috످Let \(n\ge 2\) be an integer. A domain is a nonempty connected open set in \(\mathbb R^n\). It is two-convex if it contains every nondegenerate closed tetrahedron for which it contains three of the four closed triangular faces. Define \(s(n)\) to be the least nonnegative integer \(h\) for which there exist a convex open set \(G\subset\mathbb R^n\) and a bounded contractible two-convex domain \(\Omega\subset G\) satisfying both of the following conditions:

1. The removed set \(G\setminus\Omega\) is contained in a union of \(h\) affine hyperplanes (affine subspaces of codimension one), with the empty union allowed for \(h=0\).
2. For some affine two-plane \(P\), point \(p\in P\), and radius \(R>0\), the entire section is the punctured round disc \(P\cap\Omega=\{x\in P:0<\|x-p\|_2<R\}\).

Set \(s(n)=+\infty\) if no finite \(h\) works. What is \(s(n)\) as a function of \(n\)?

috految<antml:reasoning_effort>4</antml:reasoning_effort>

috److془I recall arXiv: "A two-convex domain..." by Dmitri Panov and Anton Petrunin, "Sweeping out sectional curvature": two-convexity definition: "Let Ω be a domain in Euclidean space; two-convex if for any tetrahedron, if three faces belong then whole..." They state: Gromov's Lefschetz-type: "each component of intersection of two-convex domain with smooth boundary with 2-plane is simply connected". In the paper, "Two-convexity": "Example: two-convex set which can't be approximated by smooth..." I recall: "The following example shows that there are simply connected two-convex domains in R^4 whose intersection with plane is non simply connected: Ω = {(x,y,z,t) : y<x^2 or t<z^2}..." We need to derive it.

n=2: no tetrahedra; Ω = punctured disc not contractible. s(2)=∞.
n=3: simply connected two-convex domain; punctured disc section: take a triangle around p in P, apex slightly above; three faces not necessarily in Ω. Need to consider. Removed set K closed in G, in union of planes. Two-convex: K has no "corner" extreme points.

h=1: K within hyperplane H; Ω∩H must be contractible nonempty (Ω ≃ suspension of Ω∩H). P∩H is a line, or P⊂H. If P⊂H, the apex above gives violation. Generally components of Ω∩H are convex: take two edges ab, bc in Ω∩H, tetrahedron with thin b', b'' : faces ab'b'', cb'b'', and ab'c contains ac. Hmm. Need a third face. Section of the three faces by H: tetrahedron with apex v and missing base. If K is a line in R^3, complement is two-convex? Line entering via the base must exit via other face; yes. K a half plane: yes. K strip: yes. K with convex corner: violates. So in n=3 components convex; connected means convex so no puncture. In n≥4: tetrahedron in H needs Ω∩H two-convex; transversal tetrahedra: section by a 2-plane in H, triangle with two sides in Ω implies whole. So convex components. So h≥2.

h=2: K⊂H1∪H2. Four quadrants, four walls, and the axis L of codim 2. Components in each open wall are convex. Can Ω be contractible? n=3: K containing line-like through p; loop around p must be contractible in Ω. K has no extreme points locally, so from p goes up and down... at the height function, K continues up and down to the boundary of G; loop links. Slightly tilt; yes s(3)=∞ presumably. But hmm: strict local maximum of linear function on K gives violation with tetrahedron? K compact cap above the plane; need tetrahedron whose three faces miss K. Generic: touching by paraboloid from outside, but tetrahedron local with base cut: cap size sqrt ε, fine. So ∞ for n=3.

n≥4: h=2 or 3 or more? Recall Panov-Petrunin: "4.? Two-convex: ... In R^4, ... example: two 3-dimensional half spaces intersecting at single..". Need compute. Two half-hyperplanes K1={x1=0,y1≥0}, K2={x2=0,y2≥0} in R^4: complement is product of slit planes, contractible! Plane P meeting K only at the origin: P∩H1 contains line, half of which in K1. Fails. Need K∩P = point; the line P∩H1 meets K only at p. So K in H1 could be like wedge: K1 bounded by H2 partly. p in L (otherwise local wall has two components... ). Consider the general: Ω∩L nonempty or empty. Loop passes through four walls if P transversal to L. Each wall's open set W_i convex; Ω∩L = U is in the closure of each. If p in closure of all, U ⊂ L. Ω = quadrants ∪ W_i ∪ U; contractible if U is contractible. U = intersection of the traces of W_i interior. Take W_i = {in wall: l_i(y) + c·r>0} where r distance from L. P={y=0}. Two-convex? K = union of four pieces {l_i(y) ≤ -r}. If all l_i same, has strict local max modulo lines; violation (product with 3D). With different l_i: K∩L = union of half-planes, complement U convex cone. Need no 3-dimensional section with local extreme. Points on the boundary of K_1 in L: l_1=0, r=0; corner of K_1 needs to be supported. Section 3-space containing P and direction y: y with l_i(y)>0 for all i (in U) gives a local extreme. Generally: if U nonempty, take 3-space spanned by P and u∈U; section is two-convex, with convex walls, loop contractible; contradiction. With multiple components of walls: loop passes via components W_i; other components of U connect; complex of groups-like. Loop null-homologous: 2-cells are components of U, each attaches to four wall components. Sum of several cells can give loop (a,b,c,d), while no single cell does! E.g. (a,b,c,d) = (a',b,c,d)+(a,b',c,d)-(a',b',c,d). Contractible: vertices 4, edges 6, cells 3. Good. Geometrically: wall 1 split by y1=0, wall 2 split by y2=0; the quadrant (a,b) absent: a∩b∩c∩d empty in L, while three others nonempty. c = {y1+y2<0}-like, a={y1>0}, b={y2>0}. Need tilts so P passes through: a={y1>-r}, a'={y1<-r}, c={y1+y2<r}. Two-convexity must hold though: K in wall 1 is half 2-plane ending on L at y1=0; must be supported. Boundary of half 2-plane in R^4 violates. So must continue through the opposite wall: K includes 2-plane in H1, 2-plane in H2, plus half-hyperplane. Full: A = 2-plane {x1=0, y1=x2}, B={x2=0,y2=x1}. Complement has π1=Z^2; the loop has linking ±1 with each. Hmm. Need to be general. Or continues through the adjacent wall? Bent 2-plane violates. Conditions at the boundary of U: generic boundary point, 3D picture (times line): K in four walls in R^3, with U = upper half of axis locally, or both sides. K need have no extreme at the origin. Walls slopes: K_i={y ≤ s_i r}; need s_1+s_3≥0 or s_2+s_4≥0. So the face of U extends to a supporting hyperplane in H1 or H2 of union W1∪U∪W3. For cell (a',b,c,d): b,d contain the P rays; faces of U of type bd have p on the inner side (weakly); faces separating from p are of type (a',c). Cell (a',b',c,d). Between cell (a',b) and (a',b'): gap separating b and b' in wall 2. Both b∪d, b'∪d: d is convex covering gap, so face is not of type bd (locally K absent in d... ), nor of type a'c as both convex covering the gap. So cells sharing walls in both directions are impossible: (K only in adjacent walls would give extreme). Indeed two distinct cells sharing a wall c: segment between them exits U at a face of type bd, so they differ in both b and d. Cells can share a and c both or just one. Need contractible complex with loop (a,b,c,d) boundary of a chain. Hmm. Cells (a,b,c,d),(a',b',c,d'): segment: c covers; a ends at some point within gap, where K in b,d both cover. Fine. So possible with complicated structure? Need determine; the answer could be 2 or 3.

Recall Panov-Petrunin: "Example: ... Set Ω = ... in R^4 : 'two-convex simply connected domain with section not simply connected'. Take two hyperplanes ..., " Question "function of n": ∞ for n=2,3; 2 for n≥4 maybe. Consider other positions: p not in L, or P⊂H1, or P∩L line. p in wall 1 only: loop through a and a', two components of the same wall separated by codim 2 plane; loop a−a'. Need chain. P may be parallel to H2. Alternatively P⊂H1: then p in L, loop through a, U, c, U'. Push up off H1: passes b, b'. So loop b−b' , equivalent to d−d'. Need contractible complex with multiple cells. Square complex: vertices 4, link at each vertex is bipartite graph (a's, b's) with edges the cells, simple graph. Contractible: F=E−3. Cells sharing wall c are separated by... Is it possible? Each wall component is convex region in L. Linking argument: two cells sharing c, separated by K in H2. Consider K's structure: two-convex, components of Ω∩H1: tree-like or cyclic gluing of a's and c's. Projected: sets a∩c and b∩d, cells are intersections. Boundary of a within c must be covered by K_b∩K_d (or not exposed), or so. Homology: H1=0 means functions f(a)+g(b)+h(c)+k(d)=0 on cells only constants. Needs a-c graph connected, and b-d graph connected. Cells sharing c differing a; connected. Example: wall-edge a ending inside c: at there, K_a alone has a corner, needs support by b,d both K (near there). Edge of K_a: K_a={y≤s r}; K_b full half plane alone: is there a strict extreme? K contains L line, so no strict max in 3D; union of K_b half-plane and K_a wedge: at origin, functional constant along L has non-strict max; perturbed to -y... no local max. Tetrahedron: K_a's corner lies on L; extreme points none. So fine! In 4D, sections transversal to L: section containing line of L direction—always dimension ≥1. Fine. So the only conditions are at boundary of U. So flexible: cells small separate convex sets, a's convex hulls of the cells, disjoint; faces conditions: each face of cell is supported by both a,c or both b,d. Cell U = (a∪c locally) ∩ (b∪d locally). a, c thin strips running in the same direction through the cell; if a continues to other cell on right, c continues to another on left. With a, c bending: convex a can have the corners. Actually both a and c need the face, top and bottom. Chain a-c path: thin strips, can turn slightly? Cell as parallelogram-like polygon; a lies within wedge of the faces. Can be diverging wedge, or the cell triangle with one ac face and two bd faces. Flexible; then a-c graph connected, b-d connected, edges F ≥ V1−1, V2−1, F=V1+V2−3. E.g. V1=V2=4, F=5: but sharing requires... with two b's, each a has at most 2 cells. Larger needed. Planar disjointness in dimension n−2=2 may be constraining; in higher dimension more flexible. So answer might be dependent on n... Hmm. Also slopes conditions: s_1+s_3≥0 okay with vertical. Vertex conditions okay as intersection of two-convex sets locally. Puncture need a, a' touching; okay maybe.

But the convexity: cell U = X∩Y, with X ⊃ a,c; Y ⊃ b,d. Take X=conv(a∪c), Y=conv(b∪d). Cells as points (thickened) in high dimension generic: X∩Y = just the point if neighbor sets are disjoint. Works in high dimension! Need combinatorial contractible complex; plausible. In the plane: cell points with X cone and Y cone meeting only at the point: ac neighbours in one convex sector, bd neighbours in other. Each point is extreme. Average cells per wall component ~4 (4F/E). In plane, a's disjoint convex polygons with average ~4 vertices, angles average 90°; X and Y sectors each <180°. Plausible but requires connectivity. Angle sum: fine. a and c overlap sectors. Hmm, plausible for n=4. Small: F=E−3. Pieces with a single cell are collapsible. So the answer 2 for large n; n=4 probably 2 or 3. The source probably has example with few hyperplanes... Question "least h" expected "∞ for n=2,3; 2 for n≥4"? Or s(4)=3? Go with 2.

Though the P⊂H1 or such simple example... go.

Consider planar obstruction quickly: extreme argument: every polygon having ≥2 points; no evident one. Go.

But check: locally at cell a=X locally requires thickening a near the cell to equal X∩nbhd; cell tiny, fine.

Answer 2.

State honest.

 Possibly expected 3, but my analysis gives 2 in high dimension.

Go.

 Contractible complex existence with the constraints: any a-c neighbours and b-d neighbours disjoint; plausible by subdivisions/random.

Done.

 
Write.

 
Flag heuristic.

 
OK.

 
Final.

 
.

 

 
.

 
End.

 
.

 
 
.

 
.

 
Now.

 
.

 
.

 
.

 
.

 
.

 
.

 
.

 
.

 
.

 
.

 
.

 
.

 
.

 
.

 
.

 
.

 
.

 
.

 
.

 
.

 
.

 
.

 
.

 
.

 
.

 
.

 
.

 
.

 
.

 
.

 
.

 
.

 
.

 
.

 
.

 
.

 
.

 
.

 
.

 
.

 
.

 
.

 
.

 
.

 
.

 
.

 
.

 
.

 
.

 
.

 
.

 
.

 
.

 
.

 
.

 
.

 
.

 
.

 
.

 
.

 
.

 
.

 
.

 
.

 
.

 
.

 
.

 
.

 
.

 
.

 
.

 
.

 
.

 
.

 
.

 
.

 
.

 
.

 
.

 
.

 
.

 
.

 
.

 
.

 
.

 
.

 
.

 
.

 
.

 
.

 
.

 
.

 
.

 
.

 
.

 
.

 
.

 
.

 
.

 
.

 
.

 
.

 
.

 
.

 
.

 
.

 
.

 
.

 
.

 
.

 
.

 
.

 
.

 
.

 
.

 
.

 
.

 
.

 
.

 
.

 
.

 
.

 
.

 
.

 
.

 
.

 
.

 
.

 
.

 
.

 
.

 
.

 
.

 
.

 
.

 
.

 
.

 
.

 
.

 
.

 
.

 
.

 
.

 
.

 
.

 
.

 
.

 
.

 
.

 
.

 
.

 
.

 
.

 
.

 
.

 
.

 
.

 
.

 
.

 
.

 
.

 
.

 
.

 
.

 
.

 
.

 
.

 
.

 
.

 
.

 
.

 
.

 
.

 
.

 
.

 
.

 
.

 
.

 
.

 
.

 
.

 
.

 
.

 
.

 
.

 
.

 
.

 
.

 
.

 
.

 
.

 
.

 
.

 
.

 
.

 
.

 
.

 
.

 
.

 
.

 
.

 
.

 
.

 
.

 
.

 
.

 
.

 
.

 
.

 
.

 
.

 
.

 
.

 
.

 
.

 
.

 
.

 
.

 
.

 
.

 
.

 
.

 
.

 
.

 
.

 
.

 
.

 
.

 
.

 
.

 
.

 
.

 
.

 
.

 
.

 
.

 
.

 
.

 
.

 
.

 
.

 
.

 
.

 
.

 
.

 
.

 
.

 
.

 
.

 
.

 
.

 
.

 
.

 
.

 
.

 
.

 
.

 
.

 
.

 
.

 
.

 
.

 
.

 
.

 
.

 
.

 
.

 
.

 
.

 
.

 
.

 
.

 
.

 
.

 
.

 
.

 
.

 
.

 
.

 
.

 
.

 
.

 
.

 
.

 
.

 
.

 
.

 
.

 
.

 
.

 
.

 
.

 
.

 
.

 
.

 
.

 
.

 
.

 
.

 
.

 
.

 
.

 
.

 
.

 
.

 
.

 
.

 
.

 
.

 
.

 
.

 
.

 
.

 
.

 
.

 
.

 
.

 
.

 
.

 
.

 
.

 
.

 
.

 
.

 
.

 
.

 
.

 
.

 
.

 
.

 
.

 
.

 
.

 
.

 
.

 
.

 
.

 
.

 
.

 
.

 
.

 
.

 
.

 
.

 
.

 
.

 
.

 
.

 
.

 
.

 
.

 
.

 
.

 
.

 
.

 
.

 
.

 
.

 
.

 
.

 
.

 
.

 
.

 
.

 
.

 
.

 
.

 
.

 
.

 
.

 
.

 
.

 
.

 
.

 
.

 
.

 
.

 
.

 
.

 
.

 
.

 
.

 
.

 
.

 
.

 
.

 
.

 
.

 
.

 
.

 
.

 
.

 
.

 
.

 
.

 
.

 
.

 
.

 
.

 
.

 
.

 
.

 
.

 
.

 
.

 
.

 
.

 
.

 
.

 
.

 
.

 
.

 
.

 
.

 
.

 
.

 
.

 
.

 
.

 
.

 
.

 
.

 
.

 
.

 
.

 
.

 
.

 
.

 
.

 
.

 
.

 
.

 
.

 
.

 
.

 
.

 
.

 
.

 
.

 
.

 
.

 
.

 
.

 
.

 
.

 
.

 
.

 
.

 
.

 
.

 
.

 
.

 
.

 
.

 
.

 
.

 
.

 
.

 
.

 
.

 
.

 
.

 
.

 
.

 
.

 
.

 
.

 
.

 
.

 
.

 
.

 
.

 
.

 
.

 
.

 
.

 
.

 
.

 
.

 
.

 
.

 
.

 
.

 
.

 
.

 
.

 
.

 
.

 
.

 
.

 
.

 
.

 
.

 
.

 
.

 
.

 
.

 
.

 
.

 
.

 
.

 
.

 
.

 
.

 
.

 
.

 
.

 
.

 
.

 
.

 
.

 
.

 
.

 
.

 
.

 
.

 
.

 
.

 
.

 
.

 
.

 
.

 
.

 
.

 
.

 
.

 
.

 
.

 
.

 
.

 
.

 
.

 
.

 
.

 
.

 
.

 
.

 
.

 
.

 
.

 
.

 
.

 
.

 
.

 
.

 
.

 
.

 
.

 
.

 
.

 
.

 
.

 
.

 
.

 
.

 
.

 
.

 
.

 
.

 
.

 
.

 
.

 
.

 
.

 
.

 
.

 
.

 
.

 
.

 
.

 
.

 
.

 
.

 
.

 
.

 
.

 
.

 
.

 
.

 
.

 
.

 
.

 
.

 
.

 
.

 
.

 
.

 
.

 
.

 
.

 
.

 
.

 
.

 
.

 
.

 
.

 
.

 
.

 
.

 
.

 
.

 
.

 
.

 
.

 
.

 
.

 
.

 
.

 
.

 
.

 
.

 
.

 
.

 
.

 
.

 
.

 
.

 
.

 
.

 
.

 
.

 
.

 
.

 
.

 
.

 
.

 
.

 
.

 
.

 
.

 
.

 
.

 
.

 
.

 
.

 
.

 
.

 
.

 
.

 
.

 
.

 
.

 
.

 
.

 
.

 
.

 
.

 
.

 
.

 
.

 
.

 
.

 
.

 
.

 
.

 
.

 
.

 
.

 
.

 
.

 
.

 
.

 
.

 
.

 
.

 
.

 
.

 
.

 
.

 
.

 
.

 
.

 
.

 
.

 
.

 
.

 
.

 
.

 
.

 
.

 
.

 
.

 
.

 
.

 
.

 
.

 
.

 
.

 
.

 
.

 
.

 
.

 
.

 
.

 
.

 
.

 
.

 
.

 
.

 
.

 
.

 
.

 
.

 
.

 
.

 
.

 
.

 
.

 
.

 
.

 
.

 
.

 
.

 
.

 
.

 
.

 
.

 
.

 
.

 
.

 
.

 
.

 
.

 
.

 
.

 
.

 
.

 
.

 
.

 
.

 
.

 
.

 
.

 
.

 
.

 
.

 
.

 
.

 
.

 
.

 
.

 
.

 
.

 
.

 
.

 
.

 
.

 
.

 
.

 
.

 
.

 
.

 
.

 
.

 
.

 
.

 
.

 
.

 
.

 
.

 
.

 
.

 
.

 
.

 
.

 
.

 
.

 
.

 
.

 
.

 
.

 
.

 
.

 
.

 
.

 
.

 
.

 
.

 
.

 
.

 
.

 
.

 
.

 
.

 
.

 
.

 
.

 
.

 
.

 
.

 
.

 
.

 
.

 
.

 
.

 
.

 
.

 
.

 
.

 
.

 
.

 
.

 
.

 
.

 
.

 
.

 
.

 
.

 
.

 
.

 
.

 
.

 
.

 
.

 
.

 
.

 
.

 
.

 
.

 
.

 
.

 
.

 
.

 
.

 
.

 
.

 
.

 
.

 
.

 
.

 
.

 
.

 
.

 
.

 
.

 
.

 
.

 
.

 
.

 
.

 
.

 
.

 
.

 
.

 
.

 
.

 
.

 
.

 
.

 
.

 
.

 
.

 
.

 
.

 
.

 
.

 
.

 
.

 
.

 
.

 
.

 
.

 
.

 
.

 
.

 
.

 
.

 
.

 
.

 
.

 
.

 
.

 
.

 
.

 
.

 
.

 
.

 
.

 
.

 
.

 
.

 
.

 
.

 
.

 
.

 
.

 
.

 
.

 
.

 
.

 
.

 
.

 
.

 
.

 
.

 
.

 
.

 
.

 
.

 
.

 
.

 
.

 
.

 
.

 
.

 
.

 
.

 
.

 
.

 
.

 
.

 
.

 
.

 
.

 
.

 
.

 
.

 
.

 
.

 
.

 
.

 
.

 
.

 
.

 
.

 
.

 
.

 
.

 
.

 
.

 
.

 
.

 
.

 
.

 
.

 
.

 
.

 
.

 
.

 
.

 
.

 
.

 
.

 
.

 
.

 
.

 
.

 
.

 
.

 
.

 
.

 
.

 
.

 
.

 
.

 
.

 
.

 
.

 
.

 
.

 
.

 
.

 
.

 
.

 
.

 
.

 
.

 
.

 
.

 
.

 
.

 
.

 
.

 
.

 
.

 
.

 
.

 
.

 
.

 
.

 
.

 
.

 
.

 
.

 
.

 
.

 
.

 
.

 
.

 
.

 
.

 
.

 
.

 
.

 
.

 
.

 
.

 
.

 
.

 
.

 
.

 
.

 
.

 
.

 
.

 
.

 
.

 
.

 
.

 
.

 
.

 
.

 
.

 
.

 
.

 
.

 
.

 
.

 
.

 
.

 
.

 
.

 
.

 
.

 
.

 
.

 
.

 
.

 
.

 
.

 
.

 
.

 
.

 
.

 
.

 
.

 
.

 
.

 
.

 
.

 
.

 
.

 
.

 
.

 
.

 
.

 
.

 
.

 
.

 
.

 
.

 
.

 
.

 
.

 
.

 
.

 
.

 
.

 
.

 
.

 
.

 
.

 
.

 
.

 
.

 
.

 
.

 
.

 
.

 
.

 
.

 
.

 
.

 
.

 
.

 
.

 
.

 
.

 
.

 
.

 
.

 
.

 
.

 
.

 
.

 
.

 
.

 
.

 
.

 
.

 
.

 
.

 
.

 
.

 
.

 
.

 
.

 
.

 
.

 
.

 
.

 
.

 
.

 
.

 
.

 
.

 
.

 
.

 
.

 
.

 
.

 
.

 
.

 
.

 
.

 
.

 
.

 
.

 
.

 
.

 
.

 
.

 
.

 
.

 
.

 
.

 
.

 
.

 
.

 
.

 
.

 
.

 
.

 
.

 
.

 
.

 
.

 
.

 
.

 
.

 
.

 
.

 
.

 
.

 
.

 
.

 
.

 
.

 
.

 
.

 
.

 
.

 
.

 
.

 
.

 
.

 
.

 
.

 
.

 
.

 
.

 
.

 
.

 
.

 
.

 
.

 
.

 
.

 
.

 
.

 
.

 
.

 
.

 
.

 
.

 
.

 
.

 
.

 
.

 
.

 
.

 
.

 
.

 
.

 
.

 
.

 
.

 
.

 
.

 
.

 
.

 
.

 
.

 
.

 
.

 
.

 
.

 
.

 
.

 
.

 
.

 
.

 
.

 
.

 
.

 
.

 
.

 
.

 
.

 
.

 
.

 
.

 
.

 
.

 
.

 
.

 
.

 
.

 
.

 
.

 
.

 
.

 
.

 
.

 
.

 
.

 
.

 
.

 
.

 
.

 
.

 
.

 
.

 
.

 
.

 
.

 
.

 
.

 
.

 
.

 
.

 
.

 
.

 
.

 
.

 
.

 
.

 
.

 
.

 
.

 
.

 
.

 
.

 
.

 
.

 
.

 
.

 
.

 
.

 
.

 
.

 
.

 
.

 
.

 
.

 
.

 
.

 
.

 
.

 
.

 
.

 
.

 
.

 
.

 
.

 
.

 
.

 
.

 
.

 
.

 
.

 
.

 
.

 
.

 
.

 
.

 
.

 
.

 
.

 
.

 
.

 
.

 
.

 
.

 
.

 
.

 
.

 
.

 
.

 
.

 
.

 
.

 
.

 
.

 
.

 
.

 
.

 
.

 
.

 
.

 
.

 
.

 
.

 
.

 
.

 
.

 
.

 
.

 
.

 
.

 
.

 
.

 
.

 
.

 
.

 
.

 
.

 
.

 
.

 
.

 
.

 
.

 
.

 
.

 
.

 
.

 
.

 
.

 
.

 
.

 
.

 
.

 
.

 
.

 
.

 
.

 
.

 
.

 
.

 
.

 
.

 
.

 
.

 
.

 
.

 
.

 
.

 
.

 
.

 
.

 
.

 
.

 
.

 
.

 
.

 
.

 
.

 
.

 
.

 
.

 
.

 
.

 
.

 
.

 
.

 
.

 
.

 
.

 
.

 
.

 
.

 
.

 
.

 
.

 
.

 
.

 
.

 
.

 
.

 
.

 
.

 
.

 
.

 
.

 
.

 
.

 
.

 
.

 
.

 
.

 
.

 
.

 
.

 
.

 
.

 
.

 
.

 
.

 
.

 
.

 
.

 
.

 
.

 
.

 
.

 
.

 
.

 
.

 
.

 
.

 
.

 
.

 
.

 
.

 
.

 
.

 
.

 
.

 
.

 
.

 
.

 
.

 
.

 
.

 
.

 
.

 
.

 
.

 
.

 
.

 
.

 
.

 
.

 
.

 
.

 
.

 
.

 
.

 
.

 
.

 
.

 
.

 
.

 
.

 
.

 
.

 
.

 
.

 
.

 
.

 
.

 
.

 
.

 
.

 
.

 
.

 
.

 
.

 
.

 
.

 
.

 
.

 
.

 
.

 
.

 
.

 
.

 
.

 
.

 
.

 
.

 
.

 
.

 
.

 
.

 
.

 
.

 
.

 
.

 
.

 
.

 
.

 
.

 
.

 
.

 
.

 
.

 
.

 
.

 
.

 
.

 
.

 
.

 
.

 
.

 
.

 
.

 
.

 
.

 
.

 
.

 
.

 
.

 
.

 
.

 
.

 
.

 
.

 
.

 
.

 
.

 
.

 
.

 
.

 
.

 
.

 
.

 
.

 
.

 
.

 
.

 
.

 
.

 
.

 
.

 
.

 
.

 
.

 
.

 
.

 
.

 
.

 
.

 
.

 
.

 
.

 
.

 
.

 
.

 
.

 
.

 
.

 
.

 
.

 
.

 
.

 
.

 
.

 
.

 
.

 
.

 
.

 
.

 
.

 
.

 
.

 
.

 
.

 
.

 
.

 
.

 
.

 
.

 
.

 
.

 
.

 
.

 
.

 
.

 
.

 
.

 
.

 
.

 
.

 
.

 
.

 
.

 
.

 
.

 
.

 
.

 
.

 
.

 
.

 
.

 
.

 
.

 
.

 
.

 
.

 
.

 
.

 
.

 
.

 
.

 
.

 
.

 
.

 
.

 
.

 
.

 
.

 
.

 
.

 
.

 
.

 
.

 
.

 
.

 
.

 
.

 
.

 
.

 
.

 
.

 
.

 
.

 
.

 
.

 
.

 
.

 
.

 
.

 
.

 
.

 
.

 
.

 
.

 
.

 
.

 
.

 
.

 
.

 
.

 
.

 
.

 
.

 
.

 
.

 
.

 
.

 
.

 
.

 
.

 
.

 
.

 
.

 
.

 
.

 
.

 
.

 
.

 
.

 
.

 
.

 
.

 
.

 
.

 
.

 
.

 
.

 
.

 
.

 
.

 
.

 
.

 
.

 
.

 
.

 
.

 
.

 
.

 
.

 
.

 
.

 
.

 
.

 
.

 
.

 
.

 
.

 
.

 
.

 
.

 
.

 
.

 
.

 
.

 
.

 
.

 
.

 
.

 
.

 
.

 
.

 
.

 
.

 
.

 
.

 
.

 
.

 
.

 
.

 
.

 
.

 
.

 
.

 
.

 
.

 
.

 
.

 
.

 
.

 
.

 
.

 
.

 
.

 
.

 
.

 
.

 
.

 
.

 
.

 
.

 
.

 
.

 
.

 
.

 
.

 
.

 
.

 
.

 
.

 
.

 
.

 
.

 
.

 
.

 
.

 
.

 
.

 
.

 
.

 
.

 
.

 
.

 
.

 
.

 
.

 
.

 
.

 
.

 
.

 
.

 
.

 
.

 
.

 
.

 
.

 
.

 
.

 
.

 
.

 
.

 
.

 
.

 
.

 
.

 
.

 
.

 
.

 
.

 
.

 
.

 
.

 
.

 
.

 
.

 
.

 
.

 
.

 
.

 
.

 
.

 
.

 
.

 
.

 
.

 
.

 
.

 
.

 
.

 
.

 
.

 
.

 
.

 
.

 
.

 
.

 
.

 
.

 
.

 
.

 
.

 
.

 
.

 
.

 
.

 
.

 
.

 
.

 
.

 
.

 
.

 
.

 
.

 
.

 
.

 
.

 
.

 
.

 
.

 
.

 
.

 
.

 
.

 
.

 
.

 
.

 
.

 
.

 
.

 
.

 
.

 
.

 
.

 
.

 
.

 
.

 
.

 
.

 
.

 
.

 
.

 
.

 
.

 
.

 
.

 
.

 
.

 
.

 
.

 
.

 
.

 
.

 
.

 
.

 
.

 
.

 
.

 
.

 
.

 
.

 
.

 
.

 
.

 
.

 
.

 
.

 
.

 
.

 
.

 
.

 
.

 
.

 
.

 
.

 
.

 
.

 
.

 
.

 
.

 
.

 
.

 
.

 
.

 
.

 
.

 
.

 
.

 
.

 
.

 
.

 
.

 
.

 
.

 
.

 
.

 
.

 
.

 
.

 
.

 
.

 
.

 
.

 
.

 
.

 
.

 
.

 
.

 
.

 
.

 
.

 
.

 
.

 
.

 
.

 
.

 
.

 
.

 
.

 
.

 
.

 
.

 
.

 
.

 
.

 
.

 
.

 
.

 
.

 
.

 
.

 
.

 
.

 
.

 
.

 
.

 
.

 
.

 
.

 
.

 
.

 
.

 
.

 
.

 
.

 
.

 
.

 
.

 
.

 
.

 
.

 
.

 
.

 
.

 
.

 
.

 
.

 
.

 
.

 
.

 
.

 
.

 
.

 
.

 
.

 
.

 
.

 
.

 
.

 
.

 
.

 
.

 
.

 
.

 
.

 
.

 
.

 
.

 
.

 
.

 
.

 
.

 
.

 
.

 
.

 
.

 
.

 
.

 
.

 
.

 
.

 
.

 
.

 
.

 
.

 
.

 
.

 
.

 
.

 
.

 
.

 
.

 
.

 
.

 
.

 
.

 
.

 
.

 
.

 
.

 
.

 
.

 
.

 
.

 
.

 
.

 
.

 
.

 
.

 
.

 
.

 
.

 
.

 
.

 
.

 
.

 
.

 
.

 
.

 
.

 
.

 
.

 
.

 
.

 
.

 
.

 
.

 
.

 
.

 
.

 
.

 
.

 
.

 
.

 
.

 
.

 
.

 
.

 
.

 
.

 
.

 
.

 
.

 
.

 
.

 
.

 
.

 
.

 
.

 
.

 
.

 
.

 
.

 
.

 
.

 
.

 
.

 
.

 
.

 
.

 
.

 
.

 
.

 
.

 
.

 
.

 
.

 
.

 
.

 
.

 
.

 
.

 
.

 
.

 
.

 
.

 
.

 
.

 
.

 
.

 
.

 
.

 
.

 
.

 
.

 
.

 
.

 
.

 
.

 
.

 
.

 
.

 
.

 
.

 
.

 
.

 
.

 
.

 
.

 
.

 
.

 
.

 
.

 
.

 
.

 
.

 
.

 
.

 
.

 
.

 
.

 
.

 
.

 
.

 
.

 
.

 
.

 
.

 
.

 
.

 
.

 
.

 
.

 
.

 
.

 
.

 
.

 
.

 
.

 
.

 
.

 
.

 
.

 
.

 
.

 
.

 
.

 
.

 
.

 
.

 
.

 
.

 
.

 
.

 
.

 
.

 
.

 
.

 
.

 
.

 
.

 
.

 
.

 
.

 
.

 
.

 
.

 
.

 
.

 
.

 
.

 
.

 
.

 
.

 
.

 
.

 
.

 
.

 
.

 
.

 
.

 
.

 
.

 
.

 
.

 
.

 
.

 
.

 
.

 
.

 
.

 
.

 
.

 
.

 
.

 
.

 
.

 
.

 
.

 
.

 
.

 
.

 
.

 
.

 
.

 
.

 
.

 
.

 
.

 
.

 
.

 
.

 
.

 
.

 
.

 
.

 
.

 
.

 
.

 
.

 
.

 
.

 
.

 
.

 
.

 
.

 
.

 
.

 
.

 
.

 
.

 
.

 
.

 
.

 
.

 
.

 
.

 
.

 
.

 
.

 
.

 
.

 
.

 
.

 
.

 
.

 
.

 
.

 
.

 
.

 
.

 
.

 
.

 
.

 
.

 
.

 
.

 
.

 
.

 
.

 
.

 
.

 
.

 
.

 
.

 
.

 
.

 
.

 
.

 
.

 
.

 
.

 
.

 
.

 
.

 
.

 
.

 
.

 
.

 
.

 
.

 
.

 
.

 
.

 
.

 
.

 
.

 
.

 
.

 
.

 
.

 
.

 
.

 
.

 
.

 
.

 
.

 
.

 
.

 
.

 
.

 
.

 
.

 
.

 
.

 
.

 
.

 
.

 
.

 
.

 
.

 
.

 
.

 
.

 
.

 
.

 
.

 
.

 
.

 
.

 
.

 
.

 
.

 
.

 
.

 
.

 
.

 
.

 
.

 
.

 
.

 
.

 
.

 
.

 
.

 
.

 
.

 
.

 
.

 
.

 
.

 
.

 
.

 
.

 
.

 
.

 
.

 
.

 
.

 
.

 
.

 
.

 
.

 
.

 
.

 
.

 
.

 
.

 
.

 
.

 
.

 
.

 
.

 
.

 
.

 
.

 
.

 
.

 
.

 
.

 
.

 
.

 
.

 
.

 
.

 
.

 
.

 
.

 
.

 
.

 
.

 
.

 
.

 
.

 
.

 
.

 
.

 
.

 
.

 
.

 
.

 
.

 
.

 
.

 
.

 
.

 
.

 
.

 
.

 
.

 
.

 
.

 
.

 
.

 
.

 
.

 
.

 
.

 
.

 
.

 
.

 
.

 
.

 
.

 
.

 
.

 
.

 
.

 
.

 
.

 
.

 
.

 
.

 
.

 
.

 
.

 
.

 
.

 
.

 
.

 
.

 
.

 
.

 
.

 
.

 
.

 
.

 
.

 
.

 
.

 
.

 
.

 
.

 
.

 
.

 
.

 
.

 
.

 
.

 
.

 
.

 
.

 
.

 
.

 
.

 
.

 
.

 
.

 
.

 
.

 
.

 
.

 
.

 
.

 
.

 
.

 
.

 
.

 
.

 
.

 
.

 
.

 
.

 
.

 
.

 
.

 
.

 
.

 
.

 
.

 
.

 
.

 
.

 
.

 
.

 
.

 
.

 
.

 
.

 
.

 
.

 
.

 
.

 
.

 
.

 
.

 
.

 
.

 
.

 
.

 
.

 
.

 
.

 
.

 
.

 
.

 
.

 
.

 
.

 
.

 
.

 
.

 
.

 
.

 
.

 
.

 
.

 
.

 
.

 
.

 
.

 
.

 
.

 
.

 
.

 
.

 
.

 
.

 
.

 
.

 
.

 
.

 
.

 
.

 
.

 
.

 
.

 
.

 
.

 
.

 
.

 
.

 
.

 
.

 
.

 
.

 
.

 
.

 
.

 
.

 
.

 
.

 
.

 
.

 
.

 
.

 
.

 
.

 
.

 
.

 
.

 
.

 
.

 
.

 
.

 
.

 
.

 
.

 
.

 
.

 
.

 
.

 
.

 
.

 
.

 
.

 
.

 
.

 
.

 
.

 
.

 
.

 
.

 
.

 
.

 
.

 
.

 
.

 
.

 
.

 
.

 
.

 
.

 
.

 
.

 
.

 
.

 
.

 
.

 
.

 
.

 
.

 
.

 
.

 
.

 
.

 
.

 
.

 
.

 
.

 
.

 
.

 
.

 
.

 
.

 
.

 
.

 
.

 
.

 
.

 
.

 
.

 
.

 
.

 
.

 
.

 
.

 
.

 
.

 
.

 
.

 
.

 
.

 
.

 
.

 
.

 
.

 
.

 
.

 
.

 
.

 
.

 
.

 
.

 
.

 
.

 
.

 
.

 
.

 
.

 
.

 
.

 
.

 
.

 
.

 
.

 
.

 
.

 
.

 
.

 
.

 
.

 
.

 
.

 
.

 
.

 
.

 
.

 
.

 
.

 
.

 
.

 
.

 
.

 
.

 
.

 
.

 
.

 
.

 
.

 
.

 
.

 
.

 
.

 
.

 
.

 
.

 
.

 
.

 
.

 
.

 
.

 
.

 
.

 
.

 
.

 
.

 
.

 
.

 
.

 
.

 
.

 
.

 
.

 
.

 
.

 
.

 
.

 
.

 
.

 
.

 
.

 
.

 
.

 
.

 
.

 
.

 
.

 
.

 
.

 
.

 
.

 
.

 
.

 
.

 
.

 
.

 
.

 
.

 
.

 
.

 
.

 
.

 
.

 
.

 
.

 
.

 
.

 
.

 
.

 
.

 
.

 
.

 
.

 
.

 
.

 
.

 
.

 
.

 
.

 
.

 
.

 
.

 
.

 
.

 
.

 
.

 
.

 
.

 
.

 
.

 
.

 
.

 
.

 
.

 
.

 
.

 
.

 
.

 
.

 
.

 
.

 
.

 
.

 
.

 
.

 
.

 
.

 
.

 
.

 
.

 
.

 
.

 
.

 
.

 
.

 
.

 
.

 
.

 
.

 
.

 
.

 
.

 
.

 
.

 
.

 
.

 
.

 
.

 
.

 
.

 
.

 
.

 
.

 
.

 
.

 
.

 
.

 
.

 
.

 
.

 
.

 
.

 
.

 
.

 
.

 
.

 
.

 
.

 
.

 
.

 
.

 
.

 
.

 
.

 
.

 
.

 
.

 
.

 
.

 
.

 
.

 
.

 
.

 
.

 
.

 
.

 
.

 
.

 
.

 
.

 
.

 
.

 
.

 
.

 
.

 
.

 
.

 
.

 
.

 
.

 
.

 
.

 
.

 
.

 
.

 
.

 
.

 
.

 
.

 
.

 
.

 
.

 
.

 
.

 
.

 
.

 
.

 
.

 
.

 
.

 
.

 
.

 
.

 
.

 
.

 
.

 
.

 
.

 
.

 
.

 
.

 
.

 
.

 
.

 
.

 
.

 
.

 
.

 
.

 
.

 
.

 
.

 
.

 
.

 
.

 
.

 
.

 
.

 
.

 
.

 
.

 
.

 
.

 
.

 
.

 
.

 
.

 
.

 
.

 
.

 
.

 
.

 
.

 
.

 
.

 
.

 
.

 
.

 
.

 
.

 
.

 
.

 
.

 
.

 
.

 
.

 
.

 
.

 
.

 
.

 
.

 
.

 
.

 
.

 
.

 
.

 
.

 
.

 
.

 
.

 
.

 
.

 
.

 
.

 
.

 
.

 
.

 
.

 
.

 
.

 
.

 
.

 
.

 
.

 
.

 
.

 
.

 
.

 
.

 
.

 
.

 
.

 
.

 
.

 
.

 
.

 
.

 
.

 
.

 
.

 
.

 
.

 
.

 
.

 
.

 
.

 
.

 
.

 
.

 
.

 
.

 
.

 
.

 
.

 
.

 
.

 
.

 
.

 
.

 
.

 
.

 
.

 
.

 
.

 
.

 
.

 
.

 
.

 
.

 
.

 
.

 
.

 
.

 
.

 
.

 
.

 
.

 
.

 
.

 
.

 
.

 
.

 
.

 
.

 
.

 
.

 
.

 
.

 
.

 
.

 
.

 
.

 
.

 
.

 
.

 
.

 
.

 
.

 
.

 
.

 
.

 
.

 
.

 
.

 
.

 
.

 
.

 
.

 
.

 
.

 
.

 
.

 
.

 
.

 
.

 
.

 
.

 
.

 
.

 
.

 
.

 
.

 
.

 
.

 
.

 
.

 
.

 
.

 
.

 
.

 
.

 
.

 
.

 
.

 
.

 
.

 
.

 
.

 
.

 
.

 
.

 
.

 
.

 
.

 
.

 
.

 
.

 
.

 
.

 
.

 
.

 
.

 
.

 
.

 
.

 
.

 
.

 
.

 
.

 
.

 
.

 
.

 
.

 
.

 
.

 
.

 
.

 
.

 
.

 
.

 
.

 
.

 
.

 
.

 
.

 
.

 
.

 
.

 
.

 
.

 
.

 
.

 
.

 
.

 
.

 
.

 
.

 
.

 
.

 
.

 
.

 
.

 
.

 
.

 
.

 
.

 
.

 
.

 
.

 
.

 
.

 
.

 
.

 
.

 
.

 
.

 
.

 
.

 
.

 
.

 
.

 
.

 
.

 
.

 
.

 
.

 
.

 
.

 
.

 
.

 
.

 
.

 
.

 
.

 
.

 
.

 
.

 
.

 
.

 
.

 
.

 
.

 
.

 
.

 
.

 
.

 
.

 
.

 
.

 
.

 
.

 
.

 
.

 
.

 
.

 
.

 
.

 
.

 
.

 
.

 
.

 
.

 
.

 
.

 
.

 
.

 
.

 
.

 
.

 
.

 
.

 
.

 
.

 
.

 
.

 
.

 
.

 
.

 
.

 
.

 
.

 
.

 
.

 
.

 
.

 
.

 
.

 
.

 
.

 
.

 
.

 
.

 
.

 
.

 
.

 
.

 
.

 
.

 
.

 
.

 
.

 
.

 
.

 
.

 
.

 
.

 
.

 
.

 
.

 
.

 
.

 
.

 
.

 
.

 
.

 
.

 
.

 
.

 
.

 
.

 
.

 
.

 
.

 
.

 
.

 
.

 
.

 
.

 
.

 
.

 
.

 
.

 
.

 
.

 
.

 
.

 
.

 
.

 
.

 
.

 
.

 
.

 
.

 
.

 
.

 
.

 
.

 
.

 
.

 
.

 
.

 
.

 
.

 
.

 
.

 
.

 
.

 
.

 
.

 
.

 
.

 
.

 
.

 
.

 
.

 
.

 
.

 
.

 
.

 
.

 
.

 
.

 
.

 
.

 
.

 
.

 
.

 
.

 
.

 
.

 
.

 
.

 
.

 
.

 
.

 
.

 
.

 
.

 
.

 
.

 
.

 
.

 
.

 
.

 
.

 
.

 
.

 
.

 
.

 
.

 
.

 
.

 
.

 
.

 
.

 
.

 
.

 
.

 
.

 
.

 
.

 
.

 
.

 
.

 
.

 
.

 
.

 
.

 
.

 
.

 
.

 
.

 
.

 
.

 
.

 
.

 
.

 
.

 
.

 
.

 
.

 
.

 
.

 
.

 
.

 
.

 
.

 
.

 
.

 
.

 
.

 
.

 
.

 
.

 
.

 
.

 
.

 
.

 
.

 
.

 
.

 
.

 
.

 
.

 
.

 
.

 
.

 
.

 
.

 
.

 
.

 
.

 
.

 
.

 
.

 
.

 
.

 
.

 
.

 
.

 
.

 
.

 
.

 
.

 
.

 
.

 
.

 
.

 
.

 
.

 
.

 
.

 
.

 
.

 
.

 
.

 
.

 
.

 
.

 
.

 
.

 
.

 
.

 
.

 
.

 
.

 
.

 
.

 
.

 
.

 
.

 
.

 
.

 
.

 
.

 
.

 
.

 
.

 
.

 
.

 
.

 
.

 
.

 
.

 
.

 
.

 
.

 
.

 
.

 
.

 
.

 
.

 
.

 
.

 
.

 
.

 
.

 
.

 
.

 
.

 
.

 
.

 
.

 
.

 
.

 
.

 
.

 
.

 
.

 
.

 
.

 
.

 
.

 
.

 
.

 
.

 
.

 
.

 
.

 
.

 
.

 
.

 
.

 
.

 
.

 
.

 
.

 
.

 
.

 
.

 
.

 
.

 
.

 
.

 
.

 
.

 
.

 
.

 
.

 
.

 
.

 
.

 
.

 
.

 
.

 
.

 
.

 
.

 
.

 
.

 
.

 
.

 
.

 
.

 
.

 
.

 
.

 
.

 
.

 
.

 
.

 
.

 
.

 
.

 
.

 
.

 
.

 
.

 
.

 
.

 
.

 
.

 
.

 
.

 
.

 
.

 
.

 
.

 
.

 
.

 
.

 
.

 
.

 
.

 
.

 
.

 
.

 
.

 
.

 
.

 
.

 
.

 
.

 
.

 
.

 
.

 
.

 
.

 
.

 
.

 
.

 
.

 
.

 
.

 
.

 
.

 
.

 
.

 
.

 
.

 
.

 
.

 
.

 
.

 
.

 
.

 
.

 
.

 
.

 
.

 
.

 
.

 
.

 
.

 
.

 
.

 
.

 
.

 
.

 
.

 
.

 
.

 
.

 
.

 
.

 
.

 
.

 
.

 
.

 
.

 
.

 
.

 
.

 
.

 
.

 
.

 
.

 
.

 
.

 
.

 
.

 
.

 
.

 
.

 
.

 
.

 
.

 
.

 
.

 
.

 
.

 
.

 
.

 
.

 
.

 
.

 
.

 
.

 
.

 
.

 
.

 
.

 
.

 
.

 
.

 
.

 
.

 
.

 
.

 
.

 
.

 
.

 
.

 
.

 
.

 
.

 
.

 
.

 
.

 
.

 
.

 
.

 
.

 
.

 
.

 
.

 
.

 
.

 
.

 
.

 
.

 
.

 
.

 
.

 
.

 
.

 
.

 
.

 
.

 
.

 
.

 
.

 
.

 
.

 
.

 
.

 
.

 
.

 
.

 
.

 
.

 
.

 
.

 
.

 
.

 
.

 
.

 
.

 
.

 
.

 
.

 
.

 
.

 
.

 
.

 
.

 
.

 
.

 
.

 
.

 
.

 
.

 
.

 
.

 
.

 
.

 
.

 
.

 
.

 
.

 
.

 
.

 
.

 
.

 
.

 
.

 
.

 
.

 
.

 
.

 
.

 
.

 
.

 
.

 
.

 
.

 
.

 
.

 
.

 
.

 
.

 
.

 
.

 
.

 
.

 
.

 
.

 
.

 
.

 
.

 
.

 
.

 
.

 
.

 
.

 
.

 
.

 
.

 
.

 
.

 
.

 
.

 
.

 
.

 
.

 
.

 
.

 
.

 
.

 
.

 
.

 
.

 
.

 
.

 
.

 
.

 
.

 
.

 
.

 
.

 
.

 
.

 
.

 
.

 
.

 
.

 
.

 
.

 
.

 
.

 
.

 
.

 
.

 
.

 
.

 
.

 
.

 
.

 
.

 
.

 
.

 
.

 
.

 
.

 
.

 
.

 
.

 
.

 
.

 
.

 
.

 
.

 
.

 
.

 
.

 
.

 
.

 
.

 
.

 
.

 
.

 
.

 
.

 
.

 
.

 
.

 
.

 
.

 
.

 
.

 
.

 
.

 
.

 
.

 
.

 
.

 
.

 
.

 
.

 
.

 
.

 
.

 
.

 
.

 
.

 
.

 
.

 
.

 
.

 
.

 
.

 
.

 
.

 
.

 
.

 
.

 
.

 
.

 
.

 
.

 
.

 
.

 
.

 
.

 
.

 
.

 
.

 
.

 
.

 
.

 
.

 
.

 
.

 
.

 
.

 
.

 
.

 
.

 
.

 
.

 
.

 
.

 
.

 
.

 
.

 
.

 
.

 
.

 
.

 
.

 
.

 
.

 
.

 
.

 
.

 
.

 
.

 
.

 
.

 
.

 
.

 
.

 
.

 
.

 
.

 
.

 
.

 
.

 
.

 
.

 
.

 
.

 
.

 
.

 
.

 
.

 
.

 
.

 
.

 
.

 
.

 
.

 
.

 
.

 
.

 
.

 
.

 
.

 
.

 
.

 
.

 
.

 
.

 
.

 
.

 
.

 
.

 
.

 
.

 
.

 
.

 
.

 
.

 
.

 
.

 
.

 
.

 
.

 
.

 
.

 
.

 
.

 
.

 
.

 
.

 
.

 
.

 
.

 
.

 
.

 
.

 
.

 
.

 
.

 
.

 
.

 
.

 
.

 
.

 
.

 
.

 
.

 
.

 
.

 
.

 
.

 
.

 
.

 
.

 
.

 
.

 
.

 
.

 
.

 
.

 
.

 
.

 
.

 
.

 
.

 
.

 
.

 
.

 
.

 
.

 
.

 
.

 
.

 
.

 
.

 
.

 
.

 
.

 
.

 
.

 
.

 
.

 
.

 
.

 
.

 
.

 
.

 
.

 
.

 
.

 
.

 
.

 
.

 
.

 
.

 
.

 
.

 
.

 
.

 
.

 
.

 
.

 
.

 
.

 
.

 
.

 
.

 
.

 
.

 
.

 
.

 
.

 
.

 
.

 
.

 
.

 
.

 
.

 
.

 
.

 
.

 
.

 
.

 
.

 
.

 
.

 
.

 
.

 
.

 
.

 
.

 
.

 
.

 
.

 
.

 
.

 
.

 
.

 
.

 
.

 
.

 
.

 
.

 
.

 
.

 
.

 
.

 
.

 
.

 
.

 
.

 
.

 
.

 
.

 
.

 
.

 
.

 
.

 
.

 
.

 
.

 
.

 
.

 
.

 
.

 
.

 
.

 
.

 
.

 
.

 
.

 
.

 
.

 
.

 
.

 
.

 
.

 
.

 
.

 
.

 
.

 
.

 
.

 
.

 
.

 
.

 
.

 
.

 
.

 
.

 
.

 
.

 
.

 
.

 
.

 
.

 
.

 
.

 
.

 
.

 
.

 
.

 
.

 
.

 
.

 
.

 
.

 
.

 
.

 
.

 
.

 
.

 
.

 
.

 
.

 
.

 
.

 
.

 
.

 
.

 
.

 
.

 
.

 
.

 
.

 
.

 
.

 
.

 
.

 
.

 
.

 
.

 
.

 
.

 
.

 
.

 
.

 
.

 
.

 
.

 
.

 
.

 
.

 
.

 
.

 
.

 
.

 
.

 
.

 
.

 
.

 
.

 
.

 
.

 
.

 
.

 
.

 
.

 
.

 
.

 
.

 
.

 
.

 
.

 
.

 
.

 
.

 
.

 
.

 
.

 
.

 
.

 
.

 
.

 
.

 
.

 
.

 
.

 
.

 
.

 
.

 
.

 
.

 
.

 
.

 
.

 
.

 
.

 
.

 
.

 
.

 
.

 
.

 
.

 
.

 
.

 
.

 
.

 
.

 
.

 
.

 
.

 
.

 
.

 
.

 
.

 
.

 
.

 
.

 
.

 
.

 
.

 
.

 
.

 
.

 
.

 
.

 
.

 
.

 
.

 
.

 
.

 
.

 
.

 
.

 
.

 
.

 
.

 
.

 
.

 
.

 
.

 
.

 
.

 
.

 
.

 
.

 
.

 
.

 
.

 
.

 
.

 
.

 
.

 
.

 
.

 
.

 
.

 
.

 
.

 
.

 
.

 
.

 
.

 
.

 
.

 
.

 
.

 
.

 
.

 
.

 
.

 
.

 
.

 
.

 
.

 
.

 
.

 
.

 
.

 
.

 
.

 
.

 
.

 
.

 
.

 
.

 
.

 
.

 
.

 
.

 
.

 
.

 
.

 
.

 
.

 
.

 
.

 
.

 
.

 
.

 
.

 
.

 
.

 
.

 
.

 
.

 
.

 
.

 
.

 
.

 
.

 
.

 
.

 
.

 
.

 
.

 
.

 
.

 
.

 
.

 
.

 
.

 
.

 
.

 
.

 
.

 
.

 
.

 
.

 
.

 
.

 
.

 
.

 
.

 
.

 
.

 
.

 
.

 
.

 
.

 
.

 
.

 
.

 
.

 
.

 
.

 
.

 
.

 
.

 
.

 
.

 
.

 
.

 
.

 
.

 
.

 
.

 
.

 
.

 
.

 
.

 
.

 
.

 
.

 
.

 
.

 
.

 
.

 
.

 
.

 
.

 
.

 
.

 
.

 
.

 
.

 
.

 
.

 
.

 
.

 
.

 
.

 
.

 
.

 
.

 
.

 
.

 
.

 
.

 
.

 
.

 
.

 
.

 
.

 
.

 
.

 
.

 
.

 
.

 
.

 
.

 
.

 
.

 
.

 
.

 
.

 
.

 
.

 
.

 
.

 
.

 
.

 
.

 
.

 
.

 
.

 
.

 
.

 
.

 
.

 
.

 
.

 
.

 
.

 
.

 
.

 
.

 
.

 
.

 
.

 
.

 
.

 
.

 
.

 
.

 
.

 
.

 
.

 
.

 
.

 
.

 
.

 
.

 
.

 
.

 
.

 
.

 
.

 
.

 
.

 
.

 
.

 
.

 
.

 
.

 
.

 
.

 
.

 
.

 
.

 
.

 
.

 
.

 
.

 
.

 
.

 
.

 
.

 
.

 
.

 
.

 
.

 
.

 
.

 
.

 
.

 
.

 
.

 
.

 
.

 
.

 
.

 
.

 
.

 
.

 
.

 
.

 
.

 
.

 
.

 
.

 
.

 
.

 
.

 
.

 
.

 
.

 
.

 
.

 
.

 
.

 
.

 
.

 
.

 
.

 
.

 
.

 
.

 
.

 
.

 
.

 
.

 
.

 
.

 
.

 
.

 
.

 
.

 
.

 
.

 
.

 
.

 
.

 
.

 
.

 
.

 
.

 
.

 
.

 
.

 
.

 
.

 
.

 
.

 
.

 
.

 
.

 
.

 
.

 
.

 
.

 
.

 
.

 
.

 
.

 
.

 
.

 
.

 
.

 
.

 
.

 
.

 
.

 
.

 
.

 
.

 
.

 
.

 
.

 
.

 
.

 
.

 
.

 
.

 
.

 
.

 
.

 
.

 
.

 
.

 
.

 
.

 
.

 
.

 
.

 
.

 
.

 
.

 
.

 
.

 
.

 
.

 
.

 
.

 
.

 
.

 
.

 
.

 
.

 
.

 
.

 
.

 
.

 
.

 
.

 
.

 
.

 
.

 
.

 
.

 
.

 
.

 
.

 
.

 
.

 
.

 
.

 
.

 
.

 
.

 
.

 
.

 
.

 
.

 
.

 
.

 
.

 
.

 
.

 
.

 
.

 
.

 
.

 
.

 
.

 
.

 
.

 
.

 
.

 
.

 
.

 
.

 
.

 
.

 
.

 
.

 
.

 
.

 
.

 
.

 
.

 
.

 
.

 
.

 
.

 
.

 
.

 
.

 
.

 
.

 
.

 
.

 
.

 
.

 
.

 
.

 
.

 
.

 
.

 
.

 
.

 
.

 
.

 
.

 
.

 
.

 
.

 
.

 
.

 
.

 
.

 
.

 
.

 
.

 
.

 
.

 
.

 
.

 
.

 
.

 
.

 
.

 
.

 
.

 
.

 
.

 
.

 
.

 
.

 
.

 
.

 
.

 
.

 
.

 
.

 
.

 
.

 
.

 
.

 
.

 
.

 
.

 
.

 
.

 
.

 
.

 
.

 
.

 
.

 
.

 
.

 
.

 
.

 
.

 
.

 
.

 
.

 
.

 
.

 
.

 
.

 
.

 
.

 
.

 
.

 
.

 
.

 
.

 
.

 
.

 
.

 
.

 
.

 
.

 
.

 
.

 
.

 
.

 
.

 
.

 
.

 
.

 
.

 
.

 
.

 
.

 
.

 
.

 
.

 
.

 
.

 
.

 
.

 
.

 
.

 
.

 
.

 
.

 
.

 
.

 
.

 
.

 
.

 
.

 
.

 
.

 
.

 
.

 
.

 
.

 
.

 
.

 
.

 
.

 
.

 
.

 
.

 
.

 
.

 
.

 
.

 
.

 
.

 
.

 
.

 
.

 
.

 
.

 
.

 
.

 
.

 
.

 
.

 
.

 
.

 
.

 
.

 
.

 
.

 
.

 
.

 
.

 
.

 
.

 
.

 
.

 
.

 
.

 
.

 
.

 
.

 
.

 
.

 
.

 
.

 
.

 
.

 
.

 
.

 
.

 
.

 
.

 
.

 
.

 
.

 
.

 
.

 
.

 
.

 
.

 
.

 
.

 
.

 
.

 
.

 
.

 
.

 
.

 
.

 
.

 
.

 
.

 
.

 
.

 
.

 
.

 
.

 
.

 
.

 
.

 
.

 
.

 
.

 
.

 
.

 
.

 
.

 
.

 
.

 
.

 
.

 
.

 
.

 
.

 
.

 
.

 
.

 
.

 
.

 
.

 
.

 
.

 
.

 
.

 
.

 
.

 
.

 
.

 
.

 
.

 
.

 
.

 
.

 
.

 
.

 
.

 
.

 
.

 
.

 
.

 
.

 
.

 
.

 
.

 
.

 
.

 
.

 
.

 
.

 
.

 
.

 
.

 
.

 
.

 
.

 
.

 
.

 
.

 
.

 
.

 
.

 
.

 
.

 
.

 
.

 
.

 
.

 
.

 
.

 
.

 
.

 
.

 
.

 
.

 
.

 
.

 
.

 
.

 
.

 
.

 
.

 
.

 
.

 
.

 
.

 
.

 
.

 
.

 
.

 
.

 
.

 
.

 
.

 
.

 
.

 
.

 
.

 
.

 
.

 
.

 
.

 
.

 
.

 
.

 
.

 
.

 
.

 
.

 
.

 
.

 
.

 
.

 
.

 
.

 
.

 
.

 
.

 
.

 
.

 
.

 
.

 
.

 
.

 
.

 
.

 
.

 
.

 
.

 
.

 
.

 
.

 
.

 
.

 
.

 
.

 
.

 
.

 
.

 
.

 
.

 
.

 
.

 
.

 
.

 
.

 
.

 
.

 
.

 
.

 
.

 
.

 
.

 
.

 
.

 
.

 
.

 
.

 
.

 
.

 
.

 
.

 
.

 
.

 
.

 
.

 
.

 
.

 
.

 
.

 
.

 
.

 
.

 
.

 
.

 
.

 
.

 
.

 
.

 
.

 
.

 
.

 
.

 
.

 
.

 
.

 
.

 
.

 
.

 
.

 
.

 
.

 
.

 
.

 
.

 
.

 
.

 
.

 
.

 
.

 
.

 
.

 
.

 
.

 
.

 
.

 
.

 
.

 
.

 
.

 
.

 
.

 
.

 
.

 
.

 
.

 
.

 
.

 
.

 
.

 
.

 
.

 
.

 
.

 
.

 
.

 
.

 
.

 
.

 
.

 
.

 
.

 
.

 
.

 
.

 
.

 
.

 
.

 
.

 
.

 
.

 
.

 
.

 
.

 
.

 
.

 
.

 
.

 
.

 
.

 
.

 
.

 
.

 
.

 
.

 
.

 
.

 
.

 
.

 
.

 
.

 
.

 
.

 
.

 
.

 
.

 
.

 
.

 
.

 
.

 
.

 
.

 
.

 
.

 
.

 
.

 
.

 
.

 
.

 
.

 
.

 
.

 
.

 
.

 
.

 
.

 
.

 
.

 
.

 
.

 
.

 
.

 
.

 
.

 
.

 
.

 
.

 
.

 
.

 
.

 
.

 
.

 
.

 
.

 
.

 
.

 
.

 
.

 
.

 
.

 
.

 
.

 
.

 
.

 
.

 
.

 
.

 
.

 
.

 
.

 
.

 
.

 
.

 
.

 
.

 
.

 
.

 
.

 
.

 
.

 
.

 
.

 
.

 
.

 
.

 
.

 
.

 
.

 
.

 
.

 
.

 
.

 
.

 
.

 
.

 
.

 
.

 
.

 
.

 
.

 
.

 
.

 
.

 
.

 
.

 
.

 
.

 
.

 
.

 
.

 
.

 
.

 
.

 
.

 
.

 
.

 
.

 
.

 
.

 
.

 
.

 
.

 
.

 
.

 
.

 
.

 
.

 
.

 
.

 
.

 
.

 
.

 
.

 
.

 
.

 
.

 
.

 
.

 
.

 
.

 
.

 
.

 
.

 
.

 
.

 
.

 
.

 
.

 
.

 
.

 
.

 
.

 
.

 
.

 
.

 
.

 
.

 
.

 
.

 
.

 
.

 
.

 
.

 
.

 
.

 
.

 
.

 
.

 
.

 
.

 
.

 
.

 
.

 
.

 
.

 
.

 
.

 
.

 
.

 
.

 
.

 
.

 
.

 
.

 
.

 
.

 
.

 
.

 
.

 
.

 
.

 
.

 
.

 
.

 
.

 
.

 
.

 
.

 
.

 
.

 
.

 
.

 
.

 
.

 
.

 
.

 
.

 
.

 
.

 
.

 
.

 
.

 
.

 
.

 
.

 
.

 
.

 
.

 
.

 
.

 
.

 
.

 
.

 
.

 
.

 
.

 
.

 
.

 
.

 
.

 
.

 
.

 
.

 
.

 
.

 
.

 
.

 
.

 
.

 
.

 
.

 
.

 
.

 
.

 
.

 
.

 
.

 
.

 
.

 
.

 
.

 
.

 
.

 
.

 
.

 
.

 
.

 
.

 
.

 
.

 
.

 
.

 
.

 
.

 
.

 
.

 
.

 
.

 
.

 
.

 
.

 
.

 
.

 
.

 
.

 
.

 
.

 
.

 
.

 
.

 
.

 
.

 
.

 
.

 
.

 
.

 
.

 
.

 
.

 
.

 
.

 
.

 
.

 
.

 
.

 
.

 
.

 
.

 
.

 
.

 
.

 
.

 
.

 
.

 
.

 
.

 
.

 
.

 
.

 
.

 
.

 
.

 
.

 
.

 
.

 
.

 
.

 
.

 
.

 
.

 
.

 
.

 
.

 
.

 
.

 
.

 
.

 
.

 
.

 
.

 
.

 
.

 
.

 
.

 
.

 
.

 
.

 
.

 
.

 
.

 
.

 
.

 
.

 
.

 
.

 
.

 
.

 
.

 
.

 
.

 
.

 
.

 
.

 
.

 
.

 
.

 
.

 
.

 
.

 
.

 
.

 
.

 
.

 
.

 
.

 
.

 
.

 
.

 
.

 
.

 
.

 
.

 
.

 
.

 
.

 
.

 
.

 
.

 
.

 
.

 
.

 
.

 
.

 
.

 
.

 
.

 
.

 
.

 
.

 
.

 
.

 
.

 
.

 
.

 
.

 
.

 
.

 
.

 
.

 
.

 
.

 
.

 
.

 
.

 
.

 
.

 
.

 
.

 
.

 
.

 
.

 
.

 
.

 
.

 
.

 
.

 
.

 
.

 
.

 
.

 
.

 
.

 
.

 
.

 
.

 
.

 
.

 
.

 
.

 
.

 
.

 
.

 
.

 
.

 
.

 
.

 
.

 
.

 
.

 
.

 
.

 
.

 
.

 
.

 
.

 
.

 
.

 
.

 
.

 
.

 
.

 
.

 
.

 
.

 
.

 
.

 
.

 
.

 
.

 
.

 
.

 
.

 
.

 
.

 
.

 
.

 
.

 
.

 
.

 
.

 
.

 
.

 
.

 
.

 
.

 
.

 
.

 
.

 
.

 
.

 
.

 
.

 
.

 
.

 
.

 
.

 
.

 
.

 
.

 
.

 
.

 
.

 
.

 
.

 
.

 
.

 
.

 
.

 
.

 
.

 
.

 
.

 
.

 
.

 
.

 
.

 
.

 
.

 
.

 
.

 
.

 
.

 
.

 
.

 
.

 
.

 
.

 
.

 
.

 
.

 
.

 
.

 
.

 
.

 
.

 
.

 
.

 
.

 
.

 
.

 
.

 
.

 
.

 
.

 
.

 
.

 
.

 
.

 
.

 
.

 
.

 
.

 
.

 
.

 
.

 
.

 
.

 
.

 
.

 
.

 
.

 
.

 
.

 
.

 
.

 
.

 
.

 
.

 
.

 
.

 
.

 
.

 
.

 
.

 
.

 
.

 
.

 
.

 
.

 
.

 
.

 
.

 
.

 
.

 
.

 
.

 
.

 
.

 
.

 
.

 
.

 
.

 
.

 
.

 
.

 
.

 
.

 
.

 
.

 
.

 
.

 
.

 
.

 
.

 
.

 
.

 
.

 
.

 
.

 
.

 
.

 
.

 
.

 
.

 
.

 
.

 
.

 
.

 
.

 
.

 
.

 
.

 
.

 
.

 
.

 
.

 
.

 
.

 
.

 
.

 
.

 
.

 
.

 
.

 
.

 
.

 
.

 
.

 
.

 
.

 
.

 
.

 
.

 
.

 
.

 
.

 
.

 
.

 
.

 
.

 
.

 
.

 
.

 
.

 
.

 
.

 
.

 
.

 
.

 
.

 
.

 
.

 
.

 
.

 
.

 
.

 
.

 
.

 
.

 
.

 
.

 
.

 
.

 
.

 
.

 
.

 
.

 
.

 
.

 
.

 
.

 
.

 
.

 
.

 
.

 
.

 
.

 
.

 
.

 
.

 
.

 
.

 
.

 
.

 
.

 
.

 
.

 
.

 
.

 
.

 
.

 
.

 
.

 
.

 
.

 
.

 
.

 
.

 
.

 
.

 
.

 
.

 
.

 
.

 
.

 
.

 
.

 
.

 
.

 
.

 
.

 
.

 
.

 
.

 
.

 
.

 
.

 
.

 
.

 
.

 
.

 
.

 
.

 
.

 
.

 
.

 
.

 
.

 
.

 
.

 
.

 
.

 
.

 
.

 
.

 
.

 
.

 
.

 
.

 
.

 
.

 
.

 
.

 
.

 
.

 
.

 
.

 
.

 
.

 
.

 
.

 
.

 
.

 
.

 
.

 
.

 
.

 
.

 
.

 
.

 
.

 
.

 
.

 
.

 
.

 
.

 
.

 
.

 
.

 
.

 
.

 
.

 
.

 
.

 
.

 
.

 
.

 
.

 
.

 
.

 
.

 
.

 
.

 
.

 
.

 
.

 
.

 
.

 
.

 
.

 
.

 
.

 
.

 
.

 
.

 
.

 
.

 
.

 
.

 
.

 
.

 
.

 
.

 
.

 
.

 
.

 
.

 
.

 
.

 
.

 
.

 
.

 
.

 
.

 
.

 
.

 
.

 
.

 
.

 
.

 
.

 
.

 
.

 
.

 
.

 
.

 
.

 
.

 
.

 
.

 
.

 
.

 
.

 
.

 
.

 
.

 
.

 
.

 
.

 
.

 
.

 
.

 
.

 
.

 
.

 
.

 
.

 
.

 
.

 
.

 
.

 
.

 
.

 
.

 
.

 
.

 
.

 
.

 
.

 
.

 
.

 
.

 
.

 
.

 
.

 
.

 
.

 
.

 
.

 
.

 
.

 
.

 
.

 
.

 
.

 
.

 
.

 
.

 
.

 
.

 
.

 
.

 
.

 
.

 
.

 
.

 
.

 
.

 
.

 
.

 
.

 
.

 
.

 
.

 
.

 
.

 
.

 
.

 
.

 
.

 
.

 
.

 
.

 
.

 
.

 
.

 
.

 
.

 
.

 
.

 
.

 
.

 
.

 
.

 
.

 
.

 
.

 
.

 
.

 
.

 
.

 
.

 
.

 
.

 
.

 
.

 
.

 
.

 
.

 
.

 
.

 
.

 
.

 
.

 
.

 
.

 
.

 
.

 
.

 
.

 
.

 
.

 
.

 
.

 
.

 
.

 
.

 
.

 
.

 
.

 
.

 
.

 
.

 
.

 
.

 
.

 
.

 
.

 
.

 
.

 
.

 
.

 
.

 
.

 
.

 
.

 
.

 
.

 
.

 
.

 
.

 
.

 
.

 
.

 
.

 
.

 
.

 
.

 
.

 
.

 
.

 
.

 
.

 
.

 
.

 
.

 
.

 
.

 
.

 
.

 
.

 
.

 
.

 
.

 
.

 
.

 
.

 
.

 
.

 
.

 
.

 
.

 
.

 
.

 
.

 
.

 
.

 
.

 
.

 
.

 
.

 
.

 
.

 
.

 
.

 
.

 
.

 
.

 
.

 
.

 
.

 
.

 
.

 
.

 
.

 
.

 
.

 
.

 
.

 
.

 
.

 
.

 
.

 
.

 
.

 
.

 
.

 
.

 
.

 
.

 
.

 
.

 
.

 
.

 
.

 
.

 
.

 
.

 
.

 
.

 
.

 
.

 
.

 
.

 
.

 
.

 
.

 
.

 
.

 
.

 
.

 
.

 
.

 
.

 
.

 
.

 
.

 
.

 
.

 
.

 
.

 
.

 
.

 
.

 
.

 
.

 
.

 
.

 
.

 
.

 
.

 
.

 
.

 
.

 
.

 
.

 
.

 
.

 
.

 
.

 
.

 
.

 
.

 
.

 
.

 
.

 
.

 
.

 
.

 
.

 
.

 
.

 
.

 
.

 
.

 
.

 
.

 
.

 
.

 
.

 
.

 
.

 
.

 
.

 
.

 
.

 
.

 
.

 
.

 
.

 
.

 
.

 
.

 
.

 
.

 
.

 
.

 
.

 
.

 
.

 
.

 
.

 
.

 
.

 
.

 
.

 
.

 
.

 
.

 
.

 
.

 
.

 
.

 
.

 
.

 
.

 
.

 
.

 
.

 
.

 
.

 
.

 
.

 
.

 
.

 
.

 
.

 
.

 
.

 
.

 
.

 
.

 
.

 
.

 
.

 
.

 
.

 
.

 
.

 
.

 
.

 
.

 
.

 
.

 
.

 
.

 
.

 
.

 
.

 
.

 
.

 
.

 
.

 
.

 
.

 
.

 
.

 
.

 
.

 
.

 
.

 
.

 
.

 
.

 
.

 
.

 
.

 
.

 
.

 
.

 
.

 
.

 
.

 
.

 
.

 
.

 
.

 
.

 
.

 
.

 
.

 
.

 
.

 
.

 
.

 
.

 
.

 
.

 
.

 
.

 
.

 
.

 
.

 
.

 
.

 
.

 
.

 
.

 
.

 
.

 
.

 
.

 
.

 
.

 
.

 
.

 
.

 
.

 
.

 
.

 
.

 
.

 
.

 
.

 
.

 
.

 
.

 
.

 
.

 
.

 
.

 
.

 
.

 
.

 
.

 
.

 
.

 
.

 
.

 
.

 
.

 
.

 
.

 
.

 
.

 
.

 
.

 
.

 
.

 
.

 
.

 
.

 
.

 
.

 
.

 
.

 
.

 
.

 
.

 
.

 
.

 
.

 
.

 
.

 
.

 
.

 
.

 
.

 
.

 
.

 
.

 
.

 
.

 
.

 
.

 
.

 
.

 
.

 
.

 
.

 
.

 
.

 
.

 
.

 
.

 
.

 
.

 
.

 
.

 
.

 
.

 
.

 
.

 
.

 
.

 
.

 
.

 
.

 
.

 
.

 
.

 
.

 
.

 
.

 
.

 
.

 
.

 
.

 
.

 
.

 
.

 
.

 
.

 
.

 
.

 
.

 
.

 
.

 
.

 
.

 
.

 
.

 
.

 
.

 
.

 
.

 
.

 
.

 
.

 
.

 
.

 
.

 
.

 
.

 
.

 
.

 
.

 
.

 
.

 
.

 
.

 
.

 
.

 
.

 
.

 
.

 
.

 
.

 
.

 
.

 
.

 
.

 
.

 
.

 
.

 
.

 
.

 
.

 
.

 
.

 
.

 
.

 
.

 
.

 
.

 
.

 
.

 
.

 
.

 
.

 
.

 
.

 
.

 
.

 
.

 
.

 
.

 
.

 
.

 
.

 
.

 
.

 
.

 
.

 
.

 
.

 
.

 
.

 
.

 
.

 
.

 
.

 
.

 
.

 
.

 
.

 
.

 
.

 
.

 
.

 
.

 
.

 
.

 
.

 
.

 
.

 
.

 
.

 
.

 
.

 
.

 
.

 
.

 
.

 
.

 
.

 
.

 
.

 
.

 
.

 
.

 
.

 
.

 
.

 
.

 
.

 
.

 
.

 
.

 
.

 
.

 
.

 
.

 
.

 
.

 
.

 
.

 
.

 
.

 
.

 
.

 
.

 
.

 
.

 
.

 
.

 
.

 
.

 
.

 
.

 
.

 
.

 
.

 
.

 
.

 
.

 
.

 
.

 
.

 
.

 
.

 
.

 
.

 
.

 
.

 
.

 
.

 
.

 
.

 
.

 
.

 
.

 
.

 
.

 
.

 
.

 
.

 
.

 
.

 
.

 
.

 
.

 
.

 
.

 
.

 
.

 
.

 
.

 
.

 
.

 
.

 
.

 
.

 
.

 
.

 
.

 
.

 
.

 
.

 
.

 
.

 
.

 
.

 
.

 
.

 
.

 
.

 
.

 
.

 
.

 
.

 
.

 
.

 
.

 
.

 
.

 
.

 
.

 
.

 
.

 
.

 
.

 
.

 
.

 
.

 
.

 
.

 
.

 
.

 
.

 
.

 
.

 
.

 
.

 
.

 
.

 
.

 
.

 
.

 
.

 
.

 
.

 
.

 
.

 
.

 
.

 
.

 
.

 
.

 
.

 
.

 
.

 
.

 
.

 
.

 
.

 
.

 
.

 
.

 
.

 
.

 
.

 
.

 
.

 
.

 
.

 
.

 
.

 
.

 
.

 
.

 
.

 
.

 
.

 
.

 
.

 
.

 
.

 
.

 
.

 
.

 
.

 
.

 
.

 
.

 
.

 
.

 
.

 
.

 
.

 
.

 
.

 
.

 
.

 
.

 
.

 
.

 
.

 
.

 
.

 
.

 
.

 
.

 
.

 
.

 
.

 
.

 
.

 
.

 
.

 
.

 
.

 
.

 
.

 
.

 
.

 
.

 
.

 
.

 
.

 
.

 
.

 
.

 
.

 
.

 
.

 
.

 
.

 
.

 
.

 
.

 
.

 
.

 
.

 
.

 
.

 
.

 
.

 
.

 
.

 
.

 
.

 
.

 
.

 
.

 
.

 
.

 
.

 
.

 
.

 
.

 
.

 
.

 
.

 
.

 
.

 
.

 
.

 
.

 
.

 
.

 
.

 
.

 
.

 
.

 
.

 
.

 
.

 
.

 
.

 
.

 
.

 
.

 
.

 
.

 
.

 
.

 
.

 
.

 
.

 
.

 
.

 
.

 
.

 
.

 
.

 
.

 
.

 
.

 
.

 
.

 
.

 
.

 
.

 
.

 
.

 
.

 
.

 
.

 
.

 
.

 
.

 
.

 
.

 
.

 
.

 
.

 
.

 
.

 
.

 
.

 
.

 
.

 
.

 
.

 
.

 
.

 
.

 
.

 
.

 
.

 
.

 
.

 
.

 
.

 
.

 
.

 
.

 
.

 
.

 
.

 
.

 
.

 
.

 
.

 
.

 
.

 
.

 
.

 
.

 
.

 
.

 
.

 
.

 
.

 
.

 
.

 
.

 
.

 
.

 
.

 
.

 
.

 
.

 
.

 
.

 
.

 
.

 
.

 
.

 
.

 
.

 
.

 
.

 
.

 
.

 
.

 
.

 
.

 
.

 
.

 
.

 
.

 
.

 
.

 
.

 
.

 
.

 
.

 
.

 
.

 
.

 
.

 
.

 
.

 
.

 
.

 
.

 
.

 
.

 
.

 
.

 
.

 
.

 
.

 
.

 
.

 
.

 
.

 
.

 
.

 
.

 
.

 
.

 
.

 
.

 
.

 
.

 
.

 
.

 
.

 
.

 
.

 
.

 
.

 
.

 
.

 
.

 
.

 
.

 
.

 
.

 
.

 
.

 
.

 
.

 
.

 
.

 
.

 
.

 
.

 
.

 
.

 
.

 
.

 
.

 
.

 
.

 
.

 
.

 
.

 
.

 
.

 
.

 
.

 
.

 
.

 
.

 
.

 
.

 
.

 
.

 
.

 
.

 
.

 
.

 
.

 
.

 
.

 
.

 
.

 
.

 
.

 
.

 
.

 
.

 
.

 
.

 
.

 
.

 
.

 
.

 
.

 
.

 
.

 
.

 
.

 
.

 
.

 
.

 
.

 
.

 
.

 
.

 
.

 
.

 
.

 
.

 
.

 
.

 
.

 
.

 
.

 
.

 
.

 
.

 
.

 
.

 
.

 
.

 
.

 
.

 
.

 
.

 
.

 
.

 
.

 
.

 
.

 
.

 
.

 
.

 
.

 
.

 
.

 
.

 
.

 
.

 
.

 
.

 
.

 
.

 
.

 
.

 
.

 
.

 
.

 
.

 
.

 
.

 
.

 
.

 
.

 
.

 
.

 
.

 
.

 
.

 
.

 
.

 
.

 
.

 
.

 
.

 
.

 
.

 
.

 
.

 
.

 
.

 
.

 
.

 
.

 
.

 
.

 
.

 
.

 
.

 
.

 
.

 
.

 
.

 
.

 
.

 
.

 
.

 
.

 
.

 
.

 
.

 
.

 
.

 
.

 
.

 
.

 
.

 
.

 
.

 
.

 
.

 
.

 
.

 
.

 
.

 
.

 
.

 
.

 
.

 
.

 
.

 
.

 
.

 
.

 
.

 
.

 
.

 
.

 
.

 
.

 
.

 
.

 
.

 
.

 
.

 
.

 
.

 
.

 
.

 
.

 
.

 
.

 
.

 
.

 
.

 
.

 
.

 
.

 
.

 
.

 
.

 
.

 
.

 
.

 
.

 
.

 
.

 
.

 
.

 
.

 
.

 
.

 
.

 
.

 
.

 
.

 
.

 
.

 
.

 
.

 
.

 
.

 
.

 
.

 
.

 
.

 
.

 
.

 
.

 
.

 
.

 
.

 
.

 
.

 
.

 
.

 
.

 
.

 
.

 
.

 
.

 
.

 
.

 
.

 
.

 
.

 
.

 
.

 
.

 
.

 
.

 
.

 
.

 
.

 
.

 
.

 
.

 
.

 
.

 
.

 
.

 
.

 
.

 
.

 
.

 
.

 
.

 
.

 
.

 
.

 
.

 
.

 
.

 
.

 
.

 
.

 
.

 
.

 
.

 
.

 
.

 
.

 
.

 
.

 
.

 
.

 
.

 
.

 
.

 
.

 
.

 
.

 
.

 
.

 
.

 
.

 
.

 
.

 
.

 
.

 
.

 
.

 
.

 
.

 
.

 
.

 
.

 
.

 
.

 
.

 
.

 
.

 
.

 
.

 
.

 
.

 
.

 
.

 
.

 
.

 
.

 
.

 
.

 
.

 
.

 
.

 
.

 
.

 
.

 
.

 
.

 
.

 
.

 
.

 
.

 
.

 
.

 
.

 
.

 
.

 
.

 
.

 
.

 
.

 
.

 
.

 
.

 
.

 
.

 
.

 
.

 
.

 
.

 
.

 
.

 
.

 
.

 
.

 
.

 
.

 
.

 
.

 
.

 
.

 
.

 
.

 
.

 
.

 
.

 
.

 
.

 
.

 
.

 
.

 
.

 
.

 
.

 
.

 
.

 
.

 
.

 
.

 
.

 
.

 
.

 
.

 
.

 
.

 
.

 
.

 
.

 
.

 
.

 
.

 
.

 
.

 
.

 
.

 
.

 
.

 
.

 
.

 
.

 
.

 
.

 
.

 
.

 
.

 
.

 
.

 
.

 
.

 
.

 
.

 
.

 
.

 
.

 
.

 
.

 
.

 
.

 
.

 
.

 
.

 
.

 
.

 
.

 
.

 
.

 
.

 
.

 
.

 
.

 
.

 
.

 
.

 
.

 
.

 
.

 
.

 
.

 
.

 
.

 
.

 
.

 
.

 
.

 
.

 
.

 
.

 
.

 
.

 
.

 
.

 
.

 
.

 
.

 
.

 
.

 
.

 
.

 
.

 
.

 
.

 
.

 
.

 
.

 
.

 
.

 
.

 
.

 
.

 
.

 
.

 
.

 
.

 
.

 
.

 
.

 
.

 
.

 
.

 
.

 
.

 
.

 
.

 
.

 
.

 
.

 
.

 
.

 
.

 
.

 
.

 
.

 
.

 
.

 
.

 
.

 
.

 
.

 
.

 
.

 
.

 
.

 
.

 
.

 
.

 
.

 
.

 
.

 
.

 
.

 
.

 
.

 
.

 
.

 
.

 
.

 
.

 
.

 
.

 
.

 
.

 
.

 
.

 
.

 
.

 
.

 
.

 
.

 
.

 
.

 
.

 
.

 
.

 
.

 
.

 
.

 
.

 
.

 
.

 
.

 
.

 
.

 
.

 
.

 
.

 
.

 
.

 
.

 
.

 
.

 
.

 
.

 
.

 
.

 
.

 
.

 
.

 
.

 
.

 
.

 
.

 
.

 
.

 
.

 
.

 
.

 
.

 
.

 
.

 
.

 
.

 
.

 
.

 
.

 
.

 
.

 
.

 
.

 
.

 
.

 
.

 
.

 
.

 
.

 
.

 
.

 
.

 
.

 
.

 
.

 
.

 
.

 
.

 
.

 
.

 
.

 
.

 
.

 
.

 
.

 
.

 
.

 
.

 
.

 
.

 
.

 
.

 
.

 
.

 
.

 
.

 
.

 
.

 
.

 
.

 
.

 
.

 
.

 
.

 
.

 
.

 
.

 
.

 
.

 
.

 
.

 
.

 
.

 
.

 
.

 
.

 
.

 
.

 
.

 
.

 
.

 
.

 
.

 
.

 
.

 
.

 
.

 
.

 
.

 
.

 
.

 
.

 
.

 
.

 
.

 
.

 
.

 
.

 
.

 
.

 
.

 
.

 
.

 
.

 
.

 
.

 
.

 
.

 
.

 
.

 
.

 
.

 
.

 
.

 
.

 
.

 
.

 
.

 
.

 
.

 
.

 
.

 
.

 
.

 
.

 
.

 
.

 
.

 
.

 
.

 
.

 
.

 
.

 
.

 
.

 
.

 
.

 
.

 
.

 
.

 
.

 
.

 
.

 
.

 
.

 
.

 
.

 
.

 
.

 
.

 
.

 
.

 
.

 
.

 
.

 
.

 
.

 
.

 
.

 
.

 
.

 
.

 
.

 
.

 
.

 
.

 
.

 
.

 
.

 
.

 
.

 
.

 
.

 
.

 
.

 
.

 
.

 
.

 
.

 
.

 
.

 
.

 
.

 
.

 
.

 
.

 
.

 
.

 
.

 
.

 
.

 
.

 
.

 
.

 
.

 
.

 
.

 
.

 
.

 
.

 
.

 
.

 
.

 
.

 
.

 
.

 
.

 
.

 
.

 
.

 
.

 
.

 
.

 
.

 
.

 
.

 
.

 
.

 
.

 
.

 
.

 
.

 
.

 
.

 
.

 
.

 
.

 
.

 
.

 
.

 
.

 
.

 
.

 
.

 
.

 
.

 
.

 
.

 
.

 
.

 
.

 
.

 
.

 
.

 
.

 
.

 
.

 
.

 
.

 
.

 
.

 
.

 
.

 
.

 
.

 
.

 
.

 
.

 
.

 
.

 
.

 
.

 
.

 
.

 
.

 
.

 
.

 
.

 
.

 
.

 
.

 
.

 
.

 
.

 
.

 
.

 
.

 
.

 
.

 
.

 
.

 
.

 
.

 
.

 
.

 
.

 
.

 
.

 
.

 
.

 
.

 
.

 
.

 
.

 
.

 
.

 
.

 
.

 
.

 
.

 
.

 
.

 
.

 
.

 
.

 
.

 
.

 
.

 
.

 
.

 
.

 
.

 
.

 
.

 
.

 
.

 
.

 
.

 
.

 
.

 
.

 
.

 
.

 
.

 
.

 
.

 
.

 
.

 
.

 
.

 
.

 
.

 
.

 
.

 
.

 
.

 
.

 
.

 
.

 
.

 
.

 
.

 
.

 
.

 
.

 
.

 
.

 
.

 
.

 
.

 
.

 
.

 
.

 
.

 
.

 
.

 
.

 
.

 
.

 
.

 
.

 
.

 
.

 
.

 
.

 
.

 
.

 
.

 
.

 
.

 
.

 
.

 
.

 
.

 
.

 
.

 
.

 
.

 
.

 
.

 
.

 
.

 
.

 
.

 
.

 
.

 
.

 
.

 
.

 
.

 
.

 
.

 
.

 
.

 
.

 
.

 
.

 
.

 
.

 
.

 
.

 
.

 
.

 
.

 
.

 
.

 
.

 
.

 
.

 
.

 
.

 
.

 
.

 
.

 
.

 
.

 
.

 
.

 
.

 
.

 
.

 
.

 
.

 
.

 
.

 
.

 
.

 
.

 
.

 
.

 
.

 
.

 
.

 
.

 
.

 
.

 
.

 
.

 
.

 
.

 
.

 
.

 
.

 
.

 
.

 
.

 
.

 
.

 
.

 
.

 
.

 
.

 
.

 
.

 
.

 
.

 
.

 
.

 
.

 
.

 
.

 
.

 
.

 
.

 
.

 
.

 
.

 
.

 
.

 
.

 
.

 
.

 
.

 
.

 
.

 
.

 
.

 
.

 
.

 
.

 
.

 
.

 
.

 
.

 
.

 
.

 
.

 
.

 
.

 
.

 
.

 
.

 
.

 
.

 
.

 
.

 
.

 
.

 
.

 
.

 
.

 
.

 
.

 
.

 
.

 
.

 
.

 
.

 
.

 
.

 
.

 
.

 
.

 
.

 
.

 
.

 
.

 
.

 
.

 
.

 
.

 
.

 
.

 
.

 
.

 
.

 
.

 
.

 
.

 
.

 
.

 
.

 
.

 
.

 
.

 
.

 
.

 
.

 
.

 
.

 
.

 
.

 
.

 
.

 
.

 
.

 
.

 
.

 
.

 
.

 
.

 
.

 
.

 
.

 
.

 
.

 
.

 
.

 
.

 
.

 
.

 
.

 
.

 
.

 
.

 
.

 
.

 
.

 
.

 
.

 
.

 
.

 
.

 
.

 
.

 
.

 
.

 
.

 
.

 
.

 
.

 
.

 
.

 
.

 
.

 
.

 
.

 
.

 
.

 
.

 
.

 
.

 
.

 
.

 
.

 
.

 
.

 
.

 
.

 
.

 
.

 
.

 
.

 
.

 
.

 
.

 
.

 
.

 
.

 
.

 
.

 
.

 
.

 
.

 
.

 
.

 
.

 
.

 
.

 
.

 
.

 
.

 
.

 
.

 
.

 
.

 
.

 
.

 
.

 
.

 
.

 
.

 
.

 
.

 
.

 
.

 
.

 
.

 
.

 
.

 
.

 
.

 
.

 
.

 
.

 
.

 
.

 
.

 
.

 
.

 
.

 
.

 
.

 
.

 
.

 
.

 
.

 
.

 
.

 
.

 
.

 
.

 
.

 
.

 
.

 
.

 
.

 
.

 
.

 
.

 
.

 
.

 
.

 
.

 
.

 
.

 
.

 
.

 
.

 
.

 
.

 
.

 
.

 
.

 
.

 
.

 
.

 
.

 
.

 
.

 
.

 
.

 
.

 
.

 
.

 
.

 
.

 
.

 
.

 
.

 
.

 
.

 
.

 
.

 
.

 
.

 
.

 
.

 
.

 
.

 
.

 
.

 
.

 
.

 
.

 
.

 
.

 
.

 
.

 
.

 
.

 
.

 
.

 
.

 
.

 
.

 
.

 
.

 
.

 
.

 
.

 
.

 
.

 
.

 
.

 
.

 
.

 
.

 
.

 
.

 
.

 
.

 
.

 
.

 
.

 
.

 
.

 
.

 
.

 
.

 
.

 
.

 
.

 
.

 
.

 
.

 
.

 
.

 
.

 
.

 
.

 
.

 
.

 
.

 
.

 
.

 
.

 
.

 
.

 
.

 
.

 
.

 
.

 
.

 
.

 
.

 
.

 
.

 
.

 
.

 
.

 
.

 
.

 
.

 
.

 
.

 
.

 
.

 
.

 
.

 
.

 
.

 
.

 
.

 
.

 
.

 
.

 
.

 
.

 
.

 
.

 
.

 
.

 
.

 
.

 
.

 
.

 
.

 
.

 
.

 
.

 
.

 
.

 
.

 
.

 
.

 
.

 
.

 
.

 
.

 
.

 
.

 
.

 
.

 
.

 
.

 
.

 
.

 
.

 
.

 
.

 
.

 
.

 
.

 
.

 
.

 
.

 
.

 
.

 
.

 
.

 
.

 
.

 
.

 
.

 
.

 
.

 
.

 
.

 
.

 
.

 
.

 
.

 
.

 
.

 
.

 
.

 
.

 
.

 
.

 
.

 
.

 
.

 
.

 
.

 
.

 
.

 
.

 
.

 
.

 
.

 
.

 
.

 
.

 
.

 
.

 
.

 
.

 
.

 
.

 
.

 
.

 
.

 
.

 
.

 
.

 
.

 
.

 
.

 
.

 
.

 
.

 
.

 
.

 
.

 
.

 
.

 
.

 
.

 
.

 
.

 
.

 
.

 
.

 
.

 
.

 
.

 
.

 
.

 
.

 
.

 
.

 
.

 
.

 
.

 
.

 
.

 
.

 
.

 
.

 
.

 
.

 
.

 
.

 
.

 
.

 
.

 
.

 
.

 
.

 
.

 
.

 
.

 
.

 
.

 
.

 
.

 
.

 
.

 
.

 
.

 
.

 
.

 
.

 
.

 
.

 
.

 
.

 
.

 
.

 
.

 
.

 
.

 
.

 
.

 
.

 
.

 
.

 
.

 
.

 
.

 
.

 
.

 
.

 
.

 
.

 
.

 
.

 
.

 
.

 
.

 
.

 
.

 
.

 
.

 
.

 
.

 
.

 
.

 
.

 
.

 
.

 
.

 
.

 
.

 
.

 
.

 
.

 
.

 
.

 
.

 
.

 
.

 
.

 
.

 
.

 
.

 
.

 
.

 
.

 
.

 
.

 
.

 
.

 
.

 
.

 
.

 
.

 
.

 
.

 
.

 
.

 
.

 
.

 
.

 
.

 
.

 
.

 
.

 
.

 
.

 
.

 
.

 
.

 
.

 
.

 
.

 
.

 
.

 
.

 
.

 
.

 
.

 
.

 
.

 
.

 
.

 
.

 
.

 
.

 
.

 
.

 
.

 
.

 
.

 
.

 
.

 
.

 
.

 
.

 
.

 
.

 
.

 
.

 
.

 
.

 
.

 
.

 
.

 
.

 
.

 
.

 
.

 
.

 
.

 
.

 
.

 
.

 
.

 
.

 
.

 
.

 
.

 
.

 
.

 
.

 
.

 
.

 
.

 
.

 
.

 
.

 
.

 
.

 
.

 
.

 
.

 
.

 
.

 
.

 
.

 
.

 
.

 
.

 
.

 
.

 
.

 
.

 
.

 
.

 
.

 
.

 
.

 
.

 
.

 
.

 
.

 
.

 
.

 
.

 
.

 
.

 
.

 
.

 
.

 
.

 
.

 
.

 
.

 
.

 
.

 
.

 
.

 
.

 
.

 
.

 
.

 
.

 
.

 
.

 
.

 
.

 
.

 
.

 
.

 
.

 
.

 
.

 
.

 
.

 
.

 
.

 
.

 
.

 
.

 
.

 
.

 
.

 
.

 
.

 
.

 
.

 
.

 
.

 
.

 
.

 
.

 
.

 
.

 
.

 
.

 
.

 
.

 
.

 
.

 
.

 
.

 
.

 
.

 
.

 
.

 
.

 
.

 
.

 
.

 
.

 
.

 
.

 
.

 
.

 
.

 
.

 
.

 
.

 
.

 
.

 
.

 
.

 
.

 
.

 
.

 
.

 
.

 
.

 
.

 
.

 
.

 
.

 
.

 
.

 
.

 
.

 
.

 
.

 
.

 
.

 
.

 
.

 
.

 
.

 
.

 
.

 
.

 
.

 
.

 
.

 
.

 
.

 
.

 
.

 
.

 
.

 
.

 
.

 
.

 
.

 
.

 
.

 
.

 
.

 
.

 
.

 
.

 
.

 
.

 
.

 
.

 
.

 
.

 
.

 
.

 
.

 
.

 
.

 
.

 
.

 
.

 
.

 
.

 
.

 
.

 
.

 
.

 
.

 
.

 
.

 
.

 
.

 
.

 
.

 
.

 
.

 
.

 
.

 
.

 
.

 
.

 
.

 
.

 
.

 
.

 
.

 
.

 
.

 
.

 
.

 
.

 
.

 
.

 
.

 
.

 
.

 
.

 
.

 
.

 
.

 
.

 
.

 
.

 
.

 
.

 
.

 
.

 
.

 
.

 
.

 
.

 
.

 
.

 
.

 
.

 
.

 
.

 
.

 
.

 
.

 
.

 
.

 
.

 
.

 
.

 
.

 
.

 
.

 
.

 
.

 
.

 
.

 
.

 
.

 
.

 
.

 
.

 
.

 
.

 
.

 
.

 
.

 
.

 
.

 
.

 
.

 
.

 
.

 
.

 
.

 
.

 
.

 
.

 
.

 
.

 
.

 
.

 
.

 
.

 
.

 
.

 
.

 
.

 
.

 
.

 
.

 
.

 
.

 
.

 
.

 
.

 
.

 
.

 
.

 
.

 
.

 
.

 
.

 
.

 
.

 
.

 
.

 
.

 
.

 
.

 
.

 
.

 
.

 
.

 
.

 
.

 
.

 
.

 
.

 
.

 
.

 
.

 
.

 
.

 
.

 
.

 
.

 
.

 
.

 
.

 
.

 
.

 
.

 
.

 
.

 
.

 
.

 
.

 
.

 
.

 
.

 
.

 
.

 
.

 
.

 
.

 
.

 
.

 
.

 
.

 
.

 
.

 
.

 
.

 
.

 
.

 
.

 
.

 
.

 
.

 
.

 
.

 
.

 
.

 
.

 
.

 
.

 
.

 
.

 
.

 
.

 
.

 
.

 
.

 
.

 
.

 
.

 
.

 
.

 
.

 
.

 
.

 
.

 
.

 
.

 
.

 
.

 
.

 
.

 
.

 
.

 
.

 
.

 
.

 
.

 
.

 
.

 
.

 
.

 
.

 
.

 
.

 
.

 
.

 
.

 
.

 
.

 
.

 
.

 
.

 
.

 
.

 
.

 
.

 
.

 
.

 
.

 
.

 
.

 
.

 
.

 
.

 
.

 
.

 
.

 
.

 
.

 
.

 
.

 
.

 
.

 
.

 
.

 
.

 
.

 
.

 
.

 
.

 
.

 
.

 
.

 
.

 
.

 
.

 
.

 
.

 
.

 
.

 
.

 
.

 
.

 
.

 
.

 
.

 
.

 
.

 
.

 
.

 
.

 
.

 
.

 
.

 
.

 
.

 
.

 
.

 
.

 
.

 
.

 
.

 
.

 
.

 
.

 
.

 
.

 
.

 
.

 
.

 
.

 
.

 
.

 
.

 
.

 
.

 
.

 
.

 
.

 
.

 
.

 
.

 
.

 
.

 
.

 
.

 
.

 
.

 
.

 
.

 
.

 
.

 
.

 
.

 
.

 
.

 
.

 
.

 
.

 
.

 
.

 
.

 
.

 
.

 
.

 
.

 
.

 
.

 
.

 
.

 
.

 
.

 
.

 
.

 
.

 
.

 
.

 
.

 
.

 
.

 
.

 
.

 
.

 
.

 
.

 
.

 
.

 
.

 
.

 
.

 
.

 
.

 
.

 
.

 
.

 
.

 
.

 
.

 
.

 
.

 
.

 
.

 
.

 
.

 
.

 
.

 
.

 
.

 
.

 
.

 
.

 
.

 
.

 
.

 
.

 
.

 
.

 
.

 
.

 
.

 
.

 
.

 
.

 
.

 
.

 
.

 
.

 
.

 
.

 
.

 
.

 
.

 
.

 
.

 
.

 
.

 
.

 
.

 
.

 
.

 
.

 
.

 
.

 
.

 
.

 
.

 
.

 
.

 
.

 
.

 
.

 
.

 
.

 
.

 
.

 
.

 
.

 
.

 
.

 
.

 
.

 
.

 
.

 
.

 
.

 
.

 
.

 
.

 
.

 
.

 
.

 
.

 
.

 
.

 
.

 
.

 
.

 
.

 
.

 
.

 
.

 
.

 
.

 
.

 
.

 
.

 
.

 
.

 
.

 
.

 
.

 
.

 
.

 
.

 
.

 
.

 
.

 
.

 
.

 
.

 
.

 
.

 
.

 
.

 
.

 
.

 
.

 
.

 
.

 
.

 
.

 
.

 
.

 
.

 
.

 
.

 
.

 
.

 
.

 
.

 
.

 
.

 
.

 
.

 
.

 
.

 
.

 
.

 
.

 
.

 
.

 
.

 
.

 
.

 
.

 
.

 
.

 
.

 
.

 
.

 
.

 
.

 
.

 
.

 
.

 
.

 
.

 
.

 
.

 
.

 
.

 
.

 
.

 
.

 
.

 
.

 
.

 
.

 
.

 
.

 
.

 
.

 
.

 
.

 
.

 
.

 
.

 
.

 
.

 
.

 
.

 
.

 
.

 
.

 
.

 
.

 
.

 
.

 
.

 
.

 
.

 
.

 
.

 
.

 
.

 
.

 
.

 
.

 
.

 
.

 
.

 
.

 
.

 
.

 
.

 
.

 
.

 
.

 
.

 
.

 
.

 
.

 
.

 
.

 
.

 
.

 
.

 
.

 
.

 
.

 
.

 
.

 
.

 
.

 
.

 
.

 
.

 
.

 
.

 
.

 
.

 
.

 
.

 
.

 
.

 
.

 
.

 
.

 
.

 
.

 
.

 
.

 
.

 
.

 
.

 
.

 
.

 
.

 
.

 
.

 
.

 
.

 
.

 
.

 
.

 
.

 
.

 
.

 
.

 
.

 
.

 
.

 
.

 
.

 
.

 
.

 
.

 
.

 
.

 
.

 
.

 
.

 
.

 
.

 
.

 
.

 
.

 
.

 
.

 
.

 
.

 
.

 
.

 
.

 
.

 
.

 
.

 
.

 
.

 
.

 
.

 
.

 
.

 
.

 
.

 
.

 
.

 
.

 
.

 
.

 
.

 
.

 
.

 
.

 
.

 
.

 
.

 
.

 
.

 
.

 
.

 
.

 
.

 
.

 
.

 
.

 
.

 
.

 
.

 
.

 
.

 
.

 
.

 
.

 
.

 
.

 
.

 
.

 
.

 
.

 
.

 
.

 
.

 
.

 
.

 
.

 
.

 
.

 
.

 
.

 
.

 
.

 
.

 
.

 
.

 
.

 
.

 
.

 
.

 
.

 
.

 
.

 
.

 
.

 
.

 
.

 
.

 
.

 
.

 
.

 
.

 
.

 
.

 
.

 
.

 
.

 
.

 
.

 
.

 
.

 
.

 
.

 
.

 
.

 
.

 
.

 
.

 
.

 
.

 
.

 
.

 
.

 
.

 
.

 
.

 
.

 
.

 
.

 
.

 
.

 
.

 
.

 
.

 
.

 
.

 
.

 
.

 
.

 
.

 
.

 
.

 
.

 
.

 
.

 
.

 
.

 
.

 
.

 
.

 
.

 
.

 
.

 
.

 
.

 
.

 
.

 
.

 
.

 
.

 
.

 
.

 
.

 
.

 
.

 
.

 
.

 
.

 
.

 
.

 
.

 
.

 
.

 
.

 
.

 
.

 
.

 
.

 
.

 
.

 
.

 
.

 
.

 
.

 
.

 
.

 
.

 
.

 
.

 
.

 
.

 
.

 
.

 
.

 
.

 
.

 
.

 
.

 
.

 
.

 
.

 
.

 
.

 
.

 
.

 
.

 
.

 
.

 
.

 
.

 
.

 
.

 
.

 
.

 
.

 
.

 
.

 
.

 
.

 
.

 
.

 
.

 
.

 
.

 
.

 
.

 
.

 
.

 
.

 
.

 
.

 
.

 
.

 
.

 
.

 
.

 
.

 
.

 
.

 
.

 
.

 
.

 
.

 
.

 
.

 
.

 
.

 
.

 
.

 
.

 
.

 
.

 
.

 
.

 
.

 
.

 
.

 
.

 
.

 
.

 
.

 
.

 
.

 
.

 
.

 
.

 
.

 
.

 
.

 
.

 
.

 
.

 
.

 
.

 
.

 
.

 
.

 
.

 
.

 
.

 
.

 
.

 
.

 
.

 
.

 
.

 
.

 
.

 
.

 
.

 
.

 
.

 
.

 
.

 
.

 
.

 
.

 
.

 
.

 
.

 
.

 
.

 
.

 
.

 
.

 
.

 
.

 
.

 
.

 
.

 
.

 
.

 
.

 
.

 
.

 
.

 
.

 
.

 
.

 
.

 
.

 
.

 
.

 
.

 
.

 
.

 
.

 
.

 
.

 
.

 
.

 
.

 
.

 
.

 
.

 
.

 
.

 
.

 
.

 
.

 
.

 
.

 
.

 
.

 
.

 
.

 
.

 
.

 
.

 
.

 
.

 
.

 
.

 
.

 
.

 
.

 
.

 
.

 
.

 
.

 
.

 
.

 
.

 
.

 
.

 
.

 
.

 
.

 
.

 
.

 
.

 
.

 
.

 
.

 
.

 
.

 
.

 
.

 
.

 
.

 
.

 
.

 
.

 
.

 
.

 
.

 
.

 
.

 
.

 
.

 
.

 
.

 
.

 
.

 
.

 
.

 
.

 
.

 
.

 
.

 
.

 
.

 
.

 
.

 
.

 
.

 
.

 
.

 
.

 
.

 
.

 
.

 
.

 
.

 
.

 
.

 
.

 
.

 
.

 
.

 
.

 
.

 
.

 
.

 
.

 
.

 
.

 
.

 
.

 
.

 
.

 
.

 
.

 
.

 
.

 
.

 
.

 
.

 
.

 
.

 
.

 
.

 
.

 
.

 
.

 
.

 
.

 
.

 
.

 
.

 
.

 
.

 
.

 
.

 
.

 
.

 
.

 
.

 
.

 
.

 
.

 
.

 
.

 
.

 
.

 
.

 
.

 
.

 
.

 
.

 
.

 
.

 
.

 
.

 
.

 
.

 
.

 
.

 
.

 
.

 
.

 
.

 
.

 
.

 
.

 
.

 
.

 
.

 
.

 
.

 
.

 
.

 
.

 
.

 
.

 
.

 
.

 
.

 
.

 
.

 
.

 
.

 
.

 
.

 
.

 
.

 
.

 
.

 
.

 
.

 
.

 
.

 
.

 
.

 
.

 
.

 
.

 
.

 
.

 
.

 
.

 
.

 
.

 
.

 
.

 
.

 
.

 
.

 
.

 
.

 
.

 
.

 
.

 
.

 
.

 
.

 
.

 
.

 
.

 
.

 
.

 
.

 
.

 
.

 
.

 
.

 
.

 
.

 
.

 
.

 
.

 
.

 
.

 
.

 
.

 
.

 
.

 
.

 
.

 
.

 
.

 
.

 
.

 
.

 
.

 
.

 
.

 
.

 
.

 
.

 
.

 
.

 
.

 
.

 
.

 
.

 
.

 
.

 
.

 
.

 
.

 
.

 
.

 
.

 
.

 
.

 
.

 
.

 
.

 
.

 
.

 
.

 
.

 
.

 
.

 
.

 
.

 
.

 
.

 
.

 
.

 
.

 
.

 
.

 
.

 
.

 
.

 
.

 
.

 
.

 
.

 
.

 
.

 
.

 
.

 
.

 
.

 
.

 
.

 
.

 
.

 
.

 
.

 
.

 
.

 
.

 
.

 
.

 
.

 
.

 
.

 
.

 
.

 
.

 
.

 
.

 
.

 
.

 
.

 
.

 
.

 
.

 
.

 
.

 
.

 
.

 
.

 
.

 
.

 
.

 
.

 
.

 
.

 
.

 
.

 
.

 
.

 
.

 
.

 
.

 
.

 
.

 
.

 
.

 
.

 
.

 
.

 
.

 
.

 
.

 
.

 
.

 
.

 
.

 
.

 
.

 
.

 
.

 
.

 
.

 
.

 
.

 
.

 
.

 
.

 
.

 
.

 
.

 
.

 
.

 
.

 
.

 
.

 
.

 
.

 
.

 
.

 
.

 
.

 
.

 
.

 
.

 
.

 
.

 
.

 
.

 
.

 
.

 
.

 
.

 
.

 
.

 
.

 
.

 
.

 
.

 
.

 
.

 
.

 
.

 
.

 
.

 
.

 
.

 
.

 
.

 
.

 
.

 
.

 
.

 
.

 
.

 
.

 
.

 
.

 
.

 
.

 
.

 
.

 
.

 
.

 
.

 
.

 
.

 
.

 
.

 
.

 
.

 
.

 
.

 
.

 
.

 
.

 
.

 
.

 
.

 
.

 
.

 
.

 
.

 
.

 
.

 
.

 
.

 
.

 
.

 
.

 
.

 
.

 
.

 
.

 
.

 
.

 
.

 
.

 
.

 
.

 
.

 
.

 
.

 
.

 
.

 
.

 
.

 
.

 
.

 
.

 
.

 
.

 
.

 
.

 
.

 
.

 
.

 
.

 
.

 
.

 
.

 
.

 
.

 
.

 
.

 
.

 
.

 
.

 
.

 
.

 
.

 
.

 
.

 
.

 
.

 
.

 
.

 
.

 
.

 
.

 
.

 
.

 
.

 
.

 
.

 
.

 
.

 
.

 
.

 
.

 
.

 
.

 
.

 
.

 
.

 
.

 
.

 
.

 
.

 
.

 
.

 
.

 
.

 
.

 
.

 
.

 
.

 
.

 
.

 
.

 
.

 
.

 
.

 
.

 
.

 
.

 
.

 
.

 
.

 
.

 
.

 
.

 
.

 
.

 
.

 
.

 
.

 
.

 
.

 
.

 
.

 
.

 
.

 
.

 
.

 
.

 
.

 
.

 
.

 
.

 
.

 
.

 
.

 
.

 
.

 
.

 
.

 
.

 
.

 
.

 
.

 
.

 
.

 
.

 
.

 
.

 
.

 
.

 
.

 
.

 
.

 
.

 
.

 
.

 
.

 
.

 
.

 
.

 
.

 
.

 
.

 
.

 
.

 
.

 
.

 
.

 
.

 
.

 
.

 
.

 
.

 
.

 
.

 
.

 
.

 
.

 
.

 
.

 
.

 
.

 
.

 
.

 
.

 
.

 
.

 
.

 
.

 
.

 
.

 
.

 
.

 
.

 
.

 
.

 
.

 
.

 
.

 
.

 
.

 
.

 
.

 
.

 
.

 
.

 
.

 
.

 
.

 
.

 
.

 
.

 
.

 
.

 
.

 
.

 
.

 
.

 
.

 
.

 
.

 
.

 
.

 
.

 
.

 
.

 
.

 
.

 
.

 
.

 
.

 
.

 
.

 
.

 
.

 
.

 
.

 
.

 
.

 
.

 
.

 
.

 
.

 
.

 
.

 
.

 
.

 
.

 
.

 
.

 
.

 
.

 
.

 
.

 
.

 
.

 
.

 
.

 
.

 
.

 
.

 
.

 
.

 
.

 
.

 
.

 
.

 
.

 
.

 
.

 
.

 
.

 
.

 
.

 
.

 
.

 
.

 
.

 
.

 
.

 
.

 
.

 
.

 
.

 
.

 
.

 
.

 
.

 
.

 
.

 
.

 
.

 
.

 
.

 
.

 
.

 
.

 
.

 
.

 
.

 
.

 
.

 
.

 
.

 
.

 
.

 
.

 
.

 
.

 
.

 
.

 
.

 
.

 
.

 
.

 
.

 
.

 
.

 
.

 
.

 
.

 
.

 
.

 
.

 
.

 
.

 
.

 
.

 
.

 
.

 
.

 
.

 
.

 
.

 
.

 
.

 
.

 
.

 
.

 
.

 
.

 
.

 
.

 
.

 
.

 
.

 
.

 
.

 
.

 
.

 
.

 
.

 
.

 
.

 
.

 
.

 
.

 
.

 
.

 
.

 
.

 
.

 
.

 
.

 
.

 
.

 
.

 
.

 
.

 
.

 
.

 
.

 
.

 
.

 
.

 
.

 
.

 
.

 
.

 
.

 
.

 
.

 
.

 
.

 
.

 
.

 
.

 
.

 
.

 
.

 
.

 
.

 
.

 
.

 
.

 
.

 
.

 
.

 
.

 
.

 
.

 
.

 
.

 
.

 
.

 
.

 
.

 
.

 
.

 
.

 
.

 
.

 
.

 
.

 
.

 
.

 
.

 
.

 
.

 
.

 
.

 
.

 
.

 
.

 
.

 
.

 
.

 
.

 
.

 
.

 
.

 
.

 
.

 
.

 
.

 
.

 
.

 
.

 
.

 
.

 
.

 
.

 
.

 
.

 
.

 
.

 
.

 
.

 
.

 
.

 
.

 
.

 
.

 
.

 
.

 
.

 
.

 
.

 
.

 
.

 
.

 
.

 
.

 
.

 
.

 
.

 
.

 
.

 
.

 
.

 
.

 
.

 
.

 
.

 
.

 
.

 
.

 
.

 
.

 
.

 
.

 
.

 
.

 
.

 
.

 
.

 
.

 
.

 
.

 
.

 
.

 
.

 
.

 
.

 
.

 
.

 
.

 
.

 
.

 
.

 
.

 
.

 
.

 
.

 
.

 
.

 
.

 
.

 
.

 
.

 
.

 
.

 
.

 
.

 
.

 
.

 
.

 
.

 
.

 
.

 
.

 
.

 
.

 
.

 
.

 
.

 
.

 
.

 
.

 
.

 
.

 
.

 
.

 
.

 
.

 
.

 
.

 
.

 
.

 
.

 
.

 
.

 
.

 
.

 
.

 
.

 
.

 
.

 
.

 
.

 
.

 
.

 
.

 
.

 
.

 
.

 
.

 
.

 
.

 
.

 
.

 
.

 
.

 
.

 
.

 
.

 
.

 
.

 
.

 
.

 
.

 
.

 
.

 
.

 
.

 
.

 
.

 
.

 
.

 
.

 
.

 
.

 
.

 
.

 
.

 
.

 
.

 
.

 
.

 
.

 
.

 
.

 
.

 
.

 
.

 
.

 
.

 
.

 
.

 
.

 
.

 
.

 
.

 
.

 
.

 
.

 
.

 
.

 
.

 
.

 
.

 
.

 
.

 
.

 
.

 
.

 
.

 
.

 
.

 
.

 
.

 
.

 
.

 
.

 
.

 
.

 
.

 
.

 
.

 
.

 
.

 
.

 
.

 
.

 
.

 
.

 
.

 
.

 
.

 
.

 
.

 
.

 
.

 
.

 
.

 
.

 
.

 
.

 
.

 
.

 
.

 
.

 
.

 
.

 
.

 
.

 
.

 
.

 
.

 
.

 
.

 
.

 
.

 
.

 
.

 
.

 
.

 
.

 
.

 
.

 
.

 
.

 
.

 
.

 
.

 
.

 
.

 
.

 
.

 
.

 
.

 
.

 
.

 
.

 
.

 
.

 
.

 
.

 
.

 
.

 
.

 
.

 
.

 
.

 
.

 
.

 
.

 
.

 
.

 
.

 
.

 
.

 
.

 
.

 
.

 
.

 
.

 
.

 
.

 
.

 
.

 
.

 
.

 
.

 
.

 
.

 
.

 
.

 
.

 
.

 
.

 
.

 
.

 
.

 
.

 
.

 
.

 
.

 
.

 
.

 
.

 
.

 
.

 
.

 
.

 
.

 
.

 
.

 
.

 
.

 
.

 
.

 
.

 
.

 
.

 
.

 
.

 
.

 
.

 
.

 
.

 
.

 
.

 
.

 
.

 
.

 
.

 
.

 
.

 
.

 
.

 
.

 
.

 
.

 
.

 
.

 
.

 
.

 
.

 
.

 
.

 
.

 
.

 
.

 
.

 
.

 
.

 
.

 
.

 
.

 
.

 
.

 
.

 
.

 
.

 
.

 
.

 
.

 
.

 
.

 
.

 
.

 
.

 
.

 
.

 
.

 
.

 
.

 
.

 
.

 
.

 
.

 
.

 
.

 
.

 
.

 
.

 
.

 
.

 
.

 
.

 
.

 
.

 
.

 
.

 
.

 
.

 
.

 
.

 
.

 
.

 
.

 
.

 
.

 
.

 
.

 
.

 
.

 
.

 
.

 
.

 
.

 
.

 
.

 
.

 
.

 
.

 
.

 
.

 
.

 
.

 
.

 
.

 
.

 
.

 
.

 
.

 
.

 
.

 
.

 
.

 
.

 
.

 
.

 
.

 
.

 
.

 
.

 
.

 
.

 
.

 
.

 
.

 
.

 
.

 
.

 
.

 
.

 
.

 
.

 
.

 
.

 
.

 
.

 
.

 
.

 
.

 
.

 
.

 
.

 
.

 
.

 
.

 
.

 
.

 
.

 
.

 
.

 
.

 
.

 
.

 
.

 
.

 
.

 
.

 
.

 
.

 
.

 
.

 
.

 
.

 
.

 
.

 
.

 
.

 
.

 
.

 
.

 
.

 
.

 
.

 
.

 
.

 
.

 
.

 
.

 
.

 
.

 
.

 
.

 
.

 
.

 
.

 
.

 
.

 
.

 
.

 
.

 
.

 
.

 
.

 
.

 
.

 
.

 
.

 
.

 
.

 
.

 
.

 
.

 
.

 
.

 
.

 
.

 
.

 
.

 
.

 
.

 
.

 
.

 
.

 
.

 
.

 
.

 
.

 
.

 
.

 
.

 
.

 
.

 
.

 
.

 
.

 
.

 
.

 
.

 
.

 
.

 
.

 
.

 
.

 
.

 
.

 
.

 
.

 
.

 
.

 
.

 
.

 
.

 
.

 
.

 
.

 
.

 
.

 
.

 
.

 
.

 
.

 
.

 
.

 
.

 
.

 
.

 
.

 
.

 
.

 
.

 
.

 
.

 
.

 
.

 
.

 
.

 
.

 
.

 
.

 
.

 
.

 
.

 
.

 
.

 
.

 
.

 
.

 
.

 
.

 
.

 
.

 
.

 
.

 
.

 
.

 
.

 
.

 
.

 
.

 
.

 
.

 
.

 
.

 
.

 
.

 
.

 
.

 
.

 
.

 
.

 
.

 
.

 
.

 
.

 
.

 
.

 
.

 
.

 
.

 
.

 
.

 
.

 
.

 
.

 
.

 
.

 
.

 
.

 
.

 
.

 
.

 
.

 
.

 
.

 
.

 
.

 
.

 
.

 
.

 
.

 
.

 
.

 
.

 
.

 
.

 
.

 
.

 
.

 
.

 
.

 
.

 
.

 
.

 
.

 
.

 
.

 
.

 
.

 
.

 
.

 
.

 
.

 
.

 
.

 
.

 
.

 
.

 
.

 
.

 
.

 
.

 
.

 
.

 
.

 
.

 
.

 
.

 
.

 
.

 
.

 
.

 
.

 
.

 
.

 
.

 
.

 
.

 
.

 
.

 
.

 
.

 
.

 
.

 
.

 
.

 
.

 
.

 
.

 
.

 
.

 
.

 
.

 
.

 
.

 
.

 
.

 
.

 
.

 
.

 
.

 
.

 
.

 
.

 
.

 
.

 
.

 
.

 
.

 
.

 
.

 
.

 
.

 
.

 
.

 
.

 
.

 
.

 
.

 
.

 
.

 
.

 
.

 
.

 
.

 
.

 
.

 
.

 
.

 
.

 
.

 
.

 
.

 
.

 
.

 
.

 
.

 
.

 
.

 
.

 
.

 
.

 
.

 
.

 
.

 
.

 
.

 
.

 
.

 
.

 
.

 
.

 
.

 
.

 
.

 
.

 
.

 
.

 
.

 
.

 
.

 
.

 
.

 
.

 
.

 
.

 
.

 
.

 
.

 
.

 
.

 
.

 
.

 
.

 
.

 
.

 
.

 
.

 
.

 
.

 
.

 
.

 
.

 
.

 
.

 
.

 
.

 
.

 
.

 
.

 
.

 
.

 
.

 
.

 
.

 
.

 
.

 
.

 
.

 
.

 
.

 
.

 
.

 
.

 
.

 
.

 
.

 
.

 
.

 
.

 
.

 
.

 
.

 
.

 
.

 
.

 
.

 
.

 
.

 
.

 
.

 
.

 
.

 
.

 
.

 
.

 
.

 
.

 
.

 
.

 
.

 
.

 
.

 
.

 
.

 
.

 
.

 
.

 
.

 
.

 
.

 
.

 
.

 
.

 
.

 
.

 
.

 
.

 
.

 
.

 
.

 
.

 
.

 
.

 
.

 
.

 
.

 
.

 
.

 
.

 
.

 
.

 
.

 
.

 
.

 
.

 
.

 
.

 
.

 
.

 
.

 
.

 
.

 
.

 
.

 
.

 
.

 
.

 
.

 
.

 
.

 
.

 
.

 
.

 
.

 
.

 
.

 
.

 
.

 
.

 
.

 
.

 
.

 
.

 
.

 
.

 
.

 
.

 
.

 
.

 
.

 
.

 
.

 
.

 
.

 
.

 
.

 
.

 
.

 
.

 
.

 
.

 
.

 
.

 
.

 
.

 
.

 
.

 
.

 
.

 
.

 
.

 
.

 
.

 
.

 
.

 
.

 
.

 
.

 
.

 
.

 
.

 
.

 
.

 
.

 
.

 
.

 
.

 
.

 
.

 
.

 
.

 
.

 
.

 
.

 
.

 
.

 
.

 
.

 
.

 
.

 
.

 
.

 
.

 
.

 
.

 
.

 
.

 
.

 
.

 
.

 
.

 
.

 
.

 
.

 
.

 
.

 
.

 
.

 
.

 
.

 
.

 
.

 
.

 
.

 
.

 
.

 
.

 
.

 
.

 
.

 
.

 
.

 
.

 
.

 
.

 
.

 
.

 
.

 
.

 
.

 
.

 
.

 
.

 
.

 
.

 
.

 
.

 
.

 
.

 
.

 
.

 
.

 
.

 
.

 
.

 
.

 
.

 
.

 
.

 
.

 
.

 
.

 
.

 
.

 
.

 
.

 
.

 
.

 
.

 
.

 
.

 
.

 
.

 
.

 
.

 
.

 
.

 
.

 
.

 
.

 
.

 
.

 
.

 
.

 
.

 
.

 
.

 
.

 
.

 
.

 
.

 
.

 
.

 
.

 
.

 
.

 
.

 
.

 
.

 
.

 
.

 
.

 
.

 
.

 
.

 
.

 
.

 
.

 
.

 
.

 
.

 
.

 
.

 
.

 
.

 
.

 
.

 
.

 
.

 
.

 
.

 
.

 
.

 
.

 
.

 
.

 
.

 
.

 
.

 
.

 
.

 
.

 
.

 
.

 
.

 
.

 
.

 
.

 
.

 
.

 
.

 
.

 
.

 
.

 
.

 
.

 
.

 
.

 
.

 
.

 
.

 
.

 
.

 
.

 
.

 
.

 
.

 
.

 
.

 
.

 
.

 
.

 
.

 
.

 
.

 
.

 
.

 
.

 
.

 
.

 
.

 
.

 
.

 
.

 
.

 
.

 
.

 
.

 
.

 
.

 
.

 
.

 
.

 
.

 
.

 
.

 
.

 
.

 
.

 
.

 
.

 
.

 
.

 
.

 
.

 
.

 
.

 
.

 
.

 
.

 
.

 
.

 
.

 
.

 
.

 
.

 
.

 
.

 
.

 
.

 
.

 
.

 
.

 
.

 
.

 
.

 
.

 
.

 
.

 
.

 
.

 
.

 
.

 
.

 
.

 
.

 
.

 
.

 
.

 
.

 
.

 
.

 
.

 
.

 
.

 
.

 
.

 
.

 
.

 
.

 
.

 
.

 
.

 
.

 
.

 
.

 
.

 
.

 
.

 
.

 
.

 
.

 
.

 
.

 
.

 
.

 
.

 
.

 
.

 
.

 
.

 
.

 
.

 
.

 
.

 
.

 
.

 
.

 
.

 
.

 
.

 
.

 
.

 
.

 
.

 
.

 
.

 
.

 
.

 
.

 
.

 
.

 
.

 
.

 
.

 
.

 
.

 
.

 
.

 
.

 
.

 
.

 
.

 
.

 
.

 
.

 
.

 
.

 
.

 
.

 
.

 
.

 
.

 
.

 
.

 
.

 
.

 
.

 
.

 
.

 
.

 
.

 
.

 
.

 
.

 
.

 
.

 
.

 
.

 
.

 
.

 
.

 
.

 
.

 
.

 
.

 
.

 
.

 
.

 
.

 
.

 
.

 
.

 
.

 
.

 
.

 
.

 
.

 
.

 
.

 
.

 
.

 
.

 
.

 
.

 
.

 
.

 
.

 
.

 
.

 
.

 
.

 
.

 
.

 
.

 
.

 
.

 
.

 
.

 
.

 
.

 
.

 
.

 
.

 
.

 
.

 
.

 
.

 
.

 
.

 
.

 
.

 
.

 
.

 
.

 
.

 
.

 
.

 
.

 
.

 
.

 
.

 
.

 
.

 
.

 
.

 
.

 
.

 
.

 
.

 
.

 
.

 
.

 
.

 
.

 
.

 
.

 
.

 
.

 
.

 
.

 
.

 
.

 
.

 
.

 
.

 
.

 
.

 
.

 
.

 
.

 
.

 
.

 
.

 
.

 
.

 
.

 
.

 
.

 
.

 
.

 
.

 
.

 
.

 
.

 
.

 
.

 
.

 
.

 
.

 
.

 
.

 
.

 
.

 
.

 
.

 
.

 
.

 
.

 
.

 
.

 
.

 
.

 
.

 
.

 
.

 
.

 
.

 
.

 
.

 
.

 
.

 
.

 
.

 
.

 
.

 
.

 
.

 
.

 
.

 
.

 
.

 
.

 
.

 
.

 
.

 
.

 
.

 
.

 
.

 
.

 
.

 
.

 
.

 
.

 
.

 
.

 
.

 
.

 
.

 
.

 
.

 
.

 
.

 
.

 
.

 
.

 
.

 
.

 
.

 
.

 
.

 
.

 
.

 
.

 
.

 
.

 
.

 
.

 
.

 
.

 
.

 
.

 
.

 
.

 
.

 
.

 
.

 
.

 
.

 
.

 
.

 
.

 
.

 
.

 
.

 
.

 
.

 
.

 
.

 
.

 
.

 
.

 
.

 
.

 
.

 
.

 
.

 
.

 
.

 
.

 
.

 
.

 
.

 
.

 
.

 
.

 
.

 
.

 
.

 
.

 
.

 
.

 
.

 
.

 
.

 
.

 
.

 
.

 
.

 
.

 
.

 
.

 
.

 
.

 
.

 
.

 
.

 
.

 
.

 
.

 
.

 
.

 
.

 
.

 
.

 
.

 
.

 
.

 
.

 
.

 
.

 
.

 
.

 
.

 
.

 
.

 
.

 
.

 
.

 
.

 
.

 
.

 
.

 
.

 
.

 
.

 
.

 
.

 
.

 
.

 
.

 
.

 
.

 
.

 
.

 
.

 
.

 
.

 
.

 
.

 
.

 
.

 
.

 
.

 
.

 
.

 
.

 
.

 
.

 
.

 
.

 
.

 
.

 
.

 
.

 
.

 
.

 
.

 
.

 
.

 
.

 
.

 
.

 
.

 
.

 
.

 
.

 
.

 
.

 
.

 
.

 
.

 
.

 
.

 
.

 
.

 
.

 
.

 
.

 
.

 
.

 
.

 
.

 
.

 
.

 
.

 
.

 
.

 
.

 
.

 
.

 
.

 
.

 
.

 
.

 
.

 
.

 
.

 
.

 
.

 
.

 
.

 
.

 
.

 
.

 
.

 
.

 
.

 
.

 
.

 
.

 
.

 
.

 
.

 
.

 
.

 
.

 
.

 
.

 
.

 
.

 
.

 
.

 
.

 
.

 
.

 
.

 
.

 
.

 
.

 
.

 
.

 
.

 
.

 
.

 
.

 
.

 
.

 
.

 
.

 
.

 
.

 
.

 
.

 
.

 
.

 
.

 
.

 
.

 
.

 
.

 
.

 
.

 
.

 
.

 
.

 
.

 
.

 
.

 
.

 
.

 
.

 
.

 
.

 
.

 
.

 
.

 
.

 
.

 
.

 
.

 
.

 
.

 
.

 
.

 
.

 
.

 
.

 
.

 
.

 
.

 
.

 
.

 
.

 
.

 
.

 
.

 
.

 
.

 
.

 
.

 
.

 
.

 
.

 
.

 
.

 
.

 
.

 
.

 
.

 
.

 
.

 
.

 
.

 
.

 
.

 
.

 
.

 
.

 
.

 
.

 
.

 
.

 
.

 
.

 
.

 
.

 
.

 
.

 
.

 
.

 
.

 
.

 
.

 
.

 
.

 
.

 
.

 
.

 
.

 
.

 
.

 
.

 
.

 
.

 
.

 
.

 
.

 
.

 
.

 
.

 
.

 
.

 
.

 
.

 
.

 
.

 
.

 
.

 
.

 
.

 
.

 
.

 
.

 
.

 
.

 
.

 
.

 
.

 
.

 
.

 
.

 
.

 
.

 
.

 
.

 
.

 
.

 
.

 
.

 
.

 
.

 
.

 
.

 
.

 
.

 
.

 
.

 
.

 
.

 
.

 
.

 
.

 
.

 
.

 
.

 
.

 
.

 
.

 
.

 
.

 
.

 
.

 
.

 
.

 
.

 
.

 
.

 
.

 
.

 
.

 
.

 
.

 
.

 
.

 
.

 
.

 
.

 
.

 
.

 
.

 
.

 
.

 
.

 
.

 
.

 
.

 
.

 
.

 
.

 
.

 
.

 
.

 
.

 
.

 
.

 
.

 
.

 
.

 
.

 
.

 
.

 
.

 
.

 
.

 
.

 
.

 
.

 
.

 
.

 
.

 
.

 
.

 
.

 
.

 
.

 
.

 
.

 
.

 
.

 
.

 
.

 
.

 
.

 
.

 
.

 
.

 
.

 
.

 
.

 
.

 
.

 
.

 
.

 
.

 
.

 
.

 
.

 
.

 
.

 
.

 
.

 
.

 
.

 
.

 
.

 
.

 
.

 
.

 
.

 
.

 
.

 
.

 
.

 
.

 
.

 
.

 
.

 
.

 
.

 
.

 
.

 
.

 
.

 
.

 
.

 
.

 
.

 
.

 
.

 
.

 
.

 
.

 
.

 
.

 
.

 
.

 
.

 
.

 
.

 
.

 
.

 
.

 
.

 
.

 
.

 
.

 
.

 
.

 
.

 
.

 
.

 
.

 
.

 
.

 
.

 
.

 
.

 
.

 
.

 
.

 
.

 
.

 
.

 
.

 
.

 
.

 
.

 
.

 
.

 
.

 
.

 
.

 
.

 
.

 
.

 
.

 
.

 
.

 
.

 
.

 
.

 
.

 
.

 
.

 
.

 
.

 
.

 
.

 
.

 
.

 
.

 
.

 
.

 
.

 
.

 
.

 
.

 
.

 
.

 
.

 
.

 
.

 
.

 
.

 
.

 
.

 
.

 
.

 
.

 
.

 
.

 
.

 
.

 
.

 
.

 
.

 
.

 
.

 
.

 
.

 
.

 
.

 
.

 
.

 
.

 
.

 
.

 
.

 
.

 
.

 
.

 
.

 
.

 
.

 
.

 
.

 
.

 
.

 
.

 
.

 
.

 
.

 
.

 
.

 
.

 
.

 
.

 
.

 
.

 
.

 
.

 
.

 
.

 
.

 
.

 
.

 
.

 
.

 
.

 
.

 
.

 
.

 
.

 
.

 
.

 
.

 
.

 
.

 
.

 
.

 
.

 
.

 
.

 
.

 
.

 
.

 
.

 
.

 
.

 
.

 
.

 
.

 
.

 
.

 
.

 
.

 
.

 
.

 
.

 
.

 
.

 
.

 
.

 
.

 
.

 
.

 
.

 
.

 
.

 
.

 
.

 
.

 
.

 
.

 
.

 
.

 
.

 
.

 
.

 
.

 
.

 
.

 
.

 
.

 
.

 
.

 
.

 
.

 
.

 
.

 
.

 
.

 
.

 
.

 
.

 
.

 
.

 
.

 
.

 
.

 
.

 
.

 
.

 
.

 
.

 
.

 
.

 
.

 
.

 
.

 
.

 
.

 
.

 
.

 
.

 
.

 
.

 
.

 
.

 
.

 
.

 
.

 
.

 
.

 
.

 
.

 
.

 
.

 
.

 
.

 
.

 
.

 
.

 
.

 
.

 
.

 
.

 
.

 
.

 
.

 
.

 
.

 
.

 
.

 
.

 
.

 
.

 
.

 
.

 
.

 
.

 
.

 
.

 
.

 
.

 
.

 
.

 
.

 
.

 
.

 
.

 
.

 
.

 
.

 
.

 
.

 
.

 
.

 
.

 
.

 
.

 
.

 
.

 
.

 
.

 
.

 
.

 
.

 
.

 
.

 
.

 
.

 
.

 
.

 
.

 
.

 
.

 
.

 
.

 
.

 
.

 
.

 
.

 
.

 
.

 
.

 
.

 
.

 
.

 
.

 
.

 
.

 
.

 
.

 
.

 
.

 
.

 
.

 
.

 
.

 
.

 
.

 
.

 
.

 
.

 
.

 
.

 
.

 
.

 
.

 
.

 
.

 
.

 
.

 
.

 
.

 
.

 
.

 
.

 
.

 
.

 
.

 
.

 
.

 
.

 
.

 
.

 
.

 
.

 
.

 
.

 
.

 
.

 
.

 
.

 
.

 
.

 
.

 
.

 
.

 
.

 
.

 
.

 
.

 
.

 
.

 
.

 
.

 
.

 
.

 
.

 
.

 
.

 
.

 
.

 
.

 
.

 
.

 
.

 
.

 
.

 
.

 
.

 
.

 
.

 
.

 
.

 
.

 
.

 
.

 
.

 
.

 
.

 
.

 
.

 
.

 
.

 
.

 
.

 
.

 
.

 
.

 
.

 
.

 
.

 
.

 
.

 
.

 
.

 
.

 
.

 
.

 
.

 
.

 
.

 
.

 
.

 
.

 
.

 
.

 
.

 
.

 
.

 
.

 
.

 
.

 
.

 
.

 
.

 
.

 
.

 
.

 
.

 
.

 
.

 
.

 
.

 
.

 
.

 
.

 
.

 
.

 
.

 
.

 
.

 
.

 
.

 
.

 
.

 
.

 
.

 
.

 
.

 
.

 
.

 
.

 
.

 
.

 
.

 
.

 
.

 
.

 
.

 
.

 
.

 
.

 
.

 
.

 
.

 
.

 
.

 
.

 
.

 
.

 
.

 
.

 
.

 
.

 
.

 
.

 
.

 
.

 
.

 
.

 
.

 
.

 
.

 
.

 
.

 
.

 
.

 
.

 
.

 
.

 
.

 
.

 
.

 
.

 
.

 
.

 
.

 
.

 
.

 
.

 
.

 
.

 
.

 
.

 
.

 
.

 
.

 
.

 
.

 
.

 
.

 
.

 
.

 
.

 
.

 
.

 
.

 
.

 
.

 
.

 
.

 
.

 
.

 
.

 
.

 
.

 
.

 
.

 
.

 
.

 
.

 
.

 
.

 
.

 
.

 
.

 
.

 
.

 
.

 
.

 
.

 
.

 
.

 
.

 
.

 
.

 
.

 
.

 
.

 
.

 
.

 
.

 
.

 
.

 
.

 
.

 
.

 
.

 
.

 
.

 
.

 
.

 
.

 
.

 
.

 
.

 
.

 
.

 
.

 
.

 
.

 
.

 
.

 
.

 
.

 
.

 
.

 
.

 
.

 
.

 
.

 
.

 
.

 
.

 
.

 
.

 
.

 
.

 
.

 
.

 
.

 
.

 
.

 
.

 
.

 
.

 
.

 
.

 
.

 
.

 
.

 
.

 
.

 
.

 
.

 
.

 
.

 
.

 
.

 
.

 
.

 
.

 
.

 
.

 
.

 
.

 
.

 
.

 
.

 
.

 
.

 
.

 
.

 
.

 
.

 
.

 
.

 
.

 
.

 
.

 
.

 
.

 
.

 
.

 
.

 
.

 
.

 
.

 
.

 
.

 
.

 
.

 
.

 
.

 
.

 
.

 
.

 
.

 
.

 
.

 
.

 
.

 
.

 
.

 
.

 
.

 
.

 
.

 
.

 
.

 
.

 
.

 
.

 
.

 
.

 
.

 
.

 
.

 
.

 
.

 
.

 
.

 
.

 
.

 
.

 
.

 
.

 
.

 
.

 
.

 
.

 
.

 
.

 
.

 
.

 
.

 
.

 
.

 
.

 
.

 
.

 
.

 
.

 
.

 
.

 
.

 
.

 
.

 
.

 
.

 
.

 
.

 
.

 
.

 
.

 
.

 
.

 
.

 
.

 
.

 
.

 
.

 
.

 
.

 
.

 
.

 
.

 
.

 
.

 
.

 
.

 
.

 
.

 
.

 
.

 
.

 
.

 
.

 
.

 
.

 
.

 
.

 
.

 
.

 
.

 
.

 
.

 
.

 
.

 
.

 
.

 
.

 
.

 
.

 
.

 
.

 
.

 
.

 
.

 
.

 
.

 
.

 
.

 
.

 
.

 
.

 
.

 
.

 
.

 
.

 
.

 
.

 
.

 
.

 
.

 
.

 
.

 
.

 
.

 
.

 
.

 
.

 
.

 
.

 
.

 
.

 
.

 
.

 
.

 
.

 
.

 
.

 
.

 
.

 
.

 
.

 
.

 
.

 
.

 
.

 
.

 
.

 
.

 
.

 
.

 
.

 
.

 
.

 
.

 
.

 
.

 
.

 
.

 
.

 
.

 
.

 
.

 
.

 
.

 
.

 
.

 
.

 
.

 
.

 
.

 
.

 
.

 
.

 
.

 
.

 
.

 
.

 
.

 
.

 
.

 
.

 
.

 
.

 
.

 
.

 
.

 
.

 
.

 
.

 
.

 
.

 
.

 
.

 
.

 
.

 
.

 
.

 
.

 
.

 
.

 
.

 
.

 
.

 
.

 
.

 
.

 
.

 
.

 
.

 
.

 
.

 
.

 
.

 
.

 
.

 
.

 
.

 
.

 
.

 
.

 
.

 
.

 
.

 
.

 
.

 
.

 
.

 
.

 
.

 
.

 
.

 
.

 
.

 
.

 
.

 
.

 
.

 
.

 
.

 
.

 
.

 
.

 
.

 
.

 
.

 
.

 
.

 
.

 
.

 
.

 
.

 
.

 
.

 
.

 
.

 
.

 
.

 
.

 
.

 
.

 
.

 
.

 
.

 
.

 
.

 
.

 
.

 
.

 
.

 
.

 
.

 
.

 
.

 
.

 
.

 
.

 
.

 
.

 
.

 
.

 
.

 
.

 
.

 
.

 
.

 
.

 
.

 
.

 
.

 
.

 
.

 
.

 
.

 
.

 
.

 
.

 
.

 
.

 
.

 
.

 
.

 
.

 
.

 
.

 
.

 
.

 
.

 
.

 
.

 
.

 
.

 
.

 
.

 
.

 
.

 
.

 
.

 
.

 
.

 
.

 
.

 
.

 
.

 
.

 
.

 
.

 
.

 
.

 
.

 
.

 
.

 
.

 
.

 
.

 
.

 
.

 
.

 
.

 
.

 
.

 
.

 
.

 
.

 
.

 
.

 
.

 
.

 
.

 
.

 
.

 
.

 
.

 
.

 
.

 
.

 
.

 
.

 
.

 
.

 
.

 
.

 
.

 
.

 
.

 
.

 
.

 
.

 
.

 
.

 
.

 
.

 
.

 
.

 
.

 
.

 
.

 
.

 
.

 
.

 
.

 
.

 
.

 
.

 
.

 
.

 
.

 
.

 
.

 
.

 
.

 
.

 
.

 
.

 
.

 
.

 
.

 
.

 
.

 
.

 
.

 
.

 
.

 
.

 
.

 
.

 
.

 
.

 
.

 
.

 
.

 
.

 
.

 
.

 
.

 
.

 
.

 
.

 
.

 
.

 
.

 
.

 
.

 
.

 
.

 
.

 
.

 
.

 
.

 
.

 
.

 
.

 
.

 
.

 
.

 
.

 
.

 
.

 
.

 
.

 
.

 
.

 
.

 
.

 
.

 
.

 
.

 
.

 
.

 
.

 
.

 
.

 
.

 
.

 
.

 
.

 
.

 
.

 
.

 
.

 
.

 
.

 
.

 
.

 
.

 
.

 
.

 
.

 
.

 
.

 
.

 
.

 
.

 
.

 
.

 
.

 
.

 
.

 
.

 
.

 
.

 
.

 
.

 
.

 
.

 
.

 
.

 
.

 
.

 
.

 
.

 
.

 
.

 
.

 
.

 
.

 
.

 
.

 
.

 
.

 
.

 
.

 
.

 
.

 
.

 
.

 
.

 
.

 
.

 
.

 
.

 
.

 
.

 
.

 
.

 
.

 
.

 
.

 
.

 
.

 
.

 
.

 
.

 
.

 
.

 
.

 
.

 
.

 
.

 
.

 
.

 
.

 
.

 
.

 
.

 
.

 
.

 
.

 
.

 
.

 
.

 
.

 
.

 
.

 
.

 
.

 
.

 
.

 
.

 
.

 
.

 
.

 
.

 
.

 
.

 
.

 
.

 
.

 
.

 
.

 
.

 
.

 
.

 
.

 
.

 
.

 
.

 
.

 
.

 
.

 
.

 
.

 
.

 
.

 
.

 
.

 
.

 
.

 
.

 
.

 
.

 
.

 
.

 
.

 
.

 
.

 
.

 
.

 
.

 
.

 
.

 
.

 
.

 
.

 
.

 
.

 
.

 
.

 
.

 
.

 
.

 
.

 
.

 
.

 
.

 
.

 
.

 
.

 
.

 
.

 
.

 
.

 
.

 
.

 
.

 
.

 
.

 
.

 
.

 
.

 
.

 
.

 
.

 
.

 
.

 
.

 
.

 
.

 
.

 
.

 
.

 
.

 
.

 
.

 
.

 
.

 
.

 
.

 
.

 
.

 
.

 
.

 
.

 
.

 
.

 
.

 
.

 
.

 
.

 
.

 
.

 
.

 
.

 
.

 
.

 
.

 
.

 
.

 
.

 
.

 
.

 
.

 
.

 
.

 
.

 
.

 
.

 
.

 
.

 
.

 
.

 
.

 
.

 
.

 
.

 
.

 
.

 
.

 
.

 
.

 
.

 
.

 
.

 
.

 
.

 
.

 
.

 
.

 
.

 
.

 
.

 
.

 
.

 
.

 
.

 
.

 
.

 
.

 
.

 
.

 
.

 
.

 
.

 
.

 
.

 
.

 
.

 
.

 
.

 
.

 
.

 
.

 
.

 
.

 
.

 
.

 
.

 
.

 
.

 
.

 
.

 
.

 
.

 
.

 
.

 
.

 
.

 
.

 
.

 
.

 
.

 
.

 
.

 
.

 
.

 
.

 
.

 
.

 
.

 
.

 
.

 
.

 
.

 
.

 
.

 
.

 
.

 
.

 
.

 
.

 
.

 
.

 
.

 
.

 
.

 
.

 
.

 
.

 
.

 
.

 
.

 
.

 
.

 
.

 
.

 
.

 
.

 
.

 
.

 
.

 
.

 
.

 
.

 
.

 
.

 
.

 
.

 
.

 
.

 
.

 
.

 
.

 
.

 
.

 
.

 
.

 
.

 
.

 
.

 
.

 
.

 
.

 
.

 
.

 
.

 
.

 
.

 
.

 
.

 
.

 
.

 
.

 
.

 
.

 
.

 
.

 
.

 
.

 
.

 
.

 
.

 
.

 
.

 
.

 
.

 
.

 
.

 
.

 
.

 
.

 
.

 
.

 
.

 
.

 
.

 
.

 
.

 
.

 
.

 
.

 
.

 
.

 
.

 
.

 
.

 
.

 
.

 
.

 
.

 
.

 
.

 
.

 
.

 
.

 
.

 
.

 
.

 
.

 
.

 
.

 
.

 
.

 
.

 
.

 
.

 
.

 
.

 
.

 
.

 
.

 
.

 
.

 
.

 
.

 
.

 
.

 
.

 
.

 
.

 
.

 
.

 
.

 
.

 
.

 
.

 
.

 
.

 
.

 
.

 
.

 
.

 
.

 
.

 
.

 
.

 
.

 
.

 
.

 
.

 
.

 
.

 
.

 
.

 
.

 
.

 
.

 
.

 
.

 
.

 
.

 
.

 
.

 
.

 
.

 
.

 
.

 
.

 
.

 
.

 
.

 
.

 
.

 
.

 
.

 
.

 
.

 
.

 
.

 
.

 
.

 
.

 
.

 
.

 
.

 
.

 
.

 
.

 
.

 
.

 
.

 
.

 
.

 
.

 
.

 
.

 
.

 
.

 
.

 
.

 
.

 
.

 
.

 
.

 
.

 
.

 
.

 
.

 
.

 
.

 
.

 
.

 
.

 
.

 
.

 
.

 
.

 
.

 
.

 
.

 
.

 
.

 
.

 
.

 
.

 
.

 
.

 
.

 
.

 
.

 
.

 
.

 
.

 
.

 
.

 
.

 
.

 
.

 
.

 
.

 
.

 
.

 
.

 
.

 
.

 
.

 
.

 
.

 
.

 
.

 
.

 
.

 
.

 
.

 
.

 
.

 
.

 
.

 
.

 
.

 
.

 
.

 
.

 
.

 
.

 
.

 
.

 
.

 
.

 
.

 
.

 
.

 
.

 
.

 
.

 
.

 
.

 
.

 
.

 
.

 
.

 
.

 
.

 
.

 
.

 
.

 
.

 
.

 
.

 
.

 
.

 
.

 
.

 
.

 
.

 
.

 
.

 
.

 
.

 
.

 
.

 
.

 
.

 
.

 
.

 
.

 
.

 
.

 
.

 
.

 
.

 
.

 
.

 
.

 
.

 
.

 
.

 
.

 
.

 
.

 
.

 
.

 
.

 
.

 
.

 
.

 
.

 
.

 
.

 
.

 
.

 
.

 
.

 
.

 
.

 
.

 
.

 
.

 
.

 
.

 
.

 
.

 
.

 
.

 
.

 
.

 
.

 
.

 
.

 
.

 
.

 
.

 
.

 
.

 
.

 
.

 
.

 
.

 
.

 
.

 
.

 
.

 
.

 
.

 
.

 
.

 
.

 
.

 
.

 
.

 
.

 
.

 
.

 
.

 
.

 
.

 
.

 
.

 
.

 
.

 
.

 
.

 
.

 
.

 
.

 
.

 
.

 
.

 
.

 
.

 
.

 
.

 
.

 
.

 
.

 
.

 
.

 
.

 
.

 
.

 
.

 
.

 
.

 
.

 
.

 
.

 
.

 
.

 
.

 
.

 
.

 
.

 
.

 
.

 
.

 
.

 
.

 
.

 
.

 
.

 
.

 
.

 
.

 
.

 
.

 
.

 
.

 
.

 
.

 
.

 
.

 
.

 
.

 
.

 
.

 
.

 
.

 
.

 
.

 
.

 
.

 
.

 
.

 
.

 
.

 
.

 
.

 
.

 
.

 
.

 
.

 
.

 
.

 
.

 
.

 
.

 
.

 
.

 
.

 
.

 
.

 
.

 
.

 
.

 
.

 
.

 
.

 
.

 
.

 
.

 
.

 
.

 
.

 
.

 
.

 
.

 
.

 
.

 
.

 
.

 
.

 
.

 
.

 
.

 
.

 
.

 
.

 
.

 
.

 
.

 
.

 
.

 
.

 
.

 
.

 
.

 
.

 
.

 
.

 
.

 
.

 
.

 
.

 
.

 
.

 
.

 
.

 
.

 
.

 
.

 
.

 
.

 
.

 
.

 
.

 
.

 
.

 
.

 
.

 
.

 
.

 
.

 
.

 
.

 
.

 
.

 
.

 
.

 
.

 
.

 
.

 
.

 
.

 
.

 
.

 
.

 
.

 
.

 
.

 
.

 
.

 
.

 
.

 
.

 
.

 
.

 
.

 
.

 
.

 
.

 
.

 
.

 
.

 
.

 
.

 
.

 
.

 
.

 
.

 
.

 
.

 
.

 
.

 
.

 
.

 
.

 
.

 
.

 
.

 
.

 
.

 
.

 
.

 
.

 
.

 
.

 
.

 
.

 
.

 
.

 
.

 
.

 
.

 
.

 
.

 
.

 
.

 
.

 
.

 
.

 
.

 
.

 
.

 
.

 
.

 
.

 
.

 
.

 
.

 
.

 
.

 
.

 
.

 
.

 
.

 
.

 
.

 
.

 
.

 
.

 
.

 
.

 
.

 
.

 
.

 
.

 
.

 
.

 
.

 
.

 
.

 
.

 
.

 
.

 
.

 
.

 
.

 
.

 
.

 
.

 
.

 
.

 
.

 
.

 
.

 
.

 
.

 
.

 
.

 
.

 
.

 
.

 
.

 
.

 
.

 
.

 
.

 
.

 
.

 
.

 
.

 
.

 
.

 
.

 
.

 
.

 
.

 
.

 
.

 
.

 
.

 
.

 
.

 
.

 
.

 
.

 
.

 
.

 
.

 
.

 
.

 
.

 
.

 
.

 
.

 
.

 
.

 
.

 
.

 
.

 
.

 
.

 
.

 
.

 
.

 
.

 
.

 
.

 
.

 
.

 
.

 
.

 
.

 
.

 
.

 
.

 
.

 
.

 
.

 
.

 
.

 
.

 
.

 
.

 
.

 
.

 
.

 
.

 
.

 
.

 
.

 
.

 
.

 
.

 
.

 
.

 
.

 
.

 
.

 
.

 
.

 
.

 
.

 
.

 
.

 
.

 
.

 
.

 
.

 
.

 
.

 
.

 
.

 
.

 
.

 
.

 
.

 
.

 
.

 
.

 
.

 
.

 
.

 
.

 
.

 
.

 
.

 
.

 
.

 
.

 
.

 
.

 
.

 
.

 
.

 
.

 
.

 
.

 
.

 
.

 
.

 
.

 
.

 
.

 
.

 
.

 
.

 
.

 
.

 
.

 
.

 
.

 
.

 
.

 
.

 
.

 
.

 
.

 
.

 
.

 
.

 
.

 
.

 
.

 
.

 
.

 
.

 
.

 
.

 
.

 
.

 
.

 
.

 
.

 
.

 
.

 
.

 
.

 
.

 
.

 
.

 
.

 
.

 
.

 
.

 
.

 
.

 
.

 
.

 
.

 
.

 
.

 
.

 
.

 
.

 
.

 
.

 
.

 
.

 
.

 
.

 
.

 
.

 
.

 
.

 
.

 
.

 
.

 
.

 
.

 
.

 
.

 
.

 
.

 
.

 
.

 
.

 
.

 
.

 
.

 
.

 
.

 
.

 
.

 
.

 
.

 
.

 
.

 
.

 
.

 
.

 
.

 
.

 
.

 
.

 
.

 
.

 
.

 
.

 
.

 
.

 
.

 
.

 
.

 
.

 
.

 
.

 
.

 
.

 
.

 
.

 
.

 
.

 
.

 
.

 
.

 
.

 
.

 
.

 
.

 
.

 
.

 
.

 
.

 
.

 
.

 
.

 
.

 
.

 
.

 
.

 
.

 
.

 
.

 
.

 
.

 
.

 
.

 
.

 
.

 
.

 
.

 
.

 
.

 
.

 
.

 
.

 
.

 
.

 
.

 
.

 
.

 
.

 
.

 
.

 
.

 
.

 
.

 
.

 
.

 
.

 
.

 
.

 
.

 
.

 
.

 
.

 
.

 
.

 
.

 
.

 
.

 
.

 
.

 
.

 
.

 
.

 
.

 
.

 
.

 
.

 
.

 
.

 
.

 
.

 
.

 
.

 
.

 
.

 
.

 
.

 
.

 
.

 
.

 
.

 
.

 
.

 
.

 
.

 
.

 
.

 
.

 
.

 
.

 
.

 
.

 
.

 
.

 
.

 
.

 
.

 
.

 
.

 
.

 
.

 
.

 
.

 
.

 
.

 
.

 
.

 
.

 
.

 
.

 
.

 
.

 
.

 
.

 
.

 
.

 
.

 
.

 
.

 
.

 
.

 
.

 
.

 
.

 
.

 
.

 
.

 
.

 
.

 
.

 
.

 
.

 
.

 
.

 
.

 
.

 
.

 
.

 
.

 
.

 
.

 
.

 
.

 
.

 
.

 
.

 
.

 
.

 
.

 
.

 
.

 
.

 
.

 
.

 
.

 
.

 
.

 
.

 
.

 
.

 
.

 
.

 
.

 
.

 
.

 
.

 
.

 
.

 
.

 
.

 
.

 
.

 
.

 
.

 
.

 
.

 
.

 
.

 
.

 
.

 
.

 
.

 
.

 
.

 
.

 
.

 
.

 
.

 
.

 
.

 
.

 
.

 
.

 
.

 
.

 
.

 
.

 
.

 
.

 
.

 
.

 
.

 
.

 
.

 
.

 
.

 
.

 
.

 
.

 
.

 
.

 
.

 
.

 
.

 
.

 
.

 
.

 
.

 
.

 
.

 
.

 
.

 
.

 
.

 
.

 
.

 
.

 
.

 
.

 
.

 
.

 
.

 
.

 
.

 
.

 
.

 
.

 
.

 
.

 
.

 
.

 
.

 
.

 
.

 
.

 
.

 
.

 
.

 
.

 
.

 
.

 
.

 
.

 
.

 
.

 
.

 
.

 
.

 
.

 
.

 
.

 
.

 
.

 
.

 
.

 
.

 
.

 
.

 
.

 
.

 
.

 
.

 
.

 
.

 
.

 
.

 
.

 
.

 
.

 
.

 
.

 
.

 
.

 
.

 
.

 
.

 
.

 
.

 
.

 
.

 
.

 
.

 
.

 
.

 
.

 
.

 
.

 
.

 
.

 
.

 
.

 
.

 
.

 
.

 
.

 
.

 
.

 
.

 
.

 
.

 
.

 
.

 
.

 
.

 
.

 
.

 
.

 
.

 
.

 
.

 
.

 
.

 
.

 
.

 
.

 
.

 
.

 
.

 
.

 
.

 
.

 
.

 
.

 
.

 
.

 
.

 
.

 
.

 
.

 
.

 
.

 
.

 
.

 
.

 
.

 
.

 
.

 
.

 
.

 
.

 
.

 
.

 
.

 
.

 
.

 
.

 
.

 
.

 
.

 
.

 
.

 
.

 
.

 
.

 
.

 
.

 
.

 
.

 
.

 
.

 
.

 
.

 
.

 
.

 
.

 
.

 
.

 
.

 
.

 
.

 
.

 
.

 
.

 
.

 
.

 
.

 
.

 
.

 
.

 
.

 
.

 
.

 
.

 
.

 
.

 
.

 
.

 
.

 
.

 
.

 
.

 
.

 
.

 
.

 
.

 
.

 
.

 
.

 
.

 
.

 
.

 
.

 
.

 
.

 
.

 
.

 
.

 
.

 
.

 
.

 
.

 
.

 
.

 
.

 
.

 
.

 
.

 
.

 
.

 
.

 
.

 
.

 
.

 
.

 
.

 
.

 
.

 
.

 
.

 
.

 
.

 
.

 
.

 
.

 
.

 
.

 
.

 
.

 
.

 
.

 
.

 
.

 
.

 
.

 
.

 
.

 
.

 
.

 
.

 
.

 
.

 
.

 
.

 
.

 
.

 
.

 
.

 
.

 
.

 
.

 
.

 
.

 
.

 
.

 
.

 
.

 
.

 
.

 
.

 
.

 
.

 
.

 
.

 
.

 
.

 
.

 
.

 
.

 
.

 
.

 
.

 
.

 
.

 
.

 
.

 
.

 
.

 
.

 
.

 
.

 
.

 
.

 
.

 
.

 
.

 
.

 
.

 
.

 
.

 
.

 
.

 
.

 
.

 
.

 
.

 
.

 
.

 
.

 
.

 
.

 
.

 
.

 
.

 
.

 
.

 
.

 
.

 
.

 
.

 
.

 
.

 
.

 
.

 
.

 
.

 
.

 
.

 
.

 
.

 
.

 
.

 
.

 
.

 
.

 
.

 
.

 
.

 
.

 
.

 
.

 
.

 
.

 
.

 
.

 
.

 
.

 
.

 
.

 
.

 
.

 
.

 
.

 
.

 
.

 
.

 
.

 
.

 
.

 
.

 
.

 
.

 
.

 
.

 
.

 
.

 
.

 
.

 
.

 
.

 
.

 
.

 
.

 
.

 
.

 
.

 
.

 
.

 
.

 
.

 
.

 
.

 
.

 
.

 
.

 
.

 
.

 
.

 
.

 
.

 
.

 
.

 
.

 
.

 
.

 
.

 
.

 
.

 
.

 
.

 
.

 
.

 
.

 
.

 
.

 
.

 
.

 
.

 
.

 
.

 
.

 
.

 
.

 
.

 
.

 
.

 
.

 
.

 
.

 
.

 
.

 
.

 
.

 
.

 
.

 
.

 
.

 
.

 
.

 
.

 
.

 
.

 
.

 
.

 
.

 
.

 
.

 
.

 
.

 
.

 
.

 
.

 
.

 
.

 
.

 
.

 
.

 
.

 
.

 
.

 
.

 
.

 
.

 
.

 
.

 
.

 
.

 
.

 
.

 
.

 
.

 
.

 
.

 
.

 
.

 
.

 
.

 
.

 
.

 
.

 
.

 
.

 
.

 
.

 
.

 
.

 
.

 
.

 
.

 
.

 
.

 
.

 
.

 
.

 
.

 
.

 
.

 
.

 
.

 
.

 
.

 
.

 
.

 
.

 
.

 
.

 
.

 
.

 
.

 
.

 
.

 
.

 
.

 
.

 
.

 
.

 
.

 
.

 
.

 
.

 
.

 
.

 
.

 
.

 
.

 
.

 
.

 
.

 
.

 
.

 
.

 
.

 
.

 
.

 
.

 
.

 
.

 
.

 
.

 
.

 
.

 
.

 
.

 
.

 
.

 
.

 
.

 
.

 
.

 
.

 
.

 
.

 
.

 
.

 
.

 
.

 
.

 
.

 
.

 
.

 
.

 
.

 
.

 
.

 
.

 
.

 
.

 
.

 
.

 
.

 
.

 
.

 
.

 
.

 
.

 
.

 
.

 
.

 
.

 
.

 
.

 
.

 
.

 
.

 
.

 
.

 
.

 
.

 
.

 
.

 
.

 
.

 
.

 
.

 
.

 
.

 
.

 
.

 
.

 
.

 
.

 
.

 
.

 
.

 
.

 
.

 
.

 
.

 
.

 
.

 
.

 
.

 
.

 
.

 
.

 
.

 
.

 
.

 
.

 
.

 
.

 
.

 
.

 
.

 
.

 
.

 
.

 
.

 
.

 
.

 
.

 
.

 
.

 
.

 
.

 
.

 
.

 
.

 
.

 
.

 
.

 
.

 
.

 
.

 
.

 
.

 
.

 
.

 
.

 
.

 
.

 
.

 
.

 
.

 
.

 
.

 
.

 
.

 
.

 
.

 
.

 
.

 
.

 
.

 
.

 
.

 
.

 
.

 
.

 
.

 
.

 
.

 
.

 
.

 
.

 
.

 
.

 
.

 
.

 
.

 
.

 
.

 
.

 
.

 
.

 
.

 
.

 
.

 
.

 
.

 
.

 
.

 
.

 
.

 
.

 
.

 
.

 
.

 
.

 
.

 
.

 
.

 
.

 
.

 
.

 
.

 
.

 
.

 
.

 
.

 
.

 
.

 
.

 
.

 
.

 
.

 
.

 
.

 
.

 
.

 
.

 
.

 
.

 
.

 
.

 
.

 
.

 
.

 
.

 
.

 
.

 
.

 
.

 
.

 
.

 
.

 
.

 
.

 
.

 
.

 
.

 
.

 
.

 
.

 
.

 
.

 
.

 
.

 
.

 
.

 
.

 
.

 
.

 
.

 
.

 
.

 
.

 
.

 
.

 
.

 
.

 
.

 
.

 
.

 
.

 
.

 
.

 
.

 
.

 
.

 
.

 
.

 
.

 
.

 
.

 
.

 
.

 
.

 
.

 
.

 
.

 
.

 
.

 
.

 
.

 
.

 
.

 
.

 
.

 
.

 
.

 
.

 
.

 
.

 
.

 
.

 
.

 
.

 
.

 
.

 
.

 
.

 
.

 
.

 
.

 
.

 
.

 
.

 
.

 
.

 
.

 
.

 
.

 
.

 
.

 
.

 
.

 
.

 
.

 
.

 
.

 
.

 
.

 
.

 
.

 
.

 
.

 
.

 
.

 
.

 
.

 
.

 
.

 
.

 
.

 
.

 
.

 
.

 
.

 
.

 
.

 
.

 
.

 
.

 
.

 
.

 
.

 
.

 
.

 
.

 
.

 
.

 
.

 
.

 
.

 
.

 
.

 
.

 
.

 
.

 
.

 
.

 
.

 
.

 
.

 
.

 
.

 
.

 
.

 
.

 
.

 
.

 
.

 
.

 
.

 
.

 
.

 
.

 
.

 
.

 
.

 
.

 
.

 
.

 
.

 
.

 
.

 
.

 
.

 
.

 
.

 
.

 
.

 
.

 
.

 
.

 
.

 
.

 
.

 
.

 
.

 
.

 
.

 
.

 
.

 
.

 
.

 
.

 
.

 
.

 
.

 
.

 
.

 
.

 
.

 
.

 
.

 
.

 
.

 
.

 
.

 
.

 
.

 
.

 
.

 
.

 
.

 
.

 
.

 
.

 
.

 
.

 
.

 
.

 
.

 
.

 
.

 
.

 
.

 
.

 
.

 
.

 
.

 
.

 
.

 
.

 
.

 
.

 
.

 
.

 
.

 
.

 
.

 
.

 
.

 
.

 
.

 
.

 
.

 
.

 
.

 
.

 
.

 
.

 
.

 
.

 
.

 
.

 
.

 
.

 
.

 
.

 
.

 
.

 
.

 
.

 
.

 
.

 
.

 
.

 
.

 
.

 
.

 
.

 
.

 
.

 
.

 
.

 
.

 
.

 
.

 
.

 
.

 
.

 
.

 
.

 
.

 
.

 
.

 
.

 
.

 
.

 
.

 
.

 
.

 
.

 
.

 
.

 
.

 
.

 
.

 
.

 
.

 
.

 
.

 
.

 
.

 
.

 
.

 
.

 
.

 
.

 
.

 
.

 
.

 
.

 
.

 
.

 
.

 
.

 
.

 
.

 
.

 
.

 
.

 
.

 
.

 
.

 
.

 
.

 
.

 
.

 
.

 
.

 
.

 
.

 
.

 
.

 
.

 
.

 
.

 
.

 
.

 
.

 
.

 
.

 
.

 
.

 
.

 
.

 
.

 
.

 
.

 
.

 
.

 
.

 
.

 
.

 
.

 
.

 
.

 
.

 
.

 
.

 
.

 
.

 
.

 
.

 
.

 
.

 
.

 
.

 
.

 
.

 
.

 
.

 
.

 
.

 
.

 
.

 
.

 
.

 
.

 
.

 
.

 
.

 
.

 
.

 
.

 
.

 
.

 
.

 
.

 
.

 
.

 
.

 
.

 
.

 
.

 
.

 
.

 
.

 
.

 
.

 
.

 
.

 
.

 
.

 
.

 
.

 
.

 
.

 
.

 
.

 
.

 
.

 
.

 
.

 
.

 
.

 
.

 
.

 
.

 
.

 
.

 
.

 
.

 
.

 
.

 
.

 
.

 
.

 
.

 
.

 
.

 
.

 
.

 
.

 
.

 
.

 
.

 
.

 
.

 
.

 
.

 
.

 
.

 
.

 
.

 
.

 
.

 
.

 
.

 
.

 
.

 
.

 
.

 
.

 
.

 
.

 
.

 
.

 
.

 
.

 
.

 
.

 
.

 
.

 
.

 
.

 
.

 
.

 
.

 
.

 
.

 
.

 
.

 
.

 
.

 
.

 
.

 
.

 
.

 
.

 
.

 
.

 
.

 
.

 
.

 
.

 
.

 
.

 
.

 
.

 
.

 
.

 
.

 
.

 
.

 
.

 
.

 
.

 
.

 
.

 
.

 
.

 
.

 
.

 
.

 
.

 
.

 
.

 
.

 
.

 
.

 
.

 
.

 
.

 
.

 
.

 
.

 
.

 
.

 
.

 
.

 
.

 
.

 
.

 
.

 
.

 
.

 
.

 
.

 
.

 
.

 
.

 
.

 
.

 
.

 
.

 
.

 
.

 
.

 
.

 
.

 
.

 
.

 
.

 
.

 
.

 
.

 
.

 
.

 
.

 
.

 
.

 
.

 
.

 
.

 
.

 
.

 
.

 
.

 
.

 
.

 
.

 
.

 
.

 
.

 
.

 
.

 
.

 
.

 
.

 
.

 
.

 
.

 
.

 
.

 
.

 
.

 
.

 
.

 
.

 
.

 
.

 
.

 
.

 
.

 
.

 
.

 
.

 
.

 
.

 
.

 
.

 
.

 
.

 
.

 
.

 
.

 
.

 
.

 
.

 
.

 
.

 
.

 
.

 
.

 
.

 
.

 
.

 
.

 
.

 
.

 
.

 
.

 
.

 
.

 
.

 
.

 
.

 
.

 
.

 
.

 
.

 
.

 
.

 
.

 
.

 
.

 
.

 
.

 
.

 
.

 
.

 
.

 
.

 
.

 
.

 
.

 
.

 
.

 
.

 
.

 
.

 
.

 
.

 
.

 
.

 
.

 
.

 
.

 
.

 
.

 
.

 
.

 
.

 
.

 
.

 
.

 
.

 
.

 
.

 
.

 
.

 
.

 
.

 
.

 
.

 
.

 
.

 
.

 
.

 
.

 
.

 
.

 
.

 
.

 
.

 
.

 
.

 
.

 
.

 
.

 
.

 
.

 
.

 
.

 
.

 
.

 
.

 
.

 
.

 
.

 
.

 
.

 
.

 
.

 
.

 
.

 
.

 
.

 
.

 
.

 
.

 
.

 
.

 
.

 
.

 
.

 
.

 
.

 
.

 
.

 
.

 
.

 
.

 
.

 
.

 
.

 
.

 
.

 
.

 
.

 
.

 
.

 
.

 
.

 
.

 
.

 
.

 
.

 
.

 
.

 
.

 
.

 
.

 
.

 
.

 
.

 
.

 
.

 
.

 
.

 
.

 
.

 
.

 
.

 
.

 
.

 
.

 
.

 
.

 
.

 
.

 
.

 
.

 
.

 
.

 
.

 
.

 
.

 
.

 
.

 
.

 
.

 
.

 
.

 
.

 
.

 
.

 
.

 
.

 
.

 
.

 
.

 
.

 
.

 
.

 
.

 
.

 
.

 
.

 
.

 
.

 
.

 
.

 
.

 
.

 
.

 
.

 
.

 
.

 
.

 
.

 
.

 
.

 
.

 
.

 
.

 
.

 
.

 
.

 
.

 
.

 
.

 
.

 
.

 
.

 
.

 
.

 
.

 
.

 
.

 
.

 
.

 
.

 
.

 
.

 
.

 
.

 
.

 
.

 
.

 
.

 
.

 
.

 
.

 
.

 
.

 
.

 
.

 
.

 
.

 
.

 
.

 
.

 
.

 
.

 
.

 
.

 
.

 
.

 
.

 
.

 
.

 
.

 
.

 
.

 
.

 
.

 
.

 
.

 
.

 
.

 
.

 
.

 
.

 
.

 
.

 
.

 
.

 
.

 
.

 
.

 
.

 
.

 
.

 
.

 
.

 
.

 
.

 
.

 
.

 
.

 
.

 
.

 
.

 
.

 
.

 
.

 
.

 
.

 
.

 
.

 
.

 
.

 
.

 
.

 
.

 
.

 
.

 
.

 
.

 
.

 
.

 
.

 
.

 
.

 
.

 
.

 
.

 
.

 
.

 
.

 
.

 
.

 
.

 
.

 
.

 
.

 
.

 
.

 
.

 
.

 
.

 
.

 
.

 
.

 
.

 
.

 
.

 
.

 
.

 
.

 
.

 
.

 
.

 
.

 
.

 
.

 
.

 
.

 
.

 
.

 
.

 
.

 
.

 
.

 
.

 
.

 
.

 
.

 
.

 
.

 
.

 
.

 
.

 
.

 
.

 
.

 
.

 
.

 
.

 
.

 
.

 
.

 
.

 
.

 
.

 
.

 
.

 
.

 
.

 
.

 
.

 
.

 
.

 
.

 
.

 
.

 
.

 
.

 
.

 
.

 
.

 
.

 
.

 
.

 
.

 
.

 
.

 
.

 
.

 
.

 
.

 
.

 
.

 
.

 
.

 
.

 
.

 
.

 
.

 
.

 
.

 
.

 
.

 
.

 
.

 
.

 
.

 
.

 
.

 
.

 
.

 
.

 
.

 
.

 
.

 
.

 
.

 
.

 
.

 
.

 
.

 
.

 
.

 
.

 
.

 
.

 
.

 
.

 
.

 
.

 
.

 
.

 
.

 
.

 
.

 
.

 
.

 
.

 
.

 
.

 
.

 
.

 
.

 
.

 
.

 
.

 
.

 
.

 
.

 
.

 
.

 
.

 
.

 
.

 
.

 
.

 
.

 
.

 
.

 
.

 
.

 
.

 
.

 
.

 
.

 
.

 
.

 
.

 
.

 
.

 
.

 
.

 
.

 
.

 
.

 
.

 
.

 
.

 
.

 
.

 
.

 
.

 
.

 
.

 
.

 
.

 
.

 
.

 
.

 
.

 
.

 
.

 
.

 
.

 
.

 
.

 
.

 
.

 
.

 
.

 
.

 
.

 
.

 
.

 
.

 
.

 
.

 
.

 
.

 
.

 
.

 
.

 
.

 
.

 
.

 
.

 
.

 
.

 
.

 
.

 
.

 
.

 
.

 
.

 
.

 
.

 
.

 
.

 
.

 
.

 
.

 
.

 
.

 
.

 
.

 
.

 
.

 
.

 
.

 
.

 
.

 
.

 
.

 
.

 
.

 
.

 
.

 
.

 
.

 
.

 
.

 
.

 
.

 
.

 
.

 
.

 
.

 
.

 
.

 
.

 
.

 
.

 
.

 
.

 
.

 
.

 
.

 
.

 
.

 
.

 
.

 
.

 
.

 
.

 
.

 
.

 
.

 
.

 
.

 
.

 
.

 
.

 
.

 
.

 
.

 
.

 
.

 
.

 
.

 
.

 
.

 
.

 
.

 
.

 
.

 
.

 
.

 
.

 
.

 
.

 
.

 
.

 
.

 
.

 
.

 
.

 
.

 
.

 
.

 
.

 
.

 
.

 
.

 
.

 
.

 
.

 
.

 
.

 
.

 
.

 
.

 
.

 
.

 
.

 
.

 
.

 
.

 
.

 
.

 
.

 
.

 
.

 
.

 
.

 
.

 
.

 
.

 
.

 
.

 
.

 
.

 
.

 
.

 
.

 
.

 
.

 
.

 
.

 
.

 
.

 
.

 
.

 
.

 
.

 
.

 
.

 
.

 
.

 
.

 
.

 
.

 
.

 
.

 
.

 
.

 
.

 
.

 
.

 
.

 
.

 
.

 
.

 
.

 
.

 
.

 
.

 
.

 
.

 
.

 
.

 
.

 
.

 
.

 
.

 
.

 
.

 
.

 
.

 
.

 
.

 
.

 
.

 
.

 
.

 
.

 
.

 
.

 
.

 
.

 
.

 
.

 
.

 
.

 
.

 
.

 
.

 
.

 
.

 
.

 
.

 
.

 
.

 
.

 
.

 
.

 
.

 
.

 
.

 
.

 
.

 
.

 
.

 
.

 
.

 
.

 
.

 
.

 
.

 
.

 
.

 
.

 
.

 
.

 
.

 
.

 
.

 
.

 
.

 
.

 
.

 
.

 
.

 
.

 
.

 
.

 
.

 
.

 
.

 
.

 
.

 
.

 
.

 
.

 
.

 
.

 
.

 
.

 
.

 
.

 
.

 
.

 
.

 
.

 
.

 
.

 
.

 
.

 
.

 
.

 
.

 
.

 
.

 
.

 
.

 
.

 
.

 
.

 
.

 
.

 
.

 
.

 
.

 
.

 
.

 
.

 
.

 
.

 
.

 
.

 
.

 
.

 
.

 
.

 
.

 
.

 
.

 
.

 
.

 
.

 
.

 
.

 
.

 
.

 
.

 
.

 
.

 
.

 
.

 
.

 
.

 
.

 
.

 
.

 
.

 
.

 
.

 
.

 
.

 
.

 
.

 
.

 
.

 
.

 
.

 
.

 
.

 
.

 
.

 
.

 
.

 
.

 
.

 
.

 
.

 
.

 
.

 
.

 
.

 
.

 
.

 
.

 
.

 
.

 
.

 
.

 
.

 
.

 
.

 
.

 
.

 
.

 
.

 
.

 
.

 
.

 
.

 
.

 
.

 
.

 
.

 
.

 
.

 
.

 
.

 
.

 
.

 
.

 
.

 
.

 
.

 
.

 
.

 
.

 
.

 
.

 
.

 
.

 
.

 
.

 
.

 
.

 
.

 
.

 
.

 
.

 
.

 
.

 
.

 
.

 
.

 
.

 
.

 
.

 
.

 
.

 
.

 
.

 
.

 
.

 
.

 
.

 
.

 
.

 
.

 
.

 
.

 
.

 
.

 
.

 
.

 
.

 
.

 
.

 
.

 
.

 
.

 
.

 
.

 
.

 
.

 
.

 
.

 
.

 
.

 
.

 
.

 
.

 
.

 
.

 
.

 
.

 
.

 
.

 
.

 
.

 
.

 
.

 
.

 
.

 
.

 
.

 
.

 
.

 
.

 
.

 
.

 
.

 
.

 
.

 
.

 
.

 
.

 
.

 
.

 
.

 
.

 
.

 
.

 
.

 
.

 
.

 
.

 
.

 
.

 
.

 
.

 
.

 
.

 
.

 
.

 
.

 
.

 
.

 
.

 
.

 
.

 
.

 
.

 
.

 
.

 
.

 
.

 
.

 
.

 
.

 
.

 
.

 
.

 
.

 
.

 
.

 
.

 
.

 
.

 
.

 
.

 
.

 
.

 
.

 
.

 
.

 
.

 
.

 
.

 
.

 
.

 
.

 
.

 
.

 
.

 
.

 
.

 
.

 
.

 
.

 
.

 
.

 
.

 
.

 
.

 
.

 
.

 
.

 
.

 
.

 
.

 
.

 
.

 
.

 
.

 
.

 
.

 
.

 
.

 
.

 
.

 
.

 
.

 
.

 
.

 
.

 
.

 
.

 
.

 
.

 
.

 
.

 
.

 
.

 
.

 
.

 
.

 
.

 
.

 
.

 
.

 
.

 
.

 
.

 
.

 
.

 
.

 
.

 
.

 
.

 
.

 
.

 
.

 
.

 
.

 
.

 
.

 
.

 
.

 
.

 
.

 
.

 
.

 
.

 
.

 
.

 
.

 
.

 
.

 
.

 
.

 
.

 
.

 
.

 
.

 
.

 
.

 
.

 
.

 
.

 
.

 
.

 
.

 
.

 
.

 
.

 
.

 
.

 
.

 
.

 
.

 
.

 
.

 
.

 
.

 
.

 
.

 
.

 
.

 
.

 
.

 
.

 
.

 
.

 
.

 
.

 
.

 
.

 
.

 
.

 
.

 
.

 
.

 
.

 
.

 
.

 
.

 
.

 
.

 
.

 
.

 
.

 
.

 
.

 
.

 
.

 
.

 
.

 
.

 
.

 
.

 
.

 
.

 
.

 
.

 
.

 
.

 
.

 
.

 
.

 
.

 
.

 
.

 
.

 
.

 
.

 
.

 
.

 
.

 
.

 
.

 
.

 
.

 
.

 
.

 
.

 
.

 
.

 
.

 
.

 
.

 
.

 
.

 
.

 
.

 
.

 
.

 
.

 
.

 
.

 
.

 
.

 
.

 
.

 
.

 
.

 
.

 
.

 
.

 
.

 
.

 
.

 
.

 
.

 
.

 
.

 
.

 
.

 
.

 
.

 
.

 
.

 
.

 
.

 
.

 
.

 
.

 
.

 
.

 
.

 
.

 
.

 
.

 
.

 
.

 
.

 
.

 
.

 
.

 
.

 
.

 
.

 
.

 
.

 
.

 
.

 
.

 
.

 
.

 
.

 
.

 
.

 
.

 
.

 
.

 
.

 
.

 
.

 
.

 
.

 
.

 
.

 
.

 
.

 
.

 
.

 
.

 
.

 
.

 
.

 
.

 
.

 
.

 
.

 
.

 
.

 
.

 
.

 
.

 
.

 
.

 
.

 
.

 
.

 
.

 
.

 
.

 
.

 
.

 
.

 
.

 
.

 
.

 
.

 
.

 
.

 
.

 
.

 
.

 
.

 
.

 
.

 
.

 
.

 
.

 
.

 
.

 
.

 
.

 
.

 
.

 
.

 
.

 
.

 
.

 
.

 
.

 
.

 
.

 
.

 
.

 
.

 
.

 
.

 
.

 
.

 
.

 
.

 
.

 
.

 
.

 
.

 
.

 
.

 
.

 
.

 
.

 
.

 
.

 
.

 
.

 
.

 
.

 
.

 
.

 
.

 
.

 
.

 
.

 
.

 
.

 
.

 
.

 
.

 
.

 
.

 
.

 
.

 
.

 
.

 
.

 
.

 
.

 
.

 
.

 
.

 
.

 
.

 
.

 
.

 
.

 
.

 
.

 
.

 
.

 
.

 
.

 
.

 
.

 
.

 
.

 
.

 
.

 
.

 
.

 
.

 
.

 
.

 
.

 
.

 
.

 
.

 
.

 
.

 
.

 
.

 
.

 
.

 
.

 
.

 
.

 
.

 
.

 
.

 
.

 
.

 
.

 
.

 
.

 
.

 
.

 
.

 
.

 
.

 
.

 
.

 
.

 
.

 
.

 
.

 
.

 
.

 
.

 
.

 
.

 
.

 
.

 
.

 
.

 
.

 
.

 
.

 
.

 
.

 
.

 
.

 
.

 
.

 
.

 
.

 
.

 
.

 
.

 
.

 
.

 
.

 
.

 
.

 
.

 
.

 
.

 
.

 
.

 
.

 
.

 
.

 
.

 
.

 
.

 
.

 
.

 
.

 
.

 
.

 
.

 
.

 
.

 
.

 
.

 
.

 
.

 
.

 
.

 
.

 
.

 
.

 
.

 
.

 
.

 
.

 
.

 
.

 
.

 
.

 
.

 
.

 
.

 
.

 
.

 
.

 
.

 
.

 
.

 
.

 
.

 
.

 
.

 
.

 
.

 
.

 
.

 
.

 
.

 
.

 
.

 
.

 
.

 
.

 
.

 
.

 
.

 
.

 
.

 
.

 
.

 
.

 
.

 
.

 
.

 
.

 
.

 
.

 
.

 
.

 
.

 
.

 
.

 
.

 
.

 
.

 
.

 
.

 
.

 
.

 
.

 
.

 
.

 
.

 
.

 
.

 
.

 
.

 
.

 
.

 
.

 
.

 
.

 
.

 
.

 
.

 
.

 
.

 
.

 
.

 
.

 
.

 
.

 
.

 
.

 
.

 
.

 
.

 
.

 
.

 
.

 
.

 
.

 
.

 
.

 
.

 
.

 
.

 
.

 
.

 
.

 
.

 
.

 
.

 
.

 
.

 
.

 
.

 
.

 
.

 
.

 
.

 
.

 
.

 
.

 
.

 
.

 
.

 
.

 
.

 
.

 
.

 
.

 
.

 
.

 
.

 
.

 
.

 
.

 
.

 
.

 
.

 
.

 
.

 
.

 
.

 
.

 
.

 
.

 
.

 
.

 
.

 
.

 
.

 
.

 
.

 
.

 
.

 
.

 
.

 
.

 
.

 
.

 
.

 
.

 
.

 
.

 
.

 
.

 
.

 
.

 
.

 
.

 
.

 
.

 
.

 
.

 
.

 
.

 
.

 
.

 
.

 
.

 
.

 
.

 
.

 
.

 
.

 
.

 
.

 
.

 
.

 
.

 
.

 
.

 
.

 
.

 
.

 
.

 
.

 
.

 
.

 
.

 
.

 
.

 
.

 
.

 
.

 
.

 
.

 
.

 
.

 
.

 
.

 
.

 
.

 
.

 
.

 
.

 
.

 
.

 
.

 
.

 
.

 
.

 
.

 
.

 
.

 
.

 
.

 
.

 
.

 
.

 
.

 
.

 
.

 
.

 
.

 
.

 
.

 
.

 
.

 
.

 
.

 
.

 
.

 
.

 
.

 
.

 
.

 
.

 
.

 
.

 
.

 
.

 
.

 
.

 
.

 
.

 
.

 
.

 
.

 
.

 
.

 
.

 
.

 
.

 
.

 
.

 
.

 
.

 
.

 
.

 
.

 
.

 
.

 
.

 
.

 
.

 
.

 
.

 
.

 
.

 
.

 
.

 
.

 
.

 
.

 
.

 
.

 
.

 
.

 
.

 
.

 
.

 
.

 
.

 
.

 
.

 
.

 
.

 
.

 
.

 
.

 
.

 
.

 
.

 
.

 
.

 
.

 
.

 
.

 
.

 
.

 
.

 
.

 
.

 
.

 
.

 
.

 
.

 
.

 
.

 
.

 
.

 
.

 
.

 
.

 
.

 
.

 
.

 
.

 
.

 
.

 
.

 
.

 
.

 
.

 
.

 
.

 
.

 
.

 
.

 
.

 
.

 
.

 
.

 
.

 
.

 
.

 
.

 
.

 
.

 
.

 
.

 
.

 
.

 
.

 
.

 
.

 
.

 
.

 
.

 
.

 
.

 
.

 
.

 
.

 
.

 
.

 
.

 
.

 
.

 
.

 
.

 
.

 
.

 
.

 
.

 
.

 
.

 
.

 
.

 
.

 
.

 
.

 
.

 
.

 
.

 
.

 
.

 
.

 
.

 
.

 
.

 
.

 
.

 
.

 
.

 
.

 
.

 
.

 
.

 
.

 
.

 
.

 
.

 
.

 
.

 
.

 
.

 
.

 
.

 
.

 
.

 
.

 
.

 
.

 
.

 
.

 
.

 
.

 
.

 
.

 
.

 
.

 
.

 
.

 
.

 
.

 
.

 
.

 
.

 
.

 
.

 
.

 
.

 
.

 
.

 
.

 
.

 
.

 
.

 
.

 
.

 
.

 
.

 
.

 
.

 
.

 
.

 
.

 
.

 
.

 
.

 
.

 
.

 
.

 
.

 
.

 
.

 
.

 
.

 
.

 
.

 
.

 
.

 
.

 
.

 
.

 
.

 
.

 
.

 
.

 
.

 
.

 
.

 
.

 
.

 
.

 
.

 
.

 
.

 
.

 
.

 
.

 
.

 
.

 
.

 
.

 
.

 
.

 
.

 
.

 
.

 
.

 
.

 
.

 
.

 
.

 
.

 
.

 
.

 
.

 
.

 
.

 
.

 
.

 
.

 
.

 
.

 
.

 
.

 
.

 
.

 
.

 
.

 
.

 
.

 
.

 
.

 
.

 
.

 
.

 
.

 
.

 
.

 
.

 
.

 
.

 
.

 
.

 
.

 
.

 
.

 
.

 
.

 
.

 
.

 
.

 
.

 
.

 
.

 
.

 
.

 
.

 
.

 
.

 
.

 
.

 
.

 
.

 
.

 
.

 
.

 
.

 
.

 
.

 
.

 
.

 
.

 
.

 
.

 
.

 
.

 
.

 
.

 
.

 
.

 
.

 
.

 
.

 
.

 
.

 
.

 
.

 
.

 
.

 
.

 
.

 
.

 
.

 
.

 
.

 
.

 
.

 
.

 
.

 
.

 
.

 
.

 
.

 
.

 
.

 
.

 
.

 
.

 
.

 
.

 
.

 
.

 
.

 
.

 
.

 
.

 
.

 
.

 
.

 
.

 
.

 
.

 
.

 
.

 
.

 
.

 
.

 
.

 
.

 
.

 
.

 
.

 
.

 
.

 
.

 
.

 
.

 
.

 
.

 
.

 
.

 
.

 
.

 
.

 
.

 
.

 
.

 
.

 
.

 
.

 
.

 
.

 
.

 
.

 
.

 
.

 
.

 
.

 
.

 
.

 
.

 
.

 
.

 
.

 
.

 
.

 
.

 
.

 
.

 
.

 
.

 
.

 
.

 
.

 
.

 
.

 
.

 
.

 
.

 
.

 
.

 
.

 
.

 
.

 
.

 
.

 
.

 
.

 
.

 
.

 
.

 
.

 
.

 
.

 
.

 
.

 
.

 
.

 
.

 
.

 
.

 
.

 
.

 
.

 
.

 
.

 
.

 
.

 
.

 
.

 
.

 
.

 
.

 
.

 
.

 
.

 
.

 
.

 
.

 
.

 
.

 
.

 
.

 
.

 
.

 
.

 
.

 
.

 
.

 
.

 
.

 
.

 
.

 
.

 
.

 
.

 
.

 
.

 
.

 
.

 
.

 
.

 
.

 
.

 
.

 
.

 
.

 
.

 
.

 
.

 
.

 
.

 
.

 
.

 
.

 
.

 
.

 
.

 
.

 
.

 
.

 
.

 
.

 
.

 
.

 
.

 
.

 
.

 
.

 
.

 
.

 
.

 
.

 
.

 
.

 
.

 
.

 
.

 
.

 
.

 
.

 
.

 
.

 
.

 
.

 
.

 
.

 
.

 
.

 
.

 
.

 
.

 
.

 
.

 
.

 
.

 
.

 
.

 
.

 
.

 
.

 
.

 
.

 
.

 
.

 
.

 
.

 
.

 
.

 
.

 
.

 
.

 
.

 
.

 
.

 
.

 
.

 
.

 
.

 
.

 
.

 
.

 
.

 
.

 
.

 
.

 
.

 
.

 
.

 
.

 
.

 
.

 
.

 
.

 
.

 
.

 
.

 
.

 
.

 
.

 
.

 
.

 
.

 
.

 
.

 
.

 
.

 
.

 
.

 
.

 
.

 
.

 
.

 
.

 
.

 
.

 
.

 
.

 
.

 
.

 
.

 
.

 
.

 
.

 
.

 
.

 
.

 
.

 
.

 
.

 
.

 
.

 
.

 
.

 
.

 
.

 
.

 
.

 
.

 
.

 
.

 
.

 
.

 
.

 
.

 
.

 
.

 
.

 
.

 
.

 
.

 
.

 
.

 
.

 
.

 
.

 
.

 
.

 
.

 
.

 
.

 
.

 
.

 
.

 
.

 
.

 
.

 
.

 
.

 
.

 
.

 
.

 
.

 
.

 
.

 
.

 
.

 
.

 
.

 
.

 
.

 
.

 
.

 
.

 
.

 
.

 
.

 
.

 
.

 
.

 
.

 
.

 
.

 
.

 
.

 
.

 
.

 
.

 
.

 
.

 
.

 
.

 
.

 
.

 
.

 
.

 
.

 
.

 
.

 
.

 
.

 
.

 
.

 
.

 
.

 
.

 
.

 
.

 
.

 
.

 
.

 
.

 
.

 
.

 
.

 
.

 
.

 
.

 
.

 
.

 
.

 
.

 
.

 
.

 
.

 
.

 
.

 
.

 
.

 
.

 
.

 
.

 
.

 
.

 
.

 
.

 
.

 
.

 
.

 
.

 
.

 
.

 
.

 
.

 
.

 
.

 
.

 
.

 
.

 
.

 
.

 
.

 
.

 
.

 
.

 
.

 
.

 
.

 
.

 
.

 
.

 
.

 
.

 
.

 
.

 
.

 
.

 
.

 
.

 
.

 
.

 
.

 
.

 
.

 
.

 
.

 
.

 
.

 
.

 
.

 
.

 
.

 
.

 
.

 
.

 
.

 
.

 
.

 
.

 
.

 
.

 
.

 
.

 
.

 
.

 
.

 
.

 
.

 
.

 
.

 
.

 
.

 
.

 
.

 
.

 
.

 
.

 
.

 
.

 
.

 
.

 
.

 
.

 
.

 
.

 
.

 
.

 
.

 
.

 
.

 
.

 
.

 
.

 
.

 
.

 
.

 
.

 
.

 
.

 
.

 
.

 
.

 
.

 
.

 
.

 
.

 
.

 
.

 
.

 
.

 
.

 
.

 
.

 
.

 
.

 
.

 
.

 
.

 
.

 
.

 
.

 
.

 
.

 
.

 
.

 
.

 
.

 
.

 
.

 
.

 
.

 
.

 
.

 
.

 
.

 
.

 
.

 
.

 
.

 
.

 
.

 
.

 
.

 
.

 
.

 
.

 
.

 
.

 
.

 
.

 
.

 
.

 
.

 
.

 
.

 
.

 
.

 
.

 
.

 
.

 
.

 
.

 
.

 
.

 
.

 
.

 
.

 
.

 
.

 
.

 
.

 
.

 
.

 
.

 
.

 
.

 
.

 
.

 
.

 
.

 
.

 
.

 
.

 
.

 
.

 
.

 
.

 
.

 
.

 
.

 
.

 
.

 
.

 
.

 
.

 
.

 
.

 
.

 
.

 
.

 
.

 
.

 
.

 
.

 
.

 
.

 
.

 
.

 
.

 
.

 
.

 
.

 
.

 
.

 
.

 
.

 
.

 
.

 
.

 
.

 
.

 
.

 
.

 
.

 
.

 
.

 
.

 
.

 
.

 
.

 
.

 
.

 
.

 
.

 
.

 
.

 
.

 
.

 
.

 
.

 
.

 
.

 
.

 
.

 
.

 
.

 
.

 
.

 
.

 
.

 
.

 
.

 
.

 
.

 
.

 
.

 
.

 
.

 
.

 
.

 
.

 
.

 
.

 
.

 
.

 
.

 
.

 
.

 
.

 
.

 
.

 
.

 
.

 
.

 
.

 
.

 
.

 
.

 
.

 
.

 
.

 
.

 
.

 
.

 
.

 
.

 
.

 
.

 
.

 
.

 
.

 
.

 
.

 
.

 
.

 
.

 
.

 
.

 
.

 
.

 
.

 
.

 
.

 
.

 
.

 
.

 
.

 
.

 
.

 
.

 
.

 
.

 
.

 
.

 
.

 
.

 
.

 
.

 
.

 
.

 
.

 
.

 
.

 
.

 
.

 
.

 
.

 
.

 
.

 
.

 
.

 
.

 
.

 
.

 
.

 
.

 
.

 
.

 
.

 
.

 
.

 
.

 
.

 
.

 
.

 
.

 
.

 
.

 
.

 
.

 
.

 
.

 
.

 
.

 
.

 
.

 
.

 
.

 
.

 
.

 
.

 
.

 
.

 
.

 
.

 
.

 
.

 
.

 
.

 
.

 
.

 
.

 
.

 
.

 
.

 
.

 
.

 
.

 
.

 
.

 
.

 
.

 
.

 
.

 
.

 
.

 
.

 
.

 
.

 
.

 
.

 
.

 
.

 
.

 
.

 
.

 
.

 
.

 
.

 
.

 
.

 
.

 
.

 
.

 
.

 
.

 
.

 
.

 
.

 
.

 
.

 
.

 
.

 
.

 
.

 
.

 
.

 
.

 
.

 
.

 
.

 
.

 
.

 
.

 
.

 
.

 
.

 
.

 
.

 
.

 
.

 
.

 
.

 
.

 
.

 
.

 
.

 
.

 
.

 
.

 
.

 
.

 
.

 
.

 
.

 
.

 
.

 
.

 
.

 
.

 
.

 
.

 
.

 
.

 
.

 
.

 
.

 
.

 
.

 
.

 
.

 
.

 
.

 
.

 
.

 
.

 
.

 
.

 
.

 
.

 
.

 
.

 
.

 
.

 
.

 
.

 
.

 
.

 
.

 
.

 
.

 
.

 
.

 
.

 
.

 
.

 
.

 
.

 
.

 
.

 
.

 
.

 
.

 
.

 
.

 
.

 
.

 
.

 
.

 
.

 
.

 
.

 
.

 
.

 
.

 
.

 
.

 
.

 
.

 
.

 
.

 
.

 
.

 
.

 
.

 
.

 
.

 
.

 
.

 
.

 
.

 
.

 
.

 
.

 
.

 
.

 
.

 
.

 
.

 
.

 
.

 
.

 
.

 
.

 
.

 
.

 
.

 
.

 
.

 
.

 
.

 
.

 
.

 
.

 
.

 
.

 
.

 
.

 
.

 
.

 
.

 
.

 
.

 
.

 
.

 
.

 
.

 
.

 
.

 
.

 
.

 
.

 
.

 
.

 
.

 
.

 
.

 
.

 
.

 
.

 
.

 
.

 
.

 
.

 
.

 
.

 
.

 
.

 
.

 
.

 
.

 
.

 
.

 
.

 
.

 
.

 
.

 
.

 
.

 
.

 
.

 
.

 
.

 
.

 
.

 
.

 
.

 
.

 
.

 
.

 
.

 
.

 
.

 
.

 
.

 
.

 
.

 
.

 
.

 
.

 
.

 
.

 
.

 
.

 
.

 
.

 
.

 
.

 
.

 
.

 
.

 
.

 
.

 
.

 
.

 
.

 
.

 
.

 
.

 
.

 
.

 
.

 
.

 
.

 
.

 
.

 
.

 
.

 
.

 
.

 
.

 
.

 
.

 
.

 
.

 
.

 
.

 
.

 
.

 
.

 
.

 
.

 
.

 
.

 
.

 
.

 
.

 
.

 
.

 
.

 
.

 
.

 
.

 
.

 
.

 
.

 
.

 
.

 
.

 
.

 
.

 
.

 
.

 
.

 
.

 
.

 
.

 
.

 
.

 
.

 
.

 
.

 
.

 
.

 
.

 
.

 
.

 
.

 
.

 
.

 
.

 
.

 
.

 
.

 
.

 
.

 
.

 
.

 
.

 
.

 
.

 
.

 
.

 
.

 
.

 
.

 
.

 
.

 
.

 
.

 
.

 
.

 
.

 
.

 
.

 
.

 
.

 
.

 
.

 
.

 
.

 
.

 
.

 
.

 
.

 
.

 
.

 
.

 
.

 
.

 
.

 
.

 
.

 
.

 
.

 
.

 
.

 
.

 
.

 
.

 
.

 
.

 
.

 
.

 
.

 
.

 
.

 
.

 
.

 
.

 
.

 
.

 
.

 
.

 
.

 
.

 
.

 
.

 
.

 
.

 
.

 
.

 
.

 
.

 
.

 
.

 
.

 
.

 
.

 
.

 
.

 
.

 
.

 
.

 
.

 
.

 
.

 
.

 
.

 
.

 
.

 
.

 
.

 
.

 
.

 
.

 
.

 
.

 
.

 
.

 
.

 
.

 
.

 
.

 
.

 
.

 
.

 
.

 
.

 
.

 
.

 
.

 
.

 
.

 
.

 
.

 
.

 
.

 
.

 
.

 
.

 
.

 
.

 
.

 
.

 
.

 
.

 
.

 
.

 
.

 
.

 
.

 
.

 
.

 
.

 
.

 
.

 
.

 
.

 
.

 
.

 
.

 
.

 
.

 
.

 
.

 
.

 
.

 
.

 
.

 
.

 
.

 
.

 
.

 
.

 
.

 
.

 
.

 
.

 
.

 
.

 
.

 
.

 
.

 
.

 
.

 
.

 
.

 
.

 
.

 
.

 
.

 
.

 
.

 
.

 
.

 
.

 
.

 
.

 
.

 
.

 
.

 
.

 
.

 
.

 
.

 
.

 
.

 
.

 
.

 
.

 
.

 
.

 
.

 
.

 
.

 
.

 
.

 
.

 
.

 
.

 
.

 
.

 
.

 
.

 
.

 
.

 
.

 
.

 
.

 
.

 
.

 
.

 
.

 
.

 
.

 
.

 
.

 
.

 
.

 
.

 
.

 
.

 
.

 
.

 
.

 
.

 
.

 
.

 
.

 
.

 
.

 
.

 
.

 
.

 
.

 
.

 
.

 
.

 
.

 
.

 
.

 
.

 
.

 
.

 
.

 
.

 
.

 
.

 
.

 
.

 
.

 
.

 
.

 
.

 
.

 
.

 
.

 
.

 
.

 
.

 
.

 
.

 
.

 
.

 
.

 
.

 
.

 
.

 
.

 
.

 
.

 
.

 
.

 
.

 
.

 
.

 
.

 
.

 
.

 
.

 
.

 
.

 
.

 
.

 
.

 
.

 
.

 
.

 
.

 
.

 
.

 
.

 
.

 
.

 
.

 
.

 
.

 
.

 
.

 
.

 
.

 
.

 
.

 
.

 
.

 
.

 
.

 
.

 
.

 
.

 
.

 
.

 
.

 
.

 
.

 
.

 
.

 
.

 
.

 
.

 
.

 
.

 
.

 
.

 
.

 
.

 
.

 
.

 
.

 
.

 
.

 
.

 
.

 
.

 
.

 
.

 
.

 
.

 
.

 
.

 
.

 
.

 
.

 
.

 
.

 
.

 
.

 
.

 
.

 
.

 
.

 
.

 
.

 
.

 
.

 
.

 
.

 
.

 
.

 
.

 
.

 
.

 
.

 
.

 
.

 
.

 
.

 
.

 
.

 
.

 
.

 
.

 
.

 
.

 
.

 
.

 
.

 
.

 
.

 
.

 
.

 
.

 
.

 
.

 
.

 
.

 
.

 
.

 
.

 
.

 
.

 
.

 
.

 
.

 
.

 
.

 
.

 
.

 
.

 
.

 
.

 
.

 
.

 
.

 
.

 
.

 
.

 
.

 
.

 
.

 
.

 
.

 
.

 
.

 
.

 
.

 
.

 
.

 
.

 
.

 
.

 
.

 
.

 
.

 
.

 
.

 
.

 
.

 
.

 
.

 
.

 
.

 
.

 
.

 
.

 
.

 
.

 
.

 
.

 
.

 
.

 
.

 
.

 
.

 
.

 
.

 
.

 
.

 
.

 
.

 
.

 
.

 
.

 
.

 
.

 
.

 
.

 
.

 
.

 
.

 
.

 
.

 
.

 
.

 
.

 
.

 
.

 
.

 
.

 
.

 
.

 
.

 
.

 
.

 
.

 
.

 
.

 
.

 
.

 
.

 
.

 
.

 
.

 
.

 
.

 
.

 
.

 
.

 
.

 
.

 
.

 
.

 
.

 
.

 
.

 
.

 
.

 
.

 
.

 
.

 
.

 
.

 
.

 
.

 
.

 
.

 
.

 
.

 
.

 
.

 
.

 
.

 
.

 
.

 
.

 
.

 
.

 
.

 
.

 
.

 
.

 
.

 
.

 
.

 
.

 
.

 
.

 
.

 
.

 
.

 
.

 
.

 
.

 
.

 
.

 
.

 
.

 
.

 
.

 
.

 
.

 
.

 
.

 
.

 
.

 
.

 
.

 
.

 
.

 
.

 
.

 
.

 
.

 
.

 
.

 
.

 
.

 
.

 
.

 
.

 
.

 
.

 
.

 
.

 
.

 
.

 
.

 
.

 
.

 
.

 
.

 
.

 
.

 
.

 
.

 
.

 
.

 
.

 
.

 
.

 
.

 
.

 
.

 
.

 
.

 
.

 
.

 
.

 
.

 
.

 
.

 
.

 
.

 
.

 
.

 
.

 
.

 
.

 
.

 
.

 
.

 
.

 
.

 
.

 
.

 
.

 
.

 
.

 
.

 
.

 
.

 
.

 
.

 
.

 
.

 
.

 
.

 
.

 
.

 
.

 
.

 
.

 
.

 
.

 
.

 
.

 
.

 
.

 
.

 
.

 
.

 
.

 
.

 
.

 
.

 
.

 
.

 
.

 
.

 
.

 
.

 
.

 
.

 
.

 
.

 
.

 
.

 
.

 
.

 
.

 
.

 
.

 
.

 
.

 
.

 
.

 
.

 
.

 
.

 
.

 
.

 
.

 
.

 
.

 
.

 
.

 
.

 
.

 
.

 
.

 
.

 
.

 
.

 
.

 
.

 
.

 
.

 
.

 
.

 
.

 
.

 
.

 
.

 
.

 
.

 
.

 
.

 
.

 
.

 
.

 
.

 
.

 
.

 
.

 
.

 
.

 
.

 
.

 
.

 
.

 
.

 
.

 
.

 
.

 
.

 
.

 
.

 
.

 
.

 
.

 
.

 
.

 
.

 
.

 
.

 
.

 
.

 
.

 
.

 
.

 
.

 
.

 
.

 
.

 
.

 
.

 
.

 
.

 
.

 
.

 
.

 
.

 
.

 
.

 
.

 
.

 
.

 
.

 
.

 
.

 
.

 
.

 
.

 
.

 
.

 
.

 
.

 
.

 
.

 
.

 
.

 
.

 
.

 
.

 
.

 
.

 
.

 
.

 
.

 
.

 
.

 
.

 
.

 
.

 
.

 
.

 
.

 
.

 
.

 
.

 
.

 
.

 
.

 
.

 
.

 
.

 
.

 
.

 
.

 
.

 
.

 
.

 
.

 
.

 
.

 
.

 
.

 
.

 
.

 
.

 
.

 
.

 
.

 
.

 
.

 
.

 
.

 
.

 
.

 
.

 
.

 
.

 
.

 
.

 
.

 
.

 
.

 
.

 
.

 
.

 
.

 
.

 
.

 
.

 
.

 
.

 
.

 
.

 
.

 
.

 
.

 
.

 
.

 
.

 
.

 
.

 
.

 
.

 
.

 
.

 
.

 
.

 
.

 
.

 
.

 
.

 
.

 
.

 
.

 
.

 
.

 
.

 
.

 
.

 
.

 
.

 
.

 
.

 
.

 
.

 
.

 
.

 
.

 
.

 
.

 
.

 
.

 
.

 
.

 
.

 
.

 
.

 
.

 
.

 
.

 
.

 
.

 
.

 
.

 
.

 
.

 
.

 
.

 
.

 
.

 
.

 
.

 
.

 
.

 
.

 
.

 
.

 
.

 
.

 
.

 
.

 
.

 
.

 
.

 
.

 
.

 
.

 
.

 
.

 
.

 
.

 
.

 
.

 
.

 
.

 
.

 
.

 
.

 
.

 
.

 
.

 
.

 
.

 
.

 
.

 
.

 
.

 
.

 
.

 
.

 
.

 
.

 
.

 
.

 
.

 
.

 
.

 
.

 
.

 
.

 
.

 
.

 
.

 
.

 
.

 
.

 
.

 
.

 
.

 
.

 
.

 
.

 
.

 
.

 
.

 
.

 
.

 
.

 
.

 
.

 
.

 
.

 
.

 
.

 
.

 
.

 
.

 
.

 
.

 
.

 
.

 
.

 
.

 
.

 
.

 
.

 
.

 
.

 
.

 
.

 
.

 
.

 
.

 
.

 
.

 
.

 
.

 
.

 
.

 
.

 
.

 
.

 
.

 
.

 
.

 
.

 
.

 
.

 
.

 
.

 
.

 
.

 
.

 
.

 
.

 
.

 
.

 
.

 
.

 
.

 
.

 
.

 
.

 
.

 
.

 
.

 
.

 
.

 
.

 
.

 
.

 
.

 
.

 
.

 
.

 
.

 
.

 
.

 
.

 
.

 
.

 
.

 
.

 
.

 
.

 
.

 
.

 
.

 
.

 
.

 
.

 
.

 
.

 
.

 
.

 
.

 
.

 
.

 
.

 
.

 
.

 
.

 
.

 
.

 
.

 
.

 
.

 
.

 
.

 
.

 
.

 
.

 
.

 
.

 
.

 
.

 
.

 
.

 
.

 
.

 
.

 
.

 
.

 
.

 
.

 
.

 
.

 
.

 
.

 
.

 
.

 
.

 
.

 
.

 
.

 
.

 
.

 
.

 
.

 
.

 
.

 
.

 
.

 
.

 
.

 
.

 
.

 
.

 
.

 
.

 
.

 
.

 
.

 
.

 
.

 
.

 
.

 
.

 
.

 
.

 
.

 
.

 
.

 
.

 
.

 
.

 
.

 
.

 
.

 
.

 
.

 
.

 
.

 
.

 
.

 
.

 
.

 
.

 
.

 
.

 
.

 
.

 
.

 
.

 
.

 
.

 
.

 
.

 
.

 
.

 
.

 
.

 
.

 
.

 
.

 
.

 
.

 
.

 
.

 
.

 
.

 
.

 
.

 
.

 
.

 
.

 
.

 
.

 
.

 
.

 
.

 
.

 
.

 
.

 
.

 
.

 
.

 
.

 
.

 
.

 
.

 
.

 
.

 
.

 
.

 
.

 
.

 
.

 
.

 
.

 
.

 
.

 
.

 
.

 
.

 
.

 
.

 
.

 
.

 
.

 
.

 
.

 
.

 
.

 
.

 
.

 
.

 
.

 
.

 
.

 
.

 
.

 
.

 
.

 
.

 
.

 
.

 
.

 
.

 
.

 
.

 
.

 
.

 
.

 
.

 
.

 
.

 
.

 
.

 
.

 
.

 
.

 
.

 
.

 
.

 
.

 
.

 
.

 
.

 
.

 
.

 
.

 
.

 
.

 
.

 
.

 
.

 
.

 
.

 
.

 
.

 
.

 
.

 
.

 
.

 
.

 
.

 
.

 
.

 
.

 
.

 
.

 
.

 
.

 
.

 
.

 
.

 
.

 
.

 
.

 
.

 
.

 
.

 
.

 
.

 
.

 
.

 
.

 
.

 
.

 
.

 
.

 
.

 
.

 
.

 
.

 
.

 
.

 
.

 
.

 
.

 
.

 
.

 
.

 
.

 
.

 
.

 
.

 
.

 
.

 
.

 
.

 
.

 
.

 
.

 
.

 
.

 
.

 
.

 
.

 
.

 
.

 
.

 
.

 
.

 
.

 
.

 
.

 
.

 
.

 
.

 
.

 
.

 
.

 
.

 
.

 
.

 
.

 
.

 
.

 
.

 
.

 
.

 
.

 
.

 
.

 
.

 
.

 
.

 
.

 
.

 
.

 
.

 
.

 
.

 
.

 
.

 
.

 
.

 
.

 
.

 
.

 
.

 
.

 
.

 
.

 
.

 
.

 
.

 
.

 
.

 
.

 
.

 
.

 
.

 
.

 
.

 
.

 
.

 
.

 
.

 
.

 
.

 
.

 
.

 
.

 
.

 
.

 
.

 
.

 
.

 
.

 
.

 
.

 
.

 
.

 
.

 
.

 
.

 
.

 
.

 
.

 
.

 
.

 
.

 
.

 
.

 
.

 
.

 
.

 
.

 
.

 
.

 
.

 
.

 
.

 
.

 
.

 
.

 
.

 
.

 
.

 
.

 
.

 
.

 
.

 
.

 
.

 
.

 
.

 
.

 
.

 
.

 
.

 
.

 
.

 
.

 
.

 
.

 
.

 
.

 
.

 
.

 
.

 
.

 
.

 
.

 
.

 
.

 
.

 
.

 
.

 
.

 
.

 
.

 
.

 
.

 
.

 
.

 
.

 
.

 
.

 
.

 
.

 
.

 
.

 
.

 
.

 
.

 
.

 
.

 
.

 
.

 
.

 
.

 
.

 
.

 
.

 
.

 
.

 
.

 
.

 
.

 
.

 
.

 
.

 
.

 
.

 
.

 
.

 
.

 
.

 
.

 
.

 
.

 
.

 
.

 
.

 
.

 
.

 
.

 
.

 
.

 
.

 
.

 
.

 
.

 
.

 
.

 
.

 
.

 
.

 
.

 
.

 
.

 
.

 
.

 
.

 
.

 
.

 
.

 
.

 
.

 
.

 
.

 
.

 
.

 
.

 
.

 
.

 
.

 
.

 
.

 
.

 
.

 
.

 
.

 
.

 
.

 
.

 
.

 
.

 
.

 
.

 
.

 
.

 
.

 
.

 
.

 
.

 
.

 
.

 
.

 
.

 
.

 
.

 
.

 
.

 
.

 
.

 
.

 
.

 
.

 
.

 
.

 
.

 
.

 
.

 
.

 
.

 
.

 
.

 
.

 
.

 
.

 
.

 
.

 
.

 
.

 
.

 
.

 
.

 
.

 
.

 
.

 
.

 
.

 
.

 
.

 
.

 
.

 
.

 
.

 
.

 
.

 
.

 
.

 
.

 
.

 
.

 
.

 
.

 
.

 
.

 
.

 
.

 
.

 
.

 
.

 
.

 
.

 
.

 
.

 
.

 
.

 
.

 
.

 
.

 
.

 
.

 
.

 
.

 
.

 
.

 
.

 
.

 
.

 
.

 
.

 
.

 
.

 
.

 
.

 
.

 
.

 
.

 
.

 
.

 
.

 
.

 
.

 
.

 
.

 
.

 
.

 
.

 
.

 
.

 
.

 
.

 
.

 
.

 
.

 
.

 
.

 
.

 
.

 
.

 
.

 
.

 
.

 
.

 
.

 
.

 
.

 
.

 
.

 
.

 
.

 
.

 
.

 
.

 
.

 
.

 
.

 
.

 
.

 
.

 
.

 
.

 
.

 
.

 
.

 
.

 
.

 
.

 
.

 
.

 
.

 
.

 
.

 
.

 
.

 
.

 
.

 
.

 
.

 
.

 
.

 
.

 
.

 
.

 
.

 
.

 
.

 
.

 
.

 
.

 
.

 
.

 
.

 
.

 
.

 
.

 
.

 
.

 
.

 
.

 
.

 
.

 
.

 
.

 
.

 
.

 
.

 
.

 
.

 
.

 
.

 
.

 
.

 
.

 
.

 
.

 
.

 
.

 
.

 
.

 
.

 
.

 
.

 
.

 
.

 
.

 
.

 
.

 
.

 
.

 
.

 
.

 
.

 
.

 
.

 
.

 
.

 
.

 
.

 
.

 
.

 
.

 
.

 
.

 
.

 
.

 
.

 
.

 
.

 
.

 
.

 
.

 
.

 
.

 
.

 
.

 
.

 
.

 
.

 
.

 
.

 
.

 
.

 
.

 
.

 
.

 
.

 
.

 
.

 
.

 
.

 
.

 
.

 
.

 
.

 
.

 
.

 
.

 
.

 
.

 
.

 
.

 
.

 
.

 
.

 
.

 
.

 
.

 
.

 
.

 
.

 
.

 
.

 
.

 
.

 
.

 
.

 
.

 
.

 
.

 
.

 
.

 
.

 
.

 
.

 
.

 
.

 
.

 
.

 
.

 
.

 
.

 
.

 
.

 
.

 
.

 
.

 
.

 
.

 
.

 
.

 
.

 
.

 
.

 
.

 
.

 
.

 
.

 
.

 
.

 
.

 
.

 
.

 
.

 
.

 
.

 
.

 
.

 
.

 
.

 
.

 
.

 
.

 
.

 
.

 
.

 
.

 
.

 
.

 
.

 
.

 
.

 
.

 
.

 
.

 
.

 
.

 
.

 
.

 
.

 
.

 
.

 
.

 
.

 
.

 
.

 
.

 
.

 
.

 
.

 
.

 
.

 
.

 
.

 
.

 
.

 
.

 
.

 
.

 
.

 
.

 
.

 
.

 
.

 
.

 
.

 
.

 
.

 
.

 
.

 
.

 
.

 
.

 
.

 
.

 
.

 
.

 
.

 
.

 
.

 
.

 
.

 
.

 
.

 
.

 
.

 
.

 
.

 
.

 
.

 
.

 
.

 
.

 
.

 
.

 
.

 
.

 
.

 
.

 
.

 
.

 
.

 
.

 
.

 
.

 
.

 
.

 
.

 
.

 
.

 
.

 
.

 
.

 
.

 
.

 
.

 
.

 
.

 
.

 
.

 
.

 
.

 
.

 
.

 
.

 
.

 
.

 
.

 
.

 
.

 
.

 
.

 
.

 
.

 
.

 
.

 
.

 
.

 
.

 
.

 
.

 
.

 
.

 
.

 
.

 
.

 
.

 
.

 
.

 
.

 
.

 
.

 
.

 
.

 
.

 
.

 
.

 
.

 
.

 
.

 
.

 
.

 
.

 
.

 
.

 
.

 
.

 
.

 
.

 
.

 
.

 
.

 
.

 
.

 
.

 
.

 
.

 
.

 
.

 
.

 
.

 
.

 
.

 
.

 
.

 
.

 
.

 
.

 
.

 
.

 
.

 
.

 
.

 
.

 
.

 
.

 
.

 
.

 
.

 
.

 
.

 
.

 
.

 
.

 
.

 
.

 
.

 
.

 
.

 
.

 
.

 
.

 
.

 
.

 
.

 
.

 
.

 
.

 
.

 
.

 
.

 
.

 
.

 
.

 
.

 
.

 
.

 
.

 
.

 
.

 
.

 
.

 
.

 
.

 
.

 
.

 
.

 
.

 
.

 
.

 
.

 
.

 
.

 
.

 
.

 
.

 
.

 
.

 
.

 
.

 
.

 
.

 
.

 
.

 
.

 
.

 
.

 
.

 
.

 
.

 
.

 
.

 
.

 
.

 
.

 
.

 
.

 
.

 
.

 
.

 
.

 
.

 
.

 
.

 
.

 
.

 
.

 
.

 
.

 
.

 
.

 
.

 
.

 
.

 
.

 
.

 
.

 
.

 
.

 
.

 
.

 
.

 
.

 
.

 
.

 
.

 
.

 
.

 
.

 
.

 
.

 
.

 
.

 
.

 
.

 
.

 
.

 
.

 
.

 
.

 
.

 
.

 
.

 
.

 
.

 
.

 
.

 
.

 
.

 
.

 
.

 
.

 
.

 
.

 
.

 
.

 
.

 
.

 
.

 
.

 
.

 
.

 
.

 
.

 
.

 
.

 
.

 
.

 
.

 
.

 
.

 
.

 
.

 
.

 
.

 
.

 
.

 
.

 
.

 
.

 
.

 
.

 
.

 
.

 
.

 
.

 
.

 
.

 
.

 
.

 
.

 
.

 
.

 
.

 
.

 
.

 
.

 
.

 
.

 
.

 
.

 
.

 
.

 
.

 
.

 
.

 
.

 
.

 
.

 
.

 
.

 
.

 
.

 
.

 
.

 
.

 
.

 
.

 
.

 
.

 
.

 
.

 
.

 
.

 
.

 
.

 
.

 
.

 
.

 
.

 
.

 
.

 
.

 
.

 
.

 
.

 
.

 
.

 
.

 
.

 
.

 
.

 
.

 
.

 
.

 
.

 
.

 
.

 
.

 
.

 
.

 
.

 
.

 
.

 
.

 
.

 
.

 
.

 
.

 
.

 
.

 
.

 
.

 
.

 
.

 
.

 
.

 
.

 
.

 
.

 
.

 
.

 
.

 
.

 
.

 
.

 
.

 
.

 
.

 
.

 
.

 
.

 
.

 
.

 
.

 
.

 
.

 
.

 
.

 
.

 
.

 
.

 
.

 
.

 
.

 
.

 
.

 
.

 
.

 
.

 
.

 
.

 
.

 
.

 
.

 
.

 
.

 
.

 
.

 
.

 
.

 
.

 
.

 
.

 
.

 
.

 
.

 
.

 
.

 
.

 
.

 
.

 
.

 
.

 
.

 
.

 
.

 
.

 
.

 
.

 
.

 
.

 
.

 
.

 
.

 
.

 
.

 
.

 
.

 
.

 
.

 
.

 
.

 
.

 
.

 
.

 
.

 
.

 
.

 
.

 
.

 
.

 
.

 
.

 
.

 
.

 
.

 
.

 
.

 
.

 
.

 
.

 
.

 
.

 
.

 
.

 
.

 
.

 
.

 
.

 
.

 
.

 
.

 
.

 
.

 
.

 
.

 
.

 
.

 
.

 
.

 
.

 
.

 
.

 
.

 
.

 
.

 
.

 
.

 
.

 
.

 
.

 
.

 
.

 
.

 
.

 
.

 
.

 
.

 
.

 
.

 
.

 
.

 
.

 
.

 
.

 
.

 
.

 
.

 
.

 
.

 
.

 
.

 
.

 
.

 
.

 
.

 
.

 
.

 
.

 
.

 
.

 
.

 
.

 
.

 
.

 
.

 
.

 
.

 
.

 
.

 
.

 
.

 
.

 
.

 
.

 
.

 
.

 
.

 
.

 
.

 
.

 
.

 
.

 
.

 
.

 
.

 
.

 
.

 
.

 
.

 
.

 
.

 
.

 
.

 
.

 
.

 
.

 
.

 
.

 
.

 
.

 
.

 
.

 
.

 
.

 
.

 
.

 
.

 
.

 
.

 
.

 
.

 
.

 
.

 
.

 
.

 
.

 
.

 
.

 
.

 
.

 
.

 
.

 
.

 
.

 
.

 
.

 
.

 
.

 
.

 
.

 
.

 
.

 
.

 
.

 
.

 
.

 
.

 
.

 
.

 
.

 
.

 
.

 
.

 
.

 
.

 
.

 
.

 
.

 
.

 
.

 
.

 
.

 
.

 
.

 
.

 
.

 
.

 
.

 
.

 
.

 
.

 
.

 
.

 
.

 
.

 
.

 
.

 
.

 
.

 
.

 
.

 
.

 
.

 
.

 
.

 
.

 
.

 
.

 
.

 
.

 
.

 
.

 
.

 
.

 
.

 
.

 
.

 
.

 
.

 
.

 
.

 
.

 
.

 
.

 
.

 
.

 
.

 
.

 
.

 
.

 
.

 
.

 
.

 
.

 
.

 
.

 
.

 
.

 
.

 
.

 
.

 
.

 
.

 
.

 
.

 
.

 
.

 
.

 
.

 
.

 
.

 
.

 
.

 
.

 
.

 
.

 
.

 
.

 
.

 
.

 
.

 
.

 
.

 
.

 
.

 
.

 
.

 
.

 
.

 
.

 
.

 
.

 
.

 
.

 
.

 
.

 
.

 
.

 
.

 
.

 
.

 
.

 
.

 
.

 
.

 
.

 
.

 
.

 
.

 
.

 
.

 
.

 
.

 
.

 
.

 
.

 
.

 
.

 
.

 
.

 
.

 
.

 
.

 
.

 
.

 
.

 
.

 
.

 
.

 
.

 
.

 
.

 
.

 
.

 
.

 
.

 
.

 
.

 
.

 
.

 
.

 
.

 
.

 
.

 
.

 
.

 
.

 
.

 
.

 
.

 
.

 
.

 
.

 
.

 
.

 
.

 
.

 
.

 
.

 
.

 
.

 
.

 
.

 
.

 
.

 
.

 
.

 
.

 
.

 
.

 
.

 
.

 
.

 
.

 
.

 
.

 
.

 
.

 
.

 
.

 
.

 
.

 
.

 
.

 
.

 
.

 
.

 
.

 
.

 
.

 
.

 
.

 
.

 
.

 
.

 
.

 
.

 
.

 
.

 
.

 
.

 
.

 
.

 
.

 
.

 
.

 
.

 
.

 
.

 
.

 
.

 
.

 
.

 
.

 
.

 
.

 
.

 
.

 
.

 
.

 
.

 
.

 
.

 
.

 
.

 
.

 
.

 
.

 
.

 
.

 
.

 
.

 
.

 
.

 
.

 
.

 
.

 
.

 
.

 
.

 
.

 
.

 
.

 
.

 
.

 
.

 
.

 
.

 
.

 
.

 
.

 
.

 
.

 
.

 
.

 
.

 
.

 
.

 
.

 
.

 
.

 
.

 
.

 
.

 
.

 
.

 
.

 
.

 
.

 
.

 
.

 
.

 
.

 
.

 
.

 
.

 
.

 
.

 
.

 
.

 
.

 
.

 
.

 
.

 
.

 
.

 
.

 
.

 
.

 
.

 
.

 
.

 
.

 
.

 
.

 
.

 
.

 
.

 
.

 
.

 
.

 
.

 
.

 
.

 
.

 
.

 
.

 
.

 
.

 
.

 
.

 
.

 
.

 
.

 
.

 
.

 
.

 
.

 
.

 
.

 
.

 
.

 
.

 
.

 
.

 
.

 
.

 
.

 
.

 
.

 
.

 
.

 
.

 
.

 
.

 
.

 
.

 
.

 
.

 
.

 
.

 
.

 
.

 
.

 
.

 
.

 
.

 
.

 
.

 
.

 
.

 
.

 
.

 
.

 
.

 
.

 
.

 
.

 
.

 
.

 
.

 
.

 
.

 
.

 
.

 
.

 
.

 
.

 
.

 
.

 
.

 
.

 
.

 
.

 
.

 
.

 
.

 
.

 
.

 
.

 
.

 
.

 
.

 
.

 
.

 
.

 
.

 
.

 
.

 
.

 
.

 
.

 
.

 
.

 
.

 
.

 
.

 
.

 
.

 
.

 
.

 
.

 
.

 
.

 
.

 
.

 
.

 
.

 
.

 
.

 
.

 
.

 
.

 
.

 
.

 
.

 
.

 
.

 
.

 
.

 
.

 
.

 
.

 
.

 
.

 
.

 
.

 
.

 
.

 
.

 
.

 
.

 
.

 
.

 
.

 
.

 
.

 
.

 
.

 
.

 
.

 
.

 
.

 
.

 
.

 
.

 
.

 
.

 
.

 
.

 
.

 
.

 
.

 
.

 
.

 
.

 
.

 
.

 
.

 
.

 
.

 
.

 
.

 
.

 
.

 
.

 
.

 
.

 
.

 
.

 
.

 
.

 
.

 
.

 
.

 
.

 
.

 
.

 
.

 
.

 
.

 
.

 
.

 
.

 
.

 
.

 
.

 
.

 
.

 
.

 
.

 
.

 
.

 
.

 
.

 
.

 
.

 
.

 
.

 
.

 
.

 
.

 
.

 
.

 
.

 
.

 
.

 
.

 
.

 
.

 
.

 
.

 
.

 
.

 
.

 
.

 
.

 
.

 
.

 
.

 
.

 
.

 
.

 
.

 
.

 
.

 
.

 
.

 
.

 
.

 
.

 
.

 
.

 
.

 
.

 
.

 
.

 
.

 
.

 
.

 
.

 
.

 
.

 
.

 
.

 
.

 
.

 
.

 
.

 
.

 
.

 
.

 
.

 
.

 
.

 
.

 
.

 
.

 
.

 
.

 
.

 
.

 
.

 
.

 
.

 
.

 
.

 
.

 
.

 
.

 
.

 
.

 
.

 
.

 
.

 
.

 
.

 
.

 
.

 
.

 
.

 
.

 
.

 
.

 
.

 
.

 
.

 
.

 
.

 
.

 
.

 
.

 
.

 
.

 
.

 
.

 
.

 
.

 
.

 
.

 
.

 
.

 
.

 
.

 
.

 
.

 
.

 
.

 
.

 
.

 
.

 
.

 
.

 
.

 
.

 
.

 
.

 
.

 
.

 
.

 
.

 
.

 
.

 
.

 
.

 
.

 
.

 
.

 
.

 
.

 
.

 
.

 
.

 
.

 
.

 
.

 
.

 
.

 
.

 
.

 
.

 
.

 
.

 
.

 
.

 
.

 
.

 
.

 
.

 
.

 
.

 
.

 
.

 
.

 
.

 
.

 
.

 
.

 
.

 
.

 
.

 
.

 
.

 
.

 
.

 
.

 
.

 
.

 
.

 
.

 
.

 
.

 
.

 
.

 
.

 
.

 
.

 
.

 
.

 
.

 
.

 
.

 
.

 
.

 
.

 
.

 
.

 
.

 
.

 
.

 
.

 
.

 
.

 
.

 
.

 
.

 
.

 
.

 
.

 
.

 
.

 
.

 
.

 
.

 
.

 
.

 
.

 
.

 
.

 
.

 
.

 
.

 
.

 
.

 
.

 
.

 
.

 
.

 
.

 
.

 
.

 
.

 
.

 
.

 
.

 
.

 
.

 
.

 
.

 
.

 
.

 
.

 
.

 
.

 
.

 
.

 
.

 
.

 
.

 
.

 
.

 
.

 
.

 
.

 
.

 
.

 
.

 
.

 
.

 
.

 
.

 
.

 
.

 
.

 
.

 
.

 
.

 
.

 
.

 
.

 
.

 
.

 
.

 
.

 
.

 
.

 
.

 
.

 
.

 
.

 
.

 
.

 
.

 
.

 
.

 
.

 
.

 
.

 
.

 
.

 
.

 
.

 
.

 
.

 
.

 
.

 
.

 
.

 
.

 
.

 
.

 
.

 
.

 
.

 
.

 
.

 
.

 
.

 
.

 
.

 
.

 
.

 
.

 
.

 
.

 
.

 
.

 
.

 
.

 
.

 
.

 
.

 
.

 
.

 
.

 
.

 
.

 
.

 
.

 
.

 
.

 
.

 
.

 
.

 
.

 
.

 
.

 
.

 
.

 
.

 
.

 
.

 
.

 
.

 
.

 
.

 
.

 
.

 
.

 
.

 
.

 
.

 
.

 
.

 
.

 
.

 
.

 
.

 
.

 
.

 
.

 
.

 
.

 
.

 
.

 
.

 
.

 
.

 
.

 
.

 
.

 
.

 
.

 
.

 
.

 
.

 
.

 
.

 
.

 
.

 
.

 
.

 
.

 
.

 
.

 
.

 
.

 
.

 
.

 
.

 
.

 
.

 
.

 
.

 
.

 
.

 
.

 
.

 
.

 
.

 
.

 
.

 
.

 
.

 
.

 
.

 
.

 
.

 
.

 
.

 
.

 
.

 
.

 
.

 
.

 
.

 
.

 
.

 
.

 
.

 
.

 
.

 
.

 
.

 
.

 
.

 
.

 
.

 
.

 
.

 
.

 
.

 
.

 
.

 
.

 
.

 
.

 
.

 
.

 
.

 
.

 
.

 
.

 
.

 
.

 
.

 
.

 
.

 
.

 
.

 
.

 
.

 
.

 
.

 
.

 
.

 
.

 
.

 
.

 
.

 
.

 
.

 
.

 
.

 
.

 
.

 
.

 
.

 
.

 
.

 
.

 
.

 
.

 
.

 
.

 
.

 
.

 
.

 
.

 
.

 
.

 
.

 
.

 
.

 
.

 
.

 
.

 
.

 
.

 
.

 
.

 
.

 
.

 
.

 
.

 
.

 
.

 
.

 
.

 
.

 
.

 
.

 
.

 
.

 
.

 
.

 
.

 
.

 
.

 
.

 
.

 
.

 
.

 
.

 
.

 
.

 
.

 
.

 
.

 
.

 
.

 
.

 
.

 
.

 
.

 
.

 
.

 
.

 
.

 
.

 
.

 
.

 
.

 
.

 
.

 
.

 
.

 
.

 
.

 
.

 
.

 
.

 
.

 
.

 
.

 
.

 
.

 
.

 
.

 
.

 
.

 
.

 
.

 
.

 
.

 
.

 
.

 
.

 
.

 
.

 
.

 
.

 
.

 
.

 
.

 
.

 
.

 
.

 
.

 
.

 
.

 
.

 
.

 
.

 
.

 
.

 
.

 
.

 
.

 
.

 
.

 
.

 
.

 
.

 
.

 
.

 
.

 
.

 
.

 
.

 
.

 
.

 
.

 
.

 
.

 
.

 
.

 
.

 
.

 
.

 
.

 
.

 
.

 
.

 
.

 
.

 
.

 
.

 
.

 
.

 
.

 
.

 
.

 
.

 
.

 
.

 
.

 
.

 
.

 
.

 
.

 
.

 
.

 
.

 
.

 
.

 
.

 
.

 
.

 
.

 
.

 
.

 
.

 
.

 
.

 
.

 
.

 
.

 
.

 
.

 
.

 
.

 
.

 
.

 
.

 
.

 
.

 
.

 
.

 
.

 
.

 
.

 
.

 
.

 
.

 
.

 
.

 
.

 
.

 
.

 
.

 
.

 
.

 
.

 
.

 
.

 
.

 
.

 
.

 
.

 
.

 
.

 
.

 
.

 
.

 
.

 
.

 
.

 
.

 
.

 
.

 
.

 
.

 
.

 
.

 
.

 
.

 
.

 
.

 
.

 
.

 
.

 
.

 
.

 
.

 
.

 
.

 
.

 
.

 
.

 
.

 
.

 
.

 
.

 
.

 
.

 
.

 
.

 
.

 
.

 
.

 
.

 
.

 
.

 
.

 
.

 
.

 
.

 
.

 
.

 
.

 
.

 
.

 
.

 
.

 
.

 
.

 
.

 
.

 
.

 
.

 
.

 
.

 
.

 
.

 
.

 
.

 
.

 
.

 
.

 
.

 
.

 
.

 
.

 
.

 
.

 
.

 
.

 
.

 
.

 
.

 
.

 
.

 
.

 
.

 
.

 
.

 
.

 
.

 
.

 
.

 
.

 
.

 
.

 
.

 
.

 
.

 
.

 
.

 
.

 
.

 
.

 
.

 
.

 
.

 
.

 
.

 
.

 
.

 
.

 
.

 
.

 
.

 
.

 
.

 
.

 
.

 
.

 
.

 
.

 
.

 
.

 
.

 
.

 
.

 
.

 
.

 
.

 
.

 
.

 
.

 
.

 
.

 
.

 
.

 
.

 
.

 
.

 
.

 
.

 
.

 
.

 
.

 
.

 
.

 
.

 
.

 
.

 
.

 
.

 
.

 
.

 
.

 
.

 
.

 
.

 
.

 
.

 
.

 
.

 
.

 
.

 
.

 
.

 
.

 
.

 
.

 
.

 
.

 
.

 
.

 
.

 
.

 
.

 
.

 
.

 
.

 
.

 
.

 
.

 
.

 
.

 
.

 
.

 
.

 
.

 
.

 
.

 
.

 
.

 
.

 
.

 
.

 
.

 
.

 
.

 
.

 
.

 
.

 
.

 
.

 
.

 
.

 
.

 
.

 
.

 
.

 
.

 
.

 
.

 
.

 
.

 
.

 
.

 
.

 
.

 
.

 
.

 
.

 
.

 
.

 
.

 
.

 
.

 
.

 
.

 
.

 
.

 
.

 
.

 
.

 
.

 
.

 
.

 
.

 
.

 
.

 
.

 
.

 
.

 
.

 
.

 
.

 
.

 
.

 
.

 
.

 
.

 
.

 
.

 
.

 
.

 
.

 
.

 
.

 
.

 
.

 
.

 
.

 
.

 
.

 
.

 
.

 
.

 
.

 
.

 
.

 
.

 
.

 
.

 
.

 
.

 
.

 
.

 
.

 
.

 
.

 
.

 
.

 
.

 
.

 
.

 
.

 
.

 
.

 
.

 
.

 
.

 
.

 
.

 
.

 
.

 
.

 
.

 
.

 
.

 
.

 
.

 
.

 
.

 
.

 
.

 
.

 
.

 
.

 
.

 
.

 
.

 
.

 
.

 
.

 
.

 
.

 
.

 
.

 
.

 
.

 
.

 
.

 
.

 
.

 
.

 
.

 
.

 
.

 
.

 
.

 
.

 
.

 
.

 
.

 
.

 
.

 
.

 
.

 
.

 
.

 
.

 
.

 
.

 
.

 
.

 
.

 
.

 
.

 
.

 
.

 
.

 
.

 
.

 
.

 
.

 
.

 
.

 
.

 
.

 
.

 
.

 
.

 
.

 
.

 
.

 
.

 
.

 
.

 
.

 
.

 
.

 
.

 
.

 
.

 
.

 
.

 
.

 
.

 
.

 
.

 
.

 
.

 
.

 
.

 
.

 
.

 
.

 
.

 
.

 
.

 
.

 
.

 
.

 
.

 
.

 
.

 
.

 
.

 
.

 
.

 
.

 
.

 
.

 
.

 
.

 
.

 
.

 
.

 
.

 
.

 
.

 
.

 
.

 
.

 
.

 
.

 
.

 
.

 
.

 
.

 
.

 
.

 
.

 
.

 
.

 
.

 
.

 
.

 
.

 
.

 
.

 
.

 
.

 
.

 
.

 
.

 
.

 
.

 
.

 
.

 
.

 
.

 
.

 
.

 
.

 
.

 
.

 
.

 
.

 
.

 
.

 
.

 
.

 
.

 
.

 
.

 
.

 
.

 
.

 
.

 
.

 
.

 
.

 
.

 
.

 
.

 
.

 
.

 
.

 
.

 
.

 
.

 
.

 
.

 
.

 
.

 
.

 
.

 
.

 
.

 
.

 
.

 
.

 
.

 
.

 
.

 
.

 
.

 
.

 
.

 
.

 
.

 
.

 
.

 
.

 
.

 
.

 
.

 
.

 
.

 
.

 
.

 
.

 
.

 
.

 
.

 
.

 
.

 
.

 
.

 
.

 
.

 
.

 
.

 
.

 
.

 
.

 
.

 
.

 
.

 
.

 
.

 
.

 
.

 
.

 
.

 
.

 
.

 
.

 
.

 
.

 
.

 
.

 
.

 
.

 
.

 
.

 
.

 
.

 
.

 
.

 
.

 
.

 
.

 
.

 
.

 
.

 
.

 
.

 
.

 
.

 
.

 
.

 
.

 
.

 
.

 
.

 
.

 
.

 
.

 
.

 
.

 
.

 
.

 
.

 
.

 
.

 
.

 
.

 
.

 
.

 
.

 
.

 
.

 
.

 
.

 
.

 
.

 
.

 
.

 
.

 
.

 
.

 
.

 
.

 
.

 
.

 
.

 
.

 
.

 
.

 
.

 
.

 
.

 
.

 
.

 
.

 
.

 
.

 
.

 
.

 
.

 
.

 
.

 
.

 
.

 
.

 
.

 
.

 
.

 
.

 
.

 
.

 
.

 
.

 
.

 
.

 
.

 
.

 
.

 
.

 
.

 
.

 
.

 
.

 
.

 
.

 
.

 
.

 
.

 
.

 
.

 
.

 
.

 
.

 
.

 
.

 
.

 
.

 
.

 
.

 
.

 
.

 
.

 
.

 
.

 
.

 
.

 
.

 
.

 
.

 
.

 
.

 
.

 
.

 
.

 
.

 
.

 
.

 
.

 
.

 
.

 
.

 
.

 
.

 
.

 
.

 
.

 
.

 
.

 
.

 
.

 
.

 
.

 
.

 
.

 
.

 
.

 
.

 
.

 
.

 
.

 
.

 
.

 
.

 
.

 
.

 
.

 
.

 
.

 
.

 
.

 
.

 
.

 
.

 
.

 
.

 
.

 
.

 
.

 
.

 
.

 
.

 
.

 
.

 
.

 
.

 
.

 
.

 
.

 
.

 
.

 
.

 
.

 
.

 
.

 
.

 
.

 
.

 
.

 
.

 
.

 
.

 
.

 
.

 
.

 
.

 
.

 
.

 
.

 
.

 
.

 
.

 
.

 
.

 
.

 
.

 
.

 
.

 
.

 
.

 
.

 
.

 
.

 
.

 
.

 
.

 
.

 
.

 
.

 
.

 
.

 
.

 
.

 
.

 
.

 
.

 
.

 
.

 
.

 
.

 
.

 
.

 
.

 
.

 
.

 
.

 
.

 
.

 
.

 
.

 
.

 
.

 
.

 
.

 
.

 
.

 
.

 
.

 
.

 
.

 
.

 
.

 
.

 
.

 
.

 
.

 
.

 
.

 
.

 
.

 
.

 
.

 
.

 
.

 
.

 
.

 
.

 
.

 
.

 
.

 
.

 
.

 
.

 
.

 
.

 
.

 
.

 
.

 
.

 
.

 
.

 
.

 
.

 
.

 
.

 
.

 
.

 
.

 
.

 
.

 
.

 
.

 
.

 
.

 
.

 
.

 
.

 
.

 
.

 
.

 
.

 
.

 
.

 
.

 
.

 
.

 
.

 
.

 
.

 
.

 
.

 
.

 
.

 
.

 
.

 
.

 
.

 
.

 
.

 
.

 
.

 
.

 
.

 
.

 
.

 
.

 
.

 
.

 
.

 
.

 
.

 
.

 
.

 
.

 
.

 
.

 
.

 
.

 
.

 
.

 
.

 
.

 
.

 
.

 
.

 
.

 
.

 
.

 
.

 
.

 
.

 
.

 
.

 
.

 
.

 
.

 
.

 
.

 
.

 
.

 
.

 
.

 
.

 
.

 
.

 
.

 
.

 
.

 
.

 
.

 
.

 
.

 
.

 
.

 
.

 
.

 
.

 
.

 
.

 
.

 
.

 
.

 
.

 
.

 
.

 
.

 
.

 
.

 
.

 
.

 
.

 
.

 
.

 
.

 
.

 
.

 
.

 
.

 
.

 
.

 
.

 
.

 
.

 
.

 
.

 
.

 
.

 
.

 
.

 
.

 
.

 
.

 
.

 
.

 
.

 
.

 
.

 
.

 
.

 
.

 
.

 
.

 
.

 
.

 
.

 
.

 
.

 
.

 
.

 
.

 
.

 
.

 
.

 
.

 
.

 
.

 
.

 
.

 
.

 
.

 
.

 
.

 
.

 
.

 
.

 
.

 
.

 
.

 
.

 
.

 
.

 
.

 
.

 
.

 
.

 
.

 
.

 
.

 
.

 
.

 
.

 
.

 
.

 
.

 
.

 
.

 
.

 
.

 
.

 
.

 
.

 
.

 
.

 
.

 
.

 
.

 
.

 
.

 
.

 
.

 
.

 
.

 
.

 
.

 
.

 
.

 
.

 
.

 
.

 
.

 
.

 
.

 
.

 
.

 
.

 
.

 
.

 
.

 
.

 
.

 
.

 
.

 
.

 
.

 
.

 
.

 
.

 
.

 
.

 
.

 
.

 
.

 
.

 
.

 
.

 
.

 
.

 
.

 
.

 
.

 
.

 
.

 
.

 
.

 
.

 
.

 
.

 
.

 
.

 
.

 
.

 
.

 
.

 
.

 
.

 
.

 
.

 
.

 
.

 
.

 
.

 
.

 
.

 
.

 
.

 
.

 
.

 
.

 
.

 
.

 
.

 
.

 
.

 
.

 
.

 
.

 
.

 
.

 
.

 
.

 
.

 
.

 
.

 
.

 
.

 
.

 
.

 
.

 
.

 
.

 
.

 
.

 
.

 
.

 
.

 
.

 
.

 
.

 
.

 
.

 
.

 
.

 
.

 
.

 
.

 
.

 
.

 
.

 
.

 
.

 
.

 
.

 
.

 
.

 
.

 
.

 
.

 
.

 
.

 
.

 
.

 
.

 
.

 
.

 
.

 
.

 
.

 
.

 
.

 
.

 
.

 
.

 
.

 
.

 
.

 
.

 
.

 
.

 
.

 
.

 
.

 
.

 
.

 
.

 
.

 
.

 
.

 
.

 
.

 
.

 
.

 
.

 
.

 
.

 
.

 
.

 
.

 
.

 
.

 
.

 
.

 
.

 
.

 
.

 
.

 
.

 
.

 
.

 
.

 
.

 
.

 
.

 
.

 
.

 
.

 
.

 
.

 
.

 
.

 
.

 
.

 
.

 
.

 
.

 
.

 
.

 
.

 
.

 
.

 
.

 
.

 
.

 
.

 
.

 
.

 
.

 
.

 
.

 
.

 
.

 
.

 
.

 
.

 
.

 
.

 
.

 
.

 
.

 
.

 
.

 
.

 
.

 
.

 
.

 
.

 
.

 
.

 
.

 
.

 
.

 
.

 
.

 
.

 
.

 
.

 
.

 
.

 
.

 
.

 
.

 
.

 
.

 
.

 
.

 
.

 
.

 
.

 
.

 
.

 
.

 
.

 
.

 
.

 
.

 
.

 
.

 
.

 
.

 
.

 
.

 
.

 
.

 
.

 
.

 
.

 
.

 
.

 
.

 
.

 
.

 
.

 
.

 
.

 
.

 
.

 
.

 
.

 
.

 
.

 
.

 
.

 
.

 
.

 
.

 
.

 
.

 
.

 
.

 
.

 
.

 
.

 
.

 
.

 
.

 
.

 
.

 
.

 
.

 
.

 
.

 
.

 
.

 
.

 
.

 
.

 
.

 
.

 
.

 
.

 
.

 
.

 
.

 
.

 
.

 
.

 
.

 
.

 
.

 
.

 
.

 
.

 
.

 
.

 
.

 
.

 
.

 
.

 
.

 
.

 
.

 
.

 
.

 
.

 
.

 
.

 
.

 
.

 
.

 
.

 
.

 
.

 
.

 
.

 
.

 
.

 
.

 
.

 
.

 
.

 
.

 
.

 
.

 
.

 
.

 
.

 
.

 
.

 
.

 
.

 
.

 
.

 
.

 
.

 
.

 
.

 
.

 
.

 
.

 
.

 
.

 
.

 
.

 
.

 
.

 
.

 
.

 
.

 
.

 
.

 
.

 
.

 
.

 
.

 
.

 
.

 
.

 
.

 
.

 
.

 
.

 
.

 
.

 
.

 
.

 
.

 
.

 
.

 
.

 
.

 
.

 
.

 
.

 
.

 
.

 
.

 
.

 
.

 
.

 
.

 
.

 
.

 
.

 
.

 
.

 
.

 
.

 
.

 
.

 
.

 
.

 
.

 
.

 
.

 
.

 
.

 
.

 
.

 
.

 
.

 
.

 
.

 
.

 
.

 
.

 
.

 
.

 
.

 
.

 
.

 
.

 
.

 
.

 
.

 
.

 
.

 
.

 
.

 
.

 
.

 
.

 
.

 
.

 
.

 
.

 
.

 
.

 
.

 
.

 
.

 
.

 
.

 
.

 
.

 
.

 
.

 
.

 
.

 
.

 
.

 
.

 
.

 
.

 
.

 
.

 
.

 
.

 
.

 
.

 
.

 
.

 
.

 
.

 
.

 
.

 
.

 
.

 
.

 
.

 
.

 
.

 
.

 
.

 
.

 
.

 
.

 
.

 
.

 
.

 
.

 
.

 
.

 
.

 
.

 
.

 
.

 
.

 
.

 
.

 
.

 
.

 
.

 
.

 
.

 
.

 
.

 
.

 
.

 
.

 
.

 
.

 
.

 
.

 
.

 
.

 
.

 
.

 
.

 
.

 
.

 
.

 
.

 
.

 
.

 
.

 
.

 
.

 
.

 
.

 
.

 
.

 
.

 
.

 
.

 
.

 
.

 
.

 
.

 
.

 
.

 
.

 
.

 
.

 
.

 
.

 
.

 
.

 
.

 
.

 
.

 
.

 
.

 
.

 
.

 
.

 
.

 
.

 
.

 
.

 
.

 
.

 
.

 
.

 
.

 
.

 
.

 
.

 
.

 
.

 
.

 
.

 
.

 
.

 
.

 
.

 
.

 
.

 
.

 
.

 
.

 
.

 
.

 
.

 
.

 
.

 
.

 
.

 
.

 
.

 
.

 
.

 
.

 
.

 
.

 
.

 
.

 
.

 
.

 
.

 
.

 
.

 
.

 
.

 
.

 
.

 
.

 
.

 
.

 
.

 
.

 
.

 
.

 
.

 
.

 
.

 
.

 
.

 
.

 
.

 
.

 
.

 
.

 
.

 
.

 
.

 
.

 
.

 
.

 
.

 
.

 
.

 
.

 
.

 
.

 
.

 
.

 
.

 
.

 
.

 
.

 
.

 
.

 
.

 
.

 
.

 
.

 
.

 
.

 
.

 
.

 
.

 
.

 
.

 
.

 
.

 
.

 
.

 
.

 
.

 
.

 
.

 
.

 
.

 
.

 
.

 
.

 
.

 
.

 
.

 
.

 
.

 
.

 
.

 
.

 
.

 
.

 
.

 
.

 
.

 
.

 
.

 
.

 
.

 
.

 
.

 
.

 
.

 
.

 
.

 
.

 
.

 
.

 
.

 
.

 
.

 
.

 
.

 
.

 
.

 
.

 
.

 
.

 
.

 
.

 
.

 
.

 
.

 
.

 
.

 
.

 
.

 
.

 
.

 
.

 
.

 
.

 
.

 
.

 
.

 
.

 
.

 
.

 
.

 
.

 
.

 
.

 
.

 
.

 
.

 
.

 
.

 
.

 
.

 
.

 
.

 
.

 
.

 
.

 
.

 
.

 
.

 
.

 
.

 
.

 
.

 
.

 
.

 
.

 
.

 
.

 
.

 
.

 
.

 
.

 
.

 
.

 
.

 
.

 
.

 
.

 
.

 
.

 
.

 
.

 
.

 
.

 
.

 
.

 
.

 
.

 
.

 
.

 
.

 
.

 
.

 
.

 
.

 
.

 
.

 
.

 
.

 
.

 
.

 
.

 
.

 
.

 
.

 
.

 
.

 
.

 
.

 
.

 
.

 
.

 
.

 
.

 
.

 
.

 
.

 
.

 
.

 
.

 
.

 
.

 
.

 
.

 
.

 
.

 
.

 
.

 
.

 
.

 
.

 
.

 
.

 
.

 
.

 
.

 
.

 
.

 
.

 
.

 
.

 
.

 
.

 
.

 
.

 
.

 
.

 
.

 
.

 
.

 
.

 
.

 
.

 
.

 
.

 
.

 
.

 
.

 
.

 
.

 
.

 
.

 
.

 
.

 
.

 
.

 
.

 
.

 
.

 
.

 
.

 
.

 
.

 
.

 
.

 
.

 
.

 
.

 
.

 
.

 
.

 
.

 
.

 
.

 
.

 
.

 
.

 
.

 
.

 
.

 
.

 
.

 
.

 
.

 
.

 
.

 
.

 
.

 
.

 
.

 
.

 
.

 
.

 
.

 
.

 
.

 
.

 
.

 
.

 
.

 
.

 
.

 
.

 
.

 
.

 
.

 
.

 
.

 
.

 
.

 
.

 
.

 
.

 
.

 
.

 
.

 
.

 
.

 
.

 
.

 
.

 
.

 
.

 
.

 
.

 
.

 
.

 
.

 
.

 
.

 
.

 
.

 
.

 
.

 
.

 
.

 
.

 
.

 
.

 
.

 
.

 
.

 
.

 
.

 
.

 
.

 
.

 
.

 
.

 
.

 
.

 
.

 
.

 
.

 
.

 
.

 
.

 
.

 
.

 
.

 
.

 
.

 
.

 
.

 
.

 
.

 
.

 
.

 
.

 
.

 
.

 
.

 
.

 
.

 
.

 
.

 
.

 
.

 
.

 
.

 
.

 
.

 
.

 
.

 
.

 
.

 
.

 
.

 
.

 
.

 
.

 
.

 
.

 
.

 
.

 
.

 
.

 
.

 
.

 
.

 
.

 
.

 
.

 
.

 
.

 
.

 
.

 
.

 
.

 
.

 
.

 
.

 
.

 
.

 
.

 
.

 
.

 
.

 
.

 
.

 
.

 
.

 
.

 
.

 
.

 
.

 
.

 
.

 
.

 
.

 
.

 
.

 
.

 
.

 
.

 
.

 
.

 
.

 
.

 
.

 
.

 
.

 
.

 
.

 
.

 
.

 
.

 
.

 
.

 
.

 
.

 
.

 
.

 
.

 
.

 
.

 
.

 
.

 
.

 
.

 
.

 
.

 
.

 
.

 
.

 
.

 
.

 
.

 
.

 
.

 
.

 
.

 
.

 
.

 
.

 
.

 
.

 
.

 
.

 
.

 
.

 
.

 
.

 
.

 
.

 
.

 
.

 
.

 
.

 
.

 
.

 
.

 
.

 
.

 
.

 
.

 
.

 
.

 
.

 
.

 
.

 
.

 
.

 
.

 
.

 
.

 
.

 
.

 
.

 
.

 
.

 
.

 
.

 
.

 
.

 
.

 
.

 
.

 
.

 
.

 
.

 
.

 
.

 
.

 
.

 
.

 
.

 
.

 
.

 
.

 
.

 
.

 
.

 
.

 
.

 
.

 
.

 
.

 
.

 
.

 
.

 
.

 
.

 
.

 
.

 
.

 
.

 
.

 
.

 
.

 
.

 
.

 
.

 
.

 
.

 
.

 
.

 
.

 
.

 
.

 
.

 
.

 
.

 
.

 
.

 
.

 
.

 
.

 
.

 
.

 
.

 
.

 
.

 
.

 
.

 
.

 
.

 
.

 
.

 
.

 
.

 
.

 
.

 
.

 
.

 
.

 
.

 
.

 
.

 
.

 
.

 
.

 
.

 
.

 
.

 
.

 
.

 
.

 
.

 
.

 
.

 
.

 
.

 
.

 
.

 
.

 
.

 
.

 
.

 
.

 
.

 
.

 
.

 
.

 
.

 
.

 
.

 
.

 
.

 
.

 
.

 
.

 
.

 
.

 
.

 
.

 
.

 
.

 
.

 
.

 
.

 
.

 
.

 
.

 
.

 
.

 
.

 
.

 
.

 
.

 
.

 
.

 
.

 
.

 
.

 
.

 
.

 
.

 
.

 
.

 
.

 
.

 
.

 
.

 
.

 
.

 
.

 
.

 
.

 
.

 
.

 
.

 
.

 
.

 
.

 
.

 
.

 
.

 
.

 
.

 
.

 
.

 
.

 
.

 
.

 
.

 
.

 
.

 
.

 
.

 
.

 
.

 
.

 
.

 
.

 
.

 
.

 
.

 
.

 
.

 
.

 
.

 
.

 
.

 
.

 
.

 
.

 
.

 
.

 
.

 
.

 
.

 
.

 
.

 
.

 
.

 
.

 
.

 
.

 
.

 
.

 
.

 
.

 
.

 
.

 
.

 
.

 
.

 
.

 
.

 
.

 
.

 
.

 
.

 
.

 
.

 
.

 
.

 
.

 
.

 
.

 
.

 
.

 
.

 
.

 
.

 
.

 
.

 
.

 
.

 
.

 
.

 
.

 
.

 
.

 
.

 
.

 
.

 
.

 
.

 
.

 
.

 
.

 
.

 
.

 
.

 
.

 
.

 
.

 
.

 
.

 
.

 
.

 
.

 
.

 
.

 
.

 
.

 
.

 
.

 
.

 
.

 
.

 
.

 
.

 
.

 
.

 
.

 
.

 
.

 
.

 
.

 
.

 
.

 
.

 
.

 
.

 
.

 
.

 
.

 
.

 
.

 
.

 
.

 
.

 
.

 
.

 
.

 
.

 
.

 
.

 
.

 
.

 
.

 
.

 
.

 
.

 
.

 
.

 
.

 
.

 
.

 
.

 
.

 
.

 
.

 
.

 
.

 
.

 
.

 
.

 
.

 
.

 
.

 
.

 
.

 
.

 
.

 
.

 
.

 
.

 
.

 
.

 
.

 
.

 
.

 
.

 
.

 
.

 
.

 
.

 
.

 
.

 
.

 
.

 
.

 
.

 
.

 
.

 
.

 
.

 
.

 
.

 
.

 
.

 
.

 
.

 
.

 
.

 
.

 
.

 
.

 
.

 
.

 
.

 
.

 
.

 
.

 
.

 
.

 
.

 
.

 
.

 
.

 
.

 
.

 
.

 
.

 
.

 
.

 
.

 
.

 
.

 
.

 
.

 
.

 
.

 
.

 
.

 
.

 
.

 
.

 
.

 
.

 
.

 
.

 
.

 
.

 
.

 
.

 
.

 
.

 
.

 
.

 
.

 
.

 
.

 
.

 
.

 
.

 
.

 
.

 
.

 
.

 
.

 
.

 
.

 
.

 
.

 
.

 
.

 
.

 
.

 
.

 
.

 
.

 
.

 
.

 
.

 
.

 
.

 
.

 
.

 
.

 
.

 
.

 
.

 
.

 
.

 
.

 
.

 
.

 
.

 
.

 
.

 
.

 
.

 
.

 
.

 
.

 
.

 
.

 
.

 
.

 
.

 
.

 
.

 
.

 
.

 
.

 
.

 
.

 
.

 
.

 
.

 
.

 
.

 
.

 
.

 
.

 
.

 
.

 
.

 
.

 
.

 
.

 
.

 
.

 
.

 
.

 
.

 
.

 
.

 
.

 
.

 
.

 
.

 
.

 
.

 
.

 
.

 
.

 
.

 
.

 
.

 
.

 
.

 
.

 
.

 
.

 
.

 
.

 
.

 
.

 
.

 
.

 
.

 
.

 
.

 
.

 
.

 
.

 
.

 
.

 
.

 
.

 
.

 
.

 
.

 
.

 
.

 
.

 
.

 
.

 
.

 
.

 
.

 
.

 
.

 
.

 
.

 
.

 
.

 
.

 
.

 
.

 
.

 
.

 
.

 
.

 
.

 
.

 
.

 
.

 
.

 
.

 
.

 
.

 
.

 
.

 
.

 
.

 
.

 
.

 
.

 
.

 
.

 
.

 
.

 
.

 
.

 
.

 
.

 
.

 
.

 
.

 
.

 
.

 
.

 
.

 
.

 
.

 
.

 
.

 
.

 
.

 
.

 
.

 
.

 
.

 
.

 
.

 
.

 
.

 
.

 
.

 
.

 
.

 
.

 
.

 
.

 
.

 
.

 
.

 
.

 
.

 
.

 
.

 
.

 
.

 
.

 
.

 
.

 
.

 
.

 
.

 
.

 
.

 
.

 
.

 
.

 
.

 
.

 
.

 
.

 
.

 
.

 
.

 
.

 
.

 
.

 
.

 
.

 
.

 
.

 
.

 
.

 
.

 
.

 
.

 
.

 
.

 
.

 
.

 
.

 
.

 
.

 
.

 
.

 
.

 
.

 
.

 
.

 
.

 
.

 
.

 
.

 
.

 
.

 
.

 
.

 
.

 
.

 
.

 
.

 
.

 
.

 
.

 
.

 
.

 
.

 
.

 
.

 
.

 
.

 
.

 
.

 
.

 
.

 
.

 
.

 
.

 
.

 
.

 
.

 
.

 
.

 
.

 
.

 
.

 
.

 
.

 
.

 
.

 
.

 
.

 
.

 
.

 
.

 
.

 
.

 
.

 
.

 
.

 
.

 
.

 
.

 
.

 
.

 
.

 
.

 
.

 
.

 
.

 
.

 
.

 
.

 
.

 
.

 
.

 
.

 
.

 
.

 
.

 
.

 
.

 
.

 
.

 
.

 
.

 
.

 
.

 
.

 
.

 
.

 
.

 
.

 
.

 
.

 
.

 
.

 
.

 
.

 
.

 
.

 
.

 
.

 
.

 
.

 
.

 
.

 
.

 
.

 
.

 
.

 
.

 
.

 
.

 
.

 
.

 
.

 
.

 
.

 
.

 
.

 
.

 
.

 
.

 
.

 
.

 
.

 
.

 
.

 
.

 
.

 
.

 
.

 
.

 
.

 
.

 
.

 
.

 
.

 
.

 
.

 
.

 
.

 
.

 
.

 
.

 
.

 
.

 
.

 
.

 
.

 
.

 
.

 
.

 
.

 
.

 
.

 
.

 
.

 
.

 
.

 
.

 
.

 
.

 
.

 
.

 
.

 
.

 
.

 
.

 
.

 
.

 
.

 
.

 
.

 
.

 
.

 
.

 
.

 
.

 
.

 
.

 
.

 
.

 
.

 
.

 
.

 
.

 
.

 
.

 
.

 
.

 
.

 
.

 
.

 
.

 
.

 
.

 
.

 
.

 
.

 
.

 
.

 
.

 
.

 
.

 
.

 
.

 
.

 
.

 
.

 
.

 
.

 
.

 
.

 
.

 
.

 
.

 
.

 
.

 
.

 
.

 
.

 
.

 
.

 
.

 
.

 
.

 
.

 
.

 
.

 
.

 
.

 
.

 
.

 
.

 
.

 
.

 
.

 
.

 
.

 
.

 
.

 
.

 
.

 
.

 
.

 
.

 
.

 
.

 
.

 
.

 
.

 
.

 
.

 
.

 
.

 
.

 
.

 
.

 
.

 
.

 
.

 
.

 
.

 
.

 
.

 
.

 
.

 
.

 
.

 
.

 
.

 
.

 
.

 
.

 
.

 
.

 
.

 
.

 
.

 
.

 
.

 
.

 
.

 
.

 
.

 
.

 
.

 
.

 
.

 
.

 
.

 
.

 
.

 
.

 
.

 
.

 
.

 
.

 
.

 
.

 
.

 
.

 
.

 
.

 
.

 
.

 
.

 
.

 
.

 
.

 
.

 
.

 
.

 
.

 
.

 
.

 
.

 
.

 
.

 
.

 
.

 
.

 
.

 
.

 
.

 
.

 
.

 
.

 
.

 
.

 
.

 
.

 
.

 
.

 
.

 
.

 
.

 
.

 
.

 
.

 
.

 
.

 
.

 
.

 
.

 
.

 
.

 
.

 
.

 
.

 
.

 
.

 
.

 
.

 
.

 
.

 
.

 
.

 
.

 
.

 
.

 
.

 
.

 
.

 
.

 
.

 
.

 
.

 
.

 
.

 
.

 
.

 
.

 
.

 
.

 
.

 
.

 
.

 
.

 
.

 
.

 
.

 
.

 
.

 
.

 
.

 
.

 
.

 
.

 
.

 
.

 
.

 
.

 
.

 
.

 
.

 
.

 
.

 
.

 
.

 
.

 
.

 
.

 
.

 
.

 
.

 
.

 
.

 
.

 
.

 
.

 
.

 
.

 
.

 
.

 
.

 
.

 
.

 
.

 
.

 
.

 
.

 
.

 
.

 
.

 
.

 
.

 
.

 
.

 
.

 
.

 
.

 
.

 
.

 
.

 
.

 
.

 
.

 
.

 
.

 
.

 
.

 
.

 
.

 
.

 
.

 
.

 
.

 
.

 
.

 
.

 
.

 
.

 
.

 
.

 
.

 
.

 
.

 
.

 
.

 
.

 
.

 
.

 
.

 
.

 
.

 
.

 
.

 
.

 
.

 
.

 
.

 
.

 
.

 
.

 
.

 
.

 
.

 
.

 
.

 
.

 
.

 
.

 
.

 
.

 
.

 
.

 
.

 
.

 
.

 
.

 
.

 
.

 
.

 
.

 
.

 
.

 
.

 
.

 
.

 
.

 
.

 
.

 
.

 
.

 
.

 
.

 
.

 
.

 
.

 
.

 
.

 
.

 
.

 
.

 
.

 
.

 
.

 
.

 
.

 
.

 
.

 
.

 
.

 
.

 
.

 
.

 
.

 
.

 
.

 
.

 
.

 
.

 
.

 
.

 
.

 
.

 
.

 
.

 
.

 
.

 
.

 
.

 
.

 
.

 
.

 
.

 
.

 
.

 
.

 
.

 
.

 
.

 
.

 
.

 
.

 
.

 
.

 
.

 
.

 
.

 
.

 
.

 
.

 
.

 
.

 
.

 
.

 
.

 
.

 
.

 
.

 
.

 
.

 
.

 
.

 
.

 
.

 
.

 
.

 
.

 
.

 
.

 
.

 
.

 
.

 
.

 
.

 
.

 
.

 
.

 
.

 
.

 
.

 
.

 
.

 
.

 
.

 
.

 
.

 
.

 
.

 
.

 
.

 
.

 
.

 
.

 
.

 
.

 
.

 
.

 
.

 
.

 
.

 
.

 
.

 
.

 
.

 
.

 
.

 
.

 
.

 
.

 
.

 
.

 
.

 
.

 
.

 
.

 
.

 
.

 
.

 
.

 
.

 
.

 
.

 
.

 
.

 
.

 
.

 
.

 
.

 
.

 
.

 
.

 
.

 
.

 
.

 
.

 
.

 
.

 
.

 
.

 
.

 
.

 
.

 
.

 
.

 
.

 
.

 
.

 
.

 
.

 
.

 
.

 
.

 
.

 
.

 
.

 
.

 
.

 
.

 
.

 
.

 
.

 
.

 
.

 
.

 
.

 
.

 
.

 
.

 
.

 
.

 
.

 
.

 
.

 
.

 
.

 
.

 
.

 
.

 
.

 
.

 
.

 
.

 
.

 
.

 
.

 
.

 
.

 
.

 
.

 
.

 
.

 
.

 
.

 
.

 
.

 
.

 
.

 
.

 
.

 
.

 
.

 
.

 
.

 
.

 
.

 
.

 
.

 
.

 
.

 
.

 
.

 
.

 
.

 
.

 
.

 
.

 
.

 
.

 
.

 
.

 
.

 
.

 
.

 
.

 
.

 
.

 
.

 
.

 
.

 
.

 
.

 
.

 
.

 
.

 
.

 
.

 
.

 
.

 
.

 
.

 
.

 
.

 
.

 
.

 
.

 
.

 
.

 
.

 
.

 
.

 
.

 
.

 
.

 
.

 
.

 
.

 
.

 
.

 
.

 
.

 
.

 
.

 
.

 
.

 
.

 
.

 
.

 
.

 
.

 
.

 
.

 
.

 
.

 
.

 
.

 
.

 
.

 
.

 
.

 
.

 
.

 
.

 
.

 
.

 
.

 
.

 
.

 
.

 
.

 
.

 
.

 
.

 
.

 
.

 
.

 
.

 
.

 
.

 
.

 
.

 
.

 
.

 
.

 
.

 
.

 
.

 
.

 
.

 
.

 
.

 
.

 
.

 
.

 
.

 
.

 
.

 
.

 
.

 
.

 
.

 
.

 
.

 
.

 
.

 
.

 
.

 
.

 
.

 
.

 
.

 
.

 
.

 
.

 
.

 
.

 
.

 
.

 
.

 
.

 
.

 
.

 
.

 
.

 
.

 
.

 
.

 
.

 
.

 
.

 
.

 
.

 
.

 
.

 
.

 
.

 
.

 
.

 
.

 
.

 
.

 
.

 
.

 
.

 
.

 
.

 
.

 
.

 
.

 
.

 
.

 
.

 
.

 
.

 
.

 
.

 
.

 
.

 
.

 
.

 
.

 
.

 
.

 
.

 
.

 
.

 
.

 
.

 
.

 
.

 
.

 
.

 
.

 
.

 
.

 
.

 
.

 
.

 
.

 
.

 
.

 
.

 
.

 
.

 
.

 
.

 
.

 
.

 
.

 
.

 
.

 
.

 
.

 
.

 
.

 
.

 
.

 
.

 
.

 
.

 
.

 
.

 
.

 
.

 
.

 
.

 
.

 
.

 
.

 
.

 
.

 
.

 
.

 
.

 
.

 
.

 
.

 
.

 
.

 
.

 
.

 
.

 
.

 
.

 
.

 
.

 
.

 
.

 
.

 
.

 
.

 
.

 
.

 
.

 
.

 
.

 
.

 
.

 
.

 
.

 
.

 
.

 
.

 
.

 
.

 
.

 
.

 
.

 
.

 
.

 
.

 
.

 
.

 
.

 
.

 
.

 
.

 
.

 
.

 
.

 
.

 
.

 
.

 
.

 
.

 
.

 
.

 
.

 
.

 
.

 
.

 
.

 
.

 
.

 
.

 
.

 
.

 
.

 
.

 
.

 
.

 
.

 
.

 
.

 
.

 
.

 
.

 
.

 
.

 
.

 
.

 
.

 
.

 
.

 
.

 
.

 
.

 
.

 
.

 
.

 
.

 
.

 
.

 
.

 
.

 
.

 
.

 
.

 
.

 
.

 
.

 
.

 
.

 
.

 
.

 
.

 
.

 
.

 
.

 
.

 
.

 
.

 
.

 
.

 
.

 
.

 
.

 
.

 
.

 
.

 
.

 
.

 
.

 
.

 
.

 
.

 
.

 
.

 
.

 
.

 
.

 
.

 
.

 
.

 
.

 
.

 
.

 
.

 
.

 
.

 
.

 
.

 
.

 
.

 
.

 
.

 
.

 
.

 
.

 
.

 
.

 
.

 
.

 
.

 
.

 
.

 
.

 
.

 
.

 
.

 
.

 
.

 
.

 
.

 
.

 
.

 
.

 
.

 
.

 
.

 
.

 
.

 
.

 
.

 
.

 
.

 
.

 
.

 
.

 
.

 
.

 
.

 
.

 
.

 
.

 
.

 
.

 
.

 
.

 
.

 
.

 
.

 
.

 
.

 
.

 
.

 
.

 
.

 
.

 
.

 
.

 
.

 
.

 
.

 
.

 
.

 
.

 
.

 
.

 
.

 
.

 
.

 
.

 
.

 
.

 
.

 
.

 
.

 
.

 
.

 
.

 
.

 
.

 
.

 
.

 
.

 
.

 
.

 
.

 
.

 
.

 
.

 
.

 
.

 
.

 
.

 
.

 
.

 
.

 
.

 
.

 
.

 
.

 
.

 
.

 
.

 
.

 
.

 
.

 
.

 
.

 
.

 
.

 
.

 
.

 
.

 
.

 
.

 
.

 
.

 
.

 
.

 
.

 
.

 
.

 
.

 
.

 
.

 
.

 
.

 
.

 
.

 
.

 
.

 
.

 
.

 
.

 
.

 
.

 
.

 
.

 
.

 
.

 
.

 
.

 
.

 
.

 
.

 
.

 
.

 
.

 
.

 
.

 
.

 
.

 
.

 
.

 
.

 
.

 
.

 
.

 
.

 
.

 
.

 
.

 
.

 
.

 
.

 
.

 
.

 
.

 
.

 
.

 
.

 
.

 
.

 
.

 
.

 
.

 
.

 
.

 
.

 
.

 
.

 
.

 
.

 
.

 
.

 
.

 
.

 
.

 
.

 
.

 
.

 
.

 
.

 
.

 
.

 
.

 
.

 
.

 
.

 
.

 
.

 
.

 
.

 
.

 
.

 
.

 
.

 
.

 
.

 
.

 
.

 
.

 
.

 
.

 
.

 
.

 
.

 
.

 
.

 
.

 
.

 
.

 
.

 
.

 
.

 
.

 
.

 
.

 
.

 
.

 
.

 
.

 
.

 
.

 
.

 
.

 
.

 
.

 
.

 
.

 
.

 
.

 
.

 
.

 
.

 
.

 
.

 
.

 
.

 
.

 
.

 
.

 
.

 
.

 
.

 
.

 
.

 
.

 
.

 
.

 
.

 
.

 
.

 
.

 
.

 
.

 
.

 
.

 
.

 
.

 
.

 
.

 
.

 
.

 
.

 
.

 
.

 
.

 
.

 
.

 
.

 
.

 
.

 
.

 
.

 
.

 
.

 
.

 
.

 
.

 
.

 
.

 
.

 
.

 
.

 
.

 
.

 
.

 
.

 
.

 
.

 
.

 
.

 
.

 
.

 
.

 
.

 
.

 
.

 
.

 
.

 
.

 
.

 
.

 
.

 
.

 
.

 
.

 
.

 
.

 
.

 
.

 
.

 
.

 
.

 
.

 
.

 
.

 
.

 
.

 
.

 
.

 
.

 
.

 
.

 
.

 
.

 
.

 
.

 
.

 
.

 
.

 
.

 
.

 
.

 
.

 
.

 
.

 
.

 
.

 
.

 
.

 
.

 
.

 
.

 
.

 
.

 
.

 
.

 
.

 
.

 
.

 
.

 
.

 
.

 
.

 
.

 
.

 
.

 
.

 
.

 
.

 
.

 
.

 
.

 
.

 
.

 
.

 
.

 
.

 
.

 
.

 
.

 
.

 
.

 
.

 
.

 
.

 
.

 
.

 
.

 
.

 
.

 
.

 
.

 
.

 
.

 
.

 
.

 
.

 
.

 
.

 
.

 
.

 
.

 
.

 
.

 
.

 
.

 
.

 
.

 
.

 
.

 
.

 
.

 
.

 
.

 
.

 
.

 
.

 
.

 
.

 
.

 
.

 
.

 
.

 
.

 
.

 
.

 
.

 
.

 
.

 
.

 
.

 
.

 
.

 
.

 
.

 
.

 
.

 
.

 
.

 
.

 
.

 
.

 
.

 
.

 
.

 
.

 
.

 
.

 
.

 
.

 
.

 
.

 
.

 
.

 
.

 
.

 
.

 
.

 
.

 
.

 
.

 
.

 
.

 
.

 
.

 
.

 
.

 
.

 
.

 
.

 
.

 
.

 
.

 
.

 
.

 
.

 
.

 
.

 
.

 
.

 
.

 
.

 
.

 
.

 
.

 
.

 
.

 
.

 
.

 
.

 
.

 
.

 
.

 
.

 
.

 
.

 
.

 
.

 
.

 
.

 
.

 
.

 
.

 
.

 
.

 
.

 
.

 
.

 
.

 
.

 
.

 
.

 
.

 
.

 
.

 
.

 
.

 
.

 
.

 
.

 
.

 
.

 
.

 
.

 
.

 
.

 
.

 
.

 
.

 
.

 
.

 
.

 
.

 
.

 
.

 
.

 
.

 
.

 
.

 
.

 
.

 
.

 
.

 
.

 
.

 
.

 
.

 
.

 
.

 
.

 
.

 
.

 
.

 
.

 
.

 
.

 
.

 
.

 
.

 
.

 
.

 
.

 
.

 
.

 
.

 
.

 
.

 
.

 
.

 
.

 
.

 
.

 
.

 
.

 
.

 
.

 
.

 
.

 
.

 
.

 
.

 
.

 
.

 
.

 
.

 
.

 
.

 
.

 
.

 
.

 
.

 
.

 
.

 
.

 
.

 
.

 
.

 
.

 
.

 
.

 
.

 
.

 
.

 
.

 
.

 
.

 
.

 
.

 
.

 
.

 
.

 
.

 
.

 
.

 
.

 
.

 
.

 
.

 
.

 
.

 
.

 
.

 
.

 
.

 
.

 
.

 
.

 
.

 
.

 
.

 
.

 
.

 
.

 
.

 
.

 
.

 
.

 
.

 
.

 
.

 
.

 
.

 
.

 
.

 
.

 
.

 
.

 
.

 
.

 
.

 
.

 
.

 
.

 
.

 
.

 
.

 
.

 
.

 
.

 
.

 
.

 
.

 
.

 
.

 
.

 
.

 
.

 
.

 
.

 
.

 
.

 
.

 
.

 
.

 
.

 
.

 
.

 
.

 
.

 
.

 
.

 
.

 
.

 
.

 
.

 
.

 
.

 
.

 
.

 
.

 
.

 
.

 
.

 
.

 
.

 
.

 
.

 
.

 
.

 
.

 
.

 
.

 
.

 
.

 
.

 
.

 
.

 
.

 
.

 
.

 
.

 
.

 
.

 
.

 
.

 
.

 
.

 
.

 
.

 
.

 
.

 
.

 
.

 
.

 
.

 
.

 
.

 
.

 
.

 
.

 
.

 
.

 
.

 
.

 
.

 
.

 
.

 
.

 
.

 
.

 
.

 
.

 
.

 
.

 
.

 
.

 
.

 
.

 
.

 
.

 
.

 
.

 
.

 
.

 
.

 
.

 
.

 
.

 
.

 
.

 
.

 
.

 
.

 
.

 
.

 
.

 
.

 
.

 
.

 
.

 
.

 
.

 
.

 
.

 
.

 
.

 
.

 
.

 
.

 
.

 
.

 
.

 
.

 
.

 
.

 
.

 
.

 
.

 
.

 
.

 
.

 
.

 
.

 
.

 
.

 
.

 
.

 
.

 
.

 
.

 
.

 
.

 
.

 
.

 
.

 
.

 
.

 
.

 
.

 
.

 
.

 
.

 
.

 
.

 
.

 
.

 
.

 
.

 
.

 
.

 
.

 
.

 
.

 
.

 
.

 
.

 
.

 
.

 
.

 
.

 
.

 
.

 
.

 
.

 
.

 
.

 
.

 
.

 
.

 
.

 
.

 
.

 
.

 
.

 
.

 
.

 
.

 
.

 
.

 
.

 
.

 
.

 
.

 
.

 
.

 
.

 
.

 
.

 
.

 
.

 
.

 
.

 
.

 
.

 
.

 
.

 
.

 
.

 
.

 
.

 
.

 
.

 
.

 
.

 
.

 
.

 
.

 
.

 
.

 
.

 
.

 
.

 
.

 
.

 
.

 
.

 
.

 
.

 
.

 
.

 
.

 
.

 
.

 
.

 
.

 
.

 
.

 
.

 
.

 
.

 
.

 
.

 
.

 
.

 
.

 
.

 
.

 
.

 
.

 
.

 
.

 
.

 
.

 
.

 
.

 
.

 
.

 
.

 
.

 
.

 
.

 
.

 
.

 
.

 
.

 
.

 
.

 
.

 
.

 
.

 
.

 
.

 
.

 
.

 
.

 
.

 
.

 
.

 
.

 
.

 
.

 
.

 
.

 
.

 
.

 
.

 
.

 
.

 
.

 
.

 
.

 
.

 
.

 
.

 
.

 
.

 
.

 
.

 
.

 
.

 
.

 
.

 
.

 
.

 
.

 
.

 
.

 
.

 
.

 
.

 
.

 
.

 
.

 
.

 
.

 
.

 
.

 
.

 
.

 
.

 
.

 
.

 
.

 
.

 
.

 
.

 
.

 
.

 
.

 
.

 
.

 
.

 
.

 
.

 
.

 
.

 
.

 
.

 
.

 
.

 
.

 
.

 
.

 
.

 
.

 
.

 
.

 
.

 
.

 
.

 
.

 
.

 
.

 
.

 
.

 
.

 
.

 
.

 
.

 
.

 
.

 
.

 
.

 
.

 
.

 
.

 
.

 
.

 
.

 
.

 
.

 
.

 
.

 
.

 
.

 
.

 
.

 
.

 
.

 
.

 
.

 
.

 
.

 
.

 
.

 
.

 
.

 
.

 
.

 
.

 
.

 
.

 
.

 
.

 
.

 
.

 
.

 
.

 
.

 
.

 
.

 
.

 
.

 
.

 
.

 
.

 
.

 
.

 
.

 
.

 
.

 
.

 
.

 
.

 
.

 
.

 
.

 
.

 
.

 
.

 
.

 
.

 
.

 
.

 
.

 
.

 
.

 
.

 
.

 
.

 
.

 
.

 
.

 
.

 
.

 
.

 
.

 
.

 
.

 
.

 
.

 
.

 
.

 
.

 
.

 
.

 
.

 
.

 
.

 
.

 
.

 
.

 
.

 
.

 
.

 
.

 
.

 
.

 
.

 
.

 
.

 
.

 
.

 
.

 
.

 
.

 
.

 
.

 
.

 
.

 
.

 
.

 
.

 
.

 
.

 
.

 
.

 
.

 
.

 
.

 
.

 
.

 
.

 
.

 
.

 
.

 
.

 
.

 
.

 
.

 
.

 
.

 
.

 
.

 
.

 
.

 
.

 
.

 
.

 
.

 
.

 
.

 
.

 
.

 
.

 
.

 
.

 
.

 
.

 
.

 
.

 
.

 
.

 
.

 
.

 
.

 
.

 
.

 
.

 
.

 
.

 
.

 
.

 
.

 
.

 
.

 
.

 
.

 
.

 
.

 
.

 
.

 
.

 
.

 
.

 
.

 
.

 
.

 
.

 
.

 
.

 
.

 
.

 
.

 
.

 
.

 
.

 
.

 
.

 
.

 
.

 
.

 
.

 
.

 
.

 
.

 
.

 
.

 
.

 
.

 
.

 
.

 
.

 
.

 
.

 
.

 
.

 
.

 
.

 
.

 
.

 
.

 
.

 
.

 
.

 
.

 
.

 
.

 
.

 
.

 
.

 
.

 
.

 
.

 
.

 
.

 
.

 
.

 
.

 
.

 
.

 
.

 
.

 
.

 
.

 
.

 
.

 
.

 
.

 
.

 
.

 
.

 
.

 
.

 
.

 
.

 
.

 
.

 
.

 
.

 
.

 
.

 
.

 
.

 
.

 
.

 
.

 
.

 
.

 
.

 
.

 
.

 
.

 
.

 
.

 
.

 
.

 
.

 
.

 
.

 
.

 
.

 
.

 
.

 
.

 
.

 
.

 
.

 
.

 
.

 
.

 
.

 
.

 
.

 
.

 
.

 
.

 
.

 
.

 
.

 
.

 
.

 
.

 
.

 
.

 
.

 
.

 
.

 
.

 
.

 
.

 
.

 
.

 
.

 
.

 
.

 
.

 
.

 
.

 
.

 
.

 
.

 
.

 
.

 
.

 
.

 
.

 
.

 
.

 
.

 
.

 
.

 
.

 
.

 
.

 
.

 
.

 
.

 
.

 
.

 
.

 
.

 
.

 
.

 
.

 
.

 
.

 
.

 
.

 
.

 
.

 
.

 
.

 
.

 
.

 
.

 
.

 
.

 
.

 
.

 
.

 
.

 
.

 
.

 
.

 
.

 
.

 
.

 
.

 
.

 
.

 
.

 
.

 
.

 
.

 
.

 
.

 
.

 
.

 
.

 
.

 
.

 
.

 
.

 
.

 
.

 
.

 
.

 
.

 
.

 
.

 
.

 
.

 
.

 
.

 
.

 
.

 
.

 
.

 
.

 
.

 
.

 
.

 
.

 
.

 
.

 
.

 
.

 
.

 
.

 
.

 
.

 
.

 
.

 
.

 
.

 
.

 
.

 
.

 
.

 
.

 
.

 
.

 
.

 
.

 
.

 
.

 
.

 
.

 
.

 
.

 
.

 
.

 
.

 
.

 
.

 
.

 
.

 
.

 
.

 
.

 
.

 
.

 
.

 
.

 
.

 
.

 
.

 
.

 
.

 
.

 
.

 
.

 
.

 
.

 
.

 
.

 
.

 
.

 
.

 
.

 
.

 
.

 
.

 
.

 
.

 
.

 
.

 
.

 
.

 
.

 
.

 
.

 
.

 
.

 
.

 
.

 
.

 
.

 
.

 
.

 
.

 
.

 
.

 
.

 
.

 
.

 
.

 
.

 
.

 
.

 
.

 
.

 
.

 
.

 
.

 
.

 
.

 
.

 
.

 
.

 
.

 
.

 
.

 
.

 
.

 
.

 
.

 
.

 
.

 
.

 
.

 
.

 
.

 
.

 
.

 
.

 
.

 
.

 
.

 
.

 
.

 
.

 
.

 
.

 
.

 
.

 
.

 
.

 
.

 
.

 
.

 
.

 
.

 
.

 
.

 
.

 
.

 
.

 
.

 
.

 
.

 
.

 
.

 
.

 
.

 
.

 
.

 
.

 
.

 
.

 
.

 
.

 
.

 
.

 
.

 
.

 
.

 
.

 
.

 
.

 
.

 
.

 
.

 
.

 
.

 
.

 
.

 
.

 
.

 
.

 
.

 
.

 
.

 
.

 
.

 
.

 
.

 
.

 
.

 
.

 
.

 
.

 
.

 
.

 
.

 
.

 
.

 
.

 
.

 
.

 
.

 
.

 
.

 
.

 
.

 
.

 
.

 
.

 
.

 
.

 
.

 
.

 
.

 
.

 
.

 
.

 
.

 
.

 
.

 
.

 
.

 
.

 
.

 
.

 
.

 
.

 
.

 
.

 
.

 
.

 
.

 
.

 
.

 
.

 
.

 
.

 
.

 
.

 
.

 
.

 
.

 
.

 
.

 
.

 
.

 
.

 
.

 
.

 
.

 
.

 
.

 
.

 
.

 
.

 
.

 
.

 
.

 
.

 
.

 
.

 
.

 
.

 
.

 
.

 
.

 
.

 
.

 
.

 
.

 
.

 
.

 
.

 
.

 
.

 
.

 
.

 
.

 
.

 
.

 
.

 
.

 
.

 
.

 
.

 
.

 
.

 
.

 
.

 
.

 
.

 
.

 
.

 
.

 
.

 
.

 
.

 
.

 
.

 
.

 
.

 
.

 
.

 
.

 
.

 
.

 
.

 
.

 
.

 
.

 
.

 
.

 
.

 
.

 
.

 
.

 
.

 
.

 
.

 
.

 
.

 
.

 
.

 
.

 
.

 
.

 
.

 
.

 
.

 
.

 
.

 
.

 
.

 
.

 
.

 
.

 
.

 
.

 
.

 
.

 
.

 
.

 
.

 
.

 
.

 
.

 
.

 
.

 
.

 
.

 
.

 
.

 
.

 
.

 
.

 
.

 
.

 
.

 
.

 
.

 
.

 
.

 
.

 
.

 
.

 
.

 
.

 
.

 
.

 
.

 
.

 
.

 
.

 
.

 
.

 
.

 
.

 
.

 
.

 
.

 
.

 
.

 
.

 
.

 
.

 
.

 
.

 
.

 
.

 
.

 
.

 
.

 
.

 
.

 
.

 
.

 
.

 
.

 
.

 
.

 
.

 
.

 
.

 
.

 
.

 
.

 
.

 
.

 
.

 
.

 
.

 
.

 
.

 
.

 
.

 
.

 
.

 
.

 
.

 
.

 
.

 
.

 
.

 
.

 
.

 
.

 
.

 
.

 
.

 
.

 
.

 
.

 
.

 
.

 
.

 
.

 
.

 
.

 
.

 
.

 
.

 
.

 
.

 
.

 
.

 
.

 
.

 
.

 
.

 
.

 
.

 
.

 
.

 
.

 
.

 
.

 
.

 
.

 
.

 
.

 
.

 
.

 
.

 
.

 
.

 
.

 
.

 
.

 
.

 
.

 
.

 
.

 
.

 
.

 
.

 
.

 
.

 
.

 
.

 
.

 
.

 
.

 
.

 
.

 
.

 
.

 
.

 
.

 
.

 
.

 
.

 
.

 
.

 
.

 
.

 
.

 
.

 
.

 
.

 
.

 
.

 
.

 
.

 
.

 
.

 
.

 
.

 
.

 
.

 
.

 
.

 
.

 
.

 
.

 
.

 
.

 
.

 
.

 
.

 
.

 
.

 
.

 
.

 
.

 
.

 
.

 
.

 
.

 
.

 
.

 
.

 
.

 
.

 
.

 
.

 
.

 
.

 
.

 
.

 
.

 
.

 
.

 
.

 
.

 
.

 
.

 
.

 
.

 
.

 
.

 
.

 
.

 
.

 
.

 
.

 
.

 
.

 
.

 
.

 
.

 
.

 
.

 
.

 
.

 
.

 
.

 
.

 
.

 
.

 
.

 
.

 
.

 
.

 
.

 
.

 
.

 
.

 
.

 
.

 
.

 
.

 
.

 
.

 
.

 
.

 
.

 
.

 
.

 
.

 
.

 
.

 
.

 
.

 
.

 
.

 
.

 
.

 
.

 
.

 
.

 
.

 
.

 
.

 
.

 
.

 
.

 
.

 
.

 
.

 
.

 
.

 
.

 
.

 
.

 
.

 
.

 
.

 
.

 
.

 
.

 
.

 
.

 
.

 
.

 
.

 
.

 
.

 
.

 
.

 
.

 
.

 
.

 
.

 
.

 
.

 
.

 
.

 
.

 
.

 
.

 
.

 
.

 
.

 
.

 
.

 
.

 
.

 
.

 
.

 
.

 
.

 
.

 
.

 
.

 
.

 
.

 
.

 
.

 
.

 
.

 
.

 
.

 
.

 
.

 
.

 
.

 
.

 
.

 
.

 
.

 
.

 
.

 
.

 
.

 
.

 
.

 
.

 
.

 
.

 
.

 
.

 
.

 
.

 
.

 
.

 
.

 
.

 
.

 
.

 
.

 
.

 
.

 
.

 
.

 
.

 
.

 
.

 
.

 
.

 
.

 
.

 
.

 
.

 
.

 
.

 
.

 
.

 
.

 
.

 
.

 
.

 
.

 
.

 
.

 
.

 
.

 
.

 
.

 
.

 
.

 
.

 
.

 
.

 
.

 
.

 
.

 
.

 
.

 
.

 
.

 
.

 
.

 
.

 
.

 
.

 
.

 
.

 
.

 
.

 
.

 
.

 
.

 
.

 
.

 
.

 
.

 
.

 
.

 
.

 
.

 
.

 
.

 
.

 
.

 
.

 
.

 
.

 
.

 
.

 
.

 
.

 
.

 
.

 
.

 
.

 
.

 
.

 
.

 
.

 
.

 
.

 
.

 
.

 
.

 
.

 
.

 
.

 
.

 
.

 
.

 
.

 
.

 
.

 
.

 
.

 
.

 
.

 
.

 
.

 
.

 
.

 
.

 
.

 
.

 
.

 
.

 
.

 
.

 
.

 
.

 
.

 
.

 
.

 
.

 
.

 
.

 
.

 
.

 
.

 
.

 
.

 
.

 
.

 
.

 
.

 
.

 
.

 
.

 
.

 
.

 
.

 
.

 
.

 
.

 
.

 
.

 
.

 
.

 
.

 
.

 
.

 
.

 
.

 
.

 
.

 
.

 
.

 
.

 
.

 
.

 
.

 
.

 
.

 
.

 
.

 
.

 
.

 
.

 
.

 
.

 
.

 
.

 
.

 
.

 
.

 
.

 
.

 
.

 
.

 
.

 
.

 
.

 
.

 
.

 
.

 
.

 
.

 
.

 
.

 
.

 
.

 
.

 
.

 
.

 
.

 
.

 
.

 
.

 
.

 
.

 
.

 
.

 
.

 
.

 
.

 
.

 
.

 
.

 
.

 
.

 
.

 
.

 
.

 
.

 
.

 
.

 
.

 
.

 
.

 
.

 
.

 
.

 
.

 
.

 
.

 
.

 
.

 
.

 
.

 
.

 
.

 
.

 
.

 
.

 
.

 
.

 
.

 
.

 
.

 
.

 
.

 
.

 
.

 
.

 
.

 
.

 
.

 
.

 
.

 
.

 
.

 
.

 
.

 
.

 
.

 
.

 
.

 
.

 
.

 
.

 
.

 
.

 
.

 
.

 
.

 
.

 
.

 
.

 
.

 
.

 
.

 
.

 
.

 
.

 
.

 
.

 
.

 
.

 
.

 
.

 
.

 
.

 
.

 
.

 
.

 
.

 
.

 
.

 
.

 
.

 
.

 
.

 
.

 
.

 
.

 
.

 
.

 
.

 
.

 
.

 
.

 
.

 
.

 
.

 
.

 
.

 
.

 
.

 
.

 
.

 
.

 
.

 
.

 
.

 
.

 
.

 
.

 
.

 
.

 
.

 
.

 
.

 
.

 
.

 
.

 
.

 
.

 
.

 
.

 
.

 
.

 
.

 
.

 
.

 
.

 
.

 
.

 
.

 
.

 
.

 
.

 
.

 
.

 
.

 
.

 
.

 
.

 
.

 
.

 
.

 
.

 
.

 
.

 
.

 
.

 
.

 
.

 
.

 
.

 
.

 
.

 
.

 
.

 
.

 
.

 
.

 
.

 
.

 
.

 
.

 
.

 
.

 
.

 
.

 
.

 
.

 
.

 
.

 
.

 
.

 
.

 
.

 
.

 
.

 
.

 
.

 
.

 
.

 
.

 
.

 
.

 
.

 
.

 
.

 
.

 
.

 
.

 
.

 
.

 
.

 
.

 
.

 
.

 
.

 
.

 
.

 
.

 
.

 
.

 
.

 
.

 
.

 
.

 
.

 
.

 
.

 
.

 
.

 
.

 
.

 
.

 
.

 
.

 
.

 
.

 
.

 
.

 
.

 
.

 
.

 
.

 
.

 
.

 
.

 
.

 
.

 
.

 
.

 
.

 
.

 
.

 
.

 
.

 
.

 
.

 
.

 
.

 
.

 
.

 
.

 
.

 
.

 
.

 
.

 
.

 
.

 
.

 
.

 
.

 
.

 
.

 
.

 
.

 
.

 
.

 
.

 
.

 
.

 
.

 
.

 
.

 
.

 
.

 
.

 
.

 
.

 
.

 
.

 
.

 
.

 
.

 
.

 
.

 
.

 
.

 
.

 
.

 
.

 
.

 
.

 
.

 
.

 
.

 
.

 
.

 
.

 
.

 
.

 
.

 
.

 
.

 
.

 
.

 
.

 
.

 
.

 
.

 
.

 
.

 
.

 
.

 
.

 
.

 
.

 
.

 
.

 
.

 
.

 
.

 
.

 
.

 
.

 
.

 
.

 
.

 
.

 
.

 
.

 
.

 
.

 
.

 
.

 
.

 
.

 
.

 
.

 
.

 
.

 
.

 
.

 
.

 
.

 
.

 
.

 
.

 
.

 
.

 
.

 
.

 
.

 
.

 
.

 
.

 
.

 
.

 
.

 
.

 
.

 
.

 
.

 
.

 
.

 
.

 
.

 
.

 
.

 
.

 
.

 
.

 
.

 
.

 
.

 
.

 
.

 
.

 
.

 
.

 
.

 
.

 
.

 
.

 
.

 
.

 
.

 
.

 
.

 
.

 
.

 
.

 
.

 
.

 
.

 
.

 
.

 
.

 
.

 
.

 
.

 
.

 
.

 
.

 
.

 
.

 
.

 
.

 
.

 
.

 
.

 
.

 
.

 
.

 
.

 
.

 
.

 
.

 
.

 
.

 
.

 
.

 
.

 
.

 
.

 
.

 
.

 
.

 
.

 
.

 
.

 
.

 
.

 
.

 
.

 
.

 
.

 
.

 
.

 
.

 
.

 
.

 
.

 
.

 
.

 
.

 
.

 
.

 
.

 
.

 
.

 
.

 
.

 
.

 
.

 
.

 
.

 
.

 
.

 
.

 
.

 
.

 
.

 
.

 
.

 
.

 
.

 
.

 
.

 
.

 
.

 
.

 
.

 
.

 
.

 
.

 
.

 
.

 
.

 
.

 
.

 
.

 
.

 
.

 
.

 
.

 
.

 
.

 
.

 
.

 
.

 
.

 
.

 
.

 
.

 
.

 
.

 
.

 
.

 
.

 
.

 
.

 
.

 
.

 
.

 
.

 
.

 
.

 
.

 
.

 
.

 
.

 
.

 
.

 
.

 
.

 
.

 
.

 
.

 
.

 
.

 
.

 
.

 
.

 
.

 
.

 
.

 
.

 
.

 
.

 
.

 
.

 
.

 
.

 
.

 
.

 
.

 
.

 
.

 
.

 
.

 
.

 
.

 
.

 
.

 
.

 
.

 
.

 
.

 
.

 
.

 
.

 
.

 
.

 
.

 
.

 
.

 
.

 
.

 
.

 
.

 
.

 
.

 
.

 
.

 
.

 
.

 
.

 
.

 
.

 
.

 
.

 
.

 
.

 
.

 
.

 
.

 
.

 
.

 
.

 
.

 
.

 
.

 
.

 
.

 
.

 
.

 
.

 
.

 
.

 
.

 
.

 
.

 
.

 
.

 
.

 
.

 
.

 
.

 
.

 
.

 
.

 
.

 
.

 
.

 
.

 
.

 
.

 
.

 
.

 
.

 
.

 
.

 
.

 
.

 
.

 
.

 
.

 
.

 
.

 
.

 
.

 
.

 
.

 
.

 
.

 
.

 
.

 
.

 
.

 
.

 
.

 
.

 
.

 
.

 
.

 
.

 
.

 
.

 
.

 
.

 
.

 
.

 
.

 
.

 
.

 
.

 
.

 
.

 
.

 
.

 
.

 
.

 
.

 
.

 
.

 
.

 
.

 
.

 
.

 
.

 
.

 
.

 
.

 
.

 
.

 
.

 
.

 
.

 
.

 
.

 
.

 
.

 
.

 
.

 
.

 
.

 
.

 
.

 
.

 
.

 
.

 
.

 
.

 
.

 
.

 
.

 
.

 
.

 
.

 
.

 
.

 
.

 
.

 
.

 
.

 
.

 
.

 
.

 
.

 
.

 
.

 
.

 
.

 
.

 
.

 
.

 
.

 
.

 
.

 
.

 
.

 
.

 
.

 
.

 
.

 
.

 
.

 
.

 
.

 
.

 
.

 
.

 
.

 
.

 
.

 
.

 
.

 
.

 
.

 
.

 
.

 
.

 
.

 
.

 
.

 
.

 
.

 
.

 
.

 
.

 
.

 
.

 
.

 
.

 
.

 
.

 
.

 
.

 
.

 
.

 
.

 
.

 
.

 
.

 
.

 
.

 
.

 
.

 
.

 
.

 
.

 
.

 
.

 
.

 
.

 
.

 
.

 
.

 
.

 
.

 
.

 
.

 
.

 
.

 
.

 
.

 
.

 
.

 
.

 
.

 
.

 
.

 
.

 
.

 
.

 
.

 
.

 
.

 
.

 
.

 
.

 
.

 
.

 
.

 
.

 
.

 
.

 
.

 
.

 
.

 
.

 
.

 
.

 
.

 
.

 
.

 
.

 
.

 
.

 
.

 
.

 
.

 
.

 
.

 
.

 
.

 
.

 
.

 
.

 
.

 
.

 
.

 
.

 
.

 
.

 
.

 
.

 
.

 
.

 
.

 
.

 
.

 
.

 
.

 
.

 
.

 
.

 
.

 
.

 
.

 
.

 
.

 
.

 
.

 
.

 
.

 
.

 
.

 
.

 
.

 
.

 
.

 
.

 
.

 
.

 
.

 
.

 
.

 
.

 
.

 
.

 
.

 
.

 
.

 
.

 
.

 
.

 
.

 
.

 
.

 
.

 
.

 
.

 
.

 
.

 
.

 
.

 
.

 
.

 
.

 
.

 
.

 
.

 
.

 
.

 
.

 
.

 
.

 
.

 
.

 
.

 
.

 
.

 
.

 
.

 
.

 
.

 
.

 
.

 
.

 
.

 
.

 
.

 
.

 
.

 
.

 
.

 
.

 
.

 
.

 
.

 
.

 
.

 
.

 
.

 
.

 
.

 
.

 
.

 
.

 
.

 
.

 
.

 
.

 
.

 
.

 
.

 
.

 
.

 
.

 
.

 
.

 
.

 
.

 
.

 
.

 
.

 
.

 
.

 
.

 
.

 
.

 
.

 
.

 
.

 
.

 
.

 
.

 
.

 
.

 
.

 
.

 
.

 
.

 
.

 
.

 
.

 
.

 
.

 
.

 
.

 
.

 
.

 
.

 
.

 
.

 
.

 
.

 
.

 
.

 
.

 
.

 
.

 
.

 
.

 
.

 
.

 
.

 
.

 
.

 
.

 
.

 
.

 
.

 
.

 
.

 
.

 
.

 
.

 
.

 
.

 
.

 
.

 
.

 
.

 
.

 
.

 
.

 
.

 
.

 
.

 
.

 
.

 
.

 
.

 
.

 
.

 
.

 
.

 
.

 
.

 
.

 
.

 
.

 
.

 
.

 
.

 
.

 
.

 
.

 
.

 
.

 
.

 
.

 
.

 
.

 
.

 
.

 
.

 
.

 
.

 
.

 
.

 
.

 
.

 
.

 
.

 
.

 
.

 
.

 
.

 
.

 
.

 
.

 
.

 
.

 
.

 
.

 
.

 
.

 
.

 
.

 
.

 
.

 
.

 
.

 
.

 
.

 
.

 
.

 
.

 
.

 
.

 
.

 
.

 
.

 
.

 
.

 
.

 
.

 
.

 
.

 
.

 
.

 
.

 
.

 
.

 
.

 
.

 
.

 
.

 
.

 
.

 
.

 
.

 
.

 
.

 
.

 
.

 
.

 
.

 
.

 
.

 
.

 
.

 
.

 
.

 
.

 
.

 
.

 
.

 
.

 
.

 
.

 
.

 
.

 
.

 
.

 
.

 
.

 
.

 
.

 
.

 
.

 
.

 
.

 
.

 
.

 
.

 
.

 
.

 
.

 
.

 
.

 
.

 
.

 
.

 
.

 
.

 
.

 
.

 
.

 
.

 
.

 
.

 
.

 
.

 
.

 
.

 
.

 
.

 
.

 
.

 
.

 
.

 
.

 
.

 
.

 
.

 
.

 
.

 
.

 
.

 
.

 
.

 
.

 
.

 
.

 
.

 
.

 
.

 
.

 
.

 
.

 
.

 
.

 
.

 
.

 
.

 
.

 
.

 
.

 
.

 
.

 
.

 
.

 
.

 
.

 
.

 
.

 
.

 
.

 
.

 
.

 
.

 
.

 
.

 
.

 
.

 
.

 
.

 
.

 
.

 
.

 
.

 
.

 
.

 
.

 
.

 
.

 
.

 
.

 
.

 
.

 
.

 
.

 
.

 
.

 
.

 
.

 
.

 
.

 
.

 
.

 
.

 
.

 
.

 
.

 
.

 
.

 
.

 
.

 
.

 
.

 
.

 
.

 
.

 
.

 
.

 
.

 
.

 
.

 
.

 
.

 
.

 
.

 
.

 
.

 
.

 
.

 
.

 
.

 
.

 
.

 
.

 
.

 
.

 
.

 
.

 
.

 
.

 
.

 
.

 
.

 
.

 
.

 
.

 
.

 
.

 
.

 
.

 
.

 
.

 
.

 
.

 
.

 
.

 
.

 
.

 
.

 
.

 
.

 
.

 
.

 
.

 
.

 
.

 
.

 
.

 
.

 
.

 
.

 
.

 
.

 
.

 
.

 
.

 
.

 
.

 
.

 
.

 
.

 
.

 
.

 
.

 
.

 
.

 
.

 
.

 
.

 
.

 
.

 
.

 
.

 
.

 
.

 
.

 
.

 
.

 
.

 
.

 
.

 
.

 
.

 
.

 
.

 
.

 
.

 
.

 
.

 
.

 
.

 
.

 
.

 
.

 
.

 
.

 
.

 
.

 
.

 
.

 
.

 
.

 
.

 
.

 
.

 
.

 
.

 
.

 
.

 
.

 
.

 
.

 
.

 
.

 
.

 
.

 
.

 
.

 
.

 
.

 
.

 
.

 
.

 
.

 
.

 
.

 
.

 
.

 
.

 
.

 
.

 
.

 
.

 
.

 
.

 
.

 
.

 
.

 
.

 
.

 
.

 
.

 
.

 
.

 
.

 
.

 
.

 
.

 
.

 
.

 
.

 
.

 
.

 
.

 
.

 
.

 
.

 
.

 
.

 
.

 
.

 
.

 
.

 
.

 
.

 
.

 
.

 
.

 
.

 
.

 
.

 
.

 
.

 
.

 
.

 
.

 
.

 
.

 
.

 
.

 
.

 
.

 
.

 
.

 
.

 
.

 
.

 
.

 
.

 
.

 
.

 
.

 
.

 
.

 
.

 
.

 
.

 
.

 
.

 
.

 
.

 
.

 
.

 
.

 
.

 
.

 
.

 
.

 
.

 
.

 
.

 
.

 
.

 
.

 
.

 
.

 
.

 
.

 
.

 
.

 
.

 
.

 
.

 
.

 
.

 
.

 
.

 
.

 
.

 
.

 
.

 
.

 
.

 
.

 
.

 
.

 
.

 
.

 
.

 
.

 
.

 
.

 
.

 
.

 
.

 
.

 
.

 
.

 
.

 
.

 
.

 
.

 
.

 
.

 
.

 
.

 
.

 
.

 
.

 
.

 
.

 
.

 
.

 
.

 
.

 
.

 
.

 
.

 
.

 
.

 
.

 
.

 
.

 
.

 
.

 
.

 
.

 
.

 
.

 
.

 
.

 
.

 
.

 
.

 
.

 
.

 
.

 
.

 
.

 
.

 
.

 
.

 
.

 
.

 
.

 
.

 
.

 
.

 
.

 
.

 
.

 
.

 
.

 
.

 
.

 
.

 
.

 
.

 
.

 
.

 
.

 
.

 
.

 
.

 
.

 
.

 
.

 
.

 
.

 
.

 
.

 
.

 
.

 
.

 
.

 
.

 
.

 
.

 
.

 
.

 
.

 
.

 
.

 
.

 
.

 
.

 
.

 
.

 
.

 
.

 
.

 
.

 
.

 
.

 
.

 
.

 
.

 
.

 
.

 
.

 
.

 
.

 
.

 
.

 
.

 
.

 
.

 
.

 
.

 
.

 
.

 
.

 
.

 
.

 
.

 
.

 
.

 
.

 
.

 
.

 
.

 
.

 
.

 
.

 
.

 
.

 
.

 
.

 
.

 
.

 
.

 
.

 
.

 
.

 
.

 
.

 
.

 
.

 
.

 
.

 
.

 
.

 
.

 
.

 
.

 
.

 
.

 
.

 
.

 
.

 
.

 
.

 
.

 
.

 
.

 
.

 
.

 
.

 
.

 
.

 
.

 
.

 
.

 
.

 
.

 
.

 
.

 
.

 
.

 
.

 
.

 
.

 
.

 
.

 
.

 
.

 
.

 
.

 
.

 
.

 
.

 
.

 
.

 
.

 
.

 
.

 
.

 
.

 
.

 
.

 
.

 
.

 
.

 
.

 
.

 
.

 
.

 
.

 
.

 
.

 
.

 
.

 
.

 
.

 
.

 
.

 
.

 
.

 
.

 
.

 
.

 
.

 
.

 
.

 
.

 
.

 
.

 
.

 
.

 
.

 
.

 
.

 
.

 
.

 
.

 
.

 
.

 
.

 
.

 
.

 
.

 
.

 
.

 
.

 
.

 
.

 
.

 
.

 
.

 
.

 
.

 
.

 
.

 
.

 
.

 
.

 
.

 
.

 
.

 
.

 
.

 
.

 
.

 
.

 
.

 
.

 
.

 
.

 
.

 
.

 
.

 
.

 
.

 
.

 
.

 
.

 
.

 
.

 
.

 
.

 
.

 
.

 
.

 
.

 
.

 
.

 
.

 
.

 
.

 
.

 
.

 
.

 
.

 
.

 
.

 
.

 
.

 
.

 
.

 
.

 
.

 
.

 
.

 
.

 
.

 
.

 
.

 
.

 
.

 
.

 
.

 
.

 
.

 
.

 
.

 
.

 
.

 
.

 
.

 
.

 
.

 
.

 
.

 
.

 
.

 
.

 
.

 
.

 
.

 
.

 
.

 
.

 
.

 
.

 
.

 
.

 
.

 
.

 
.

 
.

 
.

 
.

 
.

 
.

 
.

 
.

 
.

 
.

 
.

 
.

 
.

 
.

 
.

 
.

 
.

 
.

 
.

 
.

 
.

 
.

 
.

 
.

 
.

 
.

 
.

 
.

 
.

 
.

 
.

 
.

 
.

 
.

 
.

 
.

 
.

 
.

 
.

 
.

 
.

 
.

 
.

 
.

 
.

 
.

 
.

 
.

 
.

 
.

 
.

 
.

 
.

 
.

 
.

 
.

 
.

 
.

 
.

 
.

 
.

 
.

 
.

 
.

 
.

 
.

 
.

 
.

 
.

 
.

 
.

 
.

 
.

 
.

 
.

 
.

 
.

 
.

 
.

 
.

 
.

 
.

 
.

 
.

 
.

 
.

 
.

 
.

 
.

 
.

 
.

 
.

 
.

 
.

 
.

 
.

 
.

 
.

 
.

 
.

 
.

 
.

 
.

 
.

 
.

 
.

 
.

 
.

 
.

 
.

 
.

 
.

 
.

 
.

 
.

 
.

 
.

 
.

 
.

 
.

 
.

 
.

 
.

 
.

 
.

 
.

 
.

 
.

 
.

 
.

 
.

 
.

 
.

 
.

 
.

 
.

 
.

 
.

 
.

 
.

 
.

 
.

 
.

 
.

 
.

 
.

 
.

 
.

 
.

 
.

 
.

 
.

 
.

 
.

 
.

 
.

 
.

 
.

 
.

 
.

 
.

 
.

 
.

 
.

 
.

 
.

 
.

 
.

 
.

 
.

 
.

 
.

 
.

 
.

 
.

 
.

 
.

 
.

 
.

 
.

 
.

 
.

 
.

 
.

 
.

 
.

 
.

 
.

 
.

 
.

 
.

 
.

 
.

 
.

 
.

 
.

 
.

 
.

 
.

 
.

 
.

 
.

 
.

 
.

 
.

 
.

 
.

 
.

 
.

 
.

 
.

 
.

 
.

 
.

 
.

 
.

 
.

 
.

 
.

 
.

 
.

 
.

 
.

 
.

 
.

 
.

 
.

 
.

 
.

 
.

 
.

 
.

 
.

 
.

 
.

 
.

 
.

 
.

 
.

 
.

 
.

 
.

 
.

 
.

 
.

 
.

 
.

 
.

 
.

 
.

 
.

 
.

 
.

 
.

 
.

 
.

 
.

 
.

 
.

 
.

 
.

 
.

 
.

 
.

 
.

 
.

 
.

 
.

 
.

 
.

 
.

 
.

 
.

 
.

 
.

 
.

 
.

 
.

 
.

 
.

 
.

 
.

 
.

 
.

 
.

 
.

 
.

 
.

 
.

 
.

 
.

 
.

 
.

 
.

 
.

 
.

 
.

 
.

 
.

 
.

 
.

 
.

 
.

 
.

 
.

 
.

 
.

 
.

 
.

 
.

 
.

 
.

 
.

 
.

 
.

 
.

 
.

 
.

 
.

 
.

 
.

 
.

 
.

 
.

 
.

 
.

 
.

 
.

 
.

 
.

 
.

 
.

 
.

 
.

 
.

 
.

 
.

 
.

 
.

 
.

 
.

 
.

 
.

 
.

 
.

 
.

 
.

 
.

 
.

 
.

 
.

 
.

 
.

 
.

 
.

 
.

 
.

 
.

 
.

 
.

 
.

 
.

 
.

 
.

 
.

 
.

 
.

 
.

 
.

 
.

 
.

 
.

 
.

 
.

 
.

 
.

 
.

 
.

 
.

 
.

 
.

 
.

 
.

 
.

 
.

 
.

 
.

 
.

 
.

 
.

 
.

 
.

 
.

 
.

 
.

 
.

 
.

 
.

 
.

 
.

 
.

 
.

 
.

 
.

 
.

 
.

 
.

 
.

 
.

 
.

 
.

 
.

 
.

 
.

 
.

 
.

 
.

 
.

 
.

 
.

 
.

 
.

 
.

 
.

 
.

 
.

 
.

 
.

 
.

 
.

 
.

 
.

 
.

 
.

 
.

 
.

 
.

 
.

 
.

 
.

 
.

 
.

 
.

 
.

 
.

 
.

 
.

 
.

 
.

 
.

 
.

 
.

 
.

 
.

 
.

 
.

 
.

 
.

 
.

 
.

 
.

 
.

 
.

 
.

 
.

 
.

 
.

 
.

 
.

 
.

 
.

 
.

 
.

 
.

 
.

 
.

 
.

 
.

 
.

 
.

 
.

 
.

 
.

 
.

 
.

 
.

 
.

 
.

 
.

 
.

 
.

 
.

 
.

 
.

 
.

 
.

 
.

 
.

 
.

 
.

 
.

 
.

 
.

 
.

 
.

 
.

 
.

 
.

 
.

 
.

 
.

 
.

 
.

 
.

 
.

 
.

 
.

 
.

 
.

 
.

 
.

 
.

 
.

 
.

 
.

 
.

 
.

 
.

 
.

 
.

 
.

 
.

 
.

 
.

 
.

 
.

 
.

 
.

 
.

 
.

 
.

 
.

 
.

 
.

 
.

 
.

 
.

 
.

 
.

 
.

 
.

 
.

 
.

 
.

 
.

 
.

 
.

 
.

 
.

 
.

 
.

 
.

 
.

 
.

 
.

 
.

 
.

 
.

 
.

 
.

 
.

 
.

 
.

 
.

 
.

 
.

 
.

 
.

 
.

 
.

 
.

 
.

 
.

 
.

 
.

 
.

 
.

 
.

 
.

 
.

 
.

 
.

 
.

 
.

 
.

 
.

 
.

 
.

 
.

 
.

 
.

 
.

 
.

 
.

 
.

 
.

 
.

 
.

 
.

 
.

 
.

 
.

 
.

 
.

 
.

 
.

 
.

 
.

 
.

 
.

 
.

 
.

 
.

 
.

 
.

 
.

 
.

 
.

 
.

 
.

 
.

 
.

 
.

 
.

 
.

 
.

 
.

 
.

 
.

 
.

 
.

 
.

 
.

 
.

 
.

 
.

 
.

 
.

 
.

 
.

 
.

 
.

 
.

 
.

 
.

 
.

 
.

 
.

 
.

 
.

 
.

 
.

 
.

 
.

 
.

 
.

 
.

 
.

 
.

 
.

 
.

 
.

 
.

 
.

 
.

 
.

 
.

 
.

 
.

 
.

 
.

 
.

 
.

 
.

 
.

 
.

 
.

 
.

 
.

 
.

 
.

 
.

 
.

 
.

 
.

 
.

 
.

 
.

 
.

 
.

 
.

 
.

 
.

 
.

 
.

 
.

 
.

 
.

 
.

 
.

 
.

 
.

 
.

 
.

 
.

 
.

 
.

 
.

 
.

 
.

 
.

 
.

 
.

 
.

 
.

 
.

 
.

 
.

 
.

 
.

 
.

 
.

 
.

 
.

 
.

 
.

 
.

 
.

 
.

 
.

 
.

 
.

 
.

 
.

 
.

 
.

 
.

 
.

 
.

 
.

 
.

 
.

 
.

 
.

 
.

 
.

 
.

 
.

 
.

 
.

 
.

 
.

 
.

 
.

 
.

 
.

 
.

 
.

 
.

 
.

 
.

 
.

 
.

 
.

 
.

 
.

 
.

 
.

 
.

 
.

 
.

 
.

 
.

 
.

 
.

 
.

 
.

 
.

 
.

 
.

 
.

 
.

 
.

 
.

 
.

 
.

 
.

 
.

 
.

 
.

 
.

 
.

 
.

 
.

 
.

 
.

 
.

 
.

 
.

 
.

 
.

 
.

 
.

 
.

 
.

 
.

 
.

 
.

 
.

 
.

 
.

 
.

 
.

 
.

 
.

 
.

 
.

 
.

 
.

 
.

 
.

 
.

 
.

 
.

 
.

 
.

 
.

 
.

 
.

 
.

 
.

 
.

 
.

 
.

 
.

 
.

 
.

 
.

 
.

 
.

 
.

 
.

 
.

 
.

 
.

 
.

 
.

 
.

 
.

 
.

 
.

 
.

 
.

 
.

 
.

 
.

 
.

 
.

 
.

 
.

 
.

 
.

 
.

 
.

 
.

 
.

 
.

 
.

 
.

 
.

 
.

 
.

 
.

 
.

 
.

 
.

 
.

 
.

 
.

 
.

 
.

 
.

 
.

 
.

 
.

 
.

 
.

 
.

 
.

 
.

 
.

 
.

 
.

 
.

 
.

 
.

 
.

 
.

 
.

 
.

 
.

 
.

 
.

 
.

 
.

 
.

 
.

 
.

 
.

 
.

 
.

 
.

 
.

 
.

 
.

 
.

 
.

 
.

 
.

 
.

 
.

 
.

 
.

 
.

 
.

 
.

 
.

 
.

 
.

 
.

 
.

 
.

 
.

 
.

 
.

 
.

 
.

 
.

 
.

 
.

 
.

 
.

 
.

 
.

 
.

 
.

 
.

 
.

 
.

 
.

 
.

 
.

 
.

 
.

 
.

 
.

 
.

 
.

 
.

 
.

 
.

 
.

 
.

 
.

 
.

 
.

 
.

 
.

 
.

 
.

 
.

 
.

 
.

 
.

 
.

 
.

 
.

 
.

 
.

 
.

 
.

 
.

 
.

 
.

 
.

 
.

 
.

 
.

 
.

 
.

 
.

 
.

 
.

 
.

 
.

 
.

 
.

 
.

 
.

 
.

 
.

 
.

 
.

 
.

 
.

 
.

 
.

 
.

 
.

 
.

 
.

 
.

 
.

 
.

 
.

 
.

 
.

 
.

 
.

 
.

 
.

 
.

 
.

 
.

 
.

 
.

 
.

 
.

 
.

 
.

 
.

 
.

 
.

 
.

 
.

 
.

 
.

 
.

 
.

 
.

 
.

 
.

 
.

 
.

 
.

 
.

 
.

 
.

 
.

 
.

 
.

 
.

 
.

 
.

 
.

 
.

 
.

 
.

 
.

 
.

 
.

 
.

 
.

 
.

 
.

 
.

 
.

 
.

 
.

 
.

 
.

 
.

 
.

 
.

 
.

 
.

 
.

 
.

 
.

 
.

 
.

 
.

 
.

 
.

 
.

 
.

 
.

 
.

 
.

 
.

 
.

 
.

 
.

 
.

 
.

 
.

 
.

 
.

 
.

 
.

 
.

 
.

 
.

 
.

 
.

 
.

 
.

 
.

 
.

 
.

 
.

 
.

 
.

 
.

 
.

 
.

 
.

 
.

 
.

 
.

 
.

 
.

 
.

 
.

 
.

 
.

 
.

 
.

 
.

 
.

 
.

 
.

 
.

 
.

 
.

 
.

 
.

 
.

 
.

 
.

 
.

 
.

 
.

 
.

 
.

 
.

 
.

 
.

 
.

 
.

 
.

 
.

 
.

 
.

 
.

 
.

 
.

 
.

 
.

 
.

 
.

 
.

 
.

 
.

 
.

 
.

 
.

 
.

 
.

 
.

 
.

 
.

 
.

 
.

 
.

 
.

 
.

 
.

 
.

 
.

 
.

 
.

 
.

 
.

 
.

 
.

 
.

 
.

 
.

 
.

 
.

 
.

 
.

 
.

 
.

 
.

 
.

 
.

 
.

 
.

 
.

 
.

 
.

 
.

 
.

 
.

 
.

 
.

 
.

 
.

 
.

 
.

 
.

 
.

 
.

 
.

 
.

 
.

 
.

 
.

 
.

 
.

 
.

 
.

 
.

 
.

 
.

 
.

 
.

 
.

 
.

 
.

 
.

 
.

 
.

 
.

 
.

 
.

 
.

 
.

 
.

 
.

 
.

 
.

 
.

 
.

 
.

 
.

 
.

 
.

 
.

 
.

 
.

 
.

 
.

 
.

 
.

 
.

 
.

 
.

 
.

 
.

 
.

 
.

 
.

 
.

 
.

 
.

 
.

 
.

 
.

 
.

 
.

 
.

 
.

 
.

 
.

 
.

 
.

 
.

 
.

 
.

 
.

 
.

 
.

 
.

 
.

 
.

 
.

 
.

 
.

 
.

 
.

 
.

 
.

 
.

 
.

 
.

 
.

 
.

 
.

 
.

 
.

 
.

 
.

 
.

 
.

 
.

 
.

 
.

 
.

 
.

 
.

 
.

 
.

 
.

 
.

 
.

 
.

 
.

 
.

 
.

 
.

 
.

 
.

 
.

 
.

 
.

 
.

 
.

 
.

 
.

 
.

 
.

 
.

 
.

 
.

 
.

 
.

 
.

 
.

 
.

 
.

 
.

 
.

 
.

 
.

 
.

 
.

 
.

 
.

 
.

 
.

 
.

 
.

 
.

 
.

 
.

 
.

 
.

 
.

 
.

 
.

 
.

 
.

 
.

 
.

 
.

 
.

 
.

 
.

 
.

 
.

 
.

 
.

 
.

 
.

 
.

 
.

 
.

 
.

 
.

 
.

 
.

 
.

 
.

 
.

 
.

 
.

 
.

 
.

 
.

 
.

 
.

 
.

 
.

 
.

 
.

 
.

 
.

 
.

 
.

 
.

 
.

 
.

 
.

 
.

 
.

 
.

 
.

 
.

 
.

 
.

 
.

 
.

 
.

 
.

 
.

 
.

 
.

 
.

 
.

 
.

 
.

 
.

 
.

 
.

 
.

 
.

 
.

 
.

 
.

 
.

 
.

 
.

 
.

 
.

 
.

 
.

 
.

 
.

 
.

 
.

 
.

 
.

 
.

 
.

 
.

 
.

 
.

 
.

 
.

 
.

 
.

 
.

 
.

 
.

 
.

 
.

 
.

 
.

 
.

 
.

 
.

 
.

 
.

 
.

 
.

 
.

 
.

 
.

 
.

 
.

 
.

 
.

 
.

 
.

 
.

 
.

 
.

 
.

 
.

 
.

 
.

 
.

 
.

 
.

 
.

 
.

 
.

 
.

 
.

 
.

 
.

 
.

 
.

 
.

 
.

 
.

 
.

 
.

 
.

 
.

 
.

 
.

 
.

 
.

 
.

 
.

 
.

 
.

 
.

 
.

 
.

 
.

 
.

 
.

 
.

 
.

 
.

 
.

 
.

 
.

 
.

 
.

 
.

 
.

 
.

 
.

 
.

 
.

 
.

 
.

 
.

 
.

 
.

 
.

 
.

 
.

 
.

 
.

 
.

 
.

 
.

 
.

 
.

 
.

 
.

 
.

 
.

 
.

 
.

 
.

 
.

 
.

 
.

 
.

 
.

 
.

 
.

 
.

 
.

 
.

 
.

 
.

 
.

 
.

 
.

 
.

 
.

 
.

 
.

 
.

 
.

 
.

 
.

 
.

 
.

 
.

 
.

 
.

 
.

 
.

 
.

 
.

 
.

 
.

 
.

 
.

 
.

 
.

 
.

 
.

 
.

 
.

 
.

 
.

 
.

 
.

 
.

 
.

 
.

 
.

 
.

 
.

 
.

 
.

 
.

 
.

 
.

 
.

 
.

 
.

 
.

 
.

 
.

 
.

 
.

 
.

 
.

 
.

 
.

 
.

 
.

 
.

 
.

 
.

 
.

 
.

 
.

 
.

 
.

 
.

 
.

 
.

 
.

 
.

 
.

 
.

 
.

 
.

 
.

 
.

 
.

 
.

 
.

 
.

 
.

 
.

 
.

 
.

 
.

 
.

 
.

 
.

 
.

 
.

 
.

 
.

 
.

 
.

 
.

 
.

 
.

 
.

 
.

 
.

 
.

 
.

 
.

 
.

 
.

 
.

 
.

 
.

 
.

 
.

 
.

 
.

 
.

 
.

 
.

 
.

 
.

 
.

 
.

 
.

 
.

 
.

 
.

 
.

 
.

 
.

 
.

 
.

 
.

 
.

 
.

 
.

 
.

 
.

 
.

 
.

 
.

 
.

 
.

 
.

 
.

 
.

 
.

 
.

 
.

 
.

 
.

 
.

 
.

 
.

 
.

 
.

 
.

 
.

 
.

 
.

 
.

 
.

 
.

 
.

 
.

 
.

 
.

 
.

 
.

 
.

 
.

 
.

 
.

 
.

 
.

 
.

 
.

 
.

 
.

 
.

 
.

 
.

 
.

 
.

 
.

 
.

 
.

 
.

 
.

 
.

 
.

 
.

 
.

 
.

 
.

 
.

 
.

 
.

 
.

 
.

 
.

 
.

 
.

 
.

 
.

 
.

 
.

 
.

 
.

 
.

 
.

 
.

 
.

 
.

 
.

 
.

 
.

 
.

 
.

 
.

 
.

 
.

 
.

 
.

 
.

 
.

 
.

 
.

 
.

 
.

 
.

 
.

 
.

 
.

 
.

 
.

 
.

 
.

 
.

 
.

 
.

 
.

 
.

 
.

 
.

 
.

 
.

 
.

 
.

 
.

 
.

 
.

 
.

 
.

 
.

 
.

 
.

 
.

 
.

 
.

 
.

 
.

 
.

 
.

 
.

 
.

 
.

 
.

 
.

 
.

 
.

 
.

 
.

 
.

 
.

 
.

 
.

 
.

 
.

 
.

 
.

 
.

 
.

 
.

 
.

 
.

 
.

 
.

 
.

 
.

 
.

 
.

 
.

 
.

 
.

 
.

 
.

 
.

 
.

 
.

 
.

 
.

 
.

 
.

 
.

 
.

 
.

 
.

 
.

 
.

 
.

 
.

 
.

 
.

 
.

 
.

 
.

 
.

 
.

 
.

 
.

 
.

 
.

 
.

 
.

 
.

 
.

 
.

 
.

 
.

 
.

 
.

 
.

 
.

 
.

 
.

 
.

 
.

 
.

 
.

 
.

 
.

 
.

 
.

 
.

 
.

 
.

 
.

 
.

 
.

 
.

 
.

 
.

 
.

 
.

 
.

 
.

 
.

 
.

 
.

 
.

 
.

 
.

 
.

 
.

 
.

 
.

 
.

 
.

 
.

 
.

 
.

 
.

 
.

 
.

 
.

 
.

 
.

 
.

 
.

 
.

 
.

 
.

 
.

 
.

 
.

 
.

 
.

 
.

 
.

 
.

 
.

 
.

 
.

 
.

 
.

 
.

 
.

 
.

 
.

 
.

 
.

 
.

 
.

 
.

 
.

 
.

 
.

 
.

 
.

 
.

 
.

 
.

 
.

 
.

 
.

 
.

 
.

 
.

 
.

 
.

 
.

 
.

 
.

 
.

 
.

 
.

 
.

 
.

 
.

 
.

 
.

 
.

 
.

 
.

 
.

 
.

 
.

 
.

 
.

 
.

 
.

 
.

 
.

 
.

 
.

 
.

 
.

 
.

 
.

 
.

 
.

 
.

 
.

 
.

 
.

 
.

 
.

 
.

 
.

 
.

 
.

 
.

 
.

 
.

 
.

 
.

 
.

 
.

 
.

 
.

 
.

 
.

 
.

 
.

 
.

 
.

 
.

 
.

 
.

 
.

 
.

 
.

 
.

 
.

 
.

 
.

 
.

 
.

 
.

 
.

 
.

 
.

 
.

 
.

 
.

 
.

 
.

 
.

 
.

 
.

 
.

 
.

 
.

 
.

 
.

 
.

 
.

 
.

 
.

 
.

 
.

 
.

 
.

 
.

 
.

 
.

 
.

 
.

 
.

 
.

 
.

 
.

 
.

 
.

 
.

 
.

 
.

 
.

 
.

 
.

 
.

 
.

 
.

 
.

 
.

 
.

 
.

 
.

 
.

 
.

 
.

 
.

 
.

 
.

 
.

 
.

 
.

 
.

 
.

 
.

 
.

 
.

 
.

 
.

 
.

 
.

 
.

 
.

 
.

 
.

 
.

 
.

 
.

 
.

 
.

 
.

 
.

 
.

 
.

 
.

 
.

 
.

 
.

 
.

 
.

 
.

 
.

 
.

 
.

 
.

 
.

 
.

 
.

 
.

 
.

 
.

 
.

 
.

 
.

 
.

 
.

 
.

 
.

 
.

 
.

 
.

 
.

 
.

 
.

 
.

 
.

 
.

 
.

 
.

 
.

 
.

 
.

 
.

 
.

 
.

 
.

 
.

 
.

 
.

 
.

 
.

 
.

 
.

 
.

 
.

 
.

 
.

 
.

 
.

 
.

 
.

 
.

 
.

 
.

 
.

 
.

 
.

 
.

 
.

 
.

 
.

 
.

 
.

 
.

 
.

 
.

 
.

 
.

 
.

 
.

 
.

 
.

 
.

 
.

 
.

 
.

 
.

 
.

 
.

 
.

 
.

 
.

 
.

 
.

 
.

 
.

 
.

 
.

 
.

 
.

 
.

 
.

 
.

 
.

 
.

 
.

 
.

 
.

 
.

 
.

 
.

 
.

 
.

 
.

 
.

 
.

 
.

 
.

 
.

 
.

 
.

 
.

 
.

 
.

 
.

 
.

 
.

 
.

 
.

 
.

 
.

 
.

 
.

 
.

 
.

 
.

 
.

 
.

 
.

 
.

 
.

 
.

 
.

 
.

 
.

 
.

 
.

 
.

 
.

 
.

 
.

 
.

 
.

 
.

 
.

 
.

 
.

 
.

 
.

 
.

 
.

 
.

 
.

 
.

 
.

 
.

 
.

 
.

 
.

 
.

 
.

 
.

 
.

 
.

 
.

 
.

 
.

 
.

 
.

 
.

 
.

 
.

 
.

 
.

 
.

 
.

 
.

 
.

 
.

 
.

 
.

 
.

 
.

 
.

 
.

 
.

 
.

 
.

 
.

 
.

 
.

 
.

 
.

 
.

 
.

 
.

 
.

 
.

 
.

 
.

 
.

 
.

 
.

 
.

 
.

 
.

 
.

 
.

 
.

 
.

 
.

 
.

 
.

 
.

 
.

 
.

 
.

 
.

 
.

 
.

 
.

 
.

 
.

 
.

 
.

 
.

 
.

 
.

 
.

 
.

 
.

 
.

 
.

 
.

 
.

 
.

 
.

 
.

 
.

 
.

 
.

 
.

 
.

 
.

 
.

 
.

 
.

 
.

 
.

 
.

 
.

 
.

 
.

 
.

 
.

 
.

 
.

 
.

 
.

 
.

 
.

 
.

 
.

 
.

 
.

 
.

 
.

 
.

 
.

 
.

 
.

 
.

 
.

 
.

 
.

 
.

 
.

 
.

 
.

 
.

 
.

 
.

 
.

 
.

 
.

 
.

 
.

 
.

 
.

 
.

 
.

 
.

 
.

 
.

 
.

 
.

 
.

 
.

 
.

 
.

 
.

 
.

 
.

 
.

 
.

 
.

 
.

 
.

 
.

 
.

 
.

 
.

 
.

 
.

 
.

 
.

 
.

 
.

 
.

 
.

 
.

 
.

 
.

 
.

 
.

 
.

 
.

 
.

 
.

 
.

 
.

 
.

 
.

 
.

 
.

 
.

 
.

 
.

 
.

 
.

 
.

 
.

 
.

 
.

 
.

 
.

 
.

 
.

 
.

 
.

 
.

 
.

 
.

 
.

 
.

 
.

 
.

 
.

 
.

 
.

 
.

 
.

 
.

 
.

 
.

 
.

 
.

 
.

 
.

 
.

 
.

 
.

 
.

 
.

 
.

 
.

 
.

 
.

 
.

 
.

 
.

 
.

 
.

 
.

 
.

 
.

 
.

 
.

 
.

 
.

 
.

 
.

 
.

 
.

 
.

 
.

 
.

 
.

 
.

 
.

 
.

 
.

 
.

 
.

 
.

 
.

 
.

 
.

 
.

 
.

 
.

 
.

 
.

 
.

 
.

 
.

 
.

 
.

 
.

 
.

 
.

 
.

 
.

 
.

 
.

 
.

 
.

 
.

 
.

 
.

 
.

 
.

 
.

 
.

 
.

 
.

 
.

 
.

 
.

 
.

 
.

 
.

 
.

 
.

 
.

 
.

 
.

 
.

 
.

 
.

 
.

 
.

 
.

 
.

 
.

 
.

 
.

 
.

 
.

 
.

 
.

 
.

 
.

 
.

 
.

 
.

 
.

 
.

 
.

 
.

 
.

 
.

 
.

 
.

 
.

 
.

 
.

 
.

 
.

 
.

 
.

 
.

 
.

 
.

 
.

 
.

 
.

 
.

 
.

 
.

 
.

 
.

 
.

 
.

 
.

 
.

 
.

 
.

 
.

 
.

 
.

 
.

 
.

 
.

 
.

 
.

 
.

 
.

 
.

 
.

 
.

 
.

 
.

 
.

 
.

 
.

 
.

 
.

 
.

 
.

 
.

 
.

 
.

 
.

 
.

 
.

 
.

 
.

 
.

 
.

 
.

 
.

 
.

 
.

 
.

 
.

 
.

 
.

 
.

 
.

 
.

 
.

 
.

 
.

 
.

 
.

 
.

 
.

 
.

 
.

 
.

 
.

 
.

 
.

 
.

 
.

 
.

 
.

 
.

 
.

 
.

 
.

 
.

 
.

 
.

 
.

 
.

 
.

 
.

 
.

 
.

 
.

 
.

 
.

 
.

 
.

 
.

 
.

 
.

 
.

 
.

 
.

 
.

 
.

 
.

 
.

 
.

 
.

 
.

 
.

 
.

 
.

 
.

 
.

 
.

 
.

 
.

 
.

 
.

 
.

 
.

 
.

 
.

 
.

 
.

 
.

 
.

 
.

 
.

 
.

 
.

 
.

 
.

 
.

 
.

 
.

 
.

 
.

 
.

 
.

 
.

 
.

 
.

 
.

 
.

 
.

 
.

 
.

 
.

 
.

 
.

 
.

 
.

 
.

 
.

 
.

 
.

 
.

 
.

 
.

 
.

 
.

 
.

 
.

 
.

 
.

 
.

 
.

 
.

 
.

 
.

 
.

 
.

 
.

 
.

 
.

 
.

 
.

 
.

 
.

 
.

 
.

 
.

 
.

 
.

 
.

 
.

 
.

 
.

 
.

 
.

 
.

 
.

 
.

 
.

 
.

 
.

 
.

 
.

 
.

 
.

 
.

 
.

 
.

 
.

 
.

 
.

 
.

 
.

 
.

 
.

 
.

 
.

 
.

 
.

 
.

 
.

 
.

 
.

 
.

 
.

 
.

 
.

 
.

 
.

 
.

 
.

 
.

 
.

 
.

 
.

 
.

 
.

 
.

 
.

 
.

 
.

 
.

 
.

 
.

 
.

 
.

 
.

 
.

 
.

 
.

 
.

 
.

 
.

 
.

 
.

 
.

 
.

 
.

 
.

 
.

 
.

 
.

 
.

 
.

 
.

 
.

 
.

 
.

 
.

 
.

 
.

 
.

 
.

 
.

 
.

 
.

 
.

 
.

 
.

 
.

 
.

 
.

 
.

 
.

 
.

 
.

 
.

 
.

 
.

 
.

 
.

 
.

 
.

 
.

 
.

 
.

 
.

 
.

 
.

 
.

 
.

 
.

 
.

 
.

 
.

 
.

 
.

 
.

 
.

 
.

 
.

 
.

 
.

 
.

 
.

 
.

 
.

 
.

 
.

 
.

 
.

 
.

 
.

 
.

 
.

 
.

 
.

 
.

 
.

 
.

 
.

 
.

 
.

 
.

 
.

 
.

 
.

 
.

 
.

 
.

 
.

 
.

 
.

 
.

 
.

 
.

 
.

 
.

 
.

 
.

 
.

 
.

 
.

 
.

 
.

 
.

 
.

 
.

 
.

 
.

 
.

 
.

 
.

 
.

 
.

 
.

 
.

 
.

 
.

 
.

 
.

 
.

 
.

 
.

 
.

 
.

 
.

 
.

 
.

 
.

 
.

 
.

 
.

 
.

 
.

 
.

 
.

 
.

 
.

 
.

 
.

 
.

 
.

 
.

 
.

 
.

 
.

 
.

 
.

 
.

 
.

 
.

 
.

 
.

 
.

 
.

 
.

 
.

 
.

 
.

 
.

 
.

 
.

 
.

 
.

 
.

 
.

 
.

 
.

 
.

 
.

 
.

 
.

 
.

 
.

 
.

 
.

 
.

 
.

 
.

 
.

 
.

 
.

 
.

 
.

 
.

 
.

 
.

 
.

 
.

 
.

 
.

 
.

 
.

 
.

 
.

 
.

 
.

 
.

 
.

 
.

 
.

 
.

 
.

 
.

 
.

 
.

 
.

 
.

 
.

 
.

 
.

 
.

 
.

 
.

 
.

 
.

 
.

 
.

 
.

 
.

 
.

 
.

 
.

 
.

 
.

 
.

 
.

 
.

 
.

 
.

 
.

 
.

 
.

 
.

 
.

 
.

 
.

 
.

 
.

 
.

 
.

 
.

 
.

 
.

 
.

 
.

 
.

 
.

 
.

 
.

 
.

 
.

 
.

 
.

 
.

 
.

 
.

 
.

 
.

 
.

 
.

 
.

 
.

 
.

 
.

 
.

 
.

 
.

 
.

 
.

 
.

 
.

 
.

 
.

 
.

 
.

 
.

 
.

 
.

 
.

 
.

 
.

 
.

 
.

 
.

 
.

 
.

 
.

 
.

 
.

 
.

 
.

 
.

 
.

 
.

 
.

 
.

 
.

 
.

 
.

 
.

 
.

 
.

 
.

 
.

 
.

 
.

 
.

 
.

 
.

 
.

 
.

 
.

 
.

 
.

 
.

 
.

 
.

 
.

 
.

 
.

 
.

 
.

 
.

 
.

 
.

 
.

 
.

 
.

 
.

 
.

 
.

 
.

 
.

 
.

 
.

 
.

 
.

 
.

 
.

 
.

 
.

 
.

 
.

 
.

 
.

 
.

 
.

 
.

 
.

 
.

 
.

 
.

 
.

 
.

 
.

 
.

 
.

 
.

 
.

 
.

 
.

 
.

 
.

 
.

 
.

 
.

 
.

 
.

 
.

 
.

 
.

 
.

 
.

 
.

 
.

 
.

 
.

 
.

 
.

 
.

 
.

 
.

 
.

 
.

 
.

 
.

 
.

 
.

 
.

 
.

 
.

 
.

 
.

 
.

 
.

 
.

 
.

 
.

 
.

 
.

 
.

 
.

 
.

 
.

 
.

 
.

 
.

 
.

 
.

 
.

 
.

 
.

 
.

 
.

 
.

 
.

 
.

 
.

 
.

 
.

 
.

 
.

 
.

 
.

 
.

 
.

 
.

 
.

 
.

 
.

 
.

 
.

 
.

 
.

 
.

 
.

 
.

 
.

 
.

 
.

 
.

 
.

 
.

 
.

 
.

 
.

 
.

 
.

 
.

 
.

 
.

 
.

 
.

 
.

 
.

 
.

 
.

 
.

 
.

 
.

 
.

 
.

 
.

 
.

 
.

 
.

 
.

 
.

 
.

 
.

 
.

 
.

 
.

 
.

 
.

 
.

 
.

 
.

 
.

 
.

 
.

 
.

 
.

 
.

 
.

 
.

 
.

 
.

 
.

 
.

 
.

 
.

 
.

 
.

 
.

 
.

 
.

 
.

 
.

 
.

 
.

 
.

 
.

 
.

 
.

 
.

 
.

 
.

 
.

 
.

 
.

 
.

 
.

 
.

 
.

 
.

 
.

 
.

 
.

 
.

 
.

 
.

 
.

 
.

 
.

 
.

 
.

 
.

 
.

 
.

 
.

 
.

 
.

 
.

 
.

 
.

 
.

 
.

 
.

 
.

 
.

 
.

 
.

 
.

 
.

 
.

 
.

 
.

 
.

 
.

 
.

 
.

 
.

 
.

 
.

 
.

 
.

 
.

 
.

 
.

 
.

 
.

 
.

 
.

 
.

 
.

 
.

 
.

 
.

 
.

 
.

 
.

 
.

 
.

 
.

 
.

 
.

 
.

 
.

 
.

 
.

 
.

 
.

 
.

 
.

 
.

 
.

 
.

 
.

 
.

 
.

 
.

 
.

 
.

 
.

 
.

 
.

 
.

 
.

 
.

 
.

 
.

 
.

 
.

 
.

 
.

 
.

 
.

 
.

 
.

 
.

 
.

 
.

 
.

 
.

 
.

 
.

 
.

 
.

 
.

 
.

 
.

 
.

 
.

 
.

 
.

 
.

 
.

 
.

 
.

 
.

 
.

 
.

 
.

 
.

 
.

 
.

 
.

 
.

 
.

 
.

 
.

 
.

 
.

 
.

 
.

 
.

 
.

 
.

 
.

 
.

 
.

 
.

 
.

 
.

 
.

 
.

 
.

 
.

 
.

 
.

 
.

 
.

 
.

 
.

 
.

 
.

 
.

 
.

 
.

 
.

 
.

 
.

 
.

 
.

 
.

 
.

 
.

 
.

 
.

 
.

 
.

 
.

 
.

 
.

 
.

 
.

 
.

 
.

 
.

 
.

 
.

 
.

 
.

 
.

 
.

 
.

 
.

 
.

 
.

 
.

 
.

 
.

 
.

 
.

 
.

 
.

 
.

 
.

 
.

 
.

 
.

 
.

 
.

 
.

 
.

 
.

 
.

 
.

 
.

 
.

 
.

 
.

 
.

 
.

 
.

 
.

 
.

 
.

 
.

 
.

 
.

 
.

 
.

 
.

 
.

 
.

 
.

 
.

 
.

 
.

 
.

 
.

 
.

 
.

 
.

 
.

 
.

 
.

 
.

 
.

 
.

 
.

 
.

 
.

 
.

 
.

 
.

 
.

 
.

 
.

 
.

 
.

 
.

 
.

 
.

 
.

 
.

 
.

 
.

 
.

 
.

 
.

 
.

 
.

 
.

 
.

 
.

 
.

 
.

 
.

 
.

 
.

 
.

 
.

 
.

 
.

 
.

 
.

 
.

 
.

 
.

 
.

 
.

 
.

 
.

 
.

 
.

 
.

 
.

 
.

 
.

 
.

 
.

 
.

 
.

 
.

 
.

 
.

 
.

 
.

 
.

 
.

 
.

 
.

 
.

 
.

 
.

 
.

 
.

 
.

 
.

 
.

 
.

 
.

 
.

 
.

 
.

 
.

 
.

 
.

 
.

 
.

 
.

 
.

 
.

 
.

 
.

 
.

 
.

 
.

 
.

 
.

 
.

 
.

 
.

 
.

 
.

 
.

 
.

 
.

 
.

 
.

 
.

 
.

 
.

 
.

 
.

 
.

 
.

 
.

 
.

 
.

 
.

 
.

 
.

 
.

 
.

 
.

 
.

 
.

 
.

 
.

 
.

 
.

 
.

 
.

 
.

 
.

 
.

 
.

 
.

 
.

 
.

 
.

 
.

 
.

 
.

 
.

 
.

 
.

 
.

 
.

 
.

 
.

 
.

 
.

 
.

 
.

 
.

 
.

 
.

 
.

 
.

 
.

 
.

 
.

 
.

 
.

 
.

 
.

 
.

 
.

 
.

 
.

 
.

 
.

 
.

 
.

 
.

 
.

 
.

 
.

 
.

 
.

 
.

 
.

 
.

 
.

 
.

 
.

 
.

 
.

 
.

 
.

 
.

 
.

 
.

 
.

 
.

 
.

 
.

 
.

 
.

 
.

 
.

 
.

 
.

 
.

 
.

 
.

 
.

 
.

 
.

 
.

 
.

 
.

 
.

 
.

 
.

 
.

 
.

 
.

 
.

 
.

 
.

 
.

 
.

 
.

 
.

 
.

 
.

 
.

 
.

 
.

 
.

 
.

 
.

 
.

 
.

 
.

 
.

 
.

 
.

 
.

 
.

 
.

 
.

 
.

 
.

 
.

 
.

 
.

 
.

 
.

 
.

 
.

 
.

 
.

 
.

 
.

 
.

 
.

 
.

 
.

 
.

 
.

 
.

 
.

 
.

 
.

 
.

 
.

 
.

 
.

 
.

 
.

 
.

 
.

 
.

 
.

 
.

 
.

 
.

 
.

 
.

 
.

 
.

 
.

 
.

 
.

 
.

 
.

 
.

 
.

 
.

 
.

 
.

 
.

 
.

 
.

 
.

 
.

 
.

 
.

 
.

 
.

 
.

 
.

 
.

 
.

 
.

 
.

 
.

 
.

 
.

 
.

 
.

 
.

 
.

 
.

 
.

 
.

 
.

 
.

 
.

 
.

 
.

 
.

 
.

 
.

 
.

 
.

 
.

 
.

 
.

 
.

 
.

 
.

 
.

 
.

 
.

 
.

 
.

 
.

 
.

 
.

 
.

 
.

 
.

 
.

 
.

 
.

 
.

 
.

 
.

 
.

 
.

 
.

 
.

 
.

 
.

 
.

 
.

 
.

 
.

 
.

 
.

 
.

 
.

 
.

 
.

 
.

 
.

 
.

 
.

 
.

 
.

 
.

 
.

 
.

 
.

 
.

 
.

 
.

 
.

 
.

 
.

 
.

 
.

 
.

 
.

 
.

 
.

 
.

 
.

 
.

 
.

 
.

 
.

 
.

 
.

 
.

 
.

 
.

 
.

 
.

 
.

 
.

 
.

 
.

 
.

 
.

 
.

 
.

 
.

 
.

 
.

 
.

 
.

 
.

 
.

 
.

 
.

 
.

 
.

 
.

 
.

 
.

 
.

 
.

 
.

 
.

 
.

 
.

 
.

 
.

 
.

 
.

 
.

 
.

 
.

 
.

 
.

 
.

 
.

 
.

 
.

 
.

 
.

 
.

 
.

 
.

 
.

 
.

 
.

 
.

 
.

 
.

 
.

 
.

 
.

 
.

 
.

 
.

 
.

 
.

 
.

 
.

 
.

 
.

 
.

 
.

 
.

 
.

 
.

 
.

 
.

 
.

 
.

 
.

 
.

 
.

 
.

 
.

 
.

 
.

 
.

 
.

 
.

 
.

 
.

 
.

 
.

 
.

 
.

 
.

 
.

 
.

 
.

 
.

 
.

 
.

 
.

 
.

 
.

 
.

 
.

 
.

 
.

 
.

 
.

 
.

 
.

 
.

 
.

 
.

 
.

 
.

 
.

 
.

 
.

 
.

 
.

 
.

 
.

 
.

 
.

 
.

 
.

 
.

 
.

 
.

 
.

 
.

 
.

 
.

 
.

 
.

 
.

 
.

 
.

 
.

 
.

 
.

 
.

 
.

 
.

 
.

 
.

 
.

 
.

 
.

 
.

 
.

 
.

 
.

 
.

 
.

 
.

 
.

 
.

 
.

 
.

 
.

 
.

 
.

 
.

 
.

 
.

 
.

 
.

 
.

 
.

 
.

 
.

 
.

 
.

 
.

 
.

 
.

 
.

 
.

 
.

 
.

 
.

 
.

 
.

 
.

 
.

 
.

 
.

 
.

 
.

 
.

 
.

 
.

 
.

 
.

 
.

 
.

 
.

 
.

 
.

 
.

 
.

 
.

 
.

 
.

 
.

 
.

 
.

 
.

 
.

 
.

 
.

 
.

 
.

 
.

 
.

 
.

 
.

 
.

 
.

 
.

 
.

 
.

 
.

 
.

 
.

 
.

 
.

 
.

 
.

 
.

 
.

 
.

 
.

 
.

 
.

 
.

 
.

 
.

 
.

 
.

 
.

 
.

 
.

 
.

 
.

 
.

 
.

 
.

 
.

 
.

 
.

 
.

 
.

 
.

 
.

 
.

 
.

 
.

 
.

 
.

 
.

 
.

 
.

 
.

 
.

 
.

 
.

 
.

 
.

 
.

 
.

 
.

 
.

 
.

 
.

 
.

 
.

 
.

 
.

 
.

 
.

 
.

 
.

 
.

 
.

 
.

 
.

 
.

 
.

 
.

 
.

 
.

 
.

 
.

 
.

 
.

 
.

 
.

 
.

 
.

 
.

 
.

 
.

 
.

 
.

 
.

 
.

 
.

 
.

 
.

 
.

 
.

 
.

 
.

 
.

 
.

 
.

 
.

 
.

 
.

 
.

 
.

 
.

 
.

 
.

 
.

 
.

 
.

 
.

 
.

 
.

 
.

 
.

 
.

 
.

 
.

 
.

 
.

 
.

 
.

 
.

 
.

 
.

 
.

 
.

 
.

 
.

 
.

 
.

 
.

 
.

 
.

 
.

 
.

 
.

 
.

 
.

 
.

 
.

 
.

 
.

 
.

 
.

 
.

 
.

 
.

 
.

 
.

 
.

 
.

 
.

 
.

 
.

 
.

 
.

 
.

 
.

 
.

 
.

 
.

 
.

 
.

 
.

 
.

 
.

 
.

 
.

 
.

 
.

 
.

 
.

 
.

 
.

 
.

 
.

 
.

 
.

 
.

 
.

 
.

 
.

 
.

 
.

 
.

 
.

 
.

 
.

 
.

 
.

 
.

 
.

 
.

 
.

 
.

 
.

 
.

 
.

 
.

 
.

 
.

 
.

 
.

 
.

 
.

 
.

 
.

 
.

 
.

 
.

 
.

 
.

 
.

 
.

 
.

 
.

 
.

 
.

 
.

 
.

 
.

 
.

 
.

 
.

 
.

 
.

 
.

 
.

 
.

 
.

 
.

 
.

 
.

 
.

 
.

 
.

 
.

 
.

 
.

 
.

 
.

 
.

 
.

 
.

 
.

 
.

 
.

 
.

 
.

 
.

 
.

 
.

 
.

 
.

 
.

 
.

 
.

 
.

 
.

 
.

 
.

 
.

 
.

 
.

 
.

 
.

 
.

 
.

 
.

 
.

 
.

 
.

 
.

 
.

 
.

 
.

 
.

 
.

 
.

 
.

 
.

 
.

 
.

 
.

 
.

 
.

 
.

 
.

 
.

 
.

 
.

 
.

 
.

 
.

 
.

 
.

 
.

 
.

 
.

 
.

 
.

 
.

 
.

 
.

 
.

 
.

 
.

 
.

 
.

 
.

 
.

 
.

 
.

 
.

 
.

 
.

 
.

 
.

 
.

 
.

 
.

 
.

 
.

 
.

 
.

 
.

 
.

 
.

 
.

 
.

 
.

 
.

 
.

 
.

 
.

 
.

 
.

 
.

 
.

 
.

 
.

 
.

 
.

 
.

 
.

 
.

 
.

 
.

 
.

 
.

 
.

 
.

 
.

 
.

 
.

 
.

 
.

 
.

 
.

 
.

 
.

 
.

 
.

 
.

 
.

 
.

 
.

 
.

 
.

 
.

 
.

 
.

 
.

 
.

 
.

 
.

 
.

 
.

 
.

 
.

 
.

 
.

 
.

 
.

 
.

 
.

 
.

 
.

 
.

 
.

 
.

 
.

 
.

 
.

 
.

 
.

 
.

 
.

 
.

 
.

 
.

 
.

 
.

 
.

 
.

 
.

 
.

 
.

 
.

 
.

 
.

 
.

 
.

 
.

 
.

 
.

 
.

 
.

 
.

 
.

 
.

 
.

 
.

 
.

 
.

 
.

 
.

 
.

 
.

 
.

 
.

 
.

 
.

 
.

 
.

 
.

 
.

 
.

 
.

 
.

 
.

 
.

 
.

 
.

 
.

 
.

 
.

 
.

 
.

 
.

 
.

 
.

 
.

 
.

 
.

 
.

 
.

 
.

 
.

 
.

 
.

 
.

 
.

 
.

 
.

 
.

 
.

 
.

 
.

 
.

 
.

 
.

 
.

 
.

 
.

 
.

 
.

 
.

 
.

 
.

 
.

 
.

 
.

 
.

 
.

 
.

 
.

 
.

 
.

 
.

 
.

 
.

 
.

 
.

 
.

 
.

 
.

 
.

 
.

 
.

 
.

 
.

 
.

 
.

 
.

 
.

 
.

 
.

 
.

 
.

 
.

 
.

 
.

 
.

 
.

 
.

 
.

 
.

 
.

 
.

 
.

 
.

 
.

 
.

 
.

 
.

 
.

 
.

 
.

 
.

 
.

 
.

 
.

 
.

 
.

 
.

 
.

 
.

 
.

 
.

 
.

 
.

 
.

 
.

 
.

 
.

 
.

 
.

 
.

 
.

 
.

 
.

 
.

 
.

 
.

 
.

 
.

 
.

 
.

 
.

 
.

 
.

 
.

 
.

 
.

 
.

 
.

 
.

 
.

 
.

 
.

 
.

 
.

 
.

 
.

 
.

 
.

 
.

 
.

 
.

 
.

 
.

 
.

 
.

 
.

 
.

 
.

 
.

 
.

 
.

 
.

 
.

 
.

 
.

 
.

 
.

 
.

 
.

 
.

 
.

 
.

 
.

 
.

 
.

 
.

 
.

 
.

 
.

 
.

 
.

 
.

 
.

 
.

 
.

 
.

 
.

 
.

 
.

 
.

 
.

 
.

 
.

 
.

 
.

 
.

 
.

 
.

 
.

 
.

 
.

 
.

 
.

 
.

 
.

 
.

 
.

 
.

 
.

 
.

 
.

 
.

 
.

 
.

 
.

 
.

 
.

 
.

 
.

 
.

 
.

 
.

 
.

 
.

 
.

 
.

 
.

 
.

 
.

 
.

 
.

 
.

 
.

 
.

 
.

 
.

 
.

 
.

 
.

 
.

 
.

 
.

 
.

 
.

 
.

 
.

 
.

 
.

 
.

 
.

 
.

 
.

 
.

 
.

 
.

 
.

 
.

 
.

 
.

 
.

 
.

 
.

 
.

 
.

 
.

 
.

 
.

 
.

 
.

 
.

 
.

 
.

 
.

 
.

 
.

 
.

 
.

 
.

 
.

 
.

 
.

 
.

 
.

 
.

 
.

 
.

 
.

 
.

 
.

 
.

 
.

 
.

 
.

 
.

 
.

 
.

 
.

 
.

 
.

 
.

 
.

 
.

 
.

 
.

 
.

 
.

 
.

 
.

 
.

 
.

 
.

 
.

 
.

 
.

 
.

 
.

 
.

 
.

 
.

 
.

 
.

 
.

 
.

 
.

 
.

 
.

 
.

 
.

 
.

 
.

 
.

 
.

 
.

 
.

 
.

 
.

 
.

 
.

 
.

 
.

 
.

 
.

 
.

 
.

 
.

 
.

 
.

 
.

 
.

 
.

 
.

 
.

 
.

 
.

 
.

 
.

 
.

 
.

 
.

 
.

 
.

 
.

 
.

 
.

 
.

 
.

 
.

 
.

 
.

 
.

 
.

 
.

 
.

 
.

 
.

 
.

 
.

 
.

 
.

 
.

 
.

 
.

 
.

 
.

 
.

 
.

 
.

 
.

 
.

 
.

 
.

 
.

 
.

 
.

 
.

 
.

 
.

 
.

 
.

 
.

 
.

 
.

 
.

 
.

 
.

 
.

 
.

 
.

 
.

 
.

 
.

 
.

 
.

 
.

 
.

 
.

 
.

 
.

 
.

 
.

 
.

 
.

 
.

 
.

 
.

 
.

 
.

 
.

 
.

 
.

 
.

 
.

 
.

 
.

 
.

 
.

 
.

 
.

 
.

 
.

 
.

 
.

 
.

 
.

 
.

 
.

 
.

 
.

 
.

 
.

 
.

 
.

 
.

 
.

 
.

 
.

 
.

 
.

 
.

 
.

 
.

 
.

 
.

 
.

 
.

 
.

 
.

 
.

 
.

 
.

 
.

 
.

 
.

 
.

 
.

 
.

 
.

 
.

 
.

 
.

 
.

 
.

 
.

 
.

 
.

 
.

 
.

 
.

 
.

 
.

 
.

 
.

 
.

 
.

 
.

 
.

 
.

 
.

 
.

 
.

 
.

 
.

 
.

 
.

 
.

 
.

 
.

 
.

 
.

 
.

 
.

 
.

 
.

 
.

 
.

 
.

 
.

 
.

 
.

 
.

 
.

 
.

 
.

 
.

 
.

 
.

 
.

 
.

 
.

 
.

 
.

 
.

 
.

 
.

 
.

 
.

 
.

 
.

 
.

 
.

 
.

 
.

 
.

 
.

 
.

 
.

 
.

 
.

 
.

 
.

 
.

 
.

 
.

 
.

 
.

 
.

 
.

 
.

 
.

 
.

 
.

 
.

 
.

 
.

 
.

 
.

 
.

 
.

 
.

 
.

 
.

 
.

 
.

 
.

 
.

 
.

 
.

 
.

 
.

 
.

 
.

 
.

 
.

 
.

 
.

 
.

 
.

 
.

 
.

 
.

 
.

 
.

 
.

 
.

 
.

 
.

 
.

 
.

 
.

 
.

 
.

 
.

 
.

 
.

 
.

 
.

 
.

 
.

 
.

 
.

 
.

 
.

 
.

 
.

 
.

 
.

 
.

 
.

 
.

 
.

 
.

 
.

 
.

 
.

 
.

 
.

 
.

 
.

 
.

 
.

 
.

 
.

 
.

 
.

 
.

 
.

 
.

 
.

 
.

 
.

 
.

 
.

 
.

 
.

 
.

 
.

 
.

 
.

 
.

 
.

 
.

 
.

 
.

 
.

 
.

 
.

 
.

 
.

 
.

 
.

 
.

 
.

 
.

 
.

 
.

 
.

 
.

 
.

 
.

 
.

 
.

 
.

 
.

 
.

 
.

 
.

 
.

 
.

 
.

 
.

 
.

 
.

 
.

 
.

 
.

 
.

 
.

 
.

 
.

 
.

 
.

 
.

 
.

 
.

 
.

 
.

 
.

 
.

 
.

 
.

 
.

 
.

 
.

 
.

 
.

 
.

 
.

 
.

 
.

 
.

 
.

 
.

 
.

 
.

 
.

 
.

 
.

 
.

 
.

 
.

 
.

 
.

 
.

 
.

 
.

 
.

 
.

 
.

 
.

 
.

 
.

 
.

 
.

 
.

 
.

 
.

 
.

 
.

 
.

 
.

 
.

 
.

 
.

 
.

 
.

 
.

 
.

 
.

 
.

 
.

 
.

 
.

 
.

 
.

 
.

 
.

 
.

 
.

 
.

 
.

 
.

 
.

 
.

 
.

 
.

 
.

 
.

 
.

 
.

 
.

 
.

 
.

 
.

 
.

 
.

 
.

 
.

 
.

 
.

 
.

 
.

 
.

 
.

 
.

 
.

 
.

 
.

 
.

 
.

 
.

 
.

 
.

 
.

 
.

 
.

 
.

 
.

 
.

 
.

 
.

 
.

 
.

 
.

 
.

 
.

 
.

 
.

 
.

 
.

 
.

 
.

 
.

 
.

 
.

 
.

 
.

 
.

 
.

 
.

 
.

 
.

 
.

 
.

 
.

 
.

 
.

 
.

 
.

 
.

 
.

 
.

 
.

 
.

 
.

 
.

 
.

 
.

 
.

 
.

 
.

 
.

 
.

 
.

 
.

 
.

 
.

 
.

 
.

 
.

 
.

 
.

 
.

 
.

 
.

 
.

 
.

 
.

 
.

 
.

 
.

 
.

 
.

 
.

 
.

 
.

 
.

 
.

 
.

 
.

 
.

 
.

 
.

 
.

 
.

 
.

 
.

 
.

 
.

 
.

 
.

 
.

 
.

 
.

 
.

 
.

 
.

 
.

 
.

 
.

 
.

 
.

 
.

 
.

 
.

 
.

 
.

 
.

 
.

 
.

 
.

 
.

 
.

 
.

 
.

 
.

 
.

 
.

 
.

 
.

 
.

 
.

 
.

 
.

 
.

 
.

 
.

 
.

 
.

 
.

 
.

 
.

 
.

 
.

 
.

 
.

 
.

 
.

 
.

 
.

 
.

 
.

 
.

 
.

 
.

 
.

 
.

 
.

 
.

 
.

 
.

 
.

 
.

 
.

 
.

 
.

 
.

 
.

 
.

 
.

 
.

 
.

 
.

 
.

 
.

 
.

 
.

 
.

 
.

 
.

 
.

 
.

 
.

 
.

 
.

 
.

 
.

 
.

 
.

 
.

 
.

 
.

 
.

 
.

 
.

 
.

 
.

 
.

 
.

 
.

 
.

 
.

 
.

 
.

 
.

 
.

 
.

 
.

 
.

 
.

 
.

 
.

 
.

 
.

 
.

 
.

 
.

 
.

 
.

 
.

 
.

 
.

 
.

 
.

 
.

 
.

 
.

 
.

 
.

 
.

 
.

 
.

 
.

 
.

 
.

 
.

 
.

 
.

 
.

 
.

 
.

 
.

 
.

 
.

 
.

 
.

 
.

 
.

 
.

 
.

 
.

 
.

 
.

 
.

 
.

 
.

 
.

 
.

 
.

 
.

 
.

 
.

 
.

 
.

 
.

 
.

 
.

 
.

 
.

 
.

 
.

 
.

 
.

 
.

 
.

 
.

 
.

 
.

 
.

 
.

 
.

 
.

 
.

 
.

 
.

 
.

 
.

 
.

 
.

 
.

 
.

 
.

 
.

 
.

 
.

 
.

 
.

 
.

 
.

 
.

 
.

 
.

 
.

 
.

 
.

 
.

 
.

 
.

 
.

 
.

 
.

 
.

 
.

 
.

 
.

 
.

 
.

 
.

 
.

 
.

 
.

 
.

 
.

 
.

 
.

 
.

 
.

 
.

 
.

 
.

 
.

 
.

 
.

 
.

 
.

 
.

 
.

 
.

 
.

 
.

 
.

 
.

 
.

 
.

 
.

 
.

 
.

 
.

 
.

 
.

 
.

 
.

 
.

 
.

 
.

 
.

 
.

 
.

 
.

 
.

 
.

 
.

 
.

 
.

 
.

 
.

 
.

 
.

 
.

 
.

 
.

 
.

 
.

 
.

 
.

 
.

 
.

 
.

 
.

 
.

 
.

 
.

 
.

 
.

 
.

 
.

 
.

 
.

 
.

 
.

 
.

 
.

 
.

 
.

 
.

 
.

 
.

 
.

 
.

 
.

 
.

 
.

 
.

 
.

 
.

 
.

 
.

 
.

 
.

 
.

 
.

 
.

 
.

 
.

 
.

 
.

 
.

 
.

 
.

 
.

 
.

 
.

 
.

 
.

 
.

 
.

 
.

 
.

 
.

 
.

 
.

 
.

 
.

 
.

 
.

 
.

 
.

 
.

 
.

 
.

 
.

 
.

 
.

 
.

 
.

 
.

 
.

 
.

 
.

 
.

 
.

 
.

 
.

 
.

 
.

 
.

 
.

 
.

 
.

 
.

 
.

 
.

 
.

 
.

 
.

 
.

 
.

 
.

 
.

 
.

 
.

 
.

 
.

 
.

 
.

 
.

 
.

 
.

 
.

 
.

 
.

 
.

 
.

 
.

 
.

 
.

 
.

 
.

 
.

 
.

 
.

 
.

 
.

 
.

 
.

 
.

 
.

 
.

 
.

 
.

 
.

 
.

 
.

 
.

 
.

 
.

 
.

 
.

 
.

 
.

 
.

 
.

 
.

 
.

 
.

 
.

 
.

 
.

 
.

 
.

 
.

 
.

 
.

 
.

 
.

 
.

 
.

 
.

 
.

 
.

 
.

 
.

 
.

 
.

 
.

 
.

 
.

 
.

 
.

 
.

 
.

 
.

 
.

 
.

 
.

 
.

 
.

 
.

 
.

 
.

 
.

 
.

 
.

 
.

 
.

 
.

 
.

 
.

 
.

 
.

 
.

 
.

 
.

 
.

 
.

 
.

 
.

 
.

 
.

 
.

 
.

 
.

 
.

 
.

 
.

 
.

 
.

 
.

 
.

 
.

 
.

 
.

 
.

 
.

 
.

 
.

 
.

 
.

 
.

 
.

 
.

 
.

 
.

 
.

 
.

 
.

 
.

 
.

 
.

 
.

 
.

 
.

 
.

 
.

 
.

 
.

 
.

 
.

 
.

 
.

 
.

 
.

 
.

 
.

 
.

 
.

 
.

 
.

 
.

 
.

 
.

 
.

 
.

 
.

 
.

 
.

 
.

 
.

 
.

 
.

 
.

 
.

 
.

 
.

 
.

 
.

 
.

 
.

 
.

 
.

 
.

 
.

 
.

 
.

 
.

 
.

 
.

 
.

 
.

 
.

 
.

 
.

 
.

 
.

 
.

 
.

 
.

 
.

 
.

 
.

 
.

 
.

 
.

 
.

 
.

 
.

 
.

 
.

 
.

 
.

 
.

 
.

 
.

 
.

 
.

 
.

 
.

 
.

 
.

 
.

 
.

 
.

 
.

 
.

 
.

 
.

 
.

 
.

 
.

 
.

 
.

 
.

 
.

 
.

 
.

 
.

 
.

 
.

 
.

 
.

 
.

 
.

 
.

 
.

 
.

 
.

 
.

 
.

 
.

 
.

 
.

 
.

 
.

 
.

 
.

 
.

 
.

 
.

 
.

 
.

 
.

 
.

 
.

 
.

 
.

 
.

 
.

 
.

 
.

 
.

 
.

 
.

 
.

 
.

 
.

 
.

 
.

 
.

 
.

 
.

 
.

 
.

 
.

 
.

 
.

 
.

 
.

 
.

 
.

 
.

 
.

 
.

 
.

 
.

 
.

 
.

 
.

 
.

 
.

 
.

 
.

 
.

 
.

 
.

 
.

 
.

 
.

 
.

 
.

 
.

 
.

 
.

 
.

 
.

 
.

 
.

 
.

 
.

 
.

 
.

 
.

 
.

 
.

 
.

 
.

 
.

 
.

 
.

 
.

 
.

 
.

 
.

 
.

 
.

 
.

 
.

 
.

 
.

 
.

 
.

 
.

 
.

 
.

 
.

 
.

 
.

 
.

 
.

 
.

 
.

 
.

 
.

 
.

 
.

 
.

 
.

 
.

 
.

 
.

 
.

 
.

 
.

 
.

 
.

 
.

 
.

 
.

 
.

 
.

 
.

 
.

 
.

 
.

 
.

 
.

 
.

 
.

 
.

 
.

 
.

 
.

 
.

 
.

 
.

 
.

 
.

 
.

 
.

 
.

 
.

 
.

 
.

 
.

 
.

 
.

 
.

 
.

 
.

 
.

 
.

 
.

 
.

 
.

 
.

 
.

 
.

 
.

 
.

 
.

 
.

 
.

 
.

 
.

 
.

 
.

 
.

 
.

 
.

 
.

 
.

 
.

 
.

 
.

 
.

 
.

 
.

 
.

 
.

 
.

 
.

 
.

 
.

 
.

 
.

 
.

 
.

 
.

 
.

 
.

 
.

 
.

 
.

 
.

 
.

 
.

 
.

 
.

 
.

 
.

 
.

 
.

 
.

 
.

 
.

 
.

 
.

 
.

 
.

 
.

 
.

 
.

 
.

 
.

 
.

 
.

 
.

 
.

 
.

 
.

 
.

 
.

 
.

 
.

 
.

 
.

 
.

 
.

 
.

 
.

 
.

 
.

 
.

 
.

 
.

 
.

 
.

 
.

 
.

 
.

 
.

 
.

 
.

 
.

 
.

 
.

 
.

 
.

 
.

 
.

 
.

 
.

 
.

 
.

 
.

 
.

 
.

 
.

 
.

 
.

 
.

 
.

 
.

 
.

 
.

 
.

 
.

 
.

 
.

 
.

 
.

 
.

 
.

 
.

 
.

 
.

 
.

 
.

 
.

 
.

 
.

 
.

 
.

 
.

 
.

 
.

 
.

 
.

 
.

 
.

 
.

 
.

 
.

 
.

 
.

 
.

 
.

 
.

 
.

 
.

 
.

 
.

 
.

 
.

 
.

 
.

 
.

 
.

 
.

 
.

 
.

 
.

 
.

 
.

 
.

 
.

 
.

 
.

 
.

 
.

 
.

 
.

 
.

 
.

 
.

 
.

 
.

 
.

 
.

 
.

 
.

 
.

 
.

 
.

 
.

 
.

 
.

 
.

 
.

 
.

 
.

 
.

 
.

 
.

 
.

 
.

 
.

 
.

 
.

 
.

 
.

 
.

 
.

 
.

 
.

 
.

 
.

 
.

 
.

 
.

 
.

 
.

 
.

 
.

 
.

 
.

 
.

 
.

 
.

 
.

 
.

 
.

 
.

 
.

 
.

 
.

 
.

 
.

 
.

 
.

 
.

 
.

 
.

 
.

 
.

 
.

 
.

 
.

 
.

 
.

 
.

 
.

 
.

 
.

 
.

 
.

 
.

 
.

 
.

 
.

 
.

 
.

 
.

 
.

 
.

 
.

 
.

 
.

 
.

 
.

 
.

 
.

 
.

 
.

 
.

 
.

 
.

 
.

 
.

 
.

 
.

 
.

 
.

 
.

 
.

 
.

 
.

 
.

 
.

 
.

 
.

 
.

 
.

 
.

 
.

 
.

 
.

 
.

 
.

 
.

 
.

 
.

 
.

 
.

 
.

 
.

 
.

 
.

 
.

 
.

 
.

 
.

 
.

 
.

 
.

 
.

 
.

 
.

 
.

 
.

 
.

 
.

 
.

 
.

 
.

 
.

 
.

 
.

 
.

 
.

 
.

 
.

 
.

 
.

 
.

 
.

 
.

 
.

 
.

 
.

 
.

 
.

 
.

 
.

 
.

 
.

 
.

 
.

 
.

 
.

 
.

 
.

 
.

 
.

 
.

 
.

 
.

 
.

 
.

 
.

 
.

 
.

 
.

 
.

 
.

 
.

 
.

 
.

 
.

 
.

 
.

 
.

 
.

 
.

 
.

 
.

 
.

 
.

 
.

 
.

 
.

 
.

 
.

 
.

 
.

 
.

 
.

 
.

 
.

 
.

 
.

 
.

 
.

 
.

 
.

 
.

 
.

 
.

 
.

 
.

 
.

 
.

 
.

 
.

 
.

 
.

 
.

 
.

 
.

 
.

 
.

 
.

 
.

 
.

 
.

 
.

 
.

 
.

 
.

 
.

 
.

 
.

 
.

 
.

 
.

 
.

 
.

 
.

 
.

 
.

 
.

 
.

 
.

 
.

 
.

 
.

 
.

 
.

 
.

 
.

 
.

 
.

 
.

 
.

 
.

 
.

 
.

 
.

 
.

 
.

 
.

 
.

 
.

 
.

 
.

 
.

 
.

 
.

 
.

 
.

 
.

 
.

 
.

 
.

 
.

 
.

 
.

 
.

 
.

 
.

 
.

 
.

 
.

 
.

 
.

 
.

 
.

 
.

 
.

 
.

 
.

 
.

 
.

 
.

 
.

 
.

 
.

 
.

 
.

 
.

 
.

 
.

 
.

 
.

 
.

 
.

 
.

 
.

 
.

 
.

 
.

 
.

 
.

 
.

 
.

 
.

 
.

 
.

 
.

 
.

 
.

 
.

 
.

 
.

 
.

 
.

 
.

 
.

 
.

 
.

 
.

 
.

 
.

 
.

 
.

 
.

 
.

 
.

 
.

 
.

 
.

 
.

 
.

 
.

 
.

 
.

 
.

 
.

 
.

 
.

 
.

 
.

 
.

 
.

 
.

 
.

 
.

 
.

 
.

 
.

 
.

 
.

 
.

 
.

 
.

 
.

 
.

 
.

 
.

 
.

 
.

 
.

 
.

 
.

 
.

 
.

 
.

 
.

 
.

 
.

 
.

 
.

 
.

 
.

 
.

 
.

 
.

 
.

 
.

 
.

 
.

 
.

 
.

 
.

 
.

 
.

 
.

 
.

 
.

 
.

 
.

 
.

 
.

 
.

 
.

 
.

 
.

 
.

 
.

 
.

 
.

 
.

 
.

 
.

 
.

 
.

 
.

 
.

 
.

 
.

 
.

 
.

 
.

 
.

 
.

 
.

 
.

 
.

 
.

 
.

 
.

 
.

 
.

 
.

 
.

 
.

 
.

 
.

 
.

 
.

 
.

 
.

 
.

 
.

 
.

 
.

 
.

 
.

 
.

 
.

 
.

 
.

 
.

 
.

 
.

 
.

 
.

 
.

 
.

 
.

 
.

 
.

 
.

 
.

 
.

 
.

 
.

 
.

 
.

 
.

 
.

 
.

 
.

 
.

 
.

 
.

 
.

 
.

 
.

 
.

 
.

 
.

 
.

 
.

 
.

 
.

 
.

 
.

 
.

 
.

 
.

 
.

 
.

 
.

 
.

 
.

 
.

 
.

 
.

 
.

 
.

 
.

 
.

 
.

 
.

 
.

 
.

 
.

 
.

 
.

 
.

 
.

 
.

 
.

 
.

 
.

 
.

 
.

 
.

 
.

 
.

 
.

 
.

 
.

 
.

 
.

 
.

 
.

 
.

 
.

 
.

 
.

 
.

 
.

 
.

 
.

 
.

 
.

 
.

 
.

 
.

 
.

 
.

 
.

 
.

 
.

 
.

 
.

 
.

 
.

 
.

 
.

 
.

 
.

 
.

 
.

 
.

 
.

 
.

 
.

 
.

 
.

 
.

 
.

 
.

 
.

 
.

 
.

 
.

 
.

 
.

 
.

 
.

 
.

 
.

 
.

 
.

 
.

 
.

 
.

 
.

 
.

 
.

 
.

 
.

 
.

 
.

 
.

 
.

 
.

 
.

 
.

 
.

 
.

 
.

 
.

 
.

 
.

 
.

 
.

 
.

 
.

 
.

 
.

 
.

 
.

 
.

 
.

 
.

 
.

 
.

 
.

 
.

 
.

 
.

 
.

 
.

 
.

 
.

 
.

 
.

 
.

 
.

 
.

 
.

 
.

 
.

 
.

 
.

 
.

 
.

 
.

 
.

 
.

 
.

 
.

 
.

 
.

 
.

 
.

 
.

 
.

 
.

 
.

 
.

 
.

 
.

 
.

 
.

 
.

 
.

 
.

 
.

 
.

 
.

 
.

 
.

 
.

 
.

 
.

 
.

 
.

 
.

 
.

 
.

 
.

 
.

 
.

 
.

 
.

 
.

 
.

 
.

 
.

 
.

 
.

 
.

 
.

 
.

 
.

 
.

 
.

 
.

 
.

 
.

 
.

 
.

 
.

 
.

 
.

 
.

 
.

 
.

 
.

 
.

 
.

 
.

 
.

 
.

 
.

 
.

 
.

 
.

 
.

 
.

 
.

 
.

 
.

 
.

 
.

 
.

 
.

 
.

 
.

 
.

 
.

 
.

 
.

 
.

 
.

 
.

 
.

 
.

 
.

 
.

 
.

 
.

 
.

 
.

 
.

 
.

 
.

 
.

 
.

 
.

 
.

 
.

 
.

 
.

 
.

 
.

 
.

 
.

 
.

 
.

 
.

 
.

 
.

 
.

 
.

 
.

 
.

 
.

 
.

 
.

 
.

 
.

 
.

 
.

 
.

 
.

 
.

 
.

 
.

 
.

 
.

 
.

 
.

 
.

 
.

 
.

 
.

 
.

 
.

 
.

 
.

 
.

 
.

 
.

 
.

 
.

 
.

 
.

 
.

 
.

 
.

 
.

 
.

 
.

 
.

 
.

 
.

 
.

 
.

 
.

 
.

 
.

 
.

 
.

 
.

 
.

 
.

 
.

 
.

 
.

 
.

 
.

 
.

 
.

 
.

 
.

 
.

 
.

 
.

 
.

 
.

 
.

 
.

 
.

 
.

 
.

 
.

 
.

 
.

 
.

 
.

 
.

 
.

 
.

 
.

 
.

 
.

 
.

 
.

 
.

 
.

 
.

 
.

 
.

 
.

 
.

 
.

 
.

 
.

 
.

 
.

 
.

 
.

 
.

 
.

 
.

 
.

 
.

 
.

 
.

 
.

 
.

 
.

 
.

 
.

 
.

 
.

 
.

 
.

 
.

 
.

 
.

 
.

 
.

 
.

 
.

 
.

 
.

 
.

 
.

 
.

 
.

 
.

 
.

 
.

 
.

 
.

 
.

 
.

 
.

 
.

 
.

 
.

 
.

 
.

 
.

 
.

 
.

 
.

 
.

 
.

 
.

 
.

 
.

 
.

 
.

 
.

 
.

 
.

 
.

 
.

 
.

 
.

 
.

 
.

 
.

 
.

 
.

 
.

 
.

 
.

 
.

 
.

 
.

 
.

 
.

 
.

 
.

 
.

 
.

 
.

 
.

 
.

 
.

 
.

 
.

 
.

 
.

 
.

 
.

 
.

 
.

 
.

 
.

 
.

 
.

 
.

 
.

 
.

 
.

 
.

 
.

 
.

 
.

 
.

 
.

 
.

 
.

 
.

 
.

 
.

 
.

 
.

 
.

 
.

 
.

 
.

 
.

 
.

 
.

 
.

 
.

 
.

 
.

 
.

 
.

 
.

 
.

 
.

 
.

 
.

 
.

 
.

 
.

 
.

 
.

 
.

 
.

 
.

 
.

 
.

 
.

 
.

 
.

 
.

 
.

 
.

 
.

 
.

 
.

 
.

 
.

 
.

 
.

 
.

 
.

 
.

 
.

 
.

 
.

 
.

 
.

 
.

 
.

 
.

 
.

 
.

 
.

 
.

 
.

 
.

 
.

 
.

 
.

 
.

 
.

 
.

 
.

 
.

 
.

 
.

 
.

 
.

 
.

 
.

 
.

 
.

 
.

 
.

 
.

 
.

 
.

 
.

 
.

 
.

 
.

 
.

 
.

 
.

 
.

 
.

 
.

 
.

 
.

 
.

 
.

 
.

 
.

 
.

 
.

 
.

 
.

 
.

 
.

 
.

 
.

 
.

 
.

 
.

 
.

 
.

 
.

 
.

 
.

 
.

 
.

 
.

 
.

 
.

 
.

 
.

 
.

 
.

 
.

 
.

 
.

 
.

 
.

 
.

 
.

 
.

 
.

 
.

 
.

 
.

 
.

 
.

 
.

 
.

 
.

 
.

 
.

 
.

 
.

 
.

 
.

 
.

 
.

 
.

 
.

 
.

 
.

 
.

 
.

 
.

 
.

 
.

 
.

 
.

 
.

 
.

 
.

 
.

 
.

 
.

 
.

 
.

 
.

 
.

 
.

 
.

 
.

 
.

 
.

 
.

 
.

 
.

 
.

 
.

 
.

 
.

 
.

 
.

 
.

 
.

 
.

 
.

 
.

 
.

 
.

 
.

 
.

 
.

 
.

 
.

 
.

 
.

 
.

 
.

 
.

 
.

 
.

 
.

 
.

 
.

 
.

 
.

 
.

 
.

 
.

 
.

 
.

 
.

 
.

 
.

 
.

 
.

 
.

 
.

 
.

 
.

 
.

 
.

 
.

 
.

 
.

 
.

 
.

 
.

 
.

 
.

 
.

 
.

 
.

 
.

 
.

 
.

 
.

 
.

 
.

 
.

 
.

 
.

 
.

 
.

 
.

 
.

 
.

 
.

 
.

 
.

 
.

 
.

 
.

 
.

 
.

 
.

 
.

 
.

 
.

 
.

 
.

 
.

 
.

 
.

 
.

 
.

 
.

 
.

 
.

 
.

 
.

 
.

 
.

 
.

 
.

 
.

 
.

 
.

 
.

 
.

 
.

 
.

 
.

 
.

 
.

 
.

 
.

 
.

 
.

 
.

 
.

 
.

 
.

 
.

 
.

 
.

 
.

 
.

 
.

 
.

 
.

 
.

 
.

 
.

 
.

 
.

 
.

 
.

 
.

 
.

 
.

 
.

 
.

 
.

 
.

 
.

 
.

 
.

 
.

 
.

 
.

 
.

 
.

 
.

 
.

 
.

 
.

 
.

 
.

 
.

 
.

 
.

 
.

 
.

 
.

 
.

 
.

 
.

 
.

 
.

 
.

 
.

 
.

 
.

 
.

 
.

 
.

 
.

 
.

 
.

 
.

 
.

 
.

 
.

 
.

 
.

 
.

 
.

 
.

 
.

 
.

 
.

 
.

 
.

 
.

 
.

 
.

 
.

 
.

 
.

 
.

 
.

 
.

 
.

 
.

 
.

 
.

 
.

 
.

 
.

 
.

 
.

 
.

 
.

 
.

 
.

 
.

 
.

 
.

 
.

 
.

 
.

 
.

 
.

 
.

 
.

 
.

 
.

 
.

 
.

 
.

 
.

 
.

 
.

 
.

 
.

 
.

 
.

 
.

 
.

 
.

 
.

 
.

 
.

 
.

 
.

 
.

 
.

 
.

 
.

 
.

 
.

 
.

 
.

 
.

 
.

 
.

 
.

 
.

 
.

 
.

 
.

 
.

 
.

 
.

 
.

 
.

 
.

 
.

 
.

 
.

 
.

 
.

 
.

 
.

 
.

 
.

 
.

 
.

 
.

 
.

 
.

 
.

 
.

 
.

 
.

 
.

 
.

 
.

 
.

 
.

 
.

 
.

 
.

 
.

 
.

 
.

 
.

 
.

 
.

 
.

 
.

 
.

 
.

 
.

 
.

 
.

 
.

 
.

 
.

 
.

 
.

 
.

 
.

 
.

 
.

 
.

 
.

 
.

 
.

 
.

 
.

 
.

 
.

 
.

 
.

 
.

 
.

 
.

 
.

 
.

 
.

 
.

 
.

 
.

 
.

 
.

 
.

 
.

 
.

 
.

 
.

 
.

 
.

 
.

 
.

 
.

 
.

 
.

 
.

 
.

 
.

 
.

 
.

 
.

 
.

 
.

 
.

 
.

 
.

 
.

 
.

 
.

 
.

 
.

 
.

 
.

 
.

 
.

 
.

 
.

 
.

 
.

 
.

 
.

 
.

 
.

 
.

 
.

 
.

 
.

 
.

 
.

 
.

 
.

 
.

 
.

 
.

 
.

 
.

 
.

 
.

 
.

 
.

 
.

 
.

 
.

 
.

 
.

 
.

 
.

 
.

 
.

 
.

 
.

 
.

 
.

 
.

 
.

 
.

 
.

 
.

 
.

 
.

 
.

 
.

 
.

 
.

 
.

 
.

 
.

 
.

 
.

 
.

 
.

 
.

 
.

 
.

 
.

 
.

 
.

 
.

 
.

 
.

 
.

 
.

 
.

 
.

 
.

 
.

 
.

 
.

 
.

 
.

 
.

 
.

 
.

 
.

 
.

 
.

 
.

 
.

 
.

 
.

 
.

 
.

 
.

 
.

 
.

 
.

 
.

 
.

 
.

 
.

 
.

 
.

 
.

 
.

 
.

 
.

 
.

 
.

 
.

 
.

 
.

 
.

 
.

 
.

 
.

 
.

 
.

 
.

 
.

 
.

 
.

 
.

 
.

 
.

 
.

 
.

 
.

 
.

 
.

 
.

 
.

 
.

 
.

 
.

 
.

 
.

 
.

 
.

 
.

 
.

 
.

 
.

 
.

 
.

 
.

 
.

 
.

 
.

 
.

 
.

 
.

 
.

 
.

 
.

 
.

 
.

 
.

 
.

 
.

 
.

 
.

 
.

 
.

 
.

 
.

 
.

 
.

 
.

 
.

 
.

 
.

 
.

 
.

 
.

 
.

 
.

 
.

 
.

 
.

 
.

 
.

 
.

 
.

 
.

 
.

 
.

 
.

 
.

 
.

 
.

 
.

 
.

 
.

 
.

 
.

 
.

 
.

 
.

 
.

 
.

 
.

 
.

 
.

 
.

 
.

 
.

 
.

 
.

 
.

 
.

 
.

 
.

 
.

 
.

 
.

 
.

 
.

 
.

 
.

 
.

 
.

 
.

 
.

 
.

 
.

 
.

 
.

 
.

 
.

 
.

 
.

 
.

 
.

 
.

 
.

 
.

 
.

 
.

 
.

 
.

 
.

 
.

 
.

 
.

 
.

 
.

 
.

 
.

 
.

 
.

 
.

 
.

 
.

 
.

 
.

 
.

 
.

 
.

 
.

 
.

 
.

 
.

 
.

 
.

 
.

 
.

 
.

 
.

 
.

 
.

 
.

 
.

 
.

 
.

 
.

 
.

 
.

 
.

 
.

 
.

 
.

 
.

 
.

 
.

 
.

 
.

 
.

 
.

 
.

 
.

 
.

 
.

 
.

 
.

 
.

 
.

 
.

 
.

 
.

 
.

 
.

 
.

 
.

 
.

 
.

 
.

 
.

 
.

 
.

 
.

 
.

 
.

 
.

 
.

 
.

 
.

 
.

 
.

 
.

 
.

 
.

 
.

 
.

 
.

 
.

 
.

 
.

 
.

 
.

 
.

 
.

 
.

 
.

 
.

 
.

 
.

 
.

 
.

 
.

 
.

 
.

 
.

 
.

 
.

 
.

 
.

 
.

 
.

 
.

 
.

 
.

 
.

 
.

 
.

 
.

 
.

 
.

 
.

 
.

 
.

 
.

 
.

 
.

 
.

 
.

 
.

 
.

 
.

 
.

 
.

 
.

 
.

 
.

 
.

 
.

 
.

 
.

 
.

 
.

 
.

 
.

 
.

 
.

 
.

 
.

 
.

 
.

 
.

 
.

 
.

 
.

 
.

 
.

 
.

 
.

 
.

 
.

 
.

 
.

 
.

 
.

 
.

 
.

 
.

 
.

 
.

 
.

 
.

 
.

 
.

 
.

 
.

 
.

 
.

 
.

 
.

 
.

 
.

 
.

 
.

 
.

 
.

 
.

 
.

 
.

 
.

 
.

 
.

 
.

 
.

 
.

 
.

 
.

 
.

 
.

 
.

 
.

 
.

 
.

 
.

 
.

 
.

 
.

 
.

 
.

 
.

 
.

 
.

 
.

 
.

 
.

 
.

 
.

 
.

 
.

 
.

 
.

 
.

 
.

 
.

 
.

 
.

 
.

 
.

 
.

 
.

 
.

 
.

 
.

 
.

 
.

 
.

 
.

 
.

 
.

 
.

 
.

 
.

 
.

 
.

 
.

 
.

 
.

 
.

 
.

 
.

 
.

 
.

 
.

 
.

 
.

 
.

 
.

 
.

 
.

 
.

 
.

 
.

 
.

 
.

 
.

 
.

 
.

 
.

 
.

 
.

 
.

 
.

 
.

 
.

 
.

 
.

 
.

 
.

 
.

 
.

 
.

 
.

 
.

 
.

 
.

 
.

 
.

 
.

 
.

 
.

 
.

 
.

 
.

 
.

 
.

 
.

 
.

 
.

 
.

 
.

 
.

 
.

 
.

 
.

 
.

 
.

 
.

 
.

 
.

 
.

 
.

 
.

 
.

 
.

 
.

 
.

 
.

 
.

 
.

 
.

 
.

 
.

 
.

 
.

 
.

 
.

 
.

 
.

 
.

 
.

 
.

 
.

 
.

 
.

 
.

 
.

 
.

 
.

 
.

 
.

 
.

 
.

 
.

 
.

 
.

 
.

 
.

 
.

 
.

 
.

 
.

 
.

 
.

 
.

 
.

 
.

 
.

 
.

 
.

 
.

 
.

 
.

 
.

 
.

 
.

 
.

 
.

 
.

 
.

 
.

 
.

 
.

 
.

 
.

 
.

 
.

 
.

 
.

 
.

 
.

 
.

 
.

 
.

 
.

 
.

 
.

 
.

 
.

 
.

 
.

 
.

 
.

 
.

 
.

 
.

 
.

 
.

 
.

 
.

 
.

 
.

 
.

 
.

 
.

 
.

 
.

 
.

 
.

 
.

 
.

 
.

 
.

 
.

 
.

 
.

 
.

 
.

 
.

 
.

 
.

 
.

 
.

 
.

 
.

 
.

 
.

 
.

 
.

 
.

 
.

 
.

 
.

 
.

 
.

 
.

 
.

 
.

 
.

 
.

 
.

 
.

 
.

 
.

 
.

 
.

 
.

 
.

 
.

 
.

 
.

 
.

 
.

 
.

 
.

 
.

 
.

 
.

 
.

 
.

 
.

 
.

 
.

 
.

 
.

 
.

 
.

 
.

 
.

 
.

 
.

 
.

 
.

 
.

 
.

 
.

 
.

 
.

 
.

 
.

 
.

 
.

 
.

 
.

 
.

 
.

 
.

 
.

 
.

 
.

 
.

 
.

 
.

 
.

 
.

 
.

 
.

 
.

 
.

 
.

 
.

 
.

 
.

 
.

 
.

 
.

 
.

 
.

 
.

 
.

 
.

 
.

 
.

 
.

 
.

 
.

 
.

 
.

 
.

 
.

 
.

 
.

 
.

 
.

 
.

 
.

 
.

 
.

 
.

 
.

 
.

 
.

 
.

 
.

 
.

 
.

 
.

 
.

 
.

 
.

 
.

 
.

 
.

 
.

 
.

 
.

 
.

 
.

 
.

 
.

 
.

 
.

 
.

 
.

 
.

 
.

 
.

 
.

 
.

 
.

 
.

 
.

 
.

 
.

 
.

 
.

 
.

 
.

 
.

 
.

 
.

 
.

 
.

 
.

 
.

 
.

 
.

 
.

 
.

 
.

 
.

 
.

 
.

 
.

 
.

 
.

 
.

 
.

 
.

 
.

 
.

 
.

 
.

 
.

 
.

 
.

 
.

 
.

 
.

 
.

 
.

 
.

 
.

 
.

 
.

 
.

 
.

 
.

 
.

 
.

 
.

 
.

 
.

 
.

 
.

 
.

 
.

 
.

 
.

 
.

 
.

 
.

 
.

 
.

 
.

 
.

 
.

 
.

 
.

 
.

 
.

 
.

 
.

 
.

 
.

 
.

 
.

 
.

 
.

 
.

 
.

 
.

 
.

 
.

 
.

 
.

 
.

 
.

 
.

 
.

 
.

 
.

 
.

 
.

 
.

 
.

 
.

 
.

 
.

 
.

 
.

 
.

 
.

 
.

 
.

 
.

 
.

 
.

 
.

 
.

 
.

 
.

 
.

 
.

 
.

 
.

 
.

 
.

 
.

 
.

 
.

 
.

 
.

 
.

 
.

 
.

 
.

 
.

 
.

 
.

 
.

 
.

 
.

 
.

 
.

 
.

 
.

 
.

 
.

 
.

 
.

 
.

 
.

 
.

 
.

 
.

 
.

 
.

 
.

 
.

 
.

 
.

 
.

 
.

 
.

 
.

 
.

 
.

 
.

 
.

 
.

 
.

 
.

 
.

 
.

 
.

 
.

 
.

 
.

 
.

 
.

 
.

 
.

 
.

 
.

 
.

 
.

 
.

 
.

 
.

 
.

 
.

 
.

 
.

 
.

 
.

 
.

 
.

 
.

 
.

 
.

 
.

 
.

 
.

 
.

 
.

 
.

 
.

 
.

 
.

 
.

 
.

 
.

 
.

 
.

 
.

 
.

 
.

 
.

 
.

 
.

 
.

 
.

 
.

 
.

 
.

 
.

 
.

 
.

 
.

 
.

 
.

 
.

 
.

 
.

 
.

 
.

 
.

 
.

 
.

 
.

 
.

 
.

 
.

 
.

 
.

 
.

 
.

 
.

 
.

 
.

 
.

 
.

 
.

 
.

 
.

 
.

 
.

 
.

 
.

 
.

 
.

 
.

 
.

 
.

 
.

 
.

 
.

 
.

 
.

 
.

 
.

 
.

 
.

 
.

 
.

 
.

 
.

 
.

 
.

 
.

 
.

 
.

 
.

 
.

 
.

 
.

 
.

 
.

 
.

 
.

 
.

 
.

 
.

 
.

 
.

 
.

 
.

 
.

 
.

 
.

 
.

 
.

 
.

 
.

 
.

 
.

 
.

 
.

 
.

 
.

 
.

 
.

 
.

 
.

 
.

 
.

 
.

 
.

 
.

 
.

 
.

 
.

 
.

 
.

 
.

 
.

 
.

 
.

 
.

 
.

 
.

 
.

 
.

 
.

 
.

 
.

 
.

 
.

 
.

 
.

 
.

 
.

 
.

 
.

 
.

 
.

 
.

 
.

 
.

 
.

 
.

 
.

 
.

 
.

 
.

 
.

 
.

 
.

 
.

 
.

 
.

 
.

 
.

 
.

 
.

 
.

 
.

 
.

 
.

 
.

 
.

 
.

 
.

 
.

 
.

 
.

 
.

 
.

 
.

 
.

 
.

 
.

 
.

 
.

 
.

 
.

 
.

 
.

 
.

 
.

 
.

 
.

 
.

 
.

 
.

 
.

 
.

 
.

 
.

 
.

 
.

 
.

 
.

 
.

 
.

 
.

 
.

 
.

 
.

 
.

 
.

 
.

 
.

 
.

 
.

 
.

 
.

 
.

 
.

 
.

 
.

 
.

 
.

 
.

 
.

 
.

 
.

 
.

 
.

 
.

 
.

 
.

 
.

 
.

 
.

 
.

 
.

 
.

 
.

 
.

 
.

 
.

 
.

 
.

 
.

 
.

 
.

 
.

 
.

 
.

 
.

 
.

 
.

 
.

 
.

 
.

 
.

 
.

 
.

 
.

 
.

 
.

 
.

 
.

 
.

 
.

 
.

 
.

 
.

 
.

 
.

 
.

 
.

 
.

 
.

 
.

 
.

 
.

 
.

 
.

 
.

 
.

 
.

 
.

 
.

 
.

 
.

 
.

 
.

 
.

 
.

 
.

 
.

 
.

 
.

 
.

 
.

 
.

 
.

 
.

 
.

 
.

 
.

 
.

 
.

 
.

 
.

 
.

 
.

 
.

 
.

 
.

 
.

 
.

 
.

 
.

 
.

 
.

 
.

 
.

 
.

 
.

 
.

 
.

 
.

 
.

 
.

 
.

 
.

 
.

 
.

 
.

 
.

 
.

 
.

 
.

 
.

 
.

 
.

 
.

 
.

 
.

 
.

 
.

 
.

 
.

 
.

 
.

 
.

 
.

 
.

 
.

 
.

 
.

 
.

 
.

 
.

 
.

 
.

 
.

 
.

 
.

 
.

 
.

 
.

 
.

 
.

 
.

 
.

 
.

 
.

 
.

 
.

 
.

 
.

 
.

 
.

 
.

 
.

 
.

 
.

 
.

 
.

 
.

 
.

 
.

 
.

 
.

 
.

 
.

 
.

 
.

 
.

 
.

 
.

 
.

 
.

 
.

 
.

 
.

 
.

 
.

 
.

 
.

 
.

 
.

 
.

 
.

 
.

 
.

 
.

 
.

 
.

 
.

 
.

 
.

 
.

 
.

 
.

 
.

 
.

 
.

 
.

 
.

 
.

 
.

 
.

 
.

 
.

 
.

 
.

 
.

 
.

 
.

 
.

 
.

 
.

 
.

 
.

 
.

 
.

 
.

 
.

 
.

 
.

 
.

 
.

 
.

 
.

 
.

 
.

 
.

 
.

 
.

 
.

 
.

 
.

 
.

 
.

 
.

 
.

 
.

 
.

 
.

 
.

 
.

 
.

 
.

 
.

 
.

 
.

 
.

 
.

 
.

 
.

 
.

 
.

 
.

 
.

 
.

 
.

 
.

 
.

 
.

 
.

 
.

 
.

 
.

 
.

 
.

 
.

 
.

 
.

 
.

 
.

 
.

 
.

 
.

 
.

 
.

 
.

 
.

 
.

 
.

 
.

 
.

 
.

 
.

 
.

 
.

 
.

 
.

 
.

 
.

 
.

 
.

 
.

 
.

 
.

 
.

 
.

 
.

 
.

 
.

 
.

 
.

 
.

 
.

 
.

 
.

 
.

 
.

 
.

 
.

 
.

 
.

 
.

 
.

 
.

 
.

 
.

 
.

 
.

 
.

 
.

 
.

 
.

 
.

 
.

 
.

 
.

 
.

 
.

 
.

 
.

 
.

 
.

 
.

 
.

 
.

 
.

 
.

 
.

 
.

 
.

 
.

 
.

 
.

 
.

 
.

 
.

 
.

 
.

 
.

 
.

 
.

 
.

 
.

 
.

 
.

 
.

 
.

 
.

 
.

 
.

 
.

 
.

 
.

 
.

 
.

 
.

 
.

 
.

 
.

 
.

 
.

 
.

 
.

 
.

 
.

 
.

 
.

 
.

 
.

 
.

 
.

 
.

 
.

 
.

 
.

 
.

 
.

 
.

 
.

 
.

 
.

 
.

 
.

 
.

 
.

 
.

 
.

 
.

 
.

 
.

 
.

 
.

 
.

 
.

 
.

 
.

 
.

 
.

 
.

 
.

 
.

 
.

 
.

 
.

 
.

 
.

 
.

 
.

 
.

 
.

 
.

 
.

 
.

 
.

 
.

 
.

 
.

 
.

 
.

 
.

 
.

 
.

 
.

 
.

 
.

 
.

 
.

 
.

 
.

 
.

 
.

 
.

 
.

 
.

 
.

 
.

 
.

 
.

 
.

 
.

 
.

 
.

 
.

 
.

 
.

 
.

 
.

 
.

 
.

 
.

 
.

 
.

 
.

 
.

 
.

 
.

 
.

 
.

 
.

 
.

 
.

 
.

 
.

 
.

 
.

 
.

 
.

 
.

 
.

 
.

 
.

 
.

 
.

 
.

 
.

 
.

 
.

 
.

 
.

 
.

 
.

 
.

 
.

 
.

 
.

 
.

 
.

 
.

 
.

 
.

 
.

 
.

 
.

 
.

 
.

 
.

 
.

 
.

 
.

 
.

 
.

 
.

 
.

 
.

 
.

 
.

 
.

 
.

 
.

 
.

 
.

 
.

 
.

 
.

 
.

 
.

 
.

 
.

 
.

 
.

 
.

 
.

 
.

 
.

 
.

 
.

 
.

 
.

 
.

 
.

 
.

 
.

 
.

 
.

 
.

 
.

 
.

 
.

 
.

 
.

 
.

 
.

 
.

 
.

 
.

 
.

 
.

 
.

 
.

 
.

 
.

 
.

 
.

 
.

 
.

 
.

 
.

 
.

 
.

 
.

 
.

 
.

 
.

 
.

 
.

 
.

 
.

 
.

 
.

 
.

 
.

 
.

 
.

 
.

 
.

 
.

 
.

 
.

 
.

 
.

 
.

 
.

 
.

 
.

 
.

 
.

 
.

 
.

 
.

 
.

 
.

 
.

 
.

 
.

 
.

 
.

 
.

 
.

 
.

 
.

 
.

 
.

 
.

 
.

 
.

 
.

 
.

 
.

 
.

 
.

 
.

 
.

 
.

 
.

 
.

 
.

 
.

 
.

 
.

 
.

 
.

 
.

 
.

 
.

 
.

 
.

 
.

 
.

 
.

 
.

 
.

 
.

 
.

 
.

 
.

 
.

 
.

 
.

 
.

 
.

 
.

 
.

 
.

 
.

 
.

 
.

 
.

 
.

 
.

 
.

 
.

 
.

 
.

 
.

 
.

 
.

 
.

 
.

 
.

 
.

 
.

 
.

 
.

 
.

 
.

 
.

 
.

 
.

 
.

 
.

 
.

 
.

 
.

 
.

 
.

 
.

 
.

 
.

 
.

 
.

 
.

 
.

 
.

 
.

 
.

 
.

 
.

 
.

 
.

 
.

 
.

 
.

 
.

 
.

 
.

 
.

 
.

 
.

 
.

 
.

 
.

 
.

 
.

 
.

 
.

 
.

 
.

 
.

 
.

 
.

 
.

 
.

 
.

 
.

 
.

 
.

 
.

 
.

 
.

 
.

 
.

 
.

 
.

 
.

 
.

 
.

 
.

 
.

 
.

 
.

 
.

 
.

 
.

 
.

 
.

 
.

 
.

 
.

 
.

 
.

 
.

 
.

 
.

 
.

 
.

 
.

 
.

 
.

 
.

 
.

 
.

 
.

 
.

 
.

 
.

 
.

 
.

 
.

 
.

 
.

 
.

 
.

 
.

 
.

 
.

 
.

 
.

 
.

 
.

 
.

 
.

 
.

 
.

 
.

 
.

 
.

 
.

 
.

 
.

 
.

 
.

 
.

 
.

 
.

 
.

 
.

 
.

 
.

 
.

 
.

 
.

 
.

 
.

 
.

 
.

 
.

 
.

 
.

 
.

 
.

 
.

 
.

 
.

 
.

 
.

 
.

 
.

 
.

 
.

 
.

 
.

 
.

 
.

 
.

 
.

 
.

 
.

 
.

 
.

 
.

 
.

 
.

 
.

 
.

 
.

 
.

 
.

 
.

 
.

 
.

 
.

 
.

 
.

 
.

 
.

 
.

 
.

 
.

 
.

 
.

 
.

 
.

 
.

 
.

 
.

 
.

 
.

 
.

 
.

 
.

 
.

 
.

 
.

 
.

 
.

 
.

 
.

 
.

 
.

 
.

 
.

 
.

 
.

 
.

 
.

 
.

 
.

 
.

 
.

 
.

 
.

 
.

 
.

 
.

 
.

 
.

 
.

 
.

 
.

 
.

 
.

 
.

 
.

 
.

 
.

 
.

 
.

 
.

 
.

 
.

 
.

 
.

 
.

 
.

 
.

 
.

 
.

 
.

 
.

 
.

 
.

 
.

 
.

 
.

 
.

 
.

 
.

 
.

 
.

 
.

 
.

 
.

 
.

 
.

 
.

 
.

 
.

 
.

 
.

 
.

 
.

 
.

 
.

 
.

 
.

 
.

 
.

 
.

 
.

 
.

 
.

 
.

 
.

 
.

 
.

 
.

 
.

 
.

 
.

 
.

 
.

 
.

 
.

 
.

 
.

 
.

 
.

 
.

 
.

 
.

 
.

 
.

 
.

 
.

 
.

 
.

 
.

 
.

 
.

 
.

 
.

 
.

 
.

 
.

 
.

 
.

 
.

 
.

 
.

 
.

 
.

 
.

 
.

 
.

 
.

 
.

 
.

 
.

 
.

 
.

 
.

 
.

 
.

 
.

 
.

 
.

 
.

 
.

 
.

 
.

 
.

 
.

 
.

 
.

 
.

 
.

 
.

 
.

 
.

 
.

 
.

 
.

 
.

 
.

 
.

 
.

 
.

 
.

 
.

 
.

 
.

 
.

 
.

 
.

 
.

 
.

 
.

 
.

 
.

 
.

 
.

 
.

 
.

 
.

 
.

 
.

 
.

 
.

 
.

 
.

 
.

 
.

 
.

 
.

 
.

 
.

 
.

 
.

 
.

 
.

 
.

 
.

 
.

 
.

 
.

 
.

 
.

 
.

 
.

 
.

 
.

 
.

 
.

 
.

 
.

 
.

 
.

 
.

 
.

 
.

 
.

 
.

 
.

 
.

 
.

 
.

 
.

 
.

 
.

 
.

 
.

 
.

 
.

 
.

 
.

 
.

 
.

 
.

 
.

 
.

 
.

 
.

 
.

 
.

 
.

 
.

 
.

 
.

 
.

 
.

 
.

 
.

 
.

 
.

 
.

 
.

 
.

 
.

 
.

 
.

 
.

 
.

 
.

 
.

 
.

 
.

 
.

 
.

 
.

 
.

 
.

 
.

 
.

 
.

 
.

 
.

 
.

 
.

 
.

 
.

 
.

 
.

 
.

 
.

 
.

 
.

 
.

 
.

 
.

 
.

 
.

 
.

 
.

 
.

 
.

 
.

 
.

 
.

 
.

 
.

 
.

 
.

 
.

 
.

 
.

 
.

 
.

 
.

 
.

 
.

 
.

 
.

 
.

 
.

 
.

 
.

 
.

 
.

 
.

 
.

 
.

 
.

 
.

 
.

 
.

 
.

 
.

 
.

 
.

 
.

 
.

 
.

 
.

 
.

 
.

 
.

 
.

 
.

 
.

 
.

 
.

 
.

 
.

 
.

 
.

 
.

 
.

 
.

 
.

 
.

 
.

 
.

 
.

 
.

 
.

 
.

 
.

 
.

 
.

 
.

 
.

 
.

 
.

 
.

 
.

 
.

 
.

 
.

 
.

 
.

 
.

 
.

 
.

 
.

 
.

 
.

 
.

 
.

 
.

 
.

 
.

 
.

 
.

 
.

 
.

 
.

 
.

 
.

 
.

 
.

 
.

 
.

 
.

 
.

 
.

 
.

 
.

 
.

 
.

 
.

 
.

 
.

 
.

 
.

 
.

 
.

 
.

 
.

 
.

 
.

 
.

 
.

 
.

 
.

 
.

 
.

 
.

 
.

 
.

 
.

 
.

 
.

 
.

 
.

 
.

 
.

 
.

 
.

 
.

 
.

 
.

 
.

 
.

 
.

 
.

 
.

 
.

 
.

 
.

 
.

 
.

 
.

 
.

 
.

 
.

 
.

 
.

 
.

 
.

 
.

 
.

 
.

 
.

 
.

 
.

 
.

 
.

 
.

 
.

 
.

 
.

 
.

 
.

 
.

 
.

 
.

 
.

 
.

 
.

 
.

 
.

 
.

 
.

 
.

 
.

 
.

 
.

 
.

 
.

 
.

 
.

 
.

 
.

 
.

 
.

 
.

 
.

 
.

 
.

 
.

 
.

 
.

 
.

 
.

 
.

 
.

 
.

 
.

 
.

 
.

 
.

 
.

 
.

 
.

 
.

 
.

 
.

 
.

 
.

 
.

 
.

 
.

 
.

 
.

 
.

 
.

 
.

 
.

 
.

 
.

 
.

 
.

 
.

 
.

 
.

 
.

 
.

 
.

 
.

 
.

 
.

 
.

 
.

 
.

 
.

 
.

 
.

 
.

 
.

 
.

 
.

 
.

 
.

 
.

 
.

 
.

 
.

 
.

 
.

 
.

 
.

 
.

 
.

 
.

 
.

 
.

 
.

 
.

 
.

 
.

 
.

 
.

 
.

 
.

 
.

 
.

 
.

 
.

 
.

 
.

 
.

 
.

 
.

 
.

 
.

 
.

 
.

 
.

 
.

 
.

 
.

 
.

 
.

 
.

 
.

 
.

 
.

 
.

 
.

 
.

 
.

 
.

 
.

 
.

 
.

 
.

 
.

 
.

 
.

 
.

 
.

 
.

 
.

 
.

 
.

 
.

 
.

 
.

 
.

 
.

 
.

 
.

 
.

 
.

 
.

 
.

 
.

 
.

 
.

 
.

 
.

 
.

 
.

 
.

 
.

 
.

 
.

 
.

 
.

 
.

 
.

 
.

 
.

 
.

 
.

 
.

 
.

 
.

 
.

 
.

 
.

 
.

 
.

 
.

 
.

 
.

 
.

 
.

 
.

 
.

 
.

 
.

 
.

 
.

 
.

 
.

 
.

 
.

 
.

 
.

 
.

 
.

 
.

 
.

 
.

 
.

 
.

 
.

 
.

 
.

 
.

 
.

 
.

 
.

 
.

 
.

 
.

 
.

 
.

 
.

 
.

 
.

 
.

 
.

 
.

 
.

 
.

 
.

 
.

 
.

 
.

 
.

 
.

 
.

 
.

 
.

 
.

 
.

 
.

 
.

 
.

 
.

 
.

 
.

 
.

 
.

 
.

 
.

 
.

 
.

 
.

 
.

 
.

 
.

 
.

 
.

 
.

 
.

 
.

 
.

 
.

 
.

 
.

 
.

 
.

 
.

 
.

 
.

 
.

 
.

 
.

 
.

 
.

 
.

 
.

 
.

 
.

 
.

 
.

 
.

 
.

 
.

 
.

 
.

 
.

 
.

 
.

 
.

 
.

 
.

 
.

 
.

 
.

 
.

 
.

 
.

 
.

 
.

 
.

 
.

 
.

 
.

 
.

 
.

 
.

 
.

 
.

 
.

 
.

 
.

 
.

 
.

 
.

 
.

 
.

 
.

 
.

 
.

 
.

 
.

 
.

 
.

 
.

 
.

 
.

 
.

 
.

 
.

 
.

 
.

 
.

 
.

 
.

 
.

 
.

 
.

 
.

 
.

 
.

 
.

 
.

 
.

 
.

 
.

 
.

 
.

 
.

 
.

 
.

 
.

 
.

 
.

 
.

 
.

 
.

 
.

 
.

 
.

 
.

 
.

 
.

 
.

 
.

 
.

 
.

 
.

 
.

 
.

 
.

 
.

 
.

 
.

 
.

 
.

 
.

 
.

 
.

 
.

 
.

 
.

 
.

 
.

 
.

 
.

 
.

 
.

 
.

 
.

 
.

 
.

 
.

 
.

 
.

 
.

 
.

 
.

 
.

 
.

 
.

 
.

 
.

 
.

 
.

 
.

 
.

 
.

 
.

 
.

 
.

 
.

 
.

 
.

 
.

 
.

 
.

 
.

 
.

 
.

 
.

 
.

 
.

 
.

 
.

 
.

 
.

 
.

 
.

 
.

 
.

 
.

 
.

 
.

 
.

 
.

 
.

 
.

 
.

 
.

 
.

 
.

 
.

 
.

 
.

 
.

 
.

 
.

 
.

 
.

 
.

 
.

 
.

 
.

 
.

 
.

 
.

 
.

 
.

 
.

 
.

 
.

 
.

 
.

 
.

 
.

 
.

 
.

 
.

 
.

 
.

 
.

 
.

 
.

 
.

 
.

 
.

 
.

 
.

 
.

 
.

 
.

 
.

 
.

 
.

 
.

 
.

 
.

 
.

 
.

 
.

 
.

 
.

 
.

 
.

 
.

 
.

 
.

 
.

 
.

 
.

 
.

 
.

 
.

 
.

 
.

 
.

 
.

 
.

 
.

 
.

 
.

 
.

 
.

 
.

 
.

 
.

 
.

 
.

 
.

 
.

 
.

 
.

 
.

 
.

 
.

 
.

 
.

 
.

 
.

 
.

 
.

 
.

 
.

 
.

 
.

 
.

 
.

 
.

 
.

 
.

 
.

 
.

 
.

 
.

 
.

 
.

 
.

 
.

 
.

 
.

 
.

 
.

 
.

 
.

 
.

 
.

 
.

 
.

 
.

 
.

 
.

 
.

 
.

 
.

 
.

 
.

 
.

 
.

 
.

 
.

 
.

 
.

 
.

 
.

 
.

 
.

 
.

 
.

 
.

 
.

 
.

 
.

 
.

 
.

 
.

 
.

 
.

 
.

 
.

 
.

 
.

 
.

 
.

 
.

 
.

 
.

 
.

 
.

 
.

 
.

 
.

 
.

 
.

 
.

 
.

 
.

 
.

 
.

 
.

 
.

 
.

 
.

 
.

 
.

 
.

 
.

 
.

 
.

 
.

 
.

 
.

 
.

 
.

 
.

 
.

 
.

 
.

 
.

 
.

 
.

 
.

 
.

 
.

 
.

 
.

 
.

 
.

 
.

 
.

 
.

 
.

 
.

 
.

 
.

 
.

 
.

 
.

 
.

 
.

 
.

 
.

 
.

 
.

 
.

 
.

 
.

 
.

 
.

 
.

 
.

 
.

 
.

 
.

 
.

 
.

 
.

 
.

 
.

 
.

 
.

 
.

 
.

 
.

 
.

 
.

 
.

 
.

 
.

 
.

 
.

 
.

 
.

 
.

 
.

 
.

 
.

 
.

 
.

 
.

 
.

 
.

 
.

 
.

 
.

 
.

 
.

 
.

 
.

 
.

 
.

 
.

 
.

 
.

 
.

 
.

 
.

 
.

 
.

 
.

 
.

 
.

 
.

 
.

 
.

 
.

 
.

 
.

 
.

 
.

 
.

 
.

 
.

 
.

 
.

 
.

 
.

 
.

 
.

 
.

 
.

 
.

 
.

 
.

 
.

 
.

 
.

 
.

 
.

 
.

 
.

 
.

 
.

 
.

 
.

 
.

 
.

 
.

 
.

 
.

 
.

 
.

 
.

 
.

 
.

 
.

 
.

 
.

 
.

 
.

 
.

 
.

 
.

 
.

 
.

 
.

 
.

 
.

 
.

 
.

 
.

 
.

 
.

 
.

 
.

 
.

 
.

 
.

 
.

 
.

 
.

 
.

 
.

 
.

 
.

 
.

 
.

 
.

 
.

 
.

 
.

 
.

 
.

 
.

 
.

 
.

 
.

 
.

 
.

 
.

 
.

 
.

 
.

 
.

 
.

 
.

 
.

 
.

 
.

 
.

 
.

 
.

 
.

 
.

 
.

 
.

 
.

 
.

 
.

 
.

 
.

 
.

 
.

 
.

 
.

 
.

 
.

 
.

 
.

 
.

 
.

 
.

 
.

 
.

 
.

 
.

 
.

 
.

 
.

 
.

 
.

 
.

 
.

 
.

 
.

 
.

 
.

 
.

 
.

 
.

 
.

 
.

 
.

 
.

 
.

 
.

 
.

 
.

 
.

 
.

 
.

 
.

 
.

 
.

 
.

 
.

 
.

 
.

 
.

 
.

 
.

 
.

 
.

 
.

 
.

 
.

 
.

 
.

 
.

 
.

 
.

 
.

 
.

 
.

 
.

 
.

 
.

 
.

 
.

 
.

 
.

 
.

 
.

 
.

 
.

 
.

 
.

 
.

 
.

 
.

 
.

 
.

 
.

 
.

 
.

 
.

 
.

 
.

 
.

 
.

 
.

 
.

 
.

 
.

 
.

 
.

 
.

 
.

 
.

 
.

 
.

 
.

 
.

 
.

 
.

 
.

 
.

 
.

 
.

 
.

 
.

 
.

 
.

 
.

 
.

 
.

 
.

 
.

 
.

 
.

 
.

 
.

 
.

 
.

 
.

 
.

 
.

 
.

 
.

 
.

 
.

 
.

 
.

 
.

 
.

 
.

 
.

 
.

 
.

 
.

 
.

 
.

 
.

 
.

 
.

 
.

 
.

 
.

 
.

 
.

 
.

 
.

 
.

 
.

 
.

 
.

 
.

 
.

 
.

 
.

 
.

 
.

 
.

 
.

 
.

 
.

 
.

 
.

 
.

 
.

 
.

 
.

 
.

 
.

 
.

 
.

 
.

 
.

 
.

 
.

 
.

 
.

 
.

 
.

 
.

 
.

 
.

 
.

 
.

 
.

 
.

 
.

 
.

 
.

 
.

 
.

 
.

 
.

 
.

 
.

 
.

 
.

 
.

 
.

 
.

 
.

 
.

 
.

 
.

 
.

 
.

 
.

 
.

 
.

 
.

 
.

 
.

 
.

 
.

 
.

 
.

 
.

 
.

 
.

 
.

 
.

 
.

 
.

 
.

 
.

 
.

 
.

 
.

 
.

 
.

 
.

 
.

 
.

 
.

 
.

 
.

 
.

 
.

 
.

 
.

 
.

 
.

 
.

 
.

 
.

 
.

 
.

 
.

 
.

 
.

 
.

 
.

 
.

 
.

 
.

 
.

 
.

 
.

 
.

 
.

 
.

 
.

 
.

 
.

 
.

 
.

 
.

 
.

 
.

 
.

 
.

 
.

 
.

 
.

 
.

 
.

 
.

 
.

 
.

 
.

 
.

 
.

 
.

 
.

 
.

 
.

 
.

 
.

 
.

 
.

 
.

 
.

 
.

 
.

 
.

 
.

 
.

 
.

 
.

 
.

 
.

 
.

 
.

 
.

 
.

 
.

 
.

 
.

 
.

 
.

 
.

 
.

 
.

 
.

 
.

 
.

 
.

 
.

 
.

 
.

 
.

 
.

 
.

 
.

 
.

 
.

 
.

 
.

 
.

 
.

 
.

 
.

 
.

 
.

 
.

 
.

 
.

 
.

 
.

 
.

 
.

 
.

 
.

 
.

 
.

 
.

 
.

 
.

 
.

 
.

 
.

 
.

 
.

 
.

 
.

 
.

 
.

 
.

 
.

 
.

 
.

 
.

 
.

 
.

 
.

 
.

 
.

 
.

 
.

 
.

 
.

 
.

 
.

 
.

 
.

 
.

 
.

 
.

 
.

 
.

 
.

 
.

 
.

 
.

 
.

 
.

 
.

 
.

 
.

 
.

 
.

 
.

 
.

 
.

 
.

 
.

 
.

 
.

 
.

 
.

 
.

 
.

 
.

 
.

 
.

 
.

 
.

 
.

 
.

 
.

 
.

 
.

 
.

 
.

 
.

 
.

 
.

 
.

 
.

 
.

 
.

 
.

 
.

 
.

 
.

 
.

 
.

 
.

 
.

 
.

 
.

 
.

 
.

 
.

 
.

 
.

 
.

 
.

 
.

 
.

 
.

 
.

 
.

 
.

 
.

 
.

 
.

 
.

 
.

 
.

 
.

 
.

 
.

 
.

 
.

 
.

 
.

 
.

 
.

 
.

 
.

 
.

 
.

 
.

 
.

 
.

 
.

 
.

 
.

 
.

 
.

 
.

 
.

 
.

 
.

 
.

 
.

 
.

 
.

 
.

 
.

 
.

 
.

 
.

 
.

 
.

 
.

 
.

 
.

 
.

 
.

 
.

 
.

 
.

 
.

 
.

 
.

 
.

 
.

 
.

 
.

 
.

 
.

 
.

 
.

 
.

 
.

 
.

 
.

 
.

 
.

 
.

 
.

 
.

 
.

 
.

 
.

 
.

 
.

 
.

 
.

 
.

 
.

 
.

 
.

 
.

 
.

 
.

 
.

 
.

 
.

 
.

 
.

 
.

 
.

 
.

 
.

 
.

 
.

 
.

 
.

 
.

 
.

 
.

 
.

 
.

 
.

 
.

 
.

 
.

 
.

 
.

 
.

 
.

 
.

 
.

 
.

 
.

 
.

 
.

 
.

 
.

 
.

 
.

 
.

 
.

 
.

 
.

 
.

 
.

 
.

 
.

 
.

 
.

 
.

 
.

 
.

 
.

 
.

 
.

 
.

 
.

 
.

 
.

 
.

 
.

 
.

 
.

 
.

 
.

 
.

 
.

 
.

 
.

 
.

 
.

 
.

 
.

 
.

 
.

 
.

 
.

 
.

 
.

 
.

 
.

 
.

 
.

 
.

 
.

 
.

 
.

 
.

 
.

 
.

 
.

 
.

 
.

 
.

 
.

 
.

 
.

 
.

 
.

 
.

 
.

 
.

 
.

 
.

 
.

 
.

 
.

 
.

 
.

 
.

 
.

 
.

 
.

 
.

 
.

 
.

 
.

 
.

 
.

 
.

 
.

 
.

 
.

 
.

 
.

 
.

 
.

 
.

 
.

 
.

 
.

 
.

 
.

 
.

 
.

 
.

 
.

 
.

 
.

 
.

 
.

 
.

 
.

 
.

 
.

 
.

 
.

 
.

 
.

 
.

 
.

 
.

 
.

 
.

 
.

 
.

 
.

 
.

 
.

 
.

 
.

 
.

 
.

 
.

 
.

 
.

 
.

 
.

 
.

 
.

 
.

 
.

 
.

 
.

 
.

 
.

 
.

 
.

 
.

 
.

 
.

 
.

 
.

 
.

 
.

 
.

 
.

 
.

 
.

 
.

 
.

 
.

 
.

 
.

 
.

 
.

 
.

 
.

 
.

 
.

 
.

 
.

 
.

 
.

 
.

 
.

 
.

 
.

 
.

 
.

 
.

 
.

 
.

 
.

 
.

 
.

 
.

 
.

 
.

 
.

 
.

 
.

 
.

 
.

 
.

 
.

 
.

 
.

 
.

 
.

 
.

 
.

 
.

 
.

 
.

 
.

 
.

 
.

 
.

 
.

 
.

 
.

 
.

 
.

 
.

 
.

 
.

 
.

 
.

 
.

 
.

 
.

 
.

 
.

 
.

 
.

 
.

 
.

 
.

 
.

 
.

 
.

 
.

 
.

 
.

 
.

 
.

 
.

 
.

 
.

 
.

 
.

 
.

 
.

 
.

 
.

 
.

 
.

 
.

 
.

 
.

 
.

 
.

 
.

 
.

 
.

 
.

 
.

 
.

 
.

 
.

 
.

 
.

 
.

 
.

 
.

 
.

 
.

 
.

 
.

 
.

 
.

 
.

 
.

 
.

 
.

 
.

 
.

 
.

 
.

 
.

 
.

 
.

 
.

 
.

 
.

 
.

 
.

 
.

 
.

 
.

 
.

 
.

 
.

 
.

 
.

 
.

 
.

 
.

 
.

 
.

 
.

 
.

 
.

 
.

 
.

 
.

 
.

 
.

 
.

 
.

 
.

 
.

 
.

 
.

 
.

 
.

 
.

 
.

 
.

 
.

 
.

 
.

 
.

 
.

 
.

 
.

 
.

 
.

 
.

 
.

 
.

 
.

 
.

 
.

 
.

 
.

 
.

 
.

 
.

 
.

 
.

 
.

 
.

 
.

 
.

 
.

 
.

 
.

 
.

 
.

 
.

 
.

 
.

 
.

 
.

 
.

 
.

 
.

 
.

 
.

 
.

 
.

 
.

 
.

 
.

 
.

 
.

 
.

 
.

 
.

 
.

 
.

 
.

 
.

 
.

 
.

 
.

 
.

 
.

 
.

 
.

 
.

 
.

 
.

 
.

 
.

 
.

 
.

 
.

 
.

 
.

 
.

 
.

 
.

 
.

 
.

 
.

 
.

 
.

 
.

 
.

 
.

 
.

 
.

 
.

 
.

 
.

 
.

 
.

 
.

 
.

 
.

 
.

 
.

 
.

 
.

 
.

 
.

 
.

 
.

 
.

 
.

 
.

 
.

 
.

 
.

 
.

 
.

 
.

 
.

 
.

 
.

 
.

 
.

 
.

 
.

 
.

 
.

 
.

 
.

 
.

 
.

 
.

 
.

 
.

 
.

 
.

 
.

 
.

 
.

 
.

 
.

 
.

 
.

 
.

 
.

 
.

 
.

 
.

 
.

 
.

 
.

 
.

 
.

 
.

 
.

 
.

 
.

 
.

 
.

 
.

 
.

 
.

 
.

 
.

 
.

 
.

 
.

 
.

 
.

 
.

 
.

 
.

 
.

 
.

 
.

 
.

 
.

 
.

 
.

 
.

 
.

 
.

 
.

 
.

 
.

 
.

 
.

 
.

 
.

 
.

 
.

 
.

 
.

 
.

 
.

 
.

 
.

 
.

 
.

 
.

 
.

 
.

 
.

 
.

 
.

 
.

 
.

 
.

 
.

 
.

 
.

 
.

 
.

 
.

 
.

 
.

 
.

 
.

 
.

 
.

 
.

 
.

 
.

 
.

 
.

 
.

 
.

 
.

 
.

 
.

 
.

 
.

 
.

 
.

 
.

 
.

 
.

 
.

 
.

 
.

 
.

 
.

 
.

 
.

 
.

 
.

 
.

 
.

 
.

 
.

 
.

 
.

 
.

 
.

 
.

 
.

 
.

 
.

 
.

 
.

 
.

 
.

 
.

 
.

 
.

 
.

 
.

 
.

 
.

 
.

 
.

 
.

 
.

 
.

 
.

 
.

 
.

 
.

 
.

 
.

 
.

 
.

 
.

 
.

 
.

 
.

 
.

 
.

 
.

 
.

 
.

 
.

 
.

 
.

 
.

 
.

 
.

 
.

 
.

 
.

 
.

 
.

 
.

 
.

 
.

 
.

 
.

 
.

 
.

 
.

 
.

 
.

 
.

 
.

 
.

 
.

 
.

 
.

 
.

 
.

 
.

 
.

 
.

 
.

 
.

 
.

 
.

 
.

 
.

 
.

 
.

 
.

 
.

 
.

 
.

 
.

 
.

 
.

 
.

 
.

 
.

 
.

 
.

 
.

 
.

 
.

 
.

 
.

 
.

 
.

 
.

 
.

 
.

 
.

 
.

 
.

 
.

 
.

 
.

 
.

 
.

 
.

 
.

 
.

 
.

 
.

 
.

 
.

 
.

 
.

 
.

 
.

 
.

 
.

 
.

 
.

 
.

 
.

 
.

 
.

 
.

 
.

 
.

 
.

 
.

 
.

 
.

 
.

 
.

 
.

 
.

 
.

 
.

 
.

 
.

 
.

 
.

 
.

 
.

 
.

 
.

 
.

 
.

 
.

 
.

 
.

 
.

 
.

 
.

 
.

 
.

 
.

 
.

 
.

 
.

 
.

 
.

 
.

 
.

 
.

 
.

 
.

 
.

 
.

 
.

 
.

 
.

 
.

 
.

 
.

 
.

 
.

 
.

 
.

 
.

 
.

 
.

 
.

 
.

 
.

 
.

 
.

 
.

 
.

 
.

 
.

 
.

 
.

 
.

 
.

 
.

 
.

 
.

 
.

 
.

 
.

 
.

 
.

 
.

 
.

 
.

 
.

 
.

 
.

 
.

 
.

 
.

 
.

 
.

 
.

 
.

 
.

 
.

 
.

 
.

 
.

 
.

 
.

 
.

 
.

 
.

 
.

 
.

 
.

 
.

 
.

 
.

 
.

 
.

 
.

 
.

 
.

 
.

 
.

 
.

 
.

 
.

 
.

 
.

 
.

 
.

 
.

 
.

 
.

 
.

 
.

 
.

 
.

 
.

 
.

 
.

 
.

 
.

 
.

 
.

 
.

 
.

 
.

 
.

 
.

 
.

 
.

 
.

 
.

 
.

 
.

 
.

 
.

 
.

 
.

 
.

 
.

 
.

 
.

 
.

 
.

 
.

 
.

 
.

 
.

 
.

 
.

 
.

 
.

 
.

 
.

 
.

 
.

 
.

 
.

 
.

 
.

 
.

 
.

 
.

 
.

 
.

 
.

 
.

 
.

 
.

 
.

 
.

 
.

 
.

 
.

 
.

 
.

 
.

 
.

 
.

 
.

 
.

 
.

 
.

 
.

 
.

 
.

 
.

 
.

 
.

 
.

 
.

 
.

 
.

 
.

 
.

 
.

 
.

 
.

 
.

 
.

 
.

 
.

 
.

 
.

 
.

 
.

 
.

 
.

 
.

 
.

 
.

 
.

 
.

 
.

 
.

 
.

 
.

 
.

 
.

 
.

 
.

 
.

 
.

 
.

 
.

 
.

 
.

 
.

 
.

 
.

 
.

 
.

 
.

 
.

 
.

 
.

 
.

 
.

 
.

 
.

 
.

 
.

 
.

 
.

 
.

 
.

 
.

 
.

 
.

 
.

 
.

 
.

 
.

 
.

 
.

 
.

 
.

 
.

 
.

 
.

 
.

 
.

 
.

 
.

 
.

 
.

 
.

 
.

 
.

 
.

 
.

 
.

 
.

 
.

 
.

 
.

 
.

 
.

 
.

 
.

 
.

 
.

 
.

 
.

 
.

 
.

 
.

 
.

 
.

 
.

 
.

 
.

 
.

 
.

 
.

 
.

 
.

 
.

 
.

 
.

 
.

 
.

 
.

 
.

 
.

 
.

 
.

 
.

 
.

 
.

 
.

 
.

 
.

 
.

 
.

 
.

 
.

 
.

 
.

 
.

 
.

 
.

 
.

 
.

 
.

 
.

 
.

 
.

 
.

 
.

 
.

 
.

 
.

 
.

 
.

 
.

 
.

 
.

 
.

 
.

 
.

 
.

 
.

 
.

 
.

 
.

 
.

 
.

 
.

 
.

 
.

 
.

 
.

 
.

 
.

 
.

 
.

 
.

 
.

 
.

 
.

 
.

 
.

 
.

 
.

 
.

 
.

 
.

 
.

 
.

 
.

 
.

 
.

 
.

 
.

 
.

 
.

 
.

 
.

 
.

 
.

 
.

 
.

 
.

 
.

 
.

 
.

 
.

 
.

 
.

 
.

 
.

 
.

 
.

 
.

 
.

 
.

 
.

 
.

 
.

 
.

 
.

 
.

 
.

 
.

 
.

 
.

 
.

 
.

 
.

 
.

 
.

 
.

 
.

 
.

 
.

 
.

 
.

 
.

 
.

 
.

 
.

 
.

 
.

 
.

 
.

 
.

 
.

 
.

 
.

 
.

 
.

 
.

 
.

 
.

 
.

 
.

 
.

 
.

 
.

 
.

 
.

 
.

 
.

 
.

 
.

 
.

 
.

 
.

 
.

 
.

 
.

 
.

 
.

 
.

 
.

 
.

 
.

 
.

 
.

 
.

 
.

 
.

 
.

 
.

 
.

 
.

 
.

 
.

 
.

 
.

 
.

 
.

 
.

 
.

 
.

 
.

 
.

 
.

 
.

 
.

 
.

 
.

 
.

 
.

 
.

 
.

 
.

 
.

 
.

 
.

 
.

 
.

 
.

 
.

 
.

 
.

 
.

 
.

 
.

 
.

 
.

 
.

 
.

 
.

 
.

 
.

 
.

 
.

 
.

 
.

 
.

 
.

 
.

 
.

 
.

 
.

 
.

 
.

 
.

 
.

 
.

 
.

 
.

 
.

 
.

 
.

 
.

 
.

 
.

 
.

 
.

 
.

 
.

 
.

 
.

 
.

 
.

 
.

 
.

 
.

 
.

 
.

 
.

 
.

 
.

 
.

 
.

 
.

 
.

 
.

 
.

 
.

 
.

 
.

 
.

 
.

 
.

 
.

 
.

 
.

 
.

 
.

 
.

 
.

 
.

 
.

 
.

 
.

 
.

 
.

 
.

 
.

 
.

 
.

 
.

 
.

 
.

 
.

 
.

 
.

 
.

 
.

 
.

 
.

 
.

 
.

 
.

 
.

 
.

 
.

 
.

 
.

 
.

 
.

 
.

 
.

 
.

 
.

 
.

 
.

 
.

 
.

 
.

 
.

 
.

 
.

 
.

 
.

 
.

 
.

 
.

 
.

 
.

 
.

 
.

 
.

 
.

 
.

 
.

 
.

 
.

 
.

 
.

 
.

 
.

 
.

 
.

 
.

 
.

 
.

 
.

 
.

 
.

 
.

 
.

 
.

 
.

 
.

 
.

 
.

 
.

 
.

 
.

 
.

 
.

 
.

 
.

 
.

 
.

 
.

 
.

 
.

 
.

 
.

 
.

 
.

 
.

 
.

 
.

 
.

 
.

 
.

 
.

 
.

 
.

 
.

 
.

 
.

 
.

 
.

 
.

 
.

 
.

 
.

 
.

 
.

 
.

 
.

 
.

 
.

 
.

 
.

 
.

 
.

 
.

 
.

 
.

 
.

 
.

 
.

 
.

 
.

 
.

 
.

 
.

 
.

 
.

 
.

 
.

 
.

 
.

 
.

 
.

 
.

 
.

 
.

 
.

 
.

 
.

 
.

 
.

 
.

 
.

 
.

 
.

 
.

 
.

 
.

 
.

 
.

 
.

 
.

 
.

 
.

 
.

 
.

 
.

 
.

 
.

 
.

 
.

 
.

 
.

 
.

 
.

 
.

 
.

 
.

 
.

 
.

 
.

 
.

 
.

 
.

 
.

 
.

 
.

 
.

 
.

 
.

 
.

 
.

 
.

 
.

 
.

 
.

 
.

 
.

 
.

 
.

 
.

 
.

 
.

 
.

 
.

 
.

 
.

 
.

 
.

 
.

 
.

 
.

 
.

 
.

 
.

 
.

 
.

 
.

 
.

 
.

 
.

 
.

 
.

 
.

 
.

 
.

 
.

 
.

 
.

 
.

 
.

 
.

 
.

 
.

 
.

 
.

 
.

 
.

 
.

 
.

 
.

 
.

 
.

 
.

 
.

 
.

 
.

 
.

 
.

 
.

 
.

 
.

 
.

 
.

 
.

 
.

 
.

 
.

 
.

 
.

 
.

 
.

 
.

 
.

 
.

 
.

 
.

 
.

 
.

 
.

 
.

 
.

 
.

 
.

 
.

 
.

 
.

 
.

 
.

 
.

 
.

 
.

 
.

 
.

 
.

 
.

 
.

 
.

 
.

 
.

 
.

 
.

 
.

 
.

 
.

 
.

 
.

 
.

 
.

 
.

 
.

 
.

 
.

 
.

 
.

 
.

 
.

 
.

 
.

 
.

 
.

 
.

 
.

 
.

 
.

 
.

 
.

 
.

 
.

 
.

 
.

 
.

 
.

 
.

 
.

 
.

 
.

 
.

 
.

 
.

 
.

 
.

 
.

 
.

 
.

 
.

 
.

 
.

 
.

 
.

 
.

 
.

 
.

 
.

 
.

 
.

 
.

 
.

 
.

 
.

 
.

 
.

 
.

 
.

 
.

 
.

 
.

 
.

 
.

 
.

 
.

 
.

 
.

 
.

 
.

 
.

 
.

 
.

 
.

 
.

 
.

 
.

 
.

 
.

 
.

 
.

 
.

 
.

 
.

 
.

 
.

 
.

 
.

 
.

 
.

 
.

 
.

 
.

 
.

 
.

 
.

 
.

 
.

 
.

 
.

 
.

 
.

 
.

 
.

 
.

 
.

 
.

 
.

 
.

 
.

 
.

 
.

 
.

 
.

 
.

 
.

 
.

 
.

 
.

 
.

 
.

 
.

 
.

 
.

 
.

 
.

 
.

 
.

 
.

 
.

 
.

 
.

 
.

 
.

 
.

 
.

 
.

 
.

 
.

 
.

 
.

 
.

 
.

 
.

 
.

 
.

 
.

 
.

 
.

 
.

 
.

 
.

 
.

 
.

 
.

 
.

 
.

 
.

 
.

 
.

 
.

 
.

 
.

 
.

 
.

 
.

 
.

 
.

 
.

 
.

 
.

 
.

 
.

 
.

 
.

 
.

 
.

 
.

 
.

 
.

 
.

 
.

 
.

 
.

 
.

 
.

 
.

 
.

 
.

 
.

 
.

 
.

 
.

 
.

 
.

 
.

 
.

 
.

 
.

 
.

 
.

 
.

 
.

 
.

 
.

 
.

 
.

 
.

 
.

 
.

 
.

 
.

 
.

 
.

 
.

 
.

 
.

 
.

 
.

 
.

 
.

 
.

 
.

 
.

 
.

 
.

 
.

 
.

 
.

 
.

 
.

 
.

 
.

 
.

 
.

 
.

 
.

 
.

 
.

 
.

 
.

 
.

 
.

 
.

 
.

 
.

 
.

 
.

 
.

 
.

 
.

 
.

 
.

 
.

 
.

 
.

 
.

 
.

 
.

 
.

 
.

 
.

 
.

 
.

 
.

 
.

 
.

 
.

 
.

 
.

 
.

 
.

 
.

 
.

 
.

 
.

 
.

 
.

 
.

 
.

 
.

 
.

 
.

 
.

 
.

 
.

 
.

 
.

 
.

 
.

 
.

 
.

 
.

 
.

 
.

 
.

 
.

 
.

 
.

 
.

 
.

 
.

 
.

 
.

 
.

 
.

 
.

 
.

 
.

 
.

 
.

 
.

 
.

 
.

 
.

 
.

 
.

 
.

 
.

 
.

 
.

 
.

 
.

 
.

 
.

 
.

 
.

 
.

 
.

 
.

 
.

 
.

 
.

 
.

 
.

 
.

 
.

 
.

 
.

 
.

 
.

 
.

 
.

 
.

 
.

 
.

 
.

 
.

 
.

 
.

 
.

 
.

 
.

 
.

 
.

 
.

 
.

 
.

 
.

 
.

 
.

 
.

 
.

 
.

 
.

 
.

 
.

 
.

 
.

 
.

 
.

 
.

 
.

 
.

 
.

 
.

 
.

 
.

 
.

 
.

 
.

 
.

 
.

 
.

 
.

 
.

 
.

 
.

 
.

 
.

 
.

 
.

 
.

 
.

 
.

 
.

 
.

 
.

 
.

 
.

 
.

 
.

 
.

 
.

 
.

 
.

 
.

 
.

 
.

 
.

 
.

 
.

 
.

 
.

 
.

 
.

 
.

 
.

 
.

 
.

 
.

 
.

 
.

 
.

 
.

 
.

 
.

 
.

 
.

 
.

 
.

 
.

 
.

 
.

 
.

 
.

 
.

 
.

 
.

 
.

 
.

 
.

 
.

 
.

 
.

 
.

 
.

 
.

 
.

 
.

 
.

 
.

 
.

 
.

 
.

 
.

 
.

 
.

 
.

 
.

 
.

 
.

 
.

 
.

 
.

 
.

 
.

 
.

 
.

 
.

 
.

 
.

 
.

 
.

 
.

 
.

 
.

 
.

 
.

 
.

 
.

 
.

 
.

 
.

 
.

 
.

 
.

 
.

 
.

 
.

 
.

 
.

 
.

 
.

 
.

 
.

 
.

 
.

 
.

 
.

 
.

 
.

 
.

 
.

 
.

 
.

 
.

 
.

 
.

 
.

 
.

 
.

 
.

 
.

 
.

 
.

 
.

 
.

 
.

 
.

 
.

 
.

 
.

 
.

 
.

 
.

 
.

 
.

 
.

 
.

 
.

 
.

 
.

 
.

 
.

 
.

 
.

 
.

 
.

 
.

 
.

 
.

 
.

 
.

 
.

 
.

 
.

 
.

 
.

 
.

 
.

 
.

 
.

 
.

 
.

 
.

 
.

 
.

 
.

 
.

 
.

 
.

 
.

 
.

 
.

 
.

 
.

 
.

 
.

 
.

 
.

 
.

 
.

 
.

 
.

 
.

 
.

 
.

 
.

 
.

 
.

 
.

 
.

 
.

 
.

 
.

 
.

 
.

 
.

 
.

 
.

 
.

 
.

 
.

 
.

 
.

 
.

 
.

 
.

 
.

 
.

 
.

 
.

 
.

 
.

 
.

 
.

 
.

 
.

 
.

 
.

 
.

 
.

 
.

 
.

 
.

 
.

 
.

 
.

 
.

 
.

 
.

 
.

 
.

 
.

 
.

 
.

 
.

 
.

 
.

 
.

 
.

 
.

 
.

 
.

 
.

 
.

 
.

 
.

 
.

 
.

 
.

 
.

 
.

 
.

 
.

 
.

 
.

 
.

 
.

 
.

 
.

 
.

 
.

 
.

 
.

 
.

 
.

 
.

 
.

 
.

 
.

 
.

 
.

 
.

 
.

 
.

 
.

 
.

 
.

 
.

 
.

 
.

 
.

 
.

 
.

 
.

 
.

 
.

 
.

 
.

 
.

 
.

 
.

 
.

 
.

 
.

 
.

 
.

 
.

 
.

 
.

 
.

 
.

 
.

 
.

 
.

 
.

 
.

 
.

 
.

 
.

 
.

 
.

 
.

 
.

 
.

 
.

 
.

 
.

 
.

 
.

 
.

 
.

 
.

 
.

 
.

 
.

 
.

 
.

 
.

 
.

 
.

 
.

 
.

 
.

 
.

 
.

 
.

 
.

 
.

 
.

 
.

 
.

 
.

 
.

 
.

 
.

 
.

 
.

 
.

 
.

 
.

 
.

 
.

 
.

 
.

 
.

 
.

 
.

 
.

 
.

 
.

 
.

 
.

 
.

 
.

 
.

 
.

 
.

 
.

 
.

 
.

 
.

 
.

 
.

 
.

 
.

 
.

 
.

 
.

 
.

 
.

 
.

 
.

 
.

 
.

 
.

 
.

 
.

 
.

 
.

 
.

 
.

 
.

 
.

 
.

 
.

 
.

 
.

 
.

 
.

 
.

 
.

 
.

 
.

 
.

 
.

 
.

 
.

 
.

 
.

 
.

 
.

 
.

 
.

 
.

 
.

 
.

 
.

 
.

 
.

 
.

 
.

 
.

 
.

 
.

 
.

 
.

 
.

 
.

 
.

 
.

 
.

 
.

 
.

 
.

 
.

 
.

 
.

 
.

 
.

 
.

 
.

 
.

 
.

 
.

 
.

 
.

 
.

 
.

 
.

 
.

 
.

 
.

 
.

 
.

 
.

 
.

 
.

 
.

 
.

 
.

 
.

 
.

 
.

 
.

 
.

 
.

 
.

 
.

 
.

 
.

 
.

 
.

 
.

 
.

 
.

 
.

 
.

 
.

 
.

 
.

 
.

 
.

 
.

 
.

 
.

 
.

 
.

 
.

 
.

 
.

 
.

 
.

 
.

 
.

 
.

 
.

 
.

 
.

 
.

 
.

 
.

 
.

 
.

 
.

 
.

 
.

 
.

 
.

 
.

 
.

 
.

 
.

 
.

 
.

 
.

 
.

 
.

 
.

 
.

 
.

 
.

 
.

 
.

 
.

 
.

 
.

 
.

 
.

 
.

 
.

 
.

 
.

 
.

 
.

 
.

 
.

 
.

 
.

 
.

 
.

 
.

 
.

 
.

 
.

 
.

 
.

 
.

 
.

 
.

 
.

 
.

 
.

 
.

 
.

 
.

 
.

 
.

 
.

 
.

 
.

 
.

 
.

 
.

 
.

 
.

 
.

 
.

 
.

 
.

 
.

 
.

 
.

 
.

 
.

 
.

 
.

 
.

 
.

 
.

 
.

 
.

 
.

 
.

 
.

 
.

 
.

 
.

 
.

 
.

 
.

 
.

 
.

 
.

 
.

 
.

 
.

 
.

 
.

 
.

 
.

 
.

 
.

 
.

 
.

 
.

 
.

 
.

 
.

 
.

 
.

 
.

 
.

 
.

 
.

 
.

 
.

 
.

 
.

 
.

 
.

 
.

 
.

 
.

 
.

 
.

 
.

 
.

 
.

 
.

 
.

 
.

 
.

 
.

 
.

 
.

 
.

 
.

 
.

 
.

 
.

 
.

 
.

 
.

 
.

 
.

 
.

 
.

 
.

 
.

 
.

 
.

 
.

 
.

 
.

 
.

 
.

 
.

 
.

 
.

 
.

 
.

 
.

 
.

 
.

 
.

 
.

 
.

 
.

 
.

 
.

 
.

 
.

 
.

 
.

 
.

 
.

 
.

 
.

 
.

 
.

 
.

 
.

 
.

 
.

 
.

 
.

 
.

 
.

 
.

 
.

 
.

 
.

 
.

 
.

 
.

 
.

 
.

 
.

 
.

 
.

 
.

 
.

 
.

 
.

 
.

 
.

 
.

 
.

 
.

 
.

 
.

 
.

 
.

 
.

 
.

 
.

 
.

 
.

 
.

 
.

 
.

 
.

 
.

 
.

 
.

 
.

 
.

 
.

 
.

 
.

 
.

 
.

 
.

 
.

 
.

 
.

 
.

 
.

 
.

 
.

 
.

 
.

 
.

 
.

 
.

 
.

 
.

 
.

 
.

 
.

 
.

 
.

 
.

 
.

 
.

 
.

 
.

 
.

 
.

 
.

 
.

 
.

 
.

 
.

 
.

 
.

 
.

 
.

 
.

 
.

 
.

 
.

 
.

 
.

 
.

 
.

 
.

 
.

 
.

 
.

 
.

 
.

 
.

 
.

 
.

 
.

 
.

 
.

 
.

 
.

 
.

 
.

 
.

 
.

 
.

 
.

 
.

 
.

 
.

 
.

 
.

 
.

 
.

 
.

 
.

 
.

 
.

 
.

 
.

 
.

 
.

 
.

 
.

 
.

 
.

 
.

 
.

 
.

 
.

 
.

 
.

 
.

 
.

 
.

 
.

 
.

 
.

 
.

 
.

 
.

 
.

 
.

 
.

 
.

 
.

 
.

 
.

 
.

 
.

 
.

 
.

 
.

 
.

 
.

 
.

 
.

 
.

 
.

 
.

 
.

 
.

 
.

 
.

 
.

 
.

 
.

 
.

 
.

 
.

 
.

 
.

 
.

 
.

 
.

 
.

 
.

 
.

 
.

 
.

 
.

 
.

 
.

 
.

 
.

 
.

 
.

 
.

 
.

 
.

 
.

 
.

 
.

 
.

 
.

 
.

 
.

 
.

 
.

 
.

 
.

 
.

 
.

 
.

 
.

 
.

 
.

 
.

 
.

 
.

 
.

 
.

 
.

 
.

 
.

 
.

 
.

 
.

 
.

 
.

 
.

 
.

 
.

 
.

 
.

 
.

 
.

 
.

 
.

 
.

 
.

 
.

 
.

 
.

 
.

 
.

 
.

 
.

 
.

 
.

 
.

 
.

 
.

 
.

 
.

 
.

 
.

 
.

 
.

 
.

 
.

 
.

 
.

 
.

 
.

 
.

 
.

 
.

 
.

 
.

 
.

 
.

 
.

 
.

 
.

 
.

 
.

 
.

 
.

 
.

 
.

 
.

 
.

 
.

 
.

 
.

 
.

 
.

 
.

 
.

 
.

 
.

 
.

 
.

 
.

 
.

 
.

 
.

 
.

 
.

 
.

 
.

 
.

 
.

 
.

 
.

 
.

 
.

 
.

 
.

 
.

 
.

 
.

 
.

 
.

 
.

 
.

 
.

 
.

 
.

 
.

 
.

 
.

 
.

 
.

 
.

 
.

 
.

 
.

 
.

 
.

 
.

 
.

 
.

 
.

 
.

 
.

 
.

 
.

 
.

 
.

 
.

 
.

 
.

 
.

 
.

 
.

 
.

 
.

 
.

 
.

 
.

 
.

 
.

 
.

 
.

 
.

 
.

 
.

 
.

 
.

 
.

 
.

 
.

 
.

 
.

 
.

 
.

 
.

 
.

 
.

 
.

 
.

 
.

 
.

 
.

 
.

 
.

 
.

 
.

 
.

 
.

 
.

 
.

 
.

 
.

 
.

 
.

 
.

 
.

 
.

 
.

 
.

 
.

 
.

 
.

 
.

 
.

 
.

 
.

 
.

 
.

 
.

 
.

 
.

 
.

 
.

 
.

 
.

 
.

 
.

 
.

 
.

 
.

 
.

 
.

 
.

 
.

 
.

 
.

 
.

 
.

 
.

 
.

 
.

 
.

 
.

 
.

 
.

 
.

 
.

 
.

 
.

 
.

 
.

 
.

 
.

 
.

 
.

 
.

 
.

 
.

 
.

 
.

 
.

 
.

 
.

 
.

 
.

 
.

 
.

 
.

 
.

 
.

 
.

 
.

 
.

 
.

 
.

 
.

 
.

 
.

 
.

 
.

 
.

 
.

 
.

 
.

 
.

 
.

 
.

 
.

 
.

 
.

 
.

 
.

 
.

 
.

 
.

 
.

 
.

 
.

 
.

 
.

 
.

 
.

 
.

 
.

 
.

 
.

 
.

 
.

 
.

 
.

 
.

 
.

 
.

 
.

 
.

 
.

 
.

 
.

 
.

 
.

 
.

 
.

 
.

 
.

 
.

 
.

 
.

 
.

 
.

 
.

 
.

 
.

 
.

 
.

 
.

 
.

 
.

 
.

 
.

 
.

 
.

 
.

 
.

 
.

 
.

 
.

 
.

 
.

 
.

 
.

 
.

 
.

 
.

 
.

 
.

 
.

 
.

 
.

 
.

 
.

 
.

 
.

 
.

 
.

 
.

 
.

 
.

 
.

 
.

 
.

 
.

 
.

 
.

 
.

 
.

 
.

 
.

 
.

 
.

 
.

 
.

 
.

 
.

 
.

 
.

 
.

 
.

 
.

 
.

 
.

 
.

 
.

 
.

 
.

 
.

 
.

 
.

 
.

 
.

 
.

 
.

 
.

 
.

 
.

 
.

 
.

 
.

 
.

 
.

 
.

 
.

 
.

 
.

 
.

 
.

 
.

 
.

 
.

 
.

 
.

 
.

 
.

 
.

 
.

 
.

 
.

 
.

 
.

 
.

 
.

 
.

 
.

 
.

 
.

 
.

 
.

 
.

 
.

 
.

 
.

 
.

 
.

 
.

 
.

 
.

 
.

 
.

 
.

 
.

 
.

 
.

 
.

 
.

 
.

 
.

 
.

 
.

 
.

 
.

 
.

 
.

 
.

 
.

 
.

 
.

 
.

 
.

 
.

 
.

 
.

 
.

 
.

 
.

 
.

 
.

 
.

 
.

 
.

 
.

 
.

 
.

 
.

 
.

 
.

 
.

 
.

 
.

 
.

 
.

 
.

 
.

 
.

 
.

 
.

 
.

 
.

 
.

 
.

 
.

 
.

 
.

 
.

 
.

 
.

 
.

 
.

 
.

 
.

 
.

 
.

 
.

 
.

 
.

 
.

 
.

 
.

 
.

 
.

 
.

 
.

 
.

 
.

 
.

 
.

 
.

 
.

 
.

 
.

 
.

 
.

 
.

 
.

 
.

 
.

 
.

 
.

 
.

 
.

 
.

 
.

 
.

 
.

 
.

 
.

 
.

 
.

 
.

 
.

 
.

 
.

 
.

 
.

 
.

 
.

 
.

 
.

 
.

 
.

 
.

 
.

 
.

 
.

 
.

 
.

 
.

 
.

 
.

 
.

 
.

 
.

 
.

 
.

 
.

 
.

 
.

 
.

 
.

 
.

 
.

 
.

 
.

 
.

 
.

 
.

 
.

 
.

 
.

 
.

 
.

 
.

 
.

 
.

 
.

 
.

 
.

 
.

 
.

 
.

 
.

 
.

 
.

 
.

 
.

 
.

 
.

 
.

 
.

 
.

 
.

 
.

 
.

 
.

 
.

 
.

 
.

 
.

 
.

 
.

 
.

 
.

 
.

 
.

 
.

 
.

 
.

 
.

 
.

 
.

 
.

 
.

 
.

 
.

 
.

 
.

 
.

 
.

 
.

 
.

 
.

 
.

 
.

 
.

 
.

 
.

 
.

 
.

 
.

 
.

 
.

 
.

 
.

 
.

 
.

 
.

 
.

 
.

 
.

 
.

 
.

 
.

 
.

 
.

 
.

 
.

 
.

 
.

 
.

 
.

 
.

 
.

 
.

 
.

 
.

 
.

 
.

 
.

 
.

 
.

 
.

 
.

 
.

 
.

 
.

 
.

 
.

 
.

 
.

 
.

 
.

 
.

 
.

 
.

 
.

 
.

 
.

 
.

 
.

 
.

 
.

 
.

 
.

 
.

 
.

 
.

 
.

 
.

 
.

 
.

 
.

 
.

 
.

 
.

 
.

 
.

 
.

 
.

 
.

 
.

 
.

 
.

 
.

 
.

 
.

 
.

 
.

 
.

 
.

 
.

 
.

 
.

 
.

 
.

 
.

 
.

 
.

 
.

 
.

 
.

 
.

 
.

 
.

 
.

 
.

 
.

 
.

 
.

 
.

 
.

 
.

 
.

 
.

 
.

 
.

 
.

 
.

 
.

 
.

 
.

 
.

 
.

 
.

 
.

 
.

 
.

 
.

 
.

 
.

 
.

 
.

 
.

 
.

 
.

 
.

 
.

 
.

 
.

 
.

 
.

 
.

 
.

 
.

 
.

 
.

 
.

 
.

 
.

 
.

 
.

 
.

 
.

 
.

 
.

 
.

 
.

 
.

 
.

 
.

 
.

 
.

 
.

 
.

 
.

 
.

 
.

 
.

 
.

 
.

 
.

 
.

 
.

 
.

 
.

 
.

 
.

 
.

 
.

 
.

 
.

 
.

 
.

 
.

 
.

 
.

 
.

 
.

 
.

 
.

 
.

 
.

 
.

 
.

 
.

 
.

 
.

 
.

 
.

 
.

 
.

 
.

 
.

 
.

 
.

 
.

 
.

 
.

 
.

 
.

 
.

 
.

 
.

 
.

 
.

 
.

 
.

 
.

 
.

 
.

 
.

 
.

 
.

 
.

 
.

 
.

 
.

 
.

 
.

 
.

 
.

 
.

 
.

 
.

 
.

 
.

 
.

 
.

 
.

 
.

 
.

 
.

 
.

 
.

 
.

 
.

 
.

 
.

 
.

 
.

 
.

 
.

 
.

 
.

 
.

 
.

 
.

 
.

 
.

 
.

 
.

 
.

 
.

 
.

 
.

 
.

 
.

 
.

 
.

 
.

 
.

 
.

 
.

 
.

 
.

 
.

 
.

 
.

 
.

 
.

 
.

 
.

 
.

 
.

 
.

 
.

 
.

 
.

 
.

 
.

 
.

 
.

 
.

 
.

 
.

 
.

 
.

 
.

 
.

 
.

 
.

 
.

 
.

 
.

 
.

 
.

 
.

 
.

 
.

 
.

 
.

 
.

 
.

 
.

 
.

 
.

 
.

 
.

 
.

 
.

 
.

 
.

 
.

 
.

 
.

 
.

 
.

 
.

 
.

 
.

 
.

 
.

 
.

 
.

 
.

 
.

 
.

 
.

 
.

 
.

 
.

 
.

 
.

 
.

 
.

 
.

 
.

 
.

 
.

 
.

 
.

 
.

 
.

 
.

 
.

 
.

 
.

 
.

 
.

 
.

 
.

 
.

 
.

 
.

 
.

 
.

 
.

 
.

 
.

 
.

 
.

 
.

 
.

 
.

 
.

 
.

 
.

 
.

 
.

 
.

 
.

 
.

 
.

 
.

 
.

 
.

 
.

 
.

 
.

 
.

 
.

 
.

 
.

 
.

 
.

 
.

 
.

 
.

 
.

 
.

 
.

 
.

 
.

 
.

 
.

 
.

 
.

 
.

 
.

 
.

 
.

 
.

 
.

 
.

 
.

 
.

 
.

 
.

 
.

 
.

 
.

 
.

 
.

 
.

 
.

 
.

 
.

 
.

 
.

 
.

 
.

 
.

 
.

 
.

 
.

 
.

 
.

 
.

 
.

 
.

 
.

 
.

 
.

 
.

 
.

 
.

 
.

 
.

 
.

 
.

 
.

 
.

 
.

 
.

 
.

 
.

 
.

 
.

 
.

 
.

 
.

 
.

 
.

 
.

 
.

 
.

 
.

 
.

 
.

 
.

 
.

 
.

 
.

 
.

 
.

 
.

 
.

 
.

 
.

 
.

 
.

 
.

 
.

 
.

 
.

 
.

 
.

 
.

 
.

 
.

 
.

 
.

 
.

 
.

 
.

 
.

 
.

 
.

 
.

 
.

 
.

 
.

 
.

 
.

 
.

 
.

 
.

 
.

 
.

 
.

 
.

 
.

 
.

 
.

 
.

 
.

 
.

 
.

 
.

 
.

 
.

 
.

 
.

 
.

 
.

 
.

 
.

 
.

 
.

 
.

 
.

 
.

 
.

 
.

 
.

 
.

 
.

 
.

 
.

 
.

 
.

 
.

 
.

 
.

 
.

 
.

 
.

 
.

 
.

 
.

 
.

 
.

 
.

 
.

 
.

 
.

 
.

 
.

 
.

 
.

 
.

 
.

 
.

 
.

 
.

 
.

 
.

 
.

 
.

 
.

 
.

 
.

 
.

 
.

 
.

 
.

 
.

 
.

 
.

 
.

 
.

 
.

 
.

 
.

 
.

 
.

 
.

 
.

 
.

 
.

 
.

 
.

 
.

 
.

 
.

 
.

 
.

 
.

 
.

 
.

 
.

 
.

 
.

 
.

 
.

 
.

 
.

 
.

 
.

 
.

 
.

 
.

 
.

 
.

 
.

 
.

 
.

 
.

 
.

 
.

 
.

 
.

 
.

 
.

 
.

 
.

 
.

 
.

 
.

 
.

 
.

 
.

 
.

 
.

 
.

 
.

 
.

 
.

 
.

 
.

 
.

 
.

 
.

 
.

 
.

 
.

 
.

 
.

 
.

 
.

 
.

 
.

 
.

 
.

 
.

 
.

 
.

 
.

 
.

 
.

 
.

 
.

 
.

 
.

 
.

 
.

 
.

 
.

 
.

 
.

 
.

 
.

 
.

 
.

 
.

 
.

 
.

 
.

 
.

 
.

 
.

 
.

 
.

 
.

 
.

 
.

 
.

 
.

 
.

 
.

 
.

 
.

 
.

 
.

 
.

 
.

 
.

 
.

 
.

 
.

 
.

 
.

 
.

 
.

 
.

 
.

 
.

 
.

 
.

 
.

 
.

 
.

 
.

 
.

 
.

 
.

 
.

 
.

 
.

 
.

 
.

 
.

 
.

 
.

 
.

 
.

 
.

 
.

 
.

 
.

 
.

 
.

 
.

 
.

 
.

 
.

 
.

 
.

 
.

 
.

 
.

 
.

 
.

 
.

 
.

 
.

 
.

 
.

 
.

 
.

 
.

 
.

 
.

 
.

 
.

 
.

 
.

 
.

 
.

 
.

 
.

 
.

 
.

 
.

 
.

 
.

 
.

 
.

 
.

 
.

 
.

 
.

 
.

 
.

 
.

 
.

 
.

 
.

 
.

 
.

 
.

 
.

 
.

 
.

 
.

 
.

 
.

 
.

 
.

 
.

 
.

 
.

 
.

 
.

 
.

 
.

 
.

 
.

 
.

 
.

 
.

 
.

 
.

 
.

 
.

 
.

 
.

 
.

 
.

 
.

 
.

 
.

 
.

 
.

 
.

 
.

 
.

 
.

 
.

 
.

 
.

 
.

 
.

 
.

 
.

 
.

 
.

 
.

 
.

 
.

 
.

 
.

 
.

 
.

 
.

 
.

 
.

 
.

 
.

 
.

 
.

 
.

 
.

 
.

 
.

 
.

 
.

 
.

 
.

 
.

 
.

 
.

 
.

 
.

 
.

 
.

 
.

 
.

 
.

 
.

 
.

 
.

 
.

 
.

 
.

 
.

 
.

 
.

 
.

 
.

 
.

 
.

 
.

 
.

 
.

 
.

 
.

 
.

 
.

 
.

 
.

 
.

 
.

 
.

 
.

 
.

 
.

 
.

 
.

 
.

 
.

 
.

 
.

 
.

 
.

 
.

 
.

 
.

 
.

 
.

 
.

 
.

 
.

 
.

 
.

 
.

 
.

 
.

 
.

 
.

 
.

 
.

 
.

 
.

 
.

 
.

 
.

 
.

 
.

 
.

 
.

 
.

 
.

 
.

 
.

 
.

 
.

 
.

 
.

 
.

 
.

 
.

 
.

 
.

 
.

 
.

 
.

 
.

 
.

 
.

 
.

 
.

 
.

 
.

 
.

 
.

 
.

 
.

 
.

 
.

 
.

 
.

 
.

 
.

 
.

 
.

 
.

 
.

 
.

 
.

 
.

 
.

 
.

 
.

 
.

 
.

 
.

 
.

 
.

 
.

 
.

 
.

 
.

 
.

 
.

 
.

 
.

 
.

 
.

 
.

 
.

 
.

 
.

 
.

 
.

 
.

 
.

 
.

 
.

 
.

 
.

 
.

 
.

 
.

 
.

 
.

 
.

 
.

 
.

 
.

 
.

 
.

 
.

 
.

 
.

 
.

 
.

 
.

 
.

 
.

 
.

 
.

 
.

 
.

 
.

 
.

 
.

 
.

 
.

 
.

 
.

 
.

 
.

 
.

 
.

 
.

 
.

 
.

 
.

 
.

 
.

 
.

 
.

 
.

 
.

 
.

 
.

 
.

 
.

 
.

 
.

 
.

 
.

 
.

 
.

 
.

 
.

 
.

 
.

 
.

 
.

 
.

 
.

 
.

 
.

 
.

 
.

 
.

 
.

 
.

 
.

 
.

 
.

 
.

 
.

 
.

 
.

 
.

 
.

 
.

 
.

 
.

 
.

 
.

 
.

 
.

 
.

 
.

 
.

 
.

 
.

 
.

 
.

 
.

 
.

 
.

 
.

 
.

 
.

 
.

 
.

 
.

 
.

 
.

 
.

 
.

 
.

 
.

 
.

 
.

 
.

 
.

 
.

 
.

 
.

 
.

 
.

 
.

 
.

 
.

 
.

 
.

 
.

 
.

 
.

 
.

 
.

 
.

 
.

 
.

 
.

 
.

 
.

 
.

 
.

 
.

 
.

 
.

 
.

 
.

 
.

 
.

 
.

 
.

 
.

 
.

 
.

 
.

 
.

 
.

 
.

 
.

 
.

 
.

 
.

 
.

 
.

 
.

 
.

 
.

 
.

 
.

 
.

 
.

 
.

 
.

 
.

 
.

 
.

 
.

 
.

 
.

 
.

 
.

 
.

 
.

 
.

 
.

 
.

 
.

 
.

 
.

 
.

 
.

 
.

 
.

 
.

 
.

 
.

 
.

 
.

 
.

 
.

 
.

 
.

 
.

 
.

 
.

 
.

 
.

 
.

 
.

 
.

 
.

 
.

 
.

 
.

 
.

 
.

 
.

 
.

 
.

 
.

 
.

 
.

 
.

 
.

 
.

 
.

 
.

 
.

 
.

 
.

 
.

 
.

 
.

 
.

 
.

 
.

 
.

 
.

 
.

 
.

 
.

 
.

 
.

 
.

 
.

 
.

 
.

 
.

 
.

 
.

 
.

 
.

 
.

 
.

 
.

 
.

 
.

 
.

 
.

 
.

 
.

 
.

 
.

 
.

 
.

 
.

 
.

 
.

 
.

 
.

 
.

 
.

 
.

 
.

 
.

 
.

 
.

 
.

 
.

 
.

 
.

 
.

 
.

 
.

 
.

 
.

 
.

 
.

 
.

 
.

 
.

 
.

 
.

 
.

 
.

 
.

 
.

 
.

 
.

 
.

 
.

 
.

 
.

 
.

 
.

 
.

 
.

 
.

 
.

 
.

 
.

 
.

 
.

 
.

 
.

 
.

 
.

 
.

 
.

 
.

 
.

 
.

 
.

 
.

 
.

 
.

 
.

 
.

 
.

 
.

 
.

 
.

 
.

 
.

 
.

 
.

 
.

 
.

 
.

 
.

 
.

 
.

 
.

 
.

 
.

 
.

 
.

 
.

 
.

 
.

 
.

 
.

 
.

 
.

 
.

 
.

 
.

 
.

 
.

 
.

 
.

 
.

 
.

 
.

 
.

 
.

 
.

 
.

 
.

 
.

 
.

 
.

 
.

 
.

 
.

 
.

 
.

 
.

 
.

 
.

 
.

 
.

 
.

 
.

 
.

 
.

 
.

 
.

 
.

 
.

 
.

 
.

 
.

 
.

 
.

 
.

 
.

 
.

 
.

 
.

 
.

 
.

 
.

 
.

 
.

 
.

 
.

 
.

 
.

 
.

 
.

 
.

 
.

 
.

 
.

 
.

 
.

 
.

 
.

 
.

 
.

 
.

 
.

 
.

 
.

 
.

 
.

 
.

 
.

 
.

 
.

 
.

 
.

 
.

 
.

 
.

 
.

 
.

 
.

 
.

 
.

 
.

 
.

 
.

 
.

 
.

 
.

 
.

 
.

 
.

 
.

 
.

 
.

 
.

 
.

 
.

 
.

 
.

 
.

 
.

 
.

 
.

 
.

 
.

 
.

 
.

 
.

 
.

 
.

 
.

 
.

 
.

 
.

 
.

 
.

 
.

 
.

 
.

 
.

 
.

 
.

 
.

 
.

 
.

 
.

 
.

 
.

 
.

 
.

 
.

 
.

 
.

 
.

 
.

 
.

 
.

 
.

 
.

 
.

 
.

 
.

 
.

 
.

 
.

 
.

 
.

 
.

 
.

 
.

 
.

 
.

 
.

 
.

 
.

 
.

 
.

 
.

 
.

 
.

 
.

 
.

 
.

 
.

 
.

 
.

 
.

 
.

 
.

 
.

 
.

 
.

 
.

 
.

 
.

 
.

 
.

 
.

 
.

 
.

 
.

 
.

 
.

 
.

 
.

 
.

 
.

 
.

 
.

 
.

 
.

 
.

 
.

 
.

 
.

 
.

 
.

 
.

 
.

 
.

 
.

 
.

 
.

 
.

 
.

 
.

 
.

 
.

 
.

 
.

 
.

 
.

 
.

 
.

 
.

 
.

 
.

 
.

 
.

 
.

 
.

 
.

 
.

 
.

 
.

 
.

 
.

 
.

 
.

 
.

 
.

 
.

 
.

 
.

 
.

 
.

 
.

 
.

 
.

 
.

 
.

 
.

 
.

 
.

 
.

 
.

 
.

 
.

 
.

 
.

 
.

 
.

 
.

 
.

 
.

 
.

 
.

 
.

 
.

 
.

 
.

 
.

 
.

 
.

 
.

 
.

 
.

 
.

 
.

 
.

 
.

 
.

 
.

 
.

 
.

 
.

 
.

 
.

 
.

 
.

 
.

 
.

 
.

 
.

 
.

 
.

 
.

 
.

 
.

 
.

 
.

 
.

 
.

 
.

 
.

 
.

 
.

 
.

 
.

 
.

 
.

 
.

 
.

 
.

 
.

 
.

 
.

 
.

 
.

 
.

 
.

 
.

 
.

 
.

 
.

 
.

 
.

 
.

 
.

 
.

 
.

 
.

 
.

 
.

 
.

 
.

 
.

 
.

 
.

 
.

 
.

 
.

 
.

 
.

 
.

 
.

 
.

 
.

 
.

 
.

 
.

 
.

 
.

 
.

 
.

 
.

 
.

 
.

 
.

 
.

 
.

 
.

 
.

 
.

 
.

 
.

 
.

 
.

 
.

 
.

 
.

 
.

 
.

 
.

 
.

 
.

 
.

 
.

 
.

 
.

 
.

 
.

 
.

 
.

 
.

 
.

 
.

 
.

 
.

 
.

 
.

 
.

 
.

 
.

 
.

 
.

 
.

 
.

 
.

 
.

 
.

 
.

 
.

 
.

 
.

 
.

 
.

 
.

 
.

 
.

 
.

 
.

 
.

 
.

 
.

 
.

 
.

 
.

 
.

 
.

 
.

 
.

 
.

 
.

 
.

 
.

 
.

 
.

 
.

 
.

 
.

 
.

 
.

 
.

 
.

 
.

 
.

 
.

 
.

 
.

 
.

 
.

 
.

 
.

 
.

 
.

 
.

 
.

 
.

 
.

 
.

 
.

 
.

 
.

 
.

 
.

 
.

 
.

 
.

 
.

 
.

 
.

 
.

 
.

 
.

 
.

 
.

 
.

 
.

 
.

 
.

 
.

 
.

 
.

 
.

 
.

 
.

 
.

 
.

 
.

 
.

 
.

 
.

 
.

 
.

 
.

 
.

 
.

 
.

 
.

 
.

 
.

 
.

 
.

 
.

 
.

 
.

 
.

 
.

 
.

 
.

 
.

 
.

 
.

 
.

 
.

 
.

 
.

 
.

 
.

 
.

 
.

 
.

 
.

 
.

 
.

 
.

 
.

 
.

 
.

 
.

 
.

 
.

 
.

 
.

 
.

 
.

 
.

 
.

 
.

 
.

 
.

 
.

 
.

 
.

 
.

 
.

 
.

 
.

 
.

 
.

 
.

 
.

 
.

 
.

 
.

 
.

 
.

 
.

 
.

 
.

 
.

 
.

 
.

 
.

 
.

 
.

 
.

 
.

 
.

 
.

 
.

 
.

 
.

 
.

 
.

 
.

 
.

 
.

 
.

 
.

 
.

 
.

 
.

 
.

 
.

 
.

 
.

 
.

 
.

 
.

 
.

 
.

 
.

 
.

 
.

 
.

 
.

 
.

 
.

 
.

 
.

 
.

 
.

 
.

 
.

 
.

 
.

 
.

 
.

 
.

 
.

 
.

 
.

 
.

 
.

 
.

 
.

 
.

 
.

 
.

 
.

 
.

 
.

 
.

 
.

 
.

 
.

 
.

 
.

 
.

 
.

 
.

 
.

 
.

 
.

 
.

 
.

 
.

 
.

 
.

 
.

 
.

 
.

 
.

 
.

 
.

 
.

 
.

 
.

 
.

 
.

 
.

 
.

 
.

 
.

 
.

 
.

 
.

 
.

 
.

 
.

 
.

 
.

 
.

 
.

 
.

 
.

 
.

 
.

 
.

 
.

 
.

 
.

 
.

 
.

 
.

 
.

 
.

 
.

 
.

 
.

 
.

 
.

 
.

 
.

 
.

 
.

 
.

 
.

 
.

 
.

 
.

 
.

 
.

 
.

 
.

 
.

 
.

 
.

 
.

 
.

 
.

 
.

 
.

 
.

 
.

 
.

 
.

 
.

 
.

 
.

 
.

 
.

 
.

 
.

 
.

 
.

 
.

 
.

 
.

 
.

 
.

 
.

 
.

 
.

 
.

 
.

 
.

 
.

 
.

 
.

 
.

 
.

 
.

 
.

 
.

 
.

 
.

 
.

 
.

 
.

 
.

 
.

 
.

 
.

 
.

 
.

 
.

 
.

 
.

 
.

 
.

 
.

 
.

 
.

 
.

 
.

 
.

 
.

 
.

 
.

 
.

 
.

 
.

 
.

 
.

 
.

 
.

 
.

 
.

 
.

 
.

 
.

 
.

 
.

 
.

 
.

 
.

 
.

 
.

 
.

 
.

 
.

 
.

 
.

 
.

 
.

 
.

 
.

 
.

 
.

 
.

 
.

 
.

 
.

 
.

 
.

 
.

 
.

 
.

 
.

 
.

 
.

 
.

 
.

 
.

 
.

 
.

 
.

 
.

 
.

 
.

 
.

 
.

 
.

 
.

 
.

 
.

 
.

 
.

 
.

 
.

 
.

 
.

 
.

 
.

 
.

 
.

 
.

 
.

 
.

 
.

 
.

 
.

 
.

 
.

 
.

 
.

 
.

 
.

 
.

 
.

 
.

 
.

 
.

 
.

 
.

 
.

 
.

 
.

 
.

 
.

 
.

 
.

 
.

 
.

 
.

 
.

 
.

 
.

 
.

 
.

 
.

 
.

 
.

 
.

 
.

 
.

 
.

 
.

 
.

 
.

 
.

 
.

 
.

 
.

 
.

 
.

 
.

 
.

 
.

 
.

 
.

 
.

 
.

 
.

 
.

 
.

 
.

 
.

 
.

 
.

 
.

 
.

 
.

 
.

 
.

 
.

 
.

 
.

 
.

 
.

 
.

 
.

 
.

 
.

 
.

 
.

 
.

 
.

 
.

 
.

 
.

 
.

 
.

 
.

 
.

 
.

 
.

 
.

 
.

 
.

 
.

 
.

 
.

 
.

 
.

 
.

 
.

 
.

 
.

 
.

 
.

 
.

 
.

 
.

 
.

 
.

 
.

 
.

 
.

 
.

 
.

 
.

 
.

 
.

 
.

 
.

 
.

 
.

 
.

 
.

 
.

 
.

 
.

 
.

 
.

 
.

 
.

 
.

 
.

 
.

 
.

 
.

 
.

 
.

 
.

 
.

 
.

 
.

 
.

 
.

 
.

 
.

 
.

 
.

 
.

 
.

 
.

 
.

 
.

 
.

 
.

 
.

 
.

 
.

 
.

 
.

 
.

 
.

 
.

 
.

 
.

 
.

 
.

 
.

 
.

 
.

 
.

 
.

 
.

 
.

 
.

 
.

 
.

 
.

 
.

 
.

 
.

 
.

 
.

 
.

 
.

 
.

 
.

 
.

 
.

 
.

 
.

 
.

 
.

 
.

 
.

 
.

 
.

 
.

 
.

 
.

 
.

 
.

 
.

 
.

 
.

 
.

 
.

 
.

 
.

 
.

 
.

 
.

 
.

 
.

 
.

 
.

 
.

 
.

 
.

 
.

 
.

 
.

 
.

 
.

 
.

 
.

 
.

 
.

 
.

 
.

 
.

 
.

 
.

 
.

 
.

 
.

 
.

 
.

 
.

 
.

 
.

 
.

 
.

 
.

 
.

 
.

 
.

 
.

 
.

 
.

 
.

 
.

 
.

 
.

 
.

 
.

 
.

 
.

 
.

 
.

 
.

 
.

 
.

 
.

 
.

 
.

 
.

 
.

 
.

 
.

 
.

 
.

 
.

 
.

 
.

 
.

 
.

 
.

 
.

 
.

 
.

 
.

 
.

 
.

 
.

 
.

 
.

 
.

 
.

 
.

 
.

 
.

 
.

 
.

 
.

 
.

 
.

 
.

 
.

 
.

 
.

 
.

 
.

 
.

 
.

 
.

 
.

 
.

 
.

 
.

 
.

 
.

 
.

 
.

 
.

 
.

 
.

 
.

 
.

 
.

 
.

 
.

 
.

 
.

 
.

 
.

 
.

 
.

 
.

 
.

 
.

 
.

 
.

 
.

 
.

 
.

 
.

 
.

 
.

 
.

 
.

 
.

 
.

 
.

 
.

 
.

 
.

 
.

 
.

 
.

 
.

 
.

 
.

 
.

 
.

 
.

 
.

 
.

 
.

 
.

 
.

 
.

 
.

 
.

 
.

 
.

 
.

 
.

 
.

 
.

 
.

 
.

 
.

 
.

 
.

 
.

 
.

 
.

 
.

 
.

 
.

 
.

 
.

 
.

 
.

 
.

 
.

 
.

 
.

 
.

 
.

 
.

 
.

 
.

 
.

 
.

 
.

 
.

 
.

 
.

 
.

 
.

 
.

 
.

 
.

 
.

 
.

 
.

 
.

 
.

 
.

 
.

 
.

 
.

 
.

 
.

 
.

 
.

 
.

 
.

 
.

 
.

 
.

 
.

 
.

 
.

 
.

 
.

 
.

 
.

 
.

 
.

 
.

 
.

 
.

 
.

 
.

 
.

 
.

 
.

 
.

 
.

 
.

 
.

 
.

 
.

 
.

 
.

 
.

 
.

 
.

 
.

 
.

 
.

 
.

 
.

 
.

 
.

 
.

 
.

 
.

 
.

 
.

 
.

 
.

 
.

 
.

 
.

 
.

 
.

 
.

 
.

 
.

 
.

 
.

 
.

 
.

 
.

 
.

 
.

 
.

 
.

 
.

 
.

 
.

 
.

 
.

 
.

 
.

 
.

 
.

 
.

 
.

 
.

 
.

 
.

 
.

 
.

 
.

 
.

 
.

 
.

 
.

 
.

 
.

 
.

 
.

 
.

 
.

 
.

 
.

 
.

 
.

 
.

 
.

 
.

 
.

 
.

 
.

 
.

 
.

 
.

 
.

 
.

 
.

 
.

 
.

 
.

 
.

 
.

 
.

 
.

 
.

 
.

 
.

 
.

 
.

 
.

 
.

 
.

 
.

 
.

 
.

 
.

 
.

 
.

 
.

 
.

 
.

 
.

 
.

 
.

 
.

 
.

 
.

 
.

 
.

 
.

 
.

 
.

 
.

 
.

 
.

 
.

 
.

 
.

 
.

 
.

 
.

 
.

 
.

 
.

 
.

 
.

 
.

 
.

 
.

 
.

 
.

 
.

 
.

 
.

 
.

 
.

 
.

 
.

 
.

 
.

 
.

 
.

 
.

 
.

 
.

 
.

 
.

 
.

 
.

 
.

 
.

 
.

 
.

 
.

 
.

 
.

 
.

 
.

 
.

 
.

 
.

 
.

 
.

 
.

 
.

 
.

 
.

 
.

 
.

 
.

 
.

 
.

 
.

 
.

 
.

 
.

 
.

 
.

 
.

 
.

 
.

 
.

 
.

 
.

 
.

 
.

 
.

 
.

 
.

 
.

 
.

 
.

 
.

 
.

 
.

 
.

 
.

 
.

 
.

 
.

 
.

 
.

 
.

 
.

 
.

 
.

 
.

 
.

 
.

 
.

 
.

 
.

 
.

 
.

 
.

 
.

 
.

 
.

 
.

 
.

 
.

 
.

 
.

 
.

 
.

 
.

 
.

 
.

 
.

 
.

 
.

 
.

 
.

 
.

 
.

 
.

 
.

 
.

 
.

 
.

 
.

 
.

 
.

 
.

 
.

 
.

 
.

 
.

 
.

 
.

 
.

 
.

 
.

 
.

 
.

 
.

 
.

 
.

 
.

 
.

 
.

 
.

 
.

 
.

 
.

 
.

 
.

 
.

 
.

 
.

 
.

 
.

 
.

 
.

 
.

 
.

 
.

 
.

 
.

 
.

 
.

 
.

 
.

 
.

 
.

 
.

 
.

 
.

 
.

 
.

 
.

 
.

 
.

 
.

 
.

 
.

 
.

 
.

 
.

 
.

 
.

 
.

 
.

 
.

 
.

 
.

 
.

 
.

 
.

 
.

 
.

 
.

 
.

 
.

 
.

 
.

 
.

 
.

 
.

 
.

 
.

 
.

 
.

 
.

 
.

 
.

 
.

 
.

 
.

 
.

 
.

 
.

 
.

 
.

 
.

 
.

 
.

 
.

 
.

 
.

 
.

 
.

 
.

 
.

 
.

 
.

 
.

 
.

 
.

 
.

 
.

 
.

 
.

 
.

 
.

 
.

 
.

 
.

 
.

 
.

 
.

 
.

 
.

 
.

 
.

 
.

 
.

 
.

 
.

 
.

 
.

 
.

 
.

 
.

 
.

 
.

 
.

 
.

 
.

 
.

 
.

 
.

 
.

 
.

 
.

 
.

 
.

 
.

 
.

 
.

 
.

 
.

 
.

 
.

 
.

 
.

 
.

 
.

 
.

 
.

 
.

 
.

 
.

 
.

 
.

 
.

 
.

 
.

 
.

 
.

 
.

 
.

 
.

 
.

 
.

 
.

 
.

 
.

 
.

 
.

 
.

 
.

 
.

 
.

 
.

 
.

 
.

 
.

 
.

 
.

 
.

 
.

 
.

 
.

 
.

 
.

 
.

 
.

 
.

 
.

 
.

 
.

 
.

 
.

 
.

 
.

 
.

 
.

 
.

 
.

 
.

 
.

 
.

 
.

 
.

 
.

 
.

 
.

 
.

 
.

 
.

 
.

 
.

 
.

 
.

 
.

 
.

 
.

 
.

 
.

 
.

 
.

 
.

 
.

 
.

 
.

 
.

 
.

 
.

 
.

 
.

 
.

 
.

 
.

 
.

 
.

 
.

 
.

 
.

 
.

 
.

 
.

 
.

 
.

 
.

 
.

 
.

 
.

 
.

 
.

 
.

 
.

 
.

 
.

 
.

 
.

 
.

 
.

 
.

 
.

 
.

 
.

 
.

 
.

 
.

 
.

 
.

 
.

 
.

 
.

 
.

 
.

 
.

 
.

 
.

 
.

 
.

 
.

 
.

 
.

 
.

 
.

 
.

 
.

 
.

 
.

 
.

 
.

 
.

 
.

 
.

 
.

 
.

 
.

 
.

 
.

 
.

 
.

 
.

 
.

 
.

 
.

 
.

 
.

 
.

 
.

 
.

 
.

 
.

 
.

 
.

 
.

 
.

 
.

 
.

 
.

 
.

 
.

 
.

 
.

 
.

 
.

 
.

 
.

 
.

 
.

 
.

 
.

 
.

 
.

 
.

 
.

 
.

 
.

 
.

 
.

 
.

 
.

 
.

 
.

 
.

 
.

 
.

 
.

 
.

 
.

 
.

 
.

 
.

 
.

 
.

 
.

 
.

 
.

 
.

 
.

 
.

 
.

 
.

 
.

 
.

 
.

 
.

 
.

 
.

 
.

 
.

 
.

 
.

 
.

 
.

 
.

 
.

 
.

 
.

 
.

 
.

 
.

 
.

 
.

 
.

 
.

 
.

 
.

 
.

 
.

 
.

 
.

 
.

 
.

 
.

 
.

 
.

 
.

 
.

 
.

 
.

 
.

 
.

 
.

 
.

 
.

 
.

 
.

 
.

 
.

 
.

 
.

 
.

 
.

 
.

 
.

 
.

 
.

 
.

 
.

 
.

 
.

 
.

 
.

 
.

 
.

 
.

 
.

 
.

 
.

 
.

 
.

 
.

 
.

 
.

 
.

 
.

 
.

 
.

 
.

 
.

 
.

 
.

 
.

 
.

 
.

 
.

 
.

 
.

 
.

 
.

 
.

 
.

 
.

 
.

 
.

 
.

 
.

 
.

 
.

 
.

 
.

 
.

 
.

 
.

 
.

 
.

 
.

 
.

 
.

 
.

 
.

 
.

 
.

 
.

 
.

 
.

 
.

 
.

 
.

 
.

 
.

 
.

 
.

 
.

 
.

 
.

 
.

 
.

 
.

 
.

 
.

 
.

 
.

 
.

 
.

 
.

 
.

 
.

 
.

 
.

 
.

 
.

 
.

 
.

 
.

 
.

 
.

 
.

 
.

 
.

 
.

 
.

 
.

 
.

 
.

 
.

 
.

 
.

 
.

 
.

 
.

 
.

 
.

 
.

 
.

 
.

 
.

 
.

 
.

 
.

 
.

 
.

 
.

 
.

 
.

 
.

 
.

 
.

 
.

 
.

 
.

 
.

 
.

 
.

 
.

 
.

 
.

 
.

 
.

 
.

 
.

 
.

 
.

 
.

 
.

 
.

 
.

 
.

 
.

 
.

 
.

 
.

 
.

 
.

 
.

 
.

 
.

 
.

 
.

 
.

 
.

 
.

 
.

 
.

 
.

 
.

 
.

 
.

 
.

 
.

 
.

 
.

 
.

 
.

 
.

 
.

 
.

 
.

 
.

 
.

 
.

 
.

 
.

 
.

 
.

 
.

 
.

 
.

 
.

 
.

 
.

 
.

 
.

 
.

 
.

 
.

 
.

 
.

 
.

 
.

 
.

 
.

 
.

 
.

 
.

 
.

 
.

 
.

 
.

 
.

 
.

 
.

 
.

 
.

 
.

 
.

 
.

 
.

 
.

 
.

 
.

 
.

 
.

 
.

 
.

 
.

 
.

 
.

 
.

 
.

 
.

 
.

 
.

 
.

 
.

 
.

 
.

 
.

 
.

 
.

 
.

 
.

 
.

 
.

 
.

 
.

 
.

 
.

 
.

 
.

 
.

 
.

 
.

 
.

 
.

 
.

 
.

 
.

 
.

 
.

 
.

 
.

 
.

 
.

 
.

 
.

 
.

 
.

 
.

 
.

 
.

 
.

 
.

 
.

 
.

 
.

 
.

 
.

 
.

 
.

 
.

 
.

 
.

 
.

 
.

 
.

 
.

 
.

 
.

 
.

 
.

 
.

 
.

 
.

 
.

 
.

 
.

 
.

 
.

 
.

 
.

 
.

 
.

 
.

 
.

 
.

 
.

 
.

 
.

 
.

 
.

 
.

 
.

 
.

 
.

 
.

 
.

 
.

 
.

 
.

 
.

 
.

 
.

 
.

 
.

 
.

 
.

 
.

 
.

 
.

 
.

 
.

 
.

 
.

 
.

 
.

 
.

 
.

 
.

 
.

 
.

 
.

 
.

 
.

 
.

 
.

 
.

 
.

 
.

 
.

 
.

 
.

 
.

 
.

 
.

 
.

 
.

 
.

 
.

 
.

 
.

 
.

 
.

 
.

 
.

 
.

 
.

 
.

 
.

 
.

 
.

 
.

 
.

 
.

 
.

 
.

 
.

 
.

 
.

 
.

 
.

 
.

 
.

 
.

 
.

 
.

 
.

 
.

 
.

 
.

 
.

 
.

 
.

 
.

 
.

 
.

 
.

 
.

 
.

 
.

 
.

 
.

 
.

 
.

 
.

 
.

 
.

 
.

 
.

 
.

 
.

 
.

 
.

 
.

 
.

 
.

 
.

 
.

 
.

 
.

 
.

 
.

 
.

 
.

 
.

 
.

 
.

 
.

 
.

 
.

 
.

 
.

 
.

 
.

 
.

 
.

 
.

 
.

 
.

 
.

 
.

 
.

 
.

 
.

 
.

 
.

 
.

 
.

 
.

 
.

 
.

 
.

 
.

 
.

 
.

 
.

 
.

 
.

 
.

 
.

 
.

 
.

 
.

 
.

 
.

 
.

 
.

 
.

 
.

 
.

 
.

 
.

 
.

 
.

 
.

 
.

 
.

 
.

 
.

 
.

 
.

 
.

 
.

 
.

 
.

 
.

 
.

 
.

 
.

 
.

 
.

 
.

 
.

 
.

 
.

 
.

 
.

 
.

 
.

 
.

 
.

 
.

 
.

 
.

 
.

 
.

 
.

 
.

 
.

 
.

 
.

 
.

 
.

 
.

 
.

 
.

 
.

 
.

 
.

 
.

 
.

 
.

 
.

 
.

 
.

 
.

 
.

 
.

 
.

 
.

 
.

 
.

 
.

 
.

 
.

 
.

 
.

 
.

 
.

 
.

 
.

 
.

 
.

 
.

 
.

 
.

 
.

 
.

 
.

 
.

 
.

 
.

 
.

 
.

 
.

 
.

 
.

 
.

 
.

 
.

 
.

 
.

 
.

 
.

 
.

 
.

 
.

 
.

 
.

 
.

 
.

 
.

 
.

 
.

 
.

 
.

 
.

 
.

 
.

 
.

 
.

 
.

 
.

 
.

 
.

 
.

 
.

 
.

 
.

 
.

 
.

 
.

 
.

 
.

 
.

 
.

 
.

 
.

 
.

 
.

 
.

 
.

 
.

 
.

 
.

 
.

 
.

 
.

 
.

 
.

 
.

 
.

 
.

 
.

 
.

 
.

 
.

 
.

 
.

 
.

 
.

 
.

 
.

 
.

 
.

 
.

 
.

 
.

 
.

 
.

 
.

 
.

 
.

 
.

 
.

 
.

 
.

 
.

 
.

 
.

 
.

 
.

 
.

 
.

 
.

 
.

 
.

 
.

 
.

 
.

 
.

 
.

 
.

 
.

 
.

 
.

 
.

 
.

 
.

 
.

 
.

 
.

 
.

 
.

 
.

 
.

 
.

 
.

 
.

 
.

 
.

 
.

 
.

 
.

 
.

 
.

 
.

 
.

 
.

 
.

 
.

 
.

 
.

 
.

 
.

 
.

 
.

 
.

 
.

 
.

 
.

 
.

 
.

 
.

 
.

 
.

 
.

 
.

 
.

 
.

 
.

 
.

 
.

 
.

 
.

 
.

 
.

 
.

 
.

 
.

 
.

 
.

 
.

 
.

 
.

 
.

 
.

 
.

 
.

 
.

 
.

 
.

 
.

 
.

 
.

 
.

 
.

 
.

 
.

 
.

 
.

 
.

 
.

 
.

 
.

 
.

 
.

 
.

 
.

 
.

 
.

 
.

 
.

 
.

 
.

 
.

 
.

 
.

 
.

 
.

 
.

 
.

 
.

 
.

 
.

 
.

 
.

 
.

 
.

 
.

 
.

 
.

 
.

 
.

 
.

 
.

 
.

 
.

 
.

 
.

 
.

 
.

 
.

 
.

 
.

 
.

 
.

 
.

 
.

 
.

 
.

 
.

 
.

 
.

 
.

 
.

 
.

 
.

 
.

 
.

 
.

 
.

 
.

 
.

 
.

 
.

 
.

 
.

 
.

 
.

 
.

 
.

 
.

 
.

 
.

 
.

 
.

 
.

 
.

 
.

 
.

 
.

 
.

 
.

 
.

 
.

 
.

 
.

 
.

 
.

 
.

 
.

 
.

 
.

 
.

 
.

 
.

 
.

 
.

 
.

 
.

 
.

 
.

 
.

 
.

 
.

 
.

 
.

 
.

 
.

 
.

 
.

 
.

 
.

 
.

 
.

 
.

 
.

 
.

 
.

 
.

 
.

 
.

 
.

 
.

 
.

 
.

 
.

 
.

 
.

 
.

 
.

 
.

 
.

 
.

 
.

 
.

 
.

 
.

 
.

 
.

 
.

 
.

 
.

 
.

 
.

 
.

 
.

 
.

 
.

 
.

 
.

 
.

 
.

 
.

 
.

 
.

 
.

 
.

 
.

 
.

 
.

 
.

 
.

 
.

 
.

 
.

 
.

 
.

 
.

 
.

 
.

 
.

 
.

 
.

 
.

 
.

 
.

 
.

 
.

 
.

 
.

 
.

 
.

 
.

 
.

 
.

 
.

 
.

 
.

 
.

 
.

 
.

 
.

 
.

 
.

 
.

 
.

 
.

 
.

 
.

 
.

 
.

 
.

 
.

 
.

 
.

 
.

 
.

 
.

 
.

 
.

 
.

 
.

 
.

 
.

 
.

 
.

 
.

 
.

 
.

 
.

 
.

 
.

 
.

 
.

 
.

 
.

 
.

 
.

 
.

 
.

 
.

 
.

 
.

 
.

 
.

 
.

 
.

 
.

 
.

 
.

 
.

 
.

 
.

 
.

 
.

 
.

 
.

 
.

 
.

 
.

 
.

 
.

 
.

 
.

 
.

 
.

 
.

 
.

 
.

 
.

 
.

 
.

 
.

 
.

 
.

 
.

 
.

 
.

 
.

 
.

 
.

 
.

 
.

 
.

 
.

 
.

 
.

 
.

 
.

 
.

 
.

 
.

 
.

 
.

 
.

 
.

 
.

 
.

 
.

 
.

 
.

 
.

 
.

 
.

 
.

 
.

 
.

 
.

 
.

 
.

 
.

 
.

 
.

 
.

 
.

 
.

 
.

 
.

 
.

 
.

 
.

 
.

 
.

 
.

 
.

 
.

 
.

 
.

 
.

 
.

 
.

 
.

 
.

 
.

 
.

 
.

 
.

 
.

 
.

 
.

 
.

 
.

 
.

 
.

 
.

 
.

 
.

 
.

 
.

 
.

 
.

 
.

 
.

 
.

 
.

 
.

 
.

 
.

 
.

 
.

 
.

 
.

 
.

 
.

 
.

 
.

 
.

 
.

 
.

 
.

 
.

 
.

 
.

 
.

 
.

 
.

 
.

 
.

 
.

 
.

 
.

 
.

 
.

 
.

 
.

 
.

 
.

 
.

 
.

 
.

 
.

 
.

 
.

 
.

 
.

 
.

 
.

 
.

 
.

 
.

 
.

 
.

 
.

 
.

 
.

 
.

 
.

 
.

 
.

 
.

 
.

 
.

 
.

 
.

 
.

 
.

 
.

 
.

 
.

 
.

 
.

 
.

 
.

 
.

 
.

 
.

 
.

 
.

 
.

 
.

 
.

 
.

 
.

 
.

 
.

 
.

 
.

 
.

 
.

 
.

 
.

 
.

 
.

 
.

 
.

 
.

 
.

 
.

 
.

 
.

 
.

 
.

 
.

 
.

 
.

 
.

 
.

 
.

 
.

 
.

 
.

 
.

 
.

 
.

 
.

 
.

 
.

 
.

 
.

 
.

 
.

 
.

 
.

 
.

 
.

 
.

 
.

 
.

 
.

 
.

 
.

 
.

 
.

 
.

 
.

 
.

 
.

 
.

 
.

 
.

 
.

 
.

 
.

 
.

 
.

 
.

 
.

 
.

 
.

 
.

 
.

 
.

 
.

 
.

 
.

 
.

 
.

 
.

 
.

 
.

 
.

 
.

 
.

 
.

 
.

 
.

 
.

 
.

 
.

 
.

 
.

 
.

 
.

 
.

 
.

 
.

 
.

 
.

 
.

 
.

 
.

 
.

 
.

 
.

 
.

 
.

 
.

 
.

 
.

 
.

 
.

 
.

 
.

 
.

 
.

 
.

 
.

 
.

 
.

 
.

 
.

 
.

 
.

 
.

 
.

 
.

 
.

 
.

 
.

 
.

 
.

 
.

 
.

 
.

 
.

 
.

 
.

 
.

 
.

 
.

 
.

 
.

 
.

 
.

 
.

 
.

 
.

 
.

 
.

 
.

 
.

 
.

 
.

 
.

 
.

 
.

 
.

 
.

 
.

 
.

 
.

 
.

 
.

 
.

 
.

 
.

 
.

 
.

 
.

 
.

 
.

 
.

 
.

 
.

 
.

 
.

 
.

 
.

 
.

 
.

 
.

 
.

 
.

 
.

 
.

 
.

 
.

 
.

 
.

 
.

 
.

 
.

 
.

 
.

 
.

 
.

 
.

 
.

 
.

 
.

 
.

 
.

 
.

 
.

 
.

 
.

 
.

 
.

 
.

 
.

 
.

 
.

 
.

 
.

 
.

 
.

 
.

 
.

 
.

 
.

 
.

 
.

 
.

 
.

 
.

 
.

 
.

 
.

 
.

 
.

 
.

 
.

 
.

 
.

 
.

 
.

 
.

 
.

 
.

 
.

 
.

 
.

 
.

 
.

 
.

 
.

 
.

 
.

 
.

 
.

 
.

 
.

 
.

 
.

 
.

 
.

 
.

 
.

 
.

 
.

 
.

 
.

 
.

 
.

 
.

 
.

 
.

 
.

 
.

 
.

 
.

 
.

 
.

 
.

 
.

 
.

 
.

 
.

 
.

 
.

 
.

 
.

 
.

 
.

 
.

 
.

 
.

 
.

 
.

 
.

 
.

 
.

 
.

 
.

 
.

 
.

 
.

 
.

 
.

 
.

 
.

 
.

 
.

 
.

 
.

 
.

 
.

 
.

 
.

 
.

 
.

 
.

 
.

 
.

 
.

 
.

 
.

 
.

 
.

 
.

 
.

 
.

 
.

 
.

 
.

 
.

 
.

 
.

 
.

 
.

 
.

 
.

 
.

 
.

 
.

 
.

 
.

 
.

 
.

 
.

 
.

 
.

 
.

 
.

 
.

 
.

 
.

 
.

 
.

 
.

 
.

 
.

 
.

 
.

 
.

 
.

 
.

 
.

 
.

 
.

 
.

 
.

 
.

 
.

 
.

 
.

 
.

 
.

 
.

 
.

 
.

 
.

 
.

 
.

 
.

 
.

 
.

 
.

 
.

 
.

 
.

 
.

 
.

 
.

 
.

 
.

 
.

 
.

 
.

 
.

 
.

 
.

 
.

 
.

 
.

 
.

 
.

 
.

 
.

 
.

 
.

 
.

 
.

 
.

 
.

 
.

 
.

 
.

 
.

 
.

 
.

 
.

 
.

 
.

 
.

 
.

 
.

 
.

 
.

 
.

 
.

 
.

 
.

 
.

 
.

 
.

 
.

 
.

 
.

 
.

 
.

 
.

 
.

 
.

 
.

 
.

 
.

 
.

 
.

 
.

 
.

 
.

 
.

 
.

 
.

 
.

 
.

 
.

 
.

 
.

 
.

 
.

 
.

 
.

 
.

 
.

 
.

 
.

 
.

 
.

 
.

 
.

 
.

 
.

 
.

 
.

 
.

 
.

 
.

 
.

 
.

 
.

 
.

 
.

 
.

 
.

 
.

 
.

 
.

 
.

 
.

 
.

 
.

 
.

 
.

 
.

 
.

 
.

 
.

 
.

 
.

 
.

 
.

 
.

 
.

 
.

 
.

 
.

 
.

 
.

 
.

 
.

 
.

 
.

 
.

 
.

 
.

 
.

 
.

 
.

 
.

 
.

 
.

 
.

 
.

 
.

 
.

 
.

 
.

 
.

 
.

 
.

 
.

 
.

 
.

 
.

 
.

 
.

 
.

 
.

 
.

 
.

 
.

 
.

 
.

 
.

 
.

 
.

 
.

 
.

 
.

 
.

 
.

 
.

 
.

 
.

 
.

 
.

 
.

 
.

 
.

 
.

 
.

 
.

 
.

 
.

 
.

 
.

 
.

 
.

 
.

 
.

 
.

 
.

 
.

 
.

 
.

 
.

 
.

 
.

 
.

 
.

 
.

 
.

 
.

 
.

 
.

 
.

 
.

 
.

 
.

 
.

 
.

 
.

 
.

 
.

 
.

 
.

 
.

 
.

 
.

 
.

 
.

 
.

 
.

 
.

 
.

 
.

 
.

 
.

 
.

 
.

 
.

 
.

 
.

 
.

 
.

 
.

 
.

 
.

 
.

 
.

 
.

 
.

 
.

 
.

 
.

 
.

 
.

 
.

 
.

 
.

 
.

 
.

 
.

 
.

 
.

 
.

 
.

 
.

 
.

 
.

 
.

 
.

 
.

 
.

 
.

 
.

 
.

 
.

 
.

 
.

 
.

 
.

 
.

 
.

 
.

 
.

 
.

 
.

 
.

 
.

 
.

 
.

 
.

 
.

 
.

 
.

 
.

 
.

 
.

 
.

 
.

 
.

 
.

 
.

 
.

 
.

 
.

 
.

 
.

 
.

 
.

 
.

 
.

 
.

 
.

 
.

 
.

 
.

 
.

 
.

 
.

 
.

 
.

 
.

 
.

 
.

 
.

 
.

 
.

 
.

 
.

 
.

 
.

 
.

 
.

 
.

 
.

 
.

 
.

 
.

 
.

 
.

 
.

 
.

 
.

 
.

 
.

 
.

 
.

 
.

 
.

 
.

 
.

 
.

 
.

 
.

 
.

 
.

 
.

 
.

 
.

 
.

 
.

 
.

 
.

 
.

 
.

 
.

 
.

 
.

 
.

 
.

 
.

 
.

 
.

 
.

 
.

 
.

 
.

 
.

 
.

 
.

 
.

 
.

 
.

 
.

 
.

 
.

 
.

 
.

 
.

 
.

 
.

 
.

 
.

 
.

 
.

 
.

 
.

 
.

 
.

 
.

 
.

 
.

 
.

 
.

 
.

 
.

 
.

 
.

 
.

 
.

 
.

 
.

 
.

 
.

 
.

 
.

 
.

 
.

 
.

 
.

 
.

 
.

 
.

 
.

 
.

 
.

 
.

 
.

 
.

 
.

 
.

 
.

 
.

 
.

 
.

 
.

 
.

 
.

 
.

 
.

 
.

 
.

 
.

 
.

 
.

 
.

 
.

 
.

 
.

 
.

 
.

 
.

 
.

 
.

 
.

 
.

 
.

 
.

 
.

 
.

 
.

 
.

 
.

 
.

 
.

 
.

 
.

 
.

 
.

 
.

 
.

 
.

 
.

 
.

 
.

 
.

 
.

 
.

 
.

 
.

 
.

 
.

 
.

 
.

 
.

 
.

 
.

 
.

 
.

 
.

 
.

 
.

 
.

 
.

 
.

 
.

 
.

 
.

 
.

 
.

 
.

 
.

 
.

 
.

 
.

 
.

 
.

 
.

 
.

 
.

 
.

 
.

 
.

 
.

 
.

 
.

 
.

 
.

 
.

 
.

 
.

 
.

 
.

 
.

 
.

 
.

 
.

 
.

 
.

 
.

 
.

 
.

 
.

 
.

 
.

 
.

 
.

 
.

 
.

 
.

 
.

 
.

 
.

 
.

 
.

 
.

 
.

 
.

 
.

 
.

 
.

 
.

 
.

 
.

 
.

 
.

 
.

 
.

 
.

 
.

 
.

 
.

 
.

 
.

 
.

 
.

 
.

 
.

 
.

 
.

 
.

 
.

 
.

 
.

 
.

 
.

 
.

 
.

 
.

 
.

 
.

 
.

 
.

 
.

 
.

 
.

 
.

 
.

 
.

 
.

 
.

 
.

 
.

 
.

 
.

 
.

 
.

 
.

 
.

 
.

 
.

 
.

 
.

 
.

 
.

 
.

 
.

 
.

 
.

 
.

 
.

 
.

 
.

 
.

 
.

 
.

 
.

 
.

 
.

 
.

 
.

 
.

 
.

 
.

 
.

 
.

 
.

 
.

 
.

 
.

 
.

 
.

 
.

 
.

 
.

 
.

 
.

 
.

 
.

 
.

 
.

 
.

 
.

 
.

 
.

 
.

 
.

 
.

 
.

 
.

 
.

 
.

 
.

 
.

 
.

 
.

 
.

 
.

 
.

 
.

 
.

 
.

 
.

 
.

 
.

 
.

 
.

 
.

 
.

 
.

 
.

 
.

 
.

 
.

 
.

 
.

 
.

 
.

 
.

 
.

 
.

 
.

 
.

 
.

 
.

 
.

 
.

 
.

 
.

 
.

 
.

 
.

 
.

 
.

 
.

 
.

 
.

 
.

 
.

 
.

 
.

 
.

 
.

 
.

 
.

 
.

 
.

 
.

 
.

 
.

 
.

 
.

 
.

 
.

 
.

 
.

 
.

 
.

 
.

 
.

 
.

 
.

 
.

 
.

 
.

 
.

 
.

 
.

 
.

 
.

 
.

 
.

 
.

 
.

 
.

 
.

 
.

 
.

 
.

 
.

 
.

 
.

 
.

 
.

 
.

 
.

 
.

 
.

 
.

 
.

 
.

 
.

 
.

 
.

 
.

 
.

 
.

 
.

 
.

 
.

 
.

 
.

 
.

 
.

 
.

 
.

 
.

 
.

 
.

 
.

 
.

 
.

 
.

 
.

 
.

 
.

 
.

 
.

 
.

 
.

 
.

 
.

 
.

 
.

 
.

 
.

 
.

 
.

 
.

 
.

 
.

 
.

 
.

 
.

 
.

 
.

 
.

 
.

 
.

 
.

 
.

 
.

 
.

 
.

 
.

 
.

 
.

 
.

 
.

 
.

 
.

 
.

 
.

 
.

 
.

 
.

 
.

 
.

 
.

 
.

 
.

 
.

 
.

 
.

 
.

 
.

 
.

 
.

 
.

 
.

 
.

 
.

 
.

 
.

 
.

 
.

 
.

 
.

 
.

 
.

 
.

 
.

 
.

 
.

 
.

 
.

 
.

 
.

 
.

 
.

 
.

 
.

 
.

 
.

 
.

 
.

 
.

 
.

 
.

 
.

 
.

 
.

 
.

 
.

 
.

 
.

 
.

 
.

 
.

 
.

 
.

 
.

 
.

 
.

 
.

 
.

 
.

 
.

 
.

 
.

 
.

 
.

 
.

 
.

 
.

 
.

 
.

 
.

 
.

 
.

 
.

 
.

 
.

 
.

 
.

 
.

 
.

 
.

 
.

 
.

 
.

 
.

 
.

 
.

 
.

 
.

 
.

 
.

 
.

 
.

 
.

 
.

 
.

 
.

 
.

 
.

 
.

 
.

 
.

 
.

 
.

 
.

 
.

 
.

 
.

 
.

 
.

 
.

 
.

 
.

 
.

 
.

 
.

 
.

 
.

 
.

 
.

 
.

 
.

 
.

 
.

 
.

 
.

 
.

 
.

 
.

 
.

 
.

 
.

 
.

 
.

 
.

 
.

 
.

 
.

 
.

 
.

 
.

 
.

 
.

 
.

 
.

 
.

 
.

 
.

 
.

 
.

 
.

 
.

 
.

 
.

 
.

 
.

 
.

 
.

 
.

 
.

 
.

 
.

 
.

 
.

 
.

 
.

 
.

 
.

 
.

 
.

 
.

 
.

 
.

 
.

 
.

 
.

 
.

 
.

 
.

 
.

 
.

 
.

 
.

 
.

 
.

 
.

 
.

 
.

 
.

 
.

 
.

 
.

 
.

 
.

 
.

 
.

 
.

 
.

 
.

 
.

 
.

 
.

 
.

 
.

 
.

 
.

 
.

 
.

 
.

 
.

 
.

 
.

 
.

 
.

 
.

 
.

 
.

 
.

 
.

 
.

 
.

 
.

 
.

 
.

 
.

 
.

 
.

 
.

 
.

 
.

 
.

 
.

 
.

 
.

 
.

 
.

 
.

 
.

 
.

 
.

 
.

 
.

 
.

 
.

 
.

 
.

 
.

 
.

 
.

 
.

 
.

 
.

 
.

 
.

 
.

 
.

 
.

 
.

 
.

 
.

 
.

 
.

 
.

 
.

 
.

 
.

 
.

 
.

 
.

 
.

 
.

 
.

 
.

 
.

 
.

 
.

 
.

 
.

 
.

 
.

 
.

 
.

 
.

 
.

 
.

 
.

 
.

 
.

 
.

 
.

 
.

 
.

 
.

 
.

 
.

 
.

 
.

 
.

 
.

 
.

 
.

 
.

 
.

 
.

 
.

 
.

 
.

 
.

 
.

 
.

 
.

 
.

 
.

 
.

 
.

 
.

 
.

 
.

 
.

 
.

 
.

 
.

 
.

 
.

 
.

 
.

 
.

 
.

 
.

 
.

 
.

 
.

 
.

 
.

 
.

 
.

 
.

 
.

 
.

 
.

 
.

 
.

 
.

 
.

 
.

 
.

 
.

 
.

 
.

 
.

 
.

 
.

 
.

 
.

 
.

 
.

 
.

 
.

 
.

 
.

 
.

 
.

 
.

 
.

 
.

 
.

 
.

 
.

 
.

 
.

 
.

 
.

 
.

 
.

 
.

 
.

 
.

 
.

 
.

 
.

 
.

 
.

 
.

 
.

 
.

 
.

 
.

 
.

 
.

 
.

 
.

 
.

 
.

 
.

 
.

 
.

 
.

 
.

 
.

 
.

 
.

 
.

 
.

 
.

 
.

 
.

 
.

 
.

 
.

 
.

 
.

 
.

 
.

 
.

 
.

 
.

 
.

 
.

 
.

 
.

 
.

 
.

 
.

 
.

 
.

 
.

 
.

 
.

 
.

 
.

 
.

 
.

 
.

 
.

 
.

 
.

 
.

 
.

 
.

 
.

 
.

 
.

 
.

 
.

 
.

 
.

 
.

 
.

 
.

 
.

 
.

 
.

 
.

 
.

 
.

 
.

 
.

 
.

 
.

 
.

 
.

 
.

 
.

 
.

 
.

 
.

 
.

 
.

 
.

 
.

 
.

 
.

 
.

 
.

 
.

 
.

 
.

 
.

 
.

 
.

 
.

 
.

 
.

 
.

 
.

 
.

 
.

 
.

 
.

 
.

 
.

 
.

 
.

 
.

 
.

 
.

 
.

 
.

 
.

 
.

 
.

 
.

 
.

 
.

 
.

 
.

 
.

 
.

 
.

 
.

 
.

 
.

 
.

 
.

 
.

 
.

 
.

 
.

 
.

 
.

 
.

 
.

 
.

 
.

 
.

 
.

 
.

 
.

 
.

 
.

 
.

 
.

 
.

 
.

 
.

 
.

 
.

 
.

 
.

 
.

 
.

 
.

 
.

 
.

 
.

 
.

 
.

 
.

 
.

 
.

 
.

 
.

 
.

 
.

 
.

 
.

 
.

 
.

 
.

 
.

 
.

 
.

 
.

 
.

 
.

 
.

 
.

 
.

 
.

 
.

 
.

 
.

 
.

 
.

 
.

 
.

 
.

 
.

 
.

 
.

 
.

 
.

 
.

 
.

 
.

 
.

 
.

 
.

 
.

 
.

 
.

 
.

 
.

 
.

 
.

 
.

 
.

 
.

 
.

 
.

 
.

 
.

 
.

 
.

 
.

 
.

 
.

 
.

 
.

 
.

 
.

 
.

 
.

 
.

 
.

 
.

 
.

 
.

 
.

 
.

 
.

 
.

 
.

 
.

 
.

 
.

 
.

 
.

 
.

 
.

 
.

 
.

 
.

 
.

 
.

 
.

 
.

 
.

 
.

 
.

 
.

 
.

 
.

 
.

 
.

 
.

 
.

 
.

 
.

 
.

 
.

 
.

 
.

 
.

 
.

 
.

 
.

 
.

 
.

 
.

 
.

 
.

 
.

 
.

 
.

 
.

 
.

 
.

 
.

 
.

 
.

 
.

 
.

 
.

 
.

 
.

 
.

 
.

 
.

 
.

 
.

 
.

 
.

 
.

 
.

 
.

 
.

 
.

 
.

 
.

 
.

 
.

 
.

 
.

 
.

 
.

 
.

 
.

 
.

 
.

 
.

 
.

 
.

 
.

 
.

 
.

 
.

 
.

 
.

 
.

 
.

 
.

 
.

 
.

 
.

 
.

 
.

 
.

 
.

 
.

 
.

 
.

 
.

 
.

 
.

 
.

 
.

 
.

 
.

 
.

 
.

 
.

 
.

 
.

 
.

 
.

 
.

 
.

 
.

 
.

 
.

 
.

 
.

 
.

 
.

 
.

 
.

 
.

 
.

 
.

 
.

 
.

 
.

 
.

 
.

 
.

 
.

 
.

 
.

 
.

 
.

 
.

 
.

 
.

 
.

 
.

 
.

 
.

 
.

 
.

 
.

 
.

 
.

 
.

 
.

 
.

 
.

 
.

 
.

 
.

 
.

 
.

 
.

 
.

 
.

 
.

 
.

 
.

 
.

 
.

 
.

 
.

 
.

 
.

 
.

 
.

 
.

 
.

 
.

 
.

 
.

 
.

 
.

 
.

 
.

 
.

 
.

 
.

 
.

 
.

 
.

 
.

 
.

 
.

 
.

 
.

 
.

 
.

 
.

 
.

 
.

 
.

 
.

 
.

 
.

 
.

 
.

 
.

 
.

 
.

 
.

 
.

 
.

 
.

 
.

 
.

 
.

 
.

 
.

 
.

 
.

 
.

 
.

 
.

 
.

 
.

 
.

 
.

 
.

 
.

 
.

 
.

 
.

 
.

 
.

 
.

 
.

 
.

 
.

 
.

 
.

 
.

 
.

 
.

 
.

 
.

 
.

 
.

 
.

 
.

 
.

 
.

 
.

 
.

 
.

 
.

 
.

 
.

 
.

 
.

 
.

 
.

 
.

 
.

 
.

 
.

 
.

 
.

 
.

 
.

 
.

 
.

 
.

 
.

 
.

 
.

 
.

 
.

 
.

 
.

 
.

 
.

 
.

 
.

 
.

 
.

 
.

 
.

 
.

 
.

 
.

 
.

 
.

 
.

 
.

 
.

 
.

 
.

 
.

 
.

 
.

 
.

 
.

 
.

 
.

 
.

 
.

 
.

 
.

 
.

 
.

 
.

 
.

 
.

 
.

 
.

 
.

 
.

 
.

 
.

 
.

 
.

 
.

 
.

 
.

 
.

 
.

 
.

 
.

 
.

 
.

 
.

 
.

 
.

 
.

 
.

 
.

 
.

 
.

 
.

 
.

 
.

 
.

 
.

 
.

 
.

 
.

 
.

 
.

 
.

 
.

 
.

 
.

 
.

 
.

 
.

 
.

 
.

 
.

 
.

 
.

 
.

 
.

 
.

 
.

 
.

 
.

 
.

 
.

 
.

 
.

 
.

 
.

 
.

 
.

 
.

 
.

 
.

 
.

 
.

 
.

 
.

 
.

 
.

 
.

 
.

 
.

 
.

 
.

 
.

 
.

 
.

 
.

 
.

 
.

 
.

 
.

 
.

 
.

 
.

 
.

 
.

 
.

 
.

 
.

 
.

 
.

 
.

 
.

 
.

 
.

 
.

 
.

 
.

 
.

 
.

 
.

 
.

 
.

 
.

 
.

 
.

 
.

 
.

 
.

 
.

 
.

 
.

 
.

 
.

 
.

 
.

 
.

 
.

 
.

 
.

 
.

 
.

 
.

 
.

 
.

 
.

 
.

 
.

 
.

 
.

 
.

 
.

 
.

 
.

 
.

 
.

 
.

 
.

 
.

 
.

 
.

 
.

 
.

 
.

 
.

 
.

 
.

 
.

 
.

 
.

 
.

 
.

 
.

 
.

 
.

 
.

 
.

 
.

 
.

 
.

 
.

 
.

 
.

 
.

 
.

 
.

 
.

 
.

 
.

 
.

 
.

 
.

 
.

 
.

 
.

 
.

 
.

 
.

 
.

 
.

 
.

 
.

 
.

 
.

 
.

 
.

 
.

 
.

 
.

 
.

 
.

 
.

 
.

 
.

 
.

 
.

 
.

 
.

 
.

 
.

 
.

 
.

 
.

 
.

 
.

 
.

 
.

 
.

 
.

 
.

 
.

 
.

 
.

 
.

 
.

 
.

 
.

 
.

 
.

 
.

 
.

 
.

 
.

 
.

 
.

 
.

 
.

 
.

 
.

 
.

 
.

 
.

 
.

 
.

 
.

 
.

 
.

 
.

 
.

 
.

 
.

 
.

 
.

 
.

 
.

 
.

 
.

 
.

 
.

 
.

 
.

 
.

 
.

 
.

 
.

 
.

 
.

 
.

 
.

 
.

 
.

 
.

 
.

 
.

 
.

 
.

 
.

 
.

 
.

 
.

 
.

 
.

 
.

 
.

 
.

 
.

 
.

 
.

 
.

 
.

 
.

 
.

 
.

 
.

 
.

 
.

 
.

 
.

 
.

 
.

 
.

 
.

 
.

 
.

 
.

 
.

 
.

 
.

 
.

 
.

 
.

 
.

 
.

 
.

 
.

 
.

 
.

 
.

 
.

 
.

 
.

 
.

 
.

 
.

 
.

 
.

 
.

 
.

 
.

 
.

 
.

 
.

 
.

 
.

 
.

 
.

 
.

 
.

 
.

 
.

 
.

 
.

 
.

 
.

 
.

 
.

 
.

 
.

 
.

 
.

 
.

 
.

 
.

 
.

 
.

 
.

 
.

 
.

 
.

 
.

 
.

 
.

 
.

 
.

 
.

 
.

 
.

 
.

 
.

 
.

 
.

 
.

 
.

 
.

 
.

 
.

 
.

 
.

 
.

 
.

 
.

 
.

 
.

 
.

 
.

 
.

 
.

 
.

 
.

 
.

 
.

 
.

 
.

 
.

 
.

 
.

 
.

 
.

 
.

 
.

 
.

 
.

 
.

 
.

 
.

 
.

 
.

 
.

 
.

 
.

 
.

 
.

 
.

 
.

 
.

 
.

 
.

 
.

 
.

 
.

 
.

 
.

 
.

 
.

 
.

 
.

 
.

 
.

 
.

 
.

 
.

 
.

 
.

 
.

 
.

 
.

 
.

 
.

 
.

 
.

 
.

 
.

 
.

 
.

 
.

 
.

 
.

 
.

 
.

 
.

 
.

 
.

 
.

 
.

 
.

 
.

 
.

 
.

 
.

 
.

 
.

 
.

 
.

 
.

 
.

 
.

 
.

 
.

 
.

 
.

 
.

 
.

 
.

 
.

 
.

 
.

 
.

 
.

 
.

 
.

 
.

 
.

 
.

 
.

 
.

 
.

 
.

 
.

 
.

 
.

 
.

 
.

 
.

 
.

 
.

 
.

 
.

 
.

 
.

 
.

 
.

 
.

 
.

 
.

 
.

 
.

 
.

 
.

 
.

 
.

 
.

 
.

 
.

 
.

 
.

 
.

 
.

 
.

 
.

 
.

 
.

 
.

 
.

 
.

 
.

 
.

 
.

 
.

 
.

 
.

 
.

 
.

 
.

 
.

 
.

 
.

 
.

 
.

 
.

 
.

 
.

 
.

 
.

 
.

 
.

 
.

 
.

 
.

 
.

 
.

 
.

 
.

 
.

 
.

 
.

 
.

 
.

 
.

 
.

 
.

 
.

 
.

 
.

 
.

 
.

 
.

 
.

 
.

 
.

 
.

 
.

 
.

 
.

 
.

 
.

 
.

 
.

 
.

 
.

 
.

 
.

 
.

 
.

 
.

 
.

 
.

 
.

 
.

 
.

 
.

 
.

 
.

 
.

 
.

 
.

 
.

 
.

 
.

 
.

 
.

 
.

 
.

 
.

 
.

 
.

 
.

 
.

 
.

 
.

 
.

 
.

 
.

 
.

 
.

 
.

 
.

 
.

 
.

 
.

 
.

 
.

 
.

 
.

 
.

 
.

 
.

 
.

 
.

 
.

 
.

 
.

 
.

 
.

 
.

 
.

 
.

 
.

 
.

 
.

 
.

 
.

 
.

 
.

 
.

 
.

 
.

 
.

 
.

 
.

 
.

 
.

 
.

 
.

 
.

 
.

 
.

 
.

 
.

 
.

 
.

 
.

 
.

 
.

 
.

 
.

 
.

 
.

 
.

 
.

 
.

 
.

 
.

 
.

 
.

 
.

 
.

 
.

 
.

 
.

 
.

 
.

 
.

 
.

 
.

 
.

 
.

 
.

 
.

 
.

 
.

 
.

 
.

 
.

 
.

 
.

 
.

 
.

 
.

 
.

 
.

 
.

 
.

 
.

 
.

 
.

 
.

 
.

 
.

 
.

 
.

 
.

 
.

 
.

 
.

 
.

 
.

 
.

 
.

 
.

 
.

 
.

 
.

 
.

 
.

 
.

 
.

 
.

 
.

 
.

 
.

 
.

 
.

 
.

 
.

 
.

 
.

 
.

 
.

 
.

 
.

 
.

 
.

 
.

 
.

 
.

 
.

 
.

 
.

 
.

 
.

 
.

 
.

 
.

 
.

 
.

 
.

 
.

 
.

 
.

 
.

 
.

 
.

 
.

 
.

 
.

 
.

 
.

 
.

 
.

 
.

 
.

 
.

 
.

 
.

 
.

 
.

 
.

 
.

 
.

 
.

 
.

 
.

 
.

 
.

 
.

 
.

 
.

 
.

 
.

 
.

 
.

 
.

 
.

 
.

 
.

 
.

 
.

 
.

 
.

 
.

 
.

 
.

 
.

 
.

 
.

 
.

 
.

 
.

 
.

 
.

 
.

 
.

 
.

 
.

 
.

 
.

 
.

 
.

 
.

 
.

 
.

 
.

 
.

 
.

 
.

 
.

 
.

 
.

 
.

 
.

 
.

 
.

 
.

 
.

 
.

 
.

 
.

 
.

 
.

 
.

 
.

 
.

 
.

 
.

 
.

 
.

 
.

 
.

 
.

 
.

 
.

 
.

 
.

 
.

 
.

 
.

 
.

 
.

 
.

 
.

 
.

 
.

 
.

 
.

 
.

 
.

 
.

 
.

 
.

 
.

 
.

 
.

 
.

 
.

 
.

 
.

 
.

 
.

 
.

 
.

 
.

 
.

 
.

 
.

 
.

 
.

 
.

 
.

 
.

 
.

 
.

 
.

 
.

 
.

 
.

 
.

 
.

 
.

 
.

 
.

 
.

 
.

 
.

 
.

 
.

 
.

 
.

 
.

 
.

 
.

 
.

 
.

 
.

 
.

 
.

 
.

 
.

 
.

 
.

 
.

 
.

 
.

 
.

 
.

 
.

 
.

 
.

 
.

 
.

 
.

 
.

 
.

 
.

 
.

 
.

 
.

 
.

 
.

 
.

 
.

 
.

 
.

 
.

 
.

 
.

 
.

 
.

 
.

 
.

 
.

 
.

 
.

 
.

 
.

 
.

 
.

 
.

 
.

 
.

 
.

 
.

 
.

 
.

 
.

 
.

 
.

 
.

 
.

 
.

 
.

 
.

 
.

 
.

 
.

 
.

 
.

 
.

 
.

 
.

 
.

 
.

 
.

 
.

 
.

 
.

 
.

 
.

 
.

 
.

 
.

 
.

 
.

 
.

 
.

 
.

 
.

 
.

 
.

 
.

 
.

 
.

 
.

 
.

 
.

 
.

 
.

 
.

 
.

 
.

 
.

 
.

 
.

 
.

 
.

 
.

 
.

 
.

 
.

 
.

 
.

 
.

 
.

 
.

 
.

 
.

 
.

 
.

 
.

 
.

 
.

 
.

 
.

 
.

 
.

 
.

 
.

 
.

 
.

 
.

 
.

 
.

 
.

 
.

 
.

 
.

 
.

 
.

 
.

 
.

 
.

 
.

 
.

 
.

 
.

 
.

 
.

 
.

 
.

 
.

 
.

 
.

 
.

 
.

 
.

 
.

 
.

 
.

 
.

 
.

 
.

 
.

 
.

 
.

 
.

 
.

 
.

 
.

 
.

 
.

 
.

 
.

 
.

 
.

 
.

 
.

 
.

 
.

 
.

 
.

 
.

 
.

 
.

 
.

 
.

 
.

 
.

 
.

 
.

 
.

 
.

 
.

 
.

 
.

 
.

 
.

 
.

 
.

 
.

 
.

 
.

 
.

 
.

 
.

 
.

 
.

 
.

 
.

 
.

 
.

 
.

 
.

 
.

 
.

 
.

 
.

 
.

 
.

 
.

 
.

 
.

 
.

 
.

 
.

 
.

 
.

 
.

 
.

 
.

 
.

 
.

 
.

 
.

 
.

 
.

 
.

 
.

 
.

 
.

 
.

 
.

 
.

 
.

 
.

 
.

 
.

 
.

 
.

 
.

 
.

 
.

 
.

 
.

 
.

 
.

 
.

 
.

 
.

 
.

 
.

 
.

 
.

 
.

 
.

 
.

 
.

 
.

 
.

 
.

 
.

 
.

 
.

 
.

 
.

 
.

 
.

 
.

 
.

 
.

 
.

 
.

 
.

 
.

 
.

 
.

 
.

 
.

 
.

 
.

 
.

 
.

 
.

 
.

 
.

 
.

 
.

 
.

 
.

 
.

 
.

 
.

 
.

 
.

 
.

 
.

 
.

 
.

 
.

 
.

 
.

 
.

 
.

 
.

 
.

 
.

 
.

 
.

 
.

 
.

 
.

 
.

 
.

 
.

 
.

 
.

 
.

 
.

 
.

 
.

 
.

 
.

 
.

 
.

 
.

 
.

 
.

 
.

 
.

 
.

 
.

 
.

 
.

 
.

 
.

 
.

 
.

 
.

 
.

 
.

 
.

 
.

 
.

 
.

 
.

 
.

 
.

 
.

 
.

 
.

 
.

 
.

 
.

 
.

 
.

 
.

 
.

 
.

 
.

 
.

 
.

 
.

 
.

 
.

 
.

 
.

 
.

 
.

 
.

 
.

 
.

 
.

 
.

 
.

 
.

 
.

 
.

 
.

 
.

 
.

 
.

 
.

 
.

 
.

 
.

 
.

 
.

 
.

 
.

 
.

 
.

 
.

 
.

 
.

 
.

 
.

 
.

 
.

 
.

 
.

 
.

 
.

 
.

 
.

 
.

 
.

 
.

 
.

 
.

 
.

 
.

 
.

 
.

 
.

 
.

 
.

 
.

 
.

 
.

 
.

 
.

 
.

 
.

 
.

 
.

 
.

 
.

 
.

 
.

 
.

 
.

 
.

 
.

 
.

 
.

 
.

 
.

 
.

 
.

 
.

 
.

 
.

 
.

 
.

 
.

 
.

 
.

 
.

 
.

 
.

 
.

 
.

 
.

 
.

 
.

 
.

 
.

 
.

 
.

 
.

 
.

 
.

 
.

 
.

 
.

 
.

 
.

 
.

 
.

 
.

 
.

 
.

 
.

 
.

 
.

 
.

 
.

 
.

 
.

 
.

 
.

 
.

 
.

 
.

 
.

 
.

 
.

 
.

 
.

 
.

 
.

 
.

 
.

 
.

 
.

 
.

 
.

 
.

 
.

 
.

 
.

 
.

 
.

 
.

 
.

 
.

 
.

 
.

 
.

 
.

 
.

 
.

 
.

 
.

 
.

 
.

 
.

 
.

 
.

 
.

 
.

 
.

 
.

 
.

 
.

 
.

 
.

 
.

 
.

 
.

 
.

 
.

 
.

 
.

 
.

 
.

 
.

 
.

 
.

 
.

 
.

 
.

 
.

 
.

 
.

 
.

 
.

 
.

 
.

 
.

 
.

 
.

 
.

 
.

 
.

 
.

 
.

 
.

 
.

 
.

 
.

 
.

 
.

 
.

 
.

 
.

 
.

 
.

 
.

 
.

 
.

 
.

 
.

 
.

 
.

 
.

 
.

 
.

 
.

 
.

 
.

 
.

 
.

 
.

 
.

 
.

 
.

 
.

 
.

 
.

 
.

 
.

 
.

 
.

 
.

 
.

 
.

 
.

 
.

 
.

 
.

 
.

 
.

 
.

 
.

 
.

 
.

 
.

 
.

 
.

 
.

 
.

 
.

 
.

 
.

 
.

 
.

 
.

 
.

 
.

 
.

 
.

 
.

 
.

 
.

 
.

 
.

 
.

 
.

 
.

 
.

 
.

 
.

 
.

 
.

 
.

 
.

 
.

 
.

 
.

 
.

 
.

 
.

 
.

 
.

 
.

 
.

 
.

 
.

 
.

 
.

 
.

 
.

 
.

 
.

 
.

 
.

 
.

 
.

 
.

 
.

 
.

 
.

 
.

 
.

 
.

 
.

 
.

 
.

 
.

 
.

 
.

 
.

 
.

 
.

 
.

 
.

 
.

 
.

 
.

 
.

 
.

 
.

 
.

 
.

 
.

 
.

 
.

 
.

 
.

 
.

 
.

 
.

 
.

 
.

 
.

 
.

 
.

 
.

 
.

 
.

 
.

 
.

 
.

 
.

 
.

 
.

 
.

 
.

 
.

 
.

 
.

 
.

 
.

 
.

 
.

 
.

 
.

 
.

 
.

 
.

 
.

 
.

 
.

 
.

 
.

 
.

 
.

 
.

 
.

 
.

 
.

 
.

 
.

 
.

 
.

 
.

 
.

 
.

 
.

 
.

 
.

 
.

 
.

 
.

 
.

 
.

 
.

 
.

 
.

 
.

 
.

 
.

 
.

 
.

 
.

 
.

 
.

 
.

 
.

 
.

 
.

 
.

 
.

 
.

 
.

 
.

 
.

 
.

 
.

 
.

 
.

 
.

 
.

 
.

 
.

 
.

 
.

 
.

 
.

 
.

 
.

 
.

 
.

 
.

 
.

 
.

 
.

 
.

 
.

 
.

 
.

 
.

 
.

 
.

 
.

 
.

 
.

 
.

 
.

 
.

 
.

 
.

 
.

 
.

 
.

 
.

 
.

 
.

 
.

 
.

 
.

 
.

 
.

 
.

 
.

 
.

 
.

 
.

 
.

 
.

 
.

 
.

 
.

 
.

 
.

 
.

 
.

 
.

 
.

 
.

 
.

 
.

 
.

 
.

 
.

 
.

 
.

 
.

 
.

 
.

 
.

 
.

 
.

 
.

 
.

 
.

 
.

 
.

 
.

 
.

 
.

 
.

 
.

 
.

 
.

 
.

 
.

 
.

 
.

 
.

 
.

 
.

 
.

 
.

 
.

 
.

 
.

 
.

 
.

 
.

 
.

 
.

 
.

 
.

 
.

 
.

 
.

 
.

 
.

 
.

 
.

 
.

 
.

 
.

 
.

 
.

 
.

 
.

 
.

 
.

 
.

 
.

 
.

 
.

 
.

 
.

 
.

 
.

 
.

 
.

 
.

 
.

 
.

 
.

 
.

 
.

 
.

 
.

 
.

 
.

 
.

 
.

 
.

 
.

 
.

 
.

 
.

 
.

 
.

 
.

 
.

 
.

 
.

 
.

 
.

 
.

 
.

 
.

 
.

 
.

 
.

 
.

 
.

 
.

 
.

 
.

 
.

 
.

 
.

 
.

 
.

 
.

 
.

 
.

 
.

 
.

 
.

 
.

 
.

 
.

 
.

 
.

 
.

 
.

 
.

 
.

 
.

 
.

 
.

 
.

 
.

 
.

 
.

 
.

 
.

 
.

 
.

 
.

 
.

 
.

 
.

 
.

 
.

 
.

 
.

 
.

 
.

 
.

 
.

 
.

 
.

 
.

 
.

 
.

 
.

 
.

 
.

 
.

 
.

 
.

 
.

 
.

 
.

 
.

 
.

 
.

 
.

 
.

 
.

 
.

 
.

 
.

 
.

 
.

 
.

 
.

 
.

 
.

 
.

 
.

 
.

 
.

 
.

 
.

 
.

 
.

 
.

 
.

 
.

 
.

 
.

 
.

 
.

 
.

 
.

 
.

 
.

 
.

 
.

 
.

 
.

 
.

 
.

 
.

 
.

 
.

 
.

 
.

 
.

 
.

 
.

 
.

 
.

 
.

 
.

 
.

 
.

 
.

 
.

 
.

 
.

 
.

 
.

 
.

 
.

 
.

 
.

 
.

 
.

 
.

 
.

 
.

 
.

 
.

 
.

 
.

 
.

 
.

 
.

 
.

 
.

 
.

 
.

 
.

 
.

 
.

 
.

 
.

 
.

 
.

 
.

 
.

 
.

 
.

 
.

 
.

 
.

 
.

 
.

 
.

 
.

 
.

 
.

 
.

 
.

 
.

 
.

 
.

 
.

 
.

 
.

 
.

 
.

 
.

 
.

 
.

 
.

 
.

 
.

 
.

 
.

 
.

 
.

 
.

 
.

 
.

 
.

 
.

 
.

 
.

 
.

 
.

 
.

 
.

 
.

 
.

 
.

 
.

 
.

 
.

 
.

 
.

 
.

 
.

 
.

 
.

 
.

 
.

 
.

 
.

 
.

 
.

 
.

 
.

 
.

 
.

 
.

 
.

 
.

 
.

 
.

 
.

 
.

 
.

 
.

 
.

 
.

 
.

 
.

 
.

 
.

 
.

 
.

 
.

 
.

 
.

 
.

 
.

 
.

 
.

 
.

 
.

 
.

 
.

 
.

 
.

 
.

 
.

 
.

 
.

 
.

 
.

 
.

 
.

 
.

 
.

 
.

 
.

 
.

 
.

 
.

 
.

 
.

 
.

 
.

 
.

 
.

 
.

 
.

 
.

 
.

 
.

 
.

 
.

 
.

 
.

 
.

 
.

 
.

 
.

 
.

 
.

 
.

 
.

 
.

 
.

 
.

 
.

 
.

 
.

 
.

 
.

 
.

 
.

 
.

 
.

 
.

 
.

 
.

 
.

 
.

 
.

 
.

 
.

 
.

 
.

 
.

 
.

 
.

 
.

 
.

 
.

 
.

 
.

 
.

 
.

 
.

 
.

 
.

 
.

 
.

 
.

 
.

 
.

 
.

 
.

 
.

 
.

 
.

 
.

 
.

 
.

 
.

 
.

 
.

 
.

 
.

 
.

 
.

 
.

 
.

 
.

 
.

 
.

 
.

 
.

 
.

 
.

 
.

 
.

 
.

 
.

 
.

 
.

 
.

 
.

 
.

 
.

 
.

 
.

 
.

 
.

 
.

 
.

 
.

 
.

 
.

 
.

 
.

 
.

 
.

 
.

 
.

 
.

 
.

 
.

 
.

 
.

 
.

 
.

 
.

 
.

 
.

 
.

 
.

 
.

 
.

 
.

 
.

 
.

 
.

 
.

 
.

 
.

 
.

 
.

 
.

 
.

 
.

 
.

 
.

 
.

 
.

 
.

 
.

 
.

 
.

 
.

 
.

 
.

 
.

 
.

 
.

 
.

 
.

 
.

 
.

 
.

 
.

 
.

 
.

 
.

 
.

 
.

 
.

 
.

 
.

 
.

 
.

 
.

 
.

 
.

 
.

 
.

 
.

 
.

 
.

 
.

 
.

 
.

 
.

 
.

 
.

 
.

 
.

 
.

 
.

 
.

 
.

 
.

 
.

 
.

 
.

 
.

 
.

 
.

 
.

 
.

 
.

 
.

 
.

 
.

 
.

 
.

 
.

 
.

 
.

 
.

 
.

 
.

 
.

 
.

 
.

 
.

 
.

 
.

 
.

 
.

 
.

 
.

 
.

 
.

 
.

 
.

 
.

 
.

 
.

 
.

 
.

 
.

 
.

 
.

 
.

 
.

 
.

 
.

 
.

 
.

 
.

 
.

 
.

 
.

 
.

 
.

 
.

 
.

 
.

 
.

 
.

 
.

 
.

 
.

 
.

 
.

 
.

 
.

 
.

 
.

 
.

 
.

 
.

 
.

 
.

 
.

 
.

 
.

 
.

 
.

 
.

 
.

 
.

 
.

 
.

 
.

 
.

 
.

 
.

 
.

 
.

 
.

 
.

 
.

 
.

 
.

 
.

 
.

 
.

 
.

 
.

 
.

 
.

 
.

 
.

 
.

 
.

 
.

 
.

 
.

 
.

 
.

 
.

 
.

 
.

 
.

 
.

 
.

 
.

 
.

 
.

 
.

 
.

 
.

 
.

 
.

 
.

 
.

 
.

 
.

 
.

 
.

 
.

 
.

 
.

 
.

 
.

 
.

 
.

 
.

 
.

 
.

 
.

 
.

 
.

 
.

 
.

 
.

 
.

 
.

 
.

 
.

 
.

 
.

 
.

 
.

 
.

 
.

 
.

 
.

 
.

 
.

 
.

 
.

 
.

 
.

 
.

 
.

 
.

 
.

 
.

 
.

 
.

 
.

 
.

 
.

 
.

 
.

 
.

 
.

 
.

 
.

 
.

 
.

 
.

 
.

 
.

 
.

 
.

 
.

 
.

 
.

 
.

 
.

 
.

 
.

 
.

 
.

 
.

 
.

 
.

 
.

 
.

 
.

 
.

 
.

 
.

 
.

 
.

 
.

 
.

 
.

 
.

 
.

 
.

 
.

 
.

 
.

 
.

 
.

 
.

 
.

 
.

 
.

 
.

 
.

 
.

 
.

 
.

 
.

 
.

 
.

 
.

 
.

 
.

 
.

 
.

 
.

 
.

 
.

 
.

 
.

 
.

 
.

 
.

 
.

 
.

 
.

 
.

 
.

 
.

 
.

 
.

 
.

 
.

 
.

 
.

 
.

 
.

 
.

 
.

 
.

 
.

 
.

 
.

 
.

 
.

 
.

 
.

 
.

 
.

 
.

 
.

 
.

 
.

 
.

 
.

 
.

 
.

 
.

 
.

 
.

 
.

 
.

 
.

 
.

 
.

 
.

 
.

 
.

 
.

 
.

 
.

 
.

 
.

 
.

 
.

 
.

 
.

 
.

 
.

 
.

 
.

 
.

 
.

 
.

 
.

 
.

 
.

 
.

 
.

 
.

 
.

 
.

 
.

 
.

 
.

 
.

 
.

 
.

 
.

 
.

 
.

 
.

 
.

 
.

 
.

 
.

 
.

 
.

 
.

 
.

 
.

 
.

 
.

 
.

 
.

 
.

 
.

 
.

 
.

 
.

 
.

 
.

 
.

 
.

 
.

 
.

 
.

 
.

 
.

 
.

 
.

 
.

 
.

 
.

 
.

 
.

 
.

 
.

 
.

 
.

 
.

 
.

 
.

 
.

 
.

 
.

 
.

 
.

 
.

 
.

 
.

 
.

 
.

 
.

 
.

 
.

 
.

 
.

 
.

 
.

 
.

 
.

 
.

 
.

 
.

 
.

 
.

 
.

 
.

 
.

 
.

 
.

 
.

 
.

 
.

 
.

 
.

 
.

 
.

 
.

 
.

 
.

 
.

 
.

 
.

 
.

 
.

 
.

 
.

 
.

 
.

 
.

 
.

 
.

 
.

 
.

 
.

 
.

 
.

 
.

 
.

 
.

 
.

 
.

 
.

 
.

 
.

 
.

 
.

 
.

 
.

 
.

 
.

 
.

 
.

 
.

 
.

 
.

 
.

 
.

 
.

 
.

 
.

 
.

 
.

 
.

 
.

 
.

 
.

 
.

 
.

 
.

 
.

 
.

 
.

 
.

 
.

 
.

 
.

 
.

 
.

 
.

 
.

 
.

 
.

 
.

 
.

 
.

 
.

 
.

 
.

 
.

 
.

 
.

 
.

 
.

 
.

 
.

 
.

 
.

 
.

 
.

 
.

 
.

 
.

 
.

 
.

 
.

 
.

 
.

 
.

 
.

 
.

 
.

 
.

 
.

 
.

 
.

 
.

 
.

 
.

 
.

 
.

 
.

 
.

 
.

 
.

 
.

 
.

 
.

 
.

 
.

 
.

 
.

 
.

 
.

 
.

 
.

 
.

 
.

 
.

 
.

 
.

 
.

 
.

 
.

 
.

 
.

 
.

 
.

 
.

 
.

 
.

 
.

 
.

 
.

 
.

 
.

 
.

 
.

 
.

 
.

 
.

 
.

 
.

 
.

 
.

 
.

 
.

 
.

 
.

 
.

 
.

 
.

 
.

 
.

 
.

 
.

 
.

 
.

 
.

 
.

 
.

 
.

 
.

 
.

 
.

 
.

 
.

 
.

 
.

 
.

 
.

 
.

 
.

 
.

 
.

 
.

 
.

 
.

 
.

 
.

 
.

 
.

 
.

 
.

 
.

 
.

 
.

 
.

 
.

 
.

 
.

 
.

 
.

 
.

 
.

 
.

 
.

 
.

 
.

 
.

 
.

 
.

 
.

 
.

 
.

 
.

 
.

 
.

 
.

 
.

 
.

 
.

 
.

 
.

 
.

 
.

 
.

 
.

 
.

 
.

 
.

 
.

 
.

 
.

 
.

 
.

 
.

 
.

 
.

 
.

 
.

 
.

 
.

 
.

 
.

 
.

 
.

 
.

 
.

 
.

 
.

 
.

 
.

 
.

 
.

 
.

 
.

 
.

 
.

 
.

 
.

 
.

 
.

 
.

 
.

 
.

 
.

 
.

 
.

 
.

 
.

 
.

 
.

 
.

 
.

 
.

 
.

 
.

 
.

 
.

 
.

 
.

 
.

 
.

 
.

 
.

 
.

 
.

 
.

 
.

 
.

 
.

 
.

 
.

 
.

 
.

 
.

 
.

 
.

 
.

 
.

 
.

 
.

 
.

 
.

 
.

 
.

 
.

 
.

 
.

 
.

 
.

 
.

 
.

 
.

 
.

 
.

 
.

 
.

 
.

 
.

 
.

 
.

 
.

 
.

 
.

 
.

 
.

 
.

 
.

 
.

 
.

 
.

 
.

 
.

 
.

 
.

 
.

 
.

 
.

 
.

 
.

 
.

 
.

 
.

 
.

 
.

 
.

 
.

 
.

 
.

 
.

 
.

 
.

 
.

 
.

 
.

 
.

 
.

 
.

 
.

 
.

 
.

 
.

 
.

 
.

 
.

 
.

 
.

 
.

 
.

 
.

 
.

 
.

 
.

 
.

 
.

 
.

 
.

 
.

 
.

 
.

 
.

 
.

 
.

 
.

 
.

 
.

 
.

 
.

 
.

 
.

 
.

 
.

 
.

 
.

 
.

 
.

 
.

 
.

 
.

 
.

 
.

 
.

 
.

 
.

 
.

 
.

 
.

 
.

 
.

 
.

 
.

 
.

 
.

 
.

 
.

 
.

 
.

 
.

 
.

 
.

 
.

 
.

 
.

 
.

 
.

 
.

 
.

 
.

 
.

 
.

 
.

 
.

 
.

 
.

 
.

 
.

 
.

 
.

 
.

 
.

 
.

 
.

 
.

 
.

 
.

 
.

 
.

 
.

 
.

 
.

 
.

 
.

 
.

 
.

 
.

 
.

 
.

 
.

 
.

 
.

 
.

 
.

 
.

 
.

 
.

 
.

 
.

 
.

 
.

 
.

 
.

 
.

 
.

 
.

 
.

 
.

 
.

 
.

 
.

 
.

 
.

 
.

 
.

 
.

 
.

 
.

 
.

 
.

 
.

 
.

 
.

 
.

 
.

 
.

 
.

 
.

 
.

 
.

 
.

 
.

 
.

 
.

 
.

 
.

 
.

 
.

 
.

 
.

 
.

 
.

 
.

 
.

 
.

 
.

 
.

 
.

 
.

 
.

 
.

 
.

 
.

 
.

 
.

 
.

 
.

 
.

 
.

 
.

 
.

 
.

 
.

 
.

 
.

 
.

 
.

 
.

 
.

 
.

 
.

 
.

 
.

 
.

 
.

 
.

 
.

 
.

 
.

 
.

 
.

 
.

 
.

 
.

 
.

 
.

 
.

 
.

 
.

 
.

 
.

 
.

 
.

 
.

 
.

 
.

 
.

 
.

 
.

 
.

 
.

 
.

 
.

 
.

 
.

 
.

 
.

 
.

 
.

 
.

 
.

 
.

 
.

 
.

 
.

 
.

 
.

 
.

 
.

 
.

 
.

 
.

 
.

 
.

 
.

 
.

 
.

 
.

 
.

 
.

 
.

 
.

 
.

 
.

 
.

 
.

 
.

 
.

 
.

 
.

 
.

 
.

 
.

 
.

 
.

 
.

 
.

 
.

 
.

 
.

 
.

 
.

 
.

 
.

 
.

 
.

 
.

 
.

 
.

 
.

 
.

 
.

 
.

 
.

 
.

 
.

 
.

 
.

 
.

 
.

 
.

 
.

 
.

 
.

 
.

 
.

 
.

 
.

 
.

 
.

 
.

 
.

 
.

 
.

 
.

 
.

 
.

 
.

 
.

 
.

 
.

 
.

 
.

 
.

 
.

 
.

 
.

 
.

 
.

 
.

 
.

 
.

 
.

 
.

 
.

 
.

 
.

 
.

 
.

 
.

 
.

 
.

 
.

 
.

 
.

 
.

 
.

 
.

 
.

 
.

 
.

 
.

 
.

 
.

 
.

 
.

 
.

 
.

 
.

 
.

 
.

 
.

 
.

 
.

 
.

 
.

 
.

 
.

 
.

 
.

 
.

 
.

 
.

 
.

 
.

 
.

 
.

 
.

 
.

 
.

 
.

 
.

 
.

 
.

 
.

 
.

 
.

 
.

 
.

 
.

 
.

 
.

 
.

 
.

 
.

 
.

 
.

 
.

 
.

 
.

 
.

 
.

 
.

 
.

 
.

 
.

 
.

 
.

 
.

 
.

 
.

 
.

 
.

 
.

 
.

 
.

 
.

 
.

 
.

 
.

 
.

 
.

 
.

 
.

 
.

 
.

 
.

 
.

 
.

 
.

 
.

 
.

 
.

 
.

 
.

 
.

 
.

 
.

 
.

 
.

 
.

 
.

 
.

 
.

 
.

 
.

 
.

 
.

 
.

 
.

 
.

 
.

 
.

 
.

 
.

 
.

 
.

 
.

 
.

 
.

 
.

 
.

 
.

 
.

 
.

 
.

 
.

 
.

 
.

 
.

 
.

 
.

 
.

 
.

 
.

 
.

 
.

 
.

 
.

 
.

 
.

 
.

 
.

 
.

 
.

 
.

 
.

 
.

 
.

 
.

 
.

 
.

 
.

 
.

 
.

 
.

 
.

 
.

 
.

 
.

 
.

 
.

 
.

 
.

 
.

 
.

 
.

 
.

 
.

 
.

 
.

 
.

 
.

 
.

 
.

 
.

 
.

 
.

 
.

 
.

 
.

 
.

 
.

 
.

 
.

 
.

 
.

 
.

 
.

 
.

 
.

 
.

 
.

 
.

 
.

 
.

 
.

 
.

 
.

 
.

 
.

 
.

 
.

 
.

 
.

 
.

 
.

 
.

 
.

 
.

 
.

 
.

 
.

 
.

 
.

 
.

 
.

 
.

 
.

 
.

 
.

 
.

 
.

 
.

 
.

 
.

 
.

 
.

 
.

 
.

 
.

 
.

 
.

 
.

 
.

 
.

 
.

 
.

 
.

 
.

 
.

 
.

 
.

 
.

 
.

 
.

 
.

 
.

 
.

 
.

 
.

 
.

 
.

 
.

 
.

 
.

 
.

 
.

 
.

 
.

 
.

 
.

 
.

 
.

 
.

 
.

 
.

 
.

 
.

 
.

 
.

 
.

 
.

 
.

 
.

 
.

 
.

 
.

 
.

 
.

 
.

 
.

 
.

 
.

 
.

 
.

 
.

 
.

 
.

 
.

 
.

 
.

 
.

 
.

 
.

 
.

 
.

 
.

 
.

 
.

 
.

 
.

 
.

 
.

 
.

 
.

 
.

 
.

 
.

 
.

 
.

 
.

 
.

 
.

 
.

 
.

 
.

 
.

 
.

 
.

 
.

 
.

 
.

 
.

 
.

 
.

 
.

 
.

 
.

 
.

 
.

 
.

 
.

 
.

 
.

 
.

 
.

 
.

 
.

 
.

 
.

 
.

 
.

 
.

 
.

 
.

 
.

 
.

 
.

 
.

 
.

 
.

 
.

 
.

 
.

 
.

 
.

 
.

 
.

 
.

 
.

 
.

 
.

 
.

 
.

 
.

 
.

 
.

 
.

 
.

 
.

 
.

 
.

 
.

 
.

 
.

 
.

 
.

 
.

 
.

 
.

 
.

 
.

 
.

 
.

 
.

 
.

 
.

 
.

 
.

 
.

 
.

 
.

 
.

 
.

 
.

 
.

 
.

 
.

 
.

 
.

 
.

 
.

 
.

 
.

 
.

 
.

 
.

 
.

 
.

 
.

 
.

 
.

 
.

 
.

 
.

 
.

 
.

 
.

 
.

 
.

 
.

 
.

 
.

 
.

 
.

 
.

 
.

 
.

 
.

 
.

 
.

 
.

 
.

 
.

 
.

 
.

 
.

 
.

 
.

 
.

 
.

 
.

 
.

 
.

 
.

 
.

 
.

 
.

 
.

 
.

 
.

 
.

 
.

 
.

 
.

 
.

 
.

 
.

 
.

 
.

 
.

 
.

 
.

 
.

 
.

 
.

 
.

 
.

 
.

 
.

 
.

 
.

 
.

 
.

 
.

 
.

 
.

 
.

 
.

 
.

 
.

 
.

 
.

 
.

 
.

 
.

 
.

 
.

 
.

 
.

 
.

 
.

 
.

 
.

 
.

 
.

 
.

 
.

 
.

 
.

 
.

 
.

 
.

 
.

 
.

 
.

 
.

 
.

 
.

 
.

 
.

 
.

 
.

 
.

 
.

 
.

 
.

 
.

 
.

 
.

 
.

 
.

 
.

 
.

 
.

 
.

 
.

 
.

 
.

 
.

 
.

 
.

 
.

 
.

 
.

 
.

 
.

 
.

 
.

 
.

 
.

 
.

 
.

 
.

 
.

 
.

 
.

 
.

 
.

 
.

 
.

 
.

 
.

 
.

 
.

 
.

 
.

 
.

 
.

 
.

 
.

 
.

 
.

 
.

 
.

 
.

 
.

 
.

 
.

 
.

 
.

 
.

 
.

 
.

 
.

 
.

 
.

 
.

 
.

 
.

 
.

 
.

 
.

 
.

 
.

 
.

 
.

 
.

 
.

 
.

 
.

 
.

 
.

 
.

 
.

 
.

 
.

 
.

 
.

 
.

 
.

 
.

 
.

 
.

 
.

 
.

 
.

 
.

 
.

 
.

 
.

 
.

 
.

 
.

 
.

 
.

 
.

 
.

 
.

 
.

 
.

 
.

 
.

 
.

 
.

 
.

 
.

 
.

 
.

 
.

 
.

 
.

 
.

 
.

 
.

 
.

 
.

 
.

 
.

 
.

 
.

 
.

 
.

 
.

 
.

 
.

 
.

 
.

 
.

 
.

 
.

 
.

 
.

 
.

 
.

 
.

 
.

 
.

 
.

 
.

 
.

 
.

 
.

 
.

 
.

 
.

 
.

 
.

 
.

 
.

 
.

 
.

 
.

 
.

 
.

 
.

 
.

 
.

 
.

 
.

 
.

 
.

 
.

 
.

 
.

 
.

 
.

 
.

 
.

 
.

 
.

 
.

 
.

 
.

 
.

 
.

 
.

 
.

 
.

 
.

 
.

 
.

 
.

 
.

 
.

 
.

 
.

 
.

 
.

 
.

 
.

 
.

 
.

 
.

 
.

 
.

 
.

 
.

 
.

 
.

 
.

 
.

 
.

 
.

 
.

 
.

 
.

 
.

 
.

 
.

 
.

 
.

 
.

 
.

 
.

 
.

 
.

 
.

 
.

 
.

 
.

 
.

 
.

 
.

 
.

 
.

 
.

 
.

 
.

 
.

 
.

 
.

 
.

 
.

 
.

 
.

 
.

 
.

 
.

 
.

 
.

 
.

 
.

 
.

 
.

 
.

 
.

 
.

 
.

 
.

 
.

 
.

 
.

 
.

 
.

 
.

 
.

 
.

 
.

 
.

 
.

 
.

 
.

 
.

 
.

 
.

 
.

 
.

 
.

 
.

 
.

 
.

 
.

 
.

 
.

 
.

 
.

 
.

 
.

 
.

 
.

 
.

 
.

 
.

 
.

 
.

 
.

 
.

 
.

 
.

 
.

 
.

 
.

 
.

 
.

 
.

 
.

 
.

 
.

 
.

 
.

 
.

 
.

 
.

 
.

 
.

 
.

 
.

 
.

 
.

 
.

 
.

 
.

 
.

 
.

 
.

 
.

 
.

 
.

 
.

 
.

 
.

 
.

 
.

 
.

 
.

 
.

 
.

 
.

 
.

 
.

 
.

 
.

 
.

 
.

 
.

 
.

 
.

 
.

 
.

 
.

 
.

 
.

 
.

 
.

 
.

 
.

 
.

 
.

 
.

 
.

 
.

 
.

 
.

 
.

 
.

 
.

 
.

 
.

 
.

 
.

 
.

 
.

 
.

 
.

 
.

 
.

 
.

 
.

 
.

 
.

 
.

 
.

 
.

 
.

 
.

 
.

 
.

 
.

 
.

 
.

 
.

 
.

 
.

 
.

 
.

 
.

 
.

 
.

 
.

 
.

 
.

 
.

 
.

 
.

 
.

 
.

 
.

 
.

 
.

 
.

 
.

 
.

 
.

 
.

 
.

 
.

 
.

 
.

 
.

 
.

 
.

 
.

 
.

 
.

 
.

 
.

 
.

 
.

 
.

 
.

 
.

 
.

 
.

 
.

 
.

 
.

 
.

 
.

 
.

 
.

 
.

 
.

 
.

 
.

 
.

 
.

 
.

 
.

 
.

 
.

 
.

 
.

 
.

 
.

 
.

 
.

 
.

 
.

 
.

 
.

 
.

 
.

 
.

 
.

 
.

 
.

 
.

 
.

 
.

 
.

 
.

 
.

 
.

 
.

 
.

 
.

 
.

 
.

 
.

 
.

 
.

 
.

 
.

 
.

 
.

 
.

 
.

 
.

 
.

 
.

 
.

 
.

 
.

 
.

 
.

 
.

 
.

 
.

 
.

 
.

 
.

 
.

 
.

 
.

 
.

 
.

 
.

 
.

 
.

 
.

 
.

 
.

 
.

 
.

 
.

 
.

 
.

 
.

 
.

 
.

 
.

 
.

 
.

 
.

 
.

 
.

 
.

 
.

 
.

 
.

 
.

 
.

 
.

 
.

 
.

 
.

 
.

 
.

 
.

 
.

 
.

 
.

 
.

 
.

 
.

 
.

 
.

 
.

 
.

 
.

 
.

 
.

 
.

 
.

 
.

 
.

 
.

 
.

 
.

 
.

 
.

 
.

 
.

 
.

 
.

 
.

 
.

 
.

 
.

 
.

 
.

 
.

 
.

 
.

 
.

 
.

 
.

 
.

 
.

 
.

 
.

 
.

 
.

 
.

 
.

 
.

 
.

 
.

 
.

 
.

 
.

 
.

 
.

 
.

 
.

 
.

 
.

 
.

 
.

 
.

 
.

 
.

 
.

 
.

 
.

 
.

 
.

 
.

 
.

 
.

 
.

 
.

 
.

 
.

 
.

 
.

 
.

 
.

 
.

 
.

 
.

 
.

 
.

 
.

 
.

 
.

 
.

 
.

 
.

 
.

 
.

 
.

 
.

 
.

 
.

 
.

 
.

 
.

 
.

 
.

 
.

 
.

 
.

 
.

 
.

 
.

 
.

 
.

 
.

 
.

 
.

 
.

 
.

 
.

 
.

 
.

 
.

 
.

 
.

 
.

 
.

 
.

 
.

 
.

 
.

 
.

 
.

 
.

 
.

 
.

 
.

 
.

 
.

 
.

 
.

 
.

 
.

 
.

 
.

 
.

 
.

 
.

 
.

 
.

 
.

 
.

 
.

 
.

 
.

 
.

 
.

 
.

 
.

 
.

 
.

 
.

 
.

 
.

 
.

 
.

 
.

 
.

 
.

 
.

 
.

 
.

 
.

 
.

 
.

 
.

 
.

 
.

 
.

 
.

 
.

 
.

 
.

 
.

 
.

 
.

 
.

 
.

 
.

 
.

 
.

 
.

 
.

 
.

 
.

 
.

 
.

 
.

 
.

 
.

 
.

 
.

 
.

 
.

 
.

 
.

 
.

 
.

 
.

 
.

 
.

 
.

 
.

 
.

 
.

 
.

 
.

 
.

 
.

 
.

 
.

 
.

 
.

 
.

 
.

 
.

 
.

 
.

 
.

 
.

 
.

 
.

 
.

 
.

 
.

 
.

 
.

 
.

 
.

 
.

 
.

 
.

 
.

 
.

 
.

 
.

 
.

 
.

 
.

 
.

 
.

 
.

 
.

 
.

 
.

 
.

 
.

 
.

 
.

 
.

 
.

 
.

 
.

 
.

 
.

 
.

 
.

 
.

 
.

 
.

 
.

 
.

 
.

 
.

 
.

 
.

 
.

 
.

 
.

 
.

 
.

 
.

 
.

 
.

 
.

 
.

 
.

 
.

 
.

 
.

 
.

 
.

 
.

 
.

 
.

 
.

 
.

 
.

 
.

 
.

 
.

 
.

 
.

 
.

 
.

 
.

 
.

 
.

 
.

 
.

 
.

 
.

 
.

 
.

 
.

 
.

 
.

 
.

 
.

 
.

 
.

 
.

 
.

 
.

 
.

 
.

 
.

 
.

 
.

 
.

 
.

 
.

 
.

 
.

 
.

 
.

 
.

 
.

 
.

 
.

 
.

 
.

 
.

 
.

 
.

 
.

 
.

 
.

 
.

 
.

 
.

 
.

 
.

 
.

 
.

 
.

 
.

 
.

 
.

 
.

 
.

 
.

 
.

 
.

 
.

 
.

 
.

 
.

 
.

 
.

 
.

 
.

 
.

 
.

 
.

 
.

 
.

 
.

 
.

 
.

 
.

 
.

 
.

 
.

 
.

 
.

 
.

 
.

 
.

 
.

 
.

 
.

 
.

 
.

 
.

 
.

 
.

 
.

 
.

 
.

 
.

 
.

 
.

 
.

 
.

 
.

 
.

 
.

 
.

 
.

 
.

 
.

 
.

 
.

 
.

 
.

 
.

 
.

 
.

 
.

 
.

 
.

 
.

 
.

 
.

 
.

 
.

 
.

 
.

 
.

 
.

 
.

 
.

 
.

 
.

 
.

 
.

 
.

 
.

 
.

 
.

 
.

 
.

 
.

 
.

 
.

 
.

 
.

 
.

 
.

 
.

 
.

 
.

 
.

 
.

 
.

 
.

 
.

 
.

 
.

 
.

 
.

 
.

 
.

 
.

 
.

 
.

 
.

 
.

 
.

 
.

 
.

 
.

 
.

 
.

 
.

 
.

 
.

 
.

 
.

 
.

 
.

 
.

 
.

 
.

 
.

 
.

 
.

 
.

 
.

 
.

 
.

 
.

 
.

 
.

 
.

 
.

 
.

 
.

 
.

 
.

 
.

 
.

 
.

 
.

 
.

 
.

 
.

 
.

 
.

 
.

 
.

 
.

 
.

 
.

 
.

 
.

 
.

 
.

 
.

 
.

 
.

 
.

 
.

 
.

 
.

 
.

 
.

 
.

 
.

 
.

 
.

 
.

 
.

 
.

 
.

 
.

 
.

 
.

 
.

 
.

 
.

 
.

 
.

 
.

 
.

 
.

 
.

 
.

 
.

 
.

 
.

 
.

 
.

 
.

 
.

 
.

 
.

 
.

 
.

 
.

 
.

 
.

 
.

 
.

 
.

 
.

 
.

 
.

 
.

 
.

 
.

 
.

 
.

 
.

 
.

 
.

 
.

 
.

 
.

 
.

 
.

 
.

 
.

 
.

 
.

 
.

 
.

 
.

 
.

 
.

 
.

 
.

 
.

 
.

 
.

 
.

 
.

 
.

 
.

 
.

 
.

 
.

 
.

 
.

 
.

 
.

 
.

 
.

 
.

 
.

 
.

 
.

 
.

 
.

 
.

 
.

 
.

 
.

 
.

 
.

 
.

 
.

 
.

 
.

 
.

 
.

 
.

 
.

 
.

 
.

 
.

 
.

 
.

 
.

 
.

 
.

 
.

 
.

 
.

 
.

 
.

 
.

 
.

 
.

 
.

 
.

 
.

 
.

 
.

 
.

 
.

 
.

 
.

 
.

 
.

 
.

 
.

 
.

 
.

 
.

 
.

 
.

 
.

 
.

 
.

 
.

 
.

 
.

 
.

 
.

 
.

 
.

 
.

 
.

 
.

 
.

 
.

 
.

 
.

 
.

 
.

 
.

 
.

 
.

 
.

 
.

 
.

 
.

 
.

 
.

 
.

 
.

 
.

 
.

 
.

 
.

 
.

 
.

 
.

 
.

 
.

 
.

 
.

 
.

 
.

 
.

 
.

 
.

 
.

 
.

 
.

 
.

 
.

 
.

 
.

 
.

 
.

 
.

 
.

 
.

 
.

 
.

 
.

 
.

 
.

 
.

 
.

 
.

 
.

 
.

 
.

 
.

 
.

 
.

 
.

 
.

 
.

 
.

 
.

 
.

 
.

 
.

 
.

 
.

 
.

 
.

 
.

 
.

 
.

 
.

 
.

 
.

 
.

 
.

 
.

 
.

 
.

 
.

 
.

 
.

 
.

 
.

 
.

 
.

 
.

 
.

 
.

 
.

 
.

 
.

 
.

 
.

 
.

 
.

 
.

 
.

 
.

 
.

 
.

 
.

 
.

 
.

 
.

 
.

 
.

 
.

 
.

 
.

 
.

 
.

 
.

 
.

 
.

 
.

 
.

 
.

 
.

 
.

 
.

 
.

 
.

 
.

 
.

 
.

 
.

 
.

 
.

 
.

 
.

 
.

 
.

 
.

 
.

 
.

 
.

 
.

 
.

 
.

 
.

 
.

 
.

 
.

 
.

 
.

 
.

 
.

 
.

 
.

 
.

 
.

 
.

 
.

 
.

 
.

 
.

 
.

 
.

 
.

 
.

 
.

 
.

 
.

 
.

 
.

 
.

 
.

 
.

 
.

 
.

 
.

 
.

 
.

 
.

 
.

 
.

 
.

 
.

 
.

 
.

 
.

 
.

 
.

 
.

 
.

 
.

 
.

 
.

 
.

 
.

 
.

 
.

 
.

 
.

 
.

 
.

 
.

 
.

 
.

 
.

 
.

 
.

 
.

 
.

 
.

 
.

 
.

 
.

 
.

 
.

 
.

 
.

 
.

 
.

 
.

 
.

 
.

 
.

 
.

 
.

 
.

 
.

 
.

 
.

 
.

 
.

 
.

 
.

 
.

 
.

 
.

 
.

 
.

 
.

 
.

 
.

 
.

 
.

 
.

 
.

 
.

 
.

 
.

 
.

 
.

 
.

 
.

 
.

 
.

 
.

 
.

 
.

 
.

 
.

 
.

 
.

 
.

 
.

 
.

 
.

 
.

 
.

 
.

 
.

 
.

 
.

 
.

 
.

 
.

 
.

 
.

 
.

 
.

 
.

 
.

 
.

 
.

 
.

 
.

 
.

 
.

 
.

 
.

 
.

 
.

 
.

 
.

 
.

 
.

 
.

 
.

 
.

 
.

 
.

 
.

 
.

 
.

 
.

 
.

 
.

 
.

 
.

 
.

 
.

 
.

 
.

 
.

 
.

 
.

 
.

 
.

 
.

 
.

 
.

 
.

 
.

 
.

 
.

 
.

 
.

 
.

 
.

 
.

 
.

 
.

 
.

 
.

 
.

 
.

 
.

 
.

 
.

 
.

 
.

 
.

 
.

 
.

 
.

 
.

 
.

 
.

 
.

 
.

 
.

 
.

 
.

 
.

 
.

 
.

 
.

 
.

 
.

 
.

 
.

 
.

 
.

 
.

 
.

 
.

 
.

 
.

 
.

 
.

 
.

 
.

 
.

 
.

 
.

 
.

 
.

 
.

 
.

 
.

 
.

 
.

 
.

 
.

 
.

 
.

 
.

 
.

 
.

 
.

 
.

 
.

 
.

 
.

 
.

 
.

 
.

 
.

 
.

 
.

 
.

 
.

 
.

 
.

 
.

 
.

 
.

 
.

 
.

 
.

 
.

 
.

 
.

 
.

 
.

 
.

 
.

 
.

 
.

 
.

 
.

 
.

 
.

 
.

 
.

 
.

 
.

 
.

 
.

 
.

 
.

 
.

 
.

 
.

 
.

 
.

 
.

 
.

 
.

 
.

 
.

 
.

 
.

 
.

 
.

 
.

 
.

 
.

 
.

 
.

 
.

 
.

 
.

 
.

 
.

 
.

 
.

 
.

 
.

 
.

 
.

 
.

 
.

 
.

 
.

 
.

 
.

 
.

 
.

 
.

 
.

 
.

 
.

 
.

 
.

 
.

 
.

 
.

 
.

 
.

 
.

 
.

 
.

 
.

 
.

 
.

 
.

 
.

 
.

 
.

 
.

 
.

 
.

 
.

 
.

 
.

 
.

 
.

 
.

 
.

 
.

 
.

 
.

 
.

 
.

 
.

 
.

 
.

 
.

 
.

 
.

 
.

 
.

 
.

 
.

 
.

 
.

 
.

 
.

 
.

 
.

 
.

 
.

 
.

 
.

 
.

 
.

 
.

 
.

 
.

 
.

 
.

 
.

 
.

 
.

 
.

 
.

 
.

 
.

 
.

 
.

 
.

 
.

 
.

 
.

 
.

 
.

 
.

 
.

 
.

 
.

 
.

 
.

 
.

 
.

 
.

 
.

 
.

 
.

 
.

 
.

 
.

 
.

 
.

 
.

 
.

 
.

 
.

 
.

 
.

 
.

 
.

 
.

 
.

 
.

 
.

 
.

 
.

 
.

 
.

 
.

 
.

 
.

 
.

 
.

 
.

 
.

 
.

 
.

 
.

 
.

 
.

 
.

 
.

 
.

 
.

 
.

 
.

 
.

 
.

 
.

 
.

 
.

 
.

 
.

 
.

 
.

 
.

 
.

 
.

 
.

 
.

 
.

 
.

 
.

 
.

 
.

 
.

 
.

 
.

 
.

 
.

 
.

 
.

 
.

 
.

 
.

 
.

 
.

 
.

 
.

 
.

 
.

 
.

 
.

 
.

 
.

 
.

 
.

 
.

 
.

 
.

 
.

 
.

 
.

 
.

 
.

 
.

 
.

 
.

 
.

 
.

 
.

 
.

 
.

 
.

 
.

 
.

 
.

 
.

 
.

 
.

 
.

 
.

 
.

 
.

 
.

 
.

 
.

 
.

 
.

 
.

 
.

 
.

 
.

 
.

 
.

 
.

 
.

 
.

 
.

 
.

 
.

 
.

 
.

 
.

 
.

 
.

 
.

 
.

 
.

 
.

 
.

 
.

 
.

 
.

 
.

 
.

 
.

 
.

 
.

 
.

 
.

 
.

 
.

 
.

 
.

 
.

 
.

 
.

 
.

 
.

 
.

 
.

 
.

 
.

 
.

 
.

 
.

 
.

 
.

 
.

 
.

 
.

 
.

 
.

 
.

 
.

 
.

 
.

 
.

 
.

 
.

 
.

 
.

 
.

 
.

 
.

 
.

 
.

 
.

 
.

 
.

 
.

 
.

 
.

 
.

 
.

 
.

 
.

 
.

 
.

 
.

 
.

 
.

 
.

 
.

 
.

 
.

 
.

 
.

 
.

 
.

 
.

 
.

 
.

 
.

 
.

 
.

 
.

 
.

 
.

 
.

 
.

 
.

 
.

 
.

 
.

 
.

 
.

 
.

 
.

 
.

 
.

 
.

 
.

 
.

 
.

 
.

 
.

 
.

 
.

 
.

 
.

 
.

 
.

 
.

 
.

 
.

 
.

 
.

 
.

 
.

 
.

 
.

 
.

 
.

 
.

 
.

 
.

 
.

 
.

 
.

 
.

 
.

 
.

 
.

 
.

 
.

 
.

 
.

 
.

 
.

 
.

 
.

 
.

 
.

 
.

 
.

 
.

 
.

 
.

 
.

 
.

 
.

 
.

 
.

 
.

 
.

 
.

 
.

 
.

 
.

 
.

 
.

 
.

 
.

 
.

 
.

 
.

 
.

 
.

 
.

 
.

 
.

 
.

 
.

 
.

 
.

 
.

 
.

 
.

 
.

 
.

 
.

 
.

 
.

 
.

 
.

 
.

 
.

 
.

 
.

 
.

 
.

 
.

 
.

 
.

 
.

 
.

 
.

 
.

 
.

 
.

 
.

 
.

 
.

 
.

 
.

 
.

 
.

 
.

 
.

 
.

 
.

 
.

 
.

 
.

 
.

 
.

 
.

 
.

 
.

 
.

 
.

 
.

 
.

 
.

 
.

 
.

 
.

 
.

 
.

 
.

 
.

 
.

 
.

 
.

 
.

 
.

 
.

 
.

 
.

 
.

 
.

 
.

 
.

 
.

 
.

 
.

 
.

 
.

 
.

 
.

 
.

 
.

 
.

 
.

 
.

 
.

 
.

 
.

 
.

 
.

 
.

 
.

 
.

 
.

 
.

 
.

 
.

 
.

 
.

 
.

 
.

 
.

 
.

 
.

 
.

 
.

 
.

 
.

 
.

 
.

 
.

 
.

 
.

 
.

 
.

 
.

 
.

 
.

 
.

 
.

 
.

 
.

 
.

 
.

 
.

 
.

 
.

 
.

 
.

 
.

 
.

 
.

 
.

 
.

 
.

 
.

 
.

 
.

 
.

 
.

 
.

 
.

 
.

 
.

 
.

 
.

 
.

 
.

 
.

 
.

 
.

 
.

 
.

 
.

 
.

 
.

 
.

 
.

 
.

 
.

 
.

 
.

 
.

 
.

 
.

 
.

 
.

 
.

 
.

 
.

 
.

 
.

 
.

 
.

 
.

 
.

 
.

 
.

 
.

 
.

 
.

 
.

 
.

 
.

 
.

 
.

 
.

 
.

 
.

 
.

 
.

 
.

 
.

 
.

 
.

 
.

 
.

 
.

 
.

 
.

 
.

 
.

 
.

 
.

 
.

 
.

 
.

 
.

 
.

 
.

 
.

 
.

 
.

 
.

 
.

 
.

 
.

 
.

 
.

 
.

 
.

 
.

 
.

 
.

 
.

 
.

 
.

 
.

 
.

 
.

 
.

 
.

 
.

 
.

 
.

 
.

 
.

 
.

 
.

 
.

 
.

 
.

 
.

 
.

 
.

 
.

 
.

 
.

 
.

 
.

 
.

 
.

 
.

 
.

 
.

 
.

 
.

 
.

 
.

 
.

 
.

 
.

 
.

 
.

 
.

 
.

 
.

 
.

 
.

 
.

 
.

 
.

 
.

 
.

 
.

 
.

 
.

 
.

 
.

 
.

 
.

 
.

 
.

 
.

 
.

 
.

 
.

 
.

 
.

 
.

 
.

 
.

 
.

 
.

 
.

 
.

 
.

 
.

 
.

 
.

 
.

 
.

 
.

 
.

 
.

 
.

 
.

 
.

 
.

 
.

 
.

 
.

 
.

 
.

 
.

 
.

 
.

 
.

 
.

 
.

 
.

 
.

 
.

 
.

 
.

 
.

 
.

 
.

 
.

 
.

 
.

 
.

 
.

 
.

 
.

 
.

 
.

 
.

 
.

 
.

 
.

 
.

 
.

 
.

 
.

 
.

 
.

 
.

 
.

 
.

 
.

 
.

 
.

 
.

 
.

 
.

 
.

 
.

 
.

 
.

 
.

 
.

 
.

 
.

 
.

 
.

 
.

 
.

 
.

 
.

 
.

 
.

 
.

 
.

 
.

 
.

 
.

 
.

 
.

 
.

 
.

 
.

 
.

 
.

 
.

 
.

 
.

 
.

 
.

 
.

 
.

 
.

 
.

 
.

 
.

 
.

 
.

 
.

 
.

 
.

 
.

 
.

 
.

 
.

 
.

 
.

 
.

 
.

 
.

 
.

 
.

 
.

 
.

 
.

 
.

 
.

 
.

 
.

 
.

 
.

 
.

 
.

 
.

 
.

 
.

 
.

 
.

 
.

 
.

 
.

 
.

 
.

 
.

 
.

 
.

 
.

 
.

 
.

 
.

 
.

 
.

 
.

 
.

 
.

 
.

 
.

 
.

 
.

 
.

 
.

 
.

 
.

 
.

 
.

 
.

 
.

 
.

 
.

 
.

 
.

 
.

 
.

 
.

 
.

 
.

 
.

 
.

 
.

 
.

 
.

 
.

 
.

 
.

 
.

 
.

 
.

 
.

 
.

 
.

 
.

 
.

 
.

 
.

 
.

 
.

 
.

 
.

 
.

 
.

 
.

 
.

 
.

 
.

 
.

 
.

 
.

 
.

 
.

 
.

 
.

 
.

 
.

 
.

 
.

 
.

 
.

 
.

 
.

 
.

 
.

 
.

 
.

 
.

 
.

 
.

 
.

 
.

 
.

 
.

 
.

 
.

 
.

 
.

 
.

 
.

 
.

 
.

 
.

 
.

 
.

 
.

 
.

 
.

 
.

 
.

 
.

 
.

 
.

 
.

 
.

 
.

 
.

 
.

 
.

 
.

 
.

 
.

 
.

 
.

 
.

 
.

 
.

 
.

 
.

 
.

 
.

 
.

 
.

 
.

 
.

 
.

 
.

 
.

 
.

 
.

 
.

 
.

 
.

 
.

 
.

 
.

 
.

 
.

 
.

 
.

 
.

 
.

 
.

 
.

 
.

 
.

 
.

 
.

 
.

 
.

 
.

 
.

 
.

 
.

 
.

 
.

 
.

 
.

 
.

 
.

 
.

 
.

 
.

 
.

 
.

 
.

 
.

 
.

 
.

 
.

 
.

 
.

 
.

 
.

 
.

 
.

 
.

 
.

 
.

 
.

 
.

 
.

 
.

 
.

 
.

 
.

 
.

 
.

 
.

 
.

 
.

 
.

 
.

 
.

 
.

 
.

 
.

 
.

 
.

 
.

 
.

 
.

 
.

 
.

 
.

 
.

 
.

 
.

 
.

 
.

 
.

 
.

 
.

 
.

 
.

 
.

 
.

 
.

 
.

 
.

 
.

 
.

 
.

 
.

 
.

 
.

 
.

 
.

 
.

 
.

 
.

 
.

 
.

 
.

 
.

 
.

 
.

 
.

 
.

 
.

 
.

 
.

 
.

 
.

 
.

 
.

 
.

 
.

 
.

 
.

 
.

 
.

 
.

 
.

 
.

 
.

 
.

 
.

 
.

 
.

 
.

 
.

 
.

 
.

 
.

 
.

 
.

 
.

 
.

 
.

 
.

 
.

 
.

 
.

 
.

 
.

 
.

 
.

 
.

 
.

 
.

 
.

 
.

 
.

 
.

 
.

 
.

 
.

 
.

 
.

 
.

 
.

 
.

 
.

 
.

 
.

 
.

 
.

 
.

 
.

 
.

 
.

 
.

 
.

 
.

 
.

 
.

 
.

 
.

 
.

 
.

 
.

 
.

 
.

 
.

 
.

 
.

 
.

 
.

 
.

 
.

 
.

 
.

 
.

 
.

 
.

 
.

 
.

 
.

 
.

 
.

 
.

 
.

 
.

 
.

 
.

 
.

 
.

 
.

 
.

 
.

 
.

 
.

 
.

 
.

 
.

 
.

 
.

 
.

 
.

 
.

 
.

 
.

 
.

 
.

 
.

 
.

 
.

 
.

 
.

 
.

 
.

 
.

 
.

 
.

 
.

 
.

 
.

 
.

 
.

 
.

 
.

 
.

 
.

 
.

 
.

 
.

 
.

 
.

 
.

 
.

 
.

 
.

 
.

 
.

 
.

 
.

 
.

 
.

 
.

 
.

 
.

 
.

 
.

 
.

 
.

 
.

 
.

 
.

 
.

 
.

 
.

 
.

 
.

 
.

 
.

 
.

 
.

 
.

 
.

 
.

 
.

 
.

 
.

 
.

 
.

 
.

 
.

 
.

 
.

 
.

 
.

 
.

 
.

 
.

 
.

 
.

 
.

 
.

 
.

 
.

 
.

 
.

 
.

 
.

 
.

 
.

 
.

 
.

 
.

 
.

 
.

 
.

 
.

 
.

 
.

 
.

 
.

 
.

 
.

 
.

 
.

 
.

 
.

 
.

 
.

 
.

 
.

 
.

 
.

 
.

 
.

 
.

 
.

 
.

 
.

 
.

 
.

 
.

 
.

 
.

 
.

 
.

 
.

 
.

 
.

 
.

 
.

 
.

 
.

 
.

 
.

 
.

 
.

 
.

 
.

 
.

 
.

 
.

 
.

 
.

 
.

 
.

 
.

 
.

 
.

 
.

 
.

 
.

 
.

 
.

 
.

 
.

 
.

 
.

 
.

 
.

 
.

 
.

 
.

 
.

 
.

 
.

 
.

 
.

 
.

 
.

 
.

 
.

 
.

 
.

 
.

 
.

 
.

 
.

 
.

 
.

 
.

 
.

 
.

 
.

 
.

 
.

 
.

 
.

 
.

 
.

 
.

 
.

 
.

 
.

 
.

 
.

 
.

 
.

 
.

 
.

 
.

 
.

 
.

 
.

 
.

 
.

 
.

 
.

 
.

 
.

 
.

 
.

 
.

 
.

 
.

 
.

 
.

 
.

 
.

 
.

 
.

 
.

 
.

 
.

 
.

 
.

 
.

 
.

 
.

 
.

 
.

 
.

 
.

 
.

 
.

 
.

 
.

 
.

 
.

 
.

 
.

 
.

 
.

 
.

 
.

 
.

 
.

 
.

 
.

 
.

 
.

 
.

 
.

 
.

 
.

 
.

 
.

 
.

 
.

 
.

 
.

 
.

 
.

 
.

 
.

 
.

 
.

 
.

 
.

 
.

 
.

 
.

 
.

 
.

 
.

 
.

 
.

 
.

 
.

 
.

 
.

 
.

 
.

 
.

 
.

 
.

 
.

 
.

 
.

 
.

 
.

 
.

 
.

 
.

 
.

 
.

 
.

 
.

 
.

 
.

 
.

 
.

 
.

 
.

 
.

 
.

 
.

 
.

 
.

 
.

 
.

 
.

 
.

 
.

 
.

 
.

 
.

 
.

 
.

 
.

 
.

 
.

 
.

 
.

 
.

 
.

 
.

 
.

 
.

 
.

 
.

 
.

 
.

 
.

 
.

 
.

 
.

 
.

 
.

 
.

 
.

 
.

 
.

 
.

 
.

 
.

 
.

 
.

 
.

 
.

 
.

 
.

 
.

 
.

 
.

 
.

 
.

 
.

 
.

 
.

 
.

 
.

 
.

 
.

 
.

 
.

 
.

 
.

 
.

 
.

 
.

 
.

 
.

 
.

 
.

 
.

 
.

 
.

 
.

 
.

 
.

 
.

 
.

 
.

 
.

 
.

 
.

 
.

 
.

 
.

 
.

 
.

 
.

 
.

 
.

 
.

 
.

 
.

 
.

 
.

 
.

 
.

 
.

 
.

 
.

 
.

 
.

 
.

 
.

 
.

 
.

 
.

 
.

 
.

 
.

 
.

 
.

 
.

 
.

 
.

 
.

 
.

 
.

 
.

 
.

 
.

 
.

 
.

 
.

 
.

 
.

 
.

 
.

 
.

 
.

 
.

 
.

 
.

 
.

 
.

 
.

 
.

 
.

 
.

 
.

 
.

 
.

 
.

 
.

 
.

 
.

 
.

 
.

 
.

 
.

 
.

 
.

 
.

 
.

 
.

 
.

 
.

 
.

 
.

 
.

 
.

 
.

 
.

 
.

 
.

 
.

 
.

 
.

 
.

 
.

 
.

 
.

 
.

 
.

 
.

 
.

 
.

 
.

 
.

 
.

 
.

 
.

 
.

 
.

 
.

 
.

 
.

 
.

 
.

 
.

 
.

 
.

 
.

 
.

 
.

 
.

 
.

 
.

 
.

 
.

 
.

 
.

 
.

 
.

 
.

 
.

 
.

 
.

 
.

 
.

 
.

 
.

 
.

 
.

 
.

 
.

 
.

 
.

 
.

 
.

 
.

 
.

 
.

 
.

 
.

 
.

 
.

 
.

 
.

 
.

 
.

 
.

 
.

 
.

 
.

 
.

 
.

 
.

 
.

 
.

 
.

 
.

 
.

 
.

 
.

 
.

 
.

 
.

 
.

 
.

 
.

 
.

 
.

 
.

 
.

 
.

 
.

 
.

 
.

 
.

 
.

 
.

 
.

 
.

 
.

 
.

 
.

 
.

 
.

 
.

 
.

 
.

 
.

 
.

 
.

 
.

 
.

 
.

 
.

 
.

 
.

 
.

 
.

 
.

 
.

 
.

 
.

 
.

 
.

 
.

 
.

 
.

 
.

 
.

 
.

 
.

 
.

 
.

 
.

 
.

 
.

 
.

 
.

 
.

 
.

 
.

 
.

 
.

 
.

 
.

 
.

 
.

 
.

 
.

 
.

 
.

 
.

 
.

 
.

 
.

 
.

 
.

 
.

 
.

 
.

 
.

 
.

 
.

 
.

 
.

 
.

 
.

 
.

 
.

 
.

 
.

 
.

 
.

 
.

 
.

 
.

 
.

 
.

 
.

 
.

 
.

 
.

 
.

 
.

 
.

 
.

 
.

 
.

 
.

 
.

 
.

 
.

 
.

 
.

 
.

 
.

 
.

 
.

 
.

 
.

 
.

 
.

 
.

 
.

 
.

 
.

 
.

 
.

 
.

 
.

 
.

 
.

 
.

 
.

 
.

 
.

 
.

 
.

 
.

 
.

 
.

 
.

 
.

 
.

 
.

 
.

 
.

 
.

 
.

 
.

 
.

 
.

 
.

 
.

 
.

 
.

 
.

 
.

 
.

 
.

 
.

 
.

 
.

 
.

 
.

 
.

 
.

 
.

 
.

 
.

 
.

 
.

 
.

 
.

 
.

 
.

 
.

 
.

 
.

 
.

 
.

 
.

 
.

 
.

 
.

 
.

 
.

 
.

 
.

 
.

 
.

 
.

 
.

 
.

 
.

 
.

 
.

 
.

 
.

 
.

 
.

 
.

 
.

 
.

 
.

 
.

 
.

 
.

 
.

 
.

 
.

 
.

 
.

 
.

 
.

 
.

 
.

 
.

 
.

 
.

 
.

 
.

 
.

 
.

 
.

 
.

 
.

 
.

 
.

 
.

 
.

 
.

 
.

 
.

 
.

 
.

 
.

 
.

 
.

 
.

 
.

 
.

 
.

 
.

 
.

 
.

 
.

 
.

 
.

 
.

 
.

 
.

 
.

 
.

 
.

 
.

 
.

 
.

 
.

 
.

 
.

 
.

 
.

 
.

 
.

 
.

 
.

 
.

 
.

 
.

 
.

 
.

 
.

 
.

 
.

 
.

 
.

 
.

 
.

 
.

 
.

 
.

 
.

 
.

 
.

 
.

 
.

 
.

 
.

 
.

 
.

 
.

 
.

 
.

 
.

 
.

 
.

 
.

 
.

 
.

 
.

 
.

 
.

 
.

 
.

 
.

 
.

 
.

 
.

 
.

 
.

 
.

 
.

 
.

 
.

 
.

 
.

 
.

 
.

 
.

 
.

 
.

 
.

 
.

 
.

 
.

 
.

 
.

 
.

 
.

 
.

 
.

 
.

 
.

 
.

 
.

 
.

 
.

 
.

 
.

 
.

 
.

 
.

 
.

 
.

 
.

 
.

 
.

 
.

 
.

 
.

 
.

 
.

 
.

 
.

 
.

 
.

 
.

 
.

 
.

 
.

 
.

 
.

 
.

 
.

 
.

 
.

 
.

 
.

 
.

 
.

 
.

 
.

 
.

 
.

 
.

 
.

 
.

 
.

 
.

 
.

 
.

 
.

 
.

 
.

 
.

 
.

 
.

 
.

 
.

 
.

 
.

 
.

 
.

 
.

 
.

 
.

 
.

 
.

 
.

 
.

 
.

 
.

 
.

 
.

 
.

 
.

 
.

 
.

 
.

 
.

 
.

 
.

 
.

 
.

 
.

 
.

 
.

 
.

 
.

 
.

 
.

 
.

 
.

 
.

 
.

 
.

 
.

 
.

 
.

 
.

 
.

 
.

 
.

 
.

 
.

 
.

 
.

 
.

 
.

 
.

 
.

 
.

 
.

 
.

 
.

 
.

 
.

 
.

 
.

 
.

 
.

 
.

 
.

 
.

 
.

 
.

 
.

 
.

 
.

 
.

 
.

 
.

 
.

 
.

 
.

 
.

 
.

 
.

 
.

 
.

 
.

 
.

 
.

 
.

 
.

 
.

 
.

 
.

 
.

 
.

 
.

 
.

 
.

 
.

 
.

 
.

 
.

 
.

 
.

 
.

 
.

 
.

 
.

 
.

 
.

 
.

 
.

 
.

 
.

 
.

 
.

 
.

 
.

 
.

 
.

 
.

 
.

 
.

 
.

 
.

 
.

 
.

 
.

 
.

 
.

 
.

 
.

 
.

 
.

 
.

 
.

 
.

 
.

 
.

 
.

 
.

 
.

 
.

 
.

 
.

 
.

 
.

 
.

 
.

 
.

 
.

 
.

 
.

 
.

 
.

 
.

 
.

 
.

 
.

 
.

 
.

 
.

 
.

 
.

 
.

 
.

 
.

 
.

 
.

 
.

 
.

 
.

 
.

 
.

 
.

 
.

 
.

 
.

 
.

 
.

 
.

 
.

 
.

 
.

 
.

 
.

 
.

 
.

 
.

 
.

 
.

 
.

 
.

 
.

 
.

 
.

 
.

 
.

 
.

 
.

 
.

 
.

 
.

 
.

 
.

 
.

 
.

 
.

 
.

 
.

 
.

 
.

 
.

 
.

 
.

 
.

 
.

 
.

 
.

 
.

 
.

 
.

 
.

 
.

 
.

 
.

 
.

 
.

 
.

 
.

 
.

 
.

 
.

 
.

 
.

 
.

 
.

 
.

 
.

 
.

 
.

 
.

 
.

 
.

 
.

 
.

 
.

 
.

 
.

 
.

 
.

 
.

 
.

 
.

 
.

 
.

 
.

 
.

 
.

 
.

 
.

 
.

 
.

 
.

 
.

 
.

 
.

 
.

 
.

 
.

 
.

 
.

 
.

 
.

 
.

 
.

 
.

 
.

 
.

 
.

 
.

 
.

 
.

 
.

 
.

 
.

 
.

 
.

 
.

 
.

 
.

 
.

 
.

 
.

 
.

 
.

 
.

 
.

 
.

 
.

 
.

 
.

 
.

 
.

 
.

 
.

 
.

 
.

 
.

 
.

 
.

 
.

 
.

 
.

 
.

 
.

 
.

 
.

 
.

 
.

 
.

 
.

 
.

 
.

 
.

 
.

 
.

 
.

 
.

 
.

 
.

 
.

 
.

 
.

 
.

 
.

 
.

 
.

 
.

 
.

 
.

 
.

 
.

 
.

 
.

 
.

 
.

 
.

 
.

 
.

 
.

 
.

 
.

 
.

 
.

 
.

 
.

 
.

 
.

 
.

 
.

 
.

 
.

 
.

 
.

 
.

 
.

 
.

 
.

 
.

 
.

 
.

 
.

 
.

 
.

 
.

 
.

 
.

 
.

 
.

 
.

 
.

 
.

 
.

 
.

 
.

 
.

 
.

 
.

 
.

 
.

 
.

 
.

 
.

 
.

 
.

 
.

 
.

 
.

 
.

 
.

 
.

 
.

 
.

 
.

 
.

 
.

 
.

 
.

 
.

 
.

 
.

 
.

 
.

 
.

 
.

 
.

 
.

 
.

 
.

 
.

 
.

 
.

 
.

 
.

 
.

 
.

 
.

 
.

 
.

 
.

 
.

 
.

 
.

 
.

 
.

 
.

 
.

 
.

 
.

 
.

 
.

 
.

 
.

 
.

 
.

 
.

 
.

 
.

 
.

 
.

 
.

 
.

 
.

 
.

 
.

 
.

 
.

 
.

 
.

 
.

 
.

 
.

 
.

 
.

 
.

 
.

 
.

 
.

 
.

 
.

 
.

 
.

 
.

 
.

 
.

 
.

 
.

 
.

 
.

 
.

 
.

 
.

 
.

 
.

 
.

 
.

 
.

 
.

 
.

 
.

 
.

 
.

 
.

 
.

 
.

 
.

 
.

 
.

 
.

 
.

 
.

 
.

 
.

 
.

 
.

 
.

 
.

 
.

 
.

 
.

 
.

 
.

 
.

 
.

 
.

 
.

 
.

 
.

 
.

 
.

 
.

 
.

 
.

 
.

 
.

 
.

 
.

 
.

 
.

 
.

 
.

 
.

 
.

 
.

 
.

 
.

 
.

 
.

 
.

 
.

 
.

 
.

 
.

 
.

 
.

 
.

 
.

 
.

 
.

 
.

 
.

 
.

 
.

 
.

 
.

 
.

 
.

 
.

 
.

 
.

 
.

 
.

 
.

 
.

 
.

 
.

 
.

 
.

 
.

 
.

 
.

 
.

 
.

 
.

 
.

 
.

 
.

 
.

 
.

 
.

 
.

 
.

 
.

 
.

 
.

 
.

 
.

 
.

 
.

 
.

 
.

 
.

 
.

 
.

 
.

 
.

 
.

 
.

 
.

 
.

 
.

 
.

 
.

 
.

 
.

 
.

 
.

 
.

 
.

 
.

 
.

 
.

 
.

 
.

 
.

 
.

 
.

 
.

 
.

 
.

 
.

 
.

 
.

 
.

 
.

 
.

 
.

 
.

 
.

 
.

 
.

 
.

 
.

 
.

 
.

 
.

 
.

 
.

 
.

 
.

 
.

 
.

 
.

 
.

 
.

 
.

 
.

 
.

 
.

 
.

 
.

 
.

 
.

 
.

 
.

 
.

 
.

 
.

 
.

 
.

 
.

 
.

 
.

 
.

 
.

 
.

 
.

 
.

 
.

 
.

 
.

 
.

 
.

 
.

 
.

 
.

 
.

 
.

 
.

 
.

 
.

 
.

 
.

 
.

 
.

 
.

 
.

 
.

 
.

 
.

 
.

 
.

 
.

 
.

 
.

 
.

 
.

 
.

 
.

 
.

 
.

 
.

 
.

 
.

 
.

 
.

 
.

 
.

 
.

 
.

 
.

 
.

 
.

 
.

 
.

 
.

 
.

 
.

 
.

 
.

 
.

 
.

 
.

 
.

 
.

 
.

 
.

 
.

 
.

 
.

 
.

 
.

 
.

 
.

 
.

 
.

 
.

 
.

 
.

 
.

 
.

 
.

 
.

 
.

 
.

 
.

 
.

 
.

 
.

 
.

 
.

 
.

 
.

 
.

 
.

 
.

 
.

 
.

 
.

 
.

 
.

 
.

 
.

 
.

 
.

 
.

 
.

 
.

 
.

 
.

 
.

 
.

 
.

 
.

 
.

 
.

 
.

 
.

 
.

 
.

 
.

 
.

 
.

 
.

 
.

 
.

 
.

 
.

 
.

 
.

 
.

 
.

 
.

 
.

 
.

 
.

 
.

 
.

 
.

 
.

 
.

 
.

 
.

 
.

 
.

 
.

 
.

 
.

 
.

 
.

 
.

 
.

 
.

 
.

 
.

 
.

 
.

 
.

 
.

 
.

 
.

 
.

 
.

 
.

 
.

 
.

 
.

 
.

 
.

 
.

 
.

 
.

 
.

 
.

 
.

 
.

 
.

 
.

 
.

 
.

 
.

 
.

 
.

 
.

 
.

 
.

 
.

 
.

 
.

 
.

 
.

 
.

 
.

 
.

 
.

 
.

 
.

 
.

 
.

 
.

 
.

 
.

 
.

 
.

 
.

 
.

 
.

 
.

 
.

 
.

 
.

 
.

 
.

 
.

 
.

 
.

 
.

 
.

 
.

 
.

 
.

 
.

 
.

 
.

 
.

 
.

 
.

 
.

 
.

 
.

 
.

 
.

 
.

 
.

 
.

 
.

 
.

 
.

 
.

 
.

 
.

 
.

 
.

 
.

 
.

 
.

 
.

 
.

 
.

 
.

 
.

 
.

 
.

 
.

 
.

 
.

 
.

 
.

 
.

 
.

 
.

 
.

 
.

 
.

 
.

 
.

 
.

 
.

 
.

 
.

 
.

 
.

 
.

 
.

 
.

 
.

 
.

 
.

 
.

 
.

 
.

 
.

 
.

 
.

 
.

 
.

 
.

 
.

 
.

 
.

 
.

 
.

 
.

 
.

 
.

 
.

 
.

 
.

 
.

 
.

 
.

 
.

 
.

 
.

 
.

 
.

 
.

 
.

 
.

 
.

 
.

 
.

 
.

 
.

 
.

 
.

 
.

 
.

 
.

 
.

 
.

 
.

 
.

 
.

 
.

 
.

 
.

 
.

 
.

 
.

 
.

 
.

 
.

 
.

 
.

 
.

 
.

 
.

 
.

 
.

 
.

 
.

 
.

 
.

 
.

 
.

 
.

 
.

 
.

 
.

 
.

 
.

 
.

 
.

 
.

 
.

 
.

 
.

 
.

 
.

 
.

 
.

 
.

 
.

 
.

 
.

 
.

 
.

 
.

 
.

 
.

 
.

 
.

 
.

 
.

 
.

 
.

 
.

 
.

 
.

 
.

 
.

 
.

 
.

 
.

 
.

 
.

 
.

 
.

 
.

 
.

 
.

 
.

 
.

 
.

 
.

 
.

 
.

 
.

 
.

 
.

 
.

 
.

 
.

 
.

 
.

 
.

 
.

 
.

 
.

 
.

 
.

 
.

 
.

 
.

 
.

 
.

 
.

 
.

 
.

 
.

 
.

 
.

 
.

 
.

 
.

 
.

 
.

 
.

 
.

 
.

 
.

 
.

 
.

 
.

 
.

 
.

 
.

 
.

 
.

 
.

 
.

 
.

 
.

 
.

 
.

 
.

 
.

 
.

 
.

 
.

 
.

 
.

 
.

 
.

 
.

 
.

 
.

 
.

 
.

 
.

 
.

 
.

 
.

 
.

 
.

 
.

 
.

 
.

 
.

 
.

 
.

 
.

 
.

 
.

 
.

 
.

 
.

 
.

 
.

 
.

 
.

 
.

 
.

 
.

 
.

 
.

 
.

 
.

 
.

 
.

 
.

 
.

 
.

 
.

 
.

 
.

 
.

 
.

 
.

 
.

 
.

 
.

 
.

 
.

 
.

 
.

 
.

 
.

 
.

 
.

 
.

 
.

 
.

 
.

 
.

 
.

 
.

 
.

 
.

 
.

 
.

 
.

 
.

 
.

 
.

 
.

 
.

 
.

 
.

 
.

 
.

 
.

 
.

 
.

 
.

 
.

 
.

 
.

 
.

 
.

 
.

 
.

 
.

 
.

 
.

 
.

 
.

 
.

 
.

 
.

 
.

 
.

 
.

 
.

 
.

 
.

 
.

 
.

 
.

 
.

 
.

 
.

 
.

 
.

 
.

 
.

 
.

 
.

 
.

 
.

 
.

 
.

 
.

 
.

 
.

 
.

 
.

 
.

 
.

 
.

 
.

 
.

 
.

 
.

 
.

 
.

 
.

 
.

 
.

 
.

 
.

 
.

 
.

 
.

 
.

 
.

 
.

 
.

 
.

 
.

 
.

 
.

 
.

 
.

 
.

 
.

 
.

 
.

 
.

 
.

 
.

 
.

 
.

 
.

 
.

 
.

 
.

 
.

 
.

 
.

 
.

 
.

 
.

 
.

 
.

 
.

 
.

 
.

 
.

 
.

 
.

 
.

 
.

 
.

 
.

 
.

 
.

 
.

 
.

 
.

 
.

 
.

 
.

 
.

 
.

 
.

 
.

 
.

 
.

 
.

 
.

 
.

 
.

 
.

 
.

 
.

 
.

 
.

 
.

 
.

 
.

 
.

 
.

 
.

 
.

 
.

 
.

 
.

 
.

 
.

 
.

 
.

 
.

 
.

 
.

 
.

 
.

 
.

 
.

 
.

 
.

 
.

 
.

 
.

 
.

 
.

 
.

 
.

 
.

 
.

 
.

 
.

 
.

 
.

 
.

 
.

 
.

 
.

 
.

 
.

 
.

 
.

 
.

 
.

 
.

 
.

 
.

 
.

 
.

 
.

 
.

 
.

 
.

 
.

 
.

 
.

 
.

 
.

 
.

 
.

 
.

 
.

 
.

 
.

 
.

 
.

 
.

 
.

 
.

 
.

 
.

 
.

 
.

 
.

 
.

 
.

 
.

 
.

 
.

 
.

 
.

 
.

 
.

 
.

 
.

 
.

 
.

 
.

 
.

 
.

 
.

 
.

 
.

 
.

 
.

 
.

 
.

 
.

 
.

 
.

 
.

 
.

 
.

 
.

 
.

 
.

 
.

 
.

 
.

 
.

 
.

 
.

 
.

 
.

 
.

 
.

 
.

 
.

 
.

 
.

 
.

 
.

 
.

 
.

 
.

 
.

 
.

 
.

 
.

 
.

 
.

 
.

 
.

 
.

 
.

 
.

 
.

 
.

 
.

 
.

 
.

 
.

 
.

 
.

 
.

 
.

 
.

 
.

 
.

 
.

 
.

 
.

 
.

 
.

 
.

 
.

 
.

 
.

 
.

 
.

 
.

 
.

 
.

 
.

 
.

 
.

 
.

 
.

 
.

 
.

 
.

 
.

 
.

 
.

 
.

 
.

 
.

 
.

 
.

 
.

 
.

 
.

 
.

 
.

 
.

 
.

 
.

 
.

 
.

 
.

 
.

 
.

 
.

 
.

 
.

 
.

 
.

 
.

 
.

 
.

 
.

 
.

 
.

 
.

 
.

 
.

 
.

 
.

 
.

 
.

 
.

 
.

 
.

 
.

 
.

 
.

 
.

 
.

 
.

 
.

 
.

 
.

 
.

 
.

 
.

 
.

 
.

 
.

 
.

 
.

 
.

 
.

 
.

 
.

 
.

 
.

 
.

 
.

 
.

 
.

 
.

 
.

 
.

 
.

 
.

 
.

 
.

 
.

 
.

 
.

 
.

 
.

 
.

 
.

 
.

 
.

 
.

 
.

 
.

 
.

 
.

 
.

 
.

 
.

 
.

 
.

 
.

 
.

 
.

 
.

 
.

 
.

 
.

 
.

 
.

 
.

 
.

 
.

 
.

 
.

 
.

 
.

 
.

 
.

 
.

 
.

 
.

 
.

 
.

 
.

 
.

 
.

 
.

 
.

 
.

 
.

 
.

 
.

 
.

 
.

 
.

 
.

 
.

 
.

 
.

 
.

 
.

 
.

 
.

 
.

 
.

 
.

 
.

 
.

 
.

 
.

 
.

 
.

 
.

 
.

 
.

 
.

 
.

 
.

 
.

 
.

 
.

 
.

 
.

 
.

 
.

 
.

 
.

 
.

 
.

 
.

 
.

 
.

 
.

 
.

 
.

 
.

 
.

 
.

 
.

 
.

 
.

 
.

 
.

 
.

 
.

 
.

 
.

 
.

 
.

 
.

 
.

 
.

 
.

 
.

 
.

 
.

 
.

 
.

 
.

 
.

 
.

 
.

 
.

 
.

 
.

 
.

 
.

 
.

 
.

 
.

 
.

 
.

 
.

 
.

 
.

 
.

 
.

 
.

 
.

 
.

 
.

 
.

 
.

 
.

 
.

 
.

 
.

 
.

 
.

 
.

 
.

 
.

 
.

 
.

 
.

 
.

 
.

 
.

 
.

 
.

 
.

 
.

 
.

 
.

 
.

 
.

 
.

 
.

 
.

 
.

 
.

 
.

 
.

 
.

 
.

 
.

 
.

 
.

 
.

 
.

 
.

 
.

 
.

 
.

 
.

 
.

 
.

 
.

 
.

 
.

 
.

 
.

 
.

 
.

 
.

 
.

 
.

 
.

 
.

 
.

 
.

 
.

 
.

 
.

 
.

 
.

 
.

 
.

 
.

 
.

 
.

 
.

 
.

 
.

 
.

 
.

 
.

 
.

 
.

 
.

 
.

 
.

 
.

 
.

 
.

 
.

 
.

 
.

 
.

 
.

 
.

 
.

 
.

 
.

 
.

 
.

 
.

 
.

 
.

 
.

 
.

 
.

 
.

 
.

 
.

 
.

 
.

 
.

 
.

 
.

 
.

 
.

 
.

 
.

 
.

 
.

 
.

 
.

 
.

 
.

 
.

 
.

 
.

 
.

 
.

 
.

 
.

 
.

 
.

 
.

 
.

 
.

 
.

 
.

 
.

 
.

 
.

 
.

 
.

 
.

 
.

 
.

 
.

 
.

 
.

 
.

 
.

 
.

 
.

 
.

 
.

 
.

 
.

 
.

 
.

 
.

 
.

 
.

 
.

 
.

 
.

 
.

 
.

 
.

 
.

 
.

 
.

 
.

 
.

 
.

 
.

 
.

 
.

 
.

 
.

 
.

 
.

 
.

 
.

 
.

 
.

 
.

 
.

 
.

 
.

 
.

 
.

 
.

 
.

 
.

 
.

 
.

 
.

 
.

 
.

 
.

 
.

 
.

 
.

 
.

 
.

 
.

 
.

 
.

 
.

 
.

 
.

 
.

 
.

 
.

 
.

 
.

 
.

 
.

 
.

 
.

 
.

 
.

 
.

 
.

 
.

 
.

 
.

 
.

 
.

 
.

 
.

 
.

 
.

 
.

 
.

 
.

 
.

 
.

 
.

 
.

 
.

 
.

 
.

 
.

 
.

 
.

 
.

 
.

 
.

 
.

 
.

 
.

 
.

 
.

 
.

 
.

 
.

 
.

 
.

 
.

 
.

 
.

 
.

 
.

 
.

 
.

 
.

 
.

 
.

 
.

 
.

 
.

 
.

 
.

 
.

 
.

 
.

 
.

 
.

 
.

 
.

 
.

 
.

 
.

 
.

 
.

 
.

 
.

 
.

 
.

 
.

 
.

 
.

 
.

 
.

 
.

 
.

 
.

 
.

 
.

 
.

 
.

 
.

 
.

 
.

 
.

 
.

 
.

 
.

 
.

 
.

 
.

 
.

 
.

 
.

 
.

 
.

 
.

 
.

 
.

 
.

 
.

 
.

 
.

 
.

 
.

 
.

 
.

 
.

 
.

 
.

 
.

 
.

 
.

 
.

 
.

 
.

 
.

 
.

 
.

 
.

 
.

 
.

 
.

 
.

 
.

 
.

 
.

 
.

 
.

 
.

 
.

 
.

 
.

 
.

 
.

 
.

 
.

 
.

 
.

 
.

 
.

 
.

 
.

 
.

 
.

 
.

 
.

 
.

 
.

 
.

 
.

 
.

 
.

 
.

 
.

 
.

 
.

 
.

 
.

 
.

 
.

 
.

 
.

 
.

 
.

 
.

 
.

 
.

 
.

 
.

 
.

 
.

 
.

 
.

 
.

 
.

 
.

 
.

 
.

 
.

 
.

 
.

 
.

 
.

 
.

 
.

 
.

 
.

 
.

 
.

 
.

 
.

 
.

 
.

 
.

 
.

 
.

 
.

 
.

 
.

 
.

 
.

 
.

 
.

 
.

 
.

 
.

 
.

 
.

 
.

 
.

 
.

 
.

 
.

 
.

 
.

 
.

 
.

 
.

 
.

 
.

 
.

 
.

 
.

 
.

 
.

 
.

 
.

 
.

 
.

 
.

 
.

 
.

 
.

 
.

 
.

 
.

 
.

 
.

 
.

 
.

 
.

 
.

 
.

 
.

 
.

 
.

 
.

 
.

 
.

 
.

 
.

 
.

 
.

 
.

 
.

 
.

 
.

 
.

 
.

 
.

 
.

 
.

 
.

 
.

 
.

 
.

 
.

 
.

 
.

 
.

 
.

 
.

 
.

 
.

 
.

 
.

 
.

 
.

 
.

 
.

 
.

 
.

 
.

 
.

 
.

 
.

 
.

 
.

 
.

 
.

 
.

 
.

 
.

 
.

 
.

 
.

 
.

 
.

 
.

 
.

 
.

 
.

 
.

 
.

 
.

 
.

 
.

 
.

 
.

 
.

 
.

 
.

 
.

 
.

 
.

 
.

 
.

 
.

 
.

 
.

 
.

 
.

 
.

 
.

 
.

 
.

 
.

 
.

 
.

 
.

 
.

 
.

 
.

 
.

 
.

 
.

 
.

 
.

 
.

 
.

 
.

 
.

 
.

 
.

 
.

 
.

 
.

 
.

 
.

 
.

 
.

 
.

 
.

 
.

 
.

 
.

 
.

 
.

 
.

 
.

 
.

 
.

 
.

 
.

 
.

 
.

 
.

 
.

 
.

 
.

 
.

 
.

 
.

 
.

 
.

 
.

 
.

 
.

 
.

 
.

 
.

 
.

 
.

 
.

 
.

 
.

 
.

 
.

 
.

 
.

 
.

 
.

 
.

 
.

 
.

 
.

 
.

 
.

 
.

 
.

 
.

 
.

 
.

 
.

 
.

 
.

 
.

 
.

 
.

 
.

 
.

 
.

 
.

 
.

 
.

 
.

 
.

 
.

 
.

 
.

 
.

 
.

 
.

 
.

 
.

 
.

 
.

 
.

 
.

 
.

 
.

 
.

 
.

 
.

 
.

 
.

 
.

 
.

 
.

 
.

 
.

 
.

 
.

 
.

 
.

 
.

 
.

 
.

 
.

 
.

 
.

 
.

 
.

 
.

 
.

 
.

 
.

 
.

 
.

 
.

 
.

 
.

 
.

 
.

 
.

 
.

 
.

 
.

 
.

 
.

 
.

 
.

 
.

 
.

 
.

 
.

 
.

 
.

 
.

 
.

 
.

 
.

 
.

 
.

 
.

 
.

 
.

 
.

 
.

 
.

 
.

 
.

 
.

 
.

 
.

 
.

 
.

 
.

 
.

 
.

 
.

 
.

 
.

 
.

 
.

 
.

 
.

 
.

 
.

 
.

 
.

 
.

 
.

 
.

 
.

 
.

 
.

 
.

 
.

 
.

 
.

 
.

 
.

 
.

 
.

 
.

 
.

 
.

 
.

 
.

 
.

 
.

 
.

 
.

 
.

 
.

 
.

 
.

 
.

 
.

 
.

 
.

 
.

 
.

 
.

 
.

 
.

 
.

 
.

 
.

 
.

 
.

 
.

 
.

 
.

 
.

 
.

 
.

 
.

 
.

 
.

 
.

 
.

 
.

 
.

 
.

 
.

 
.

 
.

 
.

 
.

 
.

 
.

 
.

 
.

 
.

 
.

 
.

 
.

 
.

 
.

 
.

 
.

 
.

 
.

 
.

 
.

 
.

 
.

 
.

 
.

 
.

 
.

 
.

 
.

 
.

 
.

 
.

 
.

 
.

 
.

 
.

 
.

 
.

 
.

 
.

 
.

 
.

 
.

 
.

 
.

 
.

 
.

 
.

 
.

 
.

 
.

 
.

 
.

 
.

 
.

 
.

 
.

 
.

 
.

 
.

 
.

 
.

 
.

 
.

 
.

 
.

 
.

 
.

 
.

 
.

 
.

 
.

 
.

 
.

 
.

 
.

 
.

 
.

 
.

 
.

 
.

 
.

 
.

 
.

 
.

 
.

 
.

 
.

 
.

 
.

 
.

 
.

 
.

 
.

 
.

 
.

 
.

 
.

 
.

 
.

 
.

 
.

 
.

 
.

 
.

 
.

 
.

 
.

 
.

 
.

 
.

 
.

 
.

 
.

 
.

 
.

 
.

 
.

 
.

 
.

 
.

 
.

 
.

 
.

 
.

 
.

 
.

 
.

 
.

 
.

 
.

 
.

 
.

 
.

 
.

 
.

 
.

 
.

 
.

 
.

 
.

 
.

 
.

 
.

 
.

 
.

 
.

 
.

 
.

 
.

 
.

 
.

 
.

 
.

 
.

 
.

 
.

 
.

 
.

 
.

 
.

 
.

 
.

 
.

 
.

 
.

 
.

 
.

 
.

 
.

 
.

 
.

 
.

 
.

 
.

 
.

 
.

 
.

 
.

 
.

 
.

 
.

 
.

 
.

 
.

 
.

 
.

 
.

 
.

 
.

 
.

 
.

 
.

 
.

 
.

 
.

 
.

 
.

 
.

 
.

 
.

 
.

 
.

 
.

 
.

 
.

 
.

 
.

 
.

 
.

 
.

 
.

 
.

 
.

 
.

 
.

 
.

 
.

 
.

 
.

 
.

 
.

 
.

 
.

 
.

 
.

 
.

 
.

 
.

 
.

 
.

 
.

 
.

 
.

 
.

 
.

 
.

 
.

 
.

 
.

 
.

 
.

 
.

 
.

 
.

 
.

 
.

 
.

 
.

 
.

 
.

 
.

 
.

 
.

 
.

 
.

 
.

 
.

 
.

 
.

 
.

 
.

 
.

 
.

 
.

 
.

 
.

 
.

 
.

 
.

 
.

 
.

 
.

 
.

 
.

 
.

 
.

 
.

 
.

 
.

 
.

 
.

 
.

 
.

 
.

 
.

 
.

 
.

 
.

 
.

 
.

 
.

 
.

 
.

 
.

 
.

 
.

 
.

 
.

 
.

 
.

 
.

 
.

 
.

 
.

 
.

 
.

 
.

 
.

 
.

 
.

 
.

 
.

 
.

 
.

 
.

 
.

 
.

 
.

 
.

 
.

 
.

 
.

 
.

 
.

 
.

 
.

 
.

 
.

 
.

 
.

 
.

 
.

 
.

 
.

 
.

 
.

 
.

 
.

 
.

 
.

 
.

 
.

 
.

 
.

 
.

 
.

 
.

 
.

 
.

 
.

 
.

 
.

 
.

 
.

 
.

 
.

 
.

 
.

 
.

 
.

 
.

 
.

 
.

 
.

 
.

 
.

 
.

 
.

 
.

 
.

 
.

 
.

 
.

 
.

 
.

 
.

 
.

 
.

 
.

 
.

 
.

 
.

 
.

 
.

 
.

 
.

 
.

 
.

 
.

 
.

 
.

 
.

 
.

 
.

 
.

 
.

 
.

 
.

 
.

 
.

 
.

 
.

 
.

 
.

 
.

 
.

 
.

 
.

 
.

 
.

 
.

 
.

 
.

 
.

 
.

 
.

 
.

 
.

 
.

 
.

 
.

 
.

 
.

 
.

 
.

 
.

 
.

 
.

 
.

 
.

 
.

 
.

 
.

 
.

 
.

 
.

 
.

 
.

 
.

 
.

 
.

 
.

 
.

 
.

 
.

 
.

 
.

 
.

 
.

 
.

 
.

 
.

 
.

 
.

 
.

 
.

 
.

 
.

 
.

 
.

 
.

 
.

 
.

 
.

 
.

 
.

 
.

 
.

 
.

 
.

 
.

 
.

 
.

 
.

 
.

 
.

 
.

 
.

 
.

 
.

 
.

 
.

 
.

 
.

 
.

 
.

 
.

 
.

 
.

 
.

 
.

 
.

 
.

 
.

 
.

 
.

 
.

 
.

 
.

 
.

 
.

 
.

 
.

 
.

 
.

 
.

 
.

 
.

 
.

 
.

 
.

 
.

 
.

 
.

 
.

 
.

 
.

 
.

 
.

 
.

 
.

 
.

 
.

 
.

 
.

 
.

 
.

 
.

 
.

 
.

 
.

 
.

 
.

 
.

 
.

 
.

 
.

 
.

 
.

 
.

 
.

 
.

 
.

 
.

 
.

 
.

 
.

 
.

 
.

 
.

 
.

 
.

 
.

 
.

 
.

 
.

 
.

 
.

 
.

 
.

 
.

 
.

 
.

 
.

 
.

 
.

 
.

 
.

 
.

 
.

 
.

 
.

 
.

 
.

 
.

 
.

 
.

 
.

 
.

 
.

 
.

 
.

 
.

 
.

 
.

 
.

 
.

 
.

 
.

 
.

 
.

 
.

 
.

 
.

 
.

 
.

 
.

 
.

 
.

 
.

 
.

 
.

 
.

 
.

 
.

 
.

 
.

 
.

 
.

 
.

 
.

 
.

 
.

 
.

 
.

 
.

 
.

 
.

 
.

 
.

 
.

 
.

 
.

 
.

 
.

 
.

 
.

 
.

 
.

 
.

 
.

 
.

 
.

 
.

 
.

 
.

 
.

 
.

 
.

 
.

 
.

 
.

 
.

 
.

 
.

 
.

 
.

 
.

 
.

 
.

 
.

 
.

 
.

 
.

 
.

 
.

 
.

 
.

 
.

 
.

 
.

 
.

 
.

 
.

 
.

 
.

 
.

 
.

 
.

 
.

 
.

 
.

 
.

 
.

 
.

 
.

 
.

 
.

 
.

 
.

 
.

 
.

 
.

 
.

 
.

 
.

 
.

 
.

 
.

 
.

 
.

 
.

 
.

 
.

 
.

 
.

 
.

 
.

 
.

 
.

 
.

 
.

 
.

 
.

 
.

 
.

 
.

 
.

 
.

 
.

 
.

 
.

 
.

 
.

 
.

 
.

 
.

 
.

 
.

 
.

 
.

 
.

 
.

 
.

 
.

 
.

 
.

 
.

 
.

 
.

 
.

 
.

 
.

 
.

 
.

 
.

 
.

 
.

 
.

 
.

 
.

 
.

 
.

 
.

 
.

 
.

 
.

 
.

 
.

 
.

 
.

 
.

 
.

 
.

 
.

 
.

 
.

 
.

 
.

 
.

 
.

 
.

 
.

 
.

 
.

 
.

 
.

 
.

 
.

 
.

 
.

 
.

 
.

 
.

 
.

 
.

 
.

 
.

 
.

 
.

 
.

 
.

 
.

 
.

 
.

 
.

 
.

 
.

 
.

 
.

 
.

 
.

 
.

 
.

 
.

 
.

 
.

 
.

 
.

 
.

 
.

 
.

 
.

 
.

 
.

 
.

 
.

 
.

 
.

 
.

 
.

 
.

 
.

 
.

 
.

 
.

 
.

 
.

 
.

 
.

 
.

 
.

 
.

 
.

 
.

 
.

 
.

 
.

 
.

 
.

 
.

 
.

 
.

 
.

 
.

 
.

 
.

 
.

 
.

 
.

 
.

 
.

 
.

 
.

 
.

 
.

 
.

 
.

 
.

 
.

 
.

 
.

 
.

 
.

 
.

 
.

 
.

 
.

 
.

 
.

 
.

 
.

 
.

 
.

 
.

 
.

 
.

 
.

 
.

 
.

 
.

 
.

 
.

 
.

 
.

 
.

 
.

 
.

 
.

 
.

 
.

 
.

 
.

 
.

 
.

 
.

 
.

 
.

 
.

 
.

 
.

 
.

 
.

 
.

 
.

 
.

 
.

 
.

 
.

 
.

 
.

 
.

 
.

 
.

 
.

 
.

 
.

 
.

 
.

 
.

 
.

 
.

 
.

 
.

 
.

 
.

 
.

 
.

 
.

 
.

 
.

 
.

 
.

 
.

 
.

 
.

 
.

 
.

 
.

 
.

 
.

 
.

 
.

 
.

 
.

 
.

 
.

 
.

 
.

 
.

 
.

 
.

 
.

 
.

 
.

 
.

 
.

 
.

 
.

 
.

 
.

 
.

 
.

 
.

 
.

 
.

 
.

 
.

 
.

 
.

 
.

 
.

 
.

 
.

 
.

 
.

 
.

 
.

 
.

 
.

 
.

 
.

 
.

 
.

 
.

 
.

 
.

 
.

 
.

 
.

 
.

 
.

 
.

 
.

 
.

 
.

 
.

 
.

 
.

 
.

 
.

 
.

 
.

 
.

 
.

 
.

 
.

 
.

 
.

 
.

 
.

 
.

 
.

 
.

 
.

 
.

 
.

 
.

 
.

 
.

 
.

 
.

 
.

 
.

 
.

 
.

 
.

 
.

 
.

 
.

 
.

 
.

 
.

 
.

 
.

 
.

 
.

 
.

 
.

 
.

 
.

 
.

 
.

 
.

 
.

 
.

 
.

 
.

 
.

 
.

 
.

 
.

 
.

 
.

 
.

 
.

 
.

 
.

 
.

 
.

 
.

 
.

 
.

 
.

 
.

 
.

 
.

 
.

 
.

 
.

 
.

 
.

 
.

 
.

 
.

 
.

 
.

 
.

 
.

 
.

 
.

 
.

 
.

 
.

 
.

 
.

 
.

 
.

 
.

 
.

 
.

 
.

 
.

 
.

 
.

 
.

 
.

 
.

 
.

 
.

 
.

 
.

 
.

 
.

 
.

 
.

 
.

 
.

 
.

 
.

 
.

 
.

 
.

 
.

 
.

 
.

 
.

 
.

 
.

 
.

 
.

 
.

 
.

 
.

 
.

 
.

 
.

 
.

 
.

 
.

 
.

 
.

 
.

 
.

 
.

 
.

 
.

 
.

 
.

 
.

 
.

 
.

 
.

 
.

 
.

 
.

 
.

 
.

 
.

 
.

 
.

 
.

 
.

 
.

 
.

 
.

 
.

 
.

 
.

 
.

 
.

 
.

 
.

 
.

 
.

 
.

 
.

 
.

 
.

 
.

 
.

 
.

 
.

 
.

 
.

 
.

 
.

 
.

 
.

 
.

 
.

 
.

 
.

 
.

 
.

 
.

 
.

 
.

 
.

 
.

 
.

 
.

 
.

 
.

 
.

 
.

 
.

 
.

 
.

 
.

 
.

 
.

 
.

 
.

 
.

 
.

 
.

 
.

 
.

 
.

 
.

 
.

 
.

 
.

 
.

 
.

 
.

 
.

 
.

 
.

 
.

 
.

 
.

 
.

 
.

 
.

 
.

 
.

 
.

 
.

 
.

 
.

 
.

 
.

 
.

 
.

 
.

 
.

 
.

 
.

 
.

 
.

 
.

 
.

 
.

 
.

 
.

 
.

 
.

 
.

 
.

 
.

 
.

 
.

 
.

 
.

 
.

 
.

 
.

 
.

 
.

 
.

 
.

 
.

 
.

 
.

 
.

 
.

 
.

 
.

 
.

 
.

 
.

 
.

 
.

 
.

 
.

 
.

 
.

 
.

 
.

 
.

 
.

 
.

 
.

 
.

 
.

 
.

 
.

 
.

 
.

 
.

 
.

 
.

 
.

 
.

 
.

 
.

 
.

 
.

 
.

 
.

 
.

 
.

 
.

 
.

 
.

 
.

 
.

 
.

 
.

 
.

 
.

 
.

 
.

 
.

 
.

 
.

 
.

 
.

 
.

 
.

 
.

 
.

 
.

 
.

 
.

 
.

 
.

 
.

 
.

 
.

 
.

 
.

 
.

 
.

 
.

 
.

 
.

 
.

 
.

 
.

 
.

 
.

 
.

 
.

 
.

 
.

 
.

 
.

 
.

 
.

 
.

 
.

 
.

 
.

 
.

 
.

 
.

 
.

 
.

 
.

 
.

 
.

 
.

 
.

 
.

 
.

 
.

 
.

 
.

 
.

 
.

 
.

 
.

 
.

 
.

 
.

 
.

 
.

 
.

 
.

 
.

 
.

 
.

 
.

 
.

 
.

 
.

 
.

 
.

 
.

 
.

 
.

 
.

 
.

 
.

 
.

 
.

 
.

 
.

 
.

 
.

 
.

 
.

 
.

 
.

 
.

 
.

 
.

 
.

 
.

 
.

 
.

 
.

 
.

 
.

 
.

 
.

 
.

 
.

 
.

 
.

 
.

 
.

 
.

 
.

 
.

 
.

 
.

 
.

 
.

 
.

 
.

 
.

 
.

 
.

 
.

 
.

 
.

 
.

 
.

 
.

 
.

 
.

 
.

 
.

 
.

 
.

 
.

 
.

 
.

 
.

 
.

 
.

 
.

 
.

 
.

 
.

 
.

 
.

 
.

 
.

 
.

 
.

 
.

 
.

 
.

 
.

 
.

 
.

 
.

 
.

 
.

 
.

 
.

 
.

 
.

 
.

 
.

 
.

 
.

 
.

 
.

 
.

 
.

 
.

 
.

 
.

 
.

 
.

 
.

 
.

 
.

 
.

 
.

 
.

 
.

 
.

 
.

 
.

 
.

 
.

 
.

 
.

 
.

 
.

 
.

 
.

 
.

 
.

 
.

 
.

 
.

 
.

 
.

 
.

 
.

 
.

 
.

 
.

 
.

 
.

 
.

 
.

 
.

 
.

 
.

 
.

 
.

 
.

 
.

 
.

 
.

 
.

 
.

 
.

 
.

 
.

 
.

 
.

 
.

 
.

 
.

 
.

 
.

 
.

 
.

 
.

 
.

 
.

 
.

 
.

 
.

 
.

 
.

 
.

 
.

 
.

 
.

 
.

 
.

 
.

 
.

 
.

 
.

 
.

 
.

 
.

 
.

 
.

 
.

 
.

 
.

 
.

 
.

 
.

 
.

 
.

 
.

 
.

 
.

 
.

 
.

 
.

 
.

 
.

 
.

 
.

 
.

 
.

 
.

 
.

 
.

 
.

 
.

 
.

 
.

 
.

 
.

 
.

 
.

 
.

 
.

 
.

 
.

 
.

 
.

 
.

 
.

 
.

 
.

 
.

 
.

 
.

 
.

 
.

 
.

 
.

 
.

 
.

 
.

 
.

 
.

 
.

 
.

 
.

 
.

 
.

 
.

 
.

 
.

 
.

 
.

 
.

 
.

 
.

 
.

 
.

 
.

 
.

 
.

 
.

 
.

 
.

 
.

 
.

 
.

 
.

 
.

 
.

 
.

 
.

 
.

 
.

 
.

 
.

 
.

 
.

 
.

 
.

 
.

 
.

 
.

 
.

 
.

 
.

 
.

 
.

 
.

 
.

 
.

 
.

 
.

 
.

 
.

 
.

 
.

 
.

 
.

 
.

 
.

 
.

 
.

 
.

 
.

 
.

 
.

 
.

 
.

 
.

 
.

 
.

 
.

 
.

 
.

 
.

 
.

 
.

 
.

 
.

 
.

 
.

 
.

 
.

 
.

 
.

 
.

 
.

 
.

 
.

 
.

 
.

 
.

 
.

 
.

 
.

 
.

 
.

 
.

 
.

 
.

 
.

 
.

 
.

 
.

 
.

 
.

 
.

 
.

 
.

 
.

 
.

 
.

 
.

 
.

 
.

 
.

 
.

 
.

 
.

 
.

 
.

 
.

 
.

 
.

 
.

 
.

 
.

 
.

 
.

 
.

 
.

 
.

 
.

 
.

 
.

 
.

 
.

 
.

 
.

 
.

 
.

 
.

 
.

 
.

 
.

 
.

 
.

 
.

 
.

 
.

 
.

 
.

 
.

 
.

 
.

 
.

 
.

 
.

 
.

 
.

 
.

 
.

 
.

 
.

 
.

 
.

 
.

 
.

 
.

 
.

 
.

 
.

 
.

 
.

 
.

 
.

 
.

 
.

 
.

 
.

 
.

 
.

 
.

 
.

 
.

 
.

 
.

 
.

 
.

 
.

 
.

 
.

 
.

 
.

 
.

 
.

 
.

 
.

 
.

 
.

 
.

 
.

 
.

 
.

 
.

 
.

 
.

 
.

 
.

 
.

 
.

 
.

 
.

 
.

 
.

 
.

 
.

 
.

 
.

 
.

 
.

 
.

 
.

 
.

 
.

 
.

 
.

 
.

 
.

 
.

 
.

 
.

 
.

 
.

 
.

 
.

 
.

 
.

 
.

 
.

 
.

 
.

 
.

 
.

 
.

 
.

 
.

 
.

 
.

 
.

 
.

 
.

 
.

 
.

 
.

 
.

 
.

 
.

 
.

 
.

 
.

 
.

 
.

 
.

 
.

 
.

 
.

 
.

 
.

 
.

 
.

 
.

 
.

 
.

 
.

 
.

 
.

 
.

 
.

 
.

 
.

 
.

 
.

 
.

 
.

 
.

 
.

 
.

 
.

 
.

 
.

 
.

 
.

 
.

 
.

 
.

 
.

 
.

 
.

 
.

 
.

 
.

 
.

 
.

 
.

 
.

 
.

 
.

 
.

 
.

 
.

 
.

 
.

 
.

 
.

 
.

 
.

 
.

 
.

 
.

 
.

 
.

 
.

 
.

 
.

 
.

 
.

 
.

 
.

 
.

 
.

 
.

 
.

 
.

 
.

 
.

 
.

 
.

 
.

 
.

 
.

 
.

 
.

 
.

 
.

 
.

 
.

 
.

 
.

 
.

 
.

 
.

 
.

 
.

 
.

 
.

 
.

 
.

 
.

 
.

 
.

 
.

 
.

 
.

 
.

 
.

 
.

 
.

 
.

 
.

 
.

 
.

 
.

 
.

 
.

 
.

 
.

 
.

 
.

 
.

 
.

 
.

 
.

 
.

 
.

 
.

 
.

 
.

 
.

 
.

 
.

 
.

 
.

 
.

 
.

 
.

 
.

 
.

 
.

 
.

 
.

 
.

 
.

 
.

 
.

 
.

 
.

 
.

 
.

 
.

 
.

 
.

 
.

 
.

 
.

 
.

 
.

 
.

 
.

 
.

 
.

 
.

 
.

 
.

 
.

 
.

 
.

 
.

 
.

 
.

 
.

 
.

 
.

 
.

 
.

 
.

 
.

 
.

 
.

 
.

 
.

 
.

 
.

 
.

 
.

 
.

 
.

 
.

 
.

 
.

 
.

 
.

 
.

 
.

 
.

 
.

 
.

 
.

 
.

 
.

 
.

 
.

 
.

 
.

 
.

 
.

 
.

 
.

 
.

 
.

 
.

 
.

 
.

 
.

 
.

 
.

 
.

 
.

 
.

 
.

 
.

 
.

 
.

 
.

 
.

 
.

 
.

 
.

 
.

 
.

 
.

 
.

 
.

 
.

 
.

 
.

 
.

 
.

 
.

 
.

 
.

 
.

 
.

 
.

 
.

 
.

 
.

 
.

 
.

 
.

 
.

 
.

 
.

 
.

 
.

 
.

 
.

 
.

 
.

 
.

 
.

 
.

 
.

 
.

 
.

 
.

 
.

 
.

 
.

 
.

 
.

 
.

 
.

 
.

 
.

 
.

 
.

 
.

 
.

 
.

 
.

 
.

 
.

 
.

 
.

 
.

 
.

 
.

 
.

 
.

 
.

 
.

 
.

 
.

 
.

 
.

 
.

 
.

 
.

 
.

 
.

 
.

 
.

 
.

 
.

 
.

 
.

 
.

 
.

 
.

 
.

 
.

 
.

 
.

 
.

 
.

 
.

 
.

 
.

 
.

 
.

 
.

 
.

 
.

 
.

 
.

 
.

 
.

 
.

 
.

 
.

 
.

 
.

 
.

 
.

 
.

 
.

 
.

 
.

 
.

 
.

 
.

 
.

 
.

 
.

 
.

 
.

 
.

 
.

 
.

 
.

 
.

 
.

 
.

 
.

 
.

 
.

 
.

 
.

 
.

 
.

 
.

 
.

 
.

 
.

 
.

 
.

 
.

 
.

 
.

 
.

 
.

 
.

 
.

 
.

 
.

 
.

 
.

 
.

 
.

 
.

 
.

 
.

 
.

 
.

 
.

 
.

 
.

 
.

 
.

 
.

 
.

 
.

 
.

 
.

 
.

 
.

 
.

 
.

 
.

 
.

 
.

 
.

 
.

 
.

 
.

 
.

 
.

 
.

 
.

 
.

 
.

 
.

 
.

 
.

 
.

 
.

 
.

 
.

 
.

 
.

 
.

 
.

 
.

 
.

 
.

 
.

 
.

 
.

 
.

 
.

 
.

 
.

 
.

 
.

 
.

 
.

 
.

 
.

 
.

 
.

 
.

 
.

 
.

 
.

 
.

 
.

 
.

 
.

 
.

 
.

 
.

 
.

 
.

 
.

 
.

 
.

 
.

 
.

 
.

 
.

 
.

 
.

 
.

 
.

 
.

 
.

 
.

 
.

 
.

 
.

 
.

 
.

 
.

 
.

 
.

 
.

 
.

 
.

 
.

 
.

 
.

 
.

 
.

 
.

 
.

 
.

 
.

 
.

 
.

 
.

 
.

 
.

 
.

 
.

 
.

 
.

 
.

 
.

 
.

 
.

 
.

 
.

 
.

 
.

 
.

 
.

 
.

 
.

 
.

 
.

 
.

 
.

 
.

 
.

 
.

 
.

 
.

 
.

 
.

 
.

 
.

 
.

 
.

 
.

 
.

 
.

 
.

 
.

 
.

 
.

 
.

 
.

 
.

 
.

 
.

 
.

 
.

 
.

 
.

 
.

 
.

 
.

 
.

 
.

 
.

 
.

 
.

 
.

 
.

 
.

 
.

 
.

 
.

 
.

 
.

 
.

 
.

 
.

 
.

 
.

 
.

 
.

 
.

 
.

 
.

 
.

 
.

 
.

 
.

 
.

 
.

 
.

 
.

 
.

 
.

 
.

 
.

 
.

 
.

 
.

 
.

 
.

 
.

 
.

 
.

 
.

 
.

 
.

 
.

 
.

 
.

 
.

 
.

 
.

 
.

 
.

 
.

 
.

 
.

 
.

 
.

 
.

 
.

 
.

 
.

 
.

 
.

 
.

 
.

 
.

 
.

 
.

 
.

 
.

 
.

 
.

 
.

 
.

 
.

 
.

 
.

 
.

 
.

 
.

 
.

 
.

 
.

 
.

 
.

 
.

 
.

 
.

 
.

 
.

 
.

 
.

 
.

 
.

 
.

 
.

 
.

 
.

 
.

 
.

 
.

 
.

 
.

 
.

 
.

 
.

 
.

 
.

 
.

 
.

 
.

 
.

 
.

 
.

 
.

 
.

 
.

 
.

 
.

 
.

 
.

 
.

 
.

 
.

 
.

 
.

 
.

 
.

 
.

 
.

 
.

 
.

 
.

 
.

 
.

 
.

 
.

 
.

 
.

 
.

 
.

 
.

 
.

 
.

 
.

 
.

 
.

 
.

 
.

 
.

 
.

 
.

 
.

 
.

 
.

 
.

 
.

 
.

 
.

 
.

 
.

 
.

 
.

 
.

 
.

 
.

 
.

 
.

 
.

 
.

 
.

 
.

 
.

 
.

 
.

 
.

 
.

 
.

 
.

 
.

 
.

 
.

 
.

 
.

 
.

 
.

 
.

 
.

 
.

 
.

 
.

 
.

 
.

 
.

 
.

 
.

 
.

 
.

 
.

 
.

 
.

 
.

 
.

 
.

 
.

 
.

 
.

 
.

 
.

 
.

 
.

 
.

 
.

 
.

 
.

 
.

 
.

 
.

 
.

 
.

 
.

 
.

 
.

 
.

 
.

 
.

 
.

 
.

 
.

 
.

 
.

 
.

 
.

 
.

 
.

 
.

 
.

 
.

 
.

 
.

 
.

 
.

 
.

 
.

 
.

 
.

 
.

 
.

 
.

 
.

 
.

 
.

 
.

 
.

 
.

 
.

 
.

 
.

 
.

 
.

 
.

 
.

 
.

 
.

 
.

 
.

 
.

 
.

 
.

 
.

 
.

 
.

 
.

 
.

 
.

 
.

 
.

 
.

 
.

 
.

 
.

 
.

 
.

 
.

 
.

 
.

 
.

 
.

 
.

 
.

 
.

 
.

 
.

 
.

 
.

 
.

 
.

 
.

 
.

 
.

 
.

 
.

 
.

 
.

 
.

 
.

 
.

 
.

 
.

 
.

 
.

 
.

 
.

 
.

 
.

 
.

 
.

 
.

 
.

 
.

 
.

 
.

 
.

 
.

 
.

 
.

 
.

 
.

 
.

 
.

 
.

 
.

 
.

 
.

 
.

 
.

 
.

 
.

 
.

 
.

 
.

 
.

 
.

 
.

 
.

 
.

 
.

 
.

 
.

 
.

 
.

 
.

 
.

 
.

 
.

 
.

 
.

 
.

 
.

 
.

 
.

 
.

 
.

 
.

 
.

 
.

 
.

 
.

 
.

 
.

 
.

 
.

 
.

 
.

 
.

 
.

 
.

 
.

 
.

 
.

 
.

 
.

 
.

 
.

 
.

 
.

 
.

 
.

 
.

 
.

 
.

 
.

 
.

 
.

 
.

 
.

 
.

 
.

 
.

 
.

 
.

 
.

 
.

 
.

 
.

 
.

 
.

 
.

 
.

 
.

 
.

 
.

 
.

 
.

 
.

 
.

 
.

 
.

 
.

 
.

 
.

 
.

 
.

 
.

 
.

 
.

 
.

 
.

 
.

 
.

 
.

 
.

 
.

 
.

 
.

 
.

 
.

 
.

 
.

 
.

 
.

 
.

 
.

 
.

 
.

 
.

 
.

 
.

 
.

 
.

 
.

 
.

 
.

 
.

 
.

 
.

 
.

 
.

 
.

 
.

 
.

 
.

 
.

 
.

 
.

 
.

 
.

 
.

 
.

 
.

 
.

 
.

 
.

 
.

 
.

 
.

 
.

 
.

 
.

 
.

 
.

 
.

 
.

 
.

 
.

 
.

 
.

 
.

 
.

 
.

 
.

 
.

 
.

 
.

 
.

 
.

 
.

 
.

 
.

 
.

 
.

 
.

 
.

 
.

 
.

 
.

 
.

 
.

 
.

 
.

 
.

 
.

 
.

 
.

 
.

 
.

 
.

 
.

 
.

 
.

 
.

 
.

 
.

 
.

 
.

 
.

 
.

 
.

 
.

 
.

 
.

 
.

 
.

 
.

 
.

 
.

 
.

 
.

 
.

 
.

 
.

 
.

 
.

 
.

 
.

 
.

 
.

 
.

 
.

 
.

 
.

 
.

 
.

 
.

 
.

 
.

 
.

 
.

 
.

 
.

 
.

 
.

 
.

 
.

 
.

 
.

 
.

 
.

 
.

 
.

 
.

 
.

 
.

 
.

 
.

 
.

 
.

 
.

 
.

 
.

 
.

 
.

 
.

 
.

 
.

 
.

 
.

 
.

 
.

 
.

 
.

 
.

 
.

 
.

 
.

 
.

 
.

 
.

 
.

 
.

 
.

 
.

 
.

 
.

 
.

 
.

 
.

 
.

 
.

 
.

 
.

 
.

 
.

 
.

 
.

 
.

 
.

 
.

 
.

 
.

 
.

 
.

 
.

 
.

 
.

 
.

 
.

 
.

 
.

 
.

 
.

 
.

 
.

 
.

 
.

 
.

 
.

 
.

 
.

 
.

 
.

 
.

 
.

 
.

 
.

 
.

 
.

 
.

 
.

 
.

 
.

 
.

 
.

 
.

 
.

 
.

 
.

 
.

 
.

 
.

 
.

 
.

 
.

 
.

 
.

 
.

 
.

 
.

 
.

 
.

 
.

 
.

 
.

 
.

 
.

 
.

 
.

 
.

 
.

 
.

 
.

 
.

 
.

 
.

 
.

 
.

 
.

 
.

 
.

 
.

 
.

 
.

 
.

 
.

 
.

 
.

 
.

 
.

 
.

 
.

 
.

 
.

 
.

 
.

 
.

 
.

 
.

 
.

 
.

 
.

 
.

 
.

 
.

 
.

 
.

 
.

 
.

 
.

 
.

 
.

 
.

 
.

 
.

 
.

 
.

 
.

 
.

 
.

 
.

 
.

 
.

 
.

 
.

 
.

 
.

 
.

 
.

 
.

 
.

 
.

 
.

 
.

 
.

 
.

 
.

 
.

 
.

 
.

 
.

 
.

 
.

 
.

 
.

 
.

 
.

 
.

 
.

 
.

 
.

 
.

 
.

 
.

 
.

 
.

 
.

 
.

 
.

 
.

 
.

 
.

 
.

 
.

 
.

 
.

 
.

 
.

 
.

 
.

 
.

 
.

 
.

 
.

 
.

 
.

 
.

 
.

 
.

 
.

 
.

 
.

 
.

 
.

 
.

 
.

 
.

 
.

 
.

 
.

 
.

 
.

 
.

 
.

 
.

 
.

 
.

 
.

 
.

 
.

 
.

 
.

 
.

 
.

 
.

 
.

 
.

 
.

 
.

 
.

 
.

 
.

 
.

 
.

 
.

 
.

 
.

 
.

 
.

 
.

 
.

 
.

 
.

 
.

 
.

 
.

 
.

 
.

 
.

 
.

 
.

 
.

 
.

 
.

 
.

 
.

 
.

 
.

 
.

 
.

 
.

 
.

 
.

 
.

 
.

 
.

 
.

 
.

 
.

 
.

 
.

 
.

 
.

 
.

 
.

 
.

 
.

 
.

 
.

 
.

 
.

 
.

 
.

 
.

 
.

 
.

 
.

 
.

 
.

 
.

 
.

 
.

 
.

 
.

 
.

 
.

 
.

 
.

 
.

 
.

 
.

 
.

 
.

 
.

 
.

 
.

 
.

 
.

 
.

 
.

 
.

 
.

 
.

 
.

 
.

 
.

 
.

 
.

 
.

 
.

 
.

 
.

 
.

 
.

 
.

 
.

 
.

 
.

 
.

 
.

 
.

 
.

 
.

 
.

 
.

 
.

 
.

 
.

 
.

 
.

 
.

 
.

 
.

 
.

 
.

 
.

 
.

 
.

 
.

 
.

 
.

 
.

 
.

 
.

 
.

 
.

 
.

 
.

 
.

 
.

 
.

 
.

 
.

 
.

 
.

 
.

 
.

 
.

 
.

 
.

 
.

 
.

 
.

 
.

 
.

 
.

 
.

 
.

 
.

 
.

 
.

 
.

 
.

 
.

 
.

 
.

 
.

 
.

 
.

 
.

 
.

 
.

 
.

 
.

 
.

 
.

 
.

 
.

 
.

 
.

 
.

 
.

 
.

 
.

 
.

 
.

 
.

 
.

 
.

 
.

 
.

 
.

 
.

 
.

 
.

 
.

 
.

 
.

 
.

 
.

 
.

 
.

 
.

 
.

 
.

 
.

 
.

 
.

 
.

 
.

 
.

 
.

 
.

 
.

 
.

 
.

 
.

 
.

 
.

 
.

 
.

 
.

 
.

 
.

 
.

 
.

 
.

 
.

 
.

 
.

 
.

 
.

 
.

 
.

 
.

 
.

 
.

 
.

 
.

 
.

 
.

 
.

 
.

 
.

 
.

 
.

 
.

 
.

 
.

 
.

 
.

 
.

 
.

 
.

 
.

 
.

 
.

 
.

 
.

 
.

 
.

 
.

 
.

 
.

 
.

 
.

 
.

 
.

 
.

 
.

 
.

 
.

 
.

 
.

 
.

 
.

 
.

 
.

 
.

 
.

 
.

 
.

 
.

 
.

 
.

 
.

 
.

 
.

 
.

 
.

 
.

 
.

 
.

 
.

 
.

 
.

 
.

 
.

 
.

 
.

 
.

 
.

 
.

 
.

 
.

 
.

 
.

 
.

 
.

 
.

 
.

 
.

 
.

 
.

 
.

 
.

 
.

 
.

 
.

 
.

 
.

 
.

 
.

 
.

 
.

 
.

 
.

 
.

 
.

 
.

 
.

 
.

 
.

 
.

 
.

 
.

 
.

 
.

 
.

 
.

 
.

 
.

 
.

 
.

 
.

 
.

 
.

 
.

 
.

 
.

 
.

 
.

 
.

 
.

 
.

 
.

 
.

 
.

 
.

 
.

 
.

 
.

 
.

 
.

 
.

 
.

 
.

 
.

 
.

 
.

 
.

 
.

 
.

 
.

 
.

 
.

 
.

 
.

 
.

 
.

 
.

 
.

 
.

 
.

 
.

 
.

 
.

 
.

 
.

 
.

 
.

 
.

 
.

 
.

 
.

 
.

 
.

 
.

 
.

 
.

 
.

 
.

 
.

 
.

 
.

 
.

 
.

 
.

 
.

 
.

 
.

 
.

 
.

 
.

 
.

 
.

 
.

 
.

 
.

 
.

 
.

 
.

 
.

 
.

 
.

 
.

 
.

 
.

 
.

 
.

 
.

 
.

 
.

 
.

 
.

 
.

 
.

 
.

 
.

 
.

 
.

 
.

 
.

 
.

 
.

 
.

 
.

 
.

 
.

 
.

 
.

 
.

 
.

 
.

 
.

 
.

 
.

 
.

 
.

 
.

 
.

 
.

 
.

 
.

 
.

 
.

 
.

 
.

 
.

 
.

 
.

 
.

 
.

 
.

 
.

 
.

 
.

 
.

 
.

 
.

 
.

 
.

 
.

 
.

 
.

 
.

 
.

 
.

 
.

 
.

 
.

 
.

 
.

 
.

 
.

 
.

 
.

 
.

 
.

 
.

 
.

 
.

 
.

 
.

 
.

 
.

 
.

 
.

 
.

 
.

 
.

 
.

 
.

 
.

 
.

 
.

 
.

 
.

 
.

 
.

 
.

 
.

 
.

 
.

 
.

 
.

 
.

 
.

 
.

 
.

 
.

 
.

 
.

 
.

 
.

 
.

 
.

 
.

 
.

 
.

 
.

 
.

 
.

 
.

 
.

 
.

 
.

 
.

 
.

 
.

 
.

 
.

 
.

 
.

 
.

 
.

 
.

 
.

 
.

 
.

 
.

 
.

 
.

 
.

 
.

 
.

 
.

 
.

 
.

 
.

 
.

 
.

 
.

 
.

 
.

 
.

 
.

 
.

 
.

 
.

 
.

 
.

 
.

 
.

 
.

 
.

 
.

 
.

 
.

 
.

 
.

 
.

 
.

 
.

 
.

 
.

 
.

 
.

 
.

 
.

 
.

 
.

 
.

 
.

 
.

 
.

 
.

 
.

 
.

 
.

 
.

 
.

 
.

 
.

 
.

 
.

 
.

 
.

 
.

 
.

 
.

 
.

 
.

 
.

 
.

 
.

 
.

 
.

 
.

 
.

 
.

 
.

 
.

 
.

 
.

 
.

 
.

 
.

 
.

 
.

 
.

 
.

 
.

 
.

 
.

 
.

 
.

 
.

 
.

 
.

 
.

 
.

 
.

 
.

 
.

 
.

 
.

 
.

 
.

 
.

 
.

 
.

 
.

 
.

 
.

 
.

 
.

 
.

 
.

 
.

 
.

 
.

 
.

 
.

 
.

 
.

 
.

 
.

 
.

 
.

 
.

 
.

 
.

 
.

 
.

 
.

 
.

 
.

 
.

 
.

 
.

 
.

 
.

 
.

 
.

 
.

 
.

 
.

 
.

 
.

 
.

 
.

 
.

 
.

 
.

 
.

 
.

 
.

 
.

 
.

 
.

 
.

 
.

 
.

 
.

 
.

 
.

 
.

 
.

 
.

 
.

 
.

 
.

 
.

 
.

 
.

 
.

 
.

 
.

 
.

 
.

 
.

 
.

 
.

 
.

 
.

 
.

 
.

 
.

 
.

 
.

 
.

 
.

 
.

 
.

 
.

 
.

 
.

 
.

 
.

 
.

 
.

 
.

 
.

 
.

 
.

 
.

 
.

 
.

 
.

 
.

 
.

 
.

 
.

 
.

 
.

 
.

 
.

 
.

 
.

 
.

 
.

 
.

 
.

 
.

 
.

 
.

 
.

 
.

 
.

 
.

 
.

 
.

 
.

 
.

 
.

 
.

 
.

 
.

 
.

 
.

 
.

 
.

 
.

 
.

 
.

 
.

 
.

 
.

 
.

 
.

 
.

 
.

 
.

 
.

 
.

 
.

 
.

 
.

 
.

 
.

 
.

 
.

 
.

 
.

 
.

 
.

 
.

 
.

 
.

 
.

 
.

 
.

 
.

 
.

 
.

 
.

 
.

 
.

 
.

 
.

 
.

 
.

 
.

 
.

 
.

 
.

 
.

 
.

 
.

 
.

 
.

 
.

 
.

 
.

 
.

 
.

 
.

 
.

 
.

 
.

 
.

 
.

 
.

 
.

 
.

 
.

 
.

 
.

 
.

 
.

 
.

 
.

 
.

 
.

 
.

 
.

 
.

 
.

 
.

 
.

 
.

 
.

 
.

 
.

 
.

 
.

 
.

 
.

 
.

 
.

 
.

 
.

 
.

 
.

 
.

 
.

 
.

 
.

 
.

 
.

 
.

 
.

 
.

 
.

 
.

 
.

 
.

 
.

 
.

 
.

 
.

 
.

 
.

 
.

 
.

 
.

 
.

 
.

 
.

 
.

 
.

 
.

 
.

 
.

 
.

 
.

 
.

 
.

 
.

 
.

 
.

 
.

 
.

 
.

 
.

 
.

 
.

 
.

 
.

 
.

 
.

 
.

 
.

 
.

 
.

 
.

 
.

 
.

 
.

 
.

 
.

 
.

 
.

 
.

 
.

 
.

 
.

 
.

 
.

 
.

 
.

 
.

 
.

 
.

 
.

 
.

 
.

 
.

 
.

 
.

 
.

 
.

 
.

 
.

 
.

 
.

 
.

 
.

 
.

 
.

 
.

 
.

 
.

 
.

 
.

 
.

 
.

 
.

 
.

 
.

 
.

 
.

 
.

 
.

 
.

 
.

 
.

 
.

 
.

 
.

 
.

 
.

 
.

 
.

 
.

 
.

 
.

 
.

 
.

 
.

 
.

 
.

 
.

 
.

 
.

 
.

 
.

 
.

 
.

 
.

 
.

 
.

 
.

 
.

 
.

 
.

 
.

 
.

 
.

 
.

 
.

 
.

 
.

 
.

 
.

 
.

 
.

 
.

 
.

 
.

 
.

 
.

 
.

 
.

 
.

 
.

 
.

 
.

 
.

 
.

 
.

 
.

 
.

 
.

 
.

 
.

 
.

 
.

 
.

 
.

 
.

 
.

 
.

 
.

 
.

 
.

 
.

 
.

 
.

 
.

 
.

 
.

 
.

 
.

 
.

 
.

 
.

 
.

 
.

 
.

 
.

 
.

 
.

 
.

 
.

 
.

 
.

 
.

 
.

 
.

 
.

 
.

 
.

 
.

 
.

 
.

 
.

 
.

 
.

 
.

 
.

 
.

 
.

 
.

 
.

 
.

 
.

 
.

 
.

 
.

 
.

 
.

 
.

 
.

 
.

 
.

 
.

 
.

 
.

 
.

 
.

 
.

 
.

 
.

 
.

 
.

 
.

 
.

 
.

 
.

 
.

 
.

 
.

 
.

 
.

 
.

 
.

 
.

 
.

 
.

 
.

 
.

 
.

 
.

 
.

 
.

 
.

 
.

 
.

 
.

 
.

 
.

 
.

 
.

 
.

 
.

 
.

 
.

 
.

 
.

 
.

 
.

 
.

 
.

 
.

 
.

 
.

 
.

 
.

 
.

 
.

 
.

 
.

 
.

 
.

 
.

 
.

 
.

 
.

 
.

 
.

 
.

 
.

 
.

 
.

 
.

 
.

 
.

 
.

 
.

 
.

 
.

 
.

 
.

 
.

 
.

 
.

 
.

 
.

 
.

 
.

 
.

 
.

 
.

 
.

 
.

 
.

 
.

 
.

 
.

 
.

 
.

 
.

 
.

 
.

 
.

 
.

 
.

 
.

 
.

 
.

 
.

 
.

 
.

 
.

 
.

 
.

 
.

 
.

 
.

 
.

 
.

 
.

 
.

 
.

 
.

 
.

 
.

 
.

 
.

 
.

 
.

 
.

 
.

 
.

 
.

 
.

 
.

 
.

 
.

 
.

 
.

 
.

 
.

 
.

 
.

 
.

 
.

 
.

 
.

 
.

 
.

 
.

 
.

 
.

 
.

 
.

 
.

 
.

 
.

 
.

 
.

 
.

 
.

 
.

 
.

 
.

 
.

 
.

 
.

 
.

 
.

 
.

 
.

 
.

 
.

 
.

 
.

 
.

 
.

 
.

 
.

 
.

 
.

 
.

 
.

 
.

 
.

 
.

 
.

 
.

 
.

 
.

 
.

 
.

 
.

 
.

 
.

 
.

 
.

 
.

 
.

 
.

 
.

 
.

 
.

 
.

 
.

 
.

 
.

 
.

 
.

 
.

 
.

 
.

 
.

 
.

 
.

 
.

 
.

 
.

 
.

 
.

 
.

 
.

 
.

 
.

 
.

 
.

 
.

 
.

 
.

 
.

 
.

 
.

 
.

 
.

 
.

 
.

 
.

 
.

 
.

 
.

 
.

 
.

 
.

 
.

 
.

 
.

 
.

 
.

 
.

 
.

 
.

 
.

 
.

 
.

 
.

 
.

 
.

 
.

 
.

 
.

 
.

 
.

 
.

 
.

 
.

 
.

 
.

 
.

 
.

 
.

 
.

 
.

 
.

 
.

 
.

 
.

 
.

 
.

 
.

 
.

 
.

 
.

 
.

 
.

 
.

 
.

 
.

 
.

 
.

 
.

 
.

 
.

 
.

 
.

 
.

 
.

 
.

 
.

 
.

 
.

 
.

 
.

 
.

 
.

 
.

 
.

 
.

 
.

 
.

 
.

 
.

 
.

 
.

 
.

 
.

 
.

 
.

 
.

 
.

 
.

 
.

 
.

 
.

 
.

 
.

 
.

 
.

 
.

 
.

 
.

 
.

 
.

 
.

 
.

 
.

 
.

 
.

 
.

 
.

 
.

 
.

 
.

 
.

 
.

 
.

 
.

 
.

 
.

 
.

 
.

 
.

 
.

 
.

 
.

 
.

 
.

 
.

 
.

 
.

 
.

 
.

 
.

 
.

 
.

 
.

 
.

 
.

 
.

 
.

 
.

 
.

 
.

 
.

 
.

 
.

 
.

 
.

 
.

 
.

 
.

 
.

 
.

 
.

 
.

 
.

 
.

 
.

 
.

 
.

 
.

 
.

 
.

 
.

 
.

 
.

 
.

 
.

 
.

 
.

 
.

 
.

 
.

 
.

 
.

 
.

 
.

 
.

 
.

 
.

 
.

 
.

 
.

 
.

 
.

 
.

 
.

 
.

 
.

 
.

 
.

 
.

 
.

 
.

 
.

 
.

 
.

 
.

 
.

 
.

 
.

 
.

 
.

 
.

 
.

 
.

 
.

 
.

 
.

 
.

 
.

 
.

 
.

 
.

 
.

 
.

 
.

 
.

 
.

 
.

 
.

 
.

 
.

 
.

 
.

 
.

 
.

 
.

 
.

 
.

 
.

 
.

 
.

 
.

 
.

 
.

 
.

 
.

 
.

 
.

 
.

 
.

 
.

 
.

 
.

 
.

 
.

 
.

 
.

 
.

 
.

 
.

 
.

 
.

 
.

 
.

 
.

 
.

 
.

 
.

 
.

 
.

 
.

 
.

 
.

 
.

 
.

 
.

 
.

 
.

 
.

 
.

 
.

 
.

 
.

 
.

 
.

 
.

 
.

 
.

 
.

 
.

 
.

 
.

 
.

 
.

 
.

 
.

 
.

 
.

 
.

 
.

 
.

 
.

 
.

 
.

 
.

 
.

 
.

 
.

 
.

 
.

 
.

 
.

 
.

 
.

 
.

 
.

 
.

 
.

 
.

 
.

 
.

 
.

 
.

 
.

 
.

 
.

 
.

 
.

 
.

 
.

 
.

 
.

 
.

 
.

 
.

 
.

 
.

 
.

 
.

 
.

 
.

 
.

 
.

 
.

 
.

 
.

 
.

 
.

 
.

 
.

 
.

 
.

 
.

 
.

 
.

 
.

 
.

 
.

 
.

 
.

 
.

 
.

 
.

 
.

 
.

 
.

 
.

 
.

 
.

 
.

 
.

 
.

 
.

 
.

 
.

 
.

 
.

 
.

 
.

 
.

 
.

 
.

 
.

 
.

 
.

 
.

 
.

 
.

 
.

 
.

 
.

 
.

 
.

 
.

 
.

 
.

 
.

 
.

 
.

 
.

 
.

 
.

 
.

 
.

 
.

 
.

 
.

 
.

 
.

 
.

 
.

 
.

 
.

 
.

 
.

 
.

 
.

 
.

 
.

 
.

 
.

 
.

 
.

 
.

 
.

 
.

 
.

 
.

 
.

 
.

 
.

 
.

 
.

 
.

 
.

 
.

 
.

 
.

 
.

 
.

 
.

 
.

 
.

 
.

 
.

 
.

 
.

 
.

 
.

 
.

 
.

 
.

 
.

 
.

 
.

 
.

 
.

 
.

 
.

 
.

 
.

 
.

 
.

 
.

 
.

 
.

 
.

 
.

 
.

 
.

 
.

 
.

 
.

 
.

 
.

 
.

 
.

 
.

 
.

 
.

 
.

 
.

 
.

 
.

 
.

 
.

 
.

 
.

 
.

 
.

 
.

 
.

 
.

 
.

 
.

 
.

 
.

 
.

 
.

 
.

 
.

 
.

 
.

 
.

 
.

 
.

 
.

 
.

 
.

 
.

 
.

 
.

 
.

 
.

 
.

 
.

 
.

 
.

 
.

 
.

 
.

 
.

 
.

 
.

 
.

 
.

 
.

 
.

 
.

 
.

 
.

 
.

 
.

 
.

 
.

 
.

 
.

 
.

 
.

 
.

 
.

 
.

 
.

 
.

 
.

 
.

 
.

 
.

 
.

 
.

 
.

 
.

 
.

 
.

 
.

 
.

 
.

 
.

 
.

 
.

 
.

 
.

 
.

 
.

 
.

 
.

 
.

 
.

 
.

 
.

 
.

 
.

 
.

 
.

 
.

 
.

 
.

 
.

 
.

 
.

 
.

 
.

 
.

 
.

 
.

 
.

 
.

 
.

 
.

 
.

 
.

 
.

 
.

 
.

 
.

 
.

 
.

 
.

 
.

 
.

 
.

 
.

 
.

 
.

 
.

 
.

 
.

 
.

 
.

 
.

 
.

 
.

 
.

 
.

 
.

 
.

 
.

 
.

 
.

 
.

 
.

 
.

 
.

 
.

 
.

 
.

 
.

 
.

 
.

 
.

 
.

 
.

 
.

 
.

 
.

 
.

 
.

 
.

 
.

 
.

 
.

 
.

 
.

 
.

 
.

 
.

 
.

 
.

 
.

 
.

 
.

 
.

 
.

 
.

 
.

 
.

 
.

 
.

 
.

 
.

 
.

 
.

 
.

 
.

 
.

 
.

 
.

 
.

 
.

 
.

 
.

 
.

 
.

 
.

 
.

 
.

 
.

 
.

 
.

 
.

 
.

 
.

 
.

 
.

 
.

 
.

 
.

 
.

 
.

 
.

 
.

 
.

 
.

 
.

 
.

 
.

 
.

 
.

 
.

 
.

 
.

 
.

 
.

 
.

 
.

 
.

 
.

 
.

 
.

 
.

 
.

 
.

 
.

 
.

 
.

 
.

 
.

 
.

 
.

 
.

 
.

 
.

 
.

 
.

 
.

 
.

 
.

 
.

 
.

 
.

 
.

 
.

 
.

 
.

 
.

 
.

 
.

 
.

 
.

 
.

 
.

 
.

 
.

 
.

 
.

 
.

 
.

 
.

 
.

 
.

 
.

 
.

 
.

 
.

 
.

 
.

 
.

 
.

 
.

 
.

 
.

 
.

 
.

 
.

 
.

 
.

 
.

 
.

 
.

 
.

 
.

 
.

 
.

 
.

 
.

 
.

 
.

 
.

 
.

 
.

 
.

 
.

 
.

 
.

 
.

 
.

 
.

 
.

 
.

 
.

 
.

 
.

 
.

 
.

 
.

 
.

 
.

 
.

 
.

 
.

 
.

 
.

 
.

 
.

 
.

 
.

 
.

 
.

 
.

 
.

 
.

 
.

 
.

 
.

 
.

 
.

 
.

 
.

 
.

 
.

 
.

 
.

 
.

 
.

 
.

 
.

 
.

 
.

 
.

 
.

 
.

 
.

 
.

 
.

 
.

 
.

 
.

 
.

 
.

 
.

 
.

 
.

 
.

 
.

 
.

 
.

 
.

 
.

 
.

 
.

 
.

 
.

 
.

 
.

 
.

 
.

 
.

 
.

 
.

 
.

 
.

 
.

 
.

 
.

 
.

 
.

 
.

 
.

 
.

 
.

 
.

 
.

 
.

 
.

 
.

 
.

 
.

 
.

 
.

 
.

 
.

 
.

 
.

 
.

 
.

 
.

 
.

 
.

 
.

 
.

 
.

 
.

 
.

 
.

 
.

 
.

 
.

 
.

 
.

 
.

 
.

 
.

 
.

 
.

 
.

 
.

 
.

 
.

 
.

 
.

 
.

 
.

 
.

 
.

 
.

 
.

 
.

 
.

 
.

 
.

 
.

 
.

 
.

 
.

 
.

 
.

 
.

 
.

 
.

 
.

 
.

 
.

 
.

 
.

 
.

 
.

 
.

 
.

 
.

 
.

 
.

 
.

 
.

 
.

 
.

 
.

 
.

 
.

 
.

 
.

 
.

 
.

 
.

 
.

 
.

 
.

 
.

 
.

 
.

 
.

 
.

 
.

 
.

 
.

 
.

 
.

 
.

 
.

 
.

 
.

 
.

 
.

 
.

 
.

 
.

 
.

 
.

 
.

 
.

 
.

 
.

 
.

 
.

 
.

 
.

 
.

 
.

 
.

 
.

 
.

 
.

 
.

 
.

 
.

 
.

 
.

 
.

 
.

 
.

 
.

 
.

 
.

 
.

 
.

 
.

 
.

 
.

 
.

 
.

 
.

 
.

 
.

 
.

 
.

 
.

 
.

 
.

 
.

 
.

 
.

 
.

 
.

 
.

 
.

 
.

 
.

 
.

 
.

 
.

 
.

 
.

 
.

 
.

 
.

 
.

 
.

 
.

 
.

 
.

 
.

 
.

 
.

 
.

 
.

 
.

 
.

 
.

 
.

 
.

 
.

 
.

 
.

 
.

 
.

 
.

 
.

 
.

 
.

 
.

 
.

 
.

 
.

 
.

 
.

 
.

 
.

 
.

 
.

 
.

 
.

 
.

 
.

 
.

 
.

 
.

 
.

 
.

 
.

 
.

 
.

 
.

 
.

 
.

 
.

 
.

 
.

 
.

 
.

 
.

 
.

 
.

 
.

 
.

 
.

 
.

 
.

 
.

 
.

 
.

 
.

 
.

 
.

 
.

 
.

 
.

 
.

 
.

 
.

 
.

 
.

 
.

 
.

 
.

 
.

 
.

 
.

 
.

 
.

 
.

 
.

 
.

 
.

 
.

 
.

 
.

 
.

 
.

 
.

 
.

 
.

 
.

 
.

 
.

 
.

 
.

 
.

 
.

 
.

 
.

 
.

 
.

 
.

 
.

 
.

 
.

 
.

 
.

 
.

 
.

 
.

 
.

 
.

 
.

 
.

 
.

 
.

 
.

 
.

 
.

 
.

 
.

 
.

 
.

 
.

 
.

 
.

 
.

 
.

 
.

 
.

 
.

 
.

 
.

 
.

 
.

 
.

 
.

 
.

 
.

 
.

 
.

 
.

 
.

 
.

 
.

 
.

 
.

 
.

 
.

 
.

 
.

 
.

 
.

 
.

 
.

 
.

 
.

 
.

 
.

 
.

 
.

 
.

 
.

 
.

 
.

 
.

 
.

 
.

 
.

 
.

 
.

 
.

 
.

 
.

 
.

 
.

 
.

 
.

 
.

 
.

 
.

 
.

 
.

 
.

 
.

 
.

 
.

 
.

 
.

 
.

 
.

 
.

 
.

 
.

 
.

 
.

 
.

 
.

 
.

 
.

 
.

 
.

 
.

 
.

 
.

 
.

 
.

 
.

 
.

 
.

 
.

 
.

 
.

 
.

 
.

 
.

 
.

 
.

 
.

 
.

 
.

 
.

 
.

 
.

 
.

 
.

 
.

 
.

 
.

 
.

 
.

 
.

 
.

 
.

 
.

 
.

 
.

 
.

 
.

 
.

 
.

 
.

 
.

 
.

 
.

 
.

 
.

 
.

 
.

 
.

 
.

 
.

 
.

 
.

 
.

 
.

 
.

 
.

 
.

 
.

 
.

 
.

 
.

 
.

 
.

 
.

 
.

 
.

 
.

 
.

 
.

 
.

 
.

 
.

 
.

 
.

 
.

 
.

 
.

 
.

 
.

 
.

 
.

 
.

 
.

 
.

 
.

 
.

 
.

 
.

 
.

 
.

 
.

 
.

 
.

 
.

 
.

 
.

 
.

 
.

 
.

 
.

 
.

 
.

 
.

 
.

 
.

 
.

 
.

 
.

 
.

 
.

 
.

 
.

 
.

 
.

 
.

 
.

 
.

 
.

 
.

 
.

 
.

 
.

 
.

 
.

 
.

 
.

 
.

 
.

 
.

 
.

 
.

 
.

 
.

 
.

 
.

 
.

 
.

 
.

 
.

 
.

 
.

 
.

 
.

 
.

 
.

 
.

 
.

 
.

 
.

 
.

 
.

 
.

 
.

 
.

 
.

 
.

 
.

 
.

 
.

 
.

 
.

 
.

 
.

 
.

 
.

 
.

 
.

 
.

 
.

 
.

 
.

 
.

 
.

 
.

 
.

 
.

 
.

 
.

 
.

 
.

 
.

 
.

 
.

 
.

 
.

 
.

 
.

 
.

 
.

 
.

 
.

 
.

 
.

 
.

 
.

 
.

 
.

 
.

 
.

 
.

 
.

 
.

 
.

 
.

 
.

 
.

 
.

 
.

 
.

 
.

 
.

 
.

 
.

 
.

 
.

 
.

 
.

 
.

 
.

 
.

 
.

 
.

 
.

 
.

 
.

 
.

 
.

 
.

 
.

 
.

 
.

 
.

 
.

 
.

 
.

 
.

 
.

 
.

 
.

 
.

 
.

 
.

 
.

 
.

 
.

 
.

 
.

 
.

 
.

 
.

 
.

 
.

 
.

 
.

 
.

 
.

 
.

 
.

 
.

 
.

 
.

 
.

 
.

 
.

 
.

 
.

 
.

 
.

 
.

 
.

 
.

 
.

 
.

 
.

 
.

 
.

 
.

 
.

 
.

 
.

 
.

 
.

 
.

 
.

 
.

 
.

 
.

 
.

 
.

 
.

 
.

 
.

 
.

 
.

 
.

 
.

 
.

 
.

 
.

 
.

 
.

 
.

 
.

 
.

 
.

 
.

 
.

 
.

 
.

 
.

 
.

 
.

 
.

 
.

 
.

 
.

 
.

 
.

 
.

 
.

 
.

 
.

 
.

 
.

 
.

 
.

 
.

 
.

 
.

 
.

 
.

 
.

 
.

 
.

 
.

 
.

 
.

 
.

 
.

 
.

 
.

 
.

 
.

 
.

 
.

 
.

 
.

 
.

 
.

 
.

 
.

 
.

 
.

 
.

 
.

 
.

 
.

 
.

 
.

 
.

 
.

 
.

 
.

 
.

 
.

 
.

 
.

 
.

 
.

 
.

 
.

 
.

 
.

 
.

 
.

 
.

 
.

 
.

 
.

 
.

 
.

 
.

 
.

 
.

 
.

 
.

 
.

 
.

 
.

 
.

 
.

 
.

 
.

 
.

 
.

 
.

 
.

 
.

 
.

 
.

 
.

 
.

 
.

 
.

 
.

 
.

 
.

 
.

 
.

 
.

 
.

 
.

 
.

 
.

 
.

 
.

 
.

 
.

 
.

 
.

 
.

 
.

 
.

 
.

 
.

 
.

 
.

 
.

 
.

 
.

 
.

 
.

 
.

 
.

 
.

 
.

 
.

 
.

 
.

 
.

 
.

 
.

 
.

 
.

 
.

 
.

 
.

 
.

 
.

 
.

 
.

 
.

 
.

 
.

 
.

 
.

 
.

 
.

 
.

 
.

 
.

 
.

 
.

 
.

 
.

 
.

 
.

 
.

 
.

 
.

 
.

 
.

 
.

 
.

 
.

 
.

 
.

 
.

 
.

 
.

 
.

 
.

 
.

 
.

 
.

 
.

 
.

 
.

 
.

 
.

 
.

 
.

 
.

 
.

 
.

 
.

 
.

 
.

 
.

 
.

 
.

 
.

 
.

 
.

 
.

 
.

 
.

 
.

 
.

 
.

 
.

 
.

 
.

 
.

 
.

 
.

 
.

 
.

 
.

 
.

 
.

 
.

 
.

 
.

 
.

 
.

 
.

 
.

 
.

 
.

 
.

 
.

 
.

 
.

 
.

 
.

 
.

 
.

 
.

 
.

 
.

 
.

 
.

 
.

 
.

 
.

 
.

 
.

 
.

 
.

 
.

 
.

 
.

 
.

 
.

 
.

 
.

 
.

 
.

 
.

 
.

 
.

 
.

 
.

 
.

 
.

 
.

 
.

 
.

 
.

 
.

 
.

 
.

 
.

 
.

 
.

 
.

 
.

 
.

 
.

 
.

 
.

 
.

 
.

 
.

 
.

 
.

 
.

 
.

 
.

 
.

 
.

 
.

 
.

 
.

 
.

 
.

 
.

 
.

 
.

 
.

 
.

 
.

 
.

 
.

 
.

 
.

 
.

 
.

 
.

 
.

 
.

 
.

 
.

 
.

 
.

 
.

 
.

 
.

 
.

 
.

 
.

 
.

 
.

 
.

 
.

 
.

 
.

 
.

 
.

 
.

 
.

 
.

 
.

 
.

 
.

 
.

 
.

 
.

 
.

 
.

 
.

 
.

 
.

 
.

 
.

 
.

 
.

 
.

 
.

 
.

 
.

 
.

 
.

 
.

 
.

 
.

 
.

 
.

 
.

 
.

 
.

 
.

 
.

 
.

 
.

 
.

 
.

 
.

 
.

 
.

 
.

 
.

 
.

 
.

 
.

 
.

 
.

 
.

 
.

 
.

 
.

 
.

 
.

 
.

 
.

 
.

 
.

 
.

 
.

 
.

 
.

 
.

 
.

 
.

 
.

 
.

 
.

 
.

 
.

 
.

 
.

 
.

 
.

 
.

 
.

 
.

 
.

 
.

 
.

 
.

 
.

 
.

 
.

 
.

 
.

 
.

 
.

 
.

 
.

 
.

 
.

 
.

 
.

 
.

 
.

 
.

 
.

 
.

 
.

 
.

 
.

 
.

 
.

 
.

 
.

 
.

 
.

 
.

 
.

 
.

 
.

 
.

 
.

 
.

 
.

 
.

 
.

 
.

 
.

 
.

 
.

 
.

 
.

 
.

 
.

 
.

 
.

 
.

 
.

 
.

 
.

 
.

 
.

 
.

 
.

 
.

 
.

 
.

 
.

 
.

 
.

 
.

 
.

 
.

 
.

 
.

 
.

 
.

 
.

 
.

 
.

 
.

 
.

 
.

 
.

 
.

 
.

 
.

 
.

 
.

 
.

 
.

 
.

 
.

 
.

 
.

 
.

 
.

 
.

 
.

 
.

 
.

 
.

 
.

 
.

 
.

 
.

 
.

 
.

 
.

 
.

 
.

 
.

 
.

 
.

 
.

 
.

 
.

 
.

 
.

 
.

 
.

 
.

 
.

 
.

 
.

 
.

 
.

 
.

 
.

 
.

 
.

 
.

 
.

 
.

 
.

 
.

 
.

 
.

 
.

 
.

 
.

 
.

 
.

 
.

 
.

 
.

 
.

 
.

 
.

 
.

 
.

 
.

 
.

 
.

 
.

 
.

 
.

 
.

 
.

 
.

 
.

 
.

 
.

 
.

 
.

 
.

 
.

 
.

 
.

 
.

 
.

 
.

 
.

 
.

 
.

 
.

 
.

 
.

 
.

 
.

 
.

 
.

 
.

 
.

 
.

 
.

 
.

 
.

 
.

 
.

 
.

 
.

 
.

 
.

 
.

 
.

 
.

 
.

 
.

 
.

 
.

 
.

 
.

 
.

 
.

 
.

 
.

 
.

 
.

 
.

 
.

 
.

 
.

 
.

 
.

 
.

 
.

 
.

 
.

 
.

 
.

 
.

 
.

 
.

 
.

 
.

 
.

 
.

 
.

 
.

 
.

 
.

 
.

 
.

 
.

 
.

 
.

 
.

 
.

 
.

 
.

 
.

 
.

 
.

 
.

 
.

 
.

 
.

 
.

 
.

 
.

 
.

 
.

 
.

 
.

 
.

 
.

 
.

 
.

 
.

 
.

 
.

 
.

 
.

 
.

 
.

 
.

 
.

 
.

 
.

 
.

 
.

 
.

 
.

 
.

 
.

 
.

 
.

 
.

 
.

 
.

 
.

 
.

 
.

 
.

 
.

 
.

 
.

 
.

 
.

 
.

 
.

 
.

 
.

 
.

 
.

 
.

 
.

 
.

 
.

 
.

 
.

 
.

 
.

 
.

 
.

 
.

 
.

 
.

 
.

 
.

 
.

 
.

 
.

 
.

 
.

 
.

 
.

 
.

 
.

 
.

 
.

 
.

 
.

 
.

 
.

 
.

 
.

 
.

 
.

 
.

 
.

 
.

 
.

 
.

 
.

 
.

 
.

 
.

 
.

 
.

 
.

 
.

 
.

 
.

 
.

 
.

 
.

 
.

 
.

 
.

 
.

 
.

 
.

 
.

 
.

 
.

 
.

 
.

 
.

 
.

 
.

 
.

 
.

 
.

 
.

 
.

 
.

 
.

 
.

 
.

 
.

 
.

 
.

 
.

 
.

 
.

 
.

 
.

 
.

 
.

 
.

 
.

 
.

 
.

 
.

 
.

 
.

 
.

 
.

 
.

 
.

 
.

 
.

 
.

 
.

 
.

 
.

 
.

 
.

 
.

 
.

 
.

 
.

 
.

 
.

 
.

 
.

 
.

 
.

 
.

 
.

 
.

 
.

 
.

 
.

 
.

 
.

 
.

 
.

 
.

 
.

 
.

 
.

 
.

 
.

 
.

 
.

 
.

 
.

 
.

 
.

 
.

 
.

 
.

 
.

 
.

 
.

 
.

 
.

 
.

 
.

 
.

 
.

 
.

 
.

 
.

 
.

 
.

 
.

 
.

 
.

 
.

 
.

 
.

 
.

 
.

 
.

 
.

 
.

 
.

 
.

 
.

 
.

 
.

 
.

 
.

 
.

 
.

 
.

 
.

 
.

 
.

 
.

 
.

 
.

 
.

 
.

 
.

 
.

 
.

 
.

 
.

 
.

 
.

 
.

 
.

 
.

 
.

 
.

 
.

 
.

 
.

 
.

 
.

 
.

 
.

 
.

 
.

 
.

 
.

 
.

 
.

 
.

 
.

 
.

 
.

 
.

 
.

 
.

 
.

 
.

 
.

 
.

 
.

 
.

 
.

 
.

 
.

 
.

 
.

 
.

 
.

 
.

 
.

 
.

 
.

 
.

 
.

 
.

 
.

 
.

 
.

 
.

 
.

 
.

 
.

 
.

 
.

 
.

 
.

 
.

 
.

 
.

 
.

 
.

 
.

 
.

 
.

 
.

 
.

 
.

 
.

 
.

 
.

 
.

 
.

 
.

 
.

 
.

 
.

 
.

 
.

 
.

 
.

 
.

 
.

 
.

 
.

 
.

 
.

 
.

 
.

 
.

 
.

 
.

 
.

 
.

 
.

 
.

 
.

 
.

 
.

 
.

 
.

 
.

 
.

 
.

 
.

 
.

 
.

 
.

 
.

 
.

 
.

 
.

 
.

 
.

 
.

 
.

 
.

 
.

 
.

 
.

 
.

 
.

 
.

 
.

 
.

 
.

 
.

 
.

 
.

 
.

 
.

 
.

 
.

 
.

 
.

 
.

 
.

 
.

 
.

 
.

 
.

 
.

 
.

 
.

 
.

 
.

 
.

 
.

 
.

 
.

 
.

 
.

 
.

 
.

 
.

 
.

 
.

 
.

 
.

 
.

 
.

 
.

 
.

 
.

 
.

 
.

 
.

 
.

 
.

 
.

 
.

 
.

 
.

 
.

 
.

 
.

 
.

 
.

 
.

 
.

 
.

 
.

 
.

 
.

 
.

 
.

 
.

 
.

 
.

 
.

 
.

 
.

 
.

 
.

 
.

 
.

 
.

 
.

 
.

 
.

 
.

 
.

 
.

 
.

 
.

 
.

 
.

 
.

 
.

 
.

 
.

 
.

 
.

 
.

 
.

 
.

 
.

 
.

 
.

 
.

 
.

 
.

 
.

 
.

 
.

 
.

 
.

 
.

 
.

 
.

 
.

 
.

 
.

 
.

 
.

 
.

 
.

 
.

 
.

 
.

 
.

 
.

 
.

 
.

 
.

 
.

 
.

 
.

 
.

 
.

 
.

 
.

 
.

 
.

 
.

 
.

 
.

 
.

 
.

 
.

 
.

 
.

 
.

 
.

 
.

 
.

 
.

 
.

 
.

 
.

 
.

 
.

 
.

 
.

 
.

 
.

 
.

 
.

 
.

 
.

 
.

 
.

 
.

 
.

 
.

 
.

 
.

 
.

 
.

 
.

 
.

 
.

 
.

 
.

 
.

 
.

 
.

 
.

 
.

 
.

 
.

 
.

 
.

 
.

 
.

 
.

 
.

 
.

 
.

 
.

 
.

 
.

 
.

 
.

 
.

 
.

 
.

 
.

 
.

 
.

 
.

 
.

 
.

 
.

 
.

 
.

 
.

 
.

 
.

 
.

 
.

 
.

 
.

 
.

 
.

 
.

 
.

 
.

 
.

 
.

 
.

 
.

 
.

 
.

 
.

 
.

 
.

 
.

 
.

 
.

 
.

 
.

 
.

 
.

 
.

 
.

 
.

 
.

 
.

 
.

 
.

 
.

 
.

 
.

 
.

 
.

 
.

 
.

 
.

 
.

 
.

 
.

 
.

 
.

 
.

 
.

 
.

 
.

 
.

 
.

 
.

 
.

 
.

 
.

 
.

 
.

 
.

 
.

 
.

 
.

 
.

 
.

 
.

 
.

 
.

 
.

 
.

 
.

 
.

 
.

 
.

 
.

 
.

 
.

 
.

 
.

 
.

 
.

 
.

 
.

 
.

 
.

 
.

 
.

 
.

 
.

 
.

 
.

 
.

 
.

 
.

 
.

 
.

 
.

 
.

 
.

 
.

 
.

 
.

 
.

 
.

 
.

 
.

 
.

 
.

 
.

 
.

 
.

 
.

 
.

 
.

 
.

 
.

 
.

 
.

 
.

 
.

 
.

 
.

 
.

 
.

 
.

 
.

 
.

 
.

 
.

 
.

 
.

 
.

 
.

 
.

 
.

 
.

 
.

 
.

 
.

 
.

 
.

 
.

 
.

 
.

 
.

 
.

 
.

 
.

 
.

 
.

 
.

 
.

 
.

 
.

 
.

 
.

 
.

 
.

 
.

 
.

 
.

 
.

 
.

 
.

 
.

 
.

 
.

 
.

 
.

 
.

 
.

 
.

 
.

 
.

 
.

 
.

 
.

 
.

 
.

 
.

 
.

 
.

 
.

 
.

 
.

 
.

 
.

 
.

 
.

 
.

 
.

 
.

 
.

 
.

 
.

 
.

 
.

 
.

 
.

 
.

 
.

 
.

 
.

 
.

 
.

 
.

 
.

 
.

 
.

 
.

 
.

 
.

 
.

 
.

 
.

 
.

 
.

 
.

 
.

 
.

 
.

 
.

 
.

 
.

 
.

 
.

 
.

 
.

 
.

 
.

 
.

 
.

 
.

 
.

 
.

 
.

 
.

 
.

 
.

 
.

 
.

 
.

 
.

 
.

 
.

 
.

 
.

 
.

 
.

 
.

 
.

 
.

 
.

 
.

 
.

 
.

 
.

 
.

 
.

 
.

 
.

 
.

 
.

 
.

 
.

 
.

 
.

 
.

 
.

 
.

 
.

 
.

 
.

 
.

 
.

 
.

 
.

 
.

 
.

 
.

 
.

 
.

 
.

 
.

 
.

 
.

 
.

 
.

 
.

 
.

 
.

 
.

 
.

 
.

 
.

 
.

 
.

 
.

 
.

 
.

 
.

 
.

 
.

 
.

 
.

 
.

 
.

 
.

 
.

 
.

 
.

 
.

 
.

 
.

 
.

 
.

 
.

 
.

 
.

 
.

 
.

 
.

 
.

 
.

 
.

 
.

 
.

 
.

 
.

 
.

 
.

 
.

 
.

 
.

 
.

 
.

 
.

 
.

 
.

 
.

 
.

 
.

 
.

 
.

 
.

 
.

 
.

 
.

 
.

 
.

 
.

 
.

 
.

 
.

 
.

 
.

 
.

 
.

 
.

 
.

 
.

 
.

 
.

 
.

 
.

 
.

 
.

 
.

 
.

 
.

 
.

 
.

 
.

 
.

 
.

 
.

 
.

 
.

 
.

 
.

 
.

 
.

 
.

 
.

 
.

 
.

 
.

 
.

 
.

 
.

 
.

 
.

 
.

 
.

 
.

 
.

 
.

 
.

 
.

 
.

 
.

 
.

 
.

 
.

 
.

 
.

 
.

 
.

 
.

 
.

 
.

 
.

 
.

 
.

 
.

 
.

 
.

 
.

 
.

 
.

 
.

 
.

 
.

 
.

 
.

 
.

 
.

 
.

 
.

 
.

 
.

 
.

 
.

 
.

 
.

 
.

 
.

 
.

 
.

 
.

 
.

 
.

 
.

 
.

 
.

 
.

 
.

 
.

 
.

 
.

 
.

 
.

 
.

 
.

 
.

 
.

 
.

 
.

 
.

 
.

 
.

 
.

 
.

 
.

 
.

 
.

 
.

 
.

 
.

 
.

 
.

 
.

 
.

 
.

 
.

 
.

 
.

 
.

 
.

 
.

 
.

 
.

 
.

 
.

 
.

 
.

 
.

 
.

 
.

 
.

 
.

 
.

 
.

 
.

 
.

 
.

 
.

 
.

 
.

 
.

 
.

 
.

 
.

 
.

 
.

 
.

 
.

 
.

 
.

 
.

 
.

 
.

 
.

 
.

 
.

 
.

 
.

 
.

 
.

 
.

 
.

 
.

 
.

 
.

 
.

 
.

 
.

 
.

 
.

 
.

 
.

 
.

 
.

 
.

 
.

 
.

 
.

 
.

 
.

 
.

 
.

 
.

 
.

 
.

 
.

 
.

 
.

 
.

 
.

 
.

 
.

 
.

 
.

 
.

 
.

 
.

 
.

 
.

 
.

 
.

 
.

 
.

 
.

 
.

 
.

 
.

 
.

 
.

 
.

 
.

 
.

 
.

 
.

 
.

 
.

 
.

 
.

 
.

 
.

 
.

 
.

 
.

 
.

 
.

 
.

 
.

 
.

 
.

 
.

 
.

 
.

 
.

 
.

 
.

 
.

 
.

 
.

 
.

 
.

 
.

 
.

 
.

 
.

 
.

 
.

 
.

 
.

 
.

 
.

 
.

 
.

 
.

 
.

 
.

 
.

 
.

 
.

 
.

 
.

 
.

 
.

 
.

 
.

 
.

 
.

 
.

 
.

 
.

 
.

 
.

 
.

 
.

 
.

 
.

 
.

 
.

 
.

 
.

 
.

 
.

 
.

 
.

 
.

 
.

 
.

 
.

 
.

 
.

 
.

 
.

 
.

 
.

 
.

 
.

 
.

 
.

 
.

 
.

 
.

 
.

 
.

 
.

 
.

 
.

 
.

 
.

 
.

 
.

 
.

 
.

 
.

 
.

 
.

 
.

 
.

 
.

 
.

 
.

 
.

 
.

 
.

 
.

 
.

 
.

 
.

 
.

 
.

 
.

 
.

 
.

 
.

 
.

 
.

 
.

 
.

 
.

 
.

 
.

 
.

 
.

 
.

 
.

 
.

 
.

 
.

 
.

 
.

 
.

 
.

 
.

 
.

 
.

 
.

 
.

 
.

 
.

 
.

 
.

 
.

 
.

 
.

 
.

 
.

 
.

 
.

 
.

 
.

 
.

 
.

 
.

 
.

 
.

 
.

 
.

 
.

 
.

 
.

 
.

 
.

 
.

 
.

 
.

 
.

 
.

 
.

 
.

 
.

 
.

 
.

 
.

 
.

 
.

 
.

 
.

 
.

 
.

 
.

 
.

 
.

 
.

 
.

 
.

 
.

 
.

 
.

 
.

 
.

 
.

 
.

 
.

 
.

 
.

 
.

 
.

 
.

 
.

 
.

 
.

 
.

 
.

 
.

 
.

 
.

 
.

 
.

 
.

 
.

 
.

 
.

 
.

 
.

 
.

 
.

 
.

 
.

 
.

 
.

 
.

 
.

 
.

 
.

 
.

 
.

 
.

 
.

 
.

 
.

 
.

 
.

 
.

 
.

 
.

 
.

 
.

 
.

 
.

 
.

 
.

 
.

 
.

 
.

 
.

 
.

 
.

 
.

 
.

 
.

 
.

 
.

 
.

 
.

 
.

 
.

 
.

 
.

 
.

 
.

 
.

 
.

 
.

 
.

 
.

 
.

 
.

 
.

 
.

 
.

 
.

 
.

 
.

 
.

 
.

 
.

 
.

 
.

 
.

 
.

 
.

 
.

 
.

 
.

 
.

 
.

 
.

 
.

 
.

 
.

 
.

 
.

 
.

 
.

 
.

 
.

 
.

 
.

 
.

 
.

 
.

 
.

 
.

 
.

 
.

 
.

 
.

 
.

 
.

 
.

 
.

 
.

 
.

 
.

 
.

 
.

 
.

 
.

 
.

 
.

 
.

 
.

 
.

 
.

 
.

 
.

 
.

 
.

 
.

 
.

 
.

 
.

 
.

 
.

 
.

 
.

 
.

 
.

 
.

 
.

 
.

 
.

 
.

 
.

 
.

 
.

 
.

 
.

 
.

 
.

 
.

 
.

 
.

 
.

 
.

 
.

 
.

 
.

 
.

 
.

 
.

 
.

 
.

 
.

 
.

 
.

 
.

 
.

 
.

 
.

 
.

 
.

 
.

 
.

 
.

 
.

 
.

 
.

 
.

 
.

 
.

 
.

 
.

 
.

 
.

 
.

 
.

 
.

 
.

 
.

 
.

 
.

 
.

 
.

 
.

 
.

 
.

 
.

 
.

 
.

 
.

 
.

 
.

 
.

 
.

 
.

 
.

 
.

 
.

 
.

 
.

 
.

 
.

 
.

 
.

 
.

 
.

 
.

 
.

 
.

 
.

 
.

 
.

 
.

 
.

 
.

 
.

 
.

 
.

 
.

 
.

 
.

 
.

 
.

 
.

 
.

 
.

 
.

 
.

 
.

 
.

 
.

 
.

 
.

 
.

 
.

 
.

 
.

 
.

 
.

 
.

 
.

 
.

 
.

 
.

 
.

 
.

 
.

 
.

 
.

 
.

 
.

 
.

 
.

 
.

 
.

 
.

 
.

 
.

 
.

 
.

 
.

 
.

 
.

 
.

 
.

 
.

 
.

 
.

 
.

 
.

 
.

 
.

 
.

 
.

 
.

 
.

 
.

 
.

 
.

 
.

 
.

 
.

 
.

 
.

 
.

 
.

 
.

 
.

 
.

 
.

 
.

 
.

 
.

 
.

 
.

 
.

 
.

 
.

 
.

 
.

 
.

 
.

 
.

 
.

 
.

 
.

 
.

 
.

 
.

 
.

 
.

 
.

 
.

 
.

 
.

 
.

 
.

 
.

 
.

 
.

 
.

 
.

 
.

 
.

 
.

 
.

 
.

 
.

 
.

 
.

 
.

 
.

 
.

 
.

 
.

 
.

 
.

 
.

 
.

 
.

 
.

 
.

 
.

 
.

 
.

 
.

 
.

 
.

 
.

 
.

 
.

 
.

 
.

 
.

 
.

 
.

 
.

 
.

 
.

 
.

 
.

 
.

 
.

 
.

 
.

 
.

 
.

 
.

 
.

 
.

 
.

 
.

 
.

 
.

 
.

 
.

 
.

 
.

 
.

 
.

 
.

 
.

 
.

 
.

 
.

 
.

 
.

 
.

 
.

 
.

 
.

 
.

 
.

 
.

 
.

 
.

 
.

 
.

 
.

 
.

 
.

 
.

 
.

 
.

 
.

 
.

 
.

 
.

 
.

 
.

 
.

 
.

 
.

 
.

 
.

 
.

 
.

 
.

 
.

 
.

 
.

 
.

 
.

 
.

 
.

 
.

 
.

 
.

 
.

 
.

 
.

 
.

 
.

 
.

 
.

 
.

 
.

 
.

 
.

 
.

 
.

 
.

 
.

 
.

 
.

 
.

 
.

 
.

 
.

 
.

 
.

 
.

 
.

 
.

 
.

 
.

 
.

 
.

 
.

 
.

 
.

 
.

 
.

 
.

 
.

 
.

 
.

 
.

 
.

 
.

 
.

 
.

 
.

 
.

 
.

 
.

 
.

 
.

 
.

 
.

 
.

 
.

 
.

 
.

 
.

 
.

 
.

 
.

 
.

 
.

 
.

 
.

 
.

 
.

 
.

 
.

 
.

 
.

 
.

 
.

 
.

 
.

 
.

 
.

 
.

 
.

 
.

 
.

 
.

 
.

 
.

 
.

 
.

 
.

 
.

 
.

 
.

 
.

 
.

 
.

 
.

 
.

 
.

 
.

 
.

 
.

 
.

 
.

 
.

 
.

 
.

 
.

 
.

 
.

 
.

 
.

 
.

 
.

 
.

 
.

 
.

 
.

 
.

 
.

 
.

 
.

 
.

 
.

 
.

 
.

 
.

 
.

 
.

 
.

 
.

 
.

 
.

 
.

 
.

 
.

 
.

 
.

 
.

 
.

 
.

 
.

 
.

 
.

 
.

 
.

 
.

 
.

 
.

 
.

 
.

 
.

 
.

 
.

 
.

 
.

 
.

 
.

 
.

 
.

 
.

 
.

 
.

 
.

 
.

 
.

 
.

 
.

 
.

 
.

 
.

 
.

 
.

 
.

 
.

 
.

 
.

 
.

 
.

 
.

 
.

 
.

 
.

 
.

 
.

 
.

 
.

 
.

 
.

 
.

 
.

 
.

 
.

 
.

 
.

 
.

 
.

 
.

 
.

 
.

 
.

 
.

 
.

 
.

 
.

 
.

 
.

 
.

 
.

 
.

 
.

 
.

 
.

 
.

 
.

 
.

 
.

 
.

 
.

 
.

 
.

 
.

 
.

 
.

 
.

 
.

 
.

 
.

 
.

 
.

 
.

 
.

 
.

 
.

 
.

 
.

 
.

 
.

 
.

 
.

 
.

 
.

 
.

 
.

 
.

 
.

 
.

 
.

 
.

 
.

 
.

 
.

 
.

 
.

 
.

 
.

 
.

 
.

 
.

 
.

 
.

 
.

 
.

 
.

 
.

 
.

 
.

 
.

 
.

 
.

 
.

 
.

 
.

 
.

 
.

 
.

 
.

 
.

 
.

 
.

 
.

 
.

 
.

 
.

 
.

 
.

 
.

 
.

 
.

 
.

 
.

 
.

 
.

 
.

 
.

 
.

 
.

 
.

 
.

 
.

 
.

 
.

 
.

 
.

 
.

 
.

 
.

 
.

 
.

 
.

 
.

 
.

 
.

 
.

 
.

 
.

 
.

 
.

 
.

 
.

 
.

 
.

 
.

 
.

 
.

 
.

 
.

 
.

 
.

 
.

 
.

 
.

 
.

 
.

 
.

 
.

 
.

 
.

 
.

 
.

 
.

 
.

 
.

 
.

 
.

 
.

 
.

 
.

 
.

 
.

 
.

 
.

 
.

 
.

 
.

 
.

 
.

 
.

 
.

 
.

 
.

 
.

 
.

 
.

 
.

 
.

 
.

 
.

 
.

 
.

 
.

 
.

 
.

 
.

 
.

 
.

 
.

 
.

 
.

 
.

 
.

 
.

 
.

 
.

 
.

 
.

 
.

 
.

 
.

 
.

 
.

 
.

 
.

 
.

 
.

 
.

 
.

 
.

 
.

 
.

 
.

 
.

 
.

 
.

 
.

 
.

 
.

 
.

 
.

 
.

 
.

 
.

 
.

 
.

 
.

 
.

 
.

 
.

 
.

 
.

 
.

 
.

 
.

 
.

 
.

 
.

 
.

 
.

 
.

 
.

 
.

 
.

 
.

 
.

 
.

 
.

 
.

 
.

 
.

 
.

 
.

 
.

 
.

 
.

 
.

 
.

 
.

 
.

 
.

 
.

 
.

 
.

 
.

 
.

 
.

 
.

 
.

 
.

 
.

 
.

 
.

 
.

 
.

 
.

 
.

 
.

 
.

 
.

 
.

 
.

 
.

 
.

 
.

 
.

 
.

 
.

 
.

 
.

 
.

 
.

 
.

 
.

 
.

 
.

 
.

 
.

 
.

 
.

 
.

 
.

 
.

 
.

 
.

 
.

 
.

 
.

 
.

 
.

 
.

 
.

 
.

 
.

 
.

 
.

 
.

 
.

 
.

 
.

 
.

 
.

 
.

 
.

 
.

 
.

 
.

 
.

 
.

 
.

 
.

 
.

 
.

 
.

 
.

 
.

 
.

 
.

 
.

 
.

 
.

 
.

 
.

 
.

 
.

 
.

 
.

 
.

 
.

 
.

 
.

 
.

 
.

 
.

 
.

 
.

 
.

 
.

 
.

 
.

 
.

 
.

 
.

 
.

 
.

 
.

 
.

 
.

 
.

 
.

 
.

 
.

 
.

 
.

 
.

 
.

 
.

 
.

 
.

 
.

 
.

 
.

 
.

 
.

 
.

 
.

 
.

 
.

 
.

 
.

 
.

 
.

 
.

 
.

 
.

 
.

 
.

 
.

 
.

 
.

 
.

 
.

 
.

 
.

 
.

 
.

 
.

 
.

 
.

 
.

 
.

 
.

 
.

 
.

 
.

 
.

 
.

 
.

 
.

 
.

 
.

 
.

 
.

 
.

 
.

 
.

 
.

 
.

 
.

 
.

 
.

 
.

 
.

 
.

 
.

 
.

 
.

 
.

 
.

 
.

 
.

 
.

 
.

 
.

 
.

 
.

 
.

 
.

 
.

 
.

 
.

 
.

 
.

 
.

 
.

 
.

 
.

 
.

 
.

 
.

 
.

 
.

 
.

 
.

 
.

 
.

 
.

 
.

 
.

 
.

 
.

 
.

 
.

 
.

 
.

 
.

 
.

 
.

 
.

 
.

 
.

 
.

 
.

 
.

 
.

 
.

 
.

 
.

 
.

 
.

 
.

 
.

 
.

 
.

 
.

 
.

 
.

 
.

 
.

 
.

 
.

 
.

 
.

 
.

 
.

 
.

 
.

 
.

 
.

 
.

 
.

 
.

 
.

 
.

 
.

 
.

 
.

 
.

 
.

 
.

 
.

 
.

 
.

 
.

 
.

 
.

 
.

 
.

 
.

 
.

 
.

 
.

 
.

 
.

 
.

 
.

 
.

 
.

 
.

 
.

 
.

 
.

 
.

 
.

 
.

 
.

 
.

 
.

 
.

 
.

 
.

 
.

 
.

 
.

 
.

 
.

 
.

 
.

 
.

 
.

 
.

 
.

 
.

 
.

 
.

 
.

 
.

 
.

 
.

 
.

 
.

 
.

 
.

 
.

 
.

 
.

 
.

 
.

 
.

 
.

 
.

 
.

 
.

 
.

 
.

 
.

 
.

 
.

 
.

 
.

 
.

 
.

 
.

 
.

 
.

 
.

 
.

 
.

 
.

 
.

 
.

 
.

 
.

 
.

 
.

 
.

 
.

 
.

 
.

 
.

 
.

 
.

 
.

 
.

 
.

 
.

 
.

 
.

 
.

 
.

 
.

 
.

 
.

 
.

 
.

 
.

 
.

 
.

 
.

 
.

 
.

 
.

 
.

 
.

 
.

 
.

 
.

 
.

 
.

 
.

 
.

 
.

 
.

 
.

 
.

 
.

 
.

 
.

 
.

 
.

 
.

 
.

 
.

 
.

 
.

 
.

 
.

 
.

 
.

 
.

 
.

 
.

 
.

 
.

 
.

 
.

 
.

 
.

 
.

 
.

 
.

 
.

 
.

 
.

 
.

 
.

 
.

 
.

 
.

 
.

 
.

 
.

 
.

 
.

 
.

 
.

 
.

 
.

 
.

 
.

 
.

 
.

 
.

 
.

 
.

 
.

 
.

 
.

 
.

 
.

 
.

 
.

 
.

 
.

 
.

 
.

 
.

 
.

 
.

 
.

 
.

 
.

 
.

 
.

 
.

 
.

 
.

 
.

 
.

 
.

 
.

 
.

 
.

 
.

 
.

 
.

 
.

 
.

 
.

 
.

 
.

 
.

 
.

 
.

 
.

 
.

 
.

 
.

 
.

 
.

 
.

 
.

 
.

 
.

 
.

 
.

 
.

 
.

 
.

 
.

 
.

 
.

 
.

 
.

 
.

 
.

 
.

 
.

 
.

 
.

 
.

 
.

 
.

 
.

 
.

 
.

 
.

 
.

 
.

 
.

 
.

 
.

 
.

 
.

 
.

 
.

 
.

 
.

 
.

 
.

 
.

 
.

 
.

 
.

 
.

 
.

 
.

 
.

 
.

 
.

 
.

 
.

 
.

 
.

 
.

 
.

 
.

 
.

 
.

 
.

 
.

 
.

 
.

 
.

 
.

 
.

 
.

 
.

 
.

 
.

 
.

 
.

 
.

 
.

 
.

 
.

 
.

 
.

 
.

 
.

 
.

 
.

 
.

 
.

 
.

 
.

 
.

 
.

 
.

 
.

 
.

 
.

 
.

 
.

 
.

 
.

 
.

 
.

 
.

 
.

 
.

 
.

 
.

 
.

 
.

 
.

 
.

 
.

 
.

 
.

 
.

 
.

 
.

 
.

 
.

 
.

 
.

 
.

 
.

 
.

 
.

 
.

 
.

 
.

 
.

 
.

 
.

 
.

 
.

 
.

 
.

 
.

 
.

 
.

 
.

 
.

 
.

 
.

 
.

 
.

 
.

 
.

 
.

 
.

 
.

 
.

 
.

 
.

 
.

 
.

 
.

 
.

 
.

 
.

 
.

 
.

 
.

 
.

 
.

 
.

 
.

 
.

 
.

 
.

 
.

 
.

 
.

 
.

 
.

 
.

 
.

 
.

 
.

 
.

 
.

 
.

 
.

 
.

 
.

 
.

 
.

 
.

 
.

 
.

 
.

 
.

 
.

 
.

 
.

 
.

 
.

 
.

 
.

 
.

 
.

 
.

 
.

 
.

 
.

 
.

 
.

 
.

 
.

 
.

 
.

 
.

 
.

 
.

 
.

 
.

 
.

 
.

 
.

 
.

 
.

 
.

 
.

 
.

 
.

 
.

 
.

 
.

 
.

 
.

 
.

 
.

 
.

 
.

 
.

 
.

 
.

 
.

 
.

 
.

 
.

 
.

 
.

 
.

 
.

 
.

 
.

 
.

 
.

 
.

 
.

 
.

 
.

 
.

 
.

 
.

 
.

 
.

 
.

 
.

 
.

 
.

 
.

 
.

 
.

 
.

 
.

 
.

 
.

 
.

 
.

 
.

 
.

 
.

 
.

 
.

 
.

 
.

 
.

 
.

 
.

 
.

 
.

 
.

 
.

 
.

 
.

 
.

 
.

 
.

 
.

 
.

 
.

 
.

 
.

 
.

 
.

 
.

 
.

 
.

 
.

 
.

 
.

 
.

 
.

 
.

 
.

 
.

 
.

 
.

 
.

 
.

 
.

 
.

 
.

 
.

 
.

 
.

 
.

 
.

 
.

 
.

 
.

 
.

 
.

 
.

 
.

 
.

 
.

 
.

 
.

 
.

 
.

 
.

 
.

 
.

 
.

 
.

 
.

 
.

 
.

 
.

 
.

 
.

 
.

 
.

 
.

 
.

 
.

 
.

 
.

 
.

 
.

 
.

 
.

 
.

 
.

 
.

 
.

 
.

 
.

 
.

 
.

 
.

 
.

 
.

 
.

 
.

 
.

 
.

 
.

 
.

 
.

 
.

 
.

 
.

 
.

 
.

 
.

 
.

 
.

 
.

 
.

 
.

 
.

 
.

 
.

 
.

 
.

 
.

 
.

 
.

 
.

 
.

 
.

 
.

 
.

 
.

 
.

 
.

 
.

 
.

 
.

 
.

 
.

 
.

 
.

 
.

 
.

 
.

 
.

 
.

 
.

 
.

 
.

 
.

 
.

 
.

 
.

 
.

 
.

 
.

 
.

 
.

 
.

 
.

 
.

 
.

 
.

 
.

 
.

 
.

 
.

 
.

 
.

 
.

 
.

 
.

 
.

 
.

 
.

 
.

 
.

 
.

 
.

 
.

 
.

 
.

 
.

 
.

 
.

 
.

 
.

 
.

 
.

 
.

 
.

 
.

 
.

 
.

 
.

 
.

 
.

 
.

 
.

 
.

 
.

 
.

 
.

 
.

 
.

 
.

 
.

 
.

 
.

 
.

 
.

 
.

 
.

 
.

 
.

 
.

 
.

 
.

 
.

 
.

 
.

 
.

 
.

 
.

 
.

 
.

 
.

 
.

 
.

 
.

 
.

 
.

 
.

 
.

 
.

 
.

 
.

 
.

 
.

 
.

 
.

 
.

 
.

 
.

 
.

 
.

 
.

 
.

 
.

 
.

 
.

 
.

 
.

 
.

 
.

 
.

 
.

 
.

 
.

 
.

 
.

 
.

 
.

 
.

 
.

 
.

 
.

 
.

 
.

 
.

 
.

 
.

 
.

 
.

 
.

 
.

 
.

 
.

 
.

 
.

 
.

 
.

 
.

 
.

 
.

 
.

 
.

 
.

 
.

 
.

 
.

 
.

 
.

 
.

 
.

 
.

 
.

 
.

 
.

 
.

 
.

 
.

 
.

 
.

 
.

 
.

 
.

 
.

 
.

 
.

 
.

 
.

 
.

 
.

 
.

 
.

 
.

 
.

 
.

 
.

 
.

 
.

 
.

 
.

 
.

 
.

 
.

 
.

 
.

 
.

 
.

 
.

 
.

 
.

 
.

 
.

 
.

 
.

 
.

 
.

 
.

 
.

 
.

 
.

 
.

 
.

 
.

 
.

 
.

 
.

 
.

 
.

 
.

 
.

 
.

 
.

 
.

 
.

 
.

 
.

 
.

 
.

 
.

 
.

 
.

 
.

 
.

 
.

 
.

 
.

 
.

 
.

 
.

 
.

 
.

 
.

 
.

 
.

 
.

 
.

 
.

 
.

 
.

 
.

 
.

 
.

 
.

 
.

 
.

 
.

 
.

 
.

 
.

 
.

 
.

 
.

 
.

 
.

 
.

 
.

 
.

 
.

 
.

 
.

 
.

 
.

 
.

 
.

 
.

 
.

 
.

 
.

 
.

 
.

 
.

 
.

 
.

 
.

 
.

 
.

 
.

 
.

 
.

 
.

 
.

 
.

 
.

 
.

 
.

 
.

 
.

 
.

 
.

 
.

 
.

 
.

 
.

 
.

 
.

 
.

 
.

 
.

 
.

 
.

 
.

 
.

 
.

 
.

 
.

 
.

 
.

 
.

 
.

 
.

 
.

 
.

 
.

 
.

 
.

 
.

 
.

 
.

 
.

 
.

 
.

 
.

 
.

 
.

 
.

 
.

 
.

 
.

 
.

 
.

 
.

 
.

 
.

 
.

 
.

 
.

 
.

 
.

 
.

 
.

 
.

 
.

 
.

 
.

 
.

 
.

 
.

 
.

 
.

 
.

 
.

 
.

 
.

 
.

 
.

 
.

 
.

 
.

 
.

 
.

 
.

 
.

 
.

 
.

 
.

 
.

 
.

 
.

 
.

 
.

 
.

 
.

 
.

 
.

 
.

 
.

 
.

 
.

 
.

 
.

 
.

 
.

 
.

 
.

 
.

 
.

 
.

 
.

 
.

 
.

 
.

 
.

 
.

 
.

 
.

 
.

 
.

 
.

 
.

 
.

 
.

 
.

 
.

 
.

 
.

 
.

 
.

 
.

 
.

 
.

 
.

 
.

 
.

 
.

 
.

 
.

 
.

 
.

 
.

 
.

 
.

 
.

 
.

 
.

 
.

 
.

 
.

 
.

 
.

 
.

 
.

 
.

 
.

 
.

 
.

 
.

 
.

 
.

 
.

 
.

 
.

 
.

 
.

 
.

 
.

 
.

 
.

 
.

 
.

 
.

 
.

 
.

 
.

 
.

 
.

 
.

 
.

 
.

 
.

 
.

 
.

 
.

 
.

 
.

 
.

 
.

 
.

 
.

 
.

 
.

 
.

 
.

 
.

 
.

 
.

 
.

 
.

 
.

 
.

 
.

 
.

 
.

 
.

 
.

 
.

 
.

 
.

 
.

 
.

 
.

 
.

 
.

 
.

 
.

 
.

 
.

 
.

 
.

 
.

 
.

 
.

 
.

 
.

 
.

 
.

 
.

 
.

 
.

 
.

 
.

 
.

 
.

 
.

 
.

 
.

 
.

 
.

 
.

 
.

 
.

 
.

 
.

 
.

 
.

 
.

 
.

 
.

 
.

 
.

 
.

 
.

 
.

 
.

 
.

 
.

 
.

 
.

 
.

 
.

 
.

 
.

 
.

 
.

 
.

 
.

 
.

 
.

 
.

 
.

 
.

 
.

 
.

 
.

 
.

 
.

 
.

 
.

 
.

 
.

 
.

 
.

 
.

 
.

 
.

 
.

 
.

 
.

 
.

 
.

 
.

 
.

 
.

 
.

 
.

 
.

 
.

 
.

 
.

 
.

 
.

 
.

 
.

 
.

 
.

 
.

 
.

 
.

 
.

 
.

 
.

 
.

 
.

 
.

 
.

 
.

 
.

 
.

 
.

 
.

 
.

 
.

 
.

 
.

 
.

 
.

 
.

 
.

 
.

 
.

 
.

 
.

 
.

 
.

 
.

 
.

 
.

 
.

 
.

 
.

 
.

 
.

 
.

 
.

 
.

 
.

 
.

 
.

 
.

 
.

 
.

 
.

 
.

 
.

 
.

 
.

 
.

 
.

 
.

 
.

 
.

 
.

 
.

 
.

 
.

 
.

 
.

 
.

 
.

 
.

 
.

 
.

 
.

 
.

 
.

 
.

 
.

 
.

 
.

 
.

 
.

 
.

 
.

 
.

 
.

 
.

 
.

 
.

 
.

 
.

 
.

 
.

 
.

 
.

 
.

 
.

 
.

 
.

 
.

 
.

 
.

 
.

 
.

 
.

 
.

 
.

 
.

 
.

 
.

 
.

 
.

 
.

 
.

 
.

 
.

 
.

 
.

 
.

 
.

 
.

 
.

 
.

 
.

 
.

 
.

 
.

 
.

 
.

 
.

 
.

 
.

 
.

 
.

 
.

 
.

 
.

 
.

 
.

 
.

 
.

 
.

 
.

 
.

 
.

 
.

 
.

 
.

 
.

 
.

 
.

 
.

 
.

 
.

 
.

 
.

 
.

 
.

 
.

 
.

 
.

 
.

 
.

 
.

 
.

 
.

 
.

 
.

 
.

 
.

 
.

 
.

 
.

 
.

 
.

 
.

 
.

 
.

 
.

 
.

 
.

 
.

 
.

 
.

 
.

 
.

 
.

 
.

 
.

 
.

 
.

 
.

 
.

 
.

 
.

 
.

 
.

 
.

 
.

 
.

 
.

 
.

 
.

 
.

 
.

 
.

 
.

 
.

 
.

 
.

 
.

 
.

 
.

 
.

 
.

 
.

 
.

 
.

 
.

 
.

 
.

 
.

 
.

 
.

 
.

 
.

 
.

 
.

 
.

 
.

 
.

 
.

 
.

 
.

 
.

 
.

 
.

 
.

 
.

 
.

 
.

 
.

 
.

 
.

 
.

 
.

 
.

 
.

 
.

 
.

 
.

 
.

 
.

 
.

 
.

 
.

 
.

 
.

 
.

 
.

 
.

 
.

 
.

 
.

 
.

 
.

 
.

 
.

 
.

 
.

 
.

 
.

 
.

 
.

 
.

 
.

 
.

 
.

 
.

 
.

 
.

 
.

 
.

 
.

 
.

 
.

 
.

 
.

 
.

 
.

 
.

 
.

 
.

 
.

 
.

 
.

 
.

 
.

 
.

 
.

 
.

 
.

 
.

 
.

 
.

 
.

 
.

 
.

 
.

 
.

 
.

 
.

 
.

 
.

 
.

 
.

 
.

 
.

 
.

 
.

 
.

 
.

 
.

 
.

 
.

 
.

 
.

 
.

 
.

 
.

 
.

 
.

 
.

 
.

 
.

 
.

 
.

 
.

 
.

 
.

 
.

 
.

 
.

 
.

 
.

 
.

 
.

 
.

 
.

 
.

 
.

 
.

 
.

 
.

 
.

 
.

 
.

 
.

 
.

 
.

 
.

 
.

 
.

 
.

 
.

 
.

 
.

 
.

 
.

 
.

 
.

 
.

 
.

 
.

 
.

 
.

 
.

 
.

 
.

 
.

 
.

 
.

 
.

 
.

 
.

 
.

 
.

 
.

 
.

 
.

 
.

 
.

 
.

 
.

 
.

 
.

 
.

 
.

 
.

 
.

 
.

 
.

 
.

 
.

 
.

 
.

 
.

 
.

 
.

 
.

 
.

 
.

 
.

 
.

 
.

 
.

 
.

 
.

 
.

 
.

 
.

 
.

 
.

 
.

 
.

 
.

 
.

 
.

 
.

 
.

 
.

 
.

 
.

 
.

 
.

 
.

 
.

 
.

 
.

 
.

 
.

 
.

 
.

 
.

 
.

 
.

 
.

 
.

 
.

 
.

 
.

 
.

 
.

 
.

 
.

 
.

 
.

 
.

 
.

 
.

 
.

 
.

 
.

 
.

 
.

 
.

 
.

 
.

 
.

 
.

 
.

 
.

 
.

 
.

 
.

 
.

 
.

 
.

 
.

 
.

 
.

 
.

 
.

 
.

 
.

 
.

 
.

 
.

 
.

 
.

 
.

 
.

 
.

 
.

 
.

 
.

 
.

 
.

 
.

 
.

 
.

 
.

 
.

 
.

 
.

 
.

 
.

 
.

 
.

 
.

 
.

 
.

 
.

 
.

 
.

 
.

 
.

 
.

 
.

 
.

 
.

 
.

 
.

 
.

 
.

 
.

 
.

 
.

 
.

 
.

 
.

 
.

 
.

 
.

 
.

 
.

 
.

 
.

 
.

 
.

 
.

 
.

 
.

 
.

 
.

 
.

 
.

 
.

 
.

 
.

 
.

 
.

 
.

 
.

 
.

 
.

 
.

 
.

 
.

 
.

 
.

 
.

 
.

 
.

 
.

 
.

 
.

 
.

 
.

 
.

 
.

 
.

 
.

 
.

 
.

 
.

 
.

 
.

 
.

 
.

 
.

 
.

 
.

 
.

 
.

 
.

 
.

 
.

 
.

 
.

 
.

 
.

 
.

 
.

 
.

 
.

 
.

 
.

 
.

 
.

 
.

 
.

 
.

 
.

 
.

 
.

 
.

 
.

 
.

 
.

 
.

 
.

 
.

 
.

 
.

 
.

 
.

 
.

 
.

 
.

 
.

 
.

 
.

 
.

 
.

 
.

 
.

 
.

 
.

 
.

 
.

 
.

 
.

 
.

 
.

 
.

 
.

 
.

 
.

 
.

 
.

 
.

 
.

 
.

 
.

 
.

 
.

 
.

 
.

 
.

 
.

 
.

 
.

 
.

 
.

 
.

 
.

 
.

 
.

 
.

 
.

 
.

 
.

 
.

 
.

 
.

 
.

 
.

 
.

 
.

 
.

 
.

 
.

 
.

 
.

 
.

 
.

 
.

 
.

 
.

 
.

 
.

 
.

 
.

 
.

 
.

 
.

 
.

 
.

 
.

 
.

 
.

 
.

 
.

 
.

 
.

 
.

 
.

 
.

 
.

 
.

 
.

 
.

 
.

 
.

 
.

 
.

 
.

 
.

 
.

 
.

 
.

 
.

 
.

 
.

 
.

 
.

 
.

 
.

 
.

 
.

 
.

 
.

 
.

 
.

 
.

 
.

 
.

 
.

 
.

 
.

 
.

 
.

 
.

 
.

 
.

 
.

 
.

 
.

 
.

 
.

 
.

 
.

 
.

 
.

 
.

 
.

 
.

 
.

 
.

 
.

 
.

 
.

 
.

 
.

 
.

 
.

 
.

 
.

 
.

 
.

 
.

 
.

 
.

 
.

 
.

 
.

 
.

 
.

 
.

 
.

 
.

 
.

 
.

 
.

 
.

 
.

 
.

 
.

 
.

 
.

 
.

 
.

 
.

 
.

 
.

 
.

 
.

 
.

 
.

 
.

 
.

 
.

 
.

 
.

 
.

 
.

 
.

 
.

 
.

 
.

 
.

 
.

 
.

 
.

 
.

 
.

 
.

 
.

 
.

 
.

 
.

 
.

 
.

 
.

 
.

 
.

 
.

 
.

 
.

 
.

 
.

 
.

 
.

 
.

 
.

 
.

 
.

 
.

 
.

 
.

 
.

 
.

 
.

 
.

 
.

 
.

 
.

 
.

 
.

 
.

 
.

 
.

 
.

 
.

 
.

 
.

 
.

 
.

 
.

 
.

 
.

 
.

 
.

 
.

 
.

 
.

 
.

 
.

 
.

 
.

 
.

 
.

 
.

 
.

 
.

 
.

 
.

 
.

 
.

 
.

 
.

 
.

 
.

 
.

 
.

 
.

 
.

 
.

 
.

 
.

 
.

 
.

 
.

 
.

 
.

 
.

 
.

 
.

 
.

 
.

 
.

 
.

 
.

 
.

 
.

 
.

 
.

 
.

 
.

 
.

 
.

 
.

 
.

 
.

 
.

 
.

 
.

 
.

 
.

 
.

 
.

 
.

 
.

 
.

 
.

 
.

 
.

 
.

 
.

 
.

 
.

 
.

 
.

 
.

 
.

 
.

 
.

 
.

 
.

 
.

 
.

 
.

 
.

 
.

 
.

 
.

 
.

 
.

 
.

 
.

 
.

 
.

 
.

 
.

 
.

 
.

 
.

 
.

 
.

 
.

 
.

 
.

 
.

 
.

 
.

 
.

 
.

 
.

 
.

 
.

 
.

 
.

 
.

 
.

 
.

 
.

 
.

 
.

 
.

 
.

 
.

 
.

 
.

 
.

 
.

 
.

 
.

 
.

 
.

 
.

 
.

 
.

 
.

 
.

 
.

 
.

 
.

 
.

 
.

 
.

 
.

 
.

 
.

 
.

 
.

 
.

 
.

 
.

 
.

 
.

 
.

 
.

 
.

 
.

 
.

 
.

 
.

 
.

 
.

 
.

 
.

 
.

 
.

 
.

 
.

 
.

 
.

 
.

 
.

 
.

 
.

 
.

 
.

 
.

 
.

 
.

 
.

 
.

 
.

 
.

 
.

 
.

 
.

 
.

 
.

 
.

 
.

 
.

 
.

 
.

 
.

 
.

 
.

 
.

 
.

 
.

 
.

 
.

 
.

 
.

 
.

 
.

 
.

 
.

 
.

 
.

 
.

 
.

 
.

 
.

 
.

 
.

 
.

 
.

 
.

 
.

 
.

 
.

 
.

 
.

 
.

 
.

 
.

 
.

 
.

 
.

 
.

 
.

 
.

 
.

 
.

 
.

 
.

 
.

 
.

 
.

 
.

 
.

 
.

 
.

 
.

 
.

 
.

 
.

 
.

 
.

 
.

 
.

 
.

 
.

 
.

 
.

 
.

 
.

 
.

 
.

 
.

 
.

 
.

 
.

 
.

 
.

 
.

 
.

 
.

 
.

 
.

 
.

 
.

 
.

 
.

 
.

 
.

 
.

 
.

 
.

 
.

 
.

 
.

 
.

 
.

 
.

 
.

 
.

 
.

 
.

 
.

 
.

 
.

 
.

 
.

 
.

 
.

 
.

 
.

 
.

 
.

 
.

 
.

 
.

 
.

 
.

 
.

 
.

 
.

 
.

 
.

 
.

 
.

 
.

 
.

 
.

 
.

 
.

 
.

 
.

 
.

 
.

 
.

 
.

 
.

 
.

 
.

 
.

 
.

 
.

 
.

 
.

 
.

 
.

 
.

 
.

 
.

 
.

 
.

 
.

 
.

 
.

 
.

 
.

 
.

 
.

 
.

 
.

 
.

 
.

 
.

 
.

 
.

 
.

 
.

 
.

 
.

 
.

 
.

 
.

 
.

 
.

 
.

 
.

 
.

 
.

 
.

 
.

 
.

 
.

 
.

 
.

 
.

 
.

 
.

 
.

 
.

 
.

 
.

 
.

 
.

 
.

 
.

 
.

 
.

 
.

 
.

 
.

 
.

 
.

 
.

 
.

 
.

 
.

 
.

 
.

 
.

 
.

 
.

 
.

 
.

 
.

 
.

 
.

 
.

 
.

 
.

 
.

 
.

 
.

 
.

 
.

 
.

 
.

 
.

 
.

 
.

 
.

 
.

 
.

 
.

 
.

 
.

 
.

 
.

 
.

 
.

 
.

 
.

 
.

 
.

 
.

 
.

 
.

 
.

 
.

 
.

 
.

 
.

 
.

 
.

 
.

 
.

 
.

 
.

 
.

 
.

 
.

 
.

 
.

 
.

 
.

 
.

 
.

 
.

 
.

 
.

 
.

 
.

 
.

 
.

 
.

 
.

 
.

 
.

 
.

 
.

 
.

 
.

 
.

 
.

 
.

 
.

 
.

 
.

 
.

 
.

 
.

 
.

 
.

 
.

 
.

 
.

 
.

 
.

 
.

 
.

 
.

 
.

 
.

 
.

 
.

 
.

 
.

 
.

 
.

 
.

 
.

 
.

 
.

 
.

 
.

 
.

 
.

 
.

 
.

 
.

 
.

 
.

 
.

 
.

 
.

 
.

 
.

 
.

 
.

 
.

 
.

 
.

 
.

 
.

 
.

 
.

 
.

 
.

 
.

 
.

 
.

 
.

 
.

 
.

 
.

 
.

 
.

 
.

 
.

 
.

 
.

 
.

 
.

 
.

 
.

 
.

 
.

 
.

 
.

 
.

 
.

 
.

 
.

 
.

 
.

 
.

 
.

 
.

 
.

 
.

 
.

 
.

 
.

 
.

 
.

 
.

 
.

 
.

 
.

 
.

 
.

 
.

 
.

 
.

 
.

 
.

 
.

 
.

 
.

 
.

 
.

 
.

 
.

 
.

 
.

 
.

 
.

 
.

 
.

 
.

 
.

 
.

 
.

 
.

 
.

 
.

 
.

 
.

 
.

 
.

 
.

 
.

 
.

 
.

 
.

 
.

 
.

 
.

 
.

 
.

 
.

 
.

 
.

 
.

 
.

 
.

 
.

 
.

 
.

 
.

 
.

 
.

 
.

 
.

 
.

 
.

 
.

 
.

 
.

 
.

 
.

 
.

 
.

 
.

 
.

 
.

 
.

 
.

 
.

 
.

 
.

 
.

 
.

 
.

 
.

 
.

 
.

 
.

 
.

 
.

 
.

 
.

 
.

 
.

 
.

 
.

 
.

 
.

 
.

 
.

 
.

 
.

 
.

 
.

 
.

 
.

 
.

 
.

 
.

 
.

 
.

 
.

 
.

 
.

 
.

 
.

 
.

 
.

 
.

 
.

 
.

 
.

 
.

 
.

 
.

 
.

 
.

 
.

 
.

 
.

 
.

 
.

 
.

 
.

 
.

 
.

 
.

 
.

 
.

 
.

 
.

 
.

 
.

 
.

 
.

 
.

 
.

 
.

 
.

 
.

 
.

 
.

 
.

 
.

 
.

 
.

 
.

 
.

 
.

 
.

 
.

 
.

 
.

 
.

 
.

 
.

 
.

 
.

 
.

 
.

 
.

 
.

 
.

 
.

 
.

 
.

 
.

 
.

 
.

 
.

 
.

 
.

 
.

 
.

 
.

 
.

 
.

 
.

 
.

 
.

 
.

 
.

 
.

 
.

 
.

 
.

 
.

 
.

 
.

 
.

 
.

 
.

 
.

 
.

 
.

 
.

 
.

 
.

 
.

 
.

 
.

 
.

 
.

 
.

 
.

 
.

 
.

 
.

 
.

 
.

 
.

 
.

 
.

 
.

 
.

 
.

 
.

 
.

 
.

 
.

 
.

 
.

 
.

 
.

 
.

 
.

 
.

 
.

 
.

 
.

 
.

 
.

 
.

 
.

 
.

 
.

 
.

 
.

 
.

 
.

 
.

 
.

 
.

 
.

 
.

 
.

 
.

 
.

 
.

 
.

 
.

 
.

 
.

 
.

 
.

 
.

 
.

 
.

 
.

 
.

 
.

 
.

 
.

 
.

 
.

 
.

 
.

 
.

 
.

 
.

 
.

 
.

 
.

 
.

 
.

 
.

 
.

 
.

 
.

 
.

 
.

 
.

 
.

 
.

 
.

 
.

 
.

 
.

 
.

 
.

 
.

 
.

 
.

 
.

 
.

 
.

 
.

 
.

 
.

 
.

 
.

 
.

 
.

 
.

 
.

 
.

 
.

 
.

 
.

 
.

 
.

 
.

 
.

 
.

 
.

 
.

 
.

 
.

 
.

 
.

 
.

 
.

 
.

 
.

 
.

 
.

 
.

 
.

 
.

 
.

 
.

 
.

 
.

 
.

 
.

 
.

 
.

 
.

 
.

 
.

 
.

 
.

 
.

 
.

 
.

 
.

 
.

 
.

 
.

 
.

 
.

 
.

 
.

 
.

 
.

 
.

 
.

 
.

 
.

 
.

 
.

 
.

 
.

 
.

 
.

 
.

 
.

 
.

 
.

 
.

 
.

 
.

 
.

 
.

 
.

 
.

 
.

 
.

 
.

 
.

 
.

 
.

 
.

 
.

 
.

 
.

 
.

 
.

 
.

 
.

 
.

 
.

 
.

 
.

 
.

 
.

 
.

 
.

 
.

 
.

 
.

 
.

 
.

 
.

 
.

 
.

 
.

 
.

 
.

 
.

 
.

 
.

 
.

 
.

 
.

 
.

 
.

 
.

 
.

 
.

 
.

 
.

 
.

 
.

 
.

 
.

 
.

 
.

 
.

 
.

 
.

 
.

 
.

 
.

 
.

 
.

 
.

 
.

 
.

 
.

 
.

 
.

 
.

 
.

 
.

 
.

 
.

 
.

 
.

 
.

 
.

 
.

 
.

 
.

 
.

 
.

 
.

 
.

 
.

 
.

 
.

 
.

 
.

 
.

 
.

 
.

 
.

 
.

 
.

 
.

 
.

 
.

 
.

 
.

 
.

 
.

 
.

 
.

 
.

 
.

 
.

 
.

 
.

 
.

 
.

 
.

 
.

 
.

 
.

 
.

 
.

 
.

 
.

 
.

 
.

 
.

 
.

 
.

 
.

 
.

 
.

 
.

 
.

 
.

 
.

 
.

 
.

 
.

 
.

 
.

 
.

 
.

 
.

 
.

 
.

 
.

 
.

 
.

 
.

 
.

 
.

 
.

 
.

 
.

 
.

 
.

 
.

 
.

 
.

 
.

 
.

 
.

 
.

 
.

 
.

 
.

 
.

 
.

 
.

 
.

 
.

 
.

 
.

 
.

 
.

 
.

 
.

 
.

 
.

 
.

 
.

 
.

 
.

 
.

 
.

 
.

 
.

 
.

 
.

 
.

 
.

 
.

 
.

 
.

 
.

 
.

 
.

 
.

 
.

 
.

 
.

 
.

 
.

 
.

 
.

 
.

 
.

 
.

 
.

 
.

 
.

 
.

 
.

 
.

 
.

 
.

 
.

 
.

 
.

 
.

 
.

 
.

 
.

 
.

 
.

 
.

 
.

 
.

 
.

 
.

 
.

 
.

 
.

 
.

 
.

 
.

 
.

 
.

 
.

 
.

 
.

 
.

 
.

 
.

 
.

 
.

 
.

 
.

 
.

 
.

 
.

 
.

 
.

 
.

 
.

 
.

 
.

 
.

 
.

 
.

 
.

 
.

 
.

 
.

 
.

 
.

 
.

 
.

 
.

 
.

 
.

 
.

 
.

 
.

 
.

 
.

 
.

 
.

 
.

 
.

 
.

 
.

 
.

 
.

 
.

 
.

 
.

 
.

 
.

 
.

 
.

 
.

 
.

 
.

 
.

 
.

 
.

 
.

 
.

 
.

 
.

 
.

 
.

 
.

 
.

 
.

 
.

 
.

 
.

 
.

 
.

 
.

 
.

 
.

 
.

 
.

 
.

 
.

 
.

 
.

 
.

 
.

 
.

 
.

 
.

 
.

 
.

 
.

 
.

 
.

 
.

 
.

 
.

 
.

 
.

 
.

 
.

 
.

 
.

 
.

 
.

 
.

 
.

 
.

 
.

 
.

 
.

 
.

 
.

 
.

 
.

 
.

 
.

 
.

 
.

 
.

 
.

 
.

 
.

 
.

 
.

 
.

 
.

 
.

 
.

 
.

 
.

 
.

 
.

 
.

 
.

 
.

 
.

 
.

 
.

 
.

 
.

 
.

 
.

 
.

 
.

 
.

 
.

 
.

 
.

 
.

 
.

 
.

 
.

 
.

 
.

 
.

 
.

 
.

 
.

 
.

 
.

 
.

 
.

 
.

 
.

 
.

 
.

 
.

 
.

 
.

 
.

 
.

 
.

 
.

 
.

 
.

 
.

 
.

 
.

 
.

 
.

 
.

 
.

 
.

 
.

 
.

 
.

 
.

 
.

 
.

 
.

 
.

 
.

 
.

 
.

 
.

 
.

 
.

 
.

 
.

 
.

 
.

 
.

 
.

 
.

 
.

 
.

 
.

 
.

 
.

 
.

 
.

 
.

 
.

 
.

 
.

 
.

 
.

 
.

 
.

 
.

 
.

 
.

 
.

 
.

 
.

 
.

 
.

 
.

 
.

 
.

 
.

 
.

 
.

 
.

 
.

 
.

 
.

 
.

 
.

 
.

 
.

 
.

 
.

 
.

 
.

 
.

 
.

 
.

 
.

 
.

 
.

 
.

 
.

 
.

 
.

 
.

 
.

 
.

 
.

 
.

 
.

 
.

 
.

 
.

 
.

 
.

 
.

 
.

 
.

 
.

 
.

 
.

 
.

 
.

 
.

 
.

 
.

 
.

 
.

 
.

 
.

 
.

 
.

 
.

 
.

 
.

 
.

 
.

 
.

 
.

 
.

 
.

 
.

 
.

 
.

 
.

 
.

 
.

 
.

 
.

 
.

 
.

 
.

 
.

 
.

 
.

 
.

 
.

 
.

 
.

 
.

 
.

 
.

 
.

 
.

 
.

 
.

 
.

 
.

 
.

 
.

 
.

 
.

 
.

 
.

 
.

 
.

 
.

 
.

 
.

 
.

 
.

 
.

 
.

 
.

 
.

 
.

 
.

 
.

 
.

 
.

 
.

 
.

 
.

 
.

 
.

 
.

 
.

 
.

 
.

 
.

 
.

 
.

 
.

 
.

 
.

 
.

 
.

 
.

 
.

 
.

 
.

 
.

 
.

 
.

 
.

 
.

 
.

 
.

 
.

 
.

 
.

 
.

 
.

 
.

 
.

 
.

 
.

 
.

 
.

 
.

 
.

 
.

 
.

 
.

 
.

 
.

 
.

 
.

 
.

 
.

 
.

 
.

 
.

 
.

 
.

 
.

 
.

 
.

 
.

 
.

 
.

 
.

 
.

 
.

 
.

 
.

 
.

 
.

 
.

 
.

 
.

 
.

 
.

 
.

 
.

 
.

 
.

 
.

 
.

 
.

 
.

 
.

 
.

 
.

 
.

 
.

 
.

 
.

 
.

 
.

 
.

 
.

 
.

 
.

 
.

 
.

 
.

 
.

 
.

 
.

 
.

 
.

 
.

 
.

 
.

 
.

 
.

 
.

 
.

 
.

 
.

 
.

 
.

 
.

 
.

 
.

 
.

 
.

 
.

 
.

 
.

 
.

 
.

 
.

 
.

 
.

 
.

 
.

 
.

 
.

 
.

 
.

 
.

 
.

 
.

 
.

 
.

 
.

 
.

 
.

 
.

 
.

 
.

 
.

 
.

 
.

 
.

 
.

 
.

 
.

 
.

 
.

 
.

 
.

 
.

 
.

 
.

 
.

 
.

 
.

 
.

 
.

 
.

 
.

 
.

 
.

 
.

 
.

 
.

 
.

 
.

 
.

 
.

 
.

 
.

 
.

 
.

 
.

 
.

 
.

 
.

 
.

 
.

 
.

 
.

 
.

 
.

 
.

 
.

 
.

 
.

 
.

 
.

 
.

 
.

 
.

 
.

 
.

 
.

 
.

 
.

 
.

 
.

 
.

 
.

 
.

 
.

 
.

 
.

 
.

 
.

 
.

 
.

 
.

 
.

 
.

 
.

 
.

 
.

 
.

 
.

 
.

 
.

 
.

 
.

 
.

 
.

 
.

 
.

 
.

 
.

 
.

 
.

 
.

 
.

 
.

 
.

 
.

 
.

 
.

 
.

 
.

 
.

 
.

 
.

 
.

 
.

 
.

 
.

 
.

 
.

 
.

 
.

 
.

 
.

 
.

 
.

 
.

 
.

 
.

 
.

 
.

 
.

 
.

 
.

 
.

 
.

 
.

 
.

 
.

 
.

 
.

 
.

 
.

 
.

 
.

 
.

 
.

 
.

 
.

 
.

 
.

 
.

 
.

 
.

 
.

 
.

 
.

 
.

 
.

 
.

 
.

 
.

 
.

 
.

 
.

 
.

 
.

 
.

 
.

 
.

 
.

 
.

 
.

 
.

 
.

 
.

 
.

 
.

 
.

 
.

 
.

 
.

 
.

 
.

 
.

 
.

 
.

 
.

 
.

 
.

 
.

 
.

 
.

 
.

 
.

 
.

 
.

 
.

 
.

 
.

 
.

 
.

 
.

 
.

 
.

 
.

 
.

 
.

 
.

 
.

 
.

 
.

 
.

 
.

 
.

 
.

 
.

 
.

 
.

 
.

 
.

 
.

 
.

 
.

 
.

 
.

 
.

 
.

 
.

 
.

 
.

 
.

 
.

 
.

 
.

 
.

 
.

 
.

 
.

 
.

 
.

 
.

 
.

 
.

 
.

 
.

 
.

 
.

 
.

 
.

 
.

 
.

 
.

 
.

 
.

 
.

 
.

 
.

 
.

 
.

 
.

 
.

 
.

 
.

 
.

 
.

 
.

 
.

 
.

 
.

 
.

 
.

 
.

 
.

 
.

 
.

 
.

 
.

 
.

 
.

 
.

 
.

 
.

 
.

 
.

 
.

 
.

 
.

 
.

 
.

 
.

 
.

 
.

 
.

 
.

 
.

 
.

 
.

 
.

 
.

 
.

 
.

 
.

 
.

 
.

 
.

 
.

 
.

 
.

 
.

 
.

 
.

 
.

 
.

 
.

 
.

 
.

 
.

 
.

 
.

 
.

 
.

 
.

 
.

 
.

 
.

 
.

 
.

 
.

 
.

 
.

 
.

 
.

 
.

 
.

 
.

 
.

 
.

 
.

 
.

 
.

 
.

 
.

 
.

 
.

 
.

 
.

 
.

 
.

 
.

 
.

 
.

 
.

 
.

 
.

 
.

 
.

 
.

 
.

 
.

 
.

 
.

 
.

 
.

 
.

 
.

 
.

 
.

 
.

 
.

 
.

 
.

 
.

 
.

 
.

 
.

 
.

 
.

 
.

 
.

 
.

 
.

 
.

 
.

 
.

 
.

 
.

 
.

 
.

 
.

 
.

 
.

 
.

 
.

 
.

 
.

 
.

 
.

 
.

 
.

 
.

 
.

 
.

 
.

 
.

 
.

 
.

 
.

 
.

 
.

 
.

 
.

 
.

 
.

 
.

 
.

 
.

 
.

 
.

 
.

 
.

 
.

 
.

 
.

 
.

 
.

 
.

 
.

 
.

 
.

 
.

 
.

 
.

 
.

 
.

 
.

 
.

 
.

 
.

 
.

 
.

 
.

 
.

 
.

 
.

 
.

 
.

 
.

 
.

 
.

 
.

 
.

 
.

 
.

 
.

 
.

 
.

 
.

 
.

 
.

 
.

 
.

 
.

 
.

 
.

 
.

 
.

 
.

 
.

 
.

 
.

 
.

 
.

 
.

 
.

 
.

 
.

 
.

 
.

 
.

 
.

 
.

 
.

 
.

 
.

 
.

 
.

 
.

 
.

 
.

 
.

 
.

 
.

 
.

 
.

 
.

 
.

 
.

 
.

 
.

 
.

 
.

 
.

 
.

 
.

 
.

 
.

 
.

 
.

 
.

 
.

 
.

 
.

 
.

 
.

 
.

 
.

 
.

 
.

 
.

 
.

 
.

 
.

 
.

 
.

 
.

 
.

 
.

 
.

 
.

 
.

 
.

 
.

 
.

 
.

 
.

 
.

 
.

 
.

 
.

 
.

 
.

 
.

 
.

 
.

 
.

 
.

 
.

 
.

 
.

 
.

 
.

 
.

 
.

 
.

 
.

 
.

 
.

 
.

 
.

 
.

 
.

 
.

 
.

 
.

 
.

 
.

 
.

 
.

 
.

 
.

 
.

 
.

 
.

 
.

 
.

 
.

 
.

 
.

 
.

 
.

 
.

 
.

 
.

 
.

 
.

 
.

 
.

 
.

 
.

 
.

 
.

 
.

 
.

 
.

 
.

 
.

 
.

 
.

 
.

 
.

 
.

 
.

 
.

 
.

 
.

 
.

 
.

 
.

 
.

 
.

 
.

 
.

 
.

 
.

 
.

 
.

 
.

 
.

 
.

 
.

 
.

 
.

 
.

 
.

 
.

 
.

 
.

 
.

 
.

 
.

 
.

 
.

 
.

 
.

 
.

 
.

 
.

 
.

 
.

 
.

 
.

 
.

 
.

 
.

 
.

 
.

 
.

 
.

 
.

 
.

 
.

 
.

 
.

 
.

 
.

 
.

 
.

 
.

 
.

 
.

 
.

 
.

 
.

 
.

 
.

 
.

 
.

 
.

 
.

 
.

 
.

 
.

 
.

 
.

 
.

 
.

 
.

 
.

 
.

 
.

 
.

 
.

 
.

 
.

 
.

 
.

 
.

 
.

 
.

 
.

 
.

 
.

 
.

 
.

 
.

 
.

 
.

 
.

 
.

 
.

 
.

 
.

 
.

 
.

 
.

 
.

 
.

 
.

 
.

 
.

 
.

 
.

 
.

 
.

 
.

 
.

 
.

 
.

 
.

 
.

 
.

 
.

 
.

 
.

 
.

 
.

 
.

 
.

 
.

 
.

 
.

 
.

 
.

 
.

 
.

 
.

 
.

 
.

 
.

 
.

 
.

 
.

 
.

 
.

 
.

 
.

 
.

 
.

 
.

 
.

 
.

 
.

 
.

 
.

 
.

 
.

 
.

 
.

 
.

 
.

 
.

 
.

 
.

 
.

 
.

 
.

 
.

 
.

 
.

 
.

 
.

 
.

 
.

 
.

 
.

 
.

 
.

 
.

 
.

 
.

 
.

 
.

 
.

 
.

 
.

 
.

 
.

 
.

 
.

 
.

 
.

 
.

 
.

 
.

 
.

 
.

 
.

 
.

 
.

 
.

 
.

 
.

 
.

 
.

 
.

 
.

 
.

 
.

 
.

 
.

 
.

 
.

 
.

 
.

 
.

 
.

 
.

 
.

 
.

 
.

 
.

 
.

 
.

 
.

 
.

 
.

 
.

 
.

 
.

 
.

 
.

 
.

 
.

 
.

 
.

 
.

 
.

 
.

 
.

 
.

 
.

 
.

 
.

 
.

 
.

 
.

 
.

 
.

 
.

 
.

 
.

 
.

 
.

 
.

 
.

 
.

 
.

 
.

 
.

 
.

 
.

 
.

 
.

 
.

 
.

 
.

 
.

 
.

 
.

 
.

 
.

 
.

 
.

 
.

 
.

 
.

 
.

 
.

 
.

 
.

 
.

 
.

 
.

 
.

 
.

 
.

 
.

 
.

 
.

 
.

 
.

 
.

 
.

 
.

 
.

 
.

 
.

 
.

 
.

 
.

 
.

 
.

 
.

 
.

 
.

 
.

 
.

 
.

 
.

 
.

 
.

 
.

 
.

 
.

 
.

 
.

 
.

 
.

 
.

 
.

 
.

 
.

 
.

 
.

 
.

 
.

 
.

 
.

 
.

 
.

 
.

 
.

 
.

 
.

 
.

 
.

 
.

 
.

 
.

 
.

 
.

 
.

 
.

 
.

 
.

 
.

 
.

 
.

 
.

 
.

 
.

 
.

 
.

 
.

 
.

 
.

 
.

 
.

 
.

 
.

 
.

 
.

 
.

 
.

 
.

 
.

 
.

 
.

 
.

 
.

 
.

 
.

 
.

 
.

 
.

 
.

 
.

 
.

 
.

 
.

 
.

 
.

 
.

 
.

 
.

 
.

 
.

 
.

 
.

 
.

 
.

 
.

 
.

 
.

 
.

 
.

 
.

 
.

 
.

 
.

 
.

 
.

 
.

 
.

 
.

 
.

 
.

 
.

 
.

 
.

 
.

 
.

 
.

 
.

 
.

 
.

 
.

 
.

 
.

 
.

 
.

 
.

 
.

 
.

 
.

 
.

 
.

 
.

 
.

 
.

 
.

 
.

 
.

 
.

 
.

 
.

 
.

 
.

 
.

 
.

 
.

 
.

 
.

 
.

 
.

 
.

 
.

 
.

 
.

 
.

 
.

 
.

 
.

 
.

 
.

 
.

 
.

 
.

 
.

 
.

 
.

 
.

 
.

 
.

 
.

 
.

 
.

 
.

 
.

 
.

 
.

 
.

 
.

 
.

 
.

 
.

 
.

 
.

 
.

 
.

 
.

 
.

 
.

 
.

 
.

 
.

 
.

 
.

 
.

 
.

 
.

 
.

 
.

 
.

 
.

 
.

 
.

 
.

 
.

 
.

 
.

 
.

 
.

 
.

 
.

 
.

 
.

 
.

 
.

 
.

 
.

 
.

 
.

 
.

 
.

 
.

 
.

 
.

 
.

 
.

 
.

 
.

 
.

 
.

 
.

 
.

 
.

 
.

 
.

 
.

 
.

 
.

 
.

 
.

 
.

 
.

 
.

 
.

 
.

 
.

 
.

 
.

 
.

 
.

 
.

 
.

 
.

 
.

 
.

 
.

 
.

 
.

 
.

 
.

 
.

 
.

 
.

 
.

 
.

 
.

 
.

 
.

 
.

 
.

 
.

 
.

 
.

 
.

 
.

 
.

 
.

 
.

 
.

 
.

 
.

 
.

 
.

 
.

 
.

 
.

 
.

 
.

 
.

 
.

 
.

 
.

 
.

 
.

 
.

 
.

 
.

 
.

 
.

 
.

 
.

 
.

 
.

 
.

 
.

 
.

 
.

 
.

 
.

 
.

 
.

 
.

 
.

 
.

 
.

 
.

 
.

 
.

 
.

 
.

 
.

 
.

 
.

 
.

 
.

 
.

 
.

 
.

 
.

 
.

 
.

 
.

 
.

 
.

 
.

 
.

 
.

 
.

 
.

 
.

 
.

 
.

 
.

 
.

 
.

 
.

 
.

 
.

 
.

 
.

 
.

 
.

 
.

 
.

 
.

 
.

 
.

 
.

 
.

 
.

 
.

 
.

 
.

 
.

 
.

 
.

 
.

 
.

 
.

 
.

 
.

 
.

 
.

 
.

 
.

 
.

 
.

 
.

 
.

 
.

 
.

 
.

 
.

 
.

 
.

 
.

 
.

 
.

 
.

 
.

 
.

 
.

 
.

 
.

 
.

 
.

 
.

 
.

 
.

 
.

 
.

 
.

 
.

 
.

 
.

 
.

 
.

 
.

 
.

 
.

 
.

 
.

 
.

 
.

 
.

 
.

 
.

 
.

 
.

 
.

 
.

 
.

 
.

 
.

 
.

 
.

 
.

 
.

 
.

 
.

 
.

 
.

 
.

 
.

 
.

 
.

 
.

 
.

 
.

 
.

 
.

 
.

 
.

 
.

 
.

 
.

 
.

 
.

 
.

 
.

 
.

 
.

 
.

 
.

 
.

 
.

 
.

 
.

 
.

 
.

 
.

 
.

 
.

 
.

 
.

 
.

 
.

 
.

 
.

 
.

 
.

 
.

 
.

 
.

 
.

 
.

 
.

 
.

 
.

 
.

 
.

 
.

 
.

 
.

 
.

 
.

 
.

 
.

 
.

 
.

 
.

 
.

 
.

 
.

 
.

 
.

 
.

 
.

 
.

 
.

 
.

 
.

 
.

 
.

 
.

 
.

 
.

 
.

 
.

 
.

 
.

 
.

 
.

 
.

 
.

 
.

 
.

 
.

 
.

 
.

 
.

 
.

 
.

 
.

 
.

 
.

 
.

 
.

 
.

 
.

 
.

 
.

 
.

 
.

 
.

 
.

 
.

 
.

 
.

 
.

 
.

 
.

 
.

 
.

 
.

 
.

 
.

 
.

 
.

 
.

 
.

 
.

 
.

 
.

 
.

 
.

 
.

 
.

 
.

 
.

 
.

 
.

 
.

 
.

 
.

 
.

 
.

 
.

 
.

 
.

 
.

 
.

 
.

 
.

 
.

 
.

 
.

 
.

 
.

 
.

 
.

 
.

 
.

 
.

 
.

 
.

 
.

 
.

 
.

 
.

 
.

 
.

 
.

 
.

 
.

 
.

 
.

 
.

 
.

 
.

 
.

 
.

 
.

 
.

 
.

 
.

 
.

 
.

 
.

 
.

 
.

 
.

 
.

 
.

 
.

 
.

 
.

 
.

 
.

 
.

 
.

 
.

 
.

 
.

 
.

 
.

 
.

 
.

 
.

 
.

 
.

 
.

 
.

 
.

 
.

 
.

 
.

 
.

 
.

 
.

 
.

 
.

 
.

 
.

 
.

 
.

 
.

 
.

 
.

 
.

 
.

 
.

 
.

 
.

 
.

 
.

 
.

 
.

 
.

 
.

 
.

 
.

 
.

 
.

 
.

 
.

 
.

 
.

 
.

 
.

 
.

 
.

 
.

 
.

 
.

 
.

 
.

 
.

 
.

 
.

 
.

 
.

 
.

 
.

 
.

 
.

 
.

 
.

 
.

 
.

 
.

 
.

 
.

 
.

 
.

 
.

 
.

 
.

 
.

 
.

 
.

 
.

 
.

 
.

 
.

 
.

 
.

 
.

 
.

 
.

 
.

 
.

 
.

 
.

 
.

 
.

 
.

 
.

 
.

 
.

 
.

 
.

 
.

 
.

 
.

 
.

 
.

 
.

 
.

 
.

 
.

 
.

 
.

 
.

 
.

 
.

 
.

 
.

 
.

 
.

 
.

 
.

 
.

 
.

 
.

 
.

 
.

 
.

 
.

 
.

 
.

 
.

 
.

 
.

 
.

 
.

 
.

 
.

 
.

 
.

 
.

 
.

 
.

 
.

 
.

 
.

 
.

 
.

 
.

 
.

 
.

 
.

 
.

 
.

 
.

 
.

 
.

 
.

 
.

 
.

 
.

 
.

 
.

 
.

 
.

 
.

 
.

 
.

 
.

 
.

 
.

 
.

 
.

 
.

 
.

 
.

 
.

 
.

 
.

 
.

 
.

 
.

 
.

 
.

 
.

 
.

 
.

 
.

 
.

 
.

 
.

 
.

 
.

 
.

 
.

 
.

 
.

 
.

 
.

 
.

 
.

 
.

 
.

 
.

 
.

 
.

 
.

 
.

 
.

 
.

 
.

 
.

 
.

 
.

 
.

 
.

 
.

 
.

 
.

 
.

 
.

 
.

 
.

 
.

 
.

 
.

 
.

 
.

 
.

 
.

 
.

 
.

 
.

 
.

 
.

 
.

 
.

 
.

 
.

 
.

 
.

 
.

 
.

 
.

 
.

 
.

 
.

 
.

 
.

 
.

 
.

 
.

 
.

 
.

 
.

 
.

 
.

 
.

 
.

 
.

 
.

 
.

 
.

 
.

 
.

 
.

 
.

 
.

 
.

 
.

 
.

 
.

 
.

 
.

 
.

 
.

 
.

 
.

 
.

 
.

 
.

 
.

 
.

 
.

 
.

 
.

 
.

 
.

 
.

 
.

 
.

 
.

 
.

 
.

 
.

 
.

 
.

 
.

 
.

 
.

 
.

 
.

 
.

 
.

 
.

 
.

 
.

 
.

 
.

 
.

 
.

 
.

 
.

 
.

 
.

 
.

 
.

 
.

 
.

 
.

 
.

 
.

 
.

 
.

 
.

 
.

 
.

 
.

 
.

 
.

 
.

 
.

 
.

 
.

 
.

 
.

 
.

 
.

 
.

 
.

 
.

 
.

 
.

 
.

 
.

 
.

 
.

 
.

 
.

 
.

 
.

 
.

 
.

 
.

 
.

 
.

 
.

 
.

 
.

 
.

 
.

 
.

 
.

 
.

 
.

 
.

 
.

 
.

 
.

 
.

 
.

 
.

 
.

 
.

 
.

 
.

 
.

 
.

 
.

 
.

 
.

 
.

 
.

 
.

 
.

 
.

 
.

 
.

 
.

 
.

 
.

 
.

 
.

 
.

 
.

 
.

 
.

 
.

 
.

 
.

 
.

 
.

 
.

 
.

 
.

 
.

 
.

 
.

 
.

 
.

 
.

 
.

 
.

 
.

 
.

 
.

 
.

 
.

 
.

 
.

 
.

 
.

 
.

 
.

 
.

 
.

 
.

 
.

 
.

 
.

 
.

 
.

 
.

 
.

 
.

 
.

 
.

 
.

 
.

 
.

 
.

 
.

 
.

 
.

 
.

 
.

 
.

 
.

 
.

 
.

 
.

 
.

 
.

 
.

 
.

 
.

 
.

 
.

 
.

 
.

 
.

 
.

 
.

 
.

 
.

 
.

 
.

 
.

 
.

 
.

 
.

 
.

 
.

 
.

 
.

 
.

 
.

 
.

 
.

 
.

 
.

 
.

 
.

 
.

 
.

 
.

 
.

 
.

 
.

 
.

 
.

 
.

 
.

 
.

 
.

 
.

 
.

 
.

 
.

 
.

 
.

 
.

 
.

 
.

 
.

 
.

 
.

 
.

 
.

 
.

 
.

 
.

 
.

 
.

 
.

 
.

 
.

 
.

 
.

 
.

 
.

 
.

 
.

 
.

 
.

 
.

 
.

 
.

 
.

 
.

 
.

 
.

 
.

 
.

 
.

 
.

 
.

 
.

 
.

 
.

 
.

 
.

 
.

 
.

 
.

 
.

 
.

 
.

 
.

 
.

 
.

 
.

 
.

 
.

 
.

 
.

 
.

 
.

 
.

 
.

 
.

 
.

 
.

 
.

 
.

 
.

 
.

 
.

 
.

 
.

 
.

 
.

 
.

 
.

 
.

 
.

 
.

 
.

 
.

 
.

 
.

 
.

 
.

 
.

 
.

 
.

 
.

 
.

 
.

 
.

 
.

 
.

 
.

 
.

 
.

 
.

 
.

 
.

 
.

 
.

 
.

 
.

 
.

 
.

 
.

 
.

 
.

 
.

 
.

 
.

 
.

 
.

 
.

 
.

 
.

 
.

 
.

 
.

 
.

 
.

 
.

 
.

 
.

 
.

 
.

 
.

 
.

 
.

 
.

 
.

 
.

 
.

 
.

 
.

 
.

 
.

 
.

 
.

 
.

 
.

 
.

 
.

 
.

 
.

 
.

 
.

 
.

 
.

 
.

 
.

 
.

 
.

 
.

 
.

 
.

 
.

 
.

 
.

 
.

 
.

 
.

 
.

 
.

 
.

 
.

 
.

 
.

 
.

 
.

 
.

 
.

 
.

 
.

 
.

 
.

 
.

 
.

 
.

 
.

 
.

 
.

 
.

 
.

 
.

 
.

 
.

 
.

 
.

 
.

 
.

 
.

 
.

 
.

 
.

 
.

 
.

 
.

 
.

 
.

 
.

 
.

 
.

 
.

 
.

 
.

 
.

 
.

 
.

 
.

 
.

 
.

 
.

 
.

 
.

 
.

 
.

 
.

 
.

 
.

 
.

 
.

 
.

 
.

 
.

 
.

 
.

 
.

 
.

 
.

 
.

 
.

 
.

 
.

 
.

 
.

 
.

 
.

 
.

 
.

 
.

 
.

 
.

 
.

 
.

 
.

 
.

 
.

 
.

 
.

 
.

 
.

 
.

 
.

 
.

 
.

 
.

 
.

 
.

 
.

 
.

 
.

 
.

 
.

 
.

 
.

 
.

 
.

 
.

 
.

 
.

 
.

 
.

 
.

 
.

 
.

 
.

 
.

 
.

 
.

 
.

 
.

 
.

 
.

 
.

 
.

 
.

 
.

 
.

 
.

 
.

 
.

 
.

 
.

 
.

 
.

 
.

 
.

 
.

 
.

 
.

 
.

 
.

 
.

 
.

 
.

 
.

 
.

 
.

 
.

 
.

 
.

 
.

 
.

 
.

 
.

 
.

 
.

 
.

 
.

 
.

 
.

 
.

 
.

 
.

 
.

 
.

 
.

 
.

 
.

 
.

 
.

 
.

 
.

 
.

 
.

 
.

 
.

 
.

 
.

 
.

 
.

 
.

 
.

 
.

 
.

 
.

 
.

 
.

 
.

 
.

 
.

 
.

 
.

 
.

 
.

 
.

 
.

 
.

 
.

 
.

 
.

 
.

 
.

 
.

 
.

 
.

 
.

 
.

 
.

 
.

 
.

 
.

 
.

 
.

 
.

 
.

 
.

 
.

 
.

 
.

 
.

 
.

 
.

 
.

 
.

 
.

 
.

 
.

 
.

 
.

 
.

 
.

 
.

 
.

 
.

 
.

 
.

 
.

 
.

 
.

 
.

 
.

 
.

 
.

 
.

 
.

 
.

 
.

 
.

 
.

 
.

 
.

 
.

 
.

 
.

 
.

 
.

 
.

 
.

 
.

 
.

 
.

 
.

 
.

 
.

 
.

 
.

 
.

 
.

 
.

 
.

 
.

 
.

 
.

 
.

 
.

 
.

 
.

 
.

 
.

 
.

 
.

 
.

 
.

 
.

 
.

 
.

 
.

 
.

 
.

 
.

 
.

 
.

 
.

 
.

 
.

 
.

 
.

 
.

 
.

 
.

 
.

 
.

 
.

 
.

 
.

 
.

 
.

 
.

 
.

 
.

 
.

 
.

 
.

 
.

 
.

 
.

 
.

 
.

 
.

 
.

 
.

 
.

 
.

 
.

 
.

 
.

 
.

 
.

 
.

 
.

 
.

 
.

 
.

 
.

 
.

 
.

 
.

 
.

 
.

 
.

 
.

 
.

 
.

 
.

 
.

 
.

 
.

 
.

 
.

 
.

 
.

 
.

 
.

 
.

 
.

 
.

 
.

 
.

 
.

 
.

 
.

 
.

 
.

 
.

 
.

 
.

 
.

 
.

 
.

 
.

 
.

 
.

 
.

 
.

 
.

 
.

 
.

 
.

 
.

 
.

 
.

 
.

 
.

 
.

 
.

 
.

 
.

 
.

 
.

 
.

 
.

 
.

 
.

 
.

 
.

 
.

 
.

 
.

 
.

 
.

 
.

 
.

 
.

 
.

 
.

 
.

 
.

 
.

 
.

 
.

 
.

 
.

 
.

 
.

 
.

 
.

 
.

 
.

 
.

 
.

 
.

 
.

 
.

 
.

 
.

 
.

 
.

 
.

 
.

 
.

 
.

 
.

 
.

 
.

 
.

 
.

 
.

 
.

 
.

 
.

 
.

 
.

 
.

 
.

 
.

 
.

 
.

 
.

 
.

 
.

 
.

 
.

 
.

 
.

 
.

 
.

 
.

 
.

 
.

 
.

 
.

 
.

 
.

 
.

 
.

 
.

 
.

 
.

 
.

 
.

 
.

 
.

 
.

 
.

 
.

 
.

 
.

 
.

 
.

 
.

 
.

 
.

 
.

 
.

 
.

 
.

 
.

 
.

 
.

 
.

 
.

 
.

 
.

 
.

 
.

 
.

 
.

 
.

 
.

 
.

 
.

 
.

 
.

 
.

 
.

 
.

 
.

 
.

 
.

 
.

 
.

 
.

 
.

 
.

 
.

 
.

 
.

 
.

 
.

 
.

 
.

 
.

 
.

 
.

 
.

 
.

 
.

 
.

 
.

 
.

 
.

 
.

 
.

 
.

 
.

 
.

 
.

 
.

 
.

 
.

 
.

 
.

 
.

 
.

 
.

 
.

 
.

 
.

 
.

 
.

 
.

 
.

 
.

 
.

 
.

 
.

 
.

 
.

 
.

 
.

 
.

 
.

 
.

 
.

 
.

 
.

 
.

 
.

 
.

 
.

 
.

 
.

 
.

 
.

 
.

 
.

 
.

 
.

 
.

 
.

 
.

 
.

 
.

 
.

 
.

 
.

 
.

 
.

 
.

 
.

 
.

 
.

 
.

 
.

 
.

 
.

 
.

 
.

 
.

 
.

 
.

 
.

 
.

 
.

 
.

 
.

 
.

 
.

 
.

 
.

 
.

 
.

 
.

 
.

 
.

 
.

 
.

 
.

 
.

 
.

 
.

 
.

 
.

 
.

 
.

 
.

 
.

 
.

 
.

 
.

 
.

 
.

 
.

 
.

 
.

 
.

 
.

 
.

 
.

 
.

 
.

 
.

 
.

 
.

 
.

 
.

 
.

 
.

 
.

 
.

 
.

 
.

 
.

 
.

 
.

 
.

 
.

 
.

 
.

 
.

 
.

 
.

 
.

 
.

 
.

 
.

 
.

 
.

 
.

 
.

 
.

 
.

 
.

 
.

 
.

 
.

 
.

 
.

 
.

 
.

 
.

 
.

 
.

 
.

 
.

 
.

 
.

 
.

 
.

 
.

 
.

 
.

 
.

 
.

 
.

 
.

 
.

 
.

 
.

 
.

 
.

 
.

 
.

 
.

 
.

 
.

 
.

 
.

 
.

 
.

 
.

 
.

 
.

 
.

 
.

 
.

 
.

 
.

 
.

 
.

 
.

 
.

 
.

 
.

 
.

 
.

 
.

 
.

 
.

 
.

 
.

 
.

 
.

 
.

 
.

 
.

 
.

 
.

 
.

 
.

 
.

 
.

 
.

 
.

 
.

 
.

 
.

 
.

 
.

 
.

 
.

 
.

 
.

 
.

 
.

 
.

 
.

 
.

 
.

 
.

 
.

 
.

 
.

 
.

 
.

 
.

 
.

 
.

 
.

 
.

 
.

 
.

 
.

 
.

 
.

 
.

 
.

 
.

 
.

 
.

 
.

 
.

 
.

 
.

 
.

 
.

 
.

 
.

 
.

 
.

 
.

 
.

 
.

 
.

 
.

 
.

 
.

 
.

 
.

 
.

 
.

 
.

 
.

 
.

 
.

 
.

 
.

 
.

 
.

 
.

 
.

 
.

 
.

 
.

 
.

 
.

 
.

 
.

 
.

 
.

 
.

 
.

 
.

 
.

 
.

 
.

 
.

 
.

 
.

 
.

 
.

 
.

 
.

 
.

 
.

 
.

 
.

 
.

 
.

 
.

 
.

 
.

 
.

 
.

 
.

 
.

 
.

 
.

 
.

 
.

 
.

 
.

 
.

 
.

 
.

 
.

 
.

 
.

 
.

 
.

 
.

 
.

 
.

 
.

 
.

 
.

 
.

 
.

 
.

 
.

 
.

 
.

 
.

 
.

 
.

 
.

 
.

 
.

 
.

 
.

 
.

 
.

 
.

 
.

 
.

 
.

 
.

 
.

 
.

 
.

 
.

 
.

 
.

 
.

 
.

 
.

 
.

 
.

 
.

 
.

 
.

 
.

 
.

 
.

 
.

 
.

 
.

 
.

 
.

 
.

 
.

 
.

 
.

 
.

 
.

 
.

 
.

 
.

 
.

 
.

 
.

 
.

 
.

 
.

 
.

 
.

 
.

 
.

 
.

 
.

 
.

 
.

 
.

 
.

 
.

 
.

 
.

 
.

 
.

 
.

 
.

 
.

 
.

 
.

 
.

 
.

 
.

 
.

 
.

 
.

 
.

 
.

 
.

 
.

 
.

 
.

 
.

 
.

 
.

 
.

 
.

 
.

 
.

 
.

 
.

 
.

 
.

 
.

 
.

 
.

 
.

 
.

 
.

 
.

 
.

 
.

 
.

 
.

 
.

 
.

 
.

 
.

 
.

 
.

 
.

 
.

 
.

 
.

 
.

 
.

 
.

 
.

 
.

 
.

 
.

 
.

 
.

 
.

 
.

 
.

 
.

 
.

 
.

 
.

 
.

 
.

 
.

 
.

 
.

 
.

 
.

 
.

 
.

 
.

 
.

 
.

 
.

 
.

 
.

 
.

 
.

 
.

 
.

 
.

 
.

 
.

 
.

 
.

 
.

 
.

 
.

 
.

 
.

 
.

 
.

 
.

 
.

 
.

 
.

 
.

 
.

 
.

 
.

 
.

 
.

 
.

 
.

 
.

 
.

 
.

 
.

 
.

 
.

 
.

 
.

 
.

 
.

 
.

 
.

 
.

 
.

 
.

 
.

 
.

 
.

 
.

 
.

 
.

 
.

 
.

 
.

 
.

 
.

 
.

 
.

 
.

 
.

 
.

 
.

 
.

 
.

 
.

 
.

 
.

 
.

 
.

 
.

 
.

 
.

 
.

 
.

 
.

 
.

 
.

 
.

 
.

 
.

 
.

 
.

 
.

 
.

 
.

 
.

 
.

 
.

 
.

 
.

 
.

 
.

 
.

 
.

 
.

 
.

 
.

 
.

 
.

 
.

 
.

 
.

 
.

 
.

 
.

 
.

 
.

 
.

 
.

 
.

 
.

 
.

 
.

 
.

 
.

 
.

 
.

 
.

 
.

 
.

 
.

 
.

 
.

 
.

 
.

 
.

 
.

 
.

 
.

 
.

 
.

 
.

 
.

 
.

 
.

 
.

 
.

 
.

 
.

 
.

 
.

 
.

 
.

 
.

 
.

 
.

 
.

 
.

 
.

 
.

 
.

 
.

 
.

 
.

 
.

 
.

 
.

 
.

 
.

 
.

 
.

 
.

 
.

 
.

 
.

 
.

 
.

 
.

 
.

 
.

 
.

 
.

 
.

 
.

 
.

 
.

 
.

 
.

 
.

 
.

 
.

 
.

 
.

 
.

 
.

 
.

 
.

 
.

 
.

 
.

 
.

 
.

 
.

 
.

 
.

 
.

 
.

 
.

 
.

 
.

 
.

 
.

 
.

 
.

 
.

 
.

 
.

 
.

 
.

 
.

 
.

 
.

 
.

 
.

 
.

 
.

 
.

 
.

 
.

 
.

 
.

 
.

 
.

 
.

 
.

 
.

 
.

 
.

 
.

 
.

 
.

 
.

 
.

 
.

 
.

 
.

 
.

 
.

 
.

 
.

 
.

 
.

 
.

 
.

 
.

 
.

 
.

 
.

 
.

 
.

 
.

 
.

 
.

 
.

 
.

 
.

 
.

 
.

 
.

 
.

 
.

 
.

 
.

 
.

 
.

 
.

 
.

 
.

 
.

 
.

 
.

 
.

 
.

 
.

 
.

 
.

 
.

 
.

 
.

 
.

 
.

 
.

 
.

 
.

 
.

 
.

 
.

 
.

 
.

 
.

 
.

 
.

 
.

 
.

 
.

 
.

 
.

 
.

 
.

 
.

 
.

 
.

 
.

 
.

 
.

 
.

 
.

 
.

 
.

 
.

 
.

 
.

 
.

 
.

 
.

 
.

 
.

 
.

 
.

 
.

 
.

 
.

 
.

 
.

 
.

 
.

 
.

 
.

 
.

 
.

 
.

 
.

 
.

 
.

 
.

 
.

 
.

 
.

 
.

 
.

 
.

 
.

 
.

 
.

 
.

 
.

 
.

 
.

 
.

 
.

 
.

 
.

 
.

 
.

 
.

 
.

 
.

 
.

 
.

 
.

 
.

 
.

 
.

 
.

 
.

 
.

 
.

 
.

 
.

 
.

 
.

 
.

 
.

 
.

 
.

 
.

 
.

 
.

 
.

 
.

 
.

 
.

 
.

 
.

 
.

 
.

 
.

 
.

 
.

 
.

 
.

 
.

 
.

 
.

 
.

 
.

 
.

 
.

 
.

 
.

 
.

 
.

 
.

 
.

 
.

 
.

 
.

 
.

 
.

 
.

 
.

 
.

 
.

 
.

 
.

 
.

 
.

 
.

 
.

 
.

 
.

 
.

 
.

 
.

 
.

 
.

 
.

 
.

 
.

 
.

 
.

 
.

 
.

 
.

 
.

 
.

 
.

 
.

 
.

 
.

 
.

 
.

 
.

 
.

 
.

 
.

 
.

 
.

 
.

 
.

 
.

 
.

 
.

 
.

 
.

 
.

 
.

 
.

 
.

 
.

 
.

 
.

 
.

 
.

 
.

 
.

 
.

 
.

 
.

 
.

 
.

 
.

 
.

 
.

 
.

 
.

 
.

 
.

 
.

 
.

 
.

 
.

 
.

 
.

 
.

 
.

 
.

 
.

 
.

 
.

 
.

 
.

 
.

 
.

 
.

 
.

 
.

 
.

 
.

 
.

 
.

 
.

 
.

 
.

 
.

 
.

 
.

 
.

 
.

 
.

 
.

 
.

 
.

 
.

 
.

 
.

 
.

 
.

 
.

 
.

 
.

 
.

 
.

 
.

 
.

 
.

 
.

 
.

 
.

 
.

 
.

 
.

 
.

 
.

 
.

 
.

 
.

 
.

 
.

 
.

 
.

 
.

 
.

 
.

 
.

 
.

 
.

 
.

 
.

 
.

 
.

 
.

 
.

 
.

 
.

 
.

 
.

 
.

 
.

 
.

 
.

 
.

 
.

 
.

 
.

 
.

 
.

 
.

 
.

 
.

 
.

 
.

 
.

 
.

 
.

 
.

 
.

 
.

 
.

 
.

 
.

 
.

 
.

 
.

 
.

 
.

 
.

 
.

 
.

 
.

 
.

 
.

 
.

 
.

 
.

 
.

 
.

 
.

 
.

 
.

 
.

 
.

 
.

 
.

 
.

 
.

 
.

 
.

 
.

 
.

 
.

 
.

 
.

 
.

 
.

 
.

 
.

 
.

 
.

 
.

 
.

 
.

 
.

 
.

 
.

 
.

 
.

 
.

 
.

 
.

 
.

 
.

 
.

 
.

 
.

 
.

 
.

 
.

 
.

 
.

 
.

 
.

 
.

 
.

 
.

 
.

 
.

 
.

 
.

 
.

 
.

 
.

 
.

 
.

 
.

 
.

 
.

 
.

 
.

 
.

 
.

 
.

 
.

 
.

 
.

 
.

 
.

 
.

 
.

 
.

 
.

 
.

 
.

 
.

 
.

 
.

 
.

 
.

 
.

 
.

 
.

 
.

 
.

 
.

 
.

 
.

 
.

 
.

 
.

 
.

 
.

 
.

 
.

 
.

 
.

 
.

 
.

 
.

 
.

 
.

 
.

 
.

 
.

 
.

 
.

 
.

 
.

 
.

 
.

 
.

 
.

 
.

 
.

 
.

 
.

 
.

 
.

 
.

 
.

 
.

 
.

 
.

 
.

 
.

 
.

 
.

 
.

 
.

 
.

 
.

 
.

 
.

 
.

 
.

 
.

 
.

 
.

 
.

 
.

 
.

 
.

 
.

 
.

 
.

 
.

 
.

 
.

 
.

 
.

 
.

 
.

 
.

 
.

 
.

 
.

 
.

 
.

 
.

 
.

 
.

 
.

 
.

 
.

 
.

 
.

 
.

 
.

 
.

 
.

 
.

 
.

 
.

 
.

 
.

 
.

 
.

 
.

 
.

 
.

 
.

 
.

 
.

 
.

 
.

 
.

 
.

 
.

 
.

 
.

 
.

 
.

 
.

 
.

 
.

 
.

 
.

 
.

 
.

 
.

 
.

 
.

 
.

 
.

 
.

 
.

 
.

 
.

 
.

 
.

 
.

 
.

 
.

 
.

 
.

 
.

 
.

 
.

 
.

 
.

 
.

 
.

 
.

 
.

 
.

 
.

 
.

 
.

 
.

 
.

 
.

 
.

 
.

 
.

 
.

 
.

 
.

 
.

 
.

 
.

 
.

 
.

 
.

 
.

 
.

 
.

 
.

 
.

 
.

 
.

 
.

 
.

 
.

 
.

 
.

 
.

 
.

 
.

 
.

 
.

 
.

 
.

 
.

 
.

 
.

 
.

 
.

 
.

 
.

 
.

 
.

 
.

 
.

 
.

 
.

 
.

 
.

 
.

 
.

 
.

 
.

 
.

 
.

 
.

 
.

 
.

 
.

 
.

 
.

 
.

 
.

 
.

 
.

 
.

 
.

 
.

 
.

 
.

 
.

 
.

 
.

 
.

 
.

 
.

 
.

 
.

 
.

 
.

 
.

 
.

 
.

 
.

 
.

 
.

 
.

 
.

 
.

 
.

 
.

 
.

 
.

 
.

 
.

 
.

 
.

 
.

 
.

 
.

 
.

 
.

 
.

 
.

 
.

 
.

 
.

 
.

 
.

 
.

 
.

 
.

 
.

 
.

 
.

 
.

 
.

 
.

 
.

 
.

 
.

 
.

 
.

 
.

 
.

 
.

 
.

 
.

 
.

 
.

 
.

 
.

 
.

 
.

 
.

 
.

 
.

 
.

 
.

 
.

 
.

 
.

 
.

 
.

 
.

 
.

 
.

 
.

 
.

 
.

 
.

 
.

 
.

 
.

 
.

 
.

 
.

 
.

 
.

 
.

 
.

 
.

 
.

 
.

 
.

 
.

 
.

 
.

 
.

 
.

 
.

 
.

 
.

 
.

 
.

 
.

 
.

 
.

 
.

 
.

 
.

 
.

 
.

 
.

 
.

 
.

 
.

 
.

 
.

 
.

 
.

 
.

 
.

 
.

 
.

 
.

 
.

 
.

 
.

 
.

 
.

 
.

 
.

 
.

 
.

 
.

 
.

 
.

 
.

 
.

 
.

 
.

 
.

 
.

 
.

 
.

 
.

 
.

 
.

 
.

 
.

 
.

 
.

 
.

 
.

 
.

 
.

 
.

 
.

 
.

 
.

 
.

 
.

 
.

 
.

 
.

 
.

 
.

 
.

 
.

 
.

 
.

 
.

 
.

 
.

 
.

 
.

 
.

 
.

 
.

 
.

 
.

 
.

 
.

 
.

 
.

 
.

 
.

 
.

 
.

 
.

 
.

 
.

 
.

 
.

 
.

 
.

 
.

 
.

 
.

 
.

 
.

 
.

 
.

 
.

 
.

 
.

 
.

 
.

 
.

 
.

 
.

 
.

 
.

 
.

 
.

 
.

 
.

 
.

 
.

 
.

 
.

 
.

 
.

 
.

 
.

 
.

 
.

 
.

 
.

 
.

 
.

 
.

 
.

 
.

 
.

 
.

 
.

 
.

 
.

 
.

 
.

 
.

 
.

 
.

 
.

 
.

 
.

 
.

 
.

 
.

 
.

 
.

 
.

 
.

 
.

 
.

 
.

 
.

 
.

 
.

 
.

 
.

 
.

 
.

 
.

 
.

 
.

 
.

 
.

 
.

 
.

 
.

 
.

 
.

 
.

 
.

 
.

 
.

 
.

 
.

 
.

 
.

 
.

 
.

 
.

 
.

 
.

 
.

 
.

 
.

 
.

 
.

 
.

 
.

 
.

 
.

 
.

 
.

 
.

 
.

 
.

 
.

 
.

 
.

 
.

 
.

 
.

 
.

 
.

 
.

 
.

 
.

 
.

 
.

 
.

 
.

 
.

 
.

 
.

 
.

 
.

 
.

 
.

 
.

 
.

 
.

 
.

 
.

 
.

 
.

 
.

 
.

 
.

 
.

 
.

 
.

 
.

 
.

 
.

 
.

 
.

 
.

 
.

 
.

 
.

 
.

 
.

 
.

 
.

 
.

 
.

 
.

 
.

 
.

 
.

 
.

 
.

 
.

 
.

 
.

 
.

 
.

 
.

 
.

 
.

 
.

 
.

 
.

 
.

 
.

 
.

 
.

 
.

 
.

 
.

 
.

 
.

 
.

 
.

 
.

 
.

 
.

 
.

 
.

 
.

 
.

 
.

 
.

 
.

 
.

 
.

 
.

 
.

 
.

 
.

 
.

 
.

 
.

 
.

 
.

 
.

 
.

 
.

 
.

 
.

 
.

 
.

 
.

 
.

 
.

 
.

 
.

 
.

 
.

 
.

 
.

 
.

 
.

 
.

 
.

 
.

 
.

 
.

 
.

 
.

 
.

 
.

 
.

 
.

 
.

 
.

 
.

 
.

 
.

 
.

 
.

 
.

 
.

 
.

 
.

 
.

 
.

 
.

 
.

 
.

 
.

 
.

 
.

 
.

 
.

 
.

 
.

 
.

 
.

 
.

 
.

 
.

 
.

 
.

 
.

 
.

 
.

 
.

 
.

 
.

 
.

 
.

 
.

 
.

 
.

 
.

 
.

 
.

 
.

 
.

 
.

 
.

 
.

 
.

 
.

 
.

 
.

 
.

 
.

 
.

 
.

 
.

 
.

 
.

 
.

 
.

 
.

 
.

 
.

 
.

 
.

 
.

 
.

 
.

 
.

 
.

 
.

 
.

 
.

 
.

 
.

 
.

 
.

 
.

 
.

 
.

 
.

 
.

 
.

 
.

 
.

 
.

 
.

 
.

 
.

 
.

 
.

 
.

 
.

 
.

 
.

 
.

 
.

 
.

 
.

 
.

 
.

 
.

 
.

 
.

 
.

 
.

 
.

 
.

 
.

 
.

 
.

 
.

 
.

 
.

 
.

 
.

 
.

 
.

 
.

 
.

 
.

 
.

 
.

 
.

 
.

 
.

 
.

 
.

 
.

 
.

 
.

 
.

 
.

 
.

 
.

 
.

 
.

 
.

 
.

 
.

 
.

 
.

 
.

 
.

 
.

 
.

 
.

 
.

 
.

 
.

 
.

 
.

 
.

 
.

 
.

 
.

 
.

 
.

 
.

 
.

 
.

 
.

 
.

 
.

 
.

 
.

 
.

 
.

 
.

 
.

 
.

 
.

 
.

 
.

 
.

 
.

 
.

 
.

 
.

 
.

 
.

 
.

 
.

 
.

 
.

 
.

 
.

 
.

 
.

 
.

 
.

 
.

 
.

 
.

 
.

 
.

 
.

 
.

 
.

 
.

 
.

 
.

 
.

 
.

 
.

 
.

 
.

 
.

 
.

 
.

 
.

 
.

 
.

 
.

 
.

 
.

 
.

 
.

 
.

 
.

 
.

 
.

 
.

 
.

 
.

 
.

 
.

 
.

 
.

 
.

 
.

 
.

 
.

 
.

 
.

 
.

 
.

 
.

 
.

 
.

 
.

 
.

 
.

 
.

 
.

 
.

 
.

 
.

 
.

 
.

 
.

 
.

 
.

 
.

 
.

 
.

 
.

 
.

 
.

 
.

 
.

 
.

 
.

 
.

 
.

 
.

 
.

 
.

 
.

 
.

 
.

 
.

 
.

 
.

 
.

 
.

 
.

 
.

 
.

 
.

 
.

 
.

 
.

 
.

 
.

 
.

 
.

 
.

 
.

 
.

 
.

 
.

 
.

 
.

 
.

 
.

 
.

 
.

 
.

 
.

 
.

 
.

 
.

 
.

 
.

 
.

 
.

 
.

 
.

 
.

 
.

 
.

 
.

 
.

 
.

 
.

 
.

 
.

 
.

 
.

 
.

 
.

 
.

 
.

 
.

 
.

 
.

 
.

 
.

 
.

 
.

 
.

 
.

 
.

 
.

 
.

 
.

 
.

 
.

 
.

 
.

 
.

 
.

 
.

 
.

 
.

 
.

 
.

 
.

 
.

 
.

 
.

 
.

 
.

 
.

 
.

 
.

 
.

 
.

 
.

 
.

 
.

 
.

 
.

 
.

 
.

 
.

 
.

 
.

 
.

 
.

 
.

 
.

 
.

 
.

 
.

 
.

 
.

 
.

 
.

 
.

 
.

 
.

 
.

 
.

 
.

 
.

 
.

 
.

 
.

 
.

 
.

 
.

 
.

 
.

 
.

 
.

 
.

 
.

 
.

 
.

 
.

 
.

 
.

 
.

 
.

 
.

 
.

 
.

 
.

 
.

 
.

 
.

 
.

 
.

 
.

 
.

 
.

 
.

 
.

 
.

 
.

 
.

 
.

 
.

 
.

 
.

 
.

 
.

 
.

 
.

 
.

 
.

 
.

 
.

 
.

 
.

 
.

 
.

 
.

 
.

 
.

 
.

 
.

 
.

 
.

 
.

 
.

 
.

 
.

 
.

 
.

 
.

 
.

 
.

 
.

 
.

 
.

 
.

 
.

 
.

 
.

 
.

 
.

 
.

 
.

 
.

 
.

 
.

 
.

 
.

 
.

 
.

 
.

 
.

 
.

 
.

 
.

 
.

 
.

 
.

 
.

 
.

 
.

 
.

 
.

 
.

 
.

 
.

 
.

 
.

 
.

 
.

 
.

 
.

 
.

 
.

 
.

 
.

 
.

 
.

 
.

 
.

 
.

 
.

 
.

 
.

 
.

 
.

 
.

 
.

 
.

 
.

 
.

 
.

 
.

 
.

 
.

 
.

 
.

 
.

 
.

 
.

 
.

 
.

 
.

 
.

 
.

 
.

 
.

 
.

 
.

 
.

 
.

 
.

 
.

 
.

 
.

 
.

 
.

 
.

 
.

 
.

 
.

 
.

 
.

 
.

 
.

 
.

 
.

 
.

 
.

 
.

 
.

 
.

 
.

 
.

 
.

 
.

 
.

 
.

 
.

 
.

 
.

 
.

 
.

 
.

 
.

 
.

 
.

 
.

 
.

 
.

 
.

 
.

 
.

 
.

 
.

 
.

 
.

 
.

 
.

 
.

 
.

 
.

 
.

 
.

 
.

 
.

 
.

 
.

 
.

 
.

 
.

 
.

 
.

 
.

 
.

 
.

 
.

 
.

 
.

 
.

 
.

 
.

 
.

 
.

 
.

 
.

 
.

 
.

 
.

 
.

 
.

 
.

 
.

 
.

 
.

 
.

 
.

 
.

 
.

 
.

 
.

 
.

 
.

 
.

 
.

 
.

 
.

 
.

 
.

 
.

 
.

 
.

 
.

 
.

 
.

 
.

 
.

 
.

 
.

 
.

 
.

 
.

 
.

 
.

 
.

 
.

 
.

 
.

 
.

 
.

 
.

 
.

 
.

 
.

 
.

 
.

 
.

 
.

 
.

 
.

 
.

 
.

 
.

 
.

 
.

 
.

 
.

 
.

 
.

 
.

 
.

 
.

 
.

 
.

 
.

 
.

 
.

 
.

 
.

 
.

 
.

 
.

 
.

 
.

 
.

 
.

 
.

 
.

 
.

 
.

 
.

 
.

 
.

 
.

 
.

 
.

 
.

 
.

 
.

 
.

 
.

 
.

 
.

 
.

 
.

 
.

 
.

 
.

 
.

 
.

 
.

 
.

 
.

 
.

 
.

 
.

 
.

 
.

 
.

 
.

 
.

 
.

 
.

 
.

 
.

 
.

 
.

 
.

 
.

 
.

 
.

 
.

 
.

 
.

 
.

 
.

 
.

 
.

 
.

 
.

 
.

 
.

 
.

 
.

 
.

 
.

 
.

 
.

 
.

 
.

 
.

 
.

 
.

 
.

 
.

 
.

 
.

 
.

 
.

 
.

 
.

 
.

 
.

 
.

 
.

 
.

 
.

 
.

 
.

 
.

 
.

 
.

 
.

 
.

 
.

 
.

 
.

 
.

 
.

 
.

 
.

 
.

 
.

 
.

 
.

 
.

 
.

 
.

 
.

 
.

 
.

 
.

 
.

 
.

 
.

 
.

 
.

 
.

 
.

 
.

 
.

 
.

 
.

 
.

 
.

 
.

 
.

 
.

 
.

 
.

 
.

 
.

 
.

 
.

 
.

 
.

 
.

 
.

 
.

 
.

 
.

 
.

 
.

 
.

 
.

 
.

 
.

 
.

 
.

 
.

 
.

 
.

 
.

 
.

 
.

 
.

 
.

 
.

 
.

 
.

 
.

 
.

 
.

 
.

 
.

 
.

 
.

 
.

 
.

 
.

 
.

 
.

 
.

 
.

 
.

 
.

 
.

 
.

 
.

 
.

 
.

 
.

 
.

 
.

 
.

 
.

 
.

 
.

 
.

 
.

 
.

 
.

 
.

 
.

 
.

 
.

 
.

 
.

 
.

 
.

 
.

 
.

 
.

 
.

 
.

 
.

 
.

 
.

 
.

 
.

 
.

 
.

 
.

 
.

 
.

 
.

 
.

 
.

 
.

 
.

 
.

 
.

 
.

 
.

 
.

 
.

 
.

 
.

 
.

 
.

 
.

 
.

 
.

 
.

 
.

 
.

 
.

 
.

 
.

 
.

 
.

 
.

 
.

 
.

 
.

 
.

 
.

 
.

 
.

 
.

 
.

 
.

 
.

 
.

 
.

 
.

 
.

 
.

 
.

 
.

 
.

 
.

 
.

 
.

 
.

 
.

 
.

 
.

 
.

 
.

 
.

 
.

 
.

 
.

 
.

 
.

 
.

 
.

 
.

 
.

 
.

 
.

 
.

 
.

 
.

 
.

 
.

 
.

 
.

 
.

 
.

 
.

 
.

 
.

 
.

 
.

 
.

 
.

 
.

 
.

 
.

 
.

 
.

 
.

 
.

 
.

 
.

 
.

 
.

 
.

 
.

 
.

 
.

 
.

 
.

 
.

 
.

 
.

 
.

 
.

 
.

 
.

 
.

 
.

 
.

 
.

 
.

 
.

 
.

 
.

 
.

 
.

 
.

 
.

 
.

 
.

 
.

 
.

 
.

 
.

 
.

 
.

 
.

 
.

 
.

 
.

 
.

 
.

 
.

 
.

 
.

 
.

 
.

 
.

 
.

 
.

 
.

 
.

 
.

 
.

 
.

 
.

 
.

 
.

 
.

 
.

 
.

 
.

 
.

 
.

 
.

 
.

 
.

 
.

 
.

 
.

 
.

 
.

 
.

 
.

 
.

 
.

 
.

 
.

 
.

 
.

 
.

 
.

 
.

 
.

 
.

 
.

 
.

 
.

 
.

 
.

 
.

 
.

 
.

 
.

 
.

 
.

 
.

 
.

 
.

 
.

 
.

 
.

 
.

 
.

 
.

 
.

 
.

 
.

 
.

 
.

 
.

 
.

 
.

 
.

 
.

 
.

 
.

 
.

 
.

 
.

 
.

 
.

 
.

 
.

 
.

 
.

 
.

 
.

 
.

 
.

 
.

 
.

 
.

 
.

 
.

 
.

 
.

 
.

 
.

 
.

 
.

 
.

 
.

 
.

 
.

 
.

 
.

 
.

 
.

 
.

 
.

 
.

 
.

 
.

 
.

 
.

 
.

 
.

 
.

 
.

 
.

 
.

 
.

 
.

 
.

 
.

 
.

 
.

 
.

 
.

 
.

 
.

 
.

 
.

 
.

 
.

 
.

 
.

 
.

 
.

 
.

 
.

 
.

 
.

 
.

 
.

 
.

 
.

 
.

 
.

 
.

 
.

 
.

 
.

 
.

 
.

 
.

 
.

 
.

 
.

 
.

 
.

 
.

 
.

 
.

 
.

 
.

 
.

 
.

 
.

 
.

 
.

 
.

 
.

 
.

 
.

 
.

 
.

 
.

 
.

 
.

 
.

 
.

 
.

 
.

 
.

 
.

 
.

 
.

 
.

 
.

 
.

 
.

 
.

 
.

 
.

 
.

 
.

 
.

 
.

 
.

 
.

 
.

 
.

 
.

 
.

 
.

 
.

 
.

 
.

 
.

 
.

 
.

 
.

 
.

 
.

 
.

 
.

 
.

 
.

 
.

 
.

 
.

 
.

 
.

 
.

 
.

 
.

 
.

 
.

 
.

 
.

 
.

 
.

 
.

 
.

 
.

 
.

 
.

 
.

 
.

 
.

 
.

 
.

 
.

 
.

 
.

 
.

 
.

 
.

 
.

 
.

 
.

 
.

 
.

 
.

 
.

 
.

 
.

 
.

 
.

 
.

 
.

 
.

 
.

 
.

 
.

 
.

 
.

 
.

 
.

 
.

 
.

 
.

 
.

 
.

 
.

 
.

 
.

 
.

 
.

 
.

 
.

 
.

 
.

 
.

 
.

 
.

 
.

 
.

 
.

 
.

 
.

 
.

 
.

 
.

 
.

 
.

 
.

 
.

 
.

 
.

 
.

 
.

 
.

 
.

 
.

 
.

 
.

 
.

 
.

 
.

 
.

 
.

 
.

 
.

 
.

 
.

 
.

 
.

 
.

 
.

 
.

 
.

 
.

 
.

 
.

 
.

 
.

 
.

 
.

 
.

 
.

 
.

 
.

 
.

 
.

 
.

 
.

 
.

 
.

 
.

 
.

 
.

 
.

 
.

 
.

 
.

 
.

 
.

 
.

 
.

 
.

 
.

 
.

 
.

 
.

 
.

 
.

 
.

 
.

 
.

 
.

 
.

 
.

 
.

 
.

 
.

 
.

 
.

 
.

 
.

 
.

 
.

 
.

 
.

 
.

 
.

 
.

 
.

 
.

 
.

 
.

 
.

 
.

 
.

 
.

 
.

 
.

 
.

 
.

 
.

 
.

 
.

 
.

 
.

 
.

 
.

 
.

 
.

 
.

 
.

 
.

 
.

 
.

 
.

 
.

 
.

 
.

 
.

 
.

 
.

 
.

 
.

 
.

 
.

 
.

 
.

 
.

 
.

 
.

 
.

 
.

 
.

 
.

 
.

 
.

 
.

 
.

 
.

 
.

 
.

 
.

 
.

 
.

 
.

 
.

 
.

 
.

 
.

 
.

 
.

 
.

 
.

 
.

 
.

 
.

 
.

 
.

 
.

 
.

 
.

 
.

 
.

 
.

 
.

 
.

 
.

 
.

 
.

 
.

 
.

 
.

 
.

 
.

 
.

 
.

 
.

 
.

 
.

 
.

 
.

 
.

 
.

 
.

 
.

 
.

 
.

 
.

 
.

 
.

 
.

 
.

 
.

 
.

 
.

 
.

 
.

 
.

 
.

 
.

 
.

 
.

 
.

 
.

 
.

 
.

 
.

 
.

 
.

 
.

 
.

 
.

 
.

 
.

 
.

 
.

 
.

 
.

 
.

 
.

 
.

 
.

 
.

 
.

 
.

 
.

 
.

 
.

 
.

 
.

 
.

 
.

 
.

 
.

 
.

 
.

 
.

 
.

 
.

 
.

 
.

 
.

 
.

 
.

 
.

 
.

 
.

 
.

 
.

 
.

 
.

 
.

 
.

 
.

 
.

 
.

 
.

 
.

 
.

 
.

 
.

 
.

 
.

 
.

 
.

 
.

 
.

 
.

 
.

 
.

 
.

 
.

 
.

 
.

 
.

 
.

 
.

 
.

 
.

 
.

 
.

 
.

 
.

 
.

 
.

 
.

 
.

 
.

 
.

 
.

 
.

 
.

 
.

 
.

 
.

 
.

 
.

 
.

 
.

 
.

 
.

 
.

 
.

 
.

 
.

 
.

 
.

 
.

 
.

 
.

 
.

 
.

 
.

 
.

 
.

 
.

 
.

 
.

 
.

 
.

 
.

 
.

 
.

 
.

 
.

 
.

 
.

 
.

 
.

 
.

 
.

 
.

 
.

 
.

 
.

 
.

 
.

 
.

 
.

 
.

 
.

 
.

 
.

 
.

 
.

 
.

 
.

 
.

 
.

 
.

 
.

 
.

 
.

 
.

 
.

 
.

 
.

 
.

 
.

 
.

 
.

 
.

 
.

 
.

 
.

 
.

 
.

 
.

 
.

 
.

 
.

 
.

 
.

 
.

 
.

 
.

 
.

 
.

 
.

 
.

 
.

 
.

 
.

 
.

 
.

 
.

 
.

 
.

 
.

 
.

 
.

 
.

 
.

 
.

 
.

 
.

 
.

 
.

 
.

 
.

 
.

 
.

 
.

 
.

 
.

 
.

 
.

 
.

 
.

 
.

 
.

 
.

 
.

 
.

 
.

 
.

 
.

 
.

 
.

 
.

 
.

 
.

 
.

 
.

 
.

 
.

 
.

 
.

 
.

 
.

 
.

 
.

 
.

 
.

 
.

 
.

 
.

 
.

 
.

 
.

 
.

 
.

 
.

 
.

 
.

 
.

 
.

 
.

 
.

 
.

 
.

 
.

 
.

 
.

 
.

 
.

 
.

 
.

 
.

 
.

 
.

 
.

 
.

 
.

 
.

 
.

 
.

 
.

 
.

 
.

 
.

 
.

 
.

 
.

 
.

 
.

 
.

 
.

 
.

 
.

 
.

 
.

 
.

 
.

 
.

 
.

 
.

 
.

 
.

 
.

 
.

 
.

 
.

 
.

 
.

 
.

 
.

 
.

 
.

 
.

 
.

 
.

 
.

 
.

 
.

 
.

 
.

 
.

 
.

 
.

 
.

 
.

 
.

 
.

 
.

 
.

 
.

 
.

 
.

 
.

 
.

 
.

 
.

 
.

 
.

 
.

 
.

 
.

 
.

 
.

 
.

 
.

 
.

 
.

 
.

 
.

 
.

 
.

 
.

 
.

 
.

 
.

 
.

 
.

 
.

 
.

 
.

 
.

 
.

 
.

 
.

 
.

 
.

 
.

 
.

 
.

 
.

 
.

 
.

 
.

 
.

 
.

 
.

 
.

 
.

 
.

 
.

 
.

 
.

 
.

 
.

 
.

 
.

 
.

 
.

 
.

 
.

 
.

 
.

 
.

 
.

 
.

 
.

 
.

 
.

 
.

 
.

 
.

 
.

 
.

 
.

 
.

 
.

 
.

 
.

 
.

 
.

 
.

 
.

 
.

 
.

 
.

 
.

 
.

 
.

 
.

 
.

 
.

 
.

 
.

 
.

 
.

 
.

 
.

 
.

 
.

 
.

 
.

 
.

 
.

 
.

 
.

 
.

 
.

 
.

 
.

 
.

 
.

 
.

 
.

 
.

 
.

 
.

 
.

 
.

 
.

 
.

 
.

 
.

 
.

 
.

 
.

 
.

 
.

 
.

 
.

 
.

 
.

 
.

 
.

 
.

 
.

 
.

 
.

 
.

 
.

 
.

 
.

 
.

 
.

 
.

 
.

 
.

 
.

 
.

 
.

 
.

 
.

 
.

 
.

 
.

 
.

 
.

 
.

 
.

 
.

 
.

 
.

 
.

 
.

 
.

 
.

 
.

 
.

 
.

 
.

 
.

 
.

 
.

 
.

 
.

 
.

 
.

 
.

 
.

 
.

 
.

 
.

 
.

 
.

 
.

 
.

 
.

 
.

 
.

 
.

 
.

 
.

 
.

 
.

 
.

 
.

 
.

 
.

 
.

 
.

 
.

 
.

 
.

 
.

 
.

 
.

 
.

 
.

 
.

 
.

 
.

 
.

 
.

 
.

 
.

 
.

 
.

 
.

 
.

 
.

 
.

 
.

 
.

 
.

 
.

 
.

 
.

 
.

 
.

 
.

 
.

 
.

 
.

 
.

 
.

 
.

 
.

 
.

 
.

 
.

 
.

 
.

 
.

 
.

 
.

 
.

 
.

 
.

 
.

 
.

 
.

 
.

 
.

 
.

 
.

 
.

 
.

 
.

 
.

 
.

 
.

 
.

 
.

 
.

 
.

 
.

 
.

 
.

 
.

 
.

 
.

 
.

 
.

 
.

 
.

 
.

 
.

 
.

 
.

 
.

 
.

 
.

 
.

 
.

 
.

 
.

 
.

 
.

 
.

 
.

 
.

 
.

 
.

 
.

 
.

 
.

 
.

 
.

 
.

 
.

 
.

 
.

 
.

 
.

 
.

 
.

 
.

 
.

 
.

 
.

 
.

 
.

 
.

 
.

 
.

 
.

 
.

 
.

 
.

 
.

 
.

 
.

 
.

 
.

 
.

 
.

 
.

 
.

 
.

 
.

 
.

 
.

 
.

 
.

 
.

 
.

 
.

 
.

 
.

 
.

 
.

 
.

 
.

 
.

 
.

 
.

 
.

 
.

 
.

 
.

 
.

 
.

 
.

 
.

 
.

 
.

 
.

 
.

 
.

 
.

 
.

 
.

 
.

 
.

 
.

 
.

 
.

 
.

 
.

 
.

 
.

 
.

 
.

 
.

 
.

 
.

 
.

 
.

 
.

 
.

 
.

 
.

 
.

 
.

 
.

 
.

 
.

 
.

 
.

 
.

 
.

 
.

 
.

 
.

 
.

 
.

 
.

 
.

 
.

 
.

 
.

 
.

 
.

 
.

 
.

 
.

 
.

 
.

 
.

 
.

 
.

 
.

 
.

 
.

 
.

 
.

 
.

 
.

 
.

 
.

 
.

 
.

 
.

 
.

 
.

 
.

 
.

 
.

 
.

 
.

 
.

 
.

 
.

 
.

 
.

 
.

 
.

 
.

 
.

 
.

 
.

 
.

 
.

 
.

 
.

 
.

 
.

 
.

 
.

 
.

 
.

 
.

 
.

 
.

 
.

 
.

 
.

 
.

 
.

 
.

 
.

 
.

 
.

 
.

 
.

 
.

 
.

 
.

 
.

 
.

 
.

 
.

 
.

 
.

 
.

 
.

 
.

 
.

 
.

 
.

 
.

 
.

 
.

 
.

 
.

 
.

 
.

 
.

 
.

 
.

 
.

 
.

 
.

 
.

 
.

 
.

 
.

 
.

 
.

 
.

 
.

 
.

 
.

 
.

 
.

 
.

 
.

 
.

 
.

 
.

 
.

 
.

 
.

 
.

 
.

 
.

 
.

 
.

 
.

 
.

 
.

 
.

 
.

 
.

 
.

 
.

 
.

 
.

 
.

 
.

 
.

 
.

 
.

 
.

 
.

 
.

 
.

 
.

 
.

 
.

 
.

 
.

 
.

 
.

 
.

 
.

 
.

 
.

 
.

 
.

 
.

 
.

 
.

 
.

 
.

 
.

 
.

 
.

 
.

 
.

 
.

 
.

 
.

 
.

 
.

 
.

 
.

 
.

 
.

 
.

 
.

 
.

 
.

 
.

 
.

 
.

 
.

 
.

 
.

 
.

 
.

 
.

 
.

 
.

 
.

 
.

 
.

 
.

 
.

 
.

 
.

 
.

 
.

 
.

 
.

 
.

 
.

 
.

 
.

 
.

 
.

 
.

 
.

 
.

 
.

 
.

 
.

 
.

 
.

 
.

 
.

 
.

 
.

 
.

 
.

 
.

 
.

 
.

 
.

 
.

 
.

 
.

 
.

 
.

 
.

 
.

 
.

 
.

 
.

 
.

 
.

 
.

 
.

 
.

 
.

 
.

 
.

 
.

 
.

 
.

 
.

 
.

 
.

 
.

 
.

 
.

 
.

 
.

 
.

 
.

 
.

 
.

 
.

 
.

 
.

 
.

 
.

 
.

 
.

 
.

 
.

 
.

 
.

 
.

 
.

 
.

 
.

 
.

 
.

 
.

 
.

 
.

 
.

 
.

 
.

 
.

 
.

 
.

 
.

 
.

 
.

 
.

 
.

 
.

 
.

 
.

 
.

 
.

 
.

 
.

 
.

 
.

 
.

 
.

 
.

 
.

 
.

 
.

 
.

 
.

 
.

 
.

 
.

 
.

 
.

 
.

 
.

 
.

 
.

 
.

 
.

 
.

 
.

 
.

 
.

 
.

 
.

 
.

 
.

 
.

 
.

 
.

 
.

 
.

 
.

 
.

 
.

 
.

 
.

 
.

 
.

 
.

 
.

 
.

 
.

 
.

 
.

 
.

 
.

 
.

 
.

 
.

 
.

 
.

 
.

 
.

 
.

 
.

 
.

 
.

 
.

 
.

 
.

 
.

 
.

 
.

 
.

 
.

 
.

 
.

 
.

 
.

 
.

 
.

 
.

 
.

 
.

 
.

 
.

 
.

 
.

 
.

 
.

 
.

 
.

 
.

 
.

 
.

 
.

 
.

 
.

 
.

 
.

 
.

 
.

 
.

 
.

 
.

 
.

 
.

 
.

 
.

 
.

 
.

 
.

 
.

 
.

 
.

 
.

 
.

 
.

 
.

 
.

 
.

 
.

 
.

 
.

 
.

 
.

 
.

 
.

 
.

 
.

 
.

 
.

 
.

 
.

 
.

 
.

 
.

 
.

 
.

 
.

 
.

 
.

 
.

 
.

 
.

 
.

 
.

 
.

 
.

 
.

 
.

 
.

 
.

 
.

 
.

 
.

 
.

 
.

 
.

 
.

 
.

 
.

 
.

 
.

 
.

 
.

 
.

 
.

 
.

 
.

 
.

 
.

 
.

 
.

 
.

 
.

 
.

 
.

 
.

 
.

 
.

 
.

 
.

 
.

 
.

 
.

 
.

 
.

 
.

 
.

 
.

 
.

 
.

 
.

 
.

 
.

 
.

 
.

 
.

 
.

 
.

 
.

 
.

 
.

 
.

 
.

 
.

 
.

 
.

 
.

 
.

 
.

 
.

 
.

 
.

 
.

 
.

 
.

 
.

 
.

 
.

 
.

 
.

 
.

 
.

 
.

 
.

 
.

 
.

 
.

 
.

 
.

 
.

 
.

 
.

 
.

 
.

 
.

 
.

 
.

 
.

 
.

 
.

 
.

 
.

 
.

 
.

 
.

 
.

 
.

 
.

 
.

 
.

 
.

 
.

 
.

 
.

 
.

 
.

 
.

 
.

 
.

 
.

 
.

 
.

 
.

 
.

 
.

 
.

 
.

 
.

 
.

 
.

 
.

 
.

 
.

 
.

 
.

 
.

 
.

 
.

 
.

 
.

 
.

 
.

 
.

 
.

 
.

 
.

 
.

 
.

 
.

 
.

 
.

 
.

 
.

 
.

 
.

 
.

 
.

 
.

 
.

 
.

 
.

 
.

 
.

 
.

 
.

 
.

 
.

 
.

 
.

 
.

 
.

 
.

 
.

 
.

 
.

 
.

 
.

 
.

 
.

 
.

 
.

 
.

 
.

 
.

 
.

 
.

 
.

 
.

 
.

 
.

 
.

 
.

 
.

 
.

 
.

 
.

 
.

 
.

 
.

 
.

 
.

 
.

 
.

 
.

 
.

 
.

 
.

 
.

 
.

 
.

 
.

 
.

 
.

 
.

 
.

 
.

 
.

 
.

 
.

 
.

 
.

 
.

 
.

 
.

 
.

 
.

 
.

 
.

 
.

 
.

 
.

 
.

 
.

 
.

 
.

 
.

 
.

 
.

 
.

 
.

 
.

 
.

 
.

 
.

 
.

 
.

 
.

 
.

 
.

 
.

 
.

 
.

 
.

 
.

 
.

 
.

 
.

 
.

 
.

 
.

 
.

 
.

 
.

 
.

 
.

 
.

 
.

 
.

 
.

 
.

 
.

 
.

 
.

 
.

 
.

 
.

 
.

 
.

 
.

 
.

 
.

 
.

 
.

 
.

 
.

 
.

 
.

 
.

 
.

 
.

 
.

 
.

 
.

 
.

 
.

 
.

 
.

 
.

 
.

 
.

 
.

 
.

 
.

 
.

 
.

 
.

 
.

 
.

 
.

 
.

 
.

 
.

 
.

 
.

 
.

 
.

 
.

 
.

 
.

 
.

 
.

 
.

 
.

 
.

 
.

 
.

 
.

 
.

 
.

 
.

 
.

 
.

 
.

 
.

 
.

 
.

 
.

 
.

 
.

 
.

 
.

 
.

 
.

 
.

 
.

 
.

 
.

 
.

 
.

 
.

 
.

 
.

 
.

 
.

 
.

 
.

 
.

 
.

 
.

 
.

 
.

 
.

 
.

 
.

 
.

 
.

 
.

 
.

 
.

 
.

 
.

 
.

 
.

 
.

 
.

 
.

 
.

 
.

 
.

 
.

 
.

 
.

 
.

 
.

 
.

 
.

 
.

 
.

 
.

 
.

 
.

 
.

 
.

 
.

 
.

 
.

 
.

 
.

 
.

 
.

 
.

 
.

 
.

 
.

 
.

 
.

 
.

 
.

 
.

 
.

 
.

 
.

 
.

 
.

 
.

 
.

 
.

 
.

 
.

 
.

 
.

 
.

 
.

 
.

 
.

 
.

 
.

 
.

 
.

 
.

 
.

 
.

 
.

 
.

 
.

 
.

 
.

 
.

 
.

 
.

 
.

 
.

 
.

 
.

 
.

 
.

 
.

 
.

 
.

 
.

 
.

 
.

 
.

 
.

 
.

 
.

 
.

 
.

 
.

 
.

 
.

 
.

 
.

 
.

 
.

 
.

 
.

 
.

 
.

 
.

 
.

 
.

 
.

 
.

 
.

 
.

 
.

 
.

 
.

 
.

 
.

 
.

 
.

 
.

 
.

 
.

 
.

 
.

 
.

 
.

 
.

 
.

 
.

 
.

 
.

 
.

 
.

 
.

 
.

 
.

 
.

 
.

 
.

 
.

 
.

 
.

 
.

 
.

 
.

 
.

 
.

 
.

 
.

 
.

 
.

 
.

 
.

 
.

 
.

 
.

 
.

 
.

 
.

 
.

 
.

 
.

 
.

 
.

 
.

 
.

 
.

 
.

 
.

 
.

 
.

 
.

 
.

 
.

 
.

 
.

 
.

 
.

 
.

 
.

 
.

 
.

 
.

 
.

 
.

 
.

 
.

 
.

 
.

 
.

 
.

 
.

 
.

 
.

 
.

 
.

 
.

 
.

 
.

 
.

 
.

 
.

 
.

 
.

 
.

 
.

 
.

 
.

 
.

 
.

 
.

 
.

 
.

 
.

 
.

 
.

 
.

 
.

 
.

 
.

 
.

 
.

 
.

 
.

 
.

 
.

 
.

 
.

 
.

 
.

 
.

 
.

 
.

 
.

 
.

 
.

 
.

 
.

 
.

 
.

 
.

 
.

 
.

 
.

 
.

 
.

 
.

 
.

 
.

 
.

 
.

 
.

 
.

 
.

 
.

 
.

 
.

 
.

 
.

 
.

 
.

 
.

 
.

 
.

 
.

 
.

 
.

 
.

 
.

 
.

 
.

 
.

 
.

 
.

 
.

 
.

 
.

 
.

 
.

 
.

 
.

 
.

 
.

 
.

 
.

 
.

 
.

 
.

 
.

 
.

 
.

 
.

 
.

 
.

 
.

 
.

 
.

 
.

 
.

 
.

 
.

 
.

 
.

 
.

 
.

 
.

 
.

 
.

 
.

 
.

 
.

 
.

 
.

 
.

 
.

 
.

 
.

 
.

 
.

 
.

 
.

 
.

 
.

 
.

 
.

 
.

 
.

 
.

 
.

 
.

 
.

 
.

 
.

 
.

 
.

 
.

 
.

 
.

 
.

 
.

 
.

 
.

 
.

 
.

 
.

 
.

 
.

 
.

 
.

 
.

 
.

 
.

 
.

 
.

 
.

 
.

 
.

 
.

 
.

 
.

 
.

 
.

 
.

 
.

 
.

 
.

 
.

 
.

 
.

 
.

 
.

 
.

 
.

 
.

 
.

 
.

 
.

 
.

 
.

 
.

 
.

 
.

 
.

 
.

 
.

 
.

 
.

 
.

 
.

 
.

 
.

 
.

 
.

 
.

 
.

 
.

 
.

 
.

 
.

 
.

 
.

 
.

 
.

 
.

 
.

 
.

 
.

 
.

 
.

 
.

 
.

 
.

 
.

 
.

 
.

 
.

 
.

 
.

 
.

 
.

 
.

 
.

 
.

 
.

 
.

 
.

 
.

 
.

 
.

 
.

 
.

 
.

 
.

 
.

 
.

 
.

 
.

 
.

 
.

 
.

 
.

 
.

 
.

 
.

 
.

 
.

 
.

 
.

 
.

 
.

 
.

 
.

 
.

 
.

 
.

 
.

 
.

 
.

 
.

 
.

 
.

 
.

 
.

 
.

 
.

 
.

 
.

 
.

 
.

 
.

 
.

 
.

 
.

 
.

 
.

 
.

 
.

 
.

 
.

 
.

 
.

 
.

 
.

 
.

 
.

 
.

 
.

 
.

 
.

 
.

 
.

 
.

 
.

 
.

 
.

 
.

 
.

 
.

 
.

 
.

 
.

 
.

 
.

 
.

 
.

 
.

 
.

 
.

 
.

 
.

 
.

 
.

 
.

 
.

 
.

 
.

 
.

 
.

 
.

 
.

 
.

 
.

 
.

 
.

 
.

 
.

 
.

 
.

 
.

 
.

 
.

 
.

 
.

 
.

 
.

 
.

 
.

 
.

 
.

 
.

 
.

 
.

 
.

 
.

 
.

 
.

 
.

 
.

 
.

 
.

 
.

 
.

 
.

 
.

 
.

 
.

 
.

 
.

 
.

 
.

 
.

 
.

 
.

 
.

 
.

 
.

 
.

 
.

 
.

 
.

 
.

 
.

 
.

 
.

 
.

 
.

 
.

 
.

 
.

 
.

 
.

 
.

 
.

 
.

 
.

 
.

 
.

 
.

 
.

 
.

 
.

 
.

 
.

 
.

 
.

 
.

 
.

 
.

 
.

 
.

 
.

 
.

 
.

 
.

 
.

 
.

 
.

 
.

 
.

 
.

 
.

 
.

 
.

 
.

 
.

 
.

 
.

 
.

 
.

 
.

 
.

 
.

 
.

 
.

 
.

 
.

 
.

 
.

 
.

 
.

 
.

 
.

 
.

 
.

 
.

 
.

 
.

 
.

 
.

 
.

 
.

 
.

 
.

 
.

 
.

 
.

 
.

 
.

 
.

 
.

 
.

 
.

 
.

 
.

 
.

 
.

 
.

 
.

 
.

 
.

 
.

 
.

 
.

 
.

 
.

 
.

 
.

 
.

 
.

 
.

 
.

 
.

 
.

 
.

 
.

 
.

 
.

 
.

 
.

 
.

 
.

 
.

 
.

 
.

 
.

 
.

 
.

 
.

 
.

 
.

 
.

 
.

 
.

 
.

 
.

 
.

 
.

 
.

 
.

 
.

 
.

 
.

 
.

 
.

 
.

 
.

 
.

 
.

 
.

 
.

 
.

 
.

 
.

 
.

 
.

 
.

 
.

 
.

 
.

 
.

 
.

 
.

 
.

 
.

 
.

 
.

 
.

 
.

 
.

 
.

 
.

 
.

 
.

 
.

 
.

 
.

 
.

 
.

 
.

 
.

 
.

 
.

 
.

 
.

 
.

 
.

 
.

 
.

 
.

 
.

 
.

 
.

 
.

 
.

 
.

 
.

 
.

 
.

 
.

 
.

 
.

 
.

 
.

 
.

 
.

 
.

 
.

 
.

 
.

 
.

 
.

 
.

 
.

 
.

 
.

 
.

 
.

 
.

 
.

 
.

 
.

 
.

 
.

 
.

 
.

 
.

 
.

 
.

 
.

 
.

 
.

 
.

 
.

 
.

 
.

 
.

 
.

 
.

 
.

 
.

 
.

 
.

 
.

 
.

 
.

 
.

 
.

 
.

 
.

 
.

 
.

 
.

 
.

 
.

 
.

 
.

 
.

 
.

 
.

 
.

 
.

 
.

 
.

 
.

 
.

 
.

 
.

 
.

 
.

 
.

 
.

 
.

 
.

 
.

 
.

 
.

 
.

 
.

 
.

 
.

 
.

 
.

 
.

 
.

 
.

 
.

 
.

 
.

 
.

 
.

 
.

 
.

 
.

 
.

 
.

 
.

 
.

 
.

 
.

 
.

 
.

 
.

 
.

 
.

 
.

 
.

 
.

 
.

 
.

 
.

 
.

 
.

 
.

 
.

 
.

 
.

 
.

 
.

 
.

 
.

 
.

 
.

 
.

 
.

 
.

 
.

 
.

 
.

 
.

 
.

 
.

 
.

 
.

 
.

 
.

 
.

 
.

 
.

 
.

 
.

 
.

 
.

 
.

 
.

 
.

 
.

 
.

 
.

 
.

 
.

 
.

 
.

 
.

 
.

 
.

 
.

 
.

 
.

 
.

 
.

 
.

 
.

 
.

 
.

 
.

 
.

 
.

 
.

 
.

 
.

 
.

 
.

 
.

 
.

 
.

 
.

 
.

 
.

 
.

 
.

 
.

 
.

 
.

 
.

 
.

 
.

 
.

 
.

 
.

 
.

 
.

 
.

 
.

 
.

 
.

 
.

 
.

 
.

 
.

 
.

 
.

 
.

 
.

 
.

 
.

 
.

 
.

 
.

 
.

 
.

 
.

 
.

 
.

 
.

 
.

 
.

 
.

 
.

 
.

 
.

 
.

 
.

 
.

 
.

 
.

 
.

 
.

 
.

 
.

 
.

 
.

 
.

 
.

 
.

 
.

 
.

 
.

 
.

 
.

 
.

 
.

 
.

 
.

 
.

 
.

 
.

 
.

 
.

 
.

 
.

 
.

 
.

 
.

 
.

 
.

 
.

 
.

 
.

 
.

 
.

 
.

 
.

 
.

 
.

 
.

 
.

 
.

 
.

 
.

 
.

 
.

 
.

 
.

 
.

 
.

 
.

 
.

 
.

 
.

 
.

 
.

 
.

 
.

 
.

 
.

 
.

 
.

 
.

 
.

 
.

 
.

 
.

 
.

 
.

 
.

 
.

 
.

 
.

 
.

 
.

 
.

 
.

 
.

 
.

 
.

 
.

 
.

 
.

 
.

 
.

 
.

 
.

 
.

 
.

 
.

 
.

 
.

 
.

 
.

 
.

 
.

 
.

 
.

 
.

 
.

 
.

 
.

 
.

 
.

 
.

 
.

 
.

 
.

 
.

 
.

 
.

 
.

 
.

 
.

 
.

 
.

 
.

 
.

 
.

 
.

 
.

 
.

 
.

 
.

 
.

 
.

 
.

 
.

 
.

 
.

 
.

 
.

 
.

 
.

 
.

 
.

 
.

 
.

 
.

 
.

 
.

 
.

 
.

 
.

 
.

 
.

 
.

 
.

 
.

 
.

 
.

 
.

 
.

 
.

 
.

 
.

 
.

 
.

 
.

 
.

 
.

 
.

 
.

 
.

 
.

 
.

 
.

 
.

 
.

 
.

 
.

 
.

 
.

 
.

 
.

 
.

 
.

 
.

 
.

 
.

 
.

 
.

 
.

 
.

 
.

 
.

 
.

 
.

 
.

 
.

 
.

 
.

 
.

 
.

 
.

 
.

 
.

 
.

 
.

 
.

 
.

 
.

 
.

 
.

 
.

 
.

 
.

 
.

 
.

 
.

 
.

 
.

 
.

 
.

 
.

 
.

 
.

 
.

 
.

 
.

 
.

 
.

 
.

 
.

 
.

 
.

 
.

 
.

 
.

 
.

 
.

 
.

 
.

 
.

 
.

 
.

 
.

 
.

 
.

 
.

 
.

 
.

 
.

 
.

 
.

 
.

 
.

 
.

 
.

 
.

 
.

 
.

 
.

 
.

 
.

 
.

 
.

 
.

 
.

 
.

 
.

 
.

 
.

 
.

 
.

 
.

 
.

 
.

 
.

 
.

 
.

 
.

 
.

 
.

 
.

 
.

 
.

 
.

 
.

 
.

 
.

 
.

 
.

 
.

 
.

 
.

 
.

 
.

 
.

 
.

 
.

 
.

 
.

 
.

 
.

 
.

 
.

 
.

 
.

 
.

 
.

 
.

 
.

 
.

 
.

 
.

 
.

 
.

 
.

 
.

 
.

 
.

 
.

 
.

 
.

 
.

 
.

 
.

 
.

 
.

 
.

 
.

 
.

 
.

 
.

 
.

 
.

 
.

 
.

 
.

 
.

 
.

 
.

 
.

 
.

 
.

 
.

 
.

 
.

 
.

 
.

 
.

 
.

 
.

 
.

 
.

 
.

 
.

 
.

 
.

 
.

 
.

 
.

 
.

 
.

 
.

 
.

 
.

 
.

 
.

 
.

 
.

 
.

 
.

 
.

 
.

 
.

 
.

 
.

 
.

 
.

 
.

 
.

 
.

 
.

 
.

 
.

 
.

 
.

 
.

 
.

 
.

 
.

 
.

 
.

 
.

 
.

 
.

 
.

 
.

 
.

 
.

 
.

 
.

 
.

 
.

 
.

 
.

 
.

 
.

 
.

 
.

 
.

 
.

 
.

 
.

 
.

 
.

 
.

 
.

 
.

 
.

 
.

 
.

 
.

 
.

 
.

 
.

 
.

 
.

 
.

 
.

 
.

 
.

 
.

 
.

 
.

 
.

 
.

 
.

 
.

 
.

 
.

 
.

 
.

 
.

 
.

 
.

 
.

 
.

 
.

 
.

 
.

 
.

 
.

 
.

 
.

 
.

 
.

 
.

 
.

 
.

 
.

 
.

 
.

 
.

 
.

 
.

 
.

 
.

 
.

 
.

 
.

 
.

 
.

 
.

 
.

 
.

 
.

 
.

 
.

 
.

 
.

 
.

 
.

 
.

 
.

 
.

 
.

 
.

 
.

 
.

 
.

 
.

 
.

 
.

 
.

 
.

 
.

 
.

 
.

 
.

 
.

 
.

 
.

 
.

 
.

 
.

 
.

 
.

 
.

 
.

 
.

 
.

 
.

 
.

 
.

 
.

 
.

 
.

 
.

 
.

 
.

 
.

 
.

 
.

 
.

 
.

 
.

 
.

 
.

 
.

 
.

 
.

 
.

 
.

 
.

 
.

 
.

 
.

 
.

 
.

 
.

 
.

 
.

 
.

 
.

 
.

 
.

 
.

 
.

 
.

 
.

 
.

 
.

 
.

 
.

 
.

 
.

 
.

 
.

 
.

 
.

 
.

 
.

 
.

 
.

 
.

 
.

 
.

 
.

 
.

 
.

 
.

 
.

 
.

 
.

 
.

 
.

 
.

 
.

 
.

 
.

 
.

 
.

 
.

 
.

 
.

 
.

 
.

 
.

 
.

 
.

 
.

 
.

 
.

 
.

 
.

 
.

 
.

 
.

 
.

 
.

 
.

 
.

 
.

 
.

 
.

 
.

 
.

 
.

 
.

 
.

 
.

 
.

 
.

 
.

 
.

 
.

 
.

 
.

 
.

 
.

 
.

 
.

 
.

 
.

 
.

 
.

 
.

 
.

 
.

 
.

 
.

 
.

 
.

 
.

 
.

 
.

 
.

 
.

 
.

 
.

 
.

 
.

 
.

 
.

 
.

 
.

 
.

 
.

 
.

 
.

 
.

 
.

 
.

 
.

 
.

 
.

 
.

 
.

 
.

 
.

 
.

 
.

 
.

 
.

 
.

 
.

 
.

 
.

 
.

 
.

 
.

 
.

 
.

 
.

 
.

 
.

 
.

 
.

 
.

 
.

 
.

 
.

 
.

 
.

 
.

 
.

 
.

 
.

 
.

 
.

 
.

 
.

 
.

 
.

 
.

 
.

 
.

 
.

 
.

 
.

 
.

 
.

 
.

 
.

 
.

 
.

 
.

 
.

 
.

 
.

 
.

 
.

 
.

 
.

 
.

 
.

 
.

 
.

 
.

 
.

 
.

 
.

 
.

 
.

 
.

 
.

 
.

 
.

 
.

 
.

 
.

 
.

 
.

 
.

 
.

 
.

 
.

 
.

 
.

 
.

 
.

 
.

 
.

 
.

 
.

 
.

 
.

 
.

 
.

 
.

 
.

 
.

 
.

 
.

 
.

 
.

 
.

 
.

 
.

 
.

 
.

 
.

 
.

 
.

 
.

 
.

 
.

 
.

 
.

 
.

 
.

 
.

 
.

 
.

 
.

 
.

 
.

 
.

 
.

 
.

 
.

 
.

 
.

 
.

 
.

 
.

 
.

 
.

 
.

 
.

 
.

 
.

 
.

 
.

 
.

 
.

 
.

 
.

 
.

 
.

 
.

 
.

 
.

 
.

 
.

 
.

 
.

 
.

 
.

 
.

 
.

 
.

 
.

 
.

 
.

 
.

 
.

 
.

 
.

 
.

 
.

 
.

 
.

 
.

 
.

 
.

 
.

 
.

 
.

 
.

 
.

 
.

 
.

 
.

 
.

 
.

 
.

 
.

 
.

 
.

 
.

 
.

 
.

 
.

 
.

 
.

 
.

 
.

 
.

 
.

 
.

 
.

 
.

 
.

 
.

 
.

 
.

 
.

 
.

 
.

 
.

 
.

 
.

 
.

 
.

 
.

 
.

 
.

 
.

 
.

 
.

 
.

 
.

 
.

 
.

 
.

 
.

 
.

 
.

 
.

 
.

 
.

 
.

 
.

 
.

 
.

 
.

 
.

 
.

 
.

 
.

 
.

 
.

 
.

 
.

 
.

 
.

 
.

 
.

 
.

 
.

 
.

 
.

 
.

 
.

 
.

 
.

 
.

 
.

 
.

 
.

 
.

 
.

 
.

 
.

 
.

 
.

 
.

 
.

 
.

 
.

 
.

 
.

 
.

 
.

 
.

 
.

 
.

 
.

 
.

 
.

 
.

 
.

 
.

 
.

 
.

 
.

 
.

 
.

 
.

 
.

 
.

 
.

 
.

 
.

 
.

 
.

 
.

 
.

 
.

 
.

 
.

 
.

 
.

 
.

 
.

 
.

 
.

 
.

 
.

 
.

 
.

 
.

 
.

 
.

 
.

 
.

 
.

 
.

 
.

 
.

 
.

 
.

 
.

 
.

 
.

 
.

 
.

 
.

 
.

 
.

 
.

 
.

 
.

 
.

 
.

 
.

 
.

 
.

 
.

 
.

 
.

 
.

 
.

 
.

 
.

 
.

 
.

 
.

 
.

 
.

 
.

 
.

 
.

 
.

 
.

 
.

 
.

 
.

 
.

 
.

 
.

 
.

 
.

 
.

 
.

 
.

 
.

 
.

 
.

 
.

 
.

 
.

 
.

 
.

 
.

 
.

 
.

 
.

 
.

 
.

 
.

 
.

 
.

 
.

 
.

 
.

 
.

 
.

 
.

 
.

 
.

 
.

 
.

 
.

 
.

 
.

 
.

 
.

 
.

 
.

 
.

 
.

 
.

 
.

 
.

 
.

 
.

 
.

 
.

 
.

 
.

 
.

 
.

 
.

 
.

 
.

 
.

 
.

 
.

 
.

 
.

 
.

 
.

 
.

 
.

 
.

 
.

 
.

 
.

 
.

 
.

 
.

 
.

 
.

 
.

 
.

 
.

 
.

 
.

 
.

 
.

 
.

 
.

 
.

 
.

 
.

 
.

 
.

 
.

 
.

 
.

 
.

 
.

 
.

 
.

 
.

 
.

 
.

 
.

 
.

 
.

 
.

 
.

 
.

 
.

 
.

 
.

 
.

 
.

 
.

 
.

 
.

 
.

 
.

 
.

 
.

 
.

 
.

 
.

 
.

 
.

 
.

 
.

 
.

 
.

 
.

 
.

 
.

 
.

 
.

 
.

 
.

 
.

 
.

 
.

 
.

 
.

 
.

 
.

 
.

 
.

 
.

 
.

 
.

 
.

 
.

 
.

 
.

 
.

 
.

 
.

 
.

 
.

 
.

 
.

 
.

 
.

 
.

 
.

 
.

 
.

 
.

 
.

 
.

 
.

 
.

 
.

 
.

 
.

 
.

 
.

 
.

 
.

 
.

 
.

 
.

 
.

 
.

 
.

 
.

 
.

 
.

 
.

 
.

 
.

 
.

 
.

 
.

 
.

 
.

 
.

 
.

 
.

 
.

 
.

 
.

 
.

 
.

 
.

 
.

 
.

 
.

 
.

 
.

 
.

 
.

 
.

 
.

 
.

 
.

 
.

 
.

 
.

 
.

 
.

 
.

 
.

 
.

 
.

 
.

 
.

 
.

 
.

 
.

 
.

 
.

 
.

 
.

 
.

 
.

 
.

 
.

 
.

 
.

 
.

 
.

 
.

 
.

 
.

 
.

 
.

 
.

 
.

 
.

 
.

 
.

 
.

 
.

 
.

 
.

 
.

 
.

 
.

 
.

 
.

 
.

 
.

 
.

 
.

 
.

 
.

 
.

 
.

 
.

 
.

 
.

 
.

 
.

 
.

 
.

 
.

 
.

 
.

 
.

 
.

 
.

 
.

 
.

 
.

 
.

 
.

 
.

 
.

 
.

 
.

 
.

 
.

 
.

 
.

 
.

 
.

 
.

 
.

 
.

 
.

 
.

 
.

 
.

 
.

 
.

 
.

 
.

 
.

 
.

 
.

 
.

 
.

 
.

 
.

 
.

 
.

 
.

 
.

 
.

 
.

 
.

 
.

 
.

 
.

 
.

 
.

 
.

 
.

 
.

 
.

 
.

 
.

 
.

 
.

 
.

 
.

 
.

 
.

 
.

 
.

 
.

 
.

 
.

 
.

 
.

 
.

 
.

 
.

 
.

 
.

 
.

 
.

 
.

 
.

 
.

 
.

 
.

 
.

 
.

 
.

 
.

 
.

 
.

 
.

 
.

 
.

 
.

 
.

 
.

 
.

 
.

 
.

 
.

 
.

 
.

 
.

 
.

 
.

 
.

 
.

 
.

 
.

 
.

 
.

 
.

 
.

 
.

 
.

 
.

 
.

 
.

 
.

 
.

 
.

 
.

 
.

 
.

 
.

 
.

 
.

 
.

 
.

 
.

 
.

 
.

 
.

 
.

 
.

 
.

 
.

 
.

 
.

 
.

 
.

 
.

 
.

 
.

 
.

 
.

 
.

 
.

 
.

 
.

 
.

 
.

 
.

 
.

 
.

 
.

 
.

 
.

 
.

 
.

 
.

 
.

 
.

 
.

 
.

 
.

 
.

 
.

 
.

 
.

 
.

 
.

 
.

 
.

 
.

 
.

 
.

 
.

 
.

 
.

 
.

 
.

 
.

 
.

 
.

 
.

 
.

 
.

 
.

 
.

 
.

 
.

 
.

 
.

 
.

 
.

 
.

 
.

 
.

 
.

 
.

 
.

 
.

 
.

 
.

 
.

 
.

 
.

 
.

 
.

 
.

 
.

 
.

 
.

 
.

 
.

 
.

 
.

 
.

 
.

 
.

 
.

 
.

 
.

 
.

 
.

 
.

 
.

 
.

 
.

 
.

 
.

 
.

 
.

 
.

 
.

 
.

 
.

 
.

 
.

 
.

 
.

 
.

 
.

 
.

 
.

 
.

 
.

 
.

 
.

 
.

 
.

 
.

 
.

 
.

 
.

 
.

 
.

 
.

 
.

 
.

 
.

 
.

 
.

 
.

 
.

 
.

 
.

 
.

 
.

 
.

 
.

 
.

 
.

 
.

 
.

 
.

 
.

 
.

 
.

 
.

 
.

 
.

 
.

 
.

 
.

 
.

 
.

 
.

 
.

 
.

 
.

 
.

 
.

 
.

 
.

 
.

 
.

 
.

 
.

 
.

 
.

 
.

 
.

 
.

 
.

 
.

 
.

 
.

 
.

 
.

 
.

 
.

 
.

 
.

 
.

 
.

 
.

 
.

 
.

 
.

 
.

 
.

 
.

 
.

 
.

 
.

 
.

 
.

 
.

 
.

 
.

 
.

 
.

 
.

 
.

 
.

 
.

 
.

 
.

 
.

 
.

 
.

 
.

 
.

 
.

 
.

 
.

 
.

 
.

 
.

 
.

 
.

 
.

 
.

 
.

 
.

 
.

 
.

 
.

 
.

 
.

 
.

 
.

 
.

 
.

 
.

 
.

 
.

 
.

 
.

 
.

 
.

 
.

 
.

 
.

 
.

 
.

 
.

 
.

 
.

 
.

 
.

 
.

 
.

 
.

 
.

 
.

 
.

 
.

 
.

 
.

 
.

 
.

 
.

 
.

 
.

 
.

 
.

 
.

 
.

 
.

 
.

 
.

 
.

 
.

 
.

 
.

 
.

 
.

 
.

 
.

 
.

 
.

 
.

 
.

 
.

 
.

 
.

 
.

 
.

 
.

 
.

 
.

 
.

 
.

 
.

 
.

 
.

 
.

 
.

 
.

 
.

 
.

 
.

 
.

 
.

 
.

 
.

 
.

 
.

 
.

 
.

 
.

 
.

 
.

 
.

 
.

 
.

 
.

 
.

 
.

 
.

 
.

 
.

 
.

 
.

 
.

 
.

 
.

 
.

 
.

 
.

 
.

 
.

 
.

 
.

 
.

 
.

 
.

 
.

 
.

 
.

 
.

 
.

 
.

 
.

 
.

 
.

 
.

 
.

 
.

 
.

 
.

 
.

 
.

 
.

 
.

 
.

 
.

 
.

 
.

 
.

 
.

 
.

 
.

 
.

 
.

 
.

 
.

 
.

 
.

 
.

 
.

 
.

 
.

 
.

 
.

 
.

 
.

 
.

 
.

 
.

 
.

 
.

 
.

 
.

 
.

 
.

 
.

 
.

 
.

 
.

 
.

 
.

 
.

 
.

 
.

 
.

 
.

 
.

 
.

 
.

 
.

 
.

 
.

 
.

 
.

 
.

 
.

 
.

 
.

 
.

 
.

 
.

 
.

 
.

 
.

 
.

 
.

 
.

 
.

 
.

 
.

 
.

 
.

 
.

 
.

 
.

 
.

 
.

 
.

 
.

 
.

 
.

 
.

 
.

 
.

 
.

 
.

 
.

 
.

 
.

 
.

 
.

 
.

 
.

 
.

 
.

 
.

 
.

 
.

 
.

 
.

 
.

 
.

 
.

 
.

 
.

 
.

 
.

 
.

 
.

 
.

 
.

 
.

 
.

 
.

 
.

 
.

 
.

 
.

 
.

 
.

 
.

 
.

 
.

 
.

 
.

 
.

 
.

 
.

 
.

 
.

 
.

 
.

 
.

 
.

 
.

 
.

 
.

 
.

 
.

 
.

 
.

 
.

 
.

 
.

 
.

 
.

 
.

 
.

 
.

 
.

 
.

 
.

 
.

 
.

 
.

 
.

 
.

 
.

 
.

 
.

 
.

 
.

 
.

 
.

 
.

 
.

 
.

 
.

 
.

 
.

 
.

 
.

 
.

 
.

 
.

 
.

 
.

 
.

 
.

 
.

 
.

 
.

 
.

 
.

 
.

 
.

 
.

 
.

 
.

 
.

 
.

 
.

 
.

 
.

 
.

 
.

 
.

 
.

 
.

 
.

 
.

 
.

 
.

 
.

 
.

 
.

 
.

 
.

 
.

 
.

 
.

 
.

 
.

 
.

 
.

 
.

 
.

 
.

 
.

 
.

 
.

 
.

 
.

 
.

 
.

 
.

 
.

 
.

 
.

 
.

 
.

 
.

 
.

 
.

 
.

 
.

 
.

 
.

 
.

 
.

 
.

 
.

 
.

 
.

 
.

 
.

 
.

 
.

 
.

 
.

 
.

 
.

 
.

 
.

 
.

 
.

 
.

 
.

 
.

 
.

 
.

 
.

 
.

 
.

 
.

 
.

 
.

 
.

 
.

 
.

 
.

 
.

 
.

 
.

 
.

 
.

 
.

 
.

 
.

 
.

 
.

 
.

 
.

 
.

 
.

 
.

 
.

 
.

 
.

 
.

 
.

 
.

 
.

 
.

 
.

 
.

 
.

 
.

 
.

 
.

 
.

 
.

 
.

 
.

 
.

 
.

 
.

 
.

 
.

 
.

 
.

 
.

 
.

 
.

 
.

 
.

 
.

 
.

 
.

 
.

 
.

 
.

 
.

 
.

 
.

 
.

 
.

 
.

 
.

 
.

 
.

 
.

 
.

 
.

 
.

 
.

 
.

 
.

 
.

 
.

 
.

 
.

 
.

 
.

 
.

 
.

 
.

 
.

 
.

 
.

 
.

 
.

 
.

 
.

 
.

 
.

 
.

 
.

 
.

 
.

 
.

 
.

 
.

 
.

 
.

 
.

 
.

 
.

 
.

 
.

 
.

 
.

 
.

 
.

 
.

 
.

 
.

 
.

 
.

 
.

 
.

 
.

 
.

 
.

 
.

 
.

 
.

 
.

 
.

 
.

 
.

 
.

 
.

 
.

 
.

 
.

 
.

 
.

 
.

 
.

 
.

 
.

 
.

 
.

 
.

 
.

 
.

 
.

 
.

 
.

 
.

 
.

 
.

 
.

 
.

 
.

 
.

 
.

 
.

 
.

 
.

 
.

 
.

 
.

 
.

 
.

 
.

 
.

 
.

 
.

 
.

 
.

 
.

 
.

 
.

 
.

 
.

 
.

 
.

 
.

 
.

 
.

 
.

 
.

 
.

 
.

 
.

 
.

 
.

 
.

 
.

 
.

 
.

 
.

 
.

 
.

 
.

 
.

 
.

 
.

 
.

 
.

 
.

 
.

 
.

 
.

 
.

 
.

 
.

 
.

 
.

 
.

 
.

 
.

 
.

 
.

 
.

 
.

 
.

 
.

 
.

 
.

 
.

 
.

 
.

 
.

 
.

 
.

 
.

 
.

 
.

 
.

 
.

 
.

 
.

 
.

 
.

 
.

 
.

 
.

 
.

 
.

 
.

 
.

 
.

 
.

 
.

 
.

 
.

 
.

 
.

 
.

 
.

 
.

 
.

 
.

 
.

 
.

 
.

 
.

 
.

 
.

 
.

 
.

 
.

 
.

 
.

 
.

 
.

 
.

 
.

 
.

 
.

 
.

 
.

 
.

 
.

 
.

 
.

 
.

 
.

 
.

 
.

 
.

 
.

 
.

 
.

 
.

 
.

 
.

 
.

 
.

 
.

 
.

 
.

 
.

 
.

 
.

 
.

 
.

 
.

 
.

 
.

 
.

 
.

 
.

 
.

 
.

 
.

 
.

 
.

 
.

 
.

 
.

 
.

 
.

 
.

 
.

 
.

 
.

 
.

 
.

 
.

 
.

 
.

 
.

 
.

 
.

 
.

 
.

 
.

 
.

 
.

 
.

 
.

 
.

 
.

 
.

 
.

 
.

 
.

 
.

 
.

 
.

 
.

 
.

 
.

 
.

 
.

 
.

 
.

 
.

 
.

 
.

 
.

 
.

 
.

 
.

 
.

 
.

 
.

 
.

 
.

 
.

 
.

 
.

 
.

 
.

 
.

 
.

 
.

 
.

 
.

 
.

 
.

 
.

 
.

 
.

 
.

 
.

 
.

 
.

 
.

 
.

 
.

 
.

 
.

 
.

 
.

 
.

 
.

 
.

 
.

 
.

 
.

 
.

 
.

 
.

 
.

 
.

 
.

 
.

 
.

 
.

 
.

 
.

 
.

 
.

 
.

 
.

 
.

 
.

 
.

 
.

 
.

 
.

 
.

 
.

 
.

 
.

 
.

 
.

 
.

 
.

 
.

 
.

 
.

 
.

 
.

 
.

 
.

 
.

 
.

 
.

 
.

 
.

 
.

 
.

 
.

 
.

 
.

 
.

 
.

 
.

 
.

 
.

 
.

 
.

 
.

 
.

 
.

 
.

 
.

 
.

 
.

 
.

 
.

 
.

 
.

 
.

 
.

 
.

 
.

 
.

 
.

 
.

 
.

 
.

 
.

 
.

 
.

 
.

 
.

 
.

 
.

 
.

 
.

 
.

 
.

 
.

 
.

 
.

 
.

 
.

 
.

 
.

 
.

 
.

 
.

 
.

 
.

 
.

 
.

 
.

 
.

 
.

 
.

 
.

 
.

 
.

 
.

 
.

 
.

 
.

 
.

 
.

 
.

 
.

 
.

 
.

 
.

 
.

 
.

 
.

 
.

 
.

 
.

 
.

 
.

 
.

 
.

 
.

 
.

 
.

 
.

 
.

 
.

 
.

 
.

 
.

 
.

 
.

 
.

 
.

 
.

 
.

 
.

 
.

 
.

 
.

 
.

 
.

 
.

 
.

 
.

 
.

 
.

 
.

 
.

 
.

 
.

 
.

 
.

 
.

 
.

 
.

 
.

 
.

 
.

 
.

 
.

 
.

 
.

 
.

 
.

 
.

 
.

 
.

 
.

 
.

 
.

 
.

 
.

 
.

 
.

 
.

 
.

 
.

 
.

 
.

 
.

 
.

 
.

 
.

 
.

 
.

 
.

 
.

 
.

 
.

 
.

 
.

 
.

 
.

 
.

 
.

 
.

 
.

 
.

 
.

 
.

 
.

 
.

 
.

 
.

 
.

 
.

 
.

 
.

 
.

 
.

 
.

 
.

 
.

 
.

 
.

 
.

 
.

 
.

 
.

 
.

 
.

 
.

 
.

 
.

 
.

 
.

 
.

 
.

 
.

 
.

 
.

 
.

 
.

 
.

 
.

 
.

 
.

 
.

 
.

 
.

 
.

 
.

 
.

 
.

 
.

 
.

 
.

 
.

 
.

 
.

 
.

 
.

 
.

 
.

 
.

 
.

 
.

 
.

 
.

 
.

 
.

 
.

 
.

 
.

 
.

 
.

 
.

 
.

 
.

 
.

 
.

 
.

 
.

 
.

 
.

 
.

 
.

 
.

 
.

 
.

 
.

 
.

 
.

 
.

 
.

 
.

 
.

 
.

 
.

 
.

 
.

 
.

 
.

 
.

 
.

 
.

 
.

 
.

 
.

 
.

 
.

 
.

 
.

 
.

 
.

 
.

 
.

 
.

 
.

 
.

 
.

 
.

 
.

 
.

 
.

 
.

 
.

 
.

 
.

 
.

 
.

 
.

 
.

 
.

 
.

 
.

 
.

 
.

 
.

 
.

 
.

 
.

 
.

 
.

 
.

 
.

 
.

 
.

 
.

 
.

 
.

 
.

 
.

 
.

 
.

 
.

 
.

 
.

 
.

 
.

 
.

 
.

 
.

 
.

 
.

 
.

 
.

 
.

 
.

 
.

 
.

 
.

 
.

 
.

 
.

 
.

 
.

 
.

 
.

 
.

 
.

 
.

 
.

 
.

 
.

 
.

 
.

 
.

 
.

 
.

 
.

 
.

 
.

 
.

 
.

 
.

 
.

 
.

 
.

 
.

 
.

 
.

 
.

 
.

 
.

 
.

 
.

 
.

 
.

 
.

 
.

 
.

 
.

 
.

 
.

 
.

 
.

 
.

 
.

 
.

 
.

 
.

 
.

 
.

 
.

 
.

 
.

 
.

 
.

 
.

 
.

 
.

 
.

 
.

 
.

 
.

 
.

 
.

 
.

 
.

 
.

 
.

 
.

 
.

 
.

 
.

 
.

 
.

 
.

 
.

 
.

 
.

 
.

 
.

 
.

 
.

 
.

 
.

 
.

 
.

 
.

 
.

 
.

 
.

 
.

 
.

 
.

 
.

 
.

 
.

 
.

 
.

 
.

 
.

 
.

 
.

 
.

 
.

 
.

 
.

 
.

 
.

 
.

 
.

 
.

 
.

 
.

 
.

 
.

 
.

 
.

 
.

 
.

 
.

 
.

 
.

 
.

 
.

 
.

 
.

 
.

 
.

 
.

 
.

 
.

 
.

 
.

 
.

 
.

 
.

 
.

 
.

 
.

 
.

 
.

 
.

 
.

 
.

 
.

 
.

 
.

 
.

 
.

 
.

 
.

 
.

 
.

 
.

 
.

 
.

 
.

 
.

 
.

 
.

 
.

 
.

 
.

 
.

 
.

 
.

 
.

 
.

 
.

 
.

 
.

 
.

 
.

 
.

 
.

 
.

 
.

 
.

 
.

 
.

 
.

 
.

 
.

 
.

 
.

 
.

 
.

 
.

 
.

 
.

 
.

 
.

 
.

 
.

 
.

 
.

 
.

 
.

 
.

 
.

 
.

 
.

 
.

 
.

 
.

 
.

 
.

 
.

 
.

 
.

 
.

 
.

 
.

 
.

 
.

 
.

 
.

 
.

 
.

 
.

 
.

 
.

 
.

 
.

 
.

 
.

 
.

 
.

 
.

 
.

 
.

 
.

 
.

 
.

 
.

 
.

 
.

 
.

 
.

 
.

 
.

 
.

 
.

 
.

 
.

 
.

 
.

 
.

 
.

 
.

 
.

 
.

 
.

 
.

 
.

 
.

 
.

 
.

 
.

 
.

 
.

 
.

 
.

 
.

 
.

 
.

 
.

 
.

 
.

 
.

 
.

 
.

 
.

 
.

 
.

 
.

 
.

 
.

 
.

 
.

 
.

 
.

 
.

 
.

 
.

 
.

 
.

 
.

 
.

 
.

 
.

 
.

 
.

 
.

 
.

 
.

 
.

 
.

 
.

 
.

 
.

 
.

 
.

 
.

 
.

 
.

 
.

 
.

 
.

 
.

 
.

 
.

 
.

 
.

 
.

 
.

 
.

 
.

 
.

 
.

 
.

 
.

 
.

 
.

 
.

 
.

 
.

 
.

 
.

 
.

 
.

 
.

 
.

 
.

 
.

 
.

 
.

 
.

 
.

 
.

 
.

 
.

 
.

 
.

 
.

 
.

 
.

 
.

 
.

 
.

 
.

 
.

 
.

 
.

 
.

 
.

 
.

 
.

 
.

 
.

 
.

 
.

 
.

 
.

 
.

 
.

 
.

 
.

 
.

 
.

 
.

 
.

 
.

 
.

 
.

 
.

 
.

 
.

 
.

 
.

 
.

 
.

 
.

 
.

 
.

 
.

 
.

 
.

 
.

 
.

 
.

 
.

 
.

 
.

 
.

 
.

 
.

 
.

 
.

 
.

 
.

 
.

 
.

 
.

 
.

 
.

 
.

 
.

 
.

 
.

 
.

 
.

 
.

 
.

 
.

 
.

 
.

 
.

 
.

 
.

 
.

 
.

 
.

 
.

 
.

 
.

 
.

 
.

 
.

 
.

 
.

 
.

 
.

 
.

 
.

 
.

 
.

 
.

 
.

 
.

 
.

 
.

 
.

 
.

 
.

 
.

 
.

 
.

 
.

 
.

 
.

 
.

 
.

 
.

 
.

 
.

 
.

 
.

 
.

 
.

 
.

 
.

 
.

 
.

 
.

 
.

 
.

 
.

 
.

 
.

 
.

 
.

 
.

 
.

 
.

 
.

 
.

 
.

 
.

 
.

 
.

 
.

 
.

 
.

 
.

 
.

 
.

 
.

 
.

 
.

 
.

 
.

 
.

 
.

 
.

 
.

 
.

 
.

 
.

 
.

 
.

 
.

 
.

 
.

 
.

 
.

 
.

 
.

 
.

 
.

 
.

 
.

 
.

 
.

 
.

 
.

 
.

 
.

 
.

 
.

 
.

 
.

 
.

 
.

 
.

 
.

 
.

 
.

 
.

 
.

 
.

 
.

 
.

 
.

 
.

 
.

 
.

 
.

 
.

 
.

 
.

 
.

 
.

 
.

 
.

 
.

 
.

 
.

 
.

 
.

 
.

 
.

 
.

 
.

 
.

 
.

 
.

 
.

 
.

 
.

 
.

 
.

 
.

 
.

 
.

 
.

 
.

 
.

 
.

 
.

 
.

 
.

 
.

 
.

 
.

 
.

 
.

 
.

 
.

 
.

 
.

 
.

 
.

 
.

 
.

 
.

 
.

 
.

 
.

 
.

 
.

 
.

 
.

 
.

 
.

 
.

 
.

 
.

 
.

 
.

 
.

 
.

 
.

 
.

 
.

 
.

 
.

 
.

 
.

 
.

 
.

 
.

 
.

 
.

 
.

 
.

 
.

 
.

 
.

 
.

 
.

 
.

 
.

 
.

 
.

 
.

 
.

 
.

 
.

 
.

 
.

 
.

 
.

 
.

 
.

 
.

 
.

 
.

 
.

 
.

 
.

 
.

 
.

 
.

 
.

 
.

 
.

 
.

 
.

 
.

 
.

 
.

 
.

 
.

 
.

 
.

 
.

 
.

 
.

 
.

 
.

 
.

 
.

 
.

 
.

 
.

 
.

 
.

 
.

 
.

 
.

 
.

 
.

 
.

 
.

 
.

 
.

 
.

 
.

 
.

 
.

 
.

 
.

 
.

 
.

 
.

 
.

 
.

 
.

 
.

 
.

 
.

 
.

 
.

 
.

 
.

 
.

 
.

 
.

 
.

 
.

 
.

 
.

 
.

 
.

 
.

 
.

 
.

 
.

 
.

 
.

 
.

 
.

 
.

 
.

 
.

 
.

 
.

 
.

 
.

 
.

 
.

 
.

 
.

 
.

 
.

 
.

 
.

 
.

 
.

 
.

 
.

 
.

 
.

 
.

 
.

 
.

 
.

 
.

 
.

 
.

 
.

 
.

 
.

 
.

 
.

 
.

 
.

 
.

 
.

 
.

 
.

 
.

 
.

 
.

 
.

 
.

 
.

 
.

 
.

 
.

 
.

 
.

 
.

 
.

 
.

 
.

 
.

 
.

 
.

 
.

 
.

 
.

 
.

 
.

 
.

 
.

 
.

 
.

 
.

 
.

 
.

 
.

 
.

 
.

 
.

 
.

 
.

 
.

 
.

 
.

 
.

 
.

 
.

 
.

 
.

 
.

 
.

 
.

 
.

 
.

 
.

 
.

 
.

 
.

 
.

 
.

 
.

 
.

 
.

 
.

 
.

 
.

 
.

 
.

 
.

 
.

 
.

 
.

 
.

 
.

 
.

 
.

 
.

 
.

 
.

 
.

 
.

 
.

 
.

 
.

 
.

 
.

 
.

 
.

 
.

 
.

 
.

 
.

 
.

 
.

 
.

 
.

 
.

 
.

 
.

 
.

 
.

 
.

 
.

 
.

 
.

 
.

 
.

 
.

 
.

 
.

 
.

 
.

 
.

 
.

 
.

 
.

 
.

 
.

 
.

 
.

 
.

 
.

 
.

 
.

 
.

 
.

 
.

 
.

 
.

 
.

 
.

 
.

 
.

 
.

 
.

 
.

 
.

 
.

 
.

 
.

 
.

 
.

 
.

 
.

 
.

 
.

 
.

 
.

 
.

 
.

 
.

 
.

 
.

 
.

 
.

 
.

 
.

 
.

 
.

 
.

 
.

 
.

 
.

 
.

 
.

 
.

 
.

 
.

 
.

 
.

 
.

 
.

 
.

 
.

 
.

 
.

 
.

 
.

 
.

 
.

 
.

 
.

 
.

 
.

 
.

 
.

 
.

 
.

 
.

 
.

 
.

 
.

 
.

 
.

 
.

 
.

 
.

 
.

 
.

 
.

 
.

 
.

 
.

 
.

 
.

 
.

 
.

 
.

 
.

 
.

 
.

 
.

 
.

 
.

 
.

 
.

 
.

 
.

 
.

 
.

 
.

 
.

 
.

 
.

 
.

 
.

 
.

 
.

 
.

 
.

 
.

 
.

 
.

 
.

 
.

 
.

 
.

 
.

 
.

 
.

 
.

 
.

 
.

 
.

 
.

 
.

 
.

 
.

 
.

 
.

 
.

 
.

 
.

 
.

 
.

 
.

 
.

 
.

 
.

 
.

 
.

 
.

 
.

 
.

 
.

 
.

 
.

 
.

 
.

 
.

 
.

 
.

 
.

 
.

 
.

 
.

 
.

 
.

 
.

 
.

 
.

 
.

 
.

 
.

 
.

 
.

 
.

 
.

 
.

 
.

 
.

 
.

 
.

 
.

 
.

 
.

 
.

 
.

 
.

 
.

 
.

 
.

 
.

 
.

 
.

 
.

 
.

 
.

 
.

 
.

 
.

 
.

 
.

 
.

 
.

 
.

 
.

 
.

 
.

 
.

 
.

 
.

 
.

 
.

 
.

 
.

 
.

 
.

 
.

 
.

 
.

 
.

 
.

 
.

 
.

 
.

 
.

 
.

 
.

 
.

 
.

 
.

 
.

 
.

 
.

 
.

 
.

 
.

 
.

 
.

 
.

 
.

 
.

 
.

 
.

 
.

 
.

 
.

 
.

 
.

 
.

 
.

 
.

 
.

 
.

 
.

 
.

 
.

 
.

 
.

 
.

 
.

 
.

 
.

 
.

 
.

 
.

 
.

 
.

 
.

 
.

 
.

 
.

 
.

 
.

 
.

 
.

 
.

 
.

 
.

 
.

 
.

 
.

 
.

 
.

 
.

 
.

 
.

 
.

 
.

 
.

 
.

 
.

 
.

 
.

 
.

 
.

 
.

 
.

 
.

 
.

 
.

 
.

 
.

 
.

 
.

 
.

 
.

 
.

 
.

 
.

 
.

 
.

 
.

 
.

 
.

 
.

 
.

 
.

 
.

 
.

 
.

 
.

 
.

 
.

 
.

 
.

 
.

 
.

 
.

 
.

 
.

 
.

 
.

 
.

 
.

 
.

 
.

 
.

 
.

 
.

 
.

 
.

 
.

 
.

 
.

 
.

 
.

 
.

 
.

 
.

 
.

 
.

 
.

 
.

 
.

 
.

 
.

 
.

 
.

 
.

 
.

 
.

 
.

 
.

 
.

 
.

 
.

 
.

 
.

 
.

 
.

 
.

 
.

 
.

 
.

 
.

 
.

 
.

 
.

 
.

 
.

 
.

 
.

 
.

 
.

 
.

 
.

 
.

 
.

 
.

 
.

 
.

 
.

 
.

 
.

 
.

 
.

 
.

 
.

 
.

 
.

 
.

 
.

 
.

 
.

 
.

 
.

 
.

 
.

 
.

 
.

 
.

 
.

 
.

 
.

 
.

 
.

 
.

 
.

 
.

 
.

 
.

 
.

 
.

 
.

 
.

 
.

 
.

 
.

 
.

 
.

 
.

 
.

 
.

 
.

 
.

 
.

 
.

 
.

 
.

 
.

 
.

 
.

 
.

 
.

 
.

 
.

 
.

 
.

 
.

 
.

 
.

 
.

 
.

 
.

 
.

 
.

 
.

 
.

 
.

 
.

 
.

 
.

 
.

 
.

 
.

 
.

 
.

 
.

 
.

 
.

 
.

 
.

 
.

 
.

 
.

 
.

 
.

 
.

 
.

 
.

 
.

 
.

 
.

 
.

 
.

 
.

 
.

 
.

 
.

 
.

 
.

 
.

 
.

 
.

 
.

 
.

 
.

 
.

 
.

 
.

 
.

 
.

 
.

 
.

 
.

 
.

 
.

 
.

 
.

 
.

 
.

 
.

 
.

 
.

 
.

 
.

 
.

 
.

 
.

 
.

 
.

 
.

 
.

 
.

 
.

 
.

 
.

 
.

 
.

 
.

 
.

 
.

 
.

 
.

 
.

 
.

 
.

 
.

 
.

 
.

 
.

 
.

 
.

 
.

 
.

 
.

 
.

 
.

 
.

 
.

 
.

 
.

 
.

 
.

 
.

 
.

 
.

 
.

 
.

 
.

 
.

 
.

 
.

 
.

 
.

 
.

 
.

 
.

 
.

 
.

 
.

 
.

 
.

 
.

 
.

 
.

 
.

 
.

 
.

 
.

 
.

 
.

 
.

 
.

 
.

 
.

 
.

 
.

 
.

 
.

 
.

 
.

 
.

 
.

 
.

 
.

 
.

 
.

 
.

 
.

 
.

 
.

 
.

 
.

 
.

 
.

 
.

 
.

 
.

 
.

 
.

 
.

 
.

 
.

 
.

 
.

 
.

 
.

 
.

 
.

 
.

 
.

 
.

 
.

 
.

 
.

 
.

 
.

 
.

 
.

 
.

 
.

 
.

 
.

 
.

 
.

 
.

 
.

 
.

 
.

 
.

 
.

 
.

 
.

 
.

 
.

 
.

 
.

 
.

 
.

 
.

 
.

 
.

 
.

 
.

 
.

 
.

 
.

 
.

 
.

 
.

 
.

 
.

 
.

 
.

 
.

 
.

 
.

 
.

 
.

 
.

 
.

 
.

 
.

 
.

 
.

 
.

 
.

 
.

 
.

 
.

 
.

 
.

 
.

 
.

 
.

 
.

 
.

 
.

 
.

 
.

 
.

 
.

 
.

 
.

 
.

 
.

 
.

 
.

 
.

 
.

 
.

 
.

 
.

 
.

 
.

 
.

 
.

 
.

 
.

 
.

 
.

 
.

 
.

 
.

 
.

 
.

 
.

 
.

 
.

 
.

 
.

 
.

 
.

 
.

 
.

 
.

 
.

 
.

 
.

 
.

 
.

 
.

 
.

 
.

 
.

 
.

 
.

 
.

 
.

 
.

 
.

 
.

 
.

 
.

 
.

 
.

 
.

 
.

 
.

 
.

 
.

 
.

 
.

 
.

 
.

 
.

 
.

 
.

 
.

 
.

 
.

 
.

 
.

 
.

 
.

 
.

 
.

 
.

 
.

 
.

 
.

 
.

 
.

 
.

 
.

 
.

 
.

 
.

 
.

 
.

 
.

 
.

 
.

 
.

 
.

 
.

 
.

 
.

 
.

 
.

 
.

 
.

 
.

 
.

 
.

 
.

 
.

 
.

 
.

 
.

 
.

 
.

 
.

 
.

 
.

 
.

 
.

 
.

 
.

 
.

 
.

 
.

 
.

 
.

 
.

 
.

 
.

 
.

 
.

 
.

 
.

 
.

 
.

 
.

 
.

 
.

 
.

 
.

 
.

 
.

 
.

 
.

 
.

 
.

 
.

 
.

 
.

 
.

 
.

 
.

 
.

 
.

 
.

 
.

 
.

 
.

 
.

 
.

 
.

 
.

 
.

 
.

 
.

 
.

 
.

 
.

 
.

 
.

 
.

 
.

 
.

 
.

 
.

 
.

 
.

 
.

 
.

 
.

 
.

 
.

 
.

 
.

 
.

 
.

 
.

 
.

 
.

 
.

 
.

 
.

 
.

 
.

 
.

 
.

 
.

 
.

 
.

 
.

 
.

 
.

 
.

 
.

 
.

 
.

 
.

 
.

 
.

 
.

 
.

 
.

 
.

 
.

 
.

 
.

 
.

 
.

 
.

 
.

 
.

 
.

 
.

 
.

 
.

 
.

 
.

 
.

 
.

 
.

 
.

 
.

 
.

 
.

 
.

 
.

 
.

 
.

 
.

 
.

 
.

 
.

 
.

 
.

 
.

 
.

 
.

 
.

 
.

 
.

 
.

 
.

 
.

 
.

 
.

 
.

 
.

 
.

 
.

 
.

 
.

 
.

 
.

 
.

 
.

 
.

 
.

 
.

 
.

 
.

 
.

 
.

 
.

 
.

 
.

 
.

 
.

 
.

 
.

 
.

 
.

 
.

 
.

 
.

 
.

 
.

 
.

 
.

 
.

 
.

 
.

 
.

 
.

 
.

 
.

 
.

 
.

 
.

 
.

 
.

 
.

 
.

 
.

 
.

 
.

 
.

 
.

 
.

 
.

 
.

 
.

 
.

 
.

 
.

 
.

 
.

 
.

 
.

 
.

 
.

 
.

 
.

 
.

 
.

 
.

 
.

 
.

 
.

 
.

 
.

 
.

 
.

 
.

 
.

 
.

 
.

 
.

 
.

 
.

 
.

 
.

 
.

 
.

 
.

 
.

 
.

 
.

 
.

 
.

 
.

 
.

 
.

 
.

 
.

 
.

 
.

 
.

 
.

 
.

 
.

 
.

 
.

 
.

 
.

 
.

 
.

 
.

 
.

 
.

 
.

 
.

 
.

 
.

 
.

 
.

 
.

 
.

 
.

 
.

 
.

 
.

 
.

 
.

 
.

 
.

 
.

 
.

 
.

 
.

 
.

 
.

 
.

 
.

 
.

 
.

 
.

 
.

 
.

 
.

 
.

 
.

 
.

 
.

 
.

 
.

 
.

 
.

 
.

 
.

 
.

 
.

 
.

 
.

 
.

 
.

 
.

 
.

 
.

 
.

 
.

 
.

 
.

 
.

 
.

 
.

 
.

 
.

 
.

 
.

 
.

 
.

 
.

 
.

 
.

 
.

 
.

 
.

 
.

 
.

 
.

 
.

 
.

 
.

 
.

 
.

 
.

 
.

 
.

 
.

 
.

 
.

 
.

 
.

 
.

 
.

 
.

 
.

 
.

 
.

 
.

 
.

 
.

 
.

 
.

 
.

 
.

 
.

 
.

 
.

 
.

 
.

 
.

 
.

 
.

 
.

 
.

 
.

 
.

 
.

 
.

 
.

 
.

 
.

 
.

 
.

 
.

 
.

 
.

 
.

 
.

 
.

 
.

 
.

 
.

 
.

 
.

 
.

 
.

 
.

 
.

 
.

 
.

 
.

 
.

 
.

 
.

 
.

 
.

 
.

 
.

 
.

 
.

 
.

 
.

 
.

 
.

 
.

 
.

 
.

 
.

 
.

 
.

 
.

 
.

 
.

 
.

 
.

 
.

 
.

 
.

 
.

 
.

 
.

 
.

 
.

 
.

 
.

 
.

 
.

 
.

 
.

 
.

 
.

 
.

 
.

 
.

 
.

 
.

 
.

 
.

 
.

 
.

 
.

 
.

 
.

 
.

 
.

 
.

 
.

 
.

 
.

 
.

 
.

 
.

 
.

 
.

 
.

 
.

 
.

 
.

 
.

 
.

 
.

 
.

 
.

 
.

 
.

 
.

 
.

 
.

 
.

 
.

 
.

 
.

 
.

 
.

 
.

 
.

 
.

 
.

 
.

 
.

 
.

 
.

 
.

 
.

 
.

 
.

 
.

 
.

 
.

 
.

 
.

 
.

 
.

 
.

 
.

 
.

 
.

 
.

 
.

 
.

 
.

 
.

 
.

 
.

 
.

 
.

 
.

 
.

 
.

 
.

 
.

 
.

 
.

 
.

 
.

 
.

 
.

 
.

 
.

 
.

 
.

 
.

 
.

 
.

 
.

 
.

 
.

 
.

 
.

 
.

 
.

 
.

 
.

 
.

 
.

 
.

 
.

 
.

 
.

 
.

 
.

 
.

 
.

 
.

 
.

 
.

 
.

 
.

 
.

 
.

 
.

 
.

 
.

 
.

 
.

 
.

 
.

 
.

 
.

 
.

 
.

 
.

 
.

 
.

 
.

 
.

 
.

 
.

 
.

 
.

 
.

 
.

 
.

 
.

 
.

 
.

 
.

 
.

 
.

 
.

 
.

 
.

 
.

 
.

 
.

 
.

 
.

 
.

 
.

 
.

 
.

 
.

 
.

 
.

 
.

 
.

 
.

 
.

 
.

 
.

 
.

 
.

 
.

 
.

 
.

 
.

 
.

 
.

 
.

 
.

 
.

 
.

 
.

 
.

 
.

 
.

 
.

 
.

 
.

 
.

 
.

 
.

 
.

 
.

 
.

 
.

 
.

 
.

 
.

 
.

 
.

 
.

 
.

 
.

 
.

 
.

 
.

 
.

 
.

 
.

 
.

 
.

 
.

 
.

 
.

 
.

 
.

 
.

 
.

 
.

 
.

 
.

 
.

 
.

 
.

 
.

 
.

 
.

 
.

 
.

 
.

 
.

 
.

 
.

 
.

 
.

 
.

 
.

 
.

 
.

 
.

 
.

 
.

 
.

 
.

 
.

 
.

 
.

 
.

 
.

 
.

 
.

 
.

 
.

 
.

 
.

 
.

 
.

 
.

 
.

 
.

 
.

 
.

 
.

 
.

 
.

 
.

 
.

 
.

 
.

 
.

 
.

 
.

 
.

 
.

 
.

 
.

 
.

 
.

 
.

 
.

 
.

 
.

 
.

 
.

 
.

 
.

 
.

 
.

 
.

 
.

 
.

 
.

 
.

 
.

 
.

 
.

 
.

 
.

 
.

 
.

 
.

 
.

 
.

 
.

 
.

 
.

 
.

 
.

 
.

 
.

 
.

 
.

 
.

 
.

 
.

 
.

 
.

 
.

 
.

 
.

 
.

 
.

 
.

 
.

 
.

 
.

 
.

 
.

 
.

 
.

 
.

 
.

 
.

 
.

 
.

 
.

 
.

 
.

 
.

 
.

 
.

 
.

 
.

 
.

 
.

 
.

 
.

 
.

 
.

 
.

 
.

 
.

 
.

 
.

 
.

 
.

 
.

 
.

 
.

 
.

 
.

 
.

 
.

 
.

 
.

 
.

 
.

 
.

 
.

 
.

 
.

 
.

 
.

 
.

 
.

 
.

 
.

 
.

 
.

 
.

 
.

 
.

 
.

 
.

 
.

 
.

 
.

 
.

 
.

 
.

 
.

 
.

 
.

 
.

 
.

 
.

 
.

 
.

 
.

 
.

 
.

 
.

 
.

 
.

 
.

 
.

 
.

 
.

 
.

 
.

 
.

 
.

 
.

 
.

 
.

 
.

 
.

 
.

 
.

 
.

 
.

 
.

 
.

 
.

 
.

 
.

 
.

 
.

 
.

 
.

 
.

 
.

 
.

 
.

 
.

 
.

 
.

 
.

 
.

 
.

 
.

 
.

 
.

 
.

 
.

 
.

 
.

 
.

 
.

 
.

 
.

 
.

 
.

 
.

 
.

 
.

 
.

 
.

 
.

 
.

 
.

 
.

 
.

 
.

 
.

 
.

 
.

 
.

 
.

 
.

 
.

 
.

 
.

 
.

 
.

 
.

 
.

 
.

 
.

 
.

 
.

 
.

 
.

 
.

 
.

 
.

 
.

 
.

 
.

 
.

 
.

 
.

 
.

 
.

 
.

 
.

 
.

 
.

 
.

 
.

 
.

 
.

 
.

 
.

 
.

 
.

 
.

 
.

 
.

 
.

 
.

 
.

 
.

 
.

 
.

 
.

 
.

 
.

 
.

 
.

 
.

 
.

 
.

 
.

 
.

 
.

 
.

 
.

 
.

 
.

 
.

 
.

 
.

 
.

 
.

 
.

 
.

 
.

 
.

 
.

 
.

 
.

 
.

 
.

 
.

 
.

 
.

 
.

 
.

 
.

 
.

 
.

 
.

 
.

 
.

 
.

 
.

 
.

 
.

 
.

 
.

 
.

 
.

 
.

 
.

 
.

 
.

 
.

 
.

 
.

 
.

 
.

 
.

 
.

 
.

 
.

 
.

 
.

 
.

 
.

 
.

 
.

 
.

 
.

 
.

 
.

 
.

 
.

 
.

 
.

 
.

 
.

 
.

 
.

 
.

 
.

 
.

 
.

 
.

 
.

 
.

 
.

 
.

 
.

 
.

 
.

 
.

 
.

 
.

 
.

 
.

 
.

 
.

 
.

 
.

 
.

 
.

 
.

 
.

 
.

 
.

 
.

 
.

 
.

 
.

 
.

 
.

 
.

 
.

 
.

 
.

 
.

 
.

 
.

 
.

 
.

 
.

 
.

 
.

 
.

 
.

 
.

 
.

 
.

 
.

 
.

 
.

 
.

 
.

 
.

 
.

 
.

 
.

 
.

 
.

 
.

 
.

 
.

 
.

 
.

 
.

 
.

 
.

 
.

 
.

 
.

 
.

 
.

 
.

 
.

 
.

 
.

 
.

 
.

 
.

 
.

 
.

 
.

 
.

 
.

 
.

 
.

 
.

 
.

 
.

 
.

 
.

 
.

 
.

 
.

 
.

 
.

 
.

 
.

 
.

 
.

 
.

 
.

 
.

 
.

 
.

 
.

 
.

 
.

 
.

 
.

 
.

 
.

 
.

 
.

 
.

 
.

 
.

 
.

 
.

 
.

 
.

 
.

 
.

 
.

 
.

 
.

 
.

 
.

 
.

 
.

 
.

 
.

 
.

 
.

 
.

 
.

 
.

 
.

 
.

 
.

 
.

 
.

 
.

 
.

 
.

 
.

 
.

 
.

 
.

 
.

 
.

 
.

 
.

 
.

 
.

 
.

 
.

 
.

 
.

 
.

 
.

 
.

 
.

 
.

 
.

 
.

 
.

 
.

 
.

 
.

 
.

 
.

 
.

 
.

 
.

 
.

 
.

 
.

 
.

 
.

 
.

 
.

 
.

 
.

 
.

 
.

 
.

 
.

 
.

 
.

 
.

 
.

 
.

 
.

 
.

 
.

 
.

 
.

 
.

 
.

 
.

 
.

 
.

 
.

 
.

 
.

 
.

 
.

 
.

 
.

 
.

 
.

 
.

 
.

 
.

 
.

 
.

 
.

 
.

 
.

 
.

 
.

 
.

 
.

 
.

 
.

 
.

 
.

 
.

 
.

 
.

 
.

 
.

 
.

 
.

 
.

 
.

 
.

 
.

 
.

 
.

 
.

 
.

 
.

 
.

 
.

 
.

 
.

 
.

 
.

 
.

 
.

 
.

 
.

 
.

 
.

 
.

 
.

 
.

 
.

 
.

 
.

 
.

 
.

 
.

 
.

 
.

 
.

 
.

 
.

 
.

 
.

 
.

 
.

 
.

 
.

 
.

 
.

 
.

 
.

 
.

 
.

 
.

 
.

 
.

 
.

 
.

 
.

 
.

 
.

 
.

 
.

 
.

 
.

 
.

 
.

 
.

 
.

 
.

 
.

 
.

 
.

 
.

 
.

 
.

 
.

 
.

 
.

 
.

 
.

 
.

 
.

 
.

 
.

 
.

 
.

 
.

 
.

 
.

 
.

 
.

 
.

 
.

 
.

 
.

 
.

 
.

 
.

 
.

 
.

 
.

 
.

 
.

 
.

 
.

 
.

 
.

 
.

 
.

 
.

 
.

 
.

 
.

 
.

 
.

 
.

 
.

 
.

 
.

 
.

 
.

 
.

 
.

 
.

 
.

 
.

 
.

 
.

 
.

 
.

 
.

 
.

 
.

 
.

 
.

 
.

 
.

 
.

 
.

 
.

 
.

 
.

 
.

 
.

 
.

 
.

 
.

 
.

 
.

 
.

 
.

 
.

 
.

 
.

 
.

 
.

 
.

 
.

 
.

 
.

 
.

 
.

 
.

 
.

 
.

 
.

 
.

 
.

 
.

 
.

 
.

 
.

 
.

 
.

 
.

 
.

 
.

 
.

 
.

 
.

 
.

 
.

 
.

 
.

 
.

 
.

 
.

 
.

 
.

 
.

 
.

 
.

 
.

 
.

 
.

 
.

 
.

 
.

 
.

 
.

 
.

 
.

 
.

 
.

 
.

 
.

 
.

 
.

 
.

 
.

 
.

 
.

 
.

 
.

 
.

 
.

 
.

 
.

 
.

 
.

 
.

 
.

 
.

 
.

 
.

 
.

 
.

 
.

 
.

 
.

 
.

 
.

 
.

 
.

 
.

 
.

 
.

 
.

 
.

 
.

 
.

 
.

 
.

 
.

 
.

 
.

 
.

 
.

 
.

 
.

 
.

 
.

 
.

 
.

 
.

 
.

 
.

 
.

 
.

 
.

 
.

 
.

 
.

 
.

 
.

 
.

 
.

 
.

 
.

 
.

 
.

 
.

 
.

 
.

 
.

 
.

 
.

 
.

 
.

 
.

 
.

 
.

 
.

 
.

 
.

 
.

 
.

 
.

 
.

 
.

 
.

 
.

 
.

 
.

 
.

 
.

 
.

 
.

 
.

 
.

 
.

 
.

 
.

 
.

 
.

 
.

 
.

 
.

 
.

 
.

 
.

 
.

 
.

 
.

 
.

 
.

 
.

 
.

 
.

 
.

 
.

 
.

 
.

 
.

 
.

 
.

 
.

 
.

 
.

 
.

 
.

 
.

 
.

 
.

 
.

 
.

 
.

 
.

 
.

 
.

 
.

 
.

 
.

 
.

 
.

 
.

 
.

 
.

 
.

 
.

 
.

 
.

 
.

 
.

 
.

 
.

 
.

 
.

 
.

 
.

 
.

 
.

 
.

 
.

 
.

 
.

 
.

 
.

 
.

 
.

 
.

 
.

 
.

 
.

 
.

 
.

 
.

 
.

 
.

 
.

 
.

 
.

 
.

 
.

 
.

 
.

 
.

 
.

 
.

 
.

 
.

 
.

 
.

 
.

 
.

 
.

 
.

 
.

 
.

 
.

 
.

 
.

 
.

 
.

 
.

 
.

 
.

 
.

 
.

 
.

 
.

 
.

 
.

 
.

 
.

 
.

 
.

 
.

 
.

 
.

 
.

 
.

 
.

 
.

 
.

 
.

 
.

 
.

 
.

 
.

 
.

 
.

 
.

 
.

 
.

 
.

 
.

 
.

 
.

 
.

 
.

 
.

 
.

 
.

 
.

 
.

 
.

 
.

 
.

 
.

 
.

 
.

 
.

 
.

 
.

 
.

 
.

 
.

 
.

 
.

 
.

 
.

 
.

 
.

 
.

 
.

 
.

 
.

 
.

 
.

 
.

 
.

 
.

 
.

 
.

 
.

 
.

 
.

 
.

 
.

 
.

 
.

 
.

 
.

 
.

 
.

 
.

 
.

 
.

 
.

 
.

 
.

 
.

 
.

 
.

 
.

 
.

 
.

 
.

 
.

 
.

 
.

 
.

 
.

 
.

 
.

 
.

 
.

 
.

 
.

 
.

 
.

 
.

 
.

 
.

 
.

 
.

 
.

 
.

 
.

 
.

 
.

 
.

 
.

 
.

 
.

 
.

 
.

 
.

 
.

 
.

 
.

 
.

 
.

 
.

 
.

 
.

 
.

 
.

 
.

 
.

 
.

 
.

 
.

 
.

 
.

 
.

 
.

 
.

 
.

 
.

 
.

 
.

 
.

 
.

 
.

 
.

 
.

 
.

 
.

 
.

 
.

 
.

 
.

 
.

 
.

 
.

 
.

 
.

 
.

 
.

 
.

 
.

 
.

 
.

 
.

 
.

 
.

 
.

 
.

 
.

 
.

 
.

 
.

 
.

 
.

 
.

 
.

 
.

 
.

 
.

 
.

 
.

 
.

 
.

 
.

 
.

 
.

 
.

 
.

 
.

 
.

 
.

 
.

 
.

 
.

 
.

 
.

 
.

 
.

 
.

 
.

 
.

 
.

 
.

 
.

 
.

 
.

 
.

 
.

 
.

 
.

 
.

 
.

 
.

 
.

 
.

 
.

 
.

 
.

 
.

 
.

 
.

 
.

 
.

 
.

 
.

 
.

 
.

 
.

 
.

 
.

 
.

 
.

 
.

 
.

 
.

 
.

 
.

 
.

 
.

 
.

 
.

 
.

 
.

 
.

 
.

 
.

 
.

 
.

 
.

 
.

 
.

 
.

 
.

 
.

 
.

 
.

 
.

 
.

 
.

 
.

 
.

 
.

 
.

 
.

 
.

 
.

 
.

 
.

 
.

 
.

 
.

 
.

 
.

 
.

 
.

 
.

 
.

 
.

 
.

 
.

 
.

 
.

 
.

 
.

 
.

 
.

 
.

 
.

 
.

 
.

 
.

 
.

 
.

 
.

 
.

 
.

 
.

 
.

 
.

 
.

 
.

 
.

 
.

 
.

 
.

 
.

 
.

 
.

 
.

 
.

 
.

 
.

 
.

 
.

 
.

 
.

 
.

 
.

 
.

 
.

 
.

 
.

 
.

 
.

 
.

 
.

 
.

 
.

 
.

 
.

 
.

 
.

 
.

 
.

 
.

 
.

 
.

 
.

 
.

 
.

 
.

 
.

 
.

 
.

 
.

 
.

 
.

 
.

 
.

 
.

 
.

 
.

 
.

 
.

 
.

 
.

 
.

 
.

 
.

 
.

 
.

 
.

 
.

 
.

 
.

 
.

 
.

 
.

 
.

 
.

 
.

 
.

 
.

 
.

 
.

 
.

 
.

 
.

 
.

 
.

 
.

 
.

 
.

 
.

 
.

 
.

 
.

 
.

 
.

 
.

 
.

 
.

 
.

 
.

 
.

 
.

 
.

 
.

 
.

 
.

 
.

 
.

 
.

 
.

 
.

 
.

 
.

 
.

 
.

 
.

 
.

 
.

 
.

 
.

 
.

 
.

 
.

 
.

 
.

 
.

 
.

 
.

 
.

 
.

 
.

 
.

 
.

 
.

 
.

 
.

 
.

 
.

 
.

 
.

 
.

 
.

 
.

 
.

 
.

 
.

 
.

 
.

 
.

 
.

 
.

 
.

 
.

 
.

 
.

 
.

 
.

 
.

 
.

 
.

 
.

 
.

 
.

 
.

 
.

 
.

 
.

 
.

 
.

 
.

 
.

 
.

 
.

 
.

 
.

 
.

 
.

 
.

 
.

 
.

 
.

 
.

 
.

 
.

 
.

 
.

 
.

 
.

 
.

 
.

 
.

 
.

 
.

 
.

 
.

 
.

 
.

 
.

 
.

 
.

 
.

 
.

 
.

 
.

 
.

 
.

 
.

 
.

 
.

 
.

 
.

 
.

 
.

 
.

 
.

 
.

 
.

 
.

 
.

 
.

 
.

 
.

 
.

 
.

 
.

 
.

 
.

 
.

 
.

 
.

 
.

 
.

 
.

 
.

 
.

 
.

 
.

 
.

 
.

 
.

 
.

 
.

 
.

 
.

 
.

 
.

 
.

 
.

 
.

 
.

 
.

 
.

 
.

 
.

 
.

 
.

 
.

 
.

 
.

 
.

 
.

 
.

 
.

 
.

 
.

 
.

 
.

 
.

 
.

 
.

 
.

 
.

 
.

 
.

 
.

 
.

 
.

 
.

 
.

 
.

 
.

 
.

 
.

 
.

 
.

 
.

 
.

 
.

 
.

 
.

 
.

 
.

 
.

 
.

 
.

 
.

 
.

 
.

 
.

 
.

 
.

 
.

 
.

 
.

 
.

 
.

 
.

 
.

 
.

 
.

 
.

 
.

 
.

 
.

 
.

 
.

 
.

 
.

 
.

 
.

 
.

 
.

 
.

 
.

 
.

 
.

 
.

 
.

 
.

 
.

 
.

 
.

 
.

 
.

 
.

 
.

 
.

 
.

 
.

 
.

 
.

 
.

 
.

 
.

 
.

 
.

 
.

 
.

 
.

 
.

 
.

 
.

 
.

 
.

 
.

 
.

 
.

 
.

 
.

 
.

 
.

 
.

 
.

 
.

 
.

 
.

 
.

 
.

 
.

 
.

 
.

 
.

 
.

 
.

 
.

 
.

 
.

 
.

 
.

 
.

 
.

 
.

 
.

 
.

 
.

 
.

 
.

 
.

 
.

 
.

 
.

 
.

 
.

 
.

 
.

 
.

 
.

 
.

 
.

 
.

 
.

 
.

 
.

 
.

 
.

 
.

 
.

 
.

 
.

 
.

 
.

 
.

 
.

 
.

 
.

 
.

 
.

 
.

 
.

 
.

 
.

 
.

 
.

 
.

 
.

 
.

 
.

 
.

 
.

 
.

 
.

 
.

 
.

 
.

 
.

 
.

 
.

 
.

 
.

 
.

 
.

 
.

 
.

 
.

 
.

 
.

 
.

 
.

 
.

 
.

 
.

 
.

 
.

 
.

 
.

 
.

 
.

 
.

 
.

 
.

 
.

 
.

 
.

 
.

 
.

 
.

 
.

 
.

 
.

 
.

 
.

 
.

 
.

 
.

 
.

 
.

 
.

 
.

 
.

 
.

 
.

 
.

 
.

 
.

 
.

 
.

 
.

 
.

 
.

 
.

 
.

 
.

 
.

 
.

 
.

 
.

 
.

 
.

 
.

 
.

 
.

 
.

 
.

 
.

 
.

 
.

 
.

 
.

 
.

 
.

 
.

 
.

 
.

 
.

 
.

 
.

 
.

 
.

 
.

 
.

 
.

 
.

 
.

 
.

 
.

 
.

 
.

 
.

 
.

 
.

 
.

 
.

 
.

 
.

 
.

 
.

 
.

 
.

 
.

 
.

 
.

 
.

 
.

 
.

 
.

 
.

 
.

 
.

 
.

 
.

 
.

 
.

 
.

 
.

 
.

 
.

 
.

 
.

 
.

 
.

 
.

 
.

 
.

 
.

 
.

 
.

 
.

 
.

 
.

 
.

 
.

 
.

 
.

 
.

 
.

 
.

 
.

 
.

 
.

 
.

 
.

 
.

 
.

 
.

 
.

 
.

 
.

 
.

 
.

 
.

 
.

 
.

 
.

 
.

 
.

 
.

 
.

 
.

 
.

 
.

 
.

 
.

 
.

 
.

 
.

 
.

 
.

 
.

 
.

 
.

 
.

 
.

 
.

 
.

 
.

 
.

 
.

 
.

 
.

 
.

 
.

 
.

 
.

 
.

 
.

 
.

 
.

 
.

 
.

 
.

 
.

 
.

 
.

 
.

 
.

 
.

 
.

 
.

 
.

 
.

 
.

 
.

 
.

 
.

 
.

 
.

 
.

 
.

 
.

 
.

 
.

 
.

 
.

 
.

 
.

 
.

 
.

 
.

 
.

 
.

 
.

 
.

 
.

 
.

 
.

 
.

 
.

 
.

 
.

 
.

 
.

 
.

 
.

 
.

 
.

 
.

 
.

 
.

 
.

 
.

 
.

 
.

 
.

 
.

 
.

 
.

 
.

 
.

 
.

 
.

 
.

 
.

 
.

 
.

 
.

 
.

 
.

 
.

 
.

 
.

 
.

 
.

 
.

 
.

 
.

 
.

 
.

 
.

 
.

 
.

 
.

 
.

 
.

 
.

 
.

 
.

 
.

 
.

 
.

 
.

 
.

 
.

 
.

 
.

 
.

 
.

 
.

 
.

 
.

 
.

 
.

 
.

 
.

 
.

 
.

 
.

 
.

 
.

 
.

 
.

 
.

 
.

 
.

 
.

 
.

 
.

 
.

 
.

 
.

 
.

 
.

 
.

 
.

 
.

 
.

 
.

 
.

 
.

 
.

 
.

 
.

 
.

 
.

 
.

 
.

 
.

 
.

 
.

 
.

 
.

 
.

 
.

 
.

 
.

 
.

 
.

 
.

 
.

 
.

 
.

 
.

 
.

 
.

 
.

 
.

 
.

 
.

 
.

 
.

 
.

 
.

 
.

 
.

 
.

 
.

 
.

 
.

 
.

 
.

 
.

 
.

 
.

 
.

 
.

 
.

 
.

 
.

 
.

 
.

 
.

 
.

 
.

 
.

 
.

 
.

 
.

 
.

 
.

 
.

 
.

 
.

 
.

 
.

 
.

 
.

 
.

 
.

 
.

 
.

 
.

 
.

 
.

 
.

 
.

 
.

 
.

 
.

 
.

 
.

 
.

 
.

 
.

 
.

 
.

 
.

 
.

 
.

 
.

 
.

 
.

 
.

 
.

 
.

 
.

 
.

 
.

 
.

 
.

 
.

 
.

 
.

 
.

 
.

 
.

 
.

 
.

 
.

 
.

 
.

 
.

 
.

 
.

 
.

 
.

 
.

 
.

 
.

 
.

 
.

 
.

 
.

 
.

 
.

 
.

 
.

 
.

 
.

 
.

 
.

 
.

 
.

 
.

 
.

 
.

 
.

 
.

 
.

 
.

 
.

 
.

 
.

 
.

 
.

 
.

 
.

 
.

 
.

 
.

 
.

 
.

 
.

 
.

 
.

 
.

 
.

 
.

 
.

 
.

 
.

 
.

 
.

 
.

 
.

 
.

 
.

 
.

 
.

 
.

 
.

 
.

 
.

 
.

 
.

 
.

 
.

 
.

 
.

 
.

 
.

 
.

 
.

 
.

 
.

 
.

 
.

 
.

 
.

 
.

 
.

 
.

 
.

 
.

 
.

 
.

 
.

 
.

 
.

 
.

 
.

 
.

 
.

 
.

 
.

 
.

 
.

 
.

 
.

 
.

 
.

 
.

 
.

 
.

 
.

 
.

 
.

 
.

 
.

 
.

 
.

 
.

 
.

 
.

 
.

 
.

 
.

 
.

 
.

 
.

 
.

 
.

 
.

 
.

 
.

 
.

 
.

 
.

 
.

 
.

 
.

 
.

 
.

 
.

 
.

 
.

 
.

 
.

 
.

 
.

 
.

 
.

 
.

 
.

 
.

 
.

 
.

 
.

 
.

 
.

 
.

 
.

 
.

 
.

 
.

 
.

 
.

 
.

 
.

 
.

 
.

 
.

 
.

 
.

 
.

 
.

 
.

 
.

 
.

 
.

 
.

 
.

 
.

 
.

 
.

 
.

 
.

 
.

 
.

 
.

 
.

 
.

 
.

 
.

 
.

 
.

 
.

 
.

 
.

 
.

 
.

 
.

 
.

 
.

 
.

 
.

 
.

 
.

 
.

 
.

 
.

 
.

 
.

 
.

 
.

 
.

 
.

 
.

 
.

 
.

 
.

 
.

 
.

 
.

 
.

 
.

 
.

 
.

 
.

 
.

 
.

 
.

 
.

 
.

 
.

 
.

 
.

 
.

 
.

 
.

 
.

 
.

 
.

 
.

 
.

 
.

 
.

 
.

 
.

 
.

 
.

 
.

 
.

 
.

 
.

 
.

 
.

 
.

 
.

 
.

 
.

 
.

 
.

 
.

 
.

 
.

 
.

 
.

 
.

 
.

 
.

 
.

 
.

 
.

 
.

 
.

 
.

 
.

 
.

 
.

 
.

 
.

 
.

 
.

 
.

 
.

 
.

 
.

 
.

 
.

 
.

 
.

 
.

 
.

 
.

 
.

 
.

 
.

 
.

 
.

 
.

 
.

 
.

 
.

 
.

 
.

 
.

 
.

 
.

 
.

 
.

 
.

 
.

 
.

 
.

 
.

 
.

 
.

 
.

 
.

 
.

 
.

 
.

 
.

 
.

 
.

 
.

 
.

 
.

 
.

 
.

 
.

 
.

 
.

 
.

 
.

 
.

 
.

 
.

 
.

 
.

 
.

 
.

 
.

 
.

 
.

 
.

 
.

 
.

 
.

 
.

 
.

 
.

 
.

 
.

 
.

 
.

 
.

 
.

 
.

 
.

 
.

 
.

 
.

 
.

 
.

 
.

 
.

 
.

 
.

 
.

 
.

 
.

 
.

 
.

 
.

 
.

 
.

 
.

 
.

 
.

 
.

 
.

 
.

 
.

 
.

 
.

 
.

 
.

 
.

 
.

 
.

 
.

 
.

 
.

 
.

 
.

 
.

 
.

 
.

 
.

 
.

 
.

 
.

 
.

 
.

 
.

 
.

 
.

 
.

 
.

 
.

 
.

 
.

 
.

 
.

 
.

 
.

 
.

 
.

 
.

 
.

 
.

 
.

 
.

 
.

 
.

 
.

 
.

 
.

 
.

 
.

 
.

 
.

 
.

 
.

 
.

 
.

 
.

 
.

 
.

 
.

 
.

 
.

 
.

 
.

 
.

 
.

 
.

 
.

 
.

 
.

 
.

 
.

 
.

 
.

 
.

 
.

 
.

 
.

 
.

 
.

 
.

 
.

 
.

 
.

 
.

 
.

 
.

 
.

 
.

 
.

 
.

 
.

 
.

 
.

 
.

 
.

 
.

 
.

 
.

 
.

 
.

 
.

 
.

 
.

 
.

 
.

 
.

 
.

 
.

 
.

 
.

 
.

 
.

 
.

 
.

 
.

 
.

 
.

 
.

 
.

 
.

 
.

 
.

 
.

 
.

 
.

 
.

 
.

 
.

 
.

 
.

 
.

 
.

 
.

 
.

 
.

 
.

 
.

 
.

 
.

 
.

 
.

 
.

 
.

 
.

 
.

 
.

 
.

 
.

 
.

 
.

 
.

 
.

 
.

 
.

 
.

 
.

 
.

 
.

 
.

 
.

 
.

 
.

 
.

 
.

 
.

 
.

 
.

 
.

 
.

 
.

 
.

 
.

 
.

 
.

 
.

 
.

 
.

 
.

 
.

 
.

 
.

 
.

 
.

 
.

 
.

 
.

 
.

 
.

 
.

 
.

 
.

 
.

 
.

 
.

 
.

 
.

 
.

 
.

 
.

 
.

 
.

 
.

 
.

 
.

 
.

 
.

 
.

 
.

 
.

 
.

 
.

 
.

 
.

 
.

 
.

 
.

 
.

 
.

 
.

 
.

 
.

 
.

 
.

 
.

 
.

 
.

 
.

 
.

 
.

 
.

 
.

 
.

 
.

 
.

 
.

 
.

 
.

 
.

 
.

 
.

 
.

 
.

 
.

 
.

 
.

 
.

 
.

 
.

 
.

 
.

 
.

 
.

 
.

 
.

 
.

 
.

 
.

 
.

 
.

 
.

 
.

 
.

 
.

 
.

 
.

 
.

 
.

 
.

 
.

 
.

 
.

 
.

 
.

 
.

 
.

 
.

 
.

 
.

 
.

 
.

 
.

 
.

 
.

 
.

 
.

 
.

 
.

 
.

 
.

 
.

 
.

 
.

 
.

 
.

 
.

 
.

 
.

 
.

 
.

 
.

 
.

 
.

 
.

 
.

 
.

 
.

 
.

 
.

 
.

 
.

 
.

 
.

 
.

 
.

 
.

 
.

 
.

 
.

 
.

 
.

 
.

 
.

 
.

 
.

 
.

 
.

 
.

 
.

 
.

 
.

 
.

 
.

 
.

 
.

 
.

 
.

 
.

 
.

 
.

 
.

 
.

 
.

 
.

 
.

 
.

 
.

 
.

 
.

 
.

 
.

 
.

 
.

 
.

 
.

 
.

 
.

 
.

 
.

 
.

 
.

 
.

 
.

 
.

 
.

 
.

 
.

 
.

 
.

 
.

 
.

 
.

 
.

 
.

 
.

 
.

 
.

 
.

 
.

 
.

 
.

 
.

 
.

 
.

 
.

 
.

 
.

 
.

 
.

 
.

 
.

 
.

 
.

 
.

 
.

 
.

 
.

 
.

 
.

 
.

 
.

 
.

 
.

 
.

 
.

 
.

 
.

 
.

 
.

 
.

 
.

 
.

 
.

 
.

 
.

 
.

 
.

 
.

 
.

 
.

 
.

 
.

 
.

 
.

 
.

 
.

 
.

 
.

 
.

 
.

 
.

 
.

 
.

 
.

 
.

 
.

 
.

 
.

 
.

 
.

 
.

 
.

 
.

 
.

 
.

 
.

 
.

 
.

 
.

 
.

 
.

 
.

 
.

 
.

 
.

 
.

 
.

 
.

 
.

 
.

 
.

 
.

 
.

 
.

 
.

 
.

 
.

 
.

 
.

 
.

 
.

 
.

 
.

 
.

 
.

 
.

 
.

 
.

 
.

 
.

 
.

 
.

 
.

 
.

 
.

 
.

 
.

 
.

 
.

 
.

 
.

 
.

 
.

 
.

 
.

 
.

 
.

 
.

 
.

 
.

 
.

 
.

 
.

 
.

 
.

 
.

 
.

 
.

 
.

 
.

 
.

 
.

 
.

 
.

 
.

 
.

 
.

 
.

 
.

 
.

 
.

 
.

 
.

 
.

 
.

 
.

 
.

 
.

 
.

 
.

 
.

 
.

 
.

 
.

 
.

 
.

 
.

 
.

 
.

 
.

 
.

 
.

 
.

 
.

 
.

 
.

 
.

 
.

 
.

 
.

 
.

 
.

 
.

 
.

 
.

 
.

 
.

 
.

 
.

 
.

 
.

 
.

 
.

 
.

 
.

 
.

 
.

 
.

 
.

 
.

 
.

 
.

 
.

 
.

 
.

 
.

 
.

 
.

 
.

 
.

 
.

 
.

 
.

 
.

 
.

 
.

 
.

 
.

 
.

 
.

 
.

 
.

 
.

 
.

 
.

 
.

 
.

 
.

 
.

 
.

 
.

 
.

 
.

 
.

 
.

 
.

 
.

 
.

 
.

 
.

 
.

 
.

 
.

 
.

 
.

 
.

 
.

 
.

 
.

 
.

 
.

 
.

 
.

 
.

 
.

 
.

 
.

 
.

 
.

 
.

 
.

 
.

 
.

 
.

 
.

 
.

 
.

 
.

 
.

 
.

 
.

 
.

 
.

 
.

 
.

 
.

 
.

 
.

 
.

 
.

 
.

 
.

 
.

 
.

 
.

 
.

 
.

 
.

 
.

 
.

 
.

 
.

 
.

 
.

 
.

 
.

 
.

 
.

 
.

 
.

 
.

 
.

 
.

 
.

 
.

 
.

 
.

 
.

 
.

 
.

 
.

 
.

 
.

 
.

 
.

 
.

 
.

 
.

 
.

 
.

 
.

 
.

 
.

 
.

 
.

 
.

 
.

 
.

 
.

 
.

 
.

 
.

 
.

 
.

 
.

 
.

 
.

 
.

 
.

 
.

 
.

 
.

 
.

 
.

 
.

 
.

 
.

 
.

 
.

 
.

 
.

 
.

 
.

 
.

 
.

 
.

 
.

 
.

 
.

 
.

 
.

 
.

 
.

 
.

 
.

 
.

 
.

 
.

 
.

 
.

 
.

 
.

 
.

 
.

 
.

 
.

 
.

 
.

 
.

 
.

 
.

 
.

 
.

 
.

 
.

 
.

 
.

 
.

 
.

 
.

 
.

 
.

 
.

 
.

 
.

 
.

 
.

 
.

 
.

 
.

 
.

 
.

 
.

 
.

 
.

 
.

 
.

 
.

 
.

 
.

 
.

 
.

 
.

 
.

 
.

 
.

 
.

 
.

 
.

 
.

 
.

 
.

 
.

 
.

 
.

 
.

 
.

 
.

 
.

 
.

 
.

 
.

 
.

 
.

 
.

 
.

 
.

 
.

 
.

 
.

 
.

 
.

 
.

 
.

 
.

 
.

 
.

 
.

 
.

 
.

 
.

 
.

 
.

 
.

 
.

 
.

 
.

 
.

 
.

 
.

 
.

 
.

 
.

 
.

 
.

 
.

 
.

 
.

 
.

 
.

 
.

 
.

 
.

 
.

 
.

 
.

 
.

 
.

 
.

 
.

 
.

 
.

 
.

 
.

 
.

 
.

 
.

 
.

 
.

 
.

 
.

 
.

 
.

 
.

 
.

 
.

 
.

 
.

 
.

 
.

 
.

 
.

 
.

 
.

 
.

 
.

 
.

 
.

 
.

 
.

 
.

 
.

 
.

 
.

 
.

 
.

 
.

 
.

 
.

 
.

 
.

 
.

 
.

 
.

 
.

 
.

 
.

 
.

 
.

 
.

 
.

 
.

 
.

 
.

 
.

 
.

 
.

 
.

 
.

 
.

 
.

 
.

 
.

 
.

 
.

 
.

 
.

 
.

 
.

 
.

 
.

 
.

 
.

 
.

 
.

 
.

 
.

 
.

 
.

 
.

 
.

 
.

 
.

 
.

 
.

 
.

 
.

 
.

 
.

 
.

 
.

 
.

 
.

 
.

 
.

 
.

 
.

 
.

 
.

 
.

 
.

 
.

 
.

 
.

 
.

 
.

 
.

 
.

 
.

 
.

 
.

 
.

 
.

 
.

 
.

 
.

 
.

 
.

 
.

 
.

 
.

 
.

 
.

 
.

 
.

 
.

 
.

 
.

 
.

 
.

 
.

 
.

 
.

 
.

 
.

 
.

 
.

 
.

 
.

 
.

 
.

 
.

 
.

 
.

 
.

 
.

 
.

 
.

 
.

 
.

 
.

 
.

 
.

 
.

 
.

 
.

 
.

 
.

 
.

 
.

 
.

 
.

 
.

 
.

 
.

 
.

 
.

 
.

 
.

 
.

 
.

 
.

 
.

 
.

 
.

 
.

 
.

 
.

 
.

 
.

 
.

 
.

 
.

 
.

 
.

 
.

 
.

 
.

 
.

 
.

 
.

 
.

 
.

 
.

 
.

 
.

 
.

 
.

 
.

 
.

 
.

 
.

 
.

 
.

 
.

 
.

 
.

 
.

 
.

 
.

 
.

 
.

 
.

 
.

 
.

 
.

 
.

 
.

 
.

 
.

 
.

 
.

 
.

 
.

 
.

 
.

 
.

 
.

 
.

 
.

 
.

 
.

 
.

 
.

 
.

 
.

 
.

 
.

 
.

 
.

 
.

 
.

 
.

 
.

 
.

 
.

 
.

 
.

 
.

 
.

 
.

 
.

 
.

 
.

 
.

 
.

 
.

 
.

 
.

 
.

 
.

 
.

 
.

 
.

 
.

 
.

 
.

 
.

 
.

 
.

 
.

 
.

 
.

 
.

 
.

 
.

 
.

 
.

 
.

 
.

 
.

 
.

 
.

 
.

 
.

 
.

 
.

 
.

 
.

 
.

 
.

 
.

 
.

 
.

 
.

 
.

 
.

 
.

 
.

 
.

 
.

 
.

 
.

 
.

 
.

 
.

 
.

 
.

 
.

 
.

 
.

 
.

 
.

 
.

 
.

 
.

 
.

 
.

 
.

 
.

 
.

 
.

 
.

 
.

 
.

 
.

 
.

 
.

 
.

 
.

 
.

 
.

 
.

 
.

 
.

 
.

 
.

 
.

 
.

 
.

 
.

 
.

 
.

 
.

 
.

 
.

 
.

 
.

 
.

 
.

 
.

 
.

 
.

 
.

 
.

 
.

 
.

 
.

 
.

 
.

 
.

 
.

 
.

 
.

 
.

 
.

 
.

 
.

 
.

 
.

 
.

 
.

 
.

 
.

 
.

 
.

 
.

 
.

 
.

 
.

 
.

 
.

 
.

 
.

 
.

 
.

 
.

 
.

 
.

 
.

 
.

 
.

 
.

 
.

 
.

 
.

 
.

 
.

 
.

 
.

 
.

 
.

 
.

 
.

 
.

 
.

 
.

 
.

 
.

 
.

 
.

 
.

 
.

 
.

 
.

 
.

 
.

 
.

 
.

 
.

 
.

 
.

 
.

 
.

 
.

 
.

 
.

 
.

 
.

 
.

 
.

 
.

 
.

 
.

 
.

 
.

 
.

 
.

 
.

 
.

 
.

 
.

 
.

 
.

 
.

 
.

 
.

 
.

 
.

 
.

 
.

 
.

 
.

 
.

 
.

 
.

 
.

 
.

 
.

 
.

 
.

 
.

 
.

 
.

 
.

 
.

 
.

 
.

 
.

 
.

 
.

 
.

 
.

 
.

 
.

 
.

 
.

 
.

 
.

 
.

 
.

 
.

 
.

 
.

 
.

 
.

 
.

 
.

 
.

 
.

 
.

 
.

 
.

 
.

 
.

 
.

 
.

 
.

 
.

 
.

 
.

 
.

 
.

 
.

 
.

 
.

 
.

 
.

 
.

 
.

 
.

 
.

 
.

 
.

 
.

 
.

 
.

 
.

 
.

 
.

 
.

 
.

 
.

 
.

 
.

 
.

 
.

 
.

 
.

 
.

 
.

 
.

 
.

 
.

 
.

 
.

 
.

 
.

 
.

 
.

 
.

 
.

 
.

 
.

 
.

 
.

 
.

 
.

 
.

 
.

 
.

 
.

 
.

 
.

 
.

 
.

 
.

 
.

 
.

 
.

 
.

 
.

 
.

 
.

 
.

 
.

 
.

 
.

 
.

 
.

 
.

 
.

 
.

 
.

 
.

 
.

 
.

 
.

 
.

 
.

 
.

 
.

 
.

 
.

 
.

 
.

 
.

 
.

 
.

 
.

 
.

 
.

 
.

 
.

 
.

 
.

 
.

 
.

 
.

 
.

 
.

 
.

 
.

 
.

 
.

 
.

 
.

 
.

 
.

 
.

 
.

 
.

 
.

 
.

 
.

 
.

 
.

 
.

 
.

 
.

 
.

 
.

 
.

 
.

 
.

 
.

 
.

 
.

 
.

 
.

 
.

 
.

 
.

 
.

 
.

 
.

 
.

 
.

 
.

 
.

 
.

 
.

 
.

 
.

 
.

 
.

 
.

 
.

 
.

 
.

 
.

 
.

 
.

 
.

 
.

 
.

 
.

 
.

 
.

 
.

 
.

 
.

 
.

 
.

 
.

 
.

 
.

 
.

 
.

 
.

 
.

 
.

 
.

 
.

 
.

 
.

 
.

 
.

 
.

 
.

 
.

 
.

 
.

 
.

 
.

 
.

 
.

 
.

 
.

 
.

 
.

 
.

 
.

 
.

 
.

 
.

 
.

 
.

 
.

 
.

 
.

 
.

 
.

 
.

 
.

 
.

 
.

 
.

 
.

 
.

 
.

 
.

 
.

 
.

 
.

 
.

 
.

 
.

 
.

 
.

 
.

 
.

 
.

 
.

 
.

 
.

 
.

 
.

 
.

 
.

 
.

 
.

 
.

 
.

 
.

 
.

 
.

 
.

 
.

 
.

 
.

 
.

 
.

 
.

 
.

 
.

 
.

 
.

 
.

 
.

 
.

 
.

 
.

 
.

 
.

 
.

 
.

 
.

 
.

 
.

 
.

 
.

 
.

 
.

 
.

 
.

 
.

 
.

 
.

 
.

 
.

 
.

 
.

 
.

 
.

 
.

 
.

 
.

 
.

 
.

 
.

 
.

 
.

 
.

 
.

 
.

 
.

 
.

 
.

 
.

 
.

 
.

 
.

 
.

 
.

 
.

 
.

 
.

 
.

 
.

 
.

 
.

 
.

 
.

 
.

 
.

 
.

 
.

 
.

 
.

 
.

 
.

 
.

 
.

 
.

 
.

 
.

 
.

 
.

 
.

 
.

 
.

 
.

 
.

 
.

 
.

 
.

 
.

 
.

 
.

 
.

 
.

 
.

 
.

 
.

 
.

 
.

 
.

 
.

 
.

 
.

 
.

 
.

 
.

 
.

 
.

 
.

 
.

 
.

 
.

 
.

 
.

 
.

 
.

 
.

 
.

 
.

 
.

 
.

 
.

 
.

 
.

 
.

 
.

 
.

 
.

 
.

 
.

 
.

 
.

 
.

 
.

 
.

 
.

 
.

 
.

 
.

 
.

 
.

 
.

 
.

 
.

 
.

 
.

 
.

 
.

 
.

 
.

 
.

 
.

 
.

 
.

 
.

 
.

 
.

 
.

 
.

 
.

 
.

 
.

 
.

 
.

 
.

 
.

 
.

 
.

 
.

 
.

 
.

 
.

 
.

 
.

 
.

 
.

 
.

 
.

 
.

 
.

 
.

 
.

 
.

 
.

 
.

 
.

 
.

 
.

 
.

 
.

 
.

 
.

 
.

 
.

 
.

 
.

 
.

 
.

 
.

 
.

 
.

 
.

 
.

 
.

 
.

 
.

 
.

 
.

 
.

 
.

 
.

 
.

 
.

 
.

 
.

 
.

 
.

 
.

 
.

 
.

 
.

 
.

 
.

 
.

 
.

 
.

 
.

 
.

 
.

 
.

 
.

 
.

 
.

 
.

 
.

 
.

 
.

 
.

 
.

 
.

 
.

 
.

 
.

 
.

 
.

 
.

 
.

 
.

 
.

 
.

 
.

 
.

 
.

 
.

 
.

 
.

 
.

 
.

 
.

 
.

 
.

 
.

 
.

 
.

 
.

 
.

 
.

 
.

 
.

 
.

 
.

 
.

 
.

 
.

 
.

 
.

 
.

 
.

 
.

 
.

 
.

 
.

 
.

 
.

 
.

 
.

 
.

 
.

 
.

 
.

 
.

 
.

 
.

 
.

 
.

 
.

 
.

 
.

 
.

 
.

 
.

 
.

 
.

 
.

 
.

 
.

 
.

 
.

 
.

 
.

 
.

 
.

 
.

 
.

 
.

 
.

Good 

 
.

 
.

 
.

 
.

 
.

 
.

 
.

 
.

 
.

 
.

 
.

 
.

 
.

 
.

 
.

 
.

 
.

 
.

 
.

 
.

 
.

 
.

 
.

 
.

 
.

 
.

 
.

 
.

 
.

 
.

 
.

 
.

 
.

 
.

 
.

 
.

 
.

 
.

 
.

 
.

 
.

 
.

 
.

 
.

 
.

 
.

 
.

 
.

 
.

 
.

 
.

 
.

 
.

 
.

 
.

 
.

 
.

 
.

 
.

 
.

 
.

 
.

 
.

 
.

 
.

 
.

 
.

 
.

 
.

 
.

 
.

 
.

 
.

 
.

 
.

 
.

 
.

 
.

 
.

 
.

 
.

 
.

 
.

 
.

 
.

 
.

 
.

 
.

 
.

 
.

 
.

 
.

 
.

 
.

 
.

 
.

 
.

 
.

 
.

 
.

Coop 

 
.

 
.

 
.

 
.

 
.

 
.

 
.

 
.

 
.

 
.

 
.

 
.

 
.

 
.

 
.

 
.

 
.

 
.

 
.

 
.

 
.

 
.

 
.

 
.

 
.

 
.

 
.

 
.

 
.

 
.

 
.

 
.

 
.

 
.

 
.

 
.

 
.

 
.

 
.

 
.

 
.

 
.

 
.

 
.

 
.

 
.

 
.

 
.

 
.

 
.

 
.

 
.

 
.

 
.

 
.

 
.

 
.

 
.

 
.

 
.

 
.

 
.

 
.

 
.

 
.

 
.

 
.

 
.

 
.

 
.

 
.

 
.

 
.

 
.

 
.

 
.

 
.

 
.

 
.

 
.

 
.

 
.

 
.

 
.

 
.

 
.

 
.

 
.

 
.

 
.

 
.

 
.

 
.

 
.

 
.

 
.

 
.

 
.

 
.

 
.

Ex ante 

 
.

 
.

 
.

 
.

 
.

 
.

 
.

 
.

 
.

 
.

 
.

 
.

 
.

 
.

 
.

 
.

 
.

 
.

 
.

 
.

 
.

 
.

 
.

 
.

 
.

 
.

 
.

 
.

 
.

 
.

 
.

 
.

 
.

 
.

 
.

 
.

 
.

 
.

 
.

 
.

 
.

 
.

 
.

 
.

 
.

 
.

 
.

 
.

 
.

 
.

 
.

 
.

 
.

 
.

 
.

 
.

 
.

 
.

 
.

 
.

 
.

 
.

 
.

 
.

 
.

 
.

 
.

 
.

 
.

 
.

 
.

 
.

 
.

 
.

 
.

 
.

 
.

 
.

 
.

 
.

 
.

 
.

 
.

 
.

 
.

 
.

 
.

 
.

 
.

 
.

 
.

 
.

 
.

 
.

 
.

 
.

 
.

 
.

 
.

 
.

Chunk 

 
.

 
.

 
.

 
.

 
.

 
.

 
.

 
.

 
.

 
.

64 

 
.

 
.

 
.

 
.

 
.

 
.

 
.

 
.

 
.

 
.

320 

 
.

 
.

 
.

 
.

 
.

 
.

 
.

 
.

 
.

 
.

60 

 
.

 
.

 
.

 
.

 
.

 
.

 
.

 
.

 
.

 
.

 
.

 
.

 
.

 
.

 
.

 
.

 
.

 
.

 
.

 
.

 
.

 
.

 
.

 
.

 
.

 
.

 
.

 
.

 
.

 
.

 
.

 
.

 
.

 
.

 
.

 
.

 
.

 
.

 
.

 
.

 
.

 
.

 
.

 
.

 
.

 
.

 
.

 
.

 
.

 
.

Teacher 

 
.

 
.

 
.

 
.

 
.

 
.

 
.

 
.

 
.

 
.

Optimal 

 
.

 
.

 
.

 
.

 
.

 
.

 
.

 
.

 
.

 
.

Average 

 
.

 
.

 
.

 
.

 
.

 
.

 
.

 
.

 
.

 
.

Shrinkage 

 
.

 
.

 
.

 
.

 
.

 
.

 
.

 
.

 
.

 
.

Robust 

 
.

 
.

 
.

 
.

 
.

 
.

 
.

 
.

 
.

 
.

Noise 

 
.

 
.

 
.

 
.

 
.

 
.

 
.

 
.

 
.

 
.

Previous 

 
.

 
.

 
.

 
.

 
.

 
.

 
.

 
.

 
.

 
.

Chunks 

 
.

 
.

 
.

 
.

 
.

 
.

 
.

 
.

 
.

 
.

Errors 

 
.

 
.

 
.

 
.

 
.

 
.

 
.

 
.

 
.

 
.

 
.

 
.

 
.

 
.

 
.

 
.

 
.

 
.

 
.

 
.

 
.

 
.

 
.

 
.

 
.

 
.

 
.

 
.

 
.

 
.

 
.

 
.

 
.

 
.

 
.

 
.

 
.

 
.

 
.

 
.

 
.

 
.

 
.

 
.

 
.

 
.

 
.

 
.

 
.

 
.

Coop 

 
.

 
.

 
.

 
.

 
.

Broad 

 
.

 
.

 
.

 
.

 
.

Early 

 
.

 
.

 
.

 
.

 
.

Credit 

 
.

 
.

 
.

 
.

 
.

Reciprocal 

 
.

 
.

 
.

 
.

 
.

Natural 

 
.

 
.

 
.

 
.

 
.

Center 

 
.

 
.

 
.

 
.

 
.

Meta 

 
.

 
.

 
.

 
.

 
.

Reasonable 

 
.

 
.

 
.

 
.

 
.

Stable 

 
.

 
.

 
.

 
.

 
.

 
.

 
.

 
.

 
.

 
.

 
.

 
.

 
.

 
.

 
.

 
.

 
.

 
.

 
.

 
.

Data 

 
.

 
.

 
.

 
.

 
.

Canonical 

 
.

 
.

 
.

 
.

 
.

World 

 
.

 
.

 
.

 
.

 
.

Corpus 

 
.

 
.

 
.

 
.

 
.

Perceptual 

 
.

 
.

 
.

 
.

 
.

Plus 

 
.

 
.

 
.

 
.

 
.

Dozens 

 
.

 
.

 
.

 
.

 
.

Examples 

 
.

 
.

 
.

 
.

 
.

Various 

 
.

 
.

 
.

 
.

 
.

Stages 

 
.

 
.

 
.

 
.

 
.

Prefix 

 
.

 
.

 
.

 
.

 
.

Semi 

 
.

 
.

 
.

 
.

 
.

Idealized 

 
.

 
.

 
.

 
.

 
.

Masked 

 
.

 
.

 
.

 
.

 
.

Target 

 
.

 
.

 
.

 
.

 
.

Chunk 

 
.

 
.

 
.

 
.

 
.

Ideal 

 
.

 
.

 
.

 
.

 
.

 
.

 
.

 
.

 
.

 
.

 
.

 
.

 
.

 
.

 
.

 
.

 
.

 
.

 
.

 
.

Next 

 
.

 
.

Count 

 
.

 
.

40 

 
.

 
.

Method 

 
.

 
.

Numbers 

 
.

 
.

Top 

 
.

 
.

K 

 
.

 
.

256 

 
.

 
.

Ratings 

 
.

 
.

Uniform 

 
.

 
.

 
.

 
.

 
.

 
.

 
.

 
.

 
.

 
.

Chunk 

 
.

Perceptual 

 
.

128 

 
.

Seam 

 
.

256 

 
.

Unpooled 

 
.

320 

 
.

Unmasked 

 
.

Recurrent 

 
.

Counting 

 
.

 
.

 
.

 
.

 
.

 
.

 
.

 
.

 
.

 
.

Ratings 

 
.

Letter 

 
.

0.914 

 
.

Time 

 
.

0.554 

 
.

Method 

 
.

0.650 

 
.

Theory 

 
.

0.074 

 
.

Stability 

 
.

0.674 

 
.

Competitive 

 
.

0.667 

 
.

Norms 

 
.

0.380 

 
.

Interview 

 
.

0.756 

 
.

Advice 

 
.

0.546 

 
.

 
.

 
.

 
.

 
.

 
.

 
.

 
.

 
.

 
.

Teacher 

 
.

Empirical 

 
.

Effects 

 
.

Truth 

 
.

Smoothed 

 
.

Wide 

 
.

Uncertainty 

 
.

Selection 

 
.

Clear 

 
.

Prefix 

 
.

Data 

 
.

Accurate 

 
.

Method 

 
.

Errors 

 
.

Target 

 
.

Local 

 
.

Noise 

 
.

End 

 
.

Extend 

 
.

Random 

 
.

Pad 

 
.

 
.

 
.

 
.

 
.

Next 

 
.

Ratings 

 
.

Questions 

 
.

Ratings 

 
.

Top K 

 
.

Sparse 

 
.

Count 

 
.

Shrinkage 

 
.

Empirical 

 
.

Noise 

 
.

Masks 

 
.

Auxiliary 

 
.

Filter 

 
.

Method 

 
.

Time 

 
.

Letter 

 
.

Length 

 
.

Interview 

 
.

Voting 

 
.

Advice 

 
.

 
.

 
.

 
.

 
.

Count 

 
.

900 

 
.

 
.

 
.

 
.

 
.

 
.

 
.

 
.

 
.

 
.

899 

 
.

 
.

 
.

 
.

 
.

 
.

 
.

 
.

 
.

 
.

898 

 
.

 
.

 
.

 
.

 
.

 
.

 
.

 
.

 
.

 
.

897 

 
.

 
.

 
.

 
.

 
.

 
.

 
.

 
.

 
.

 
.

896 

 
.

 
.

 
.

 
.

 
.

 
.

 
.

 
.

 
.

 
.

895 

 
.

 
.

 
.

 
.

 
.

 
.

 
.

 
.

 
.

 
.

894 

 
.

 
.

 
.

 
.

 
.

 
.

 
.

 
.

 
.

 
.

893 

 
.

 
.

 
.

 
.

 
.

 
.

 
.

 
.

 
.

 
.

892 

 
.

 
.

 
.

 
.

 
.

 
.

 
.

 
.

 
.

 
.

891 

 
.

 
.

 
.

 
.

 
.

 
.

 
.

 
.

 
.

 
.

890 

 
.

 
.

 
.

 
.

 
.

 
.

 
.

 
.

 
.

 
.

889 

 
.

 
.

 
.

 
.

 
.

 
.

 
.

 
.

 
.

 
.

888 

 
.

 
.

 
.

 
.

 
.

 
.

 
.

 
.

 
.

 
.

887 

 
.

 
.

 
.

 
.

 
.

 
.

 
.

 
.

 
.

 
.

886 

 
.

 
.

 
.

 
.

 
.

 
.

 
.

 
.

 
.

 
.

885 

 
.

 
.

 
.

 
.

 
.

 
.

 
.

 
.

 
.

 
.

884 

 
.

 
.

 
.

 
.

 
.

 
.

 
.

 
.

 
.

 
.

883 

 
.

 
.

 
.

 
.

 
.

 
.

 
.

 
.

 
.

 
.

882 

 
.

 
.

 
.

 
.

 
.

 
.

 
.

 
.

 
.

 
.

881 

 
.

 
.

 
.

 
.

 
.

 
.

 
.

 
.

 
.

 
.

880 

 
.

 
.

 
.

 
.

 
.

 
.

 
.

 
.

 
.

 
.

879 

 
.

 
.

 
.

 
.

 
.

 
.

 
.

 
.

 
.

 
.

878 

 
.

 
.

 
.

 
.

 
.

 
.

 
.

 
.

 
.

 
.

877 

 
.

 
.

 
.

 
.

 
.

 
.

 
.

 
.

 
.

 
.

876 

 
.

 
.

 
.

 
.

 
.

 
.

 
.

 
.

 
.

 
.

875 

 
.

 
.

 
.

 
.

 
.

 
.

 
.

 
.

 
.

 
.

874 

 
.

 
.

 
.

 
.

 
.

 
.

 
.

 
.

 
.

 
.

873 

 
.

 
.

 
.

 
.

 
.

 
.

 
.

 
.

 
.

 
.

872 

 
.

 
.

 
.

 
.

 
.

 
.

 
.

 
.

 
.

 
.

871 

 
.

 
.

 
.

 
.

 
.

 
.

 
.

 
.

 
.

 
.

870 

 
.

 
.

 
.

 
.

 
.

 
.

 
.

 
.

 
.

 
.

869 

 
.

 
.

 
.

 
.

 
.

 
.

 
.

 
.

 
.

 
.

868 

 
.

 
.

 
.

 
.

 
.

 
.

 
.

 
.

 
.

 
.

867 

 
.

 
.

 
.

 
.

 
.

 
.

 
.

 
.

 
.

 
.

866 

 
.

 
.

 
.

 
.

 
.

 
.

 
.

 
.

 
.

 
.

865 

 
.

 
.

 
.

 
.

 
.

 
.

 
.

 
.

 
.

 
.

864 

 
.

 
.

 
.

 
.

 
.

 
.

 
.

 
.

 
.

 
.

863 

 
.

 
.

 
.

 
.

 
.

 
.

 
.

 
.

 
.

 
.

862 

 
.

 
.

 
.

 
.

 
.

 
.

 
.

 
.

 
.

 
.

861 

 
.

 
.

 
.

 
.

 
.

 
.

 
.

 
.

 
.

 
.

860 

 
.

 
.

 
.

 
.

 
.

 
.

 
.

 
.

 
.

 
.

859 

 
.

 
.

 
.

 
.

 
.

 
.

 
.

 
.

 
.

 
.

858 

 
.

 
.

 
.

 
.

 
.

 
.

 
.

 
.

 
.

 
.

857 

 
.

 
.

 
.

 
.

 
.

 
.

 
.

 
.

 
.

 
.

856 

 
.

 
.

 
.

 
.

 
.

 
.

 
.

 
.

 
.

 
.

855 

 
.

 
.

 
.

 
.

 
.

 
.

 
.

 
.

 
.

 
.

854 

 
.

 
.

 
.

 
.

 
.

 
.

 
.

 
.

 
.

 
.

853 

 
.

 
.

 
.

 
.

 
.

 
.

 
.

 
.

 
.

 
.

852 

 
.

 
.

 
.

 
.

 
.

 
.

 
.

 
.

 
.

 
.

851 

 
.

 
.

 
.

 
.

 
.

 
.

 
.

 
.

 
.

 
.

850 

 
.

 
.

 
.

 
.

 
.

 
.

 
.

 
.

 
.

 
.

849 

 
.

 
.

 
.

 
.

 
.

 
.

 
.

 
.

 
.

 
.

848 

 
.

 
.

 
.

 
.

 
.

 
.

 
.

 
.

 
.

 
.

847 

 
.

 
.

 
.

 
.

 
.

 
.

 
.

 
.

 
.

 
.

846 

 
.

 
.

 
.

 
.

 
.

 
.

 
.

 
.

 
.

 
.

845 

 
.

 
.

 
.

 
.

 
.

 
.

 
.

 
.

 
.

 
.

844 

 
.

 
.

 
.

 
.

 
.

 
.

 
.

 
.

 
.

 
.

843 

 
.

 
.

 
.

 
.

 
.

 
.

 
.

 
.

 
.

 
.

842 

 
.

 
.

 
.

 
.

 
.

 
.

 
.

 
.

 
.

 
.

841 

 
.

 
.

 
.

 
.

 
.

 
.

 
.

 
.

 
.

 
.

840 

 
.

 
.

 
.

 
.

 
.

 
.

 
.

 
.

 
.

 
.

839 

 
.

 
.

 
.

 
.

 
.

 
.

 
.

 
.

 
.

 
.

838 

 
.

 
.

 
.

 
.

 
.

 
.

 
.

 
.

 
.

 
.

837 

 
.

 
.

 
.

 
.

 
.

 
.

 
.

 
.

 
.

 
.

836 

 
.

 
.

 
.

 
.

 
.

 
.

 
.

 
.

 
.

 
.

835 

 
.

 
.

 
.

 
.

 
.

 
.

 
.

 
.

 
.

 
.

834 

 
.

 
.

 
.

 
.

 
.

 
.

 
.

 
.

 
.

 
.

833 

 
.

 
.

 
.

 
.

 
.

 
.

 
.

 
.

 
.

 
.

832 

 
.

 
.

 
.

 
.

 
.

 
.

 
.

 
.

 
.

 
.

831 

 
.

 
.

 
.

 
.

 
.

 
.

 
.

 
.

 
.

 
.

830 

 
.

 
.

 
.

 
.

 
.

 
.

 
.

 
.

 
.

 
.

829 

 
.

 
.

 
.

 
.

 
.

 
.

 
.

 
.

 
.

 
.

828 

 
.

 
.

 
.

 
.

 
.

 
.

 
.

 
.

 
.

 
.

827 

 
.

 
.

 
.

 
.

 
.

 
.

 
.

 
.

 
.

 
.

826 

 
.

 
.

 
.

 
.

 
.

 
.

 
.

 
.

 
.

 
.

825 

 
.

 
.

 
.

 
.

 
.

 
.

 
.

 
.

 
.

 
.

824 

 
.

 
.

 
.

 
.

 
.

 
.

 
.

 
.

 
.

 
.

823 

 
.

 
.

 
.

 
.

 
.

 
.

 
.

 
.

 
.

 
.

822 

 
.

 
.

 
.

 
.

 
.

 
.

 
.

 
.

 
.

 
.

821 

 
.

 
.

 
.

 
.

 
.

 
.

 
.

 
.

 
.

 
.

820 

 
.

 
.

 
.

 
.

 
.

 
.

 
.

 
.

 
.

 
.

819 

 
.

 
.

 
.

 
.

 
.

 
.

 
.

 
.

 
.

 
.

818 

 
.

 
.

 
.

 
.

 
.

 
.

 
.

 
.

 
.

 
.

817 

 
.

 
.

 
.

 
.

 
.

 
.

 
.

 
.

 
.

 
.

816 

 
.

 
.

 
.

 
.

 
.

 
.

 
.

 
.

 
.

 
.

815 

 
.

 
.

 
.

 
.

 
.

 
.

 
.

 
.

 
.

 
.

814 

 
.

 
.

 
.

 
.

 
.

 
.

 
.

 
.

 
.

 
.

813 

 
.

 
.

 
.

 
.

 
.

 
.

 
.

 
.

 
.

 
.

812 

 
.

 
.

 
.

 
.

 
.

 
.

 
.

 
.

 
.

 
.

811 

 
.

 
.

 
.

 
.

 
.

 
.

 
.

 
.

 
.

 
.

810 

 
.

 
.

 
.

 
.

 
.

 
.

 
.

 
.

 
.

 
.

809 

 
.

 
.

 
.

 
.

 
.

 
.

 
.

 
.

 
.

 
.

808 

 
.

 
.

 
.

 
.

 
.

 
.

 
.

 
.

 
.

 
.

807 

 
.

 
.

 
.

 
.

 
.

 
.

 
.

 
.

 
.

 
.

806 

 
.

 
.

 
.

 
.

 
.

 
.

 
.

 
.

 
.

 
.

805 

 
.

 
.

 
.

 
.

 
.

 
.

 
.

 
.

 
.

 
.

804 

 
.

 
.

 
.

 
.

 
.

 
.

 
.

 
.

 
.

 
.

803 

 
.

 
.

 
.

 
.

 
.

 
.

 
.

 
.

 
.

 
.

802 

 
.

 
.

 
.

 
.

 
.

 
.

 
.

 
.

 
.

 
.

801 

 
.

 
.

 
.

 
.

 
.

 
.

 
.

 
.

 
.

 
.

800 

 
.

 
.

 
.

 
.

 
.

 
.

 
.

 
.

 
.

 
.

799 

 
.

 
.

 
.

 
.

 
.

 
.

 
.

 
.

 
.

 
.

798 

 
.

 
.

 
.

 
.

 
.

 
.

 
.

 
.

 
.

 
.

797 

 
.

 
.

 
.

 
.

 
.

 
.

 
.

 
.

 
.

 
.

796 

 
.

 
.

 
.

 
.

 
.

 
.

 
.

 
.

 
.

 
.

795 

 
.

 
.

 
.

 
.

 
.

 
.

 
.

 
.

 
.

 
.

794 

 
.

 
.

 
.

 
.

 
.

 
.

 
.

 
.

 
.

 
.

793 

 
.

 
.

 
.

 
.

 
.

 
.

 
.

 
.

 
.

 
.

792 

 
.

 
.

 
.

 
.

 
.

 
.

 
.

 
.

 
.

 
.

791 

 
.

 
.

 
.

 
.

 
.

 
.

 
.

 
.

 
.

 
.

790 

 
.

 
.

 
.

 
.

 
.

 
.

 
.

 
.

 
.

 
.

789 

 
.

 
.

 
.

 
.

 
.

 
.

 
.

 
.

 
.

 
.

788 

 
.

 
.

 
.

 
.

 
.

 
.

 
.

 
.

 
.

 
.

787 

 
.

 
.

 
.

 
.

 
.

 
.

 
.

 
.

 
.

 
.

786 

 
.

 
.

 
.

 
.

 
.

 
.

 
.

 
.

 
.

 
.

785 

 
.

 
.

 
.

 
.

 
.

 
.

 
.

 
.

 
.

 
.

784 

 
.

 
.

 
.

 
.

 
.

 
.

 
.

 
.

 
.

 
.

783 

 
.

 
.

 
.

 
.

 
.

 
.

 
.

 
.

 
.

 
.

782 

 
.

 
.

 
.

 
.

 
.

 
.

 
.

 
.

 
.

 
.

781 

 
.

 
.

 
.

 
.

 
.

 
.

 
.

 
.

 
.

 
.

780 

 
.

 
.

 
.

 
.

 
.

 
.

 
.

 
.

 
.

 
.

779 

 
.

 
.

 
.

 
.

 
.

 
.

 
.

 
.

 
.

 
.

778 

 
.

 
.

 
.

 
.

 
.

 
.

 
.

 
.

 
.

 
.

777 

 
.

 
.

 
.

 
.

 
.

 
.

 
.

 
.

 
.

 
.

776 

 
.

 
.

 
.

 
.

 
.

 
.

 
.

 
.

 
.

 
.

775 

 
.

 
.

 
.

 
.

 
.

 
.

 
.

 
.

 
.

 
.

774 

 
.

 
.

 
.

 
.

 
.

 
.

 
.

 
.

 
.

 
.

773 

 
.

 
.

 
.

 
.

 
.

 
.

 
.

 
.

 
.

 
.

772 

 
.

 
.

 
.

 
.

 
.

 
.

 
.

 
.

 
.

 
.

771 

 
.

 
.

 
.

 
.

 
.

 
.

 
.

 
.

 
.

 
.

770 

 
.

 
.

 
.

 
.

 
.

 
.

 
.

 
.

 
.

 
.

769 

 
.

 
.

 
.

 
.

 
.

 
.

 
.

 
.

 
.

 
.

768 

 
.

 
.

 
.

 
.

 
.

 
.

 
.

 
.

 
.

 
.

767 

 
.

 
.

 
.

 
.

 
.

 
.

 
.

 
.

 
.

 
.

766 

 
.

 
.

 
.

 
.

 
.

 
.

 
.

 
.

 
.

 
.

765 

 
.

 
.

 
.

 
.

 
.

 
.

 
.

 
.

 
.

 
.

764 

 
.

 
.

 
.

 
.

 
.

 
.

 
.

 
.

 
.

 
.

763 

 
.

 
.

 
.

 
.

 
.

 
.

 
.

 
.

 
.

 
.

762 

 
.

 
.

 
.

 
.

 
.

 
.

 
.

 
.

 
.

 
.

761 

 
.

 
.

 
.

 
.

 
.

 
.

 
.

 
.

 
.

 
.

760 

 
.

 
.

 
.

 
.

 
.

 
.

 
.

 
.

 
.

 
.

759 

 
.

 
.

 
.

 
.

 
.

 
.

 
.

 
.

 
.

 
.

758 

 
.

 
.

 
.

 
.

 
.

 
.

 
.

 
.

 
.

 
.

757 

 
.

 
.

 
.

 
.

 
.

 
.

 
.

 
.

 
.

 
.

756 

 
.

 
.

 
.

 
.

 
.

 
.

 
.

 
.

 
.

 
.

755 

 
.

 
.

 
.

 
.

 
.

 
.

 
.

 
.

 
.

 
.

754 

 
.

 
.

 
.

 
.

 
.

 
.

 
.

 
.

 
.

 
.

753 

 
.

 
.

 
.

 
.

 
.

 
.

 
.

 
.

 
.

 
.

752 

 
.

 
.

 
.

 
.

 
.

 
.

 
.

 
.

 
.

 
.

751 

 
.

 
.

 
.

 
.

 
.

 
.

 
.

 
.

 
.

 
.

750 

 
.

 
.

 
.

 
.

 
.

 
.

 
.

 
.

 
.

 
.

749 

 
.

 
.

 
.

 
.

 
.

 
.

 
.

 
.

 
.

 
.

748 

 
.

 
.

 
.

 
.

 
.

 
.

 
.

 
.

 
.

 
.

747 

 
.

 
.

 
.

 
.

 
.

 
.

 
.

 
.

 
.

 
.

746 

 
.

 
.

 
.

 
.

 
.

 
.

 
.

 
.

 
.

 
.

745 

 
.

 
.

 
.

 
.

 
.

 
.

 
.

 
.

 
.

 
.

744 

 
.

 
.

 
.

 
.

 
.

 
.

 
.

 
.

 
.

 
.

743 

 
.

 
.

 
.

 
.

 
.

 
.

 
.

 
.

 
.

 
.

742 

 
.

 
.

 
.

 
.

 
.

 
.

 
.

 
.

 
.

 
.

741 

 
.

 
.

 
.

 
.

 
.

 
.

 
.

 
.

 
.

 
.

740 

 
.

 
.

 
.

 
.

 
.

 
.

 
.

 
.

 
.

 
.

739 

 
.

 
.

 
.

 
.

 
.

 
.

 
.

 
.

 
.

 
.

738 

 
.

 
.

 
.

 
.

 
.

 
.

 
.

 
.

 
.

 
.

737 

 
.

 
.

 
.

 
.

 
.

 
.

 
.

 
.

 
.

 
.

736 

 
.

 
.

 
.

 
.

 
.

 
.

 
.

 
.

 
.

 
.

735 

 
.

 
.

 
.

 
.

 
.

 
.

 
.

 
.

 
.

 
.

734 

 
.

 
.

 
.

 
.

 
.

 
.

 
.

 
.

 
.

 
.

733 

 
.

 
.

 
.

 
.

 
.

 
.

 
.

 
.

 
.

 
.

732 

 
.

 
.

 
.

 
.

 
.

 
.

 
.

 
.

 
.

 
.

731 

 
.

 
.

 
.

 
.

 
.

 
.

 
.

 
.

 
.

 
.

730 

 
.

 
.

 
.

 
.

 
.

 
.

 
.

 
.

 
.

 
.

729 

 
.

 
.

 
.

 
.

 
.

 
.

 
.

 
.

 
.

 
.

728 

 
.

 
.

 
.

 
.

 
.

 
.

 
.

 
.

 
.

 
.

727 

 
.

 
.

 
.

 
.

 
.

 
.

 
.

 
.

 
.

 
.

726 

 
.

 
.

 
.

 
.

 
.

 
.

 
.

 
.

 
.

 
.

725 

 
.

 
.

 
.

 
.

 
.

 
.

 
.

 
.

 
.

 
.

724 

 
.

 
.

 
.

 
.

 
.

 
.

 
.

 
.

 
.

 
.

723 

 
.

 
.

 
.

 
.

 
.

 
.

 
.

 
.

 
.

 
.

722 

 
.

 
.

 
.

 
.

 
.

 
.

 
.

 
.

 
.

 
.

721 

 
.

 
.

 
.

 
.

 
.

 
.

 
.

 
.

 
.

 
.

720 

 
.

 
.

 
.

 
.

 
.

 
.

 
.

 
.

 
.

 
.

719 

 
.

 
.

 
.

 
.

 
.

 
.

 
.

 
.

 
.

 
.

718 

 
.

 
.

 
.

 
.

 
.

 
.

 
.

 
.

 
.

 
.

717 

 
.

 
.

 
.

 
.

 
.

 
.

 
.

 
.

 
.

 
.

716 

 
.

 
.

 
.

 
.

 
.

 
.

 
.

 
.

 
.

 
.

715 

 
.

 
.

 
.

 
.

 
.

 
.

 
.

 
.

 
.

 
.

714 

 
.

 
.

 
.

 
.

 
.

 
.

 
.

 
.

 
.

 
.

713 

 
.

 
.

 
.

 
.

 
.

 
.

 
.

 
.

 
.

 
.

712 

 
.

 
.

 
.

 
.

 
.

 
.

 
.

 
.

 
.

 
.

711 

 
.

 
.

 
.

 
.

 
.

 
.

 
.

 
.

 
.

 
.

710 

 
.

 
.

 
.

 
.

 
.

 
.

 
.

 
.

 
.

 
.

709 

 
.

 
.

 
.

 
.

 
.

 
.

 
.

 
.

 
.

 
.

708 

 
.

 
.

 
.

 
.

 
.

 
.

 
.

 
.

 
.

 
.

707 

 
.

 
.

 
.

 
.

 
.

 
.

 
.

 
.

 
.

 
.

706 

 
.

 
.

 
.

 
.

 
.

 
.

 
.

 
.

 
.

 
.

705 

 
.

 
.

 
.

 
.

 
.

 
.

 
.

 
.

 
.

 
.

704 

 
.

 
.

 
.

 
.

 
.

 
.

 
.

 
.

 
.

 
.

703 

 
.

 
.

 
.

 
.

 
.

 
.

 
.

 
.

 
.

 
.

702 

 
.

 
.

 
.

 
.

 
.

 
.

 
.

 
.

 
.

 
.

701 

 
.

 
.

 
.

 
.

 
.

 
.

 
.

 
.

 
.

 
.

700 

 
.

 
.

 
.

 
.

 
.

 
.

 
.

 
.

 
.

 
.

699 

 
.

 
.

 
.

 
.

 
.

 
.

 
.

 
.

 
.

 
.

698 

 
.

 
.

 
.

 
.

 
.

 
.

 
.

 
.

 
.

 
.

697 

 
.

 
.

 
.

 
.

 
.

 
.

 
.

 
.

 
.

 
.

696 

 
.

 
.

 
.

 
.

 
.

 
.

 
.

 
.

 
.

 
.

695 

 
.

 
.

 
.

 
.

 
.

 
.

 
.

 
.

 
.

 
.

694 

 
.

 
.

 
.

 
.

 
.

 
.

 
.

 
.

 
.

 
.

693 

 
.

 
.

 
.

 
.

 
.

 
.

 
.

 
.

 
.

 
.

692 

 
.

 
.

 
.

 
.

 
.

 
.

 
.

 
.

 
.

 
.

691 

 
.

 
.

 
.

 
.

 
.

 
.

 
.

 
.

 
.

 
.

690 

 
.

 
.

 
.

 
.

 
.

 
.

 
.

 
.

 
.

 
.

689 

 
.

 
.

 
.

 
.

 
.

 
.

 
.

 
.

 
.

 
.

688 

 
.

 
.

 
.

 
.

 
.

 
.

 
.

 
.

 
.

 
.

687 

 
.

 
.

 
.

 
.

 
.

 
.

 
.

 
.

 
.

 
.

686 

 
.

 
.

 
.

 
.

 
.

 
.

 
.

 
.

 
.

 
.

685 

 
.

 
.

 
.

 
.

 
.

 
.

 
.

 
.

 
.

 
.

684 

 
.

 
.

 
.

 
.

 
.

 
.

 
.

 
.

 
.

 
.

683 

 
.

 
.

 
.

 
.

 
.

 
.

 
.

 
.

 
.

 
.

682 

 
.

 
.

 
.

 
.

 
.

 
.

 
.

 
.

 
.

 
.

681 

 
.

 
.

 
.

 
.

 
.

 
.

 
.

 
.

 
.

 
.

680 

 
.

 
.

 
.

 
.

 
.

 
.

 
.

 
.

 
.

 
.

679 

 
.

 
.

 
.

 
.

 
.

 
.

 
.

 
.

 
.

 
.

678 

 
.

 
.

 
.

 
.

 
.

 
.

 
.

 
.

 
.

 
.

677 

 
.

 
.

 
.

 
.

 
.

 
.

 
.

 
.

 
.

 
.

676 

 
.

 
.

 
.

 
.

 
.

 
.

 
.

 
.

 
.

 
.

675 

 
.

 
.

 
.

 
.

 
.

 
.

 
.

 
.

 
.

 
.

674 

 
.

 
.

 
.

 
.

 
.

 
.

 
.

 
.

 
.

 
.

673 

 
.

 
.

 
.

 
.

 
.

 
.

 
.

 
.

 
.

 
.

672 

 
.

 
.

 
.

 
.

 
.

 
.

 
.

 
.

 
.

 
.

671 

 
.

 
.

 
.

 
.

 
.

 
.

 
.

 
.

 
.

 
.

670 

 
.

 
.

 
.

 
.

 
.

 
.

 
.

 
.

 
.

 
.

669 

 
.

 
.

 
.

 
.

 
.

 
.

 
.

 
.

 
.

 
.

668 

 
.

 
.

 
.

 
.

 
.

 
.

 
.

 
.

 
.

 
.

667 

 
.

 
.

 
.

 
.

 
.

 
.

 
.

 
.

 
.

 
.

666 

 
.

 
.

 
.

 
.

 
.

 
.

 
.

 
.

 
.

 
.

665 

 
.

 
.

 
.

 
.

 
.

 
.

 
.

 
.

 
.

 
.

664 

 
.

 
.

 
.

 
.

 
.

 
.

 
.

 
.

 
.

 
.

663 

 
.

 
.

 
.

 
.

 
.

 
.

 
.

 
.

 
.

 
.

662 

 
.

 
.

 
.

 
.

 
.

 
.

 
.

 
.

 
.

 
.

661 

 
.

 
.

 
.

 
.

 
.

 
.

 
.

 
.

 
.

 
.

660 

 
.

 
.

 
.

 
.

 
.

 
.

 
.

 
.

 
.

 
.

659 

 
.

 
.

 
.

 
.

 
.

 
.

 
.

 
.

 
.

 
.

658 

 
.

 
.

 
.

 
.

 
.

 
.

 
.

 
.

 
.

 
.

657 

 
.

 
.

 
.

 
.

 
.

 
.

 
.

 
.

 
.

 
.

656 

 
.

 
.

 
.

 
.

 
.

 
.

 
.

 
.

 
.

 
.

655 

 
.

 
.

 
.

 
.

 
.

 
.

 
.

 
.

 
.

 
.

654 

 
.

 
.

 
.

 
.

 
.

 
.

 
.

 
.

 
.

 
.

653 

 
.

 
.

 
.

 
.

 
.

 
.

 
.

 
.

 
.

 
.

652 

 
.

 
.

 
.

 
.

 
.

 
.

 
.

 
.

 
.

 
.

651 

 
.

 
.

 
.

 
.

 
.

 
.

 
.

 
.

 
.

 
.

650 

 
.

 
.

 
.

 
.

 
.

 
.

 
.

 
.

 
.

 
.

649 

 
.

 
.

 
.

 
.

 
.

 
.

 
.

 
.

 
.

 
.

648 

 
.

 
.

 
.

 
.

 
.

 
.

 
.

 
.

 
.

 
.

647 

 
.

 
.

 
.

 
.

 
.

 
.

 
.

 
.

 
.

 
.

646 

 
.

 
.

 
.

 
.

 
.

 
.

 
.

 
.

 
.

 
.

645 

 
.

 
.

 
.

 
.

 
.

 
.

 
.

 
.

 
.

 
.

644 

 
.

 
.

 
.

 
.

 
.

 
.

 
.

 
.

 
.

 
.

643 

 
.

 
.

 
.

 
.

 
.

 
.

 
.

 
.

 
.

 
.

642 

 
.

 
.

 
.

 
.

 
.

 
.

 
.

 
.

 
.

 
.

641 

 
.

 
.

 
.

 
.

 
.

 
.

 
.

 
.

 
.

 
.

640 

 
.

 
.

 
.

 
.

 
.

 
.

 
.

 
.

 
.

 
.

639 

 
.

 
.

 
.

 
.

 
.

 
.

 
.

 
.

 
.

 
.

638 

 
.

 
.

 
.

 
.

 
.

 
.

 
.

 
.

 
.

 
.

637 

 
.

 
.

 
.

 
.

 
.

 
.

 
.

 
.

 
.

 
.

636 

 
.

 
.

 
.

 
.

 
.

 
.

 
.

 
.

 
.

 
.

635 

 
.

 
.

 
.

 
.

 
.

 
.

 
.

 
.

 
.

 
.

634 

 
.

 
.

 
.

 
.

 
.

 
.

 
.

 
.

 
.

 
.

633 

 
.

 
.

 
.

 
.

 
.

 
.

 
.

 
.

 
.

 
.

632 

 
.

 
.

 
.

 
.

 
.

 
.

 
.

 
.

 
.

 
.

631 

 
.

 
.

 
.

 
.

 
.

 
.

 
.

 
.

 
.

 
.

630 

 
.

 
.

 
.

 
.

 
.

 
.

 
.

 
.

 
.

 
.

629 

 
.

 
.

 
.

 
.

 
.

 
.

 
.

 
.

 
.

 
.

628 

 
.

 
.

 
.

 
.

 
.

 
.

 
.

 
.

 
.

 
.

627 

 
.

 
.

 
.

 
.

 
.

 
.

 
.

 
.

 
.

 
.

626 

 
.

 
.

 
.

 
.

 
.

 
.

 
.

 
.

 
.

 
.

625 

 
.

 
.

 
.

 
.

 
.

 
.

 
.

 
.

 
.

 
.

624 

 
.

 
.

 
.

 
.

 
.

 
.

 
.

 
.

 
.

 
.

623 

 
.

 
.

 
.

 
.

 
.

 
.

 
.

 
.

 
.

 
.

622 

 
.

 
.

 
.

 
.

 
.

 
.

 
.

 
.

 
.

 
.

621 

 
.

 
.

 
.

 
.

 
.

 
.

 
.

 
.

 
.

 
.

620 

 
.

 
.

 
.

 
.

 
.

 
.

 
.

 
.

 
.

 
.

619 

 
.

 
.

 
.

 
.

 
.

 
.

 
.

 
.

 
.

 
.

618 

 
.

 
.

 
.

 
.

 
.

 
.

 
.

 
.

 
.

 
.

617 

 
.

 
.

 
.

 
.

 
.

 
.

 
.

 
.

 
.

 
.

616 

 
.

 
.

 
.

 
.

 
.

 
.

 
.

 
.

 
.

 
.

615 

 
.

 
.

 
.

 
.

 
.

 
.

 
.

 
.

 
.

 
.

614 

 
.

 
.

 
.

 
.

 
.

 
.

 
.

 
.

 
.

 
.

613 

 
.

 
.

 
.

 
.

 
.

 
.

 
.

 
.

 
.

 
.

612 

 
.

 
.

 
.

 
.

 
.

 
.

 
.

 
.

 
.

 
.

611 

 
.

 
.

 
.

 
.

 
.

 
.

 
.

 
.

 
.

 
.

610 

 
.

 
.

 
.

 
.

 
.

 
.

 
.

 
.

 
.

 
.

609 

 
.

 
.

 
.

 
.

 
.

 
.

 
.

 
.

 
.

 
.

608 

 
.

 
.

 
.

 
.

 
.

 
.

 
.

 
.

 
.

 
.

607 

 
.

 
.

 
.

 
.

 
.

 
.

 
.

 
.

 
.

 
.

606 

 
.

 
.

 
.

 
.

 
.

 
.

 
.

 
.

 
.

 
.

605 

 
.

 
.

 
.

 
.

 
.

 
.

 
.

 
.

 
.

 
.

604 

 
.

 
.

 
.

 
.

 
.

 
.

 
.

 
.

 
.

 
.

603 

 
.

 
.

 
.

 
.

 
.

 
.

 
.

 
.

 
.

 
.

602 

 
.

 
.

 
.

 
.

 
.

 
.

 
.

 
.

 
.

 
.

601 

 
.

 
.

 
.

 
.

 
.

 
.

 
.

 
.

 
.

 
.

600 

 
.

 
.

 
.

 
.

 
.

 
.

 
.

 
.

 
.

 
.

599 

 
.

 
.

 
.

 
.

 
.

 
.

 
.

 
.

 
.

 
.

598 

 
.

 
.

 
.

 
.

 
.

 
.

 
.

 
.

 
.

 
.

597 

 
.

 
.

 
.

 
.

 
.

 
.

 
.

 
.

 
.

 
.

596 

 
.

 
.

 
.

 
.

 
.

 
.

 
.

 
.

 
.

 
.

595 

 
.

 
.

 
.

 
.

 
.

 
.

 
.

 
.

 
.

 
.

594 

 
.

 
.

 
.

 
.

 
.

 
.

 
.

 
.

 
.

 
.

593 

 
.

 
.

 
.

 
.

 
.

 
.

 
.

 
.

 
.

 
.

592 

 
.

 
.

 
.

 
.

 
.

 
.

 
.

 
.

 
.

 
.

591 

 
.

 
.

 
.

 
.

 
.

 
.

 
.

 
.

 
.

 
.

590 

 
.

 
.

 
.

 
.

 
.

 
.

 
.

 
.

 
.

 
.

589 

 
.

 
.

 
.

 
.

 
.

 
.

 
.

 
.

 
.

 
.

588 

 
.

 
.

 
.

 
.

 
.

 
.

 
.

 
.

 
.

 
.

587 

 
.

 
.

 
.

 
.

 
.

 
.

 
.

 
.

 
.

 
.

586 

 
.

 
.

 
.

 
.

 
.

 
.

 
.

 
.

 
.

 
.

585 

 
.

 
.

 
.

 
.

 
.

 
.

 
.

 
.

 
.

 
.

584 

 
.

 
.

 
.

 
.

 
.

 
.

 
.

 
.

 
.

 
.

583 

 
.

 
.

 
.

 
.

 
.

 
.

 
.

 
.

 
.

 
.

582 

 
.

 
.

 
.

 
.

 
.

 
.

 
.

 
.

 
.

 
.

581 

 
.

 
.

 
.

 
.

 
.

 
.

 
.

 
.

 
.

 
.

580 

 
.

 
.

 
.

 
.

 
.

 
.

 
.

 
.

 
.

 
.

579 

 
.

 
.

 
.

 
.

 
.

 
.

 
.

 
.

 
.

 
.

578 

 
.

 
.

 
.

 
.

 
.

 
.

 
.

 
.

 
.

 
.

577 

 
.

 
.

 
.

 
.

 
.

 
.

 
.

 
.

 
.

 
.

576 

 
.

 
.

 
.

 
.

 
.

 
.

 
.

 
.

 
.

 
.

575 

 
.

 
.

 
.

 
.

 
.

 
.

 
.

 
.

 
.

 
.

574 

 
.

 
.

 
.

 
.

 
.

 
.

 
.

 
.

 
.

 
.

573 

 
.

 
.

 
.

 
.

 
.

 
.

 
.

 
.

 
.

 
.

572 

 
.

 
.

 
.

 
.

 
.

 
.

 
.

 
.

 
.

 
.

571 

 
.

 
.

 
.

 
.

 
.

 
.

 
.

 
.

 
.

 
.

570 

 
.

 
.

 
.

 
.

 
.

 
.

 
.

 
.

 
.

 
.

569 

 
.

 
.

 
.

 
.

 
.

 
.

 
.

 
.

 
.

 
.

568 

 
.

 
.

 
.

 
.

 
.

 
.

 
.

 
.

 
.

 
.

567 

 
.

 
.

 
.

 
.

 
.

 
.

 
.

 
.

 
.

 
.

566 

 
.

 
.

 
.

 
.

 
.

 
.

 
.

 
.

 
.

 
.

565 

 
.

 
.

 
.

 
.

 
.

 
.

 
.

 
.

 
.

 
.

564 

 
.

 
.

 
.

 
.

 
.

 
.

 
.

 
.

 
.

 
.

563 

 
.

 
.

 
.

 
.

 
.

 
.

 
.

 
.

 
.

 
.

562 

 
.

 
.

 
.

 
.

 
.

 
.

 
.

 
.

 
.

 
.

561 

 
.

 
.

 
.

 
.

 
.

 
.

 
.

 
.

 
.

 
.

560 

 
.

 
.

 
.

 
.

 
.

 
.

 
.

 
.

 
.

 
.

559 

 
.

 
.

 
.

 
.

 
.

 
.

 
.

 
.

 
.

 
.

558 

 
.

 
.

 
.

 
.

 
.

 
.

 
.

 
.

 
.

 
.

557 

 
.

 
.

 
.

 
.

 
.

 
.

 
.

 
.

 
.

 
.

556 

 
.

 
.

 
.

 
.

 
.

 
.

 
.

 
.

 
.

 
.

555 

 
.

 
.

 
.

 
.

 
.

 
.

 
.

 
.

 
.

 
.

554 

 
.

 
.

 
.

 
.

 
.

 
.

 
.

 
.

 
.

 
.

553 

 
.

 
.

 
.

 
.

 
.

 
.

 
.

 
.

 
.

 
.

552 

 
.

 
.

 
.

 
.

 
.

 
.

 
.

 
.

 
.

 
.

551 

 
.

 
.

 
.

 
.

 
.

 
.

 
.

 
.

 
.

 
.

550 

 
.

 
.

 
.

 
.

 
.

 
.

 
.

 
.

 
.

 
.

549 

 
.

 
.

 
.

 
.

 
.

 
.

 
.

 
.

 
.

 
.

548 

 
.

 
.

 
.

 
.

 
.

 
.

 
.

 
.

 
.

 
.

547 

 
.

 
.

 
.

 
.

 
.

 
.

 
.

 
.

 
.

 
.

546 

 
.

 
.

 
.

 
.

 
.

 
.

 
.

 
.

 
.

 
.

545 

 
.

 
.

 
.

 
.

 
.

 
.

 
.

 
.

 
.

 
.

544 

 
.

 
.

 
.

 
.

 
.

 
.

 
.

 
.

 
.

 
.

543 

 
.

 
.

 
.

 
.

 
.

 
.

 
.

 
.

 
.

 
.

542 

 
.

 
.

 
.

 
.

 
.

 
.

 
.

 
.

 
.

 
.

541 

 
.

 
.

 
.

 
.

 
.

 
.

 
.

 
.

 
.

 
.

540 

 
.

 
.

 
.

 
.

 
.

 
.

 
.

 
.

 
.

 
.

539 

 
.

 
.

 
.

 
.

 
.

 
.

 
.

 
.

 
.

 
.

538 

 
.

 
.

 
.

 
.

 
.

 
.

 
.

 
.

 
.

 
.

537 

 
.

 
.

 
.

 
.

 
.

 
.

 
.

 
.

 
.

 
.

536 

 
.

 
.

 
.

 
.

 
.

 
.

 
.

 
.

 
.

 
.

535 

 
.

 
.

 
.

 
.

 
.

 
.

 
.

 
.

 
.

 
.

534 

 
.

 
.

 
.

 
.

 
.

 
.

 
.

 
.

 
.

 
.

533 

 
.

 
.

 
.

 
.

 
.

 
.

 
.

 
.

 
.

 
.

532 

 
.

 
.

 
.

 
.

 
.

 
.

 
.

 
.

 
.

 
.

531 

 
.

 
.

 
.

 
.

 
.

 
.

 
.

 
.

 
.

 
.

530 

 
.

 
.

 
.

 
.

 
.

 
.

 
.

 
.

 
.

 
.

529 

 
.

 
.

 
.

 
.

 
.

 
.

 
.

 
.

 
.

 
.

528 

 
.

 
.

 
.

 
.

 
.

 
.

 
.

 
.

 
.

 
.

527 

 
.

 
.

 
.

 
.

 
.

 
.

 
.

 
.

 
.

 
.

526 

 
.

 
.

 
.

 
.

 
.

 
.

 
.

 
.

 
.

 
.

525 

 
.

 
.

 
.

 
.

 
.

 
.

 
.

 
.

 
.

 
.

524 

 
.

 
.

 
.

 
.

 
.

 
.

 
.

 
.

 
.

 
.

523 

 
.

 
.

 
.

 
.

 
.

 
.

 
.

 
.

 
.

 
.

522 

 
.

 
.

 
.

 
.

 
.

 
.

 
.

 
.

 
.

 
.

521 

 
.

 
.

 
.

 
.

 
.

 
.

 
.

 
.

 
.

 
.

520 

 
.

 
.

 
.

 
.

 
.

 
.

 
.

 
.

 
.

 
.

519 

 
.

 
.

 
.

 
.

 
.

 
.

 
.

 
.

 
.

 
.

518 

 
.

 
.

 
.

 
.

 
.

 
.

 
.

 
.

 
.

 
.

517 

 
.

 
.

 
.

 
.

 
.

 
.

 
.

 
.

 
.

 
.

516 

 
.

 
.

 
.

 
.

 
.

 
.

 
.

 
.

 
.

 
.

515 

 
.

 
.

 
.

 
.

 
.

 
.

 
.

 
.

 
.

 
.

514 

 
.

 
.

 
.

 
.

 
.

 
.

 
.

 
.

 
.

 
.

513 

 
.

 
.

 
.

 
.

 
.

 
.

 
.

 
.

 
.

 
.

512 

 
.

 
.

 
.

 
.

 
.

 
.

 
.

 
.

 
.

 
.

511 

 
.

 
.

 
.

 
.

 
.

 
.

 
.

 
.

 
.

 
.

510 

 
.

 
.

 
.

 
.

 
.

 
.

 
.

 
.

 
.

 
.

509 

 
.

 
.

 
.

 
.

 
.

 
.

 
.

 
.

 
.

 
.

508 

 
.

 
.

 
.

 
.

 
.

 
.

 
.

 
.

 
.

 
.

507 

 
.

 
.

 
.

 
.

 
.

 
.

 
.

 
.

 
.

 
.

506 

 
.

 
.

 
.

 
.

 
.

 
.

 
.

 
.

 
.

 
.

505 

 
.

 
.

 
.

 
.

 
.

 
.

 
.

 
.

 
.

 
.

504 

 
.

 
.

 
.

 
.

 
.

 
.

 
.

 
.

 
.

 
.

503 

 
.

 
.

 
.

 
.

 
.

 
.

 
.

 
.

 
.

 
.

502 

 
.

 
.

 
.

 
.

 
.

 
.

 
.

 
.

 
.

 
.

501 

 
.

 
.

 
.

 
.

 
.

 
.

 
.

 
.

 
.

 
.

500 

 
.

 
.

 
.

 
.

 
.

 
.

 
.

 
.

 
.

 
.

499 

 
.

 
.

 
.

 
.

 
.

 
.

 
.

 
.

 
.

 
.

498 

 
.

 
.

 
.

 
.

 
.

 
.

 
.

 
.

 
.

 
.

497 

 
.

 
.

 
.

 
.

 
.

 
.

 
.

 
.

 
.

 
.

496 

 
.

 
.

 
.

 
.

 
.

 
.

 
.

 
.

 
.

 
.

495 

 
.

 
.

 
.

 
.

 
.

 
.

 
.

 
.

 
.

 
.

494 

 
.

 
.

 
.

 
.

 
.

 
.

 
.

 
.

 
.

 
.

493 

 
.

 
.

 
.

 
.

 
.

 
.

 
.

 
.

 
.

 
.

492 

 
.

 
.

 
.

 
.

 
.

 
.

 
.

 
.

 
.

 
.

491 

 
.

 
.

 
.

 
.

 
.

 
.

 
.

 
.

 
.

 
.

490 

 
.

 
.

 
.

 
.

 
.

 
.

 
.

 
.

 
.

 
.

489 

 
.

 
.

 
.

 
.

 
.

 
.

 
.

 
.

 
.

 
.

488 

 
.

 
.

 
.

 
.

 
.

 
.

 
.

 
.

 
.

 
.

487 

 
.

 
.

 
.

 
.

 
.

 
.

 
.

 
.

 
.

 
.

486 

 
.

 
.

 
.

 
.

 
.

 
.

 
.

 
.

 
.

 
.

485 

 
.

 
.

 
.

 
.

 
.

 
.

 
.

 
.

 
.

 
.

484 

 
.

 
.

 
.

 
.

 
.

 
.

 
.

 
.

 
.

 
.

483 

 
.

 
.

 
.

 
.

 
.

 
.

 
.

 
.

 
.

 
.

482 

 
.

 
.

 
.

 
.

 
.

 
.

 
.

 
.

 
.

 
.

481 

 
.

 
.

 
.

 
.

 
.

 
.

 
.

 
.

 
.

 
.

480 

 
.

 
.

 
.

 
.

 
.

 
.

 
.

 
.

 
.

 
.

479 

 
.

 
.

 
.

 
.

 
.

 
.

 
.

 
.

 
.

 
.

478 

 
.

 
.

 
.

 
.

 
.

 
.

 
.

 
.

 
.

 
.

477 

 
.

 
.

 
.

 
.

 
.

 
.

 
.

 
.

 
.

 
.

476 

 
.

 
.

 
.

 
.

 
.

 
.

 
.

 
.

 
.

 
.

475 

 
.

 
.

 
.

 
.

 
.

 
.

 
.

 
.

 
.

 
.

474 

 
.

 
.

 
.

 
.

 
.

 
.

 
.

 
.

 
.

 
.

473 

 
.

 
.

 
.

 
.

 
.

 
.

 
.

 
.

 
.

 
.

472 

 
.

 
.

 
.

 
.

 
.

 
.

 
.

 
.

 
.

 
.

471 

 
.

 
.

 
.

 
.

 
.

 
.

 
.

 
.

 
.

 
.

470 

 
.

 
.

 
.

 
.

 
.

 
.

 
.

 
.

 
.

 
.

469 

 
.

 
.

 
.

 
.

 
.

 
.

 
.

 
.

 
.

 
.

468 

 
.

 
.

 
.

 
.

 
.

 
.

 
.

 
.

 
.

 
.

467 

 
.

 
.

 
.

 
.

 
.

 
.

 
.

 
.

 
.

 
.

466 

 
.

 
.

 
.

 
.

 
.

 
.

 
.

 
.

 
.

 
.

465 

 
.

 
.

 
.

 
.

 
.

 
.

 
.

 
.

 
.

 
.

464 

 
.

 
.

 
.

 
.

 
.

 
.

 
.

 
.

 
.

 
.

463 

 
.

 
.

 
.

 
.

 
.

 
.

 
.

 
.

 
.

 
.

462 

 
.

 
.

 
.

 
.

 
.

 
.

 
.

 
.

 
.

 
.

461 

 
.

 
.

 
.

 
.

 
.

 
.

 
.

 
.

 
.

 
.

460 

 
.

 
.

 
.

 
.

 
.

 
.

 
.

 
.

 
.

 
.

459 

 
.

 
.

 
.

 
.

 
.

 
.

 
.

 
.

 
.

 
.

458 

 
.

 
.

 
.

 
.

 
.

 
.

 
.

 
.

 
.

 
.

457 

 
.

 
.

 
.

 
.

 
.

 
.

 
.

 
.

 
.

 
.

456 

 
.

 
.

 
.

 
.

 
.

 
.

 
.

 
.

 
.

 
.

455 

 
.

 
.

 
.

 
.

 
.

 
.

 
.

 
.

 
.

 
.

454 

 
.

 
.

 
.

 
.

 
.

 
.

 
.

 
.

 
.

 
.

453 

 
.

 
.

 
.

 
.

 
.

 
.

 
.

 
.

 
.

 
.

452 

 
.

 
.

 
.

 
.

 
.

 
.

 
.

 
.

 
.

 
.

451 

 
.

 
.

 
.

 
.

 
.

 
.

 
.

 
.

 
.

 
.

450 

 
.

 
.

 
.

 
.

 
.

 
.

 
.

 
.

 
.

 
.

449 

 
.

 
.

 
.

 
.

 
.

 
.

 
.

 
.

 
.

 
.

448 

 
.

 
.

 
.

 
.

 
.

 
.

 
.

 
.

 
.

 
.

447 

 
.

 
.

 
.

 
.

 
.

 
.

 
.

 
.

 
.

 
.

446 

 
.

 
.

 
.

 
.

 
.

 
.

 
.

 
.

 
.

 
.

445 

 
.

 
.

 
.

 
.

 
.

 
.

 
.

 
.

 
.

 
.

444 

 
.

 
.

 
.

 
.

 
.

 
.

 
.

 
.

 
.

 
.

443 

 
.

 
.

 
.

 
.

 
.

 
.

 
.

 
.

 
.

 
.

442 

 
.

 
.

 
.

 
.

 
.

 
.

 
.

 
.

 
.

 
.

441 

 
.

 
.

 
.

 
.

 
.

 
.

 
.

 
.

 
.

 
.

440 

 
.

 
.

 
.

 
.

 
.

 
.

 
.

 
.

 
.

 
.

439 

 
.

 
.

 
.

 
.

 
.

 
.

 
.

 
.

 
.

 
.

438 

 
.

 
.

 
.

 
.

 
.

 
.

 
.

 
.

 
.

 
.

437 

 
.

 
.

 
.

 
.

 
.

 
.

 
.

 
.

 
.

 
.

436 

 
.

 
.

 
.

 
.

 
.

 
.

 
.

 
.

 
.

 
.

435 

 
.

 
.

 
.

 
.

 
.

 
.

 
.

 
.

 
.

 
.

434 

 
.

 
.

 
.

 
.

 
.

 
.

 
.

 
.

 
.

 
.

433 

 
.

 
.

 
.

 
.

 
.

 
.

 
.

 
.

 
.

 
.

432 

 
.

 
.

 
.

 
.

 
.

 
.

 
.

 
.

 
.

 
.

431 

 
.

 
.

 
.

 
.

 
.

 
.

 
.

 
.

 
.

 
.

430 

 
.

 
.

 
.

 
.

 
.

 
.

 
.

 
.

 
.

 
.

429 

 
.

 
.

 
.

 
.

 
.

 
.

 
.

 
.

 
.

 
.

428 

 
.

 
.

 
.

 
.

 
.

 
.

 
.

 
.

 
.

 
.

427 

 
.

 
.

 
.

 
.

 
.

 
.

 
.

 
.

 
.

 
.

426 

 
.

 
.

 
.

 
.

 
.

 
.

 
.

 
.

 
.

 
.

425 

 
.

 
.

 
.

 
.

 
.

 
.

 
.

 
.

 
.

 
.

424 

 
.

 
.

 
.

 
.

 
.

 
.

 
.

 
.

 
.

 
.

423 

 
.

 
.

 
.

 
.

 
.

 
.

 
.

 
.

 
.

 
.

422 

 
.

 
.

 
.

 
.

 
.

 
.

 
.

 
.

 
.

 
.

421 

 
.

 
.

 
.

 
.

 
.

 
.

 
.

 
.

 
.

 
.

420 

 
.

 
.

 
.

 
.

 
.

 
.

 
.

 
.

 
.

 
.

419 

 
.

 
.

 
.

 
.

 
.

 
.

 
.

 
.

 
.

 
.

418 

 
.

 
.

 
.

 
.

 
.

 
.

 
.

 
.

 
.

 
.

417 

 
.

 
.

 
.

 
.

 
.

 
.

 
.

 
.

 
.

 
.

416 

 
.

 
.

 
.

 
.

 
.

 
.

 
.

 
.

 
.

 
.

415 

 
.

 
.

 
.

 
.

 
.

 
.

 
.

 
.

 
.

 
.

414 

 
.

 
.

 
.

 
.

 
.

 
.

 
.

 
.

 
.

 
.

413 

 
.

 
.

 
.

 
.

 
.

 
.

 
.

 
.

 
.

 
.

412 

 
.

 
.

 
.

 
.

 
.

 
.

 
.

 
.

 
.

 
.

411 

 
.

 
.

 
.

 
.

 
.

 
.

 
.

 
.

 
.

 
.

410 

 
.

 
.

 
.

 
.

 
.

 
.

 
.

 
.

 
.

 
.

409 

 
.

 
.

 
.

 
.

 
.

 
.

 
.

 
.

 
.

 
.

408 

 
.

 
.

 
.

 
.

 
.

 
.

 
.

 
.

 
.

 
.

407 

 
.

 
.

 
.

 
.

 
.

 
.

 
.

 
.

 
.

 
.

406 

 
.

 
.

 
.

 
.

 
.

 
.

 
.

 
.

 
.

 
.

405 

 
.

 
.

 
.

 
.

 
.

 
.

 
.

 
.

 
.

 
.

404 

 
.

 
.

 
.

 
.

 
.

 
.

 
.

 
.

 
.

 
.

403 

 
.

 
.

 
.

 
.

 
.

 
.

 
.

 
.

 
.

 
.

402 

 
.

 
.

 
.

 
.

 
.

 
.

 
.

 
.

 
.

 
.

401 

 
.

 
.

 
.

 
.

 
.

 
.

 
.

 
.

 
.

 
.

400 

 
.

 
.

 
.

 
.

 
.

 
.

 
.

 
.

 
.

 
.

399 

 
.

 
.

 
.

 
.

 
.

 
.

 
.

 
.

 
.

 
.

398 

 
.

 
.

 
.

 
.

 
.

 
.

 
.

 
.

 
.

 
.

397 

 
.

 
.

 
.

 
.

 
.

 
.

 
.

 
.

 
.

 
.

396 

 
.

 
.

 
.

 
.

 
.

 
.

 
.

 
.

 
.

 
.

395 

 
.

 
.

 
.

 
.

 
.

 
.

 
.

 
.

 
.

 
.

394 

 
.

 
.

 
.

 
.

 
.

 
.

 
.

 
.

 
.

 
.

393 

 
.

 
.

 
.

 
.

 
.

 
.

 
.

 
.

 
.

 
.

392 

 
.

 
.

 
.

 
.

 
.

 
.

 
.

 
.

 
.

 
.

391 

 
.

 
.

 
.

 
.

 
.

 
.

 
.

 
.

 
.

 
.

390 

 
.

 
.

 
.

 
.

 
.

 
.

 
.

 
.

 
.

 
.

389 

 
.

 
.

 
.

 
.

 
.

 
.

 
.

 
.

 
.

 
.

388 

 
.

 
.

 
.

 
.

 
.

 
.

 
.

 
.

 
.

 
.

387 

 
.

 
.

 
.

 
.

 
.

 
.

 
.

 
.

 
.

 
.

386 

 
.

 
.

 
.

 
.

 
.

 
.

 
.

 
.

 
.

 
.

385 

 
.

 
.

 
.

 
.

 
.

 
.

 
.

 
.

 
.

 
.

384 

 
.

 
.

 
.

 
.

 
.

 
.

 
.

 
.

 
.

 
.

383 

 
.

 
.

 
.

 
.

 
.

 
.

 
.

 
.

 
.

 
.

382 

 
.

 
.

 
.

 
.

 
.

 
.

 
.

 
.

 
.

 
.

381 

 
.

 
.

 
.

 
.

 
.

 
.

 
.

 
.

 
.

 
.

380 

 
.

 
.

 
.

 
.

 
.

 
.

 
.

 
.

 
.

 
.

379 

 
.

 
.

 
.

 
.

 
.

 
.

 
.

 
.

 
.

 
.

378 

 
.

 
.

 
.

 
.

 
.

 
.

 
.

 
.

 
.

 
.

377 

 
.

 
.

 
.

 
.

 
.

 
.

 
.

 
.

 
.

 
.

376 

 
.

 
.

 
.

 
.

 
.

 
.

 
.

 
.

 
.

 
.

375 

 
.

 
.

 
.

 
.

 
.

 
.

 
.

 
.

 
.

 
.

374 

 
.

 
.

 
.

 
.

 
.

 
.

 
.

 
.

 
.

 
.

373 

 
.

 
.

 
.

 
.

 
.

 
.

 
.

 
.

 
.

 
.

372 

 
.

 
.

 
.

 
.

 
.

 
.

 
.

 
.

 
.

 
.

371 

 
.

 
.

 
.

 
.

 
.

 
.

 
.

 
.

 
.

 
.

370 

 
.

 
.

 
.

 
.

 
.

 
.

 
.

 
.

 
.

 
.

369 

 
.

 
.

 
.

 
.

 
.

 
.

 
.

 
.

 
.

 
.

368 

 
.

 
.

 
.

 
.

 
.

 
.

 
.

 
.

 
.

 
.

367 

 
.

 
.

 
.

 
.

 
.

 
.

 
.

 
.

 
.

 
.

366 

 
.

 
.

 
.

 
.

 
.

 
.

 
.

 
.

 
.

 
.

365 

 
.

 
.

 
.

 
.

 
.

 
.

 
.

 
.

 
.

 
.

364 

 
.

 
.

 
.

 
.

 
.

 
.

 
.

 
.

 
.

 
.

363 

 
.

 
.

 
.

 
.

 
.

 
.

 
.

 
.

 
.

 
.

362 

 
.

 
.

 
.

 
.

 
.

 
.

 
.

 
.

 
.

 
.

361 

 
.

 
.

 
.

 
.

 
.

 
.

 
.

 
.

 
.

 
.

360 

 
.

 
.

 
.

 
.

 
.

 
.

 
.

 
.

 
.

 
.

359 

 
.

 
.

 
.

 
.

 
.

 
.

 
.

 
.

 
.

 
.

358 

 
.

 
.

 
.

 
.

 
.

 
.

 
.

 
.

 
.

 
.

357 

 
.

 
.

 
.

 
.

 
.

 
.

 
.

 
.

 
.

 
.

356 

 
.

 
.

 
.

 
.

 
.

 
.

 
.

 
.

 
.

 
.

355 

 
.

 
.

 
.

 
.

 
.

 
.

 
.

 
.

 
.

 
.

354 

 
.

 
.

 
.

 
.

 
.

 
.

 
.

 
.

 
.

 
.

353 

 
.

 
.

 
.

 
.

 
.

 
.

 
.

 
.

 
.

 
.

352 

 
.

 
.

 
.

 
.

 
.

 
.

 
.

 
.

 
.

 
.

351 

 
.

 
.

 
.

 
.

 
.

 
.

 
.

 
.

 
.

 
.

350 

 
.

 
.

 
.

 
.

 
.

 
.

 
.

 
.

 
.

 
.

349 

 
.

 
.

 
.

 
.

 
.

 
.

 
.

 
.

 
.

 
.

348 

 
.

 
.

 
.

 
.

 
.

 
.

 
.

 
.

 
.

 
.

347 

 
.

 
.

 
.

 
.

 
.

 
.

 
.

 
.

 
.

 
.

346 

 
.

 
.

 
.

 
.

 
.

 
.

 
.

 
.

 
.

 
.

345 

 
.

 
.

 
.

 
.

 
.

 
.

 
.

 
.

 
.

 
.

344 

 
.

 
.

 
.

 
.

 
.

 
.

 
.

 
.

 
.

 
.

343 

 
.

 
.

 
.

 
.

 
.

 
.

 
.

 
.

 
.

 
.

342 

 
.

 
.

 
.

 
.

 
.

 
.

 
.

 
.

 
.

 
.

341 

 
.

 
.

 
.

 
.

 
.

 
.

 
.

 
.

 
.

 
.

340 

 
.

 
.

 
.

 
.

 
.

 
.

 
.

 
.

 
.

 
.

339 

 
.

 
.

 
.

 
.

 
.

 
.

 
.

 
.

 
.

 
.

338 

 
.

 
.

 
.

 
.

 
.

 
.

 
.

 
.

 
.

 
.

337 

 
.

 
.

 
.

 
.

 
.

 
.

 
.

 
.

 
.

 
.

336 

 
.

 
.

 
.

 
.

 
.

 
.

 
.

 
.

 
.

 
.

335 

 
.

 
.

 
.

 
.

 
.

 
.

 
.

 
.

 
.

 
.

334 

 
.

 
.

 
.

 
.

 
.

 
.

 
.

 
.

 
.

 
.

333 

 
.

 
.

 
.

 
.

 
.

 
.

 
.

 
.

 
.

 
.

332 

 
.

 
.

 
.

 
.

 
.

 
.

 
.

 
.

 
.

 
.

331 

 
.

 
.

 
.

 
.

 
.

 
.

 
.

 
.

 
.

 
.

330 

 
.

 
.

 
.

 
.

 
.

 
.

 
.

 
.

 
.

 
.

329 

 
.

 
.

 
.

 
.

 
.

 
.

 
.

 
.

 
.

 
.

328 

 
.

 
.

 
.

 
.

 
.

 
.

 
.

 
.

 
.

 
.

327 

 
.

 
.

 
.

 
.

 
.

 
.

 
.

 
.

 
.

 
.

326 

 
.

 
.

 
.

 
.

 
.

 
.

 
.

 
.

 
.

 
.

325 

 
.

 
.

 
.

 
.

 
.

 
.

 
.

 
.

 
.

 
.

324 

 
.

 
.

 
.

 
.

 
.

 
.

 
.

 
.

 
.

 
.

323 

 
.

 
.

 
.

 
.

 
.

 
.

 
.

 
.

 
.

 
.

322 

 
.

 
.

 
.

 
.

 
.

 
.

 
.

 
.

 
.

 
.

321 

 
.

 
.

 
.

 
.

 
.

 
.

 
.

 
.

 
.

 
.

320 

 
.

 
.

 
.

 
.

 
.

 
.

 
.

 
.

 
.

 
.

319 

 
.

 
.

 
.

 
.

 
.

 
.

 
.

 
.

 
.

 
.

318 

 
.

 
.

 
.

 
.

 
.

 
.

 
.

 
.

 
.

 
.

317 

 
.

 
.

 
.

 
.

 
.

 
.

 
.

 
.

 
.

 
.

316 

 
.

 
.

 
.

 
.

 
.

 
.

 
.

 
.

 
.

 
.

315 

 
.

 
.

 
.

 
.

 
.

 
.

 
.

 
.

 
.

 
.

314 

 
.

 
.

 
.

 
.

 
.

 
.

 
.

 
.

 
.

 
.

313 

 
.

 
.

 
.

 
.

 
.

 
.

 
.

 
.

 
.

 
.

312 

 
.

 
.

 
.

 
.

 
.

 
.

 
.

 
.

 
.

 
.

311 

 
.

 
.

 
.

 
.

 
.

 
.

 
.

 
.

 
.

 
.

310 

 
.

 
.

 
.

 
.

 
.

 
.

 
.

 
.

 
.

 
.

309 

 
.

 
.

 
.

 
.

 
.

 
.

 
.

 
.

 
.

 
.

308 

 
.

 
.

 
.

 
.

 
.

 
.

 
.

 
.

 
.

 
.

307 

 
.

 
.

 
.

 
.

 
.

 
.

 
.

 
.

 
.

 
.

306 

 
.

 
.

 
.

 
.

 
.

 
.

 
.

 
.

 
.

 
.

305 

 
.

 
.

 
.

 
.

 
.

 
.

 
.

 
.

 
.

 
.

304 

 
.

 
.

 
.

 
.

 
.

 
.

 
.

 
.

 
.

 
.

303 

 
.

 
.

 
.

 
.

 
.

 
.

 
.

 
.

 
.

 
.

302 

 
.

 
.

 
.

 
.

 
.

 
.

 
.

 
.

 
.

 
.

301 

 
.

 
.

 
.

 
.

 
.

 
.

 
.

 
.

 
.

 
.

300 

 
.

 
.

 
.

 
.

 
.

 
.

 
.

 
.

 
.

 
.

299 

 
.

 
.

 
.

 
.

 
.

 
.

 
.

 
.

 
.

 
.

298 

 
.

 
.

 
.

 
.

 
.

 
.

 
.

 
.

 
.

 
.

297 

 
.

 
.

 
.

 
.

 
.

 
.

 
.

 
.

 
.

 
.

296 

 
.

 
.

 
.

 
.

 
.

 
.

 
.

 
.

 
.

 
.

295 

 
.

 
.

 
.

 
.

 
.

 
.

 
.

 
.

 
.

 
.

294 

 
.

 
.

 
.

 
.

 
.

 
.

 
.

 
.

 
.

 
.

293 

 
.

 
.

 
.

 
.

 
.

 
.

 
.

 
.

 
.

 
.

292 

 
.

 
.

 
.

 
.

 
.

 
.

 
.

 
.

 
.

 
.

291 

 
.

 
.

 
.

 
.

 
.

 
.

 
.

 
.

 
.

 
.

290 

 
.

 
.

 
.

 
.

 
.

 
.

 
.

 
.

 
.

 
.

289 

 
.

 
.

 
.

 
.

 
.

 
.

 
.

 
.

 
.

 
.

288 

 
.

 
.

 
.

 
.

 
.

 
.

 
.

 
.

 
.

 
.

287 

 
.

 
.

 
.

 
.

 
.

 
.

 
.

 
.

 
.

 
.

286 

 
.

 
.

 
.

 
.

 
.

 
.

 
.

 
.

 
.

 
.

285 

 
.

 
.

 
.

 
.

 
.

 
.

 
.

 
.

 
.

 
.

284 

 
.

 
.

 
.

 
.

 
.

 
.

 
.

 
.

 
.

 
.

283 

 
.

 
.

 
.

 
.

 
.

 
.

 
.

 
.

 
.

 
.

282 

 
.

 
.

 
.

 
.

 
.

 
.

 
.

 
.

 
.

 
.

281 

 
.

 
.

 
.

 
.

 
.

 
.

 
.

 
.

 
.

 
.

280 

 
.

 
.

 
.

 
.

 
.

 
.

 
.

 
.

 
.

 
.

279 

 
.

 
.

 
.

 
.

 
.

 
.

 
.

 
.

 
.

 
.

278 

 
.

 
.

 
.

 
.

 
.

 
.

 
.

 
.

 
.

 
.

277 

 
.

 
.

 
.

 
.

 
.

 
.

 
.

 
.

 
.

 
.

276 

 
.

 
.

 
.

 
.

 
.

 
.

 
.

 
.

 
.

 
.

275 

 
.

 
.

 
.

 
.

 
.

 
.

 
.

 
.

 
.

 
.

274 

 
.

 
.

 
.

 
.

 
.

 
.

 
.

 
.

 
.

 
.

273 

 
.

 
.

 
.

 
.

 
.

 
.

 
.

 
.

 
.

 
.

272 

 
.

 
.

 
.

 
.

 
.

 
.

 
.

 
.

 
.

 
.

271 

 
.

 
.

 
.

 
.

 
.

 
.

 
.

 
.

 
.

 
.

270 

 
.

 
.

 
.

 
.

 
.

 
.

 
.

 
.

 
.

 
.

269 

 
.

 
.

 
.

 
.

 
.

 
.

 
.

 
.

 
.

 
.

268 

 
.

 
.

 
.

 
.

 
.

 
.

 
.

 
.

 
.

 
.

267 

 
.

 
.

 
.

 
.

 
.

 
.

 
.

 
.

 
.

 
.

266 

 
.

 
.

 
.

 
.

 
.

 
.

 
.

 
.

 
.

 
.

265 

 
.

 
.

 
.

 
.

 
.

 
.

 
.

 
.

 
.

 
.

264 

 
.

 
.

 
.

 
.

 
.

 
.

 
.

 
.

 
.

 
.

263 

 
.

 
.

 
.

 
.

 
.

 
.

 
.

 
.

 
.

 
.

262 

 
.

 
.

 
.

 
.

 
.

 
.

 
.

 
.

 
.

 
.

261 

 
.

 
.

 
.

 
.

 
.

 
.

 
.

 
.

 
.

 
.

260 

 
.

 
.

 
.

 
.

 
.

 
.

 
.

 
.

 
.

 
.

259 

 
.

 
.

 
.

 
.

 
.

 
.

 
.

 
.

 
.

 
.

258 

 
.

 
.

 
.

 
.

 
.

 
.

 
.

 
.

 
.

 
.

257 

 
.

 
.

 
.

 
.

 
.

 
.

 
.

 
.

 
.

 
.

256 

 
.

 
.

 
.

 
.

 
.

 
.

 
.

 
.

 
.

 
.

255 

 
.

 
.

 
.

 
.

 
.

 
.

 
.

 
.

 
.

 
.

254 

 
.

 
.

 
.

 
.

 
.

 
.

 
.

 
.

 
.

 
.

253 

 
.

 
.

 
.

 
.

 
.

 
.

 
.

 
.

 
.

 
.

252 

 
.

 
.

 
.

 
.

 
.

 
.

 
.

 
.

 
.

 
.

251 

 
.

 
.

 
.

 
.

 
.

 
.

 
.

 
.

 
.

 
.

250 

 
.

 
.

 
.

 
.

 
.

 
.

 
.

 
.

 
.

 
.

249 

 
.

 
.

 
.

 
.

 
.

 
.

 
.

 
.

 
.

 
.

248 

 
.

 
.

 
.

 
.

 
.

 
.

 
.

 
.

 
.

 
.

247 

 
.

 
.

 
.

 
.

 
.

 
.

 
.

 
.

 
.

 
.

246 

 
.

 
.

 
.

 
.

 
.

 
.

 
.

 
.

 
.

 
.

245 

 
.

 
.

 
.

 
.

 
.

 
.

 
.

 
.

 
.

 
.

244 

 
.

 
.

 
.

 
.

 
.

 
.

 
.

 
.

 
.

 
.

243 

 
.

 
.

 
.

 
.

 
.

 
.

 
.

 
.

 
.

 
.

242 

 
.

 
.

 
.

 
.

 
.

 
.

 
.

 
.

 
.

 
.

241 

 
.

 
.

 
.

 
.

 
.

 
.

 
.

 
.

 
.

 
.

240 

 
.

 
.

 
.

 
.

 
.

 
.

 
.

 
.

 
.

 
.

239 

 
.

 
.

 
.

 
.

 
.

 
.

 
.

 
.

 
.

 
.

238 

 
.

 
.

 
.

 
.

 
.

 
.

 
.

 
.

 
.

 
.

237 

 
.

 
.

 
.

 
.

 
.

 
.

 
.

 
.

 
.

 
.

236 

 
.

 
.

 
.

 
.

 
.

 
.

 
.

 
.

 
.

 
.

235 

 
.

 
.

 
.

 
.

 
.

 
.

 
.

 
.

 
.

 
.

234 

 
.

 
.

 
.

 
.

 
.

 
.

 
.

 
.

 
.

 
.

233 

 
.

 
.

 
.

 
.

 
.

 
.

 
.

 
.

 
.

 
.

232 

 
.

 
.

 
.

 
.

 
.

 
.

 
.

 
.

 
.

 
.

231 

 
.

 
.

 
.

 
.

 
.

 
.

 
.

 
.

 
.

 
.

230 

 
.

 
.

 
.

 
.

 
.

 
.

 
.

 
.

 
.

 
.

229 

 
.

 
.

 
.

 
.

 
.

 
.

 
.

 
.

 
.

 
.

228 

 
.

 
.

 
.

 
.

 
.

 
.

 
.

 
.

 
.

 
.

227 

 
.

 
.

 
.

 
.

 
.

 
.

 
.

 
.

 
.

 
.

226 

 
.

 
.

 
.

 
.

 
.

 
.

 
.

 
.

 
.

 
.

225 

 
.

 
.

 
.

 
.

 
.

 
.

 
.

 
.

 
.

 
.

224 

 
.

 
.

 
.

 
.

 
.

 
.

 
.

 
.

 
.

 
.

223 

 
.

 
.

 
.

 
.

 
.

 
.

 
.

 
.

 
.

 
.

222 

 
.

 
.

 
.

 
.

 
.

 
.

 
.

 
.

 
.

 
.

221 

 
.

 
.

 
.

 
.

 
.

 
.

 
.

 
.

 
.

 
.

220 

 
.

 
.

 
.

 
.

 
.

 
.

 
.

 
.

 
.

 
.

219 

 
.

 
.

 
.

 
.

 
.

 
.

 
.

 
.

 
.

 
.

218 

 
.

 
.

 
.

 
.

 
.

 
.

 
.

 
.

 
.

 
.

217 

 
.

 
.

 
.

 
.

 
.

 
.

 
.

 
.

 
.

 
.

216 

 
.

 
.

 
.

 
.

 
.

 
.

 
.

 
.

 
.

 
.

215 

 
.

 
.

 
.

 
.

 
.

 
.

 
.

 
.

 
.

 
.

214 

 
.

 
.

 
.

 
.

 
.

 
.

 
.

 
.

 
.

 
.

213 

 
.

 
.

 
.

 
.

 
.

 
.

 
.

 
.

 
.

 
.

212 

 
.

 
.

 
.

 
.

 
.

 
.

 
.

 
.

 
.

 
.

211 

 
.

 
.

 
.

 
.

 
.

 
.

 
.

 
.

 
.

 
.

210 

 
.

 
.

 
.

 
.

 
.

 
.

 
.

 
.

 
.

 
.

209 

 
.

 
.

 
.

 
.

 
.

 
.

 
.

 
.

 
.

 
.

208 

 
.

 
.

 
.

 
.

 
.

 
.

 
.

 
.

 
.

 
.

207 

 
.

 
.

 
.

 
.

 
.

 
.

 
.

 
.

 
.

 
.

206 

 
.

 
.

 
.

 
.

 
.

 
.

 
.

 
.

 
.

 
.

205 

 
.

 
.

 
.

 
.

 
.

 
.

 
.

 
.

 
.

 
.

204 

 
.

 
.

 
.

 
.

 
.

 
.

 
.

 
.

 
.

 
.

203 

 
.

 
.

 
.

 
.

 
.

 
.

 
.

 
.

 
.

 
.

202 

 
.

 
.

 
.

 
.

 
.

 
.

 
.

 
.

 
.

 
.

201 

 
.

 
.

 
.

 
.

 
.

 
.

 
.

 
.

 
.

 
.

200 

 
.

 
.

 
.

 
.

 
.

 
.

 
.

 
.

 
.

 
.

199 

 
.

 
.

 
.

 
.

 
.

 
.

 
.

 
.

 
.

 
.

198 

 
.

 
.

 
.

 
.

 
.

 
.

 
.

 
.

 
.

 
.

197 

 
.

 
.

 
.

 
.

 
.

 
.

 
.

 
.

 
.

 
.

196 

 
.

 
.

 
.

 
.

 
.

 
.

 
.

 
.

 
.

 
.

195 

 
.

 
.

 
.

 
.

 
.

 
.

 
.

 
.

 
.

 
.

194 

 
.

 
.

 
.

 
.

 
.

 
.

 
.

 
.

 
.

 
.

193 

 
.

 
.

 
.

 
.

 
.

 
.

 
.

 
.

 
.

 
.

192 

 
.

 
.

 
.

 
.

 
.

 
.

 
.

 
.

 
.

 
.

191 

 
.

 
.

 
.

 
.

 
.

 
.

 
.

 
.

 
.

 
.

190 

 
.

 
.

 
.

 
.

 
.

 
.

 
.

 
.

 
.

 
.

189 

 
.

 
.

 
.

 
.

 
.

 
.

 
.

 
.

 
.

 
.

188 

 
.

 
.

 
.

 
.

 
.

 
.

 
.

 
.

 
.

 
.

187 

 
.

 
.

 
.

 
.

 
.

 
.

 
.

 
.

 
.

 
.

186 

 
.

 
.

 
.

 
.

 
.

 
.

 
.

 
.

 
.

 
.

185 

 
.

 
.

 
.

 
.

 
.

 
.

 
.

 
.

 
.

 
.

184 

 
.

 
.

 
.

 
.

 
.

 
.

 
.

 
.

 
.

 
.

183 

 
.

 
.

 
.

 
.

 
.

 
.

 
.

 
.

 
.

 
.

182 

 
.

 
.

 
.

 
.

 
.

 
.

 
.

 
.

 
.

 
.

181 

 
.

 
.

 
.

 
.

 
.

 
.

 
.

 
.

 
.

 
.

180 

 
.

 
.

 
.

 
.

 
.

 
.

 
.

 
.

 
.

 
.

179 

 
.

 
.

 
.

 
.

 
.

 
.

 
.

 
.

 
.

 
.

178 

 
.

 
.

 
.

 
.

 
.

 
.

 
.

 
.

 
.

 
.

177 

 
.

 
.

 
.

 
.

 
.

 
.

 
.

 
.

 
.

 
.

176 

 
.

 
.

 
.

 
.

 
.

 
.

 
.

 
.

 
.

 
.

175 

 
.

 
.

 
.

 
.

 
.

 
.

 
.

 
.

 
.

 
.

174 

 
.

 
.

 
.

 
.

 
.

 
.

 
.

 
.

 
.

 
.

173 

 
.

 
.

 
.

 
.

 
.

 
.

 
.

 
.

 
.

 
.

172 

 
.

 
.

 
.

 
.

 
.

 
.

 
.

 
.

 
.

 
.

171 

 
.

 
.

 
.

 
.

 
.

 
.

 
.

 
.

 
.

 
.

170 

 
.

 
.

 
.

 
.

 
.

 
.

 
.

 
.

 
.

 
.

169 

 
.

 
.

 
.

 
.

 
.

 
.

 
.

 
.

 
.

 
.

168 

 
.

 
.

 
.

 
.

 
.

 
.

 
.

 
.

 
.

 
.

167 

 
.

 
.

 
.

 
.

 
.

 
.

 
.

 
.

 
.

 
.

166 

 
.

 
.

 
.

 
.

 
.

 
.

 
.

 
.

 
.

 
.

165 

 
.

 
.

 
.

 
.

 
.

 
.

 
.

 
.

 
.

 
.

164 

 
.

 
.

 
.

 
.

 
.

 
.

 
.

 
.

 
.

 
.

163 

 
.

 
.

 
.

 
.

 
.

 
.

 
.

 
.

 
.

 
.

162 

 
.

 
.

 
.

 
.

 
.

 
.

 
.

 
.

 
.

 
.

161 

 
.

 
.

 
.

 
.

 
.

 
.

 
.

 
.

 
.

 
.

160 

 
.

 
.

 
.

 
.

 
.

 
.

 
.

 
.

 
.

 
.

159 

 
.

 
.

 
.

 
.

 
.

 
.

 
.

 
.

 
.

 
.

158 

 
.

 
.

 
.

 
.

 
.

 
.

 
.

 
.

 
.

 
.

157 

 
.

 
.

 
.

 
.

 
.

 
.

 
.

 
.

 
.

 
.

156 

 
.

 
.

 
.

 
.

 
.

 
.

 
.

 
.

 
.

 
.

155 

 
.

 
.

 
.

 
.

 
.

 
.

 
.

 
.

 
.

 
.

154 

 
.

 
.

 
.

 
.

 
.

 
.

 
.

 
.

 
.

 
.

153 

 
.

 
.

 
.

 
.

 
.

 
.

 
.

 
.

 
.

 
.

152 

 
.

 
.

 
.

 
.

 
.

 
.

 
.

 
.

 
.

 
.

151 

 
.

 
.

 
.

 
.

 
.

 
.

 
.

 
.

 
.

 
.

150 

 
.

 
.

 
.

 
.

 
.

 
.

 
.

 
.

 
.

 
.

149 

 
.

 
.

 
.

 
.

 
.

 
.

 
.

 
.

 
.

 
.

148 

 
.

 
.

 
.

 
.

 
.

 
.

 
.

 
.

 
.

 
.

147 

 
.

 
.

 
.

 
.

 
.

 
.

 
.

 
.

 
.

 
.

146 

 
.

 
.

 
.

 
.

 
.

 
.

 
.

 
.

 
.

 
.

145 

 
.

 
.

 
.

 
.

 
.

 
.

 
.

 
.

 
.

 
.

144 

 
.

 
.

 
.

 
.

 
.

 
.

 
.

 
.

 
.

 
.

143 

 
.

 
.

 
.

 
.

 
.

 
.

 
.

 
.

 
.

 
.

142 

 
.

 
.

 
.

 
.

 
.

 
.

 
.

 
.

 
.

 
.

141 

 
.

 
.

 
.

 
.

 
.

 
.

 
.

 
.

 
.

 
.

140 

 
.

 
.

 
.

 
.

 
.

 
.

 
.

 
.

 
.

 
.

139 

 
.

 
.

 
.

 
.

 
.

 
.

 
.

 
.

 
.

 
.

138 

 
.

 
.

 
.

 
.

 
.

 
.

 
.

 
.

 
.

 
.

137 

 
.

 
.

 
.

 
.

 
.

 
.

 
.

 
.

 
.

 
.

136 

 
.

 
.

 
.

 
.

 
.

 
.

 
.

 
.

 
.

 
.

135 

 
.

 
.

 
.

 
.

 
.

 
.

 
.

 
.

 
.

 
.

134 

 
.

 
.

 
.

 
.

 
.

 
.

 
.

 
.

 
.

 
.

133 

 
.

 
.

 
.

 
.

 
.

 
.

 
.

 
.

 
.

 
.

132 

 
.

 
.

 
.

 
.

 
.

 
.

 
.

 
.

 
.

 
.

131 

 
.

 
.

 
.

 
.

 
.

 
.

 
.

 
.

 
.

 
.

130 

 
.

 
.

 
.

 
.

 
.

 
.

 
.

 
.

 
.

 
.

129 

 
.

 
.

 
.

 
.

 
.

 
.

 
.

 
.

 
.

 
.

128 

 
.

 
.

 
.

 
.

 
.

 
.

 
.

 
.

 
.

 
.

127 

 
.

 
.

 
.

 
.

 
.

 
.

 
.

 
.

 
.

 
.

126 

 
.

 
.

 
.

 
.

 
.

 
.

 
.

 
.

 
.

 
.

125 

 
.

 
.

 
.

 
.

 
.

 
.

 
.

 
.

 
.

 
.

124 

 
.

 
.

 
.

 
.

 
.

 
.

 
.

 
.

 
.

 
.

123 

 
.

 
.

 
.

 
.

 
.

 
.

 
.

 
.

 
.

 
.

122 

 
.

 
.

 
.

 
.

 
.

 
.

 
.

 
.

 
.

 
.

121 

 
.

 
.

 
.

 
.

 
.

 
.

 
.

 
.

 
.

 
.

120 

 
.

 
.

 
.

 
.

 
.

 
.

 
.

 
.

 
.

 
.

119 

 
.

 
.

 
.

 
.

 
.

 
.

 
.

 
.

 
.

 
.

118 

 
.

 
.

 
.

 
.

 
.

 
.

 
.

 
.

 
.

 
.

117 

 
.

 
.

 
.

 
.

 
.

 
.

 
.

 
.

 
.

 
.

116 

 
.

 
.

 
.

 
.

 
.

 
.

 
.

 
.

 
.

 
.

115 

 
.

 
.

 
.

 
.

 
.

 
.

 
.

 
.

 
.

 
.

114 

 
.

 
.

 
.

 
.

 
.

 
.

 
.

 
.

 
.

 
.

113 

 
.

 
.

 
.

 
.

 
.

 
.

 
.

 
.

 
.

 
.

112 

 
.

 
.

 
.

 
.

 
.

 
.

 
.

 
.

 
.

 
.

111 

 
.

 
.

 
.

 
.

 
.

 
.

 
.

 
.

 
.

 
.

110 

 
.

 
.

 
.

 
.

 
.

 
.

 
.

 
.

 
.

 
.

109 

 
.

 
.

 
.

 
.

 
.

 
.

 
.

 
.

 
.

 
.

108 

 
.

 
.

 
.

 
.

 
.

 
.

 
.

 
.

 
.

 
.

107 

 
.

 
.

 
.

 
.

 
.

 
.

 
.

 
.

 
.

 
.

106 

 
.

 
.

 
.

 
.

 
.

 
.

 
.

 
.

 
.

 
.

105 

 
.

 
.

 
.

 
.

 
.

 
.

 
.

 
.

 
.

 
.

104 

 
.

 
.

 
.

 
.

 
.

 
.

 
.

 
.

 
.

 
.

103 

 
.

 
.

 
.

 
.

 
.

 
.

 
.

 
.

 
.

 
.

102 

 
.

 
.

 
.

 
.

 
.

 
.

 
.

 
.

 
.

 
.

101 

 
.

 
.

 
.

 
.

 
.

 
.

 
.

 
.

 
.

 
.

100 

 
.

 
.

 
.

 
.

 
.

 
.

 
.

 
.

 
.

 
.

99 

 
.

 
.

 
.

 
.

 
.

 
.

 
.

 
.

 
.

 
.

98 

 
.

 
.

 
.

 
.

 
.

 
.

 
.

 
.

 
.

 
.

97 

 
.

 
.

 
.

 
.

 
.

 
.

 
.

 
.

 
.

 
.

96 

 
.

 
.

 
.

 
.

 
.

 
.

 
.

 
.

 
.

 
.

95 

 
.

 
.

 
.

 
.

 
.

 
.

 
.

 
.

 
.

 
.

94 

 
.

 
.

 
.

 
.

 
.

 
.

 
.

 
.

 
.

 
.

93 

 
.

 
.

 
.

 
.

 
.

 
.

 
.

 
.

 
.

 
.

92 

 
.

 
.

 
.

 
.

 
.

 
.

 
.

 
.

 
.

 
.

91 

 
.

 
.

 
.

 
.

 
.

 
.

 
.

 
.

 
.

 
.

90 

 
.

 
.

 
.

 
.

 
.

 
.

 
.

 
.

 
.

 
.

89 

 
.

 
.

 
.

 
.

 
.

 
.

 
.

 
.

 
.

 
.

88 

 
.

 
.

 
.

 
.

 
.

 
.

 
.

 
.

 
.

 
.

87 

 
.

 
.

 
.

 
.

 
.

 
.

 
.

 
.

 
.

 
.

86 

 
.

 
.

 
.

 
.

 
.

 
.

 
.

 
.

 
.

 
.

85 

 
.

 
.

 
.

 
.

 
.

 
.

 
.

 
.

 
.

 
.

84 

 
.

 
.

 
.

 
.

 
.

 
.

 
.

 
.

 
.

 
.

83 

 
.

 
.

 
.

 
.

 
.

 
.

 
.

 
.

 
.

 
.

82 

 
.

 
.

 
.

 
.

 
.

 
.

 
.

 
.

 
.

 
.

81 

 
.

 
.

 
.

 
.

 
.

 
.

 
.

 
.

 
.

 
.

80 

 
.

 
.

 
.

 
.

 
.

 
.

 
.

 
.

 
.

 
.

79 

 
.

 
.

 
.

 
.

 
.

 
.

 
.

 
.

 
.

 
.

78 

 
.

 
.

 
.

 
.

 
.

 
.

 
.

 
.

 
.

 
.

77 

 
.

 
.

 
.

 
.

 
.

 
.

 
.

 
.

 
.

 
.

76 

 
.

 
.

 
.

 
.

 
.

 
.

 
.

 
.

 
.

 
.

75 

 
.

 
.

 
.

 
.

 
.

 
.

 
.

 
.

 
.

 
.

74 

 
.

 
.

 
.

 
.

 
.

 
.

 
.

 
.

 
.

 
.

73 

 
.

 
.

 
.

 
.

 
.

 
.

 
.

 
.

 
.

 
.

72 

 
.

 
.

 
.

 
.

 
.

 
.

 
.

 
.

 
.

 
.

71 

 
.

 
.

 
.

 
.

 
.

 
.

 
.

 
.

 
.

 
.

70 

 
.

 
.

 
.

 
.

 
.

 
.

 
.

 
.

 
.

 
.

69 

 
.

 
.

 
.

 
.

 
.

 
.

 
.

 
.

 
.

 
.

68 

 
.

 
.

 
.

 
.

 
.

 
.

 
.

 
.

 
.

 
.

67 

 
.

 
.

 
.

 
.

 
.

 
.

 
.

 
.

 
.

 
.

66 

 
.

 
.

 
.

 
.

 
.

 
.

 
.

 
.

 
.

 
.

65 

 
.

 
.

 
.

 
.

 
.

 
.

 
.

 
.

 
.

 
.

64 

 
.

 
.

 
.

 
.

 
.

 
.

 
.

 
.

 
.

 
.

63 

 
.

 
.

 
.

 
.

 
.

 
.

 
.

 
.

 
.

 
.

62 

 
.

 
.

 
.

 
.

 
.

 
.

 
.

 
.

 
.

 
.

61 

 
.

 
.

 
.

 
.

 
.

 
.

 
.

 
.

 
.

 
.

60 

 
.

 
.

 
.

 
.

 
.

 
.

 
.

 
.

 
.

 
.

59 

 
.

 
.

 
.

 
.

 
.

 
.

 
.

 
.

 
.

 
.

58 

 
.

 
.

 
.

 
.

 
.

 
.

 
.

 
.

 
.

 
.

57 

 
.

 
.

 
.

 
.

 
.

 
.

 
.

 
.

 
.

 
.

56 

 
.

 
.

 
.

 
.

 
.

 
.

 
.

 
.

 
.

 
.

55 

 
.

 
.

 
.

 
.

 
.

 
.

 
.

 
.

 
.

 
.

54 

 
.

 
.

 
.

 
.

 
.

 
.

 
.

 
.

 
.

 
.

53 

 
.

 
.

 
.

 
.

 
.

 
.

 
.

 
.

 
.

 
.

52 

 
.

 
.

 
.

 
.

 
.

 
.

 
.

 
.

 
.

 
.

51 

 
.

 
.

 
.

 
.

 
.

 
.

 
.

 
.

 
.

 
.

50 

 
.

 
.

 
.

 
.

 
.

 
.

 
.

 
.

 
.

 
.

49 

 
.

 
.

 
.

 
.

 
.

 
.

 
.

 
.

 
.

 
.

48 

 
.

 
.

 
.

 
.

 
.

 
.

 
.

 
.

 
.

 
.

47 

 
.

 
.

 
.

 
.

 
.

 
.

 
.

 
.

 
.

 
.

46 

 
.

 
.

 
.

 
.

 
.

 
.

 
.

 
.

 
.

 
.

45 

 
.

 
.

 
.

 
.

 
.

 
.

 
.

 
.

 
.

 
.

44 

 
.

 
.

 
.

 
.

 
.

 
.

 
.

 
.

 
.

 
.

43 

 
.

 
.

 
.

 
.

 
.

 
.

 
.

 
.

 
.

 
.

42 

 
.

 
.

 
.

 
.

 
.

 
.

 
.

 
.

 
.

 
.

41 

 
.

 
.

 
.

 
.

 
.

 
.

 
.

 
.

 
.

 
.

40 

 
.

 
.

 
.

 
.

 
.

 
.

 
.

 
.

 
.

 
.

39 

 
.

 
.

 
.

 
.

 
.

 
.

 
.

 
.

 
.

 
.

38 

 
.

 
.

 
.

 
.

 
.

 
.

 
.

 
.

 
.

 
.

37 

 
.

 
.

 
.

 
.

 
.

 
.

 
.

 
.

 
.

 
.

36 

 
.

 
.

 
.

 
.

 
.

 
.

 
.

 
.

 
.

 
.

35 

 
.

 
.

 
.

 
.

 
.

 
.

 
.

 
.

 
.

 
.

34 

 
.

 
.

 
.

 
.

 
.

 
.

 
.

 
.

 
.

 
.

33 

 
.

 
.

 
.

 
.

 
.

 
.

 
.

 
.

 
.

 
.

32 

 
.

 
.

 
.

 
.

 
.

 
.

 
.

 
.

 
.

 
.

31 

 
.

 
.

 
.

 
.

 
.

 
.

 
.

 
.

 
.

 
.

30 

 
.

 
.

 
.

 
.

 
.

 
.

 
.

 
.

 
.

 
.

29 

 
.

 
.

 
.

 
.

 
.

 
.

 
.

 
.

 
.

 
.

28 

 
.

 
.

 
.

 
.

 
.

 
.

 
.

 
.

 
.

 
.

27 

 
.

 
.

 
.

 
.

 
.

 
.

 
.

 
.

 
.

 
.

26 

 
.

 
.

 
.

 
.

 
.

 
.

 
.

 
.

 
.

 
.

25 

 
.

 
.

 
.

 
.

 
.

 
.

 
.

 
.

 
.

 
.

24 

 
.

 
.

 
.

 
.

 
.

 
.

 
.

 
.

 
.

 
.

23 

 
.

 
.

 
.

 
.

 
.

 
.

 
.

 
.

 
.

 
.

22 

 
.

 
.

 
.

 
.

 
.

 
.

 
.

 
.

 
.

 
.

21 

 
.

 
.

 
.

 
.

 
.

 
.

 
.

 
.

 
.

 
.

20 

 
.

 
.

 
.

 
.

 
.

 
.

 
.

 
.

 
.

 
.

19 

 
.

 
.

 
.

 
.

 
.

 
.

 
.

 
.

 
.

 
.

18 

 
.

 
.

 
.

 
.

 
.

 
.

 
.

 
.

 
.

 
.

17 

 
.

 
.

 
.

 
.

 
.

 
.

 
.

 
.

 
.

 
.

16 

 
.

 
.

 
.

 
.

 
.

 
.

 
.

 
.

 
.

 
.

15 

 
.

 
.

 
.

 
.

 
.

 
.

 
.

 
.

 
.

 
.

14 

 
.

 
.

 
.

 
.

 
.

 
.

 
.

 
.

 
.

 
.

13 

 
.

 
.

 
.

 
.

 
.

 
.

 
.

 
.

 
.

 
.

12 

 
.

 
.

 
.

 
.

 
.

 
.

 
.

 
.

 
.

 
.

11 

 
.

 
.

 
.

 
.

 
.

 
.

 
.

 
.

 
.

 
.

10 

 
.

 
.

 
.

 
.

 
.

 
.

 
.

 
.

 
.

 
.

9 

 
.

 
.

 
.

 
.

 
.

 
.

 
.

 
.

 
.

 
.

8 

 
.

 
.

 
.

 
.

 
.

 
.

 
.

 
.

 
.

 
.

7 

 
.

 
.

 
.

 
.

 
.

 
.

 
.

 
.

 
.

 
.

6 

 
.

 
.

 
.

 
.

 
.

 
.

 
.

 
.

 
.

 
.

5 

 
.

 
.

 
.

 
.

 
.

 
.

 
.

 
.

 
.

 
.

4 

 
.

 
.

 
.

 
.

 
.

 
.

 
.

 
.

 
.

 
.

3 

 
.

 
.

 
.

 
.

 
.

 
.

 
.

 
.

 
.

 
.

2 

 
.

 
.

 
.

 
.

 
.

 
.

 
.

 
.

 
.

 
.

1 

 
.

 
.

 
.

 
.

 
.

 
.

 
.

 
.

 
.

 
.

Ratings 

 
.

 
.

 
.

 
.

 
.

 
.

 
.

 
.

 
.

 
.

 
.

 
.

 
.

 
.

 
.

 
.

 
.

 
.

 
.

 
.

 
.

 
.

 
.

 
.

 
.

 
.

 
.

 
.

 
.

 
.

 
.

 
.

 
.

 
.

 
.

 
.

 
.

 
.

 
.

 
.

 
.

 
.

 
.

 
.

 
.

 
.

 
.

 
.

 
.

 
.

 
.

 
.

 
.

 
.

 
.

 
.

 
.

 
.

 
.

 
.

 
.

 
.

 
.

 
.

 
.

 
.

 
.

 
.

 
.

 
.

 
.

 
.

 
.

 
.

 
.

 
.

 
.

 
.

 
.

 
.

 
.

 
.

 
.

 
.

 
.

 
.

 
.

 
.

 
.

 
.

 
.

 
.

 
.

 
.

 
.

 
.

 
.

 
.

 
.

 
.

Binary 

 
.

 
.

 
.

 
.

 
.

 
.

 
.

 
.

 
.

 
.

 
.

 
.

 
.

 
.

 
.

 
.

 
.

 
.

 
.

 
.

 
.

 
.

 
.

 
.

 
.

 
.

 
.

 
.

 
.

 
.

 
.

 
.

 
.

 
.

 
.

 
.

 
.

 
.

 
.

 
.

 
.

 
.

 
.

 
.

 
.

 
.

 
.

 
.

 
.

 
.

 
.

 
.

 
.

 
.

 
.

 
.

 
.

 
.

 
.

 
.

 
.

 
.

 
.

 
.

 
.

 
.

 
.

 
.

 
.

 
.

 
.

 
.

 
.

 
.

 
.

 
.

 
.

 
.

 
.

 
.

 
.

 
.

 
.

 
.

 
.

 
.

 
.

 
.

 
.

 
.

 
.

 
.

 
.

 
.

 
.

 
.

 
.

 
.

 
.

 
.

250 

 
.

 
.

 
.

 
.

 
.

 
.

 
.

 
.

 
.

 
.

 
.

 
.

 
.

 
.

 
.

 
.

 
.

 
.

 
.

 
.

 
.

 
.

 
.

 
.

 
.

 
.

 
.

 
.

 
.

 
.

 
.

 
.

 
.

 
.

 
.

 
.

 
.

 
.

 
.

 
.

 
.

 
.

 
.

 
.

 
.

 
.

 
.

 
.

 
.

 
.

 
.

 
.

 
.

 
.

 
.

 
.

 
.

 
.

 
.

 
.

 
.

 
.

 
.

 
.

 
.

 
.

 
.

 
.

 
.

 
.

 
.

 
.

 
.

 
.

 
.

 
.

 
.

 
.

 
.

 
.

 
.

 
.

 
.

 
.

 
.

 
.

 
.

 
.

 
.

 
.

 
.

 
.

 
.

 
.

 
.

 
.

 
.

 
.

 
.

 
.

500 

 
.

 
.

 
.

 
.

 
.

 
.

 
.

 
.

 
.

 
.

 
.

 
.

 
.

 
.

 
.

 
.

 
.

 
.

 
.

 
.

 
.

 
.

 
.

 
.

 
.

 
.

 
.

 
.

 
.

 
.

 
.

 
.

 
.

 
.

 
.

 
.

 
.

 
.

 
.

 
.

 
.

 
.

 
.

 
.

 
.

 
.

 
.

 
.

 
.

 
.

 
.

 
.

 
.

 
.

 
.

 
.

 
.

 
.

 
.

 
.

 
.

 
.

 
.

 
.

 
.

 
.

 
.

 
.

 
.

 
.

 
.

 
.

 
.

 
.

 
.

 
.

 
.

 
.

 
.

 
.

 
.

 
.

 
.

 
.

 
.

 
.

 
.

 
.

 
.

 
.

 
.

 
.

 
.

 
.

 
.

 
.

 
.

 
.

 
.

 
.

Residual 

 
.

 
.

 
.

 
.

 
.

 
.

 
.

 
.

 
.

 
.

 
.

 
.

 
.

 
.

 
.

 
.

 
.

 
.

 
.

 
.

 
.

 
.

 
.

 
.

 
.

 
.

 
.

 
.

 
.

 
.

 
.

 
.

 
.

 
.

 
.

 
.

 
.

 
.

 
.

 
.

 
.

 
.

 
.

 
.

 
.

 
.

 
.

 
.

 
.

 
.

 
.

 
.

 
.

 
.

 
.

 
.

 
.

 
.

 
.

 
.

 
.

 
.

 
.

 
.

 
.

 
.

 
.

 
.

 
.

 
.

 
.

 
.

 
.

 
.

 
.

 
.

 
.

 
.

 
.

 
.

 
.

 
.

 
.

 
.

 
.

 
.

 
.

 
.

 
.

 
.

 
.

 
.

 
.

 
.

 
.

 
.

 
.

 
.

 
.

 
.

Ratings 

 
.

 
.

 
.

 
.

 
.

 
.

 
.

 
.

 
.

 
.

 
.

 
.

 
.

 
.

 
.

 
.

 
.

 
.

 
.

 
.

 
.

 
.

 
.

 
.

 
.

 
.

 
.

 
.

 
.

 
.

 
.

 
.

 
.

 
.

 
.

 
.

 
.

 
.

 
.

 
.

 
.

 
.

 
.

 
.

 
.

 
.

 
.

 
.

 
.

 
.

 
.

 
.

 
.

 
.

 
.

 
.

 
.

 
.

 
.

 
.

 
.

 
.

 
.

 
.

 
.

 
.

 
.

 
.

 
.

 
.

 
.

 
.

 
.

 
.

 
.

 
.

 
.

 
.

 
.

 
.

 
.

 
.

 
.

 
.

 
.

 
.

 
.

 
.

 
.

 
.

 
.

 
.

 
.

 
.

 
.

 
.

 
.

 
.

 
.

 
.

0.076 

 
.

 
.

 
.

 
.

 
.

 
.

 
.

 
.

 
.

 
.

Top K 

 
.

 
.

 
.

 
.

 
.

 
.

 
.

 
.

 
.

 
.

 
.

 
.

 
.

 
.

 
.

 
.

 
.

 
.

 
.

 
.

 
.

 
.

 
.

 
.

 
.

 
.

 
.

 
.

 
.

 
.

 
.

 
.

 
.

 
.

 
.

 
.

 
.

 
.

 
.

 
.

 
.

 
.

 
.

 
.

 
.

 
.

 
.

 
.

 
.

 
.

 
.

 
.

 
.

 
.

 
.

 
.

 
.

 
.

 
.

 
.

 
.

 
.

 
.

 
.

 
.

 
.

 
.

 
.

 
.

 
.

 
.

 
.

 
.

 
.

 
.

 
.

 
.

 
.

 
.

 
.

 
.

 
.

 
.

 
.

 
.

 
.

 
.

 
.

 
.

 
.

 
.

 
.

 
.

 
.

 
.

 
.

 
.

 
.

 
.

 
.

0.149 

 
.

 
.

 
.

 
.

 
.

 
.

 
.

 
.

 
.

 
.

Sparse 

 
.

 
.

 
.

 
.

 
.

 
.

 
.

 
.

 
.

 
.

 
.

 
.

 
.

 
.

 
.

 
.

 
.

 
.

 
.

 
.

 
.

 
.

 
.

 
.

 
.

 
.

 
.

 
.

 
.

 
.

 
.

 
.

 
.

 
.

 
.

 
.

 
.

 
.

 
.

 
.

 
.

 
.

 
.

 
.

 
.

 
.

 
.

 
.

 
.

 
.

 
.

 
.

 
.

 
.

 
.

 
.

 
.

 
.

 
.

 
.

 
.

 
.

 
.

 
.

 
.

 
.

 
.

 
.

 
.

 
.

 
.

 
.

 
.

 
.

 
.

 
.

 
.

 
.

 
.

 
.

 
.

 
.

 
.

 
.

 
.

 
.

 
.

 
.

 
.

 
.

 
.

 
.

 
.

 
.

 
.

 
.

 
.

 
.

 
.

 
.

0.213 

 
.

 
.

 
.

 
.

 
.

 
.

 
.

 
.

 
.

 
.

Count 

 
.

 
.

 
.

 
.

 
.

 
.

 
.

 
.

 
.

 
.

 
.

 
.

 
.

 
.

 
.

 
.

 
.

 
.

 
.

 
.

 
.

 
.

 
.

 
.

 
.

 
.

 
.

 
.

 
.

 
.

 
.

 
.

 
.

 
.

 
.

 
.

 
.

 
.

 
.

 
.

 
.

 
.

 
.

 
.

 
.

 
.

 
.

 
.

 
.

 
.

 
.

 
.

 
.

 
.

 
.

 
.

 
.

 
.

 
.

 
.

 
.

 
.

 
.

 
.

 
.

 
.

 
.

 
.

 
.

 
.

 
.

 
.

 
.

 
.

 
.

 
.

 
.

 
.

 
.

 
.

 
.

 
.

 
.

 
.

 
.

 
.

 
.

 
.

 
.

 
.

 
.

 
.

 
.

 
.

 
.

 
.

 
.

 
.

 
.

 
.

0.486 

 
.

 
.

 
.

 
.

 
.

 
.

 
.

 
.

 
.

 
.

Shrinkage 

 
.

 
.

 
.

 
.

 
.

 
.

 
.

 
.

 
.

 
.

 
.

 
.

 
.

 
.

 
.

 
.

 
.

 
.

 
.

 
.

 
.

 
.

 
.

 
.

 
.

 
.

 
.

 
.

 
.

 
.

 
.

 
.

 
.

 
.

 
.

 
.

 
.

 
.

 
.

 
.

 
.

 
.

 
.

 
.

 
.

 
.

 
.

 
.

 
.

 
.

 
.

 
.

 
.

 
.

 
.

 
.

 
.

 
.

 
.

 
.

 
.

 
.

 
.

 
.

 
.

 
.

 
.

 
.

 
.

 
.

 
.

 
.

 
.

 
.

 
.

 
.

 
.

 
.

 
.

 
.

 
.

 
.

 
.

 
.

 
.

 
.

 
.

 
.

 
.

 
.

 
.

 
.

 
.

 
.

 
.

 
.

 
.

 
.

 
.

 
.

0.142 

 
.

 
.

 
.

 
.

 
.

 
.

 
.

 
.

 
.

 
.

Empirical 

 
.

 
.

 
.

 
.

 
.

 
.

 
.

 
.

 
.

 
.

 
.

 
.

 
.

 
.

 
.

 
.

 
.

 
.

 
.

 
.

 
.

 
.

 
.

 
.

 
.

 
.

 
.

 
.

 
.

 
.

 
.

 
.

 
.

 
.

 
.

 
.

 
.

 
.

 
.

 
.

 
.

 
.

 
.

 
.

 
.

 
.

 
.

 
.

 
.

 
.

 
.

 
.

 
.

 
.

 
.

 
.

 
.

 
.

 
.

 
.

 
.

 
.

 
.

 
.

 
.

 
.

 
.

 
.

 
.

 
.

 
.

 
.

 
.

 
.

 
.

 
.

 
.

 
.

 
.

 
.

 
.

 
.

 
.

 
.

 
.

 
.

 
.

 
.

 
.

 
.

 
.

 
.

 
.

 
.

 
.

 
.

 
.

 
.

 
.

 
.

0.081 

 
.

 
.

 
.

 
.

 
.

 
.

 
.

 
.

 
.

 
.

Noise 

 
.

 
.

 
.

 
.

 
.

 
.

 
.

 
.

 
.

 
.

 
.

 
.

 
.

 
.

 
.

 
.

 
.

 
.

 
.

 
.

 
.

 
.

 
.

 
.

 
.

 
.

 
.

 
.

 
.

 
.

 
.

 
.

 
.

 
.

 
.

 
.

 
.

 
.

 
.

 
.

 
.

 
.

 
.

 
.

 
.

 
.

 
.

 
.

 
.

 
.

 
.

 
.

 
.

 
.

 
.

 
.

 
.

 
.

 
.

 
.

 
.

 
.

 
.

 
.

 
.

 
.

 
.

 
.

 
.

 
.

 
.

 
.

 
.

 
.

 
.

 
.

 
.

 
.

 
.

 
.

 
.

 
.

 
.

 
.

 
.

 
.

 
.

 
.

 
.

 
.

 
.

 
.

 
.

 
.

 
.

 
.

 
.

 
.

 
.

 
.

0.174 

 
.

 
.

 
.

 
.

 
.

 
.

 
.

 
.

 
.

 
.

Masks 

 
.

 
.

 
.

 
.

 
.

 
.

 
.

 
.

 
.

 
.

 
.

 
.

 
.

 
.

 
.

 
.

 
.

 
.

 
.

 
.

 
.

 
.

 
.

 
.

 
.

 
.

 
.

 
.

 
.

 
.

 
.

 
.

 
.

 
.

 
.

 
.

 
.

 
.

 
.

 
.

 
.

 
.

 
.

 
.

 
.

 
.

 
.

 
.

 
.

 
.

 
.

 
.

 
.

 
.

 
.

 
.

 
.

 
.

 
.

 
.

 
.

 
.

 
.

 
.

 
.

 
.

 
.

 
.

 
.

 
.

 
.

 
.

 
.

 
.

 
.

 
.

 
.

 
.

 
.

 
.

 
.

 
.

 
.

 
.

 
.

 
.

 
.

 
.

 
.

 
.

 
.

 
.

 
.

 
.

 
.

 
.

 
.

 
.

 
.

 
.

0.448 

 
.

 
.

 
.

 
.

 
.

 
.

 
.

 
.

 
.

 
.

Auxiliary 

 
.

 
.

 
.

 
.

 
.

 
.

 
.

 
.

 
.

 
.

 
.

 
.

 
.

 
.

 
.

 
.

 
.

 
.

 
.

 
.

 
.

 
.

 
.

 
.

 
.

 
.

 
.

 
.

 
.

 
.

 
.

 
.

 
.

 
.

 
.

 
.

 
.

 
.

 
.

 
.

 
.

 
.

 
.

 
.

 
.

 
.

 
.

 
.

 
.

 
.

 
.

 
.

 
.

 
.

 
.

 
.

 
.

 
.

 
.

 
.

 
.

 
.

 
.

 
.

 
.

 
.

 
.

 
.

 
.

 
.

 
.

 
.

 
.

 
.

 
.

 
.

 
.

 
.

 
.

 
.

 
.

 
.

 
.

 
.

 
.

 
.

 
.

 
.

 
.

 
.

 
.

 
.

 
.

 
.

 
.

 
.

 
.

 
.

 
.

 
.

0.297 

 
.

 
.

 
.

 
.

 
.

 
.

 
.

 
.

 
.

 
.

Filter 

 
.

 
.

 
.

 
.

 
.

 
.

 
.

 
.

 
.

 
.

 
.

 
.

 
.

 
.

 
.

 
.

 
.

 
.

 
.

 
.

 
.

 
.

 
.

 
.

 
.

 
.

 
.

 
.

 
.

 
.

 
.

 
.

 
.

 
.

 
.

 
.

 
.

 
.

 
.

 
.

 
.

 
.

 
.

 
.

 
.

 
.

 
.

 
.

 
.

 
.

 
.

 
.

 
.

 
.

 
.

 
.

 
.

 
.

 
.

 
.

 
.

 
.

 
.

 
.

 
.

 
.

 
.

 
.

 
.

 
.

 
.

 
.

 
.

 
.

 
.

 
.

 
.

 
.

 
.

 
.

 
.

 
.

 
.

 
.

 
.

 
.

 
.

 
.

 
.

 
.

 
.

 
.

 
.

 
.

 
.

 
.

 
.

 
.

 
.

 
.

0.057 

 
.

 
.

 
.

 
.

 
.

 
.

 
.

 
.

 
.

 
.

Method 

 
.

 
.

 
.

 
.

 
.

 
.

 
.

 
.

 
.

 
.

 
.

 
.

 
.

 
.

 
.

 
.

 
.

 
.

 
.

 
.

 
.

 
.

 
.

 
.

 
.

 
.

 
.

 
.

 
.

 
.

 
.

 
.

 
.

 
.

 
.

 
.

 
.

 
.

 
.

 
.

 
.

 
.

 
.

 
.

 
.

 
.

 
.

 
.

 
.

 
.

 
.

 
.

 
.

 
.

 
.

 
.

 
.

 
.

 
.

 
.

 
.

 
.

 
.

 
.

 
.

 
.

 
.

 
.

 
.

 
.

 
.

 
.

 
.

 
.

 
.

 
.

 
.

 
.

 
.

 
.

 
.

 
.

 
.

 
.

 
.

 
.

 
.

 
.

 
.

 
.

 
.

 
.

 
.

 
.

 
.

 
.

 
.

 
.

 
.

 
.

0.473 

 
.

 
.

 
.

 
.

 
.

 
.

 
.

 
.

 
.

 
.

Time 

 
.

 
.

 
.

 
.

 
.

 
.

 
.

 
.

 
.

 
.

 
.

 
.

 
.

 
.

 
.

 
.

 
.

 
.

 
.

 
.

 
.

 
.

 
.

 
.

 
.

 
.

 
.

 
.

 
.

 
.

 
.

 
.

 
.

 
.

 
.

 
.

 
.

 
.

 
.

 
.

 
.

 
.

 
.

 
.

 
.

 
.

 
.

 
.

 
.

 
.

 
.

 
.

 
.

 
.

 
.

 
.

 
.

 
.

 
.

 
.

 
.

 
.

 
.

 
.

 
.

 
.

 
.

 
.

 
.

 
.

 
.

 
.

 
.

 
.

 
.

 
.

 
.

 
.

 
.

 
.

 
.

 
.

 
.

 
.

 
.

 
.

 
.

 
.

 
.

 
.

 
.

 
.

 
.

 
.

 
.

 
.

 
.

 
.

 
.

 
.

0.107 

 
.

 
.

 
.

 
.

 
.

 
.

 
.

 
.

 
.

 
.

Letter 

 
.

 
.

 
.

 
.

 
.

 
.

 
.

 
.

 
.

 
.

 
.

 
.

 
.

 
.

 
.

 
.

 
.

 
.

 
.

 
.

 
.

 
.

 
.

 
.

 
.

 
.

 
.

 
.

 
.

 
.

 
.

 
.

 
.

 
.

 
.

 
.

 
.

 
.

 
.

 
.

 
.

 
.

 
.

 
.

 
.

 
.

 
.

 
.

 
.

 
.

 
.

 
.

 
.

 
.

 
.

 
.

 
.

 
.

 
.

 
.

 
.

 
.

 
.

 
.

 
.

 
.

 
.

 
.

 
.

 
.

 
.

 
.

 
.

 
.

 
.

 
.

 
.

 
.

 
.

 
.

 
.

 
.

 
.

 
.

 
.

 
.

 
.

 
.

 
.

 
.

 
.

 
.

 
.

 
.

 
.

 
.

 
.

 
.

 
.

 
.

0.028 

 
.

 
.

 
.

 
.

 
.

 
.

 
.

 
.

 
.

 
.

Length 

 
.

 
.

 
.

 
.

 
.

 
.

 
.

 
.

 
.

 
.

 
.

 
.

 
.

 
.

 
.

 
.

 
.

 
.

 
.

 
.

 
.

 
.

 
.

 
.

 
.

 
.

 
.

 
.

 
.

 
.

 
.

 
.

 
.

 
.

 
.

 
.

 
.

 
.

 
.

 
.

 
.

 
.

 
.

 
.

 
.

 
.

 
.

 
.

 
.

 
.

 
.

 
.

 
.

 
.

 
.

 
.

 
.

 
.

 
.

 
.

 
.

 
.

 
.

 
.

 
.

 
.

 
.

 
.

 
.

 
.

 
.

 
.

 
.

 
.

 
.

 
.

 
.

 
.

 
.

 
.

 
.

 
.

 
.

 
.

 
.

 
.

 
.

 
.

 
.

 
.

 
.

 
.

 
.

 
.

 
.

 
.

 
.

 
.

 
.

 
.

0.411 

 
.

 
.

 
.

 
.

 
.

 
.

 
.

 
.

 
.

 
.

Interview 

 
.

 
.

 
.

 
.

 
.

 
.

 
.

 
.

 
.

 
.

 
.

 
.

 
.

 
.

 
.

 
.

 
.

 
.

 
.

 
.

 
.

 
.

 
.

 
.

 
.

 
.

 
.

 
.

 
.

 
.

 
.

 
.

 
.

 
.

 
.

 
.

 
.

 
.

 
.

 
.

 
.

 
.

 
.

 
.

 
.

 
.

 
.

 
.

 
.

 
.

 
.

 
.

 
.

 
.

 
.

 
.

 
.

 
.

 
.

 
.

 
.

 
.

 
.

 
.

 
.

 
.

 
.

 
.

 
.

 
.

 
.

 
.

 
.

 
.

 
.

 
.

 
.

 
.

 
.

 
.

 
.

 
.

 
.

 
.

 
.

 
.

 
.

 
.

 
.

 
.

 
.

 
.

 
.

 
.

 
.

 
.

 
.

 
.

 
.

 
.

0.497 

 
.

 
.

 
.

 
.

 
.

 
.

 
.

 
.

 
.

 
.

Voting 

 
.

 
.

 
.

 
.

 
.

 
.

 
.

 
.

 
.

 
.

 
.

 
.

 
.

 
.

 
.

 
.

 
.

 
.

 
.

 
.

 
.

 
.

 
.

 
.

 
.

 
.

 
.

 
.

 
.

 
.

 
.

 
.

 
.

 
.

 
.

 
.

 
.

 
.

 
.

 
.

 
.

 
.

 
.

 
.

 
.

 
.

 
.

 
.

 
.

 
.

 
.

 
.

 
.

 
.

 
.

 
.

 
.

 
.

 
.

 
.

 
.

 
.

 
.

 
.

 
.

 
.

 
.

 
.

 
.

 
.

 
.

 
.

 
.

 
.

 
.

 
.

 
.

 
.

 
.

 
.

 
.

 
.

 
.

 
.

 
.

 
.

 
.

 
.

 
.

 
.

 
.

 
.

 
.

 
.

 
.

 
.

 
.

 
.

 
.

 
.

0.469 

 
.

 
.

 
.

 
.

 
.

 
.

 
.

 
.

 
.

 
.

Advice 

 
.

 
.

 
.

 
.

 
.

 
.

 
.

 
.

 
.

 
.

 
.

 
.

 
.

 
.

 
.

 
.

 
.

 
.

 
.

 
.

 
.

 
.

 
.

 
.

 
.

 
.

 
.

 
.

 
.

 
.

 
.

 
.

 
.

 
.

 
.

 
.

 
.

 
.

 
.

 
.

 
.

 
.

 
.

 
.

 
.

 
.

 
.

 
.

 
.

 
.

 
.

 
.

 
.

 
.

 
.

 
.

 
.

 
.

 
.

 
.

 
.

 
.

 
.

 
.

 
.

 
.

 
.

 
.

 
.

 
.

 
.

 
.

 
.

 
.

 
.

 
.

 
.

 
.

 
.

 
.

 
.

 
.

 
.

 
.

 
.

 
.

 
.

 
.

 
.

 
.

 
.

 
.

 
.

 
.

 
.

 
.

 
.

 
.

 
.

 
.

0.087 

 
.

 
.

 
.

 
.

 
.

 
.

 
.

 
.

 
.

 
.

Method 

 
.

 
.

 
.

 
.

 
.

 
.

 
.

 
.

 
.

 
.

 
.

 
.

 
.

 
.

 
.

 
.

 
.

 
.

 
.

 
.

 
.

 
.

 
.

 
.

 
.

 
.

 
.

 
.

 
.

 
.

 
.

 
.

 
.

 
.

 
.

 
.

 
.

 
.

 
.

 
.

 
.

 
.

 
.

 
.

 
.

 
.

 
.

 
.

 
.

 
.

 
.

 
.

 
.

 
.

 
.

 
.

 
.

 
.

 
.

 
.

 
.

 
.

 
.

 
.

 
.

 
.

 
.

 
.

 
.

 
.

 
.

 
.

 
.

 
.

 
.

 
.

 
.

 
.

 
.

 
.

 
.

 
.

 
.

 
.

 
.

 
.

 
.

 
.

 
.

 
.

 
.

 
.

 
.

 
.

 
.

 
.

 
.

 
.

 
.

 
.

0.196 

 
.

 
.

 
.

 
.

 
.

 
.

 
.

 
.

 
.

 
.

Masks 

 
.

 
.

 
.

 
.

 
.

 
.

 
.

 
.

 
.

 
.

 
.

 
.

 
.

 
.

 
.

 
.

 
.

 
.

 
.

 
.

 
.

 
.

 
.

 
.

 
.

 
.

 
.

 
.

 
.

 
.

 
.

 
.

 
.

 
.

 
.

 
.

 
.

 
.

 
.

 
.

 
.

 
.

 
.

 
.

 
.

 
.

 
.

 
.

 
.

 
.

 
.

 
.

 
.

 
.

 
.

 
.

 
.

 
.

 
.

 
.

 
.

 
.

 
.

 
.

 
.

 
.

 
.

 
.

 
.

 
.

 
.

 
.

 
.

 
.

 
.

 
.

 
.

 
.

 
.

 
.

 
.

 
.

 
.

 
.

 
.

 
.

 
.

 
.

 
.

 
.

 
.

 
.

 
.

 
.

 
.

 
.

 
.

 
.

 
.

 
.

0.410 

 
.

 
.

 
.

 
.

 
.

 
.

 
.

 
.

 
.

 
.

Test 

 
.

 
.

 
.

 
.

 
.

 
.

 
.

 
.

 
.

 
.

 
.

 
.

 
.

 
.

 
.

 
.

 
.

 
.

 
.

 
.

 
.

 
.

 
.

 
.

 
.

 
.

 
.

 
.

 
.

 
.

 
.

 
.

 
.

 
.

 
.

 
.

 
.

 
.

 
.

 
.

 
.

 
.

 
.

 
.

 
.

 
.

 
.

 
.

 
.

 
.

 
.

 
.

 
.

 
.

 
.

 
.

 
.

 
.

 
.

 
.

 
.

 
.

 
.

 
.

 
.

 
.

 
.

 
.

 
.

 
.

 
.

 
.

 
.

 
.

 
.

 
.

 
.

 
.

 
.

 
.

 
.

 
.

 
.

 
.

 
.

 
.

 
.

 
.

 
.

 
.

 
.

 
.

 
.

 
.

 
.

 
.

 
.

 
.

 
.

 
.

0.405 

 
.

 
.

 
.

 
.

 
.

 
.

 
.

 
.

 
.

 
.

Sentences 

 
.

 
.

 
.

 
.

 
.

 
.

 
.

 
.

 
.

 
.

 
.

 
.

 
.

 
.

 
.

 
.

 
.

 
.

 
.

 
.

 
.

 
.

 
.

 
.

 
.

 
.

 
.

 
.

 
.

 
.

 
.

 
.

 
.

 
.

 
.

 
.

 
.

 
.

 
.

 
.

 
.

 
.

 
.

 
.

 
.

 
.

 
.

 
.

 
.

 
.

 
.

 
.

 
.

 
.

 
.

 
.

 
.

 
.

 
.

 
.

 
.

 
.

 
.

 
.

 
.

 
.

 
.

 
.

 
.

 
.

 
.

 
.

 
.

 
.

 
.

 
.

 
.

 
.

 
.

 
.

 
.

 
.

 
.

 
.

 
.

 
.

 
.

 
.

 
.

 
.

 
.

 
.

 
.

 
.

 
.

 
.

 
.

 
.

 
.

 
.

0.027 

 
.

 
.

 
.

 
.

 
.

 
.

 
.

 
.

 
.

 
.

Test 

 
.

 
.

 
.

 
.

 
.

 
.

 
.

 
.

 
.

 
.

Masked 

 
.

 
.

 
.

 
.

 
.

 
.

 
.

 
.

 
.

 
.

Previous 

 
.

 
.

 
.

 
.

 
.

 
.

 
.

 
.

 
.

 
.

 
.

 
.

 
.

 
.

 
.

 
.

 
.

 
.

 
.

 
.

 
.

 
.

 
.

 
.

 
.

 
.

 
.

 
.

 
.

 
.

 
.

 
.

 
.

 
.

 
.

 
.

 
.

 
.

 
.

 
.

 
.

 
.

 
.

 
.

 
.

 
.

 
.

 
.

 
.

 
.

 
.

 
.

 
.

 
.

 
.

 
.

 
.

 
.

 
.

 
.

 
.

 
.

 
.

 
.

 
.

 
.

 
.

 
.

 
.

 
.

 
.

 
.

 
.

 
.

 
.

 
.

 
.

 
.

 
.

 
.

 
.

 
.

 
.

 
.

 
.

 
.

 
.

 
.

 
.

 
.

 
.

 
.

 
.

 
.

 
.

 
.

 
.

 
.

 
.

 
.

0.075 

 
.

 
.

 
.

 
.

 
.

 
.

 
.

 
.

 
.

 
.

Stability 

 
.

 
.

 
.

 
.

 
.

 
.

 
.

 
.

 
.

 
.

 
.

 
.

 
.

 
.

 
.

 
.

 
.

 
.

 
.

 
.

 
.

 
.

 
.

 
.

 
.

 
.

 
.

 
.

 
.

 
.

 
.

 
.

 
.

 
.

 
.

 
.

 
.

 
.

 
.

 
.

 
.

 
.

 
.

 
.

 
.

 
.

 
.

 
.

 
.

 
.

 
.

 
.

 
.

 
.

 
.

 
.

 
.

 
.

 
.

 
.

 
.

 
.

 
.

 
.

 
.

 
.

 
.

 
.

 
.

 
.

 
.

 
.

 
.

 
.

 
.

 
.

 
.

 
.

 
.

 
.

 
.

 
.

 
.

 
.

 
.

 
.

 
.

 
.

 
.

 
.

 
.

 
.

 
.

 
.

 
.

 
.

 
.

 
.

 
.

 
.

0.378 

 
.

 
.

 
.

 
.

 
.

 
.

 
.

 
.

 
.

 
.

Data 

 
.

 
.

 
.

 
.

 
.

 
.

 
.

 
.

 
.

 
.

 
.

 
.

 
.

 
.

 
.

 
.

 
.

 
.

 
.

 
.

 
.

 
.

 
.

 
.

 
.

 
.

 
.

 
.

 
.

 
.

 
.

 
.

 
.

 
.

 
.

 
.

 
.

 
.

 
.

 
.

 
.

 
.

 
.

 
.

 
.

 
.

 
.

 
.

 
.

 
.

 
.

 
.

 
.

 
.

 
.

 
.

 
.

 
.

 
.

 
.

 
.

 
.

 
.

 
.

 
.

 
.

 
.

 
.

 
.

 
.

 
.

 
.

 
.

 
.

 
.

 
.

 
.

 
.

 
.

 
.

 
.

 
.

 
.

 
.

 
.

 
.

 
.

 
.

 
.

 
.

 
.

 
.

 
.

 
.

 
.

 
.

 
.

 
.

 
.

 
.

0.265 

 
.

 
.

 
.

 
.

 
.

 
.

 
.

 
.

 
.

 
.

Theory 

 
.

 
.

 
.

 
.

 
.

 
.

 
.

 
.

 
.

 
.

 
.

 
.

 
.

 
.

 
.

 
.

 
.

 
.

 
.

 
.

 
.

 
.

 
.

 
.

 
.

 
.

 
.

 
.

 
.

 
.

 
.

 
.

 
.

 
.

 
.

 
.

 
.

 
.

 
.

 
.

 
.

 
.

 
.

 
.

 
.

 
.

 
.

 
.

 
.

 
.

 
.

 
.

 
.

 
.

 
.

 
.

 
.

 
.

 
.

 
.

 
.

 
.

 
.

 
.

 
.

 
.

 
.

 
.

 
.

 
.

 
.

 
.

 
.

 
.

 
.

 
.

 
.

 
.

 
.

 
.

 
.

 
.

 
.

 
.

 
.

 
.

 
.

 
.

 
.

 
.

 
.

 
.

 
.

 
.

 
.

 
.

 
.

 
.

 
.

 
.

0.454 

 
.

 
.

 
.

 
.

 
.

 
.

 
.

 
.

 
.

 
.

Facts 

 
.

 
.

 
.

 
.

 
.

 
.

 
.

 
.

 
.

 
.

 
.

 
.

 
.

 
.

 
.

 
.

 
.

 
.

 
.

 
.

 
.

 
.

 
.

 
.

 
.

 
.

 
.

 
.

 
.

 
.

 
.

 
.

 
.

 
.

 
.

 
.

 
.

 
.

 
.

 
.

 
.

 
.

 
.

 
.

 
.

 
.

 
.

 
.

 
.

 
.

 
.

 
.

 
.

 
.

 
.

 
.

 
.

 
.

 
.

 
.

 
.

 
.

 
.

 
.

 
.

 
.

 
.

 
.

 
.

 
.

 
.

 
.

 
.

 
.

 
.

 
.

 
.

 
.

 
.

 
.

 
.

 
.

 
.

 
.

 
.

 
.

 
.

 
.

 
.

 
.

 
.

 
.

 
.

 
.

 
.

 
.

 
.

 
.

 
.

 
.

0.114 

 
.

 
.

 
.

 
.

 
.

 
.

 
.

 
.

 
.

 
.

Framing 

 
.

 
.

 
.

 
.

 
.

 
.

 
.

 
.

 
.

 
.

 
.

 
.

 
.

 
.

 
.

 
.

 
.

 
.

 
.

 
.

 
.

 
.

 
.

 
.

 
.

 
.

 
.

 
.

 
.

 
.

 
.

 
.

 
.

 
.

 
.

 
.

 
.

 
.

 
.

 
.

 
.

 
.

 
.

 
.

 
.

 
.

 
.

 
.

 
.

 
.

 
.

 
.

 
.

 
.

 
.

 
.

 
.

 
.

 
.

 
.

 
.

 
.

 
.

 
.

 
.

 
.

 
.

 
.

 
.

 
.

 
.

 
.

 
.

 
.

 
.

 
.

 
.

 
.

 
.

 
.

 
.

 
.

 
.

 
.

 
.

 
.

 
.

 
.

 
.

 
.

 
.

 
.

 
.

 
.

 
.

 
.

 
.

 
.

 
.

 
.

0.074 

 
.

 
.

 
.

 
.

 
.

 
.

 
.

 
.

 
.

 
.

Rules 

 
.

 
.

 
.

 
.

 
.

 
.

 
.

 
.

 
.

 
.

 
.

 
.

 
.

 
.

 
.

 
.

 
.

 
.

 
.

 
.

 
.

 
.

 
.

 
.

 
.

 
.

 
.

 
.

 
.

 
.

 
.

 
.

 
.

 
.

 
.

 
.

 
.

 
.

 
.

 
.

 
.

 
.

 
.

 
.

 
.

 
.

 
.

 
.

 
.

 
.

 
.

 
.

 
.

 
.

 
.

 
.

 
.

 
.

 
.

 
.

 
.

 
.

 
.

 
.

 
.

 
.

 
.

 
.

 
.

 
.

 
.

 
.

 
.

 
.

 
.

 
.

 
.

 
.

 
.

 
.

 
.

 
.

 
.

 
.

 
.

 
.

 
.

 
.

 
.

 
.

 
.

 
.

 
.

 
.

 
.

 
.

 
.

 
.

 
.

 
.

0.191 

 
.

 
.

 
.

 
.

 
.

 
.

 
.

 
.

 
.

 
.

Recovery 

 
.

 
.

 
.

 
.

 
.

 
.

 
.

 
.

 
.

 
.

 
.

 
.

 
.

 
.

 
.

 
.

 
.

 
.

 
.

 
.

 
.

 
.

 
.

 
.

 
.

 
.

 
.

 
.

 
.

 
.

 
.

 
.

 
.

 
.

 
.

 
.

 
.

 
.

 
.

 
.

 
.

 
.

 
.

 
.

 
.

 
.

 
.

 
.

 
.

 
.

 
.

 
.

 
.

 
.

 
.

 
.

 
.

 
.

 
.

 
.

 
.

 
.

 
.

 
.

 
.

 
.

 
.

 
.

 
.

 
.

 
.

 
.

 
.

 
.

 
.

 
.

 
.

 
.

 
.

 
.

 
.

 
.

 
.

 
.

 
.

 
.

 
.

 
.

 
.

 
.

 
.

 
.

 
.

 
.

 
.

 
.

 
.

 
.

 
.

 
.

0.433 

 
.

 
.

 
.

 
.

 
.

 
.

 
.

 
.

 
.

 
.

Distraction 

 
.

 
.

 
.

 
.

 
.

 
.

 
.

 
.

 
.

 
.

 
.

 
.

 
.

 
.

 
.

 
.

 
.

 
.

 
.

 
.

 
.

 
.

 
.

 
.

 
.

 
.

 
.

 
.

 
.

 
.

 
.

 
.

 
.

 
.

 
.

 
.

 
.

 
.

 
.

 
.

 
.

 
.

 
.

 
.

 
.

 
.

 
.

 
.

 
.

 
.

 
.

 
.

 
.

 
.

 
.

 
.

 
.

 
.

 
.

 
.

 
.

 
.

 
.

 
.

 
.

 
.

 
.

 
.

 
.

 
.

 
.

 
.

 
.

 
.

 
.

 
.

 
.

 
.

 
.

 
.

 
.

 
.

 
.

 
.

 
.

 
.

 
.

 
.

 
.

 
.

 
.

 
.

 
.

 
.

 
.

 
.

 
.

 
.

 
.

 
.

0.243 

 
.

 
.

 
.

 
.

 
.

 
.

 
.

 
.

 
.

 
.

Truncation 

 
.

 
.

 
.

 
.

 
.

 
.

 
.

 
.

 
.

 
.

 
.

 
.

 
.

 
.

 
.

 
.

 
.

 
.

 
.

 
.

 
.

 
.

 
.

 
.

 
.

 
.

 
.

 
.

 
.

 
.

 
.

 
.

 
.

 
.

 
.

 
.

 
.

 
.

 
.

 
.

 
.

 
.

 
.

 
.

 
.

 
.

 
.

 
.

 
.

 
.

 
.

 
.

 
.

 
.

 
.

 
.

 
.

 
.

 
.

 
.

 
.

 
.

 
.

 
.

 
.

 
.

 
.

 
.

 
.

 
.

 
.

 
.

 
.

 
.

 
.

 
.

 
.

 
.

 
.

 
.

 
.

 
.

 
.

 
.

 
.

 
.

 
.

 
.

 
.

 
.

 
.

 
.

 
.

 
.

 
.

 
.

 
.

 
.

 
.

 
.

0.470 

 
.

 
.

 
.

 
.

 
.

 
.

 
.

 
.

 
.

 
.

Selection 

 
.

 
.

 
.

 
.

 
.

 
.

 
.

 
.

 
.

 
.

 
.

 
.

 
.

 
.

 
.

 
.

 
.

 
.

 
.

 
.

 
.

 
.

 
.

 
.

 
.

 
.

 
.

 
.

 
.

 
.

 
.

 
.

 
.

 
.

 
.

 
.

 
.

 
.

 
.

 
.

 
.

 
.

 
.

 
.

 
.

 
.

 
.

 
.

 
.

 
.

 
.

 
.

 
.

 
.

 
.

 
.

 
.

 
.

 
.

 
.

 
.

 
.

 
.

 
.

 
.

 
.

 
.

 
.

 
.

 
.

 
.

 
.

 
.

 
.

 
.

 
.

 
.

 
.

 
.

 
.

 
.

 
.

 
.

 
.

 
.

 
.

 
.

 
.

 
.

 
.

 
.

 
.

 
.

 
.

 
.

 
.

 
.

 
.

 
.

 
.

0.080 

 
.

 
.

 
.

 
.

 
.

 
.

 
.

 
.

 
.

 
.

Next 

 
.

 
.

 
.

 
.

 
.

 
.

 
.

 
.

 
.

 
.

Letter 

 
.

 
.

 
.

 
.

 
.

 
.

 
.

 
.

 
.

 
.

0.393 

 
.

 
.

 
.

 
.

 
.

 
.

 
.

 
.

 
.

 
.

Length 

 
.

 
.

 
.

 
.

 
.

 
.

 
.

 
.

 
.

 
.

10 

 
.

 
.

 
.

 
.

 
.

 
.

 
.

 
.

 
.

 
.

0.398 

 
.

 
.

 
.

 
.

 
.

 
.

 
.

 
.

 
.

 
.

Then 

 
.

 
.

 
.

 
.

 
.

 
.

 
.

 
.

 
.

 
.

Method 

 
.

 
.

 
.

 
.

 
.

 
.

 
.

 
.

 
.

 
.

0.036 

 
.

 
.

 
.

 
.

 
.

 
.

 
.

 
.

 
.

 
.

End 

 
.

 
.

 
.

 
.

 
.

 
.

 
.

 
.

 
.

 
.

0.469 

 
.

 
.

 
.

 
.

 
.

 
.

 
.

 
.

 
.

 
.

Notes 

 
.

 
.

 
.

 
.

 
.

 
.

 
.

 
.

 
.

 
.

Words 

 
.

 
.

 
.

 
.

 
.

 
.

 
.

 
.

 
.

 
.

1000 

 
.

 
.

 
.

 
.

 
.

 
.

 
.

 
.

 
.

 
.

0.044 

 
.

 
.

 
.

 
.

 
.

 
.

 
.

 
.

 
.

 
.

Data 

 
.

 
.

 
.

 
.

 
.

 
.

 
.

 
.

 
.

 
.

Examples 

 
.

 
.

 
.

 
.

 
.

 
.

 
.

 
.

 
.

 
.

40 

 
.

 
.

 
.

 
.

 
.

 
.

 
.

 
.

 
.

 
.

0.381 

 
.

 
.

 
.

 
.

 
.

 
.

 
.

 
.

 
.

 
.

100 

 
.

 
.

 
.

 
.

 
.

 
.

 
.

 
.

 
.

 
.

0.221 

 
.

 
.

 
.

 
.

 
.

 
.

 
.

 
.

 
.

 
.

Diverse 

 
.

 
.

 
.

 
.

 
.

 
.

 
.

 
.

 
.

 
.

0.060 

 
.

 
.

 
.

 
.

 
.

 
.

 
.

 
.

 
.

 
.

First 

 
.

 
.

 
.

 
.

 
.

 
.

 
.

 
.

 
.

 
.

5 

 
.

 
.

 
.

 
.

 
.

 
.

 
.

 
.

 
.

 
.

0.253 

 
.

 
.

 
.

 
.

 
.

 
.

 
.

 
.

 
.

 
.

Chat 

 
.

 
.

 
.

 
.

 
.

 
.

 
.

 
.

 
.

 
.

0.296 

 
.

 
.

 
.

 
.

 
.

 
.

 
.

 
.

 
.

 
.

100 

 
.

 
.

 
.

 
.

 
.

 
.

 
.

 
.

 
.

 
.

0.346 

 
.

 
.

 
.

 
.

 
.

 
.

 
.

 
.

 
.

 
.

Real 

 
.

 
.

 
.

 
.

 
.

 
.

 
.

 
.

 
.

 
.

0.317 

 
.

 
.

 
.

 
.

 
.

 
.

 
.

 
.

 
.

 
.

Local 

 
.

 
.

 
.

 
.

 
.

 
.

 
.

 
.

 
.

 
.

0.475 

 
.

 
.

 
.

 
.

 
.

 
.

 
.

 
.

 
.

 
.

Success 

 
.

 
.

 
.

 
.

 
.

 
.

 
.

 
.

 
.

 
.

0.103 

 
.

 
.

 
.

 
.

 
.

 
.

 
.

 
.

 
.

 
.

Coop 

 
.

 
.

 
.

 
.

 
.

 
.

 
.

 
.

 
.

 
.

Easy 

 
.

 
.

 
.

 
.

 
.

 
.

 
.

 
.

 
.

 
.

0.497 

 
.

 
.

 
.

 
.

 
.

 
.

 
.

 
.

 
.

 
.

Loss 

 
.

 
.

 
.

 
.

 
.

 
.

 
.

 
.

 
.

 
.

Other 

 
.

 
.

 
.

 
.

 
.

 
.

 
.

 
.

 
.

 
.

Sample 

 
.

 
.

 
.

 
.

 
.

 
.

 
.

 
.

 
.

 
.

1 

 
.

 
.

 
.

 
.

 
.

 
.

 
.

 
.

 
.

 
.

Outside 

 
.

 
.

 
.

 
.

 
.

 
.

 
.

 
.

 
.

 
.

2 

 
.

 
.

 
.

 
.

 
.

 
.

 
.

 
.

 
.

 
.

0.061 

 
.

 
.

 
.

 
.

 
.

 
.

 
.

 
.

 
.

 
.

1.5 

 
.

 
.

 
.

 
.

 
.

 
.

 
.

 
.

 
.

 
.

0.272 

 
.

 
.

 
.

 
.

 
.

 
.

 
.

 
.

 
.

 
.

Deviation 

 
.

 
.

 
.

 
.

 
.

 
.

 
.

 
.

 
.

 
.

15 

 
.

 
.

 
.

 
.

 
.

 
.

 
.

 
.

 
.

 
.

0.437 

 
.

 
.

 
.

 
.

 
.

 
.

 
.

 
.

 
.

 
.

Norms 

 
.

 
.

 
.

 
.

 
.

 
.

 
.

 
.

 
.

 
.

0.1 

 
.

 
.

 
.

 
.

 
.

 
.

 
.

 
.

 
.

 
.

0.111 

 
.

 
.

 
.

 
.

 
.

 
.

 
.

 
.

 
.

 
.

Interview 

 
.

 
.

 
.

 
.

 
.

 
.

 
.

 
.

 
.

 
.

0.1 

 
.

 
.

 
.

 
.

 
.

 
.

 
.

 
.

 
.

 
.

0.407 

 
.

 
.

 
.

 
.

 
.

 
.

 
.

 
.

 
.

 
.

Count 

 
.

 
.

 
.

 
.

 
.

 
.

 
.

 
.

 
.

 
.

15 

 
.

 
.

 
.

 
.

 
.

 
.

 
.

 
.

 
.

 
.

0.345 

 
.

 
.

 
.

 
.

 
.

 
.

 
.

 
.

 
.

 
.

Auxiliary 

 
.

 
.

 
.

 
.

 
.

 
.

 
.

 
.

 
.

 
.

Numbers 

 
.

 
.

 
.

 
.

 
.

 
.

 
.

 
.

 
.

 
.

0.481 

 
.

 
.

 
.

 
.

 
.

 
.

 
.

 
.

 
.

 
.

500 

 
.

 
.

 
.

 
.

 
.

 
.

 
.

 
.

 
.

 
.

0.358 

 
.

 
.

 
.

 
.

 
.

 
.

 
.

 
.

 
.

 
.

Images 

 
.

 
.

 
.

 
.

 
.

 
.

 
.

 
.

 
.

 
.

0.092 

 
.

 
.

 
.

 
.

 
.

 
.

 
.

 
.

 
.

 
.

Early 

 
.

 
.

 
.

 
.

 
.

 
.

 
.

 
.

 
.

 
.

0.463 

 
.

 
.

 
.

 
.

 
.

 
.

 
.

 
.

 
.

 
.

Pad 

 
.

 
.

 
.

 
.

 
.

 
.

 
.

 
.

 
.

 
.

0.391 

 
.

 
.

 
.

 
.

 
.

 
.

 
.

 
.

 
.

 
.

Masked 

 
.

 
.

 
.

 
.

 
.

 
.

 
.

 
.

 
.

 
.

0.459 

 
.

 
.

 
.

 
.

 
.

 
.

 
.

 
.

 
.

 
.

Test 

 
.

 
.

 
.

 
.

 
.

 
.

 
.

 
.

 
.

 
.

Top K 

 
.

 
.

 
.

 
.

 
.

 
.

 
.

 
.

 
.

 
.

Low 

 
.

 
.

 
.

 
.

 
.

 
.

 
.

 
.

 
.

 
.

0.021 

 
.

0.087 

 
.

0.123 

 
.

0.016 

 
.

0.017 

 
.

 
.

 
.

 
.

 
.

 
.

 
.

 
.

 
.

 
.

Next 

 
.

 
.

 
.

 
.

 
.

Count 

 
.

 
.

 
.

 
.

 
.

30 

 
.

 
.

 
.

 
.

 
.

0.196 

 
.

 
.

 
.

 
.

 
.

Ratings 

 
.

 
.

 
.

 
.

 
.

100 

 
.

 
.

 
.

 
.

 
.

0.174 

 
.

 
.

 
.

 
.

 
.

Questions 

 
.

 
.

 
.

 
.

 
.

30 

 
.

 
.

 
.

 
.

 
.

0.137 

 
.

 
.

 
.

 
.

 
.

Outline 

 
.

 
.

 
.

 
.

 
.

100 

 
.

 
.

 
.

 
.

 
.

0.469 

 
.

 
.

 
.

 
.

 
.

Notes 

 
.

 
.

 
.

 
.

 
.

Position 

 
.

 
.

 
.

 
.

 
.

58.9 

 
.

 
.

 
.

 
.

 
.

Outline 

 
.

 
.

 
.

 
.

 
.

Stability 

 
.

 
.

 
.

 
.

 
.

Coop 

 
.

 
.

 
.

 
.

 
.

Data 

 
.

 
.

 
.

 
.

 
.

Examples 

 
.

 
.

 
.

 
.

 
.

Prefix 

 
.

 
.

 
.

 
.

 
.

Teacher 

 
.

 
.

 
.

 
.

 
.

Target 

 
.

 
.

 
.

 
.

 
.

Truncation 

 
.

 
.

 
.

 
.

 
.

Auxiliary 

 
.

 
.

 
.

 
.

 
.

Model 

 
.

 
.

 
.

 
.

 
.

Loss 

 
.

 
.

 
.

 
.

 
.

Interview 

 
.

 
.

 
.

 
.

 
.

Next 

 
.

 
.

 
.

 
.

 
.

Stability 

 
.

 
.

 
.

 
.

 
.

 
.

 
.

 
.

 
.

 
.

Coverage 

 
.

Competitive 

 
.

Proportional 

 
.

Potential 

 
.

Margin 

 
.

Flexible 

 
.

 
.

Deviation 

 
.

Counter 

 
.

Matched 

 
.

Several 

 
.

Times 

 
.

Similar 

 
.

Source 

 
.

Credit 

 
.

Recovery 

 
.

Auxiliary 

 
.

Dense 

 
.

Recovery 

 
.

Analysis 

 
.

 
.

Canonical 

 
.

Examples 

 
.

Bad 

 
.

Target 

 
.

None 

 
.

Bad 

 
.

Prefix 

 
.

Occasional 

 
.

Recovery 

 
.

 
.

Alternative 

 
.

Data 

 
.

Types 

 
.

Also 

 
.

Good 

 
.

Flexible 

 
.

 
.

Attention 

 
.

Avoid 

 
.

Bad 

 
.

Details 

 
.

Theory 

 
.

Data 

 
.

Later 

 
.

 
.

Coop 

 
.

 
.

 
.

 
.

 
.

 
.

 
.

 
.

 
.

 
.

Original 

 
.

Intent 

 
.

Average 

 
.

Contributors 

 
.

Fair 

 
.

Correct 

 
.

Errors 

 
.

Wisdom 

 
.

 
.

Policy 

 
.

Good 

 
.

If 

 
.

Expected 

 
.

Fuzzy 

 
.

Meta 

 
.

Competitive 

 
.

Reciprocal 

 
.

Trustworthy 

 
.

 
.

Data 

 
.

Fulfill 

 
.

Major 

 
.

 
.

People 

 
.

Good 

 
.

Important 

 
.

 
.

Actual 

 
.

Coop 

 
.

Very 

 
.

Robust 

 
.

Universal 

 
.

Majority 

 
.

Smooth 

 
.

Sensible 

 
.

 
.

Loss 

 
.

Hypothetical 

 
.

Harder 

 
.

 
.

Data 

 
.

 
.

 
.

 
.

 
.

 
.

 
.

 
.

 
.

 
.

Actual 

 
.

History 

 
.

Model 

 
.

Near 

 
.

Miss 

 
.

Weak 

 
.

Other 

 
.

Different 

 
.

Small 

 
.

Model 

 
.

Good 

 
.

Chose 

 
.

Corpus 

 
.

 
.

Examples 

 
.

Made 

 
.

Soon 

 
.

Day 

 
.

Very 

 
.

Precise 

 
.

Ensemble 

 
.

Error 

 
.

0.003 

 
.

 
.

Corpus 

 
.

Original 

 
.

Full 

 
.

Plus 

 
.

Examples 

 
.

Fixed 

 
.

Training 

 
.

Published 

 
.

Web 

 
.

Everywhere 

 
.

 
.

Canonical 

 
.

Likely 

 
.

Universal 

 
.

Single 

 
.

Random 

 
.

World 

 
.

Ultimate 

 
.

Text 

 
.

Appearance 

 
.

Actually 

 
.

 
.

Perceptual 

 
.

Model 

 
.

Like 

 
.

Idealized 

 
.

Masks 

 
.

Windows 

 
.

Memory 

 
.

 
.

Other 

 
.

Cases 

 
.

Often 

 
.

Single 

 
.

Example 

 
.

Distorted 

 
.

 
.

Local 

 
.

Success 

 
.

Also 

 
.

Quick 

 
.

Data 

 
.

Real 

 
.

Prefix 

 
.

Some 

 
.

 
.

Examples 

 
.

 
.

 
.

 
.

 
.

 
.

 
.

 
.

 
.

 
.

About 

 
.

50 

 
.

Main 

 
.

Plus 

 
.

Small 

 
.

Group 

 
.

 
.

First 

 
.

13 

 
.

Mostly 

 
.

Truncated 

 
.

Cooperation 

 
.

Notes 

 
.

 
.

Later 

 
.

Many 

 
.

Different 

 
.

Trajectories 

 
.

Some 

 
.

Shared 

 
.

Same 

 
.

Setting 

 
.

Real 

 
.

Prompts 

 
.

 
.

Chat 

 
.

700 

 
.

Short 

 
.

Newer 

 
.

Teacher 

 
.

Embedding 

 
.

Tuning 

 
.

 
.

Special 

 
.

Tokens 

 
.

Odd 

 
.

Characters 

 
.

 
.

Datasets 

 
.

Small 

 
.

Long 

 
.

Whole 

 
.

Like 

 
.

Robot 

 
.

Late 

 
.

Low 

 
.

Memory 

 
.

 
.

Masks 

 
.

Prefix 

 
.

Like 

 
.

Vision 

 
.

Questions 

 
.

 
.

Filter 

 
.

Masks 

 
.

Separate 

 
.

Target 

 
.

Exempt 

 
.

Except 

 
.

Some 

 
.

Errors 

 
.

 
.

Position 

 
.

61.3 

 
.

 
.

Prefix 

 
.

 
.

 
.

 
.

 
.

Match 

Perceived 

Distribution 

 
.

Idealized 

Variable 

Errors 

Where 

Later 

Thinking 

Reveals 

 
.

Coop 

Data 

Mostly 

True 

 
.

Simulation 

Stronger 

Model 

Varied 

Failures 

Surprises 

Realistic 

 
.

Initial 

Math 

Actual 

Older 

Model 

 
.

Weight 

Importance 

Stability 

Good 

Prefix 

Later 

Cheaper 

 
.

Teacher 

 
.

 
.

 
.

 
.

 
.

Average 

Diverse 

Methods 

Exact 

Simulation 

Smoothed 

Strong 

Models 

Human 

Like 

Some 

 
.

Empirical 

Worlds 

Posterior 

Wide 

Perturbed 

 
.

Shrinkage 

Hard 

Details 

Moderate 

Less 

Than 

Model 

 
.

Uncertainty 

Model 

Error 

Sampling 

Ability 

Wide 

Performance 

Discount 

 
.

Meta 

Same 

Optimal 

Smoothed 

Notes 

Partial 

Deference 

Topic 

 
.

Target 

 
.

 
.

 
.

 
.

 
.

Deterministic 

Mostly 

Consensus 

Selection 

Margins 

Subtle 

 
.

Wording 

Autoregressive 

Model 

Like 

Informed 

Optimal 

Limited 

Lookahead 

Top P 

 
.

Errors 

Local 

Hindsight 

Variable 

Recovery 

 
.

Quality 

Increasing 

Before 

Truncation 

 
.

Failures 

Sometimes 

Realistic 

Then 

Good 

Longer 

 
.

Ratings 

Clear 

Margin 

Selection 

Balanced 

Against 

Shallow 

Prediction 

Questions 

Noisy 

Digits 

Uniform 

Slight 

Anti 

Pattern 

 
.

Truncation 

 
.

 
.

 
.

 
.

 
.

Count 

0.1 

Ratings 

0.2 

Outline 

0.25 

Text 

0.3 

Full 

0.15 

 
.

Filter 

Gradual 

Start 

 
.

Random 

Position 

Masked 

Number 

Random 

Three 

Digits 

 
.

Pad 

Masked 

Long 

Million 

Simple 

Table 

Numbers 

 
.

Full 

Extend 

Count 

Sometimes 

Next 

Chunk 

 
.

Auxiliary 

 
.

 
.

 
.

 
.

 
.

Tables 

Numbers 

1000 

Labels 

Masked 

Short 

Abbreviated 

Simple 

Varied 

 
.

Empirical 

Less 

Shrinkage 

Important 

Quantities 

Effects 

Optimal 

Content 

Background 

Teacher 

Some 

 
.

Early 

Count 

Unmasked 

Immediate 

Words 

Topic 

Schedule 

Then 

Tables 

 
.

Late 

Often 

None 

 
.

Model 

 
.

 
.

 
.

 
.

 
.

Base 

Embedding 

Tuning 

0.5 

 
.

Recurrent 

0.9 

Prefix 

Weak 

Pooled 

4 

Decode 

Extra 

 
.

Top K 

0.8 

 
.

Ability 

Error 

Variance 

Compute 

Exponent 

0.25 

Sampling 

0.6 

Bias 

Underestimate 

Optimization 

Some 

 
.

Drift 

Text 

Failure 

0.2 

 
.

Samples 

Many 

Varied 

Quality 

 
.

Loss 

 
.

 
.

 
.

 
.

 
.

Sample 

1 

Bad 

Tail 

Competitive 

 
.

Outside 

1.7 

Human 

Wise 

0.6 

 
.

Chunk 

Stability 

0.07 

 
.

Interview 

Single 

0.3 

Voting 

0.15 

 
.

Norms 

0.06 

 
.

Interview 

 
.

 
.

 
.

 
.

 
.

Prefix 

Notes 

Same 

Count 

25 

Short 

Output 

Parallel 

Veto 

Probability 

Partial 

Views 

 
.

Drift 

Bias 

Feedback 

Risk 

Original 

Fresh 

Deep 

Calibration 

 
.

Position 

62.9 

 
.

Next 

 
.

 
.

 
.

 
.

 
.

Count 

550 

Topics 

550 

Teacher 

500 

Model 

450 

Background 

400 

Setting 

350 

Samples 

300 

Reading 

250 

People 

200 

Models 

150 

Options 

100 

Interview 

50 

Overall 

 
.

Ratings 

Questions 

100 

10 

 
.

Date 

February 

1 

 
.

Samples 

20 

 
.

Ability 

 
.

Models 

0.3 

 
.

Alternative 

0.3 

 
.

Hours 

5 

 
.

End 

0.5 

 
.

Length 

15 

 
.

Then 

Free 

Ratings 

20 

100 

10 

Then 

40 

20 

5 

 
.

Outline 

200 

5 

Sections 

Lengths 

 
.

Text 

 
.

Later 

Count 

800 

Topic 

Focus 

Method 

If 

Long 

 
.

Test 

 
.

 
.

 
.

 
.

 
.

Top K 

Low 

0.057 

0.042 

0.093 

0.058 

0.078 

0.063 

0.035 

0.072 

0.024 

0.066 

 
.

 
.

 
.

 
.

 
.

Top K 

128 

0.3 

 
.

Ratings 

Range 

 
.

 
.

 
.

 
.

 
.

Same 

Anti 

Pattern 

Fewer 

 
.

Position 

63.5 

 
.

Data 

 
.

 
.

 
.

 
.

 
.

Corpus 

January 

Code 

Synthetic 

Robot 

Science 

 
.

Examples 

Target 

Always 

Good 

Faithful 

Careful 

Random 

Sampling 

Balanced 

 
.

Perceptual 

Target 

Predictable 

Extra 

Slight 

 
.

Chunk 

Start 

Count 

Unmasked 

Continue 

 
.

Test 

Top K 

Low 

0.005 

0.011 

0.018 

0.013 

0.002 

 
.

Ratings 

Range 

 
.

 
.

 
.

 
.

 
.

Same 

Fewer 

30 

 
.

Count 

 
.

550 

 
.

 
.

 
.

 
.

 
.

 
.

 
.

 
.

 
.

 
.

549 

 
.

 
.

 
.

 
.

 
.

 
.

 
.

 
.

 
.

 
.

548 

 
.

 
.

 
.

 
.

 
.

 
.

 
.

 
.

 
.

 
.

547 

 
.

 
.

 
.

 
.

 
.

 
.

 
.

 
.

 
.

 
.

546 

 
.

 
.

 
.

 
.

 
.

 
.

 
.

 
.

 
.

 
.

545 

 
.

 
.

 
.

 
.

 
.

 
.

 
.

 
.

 
.

 
.

544 

 
.

 
.

 
.

 
.

 
.

 
.

 
.

 
.

 
.

 
.

543 

 
.

 
.

 
.

 
.

 
.

 
.

 
.

 
.

 
.

 
.

542 

 
.

 
.

 
.

 
.

 
.

 
.

 
.

 
.

 
.

 
.

541 

 
.

 
.

 
.

 
.

 
.

 
.

 
.

 
.

 
.

 
.

540 

 
.

 
.

 
.

 
.

 
.

 
.

 
.

 
.

 
.

 
.

539 

 
.

 
.

 
.

 
.

 
.

 
.

 
.

 
.

 
.

 
.

538 

 
.

 
.

 
.

 
.

 
.

 
.

 
.

 
.

 
.

 
.

537 

 
.

 
.

 
.

 
.

 
.

 
.

 
.

 
.

 
.

 
.

536 

 
.

 
.

 
.

 
.

 
.

 
.

 
.

 
.

 
.

 
.

535 

 
.

 
.

 
.

 
.

 
.

 
.

 
.

 
.

 
.

 
.

534 

 
.

 
.

 
.

 
.

 
.

 
.

 
.

 
.

 
.

 
.

533 

 
.

 
.

 
.

 
.

 
.

 
.

 
.

 
.

 
.

 
.

532 

 
.

 
.

 
.

 
.

 
.

 
.

 
.

 
.

 
.

 
.

531 

 
.

 
.

 
.

 
.

 
.

 
.

 
.

 
.

 
.

 
.

530 

 
.

 
.

 
.

 
.

 
.

 
.

 
.

 
.

 
.

 
.

529 

 
.

 
.

 
.

 
.

 
.

 
.

 
.

 
.

 
.

 
.

528 

 
.

 
.

 
.

 
.

 
.

 
.

 
.

 
.

 
.

 
.

527 

 
.

 
.

 
.

 
.

 
.

 
.

 
.

 
.

 
.

 
.

526 

 
.

 
.

 
.

 
.

 
.

 
.

 
.

 
.

 
.

 
.

525 

 
.

 
.

 
.

 
.

 
.

 
.

 
.

 
.

 
.

 
.

524 

 
.

 
.

 
.

 
.

 
.

 
.

 
.

 
.

 
.

 
.

523 

 
.

 
.

 
.

 
.

 
.

 
.

 
.

 
.

 
.

 
.

522 

 
.

 
.

 
.

 
.

 
.

 
.

 
.

 
.

 
.

 
.

521 

 
.

 
.

 
.

 
.

 
.

 
.

 
.

 
.

 
.

 
.

520 

 
.

 
.

 
.

 
.

 
.

 
.

 
.

 
.

 
.

 
.

519 

 
.

 
.

 
.

 
.

 
.

 
.

 
.

 
.

 
.

 
.

518 

 
.

 
.

 
.

 
.

 
.

 
.

 
.

 
.

 
.

 
.

517 

 
.

 
.

 
.

 
.

 
.

 
.

 
.

 
.

 
.

 
.

516 

 
.

 
.

 
.

 
.

 
.

 
.

 
.

 
.

 
.

 
.

515 

 
.

 
.

 
.

 
.

 
.

 
.

 
.

 
.

 
.

 
.

514 

 
.

 
.

 
.

 
.

 
.

 
.

 
.

 
.

 
.

 
.

513 

 
.

 
.

 
.

 
.

 
.

 
.

 
.

 
.

 
.

 
.

512 

 
.

 
.

 
.

 
.

 
.

 
.

 
.

 
.

 
.

 
.

511 

 
.

 
.

 
.

 
.

 
.

 
.

 
.

 
.

 
.

 
.

510 

 
.

 
.

 
.

 
.

 
.

 
.

 
.

 
.

 
.

 
.

509 

 
.

 
.

 
.

 
.

 
.

 
.

 
.

 
.

 
.

 
.

508 

 
.

 
.

 
.

 
.

 
.

 
.

 
.

 
.

 
.

 
.

507 

 
.

 
.

 
.

 
.

 
.

 
.

 
.

 
.

 
.

 
.

506 

 
.

 
.

 
.

 
.

 
.

 
.

 
.

 
.

 
.

 
.

505 

 
.

 
.

 
.

 
.

 
.

 
.

 
.

 
.

 
.

 
.

504 

 
.

 
.

 
.

 
.

 
.

 
.

 
.

 
.

 
.

 
.

503 

 
.

 
.

 
.

 
.

 
.

 
.

 
.

 
.

 
.

 
.

502 

 
.

 
.

 
.

 
.

 
.

 
.

 
.

 
.

 
.

 
.

501 

 
.

 
.

 
.

 
.

 
.

 
.

 
.

 
.

 
.

 
.

500 

 
.

 
.

 
.

 
.

 
.

 
.

 
.

 
.

 
.

 
.

499 

 
.

 
.

 
.

 
.

 
.

 
.

 
.

 
.

 
.

 
.

498 

 
.

 
.

 
.

 
.

 
.

 
.

 
.

 
.

 
.

 
.

497 

 
.

 
.

 
.

 
.

 
.

 
.

 
.

 
.

 
.

 
.

496 

 
.

 
.

 
.

 
.

 
.

 
.

 
.

 
.

 
.

 
.

495 

 
.

 
.

 
.

 
.

 
.

 
.

 
.

 
.

 
.

 
.

494 

 
.

 
.

 
.

 
.

 
.

 
.

 
.

 
.

 
.

 
.

493 

 
.

 
.

 
.

 
.

 
.

 
.

 
.

 
.

 
.

 
.

492 

 
.

 
.

 
.

 
.

 
.

 
.

 
.

 
.

 
.

 
.

491 

 
.

 
.

 
.

 
.

 
.

 
.

 
.

 
.

 
.

 
.

490 

 
.

 
.

 
.

 
.

 
.

 
.

 
.

 
.

 
.

 
.

489 

 
.

 
.

 
.

 
.

 
.

 
.

 
.

 
.

 
.

 
.

488 

 
.

 
.

 
.

 
.

 
.

 
.

 
.

 
.

 
.

 
.

487 

 
.

 
.

 
.

 
.

 
.

 
.

 
.

 
.

 
.

 
.

486 

 
.

 
.

 
.

 
.

 
.

 
.

 
.

 
.

 
.

 
.

485 

 
.

 
.

 
.

 
.

 
.

 
.

 
.

 
.

 
.

 
.

484 

 
.

 
.

 
.

 
.

 
.

 
.

 
.

 
.

 
.

 
.

483 

 
.

 
.

 
.

 
.

 
.

 
.

 
.

 
.

 
.

 
.

482 

 
.

 
.

 
.

 
.

 
.

 
.

 
.

 
.

 
.

 
.

481 

 
.

 
.

 
.

 
.

 
.

 
.

 
.

 
.

 
.

 
.

480 

 
.

 
.

 
.

 
.

 
.

 
.

 
.

 
.

 
.

 
.

479 

 
.

 
.

 
.

 
.

 
.

 
.

 
.

 
.

 
.

 
.

478 

 
.

 
.

 
.

 
.

 
.

 
.

 
.

 
.

 
.

 
.

477 

 
.

 
.

 
.

 
.

 
.

 
.

 
.

 
.

 
.

 
.

476 

 
.

 
.

 
.

 
.

 
.

 
.

 
.

 
.

 
.

 
.

475 

 
.

 
.

 
.

 
.

 
.

 
.

 
.

 
.

 
.

 
.

474 

 
.

 
.

 
.

 
.

 
.

 
.

 
.

 
.

 
.

 
.

473 

 
.

 
.

 
.

 
.

 
.

 
.

 
.

 
.

 
.

 
.

472 

 
.

 
.

 
.

 
.

 
.

 
.

 
.

 
.

 
.

 
.

471 

 
.

 
.

 
.

 
.

 
.

 
.

 
.

 
.

 
.

 
.

470 

 
.

 
.

 
.

 
.

 
.

 
.

 
.

 
.

 
.

 
.

469 

 
.

 
.

 
.

 
.

 
.

 
.

 
.

 
.

 
.

 
.

468 

 
.

 
.

 
.

 
.

 
.

 
.

 
.

 
.

 
.

 
.

467 

 
.

 
.

 
.

 
.

 
.

 
.

 
.

 
.

 
.

 
.

466 

 
.

 
.

 
.

 
.

 
.

 
.

 
.

 
.

 
.

 
.

465 

 
.

 
.

 
.

 
.

 
.

 
.

 
.

 
.

 
.

 
.

464 

 
.

 
.

 
.

 
.

 
.

 
.

 
.

 
.

 
.

 
.

463 

 
.

 
.

 
.

 
.

 
.

 
.

 
.

 
.

 
.

 
.

462 

 
.

 
.

 
.

 
.

 
.

 
.

 
.

 
.

 
.

 
.

461 

 
.

 
.

 
.

 
.

 
.

 
.

 
.

 
.

 
.

 
.

460 

 
.

 
.

 
.

 
.

 
.

 
.

 
.

 
.

 
.

 
.

459 

 
.

 
.

 
.

 
.

 
.

 
.

 
.

 
.

 
.

 
.

458 

 
.

 
.

 
.

 
.

 
.

 
.

 
.

 
.

 
.

 
.

457 

 
.

 
.

 
.

 
.

 
.

 
.

 
.

 
.

 
.

 
.

456 

 
.

 
.

 
.

 
.

 
.

 
.

 
.

 
.

 
.

 
.

455 

 
.

 
.

 
.

 
.

 
.

 
.

 
.

 
.

 
.

 
.

454 

 
.

 
.

 
.

 
.

 
.

 
.

 
.

 
.

 
.

 
.

453 

 
.

 
.

 
.

 
.

 
.

 
.

 
.

 
.

 
.

 
.

452 

 
.

 
.

 
.

 
.

 
.

 
.

 
.

 
.

 
.

 
.

451 

 
.

 
.

 
.

 
.

 
.

 
.

 
.

 
.

 
.

 
.

450 

 
.

 
.

 
.

 
.

 
.

 
.

 
.

 
.

 
.

 
.

449 

 
.

 
.

 
.

 
.

 
.

 
.

 
.

 
.

 
.

 
.

448 

 
.

 
.

 
.

 
.

 
.

 
.

 
.

 
.

 
.

 
.

447 

 
.

 
.

 
.

 
.

 
.

 
.

 
.

 
.

 
.

 
.

446 

 
.

 
.

 
.

 
.

 
.

 
.

 
.

 
.

 
.

 
.

445 

 
.

 
.

 
.

 
.

 
.

 
.

 
.

 
.

 
.

 
.

444 

 
.

 
.

 
.

 
.

 
.

 
.

 
.

 
.

 
.

 
.

443 

 
.

 
.

 
.

 
.

 
.

 
.

 
.

 
.

 
.

 
.

442 

 
.

 
.

 
.

 
.

 
.

 
.

 
.

 
.

 
.

 
.

441 

 
.

 
.

 
.

 
.

 
.

 
.

 
.

 
.

 
.

 
.

440 

 
.

 
.

 
.

 
.

 
.

 
.

 
.

 
.

 
.

 
.

439 

 
.

 
.

 
.

 
.

 
.

 
.

 
.

 
.

 
.

 
.

438 

 
.

 
.

 
.

 
.

 
.

 
.

 
.

 
.

 
.

 
.

437 

 
.

 
.

 
.

 
.

 
.

 
.

 
.

 
.

 
.

 
.

436 

 
.

 
.

 
.

 
.

 
.

 
.

 
.

 
.

 
.

 
.

435 

 
.

 
.

 
.

 
.

 
.

 
.

 
.

 
.

 
.

 
.

434 

 
.

 
.

 
.

 
.

 
.

 
.

 
.

 
.

 
.

 
.

433 

 
.

 
.

 
.

 
.

 
.

 
.

 
.

 
.

 
.

 
.

432 

 
.

 
.

 
.

 
.

 
.

 
.

 
.

 
.

 
.

 
.

431 

 
.

 
.

 
.

 
.

 
.

 
.

 
.

 
.

 
.

 
.

430 

 
.

 
.

 
.

 
.

 
.

 
.

 
.

 
.

 
.

 
.

429 

 
.

 
.

 
.

 
.

 
.

 
.

 
.

 
.

 
.

 
.

428 

 
.

 
.

 
.

 
.

 
.

 
.

 
.

 
.

 
.

 
.

427 

 
.

 
.

 
.

 
.

 
.

 
.

 
.

 
.

 
.

 
.

426 

 
.

 
.

 
.

 
.

 
.

 
.

 
.

 
.

 
.

 
.

425 

 
.

 
.

 
.

 
.

 
.

 
.

 
.

 
.

 
.

 
.

424 

 
.

 
.

 
.

 
.

 
.

 
.

 
.

 
.

 
.

 
.

423 

 
.

 
.

 
.

 
.

 
.

 
.

 
.

 
.

 
.

 
.

422 

 
.

 
.

 
.

 
.

 
.

 
.

 
.

 
.

 
.

 
.

421 

 
.

 
.

 
.

 
.

 
.

 
.

 
.

 
.

 
.

 
.

420 

 
.

 
.

 
.

 
.

 
.

 
.

 
.

 
.

 
.

 
.

419 

 
.

 
.

 
.

 
.

 
.

 
.

 
.

 
.

 
.

 
.

418 

 
.

 
.

 
.

 
.

 
.

 
.

 
.

 
.

 
.

 
.

417 

 
.

 
.

 
.

 
.

 
.

 
.

 
.

 
.

 
.

 
.

416 

 
.

 
.

 
.

 
.

 
.

 
.

 
.

 
.

 
.

 
.

415 

 
.

 
.

 
.

 
.

 
.

 
.

 
.

 
.

 
.

 
.

414 

 
.

 
.

 
.

 
.

 
.

 
.

 
.

 
.

 
.

 
.

413 

 
.

 
.

 
.

 
.

 
.

 
.

 
.

 
.

 
.

 
.

412 

 
.

 
.

 
.

 
.

 
.

 
.

 
.

 
.

 
.

 
.

411 

 
.

 
.

 
.

 
.

 
.

 
.

 
.

 
.

 
.

 
.

410 

 
.

 
.

 
.

 
.

 
.

 
.

 
.

 
.

 
.

 
.

409 

 
.

 
.

 
.

 
.

 
.

 
.

 
.

 
.

 
.

 
.

408 

 
.

 
.

 
.

 
.

 
.

 
.

 
.

 
.

 
.

 
.

407 

 
.

 
.

 
.

 
.

 
.

 
.

 
.

 
.

 
.

 
.

406 

 
.

 
.

 
.

 
.

 
.

 
.

 
.

 
.

 
.

 
.

405 

 
.

 
.

 
.

 
.

 
.

 
.

 
.

 
.

 
.

 
.

404 

 
.

 
.

 
.

 
.

 
.

 
.

 
.

 
.

 
.

 
.

403 

 
.

 
.

 
.

 
.

 
.

 
.

 
.

 
.

 
.

 
.

402 

 
.

 
.

 
.

 
.

 
.

 
.

 
.

 
.

 
.

 
.

401 

 
.

 
.

 
.

 
.

 
.

 
.

 
.

 
.

 
.

 
.

400 

 
.

 
.

 
.

 
.

 
.

 
.

 
.

 
.

 
.

 
.

399 

 
.

 
.

 
.

 
.

 
.

 
.

 
.

 
.

 
.

 
.

398 

 
.

 
.

 
.

 
.

 
.

 
.

 
.

 
.

 
.

 
.

397 

 
.

 
.

 
.

 
.

 
.

 
.

 
.

 
.

 
.

 
.

396 

 
.

 
.

 
.

 
.

 
.

 
.

 
.

 
.

 
.

 
.

395 

 
.

 
.

 
.

 
.

 
.

 
.

 
.

 
.

 
.

 
.

394 

 
.

 
.

 
.

 
.

 
.

 
.

 
.

 
.

 
.

 
.

393 

 
.

 
.

 
.

 
.

 
.

 
.

 
.

 
.

 
.

 
.

392 

 
.

 
.

 
.

 
.

 
.

 
.

 
.

 
.

 
.

 
.

391 

 
.

 
.

 
.

 
.

 
.

 
.

 
.

 
.

 
.

 
.

390 

 
.

 
.

 
.

 
.

 
.

 
.

 
.

 
.

 
.

 
.

389 

 
.

 
.

 
.

 
.

 
.

 
.

 
.

 
.

 
.

 
.

388 

 
.

 
.

 
.

 
.

 
.

 
.

 
.

 
.

 
.

 
.

387 

 
.

 
.

 
.

 
.

 
.

 
.

 
.

 
.

 
.

 
.

386 

 
.

 
.

 
.

 
.

 
.

 
.

 
.

 
.

 
.

 
.

385 

 
.

 
.

 
.

 
.

 
.

 
.

 
.

 
.

 
.

 
.

384 

 
.

 
.

 
.

 
.

 
.

 
.

 
.

 
.

 
.

 
.

383 

 
.

 
.

 
.

 
.

 
.

 
.

 
.

 
.

 
.

 
.

382 

 
.

 
.

 
.

 
.

 
.

 
.

 
.

 
.

 
.

 
.

381 

 
.

 
.

 
.

 
.

 
.

 
.

 
.

 
.

 
.

 
.

380 

 
.

 
.

 
.

 
.

 
.

 
.

 
.

 
.

 
.

 
.

379 

 
.

 
.

 
.

 
.

 
.

 
.

 
.

 
.

 
.

 
.

378 

 
.

 
.

 
.

 
.

 
.

 
.

 
.

 
.

 
.

 
.

377 

 
.

 
.

 
.

 
.

 
.

 
.

 
.

 
.

 
.

 
.

376 

 
.

 
.

 
.

 
.

 
.

 
.

 
.

 
.

 
.

 
.

375 

 
.

 
.

 
.

 
.

 
.

 
.

 
.

 
.

 
.

 
.

374 

 
.

 
.

 
.

 
.

 
.

 
.

 
.

 
.

 
.

 
.

373 

 
.

 
.

 
.

 
.

 
.

 
.

 
.

 
.

 
.

 
.

372 

 
.

 
.

 
.

 
.

 
.

 
.

 
.

 
.

 
.

 
.

371 

 
.

 
.

 
.

 
.

 
.

 
.

 
.

 
.

 
.

 
.

370 

 
.

 
.

 
.

 
.

 
.

 
.

 
.

 
.

 
.

 
.

369 

 
.

 
.

 
.

 
.

 
.

 
.

 
.

 
.

 
.

 
.

368 

 
.

 
.

 
.

 
.

 
.

 
.

 
.

 
.

 
.

 
.

367 

 
.

 
.

 
.

 
.

 
.

 
.

 
.

 
.

 
.

 
.

366 

 
.

 
.

 
.

 
.

 
.

 
.

 
.

 
.

 
.

 
.

365 

 
.

 
.

 
.

 
.

 
.

 
.

 
.

 
.

 
.

 
.

364 

 
.

 
.

 
.

 
.

 
.

 
.

 
.

 
.

 
.

 
.

363 

 
.

 
.

 
.

 
.

 
.

 
.

 
.

 
.

 
.

 
.

362 

 
.

 
.

 
.

 
.

 
.

 
.

 
.

 
.

 
.

 
.

361 

 
.

 
.

 
.

 
.

 
.

 
.

 
.

 
.

 
.

 
.

360 

 
.

 
.

 
.

 
.

 
.

 
.

 
.

 
.

 
.

 
.

359 

 
.

 
.

 
.

 
.

 
.

 
.

 
.

 
.

 
.

 
.

358 

 
.

 
.

 
.

 
.

 
.

 
.

 
.

 
.

 
.

 
.

357 

 
.

 
.

 
.

 
.

 
.

 
.

 
.

 
.

 
.

 
.

356 

 
.

 
.

 
.

 
.

 
.

 
.

 
.

 
.

 
.

 
.

355 

 
.

 
.

 
.

 
.

 
.

 
.

 
.

 
.

 
.

 
.

354 

 
.

 
.

 
.

 
.

 
.

 
.

 
.

 
.

 
.

 
.

353 

 
.

 
.

 
.

 
.

 
.

 
.

 
.

 
.

 
.

 
.

352 

 
.

 
.

 
.

 
.

 
.

 
.

 
.

 
.

 
.

 
.

351 

 
.

 
.

 
.

 
.

 
.

 
.

 
.

 
.

 
.

 
.

350 

 
.

 
.

 
.

 
.

 
.

 
.

 
.

 
.

 
.

 
.

349 

 
.

 
.

 
.

 
.

 
.

 
.

 
.

 
.

 
.

 
.

348 

 
.

 
.

 
.

 
.

 
.

 
.

 
.

 
.

 
.

 
.

347 

 
.

 
.

 
.

 
.

 
.

 
.

 
.

 
.

 
.

 
.

346 

 
.

 
.

 
.

 
.

 
.

 
.

 
.

 
.

 
.

 
.

345 

 
.

 
.

 
.

 
.

 
.

 
.

 
.

 
.

 
.

 
.

344 

 
.

 
.

 
.

 
.

 
.

 
.

 
.

 
.

 
.

 
.

343 

 
.

 
.

 
.

 
.

 
.

 
.

 
.

 
.

 
.

 
.

342 

 
.

 
.

 
.

 
.

 
.

 
.

 
.

 
.

 
.

 
.

341 

 
.

 
.

 
.

 
.

 
.

 
.

 
.

 
.

 
.

 
.

340 

 
.

 
.

 
.

 
.

 
.

 
.

 
.

 
.

 
.

 
.

339 

 
.

 
.

 
.

 
.

 
.

 
.

 
.

 
.

 
.

 
.

338 

 
.

 
.

 
.

 
.

 
.

 
.

 
.

 
.

 
.

 
.

337 

 
.

 
.

 
.

 
.

 
.

 
.

 
.

 
.

 
.

 
.

336 

 
.

 
.

 
.

 
.

 
.

 
.

 
.

 
.

 
.

 
.

335 

 
.

 
.

 
.

 
.

 
.

 
.

 
.

 
.

 
.

 
.

334 

 
.

 
.

 
.

 
.

 
.

 
.

 
.

 
.

 
.

 
.

333 

 
.

 
.

 
.

 
.

 
.

 
.

 
.

 
.

 
.

 
.

332 

 
.

 
.

 
.

 
.

 
.

 
.

 
.

 
.

 
.

 
.

331 

 
.

 
.

 
.

 
.

 
.

 
.

 
.

 
.

 
.

 
.

330 

 
.

 
.

 
.

 
.

 
.

 
.

 
.

 
.

 
.

 
.

329 

 
.

 
.

 
.

 
.

 
.

 
.

 
.

 
.

 
.

 
.

328 

 
.

 
.

 
.

 
.

 
.

 
.

 
.

 
.

 
.

 
.

327 

 
.

 
.

 
.

 
.

 
.

 
.

 
.

 
.

 
.

 
.

326 

 
.

 
.

 
.

 
.

 
.

 
.

 
.

 
.

 
.

 
.

325 

 
.

 
.

 
.

 
.

 
.

 
.

 
.

 
.

 
.

 
.

324 

 
.

 
.

 
.

 
.

 
.

 
.

 
.

 
.

 
.

 
.

323 

 
.

 
.

 
.

 
.

 
.

 
.

 
.

 
.

 
.

 
.

322 

 
.

 
.

 
.

 
.

 
.

 
.

 
.

 
.

 
.

 
.

321 

 
.

 
.

 
.

 
.

 
.

 
.

 
.

 
.

 
.

 
.

320 

 
.

 
.

 
.

 
.

 
.

 
.

 
.

 
.

 
.

 
.

319 

 
.

 
.

 
.

 
.

 
.

 
.

 
.

 
.

 
.

 
.

318 

 
.

 
.

 
.

 
.

 
.

 
.

 
.

 
.

 
.

 
.

317 

 
.

 
.

 
.

 
.

 
.

 
.

 
.

 
.

 
.

 
.

316 

 
.

 
.

 
.

 
.

 
.

 
.

 
.

 
.

 
.

 
.

315 

 
.

 
.

 
.

 
.

 
.

 
.

 
.

 
.

 
.

 
.

314 

 
.

 
.

 
.

 
.

 
.

 
.

 
.

 
.

 
.

 
.

313 

 
.

 
.

 
.

 
.

 
.

 
.

 
.

 
.

 
.

 
.

312 

 
.

 
.

 
.

 
.

 
.

 
.

 
.

 
.

 
.

 
.

311 

 
.

 
.

 
.

 
.

 
.

 
.

 
.

 
.

 
.

 
.

310 

 
.

 
.

 
.

 
.

 
.

 
.

 
.

 
.

 
.

 
.

309 

 
.

 
.

 
.

 
.

 
.

 
.

 
.

 
.

 
.

 
.

308 

 
.

 
.

 
.

 
.

 
.

 
.

 
.

 
.

 
.

 
.

307 

 
.

 
.

 
.

 
.

 
.

 
.

 
.

 
.

 
.

 
.

306 

 
.

 
.

 
.

 
.

 
.

 
.

 
.

 
.

 
.

 
.

305 

 
.

 
.

 
.

 
.

 
.

 
.

 
.

 
.

 
.

 
.

304 

 
.

 
.

 
.

 
.

 
.

 
.

 
.

 
.

 
.

 
.

303 

 
.

 
.

 
.

 
.

 
.

 
.

 
.

 
.

 
.

 
.

302 

 
.

 
.

 
.

 
.

 
.

 
.

 
.

 
.

 
.

 
.

301 

 
.

 
.

 
.

 
.

 
.

 
.

 
.

 
.

 
.

 
.

300 

 
.

 
.

 
.

 
.

 
.

 
.

 
.

 
.

 
.

 
.

299 

 
.

 
.

 
.

 
.

 
.

 
.

 
.

 
.

 
.

 
.

298 

 
.

 
.

 
.

 
.

 
.

 
.

 
.

 
.

 
.

 
.

297 

 
.

 
.

 
.

 
.

 
.

 
.

 
.

 
.

 
.

 
.

296 

 
.

 
.

 
.

 
.

 
.

 
.

 
.

 
.

 
.

 
.

295 

 
.

 
.

 
.

 
.

 
.

 
.

 
.

 
.

 
.

 
.

294 

 
.

 
.

 
.

 
.

 
.

 
.

 
.

 
.

 
.

 
.

293 

 
.

 
.

 
.

 
.

 
.

 
.

 
.

 
.

 
.

 
.

292 

 
.

 
.

 
.

 
.

 
.

 
.

 
.

 
.

 
.

 
.

291 

 
.

 
.

 
.

 
.

 
.

 
.

 
.

 
.

 
.

 
.

290 

 
.

 
.

 
.

 
.

 
.

 
.

 
.

 
.

 
.

 
.

289 

 
.

 
.

 
.

 
.

 
.

 
.

 
.

 
.

 
.

 
.

288 

 
.

 
.

 
.

 
.

 
.

 
.

 
.

 
.

 
.

 
.

287 

 
.

 
.

 
.

 
.

 
.

 
.

 
.

 
.

 
.

 
.

286 

 
.

 
.

 
.

 
.

 
.

 
.

 
.

 
.

 
.

 
.

285 

 
.

 
.

 
.

 
.

 
.

 
.

 
.

 
.

 
.

 
.

284 

 
.

 
.

 
.

 
.

 
.

 
.

 
.

 
.

 
.

 
.

283 

 
.

 
.

 
.

 
.

 
.

 
.

 
.

 
.

 
.

 
.

282 

 
.

 
.

 
.

 
.

 
.

 
.

 
.

 
.

 
.

 
.

281 

 
.

 
.

 
.

 
.

 
.

 
.

 
.

 
.

 
.

 
.

280 

 
.

 
.

 
.

 
.

 
.

 
.

 
.

 
.

 
.

 
.

279 

 
.

 
.

 
.

 
.

 
.

 
.

 
.

 
.

 
.

 
.

278 

 
.

 
.

 
.

 
.

 
.

 
.

 
.

 
.

 
.

 
.

277 

 
.

 
.

 
.

 
.

 
.

 
.

 
.

 
.

 
.

 
.

276 

 
.

 
.

 
.

 
.

 
.

 
.

 
.

 
.

 
.

 
.

275 

 
.

 
.

 
.

 
.

 
.

 
.

 
.

 
.

 
.

 
.

274 

 
.

 
.

 
.

 
.

 
.

 
.

 
.

 
.

 
.

 
.

273 

 
.

 
.

 
.

 
.

 
.

 
.

 
.

 
.

 
.

 
.

272 

 
.

 
.

 
.

 
.

 
.

 
.

 
.

 
.

 
.

 
.

271 

 
.

 
.

 
.

 
.

 
.

 
.

 
.

 
.

 
.

 
.

270 

 
.

 
.

 
.

 
.

 
.

 
.

 
.

 
.

 
.

 
.

269 

 
.

 
.

 
.

 
.

 
.

 
.

 
.

 
.

 
.

 
.

268 

 
.

 
.

 
.

 
.

 
.

 
.

 
.

 
.

 
.

 
.

267 

 
.

 
.

 
.

 
.

 
.

 
.

 
.

 
.

 
.

 
.

266 

 
.

 
.

 
.

 
.

 
.

 
.

 
.

 
.

 
.

 
.

265 

 
.

 
.

 
.

 
.

 
.

 
.

 
.

 
.

 
.

 
.

264 

 
.

 
.

 
.

 
.

 
.

 
.

 
.

 
.

 
.

 
.

263 

 
.

 
.

 
.

 
.

 
.

 
.

 
.

 
.

 
.

 
.

262 

 
.

 
.

 
.

 
.

 
.

 
.

 
.

 
.

 
.

 
.

261 

 
.

 
.

 
.

 
.

 
.

 
.

 
.

 
.

 
.

 
.

260 

 
.

 
.

 
.

 
.

 
.

 
.

 
.

 
.

 
.

 
.

259 

 
.

 
.

 
.

 
.

 
.

 
.

 
.

 
.

 
.

 
.

258 

 
.

 
.

 
.

 
.

 
.

 
.

 
.

 
.

 
.

 
.

257 

 
.

 
.

 
.

 
.

 
.

 
.

 
.

 
.

 
.

 
.

256 

 
.

 
.

 
.

 
.

 
.

 
.

 
.

 
.

 
.

 
.

255 

 
.

 
.

 
.

 
.

 
.

 
.

 
.

 
.

 
.

 
.

254 

 
.

 
.

 
.

 
.

 
.

 
.

 
.

 
.

 
.

 
.

253 

 
.

 
.

 
.

 
.

 
.

 
.

 
.

 
.

 
.

 
.

252 

 
.

 
.

 
.

 
.

 
.

 
.

 
.

 
.

 
.

 
.

251 

 
.

 
.

 
.

 
.

 
.

 
.

 
.

 
.

 
.

 
.

250 

 
.

 
.

 
.

 
.

 
.

 
.

 
.

 
.

 
.

 
.

249 

 
.

 
.

 
.

 
.

 
.

 
.

 
.

 
.

 
.

 
.

248 

 
.

 
.

 
.

 
.

 
.

 
.

 
.

 
.

 
.

 
.

247 

 
.

 
.

 
.

 
.

 
.

 
.

 
.

 
.

 
.

 
.

246 

 
.

 
.

 
.

 
.

 
.

 
.

 
.

 
.

 
.

 
.

245 

 
.

 
.

 
.

 
.

 
.

 
.

 
.

 
.

 
.

 
.

244 

 
.

 
.

 
.

 
.

 
.

 
.

 
.

 
.

 
.

 
.

243 

 
.

 
.

 
.

 
.

 
.

 
.

 
.

 
.

 
.

 
.

242 

 
.

 
.

 
.

 
.

 
.

 
.

 
.

 
.

 
.

 
.

241 

 
.

 
.

 
.

 
.

 
.

 
.

 
.

 
.

 
.

 
.

240 

 
.

 
.

 
.

 
.

 
.

 
.

 
.

 
.

 
.

 
.

239 

 
.

 
.

 
.

 
.

 
.

 
.

 
.

 
.

 
.

 
.

238 

 
.

 
.

 
.

 
.

 
.

 
.

 
.

 
.

 
.

 
.

237 

 
.

 
.

 
.

 
.

 
.

 
.

 
.

 
.

 
.

 
.

236 

 
.

 
.

 
.

 
.

 
.

 
.

 
.

 
.

 
.

 
.

235 

 
.

 
.

 
.

 
.

 
.

 
.

 
.

 
.

 
.

 
.

234 

 
.

 
.

 
.

 
.

 
.

 
.

 
.

 
.

 
.

 
.

233 

 
.

 
.

 
.

 
.

 
.

 
.

 
.

 
.

 
.

 
.

232 

 
.

 
.

 
.

 
.

 
.

 
.

 
.

 
.

 
.

 
.

231 

 
.

 
.

 
.

 
.

 
.

 
.

 
.

 
.

 
.

 
.

230 

 
.

 
.

 
.

 
.

 
.

 
.

 
.

 
.

 
.

 
.

229 

 
.

 
.

 
.

 
.

 
.

 
.

 
.

 
.

 
.

 
.

228 

 
.

 
.

 
.

 
.

 
.

 
.

 
.

 
.

 
.

 
.

227 

 
.

 
.

 
.

 
.

 
.

 
.

 
.

 
.

 
.

 
.

226 

 
.

 
.

 
.

 
.

 
.

 
.

 
.

 
.

 
.

 
.

225 

 
.

 
.

 
.

 
.

 
.

 
.

 
.

 
.

 
.

 
.

224 

 
.

 
.

 
.

 
.

 
.

 
.

 
.

 
.

 
.

 
.

223 

 
.

 
.

 
.

 
.

 
.

 
.

 
.

 
.

 
.

 
.

222 

 
.

 
.

 
.

 
.

 
.

 
.

 
.

 
.

 
.

 
.

221 

 
.

 
.

 
.

 
.

 
.

 
.

 
.

 
.

 
.

 
.

220 

 
.

 
.

 
.

 
.

 
.

 
.

 
.

 
.

 
.

 
.

219 

 
.

 
.

 
.

 
.

 
.

 
.

 
.

 
.

 
.

 
.

218 

 
.

 
.

 
.

 
.

 
.

 
.

 
.

 
.

 
.

 
.

217 

 
.

 
.

 
.

 
.

 
.

 
.

 
.

 
.

 
.

 
.

216 

 
.

 
.

 
.

 
.

 
.

 
.

 
.

 
.

 
.

 
.

215 

 
.

 
.

 
.

 
.

 
.

 
.

 
.

 
.

 
.

 
.

214 

 
.

 
.

 
.

 
.

 
.

 
.

 
.

 
.

 
.

 
.

213 

 
.

 
.

 
.

 
.

 
.

 
.

 
.

 
.

 
.

 
.

212 

 
.

 
.

 
.

 
.

 
.

 
.

 
.

 
.

 
.

 
.

211 

 
.

 
.

 
.

 
.

 
.

 
.

 
.

 
.

 
.

 
.

210 

 
.

 
.

 
.

 
.

 
.

 
.

 
.

 
.

 
.

 
.

209 

 
.

 
.

 
.

 
.

 
.

 
.

 
.

 
.

 
.

 
.

208 

 
.

 
.

 
.

 
.

 
.

 
.

 
.

 
.

 
.

 
.

207 

 
.

 
.

 
.

 
.

 
.

 
.

 
.

 
.

 
.

 
.

206 

 
.

 
.

 
.

 
.

 
.

 
.

 
.

 
.

 
.

 
.

205 

 
.

 
.

 
.

 
.

 
.

 
.

 
.

 
.

 
.

 
.

204 

 
.

 
.

 
.

 
.

 
.

 
.

 
.

 
.

 
.

 
.

203 

 
.

 
.

 
.

 
.

 
.

 
.

 
.

 
.

 
.

 
.

202 

 
.

 
.

 
.

 
.

 
.

 
.

 
.

 
.

 
.

 
.

201 

 
.

 
.

 
.

 
.

 
.

 
.

 
.

 
.

 
.

 
.

200 

 
.

 
.

 
.

 
.

 
.

 
.

 
.

 
.

 
.

 
.

199 

 
.

 
.

 
.

 
.

 
.

 
.

 
.

 
.

 
.

 
.

198 

 
.

 
.

 
.

 
.

 
.

 
.

 
.

 
.

 
.

 
.

197 

 
.

 
.

 
.

 
.

 
.

 
.

 
.

 
.

 
.

 
.

196 

 
.

 
.

 
.

 
.

 
.

 
.

 
.

 
.

 
.

 
.

195 

 
.

 
.

 
.

 
.

 
.

 
.

 
.

 
.

 
.

 
.

194 

 
.

 
.

 
.

 
.

 
.

 
.

 
.

 
.

 
.

 
.

193 

 
.

 
.

 
.

 
.

 
.

 
.

 
.

 
.

 
.

 
.

192 

 
.

 
.

 
.

 
.

 
.

 
.

 
.

 
.

 
.

 
.

191 

 
.

 
.

 
.

 
.

 
.

 
.

 
.

 
.

 
.

 
.

190 

 
.

 
.

 
.

 
.

 
.

 
.

 
.

 
.

 
.

 
.

189 

 
.

 
.

 
.

 
.

 
.

 
.

 
.

 
.

 
.

 
.

188 

 
.

 
.

 
.

 
.

 
.

 
.

 
.

 
.

 
.

 
.

187 

 
.

 
.

 
.

 
.

 
.

 
.

 
.

 
.

 
.

 
.

186 

 
.

 
.

 
.

 
.

 
.

 
.

 
.

 
.

 
.

 
.

185 

 
.

 
.

 
.

 
.

 
.

 
.

 
.

 
.

 
.

 
.

184 

 
.

 
.

 
.

 
.

 
.

 
.

 
.

 
.

 
.

 
.

183 

 
.

 
.

 
.

 
.

 
.

 
.

 
.

 
.

 
.

 
.

182 

 
.

 
.

 
.

 
.

 
.

 
.

 
.

 
.

 
.

 
.

181 

 
.

 
.

 
.

 
.

 
.

 
.

 
.

 
.

 
.

 
.

180 

 
.

 
.

 
.

 
.

 
.

 
.

 
.

 
.

 
.

 
.

179 

 
.

 
.

 
.

 
.

 
.

 
.

 
.

 
.

 
.

 
.

178 

 
.

 
.

 
.

 
.

 
.

 
.

 
.

 
.

 
.

 
.

177 

 
.

 
.

 
.

 
.

 
.

 
.

 
.

 
.

 
.

 
.

176 

 
.

 
.

 
.

 
.

 
.

 
.

 
.

 
.

 
.

 
.

175 

 
.

 
.

 
.

 
.

 
.

 
.

 
.

 
.

 
.

 
.

174 

 
.

 
.

 
.

 
.

 
.

 
.

 
.

 
.

 
.

 
.

173 

 
.

 
.

 
.

 
.

 
.

 
.

 
.

 
.

 
.

 
.

172 

 
.

 
.

 
.

 
.

 
.

 
.

 
.

 
.

 
.

 
.

171 

 
.

 
.

 
.

 
.

 
.

 
.

 
.

 
.

 
.

 
.

170 

 
.

 
.

 
.

 
.

 
.

 
.

 
.

 
.

 
.

 
.

169 

 
.

 
.

 
.

 
.

 
.

 
.

 
.

 
.

 
.

 
.

168 

 
.

 
.

 
.

 
.

 
.

 
.

 
.

 
.

 
.

 
.

167 

 
.

 
.

 
.

 
.

 
.

 
.

 
.

 
.

 
.

 
.

166 

 
.

 
.

 
.

 
.

 
.

 
.

 
.

 
.

 
.

 
.

165 

 
.

 
.

 
.

 
.

 
.

 
.

 
.

 
.

 
.

 
.

164 

 
.

 
.

 
.

 
.

 
.

 
.

 
.

 
.

 
.

 
.

163 

 
.

 
.

 
.

 
.

 
.

 
.

 
.

 
.

 
.

 
.

162 

 
.

 
.

 
.

 
.

 
.

 
.

 
.

 
.

 
.

 
.

161 

 
.

 
.

 
.

 
.

 
.

 
.

 
.

 
.

 
.

 
.

160 

 
.

 
.

 
.

 
.

 
.

 
.

 
.

 
.

 
.

 
.

159 

 
.

 
.

 
.

 
.

 
.

 
.

 
.

 
.

 
.

 
.

158 

 
.

 
.

 
.

 
.

 
.

 
.

 
.

 
.

 
.

 
.

157 

 
.

 
.

 
.

 
.

 
.

 
.

 
.

 
.

 
.

 
.

156 

 
.

 
.

 
.

 
.

 
.

 
.

 
.

 
.

 
.

 
.

155 

 
.

 
.

 
.

 
.

 
.

 
.

 
.

 
.

 
.

 
.

154 

 
.

 
.

 
.

 
.

 
.

 
.

 
.

 
.

 
.

 
.

153 

 
.

 
.

 
.

 
.

 
.

 
.

 
.

 
.

 
.

 
.

152 

 
.

 
.

 
.

 
.

 
.

 
.

 
.

 
.

 
.

 
.

151 

 
.

 
.

 
.

 
.

 
.

 
.

 
.

 
.

 
.

 
.

150 

 
.

 
.

 
.

 
.

 
.

 
.

 
.

 
.

 
.

 
.

149 

 
.

 
.

 
.

 
.

 
.

 
.

 
.

 
.

 
.

 
.

148 

 
.

 
.

 
.

 
.

 
.

 
.

 
.

 
.

 
.

 
.

147 

 
.

 
.

 
.

 
.

 
.

 
.

 
.

 
.

 
.

 
.

146 

 
.

 
.

 
.

 
.

 
.

 
.

 
.

 
.

 
.

 
.

145 

 
.

 
.

 
.

 
.

 
.

 
.

 
.

 
.

 
.

 
.

144 

 
.

 
.

 
.

 
.

 
.

 
.

 
.

 
.

 
.

 
.

143 

 
.

 
.

 
.

 
.

 
.

 
.

 
.

 
.

 
.

 
.

142 

 
.

 
.

 
.

 
.

 
.

 
.

 
.

 
.

 
.

 
.

141 

 
.

 
.

 
.

 
.

 
.

 
.

 
.

 
.

 
.

 
.

140 

 
.

 
.

 
.

 
.

 
.

 
.

 
.

 
.

 
.

 
.

139 

 
.

 
.

 
.

 
.

 
.

 
.

 
.

 
.

 
.

 
.

138 

 
.

 
.

 
.

 
.

 
.

 
.

 
.

 
.

 
.

 
.

137 

 
.

 
.

 
.

 
.

 
.

 
.

 
.

 
.

 
.

 
.

136 

 
.

 
.

 
.

 
.

 
.

 
.

 
.

 
.

 
.

 
.

135 

 
.

 
.

 
.

 
.

 
.

 
.

 
.

 
.

 
.

 
.

134 

 
.

 
.

 
.

 
.

 
.

 
.

 
.

 
.

 
.

 
.

133 

 
.

 
.

 
.

 
.

 
.

 
.

 
.

 
.

 
.

 
.

132 

 
.

 
.

 
.

 
.

 
.

 
.

 
.

 
.

 
.

 
.

131 

 
.

 
.

 
.

 
.

 
.

 
.

 
.

 
.

 
.

 
.

130 

 
.

 
.

 
.

 
.

 
.

 
.

 
.

 
.

 
.

 
.

129 

 
.

 
.

 
.

 
.

 
.

 
.

 
.

 
.

 
.

 
.

128 

 
.

 
.

 
.

 
.

 
.

 
.

 
.

 
.

 
.

 
.

127 

 
.

 
.

 
.

 
.

 
.

 
.

 
.

 
.

 
.

 
.

126 

 
.

 
.

 
.

 
.

 
.

 
.

 
.

 
.

 
.

 
.

125 

 
.

 
.

 
.

 
.

 
.

 
.

 
.

 
.

 
.

 
.

124 

 
.

 
.

 
.

 
.

 
.

 
.

 
.

 
.

 
.

 
.

123 

 
.

 
.

 
.

 
.

 
.

 
.

 
.

 
.

 
.

 
.

122 

 
.

 
.

 
.

 
.

 
.

 
.

 
.

 
.

 
.

 
.

121 

 
.

 
.

 
.

 
.

 
.

 
.

 
.

 
.

 
.

 
.

120 

 
.

 
.

 
.

 
.

 
.

 
.

 
.

 
.

 
.

 
.

119 

 
.

 
.

 
.

 
.

 
.

 
.

 
.

 
.

 
.

 
.

118 

 
.

 
.

 
.

 
.

 
.

 
.

 
.

 
.

 
.

 
.

117 

 
.

 
.

 
.

 
.

 
.

 
.

 
.

 
.

 
.

 
.

116 

 
.

 
.

 
.

 
.

 
.

 
.

 
.

 
.

 
.

 
.

115 

 
.

 
.

 
.

 
.

 
.

 
.

 
.

 
.

 
.

 
.

114 

 
.

 
.

 
.

 
.

 
.

 
.

 
.

 
.

 
.

 
.

113 

 
.

 
.

 
.

 
.

 
.

 
.

 
.

 
.

 
.

 
.

112 

 
.

 
.

 
.

 
.

 
.

 
.

 
.

 
.

 
.

 
.

111 

 
.

 
.

 
.

 
.

 
.

 
.

 
.

 
.

 
.

 
.

110 

 
.

 
.

 
.

 
.

 
.

 
.

 
.

 
.

 
.

 
.

109 

 
.

 
.

 
.

 
.

 
.

 
.

 
.

 
.

 
.

 
.

108 

 
.

 
.

 
.

 
.

 
.

 
.

 
.

 
.

 
.

 
.

107 

 
.

 
.

 
.

 
.

 
.

 
.

 
.

 
.

 
.

 
.

106 

 
.

 
.

 
.

 
.

 
.

 
.

 
.

 
.

 
.

 
.

105 

 
.

 
.

 
.

 
.

 
.

 
.

 
.

 
.

 
.

 
.

104 

 
.

 
.

 
.

 
.

 
.

 
.

 
.

 
.

 
.

 
.

103 

 
.

 
.

 
.

 
.

 
.

 
.

 
.

 
.

 
.

 
.

102 

 
.

 
.

 
.

 
.

 
.

 
.

 
.

 
.

 
.

 
.

101 

 
.

 
.

 
.

 
.

 
.

 
.

 
.

 
.

 
.

 
.

100 

 
.

 
.

 
.

 
.

 
.

 
.

 
.

 
.

 
.

 
.

99 

 
.

 
.

 
.

 
.

 
.

 
.

 
.

 
.

 
.

 
.

98 

 
.

 
.

 
.

 
.

 
.

 
.

 
.

 
.

 
.

 
.

97 

 
.

 
.

 
.

 
.

 
.

 
.

 
.

 
.

 
.

 
.

96 

 
.

 
.

 
.

 
.

 
.

 
.

 
.

 
.

 
.

 
.

95 

 
.

 
.

 
.

 
.

 
.

 
.

 
.

 
.

 
.

 
.

94 

 
.

 
.

 
.

 
.

 
.

 
.

 
.

 
.

 
.

 
.

93 

 
.

 
.

 
.

 
.

 
.

 
.

 
.

 
.

 
.

 
.

92 

 
.

 
.

 
.

 
.

 
.

 
.

 
.

 
.

 
.

 
.

91 

 
.

 
.

 
.

 
.

 
.

 
.

 
.

 
.

 
.

 
.

90 

 
.

 
.

 
.

 
.

 
.

 
.

 
.

 
.

 
.

 
.

89 

 
.

 
.

 
.

 
.

 
.

 
.

 
.

 
.

 
.

 
.

88 

 
.

 
.

 
.

 
.

 
.

 
.

 
.

 
.

 
.

 
.

87 

 
.

 
.

 
.

 
.

 
.

 
.

 
.

 
.

 
.

 
.

86 

 
.

 
.

 
.

 
.

 
.

 
.

 
.

 
.

 
.

 
.

85 

 
.

 
.

 
.

 
.

 
.

 
.

 
.

 
.

 
.

 
.

84 

 
.

 
.

 
.

 
.

 
.

 
.

 
.

 
.

 
.

 
.

83 

 
.

 
.

 
.

 
.

 
.

 
.

 
.

 
.

 
.

 
.

82 

 
.

 
.

 
.

 
.

 
.

 
.

 
.

 
.

 
.

 
.

81 

 
.

 
.

 
.

 
.

 
.

 
.

 
.

 
.

 
.

 
.

80 

 
.

 
.

 
.

 
.

 
.

 
.

 
.

 
.

 
.

 
.

79 

 
.

 
.

 
.

 
.

 
.

 
.

 
.

 
.

 
.

 
.

78 

 
.

 
.

 
.

 
.

 
.

 
.

 
.

 
.

 
.

 
.

77 

 
.

 
.

 
.

 
.

 
.

 
.

 
.

 
.

 
.

 
.

76 

 
.

 
.

 
.

 
.

 
.

 
.

 
.

 
.

 
.

 
.

75 

 
.

 
.

 
.

 
.

 
.

 
.

 
.

 
.

 
.

 
.

74 

 
.

 
.

 
.

 
.

 
.

 
.

 
.

 
.

 
.

 
.

73 

 
.

 
.

 
.

 
.

 
.

 
.

 
.

 
.

 
.

 
.

72 

 
.

 
.

 
.

 
.

 
.

 
.

 
.

 
.

 
.

 
.

71 

 
.

 
.

 
.

 
.

 
.

 
.

 
.

 
.

 
.

 
.

70 

 
.

 
.

 
.

 
.

 
.

 
.

 
.

 
.

 
.

 
.

69 

 
.

 
.

 
.

 
.

 
.

 
.

 
.

 
.

 
.

 
.

68 

 
.

 
.

 
.

 
.

 
.

 
.

 
.

 
.

 
.

 
.

67 

 
.

 
.

 
.

 
.

 
.

 
.

 
.

 
.

 
.

 
.

66 

 
.

 
.

 
.

 
.

 
.

 
.

 
.

 
.

 
.

 
.

65 

 
.

 
.

 
.

 
.

 
.

 
.

 
.

 
.

 
.

 
.

64 

 
.

 
.

 
.

 
.

 
.

 
.

 
.

 
.

 
.

 
.

63 

 
.

 
.

 
.

 
.

 
.

 
.

 
.

 
.

 
.

 
.

62 

 
.

 
.

 
.

 
.

 
.

 
.

 
.

 
.

 
.

 
.

61 

 
.

 
.

 
.

 
.

 
.

 
.

 
.

 
.

 
.

 
.

60 

 
.

 
.

 
.

 
.

 
.

 
.

 
.

 
.

 
.

 
.

59 

 
.

 
.

 
.

 
.

 
.

 
.

 
.

 
.

 
.

 
.

58 

 
.

 
.

 
.

 
.

 
.

 
.

 
.

 
.

 
.

 
.

57 

 
.

 
.

 
.

 
.

 
.

 
.

 
.

 
.

 
.

 
.

56 

 
.

 
.

 
.

 
.

 
.

 
.

 
.

 
.

 
.

 
.

55 

 
.

 
.

 
.

 
.

 
.

 
.

 
.

 
.

 
.

 
.

54 

 
.

 
.

 
.

 
.

 
.

 
.

 
.

 
.

 
.

 
.

53 

 
.

 
.

 
.

 
.

 
.

 
.

 
.

 
.

 
.

 
.

52 

 
.

 
.

 
.

 
.

 
.

 
.

 
.

 
.

 
.

 
.

51 

 
.

 
.

 
.

 
.

 
.

 
.

 
.

 
.

 
.

 
.

50 

 
.

 
.

 
.

 
.

 
.

 
.

 
.

 
.

 
.

 
.

49 

 
.

 
.

 
.

 
.

 
.

 
.

 
.

 
.

 
.

 
.

48 

 
.

 
.

 
.

 
.

 
.

 
.

 
.

 
.

 
.

 
.

47 

 
.

 
.

 
.

 
.

 
.

 
.

 
.

 
.

 
.

 
.

46 

 
.

 
.

 
.

 
.

 
.

 
.

 
.

 
.

 
.

 
.

45 

 
.

 
.

 
.

 
.

 
.

 
.

 
.

 
.

 
.

 
.

44 

 
.

 
.

 
.

 
.

 
.

 
.

 
.

 
.

 
.

 
.

43 

 
.

 
.

 
.

 
.

 
.

 
.

 
.

 
.

 
.

 
.

42 

 
.

 
.

 
.

 
.

 
.

 
.

 
.

 
.

 
.

 
.

41 

 
.

 
.

 
.

 
.

 
.

 
.

 
.

 
.

 
.

 
.

40 

 
.

 
.

 
.

 
.

 
.

 
.

 
.

 
.

 
.

 
.

39 

 
.

 
.

 
.

 
.

 
.

 
.

 
.

 
.

 
.

 
.

38 

 
.

 
.

 
.

 
.

 
.

 
.

 
.

 
.

 
.

 
.

37 

 
.

 
.

 
.

 
.

 
.

 
.

 
.

 
.

 
.

 
.

36 

 
.

 
.

 
.

 
.

 
.

 
.

 
.

 
.

 
.

 
.

35 

 
.

 
.

 
.

 
.

 
.

 
.

 
.

 
.

 
.

 
.

34 

 
.

 
.

 
.

 
.

 
.

 
.

 
.

 
.

 
.

 
.

33 

 
.

 
.

 
.

 
.

 
.

 
.

 
.

 
.

 
.

 
.

32 

 
.

 
.

 
.

 
.

 
.

 
.

 
.

 
.

 
.

 
.

31 

 
.

 
.

 
.

 
.

 
.

 
.

 
.

 
.

 
.

 
.

30 

 
.

 
.

 
.

 
.

 
.

 
.

 
.

 
.

 
.

 
.

29 

 
.

 
.

 
.

 
.

 
.

 
.

 
.

 
.

 
.

 
.

28 

 
.

 
.

 
.

 
.

 
.

 
.

 
.

 
.

 
.

 
.

27 

 
.

 
.

 
.

 
.

 
.

 
.

 
.

 
.

 
.

 
.

26 

 
.

 
.

 
.

 
.

 
.

 
.

 
.

 
.

 
.

 
.

25 

 
.

 
.

 
.

 
.

 
.

 
.

 
.

 
.

 
.

 
.

24 

 
.

 
.

 
.

 
.

 
.

 
.

 
.

 
.

 
.

 
.

23 

 
.

 
.

 
.

 
.

 
.

 
.

 
.

 
.

 
.

 
.

22 

 
.

 
.

 
.

 
.

 
.

 
.

 
.

 
.

 
.

 
.

21 

 
.

 
.

 
.

 
.

 
.

 
.

 
.

 
.

 
.

 
.

20 

 
.

 
.

 
.

 
.

 
.

 
.

 
.

 
.

 
.

 
.

19 

 
.

 
.

 
.

 
.

 
.

 
.

 
.

 
.

 
.

 
.

18 

 
.

 
.

 
.

 
.

 
.

 
.

 
.

 
.

 
.

 
.

17 

 
.

 
.

 
.

 
.

 
.

 
.

 
.

 
.

 
.

 
.

16 

 
.

 
.

 
.

 
.

 
.

 
.

 
.

 
.

 
.

 
.

15 

 
.

 
.

 
.

 
.

 
.

 
.

 
.

 
.

 
.

 
.

14 

 
.

 
.

 
.

 
.

 
.

 
.

 
.

 
.

 
.

 
.

13 

 
.

 
.

 
.

 
.

 
.

 
.

 
.

 
.

 
.

 
.

12 

 
.

 
.

 
.

 
.

 
.

 
.

 
.

 
.

 
.

 
.

11 

 
.

 
.

 
.

 
.

 
.

 
.

 
.

 
.

 
.

 
.

10 

 
.

 
.

 
.

 
.

 
.

 
.

 
.

 
.

 
.

 
.

9 

 
.

 
.

 
.

 
.

 
.

 
.

 
.

 
.

 
.

 
.

8 

 
.

 
.

 
.

 
.

 
.

 
.

 
.

 
.

 
.

 
.

7 

 
.

 
.

 
.

 
.

 
.

 
.

 
.

 
.

 
.

 
.

6 

 
.

 
.

 
.

 
.

 
.

 
.

 
.

 
.

 
.

 
.

5 

 
.

 
.

 
.

 
.

 
.

 
.

 
.

 
.

 
.

 
.

4 

 
.

 
.

 
.

 
.

 
.

 
.

 
.

 
.

 
.

 
.

3 

 
.

 
.

 
.

 
.

 
.

 
.

 
.

 
.

 
.

 
.

2 

 
.

 
.

 
.

 
.

 
.

 
.

 
.

 
.

 
.

 
.

1 

 
.

 
.

 
.

 
.

 
.

 
.

 
.

 
.

 
.

 
.

Date 

 
.

 
.

 
.

 
.

 
.

 
.

 
.

 
.

 
.

 
.

 
.

 
.

 
.

 
.

 
.

 
.

 
.

 
.

 
.

 
.

 
.

 
.

 
.

 
.

 
.

 
.

 
.

 
.

 
.

 
.

 
.

 
.

 
.

 
.

 
.

 
.

 
.

 
.

 
.

 
.

 
.

 
.

 
.

 
.

 
.

 
.

 
.

 
.

 
.

 
.

 
.

 
.

 
.

 
.

 
.

 
.

 
.

 
.

 
.

 
.

 
.

 
.

 
.

 
.

 
.

 
.

 
.

 
.

 
.

 
.

 
.

 
.

 
.

 
.

 
.

 
.

 
.

 
.

 
.

 
.

 
.

 
.

 
.

 
.

 
.

 
.

 
.

 
.

 
.

 
.

 
.

 
.

 
.

 
.

 
.

 
.

 
.

 
.

 
.

 
.

0.049 

 
.

 
.

 
.

 
.

 
.

 
.

 
.

 
.

 
.

 
.

Samples 

 
.

 
.

 
.

 
.

 
.

 
.

 
.

 
.

 
.

 
.

 
.

 
.

 
.

 
.

 
.

 
.

 
.

 
.

 
.

 
.

 
.

 
.

 
.

 
.

 
.

 
.

 
.

 
.

 
.

 
.

 
.

 
.

 
.

 
.

 
.

 
.

 
.

 
.

 
.

 
.

 
.

 
.

 
.

 
.

 
.

 
.

 
.

 
.

 
.

 
.

 
.

 
.

 
.

 
.

 
.

 
.

 
.

 
.

 
.

 
.

 
.

 
.

 
.

 
.

 
.

 
.

 
.

 
.

 
.

 
.

 
.

 
.

 
.

 
.

 
.

 
.

 
.

 
.

 
.

 
.

 
.

 
.

 
.

 
.

 
.

 
.

 
.

 
.

 
.

 
.

 
.

 
.

 
.

 
.

 
.

 
.

 
.

 
.

 
.

 
.

0.044 

 
.

 
.

 
.

 
.

 
.

 
.

 
.

 
.

 
.

 
.

Ability 

 
.

 
.

 
.

 
.

 
.

 
.

 
.

 
.

 
.

 
.

 
.

 
.

 
.

 
.

 
.

 
.

 
.

 
.

 
.

 
.

 
.

 
.

 
.

 
.

 
.

 
.

 
.

 
.

 
.

 
.

 
.

 
.

 
.

 
.

 
.

 
.

 
.

 
.

 
.

 
.

 
.

 
.

 
.

 
.

 
.

 
.

 
.

 
.

 
.

 
.

 
.

 
.

 
.

 
.

 
.

 
.

 
.

 
.

 
.

 
.

 
.

 
.

 
.

 
.

 
.

 
.

 
.

 
.

 
.

 
.

 
.

 
.

 
.

 
.

 
.

 
.

 
.

 
.

 
.

 
.

 
.

 
.

 
.

 
.

 
.

 
.

 
.

 
.

 
.

 
.

 
.

 
.

 
.

 
.

 
.

 
.

 
.

 
.

 
.

 
.

0.175 

 
.

 
.

 
.

 
.

 
.

 
.

 
.

 
.

 
.

 
.

Models 

 
.

 
.

 
.

 
.

 
.

 
.

 
.

 
.

 
.

 
.

 
.

 
.

 
.

 
.

 
.

 
.

 
.

 
.

 
.

 
.

 
.

 
.

 
.

 
.

 
.

 
.

 
.

 
.

 
.

 
.

 
.

 
.

 
.

 
.

 
.

 
.

 
.

 
.

 
.

 
.

 
.

 
.

 
.

 
.

 
.

 
.

 
.

 
.

 
.

 
.

 
.

 
.

 
.

 
.

 
.

 
.

 
.

 
.

 
.

 
.

 
.

 
.

 
.

 
.

 
.

 
.

 
.

 
.

 
.

 
.

 
.

 
.

 
.

 
.

 
.

 
.

 
.

 
.

 
.

 
.

 
.

 
.

 
.

 
.

 
.

 
.

 
.

 
.

 
.

 
.

 
.

 
.

 
.

 
.

 
.

 
.

 
.

 
.

 
.

 
.

0.374 

 
.

 
.

 
.

 
.

 
.

 
.

 
.

 
.

 
.

 
.

Alternative 

 
.

 
.

 
.

 
.

 
.

 
.

 
.

 
.

 
.

 
.

 
.

 
.

 
.

 
.

 
.

 
.

 
.

 
.

 
.

 
.

 
.

 
.

 
.

 
.

 
.

 
.

 
.

 
.

 
.

 
.

 
.

 
.

 
.

 
.

 
.

 
.

 
.

 
.

 
.

 
.

 
.

 
.

 
.

 
.

 
.

 
.

 
.

 
.

 
.

 
.

 
.

 
.

 
.

 
.

 
.

 
.

 
.

 
.

 
.

 
.

 
.

 
.

 
.

 
.

 
.

 
.

 
.

 
.

 
.

 
.

 
.

 
.

 
.

 
.

 
.

 
.

 
.

 
.

 
.

 
.

 
.

 
.

 
.

 
.

 
.

 
.

 
.

 
.

 
.

 
.

 
.

 
.

 
.

 
.

 
.

 
.

 
.

 
.

 
.

 
.

0.272 

 
.

 
.

 
.

 
.

 
.

 
.

 
.

 
.

 
.

 
.

Hours 

 
.

 
.

 
.

 
.

 
.

 
.

 
.

 
.

 
.

 
.

 
.

 
.

 
.

 
.

 
.

 
.

 
.

 
.

 
.

 
.

 
.

 
.

 
.

 
.

 
.

 
.

 
.

 
.

 
.

 
.

 
.

 
.

 
.

 
.

 
.

 
.

 
.

 
.

 
.

 
.

 
.

 
.

 
.

 
.

 
.

 
.

 
.

 
.

 
.

 
.

 
.

 
.

 
.

 
.

 
.

 
.

 
.

 
.

 
.

 
.

 
.

 
.

 
.

 
.

 
.

 
.

 
.

 
.

 
.

 
.

 
.

 
.

 
.

 
.

 
.

 
.

 
.

 
.

 
.

 
.

 
.

 
.

 
.

 
.

 
.

 
.

 
.

 
.

 
.

 
.

 
.

 
.

 
.

 
.

 
.

 
.

 
.

 
.

 
.

 
.

0.321 

 
.

 
.

 
.

 
.

 
.

 
.

 
.

 
.

 
.

 
.

End 

 
.

 
.

 
.

 
.

 
.

 
.

 
.

 
.

 
.

 
.

 
.

 
.

 
.

 
.

 
.

 
.

 
.

 
.

 
.

 
.

 
.

 
.

 
.

 
.

 
.

 
.

 
.

 
.

 
.

 
.

 
.

 
.

 
.

 
.

 
.

 
.

 
.

 
.

 
.

 
.

 
.

 
.

 
.

 
.

 
.

 
.

 
.

 
.

 
.

 
.

 
.

 
.

 
.

 
.

 
.

 
.

 
.

 
.

 
.

 
.

 
.

 
.

 
.

 
.

 
.

 
.

 
.

 
.

 
.

 
.

 
.

 
.

 
.

 
.

 
.

 
.

 
.

 
.

 
.

 
.

 
.

 
.

 
.

 
.

 
.

 
.

 
.

 
.

 
.

 
.

 
.

 
.

 
.

 
.

 
.

 
.

 
.

 
.

 
.

 
.

0.156 

 
.

 
.

 
.

 
.

 
.

 
.

 
.

 
.

 
.

 
.

Length 

 
.

 
.

 
.

 
.

 
.

 
.

 
.

 
.

 
.

 
.

 
.

 
.

 
.

 
.

 
.

 
.

 
.

 
.

 
.

 
.

 
.

 
.

 
.

 
.

 
.

 
.

 
.

 
.

 
.

 
.

 
.

 
.

 
.

 
.

 
.

 
.

 
.

 
.

 
.

 
.

 
.

 
.

 
.

 
.

 
.

 
.

 
.

 
.

 
.

 
.

 
.

 
.

 
.

 
.

 
.

 
.

 
.

 
.

 
.

 
.

 
.

 
.

 
.

 
.

 
.

 
.

 
.

 
.

 
.

 
.

 
.

 
.

 
.

 
.

 
.

 
.

 
.

 
.

 
.

 
.

 
.

 
.

 
.

 
.

 
.

 
.

 
.

 
.

 
.

 
.

 
.

 
.

 
.

 
.

 
.

 
.

 
.

 
.

 
.

 
.

0.180 

 
.

 
.

 
.

 
.

 
.

 
.

 
.

 
.

 
.

 
.

Letter 

 
.

 
.

 
.

 
.

 
.

 
.

 
.

 
.

 
.

 
.

 
.

 
.

 
.

 
.

 
.

 
.

 
.

 
.

 
.

 
.

 
.

 
.

 
.

 
.

 
.

 
.

 
.

 
.

 
.

 
.

 
.

 
.

 
.

 
.

 
.

 
.

 
.

 
.

 
.

 
.

 
.

 
.

 
.

 
.

 
.

 
.

 
.

 
.

 
.

 
.

 
.

 
.

 
.

 
.

 
.

 
.

 
.

 
.

 
.

 
.

 
.

 
.

 
.

 
.

 
.

 
.

 
.

 
.

 
.

 
.

 
.

 
.

 
.

 
.

 
.

 
.

 
.

 
.

 
.

 
.

 
.

 
.

 
.

 
.

 
.

 
.

 
.

 
.

 
.

 
.

 
.

 
.

 
.

 
.

 
.

 
.

 
.

 
.

 
.

 
.

0.473 

 
.

 
.

 
.

 
.

 
.

 
.

 
.

 
.

 
.

 
.

Human 

 
.

 
.

 
.

 
.

 
.

 
.

 
.

 
.

 
.

 
.

 
.

 
.

 
.

 
.

 
.

 
.

 
.

 
.

 
.

 
.

 
.

 
.

 
.

 
.

 
.

 
.

 
.

 
.

 
.

 
.

 
.

 
.

 
.

 
.

 
.

 
.

 
.

 
.

 
.

 
.

 
.

 
.

 
.

 
.

 
.

 
.

 
.

 
.

 
.

 
.

 
.

 
.

 
.

 
.

 
.

 
.

 
.

 
.

 
.

 
.

 
.

 
.

 
.

 
.

 
.

 
.

 
.

 
.

 
.

 
.

 
.

 
.

 
.

 
.

 
.

 
.

 
.

 
.

 
.

 
.

 
.

 
.

 
.

 
.

 
.

 
.

 
.

 
.

 
.

 
.

 
.

 
.

 
.

 
.

 
.

 
.

 
.

 
.

 
.

 
.

0.481 

 
.

 
.

 
.

 
.

 
.

 
.

 
.

 
.

 
.

 
.

Count 

 
.

 
.

 
.

 
.

 
.

 
.

 
.

 
.

 
.

 
.

100 

 
.

 
.

 
.

 
.

 
.

 
.

 
.

 
.

 
.

 
.

99 

 
.

 
.

 
.

 
.

 
.

 
.

 
.

 
.

 
.

 
.

98 

 
.

 
.

 
.

 
.

 
.

 
.

 
.

 
.

 
.

 
.

97 

 
.

 
.

 
.

 
.

 
.

 
.

 
.

 
.

 
.

 
.

96 

 
.

 
.

 
.

 
.

 
.

 
.

 
.

 
.

 
.

 
.

95 

 
.

 
.

 
.

 
.

 
.

 
.

 
.

 
.

 
.

 
.

94 

 
.

 
.

 
.

 
.

 
.

 
.

 
.

 
.

 
.

 
.

93 

 
.

 
.

 
.

 
.

 
.

 
.

 
.

 
.

 
.

 
.

92 

 
.

 
.

 
.

 
.

 
.

 
.

 
.

 
.

 
.

 
.

91 

 
.

 
.

 
.

 
.

 
.

 
.

 
.

 
.

 
.

 
.

90 

 
.

 
.

 
.

 
.

 
.

 
.

 
.

 
.

 
.

 
.

89 

 
.

 
.

 
.

 
.

 
.

 
.

 
.

 
.

 
.

 
.

88 

 
.

 
.

 
.

 
.

 
.

 
.

 
.

 
.

 
.

 
.

87 

 
.

 
.

 
.

 
.

 
.

 
.

 
.

 
.

 
.

 
.

86 

 
.

 
.

 
.

 
.

 
.

 
.

 
.

 
.

 
.

 
.

85 

 
.

 
.

 
.

 
.

 
.

 
.

 
.

 
.

 
.

 
.

84 

 
.

 
.

 
.

 
.

 
.

 
.

 
.

 
.

 
.

 
.

83 

 
.

 
.

 
.

 
.

 
.

 
.

 
.

 
.

 
.

 
.

82 

 
.

 
.

 
.

 
.

 
.

 
.

 
.

 
.

 
.

 
.

81 

 
.

 
.

 
.

 
.

 
.

 
.

 
.

 
.

 
.

 
.

80 

 
.

 
.

 
.

 
.

 
.

 
.

 
.

 
.

 
.

 
.

79 

 
.

 
.

 
.

 
.

 
.

 
.

 
.

 
.

 
.

 
.

78 

 
.

 
.

 
.

 
.

 
.

 
.

 
.

 
.

 
.

 
.

77 

 
.

 
.

 
.

 
.

 
.

 
.

 
.

 
.

 
.

 
.

76 

 
.

 
.

 
.

 
.

 
.

 
.

 
.

 
.

 
.

 
.

75 

 
.

 
.

 
.

 
.

 
.

 
.

 
.

 
.

 
.

 
.

74 

 
.

 
.

 
.

 
.

 
.

 
.

 
.

 
.

 
.

 
.

73 

 
.

 
.

 
.

 
.

 
.

 
.

 
.

 
.

 
.

 
.

72 

 
.

 
.

 
.

 
.

 
.

 
.

 
.

 
.

 
.

 
.

71 

 
.

 
.

 
.

 
.

 
.

 
.

 
.

 
.

 
.

 
.

70 

 
.

 
.

 
.

 
.

 
.

 
.

 
.

 
.

 
.

 
.

69 

 
.

 
.

 
.

 
.

 
.

 
.

 
.

 
.

 
.

 
.

68 

 
.

 
.

 
.

 
.

 
.

 
.

 
.

 
.

 
.

 
.

67 

 
.

 
.

 
.

 
.

 
.

 
.

 
.

 
.

 
.

 
.

66 

 
.

 
.

 
.

 
.

 
.

 
.

 
.

 
.

 
.

 
.

65 

 
.

 
.

 
.

 
.

 
.

 
.

 
.

 
.

 
.

 
.

64 

 
.

 
.

 
.

 
.

 
.

 
.

 
.

 
.

 
.

 
.

63 

 
.

 
.

 
.

 
.

 
.

 
.

 
.

 
.

 
.

 
.

62 

 
.

 
.

 
.

 
.

 
.

 
.

 
.

 
.

 
.

 
.

61 

 
.

 
.

 
.

 
.

 
.

 
.

 
.

 
.

 
.

 
.

60 

 
.

 
.

 
.

 
.

 
.

 
.

 
.

 
.

 
.

 
.

59 

 
.

 
.

 
.

 
.

 
.

 
.

 
.

 
.

 
.

 
.

58 

 
.

 
.

 
.

 
.

 
.

 
.

 
.

 
.

 
.

 
.

57 

 
.

 
.

 
.

 
.

 
.

 
.

 
.

 
.

 
.

 
.

56 

 
.

 
.

 
.

 
.

 
.

 
.

 
.

 
.

 
.

 
.

55 

 
.

 
.

 
.

 
.

 
.

 
.

 
.

 
.

 
.

 
.

54 

 
.

 
.

 
.

 
.

 
.

 
.

 
.

 
.

 
.

 
.

53 

 
.

 
.

 
.

 
.

 
.

 
.

 
.

 
.

 
.

 
.

52 

 
.

 
.

 
.

 
.

 
.

 
.

 
.

 
.

 
.

 
.

51 

 
.

 
.

 
.

 
.

 
.

 
.

 
.

 
.

 
.

 
.

50 

 
.

 
.

 
.

 
.

 
.

 
.

 
.

 
.

 
.

 
.

49 

 
.

 
.

 
.

 
.

 
.

 
.

 
.

 
.

 
.

 
.

48 

 
.

 
.

 
.

 
.

 
.

 
.

 
.

 
.

 
.

 
.

47 

 
.

 
.

 
.

 
.

 
.

 
.

 
.

 
.

 
.

 
.

46 

 
.

 
.

 
.

 
.

 
.

 
.

 
.

 
.

 
.

 
.

45 

 
.

 
.

 
.

 
.

 
.

 
.

 
.

 
.

 
.

 
.

44 

 
.

 
.

 
.

 
.

 
.

 
.

 
.

 
.

 
.

 
.

43 

 
.

 
.

 
.

 
.

 
.

 
.

 
.

 
.

 
.

 
.

42 

 
.

 
.

 
.

 
.

 
.

 
.

 
.

 
.

 
.

 
.

41 

 
.

 
.

 
.

 
.

 
.

 
.

 
.

 
.

 
.

 
.

40 

 
.

 
.

 
.

 
.

 
.

 
.

 
.

 
.

 
.

 
.

39 

 
.

 
.

 
.

 
.

 
.

 
.

 
.

 
.

 
.

 
.

38 

 
.

 
.

 
.

 
.

 
.

 
.

 
.

 
.

 
.

 
.

37 

 
.

 
.

 
.

 
.

 
.

 
.

 
.

 
.

 
.

 
.

36 

 
.

 
.

 
.

 
.

 
.

 
.

 
.

 
.

 
.

 
.

35 

 
.

 
.

 
.

 
.

 
.

 
.

 
.

 
.

 
.

 
.

34 

 
.

 
.

 
.

 
.

 
.

 
.

 
.

 
.

 
.

 
.

33 

 
.

 
.

 
.

 
.

 
.

 
.

 
.

 
.

 
.

 
.

32 

 
.

 
.

 
.

 
.

 
.

 
.

 
.

 
.

 
.

 
.

31 

 
.

 
.

 
.

 
.

 
.

 
.

 
.

 
.

 
.

 
.

30 

 
.

 
.

 
.

 
.

 
.

 
.

 
.

 
.

 
.

 
.

29 

 
.

 
.

 
.

 
.

 
.

 
.

 
.

 
.

 
.

 
.

28 

 
.

 
.

 
.

 
.

 
.

 
.

 
.

 
.

 
.

 
.

27 

 
.

 
.

 
.

 
.

 
.

 
.

 
.

 
.

 
.

 
.

26 

 
.

 
.

 
.

 
.

 
.

 
.

 
.

 
.

 
.

 
.

25 

 
.

 
.

 
.

 
.

 
.

 
.

 
.

 
.

 
.

 
.

24 

 
.

 
.

 
.

 
.

 
.

 
.

 
.

 
.

 
.

 
.

23 

 
.

 
.

 
.

 
.

 
.

 
.

 
.

 
.

 
.

 
.

22 

 
.

 
.

 
.

 
.

 
.

 
.

 
.

 
.

 
.

 
.

21 

 
.

 
.

 
.

 
.

 
.

 
.

 
.

 
.

 
.

 
.

20 

 
.

 
.

 
.

 
.

 
.

 
.

 
.

 
.

 
.

 
.

19 

 
.

 
.

 
.

 
.

 
.

 
.

 
.

 
.

 
.

 
.

18 

 
.

 
.

 
.

 
.

 
.

 
.

 
.

 
.

 
.

 
.

17 

 
.

 
.

 
.

 
.

 
.

 
.

 
.

 
.

 
.

 
.

16 

 
.

 
.

 
.

 
.

 
.

 
.

 
.

 
.

 
.

 
.

15 

 
.

 
.

 
.

 
.

 
.

 
.

 
.

 
.

 
.

 
.

14 

 
.

 
.

 
.

 
.

 
.

 
.

 
.

 
.

 
.

 
.

13 

 
.

 
.

 
.

 
.

 
.

 
.

 
.

 
.

 
.

 
.

12 

 
.

 
.

 
.

 
.

 
.

 
.

 
.

 
.

 
.

 
.

11 

 
.

 
.

 
.

 
.

 
.

 
.

 
.

 
.

 
.

 
.

10 

 
.

 
.

 
.

 
.

 
.

 
.

 
.

 
.

 
.

 
.

9 

 
.

 
.

 
.

 
.

 
.

 
.

 
.

 
.

 
.

 
.

8 

 
.

 
.

 
.

 
.

 
.

 
.

 
.

 
.

 
.

 
.

7 

 
.

 
.

 
.

 
.

 
.

 
.

 
.

 
.

 
.

 
.

6 

 
.

 
.

 
.

 
.

 
.

 
.

 
.

 
.

 
.

 
.

5 

 
.

 
.

 
.

 
.

 
.

 
.

 
.

 
.

 
.

 
.

4 

 
.

 
.

 
.

 
.

 
.

 
.

 
.

 
.

 
.

 
.

3 

 
.

 
.

 
.

 
.

 
.

 
.

 
.

 
.

 
.

 
.

2 

 
.

 
.

 
.

 
.

 
.

 
.

 
.

 
.

 
.

 
.

1 

 
.

 
.

 
.

 
.

 
.

 
.

 
.

 
.

 
.

 
.

Internal 

 
.

 
.

 
.

 
.

 
.

 
.

 
.

 
.

 
.

 
.

 
.

 
.

 
.

 
.

 
.

 
.

 
.

 
.

 
.

 
.

 
.

 
.

 
.

 
.

 
.

 
.

 
.

 
.

 
.

 
.

 
.

 
.

 
.

 
.

 
.

 
.

 
.

 
.

 
.

 
.

 
.

 
.

 
.

 
.

 
.

 
.

 
.

 
.

 
.

 
.

 
.

 
.

 
.

 
.

 
.

 
.

 
.

 
.

 
.

 
.

 
.

 
.

 
.

 
.

 
.

 
.

 
.

 
.

 
.

 
.

 
.

 
.

 
.

 
.

 
.

 
.

 
.

 
.

 
.

 
.

 
.

 
.

 
.

 
.

 
.

 
.

 
.

 
.

 
.

 
.

 
.

 
.

 
.

 
.

 
.

 
.

 
.

 
.

 
.

 
.

0.347 

 
.

 
.

 
.

 
.

 
.

 
.

 
.

 
.

 
.

 
.

Life 

 
.

 
.

 
.

 
.

 
.

 
.

 
.

 
.

 
.

 
.

 
.

 
.

 
.

 
.

 
.

 
.

 
.

 
.

 
.

 
.

 
.

 
.

 
.

 
.

 
.

 
.

 
.

 
.

 
.

 
.

 
.

 
.

 
.

 
.

 
.

 
.

 
.

 
.

 
.

 
.

 
.

 
.

 
.

 
.

 
.

 
.

 
.

 
.

 
.

 
.

 
.

 
.

 
.

 
.

 
.

 
.

 
.

 
.

 
.

 
.

 
.

 
.

 
.

 
.

 
.

 
.

 
.

 
.

 
.

 
.

 
.

 
.

 
.

 
.

 
.

 
.

 
.

 
.

 
.

 
.

 
.

 
.

 
.

 
.

 
.

 
.

 
.

 
.

 
.

 
.

 
.

 
.

 
.

 
.

 
.

 
.

 
.

 
.

 
.

 
.

0.055 

 
.

 
.

 
.

 
.

 
.

 
.

 
.

 
.

 
.

 
.

Deadline 

 
.

 
.

 
.

 
.

 
.

 
.

 
.

 
.

 
.

 
.

 
.

 
.

 
.

 
.

 
.

 
.

 
.

 
.

 
.

 
.

 
.

 
.

 
.

 
.

 
.

 
.

 
.

 
.

 
.

 
.

 
.

 
.

 
.

 
.

 
.

 
.

 
.

 
.

 
.

 
.

 
.

 
.

 
.

 
.

 
.

 
.

 
.

 
.

 
.

 
.

 
.

 
.

 
.

 
.

 
.

 
.

 
.

 
.

 
.

 
.

 
.

 
.

 
.

 
.

 
.

 
.

 
.

 
.

 
.

 
.

 
.

 
.

 
.

 
.

 
.

 
.

 
.

 
.

 
.

 
.

 
.

 
.

 
.

 
.

 
.

 
.

 
.

 
.

 
.

 
.

 
.

 
.

 
.

 
.

 
.

 
.

 
.

 
.

 
.

 
.

0.433 

 
.

 
.

 
.

 
.

 
.

 
.

 
.

 
.

 
.

 
.

Rules 

 
.

 
.

 
.

 
.

 
.

 
.

 
.

 
.

 
.

 
.

 
.

 
.

 
.

 
.

 
.

 
.

 
.

 
.

 
.

 
.

 
.

 
.

 
.

 
.

 
.

 
.

 
.

 
.

 
.

 
.

 
.

 
.

 
.

 
.

 
.

 
.

 
.

 
.

 
.

 
.

 
.

 
.

 
.

 
.

 
.

 
.

 
.

 
.

 
.

 
.

 
.

 
.

 
.

 
.

 
.

 
.

 
.

 
.

 
.

 
.

 
.

 
.

 
.

 
.

 
.

 
.

 
.

 
.

 
.

 
.

 
.

 
.

 
.

 
.

 
.

 
.

 
.

 
.

 
.

 
.

 
.

 
.

 
.

 
.

 
.

 
.

 
.

 
.

 
.

 
.

 
.

 
.

 
.

 
.

 
.

 
.

 
.

 
.

 
.

 
.

0.300 

 
.

 
.

 
.

 
.

 
.

 
.

 
.

 
.

 
.

 
.

Group 

 
.

 
.

 
.

 
.

 
.

 
.

 
.

 
.

 
.

 
.

 
.

 
.

 
.

 
.

 
.

 
.

 
.

 
.

 
.

 
.

 
.

 
.

 
.

 
.

 
.

 
.

 
.

 
.

 
.

 
.

 
.

 
.

 
.

 
.

 
.

 
.

 
.

 
.

 
.

 
.

 
.

 
.

 
.

 
.

 
.

 
.

 
.

 
.

 
.

 
.

 
.

 
.

 
.

 
.

 
.

 
.

 
.

 
.

 
.

 
.

 
.

 
.

 
.

 
.

 
.

 
.

 
.

 
.

 
.

 
.

 
.

 
.

 
.

 
.

 
.

 
.

 
.

 
.

 
.

 
.

 
.

 
.

 
.

 
.

 
.

 
.

 
.

 
.

 
.

 
.

 
.

 
.

 
.

 
.

 
.

 
.

 
.

 
.

 
.

 
.

0.055 

 
.

 
.

 
.

 
.

 
.

 
.

 
.

 
.

 
.

 
.

Proof 

 
.

 
.

 
.

 
.

 
.

 
.

 
.

 
.

 
.

 
.

 
.

 
.

 
.

 
.

 
.

 
.

 
.

 
.

 
.

 
.

 
.

 
.

 
.

 
.

 
.

 
.

 
.

 
.

 
.

 
.

 
.

 
.

 
.

 
.

 
.

 
.

 
.

 
.

 
.

 
.

 
.

 
.

 
.

 
.

 
.

 
.

 
.

 
.

 
.

 
.

 
.

 
.

 
.

 
.

 
.

 
.

 
.

 
.

 
.

 
.

 
.

 
.

 
.

 
.

 
.

 
.

 
.

 
.

 
.

 
.

 
.

 
.

 
.

 
.

 
.

 
.

 
.

 
.

 
.

 
.

 
.

 
.

 
.

 
.

 
.

 
.

 
.

 
.

 
.

 
.

 
.

 
.

 
.

 
.

 
.

 
.

 
.

 
.

 
.

 
.

0.230 

 
.

 
.

 
.

 
.

 
.

 
.

 
.

 
.

 
.

 
.

Facts 

 
.

 
.

 
.

 
.

 
.

 
.

 
.

 
.

 
.

 
.

 
.

 
.

 
.

 
.

 
.

 
.

 
.

 
.

 
.

 
.

 
.

 
.

 
.

 
.

 
.

 
.

 
.

 
.

 
.

 
.

 
.

 
.

 
.

 
.

 
.

 
.

 
.

 
.

 
.

 
.

 
.

 
.

 
.

 
.

 
.

 
.

 
.

 
.

 
.

 
.

 
.

 
.

 
.

 
.

 
.

 
.

 
.

 
.

 
.

 
.

 
.

 
.

 
.

 
.

 
.

 
.

 
.

 
.

 
.

 
.

 
.

 
.

 
.

 
.

 
.

 
.

 
.

 
.

 
.

 
.

 
.

 
.

 
.

 
.

 
.

 
.

 
.

 
.

 
.

 
.

 
.

 
.

 
.

 
.

 
.

 
.

 
.

 
.

 
.

 
.

0.382 

 
.

 
.

 
.

 
.

 
.

 
.

 
.

 
.

 
.

 
.

Recent 

 
.

 
.

 
.

 
.

 
.

 
.

 
.

 
.

 
.

 
.

 
.

 
.

 
.

 
.

 
.

 
.

 
.

 
.

 
.

 
.

 
.

 
.

 
.

 
.

 
.

 
.

 
.

 
.

 
.

 
.

 
.

 
.

 
.

 
.

 
.

 
.

 
.

 
.

 
.

 
.

 
.

 
.

 
.

 
.

 
.

 
.

 
.

 
.

 
.

 
.

 
.

 
.

 
.

 
.

 
.

 
.

 
.

 
.

 
.

 
.

 
.

 
.

 
.

 
.

 
.

 
.

 
.

 
.

 
.

 
.

 
.

 
.

 
.

 
.

 
.

 
.

 
.

 
.

 
.

 
.

 
.

 
.

 
.

 
.

 
.

 
.

 
.

 
.

 
.

 
.

 
.

 
.

 
.

 
.

 
.

 
.

 
.

 
.

 
.

 
.

0.220 

 
.

 
.

 
.

 
.

 
.

 
.

 
.

 
.

 
.

 
.

People 

 
.

 
.

 
.

 
.

 
.

 
.

 
.

 
.

 
.

 
.

 
.

 
.

 
.

 
.

 
.

 
.

 
.

 
.

 
.

 
.

 
.

 
.

 
.

 
.

 
.

 
.

 
.

 
.

 
.

 
.

 
.

 
.

 
.

 
.

 
.

 
.

 
.

 
.

 
.

 
.

 
.

 
.

 
.

 
.

 
.

 
.

 
.

 
.

 
.

 
.

 
.

 
.

 
.

 
.

 
.

 
.

 
.

 
.

 
.

 
.

 
.

 
.

 
.

 
.

 
.

 
.

 
.

 
.

 
.

 
.

 
.

 
.

 
.

 
.

 
.

 
.

 
.

 
.

 
.

 
.

 
.

 
.

 
.

 
.

 
.

 
.

 
.

 
.

 
.

 
.

 
.

 
.

 
.

 
.

 
.

 
.

 
.

 
.

 
.

 
.

0.414 

 
.

 
.

 
.

 
.

 
.

 
.

 
.

 
.

 
.

 
.

Private 

 
.

 
.

 
.

 
.

 
.

 
.

 
.

 
.

 
.

 
.

 
.

 
.

 
.

 
.

 
.

 
.

 
.

 
.

 
.

 
.

 
.

 
.

 
.

 
.

 
.

 
.

 
.

 
.

 
.

 
.

 
.

 
.

 
.

 
.

 
.

 
.

 
.

 
.

 
.

 
.

 
.

 
.

 
.

 
.

 
.

 
.

 
.

 
.

 
.

 
.

 
.

 
.

 
.

 
.

 
.

 
.

 
.

 
.

 
.

 
.

 
.

 
.

 
.

 
.

 
.

 
.

 
.

 
.

 
.

 
.

 
.

 
.

 
.

 
.

 
.

 
.

 
.

 
.

 
.

 
.

 
.

 
.

 
.

 
.

 
.

 
.

 
.

 
.

 
.

 
.

 
.

 
.

 
.

 
.

 
.

 
.

 
.

 
.

 
.

 
.

0.026 

 
.

 
.

 
.

 
.

 
.

 
.

 
.

 
.

 
.

 
.

Interview 

 
.

 
.

 
.

 
.

 
.

 
.

 
.

 
.

 
.

 
.

Rounds 

 
.

 
.

 
.

 
.

 
.

 
.

 
.

 
.

 
.

 
.

 
.

 
.

 
.

 
.

 
.

 
.

 
.

 
.

 
.

 
.

 
.

 
.

 
.

 
.

 
.

 
.

 
.

 
.

 
.

 
.

 
.

 
.

 
.

 
.

 
.

 
.

 
.

 
.

 
.

 
.

 
.

 
.

 
.

 
.

 
.

 
.

 
.

 
.

 
.

 
.

 
.

 
.

 
.

 
.

 
.

 
.

 
.

 
.

 
.

 
.

 
.

 
.

 
.

 
.

 
.

 
.

 
.

 
.

 
.

 
.

 
.

 
.

 
.

 
.

 
.

 
.

 
.

 
.

 
.

 
.

 
.

 
.

 
.

 
.

 
.

 
.

 
.

 
.

 
.

 
.

 
.

 
.

 
.

 
.

 
.

 
.

 
.

 
.

 
.

 
.

0.063 

 
.

 
.

 
.

 
.

 
.

 
.

 
.

 
.

 
.

 
.

Parallel 

 
.

 
.

 
.

 
.

 
.

 
.

 
.

 
.

 
.

 
.

 
.

 
.

 
.

 
.

 
.

 
.

 
.

 
.

 
.

 
.

 
.

 
.

 
.

 
.

 
.

 
.

 
.

 
.

 
.

 
.

 
.

 
.

 
.

 
.

 
.

 
.

 
.

 
.

 
.

 
.

 
.

 
.

 
.

 
.

 
.

 
.

 
.

 
.

 
.

 
.

 
.

 
.

 
.

 
.

 
.

 
.

 
.

 
.

 
.

 
.

 
.

 
.

 
.

 
.

 
.

 
.

 
.

 
.

 
.

 
.

 
.

 
.

 
.

 
.

 
.

 
.

 
.

 
.

 
.

 
.

 
.

 
.

 
.

 
.

 
.

 
.

 
.

 
.

 
.

 
.

 
.

 
.

 
.

 
.

 
.

 
.

 
.

 
.

 
.

 
.

0.412 

 
.

 
.

 
.

 
.

 
.

 
.

 
.

 
.

 
.

 
.

Greedy 

 
.

 
.

 
.

 
.

 
.

 
.

 
.

 
.

 
.

 
.

 
.

 
.

 
.

 
.

 
.

 
.

 
.

 
.

 
.

 
.

 
.

 
.

 
.

 
.

 
.

 
.

 
.

 
.

 
.

 
.

 
.

 
.

 
.

 
.

 
.

 
.

 
.

 
.

 
.

 
.

 
.

 
.

 
.

 
.

 
.

 
.

 
.

 
.

 
.

 
.

 
.

 
.

 
.

 
.

 
.

 
.

 
.

 
.

 
.

 
.

 
.

 
.

 
.

 
.

 
.

 
.

 
.

 
.

 
.

 
.

 
.

 
.

 
.

 
.

 
.

 
.

 
.

 
.

 
.

 
.

 
.

 
.

 
.

 
.

 
.

 
.

 
.

 
.

 
.

 
.

 
.

 
.

 
.

 
.

 
.

 
.

 
.

 
.

 
.

 
.

0.411 

 
.

 
.

 
.

 
.

 
.

 
.

 
.

 
.

 
.

 
.

Veto 

 
.

 
.

 
.

 
.

 
.

 
.

 
.

 
.

 
.

 
.

 
.

 
.

 
.

 
.

 
.

 
.

 
.

 
.

 
.

 
.

 
.

 
.

 
.

 
.

 
.

 
.

 
.

 
.

 
.

 
.

 
.

 
.

 
.

 
.

 
.

 
.

 
.

 
.

 
.

 
.

 
.

 
.

 
.

 
.

 
.

 
.

 
.

 
.

 
.

 
.

 
.

 
.

 
.

 
.

 
.

 
.

 
.

 
.

 
.

 
.

 
.

 
.

 
.

 
.

 
.

 
.

 
.

 
.

 
.

 
.

 
.

 
.

 
.

 
.

 
.

 
.

 
.

 
.

 
.

 
.

 
.

 
.

 
.

 
.

 
.

 
.

 
.

 
.

 
.

 
.

 
.

 
.

 
.

 
.

 
.

 
.

 
.

 
.

 
.

 
.

0.479 

 
.

 
.

 
.

 
.

 
.

 
.

 
.

 
.

 
.

 
.

Context 

 
.

 
.

 
.

 
.

 
.

 
.

 
.

 
.

 
.

 
.

 
.

 
.

 
.

 
.

 
.

 
.

 
.

 
.

 
.

 
.

 
.

 
.

 
.

 
.

 
.

 
.

 
.

 
.

 
.

 
.

 
.

 
.

 
.

 
.

 
.

 
.

 
.

 
.

 
.

 
.

 
.

 
.

 
.

 
.

 
.

 
.

 
.

 
.

 
.

 
.

 
.

 
.

 
.

 
.

 
.

 
.

 
.

 
.

 
.

 
.

 
.

 
.

 
.

 
.

 
.

 
.

 
.

 
.

 
.

 
.

 
.

 
.

 
.

 
.

 
.

 
.

 
.

 
.

 
.

 
.

 
.

 
.

 
.

 
.

 
.

 
.

 
.

 
.

 
.

 
.

 
.

 
.

 
.

 
.

 
.

 
.

 
.

 
.

 
.

 
.

0.202 

 
.

 
.

 
.

 
.

 
.

 
.

 
.

 
.

 
.

 
.

Models 

 
.

 
.

 
.

 
.

 
.

 
.

 
.

 
.

 
.

 
.

 
.

 
.

 
.

 
.

 
.

 
.

 
.

 
.

 
.

 
.

 
.

 
.

 
.

 
.

 
.

 
.

 
.

 
.

 
.

 
.

 
.

 
.

 
.

 
.

 
.

 
.

 
.

 
.

 
.

 
.

 
.

 
.

 
.

 
.

 
.

 
.

 
.

 
.

 
.

 
.

 
.

 
.

 
.

 
.

 
.

 
.

 
.

 
.

 
.

 
.

 
.

 
.

 
.

 
.

 
.

 
.

 
.

 
.

 
.

 
.

 
.

 
.

 
.

 
.

 
.

 
.

 
.

 
.

 
.

 
.

 
.

 
.

 
.

 
.

 
.

 
.

 
.

 
.

 
.

 
.

 
.

 
.

 
.

 
.

 
.

 
.

 
.

 
.

 
.

 
.

0.353 

 
.

 
.

 
.

 
.

 
.

 
.

 
.

 
.

 
.

 
.

Block 

 
.

 
.

 
.

 
.

 
.

 
.

 
.

 
.

 
.

 
.

 
.

 
.

 
.

 
.

 
.

 
.

 
.

 
.

 
.

 
.

 
.

 
.

 
.

 
.

 
.

 
.

 
.

 
.

 
.

 
.

 
.

 
.

 
.

 
.

 
.

 
.

 
.

 
.

 
.

 
.

 
.

 
.

 
.

 
.

 
.

 
.

 
.

 
.

 
.

 
.

 
.

 
.

 
.

 
.

 
.

 
.

 
.

 
.

 
.

 
.

 
.

 
.

 
.

 
.

 
.

 
.

 
.

 
.

 
.

 
.

 
.

 
.

 
.

 
.

 
.

 
.

 
.

 
.

 
.

 
.

 
.

 
.

 
.

 
.

 
.

 
.

 
.

 
.

 
.

 
.

 
.

 
.

 
.

 
.

 
.

 
.

 
.

 
.

 
.

 
.

0.091 

 
.

 
.

 
.

 
.

 
.

 
.

 
.

 
.

 
.

 
.

Meta 

 
.

 
.

 
.

 
.

 
.

 
.

 
.

 
.

 
.

 
.

 
.

 
.

 
.

 
.

 
.

 
.

 
.

 
.

 
.

 
.

 
.

 
.

 
.

 
.

 
.

 
.

 
.

 
.

 
.

 
.

 
.

 
.

 
.

 
.

 
.

 
.

 
.

 
.

 
.

 
.

 
.

 
.

 
.

 
.

 
.

 
.

 
.

 
.

 
.

 
.

 
.

 
.

 
.

 
.

 
.

 
.

 
.

 
.

 
.

 
.

 
.

 
.

 
.

 
.

 
.

 
.

 
.

 
.

 
.

 
.

 
.

 
.

 
.

 
.

 
.

 
.

 
.

 
.

 
.

 
.

 
.

 
.

 
.

 
.

 
.

 
.

 
.

 
.

 
.

 
.

 
.

 
.

 
.

 
.

 
.

 
.

 
.

 
.

 
.

 
.

0.440 

 
.

 
.

 
.

 
.

 
.

 
.

 
.

 
.

 
.

 
.

Note 

 
.

 
.

 
.

 
.

 
.

 
.

 
.

 
.

 
.

 
.

 
.

 
.

 
.

 
.

 
.

 
.

 
.

 
.

 
.

 
.

 
.

 
.

 
.

 
.

 
.

 
.

 
.

 
.

 
.

 
.

 
.

 
.

 
.

 
.

 
.

 
.

 
.

 
.

 
.

 
.

 
.

 
.

 
.

 
.

 
.

 
.

 
.

 
.

 
.

 
.

 
.

 
.

 
.

 
.

 
.

 
.

 
.

 
.

 
.

 
.

 
.

 
.

 
.

 
.

 
.

 
.

 
.

 
.

 
.

 
.

 
.

 
.

 
.

 
.

 
.

 
.

 
.

 
.

 
.

 
.

 
.

 
.

 
.

 
.

 
.

 
.

 
.

 
.

 
.

 
.

 
.

 
.

 
.

 
.

 
.

 
.

 
.

 
.

 
.

 
.

0.327 

 
.

 
.

 
.

 
.

 
.

 
.

 
.

 
.

 
.

 
.

Copy 

 
.

 
.

 
.

 
.

 
.

 
.

 
.

 
.

 
.

 
.

 
.

 
.

 
.

 
.

 
.

 
.

 
.

 
.

 
.

 
.

 
.

 
.

 
.

 
.

 
.

 
.

 
.

 
.

 
.

 
.

 
.

 
.

 
.

 
.

 
.

 
.

 
.

 
.

 
.

 
.

 
.

 
.

 
.

 
.

 
.

 
.

 
.

 
.

 
.

 
.

 
.

 
.

 
.

 
.

 
.

 
.

 
.

 
.

 
.

 
.

 
.

 
.

 
.

 
.

 
.

 
.

 
.

 
.

 
.

 
.

 
.

 
.

 
.

 
.

 
.

 
.

 
.

 
.

 
.

 
.

 
.

 
.

 
.

 
.

 
.

 
.

 
.

 
.

 
.

 
.

 
.

 
.

 
.

 
.

 
.

 
.

 
.

 
.

 
.

 
.

0.334 

 
.

 
.

 
.

 
.

 
.

 
.

 
.

 
.

 
.

 
.

Life 

 
.

 
.

 
.

 
.

 
.

 
.

 
.

 
.

 
.

 
.

 
.

 
.

 
.

 
.

 
.

 
.

 
.

 
.

 
.

 
.

 
.

 
.

 
.

 
.

 
.

 
.

 
.

 
.

 
.

 
.

 
.

 
.

 
.

 
.

 
.

 
.

 
.

 
.

 
.

 
.

 
.

 
.

 
.

 
.

 
.

 
.

 
.

 
.

 
.

 
.

 
.

 
.

 
.

 
.

 
.

 
.

 
.

 
.

 
.

 
.

 
.

 
.

 
.

 
.

 
.

 
.

 
.

 
.

 
.

 
.

 
.

 
.

 
.

 
.

 
.

 
.

 
.

 
.

 
.

 
.

 
.

 
.

 
.

 
.

 
.

 
.

 
.

 
.

 
.

 
.

 
.

 
.

 
.

 
.

 
.

 
.

 
.

 
.

 
.

 
.

0.264 

 
.

 
.

 
.

 
.

 
.

 
.

 
.

 
.

 
.

 
.

Self 

 
.

 
.

 
.

 
.

 
.

 
.

 
.

 
.

 
.

 
.

 
.

 
.

 
.

 
.

 
.

 
.

 
.

 
.

 
.

 
.

 
.

 
.

 
.

 
.

 
.

 
.

 
.

 
.

 
.

 
.

 
.

 
.

 
.

 
.

 
.

 
.

 
.

 
.

 
.

 
.

 
.

 
.

 
.

 
.

 
.

 
.

 
.

 
.

 
.

 
.

 
.

 
.

 
.

 
.

 
.

 
.

 
.

 
.

 
.

 
.

 
.

 
.

 
.

 
.

 
.

 
.

 
.

 
.

 
.

 
.

 
.

 
.

 
.

 
.

 
.

 
.

 
.

 
.

 
.

 
.

 
.

 
.

 
.

 
.

 
.

 
.

 
.

 
.

 
.

 
.

 
.

 
.

 
.

 
.

 
.

 
.

 
.

 
.

 
.

 
.

0.098 

 
.

 
.

 
.

 
.

 
.

 
.

 
.

 
.

 
.

 
.

Length 

 
.

 
.

 
.

 
.

 
.

 
.

 
.

 
.

 
.

 
.

10 

 
.

 
.

 
.

 
.

 
.

 
.

 
.

 
.

 
.

 
.

 
.

 
.

 
.

 
.

 
.

 
.

 
.

 
.

 
.

 
.

 
.

 
.

 
.

 
.

 
.

 
.

 
.

 
.

 
.

 
.

 
.

 
.

 
.

 
.

 
.

 
.

 
.

 
.

 
.

 
.

 
.

 
.

 
.

 
.

 
.

 
.

 
.

 
.

 
.

 
.

 
.

 
.

 
.

 
.

 
.

 
.

 
.

 
.

 
.

 
.

 
.

 
.

 
.

 
.

 
.

 
.

 
.

 
.

 
.

 
.

 
.

 
.

 
.

 
.

 
.

 
.

 
.

 
.

 
.

 
.

 
.

 
.

 
.

 
.

 
.

 
.

 
.

 
.

 
.

 
.

 
.

 
.

 
.

 
.

 
.

 
.

 
.

 
.

 
.

 
.

0.058 

 
.

 
.

 
.

 
.

 
.

 
.

 
.

 
.

 
.

 
.

Outline 

 
.

 
.

 
.

 
.

 
.

 
.

 
.

 
.

 
.

 
.

 
.

 
.

 
.

 
.

 
.

 
.

 
.

 
.

 
.

 
.

 
.

 
.

 
.

 
.

 
.

 
.

 
.

 
.

 
.

 
.

 
.

 
.

 
.

 
.

 
.

 
.

 
.

 
.

 
.

 
.

 
.

 
.

 
.

 
.

 
.

 
.

 
.

 
.

 
.

 
.

 
.

 
.

 
.

 
.

 
.

 
.

 
.

 
.

 
.

 
.

 
.

 
.

 
.

 
.

 
.

 
.

 
.

 
.

 
.

 
.

 
.

 
.

 
.

 
.

 
.

 
.

 
.

 
.

 
.

 
.

 
.

 
.

 
.

 
.

 
.

 
.

 
.

 
.

 
.

 
.

 
.

 
.

 
.

 
.

 
.

 
.

 
.

 
.

 
.

 
.

Intro 

 
.

 
.

 
.

 
.

 
.

 
.

 
.

 
.

 
.

 
.

0.6 

 
.

 
.

 
.

 
.

 
.

 
.

 
.

 
.

 
.

 
.

Complaints 

 
.

 
.

 
.

 
.

 
.

 
.

 
.

 
.

 
.

 
.

0.8 

 
.

 
.

 
.

 
.

 
.

 
.

 
.

 
.

 
.

 
.

Method 

 
.

 
.

 
.

 
.

 
.

 
.

 
.

 
.

 
.

 
.

0.5 

 
.

 
.

 
.

 
.

 
.

 
.

 
.

 
.

 
.

 
.

Letters 

 
.

 
.

 
.

 
.

 
.

 
.

 
.

 
.

 
.

 
.

0.6 

 
.

 
.

 
.

 
.

 
.

 
.

 
.

 
.

 
.

 
.

Interview 

 
.

 
.

 
.

 
.

 
.

 
.

 
.

 
.

 
.

 
.

0.8 

 
.

 
.

 
.

 
.

 
.

 
.

 
.

 
.

 
.

 
.

Test 

 
.

 
.

 
.

 
.

 
.

 
.

 
.

 
.

 
.

 
.

0.8 

 
.

 
.

 
.

 
.

 
.

 
.

 
.

 
.

 
.

 
.

Rules 

 
.

 
.

 
.

 
.

 
.

 
.

 
.

 
.

 
.

 
.

0.8 

 
.

 
.

 
.

 
.

 
.

 
.

 
.

 
.

 
.

 
.

Predictions 

 
.

 
.

 
.

 
.

 
.

 
.

 
.

 
.

 
.

 
.

0.9 

 
.

 
.

 
.

 
.

 
.

 
.

 
.

 
.

 
.

 
.

Misc 

 
.

 
.

 
.

 
.

 
.

 
.

 
.

 
.

 
.

 
.

0.6 

 
.

 
.

 
.

 
.

 
.

 
.

 
.

 
.

 
.

 
.

Life 

 
.

 
.

 
.

 
.

 
.

 
.

 
.

 
.

 
.

 
.

1.6 

 
.

 
.

 
.

 
.

 
.

 
.

 
.

 
.

 
.

 
.

Intro 

 
.

 
.

 
.

 
.

 
.

 
.

 
.

 
.

 
.

 
.

 
.

 
.

 
.

 
.

 
.

 
.

 
.

 
.

 
.

 
.

 
.

 
.

 
.

 
.

 
.

 
.

 
.

 
.

 
.

 
.

 
.

 
.

 
.

 
.

 
.

 
.

 
.

 
.

 
.

 
.

 
.

 
.

 
.

 
.

 
.

 
.

 
.

 
.

 
.

 
.

 
.

 
.

 
.

 
.

 
.

 
.

 
.

 
.

 
.

 
.

 
.

 
.

 
.

 
.

 
.

 
.

 
.

 
.

 
.

 
.

 
.

 
.

 
.

 
.

 
.

 
.

 
.

 
.

 
.

 
.

 
.

 
.

 
.

 
.

 
.

 
.

 
.

 
.

 
.

 
.

 
.

 
.

 
.

 
.

 
.

 
.

 
.

 
.

 
.

 
.

Art 

 
.

 
.

 
.

 
.

 
.

 
.

 
.

 
.

 
.

 
.

Cat 

 
.

 
.

 
.

 
.

 
.

 
.

 
.

 
.

 
.

 
.

Congrats 

 
.

 
.

 
.

 
.

 
.

 
.

 
.

 
.

 
.

 
.

Root 

 
.

 
.

 
.

 
.

 
.

 
.

 
.

 
.

 
.

 
.

Hi 

 
.

 
.

 
.

 
.

 
.

 
.

 
.

 
.

 
.

 
.

Incident 

 
.

 
.

 
.

 
.

 
.

 
.

 
.

 
.

 
.

 
.

Date 

 
.

 
.

 
.

 
.

 
.

 
.

 
.

 
.

 
.

 
.

Data 

 
.

 
.

 
.

 
.

 
.

 
.

 
.

 
.

 
.

 
.

Demonstrate 

 
.

 
.

 
.

 
.

 
.

 
.

 
.

 
.

 
.

 
.

Ready 

 
.

 
.

 
.

 
.

 
.

 
.

 
.

 
.

 
.

 
.

Single 

 
.

 
.

 
.

 
.

 
.

 
.

 
.

 
.

 
.

 
.

Break 

 
.

 
.

 
.

 
.

 
.

 
.

 
.

 
.

 
.

 
.

Fired 

 
.

 
.

 
.

 
.

 
.

 
.

 
.

 
.

 
.

 
.

Letters 

 
.

 
.

 
.

 
.

 
.

 
.

 
.

 
.

 
.

 
.

Read 

 
.

 
.

 
.

 
.

 
.

 
.

 
.

 
.

 
.

 
.

Easy 

 
.

 
.

 
.

 
.

 
.

 
.

 
.

 
.

 
.

 
.

Complaints 

 
.

 
.

 
.

 
.

 
.

 
.

 
.

 
.

 
.

 
.

 
.

 
.

 
.

 
.

 
.

 
.

 
.

 
.

 
.

 
.

 
.

 
.

 
.

 
.

 
.

 
.

 
.

 
.

 
.

 
.

 
.

 
.

 
.

 
.

 
.

 
.

 
.

 
.

 
.

 
.

 
.

 
.

 
.

 
.

 
.

 
.

 
.

 
.

 
.

 
.

 
.

 
.

 
.

 
.

 
.

 
.

 
.

 
.

 
.

 
.

 
.

 
.

 
.

 
.

 
.

 
.

 
.

 
.

 
.

 
.

 
.

 
.

 
.

 
.

 
.

 
.

 
.

 
.

 
.

 
.

 
.

 
.

 
.

 
.

 
.

 
.

 
.

 
.

 
.

 
.

 
.

 
.

 
.

 
.

 
.

 
.

 
.

 
.

 
.

 
.

Security 

 
.

 
.

 
.

 
.

 
.

 
.

 
.

 
.

 
.

 
.

Vitaly 

 
.

 
.

 
.

 
.

 
.

 
.

 
.

 
.

 
.

 
.

Shadow 

 
.

 
.

 
.

 
.

 
.

 
.

 
.

 
.

 
.

 
.

Jason 

 
.

 
.

 
.

 
.

 
.

 
.

 
.

 
.

 
.

 
.

Nova 

 
.

 
.

 
.

 
.

 
.

 
.

 
.

 
.

 
.

 
.

Safeguards 

 
.

 
.

 
.

 
.

 
.

 
.

 
.

 
.

 
.

 
.

Dave 

 
.

 
.

 
.

 
.

 
.

 
.

 
.

 
.

 
.

 
.

Sara 

 
.

 
.

 
.

 
.

 
.

 
.

 
.

 
.

 
.

 
.

Ethan 

 
.

 
.

 
.

 
.

 
.

 
.

 
.

 
.

 
.

 
.

Fabien 

 
.

 
.

 
.

 
.

 
.

 
.

 
.

 
.

 
.

 
.

Nick 

 
.

 
.

 
.

 
.

 
.

 
.

 
.

 
.

 
.

 
.

Recurrence 

 
.

 
.

 
.

 
.

 
.

 
.

 
.

 
.

 
.

 
.

Compartment 

 
.

 
.

 
.

 
.

 
.

 
.

 
.

 
.

 
.

 
.

Slack 

 
.

 
.

 
.

 
.

 
.

 
.

 
.

 
.

 
.

 
.

Laptop 

 
.

 
.

 
.

 
.

 
.

 
.

 
.

 
.

 
.

 
.

Homespace 

 
.

 
.

 
.

 
.

 
.

 
.

 
.

 
.

 
.

 
.

Coworker 

 
.

 
.

 
.

 
.

 
.

 
.

 
.

 
.

 
.

 
.

Overcaution 

 
.

 
.

 
.

 
.

 
.

 
.

 
.

 
.

 
.

 
.

Data 

 
.

 
.

 
.

 
.

 
.

 
.

 
.

 
.

 
.

 
.

Deadline 

 
.

 
.

 
.

 
.

 
.

 
.

 
.

 
.

 
.

 
.

Obvious 

 
.

 
.

 
.

 
.

 
.

 
.

 
.

 
.

 
.

 
.

Method 

 
.

 
.

 
.

 
.

 
.

 
.

 
.

 
.

 
.

 
.

 
.

 
.

 
.

 
.

 
.

 
.

 
.

 
.

 
.

 
.

 
.

 
.

 
.

 
.

 
.

 
.

 
.

 
.

 
.

 
.

 
.

 
.

 
.

 
.

 
.

 
.

 
.

 
.

 
.

 
.

 
.

 
.

 
.

 
.

 
.

 
.

 
.

 
.

 
.

 
.

 
.

 
.

 
.

 
.

 
.

 
.

 
.

 
.

 
.

 
.

 
.

 
.

 
.

 
.

 
.

 
.

 
.

 
.

 
.

 
.

 
.

 
.

 
.

 
.

 
.

 
.

 
.

 
.

 
.

 
.

 
.

 
.

 
.

 
.

 
.

 
.

 
.

 
.

 
.

 
.

 
.

 
.

 
.

 
.

 
.

 
.

 
.

 
.

 
.

 
.

Effort 

 
.

 
.

 
.

 
.

 
.

 
.

 
.

 
.

 
.

 
.

Inference 

 
.

 
.

 
.

 
.

 
.

 
.

 
.

 
.

 
.

 
.

Search 

 
.

 
.

 
.

 
.

 
.

 
.

 
.

 
.

 
.

 
.

Cool 

 
.

 
.

 
.

 
.

 
.

 
.

 
.

 
.

 
.

 
.

Filler 

 
.

 
.

 
.

 
.

 
.

 
.

 
.

 
.

 
.

 
.

Outline 

 
.

 
.

 
.

 
.

 
.

 
.

 
.

 
.

 
.

 
.

Paraphrase 

 
.

 
.

 
.

 
.

 
.

 
.

 
.

 
.

 
.

 
.

Math 

 
.

 
.

 
.

 
.

 
.

 
.

 
.

 
.

 
.

 
.

Letters 

 
.

 
.

 
.

 
.

 
.

 
.

 
.

 
.

 
.

 
.

 
.

 
.

 
.

 
.

 
.

 
.

 
.

 
.

 
.

 
.

 
.

 
.

 
.

 
.

 
.

 
.

 
.

 
.

 
.

 
.

 
.

 
.

 
.

 
.

 
.

 
.

 
.

 
.

 
.

 
.

 
.

 
.

 
.

 
.

 
.

 
.

 
.

 
.

 
.

 
.

 
.

 
.

 
.

 
.

 
.

 
.

 
.

 
.

 
.

 
.

 
.

 
.

 
.

 
.

 
.

 
.

 
.

 
.

 
.

 
.

 
.

 
.

 
.

 
.

 
.

 
.

 
.

 
.

 
.

 
.

 
.

 
.

 
.

 
.

 
.

 
.

 
.

 
.

 
.

 
.

 
.

 
.

 
.

 
.

 
.

 
.

 
.

 
.

 
.

 
.

Types 

 
.

 
.

 
.

 
.

 
.

 
.

 
.

 
.

 
.

 
.

Root 

 
.

 
.

 
.

 
.

 
.

 
.

 
.

 
.

 
.

 
.

Spooky 

 
.

 
.

 
.

 
.

 
.

 
.

 
.

 
.

 
.

 
.

Architecture 

 
.

 
.

 
.

 
.

 
.

 
.

 
.

 
.

 
.

 
.

Life 

 
.

 
.

 
.

 
.

 
.

 
.

 
.

 
.

 
.

 
.

Models 

 
.

 
.

 
.

 
.

 
.

 
.

 
.

 
.

 
.

 
.

Distractor 

 
.

 
.

 
.

 
.

 
.

 
.

 
.

 
.

 
.

 
.

Honest 

 
.

 
.

 
.

 
.

 
.

 
.

 
.

 
.

 
.

 
.

Interview 

 
.

 
.

 
.

 
.

 
.

 
.

 
.

 
.

 
.

 
.

 
.

 
.

 
.

 
.

 
.

 
.

 
.

 
.

 
.

 
.

 
.

 
.

 
.

 
.

 
.

 
.

 
.

 
.

 
.

 
.

 
.

 
.

 
.

 
.

 
.

 
.

 
.

 
.

 
.

 
.

 
.

 
.

 
.

 
.

 
.

 
.

 
.

 
.

 
.

 
.

 
.

 
.

 
.

 
.

 
.

 
.

 
.

 
.

 
.

 
.

 
.

 
.

 
.

 
.

 
.

 
.

 
.

 
.

 
.

 
.

 
.

 
.

 
.

 
.

 
.

 
.

 
.

 
.

 
.

 
.

 
.

 
.

 
.

 
.

 
.

 
.

 
.

 
.

 
.

 
.

 
.

 
.

 
.

 
.

 
.

 
.

 
.

 
.

 
.

 
.

Verify 

 
.

 
.

 
.

 
.

 
.

 
.

 
.

 
.

 
.

 
.

Temperature 

 
.

 
.

 
.

 
.

 
.

 
.

 
.

 
.

 
.

 
.

Docs 

 
.

 
.

 
.

 
.

 
.

 
.

 
.

 
.

 
.

 
.

3 

 
.

 
.

 
.

 
.

 
.

 
.

 
.

 
.

 
.

 
.

Faq 

 
.

 
.

 
.

 
.

 
.

 
.

 
.

 
.

 
.

 
.

Method 

 
.

 
.

 
.

 
.

 
.

 
.

 
.

 
.

 
.

 
.

Resignation 

 
.

 
.

 
.

 
.

 
.

 
.

 
.

 
.

 
.

 
.

Physical 

 
.

 
.

 
.

 
.

 
.

 
.

 
.

 
.

 
.

 
.

Same 

 
.

 
.

 
.

 
.

 
.

 
.

 
.

 
.

 
.

 
.

Prefix 

 
.

 
.

 
.

 
.

 
.

 
.

 
.

 
.

 
.

 
.

Before 

 
.

 
.

 
.

 
.

 
.

 
.

 
.

 
.

 
.

 
.

Remove 

 
.

 
.

 
.

 
.

 
.

 
.

 
.

 
.

 
.

 
.

Dots 

 
.

 
.

 
.

 
.

 
.

 
.

 
.

 
.

 
.

 
.

Initial 

 
.

 
.

 
.

 
.

 
.

 
.

 
.

 
.

 
.

 
.

Line 

 
.

 
.

 
.

 
.

 
.

 
.

 
.

 
.

 
.

 
.

150 

 
.

 
.

 
.

 
.

 
.

 
.

 
.

 
.

 
.

 
.

Count 

 
.

 
.

 
.

 
.

 
.

 
.

 
.

 
.

 
.

 
.

600 

 
.

 
.

 
.

 
.

 
.

 
.

 
.

 
.

 
.

 
.

Tokens 

 
.

 
.

 
.

 
.

 
.

 
.

 
.

 
.

 
.

 
.

80 

 
.

 
.

 
.

 
.

 
.

 
.

 
.

 
.

 
.

 
.

Newline 

 
.

 
.

 
.

 
.

 
.

 
.

 
.

 
.

 
.

 
.

Check 

 
.

 
.

 
.

 
.

 
.

 
.

 
.

 
.

 
.

 
.

Count 

 
.

 
.

 
.

 
.

 
.

 
.

 
.

 
.

 
.

 
.

50 

 
.

 
.

 
.

 
.

 
.

 
.

 
.

 
.

 
.

 
.

True 

 
.

 
.

 
.

 
.

 
.

 
.

 
.

 
.

 
.

 
.

False 

 
.

 
.

 
.

 
.

 
.

 
.

 
.

 
.

 
.

 
.

Partial 

 
.

 
.

 
.

 
.

 
.

 
.

 
.

 
.

 
.

 
.

Test 

 
.

 
.

 
.

 
.

 
.

 
.

 
.

 
.

 
.

 
.

 
.

 
.

 
.

 
.

 
.

 
.

 
.

 
.

 
.

 
.

 
.

 
.

 
.

 
.

 
.

 
.

 
.

 
.

 
.

 
.

 
.

 
.

 
.

 
.

 
.

 
.

 
.

 
.

 
.

 
.

 
.

 
.

 
.

 
.

 
.

 
.

 
.

 
.

 
.

 
.

 
.

 
.

 
.

 
.

 
.

 
.

 
.

 
.

 
.

 
.

 
.

 
.

 
.

 
.

 
.

 
.

 
.

 
.

 
.

 
.

 
.

 
.

 
.

 
.

 
.

 
.

 
.

 
.

 
.

 
.

 
.

 
.

 
.

 
.

 
.

 
.

 
.

 
.

 
.

 
.

 
.

 
.

 
.

 
.

 
.

 
.

 
.

 
.

 
.

 
.

Competence 

 
.

 
.

 
.

 
.

 
.

 
.

 
.

 
.

 
.

 
.

Reading 

 
.

 
.

 
.

 
.

 
.

 
.

 
.

 
.

 
.

 
.

Win 

 
.

 
.

 
.

 
.

 
.

 
.

 
.

 
.

 
.

 
.

Call 

 
.

 
.

 
.

 
.

 
.

 
.

 
.

 
.

 
.

 
.

Lose 

 
.

 
.

 
.

 
.

 
.

 
.

 
.

 
.

 
.

 
.

Repo 

 
.

 
.

 
.

 
.

 
.

 
.

 
.

 
.

 
.

 
.

Company 

 
.

 
.

 
.

 
.

 
.

 
.

 
.

 
.

 
.

 
.

Commitment 

 
.

 
.

 
.

 
.

 
.

 
.

 
.

 
.

 
.

 
.

Autistic 

 
.

 
.

 
.

 
.

 
.

 
.

 
.

 
.

 
.

 
.

Rules 

 
.

 
.

 
.

 
.

 
.

 
.

 
.

 
.

 
.

 
.

 
.

 
.

 
.

 
.

 
.

 
.

 
.

 
.

 
.

 
.

 
.

 
.

 
.

 
.

 
.

 
.

 
.

 
.

 
.

 
.

 
.

 
.

 
.

 
.

 
.

 
.

 
.

 
.

 
.

 
.

 
.

 
.

 
.

 
.

 
.

 
.

 
.

 
.

 
.

 
.

 
.

 
.

 
.

 
.

 
.

 
.

 
.

 
.

 
.

 
.

 
.

 
.

 
.

 
.

 
.

 
.

 
.

 
.

 
.

 
.

 
.

 
.

 
.

 
.

 
.

 
.

 
.

 
.

 
.

 
.

 
.

 
.

 
.

 
.

 
.

 
.

 
.

 
.

 
.

 
.

 
.

 
.

 
.

 
.

 
.

 
.

 
.

 
.

 
.

 
.

Tripwires 

 
.

 
.

 
.

 
.

 
.

 
.

 
.

 
.

 
.

 
.

Identify 

 
.

 
.

 
.

 
.

 
.

 
.

 
.

 
.

 
.

 
.

Sampling 

 
.

 
.

 
.

 
.

 
.

 
.

 
.

 
.

 
.

 
.

Letters 

 
.

 
.

 
.

 
.

 
.

 
.

 
.

 
.

 
.

 
.

Coordination 

 
.

 
.

 
.

 
.

 
.

 
.

 
.

 
.

 
.

 
.

Later 

 
.

 
.

 
.

 
.

 
.

 
.

 
.

 
.

 
.

 
.

Time 

 
.

 
.

 
.

 
.

 
.

 
.

 
.

 
.

 
.

 
.

6 

 
.

 
.

 
.

 
.

 
.

 
.

 
.

 
.

 
.

 
.

48 

 
.

 
.

 
.

 
.

 
.

 
.

 
.

 
.

 
.

 
.

Allowed 

 
.

 
.

 
.

 
.

 
.

 
.

 
.

 
.

 
.

 
.

Predictions 

 
.

 
.

 
.

 
.

 
.

 
.

 
.

 
.

 
.

 
.

 
.

 
.

 
.

 
.

 
.

 
.

 
.

 
.

 
.

 
.

 
.

 
.

 
.

 
.

 
.

 
.

 
.

 
.

 
.

 
.

 
.

 
.

 
.

 
.

 
.

 
.

 
.

 
.

 
.

 
.

 
.

 
.

 
.

 
.

 
.

 
.

 
.

 
.

 
.

 
.

 
.

 
.

 
.

 
.

 
.

 
.

 
.

 
.

 
.

 
.

 
.

 
.

 
.

 
.

 
.

 
.

 
.

 
.

 
.

 
.

 
.

 
.

 
.

 
.

 
.

 
.

 
.

 
.

 
.

 
.

 
.

 
.

 
.

 
.

 
.

 
.

 
.

 
.

 
.

 
.

 
.

 
.

 
.

 
.

 
.

 
.

 
.

 
.

 
.

 
.

Reading 

 
.

 
.

 
.

 
.

 
.

 
.

 
.

 
.

 
.

 
.

Galaxy 

 
.

 
.

 
.

 
.

 
.

 
.

 
.

 
.

 
.

 
.

Models 

 
.

 
.

 
.

 
.

 
.

 
.

 
.

 
.

 
.

 
.

Slow 

 
.

 
.

 
.

 
.

 
.

 
.

 
.

 
.

 
.

 
.

Risk 

 
.

 
.

 
.

 
.

 
.

 
.

 
.

 
.

 
.

 
.

Tripwire 

 
.

 
.

 
.

 
.

 
.

 
.

 
.

 
.

 
.

 
.

Competent 

 
.

 
.

 
.

 
.

 
.

 
.

 
.

 
.

 
.

 
.

Misc 

 
.

 
.

 
.

 
.

 
.

 
.

 
.

 
.

 
.

 
.

 
.

 
.

 
.

 
.

 
.

 
.

 
.

 
.

 
.

 
.

 
.

 
.

 
.

 
.

 
.

 
.

 
.

 
.

 
.

 
.

 
.

 
.

 
.

 
.

 
.

 
.

 
.

 
.

 
.

 
.

 
.

 
.

 
.

 
.

 
.

 
.

 
.

 
.

 
.

 
.

 
.

 
.

 
.

 
.

 
.

 
.

 
.

 
.

 
.

 
.

 
.

 
.

 
.

 
.

 
.

 
.

 
.

 
.

 
.

 
.

 
.

 
.

 
.

 
.

 
.

 
.

 
.

 
.

 
.

 
.

 
.

 
.

 
.

 
.

 
.

 
.

 
.

 
.

 
.

 
.

 
.

 
.

 
.

 
.

 
.

 
.

 
.

 
.

 
.

 
.

Nova 

 
.

 
.

 
.

 
.

 
.

 
.

 
.

 
.

 
.

 
.

Shauna 

 
.

 
.

 
.

 
.

 
.

 
.

 
.

 
.

 
.

 
.

Trans 

 
.

 
.

 
.

 
.

 
.

 
.

 
.

 
.

 
.

 
.

Mental 

 
.

 
.

 
.

 
.

 
.

 
.

 
.

 
.

 
.

 
.

Puzzle 

 
.

 
.

 
.

 
.

 
.

 
.

 
.

 
.

 
.

 
.

Reread 

 
.

 
.

 
.

 
.

 
.

 
.

 
.

 
.

 
.

 
.

End 

 
.

 
.

 
.

 
.

 
.

 
.

 
.

 
.

 
.

 
.

Life 

 
.

 
.

 
.

 
.

 
.

 
.

 
.

 
.

 
.

 
.

 
.

 
.

 
.

 
.

 
.

 
.

 
.

 
.

 
.

 
.

 
.

 
.

 
.

 
.

 
.

 
.

 
.

 
.

 
.

 
.

 
.

 
.

 
.

 
.

 
.

 
.

 
.

 
.

 
.

 
.

 
.

 
.

 
.

 
.

 
.

 
.

 
.

 
.

 
.

 
.

 
.

 
.

 
.

 
.

 
.

 
.

 
.

 
.

 
.

 
.

 
.

 
.

 
.

 
.

 
.

 
.

 
.

 
.

 
.

 
.

 
.

 
.

 
.

 
.

 
.

 
.

 
.

 
.

 
.

 
.

 
.

 
.

 
.

 
.

 
.

 
.

 
.

 
.

 
.

 
.

 
.

 
.

 
.

 
.

 
.

 
.

 
.

 
.

 
.

 
.

Scroll 

 
.

 
.

 
.

 
.

 
.

 
.

 
.

 
.

 
.

 
.

Names 

 
.

 
.

 
.

 
.

 
.

 
.

 
.

 
.

 
.

 
.

Office 

 
.

 
.

 
.

 
.

 
.

 
.

 
.

 
.

 
.

 
.

Time 

 
.

 
.

 
.

 
.

 
.

 
.

 
.

 
.

 
.

 
.

Detail 

 
.

 
.

 
.

 
.

 
.

 
.

 
.

 
.

 
.

 
.

 
.

 
.

 
.

 
.

 
.

 
.

 
.

 
.

 
.

 
.

 
.

 
.

 
.

 
.

 
.

 
.

 
.

 
.

 
.

 
.

 
.

 
.

 
.

 
.

 
.

 
.

 
.

 
.

 
.

 
.

 
.

 
.

 
.

 
.

 
.

 
.

 
.

 
.

 
.

 
.

 
.

 
.

 
.

 
.

 
.

 
.

 
.

 
.

 
.

 
.

 
.

 
.

 
.

 
.

 
.

 
.

 
.

 
.

 
.

 
.

 
.

 
.

 
.

 
.

 
.

 
.

 
.

 
.

 
.

 
.

 
.

 
.

 
.

 
.

 
.

 
.

 
.

 
.

 
.

 
.

 
.

 
.

 
.

 
.

 
.

 
.

 
.

 
.

 
.

 
.

Place 

 
.

 
.

 
.

 
.

 
.

 
.

 
.

 
.

 
.

 
.

Same 

 
.

 
.

 
.

 
.

 
.

 
.

 
.

 
.

 
.

 
.

Event 

 
.

 
.

 
.

 
.

 
.

 
.

 
.

 
.

 
.

 
.

Human 

 
.

 
.

 
.

 
.

 
.

 
.

 
.

 
.

 
.

 
.

Errors 

 
.

 
.

 
.

 
.

 
.

 
.

 
.

 
.

 
.

 
.

Changes 

 
.

 
.

 
.

 
.

 
.

 
.

 
.

 
.

 
.

 
.

Goal 

 
.

 
.

 
.

 
.

 
.

 
.

 
.

 
.

 
.

 
.

Errors 

 
.

 
.

 
.

 
.

 
.

 
.

 
.

 
.

 
.

 
.

Types 

 
.

 
.

 
.

 
.

 
.

 
.

 
.

 
.

 
.

 
.

Meta 

 
.

 
.

 
.

 
.

 
.

 
.

 
.

 
.

 
.

 
.

Conditions 

 
.

 
.

 
.

 
.

 
.

 
.

 
.

 
.

 
.

 
.

Request 

 
.

 
.

 
.

 
.

 
.

 
.

 
.

 
.

 
.

 
.

Scroll 

 
.

 
.

 
.

 
.

 
.

 
.

 
.

 
.

 
.

 
.

Next 

 
.

 
.

 
.

 
.

 
.

 
.

 
.

 
.

 
.

 
.

Models 

 
.

 
.

 
.

 
.

 
.

 
.

 
.

 
.

 
.

 
.

End 

 
.

 
.

 
.

 
.

 
.

 
.

 
.

 
.

 
.

 
.

Count 

 
.

 
.

 
.

 
.

 
.

 
.

 
.

 
.

 
.

 
.

700 

 
.

 
.

 
.

 
.

 
.

 
.

 
.

 
.

 
.

 
.

Inline 

 
.

 
.

 
.

 
.

 
.

 
.

 
.

 
.

 
.

 
.

Faq 

 
.

 
.

 
.

 
.

 
.

 
.

 
.

 
.

 
.

 
.

Outline 

 
.

 
.

 
.

 
.

 
.

 
.

 
.

 
.

 
.

 
.

Words 

 
.

 
.

 
.

 
.

 
.

 
.

 
.

 
.

 
.

 
.

1 

 
.

Intro 

 
.

18 

 
.

Complaints 

 
.

40 

 
.

Method 

 
.

49 

 
.

Letters 

 
.

58 

 
.

Test 

 
.

68 

 
.

Rules 

 
.

79 

 
.

Predictions 

 
.

87 

 
.

Misc 

 
.

95 

 
.

Interview 

 
.

123 

 
.

Context 

 
.

127 

 
.

Outline 

 
.

131 

 
.

Errors 

 
.

136 

 
.

Models 

 
.

146 

 
.

End 

 
.

 
.

 
.

 
.

 
.

 
.

 
.

 
.

 
.

 
.

Position 

 
.

 
.

 
.

 
.

 
.

 
.

 
.

 
.

 
.

 
.

55.0 

 
.

 
.

 
.

 
.

 
.

 
.

 
.

 
.

 
.

 
.

Count 

 
.

 
.

 
.

 
.

 
.

 
.

 
.

 
.

 
.

 
.

15 

 
.

 
.

 
.

 
.

 
.

 
.

 
.

 
.

 
.

 
.

14 

 
.

 
.

 
.

 
.

 
.

 
.

 
.

 
.

 
.

 
.

13 

 
.

 
.

 
.

 
.

 
.

 
.

 
.

 
.

 
.

 
.

12 

 
.

 
.

 
.

 
.

 
.

 
.

 
.

 
.

 
.

 
.

11 

 
.

 
.

 
.

 
.

 
.

 
.

 
.

 
.

 
.

 
.

10 

 
.

 
.

 
.

 
.

 
.

 
.

 
.

 
.

 
.

 
.

9 

 
.

 
.

 
.

 
.

 
.

 
.

 
.

 
.

 
.

 
.

8 

 
.

 
.

 
.

 
.

 
.

 
.

 
.

 
.

 
.

 
.

7 

 
.

 
.

 
.

 
.

 
.

 
.

 
.

 
.

 
.

 
.

6 

 
.

 
.

 
.

 
.

 
.

 
.

 
.

 
.

 
.

 
.

5 

 
.

 
.

 
.

 
.

 
.

 
.

 
.

 
.

 
.

 
.

4 

 
.

 
.

 
.

 
.

 
.

 
.

 
.

 
.

 
.

 
.

3 

 
.

 
.

 
.

 
.

 
.

 
.

 
.

 
.

 
.

 
.

2 

 
.

 
.

 
.

 
.

 
.

 
.

 
.

 
.

 
.

 
.

1 

 
.

 
.

 
.

 
.

 
.

 
.

 
.

 
.

 
.

 
.

==================== ROOT LETTER ====================

                    /\_____/\
                   /  o   o  \
                  ( ==  ^  == )
                   )         (
                  (           )
                 ( (  )   (  ) )
                (__(__)___(__)__)

        Congrats, you found the root letter!

Hi ants :)

If this worked correctly, you should be having a very confusing incident sometime between ~Jan 20 and ~Feb 15, where a bunch of extremely spooky transcripts show up during early SL evals.

This is a (fairly high effort) PT data poisoning stunt intended to demonstrate that we are not fucking ready to do RSI.

Some notes:
- This was done by 1 person, mostly over winter break
- I am a current ant (and expect to be fired for this)
- I think this is a substantially higher impact way to quit than doing a coxon
- The model has been trained to emit ~30 different spooky letters, and 1 root letter (this one). The root letter is the only one that is ~entirely human written, and explains what is going on.
- I am not actually going to kill anyone (sorry about the death threats, they are to ensure this gets flagged)

This incident is designed to be extremely easy to resolve if a human actually reads this entire letter (~8 minutes), and extremely hard to resolve if people skim it and ask claude to investigate. One of my core claims is that Anthropic has lost the ability to read things. I predict that multiple hours into this incident, most people in the incident will not have read this letter top to bottom.

1. Why I did this

I think we are not operationally competent enough to do RSI. Some things that radicalized me:
- Vitaly being obviously not good for ~a year, and our solution being to create a shadow security org out of PT/inference people instead of fixing the security org
- Taking ~2 years to soft-fire jason clinton despite ~everyone competent (e.g. nova) knowing he was bad
- Safeguards being a dumpster fire under dave orr and needing to be repeatedly bailed out by research people
- Sara being given an insane amount of scope because she is ~the only person in alignment who can execute, while ethan was basically not managing his org
- Offline monitoring being ~just fabien for an absurdly long time
- Nick being ~the only competent org leader, and our solution to every problem being "move PT people to it"
- The way we decided to ship a certain recurrence CM (and the extremely motivated reasoning about monitorability)
- Doing a giant CM compartmentalization push while ~all CMs were trivially readable from the monorepo
- Vibecoding a slack replacement and a laptop OS while not fixing extremely basic insider risk stuff
- Taking forever to kill homespaces
- Coworker overcaution making the company ~unusable for 2 months and nobody being able to fix it
- The fact that I could add data to the PT mix after the Jan 11 data deadline with ~no human review

(Hopefully it is obvious at this point that this is not a base model hallucination. If you think a base model can infer the above from public data, you have AI psychosis.)

2. How I did this

- This took ~200 hours of my time and a lot of claude
- It is extremely easy to get unmonitored inference at Anthropic
- You will not find this letter by grepping the PT data. The poisoning method is pretty cool and I am proud of it (it is explained in doc 2, see below)
- The model is trained to emit a long sequence of filler tokens, then a keyword outline, then the letter. This makes it much easier to get the model to memorize long documents without them appearing in plaintext.
- The letter is trained on many paraphrases, so the exact wording will vary and some details may be slightly wrong
- The root letter should trigger on arxivmath, which I picked because we run it on ~every early SL snapshot

3. The letters

There are 5 types of letters:
- The root letter (this one). It has a cat at the top.
- Spooky letters, where the model claims to be a superintelligent base model that has woken up, knows its own architecture, wants to talk to Anthropic, etc. These are designed to nerdsnipe alignment people. (The model knows its architecture because I told it.)
- Death threats / suicide notes, to make sure this gets escalated
- Prompt injections, to make claude freak out
- Distractor letters, which claim to be from a human and give different instructions. These are designed to waste your time if you don't read the root letter.

Everything in the root letter is true. Everything in the other letters is bullshit.

4. How to verify this

The model has memorized 3 docs, which you can extract at temperature 0:
- Doc 1: FAQ
- Doc 2: How I did the poisoning
- Doc 3: My resignation letter, including my name and the location of a physical note in the office

To extract doc 1:
- Use the same snapshot and inference settings that produced this letter
- Take this transcript up to (not including) the "ROOT LETTER" line, and remove the initial long run of dots (before "Good")
- For each i in 1..150, append "Doc 1 line {i}\n\n600 \n\n" and sample at temperature 0. The model will count down from 600 (with dots), then output one line. Take at most 80 tokens after the countdown, up to the first newline.
- To check a line, append "Check doc 1 line {i}: {line}\n\n50 \n\n" to the same prefix. The model will count down from 50 and output True or False. Also check the first half and second half of the line separately. Discard lines that fail any check.

Doc 1 explains how to extract docs 2 and 3.

5. The test

This is a test of whether Anthropic can competently handle an incident. It is mostly a reading comprehension test.

You win if you extract doc 3 and call me. I will then cooperate fully, explain everything, and resign.

You lose if you hit a tripwire (see below). If you lose, I will publish the monorepo and all of our CMs. I think this would probably end the company. I think that if we can't pass this test, we should not be doing RSI.

I have precommitted to this. I am very autistic about commitments.

6. Tripwires

- Trying to identify me by any means other than extracting doc 3
- Sampling from the model for any purpose other than extracting the docs
- Reading the other letters after you have found the root letter. This is a test of whether you can coordinate.
- Following instructions that appear later in this transcript
- Taking too long. The deadline is somewhere between 6 and 48 hours after the root letter is found.

You are allowed to use claude to extract the docs.

7. Predictions

- Most people will not read this letter
- People will come up with galaxy brained theories about how the model wrote this
- Claude will tell you this is a hallucination
- It will take you hours to sample from the model
- People will argue that sampling from the model is too risky
- Someone will hit a tripwire
- A competent org would resolve this in 1 hour

8. Misc

- Sorry nova and shauna
- Please don't blame trans people for this
- I am not having a mental health crisis
- I like puzzles
- Please reread this letter

==================== END ROOT LETTER ====================

 
.

 
.

 
.

 
.

 
.

 
.

 
.

 
.

 
.

 
.

Position 

 
.

 
.

 
.

 
.

 
.

 
.

 
.

 
.

 
.

 
.

58.1 

 
.

 
.

 
.

 
.

 
.

 
.

 
.

 
.

 
.

 
.

Count 

 
.

 
.

 
.

 
.

 
.

 
.

 
.

 
.

 
.

 
.

50 

 
.

 
.

 
.

 
.

 
.

 
.

 
.

 
.

 
.

 
.

49 

 
.

 
.

 
.

 
.

 
.

 
.

 
.

 
.

 
.

 
.

48 

 
.

 
.

 
.

 
.

 
.

 
.

 
.

 
.

 
.

 
.

47 

 
.

 
.

 
.

 
.

 
.

 
.

 
.

 
.

 
.

 
.

46 

 
.

 
.

 
.

 
.

 
.

 
.

 
.

 
.

 
.

 
.

45 

 
.

 
.

 
.

 
.

 
.

 
.

 
.

 
.

 
.

 
.

44 

 
.

 
.

 
.

 
.

 
.

 
.

 
.

 
.

 
.

 
.

43 

 
.

 
.

 
.

 
.

 
.

 
.

 
.

 
.

 
.

 
.

42 

 
.

 
.

 
.

 
.

 
.

 
.

 
.

 
.

 
.

 
.

41 

 
.

 
.

 
.

 
.

 
.

 
.

 
.

 
.

 
.

 
.

40 

 
.

 
.

 
.

 
.

 
.

 
.

 
.

 
.

 
.

 
.

39 

 
.

 
.

 
.

 
.

 
.

 
.

 
.

 
.

 
.

 
.

38 

 
.

 
.

 
.

 
.

 
.

 
.

 
.

 
.

 
.

 
.

37 

 
.

 
.

 
.

 
.

 
.

 
.

 
.

 
.

 
.

 
.

36 

 
.

 
.

 
.

 
.

 
.

 
.

 
.

 
.

 
.

 
.

35 

 
.

 
.

 
.

 
.

 
.

 
.

 
.

 
.

 
.

 
.

34 

 
.

 
.

 
.

 
.

 
.

 
.

 
.

 
.

 
.

 
.

33 

 
.

 
.

 
.

 
.

 
.

 
.

 
.

 
.

 
.

 
.

32 

 
.

 
.

 
.

 
.

 
.

 
.

 
.

 
.

 
.

 
.

31 

 
.

 
.

 
.

 
.

 
.

 
.

 
.

 
.

 
.

 
.

30 

 
.

 
.

 
.

 
.

 
.

 
.

 
.

 
.

 
.

 
.

29 

 
.

 
.

 
.

 
.

 
.

 
.

 
.

 
.

 
.

 
.

28 

 
.

 
.

 
.

 
.

 
.

 
.

 
.

 
.

 
.

 
.

27 

 
.

 
.

 
.

 
.

 
.

 
.

 
.

 
.

 
.

 
.

26 

 
.

 
.

 
.

 
.

 
.

 
.

 
.

 
.

 
.

 
.

25 

 
.

 
.

 
.

 
.

 
.

 
.

 
.

 
.

 
.

 
.

24 

 
.

 
.

 
.

 
.

 
.

 
.

 
.

 
.

 
.

 
.

23 

 
.

 
.

 
.

 
.

 
.

 
.

 
.

 
.

 
.

 
.

22 

 
.

 
.

 
.

 
.

 
.

 
.

 
.

 
.

 
.

 
.

21 

 
.

 
.

 
.

 
.

 
.

 
.

 
.

 
.

 
.

 
.

20 

 
.

 
.

 
.

 
.

 
.

 
.

 
.

 
.

 
.

 
.

19 

 
.

 
.

 
.

 
.

 
.

 
.

 
.

 
.

 
.

 
.

18 

 
.

 
.

 
.

 
.

 
.

 
.

 
.

 
.

 
.

 
.

17 

 
.

 
.

 
.

 
.

 
.

 
.

 
.

 
.

 
.

 
.

16 

 
.

 
.

 
.

 
.

 
.

 
.

 
.

 
.

 
.

 
.

15 

 
.

 
.

 
.

 
.

 
.

 
.

 
.

 
.

 
.

 
.

14 

 
.

 
.

 
.

 
.

 
.

 
.

 
.

 
.

 
.

 
.

13 

 
.

 
.

 
.

 
.

 
.

 
.

 
.

 
.

 
.

 
.

12 

 
.

 
.

 
.

 
.

 
.

 
.

 
.

 
.

 
.

 
.

11 

 
.

 
.

 
.

 
.

 
.

 
.

 
.

 
.

 
.

 
.

10 

 
.

 
.

 
.

 
.

 
.

 
.

 
.

 
.

 
.

 
.

9 

 
.

 
.

 
.

 
.

 
.

 
.

 
.

 
.

 
.

 
.

8 

 
.

 
.

 
.

 
.

 
.

 
.

 
.

 
.

 
.

 
.

7 

 
.

 
.

 
.

 
.

 
.

 
.

 
.

 
.

 
.

 
.

6 

 
.

 
.

 
.

 
.

 
.

 
.

 
.

 
.

 
.

 
.

5 

 
.

 
.

 
.

 
.

 
.

 
.

 
.

 
.

 
.

 
.

4 

 
.

 
.

 
.

 
.

 
.

 
.

 
.

 
.

 
.

 
.

3 

 
.

 
.

 
.

 
.

 
.

 
.

 
.

 
.

 
.

 
.

2 

 
.

 
.

 
.

 
.

 
.

 
.

 
.

 
.

 
.

 
.

1 

 
.

 
.

 
.

 
.

 
.

 
.

 
.

 
.

 
.

 
.

Outline 

 
.

 
.

 
.

 
.

 
.

 
.

 
.

 
.

 
.

 
.

Appendix 

 
.

 
.

 
.

 
.

 
.

 
.

 
.

 
.

 
.

 
.

1.5 

 
.

 
.

 
.

 
.

 
.

 
.

 
.

 
.

 
.

 
.

Life 

 
.

 
.

 
.

 
.

 
.

 
.

 
.

 
.

 
.

 
.

0.9 

 
.

 
.

 
.

 
.

 
.

 
.

 
.

 
.

 
.

 
.

Appendix 

 
.

 
.

 
.

 
.

 
.

 
.

 
.

 
.

 
.

 
.

Later 

 
.

 
.

 
.

 
.

 
.

 
.

 
.

 
.

 
.

 
.

Easy 

 
.

 
.

 
.

 
.

 
.

 
.

 
.

 
.

 
.

 
.

Competent 

 
.

 
.

 
.

 
.

 
.

 
.

 
.

 
.

 
.

 
.

Predictions 

 
.

 
.

 
.

 
.

 
.

 
.

 
.

 
.

 
.

 
.

Repo 

 
.

 
.

 
.

 
.

 
.

 
.

 
.

 
.

 
.

 
.

Tripwires 

 
.

 
.

 
.

 
.

 
.

 
.

 
.

 
.

 
.

 
.

Tokens 

 
.

 
.

 
.

 
.

 
.

 
.

 
.

 
.

 
.

 
.

Nova 

 
.

 
.

 
.

 
.

 
.

 
.

 
.

 
.

 
.

 
.

Count 

 
.

 
.

 
.

 
.

 
.

 
.

 
.

 
.

 
.

 
.

5 

 
.

 
.

 
.

 
.

 
.

 
.

 
.

 
.

 
.

 
.

4 

 
.

 
.

 
.

 
.

 
.

 
.

 
.

 
.

 
.

 
.

3 

 
.

 
.

 
.

 
.

 
.

 
.

 
.

 
.

 
.

 
.

2 

 
.

 
.

 
.

 
.

 
.

 
.

 
.

 
.

 
.

 
.

1 

 
.

 
.

 
.

 
.

 
.

 
.

 
.

 
.

 
.

 
.

==================== ROOT LETTER APPENDIX ====================

(If you haven't read the root letter, scroll up / ctrl-f "Hi ants")

Some clarifications, because I want this to be extremely fair:

1. I commit to not lying in the root letter or this appendix. After the end of this appendix, I am allowed to lie arbitrarily. In particular, there is a very high effort distractor that will try to convince you that it supersedes the root letter and that you should use a different extraction procedure. I am literally telling you this in advance and I still think there is a ~30% chance you fall for it. Nothing ever supersedes the first root letter.

2. There is no galaxy brained twist. This incident is intentionally designed to be comically easy if you take the root letter literally, and to maximally punish Anthropic's specific organizational pathologies (not reading things, galaxy braining, having 50 people in an incident with no DRI, being unable to do simple things quickly).

3. I think 2024 Anthropic would have resolved this incident in ~45 minutes, as follows:
- Someone competent (e.g. nick/sam/jared/tristan) reads the entire root letter + appendix
- They go "oh this is obviously an insider"
- They pause evals and tell everyone to stop opening transcripts
- Someone samples the 3 docs at temp 0 (this takes ~10 minutes)
- Someone walks to the location in 500H and confirms the physical note exists
- Sam or jared calls me on signal
- I disable the deadman switch, get fired, and we have a very useful warning shot about insider risk

4. I think 2027 Anthropic will instead do the following:
- There will be a giant incident call where ~nobody has carefully read the root letter + appendix, and nobody will say "everyone shut the fuck up for 10 minutes and read the letter"
- Alignment people will seriously entertain the hypothesis that a base model spontaneously became god and inferred our internal org politics, because we have insanely bad priors on scifi risks vs insider risk (I put a lot of effort into baiting this, including hillclimbing on claude concluding that this is emergent)
- It will somehow take >6 hours to do the temp 0 check, despite it being a trivially falsifiable claim
- People will have an insane debate about whether it is safe to sample 80 tokens with no tools from a model we just sampled billions of tokens from, because we are incapable of threat modeling
- D&R will not understand that I am being extremely literal about the tripwires
- People will be genuinely shocked when the monorepo is actually published

5. The deadman switch is a torrent containing a ~Jan 8 monorepo, a writeup of ~all PT CMs, and a large amount of slack. I am aware this is extremely accelerationist. My view is that conditional on Anthropic failing this incident, I prefer a multipolar world + massive USG freakout. I have thought about this for ~3 months and am ok with going to prison. I would strongly prefer that Anthropic wins this incident.

6. Tripwire clarifications:
- I expect to have pretty good visibility into the incident (for reasons that will be funny in retrospect)
- I will be very lenient about accidental tripwire violations during the initial chaos, and extremely not lenient about intentional violations
- The tripwire I most expect you to lose on is "people continue opening non-root letter transcripts after the root letter is found". I am extremely serious about this one. It is intended to test whether an incident commander can successfully communicate "do not do X" when X is company ending. I made the non-root letters very fun to investigate.
- Sharing the root letter is not a tripwire
- Involving GSOC/law enforcement is not a tripwire
- The deadline is literally uniform(6h, 48h) from when I believe the root letter was found

7. Extracting the temp 0 docs is not intended to be a puzzle (claude oneshots it in my derisks). Sanity checks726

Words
sta par liv out ret tas quo who sta cut siz
dra des int tra dev inc sho cur con see ful hal lik phy
mos yea oth the onl few egr com aro eve
app tel poi get eas exp str kno sai onc sig
in off mis eme fie blo els ris mod act exp
mar dec ins evi rig
if up and hi fre att jon in fir hal pt sho com
int non aft fin cal exc dea pac zer dec new
app med mod inf fix con ext inc tru
fai cou sho lif alw hig pre fea syn con inc opt tig
hin mor unm nat cou swi det sel sma awk pus
lif nex let met cou
rep fir max app rew rul ful inl
len wor min foo
mas say ext inv who aga sho
nex eva dec mod mer out ini dif
bia luc len gre fee
goo puz lat man max
low sty qua pas lis str dot add den alt
uni cap tex lef for cas pub sto wor mat sai rea rec age wha pas mar doe
in lif wor col hel bel ver per the mes two pot rol imp und amo sys
sit wit wor or dif acc ids ane pro aim rel ext ami abo one
who cri bet cam bur bad per ris lea hin key dec
aft peo mos cod cla str wro cou try for
dis whi fin wit
cap rea ple exp int sho low til ran mor par hav the
pre max par pre cer pas rea let gue con res dep fun cer red rob win aft
bon peo nin nor kee mea can lit

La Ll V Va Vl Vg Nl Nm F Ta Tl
168 101 137 47 115 296 -8 -12 25 47 35
0 88 126 0 143 196 3 -8 1 2 64
286 62 129 50 103 250 -9 -13 12 46 29
65 80 127 27 125 241 -3 -10 6 21 39
235 87 123 2 141 197 2 -7 1 2 62
280 67 127 36 113 216 -6 -10 4 22 47
163 103 138 51 112 292 -10 -12 23 47 36
0 93 120 0 137 194 3 -8 13 19 53
178 109 148 55 119 318 -9 -11 34 50 37

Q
51 54 60 70 82
50 53 59 69 81 83 86 91 98
48 48 49 50 50 72 82 89 97
62 76 83 91 97
63 79 93

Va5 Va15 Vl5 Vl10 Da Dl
6 18 3 1 7 10
19 49 58 72 21 30
31 81 101 132 50 65
43 109 131 176 97 118
54 133 151 205 167 190
62 151 161 219 289 311

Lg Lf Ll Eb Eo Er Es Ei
42 49 52 1 -1 57 0 7
33 31 30 -10 5 79 -7 -16
6 6 6 -6 6 29 -2 -11
27 23 24 -3 18 80 -4 -5
52 41 46 17 28 62 17 4
34 16 24 4 6 16 6 1
38 33 37 -3 23 111 60 2
19 13 15 5 7 15 5 2
56 43 50 20 21 46 15 21
61 44 54 11 15 61 12 5
58 37 51 12 4 26 11 5
62 39 53 16 25 32 23 -4
21 14 16 -12 20 21 13 -11
25 19 25 -5 6 61 46 -12
28 17 17 1 -10 68 8 22
17 16 17 3 4 18 2 8
25 20 24 -1 4 1 121 -3
11 1 12 1 -6 -3 15 8
20 10 23 1 -6 -8 -2 36
54 33 45 -60 146 -9 -1 -8
70 51 63 365 -30 -14 -7 -1
89 53 75 19 25 43 15 6
84 59 87 -4 13 30 81 -5
28 1 3 -41 28 50 0 11
48 29 39 2 0 28 0 9
50 26 33 11 2 24 0 -3

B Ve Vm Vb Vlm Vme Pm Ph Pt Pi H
20 488 812 834 847 827 16 58 37 62 50
22 576 838 855 872 857 18 59 36 63 49
22 685 878 893 915 905 41 61 38 64 48
16 866 982 1008 1022 1003 59 64 40 66 47
17 1021 1111 1103 1097 1091 58 66 54 70 44
17 1017 1101 1091 1089 1082 58 66 53 70 42
17 1385 1425 1392 1341 1340 60 73 69 78 42
10 1018 1068 1051 978 942 96 98 90 98 45

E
30 12 17 24 23 24 10 48 20 24 25
17 53 13 14 17 10 15 21 23 17 11 33 37 22
12 21 10 11 20 19 31 34 18 37
33 15 19 12 16 12 15 14 9 17 18
8 25 20 17 18 18 21 25 11 23 45
14 38 30 17 31
25 16 9 6 27 16 13 6 14 8 10 22 30
17 9 12 26 15 18 11 25 60 11 8
10 13 8 8 14 22 19 9 6 29 14 13 8 15 16 15 13 25
16 15 52 8 12 28 27 14 26 11 26 19 10 20 12 16 34
13 19 12 14 15 21 15 13 26 8 25 15 31 21 20
15 13 19 11 18 20 25 7 10 22 15 15
24 15 21 13 11 22 12 15 26 18
21 26 21 11
10 7 4 9 4 7 3 8 11 10 11 28 32
12 27 10 8 14 15 12 13 41 20 9 24 15 31 24 37 31 18
8 14 6 27 14 11 10 11

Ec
25 12 10 20 30 8 10 1 10 -4 29
19 43 10 5 14 12 9 19 13 10 0 33 9 25
13 15 8 14 3 6 12 18 15 32
0 -11 -10 5 2 10 -2 6 6 13 10
0 2 2 5 -12 3 14 -7 -2 10 16
9 34 35 20 16
1 -1 1 1 1 10 2 3 2 2 1 3 21
5 2 2 0 0 4 -1 4 0 0 0
8 9 6 10 7 14 10 12 8 0 17 6 5 14 -1 1 6 -4
17 10 43 7 9 31 26 12 18 11 29 19 7 5 5 13 31
14 12 11 20 15 27 12 15 19 12 6 1 15 21 22
-11 10 -1 0 1 18 0 -1 -3 10 -6 -15
2 6 -22 6 -2 19 9 3 7 3
17 26 18 5
0 2 0 1 3 4 5 4 5 1 7 26 25

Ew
9 2 9 13 4 16 5 25 10 14 7
4 19 3 5 6 3 6 6 9 7 2 10 13 5
3 10 5 3 7 8 12 13 7 13
14 7 12 4 4 3 6 3 3 5 6
7 15 16 10 17 10 13 16 7 10 24
8 11 9 4 16
1 1 0 1 -2 5 1 1 2 3 4 5 12
3 1 3 7 4 7 -1 1 1 2 2
4 8 6 2 8 19 13 4 -1 15 3 8 5 7 12 7 9 17
2 4 17 1 6 6 6 3 9 1 3 7 5 6 2 6 10
3 12 3 3 5 5 6 1 9 2 12 5 13 5 7
8 6 6 5 7 2 10 2 2 5 1 2
16 9 19 6 8 12 7 9 14 11
6 11 7 6
0 1 0 -1 2 12 3 4 3 3 5 13 15

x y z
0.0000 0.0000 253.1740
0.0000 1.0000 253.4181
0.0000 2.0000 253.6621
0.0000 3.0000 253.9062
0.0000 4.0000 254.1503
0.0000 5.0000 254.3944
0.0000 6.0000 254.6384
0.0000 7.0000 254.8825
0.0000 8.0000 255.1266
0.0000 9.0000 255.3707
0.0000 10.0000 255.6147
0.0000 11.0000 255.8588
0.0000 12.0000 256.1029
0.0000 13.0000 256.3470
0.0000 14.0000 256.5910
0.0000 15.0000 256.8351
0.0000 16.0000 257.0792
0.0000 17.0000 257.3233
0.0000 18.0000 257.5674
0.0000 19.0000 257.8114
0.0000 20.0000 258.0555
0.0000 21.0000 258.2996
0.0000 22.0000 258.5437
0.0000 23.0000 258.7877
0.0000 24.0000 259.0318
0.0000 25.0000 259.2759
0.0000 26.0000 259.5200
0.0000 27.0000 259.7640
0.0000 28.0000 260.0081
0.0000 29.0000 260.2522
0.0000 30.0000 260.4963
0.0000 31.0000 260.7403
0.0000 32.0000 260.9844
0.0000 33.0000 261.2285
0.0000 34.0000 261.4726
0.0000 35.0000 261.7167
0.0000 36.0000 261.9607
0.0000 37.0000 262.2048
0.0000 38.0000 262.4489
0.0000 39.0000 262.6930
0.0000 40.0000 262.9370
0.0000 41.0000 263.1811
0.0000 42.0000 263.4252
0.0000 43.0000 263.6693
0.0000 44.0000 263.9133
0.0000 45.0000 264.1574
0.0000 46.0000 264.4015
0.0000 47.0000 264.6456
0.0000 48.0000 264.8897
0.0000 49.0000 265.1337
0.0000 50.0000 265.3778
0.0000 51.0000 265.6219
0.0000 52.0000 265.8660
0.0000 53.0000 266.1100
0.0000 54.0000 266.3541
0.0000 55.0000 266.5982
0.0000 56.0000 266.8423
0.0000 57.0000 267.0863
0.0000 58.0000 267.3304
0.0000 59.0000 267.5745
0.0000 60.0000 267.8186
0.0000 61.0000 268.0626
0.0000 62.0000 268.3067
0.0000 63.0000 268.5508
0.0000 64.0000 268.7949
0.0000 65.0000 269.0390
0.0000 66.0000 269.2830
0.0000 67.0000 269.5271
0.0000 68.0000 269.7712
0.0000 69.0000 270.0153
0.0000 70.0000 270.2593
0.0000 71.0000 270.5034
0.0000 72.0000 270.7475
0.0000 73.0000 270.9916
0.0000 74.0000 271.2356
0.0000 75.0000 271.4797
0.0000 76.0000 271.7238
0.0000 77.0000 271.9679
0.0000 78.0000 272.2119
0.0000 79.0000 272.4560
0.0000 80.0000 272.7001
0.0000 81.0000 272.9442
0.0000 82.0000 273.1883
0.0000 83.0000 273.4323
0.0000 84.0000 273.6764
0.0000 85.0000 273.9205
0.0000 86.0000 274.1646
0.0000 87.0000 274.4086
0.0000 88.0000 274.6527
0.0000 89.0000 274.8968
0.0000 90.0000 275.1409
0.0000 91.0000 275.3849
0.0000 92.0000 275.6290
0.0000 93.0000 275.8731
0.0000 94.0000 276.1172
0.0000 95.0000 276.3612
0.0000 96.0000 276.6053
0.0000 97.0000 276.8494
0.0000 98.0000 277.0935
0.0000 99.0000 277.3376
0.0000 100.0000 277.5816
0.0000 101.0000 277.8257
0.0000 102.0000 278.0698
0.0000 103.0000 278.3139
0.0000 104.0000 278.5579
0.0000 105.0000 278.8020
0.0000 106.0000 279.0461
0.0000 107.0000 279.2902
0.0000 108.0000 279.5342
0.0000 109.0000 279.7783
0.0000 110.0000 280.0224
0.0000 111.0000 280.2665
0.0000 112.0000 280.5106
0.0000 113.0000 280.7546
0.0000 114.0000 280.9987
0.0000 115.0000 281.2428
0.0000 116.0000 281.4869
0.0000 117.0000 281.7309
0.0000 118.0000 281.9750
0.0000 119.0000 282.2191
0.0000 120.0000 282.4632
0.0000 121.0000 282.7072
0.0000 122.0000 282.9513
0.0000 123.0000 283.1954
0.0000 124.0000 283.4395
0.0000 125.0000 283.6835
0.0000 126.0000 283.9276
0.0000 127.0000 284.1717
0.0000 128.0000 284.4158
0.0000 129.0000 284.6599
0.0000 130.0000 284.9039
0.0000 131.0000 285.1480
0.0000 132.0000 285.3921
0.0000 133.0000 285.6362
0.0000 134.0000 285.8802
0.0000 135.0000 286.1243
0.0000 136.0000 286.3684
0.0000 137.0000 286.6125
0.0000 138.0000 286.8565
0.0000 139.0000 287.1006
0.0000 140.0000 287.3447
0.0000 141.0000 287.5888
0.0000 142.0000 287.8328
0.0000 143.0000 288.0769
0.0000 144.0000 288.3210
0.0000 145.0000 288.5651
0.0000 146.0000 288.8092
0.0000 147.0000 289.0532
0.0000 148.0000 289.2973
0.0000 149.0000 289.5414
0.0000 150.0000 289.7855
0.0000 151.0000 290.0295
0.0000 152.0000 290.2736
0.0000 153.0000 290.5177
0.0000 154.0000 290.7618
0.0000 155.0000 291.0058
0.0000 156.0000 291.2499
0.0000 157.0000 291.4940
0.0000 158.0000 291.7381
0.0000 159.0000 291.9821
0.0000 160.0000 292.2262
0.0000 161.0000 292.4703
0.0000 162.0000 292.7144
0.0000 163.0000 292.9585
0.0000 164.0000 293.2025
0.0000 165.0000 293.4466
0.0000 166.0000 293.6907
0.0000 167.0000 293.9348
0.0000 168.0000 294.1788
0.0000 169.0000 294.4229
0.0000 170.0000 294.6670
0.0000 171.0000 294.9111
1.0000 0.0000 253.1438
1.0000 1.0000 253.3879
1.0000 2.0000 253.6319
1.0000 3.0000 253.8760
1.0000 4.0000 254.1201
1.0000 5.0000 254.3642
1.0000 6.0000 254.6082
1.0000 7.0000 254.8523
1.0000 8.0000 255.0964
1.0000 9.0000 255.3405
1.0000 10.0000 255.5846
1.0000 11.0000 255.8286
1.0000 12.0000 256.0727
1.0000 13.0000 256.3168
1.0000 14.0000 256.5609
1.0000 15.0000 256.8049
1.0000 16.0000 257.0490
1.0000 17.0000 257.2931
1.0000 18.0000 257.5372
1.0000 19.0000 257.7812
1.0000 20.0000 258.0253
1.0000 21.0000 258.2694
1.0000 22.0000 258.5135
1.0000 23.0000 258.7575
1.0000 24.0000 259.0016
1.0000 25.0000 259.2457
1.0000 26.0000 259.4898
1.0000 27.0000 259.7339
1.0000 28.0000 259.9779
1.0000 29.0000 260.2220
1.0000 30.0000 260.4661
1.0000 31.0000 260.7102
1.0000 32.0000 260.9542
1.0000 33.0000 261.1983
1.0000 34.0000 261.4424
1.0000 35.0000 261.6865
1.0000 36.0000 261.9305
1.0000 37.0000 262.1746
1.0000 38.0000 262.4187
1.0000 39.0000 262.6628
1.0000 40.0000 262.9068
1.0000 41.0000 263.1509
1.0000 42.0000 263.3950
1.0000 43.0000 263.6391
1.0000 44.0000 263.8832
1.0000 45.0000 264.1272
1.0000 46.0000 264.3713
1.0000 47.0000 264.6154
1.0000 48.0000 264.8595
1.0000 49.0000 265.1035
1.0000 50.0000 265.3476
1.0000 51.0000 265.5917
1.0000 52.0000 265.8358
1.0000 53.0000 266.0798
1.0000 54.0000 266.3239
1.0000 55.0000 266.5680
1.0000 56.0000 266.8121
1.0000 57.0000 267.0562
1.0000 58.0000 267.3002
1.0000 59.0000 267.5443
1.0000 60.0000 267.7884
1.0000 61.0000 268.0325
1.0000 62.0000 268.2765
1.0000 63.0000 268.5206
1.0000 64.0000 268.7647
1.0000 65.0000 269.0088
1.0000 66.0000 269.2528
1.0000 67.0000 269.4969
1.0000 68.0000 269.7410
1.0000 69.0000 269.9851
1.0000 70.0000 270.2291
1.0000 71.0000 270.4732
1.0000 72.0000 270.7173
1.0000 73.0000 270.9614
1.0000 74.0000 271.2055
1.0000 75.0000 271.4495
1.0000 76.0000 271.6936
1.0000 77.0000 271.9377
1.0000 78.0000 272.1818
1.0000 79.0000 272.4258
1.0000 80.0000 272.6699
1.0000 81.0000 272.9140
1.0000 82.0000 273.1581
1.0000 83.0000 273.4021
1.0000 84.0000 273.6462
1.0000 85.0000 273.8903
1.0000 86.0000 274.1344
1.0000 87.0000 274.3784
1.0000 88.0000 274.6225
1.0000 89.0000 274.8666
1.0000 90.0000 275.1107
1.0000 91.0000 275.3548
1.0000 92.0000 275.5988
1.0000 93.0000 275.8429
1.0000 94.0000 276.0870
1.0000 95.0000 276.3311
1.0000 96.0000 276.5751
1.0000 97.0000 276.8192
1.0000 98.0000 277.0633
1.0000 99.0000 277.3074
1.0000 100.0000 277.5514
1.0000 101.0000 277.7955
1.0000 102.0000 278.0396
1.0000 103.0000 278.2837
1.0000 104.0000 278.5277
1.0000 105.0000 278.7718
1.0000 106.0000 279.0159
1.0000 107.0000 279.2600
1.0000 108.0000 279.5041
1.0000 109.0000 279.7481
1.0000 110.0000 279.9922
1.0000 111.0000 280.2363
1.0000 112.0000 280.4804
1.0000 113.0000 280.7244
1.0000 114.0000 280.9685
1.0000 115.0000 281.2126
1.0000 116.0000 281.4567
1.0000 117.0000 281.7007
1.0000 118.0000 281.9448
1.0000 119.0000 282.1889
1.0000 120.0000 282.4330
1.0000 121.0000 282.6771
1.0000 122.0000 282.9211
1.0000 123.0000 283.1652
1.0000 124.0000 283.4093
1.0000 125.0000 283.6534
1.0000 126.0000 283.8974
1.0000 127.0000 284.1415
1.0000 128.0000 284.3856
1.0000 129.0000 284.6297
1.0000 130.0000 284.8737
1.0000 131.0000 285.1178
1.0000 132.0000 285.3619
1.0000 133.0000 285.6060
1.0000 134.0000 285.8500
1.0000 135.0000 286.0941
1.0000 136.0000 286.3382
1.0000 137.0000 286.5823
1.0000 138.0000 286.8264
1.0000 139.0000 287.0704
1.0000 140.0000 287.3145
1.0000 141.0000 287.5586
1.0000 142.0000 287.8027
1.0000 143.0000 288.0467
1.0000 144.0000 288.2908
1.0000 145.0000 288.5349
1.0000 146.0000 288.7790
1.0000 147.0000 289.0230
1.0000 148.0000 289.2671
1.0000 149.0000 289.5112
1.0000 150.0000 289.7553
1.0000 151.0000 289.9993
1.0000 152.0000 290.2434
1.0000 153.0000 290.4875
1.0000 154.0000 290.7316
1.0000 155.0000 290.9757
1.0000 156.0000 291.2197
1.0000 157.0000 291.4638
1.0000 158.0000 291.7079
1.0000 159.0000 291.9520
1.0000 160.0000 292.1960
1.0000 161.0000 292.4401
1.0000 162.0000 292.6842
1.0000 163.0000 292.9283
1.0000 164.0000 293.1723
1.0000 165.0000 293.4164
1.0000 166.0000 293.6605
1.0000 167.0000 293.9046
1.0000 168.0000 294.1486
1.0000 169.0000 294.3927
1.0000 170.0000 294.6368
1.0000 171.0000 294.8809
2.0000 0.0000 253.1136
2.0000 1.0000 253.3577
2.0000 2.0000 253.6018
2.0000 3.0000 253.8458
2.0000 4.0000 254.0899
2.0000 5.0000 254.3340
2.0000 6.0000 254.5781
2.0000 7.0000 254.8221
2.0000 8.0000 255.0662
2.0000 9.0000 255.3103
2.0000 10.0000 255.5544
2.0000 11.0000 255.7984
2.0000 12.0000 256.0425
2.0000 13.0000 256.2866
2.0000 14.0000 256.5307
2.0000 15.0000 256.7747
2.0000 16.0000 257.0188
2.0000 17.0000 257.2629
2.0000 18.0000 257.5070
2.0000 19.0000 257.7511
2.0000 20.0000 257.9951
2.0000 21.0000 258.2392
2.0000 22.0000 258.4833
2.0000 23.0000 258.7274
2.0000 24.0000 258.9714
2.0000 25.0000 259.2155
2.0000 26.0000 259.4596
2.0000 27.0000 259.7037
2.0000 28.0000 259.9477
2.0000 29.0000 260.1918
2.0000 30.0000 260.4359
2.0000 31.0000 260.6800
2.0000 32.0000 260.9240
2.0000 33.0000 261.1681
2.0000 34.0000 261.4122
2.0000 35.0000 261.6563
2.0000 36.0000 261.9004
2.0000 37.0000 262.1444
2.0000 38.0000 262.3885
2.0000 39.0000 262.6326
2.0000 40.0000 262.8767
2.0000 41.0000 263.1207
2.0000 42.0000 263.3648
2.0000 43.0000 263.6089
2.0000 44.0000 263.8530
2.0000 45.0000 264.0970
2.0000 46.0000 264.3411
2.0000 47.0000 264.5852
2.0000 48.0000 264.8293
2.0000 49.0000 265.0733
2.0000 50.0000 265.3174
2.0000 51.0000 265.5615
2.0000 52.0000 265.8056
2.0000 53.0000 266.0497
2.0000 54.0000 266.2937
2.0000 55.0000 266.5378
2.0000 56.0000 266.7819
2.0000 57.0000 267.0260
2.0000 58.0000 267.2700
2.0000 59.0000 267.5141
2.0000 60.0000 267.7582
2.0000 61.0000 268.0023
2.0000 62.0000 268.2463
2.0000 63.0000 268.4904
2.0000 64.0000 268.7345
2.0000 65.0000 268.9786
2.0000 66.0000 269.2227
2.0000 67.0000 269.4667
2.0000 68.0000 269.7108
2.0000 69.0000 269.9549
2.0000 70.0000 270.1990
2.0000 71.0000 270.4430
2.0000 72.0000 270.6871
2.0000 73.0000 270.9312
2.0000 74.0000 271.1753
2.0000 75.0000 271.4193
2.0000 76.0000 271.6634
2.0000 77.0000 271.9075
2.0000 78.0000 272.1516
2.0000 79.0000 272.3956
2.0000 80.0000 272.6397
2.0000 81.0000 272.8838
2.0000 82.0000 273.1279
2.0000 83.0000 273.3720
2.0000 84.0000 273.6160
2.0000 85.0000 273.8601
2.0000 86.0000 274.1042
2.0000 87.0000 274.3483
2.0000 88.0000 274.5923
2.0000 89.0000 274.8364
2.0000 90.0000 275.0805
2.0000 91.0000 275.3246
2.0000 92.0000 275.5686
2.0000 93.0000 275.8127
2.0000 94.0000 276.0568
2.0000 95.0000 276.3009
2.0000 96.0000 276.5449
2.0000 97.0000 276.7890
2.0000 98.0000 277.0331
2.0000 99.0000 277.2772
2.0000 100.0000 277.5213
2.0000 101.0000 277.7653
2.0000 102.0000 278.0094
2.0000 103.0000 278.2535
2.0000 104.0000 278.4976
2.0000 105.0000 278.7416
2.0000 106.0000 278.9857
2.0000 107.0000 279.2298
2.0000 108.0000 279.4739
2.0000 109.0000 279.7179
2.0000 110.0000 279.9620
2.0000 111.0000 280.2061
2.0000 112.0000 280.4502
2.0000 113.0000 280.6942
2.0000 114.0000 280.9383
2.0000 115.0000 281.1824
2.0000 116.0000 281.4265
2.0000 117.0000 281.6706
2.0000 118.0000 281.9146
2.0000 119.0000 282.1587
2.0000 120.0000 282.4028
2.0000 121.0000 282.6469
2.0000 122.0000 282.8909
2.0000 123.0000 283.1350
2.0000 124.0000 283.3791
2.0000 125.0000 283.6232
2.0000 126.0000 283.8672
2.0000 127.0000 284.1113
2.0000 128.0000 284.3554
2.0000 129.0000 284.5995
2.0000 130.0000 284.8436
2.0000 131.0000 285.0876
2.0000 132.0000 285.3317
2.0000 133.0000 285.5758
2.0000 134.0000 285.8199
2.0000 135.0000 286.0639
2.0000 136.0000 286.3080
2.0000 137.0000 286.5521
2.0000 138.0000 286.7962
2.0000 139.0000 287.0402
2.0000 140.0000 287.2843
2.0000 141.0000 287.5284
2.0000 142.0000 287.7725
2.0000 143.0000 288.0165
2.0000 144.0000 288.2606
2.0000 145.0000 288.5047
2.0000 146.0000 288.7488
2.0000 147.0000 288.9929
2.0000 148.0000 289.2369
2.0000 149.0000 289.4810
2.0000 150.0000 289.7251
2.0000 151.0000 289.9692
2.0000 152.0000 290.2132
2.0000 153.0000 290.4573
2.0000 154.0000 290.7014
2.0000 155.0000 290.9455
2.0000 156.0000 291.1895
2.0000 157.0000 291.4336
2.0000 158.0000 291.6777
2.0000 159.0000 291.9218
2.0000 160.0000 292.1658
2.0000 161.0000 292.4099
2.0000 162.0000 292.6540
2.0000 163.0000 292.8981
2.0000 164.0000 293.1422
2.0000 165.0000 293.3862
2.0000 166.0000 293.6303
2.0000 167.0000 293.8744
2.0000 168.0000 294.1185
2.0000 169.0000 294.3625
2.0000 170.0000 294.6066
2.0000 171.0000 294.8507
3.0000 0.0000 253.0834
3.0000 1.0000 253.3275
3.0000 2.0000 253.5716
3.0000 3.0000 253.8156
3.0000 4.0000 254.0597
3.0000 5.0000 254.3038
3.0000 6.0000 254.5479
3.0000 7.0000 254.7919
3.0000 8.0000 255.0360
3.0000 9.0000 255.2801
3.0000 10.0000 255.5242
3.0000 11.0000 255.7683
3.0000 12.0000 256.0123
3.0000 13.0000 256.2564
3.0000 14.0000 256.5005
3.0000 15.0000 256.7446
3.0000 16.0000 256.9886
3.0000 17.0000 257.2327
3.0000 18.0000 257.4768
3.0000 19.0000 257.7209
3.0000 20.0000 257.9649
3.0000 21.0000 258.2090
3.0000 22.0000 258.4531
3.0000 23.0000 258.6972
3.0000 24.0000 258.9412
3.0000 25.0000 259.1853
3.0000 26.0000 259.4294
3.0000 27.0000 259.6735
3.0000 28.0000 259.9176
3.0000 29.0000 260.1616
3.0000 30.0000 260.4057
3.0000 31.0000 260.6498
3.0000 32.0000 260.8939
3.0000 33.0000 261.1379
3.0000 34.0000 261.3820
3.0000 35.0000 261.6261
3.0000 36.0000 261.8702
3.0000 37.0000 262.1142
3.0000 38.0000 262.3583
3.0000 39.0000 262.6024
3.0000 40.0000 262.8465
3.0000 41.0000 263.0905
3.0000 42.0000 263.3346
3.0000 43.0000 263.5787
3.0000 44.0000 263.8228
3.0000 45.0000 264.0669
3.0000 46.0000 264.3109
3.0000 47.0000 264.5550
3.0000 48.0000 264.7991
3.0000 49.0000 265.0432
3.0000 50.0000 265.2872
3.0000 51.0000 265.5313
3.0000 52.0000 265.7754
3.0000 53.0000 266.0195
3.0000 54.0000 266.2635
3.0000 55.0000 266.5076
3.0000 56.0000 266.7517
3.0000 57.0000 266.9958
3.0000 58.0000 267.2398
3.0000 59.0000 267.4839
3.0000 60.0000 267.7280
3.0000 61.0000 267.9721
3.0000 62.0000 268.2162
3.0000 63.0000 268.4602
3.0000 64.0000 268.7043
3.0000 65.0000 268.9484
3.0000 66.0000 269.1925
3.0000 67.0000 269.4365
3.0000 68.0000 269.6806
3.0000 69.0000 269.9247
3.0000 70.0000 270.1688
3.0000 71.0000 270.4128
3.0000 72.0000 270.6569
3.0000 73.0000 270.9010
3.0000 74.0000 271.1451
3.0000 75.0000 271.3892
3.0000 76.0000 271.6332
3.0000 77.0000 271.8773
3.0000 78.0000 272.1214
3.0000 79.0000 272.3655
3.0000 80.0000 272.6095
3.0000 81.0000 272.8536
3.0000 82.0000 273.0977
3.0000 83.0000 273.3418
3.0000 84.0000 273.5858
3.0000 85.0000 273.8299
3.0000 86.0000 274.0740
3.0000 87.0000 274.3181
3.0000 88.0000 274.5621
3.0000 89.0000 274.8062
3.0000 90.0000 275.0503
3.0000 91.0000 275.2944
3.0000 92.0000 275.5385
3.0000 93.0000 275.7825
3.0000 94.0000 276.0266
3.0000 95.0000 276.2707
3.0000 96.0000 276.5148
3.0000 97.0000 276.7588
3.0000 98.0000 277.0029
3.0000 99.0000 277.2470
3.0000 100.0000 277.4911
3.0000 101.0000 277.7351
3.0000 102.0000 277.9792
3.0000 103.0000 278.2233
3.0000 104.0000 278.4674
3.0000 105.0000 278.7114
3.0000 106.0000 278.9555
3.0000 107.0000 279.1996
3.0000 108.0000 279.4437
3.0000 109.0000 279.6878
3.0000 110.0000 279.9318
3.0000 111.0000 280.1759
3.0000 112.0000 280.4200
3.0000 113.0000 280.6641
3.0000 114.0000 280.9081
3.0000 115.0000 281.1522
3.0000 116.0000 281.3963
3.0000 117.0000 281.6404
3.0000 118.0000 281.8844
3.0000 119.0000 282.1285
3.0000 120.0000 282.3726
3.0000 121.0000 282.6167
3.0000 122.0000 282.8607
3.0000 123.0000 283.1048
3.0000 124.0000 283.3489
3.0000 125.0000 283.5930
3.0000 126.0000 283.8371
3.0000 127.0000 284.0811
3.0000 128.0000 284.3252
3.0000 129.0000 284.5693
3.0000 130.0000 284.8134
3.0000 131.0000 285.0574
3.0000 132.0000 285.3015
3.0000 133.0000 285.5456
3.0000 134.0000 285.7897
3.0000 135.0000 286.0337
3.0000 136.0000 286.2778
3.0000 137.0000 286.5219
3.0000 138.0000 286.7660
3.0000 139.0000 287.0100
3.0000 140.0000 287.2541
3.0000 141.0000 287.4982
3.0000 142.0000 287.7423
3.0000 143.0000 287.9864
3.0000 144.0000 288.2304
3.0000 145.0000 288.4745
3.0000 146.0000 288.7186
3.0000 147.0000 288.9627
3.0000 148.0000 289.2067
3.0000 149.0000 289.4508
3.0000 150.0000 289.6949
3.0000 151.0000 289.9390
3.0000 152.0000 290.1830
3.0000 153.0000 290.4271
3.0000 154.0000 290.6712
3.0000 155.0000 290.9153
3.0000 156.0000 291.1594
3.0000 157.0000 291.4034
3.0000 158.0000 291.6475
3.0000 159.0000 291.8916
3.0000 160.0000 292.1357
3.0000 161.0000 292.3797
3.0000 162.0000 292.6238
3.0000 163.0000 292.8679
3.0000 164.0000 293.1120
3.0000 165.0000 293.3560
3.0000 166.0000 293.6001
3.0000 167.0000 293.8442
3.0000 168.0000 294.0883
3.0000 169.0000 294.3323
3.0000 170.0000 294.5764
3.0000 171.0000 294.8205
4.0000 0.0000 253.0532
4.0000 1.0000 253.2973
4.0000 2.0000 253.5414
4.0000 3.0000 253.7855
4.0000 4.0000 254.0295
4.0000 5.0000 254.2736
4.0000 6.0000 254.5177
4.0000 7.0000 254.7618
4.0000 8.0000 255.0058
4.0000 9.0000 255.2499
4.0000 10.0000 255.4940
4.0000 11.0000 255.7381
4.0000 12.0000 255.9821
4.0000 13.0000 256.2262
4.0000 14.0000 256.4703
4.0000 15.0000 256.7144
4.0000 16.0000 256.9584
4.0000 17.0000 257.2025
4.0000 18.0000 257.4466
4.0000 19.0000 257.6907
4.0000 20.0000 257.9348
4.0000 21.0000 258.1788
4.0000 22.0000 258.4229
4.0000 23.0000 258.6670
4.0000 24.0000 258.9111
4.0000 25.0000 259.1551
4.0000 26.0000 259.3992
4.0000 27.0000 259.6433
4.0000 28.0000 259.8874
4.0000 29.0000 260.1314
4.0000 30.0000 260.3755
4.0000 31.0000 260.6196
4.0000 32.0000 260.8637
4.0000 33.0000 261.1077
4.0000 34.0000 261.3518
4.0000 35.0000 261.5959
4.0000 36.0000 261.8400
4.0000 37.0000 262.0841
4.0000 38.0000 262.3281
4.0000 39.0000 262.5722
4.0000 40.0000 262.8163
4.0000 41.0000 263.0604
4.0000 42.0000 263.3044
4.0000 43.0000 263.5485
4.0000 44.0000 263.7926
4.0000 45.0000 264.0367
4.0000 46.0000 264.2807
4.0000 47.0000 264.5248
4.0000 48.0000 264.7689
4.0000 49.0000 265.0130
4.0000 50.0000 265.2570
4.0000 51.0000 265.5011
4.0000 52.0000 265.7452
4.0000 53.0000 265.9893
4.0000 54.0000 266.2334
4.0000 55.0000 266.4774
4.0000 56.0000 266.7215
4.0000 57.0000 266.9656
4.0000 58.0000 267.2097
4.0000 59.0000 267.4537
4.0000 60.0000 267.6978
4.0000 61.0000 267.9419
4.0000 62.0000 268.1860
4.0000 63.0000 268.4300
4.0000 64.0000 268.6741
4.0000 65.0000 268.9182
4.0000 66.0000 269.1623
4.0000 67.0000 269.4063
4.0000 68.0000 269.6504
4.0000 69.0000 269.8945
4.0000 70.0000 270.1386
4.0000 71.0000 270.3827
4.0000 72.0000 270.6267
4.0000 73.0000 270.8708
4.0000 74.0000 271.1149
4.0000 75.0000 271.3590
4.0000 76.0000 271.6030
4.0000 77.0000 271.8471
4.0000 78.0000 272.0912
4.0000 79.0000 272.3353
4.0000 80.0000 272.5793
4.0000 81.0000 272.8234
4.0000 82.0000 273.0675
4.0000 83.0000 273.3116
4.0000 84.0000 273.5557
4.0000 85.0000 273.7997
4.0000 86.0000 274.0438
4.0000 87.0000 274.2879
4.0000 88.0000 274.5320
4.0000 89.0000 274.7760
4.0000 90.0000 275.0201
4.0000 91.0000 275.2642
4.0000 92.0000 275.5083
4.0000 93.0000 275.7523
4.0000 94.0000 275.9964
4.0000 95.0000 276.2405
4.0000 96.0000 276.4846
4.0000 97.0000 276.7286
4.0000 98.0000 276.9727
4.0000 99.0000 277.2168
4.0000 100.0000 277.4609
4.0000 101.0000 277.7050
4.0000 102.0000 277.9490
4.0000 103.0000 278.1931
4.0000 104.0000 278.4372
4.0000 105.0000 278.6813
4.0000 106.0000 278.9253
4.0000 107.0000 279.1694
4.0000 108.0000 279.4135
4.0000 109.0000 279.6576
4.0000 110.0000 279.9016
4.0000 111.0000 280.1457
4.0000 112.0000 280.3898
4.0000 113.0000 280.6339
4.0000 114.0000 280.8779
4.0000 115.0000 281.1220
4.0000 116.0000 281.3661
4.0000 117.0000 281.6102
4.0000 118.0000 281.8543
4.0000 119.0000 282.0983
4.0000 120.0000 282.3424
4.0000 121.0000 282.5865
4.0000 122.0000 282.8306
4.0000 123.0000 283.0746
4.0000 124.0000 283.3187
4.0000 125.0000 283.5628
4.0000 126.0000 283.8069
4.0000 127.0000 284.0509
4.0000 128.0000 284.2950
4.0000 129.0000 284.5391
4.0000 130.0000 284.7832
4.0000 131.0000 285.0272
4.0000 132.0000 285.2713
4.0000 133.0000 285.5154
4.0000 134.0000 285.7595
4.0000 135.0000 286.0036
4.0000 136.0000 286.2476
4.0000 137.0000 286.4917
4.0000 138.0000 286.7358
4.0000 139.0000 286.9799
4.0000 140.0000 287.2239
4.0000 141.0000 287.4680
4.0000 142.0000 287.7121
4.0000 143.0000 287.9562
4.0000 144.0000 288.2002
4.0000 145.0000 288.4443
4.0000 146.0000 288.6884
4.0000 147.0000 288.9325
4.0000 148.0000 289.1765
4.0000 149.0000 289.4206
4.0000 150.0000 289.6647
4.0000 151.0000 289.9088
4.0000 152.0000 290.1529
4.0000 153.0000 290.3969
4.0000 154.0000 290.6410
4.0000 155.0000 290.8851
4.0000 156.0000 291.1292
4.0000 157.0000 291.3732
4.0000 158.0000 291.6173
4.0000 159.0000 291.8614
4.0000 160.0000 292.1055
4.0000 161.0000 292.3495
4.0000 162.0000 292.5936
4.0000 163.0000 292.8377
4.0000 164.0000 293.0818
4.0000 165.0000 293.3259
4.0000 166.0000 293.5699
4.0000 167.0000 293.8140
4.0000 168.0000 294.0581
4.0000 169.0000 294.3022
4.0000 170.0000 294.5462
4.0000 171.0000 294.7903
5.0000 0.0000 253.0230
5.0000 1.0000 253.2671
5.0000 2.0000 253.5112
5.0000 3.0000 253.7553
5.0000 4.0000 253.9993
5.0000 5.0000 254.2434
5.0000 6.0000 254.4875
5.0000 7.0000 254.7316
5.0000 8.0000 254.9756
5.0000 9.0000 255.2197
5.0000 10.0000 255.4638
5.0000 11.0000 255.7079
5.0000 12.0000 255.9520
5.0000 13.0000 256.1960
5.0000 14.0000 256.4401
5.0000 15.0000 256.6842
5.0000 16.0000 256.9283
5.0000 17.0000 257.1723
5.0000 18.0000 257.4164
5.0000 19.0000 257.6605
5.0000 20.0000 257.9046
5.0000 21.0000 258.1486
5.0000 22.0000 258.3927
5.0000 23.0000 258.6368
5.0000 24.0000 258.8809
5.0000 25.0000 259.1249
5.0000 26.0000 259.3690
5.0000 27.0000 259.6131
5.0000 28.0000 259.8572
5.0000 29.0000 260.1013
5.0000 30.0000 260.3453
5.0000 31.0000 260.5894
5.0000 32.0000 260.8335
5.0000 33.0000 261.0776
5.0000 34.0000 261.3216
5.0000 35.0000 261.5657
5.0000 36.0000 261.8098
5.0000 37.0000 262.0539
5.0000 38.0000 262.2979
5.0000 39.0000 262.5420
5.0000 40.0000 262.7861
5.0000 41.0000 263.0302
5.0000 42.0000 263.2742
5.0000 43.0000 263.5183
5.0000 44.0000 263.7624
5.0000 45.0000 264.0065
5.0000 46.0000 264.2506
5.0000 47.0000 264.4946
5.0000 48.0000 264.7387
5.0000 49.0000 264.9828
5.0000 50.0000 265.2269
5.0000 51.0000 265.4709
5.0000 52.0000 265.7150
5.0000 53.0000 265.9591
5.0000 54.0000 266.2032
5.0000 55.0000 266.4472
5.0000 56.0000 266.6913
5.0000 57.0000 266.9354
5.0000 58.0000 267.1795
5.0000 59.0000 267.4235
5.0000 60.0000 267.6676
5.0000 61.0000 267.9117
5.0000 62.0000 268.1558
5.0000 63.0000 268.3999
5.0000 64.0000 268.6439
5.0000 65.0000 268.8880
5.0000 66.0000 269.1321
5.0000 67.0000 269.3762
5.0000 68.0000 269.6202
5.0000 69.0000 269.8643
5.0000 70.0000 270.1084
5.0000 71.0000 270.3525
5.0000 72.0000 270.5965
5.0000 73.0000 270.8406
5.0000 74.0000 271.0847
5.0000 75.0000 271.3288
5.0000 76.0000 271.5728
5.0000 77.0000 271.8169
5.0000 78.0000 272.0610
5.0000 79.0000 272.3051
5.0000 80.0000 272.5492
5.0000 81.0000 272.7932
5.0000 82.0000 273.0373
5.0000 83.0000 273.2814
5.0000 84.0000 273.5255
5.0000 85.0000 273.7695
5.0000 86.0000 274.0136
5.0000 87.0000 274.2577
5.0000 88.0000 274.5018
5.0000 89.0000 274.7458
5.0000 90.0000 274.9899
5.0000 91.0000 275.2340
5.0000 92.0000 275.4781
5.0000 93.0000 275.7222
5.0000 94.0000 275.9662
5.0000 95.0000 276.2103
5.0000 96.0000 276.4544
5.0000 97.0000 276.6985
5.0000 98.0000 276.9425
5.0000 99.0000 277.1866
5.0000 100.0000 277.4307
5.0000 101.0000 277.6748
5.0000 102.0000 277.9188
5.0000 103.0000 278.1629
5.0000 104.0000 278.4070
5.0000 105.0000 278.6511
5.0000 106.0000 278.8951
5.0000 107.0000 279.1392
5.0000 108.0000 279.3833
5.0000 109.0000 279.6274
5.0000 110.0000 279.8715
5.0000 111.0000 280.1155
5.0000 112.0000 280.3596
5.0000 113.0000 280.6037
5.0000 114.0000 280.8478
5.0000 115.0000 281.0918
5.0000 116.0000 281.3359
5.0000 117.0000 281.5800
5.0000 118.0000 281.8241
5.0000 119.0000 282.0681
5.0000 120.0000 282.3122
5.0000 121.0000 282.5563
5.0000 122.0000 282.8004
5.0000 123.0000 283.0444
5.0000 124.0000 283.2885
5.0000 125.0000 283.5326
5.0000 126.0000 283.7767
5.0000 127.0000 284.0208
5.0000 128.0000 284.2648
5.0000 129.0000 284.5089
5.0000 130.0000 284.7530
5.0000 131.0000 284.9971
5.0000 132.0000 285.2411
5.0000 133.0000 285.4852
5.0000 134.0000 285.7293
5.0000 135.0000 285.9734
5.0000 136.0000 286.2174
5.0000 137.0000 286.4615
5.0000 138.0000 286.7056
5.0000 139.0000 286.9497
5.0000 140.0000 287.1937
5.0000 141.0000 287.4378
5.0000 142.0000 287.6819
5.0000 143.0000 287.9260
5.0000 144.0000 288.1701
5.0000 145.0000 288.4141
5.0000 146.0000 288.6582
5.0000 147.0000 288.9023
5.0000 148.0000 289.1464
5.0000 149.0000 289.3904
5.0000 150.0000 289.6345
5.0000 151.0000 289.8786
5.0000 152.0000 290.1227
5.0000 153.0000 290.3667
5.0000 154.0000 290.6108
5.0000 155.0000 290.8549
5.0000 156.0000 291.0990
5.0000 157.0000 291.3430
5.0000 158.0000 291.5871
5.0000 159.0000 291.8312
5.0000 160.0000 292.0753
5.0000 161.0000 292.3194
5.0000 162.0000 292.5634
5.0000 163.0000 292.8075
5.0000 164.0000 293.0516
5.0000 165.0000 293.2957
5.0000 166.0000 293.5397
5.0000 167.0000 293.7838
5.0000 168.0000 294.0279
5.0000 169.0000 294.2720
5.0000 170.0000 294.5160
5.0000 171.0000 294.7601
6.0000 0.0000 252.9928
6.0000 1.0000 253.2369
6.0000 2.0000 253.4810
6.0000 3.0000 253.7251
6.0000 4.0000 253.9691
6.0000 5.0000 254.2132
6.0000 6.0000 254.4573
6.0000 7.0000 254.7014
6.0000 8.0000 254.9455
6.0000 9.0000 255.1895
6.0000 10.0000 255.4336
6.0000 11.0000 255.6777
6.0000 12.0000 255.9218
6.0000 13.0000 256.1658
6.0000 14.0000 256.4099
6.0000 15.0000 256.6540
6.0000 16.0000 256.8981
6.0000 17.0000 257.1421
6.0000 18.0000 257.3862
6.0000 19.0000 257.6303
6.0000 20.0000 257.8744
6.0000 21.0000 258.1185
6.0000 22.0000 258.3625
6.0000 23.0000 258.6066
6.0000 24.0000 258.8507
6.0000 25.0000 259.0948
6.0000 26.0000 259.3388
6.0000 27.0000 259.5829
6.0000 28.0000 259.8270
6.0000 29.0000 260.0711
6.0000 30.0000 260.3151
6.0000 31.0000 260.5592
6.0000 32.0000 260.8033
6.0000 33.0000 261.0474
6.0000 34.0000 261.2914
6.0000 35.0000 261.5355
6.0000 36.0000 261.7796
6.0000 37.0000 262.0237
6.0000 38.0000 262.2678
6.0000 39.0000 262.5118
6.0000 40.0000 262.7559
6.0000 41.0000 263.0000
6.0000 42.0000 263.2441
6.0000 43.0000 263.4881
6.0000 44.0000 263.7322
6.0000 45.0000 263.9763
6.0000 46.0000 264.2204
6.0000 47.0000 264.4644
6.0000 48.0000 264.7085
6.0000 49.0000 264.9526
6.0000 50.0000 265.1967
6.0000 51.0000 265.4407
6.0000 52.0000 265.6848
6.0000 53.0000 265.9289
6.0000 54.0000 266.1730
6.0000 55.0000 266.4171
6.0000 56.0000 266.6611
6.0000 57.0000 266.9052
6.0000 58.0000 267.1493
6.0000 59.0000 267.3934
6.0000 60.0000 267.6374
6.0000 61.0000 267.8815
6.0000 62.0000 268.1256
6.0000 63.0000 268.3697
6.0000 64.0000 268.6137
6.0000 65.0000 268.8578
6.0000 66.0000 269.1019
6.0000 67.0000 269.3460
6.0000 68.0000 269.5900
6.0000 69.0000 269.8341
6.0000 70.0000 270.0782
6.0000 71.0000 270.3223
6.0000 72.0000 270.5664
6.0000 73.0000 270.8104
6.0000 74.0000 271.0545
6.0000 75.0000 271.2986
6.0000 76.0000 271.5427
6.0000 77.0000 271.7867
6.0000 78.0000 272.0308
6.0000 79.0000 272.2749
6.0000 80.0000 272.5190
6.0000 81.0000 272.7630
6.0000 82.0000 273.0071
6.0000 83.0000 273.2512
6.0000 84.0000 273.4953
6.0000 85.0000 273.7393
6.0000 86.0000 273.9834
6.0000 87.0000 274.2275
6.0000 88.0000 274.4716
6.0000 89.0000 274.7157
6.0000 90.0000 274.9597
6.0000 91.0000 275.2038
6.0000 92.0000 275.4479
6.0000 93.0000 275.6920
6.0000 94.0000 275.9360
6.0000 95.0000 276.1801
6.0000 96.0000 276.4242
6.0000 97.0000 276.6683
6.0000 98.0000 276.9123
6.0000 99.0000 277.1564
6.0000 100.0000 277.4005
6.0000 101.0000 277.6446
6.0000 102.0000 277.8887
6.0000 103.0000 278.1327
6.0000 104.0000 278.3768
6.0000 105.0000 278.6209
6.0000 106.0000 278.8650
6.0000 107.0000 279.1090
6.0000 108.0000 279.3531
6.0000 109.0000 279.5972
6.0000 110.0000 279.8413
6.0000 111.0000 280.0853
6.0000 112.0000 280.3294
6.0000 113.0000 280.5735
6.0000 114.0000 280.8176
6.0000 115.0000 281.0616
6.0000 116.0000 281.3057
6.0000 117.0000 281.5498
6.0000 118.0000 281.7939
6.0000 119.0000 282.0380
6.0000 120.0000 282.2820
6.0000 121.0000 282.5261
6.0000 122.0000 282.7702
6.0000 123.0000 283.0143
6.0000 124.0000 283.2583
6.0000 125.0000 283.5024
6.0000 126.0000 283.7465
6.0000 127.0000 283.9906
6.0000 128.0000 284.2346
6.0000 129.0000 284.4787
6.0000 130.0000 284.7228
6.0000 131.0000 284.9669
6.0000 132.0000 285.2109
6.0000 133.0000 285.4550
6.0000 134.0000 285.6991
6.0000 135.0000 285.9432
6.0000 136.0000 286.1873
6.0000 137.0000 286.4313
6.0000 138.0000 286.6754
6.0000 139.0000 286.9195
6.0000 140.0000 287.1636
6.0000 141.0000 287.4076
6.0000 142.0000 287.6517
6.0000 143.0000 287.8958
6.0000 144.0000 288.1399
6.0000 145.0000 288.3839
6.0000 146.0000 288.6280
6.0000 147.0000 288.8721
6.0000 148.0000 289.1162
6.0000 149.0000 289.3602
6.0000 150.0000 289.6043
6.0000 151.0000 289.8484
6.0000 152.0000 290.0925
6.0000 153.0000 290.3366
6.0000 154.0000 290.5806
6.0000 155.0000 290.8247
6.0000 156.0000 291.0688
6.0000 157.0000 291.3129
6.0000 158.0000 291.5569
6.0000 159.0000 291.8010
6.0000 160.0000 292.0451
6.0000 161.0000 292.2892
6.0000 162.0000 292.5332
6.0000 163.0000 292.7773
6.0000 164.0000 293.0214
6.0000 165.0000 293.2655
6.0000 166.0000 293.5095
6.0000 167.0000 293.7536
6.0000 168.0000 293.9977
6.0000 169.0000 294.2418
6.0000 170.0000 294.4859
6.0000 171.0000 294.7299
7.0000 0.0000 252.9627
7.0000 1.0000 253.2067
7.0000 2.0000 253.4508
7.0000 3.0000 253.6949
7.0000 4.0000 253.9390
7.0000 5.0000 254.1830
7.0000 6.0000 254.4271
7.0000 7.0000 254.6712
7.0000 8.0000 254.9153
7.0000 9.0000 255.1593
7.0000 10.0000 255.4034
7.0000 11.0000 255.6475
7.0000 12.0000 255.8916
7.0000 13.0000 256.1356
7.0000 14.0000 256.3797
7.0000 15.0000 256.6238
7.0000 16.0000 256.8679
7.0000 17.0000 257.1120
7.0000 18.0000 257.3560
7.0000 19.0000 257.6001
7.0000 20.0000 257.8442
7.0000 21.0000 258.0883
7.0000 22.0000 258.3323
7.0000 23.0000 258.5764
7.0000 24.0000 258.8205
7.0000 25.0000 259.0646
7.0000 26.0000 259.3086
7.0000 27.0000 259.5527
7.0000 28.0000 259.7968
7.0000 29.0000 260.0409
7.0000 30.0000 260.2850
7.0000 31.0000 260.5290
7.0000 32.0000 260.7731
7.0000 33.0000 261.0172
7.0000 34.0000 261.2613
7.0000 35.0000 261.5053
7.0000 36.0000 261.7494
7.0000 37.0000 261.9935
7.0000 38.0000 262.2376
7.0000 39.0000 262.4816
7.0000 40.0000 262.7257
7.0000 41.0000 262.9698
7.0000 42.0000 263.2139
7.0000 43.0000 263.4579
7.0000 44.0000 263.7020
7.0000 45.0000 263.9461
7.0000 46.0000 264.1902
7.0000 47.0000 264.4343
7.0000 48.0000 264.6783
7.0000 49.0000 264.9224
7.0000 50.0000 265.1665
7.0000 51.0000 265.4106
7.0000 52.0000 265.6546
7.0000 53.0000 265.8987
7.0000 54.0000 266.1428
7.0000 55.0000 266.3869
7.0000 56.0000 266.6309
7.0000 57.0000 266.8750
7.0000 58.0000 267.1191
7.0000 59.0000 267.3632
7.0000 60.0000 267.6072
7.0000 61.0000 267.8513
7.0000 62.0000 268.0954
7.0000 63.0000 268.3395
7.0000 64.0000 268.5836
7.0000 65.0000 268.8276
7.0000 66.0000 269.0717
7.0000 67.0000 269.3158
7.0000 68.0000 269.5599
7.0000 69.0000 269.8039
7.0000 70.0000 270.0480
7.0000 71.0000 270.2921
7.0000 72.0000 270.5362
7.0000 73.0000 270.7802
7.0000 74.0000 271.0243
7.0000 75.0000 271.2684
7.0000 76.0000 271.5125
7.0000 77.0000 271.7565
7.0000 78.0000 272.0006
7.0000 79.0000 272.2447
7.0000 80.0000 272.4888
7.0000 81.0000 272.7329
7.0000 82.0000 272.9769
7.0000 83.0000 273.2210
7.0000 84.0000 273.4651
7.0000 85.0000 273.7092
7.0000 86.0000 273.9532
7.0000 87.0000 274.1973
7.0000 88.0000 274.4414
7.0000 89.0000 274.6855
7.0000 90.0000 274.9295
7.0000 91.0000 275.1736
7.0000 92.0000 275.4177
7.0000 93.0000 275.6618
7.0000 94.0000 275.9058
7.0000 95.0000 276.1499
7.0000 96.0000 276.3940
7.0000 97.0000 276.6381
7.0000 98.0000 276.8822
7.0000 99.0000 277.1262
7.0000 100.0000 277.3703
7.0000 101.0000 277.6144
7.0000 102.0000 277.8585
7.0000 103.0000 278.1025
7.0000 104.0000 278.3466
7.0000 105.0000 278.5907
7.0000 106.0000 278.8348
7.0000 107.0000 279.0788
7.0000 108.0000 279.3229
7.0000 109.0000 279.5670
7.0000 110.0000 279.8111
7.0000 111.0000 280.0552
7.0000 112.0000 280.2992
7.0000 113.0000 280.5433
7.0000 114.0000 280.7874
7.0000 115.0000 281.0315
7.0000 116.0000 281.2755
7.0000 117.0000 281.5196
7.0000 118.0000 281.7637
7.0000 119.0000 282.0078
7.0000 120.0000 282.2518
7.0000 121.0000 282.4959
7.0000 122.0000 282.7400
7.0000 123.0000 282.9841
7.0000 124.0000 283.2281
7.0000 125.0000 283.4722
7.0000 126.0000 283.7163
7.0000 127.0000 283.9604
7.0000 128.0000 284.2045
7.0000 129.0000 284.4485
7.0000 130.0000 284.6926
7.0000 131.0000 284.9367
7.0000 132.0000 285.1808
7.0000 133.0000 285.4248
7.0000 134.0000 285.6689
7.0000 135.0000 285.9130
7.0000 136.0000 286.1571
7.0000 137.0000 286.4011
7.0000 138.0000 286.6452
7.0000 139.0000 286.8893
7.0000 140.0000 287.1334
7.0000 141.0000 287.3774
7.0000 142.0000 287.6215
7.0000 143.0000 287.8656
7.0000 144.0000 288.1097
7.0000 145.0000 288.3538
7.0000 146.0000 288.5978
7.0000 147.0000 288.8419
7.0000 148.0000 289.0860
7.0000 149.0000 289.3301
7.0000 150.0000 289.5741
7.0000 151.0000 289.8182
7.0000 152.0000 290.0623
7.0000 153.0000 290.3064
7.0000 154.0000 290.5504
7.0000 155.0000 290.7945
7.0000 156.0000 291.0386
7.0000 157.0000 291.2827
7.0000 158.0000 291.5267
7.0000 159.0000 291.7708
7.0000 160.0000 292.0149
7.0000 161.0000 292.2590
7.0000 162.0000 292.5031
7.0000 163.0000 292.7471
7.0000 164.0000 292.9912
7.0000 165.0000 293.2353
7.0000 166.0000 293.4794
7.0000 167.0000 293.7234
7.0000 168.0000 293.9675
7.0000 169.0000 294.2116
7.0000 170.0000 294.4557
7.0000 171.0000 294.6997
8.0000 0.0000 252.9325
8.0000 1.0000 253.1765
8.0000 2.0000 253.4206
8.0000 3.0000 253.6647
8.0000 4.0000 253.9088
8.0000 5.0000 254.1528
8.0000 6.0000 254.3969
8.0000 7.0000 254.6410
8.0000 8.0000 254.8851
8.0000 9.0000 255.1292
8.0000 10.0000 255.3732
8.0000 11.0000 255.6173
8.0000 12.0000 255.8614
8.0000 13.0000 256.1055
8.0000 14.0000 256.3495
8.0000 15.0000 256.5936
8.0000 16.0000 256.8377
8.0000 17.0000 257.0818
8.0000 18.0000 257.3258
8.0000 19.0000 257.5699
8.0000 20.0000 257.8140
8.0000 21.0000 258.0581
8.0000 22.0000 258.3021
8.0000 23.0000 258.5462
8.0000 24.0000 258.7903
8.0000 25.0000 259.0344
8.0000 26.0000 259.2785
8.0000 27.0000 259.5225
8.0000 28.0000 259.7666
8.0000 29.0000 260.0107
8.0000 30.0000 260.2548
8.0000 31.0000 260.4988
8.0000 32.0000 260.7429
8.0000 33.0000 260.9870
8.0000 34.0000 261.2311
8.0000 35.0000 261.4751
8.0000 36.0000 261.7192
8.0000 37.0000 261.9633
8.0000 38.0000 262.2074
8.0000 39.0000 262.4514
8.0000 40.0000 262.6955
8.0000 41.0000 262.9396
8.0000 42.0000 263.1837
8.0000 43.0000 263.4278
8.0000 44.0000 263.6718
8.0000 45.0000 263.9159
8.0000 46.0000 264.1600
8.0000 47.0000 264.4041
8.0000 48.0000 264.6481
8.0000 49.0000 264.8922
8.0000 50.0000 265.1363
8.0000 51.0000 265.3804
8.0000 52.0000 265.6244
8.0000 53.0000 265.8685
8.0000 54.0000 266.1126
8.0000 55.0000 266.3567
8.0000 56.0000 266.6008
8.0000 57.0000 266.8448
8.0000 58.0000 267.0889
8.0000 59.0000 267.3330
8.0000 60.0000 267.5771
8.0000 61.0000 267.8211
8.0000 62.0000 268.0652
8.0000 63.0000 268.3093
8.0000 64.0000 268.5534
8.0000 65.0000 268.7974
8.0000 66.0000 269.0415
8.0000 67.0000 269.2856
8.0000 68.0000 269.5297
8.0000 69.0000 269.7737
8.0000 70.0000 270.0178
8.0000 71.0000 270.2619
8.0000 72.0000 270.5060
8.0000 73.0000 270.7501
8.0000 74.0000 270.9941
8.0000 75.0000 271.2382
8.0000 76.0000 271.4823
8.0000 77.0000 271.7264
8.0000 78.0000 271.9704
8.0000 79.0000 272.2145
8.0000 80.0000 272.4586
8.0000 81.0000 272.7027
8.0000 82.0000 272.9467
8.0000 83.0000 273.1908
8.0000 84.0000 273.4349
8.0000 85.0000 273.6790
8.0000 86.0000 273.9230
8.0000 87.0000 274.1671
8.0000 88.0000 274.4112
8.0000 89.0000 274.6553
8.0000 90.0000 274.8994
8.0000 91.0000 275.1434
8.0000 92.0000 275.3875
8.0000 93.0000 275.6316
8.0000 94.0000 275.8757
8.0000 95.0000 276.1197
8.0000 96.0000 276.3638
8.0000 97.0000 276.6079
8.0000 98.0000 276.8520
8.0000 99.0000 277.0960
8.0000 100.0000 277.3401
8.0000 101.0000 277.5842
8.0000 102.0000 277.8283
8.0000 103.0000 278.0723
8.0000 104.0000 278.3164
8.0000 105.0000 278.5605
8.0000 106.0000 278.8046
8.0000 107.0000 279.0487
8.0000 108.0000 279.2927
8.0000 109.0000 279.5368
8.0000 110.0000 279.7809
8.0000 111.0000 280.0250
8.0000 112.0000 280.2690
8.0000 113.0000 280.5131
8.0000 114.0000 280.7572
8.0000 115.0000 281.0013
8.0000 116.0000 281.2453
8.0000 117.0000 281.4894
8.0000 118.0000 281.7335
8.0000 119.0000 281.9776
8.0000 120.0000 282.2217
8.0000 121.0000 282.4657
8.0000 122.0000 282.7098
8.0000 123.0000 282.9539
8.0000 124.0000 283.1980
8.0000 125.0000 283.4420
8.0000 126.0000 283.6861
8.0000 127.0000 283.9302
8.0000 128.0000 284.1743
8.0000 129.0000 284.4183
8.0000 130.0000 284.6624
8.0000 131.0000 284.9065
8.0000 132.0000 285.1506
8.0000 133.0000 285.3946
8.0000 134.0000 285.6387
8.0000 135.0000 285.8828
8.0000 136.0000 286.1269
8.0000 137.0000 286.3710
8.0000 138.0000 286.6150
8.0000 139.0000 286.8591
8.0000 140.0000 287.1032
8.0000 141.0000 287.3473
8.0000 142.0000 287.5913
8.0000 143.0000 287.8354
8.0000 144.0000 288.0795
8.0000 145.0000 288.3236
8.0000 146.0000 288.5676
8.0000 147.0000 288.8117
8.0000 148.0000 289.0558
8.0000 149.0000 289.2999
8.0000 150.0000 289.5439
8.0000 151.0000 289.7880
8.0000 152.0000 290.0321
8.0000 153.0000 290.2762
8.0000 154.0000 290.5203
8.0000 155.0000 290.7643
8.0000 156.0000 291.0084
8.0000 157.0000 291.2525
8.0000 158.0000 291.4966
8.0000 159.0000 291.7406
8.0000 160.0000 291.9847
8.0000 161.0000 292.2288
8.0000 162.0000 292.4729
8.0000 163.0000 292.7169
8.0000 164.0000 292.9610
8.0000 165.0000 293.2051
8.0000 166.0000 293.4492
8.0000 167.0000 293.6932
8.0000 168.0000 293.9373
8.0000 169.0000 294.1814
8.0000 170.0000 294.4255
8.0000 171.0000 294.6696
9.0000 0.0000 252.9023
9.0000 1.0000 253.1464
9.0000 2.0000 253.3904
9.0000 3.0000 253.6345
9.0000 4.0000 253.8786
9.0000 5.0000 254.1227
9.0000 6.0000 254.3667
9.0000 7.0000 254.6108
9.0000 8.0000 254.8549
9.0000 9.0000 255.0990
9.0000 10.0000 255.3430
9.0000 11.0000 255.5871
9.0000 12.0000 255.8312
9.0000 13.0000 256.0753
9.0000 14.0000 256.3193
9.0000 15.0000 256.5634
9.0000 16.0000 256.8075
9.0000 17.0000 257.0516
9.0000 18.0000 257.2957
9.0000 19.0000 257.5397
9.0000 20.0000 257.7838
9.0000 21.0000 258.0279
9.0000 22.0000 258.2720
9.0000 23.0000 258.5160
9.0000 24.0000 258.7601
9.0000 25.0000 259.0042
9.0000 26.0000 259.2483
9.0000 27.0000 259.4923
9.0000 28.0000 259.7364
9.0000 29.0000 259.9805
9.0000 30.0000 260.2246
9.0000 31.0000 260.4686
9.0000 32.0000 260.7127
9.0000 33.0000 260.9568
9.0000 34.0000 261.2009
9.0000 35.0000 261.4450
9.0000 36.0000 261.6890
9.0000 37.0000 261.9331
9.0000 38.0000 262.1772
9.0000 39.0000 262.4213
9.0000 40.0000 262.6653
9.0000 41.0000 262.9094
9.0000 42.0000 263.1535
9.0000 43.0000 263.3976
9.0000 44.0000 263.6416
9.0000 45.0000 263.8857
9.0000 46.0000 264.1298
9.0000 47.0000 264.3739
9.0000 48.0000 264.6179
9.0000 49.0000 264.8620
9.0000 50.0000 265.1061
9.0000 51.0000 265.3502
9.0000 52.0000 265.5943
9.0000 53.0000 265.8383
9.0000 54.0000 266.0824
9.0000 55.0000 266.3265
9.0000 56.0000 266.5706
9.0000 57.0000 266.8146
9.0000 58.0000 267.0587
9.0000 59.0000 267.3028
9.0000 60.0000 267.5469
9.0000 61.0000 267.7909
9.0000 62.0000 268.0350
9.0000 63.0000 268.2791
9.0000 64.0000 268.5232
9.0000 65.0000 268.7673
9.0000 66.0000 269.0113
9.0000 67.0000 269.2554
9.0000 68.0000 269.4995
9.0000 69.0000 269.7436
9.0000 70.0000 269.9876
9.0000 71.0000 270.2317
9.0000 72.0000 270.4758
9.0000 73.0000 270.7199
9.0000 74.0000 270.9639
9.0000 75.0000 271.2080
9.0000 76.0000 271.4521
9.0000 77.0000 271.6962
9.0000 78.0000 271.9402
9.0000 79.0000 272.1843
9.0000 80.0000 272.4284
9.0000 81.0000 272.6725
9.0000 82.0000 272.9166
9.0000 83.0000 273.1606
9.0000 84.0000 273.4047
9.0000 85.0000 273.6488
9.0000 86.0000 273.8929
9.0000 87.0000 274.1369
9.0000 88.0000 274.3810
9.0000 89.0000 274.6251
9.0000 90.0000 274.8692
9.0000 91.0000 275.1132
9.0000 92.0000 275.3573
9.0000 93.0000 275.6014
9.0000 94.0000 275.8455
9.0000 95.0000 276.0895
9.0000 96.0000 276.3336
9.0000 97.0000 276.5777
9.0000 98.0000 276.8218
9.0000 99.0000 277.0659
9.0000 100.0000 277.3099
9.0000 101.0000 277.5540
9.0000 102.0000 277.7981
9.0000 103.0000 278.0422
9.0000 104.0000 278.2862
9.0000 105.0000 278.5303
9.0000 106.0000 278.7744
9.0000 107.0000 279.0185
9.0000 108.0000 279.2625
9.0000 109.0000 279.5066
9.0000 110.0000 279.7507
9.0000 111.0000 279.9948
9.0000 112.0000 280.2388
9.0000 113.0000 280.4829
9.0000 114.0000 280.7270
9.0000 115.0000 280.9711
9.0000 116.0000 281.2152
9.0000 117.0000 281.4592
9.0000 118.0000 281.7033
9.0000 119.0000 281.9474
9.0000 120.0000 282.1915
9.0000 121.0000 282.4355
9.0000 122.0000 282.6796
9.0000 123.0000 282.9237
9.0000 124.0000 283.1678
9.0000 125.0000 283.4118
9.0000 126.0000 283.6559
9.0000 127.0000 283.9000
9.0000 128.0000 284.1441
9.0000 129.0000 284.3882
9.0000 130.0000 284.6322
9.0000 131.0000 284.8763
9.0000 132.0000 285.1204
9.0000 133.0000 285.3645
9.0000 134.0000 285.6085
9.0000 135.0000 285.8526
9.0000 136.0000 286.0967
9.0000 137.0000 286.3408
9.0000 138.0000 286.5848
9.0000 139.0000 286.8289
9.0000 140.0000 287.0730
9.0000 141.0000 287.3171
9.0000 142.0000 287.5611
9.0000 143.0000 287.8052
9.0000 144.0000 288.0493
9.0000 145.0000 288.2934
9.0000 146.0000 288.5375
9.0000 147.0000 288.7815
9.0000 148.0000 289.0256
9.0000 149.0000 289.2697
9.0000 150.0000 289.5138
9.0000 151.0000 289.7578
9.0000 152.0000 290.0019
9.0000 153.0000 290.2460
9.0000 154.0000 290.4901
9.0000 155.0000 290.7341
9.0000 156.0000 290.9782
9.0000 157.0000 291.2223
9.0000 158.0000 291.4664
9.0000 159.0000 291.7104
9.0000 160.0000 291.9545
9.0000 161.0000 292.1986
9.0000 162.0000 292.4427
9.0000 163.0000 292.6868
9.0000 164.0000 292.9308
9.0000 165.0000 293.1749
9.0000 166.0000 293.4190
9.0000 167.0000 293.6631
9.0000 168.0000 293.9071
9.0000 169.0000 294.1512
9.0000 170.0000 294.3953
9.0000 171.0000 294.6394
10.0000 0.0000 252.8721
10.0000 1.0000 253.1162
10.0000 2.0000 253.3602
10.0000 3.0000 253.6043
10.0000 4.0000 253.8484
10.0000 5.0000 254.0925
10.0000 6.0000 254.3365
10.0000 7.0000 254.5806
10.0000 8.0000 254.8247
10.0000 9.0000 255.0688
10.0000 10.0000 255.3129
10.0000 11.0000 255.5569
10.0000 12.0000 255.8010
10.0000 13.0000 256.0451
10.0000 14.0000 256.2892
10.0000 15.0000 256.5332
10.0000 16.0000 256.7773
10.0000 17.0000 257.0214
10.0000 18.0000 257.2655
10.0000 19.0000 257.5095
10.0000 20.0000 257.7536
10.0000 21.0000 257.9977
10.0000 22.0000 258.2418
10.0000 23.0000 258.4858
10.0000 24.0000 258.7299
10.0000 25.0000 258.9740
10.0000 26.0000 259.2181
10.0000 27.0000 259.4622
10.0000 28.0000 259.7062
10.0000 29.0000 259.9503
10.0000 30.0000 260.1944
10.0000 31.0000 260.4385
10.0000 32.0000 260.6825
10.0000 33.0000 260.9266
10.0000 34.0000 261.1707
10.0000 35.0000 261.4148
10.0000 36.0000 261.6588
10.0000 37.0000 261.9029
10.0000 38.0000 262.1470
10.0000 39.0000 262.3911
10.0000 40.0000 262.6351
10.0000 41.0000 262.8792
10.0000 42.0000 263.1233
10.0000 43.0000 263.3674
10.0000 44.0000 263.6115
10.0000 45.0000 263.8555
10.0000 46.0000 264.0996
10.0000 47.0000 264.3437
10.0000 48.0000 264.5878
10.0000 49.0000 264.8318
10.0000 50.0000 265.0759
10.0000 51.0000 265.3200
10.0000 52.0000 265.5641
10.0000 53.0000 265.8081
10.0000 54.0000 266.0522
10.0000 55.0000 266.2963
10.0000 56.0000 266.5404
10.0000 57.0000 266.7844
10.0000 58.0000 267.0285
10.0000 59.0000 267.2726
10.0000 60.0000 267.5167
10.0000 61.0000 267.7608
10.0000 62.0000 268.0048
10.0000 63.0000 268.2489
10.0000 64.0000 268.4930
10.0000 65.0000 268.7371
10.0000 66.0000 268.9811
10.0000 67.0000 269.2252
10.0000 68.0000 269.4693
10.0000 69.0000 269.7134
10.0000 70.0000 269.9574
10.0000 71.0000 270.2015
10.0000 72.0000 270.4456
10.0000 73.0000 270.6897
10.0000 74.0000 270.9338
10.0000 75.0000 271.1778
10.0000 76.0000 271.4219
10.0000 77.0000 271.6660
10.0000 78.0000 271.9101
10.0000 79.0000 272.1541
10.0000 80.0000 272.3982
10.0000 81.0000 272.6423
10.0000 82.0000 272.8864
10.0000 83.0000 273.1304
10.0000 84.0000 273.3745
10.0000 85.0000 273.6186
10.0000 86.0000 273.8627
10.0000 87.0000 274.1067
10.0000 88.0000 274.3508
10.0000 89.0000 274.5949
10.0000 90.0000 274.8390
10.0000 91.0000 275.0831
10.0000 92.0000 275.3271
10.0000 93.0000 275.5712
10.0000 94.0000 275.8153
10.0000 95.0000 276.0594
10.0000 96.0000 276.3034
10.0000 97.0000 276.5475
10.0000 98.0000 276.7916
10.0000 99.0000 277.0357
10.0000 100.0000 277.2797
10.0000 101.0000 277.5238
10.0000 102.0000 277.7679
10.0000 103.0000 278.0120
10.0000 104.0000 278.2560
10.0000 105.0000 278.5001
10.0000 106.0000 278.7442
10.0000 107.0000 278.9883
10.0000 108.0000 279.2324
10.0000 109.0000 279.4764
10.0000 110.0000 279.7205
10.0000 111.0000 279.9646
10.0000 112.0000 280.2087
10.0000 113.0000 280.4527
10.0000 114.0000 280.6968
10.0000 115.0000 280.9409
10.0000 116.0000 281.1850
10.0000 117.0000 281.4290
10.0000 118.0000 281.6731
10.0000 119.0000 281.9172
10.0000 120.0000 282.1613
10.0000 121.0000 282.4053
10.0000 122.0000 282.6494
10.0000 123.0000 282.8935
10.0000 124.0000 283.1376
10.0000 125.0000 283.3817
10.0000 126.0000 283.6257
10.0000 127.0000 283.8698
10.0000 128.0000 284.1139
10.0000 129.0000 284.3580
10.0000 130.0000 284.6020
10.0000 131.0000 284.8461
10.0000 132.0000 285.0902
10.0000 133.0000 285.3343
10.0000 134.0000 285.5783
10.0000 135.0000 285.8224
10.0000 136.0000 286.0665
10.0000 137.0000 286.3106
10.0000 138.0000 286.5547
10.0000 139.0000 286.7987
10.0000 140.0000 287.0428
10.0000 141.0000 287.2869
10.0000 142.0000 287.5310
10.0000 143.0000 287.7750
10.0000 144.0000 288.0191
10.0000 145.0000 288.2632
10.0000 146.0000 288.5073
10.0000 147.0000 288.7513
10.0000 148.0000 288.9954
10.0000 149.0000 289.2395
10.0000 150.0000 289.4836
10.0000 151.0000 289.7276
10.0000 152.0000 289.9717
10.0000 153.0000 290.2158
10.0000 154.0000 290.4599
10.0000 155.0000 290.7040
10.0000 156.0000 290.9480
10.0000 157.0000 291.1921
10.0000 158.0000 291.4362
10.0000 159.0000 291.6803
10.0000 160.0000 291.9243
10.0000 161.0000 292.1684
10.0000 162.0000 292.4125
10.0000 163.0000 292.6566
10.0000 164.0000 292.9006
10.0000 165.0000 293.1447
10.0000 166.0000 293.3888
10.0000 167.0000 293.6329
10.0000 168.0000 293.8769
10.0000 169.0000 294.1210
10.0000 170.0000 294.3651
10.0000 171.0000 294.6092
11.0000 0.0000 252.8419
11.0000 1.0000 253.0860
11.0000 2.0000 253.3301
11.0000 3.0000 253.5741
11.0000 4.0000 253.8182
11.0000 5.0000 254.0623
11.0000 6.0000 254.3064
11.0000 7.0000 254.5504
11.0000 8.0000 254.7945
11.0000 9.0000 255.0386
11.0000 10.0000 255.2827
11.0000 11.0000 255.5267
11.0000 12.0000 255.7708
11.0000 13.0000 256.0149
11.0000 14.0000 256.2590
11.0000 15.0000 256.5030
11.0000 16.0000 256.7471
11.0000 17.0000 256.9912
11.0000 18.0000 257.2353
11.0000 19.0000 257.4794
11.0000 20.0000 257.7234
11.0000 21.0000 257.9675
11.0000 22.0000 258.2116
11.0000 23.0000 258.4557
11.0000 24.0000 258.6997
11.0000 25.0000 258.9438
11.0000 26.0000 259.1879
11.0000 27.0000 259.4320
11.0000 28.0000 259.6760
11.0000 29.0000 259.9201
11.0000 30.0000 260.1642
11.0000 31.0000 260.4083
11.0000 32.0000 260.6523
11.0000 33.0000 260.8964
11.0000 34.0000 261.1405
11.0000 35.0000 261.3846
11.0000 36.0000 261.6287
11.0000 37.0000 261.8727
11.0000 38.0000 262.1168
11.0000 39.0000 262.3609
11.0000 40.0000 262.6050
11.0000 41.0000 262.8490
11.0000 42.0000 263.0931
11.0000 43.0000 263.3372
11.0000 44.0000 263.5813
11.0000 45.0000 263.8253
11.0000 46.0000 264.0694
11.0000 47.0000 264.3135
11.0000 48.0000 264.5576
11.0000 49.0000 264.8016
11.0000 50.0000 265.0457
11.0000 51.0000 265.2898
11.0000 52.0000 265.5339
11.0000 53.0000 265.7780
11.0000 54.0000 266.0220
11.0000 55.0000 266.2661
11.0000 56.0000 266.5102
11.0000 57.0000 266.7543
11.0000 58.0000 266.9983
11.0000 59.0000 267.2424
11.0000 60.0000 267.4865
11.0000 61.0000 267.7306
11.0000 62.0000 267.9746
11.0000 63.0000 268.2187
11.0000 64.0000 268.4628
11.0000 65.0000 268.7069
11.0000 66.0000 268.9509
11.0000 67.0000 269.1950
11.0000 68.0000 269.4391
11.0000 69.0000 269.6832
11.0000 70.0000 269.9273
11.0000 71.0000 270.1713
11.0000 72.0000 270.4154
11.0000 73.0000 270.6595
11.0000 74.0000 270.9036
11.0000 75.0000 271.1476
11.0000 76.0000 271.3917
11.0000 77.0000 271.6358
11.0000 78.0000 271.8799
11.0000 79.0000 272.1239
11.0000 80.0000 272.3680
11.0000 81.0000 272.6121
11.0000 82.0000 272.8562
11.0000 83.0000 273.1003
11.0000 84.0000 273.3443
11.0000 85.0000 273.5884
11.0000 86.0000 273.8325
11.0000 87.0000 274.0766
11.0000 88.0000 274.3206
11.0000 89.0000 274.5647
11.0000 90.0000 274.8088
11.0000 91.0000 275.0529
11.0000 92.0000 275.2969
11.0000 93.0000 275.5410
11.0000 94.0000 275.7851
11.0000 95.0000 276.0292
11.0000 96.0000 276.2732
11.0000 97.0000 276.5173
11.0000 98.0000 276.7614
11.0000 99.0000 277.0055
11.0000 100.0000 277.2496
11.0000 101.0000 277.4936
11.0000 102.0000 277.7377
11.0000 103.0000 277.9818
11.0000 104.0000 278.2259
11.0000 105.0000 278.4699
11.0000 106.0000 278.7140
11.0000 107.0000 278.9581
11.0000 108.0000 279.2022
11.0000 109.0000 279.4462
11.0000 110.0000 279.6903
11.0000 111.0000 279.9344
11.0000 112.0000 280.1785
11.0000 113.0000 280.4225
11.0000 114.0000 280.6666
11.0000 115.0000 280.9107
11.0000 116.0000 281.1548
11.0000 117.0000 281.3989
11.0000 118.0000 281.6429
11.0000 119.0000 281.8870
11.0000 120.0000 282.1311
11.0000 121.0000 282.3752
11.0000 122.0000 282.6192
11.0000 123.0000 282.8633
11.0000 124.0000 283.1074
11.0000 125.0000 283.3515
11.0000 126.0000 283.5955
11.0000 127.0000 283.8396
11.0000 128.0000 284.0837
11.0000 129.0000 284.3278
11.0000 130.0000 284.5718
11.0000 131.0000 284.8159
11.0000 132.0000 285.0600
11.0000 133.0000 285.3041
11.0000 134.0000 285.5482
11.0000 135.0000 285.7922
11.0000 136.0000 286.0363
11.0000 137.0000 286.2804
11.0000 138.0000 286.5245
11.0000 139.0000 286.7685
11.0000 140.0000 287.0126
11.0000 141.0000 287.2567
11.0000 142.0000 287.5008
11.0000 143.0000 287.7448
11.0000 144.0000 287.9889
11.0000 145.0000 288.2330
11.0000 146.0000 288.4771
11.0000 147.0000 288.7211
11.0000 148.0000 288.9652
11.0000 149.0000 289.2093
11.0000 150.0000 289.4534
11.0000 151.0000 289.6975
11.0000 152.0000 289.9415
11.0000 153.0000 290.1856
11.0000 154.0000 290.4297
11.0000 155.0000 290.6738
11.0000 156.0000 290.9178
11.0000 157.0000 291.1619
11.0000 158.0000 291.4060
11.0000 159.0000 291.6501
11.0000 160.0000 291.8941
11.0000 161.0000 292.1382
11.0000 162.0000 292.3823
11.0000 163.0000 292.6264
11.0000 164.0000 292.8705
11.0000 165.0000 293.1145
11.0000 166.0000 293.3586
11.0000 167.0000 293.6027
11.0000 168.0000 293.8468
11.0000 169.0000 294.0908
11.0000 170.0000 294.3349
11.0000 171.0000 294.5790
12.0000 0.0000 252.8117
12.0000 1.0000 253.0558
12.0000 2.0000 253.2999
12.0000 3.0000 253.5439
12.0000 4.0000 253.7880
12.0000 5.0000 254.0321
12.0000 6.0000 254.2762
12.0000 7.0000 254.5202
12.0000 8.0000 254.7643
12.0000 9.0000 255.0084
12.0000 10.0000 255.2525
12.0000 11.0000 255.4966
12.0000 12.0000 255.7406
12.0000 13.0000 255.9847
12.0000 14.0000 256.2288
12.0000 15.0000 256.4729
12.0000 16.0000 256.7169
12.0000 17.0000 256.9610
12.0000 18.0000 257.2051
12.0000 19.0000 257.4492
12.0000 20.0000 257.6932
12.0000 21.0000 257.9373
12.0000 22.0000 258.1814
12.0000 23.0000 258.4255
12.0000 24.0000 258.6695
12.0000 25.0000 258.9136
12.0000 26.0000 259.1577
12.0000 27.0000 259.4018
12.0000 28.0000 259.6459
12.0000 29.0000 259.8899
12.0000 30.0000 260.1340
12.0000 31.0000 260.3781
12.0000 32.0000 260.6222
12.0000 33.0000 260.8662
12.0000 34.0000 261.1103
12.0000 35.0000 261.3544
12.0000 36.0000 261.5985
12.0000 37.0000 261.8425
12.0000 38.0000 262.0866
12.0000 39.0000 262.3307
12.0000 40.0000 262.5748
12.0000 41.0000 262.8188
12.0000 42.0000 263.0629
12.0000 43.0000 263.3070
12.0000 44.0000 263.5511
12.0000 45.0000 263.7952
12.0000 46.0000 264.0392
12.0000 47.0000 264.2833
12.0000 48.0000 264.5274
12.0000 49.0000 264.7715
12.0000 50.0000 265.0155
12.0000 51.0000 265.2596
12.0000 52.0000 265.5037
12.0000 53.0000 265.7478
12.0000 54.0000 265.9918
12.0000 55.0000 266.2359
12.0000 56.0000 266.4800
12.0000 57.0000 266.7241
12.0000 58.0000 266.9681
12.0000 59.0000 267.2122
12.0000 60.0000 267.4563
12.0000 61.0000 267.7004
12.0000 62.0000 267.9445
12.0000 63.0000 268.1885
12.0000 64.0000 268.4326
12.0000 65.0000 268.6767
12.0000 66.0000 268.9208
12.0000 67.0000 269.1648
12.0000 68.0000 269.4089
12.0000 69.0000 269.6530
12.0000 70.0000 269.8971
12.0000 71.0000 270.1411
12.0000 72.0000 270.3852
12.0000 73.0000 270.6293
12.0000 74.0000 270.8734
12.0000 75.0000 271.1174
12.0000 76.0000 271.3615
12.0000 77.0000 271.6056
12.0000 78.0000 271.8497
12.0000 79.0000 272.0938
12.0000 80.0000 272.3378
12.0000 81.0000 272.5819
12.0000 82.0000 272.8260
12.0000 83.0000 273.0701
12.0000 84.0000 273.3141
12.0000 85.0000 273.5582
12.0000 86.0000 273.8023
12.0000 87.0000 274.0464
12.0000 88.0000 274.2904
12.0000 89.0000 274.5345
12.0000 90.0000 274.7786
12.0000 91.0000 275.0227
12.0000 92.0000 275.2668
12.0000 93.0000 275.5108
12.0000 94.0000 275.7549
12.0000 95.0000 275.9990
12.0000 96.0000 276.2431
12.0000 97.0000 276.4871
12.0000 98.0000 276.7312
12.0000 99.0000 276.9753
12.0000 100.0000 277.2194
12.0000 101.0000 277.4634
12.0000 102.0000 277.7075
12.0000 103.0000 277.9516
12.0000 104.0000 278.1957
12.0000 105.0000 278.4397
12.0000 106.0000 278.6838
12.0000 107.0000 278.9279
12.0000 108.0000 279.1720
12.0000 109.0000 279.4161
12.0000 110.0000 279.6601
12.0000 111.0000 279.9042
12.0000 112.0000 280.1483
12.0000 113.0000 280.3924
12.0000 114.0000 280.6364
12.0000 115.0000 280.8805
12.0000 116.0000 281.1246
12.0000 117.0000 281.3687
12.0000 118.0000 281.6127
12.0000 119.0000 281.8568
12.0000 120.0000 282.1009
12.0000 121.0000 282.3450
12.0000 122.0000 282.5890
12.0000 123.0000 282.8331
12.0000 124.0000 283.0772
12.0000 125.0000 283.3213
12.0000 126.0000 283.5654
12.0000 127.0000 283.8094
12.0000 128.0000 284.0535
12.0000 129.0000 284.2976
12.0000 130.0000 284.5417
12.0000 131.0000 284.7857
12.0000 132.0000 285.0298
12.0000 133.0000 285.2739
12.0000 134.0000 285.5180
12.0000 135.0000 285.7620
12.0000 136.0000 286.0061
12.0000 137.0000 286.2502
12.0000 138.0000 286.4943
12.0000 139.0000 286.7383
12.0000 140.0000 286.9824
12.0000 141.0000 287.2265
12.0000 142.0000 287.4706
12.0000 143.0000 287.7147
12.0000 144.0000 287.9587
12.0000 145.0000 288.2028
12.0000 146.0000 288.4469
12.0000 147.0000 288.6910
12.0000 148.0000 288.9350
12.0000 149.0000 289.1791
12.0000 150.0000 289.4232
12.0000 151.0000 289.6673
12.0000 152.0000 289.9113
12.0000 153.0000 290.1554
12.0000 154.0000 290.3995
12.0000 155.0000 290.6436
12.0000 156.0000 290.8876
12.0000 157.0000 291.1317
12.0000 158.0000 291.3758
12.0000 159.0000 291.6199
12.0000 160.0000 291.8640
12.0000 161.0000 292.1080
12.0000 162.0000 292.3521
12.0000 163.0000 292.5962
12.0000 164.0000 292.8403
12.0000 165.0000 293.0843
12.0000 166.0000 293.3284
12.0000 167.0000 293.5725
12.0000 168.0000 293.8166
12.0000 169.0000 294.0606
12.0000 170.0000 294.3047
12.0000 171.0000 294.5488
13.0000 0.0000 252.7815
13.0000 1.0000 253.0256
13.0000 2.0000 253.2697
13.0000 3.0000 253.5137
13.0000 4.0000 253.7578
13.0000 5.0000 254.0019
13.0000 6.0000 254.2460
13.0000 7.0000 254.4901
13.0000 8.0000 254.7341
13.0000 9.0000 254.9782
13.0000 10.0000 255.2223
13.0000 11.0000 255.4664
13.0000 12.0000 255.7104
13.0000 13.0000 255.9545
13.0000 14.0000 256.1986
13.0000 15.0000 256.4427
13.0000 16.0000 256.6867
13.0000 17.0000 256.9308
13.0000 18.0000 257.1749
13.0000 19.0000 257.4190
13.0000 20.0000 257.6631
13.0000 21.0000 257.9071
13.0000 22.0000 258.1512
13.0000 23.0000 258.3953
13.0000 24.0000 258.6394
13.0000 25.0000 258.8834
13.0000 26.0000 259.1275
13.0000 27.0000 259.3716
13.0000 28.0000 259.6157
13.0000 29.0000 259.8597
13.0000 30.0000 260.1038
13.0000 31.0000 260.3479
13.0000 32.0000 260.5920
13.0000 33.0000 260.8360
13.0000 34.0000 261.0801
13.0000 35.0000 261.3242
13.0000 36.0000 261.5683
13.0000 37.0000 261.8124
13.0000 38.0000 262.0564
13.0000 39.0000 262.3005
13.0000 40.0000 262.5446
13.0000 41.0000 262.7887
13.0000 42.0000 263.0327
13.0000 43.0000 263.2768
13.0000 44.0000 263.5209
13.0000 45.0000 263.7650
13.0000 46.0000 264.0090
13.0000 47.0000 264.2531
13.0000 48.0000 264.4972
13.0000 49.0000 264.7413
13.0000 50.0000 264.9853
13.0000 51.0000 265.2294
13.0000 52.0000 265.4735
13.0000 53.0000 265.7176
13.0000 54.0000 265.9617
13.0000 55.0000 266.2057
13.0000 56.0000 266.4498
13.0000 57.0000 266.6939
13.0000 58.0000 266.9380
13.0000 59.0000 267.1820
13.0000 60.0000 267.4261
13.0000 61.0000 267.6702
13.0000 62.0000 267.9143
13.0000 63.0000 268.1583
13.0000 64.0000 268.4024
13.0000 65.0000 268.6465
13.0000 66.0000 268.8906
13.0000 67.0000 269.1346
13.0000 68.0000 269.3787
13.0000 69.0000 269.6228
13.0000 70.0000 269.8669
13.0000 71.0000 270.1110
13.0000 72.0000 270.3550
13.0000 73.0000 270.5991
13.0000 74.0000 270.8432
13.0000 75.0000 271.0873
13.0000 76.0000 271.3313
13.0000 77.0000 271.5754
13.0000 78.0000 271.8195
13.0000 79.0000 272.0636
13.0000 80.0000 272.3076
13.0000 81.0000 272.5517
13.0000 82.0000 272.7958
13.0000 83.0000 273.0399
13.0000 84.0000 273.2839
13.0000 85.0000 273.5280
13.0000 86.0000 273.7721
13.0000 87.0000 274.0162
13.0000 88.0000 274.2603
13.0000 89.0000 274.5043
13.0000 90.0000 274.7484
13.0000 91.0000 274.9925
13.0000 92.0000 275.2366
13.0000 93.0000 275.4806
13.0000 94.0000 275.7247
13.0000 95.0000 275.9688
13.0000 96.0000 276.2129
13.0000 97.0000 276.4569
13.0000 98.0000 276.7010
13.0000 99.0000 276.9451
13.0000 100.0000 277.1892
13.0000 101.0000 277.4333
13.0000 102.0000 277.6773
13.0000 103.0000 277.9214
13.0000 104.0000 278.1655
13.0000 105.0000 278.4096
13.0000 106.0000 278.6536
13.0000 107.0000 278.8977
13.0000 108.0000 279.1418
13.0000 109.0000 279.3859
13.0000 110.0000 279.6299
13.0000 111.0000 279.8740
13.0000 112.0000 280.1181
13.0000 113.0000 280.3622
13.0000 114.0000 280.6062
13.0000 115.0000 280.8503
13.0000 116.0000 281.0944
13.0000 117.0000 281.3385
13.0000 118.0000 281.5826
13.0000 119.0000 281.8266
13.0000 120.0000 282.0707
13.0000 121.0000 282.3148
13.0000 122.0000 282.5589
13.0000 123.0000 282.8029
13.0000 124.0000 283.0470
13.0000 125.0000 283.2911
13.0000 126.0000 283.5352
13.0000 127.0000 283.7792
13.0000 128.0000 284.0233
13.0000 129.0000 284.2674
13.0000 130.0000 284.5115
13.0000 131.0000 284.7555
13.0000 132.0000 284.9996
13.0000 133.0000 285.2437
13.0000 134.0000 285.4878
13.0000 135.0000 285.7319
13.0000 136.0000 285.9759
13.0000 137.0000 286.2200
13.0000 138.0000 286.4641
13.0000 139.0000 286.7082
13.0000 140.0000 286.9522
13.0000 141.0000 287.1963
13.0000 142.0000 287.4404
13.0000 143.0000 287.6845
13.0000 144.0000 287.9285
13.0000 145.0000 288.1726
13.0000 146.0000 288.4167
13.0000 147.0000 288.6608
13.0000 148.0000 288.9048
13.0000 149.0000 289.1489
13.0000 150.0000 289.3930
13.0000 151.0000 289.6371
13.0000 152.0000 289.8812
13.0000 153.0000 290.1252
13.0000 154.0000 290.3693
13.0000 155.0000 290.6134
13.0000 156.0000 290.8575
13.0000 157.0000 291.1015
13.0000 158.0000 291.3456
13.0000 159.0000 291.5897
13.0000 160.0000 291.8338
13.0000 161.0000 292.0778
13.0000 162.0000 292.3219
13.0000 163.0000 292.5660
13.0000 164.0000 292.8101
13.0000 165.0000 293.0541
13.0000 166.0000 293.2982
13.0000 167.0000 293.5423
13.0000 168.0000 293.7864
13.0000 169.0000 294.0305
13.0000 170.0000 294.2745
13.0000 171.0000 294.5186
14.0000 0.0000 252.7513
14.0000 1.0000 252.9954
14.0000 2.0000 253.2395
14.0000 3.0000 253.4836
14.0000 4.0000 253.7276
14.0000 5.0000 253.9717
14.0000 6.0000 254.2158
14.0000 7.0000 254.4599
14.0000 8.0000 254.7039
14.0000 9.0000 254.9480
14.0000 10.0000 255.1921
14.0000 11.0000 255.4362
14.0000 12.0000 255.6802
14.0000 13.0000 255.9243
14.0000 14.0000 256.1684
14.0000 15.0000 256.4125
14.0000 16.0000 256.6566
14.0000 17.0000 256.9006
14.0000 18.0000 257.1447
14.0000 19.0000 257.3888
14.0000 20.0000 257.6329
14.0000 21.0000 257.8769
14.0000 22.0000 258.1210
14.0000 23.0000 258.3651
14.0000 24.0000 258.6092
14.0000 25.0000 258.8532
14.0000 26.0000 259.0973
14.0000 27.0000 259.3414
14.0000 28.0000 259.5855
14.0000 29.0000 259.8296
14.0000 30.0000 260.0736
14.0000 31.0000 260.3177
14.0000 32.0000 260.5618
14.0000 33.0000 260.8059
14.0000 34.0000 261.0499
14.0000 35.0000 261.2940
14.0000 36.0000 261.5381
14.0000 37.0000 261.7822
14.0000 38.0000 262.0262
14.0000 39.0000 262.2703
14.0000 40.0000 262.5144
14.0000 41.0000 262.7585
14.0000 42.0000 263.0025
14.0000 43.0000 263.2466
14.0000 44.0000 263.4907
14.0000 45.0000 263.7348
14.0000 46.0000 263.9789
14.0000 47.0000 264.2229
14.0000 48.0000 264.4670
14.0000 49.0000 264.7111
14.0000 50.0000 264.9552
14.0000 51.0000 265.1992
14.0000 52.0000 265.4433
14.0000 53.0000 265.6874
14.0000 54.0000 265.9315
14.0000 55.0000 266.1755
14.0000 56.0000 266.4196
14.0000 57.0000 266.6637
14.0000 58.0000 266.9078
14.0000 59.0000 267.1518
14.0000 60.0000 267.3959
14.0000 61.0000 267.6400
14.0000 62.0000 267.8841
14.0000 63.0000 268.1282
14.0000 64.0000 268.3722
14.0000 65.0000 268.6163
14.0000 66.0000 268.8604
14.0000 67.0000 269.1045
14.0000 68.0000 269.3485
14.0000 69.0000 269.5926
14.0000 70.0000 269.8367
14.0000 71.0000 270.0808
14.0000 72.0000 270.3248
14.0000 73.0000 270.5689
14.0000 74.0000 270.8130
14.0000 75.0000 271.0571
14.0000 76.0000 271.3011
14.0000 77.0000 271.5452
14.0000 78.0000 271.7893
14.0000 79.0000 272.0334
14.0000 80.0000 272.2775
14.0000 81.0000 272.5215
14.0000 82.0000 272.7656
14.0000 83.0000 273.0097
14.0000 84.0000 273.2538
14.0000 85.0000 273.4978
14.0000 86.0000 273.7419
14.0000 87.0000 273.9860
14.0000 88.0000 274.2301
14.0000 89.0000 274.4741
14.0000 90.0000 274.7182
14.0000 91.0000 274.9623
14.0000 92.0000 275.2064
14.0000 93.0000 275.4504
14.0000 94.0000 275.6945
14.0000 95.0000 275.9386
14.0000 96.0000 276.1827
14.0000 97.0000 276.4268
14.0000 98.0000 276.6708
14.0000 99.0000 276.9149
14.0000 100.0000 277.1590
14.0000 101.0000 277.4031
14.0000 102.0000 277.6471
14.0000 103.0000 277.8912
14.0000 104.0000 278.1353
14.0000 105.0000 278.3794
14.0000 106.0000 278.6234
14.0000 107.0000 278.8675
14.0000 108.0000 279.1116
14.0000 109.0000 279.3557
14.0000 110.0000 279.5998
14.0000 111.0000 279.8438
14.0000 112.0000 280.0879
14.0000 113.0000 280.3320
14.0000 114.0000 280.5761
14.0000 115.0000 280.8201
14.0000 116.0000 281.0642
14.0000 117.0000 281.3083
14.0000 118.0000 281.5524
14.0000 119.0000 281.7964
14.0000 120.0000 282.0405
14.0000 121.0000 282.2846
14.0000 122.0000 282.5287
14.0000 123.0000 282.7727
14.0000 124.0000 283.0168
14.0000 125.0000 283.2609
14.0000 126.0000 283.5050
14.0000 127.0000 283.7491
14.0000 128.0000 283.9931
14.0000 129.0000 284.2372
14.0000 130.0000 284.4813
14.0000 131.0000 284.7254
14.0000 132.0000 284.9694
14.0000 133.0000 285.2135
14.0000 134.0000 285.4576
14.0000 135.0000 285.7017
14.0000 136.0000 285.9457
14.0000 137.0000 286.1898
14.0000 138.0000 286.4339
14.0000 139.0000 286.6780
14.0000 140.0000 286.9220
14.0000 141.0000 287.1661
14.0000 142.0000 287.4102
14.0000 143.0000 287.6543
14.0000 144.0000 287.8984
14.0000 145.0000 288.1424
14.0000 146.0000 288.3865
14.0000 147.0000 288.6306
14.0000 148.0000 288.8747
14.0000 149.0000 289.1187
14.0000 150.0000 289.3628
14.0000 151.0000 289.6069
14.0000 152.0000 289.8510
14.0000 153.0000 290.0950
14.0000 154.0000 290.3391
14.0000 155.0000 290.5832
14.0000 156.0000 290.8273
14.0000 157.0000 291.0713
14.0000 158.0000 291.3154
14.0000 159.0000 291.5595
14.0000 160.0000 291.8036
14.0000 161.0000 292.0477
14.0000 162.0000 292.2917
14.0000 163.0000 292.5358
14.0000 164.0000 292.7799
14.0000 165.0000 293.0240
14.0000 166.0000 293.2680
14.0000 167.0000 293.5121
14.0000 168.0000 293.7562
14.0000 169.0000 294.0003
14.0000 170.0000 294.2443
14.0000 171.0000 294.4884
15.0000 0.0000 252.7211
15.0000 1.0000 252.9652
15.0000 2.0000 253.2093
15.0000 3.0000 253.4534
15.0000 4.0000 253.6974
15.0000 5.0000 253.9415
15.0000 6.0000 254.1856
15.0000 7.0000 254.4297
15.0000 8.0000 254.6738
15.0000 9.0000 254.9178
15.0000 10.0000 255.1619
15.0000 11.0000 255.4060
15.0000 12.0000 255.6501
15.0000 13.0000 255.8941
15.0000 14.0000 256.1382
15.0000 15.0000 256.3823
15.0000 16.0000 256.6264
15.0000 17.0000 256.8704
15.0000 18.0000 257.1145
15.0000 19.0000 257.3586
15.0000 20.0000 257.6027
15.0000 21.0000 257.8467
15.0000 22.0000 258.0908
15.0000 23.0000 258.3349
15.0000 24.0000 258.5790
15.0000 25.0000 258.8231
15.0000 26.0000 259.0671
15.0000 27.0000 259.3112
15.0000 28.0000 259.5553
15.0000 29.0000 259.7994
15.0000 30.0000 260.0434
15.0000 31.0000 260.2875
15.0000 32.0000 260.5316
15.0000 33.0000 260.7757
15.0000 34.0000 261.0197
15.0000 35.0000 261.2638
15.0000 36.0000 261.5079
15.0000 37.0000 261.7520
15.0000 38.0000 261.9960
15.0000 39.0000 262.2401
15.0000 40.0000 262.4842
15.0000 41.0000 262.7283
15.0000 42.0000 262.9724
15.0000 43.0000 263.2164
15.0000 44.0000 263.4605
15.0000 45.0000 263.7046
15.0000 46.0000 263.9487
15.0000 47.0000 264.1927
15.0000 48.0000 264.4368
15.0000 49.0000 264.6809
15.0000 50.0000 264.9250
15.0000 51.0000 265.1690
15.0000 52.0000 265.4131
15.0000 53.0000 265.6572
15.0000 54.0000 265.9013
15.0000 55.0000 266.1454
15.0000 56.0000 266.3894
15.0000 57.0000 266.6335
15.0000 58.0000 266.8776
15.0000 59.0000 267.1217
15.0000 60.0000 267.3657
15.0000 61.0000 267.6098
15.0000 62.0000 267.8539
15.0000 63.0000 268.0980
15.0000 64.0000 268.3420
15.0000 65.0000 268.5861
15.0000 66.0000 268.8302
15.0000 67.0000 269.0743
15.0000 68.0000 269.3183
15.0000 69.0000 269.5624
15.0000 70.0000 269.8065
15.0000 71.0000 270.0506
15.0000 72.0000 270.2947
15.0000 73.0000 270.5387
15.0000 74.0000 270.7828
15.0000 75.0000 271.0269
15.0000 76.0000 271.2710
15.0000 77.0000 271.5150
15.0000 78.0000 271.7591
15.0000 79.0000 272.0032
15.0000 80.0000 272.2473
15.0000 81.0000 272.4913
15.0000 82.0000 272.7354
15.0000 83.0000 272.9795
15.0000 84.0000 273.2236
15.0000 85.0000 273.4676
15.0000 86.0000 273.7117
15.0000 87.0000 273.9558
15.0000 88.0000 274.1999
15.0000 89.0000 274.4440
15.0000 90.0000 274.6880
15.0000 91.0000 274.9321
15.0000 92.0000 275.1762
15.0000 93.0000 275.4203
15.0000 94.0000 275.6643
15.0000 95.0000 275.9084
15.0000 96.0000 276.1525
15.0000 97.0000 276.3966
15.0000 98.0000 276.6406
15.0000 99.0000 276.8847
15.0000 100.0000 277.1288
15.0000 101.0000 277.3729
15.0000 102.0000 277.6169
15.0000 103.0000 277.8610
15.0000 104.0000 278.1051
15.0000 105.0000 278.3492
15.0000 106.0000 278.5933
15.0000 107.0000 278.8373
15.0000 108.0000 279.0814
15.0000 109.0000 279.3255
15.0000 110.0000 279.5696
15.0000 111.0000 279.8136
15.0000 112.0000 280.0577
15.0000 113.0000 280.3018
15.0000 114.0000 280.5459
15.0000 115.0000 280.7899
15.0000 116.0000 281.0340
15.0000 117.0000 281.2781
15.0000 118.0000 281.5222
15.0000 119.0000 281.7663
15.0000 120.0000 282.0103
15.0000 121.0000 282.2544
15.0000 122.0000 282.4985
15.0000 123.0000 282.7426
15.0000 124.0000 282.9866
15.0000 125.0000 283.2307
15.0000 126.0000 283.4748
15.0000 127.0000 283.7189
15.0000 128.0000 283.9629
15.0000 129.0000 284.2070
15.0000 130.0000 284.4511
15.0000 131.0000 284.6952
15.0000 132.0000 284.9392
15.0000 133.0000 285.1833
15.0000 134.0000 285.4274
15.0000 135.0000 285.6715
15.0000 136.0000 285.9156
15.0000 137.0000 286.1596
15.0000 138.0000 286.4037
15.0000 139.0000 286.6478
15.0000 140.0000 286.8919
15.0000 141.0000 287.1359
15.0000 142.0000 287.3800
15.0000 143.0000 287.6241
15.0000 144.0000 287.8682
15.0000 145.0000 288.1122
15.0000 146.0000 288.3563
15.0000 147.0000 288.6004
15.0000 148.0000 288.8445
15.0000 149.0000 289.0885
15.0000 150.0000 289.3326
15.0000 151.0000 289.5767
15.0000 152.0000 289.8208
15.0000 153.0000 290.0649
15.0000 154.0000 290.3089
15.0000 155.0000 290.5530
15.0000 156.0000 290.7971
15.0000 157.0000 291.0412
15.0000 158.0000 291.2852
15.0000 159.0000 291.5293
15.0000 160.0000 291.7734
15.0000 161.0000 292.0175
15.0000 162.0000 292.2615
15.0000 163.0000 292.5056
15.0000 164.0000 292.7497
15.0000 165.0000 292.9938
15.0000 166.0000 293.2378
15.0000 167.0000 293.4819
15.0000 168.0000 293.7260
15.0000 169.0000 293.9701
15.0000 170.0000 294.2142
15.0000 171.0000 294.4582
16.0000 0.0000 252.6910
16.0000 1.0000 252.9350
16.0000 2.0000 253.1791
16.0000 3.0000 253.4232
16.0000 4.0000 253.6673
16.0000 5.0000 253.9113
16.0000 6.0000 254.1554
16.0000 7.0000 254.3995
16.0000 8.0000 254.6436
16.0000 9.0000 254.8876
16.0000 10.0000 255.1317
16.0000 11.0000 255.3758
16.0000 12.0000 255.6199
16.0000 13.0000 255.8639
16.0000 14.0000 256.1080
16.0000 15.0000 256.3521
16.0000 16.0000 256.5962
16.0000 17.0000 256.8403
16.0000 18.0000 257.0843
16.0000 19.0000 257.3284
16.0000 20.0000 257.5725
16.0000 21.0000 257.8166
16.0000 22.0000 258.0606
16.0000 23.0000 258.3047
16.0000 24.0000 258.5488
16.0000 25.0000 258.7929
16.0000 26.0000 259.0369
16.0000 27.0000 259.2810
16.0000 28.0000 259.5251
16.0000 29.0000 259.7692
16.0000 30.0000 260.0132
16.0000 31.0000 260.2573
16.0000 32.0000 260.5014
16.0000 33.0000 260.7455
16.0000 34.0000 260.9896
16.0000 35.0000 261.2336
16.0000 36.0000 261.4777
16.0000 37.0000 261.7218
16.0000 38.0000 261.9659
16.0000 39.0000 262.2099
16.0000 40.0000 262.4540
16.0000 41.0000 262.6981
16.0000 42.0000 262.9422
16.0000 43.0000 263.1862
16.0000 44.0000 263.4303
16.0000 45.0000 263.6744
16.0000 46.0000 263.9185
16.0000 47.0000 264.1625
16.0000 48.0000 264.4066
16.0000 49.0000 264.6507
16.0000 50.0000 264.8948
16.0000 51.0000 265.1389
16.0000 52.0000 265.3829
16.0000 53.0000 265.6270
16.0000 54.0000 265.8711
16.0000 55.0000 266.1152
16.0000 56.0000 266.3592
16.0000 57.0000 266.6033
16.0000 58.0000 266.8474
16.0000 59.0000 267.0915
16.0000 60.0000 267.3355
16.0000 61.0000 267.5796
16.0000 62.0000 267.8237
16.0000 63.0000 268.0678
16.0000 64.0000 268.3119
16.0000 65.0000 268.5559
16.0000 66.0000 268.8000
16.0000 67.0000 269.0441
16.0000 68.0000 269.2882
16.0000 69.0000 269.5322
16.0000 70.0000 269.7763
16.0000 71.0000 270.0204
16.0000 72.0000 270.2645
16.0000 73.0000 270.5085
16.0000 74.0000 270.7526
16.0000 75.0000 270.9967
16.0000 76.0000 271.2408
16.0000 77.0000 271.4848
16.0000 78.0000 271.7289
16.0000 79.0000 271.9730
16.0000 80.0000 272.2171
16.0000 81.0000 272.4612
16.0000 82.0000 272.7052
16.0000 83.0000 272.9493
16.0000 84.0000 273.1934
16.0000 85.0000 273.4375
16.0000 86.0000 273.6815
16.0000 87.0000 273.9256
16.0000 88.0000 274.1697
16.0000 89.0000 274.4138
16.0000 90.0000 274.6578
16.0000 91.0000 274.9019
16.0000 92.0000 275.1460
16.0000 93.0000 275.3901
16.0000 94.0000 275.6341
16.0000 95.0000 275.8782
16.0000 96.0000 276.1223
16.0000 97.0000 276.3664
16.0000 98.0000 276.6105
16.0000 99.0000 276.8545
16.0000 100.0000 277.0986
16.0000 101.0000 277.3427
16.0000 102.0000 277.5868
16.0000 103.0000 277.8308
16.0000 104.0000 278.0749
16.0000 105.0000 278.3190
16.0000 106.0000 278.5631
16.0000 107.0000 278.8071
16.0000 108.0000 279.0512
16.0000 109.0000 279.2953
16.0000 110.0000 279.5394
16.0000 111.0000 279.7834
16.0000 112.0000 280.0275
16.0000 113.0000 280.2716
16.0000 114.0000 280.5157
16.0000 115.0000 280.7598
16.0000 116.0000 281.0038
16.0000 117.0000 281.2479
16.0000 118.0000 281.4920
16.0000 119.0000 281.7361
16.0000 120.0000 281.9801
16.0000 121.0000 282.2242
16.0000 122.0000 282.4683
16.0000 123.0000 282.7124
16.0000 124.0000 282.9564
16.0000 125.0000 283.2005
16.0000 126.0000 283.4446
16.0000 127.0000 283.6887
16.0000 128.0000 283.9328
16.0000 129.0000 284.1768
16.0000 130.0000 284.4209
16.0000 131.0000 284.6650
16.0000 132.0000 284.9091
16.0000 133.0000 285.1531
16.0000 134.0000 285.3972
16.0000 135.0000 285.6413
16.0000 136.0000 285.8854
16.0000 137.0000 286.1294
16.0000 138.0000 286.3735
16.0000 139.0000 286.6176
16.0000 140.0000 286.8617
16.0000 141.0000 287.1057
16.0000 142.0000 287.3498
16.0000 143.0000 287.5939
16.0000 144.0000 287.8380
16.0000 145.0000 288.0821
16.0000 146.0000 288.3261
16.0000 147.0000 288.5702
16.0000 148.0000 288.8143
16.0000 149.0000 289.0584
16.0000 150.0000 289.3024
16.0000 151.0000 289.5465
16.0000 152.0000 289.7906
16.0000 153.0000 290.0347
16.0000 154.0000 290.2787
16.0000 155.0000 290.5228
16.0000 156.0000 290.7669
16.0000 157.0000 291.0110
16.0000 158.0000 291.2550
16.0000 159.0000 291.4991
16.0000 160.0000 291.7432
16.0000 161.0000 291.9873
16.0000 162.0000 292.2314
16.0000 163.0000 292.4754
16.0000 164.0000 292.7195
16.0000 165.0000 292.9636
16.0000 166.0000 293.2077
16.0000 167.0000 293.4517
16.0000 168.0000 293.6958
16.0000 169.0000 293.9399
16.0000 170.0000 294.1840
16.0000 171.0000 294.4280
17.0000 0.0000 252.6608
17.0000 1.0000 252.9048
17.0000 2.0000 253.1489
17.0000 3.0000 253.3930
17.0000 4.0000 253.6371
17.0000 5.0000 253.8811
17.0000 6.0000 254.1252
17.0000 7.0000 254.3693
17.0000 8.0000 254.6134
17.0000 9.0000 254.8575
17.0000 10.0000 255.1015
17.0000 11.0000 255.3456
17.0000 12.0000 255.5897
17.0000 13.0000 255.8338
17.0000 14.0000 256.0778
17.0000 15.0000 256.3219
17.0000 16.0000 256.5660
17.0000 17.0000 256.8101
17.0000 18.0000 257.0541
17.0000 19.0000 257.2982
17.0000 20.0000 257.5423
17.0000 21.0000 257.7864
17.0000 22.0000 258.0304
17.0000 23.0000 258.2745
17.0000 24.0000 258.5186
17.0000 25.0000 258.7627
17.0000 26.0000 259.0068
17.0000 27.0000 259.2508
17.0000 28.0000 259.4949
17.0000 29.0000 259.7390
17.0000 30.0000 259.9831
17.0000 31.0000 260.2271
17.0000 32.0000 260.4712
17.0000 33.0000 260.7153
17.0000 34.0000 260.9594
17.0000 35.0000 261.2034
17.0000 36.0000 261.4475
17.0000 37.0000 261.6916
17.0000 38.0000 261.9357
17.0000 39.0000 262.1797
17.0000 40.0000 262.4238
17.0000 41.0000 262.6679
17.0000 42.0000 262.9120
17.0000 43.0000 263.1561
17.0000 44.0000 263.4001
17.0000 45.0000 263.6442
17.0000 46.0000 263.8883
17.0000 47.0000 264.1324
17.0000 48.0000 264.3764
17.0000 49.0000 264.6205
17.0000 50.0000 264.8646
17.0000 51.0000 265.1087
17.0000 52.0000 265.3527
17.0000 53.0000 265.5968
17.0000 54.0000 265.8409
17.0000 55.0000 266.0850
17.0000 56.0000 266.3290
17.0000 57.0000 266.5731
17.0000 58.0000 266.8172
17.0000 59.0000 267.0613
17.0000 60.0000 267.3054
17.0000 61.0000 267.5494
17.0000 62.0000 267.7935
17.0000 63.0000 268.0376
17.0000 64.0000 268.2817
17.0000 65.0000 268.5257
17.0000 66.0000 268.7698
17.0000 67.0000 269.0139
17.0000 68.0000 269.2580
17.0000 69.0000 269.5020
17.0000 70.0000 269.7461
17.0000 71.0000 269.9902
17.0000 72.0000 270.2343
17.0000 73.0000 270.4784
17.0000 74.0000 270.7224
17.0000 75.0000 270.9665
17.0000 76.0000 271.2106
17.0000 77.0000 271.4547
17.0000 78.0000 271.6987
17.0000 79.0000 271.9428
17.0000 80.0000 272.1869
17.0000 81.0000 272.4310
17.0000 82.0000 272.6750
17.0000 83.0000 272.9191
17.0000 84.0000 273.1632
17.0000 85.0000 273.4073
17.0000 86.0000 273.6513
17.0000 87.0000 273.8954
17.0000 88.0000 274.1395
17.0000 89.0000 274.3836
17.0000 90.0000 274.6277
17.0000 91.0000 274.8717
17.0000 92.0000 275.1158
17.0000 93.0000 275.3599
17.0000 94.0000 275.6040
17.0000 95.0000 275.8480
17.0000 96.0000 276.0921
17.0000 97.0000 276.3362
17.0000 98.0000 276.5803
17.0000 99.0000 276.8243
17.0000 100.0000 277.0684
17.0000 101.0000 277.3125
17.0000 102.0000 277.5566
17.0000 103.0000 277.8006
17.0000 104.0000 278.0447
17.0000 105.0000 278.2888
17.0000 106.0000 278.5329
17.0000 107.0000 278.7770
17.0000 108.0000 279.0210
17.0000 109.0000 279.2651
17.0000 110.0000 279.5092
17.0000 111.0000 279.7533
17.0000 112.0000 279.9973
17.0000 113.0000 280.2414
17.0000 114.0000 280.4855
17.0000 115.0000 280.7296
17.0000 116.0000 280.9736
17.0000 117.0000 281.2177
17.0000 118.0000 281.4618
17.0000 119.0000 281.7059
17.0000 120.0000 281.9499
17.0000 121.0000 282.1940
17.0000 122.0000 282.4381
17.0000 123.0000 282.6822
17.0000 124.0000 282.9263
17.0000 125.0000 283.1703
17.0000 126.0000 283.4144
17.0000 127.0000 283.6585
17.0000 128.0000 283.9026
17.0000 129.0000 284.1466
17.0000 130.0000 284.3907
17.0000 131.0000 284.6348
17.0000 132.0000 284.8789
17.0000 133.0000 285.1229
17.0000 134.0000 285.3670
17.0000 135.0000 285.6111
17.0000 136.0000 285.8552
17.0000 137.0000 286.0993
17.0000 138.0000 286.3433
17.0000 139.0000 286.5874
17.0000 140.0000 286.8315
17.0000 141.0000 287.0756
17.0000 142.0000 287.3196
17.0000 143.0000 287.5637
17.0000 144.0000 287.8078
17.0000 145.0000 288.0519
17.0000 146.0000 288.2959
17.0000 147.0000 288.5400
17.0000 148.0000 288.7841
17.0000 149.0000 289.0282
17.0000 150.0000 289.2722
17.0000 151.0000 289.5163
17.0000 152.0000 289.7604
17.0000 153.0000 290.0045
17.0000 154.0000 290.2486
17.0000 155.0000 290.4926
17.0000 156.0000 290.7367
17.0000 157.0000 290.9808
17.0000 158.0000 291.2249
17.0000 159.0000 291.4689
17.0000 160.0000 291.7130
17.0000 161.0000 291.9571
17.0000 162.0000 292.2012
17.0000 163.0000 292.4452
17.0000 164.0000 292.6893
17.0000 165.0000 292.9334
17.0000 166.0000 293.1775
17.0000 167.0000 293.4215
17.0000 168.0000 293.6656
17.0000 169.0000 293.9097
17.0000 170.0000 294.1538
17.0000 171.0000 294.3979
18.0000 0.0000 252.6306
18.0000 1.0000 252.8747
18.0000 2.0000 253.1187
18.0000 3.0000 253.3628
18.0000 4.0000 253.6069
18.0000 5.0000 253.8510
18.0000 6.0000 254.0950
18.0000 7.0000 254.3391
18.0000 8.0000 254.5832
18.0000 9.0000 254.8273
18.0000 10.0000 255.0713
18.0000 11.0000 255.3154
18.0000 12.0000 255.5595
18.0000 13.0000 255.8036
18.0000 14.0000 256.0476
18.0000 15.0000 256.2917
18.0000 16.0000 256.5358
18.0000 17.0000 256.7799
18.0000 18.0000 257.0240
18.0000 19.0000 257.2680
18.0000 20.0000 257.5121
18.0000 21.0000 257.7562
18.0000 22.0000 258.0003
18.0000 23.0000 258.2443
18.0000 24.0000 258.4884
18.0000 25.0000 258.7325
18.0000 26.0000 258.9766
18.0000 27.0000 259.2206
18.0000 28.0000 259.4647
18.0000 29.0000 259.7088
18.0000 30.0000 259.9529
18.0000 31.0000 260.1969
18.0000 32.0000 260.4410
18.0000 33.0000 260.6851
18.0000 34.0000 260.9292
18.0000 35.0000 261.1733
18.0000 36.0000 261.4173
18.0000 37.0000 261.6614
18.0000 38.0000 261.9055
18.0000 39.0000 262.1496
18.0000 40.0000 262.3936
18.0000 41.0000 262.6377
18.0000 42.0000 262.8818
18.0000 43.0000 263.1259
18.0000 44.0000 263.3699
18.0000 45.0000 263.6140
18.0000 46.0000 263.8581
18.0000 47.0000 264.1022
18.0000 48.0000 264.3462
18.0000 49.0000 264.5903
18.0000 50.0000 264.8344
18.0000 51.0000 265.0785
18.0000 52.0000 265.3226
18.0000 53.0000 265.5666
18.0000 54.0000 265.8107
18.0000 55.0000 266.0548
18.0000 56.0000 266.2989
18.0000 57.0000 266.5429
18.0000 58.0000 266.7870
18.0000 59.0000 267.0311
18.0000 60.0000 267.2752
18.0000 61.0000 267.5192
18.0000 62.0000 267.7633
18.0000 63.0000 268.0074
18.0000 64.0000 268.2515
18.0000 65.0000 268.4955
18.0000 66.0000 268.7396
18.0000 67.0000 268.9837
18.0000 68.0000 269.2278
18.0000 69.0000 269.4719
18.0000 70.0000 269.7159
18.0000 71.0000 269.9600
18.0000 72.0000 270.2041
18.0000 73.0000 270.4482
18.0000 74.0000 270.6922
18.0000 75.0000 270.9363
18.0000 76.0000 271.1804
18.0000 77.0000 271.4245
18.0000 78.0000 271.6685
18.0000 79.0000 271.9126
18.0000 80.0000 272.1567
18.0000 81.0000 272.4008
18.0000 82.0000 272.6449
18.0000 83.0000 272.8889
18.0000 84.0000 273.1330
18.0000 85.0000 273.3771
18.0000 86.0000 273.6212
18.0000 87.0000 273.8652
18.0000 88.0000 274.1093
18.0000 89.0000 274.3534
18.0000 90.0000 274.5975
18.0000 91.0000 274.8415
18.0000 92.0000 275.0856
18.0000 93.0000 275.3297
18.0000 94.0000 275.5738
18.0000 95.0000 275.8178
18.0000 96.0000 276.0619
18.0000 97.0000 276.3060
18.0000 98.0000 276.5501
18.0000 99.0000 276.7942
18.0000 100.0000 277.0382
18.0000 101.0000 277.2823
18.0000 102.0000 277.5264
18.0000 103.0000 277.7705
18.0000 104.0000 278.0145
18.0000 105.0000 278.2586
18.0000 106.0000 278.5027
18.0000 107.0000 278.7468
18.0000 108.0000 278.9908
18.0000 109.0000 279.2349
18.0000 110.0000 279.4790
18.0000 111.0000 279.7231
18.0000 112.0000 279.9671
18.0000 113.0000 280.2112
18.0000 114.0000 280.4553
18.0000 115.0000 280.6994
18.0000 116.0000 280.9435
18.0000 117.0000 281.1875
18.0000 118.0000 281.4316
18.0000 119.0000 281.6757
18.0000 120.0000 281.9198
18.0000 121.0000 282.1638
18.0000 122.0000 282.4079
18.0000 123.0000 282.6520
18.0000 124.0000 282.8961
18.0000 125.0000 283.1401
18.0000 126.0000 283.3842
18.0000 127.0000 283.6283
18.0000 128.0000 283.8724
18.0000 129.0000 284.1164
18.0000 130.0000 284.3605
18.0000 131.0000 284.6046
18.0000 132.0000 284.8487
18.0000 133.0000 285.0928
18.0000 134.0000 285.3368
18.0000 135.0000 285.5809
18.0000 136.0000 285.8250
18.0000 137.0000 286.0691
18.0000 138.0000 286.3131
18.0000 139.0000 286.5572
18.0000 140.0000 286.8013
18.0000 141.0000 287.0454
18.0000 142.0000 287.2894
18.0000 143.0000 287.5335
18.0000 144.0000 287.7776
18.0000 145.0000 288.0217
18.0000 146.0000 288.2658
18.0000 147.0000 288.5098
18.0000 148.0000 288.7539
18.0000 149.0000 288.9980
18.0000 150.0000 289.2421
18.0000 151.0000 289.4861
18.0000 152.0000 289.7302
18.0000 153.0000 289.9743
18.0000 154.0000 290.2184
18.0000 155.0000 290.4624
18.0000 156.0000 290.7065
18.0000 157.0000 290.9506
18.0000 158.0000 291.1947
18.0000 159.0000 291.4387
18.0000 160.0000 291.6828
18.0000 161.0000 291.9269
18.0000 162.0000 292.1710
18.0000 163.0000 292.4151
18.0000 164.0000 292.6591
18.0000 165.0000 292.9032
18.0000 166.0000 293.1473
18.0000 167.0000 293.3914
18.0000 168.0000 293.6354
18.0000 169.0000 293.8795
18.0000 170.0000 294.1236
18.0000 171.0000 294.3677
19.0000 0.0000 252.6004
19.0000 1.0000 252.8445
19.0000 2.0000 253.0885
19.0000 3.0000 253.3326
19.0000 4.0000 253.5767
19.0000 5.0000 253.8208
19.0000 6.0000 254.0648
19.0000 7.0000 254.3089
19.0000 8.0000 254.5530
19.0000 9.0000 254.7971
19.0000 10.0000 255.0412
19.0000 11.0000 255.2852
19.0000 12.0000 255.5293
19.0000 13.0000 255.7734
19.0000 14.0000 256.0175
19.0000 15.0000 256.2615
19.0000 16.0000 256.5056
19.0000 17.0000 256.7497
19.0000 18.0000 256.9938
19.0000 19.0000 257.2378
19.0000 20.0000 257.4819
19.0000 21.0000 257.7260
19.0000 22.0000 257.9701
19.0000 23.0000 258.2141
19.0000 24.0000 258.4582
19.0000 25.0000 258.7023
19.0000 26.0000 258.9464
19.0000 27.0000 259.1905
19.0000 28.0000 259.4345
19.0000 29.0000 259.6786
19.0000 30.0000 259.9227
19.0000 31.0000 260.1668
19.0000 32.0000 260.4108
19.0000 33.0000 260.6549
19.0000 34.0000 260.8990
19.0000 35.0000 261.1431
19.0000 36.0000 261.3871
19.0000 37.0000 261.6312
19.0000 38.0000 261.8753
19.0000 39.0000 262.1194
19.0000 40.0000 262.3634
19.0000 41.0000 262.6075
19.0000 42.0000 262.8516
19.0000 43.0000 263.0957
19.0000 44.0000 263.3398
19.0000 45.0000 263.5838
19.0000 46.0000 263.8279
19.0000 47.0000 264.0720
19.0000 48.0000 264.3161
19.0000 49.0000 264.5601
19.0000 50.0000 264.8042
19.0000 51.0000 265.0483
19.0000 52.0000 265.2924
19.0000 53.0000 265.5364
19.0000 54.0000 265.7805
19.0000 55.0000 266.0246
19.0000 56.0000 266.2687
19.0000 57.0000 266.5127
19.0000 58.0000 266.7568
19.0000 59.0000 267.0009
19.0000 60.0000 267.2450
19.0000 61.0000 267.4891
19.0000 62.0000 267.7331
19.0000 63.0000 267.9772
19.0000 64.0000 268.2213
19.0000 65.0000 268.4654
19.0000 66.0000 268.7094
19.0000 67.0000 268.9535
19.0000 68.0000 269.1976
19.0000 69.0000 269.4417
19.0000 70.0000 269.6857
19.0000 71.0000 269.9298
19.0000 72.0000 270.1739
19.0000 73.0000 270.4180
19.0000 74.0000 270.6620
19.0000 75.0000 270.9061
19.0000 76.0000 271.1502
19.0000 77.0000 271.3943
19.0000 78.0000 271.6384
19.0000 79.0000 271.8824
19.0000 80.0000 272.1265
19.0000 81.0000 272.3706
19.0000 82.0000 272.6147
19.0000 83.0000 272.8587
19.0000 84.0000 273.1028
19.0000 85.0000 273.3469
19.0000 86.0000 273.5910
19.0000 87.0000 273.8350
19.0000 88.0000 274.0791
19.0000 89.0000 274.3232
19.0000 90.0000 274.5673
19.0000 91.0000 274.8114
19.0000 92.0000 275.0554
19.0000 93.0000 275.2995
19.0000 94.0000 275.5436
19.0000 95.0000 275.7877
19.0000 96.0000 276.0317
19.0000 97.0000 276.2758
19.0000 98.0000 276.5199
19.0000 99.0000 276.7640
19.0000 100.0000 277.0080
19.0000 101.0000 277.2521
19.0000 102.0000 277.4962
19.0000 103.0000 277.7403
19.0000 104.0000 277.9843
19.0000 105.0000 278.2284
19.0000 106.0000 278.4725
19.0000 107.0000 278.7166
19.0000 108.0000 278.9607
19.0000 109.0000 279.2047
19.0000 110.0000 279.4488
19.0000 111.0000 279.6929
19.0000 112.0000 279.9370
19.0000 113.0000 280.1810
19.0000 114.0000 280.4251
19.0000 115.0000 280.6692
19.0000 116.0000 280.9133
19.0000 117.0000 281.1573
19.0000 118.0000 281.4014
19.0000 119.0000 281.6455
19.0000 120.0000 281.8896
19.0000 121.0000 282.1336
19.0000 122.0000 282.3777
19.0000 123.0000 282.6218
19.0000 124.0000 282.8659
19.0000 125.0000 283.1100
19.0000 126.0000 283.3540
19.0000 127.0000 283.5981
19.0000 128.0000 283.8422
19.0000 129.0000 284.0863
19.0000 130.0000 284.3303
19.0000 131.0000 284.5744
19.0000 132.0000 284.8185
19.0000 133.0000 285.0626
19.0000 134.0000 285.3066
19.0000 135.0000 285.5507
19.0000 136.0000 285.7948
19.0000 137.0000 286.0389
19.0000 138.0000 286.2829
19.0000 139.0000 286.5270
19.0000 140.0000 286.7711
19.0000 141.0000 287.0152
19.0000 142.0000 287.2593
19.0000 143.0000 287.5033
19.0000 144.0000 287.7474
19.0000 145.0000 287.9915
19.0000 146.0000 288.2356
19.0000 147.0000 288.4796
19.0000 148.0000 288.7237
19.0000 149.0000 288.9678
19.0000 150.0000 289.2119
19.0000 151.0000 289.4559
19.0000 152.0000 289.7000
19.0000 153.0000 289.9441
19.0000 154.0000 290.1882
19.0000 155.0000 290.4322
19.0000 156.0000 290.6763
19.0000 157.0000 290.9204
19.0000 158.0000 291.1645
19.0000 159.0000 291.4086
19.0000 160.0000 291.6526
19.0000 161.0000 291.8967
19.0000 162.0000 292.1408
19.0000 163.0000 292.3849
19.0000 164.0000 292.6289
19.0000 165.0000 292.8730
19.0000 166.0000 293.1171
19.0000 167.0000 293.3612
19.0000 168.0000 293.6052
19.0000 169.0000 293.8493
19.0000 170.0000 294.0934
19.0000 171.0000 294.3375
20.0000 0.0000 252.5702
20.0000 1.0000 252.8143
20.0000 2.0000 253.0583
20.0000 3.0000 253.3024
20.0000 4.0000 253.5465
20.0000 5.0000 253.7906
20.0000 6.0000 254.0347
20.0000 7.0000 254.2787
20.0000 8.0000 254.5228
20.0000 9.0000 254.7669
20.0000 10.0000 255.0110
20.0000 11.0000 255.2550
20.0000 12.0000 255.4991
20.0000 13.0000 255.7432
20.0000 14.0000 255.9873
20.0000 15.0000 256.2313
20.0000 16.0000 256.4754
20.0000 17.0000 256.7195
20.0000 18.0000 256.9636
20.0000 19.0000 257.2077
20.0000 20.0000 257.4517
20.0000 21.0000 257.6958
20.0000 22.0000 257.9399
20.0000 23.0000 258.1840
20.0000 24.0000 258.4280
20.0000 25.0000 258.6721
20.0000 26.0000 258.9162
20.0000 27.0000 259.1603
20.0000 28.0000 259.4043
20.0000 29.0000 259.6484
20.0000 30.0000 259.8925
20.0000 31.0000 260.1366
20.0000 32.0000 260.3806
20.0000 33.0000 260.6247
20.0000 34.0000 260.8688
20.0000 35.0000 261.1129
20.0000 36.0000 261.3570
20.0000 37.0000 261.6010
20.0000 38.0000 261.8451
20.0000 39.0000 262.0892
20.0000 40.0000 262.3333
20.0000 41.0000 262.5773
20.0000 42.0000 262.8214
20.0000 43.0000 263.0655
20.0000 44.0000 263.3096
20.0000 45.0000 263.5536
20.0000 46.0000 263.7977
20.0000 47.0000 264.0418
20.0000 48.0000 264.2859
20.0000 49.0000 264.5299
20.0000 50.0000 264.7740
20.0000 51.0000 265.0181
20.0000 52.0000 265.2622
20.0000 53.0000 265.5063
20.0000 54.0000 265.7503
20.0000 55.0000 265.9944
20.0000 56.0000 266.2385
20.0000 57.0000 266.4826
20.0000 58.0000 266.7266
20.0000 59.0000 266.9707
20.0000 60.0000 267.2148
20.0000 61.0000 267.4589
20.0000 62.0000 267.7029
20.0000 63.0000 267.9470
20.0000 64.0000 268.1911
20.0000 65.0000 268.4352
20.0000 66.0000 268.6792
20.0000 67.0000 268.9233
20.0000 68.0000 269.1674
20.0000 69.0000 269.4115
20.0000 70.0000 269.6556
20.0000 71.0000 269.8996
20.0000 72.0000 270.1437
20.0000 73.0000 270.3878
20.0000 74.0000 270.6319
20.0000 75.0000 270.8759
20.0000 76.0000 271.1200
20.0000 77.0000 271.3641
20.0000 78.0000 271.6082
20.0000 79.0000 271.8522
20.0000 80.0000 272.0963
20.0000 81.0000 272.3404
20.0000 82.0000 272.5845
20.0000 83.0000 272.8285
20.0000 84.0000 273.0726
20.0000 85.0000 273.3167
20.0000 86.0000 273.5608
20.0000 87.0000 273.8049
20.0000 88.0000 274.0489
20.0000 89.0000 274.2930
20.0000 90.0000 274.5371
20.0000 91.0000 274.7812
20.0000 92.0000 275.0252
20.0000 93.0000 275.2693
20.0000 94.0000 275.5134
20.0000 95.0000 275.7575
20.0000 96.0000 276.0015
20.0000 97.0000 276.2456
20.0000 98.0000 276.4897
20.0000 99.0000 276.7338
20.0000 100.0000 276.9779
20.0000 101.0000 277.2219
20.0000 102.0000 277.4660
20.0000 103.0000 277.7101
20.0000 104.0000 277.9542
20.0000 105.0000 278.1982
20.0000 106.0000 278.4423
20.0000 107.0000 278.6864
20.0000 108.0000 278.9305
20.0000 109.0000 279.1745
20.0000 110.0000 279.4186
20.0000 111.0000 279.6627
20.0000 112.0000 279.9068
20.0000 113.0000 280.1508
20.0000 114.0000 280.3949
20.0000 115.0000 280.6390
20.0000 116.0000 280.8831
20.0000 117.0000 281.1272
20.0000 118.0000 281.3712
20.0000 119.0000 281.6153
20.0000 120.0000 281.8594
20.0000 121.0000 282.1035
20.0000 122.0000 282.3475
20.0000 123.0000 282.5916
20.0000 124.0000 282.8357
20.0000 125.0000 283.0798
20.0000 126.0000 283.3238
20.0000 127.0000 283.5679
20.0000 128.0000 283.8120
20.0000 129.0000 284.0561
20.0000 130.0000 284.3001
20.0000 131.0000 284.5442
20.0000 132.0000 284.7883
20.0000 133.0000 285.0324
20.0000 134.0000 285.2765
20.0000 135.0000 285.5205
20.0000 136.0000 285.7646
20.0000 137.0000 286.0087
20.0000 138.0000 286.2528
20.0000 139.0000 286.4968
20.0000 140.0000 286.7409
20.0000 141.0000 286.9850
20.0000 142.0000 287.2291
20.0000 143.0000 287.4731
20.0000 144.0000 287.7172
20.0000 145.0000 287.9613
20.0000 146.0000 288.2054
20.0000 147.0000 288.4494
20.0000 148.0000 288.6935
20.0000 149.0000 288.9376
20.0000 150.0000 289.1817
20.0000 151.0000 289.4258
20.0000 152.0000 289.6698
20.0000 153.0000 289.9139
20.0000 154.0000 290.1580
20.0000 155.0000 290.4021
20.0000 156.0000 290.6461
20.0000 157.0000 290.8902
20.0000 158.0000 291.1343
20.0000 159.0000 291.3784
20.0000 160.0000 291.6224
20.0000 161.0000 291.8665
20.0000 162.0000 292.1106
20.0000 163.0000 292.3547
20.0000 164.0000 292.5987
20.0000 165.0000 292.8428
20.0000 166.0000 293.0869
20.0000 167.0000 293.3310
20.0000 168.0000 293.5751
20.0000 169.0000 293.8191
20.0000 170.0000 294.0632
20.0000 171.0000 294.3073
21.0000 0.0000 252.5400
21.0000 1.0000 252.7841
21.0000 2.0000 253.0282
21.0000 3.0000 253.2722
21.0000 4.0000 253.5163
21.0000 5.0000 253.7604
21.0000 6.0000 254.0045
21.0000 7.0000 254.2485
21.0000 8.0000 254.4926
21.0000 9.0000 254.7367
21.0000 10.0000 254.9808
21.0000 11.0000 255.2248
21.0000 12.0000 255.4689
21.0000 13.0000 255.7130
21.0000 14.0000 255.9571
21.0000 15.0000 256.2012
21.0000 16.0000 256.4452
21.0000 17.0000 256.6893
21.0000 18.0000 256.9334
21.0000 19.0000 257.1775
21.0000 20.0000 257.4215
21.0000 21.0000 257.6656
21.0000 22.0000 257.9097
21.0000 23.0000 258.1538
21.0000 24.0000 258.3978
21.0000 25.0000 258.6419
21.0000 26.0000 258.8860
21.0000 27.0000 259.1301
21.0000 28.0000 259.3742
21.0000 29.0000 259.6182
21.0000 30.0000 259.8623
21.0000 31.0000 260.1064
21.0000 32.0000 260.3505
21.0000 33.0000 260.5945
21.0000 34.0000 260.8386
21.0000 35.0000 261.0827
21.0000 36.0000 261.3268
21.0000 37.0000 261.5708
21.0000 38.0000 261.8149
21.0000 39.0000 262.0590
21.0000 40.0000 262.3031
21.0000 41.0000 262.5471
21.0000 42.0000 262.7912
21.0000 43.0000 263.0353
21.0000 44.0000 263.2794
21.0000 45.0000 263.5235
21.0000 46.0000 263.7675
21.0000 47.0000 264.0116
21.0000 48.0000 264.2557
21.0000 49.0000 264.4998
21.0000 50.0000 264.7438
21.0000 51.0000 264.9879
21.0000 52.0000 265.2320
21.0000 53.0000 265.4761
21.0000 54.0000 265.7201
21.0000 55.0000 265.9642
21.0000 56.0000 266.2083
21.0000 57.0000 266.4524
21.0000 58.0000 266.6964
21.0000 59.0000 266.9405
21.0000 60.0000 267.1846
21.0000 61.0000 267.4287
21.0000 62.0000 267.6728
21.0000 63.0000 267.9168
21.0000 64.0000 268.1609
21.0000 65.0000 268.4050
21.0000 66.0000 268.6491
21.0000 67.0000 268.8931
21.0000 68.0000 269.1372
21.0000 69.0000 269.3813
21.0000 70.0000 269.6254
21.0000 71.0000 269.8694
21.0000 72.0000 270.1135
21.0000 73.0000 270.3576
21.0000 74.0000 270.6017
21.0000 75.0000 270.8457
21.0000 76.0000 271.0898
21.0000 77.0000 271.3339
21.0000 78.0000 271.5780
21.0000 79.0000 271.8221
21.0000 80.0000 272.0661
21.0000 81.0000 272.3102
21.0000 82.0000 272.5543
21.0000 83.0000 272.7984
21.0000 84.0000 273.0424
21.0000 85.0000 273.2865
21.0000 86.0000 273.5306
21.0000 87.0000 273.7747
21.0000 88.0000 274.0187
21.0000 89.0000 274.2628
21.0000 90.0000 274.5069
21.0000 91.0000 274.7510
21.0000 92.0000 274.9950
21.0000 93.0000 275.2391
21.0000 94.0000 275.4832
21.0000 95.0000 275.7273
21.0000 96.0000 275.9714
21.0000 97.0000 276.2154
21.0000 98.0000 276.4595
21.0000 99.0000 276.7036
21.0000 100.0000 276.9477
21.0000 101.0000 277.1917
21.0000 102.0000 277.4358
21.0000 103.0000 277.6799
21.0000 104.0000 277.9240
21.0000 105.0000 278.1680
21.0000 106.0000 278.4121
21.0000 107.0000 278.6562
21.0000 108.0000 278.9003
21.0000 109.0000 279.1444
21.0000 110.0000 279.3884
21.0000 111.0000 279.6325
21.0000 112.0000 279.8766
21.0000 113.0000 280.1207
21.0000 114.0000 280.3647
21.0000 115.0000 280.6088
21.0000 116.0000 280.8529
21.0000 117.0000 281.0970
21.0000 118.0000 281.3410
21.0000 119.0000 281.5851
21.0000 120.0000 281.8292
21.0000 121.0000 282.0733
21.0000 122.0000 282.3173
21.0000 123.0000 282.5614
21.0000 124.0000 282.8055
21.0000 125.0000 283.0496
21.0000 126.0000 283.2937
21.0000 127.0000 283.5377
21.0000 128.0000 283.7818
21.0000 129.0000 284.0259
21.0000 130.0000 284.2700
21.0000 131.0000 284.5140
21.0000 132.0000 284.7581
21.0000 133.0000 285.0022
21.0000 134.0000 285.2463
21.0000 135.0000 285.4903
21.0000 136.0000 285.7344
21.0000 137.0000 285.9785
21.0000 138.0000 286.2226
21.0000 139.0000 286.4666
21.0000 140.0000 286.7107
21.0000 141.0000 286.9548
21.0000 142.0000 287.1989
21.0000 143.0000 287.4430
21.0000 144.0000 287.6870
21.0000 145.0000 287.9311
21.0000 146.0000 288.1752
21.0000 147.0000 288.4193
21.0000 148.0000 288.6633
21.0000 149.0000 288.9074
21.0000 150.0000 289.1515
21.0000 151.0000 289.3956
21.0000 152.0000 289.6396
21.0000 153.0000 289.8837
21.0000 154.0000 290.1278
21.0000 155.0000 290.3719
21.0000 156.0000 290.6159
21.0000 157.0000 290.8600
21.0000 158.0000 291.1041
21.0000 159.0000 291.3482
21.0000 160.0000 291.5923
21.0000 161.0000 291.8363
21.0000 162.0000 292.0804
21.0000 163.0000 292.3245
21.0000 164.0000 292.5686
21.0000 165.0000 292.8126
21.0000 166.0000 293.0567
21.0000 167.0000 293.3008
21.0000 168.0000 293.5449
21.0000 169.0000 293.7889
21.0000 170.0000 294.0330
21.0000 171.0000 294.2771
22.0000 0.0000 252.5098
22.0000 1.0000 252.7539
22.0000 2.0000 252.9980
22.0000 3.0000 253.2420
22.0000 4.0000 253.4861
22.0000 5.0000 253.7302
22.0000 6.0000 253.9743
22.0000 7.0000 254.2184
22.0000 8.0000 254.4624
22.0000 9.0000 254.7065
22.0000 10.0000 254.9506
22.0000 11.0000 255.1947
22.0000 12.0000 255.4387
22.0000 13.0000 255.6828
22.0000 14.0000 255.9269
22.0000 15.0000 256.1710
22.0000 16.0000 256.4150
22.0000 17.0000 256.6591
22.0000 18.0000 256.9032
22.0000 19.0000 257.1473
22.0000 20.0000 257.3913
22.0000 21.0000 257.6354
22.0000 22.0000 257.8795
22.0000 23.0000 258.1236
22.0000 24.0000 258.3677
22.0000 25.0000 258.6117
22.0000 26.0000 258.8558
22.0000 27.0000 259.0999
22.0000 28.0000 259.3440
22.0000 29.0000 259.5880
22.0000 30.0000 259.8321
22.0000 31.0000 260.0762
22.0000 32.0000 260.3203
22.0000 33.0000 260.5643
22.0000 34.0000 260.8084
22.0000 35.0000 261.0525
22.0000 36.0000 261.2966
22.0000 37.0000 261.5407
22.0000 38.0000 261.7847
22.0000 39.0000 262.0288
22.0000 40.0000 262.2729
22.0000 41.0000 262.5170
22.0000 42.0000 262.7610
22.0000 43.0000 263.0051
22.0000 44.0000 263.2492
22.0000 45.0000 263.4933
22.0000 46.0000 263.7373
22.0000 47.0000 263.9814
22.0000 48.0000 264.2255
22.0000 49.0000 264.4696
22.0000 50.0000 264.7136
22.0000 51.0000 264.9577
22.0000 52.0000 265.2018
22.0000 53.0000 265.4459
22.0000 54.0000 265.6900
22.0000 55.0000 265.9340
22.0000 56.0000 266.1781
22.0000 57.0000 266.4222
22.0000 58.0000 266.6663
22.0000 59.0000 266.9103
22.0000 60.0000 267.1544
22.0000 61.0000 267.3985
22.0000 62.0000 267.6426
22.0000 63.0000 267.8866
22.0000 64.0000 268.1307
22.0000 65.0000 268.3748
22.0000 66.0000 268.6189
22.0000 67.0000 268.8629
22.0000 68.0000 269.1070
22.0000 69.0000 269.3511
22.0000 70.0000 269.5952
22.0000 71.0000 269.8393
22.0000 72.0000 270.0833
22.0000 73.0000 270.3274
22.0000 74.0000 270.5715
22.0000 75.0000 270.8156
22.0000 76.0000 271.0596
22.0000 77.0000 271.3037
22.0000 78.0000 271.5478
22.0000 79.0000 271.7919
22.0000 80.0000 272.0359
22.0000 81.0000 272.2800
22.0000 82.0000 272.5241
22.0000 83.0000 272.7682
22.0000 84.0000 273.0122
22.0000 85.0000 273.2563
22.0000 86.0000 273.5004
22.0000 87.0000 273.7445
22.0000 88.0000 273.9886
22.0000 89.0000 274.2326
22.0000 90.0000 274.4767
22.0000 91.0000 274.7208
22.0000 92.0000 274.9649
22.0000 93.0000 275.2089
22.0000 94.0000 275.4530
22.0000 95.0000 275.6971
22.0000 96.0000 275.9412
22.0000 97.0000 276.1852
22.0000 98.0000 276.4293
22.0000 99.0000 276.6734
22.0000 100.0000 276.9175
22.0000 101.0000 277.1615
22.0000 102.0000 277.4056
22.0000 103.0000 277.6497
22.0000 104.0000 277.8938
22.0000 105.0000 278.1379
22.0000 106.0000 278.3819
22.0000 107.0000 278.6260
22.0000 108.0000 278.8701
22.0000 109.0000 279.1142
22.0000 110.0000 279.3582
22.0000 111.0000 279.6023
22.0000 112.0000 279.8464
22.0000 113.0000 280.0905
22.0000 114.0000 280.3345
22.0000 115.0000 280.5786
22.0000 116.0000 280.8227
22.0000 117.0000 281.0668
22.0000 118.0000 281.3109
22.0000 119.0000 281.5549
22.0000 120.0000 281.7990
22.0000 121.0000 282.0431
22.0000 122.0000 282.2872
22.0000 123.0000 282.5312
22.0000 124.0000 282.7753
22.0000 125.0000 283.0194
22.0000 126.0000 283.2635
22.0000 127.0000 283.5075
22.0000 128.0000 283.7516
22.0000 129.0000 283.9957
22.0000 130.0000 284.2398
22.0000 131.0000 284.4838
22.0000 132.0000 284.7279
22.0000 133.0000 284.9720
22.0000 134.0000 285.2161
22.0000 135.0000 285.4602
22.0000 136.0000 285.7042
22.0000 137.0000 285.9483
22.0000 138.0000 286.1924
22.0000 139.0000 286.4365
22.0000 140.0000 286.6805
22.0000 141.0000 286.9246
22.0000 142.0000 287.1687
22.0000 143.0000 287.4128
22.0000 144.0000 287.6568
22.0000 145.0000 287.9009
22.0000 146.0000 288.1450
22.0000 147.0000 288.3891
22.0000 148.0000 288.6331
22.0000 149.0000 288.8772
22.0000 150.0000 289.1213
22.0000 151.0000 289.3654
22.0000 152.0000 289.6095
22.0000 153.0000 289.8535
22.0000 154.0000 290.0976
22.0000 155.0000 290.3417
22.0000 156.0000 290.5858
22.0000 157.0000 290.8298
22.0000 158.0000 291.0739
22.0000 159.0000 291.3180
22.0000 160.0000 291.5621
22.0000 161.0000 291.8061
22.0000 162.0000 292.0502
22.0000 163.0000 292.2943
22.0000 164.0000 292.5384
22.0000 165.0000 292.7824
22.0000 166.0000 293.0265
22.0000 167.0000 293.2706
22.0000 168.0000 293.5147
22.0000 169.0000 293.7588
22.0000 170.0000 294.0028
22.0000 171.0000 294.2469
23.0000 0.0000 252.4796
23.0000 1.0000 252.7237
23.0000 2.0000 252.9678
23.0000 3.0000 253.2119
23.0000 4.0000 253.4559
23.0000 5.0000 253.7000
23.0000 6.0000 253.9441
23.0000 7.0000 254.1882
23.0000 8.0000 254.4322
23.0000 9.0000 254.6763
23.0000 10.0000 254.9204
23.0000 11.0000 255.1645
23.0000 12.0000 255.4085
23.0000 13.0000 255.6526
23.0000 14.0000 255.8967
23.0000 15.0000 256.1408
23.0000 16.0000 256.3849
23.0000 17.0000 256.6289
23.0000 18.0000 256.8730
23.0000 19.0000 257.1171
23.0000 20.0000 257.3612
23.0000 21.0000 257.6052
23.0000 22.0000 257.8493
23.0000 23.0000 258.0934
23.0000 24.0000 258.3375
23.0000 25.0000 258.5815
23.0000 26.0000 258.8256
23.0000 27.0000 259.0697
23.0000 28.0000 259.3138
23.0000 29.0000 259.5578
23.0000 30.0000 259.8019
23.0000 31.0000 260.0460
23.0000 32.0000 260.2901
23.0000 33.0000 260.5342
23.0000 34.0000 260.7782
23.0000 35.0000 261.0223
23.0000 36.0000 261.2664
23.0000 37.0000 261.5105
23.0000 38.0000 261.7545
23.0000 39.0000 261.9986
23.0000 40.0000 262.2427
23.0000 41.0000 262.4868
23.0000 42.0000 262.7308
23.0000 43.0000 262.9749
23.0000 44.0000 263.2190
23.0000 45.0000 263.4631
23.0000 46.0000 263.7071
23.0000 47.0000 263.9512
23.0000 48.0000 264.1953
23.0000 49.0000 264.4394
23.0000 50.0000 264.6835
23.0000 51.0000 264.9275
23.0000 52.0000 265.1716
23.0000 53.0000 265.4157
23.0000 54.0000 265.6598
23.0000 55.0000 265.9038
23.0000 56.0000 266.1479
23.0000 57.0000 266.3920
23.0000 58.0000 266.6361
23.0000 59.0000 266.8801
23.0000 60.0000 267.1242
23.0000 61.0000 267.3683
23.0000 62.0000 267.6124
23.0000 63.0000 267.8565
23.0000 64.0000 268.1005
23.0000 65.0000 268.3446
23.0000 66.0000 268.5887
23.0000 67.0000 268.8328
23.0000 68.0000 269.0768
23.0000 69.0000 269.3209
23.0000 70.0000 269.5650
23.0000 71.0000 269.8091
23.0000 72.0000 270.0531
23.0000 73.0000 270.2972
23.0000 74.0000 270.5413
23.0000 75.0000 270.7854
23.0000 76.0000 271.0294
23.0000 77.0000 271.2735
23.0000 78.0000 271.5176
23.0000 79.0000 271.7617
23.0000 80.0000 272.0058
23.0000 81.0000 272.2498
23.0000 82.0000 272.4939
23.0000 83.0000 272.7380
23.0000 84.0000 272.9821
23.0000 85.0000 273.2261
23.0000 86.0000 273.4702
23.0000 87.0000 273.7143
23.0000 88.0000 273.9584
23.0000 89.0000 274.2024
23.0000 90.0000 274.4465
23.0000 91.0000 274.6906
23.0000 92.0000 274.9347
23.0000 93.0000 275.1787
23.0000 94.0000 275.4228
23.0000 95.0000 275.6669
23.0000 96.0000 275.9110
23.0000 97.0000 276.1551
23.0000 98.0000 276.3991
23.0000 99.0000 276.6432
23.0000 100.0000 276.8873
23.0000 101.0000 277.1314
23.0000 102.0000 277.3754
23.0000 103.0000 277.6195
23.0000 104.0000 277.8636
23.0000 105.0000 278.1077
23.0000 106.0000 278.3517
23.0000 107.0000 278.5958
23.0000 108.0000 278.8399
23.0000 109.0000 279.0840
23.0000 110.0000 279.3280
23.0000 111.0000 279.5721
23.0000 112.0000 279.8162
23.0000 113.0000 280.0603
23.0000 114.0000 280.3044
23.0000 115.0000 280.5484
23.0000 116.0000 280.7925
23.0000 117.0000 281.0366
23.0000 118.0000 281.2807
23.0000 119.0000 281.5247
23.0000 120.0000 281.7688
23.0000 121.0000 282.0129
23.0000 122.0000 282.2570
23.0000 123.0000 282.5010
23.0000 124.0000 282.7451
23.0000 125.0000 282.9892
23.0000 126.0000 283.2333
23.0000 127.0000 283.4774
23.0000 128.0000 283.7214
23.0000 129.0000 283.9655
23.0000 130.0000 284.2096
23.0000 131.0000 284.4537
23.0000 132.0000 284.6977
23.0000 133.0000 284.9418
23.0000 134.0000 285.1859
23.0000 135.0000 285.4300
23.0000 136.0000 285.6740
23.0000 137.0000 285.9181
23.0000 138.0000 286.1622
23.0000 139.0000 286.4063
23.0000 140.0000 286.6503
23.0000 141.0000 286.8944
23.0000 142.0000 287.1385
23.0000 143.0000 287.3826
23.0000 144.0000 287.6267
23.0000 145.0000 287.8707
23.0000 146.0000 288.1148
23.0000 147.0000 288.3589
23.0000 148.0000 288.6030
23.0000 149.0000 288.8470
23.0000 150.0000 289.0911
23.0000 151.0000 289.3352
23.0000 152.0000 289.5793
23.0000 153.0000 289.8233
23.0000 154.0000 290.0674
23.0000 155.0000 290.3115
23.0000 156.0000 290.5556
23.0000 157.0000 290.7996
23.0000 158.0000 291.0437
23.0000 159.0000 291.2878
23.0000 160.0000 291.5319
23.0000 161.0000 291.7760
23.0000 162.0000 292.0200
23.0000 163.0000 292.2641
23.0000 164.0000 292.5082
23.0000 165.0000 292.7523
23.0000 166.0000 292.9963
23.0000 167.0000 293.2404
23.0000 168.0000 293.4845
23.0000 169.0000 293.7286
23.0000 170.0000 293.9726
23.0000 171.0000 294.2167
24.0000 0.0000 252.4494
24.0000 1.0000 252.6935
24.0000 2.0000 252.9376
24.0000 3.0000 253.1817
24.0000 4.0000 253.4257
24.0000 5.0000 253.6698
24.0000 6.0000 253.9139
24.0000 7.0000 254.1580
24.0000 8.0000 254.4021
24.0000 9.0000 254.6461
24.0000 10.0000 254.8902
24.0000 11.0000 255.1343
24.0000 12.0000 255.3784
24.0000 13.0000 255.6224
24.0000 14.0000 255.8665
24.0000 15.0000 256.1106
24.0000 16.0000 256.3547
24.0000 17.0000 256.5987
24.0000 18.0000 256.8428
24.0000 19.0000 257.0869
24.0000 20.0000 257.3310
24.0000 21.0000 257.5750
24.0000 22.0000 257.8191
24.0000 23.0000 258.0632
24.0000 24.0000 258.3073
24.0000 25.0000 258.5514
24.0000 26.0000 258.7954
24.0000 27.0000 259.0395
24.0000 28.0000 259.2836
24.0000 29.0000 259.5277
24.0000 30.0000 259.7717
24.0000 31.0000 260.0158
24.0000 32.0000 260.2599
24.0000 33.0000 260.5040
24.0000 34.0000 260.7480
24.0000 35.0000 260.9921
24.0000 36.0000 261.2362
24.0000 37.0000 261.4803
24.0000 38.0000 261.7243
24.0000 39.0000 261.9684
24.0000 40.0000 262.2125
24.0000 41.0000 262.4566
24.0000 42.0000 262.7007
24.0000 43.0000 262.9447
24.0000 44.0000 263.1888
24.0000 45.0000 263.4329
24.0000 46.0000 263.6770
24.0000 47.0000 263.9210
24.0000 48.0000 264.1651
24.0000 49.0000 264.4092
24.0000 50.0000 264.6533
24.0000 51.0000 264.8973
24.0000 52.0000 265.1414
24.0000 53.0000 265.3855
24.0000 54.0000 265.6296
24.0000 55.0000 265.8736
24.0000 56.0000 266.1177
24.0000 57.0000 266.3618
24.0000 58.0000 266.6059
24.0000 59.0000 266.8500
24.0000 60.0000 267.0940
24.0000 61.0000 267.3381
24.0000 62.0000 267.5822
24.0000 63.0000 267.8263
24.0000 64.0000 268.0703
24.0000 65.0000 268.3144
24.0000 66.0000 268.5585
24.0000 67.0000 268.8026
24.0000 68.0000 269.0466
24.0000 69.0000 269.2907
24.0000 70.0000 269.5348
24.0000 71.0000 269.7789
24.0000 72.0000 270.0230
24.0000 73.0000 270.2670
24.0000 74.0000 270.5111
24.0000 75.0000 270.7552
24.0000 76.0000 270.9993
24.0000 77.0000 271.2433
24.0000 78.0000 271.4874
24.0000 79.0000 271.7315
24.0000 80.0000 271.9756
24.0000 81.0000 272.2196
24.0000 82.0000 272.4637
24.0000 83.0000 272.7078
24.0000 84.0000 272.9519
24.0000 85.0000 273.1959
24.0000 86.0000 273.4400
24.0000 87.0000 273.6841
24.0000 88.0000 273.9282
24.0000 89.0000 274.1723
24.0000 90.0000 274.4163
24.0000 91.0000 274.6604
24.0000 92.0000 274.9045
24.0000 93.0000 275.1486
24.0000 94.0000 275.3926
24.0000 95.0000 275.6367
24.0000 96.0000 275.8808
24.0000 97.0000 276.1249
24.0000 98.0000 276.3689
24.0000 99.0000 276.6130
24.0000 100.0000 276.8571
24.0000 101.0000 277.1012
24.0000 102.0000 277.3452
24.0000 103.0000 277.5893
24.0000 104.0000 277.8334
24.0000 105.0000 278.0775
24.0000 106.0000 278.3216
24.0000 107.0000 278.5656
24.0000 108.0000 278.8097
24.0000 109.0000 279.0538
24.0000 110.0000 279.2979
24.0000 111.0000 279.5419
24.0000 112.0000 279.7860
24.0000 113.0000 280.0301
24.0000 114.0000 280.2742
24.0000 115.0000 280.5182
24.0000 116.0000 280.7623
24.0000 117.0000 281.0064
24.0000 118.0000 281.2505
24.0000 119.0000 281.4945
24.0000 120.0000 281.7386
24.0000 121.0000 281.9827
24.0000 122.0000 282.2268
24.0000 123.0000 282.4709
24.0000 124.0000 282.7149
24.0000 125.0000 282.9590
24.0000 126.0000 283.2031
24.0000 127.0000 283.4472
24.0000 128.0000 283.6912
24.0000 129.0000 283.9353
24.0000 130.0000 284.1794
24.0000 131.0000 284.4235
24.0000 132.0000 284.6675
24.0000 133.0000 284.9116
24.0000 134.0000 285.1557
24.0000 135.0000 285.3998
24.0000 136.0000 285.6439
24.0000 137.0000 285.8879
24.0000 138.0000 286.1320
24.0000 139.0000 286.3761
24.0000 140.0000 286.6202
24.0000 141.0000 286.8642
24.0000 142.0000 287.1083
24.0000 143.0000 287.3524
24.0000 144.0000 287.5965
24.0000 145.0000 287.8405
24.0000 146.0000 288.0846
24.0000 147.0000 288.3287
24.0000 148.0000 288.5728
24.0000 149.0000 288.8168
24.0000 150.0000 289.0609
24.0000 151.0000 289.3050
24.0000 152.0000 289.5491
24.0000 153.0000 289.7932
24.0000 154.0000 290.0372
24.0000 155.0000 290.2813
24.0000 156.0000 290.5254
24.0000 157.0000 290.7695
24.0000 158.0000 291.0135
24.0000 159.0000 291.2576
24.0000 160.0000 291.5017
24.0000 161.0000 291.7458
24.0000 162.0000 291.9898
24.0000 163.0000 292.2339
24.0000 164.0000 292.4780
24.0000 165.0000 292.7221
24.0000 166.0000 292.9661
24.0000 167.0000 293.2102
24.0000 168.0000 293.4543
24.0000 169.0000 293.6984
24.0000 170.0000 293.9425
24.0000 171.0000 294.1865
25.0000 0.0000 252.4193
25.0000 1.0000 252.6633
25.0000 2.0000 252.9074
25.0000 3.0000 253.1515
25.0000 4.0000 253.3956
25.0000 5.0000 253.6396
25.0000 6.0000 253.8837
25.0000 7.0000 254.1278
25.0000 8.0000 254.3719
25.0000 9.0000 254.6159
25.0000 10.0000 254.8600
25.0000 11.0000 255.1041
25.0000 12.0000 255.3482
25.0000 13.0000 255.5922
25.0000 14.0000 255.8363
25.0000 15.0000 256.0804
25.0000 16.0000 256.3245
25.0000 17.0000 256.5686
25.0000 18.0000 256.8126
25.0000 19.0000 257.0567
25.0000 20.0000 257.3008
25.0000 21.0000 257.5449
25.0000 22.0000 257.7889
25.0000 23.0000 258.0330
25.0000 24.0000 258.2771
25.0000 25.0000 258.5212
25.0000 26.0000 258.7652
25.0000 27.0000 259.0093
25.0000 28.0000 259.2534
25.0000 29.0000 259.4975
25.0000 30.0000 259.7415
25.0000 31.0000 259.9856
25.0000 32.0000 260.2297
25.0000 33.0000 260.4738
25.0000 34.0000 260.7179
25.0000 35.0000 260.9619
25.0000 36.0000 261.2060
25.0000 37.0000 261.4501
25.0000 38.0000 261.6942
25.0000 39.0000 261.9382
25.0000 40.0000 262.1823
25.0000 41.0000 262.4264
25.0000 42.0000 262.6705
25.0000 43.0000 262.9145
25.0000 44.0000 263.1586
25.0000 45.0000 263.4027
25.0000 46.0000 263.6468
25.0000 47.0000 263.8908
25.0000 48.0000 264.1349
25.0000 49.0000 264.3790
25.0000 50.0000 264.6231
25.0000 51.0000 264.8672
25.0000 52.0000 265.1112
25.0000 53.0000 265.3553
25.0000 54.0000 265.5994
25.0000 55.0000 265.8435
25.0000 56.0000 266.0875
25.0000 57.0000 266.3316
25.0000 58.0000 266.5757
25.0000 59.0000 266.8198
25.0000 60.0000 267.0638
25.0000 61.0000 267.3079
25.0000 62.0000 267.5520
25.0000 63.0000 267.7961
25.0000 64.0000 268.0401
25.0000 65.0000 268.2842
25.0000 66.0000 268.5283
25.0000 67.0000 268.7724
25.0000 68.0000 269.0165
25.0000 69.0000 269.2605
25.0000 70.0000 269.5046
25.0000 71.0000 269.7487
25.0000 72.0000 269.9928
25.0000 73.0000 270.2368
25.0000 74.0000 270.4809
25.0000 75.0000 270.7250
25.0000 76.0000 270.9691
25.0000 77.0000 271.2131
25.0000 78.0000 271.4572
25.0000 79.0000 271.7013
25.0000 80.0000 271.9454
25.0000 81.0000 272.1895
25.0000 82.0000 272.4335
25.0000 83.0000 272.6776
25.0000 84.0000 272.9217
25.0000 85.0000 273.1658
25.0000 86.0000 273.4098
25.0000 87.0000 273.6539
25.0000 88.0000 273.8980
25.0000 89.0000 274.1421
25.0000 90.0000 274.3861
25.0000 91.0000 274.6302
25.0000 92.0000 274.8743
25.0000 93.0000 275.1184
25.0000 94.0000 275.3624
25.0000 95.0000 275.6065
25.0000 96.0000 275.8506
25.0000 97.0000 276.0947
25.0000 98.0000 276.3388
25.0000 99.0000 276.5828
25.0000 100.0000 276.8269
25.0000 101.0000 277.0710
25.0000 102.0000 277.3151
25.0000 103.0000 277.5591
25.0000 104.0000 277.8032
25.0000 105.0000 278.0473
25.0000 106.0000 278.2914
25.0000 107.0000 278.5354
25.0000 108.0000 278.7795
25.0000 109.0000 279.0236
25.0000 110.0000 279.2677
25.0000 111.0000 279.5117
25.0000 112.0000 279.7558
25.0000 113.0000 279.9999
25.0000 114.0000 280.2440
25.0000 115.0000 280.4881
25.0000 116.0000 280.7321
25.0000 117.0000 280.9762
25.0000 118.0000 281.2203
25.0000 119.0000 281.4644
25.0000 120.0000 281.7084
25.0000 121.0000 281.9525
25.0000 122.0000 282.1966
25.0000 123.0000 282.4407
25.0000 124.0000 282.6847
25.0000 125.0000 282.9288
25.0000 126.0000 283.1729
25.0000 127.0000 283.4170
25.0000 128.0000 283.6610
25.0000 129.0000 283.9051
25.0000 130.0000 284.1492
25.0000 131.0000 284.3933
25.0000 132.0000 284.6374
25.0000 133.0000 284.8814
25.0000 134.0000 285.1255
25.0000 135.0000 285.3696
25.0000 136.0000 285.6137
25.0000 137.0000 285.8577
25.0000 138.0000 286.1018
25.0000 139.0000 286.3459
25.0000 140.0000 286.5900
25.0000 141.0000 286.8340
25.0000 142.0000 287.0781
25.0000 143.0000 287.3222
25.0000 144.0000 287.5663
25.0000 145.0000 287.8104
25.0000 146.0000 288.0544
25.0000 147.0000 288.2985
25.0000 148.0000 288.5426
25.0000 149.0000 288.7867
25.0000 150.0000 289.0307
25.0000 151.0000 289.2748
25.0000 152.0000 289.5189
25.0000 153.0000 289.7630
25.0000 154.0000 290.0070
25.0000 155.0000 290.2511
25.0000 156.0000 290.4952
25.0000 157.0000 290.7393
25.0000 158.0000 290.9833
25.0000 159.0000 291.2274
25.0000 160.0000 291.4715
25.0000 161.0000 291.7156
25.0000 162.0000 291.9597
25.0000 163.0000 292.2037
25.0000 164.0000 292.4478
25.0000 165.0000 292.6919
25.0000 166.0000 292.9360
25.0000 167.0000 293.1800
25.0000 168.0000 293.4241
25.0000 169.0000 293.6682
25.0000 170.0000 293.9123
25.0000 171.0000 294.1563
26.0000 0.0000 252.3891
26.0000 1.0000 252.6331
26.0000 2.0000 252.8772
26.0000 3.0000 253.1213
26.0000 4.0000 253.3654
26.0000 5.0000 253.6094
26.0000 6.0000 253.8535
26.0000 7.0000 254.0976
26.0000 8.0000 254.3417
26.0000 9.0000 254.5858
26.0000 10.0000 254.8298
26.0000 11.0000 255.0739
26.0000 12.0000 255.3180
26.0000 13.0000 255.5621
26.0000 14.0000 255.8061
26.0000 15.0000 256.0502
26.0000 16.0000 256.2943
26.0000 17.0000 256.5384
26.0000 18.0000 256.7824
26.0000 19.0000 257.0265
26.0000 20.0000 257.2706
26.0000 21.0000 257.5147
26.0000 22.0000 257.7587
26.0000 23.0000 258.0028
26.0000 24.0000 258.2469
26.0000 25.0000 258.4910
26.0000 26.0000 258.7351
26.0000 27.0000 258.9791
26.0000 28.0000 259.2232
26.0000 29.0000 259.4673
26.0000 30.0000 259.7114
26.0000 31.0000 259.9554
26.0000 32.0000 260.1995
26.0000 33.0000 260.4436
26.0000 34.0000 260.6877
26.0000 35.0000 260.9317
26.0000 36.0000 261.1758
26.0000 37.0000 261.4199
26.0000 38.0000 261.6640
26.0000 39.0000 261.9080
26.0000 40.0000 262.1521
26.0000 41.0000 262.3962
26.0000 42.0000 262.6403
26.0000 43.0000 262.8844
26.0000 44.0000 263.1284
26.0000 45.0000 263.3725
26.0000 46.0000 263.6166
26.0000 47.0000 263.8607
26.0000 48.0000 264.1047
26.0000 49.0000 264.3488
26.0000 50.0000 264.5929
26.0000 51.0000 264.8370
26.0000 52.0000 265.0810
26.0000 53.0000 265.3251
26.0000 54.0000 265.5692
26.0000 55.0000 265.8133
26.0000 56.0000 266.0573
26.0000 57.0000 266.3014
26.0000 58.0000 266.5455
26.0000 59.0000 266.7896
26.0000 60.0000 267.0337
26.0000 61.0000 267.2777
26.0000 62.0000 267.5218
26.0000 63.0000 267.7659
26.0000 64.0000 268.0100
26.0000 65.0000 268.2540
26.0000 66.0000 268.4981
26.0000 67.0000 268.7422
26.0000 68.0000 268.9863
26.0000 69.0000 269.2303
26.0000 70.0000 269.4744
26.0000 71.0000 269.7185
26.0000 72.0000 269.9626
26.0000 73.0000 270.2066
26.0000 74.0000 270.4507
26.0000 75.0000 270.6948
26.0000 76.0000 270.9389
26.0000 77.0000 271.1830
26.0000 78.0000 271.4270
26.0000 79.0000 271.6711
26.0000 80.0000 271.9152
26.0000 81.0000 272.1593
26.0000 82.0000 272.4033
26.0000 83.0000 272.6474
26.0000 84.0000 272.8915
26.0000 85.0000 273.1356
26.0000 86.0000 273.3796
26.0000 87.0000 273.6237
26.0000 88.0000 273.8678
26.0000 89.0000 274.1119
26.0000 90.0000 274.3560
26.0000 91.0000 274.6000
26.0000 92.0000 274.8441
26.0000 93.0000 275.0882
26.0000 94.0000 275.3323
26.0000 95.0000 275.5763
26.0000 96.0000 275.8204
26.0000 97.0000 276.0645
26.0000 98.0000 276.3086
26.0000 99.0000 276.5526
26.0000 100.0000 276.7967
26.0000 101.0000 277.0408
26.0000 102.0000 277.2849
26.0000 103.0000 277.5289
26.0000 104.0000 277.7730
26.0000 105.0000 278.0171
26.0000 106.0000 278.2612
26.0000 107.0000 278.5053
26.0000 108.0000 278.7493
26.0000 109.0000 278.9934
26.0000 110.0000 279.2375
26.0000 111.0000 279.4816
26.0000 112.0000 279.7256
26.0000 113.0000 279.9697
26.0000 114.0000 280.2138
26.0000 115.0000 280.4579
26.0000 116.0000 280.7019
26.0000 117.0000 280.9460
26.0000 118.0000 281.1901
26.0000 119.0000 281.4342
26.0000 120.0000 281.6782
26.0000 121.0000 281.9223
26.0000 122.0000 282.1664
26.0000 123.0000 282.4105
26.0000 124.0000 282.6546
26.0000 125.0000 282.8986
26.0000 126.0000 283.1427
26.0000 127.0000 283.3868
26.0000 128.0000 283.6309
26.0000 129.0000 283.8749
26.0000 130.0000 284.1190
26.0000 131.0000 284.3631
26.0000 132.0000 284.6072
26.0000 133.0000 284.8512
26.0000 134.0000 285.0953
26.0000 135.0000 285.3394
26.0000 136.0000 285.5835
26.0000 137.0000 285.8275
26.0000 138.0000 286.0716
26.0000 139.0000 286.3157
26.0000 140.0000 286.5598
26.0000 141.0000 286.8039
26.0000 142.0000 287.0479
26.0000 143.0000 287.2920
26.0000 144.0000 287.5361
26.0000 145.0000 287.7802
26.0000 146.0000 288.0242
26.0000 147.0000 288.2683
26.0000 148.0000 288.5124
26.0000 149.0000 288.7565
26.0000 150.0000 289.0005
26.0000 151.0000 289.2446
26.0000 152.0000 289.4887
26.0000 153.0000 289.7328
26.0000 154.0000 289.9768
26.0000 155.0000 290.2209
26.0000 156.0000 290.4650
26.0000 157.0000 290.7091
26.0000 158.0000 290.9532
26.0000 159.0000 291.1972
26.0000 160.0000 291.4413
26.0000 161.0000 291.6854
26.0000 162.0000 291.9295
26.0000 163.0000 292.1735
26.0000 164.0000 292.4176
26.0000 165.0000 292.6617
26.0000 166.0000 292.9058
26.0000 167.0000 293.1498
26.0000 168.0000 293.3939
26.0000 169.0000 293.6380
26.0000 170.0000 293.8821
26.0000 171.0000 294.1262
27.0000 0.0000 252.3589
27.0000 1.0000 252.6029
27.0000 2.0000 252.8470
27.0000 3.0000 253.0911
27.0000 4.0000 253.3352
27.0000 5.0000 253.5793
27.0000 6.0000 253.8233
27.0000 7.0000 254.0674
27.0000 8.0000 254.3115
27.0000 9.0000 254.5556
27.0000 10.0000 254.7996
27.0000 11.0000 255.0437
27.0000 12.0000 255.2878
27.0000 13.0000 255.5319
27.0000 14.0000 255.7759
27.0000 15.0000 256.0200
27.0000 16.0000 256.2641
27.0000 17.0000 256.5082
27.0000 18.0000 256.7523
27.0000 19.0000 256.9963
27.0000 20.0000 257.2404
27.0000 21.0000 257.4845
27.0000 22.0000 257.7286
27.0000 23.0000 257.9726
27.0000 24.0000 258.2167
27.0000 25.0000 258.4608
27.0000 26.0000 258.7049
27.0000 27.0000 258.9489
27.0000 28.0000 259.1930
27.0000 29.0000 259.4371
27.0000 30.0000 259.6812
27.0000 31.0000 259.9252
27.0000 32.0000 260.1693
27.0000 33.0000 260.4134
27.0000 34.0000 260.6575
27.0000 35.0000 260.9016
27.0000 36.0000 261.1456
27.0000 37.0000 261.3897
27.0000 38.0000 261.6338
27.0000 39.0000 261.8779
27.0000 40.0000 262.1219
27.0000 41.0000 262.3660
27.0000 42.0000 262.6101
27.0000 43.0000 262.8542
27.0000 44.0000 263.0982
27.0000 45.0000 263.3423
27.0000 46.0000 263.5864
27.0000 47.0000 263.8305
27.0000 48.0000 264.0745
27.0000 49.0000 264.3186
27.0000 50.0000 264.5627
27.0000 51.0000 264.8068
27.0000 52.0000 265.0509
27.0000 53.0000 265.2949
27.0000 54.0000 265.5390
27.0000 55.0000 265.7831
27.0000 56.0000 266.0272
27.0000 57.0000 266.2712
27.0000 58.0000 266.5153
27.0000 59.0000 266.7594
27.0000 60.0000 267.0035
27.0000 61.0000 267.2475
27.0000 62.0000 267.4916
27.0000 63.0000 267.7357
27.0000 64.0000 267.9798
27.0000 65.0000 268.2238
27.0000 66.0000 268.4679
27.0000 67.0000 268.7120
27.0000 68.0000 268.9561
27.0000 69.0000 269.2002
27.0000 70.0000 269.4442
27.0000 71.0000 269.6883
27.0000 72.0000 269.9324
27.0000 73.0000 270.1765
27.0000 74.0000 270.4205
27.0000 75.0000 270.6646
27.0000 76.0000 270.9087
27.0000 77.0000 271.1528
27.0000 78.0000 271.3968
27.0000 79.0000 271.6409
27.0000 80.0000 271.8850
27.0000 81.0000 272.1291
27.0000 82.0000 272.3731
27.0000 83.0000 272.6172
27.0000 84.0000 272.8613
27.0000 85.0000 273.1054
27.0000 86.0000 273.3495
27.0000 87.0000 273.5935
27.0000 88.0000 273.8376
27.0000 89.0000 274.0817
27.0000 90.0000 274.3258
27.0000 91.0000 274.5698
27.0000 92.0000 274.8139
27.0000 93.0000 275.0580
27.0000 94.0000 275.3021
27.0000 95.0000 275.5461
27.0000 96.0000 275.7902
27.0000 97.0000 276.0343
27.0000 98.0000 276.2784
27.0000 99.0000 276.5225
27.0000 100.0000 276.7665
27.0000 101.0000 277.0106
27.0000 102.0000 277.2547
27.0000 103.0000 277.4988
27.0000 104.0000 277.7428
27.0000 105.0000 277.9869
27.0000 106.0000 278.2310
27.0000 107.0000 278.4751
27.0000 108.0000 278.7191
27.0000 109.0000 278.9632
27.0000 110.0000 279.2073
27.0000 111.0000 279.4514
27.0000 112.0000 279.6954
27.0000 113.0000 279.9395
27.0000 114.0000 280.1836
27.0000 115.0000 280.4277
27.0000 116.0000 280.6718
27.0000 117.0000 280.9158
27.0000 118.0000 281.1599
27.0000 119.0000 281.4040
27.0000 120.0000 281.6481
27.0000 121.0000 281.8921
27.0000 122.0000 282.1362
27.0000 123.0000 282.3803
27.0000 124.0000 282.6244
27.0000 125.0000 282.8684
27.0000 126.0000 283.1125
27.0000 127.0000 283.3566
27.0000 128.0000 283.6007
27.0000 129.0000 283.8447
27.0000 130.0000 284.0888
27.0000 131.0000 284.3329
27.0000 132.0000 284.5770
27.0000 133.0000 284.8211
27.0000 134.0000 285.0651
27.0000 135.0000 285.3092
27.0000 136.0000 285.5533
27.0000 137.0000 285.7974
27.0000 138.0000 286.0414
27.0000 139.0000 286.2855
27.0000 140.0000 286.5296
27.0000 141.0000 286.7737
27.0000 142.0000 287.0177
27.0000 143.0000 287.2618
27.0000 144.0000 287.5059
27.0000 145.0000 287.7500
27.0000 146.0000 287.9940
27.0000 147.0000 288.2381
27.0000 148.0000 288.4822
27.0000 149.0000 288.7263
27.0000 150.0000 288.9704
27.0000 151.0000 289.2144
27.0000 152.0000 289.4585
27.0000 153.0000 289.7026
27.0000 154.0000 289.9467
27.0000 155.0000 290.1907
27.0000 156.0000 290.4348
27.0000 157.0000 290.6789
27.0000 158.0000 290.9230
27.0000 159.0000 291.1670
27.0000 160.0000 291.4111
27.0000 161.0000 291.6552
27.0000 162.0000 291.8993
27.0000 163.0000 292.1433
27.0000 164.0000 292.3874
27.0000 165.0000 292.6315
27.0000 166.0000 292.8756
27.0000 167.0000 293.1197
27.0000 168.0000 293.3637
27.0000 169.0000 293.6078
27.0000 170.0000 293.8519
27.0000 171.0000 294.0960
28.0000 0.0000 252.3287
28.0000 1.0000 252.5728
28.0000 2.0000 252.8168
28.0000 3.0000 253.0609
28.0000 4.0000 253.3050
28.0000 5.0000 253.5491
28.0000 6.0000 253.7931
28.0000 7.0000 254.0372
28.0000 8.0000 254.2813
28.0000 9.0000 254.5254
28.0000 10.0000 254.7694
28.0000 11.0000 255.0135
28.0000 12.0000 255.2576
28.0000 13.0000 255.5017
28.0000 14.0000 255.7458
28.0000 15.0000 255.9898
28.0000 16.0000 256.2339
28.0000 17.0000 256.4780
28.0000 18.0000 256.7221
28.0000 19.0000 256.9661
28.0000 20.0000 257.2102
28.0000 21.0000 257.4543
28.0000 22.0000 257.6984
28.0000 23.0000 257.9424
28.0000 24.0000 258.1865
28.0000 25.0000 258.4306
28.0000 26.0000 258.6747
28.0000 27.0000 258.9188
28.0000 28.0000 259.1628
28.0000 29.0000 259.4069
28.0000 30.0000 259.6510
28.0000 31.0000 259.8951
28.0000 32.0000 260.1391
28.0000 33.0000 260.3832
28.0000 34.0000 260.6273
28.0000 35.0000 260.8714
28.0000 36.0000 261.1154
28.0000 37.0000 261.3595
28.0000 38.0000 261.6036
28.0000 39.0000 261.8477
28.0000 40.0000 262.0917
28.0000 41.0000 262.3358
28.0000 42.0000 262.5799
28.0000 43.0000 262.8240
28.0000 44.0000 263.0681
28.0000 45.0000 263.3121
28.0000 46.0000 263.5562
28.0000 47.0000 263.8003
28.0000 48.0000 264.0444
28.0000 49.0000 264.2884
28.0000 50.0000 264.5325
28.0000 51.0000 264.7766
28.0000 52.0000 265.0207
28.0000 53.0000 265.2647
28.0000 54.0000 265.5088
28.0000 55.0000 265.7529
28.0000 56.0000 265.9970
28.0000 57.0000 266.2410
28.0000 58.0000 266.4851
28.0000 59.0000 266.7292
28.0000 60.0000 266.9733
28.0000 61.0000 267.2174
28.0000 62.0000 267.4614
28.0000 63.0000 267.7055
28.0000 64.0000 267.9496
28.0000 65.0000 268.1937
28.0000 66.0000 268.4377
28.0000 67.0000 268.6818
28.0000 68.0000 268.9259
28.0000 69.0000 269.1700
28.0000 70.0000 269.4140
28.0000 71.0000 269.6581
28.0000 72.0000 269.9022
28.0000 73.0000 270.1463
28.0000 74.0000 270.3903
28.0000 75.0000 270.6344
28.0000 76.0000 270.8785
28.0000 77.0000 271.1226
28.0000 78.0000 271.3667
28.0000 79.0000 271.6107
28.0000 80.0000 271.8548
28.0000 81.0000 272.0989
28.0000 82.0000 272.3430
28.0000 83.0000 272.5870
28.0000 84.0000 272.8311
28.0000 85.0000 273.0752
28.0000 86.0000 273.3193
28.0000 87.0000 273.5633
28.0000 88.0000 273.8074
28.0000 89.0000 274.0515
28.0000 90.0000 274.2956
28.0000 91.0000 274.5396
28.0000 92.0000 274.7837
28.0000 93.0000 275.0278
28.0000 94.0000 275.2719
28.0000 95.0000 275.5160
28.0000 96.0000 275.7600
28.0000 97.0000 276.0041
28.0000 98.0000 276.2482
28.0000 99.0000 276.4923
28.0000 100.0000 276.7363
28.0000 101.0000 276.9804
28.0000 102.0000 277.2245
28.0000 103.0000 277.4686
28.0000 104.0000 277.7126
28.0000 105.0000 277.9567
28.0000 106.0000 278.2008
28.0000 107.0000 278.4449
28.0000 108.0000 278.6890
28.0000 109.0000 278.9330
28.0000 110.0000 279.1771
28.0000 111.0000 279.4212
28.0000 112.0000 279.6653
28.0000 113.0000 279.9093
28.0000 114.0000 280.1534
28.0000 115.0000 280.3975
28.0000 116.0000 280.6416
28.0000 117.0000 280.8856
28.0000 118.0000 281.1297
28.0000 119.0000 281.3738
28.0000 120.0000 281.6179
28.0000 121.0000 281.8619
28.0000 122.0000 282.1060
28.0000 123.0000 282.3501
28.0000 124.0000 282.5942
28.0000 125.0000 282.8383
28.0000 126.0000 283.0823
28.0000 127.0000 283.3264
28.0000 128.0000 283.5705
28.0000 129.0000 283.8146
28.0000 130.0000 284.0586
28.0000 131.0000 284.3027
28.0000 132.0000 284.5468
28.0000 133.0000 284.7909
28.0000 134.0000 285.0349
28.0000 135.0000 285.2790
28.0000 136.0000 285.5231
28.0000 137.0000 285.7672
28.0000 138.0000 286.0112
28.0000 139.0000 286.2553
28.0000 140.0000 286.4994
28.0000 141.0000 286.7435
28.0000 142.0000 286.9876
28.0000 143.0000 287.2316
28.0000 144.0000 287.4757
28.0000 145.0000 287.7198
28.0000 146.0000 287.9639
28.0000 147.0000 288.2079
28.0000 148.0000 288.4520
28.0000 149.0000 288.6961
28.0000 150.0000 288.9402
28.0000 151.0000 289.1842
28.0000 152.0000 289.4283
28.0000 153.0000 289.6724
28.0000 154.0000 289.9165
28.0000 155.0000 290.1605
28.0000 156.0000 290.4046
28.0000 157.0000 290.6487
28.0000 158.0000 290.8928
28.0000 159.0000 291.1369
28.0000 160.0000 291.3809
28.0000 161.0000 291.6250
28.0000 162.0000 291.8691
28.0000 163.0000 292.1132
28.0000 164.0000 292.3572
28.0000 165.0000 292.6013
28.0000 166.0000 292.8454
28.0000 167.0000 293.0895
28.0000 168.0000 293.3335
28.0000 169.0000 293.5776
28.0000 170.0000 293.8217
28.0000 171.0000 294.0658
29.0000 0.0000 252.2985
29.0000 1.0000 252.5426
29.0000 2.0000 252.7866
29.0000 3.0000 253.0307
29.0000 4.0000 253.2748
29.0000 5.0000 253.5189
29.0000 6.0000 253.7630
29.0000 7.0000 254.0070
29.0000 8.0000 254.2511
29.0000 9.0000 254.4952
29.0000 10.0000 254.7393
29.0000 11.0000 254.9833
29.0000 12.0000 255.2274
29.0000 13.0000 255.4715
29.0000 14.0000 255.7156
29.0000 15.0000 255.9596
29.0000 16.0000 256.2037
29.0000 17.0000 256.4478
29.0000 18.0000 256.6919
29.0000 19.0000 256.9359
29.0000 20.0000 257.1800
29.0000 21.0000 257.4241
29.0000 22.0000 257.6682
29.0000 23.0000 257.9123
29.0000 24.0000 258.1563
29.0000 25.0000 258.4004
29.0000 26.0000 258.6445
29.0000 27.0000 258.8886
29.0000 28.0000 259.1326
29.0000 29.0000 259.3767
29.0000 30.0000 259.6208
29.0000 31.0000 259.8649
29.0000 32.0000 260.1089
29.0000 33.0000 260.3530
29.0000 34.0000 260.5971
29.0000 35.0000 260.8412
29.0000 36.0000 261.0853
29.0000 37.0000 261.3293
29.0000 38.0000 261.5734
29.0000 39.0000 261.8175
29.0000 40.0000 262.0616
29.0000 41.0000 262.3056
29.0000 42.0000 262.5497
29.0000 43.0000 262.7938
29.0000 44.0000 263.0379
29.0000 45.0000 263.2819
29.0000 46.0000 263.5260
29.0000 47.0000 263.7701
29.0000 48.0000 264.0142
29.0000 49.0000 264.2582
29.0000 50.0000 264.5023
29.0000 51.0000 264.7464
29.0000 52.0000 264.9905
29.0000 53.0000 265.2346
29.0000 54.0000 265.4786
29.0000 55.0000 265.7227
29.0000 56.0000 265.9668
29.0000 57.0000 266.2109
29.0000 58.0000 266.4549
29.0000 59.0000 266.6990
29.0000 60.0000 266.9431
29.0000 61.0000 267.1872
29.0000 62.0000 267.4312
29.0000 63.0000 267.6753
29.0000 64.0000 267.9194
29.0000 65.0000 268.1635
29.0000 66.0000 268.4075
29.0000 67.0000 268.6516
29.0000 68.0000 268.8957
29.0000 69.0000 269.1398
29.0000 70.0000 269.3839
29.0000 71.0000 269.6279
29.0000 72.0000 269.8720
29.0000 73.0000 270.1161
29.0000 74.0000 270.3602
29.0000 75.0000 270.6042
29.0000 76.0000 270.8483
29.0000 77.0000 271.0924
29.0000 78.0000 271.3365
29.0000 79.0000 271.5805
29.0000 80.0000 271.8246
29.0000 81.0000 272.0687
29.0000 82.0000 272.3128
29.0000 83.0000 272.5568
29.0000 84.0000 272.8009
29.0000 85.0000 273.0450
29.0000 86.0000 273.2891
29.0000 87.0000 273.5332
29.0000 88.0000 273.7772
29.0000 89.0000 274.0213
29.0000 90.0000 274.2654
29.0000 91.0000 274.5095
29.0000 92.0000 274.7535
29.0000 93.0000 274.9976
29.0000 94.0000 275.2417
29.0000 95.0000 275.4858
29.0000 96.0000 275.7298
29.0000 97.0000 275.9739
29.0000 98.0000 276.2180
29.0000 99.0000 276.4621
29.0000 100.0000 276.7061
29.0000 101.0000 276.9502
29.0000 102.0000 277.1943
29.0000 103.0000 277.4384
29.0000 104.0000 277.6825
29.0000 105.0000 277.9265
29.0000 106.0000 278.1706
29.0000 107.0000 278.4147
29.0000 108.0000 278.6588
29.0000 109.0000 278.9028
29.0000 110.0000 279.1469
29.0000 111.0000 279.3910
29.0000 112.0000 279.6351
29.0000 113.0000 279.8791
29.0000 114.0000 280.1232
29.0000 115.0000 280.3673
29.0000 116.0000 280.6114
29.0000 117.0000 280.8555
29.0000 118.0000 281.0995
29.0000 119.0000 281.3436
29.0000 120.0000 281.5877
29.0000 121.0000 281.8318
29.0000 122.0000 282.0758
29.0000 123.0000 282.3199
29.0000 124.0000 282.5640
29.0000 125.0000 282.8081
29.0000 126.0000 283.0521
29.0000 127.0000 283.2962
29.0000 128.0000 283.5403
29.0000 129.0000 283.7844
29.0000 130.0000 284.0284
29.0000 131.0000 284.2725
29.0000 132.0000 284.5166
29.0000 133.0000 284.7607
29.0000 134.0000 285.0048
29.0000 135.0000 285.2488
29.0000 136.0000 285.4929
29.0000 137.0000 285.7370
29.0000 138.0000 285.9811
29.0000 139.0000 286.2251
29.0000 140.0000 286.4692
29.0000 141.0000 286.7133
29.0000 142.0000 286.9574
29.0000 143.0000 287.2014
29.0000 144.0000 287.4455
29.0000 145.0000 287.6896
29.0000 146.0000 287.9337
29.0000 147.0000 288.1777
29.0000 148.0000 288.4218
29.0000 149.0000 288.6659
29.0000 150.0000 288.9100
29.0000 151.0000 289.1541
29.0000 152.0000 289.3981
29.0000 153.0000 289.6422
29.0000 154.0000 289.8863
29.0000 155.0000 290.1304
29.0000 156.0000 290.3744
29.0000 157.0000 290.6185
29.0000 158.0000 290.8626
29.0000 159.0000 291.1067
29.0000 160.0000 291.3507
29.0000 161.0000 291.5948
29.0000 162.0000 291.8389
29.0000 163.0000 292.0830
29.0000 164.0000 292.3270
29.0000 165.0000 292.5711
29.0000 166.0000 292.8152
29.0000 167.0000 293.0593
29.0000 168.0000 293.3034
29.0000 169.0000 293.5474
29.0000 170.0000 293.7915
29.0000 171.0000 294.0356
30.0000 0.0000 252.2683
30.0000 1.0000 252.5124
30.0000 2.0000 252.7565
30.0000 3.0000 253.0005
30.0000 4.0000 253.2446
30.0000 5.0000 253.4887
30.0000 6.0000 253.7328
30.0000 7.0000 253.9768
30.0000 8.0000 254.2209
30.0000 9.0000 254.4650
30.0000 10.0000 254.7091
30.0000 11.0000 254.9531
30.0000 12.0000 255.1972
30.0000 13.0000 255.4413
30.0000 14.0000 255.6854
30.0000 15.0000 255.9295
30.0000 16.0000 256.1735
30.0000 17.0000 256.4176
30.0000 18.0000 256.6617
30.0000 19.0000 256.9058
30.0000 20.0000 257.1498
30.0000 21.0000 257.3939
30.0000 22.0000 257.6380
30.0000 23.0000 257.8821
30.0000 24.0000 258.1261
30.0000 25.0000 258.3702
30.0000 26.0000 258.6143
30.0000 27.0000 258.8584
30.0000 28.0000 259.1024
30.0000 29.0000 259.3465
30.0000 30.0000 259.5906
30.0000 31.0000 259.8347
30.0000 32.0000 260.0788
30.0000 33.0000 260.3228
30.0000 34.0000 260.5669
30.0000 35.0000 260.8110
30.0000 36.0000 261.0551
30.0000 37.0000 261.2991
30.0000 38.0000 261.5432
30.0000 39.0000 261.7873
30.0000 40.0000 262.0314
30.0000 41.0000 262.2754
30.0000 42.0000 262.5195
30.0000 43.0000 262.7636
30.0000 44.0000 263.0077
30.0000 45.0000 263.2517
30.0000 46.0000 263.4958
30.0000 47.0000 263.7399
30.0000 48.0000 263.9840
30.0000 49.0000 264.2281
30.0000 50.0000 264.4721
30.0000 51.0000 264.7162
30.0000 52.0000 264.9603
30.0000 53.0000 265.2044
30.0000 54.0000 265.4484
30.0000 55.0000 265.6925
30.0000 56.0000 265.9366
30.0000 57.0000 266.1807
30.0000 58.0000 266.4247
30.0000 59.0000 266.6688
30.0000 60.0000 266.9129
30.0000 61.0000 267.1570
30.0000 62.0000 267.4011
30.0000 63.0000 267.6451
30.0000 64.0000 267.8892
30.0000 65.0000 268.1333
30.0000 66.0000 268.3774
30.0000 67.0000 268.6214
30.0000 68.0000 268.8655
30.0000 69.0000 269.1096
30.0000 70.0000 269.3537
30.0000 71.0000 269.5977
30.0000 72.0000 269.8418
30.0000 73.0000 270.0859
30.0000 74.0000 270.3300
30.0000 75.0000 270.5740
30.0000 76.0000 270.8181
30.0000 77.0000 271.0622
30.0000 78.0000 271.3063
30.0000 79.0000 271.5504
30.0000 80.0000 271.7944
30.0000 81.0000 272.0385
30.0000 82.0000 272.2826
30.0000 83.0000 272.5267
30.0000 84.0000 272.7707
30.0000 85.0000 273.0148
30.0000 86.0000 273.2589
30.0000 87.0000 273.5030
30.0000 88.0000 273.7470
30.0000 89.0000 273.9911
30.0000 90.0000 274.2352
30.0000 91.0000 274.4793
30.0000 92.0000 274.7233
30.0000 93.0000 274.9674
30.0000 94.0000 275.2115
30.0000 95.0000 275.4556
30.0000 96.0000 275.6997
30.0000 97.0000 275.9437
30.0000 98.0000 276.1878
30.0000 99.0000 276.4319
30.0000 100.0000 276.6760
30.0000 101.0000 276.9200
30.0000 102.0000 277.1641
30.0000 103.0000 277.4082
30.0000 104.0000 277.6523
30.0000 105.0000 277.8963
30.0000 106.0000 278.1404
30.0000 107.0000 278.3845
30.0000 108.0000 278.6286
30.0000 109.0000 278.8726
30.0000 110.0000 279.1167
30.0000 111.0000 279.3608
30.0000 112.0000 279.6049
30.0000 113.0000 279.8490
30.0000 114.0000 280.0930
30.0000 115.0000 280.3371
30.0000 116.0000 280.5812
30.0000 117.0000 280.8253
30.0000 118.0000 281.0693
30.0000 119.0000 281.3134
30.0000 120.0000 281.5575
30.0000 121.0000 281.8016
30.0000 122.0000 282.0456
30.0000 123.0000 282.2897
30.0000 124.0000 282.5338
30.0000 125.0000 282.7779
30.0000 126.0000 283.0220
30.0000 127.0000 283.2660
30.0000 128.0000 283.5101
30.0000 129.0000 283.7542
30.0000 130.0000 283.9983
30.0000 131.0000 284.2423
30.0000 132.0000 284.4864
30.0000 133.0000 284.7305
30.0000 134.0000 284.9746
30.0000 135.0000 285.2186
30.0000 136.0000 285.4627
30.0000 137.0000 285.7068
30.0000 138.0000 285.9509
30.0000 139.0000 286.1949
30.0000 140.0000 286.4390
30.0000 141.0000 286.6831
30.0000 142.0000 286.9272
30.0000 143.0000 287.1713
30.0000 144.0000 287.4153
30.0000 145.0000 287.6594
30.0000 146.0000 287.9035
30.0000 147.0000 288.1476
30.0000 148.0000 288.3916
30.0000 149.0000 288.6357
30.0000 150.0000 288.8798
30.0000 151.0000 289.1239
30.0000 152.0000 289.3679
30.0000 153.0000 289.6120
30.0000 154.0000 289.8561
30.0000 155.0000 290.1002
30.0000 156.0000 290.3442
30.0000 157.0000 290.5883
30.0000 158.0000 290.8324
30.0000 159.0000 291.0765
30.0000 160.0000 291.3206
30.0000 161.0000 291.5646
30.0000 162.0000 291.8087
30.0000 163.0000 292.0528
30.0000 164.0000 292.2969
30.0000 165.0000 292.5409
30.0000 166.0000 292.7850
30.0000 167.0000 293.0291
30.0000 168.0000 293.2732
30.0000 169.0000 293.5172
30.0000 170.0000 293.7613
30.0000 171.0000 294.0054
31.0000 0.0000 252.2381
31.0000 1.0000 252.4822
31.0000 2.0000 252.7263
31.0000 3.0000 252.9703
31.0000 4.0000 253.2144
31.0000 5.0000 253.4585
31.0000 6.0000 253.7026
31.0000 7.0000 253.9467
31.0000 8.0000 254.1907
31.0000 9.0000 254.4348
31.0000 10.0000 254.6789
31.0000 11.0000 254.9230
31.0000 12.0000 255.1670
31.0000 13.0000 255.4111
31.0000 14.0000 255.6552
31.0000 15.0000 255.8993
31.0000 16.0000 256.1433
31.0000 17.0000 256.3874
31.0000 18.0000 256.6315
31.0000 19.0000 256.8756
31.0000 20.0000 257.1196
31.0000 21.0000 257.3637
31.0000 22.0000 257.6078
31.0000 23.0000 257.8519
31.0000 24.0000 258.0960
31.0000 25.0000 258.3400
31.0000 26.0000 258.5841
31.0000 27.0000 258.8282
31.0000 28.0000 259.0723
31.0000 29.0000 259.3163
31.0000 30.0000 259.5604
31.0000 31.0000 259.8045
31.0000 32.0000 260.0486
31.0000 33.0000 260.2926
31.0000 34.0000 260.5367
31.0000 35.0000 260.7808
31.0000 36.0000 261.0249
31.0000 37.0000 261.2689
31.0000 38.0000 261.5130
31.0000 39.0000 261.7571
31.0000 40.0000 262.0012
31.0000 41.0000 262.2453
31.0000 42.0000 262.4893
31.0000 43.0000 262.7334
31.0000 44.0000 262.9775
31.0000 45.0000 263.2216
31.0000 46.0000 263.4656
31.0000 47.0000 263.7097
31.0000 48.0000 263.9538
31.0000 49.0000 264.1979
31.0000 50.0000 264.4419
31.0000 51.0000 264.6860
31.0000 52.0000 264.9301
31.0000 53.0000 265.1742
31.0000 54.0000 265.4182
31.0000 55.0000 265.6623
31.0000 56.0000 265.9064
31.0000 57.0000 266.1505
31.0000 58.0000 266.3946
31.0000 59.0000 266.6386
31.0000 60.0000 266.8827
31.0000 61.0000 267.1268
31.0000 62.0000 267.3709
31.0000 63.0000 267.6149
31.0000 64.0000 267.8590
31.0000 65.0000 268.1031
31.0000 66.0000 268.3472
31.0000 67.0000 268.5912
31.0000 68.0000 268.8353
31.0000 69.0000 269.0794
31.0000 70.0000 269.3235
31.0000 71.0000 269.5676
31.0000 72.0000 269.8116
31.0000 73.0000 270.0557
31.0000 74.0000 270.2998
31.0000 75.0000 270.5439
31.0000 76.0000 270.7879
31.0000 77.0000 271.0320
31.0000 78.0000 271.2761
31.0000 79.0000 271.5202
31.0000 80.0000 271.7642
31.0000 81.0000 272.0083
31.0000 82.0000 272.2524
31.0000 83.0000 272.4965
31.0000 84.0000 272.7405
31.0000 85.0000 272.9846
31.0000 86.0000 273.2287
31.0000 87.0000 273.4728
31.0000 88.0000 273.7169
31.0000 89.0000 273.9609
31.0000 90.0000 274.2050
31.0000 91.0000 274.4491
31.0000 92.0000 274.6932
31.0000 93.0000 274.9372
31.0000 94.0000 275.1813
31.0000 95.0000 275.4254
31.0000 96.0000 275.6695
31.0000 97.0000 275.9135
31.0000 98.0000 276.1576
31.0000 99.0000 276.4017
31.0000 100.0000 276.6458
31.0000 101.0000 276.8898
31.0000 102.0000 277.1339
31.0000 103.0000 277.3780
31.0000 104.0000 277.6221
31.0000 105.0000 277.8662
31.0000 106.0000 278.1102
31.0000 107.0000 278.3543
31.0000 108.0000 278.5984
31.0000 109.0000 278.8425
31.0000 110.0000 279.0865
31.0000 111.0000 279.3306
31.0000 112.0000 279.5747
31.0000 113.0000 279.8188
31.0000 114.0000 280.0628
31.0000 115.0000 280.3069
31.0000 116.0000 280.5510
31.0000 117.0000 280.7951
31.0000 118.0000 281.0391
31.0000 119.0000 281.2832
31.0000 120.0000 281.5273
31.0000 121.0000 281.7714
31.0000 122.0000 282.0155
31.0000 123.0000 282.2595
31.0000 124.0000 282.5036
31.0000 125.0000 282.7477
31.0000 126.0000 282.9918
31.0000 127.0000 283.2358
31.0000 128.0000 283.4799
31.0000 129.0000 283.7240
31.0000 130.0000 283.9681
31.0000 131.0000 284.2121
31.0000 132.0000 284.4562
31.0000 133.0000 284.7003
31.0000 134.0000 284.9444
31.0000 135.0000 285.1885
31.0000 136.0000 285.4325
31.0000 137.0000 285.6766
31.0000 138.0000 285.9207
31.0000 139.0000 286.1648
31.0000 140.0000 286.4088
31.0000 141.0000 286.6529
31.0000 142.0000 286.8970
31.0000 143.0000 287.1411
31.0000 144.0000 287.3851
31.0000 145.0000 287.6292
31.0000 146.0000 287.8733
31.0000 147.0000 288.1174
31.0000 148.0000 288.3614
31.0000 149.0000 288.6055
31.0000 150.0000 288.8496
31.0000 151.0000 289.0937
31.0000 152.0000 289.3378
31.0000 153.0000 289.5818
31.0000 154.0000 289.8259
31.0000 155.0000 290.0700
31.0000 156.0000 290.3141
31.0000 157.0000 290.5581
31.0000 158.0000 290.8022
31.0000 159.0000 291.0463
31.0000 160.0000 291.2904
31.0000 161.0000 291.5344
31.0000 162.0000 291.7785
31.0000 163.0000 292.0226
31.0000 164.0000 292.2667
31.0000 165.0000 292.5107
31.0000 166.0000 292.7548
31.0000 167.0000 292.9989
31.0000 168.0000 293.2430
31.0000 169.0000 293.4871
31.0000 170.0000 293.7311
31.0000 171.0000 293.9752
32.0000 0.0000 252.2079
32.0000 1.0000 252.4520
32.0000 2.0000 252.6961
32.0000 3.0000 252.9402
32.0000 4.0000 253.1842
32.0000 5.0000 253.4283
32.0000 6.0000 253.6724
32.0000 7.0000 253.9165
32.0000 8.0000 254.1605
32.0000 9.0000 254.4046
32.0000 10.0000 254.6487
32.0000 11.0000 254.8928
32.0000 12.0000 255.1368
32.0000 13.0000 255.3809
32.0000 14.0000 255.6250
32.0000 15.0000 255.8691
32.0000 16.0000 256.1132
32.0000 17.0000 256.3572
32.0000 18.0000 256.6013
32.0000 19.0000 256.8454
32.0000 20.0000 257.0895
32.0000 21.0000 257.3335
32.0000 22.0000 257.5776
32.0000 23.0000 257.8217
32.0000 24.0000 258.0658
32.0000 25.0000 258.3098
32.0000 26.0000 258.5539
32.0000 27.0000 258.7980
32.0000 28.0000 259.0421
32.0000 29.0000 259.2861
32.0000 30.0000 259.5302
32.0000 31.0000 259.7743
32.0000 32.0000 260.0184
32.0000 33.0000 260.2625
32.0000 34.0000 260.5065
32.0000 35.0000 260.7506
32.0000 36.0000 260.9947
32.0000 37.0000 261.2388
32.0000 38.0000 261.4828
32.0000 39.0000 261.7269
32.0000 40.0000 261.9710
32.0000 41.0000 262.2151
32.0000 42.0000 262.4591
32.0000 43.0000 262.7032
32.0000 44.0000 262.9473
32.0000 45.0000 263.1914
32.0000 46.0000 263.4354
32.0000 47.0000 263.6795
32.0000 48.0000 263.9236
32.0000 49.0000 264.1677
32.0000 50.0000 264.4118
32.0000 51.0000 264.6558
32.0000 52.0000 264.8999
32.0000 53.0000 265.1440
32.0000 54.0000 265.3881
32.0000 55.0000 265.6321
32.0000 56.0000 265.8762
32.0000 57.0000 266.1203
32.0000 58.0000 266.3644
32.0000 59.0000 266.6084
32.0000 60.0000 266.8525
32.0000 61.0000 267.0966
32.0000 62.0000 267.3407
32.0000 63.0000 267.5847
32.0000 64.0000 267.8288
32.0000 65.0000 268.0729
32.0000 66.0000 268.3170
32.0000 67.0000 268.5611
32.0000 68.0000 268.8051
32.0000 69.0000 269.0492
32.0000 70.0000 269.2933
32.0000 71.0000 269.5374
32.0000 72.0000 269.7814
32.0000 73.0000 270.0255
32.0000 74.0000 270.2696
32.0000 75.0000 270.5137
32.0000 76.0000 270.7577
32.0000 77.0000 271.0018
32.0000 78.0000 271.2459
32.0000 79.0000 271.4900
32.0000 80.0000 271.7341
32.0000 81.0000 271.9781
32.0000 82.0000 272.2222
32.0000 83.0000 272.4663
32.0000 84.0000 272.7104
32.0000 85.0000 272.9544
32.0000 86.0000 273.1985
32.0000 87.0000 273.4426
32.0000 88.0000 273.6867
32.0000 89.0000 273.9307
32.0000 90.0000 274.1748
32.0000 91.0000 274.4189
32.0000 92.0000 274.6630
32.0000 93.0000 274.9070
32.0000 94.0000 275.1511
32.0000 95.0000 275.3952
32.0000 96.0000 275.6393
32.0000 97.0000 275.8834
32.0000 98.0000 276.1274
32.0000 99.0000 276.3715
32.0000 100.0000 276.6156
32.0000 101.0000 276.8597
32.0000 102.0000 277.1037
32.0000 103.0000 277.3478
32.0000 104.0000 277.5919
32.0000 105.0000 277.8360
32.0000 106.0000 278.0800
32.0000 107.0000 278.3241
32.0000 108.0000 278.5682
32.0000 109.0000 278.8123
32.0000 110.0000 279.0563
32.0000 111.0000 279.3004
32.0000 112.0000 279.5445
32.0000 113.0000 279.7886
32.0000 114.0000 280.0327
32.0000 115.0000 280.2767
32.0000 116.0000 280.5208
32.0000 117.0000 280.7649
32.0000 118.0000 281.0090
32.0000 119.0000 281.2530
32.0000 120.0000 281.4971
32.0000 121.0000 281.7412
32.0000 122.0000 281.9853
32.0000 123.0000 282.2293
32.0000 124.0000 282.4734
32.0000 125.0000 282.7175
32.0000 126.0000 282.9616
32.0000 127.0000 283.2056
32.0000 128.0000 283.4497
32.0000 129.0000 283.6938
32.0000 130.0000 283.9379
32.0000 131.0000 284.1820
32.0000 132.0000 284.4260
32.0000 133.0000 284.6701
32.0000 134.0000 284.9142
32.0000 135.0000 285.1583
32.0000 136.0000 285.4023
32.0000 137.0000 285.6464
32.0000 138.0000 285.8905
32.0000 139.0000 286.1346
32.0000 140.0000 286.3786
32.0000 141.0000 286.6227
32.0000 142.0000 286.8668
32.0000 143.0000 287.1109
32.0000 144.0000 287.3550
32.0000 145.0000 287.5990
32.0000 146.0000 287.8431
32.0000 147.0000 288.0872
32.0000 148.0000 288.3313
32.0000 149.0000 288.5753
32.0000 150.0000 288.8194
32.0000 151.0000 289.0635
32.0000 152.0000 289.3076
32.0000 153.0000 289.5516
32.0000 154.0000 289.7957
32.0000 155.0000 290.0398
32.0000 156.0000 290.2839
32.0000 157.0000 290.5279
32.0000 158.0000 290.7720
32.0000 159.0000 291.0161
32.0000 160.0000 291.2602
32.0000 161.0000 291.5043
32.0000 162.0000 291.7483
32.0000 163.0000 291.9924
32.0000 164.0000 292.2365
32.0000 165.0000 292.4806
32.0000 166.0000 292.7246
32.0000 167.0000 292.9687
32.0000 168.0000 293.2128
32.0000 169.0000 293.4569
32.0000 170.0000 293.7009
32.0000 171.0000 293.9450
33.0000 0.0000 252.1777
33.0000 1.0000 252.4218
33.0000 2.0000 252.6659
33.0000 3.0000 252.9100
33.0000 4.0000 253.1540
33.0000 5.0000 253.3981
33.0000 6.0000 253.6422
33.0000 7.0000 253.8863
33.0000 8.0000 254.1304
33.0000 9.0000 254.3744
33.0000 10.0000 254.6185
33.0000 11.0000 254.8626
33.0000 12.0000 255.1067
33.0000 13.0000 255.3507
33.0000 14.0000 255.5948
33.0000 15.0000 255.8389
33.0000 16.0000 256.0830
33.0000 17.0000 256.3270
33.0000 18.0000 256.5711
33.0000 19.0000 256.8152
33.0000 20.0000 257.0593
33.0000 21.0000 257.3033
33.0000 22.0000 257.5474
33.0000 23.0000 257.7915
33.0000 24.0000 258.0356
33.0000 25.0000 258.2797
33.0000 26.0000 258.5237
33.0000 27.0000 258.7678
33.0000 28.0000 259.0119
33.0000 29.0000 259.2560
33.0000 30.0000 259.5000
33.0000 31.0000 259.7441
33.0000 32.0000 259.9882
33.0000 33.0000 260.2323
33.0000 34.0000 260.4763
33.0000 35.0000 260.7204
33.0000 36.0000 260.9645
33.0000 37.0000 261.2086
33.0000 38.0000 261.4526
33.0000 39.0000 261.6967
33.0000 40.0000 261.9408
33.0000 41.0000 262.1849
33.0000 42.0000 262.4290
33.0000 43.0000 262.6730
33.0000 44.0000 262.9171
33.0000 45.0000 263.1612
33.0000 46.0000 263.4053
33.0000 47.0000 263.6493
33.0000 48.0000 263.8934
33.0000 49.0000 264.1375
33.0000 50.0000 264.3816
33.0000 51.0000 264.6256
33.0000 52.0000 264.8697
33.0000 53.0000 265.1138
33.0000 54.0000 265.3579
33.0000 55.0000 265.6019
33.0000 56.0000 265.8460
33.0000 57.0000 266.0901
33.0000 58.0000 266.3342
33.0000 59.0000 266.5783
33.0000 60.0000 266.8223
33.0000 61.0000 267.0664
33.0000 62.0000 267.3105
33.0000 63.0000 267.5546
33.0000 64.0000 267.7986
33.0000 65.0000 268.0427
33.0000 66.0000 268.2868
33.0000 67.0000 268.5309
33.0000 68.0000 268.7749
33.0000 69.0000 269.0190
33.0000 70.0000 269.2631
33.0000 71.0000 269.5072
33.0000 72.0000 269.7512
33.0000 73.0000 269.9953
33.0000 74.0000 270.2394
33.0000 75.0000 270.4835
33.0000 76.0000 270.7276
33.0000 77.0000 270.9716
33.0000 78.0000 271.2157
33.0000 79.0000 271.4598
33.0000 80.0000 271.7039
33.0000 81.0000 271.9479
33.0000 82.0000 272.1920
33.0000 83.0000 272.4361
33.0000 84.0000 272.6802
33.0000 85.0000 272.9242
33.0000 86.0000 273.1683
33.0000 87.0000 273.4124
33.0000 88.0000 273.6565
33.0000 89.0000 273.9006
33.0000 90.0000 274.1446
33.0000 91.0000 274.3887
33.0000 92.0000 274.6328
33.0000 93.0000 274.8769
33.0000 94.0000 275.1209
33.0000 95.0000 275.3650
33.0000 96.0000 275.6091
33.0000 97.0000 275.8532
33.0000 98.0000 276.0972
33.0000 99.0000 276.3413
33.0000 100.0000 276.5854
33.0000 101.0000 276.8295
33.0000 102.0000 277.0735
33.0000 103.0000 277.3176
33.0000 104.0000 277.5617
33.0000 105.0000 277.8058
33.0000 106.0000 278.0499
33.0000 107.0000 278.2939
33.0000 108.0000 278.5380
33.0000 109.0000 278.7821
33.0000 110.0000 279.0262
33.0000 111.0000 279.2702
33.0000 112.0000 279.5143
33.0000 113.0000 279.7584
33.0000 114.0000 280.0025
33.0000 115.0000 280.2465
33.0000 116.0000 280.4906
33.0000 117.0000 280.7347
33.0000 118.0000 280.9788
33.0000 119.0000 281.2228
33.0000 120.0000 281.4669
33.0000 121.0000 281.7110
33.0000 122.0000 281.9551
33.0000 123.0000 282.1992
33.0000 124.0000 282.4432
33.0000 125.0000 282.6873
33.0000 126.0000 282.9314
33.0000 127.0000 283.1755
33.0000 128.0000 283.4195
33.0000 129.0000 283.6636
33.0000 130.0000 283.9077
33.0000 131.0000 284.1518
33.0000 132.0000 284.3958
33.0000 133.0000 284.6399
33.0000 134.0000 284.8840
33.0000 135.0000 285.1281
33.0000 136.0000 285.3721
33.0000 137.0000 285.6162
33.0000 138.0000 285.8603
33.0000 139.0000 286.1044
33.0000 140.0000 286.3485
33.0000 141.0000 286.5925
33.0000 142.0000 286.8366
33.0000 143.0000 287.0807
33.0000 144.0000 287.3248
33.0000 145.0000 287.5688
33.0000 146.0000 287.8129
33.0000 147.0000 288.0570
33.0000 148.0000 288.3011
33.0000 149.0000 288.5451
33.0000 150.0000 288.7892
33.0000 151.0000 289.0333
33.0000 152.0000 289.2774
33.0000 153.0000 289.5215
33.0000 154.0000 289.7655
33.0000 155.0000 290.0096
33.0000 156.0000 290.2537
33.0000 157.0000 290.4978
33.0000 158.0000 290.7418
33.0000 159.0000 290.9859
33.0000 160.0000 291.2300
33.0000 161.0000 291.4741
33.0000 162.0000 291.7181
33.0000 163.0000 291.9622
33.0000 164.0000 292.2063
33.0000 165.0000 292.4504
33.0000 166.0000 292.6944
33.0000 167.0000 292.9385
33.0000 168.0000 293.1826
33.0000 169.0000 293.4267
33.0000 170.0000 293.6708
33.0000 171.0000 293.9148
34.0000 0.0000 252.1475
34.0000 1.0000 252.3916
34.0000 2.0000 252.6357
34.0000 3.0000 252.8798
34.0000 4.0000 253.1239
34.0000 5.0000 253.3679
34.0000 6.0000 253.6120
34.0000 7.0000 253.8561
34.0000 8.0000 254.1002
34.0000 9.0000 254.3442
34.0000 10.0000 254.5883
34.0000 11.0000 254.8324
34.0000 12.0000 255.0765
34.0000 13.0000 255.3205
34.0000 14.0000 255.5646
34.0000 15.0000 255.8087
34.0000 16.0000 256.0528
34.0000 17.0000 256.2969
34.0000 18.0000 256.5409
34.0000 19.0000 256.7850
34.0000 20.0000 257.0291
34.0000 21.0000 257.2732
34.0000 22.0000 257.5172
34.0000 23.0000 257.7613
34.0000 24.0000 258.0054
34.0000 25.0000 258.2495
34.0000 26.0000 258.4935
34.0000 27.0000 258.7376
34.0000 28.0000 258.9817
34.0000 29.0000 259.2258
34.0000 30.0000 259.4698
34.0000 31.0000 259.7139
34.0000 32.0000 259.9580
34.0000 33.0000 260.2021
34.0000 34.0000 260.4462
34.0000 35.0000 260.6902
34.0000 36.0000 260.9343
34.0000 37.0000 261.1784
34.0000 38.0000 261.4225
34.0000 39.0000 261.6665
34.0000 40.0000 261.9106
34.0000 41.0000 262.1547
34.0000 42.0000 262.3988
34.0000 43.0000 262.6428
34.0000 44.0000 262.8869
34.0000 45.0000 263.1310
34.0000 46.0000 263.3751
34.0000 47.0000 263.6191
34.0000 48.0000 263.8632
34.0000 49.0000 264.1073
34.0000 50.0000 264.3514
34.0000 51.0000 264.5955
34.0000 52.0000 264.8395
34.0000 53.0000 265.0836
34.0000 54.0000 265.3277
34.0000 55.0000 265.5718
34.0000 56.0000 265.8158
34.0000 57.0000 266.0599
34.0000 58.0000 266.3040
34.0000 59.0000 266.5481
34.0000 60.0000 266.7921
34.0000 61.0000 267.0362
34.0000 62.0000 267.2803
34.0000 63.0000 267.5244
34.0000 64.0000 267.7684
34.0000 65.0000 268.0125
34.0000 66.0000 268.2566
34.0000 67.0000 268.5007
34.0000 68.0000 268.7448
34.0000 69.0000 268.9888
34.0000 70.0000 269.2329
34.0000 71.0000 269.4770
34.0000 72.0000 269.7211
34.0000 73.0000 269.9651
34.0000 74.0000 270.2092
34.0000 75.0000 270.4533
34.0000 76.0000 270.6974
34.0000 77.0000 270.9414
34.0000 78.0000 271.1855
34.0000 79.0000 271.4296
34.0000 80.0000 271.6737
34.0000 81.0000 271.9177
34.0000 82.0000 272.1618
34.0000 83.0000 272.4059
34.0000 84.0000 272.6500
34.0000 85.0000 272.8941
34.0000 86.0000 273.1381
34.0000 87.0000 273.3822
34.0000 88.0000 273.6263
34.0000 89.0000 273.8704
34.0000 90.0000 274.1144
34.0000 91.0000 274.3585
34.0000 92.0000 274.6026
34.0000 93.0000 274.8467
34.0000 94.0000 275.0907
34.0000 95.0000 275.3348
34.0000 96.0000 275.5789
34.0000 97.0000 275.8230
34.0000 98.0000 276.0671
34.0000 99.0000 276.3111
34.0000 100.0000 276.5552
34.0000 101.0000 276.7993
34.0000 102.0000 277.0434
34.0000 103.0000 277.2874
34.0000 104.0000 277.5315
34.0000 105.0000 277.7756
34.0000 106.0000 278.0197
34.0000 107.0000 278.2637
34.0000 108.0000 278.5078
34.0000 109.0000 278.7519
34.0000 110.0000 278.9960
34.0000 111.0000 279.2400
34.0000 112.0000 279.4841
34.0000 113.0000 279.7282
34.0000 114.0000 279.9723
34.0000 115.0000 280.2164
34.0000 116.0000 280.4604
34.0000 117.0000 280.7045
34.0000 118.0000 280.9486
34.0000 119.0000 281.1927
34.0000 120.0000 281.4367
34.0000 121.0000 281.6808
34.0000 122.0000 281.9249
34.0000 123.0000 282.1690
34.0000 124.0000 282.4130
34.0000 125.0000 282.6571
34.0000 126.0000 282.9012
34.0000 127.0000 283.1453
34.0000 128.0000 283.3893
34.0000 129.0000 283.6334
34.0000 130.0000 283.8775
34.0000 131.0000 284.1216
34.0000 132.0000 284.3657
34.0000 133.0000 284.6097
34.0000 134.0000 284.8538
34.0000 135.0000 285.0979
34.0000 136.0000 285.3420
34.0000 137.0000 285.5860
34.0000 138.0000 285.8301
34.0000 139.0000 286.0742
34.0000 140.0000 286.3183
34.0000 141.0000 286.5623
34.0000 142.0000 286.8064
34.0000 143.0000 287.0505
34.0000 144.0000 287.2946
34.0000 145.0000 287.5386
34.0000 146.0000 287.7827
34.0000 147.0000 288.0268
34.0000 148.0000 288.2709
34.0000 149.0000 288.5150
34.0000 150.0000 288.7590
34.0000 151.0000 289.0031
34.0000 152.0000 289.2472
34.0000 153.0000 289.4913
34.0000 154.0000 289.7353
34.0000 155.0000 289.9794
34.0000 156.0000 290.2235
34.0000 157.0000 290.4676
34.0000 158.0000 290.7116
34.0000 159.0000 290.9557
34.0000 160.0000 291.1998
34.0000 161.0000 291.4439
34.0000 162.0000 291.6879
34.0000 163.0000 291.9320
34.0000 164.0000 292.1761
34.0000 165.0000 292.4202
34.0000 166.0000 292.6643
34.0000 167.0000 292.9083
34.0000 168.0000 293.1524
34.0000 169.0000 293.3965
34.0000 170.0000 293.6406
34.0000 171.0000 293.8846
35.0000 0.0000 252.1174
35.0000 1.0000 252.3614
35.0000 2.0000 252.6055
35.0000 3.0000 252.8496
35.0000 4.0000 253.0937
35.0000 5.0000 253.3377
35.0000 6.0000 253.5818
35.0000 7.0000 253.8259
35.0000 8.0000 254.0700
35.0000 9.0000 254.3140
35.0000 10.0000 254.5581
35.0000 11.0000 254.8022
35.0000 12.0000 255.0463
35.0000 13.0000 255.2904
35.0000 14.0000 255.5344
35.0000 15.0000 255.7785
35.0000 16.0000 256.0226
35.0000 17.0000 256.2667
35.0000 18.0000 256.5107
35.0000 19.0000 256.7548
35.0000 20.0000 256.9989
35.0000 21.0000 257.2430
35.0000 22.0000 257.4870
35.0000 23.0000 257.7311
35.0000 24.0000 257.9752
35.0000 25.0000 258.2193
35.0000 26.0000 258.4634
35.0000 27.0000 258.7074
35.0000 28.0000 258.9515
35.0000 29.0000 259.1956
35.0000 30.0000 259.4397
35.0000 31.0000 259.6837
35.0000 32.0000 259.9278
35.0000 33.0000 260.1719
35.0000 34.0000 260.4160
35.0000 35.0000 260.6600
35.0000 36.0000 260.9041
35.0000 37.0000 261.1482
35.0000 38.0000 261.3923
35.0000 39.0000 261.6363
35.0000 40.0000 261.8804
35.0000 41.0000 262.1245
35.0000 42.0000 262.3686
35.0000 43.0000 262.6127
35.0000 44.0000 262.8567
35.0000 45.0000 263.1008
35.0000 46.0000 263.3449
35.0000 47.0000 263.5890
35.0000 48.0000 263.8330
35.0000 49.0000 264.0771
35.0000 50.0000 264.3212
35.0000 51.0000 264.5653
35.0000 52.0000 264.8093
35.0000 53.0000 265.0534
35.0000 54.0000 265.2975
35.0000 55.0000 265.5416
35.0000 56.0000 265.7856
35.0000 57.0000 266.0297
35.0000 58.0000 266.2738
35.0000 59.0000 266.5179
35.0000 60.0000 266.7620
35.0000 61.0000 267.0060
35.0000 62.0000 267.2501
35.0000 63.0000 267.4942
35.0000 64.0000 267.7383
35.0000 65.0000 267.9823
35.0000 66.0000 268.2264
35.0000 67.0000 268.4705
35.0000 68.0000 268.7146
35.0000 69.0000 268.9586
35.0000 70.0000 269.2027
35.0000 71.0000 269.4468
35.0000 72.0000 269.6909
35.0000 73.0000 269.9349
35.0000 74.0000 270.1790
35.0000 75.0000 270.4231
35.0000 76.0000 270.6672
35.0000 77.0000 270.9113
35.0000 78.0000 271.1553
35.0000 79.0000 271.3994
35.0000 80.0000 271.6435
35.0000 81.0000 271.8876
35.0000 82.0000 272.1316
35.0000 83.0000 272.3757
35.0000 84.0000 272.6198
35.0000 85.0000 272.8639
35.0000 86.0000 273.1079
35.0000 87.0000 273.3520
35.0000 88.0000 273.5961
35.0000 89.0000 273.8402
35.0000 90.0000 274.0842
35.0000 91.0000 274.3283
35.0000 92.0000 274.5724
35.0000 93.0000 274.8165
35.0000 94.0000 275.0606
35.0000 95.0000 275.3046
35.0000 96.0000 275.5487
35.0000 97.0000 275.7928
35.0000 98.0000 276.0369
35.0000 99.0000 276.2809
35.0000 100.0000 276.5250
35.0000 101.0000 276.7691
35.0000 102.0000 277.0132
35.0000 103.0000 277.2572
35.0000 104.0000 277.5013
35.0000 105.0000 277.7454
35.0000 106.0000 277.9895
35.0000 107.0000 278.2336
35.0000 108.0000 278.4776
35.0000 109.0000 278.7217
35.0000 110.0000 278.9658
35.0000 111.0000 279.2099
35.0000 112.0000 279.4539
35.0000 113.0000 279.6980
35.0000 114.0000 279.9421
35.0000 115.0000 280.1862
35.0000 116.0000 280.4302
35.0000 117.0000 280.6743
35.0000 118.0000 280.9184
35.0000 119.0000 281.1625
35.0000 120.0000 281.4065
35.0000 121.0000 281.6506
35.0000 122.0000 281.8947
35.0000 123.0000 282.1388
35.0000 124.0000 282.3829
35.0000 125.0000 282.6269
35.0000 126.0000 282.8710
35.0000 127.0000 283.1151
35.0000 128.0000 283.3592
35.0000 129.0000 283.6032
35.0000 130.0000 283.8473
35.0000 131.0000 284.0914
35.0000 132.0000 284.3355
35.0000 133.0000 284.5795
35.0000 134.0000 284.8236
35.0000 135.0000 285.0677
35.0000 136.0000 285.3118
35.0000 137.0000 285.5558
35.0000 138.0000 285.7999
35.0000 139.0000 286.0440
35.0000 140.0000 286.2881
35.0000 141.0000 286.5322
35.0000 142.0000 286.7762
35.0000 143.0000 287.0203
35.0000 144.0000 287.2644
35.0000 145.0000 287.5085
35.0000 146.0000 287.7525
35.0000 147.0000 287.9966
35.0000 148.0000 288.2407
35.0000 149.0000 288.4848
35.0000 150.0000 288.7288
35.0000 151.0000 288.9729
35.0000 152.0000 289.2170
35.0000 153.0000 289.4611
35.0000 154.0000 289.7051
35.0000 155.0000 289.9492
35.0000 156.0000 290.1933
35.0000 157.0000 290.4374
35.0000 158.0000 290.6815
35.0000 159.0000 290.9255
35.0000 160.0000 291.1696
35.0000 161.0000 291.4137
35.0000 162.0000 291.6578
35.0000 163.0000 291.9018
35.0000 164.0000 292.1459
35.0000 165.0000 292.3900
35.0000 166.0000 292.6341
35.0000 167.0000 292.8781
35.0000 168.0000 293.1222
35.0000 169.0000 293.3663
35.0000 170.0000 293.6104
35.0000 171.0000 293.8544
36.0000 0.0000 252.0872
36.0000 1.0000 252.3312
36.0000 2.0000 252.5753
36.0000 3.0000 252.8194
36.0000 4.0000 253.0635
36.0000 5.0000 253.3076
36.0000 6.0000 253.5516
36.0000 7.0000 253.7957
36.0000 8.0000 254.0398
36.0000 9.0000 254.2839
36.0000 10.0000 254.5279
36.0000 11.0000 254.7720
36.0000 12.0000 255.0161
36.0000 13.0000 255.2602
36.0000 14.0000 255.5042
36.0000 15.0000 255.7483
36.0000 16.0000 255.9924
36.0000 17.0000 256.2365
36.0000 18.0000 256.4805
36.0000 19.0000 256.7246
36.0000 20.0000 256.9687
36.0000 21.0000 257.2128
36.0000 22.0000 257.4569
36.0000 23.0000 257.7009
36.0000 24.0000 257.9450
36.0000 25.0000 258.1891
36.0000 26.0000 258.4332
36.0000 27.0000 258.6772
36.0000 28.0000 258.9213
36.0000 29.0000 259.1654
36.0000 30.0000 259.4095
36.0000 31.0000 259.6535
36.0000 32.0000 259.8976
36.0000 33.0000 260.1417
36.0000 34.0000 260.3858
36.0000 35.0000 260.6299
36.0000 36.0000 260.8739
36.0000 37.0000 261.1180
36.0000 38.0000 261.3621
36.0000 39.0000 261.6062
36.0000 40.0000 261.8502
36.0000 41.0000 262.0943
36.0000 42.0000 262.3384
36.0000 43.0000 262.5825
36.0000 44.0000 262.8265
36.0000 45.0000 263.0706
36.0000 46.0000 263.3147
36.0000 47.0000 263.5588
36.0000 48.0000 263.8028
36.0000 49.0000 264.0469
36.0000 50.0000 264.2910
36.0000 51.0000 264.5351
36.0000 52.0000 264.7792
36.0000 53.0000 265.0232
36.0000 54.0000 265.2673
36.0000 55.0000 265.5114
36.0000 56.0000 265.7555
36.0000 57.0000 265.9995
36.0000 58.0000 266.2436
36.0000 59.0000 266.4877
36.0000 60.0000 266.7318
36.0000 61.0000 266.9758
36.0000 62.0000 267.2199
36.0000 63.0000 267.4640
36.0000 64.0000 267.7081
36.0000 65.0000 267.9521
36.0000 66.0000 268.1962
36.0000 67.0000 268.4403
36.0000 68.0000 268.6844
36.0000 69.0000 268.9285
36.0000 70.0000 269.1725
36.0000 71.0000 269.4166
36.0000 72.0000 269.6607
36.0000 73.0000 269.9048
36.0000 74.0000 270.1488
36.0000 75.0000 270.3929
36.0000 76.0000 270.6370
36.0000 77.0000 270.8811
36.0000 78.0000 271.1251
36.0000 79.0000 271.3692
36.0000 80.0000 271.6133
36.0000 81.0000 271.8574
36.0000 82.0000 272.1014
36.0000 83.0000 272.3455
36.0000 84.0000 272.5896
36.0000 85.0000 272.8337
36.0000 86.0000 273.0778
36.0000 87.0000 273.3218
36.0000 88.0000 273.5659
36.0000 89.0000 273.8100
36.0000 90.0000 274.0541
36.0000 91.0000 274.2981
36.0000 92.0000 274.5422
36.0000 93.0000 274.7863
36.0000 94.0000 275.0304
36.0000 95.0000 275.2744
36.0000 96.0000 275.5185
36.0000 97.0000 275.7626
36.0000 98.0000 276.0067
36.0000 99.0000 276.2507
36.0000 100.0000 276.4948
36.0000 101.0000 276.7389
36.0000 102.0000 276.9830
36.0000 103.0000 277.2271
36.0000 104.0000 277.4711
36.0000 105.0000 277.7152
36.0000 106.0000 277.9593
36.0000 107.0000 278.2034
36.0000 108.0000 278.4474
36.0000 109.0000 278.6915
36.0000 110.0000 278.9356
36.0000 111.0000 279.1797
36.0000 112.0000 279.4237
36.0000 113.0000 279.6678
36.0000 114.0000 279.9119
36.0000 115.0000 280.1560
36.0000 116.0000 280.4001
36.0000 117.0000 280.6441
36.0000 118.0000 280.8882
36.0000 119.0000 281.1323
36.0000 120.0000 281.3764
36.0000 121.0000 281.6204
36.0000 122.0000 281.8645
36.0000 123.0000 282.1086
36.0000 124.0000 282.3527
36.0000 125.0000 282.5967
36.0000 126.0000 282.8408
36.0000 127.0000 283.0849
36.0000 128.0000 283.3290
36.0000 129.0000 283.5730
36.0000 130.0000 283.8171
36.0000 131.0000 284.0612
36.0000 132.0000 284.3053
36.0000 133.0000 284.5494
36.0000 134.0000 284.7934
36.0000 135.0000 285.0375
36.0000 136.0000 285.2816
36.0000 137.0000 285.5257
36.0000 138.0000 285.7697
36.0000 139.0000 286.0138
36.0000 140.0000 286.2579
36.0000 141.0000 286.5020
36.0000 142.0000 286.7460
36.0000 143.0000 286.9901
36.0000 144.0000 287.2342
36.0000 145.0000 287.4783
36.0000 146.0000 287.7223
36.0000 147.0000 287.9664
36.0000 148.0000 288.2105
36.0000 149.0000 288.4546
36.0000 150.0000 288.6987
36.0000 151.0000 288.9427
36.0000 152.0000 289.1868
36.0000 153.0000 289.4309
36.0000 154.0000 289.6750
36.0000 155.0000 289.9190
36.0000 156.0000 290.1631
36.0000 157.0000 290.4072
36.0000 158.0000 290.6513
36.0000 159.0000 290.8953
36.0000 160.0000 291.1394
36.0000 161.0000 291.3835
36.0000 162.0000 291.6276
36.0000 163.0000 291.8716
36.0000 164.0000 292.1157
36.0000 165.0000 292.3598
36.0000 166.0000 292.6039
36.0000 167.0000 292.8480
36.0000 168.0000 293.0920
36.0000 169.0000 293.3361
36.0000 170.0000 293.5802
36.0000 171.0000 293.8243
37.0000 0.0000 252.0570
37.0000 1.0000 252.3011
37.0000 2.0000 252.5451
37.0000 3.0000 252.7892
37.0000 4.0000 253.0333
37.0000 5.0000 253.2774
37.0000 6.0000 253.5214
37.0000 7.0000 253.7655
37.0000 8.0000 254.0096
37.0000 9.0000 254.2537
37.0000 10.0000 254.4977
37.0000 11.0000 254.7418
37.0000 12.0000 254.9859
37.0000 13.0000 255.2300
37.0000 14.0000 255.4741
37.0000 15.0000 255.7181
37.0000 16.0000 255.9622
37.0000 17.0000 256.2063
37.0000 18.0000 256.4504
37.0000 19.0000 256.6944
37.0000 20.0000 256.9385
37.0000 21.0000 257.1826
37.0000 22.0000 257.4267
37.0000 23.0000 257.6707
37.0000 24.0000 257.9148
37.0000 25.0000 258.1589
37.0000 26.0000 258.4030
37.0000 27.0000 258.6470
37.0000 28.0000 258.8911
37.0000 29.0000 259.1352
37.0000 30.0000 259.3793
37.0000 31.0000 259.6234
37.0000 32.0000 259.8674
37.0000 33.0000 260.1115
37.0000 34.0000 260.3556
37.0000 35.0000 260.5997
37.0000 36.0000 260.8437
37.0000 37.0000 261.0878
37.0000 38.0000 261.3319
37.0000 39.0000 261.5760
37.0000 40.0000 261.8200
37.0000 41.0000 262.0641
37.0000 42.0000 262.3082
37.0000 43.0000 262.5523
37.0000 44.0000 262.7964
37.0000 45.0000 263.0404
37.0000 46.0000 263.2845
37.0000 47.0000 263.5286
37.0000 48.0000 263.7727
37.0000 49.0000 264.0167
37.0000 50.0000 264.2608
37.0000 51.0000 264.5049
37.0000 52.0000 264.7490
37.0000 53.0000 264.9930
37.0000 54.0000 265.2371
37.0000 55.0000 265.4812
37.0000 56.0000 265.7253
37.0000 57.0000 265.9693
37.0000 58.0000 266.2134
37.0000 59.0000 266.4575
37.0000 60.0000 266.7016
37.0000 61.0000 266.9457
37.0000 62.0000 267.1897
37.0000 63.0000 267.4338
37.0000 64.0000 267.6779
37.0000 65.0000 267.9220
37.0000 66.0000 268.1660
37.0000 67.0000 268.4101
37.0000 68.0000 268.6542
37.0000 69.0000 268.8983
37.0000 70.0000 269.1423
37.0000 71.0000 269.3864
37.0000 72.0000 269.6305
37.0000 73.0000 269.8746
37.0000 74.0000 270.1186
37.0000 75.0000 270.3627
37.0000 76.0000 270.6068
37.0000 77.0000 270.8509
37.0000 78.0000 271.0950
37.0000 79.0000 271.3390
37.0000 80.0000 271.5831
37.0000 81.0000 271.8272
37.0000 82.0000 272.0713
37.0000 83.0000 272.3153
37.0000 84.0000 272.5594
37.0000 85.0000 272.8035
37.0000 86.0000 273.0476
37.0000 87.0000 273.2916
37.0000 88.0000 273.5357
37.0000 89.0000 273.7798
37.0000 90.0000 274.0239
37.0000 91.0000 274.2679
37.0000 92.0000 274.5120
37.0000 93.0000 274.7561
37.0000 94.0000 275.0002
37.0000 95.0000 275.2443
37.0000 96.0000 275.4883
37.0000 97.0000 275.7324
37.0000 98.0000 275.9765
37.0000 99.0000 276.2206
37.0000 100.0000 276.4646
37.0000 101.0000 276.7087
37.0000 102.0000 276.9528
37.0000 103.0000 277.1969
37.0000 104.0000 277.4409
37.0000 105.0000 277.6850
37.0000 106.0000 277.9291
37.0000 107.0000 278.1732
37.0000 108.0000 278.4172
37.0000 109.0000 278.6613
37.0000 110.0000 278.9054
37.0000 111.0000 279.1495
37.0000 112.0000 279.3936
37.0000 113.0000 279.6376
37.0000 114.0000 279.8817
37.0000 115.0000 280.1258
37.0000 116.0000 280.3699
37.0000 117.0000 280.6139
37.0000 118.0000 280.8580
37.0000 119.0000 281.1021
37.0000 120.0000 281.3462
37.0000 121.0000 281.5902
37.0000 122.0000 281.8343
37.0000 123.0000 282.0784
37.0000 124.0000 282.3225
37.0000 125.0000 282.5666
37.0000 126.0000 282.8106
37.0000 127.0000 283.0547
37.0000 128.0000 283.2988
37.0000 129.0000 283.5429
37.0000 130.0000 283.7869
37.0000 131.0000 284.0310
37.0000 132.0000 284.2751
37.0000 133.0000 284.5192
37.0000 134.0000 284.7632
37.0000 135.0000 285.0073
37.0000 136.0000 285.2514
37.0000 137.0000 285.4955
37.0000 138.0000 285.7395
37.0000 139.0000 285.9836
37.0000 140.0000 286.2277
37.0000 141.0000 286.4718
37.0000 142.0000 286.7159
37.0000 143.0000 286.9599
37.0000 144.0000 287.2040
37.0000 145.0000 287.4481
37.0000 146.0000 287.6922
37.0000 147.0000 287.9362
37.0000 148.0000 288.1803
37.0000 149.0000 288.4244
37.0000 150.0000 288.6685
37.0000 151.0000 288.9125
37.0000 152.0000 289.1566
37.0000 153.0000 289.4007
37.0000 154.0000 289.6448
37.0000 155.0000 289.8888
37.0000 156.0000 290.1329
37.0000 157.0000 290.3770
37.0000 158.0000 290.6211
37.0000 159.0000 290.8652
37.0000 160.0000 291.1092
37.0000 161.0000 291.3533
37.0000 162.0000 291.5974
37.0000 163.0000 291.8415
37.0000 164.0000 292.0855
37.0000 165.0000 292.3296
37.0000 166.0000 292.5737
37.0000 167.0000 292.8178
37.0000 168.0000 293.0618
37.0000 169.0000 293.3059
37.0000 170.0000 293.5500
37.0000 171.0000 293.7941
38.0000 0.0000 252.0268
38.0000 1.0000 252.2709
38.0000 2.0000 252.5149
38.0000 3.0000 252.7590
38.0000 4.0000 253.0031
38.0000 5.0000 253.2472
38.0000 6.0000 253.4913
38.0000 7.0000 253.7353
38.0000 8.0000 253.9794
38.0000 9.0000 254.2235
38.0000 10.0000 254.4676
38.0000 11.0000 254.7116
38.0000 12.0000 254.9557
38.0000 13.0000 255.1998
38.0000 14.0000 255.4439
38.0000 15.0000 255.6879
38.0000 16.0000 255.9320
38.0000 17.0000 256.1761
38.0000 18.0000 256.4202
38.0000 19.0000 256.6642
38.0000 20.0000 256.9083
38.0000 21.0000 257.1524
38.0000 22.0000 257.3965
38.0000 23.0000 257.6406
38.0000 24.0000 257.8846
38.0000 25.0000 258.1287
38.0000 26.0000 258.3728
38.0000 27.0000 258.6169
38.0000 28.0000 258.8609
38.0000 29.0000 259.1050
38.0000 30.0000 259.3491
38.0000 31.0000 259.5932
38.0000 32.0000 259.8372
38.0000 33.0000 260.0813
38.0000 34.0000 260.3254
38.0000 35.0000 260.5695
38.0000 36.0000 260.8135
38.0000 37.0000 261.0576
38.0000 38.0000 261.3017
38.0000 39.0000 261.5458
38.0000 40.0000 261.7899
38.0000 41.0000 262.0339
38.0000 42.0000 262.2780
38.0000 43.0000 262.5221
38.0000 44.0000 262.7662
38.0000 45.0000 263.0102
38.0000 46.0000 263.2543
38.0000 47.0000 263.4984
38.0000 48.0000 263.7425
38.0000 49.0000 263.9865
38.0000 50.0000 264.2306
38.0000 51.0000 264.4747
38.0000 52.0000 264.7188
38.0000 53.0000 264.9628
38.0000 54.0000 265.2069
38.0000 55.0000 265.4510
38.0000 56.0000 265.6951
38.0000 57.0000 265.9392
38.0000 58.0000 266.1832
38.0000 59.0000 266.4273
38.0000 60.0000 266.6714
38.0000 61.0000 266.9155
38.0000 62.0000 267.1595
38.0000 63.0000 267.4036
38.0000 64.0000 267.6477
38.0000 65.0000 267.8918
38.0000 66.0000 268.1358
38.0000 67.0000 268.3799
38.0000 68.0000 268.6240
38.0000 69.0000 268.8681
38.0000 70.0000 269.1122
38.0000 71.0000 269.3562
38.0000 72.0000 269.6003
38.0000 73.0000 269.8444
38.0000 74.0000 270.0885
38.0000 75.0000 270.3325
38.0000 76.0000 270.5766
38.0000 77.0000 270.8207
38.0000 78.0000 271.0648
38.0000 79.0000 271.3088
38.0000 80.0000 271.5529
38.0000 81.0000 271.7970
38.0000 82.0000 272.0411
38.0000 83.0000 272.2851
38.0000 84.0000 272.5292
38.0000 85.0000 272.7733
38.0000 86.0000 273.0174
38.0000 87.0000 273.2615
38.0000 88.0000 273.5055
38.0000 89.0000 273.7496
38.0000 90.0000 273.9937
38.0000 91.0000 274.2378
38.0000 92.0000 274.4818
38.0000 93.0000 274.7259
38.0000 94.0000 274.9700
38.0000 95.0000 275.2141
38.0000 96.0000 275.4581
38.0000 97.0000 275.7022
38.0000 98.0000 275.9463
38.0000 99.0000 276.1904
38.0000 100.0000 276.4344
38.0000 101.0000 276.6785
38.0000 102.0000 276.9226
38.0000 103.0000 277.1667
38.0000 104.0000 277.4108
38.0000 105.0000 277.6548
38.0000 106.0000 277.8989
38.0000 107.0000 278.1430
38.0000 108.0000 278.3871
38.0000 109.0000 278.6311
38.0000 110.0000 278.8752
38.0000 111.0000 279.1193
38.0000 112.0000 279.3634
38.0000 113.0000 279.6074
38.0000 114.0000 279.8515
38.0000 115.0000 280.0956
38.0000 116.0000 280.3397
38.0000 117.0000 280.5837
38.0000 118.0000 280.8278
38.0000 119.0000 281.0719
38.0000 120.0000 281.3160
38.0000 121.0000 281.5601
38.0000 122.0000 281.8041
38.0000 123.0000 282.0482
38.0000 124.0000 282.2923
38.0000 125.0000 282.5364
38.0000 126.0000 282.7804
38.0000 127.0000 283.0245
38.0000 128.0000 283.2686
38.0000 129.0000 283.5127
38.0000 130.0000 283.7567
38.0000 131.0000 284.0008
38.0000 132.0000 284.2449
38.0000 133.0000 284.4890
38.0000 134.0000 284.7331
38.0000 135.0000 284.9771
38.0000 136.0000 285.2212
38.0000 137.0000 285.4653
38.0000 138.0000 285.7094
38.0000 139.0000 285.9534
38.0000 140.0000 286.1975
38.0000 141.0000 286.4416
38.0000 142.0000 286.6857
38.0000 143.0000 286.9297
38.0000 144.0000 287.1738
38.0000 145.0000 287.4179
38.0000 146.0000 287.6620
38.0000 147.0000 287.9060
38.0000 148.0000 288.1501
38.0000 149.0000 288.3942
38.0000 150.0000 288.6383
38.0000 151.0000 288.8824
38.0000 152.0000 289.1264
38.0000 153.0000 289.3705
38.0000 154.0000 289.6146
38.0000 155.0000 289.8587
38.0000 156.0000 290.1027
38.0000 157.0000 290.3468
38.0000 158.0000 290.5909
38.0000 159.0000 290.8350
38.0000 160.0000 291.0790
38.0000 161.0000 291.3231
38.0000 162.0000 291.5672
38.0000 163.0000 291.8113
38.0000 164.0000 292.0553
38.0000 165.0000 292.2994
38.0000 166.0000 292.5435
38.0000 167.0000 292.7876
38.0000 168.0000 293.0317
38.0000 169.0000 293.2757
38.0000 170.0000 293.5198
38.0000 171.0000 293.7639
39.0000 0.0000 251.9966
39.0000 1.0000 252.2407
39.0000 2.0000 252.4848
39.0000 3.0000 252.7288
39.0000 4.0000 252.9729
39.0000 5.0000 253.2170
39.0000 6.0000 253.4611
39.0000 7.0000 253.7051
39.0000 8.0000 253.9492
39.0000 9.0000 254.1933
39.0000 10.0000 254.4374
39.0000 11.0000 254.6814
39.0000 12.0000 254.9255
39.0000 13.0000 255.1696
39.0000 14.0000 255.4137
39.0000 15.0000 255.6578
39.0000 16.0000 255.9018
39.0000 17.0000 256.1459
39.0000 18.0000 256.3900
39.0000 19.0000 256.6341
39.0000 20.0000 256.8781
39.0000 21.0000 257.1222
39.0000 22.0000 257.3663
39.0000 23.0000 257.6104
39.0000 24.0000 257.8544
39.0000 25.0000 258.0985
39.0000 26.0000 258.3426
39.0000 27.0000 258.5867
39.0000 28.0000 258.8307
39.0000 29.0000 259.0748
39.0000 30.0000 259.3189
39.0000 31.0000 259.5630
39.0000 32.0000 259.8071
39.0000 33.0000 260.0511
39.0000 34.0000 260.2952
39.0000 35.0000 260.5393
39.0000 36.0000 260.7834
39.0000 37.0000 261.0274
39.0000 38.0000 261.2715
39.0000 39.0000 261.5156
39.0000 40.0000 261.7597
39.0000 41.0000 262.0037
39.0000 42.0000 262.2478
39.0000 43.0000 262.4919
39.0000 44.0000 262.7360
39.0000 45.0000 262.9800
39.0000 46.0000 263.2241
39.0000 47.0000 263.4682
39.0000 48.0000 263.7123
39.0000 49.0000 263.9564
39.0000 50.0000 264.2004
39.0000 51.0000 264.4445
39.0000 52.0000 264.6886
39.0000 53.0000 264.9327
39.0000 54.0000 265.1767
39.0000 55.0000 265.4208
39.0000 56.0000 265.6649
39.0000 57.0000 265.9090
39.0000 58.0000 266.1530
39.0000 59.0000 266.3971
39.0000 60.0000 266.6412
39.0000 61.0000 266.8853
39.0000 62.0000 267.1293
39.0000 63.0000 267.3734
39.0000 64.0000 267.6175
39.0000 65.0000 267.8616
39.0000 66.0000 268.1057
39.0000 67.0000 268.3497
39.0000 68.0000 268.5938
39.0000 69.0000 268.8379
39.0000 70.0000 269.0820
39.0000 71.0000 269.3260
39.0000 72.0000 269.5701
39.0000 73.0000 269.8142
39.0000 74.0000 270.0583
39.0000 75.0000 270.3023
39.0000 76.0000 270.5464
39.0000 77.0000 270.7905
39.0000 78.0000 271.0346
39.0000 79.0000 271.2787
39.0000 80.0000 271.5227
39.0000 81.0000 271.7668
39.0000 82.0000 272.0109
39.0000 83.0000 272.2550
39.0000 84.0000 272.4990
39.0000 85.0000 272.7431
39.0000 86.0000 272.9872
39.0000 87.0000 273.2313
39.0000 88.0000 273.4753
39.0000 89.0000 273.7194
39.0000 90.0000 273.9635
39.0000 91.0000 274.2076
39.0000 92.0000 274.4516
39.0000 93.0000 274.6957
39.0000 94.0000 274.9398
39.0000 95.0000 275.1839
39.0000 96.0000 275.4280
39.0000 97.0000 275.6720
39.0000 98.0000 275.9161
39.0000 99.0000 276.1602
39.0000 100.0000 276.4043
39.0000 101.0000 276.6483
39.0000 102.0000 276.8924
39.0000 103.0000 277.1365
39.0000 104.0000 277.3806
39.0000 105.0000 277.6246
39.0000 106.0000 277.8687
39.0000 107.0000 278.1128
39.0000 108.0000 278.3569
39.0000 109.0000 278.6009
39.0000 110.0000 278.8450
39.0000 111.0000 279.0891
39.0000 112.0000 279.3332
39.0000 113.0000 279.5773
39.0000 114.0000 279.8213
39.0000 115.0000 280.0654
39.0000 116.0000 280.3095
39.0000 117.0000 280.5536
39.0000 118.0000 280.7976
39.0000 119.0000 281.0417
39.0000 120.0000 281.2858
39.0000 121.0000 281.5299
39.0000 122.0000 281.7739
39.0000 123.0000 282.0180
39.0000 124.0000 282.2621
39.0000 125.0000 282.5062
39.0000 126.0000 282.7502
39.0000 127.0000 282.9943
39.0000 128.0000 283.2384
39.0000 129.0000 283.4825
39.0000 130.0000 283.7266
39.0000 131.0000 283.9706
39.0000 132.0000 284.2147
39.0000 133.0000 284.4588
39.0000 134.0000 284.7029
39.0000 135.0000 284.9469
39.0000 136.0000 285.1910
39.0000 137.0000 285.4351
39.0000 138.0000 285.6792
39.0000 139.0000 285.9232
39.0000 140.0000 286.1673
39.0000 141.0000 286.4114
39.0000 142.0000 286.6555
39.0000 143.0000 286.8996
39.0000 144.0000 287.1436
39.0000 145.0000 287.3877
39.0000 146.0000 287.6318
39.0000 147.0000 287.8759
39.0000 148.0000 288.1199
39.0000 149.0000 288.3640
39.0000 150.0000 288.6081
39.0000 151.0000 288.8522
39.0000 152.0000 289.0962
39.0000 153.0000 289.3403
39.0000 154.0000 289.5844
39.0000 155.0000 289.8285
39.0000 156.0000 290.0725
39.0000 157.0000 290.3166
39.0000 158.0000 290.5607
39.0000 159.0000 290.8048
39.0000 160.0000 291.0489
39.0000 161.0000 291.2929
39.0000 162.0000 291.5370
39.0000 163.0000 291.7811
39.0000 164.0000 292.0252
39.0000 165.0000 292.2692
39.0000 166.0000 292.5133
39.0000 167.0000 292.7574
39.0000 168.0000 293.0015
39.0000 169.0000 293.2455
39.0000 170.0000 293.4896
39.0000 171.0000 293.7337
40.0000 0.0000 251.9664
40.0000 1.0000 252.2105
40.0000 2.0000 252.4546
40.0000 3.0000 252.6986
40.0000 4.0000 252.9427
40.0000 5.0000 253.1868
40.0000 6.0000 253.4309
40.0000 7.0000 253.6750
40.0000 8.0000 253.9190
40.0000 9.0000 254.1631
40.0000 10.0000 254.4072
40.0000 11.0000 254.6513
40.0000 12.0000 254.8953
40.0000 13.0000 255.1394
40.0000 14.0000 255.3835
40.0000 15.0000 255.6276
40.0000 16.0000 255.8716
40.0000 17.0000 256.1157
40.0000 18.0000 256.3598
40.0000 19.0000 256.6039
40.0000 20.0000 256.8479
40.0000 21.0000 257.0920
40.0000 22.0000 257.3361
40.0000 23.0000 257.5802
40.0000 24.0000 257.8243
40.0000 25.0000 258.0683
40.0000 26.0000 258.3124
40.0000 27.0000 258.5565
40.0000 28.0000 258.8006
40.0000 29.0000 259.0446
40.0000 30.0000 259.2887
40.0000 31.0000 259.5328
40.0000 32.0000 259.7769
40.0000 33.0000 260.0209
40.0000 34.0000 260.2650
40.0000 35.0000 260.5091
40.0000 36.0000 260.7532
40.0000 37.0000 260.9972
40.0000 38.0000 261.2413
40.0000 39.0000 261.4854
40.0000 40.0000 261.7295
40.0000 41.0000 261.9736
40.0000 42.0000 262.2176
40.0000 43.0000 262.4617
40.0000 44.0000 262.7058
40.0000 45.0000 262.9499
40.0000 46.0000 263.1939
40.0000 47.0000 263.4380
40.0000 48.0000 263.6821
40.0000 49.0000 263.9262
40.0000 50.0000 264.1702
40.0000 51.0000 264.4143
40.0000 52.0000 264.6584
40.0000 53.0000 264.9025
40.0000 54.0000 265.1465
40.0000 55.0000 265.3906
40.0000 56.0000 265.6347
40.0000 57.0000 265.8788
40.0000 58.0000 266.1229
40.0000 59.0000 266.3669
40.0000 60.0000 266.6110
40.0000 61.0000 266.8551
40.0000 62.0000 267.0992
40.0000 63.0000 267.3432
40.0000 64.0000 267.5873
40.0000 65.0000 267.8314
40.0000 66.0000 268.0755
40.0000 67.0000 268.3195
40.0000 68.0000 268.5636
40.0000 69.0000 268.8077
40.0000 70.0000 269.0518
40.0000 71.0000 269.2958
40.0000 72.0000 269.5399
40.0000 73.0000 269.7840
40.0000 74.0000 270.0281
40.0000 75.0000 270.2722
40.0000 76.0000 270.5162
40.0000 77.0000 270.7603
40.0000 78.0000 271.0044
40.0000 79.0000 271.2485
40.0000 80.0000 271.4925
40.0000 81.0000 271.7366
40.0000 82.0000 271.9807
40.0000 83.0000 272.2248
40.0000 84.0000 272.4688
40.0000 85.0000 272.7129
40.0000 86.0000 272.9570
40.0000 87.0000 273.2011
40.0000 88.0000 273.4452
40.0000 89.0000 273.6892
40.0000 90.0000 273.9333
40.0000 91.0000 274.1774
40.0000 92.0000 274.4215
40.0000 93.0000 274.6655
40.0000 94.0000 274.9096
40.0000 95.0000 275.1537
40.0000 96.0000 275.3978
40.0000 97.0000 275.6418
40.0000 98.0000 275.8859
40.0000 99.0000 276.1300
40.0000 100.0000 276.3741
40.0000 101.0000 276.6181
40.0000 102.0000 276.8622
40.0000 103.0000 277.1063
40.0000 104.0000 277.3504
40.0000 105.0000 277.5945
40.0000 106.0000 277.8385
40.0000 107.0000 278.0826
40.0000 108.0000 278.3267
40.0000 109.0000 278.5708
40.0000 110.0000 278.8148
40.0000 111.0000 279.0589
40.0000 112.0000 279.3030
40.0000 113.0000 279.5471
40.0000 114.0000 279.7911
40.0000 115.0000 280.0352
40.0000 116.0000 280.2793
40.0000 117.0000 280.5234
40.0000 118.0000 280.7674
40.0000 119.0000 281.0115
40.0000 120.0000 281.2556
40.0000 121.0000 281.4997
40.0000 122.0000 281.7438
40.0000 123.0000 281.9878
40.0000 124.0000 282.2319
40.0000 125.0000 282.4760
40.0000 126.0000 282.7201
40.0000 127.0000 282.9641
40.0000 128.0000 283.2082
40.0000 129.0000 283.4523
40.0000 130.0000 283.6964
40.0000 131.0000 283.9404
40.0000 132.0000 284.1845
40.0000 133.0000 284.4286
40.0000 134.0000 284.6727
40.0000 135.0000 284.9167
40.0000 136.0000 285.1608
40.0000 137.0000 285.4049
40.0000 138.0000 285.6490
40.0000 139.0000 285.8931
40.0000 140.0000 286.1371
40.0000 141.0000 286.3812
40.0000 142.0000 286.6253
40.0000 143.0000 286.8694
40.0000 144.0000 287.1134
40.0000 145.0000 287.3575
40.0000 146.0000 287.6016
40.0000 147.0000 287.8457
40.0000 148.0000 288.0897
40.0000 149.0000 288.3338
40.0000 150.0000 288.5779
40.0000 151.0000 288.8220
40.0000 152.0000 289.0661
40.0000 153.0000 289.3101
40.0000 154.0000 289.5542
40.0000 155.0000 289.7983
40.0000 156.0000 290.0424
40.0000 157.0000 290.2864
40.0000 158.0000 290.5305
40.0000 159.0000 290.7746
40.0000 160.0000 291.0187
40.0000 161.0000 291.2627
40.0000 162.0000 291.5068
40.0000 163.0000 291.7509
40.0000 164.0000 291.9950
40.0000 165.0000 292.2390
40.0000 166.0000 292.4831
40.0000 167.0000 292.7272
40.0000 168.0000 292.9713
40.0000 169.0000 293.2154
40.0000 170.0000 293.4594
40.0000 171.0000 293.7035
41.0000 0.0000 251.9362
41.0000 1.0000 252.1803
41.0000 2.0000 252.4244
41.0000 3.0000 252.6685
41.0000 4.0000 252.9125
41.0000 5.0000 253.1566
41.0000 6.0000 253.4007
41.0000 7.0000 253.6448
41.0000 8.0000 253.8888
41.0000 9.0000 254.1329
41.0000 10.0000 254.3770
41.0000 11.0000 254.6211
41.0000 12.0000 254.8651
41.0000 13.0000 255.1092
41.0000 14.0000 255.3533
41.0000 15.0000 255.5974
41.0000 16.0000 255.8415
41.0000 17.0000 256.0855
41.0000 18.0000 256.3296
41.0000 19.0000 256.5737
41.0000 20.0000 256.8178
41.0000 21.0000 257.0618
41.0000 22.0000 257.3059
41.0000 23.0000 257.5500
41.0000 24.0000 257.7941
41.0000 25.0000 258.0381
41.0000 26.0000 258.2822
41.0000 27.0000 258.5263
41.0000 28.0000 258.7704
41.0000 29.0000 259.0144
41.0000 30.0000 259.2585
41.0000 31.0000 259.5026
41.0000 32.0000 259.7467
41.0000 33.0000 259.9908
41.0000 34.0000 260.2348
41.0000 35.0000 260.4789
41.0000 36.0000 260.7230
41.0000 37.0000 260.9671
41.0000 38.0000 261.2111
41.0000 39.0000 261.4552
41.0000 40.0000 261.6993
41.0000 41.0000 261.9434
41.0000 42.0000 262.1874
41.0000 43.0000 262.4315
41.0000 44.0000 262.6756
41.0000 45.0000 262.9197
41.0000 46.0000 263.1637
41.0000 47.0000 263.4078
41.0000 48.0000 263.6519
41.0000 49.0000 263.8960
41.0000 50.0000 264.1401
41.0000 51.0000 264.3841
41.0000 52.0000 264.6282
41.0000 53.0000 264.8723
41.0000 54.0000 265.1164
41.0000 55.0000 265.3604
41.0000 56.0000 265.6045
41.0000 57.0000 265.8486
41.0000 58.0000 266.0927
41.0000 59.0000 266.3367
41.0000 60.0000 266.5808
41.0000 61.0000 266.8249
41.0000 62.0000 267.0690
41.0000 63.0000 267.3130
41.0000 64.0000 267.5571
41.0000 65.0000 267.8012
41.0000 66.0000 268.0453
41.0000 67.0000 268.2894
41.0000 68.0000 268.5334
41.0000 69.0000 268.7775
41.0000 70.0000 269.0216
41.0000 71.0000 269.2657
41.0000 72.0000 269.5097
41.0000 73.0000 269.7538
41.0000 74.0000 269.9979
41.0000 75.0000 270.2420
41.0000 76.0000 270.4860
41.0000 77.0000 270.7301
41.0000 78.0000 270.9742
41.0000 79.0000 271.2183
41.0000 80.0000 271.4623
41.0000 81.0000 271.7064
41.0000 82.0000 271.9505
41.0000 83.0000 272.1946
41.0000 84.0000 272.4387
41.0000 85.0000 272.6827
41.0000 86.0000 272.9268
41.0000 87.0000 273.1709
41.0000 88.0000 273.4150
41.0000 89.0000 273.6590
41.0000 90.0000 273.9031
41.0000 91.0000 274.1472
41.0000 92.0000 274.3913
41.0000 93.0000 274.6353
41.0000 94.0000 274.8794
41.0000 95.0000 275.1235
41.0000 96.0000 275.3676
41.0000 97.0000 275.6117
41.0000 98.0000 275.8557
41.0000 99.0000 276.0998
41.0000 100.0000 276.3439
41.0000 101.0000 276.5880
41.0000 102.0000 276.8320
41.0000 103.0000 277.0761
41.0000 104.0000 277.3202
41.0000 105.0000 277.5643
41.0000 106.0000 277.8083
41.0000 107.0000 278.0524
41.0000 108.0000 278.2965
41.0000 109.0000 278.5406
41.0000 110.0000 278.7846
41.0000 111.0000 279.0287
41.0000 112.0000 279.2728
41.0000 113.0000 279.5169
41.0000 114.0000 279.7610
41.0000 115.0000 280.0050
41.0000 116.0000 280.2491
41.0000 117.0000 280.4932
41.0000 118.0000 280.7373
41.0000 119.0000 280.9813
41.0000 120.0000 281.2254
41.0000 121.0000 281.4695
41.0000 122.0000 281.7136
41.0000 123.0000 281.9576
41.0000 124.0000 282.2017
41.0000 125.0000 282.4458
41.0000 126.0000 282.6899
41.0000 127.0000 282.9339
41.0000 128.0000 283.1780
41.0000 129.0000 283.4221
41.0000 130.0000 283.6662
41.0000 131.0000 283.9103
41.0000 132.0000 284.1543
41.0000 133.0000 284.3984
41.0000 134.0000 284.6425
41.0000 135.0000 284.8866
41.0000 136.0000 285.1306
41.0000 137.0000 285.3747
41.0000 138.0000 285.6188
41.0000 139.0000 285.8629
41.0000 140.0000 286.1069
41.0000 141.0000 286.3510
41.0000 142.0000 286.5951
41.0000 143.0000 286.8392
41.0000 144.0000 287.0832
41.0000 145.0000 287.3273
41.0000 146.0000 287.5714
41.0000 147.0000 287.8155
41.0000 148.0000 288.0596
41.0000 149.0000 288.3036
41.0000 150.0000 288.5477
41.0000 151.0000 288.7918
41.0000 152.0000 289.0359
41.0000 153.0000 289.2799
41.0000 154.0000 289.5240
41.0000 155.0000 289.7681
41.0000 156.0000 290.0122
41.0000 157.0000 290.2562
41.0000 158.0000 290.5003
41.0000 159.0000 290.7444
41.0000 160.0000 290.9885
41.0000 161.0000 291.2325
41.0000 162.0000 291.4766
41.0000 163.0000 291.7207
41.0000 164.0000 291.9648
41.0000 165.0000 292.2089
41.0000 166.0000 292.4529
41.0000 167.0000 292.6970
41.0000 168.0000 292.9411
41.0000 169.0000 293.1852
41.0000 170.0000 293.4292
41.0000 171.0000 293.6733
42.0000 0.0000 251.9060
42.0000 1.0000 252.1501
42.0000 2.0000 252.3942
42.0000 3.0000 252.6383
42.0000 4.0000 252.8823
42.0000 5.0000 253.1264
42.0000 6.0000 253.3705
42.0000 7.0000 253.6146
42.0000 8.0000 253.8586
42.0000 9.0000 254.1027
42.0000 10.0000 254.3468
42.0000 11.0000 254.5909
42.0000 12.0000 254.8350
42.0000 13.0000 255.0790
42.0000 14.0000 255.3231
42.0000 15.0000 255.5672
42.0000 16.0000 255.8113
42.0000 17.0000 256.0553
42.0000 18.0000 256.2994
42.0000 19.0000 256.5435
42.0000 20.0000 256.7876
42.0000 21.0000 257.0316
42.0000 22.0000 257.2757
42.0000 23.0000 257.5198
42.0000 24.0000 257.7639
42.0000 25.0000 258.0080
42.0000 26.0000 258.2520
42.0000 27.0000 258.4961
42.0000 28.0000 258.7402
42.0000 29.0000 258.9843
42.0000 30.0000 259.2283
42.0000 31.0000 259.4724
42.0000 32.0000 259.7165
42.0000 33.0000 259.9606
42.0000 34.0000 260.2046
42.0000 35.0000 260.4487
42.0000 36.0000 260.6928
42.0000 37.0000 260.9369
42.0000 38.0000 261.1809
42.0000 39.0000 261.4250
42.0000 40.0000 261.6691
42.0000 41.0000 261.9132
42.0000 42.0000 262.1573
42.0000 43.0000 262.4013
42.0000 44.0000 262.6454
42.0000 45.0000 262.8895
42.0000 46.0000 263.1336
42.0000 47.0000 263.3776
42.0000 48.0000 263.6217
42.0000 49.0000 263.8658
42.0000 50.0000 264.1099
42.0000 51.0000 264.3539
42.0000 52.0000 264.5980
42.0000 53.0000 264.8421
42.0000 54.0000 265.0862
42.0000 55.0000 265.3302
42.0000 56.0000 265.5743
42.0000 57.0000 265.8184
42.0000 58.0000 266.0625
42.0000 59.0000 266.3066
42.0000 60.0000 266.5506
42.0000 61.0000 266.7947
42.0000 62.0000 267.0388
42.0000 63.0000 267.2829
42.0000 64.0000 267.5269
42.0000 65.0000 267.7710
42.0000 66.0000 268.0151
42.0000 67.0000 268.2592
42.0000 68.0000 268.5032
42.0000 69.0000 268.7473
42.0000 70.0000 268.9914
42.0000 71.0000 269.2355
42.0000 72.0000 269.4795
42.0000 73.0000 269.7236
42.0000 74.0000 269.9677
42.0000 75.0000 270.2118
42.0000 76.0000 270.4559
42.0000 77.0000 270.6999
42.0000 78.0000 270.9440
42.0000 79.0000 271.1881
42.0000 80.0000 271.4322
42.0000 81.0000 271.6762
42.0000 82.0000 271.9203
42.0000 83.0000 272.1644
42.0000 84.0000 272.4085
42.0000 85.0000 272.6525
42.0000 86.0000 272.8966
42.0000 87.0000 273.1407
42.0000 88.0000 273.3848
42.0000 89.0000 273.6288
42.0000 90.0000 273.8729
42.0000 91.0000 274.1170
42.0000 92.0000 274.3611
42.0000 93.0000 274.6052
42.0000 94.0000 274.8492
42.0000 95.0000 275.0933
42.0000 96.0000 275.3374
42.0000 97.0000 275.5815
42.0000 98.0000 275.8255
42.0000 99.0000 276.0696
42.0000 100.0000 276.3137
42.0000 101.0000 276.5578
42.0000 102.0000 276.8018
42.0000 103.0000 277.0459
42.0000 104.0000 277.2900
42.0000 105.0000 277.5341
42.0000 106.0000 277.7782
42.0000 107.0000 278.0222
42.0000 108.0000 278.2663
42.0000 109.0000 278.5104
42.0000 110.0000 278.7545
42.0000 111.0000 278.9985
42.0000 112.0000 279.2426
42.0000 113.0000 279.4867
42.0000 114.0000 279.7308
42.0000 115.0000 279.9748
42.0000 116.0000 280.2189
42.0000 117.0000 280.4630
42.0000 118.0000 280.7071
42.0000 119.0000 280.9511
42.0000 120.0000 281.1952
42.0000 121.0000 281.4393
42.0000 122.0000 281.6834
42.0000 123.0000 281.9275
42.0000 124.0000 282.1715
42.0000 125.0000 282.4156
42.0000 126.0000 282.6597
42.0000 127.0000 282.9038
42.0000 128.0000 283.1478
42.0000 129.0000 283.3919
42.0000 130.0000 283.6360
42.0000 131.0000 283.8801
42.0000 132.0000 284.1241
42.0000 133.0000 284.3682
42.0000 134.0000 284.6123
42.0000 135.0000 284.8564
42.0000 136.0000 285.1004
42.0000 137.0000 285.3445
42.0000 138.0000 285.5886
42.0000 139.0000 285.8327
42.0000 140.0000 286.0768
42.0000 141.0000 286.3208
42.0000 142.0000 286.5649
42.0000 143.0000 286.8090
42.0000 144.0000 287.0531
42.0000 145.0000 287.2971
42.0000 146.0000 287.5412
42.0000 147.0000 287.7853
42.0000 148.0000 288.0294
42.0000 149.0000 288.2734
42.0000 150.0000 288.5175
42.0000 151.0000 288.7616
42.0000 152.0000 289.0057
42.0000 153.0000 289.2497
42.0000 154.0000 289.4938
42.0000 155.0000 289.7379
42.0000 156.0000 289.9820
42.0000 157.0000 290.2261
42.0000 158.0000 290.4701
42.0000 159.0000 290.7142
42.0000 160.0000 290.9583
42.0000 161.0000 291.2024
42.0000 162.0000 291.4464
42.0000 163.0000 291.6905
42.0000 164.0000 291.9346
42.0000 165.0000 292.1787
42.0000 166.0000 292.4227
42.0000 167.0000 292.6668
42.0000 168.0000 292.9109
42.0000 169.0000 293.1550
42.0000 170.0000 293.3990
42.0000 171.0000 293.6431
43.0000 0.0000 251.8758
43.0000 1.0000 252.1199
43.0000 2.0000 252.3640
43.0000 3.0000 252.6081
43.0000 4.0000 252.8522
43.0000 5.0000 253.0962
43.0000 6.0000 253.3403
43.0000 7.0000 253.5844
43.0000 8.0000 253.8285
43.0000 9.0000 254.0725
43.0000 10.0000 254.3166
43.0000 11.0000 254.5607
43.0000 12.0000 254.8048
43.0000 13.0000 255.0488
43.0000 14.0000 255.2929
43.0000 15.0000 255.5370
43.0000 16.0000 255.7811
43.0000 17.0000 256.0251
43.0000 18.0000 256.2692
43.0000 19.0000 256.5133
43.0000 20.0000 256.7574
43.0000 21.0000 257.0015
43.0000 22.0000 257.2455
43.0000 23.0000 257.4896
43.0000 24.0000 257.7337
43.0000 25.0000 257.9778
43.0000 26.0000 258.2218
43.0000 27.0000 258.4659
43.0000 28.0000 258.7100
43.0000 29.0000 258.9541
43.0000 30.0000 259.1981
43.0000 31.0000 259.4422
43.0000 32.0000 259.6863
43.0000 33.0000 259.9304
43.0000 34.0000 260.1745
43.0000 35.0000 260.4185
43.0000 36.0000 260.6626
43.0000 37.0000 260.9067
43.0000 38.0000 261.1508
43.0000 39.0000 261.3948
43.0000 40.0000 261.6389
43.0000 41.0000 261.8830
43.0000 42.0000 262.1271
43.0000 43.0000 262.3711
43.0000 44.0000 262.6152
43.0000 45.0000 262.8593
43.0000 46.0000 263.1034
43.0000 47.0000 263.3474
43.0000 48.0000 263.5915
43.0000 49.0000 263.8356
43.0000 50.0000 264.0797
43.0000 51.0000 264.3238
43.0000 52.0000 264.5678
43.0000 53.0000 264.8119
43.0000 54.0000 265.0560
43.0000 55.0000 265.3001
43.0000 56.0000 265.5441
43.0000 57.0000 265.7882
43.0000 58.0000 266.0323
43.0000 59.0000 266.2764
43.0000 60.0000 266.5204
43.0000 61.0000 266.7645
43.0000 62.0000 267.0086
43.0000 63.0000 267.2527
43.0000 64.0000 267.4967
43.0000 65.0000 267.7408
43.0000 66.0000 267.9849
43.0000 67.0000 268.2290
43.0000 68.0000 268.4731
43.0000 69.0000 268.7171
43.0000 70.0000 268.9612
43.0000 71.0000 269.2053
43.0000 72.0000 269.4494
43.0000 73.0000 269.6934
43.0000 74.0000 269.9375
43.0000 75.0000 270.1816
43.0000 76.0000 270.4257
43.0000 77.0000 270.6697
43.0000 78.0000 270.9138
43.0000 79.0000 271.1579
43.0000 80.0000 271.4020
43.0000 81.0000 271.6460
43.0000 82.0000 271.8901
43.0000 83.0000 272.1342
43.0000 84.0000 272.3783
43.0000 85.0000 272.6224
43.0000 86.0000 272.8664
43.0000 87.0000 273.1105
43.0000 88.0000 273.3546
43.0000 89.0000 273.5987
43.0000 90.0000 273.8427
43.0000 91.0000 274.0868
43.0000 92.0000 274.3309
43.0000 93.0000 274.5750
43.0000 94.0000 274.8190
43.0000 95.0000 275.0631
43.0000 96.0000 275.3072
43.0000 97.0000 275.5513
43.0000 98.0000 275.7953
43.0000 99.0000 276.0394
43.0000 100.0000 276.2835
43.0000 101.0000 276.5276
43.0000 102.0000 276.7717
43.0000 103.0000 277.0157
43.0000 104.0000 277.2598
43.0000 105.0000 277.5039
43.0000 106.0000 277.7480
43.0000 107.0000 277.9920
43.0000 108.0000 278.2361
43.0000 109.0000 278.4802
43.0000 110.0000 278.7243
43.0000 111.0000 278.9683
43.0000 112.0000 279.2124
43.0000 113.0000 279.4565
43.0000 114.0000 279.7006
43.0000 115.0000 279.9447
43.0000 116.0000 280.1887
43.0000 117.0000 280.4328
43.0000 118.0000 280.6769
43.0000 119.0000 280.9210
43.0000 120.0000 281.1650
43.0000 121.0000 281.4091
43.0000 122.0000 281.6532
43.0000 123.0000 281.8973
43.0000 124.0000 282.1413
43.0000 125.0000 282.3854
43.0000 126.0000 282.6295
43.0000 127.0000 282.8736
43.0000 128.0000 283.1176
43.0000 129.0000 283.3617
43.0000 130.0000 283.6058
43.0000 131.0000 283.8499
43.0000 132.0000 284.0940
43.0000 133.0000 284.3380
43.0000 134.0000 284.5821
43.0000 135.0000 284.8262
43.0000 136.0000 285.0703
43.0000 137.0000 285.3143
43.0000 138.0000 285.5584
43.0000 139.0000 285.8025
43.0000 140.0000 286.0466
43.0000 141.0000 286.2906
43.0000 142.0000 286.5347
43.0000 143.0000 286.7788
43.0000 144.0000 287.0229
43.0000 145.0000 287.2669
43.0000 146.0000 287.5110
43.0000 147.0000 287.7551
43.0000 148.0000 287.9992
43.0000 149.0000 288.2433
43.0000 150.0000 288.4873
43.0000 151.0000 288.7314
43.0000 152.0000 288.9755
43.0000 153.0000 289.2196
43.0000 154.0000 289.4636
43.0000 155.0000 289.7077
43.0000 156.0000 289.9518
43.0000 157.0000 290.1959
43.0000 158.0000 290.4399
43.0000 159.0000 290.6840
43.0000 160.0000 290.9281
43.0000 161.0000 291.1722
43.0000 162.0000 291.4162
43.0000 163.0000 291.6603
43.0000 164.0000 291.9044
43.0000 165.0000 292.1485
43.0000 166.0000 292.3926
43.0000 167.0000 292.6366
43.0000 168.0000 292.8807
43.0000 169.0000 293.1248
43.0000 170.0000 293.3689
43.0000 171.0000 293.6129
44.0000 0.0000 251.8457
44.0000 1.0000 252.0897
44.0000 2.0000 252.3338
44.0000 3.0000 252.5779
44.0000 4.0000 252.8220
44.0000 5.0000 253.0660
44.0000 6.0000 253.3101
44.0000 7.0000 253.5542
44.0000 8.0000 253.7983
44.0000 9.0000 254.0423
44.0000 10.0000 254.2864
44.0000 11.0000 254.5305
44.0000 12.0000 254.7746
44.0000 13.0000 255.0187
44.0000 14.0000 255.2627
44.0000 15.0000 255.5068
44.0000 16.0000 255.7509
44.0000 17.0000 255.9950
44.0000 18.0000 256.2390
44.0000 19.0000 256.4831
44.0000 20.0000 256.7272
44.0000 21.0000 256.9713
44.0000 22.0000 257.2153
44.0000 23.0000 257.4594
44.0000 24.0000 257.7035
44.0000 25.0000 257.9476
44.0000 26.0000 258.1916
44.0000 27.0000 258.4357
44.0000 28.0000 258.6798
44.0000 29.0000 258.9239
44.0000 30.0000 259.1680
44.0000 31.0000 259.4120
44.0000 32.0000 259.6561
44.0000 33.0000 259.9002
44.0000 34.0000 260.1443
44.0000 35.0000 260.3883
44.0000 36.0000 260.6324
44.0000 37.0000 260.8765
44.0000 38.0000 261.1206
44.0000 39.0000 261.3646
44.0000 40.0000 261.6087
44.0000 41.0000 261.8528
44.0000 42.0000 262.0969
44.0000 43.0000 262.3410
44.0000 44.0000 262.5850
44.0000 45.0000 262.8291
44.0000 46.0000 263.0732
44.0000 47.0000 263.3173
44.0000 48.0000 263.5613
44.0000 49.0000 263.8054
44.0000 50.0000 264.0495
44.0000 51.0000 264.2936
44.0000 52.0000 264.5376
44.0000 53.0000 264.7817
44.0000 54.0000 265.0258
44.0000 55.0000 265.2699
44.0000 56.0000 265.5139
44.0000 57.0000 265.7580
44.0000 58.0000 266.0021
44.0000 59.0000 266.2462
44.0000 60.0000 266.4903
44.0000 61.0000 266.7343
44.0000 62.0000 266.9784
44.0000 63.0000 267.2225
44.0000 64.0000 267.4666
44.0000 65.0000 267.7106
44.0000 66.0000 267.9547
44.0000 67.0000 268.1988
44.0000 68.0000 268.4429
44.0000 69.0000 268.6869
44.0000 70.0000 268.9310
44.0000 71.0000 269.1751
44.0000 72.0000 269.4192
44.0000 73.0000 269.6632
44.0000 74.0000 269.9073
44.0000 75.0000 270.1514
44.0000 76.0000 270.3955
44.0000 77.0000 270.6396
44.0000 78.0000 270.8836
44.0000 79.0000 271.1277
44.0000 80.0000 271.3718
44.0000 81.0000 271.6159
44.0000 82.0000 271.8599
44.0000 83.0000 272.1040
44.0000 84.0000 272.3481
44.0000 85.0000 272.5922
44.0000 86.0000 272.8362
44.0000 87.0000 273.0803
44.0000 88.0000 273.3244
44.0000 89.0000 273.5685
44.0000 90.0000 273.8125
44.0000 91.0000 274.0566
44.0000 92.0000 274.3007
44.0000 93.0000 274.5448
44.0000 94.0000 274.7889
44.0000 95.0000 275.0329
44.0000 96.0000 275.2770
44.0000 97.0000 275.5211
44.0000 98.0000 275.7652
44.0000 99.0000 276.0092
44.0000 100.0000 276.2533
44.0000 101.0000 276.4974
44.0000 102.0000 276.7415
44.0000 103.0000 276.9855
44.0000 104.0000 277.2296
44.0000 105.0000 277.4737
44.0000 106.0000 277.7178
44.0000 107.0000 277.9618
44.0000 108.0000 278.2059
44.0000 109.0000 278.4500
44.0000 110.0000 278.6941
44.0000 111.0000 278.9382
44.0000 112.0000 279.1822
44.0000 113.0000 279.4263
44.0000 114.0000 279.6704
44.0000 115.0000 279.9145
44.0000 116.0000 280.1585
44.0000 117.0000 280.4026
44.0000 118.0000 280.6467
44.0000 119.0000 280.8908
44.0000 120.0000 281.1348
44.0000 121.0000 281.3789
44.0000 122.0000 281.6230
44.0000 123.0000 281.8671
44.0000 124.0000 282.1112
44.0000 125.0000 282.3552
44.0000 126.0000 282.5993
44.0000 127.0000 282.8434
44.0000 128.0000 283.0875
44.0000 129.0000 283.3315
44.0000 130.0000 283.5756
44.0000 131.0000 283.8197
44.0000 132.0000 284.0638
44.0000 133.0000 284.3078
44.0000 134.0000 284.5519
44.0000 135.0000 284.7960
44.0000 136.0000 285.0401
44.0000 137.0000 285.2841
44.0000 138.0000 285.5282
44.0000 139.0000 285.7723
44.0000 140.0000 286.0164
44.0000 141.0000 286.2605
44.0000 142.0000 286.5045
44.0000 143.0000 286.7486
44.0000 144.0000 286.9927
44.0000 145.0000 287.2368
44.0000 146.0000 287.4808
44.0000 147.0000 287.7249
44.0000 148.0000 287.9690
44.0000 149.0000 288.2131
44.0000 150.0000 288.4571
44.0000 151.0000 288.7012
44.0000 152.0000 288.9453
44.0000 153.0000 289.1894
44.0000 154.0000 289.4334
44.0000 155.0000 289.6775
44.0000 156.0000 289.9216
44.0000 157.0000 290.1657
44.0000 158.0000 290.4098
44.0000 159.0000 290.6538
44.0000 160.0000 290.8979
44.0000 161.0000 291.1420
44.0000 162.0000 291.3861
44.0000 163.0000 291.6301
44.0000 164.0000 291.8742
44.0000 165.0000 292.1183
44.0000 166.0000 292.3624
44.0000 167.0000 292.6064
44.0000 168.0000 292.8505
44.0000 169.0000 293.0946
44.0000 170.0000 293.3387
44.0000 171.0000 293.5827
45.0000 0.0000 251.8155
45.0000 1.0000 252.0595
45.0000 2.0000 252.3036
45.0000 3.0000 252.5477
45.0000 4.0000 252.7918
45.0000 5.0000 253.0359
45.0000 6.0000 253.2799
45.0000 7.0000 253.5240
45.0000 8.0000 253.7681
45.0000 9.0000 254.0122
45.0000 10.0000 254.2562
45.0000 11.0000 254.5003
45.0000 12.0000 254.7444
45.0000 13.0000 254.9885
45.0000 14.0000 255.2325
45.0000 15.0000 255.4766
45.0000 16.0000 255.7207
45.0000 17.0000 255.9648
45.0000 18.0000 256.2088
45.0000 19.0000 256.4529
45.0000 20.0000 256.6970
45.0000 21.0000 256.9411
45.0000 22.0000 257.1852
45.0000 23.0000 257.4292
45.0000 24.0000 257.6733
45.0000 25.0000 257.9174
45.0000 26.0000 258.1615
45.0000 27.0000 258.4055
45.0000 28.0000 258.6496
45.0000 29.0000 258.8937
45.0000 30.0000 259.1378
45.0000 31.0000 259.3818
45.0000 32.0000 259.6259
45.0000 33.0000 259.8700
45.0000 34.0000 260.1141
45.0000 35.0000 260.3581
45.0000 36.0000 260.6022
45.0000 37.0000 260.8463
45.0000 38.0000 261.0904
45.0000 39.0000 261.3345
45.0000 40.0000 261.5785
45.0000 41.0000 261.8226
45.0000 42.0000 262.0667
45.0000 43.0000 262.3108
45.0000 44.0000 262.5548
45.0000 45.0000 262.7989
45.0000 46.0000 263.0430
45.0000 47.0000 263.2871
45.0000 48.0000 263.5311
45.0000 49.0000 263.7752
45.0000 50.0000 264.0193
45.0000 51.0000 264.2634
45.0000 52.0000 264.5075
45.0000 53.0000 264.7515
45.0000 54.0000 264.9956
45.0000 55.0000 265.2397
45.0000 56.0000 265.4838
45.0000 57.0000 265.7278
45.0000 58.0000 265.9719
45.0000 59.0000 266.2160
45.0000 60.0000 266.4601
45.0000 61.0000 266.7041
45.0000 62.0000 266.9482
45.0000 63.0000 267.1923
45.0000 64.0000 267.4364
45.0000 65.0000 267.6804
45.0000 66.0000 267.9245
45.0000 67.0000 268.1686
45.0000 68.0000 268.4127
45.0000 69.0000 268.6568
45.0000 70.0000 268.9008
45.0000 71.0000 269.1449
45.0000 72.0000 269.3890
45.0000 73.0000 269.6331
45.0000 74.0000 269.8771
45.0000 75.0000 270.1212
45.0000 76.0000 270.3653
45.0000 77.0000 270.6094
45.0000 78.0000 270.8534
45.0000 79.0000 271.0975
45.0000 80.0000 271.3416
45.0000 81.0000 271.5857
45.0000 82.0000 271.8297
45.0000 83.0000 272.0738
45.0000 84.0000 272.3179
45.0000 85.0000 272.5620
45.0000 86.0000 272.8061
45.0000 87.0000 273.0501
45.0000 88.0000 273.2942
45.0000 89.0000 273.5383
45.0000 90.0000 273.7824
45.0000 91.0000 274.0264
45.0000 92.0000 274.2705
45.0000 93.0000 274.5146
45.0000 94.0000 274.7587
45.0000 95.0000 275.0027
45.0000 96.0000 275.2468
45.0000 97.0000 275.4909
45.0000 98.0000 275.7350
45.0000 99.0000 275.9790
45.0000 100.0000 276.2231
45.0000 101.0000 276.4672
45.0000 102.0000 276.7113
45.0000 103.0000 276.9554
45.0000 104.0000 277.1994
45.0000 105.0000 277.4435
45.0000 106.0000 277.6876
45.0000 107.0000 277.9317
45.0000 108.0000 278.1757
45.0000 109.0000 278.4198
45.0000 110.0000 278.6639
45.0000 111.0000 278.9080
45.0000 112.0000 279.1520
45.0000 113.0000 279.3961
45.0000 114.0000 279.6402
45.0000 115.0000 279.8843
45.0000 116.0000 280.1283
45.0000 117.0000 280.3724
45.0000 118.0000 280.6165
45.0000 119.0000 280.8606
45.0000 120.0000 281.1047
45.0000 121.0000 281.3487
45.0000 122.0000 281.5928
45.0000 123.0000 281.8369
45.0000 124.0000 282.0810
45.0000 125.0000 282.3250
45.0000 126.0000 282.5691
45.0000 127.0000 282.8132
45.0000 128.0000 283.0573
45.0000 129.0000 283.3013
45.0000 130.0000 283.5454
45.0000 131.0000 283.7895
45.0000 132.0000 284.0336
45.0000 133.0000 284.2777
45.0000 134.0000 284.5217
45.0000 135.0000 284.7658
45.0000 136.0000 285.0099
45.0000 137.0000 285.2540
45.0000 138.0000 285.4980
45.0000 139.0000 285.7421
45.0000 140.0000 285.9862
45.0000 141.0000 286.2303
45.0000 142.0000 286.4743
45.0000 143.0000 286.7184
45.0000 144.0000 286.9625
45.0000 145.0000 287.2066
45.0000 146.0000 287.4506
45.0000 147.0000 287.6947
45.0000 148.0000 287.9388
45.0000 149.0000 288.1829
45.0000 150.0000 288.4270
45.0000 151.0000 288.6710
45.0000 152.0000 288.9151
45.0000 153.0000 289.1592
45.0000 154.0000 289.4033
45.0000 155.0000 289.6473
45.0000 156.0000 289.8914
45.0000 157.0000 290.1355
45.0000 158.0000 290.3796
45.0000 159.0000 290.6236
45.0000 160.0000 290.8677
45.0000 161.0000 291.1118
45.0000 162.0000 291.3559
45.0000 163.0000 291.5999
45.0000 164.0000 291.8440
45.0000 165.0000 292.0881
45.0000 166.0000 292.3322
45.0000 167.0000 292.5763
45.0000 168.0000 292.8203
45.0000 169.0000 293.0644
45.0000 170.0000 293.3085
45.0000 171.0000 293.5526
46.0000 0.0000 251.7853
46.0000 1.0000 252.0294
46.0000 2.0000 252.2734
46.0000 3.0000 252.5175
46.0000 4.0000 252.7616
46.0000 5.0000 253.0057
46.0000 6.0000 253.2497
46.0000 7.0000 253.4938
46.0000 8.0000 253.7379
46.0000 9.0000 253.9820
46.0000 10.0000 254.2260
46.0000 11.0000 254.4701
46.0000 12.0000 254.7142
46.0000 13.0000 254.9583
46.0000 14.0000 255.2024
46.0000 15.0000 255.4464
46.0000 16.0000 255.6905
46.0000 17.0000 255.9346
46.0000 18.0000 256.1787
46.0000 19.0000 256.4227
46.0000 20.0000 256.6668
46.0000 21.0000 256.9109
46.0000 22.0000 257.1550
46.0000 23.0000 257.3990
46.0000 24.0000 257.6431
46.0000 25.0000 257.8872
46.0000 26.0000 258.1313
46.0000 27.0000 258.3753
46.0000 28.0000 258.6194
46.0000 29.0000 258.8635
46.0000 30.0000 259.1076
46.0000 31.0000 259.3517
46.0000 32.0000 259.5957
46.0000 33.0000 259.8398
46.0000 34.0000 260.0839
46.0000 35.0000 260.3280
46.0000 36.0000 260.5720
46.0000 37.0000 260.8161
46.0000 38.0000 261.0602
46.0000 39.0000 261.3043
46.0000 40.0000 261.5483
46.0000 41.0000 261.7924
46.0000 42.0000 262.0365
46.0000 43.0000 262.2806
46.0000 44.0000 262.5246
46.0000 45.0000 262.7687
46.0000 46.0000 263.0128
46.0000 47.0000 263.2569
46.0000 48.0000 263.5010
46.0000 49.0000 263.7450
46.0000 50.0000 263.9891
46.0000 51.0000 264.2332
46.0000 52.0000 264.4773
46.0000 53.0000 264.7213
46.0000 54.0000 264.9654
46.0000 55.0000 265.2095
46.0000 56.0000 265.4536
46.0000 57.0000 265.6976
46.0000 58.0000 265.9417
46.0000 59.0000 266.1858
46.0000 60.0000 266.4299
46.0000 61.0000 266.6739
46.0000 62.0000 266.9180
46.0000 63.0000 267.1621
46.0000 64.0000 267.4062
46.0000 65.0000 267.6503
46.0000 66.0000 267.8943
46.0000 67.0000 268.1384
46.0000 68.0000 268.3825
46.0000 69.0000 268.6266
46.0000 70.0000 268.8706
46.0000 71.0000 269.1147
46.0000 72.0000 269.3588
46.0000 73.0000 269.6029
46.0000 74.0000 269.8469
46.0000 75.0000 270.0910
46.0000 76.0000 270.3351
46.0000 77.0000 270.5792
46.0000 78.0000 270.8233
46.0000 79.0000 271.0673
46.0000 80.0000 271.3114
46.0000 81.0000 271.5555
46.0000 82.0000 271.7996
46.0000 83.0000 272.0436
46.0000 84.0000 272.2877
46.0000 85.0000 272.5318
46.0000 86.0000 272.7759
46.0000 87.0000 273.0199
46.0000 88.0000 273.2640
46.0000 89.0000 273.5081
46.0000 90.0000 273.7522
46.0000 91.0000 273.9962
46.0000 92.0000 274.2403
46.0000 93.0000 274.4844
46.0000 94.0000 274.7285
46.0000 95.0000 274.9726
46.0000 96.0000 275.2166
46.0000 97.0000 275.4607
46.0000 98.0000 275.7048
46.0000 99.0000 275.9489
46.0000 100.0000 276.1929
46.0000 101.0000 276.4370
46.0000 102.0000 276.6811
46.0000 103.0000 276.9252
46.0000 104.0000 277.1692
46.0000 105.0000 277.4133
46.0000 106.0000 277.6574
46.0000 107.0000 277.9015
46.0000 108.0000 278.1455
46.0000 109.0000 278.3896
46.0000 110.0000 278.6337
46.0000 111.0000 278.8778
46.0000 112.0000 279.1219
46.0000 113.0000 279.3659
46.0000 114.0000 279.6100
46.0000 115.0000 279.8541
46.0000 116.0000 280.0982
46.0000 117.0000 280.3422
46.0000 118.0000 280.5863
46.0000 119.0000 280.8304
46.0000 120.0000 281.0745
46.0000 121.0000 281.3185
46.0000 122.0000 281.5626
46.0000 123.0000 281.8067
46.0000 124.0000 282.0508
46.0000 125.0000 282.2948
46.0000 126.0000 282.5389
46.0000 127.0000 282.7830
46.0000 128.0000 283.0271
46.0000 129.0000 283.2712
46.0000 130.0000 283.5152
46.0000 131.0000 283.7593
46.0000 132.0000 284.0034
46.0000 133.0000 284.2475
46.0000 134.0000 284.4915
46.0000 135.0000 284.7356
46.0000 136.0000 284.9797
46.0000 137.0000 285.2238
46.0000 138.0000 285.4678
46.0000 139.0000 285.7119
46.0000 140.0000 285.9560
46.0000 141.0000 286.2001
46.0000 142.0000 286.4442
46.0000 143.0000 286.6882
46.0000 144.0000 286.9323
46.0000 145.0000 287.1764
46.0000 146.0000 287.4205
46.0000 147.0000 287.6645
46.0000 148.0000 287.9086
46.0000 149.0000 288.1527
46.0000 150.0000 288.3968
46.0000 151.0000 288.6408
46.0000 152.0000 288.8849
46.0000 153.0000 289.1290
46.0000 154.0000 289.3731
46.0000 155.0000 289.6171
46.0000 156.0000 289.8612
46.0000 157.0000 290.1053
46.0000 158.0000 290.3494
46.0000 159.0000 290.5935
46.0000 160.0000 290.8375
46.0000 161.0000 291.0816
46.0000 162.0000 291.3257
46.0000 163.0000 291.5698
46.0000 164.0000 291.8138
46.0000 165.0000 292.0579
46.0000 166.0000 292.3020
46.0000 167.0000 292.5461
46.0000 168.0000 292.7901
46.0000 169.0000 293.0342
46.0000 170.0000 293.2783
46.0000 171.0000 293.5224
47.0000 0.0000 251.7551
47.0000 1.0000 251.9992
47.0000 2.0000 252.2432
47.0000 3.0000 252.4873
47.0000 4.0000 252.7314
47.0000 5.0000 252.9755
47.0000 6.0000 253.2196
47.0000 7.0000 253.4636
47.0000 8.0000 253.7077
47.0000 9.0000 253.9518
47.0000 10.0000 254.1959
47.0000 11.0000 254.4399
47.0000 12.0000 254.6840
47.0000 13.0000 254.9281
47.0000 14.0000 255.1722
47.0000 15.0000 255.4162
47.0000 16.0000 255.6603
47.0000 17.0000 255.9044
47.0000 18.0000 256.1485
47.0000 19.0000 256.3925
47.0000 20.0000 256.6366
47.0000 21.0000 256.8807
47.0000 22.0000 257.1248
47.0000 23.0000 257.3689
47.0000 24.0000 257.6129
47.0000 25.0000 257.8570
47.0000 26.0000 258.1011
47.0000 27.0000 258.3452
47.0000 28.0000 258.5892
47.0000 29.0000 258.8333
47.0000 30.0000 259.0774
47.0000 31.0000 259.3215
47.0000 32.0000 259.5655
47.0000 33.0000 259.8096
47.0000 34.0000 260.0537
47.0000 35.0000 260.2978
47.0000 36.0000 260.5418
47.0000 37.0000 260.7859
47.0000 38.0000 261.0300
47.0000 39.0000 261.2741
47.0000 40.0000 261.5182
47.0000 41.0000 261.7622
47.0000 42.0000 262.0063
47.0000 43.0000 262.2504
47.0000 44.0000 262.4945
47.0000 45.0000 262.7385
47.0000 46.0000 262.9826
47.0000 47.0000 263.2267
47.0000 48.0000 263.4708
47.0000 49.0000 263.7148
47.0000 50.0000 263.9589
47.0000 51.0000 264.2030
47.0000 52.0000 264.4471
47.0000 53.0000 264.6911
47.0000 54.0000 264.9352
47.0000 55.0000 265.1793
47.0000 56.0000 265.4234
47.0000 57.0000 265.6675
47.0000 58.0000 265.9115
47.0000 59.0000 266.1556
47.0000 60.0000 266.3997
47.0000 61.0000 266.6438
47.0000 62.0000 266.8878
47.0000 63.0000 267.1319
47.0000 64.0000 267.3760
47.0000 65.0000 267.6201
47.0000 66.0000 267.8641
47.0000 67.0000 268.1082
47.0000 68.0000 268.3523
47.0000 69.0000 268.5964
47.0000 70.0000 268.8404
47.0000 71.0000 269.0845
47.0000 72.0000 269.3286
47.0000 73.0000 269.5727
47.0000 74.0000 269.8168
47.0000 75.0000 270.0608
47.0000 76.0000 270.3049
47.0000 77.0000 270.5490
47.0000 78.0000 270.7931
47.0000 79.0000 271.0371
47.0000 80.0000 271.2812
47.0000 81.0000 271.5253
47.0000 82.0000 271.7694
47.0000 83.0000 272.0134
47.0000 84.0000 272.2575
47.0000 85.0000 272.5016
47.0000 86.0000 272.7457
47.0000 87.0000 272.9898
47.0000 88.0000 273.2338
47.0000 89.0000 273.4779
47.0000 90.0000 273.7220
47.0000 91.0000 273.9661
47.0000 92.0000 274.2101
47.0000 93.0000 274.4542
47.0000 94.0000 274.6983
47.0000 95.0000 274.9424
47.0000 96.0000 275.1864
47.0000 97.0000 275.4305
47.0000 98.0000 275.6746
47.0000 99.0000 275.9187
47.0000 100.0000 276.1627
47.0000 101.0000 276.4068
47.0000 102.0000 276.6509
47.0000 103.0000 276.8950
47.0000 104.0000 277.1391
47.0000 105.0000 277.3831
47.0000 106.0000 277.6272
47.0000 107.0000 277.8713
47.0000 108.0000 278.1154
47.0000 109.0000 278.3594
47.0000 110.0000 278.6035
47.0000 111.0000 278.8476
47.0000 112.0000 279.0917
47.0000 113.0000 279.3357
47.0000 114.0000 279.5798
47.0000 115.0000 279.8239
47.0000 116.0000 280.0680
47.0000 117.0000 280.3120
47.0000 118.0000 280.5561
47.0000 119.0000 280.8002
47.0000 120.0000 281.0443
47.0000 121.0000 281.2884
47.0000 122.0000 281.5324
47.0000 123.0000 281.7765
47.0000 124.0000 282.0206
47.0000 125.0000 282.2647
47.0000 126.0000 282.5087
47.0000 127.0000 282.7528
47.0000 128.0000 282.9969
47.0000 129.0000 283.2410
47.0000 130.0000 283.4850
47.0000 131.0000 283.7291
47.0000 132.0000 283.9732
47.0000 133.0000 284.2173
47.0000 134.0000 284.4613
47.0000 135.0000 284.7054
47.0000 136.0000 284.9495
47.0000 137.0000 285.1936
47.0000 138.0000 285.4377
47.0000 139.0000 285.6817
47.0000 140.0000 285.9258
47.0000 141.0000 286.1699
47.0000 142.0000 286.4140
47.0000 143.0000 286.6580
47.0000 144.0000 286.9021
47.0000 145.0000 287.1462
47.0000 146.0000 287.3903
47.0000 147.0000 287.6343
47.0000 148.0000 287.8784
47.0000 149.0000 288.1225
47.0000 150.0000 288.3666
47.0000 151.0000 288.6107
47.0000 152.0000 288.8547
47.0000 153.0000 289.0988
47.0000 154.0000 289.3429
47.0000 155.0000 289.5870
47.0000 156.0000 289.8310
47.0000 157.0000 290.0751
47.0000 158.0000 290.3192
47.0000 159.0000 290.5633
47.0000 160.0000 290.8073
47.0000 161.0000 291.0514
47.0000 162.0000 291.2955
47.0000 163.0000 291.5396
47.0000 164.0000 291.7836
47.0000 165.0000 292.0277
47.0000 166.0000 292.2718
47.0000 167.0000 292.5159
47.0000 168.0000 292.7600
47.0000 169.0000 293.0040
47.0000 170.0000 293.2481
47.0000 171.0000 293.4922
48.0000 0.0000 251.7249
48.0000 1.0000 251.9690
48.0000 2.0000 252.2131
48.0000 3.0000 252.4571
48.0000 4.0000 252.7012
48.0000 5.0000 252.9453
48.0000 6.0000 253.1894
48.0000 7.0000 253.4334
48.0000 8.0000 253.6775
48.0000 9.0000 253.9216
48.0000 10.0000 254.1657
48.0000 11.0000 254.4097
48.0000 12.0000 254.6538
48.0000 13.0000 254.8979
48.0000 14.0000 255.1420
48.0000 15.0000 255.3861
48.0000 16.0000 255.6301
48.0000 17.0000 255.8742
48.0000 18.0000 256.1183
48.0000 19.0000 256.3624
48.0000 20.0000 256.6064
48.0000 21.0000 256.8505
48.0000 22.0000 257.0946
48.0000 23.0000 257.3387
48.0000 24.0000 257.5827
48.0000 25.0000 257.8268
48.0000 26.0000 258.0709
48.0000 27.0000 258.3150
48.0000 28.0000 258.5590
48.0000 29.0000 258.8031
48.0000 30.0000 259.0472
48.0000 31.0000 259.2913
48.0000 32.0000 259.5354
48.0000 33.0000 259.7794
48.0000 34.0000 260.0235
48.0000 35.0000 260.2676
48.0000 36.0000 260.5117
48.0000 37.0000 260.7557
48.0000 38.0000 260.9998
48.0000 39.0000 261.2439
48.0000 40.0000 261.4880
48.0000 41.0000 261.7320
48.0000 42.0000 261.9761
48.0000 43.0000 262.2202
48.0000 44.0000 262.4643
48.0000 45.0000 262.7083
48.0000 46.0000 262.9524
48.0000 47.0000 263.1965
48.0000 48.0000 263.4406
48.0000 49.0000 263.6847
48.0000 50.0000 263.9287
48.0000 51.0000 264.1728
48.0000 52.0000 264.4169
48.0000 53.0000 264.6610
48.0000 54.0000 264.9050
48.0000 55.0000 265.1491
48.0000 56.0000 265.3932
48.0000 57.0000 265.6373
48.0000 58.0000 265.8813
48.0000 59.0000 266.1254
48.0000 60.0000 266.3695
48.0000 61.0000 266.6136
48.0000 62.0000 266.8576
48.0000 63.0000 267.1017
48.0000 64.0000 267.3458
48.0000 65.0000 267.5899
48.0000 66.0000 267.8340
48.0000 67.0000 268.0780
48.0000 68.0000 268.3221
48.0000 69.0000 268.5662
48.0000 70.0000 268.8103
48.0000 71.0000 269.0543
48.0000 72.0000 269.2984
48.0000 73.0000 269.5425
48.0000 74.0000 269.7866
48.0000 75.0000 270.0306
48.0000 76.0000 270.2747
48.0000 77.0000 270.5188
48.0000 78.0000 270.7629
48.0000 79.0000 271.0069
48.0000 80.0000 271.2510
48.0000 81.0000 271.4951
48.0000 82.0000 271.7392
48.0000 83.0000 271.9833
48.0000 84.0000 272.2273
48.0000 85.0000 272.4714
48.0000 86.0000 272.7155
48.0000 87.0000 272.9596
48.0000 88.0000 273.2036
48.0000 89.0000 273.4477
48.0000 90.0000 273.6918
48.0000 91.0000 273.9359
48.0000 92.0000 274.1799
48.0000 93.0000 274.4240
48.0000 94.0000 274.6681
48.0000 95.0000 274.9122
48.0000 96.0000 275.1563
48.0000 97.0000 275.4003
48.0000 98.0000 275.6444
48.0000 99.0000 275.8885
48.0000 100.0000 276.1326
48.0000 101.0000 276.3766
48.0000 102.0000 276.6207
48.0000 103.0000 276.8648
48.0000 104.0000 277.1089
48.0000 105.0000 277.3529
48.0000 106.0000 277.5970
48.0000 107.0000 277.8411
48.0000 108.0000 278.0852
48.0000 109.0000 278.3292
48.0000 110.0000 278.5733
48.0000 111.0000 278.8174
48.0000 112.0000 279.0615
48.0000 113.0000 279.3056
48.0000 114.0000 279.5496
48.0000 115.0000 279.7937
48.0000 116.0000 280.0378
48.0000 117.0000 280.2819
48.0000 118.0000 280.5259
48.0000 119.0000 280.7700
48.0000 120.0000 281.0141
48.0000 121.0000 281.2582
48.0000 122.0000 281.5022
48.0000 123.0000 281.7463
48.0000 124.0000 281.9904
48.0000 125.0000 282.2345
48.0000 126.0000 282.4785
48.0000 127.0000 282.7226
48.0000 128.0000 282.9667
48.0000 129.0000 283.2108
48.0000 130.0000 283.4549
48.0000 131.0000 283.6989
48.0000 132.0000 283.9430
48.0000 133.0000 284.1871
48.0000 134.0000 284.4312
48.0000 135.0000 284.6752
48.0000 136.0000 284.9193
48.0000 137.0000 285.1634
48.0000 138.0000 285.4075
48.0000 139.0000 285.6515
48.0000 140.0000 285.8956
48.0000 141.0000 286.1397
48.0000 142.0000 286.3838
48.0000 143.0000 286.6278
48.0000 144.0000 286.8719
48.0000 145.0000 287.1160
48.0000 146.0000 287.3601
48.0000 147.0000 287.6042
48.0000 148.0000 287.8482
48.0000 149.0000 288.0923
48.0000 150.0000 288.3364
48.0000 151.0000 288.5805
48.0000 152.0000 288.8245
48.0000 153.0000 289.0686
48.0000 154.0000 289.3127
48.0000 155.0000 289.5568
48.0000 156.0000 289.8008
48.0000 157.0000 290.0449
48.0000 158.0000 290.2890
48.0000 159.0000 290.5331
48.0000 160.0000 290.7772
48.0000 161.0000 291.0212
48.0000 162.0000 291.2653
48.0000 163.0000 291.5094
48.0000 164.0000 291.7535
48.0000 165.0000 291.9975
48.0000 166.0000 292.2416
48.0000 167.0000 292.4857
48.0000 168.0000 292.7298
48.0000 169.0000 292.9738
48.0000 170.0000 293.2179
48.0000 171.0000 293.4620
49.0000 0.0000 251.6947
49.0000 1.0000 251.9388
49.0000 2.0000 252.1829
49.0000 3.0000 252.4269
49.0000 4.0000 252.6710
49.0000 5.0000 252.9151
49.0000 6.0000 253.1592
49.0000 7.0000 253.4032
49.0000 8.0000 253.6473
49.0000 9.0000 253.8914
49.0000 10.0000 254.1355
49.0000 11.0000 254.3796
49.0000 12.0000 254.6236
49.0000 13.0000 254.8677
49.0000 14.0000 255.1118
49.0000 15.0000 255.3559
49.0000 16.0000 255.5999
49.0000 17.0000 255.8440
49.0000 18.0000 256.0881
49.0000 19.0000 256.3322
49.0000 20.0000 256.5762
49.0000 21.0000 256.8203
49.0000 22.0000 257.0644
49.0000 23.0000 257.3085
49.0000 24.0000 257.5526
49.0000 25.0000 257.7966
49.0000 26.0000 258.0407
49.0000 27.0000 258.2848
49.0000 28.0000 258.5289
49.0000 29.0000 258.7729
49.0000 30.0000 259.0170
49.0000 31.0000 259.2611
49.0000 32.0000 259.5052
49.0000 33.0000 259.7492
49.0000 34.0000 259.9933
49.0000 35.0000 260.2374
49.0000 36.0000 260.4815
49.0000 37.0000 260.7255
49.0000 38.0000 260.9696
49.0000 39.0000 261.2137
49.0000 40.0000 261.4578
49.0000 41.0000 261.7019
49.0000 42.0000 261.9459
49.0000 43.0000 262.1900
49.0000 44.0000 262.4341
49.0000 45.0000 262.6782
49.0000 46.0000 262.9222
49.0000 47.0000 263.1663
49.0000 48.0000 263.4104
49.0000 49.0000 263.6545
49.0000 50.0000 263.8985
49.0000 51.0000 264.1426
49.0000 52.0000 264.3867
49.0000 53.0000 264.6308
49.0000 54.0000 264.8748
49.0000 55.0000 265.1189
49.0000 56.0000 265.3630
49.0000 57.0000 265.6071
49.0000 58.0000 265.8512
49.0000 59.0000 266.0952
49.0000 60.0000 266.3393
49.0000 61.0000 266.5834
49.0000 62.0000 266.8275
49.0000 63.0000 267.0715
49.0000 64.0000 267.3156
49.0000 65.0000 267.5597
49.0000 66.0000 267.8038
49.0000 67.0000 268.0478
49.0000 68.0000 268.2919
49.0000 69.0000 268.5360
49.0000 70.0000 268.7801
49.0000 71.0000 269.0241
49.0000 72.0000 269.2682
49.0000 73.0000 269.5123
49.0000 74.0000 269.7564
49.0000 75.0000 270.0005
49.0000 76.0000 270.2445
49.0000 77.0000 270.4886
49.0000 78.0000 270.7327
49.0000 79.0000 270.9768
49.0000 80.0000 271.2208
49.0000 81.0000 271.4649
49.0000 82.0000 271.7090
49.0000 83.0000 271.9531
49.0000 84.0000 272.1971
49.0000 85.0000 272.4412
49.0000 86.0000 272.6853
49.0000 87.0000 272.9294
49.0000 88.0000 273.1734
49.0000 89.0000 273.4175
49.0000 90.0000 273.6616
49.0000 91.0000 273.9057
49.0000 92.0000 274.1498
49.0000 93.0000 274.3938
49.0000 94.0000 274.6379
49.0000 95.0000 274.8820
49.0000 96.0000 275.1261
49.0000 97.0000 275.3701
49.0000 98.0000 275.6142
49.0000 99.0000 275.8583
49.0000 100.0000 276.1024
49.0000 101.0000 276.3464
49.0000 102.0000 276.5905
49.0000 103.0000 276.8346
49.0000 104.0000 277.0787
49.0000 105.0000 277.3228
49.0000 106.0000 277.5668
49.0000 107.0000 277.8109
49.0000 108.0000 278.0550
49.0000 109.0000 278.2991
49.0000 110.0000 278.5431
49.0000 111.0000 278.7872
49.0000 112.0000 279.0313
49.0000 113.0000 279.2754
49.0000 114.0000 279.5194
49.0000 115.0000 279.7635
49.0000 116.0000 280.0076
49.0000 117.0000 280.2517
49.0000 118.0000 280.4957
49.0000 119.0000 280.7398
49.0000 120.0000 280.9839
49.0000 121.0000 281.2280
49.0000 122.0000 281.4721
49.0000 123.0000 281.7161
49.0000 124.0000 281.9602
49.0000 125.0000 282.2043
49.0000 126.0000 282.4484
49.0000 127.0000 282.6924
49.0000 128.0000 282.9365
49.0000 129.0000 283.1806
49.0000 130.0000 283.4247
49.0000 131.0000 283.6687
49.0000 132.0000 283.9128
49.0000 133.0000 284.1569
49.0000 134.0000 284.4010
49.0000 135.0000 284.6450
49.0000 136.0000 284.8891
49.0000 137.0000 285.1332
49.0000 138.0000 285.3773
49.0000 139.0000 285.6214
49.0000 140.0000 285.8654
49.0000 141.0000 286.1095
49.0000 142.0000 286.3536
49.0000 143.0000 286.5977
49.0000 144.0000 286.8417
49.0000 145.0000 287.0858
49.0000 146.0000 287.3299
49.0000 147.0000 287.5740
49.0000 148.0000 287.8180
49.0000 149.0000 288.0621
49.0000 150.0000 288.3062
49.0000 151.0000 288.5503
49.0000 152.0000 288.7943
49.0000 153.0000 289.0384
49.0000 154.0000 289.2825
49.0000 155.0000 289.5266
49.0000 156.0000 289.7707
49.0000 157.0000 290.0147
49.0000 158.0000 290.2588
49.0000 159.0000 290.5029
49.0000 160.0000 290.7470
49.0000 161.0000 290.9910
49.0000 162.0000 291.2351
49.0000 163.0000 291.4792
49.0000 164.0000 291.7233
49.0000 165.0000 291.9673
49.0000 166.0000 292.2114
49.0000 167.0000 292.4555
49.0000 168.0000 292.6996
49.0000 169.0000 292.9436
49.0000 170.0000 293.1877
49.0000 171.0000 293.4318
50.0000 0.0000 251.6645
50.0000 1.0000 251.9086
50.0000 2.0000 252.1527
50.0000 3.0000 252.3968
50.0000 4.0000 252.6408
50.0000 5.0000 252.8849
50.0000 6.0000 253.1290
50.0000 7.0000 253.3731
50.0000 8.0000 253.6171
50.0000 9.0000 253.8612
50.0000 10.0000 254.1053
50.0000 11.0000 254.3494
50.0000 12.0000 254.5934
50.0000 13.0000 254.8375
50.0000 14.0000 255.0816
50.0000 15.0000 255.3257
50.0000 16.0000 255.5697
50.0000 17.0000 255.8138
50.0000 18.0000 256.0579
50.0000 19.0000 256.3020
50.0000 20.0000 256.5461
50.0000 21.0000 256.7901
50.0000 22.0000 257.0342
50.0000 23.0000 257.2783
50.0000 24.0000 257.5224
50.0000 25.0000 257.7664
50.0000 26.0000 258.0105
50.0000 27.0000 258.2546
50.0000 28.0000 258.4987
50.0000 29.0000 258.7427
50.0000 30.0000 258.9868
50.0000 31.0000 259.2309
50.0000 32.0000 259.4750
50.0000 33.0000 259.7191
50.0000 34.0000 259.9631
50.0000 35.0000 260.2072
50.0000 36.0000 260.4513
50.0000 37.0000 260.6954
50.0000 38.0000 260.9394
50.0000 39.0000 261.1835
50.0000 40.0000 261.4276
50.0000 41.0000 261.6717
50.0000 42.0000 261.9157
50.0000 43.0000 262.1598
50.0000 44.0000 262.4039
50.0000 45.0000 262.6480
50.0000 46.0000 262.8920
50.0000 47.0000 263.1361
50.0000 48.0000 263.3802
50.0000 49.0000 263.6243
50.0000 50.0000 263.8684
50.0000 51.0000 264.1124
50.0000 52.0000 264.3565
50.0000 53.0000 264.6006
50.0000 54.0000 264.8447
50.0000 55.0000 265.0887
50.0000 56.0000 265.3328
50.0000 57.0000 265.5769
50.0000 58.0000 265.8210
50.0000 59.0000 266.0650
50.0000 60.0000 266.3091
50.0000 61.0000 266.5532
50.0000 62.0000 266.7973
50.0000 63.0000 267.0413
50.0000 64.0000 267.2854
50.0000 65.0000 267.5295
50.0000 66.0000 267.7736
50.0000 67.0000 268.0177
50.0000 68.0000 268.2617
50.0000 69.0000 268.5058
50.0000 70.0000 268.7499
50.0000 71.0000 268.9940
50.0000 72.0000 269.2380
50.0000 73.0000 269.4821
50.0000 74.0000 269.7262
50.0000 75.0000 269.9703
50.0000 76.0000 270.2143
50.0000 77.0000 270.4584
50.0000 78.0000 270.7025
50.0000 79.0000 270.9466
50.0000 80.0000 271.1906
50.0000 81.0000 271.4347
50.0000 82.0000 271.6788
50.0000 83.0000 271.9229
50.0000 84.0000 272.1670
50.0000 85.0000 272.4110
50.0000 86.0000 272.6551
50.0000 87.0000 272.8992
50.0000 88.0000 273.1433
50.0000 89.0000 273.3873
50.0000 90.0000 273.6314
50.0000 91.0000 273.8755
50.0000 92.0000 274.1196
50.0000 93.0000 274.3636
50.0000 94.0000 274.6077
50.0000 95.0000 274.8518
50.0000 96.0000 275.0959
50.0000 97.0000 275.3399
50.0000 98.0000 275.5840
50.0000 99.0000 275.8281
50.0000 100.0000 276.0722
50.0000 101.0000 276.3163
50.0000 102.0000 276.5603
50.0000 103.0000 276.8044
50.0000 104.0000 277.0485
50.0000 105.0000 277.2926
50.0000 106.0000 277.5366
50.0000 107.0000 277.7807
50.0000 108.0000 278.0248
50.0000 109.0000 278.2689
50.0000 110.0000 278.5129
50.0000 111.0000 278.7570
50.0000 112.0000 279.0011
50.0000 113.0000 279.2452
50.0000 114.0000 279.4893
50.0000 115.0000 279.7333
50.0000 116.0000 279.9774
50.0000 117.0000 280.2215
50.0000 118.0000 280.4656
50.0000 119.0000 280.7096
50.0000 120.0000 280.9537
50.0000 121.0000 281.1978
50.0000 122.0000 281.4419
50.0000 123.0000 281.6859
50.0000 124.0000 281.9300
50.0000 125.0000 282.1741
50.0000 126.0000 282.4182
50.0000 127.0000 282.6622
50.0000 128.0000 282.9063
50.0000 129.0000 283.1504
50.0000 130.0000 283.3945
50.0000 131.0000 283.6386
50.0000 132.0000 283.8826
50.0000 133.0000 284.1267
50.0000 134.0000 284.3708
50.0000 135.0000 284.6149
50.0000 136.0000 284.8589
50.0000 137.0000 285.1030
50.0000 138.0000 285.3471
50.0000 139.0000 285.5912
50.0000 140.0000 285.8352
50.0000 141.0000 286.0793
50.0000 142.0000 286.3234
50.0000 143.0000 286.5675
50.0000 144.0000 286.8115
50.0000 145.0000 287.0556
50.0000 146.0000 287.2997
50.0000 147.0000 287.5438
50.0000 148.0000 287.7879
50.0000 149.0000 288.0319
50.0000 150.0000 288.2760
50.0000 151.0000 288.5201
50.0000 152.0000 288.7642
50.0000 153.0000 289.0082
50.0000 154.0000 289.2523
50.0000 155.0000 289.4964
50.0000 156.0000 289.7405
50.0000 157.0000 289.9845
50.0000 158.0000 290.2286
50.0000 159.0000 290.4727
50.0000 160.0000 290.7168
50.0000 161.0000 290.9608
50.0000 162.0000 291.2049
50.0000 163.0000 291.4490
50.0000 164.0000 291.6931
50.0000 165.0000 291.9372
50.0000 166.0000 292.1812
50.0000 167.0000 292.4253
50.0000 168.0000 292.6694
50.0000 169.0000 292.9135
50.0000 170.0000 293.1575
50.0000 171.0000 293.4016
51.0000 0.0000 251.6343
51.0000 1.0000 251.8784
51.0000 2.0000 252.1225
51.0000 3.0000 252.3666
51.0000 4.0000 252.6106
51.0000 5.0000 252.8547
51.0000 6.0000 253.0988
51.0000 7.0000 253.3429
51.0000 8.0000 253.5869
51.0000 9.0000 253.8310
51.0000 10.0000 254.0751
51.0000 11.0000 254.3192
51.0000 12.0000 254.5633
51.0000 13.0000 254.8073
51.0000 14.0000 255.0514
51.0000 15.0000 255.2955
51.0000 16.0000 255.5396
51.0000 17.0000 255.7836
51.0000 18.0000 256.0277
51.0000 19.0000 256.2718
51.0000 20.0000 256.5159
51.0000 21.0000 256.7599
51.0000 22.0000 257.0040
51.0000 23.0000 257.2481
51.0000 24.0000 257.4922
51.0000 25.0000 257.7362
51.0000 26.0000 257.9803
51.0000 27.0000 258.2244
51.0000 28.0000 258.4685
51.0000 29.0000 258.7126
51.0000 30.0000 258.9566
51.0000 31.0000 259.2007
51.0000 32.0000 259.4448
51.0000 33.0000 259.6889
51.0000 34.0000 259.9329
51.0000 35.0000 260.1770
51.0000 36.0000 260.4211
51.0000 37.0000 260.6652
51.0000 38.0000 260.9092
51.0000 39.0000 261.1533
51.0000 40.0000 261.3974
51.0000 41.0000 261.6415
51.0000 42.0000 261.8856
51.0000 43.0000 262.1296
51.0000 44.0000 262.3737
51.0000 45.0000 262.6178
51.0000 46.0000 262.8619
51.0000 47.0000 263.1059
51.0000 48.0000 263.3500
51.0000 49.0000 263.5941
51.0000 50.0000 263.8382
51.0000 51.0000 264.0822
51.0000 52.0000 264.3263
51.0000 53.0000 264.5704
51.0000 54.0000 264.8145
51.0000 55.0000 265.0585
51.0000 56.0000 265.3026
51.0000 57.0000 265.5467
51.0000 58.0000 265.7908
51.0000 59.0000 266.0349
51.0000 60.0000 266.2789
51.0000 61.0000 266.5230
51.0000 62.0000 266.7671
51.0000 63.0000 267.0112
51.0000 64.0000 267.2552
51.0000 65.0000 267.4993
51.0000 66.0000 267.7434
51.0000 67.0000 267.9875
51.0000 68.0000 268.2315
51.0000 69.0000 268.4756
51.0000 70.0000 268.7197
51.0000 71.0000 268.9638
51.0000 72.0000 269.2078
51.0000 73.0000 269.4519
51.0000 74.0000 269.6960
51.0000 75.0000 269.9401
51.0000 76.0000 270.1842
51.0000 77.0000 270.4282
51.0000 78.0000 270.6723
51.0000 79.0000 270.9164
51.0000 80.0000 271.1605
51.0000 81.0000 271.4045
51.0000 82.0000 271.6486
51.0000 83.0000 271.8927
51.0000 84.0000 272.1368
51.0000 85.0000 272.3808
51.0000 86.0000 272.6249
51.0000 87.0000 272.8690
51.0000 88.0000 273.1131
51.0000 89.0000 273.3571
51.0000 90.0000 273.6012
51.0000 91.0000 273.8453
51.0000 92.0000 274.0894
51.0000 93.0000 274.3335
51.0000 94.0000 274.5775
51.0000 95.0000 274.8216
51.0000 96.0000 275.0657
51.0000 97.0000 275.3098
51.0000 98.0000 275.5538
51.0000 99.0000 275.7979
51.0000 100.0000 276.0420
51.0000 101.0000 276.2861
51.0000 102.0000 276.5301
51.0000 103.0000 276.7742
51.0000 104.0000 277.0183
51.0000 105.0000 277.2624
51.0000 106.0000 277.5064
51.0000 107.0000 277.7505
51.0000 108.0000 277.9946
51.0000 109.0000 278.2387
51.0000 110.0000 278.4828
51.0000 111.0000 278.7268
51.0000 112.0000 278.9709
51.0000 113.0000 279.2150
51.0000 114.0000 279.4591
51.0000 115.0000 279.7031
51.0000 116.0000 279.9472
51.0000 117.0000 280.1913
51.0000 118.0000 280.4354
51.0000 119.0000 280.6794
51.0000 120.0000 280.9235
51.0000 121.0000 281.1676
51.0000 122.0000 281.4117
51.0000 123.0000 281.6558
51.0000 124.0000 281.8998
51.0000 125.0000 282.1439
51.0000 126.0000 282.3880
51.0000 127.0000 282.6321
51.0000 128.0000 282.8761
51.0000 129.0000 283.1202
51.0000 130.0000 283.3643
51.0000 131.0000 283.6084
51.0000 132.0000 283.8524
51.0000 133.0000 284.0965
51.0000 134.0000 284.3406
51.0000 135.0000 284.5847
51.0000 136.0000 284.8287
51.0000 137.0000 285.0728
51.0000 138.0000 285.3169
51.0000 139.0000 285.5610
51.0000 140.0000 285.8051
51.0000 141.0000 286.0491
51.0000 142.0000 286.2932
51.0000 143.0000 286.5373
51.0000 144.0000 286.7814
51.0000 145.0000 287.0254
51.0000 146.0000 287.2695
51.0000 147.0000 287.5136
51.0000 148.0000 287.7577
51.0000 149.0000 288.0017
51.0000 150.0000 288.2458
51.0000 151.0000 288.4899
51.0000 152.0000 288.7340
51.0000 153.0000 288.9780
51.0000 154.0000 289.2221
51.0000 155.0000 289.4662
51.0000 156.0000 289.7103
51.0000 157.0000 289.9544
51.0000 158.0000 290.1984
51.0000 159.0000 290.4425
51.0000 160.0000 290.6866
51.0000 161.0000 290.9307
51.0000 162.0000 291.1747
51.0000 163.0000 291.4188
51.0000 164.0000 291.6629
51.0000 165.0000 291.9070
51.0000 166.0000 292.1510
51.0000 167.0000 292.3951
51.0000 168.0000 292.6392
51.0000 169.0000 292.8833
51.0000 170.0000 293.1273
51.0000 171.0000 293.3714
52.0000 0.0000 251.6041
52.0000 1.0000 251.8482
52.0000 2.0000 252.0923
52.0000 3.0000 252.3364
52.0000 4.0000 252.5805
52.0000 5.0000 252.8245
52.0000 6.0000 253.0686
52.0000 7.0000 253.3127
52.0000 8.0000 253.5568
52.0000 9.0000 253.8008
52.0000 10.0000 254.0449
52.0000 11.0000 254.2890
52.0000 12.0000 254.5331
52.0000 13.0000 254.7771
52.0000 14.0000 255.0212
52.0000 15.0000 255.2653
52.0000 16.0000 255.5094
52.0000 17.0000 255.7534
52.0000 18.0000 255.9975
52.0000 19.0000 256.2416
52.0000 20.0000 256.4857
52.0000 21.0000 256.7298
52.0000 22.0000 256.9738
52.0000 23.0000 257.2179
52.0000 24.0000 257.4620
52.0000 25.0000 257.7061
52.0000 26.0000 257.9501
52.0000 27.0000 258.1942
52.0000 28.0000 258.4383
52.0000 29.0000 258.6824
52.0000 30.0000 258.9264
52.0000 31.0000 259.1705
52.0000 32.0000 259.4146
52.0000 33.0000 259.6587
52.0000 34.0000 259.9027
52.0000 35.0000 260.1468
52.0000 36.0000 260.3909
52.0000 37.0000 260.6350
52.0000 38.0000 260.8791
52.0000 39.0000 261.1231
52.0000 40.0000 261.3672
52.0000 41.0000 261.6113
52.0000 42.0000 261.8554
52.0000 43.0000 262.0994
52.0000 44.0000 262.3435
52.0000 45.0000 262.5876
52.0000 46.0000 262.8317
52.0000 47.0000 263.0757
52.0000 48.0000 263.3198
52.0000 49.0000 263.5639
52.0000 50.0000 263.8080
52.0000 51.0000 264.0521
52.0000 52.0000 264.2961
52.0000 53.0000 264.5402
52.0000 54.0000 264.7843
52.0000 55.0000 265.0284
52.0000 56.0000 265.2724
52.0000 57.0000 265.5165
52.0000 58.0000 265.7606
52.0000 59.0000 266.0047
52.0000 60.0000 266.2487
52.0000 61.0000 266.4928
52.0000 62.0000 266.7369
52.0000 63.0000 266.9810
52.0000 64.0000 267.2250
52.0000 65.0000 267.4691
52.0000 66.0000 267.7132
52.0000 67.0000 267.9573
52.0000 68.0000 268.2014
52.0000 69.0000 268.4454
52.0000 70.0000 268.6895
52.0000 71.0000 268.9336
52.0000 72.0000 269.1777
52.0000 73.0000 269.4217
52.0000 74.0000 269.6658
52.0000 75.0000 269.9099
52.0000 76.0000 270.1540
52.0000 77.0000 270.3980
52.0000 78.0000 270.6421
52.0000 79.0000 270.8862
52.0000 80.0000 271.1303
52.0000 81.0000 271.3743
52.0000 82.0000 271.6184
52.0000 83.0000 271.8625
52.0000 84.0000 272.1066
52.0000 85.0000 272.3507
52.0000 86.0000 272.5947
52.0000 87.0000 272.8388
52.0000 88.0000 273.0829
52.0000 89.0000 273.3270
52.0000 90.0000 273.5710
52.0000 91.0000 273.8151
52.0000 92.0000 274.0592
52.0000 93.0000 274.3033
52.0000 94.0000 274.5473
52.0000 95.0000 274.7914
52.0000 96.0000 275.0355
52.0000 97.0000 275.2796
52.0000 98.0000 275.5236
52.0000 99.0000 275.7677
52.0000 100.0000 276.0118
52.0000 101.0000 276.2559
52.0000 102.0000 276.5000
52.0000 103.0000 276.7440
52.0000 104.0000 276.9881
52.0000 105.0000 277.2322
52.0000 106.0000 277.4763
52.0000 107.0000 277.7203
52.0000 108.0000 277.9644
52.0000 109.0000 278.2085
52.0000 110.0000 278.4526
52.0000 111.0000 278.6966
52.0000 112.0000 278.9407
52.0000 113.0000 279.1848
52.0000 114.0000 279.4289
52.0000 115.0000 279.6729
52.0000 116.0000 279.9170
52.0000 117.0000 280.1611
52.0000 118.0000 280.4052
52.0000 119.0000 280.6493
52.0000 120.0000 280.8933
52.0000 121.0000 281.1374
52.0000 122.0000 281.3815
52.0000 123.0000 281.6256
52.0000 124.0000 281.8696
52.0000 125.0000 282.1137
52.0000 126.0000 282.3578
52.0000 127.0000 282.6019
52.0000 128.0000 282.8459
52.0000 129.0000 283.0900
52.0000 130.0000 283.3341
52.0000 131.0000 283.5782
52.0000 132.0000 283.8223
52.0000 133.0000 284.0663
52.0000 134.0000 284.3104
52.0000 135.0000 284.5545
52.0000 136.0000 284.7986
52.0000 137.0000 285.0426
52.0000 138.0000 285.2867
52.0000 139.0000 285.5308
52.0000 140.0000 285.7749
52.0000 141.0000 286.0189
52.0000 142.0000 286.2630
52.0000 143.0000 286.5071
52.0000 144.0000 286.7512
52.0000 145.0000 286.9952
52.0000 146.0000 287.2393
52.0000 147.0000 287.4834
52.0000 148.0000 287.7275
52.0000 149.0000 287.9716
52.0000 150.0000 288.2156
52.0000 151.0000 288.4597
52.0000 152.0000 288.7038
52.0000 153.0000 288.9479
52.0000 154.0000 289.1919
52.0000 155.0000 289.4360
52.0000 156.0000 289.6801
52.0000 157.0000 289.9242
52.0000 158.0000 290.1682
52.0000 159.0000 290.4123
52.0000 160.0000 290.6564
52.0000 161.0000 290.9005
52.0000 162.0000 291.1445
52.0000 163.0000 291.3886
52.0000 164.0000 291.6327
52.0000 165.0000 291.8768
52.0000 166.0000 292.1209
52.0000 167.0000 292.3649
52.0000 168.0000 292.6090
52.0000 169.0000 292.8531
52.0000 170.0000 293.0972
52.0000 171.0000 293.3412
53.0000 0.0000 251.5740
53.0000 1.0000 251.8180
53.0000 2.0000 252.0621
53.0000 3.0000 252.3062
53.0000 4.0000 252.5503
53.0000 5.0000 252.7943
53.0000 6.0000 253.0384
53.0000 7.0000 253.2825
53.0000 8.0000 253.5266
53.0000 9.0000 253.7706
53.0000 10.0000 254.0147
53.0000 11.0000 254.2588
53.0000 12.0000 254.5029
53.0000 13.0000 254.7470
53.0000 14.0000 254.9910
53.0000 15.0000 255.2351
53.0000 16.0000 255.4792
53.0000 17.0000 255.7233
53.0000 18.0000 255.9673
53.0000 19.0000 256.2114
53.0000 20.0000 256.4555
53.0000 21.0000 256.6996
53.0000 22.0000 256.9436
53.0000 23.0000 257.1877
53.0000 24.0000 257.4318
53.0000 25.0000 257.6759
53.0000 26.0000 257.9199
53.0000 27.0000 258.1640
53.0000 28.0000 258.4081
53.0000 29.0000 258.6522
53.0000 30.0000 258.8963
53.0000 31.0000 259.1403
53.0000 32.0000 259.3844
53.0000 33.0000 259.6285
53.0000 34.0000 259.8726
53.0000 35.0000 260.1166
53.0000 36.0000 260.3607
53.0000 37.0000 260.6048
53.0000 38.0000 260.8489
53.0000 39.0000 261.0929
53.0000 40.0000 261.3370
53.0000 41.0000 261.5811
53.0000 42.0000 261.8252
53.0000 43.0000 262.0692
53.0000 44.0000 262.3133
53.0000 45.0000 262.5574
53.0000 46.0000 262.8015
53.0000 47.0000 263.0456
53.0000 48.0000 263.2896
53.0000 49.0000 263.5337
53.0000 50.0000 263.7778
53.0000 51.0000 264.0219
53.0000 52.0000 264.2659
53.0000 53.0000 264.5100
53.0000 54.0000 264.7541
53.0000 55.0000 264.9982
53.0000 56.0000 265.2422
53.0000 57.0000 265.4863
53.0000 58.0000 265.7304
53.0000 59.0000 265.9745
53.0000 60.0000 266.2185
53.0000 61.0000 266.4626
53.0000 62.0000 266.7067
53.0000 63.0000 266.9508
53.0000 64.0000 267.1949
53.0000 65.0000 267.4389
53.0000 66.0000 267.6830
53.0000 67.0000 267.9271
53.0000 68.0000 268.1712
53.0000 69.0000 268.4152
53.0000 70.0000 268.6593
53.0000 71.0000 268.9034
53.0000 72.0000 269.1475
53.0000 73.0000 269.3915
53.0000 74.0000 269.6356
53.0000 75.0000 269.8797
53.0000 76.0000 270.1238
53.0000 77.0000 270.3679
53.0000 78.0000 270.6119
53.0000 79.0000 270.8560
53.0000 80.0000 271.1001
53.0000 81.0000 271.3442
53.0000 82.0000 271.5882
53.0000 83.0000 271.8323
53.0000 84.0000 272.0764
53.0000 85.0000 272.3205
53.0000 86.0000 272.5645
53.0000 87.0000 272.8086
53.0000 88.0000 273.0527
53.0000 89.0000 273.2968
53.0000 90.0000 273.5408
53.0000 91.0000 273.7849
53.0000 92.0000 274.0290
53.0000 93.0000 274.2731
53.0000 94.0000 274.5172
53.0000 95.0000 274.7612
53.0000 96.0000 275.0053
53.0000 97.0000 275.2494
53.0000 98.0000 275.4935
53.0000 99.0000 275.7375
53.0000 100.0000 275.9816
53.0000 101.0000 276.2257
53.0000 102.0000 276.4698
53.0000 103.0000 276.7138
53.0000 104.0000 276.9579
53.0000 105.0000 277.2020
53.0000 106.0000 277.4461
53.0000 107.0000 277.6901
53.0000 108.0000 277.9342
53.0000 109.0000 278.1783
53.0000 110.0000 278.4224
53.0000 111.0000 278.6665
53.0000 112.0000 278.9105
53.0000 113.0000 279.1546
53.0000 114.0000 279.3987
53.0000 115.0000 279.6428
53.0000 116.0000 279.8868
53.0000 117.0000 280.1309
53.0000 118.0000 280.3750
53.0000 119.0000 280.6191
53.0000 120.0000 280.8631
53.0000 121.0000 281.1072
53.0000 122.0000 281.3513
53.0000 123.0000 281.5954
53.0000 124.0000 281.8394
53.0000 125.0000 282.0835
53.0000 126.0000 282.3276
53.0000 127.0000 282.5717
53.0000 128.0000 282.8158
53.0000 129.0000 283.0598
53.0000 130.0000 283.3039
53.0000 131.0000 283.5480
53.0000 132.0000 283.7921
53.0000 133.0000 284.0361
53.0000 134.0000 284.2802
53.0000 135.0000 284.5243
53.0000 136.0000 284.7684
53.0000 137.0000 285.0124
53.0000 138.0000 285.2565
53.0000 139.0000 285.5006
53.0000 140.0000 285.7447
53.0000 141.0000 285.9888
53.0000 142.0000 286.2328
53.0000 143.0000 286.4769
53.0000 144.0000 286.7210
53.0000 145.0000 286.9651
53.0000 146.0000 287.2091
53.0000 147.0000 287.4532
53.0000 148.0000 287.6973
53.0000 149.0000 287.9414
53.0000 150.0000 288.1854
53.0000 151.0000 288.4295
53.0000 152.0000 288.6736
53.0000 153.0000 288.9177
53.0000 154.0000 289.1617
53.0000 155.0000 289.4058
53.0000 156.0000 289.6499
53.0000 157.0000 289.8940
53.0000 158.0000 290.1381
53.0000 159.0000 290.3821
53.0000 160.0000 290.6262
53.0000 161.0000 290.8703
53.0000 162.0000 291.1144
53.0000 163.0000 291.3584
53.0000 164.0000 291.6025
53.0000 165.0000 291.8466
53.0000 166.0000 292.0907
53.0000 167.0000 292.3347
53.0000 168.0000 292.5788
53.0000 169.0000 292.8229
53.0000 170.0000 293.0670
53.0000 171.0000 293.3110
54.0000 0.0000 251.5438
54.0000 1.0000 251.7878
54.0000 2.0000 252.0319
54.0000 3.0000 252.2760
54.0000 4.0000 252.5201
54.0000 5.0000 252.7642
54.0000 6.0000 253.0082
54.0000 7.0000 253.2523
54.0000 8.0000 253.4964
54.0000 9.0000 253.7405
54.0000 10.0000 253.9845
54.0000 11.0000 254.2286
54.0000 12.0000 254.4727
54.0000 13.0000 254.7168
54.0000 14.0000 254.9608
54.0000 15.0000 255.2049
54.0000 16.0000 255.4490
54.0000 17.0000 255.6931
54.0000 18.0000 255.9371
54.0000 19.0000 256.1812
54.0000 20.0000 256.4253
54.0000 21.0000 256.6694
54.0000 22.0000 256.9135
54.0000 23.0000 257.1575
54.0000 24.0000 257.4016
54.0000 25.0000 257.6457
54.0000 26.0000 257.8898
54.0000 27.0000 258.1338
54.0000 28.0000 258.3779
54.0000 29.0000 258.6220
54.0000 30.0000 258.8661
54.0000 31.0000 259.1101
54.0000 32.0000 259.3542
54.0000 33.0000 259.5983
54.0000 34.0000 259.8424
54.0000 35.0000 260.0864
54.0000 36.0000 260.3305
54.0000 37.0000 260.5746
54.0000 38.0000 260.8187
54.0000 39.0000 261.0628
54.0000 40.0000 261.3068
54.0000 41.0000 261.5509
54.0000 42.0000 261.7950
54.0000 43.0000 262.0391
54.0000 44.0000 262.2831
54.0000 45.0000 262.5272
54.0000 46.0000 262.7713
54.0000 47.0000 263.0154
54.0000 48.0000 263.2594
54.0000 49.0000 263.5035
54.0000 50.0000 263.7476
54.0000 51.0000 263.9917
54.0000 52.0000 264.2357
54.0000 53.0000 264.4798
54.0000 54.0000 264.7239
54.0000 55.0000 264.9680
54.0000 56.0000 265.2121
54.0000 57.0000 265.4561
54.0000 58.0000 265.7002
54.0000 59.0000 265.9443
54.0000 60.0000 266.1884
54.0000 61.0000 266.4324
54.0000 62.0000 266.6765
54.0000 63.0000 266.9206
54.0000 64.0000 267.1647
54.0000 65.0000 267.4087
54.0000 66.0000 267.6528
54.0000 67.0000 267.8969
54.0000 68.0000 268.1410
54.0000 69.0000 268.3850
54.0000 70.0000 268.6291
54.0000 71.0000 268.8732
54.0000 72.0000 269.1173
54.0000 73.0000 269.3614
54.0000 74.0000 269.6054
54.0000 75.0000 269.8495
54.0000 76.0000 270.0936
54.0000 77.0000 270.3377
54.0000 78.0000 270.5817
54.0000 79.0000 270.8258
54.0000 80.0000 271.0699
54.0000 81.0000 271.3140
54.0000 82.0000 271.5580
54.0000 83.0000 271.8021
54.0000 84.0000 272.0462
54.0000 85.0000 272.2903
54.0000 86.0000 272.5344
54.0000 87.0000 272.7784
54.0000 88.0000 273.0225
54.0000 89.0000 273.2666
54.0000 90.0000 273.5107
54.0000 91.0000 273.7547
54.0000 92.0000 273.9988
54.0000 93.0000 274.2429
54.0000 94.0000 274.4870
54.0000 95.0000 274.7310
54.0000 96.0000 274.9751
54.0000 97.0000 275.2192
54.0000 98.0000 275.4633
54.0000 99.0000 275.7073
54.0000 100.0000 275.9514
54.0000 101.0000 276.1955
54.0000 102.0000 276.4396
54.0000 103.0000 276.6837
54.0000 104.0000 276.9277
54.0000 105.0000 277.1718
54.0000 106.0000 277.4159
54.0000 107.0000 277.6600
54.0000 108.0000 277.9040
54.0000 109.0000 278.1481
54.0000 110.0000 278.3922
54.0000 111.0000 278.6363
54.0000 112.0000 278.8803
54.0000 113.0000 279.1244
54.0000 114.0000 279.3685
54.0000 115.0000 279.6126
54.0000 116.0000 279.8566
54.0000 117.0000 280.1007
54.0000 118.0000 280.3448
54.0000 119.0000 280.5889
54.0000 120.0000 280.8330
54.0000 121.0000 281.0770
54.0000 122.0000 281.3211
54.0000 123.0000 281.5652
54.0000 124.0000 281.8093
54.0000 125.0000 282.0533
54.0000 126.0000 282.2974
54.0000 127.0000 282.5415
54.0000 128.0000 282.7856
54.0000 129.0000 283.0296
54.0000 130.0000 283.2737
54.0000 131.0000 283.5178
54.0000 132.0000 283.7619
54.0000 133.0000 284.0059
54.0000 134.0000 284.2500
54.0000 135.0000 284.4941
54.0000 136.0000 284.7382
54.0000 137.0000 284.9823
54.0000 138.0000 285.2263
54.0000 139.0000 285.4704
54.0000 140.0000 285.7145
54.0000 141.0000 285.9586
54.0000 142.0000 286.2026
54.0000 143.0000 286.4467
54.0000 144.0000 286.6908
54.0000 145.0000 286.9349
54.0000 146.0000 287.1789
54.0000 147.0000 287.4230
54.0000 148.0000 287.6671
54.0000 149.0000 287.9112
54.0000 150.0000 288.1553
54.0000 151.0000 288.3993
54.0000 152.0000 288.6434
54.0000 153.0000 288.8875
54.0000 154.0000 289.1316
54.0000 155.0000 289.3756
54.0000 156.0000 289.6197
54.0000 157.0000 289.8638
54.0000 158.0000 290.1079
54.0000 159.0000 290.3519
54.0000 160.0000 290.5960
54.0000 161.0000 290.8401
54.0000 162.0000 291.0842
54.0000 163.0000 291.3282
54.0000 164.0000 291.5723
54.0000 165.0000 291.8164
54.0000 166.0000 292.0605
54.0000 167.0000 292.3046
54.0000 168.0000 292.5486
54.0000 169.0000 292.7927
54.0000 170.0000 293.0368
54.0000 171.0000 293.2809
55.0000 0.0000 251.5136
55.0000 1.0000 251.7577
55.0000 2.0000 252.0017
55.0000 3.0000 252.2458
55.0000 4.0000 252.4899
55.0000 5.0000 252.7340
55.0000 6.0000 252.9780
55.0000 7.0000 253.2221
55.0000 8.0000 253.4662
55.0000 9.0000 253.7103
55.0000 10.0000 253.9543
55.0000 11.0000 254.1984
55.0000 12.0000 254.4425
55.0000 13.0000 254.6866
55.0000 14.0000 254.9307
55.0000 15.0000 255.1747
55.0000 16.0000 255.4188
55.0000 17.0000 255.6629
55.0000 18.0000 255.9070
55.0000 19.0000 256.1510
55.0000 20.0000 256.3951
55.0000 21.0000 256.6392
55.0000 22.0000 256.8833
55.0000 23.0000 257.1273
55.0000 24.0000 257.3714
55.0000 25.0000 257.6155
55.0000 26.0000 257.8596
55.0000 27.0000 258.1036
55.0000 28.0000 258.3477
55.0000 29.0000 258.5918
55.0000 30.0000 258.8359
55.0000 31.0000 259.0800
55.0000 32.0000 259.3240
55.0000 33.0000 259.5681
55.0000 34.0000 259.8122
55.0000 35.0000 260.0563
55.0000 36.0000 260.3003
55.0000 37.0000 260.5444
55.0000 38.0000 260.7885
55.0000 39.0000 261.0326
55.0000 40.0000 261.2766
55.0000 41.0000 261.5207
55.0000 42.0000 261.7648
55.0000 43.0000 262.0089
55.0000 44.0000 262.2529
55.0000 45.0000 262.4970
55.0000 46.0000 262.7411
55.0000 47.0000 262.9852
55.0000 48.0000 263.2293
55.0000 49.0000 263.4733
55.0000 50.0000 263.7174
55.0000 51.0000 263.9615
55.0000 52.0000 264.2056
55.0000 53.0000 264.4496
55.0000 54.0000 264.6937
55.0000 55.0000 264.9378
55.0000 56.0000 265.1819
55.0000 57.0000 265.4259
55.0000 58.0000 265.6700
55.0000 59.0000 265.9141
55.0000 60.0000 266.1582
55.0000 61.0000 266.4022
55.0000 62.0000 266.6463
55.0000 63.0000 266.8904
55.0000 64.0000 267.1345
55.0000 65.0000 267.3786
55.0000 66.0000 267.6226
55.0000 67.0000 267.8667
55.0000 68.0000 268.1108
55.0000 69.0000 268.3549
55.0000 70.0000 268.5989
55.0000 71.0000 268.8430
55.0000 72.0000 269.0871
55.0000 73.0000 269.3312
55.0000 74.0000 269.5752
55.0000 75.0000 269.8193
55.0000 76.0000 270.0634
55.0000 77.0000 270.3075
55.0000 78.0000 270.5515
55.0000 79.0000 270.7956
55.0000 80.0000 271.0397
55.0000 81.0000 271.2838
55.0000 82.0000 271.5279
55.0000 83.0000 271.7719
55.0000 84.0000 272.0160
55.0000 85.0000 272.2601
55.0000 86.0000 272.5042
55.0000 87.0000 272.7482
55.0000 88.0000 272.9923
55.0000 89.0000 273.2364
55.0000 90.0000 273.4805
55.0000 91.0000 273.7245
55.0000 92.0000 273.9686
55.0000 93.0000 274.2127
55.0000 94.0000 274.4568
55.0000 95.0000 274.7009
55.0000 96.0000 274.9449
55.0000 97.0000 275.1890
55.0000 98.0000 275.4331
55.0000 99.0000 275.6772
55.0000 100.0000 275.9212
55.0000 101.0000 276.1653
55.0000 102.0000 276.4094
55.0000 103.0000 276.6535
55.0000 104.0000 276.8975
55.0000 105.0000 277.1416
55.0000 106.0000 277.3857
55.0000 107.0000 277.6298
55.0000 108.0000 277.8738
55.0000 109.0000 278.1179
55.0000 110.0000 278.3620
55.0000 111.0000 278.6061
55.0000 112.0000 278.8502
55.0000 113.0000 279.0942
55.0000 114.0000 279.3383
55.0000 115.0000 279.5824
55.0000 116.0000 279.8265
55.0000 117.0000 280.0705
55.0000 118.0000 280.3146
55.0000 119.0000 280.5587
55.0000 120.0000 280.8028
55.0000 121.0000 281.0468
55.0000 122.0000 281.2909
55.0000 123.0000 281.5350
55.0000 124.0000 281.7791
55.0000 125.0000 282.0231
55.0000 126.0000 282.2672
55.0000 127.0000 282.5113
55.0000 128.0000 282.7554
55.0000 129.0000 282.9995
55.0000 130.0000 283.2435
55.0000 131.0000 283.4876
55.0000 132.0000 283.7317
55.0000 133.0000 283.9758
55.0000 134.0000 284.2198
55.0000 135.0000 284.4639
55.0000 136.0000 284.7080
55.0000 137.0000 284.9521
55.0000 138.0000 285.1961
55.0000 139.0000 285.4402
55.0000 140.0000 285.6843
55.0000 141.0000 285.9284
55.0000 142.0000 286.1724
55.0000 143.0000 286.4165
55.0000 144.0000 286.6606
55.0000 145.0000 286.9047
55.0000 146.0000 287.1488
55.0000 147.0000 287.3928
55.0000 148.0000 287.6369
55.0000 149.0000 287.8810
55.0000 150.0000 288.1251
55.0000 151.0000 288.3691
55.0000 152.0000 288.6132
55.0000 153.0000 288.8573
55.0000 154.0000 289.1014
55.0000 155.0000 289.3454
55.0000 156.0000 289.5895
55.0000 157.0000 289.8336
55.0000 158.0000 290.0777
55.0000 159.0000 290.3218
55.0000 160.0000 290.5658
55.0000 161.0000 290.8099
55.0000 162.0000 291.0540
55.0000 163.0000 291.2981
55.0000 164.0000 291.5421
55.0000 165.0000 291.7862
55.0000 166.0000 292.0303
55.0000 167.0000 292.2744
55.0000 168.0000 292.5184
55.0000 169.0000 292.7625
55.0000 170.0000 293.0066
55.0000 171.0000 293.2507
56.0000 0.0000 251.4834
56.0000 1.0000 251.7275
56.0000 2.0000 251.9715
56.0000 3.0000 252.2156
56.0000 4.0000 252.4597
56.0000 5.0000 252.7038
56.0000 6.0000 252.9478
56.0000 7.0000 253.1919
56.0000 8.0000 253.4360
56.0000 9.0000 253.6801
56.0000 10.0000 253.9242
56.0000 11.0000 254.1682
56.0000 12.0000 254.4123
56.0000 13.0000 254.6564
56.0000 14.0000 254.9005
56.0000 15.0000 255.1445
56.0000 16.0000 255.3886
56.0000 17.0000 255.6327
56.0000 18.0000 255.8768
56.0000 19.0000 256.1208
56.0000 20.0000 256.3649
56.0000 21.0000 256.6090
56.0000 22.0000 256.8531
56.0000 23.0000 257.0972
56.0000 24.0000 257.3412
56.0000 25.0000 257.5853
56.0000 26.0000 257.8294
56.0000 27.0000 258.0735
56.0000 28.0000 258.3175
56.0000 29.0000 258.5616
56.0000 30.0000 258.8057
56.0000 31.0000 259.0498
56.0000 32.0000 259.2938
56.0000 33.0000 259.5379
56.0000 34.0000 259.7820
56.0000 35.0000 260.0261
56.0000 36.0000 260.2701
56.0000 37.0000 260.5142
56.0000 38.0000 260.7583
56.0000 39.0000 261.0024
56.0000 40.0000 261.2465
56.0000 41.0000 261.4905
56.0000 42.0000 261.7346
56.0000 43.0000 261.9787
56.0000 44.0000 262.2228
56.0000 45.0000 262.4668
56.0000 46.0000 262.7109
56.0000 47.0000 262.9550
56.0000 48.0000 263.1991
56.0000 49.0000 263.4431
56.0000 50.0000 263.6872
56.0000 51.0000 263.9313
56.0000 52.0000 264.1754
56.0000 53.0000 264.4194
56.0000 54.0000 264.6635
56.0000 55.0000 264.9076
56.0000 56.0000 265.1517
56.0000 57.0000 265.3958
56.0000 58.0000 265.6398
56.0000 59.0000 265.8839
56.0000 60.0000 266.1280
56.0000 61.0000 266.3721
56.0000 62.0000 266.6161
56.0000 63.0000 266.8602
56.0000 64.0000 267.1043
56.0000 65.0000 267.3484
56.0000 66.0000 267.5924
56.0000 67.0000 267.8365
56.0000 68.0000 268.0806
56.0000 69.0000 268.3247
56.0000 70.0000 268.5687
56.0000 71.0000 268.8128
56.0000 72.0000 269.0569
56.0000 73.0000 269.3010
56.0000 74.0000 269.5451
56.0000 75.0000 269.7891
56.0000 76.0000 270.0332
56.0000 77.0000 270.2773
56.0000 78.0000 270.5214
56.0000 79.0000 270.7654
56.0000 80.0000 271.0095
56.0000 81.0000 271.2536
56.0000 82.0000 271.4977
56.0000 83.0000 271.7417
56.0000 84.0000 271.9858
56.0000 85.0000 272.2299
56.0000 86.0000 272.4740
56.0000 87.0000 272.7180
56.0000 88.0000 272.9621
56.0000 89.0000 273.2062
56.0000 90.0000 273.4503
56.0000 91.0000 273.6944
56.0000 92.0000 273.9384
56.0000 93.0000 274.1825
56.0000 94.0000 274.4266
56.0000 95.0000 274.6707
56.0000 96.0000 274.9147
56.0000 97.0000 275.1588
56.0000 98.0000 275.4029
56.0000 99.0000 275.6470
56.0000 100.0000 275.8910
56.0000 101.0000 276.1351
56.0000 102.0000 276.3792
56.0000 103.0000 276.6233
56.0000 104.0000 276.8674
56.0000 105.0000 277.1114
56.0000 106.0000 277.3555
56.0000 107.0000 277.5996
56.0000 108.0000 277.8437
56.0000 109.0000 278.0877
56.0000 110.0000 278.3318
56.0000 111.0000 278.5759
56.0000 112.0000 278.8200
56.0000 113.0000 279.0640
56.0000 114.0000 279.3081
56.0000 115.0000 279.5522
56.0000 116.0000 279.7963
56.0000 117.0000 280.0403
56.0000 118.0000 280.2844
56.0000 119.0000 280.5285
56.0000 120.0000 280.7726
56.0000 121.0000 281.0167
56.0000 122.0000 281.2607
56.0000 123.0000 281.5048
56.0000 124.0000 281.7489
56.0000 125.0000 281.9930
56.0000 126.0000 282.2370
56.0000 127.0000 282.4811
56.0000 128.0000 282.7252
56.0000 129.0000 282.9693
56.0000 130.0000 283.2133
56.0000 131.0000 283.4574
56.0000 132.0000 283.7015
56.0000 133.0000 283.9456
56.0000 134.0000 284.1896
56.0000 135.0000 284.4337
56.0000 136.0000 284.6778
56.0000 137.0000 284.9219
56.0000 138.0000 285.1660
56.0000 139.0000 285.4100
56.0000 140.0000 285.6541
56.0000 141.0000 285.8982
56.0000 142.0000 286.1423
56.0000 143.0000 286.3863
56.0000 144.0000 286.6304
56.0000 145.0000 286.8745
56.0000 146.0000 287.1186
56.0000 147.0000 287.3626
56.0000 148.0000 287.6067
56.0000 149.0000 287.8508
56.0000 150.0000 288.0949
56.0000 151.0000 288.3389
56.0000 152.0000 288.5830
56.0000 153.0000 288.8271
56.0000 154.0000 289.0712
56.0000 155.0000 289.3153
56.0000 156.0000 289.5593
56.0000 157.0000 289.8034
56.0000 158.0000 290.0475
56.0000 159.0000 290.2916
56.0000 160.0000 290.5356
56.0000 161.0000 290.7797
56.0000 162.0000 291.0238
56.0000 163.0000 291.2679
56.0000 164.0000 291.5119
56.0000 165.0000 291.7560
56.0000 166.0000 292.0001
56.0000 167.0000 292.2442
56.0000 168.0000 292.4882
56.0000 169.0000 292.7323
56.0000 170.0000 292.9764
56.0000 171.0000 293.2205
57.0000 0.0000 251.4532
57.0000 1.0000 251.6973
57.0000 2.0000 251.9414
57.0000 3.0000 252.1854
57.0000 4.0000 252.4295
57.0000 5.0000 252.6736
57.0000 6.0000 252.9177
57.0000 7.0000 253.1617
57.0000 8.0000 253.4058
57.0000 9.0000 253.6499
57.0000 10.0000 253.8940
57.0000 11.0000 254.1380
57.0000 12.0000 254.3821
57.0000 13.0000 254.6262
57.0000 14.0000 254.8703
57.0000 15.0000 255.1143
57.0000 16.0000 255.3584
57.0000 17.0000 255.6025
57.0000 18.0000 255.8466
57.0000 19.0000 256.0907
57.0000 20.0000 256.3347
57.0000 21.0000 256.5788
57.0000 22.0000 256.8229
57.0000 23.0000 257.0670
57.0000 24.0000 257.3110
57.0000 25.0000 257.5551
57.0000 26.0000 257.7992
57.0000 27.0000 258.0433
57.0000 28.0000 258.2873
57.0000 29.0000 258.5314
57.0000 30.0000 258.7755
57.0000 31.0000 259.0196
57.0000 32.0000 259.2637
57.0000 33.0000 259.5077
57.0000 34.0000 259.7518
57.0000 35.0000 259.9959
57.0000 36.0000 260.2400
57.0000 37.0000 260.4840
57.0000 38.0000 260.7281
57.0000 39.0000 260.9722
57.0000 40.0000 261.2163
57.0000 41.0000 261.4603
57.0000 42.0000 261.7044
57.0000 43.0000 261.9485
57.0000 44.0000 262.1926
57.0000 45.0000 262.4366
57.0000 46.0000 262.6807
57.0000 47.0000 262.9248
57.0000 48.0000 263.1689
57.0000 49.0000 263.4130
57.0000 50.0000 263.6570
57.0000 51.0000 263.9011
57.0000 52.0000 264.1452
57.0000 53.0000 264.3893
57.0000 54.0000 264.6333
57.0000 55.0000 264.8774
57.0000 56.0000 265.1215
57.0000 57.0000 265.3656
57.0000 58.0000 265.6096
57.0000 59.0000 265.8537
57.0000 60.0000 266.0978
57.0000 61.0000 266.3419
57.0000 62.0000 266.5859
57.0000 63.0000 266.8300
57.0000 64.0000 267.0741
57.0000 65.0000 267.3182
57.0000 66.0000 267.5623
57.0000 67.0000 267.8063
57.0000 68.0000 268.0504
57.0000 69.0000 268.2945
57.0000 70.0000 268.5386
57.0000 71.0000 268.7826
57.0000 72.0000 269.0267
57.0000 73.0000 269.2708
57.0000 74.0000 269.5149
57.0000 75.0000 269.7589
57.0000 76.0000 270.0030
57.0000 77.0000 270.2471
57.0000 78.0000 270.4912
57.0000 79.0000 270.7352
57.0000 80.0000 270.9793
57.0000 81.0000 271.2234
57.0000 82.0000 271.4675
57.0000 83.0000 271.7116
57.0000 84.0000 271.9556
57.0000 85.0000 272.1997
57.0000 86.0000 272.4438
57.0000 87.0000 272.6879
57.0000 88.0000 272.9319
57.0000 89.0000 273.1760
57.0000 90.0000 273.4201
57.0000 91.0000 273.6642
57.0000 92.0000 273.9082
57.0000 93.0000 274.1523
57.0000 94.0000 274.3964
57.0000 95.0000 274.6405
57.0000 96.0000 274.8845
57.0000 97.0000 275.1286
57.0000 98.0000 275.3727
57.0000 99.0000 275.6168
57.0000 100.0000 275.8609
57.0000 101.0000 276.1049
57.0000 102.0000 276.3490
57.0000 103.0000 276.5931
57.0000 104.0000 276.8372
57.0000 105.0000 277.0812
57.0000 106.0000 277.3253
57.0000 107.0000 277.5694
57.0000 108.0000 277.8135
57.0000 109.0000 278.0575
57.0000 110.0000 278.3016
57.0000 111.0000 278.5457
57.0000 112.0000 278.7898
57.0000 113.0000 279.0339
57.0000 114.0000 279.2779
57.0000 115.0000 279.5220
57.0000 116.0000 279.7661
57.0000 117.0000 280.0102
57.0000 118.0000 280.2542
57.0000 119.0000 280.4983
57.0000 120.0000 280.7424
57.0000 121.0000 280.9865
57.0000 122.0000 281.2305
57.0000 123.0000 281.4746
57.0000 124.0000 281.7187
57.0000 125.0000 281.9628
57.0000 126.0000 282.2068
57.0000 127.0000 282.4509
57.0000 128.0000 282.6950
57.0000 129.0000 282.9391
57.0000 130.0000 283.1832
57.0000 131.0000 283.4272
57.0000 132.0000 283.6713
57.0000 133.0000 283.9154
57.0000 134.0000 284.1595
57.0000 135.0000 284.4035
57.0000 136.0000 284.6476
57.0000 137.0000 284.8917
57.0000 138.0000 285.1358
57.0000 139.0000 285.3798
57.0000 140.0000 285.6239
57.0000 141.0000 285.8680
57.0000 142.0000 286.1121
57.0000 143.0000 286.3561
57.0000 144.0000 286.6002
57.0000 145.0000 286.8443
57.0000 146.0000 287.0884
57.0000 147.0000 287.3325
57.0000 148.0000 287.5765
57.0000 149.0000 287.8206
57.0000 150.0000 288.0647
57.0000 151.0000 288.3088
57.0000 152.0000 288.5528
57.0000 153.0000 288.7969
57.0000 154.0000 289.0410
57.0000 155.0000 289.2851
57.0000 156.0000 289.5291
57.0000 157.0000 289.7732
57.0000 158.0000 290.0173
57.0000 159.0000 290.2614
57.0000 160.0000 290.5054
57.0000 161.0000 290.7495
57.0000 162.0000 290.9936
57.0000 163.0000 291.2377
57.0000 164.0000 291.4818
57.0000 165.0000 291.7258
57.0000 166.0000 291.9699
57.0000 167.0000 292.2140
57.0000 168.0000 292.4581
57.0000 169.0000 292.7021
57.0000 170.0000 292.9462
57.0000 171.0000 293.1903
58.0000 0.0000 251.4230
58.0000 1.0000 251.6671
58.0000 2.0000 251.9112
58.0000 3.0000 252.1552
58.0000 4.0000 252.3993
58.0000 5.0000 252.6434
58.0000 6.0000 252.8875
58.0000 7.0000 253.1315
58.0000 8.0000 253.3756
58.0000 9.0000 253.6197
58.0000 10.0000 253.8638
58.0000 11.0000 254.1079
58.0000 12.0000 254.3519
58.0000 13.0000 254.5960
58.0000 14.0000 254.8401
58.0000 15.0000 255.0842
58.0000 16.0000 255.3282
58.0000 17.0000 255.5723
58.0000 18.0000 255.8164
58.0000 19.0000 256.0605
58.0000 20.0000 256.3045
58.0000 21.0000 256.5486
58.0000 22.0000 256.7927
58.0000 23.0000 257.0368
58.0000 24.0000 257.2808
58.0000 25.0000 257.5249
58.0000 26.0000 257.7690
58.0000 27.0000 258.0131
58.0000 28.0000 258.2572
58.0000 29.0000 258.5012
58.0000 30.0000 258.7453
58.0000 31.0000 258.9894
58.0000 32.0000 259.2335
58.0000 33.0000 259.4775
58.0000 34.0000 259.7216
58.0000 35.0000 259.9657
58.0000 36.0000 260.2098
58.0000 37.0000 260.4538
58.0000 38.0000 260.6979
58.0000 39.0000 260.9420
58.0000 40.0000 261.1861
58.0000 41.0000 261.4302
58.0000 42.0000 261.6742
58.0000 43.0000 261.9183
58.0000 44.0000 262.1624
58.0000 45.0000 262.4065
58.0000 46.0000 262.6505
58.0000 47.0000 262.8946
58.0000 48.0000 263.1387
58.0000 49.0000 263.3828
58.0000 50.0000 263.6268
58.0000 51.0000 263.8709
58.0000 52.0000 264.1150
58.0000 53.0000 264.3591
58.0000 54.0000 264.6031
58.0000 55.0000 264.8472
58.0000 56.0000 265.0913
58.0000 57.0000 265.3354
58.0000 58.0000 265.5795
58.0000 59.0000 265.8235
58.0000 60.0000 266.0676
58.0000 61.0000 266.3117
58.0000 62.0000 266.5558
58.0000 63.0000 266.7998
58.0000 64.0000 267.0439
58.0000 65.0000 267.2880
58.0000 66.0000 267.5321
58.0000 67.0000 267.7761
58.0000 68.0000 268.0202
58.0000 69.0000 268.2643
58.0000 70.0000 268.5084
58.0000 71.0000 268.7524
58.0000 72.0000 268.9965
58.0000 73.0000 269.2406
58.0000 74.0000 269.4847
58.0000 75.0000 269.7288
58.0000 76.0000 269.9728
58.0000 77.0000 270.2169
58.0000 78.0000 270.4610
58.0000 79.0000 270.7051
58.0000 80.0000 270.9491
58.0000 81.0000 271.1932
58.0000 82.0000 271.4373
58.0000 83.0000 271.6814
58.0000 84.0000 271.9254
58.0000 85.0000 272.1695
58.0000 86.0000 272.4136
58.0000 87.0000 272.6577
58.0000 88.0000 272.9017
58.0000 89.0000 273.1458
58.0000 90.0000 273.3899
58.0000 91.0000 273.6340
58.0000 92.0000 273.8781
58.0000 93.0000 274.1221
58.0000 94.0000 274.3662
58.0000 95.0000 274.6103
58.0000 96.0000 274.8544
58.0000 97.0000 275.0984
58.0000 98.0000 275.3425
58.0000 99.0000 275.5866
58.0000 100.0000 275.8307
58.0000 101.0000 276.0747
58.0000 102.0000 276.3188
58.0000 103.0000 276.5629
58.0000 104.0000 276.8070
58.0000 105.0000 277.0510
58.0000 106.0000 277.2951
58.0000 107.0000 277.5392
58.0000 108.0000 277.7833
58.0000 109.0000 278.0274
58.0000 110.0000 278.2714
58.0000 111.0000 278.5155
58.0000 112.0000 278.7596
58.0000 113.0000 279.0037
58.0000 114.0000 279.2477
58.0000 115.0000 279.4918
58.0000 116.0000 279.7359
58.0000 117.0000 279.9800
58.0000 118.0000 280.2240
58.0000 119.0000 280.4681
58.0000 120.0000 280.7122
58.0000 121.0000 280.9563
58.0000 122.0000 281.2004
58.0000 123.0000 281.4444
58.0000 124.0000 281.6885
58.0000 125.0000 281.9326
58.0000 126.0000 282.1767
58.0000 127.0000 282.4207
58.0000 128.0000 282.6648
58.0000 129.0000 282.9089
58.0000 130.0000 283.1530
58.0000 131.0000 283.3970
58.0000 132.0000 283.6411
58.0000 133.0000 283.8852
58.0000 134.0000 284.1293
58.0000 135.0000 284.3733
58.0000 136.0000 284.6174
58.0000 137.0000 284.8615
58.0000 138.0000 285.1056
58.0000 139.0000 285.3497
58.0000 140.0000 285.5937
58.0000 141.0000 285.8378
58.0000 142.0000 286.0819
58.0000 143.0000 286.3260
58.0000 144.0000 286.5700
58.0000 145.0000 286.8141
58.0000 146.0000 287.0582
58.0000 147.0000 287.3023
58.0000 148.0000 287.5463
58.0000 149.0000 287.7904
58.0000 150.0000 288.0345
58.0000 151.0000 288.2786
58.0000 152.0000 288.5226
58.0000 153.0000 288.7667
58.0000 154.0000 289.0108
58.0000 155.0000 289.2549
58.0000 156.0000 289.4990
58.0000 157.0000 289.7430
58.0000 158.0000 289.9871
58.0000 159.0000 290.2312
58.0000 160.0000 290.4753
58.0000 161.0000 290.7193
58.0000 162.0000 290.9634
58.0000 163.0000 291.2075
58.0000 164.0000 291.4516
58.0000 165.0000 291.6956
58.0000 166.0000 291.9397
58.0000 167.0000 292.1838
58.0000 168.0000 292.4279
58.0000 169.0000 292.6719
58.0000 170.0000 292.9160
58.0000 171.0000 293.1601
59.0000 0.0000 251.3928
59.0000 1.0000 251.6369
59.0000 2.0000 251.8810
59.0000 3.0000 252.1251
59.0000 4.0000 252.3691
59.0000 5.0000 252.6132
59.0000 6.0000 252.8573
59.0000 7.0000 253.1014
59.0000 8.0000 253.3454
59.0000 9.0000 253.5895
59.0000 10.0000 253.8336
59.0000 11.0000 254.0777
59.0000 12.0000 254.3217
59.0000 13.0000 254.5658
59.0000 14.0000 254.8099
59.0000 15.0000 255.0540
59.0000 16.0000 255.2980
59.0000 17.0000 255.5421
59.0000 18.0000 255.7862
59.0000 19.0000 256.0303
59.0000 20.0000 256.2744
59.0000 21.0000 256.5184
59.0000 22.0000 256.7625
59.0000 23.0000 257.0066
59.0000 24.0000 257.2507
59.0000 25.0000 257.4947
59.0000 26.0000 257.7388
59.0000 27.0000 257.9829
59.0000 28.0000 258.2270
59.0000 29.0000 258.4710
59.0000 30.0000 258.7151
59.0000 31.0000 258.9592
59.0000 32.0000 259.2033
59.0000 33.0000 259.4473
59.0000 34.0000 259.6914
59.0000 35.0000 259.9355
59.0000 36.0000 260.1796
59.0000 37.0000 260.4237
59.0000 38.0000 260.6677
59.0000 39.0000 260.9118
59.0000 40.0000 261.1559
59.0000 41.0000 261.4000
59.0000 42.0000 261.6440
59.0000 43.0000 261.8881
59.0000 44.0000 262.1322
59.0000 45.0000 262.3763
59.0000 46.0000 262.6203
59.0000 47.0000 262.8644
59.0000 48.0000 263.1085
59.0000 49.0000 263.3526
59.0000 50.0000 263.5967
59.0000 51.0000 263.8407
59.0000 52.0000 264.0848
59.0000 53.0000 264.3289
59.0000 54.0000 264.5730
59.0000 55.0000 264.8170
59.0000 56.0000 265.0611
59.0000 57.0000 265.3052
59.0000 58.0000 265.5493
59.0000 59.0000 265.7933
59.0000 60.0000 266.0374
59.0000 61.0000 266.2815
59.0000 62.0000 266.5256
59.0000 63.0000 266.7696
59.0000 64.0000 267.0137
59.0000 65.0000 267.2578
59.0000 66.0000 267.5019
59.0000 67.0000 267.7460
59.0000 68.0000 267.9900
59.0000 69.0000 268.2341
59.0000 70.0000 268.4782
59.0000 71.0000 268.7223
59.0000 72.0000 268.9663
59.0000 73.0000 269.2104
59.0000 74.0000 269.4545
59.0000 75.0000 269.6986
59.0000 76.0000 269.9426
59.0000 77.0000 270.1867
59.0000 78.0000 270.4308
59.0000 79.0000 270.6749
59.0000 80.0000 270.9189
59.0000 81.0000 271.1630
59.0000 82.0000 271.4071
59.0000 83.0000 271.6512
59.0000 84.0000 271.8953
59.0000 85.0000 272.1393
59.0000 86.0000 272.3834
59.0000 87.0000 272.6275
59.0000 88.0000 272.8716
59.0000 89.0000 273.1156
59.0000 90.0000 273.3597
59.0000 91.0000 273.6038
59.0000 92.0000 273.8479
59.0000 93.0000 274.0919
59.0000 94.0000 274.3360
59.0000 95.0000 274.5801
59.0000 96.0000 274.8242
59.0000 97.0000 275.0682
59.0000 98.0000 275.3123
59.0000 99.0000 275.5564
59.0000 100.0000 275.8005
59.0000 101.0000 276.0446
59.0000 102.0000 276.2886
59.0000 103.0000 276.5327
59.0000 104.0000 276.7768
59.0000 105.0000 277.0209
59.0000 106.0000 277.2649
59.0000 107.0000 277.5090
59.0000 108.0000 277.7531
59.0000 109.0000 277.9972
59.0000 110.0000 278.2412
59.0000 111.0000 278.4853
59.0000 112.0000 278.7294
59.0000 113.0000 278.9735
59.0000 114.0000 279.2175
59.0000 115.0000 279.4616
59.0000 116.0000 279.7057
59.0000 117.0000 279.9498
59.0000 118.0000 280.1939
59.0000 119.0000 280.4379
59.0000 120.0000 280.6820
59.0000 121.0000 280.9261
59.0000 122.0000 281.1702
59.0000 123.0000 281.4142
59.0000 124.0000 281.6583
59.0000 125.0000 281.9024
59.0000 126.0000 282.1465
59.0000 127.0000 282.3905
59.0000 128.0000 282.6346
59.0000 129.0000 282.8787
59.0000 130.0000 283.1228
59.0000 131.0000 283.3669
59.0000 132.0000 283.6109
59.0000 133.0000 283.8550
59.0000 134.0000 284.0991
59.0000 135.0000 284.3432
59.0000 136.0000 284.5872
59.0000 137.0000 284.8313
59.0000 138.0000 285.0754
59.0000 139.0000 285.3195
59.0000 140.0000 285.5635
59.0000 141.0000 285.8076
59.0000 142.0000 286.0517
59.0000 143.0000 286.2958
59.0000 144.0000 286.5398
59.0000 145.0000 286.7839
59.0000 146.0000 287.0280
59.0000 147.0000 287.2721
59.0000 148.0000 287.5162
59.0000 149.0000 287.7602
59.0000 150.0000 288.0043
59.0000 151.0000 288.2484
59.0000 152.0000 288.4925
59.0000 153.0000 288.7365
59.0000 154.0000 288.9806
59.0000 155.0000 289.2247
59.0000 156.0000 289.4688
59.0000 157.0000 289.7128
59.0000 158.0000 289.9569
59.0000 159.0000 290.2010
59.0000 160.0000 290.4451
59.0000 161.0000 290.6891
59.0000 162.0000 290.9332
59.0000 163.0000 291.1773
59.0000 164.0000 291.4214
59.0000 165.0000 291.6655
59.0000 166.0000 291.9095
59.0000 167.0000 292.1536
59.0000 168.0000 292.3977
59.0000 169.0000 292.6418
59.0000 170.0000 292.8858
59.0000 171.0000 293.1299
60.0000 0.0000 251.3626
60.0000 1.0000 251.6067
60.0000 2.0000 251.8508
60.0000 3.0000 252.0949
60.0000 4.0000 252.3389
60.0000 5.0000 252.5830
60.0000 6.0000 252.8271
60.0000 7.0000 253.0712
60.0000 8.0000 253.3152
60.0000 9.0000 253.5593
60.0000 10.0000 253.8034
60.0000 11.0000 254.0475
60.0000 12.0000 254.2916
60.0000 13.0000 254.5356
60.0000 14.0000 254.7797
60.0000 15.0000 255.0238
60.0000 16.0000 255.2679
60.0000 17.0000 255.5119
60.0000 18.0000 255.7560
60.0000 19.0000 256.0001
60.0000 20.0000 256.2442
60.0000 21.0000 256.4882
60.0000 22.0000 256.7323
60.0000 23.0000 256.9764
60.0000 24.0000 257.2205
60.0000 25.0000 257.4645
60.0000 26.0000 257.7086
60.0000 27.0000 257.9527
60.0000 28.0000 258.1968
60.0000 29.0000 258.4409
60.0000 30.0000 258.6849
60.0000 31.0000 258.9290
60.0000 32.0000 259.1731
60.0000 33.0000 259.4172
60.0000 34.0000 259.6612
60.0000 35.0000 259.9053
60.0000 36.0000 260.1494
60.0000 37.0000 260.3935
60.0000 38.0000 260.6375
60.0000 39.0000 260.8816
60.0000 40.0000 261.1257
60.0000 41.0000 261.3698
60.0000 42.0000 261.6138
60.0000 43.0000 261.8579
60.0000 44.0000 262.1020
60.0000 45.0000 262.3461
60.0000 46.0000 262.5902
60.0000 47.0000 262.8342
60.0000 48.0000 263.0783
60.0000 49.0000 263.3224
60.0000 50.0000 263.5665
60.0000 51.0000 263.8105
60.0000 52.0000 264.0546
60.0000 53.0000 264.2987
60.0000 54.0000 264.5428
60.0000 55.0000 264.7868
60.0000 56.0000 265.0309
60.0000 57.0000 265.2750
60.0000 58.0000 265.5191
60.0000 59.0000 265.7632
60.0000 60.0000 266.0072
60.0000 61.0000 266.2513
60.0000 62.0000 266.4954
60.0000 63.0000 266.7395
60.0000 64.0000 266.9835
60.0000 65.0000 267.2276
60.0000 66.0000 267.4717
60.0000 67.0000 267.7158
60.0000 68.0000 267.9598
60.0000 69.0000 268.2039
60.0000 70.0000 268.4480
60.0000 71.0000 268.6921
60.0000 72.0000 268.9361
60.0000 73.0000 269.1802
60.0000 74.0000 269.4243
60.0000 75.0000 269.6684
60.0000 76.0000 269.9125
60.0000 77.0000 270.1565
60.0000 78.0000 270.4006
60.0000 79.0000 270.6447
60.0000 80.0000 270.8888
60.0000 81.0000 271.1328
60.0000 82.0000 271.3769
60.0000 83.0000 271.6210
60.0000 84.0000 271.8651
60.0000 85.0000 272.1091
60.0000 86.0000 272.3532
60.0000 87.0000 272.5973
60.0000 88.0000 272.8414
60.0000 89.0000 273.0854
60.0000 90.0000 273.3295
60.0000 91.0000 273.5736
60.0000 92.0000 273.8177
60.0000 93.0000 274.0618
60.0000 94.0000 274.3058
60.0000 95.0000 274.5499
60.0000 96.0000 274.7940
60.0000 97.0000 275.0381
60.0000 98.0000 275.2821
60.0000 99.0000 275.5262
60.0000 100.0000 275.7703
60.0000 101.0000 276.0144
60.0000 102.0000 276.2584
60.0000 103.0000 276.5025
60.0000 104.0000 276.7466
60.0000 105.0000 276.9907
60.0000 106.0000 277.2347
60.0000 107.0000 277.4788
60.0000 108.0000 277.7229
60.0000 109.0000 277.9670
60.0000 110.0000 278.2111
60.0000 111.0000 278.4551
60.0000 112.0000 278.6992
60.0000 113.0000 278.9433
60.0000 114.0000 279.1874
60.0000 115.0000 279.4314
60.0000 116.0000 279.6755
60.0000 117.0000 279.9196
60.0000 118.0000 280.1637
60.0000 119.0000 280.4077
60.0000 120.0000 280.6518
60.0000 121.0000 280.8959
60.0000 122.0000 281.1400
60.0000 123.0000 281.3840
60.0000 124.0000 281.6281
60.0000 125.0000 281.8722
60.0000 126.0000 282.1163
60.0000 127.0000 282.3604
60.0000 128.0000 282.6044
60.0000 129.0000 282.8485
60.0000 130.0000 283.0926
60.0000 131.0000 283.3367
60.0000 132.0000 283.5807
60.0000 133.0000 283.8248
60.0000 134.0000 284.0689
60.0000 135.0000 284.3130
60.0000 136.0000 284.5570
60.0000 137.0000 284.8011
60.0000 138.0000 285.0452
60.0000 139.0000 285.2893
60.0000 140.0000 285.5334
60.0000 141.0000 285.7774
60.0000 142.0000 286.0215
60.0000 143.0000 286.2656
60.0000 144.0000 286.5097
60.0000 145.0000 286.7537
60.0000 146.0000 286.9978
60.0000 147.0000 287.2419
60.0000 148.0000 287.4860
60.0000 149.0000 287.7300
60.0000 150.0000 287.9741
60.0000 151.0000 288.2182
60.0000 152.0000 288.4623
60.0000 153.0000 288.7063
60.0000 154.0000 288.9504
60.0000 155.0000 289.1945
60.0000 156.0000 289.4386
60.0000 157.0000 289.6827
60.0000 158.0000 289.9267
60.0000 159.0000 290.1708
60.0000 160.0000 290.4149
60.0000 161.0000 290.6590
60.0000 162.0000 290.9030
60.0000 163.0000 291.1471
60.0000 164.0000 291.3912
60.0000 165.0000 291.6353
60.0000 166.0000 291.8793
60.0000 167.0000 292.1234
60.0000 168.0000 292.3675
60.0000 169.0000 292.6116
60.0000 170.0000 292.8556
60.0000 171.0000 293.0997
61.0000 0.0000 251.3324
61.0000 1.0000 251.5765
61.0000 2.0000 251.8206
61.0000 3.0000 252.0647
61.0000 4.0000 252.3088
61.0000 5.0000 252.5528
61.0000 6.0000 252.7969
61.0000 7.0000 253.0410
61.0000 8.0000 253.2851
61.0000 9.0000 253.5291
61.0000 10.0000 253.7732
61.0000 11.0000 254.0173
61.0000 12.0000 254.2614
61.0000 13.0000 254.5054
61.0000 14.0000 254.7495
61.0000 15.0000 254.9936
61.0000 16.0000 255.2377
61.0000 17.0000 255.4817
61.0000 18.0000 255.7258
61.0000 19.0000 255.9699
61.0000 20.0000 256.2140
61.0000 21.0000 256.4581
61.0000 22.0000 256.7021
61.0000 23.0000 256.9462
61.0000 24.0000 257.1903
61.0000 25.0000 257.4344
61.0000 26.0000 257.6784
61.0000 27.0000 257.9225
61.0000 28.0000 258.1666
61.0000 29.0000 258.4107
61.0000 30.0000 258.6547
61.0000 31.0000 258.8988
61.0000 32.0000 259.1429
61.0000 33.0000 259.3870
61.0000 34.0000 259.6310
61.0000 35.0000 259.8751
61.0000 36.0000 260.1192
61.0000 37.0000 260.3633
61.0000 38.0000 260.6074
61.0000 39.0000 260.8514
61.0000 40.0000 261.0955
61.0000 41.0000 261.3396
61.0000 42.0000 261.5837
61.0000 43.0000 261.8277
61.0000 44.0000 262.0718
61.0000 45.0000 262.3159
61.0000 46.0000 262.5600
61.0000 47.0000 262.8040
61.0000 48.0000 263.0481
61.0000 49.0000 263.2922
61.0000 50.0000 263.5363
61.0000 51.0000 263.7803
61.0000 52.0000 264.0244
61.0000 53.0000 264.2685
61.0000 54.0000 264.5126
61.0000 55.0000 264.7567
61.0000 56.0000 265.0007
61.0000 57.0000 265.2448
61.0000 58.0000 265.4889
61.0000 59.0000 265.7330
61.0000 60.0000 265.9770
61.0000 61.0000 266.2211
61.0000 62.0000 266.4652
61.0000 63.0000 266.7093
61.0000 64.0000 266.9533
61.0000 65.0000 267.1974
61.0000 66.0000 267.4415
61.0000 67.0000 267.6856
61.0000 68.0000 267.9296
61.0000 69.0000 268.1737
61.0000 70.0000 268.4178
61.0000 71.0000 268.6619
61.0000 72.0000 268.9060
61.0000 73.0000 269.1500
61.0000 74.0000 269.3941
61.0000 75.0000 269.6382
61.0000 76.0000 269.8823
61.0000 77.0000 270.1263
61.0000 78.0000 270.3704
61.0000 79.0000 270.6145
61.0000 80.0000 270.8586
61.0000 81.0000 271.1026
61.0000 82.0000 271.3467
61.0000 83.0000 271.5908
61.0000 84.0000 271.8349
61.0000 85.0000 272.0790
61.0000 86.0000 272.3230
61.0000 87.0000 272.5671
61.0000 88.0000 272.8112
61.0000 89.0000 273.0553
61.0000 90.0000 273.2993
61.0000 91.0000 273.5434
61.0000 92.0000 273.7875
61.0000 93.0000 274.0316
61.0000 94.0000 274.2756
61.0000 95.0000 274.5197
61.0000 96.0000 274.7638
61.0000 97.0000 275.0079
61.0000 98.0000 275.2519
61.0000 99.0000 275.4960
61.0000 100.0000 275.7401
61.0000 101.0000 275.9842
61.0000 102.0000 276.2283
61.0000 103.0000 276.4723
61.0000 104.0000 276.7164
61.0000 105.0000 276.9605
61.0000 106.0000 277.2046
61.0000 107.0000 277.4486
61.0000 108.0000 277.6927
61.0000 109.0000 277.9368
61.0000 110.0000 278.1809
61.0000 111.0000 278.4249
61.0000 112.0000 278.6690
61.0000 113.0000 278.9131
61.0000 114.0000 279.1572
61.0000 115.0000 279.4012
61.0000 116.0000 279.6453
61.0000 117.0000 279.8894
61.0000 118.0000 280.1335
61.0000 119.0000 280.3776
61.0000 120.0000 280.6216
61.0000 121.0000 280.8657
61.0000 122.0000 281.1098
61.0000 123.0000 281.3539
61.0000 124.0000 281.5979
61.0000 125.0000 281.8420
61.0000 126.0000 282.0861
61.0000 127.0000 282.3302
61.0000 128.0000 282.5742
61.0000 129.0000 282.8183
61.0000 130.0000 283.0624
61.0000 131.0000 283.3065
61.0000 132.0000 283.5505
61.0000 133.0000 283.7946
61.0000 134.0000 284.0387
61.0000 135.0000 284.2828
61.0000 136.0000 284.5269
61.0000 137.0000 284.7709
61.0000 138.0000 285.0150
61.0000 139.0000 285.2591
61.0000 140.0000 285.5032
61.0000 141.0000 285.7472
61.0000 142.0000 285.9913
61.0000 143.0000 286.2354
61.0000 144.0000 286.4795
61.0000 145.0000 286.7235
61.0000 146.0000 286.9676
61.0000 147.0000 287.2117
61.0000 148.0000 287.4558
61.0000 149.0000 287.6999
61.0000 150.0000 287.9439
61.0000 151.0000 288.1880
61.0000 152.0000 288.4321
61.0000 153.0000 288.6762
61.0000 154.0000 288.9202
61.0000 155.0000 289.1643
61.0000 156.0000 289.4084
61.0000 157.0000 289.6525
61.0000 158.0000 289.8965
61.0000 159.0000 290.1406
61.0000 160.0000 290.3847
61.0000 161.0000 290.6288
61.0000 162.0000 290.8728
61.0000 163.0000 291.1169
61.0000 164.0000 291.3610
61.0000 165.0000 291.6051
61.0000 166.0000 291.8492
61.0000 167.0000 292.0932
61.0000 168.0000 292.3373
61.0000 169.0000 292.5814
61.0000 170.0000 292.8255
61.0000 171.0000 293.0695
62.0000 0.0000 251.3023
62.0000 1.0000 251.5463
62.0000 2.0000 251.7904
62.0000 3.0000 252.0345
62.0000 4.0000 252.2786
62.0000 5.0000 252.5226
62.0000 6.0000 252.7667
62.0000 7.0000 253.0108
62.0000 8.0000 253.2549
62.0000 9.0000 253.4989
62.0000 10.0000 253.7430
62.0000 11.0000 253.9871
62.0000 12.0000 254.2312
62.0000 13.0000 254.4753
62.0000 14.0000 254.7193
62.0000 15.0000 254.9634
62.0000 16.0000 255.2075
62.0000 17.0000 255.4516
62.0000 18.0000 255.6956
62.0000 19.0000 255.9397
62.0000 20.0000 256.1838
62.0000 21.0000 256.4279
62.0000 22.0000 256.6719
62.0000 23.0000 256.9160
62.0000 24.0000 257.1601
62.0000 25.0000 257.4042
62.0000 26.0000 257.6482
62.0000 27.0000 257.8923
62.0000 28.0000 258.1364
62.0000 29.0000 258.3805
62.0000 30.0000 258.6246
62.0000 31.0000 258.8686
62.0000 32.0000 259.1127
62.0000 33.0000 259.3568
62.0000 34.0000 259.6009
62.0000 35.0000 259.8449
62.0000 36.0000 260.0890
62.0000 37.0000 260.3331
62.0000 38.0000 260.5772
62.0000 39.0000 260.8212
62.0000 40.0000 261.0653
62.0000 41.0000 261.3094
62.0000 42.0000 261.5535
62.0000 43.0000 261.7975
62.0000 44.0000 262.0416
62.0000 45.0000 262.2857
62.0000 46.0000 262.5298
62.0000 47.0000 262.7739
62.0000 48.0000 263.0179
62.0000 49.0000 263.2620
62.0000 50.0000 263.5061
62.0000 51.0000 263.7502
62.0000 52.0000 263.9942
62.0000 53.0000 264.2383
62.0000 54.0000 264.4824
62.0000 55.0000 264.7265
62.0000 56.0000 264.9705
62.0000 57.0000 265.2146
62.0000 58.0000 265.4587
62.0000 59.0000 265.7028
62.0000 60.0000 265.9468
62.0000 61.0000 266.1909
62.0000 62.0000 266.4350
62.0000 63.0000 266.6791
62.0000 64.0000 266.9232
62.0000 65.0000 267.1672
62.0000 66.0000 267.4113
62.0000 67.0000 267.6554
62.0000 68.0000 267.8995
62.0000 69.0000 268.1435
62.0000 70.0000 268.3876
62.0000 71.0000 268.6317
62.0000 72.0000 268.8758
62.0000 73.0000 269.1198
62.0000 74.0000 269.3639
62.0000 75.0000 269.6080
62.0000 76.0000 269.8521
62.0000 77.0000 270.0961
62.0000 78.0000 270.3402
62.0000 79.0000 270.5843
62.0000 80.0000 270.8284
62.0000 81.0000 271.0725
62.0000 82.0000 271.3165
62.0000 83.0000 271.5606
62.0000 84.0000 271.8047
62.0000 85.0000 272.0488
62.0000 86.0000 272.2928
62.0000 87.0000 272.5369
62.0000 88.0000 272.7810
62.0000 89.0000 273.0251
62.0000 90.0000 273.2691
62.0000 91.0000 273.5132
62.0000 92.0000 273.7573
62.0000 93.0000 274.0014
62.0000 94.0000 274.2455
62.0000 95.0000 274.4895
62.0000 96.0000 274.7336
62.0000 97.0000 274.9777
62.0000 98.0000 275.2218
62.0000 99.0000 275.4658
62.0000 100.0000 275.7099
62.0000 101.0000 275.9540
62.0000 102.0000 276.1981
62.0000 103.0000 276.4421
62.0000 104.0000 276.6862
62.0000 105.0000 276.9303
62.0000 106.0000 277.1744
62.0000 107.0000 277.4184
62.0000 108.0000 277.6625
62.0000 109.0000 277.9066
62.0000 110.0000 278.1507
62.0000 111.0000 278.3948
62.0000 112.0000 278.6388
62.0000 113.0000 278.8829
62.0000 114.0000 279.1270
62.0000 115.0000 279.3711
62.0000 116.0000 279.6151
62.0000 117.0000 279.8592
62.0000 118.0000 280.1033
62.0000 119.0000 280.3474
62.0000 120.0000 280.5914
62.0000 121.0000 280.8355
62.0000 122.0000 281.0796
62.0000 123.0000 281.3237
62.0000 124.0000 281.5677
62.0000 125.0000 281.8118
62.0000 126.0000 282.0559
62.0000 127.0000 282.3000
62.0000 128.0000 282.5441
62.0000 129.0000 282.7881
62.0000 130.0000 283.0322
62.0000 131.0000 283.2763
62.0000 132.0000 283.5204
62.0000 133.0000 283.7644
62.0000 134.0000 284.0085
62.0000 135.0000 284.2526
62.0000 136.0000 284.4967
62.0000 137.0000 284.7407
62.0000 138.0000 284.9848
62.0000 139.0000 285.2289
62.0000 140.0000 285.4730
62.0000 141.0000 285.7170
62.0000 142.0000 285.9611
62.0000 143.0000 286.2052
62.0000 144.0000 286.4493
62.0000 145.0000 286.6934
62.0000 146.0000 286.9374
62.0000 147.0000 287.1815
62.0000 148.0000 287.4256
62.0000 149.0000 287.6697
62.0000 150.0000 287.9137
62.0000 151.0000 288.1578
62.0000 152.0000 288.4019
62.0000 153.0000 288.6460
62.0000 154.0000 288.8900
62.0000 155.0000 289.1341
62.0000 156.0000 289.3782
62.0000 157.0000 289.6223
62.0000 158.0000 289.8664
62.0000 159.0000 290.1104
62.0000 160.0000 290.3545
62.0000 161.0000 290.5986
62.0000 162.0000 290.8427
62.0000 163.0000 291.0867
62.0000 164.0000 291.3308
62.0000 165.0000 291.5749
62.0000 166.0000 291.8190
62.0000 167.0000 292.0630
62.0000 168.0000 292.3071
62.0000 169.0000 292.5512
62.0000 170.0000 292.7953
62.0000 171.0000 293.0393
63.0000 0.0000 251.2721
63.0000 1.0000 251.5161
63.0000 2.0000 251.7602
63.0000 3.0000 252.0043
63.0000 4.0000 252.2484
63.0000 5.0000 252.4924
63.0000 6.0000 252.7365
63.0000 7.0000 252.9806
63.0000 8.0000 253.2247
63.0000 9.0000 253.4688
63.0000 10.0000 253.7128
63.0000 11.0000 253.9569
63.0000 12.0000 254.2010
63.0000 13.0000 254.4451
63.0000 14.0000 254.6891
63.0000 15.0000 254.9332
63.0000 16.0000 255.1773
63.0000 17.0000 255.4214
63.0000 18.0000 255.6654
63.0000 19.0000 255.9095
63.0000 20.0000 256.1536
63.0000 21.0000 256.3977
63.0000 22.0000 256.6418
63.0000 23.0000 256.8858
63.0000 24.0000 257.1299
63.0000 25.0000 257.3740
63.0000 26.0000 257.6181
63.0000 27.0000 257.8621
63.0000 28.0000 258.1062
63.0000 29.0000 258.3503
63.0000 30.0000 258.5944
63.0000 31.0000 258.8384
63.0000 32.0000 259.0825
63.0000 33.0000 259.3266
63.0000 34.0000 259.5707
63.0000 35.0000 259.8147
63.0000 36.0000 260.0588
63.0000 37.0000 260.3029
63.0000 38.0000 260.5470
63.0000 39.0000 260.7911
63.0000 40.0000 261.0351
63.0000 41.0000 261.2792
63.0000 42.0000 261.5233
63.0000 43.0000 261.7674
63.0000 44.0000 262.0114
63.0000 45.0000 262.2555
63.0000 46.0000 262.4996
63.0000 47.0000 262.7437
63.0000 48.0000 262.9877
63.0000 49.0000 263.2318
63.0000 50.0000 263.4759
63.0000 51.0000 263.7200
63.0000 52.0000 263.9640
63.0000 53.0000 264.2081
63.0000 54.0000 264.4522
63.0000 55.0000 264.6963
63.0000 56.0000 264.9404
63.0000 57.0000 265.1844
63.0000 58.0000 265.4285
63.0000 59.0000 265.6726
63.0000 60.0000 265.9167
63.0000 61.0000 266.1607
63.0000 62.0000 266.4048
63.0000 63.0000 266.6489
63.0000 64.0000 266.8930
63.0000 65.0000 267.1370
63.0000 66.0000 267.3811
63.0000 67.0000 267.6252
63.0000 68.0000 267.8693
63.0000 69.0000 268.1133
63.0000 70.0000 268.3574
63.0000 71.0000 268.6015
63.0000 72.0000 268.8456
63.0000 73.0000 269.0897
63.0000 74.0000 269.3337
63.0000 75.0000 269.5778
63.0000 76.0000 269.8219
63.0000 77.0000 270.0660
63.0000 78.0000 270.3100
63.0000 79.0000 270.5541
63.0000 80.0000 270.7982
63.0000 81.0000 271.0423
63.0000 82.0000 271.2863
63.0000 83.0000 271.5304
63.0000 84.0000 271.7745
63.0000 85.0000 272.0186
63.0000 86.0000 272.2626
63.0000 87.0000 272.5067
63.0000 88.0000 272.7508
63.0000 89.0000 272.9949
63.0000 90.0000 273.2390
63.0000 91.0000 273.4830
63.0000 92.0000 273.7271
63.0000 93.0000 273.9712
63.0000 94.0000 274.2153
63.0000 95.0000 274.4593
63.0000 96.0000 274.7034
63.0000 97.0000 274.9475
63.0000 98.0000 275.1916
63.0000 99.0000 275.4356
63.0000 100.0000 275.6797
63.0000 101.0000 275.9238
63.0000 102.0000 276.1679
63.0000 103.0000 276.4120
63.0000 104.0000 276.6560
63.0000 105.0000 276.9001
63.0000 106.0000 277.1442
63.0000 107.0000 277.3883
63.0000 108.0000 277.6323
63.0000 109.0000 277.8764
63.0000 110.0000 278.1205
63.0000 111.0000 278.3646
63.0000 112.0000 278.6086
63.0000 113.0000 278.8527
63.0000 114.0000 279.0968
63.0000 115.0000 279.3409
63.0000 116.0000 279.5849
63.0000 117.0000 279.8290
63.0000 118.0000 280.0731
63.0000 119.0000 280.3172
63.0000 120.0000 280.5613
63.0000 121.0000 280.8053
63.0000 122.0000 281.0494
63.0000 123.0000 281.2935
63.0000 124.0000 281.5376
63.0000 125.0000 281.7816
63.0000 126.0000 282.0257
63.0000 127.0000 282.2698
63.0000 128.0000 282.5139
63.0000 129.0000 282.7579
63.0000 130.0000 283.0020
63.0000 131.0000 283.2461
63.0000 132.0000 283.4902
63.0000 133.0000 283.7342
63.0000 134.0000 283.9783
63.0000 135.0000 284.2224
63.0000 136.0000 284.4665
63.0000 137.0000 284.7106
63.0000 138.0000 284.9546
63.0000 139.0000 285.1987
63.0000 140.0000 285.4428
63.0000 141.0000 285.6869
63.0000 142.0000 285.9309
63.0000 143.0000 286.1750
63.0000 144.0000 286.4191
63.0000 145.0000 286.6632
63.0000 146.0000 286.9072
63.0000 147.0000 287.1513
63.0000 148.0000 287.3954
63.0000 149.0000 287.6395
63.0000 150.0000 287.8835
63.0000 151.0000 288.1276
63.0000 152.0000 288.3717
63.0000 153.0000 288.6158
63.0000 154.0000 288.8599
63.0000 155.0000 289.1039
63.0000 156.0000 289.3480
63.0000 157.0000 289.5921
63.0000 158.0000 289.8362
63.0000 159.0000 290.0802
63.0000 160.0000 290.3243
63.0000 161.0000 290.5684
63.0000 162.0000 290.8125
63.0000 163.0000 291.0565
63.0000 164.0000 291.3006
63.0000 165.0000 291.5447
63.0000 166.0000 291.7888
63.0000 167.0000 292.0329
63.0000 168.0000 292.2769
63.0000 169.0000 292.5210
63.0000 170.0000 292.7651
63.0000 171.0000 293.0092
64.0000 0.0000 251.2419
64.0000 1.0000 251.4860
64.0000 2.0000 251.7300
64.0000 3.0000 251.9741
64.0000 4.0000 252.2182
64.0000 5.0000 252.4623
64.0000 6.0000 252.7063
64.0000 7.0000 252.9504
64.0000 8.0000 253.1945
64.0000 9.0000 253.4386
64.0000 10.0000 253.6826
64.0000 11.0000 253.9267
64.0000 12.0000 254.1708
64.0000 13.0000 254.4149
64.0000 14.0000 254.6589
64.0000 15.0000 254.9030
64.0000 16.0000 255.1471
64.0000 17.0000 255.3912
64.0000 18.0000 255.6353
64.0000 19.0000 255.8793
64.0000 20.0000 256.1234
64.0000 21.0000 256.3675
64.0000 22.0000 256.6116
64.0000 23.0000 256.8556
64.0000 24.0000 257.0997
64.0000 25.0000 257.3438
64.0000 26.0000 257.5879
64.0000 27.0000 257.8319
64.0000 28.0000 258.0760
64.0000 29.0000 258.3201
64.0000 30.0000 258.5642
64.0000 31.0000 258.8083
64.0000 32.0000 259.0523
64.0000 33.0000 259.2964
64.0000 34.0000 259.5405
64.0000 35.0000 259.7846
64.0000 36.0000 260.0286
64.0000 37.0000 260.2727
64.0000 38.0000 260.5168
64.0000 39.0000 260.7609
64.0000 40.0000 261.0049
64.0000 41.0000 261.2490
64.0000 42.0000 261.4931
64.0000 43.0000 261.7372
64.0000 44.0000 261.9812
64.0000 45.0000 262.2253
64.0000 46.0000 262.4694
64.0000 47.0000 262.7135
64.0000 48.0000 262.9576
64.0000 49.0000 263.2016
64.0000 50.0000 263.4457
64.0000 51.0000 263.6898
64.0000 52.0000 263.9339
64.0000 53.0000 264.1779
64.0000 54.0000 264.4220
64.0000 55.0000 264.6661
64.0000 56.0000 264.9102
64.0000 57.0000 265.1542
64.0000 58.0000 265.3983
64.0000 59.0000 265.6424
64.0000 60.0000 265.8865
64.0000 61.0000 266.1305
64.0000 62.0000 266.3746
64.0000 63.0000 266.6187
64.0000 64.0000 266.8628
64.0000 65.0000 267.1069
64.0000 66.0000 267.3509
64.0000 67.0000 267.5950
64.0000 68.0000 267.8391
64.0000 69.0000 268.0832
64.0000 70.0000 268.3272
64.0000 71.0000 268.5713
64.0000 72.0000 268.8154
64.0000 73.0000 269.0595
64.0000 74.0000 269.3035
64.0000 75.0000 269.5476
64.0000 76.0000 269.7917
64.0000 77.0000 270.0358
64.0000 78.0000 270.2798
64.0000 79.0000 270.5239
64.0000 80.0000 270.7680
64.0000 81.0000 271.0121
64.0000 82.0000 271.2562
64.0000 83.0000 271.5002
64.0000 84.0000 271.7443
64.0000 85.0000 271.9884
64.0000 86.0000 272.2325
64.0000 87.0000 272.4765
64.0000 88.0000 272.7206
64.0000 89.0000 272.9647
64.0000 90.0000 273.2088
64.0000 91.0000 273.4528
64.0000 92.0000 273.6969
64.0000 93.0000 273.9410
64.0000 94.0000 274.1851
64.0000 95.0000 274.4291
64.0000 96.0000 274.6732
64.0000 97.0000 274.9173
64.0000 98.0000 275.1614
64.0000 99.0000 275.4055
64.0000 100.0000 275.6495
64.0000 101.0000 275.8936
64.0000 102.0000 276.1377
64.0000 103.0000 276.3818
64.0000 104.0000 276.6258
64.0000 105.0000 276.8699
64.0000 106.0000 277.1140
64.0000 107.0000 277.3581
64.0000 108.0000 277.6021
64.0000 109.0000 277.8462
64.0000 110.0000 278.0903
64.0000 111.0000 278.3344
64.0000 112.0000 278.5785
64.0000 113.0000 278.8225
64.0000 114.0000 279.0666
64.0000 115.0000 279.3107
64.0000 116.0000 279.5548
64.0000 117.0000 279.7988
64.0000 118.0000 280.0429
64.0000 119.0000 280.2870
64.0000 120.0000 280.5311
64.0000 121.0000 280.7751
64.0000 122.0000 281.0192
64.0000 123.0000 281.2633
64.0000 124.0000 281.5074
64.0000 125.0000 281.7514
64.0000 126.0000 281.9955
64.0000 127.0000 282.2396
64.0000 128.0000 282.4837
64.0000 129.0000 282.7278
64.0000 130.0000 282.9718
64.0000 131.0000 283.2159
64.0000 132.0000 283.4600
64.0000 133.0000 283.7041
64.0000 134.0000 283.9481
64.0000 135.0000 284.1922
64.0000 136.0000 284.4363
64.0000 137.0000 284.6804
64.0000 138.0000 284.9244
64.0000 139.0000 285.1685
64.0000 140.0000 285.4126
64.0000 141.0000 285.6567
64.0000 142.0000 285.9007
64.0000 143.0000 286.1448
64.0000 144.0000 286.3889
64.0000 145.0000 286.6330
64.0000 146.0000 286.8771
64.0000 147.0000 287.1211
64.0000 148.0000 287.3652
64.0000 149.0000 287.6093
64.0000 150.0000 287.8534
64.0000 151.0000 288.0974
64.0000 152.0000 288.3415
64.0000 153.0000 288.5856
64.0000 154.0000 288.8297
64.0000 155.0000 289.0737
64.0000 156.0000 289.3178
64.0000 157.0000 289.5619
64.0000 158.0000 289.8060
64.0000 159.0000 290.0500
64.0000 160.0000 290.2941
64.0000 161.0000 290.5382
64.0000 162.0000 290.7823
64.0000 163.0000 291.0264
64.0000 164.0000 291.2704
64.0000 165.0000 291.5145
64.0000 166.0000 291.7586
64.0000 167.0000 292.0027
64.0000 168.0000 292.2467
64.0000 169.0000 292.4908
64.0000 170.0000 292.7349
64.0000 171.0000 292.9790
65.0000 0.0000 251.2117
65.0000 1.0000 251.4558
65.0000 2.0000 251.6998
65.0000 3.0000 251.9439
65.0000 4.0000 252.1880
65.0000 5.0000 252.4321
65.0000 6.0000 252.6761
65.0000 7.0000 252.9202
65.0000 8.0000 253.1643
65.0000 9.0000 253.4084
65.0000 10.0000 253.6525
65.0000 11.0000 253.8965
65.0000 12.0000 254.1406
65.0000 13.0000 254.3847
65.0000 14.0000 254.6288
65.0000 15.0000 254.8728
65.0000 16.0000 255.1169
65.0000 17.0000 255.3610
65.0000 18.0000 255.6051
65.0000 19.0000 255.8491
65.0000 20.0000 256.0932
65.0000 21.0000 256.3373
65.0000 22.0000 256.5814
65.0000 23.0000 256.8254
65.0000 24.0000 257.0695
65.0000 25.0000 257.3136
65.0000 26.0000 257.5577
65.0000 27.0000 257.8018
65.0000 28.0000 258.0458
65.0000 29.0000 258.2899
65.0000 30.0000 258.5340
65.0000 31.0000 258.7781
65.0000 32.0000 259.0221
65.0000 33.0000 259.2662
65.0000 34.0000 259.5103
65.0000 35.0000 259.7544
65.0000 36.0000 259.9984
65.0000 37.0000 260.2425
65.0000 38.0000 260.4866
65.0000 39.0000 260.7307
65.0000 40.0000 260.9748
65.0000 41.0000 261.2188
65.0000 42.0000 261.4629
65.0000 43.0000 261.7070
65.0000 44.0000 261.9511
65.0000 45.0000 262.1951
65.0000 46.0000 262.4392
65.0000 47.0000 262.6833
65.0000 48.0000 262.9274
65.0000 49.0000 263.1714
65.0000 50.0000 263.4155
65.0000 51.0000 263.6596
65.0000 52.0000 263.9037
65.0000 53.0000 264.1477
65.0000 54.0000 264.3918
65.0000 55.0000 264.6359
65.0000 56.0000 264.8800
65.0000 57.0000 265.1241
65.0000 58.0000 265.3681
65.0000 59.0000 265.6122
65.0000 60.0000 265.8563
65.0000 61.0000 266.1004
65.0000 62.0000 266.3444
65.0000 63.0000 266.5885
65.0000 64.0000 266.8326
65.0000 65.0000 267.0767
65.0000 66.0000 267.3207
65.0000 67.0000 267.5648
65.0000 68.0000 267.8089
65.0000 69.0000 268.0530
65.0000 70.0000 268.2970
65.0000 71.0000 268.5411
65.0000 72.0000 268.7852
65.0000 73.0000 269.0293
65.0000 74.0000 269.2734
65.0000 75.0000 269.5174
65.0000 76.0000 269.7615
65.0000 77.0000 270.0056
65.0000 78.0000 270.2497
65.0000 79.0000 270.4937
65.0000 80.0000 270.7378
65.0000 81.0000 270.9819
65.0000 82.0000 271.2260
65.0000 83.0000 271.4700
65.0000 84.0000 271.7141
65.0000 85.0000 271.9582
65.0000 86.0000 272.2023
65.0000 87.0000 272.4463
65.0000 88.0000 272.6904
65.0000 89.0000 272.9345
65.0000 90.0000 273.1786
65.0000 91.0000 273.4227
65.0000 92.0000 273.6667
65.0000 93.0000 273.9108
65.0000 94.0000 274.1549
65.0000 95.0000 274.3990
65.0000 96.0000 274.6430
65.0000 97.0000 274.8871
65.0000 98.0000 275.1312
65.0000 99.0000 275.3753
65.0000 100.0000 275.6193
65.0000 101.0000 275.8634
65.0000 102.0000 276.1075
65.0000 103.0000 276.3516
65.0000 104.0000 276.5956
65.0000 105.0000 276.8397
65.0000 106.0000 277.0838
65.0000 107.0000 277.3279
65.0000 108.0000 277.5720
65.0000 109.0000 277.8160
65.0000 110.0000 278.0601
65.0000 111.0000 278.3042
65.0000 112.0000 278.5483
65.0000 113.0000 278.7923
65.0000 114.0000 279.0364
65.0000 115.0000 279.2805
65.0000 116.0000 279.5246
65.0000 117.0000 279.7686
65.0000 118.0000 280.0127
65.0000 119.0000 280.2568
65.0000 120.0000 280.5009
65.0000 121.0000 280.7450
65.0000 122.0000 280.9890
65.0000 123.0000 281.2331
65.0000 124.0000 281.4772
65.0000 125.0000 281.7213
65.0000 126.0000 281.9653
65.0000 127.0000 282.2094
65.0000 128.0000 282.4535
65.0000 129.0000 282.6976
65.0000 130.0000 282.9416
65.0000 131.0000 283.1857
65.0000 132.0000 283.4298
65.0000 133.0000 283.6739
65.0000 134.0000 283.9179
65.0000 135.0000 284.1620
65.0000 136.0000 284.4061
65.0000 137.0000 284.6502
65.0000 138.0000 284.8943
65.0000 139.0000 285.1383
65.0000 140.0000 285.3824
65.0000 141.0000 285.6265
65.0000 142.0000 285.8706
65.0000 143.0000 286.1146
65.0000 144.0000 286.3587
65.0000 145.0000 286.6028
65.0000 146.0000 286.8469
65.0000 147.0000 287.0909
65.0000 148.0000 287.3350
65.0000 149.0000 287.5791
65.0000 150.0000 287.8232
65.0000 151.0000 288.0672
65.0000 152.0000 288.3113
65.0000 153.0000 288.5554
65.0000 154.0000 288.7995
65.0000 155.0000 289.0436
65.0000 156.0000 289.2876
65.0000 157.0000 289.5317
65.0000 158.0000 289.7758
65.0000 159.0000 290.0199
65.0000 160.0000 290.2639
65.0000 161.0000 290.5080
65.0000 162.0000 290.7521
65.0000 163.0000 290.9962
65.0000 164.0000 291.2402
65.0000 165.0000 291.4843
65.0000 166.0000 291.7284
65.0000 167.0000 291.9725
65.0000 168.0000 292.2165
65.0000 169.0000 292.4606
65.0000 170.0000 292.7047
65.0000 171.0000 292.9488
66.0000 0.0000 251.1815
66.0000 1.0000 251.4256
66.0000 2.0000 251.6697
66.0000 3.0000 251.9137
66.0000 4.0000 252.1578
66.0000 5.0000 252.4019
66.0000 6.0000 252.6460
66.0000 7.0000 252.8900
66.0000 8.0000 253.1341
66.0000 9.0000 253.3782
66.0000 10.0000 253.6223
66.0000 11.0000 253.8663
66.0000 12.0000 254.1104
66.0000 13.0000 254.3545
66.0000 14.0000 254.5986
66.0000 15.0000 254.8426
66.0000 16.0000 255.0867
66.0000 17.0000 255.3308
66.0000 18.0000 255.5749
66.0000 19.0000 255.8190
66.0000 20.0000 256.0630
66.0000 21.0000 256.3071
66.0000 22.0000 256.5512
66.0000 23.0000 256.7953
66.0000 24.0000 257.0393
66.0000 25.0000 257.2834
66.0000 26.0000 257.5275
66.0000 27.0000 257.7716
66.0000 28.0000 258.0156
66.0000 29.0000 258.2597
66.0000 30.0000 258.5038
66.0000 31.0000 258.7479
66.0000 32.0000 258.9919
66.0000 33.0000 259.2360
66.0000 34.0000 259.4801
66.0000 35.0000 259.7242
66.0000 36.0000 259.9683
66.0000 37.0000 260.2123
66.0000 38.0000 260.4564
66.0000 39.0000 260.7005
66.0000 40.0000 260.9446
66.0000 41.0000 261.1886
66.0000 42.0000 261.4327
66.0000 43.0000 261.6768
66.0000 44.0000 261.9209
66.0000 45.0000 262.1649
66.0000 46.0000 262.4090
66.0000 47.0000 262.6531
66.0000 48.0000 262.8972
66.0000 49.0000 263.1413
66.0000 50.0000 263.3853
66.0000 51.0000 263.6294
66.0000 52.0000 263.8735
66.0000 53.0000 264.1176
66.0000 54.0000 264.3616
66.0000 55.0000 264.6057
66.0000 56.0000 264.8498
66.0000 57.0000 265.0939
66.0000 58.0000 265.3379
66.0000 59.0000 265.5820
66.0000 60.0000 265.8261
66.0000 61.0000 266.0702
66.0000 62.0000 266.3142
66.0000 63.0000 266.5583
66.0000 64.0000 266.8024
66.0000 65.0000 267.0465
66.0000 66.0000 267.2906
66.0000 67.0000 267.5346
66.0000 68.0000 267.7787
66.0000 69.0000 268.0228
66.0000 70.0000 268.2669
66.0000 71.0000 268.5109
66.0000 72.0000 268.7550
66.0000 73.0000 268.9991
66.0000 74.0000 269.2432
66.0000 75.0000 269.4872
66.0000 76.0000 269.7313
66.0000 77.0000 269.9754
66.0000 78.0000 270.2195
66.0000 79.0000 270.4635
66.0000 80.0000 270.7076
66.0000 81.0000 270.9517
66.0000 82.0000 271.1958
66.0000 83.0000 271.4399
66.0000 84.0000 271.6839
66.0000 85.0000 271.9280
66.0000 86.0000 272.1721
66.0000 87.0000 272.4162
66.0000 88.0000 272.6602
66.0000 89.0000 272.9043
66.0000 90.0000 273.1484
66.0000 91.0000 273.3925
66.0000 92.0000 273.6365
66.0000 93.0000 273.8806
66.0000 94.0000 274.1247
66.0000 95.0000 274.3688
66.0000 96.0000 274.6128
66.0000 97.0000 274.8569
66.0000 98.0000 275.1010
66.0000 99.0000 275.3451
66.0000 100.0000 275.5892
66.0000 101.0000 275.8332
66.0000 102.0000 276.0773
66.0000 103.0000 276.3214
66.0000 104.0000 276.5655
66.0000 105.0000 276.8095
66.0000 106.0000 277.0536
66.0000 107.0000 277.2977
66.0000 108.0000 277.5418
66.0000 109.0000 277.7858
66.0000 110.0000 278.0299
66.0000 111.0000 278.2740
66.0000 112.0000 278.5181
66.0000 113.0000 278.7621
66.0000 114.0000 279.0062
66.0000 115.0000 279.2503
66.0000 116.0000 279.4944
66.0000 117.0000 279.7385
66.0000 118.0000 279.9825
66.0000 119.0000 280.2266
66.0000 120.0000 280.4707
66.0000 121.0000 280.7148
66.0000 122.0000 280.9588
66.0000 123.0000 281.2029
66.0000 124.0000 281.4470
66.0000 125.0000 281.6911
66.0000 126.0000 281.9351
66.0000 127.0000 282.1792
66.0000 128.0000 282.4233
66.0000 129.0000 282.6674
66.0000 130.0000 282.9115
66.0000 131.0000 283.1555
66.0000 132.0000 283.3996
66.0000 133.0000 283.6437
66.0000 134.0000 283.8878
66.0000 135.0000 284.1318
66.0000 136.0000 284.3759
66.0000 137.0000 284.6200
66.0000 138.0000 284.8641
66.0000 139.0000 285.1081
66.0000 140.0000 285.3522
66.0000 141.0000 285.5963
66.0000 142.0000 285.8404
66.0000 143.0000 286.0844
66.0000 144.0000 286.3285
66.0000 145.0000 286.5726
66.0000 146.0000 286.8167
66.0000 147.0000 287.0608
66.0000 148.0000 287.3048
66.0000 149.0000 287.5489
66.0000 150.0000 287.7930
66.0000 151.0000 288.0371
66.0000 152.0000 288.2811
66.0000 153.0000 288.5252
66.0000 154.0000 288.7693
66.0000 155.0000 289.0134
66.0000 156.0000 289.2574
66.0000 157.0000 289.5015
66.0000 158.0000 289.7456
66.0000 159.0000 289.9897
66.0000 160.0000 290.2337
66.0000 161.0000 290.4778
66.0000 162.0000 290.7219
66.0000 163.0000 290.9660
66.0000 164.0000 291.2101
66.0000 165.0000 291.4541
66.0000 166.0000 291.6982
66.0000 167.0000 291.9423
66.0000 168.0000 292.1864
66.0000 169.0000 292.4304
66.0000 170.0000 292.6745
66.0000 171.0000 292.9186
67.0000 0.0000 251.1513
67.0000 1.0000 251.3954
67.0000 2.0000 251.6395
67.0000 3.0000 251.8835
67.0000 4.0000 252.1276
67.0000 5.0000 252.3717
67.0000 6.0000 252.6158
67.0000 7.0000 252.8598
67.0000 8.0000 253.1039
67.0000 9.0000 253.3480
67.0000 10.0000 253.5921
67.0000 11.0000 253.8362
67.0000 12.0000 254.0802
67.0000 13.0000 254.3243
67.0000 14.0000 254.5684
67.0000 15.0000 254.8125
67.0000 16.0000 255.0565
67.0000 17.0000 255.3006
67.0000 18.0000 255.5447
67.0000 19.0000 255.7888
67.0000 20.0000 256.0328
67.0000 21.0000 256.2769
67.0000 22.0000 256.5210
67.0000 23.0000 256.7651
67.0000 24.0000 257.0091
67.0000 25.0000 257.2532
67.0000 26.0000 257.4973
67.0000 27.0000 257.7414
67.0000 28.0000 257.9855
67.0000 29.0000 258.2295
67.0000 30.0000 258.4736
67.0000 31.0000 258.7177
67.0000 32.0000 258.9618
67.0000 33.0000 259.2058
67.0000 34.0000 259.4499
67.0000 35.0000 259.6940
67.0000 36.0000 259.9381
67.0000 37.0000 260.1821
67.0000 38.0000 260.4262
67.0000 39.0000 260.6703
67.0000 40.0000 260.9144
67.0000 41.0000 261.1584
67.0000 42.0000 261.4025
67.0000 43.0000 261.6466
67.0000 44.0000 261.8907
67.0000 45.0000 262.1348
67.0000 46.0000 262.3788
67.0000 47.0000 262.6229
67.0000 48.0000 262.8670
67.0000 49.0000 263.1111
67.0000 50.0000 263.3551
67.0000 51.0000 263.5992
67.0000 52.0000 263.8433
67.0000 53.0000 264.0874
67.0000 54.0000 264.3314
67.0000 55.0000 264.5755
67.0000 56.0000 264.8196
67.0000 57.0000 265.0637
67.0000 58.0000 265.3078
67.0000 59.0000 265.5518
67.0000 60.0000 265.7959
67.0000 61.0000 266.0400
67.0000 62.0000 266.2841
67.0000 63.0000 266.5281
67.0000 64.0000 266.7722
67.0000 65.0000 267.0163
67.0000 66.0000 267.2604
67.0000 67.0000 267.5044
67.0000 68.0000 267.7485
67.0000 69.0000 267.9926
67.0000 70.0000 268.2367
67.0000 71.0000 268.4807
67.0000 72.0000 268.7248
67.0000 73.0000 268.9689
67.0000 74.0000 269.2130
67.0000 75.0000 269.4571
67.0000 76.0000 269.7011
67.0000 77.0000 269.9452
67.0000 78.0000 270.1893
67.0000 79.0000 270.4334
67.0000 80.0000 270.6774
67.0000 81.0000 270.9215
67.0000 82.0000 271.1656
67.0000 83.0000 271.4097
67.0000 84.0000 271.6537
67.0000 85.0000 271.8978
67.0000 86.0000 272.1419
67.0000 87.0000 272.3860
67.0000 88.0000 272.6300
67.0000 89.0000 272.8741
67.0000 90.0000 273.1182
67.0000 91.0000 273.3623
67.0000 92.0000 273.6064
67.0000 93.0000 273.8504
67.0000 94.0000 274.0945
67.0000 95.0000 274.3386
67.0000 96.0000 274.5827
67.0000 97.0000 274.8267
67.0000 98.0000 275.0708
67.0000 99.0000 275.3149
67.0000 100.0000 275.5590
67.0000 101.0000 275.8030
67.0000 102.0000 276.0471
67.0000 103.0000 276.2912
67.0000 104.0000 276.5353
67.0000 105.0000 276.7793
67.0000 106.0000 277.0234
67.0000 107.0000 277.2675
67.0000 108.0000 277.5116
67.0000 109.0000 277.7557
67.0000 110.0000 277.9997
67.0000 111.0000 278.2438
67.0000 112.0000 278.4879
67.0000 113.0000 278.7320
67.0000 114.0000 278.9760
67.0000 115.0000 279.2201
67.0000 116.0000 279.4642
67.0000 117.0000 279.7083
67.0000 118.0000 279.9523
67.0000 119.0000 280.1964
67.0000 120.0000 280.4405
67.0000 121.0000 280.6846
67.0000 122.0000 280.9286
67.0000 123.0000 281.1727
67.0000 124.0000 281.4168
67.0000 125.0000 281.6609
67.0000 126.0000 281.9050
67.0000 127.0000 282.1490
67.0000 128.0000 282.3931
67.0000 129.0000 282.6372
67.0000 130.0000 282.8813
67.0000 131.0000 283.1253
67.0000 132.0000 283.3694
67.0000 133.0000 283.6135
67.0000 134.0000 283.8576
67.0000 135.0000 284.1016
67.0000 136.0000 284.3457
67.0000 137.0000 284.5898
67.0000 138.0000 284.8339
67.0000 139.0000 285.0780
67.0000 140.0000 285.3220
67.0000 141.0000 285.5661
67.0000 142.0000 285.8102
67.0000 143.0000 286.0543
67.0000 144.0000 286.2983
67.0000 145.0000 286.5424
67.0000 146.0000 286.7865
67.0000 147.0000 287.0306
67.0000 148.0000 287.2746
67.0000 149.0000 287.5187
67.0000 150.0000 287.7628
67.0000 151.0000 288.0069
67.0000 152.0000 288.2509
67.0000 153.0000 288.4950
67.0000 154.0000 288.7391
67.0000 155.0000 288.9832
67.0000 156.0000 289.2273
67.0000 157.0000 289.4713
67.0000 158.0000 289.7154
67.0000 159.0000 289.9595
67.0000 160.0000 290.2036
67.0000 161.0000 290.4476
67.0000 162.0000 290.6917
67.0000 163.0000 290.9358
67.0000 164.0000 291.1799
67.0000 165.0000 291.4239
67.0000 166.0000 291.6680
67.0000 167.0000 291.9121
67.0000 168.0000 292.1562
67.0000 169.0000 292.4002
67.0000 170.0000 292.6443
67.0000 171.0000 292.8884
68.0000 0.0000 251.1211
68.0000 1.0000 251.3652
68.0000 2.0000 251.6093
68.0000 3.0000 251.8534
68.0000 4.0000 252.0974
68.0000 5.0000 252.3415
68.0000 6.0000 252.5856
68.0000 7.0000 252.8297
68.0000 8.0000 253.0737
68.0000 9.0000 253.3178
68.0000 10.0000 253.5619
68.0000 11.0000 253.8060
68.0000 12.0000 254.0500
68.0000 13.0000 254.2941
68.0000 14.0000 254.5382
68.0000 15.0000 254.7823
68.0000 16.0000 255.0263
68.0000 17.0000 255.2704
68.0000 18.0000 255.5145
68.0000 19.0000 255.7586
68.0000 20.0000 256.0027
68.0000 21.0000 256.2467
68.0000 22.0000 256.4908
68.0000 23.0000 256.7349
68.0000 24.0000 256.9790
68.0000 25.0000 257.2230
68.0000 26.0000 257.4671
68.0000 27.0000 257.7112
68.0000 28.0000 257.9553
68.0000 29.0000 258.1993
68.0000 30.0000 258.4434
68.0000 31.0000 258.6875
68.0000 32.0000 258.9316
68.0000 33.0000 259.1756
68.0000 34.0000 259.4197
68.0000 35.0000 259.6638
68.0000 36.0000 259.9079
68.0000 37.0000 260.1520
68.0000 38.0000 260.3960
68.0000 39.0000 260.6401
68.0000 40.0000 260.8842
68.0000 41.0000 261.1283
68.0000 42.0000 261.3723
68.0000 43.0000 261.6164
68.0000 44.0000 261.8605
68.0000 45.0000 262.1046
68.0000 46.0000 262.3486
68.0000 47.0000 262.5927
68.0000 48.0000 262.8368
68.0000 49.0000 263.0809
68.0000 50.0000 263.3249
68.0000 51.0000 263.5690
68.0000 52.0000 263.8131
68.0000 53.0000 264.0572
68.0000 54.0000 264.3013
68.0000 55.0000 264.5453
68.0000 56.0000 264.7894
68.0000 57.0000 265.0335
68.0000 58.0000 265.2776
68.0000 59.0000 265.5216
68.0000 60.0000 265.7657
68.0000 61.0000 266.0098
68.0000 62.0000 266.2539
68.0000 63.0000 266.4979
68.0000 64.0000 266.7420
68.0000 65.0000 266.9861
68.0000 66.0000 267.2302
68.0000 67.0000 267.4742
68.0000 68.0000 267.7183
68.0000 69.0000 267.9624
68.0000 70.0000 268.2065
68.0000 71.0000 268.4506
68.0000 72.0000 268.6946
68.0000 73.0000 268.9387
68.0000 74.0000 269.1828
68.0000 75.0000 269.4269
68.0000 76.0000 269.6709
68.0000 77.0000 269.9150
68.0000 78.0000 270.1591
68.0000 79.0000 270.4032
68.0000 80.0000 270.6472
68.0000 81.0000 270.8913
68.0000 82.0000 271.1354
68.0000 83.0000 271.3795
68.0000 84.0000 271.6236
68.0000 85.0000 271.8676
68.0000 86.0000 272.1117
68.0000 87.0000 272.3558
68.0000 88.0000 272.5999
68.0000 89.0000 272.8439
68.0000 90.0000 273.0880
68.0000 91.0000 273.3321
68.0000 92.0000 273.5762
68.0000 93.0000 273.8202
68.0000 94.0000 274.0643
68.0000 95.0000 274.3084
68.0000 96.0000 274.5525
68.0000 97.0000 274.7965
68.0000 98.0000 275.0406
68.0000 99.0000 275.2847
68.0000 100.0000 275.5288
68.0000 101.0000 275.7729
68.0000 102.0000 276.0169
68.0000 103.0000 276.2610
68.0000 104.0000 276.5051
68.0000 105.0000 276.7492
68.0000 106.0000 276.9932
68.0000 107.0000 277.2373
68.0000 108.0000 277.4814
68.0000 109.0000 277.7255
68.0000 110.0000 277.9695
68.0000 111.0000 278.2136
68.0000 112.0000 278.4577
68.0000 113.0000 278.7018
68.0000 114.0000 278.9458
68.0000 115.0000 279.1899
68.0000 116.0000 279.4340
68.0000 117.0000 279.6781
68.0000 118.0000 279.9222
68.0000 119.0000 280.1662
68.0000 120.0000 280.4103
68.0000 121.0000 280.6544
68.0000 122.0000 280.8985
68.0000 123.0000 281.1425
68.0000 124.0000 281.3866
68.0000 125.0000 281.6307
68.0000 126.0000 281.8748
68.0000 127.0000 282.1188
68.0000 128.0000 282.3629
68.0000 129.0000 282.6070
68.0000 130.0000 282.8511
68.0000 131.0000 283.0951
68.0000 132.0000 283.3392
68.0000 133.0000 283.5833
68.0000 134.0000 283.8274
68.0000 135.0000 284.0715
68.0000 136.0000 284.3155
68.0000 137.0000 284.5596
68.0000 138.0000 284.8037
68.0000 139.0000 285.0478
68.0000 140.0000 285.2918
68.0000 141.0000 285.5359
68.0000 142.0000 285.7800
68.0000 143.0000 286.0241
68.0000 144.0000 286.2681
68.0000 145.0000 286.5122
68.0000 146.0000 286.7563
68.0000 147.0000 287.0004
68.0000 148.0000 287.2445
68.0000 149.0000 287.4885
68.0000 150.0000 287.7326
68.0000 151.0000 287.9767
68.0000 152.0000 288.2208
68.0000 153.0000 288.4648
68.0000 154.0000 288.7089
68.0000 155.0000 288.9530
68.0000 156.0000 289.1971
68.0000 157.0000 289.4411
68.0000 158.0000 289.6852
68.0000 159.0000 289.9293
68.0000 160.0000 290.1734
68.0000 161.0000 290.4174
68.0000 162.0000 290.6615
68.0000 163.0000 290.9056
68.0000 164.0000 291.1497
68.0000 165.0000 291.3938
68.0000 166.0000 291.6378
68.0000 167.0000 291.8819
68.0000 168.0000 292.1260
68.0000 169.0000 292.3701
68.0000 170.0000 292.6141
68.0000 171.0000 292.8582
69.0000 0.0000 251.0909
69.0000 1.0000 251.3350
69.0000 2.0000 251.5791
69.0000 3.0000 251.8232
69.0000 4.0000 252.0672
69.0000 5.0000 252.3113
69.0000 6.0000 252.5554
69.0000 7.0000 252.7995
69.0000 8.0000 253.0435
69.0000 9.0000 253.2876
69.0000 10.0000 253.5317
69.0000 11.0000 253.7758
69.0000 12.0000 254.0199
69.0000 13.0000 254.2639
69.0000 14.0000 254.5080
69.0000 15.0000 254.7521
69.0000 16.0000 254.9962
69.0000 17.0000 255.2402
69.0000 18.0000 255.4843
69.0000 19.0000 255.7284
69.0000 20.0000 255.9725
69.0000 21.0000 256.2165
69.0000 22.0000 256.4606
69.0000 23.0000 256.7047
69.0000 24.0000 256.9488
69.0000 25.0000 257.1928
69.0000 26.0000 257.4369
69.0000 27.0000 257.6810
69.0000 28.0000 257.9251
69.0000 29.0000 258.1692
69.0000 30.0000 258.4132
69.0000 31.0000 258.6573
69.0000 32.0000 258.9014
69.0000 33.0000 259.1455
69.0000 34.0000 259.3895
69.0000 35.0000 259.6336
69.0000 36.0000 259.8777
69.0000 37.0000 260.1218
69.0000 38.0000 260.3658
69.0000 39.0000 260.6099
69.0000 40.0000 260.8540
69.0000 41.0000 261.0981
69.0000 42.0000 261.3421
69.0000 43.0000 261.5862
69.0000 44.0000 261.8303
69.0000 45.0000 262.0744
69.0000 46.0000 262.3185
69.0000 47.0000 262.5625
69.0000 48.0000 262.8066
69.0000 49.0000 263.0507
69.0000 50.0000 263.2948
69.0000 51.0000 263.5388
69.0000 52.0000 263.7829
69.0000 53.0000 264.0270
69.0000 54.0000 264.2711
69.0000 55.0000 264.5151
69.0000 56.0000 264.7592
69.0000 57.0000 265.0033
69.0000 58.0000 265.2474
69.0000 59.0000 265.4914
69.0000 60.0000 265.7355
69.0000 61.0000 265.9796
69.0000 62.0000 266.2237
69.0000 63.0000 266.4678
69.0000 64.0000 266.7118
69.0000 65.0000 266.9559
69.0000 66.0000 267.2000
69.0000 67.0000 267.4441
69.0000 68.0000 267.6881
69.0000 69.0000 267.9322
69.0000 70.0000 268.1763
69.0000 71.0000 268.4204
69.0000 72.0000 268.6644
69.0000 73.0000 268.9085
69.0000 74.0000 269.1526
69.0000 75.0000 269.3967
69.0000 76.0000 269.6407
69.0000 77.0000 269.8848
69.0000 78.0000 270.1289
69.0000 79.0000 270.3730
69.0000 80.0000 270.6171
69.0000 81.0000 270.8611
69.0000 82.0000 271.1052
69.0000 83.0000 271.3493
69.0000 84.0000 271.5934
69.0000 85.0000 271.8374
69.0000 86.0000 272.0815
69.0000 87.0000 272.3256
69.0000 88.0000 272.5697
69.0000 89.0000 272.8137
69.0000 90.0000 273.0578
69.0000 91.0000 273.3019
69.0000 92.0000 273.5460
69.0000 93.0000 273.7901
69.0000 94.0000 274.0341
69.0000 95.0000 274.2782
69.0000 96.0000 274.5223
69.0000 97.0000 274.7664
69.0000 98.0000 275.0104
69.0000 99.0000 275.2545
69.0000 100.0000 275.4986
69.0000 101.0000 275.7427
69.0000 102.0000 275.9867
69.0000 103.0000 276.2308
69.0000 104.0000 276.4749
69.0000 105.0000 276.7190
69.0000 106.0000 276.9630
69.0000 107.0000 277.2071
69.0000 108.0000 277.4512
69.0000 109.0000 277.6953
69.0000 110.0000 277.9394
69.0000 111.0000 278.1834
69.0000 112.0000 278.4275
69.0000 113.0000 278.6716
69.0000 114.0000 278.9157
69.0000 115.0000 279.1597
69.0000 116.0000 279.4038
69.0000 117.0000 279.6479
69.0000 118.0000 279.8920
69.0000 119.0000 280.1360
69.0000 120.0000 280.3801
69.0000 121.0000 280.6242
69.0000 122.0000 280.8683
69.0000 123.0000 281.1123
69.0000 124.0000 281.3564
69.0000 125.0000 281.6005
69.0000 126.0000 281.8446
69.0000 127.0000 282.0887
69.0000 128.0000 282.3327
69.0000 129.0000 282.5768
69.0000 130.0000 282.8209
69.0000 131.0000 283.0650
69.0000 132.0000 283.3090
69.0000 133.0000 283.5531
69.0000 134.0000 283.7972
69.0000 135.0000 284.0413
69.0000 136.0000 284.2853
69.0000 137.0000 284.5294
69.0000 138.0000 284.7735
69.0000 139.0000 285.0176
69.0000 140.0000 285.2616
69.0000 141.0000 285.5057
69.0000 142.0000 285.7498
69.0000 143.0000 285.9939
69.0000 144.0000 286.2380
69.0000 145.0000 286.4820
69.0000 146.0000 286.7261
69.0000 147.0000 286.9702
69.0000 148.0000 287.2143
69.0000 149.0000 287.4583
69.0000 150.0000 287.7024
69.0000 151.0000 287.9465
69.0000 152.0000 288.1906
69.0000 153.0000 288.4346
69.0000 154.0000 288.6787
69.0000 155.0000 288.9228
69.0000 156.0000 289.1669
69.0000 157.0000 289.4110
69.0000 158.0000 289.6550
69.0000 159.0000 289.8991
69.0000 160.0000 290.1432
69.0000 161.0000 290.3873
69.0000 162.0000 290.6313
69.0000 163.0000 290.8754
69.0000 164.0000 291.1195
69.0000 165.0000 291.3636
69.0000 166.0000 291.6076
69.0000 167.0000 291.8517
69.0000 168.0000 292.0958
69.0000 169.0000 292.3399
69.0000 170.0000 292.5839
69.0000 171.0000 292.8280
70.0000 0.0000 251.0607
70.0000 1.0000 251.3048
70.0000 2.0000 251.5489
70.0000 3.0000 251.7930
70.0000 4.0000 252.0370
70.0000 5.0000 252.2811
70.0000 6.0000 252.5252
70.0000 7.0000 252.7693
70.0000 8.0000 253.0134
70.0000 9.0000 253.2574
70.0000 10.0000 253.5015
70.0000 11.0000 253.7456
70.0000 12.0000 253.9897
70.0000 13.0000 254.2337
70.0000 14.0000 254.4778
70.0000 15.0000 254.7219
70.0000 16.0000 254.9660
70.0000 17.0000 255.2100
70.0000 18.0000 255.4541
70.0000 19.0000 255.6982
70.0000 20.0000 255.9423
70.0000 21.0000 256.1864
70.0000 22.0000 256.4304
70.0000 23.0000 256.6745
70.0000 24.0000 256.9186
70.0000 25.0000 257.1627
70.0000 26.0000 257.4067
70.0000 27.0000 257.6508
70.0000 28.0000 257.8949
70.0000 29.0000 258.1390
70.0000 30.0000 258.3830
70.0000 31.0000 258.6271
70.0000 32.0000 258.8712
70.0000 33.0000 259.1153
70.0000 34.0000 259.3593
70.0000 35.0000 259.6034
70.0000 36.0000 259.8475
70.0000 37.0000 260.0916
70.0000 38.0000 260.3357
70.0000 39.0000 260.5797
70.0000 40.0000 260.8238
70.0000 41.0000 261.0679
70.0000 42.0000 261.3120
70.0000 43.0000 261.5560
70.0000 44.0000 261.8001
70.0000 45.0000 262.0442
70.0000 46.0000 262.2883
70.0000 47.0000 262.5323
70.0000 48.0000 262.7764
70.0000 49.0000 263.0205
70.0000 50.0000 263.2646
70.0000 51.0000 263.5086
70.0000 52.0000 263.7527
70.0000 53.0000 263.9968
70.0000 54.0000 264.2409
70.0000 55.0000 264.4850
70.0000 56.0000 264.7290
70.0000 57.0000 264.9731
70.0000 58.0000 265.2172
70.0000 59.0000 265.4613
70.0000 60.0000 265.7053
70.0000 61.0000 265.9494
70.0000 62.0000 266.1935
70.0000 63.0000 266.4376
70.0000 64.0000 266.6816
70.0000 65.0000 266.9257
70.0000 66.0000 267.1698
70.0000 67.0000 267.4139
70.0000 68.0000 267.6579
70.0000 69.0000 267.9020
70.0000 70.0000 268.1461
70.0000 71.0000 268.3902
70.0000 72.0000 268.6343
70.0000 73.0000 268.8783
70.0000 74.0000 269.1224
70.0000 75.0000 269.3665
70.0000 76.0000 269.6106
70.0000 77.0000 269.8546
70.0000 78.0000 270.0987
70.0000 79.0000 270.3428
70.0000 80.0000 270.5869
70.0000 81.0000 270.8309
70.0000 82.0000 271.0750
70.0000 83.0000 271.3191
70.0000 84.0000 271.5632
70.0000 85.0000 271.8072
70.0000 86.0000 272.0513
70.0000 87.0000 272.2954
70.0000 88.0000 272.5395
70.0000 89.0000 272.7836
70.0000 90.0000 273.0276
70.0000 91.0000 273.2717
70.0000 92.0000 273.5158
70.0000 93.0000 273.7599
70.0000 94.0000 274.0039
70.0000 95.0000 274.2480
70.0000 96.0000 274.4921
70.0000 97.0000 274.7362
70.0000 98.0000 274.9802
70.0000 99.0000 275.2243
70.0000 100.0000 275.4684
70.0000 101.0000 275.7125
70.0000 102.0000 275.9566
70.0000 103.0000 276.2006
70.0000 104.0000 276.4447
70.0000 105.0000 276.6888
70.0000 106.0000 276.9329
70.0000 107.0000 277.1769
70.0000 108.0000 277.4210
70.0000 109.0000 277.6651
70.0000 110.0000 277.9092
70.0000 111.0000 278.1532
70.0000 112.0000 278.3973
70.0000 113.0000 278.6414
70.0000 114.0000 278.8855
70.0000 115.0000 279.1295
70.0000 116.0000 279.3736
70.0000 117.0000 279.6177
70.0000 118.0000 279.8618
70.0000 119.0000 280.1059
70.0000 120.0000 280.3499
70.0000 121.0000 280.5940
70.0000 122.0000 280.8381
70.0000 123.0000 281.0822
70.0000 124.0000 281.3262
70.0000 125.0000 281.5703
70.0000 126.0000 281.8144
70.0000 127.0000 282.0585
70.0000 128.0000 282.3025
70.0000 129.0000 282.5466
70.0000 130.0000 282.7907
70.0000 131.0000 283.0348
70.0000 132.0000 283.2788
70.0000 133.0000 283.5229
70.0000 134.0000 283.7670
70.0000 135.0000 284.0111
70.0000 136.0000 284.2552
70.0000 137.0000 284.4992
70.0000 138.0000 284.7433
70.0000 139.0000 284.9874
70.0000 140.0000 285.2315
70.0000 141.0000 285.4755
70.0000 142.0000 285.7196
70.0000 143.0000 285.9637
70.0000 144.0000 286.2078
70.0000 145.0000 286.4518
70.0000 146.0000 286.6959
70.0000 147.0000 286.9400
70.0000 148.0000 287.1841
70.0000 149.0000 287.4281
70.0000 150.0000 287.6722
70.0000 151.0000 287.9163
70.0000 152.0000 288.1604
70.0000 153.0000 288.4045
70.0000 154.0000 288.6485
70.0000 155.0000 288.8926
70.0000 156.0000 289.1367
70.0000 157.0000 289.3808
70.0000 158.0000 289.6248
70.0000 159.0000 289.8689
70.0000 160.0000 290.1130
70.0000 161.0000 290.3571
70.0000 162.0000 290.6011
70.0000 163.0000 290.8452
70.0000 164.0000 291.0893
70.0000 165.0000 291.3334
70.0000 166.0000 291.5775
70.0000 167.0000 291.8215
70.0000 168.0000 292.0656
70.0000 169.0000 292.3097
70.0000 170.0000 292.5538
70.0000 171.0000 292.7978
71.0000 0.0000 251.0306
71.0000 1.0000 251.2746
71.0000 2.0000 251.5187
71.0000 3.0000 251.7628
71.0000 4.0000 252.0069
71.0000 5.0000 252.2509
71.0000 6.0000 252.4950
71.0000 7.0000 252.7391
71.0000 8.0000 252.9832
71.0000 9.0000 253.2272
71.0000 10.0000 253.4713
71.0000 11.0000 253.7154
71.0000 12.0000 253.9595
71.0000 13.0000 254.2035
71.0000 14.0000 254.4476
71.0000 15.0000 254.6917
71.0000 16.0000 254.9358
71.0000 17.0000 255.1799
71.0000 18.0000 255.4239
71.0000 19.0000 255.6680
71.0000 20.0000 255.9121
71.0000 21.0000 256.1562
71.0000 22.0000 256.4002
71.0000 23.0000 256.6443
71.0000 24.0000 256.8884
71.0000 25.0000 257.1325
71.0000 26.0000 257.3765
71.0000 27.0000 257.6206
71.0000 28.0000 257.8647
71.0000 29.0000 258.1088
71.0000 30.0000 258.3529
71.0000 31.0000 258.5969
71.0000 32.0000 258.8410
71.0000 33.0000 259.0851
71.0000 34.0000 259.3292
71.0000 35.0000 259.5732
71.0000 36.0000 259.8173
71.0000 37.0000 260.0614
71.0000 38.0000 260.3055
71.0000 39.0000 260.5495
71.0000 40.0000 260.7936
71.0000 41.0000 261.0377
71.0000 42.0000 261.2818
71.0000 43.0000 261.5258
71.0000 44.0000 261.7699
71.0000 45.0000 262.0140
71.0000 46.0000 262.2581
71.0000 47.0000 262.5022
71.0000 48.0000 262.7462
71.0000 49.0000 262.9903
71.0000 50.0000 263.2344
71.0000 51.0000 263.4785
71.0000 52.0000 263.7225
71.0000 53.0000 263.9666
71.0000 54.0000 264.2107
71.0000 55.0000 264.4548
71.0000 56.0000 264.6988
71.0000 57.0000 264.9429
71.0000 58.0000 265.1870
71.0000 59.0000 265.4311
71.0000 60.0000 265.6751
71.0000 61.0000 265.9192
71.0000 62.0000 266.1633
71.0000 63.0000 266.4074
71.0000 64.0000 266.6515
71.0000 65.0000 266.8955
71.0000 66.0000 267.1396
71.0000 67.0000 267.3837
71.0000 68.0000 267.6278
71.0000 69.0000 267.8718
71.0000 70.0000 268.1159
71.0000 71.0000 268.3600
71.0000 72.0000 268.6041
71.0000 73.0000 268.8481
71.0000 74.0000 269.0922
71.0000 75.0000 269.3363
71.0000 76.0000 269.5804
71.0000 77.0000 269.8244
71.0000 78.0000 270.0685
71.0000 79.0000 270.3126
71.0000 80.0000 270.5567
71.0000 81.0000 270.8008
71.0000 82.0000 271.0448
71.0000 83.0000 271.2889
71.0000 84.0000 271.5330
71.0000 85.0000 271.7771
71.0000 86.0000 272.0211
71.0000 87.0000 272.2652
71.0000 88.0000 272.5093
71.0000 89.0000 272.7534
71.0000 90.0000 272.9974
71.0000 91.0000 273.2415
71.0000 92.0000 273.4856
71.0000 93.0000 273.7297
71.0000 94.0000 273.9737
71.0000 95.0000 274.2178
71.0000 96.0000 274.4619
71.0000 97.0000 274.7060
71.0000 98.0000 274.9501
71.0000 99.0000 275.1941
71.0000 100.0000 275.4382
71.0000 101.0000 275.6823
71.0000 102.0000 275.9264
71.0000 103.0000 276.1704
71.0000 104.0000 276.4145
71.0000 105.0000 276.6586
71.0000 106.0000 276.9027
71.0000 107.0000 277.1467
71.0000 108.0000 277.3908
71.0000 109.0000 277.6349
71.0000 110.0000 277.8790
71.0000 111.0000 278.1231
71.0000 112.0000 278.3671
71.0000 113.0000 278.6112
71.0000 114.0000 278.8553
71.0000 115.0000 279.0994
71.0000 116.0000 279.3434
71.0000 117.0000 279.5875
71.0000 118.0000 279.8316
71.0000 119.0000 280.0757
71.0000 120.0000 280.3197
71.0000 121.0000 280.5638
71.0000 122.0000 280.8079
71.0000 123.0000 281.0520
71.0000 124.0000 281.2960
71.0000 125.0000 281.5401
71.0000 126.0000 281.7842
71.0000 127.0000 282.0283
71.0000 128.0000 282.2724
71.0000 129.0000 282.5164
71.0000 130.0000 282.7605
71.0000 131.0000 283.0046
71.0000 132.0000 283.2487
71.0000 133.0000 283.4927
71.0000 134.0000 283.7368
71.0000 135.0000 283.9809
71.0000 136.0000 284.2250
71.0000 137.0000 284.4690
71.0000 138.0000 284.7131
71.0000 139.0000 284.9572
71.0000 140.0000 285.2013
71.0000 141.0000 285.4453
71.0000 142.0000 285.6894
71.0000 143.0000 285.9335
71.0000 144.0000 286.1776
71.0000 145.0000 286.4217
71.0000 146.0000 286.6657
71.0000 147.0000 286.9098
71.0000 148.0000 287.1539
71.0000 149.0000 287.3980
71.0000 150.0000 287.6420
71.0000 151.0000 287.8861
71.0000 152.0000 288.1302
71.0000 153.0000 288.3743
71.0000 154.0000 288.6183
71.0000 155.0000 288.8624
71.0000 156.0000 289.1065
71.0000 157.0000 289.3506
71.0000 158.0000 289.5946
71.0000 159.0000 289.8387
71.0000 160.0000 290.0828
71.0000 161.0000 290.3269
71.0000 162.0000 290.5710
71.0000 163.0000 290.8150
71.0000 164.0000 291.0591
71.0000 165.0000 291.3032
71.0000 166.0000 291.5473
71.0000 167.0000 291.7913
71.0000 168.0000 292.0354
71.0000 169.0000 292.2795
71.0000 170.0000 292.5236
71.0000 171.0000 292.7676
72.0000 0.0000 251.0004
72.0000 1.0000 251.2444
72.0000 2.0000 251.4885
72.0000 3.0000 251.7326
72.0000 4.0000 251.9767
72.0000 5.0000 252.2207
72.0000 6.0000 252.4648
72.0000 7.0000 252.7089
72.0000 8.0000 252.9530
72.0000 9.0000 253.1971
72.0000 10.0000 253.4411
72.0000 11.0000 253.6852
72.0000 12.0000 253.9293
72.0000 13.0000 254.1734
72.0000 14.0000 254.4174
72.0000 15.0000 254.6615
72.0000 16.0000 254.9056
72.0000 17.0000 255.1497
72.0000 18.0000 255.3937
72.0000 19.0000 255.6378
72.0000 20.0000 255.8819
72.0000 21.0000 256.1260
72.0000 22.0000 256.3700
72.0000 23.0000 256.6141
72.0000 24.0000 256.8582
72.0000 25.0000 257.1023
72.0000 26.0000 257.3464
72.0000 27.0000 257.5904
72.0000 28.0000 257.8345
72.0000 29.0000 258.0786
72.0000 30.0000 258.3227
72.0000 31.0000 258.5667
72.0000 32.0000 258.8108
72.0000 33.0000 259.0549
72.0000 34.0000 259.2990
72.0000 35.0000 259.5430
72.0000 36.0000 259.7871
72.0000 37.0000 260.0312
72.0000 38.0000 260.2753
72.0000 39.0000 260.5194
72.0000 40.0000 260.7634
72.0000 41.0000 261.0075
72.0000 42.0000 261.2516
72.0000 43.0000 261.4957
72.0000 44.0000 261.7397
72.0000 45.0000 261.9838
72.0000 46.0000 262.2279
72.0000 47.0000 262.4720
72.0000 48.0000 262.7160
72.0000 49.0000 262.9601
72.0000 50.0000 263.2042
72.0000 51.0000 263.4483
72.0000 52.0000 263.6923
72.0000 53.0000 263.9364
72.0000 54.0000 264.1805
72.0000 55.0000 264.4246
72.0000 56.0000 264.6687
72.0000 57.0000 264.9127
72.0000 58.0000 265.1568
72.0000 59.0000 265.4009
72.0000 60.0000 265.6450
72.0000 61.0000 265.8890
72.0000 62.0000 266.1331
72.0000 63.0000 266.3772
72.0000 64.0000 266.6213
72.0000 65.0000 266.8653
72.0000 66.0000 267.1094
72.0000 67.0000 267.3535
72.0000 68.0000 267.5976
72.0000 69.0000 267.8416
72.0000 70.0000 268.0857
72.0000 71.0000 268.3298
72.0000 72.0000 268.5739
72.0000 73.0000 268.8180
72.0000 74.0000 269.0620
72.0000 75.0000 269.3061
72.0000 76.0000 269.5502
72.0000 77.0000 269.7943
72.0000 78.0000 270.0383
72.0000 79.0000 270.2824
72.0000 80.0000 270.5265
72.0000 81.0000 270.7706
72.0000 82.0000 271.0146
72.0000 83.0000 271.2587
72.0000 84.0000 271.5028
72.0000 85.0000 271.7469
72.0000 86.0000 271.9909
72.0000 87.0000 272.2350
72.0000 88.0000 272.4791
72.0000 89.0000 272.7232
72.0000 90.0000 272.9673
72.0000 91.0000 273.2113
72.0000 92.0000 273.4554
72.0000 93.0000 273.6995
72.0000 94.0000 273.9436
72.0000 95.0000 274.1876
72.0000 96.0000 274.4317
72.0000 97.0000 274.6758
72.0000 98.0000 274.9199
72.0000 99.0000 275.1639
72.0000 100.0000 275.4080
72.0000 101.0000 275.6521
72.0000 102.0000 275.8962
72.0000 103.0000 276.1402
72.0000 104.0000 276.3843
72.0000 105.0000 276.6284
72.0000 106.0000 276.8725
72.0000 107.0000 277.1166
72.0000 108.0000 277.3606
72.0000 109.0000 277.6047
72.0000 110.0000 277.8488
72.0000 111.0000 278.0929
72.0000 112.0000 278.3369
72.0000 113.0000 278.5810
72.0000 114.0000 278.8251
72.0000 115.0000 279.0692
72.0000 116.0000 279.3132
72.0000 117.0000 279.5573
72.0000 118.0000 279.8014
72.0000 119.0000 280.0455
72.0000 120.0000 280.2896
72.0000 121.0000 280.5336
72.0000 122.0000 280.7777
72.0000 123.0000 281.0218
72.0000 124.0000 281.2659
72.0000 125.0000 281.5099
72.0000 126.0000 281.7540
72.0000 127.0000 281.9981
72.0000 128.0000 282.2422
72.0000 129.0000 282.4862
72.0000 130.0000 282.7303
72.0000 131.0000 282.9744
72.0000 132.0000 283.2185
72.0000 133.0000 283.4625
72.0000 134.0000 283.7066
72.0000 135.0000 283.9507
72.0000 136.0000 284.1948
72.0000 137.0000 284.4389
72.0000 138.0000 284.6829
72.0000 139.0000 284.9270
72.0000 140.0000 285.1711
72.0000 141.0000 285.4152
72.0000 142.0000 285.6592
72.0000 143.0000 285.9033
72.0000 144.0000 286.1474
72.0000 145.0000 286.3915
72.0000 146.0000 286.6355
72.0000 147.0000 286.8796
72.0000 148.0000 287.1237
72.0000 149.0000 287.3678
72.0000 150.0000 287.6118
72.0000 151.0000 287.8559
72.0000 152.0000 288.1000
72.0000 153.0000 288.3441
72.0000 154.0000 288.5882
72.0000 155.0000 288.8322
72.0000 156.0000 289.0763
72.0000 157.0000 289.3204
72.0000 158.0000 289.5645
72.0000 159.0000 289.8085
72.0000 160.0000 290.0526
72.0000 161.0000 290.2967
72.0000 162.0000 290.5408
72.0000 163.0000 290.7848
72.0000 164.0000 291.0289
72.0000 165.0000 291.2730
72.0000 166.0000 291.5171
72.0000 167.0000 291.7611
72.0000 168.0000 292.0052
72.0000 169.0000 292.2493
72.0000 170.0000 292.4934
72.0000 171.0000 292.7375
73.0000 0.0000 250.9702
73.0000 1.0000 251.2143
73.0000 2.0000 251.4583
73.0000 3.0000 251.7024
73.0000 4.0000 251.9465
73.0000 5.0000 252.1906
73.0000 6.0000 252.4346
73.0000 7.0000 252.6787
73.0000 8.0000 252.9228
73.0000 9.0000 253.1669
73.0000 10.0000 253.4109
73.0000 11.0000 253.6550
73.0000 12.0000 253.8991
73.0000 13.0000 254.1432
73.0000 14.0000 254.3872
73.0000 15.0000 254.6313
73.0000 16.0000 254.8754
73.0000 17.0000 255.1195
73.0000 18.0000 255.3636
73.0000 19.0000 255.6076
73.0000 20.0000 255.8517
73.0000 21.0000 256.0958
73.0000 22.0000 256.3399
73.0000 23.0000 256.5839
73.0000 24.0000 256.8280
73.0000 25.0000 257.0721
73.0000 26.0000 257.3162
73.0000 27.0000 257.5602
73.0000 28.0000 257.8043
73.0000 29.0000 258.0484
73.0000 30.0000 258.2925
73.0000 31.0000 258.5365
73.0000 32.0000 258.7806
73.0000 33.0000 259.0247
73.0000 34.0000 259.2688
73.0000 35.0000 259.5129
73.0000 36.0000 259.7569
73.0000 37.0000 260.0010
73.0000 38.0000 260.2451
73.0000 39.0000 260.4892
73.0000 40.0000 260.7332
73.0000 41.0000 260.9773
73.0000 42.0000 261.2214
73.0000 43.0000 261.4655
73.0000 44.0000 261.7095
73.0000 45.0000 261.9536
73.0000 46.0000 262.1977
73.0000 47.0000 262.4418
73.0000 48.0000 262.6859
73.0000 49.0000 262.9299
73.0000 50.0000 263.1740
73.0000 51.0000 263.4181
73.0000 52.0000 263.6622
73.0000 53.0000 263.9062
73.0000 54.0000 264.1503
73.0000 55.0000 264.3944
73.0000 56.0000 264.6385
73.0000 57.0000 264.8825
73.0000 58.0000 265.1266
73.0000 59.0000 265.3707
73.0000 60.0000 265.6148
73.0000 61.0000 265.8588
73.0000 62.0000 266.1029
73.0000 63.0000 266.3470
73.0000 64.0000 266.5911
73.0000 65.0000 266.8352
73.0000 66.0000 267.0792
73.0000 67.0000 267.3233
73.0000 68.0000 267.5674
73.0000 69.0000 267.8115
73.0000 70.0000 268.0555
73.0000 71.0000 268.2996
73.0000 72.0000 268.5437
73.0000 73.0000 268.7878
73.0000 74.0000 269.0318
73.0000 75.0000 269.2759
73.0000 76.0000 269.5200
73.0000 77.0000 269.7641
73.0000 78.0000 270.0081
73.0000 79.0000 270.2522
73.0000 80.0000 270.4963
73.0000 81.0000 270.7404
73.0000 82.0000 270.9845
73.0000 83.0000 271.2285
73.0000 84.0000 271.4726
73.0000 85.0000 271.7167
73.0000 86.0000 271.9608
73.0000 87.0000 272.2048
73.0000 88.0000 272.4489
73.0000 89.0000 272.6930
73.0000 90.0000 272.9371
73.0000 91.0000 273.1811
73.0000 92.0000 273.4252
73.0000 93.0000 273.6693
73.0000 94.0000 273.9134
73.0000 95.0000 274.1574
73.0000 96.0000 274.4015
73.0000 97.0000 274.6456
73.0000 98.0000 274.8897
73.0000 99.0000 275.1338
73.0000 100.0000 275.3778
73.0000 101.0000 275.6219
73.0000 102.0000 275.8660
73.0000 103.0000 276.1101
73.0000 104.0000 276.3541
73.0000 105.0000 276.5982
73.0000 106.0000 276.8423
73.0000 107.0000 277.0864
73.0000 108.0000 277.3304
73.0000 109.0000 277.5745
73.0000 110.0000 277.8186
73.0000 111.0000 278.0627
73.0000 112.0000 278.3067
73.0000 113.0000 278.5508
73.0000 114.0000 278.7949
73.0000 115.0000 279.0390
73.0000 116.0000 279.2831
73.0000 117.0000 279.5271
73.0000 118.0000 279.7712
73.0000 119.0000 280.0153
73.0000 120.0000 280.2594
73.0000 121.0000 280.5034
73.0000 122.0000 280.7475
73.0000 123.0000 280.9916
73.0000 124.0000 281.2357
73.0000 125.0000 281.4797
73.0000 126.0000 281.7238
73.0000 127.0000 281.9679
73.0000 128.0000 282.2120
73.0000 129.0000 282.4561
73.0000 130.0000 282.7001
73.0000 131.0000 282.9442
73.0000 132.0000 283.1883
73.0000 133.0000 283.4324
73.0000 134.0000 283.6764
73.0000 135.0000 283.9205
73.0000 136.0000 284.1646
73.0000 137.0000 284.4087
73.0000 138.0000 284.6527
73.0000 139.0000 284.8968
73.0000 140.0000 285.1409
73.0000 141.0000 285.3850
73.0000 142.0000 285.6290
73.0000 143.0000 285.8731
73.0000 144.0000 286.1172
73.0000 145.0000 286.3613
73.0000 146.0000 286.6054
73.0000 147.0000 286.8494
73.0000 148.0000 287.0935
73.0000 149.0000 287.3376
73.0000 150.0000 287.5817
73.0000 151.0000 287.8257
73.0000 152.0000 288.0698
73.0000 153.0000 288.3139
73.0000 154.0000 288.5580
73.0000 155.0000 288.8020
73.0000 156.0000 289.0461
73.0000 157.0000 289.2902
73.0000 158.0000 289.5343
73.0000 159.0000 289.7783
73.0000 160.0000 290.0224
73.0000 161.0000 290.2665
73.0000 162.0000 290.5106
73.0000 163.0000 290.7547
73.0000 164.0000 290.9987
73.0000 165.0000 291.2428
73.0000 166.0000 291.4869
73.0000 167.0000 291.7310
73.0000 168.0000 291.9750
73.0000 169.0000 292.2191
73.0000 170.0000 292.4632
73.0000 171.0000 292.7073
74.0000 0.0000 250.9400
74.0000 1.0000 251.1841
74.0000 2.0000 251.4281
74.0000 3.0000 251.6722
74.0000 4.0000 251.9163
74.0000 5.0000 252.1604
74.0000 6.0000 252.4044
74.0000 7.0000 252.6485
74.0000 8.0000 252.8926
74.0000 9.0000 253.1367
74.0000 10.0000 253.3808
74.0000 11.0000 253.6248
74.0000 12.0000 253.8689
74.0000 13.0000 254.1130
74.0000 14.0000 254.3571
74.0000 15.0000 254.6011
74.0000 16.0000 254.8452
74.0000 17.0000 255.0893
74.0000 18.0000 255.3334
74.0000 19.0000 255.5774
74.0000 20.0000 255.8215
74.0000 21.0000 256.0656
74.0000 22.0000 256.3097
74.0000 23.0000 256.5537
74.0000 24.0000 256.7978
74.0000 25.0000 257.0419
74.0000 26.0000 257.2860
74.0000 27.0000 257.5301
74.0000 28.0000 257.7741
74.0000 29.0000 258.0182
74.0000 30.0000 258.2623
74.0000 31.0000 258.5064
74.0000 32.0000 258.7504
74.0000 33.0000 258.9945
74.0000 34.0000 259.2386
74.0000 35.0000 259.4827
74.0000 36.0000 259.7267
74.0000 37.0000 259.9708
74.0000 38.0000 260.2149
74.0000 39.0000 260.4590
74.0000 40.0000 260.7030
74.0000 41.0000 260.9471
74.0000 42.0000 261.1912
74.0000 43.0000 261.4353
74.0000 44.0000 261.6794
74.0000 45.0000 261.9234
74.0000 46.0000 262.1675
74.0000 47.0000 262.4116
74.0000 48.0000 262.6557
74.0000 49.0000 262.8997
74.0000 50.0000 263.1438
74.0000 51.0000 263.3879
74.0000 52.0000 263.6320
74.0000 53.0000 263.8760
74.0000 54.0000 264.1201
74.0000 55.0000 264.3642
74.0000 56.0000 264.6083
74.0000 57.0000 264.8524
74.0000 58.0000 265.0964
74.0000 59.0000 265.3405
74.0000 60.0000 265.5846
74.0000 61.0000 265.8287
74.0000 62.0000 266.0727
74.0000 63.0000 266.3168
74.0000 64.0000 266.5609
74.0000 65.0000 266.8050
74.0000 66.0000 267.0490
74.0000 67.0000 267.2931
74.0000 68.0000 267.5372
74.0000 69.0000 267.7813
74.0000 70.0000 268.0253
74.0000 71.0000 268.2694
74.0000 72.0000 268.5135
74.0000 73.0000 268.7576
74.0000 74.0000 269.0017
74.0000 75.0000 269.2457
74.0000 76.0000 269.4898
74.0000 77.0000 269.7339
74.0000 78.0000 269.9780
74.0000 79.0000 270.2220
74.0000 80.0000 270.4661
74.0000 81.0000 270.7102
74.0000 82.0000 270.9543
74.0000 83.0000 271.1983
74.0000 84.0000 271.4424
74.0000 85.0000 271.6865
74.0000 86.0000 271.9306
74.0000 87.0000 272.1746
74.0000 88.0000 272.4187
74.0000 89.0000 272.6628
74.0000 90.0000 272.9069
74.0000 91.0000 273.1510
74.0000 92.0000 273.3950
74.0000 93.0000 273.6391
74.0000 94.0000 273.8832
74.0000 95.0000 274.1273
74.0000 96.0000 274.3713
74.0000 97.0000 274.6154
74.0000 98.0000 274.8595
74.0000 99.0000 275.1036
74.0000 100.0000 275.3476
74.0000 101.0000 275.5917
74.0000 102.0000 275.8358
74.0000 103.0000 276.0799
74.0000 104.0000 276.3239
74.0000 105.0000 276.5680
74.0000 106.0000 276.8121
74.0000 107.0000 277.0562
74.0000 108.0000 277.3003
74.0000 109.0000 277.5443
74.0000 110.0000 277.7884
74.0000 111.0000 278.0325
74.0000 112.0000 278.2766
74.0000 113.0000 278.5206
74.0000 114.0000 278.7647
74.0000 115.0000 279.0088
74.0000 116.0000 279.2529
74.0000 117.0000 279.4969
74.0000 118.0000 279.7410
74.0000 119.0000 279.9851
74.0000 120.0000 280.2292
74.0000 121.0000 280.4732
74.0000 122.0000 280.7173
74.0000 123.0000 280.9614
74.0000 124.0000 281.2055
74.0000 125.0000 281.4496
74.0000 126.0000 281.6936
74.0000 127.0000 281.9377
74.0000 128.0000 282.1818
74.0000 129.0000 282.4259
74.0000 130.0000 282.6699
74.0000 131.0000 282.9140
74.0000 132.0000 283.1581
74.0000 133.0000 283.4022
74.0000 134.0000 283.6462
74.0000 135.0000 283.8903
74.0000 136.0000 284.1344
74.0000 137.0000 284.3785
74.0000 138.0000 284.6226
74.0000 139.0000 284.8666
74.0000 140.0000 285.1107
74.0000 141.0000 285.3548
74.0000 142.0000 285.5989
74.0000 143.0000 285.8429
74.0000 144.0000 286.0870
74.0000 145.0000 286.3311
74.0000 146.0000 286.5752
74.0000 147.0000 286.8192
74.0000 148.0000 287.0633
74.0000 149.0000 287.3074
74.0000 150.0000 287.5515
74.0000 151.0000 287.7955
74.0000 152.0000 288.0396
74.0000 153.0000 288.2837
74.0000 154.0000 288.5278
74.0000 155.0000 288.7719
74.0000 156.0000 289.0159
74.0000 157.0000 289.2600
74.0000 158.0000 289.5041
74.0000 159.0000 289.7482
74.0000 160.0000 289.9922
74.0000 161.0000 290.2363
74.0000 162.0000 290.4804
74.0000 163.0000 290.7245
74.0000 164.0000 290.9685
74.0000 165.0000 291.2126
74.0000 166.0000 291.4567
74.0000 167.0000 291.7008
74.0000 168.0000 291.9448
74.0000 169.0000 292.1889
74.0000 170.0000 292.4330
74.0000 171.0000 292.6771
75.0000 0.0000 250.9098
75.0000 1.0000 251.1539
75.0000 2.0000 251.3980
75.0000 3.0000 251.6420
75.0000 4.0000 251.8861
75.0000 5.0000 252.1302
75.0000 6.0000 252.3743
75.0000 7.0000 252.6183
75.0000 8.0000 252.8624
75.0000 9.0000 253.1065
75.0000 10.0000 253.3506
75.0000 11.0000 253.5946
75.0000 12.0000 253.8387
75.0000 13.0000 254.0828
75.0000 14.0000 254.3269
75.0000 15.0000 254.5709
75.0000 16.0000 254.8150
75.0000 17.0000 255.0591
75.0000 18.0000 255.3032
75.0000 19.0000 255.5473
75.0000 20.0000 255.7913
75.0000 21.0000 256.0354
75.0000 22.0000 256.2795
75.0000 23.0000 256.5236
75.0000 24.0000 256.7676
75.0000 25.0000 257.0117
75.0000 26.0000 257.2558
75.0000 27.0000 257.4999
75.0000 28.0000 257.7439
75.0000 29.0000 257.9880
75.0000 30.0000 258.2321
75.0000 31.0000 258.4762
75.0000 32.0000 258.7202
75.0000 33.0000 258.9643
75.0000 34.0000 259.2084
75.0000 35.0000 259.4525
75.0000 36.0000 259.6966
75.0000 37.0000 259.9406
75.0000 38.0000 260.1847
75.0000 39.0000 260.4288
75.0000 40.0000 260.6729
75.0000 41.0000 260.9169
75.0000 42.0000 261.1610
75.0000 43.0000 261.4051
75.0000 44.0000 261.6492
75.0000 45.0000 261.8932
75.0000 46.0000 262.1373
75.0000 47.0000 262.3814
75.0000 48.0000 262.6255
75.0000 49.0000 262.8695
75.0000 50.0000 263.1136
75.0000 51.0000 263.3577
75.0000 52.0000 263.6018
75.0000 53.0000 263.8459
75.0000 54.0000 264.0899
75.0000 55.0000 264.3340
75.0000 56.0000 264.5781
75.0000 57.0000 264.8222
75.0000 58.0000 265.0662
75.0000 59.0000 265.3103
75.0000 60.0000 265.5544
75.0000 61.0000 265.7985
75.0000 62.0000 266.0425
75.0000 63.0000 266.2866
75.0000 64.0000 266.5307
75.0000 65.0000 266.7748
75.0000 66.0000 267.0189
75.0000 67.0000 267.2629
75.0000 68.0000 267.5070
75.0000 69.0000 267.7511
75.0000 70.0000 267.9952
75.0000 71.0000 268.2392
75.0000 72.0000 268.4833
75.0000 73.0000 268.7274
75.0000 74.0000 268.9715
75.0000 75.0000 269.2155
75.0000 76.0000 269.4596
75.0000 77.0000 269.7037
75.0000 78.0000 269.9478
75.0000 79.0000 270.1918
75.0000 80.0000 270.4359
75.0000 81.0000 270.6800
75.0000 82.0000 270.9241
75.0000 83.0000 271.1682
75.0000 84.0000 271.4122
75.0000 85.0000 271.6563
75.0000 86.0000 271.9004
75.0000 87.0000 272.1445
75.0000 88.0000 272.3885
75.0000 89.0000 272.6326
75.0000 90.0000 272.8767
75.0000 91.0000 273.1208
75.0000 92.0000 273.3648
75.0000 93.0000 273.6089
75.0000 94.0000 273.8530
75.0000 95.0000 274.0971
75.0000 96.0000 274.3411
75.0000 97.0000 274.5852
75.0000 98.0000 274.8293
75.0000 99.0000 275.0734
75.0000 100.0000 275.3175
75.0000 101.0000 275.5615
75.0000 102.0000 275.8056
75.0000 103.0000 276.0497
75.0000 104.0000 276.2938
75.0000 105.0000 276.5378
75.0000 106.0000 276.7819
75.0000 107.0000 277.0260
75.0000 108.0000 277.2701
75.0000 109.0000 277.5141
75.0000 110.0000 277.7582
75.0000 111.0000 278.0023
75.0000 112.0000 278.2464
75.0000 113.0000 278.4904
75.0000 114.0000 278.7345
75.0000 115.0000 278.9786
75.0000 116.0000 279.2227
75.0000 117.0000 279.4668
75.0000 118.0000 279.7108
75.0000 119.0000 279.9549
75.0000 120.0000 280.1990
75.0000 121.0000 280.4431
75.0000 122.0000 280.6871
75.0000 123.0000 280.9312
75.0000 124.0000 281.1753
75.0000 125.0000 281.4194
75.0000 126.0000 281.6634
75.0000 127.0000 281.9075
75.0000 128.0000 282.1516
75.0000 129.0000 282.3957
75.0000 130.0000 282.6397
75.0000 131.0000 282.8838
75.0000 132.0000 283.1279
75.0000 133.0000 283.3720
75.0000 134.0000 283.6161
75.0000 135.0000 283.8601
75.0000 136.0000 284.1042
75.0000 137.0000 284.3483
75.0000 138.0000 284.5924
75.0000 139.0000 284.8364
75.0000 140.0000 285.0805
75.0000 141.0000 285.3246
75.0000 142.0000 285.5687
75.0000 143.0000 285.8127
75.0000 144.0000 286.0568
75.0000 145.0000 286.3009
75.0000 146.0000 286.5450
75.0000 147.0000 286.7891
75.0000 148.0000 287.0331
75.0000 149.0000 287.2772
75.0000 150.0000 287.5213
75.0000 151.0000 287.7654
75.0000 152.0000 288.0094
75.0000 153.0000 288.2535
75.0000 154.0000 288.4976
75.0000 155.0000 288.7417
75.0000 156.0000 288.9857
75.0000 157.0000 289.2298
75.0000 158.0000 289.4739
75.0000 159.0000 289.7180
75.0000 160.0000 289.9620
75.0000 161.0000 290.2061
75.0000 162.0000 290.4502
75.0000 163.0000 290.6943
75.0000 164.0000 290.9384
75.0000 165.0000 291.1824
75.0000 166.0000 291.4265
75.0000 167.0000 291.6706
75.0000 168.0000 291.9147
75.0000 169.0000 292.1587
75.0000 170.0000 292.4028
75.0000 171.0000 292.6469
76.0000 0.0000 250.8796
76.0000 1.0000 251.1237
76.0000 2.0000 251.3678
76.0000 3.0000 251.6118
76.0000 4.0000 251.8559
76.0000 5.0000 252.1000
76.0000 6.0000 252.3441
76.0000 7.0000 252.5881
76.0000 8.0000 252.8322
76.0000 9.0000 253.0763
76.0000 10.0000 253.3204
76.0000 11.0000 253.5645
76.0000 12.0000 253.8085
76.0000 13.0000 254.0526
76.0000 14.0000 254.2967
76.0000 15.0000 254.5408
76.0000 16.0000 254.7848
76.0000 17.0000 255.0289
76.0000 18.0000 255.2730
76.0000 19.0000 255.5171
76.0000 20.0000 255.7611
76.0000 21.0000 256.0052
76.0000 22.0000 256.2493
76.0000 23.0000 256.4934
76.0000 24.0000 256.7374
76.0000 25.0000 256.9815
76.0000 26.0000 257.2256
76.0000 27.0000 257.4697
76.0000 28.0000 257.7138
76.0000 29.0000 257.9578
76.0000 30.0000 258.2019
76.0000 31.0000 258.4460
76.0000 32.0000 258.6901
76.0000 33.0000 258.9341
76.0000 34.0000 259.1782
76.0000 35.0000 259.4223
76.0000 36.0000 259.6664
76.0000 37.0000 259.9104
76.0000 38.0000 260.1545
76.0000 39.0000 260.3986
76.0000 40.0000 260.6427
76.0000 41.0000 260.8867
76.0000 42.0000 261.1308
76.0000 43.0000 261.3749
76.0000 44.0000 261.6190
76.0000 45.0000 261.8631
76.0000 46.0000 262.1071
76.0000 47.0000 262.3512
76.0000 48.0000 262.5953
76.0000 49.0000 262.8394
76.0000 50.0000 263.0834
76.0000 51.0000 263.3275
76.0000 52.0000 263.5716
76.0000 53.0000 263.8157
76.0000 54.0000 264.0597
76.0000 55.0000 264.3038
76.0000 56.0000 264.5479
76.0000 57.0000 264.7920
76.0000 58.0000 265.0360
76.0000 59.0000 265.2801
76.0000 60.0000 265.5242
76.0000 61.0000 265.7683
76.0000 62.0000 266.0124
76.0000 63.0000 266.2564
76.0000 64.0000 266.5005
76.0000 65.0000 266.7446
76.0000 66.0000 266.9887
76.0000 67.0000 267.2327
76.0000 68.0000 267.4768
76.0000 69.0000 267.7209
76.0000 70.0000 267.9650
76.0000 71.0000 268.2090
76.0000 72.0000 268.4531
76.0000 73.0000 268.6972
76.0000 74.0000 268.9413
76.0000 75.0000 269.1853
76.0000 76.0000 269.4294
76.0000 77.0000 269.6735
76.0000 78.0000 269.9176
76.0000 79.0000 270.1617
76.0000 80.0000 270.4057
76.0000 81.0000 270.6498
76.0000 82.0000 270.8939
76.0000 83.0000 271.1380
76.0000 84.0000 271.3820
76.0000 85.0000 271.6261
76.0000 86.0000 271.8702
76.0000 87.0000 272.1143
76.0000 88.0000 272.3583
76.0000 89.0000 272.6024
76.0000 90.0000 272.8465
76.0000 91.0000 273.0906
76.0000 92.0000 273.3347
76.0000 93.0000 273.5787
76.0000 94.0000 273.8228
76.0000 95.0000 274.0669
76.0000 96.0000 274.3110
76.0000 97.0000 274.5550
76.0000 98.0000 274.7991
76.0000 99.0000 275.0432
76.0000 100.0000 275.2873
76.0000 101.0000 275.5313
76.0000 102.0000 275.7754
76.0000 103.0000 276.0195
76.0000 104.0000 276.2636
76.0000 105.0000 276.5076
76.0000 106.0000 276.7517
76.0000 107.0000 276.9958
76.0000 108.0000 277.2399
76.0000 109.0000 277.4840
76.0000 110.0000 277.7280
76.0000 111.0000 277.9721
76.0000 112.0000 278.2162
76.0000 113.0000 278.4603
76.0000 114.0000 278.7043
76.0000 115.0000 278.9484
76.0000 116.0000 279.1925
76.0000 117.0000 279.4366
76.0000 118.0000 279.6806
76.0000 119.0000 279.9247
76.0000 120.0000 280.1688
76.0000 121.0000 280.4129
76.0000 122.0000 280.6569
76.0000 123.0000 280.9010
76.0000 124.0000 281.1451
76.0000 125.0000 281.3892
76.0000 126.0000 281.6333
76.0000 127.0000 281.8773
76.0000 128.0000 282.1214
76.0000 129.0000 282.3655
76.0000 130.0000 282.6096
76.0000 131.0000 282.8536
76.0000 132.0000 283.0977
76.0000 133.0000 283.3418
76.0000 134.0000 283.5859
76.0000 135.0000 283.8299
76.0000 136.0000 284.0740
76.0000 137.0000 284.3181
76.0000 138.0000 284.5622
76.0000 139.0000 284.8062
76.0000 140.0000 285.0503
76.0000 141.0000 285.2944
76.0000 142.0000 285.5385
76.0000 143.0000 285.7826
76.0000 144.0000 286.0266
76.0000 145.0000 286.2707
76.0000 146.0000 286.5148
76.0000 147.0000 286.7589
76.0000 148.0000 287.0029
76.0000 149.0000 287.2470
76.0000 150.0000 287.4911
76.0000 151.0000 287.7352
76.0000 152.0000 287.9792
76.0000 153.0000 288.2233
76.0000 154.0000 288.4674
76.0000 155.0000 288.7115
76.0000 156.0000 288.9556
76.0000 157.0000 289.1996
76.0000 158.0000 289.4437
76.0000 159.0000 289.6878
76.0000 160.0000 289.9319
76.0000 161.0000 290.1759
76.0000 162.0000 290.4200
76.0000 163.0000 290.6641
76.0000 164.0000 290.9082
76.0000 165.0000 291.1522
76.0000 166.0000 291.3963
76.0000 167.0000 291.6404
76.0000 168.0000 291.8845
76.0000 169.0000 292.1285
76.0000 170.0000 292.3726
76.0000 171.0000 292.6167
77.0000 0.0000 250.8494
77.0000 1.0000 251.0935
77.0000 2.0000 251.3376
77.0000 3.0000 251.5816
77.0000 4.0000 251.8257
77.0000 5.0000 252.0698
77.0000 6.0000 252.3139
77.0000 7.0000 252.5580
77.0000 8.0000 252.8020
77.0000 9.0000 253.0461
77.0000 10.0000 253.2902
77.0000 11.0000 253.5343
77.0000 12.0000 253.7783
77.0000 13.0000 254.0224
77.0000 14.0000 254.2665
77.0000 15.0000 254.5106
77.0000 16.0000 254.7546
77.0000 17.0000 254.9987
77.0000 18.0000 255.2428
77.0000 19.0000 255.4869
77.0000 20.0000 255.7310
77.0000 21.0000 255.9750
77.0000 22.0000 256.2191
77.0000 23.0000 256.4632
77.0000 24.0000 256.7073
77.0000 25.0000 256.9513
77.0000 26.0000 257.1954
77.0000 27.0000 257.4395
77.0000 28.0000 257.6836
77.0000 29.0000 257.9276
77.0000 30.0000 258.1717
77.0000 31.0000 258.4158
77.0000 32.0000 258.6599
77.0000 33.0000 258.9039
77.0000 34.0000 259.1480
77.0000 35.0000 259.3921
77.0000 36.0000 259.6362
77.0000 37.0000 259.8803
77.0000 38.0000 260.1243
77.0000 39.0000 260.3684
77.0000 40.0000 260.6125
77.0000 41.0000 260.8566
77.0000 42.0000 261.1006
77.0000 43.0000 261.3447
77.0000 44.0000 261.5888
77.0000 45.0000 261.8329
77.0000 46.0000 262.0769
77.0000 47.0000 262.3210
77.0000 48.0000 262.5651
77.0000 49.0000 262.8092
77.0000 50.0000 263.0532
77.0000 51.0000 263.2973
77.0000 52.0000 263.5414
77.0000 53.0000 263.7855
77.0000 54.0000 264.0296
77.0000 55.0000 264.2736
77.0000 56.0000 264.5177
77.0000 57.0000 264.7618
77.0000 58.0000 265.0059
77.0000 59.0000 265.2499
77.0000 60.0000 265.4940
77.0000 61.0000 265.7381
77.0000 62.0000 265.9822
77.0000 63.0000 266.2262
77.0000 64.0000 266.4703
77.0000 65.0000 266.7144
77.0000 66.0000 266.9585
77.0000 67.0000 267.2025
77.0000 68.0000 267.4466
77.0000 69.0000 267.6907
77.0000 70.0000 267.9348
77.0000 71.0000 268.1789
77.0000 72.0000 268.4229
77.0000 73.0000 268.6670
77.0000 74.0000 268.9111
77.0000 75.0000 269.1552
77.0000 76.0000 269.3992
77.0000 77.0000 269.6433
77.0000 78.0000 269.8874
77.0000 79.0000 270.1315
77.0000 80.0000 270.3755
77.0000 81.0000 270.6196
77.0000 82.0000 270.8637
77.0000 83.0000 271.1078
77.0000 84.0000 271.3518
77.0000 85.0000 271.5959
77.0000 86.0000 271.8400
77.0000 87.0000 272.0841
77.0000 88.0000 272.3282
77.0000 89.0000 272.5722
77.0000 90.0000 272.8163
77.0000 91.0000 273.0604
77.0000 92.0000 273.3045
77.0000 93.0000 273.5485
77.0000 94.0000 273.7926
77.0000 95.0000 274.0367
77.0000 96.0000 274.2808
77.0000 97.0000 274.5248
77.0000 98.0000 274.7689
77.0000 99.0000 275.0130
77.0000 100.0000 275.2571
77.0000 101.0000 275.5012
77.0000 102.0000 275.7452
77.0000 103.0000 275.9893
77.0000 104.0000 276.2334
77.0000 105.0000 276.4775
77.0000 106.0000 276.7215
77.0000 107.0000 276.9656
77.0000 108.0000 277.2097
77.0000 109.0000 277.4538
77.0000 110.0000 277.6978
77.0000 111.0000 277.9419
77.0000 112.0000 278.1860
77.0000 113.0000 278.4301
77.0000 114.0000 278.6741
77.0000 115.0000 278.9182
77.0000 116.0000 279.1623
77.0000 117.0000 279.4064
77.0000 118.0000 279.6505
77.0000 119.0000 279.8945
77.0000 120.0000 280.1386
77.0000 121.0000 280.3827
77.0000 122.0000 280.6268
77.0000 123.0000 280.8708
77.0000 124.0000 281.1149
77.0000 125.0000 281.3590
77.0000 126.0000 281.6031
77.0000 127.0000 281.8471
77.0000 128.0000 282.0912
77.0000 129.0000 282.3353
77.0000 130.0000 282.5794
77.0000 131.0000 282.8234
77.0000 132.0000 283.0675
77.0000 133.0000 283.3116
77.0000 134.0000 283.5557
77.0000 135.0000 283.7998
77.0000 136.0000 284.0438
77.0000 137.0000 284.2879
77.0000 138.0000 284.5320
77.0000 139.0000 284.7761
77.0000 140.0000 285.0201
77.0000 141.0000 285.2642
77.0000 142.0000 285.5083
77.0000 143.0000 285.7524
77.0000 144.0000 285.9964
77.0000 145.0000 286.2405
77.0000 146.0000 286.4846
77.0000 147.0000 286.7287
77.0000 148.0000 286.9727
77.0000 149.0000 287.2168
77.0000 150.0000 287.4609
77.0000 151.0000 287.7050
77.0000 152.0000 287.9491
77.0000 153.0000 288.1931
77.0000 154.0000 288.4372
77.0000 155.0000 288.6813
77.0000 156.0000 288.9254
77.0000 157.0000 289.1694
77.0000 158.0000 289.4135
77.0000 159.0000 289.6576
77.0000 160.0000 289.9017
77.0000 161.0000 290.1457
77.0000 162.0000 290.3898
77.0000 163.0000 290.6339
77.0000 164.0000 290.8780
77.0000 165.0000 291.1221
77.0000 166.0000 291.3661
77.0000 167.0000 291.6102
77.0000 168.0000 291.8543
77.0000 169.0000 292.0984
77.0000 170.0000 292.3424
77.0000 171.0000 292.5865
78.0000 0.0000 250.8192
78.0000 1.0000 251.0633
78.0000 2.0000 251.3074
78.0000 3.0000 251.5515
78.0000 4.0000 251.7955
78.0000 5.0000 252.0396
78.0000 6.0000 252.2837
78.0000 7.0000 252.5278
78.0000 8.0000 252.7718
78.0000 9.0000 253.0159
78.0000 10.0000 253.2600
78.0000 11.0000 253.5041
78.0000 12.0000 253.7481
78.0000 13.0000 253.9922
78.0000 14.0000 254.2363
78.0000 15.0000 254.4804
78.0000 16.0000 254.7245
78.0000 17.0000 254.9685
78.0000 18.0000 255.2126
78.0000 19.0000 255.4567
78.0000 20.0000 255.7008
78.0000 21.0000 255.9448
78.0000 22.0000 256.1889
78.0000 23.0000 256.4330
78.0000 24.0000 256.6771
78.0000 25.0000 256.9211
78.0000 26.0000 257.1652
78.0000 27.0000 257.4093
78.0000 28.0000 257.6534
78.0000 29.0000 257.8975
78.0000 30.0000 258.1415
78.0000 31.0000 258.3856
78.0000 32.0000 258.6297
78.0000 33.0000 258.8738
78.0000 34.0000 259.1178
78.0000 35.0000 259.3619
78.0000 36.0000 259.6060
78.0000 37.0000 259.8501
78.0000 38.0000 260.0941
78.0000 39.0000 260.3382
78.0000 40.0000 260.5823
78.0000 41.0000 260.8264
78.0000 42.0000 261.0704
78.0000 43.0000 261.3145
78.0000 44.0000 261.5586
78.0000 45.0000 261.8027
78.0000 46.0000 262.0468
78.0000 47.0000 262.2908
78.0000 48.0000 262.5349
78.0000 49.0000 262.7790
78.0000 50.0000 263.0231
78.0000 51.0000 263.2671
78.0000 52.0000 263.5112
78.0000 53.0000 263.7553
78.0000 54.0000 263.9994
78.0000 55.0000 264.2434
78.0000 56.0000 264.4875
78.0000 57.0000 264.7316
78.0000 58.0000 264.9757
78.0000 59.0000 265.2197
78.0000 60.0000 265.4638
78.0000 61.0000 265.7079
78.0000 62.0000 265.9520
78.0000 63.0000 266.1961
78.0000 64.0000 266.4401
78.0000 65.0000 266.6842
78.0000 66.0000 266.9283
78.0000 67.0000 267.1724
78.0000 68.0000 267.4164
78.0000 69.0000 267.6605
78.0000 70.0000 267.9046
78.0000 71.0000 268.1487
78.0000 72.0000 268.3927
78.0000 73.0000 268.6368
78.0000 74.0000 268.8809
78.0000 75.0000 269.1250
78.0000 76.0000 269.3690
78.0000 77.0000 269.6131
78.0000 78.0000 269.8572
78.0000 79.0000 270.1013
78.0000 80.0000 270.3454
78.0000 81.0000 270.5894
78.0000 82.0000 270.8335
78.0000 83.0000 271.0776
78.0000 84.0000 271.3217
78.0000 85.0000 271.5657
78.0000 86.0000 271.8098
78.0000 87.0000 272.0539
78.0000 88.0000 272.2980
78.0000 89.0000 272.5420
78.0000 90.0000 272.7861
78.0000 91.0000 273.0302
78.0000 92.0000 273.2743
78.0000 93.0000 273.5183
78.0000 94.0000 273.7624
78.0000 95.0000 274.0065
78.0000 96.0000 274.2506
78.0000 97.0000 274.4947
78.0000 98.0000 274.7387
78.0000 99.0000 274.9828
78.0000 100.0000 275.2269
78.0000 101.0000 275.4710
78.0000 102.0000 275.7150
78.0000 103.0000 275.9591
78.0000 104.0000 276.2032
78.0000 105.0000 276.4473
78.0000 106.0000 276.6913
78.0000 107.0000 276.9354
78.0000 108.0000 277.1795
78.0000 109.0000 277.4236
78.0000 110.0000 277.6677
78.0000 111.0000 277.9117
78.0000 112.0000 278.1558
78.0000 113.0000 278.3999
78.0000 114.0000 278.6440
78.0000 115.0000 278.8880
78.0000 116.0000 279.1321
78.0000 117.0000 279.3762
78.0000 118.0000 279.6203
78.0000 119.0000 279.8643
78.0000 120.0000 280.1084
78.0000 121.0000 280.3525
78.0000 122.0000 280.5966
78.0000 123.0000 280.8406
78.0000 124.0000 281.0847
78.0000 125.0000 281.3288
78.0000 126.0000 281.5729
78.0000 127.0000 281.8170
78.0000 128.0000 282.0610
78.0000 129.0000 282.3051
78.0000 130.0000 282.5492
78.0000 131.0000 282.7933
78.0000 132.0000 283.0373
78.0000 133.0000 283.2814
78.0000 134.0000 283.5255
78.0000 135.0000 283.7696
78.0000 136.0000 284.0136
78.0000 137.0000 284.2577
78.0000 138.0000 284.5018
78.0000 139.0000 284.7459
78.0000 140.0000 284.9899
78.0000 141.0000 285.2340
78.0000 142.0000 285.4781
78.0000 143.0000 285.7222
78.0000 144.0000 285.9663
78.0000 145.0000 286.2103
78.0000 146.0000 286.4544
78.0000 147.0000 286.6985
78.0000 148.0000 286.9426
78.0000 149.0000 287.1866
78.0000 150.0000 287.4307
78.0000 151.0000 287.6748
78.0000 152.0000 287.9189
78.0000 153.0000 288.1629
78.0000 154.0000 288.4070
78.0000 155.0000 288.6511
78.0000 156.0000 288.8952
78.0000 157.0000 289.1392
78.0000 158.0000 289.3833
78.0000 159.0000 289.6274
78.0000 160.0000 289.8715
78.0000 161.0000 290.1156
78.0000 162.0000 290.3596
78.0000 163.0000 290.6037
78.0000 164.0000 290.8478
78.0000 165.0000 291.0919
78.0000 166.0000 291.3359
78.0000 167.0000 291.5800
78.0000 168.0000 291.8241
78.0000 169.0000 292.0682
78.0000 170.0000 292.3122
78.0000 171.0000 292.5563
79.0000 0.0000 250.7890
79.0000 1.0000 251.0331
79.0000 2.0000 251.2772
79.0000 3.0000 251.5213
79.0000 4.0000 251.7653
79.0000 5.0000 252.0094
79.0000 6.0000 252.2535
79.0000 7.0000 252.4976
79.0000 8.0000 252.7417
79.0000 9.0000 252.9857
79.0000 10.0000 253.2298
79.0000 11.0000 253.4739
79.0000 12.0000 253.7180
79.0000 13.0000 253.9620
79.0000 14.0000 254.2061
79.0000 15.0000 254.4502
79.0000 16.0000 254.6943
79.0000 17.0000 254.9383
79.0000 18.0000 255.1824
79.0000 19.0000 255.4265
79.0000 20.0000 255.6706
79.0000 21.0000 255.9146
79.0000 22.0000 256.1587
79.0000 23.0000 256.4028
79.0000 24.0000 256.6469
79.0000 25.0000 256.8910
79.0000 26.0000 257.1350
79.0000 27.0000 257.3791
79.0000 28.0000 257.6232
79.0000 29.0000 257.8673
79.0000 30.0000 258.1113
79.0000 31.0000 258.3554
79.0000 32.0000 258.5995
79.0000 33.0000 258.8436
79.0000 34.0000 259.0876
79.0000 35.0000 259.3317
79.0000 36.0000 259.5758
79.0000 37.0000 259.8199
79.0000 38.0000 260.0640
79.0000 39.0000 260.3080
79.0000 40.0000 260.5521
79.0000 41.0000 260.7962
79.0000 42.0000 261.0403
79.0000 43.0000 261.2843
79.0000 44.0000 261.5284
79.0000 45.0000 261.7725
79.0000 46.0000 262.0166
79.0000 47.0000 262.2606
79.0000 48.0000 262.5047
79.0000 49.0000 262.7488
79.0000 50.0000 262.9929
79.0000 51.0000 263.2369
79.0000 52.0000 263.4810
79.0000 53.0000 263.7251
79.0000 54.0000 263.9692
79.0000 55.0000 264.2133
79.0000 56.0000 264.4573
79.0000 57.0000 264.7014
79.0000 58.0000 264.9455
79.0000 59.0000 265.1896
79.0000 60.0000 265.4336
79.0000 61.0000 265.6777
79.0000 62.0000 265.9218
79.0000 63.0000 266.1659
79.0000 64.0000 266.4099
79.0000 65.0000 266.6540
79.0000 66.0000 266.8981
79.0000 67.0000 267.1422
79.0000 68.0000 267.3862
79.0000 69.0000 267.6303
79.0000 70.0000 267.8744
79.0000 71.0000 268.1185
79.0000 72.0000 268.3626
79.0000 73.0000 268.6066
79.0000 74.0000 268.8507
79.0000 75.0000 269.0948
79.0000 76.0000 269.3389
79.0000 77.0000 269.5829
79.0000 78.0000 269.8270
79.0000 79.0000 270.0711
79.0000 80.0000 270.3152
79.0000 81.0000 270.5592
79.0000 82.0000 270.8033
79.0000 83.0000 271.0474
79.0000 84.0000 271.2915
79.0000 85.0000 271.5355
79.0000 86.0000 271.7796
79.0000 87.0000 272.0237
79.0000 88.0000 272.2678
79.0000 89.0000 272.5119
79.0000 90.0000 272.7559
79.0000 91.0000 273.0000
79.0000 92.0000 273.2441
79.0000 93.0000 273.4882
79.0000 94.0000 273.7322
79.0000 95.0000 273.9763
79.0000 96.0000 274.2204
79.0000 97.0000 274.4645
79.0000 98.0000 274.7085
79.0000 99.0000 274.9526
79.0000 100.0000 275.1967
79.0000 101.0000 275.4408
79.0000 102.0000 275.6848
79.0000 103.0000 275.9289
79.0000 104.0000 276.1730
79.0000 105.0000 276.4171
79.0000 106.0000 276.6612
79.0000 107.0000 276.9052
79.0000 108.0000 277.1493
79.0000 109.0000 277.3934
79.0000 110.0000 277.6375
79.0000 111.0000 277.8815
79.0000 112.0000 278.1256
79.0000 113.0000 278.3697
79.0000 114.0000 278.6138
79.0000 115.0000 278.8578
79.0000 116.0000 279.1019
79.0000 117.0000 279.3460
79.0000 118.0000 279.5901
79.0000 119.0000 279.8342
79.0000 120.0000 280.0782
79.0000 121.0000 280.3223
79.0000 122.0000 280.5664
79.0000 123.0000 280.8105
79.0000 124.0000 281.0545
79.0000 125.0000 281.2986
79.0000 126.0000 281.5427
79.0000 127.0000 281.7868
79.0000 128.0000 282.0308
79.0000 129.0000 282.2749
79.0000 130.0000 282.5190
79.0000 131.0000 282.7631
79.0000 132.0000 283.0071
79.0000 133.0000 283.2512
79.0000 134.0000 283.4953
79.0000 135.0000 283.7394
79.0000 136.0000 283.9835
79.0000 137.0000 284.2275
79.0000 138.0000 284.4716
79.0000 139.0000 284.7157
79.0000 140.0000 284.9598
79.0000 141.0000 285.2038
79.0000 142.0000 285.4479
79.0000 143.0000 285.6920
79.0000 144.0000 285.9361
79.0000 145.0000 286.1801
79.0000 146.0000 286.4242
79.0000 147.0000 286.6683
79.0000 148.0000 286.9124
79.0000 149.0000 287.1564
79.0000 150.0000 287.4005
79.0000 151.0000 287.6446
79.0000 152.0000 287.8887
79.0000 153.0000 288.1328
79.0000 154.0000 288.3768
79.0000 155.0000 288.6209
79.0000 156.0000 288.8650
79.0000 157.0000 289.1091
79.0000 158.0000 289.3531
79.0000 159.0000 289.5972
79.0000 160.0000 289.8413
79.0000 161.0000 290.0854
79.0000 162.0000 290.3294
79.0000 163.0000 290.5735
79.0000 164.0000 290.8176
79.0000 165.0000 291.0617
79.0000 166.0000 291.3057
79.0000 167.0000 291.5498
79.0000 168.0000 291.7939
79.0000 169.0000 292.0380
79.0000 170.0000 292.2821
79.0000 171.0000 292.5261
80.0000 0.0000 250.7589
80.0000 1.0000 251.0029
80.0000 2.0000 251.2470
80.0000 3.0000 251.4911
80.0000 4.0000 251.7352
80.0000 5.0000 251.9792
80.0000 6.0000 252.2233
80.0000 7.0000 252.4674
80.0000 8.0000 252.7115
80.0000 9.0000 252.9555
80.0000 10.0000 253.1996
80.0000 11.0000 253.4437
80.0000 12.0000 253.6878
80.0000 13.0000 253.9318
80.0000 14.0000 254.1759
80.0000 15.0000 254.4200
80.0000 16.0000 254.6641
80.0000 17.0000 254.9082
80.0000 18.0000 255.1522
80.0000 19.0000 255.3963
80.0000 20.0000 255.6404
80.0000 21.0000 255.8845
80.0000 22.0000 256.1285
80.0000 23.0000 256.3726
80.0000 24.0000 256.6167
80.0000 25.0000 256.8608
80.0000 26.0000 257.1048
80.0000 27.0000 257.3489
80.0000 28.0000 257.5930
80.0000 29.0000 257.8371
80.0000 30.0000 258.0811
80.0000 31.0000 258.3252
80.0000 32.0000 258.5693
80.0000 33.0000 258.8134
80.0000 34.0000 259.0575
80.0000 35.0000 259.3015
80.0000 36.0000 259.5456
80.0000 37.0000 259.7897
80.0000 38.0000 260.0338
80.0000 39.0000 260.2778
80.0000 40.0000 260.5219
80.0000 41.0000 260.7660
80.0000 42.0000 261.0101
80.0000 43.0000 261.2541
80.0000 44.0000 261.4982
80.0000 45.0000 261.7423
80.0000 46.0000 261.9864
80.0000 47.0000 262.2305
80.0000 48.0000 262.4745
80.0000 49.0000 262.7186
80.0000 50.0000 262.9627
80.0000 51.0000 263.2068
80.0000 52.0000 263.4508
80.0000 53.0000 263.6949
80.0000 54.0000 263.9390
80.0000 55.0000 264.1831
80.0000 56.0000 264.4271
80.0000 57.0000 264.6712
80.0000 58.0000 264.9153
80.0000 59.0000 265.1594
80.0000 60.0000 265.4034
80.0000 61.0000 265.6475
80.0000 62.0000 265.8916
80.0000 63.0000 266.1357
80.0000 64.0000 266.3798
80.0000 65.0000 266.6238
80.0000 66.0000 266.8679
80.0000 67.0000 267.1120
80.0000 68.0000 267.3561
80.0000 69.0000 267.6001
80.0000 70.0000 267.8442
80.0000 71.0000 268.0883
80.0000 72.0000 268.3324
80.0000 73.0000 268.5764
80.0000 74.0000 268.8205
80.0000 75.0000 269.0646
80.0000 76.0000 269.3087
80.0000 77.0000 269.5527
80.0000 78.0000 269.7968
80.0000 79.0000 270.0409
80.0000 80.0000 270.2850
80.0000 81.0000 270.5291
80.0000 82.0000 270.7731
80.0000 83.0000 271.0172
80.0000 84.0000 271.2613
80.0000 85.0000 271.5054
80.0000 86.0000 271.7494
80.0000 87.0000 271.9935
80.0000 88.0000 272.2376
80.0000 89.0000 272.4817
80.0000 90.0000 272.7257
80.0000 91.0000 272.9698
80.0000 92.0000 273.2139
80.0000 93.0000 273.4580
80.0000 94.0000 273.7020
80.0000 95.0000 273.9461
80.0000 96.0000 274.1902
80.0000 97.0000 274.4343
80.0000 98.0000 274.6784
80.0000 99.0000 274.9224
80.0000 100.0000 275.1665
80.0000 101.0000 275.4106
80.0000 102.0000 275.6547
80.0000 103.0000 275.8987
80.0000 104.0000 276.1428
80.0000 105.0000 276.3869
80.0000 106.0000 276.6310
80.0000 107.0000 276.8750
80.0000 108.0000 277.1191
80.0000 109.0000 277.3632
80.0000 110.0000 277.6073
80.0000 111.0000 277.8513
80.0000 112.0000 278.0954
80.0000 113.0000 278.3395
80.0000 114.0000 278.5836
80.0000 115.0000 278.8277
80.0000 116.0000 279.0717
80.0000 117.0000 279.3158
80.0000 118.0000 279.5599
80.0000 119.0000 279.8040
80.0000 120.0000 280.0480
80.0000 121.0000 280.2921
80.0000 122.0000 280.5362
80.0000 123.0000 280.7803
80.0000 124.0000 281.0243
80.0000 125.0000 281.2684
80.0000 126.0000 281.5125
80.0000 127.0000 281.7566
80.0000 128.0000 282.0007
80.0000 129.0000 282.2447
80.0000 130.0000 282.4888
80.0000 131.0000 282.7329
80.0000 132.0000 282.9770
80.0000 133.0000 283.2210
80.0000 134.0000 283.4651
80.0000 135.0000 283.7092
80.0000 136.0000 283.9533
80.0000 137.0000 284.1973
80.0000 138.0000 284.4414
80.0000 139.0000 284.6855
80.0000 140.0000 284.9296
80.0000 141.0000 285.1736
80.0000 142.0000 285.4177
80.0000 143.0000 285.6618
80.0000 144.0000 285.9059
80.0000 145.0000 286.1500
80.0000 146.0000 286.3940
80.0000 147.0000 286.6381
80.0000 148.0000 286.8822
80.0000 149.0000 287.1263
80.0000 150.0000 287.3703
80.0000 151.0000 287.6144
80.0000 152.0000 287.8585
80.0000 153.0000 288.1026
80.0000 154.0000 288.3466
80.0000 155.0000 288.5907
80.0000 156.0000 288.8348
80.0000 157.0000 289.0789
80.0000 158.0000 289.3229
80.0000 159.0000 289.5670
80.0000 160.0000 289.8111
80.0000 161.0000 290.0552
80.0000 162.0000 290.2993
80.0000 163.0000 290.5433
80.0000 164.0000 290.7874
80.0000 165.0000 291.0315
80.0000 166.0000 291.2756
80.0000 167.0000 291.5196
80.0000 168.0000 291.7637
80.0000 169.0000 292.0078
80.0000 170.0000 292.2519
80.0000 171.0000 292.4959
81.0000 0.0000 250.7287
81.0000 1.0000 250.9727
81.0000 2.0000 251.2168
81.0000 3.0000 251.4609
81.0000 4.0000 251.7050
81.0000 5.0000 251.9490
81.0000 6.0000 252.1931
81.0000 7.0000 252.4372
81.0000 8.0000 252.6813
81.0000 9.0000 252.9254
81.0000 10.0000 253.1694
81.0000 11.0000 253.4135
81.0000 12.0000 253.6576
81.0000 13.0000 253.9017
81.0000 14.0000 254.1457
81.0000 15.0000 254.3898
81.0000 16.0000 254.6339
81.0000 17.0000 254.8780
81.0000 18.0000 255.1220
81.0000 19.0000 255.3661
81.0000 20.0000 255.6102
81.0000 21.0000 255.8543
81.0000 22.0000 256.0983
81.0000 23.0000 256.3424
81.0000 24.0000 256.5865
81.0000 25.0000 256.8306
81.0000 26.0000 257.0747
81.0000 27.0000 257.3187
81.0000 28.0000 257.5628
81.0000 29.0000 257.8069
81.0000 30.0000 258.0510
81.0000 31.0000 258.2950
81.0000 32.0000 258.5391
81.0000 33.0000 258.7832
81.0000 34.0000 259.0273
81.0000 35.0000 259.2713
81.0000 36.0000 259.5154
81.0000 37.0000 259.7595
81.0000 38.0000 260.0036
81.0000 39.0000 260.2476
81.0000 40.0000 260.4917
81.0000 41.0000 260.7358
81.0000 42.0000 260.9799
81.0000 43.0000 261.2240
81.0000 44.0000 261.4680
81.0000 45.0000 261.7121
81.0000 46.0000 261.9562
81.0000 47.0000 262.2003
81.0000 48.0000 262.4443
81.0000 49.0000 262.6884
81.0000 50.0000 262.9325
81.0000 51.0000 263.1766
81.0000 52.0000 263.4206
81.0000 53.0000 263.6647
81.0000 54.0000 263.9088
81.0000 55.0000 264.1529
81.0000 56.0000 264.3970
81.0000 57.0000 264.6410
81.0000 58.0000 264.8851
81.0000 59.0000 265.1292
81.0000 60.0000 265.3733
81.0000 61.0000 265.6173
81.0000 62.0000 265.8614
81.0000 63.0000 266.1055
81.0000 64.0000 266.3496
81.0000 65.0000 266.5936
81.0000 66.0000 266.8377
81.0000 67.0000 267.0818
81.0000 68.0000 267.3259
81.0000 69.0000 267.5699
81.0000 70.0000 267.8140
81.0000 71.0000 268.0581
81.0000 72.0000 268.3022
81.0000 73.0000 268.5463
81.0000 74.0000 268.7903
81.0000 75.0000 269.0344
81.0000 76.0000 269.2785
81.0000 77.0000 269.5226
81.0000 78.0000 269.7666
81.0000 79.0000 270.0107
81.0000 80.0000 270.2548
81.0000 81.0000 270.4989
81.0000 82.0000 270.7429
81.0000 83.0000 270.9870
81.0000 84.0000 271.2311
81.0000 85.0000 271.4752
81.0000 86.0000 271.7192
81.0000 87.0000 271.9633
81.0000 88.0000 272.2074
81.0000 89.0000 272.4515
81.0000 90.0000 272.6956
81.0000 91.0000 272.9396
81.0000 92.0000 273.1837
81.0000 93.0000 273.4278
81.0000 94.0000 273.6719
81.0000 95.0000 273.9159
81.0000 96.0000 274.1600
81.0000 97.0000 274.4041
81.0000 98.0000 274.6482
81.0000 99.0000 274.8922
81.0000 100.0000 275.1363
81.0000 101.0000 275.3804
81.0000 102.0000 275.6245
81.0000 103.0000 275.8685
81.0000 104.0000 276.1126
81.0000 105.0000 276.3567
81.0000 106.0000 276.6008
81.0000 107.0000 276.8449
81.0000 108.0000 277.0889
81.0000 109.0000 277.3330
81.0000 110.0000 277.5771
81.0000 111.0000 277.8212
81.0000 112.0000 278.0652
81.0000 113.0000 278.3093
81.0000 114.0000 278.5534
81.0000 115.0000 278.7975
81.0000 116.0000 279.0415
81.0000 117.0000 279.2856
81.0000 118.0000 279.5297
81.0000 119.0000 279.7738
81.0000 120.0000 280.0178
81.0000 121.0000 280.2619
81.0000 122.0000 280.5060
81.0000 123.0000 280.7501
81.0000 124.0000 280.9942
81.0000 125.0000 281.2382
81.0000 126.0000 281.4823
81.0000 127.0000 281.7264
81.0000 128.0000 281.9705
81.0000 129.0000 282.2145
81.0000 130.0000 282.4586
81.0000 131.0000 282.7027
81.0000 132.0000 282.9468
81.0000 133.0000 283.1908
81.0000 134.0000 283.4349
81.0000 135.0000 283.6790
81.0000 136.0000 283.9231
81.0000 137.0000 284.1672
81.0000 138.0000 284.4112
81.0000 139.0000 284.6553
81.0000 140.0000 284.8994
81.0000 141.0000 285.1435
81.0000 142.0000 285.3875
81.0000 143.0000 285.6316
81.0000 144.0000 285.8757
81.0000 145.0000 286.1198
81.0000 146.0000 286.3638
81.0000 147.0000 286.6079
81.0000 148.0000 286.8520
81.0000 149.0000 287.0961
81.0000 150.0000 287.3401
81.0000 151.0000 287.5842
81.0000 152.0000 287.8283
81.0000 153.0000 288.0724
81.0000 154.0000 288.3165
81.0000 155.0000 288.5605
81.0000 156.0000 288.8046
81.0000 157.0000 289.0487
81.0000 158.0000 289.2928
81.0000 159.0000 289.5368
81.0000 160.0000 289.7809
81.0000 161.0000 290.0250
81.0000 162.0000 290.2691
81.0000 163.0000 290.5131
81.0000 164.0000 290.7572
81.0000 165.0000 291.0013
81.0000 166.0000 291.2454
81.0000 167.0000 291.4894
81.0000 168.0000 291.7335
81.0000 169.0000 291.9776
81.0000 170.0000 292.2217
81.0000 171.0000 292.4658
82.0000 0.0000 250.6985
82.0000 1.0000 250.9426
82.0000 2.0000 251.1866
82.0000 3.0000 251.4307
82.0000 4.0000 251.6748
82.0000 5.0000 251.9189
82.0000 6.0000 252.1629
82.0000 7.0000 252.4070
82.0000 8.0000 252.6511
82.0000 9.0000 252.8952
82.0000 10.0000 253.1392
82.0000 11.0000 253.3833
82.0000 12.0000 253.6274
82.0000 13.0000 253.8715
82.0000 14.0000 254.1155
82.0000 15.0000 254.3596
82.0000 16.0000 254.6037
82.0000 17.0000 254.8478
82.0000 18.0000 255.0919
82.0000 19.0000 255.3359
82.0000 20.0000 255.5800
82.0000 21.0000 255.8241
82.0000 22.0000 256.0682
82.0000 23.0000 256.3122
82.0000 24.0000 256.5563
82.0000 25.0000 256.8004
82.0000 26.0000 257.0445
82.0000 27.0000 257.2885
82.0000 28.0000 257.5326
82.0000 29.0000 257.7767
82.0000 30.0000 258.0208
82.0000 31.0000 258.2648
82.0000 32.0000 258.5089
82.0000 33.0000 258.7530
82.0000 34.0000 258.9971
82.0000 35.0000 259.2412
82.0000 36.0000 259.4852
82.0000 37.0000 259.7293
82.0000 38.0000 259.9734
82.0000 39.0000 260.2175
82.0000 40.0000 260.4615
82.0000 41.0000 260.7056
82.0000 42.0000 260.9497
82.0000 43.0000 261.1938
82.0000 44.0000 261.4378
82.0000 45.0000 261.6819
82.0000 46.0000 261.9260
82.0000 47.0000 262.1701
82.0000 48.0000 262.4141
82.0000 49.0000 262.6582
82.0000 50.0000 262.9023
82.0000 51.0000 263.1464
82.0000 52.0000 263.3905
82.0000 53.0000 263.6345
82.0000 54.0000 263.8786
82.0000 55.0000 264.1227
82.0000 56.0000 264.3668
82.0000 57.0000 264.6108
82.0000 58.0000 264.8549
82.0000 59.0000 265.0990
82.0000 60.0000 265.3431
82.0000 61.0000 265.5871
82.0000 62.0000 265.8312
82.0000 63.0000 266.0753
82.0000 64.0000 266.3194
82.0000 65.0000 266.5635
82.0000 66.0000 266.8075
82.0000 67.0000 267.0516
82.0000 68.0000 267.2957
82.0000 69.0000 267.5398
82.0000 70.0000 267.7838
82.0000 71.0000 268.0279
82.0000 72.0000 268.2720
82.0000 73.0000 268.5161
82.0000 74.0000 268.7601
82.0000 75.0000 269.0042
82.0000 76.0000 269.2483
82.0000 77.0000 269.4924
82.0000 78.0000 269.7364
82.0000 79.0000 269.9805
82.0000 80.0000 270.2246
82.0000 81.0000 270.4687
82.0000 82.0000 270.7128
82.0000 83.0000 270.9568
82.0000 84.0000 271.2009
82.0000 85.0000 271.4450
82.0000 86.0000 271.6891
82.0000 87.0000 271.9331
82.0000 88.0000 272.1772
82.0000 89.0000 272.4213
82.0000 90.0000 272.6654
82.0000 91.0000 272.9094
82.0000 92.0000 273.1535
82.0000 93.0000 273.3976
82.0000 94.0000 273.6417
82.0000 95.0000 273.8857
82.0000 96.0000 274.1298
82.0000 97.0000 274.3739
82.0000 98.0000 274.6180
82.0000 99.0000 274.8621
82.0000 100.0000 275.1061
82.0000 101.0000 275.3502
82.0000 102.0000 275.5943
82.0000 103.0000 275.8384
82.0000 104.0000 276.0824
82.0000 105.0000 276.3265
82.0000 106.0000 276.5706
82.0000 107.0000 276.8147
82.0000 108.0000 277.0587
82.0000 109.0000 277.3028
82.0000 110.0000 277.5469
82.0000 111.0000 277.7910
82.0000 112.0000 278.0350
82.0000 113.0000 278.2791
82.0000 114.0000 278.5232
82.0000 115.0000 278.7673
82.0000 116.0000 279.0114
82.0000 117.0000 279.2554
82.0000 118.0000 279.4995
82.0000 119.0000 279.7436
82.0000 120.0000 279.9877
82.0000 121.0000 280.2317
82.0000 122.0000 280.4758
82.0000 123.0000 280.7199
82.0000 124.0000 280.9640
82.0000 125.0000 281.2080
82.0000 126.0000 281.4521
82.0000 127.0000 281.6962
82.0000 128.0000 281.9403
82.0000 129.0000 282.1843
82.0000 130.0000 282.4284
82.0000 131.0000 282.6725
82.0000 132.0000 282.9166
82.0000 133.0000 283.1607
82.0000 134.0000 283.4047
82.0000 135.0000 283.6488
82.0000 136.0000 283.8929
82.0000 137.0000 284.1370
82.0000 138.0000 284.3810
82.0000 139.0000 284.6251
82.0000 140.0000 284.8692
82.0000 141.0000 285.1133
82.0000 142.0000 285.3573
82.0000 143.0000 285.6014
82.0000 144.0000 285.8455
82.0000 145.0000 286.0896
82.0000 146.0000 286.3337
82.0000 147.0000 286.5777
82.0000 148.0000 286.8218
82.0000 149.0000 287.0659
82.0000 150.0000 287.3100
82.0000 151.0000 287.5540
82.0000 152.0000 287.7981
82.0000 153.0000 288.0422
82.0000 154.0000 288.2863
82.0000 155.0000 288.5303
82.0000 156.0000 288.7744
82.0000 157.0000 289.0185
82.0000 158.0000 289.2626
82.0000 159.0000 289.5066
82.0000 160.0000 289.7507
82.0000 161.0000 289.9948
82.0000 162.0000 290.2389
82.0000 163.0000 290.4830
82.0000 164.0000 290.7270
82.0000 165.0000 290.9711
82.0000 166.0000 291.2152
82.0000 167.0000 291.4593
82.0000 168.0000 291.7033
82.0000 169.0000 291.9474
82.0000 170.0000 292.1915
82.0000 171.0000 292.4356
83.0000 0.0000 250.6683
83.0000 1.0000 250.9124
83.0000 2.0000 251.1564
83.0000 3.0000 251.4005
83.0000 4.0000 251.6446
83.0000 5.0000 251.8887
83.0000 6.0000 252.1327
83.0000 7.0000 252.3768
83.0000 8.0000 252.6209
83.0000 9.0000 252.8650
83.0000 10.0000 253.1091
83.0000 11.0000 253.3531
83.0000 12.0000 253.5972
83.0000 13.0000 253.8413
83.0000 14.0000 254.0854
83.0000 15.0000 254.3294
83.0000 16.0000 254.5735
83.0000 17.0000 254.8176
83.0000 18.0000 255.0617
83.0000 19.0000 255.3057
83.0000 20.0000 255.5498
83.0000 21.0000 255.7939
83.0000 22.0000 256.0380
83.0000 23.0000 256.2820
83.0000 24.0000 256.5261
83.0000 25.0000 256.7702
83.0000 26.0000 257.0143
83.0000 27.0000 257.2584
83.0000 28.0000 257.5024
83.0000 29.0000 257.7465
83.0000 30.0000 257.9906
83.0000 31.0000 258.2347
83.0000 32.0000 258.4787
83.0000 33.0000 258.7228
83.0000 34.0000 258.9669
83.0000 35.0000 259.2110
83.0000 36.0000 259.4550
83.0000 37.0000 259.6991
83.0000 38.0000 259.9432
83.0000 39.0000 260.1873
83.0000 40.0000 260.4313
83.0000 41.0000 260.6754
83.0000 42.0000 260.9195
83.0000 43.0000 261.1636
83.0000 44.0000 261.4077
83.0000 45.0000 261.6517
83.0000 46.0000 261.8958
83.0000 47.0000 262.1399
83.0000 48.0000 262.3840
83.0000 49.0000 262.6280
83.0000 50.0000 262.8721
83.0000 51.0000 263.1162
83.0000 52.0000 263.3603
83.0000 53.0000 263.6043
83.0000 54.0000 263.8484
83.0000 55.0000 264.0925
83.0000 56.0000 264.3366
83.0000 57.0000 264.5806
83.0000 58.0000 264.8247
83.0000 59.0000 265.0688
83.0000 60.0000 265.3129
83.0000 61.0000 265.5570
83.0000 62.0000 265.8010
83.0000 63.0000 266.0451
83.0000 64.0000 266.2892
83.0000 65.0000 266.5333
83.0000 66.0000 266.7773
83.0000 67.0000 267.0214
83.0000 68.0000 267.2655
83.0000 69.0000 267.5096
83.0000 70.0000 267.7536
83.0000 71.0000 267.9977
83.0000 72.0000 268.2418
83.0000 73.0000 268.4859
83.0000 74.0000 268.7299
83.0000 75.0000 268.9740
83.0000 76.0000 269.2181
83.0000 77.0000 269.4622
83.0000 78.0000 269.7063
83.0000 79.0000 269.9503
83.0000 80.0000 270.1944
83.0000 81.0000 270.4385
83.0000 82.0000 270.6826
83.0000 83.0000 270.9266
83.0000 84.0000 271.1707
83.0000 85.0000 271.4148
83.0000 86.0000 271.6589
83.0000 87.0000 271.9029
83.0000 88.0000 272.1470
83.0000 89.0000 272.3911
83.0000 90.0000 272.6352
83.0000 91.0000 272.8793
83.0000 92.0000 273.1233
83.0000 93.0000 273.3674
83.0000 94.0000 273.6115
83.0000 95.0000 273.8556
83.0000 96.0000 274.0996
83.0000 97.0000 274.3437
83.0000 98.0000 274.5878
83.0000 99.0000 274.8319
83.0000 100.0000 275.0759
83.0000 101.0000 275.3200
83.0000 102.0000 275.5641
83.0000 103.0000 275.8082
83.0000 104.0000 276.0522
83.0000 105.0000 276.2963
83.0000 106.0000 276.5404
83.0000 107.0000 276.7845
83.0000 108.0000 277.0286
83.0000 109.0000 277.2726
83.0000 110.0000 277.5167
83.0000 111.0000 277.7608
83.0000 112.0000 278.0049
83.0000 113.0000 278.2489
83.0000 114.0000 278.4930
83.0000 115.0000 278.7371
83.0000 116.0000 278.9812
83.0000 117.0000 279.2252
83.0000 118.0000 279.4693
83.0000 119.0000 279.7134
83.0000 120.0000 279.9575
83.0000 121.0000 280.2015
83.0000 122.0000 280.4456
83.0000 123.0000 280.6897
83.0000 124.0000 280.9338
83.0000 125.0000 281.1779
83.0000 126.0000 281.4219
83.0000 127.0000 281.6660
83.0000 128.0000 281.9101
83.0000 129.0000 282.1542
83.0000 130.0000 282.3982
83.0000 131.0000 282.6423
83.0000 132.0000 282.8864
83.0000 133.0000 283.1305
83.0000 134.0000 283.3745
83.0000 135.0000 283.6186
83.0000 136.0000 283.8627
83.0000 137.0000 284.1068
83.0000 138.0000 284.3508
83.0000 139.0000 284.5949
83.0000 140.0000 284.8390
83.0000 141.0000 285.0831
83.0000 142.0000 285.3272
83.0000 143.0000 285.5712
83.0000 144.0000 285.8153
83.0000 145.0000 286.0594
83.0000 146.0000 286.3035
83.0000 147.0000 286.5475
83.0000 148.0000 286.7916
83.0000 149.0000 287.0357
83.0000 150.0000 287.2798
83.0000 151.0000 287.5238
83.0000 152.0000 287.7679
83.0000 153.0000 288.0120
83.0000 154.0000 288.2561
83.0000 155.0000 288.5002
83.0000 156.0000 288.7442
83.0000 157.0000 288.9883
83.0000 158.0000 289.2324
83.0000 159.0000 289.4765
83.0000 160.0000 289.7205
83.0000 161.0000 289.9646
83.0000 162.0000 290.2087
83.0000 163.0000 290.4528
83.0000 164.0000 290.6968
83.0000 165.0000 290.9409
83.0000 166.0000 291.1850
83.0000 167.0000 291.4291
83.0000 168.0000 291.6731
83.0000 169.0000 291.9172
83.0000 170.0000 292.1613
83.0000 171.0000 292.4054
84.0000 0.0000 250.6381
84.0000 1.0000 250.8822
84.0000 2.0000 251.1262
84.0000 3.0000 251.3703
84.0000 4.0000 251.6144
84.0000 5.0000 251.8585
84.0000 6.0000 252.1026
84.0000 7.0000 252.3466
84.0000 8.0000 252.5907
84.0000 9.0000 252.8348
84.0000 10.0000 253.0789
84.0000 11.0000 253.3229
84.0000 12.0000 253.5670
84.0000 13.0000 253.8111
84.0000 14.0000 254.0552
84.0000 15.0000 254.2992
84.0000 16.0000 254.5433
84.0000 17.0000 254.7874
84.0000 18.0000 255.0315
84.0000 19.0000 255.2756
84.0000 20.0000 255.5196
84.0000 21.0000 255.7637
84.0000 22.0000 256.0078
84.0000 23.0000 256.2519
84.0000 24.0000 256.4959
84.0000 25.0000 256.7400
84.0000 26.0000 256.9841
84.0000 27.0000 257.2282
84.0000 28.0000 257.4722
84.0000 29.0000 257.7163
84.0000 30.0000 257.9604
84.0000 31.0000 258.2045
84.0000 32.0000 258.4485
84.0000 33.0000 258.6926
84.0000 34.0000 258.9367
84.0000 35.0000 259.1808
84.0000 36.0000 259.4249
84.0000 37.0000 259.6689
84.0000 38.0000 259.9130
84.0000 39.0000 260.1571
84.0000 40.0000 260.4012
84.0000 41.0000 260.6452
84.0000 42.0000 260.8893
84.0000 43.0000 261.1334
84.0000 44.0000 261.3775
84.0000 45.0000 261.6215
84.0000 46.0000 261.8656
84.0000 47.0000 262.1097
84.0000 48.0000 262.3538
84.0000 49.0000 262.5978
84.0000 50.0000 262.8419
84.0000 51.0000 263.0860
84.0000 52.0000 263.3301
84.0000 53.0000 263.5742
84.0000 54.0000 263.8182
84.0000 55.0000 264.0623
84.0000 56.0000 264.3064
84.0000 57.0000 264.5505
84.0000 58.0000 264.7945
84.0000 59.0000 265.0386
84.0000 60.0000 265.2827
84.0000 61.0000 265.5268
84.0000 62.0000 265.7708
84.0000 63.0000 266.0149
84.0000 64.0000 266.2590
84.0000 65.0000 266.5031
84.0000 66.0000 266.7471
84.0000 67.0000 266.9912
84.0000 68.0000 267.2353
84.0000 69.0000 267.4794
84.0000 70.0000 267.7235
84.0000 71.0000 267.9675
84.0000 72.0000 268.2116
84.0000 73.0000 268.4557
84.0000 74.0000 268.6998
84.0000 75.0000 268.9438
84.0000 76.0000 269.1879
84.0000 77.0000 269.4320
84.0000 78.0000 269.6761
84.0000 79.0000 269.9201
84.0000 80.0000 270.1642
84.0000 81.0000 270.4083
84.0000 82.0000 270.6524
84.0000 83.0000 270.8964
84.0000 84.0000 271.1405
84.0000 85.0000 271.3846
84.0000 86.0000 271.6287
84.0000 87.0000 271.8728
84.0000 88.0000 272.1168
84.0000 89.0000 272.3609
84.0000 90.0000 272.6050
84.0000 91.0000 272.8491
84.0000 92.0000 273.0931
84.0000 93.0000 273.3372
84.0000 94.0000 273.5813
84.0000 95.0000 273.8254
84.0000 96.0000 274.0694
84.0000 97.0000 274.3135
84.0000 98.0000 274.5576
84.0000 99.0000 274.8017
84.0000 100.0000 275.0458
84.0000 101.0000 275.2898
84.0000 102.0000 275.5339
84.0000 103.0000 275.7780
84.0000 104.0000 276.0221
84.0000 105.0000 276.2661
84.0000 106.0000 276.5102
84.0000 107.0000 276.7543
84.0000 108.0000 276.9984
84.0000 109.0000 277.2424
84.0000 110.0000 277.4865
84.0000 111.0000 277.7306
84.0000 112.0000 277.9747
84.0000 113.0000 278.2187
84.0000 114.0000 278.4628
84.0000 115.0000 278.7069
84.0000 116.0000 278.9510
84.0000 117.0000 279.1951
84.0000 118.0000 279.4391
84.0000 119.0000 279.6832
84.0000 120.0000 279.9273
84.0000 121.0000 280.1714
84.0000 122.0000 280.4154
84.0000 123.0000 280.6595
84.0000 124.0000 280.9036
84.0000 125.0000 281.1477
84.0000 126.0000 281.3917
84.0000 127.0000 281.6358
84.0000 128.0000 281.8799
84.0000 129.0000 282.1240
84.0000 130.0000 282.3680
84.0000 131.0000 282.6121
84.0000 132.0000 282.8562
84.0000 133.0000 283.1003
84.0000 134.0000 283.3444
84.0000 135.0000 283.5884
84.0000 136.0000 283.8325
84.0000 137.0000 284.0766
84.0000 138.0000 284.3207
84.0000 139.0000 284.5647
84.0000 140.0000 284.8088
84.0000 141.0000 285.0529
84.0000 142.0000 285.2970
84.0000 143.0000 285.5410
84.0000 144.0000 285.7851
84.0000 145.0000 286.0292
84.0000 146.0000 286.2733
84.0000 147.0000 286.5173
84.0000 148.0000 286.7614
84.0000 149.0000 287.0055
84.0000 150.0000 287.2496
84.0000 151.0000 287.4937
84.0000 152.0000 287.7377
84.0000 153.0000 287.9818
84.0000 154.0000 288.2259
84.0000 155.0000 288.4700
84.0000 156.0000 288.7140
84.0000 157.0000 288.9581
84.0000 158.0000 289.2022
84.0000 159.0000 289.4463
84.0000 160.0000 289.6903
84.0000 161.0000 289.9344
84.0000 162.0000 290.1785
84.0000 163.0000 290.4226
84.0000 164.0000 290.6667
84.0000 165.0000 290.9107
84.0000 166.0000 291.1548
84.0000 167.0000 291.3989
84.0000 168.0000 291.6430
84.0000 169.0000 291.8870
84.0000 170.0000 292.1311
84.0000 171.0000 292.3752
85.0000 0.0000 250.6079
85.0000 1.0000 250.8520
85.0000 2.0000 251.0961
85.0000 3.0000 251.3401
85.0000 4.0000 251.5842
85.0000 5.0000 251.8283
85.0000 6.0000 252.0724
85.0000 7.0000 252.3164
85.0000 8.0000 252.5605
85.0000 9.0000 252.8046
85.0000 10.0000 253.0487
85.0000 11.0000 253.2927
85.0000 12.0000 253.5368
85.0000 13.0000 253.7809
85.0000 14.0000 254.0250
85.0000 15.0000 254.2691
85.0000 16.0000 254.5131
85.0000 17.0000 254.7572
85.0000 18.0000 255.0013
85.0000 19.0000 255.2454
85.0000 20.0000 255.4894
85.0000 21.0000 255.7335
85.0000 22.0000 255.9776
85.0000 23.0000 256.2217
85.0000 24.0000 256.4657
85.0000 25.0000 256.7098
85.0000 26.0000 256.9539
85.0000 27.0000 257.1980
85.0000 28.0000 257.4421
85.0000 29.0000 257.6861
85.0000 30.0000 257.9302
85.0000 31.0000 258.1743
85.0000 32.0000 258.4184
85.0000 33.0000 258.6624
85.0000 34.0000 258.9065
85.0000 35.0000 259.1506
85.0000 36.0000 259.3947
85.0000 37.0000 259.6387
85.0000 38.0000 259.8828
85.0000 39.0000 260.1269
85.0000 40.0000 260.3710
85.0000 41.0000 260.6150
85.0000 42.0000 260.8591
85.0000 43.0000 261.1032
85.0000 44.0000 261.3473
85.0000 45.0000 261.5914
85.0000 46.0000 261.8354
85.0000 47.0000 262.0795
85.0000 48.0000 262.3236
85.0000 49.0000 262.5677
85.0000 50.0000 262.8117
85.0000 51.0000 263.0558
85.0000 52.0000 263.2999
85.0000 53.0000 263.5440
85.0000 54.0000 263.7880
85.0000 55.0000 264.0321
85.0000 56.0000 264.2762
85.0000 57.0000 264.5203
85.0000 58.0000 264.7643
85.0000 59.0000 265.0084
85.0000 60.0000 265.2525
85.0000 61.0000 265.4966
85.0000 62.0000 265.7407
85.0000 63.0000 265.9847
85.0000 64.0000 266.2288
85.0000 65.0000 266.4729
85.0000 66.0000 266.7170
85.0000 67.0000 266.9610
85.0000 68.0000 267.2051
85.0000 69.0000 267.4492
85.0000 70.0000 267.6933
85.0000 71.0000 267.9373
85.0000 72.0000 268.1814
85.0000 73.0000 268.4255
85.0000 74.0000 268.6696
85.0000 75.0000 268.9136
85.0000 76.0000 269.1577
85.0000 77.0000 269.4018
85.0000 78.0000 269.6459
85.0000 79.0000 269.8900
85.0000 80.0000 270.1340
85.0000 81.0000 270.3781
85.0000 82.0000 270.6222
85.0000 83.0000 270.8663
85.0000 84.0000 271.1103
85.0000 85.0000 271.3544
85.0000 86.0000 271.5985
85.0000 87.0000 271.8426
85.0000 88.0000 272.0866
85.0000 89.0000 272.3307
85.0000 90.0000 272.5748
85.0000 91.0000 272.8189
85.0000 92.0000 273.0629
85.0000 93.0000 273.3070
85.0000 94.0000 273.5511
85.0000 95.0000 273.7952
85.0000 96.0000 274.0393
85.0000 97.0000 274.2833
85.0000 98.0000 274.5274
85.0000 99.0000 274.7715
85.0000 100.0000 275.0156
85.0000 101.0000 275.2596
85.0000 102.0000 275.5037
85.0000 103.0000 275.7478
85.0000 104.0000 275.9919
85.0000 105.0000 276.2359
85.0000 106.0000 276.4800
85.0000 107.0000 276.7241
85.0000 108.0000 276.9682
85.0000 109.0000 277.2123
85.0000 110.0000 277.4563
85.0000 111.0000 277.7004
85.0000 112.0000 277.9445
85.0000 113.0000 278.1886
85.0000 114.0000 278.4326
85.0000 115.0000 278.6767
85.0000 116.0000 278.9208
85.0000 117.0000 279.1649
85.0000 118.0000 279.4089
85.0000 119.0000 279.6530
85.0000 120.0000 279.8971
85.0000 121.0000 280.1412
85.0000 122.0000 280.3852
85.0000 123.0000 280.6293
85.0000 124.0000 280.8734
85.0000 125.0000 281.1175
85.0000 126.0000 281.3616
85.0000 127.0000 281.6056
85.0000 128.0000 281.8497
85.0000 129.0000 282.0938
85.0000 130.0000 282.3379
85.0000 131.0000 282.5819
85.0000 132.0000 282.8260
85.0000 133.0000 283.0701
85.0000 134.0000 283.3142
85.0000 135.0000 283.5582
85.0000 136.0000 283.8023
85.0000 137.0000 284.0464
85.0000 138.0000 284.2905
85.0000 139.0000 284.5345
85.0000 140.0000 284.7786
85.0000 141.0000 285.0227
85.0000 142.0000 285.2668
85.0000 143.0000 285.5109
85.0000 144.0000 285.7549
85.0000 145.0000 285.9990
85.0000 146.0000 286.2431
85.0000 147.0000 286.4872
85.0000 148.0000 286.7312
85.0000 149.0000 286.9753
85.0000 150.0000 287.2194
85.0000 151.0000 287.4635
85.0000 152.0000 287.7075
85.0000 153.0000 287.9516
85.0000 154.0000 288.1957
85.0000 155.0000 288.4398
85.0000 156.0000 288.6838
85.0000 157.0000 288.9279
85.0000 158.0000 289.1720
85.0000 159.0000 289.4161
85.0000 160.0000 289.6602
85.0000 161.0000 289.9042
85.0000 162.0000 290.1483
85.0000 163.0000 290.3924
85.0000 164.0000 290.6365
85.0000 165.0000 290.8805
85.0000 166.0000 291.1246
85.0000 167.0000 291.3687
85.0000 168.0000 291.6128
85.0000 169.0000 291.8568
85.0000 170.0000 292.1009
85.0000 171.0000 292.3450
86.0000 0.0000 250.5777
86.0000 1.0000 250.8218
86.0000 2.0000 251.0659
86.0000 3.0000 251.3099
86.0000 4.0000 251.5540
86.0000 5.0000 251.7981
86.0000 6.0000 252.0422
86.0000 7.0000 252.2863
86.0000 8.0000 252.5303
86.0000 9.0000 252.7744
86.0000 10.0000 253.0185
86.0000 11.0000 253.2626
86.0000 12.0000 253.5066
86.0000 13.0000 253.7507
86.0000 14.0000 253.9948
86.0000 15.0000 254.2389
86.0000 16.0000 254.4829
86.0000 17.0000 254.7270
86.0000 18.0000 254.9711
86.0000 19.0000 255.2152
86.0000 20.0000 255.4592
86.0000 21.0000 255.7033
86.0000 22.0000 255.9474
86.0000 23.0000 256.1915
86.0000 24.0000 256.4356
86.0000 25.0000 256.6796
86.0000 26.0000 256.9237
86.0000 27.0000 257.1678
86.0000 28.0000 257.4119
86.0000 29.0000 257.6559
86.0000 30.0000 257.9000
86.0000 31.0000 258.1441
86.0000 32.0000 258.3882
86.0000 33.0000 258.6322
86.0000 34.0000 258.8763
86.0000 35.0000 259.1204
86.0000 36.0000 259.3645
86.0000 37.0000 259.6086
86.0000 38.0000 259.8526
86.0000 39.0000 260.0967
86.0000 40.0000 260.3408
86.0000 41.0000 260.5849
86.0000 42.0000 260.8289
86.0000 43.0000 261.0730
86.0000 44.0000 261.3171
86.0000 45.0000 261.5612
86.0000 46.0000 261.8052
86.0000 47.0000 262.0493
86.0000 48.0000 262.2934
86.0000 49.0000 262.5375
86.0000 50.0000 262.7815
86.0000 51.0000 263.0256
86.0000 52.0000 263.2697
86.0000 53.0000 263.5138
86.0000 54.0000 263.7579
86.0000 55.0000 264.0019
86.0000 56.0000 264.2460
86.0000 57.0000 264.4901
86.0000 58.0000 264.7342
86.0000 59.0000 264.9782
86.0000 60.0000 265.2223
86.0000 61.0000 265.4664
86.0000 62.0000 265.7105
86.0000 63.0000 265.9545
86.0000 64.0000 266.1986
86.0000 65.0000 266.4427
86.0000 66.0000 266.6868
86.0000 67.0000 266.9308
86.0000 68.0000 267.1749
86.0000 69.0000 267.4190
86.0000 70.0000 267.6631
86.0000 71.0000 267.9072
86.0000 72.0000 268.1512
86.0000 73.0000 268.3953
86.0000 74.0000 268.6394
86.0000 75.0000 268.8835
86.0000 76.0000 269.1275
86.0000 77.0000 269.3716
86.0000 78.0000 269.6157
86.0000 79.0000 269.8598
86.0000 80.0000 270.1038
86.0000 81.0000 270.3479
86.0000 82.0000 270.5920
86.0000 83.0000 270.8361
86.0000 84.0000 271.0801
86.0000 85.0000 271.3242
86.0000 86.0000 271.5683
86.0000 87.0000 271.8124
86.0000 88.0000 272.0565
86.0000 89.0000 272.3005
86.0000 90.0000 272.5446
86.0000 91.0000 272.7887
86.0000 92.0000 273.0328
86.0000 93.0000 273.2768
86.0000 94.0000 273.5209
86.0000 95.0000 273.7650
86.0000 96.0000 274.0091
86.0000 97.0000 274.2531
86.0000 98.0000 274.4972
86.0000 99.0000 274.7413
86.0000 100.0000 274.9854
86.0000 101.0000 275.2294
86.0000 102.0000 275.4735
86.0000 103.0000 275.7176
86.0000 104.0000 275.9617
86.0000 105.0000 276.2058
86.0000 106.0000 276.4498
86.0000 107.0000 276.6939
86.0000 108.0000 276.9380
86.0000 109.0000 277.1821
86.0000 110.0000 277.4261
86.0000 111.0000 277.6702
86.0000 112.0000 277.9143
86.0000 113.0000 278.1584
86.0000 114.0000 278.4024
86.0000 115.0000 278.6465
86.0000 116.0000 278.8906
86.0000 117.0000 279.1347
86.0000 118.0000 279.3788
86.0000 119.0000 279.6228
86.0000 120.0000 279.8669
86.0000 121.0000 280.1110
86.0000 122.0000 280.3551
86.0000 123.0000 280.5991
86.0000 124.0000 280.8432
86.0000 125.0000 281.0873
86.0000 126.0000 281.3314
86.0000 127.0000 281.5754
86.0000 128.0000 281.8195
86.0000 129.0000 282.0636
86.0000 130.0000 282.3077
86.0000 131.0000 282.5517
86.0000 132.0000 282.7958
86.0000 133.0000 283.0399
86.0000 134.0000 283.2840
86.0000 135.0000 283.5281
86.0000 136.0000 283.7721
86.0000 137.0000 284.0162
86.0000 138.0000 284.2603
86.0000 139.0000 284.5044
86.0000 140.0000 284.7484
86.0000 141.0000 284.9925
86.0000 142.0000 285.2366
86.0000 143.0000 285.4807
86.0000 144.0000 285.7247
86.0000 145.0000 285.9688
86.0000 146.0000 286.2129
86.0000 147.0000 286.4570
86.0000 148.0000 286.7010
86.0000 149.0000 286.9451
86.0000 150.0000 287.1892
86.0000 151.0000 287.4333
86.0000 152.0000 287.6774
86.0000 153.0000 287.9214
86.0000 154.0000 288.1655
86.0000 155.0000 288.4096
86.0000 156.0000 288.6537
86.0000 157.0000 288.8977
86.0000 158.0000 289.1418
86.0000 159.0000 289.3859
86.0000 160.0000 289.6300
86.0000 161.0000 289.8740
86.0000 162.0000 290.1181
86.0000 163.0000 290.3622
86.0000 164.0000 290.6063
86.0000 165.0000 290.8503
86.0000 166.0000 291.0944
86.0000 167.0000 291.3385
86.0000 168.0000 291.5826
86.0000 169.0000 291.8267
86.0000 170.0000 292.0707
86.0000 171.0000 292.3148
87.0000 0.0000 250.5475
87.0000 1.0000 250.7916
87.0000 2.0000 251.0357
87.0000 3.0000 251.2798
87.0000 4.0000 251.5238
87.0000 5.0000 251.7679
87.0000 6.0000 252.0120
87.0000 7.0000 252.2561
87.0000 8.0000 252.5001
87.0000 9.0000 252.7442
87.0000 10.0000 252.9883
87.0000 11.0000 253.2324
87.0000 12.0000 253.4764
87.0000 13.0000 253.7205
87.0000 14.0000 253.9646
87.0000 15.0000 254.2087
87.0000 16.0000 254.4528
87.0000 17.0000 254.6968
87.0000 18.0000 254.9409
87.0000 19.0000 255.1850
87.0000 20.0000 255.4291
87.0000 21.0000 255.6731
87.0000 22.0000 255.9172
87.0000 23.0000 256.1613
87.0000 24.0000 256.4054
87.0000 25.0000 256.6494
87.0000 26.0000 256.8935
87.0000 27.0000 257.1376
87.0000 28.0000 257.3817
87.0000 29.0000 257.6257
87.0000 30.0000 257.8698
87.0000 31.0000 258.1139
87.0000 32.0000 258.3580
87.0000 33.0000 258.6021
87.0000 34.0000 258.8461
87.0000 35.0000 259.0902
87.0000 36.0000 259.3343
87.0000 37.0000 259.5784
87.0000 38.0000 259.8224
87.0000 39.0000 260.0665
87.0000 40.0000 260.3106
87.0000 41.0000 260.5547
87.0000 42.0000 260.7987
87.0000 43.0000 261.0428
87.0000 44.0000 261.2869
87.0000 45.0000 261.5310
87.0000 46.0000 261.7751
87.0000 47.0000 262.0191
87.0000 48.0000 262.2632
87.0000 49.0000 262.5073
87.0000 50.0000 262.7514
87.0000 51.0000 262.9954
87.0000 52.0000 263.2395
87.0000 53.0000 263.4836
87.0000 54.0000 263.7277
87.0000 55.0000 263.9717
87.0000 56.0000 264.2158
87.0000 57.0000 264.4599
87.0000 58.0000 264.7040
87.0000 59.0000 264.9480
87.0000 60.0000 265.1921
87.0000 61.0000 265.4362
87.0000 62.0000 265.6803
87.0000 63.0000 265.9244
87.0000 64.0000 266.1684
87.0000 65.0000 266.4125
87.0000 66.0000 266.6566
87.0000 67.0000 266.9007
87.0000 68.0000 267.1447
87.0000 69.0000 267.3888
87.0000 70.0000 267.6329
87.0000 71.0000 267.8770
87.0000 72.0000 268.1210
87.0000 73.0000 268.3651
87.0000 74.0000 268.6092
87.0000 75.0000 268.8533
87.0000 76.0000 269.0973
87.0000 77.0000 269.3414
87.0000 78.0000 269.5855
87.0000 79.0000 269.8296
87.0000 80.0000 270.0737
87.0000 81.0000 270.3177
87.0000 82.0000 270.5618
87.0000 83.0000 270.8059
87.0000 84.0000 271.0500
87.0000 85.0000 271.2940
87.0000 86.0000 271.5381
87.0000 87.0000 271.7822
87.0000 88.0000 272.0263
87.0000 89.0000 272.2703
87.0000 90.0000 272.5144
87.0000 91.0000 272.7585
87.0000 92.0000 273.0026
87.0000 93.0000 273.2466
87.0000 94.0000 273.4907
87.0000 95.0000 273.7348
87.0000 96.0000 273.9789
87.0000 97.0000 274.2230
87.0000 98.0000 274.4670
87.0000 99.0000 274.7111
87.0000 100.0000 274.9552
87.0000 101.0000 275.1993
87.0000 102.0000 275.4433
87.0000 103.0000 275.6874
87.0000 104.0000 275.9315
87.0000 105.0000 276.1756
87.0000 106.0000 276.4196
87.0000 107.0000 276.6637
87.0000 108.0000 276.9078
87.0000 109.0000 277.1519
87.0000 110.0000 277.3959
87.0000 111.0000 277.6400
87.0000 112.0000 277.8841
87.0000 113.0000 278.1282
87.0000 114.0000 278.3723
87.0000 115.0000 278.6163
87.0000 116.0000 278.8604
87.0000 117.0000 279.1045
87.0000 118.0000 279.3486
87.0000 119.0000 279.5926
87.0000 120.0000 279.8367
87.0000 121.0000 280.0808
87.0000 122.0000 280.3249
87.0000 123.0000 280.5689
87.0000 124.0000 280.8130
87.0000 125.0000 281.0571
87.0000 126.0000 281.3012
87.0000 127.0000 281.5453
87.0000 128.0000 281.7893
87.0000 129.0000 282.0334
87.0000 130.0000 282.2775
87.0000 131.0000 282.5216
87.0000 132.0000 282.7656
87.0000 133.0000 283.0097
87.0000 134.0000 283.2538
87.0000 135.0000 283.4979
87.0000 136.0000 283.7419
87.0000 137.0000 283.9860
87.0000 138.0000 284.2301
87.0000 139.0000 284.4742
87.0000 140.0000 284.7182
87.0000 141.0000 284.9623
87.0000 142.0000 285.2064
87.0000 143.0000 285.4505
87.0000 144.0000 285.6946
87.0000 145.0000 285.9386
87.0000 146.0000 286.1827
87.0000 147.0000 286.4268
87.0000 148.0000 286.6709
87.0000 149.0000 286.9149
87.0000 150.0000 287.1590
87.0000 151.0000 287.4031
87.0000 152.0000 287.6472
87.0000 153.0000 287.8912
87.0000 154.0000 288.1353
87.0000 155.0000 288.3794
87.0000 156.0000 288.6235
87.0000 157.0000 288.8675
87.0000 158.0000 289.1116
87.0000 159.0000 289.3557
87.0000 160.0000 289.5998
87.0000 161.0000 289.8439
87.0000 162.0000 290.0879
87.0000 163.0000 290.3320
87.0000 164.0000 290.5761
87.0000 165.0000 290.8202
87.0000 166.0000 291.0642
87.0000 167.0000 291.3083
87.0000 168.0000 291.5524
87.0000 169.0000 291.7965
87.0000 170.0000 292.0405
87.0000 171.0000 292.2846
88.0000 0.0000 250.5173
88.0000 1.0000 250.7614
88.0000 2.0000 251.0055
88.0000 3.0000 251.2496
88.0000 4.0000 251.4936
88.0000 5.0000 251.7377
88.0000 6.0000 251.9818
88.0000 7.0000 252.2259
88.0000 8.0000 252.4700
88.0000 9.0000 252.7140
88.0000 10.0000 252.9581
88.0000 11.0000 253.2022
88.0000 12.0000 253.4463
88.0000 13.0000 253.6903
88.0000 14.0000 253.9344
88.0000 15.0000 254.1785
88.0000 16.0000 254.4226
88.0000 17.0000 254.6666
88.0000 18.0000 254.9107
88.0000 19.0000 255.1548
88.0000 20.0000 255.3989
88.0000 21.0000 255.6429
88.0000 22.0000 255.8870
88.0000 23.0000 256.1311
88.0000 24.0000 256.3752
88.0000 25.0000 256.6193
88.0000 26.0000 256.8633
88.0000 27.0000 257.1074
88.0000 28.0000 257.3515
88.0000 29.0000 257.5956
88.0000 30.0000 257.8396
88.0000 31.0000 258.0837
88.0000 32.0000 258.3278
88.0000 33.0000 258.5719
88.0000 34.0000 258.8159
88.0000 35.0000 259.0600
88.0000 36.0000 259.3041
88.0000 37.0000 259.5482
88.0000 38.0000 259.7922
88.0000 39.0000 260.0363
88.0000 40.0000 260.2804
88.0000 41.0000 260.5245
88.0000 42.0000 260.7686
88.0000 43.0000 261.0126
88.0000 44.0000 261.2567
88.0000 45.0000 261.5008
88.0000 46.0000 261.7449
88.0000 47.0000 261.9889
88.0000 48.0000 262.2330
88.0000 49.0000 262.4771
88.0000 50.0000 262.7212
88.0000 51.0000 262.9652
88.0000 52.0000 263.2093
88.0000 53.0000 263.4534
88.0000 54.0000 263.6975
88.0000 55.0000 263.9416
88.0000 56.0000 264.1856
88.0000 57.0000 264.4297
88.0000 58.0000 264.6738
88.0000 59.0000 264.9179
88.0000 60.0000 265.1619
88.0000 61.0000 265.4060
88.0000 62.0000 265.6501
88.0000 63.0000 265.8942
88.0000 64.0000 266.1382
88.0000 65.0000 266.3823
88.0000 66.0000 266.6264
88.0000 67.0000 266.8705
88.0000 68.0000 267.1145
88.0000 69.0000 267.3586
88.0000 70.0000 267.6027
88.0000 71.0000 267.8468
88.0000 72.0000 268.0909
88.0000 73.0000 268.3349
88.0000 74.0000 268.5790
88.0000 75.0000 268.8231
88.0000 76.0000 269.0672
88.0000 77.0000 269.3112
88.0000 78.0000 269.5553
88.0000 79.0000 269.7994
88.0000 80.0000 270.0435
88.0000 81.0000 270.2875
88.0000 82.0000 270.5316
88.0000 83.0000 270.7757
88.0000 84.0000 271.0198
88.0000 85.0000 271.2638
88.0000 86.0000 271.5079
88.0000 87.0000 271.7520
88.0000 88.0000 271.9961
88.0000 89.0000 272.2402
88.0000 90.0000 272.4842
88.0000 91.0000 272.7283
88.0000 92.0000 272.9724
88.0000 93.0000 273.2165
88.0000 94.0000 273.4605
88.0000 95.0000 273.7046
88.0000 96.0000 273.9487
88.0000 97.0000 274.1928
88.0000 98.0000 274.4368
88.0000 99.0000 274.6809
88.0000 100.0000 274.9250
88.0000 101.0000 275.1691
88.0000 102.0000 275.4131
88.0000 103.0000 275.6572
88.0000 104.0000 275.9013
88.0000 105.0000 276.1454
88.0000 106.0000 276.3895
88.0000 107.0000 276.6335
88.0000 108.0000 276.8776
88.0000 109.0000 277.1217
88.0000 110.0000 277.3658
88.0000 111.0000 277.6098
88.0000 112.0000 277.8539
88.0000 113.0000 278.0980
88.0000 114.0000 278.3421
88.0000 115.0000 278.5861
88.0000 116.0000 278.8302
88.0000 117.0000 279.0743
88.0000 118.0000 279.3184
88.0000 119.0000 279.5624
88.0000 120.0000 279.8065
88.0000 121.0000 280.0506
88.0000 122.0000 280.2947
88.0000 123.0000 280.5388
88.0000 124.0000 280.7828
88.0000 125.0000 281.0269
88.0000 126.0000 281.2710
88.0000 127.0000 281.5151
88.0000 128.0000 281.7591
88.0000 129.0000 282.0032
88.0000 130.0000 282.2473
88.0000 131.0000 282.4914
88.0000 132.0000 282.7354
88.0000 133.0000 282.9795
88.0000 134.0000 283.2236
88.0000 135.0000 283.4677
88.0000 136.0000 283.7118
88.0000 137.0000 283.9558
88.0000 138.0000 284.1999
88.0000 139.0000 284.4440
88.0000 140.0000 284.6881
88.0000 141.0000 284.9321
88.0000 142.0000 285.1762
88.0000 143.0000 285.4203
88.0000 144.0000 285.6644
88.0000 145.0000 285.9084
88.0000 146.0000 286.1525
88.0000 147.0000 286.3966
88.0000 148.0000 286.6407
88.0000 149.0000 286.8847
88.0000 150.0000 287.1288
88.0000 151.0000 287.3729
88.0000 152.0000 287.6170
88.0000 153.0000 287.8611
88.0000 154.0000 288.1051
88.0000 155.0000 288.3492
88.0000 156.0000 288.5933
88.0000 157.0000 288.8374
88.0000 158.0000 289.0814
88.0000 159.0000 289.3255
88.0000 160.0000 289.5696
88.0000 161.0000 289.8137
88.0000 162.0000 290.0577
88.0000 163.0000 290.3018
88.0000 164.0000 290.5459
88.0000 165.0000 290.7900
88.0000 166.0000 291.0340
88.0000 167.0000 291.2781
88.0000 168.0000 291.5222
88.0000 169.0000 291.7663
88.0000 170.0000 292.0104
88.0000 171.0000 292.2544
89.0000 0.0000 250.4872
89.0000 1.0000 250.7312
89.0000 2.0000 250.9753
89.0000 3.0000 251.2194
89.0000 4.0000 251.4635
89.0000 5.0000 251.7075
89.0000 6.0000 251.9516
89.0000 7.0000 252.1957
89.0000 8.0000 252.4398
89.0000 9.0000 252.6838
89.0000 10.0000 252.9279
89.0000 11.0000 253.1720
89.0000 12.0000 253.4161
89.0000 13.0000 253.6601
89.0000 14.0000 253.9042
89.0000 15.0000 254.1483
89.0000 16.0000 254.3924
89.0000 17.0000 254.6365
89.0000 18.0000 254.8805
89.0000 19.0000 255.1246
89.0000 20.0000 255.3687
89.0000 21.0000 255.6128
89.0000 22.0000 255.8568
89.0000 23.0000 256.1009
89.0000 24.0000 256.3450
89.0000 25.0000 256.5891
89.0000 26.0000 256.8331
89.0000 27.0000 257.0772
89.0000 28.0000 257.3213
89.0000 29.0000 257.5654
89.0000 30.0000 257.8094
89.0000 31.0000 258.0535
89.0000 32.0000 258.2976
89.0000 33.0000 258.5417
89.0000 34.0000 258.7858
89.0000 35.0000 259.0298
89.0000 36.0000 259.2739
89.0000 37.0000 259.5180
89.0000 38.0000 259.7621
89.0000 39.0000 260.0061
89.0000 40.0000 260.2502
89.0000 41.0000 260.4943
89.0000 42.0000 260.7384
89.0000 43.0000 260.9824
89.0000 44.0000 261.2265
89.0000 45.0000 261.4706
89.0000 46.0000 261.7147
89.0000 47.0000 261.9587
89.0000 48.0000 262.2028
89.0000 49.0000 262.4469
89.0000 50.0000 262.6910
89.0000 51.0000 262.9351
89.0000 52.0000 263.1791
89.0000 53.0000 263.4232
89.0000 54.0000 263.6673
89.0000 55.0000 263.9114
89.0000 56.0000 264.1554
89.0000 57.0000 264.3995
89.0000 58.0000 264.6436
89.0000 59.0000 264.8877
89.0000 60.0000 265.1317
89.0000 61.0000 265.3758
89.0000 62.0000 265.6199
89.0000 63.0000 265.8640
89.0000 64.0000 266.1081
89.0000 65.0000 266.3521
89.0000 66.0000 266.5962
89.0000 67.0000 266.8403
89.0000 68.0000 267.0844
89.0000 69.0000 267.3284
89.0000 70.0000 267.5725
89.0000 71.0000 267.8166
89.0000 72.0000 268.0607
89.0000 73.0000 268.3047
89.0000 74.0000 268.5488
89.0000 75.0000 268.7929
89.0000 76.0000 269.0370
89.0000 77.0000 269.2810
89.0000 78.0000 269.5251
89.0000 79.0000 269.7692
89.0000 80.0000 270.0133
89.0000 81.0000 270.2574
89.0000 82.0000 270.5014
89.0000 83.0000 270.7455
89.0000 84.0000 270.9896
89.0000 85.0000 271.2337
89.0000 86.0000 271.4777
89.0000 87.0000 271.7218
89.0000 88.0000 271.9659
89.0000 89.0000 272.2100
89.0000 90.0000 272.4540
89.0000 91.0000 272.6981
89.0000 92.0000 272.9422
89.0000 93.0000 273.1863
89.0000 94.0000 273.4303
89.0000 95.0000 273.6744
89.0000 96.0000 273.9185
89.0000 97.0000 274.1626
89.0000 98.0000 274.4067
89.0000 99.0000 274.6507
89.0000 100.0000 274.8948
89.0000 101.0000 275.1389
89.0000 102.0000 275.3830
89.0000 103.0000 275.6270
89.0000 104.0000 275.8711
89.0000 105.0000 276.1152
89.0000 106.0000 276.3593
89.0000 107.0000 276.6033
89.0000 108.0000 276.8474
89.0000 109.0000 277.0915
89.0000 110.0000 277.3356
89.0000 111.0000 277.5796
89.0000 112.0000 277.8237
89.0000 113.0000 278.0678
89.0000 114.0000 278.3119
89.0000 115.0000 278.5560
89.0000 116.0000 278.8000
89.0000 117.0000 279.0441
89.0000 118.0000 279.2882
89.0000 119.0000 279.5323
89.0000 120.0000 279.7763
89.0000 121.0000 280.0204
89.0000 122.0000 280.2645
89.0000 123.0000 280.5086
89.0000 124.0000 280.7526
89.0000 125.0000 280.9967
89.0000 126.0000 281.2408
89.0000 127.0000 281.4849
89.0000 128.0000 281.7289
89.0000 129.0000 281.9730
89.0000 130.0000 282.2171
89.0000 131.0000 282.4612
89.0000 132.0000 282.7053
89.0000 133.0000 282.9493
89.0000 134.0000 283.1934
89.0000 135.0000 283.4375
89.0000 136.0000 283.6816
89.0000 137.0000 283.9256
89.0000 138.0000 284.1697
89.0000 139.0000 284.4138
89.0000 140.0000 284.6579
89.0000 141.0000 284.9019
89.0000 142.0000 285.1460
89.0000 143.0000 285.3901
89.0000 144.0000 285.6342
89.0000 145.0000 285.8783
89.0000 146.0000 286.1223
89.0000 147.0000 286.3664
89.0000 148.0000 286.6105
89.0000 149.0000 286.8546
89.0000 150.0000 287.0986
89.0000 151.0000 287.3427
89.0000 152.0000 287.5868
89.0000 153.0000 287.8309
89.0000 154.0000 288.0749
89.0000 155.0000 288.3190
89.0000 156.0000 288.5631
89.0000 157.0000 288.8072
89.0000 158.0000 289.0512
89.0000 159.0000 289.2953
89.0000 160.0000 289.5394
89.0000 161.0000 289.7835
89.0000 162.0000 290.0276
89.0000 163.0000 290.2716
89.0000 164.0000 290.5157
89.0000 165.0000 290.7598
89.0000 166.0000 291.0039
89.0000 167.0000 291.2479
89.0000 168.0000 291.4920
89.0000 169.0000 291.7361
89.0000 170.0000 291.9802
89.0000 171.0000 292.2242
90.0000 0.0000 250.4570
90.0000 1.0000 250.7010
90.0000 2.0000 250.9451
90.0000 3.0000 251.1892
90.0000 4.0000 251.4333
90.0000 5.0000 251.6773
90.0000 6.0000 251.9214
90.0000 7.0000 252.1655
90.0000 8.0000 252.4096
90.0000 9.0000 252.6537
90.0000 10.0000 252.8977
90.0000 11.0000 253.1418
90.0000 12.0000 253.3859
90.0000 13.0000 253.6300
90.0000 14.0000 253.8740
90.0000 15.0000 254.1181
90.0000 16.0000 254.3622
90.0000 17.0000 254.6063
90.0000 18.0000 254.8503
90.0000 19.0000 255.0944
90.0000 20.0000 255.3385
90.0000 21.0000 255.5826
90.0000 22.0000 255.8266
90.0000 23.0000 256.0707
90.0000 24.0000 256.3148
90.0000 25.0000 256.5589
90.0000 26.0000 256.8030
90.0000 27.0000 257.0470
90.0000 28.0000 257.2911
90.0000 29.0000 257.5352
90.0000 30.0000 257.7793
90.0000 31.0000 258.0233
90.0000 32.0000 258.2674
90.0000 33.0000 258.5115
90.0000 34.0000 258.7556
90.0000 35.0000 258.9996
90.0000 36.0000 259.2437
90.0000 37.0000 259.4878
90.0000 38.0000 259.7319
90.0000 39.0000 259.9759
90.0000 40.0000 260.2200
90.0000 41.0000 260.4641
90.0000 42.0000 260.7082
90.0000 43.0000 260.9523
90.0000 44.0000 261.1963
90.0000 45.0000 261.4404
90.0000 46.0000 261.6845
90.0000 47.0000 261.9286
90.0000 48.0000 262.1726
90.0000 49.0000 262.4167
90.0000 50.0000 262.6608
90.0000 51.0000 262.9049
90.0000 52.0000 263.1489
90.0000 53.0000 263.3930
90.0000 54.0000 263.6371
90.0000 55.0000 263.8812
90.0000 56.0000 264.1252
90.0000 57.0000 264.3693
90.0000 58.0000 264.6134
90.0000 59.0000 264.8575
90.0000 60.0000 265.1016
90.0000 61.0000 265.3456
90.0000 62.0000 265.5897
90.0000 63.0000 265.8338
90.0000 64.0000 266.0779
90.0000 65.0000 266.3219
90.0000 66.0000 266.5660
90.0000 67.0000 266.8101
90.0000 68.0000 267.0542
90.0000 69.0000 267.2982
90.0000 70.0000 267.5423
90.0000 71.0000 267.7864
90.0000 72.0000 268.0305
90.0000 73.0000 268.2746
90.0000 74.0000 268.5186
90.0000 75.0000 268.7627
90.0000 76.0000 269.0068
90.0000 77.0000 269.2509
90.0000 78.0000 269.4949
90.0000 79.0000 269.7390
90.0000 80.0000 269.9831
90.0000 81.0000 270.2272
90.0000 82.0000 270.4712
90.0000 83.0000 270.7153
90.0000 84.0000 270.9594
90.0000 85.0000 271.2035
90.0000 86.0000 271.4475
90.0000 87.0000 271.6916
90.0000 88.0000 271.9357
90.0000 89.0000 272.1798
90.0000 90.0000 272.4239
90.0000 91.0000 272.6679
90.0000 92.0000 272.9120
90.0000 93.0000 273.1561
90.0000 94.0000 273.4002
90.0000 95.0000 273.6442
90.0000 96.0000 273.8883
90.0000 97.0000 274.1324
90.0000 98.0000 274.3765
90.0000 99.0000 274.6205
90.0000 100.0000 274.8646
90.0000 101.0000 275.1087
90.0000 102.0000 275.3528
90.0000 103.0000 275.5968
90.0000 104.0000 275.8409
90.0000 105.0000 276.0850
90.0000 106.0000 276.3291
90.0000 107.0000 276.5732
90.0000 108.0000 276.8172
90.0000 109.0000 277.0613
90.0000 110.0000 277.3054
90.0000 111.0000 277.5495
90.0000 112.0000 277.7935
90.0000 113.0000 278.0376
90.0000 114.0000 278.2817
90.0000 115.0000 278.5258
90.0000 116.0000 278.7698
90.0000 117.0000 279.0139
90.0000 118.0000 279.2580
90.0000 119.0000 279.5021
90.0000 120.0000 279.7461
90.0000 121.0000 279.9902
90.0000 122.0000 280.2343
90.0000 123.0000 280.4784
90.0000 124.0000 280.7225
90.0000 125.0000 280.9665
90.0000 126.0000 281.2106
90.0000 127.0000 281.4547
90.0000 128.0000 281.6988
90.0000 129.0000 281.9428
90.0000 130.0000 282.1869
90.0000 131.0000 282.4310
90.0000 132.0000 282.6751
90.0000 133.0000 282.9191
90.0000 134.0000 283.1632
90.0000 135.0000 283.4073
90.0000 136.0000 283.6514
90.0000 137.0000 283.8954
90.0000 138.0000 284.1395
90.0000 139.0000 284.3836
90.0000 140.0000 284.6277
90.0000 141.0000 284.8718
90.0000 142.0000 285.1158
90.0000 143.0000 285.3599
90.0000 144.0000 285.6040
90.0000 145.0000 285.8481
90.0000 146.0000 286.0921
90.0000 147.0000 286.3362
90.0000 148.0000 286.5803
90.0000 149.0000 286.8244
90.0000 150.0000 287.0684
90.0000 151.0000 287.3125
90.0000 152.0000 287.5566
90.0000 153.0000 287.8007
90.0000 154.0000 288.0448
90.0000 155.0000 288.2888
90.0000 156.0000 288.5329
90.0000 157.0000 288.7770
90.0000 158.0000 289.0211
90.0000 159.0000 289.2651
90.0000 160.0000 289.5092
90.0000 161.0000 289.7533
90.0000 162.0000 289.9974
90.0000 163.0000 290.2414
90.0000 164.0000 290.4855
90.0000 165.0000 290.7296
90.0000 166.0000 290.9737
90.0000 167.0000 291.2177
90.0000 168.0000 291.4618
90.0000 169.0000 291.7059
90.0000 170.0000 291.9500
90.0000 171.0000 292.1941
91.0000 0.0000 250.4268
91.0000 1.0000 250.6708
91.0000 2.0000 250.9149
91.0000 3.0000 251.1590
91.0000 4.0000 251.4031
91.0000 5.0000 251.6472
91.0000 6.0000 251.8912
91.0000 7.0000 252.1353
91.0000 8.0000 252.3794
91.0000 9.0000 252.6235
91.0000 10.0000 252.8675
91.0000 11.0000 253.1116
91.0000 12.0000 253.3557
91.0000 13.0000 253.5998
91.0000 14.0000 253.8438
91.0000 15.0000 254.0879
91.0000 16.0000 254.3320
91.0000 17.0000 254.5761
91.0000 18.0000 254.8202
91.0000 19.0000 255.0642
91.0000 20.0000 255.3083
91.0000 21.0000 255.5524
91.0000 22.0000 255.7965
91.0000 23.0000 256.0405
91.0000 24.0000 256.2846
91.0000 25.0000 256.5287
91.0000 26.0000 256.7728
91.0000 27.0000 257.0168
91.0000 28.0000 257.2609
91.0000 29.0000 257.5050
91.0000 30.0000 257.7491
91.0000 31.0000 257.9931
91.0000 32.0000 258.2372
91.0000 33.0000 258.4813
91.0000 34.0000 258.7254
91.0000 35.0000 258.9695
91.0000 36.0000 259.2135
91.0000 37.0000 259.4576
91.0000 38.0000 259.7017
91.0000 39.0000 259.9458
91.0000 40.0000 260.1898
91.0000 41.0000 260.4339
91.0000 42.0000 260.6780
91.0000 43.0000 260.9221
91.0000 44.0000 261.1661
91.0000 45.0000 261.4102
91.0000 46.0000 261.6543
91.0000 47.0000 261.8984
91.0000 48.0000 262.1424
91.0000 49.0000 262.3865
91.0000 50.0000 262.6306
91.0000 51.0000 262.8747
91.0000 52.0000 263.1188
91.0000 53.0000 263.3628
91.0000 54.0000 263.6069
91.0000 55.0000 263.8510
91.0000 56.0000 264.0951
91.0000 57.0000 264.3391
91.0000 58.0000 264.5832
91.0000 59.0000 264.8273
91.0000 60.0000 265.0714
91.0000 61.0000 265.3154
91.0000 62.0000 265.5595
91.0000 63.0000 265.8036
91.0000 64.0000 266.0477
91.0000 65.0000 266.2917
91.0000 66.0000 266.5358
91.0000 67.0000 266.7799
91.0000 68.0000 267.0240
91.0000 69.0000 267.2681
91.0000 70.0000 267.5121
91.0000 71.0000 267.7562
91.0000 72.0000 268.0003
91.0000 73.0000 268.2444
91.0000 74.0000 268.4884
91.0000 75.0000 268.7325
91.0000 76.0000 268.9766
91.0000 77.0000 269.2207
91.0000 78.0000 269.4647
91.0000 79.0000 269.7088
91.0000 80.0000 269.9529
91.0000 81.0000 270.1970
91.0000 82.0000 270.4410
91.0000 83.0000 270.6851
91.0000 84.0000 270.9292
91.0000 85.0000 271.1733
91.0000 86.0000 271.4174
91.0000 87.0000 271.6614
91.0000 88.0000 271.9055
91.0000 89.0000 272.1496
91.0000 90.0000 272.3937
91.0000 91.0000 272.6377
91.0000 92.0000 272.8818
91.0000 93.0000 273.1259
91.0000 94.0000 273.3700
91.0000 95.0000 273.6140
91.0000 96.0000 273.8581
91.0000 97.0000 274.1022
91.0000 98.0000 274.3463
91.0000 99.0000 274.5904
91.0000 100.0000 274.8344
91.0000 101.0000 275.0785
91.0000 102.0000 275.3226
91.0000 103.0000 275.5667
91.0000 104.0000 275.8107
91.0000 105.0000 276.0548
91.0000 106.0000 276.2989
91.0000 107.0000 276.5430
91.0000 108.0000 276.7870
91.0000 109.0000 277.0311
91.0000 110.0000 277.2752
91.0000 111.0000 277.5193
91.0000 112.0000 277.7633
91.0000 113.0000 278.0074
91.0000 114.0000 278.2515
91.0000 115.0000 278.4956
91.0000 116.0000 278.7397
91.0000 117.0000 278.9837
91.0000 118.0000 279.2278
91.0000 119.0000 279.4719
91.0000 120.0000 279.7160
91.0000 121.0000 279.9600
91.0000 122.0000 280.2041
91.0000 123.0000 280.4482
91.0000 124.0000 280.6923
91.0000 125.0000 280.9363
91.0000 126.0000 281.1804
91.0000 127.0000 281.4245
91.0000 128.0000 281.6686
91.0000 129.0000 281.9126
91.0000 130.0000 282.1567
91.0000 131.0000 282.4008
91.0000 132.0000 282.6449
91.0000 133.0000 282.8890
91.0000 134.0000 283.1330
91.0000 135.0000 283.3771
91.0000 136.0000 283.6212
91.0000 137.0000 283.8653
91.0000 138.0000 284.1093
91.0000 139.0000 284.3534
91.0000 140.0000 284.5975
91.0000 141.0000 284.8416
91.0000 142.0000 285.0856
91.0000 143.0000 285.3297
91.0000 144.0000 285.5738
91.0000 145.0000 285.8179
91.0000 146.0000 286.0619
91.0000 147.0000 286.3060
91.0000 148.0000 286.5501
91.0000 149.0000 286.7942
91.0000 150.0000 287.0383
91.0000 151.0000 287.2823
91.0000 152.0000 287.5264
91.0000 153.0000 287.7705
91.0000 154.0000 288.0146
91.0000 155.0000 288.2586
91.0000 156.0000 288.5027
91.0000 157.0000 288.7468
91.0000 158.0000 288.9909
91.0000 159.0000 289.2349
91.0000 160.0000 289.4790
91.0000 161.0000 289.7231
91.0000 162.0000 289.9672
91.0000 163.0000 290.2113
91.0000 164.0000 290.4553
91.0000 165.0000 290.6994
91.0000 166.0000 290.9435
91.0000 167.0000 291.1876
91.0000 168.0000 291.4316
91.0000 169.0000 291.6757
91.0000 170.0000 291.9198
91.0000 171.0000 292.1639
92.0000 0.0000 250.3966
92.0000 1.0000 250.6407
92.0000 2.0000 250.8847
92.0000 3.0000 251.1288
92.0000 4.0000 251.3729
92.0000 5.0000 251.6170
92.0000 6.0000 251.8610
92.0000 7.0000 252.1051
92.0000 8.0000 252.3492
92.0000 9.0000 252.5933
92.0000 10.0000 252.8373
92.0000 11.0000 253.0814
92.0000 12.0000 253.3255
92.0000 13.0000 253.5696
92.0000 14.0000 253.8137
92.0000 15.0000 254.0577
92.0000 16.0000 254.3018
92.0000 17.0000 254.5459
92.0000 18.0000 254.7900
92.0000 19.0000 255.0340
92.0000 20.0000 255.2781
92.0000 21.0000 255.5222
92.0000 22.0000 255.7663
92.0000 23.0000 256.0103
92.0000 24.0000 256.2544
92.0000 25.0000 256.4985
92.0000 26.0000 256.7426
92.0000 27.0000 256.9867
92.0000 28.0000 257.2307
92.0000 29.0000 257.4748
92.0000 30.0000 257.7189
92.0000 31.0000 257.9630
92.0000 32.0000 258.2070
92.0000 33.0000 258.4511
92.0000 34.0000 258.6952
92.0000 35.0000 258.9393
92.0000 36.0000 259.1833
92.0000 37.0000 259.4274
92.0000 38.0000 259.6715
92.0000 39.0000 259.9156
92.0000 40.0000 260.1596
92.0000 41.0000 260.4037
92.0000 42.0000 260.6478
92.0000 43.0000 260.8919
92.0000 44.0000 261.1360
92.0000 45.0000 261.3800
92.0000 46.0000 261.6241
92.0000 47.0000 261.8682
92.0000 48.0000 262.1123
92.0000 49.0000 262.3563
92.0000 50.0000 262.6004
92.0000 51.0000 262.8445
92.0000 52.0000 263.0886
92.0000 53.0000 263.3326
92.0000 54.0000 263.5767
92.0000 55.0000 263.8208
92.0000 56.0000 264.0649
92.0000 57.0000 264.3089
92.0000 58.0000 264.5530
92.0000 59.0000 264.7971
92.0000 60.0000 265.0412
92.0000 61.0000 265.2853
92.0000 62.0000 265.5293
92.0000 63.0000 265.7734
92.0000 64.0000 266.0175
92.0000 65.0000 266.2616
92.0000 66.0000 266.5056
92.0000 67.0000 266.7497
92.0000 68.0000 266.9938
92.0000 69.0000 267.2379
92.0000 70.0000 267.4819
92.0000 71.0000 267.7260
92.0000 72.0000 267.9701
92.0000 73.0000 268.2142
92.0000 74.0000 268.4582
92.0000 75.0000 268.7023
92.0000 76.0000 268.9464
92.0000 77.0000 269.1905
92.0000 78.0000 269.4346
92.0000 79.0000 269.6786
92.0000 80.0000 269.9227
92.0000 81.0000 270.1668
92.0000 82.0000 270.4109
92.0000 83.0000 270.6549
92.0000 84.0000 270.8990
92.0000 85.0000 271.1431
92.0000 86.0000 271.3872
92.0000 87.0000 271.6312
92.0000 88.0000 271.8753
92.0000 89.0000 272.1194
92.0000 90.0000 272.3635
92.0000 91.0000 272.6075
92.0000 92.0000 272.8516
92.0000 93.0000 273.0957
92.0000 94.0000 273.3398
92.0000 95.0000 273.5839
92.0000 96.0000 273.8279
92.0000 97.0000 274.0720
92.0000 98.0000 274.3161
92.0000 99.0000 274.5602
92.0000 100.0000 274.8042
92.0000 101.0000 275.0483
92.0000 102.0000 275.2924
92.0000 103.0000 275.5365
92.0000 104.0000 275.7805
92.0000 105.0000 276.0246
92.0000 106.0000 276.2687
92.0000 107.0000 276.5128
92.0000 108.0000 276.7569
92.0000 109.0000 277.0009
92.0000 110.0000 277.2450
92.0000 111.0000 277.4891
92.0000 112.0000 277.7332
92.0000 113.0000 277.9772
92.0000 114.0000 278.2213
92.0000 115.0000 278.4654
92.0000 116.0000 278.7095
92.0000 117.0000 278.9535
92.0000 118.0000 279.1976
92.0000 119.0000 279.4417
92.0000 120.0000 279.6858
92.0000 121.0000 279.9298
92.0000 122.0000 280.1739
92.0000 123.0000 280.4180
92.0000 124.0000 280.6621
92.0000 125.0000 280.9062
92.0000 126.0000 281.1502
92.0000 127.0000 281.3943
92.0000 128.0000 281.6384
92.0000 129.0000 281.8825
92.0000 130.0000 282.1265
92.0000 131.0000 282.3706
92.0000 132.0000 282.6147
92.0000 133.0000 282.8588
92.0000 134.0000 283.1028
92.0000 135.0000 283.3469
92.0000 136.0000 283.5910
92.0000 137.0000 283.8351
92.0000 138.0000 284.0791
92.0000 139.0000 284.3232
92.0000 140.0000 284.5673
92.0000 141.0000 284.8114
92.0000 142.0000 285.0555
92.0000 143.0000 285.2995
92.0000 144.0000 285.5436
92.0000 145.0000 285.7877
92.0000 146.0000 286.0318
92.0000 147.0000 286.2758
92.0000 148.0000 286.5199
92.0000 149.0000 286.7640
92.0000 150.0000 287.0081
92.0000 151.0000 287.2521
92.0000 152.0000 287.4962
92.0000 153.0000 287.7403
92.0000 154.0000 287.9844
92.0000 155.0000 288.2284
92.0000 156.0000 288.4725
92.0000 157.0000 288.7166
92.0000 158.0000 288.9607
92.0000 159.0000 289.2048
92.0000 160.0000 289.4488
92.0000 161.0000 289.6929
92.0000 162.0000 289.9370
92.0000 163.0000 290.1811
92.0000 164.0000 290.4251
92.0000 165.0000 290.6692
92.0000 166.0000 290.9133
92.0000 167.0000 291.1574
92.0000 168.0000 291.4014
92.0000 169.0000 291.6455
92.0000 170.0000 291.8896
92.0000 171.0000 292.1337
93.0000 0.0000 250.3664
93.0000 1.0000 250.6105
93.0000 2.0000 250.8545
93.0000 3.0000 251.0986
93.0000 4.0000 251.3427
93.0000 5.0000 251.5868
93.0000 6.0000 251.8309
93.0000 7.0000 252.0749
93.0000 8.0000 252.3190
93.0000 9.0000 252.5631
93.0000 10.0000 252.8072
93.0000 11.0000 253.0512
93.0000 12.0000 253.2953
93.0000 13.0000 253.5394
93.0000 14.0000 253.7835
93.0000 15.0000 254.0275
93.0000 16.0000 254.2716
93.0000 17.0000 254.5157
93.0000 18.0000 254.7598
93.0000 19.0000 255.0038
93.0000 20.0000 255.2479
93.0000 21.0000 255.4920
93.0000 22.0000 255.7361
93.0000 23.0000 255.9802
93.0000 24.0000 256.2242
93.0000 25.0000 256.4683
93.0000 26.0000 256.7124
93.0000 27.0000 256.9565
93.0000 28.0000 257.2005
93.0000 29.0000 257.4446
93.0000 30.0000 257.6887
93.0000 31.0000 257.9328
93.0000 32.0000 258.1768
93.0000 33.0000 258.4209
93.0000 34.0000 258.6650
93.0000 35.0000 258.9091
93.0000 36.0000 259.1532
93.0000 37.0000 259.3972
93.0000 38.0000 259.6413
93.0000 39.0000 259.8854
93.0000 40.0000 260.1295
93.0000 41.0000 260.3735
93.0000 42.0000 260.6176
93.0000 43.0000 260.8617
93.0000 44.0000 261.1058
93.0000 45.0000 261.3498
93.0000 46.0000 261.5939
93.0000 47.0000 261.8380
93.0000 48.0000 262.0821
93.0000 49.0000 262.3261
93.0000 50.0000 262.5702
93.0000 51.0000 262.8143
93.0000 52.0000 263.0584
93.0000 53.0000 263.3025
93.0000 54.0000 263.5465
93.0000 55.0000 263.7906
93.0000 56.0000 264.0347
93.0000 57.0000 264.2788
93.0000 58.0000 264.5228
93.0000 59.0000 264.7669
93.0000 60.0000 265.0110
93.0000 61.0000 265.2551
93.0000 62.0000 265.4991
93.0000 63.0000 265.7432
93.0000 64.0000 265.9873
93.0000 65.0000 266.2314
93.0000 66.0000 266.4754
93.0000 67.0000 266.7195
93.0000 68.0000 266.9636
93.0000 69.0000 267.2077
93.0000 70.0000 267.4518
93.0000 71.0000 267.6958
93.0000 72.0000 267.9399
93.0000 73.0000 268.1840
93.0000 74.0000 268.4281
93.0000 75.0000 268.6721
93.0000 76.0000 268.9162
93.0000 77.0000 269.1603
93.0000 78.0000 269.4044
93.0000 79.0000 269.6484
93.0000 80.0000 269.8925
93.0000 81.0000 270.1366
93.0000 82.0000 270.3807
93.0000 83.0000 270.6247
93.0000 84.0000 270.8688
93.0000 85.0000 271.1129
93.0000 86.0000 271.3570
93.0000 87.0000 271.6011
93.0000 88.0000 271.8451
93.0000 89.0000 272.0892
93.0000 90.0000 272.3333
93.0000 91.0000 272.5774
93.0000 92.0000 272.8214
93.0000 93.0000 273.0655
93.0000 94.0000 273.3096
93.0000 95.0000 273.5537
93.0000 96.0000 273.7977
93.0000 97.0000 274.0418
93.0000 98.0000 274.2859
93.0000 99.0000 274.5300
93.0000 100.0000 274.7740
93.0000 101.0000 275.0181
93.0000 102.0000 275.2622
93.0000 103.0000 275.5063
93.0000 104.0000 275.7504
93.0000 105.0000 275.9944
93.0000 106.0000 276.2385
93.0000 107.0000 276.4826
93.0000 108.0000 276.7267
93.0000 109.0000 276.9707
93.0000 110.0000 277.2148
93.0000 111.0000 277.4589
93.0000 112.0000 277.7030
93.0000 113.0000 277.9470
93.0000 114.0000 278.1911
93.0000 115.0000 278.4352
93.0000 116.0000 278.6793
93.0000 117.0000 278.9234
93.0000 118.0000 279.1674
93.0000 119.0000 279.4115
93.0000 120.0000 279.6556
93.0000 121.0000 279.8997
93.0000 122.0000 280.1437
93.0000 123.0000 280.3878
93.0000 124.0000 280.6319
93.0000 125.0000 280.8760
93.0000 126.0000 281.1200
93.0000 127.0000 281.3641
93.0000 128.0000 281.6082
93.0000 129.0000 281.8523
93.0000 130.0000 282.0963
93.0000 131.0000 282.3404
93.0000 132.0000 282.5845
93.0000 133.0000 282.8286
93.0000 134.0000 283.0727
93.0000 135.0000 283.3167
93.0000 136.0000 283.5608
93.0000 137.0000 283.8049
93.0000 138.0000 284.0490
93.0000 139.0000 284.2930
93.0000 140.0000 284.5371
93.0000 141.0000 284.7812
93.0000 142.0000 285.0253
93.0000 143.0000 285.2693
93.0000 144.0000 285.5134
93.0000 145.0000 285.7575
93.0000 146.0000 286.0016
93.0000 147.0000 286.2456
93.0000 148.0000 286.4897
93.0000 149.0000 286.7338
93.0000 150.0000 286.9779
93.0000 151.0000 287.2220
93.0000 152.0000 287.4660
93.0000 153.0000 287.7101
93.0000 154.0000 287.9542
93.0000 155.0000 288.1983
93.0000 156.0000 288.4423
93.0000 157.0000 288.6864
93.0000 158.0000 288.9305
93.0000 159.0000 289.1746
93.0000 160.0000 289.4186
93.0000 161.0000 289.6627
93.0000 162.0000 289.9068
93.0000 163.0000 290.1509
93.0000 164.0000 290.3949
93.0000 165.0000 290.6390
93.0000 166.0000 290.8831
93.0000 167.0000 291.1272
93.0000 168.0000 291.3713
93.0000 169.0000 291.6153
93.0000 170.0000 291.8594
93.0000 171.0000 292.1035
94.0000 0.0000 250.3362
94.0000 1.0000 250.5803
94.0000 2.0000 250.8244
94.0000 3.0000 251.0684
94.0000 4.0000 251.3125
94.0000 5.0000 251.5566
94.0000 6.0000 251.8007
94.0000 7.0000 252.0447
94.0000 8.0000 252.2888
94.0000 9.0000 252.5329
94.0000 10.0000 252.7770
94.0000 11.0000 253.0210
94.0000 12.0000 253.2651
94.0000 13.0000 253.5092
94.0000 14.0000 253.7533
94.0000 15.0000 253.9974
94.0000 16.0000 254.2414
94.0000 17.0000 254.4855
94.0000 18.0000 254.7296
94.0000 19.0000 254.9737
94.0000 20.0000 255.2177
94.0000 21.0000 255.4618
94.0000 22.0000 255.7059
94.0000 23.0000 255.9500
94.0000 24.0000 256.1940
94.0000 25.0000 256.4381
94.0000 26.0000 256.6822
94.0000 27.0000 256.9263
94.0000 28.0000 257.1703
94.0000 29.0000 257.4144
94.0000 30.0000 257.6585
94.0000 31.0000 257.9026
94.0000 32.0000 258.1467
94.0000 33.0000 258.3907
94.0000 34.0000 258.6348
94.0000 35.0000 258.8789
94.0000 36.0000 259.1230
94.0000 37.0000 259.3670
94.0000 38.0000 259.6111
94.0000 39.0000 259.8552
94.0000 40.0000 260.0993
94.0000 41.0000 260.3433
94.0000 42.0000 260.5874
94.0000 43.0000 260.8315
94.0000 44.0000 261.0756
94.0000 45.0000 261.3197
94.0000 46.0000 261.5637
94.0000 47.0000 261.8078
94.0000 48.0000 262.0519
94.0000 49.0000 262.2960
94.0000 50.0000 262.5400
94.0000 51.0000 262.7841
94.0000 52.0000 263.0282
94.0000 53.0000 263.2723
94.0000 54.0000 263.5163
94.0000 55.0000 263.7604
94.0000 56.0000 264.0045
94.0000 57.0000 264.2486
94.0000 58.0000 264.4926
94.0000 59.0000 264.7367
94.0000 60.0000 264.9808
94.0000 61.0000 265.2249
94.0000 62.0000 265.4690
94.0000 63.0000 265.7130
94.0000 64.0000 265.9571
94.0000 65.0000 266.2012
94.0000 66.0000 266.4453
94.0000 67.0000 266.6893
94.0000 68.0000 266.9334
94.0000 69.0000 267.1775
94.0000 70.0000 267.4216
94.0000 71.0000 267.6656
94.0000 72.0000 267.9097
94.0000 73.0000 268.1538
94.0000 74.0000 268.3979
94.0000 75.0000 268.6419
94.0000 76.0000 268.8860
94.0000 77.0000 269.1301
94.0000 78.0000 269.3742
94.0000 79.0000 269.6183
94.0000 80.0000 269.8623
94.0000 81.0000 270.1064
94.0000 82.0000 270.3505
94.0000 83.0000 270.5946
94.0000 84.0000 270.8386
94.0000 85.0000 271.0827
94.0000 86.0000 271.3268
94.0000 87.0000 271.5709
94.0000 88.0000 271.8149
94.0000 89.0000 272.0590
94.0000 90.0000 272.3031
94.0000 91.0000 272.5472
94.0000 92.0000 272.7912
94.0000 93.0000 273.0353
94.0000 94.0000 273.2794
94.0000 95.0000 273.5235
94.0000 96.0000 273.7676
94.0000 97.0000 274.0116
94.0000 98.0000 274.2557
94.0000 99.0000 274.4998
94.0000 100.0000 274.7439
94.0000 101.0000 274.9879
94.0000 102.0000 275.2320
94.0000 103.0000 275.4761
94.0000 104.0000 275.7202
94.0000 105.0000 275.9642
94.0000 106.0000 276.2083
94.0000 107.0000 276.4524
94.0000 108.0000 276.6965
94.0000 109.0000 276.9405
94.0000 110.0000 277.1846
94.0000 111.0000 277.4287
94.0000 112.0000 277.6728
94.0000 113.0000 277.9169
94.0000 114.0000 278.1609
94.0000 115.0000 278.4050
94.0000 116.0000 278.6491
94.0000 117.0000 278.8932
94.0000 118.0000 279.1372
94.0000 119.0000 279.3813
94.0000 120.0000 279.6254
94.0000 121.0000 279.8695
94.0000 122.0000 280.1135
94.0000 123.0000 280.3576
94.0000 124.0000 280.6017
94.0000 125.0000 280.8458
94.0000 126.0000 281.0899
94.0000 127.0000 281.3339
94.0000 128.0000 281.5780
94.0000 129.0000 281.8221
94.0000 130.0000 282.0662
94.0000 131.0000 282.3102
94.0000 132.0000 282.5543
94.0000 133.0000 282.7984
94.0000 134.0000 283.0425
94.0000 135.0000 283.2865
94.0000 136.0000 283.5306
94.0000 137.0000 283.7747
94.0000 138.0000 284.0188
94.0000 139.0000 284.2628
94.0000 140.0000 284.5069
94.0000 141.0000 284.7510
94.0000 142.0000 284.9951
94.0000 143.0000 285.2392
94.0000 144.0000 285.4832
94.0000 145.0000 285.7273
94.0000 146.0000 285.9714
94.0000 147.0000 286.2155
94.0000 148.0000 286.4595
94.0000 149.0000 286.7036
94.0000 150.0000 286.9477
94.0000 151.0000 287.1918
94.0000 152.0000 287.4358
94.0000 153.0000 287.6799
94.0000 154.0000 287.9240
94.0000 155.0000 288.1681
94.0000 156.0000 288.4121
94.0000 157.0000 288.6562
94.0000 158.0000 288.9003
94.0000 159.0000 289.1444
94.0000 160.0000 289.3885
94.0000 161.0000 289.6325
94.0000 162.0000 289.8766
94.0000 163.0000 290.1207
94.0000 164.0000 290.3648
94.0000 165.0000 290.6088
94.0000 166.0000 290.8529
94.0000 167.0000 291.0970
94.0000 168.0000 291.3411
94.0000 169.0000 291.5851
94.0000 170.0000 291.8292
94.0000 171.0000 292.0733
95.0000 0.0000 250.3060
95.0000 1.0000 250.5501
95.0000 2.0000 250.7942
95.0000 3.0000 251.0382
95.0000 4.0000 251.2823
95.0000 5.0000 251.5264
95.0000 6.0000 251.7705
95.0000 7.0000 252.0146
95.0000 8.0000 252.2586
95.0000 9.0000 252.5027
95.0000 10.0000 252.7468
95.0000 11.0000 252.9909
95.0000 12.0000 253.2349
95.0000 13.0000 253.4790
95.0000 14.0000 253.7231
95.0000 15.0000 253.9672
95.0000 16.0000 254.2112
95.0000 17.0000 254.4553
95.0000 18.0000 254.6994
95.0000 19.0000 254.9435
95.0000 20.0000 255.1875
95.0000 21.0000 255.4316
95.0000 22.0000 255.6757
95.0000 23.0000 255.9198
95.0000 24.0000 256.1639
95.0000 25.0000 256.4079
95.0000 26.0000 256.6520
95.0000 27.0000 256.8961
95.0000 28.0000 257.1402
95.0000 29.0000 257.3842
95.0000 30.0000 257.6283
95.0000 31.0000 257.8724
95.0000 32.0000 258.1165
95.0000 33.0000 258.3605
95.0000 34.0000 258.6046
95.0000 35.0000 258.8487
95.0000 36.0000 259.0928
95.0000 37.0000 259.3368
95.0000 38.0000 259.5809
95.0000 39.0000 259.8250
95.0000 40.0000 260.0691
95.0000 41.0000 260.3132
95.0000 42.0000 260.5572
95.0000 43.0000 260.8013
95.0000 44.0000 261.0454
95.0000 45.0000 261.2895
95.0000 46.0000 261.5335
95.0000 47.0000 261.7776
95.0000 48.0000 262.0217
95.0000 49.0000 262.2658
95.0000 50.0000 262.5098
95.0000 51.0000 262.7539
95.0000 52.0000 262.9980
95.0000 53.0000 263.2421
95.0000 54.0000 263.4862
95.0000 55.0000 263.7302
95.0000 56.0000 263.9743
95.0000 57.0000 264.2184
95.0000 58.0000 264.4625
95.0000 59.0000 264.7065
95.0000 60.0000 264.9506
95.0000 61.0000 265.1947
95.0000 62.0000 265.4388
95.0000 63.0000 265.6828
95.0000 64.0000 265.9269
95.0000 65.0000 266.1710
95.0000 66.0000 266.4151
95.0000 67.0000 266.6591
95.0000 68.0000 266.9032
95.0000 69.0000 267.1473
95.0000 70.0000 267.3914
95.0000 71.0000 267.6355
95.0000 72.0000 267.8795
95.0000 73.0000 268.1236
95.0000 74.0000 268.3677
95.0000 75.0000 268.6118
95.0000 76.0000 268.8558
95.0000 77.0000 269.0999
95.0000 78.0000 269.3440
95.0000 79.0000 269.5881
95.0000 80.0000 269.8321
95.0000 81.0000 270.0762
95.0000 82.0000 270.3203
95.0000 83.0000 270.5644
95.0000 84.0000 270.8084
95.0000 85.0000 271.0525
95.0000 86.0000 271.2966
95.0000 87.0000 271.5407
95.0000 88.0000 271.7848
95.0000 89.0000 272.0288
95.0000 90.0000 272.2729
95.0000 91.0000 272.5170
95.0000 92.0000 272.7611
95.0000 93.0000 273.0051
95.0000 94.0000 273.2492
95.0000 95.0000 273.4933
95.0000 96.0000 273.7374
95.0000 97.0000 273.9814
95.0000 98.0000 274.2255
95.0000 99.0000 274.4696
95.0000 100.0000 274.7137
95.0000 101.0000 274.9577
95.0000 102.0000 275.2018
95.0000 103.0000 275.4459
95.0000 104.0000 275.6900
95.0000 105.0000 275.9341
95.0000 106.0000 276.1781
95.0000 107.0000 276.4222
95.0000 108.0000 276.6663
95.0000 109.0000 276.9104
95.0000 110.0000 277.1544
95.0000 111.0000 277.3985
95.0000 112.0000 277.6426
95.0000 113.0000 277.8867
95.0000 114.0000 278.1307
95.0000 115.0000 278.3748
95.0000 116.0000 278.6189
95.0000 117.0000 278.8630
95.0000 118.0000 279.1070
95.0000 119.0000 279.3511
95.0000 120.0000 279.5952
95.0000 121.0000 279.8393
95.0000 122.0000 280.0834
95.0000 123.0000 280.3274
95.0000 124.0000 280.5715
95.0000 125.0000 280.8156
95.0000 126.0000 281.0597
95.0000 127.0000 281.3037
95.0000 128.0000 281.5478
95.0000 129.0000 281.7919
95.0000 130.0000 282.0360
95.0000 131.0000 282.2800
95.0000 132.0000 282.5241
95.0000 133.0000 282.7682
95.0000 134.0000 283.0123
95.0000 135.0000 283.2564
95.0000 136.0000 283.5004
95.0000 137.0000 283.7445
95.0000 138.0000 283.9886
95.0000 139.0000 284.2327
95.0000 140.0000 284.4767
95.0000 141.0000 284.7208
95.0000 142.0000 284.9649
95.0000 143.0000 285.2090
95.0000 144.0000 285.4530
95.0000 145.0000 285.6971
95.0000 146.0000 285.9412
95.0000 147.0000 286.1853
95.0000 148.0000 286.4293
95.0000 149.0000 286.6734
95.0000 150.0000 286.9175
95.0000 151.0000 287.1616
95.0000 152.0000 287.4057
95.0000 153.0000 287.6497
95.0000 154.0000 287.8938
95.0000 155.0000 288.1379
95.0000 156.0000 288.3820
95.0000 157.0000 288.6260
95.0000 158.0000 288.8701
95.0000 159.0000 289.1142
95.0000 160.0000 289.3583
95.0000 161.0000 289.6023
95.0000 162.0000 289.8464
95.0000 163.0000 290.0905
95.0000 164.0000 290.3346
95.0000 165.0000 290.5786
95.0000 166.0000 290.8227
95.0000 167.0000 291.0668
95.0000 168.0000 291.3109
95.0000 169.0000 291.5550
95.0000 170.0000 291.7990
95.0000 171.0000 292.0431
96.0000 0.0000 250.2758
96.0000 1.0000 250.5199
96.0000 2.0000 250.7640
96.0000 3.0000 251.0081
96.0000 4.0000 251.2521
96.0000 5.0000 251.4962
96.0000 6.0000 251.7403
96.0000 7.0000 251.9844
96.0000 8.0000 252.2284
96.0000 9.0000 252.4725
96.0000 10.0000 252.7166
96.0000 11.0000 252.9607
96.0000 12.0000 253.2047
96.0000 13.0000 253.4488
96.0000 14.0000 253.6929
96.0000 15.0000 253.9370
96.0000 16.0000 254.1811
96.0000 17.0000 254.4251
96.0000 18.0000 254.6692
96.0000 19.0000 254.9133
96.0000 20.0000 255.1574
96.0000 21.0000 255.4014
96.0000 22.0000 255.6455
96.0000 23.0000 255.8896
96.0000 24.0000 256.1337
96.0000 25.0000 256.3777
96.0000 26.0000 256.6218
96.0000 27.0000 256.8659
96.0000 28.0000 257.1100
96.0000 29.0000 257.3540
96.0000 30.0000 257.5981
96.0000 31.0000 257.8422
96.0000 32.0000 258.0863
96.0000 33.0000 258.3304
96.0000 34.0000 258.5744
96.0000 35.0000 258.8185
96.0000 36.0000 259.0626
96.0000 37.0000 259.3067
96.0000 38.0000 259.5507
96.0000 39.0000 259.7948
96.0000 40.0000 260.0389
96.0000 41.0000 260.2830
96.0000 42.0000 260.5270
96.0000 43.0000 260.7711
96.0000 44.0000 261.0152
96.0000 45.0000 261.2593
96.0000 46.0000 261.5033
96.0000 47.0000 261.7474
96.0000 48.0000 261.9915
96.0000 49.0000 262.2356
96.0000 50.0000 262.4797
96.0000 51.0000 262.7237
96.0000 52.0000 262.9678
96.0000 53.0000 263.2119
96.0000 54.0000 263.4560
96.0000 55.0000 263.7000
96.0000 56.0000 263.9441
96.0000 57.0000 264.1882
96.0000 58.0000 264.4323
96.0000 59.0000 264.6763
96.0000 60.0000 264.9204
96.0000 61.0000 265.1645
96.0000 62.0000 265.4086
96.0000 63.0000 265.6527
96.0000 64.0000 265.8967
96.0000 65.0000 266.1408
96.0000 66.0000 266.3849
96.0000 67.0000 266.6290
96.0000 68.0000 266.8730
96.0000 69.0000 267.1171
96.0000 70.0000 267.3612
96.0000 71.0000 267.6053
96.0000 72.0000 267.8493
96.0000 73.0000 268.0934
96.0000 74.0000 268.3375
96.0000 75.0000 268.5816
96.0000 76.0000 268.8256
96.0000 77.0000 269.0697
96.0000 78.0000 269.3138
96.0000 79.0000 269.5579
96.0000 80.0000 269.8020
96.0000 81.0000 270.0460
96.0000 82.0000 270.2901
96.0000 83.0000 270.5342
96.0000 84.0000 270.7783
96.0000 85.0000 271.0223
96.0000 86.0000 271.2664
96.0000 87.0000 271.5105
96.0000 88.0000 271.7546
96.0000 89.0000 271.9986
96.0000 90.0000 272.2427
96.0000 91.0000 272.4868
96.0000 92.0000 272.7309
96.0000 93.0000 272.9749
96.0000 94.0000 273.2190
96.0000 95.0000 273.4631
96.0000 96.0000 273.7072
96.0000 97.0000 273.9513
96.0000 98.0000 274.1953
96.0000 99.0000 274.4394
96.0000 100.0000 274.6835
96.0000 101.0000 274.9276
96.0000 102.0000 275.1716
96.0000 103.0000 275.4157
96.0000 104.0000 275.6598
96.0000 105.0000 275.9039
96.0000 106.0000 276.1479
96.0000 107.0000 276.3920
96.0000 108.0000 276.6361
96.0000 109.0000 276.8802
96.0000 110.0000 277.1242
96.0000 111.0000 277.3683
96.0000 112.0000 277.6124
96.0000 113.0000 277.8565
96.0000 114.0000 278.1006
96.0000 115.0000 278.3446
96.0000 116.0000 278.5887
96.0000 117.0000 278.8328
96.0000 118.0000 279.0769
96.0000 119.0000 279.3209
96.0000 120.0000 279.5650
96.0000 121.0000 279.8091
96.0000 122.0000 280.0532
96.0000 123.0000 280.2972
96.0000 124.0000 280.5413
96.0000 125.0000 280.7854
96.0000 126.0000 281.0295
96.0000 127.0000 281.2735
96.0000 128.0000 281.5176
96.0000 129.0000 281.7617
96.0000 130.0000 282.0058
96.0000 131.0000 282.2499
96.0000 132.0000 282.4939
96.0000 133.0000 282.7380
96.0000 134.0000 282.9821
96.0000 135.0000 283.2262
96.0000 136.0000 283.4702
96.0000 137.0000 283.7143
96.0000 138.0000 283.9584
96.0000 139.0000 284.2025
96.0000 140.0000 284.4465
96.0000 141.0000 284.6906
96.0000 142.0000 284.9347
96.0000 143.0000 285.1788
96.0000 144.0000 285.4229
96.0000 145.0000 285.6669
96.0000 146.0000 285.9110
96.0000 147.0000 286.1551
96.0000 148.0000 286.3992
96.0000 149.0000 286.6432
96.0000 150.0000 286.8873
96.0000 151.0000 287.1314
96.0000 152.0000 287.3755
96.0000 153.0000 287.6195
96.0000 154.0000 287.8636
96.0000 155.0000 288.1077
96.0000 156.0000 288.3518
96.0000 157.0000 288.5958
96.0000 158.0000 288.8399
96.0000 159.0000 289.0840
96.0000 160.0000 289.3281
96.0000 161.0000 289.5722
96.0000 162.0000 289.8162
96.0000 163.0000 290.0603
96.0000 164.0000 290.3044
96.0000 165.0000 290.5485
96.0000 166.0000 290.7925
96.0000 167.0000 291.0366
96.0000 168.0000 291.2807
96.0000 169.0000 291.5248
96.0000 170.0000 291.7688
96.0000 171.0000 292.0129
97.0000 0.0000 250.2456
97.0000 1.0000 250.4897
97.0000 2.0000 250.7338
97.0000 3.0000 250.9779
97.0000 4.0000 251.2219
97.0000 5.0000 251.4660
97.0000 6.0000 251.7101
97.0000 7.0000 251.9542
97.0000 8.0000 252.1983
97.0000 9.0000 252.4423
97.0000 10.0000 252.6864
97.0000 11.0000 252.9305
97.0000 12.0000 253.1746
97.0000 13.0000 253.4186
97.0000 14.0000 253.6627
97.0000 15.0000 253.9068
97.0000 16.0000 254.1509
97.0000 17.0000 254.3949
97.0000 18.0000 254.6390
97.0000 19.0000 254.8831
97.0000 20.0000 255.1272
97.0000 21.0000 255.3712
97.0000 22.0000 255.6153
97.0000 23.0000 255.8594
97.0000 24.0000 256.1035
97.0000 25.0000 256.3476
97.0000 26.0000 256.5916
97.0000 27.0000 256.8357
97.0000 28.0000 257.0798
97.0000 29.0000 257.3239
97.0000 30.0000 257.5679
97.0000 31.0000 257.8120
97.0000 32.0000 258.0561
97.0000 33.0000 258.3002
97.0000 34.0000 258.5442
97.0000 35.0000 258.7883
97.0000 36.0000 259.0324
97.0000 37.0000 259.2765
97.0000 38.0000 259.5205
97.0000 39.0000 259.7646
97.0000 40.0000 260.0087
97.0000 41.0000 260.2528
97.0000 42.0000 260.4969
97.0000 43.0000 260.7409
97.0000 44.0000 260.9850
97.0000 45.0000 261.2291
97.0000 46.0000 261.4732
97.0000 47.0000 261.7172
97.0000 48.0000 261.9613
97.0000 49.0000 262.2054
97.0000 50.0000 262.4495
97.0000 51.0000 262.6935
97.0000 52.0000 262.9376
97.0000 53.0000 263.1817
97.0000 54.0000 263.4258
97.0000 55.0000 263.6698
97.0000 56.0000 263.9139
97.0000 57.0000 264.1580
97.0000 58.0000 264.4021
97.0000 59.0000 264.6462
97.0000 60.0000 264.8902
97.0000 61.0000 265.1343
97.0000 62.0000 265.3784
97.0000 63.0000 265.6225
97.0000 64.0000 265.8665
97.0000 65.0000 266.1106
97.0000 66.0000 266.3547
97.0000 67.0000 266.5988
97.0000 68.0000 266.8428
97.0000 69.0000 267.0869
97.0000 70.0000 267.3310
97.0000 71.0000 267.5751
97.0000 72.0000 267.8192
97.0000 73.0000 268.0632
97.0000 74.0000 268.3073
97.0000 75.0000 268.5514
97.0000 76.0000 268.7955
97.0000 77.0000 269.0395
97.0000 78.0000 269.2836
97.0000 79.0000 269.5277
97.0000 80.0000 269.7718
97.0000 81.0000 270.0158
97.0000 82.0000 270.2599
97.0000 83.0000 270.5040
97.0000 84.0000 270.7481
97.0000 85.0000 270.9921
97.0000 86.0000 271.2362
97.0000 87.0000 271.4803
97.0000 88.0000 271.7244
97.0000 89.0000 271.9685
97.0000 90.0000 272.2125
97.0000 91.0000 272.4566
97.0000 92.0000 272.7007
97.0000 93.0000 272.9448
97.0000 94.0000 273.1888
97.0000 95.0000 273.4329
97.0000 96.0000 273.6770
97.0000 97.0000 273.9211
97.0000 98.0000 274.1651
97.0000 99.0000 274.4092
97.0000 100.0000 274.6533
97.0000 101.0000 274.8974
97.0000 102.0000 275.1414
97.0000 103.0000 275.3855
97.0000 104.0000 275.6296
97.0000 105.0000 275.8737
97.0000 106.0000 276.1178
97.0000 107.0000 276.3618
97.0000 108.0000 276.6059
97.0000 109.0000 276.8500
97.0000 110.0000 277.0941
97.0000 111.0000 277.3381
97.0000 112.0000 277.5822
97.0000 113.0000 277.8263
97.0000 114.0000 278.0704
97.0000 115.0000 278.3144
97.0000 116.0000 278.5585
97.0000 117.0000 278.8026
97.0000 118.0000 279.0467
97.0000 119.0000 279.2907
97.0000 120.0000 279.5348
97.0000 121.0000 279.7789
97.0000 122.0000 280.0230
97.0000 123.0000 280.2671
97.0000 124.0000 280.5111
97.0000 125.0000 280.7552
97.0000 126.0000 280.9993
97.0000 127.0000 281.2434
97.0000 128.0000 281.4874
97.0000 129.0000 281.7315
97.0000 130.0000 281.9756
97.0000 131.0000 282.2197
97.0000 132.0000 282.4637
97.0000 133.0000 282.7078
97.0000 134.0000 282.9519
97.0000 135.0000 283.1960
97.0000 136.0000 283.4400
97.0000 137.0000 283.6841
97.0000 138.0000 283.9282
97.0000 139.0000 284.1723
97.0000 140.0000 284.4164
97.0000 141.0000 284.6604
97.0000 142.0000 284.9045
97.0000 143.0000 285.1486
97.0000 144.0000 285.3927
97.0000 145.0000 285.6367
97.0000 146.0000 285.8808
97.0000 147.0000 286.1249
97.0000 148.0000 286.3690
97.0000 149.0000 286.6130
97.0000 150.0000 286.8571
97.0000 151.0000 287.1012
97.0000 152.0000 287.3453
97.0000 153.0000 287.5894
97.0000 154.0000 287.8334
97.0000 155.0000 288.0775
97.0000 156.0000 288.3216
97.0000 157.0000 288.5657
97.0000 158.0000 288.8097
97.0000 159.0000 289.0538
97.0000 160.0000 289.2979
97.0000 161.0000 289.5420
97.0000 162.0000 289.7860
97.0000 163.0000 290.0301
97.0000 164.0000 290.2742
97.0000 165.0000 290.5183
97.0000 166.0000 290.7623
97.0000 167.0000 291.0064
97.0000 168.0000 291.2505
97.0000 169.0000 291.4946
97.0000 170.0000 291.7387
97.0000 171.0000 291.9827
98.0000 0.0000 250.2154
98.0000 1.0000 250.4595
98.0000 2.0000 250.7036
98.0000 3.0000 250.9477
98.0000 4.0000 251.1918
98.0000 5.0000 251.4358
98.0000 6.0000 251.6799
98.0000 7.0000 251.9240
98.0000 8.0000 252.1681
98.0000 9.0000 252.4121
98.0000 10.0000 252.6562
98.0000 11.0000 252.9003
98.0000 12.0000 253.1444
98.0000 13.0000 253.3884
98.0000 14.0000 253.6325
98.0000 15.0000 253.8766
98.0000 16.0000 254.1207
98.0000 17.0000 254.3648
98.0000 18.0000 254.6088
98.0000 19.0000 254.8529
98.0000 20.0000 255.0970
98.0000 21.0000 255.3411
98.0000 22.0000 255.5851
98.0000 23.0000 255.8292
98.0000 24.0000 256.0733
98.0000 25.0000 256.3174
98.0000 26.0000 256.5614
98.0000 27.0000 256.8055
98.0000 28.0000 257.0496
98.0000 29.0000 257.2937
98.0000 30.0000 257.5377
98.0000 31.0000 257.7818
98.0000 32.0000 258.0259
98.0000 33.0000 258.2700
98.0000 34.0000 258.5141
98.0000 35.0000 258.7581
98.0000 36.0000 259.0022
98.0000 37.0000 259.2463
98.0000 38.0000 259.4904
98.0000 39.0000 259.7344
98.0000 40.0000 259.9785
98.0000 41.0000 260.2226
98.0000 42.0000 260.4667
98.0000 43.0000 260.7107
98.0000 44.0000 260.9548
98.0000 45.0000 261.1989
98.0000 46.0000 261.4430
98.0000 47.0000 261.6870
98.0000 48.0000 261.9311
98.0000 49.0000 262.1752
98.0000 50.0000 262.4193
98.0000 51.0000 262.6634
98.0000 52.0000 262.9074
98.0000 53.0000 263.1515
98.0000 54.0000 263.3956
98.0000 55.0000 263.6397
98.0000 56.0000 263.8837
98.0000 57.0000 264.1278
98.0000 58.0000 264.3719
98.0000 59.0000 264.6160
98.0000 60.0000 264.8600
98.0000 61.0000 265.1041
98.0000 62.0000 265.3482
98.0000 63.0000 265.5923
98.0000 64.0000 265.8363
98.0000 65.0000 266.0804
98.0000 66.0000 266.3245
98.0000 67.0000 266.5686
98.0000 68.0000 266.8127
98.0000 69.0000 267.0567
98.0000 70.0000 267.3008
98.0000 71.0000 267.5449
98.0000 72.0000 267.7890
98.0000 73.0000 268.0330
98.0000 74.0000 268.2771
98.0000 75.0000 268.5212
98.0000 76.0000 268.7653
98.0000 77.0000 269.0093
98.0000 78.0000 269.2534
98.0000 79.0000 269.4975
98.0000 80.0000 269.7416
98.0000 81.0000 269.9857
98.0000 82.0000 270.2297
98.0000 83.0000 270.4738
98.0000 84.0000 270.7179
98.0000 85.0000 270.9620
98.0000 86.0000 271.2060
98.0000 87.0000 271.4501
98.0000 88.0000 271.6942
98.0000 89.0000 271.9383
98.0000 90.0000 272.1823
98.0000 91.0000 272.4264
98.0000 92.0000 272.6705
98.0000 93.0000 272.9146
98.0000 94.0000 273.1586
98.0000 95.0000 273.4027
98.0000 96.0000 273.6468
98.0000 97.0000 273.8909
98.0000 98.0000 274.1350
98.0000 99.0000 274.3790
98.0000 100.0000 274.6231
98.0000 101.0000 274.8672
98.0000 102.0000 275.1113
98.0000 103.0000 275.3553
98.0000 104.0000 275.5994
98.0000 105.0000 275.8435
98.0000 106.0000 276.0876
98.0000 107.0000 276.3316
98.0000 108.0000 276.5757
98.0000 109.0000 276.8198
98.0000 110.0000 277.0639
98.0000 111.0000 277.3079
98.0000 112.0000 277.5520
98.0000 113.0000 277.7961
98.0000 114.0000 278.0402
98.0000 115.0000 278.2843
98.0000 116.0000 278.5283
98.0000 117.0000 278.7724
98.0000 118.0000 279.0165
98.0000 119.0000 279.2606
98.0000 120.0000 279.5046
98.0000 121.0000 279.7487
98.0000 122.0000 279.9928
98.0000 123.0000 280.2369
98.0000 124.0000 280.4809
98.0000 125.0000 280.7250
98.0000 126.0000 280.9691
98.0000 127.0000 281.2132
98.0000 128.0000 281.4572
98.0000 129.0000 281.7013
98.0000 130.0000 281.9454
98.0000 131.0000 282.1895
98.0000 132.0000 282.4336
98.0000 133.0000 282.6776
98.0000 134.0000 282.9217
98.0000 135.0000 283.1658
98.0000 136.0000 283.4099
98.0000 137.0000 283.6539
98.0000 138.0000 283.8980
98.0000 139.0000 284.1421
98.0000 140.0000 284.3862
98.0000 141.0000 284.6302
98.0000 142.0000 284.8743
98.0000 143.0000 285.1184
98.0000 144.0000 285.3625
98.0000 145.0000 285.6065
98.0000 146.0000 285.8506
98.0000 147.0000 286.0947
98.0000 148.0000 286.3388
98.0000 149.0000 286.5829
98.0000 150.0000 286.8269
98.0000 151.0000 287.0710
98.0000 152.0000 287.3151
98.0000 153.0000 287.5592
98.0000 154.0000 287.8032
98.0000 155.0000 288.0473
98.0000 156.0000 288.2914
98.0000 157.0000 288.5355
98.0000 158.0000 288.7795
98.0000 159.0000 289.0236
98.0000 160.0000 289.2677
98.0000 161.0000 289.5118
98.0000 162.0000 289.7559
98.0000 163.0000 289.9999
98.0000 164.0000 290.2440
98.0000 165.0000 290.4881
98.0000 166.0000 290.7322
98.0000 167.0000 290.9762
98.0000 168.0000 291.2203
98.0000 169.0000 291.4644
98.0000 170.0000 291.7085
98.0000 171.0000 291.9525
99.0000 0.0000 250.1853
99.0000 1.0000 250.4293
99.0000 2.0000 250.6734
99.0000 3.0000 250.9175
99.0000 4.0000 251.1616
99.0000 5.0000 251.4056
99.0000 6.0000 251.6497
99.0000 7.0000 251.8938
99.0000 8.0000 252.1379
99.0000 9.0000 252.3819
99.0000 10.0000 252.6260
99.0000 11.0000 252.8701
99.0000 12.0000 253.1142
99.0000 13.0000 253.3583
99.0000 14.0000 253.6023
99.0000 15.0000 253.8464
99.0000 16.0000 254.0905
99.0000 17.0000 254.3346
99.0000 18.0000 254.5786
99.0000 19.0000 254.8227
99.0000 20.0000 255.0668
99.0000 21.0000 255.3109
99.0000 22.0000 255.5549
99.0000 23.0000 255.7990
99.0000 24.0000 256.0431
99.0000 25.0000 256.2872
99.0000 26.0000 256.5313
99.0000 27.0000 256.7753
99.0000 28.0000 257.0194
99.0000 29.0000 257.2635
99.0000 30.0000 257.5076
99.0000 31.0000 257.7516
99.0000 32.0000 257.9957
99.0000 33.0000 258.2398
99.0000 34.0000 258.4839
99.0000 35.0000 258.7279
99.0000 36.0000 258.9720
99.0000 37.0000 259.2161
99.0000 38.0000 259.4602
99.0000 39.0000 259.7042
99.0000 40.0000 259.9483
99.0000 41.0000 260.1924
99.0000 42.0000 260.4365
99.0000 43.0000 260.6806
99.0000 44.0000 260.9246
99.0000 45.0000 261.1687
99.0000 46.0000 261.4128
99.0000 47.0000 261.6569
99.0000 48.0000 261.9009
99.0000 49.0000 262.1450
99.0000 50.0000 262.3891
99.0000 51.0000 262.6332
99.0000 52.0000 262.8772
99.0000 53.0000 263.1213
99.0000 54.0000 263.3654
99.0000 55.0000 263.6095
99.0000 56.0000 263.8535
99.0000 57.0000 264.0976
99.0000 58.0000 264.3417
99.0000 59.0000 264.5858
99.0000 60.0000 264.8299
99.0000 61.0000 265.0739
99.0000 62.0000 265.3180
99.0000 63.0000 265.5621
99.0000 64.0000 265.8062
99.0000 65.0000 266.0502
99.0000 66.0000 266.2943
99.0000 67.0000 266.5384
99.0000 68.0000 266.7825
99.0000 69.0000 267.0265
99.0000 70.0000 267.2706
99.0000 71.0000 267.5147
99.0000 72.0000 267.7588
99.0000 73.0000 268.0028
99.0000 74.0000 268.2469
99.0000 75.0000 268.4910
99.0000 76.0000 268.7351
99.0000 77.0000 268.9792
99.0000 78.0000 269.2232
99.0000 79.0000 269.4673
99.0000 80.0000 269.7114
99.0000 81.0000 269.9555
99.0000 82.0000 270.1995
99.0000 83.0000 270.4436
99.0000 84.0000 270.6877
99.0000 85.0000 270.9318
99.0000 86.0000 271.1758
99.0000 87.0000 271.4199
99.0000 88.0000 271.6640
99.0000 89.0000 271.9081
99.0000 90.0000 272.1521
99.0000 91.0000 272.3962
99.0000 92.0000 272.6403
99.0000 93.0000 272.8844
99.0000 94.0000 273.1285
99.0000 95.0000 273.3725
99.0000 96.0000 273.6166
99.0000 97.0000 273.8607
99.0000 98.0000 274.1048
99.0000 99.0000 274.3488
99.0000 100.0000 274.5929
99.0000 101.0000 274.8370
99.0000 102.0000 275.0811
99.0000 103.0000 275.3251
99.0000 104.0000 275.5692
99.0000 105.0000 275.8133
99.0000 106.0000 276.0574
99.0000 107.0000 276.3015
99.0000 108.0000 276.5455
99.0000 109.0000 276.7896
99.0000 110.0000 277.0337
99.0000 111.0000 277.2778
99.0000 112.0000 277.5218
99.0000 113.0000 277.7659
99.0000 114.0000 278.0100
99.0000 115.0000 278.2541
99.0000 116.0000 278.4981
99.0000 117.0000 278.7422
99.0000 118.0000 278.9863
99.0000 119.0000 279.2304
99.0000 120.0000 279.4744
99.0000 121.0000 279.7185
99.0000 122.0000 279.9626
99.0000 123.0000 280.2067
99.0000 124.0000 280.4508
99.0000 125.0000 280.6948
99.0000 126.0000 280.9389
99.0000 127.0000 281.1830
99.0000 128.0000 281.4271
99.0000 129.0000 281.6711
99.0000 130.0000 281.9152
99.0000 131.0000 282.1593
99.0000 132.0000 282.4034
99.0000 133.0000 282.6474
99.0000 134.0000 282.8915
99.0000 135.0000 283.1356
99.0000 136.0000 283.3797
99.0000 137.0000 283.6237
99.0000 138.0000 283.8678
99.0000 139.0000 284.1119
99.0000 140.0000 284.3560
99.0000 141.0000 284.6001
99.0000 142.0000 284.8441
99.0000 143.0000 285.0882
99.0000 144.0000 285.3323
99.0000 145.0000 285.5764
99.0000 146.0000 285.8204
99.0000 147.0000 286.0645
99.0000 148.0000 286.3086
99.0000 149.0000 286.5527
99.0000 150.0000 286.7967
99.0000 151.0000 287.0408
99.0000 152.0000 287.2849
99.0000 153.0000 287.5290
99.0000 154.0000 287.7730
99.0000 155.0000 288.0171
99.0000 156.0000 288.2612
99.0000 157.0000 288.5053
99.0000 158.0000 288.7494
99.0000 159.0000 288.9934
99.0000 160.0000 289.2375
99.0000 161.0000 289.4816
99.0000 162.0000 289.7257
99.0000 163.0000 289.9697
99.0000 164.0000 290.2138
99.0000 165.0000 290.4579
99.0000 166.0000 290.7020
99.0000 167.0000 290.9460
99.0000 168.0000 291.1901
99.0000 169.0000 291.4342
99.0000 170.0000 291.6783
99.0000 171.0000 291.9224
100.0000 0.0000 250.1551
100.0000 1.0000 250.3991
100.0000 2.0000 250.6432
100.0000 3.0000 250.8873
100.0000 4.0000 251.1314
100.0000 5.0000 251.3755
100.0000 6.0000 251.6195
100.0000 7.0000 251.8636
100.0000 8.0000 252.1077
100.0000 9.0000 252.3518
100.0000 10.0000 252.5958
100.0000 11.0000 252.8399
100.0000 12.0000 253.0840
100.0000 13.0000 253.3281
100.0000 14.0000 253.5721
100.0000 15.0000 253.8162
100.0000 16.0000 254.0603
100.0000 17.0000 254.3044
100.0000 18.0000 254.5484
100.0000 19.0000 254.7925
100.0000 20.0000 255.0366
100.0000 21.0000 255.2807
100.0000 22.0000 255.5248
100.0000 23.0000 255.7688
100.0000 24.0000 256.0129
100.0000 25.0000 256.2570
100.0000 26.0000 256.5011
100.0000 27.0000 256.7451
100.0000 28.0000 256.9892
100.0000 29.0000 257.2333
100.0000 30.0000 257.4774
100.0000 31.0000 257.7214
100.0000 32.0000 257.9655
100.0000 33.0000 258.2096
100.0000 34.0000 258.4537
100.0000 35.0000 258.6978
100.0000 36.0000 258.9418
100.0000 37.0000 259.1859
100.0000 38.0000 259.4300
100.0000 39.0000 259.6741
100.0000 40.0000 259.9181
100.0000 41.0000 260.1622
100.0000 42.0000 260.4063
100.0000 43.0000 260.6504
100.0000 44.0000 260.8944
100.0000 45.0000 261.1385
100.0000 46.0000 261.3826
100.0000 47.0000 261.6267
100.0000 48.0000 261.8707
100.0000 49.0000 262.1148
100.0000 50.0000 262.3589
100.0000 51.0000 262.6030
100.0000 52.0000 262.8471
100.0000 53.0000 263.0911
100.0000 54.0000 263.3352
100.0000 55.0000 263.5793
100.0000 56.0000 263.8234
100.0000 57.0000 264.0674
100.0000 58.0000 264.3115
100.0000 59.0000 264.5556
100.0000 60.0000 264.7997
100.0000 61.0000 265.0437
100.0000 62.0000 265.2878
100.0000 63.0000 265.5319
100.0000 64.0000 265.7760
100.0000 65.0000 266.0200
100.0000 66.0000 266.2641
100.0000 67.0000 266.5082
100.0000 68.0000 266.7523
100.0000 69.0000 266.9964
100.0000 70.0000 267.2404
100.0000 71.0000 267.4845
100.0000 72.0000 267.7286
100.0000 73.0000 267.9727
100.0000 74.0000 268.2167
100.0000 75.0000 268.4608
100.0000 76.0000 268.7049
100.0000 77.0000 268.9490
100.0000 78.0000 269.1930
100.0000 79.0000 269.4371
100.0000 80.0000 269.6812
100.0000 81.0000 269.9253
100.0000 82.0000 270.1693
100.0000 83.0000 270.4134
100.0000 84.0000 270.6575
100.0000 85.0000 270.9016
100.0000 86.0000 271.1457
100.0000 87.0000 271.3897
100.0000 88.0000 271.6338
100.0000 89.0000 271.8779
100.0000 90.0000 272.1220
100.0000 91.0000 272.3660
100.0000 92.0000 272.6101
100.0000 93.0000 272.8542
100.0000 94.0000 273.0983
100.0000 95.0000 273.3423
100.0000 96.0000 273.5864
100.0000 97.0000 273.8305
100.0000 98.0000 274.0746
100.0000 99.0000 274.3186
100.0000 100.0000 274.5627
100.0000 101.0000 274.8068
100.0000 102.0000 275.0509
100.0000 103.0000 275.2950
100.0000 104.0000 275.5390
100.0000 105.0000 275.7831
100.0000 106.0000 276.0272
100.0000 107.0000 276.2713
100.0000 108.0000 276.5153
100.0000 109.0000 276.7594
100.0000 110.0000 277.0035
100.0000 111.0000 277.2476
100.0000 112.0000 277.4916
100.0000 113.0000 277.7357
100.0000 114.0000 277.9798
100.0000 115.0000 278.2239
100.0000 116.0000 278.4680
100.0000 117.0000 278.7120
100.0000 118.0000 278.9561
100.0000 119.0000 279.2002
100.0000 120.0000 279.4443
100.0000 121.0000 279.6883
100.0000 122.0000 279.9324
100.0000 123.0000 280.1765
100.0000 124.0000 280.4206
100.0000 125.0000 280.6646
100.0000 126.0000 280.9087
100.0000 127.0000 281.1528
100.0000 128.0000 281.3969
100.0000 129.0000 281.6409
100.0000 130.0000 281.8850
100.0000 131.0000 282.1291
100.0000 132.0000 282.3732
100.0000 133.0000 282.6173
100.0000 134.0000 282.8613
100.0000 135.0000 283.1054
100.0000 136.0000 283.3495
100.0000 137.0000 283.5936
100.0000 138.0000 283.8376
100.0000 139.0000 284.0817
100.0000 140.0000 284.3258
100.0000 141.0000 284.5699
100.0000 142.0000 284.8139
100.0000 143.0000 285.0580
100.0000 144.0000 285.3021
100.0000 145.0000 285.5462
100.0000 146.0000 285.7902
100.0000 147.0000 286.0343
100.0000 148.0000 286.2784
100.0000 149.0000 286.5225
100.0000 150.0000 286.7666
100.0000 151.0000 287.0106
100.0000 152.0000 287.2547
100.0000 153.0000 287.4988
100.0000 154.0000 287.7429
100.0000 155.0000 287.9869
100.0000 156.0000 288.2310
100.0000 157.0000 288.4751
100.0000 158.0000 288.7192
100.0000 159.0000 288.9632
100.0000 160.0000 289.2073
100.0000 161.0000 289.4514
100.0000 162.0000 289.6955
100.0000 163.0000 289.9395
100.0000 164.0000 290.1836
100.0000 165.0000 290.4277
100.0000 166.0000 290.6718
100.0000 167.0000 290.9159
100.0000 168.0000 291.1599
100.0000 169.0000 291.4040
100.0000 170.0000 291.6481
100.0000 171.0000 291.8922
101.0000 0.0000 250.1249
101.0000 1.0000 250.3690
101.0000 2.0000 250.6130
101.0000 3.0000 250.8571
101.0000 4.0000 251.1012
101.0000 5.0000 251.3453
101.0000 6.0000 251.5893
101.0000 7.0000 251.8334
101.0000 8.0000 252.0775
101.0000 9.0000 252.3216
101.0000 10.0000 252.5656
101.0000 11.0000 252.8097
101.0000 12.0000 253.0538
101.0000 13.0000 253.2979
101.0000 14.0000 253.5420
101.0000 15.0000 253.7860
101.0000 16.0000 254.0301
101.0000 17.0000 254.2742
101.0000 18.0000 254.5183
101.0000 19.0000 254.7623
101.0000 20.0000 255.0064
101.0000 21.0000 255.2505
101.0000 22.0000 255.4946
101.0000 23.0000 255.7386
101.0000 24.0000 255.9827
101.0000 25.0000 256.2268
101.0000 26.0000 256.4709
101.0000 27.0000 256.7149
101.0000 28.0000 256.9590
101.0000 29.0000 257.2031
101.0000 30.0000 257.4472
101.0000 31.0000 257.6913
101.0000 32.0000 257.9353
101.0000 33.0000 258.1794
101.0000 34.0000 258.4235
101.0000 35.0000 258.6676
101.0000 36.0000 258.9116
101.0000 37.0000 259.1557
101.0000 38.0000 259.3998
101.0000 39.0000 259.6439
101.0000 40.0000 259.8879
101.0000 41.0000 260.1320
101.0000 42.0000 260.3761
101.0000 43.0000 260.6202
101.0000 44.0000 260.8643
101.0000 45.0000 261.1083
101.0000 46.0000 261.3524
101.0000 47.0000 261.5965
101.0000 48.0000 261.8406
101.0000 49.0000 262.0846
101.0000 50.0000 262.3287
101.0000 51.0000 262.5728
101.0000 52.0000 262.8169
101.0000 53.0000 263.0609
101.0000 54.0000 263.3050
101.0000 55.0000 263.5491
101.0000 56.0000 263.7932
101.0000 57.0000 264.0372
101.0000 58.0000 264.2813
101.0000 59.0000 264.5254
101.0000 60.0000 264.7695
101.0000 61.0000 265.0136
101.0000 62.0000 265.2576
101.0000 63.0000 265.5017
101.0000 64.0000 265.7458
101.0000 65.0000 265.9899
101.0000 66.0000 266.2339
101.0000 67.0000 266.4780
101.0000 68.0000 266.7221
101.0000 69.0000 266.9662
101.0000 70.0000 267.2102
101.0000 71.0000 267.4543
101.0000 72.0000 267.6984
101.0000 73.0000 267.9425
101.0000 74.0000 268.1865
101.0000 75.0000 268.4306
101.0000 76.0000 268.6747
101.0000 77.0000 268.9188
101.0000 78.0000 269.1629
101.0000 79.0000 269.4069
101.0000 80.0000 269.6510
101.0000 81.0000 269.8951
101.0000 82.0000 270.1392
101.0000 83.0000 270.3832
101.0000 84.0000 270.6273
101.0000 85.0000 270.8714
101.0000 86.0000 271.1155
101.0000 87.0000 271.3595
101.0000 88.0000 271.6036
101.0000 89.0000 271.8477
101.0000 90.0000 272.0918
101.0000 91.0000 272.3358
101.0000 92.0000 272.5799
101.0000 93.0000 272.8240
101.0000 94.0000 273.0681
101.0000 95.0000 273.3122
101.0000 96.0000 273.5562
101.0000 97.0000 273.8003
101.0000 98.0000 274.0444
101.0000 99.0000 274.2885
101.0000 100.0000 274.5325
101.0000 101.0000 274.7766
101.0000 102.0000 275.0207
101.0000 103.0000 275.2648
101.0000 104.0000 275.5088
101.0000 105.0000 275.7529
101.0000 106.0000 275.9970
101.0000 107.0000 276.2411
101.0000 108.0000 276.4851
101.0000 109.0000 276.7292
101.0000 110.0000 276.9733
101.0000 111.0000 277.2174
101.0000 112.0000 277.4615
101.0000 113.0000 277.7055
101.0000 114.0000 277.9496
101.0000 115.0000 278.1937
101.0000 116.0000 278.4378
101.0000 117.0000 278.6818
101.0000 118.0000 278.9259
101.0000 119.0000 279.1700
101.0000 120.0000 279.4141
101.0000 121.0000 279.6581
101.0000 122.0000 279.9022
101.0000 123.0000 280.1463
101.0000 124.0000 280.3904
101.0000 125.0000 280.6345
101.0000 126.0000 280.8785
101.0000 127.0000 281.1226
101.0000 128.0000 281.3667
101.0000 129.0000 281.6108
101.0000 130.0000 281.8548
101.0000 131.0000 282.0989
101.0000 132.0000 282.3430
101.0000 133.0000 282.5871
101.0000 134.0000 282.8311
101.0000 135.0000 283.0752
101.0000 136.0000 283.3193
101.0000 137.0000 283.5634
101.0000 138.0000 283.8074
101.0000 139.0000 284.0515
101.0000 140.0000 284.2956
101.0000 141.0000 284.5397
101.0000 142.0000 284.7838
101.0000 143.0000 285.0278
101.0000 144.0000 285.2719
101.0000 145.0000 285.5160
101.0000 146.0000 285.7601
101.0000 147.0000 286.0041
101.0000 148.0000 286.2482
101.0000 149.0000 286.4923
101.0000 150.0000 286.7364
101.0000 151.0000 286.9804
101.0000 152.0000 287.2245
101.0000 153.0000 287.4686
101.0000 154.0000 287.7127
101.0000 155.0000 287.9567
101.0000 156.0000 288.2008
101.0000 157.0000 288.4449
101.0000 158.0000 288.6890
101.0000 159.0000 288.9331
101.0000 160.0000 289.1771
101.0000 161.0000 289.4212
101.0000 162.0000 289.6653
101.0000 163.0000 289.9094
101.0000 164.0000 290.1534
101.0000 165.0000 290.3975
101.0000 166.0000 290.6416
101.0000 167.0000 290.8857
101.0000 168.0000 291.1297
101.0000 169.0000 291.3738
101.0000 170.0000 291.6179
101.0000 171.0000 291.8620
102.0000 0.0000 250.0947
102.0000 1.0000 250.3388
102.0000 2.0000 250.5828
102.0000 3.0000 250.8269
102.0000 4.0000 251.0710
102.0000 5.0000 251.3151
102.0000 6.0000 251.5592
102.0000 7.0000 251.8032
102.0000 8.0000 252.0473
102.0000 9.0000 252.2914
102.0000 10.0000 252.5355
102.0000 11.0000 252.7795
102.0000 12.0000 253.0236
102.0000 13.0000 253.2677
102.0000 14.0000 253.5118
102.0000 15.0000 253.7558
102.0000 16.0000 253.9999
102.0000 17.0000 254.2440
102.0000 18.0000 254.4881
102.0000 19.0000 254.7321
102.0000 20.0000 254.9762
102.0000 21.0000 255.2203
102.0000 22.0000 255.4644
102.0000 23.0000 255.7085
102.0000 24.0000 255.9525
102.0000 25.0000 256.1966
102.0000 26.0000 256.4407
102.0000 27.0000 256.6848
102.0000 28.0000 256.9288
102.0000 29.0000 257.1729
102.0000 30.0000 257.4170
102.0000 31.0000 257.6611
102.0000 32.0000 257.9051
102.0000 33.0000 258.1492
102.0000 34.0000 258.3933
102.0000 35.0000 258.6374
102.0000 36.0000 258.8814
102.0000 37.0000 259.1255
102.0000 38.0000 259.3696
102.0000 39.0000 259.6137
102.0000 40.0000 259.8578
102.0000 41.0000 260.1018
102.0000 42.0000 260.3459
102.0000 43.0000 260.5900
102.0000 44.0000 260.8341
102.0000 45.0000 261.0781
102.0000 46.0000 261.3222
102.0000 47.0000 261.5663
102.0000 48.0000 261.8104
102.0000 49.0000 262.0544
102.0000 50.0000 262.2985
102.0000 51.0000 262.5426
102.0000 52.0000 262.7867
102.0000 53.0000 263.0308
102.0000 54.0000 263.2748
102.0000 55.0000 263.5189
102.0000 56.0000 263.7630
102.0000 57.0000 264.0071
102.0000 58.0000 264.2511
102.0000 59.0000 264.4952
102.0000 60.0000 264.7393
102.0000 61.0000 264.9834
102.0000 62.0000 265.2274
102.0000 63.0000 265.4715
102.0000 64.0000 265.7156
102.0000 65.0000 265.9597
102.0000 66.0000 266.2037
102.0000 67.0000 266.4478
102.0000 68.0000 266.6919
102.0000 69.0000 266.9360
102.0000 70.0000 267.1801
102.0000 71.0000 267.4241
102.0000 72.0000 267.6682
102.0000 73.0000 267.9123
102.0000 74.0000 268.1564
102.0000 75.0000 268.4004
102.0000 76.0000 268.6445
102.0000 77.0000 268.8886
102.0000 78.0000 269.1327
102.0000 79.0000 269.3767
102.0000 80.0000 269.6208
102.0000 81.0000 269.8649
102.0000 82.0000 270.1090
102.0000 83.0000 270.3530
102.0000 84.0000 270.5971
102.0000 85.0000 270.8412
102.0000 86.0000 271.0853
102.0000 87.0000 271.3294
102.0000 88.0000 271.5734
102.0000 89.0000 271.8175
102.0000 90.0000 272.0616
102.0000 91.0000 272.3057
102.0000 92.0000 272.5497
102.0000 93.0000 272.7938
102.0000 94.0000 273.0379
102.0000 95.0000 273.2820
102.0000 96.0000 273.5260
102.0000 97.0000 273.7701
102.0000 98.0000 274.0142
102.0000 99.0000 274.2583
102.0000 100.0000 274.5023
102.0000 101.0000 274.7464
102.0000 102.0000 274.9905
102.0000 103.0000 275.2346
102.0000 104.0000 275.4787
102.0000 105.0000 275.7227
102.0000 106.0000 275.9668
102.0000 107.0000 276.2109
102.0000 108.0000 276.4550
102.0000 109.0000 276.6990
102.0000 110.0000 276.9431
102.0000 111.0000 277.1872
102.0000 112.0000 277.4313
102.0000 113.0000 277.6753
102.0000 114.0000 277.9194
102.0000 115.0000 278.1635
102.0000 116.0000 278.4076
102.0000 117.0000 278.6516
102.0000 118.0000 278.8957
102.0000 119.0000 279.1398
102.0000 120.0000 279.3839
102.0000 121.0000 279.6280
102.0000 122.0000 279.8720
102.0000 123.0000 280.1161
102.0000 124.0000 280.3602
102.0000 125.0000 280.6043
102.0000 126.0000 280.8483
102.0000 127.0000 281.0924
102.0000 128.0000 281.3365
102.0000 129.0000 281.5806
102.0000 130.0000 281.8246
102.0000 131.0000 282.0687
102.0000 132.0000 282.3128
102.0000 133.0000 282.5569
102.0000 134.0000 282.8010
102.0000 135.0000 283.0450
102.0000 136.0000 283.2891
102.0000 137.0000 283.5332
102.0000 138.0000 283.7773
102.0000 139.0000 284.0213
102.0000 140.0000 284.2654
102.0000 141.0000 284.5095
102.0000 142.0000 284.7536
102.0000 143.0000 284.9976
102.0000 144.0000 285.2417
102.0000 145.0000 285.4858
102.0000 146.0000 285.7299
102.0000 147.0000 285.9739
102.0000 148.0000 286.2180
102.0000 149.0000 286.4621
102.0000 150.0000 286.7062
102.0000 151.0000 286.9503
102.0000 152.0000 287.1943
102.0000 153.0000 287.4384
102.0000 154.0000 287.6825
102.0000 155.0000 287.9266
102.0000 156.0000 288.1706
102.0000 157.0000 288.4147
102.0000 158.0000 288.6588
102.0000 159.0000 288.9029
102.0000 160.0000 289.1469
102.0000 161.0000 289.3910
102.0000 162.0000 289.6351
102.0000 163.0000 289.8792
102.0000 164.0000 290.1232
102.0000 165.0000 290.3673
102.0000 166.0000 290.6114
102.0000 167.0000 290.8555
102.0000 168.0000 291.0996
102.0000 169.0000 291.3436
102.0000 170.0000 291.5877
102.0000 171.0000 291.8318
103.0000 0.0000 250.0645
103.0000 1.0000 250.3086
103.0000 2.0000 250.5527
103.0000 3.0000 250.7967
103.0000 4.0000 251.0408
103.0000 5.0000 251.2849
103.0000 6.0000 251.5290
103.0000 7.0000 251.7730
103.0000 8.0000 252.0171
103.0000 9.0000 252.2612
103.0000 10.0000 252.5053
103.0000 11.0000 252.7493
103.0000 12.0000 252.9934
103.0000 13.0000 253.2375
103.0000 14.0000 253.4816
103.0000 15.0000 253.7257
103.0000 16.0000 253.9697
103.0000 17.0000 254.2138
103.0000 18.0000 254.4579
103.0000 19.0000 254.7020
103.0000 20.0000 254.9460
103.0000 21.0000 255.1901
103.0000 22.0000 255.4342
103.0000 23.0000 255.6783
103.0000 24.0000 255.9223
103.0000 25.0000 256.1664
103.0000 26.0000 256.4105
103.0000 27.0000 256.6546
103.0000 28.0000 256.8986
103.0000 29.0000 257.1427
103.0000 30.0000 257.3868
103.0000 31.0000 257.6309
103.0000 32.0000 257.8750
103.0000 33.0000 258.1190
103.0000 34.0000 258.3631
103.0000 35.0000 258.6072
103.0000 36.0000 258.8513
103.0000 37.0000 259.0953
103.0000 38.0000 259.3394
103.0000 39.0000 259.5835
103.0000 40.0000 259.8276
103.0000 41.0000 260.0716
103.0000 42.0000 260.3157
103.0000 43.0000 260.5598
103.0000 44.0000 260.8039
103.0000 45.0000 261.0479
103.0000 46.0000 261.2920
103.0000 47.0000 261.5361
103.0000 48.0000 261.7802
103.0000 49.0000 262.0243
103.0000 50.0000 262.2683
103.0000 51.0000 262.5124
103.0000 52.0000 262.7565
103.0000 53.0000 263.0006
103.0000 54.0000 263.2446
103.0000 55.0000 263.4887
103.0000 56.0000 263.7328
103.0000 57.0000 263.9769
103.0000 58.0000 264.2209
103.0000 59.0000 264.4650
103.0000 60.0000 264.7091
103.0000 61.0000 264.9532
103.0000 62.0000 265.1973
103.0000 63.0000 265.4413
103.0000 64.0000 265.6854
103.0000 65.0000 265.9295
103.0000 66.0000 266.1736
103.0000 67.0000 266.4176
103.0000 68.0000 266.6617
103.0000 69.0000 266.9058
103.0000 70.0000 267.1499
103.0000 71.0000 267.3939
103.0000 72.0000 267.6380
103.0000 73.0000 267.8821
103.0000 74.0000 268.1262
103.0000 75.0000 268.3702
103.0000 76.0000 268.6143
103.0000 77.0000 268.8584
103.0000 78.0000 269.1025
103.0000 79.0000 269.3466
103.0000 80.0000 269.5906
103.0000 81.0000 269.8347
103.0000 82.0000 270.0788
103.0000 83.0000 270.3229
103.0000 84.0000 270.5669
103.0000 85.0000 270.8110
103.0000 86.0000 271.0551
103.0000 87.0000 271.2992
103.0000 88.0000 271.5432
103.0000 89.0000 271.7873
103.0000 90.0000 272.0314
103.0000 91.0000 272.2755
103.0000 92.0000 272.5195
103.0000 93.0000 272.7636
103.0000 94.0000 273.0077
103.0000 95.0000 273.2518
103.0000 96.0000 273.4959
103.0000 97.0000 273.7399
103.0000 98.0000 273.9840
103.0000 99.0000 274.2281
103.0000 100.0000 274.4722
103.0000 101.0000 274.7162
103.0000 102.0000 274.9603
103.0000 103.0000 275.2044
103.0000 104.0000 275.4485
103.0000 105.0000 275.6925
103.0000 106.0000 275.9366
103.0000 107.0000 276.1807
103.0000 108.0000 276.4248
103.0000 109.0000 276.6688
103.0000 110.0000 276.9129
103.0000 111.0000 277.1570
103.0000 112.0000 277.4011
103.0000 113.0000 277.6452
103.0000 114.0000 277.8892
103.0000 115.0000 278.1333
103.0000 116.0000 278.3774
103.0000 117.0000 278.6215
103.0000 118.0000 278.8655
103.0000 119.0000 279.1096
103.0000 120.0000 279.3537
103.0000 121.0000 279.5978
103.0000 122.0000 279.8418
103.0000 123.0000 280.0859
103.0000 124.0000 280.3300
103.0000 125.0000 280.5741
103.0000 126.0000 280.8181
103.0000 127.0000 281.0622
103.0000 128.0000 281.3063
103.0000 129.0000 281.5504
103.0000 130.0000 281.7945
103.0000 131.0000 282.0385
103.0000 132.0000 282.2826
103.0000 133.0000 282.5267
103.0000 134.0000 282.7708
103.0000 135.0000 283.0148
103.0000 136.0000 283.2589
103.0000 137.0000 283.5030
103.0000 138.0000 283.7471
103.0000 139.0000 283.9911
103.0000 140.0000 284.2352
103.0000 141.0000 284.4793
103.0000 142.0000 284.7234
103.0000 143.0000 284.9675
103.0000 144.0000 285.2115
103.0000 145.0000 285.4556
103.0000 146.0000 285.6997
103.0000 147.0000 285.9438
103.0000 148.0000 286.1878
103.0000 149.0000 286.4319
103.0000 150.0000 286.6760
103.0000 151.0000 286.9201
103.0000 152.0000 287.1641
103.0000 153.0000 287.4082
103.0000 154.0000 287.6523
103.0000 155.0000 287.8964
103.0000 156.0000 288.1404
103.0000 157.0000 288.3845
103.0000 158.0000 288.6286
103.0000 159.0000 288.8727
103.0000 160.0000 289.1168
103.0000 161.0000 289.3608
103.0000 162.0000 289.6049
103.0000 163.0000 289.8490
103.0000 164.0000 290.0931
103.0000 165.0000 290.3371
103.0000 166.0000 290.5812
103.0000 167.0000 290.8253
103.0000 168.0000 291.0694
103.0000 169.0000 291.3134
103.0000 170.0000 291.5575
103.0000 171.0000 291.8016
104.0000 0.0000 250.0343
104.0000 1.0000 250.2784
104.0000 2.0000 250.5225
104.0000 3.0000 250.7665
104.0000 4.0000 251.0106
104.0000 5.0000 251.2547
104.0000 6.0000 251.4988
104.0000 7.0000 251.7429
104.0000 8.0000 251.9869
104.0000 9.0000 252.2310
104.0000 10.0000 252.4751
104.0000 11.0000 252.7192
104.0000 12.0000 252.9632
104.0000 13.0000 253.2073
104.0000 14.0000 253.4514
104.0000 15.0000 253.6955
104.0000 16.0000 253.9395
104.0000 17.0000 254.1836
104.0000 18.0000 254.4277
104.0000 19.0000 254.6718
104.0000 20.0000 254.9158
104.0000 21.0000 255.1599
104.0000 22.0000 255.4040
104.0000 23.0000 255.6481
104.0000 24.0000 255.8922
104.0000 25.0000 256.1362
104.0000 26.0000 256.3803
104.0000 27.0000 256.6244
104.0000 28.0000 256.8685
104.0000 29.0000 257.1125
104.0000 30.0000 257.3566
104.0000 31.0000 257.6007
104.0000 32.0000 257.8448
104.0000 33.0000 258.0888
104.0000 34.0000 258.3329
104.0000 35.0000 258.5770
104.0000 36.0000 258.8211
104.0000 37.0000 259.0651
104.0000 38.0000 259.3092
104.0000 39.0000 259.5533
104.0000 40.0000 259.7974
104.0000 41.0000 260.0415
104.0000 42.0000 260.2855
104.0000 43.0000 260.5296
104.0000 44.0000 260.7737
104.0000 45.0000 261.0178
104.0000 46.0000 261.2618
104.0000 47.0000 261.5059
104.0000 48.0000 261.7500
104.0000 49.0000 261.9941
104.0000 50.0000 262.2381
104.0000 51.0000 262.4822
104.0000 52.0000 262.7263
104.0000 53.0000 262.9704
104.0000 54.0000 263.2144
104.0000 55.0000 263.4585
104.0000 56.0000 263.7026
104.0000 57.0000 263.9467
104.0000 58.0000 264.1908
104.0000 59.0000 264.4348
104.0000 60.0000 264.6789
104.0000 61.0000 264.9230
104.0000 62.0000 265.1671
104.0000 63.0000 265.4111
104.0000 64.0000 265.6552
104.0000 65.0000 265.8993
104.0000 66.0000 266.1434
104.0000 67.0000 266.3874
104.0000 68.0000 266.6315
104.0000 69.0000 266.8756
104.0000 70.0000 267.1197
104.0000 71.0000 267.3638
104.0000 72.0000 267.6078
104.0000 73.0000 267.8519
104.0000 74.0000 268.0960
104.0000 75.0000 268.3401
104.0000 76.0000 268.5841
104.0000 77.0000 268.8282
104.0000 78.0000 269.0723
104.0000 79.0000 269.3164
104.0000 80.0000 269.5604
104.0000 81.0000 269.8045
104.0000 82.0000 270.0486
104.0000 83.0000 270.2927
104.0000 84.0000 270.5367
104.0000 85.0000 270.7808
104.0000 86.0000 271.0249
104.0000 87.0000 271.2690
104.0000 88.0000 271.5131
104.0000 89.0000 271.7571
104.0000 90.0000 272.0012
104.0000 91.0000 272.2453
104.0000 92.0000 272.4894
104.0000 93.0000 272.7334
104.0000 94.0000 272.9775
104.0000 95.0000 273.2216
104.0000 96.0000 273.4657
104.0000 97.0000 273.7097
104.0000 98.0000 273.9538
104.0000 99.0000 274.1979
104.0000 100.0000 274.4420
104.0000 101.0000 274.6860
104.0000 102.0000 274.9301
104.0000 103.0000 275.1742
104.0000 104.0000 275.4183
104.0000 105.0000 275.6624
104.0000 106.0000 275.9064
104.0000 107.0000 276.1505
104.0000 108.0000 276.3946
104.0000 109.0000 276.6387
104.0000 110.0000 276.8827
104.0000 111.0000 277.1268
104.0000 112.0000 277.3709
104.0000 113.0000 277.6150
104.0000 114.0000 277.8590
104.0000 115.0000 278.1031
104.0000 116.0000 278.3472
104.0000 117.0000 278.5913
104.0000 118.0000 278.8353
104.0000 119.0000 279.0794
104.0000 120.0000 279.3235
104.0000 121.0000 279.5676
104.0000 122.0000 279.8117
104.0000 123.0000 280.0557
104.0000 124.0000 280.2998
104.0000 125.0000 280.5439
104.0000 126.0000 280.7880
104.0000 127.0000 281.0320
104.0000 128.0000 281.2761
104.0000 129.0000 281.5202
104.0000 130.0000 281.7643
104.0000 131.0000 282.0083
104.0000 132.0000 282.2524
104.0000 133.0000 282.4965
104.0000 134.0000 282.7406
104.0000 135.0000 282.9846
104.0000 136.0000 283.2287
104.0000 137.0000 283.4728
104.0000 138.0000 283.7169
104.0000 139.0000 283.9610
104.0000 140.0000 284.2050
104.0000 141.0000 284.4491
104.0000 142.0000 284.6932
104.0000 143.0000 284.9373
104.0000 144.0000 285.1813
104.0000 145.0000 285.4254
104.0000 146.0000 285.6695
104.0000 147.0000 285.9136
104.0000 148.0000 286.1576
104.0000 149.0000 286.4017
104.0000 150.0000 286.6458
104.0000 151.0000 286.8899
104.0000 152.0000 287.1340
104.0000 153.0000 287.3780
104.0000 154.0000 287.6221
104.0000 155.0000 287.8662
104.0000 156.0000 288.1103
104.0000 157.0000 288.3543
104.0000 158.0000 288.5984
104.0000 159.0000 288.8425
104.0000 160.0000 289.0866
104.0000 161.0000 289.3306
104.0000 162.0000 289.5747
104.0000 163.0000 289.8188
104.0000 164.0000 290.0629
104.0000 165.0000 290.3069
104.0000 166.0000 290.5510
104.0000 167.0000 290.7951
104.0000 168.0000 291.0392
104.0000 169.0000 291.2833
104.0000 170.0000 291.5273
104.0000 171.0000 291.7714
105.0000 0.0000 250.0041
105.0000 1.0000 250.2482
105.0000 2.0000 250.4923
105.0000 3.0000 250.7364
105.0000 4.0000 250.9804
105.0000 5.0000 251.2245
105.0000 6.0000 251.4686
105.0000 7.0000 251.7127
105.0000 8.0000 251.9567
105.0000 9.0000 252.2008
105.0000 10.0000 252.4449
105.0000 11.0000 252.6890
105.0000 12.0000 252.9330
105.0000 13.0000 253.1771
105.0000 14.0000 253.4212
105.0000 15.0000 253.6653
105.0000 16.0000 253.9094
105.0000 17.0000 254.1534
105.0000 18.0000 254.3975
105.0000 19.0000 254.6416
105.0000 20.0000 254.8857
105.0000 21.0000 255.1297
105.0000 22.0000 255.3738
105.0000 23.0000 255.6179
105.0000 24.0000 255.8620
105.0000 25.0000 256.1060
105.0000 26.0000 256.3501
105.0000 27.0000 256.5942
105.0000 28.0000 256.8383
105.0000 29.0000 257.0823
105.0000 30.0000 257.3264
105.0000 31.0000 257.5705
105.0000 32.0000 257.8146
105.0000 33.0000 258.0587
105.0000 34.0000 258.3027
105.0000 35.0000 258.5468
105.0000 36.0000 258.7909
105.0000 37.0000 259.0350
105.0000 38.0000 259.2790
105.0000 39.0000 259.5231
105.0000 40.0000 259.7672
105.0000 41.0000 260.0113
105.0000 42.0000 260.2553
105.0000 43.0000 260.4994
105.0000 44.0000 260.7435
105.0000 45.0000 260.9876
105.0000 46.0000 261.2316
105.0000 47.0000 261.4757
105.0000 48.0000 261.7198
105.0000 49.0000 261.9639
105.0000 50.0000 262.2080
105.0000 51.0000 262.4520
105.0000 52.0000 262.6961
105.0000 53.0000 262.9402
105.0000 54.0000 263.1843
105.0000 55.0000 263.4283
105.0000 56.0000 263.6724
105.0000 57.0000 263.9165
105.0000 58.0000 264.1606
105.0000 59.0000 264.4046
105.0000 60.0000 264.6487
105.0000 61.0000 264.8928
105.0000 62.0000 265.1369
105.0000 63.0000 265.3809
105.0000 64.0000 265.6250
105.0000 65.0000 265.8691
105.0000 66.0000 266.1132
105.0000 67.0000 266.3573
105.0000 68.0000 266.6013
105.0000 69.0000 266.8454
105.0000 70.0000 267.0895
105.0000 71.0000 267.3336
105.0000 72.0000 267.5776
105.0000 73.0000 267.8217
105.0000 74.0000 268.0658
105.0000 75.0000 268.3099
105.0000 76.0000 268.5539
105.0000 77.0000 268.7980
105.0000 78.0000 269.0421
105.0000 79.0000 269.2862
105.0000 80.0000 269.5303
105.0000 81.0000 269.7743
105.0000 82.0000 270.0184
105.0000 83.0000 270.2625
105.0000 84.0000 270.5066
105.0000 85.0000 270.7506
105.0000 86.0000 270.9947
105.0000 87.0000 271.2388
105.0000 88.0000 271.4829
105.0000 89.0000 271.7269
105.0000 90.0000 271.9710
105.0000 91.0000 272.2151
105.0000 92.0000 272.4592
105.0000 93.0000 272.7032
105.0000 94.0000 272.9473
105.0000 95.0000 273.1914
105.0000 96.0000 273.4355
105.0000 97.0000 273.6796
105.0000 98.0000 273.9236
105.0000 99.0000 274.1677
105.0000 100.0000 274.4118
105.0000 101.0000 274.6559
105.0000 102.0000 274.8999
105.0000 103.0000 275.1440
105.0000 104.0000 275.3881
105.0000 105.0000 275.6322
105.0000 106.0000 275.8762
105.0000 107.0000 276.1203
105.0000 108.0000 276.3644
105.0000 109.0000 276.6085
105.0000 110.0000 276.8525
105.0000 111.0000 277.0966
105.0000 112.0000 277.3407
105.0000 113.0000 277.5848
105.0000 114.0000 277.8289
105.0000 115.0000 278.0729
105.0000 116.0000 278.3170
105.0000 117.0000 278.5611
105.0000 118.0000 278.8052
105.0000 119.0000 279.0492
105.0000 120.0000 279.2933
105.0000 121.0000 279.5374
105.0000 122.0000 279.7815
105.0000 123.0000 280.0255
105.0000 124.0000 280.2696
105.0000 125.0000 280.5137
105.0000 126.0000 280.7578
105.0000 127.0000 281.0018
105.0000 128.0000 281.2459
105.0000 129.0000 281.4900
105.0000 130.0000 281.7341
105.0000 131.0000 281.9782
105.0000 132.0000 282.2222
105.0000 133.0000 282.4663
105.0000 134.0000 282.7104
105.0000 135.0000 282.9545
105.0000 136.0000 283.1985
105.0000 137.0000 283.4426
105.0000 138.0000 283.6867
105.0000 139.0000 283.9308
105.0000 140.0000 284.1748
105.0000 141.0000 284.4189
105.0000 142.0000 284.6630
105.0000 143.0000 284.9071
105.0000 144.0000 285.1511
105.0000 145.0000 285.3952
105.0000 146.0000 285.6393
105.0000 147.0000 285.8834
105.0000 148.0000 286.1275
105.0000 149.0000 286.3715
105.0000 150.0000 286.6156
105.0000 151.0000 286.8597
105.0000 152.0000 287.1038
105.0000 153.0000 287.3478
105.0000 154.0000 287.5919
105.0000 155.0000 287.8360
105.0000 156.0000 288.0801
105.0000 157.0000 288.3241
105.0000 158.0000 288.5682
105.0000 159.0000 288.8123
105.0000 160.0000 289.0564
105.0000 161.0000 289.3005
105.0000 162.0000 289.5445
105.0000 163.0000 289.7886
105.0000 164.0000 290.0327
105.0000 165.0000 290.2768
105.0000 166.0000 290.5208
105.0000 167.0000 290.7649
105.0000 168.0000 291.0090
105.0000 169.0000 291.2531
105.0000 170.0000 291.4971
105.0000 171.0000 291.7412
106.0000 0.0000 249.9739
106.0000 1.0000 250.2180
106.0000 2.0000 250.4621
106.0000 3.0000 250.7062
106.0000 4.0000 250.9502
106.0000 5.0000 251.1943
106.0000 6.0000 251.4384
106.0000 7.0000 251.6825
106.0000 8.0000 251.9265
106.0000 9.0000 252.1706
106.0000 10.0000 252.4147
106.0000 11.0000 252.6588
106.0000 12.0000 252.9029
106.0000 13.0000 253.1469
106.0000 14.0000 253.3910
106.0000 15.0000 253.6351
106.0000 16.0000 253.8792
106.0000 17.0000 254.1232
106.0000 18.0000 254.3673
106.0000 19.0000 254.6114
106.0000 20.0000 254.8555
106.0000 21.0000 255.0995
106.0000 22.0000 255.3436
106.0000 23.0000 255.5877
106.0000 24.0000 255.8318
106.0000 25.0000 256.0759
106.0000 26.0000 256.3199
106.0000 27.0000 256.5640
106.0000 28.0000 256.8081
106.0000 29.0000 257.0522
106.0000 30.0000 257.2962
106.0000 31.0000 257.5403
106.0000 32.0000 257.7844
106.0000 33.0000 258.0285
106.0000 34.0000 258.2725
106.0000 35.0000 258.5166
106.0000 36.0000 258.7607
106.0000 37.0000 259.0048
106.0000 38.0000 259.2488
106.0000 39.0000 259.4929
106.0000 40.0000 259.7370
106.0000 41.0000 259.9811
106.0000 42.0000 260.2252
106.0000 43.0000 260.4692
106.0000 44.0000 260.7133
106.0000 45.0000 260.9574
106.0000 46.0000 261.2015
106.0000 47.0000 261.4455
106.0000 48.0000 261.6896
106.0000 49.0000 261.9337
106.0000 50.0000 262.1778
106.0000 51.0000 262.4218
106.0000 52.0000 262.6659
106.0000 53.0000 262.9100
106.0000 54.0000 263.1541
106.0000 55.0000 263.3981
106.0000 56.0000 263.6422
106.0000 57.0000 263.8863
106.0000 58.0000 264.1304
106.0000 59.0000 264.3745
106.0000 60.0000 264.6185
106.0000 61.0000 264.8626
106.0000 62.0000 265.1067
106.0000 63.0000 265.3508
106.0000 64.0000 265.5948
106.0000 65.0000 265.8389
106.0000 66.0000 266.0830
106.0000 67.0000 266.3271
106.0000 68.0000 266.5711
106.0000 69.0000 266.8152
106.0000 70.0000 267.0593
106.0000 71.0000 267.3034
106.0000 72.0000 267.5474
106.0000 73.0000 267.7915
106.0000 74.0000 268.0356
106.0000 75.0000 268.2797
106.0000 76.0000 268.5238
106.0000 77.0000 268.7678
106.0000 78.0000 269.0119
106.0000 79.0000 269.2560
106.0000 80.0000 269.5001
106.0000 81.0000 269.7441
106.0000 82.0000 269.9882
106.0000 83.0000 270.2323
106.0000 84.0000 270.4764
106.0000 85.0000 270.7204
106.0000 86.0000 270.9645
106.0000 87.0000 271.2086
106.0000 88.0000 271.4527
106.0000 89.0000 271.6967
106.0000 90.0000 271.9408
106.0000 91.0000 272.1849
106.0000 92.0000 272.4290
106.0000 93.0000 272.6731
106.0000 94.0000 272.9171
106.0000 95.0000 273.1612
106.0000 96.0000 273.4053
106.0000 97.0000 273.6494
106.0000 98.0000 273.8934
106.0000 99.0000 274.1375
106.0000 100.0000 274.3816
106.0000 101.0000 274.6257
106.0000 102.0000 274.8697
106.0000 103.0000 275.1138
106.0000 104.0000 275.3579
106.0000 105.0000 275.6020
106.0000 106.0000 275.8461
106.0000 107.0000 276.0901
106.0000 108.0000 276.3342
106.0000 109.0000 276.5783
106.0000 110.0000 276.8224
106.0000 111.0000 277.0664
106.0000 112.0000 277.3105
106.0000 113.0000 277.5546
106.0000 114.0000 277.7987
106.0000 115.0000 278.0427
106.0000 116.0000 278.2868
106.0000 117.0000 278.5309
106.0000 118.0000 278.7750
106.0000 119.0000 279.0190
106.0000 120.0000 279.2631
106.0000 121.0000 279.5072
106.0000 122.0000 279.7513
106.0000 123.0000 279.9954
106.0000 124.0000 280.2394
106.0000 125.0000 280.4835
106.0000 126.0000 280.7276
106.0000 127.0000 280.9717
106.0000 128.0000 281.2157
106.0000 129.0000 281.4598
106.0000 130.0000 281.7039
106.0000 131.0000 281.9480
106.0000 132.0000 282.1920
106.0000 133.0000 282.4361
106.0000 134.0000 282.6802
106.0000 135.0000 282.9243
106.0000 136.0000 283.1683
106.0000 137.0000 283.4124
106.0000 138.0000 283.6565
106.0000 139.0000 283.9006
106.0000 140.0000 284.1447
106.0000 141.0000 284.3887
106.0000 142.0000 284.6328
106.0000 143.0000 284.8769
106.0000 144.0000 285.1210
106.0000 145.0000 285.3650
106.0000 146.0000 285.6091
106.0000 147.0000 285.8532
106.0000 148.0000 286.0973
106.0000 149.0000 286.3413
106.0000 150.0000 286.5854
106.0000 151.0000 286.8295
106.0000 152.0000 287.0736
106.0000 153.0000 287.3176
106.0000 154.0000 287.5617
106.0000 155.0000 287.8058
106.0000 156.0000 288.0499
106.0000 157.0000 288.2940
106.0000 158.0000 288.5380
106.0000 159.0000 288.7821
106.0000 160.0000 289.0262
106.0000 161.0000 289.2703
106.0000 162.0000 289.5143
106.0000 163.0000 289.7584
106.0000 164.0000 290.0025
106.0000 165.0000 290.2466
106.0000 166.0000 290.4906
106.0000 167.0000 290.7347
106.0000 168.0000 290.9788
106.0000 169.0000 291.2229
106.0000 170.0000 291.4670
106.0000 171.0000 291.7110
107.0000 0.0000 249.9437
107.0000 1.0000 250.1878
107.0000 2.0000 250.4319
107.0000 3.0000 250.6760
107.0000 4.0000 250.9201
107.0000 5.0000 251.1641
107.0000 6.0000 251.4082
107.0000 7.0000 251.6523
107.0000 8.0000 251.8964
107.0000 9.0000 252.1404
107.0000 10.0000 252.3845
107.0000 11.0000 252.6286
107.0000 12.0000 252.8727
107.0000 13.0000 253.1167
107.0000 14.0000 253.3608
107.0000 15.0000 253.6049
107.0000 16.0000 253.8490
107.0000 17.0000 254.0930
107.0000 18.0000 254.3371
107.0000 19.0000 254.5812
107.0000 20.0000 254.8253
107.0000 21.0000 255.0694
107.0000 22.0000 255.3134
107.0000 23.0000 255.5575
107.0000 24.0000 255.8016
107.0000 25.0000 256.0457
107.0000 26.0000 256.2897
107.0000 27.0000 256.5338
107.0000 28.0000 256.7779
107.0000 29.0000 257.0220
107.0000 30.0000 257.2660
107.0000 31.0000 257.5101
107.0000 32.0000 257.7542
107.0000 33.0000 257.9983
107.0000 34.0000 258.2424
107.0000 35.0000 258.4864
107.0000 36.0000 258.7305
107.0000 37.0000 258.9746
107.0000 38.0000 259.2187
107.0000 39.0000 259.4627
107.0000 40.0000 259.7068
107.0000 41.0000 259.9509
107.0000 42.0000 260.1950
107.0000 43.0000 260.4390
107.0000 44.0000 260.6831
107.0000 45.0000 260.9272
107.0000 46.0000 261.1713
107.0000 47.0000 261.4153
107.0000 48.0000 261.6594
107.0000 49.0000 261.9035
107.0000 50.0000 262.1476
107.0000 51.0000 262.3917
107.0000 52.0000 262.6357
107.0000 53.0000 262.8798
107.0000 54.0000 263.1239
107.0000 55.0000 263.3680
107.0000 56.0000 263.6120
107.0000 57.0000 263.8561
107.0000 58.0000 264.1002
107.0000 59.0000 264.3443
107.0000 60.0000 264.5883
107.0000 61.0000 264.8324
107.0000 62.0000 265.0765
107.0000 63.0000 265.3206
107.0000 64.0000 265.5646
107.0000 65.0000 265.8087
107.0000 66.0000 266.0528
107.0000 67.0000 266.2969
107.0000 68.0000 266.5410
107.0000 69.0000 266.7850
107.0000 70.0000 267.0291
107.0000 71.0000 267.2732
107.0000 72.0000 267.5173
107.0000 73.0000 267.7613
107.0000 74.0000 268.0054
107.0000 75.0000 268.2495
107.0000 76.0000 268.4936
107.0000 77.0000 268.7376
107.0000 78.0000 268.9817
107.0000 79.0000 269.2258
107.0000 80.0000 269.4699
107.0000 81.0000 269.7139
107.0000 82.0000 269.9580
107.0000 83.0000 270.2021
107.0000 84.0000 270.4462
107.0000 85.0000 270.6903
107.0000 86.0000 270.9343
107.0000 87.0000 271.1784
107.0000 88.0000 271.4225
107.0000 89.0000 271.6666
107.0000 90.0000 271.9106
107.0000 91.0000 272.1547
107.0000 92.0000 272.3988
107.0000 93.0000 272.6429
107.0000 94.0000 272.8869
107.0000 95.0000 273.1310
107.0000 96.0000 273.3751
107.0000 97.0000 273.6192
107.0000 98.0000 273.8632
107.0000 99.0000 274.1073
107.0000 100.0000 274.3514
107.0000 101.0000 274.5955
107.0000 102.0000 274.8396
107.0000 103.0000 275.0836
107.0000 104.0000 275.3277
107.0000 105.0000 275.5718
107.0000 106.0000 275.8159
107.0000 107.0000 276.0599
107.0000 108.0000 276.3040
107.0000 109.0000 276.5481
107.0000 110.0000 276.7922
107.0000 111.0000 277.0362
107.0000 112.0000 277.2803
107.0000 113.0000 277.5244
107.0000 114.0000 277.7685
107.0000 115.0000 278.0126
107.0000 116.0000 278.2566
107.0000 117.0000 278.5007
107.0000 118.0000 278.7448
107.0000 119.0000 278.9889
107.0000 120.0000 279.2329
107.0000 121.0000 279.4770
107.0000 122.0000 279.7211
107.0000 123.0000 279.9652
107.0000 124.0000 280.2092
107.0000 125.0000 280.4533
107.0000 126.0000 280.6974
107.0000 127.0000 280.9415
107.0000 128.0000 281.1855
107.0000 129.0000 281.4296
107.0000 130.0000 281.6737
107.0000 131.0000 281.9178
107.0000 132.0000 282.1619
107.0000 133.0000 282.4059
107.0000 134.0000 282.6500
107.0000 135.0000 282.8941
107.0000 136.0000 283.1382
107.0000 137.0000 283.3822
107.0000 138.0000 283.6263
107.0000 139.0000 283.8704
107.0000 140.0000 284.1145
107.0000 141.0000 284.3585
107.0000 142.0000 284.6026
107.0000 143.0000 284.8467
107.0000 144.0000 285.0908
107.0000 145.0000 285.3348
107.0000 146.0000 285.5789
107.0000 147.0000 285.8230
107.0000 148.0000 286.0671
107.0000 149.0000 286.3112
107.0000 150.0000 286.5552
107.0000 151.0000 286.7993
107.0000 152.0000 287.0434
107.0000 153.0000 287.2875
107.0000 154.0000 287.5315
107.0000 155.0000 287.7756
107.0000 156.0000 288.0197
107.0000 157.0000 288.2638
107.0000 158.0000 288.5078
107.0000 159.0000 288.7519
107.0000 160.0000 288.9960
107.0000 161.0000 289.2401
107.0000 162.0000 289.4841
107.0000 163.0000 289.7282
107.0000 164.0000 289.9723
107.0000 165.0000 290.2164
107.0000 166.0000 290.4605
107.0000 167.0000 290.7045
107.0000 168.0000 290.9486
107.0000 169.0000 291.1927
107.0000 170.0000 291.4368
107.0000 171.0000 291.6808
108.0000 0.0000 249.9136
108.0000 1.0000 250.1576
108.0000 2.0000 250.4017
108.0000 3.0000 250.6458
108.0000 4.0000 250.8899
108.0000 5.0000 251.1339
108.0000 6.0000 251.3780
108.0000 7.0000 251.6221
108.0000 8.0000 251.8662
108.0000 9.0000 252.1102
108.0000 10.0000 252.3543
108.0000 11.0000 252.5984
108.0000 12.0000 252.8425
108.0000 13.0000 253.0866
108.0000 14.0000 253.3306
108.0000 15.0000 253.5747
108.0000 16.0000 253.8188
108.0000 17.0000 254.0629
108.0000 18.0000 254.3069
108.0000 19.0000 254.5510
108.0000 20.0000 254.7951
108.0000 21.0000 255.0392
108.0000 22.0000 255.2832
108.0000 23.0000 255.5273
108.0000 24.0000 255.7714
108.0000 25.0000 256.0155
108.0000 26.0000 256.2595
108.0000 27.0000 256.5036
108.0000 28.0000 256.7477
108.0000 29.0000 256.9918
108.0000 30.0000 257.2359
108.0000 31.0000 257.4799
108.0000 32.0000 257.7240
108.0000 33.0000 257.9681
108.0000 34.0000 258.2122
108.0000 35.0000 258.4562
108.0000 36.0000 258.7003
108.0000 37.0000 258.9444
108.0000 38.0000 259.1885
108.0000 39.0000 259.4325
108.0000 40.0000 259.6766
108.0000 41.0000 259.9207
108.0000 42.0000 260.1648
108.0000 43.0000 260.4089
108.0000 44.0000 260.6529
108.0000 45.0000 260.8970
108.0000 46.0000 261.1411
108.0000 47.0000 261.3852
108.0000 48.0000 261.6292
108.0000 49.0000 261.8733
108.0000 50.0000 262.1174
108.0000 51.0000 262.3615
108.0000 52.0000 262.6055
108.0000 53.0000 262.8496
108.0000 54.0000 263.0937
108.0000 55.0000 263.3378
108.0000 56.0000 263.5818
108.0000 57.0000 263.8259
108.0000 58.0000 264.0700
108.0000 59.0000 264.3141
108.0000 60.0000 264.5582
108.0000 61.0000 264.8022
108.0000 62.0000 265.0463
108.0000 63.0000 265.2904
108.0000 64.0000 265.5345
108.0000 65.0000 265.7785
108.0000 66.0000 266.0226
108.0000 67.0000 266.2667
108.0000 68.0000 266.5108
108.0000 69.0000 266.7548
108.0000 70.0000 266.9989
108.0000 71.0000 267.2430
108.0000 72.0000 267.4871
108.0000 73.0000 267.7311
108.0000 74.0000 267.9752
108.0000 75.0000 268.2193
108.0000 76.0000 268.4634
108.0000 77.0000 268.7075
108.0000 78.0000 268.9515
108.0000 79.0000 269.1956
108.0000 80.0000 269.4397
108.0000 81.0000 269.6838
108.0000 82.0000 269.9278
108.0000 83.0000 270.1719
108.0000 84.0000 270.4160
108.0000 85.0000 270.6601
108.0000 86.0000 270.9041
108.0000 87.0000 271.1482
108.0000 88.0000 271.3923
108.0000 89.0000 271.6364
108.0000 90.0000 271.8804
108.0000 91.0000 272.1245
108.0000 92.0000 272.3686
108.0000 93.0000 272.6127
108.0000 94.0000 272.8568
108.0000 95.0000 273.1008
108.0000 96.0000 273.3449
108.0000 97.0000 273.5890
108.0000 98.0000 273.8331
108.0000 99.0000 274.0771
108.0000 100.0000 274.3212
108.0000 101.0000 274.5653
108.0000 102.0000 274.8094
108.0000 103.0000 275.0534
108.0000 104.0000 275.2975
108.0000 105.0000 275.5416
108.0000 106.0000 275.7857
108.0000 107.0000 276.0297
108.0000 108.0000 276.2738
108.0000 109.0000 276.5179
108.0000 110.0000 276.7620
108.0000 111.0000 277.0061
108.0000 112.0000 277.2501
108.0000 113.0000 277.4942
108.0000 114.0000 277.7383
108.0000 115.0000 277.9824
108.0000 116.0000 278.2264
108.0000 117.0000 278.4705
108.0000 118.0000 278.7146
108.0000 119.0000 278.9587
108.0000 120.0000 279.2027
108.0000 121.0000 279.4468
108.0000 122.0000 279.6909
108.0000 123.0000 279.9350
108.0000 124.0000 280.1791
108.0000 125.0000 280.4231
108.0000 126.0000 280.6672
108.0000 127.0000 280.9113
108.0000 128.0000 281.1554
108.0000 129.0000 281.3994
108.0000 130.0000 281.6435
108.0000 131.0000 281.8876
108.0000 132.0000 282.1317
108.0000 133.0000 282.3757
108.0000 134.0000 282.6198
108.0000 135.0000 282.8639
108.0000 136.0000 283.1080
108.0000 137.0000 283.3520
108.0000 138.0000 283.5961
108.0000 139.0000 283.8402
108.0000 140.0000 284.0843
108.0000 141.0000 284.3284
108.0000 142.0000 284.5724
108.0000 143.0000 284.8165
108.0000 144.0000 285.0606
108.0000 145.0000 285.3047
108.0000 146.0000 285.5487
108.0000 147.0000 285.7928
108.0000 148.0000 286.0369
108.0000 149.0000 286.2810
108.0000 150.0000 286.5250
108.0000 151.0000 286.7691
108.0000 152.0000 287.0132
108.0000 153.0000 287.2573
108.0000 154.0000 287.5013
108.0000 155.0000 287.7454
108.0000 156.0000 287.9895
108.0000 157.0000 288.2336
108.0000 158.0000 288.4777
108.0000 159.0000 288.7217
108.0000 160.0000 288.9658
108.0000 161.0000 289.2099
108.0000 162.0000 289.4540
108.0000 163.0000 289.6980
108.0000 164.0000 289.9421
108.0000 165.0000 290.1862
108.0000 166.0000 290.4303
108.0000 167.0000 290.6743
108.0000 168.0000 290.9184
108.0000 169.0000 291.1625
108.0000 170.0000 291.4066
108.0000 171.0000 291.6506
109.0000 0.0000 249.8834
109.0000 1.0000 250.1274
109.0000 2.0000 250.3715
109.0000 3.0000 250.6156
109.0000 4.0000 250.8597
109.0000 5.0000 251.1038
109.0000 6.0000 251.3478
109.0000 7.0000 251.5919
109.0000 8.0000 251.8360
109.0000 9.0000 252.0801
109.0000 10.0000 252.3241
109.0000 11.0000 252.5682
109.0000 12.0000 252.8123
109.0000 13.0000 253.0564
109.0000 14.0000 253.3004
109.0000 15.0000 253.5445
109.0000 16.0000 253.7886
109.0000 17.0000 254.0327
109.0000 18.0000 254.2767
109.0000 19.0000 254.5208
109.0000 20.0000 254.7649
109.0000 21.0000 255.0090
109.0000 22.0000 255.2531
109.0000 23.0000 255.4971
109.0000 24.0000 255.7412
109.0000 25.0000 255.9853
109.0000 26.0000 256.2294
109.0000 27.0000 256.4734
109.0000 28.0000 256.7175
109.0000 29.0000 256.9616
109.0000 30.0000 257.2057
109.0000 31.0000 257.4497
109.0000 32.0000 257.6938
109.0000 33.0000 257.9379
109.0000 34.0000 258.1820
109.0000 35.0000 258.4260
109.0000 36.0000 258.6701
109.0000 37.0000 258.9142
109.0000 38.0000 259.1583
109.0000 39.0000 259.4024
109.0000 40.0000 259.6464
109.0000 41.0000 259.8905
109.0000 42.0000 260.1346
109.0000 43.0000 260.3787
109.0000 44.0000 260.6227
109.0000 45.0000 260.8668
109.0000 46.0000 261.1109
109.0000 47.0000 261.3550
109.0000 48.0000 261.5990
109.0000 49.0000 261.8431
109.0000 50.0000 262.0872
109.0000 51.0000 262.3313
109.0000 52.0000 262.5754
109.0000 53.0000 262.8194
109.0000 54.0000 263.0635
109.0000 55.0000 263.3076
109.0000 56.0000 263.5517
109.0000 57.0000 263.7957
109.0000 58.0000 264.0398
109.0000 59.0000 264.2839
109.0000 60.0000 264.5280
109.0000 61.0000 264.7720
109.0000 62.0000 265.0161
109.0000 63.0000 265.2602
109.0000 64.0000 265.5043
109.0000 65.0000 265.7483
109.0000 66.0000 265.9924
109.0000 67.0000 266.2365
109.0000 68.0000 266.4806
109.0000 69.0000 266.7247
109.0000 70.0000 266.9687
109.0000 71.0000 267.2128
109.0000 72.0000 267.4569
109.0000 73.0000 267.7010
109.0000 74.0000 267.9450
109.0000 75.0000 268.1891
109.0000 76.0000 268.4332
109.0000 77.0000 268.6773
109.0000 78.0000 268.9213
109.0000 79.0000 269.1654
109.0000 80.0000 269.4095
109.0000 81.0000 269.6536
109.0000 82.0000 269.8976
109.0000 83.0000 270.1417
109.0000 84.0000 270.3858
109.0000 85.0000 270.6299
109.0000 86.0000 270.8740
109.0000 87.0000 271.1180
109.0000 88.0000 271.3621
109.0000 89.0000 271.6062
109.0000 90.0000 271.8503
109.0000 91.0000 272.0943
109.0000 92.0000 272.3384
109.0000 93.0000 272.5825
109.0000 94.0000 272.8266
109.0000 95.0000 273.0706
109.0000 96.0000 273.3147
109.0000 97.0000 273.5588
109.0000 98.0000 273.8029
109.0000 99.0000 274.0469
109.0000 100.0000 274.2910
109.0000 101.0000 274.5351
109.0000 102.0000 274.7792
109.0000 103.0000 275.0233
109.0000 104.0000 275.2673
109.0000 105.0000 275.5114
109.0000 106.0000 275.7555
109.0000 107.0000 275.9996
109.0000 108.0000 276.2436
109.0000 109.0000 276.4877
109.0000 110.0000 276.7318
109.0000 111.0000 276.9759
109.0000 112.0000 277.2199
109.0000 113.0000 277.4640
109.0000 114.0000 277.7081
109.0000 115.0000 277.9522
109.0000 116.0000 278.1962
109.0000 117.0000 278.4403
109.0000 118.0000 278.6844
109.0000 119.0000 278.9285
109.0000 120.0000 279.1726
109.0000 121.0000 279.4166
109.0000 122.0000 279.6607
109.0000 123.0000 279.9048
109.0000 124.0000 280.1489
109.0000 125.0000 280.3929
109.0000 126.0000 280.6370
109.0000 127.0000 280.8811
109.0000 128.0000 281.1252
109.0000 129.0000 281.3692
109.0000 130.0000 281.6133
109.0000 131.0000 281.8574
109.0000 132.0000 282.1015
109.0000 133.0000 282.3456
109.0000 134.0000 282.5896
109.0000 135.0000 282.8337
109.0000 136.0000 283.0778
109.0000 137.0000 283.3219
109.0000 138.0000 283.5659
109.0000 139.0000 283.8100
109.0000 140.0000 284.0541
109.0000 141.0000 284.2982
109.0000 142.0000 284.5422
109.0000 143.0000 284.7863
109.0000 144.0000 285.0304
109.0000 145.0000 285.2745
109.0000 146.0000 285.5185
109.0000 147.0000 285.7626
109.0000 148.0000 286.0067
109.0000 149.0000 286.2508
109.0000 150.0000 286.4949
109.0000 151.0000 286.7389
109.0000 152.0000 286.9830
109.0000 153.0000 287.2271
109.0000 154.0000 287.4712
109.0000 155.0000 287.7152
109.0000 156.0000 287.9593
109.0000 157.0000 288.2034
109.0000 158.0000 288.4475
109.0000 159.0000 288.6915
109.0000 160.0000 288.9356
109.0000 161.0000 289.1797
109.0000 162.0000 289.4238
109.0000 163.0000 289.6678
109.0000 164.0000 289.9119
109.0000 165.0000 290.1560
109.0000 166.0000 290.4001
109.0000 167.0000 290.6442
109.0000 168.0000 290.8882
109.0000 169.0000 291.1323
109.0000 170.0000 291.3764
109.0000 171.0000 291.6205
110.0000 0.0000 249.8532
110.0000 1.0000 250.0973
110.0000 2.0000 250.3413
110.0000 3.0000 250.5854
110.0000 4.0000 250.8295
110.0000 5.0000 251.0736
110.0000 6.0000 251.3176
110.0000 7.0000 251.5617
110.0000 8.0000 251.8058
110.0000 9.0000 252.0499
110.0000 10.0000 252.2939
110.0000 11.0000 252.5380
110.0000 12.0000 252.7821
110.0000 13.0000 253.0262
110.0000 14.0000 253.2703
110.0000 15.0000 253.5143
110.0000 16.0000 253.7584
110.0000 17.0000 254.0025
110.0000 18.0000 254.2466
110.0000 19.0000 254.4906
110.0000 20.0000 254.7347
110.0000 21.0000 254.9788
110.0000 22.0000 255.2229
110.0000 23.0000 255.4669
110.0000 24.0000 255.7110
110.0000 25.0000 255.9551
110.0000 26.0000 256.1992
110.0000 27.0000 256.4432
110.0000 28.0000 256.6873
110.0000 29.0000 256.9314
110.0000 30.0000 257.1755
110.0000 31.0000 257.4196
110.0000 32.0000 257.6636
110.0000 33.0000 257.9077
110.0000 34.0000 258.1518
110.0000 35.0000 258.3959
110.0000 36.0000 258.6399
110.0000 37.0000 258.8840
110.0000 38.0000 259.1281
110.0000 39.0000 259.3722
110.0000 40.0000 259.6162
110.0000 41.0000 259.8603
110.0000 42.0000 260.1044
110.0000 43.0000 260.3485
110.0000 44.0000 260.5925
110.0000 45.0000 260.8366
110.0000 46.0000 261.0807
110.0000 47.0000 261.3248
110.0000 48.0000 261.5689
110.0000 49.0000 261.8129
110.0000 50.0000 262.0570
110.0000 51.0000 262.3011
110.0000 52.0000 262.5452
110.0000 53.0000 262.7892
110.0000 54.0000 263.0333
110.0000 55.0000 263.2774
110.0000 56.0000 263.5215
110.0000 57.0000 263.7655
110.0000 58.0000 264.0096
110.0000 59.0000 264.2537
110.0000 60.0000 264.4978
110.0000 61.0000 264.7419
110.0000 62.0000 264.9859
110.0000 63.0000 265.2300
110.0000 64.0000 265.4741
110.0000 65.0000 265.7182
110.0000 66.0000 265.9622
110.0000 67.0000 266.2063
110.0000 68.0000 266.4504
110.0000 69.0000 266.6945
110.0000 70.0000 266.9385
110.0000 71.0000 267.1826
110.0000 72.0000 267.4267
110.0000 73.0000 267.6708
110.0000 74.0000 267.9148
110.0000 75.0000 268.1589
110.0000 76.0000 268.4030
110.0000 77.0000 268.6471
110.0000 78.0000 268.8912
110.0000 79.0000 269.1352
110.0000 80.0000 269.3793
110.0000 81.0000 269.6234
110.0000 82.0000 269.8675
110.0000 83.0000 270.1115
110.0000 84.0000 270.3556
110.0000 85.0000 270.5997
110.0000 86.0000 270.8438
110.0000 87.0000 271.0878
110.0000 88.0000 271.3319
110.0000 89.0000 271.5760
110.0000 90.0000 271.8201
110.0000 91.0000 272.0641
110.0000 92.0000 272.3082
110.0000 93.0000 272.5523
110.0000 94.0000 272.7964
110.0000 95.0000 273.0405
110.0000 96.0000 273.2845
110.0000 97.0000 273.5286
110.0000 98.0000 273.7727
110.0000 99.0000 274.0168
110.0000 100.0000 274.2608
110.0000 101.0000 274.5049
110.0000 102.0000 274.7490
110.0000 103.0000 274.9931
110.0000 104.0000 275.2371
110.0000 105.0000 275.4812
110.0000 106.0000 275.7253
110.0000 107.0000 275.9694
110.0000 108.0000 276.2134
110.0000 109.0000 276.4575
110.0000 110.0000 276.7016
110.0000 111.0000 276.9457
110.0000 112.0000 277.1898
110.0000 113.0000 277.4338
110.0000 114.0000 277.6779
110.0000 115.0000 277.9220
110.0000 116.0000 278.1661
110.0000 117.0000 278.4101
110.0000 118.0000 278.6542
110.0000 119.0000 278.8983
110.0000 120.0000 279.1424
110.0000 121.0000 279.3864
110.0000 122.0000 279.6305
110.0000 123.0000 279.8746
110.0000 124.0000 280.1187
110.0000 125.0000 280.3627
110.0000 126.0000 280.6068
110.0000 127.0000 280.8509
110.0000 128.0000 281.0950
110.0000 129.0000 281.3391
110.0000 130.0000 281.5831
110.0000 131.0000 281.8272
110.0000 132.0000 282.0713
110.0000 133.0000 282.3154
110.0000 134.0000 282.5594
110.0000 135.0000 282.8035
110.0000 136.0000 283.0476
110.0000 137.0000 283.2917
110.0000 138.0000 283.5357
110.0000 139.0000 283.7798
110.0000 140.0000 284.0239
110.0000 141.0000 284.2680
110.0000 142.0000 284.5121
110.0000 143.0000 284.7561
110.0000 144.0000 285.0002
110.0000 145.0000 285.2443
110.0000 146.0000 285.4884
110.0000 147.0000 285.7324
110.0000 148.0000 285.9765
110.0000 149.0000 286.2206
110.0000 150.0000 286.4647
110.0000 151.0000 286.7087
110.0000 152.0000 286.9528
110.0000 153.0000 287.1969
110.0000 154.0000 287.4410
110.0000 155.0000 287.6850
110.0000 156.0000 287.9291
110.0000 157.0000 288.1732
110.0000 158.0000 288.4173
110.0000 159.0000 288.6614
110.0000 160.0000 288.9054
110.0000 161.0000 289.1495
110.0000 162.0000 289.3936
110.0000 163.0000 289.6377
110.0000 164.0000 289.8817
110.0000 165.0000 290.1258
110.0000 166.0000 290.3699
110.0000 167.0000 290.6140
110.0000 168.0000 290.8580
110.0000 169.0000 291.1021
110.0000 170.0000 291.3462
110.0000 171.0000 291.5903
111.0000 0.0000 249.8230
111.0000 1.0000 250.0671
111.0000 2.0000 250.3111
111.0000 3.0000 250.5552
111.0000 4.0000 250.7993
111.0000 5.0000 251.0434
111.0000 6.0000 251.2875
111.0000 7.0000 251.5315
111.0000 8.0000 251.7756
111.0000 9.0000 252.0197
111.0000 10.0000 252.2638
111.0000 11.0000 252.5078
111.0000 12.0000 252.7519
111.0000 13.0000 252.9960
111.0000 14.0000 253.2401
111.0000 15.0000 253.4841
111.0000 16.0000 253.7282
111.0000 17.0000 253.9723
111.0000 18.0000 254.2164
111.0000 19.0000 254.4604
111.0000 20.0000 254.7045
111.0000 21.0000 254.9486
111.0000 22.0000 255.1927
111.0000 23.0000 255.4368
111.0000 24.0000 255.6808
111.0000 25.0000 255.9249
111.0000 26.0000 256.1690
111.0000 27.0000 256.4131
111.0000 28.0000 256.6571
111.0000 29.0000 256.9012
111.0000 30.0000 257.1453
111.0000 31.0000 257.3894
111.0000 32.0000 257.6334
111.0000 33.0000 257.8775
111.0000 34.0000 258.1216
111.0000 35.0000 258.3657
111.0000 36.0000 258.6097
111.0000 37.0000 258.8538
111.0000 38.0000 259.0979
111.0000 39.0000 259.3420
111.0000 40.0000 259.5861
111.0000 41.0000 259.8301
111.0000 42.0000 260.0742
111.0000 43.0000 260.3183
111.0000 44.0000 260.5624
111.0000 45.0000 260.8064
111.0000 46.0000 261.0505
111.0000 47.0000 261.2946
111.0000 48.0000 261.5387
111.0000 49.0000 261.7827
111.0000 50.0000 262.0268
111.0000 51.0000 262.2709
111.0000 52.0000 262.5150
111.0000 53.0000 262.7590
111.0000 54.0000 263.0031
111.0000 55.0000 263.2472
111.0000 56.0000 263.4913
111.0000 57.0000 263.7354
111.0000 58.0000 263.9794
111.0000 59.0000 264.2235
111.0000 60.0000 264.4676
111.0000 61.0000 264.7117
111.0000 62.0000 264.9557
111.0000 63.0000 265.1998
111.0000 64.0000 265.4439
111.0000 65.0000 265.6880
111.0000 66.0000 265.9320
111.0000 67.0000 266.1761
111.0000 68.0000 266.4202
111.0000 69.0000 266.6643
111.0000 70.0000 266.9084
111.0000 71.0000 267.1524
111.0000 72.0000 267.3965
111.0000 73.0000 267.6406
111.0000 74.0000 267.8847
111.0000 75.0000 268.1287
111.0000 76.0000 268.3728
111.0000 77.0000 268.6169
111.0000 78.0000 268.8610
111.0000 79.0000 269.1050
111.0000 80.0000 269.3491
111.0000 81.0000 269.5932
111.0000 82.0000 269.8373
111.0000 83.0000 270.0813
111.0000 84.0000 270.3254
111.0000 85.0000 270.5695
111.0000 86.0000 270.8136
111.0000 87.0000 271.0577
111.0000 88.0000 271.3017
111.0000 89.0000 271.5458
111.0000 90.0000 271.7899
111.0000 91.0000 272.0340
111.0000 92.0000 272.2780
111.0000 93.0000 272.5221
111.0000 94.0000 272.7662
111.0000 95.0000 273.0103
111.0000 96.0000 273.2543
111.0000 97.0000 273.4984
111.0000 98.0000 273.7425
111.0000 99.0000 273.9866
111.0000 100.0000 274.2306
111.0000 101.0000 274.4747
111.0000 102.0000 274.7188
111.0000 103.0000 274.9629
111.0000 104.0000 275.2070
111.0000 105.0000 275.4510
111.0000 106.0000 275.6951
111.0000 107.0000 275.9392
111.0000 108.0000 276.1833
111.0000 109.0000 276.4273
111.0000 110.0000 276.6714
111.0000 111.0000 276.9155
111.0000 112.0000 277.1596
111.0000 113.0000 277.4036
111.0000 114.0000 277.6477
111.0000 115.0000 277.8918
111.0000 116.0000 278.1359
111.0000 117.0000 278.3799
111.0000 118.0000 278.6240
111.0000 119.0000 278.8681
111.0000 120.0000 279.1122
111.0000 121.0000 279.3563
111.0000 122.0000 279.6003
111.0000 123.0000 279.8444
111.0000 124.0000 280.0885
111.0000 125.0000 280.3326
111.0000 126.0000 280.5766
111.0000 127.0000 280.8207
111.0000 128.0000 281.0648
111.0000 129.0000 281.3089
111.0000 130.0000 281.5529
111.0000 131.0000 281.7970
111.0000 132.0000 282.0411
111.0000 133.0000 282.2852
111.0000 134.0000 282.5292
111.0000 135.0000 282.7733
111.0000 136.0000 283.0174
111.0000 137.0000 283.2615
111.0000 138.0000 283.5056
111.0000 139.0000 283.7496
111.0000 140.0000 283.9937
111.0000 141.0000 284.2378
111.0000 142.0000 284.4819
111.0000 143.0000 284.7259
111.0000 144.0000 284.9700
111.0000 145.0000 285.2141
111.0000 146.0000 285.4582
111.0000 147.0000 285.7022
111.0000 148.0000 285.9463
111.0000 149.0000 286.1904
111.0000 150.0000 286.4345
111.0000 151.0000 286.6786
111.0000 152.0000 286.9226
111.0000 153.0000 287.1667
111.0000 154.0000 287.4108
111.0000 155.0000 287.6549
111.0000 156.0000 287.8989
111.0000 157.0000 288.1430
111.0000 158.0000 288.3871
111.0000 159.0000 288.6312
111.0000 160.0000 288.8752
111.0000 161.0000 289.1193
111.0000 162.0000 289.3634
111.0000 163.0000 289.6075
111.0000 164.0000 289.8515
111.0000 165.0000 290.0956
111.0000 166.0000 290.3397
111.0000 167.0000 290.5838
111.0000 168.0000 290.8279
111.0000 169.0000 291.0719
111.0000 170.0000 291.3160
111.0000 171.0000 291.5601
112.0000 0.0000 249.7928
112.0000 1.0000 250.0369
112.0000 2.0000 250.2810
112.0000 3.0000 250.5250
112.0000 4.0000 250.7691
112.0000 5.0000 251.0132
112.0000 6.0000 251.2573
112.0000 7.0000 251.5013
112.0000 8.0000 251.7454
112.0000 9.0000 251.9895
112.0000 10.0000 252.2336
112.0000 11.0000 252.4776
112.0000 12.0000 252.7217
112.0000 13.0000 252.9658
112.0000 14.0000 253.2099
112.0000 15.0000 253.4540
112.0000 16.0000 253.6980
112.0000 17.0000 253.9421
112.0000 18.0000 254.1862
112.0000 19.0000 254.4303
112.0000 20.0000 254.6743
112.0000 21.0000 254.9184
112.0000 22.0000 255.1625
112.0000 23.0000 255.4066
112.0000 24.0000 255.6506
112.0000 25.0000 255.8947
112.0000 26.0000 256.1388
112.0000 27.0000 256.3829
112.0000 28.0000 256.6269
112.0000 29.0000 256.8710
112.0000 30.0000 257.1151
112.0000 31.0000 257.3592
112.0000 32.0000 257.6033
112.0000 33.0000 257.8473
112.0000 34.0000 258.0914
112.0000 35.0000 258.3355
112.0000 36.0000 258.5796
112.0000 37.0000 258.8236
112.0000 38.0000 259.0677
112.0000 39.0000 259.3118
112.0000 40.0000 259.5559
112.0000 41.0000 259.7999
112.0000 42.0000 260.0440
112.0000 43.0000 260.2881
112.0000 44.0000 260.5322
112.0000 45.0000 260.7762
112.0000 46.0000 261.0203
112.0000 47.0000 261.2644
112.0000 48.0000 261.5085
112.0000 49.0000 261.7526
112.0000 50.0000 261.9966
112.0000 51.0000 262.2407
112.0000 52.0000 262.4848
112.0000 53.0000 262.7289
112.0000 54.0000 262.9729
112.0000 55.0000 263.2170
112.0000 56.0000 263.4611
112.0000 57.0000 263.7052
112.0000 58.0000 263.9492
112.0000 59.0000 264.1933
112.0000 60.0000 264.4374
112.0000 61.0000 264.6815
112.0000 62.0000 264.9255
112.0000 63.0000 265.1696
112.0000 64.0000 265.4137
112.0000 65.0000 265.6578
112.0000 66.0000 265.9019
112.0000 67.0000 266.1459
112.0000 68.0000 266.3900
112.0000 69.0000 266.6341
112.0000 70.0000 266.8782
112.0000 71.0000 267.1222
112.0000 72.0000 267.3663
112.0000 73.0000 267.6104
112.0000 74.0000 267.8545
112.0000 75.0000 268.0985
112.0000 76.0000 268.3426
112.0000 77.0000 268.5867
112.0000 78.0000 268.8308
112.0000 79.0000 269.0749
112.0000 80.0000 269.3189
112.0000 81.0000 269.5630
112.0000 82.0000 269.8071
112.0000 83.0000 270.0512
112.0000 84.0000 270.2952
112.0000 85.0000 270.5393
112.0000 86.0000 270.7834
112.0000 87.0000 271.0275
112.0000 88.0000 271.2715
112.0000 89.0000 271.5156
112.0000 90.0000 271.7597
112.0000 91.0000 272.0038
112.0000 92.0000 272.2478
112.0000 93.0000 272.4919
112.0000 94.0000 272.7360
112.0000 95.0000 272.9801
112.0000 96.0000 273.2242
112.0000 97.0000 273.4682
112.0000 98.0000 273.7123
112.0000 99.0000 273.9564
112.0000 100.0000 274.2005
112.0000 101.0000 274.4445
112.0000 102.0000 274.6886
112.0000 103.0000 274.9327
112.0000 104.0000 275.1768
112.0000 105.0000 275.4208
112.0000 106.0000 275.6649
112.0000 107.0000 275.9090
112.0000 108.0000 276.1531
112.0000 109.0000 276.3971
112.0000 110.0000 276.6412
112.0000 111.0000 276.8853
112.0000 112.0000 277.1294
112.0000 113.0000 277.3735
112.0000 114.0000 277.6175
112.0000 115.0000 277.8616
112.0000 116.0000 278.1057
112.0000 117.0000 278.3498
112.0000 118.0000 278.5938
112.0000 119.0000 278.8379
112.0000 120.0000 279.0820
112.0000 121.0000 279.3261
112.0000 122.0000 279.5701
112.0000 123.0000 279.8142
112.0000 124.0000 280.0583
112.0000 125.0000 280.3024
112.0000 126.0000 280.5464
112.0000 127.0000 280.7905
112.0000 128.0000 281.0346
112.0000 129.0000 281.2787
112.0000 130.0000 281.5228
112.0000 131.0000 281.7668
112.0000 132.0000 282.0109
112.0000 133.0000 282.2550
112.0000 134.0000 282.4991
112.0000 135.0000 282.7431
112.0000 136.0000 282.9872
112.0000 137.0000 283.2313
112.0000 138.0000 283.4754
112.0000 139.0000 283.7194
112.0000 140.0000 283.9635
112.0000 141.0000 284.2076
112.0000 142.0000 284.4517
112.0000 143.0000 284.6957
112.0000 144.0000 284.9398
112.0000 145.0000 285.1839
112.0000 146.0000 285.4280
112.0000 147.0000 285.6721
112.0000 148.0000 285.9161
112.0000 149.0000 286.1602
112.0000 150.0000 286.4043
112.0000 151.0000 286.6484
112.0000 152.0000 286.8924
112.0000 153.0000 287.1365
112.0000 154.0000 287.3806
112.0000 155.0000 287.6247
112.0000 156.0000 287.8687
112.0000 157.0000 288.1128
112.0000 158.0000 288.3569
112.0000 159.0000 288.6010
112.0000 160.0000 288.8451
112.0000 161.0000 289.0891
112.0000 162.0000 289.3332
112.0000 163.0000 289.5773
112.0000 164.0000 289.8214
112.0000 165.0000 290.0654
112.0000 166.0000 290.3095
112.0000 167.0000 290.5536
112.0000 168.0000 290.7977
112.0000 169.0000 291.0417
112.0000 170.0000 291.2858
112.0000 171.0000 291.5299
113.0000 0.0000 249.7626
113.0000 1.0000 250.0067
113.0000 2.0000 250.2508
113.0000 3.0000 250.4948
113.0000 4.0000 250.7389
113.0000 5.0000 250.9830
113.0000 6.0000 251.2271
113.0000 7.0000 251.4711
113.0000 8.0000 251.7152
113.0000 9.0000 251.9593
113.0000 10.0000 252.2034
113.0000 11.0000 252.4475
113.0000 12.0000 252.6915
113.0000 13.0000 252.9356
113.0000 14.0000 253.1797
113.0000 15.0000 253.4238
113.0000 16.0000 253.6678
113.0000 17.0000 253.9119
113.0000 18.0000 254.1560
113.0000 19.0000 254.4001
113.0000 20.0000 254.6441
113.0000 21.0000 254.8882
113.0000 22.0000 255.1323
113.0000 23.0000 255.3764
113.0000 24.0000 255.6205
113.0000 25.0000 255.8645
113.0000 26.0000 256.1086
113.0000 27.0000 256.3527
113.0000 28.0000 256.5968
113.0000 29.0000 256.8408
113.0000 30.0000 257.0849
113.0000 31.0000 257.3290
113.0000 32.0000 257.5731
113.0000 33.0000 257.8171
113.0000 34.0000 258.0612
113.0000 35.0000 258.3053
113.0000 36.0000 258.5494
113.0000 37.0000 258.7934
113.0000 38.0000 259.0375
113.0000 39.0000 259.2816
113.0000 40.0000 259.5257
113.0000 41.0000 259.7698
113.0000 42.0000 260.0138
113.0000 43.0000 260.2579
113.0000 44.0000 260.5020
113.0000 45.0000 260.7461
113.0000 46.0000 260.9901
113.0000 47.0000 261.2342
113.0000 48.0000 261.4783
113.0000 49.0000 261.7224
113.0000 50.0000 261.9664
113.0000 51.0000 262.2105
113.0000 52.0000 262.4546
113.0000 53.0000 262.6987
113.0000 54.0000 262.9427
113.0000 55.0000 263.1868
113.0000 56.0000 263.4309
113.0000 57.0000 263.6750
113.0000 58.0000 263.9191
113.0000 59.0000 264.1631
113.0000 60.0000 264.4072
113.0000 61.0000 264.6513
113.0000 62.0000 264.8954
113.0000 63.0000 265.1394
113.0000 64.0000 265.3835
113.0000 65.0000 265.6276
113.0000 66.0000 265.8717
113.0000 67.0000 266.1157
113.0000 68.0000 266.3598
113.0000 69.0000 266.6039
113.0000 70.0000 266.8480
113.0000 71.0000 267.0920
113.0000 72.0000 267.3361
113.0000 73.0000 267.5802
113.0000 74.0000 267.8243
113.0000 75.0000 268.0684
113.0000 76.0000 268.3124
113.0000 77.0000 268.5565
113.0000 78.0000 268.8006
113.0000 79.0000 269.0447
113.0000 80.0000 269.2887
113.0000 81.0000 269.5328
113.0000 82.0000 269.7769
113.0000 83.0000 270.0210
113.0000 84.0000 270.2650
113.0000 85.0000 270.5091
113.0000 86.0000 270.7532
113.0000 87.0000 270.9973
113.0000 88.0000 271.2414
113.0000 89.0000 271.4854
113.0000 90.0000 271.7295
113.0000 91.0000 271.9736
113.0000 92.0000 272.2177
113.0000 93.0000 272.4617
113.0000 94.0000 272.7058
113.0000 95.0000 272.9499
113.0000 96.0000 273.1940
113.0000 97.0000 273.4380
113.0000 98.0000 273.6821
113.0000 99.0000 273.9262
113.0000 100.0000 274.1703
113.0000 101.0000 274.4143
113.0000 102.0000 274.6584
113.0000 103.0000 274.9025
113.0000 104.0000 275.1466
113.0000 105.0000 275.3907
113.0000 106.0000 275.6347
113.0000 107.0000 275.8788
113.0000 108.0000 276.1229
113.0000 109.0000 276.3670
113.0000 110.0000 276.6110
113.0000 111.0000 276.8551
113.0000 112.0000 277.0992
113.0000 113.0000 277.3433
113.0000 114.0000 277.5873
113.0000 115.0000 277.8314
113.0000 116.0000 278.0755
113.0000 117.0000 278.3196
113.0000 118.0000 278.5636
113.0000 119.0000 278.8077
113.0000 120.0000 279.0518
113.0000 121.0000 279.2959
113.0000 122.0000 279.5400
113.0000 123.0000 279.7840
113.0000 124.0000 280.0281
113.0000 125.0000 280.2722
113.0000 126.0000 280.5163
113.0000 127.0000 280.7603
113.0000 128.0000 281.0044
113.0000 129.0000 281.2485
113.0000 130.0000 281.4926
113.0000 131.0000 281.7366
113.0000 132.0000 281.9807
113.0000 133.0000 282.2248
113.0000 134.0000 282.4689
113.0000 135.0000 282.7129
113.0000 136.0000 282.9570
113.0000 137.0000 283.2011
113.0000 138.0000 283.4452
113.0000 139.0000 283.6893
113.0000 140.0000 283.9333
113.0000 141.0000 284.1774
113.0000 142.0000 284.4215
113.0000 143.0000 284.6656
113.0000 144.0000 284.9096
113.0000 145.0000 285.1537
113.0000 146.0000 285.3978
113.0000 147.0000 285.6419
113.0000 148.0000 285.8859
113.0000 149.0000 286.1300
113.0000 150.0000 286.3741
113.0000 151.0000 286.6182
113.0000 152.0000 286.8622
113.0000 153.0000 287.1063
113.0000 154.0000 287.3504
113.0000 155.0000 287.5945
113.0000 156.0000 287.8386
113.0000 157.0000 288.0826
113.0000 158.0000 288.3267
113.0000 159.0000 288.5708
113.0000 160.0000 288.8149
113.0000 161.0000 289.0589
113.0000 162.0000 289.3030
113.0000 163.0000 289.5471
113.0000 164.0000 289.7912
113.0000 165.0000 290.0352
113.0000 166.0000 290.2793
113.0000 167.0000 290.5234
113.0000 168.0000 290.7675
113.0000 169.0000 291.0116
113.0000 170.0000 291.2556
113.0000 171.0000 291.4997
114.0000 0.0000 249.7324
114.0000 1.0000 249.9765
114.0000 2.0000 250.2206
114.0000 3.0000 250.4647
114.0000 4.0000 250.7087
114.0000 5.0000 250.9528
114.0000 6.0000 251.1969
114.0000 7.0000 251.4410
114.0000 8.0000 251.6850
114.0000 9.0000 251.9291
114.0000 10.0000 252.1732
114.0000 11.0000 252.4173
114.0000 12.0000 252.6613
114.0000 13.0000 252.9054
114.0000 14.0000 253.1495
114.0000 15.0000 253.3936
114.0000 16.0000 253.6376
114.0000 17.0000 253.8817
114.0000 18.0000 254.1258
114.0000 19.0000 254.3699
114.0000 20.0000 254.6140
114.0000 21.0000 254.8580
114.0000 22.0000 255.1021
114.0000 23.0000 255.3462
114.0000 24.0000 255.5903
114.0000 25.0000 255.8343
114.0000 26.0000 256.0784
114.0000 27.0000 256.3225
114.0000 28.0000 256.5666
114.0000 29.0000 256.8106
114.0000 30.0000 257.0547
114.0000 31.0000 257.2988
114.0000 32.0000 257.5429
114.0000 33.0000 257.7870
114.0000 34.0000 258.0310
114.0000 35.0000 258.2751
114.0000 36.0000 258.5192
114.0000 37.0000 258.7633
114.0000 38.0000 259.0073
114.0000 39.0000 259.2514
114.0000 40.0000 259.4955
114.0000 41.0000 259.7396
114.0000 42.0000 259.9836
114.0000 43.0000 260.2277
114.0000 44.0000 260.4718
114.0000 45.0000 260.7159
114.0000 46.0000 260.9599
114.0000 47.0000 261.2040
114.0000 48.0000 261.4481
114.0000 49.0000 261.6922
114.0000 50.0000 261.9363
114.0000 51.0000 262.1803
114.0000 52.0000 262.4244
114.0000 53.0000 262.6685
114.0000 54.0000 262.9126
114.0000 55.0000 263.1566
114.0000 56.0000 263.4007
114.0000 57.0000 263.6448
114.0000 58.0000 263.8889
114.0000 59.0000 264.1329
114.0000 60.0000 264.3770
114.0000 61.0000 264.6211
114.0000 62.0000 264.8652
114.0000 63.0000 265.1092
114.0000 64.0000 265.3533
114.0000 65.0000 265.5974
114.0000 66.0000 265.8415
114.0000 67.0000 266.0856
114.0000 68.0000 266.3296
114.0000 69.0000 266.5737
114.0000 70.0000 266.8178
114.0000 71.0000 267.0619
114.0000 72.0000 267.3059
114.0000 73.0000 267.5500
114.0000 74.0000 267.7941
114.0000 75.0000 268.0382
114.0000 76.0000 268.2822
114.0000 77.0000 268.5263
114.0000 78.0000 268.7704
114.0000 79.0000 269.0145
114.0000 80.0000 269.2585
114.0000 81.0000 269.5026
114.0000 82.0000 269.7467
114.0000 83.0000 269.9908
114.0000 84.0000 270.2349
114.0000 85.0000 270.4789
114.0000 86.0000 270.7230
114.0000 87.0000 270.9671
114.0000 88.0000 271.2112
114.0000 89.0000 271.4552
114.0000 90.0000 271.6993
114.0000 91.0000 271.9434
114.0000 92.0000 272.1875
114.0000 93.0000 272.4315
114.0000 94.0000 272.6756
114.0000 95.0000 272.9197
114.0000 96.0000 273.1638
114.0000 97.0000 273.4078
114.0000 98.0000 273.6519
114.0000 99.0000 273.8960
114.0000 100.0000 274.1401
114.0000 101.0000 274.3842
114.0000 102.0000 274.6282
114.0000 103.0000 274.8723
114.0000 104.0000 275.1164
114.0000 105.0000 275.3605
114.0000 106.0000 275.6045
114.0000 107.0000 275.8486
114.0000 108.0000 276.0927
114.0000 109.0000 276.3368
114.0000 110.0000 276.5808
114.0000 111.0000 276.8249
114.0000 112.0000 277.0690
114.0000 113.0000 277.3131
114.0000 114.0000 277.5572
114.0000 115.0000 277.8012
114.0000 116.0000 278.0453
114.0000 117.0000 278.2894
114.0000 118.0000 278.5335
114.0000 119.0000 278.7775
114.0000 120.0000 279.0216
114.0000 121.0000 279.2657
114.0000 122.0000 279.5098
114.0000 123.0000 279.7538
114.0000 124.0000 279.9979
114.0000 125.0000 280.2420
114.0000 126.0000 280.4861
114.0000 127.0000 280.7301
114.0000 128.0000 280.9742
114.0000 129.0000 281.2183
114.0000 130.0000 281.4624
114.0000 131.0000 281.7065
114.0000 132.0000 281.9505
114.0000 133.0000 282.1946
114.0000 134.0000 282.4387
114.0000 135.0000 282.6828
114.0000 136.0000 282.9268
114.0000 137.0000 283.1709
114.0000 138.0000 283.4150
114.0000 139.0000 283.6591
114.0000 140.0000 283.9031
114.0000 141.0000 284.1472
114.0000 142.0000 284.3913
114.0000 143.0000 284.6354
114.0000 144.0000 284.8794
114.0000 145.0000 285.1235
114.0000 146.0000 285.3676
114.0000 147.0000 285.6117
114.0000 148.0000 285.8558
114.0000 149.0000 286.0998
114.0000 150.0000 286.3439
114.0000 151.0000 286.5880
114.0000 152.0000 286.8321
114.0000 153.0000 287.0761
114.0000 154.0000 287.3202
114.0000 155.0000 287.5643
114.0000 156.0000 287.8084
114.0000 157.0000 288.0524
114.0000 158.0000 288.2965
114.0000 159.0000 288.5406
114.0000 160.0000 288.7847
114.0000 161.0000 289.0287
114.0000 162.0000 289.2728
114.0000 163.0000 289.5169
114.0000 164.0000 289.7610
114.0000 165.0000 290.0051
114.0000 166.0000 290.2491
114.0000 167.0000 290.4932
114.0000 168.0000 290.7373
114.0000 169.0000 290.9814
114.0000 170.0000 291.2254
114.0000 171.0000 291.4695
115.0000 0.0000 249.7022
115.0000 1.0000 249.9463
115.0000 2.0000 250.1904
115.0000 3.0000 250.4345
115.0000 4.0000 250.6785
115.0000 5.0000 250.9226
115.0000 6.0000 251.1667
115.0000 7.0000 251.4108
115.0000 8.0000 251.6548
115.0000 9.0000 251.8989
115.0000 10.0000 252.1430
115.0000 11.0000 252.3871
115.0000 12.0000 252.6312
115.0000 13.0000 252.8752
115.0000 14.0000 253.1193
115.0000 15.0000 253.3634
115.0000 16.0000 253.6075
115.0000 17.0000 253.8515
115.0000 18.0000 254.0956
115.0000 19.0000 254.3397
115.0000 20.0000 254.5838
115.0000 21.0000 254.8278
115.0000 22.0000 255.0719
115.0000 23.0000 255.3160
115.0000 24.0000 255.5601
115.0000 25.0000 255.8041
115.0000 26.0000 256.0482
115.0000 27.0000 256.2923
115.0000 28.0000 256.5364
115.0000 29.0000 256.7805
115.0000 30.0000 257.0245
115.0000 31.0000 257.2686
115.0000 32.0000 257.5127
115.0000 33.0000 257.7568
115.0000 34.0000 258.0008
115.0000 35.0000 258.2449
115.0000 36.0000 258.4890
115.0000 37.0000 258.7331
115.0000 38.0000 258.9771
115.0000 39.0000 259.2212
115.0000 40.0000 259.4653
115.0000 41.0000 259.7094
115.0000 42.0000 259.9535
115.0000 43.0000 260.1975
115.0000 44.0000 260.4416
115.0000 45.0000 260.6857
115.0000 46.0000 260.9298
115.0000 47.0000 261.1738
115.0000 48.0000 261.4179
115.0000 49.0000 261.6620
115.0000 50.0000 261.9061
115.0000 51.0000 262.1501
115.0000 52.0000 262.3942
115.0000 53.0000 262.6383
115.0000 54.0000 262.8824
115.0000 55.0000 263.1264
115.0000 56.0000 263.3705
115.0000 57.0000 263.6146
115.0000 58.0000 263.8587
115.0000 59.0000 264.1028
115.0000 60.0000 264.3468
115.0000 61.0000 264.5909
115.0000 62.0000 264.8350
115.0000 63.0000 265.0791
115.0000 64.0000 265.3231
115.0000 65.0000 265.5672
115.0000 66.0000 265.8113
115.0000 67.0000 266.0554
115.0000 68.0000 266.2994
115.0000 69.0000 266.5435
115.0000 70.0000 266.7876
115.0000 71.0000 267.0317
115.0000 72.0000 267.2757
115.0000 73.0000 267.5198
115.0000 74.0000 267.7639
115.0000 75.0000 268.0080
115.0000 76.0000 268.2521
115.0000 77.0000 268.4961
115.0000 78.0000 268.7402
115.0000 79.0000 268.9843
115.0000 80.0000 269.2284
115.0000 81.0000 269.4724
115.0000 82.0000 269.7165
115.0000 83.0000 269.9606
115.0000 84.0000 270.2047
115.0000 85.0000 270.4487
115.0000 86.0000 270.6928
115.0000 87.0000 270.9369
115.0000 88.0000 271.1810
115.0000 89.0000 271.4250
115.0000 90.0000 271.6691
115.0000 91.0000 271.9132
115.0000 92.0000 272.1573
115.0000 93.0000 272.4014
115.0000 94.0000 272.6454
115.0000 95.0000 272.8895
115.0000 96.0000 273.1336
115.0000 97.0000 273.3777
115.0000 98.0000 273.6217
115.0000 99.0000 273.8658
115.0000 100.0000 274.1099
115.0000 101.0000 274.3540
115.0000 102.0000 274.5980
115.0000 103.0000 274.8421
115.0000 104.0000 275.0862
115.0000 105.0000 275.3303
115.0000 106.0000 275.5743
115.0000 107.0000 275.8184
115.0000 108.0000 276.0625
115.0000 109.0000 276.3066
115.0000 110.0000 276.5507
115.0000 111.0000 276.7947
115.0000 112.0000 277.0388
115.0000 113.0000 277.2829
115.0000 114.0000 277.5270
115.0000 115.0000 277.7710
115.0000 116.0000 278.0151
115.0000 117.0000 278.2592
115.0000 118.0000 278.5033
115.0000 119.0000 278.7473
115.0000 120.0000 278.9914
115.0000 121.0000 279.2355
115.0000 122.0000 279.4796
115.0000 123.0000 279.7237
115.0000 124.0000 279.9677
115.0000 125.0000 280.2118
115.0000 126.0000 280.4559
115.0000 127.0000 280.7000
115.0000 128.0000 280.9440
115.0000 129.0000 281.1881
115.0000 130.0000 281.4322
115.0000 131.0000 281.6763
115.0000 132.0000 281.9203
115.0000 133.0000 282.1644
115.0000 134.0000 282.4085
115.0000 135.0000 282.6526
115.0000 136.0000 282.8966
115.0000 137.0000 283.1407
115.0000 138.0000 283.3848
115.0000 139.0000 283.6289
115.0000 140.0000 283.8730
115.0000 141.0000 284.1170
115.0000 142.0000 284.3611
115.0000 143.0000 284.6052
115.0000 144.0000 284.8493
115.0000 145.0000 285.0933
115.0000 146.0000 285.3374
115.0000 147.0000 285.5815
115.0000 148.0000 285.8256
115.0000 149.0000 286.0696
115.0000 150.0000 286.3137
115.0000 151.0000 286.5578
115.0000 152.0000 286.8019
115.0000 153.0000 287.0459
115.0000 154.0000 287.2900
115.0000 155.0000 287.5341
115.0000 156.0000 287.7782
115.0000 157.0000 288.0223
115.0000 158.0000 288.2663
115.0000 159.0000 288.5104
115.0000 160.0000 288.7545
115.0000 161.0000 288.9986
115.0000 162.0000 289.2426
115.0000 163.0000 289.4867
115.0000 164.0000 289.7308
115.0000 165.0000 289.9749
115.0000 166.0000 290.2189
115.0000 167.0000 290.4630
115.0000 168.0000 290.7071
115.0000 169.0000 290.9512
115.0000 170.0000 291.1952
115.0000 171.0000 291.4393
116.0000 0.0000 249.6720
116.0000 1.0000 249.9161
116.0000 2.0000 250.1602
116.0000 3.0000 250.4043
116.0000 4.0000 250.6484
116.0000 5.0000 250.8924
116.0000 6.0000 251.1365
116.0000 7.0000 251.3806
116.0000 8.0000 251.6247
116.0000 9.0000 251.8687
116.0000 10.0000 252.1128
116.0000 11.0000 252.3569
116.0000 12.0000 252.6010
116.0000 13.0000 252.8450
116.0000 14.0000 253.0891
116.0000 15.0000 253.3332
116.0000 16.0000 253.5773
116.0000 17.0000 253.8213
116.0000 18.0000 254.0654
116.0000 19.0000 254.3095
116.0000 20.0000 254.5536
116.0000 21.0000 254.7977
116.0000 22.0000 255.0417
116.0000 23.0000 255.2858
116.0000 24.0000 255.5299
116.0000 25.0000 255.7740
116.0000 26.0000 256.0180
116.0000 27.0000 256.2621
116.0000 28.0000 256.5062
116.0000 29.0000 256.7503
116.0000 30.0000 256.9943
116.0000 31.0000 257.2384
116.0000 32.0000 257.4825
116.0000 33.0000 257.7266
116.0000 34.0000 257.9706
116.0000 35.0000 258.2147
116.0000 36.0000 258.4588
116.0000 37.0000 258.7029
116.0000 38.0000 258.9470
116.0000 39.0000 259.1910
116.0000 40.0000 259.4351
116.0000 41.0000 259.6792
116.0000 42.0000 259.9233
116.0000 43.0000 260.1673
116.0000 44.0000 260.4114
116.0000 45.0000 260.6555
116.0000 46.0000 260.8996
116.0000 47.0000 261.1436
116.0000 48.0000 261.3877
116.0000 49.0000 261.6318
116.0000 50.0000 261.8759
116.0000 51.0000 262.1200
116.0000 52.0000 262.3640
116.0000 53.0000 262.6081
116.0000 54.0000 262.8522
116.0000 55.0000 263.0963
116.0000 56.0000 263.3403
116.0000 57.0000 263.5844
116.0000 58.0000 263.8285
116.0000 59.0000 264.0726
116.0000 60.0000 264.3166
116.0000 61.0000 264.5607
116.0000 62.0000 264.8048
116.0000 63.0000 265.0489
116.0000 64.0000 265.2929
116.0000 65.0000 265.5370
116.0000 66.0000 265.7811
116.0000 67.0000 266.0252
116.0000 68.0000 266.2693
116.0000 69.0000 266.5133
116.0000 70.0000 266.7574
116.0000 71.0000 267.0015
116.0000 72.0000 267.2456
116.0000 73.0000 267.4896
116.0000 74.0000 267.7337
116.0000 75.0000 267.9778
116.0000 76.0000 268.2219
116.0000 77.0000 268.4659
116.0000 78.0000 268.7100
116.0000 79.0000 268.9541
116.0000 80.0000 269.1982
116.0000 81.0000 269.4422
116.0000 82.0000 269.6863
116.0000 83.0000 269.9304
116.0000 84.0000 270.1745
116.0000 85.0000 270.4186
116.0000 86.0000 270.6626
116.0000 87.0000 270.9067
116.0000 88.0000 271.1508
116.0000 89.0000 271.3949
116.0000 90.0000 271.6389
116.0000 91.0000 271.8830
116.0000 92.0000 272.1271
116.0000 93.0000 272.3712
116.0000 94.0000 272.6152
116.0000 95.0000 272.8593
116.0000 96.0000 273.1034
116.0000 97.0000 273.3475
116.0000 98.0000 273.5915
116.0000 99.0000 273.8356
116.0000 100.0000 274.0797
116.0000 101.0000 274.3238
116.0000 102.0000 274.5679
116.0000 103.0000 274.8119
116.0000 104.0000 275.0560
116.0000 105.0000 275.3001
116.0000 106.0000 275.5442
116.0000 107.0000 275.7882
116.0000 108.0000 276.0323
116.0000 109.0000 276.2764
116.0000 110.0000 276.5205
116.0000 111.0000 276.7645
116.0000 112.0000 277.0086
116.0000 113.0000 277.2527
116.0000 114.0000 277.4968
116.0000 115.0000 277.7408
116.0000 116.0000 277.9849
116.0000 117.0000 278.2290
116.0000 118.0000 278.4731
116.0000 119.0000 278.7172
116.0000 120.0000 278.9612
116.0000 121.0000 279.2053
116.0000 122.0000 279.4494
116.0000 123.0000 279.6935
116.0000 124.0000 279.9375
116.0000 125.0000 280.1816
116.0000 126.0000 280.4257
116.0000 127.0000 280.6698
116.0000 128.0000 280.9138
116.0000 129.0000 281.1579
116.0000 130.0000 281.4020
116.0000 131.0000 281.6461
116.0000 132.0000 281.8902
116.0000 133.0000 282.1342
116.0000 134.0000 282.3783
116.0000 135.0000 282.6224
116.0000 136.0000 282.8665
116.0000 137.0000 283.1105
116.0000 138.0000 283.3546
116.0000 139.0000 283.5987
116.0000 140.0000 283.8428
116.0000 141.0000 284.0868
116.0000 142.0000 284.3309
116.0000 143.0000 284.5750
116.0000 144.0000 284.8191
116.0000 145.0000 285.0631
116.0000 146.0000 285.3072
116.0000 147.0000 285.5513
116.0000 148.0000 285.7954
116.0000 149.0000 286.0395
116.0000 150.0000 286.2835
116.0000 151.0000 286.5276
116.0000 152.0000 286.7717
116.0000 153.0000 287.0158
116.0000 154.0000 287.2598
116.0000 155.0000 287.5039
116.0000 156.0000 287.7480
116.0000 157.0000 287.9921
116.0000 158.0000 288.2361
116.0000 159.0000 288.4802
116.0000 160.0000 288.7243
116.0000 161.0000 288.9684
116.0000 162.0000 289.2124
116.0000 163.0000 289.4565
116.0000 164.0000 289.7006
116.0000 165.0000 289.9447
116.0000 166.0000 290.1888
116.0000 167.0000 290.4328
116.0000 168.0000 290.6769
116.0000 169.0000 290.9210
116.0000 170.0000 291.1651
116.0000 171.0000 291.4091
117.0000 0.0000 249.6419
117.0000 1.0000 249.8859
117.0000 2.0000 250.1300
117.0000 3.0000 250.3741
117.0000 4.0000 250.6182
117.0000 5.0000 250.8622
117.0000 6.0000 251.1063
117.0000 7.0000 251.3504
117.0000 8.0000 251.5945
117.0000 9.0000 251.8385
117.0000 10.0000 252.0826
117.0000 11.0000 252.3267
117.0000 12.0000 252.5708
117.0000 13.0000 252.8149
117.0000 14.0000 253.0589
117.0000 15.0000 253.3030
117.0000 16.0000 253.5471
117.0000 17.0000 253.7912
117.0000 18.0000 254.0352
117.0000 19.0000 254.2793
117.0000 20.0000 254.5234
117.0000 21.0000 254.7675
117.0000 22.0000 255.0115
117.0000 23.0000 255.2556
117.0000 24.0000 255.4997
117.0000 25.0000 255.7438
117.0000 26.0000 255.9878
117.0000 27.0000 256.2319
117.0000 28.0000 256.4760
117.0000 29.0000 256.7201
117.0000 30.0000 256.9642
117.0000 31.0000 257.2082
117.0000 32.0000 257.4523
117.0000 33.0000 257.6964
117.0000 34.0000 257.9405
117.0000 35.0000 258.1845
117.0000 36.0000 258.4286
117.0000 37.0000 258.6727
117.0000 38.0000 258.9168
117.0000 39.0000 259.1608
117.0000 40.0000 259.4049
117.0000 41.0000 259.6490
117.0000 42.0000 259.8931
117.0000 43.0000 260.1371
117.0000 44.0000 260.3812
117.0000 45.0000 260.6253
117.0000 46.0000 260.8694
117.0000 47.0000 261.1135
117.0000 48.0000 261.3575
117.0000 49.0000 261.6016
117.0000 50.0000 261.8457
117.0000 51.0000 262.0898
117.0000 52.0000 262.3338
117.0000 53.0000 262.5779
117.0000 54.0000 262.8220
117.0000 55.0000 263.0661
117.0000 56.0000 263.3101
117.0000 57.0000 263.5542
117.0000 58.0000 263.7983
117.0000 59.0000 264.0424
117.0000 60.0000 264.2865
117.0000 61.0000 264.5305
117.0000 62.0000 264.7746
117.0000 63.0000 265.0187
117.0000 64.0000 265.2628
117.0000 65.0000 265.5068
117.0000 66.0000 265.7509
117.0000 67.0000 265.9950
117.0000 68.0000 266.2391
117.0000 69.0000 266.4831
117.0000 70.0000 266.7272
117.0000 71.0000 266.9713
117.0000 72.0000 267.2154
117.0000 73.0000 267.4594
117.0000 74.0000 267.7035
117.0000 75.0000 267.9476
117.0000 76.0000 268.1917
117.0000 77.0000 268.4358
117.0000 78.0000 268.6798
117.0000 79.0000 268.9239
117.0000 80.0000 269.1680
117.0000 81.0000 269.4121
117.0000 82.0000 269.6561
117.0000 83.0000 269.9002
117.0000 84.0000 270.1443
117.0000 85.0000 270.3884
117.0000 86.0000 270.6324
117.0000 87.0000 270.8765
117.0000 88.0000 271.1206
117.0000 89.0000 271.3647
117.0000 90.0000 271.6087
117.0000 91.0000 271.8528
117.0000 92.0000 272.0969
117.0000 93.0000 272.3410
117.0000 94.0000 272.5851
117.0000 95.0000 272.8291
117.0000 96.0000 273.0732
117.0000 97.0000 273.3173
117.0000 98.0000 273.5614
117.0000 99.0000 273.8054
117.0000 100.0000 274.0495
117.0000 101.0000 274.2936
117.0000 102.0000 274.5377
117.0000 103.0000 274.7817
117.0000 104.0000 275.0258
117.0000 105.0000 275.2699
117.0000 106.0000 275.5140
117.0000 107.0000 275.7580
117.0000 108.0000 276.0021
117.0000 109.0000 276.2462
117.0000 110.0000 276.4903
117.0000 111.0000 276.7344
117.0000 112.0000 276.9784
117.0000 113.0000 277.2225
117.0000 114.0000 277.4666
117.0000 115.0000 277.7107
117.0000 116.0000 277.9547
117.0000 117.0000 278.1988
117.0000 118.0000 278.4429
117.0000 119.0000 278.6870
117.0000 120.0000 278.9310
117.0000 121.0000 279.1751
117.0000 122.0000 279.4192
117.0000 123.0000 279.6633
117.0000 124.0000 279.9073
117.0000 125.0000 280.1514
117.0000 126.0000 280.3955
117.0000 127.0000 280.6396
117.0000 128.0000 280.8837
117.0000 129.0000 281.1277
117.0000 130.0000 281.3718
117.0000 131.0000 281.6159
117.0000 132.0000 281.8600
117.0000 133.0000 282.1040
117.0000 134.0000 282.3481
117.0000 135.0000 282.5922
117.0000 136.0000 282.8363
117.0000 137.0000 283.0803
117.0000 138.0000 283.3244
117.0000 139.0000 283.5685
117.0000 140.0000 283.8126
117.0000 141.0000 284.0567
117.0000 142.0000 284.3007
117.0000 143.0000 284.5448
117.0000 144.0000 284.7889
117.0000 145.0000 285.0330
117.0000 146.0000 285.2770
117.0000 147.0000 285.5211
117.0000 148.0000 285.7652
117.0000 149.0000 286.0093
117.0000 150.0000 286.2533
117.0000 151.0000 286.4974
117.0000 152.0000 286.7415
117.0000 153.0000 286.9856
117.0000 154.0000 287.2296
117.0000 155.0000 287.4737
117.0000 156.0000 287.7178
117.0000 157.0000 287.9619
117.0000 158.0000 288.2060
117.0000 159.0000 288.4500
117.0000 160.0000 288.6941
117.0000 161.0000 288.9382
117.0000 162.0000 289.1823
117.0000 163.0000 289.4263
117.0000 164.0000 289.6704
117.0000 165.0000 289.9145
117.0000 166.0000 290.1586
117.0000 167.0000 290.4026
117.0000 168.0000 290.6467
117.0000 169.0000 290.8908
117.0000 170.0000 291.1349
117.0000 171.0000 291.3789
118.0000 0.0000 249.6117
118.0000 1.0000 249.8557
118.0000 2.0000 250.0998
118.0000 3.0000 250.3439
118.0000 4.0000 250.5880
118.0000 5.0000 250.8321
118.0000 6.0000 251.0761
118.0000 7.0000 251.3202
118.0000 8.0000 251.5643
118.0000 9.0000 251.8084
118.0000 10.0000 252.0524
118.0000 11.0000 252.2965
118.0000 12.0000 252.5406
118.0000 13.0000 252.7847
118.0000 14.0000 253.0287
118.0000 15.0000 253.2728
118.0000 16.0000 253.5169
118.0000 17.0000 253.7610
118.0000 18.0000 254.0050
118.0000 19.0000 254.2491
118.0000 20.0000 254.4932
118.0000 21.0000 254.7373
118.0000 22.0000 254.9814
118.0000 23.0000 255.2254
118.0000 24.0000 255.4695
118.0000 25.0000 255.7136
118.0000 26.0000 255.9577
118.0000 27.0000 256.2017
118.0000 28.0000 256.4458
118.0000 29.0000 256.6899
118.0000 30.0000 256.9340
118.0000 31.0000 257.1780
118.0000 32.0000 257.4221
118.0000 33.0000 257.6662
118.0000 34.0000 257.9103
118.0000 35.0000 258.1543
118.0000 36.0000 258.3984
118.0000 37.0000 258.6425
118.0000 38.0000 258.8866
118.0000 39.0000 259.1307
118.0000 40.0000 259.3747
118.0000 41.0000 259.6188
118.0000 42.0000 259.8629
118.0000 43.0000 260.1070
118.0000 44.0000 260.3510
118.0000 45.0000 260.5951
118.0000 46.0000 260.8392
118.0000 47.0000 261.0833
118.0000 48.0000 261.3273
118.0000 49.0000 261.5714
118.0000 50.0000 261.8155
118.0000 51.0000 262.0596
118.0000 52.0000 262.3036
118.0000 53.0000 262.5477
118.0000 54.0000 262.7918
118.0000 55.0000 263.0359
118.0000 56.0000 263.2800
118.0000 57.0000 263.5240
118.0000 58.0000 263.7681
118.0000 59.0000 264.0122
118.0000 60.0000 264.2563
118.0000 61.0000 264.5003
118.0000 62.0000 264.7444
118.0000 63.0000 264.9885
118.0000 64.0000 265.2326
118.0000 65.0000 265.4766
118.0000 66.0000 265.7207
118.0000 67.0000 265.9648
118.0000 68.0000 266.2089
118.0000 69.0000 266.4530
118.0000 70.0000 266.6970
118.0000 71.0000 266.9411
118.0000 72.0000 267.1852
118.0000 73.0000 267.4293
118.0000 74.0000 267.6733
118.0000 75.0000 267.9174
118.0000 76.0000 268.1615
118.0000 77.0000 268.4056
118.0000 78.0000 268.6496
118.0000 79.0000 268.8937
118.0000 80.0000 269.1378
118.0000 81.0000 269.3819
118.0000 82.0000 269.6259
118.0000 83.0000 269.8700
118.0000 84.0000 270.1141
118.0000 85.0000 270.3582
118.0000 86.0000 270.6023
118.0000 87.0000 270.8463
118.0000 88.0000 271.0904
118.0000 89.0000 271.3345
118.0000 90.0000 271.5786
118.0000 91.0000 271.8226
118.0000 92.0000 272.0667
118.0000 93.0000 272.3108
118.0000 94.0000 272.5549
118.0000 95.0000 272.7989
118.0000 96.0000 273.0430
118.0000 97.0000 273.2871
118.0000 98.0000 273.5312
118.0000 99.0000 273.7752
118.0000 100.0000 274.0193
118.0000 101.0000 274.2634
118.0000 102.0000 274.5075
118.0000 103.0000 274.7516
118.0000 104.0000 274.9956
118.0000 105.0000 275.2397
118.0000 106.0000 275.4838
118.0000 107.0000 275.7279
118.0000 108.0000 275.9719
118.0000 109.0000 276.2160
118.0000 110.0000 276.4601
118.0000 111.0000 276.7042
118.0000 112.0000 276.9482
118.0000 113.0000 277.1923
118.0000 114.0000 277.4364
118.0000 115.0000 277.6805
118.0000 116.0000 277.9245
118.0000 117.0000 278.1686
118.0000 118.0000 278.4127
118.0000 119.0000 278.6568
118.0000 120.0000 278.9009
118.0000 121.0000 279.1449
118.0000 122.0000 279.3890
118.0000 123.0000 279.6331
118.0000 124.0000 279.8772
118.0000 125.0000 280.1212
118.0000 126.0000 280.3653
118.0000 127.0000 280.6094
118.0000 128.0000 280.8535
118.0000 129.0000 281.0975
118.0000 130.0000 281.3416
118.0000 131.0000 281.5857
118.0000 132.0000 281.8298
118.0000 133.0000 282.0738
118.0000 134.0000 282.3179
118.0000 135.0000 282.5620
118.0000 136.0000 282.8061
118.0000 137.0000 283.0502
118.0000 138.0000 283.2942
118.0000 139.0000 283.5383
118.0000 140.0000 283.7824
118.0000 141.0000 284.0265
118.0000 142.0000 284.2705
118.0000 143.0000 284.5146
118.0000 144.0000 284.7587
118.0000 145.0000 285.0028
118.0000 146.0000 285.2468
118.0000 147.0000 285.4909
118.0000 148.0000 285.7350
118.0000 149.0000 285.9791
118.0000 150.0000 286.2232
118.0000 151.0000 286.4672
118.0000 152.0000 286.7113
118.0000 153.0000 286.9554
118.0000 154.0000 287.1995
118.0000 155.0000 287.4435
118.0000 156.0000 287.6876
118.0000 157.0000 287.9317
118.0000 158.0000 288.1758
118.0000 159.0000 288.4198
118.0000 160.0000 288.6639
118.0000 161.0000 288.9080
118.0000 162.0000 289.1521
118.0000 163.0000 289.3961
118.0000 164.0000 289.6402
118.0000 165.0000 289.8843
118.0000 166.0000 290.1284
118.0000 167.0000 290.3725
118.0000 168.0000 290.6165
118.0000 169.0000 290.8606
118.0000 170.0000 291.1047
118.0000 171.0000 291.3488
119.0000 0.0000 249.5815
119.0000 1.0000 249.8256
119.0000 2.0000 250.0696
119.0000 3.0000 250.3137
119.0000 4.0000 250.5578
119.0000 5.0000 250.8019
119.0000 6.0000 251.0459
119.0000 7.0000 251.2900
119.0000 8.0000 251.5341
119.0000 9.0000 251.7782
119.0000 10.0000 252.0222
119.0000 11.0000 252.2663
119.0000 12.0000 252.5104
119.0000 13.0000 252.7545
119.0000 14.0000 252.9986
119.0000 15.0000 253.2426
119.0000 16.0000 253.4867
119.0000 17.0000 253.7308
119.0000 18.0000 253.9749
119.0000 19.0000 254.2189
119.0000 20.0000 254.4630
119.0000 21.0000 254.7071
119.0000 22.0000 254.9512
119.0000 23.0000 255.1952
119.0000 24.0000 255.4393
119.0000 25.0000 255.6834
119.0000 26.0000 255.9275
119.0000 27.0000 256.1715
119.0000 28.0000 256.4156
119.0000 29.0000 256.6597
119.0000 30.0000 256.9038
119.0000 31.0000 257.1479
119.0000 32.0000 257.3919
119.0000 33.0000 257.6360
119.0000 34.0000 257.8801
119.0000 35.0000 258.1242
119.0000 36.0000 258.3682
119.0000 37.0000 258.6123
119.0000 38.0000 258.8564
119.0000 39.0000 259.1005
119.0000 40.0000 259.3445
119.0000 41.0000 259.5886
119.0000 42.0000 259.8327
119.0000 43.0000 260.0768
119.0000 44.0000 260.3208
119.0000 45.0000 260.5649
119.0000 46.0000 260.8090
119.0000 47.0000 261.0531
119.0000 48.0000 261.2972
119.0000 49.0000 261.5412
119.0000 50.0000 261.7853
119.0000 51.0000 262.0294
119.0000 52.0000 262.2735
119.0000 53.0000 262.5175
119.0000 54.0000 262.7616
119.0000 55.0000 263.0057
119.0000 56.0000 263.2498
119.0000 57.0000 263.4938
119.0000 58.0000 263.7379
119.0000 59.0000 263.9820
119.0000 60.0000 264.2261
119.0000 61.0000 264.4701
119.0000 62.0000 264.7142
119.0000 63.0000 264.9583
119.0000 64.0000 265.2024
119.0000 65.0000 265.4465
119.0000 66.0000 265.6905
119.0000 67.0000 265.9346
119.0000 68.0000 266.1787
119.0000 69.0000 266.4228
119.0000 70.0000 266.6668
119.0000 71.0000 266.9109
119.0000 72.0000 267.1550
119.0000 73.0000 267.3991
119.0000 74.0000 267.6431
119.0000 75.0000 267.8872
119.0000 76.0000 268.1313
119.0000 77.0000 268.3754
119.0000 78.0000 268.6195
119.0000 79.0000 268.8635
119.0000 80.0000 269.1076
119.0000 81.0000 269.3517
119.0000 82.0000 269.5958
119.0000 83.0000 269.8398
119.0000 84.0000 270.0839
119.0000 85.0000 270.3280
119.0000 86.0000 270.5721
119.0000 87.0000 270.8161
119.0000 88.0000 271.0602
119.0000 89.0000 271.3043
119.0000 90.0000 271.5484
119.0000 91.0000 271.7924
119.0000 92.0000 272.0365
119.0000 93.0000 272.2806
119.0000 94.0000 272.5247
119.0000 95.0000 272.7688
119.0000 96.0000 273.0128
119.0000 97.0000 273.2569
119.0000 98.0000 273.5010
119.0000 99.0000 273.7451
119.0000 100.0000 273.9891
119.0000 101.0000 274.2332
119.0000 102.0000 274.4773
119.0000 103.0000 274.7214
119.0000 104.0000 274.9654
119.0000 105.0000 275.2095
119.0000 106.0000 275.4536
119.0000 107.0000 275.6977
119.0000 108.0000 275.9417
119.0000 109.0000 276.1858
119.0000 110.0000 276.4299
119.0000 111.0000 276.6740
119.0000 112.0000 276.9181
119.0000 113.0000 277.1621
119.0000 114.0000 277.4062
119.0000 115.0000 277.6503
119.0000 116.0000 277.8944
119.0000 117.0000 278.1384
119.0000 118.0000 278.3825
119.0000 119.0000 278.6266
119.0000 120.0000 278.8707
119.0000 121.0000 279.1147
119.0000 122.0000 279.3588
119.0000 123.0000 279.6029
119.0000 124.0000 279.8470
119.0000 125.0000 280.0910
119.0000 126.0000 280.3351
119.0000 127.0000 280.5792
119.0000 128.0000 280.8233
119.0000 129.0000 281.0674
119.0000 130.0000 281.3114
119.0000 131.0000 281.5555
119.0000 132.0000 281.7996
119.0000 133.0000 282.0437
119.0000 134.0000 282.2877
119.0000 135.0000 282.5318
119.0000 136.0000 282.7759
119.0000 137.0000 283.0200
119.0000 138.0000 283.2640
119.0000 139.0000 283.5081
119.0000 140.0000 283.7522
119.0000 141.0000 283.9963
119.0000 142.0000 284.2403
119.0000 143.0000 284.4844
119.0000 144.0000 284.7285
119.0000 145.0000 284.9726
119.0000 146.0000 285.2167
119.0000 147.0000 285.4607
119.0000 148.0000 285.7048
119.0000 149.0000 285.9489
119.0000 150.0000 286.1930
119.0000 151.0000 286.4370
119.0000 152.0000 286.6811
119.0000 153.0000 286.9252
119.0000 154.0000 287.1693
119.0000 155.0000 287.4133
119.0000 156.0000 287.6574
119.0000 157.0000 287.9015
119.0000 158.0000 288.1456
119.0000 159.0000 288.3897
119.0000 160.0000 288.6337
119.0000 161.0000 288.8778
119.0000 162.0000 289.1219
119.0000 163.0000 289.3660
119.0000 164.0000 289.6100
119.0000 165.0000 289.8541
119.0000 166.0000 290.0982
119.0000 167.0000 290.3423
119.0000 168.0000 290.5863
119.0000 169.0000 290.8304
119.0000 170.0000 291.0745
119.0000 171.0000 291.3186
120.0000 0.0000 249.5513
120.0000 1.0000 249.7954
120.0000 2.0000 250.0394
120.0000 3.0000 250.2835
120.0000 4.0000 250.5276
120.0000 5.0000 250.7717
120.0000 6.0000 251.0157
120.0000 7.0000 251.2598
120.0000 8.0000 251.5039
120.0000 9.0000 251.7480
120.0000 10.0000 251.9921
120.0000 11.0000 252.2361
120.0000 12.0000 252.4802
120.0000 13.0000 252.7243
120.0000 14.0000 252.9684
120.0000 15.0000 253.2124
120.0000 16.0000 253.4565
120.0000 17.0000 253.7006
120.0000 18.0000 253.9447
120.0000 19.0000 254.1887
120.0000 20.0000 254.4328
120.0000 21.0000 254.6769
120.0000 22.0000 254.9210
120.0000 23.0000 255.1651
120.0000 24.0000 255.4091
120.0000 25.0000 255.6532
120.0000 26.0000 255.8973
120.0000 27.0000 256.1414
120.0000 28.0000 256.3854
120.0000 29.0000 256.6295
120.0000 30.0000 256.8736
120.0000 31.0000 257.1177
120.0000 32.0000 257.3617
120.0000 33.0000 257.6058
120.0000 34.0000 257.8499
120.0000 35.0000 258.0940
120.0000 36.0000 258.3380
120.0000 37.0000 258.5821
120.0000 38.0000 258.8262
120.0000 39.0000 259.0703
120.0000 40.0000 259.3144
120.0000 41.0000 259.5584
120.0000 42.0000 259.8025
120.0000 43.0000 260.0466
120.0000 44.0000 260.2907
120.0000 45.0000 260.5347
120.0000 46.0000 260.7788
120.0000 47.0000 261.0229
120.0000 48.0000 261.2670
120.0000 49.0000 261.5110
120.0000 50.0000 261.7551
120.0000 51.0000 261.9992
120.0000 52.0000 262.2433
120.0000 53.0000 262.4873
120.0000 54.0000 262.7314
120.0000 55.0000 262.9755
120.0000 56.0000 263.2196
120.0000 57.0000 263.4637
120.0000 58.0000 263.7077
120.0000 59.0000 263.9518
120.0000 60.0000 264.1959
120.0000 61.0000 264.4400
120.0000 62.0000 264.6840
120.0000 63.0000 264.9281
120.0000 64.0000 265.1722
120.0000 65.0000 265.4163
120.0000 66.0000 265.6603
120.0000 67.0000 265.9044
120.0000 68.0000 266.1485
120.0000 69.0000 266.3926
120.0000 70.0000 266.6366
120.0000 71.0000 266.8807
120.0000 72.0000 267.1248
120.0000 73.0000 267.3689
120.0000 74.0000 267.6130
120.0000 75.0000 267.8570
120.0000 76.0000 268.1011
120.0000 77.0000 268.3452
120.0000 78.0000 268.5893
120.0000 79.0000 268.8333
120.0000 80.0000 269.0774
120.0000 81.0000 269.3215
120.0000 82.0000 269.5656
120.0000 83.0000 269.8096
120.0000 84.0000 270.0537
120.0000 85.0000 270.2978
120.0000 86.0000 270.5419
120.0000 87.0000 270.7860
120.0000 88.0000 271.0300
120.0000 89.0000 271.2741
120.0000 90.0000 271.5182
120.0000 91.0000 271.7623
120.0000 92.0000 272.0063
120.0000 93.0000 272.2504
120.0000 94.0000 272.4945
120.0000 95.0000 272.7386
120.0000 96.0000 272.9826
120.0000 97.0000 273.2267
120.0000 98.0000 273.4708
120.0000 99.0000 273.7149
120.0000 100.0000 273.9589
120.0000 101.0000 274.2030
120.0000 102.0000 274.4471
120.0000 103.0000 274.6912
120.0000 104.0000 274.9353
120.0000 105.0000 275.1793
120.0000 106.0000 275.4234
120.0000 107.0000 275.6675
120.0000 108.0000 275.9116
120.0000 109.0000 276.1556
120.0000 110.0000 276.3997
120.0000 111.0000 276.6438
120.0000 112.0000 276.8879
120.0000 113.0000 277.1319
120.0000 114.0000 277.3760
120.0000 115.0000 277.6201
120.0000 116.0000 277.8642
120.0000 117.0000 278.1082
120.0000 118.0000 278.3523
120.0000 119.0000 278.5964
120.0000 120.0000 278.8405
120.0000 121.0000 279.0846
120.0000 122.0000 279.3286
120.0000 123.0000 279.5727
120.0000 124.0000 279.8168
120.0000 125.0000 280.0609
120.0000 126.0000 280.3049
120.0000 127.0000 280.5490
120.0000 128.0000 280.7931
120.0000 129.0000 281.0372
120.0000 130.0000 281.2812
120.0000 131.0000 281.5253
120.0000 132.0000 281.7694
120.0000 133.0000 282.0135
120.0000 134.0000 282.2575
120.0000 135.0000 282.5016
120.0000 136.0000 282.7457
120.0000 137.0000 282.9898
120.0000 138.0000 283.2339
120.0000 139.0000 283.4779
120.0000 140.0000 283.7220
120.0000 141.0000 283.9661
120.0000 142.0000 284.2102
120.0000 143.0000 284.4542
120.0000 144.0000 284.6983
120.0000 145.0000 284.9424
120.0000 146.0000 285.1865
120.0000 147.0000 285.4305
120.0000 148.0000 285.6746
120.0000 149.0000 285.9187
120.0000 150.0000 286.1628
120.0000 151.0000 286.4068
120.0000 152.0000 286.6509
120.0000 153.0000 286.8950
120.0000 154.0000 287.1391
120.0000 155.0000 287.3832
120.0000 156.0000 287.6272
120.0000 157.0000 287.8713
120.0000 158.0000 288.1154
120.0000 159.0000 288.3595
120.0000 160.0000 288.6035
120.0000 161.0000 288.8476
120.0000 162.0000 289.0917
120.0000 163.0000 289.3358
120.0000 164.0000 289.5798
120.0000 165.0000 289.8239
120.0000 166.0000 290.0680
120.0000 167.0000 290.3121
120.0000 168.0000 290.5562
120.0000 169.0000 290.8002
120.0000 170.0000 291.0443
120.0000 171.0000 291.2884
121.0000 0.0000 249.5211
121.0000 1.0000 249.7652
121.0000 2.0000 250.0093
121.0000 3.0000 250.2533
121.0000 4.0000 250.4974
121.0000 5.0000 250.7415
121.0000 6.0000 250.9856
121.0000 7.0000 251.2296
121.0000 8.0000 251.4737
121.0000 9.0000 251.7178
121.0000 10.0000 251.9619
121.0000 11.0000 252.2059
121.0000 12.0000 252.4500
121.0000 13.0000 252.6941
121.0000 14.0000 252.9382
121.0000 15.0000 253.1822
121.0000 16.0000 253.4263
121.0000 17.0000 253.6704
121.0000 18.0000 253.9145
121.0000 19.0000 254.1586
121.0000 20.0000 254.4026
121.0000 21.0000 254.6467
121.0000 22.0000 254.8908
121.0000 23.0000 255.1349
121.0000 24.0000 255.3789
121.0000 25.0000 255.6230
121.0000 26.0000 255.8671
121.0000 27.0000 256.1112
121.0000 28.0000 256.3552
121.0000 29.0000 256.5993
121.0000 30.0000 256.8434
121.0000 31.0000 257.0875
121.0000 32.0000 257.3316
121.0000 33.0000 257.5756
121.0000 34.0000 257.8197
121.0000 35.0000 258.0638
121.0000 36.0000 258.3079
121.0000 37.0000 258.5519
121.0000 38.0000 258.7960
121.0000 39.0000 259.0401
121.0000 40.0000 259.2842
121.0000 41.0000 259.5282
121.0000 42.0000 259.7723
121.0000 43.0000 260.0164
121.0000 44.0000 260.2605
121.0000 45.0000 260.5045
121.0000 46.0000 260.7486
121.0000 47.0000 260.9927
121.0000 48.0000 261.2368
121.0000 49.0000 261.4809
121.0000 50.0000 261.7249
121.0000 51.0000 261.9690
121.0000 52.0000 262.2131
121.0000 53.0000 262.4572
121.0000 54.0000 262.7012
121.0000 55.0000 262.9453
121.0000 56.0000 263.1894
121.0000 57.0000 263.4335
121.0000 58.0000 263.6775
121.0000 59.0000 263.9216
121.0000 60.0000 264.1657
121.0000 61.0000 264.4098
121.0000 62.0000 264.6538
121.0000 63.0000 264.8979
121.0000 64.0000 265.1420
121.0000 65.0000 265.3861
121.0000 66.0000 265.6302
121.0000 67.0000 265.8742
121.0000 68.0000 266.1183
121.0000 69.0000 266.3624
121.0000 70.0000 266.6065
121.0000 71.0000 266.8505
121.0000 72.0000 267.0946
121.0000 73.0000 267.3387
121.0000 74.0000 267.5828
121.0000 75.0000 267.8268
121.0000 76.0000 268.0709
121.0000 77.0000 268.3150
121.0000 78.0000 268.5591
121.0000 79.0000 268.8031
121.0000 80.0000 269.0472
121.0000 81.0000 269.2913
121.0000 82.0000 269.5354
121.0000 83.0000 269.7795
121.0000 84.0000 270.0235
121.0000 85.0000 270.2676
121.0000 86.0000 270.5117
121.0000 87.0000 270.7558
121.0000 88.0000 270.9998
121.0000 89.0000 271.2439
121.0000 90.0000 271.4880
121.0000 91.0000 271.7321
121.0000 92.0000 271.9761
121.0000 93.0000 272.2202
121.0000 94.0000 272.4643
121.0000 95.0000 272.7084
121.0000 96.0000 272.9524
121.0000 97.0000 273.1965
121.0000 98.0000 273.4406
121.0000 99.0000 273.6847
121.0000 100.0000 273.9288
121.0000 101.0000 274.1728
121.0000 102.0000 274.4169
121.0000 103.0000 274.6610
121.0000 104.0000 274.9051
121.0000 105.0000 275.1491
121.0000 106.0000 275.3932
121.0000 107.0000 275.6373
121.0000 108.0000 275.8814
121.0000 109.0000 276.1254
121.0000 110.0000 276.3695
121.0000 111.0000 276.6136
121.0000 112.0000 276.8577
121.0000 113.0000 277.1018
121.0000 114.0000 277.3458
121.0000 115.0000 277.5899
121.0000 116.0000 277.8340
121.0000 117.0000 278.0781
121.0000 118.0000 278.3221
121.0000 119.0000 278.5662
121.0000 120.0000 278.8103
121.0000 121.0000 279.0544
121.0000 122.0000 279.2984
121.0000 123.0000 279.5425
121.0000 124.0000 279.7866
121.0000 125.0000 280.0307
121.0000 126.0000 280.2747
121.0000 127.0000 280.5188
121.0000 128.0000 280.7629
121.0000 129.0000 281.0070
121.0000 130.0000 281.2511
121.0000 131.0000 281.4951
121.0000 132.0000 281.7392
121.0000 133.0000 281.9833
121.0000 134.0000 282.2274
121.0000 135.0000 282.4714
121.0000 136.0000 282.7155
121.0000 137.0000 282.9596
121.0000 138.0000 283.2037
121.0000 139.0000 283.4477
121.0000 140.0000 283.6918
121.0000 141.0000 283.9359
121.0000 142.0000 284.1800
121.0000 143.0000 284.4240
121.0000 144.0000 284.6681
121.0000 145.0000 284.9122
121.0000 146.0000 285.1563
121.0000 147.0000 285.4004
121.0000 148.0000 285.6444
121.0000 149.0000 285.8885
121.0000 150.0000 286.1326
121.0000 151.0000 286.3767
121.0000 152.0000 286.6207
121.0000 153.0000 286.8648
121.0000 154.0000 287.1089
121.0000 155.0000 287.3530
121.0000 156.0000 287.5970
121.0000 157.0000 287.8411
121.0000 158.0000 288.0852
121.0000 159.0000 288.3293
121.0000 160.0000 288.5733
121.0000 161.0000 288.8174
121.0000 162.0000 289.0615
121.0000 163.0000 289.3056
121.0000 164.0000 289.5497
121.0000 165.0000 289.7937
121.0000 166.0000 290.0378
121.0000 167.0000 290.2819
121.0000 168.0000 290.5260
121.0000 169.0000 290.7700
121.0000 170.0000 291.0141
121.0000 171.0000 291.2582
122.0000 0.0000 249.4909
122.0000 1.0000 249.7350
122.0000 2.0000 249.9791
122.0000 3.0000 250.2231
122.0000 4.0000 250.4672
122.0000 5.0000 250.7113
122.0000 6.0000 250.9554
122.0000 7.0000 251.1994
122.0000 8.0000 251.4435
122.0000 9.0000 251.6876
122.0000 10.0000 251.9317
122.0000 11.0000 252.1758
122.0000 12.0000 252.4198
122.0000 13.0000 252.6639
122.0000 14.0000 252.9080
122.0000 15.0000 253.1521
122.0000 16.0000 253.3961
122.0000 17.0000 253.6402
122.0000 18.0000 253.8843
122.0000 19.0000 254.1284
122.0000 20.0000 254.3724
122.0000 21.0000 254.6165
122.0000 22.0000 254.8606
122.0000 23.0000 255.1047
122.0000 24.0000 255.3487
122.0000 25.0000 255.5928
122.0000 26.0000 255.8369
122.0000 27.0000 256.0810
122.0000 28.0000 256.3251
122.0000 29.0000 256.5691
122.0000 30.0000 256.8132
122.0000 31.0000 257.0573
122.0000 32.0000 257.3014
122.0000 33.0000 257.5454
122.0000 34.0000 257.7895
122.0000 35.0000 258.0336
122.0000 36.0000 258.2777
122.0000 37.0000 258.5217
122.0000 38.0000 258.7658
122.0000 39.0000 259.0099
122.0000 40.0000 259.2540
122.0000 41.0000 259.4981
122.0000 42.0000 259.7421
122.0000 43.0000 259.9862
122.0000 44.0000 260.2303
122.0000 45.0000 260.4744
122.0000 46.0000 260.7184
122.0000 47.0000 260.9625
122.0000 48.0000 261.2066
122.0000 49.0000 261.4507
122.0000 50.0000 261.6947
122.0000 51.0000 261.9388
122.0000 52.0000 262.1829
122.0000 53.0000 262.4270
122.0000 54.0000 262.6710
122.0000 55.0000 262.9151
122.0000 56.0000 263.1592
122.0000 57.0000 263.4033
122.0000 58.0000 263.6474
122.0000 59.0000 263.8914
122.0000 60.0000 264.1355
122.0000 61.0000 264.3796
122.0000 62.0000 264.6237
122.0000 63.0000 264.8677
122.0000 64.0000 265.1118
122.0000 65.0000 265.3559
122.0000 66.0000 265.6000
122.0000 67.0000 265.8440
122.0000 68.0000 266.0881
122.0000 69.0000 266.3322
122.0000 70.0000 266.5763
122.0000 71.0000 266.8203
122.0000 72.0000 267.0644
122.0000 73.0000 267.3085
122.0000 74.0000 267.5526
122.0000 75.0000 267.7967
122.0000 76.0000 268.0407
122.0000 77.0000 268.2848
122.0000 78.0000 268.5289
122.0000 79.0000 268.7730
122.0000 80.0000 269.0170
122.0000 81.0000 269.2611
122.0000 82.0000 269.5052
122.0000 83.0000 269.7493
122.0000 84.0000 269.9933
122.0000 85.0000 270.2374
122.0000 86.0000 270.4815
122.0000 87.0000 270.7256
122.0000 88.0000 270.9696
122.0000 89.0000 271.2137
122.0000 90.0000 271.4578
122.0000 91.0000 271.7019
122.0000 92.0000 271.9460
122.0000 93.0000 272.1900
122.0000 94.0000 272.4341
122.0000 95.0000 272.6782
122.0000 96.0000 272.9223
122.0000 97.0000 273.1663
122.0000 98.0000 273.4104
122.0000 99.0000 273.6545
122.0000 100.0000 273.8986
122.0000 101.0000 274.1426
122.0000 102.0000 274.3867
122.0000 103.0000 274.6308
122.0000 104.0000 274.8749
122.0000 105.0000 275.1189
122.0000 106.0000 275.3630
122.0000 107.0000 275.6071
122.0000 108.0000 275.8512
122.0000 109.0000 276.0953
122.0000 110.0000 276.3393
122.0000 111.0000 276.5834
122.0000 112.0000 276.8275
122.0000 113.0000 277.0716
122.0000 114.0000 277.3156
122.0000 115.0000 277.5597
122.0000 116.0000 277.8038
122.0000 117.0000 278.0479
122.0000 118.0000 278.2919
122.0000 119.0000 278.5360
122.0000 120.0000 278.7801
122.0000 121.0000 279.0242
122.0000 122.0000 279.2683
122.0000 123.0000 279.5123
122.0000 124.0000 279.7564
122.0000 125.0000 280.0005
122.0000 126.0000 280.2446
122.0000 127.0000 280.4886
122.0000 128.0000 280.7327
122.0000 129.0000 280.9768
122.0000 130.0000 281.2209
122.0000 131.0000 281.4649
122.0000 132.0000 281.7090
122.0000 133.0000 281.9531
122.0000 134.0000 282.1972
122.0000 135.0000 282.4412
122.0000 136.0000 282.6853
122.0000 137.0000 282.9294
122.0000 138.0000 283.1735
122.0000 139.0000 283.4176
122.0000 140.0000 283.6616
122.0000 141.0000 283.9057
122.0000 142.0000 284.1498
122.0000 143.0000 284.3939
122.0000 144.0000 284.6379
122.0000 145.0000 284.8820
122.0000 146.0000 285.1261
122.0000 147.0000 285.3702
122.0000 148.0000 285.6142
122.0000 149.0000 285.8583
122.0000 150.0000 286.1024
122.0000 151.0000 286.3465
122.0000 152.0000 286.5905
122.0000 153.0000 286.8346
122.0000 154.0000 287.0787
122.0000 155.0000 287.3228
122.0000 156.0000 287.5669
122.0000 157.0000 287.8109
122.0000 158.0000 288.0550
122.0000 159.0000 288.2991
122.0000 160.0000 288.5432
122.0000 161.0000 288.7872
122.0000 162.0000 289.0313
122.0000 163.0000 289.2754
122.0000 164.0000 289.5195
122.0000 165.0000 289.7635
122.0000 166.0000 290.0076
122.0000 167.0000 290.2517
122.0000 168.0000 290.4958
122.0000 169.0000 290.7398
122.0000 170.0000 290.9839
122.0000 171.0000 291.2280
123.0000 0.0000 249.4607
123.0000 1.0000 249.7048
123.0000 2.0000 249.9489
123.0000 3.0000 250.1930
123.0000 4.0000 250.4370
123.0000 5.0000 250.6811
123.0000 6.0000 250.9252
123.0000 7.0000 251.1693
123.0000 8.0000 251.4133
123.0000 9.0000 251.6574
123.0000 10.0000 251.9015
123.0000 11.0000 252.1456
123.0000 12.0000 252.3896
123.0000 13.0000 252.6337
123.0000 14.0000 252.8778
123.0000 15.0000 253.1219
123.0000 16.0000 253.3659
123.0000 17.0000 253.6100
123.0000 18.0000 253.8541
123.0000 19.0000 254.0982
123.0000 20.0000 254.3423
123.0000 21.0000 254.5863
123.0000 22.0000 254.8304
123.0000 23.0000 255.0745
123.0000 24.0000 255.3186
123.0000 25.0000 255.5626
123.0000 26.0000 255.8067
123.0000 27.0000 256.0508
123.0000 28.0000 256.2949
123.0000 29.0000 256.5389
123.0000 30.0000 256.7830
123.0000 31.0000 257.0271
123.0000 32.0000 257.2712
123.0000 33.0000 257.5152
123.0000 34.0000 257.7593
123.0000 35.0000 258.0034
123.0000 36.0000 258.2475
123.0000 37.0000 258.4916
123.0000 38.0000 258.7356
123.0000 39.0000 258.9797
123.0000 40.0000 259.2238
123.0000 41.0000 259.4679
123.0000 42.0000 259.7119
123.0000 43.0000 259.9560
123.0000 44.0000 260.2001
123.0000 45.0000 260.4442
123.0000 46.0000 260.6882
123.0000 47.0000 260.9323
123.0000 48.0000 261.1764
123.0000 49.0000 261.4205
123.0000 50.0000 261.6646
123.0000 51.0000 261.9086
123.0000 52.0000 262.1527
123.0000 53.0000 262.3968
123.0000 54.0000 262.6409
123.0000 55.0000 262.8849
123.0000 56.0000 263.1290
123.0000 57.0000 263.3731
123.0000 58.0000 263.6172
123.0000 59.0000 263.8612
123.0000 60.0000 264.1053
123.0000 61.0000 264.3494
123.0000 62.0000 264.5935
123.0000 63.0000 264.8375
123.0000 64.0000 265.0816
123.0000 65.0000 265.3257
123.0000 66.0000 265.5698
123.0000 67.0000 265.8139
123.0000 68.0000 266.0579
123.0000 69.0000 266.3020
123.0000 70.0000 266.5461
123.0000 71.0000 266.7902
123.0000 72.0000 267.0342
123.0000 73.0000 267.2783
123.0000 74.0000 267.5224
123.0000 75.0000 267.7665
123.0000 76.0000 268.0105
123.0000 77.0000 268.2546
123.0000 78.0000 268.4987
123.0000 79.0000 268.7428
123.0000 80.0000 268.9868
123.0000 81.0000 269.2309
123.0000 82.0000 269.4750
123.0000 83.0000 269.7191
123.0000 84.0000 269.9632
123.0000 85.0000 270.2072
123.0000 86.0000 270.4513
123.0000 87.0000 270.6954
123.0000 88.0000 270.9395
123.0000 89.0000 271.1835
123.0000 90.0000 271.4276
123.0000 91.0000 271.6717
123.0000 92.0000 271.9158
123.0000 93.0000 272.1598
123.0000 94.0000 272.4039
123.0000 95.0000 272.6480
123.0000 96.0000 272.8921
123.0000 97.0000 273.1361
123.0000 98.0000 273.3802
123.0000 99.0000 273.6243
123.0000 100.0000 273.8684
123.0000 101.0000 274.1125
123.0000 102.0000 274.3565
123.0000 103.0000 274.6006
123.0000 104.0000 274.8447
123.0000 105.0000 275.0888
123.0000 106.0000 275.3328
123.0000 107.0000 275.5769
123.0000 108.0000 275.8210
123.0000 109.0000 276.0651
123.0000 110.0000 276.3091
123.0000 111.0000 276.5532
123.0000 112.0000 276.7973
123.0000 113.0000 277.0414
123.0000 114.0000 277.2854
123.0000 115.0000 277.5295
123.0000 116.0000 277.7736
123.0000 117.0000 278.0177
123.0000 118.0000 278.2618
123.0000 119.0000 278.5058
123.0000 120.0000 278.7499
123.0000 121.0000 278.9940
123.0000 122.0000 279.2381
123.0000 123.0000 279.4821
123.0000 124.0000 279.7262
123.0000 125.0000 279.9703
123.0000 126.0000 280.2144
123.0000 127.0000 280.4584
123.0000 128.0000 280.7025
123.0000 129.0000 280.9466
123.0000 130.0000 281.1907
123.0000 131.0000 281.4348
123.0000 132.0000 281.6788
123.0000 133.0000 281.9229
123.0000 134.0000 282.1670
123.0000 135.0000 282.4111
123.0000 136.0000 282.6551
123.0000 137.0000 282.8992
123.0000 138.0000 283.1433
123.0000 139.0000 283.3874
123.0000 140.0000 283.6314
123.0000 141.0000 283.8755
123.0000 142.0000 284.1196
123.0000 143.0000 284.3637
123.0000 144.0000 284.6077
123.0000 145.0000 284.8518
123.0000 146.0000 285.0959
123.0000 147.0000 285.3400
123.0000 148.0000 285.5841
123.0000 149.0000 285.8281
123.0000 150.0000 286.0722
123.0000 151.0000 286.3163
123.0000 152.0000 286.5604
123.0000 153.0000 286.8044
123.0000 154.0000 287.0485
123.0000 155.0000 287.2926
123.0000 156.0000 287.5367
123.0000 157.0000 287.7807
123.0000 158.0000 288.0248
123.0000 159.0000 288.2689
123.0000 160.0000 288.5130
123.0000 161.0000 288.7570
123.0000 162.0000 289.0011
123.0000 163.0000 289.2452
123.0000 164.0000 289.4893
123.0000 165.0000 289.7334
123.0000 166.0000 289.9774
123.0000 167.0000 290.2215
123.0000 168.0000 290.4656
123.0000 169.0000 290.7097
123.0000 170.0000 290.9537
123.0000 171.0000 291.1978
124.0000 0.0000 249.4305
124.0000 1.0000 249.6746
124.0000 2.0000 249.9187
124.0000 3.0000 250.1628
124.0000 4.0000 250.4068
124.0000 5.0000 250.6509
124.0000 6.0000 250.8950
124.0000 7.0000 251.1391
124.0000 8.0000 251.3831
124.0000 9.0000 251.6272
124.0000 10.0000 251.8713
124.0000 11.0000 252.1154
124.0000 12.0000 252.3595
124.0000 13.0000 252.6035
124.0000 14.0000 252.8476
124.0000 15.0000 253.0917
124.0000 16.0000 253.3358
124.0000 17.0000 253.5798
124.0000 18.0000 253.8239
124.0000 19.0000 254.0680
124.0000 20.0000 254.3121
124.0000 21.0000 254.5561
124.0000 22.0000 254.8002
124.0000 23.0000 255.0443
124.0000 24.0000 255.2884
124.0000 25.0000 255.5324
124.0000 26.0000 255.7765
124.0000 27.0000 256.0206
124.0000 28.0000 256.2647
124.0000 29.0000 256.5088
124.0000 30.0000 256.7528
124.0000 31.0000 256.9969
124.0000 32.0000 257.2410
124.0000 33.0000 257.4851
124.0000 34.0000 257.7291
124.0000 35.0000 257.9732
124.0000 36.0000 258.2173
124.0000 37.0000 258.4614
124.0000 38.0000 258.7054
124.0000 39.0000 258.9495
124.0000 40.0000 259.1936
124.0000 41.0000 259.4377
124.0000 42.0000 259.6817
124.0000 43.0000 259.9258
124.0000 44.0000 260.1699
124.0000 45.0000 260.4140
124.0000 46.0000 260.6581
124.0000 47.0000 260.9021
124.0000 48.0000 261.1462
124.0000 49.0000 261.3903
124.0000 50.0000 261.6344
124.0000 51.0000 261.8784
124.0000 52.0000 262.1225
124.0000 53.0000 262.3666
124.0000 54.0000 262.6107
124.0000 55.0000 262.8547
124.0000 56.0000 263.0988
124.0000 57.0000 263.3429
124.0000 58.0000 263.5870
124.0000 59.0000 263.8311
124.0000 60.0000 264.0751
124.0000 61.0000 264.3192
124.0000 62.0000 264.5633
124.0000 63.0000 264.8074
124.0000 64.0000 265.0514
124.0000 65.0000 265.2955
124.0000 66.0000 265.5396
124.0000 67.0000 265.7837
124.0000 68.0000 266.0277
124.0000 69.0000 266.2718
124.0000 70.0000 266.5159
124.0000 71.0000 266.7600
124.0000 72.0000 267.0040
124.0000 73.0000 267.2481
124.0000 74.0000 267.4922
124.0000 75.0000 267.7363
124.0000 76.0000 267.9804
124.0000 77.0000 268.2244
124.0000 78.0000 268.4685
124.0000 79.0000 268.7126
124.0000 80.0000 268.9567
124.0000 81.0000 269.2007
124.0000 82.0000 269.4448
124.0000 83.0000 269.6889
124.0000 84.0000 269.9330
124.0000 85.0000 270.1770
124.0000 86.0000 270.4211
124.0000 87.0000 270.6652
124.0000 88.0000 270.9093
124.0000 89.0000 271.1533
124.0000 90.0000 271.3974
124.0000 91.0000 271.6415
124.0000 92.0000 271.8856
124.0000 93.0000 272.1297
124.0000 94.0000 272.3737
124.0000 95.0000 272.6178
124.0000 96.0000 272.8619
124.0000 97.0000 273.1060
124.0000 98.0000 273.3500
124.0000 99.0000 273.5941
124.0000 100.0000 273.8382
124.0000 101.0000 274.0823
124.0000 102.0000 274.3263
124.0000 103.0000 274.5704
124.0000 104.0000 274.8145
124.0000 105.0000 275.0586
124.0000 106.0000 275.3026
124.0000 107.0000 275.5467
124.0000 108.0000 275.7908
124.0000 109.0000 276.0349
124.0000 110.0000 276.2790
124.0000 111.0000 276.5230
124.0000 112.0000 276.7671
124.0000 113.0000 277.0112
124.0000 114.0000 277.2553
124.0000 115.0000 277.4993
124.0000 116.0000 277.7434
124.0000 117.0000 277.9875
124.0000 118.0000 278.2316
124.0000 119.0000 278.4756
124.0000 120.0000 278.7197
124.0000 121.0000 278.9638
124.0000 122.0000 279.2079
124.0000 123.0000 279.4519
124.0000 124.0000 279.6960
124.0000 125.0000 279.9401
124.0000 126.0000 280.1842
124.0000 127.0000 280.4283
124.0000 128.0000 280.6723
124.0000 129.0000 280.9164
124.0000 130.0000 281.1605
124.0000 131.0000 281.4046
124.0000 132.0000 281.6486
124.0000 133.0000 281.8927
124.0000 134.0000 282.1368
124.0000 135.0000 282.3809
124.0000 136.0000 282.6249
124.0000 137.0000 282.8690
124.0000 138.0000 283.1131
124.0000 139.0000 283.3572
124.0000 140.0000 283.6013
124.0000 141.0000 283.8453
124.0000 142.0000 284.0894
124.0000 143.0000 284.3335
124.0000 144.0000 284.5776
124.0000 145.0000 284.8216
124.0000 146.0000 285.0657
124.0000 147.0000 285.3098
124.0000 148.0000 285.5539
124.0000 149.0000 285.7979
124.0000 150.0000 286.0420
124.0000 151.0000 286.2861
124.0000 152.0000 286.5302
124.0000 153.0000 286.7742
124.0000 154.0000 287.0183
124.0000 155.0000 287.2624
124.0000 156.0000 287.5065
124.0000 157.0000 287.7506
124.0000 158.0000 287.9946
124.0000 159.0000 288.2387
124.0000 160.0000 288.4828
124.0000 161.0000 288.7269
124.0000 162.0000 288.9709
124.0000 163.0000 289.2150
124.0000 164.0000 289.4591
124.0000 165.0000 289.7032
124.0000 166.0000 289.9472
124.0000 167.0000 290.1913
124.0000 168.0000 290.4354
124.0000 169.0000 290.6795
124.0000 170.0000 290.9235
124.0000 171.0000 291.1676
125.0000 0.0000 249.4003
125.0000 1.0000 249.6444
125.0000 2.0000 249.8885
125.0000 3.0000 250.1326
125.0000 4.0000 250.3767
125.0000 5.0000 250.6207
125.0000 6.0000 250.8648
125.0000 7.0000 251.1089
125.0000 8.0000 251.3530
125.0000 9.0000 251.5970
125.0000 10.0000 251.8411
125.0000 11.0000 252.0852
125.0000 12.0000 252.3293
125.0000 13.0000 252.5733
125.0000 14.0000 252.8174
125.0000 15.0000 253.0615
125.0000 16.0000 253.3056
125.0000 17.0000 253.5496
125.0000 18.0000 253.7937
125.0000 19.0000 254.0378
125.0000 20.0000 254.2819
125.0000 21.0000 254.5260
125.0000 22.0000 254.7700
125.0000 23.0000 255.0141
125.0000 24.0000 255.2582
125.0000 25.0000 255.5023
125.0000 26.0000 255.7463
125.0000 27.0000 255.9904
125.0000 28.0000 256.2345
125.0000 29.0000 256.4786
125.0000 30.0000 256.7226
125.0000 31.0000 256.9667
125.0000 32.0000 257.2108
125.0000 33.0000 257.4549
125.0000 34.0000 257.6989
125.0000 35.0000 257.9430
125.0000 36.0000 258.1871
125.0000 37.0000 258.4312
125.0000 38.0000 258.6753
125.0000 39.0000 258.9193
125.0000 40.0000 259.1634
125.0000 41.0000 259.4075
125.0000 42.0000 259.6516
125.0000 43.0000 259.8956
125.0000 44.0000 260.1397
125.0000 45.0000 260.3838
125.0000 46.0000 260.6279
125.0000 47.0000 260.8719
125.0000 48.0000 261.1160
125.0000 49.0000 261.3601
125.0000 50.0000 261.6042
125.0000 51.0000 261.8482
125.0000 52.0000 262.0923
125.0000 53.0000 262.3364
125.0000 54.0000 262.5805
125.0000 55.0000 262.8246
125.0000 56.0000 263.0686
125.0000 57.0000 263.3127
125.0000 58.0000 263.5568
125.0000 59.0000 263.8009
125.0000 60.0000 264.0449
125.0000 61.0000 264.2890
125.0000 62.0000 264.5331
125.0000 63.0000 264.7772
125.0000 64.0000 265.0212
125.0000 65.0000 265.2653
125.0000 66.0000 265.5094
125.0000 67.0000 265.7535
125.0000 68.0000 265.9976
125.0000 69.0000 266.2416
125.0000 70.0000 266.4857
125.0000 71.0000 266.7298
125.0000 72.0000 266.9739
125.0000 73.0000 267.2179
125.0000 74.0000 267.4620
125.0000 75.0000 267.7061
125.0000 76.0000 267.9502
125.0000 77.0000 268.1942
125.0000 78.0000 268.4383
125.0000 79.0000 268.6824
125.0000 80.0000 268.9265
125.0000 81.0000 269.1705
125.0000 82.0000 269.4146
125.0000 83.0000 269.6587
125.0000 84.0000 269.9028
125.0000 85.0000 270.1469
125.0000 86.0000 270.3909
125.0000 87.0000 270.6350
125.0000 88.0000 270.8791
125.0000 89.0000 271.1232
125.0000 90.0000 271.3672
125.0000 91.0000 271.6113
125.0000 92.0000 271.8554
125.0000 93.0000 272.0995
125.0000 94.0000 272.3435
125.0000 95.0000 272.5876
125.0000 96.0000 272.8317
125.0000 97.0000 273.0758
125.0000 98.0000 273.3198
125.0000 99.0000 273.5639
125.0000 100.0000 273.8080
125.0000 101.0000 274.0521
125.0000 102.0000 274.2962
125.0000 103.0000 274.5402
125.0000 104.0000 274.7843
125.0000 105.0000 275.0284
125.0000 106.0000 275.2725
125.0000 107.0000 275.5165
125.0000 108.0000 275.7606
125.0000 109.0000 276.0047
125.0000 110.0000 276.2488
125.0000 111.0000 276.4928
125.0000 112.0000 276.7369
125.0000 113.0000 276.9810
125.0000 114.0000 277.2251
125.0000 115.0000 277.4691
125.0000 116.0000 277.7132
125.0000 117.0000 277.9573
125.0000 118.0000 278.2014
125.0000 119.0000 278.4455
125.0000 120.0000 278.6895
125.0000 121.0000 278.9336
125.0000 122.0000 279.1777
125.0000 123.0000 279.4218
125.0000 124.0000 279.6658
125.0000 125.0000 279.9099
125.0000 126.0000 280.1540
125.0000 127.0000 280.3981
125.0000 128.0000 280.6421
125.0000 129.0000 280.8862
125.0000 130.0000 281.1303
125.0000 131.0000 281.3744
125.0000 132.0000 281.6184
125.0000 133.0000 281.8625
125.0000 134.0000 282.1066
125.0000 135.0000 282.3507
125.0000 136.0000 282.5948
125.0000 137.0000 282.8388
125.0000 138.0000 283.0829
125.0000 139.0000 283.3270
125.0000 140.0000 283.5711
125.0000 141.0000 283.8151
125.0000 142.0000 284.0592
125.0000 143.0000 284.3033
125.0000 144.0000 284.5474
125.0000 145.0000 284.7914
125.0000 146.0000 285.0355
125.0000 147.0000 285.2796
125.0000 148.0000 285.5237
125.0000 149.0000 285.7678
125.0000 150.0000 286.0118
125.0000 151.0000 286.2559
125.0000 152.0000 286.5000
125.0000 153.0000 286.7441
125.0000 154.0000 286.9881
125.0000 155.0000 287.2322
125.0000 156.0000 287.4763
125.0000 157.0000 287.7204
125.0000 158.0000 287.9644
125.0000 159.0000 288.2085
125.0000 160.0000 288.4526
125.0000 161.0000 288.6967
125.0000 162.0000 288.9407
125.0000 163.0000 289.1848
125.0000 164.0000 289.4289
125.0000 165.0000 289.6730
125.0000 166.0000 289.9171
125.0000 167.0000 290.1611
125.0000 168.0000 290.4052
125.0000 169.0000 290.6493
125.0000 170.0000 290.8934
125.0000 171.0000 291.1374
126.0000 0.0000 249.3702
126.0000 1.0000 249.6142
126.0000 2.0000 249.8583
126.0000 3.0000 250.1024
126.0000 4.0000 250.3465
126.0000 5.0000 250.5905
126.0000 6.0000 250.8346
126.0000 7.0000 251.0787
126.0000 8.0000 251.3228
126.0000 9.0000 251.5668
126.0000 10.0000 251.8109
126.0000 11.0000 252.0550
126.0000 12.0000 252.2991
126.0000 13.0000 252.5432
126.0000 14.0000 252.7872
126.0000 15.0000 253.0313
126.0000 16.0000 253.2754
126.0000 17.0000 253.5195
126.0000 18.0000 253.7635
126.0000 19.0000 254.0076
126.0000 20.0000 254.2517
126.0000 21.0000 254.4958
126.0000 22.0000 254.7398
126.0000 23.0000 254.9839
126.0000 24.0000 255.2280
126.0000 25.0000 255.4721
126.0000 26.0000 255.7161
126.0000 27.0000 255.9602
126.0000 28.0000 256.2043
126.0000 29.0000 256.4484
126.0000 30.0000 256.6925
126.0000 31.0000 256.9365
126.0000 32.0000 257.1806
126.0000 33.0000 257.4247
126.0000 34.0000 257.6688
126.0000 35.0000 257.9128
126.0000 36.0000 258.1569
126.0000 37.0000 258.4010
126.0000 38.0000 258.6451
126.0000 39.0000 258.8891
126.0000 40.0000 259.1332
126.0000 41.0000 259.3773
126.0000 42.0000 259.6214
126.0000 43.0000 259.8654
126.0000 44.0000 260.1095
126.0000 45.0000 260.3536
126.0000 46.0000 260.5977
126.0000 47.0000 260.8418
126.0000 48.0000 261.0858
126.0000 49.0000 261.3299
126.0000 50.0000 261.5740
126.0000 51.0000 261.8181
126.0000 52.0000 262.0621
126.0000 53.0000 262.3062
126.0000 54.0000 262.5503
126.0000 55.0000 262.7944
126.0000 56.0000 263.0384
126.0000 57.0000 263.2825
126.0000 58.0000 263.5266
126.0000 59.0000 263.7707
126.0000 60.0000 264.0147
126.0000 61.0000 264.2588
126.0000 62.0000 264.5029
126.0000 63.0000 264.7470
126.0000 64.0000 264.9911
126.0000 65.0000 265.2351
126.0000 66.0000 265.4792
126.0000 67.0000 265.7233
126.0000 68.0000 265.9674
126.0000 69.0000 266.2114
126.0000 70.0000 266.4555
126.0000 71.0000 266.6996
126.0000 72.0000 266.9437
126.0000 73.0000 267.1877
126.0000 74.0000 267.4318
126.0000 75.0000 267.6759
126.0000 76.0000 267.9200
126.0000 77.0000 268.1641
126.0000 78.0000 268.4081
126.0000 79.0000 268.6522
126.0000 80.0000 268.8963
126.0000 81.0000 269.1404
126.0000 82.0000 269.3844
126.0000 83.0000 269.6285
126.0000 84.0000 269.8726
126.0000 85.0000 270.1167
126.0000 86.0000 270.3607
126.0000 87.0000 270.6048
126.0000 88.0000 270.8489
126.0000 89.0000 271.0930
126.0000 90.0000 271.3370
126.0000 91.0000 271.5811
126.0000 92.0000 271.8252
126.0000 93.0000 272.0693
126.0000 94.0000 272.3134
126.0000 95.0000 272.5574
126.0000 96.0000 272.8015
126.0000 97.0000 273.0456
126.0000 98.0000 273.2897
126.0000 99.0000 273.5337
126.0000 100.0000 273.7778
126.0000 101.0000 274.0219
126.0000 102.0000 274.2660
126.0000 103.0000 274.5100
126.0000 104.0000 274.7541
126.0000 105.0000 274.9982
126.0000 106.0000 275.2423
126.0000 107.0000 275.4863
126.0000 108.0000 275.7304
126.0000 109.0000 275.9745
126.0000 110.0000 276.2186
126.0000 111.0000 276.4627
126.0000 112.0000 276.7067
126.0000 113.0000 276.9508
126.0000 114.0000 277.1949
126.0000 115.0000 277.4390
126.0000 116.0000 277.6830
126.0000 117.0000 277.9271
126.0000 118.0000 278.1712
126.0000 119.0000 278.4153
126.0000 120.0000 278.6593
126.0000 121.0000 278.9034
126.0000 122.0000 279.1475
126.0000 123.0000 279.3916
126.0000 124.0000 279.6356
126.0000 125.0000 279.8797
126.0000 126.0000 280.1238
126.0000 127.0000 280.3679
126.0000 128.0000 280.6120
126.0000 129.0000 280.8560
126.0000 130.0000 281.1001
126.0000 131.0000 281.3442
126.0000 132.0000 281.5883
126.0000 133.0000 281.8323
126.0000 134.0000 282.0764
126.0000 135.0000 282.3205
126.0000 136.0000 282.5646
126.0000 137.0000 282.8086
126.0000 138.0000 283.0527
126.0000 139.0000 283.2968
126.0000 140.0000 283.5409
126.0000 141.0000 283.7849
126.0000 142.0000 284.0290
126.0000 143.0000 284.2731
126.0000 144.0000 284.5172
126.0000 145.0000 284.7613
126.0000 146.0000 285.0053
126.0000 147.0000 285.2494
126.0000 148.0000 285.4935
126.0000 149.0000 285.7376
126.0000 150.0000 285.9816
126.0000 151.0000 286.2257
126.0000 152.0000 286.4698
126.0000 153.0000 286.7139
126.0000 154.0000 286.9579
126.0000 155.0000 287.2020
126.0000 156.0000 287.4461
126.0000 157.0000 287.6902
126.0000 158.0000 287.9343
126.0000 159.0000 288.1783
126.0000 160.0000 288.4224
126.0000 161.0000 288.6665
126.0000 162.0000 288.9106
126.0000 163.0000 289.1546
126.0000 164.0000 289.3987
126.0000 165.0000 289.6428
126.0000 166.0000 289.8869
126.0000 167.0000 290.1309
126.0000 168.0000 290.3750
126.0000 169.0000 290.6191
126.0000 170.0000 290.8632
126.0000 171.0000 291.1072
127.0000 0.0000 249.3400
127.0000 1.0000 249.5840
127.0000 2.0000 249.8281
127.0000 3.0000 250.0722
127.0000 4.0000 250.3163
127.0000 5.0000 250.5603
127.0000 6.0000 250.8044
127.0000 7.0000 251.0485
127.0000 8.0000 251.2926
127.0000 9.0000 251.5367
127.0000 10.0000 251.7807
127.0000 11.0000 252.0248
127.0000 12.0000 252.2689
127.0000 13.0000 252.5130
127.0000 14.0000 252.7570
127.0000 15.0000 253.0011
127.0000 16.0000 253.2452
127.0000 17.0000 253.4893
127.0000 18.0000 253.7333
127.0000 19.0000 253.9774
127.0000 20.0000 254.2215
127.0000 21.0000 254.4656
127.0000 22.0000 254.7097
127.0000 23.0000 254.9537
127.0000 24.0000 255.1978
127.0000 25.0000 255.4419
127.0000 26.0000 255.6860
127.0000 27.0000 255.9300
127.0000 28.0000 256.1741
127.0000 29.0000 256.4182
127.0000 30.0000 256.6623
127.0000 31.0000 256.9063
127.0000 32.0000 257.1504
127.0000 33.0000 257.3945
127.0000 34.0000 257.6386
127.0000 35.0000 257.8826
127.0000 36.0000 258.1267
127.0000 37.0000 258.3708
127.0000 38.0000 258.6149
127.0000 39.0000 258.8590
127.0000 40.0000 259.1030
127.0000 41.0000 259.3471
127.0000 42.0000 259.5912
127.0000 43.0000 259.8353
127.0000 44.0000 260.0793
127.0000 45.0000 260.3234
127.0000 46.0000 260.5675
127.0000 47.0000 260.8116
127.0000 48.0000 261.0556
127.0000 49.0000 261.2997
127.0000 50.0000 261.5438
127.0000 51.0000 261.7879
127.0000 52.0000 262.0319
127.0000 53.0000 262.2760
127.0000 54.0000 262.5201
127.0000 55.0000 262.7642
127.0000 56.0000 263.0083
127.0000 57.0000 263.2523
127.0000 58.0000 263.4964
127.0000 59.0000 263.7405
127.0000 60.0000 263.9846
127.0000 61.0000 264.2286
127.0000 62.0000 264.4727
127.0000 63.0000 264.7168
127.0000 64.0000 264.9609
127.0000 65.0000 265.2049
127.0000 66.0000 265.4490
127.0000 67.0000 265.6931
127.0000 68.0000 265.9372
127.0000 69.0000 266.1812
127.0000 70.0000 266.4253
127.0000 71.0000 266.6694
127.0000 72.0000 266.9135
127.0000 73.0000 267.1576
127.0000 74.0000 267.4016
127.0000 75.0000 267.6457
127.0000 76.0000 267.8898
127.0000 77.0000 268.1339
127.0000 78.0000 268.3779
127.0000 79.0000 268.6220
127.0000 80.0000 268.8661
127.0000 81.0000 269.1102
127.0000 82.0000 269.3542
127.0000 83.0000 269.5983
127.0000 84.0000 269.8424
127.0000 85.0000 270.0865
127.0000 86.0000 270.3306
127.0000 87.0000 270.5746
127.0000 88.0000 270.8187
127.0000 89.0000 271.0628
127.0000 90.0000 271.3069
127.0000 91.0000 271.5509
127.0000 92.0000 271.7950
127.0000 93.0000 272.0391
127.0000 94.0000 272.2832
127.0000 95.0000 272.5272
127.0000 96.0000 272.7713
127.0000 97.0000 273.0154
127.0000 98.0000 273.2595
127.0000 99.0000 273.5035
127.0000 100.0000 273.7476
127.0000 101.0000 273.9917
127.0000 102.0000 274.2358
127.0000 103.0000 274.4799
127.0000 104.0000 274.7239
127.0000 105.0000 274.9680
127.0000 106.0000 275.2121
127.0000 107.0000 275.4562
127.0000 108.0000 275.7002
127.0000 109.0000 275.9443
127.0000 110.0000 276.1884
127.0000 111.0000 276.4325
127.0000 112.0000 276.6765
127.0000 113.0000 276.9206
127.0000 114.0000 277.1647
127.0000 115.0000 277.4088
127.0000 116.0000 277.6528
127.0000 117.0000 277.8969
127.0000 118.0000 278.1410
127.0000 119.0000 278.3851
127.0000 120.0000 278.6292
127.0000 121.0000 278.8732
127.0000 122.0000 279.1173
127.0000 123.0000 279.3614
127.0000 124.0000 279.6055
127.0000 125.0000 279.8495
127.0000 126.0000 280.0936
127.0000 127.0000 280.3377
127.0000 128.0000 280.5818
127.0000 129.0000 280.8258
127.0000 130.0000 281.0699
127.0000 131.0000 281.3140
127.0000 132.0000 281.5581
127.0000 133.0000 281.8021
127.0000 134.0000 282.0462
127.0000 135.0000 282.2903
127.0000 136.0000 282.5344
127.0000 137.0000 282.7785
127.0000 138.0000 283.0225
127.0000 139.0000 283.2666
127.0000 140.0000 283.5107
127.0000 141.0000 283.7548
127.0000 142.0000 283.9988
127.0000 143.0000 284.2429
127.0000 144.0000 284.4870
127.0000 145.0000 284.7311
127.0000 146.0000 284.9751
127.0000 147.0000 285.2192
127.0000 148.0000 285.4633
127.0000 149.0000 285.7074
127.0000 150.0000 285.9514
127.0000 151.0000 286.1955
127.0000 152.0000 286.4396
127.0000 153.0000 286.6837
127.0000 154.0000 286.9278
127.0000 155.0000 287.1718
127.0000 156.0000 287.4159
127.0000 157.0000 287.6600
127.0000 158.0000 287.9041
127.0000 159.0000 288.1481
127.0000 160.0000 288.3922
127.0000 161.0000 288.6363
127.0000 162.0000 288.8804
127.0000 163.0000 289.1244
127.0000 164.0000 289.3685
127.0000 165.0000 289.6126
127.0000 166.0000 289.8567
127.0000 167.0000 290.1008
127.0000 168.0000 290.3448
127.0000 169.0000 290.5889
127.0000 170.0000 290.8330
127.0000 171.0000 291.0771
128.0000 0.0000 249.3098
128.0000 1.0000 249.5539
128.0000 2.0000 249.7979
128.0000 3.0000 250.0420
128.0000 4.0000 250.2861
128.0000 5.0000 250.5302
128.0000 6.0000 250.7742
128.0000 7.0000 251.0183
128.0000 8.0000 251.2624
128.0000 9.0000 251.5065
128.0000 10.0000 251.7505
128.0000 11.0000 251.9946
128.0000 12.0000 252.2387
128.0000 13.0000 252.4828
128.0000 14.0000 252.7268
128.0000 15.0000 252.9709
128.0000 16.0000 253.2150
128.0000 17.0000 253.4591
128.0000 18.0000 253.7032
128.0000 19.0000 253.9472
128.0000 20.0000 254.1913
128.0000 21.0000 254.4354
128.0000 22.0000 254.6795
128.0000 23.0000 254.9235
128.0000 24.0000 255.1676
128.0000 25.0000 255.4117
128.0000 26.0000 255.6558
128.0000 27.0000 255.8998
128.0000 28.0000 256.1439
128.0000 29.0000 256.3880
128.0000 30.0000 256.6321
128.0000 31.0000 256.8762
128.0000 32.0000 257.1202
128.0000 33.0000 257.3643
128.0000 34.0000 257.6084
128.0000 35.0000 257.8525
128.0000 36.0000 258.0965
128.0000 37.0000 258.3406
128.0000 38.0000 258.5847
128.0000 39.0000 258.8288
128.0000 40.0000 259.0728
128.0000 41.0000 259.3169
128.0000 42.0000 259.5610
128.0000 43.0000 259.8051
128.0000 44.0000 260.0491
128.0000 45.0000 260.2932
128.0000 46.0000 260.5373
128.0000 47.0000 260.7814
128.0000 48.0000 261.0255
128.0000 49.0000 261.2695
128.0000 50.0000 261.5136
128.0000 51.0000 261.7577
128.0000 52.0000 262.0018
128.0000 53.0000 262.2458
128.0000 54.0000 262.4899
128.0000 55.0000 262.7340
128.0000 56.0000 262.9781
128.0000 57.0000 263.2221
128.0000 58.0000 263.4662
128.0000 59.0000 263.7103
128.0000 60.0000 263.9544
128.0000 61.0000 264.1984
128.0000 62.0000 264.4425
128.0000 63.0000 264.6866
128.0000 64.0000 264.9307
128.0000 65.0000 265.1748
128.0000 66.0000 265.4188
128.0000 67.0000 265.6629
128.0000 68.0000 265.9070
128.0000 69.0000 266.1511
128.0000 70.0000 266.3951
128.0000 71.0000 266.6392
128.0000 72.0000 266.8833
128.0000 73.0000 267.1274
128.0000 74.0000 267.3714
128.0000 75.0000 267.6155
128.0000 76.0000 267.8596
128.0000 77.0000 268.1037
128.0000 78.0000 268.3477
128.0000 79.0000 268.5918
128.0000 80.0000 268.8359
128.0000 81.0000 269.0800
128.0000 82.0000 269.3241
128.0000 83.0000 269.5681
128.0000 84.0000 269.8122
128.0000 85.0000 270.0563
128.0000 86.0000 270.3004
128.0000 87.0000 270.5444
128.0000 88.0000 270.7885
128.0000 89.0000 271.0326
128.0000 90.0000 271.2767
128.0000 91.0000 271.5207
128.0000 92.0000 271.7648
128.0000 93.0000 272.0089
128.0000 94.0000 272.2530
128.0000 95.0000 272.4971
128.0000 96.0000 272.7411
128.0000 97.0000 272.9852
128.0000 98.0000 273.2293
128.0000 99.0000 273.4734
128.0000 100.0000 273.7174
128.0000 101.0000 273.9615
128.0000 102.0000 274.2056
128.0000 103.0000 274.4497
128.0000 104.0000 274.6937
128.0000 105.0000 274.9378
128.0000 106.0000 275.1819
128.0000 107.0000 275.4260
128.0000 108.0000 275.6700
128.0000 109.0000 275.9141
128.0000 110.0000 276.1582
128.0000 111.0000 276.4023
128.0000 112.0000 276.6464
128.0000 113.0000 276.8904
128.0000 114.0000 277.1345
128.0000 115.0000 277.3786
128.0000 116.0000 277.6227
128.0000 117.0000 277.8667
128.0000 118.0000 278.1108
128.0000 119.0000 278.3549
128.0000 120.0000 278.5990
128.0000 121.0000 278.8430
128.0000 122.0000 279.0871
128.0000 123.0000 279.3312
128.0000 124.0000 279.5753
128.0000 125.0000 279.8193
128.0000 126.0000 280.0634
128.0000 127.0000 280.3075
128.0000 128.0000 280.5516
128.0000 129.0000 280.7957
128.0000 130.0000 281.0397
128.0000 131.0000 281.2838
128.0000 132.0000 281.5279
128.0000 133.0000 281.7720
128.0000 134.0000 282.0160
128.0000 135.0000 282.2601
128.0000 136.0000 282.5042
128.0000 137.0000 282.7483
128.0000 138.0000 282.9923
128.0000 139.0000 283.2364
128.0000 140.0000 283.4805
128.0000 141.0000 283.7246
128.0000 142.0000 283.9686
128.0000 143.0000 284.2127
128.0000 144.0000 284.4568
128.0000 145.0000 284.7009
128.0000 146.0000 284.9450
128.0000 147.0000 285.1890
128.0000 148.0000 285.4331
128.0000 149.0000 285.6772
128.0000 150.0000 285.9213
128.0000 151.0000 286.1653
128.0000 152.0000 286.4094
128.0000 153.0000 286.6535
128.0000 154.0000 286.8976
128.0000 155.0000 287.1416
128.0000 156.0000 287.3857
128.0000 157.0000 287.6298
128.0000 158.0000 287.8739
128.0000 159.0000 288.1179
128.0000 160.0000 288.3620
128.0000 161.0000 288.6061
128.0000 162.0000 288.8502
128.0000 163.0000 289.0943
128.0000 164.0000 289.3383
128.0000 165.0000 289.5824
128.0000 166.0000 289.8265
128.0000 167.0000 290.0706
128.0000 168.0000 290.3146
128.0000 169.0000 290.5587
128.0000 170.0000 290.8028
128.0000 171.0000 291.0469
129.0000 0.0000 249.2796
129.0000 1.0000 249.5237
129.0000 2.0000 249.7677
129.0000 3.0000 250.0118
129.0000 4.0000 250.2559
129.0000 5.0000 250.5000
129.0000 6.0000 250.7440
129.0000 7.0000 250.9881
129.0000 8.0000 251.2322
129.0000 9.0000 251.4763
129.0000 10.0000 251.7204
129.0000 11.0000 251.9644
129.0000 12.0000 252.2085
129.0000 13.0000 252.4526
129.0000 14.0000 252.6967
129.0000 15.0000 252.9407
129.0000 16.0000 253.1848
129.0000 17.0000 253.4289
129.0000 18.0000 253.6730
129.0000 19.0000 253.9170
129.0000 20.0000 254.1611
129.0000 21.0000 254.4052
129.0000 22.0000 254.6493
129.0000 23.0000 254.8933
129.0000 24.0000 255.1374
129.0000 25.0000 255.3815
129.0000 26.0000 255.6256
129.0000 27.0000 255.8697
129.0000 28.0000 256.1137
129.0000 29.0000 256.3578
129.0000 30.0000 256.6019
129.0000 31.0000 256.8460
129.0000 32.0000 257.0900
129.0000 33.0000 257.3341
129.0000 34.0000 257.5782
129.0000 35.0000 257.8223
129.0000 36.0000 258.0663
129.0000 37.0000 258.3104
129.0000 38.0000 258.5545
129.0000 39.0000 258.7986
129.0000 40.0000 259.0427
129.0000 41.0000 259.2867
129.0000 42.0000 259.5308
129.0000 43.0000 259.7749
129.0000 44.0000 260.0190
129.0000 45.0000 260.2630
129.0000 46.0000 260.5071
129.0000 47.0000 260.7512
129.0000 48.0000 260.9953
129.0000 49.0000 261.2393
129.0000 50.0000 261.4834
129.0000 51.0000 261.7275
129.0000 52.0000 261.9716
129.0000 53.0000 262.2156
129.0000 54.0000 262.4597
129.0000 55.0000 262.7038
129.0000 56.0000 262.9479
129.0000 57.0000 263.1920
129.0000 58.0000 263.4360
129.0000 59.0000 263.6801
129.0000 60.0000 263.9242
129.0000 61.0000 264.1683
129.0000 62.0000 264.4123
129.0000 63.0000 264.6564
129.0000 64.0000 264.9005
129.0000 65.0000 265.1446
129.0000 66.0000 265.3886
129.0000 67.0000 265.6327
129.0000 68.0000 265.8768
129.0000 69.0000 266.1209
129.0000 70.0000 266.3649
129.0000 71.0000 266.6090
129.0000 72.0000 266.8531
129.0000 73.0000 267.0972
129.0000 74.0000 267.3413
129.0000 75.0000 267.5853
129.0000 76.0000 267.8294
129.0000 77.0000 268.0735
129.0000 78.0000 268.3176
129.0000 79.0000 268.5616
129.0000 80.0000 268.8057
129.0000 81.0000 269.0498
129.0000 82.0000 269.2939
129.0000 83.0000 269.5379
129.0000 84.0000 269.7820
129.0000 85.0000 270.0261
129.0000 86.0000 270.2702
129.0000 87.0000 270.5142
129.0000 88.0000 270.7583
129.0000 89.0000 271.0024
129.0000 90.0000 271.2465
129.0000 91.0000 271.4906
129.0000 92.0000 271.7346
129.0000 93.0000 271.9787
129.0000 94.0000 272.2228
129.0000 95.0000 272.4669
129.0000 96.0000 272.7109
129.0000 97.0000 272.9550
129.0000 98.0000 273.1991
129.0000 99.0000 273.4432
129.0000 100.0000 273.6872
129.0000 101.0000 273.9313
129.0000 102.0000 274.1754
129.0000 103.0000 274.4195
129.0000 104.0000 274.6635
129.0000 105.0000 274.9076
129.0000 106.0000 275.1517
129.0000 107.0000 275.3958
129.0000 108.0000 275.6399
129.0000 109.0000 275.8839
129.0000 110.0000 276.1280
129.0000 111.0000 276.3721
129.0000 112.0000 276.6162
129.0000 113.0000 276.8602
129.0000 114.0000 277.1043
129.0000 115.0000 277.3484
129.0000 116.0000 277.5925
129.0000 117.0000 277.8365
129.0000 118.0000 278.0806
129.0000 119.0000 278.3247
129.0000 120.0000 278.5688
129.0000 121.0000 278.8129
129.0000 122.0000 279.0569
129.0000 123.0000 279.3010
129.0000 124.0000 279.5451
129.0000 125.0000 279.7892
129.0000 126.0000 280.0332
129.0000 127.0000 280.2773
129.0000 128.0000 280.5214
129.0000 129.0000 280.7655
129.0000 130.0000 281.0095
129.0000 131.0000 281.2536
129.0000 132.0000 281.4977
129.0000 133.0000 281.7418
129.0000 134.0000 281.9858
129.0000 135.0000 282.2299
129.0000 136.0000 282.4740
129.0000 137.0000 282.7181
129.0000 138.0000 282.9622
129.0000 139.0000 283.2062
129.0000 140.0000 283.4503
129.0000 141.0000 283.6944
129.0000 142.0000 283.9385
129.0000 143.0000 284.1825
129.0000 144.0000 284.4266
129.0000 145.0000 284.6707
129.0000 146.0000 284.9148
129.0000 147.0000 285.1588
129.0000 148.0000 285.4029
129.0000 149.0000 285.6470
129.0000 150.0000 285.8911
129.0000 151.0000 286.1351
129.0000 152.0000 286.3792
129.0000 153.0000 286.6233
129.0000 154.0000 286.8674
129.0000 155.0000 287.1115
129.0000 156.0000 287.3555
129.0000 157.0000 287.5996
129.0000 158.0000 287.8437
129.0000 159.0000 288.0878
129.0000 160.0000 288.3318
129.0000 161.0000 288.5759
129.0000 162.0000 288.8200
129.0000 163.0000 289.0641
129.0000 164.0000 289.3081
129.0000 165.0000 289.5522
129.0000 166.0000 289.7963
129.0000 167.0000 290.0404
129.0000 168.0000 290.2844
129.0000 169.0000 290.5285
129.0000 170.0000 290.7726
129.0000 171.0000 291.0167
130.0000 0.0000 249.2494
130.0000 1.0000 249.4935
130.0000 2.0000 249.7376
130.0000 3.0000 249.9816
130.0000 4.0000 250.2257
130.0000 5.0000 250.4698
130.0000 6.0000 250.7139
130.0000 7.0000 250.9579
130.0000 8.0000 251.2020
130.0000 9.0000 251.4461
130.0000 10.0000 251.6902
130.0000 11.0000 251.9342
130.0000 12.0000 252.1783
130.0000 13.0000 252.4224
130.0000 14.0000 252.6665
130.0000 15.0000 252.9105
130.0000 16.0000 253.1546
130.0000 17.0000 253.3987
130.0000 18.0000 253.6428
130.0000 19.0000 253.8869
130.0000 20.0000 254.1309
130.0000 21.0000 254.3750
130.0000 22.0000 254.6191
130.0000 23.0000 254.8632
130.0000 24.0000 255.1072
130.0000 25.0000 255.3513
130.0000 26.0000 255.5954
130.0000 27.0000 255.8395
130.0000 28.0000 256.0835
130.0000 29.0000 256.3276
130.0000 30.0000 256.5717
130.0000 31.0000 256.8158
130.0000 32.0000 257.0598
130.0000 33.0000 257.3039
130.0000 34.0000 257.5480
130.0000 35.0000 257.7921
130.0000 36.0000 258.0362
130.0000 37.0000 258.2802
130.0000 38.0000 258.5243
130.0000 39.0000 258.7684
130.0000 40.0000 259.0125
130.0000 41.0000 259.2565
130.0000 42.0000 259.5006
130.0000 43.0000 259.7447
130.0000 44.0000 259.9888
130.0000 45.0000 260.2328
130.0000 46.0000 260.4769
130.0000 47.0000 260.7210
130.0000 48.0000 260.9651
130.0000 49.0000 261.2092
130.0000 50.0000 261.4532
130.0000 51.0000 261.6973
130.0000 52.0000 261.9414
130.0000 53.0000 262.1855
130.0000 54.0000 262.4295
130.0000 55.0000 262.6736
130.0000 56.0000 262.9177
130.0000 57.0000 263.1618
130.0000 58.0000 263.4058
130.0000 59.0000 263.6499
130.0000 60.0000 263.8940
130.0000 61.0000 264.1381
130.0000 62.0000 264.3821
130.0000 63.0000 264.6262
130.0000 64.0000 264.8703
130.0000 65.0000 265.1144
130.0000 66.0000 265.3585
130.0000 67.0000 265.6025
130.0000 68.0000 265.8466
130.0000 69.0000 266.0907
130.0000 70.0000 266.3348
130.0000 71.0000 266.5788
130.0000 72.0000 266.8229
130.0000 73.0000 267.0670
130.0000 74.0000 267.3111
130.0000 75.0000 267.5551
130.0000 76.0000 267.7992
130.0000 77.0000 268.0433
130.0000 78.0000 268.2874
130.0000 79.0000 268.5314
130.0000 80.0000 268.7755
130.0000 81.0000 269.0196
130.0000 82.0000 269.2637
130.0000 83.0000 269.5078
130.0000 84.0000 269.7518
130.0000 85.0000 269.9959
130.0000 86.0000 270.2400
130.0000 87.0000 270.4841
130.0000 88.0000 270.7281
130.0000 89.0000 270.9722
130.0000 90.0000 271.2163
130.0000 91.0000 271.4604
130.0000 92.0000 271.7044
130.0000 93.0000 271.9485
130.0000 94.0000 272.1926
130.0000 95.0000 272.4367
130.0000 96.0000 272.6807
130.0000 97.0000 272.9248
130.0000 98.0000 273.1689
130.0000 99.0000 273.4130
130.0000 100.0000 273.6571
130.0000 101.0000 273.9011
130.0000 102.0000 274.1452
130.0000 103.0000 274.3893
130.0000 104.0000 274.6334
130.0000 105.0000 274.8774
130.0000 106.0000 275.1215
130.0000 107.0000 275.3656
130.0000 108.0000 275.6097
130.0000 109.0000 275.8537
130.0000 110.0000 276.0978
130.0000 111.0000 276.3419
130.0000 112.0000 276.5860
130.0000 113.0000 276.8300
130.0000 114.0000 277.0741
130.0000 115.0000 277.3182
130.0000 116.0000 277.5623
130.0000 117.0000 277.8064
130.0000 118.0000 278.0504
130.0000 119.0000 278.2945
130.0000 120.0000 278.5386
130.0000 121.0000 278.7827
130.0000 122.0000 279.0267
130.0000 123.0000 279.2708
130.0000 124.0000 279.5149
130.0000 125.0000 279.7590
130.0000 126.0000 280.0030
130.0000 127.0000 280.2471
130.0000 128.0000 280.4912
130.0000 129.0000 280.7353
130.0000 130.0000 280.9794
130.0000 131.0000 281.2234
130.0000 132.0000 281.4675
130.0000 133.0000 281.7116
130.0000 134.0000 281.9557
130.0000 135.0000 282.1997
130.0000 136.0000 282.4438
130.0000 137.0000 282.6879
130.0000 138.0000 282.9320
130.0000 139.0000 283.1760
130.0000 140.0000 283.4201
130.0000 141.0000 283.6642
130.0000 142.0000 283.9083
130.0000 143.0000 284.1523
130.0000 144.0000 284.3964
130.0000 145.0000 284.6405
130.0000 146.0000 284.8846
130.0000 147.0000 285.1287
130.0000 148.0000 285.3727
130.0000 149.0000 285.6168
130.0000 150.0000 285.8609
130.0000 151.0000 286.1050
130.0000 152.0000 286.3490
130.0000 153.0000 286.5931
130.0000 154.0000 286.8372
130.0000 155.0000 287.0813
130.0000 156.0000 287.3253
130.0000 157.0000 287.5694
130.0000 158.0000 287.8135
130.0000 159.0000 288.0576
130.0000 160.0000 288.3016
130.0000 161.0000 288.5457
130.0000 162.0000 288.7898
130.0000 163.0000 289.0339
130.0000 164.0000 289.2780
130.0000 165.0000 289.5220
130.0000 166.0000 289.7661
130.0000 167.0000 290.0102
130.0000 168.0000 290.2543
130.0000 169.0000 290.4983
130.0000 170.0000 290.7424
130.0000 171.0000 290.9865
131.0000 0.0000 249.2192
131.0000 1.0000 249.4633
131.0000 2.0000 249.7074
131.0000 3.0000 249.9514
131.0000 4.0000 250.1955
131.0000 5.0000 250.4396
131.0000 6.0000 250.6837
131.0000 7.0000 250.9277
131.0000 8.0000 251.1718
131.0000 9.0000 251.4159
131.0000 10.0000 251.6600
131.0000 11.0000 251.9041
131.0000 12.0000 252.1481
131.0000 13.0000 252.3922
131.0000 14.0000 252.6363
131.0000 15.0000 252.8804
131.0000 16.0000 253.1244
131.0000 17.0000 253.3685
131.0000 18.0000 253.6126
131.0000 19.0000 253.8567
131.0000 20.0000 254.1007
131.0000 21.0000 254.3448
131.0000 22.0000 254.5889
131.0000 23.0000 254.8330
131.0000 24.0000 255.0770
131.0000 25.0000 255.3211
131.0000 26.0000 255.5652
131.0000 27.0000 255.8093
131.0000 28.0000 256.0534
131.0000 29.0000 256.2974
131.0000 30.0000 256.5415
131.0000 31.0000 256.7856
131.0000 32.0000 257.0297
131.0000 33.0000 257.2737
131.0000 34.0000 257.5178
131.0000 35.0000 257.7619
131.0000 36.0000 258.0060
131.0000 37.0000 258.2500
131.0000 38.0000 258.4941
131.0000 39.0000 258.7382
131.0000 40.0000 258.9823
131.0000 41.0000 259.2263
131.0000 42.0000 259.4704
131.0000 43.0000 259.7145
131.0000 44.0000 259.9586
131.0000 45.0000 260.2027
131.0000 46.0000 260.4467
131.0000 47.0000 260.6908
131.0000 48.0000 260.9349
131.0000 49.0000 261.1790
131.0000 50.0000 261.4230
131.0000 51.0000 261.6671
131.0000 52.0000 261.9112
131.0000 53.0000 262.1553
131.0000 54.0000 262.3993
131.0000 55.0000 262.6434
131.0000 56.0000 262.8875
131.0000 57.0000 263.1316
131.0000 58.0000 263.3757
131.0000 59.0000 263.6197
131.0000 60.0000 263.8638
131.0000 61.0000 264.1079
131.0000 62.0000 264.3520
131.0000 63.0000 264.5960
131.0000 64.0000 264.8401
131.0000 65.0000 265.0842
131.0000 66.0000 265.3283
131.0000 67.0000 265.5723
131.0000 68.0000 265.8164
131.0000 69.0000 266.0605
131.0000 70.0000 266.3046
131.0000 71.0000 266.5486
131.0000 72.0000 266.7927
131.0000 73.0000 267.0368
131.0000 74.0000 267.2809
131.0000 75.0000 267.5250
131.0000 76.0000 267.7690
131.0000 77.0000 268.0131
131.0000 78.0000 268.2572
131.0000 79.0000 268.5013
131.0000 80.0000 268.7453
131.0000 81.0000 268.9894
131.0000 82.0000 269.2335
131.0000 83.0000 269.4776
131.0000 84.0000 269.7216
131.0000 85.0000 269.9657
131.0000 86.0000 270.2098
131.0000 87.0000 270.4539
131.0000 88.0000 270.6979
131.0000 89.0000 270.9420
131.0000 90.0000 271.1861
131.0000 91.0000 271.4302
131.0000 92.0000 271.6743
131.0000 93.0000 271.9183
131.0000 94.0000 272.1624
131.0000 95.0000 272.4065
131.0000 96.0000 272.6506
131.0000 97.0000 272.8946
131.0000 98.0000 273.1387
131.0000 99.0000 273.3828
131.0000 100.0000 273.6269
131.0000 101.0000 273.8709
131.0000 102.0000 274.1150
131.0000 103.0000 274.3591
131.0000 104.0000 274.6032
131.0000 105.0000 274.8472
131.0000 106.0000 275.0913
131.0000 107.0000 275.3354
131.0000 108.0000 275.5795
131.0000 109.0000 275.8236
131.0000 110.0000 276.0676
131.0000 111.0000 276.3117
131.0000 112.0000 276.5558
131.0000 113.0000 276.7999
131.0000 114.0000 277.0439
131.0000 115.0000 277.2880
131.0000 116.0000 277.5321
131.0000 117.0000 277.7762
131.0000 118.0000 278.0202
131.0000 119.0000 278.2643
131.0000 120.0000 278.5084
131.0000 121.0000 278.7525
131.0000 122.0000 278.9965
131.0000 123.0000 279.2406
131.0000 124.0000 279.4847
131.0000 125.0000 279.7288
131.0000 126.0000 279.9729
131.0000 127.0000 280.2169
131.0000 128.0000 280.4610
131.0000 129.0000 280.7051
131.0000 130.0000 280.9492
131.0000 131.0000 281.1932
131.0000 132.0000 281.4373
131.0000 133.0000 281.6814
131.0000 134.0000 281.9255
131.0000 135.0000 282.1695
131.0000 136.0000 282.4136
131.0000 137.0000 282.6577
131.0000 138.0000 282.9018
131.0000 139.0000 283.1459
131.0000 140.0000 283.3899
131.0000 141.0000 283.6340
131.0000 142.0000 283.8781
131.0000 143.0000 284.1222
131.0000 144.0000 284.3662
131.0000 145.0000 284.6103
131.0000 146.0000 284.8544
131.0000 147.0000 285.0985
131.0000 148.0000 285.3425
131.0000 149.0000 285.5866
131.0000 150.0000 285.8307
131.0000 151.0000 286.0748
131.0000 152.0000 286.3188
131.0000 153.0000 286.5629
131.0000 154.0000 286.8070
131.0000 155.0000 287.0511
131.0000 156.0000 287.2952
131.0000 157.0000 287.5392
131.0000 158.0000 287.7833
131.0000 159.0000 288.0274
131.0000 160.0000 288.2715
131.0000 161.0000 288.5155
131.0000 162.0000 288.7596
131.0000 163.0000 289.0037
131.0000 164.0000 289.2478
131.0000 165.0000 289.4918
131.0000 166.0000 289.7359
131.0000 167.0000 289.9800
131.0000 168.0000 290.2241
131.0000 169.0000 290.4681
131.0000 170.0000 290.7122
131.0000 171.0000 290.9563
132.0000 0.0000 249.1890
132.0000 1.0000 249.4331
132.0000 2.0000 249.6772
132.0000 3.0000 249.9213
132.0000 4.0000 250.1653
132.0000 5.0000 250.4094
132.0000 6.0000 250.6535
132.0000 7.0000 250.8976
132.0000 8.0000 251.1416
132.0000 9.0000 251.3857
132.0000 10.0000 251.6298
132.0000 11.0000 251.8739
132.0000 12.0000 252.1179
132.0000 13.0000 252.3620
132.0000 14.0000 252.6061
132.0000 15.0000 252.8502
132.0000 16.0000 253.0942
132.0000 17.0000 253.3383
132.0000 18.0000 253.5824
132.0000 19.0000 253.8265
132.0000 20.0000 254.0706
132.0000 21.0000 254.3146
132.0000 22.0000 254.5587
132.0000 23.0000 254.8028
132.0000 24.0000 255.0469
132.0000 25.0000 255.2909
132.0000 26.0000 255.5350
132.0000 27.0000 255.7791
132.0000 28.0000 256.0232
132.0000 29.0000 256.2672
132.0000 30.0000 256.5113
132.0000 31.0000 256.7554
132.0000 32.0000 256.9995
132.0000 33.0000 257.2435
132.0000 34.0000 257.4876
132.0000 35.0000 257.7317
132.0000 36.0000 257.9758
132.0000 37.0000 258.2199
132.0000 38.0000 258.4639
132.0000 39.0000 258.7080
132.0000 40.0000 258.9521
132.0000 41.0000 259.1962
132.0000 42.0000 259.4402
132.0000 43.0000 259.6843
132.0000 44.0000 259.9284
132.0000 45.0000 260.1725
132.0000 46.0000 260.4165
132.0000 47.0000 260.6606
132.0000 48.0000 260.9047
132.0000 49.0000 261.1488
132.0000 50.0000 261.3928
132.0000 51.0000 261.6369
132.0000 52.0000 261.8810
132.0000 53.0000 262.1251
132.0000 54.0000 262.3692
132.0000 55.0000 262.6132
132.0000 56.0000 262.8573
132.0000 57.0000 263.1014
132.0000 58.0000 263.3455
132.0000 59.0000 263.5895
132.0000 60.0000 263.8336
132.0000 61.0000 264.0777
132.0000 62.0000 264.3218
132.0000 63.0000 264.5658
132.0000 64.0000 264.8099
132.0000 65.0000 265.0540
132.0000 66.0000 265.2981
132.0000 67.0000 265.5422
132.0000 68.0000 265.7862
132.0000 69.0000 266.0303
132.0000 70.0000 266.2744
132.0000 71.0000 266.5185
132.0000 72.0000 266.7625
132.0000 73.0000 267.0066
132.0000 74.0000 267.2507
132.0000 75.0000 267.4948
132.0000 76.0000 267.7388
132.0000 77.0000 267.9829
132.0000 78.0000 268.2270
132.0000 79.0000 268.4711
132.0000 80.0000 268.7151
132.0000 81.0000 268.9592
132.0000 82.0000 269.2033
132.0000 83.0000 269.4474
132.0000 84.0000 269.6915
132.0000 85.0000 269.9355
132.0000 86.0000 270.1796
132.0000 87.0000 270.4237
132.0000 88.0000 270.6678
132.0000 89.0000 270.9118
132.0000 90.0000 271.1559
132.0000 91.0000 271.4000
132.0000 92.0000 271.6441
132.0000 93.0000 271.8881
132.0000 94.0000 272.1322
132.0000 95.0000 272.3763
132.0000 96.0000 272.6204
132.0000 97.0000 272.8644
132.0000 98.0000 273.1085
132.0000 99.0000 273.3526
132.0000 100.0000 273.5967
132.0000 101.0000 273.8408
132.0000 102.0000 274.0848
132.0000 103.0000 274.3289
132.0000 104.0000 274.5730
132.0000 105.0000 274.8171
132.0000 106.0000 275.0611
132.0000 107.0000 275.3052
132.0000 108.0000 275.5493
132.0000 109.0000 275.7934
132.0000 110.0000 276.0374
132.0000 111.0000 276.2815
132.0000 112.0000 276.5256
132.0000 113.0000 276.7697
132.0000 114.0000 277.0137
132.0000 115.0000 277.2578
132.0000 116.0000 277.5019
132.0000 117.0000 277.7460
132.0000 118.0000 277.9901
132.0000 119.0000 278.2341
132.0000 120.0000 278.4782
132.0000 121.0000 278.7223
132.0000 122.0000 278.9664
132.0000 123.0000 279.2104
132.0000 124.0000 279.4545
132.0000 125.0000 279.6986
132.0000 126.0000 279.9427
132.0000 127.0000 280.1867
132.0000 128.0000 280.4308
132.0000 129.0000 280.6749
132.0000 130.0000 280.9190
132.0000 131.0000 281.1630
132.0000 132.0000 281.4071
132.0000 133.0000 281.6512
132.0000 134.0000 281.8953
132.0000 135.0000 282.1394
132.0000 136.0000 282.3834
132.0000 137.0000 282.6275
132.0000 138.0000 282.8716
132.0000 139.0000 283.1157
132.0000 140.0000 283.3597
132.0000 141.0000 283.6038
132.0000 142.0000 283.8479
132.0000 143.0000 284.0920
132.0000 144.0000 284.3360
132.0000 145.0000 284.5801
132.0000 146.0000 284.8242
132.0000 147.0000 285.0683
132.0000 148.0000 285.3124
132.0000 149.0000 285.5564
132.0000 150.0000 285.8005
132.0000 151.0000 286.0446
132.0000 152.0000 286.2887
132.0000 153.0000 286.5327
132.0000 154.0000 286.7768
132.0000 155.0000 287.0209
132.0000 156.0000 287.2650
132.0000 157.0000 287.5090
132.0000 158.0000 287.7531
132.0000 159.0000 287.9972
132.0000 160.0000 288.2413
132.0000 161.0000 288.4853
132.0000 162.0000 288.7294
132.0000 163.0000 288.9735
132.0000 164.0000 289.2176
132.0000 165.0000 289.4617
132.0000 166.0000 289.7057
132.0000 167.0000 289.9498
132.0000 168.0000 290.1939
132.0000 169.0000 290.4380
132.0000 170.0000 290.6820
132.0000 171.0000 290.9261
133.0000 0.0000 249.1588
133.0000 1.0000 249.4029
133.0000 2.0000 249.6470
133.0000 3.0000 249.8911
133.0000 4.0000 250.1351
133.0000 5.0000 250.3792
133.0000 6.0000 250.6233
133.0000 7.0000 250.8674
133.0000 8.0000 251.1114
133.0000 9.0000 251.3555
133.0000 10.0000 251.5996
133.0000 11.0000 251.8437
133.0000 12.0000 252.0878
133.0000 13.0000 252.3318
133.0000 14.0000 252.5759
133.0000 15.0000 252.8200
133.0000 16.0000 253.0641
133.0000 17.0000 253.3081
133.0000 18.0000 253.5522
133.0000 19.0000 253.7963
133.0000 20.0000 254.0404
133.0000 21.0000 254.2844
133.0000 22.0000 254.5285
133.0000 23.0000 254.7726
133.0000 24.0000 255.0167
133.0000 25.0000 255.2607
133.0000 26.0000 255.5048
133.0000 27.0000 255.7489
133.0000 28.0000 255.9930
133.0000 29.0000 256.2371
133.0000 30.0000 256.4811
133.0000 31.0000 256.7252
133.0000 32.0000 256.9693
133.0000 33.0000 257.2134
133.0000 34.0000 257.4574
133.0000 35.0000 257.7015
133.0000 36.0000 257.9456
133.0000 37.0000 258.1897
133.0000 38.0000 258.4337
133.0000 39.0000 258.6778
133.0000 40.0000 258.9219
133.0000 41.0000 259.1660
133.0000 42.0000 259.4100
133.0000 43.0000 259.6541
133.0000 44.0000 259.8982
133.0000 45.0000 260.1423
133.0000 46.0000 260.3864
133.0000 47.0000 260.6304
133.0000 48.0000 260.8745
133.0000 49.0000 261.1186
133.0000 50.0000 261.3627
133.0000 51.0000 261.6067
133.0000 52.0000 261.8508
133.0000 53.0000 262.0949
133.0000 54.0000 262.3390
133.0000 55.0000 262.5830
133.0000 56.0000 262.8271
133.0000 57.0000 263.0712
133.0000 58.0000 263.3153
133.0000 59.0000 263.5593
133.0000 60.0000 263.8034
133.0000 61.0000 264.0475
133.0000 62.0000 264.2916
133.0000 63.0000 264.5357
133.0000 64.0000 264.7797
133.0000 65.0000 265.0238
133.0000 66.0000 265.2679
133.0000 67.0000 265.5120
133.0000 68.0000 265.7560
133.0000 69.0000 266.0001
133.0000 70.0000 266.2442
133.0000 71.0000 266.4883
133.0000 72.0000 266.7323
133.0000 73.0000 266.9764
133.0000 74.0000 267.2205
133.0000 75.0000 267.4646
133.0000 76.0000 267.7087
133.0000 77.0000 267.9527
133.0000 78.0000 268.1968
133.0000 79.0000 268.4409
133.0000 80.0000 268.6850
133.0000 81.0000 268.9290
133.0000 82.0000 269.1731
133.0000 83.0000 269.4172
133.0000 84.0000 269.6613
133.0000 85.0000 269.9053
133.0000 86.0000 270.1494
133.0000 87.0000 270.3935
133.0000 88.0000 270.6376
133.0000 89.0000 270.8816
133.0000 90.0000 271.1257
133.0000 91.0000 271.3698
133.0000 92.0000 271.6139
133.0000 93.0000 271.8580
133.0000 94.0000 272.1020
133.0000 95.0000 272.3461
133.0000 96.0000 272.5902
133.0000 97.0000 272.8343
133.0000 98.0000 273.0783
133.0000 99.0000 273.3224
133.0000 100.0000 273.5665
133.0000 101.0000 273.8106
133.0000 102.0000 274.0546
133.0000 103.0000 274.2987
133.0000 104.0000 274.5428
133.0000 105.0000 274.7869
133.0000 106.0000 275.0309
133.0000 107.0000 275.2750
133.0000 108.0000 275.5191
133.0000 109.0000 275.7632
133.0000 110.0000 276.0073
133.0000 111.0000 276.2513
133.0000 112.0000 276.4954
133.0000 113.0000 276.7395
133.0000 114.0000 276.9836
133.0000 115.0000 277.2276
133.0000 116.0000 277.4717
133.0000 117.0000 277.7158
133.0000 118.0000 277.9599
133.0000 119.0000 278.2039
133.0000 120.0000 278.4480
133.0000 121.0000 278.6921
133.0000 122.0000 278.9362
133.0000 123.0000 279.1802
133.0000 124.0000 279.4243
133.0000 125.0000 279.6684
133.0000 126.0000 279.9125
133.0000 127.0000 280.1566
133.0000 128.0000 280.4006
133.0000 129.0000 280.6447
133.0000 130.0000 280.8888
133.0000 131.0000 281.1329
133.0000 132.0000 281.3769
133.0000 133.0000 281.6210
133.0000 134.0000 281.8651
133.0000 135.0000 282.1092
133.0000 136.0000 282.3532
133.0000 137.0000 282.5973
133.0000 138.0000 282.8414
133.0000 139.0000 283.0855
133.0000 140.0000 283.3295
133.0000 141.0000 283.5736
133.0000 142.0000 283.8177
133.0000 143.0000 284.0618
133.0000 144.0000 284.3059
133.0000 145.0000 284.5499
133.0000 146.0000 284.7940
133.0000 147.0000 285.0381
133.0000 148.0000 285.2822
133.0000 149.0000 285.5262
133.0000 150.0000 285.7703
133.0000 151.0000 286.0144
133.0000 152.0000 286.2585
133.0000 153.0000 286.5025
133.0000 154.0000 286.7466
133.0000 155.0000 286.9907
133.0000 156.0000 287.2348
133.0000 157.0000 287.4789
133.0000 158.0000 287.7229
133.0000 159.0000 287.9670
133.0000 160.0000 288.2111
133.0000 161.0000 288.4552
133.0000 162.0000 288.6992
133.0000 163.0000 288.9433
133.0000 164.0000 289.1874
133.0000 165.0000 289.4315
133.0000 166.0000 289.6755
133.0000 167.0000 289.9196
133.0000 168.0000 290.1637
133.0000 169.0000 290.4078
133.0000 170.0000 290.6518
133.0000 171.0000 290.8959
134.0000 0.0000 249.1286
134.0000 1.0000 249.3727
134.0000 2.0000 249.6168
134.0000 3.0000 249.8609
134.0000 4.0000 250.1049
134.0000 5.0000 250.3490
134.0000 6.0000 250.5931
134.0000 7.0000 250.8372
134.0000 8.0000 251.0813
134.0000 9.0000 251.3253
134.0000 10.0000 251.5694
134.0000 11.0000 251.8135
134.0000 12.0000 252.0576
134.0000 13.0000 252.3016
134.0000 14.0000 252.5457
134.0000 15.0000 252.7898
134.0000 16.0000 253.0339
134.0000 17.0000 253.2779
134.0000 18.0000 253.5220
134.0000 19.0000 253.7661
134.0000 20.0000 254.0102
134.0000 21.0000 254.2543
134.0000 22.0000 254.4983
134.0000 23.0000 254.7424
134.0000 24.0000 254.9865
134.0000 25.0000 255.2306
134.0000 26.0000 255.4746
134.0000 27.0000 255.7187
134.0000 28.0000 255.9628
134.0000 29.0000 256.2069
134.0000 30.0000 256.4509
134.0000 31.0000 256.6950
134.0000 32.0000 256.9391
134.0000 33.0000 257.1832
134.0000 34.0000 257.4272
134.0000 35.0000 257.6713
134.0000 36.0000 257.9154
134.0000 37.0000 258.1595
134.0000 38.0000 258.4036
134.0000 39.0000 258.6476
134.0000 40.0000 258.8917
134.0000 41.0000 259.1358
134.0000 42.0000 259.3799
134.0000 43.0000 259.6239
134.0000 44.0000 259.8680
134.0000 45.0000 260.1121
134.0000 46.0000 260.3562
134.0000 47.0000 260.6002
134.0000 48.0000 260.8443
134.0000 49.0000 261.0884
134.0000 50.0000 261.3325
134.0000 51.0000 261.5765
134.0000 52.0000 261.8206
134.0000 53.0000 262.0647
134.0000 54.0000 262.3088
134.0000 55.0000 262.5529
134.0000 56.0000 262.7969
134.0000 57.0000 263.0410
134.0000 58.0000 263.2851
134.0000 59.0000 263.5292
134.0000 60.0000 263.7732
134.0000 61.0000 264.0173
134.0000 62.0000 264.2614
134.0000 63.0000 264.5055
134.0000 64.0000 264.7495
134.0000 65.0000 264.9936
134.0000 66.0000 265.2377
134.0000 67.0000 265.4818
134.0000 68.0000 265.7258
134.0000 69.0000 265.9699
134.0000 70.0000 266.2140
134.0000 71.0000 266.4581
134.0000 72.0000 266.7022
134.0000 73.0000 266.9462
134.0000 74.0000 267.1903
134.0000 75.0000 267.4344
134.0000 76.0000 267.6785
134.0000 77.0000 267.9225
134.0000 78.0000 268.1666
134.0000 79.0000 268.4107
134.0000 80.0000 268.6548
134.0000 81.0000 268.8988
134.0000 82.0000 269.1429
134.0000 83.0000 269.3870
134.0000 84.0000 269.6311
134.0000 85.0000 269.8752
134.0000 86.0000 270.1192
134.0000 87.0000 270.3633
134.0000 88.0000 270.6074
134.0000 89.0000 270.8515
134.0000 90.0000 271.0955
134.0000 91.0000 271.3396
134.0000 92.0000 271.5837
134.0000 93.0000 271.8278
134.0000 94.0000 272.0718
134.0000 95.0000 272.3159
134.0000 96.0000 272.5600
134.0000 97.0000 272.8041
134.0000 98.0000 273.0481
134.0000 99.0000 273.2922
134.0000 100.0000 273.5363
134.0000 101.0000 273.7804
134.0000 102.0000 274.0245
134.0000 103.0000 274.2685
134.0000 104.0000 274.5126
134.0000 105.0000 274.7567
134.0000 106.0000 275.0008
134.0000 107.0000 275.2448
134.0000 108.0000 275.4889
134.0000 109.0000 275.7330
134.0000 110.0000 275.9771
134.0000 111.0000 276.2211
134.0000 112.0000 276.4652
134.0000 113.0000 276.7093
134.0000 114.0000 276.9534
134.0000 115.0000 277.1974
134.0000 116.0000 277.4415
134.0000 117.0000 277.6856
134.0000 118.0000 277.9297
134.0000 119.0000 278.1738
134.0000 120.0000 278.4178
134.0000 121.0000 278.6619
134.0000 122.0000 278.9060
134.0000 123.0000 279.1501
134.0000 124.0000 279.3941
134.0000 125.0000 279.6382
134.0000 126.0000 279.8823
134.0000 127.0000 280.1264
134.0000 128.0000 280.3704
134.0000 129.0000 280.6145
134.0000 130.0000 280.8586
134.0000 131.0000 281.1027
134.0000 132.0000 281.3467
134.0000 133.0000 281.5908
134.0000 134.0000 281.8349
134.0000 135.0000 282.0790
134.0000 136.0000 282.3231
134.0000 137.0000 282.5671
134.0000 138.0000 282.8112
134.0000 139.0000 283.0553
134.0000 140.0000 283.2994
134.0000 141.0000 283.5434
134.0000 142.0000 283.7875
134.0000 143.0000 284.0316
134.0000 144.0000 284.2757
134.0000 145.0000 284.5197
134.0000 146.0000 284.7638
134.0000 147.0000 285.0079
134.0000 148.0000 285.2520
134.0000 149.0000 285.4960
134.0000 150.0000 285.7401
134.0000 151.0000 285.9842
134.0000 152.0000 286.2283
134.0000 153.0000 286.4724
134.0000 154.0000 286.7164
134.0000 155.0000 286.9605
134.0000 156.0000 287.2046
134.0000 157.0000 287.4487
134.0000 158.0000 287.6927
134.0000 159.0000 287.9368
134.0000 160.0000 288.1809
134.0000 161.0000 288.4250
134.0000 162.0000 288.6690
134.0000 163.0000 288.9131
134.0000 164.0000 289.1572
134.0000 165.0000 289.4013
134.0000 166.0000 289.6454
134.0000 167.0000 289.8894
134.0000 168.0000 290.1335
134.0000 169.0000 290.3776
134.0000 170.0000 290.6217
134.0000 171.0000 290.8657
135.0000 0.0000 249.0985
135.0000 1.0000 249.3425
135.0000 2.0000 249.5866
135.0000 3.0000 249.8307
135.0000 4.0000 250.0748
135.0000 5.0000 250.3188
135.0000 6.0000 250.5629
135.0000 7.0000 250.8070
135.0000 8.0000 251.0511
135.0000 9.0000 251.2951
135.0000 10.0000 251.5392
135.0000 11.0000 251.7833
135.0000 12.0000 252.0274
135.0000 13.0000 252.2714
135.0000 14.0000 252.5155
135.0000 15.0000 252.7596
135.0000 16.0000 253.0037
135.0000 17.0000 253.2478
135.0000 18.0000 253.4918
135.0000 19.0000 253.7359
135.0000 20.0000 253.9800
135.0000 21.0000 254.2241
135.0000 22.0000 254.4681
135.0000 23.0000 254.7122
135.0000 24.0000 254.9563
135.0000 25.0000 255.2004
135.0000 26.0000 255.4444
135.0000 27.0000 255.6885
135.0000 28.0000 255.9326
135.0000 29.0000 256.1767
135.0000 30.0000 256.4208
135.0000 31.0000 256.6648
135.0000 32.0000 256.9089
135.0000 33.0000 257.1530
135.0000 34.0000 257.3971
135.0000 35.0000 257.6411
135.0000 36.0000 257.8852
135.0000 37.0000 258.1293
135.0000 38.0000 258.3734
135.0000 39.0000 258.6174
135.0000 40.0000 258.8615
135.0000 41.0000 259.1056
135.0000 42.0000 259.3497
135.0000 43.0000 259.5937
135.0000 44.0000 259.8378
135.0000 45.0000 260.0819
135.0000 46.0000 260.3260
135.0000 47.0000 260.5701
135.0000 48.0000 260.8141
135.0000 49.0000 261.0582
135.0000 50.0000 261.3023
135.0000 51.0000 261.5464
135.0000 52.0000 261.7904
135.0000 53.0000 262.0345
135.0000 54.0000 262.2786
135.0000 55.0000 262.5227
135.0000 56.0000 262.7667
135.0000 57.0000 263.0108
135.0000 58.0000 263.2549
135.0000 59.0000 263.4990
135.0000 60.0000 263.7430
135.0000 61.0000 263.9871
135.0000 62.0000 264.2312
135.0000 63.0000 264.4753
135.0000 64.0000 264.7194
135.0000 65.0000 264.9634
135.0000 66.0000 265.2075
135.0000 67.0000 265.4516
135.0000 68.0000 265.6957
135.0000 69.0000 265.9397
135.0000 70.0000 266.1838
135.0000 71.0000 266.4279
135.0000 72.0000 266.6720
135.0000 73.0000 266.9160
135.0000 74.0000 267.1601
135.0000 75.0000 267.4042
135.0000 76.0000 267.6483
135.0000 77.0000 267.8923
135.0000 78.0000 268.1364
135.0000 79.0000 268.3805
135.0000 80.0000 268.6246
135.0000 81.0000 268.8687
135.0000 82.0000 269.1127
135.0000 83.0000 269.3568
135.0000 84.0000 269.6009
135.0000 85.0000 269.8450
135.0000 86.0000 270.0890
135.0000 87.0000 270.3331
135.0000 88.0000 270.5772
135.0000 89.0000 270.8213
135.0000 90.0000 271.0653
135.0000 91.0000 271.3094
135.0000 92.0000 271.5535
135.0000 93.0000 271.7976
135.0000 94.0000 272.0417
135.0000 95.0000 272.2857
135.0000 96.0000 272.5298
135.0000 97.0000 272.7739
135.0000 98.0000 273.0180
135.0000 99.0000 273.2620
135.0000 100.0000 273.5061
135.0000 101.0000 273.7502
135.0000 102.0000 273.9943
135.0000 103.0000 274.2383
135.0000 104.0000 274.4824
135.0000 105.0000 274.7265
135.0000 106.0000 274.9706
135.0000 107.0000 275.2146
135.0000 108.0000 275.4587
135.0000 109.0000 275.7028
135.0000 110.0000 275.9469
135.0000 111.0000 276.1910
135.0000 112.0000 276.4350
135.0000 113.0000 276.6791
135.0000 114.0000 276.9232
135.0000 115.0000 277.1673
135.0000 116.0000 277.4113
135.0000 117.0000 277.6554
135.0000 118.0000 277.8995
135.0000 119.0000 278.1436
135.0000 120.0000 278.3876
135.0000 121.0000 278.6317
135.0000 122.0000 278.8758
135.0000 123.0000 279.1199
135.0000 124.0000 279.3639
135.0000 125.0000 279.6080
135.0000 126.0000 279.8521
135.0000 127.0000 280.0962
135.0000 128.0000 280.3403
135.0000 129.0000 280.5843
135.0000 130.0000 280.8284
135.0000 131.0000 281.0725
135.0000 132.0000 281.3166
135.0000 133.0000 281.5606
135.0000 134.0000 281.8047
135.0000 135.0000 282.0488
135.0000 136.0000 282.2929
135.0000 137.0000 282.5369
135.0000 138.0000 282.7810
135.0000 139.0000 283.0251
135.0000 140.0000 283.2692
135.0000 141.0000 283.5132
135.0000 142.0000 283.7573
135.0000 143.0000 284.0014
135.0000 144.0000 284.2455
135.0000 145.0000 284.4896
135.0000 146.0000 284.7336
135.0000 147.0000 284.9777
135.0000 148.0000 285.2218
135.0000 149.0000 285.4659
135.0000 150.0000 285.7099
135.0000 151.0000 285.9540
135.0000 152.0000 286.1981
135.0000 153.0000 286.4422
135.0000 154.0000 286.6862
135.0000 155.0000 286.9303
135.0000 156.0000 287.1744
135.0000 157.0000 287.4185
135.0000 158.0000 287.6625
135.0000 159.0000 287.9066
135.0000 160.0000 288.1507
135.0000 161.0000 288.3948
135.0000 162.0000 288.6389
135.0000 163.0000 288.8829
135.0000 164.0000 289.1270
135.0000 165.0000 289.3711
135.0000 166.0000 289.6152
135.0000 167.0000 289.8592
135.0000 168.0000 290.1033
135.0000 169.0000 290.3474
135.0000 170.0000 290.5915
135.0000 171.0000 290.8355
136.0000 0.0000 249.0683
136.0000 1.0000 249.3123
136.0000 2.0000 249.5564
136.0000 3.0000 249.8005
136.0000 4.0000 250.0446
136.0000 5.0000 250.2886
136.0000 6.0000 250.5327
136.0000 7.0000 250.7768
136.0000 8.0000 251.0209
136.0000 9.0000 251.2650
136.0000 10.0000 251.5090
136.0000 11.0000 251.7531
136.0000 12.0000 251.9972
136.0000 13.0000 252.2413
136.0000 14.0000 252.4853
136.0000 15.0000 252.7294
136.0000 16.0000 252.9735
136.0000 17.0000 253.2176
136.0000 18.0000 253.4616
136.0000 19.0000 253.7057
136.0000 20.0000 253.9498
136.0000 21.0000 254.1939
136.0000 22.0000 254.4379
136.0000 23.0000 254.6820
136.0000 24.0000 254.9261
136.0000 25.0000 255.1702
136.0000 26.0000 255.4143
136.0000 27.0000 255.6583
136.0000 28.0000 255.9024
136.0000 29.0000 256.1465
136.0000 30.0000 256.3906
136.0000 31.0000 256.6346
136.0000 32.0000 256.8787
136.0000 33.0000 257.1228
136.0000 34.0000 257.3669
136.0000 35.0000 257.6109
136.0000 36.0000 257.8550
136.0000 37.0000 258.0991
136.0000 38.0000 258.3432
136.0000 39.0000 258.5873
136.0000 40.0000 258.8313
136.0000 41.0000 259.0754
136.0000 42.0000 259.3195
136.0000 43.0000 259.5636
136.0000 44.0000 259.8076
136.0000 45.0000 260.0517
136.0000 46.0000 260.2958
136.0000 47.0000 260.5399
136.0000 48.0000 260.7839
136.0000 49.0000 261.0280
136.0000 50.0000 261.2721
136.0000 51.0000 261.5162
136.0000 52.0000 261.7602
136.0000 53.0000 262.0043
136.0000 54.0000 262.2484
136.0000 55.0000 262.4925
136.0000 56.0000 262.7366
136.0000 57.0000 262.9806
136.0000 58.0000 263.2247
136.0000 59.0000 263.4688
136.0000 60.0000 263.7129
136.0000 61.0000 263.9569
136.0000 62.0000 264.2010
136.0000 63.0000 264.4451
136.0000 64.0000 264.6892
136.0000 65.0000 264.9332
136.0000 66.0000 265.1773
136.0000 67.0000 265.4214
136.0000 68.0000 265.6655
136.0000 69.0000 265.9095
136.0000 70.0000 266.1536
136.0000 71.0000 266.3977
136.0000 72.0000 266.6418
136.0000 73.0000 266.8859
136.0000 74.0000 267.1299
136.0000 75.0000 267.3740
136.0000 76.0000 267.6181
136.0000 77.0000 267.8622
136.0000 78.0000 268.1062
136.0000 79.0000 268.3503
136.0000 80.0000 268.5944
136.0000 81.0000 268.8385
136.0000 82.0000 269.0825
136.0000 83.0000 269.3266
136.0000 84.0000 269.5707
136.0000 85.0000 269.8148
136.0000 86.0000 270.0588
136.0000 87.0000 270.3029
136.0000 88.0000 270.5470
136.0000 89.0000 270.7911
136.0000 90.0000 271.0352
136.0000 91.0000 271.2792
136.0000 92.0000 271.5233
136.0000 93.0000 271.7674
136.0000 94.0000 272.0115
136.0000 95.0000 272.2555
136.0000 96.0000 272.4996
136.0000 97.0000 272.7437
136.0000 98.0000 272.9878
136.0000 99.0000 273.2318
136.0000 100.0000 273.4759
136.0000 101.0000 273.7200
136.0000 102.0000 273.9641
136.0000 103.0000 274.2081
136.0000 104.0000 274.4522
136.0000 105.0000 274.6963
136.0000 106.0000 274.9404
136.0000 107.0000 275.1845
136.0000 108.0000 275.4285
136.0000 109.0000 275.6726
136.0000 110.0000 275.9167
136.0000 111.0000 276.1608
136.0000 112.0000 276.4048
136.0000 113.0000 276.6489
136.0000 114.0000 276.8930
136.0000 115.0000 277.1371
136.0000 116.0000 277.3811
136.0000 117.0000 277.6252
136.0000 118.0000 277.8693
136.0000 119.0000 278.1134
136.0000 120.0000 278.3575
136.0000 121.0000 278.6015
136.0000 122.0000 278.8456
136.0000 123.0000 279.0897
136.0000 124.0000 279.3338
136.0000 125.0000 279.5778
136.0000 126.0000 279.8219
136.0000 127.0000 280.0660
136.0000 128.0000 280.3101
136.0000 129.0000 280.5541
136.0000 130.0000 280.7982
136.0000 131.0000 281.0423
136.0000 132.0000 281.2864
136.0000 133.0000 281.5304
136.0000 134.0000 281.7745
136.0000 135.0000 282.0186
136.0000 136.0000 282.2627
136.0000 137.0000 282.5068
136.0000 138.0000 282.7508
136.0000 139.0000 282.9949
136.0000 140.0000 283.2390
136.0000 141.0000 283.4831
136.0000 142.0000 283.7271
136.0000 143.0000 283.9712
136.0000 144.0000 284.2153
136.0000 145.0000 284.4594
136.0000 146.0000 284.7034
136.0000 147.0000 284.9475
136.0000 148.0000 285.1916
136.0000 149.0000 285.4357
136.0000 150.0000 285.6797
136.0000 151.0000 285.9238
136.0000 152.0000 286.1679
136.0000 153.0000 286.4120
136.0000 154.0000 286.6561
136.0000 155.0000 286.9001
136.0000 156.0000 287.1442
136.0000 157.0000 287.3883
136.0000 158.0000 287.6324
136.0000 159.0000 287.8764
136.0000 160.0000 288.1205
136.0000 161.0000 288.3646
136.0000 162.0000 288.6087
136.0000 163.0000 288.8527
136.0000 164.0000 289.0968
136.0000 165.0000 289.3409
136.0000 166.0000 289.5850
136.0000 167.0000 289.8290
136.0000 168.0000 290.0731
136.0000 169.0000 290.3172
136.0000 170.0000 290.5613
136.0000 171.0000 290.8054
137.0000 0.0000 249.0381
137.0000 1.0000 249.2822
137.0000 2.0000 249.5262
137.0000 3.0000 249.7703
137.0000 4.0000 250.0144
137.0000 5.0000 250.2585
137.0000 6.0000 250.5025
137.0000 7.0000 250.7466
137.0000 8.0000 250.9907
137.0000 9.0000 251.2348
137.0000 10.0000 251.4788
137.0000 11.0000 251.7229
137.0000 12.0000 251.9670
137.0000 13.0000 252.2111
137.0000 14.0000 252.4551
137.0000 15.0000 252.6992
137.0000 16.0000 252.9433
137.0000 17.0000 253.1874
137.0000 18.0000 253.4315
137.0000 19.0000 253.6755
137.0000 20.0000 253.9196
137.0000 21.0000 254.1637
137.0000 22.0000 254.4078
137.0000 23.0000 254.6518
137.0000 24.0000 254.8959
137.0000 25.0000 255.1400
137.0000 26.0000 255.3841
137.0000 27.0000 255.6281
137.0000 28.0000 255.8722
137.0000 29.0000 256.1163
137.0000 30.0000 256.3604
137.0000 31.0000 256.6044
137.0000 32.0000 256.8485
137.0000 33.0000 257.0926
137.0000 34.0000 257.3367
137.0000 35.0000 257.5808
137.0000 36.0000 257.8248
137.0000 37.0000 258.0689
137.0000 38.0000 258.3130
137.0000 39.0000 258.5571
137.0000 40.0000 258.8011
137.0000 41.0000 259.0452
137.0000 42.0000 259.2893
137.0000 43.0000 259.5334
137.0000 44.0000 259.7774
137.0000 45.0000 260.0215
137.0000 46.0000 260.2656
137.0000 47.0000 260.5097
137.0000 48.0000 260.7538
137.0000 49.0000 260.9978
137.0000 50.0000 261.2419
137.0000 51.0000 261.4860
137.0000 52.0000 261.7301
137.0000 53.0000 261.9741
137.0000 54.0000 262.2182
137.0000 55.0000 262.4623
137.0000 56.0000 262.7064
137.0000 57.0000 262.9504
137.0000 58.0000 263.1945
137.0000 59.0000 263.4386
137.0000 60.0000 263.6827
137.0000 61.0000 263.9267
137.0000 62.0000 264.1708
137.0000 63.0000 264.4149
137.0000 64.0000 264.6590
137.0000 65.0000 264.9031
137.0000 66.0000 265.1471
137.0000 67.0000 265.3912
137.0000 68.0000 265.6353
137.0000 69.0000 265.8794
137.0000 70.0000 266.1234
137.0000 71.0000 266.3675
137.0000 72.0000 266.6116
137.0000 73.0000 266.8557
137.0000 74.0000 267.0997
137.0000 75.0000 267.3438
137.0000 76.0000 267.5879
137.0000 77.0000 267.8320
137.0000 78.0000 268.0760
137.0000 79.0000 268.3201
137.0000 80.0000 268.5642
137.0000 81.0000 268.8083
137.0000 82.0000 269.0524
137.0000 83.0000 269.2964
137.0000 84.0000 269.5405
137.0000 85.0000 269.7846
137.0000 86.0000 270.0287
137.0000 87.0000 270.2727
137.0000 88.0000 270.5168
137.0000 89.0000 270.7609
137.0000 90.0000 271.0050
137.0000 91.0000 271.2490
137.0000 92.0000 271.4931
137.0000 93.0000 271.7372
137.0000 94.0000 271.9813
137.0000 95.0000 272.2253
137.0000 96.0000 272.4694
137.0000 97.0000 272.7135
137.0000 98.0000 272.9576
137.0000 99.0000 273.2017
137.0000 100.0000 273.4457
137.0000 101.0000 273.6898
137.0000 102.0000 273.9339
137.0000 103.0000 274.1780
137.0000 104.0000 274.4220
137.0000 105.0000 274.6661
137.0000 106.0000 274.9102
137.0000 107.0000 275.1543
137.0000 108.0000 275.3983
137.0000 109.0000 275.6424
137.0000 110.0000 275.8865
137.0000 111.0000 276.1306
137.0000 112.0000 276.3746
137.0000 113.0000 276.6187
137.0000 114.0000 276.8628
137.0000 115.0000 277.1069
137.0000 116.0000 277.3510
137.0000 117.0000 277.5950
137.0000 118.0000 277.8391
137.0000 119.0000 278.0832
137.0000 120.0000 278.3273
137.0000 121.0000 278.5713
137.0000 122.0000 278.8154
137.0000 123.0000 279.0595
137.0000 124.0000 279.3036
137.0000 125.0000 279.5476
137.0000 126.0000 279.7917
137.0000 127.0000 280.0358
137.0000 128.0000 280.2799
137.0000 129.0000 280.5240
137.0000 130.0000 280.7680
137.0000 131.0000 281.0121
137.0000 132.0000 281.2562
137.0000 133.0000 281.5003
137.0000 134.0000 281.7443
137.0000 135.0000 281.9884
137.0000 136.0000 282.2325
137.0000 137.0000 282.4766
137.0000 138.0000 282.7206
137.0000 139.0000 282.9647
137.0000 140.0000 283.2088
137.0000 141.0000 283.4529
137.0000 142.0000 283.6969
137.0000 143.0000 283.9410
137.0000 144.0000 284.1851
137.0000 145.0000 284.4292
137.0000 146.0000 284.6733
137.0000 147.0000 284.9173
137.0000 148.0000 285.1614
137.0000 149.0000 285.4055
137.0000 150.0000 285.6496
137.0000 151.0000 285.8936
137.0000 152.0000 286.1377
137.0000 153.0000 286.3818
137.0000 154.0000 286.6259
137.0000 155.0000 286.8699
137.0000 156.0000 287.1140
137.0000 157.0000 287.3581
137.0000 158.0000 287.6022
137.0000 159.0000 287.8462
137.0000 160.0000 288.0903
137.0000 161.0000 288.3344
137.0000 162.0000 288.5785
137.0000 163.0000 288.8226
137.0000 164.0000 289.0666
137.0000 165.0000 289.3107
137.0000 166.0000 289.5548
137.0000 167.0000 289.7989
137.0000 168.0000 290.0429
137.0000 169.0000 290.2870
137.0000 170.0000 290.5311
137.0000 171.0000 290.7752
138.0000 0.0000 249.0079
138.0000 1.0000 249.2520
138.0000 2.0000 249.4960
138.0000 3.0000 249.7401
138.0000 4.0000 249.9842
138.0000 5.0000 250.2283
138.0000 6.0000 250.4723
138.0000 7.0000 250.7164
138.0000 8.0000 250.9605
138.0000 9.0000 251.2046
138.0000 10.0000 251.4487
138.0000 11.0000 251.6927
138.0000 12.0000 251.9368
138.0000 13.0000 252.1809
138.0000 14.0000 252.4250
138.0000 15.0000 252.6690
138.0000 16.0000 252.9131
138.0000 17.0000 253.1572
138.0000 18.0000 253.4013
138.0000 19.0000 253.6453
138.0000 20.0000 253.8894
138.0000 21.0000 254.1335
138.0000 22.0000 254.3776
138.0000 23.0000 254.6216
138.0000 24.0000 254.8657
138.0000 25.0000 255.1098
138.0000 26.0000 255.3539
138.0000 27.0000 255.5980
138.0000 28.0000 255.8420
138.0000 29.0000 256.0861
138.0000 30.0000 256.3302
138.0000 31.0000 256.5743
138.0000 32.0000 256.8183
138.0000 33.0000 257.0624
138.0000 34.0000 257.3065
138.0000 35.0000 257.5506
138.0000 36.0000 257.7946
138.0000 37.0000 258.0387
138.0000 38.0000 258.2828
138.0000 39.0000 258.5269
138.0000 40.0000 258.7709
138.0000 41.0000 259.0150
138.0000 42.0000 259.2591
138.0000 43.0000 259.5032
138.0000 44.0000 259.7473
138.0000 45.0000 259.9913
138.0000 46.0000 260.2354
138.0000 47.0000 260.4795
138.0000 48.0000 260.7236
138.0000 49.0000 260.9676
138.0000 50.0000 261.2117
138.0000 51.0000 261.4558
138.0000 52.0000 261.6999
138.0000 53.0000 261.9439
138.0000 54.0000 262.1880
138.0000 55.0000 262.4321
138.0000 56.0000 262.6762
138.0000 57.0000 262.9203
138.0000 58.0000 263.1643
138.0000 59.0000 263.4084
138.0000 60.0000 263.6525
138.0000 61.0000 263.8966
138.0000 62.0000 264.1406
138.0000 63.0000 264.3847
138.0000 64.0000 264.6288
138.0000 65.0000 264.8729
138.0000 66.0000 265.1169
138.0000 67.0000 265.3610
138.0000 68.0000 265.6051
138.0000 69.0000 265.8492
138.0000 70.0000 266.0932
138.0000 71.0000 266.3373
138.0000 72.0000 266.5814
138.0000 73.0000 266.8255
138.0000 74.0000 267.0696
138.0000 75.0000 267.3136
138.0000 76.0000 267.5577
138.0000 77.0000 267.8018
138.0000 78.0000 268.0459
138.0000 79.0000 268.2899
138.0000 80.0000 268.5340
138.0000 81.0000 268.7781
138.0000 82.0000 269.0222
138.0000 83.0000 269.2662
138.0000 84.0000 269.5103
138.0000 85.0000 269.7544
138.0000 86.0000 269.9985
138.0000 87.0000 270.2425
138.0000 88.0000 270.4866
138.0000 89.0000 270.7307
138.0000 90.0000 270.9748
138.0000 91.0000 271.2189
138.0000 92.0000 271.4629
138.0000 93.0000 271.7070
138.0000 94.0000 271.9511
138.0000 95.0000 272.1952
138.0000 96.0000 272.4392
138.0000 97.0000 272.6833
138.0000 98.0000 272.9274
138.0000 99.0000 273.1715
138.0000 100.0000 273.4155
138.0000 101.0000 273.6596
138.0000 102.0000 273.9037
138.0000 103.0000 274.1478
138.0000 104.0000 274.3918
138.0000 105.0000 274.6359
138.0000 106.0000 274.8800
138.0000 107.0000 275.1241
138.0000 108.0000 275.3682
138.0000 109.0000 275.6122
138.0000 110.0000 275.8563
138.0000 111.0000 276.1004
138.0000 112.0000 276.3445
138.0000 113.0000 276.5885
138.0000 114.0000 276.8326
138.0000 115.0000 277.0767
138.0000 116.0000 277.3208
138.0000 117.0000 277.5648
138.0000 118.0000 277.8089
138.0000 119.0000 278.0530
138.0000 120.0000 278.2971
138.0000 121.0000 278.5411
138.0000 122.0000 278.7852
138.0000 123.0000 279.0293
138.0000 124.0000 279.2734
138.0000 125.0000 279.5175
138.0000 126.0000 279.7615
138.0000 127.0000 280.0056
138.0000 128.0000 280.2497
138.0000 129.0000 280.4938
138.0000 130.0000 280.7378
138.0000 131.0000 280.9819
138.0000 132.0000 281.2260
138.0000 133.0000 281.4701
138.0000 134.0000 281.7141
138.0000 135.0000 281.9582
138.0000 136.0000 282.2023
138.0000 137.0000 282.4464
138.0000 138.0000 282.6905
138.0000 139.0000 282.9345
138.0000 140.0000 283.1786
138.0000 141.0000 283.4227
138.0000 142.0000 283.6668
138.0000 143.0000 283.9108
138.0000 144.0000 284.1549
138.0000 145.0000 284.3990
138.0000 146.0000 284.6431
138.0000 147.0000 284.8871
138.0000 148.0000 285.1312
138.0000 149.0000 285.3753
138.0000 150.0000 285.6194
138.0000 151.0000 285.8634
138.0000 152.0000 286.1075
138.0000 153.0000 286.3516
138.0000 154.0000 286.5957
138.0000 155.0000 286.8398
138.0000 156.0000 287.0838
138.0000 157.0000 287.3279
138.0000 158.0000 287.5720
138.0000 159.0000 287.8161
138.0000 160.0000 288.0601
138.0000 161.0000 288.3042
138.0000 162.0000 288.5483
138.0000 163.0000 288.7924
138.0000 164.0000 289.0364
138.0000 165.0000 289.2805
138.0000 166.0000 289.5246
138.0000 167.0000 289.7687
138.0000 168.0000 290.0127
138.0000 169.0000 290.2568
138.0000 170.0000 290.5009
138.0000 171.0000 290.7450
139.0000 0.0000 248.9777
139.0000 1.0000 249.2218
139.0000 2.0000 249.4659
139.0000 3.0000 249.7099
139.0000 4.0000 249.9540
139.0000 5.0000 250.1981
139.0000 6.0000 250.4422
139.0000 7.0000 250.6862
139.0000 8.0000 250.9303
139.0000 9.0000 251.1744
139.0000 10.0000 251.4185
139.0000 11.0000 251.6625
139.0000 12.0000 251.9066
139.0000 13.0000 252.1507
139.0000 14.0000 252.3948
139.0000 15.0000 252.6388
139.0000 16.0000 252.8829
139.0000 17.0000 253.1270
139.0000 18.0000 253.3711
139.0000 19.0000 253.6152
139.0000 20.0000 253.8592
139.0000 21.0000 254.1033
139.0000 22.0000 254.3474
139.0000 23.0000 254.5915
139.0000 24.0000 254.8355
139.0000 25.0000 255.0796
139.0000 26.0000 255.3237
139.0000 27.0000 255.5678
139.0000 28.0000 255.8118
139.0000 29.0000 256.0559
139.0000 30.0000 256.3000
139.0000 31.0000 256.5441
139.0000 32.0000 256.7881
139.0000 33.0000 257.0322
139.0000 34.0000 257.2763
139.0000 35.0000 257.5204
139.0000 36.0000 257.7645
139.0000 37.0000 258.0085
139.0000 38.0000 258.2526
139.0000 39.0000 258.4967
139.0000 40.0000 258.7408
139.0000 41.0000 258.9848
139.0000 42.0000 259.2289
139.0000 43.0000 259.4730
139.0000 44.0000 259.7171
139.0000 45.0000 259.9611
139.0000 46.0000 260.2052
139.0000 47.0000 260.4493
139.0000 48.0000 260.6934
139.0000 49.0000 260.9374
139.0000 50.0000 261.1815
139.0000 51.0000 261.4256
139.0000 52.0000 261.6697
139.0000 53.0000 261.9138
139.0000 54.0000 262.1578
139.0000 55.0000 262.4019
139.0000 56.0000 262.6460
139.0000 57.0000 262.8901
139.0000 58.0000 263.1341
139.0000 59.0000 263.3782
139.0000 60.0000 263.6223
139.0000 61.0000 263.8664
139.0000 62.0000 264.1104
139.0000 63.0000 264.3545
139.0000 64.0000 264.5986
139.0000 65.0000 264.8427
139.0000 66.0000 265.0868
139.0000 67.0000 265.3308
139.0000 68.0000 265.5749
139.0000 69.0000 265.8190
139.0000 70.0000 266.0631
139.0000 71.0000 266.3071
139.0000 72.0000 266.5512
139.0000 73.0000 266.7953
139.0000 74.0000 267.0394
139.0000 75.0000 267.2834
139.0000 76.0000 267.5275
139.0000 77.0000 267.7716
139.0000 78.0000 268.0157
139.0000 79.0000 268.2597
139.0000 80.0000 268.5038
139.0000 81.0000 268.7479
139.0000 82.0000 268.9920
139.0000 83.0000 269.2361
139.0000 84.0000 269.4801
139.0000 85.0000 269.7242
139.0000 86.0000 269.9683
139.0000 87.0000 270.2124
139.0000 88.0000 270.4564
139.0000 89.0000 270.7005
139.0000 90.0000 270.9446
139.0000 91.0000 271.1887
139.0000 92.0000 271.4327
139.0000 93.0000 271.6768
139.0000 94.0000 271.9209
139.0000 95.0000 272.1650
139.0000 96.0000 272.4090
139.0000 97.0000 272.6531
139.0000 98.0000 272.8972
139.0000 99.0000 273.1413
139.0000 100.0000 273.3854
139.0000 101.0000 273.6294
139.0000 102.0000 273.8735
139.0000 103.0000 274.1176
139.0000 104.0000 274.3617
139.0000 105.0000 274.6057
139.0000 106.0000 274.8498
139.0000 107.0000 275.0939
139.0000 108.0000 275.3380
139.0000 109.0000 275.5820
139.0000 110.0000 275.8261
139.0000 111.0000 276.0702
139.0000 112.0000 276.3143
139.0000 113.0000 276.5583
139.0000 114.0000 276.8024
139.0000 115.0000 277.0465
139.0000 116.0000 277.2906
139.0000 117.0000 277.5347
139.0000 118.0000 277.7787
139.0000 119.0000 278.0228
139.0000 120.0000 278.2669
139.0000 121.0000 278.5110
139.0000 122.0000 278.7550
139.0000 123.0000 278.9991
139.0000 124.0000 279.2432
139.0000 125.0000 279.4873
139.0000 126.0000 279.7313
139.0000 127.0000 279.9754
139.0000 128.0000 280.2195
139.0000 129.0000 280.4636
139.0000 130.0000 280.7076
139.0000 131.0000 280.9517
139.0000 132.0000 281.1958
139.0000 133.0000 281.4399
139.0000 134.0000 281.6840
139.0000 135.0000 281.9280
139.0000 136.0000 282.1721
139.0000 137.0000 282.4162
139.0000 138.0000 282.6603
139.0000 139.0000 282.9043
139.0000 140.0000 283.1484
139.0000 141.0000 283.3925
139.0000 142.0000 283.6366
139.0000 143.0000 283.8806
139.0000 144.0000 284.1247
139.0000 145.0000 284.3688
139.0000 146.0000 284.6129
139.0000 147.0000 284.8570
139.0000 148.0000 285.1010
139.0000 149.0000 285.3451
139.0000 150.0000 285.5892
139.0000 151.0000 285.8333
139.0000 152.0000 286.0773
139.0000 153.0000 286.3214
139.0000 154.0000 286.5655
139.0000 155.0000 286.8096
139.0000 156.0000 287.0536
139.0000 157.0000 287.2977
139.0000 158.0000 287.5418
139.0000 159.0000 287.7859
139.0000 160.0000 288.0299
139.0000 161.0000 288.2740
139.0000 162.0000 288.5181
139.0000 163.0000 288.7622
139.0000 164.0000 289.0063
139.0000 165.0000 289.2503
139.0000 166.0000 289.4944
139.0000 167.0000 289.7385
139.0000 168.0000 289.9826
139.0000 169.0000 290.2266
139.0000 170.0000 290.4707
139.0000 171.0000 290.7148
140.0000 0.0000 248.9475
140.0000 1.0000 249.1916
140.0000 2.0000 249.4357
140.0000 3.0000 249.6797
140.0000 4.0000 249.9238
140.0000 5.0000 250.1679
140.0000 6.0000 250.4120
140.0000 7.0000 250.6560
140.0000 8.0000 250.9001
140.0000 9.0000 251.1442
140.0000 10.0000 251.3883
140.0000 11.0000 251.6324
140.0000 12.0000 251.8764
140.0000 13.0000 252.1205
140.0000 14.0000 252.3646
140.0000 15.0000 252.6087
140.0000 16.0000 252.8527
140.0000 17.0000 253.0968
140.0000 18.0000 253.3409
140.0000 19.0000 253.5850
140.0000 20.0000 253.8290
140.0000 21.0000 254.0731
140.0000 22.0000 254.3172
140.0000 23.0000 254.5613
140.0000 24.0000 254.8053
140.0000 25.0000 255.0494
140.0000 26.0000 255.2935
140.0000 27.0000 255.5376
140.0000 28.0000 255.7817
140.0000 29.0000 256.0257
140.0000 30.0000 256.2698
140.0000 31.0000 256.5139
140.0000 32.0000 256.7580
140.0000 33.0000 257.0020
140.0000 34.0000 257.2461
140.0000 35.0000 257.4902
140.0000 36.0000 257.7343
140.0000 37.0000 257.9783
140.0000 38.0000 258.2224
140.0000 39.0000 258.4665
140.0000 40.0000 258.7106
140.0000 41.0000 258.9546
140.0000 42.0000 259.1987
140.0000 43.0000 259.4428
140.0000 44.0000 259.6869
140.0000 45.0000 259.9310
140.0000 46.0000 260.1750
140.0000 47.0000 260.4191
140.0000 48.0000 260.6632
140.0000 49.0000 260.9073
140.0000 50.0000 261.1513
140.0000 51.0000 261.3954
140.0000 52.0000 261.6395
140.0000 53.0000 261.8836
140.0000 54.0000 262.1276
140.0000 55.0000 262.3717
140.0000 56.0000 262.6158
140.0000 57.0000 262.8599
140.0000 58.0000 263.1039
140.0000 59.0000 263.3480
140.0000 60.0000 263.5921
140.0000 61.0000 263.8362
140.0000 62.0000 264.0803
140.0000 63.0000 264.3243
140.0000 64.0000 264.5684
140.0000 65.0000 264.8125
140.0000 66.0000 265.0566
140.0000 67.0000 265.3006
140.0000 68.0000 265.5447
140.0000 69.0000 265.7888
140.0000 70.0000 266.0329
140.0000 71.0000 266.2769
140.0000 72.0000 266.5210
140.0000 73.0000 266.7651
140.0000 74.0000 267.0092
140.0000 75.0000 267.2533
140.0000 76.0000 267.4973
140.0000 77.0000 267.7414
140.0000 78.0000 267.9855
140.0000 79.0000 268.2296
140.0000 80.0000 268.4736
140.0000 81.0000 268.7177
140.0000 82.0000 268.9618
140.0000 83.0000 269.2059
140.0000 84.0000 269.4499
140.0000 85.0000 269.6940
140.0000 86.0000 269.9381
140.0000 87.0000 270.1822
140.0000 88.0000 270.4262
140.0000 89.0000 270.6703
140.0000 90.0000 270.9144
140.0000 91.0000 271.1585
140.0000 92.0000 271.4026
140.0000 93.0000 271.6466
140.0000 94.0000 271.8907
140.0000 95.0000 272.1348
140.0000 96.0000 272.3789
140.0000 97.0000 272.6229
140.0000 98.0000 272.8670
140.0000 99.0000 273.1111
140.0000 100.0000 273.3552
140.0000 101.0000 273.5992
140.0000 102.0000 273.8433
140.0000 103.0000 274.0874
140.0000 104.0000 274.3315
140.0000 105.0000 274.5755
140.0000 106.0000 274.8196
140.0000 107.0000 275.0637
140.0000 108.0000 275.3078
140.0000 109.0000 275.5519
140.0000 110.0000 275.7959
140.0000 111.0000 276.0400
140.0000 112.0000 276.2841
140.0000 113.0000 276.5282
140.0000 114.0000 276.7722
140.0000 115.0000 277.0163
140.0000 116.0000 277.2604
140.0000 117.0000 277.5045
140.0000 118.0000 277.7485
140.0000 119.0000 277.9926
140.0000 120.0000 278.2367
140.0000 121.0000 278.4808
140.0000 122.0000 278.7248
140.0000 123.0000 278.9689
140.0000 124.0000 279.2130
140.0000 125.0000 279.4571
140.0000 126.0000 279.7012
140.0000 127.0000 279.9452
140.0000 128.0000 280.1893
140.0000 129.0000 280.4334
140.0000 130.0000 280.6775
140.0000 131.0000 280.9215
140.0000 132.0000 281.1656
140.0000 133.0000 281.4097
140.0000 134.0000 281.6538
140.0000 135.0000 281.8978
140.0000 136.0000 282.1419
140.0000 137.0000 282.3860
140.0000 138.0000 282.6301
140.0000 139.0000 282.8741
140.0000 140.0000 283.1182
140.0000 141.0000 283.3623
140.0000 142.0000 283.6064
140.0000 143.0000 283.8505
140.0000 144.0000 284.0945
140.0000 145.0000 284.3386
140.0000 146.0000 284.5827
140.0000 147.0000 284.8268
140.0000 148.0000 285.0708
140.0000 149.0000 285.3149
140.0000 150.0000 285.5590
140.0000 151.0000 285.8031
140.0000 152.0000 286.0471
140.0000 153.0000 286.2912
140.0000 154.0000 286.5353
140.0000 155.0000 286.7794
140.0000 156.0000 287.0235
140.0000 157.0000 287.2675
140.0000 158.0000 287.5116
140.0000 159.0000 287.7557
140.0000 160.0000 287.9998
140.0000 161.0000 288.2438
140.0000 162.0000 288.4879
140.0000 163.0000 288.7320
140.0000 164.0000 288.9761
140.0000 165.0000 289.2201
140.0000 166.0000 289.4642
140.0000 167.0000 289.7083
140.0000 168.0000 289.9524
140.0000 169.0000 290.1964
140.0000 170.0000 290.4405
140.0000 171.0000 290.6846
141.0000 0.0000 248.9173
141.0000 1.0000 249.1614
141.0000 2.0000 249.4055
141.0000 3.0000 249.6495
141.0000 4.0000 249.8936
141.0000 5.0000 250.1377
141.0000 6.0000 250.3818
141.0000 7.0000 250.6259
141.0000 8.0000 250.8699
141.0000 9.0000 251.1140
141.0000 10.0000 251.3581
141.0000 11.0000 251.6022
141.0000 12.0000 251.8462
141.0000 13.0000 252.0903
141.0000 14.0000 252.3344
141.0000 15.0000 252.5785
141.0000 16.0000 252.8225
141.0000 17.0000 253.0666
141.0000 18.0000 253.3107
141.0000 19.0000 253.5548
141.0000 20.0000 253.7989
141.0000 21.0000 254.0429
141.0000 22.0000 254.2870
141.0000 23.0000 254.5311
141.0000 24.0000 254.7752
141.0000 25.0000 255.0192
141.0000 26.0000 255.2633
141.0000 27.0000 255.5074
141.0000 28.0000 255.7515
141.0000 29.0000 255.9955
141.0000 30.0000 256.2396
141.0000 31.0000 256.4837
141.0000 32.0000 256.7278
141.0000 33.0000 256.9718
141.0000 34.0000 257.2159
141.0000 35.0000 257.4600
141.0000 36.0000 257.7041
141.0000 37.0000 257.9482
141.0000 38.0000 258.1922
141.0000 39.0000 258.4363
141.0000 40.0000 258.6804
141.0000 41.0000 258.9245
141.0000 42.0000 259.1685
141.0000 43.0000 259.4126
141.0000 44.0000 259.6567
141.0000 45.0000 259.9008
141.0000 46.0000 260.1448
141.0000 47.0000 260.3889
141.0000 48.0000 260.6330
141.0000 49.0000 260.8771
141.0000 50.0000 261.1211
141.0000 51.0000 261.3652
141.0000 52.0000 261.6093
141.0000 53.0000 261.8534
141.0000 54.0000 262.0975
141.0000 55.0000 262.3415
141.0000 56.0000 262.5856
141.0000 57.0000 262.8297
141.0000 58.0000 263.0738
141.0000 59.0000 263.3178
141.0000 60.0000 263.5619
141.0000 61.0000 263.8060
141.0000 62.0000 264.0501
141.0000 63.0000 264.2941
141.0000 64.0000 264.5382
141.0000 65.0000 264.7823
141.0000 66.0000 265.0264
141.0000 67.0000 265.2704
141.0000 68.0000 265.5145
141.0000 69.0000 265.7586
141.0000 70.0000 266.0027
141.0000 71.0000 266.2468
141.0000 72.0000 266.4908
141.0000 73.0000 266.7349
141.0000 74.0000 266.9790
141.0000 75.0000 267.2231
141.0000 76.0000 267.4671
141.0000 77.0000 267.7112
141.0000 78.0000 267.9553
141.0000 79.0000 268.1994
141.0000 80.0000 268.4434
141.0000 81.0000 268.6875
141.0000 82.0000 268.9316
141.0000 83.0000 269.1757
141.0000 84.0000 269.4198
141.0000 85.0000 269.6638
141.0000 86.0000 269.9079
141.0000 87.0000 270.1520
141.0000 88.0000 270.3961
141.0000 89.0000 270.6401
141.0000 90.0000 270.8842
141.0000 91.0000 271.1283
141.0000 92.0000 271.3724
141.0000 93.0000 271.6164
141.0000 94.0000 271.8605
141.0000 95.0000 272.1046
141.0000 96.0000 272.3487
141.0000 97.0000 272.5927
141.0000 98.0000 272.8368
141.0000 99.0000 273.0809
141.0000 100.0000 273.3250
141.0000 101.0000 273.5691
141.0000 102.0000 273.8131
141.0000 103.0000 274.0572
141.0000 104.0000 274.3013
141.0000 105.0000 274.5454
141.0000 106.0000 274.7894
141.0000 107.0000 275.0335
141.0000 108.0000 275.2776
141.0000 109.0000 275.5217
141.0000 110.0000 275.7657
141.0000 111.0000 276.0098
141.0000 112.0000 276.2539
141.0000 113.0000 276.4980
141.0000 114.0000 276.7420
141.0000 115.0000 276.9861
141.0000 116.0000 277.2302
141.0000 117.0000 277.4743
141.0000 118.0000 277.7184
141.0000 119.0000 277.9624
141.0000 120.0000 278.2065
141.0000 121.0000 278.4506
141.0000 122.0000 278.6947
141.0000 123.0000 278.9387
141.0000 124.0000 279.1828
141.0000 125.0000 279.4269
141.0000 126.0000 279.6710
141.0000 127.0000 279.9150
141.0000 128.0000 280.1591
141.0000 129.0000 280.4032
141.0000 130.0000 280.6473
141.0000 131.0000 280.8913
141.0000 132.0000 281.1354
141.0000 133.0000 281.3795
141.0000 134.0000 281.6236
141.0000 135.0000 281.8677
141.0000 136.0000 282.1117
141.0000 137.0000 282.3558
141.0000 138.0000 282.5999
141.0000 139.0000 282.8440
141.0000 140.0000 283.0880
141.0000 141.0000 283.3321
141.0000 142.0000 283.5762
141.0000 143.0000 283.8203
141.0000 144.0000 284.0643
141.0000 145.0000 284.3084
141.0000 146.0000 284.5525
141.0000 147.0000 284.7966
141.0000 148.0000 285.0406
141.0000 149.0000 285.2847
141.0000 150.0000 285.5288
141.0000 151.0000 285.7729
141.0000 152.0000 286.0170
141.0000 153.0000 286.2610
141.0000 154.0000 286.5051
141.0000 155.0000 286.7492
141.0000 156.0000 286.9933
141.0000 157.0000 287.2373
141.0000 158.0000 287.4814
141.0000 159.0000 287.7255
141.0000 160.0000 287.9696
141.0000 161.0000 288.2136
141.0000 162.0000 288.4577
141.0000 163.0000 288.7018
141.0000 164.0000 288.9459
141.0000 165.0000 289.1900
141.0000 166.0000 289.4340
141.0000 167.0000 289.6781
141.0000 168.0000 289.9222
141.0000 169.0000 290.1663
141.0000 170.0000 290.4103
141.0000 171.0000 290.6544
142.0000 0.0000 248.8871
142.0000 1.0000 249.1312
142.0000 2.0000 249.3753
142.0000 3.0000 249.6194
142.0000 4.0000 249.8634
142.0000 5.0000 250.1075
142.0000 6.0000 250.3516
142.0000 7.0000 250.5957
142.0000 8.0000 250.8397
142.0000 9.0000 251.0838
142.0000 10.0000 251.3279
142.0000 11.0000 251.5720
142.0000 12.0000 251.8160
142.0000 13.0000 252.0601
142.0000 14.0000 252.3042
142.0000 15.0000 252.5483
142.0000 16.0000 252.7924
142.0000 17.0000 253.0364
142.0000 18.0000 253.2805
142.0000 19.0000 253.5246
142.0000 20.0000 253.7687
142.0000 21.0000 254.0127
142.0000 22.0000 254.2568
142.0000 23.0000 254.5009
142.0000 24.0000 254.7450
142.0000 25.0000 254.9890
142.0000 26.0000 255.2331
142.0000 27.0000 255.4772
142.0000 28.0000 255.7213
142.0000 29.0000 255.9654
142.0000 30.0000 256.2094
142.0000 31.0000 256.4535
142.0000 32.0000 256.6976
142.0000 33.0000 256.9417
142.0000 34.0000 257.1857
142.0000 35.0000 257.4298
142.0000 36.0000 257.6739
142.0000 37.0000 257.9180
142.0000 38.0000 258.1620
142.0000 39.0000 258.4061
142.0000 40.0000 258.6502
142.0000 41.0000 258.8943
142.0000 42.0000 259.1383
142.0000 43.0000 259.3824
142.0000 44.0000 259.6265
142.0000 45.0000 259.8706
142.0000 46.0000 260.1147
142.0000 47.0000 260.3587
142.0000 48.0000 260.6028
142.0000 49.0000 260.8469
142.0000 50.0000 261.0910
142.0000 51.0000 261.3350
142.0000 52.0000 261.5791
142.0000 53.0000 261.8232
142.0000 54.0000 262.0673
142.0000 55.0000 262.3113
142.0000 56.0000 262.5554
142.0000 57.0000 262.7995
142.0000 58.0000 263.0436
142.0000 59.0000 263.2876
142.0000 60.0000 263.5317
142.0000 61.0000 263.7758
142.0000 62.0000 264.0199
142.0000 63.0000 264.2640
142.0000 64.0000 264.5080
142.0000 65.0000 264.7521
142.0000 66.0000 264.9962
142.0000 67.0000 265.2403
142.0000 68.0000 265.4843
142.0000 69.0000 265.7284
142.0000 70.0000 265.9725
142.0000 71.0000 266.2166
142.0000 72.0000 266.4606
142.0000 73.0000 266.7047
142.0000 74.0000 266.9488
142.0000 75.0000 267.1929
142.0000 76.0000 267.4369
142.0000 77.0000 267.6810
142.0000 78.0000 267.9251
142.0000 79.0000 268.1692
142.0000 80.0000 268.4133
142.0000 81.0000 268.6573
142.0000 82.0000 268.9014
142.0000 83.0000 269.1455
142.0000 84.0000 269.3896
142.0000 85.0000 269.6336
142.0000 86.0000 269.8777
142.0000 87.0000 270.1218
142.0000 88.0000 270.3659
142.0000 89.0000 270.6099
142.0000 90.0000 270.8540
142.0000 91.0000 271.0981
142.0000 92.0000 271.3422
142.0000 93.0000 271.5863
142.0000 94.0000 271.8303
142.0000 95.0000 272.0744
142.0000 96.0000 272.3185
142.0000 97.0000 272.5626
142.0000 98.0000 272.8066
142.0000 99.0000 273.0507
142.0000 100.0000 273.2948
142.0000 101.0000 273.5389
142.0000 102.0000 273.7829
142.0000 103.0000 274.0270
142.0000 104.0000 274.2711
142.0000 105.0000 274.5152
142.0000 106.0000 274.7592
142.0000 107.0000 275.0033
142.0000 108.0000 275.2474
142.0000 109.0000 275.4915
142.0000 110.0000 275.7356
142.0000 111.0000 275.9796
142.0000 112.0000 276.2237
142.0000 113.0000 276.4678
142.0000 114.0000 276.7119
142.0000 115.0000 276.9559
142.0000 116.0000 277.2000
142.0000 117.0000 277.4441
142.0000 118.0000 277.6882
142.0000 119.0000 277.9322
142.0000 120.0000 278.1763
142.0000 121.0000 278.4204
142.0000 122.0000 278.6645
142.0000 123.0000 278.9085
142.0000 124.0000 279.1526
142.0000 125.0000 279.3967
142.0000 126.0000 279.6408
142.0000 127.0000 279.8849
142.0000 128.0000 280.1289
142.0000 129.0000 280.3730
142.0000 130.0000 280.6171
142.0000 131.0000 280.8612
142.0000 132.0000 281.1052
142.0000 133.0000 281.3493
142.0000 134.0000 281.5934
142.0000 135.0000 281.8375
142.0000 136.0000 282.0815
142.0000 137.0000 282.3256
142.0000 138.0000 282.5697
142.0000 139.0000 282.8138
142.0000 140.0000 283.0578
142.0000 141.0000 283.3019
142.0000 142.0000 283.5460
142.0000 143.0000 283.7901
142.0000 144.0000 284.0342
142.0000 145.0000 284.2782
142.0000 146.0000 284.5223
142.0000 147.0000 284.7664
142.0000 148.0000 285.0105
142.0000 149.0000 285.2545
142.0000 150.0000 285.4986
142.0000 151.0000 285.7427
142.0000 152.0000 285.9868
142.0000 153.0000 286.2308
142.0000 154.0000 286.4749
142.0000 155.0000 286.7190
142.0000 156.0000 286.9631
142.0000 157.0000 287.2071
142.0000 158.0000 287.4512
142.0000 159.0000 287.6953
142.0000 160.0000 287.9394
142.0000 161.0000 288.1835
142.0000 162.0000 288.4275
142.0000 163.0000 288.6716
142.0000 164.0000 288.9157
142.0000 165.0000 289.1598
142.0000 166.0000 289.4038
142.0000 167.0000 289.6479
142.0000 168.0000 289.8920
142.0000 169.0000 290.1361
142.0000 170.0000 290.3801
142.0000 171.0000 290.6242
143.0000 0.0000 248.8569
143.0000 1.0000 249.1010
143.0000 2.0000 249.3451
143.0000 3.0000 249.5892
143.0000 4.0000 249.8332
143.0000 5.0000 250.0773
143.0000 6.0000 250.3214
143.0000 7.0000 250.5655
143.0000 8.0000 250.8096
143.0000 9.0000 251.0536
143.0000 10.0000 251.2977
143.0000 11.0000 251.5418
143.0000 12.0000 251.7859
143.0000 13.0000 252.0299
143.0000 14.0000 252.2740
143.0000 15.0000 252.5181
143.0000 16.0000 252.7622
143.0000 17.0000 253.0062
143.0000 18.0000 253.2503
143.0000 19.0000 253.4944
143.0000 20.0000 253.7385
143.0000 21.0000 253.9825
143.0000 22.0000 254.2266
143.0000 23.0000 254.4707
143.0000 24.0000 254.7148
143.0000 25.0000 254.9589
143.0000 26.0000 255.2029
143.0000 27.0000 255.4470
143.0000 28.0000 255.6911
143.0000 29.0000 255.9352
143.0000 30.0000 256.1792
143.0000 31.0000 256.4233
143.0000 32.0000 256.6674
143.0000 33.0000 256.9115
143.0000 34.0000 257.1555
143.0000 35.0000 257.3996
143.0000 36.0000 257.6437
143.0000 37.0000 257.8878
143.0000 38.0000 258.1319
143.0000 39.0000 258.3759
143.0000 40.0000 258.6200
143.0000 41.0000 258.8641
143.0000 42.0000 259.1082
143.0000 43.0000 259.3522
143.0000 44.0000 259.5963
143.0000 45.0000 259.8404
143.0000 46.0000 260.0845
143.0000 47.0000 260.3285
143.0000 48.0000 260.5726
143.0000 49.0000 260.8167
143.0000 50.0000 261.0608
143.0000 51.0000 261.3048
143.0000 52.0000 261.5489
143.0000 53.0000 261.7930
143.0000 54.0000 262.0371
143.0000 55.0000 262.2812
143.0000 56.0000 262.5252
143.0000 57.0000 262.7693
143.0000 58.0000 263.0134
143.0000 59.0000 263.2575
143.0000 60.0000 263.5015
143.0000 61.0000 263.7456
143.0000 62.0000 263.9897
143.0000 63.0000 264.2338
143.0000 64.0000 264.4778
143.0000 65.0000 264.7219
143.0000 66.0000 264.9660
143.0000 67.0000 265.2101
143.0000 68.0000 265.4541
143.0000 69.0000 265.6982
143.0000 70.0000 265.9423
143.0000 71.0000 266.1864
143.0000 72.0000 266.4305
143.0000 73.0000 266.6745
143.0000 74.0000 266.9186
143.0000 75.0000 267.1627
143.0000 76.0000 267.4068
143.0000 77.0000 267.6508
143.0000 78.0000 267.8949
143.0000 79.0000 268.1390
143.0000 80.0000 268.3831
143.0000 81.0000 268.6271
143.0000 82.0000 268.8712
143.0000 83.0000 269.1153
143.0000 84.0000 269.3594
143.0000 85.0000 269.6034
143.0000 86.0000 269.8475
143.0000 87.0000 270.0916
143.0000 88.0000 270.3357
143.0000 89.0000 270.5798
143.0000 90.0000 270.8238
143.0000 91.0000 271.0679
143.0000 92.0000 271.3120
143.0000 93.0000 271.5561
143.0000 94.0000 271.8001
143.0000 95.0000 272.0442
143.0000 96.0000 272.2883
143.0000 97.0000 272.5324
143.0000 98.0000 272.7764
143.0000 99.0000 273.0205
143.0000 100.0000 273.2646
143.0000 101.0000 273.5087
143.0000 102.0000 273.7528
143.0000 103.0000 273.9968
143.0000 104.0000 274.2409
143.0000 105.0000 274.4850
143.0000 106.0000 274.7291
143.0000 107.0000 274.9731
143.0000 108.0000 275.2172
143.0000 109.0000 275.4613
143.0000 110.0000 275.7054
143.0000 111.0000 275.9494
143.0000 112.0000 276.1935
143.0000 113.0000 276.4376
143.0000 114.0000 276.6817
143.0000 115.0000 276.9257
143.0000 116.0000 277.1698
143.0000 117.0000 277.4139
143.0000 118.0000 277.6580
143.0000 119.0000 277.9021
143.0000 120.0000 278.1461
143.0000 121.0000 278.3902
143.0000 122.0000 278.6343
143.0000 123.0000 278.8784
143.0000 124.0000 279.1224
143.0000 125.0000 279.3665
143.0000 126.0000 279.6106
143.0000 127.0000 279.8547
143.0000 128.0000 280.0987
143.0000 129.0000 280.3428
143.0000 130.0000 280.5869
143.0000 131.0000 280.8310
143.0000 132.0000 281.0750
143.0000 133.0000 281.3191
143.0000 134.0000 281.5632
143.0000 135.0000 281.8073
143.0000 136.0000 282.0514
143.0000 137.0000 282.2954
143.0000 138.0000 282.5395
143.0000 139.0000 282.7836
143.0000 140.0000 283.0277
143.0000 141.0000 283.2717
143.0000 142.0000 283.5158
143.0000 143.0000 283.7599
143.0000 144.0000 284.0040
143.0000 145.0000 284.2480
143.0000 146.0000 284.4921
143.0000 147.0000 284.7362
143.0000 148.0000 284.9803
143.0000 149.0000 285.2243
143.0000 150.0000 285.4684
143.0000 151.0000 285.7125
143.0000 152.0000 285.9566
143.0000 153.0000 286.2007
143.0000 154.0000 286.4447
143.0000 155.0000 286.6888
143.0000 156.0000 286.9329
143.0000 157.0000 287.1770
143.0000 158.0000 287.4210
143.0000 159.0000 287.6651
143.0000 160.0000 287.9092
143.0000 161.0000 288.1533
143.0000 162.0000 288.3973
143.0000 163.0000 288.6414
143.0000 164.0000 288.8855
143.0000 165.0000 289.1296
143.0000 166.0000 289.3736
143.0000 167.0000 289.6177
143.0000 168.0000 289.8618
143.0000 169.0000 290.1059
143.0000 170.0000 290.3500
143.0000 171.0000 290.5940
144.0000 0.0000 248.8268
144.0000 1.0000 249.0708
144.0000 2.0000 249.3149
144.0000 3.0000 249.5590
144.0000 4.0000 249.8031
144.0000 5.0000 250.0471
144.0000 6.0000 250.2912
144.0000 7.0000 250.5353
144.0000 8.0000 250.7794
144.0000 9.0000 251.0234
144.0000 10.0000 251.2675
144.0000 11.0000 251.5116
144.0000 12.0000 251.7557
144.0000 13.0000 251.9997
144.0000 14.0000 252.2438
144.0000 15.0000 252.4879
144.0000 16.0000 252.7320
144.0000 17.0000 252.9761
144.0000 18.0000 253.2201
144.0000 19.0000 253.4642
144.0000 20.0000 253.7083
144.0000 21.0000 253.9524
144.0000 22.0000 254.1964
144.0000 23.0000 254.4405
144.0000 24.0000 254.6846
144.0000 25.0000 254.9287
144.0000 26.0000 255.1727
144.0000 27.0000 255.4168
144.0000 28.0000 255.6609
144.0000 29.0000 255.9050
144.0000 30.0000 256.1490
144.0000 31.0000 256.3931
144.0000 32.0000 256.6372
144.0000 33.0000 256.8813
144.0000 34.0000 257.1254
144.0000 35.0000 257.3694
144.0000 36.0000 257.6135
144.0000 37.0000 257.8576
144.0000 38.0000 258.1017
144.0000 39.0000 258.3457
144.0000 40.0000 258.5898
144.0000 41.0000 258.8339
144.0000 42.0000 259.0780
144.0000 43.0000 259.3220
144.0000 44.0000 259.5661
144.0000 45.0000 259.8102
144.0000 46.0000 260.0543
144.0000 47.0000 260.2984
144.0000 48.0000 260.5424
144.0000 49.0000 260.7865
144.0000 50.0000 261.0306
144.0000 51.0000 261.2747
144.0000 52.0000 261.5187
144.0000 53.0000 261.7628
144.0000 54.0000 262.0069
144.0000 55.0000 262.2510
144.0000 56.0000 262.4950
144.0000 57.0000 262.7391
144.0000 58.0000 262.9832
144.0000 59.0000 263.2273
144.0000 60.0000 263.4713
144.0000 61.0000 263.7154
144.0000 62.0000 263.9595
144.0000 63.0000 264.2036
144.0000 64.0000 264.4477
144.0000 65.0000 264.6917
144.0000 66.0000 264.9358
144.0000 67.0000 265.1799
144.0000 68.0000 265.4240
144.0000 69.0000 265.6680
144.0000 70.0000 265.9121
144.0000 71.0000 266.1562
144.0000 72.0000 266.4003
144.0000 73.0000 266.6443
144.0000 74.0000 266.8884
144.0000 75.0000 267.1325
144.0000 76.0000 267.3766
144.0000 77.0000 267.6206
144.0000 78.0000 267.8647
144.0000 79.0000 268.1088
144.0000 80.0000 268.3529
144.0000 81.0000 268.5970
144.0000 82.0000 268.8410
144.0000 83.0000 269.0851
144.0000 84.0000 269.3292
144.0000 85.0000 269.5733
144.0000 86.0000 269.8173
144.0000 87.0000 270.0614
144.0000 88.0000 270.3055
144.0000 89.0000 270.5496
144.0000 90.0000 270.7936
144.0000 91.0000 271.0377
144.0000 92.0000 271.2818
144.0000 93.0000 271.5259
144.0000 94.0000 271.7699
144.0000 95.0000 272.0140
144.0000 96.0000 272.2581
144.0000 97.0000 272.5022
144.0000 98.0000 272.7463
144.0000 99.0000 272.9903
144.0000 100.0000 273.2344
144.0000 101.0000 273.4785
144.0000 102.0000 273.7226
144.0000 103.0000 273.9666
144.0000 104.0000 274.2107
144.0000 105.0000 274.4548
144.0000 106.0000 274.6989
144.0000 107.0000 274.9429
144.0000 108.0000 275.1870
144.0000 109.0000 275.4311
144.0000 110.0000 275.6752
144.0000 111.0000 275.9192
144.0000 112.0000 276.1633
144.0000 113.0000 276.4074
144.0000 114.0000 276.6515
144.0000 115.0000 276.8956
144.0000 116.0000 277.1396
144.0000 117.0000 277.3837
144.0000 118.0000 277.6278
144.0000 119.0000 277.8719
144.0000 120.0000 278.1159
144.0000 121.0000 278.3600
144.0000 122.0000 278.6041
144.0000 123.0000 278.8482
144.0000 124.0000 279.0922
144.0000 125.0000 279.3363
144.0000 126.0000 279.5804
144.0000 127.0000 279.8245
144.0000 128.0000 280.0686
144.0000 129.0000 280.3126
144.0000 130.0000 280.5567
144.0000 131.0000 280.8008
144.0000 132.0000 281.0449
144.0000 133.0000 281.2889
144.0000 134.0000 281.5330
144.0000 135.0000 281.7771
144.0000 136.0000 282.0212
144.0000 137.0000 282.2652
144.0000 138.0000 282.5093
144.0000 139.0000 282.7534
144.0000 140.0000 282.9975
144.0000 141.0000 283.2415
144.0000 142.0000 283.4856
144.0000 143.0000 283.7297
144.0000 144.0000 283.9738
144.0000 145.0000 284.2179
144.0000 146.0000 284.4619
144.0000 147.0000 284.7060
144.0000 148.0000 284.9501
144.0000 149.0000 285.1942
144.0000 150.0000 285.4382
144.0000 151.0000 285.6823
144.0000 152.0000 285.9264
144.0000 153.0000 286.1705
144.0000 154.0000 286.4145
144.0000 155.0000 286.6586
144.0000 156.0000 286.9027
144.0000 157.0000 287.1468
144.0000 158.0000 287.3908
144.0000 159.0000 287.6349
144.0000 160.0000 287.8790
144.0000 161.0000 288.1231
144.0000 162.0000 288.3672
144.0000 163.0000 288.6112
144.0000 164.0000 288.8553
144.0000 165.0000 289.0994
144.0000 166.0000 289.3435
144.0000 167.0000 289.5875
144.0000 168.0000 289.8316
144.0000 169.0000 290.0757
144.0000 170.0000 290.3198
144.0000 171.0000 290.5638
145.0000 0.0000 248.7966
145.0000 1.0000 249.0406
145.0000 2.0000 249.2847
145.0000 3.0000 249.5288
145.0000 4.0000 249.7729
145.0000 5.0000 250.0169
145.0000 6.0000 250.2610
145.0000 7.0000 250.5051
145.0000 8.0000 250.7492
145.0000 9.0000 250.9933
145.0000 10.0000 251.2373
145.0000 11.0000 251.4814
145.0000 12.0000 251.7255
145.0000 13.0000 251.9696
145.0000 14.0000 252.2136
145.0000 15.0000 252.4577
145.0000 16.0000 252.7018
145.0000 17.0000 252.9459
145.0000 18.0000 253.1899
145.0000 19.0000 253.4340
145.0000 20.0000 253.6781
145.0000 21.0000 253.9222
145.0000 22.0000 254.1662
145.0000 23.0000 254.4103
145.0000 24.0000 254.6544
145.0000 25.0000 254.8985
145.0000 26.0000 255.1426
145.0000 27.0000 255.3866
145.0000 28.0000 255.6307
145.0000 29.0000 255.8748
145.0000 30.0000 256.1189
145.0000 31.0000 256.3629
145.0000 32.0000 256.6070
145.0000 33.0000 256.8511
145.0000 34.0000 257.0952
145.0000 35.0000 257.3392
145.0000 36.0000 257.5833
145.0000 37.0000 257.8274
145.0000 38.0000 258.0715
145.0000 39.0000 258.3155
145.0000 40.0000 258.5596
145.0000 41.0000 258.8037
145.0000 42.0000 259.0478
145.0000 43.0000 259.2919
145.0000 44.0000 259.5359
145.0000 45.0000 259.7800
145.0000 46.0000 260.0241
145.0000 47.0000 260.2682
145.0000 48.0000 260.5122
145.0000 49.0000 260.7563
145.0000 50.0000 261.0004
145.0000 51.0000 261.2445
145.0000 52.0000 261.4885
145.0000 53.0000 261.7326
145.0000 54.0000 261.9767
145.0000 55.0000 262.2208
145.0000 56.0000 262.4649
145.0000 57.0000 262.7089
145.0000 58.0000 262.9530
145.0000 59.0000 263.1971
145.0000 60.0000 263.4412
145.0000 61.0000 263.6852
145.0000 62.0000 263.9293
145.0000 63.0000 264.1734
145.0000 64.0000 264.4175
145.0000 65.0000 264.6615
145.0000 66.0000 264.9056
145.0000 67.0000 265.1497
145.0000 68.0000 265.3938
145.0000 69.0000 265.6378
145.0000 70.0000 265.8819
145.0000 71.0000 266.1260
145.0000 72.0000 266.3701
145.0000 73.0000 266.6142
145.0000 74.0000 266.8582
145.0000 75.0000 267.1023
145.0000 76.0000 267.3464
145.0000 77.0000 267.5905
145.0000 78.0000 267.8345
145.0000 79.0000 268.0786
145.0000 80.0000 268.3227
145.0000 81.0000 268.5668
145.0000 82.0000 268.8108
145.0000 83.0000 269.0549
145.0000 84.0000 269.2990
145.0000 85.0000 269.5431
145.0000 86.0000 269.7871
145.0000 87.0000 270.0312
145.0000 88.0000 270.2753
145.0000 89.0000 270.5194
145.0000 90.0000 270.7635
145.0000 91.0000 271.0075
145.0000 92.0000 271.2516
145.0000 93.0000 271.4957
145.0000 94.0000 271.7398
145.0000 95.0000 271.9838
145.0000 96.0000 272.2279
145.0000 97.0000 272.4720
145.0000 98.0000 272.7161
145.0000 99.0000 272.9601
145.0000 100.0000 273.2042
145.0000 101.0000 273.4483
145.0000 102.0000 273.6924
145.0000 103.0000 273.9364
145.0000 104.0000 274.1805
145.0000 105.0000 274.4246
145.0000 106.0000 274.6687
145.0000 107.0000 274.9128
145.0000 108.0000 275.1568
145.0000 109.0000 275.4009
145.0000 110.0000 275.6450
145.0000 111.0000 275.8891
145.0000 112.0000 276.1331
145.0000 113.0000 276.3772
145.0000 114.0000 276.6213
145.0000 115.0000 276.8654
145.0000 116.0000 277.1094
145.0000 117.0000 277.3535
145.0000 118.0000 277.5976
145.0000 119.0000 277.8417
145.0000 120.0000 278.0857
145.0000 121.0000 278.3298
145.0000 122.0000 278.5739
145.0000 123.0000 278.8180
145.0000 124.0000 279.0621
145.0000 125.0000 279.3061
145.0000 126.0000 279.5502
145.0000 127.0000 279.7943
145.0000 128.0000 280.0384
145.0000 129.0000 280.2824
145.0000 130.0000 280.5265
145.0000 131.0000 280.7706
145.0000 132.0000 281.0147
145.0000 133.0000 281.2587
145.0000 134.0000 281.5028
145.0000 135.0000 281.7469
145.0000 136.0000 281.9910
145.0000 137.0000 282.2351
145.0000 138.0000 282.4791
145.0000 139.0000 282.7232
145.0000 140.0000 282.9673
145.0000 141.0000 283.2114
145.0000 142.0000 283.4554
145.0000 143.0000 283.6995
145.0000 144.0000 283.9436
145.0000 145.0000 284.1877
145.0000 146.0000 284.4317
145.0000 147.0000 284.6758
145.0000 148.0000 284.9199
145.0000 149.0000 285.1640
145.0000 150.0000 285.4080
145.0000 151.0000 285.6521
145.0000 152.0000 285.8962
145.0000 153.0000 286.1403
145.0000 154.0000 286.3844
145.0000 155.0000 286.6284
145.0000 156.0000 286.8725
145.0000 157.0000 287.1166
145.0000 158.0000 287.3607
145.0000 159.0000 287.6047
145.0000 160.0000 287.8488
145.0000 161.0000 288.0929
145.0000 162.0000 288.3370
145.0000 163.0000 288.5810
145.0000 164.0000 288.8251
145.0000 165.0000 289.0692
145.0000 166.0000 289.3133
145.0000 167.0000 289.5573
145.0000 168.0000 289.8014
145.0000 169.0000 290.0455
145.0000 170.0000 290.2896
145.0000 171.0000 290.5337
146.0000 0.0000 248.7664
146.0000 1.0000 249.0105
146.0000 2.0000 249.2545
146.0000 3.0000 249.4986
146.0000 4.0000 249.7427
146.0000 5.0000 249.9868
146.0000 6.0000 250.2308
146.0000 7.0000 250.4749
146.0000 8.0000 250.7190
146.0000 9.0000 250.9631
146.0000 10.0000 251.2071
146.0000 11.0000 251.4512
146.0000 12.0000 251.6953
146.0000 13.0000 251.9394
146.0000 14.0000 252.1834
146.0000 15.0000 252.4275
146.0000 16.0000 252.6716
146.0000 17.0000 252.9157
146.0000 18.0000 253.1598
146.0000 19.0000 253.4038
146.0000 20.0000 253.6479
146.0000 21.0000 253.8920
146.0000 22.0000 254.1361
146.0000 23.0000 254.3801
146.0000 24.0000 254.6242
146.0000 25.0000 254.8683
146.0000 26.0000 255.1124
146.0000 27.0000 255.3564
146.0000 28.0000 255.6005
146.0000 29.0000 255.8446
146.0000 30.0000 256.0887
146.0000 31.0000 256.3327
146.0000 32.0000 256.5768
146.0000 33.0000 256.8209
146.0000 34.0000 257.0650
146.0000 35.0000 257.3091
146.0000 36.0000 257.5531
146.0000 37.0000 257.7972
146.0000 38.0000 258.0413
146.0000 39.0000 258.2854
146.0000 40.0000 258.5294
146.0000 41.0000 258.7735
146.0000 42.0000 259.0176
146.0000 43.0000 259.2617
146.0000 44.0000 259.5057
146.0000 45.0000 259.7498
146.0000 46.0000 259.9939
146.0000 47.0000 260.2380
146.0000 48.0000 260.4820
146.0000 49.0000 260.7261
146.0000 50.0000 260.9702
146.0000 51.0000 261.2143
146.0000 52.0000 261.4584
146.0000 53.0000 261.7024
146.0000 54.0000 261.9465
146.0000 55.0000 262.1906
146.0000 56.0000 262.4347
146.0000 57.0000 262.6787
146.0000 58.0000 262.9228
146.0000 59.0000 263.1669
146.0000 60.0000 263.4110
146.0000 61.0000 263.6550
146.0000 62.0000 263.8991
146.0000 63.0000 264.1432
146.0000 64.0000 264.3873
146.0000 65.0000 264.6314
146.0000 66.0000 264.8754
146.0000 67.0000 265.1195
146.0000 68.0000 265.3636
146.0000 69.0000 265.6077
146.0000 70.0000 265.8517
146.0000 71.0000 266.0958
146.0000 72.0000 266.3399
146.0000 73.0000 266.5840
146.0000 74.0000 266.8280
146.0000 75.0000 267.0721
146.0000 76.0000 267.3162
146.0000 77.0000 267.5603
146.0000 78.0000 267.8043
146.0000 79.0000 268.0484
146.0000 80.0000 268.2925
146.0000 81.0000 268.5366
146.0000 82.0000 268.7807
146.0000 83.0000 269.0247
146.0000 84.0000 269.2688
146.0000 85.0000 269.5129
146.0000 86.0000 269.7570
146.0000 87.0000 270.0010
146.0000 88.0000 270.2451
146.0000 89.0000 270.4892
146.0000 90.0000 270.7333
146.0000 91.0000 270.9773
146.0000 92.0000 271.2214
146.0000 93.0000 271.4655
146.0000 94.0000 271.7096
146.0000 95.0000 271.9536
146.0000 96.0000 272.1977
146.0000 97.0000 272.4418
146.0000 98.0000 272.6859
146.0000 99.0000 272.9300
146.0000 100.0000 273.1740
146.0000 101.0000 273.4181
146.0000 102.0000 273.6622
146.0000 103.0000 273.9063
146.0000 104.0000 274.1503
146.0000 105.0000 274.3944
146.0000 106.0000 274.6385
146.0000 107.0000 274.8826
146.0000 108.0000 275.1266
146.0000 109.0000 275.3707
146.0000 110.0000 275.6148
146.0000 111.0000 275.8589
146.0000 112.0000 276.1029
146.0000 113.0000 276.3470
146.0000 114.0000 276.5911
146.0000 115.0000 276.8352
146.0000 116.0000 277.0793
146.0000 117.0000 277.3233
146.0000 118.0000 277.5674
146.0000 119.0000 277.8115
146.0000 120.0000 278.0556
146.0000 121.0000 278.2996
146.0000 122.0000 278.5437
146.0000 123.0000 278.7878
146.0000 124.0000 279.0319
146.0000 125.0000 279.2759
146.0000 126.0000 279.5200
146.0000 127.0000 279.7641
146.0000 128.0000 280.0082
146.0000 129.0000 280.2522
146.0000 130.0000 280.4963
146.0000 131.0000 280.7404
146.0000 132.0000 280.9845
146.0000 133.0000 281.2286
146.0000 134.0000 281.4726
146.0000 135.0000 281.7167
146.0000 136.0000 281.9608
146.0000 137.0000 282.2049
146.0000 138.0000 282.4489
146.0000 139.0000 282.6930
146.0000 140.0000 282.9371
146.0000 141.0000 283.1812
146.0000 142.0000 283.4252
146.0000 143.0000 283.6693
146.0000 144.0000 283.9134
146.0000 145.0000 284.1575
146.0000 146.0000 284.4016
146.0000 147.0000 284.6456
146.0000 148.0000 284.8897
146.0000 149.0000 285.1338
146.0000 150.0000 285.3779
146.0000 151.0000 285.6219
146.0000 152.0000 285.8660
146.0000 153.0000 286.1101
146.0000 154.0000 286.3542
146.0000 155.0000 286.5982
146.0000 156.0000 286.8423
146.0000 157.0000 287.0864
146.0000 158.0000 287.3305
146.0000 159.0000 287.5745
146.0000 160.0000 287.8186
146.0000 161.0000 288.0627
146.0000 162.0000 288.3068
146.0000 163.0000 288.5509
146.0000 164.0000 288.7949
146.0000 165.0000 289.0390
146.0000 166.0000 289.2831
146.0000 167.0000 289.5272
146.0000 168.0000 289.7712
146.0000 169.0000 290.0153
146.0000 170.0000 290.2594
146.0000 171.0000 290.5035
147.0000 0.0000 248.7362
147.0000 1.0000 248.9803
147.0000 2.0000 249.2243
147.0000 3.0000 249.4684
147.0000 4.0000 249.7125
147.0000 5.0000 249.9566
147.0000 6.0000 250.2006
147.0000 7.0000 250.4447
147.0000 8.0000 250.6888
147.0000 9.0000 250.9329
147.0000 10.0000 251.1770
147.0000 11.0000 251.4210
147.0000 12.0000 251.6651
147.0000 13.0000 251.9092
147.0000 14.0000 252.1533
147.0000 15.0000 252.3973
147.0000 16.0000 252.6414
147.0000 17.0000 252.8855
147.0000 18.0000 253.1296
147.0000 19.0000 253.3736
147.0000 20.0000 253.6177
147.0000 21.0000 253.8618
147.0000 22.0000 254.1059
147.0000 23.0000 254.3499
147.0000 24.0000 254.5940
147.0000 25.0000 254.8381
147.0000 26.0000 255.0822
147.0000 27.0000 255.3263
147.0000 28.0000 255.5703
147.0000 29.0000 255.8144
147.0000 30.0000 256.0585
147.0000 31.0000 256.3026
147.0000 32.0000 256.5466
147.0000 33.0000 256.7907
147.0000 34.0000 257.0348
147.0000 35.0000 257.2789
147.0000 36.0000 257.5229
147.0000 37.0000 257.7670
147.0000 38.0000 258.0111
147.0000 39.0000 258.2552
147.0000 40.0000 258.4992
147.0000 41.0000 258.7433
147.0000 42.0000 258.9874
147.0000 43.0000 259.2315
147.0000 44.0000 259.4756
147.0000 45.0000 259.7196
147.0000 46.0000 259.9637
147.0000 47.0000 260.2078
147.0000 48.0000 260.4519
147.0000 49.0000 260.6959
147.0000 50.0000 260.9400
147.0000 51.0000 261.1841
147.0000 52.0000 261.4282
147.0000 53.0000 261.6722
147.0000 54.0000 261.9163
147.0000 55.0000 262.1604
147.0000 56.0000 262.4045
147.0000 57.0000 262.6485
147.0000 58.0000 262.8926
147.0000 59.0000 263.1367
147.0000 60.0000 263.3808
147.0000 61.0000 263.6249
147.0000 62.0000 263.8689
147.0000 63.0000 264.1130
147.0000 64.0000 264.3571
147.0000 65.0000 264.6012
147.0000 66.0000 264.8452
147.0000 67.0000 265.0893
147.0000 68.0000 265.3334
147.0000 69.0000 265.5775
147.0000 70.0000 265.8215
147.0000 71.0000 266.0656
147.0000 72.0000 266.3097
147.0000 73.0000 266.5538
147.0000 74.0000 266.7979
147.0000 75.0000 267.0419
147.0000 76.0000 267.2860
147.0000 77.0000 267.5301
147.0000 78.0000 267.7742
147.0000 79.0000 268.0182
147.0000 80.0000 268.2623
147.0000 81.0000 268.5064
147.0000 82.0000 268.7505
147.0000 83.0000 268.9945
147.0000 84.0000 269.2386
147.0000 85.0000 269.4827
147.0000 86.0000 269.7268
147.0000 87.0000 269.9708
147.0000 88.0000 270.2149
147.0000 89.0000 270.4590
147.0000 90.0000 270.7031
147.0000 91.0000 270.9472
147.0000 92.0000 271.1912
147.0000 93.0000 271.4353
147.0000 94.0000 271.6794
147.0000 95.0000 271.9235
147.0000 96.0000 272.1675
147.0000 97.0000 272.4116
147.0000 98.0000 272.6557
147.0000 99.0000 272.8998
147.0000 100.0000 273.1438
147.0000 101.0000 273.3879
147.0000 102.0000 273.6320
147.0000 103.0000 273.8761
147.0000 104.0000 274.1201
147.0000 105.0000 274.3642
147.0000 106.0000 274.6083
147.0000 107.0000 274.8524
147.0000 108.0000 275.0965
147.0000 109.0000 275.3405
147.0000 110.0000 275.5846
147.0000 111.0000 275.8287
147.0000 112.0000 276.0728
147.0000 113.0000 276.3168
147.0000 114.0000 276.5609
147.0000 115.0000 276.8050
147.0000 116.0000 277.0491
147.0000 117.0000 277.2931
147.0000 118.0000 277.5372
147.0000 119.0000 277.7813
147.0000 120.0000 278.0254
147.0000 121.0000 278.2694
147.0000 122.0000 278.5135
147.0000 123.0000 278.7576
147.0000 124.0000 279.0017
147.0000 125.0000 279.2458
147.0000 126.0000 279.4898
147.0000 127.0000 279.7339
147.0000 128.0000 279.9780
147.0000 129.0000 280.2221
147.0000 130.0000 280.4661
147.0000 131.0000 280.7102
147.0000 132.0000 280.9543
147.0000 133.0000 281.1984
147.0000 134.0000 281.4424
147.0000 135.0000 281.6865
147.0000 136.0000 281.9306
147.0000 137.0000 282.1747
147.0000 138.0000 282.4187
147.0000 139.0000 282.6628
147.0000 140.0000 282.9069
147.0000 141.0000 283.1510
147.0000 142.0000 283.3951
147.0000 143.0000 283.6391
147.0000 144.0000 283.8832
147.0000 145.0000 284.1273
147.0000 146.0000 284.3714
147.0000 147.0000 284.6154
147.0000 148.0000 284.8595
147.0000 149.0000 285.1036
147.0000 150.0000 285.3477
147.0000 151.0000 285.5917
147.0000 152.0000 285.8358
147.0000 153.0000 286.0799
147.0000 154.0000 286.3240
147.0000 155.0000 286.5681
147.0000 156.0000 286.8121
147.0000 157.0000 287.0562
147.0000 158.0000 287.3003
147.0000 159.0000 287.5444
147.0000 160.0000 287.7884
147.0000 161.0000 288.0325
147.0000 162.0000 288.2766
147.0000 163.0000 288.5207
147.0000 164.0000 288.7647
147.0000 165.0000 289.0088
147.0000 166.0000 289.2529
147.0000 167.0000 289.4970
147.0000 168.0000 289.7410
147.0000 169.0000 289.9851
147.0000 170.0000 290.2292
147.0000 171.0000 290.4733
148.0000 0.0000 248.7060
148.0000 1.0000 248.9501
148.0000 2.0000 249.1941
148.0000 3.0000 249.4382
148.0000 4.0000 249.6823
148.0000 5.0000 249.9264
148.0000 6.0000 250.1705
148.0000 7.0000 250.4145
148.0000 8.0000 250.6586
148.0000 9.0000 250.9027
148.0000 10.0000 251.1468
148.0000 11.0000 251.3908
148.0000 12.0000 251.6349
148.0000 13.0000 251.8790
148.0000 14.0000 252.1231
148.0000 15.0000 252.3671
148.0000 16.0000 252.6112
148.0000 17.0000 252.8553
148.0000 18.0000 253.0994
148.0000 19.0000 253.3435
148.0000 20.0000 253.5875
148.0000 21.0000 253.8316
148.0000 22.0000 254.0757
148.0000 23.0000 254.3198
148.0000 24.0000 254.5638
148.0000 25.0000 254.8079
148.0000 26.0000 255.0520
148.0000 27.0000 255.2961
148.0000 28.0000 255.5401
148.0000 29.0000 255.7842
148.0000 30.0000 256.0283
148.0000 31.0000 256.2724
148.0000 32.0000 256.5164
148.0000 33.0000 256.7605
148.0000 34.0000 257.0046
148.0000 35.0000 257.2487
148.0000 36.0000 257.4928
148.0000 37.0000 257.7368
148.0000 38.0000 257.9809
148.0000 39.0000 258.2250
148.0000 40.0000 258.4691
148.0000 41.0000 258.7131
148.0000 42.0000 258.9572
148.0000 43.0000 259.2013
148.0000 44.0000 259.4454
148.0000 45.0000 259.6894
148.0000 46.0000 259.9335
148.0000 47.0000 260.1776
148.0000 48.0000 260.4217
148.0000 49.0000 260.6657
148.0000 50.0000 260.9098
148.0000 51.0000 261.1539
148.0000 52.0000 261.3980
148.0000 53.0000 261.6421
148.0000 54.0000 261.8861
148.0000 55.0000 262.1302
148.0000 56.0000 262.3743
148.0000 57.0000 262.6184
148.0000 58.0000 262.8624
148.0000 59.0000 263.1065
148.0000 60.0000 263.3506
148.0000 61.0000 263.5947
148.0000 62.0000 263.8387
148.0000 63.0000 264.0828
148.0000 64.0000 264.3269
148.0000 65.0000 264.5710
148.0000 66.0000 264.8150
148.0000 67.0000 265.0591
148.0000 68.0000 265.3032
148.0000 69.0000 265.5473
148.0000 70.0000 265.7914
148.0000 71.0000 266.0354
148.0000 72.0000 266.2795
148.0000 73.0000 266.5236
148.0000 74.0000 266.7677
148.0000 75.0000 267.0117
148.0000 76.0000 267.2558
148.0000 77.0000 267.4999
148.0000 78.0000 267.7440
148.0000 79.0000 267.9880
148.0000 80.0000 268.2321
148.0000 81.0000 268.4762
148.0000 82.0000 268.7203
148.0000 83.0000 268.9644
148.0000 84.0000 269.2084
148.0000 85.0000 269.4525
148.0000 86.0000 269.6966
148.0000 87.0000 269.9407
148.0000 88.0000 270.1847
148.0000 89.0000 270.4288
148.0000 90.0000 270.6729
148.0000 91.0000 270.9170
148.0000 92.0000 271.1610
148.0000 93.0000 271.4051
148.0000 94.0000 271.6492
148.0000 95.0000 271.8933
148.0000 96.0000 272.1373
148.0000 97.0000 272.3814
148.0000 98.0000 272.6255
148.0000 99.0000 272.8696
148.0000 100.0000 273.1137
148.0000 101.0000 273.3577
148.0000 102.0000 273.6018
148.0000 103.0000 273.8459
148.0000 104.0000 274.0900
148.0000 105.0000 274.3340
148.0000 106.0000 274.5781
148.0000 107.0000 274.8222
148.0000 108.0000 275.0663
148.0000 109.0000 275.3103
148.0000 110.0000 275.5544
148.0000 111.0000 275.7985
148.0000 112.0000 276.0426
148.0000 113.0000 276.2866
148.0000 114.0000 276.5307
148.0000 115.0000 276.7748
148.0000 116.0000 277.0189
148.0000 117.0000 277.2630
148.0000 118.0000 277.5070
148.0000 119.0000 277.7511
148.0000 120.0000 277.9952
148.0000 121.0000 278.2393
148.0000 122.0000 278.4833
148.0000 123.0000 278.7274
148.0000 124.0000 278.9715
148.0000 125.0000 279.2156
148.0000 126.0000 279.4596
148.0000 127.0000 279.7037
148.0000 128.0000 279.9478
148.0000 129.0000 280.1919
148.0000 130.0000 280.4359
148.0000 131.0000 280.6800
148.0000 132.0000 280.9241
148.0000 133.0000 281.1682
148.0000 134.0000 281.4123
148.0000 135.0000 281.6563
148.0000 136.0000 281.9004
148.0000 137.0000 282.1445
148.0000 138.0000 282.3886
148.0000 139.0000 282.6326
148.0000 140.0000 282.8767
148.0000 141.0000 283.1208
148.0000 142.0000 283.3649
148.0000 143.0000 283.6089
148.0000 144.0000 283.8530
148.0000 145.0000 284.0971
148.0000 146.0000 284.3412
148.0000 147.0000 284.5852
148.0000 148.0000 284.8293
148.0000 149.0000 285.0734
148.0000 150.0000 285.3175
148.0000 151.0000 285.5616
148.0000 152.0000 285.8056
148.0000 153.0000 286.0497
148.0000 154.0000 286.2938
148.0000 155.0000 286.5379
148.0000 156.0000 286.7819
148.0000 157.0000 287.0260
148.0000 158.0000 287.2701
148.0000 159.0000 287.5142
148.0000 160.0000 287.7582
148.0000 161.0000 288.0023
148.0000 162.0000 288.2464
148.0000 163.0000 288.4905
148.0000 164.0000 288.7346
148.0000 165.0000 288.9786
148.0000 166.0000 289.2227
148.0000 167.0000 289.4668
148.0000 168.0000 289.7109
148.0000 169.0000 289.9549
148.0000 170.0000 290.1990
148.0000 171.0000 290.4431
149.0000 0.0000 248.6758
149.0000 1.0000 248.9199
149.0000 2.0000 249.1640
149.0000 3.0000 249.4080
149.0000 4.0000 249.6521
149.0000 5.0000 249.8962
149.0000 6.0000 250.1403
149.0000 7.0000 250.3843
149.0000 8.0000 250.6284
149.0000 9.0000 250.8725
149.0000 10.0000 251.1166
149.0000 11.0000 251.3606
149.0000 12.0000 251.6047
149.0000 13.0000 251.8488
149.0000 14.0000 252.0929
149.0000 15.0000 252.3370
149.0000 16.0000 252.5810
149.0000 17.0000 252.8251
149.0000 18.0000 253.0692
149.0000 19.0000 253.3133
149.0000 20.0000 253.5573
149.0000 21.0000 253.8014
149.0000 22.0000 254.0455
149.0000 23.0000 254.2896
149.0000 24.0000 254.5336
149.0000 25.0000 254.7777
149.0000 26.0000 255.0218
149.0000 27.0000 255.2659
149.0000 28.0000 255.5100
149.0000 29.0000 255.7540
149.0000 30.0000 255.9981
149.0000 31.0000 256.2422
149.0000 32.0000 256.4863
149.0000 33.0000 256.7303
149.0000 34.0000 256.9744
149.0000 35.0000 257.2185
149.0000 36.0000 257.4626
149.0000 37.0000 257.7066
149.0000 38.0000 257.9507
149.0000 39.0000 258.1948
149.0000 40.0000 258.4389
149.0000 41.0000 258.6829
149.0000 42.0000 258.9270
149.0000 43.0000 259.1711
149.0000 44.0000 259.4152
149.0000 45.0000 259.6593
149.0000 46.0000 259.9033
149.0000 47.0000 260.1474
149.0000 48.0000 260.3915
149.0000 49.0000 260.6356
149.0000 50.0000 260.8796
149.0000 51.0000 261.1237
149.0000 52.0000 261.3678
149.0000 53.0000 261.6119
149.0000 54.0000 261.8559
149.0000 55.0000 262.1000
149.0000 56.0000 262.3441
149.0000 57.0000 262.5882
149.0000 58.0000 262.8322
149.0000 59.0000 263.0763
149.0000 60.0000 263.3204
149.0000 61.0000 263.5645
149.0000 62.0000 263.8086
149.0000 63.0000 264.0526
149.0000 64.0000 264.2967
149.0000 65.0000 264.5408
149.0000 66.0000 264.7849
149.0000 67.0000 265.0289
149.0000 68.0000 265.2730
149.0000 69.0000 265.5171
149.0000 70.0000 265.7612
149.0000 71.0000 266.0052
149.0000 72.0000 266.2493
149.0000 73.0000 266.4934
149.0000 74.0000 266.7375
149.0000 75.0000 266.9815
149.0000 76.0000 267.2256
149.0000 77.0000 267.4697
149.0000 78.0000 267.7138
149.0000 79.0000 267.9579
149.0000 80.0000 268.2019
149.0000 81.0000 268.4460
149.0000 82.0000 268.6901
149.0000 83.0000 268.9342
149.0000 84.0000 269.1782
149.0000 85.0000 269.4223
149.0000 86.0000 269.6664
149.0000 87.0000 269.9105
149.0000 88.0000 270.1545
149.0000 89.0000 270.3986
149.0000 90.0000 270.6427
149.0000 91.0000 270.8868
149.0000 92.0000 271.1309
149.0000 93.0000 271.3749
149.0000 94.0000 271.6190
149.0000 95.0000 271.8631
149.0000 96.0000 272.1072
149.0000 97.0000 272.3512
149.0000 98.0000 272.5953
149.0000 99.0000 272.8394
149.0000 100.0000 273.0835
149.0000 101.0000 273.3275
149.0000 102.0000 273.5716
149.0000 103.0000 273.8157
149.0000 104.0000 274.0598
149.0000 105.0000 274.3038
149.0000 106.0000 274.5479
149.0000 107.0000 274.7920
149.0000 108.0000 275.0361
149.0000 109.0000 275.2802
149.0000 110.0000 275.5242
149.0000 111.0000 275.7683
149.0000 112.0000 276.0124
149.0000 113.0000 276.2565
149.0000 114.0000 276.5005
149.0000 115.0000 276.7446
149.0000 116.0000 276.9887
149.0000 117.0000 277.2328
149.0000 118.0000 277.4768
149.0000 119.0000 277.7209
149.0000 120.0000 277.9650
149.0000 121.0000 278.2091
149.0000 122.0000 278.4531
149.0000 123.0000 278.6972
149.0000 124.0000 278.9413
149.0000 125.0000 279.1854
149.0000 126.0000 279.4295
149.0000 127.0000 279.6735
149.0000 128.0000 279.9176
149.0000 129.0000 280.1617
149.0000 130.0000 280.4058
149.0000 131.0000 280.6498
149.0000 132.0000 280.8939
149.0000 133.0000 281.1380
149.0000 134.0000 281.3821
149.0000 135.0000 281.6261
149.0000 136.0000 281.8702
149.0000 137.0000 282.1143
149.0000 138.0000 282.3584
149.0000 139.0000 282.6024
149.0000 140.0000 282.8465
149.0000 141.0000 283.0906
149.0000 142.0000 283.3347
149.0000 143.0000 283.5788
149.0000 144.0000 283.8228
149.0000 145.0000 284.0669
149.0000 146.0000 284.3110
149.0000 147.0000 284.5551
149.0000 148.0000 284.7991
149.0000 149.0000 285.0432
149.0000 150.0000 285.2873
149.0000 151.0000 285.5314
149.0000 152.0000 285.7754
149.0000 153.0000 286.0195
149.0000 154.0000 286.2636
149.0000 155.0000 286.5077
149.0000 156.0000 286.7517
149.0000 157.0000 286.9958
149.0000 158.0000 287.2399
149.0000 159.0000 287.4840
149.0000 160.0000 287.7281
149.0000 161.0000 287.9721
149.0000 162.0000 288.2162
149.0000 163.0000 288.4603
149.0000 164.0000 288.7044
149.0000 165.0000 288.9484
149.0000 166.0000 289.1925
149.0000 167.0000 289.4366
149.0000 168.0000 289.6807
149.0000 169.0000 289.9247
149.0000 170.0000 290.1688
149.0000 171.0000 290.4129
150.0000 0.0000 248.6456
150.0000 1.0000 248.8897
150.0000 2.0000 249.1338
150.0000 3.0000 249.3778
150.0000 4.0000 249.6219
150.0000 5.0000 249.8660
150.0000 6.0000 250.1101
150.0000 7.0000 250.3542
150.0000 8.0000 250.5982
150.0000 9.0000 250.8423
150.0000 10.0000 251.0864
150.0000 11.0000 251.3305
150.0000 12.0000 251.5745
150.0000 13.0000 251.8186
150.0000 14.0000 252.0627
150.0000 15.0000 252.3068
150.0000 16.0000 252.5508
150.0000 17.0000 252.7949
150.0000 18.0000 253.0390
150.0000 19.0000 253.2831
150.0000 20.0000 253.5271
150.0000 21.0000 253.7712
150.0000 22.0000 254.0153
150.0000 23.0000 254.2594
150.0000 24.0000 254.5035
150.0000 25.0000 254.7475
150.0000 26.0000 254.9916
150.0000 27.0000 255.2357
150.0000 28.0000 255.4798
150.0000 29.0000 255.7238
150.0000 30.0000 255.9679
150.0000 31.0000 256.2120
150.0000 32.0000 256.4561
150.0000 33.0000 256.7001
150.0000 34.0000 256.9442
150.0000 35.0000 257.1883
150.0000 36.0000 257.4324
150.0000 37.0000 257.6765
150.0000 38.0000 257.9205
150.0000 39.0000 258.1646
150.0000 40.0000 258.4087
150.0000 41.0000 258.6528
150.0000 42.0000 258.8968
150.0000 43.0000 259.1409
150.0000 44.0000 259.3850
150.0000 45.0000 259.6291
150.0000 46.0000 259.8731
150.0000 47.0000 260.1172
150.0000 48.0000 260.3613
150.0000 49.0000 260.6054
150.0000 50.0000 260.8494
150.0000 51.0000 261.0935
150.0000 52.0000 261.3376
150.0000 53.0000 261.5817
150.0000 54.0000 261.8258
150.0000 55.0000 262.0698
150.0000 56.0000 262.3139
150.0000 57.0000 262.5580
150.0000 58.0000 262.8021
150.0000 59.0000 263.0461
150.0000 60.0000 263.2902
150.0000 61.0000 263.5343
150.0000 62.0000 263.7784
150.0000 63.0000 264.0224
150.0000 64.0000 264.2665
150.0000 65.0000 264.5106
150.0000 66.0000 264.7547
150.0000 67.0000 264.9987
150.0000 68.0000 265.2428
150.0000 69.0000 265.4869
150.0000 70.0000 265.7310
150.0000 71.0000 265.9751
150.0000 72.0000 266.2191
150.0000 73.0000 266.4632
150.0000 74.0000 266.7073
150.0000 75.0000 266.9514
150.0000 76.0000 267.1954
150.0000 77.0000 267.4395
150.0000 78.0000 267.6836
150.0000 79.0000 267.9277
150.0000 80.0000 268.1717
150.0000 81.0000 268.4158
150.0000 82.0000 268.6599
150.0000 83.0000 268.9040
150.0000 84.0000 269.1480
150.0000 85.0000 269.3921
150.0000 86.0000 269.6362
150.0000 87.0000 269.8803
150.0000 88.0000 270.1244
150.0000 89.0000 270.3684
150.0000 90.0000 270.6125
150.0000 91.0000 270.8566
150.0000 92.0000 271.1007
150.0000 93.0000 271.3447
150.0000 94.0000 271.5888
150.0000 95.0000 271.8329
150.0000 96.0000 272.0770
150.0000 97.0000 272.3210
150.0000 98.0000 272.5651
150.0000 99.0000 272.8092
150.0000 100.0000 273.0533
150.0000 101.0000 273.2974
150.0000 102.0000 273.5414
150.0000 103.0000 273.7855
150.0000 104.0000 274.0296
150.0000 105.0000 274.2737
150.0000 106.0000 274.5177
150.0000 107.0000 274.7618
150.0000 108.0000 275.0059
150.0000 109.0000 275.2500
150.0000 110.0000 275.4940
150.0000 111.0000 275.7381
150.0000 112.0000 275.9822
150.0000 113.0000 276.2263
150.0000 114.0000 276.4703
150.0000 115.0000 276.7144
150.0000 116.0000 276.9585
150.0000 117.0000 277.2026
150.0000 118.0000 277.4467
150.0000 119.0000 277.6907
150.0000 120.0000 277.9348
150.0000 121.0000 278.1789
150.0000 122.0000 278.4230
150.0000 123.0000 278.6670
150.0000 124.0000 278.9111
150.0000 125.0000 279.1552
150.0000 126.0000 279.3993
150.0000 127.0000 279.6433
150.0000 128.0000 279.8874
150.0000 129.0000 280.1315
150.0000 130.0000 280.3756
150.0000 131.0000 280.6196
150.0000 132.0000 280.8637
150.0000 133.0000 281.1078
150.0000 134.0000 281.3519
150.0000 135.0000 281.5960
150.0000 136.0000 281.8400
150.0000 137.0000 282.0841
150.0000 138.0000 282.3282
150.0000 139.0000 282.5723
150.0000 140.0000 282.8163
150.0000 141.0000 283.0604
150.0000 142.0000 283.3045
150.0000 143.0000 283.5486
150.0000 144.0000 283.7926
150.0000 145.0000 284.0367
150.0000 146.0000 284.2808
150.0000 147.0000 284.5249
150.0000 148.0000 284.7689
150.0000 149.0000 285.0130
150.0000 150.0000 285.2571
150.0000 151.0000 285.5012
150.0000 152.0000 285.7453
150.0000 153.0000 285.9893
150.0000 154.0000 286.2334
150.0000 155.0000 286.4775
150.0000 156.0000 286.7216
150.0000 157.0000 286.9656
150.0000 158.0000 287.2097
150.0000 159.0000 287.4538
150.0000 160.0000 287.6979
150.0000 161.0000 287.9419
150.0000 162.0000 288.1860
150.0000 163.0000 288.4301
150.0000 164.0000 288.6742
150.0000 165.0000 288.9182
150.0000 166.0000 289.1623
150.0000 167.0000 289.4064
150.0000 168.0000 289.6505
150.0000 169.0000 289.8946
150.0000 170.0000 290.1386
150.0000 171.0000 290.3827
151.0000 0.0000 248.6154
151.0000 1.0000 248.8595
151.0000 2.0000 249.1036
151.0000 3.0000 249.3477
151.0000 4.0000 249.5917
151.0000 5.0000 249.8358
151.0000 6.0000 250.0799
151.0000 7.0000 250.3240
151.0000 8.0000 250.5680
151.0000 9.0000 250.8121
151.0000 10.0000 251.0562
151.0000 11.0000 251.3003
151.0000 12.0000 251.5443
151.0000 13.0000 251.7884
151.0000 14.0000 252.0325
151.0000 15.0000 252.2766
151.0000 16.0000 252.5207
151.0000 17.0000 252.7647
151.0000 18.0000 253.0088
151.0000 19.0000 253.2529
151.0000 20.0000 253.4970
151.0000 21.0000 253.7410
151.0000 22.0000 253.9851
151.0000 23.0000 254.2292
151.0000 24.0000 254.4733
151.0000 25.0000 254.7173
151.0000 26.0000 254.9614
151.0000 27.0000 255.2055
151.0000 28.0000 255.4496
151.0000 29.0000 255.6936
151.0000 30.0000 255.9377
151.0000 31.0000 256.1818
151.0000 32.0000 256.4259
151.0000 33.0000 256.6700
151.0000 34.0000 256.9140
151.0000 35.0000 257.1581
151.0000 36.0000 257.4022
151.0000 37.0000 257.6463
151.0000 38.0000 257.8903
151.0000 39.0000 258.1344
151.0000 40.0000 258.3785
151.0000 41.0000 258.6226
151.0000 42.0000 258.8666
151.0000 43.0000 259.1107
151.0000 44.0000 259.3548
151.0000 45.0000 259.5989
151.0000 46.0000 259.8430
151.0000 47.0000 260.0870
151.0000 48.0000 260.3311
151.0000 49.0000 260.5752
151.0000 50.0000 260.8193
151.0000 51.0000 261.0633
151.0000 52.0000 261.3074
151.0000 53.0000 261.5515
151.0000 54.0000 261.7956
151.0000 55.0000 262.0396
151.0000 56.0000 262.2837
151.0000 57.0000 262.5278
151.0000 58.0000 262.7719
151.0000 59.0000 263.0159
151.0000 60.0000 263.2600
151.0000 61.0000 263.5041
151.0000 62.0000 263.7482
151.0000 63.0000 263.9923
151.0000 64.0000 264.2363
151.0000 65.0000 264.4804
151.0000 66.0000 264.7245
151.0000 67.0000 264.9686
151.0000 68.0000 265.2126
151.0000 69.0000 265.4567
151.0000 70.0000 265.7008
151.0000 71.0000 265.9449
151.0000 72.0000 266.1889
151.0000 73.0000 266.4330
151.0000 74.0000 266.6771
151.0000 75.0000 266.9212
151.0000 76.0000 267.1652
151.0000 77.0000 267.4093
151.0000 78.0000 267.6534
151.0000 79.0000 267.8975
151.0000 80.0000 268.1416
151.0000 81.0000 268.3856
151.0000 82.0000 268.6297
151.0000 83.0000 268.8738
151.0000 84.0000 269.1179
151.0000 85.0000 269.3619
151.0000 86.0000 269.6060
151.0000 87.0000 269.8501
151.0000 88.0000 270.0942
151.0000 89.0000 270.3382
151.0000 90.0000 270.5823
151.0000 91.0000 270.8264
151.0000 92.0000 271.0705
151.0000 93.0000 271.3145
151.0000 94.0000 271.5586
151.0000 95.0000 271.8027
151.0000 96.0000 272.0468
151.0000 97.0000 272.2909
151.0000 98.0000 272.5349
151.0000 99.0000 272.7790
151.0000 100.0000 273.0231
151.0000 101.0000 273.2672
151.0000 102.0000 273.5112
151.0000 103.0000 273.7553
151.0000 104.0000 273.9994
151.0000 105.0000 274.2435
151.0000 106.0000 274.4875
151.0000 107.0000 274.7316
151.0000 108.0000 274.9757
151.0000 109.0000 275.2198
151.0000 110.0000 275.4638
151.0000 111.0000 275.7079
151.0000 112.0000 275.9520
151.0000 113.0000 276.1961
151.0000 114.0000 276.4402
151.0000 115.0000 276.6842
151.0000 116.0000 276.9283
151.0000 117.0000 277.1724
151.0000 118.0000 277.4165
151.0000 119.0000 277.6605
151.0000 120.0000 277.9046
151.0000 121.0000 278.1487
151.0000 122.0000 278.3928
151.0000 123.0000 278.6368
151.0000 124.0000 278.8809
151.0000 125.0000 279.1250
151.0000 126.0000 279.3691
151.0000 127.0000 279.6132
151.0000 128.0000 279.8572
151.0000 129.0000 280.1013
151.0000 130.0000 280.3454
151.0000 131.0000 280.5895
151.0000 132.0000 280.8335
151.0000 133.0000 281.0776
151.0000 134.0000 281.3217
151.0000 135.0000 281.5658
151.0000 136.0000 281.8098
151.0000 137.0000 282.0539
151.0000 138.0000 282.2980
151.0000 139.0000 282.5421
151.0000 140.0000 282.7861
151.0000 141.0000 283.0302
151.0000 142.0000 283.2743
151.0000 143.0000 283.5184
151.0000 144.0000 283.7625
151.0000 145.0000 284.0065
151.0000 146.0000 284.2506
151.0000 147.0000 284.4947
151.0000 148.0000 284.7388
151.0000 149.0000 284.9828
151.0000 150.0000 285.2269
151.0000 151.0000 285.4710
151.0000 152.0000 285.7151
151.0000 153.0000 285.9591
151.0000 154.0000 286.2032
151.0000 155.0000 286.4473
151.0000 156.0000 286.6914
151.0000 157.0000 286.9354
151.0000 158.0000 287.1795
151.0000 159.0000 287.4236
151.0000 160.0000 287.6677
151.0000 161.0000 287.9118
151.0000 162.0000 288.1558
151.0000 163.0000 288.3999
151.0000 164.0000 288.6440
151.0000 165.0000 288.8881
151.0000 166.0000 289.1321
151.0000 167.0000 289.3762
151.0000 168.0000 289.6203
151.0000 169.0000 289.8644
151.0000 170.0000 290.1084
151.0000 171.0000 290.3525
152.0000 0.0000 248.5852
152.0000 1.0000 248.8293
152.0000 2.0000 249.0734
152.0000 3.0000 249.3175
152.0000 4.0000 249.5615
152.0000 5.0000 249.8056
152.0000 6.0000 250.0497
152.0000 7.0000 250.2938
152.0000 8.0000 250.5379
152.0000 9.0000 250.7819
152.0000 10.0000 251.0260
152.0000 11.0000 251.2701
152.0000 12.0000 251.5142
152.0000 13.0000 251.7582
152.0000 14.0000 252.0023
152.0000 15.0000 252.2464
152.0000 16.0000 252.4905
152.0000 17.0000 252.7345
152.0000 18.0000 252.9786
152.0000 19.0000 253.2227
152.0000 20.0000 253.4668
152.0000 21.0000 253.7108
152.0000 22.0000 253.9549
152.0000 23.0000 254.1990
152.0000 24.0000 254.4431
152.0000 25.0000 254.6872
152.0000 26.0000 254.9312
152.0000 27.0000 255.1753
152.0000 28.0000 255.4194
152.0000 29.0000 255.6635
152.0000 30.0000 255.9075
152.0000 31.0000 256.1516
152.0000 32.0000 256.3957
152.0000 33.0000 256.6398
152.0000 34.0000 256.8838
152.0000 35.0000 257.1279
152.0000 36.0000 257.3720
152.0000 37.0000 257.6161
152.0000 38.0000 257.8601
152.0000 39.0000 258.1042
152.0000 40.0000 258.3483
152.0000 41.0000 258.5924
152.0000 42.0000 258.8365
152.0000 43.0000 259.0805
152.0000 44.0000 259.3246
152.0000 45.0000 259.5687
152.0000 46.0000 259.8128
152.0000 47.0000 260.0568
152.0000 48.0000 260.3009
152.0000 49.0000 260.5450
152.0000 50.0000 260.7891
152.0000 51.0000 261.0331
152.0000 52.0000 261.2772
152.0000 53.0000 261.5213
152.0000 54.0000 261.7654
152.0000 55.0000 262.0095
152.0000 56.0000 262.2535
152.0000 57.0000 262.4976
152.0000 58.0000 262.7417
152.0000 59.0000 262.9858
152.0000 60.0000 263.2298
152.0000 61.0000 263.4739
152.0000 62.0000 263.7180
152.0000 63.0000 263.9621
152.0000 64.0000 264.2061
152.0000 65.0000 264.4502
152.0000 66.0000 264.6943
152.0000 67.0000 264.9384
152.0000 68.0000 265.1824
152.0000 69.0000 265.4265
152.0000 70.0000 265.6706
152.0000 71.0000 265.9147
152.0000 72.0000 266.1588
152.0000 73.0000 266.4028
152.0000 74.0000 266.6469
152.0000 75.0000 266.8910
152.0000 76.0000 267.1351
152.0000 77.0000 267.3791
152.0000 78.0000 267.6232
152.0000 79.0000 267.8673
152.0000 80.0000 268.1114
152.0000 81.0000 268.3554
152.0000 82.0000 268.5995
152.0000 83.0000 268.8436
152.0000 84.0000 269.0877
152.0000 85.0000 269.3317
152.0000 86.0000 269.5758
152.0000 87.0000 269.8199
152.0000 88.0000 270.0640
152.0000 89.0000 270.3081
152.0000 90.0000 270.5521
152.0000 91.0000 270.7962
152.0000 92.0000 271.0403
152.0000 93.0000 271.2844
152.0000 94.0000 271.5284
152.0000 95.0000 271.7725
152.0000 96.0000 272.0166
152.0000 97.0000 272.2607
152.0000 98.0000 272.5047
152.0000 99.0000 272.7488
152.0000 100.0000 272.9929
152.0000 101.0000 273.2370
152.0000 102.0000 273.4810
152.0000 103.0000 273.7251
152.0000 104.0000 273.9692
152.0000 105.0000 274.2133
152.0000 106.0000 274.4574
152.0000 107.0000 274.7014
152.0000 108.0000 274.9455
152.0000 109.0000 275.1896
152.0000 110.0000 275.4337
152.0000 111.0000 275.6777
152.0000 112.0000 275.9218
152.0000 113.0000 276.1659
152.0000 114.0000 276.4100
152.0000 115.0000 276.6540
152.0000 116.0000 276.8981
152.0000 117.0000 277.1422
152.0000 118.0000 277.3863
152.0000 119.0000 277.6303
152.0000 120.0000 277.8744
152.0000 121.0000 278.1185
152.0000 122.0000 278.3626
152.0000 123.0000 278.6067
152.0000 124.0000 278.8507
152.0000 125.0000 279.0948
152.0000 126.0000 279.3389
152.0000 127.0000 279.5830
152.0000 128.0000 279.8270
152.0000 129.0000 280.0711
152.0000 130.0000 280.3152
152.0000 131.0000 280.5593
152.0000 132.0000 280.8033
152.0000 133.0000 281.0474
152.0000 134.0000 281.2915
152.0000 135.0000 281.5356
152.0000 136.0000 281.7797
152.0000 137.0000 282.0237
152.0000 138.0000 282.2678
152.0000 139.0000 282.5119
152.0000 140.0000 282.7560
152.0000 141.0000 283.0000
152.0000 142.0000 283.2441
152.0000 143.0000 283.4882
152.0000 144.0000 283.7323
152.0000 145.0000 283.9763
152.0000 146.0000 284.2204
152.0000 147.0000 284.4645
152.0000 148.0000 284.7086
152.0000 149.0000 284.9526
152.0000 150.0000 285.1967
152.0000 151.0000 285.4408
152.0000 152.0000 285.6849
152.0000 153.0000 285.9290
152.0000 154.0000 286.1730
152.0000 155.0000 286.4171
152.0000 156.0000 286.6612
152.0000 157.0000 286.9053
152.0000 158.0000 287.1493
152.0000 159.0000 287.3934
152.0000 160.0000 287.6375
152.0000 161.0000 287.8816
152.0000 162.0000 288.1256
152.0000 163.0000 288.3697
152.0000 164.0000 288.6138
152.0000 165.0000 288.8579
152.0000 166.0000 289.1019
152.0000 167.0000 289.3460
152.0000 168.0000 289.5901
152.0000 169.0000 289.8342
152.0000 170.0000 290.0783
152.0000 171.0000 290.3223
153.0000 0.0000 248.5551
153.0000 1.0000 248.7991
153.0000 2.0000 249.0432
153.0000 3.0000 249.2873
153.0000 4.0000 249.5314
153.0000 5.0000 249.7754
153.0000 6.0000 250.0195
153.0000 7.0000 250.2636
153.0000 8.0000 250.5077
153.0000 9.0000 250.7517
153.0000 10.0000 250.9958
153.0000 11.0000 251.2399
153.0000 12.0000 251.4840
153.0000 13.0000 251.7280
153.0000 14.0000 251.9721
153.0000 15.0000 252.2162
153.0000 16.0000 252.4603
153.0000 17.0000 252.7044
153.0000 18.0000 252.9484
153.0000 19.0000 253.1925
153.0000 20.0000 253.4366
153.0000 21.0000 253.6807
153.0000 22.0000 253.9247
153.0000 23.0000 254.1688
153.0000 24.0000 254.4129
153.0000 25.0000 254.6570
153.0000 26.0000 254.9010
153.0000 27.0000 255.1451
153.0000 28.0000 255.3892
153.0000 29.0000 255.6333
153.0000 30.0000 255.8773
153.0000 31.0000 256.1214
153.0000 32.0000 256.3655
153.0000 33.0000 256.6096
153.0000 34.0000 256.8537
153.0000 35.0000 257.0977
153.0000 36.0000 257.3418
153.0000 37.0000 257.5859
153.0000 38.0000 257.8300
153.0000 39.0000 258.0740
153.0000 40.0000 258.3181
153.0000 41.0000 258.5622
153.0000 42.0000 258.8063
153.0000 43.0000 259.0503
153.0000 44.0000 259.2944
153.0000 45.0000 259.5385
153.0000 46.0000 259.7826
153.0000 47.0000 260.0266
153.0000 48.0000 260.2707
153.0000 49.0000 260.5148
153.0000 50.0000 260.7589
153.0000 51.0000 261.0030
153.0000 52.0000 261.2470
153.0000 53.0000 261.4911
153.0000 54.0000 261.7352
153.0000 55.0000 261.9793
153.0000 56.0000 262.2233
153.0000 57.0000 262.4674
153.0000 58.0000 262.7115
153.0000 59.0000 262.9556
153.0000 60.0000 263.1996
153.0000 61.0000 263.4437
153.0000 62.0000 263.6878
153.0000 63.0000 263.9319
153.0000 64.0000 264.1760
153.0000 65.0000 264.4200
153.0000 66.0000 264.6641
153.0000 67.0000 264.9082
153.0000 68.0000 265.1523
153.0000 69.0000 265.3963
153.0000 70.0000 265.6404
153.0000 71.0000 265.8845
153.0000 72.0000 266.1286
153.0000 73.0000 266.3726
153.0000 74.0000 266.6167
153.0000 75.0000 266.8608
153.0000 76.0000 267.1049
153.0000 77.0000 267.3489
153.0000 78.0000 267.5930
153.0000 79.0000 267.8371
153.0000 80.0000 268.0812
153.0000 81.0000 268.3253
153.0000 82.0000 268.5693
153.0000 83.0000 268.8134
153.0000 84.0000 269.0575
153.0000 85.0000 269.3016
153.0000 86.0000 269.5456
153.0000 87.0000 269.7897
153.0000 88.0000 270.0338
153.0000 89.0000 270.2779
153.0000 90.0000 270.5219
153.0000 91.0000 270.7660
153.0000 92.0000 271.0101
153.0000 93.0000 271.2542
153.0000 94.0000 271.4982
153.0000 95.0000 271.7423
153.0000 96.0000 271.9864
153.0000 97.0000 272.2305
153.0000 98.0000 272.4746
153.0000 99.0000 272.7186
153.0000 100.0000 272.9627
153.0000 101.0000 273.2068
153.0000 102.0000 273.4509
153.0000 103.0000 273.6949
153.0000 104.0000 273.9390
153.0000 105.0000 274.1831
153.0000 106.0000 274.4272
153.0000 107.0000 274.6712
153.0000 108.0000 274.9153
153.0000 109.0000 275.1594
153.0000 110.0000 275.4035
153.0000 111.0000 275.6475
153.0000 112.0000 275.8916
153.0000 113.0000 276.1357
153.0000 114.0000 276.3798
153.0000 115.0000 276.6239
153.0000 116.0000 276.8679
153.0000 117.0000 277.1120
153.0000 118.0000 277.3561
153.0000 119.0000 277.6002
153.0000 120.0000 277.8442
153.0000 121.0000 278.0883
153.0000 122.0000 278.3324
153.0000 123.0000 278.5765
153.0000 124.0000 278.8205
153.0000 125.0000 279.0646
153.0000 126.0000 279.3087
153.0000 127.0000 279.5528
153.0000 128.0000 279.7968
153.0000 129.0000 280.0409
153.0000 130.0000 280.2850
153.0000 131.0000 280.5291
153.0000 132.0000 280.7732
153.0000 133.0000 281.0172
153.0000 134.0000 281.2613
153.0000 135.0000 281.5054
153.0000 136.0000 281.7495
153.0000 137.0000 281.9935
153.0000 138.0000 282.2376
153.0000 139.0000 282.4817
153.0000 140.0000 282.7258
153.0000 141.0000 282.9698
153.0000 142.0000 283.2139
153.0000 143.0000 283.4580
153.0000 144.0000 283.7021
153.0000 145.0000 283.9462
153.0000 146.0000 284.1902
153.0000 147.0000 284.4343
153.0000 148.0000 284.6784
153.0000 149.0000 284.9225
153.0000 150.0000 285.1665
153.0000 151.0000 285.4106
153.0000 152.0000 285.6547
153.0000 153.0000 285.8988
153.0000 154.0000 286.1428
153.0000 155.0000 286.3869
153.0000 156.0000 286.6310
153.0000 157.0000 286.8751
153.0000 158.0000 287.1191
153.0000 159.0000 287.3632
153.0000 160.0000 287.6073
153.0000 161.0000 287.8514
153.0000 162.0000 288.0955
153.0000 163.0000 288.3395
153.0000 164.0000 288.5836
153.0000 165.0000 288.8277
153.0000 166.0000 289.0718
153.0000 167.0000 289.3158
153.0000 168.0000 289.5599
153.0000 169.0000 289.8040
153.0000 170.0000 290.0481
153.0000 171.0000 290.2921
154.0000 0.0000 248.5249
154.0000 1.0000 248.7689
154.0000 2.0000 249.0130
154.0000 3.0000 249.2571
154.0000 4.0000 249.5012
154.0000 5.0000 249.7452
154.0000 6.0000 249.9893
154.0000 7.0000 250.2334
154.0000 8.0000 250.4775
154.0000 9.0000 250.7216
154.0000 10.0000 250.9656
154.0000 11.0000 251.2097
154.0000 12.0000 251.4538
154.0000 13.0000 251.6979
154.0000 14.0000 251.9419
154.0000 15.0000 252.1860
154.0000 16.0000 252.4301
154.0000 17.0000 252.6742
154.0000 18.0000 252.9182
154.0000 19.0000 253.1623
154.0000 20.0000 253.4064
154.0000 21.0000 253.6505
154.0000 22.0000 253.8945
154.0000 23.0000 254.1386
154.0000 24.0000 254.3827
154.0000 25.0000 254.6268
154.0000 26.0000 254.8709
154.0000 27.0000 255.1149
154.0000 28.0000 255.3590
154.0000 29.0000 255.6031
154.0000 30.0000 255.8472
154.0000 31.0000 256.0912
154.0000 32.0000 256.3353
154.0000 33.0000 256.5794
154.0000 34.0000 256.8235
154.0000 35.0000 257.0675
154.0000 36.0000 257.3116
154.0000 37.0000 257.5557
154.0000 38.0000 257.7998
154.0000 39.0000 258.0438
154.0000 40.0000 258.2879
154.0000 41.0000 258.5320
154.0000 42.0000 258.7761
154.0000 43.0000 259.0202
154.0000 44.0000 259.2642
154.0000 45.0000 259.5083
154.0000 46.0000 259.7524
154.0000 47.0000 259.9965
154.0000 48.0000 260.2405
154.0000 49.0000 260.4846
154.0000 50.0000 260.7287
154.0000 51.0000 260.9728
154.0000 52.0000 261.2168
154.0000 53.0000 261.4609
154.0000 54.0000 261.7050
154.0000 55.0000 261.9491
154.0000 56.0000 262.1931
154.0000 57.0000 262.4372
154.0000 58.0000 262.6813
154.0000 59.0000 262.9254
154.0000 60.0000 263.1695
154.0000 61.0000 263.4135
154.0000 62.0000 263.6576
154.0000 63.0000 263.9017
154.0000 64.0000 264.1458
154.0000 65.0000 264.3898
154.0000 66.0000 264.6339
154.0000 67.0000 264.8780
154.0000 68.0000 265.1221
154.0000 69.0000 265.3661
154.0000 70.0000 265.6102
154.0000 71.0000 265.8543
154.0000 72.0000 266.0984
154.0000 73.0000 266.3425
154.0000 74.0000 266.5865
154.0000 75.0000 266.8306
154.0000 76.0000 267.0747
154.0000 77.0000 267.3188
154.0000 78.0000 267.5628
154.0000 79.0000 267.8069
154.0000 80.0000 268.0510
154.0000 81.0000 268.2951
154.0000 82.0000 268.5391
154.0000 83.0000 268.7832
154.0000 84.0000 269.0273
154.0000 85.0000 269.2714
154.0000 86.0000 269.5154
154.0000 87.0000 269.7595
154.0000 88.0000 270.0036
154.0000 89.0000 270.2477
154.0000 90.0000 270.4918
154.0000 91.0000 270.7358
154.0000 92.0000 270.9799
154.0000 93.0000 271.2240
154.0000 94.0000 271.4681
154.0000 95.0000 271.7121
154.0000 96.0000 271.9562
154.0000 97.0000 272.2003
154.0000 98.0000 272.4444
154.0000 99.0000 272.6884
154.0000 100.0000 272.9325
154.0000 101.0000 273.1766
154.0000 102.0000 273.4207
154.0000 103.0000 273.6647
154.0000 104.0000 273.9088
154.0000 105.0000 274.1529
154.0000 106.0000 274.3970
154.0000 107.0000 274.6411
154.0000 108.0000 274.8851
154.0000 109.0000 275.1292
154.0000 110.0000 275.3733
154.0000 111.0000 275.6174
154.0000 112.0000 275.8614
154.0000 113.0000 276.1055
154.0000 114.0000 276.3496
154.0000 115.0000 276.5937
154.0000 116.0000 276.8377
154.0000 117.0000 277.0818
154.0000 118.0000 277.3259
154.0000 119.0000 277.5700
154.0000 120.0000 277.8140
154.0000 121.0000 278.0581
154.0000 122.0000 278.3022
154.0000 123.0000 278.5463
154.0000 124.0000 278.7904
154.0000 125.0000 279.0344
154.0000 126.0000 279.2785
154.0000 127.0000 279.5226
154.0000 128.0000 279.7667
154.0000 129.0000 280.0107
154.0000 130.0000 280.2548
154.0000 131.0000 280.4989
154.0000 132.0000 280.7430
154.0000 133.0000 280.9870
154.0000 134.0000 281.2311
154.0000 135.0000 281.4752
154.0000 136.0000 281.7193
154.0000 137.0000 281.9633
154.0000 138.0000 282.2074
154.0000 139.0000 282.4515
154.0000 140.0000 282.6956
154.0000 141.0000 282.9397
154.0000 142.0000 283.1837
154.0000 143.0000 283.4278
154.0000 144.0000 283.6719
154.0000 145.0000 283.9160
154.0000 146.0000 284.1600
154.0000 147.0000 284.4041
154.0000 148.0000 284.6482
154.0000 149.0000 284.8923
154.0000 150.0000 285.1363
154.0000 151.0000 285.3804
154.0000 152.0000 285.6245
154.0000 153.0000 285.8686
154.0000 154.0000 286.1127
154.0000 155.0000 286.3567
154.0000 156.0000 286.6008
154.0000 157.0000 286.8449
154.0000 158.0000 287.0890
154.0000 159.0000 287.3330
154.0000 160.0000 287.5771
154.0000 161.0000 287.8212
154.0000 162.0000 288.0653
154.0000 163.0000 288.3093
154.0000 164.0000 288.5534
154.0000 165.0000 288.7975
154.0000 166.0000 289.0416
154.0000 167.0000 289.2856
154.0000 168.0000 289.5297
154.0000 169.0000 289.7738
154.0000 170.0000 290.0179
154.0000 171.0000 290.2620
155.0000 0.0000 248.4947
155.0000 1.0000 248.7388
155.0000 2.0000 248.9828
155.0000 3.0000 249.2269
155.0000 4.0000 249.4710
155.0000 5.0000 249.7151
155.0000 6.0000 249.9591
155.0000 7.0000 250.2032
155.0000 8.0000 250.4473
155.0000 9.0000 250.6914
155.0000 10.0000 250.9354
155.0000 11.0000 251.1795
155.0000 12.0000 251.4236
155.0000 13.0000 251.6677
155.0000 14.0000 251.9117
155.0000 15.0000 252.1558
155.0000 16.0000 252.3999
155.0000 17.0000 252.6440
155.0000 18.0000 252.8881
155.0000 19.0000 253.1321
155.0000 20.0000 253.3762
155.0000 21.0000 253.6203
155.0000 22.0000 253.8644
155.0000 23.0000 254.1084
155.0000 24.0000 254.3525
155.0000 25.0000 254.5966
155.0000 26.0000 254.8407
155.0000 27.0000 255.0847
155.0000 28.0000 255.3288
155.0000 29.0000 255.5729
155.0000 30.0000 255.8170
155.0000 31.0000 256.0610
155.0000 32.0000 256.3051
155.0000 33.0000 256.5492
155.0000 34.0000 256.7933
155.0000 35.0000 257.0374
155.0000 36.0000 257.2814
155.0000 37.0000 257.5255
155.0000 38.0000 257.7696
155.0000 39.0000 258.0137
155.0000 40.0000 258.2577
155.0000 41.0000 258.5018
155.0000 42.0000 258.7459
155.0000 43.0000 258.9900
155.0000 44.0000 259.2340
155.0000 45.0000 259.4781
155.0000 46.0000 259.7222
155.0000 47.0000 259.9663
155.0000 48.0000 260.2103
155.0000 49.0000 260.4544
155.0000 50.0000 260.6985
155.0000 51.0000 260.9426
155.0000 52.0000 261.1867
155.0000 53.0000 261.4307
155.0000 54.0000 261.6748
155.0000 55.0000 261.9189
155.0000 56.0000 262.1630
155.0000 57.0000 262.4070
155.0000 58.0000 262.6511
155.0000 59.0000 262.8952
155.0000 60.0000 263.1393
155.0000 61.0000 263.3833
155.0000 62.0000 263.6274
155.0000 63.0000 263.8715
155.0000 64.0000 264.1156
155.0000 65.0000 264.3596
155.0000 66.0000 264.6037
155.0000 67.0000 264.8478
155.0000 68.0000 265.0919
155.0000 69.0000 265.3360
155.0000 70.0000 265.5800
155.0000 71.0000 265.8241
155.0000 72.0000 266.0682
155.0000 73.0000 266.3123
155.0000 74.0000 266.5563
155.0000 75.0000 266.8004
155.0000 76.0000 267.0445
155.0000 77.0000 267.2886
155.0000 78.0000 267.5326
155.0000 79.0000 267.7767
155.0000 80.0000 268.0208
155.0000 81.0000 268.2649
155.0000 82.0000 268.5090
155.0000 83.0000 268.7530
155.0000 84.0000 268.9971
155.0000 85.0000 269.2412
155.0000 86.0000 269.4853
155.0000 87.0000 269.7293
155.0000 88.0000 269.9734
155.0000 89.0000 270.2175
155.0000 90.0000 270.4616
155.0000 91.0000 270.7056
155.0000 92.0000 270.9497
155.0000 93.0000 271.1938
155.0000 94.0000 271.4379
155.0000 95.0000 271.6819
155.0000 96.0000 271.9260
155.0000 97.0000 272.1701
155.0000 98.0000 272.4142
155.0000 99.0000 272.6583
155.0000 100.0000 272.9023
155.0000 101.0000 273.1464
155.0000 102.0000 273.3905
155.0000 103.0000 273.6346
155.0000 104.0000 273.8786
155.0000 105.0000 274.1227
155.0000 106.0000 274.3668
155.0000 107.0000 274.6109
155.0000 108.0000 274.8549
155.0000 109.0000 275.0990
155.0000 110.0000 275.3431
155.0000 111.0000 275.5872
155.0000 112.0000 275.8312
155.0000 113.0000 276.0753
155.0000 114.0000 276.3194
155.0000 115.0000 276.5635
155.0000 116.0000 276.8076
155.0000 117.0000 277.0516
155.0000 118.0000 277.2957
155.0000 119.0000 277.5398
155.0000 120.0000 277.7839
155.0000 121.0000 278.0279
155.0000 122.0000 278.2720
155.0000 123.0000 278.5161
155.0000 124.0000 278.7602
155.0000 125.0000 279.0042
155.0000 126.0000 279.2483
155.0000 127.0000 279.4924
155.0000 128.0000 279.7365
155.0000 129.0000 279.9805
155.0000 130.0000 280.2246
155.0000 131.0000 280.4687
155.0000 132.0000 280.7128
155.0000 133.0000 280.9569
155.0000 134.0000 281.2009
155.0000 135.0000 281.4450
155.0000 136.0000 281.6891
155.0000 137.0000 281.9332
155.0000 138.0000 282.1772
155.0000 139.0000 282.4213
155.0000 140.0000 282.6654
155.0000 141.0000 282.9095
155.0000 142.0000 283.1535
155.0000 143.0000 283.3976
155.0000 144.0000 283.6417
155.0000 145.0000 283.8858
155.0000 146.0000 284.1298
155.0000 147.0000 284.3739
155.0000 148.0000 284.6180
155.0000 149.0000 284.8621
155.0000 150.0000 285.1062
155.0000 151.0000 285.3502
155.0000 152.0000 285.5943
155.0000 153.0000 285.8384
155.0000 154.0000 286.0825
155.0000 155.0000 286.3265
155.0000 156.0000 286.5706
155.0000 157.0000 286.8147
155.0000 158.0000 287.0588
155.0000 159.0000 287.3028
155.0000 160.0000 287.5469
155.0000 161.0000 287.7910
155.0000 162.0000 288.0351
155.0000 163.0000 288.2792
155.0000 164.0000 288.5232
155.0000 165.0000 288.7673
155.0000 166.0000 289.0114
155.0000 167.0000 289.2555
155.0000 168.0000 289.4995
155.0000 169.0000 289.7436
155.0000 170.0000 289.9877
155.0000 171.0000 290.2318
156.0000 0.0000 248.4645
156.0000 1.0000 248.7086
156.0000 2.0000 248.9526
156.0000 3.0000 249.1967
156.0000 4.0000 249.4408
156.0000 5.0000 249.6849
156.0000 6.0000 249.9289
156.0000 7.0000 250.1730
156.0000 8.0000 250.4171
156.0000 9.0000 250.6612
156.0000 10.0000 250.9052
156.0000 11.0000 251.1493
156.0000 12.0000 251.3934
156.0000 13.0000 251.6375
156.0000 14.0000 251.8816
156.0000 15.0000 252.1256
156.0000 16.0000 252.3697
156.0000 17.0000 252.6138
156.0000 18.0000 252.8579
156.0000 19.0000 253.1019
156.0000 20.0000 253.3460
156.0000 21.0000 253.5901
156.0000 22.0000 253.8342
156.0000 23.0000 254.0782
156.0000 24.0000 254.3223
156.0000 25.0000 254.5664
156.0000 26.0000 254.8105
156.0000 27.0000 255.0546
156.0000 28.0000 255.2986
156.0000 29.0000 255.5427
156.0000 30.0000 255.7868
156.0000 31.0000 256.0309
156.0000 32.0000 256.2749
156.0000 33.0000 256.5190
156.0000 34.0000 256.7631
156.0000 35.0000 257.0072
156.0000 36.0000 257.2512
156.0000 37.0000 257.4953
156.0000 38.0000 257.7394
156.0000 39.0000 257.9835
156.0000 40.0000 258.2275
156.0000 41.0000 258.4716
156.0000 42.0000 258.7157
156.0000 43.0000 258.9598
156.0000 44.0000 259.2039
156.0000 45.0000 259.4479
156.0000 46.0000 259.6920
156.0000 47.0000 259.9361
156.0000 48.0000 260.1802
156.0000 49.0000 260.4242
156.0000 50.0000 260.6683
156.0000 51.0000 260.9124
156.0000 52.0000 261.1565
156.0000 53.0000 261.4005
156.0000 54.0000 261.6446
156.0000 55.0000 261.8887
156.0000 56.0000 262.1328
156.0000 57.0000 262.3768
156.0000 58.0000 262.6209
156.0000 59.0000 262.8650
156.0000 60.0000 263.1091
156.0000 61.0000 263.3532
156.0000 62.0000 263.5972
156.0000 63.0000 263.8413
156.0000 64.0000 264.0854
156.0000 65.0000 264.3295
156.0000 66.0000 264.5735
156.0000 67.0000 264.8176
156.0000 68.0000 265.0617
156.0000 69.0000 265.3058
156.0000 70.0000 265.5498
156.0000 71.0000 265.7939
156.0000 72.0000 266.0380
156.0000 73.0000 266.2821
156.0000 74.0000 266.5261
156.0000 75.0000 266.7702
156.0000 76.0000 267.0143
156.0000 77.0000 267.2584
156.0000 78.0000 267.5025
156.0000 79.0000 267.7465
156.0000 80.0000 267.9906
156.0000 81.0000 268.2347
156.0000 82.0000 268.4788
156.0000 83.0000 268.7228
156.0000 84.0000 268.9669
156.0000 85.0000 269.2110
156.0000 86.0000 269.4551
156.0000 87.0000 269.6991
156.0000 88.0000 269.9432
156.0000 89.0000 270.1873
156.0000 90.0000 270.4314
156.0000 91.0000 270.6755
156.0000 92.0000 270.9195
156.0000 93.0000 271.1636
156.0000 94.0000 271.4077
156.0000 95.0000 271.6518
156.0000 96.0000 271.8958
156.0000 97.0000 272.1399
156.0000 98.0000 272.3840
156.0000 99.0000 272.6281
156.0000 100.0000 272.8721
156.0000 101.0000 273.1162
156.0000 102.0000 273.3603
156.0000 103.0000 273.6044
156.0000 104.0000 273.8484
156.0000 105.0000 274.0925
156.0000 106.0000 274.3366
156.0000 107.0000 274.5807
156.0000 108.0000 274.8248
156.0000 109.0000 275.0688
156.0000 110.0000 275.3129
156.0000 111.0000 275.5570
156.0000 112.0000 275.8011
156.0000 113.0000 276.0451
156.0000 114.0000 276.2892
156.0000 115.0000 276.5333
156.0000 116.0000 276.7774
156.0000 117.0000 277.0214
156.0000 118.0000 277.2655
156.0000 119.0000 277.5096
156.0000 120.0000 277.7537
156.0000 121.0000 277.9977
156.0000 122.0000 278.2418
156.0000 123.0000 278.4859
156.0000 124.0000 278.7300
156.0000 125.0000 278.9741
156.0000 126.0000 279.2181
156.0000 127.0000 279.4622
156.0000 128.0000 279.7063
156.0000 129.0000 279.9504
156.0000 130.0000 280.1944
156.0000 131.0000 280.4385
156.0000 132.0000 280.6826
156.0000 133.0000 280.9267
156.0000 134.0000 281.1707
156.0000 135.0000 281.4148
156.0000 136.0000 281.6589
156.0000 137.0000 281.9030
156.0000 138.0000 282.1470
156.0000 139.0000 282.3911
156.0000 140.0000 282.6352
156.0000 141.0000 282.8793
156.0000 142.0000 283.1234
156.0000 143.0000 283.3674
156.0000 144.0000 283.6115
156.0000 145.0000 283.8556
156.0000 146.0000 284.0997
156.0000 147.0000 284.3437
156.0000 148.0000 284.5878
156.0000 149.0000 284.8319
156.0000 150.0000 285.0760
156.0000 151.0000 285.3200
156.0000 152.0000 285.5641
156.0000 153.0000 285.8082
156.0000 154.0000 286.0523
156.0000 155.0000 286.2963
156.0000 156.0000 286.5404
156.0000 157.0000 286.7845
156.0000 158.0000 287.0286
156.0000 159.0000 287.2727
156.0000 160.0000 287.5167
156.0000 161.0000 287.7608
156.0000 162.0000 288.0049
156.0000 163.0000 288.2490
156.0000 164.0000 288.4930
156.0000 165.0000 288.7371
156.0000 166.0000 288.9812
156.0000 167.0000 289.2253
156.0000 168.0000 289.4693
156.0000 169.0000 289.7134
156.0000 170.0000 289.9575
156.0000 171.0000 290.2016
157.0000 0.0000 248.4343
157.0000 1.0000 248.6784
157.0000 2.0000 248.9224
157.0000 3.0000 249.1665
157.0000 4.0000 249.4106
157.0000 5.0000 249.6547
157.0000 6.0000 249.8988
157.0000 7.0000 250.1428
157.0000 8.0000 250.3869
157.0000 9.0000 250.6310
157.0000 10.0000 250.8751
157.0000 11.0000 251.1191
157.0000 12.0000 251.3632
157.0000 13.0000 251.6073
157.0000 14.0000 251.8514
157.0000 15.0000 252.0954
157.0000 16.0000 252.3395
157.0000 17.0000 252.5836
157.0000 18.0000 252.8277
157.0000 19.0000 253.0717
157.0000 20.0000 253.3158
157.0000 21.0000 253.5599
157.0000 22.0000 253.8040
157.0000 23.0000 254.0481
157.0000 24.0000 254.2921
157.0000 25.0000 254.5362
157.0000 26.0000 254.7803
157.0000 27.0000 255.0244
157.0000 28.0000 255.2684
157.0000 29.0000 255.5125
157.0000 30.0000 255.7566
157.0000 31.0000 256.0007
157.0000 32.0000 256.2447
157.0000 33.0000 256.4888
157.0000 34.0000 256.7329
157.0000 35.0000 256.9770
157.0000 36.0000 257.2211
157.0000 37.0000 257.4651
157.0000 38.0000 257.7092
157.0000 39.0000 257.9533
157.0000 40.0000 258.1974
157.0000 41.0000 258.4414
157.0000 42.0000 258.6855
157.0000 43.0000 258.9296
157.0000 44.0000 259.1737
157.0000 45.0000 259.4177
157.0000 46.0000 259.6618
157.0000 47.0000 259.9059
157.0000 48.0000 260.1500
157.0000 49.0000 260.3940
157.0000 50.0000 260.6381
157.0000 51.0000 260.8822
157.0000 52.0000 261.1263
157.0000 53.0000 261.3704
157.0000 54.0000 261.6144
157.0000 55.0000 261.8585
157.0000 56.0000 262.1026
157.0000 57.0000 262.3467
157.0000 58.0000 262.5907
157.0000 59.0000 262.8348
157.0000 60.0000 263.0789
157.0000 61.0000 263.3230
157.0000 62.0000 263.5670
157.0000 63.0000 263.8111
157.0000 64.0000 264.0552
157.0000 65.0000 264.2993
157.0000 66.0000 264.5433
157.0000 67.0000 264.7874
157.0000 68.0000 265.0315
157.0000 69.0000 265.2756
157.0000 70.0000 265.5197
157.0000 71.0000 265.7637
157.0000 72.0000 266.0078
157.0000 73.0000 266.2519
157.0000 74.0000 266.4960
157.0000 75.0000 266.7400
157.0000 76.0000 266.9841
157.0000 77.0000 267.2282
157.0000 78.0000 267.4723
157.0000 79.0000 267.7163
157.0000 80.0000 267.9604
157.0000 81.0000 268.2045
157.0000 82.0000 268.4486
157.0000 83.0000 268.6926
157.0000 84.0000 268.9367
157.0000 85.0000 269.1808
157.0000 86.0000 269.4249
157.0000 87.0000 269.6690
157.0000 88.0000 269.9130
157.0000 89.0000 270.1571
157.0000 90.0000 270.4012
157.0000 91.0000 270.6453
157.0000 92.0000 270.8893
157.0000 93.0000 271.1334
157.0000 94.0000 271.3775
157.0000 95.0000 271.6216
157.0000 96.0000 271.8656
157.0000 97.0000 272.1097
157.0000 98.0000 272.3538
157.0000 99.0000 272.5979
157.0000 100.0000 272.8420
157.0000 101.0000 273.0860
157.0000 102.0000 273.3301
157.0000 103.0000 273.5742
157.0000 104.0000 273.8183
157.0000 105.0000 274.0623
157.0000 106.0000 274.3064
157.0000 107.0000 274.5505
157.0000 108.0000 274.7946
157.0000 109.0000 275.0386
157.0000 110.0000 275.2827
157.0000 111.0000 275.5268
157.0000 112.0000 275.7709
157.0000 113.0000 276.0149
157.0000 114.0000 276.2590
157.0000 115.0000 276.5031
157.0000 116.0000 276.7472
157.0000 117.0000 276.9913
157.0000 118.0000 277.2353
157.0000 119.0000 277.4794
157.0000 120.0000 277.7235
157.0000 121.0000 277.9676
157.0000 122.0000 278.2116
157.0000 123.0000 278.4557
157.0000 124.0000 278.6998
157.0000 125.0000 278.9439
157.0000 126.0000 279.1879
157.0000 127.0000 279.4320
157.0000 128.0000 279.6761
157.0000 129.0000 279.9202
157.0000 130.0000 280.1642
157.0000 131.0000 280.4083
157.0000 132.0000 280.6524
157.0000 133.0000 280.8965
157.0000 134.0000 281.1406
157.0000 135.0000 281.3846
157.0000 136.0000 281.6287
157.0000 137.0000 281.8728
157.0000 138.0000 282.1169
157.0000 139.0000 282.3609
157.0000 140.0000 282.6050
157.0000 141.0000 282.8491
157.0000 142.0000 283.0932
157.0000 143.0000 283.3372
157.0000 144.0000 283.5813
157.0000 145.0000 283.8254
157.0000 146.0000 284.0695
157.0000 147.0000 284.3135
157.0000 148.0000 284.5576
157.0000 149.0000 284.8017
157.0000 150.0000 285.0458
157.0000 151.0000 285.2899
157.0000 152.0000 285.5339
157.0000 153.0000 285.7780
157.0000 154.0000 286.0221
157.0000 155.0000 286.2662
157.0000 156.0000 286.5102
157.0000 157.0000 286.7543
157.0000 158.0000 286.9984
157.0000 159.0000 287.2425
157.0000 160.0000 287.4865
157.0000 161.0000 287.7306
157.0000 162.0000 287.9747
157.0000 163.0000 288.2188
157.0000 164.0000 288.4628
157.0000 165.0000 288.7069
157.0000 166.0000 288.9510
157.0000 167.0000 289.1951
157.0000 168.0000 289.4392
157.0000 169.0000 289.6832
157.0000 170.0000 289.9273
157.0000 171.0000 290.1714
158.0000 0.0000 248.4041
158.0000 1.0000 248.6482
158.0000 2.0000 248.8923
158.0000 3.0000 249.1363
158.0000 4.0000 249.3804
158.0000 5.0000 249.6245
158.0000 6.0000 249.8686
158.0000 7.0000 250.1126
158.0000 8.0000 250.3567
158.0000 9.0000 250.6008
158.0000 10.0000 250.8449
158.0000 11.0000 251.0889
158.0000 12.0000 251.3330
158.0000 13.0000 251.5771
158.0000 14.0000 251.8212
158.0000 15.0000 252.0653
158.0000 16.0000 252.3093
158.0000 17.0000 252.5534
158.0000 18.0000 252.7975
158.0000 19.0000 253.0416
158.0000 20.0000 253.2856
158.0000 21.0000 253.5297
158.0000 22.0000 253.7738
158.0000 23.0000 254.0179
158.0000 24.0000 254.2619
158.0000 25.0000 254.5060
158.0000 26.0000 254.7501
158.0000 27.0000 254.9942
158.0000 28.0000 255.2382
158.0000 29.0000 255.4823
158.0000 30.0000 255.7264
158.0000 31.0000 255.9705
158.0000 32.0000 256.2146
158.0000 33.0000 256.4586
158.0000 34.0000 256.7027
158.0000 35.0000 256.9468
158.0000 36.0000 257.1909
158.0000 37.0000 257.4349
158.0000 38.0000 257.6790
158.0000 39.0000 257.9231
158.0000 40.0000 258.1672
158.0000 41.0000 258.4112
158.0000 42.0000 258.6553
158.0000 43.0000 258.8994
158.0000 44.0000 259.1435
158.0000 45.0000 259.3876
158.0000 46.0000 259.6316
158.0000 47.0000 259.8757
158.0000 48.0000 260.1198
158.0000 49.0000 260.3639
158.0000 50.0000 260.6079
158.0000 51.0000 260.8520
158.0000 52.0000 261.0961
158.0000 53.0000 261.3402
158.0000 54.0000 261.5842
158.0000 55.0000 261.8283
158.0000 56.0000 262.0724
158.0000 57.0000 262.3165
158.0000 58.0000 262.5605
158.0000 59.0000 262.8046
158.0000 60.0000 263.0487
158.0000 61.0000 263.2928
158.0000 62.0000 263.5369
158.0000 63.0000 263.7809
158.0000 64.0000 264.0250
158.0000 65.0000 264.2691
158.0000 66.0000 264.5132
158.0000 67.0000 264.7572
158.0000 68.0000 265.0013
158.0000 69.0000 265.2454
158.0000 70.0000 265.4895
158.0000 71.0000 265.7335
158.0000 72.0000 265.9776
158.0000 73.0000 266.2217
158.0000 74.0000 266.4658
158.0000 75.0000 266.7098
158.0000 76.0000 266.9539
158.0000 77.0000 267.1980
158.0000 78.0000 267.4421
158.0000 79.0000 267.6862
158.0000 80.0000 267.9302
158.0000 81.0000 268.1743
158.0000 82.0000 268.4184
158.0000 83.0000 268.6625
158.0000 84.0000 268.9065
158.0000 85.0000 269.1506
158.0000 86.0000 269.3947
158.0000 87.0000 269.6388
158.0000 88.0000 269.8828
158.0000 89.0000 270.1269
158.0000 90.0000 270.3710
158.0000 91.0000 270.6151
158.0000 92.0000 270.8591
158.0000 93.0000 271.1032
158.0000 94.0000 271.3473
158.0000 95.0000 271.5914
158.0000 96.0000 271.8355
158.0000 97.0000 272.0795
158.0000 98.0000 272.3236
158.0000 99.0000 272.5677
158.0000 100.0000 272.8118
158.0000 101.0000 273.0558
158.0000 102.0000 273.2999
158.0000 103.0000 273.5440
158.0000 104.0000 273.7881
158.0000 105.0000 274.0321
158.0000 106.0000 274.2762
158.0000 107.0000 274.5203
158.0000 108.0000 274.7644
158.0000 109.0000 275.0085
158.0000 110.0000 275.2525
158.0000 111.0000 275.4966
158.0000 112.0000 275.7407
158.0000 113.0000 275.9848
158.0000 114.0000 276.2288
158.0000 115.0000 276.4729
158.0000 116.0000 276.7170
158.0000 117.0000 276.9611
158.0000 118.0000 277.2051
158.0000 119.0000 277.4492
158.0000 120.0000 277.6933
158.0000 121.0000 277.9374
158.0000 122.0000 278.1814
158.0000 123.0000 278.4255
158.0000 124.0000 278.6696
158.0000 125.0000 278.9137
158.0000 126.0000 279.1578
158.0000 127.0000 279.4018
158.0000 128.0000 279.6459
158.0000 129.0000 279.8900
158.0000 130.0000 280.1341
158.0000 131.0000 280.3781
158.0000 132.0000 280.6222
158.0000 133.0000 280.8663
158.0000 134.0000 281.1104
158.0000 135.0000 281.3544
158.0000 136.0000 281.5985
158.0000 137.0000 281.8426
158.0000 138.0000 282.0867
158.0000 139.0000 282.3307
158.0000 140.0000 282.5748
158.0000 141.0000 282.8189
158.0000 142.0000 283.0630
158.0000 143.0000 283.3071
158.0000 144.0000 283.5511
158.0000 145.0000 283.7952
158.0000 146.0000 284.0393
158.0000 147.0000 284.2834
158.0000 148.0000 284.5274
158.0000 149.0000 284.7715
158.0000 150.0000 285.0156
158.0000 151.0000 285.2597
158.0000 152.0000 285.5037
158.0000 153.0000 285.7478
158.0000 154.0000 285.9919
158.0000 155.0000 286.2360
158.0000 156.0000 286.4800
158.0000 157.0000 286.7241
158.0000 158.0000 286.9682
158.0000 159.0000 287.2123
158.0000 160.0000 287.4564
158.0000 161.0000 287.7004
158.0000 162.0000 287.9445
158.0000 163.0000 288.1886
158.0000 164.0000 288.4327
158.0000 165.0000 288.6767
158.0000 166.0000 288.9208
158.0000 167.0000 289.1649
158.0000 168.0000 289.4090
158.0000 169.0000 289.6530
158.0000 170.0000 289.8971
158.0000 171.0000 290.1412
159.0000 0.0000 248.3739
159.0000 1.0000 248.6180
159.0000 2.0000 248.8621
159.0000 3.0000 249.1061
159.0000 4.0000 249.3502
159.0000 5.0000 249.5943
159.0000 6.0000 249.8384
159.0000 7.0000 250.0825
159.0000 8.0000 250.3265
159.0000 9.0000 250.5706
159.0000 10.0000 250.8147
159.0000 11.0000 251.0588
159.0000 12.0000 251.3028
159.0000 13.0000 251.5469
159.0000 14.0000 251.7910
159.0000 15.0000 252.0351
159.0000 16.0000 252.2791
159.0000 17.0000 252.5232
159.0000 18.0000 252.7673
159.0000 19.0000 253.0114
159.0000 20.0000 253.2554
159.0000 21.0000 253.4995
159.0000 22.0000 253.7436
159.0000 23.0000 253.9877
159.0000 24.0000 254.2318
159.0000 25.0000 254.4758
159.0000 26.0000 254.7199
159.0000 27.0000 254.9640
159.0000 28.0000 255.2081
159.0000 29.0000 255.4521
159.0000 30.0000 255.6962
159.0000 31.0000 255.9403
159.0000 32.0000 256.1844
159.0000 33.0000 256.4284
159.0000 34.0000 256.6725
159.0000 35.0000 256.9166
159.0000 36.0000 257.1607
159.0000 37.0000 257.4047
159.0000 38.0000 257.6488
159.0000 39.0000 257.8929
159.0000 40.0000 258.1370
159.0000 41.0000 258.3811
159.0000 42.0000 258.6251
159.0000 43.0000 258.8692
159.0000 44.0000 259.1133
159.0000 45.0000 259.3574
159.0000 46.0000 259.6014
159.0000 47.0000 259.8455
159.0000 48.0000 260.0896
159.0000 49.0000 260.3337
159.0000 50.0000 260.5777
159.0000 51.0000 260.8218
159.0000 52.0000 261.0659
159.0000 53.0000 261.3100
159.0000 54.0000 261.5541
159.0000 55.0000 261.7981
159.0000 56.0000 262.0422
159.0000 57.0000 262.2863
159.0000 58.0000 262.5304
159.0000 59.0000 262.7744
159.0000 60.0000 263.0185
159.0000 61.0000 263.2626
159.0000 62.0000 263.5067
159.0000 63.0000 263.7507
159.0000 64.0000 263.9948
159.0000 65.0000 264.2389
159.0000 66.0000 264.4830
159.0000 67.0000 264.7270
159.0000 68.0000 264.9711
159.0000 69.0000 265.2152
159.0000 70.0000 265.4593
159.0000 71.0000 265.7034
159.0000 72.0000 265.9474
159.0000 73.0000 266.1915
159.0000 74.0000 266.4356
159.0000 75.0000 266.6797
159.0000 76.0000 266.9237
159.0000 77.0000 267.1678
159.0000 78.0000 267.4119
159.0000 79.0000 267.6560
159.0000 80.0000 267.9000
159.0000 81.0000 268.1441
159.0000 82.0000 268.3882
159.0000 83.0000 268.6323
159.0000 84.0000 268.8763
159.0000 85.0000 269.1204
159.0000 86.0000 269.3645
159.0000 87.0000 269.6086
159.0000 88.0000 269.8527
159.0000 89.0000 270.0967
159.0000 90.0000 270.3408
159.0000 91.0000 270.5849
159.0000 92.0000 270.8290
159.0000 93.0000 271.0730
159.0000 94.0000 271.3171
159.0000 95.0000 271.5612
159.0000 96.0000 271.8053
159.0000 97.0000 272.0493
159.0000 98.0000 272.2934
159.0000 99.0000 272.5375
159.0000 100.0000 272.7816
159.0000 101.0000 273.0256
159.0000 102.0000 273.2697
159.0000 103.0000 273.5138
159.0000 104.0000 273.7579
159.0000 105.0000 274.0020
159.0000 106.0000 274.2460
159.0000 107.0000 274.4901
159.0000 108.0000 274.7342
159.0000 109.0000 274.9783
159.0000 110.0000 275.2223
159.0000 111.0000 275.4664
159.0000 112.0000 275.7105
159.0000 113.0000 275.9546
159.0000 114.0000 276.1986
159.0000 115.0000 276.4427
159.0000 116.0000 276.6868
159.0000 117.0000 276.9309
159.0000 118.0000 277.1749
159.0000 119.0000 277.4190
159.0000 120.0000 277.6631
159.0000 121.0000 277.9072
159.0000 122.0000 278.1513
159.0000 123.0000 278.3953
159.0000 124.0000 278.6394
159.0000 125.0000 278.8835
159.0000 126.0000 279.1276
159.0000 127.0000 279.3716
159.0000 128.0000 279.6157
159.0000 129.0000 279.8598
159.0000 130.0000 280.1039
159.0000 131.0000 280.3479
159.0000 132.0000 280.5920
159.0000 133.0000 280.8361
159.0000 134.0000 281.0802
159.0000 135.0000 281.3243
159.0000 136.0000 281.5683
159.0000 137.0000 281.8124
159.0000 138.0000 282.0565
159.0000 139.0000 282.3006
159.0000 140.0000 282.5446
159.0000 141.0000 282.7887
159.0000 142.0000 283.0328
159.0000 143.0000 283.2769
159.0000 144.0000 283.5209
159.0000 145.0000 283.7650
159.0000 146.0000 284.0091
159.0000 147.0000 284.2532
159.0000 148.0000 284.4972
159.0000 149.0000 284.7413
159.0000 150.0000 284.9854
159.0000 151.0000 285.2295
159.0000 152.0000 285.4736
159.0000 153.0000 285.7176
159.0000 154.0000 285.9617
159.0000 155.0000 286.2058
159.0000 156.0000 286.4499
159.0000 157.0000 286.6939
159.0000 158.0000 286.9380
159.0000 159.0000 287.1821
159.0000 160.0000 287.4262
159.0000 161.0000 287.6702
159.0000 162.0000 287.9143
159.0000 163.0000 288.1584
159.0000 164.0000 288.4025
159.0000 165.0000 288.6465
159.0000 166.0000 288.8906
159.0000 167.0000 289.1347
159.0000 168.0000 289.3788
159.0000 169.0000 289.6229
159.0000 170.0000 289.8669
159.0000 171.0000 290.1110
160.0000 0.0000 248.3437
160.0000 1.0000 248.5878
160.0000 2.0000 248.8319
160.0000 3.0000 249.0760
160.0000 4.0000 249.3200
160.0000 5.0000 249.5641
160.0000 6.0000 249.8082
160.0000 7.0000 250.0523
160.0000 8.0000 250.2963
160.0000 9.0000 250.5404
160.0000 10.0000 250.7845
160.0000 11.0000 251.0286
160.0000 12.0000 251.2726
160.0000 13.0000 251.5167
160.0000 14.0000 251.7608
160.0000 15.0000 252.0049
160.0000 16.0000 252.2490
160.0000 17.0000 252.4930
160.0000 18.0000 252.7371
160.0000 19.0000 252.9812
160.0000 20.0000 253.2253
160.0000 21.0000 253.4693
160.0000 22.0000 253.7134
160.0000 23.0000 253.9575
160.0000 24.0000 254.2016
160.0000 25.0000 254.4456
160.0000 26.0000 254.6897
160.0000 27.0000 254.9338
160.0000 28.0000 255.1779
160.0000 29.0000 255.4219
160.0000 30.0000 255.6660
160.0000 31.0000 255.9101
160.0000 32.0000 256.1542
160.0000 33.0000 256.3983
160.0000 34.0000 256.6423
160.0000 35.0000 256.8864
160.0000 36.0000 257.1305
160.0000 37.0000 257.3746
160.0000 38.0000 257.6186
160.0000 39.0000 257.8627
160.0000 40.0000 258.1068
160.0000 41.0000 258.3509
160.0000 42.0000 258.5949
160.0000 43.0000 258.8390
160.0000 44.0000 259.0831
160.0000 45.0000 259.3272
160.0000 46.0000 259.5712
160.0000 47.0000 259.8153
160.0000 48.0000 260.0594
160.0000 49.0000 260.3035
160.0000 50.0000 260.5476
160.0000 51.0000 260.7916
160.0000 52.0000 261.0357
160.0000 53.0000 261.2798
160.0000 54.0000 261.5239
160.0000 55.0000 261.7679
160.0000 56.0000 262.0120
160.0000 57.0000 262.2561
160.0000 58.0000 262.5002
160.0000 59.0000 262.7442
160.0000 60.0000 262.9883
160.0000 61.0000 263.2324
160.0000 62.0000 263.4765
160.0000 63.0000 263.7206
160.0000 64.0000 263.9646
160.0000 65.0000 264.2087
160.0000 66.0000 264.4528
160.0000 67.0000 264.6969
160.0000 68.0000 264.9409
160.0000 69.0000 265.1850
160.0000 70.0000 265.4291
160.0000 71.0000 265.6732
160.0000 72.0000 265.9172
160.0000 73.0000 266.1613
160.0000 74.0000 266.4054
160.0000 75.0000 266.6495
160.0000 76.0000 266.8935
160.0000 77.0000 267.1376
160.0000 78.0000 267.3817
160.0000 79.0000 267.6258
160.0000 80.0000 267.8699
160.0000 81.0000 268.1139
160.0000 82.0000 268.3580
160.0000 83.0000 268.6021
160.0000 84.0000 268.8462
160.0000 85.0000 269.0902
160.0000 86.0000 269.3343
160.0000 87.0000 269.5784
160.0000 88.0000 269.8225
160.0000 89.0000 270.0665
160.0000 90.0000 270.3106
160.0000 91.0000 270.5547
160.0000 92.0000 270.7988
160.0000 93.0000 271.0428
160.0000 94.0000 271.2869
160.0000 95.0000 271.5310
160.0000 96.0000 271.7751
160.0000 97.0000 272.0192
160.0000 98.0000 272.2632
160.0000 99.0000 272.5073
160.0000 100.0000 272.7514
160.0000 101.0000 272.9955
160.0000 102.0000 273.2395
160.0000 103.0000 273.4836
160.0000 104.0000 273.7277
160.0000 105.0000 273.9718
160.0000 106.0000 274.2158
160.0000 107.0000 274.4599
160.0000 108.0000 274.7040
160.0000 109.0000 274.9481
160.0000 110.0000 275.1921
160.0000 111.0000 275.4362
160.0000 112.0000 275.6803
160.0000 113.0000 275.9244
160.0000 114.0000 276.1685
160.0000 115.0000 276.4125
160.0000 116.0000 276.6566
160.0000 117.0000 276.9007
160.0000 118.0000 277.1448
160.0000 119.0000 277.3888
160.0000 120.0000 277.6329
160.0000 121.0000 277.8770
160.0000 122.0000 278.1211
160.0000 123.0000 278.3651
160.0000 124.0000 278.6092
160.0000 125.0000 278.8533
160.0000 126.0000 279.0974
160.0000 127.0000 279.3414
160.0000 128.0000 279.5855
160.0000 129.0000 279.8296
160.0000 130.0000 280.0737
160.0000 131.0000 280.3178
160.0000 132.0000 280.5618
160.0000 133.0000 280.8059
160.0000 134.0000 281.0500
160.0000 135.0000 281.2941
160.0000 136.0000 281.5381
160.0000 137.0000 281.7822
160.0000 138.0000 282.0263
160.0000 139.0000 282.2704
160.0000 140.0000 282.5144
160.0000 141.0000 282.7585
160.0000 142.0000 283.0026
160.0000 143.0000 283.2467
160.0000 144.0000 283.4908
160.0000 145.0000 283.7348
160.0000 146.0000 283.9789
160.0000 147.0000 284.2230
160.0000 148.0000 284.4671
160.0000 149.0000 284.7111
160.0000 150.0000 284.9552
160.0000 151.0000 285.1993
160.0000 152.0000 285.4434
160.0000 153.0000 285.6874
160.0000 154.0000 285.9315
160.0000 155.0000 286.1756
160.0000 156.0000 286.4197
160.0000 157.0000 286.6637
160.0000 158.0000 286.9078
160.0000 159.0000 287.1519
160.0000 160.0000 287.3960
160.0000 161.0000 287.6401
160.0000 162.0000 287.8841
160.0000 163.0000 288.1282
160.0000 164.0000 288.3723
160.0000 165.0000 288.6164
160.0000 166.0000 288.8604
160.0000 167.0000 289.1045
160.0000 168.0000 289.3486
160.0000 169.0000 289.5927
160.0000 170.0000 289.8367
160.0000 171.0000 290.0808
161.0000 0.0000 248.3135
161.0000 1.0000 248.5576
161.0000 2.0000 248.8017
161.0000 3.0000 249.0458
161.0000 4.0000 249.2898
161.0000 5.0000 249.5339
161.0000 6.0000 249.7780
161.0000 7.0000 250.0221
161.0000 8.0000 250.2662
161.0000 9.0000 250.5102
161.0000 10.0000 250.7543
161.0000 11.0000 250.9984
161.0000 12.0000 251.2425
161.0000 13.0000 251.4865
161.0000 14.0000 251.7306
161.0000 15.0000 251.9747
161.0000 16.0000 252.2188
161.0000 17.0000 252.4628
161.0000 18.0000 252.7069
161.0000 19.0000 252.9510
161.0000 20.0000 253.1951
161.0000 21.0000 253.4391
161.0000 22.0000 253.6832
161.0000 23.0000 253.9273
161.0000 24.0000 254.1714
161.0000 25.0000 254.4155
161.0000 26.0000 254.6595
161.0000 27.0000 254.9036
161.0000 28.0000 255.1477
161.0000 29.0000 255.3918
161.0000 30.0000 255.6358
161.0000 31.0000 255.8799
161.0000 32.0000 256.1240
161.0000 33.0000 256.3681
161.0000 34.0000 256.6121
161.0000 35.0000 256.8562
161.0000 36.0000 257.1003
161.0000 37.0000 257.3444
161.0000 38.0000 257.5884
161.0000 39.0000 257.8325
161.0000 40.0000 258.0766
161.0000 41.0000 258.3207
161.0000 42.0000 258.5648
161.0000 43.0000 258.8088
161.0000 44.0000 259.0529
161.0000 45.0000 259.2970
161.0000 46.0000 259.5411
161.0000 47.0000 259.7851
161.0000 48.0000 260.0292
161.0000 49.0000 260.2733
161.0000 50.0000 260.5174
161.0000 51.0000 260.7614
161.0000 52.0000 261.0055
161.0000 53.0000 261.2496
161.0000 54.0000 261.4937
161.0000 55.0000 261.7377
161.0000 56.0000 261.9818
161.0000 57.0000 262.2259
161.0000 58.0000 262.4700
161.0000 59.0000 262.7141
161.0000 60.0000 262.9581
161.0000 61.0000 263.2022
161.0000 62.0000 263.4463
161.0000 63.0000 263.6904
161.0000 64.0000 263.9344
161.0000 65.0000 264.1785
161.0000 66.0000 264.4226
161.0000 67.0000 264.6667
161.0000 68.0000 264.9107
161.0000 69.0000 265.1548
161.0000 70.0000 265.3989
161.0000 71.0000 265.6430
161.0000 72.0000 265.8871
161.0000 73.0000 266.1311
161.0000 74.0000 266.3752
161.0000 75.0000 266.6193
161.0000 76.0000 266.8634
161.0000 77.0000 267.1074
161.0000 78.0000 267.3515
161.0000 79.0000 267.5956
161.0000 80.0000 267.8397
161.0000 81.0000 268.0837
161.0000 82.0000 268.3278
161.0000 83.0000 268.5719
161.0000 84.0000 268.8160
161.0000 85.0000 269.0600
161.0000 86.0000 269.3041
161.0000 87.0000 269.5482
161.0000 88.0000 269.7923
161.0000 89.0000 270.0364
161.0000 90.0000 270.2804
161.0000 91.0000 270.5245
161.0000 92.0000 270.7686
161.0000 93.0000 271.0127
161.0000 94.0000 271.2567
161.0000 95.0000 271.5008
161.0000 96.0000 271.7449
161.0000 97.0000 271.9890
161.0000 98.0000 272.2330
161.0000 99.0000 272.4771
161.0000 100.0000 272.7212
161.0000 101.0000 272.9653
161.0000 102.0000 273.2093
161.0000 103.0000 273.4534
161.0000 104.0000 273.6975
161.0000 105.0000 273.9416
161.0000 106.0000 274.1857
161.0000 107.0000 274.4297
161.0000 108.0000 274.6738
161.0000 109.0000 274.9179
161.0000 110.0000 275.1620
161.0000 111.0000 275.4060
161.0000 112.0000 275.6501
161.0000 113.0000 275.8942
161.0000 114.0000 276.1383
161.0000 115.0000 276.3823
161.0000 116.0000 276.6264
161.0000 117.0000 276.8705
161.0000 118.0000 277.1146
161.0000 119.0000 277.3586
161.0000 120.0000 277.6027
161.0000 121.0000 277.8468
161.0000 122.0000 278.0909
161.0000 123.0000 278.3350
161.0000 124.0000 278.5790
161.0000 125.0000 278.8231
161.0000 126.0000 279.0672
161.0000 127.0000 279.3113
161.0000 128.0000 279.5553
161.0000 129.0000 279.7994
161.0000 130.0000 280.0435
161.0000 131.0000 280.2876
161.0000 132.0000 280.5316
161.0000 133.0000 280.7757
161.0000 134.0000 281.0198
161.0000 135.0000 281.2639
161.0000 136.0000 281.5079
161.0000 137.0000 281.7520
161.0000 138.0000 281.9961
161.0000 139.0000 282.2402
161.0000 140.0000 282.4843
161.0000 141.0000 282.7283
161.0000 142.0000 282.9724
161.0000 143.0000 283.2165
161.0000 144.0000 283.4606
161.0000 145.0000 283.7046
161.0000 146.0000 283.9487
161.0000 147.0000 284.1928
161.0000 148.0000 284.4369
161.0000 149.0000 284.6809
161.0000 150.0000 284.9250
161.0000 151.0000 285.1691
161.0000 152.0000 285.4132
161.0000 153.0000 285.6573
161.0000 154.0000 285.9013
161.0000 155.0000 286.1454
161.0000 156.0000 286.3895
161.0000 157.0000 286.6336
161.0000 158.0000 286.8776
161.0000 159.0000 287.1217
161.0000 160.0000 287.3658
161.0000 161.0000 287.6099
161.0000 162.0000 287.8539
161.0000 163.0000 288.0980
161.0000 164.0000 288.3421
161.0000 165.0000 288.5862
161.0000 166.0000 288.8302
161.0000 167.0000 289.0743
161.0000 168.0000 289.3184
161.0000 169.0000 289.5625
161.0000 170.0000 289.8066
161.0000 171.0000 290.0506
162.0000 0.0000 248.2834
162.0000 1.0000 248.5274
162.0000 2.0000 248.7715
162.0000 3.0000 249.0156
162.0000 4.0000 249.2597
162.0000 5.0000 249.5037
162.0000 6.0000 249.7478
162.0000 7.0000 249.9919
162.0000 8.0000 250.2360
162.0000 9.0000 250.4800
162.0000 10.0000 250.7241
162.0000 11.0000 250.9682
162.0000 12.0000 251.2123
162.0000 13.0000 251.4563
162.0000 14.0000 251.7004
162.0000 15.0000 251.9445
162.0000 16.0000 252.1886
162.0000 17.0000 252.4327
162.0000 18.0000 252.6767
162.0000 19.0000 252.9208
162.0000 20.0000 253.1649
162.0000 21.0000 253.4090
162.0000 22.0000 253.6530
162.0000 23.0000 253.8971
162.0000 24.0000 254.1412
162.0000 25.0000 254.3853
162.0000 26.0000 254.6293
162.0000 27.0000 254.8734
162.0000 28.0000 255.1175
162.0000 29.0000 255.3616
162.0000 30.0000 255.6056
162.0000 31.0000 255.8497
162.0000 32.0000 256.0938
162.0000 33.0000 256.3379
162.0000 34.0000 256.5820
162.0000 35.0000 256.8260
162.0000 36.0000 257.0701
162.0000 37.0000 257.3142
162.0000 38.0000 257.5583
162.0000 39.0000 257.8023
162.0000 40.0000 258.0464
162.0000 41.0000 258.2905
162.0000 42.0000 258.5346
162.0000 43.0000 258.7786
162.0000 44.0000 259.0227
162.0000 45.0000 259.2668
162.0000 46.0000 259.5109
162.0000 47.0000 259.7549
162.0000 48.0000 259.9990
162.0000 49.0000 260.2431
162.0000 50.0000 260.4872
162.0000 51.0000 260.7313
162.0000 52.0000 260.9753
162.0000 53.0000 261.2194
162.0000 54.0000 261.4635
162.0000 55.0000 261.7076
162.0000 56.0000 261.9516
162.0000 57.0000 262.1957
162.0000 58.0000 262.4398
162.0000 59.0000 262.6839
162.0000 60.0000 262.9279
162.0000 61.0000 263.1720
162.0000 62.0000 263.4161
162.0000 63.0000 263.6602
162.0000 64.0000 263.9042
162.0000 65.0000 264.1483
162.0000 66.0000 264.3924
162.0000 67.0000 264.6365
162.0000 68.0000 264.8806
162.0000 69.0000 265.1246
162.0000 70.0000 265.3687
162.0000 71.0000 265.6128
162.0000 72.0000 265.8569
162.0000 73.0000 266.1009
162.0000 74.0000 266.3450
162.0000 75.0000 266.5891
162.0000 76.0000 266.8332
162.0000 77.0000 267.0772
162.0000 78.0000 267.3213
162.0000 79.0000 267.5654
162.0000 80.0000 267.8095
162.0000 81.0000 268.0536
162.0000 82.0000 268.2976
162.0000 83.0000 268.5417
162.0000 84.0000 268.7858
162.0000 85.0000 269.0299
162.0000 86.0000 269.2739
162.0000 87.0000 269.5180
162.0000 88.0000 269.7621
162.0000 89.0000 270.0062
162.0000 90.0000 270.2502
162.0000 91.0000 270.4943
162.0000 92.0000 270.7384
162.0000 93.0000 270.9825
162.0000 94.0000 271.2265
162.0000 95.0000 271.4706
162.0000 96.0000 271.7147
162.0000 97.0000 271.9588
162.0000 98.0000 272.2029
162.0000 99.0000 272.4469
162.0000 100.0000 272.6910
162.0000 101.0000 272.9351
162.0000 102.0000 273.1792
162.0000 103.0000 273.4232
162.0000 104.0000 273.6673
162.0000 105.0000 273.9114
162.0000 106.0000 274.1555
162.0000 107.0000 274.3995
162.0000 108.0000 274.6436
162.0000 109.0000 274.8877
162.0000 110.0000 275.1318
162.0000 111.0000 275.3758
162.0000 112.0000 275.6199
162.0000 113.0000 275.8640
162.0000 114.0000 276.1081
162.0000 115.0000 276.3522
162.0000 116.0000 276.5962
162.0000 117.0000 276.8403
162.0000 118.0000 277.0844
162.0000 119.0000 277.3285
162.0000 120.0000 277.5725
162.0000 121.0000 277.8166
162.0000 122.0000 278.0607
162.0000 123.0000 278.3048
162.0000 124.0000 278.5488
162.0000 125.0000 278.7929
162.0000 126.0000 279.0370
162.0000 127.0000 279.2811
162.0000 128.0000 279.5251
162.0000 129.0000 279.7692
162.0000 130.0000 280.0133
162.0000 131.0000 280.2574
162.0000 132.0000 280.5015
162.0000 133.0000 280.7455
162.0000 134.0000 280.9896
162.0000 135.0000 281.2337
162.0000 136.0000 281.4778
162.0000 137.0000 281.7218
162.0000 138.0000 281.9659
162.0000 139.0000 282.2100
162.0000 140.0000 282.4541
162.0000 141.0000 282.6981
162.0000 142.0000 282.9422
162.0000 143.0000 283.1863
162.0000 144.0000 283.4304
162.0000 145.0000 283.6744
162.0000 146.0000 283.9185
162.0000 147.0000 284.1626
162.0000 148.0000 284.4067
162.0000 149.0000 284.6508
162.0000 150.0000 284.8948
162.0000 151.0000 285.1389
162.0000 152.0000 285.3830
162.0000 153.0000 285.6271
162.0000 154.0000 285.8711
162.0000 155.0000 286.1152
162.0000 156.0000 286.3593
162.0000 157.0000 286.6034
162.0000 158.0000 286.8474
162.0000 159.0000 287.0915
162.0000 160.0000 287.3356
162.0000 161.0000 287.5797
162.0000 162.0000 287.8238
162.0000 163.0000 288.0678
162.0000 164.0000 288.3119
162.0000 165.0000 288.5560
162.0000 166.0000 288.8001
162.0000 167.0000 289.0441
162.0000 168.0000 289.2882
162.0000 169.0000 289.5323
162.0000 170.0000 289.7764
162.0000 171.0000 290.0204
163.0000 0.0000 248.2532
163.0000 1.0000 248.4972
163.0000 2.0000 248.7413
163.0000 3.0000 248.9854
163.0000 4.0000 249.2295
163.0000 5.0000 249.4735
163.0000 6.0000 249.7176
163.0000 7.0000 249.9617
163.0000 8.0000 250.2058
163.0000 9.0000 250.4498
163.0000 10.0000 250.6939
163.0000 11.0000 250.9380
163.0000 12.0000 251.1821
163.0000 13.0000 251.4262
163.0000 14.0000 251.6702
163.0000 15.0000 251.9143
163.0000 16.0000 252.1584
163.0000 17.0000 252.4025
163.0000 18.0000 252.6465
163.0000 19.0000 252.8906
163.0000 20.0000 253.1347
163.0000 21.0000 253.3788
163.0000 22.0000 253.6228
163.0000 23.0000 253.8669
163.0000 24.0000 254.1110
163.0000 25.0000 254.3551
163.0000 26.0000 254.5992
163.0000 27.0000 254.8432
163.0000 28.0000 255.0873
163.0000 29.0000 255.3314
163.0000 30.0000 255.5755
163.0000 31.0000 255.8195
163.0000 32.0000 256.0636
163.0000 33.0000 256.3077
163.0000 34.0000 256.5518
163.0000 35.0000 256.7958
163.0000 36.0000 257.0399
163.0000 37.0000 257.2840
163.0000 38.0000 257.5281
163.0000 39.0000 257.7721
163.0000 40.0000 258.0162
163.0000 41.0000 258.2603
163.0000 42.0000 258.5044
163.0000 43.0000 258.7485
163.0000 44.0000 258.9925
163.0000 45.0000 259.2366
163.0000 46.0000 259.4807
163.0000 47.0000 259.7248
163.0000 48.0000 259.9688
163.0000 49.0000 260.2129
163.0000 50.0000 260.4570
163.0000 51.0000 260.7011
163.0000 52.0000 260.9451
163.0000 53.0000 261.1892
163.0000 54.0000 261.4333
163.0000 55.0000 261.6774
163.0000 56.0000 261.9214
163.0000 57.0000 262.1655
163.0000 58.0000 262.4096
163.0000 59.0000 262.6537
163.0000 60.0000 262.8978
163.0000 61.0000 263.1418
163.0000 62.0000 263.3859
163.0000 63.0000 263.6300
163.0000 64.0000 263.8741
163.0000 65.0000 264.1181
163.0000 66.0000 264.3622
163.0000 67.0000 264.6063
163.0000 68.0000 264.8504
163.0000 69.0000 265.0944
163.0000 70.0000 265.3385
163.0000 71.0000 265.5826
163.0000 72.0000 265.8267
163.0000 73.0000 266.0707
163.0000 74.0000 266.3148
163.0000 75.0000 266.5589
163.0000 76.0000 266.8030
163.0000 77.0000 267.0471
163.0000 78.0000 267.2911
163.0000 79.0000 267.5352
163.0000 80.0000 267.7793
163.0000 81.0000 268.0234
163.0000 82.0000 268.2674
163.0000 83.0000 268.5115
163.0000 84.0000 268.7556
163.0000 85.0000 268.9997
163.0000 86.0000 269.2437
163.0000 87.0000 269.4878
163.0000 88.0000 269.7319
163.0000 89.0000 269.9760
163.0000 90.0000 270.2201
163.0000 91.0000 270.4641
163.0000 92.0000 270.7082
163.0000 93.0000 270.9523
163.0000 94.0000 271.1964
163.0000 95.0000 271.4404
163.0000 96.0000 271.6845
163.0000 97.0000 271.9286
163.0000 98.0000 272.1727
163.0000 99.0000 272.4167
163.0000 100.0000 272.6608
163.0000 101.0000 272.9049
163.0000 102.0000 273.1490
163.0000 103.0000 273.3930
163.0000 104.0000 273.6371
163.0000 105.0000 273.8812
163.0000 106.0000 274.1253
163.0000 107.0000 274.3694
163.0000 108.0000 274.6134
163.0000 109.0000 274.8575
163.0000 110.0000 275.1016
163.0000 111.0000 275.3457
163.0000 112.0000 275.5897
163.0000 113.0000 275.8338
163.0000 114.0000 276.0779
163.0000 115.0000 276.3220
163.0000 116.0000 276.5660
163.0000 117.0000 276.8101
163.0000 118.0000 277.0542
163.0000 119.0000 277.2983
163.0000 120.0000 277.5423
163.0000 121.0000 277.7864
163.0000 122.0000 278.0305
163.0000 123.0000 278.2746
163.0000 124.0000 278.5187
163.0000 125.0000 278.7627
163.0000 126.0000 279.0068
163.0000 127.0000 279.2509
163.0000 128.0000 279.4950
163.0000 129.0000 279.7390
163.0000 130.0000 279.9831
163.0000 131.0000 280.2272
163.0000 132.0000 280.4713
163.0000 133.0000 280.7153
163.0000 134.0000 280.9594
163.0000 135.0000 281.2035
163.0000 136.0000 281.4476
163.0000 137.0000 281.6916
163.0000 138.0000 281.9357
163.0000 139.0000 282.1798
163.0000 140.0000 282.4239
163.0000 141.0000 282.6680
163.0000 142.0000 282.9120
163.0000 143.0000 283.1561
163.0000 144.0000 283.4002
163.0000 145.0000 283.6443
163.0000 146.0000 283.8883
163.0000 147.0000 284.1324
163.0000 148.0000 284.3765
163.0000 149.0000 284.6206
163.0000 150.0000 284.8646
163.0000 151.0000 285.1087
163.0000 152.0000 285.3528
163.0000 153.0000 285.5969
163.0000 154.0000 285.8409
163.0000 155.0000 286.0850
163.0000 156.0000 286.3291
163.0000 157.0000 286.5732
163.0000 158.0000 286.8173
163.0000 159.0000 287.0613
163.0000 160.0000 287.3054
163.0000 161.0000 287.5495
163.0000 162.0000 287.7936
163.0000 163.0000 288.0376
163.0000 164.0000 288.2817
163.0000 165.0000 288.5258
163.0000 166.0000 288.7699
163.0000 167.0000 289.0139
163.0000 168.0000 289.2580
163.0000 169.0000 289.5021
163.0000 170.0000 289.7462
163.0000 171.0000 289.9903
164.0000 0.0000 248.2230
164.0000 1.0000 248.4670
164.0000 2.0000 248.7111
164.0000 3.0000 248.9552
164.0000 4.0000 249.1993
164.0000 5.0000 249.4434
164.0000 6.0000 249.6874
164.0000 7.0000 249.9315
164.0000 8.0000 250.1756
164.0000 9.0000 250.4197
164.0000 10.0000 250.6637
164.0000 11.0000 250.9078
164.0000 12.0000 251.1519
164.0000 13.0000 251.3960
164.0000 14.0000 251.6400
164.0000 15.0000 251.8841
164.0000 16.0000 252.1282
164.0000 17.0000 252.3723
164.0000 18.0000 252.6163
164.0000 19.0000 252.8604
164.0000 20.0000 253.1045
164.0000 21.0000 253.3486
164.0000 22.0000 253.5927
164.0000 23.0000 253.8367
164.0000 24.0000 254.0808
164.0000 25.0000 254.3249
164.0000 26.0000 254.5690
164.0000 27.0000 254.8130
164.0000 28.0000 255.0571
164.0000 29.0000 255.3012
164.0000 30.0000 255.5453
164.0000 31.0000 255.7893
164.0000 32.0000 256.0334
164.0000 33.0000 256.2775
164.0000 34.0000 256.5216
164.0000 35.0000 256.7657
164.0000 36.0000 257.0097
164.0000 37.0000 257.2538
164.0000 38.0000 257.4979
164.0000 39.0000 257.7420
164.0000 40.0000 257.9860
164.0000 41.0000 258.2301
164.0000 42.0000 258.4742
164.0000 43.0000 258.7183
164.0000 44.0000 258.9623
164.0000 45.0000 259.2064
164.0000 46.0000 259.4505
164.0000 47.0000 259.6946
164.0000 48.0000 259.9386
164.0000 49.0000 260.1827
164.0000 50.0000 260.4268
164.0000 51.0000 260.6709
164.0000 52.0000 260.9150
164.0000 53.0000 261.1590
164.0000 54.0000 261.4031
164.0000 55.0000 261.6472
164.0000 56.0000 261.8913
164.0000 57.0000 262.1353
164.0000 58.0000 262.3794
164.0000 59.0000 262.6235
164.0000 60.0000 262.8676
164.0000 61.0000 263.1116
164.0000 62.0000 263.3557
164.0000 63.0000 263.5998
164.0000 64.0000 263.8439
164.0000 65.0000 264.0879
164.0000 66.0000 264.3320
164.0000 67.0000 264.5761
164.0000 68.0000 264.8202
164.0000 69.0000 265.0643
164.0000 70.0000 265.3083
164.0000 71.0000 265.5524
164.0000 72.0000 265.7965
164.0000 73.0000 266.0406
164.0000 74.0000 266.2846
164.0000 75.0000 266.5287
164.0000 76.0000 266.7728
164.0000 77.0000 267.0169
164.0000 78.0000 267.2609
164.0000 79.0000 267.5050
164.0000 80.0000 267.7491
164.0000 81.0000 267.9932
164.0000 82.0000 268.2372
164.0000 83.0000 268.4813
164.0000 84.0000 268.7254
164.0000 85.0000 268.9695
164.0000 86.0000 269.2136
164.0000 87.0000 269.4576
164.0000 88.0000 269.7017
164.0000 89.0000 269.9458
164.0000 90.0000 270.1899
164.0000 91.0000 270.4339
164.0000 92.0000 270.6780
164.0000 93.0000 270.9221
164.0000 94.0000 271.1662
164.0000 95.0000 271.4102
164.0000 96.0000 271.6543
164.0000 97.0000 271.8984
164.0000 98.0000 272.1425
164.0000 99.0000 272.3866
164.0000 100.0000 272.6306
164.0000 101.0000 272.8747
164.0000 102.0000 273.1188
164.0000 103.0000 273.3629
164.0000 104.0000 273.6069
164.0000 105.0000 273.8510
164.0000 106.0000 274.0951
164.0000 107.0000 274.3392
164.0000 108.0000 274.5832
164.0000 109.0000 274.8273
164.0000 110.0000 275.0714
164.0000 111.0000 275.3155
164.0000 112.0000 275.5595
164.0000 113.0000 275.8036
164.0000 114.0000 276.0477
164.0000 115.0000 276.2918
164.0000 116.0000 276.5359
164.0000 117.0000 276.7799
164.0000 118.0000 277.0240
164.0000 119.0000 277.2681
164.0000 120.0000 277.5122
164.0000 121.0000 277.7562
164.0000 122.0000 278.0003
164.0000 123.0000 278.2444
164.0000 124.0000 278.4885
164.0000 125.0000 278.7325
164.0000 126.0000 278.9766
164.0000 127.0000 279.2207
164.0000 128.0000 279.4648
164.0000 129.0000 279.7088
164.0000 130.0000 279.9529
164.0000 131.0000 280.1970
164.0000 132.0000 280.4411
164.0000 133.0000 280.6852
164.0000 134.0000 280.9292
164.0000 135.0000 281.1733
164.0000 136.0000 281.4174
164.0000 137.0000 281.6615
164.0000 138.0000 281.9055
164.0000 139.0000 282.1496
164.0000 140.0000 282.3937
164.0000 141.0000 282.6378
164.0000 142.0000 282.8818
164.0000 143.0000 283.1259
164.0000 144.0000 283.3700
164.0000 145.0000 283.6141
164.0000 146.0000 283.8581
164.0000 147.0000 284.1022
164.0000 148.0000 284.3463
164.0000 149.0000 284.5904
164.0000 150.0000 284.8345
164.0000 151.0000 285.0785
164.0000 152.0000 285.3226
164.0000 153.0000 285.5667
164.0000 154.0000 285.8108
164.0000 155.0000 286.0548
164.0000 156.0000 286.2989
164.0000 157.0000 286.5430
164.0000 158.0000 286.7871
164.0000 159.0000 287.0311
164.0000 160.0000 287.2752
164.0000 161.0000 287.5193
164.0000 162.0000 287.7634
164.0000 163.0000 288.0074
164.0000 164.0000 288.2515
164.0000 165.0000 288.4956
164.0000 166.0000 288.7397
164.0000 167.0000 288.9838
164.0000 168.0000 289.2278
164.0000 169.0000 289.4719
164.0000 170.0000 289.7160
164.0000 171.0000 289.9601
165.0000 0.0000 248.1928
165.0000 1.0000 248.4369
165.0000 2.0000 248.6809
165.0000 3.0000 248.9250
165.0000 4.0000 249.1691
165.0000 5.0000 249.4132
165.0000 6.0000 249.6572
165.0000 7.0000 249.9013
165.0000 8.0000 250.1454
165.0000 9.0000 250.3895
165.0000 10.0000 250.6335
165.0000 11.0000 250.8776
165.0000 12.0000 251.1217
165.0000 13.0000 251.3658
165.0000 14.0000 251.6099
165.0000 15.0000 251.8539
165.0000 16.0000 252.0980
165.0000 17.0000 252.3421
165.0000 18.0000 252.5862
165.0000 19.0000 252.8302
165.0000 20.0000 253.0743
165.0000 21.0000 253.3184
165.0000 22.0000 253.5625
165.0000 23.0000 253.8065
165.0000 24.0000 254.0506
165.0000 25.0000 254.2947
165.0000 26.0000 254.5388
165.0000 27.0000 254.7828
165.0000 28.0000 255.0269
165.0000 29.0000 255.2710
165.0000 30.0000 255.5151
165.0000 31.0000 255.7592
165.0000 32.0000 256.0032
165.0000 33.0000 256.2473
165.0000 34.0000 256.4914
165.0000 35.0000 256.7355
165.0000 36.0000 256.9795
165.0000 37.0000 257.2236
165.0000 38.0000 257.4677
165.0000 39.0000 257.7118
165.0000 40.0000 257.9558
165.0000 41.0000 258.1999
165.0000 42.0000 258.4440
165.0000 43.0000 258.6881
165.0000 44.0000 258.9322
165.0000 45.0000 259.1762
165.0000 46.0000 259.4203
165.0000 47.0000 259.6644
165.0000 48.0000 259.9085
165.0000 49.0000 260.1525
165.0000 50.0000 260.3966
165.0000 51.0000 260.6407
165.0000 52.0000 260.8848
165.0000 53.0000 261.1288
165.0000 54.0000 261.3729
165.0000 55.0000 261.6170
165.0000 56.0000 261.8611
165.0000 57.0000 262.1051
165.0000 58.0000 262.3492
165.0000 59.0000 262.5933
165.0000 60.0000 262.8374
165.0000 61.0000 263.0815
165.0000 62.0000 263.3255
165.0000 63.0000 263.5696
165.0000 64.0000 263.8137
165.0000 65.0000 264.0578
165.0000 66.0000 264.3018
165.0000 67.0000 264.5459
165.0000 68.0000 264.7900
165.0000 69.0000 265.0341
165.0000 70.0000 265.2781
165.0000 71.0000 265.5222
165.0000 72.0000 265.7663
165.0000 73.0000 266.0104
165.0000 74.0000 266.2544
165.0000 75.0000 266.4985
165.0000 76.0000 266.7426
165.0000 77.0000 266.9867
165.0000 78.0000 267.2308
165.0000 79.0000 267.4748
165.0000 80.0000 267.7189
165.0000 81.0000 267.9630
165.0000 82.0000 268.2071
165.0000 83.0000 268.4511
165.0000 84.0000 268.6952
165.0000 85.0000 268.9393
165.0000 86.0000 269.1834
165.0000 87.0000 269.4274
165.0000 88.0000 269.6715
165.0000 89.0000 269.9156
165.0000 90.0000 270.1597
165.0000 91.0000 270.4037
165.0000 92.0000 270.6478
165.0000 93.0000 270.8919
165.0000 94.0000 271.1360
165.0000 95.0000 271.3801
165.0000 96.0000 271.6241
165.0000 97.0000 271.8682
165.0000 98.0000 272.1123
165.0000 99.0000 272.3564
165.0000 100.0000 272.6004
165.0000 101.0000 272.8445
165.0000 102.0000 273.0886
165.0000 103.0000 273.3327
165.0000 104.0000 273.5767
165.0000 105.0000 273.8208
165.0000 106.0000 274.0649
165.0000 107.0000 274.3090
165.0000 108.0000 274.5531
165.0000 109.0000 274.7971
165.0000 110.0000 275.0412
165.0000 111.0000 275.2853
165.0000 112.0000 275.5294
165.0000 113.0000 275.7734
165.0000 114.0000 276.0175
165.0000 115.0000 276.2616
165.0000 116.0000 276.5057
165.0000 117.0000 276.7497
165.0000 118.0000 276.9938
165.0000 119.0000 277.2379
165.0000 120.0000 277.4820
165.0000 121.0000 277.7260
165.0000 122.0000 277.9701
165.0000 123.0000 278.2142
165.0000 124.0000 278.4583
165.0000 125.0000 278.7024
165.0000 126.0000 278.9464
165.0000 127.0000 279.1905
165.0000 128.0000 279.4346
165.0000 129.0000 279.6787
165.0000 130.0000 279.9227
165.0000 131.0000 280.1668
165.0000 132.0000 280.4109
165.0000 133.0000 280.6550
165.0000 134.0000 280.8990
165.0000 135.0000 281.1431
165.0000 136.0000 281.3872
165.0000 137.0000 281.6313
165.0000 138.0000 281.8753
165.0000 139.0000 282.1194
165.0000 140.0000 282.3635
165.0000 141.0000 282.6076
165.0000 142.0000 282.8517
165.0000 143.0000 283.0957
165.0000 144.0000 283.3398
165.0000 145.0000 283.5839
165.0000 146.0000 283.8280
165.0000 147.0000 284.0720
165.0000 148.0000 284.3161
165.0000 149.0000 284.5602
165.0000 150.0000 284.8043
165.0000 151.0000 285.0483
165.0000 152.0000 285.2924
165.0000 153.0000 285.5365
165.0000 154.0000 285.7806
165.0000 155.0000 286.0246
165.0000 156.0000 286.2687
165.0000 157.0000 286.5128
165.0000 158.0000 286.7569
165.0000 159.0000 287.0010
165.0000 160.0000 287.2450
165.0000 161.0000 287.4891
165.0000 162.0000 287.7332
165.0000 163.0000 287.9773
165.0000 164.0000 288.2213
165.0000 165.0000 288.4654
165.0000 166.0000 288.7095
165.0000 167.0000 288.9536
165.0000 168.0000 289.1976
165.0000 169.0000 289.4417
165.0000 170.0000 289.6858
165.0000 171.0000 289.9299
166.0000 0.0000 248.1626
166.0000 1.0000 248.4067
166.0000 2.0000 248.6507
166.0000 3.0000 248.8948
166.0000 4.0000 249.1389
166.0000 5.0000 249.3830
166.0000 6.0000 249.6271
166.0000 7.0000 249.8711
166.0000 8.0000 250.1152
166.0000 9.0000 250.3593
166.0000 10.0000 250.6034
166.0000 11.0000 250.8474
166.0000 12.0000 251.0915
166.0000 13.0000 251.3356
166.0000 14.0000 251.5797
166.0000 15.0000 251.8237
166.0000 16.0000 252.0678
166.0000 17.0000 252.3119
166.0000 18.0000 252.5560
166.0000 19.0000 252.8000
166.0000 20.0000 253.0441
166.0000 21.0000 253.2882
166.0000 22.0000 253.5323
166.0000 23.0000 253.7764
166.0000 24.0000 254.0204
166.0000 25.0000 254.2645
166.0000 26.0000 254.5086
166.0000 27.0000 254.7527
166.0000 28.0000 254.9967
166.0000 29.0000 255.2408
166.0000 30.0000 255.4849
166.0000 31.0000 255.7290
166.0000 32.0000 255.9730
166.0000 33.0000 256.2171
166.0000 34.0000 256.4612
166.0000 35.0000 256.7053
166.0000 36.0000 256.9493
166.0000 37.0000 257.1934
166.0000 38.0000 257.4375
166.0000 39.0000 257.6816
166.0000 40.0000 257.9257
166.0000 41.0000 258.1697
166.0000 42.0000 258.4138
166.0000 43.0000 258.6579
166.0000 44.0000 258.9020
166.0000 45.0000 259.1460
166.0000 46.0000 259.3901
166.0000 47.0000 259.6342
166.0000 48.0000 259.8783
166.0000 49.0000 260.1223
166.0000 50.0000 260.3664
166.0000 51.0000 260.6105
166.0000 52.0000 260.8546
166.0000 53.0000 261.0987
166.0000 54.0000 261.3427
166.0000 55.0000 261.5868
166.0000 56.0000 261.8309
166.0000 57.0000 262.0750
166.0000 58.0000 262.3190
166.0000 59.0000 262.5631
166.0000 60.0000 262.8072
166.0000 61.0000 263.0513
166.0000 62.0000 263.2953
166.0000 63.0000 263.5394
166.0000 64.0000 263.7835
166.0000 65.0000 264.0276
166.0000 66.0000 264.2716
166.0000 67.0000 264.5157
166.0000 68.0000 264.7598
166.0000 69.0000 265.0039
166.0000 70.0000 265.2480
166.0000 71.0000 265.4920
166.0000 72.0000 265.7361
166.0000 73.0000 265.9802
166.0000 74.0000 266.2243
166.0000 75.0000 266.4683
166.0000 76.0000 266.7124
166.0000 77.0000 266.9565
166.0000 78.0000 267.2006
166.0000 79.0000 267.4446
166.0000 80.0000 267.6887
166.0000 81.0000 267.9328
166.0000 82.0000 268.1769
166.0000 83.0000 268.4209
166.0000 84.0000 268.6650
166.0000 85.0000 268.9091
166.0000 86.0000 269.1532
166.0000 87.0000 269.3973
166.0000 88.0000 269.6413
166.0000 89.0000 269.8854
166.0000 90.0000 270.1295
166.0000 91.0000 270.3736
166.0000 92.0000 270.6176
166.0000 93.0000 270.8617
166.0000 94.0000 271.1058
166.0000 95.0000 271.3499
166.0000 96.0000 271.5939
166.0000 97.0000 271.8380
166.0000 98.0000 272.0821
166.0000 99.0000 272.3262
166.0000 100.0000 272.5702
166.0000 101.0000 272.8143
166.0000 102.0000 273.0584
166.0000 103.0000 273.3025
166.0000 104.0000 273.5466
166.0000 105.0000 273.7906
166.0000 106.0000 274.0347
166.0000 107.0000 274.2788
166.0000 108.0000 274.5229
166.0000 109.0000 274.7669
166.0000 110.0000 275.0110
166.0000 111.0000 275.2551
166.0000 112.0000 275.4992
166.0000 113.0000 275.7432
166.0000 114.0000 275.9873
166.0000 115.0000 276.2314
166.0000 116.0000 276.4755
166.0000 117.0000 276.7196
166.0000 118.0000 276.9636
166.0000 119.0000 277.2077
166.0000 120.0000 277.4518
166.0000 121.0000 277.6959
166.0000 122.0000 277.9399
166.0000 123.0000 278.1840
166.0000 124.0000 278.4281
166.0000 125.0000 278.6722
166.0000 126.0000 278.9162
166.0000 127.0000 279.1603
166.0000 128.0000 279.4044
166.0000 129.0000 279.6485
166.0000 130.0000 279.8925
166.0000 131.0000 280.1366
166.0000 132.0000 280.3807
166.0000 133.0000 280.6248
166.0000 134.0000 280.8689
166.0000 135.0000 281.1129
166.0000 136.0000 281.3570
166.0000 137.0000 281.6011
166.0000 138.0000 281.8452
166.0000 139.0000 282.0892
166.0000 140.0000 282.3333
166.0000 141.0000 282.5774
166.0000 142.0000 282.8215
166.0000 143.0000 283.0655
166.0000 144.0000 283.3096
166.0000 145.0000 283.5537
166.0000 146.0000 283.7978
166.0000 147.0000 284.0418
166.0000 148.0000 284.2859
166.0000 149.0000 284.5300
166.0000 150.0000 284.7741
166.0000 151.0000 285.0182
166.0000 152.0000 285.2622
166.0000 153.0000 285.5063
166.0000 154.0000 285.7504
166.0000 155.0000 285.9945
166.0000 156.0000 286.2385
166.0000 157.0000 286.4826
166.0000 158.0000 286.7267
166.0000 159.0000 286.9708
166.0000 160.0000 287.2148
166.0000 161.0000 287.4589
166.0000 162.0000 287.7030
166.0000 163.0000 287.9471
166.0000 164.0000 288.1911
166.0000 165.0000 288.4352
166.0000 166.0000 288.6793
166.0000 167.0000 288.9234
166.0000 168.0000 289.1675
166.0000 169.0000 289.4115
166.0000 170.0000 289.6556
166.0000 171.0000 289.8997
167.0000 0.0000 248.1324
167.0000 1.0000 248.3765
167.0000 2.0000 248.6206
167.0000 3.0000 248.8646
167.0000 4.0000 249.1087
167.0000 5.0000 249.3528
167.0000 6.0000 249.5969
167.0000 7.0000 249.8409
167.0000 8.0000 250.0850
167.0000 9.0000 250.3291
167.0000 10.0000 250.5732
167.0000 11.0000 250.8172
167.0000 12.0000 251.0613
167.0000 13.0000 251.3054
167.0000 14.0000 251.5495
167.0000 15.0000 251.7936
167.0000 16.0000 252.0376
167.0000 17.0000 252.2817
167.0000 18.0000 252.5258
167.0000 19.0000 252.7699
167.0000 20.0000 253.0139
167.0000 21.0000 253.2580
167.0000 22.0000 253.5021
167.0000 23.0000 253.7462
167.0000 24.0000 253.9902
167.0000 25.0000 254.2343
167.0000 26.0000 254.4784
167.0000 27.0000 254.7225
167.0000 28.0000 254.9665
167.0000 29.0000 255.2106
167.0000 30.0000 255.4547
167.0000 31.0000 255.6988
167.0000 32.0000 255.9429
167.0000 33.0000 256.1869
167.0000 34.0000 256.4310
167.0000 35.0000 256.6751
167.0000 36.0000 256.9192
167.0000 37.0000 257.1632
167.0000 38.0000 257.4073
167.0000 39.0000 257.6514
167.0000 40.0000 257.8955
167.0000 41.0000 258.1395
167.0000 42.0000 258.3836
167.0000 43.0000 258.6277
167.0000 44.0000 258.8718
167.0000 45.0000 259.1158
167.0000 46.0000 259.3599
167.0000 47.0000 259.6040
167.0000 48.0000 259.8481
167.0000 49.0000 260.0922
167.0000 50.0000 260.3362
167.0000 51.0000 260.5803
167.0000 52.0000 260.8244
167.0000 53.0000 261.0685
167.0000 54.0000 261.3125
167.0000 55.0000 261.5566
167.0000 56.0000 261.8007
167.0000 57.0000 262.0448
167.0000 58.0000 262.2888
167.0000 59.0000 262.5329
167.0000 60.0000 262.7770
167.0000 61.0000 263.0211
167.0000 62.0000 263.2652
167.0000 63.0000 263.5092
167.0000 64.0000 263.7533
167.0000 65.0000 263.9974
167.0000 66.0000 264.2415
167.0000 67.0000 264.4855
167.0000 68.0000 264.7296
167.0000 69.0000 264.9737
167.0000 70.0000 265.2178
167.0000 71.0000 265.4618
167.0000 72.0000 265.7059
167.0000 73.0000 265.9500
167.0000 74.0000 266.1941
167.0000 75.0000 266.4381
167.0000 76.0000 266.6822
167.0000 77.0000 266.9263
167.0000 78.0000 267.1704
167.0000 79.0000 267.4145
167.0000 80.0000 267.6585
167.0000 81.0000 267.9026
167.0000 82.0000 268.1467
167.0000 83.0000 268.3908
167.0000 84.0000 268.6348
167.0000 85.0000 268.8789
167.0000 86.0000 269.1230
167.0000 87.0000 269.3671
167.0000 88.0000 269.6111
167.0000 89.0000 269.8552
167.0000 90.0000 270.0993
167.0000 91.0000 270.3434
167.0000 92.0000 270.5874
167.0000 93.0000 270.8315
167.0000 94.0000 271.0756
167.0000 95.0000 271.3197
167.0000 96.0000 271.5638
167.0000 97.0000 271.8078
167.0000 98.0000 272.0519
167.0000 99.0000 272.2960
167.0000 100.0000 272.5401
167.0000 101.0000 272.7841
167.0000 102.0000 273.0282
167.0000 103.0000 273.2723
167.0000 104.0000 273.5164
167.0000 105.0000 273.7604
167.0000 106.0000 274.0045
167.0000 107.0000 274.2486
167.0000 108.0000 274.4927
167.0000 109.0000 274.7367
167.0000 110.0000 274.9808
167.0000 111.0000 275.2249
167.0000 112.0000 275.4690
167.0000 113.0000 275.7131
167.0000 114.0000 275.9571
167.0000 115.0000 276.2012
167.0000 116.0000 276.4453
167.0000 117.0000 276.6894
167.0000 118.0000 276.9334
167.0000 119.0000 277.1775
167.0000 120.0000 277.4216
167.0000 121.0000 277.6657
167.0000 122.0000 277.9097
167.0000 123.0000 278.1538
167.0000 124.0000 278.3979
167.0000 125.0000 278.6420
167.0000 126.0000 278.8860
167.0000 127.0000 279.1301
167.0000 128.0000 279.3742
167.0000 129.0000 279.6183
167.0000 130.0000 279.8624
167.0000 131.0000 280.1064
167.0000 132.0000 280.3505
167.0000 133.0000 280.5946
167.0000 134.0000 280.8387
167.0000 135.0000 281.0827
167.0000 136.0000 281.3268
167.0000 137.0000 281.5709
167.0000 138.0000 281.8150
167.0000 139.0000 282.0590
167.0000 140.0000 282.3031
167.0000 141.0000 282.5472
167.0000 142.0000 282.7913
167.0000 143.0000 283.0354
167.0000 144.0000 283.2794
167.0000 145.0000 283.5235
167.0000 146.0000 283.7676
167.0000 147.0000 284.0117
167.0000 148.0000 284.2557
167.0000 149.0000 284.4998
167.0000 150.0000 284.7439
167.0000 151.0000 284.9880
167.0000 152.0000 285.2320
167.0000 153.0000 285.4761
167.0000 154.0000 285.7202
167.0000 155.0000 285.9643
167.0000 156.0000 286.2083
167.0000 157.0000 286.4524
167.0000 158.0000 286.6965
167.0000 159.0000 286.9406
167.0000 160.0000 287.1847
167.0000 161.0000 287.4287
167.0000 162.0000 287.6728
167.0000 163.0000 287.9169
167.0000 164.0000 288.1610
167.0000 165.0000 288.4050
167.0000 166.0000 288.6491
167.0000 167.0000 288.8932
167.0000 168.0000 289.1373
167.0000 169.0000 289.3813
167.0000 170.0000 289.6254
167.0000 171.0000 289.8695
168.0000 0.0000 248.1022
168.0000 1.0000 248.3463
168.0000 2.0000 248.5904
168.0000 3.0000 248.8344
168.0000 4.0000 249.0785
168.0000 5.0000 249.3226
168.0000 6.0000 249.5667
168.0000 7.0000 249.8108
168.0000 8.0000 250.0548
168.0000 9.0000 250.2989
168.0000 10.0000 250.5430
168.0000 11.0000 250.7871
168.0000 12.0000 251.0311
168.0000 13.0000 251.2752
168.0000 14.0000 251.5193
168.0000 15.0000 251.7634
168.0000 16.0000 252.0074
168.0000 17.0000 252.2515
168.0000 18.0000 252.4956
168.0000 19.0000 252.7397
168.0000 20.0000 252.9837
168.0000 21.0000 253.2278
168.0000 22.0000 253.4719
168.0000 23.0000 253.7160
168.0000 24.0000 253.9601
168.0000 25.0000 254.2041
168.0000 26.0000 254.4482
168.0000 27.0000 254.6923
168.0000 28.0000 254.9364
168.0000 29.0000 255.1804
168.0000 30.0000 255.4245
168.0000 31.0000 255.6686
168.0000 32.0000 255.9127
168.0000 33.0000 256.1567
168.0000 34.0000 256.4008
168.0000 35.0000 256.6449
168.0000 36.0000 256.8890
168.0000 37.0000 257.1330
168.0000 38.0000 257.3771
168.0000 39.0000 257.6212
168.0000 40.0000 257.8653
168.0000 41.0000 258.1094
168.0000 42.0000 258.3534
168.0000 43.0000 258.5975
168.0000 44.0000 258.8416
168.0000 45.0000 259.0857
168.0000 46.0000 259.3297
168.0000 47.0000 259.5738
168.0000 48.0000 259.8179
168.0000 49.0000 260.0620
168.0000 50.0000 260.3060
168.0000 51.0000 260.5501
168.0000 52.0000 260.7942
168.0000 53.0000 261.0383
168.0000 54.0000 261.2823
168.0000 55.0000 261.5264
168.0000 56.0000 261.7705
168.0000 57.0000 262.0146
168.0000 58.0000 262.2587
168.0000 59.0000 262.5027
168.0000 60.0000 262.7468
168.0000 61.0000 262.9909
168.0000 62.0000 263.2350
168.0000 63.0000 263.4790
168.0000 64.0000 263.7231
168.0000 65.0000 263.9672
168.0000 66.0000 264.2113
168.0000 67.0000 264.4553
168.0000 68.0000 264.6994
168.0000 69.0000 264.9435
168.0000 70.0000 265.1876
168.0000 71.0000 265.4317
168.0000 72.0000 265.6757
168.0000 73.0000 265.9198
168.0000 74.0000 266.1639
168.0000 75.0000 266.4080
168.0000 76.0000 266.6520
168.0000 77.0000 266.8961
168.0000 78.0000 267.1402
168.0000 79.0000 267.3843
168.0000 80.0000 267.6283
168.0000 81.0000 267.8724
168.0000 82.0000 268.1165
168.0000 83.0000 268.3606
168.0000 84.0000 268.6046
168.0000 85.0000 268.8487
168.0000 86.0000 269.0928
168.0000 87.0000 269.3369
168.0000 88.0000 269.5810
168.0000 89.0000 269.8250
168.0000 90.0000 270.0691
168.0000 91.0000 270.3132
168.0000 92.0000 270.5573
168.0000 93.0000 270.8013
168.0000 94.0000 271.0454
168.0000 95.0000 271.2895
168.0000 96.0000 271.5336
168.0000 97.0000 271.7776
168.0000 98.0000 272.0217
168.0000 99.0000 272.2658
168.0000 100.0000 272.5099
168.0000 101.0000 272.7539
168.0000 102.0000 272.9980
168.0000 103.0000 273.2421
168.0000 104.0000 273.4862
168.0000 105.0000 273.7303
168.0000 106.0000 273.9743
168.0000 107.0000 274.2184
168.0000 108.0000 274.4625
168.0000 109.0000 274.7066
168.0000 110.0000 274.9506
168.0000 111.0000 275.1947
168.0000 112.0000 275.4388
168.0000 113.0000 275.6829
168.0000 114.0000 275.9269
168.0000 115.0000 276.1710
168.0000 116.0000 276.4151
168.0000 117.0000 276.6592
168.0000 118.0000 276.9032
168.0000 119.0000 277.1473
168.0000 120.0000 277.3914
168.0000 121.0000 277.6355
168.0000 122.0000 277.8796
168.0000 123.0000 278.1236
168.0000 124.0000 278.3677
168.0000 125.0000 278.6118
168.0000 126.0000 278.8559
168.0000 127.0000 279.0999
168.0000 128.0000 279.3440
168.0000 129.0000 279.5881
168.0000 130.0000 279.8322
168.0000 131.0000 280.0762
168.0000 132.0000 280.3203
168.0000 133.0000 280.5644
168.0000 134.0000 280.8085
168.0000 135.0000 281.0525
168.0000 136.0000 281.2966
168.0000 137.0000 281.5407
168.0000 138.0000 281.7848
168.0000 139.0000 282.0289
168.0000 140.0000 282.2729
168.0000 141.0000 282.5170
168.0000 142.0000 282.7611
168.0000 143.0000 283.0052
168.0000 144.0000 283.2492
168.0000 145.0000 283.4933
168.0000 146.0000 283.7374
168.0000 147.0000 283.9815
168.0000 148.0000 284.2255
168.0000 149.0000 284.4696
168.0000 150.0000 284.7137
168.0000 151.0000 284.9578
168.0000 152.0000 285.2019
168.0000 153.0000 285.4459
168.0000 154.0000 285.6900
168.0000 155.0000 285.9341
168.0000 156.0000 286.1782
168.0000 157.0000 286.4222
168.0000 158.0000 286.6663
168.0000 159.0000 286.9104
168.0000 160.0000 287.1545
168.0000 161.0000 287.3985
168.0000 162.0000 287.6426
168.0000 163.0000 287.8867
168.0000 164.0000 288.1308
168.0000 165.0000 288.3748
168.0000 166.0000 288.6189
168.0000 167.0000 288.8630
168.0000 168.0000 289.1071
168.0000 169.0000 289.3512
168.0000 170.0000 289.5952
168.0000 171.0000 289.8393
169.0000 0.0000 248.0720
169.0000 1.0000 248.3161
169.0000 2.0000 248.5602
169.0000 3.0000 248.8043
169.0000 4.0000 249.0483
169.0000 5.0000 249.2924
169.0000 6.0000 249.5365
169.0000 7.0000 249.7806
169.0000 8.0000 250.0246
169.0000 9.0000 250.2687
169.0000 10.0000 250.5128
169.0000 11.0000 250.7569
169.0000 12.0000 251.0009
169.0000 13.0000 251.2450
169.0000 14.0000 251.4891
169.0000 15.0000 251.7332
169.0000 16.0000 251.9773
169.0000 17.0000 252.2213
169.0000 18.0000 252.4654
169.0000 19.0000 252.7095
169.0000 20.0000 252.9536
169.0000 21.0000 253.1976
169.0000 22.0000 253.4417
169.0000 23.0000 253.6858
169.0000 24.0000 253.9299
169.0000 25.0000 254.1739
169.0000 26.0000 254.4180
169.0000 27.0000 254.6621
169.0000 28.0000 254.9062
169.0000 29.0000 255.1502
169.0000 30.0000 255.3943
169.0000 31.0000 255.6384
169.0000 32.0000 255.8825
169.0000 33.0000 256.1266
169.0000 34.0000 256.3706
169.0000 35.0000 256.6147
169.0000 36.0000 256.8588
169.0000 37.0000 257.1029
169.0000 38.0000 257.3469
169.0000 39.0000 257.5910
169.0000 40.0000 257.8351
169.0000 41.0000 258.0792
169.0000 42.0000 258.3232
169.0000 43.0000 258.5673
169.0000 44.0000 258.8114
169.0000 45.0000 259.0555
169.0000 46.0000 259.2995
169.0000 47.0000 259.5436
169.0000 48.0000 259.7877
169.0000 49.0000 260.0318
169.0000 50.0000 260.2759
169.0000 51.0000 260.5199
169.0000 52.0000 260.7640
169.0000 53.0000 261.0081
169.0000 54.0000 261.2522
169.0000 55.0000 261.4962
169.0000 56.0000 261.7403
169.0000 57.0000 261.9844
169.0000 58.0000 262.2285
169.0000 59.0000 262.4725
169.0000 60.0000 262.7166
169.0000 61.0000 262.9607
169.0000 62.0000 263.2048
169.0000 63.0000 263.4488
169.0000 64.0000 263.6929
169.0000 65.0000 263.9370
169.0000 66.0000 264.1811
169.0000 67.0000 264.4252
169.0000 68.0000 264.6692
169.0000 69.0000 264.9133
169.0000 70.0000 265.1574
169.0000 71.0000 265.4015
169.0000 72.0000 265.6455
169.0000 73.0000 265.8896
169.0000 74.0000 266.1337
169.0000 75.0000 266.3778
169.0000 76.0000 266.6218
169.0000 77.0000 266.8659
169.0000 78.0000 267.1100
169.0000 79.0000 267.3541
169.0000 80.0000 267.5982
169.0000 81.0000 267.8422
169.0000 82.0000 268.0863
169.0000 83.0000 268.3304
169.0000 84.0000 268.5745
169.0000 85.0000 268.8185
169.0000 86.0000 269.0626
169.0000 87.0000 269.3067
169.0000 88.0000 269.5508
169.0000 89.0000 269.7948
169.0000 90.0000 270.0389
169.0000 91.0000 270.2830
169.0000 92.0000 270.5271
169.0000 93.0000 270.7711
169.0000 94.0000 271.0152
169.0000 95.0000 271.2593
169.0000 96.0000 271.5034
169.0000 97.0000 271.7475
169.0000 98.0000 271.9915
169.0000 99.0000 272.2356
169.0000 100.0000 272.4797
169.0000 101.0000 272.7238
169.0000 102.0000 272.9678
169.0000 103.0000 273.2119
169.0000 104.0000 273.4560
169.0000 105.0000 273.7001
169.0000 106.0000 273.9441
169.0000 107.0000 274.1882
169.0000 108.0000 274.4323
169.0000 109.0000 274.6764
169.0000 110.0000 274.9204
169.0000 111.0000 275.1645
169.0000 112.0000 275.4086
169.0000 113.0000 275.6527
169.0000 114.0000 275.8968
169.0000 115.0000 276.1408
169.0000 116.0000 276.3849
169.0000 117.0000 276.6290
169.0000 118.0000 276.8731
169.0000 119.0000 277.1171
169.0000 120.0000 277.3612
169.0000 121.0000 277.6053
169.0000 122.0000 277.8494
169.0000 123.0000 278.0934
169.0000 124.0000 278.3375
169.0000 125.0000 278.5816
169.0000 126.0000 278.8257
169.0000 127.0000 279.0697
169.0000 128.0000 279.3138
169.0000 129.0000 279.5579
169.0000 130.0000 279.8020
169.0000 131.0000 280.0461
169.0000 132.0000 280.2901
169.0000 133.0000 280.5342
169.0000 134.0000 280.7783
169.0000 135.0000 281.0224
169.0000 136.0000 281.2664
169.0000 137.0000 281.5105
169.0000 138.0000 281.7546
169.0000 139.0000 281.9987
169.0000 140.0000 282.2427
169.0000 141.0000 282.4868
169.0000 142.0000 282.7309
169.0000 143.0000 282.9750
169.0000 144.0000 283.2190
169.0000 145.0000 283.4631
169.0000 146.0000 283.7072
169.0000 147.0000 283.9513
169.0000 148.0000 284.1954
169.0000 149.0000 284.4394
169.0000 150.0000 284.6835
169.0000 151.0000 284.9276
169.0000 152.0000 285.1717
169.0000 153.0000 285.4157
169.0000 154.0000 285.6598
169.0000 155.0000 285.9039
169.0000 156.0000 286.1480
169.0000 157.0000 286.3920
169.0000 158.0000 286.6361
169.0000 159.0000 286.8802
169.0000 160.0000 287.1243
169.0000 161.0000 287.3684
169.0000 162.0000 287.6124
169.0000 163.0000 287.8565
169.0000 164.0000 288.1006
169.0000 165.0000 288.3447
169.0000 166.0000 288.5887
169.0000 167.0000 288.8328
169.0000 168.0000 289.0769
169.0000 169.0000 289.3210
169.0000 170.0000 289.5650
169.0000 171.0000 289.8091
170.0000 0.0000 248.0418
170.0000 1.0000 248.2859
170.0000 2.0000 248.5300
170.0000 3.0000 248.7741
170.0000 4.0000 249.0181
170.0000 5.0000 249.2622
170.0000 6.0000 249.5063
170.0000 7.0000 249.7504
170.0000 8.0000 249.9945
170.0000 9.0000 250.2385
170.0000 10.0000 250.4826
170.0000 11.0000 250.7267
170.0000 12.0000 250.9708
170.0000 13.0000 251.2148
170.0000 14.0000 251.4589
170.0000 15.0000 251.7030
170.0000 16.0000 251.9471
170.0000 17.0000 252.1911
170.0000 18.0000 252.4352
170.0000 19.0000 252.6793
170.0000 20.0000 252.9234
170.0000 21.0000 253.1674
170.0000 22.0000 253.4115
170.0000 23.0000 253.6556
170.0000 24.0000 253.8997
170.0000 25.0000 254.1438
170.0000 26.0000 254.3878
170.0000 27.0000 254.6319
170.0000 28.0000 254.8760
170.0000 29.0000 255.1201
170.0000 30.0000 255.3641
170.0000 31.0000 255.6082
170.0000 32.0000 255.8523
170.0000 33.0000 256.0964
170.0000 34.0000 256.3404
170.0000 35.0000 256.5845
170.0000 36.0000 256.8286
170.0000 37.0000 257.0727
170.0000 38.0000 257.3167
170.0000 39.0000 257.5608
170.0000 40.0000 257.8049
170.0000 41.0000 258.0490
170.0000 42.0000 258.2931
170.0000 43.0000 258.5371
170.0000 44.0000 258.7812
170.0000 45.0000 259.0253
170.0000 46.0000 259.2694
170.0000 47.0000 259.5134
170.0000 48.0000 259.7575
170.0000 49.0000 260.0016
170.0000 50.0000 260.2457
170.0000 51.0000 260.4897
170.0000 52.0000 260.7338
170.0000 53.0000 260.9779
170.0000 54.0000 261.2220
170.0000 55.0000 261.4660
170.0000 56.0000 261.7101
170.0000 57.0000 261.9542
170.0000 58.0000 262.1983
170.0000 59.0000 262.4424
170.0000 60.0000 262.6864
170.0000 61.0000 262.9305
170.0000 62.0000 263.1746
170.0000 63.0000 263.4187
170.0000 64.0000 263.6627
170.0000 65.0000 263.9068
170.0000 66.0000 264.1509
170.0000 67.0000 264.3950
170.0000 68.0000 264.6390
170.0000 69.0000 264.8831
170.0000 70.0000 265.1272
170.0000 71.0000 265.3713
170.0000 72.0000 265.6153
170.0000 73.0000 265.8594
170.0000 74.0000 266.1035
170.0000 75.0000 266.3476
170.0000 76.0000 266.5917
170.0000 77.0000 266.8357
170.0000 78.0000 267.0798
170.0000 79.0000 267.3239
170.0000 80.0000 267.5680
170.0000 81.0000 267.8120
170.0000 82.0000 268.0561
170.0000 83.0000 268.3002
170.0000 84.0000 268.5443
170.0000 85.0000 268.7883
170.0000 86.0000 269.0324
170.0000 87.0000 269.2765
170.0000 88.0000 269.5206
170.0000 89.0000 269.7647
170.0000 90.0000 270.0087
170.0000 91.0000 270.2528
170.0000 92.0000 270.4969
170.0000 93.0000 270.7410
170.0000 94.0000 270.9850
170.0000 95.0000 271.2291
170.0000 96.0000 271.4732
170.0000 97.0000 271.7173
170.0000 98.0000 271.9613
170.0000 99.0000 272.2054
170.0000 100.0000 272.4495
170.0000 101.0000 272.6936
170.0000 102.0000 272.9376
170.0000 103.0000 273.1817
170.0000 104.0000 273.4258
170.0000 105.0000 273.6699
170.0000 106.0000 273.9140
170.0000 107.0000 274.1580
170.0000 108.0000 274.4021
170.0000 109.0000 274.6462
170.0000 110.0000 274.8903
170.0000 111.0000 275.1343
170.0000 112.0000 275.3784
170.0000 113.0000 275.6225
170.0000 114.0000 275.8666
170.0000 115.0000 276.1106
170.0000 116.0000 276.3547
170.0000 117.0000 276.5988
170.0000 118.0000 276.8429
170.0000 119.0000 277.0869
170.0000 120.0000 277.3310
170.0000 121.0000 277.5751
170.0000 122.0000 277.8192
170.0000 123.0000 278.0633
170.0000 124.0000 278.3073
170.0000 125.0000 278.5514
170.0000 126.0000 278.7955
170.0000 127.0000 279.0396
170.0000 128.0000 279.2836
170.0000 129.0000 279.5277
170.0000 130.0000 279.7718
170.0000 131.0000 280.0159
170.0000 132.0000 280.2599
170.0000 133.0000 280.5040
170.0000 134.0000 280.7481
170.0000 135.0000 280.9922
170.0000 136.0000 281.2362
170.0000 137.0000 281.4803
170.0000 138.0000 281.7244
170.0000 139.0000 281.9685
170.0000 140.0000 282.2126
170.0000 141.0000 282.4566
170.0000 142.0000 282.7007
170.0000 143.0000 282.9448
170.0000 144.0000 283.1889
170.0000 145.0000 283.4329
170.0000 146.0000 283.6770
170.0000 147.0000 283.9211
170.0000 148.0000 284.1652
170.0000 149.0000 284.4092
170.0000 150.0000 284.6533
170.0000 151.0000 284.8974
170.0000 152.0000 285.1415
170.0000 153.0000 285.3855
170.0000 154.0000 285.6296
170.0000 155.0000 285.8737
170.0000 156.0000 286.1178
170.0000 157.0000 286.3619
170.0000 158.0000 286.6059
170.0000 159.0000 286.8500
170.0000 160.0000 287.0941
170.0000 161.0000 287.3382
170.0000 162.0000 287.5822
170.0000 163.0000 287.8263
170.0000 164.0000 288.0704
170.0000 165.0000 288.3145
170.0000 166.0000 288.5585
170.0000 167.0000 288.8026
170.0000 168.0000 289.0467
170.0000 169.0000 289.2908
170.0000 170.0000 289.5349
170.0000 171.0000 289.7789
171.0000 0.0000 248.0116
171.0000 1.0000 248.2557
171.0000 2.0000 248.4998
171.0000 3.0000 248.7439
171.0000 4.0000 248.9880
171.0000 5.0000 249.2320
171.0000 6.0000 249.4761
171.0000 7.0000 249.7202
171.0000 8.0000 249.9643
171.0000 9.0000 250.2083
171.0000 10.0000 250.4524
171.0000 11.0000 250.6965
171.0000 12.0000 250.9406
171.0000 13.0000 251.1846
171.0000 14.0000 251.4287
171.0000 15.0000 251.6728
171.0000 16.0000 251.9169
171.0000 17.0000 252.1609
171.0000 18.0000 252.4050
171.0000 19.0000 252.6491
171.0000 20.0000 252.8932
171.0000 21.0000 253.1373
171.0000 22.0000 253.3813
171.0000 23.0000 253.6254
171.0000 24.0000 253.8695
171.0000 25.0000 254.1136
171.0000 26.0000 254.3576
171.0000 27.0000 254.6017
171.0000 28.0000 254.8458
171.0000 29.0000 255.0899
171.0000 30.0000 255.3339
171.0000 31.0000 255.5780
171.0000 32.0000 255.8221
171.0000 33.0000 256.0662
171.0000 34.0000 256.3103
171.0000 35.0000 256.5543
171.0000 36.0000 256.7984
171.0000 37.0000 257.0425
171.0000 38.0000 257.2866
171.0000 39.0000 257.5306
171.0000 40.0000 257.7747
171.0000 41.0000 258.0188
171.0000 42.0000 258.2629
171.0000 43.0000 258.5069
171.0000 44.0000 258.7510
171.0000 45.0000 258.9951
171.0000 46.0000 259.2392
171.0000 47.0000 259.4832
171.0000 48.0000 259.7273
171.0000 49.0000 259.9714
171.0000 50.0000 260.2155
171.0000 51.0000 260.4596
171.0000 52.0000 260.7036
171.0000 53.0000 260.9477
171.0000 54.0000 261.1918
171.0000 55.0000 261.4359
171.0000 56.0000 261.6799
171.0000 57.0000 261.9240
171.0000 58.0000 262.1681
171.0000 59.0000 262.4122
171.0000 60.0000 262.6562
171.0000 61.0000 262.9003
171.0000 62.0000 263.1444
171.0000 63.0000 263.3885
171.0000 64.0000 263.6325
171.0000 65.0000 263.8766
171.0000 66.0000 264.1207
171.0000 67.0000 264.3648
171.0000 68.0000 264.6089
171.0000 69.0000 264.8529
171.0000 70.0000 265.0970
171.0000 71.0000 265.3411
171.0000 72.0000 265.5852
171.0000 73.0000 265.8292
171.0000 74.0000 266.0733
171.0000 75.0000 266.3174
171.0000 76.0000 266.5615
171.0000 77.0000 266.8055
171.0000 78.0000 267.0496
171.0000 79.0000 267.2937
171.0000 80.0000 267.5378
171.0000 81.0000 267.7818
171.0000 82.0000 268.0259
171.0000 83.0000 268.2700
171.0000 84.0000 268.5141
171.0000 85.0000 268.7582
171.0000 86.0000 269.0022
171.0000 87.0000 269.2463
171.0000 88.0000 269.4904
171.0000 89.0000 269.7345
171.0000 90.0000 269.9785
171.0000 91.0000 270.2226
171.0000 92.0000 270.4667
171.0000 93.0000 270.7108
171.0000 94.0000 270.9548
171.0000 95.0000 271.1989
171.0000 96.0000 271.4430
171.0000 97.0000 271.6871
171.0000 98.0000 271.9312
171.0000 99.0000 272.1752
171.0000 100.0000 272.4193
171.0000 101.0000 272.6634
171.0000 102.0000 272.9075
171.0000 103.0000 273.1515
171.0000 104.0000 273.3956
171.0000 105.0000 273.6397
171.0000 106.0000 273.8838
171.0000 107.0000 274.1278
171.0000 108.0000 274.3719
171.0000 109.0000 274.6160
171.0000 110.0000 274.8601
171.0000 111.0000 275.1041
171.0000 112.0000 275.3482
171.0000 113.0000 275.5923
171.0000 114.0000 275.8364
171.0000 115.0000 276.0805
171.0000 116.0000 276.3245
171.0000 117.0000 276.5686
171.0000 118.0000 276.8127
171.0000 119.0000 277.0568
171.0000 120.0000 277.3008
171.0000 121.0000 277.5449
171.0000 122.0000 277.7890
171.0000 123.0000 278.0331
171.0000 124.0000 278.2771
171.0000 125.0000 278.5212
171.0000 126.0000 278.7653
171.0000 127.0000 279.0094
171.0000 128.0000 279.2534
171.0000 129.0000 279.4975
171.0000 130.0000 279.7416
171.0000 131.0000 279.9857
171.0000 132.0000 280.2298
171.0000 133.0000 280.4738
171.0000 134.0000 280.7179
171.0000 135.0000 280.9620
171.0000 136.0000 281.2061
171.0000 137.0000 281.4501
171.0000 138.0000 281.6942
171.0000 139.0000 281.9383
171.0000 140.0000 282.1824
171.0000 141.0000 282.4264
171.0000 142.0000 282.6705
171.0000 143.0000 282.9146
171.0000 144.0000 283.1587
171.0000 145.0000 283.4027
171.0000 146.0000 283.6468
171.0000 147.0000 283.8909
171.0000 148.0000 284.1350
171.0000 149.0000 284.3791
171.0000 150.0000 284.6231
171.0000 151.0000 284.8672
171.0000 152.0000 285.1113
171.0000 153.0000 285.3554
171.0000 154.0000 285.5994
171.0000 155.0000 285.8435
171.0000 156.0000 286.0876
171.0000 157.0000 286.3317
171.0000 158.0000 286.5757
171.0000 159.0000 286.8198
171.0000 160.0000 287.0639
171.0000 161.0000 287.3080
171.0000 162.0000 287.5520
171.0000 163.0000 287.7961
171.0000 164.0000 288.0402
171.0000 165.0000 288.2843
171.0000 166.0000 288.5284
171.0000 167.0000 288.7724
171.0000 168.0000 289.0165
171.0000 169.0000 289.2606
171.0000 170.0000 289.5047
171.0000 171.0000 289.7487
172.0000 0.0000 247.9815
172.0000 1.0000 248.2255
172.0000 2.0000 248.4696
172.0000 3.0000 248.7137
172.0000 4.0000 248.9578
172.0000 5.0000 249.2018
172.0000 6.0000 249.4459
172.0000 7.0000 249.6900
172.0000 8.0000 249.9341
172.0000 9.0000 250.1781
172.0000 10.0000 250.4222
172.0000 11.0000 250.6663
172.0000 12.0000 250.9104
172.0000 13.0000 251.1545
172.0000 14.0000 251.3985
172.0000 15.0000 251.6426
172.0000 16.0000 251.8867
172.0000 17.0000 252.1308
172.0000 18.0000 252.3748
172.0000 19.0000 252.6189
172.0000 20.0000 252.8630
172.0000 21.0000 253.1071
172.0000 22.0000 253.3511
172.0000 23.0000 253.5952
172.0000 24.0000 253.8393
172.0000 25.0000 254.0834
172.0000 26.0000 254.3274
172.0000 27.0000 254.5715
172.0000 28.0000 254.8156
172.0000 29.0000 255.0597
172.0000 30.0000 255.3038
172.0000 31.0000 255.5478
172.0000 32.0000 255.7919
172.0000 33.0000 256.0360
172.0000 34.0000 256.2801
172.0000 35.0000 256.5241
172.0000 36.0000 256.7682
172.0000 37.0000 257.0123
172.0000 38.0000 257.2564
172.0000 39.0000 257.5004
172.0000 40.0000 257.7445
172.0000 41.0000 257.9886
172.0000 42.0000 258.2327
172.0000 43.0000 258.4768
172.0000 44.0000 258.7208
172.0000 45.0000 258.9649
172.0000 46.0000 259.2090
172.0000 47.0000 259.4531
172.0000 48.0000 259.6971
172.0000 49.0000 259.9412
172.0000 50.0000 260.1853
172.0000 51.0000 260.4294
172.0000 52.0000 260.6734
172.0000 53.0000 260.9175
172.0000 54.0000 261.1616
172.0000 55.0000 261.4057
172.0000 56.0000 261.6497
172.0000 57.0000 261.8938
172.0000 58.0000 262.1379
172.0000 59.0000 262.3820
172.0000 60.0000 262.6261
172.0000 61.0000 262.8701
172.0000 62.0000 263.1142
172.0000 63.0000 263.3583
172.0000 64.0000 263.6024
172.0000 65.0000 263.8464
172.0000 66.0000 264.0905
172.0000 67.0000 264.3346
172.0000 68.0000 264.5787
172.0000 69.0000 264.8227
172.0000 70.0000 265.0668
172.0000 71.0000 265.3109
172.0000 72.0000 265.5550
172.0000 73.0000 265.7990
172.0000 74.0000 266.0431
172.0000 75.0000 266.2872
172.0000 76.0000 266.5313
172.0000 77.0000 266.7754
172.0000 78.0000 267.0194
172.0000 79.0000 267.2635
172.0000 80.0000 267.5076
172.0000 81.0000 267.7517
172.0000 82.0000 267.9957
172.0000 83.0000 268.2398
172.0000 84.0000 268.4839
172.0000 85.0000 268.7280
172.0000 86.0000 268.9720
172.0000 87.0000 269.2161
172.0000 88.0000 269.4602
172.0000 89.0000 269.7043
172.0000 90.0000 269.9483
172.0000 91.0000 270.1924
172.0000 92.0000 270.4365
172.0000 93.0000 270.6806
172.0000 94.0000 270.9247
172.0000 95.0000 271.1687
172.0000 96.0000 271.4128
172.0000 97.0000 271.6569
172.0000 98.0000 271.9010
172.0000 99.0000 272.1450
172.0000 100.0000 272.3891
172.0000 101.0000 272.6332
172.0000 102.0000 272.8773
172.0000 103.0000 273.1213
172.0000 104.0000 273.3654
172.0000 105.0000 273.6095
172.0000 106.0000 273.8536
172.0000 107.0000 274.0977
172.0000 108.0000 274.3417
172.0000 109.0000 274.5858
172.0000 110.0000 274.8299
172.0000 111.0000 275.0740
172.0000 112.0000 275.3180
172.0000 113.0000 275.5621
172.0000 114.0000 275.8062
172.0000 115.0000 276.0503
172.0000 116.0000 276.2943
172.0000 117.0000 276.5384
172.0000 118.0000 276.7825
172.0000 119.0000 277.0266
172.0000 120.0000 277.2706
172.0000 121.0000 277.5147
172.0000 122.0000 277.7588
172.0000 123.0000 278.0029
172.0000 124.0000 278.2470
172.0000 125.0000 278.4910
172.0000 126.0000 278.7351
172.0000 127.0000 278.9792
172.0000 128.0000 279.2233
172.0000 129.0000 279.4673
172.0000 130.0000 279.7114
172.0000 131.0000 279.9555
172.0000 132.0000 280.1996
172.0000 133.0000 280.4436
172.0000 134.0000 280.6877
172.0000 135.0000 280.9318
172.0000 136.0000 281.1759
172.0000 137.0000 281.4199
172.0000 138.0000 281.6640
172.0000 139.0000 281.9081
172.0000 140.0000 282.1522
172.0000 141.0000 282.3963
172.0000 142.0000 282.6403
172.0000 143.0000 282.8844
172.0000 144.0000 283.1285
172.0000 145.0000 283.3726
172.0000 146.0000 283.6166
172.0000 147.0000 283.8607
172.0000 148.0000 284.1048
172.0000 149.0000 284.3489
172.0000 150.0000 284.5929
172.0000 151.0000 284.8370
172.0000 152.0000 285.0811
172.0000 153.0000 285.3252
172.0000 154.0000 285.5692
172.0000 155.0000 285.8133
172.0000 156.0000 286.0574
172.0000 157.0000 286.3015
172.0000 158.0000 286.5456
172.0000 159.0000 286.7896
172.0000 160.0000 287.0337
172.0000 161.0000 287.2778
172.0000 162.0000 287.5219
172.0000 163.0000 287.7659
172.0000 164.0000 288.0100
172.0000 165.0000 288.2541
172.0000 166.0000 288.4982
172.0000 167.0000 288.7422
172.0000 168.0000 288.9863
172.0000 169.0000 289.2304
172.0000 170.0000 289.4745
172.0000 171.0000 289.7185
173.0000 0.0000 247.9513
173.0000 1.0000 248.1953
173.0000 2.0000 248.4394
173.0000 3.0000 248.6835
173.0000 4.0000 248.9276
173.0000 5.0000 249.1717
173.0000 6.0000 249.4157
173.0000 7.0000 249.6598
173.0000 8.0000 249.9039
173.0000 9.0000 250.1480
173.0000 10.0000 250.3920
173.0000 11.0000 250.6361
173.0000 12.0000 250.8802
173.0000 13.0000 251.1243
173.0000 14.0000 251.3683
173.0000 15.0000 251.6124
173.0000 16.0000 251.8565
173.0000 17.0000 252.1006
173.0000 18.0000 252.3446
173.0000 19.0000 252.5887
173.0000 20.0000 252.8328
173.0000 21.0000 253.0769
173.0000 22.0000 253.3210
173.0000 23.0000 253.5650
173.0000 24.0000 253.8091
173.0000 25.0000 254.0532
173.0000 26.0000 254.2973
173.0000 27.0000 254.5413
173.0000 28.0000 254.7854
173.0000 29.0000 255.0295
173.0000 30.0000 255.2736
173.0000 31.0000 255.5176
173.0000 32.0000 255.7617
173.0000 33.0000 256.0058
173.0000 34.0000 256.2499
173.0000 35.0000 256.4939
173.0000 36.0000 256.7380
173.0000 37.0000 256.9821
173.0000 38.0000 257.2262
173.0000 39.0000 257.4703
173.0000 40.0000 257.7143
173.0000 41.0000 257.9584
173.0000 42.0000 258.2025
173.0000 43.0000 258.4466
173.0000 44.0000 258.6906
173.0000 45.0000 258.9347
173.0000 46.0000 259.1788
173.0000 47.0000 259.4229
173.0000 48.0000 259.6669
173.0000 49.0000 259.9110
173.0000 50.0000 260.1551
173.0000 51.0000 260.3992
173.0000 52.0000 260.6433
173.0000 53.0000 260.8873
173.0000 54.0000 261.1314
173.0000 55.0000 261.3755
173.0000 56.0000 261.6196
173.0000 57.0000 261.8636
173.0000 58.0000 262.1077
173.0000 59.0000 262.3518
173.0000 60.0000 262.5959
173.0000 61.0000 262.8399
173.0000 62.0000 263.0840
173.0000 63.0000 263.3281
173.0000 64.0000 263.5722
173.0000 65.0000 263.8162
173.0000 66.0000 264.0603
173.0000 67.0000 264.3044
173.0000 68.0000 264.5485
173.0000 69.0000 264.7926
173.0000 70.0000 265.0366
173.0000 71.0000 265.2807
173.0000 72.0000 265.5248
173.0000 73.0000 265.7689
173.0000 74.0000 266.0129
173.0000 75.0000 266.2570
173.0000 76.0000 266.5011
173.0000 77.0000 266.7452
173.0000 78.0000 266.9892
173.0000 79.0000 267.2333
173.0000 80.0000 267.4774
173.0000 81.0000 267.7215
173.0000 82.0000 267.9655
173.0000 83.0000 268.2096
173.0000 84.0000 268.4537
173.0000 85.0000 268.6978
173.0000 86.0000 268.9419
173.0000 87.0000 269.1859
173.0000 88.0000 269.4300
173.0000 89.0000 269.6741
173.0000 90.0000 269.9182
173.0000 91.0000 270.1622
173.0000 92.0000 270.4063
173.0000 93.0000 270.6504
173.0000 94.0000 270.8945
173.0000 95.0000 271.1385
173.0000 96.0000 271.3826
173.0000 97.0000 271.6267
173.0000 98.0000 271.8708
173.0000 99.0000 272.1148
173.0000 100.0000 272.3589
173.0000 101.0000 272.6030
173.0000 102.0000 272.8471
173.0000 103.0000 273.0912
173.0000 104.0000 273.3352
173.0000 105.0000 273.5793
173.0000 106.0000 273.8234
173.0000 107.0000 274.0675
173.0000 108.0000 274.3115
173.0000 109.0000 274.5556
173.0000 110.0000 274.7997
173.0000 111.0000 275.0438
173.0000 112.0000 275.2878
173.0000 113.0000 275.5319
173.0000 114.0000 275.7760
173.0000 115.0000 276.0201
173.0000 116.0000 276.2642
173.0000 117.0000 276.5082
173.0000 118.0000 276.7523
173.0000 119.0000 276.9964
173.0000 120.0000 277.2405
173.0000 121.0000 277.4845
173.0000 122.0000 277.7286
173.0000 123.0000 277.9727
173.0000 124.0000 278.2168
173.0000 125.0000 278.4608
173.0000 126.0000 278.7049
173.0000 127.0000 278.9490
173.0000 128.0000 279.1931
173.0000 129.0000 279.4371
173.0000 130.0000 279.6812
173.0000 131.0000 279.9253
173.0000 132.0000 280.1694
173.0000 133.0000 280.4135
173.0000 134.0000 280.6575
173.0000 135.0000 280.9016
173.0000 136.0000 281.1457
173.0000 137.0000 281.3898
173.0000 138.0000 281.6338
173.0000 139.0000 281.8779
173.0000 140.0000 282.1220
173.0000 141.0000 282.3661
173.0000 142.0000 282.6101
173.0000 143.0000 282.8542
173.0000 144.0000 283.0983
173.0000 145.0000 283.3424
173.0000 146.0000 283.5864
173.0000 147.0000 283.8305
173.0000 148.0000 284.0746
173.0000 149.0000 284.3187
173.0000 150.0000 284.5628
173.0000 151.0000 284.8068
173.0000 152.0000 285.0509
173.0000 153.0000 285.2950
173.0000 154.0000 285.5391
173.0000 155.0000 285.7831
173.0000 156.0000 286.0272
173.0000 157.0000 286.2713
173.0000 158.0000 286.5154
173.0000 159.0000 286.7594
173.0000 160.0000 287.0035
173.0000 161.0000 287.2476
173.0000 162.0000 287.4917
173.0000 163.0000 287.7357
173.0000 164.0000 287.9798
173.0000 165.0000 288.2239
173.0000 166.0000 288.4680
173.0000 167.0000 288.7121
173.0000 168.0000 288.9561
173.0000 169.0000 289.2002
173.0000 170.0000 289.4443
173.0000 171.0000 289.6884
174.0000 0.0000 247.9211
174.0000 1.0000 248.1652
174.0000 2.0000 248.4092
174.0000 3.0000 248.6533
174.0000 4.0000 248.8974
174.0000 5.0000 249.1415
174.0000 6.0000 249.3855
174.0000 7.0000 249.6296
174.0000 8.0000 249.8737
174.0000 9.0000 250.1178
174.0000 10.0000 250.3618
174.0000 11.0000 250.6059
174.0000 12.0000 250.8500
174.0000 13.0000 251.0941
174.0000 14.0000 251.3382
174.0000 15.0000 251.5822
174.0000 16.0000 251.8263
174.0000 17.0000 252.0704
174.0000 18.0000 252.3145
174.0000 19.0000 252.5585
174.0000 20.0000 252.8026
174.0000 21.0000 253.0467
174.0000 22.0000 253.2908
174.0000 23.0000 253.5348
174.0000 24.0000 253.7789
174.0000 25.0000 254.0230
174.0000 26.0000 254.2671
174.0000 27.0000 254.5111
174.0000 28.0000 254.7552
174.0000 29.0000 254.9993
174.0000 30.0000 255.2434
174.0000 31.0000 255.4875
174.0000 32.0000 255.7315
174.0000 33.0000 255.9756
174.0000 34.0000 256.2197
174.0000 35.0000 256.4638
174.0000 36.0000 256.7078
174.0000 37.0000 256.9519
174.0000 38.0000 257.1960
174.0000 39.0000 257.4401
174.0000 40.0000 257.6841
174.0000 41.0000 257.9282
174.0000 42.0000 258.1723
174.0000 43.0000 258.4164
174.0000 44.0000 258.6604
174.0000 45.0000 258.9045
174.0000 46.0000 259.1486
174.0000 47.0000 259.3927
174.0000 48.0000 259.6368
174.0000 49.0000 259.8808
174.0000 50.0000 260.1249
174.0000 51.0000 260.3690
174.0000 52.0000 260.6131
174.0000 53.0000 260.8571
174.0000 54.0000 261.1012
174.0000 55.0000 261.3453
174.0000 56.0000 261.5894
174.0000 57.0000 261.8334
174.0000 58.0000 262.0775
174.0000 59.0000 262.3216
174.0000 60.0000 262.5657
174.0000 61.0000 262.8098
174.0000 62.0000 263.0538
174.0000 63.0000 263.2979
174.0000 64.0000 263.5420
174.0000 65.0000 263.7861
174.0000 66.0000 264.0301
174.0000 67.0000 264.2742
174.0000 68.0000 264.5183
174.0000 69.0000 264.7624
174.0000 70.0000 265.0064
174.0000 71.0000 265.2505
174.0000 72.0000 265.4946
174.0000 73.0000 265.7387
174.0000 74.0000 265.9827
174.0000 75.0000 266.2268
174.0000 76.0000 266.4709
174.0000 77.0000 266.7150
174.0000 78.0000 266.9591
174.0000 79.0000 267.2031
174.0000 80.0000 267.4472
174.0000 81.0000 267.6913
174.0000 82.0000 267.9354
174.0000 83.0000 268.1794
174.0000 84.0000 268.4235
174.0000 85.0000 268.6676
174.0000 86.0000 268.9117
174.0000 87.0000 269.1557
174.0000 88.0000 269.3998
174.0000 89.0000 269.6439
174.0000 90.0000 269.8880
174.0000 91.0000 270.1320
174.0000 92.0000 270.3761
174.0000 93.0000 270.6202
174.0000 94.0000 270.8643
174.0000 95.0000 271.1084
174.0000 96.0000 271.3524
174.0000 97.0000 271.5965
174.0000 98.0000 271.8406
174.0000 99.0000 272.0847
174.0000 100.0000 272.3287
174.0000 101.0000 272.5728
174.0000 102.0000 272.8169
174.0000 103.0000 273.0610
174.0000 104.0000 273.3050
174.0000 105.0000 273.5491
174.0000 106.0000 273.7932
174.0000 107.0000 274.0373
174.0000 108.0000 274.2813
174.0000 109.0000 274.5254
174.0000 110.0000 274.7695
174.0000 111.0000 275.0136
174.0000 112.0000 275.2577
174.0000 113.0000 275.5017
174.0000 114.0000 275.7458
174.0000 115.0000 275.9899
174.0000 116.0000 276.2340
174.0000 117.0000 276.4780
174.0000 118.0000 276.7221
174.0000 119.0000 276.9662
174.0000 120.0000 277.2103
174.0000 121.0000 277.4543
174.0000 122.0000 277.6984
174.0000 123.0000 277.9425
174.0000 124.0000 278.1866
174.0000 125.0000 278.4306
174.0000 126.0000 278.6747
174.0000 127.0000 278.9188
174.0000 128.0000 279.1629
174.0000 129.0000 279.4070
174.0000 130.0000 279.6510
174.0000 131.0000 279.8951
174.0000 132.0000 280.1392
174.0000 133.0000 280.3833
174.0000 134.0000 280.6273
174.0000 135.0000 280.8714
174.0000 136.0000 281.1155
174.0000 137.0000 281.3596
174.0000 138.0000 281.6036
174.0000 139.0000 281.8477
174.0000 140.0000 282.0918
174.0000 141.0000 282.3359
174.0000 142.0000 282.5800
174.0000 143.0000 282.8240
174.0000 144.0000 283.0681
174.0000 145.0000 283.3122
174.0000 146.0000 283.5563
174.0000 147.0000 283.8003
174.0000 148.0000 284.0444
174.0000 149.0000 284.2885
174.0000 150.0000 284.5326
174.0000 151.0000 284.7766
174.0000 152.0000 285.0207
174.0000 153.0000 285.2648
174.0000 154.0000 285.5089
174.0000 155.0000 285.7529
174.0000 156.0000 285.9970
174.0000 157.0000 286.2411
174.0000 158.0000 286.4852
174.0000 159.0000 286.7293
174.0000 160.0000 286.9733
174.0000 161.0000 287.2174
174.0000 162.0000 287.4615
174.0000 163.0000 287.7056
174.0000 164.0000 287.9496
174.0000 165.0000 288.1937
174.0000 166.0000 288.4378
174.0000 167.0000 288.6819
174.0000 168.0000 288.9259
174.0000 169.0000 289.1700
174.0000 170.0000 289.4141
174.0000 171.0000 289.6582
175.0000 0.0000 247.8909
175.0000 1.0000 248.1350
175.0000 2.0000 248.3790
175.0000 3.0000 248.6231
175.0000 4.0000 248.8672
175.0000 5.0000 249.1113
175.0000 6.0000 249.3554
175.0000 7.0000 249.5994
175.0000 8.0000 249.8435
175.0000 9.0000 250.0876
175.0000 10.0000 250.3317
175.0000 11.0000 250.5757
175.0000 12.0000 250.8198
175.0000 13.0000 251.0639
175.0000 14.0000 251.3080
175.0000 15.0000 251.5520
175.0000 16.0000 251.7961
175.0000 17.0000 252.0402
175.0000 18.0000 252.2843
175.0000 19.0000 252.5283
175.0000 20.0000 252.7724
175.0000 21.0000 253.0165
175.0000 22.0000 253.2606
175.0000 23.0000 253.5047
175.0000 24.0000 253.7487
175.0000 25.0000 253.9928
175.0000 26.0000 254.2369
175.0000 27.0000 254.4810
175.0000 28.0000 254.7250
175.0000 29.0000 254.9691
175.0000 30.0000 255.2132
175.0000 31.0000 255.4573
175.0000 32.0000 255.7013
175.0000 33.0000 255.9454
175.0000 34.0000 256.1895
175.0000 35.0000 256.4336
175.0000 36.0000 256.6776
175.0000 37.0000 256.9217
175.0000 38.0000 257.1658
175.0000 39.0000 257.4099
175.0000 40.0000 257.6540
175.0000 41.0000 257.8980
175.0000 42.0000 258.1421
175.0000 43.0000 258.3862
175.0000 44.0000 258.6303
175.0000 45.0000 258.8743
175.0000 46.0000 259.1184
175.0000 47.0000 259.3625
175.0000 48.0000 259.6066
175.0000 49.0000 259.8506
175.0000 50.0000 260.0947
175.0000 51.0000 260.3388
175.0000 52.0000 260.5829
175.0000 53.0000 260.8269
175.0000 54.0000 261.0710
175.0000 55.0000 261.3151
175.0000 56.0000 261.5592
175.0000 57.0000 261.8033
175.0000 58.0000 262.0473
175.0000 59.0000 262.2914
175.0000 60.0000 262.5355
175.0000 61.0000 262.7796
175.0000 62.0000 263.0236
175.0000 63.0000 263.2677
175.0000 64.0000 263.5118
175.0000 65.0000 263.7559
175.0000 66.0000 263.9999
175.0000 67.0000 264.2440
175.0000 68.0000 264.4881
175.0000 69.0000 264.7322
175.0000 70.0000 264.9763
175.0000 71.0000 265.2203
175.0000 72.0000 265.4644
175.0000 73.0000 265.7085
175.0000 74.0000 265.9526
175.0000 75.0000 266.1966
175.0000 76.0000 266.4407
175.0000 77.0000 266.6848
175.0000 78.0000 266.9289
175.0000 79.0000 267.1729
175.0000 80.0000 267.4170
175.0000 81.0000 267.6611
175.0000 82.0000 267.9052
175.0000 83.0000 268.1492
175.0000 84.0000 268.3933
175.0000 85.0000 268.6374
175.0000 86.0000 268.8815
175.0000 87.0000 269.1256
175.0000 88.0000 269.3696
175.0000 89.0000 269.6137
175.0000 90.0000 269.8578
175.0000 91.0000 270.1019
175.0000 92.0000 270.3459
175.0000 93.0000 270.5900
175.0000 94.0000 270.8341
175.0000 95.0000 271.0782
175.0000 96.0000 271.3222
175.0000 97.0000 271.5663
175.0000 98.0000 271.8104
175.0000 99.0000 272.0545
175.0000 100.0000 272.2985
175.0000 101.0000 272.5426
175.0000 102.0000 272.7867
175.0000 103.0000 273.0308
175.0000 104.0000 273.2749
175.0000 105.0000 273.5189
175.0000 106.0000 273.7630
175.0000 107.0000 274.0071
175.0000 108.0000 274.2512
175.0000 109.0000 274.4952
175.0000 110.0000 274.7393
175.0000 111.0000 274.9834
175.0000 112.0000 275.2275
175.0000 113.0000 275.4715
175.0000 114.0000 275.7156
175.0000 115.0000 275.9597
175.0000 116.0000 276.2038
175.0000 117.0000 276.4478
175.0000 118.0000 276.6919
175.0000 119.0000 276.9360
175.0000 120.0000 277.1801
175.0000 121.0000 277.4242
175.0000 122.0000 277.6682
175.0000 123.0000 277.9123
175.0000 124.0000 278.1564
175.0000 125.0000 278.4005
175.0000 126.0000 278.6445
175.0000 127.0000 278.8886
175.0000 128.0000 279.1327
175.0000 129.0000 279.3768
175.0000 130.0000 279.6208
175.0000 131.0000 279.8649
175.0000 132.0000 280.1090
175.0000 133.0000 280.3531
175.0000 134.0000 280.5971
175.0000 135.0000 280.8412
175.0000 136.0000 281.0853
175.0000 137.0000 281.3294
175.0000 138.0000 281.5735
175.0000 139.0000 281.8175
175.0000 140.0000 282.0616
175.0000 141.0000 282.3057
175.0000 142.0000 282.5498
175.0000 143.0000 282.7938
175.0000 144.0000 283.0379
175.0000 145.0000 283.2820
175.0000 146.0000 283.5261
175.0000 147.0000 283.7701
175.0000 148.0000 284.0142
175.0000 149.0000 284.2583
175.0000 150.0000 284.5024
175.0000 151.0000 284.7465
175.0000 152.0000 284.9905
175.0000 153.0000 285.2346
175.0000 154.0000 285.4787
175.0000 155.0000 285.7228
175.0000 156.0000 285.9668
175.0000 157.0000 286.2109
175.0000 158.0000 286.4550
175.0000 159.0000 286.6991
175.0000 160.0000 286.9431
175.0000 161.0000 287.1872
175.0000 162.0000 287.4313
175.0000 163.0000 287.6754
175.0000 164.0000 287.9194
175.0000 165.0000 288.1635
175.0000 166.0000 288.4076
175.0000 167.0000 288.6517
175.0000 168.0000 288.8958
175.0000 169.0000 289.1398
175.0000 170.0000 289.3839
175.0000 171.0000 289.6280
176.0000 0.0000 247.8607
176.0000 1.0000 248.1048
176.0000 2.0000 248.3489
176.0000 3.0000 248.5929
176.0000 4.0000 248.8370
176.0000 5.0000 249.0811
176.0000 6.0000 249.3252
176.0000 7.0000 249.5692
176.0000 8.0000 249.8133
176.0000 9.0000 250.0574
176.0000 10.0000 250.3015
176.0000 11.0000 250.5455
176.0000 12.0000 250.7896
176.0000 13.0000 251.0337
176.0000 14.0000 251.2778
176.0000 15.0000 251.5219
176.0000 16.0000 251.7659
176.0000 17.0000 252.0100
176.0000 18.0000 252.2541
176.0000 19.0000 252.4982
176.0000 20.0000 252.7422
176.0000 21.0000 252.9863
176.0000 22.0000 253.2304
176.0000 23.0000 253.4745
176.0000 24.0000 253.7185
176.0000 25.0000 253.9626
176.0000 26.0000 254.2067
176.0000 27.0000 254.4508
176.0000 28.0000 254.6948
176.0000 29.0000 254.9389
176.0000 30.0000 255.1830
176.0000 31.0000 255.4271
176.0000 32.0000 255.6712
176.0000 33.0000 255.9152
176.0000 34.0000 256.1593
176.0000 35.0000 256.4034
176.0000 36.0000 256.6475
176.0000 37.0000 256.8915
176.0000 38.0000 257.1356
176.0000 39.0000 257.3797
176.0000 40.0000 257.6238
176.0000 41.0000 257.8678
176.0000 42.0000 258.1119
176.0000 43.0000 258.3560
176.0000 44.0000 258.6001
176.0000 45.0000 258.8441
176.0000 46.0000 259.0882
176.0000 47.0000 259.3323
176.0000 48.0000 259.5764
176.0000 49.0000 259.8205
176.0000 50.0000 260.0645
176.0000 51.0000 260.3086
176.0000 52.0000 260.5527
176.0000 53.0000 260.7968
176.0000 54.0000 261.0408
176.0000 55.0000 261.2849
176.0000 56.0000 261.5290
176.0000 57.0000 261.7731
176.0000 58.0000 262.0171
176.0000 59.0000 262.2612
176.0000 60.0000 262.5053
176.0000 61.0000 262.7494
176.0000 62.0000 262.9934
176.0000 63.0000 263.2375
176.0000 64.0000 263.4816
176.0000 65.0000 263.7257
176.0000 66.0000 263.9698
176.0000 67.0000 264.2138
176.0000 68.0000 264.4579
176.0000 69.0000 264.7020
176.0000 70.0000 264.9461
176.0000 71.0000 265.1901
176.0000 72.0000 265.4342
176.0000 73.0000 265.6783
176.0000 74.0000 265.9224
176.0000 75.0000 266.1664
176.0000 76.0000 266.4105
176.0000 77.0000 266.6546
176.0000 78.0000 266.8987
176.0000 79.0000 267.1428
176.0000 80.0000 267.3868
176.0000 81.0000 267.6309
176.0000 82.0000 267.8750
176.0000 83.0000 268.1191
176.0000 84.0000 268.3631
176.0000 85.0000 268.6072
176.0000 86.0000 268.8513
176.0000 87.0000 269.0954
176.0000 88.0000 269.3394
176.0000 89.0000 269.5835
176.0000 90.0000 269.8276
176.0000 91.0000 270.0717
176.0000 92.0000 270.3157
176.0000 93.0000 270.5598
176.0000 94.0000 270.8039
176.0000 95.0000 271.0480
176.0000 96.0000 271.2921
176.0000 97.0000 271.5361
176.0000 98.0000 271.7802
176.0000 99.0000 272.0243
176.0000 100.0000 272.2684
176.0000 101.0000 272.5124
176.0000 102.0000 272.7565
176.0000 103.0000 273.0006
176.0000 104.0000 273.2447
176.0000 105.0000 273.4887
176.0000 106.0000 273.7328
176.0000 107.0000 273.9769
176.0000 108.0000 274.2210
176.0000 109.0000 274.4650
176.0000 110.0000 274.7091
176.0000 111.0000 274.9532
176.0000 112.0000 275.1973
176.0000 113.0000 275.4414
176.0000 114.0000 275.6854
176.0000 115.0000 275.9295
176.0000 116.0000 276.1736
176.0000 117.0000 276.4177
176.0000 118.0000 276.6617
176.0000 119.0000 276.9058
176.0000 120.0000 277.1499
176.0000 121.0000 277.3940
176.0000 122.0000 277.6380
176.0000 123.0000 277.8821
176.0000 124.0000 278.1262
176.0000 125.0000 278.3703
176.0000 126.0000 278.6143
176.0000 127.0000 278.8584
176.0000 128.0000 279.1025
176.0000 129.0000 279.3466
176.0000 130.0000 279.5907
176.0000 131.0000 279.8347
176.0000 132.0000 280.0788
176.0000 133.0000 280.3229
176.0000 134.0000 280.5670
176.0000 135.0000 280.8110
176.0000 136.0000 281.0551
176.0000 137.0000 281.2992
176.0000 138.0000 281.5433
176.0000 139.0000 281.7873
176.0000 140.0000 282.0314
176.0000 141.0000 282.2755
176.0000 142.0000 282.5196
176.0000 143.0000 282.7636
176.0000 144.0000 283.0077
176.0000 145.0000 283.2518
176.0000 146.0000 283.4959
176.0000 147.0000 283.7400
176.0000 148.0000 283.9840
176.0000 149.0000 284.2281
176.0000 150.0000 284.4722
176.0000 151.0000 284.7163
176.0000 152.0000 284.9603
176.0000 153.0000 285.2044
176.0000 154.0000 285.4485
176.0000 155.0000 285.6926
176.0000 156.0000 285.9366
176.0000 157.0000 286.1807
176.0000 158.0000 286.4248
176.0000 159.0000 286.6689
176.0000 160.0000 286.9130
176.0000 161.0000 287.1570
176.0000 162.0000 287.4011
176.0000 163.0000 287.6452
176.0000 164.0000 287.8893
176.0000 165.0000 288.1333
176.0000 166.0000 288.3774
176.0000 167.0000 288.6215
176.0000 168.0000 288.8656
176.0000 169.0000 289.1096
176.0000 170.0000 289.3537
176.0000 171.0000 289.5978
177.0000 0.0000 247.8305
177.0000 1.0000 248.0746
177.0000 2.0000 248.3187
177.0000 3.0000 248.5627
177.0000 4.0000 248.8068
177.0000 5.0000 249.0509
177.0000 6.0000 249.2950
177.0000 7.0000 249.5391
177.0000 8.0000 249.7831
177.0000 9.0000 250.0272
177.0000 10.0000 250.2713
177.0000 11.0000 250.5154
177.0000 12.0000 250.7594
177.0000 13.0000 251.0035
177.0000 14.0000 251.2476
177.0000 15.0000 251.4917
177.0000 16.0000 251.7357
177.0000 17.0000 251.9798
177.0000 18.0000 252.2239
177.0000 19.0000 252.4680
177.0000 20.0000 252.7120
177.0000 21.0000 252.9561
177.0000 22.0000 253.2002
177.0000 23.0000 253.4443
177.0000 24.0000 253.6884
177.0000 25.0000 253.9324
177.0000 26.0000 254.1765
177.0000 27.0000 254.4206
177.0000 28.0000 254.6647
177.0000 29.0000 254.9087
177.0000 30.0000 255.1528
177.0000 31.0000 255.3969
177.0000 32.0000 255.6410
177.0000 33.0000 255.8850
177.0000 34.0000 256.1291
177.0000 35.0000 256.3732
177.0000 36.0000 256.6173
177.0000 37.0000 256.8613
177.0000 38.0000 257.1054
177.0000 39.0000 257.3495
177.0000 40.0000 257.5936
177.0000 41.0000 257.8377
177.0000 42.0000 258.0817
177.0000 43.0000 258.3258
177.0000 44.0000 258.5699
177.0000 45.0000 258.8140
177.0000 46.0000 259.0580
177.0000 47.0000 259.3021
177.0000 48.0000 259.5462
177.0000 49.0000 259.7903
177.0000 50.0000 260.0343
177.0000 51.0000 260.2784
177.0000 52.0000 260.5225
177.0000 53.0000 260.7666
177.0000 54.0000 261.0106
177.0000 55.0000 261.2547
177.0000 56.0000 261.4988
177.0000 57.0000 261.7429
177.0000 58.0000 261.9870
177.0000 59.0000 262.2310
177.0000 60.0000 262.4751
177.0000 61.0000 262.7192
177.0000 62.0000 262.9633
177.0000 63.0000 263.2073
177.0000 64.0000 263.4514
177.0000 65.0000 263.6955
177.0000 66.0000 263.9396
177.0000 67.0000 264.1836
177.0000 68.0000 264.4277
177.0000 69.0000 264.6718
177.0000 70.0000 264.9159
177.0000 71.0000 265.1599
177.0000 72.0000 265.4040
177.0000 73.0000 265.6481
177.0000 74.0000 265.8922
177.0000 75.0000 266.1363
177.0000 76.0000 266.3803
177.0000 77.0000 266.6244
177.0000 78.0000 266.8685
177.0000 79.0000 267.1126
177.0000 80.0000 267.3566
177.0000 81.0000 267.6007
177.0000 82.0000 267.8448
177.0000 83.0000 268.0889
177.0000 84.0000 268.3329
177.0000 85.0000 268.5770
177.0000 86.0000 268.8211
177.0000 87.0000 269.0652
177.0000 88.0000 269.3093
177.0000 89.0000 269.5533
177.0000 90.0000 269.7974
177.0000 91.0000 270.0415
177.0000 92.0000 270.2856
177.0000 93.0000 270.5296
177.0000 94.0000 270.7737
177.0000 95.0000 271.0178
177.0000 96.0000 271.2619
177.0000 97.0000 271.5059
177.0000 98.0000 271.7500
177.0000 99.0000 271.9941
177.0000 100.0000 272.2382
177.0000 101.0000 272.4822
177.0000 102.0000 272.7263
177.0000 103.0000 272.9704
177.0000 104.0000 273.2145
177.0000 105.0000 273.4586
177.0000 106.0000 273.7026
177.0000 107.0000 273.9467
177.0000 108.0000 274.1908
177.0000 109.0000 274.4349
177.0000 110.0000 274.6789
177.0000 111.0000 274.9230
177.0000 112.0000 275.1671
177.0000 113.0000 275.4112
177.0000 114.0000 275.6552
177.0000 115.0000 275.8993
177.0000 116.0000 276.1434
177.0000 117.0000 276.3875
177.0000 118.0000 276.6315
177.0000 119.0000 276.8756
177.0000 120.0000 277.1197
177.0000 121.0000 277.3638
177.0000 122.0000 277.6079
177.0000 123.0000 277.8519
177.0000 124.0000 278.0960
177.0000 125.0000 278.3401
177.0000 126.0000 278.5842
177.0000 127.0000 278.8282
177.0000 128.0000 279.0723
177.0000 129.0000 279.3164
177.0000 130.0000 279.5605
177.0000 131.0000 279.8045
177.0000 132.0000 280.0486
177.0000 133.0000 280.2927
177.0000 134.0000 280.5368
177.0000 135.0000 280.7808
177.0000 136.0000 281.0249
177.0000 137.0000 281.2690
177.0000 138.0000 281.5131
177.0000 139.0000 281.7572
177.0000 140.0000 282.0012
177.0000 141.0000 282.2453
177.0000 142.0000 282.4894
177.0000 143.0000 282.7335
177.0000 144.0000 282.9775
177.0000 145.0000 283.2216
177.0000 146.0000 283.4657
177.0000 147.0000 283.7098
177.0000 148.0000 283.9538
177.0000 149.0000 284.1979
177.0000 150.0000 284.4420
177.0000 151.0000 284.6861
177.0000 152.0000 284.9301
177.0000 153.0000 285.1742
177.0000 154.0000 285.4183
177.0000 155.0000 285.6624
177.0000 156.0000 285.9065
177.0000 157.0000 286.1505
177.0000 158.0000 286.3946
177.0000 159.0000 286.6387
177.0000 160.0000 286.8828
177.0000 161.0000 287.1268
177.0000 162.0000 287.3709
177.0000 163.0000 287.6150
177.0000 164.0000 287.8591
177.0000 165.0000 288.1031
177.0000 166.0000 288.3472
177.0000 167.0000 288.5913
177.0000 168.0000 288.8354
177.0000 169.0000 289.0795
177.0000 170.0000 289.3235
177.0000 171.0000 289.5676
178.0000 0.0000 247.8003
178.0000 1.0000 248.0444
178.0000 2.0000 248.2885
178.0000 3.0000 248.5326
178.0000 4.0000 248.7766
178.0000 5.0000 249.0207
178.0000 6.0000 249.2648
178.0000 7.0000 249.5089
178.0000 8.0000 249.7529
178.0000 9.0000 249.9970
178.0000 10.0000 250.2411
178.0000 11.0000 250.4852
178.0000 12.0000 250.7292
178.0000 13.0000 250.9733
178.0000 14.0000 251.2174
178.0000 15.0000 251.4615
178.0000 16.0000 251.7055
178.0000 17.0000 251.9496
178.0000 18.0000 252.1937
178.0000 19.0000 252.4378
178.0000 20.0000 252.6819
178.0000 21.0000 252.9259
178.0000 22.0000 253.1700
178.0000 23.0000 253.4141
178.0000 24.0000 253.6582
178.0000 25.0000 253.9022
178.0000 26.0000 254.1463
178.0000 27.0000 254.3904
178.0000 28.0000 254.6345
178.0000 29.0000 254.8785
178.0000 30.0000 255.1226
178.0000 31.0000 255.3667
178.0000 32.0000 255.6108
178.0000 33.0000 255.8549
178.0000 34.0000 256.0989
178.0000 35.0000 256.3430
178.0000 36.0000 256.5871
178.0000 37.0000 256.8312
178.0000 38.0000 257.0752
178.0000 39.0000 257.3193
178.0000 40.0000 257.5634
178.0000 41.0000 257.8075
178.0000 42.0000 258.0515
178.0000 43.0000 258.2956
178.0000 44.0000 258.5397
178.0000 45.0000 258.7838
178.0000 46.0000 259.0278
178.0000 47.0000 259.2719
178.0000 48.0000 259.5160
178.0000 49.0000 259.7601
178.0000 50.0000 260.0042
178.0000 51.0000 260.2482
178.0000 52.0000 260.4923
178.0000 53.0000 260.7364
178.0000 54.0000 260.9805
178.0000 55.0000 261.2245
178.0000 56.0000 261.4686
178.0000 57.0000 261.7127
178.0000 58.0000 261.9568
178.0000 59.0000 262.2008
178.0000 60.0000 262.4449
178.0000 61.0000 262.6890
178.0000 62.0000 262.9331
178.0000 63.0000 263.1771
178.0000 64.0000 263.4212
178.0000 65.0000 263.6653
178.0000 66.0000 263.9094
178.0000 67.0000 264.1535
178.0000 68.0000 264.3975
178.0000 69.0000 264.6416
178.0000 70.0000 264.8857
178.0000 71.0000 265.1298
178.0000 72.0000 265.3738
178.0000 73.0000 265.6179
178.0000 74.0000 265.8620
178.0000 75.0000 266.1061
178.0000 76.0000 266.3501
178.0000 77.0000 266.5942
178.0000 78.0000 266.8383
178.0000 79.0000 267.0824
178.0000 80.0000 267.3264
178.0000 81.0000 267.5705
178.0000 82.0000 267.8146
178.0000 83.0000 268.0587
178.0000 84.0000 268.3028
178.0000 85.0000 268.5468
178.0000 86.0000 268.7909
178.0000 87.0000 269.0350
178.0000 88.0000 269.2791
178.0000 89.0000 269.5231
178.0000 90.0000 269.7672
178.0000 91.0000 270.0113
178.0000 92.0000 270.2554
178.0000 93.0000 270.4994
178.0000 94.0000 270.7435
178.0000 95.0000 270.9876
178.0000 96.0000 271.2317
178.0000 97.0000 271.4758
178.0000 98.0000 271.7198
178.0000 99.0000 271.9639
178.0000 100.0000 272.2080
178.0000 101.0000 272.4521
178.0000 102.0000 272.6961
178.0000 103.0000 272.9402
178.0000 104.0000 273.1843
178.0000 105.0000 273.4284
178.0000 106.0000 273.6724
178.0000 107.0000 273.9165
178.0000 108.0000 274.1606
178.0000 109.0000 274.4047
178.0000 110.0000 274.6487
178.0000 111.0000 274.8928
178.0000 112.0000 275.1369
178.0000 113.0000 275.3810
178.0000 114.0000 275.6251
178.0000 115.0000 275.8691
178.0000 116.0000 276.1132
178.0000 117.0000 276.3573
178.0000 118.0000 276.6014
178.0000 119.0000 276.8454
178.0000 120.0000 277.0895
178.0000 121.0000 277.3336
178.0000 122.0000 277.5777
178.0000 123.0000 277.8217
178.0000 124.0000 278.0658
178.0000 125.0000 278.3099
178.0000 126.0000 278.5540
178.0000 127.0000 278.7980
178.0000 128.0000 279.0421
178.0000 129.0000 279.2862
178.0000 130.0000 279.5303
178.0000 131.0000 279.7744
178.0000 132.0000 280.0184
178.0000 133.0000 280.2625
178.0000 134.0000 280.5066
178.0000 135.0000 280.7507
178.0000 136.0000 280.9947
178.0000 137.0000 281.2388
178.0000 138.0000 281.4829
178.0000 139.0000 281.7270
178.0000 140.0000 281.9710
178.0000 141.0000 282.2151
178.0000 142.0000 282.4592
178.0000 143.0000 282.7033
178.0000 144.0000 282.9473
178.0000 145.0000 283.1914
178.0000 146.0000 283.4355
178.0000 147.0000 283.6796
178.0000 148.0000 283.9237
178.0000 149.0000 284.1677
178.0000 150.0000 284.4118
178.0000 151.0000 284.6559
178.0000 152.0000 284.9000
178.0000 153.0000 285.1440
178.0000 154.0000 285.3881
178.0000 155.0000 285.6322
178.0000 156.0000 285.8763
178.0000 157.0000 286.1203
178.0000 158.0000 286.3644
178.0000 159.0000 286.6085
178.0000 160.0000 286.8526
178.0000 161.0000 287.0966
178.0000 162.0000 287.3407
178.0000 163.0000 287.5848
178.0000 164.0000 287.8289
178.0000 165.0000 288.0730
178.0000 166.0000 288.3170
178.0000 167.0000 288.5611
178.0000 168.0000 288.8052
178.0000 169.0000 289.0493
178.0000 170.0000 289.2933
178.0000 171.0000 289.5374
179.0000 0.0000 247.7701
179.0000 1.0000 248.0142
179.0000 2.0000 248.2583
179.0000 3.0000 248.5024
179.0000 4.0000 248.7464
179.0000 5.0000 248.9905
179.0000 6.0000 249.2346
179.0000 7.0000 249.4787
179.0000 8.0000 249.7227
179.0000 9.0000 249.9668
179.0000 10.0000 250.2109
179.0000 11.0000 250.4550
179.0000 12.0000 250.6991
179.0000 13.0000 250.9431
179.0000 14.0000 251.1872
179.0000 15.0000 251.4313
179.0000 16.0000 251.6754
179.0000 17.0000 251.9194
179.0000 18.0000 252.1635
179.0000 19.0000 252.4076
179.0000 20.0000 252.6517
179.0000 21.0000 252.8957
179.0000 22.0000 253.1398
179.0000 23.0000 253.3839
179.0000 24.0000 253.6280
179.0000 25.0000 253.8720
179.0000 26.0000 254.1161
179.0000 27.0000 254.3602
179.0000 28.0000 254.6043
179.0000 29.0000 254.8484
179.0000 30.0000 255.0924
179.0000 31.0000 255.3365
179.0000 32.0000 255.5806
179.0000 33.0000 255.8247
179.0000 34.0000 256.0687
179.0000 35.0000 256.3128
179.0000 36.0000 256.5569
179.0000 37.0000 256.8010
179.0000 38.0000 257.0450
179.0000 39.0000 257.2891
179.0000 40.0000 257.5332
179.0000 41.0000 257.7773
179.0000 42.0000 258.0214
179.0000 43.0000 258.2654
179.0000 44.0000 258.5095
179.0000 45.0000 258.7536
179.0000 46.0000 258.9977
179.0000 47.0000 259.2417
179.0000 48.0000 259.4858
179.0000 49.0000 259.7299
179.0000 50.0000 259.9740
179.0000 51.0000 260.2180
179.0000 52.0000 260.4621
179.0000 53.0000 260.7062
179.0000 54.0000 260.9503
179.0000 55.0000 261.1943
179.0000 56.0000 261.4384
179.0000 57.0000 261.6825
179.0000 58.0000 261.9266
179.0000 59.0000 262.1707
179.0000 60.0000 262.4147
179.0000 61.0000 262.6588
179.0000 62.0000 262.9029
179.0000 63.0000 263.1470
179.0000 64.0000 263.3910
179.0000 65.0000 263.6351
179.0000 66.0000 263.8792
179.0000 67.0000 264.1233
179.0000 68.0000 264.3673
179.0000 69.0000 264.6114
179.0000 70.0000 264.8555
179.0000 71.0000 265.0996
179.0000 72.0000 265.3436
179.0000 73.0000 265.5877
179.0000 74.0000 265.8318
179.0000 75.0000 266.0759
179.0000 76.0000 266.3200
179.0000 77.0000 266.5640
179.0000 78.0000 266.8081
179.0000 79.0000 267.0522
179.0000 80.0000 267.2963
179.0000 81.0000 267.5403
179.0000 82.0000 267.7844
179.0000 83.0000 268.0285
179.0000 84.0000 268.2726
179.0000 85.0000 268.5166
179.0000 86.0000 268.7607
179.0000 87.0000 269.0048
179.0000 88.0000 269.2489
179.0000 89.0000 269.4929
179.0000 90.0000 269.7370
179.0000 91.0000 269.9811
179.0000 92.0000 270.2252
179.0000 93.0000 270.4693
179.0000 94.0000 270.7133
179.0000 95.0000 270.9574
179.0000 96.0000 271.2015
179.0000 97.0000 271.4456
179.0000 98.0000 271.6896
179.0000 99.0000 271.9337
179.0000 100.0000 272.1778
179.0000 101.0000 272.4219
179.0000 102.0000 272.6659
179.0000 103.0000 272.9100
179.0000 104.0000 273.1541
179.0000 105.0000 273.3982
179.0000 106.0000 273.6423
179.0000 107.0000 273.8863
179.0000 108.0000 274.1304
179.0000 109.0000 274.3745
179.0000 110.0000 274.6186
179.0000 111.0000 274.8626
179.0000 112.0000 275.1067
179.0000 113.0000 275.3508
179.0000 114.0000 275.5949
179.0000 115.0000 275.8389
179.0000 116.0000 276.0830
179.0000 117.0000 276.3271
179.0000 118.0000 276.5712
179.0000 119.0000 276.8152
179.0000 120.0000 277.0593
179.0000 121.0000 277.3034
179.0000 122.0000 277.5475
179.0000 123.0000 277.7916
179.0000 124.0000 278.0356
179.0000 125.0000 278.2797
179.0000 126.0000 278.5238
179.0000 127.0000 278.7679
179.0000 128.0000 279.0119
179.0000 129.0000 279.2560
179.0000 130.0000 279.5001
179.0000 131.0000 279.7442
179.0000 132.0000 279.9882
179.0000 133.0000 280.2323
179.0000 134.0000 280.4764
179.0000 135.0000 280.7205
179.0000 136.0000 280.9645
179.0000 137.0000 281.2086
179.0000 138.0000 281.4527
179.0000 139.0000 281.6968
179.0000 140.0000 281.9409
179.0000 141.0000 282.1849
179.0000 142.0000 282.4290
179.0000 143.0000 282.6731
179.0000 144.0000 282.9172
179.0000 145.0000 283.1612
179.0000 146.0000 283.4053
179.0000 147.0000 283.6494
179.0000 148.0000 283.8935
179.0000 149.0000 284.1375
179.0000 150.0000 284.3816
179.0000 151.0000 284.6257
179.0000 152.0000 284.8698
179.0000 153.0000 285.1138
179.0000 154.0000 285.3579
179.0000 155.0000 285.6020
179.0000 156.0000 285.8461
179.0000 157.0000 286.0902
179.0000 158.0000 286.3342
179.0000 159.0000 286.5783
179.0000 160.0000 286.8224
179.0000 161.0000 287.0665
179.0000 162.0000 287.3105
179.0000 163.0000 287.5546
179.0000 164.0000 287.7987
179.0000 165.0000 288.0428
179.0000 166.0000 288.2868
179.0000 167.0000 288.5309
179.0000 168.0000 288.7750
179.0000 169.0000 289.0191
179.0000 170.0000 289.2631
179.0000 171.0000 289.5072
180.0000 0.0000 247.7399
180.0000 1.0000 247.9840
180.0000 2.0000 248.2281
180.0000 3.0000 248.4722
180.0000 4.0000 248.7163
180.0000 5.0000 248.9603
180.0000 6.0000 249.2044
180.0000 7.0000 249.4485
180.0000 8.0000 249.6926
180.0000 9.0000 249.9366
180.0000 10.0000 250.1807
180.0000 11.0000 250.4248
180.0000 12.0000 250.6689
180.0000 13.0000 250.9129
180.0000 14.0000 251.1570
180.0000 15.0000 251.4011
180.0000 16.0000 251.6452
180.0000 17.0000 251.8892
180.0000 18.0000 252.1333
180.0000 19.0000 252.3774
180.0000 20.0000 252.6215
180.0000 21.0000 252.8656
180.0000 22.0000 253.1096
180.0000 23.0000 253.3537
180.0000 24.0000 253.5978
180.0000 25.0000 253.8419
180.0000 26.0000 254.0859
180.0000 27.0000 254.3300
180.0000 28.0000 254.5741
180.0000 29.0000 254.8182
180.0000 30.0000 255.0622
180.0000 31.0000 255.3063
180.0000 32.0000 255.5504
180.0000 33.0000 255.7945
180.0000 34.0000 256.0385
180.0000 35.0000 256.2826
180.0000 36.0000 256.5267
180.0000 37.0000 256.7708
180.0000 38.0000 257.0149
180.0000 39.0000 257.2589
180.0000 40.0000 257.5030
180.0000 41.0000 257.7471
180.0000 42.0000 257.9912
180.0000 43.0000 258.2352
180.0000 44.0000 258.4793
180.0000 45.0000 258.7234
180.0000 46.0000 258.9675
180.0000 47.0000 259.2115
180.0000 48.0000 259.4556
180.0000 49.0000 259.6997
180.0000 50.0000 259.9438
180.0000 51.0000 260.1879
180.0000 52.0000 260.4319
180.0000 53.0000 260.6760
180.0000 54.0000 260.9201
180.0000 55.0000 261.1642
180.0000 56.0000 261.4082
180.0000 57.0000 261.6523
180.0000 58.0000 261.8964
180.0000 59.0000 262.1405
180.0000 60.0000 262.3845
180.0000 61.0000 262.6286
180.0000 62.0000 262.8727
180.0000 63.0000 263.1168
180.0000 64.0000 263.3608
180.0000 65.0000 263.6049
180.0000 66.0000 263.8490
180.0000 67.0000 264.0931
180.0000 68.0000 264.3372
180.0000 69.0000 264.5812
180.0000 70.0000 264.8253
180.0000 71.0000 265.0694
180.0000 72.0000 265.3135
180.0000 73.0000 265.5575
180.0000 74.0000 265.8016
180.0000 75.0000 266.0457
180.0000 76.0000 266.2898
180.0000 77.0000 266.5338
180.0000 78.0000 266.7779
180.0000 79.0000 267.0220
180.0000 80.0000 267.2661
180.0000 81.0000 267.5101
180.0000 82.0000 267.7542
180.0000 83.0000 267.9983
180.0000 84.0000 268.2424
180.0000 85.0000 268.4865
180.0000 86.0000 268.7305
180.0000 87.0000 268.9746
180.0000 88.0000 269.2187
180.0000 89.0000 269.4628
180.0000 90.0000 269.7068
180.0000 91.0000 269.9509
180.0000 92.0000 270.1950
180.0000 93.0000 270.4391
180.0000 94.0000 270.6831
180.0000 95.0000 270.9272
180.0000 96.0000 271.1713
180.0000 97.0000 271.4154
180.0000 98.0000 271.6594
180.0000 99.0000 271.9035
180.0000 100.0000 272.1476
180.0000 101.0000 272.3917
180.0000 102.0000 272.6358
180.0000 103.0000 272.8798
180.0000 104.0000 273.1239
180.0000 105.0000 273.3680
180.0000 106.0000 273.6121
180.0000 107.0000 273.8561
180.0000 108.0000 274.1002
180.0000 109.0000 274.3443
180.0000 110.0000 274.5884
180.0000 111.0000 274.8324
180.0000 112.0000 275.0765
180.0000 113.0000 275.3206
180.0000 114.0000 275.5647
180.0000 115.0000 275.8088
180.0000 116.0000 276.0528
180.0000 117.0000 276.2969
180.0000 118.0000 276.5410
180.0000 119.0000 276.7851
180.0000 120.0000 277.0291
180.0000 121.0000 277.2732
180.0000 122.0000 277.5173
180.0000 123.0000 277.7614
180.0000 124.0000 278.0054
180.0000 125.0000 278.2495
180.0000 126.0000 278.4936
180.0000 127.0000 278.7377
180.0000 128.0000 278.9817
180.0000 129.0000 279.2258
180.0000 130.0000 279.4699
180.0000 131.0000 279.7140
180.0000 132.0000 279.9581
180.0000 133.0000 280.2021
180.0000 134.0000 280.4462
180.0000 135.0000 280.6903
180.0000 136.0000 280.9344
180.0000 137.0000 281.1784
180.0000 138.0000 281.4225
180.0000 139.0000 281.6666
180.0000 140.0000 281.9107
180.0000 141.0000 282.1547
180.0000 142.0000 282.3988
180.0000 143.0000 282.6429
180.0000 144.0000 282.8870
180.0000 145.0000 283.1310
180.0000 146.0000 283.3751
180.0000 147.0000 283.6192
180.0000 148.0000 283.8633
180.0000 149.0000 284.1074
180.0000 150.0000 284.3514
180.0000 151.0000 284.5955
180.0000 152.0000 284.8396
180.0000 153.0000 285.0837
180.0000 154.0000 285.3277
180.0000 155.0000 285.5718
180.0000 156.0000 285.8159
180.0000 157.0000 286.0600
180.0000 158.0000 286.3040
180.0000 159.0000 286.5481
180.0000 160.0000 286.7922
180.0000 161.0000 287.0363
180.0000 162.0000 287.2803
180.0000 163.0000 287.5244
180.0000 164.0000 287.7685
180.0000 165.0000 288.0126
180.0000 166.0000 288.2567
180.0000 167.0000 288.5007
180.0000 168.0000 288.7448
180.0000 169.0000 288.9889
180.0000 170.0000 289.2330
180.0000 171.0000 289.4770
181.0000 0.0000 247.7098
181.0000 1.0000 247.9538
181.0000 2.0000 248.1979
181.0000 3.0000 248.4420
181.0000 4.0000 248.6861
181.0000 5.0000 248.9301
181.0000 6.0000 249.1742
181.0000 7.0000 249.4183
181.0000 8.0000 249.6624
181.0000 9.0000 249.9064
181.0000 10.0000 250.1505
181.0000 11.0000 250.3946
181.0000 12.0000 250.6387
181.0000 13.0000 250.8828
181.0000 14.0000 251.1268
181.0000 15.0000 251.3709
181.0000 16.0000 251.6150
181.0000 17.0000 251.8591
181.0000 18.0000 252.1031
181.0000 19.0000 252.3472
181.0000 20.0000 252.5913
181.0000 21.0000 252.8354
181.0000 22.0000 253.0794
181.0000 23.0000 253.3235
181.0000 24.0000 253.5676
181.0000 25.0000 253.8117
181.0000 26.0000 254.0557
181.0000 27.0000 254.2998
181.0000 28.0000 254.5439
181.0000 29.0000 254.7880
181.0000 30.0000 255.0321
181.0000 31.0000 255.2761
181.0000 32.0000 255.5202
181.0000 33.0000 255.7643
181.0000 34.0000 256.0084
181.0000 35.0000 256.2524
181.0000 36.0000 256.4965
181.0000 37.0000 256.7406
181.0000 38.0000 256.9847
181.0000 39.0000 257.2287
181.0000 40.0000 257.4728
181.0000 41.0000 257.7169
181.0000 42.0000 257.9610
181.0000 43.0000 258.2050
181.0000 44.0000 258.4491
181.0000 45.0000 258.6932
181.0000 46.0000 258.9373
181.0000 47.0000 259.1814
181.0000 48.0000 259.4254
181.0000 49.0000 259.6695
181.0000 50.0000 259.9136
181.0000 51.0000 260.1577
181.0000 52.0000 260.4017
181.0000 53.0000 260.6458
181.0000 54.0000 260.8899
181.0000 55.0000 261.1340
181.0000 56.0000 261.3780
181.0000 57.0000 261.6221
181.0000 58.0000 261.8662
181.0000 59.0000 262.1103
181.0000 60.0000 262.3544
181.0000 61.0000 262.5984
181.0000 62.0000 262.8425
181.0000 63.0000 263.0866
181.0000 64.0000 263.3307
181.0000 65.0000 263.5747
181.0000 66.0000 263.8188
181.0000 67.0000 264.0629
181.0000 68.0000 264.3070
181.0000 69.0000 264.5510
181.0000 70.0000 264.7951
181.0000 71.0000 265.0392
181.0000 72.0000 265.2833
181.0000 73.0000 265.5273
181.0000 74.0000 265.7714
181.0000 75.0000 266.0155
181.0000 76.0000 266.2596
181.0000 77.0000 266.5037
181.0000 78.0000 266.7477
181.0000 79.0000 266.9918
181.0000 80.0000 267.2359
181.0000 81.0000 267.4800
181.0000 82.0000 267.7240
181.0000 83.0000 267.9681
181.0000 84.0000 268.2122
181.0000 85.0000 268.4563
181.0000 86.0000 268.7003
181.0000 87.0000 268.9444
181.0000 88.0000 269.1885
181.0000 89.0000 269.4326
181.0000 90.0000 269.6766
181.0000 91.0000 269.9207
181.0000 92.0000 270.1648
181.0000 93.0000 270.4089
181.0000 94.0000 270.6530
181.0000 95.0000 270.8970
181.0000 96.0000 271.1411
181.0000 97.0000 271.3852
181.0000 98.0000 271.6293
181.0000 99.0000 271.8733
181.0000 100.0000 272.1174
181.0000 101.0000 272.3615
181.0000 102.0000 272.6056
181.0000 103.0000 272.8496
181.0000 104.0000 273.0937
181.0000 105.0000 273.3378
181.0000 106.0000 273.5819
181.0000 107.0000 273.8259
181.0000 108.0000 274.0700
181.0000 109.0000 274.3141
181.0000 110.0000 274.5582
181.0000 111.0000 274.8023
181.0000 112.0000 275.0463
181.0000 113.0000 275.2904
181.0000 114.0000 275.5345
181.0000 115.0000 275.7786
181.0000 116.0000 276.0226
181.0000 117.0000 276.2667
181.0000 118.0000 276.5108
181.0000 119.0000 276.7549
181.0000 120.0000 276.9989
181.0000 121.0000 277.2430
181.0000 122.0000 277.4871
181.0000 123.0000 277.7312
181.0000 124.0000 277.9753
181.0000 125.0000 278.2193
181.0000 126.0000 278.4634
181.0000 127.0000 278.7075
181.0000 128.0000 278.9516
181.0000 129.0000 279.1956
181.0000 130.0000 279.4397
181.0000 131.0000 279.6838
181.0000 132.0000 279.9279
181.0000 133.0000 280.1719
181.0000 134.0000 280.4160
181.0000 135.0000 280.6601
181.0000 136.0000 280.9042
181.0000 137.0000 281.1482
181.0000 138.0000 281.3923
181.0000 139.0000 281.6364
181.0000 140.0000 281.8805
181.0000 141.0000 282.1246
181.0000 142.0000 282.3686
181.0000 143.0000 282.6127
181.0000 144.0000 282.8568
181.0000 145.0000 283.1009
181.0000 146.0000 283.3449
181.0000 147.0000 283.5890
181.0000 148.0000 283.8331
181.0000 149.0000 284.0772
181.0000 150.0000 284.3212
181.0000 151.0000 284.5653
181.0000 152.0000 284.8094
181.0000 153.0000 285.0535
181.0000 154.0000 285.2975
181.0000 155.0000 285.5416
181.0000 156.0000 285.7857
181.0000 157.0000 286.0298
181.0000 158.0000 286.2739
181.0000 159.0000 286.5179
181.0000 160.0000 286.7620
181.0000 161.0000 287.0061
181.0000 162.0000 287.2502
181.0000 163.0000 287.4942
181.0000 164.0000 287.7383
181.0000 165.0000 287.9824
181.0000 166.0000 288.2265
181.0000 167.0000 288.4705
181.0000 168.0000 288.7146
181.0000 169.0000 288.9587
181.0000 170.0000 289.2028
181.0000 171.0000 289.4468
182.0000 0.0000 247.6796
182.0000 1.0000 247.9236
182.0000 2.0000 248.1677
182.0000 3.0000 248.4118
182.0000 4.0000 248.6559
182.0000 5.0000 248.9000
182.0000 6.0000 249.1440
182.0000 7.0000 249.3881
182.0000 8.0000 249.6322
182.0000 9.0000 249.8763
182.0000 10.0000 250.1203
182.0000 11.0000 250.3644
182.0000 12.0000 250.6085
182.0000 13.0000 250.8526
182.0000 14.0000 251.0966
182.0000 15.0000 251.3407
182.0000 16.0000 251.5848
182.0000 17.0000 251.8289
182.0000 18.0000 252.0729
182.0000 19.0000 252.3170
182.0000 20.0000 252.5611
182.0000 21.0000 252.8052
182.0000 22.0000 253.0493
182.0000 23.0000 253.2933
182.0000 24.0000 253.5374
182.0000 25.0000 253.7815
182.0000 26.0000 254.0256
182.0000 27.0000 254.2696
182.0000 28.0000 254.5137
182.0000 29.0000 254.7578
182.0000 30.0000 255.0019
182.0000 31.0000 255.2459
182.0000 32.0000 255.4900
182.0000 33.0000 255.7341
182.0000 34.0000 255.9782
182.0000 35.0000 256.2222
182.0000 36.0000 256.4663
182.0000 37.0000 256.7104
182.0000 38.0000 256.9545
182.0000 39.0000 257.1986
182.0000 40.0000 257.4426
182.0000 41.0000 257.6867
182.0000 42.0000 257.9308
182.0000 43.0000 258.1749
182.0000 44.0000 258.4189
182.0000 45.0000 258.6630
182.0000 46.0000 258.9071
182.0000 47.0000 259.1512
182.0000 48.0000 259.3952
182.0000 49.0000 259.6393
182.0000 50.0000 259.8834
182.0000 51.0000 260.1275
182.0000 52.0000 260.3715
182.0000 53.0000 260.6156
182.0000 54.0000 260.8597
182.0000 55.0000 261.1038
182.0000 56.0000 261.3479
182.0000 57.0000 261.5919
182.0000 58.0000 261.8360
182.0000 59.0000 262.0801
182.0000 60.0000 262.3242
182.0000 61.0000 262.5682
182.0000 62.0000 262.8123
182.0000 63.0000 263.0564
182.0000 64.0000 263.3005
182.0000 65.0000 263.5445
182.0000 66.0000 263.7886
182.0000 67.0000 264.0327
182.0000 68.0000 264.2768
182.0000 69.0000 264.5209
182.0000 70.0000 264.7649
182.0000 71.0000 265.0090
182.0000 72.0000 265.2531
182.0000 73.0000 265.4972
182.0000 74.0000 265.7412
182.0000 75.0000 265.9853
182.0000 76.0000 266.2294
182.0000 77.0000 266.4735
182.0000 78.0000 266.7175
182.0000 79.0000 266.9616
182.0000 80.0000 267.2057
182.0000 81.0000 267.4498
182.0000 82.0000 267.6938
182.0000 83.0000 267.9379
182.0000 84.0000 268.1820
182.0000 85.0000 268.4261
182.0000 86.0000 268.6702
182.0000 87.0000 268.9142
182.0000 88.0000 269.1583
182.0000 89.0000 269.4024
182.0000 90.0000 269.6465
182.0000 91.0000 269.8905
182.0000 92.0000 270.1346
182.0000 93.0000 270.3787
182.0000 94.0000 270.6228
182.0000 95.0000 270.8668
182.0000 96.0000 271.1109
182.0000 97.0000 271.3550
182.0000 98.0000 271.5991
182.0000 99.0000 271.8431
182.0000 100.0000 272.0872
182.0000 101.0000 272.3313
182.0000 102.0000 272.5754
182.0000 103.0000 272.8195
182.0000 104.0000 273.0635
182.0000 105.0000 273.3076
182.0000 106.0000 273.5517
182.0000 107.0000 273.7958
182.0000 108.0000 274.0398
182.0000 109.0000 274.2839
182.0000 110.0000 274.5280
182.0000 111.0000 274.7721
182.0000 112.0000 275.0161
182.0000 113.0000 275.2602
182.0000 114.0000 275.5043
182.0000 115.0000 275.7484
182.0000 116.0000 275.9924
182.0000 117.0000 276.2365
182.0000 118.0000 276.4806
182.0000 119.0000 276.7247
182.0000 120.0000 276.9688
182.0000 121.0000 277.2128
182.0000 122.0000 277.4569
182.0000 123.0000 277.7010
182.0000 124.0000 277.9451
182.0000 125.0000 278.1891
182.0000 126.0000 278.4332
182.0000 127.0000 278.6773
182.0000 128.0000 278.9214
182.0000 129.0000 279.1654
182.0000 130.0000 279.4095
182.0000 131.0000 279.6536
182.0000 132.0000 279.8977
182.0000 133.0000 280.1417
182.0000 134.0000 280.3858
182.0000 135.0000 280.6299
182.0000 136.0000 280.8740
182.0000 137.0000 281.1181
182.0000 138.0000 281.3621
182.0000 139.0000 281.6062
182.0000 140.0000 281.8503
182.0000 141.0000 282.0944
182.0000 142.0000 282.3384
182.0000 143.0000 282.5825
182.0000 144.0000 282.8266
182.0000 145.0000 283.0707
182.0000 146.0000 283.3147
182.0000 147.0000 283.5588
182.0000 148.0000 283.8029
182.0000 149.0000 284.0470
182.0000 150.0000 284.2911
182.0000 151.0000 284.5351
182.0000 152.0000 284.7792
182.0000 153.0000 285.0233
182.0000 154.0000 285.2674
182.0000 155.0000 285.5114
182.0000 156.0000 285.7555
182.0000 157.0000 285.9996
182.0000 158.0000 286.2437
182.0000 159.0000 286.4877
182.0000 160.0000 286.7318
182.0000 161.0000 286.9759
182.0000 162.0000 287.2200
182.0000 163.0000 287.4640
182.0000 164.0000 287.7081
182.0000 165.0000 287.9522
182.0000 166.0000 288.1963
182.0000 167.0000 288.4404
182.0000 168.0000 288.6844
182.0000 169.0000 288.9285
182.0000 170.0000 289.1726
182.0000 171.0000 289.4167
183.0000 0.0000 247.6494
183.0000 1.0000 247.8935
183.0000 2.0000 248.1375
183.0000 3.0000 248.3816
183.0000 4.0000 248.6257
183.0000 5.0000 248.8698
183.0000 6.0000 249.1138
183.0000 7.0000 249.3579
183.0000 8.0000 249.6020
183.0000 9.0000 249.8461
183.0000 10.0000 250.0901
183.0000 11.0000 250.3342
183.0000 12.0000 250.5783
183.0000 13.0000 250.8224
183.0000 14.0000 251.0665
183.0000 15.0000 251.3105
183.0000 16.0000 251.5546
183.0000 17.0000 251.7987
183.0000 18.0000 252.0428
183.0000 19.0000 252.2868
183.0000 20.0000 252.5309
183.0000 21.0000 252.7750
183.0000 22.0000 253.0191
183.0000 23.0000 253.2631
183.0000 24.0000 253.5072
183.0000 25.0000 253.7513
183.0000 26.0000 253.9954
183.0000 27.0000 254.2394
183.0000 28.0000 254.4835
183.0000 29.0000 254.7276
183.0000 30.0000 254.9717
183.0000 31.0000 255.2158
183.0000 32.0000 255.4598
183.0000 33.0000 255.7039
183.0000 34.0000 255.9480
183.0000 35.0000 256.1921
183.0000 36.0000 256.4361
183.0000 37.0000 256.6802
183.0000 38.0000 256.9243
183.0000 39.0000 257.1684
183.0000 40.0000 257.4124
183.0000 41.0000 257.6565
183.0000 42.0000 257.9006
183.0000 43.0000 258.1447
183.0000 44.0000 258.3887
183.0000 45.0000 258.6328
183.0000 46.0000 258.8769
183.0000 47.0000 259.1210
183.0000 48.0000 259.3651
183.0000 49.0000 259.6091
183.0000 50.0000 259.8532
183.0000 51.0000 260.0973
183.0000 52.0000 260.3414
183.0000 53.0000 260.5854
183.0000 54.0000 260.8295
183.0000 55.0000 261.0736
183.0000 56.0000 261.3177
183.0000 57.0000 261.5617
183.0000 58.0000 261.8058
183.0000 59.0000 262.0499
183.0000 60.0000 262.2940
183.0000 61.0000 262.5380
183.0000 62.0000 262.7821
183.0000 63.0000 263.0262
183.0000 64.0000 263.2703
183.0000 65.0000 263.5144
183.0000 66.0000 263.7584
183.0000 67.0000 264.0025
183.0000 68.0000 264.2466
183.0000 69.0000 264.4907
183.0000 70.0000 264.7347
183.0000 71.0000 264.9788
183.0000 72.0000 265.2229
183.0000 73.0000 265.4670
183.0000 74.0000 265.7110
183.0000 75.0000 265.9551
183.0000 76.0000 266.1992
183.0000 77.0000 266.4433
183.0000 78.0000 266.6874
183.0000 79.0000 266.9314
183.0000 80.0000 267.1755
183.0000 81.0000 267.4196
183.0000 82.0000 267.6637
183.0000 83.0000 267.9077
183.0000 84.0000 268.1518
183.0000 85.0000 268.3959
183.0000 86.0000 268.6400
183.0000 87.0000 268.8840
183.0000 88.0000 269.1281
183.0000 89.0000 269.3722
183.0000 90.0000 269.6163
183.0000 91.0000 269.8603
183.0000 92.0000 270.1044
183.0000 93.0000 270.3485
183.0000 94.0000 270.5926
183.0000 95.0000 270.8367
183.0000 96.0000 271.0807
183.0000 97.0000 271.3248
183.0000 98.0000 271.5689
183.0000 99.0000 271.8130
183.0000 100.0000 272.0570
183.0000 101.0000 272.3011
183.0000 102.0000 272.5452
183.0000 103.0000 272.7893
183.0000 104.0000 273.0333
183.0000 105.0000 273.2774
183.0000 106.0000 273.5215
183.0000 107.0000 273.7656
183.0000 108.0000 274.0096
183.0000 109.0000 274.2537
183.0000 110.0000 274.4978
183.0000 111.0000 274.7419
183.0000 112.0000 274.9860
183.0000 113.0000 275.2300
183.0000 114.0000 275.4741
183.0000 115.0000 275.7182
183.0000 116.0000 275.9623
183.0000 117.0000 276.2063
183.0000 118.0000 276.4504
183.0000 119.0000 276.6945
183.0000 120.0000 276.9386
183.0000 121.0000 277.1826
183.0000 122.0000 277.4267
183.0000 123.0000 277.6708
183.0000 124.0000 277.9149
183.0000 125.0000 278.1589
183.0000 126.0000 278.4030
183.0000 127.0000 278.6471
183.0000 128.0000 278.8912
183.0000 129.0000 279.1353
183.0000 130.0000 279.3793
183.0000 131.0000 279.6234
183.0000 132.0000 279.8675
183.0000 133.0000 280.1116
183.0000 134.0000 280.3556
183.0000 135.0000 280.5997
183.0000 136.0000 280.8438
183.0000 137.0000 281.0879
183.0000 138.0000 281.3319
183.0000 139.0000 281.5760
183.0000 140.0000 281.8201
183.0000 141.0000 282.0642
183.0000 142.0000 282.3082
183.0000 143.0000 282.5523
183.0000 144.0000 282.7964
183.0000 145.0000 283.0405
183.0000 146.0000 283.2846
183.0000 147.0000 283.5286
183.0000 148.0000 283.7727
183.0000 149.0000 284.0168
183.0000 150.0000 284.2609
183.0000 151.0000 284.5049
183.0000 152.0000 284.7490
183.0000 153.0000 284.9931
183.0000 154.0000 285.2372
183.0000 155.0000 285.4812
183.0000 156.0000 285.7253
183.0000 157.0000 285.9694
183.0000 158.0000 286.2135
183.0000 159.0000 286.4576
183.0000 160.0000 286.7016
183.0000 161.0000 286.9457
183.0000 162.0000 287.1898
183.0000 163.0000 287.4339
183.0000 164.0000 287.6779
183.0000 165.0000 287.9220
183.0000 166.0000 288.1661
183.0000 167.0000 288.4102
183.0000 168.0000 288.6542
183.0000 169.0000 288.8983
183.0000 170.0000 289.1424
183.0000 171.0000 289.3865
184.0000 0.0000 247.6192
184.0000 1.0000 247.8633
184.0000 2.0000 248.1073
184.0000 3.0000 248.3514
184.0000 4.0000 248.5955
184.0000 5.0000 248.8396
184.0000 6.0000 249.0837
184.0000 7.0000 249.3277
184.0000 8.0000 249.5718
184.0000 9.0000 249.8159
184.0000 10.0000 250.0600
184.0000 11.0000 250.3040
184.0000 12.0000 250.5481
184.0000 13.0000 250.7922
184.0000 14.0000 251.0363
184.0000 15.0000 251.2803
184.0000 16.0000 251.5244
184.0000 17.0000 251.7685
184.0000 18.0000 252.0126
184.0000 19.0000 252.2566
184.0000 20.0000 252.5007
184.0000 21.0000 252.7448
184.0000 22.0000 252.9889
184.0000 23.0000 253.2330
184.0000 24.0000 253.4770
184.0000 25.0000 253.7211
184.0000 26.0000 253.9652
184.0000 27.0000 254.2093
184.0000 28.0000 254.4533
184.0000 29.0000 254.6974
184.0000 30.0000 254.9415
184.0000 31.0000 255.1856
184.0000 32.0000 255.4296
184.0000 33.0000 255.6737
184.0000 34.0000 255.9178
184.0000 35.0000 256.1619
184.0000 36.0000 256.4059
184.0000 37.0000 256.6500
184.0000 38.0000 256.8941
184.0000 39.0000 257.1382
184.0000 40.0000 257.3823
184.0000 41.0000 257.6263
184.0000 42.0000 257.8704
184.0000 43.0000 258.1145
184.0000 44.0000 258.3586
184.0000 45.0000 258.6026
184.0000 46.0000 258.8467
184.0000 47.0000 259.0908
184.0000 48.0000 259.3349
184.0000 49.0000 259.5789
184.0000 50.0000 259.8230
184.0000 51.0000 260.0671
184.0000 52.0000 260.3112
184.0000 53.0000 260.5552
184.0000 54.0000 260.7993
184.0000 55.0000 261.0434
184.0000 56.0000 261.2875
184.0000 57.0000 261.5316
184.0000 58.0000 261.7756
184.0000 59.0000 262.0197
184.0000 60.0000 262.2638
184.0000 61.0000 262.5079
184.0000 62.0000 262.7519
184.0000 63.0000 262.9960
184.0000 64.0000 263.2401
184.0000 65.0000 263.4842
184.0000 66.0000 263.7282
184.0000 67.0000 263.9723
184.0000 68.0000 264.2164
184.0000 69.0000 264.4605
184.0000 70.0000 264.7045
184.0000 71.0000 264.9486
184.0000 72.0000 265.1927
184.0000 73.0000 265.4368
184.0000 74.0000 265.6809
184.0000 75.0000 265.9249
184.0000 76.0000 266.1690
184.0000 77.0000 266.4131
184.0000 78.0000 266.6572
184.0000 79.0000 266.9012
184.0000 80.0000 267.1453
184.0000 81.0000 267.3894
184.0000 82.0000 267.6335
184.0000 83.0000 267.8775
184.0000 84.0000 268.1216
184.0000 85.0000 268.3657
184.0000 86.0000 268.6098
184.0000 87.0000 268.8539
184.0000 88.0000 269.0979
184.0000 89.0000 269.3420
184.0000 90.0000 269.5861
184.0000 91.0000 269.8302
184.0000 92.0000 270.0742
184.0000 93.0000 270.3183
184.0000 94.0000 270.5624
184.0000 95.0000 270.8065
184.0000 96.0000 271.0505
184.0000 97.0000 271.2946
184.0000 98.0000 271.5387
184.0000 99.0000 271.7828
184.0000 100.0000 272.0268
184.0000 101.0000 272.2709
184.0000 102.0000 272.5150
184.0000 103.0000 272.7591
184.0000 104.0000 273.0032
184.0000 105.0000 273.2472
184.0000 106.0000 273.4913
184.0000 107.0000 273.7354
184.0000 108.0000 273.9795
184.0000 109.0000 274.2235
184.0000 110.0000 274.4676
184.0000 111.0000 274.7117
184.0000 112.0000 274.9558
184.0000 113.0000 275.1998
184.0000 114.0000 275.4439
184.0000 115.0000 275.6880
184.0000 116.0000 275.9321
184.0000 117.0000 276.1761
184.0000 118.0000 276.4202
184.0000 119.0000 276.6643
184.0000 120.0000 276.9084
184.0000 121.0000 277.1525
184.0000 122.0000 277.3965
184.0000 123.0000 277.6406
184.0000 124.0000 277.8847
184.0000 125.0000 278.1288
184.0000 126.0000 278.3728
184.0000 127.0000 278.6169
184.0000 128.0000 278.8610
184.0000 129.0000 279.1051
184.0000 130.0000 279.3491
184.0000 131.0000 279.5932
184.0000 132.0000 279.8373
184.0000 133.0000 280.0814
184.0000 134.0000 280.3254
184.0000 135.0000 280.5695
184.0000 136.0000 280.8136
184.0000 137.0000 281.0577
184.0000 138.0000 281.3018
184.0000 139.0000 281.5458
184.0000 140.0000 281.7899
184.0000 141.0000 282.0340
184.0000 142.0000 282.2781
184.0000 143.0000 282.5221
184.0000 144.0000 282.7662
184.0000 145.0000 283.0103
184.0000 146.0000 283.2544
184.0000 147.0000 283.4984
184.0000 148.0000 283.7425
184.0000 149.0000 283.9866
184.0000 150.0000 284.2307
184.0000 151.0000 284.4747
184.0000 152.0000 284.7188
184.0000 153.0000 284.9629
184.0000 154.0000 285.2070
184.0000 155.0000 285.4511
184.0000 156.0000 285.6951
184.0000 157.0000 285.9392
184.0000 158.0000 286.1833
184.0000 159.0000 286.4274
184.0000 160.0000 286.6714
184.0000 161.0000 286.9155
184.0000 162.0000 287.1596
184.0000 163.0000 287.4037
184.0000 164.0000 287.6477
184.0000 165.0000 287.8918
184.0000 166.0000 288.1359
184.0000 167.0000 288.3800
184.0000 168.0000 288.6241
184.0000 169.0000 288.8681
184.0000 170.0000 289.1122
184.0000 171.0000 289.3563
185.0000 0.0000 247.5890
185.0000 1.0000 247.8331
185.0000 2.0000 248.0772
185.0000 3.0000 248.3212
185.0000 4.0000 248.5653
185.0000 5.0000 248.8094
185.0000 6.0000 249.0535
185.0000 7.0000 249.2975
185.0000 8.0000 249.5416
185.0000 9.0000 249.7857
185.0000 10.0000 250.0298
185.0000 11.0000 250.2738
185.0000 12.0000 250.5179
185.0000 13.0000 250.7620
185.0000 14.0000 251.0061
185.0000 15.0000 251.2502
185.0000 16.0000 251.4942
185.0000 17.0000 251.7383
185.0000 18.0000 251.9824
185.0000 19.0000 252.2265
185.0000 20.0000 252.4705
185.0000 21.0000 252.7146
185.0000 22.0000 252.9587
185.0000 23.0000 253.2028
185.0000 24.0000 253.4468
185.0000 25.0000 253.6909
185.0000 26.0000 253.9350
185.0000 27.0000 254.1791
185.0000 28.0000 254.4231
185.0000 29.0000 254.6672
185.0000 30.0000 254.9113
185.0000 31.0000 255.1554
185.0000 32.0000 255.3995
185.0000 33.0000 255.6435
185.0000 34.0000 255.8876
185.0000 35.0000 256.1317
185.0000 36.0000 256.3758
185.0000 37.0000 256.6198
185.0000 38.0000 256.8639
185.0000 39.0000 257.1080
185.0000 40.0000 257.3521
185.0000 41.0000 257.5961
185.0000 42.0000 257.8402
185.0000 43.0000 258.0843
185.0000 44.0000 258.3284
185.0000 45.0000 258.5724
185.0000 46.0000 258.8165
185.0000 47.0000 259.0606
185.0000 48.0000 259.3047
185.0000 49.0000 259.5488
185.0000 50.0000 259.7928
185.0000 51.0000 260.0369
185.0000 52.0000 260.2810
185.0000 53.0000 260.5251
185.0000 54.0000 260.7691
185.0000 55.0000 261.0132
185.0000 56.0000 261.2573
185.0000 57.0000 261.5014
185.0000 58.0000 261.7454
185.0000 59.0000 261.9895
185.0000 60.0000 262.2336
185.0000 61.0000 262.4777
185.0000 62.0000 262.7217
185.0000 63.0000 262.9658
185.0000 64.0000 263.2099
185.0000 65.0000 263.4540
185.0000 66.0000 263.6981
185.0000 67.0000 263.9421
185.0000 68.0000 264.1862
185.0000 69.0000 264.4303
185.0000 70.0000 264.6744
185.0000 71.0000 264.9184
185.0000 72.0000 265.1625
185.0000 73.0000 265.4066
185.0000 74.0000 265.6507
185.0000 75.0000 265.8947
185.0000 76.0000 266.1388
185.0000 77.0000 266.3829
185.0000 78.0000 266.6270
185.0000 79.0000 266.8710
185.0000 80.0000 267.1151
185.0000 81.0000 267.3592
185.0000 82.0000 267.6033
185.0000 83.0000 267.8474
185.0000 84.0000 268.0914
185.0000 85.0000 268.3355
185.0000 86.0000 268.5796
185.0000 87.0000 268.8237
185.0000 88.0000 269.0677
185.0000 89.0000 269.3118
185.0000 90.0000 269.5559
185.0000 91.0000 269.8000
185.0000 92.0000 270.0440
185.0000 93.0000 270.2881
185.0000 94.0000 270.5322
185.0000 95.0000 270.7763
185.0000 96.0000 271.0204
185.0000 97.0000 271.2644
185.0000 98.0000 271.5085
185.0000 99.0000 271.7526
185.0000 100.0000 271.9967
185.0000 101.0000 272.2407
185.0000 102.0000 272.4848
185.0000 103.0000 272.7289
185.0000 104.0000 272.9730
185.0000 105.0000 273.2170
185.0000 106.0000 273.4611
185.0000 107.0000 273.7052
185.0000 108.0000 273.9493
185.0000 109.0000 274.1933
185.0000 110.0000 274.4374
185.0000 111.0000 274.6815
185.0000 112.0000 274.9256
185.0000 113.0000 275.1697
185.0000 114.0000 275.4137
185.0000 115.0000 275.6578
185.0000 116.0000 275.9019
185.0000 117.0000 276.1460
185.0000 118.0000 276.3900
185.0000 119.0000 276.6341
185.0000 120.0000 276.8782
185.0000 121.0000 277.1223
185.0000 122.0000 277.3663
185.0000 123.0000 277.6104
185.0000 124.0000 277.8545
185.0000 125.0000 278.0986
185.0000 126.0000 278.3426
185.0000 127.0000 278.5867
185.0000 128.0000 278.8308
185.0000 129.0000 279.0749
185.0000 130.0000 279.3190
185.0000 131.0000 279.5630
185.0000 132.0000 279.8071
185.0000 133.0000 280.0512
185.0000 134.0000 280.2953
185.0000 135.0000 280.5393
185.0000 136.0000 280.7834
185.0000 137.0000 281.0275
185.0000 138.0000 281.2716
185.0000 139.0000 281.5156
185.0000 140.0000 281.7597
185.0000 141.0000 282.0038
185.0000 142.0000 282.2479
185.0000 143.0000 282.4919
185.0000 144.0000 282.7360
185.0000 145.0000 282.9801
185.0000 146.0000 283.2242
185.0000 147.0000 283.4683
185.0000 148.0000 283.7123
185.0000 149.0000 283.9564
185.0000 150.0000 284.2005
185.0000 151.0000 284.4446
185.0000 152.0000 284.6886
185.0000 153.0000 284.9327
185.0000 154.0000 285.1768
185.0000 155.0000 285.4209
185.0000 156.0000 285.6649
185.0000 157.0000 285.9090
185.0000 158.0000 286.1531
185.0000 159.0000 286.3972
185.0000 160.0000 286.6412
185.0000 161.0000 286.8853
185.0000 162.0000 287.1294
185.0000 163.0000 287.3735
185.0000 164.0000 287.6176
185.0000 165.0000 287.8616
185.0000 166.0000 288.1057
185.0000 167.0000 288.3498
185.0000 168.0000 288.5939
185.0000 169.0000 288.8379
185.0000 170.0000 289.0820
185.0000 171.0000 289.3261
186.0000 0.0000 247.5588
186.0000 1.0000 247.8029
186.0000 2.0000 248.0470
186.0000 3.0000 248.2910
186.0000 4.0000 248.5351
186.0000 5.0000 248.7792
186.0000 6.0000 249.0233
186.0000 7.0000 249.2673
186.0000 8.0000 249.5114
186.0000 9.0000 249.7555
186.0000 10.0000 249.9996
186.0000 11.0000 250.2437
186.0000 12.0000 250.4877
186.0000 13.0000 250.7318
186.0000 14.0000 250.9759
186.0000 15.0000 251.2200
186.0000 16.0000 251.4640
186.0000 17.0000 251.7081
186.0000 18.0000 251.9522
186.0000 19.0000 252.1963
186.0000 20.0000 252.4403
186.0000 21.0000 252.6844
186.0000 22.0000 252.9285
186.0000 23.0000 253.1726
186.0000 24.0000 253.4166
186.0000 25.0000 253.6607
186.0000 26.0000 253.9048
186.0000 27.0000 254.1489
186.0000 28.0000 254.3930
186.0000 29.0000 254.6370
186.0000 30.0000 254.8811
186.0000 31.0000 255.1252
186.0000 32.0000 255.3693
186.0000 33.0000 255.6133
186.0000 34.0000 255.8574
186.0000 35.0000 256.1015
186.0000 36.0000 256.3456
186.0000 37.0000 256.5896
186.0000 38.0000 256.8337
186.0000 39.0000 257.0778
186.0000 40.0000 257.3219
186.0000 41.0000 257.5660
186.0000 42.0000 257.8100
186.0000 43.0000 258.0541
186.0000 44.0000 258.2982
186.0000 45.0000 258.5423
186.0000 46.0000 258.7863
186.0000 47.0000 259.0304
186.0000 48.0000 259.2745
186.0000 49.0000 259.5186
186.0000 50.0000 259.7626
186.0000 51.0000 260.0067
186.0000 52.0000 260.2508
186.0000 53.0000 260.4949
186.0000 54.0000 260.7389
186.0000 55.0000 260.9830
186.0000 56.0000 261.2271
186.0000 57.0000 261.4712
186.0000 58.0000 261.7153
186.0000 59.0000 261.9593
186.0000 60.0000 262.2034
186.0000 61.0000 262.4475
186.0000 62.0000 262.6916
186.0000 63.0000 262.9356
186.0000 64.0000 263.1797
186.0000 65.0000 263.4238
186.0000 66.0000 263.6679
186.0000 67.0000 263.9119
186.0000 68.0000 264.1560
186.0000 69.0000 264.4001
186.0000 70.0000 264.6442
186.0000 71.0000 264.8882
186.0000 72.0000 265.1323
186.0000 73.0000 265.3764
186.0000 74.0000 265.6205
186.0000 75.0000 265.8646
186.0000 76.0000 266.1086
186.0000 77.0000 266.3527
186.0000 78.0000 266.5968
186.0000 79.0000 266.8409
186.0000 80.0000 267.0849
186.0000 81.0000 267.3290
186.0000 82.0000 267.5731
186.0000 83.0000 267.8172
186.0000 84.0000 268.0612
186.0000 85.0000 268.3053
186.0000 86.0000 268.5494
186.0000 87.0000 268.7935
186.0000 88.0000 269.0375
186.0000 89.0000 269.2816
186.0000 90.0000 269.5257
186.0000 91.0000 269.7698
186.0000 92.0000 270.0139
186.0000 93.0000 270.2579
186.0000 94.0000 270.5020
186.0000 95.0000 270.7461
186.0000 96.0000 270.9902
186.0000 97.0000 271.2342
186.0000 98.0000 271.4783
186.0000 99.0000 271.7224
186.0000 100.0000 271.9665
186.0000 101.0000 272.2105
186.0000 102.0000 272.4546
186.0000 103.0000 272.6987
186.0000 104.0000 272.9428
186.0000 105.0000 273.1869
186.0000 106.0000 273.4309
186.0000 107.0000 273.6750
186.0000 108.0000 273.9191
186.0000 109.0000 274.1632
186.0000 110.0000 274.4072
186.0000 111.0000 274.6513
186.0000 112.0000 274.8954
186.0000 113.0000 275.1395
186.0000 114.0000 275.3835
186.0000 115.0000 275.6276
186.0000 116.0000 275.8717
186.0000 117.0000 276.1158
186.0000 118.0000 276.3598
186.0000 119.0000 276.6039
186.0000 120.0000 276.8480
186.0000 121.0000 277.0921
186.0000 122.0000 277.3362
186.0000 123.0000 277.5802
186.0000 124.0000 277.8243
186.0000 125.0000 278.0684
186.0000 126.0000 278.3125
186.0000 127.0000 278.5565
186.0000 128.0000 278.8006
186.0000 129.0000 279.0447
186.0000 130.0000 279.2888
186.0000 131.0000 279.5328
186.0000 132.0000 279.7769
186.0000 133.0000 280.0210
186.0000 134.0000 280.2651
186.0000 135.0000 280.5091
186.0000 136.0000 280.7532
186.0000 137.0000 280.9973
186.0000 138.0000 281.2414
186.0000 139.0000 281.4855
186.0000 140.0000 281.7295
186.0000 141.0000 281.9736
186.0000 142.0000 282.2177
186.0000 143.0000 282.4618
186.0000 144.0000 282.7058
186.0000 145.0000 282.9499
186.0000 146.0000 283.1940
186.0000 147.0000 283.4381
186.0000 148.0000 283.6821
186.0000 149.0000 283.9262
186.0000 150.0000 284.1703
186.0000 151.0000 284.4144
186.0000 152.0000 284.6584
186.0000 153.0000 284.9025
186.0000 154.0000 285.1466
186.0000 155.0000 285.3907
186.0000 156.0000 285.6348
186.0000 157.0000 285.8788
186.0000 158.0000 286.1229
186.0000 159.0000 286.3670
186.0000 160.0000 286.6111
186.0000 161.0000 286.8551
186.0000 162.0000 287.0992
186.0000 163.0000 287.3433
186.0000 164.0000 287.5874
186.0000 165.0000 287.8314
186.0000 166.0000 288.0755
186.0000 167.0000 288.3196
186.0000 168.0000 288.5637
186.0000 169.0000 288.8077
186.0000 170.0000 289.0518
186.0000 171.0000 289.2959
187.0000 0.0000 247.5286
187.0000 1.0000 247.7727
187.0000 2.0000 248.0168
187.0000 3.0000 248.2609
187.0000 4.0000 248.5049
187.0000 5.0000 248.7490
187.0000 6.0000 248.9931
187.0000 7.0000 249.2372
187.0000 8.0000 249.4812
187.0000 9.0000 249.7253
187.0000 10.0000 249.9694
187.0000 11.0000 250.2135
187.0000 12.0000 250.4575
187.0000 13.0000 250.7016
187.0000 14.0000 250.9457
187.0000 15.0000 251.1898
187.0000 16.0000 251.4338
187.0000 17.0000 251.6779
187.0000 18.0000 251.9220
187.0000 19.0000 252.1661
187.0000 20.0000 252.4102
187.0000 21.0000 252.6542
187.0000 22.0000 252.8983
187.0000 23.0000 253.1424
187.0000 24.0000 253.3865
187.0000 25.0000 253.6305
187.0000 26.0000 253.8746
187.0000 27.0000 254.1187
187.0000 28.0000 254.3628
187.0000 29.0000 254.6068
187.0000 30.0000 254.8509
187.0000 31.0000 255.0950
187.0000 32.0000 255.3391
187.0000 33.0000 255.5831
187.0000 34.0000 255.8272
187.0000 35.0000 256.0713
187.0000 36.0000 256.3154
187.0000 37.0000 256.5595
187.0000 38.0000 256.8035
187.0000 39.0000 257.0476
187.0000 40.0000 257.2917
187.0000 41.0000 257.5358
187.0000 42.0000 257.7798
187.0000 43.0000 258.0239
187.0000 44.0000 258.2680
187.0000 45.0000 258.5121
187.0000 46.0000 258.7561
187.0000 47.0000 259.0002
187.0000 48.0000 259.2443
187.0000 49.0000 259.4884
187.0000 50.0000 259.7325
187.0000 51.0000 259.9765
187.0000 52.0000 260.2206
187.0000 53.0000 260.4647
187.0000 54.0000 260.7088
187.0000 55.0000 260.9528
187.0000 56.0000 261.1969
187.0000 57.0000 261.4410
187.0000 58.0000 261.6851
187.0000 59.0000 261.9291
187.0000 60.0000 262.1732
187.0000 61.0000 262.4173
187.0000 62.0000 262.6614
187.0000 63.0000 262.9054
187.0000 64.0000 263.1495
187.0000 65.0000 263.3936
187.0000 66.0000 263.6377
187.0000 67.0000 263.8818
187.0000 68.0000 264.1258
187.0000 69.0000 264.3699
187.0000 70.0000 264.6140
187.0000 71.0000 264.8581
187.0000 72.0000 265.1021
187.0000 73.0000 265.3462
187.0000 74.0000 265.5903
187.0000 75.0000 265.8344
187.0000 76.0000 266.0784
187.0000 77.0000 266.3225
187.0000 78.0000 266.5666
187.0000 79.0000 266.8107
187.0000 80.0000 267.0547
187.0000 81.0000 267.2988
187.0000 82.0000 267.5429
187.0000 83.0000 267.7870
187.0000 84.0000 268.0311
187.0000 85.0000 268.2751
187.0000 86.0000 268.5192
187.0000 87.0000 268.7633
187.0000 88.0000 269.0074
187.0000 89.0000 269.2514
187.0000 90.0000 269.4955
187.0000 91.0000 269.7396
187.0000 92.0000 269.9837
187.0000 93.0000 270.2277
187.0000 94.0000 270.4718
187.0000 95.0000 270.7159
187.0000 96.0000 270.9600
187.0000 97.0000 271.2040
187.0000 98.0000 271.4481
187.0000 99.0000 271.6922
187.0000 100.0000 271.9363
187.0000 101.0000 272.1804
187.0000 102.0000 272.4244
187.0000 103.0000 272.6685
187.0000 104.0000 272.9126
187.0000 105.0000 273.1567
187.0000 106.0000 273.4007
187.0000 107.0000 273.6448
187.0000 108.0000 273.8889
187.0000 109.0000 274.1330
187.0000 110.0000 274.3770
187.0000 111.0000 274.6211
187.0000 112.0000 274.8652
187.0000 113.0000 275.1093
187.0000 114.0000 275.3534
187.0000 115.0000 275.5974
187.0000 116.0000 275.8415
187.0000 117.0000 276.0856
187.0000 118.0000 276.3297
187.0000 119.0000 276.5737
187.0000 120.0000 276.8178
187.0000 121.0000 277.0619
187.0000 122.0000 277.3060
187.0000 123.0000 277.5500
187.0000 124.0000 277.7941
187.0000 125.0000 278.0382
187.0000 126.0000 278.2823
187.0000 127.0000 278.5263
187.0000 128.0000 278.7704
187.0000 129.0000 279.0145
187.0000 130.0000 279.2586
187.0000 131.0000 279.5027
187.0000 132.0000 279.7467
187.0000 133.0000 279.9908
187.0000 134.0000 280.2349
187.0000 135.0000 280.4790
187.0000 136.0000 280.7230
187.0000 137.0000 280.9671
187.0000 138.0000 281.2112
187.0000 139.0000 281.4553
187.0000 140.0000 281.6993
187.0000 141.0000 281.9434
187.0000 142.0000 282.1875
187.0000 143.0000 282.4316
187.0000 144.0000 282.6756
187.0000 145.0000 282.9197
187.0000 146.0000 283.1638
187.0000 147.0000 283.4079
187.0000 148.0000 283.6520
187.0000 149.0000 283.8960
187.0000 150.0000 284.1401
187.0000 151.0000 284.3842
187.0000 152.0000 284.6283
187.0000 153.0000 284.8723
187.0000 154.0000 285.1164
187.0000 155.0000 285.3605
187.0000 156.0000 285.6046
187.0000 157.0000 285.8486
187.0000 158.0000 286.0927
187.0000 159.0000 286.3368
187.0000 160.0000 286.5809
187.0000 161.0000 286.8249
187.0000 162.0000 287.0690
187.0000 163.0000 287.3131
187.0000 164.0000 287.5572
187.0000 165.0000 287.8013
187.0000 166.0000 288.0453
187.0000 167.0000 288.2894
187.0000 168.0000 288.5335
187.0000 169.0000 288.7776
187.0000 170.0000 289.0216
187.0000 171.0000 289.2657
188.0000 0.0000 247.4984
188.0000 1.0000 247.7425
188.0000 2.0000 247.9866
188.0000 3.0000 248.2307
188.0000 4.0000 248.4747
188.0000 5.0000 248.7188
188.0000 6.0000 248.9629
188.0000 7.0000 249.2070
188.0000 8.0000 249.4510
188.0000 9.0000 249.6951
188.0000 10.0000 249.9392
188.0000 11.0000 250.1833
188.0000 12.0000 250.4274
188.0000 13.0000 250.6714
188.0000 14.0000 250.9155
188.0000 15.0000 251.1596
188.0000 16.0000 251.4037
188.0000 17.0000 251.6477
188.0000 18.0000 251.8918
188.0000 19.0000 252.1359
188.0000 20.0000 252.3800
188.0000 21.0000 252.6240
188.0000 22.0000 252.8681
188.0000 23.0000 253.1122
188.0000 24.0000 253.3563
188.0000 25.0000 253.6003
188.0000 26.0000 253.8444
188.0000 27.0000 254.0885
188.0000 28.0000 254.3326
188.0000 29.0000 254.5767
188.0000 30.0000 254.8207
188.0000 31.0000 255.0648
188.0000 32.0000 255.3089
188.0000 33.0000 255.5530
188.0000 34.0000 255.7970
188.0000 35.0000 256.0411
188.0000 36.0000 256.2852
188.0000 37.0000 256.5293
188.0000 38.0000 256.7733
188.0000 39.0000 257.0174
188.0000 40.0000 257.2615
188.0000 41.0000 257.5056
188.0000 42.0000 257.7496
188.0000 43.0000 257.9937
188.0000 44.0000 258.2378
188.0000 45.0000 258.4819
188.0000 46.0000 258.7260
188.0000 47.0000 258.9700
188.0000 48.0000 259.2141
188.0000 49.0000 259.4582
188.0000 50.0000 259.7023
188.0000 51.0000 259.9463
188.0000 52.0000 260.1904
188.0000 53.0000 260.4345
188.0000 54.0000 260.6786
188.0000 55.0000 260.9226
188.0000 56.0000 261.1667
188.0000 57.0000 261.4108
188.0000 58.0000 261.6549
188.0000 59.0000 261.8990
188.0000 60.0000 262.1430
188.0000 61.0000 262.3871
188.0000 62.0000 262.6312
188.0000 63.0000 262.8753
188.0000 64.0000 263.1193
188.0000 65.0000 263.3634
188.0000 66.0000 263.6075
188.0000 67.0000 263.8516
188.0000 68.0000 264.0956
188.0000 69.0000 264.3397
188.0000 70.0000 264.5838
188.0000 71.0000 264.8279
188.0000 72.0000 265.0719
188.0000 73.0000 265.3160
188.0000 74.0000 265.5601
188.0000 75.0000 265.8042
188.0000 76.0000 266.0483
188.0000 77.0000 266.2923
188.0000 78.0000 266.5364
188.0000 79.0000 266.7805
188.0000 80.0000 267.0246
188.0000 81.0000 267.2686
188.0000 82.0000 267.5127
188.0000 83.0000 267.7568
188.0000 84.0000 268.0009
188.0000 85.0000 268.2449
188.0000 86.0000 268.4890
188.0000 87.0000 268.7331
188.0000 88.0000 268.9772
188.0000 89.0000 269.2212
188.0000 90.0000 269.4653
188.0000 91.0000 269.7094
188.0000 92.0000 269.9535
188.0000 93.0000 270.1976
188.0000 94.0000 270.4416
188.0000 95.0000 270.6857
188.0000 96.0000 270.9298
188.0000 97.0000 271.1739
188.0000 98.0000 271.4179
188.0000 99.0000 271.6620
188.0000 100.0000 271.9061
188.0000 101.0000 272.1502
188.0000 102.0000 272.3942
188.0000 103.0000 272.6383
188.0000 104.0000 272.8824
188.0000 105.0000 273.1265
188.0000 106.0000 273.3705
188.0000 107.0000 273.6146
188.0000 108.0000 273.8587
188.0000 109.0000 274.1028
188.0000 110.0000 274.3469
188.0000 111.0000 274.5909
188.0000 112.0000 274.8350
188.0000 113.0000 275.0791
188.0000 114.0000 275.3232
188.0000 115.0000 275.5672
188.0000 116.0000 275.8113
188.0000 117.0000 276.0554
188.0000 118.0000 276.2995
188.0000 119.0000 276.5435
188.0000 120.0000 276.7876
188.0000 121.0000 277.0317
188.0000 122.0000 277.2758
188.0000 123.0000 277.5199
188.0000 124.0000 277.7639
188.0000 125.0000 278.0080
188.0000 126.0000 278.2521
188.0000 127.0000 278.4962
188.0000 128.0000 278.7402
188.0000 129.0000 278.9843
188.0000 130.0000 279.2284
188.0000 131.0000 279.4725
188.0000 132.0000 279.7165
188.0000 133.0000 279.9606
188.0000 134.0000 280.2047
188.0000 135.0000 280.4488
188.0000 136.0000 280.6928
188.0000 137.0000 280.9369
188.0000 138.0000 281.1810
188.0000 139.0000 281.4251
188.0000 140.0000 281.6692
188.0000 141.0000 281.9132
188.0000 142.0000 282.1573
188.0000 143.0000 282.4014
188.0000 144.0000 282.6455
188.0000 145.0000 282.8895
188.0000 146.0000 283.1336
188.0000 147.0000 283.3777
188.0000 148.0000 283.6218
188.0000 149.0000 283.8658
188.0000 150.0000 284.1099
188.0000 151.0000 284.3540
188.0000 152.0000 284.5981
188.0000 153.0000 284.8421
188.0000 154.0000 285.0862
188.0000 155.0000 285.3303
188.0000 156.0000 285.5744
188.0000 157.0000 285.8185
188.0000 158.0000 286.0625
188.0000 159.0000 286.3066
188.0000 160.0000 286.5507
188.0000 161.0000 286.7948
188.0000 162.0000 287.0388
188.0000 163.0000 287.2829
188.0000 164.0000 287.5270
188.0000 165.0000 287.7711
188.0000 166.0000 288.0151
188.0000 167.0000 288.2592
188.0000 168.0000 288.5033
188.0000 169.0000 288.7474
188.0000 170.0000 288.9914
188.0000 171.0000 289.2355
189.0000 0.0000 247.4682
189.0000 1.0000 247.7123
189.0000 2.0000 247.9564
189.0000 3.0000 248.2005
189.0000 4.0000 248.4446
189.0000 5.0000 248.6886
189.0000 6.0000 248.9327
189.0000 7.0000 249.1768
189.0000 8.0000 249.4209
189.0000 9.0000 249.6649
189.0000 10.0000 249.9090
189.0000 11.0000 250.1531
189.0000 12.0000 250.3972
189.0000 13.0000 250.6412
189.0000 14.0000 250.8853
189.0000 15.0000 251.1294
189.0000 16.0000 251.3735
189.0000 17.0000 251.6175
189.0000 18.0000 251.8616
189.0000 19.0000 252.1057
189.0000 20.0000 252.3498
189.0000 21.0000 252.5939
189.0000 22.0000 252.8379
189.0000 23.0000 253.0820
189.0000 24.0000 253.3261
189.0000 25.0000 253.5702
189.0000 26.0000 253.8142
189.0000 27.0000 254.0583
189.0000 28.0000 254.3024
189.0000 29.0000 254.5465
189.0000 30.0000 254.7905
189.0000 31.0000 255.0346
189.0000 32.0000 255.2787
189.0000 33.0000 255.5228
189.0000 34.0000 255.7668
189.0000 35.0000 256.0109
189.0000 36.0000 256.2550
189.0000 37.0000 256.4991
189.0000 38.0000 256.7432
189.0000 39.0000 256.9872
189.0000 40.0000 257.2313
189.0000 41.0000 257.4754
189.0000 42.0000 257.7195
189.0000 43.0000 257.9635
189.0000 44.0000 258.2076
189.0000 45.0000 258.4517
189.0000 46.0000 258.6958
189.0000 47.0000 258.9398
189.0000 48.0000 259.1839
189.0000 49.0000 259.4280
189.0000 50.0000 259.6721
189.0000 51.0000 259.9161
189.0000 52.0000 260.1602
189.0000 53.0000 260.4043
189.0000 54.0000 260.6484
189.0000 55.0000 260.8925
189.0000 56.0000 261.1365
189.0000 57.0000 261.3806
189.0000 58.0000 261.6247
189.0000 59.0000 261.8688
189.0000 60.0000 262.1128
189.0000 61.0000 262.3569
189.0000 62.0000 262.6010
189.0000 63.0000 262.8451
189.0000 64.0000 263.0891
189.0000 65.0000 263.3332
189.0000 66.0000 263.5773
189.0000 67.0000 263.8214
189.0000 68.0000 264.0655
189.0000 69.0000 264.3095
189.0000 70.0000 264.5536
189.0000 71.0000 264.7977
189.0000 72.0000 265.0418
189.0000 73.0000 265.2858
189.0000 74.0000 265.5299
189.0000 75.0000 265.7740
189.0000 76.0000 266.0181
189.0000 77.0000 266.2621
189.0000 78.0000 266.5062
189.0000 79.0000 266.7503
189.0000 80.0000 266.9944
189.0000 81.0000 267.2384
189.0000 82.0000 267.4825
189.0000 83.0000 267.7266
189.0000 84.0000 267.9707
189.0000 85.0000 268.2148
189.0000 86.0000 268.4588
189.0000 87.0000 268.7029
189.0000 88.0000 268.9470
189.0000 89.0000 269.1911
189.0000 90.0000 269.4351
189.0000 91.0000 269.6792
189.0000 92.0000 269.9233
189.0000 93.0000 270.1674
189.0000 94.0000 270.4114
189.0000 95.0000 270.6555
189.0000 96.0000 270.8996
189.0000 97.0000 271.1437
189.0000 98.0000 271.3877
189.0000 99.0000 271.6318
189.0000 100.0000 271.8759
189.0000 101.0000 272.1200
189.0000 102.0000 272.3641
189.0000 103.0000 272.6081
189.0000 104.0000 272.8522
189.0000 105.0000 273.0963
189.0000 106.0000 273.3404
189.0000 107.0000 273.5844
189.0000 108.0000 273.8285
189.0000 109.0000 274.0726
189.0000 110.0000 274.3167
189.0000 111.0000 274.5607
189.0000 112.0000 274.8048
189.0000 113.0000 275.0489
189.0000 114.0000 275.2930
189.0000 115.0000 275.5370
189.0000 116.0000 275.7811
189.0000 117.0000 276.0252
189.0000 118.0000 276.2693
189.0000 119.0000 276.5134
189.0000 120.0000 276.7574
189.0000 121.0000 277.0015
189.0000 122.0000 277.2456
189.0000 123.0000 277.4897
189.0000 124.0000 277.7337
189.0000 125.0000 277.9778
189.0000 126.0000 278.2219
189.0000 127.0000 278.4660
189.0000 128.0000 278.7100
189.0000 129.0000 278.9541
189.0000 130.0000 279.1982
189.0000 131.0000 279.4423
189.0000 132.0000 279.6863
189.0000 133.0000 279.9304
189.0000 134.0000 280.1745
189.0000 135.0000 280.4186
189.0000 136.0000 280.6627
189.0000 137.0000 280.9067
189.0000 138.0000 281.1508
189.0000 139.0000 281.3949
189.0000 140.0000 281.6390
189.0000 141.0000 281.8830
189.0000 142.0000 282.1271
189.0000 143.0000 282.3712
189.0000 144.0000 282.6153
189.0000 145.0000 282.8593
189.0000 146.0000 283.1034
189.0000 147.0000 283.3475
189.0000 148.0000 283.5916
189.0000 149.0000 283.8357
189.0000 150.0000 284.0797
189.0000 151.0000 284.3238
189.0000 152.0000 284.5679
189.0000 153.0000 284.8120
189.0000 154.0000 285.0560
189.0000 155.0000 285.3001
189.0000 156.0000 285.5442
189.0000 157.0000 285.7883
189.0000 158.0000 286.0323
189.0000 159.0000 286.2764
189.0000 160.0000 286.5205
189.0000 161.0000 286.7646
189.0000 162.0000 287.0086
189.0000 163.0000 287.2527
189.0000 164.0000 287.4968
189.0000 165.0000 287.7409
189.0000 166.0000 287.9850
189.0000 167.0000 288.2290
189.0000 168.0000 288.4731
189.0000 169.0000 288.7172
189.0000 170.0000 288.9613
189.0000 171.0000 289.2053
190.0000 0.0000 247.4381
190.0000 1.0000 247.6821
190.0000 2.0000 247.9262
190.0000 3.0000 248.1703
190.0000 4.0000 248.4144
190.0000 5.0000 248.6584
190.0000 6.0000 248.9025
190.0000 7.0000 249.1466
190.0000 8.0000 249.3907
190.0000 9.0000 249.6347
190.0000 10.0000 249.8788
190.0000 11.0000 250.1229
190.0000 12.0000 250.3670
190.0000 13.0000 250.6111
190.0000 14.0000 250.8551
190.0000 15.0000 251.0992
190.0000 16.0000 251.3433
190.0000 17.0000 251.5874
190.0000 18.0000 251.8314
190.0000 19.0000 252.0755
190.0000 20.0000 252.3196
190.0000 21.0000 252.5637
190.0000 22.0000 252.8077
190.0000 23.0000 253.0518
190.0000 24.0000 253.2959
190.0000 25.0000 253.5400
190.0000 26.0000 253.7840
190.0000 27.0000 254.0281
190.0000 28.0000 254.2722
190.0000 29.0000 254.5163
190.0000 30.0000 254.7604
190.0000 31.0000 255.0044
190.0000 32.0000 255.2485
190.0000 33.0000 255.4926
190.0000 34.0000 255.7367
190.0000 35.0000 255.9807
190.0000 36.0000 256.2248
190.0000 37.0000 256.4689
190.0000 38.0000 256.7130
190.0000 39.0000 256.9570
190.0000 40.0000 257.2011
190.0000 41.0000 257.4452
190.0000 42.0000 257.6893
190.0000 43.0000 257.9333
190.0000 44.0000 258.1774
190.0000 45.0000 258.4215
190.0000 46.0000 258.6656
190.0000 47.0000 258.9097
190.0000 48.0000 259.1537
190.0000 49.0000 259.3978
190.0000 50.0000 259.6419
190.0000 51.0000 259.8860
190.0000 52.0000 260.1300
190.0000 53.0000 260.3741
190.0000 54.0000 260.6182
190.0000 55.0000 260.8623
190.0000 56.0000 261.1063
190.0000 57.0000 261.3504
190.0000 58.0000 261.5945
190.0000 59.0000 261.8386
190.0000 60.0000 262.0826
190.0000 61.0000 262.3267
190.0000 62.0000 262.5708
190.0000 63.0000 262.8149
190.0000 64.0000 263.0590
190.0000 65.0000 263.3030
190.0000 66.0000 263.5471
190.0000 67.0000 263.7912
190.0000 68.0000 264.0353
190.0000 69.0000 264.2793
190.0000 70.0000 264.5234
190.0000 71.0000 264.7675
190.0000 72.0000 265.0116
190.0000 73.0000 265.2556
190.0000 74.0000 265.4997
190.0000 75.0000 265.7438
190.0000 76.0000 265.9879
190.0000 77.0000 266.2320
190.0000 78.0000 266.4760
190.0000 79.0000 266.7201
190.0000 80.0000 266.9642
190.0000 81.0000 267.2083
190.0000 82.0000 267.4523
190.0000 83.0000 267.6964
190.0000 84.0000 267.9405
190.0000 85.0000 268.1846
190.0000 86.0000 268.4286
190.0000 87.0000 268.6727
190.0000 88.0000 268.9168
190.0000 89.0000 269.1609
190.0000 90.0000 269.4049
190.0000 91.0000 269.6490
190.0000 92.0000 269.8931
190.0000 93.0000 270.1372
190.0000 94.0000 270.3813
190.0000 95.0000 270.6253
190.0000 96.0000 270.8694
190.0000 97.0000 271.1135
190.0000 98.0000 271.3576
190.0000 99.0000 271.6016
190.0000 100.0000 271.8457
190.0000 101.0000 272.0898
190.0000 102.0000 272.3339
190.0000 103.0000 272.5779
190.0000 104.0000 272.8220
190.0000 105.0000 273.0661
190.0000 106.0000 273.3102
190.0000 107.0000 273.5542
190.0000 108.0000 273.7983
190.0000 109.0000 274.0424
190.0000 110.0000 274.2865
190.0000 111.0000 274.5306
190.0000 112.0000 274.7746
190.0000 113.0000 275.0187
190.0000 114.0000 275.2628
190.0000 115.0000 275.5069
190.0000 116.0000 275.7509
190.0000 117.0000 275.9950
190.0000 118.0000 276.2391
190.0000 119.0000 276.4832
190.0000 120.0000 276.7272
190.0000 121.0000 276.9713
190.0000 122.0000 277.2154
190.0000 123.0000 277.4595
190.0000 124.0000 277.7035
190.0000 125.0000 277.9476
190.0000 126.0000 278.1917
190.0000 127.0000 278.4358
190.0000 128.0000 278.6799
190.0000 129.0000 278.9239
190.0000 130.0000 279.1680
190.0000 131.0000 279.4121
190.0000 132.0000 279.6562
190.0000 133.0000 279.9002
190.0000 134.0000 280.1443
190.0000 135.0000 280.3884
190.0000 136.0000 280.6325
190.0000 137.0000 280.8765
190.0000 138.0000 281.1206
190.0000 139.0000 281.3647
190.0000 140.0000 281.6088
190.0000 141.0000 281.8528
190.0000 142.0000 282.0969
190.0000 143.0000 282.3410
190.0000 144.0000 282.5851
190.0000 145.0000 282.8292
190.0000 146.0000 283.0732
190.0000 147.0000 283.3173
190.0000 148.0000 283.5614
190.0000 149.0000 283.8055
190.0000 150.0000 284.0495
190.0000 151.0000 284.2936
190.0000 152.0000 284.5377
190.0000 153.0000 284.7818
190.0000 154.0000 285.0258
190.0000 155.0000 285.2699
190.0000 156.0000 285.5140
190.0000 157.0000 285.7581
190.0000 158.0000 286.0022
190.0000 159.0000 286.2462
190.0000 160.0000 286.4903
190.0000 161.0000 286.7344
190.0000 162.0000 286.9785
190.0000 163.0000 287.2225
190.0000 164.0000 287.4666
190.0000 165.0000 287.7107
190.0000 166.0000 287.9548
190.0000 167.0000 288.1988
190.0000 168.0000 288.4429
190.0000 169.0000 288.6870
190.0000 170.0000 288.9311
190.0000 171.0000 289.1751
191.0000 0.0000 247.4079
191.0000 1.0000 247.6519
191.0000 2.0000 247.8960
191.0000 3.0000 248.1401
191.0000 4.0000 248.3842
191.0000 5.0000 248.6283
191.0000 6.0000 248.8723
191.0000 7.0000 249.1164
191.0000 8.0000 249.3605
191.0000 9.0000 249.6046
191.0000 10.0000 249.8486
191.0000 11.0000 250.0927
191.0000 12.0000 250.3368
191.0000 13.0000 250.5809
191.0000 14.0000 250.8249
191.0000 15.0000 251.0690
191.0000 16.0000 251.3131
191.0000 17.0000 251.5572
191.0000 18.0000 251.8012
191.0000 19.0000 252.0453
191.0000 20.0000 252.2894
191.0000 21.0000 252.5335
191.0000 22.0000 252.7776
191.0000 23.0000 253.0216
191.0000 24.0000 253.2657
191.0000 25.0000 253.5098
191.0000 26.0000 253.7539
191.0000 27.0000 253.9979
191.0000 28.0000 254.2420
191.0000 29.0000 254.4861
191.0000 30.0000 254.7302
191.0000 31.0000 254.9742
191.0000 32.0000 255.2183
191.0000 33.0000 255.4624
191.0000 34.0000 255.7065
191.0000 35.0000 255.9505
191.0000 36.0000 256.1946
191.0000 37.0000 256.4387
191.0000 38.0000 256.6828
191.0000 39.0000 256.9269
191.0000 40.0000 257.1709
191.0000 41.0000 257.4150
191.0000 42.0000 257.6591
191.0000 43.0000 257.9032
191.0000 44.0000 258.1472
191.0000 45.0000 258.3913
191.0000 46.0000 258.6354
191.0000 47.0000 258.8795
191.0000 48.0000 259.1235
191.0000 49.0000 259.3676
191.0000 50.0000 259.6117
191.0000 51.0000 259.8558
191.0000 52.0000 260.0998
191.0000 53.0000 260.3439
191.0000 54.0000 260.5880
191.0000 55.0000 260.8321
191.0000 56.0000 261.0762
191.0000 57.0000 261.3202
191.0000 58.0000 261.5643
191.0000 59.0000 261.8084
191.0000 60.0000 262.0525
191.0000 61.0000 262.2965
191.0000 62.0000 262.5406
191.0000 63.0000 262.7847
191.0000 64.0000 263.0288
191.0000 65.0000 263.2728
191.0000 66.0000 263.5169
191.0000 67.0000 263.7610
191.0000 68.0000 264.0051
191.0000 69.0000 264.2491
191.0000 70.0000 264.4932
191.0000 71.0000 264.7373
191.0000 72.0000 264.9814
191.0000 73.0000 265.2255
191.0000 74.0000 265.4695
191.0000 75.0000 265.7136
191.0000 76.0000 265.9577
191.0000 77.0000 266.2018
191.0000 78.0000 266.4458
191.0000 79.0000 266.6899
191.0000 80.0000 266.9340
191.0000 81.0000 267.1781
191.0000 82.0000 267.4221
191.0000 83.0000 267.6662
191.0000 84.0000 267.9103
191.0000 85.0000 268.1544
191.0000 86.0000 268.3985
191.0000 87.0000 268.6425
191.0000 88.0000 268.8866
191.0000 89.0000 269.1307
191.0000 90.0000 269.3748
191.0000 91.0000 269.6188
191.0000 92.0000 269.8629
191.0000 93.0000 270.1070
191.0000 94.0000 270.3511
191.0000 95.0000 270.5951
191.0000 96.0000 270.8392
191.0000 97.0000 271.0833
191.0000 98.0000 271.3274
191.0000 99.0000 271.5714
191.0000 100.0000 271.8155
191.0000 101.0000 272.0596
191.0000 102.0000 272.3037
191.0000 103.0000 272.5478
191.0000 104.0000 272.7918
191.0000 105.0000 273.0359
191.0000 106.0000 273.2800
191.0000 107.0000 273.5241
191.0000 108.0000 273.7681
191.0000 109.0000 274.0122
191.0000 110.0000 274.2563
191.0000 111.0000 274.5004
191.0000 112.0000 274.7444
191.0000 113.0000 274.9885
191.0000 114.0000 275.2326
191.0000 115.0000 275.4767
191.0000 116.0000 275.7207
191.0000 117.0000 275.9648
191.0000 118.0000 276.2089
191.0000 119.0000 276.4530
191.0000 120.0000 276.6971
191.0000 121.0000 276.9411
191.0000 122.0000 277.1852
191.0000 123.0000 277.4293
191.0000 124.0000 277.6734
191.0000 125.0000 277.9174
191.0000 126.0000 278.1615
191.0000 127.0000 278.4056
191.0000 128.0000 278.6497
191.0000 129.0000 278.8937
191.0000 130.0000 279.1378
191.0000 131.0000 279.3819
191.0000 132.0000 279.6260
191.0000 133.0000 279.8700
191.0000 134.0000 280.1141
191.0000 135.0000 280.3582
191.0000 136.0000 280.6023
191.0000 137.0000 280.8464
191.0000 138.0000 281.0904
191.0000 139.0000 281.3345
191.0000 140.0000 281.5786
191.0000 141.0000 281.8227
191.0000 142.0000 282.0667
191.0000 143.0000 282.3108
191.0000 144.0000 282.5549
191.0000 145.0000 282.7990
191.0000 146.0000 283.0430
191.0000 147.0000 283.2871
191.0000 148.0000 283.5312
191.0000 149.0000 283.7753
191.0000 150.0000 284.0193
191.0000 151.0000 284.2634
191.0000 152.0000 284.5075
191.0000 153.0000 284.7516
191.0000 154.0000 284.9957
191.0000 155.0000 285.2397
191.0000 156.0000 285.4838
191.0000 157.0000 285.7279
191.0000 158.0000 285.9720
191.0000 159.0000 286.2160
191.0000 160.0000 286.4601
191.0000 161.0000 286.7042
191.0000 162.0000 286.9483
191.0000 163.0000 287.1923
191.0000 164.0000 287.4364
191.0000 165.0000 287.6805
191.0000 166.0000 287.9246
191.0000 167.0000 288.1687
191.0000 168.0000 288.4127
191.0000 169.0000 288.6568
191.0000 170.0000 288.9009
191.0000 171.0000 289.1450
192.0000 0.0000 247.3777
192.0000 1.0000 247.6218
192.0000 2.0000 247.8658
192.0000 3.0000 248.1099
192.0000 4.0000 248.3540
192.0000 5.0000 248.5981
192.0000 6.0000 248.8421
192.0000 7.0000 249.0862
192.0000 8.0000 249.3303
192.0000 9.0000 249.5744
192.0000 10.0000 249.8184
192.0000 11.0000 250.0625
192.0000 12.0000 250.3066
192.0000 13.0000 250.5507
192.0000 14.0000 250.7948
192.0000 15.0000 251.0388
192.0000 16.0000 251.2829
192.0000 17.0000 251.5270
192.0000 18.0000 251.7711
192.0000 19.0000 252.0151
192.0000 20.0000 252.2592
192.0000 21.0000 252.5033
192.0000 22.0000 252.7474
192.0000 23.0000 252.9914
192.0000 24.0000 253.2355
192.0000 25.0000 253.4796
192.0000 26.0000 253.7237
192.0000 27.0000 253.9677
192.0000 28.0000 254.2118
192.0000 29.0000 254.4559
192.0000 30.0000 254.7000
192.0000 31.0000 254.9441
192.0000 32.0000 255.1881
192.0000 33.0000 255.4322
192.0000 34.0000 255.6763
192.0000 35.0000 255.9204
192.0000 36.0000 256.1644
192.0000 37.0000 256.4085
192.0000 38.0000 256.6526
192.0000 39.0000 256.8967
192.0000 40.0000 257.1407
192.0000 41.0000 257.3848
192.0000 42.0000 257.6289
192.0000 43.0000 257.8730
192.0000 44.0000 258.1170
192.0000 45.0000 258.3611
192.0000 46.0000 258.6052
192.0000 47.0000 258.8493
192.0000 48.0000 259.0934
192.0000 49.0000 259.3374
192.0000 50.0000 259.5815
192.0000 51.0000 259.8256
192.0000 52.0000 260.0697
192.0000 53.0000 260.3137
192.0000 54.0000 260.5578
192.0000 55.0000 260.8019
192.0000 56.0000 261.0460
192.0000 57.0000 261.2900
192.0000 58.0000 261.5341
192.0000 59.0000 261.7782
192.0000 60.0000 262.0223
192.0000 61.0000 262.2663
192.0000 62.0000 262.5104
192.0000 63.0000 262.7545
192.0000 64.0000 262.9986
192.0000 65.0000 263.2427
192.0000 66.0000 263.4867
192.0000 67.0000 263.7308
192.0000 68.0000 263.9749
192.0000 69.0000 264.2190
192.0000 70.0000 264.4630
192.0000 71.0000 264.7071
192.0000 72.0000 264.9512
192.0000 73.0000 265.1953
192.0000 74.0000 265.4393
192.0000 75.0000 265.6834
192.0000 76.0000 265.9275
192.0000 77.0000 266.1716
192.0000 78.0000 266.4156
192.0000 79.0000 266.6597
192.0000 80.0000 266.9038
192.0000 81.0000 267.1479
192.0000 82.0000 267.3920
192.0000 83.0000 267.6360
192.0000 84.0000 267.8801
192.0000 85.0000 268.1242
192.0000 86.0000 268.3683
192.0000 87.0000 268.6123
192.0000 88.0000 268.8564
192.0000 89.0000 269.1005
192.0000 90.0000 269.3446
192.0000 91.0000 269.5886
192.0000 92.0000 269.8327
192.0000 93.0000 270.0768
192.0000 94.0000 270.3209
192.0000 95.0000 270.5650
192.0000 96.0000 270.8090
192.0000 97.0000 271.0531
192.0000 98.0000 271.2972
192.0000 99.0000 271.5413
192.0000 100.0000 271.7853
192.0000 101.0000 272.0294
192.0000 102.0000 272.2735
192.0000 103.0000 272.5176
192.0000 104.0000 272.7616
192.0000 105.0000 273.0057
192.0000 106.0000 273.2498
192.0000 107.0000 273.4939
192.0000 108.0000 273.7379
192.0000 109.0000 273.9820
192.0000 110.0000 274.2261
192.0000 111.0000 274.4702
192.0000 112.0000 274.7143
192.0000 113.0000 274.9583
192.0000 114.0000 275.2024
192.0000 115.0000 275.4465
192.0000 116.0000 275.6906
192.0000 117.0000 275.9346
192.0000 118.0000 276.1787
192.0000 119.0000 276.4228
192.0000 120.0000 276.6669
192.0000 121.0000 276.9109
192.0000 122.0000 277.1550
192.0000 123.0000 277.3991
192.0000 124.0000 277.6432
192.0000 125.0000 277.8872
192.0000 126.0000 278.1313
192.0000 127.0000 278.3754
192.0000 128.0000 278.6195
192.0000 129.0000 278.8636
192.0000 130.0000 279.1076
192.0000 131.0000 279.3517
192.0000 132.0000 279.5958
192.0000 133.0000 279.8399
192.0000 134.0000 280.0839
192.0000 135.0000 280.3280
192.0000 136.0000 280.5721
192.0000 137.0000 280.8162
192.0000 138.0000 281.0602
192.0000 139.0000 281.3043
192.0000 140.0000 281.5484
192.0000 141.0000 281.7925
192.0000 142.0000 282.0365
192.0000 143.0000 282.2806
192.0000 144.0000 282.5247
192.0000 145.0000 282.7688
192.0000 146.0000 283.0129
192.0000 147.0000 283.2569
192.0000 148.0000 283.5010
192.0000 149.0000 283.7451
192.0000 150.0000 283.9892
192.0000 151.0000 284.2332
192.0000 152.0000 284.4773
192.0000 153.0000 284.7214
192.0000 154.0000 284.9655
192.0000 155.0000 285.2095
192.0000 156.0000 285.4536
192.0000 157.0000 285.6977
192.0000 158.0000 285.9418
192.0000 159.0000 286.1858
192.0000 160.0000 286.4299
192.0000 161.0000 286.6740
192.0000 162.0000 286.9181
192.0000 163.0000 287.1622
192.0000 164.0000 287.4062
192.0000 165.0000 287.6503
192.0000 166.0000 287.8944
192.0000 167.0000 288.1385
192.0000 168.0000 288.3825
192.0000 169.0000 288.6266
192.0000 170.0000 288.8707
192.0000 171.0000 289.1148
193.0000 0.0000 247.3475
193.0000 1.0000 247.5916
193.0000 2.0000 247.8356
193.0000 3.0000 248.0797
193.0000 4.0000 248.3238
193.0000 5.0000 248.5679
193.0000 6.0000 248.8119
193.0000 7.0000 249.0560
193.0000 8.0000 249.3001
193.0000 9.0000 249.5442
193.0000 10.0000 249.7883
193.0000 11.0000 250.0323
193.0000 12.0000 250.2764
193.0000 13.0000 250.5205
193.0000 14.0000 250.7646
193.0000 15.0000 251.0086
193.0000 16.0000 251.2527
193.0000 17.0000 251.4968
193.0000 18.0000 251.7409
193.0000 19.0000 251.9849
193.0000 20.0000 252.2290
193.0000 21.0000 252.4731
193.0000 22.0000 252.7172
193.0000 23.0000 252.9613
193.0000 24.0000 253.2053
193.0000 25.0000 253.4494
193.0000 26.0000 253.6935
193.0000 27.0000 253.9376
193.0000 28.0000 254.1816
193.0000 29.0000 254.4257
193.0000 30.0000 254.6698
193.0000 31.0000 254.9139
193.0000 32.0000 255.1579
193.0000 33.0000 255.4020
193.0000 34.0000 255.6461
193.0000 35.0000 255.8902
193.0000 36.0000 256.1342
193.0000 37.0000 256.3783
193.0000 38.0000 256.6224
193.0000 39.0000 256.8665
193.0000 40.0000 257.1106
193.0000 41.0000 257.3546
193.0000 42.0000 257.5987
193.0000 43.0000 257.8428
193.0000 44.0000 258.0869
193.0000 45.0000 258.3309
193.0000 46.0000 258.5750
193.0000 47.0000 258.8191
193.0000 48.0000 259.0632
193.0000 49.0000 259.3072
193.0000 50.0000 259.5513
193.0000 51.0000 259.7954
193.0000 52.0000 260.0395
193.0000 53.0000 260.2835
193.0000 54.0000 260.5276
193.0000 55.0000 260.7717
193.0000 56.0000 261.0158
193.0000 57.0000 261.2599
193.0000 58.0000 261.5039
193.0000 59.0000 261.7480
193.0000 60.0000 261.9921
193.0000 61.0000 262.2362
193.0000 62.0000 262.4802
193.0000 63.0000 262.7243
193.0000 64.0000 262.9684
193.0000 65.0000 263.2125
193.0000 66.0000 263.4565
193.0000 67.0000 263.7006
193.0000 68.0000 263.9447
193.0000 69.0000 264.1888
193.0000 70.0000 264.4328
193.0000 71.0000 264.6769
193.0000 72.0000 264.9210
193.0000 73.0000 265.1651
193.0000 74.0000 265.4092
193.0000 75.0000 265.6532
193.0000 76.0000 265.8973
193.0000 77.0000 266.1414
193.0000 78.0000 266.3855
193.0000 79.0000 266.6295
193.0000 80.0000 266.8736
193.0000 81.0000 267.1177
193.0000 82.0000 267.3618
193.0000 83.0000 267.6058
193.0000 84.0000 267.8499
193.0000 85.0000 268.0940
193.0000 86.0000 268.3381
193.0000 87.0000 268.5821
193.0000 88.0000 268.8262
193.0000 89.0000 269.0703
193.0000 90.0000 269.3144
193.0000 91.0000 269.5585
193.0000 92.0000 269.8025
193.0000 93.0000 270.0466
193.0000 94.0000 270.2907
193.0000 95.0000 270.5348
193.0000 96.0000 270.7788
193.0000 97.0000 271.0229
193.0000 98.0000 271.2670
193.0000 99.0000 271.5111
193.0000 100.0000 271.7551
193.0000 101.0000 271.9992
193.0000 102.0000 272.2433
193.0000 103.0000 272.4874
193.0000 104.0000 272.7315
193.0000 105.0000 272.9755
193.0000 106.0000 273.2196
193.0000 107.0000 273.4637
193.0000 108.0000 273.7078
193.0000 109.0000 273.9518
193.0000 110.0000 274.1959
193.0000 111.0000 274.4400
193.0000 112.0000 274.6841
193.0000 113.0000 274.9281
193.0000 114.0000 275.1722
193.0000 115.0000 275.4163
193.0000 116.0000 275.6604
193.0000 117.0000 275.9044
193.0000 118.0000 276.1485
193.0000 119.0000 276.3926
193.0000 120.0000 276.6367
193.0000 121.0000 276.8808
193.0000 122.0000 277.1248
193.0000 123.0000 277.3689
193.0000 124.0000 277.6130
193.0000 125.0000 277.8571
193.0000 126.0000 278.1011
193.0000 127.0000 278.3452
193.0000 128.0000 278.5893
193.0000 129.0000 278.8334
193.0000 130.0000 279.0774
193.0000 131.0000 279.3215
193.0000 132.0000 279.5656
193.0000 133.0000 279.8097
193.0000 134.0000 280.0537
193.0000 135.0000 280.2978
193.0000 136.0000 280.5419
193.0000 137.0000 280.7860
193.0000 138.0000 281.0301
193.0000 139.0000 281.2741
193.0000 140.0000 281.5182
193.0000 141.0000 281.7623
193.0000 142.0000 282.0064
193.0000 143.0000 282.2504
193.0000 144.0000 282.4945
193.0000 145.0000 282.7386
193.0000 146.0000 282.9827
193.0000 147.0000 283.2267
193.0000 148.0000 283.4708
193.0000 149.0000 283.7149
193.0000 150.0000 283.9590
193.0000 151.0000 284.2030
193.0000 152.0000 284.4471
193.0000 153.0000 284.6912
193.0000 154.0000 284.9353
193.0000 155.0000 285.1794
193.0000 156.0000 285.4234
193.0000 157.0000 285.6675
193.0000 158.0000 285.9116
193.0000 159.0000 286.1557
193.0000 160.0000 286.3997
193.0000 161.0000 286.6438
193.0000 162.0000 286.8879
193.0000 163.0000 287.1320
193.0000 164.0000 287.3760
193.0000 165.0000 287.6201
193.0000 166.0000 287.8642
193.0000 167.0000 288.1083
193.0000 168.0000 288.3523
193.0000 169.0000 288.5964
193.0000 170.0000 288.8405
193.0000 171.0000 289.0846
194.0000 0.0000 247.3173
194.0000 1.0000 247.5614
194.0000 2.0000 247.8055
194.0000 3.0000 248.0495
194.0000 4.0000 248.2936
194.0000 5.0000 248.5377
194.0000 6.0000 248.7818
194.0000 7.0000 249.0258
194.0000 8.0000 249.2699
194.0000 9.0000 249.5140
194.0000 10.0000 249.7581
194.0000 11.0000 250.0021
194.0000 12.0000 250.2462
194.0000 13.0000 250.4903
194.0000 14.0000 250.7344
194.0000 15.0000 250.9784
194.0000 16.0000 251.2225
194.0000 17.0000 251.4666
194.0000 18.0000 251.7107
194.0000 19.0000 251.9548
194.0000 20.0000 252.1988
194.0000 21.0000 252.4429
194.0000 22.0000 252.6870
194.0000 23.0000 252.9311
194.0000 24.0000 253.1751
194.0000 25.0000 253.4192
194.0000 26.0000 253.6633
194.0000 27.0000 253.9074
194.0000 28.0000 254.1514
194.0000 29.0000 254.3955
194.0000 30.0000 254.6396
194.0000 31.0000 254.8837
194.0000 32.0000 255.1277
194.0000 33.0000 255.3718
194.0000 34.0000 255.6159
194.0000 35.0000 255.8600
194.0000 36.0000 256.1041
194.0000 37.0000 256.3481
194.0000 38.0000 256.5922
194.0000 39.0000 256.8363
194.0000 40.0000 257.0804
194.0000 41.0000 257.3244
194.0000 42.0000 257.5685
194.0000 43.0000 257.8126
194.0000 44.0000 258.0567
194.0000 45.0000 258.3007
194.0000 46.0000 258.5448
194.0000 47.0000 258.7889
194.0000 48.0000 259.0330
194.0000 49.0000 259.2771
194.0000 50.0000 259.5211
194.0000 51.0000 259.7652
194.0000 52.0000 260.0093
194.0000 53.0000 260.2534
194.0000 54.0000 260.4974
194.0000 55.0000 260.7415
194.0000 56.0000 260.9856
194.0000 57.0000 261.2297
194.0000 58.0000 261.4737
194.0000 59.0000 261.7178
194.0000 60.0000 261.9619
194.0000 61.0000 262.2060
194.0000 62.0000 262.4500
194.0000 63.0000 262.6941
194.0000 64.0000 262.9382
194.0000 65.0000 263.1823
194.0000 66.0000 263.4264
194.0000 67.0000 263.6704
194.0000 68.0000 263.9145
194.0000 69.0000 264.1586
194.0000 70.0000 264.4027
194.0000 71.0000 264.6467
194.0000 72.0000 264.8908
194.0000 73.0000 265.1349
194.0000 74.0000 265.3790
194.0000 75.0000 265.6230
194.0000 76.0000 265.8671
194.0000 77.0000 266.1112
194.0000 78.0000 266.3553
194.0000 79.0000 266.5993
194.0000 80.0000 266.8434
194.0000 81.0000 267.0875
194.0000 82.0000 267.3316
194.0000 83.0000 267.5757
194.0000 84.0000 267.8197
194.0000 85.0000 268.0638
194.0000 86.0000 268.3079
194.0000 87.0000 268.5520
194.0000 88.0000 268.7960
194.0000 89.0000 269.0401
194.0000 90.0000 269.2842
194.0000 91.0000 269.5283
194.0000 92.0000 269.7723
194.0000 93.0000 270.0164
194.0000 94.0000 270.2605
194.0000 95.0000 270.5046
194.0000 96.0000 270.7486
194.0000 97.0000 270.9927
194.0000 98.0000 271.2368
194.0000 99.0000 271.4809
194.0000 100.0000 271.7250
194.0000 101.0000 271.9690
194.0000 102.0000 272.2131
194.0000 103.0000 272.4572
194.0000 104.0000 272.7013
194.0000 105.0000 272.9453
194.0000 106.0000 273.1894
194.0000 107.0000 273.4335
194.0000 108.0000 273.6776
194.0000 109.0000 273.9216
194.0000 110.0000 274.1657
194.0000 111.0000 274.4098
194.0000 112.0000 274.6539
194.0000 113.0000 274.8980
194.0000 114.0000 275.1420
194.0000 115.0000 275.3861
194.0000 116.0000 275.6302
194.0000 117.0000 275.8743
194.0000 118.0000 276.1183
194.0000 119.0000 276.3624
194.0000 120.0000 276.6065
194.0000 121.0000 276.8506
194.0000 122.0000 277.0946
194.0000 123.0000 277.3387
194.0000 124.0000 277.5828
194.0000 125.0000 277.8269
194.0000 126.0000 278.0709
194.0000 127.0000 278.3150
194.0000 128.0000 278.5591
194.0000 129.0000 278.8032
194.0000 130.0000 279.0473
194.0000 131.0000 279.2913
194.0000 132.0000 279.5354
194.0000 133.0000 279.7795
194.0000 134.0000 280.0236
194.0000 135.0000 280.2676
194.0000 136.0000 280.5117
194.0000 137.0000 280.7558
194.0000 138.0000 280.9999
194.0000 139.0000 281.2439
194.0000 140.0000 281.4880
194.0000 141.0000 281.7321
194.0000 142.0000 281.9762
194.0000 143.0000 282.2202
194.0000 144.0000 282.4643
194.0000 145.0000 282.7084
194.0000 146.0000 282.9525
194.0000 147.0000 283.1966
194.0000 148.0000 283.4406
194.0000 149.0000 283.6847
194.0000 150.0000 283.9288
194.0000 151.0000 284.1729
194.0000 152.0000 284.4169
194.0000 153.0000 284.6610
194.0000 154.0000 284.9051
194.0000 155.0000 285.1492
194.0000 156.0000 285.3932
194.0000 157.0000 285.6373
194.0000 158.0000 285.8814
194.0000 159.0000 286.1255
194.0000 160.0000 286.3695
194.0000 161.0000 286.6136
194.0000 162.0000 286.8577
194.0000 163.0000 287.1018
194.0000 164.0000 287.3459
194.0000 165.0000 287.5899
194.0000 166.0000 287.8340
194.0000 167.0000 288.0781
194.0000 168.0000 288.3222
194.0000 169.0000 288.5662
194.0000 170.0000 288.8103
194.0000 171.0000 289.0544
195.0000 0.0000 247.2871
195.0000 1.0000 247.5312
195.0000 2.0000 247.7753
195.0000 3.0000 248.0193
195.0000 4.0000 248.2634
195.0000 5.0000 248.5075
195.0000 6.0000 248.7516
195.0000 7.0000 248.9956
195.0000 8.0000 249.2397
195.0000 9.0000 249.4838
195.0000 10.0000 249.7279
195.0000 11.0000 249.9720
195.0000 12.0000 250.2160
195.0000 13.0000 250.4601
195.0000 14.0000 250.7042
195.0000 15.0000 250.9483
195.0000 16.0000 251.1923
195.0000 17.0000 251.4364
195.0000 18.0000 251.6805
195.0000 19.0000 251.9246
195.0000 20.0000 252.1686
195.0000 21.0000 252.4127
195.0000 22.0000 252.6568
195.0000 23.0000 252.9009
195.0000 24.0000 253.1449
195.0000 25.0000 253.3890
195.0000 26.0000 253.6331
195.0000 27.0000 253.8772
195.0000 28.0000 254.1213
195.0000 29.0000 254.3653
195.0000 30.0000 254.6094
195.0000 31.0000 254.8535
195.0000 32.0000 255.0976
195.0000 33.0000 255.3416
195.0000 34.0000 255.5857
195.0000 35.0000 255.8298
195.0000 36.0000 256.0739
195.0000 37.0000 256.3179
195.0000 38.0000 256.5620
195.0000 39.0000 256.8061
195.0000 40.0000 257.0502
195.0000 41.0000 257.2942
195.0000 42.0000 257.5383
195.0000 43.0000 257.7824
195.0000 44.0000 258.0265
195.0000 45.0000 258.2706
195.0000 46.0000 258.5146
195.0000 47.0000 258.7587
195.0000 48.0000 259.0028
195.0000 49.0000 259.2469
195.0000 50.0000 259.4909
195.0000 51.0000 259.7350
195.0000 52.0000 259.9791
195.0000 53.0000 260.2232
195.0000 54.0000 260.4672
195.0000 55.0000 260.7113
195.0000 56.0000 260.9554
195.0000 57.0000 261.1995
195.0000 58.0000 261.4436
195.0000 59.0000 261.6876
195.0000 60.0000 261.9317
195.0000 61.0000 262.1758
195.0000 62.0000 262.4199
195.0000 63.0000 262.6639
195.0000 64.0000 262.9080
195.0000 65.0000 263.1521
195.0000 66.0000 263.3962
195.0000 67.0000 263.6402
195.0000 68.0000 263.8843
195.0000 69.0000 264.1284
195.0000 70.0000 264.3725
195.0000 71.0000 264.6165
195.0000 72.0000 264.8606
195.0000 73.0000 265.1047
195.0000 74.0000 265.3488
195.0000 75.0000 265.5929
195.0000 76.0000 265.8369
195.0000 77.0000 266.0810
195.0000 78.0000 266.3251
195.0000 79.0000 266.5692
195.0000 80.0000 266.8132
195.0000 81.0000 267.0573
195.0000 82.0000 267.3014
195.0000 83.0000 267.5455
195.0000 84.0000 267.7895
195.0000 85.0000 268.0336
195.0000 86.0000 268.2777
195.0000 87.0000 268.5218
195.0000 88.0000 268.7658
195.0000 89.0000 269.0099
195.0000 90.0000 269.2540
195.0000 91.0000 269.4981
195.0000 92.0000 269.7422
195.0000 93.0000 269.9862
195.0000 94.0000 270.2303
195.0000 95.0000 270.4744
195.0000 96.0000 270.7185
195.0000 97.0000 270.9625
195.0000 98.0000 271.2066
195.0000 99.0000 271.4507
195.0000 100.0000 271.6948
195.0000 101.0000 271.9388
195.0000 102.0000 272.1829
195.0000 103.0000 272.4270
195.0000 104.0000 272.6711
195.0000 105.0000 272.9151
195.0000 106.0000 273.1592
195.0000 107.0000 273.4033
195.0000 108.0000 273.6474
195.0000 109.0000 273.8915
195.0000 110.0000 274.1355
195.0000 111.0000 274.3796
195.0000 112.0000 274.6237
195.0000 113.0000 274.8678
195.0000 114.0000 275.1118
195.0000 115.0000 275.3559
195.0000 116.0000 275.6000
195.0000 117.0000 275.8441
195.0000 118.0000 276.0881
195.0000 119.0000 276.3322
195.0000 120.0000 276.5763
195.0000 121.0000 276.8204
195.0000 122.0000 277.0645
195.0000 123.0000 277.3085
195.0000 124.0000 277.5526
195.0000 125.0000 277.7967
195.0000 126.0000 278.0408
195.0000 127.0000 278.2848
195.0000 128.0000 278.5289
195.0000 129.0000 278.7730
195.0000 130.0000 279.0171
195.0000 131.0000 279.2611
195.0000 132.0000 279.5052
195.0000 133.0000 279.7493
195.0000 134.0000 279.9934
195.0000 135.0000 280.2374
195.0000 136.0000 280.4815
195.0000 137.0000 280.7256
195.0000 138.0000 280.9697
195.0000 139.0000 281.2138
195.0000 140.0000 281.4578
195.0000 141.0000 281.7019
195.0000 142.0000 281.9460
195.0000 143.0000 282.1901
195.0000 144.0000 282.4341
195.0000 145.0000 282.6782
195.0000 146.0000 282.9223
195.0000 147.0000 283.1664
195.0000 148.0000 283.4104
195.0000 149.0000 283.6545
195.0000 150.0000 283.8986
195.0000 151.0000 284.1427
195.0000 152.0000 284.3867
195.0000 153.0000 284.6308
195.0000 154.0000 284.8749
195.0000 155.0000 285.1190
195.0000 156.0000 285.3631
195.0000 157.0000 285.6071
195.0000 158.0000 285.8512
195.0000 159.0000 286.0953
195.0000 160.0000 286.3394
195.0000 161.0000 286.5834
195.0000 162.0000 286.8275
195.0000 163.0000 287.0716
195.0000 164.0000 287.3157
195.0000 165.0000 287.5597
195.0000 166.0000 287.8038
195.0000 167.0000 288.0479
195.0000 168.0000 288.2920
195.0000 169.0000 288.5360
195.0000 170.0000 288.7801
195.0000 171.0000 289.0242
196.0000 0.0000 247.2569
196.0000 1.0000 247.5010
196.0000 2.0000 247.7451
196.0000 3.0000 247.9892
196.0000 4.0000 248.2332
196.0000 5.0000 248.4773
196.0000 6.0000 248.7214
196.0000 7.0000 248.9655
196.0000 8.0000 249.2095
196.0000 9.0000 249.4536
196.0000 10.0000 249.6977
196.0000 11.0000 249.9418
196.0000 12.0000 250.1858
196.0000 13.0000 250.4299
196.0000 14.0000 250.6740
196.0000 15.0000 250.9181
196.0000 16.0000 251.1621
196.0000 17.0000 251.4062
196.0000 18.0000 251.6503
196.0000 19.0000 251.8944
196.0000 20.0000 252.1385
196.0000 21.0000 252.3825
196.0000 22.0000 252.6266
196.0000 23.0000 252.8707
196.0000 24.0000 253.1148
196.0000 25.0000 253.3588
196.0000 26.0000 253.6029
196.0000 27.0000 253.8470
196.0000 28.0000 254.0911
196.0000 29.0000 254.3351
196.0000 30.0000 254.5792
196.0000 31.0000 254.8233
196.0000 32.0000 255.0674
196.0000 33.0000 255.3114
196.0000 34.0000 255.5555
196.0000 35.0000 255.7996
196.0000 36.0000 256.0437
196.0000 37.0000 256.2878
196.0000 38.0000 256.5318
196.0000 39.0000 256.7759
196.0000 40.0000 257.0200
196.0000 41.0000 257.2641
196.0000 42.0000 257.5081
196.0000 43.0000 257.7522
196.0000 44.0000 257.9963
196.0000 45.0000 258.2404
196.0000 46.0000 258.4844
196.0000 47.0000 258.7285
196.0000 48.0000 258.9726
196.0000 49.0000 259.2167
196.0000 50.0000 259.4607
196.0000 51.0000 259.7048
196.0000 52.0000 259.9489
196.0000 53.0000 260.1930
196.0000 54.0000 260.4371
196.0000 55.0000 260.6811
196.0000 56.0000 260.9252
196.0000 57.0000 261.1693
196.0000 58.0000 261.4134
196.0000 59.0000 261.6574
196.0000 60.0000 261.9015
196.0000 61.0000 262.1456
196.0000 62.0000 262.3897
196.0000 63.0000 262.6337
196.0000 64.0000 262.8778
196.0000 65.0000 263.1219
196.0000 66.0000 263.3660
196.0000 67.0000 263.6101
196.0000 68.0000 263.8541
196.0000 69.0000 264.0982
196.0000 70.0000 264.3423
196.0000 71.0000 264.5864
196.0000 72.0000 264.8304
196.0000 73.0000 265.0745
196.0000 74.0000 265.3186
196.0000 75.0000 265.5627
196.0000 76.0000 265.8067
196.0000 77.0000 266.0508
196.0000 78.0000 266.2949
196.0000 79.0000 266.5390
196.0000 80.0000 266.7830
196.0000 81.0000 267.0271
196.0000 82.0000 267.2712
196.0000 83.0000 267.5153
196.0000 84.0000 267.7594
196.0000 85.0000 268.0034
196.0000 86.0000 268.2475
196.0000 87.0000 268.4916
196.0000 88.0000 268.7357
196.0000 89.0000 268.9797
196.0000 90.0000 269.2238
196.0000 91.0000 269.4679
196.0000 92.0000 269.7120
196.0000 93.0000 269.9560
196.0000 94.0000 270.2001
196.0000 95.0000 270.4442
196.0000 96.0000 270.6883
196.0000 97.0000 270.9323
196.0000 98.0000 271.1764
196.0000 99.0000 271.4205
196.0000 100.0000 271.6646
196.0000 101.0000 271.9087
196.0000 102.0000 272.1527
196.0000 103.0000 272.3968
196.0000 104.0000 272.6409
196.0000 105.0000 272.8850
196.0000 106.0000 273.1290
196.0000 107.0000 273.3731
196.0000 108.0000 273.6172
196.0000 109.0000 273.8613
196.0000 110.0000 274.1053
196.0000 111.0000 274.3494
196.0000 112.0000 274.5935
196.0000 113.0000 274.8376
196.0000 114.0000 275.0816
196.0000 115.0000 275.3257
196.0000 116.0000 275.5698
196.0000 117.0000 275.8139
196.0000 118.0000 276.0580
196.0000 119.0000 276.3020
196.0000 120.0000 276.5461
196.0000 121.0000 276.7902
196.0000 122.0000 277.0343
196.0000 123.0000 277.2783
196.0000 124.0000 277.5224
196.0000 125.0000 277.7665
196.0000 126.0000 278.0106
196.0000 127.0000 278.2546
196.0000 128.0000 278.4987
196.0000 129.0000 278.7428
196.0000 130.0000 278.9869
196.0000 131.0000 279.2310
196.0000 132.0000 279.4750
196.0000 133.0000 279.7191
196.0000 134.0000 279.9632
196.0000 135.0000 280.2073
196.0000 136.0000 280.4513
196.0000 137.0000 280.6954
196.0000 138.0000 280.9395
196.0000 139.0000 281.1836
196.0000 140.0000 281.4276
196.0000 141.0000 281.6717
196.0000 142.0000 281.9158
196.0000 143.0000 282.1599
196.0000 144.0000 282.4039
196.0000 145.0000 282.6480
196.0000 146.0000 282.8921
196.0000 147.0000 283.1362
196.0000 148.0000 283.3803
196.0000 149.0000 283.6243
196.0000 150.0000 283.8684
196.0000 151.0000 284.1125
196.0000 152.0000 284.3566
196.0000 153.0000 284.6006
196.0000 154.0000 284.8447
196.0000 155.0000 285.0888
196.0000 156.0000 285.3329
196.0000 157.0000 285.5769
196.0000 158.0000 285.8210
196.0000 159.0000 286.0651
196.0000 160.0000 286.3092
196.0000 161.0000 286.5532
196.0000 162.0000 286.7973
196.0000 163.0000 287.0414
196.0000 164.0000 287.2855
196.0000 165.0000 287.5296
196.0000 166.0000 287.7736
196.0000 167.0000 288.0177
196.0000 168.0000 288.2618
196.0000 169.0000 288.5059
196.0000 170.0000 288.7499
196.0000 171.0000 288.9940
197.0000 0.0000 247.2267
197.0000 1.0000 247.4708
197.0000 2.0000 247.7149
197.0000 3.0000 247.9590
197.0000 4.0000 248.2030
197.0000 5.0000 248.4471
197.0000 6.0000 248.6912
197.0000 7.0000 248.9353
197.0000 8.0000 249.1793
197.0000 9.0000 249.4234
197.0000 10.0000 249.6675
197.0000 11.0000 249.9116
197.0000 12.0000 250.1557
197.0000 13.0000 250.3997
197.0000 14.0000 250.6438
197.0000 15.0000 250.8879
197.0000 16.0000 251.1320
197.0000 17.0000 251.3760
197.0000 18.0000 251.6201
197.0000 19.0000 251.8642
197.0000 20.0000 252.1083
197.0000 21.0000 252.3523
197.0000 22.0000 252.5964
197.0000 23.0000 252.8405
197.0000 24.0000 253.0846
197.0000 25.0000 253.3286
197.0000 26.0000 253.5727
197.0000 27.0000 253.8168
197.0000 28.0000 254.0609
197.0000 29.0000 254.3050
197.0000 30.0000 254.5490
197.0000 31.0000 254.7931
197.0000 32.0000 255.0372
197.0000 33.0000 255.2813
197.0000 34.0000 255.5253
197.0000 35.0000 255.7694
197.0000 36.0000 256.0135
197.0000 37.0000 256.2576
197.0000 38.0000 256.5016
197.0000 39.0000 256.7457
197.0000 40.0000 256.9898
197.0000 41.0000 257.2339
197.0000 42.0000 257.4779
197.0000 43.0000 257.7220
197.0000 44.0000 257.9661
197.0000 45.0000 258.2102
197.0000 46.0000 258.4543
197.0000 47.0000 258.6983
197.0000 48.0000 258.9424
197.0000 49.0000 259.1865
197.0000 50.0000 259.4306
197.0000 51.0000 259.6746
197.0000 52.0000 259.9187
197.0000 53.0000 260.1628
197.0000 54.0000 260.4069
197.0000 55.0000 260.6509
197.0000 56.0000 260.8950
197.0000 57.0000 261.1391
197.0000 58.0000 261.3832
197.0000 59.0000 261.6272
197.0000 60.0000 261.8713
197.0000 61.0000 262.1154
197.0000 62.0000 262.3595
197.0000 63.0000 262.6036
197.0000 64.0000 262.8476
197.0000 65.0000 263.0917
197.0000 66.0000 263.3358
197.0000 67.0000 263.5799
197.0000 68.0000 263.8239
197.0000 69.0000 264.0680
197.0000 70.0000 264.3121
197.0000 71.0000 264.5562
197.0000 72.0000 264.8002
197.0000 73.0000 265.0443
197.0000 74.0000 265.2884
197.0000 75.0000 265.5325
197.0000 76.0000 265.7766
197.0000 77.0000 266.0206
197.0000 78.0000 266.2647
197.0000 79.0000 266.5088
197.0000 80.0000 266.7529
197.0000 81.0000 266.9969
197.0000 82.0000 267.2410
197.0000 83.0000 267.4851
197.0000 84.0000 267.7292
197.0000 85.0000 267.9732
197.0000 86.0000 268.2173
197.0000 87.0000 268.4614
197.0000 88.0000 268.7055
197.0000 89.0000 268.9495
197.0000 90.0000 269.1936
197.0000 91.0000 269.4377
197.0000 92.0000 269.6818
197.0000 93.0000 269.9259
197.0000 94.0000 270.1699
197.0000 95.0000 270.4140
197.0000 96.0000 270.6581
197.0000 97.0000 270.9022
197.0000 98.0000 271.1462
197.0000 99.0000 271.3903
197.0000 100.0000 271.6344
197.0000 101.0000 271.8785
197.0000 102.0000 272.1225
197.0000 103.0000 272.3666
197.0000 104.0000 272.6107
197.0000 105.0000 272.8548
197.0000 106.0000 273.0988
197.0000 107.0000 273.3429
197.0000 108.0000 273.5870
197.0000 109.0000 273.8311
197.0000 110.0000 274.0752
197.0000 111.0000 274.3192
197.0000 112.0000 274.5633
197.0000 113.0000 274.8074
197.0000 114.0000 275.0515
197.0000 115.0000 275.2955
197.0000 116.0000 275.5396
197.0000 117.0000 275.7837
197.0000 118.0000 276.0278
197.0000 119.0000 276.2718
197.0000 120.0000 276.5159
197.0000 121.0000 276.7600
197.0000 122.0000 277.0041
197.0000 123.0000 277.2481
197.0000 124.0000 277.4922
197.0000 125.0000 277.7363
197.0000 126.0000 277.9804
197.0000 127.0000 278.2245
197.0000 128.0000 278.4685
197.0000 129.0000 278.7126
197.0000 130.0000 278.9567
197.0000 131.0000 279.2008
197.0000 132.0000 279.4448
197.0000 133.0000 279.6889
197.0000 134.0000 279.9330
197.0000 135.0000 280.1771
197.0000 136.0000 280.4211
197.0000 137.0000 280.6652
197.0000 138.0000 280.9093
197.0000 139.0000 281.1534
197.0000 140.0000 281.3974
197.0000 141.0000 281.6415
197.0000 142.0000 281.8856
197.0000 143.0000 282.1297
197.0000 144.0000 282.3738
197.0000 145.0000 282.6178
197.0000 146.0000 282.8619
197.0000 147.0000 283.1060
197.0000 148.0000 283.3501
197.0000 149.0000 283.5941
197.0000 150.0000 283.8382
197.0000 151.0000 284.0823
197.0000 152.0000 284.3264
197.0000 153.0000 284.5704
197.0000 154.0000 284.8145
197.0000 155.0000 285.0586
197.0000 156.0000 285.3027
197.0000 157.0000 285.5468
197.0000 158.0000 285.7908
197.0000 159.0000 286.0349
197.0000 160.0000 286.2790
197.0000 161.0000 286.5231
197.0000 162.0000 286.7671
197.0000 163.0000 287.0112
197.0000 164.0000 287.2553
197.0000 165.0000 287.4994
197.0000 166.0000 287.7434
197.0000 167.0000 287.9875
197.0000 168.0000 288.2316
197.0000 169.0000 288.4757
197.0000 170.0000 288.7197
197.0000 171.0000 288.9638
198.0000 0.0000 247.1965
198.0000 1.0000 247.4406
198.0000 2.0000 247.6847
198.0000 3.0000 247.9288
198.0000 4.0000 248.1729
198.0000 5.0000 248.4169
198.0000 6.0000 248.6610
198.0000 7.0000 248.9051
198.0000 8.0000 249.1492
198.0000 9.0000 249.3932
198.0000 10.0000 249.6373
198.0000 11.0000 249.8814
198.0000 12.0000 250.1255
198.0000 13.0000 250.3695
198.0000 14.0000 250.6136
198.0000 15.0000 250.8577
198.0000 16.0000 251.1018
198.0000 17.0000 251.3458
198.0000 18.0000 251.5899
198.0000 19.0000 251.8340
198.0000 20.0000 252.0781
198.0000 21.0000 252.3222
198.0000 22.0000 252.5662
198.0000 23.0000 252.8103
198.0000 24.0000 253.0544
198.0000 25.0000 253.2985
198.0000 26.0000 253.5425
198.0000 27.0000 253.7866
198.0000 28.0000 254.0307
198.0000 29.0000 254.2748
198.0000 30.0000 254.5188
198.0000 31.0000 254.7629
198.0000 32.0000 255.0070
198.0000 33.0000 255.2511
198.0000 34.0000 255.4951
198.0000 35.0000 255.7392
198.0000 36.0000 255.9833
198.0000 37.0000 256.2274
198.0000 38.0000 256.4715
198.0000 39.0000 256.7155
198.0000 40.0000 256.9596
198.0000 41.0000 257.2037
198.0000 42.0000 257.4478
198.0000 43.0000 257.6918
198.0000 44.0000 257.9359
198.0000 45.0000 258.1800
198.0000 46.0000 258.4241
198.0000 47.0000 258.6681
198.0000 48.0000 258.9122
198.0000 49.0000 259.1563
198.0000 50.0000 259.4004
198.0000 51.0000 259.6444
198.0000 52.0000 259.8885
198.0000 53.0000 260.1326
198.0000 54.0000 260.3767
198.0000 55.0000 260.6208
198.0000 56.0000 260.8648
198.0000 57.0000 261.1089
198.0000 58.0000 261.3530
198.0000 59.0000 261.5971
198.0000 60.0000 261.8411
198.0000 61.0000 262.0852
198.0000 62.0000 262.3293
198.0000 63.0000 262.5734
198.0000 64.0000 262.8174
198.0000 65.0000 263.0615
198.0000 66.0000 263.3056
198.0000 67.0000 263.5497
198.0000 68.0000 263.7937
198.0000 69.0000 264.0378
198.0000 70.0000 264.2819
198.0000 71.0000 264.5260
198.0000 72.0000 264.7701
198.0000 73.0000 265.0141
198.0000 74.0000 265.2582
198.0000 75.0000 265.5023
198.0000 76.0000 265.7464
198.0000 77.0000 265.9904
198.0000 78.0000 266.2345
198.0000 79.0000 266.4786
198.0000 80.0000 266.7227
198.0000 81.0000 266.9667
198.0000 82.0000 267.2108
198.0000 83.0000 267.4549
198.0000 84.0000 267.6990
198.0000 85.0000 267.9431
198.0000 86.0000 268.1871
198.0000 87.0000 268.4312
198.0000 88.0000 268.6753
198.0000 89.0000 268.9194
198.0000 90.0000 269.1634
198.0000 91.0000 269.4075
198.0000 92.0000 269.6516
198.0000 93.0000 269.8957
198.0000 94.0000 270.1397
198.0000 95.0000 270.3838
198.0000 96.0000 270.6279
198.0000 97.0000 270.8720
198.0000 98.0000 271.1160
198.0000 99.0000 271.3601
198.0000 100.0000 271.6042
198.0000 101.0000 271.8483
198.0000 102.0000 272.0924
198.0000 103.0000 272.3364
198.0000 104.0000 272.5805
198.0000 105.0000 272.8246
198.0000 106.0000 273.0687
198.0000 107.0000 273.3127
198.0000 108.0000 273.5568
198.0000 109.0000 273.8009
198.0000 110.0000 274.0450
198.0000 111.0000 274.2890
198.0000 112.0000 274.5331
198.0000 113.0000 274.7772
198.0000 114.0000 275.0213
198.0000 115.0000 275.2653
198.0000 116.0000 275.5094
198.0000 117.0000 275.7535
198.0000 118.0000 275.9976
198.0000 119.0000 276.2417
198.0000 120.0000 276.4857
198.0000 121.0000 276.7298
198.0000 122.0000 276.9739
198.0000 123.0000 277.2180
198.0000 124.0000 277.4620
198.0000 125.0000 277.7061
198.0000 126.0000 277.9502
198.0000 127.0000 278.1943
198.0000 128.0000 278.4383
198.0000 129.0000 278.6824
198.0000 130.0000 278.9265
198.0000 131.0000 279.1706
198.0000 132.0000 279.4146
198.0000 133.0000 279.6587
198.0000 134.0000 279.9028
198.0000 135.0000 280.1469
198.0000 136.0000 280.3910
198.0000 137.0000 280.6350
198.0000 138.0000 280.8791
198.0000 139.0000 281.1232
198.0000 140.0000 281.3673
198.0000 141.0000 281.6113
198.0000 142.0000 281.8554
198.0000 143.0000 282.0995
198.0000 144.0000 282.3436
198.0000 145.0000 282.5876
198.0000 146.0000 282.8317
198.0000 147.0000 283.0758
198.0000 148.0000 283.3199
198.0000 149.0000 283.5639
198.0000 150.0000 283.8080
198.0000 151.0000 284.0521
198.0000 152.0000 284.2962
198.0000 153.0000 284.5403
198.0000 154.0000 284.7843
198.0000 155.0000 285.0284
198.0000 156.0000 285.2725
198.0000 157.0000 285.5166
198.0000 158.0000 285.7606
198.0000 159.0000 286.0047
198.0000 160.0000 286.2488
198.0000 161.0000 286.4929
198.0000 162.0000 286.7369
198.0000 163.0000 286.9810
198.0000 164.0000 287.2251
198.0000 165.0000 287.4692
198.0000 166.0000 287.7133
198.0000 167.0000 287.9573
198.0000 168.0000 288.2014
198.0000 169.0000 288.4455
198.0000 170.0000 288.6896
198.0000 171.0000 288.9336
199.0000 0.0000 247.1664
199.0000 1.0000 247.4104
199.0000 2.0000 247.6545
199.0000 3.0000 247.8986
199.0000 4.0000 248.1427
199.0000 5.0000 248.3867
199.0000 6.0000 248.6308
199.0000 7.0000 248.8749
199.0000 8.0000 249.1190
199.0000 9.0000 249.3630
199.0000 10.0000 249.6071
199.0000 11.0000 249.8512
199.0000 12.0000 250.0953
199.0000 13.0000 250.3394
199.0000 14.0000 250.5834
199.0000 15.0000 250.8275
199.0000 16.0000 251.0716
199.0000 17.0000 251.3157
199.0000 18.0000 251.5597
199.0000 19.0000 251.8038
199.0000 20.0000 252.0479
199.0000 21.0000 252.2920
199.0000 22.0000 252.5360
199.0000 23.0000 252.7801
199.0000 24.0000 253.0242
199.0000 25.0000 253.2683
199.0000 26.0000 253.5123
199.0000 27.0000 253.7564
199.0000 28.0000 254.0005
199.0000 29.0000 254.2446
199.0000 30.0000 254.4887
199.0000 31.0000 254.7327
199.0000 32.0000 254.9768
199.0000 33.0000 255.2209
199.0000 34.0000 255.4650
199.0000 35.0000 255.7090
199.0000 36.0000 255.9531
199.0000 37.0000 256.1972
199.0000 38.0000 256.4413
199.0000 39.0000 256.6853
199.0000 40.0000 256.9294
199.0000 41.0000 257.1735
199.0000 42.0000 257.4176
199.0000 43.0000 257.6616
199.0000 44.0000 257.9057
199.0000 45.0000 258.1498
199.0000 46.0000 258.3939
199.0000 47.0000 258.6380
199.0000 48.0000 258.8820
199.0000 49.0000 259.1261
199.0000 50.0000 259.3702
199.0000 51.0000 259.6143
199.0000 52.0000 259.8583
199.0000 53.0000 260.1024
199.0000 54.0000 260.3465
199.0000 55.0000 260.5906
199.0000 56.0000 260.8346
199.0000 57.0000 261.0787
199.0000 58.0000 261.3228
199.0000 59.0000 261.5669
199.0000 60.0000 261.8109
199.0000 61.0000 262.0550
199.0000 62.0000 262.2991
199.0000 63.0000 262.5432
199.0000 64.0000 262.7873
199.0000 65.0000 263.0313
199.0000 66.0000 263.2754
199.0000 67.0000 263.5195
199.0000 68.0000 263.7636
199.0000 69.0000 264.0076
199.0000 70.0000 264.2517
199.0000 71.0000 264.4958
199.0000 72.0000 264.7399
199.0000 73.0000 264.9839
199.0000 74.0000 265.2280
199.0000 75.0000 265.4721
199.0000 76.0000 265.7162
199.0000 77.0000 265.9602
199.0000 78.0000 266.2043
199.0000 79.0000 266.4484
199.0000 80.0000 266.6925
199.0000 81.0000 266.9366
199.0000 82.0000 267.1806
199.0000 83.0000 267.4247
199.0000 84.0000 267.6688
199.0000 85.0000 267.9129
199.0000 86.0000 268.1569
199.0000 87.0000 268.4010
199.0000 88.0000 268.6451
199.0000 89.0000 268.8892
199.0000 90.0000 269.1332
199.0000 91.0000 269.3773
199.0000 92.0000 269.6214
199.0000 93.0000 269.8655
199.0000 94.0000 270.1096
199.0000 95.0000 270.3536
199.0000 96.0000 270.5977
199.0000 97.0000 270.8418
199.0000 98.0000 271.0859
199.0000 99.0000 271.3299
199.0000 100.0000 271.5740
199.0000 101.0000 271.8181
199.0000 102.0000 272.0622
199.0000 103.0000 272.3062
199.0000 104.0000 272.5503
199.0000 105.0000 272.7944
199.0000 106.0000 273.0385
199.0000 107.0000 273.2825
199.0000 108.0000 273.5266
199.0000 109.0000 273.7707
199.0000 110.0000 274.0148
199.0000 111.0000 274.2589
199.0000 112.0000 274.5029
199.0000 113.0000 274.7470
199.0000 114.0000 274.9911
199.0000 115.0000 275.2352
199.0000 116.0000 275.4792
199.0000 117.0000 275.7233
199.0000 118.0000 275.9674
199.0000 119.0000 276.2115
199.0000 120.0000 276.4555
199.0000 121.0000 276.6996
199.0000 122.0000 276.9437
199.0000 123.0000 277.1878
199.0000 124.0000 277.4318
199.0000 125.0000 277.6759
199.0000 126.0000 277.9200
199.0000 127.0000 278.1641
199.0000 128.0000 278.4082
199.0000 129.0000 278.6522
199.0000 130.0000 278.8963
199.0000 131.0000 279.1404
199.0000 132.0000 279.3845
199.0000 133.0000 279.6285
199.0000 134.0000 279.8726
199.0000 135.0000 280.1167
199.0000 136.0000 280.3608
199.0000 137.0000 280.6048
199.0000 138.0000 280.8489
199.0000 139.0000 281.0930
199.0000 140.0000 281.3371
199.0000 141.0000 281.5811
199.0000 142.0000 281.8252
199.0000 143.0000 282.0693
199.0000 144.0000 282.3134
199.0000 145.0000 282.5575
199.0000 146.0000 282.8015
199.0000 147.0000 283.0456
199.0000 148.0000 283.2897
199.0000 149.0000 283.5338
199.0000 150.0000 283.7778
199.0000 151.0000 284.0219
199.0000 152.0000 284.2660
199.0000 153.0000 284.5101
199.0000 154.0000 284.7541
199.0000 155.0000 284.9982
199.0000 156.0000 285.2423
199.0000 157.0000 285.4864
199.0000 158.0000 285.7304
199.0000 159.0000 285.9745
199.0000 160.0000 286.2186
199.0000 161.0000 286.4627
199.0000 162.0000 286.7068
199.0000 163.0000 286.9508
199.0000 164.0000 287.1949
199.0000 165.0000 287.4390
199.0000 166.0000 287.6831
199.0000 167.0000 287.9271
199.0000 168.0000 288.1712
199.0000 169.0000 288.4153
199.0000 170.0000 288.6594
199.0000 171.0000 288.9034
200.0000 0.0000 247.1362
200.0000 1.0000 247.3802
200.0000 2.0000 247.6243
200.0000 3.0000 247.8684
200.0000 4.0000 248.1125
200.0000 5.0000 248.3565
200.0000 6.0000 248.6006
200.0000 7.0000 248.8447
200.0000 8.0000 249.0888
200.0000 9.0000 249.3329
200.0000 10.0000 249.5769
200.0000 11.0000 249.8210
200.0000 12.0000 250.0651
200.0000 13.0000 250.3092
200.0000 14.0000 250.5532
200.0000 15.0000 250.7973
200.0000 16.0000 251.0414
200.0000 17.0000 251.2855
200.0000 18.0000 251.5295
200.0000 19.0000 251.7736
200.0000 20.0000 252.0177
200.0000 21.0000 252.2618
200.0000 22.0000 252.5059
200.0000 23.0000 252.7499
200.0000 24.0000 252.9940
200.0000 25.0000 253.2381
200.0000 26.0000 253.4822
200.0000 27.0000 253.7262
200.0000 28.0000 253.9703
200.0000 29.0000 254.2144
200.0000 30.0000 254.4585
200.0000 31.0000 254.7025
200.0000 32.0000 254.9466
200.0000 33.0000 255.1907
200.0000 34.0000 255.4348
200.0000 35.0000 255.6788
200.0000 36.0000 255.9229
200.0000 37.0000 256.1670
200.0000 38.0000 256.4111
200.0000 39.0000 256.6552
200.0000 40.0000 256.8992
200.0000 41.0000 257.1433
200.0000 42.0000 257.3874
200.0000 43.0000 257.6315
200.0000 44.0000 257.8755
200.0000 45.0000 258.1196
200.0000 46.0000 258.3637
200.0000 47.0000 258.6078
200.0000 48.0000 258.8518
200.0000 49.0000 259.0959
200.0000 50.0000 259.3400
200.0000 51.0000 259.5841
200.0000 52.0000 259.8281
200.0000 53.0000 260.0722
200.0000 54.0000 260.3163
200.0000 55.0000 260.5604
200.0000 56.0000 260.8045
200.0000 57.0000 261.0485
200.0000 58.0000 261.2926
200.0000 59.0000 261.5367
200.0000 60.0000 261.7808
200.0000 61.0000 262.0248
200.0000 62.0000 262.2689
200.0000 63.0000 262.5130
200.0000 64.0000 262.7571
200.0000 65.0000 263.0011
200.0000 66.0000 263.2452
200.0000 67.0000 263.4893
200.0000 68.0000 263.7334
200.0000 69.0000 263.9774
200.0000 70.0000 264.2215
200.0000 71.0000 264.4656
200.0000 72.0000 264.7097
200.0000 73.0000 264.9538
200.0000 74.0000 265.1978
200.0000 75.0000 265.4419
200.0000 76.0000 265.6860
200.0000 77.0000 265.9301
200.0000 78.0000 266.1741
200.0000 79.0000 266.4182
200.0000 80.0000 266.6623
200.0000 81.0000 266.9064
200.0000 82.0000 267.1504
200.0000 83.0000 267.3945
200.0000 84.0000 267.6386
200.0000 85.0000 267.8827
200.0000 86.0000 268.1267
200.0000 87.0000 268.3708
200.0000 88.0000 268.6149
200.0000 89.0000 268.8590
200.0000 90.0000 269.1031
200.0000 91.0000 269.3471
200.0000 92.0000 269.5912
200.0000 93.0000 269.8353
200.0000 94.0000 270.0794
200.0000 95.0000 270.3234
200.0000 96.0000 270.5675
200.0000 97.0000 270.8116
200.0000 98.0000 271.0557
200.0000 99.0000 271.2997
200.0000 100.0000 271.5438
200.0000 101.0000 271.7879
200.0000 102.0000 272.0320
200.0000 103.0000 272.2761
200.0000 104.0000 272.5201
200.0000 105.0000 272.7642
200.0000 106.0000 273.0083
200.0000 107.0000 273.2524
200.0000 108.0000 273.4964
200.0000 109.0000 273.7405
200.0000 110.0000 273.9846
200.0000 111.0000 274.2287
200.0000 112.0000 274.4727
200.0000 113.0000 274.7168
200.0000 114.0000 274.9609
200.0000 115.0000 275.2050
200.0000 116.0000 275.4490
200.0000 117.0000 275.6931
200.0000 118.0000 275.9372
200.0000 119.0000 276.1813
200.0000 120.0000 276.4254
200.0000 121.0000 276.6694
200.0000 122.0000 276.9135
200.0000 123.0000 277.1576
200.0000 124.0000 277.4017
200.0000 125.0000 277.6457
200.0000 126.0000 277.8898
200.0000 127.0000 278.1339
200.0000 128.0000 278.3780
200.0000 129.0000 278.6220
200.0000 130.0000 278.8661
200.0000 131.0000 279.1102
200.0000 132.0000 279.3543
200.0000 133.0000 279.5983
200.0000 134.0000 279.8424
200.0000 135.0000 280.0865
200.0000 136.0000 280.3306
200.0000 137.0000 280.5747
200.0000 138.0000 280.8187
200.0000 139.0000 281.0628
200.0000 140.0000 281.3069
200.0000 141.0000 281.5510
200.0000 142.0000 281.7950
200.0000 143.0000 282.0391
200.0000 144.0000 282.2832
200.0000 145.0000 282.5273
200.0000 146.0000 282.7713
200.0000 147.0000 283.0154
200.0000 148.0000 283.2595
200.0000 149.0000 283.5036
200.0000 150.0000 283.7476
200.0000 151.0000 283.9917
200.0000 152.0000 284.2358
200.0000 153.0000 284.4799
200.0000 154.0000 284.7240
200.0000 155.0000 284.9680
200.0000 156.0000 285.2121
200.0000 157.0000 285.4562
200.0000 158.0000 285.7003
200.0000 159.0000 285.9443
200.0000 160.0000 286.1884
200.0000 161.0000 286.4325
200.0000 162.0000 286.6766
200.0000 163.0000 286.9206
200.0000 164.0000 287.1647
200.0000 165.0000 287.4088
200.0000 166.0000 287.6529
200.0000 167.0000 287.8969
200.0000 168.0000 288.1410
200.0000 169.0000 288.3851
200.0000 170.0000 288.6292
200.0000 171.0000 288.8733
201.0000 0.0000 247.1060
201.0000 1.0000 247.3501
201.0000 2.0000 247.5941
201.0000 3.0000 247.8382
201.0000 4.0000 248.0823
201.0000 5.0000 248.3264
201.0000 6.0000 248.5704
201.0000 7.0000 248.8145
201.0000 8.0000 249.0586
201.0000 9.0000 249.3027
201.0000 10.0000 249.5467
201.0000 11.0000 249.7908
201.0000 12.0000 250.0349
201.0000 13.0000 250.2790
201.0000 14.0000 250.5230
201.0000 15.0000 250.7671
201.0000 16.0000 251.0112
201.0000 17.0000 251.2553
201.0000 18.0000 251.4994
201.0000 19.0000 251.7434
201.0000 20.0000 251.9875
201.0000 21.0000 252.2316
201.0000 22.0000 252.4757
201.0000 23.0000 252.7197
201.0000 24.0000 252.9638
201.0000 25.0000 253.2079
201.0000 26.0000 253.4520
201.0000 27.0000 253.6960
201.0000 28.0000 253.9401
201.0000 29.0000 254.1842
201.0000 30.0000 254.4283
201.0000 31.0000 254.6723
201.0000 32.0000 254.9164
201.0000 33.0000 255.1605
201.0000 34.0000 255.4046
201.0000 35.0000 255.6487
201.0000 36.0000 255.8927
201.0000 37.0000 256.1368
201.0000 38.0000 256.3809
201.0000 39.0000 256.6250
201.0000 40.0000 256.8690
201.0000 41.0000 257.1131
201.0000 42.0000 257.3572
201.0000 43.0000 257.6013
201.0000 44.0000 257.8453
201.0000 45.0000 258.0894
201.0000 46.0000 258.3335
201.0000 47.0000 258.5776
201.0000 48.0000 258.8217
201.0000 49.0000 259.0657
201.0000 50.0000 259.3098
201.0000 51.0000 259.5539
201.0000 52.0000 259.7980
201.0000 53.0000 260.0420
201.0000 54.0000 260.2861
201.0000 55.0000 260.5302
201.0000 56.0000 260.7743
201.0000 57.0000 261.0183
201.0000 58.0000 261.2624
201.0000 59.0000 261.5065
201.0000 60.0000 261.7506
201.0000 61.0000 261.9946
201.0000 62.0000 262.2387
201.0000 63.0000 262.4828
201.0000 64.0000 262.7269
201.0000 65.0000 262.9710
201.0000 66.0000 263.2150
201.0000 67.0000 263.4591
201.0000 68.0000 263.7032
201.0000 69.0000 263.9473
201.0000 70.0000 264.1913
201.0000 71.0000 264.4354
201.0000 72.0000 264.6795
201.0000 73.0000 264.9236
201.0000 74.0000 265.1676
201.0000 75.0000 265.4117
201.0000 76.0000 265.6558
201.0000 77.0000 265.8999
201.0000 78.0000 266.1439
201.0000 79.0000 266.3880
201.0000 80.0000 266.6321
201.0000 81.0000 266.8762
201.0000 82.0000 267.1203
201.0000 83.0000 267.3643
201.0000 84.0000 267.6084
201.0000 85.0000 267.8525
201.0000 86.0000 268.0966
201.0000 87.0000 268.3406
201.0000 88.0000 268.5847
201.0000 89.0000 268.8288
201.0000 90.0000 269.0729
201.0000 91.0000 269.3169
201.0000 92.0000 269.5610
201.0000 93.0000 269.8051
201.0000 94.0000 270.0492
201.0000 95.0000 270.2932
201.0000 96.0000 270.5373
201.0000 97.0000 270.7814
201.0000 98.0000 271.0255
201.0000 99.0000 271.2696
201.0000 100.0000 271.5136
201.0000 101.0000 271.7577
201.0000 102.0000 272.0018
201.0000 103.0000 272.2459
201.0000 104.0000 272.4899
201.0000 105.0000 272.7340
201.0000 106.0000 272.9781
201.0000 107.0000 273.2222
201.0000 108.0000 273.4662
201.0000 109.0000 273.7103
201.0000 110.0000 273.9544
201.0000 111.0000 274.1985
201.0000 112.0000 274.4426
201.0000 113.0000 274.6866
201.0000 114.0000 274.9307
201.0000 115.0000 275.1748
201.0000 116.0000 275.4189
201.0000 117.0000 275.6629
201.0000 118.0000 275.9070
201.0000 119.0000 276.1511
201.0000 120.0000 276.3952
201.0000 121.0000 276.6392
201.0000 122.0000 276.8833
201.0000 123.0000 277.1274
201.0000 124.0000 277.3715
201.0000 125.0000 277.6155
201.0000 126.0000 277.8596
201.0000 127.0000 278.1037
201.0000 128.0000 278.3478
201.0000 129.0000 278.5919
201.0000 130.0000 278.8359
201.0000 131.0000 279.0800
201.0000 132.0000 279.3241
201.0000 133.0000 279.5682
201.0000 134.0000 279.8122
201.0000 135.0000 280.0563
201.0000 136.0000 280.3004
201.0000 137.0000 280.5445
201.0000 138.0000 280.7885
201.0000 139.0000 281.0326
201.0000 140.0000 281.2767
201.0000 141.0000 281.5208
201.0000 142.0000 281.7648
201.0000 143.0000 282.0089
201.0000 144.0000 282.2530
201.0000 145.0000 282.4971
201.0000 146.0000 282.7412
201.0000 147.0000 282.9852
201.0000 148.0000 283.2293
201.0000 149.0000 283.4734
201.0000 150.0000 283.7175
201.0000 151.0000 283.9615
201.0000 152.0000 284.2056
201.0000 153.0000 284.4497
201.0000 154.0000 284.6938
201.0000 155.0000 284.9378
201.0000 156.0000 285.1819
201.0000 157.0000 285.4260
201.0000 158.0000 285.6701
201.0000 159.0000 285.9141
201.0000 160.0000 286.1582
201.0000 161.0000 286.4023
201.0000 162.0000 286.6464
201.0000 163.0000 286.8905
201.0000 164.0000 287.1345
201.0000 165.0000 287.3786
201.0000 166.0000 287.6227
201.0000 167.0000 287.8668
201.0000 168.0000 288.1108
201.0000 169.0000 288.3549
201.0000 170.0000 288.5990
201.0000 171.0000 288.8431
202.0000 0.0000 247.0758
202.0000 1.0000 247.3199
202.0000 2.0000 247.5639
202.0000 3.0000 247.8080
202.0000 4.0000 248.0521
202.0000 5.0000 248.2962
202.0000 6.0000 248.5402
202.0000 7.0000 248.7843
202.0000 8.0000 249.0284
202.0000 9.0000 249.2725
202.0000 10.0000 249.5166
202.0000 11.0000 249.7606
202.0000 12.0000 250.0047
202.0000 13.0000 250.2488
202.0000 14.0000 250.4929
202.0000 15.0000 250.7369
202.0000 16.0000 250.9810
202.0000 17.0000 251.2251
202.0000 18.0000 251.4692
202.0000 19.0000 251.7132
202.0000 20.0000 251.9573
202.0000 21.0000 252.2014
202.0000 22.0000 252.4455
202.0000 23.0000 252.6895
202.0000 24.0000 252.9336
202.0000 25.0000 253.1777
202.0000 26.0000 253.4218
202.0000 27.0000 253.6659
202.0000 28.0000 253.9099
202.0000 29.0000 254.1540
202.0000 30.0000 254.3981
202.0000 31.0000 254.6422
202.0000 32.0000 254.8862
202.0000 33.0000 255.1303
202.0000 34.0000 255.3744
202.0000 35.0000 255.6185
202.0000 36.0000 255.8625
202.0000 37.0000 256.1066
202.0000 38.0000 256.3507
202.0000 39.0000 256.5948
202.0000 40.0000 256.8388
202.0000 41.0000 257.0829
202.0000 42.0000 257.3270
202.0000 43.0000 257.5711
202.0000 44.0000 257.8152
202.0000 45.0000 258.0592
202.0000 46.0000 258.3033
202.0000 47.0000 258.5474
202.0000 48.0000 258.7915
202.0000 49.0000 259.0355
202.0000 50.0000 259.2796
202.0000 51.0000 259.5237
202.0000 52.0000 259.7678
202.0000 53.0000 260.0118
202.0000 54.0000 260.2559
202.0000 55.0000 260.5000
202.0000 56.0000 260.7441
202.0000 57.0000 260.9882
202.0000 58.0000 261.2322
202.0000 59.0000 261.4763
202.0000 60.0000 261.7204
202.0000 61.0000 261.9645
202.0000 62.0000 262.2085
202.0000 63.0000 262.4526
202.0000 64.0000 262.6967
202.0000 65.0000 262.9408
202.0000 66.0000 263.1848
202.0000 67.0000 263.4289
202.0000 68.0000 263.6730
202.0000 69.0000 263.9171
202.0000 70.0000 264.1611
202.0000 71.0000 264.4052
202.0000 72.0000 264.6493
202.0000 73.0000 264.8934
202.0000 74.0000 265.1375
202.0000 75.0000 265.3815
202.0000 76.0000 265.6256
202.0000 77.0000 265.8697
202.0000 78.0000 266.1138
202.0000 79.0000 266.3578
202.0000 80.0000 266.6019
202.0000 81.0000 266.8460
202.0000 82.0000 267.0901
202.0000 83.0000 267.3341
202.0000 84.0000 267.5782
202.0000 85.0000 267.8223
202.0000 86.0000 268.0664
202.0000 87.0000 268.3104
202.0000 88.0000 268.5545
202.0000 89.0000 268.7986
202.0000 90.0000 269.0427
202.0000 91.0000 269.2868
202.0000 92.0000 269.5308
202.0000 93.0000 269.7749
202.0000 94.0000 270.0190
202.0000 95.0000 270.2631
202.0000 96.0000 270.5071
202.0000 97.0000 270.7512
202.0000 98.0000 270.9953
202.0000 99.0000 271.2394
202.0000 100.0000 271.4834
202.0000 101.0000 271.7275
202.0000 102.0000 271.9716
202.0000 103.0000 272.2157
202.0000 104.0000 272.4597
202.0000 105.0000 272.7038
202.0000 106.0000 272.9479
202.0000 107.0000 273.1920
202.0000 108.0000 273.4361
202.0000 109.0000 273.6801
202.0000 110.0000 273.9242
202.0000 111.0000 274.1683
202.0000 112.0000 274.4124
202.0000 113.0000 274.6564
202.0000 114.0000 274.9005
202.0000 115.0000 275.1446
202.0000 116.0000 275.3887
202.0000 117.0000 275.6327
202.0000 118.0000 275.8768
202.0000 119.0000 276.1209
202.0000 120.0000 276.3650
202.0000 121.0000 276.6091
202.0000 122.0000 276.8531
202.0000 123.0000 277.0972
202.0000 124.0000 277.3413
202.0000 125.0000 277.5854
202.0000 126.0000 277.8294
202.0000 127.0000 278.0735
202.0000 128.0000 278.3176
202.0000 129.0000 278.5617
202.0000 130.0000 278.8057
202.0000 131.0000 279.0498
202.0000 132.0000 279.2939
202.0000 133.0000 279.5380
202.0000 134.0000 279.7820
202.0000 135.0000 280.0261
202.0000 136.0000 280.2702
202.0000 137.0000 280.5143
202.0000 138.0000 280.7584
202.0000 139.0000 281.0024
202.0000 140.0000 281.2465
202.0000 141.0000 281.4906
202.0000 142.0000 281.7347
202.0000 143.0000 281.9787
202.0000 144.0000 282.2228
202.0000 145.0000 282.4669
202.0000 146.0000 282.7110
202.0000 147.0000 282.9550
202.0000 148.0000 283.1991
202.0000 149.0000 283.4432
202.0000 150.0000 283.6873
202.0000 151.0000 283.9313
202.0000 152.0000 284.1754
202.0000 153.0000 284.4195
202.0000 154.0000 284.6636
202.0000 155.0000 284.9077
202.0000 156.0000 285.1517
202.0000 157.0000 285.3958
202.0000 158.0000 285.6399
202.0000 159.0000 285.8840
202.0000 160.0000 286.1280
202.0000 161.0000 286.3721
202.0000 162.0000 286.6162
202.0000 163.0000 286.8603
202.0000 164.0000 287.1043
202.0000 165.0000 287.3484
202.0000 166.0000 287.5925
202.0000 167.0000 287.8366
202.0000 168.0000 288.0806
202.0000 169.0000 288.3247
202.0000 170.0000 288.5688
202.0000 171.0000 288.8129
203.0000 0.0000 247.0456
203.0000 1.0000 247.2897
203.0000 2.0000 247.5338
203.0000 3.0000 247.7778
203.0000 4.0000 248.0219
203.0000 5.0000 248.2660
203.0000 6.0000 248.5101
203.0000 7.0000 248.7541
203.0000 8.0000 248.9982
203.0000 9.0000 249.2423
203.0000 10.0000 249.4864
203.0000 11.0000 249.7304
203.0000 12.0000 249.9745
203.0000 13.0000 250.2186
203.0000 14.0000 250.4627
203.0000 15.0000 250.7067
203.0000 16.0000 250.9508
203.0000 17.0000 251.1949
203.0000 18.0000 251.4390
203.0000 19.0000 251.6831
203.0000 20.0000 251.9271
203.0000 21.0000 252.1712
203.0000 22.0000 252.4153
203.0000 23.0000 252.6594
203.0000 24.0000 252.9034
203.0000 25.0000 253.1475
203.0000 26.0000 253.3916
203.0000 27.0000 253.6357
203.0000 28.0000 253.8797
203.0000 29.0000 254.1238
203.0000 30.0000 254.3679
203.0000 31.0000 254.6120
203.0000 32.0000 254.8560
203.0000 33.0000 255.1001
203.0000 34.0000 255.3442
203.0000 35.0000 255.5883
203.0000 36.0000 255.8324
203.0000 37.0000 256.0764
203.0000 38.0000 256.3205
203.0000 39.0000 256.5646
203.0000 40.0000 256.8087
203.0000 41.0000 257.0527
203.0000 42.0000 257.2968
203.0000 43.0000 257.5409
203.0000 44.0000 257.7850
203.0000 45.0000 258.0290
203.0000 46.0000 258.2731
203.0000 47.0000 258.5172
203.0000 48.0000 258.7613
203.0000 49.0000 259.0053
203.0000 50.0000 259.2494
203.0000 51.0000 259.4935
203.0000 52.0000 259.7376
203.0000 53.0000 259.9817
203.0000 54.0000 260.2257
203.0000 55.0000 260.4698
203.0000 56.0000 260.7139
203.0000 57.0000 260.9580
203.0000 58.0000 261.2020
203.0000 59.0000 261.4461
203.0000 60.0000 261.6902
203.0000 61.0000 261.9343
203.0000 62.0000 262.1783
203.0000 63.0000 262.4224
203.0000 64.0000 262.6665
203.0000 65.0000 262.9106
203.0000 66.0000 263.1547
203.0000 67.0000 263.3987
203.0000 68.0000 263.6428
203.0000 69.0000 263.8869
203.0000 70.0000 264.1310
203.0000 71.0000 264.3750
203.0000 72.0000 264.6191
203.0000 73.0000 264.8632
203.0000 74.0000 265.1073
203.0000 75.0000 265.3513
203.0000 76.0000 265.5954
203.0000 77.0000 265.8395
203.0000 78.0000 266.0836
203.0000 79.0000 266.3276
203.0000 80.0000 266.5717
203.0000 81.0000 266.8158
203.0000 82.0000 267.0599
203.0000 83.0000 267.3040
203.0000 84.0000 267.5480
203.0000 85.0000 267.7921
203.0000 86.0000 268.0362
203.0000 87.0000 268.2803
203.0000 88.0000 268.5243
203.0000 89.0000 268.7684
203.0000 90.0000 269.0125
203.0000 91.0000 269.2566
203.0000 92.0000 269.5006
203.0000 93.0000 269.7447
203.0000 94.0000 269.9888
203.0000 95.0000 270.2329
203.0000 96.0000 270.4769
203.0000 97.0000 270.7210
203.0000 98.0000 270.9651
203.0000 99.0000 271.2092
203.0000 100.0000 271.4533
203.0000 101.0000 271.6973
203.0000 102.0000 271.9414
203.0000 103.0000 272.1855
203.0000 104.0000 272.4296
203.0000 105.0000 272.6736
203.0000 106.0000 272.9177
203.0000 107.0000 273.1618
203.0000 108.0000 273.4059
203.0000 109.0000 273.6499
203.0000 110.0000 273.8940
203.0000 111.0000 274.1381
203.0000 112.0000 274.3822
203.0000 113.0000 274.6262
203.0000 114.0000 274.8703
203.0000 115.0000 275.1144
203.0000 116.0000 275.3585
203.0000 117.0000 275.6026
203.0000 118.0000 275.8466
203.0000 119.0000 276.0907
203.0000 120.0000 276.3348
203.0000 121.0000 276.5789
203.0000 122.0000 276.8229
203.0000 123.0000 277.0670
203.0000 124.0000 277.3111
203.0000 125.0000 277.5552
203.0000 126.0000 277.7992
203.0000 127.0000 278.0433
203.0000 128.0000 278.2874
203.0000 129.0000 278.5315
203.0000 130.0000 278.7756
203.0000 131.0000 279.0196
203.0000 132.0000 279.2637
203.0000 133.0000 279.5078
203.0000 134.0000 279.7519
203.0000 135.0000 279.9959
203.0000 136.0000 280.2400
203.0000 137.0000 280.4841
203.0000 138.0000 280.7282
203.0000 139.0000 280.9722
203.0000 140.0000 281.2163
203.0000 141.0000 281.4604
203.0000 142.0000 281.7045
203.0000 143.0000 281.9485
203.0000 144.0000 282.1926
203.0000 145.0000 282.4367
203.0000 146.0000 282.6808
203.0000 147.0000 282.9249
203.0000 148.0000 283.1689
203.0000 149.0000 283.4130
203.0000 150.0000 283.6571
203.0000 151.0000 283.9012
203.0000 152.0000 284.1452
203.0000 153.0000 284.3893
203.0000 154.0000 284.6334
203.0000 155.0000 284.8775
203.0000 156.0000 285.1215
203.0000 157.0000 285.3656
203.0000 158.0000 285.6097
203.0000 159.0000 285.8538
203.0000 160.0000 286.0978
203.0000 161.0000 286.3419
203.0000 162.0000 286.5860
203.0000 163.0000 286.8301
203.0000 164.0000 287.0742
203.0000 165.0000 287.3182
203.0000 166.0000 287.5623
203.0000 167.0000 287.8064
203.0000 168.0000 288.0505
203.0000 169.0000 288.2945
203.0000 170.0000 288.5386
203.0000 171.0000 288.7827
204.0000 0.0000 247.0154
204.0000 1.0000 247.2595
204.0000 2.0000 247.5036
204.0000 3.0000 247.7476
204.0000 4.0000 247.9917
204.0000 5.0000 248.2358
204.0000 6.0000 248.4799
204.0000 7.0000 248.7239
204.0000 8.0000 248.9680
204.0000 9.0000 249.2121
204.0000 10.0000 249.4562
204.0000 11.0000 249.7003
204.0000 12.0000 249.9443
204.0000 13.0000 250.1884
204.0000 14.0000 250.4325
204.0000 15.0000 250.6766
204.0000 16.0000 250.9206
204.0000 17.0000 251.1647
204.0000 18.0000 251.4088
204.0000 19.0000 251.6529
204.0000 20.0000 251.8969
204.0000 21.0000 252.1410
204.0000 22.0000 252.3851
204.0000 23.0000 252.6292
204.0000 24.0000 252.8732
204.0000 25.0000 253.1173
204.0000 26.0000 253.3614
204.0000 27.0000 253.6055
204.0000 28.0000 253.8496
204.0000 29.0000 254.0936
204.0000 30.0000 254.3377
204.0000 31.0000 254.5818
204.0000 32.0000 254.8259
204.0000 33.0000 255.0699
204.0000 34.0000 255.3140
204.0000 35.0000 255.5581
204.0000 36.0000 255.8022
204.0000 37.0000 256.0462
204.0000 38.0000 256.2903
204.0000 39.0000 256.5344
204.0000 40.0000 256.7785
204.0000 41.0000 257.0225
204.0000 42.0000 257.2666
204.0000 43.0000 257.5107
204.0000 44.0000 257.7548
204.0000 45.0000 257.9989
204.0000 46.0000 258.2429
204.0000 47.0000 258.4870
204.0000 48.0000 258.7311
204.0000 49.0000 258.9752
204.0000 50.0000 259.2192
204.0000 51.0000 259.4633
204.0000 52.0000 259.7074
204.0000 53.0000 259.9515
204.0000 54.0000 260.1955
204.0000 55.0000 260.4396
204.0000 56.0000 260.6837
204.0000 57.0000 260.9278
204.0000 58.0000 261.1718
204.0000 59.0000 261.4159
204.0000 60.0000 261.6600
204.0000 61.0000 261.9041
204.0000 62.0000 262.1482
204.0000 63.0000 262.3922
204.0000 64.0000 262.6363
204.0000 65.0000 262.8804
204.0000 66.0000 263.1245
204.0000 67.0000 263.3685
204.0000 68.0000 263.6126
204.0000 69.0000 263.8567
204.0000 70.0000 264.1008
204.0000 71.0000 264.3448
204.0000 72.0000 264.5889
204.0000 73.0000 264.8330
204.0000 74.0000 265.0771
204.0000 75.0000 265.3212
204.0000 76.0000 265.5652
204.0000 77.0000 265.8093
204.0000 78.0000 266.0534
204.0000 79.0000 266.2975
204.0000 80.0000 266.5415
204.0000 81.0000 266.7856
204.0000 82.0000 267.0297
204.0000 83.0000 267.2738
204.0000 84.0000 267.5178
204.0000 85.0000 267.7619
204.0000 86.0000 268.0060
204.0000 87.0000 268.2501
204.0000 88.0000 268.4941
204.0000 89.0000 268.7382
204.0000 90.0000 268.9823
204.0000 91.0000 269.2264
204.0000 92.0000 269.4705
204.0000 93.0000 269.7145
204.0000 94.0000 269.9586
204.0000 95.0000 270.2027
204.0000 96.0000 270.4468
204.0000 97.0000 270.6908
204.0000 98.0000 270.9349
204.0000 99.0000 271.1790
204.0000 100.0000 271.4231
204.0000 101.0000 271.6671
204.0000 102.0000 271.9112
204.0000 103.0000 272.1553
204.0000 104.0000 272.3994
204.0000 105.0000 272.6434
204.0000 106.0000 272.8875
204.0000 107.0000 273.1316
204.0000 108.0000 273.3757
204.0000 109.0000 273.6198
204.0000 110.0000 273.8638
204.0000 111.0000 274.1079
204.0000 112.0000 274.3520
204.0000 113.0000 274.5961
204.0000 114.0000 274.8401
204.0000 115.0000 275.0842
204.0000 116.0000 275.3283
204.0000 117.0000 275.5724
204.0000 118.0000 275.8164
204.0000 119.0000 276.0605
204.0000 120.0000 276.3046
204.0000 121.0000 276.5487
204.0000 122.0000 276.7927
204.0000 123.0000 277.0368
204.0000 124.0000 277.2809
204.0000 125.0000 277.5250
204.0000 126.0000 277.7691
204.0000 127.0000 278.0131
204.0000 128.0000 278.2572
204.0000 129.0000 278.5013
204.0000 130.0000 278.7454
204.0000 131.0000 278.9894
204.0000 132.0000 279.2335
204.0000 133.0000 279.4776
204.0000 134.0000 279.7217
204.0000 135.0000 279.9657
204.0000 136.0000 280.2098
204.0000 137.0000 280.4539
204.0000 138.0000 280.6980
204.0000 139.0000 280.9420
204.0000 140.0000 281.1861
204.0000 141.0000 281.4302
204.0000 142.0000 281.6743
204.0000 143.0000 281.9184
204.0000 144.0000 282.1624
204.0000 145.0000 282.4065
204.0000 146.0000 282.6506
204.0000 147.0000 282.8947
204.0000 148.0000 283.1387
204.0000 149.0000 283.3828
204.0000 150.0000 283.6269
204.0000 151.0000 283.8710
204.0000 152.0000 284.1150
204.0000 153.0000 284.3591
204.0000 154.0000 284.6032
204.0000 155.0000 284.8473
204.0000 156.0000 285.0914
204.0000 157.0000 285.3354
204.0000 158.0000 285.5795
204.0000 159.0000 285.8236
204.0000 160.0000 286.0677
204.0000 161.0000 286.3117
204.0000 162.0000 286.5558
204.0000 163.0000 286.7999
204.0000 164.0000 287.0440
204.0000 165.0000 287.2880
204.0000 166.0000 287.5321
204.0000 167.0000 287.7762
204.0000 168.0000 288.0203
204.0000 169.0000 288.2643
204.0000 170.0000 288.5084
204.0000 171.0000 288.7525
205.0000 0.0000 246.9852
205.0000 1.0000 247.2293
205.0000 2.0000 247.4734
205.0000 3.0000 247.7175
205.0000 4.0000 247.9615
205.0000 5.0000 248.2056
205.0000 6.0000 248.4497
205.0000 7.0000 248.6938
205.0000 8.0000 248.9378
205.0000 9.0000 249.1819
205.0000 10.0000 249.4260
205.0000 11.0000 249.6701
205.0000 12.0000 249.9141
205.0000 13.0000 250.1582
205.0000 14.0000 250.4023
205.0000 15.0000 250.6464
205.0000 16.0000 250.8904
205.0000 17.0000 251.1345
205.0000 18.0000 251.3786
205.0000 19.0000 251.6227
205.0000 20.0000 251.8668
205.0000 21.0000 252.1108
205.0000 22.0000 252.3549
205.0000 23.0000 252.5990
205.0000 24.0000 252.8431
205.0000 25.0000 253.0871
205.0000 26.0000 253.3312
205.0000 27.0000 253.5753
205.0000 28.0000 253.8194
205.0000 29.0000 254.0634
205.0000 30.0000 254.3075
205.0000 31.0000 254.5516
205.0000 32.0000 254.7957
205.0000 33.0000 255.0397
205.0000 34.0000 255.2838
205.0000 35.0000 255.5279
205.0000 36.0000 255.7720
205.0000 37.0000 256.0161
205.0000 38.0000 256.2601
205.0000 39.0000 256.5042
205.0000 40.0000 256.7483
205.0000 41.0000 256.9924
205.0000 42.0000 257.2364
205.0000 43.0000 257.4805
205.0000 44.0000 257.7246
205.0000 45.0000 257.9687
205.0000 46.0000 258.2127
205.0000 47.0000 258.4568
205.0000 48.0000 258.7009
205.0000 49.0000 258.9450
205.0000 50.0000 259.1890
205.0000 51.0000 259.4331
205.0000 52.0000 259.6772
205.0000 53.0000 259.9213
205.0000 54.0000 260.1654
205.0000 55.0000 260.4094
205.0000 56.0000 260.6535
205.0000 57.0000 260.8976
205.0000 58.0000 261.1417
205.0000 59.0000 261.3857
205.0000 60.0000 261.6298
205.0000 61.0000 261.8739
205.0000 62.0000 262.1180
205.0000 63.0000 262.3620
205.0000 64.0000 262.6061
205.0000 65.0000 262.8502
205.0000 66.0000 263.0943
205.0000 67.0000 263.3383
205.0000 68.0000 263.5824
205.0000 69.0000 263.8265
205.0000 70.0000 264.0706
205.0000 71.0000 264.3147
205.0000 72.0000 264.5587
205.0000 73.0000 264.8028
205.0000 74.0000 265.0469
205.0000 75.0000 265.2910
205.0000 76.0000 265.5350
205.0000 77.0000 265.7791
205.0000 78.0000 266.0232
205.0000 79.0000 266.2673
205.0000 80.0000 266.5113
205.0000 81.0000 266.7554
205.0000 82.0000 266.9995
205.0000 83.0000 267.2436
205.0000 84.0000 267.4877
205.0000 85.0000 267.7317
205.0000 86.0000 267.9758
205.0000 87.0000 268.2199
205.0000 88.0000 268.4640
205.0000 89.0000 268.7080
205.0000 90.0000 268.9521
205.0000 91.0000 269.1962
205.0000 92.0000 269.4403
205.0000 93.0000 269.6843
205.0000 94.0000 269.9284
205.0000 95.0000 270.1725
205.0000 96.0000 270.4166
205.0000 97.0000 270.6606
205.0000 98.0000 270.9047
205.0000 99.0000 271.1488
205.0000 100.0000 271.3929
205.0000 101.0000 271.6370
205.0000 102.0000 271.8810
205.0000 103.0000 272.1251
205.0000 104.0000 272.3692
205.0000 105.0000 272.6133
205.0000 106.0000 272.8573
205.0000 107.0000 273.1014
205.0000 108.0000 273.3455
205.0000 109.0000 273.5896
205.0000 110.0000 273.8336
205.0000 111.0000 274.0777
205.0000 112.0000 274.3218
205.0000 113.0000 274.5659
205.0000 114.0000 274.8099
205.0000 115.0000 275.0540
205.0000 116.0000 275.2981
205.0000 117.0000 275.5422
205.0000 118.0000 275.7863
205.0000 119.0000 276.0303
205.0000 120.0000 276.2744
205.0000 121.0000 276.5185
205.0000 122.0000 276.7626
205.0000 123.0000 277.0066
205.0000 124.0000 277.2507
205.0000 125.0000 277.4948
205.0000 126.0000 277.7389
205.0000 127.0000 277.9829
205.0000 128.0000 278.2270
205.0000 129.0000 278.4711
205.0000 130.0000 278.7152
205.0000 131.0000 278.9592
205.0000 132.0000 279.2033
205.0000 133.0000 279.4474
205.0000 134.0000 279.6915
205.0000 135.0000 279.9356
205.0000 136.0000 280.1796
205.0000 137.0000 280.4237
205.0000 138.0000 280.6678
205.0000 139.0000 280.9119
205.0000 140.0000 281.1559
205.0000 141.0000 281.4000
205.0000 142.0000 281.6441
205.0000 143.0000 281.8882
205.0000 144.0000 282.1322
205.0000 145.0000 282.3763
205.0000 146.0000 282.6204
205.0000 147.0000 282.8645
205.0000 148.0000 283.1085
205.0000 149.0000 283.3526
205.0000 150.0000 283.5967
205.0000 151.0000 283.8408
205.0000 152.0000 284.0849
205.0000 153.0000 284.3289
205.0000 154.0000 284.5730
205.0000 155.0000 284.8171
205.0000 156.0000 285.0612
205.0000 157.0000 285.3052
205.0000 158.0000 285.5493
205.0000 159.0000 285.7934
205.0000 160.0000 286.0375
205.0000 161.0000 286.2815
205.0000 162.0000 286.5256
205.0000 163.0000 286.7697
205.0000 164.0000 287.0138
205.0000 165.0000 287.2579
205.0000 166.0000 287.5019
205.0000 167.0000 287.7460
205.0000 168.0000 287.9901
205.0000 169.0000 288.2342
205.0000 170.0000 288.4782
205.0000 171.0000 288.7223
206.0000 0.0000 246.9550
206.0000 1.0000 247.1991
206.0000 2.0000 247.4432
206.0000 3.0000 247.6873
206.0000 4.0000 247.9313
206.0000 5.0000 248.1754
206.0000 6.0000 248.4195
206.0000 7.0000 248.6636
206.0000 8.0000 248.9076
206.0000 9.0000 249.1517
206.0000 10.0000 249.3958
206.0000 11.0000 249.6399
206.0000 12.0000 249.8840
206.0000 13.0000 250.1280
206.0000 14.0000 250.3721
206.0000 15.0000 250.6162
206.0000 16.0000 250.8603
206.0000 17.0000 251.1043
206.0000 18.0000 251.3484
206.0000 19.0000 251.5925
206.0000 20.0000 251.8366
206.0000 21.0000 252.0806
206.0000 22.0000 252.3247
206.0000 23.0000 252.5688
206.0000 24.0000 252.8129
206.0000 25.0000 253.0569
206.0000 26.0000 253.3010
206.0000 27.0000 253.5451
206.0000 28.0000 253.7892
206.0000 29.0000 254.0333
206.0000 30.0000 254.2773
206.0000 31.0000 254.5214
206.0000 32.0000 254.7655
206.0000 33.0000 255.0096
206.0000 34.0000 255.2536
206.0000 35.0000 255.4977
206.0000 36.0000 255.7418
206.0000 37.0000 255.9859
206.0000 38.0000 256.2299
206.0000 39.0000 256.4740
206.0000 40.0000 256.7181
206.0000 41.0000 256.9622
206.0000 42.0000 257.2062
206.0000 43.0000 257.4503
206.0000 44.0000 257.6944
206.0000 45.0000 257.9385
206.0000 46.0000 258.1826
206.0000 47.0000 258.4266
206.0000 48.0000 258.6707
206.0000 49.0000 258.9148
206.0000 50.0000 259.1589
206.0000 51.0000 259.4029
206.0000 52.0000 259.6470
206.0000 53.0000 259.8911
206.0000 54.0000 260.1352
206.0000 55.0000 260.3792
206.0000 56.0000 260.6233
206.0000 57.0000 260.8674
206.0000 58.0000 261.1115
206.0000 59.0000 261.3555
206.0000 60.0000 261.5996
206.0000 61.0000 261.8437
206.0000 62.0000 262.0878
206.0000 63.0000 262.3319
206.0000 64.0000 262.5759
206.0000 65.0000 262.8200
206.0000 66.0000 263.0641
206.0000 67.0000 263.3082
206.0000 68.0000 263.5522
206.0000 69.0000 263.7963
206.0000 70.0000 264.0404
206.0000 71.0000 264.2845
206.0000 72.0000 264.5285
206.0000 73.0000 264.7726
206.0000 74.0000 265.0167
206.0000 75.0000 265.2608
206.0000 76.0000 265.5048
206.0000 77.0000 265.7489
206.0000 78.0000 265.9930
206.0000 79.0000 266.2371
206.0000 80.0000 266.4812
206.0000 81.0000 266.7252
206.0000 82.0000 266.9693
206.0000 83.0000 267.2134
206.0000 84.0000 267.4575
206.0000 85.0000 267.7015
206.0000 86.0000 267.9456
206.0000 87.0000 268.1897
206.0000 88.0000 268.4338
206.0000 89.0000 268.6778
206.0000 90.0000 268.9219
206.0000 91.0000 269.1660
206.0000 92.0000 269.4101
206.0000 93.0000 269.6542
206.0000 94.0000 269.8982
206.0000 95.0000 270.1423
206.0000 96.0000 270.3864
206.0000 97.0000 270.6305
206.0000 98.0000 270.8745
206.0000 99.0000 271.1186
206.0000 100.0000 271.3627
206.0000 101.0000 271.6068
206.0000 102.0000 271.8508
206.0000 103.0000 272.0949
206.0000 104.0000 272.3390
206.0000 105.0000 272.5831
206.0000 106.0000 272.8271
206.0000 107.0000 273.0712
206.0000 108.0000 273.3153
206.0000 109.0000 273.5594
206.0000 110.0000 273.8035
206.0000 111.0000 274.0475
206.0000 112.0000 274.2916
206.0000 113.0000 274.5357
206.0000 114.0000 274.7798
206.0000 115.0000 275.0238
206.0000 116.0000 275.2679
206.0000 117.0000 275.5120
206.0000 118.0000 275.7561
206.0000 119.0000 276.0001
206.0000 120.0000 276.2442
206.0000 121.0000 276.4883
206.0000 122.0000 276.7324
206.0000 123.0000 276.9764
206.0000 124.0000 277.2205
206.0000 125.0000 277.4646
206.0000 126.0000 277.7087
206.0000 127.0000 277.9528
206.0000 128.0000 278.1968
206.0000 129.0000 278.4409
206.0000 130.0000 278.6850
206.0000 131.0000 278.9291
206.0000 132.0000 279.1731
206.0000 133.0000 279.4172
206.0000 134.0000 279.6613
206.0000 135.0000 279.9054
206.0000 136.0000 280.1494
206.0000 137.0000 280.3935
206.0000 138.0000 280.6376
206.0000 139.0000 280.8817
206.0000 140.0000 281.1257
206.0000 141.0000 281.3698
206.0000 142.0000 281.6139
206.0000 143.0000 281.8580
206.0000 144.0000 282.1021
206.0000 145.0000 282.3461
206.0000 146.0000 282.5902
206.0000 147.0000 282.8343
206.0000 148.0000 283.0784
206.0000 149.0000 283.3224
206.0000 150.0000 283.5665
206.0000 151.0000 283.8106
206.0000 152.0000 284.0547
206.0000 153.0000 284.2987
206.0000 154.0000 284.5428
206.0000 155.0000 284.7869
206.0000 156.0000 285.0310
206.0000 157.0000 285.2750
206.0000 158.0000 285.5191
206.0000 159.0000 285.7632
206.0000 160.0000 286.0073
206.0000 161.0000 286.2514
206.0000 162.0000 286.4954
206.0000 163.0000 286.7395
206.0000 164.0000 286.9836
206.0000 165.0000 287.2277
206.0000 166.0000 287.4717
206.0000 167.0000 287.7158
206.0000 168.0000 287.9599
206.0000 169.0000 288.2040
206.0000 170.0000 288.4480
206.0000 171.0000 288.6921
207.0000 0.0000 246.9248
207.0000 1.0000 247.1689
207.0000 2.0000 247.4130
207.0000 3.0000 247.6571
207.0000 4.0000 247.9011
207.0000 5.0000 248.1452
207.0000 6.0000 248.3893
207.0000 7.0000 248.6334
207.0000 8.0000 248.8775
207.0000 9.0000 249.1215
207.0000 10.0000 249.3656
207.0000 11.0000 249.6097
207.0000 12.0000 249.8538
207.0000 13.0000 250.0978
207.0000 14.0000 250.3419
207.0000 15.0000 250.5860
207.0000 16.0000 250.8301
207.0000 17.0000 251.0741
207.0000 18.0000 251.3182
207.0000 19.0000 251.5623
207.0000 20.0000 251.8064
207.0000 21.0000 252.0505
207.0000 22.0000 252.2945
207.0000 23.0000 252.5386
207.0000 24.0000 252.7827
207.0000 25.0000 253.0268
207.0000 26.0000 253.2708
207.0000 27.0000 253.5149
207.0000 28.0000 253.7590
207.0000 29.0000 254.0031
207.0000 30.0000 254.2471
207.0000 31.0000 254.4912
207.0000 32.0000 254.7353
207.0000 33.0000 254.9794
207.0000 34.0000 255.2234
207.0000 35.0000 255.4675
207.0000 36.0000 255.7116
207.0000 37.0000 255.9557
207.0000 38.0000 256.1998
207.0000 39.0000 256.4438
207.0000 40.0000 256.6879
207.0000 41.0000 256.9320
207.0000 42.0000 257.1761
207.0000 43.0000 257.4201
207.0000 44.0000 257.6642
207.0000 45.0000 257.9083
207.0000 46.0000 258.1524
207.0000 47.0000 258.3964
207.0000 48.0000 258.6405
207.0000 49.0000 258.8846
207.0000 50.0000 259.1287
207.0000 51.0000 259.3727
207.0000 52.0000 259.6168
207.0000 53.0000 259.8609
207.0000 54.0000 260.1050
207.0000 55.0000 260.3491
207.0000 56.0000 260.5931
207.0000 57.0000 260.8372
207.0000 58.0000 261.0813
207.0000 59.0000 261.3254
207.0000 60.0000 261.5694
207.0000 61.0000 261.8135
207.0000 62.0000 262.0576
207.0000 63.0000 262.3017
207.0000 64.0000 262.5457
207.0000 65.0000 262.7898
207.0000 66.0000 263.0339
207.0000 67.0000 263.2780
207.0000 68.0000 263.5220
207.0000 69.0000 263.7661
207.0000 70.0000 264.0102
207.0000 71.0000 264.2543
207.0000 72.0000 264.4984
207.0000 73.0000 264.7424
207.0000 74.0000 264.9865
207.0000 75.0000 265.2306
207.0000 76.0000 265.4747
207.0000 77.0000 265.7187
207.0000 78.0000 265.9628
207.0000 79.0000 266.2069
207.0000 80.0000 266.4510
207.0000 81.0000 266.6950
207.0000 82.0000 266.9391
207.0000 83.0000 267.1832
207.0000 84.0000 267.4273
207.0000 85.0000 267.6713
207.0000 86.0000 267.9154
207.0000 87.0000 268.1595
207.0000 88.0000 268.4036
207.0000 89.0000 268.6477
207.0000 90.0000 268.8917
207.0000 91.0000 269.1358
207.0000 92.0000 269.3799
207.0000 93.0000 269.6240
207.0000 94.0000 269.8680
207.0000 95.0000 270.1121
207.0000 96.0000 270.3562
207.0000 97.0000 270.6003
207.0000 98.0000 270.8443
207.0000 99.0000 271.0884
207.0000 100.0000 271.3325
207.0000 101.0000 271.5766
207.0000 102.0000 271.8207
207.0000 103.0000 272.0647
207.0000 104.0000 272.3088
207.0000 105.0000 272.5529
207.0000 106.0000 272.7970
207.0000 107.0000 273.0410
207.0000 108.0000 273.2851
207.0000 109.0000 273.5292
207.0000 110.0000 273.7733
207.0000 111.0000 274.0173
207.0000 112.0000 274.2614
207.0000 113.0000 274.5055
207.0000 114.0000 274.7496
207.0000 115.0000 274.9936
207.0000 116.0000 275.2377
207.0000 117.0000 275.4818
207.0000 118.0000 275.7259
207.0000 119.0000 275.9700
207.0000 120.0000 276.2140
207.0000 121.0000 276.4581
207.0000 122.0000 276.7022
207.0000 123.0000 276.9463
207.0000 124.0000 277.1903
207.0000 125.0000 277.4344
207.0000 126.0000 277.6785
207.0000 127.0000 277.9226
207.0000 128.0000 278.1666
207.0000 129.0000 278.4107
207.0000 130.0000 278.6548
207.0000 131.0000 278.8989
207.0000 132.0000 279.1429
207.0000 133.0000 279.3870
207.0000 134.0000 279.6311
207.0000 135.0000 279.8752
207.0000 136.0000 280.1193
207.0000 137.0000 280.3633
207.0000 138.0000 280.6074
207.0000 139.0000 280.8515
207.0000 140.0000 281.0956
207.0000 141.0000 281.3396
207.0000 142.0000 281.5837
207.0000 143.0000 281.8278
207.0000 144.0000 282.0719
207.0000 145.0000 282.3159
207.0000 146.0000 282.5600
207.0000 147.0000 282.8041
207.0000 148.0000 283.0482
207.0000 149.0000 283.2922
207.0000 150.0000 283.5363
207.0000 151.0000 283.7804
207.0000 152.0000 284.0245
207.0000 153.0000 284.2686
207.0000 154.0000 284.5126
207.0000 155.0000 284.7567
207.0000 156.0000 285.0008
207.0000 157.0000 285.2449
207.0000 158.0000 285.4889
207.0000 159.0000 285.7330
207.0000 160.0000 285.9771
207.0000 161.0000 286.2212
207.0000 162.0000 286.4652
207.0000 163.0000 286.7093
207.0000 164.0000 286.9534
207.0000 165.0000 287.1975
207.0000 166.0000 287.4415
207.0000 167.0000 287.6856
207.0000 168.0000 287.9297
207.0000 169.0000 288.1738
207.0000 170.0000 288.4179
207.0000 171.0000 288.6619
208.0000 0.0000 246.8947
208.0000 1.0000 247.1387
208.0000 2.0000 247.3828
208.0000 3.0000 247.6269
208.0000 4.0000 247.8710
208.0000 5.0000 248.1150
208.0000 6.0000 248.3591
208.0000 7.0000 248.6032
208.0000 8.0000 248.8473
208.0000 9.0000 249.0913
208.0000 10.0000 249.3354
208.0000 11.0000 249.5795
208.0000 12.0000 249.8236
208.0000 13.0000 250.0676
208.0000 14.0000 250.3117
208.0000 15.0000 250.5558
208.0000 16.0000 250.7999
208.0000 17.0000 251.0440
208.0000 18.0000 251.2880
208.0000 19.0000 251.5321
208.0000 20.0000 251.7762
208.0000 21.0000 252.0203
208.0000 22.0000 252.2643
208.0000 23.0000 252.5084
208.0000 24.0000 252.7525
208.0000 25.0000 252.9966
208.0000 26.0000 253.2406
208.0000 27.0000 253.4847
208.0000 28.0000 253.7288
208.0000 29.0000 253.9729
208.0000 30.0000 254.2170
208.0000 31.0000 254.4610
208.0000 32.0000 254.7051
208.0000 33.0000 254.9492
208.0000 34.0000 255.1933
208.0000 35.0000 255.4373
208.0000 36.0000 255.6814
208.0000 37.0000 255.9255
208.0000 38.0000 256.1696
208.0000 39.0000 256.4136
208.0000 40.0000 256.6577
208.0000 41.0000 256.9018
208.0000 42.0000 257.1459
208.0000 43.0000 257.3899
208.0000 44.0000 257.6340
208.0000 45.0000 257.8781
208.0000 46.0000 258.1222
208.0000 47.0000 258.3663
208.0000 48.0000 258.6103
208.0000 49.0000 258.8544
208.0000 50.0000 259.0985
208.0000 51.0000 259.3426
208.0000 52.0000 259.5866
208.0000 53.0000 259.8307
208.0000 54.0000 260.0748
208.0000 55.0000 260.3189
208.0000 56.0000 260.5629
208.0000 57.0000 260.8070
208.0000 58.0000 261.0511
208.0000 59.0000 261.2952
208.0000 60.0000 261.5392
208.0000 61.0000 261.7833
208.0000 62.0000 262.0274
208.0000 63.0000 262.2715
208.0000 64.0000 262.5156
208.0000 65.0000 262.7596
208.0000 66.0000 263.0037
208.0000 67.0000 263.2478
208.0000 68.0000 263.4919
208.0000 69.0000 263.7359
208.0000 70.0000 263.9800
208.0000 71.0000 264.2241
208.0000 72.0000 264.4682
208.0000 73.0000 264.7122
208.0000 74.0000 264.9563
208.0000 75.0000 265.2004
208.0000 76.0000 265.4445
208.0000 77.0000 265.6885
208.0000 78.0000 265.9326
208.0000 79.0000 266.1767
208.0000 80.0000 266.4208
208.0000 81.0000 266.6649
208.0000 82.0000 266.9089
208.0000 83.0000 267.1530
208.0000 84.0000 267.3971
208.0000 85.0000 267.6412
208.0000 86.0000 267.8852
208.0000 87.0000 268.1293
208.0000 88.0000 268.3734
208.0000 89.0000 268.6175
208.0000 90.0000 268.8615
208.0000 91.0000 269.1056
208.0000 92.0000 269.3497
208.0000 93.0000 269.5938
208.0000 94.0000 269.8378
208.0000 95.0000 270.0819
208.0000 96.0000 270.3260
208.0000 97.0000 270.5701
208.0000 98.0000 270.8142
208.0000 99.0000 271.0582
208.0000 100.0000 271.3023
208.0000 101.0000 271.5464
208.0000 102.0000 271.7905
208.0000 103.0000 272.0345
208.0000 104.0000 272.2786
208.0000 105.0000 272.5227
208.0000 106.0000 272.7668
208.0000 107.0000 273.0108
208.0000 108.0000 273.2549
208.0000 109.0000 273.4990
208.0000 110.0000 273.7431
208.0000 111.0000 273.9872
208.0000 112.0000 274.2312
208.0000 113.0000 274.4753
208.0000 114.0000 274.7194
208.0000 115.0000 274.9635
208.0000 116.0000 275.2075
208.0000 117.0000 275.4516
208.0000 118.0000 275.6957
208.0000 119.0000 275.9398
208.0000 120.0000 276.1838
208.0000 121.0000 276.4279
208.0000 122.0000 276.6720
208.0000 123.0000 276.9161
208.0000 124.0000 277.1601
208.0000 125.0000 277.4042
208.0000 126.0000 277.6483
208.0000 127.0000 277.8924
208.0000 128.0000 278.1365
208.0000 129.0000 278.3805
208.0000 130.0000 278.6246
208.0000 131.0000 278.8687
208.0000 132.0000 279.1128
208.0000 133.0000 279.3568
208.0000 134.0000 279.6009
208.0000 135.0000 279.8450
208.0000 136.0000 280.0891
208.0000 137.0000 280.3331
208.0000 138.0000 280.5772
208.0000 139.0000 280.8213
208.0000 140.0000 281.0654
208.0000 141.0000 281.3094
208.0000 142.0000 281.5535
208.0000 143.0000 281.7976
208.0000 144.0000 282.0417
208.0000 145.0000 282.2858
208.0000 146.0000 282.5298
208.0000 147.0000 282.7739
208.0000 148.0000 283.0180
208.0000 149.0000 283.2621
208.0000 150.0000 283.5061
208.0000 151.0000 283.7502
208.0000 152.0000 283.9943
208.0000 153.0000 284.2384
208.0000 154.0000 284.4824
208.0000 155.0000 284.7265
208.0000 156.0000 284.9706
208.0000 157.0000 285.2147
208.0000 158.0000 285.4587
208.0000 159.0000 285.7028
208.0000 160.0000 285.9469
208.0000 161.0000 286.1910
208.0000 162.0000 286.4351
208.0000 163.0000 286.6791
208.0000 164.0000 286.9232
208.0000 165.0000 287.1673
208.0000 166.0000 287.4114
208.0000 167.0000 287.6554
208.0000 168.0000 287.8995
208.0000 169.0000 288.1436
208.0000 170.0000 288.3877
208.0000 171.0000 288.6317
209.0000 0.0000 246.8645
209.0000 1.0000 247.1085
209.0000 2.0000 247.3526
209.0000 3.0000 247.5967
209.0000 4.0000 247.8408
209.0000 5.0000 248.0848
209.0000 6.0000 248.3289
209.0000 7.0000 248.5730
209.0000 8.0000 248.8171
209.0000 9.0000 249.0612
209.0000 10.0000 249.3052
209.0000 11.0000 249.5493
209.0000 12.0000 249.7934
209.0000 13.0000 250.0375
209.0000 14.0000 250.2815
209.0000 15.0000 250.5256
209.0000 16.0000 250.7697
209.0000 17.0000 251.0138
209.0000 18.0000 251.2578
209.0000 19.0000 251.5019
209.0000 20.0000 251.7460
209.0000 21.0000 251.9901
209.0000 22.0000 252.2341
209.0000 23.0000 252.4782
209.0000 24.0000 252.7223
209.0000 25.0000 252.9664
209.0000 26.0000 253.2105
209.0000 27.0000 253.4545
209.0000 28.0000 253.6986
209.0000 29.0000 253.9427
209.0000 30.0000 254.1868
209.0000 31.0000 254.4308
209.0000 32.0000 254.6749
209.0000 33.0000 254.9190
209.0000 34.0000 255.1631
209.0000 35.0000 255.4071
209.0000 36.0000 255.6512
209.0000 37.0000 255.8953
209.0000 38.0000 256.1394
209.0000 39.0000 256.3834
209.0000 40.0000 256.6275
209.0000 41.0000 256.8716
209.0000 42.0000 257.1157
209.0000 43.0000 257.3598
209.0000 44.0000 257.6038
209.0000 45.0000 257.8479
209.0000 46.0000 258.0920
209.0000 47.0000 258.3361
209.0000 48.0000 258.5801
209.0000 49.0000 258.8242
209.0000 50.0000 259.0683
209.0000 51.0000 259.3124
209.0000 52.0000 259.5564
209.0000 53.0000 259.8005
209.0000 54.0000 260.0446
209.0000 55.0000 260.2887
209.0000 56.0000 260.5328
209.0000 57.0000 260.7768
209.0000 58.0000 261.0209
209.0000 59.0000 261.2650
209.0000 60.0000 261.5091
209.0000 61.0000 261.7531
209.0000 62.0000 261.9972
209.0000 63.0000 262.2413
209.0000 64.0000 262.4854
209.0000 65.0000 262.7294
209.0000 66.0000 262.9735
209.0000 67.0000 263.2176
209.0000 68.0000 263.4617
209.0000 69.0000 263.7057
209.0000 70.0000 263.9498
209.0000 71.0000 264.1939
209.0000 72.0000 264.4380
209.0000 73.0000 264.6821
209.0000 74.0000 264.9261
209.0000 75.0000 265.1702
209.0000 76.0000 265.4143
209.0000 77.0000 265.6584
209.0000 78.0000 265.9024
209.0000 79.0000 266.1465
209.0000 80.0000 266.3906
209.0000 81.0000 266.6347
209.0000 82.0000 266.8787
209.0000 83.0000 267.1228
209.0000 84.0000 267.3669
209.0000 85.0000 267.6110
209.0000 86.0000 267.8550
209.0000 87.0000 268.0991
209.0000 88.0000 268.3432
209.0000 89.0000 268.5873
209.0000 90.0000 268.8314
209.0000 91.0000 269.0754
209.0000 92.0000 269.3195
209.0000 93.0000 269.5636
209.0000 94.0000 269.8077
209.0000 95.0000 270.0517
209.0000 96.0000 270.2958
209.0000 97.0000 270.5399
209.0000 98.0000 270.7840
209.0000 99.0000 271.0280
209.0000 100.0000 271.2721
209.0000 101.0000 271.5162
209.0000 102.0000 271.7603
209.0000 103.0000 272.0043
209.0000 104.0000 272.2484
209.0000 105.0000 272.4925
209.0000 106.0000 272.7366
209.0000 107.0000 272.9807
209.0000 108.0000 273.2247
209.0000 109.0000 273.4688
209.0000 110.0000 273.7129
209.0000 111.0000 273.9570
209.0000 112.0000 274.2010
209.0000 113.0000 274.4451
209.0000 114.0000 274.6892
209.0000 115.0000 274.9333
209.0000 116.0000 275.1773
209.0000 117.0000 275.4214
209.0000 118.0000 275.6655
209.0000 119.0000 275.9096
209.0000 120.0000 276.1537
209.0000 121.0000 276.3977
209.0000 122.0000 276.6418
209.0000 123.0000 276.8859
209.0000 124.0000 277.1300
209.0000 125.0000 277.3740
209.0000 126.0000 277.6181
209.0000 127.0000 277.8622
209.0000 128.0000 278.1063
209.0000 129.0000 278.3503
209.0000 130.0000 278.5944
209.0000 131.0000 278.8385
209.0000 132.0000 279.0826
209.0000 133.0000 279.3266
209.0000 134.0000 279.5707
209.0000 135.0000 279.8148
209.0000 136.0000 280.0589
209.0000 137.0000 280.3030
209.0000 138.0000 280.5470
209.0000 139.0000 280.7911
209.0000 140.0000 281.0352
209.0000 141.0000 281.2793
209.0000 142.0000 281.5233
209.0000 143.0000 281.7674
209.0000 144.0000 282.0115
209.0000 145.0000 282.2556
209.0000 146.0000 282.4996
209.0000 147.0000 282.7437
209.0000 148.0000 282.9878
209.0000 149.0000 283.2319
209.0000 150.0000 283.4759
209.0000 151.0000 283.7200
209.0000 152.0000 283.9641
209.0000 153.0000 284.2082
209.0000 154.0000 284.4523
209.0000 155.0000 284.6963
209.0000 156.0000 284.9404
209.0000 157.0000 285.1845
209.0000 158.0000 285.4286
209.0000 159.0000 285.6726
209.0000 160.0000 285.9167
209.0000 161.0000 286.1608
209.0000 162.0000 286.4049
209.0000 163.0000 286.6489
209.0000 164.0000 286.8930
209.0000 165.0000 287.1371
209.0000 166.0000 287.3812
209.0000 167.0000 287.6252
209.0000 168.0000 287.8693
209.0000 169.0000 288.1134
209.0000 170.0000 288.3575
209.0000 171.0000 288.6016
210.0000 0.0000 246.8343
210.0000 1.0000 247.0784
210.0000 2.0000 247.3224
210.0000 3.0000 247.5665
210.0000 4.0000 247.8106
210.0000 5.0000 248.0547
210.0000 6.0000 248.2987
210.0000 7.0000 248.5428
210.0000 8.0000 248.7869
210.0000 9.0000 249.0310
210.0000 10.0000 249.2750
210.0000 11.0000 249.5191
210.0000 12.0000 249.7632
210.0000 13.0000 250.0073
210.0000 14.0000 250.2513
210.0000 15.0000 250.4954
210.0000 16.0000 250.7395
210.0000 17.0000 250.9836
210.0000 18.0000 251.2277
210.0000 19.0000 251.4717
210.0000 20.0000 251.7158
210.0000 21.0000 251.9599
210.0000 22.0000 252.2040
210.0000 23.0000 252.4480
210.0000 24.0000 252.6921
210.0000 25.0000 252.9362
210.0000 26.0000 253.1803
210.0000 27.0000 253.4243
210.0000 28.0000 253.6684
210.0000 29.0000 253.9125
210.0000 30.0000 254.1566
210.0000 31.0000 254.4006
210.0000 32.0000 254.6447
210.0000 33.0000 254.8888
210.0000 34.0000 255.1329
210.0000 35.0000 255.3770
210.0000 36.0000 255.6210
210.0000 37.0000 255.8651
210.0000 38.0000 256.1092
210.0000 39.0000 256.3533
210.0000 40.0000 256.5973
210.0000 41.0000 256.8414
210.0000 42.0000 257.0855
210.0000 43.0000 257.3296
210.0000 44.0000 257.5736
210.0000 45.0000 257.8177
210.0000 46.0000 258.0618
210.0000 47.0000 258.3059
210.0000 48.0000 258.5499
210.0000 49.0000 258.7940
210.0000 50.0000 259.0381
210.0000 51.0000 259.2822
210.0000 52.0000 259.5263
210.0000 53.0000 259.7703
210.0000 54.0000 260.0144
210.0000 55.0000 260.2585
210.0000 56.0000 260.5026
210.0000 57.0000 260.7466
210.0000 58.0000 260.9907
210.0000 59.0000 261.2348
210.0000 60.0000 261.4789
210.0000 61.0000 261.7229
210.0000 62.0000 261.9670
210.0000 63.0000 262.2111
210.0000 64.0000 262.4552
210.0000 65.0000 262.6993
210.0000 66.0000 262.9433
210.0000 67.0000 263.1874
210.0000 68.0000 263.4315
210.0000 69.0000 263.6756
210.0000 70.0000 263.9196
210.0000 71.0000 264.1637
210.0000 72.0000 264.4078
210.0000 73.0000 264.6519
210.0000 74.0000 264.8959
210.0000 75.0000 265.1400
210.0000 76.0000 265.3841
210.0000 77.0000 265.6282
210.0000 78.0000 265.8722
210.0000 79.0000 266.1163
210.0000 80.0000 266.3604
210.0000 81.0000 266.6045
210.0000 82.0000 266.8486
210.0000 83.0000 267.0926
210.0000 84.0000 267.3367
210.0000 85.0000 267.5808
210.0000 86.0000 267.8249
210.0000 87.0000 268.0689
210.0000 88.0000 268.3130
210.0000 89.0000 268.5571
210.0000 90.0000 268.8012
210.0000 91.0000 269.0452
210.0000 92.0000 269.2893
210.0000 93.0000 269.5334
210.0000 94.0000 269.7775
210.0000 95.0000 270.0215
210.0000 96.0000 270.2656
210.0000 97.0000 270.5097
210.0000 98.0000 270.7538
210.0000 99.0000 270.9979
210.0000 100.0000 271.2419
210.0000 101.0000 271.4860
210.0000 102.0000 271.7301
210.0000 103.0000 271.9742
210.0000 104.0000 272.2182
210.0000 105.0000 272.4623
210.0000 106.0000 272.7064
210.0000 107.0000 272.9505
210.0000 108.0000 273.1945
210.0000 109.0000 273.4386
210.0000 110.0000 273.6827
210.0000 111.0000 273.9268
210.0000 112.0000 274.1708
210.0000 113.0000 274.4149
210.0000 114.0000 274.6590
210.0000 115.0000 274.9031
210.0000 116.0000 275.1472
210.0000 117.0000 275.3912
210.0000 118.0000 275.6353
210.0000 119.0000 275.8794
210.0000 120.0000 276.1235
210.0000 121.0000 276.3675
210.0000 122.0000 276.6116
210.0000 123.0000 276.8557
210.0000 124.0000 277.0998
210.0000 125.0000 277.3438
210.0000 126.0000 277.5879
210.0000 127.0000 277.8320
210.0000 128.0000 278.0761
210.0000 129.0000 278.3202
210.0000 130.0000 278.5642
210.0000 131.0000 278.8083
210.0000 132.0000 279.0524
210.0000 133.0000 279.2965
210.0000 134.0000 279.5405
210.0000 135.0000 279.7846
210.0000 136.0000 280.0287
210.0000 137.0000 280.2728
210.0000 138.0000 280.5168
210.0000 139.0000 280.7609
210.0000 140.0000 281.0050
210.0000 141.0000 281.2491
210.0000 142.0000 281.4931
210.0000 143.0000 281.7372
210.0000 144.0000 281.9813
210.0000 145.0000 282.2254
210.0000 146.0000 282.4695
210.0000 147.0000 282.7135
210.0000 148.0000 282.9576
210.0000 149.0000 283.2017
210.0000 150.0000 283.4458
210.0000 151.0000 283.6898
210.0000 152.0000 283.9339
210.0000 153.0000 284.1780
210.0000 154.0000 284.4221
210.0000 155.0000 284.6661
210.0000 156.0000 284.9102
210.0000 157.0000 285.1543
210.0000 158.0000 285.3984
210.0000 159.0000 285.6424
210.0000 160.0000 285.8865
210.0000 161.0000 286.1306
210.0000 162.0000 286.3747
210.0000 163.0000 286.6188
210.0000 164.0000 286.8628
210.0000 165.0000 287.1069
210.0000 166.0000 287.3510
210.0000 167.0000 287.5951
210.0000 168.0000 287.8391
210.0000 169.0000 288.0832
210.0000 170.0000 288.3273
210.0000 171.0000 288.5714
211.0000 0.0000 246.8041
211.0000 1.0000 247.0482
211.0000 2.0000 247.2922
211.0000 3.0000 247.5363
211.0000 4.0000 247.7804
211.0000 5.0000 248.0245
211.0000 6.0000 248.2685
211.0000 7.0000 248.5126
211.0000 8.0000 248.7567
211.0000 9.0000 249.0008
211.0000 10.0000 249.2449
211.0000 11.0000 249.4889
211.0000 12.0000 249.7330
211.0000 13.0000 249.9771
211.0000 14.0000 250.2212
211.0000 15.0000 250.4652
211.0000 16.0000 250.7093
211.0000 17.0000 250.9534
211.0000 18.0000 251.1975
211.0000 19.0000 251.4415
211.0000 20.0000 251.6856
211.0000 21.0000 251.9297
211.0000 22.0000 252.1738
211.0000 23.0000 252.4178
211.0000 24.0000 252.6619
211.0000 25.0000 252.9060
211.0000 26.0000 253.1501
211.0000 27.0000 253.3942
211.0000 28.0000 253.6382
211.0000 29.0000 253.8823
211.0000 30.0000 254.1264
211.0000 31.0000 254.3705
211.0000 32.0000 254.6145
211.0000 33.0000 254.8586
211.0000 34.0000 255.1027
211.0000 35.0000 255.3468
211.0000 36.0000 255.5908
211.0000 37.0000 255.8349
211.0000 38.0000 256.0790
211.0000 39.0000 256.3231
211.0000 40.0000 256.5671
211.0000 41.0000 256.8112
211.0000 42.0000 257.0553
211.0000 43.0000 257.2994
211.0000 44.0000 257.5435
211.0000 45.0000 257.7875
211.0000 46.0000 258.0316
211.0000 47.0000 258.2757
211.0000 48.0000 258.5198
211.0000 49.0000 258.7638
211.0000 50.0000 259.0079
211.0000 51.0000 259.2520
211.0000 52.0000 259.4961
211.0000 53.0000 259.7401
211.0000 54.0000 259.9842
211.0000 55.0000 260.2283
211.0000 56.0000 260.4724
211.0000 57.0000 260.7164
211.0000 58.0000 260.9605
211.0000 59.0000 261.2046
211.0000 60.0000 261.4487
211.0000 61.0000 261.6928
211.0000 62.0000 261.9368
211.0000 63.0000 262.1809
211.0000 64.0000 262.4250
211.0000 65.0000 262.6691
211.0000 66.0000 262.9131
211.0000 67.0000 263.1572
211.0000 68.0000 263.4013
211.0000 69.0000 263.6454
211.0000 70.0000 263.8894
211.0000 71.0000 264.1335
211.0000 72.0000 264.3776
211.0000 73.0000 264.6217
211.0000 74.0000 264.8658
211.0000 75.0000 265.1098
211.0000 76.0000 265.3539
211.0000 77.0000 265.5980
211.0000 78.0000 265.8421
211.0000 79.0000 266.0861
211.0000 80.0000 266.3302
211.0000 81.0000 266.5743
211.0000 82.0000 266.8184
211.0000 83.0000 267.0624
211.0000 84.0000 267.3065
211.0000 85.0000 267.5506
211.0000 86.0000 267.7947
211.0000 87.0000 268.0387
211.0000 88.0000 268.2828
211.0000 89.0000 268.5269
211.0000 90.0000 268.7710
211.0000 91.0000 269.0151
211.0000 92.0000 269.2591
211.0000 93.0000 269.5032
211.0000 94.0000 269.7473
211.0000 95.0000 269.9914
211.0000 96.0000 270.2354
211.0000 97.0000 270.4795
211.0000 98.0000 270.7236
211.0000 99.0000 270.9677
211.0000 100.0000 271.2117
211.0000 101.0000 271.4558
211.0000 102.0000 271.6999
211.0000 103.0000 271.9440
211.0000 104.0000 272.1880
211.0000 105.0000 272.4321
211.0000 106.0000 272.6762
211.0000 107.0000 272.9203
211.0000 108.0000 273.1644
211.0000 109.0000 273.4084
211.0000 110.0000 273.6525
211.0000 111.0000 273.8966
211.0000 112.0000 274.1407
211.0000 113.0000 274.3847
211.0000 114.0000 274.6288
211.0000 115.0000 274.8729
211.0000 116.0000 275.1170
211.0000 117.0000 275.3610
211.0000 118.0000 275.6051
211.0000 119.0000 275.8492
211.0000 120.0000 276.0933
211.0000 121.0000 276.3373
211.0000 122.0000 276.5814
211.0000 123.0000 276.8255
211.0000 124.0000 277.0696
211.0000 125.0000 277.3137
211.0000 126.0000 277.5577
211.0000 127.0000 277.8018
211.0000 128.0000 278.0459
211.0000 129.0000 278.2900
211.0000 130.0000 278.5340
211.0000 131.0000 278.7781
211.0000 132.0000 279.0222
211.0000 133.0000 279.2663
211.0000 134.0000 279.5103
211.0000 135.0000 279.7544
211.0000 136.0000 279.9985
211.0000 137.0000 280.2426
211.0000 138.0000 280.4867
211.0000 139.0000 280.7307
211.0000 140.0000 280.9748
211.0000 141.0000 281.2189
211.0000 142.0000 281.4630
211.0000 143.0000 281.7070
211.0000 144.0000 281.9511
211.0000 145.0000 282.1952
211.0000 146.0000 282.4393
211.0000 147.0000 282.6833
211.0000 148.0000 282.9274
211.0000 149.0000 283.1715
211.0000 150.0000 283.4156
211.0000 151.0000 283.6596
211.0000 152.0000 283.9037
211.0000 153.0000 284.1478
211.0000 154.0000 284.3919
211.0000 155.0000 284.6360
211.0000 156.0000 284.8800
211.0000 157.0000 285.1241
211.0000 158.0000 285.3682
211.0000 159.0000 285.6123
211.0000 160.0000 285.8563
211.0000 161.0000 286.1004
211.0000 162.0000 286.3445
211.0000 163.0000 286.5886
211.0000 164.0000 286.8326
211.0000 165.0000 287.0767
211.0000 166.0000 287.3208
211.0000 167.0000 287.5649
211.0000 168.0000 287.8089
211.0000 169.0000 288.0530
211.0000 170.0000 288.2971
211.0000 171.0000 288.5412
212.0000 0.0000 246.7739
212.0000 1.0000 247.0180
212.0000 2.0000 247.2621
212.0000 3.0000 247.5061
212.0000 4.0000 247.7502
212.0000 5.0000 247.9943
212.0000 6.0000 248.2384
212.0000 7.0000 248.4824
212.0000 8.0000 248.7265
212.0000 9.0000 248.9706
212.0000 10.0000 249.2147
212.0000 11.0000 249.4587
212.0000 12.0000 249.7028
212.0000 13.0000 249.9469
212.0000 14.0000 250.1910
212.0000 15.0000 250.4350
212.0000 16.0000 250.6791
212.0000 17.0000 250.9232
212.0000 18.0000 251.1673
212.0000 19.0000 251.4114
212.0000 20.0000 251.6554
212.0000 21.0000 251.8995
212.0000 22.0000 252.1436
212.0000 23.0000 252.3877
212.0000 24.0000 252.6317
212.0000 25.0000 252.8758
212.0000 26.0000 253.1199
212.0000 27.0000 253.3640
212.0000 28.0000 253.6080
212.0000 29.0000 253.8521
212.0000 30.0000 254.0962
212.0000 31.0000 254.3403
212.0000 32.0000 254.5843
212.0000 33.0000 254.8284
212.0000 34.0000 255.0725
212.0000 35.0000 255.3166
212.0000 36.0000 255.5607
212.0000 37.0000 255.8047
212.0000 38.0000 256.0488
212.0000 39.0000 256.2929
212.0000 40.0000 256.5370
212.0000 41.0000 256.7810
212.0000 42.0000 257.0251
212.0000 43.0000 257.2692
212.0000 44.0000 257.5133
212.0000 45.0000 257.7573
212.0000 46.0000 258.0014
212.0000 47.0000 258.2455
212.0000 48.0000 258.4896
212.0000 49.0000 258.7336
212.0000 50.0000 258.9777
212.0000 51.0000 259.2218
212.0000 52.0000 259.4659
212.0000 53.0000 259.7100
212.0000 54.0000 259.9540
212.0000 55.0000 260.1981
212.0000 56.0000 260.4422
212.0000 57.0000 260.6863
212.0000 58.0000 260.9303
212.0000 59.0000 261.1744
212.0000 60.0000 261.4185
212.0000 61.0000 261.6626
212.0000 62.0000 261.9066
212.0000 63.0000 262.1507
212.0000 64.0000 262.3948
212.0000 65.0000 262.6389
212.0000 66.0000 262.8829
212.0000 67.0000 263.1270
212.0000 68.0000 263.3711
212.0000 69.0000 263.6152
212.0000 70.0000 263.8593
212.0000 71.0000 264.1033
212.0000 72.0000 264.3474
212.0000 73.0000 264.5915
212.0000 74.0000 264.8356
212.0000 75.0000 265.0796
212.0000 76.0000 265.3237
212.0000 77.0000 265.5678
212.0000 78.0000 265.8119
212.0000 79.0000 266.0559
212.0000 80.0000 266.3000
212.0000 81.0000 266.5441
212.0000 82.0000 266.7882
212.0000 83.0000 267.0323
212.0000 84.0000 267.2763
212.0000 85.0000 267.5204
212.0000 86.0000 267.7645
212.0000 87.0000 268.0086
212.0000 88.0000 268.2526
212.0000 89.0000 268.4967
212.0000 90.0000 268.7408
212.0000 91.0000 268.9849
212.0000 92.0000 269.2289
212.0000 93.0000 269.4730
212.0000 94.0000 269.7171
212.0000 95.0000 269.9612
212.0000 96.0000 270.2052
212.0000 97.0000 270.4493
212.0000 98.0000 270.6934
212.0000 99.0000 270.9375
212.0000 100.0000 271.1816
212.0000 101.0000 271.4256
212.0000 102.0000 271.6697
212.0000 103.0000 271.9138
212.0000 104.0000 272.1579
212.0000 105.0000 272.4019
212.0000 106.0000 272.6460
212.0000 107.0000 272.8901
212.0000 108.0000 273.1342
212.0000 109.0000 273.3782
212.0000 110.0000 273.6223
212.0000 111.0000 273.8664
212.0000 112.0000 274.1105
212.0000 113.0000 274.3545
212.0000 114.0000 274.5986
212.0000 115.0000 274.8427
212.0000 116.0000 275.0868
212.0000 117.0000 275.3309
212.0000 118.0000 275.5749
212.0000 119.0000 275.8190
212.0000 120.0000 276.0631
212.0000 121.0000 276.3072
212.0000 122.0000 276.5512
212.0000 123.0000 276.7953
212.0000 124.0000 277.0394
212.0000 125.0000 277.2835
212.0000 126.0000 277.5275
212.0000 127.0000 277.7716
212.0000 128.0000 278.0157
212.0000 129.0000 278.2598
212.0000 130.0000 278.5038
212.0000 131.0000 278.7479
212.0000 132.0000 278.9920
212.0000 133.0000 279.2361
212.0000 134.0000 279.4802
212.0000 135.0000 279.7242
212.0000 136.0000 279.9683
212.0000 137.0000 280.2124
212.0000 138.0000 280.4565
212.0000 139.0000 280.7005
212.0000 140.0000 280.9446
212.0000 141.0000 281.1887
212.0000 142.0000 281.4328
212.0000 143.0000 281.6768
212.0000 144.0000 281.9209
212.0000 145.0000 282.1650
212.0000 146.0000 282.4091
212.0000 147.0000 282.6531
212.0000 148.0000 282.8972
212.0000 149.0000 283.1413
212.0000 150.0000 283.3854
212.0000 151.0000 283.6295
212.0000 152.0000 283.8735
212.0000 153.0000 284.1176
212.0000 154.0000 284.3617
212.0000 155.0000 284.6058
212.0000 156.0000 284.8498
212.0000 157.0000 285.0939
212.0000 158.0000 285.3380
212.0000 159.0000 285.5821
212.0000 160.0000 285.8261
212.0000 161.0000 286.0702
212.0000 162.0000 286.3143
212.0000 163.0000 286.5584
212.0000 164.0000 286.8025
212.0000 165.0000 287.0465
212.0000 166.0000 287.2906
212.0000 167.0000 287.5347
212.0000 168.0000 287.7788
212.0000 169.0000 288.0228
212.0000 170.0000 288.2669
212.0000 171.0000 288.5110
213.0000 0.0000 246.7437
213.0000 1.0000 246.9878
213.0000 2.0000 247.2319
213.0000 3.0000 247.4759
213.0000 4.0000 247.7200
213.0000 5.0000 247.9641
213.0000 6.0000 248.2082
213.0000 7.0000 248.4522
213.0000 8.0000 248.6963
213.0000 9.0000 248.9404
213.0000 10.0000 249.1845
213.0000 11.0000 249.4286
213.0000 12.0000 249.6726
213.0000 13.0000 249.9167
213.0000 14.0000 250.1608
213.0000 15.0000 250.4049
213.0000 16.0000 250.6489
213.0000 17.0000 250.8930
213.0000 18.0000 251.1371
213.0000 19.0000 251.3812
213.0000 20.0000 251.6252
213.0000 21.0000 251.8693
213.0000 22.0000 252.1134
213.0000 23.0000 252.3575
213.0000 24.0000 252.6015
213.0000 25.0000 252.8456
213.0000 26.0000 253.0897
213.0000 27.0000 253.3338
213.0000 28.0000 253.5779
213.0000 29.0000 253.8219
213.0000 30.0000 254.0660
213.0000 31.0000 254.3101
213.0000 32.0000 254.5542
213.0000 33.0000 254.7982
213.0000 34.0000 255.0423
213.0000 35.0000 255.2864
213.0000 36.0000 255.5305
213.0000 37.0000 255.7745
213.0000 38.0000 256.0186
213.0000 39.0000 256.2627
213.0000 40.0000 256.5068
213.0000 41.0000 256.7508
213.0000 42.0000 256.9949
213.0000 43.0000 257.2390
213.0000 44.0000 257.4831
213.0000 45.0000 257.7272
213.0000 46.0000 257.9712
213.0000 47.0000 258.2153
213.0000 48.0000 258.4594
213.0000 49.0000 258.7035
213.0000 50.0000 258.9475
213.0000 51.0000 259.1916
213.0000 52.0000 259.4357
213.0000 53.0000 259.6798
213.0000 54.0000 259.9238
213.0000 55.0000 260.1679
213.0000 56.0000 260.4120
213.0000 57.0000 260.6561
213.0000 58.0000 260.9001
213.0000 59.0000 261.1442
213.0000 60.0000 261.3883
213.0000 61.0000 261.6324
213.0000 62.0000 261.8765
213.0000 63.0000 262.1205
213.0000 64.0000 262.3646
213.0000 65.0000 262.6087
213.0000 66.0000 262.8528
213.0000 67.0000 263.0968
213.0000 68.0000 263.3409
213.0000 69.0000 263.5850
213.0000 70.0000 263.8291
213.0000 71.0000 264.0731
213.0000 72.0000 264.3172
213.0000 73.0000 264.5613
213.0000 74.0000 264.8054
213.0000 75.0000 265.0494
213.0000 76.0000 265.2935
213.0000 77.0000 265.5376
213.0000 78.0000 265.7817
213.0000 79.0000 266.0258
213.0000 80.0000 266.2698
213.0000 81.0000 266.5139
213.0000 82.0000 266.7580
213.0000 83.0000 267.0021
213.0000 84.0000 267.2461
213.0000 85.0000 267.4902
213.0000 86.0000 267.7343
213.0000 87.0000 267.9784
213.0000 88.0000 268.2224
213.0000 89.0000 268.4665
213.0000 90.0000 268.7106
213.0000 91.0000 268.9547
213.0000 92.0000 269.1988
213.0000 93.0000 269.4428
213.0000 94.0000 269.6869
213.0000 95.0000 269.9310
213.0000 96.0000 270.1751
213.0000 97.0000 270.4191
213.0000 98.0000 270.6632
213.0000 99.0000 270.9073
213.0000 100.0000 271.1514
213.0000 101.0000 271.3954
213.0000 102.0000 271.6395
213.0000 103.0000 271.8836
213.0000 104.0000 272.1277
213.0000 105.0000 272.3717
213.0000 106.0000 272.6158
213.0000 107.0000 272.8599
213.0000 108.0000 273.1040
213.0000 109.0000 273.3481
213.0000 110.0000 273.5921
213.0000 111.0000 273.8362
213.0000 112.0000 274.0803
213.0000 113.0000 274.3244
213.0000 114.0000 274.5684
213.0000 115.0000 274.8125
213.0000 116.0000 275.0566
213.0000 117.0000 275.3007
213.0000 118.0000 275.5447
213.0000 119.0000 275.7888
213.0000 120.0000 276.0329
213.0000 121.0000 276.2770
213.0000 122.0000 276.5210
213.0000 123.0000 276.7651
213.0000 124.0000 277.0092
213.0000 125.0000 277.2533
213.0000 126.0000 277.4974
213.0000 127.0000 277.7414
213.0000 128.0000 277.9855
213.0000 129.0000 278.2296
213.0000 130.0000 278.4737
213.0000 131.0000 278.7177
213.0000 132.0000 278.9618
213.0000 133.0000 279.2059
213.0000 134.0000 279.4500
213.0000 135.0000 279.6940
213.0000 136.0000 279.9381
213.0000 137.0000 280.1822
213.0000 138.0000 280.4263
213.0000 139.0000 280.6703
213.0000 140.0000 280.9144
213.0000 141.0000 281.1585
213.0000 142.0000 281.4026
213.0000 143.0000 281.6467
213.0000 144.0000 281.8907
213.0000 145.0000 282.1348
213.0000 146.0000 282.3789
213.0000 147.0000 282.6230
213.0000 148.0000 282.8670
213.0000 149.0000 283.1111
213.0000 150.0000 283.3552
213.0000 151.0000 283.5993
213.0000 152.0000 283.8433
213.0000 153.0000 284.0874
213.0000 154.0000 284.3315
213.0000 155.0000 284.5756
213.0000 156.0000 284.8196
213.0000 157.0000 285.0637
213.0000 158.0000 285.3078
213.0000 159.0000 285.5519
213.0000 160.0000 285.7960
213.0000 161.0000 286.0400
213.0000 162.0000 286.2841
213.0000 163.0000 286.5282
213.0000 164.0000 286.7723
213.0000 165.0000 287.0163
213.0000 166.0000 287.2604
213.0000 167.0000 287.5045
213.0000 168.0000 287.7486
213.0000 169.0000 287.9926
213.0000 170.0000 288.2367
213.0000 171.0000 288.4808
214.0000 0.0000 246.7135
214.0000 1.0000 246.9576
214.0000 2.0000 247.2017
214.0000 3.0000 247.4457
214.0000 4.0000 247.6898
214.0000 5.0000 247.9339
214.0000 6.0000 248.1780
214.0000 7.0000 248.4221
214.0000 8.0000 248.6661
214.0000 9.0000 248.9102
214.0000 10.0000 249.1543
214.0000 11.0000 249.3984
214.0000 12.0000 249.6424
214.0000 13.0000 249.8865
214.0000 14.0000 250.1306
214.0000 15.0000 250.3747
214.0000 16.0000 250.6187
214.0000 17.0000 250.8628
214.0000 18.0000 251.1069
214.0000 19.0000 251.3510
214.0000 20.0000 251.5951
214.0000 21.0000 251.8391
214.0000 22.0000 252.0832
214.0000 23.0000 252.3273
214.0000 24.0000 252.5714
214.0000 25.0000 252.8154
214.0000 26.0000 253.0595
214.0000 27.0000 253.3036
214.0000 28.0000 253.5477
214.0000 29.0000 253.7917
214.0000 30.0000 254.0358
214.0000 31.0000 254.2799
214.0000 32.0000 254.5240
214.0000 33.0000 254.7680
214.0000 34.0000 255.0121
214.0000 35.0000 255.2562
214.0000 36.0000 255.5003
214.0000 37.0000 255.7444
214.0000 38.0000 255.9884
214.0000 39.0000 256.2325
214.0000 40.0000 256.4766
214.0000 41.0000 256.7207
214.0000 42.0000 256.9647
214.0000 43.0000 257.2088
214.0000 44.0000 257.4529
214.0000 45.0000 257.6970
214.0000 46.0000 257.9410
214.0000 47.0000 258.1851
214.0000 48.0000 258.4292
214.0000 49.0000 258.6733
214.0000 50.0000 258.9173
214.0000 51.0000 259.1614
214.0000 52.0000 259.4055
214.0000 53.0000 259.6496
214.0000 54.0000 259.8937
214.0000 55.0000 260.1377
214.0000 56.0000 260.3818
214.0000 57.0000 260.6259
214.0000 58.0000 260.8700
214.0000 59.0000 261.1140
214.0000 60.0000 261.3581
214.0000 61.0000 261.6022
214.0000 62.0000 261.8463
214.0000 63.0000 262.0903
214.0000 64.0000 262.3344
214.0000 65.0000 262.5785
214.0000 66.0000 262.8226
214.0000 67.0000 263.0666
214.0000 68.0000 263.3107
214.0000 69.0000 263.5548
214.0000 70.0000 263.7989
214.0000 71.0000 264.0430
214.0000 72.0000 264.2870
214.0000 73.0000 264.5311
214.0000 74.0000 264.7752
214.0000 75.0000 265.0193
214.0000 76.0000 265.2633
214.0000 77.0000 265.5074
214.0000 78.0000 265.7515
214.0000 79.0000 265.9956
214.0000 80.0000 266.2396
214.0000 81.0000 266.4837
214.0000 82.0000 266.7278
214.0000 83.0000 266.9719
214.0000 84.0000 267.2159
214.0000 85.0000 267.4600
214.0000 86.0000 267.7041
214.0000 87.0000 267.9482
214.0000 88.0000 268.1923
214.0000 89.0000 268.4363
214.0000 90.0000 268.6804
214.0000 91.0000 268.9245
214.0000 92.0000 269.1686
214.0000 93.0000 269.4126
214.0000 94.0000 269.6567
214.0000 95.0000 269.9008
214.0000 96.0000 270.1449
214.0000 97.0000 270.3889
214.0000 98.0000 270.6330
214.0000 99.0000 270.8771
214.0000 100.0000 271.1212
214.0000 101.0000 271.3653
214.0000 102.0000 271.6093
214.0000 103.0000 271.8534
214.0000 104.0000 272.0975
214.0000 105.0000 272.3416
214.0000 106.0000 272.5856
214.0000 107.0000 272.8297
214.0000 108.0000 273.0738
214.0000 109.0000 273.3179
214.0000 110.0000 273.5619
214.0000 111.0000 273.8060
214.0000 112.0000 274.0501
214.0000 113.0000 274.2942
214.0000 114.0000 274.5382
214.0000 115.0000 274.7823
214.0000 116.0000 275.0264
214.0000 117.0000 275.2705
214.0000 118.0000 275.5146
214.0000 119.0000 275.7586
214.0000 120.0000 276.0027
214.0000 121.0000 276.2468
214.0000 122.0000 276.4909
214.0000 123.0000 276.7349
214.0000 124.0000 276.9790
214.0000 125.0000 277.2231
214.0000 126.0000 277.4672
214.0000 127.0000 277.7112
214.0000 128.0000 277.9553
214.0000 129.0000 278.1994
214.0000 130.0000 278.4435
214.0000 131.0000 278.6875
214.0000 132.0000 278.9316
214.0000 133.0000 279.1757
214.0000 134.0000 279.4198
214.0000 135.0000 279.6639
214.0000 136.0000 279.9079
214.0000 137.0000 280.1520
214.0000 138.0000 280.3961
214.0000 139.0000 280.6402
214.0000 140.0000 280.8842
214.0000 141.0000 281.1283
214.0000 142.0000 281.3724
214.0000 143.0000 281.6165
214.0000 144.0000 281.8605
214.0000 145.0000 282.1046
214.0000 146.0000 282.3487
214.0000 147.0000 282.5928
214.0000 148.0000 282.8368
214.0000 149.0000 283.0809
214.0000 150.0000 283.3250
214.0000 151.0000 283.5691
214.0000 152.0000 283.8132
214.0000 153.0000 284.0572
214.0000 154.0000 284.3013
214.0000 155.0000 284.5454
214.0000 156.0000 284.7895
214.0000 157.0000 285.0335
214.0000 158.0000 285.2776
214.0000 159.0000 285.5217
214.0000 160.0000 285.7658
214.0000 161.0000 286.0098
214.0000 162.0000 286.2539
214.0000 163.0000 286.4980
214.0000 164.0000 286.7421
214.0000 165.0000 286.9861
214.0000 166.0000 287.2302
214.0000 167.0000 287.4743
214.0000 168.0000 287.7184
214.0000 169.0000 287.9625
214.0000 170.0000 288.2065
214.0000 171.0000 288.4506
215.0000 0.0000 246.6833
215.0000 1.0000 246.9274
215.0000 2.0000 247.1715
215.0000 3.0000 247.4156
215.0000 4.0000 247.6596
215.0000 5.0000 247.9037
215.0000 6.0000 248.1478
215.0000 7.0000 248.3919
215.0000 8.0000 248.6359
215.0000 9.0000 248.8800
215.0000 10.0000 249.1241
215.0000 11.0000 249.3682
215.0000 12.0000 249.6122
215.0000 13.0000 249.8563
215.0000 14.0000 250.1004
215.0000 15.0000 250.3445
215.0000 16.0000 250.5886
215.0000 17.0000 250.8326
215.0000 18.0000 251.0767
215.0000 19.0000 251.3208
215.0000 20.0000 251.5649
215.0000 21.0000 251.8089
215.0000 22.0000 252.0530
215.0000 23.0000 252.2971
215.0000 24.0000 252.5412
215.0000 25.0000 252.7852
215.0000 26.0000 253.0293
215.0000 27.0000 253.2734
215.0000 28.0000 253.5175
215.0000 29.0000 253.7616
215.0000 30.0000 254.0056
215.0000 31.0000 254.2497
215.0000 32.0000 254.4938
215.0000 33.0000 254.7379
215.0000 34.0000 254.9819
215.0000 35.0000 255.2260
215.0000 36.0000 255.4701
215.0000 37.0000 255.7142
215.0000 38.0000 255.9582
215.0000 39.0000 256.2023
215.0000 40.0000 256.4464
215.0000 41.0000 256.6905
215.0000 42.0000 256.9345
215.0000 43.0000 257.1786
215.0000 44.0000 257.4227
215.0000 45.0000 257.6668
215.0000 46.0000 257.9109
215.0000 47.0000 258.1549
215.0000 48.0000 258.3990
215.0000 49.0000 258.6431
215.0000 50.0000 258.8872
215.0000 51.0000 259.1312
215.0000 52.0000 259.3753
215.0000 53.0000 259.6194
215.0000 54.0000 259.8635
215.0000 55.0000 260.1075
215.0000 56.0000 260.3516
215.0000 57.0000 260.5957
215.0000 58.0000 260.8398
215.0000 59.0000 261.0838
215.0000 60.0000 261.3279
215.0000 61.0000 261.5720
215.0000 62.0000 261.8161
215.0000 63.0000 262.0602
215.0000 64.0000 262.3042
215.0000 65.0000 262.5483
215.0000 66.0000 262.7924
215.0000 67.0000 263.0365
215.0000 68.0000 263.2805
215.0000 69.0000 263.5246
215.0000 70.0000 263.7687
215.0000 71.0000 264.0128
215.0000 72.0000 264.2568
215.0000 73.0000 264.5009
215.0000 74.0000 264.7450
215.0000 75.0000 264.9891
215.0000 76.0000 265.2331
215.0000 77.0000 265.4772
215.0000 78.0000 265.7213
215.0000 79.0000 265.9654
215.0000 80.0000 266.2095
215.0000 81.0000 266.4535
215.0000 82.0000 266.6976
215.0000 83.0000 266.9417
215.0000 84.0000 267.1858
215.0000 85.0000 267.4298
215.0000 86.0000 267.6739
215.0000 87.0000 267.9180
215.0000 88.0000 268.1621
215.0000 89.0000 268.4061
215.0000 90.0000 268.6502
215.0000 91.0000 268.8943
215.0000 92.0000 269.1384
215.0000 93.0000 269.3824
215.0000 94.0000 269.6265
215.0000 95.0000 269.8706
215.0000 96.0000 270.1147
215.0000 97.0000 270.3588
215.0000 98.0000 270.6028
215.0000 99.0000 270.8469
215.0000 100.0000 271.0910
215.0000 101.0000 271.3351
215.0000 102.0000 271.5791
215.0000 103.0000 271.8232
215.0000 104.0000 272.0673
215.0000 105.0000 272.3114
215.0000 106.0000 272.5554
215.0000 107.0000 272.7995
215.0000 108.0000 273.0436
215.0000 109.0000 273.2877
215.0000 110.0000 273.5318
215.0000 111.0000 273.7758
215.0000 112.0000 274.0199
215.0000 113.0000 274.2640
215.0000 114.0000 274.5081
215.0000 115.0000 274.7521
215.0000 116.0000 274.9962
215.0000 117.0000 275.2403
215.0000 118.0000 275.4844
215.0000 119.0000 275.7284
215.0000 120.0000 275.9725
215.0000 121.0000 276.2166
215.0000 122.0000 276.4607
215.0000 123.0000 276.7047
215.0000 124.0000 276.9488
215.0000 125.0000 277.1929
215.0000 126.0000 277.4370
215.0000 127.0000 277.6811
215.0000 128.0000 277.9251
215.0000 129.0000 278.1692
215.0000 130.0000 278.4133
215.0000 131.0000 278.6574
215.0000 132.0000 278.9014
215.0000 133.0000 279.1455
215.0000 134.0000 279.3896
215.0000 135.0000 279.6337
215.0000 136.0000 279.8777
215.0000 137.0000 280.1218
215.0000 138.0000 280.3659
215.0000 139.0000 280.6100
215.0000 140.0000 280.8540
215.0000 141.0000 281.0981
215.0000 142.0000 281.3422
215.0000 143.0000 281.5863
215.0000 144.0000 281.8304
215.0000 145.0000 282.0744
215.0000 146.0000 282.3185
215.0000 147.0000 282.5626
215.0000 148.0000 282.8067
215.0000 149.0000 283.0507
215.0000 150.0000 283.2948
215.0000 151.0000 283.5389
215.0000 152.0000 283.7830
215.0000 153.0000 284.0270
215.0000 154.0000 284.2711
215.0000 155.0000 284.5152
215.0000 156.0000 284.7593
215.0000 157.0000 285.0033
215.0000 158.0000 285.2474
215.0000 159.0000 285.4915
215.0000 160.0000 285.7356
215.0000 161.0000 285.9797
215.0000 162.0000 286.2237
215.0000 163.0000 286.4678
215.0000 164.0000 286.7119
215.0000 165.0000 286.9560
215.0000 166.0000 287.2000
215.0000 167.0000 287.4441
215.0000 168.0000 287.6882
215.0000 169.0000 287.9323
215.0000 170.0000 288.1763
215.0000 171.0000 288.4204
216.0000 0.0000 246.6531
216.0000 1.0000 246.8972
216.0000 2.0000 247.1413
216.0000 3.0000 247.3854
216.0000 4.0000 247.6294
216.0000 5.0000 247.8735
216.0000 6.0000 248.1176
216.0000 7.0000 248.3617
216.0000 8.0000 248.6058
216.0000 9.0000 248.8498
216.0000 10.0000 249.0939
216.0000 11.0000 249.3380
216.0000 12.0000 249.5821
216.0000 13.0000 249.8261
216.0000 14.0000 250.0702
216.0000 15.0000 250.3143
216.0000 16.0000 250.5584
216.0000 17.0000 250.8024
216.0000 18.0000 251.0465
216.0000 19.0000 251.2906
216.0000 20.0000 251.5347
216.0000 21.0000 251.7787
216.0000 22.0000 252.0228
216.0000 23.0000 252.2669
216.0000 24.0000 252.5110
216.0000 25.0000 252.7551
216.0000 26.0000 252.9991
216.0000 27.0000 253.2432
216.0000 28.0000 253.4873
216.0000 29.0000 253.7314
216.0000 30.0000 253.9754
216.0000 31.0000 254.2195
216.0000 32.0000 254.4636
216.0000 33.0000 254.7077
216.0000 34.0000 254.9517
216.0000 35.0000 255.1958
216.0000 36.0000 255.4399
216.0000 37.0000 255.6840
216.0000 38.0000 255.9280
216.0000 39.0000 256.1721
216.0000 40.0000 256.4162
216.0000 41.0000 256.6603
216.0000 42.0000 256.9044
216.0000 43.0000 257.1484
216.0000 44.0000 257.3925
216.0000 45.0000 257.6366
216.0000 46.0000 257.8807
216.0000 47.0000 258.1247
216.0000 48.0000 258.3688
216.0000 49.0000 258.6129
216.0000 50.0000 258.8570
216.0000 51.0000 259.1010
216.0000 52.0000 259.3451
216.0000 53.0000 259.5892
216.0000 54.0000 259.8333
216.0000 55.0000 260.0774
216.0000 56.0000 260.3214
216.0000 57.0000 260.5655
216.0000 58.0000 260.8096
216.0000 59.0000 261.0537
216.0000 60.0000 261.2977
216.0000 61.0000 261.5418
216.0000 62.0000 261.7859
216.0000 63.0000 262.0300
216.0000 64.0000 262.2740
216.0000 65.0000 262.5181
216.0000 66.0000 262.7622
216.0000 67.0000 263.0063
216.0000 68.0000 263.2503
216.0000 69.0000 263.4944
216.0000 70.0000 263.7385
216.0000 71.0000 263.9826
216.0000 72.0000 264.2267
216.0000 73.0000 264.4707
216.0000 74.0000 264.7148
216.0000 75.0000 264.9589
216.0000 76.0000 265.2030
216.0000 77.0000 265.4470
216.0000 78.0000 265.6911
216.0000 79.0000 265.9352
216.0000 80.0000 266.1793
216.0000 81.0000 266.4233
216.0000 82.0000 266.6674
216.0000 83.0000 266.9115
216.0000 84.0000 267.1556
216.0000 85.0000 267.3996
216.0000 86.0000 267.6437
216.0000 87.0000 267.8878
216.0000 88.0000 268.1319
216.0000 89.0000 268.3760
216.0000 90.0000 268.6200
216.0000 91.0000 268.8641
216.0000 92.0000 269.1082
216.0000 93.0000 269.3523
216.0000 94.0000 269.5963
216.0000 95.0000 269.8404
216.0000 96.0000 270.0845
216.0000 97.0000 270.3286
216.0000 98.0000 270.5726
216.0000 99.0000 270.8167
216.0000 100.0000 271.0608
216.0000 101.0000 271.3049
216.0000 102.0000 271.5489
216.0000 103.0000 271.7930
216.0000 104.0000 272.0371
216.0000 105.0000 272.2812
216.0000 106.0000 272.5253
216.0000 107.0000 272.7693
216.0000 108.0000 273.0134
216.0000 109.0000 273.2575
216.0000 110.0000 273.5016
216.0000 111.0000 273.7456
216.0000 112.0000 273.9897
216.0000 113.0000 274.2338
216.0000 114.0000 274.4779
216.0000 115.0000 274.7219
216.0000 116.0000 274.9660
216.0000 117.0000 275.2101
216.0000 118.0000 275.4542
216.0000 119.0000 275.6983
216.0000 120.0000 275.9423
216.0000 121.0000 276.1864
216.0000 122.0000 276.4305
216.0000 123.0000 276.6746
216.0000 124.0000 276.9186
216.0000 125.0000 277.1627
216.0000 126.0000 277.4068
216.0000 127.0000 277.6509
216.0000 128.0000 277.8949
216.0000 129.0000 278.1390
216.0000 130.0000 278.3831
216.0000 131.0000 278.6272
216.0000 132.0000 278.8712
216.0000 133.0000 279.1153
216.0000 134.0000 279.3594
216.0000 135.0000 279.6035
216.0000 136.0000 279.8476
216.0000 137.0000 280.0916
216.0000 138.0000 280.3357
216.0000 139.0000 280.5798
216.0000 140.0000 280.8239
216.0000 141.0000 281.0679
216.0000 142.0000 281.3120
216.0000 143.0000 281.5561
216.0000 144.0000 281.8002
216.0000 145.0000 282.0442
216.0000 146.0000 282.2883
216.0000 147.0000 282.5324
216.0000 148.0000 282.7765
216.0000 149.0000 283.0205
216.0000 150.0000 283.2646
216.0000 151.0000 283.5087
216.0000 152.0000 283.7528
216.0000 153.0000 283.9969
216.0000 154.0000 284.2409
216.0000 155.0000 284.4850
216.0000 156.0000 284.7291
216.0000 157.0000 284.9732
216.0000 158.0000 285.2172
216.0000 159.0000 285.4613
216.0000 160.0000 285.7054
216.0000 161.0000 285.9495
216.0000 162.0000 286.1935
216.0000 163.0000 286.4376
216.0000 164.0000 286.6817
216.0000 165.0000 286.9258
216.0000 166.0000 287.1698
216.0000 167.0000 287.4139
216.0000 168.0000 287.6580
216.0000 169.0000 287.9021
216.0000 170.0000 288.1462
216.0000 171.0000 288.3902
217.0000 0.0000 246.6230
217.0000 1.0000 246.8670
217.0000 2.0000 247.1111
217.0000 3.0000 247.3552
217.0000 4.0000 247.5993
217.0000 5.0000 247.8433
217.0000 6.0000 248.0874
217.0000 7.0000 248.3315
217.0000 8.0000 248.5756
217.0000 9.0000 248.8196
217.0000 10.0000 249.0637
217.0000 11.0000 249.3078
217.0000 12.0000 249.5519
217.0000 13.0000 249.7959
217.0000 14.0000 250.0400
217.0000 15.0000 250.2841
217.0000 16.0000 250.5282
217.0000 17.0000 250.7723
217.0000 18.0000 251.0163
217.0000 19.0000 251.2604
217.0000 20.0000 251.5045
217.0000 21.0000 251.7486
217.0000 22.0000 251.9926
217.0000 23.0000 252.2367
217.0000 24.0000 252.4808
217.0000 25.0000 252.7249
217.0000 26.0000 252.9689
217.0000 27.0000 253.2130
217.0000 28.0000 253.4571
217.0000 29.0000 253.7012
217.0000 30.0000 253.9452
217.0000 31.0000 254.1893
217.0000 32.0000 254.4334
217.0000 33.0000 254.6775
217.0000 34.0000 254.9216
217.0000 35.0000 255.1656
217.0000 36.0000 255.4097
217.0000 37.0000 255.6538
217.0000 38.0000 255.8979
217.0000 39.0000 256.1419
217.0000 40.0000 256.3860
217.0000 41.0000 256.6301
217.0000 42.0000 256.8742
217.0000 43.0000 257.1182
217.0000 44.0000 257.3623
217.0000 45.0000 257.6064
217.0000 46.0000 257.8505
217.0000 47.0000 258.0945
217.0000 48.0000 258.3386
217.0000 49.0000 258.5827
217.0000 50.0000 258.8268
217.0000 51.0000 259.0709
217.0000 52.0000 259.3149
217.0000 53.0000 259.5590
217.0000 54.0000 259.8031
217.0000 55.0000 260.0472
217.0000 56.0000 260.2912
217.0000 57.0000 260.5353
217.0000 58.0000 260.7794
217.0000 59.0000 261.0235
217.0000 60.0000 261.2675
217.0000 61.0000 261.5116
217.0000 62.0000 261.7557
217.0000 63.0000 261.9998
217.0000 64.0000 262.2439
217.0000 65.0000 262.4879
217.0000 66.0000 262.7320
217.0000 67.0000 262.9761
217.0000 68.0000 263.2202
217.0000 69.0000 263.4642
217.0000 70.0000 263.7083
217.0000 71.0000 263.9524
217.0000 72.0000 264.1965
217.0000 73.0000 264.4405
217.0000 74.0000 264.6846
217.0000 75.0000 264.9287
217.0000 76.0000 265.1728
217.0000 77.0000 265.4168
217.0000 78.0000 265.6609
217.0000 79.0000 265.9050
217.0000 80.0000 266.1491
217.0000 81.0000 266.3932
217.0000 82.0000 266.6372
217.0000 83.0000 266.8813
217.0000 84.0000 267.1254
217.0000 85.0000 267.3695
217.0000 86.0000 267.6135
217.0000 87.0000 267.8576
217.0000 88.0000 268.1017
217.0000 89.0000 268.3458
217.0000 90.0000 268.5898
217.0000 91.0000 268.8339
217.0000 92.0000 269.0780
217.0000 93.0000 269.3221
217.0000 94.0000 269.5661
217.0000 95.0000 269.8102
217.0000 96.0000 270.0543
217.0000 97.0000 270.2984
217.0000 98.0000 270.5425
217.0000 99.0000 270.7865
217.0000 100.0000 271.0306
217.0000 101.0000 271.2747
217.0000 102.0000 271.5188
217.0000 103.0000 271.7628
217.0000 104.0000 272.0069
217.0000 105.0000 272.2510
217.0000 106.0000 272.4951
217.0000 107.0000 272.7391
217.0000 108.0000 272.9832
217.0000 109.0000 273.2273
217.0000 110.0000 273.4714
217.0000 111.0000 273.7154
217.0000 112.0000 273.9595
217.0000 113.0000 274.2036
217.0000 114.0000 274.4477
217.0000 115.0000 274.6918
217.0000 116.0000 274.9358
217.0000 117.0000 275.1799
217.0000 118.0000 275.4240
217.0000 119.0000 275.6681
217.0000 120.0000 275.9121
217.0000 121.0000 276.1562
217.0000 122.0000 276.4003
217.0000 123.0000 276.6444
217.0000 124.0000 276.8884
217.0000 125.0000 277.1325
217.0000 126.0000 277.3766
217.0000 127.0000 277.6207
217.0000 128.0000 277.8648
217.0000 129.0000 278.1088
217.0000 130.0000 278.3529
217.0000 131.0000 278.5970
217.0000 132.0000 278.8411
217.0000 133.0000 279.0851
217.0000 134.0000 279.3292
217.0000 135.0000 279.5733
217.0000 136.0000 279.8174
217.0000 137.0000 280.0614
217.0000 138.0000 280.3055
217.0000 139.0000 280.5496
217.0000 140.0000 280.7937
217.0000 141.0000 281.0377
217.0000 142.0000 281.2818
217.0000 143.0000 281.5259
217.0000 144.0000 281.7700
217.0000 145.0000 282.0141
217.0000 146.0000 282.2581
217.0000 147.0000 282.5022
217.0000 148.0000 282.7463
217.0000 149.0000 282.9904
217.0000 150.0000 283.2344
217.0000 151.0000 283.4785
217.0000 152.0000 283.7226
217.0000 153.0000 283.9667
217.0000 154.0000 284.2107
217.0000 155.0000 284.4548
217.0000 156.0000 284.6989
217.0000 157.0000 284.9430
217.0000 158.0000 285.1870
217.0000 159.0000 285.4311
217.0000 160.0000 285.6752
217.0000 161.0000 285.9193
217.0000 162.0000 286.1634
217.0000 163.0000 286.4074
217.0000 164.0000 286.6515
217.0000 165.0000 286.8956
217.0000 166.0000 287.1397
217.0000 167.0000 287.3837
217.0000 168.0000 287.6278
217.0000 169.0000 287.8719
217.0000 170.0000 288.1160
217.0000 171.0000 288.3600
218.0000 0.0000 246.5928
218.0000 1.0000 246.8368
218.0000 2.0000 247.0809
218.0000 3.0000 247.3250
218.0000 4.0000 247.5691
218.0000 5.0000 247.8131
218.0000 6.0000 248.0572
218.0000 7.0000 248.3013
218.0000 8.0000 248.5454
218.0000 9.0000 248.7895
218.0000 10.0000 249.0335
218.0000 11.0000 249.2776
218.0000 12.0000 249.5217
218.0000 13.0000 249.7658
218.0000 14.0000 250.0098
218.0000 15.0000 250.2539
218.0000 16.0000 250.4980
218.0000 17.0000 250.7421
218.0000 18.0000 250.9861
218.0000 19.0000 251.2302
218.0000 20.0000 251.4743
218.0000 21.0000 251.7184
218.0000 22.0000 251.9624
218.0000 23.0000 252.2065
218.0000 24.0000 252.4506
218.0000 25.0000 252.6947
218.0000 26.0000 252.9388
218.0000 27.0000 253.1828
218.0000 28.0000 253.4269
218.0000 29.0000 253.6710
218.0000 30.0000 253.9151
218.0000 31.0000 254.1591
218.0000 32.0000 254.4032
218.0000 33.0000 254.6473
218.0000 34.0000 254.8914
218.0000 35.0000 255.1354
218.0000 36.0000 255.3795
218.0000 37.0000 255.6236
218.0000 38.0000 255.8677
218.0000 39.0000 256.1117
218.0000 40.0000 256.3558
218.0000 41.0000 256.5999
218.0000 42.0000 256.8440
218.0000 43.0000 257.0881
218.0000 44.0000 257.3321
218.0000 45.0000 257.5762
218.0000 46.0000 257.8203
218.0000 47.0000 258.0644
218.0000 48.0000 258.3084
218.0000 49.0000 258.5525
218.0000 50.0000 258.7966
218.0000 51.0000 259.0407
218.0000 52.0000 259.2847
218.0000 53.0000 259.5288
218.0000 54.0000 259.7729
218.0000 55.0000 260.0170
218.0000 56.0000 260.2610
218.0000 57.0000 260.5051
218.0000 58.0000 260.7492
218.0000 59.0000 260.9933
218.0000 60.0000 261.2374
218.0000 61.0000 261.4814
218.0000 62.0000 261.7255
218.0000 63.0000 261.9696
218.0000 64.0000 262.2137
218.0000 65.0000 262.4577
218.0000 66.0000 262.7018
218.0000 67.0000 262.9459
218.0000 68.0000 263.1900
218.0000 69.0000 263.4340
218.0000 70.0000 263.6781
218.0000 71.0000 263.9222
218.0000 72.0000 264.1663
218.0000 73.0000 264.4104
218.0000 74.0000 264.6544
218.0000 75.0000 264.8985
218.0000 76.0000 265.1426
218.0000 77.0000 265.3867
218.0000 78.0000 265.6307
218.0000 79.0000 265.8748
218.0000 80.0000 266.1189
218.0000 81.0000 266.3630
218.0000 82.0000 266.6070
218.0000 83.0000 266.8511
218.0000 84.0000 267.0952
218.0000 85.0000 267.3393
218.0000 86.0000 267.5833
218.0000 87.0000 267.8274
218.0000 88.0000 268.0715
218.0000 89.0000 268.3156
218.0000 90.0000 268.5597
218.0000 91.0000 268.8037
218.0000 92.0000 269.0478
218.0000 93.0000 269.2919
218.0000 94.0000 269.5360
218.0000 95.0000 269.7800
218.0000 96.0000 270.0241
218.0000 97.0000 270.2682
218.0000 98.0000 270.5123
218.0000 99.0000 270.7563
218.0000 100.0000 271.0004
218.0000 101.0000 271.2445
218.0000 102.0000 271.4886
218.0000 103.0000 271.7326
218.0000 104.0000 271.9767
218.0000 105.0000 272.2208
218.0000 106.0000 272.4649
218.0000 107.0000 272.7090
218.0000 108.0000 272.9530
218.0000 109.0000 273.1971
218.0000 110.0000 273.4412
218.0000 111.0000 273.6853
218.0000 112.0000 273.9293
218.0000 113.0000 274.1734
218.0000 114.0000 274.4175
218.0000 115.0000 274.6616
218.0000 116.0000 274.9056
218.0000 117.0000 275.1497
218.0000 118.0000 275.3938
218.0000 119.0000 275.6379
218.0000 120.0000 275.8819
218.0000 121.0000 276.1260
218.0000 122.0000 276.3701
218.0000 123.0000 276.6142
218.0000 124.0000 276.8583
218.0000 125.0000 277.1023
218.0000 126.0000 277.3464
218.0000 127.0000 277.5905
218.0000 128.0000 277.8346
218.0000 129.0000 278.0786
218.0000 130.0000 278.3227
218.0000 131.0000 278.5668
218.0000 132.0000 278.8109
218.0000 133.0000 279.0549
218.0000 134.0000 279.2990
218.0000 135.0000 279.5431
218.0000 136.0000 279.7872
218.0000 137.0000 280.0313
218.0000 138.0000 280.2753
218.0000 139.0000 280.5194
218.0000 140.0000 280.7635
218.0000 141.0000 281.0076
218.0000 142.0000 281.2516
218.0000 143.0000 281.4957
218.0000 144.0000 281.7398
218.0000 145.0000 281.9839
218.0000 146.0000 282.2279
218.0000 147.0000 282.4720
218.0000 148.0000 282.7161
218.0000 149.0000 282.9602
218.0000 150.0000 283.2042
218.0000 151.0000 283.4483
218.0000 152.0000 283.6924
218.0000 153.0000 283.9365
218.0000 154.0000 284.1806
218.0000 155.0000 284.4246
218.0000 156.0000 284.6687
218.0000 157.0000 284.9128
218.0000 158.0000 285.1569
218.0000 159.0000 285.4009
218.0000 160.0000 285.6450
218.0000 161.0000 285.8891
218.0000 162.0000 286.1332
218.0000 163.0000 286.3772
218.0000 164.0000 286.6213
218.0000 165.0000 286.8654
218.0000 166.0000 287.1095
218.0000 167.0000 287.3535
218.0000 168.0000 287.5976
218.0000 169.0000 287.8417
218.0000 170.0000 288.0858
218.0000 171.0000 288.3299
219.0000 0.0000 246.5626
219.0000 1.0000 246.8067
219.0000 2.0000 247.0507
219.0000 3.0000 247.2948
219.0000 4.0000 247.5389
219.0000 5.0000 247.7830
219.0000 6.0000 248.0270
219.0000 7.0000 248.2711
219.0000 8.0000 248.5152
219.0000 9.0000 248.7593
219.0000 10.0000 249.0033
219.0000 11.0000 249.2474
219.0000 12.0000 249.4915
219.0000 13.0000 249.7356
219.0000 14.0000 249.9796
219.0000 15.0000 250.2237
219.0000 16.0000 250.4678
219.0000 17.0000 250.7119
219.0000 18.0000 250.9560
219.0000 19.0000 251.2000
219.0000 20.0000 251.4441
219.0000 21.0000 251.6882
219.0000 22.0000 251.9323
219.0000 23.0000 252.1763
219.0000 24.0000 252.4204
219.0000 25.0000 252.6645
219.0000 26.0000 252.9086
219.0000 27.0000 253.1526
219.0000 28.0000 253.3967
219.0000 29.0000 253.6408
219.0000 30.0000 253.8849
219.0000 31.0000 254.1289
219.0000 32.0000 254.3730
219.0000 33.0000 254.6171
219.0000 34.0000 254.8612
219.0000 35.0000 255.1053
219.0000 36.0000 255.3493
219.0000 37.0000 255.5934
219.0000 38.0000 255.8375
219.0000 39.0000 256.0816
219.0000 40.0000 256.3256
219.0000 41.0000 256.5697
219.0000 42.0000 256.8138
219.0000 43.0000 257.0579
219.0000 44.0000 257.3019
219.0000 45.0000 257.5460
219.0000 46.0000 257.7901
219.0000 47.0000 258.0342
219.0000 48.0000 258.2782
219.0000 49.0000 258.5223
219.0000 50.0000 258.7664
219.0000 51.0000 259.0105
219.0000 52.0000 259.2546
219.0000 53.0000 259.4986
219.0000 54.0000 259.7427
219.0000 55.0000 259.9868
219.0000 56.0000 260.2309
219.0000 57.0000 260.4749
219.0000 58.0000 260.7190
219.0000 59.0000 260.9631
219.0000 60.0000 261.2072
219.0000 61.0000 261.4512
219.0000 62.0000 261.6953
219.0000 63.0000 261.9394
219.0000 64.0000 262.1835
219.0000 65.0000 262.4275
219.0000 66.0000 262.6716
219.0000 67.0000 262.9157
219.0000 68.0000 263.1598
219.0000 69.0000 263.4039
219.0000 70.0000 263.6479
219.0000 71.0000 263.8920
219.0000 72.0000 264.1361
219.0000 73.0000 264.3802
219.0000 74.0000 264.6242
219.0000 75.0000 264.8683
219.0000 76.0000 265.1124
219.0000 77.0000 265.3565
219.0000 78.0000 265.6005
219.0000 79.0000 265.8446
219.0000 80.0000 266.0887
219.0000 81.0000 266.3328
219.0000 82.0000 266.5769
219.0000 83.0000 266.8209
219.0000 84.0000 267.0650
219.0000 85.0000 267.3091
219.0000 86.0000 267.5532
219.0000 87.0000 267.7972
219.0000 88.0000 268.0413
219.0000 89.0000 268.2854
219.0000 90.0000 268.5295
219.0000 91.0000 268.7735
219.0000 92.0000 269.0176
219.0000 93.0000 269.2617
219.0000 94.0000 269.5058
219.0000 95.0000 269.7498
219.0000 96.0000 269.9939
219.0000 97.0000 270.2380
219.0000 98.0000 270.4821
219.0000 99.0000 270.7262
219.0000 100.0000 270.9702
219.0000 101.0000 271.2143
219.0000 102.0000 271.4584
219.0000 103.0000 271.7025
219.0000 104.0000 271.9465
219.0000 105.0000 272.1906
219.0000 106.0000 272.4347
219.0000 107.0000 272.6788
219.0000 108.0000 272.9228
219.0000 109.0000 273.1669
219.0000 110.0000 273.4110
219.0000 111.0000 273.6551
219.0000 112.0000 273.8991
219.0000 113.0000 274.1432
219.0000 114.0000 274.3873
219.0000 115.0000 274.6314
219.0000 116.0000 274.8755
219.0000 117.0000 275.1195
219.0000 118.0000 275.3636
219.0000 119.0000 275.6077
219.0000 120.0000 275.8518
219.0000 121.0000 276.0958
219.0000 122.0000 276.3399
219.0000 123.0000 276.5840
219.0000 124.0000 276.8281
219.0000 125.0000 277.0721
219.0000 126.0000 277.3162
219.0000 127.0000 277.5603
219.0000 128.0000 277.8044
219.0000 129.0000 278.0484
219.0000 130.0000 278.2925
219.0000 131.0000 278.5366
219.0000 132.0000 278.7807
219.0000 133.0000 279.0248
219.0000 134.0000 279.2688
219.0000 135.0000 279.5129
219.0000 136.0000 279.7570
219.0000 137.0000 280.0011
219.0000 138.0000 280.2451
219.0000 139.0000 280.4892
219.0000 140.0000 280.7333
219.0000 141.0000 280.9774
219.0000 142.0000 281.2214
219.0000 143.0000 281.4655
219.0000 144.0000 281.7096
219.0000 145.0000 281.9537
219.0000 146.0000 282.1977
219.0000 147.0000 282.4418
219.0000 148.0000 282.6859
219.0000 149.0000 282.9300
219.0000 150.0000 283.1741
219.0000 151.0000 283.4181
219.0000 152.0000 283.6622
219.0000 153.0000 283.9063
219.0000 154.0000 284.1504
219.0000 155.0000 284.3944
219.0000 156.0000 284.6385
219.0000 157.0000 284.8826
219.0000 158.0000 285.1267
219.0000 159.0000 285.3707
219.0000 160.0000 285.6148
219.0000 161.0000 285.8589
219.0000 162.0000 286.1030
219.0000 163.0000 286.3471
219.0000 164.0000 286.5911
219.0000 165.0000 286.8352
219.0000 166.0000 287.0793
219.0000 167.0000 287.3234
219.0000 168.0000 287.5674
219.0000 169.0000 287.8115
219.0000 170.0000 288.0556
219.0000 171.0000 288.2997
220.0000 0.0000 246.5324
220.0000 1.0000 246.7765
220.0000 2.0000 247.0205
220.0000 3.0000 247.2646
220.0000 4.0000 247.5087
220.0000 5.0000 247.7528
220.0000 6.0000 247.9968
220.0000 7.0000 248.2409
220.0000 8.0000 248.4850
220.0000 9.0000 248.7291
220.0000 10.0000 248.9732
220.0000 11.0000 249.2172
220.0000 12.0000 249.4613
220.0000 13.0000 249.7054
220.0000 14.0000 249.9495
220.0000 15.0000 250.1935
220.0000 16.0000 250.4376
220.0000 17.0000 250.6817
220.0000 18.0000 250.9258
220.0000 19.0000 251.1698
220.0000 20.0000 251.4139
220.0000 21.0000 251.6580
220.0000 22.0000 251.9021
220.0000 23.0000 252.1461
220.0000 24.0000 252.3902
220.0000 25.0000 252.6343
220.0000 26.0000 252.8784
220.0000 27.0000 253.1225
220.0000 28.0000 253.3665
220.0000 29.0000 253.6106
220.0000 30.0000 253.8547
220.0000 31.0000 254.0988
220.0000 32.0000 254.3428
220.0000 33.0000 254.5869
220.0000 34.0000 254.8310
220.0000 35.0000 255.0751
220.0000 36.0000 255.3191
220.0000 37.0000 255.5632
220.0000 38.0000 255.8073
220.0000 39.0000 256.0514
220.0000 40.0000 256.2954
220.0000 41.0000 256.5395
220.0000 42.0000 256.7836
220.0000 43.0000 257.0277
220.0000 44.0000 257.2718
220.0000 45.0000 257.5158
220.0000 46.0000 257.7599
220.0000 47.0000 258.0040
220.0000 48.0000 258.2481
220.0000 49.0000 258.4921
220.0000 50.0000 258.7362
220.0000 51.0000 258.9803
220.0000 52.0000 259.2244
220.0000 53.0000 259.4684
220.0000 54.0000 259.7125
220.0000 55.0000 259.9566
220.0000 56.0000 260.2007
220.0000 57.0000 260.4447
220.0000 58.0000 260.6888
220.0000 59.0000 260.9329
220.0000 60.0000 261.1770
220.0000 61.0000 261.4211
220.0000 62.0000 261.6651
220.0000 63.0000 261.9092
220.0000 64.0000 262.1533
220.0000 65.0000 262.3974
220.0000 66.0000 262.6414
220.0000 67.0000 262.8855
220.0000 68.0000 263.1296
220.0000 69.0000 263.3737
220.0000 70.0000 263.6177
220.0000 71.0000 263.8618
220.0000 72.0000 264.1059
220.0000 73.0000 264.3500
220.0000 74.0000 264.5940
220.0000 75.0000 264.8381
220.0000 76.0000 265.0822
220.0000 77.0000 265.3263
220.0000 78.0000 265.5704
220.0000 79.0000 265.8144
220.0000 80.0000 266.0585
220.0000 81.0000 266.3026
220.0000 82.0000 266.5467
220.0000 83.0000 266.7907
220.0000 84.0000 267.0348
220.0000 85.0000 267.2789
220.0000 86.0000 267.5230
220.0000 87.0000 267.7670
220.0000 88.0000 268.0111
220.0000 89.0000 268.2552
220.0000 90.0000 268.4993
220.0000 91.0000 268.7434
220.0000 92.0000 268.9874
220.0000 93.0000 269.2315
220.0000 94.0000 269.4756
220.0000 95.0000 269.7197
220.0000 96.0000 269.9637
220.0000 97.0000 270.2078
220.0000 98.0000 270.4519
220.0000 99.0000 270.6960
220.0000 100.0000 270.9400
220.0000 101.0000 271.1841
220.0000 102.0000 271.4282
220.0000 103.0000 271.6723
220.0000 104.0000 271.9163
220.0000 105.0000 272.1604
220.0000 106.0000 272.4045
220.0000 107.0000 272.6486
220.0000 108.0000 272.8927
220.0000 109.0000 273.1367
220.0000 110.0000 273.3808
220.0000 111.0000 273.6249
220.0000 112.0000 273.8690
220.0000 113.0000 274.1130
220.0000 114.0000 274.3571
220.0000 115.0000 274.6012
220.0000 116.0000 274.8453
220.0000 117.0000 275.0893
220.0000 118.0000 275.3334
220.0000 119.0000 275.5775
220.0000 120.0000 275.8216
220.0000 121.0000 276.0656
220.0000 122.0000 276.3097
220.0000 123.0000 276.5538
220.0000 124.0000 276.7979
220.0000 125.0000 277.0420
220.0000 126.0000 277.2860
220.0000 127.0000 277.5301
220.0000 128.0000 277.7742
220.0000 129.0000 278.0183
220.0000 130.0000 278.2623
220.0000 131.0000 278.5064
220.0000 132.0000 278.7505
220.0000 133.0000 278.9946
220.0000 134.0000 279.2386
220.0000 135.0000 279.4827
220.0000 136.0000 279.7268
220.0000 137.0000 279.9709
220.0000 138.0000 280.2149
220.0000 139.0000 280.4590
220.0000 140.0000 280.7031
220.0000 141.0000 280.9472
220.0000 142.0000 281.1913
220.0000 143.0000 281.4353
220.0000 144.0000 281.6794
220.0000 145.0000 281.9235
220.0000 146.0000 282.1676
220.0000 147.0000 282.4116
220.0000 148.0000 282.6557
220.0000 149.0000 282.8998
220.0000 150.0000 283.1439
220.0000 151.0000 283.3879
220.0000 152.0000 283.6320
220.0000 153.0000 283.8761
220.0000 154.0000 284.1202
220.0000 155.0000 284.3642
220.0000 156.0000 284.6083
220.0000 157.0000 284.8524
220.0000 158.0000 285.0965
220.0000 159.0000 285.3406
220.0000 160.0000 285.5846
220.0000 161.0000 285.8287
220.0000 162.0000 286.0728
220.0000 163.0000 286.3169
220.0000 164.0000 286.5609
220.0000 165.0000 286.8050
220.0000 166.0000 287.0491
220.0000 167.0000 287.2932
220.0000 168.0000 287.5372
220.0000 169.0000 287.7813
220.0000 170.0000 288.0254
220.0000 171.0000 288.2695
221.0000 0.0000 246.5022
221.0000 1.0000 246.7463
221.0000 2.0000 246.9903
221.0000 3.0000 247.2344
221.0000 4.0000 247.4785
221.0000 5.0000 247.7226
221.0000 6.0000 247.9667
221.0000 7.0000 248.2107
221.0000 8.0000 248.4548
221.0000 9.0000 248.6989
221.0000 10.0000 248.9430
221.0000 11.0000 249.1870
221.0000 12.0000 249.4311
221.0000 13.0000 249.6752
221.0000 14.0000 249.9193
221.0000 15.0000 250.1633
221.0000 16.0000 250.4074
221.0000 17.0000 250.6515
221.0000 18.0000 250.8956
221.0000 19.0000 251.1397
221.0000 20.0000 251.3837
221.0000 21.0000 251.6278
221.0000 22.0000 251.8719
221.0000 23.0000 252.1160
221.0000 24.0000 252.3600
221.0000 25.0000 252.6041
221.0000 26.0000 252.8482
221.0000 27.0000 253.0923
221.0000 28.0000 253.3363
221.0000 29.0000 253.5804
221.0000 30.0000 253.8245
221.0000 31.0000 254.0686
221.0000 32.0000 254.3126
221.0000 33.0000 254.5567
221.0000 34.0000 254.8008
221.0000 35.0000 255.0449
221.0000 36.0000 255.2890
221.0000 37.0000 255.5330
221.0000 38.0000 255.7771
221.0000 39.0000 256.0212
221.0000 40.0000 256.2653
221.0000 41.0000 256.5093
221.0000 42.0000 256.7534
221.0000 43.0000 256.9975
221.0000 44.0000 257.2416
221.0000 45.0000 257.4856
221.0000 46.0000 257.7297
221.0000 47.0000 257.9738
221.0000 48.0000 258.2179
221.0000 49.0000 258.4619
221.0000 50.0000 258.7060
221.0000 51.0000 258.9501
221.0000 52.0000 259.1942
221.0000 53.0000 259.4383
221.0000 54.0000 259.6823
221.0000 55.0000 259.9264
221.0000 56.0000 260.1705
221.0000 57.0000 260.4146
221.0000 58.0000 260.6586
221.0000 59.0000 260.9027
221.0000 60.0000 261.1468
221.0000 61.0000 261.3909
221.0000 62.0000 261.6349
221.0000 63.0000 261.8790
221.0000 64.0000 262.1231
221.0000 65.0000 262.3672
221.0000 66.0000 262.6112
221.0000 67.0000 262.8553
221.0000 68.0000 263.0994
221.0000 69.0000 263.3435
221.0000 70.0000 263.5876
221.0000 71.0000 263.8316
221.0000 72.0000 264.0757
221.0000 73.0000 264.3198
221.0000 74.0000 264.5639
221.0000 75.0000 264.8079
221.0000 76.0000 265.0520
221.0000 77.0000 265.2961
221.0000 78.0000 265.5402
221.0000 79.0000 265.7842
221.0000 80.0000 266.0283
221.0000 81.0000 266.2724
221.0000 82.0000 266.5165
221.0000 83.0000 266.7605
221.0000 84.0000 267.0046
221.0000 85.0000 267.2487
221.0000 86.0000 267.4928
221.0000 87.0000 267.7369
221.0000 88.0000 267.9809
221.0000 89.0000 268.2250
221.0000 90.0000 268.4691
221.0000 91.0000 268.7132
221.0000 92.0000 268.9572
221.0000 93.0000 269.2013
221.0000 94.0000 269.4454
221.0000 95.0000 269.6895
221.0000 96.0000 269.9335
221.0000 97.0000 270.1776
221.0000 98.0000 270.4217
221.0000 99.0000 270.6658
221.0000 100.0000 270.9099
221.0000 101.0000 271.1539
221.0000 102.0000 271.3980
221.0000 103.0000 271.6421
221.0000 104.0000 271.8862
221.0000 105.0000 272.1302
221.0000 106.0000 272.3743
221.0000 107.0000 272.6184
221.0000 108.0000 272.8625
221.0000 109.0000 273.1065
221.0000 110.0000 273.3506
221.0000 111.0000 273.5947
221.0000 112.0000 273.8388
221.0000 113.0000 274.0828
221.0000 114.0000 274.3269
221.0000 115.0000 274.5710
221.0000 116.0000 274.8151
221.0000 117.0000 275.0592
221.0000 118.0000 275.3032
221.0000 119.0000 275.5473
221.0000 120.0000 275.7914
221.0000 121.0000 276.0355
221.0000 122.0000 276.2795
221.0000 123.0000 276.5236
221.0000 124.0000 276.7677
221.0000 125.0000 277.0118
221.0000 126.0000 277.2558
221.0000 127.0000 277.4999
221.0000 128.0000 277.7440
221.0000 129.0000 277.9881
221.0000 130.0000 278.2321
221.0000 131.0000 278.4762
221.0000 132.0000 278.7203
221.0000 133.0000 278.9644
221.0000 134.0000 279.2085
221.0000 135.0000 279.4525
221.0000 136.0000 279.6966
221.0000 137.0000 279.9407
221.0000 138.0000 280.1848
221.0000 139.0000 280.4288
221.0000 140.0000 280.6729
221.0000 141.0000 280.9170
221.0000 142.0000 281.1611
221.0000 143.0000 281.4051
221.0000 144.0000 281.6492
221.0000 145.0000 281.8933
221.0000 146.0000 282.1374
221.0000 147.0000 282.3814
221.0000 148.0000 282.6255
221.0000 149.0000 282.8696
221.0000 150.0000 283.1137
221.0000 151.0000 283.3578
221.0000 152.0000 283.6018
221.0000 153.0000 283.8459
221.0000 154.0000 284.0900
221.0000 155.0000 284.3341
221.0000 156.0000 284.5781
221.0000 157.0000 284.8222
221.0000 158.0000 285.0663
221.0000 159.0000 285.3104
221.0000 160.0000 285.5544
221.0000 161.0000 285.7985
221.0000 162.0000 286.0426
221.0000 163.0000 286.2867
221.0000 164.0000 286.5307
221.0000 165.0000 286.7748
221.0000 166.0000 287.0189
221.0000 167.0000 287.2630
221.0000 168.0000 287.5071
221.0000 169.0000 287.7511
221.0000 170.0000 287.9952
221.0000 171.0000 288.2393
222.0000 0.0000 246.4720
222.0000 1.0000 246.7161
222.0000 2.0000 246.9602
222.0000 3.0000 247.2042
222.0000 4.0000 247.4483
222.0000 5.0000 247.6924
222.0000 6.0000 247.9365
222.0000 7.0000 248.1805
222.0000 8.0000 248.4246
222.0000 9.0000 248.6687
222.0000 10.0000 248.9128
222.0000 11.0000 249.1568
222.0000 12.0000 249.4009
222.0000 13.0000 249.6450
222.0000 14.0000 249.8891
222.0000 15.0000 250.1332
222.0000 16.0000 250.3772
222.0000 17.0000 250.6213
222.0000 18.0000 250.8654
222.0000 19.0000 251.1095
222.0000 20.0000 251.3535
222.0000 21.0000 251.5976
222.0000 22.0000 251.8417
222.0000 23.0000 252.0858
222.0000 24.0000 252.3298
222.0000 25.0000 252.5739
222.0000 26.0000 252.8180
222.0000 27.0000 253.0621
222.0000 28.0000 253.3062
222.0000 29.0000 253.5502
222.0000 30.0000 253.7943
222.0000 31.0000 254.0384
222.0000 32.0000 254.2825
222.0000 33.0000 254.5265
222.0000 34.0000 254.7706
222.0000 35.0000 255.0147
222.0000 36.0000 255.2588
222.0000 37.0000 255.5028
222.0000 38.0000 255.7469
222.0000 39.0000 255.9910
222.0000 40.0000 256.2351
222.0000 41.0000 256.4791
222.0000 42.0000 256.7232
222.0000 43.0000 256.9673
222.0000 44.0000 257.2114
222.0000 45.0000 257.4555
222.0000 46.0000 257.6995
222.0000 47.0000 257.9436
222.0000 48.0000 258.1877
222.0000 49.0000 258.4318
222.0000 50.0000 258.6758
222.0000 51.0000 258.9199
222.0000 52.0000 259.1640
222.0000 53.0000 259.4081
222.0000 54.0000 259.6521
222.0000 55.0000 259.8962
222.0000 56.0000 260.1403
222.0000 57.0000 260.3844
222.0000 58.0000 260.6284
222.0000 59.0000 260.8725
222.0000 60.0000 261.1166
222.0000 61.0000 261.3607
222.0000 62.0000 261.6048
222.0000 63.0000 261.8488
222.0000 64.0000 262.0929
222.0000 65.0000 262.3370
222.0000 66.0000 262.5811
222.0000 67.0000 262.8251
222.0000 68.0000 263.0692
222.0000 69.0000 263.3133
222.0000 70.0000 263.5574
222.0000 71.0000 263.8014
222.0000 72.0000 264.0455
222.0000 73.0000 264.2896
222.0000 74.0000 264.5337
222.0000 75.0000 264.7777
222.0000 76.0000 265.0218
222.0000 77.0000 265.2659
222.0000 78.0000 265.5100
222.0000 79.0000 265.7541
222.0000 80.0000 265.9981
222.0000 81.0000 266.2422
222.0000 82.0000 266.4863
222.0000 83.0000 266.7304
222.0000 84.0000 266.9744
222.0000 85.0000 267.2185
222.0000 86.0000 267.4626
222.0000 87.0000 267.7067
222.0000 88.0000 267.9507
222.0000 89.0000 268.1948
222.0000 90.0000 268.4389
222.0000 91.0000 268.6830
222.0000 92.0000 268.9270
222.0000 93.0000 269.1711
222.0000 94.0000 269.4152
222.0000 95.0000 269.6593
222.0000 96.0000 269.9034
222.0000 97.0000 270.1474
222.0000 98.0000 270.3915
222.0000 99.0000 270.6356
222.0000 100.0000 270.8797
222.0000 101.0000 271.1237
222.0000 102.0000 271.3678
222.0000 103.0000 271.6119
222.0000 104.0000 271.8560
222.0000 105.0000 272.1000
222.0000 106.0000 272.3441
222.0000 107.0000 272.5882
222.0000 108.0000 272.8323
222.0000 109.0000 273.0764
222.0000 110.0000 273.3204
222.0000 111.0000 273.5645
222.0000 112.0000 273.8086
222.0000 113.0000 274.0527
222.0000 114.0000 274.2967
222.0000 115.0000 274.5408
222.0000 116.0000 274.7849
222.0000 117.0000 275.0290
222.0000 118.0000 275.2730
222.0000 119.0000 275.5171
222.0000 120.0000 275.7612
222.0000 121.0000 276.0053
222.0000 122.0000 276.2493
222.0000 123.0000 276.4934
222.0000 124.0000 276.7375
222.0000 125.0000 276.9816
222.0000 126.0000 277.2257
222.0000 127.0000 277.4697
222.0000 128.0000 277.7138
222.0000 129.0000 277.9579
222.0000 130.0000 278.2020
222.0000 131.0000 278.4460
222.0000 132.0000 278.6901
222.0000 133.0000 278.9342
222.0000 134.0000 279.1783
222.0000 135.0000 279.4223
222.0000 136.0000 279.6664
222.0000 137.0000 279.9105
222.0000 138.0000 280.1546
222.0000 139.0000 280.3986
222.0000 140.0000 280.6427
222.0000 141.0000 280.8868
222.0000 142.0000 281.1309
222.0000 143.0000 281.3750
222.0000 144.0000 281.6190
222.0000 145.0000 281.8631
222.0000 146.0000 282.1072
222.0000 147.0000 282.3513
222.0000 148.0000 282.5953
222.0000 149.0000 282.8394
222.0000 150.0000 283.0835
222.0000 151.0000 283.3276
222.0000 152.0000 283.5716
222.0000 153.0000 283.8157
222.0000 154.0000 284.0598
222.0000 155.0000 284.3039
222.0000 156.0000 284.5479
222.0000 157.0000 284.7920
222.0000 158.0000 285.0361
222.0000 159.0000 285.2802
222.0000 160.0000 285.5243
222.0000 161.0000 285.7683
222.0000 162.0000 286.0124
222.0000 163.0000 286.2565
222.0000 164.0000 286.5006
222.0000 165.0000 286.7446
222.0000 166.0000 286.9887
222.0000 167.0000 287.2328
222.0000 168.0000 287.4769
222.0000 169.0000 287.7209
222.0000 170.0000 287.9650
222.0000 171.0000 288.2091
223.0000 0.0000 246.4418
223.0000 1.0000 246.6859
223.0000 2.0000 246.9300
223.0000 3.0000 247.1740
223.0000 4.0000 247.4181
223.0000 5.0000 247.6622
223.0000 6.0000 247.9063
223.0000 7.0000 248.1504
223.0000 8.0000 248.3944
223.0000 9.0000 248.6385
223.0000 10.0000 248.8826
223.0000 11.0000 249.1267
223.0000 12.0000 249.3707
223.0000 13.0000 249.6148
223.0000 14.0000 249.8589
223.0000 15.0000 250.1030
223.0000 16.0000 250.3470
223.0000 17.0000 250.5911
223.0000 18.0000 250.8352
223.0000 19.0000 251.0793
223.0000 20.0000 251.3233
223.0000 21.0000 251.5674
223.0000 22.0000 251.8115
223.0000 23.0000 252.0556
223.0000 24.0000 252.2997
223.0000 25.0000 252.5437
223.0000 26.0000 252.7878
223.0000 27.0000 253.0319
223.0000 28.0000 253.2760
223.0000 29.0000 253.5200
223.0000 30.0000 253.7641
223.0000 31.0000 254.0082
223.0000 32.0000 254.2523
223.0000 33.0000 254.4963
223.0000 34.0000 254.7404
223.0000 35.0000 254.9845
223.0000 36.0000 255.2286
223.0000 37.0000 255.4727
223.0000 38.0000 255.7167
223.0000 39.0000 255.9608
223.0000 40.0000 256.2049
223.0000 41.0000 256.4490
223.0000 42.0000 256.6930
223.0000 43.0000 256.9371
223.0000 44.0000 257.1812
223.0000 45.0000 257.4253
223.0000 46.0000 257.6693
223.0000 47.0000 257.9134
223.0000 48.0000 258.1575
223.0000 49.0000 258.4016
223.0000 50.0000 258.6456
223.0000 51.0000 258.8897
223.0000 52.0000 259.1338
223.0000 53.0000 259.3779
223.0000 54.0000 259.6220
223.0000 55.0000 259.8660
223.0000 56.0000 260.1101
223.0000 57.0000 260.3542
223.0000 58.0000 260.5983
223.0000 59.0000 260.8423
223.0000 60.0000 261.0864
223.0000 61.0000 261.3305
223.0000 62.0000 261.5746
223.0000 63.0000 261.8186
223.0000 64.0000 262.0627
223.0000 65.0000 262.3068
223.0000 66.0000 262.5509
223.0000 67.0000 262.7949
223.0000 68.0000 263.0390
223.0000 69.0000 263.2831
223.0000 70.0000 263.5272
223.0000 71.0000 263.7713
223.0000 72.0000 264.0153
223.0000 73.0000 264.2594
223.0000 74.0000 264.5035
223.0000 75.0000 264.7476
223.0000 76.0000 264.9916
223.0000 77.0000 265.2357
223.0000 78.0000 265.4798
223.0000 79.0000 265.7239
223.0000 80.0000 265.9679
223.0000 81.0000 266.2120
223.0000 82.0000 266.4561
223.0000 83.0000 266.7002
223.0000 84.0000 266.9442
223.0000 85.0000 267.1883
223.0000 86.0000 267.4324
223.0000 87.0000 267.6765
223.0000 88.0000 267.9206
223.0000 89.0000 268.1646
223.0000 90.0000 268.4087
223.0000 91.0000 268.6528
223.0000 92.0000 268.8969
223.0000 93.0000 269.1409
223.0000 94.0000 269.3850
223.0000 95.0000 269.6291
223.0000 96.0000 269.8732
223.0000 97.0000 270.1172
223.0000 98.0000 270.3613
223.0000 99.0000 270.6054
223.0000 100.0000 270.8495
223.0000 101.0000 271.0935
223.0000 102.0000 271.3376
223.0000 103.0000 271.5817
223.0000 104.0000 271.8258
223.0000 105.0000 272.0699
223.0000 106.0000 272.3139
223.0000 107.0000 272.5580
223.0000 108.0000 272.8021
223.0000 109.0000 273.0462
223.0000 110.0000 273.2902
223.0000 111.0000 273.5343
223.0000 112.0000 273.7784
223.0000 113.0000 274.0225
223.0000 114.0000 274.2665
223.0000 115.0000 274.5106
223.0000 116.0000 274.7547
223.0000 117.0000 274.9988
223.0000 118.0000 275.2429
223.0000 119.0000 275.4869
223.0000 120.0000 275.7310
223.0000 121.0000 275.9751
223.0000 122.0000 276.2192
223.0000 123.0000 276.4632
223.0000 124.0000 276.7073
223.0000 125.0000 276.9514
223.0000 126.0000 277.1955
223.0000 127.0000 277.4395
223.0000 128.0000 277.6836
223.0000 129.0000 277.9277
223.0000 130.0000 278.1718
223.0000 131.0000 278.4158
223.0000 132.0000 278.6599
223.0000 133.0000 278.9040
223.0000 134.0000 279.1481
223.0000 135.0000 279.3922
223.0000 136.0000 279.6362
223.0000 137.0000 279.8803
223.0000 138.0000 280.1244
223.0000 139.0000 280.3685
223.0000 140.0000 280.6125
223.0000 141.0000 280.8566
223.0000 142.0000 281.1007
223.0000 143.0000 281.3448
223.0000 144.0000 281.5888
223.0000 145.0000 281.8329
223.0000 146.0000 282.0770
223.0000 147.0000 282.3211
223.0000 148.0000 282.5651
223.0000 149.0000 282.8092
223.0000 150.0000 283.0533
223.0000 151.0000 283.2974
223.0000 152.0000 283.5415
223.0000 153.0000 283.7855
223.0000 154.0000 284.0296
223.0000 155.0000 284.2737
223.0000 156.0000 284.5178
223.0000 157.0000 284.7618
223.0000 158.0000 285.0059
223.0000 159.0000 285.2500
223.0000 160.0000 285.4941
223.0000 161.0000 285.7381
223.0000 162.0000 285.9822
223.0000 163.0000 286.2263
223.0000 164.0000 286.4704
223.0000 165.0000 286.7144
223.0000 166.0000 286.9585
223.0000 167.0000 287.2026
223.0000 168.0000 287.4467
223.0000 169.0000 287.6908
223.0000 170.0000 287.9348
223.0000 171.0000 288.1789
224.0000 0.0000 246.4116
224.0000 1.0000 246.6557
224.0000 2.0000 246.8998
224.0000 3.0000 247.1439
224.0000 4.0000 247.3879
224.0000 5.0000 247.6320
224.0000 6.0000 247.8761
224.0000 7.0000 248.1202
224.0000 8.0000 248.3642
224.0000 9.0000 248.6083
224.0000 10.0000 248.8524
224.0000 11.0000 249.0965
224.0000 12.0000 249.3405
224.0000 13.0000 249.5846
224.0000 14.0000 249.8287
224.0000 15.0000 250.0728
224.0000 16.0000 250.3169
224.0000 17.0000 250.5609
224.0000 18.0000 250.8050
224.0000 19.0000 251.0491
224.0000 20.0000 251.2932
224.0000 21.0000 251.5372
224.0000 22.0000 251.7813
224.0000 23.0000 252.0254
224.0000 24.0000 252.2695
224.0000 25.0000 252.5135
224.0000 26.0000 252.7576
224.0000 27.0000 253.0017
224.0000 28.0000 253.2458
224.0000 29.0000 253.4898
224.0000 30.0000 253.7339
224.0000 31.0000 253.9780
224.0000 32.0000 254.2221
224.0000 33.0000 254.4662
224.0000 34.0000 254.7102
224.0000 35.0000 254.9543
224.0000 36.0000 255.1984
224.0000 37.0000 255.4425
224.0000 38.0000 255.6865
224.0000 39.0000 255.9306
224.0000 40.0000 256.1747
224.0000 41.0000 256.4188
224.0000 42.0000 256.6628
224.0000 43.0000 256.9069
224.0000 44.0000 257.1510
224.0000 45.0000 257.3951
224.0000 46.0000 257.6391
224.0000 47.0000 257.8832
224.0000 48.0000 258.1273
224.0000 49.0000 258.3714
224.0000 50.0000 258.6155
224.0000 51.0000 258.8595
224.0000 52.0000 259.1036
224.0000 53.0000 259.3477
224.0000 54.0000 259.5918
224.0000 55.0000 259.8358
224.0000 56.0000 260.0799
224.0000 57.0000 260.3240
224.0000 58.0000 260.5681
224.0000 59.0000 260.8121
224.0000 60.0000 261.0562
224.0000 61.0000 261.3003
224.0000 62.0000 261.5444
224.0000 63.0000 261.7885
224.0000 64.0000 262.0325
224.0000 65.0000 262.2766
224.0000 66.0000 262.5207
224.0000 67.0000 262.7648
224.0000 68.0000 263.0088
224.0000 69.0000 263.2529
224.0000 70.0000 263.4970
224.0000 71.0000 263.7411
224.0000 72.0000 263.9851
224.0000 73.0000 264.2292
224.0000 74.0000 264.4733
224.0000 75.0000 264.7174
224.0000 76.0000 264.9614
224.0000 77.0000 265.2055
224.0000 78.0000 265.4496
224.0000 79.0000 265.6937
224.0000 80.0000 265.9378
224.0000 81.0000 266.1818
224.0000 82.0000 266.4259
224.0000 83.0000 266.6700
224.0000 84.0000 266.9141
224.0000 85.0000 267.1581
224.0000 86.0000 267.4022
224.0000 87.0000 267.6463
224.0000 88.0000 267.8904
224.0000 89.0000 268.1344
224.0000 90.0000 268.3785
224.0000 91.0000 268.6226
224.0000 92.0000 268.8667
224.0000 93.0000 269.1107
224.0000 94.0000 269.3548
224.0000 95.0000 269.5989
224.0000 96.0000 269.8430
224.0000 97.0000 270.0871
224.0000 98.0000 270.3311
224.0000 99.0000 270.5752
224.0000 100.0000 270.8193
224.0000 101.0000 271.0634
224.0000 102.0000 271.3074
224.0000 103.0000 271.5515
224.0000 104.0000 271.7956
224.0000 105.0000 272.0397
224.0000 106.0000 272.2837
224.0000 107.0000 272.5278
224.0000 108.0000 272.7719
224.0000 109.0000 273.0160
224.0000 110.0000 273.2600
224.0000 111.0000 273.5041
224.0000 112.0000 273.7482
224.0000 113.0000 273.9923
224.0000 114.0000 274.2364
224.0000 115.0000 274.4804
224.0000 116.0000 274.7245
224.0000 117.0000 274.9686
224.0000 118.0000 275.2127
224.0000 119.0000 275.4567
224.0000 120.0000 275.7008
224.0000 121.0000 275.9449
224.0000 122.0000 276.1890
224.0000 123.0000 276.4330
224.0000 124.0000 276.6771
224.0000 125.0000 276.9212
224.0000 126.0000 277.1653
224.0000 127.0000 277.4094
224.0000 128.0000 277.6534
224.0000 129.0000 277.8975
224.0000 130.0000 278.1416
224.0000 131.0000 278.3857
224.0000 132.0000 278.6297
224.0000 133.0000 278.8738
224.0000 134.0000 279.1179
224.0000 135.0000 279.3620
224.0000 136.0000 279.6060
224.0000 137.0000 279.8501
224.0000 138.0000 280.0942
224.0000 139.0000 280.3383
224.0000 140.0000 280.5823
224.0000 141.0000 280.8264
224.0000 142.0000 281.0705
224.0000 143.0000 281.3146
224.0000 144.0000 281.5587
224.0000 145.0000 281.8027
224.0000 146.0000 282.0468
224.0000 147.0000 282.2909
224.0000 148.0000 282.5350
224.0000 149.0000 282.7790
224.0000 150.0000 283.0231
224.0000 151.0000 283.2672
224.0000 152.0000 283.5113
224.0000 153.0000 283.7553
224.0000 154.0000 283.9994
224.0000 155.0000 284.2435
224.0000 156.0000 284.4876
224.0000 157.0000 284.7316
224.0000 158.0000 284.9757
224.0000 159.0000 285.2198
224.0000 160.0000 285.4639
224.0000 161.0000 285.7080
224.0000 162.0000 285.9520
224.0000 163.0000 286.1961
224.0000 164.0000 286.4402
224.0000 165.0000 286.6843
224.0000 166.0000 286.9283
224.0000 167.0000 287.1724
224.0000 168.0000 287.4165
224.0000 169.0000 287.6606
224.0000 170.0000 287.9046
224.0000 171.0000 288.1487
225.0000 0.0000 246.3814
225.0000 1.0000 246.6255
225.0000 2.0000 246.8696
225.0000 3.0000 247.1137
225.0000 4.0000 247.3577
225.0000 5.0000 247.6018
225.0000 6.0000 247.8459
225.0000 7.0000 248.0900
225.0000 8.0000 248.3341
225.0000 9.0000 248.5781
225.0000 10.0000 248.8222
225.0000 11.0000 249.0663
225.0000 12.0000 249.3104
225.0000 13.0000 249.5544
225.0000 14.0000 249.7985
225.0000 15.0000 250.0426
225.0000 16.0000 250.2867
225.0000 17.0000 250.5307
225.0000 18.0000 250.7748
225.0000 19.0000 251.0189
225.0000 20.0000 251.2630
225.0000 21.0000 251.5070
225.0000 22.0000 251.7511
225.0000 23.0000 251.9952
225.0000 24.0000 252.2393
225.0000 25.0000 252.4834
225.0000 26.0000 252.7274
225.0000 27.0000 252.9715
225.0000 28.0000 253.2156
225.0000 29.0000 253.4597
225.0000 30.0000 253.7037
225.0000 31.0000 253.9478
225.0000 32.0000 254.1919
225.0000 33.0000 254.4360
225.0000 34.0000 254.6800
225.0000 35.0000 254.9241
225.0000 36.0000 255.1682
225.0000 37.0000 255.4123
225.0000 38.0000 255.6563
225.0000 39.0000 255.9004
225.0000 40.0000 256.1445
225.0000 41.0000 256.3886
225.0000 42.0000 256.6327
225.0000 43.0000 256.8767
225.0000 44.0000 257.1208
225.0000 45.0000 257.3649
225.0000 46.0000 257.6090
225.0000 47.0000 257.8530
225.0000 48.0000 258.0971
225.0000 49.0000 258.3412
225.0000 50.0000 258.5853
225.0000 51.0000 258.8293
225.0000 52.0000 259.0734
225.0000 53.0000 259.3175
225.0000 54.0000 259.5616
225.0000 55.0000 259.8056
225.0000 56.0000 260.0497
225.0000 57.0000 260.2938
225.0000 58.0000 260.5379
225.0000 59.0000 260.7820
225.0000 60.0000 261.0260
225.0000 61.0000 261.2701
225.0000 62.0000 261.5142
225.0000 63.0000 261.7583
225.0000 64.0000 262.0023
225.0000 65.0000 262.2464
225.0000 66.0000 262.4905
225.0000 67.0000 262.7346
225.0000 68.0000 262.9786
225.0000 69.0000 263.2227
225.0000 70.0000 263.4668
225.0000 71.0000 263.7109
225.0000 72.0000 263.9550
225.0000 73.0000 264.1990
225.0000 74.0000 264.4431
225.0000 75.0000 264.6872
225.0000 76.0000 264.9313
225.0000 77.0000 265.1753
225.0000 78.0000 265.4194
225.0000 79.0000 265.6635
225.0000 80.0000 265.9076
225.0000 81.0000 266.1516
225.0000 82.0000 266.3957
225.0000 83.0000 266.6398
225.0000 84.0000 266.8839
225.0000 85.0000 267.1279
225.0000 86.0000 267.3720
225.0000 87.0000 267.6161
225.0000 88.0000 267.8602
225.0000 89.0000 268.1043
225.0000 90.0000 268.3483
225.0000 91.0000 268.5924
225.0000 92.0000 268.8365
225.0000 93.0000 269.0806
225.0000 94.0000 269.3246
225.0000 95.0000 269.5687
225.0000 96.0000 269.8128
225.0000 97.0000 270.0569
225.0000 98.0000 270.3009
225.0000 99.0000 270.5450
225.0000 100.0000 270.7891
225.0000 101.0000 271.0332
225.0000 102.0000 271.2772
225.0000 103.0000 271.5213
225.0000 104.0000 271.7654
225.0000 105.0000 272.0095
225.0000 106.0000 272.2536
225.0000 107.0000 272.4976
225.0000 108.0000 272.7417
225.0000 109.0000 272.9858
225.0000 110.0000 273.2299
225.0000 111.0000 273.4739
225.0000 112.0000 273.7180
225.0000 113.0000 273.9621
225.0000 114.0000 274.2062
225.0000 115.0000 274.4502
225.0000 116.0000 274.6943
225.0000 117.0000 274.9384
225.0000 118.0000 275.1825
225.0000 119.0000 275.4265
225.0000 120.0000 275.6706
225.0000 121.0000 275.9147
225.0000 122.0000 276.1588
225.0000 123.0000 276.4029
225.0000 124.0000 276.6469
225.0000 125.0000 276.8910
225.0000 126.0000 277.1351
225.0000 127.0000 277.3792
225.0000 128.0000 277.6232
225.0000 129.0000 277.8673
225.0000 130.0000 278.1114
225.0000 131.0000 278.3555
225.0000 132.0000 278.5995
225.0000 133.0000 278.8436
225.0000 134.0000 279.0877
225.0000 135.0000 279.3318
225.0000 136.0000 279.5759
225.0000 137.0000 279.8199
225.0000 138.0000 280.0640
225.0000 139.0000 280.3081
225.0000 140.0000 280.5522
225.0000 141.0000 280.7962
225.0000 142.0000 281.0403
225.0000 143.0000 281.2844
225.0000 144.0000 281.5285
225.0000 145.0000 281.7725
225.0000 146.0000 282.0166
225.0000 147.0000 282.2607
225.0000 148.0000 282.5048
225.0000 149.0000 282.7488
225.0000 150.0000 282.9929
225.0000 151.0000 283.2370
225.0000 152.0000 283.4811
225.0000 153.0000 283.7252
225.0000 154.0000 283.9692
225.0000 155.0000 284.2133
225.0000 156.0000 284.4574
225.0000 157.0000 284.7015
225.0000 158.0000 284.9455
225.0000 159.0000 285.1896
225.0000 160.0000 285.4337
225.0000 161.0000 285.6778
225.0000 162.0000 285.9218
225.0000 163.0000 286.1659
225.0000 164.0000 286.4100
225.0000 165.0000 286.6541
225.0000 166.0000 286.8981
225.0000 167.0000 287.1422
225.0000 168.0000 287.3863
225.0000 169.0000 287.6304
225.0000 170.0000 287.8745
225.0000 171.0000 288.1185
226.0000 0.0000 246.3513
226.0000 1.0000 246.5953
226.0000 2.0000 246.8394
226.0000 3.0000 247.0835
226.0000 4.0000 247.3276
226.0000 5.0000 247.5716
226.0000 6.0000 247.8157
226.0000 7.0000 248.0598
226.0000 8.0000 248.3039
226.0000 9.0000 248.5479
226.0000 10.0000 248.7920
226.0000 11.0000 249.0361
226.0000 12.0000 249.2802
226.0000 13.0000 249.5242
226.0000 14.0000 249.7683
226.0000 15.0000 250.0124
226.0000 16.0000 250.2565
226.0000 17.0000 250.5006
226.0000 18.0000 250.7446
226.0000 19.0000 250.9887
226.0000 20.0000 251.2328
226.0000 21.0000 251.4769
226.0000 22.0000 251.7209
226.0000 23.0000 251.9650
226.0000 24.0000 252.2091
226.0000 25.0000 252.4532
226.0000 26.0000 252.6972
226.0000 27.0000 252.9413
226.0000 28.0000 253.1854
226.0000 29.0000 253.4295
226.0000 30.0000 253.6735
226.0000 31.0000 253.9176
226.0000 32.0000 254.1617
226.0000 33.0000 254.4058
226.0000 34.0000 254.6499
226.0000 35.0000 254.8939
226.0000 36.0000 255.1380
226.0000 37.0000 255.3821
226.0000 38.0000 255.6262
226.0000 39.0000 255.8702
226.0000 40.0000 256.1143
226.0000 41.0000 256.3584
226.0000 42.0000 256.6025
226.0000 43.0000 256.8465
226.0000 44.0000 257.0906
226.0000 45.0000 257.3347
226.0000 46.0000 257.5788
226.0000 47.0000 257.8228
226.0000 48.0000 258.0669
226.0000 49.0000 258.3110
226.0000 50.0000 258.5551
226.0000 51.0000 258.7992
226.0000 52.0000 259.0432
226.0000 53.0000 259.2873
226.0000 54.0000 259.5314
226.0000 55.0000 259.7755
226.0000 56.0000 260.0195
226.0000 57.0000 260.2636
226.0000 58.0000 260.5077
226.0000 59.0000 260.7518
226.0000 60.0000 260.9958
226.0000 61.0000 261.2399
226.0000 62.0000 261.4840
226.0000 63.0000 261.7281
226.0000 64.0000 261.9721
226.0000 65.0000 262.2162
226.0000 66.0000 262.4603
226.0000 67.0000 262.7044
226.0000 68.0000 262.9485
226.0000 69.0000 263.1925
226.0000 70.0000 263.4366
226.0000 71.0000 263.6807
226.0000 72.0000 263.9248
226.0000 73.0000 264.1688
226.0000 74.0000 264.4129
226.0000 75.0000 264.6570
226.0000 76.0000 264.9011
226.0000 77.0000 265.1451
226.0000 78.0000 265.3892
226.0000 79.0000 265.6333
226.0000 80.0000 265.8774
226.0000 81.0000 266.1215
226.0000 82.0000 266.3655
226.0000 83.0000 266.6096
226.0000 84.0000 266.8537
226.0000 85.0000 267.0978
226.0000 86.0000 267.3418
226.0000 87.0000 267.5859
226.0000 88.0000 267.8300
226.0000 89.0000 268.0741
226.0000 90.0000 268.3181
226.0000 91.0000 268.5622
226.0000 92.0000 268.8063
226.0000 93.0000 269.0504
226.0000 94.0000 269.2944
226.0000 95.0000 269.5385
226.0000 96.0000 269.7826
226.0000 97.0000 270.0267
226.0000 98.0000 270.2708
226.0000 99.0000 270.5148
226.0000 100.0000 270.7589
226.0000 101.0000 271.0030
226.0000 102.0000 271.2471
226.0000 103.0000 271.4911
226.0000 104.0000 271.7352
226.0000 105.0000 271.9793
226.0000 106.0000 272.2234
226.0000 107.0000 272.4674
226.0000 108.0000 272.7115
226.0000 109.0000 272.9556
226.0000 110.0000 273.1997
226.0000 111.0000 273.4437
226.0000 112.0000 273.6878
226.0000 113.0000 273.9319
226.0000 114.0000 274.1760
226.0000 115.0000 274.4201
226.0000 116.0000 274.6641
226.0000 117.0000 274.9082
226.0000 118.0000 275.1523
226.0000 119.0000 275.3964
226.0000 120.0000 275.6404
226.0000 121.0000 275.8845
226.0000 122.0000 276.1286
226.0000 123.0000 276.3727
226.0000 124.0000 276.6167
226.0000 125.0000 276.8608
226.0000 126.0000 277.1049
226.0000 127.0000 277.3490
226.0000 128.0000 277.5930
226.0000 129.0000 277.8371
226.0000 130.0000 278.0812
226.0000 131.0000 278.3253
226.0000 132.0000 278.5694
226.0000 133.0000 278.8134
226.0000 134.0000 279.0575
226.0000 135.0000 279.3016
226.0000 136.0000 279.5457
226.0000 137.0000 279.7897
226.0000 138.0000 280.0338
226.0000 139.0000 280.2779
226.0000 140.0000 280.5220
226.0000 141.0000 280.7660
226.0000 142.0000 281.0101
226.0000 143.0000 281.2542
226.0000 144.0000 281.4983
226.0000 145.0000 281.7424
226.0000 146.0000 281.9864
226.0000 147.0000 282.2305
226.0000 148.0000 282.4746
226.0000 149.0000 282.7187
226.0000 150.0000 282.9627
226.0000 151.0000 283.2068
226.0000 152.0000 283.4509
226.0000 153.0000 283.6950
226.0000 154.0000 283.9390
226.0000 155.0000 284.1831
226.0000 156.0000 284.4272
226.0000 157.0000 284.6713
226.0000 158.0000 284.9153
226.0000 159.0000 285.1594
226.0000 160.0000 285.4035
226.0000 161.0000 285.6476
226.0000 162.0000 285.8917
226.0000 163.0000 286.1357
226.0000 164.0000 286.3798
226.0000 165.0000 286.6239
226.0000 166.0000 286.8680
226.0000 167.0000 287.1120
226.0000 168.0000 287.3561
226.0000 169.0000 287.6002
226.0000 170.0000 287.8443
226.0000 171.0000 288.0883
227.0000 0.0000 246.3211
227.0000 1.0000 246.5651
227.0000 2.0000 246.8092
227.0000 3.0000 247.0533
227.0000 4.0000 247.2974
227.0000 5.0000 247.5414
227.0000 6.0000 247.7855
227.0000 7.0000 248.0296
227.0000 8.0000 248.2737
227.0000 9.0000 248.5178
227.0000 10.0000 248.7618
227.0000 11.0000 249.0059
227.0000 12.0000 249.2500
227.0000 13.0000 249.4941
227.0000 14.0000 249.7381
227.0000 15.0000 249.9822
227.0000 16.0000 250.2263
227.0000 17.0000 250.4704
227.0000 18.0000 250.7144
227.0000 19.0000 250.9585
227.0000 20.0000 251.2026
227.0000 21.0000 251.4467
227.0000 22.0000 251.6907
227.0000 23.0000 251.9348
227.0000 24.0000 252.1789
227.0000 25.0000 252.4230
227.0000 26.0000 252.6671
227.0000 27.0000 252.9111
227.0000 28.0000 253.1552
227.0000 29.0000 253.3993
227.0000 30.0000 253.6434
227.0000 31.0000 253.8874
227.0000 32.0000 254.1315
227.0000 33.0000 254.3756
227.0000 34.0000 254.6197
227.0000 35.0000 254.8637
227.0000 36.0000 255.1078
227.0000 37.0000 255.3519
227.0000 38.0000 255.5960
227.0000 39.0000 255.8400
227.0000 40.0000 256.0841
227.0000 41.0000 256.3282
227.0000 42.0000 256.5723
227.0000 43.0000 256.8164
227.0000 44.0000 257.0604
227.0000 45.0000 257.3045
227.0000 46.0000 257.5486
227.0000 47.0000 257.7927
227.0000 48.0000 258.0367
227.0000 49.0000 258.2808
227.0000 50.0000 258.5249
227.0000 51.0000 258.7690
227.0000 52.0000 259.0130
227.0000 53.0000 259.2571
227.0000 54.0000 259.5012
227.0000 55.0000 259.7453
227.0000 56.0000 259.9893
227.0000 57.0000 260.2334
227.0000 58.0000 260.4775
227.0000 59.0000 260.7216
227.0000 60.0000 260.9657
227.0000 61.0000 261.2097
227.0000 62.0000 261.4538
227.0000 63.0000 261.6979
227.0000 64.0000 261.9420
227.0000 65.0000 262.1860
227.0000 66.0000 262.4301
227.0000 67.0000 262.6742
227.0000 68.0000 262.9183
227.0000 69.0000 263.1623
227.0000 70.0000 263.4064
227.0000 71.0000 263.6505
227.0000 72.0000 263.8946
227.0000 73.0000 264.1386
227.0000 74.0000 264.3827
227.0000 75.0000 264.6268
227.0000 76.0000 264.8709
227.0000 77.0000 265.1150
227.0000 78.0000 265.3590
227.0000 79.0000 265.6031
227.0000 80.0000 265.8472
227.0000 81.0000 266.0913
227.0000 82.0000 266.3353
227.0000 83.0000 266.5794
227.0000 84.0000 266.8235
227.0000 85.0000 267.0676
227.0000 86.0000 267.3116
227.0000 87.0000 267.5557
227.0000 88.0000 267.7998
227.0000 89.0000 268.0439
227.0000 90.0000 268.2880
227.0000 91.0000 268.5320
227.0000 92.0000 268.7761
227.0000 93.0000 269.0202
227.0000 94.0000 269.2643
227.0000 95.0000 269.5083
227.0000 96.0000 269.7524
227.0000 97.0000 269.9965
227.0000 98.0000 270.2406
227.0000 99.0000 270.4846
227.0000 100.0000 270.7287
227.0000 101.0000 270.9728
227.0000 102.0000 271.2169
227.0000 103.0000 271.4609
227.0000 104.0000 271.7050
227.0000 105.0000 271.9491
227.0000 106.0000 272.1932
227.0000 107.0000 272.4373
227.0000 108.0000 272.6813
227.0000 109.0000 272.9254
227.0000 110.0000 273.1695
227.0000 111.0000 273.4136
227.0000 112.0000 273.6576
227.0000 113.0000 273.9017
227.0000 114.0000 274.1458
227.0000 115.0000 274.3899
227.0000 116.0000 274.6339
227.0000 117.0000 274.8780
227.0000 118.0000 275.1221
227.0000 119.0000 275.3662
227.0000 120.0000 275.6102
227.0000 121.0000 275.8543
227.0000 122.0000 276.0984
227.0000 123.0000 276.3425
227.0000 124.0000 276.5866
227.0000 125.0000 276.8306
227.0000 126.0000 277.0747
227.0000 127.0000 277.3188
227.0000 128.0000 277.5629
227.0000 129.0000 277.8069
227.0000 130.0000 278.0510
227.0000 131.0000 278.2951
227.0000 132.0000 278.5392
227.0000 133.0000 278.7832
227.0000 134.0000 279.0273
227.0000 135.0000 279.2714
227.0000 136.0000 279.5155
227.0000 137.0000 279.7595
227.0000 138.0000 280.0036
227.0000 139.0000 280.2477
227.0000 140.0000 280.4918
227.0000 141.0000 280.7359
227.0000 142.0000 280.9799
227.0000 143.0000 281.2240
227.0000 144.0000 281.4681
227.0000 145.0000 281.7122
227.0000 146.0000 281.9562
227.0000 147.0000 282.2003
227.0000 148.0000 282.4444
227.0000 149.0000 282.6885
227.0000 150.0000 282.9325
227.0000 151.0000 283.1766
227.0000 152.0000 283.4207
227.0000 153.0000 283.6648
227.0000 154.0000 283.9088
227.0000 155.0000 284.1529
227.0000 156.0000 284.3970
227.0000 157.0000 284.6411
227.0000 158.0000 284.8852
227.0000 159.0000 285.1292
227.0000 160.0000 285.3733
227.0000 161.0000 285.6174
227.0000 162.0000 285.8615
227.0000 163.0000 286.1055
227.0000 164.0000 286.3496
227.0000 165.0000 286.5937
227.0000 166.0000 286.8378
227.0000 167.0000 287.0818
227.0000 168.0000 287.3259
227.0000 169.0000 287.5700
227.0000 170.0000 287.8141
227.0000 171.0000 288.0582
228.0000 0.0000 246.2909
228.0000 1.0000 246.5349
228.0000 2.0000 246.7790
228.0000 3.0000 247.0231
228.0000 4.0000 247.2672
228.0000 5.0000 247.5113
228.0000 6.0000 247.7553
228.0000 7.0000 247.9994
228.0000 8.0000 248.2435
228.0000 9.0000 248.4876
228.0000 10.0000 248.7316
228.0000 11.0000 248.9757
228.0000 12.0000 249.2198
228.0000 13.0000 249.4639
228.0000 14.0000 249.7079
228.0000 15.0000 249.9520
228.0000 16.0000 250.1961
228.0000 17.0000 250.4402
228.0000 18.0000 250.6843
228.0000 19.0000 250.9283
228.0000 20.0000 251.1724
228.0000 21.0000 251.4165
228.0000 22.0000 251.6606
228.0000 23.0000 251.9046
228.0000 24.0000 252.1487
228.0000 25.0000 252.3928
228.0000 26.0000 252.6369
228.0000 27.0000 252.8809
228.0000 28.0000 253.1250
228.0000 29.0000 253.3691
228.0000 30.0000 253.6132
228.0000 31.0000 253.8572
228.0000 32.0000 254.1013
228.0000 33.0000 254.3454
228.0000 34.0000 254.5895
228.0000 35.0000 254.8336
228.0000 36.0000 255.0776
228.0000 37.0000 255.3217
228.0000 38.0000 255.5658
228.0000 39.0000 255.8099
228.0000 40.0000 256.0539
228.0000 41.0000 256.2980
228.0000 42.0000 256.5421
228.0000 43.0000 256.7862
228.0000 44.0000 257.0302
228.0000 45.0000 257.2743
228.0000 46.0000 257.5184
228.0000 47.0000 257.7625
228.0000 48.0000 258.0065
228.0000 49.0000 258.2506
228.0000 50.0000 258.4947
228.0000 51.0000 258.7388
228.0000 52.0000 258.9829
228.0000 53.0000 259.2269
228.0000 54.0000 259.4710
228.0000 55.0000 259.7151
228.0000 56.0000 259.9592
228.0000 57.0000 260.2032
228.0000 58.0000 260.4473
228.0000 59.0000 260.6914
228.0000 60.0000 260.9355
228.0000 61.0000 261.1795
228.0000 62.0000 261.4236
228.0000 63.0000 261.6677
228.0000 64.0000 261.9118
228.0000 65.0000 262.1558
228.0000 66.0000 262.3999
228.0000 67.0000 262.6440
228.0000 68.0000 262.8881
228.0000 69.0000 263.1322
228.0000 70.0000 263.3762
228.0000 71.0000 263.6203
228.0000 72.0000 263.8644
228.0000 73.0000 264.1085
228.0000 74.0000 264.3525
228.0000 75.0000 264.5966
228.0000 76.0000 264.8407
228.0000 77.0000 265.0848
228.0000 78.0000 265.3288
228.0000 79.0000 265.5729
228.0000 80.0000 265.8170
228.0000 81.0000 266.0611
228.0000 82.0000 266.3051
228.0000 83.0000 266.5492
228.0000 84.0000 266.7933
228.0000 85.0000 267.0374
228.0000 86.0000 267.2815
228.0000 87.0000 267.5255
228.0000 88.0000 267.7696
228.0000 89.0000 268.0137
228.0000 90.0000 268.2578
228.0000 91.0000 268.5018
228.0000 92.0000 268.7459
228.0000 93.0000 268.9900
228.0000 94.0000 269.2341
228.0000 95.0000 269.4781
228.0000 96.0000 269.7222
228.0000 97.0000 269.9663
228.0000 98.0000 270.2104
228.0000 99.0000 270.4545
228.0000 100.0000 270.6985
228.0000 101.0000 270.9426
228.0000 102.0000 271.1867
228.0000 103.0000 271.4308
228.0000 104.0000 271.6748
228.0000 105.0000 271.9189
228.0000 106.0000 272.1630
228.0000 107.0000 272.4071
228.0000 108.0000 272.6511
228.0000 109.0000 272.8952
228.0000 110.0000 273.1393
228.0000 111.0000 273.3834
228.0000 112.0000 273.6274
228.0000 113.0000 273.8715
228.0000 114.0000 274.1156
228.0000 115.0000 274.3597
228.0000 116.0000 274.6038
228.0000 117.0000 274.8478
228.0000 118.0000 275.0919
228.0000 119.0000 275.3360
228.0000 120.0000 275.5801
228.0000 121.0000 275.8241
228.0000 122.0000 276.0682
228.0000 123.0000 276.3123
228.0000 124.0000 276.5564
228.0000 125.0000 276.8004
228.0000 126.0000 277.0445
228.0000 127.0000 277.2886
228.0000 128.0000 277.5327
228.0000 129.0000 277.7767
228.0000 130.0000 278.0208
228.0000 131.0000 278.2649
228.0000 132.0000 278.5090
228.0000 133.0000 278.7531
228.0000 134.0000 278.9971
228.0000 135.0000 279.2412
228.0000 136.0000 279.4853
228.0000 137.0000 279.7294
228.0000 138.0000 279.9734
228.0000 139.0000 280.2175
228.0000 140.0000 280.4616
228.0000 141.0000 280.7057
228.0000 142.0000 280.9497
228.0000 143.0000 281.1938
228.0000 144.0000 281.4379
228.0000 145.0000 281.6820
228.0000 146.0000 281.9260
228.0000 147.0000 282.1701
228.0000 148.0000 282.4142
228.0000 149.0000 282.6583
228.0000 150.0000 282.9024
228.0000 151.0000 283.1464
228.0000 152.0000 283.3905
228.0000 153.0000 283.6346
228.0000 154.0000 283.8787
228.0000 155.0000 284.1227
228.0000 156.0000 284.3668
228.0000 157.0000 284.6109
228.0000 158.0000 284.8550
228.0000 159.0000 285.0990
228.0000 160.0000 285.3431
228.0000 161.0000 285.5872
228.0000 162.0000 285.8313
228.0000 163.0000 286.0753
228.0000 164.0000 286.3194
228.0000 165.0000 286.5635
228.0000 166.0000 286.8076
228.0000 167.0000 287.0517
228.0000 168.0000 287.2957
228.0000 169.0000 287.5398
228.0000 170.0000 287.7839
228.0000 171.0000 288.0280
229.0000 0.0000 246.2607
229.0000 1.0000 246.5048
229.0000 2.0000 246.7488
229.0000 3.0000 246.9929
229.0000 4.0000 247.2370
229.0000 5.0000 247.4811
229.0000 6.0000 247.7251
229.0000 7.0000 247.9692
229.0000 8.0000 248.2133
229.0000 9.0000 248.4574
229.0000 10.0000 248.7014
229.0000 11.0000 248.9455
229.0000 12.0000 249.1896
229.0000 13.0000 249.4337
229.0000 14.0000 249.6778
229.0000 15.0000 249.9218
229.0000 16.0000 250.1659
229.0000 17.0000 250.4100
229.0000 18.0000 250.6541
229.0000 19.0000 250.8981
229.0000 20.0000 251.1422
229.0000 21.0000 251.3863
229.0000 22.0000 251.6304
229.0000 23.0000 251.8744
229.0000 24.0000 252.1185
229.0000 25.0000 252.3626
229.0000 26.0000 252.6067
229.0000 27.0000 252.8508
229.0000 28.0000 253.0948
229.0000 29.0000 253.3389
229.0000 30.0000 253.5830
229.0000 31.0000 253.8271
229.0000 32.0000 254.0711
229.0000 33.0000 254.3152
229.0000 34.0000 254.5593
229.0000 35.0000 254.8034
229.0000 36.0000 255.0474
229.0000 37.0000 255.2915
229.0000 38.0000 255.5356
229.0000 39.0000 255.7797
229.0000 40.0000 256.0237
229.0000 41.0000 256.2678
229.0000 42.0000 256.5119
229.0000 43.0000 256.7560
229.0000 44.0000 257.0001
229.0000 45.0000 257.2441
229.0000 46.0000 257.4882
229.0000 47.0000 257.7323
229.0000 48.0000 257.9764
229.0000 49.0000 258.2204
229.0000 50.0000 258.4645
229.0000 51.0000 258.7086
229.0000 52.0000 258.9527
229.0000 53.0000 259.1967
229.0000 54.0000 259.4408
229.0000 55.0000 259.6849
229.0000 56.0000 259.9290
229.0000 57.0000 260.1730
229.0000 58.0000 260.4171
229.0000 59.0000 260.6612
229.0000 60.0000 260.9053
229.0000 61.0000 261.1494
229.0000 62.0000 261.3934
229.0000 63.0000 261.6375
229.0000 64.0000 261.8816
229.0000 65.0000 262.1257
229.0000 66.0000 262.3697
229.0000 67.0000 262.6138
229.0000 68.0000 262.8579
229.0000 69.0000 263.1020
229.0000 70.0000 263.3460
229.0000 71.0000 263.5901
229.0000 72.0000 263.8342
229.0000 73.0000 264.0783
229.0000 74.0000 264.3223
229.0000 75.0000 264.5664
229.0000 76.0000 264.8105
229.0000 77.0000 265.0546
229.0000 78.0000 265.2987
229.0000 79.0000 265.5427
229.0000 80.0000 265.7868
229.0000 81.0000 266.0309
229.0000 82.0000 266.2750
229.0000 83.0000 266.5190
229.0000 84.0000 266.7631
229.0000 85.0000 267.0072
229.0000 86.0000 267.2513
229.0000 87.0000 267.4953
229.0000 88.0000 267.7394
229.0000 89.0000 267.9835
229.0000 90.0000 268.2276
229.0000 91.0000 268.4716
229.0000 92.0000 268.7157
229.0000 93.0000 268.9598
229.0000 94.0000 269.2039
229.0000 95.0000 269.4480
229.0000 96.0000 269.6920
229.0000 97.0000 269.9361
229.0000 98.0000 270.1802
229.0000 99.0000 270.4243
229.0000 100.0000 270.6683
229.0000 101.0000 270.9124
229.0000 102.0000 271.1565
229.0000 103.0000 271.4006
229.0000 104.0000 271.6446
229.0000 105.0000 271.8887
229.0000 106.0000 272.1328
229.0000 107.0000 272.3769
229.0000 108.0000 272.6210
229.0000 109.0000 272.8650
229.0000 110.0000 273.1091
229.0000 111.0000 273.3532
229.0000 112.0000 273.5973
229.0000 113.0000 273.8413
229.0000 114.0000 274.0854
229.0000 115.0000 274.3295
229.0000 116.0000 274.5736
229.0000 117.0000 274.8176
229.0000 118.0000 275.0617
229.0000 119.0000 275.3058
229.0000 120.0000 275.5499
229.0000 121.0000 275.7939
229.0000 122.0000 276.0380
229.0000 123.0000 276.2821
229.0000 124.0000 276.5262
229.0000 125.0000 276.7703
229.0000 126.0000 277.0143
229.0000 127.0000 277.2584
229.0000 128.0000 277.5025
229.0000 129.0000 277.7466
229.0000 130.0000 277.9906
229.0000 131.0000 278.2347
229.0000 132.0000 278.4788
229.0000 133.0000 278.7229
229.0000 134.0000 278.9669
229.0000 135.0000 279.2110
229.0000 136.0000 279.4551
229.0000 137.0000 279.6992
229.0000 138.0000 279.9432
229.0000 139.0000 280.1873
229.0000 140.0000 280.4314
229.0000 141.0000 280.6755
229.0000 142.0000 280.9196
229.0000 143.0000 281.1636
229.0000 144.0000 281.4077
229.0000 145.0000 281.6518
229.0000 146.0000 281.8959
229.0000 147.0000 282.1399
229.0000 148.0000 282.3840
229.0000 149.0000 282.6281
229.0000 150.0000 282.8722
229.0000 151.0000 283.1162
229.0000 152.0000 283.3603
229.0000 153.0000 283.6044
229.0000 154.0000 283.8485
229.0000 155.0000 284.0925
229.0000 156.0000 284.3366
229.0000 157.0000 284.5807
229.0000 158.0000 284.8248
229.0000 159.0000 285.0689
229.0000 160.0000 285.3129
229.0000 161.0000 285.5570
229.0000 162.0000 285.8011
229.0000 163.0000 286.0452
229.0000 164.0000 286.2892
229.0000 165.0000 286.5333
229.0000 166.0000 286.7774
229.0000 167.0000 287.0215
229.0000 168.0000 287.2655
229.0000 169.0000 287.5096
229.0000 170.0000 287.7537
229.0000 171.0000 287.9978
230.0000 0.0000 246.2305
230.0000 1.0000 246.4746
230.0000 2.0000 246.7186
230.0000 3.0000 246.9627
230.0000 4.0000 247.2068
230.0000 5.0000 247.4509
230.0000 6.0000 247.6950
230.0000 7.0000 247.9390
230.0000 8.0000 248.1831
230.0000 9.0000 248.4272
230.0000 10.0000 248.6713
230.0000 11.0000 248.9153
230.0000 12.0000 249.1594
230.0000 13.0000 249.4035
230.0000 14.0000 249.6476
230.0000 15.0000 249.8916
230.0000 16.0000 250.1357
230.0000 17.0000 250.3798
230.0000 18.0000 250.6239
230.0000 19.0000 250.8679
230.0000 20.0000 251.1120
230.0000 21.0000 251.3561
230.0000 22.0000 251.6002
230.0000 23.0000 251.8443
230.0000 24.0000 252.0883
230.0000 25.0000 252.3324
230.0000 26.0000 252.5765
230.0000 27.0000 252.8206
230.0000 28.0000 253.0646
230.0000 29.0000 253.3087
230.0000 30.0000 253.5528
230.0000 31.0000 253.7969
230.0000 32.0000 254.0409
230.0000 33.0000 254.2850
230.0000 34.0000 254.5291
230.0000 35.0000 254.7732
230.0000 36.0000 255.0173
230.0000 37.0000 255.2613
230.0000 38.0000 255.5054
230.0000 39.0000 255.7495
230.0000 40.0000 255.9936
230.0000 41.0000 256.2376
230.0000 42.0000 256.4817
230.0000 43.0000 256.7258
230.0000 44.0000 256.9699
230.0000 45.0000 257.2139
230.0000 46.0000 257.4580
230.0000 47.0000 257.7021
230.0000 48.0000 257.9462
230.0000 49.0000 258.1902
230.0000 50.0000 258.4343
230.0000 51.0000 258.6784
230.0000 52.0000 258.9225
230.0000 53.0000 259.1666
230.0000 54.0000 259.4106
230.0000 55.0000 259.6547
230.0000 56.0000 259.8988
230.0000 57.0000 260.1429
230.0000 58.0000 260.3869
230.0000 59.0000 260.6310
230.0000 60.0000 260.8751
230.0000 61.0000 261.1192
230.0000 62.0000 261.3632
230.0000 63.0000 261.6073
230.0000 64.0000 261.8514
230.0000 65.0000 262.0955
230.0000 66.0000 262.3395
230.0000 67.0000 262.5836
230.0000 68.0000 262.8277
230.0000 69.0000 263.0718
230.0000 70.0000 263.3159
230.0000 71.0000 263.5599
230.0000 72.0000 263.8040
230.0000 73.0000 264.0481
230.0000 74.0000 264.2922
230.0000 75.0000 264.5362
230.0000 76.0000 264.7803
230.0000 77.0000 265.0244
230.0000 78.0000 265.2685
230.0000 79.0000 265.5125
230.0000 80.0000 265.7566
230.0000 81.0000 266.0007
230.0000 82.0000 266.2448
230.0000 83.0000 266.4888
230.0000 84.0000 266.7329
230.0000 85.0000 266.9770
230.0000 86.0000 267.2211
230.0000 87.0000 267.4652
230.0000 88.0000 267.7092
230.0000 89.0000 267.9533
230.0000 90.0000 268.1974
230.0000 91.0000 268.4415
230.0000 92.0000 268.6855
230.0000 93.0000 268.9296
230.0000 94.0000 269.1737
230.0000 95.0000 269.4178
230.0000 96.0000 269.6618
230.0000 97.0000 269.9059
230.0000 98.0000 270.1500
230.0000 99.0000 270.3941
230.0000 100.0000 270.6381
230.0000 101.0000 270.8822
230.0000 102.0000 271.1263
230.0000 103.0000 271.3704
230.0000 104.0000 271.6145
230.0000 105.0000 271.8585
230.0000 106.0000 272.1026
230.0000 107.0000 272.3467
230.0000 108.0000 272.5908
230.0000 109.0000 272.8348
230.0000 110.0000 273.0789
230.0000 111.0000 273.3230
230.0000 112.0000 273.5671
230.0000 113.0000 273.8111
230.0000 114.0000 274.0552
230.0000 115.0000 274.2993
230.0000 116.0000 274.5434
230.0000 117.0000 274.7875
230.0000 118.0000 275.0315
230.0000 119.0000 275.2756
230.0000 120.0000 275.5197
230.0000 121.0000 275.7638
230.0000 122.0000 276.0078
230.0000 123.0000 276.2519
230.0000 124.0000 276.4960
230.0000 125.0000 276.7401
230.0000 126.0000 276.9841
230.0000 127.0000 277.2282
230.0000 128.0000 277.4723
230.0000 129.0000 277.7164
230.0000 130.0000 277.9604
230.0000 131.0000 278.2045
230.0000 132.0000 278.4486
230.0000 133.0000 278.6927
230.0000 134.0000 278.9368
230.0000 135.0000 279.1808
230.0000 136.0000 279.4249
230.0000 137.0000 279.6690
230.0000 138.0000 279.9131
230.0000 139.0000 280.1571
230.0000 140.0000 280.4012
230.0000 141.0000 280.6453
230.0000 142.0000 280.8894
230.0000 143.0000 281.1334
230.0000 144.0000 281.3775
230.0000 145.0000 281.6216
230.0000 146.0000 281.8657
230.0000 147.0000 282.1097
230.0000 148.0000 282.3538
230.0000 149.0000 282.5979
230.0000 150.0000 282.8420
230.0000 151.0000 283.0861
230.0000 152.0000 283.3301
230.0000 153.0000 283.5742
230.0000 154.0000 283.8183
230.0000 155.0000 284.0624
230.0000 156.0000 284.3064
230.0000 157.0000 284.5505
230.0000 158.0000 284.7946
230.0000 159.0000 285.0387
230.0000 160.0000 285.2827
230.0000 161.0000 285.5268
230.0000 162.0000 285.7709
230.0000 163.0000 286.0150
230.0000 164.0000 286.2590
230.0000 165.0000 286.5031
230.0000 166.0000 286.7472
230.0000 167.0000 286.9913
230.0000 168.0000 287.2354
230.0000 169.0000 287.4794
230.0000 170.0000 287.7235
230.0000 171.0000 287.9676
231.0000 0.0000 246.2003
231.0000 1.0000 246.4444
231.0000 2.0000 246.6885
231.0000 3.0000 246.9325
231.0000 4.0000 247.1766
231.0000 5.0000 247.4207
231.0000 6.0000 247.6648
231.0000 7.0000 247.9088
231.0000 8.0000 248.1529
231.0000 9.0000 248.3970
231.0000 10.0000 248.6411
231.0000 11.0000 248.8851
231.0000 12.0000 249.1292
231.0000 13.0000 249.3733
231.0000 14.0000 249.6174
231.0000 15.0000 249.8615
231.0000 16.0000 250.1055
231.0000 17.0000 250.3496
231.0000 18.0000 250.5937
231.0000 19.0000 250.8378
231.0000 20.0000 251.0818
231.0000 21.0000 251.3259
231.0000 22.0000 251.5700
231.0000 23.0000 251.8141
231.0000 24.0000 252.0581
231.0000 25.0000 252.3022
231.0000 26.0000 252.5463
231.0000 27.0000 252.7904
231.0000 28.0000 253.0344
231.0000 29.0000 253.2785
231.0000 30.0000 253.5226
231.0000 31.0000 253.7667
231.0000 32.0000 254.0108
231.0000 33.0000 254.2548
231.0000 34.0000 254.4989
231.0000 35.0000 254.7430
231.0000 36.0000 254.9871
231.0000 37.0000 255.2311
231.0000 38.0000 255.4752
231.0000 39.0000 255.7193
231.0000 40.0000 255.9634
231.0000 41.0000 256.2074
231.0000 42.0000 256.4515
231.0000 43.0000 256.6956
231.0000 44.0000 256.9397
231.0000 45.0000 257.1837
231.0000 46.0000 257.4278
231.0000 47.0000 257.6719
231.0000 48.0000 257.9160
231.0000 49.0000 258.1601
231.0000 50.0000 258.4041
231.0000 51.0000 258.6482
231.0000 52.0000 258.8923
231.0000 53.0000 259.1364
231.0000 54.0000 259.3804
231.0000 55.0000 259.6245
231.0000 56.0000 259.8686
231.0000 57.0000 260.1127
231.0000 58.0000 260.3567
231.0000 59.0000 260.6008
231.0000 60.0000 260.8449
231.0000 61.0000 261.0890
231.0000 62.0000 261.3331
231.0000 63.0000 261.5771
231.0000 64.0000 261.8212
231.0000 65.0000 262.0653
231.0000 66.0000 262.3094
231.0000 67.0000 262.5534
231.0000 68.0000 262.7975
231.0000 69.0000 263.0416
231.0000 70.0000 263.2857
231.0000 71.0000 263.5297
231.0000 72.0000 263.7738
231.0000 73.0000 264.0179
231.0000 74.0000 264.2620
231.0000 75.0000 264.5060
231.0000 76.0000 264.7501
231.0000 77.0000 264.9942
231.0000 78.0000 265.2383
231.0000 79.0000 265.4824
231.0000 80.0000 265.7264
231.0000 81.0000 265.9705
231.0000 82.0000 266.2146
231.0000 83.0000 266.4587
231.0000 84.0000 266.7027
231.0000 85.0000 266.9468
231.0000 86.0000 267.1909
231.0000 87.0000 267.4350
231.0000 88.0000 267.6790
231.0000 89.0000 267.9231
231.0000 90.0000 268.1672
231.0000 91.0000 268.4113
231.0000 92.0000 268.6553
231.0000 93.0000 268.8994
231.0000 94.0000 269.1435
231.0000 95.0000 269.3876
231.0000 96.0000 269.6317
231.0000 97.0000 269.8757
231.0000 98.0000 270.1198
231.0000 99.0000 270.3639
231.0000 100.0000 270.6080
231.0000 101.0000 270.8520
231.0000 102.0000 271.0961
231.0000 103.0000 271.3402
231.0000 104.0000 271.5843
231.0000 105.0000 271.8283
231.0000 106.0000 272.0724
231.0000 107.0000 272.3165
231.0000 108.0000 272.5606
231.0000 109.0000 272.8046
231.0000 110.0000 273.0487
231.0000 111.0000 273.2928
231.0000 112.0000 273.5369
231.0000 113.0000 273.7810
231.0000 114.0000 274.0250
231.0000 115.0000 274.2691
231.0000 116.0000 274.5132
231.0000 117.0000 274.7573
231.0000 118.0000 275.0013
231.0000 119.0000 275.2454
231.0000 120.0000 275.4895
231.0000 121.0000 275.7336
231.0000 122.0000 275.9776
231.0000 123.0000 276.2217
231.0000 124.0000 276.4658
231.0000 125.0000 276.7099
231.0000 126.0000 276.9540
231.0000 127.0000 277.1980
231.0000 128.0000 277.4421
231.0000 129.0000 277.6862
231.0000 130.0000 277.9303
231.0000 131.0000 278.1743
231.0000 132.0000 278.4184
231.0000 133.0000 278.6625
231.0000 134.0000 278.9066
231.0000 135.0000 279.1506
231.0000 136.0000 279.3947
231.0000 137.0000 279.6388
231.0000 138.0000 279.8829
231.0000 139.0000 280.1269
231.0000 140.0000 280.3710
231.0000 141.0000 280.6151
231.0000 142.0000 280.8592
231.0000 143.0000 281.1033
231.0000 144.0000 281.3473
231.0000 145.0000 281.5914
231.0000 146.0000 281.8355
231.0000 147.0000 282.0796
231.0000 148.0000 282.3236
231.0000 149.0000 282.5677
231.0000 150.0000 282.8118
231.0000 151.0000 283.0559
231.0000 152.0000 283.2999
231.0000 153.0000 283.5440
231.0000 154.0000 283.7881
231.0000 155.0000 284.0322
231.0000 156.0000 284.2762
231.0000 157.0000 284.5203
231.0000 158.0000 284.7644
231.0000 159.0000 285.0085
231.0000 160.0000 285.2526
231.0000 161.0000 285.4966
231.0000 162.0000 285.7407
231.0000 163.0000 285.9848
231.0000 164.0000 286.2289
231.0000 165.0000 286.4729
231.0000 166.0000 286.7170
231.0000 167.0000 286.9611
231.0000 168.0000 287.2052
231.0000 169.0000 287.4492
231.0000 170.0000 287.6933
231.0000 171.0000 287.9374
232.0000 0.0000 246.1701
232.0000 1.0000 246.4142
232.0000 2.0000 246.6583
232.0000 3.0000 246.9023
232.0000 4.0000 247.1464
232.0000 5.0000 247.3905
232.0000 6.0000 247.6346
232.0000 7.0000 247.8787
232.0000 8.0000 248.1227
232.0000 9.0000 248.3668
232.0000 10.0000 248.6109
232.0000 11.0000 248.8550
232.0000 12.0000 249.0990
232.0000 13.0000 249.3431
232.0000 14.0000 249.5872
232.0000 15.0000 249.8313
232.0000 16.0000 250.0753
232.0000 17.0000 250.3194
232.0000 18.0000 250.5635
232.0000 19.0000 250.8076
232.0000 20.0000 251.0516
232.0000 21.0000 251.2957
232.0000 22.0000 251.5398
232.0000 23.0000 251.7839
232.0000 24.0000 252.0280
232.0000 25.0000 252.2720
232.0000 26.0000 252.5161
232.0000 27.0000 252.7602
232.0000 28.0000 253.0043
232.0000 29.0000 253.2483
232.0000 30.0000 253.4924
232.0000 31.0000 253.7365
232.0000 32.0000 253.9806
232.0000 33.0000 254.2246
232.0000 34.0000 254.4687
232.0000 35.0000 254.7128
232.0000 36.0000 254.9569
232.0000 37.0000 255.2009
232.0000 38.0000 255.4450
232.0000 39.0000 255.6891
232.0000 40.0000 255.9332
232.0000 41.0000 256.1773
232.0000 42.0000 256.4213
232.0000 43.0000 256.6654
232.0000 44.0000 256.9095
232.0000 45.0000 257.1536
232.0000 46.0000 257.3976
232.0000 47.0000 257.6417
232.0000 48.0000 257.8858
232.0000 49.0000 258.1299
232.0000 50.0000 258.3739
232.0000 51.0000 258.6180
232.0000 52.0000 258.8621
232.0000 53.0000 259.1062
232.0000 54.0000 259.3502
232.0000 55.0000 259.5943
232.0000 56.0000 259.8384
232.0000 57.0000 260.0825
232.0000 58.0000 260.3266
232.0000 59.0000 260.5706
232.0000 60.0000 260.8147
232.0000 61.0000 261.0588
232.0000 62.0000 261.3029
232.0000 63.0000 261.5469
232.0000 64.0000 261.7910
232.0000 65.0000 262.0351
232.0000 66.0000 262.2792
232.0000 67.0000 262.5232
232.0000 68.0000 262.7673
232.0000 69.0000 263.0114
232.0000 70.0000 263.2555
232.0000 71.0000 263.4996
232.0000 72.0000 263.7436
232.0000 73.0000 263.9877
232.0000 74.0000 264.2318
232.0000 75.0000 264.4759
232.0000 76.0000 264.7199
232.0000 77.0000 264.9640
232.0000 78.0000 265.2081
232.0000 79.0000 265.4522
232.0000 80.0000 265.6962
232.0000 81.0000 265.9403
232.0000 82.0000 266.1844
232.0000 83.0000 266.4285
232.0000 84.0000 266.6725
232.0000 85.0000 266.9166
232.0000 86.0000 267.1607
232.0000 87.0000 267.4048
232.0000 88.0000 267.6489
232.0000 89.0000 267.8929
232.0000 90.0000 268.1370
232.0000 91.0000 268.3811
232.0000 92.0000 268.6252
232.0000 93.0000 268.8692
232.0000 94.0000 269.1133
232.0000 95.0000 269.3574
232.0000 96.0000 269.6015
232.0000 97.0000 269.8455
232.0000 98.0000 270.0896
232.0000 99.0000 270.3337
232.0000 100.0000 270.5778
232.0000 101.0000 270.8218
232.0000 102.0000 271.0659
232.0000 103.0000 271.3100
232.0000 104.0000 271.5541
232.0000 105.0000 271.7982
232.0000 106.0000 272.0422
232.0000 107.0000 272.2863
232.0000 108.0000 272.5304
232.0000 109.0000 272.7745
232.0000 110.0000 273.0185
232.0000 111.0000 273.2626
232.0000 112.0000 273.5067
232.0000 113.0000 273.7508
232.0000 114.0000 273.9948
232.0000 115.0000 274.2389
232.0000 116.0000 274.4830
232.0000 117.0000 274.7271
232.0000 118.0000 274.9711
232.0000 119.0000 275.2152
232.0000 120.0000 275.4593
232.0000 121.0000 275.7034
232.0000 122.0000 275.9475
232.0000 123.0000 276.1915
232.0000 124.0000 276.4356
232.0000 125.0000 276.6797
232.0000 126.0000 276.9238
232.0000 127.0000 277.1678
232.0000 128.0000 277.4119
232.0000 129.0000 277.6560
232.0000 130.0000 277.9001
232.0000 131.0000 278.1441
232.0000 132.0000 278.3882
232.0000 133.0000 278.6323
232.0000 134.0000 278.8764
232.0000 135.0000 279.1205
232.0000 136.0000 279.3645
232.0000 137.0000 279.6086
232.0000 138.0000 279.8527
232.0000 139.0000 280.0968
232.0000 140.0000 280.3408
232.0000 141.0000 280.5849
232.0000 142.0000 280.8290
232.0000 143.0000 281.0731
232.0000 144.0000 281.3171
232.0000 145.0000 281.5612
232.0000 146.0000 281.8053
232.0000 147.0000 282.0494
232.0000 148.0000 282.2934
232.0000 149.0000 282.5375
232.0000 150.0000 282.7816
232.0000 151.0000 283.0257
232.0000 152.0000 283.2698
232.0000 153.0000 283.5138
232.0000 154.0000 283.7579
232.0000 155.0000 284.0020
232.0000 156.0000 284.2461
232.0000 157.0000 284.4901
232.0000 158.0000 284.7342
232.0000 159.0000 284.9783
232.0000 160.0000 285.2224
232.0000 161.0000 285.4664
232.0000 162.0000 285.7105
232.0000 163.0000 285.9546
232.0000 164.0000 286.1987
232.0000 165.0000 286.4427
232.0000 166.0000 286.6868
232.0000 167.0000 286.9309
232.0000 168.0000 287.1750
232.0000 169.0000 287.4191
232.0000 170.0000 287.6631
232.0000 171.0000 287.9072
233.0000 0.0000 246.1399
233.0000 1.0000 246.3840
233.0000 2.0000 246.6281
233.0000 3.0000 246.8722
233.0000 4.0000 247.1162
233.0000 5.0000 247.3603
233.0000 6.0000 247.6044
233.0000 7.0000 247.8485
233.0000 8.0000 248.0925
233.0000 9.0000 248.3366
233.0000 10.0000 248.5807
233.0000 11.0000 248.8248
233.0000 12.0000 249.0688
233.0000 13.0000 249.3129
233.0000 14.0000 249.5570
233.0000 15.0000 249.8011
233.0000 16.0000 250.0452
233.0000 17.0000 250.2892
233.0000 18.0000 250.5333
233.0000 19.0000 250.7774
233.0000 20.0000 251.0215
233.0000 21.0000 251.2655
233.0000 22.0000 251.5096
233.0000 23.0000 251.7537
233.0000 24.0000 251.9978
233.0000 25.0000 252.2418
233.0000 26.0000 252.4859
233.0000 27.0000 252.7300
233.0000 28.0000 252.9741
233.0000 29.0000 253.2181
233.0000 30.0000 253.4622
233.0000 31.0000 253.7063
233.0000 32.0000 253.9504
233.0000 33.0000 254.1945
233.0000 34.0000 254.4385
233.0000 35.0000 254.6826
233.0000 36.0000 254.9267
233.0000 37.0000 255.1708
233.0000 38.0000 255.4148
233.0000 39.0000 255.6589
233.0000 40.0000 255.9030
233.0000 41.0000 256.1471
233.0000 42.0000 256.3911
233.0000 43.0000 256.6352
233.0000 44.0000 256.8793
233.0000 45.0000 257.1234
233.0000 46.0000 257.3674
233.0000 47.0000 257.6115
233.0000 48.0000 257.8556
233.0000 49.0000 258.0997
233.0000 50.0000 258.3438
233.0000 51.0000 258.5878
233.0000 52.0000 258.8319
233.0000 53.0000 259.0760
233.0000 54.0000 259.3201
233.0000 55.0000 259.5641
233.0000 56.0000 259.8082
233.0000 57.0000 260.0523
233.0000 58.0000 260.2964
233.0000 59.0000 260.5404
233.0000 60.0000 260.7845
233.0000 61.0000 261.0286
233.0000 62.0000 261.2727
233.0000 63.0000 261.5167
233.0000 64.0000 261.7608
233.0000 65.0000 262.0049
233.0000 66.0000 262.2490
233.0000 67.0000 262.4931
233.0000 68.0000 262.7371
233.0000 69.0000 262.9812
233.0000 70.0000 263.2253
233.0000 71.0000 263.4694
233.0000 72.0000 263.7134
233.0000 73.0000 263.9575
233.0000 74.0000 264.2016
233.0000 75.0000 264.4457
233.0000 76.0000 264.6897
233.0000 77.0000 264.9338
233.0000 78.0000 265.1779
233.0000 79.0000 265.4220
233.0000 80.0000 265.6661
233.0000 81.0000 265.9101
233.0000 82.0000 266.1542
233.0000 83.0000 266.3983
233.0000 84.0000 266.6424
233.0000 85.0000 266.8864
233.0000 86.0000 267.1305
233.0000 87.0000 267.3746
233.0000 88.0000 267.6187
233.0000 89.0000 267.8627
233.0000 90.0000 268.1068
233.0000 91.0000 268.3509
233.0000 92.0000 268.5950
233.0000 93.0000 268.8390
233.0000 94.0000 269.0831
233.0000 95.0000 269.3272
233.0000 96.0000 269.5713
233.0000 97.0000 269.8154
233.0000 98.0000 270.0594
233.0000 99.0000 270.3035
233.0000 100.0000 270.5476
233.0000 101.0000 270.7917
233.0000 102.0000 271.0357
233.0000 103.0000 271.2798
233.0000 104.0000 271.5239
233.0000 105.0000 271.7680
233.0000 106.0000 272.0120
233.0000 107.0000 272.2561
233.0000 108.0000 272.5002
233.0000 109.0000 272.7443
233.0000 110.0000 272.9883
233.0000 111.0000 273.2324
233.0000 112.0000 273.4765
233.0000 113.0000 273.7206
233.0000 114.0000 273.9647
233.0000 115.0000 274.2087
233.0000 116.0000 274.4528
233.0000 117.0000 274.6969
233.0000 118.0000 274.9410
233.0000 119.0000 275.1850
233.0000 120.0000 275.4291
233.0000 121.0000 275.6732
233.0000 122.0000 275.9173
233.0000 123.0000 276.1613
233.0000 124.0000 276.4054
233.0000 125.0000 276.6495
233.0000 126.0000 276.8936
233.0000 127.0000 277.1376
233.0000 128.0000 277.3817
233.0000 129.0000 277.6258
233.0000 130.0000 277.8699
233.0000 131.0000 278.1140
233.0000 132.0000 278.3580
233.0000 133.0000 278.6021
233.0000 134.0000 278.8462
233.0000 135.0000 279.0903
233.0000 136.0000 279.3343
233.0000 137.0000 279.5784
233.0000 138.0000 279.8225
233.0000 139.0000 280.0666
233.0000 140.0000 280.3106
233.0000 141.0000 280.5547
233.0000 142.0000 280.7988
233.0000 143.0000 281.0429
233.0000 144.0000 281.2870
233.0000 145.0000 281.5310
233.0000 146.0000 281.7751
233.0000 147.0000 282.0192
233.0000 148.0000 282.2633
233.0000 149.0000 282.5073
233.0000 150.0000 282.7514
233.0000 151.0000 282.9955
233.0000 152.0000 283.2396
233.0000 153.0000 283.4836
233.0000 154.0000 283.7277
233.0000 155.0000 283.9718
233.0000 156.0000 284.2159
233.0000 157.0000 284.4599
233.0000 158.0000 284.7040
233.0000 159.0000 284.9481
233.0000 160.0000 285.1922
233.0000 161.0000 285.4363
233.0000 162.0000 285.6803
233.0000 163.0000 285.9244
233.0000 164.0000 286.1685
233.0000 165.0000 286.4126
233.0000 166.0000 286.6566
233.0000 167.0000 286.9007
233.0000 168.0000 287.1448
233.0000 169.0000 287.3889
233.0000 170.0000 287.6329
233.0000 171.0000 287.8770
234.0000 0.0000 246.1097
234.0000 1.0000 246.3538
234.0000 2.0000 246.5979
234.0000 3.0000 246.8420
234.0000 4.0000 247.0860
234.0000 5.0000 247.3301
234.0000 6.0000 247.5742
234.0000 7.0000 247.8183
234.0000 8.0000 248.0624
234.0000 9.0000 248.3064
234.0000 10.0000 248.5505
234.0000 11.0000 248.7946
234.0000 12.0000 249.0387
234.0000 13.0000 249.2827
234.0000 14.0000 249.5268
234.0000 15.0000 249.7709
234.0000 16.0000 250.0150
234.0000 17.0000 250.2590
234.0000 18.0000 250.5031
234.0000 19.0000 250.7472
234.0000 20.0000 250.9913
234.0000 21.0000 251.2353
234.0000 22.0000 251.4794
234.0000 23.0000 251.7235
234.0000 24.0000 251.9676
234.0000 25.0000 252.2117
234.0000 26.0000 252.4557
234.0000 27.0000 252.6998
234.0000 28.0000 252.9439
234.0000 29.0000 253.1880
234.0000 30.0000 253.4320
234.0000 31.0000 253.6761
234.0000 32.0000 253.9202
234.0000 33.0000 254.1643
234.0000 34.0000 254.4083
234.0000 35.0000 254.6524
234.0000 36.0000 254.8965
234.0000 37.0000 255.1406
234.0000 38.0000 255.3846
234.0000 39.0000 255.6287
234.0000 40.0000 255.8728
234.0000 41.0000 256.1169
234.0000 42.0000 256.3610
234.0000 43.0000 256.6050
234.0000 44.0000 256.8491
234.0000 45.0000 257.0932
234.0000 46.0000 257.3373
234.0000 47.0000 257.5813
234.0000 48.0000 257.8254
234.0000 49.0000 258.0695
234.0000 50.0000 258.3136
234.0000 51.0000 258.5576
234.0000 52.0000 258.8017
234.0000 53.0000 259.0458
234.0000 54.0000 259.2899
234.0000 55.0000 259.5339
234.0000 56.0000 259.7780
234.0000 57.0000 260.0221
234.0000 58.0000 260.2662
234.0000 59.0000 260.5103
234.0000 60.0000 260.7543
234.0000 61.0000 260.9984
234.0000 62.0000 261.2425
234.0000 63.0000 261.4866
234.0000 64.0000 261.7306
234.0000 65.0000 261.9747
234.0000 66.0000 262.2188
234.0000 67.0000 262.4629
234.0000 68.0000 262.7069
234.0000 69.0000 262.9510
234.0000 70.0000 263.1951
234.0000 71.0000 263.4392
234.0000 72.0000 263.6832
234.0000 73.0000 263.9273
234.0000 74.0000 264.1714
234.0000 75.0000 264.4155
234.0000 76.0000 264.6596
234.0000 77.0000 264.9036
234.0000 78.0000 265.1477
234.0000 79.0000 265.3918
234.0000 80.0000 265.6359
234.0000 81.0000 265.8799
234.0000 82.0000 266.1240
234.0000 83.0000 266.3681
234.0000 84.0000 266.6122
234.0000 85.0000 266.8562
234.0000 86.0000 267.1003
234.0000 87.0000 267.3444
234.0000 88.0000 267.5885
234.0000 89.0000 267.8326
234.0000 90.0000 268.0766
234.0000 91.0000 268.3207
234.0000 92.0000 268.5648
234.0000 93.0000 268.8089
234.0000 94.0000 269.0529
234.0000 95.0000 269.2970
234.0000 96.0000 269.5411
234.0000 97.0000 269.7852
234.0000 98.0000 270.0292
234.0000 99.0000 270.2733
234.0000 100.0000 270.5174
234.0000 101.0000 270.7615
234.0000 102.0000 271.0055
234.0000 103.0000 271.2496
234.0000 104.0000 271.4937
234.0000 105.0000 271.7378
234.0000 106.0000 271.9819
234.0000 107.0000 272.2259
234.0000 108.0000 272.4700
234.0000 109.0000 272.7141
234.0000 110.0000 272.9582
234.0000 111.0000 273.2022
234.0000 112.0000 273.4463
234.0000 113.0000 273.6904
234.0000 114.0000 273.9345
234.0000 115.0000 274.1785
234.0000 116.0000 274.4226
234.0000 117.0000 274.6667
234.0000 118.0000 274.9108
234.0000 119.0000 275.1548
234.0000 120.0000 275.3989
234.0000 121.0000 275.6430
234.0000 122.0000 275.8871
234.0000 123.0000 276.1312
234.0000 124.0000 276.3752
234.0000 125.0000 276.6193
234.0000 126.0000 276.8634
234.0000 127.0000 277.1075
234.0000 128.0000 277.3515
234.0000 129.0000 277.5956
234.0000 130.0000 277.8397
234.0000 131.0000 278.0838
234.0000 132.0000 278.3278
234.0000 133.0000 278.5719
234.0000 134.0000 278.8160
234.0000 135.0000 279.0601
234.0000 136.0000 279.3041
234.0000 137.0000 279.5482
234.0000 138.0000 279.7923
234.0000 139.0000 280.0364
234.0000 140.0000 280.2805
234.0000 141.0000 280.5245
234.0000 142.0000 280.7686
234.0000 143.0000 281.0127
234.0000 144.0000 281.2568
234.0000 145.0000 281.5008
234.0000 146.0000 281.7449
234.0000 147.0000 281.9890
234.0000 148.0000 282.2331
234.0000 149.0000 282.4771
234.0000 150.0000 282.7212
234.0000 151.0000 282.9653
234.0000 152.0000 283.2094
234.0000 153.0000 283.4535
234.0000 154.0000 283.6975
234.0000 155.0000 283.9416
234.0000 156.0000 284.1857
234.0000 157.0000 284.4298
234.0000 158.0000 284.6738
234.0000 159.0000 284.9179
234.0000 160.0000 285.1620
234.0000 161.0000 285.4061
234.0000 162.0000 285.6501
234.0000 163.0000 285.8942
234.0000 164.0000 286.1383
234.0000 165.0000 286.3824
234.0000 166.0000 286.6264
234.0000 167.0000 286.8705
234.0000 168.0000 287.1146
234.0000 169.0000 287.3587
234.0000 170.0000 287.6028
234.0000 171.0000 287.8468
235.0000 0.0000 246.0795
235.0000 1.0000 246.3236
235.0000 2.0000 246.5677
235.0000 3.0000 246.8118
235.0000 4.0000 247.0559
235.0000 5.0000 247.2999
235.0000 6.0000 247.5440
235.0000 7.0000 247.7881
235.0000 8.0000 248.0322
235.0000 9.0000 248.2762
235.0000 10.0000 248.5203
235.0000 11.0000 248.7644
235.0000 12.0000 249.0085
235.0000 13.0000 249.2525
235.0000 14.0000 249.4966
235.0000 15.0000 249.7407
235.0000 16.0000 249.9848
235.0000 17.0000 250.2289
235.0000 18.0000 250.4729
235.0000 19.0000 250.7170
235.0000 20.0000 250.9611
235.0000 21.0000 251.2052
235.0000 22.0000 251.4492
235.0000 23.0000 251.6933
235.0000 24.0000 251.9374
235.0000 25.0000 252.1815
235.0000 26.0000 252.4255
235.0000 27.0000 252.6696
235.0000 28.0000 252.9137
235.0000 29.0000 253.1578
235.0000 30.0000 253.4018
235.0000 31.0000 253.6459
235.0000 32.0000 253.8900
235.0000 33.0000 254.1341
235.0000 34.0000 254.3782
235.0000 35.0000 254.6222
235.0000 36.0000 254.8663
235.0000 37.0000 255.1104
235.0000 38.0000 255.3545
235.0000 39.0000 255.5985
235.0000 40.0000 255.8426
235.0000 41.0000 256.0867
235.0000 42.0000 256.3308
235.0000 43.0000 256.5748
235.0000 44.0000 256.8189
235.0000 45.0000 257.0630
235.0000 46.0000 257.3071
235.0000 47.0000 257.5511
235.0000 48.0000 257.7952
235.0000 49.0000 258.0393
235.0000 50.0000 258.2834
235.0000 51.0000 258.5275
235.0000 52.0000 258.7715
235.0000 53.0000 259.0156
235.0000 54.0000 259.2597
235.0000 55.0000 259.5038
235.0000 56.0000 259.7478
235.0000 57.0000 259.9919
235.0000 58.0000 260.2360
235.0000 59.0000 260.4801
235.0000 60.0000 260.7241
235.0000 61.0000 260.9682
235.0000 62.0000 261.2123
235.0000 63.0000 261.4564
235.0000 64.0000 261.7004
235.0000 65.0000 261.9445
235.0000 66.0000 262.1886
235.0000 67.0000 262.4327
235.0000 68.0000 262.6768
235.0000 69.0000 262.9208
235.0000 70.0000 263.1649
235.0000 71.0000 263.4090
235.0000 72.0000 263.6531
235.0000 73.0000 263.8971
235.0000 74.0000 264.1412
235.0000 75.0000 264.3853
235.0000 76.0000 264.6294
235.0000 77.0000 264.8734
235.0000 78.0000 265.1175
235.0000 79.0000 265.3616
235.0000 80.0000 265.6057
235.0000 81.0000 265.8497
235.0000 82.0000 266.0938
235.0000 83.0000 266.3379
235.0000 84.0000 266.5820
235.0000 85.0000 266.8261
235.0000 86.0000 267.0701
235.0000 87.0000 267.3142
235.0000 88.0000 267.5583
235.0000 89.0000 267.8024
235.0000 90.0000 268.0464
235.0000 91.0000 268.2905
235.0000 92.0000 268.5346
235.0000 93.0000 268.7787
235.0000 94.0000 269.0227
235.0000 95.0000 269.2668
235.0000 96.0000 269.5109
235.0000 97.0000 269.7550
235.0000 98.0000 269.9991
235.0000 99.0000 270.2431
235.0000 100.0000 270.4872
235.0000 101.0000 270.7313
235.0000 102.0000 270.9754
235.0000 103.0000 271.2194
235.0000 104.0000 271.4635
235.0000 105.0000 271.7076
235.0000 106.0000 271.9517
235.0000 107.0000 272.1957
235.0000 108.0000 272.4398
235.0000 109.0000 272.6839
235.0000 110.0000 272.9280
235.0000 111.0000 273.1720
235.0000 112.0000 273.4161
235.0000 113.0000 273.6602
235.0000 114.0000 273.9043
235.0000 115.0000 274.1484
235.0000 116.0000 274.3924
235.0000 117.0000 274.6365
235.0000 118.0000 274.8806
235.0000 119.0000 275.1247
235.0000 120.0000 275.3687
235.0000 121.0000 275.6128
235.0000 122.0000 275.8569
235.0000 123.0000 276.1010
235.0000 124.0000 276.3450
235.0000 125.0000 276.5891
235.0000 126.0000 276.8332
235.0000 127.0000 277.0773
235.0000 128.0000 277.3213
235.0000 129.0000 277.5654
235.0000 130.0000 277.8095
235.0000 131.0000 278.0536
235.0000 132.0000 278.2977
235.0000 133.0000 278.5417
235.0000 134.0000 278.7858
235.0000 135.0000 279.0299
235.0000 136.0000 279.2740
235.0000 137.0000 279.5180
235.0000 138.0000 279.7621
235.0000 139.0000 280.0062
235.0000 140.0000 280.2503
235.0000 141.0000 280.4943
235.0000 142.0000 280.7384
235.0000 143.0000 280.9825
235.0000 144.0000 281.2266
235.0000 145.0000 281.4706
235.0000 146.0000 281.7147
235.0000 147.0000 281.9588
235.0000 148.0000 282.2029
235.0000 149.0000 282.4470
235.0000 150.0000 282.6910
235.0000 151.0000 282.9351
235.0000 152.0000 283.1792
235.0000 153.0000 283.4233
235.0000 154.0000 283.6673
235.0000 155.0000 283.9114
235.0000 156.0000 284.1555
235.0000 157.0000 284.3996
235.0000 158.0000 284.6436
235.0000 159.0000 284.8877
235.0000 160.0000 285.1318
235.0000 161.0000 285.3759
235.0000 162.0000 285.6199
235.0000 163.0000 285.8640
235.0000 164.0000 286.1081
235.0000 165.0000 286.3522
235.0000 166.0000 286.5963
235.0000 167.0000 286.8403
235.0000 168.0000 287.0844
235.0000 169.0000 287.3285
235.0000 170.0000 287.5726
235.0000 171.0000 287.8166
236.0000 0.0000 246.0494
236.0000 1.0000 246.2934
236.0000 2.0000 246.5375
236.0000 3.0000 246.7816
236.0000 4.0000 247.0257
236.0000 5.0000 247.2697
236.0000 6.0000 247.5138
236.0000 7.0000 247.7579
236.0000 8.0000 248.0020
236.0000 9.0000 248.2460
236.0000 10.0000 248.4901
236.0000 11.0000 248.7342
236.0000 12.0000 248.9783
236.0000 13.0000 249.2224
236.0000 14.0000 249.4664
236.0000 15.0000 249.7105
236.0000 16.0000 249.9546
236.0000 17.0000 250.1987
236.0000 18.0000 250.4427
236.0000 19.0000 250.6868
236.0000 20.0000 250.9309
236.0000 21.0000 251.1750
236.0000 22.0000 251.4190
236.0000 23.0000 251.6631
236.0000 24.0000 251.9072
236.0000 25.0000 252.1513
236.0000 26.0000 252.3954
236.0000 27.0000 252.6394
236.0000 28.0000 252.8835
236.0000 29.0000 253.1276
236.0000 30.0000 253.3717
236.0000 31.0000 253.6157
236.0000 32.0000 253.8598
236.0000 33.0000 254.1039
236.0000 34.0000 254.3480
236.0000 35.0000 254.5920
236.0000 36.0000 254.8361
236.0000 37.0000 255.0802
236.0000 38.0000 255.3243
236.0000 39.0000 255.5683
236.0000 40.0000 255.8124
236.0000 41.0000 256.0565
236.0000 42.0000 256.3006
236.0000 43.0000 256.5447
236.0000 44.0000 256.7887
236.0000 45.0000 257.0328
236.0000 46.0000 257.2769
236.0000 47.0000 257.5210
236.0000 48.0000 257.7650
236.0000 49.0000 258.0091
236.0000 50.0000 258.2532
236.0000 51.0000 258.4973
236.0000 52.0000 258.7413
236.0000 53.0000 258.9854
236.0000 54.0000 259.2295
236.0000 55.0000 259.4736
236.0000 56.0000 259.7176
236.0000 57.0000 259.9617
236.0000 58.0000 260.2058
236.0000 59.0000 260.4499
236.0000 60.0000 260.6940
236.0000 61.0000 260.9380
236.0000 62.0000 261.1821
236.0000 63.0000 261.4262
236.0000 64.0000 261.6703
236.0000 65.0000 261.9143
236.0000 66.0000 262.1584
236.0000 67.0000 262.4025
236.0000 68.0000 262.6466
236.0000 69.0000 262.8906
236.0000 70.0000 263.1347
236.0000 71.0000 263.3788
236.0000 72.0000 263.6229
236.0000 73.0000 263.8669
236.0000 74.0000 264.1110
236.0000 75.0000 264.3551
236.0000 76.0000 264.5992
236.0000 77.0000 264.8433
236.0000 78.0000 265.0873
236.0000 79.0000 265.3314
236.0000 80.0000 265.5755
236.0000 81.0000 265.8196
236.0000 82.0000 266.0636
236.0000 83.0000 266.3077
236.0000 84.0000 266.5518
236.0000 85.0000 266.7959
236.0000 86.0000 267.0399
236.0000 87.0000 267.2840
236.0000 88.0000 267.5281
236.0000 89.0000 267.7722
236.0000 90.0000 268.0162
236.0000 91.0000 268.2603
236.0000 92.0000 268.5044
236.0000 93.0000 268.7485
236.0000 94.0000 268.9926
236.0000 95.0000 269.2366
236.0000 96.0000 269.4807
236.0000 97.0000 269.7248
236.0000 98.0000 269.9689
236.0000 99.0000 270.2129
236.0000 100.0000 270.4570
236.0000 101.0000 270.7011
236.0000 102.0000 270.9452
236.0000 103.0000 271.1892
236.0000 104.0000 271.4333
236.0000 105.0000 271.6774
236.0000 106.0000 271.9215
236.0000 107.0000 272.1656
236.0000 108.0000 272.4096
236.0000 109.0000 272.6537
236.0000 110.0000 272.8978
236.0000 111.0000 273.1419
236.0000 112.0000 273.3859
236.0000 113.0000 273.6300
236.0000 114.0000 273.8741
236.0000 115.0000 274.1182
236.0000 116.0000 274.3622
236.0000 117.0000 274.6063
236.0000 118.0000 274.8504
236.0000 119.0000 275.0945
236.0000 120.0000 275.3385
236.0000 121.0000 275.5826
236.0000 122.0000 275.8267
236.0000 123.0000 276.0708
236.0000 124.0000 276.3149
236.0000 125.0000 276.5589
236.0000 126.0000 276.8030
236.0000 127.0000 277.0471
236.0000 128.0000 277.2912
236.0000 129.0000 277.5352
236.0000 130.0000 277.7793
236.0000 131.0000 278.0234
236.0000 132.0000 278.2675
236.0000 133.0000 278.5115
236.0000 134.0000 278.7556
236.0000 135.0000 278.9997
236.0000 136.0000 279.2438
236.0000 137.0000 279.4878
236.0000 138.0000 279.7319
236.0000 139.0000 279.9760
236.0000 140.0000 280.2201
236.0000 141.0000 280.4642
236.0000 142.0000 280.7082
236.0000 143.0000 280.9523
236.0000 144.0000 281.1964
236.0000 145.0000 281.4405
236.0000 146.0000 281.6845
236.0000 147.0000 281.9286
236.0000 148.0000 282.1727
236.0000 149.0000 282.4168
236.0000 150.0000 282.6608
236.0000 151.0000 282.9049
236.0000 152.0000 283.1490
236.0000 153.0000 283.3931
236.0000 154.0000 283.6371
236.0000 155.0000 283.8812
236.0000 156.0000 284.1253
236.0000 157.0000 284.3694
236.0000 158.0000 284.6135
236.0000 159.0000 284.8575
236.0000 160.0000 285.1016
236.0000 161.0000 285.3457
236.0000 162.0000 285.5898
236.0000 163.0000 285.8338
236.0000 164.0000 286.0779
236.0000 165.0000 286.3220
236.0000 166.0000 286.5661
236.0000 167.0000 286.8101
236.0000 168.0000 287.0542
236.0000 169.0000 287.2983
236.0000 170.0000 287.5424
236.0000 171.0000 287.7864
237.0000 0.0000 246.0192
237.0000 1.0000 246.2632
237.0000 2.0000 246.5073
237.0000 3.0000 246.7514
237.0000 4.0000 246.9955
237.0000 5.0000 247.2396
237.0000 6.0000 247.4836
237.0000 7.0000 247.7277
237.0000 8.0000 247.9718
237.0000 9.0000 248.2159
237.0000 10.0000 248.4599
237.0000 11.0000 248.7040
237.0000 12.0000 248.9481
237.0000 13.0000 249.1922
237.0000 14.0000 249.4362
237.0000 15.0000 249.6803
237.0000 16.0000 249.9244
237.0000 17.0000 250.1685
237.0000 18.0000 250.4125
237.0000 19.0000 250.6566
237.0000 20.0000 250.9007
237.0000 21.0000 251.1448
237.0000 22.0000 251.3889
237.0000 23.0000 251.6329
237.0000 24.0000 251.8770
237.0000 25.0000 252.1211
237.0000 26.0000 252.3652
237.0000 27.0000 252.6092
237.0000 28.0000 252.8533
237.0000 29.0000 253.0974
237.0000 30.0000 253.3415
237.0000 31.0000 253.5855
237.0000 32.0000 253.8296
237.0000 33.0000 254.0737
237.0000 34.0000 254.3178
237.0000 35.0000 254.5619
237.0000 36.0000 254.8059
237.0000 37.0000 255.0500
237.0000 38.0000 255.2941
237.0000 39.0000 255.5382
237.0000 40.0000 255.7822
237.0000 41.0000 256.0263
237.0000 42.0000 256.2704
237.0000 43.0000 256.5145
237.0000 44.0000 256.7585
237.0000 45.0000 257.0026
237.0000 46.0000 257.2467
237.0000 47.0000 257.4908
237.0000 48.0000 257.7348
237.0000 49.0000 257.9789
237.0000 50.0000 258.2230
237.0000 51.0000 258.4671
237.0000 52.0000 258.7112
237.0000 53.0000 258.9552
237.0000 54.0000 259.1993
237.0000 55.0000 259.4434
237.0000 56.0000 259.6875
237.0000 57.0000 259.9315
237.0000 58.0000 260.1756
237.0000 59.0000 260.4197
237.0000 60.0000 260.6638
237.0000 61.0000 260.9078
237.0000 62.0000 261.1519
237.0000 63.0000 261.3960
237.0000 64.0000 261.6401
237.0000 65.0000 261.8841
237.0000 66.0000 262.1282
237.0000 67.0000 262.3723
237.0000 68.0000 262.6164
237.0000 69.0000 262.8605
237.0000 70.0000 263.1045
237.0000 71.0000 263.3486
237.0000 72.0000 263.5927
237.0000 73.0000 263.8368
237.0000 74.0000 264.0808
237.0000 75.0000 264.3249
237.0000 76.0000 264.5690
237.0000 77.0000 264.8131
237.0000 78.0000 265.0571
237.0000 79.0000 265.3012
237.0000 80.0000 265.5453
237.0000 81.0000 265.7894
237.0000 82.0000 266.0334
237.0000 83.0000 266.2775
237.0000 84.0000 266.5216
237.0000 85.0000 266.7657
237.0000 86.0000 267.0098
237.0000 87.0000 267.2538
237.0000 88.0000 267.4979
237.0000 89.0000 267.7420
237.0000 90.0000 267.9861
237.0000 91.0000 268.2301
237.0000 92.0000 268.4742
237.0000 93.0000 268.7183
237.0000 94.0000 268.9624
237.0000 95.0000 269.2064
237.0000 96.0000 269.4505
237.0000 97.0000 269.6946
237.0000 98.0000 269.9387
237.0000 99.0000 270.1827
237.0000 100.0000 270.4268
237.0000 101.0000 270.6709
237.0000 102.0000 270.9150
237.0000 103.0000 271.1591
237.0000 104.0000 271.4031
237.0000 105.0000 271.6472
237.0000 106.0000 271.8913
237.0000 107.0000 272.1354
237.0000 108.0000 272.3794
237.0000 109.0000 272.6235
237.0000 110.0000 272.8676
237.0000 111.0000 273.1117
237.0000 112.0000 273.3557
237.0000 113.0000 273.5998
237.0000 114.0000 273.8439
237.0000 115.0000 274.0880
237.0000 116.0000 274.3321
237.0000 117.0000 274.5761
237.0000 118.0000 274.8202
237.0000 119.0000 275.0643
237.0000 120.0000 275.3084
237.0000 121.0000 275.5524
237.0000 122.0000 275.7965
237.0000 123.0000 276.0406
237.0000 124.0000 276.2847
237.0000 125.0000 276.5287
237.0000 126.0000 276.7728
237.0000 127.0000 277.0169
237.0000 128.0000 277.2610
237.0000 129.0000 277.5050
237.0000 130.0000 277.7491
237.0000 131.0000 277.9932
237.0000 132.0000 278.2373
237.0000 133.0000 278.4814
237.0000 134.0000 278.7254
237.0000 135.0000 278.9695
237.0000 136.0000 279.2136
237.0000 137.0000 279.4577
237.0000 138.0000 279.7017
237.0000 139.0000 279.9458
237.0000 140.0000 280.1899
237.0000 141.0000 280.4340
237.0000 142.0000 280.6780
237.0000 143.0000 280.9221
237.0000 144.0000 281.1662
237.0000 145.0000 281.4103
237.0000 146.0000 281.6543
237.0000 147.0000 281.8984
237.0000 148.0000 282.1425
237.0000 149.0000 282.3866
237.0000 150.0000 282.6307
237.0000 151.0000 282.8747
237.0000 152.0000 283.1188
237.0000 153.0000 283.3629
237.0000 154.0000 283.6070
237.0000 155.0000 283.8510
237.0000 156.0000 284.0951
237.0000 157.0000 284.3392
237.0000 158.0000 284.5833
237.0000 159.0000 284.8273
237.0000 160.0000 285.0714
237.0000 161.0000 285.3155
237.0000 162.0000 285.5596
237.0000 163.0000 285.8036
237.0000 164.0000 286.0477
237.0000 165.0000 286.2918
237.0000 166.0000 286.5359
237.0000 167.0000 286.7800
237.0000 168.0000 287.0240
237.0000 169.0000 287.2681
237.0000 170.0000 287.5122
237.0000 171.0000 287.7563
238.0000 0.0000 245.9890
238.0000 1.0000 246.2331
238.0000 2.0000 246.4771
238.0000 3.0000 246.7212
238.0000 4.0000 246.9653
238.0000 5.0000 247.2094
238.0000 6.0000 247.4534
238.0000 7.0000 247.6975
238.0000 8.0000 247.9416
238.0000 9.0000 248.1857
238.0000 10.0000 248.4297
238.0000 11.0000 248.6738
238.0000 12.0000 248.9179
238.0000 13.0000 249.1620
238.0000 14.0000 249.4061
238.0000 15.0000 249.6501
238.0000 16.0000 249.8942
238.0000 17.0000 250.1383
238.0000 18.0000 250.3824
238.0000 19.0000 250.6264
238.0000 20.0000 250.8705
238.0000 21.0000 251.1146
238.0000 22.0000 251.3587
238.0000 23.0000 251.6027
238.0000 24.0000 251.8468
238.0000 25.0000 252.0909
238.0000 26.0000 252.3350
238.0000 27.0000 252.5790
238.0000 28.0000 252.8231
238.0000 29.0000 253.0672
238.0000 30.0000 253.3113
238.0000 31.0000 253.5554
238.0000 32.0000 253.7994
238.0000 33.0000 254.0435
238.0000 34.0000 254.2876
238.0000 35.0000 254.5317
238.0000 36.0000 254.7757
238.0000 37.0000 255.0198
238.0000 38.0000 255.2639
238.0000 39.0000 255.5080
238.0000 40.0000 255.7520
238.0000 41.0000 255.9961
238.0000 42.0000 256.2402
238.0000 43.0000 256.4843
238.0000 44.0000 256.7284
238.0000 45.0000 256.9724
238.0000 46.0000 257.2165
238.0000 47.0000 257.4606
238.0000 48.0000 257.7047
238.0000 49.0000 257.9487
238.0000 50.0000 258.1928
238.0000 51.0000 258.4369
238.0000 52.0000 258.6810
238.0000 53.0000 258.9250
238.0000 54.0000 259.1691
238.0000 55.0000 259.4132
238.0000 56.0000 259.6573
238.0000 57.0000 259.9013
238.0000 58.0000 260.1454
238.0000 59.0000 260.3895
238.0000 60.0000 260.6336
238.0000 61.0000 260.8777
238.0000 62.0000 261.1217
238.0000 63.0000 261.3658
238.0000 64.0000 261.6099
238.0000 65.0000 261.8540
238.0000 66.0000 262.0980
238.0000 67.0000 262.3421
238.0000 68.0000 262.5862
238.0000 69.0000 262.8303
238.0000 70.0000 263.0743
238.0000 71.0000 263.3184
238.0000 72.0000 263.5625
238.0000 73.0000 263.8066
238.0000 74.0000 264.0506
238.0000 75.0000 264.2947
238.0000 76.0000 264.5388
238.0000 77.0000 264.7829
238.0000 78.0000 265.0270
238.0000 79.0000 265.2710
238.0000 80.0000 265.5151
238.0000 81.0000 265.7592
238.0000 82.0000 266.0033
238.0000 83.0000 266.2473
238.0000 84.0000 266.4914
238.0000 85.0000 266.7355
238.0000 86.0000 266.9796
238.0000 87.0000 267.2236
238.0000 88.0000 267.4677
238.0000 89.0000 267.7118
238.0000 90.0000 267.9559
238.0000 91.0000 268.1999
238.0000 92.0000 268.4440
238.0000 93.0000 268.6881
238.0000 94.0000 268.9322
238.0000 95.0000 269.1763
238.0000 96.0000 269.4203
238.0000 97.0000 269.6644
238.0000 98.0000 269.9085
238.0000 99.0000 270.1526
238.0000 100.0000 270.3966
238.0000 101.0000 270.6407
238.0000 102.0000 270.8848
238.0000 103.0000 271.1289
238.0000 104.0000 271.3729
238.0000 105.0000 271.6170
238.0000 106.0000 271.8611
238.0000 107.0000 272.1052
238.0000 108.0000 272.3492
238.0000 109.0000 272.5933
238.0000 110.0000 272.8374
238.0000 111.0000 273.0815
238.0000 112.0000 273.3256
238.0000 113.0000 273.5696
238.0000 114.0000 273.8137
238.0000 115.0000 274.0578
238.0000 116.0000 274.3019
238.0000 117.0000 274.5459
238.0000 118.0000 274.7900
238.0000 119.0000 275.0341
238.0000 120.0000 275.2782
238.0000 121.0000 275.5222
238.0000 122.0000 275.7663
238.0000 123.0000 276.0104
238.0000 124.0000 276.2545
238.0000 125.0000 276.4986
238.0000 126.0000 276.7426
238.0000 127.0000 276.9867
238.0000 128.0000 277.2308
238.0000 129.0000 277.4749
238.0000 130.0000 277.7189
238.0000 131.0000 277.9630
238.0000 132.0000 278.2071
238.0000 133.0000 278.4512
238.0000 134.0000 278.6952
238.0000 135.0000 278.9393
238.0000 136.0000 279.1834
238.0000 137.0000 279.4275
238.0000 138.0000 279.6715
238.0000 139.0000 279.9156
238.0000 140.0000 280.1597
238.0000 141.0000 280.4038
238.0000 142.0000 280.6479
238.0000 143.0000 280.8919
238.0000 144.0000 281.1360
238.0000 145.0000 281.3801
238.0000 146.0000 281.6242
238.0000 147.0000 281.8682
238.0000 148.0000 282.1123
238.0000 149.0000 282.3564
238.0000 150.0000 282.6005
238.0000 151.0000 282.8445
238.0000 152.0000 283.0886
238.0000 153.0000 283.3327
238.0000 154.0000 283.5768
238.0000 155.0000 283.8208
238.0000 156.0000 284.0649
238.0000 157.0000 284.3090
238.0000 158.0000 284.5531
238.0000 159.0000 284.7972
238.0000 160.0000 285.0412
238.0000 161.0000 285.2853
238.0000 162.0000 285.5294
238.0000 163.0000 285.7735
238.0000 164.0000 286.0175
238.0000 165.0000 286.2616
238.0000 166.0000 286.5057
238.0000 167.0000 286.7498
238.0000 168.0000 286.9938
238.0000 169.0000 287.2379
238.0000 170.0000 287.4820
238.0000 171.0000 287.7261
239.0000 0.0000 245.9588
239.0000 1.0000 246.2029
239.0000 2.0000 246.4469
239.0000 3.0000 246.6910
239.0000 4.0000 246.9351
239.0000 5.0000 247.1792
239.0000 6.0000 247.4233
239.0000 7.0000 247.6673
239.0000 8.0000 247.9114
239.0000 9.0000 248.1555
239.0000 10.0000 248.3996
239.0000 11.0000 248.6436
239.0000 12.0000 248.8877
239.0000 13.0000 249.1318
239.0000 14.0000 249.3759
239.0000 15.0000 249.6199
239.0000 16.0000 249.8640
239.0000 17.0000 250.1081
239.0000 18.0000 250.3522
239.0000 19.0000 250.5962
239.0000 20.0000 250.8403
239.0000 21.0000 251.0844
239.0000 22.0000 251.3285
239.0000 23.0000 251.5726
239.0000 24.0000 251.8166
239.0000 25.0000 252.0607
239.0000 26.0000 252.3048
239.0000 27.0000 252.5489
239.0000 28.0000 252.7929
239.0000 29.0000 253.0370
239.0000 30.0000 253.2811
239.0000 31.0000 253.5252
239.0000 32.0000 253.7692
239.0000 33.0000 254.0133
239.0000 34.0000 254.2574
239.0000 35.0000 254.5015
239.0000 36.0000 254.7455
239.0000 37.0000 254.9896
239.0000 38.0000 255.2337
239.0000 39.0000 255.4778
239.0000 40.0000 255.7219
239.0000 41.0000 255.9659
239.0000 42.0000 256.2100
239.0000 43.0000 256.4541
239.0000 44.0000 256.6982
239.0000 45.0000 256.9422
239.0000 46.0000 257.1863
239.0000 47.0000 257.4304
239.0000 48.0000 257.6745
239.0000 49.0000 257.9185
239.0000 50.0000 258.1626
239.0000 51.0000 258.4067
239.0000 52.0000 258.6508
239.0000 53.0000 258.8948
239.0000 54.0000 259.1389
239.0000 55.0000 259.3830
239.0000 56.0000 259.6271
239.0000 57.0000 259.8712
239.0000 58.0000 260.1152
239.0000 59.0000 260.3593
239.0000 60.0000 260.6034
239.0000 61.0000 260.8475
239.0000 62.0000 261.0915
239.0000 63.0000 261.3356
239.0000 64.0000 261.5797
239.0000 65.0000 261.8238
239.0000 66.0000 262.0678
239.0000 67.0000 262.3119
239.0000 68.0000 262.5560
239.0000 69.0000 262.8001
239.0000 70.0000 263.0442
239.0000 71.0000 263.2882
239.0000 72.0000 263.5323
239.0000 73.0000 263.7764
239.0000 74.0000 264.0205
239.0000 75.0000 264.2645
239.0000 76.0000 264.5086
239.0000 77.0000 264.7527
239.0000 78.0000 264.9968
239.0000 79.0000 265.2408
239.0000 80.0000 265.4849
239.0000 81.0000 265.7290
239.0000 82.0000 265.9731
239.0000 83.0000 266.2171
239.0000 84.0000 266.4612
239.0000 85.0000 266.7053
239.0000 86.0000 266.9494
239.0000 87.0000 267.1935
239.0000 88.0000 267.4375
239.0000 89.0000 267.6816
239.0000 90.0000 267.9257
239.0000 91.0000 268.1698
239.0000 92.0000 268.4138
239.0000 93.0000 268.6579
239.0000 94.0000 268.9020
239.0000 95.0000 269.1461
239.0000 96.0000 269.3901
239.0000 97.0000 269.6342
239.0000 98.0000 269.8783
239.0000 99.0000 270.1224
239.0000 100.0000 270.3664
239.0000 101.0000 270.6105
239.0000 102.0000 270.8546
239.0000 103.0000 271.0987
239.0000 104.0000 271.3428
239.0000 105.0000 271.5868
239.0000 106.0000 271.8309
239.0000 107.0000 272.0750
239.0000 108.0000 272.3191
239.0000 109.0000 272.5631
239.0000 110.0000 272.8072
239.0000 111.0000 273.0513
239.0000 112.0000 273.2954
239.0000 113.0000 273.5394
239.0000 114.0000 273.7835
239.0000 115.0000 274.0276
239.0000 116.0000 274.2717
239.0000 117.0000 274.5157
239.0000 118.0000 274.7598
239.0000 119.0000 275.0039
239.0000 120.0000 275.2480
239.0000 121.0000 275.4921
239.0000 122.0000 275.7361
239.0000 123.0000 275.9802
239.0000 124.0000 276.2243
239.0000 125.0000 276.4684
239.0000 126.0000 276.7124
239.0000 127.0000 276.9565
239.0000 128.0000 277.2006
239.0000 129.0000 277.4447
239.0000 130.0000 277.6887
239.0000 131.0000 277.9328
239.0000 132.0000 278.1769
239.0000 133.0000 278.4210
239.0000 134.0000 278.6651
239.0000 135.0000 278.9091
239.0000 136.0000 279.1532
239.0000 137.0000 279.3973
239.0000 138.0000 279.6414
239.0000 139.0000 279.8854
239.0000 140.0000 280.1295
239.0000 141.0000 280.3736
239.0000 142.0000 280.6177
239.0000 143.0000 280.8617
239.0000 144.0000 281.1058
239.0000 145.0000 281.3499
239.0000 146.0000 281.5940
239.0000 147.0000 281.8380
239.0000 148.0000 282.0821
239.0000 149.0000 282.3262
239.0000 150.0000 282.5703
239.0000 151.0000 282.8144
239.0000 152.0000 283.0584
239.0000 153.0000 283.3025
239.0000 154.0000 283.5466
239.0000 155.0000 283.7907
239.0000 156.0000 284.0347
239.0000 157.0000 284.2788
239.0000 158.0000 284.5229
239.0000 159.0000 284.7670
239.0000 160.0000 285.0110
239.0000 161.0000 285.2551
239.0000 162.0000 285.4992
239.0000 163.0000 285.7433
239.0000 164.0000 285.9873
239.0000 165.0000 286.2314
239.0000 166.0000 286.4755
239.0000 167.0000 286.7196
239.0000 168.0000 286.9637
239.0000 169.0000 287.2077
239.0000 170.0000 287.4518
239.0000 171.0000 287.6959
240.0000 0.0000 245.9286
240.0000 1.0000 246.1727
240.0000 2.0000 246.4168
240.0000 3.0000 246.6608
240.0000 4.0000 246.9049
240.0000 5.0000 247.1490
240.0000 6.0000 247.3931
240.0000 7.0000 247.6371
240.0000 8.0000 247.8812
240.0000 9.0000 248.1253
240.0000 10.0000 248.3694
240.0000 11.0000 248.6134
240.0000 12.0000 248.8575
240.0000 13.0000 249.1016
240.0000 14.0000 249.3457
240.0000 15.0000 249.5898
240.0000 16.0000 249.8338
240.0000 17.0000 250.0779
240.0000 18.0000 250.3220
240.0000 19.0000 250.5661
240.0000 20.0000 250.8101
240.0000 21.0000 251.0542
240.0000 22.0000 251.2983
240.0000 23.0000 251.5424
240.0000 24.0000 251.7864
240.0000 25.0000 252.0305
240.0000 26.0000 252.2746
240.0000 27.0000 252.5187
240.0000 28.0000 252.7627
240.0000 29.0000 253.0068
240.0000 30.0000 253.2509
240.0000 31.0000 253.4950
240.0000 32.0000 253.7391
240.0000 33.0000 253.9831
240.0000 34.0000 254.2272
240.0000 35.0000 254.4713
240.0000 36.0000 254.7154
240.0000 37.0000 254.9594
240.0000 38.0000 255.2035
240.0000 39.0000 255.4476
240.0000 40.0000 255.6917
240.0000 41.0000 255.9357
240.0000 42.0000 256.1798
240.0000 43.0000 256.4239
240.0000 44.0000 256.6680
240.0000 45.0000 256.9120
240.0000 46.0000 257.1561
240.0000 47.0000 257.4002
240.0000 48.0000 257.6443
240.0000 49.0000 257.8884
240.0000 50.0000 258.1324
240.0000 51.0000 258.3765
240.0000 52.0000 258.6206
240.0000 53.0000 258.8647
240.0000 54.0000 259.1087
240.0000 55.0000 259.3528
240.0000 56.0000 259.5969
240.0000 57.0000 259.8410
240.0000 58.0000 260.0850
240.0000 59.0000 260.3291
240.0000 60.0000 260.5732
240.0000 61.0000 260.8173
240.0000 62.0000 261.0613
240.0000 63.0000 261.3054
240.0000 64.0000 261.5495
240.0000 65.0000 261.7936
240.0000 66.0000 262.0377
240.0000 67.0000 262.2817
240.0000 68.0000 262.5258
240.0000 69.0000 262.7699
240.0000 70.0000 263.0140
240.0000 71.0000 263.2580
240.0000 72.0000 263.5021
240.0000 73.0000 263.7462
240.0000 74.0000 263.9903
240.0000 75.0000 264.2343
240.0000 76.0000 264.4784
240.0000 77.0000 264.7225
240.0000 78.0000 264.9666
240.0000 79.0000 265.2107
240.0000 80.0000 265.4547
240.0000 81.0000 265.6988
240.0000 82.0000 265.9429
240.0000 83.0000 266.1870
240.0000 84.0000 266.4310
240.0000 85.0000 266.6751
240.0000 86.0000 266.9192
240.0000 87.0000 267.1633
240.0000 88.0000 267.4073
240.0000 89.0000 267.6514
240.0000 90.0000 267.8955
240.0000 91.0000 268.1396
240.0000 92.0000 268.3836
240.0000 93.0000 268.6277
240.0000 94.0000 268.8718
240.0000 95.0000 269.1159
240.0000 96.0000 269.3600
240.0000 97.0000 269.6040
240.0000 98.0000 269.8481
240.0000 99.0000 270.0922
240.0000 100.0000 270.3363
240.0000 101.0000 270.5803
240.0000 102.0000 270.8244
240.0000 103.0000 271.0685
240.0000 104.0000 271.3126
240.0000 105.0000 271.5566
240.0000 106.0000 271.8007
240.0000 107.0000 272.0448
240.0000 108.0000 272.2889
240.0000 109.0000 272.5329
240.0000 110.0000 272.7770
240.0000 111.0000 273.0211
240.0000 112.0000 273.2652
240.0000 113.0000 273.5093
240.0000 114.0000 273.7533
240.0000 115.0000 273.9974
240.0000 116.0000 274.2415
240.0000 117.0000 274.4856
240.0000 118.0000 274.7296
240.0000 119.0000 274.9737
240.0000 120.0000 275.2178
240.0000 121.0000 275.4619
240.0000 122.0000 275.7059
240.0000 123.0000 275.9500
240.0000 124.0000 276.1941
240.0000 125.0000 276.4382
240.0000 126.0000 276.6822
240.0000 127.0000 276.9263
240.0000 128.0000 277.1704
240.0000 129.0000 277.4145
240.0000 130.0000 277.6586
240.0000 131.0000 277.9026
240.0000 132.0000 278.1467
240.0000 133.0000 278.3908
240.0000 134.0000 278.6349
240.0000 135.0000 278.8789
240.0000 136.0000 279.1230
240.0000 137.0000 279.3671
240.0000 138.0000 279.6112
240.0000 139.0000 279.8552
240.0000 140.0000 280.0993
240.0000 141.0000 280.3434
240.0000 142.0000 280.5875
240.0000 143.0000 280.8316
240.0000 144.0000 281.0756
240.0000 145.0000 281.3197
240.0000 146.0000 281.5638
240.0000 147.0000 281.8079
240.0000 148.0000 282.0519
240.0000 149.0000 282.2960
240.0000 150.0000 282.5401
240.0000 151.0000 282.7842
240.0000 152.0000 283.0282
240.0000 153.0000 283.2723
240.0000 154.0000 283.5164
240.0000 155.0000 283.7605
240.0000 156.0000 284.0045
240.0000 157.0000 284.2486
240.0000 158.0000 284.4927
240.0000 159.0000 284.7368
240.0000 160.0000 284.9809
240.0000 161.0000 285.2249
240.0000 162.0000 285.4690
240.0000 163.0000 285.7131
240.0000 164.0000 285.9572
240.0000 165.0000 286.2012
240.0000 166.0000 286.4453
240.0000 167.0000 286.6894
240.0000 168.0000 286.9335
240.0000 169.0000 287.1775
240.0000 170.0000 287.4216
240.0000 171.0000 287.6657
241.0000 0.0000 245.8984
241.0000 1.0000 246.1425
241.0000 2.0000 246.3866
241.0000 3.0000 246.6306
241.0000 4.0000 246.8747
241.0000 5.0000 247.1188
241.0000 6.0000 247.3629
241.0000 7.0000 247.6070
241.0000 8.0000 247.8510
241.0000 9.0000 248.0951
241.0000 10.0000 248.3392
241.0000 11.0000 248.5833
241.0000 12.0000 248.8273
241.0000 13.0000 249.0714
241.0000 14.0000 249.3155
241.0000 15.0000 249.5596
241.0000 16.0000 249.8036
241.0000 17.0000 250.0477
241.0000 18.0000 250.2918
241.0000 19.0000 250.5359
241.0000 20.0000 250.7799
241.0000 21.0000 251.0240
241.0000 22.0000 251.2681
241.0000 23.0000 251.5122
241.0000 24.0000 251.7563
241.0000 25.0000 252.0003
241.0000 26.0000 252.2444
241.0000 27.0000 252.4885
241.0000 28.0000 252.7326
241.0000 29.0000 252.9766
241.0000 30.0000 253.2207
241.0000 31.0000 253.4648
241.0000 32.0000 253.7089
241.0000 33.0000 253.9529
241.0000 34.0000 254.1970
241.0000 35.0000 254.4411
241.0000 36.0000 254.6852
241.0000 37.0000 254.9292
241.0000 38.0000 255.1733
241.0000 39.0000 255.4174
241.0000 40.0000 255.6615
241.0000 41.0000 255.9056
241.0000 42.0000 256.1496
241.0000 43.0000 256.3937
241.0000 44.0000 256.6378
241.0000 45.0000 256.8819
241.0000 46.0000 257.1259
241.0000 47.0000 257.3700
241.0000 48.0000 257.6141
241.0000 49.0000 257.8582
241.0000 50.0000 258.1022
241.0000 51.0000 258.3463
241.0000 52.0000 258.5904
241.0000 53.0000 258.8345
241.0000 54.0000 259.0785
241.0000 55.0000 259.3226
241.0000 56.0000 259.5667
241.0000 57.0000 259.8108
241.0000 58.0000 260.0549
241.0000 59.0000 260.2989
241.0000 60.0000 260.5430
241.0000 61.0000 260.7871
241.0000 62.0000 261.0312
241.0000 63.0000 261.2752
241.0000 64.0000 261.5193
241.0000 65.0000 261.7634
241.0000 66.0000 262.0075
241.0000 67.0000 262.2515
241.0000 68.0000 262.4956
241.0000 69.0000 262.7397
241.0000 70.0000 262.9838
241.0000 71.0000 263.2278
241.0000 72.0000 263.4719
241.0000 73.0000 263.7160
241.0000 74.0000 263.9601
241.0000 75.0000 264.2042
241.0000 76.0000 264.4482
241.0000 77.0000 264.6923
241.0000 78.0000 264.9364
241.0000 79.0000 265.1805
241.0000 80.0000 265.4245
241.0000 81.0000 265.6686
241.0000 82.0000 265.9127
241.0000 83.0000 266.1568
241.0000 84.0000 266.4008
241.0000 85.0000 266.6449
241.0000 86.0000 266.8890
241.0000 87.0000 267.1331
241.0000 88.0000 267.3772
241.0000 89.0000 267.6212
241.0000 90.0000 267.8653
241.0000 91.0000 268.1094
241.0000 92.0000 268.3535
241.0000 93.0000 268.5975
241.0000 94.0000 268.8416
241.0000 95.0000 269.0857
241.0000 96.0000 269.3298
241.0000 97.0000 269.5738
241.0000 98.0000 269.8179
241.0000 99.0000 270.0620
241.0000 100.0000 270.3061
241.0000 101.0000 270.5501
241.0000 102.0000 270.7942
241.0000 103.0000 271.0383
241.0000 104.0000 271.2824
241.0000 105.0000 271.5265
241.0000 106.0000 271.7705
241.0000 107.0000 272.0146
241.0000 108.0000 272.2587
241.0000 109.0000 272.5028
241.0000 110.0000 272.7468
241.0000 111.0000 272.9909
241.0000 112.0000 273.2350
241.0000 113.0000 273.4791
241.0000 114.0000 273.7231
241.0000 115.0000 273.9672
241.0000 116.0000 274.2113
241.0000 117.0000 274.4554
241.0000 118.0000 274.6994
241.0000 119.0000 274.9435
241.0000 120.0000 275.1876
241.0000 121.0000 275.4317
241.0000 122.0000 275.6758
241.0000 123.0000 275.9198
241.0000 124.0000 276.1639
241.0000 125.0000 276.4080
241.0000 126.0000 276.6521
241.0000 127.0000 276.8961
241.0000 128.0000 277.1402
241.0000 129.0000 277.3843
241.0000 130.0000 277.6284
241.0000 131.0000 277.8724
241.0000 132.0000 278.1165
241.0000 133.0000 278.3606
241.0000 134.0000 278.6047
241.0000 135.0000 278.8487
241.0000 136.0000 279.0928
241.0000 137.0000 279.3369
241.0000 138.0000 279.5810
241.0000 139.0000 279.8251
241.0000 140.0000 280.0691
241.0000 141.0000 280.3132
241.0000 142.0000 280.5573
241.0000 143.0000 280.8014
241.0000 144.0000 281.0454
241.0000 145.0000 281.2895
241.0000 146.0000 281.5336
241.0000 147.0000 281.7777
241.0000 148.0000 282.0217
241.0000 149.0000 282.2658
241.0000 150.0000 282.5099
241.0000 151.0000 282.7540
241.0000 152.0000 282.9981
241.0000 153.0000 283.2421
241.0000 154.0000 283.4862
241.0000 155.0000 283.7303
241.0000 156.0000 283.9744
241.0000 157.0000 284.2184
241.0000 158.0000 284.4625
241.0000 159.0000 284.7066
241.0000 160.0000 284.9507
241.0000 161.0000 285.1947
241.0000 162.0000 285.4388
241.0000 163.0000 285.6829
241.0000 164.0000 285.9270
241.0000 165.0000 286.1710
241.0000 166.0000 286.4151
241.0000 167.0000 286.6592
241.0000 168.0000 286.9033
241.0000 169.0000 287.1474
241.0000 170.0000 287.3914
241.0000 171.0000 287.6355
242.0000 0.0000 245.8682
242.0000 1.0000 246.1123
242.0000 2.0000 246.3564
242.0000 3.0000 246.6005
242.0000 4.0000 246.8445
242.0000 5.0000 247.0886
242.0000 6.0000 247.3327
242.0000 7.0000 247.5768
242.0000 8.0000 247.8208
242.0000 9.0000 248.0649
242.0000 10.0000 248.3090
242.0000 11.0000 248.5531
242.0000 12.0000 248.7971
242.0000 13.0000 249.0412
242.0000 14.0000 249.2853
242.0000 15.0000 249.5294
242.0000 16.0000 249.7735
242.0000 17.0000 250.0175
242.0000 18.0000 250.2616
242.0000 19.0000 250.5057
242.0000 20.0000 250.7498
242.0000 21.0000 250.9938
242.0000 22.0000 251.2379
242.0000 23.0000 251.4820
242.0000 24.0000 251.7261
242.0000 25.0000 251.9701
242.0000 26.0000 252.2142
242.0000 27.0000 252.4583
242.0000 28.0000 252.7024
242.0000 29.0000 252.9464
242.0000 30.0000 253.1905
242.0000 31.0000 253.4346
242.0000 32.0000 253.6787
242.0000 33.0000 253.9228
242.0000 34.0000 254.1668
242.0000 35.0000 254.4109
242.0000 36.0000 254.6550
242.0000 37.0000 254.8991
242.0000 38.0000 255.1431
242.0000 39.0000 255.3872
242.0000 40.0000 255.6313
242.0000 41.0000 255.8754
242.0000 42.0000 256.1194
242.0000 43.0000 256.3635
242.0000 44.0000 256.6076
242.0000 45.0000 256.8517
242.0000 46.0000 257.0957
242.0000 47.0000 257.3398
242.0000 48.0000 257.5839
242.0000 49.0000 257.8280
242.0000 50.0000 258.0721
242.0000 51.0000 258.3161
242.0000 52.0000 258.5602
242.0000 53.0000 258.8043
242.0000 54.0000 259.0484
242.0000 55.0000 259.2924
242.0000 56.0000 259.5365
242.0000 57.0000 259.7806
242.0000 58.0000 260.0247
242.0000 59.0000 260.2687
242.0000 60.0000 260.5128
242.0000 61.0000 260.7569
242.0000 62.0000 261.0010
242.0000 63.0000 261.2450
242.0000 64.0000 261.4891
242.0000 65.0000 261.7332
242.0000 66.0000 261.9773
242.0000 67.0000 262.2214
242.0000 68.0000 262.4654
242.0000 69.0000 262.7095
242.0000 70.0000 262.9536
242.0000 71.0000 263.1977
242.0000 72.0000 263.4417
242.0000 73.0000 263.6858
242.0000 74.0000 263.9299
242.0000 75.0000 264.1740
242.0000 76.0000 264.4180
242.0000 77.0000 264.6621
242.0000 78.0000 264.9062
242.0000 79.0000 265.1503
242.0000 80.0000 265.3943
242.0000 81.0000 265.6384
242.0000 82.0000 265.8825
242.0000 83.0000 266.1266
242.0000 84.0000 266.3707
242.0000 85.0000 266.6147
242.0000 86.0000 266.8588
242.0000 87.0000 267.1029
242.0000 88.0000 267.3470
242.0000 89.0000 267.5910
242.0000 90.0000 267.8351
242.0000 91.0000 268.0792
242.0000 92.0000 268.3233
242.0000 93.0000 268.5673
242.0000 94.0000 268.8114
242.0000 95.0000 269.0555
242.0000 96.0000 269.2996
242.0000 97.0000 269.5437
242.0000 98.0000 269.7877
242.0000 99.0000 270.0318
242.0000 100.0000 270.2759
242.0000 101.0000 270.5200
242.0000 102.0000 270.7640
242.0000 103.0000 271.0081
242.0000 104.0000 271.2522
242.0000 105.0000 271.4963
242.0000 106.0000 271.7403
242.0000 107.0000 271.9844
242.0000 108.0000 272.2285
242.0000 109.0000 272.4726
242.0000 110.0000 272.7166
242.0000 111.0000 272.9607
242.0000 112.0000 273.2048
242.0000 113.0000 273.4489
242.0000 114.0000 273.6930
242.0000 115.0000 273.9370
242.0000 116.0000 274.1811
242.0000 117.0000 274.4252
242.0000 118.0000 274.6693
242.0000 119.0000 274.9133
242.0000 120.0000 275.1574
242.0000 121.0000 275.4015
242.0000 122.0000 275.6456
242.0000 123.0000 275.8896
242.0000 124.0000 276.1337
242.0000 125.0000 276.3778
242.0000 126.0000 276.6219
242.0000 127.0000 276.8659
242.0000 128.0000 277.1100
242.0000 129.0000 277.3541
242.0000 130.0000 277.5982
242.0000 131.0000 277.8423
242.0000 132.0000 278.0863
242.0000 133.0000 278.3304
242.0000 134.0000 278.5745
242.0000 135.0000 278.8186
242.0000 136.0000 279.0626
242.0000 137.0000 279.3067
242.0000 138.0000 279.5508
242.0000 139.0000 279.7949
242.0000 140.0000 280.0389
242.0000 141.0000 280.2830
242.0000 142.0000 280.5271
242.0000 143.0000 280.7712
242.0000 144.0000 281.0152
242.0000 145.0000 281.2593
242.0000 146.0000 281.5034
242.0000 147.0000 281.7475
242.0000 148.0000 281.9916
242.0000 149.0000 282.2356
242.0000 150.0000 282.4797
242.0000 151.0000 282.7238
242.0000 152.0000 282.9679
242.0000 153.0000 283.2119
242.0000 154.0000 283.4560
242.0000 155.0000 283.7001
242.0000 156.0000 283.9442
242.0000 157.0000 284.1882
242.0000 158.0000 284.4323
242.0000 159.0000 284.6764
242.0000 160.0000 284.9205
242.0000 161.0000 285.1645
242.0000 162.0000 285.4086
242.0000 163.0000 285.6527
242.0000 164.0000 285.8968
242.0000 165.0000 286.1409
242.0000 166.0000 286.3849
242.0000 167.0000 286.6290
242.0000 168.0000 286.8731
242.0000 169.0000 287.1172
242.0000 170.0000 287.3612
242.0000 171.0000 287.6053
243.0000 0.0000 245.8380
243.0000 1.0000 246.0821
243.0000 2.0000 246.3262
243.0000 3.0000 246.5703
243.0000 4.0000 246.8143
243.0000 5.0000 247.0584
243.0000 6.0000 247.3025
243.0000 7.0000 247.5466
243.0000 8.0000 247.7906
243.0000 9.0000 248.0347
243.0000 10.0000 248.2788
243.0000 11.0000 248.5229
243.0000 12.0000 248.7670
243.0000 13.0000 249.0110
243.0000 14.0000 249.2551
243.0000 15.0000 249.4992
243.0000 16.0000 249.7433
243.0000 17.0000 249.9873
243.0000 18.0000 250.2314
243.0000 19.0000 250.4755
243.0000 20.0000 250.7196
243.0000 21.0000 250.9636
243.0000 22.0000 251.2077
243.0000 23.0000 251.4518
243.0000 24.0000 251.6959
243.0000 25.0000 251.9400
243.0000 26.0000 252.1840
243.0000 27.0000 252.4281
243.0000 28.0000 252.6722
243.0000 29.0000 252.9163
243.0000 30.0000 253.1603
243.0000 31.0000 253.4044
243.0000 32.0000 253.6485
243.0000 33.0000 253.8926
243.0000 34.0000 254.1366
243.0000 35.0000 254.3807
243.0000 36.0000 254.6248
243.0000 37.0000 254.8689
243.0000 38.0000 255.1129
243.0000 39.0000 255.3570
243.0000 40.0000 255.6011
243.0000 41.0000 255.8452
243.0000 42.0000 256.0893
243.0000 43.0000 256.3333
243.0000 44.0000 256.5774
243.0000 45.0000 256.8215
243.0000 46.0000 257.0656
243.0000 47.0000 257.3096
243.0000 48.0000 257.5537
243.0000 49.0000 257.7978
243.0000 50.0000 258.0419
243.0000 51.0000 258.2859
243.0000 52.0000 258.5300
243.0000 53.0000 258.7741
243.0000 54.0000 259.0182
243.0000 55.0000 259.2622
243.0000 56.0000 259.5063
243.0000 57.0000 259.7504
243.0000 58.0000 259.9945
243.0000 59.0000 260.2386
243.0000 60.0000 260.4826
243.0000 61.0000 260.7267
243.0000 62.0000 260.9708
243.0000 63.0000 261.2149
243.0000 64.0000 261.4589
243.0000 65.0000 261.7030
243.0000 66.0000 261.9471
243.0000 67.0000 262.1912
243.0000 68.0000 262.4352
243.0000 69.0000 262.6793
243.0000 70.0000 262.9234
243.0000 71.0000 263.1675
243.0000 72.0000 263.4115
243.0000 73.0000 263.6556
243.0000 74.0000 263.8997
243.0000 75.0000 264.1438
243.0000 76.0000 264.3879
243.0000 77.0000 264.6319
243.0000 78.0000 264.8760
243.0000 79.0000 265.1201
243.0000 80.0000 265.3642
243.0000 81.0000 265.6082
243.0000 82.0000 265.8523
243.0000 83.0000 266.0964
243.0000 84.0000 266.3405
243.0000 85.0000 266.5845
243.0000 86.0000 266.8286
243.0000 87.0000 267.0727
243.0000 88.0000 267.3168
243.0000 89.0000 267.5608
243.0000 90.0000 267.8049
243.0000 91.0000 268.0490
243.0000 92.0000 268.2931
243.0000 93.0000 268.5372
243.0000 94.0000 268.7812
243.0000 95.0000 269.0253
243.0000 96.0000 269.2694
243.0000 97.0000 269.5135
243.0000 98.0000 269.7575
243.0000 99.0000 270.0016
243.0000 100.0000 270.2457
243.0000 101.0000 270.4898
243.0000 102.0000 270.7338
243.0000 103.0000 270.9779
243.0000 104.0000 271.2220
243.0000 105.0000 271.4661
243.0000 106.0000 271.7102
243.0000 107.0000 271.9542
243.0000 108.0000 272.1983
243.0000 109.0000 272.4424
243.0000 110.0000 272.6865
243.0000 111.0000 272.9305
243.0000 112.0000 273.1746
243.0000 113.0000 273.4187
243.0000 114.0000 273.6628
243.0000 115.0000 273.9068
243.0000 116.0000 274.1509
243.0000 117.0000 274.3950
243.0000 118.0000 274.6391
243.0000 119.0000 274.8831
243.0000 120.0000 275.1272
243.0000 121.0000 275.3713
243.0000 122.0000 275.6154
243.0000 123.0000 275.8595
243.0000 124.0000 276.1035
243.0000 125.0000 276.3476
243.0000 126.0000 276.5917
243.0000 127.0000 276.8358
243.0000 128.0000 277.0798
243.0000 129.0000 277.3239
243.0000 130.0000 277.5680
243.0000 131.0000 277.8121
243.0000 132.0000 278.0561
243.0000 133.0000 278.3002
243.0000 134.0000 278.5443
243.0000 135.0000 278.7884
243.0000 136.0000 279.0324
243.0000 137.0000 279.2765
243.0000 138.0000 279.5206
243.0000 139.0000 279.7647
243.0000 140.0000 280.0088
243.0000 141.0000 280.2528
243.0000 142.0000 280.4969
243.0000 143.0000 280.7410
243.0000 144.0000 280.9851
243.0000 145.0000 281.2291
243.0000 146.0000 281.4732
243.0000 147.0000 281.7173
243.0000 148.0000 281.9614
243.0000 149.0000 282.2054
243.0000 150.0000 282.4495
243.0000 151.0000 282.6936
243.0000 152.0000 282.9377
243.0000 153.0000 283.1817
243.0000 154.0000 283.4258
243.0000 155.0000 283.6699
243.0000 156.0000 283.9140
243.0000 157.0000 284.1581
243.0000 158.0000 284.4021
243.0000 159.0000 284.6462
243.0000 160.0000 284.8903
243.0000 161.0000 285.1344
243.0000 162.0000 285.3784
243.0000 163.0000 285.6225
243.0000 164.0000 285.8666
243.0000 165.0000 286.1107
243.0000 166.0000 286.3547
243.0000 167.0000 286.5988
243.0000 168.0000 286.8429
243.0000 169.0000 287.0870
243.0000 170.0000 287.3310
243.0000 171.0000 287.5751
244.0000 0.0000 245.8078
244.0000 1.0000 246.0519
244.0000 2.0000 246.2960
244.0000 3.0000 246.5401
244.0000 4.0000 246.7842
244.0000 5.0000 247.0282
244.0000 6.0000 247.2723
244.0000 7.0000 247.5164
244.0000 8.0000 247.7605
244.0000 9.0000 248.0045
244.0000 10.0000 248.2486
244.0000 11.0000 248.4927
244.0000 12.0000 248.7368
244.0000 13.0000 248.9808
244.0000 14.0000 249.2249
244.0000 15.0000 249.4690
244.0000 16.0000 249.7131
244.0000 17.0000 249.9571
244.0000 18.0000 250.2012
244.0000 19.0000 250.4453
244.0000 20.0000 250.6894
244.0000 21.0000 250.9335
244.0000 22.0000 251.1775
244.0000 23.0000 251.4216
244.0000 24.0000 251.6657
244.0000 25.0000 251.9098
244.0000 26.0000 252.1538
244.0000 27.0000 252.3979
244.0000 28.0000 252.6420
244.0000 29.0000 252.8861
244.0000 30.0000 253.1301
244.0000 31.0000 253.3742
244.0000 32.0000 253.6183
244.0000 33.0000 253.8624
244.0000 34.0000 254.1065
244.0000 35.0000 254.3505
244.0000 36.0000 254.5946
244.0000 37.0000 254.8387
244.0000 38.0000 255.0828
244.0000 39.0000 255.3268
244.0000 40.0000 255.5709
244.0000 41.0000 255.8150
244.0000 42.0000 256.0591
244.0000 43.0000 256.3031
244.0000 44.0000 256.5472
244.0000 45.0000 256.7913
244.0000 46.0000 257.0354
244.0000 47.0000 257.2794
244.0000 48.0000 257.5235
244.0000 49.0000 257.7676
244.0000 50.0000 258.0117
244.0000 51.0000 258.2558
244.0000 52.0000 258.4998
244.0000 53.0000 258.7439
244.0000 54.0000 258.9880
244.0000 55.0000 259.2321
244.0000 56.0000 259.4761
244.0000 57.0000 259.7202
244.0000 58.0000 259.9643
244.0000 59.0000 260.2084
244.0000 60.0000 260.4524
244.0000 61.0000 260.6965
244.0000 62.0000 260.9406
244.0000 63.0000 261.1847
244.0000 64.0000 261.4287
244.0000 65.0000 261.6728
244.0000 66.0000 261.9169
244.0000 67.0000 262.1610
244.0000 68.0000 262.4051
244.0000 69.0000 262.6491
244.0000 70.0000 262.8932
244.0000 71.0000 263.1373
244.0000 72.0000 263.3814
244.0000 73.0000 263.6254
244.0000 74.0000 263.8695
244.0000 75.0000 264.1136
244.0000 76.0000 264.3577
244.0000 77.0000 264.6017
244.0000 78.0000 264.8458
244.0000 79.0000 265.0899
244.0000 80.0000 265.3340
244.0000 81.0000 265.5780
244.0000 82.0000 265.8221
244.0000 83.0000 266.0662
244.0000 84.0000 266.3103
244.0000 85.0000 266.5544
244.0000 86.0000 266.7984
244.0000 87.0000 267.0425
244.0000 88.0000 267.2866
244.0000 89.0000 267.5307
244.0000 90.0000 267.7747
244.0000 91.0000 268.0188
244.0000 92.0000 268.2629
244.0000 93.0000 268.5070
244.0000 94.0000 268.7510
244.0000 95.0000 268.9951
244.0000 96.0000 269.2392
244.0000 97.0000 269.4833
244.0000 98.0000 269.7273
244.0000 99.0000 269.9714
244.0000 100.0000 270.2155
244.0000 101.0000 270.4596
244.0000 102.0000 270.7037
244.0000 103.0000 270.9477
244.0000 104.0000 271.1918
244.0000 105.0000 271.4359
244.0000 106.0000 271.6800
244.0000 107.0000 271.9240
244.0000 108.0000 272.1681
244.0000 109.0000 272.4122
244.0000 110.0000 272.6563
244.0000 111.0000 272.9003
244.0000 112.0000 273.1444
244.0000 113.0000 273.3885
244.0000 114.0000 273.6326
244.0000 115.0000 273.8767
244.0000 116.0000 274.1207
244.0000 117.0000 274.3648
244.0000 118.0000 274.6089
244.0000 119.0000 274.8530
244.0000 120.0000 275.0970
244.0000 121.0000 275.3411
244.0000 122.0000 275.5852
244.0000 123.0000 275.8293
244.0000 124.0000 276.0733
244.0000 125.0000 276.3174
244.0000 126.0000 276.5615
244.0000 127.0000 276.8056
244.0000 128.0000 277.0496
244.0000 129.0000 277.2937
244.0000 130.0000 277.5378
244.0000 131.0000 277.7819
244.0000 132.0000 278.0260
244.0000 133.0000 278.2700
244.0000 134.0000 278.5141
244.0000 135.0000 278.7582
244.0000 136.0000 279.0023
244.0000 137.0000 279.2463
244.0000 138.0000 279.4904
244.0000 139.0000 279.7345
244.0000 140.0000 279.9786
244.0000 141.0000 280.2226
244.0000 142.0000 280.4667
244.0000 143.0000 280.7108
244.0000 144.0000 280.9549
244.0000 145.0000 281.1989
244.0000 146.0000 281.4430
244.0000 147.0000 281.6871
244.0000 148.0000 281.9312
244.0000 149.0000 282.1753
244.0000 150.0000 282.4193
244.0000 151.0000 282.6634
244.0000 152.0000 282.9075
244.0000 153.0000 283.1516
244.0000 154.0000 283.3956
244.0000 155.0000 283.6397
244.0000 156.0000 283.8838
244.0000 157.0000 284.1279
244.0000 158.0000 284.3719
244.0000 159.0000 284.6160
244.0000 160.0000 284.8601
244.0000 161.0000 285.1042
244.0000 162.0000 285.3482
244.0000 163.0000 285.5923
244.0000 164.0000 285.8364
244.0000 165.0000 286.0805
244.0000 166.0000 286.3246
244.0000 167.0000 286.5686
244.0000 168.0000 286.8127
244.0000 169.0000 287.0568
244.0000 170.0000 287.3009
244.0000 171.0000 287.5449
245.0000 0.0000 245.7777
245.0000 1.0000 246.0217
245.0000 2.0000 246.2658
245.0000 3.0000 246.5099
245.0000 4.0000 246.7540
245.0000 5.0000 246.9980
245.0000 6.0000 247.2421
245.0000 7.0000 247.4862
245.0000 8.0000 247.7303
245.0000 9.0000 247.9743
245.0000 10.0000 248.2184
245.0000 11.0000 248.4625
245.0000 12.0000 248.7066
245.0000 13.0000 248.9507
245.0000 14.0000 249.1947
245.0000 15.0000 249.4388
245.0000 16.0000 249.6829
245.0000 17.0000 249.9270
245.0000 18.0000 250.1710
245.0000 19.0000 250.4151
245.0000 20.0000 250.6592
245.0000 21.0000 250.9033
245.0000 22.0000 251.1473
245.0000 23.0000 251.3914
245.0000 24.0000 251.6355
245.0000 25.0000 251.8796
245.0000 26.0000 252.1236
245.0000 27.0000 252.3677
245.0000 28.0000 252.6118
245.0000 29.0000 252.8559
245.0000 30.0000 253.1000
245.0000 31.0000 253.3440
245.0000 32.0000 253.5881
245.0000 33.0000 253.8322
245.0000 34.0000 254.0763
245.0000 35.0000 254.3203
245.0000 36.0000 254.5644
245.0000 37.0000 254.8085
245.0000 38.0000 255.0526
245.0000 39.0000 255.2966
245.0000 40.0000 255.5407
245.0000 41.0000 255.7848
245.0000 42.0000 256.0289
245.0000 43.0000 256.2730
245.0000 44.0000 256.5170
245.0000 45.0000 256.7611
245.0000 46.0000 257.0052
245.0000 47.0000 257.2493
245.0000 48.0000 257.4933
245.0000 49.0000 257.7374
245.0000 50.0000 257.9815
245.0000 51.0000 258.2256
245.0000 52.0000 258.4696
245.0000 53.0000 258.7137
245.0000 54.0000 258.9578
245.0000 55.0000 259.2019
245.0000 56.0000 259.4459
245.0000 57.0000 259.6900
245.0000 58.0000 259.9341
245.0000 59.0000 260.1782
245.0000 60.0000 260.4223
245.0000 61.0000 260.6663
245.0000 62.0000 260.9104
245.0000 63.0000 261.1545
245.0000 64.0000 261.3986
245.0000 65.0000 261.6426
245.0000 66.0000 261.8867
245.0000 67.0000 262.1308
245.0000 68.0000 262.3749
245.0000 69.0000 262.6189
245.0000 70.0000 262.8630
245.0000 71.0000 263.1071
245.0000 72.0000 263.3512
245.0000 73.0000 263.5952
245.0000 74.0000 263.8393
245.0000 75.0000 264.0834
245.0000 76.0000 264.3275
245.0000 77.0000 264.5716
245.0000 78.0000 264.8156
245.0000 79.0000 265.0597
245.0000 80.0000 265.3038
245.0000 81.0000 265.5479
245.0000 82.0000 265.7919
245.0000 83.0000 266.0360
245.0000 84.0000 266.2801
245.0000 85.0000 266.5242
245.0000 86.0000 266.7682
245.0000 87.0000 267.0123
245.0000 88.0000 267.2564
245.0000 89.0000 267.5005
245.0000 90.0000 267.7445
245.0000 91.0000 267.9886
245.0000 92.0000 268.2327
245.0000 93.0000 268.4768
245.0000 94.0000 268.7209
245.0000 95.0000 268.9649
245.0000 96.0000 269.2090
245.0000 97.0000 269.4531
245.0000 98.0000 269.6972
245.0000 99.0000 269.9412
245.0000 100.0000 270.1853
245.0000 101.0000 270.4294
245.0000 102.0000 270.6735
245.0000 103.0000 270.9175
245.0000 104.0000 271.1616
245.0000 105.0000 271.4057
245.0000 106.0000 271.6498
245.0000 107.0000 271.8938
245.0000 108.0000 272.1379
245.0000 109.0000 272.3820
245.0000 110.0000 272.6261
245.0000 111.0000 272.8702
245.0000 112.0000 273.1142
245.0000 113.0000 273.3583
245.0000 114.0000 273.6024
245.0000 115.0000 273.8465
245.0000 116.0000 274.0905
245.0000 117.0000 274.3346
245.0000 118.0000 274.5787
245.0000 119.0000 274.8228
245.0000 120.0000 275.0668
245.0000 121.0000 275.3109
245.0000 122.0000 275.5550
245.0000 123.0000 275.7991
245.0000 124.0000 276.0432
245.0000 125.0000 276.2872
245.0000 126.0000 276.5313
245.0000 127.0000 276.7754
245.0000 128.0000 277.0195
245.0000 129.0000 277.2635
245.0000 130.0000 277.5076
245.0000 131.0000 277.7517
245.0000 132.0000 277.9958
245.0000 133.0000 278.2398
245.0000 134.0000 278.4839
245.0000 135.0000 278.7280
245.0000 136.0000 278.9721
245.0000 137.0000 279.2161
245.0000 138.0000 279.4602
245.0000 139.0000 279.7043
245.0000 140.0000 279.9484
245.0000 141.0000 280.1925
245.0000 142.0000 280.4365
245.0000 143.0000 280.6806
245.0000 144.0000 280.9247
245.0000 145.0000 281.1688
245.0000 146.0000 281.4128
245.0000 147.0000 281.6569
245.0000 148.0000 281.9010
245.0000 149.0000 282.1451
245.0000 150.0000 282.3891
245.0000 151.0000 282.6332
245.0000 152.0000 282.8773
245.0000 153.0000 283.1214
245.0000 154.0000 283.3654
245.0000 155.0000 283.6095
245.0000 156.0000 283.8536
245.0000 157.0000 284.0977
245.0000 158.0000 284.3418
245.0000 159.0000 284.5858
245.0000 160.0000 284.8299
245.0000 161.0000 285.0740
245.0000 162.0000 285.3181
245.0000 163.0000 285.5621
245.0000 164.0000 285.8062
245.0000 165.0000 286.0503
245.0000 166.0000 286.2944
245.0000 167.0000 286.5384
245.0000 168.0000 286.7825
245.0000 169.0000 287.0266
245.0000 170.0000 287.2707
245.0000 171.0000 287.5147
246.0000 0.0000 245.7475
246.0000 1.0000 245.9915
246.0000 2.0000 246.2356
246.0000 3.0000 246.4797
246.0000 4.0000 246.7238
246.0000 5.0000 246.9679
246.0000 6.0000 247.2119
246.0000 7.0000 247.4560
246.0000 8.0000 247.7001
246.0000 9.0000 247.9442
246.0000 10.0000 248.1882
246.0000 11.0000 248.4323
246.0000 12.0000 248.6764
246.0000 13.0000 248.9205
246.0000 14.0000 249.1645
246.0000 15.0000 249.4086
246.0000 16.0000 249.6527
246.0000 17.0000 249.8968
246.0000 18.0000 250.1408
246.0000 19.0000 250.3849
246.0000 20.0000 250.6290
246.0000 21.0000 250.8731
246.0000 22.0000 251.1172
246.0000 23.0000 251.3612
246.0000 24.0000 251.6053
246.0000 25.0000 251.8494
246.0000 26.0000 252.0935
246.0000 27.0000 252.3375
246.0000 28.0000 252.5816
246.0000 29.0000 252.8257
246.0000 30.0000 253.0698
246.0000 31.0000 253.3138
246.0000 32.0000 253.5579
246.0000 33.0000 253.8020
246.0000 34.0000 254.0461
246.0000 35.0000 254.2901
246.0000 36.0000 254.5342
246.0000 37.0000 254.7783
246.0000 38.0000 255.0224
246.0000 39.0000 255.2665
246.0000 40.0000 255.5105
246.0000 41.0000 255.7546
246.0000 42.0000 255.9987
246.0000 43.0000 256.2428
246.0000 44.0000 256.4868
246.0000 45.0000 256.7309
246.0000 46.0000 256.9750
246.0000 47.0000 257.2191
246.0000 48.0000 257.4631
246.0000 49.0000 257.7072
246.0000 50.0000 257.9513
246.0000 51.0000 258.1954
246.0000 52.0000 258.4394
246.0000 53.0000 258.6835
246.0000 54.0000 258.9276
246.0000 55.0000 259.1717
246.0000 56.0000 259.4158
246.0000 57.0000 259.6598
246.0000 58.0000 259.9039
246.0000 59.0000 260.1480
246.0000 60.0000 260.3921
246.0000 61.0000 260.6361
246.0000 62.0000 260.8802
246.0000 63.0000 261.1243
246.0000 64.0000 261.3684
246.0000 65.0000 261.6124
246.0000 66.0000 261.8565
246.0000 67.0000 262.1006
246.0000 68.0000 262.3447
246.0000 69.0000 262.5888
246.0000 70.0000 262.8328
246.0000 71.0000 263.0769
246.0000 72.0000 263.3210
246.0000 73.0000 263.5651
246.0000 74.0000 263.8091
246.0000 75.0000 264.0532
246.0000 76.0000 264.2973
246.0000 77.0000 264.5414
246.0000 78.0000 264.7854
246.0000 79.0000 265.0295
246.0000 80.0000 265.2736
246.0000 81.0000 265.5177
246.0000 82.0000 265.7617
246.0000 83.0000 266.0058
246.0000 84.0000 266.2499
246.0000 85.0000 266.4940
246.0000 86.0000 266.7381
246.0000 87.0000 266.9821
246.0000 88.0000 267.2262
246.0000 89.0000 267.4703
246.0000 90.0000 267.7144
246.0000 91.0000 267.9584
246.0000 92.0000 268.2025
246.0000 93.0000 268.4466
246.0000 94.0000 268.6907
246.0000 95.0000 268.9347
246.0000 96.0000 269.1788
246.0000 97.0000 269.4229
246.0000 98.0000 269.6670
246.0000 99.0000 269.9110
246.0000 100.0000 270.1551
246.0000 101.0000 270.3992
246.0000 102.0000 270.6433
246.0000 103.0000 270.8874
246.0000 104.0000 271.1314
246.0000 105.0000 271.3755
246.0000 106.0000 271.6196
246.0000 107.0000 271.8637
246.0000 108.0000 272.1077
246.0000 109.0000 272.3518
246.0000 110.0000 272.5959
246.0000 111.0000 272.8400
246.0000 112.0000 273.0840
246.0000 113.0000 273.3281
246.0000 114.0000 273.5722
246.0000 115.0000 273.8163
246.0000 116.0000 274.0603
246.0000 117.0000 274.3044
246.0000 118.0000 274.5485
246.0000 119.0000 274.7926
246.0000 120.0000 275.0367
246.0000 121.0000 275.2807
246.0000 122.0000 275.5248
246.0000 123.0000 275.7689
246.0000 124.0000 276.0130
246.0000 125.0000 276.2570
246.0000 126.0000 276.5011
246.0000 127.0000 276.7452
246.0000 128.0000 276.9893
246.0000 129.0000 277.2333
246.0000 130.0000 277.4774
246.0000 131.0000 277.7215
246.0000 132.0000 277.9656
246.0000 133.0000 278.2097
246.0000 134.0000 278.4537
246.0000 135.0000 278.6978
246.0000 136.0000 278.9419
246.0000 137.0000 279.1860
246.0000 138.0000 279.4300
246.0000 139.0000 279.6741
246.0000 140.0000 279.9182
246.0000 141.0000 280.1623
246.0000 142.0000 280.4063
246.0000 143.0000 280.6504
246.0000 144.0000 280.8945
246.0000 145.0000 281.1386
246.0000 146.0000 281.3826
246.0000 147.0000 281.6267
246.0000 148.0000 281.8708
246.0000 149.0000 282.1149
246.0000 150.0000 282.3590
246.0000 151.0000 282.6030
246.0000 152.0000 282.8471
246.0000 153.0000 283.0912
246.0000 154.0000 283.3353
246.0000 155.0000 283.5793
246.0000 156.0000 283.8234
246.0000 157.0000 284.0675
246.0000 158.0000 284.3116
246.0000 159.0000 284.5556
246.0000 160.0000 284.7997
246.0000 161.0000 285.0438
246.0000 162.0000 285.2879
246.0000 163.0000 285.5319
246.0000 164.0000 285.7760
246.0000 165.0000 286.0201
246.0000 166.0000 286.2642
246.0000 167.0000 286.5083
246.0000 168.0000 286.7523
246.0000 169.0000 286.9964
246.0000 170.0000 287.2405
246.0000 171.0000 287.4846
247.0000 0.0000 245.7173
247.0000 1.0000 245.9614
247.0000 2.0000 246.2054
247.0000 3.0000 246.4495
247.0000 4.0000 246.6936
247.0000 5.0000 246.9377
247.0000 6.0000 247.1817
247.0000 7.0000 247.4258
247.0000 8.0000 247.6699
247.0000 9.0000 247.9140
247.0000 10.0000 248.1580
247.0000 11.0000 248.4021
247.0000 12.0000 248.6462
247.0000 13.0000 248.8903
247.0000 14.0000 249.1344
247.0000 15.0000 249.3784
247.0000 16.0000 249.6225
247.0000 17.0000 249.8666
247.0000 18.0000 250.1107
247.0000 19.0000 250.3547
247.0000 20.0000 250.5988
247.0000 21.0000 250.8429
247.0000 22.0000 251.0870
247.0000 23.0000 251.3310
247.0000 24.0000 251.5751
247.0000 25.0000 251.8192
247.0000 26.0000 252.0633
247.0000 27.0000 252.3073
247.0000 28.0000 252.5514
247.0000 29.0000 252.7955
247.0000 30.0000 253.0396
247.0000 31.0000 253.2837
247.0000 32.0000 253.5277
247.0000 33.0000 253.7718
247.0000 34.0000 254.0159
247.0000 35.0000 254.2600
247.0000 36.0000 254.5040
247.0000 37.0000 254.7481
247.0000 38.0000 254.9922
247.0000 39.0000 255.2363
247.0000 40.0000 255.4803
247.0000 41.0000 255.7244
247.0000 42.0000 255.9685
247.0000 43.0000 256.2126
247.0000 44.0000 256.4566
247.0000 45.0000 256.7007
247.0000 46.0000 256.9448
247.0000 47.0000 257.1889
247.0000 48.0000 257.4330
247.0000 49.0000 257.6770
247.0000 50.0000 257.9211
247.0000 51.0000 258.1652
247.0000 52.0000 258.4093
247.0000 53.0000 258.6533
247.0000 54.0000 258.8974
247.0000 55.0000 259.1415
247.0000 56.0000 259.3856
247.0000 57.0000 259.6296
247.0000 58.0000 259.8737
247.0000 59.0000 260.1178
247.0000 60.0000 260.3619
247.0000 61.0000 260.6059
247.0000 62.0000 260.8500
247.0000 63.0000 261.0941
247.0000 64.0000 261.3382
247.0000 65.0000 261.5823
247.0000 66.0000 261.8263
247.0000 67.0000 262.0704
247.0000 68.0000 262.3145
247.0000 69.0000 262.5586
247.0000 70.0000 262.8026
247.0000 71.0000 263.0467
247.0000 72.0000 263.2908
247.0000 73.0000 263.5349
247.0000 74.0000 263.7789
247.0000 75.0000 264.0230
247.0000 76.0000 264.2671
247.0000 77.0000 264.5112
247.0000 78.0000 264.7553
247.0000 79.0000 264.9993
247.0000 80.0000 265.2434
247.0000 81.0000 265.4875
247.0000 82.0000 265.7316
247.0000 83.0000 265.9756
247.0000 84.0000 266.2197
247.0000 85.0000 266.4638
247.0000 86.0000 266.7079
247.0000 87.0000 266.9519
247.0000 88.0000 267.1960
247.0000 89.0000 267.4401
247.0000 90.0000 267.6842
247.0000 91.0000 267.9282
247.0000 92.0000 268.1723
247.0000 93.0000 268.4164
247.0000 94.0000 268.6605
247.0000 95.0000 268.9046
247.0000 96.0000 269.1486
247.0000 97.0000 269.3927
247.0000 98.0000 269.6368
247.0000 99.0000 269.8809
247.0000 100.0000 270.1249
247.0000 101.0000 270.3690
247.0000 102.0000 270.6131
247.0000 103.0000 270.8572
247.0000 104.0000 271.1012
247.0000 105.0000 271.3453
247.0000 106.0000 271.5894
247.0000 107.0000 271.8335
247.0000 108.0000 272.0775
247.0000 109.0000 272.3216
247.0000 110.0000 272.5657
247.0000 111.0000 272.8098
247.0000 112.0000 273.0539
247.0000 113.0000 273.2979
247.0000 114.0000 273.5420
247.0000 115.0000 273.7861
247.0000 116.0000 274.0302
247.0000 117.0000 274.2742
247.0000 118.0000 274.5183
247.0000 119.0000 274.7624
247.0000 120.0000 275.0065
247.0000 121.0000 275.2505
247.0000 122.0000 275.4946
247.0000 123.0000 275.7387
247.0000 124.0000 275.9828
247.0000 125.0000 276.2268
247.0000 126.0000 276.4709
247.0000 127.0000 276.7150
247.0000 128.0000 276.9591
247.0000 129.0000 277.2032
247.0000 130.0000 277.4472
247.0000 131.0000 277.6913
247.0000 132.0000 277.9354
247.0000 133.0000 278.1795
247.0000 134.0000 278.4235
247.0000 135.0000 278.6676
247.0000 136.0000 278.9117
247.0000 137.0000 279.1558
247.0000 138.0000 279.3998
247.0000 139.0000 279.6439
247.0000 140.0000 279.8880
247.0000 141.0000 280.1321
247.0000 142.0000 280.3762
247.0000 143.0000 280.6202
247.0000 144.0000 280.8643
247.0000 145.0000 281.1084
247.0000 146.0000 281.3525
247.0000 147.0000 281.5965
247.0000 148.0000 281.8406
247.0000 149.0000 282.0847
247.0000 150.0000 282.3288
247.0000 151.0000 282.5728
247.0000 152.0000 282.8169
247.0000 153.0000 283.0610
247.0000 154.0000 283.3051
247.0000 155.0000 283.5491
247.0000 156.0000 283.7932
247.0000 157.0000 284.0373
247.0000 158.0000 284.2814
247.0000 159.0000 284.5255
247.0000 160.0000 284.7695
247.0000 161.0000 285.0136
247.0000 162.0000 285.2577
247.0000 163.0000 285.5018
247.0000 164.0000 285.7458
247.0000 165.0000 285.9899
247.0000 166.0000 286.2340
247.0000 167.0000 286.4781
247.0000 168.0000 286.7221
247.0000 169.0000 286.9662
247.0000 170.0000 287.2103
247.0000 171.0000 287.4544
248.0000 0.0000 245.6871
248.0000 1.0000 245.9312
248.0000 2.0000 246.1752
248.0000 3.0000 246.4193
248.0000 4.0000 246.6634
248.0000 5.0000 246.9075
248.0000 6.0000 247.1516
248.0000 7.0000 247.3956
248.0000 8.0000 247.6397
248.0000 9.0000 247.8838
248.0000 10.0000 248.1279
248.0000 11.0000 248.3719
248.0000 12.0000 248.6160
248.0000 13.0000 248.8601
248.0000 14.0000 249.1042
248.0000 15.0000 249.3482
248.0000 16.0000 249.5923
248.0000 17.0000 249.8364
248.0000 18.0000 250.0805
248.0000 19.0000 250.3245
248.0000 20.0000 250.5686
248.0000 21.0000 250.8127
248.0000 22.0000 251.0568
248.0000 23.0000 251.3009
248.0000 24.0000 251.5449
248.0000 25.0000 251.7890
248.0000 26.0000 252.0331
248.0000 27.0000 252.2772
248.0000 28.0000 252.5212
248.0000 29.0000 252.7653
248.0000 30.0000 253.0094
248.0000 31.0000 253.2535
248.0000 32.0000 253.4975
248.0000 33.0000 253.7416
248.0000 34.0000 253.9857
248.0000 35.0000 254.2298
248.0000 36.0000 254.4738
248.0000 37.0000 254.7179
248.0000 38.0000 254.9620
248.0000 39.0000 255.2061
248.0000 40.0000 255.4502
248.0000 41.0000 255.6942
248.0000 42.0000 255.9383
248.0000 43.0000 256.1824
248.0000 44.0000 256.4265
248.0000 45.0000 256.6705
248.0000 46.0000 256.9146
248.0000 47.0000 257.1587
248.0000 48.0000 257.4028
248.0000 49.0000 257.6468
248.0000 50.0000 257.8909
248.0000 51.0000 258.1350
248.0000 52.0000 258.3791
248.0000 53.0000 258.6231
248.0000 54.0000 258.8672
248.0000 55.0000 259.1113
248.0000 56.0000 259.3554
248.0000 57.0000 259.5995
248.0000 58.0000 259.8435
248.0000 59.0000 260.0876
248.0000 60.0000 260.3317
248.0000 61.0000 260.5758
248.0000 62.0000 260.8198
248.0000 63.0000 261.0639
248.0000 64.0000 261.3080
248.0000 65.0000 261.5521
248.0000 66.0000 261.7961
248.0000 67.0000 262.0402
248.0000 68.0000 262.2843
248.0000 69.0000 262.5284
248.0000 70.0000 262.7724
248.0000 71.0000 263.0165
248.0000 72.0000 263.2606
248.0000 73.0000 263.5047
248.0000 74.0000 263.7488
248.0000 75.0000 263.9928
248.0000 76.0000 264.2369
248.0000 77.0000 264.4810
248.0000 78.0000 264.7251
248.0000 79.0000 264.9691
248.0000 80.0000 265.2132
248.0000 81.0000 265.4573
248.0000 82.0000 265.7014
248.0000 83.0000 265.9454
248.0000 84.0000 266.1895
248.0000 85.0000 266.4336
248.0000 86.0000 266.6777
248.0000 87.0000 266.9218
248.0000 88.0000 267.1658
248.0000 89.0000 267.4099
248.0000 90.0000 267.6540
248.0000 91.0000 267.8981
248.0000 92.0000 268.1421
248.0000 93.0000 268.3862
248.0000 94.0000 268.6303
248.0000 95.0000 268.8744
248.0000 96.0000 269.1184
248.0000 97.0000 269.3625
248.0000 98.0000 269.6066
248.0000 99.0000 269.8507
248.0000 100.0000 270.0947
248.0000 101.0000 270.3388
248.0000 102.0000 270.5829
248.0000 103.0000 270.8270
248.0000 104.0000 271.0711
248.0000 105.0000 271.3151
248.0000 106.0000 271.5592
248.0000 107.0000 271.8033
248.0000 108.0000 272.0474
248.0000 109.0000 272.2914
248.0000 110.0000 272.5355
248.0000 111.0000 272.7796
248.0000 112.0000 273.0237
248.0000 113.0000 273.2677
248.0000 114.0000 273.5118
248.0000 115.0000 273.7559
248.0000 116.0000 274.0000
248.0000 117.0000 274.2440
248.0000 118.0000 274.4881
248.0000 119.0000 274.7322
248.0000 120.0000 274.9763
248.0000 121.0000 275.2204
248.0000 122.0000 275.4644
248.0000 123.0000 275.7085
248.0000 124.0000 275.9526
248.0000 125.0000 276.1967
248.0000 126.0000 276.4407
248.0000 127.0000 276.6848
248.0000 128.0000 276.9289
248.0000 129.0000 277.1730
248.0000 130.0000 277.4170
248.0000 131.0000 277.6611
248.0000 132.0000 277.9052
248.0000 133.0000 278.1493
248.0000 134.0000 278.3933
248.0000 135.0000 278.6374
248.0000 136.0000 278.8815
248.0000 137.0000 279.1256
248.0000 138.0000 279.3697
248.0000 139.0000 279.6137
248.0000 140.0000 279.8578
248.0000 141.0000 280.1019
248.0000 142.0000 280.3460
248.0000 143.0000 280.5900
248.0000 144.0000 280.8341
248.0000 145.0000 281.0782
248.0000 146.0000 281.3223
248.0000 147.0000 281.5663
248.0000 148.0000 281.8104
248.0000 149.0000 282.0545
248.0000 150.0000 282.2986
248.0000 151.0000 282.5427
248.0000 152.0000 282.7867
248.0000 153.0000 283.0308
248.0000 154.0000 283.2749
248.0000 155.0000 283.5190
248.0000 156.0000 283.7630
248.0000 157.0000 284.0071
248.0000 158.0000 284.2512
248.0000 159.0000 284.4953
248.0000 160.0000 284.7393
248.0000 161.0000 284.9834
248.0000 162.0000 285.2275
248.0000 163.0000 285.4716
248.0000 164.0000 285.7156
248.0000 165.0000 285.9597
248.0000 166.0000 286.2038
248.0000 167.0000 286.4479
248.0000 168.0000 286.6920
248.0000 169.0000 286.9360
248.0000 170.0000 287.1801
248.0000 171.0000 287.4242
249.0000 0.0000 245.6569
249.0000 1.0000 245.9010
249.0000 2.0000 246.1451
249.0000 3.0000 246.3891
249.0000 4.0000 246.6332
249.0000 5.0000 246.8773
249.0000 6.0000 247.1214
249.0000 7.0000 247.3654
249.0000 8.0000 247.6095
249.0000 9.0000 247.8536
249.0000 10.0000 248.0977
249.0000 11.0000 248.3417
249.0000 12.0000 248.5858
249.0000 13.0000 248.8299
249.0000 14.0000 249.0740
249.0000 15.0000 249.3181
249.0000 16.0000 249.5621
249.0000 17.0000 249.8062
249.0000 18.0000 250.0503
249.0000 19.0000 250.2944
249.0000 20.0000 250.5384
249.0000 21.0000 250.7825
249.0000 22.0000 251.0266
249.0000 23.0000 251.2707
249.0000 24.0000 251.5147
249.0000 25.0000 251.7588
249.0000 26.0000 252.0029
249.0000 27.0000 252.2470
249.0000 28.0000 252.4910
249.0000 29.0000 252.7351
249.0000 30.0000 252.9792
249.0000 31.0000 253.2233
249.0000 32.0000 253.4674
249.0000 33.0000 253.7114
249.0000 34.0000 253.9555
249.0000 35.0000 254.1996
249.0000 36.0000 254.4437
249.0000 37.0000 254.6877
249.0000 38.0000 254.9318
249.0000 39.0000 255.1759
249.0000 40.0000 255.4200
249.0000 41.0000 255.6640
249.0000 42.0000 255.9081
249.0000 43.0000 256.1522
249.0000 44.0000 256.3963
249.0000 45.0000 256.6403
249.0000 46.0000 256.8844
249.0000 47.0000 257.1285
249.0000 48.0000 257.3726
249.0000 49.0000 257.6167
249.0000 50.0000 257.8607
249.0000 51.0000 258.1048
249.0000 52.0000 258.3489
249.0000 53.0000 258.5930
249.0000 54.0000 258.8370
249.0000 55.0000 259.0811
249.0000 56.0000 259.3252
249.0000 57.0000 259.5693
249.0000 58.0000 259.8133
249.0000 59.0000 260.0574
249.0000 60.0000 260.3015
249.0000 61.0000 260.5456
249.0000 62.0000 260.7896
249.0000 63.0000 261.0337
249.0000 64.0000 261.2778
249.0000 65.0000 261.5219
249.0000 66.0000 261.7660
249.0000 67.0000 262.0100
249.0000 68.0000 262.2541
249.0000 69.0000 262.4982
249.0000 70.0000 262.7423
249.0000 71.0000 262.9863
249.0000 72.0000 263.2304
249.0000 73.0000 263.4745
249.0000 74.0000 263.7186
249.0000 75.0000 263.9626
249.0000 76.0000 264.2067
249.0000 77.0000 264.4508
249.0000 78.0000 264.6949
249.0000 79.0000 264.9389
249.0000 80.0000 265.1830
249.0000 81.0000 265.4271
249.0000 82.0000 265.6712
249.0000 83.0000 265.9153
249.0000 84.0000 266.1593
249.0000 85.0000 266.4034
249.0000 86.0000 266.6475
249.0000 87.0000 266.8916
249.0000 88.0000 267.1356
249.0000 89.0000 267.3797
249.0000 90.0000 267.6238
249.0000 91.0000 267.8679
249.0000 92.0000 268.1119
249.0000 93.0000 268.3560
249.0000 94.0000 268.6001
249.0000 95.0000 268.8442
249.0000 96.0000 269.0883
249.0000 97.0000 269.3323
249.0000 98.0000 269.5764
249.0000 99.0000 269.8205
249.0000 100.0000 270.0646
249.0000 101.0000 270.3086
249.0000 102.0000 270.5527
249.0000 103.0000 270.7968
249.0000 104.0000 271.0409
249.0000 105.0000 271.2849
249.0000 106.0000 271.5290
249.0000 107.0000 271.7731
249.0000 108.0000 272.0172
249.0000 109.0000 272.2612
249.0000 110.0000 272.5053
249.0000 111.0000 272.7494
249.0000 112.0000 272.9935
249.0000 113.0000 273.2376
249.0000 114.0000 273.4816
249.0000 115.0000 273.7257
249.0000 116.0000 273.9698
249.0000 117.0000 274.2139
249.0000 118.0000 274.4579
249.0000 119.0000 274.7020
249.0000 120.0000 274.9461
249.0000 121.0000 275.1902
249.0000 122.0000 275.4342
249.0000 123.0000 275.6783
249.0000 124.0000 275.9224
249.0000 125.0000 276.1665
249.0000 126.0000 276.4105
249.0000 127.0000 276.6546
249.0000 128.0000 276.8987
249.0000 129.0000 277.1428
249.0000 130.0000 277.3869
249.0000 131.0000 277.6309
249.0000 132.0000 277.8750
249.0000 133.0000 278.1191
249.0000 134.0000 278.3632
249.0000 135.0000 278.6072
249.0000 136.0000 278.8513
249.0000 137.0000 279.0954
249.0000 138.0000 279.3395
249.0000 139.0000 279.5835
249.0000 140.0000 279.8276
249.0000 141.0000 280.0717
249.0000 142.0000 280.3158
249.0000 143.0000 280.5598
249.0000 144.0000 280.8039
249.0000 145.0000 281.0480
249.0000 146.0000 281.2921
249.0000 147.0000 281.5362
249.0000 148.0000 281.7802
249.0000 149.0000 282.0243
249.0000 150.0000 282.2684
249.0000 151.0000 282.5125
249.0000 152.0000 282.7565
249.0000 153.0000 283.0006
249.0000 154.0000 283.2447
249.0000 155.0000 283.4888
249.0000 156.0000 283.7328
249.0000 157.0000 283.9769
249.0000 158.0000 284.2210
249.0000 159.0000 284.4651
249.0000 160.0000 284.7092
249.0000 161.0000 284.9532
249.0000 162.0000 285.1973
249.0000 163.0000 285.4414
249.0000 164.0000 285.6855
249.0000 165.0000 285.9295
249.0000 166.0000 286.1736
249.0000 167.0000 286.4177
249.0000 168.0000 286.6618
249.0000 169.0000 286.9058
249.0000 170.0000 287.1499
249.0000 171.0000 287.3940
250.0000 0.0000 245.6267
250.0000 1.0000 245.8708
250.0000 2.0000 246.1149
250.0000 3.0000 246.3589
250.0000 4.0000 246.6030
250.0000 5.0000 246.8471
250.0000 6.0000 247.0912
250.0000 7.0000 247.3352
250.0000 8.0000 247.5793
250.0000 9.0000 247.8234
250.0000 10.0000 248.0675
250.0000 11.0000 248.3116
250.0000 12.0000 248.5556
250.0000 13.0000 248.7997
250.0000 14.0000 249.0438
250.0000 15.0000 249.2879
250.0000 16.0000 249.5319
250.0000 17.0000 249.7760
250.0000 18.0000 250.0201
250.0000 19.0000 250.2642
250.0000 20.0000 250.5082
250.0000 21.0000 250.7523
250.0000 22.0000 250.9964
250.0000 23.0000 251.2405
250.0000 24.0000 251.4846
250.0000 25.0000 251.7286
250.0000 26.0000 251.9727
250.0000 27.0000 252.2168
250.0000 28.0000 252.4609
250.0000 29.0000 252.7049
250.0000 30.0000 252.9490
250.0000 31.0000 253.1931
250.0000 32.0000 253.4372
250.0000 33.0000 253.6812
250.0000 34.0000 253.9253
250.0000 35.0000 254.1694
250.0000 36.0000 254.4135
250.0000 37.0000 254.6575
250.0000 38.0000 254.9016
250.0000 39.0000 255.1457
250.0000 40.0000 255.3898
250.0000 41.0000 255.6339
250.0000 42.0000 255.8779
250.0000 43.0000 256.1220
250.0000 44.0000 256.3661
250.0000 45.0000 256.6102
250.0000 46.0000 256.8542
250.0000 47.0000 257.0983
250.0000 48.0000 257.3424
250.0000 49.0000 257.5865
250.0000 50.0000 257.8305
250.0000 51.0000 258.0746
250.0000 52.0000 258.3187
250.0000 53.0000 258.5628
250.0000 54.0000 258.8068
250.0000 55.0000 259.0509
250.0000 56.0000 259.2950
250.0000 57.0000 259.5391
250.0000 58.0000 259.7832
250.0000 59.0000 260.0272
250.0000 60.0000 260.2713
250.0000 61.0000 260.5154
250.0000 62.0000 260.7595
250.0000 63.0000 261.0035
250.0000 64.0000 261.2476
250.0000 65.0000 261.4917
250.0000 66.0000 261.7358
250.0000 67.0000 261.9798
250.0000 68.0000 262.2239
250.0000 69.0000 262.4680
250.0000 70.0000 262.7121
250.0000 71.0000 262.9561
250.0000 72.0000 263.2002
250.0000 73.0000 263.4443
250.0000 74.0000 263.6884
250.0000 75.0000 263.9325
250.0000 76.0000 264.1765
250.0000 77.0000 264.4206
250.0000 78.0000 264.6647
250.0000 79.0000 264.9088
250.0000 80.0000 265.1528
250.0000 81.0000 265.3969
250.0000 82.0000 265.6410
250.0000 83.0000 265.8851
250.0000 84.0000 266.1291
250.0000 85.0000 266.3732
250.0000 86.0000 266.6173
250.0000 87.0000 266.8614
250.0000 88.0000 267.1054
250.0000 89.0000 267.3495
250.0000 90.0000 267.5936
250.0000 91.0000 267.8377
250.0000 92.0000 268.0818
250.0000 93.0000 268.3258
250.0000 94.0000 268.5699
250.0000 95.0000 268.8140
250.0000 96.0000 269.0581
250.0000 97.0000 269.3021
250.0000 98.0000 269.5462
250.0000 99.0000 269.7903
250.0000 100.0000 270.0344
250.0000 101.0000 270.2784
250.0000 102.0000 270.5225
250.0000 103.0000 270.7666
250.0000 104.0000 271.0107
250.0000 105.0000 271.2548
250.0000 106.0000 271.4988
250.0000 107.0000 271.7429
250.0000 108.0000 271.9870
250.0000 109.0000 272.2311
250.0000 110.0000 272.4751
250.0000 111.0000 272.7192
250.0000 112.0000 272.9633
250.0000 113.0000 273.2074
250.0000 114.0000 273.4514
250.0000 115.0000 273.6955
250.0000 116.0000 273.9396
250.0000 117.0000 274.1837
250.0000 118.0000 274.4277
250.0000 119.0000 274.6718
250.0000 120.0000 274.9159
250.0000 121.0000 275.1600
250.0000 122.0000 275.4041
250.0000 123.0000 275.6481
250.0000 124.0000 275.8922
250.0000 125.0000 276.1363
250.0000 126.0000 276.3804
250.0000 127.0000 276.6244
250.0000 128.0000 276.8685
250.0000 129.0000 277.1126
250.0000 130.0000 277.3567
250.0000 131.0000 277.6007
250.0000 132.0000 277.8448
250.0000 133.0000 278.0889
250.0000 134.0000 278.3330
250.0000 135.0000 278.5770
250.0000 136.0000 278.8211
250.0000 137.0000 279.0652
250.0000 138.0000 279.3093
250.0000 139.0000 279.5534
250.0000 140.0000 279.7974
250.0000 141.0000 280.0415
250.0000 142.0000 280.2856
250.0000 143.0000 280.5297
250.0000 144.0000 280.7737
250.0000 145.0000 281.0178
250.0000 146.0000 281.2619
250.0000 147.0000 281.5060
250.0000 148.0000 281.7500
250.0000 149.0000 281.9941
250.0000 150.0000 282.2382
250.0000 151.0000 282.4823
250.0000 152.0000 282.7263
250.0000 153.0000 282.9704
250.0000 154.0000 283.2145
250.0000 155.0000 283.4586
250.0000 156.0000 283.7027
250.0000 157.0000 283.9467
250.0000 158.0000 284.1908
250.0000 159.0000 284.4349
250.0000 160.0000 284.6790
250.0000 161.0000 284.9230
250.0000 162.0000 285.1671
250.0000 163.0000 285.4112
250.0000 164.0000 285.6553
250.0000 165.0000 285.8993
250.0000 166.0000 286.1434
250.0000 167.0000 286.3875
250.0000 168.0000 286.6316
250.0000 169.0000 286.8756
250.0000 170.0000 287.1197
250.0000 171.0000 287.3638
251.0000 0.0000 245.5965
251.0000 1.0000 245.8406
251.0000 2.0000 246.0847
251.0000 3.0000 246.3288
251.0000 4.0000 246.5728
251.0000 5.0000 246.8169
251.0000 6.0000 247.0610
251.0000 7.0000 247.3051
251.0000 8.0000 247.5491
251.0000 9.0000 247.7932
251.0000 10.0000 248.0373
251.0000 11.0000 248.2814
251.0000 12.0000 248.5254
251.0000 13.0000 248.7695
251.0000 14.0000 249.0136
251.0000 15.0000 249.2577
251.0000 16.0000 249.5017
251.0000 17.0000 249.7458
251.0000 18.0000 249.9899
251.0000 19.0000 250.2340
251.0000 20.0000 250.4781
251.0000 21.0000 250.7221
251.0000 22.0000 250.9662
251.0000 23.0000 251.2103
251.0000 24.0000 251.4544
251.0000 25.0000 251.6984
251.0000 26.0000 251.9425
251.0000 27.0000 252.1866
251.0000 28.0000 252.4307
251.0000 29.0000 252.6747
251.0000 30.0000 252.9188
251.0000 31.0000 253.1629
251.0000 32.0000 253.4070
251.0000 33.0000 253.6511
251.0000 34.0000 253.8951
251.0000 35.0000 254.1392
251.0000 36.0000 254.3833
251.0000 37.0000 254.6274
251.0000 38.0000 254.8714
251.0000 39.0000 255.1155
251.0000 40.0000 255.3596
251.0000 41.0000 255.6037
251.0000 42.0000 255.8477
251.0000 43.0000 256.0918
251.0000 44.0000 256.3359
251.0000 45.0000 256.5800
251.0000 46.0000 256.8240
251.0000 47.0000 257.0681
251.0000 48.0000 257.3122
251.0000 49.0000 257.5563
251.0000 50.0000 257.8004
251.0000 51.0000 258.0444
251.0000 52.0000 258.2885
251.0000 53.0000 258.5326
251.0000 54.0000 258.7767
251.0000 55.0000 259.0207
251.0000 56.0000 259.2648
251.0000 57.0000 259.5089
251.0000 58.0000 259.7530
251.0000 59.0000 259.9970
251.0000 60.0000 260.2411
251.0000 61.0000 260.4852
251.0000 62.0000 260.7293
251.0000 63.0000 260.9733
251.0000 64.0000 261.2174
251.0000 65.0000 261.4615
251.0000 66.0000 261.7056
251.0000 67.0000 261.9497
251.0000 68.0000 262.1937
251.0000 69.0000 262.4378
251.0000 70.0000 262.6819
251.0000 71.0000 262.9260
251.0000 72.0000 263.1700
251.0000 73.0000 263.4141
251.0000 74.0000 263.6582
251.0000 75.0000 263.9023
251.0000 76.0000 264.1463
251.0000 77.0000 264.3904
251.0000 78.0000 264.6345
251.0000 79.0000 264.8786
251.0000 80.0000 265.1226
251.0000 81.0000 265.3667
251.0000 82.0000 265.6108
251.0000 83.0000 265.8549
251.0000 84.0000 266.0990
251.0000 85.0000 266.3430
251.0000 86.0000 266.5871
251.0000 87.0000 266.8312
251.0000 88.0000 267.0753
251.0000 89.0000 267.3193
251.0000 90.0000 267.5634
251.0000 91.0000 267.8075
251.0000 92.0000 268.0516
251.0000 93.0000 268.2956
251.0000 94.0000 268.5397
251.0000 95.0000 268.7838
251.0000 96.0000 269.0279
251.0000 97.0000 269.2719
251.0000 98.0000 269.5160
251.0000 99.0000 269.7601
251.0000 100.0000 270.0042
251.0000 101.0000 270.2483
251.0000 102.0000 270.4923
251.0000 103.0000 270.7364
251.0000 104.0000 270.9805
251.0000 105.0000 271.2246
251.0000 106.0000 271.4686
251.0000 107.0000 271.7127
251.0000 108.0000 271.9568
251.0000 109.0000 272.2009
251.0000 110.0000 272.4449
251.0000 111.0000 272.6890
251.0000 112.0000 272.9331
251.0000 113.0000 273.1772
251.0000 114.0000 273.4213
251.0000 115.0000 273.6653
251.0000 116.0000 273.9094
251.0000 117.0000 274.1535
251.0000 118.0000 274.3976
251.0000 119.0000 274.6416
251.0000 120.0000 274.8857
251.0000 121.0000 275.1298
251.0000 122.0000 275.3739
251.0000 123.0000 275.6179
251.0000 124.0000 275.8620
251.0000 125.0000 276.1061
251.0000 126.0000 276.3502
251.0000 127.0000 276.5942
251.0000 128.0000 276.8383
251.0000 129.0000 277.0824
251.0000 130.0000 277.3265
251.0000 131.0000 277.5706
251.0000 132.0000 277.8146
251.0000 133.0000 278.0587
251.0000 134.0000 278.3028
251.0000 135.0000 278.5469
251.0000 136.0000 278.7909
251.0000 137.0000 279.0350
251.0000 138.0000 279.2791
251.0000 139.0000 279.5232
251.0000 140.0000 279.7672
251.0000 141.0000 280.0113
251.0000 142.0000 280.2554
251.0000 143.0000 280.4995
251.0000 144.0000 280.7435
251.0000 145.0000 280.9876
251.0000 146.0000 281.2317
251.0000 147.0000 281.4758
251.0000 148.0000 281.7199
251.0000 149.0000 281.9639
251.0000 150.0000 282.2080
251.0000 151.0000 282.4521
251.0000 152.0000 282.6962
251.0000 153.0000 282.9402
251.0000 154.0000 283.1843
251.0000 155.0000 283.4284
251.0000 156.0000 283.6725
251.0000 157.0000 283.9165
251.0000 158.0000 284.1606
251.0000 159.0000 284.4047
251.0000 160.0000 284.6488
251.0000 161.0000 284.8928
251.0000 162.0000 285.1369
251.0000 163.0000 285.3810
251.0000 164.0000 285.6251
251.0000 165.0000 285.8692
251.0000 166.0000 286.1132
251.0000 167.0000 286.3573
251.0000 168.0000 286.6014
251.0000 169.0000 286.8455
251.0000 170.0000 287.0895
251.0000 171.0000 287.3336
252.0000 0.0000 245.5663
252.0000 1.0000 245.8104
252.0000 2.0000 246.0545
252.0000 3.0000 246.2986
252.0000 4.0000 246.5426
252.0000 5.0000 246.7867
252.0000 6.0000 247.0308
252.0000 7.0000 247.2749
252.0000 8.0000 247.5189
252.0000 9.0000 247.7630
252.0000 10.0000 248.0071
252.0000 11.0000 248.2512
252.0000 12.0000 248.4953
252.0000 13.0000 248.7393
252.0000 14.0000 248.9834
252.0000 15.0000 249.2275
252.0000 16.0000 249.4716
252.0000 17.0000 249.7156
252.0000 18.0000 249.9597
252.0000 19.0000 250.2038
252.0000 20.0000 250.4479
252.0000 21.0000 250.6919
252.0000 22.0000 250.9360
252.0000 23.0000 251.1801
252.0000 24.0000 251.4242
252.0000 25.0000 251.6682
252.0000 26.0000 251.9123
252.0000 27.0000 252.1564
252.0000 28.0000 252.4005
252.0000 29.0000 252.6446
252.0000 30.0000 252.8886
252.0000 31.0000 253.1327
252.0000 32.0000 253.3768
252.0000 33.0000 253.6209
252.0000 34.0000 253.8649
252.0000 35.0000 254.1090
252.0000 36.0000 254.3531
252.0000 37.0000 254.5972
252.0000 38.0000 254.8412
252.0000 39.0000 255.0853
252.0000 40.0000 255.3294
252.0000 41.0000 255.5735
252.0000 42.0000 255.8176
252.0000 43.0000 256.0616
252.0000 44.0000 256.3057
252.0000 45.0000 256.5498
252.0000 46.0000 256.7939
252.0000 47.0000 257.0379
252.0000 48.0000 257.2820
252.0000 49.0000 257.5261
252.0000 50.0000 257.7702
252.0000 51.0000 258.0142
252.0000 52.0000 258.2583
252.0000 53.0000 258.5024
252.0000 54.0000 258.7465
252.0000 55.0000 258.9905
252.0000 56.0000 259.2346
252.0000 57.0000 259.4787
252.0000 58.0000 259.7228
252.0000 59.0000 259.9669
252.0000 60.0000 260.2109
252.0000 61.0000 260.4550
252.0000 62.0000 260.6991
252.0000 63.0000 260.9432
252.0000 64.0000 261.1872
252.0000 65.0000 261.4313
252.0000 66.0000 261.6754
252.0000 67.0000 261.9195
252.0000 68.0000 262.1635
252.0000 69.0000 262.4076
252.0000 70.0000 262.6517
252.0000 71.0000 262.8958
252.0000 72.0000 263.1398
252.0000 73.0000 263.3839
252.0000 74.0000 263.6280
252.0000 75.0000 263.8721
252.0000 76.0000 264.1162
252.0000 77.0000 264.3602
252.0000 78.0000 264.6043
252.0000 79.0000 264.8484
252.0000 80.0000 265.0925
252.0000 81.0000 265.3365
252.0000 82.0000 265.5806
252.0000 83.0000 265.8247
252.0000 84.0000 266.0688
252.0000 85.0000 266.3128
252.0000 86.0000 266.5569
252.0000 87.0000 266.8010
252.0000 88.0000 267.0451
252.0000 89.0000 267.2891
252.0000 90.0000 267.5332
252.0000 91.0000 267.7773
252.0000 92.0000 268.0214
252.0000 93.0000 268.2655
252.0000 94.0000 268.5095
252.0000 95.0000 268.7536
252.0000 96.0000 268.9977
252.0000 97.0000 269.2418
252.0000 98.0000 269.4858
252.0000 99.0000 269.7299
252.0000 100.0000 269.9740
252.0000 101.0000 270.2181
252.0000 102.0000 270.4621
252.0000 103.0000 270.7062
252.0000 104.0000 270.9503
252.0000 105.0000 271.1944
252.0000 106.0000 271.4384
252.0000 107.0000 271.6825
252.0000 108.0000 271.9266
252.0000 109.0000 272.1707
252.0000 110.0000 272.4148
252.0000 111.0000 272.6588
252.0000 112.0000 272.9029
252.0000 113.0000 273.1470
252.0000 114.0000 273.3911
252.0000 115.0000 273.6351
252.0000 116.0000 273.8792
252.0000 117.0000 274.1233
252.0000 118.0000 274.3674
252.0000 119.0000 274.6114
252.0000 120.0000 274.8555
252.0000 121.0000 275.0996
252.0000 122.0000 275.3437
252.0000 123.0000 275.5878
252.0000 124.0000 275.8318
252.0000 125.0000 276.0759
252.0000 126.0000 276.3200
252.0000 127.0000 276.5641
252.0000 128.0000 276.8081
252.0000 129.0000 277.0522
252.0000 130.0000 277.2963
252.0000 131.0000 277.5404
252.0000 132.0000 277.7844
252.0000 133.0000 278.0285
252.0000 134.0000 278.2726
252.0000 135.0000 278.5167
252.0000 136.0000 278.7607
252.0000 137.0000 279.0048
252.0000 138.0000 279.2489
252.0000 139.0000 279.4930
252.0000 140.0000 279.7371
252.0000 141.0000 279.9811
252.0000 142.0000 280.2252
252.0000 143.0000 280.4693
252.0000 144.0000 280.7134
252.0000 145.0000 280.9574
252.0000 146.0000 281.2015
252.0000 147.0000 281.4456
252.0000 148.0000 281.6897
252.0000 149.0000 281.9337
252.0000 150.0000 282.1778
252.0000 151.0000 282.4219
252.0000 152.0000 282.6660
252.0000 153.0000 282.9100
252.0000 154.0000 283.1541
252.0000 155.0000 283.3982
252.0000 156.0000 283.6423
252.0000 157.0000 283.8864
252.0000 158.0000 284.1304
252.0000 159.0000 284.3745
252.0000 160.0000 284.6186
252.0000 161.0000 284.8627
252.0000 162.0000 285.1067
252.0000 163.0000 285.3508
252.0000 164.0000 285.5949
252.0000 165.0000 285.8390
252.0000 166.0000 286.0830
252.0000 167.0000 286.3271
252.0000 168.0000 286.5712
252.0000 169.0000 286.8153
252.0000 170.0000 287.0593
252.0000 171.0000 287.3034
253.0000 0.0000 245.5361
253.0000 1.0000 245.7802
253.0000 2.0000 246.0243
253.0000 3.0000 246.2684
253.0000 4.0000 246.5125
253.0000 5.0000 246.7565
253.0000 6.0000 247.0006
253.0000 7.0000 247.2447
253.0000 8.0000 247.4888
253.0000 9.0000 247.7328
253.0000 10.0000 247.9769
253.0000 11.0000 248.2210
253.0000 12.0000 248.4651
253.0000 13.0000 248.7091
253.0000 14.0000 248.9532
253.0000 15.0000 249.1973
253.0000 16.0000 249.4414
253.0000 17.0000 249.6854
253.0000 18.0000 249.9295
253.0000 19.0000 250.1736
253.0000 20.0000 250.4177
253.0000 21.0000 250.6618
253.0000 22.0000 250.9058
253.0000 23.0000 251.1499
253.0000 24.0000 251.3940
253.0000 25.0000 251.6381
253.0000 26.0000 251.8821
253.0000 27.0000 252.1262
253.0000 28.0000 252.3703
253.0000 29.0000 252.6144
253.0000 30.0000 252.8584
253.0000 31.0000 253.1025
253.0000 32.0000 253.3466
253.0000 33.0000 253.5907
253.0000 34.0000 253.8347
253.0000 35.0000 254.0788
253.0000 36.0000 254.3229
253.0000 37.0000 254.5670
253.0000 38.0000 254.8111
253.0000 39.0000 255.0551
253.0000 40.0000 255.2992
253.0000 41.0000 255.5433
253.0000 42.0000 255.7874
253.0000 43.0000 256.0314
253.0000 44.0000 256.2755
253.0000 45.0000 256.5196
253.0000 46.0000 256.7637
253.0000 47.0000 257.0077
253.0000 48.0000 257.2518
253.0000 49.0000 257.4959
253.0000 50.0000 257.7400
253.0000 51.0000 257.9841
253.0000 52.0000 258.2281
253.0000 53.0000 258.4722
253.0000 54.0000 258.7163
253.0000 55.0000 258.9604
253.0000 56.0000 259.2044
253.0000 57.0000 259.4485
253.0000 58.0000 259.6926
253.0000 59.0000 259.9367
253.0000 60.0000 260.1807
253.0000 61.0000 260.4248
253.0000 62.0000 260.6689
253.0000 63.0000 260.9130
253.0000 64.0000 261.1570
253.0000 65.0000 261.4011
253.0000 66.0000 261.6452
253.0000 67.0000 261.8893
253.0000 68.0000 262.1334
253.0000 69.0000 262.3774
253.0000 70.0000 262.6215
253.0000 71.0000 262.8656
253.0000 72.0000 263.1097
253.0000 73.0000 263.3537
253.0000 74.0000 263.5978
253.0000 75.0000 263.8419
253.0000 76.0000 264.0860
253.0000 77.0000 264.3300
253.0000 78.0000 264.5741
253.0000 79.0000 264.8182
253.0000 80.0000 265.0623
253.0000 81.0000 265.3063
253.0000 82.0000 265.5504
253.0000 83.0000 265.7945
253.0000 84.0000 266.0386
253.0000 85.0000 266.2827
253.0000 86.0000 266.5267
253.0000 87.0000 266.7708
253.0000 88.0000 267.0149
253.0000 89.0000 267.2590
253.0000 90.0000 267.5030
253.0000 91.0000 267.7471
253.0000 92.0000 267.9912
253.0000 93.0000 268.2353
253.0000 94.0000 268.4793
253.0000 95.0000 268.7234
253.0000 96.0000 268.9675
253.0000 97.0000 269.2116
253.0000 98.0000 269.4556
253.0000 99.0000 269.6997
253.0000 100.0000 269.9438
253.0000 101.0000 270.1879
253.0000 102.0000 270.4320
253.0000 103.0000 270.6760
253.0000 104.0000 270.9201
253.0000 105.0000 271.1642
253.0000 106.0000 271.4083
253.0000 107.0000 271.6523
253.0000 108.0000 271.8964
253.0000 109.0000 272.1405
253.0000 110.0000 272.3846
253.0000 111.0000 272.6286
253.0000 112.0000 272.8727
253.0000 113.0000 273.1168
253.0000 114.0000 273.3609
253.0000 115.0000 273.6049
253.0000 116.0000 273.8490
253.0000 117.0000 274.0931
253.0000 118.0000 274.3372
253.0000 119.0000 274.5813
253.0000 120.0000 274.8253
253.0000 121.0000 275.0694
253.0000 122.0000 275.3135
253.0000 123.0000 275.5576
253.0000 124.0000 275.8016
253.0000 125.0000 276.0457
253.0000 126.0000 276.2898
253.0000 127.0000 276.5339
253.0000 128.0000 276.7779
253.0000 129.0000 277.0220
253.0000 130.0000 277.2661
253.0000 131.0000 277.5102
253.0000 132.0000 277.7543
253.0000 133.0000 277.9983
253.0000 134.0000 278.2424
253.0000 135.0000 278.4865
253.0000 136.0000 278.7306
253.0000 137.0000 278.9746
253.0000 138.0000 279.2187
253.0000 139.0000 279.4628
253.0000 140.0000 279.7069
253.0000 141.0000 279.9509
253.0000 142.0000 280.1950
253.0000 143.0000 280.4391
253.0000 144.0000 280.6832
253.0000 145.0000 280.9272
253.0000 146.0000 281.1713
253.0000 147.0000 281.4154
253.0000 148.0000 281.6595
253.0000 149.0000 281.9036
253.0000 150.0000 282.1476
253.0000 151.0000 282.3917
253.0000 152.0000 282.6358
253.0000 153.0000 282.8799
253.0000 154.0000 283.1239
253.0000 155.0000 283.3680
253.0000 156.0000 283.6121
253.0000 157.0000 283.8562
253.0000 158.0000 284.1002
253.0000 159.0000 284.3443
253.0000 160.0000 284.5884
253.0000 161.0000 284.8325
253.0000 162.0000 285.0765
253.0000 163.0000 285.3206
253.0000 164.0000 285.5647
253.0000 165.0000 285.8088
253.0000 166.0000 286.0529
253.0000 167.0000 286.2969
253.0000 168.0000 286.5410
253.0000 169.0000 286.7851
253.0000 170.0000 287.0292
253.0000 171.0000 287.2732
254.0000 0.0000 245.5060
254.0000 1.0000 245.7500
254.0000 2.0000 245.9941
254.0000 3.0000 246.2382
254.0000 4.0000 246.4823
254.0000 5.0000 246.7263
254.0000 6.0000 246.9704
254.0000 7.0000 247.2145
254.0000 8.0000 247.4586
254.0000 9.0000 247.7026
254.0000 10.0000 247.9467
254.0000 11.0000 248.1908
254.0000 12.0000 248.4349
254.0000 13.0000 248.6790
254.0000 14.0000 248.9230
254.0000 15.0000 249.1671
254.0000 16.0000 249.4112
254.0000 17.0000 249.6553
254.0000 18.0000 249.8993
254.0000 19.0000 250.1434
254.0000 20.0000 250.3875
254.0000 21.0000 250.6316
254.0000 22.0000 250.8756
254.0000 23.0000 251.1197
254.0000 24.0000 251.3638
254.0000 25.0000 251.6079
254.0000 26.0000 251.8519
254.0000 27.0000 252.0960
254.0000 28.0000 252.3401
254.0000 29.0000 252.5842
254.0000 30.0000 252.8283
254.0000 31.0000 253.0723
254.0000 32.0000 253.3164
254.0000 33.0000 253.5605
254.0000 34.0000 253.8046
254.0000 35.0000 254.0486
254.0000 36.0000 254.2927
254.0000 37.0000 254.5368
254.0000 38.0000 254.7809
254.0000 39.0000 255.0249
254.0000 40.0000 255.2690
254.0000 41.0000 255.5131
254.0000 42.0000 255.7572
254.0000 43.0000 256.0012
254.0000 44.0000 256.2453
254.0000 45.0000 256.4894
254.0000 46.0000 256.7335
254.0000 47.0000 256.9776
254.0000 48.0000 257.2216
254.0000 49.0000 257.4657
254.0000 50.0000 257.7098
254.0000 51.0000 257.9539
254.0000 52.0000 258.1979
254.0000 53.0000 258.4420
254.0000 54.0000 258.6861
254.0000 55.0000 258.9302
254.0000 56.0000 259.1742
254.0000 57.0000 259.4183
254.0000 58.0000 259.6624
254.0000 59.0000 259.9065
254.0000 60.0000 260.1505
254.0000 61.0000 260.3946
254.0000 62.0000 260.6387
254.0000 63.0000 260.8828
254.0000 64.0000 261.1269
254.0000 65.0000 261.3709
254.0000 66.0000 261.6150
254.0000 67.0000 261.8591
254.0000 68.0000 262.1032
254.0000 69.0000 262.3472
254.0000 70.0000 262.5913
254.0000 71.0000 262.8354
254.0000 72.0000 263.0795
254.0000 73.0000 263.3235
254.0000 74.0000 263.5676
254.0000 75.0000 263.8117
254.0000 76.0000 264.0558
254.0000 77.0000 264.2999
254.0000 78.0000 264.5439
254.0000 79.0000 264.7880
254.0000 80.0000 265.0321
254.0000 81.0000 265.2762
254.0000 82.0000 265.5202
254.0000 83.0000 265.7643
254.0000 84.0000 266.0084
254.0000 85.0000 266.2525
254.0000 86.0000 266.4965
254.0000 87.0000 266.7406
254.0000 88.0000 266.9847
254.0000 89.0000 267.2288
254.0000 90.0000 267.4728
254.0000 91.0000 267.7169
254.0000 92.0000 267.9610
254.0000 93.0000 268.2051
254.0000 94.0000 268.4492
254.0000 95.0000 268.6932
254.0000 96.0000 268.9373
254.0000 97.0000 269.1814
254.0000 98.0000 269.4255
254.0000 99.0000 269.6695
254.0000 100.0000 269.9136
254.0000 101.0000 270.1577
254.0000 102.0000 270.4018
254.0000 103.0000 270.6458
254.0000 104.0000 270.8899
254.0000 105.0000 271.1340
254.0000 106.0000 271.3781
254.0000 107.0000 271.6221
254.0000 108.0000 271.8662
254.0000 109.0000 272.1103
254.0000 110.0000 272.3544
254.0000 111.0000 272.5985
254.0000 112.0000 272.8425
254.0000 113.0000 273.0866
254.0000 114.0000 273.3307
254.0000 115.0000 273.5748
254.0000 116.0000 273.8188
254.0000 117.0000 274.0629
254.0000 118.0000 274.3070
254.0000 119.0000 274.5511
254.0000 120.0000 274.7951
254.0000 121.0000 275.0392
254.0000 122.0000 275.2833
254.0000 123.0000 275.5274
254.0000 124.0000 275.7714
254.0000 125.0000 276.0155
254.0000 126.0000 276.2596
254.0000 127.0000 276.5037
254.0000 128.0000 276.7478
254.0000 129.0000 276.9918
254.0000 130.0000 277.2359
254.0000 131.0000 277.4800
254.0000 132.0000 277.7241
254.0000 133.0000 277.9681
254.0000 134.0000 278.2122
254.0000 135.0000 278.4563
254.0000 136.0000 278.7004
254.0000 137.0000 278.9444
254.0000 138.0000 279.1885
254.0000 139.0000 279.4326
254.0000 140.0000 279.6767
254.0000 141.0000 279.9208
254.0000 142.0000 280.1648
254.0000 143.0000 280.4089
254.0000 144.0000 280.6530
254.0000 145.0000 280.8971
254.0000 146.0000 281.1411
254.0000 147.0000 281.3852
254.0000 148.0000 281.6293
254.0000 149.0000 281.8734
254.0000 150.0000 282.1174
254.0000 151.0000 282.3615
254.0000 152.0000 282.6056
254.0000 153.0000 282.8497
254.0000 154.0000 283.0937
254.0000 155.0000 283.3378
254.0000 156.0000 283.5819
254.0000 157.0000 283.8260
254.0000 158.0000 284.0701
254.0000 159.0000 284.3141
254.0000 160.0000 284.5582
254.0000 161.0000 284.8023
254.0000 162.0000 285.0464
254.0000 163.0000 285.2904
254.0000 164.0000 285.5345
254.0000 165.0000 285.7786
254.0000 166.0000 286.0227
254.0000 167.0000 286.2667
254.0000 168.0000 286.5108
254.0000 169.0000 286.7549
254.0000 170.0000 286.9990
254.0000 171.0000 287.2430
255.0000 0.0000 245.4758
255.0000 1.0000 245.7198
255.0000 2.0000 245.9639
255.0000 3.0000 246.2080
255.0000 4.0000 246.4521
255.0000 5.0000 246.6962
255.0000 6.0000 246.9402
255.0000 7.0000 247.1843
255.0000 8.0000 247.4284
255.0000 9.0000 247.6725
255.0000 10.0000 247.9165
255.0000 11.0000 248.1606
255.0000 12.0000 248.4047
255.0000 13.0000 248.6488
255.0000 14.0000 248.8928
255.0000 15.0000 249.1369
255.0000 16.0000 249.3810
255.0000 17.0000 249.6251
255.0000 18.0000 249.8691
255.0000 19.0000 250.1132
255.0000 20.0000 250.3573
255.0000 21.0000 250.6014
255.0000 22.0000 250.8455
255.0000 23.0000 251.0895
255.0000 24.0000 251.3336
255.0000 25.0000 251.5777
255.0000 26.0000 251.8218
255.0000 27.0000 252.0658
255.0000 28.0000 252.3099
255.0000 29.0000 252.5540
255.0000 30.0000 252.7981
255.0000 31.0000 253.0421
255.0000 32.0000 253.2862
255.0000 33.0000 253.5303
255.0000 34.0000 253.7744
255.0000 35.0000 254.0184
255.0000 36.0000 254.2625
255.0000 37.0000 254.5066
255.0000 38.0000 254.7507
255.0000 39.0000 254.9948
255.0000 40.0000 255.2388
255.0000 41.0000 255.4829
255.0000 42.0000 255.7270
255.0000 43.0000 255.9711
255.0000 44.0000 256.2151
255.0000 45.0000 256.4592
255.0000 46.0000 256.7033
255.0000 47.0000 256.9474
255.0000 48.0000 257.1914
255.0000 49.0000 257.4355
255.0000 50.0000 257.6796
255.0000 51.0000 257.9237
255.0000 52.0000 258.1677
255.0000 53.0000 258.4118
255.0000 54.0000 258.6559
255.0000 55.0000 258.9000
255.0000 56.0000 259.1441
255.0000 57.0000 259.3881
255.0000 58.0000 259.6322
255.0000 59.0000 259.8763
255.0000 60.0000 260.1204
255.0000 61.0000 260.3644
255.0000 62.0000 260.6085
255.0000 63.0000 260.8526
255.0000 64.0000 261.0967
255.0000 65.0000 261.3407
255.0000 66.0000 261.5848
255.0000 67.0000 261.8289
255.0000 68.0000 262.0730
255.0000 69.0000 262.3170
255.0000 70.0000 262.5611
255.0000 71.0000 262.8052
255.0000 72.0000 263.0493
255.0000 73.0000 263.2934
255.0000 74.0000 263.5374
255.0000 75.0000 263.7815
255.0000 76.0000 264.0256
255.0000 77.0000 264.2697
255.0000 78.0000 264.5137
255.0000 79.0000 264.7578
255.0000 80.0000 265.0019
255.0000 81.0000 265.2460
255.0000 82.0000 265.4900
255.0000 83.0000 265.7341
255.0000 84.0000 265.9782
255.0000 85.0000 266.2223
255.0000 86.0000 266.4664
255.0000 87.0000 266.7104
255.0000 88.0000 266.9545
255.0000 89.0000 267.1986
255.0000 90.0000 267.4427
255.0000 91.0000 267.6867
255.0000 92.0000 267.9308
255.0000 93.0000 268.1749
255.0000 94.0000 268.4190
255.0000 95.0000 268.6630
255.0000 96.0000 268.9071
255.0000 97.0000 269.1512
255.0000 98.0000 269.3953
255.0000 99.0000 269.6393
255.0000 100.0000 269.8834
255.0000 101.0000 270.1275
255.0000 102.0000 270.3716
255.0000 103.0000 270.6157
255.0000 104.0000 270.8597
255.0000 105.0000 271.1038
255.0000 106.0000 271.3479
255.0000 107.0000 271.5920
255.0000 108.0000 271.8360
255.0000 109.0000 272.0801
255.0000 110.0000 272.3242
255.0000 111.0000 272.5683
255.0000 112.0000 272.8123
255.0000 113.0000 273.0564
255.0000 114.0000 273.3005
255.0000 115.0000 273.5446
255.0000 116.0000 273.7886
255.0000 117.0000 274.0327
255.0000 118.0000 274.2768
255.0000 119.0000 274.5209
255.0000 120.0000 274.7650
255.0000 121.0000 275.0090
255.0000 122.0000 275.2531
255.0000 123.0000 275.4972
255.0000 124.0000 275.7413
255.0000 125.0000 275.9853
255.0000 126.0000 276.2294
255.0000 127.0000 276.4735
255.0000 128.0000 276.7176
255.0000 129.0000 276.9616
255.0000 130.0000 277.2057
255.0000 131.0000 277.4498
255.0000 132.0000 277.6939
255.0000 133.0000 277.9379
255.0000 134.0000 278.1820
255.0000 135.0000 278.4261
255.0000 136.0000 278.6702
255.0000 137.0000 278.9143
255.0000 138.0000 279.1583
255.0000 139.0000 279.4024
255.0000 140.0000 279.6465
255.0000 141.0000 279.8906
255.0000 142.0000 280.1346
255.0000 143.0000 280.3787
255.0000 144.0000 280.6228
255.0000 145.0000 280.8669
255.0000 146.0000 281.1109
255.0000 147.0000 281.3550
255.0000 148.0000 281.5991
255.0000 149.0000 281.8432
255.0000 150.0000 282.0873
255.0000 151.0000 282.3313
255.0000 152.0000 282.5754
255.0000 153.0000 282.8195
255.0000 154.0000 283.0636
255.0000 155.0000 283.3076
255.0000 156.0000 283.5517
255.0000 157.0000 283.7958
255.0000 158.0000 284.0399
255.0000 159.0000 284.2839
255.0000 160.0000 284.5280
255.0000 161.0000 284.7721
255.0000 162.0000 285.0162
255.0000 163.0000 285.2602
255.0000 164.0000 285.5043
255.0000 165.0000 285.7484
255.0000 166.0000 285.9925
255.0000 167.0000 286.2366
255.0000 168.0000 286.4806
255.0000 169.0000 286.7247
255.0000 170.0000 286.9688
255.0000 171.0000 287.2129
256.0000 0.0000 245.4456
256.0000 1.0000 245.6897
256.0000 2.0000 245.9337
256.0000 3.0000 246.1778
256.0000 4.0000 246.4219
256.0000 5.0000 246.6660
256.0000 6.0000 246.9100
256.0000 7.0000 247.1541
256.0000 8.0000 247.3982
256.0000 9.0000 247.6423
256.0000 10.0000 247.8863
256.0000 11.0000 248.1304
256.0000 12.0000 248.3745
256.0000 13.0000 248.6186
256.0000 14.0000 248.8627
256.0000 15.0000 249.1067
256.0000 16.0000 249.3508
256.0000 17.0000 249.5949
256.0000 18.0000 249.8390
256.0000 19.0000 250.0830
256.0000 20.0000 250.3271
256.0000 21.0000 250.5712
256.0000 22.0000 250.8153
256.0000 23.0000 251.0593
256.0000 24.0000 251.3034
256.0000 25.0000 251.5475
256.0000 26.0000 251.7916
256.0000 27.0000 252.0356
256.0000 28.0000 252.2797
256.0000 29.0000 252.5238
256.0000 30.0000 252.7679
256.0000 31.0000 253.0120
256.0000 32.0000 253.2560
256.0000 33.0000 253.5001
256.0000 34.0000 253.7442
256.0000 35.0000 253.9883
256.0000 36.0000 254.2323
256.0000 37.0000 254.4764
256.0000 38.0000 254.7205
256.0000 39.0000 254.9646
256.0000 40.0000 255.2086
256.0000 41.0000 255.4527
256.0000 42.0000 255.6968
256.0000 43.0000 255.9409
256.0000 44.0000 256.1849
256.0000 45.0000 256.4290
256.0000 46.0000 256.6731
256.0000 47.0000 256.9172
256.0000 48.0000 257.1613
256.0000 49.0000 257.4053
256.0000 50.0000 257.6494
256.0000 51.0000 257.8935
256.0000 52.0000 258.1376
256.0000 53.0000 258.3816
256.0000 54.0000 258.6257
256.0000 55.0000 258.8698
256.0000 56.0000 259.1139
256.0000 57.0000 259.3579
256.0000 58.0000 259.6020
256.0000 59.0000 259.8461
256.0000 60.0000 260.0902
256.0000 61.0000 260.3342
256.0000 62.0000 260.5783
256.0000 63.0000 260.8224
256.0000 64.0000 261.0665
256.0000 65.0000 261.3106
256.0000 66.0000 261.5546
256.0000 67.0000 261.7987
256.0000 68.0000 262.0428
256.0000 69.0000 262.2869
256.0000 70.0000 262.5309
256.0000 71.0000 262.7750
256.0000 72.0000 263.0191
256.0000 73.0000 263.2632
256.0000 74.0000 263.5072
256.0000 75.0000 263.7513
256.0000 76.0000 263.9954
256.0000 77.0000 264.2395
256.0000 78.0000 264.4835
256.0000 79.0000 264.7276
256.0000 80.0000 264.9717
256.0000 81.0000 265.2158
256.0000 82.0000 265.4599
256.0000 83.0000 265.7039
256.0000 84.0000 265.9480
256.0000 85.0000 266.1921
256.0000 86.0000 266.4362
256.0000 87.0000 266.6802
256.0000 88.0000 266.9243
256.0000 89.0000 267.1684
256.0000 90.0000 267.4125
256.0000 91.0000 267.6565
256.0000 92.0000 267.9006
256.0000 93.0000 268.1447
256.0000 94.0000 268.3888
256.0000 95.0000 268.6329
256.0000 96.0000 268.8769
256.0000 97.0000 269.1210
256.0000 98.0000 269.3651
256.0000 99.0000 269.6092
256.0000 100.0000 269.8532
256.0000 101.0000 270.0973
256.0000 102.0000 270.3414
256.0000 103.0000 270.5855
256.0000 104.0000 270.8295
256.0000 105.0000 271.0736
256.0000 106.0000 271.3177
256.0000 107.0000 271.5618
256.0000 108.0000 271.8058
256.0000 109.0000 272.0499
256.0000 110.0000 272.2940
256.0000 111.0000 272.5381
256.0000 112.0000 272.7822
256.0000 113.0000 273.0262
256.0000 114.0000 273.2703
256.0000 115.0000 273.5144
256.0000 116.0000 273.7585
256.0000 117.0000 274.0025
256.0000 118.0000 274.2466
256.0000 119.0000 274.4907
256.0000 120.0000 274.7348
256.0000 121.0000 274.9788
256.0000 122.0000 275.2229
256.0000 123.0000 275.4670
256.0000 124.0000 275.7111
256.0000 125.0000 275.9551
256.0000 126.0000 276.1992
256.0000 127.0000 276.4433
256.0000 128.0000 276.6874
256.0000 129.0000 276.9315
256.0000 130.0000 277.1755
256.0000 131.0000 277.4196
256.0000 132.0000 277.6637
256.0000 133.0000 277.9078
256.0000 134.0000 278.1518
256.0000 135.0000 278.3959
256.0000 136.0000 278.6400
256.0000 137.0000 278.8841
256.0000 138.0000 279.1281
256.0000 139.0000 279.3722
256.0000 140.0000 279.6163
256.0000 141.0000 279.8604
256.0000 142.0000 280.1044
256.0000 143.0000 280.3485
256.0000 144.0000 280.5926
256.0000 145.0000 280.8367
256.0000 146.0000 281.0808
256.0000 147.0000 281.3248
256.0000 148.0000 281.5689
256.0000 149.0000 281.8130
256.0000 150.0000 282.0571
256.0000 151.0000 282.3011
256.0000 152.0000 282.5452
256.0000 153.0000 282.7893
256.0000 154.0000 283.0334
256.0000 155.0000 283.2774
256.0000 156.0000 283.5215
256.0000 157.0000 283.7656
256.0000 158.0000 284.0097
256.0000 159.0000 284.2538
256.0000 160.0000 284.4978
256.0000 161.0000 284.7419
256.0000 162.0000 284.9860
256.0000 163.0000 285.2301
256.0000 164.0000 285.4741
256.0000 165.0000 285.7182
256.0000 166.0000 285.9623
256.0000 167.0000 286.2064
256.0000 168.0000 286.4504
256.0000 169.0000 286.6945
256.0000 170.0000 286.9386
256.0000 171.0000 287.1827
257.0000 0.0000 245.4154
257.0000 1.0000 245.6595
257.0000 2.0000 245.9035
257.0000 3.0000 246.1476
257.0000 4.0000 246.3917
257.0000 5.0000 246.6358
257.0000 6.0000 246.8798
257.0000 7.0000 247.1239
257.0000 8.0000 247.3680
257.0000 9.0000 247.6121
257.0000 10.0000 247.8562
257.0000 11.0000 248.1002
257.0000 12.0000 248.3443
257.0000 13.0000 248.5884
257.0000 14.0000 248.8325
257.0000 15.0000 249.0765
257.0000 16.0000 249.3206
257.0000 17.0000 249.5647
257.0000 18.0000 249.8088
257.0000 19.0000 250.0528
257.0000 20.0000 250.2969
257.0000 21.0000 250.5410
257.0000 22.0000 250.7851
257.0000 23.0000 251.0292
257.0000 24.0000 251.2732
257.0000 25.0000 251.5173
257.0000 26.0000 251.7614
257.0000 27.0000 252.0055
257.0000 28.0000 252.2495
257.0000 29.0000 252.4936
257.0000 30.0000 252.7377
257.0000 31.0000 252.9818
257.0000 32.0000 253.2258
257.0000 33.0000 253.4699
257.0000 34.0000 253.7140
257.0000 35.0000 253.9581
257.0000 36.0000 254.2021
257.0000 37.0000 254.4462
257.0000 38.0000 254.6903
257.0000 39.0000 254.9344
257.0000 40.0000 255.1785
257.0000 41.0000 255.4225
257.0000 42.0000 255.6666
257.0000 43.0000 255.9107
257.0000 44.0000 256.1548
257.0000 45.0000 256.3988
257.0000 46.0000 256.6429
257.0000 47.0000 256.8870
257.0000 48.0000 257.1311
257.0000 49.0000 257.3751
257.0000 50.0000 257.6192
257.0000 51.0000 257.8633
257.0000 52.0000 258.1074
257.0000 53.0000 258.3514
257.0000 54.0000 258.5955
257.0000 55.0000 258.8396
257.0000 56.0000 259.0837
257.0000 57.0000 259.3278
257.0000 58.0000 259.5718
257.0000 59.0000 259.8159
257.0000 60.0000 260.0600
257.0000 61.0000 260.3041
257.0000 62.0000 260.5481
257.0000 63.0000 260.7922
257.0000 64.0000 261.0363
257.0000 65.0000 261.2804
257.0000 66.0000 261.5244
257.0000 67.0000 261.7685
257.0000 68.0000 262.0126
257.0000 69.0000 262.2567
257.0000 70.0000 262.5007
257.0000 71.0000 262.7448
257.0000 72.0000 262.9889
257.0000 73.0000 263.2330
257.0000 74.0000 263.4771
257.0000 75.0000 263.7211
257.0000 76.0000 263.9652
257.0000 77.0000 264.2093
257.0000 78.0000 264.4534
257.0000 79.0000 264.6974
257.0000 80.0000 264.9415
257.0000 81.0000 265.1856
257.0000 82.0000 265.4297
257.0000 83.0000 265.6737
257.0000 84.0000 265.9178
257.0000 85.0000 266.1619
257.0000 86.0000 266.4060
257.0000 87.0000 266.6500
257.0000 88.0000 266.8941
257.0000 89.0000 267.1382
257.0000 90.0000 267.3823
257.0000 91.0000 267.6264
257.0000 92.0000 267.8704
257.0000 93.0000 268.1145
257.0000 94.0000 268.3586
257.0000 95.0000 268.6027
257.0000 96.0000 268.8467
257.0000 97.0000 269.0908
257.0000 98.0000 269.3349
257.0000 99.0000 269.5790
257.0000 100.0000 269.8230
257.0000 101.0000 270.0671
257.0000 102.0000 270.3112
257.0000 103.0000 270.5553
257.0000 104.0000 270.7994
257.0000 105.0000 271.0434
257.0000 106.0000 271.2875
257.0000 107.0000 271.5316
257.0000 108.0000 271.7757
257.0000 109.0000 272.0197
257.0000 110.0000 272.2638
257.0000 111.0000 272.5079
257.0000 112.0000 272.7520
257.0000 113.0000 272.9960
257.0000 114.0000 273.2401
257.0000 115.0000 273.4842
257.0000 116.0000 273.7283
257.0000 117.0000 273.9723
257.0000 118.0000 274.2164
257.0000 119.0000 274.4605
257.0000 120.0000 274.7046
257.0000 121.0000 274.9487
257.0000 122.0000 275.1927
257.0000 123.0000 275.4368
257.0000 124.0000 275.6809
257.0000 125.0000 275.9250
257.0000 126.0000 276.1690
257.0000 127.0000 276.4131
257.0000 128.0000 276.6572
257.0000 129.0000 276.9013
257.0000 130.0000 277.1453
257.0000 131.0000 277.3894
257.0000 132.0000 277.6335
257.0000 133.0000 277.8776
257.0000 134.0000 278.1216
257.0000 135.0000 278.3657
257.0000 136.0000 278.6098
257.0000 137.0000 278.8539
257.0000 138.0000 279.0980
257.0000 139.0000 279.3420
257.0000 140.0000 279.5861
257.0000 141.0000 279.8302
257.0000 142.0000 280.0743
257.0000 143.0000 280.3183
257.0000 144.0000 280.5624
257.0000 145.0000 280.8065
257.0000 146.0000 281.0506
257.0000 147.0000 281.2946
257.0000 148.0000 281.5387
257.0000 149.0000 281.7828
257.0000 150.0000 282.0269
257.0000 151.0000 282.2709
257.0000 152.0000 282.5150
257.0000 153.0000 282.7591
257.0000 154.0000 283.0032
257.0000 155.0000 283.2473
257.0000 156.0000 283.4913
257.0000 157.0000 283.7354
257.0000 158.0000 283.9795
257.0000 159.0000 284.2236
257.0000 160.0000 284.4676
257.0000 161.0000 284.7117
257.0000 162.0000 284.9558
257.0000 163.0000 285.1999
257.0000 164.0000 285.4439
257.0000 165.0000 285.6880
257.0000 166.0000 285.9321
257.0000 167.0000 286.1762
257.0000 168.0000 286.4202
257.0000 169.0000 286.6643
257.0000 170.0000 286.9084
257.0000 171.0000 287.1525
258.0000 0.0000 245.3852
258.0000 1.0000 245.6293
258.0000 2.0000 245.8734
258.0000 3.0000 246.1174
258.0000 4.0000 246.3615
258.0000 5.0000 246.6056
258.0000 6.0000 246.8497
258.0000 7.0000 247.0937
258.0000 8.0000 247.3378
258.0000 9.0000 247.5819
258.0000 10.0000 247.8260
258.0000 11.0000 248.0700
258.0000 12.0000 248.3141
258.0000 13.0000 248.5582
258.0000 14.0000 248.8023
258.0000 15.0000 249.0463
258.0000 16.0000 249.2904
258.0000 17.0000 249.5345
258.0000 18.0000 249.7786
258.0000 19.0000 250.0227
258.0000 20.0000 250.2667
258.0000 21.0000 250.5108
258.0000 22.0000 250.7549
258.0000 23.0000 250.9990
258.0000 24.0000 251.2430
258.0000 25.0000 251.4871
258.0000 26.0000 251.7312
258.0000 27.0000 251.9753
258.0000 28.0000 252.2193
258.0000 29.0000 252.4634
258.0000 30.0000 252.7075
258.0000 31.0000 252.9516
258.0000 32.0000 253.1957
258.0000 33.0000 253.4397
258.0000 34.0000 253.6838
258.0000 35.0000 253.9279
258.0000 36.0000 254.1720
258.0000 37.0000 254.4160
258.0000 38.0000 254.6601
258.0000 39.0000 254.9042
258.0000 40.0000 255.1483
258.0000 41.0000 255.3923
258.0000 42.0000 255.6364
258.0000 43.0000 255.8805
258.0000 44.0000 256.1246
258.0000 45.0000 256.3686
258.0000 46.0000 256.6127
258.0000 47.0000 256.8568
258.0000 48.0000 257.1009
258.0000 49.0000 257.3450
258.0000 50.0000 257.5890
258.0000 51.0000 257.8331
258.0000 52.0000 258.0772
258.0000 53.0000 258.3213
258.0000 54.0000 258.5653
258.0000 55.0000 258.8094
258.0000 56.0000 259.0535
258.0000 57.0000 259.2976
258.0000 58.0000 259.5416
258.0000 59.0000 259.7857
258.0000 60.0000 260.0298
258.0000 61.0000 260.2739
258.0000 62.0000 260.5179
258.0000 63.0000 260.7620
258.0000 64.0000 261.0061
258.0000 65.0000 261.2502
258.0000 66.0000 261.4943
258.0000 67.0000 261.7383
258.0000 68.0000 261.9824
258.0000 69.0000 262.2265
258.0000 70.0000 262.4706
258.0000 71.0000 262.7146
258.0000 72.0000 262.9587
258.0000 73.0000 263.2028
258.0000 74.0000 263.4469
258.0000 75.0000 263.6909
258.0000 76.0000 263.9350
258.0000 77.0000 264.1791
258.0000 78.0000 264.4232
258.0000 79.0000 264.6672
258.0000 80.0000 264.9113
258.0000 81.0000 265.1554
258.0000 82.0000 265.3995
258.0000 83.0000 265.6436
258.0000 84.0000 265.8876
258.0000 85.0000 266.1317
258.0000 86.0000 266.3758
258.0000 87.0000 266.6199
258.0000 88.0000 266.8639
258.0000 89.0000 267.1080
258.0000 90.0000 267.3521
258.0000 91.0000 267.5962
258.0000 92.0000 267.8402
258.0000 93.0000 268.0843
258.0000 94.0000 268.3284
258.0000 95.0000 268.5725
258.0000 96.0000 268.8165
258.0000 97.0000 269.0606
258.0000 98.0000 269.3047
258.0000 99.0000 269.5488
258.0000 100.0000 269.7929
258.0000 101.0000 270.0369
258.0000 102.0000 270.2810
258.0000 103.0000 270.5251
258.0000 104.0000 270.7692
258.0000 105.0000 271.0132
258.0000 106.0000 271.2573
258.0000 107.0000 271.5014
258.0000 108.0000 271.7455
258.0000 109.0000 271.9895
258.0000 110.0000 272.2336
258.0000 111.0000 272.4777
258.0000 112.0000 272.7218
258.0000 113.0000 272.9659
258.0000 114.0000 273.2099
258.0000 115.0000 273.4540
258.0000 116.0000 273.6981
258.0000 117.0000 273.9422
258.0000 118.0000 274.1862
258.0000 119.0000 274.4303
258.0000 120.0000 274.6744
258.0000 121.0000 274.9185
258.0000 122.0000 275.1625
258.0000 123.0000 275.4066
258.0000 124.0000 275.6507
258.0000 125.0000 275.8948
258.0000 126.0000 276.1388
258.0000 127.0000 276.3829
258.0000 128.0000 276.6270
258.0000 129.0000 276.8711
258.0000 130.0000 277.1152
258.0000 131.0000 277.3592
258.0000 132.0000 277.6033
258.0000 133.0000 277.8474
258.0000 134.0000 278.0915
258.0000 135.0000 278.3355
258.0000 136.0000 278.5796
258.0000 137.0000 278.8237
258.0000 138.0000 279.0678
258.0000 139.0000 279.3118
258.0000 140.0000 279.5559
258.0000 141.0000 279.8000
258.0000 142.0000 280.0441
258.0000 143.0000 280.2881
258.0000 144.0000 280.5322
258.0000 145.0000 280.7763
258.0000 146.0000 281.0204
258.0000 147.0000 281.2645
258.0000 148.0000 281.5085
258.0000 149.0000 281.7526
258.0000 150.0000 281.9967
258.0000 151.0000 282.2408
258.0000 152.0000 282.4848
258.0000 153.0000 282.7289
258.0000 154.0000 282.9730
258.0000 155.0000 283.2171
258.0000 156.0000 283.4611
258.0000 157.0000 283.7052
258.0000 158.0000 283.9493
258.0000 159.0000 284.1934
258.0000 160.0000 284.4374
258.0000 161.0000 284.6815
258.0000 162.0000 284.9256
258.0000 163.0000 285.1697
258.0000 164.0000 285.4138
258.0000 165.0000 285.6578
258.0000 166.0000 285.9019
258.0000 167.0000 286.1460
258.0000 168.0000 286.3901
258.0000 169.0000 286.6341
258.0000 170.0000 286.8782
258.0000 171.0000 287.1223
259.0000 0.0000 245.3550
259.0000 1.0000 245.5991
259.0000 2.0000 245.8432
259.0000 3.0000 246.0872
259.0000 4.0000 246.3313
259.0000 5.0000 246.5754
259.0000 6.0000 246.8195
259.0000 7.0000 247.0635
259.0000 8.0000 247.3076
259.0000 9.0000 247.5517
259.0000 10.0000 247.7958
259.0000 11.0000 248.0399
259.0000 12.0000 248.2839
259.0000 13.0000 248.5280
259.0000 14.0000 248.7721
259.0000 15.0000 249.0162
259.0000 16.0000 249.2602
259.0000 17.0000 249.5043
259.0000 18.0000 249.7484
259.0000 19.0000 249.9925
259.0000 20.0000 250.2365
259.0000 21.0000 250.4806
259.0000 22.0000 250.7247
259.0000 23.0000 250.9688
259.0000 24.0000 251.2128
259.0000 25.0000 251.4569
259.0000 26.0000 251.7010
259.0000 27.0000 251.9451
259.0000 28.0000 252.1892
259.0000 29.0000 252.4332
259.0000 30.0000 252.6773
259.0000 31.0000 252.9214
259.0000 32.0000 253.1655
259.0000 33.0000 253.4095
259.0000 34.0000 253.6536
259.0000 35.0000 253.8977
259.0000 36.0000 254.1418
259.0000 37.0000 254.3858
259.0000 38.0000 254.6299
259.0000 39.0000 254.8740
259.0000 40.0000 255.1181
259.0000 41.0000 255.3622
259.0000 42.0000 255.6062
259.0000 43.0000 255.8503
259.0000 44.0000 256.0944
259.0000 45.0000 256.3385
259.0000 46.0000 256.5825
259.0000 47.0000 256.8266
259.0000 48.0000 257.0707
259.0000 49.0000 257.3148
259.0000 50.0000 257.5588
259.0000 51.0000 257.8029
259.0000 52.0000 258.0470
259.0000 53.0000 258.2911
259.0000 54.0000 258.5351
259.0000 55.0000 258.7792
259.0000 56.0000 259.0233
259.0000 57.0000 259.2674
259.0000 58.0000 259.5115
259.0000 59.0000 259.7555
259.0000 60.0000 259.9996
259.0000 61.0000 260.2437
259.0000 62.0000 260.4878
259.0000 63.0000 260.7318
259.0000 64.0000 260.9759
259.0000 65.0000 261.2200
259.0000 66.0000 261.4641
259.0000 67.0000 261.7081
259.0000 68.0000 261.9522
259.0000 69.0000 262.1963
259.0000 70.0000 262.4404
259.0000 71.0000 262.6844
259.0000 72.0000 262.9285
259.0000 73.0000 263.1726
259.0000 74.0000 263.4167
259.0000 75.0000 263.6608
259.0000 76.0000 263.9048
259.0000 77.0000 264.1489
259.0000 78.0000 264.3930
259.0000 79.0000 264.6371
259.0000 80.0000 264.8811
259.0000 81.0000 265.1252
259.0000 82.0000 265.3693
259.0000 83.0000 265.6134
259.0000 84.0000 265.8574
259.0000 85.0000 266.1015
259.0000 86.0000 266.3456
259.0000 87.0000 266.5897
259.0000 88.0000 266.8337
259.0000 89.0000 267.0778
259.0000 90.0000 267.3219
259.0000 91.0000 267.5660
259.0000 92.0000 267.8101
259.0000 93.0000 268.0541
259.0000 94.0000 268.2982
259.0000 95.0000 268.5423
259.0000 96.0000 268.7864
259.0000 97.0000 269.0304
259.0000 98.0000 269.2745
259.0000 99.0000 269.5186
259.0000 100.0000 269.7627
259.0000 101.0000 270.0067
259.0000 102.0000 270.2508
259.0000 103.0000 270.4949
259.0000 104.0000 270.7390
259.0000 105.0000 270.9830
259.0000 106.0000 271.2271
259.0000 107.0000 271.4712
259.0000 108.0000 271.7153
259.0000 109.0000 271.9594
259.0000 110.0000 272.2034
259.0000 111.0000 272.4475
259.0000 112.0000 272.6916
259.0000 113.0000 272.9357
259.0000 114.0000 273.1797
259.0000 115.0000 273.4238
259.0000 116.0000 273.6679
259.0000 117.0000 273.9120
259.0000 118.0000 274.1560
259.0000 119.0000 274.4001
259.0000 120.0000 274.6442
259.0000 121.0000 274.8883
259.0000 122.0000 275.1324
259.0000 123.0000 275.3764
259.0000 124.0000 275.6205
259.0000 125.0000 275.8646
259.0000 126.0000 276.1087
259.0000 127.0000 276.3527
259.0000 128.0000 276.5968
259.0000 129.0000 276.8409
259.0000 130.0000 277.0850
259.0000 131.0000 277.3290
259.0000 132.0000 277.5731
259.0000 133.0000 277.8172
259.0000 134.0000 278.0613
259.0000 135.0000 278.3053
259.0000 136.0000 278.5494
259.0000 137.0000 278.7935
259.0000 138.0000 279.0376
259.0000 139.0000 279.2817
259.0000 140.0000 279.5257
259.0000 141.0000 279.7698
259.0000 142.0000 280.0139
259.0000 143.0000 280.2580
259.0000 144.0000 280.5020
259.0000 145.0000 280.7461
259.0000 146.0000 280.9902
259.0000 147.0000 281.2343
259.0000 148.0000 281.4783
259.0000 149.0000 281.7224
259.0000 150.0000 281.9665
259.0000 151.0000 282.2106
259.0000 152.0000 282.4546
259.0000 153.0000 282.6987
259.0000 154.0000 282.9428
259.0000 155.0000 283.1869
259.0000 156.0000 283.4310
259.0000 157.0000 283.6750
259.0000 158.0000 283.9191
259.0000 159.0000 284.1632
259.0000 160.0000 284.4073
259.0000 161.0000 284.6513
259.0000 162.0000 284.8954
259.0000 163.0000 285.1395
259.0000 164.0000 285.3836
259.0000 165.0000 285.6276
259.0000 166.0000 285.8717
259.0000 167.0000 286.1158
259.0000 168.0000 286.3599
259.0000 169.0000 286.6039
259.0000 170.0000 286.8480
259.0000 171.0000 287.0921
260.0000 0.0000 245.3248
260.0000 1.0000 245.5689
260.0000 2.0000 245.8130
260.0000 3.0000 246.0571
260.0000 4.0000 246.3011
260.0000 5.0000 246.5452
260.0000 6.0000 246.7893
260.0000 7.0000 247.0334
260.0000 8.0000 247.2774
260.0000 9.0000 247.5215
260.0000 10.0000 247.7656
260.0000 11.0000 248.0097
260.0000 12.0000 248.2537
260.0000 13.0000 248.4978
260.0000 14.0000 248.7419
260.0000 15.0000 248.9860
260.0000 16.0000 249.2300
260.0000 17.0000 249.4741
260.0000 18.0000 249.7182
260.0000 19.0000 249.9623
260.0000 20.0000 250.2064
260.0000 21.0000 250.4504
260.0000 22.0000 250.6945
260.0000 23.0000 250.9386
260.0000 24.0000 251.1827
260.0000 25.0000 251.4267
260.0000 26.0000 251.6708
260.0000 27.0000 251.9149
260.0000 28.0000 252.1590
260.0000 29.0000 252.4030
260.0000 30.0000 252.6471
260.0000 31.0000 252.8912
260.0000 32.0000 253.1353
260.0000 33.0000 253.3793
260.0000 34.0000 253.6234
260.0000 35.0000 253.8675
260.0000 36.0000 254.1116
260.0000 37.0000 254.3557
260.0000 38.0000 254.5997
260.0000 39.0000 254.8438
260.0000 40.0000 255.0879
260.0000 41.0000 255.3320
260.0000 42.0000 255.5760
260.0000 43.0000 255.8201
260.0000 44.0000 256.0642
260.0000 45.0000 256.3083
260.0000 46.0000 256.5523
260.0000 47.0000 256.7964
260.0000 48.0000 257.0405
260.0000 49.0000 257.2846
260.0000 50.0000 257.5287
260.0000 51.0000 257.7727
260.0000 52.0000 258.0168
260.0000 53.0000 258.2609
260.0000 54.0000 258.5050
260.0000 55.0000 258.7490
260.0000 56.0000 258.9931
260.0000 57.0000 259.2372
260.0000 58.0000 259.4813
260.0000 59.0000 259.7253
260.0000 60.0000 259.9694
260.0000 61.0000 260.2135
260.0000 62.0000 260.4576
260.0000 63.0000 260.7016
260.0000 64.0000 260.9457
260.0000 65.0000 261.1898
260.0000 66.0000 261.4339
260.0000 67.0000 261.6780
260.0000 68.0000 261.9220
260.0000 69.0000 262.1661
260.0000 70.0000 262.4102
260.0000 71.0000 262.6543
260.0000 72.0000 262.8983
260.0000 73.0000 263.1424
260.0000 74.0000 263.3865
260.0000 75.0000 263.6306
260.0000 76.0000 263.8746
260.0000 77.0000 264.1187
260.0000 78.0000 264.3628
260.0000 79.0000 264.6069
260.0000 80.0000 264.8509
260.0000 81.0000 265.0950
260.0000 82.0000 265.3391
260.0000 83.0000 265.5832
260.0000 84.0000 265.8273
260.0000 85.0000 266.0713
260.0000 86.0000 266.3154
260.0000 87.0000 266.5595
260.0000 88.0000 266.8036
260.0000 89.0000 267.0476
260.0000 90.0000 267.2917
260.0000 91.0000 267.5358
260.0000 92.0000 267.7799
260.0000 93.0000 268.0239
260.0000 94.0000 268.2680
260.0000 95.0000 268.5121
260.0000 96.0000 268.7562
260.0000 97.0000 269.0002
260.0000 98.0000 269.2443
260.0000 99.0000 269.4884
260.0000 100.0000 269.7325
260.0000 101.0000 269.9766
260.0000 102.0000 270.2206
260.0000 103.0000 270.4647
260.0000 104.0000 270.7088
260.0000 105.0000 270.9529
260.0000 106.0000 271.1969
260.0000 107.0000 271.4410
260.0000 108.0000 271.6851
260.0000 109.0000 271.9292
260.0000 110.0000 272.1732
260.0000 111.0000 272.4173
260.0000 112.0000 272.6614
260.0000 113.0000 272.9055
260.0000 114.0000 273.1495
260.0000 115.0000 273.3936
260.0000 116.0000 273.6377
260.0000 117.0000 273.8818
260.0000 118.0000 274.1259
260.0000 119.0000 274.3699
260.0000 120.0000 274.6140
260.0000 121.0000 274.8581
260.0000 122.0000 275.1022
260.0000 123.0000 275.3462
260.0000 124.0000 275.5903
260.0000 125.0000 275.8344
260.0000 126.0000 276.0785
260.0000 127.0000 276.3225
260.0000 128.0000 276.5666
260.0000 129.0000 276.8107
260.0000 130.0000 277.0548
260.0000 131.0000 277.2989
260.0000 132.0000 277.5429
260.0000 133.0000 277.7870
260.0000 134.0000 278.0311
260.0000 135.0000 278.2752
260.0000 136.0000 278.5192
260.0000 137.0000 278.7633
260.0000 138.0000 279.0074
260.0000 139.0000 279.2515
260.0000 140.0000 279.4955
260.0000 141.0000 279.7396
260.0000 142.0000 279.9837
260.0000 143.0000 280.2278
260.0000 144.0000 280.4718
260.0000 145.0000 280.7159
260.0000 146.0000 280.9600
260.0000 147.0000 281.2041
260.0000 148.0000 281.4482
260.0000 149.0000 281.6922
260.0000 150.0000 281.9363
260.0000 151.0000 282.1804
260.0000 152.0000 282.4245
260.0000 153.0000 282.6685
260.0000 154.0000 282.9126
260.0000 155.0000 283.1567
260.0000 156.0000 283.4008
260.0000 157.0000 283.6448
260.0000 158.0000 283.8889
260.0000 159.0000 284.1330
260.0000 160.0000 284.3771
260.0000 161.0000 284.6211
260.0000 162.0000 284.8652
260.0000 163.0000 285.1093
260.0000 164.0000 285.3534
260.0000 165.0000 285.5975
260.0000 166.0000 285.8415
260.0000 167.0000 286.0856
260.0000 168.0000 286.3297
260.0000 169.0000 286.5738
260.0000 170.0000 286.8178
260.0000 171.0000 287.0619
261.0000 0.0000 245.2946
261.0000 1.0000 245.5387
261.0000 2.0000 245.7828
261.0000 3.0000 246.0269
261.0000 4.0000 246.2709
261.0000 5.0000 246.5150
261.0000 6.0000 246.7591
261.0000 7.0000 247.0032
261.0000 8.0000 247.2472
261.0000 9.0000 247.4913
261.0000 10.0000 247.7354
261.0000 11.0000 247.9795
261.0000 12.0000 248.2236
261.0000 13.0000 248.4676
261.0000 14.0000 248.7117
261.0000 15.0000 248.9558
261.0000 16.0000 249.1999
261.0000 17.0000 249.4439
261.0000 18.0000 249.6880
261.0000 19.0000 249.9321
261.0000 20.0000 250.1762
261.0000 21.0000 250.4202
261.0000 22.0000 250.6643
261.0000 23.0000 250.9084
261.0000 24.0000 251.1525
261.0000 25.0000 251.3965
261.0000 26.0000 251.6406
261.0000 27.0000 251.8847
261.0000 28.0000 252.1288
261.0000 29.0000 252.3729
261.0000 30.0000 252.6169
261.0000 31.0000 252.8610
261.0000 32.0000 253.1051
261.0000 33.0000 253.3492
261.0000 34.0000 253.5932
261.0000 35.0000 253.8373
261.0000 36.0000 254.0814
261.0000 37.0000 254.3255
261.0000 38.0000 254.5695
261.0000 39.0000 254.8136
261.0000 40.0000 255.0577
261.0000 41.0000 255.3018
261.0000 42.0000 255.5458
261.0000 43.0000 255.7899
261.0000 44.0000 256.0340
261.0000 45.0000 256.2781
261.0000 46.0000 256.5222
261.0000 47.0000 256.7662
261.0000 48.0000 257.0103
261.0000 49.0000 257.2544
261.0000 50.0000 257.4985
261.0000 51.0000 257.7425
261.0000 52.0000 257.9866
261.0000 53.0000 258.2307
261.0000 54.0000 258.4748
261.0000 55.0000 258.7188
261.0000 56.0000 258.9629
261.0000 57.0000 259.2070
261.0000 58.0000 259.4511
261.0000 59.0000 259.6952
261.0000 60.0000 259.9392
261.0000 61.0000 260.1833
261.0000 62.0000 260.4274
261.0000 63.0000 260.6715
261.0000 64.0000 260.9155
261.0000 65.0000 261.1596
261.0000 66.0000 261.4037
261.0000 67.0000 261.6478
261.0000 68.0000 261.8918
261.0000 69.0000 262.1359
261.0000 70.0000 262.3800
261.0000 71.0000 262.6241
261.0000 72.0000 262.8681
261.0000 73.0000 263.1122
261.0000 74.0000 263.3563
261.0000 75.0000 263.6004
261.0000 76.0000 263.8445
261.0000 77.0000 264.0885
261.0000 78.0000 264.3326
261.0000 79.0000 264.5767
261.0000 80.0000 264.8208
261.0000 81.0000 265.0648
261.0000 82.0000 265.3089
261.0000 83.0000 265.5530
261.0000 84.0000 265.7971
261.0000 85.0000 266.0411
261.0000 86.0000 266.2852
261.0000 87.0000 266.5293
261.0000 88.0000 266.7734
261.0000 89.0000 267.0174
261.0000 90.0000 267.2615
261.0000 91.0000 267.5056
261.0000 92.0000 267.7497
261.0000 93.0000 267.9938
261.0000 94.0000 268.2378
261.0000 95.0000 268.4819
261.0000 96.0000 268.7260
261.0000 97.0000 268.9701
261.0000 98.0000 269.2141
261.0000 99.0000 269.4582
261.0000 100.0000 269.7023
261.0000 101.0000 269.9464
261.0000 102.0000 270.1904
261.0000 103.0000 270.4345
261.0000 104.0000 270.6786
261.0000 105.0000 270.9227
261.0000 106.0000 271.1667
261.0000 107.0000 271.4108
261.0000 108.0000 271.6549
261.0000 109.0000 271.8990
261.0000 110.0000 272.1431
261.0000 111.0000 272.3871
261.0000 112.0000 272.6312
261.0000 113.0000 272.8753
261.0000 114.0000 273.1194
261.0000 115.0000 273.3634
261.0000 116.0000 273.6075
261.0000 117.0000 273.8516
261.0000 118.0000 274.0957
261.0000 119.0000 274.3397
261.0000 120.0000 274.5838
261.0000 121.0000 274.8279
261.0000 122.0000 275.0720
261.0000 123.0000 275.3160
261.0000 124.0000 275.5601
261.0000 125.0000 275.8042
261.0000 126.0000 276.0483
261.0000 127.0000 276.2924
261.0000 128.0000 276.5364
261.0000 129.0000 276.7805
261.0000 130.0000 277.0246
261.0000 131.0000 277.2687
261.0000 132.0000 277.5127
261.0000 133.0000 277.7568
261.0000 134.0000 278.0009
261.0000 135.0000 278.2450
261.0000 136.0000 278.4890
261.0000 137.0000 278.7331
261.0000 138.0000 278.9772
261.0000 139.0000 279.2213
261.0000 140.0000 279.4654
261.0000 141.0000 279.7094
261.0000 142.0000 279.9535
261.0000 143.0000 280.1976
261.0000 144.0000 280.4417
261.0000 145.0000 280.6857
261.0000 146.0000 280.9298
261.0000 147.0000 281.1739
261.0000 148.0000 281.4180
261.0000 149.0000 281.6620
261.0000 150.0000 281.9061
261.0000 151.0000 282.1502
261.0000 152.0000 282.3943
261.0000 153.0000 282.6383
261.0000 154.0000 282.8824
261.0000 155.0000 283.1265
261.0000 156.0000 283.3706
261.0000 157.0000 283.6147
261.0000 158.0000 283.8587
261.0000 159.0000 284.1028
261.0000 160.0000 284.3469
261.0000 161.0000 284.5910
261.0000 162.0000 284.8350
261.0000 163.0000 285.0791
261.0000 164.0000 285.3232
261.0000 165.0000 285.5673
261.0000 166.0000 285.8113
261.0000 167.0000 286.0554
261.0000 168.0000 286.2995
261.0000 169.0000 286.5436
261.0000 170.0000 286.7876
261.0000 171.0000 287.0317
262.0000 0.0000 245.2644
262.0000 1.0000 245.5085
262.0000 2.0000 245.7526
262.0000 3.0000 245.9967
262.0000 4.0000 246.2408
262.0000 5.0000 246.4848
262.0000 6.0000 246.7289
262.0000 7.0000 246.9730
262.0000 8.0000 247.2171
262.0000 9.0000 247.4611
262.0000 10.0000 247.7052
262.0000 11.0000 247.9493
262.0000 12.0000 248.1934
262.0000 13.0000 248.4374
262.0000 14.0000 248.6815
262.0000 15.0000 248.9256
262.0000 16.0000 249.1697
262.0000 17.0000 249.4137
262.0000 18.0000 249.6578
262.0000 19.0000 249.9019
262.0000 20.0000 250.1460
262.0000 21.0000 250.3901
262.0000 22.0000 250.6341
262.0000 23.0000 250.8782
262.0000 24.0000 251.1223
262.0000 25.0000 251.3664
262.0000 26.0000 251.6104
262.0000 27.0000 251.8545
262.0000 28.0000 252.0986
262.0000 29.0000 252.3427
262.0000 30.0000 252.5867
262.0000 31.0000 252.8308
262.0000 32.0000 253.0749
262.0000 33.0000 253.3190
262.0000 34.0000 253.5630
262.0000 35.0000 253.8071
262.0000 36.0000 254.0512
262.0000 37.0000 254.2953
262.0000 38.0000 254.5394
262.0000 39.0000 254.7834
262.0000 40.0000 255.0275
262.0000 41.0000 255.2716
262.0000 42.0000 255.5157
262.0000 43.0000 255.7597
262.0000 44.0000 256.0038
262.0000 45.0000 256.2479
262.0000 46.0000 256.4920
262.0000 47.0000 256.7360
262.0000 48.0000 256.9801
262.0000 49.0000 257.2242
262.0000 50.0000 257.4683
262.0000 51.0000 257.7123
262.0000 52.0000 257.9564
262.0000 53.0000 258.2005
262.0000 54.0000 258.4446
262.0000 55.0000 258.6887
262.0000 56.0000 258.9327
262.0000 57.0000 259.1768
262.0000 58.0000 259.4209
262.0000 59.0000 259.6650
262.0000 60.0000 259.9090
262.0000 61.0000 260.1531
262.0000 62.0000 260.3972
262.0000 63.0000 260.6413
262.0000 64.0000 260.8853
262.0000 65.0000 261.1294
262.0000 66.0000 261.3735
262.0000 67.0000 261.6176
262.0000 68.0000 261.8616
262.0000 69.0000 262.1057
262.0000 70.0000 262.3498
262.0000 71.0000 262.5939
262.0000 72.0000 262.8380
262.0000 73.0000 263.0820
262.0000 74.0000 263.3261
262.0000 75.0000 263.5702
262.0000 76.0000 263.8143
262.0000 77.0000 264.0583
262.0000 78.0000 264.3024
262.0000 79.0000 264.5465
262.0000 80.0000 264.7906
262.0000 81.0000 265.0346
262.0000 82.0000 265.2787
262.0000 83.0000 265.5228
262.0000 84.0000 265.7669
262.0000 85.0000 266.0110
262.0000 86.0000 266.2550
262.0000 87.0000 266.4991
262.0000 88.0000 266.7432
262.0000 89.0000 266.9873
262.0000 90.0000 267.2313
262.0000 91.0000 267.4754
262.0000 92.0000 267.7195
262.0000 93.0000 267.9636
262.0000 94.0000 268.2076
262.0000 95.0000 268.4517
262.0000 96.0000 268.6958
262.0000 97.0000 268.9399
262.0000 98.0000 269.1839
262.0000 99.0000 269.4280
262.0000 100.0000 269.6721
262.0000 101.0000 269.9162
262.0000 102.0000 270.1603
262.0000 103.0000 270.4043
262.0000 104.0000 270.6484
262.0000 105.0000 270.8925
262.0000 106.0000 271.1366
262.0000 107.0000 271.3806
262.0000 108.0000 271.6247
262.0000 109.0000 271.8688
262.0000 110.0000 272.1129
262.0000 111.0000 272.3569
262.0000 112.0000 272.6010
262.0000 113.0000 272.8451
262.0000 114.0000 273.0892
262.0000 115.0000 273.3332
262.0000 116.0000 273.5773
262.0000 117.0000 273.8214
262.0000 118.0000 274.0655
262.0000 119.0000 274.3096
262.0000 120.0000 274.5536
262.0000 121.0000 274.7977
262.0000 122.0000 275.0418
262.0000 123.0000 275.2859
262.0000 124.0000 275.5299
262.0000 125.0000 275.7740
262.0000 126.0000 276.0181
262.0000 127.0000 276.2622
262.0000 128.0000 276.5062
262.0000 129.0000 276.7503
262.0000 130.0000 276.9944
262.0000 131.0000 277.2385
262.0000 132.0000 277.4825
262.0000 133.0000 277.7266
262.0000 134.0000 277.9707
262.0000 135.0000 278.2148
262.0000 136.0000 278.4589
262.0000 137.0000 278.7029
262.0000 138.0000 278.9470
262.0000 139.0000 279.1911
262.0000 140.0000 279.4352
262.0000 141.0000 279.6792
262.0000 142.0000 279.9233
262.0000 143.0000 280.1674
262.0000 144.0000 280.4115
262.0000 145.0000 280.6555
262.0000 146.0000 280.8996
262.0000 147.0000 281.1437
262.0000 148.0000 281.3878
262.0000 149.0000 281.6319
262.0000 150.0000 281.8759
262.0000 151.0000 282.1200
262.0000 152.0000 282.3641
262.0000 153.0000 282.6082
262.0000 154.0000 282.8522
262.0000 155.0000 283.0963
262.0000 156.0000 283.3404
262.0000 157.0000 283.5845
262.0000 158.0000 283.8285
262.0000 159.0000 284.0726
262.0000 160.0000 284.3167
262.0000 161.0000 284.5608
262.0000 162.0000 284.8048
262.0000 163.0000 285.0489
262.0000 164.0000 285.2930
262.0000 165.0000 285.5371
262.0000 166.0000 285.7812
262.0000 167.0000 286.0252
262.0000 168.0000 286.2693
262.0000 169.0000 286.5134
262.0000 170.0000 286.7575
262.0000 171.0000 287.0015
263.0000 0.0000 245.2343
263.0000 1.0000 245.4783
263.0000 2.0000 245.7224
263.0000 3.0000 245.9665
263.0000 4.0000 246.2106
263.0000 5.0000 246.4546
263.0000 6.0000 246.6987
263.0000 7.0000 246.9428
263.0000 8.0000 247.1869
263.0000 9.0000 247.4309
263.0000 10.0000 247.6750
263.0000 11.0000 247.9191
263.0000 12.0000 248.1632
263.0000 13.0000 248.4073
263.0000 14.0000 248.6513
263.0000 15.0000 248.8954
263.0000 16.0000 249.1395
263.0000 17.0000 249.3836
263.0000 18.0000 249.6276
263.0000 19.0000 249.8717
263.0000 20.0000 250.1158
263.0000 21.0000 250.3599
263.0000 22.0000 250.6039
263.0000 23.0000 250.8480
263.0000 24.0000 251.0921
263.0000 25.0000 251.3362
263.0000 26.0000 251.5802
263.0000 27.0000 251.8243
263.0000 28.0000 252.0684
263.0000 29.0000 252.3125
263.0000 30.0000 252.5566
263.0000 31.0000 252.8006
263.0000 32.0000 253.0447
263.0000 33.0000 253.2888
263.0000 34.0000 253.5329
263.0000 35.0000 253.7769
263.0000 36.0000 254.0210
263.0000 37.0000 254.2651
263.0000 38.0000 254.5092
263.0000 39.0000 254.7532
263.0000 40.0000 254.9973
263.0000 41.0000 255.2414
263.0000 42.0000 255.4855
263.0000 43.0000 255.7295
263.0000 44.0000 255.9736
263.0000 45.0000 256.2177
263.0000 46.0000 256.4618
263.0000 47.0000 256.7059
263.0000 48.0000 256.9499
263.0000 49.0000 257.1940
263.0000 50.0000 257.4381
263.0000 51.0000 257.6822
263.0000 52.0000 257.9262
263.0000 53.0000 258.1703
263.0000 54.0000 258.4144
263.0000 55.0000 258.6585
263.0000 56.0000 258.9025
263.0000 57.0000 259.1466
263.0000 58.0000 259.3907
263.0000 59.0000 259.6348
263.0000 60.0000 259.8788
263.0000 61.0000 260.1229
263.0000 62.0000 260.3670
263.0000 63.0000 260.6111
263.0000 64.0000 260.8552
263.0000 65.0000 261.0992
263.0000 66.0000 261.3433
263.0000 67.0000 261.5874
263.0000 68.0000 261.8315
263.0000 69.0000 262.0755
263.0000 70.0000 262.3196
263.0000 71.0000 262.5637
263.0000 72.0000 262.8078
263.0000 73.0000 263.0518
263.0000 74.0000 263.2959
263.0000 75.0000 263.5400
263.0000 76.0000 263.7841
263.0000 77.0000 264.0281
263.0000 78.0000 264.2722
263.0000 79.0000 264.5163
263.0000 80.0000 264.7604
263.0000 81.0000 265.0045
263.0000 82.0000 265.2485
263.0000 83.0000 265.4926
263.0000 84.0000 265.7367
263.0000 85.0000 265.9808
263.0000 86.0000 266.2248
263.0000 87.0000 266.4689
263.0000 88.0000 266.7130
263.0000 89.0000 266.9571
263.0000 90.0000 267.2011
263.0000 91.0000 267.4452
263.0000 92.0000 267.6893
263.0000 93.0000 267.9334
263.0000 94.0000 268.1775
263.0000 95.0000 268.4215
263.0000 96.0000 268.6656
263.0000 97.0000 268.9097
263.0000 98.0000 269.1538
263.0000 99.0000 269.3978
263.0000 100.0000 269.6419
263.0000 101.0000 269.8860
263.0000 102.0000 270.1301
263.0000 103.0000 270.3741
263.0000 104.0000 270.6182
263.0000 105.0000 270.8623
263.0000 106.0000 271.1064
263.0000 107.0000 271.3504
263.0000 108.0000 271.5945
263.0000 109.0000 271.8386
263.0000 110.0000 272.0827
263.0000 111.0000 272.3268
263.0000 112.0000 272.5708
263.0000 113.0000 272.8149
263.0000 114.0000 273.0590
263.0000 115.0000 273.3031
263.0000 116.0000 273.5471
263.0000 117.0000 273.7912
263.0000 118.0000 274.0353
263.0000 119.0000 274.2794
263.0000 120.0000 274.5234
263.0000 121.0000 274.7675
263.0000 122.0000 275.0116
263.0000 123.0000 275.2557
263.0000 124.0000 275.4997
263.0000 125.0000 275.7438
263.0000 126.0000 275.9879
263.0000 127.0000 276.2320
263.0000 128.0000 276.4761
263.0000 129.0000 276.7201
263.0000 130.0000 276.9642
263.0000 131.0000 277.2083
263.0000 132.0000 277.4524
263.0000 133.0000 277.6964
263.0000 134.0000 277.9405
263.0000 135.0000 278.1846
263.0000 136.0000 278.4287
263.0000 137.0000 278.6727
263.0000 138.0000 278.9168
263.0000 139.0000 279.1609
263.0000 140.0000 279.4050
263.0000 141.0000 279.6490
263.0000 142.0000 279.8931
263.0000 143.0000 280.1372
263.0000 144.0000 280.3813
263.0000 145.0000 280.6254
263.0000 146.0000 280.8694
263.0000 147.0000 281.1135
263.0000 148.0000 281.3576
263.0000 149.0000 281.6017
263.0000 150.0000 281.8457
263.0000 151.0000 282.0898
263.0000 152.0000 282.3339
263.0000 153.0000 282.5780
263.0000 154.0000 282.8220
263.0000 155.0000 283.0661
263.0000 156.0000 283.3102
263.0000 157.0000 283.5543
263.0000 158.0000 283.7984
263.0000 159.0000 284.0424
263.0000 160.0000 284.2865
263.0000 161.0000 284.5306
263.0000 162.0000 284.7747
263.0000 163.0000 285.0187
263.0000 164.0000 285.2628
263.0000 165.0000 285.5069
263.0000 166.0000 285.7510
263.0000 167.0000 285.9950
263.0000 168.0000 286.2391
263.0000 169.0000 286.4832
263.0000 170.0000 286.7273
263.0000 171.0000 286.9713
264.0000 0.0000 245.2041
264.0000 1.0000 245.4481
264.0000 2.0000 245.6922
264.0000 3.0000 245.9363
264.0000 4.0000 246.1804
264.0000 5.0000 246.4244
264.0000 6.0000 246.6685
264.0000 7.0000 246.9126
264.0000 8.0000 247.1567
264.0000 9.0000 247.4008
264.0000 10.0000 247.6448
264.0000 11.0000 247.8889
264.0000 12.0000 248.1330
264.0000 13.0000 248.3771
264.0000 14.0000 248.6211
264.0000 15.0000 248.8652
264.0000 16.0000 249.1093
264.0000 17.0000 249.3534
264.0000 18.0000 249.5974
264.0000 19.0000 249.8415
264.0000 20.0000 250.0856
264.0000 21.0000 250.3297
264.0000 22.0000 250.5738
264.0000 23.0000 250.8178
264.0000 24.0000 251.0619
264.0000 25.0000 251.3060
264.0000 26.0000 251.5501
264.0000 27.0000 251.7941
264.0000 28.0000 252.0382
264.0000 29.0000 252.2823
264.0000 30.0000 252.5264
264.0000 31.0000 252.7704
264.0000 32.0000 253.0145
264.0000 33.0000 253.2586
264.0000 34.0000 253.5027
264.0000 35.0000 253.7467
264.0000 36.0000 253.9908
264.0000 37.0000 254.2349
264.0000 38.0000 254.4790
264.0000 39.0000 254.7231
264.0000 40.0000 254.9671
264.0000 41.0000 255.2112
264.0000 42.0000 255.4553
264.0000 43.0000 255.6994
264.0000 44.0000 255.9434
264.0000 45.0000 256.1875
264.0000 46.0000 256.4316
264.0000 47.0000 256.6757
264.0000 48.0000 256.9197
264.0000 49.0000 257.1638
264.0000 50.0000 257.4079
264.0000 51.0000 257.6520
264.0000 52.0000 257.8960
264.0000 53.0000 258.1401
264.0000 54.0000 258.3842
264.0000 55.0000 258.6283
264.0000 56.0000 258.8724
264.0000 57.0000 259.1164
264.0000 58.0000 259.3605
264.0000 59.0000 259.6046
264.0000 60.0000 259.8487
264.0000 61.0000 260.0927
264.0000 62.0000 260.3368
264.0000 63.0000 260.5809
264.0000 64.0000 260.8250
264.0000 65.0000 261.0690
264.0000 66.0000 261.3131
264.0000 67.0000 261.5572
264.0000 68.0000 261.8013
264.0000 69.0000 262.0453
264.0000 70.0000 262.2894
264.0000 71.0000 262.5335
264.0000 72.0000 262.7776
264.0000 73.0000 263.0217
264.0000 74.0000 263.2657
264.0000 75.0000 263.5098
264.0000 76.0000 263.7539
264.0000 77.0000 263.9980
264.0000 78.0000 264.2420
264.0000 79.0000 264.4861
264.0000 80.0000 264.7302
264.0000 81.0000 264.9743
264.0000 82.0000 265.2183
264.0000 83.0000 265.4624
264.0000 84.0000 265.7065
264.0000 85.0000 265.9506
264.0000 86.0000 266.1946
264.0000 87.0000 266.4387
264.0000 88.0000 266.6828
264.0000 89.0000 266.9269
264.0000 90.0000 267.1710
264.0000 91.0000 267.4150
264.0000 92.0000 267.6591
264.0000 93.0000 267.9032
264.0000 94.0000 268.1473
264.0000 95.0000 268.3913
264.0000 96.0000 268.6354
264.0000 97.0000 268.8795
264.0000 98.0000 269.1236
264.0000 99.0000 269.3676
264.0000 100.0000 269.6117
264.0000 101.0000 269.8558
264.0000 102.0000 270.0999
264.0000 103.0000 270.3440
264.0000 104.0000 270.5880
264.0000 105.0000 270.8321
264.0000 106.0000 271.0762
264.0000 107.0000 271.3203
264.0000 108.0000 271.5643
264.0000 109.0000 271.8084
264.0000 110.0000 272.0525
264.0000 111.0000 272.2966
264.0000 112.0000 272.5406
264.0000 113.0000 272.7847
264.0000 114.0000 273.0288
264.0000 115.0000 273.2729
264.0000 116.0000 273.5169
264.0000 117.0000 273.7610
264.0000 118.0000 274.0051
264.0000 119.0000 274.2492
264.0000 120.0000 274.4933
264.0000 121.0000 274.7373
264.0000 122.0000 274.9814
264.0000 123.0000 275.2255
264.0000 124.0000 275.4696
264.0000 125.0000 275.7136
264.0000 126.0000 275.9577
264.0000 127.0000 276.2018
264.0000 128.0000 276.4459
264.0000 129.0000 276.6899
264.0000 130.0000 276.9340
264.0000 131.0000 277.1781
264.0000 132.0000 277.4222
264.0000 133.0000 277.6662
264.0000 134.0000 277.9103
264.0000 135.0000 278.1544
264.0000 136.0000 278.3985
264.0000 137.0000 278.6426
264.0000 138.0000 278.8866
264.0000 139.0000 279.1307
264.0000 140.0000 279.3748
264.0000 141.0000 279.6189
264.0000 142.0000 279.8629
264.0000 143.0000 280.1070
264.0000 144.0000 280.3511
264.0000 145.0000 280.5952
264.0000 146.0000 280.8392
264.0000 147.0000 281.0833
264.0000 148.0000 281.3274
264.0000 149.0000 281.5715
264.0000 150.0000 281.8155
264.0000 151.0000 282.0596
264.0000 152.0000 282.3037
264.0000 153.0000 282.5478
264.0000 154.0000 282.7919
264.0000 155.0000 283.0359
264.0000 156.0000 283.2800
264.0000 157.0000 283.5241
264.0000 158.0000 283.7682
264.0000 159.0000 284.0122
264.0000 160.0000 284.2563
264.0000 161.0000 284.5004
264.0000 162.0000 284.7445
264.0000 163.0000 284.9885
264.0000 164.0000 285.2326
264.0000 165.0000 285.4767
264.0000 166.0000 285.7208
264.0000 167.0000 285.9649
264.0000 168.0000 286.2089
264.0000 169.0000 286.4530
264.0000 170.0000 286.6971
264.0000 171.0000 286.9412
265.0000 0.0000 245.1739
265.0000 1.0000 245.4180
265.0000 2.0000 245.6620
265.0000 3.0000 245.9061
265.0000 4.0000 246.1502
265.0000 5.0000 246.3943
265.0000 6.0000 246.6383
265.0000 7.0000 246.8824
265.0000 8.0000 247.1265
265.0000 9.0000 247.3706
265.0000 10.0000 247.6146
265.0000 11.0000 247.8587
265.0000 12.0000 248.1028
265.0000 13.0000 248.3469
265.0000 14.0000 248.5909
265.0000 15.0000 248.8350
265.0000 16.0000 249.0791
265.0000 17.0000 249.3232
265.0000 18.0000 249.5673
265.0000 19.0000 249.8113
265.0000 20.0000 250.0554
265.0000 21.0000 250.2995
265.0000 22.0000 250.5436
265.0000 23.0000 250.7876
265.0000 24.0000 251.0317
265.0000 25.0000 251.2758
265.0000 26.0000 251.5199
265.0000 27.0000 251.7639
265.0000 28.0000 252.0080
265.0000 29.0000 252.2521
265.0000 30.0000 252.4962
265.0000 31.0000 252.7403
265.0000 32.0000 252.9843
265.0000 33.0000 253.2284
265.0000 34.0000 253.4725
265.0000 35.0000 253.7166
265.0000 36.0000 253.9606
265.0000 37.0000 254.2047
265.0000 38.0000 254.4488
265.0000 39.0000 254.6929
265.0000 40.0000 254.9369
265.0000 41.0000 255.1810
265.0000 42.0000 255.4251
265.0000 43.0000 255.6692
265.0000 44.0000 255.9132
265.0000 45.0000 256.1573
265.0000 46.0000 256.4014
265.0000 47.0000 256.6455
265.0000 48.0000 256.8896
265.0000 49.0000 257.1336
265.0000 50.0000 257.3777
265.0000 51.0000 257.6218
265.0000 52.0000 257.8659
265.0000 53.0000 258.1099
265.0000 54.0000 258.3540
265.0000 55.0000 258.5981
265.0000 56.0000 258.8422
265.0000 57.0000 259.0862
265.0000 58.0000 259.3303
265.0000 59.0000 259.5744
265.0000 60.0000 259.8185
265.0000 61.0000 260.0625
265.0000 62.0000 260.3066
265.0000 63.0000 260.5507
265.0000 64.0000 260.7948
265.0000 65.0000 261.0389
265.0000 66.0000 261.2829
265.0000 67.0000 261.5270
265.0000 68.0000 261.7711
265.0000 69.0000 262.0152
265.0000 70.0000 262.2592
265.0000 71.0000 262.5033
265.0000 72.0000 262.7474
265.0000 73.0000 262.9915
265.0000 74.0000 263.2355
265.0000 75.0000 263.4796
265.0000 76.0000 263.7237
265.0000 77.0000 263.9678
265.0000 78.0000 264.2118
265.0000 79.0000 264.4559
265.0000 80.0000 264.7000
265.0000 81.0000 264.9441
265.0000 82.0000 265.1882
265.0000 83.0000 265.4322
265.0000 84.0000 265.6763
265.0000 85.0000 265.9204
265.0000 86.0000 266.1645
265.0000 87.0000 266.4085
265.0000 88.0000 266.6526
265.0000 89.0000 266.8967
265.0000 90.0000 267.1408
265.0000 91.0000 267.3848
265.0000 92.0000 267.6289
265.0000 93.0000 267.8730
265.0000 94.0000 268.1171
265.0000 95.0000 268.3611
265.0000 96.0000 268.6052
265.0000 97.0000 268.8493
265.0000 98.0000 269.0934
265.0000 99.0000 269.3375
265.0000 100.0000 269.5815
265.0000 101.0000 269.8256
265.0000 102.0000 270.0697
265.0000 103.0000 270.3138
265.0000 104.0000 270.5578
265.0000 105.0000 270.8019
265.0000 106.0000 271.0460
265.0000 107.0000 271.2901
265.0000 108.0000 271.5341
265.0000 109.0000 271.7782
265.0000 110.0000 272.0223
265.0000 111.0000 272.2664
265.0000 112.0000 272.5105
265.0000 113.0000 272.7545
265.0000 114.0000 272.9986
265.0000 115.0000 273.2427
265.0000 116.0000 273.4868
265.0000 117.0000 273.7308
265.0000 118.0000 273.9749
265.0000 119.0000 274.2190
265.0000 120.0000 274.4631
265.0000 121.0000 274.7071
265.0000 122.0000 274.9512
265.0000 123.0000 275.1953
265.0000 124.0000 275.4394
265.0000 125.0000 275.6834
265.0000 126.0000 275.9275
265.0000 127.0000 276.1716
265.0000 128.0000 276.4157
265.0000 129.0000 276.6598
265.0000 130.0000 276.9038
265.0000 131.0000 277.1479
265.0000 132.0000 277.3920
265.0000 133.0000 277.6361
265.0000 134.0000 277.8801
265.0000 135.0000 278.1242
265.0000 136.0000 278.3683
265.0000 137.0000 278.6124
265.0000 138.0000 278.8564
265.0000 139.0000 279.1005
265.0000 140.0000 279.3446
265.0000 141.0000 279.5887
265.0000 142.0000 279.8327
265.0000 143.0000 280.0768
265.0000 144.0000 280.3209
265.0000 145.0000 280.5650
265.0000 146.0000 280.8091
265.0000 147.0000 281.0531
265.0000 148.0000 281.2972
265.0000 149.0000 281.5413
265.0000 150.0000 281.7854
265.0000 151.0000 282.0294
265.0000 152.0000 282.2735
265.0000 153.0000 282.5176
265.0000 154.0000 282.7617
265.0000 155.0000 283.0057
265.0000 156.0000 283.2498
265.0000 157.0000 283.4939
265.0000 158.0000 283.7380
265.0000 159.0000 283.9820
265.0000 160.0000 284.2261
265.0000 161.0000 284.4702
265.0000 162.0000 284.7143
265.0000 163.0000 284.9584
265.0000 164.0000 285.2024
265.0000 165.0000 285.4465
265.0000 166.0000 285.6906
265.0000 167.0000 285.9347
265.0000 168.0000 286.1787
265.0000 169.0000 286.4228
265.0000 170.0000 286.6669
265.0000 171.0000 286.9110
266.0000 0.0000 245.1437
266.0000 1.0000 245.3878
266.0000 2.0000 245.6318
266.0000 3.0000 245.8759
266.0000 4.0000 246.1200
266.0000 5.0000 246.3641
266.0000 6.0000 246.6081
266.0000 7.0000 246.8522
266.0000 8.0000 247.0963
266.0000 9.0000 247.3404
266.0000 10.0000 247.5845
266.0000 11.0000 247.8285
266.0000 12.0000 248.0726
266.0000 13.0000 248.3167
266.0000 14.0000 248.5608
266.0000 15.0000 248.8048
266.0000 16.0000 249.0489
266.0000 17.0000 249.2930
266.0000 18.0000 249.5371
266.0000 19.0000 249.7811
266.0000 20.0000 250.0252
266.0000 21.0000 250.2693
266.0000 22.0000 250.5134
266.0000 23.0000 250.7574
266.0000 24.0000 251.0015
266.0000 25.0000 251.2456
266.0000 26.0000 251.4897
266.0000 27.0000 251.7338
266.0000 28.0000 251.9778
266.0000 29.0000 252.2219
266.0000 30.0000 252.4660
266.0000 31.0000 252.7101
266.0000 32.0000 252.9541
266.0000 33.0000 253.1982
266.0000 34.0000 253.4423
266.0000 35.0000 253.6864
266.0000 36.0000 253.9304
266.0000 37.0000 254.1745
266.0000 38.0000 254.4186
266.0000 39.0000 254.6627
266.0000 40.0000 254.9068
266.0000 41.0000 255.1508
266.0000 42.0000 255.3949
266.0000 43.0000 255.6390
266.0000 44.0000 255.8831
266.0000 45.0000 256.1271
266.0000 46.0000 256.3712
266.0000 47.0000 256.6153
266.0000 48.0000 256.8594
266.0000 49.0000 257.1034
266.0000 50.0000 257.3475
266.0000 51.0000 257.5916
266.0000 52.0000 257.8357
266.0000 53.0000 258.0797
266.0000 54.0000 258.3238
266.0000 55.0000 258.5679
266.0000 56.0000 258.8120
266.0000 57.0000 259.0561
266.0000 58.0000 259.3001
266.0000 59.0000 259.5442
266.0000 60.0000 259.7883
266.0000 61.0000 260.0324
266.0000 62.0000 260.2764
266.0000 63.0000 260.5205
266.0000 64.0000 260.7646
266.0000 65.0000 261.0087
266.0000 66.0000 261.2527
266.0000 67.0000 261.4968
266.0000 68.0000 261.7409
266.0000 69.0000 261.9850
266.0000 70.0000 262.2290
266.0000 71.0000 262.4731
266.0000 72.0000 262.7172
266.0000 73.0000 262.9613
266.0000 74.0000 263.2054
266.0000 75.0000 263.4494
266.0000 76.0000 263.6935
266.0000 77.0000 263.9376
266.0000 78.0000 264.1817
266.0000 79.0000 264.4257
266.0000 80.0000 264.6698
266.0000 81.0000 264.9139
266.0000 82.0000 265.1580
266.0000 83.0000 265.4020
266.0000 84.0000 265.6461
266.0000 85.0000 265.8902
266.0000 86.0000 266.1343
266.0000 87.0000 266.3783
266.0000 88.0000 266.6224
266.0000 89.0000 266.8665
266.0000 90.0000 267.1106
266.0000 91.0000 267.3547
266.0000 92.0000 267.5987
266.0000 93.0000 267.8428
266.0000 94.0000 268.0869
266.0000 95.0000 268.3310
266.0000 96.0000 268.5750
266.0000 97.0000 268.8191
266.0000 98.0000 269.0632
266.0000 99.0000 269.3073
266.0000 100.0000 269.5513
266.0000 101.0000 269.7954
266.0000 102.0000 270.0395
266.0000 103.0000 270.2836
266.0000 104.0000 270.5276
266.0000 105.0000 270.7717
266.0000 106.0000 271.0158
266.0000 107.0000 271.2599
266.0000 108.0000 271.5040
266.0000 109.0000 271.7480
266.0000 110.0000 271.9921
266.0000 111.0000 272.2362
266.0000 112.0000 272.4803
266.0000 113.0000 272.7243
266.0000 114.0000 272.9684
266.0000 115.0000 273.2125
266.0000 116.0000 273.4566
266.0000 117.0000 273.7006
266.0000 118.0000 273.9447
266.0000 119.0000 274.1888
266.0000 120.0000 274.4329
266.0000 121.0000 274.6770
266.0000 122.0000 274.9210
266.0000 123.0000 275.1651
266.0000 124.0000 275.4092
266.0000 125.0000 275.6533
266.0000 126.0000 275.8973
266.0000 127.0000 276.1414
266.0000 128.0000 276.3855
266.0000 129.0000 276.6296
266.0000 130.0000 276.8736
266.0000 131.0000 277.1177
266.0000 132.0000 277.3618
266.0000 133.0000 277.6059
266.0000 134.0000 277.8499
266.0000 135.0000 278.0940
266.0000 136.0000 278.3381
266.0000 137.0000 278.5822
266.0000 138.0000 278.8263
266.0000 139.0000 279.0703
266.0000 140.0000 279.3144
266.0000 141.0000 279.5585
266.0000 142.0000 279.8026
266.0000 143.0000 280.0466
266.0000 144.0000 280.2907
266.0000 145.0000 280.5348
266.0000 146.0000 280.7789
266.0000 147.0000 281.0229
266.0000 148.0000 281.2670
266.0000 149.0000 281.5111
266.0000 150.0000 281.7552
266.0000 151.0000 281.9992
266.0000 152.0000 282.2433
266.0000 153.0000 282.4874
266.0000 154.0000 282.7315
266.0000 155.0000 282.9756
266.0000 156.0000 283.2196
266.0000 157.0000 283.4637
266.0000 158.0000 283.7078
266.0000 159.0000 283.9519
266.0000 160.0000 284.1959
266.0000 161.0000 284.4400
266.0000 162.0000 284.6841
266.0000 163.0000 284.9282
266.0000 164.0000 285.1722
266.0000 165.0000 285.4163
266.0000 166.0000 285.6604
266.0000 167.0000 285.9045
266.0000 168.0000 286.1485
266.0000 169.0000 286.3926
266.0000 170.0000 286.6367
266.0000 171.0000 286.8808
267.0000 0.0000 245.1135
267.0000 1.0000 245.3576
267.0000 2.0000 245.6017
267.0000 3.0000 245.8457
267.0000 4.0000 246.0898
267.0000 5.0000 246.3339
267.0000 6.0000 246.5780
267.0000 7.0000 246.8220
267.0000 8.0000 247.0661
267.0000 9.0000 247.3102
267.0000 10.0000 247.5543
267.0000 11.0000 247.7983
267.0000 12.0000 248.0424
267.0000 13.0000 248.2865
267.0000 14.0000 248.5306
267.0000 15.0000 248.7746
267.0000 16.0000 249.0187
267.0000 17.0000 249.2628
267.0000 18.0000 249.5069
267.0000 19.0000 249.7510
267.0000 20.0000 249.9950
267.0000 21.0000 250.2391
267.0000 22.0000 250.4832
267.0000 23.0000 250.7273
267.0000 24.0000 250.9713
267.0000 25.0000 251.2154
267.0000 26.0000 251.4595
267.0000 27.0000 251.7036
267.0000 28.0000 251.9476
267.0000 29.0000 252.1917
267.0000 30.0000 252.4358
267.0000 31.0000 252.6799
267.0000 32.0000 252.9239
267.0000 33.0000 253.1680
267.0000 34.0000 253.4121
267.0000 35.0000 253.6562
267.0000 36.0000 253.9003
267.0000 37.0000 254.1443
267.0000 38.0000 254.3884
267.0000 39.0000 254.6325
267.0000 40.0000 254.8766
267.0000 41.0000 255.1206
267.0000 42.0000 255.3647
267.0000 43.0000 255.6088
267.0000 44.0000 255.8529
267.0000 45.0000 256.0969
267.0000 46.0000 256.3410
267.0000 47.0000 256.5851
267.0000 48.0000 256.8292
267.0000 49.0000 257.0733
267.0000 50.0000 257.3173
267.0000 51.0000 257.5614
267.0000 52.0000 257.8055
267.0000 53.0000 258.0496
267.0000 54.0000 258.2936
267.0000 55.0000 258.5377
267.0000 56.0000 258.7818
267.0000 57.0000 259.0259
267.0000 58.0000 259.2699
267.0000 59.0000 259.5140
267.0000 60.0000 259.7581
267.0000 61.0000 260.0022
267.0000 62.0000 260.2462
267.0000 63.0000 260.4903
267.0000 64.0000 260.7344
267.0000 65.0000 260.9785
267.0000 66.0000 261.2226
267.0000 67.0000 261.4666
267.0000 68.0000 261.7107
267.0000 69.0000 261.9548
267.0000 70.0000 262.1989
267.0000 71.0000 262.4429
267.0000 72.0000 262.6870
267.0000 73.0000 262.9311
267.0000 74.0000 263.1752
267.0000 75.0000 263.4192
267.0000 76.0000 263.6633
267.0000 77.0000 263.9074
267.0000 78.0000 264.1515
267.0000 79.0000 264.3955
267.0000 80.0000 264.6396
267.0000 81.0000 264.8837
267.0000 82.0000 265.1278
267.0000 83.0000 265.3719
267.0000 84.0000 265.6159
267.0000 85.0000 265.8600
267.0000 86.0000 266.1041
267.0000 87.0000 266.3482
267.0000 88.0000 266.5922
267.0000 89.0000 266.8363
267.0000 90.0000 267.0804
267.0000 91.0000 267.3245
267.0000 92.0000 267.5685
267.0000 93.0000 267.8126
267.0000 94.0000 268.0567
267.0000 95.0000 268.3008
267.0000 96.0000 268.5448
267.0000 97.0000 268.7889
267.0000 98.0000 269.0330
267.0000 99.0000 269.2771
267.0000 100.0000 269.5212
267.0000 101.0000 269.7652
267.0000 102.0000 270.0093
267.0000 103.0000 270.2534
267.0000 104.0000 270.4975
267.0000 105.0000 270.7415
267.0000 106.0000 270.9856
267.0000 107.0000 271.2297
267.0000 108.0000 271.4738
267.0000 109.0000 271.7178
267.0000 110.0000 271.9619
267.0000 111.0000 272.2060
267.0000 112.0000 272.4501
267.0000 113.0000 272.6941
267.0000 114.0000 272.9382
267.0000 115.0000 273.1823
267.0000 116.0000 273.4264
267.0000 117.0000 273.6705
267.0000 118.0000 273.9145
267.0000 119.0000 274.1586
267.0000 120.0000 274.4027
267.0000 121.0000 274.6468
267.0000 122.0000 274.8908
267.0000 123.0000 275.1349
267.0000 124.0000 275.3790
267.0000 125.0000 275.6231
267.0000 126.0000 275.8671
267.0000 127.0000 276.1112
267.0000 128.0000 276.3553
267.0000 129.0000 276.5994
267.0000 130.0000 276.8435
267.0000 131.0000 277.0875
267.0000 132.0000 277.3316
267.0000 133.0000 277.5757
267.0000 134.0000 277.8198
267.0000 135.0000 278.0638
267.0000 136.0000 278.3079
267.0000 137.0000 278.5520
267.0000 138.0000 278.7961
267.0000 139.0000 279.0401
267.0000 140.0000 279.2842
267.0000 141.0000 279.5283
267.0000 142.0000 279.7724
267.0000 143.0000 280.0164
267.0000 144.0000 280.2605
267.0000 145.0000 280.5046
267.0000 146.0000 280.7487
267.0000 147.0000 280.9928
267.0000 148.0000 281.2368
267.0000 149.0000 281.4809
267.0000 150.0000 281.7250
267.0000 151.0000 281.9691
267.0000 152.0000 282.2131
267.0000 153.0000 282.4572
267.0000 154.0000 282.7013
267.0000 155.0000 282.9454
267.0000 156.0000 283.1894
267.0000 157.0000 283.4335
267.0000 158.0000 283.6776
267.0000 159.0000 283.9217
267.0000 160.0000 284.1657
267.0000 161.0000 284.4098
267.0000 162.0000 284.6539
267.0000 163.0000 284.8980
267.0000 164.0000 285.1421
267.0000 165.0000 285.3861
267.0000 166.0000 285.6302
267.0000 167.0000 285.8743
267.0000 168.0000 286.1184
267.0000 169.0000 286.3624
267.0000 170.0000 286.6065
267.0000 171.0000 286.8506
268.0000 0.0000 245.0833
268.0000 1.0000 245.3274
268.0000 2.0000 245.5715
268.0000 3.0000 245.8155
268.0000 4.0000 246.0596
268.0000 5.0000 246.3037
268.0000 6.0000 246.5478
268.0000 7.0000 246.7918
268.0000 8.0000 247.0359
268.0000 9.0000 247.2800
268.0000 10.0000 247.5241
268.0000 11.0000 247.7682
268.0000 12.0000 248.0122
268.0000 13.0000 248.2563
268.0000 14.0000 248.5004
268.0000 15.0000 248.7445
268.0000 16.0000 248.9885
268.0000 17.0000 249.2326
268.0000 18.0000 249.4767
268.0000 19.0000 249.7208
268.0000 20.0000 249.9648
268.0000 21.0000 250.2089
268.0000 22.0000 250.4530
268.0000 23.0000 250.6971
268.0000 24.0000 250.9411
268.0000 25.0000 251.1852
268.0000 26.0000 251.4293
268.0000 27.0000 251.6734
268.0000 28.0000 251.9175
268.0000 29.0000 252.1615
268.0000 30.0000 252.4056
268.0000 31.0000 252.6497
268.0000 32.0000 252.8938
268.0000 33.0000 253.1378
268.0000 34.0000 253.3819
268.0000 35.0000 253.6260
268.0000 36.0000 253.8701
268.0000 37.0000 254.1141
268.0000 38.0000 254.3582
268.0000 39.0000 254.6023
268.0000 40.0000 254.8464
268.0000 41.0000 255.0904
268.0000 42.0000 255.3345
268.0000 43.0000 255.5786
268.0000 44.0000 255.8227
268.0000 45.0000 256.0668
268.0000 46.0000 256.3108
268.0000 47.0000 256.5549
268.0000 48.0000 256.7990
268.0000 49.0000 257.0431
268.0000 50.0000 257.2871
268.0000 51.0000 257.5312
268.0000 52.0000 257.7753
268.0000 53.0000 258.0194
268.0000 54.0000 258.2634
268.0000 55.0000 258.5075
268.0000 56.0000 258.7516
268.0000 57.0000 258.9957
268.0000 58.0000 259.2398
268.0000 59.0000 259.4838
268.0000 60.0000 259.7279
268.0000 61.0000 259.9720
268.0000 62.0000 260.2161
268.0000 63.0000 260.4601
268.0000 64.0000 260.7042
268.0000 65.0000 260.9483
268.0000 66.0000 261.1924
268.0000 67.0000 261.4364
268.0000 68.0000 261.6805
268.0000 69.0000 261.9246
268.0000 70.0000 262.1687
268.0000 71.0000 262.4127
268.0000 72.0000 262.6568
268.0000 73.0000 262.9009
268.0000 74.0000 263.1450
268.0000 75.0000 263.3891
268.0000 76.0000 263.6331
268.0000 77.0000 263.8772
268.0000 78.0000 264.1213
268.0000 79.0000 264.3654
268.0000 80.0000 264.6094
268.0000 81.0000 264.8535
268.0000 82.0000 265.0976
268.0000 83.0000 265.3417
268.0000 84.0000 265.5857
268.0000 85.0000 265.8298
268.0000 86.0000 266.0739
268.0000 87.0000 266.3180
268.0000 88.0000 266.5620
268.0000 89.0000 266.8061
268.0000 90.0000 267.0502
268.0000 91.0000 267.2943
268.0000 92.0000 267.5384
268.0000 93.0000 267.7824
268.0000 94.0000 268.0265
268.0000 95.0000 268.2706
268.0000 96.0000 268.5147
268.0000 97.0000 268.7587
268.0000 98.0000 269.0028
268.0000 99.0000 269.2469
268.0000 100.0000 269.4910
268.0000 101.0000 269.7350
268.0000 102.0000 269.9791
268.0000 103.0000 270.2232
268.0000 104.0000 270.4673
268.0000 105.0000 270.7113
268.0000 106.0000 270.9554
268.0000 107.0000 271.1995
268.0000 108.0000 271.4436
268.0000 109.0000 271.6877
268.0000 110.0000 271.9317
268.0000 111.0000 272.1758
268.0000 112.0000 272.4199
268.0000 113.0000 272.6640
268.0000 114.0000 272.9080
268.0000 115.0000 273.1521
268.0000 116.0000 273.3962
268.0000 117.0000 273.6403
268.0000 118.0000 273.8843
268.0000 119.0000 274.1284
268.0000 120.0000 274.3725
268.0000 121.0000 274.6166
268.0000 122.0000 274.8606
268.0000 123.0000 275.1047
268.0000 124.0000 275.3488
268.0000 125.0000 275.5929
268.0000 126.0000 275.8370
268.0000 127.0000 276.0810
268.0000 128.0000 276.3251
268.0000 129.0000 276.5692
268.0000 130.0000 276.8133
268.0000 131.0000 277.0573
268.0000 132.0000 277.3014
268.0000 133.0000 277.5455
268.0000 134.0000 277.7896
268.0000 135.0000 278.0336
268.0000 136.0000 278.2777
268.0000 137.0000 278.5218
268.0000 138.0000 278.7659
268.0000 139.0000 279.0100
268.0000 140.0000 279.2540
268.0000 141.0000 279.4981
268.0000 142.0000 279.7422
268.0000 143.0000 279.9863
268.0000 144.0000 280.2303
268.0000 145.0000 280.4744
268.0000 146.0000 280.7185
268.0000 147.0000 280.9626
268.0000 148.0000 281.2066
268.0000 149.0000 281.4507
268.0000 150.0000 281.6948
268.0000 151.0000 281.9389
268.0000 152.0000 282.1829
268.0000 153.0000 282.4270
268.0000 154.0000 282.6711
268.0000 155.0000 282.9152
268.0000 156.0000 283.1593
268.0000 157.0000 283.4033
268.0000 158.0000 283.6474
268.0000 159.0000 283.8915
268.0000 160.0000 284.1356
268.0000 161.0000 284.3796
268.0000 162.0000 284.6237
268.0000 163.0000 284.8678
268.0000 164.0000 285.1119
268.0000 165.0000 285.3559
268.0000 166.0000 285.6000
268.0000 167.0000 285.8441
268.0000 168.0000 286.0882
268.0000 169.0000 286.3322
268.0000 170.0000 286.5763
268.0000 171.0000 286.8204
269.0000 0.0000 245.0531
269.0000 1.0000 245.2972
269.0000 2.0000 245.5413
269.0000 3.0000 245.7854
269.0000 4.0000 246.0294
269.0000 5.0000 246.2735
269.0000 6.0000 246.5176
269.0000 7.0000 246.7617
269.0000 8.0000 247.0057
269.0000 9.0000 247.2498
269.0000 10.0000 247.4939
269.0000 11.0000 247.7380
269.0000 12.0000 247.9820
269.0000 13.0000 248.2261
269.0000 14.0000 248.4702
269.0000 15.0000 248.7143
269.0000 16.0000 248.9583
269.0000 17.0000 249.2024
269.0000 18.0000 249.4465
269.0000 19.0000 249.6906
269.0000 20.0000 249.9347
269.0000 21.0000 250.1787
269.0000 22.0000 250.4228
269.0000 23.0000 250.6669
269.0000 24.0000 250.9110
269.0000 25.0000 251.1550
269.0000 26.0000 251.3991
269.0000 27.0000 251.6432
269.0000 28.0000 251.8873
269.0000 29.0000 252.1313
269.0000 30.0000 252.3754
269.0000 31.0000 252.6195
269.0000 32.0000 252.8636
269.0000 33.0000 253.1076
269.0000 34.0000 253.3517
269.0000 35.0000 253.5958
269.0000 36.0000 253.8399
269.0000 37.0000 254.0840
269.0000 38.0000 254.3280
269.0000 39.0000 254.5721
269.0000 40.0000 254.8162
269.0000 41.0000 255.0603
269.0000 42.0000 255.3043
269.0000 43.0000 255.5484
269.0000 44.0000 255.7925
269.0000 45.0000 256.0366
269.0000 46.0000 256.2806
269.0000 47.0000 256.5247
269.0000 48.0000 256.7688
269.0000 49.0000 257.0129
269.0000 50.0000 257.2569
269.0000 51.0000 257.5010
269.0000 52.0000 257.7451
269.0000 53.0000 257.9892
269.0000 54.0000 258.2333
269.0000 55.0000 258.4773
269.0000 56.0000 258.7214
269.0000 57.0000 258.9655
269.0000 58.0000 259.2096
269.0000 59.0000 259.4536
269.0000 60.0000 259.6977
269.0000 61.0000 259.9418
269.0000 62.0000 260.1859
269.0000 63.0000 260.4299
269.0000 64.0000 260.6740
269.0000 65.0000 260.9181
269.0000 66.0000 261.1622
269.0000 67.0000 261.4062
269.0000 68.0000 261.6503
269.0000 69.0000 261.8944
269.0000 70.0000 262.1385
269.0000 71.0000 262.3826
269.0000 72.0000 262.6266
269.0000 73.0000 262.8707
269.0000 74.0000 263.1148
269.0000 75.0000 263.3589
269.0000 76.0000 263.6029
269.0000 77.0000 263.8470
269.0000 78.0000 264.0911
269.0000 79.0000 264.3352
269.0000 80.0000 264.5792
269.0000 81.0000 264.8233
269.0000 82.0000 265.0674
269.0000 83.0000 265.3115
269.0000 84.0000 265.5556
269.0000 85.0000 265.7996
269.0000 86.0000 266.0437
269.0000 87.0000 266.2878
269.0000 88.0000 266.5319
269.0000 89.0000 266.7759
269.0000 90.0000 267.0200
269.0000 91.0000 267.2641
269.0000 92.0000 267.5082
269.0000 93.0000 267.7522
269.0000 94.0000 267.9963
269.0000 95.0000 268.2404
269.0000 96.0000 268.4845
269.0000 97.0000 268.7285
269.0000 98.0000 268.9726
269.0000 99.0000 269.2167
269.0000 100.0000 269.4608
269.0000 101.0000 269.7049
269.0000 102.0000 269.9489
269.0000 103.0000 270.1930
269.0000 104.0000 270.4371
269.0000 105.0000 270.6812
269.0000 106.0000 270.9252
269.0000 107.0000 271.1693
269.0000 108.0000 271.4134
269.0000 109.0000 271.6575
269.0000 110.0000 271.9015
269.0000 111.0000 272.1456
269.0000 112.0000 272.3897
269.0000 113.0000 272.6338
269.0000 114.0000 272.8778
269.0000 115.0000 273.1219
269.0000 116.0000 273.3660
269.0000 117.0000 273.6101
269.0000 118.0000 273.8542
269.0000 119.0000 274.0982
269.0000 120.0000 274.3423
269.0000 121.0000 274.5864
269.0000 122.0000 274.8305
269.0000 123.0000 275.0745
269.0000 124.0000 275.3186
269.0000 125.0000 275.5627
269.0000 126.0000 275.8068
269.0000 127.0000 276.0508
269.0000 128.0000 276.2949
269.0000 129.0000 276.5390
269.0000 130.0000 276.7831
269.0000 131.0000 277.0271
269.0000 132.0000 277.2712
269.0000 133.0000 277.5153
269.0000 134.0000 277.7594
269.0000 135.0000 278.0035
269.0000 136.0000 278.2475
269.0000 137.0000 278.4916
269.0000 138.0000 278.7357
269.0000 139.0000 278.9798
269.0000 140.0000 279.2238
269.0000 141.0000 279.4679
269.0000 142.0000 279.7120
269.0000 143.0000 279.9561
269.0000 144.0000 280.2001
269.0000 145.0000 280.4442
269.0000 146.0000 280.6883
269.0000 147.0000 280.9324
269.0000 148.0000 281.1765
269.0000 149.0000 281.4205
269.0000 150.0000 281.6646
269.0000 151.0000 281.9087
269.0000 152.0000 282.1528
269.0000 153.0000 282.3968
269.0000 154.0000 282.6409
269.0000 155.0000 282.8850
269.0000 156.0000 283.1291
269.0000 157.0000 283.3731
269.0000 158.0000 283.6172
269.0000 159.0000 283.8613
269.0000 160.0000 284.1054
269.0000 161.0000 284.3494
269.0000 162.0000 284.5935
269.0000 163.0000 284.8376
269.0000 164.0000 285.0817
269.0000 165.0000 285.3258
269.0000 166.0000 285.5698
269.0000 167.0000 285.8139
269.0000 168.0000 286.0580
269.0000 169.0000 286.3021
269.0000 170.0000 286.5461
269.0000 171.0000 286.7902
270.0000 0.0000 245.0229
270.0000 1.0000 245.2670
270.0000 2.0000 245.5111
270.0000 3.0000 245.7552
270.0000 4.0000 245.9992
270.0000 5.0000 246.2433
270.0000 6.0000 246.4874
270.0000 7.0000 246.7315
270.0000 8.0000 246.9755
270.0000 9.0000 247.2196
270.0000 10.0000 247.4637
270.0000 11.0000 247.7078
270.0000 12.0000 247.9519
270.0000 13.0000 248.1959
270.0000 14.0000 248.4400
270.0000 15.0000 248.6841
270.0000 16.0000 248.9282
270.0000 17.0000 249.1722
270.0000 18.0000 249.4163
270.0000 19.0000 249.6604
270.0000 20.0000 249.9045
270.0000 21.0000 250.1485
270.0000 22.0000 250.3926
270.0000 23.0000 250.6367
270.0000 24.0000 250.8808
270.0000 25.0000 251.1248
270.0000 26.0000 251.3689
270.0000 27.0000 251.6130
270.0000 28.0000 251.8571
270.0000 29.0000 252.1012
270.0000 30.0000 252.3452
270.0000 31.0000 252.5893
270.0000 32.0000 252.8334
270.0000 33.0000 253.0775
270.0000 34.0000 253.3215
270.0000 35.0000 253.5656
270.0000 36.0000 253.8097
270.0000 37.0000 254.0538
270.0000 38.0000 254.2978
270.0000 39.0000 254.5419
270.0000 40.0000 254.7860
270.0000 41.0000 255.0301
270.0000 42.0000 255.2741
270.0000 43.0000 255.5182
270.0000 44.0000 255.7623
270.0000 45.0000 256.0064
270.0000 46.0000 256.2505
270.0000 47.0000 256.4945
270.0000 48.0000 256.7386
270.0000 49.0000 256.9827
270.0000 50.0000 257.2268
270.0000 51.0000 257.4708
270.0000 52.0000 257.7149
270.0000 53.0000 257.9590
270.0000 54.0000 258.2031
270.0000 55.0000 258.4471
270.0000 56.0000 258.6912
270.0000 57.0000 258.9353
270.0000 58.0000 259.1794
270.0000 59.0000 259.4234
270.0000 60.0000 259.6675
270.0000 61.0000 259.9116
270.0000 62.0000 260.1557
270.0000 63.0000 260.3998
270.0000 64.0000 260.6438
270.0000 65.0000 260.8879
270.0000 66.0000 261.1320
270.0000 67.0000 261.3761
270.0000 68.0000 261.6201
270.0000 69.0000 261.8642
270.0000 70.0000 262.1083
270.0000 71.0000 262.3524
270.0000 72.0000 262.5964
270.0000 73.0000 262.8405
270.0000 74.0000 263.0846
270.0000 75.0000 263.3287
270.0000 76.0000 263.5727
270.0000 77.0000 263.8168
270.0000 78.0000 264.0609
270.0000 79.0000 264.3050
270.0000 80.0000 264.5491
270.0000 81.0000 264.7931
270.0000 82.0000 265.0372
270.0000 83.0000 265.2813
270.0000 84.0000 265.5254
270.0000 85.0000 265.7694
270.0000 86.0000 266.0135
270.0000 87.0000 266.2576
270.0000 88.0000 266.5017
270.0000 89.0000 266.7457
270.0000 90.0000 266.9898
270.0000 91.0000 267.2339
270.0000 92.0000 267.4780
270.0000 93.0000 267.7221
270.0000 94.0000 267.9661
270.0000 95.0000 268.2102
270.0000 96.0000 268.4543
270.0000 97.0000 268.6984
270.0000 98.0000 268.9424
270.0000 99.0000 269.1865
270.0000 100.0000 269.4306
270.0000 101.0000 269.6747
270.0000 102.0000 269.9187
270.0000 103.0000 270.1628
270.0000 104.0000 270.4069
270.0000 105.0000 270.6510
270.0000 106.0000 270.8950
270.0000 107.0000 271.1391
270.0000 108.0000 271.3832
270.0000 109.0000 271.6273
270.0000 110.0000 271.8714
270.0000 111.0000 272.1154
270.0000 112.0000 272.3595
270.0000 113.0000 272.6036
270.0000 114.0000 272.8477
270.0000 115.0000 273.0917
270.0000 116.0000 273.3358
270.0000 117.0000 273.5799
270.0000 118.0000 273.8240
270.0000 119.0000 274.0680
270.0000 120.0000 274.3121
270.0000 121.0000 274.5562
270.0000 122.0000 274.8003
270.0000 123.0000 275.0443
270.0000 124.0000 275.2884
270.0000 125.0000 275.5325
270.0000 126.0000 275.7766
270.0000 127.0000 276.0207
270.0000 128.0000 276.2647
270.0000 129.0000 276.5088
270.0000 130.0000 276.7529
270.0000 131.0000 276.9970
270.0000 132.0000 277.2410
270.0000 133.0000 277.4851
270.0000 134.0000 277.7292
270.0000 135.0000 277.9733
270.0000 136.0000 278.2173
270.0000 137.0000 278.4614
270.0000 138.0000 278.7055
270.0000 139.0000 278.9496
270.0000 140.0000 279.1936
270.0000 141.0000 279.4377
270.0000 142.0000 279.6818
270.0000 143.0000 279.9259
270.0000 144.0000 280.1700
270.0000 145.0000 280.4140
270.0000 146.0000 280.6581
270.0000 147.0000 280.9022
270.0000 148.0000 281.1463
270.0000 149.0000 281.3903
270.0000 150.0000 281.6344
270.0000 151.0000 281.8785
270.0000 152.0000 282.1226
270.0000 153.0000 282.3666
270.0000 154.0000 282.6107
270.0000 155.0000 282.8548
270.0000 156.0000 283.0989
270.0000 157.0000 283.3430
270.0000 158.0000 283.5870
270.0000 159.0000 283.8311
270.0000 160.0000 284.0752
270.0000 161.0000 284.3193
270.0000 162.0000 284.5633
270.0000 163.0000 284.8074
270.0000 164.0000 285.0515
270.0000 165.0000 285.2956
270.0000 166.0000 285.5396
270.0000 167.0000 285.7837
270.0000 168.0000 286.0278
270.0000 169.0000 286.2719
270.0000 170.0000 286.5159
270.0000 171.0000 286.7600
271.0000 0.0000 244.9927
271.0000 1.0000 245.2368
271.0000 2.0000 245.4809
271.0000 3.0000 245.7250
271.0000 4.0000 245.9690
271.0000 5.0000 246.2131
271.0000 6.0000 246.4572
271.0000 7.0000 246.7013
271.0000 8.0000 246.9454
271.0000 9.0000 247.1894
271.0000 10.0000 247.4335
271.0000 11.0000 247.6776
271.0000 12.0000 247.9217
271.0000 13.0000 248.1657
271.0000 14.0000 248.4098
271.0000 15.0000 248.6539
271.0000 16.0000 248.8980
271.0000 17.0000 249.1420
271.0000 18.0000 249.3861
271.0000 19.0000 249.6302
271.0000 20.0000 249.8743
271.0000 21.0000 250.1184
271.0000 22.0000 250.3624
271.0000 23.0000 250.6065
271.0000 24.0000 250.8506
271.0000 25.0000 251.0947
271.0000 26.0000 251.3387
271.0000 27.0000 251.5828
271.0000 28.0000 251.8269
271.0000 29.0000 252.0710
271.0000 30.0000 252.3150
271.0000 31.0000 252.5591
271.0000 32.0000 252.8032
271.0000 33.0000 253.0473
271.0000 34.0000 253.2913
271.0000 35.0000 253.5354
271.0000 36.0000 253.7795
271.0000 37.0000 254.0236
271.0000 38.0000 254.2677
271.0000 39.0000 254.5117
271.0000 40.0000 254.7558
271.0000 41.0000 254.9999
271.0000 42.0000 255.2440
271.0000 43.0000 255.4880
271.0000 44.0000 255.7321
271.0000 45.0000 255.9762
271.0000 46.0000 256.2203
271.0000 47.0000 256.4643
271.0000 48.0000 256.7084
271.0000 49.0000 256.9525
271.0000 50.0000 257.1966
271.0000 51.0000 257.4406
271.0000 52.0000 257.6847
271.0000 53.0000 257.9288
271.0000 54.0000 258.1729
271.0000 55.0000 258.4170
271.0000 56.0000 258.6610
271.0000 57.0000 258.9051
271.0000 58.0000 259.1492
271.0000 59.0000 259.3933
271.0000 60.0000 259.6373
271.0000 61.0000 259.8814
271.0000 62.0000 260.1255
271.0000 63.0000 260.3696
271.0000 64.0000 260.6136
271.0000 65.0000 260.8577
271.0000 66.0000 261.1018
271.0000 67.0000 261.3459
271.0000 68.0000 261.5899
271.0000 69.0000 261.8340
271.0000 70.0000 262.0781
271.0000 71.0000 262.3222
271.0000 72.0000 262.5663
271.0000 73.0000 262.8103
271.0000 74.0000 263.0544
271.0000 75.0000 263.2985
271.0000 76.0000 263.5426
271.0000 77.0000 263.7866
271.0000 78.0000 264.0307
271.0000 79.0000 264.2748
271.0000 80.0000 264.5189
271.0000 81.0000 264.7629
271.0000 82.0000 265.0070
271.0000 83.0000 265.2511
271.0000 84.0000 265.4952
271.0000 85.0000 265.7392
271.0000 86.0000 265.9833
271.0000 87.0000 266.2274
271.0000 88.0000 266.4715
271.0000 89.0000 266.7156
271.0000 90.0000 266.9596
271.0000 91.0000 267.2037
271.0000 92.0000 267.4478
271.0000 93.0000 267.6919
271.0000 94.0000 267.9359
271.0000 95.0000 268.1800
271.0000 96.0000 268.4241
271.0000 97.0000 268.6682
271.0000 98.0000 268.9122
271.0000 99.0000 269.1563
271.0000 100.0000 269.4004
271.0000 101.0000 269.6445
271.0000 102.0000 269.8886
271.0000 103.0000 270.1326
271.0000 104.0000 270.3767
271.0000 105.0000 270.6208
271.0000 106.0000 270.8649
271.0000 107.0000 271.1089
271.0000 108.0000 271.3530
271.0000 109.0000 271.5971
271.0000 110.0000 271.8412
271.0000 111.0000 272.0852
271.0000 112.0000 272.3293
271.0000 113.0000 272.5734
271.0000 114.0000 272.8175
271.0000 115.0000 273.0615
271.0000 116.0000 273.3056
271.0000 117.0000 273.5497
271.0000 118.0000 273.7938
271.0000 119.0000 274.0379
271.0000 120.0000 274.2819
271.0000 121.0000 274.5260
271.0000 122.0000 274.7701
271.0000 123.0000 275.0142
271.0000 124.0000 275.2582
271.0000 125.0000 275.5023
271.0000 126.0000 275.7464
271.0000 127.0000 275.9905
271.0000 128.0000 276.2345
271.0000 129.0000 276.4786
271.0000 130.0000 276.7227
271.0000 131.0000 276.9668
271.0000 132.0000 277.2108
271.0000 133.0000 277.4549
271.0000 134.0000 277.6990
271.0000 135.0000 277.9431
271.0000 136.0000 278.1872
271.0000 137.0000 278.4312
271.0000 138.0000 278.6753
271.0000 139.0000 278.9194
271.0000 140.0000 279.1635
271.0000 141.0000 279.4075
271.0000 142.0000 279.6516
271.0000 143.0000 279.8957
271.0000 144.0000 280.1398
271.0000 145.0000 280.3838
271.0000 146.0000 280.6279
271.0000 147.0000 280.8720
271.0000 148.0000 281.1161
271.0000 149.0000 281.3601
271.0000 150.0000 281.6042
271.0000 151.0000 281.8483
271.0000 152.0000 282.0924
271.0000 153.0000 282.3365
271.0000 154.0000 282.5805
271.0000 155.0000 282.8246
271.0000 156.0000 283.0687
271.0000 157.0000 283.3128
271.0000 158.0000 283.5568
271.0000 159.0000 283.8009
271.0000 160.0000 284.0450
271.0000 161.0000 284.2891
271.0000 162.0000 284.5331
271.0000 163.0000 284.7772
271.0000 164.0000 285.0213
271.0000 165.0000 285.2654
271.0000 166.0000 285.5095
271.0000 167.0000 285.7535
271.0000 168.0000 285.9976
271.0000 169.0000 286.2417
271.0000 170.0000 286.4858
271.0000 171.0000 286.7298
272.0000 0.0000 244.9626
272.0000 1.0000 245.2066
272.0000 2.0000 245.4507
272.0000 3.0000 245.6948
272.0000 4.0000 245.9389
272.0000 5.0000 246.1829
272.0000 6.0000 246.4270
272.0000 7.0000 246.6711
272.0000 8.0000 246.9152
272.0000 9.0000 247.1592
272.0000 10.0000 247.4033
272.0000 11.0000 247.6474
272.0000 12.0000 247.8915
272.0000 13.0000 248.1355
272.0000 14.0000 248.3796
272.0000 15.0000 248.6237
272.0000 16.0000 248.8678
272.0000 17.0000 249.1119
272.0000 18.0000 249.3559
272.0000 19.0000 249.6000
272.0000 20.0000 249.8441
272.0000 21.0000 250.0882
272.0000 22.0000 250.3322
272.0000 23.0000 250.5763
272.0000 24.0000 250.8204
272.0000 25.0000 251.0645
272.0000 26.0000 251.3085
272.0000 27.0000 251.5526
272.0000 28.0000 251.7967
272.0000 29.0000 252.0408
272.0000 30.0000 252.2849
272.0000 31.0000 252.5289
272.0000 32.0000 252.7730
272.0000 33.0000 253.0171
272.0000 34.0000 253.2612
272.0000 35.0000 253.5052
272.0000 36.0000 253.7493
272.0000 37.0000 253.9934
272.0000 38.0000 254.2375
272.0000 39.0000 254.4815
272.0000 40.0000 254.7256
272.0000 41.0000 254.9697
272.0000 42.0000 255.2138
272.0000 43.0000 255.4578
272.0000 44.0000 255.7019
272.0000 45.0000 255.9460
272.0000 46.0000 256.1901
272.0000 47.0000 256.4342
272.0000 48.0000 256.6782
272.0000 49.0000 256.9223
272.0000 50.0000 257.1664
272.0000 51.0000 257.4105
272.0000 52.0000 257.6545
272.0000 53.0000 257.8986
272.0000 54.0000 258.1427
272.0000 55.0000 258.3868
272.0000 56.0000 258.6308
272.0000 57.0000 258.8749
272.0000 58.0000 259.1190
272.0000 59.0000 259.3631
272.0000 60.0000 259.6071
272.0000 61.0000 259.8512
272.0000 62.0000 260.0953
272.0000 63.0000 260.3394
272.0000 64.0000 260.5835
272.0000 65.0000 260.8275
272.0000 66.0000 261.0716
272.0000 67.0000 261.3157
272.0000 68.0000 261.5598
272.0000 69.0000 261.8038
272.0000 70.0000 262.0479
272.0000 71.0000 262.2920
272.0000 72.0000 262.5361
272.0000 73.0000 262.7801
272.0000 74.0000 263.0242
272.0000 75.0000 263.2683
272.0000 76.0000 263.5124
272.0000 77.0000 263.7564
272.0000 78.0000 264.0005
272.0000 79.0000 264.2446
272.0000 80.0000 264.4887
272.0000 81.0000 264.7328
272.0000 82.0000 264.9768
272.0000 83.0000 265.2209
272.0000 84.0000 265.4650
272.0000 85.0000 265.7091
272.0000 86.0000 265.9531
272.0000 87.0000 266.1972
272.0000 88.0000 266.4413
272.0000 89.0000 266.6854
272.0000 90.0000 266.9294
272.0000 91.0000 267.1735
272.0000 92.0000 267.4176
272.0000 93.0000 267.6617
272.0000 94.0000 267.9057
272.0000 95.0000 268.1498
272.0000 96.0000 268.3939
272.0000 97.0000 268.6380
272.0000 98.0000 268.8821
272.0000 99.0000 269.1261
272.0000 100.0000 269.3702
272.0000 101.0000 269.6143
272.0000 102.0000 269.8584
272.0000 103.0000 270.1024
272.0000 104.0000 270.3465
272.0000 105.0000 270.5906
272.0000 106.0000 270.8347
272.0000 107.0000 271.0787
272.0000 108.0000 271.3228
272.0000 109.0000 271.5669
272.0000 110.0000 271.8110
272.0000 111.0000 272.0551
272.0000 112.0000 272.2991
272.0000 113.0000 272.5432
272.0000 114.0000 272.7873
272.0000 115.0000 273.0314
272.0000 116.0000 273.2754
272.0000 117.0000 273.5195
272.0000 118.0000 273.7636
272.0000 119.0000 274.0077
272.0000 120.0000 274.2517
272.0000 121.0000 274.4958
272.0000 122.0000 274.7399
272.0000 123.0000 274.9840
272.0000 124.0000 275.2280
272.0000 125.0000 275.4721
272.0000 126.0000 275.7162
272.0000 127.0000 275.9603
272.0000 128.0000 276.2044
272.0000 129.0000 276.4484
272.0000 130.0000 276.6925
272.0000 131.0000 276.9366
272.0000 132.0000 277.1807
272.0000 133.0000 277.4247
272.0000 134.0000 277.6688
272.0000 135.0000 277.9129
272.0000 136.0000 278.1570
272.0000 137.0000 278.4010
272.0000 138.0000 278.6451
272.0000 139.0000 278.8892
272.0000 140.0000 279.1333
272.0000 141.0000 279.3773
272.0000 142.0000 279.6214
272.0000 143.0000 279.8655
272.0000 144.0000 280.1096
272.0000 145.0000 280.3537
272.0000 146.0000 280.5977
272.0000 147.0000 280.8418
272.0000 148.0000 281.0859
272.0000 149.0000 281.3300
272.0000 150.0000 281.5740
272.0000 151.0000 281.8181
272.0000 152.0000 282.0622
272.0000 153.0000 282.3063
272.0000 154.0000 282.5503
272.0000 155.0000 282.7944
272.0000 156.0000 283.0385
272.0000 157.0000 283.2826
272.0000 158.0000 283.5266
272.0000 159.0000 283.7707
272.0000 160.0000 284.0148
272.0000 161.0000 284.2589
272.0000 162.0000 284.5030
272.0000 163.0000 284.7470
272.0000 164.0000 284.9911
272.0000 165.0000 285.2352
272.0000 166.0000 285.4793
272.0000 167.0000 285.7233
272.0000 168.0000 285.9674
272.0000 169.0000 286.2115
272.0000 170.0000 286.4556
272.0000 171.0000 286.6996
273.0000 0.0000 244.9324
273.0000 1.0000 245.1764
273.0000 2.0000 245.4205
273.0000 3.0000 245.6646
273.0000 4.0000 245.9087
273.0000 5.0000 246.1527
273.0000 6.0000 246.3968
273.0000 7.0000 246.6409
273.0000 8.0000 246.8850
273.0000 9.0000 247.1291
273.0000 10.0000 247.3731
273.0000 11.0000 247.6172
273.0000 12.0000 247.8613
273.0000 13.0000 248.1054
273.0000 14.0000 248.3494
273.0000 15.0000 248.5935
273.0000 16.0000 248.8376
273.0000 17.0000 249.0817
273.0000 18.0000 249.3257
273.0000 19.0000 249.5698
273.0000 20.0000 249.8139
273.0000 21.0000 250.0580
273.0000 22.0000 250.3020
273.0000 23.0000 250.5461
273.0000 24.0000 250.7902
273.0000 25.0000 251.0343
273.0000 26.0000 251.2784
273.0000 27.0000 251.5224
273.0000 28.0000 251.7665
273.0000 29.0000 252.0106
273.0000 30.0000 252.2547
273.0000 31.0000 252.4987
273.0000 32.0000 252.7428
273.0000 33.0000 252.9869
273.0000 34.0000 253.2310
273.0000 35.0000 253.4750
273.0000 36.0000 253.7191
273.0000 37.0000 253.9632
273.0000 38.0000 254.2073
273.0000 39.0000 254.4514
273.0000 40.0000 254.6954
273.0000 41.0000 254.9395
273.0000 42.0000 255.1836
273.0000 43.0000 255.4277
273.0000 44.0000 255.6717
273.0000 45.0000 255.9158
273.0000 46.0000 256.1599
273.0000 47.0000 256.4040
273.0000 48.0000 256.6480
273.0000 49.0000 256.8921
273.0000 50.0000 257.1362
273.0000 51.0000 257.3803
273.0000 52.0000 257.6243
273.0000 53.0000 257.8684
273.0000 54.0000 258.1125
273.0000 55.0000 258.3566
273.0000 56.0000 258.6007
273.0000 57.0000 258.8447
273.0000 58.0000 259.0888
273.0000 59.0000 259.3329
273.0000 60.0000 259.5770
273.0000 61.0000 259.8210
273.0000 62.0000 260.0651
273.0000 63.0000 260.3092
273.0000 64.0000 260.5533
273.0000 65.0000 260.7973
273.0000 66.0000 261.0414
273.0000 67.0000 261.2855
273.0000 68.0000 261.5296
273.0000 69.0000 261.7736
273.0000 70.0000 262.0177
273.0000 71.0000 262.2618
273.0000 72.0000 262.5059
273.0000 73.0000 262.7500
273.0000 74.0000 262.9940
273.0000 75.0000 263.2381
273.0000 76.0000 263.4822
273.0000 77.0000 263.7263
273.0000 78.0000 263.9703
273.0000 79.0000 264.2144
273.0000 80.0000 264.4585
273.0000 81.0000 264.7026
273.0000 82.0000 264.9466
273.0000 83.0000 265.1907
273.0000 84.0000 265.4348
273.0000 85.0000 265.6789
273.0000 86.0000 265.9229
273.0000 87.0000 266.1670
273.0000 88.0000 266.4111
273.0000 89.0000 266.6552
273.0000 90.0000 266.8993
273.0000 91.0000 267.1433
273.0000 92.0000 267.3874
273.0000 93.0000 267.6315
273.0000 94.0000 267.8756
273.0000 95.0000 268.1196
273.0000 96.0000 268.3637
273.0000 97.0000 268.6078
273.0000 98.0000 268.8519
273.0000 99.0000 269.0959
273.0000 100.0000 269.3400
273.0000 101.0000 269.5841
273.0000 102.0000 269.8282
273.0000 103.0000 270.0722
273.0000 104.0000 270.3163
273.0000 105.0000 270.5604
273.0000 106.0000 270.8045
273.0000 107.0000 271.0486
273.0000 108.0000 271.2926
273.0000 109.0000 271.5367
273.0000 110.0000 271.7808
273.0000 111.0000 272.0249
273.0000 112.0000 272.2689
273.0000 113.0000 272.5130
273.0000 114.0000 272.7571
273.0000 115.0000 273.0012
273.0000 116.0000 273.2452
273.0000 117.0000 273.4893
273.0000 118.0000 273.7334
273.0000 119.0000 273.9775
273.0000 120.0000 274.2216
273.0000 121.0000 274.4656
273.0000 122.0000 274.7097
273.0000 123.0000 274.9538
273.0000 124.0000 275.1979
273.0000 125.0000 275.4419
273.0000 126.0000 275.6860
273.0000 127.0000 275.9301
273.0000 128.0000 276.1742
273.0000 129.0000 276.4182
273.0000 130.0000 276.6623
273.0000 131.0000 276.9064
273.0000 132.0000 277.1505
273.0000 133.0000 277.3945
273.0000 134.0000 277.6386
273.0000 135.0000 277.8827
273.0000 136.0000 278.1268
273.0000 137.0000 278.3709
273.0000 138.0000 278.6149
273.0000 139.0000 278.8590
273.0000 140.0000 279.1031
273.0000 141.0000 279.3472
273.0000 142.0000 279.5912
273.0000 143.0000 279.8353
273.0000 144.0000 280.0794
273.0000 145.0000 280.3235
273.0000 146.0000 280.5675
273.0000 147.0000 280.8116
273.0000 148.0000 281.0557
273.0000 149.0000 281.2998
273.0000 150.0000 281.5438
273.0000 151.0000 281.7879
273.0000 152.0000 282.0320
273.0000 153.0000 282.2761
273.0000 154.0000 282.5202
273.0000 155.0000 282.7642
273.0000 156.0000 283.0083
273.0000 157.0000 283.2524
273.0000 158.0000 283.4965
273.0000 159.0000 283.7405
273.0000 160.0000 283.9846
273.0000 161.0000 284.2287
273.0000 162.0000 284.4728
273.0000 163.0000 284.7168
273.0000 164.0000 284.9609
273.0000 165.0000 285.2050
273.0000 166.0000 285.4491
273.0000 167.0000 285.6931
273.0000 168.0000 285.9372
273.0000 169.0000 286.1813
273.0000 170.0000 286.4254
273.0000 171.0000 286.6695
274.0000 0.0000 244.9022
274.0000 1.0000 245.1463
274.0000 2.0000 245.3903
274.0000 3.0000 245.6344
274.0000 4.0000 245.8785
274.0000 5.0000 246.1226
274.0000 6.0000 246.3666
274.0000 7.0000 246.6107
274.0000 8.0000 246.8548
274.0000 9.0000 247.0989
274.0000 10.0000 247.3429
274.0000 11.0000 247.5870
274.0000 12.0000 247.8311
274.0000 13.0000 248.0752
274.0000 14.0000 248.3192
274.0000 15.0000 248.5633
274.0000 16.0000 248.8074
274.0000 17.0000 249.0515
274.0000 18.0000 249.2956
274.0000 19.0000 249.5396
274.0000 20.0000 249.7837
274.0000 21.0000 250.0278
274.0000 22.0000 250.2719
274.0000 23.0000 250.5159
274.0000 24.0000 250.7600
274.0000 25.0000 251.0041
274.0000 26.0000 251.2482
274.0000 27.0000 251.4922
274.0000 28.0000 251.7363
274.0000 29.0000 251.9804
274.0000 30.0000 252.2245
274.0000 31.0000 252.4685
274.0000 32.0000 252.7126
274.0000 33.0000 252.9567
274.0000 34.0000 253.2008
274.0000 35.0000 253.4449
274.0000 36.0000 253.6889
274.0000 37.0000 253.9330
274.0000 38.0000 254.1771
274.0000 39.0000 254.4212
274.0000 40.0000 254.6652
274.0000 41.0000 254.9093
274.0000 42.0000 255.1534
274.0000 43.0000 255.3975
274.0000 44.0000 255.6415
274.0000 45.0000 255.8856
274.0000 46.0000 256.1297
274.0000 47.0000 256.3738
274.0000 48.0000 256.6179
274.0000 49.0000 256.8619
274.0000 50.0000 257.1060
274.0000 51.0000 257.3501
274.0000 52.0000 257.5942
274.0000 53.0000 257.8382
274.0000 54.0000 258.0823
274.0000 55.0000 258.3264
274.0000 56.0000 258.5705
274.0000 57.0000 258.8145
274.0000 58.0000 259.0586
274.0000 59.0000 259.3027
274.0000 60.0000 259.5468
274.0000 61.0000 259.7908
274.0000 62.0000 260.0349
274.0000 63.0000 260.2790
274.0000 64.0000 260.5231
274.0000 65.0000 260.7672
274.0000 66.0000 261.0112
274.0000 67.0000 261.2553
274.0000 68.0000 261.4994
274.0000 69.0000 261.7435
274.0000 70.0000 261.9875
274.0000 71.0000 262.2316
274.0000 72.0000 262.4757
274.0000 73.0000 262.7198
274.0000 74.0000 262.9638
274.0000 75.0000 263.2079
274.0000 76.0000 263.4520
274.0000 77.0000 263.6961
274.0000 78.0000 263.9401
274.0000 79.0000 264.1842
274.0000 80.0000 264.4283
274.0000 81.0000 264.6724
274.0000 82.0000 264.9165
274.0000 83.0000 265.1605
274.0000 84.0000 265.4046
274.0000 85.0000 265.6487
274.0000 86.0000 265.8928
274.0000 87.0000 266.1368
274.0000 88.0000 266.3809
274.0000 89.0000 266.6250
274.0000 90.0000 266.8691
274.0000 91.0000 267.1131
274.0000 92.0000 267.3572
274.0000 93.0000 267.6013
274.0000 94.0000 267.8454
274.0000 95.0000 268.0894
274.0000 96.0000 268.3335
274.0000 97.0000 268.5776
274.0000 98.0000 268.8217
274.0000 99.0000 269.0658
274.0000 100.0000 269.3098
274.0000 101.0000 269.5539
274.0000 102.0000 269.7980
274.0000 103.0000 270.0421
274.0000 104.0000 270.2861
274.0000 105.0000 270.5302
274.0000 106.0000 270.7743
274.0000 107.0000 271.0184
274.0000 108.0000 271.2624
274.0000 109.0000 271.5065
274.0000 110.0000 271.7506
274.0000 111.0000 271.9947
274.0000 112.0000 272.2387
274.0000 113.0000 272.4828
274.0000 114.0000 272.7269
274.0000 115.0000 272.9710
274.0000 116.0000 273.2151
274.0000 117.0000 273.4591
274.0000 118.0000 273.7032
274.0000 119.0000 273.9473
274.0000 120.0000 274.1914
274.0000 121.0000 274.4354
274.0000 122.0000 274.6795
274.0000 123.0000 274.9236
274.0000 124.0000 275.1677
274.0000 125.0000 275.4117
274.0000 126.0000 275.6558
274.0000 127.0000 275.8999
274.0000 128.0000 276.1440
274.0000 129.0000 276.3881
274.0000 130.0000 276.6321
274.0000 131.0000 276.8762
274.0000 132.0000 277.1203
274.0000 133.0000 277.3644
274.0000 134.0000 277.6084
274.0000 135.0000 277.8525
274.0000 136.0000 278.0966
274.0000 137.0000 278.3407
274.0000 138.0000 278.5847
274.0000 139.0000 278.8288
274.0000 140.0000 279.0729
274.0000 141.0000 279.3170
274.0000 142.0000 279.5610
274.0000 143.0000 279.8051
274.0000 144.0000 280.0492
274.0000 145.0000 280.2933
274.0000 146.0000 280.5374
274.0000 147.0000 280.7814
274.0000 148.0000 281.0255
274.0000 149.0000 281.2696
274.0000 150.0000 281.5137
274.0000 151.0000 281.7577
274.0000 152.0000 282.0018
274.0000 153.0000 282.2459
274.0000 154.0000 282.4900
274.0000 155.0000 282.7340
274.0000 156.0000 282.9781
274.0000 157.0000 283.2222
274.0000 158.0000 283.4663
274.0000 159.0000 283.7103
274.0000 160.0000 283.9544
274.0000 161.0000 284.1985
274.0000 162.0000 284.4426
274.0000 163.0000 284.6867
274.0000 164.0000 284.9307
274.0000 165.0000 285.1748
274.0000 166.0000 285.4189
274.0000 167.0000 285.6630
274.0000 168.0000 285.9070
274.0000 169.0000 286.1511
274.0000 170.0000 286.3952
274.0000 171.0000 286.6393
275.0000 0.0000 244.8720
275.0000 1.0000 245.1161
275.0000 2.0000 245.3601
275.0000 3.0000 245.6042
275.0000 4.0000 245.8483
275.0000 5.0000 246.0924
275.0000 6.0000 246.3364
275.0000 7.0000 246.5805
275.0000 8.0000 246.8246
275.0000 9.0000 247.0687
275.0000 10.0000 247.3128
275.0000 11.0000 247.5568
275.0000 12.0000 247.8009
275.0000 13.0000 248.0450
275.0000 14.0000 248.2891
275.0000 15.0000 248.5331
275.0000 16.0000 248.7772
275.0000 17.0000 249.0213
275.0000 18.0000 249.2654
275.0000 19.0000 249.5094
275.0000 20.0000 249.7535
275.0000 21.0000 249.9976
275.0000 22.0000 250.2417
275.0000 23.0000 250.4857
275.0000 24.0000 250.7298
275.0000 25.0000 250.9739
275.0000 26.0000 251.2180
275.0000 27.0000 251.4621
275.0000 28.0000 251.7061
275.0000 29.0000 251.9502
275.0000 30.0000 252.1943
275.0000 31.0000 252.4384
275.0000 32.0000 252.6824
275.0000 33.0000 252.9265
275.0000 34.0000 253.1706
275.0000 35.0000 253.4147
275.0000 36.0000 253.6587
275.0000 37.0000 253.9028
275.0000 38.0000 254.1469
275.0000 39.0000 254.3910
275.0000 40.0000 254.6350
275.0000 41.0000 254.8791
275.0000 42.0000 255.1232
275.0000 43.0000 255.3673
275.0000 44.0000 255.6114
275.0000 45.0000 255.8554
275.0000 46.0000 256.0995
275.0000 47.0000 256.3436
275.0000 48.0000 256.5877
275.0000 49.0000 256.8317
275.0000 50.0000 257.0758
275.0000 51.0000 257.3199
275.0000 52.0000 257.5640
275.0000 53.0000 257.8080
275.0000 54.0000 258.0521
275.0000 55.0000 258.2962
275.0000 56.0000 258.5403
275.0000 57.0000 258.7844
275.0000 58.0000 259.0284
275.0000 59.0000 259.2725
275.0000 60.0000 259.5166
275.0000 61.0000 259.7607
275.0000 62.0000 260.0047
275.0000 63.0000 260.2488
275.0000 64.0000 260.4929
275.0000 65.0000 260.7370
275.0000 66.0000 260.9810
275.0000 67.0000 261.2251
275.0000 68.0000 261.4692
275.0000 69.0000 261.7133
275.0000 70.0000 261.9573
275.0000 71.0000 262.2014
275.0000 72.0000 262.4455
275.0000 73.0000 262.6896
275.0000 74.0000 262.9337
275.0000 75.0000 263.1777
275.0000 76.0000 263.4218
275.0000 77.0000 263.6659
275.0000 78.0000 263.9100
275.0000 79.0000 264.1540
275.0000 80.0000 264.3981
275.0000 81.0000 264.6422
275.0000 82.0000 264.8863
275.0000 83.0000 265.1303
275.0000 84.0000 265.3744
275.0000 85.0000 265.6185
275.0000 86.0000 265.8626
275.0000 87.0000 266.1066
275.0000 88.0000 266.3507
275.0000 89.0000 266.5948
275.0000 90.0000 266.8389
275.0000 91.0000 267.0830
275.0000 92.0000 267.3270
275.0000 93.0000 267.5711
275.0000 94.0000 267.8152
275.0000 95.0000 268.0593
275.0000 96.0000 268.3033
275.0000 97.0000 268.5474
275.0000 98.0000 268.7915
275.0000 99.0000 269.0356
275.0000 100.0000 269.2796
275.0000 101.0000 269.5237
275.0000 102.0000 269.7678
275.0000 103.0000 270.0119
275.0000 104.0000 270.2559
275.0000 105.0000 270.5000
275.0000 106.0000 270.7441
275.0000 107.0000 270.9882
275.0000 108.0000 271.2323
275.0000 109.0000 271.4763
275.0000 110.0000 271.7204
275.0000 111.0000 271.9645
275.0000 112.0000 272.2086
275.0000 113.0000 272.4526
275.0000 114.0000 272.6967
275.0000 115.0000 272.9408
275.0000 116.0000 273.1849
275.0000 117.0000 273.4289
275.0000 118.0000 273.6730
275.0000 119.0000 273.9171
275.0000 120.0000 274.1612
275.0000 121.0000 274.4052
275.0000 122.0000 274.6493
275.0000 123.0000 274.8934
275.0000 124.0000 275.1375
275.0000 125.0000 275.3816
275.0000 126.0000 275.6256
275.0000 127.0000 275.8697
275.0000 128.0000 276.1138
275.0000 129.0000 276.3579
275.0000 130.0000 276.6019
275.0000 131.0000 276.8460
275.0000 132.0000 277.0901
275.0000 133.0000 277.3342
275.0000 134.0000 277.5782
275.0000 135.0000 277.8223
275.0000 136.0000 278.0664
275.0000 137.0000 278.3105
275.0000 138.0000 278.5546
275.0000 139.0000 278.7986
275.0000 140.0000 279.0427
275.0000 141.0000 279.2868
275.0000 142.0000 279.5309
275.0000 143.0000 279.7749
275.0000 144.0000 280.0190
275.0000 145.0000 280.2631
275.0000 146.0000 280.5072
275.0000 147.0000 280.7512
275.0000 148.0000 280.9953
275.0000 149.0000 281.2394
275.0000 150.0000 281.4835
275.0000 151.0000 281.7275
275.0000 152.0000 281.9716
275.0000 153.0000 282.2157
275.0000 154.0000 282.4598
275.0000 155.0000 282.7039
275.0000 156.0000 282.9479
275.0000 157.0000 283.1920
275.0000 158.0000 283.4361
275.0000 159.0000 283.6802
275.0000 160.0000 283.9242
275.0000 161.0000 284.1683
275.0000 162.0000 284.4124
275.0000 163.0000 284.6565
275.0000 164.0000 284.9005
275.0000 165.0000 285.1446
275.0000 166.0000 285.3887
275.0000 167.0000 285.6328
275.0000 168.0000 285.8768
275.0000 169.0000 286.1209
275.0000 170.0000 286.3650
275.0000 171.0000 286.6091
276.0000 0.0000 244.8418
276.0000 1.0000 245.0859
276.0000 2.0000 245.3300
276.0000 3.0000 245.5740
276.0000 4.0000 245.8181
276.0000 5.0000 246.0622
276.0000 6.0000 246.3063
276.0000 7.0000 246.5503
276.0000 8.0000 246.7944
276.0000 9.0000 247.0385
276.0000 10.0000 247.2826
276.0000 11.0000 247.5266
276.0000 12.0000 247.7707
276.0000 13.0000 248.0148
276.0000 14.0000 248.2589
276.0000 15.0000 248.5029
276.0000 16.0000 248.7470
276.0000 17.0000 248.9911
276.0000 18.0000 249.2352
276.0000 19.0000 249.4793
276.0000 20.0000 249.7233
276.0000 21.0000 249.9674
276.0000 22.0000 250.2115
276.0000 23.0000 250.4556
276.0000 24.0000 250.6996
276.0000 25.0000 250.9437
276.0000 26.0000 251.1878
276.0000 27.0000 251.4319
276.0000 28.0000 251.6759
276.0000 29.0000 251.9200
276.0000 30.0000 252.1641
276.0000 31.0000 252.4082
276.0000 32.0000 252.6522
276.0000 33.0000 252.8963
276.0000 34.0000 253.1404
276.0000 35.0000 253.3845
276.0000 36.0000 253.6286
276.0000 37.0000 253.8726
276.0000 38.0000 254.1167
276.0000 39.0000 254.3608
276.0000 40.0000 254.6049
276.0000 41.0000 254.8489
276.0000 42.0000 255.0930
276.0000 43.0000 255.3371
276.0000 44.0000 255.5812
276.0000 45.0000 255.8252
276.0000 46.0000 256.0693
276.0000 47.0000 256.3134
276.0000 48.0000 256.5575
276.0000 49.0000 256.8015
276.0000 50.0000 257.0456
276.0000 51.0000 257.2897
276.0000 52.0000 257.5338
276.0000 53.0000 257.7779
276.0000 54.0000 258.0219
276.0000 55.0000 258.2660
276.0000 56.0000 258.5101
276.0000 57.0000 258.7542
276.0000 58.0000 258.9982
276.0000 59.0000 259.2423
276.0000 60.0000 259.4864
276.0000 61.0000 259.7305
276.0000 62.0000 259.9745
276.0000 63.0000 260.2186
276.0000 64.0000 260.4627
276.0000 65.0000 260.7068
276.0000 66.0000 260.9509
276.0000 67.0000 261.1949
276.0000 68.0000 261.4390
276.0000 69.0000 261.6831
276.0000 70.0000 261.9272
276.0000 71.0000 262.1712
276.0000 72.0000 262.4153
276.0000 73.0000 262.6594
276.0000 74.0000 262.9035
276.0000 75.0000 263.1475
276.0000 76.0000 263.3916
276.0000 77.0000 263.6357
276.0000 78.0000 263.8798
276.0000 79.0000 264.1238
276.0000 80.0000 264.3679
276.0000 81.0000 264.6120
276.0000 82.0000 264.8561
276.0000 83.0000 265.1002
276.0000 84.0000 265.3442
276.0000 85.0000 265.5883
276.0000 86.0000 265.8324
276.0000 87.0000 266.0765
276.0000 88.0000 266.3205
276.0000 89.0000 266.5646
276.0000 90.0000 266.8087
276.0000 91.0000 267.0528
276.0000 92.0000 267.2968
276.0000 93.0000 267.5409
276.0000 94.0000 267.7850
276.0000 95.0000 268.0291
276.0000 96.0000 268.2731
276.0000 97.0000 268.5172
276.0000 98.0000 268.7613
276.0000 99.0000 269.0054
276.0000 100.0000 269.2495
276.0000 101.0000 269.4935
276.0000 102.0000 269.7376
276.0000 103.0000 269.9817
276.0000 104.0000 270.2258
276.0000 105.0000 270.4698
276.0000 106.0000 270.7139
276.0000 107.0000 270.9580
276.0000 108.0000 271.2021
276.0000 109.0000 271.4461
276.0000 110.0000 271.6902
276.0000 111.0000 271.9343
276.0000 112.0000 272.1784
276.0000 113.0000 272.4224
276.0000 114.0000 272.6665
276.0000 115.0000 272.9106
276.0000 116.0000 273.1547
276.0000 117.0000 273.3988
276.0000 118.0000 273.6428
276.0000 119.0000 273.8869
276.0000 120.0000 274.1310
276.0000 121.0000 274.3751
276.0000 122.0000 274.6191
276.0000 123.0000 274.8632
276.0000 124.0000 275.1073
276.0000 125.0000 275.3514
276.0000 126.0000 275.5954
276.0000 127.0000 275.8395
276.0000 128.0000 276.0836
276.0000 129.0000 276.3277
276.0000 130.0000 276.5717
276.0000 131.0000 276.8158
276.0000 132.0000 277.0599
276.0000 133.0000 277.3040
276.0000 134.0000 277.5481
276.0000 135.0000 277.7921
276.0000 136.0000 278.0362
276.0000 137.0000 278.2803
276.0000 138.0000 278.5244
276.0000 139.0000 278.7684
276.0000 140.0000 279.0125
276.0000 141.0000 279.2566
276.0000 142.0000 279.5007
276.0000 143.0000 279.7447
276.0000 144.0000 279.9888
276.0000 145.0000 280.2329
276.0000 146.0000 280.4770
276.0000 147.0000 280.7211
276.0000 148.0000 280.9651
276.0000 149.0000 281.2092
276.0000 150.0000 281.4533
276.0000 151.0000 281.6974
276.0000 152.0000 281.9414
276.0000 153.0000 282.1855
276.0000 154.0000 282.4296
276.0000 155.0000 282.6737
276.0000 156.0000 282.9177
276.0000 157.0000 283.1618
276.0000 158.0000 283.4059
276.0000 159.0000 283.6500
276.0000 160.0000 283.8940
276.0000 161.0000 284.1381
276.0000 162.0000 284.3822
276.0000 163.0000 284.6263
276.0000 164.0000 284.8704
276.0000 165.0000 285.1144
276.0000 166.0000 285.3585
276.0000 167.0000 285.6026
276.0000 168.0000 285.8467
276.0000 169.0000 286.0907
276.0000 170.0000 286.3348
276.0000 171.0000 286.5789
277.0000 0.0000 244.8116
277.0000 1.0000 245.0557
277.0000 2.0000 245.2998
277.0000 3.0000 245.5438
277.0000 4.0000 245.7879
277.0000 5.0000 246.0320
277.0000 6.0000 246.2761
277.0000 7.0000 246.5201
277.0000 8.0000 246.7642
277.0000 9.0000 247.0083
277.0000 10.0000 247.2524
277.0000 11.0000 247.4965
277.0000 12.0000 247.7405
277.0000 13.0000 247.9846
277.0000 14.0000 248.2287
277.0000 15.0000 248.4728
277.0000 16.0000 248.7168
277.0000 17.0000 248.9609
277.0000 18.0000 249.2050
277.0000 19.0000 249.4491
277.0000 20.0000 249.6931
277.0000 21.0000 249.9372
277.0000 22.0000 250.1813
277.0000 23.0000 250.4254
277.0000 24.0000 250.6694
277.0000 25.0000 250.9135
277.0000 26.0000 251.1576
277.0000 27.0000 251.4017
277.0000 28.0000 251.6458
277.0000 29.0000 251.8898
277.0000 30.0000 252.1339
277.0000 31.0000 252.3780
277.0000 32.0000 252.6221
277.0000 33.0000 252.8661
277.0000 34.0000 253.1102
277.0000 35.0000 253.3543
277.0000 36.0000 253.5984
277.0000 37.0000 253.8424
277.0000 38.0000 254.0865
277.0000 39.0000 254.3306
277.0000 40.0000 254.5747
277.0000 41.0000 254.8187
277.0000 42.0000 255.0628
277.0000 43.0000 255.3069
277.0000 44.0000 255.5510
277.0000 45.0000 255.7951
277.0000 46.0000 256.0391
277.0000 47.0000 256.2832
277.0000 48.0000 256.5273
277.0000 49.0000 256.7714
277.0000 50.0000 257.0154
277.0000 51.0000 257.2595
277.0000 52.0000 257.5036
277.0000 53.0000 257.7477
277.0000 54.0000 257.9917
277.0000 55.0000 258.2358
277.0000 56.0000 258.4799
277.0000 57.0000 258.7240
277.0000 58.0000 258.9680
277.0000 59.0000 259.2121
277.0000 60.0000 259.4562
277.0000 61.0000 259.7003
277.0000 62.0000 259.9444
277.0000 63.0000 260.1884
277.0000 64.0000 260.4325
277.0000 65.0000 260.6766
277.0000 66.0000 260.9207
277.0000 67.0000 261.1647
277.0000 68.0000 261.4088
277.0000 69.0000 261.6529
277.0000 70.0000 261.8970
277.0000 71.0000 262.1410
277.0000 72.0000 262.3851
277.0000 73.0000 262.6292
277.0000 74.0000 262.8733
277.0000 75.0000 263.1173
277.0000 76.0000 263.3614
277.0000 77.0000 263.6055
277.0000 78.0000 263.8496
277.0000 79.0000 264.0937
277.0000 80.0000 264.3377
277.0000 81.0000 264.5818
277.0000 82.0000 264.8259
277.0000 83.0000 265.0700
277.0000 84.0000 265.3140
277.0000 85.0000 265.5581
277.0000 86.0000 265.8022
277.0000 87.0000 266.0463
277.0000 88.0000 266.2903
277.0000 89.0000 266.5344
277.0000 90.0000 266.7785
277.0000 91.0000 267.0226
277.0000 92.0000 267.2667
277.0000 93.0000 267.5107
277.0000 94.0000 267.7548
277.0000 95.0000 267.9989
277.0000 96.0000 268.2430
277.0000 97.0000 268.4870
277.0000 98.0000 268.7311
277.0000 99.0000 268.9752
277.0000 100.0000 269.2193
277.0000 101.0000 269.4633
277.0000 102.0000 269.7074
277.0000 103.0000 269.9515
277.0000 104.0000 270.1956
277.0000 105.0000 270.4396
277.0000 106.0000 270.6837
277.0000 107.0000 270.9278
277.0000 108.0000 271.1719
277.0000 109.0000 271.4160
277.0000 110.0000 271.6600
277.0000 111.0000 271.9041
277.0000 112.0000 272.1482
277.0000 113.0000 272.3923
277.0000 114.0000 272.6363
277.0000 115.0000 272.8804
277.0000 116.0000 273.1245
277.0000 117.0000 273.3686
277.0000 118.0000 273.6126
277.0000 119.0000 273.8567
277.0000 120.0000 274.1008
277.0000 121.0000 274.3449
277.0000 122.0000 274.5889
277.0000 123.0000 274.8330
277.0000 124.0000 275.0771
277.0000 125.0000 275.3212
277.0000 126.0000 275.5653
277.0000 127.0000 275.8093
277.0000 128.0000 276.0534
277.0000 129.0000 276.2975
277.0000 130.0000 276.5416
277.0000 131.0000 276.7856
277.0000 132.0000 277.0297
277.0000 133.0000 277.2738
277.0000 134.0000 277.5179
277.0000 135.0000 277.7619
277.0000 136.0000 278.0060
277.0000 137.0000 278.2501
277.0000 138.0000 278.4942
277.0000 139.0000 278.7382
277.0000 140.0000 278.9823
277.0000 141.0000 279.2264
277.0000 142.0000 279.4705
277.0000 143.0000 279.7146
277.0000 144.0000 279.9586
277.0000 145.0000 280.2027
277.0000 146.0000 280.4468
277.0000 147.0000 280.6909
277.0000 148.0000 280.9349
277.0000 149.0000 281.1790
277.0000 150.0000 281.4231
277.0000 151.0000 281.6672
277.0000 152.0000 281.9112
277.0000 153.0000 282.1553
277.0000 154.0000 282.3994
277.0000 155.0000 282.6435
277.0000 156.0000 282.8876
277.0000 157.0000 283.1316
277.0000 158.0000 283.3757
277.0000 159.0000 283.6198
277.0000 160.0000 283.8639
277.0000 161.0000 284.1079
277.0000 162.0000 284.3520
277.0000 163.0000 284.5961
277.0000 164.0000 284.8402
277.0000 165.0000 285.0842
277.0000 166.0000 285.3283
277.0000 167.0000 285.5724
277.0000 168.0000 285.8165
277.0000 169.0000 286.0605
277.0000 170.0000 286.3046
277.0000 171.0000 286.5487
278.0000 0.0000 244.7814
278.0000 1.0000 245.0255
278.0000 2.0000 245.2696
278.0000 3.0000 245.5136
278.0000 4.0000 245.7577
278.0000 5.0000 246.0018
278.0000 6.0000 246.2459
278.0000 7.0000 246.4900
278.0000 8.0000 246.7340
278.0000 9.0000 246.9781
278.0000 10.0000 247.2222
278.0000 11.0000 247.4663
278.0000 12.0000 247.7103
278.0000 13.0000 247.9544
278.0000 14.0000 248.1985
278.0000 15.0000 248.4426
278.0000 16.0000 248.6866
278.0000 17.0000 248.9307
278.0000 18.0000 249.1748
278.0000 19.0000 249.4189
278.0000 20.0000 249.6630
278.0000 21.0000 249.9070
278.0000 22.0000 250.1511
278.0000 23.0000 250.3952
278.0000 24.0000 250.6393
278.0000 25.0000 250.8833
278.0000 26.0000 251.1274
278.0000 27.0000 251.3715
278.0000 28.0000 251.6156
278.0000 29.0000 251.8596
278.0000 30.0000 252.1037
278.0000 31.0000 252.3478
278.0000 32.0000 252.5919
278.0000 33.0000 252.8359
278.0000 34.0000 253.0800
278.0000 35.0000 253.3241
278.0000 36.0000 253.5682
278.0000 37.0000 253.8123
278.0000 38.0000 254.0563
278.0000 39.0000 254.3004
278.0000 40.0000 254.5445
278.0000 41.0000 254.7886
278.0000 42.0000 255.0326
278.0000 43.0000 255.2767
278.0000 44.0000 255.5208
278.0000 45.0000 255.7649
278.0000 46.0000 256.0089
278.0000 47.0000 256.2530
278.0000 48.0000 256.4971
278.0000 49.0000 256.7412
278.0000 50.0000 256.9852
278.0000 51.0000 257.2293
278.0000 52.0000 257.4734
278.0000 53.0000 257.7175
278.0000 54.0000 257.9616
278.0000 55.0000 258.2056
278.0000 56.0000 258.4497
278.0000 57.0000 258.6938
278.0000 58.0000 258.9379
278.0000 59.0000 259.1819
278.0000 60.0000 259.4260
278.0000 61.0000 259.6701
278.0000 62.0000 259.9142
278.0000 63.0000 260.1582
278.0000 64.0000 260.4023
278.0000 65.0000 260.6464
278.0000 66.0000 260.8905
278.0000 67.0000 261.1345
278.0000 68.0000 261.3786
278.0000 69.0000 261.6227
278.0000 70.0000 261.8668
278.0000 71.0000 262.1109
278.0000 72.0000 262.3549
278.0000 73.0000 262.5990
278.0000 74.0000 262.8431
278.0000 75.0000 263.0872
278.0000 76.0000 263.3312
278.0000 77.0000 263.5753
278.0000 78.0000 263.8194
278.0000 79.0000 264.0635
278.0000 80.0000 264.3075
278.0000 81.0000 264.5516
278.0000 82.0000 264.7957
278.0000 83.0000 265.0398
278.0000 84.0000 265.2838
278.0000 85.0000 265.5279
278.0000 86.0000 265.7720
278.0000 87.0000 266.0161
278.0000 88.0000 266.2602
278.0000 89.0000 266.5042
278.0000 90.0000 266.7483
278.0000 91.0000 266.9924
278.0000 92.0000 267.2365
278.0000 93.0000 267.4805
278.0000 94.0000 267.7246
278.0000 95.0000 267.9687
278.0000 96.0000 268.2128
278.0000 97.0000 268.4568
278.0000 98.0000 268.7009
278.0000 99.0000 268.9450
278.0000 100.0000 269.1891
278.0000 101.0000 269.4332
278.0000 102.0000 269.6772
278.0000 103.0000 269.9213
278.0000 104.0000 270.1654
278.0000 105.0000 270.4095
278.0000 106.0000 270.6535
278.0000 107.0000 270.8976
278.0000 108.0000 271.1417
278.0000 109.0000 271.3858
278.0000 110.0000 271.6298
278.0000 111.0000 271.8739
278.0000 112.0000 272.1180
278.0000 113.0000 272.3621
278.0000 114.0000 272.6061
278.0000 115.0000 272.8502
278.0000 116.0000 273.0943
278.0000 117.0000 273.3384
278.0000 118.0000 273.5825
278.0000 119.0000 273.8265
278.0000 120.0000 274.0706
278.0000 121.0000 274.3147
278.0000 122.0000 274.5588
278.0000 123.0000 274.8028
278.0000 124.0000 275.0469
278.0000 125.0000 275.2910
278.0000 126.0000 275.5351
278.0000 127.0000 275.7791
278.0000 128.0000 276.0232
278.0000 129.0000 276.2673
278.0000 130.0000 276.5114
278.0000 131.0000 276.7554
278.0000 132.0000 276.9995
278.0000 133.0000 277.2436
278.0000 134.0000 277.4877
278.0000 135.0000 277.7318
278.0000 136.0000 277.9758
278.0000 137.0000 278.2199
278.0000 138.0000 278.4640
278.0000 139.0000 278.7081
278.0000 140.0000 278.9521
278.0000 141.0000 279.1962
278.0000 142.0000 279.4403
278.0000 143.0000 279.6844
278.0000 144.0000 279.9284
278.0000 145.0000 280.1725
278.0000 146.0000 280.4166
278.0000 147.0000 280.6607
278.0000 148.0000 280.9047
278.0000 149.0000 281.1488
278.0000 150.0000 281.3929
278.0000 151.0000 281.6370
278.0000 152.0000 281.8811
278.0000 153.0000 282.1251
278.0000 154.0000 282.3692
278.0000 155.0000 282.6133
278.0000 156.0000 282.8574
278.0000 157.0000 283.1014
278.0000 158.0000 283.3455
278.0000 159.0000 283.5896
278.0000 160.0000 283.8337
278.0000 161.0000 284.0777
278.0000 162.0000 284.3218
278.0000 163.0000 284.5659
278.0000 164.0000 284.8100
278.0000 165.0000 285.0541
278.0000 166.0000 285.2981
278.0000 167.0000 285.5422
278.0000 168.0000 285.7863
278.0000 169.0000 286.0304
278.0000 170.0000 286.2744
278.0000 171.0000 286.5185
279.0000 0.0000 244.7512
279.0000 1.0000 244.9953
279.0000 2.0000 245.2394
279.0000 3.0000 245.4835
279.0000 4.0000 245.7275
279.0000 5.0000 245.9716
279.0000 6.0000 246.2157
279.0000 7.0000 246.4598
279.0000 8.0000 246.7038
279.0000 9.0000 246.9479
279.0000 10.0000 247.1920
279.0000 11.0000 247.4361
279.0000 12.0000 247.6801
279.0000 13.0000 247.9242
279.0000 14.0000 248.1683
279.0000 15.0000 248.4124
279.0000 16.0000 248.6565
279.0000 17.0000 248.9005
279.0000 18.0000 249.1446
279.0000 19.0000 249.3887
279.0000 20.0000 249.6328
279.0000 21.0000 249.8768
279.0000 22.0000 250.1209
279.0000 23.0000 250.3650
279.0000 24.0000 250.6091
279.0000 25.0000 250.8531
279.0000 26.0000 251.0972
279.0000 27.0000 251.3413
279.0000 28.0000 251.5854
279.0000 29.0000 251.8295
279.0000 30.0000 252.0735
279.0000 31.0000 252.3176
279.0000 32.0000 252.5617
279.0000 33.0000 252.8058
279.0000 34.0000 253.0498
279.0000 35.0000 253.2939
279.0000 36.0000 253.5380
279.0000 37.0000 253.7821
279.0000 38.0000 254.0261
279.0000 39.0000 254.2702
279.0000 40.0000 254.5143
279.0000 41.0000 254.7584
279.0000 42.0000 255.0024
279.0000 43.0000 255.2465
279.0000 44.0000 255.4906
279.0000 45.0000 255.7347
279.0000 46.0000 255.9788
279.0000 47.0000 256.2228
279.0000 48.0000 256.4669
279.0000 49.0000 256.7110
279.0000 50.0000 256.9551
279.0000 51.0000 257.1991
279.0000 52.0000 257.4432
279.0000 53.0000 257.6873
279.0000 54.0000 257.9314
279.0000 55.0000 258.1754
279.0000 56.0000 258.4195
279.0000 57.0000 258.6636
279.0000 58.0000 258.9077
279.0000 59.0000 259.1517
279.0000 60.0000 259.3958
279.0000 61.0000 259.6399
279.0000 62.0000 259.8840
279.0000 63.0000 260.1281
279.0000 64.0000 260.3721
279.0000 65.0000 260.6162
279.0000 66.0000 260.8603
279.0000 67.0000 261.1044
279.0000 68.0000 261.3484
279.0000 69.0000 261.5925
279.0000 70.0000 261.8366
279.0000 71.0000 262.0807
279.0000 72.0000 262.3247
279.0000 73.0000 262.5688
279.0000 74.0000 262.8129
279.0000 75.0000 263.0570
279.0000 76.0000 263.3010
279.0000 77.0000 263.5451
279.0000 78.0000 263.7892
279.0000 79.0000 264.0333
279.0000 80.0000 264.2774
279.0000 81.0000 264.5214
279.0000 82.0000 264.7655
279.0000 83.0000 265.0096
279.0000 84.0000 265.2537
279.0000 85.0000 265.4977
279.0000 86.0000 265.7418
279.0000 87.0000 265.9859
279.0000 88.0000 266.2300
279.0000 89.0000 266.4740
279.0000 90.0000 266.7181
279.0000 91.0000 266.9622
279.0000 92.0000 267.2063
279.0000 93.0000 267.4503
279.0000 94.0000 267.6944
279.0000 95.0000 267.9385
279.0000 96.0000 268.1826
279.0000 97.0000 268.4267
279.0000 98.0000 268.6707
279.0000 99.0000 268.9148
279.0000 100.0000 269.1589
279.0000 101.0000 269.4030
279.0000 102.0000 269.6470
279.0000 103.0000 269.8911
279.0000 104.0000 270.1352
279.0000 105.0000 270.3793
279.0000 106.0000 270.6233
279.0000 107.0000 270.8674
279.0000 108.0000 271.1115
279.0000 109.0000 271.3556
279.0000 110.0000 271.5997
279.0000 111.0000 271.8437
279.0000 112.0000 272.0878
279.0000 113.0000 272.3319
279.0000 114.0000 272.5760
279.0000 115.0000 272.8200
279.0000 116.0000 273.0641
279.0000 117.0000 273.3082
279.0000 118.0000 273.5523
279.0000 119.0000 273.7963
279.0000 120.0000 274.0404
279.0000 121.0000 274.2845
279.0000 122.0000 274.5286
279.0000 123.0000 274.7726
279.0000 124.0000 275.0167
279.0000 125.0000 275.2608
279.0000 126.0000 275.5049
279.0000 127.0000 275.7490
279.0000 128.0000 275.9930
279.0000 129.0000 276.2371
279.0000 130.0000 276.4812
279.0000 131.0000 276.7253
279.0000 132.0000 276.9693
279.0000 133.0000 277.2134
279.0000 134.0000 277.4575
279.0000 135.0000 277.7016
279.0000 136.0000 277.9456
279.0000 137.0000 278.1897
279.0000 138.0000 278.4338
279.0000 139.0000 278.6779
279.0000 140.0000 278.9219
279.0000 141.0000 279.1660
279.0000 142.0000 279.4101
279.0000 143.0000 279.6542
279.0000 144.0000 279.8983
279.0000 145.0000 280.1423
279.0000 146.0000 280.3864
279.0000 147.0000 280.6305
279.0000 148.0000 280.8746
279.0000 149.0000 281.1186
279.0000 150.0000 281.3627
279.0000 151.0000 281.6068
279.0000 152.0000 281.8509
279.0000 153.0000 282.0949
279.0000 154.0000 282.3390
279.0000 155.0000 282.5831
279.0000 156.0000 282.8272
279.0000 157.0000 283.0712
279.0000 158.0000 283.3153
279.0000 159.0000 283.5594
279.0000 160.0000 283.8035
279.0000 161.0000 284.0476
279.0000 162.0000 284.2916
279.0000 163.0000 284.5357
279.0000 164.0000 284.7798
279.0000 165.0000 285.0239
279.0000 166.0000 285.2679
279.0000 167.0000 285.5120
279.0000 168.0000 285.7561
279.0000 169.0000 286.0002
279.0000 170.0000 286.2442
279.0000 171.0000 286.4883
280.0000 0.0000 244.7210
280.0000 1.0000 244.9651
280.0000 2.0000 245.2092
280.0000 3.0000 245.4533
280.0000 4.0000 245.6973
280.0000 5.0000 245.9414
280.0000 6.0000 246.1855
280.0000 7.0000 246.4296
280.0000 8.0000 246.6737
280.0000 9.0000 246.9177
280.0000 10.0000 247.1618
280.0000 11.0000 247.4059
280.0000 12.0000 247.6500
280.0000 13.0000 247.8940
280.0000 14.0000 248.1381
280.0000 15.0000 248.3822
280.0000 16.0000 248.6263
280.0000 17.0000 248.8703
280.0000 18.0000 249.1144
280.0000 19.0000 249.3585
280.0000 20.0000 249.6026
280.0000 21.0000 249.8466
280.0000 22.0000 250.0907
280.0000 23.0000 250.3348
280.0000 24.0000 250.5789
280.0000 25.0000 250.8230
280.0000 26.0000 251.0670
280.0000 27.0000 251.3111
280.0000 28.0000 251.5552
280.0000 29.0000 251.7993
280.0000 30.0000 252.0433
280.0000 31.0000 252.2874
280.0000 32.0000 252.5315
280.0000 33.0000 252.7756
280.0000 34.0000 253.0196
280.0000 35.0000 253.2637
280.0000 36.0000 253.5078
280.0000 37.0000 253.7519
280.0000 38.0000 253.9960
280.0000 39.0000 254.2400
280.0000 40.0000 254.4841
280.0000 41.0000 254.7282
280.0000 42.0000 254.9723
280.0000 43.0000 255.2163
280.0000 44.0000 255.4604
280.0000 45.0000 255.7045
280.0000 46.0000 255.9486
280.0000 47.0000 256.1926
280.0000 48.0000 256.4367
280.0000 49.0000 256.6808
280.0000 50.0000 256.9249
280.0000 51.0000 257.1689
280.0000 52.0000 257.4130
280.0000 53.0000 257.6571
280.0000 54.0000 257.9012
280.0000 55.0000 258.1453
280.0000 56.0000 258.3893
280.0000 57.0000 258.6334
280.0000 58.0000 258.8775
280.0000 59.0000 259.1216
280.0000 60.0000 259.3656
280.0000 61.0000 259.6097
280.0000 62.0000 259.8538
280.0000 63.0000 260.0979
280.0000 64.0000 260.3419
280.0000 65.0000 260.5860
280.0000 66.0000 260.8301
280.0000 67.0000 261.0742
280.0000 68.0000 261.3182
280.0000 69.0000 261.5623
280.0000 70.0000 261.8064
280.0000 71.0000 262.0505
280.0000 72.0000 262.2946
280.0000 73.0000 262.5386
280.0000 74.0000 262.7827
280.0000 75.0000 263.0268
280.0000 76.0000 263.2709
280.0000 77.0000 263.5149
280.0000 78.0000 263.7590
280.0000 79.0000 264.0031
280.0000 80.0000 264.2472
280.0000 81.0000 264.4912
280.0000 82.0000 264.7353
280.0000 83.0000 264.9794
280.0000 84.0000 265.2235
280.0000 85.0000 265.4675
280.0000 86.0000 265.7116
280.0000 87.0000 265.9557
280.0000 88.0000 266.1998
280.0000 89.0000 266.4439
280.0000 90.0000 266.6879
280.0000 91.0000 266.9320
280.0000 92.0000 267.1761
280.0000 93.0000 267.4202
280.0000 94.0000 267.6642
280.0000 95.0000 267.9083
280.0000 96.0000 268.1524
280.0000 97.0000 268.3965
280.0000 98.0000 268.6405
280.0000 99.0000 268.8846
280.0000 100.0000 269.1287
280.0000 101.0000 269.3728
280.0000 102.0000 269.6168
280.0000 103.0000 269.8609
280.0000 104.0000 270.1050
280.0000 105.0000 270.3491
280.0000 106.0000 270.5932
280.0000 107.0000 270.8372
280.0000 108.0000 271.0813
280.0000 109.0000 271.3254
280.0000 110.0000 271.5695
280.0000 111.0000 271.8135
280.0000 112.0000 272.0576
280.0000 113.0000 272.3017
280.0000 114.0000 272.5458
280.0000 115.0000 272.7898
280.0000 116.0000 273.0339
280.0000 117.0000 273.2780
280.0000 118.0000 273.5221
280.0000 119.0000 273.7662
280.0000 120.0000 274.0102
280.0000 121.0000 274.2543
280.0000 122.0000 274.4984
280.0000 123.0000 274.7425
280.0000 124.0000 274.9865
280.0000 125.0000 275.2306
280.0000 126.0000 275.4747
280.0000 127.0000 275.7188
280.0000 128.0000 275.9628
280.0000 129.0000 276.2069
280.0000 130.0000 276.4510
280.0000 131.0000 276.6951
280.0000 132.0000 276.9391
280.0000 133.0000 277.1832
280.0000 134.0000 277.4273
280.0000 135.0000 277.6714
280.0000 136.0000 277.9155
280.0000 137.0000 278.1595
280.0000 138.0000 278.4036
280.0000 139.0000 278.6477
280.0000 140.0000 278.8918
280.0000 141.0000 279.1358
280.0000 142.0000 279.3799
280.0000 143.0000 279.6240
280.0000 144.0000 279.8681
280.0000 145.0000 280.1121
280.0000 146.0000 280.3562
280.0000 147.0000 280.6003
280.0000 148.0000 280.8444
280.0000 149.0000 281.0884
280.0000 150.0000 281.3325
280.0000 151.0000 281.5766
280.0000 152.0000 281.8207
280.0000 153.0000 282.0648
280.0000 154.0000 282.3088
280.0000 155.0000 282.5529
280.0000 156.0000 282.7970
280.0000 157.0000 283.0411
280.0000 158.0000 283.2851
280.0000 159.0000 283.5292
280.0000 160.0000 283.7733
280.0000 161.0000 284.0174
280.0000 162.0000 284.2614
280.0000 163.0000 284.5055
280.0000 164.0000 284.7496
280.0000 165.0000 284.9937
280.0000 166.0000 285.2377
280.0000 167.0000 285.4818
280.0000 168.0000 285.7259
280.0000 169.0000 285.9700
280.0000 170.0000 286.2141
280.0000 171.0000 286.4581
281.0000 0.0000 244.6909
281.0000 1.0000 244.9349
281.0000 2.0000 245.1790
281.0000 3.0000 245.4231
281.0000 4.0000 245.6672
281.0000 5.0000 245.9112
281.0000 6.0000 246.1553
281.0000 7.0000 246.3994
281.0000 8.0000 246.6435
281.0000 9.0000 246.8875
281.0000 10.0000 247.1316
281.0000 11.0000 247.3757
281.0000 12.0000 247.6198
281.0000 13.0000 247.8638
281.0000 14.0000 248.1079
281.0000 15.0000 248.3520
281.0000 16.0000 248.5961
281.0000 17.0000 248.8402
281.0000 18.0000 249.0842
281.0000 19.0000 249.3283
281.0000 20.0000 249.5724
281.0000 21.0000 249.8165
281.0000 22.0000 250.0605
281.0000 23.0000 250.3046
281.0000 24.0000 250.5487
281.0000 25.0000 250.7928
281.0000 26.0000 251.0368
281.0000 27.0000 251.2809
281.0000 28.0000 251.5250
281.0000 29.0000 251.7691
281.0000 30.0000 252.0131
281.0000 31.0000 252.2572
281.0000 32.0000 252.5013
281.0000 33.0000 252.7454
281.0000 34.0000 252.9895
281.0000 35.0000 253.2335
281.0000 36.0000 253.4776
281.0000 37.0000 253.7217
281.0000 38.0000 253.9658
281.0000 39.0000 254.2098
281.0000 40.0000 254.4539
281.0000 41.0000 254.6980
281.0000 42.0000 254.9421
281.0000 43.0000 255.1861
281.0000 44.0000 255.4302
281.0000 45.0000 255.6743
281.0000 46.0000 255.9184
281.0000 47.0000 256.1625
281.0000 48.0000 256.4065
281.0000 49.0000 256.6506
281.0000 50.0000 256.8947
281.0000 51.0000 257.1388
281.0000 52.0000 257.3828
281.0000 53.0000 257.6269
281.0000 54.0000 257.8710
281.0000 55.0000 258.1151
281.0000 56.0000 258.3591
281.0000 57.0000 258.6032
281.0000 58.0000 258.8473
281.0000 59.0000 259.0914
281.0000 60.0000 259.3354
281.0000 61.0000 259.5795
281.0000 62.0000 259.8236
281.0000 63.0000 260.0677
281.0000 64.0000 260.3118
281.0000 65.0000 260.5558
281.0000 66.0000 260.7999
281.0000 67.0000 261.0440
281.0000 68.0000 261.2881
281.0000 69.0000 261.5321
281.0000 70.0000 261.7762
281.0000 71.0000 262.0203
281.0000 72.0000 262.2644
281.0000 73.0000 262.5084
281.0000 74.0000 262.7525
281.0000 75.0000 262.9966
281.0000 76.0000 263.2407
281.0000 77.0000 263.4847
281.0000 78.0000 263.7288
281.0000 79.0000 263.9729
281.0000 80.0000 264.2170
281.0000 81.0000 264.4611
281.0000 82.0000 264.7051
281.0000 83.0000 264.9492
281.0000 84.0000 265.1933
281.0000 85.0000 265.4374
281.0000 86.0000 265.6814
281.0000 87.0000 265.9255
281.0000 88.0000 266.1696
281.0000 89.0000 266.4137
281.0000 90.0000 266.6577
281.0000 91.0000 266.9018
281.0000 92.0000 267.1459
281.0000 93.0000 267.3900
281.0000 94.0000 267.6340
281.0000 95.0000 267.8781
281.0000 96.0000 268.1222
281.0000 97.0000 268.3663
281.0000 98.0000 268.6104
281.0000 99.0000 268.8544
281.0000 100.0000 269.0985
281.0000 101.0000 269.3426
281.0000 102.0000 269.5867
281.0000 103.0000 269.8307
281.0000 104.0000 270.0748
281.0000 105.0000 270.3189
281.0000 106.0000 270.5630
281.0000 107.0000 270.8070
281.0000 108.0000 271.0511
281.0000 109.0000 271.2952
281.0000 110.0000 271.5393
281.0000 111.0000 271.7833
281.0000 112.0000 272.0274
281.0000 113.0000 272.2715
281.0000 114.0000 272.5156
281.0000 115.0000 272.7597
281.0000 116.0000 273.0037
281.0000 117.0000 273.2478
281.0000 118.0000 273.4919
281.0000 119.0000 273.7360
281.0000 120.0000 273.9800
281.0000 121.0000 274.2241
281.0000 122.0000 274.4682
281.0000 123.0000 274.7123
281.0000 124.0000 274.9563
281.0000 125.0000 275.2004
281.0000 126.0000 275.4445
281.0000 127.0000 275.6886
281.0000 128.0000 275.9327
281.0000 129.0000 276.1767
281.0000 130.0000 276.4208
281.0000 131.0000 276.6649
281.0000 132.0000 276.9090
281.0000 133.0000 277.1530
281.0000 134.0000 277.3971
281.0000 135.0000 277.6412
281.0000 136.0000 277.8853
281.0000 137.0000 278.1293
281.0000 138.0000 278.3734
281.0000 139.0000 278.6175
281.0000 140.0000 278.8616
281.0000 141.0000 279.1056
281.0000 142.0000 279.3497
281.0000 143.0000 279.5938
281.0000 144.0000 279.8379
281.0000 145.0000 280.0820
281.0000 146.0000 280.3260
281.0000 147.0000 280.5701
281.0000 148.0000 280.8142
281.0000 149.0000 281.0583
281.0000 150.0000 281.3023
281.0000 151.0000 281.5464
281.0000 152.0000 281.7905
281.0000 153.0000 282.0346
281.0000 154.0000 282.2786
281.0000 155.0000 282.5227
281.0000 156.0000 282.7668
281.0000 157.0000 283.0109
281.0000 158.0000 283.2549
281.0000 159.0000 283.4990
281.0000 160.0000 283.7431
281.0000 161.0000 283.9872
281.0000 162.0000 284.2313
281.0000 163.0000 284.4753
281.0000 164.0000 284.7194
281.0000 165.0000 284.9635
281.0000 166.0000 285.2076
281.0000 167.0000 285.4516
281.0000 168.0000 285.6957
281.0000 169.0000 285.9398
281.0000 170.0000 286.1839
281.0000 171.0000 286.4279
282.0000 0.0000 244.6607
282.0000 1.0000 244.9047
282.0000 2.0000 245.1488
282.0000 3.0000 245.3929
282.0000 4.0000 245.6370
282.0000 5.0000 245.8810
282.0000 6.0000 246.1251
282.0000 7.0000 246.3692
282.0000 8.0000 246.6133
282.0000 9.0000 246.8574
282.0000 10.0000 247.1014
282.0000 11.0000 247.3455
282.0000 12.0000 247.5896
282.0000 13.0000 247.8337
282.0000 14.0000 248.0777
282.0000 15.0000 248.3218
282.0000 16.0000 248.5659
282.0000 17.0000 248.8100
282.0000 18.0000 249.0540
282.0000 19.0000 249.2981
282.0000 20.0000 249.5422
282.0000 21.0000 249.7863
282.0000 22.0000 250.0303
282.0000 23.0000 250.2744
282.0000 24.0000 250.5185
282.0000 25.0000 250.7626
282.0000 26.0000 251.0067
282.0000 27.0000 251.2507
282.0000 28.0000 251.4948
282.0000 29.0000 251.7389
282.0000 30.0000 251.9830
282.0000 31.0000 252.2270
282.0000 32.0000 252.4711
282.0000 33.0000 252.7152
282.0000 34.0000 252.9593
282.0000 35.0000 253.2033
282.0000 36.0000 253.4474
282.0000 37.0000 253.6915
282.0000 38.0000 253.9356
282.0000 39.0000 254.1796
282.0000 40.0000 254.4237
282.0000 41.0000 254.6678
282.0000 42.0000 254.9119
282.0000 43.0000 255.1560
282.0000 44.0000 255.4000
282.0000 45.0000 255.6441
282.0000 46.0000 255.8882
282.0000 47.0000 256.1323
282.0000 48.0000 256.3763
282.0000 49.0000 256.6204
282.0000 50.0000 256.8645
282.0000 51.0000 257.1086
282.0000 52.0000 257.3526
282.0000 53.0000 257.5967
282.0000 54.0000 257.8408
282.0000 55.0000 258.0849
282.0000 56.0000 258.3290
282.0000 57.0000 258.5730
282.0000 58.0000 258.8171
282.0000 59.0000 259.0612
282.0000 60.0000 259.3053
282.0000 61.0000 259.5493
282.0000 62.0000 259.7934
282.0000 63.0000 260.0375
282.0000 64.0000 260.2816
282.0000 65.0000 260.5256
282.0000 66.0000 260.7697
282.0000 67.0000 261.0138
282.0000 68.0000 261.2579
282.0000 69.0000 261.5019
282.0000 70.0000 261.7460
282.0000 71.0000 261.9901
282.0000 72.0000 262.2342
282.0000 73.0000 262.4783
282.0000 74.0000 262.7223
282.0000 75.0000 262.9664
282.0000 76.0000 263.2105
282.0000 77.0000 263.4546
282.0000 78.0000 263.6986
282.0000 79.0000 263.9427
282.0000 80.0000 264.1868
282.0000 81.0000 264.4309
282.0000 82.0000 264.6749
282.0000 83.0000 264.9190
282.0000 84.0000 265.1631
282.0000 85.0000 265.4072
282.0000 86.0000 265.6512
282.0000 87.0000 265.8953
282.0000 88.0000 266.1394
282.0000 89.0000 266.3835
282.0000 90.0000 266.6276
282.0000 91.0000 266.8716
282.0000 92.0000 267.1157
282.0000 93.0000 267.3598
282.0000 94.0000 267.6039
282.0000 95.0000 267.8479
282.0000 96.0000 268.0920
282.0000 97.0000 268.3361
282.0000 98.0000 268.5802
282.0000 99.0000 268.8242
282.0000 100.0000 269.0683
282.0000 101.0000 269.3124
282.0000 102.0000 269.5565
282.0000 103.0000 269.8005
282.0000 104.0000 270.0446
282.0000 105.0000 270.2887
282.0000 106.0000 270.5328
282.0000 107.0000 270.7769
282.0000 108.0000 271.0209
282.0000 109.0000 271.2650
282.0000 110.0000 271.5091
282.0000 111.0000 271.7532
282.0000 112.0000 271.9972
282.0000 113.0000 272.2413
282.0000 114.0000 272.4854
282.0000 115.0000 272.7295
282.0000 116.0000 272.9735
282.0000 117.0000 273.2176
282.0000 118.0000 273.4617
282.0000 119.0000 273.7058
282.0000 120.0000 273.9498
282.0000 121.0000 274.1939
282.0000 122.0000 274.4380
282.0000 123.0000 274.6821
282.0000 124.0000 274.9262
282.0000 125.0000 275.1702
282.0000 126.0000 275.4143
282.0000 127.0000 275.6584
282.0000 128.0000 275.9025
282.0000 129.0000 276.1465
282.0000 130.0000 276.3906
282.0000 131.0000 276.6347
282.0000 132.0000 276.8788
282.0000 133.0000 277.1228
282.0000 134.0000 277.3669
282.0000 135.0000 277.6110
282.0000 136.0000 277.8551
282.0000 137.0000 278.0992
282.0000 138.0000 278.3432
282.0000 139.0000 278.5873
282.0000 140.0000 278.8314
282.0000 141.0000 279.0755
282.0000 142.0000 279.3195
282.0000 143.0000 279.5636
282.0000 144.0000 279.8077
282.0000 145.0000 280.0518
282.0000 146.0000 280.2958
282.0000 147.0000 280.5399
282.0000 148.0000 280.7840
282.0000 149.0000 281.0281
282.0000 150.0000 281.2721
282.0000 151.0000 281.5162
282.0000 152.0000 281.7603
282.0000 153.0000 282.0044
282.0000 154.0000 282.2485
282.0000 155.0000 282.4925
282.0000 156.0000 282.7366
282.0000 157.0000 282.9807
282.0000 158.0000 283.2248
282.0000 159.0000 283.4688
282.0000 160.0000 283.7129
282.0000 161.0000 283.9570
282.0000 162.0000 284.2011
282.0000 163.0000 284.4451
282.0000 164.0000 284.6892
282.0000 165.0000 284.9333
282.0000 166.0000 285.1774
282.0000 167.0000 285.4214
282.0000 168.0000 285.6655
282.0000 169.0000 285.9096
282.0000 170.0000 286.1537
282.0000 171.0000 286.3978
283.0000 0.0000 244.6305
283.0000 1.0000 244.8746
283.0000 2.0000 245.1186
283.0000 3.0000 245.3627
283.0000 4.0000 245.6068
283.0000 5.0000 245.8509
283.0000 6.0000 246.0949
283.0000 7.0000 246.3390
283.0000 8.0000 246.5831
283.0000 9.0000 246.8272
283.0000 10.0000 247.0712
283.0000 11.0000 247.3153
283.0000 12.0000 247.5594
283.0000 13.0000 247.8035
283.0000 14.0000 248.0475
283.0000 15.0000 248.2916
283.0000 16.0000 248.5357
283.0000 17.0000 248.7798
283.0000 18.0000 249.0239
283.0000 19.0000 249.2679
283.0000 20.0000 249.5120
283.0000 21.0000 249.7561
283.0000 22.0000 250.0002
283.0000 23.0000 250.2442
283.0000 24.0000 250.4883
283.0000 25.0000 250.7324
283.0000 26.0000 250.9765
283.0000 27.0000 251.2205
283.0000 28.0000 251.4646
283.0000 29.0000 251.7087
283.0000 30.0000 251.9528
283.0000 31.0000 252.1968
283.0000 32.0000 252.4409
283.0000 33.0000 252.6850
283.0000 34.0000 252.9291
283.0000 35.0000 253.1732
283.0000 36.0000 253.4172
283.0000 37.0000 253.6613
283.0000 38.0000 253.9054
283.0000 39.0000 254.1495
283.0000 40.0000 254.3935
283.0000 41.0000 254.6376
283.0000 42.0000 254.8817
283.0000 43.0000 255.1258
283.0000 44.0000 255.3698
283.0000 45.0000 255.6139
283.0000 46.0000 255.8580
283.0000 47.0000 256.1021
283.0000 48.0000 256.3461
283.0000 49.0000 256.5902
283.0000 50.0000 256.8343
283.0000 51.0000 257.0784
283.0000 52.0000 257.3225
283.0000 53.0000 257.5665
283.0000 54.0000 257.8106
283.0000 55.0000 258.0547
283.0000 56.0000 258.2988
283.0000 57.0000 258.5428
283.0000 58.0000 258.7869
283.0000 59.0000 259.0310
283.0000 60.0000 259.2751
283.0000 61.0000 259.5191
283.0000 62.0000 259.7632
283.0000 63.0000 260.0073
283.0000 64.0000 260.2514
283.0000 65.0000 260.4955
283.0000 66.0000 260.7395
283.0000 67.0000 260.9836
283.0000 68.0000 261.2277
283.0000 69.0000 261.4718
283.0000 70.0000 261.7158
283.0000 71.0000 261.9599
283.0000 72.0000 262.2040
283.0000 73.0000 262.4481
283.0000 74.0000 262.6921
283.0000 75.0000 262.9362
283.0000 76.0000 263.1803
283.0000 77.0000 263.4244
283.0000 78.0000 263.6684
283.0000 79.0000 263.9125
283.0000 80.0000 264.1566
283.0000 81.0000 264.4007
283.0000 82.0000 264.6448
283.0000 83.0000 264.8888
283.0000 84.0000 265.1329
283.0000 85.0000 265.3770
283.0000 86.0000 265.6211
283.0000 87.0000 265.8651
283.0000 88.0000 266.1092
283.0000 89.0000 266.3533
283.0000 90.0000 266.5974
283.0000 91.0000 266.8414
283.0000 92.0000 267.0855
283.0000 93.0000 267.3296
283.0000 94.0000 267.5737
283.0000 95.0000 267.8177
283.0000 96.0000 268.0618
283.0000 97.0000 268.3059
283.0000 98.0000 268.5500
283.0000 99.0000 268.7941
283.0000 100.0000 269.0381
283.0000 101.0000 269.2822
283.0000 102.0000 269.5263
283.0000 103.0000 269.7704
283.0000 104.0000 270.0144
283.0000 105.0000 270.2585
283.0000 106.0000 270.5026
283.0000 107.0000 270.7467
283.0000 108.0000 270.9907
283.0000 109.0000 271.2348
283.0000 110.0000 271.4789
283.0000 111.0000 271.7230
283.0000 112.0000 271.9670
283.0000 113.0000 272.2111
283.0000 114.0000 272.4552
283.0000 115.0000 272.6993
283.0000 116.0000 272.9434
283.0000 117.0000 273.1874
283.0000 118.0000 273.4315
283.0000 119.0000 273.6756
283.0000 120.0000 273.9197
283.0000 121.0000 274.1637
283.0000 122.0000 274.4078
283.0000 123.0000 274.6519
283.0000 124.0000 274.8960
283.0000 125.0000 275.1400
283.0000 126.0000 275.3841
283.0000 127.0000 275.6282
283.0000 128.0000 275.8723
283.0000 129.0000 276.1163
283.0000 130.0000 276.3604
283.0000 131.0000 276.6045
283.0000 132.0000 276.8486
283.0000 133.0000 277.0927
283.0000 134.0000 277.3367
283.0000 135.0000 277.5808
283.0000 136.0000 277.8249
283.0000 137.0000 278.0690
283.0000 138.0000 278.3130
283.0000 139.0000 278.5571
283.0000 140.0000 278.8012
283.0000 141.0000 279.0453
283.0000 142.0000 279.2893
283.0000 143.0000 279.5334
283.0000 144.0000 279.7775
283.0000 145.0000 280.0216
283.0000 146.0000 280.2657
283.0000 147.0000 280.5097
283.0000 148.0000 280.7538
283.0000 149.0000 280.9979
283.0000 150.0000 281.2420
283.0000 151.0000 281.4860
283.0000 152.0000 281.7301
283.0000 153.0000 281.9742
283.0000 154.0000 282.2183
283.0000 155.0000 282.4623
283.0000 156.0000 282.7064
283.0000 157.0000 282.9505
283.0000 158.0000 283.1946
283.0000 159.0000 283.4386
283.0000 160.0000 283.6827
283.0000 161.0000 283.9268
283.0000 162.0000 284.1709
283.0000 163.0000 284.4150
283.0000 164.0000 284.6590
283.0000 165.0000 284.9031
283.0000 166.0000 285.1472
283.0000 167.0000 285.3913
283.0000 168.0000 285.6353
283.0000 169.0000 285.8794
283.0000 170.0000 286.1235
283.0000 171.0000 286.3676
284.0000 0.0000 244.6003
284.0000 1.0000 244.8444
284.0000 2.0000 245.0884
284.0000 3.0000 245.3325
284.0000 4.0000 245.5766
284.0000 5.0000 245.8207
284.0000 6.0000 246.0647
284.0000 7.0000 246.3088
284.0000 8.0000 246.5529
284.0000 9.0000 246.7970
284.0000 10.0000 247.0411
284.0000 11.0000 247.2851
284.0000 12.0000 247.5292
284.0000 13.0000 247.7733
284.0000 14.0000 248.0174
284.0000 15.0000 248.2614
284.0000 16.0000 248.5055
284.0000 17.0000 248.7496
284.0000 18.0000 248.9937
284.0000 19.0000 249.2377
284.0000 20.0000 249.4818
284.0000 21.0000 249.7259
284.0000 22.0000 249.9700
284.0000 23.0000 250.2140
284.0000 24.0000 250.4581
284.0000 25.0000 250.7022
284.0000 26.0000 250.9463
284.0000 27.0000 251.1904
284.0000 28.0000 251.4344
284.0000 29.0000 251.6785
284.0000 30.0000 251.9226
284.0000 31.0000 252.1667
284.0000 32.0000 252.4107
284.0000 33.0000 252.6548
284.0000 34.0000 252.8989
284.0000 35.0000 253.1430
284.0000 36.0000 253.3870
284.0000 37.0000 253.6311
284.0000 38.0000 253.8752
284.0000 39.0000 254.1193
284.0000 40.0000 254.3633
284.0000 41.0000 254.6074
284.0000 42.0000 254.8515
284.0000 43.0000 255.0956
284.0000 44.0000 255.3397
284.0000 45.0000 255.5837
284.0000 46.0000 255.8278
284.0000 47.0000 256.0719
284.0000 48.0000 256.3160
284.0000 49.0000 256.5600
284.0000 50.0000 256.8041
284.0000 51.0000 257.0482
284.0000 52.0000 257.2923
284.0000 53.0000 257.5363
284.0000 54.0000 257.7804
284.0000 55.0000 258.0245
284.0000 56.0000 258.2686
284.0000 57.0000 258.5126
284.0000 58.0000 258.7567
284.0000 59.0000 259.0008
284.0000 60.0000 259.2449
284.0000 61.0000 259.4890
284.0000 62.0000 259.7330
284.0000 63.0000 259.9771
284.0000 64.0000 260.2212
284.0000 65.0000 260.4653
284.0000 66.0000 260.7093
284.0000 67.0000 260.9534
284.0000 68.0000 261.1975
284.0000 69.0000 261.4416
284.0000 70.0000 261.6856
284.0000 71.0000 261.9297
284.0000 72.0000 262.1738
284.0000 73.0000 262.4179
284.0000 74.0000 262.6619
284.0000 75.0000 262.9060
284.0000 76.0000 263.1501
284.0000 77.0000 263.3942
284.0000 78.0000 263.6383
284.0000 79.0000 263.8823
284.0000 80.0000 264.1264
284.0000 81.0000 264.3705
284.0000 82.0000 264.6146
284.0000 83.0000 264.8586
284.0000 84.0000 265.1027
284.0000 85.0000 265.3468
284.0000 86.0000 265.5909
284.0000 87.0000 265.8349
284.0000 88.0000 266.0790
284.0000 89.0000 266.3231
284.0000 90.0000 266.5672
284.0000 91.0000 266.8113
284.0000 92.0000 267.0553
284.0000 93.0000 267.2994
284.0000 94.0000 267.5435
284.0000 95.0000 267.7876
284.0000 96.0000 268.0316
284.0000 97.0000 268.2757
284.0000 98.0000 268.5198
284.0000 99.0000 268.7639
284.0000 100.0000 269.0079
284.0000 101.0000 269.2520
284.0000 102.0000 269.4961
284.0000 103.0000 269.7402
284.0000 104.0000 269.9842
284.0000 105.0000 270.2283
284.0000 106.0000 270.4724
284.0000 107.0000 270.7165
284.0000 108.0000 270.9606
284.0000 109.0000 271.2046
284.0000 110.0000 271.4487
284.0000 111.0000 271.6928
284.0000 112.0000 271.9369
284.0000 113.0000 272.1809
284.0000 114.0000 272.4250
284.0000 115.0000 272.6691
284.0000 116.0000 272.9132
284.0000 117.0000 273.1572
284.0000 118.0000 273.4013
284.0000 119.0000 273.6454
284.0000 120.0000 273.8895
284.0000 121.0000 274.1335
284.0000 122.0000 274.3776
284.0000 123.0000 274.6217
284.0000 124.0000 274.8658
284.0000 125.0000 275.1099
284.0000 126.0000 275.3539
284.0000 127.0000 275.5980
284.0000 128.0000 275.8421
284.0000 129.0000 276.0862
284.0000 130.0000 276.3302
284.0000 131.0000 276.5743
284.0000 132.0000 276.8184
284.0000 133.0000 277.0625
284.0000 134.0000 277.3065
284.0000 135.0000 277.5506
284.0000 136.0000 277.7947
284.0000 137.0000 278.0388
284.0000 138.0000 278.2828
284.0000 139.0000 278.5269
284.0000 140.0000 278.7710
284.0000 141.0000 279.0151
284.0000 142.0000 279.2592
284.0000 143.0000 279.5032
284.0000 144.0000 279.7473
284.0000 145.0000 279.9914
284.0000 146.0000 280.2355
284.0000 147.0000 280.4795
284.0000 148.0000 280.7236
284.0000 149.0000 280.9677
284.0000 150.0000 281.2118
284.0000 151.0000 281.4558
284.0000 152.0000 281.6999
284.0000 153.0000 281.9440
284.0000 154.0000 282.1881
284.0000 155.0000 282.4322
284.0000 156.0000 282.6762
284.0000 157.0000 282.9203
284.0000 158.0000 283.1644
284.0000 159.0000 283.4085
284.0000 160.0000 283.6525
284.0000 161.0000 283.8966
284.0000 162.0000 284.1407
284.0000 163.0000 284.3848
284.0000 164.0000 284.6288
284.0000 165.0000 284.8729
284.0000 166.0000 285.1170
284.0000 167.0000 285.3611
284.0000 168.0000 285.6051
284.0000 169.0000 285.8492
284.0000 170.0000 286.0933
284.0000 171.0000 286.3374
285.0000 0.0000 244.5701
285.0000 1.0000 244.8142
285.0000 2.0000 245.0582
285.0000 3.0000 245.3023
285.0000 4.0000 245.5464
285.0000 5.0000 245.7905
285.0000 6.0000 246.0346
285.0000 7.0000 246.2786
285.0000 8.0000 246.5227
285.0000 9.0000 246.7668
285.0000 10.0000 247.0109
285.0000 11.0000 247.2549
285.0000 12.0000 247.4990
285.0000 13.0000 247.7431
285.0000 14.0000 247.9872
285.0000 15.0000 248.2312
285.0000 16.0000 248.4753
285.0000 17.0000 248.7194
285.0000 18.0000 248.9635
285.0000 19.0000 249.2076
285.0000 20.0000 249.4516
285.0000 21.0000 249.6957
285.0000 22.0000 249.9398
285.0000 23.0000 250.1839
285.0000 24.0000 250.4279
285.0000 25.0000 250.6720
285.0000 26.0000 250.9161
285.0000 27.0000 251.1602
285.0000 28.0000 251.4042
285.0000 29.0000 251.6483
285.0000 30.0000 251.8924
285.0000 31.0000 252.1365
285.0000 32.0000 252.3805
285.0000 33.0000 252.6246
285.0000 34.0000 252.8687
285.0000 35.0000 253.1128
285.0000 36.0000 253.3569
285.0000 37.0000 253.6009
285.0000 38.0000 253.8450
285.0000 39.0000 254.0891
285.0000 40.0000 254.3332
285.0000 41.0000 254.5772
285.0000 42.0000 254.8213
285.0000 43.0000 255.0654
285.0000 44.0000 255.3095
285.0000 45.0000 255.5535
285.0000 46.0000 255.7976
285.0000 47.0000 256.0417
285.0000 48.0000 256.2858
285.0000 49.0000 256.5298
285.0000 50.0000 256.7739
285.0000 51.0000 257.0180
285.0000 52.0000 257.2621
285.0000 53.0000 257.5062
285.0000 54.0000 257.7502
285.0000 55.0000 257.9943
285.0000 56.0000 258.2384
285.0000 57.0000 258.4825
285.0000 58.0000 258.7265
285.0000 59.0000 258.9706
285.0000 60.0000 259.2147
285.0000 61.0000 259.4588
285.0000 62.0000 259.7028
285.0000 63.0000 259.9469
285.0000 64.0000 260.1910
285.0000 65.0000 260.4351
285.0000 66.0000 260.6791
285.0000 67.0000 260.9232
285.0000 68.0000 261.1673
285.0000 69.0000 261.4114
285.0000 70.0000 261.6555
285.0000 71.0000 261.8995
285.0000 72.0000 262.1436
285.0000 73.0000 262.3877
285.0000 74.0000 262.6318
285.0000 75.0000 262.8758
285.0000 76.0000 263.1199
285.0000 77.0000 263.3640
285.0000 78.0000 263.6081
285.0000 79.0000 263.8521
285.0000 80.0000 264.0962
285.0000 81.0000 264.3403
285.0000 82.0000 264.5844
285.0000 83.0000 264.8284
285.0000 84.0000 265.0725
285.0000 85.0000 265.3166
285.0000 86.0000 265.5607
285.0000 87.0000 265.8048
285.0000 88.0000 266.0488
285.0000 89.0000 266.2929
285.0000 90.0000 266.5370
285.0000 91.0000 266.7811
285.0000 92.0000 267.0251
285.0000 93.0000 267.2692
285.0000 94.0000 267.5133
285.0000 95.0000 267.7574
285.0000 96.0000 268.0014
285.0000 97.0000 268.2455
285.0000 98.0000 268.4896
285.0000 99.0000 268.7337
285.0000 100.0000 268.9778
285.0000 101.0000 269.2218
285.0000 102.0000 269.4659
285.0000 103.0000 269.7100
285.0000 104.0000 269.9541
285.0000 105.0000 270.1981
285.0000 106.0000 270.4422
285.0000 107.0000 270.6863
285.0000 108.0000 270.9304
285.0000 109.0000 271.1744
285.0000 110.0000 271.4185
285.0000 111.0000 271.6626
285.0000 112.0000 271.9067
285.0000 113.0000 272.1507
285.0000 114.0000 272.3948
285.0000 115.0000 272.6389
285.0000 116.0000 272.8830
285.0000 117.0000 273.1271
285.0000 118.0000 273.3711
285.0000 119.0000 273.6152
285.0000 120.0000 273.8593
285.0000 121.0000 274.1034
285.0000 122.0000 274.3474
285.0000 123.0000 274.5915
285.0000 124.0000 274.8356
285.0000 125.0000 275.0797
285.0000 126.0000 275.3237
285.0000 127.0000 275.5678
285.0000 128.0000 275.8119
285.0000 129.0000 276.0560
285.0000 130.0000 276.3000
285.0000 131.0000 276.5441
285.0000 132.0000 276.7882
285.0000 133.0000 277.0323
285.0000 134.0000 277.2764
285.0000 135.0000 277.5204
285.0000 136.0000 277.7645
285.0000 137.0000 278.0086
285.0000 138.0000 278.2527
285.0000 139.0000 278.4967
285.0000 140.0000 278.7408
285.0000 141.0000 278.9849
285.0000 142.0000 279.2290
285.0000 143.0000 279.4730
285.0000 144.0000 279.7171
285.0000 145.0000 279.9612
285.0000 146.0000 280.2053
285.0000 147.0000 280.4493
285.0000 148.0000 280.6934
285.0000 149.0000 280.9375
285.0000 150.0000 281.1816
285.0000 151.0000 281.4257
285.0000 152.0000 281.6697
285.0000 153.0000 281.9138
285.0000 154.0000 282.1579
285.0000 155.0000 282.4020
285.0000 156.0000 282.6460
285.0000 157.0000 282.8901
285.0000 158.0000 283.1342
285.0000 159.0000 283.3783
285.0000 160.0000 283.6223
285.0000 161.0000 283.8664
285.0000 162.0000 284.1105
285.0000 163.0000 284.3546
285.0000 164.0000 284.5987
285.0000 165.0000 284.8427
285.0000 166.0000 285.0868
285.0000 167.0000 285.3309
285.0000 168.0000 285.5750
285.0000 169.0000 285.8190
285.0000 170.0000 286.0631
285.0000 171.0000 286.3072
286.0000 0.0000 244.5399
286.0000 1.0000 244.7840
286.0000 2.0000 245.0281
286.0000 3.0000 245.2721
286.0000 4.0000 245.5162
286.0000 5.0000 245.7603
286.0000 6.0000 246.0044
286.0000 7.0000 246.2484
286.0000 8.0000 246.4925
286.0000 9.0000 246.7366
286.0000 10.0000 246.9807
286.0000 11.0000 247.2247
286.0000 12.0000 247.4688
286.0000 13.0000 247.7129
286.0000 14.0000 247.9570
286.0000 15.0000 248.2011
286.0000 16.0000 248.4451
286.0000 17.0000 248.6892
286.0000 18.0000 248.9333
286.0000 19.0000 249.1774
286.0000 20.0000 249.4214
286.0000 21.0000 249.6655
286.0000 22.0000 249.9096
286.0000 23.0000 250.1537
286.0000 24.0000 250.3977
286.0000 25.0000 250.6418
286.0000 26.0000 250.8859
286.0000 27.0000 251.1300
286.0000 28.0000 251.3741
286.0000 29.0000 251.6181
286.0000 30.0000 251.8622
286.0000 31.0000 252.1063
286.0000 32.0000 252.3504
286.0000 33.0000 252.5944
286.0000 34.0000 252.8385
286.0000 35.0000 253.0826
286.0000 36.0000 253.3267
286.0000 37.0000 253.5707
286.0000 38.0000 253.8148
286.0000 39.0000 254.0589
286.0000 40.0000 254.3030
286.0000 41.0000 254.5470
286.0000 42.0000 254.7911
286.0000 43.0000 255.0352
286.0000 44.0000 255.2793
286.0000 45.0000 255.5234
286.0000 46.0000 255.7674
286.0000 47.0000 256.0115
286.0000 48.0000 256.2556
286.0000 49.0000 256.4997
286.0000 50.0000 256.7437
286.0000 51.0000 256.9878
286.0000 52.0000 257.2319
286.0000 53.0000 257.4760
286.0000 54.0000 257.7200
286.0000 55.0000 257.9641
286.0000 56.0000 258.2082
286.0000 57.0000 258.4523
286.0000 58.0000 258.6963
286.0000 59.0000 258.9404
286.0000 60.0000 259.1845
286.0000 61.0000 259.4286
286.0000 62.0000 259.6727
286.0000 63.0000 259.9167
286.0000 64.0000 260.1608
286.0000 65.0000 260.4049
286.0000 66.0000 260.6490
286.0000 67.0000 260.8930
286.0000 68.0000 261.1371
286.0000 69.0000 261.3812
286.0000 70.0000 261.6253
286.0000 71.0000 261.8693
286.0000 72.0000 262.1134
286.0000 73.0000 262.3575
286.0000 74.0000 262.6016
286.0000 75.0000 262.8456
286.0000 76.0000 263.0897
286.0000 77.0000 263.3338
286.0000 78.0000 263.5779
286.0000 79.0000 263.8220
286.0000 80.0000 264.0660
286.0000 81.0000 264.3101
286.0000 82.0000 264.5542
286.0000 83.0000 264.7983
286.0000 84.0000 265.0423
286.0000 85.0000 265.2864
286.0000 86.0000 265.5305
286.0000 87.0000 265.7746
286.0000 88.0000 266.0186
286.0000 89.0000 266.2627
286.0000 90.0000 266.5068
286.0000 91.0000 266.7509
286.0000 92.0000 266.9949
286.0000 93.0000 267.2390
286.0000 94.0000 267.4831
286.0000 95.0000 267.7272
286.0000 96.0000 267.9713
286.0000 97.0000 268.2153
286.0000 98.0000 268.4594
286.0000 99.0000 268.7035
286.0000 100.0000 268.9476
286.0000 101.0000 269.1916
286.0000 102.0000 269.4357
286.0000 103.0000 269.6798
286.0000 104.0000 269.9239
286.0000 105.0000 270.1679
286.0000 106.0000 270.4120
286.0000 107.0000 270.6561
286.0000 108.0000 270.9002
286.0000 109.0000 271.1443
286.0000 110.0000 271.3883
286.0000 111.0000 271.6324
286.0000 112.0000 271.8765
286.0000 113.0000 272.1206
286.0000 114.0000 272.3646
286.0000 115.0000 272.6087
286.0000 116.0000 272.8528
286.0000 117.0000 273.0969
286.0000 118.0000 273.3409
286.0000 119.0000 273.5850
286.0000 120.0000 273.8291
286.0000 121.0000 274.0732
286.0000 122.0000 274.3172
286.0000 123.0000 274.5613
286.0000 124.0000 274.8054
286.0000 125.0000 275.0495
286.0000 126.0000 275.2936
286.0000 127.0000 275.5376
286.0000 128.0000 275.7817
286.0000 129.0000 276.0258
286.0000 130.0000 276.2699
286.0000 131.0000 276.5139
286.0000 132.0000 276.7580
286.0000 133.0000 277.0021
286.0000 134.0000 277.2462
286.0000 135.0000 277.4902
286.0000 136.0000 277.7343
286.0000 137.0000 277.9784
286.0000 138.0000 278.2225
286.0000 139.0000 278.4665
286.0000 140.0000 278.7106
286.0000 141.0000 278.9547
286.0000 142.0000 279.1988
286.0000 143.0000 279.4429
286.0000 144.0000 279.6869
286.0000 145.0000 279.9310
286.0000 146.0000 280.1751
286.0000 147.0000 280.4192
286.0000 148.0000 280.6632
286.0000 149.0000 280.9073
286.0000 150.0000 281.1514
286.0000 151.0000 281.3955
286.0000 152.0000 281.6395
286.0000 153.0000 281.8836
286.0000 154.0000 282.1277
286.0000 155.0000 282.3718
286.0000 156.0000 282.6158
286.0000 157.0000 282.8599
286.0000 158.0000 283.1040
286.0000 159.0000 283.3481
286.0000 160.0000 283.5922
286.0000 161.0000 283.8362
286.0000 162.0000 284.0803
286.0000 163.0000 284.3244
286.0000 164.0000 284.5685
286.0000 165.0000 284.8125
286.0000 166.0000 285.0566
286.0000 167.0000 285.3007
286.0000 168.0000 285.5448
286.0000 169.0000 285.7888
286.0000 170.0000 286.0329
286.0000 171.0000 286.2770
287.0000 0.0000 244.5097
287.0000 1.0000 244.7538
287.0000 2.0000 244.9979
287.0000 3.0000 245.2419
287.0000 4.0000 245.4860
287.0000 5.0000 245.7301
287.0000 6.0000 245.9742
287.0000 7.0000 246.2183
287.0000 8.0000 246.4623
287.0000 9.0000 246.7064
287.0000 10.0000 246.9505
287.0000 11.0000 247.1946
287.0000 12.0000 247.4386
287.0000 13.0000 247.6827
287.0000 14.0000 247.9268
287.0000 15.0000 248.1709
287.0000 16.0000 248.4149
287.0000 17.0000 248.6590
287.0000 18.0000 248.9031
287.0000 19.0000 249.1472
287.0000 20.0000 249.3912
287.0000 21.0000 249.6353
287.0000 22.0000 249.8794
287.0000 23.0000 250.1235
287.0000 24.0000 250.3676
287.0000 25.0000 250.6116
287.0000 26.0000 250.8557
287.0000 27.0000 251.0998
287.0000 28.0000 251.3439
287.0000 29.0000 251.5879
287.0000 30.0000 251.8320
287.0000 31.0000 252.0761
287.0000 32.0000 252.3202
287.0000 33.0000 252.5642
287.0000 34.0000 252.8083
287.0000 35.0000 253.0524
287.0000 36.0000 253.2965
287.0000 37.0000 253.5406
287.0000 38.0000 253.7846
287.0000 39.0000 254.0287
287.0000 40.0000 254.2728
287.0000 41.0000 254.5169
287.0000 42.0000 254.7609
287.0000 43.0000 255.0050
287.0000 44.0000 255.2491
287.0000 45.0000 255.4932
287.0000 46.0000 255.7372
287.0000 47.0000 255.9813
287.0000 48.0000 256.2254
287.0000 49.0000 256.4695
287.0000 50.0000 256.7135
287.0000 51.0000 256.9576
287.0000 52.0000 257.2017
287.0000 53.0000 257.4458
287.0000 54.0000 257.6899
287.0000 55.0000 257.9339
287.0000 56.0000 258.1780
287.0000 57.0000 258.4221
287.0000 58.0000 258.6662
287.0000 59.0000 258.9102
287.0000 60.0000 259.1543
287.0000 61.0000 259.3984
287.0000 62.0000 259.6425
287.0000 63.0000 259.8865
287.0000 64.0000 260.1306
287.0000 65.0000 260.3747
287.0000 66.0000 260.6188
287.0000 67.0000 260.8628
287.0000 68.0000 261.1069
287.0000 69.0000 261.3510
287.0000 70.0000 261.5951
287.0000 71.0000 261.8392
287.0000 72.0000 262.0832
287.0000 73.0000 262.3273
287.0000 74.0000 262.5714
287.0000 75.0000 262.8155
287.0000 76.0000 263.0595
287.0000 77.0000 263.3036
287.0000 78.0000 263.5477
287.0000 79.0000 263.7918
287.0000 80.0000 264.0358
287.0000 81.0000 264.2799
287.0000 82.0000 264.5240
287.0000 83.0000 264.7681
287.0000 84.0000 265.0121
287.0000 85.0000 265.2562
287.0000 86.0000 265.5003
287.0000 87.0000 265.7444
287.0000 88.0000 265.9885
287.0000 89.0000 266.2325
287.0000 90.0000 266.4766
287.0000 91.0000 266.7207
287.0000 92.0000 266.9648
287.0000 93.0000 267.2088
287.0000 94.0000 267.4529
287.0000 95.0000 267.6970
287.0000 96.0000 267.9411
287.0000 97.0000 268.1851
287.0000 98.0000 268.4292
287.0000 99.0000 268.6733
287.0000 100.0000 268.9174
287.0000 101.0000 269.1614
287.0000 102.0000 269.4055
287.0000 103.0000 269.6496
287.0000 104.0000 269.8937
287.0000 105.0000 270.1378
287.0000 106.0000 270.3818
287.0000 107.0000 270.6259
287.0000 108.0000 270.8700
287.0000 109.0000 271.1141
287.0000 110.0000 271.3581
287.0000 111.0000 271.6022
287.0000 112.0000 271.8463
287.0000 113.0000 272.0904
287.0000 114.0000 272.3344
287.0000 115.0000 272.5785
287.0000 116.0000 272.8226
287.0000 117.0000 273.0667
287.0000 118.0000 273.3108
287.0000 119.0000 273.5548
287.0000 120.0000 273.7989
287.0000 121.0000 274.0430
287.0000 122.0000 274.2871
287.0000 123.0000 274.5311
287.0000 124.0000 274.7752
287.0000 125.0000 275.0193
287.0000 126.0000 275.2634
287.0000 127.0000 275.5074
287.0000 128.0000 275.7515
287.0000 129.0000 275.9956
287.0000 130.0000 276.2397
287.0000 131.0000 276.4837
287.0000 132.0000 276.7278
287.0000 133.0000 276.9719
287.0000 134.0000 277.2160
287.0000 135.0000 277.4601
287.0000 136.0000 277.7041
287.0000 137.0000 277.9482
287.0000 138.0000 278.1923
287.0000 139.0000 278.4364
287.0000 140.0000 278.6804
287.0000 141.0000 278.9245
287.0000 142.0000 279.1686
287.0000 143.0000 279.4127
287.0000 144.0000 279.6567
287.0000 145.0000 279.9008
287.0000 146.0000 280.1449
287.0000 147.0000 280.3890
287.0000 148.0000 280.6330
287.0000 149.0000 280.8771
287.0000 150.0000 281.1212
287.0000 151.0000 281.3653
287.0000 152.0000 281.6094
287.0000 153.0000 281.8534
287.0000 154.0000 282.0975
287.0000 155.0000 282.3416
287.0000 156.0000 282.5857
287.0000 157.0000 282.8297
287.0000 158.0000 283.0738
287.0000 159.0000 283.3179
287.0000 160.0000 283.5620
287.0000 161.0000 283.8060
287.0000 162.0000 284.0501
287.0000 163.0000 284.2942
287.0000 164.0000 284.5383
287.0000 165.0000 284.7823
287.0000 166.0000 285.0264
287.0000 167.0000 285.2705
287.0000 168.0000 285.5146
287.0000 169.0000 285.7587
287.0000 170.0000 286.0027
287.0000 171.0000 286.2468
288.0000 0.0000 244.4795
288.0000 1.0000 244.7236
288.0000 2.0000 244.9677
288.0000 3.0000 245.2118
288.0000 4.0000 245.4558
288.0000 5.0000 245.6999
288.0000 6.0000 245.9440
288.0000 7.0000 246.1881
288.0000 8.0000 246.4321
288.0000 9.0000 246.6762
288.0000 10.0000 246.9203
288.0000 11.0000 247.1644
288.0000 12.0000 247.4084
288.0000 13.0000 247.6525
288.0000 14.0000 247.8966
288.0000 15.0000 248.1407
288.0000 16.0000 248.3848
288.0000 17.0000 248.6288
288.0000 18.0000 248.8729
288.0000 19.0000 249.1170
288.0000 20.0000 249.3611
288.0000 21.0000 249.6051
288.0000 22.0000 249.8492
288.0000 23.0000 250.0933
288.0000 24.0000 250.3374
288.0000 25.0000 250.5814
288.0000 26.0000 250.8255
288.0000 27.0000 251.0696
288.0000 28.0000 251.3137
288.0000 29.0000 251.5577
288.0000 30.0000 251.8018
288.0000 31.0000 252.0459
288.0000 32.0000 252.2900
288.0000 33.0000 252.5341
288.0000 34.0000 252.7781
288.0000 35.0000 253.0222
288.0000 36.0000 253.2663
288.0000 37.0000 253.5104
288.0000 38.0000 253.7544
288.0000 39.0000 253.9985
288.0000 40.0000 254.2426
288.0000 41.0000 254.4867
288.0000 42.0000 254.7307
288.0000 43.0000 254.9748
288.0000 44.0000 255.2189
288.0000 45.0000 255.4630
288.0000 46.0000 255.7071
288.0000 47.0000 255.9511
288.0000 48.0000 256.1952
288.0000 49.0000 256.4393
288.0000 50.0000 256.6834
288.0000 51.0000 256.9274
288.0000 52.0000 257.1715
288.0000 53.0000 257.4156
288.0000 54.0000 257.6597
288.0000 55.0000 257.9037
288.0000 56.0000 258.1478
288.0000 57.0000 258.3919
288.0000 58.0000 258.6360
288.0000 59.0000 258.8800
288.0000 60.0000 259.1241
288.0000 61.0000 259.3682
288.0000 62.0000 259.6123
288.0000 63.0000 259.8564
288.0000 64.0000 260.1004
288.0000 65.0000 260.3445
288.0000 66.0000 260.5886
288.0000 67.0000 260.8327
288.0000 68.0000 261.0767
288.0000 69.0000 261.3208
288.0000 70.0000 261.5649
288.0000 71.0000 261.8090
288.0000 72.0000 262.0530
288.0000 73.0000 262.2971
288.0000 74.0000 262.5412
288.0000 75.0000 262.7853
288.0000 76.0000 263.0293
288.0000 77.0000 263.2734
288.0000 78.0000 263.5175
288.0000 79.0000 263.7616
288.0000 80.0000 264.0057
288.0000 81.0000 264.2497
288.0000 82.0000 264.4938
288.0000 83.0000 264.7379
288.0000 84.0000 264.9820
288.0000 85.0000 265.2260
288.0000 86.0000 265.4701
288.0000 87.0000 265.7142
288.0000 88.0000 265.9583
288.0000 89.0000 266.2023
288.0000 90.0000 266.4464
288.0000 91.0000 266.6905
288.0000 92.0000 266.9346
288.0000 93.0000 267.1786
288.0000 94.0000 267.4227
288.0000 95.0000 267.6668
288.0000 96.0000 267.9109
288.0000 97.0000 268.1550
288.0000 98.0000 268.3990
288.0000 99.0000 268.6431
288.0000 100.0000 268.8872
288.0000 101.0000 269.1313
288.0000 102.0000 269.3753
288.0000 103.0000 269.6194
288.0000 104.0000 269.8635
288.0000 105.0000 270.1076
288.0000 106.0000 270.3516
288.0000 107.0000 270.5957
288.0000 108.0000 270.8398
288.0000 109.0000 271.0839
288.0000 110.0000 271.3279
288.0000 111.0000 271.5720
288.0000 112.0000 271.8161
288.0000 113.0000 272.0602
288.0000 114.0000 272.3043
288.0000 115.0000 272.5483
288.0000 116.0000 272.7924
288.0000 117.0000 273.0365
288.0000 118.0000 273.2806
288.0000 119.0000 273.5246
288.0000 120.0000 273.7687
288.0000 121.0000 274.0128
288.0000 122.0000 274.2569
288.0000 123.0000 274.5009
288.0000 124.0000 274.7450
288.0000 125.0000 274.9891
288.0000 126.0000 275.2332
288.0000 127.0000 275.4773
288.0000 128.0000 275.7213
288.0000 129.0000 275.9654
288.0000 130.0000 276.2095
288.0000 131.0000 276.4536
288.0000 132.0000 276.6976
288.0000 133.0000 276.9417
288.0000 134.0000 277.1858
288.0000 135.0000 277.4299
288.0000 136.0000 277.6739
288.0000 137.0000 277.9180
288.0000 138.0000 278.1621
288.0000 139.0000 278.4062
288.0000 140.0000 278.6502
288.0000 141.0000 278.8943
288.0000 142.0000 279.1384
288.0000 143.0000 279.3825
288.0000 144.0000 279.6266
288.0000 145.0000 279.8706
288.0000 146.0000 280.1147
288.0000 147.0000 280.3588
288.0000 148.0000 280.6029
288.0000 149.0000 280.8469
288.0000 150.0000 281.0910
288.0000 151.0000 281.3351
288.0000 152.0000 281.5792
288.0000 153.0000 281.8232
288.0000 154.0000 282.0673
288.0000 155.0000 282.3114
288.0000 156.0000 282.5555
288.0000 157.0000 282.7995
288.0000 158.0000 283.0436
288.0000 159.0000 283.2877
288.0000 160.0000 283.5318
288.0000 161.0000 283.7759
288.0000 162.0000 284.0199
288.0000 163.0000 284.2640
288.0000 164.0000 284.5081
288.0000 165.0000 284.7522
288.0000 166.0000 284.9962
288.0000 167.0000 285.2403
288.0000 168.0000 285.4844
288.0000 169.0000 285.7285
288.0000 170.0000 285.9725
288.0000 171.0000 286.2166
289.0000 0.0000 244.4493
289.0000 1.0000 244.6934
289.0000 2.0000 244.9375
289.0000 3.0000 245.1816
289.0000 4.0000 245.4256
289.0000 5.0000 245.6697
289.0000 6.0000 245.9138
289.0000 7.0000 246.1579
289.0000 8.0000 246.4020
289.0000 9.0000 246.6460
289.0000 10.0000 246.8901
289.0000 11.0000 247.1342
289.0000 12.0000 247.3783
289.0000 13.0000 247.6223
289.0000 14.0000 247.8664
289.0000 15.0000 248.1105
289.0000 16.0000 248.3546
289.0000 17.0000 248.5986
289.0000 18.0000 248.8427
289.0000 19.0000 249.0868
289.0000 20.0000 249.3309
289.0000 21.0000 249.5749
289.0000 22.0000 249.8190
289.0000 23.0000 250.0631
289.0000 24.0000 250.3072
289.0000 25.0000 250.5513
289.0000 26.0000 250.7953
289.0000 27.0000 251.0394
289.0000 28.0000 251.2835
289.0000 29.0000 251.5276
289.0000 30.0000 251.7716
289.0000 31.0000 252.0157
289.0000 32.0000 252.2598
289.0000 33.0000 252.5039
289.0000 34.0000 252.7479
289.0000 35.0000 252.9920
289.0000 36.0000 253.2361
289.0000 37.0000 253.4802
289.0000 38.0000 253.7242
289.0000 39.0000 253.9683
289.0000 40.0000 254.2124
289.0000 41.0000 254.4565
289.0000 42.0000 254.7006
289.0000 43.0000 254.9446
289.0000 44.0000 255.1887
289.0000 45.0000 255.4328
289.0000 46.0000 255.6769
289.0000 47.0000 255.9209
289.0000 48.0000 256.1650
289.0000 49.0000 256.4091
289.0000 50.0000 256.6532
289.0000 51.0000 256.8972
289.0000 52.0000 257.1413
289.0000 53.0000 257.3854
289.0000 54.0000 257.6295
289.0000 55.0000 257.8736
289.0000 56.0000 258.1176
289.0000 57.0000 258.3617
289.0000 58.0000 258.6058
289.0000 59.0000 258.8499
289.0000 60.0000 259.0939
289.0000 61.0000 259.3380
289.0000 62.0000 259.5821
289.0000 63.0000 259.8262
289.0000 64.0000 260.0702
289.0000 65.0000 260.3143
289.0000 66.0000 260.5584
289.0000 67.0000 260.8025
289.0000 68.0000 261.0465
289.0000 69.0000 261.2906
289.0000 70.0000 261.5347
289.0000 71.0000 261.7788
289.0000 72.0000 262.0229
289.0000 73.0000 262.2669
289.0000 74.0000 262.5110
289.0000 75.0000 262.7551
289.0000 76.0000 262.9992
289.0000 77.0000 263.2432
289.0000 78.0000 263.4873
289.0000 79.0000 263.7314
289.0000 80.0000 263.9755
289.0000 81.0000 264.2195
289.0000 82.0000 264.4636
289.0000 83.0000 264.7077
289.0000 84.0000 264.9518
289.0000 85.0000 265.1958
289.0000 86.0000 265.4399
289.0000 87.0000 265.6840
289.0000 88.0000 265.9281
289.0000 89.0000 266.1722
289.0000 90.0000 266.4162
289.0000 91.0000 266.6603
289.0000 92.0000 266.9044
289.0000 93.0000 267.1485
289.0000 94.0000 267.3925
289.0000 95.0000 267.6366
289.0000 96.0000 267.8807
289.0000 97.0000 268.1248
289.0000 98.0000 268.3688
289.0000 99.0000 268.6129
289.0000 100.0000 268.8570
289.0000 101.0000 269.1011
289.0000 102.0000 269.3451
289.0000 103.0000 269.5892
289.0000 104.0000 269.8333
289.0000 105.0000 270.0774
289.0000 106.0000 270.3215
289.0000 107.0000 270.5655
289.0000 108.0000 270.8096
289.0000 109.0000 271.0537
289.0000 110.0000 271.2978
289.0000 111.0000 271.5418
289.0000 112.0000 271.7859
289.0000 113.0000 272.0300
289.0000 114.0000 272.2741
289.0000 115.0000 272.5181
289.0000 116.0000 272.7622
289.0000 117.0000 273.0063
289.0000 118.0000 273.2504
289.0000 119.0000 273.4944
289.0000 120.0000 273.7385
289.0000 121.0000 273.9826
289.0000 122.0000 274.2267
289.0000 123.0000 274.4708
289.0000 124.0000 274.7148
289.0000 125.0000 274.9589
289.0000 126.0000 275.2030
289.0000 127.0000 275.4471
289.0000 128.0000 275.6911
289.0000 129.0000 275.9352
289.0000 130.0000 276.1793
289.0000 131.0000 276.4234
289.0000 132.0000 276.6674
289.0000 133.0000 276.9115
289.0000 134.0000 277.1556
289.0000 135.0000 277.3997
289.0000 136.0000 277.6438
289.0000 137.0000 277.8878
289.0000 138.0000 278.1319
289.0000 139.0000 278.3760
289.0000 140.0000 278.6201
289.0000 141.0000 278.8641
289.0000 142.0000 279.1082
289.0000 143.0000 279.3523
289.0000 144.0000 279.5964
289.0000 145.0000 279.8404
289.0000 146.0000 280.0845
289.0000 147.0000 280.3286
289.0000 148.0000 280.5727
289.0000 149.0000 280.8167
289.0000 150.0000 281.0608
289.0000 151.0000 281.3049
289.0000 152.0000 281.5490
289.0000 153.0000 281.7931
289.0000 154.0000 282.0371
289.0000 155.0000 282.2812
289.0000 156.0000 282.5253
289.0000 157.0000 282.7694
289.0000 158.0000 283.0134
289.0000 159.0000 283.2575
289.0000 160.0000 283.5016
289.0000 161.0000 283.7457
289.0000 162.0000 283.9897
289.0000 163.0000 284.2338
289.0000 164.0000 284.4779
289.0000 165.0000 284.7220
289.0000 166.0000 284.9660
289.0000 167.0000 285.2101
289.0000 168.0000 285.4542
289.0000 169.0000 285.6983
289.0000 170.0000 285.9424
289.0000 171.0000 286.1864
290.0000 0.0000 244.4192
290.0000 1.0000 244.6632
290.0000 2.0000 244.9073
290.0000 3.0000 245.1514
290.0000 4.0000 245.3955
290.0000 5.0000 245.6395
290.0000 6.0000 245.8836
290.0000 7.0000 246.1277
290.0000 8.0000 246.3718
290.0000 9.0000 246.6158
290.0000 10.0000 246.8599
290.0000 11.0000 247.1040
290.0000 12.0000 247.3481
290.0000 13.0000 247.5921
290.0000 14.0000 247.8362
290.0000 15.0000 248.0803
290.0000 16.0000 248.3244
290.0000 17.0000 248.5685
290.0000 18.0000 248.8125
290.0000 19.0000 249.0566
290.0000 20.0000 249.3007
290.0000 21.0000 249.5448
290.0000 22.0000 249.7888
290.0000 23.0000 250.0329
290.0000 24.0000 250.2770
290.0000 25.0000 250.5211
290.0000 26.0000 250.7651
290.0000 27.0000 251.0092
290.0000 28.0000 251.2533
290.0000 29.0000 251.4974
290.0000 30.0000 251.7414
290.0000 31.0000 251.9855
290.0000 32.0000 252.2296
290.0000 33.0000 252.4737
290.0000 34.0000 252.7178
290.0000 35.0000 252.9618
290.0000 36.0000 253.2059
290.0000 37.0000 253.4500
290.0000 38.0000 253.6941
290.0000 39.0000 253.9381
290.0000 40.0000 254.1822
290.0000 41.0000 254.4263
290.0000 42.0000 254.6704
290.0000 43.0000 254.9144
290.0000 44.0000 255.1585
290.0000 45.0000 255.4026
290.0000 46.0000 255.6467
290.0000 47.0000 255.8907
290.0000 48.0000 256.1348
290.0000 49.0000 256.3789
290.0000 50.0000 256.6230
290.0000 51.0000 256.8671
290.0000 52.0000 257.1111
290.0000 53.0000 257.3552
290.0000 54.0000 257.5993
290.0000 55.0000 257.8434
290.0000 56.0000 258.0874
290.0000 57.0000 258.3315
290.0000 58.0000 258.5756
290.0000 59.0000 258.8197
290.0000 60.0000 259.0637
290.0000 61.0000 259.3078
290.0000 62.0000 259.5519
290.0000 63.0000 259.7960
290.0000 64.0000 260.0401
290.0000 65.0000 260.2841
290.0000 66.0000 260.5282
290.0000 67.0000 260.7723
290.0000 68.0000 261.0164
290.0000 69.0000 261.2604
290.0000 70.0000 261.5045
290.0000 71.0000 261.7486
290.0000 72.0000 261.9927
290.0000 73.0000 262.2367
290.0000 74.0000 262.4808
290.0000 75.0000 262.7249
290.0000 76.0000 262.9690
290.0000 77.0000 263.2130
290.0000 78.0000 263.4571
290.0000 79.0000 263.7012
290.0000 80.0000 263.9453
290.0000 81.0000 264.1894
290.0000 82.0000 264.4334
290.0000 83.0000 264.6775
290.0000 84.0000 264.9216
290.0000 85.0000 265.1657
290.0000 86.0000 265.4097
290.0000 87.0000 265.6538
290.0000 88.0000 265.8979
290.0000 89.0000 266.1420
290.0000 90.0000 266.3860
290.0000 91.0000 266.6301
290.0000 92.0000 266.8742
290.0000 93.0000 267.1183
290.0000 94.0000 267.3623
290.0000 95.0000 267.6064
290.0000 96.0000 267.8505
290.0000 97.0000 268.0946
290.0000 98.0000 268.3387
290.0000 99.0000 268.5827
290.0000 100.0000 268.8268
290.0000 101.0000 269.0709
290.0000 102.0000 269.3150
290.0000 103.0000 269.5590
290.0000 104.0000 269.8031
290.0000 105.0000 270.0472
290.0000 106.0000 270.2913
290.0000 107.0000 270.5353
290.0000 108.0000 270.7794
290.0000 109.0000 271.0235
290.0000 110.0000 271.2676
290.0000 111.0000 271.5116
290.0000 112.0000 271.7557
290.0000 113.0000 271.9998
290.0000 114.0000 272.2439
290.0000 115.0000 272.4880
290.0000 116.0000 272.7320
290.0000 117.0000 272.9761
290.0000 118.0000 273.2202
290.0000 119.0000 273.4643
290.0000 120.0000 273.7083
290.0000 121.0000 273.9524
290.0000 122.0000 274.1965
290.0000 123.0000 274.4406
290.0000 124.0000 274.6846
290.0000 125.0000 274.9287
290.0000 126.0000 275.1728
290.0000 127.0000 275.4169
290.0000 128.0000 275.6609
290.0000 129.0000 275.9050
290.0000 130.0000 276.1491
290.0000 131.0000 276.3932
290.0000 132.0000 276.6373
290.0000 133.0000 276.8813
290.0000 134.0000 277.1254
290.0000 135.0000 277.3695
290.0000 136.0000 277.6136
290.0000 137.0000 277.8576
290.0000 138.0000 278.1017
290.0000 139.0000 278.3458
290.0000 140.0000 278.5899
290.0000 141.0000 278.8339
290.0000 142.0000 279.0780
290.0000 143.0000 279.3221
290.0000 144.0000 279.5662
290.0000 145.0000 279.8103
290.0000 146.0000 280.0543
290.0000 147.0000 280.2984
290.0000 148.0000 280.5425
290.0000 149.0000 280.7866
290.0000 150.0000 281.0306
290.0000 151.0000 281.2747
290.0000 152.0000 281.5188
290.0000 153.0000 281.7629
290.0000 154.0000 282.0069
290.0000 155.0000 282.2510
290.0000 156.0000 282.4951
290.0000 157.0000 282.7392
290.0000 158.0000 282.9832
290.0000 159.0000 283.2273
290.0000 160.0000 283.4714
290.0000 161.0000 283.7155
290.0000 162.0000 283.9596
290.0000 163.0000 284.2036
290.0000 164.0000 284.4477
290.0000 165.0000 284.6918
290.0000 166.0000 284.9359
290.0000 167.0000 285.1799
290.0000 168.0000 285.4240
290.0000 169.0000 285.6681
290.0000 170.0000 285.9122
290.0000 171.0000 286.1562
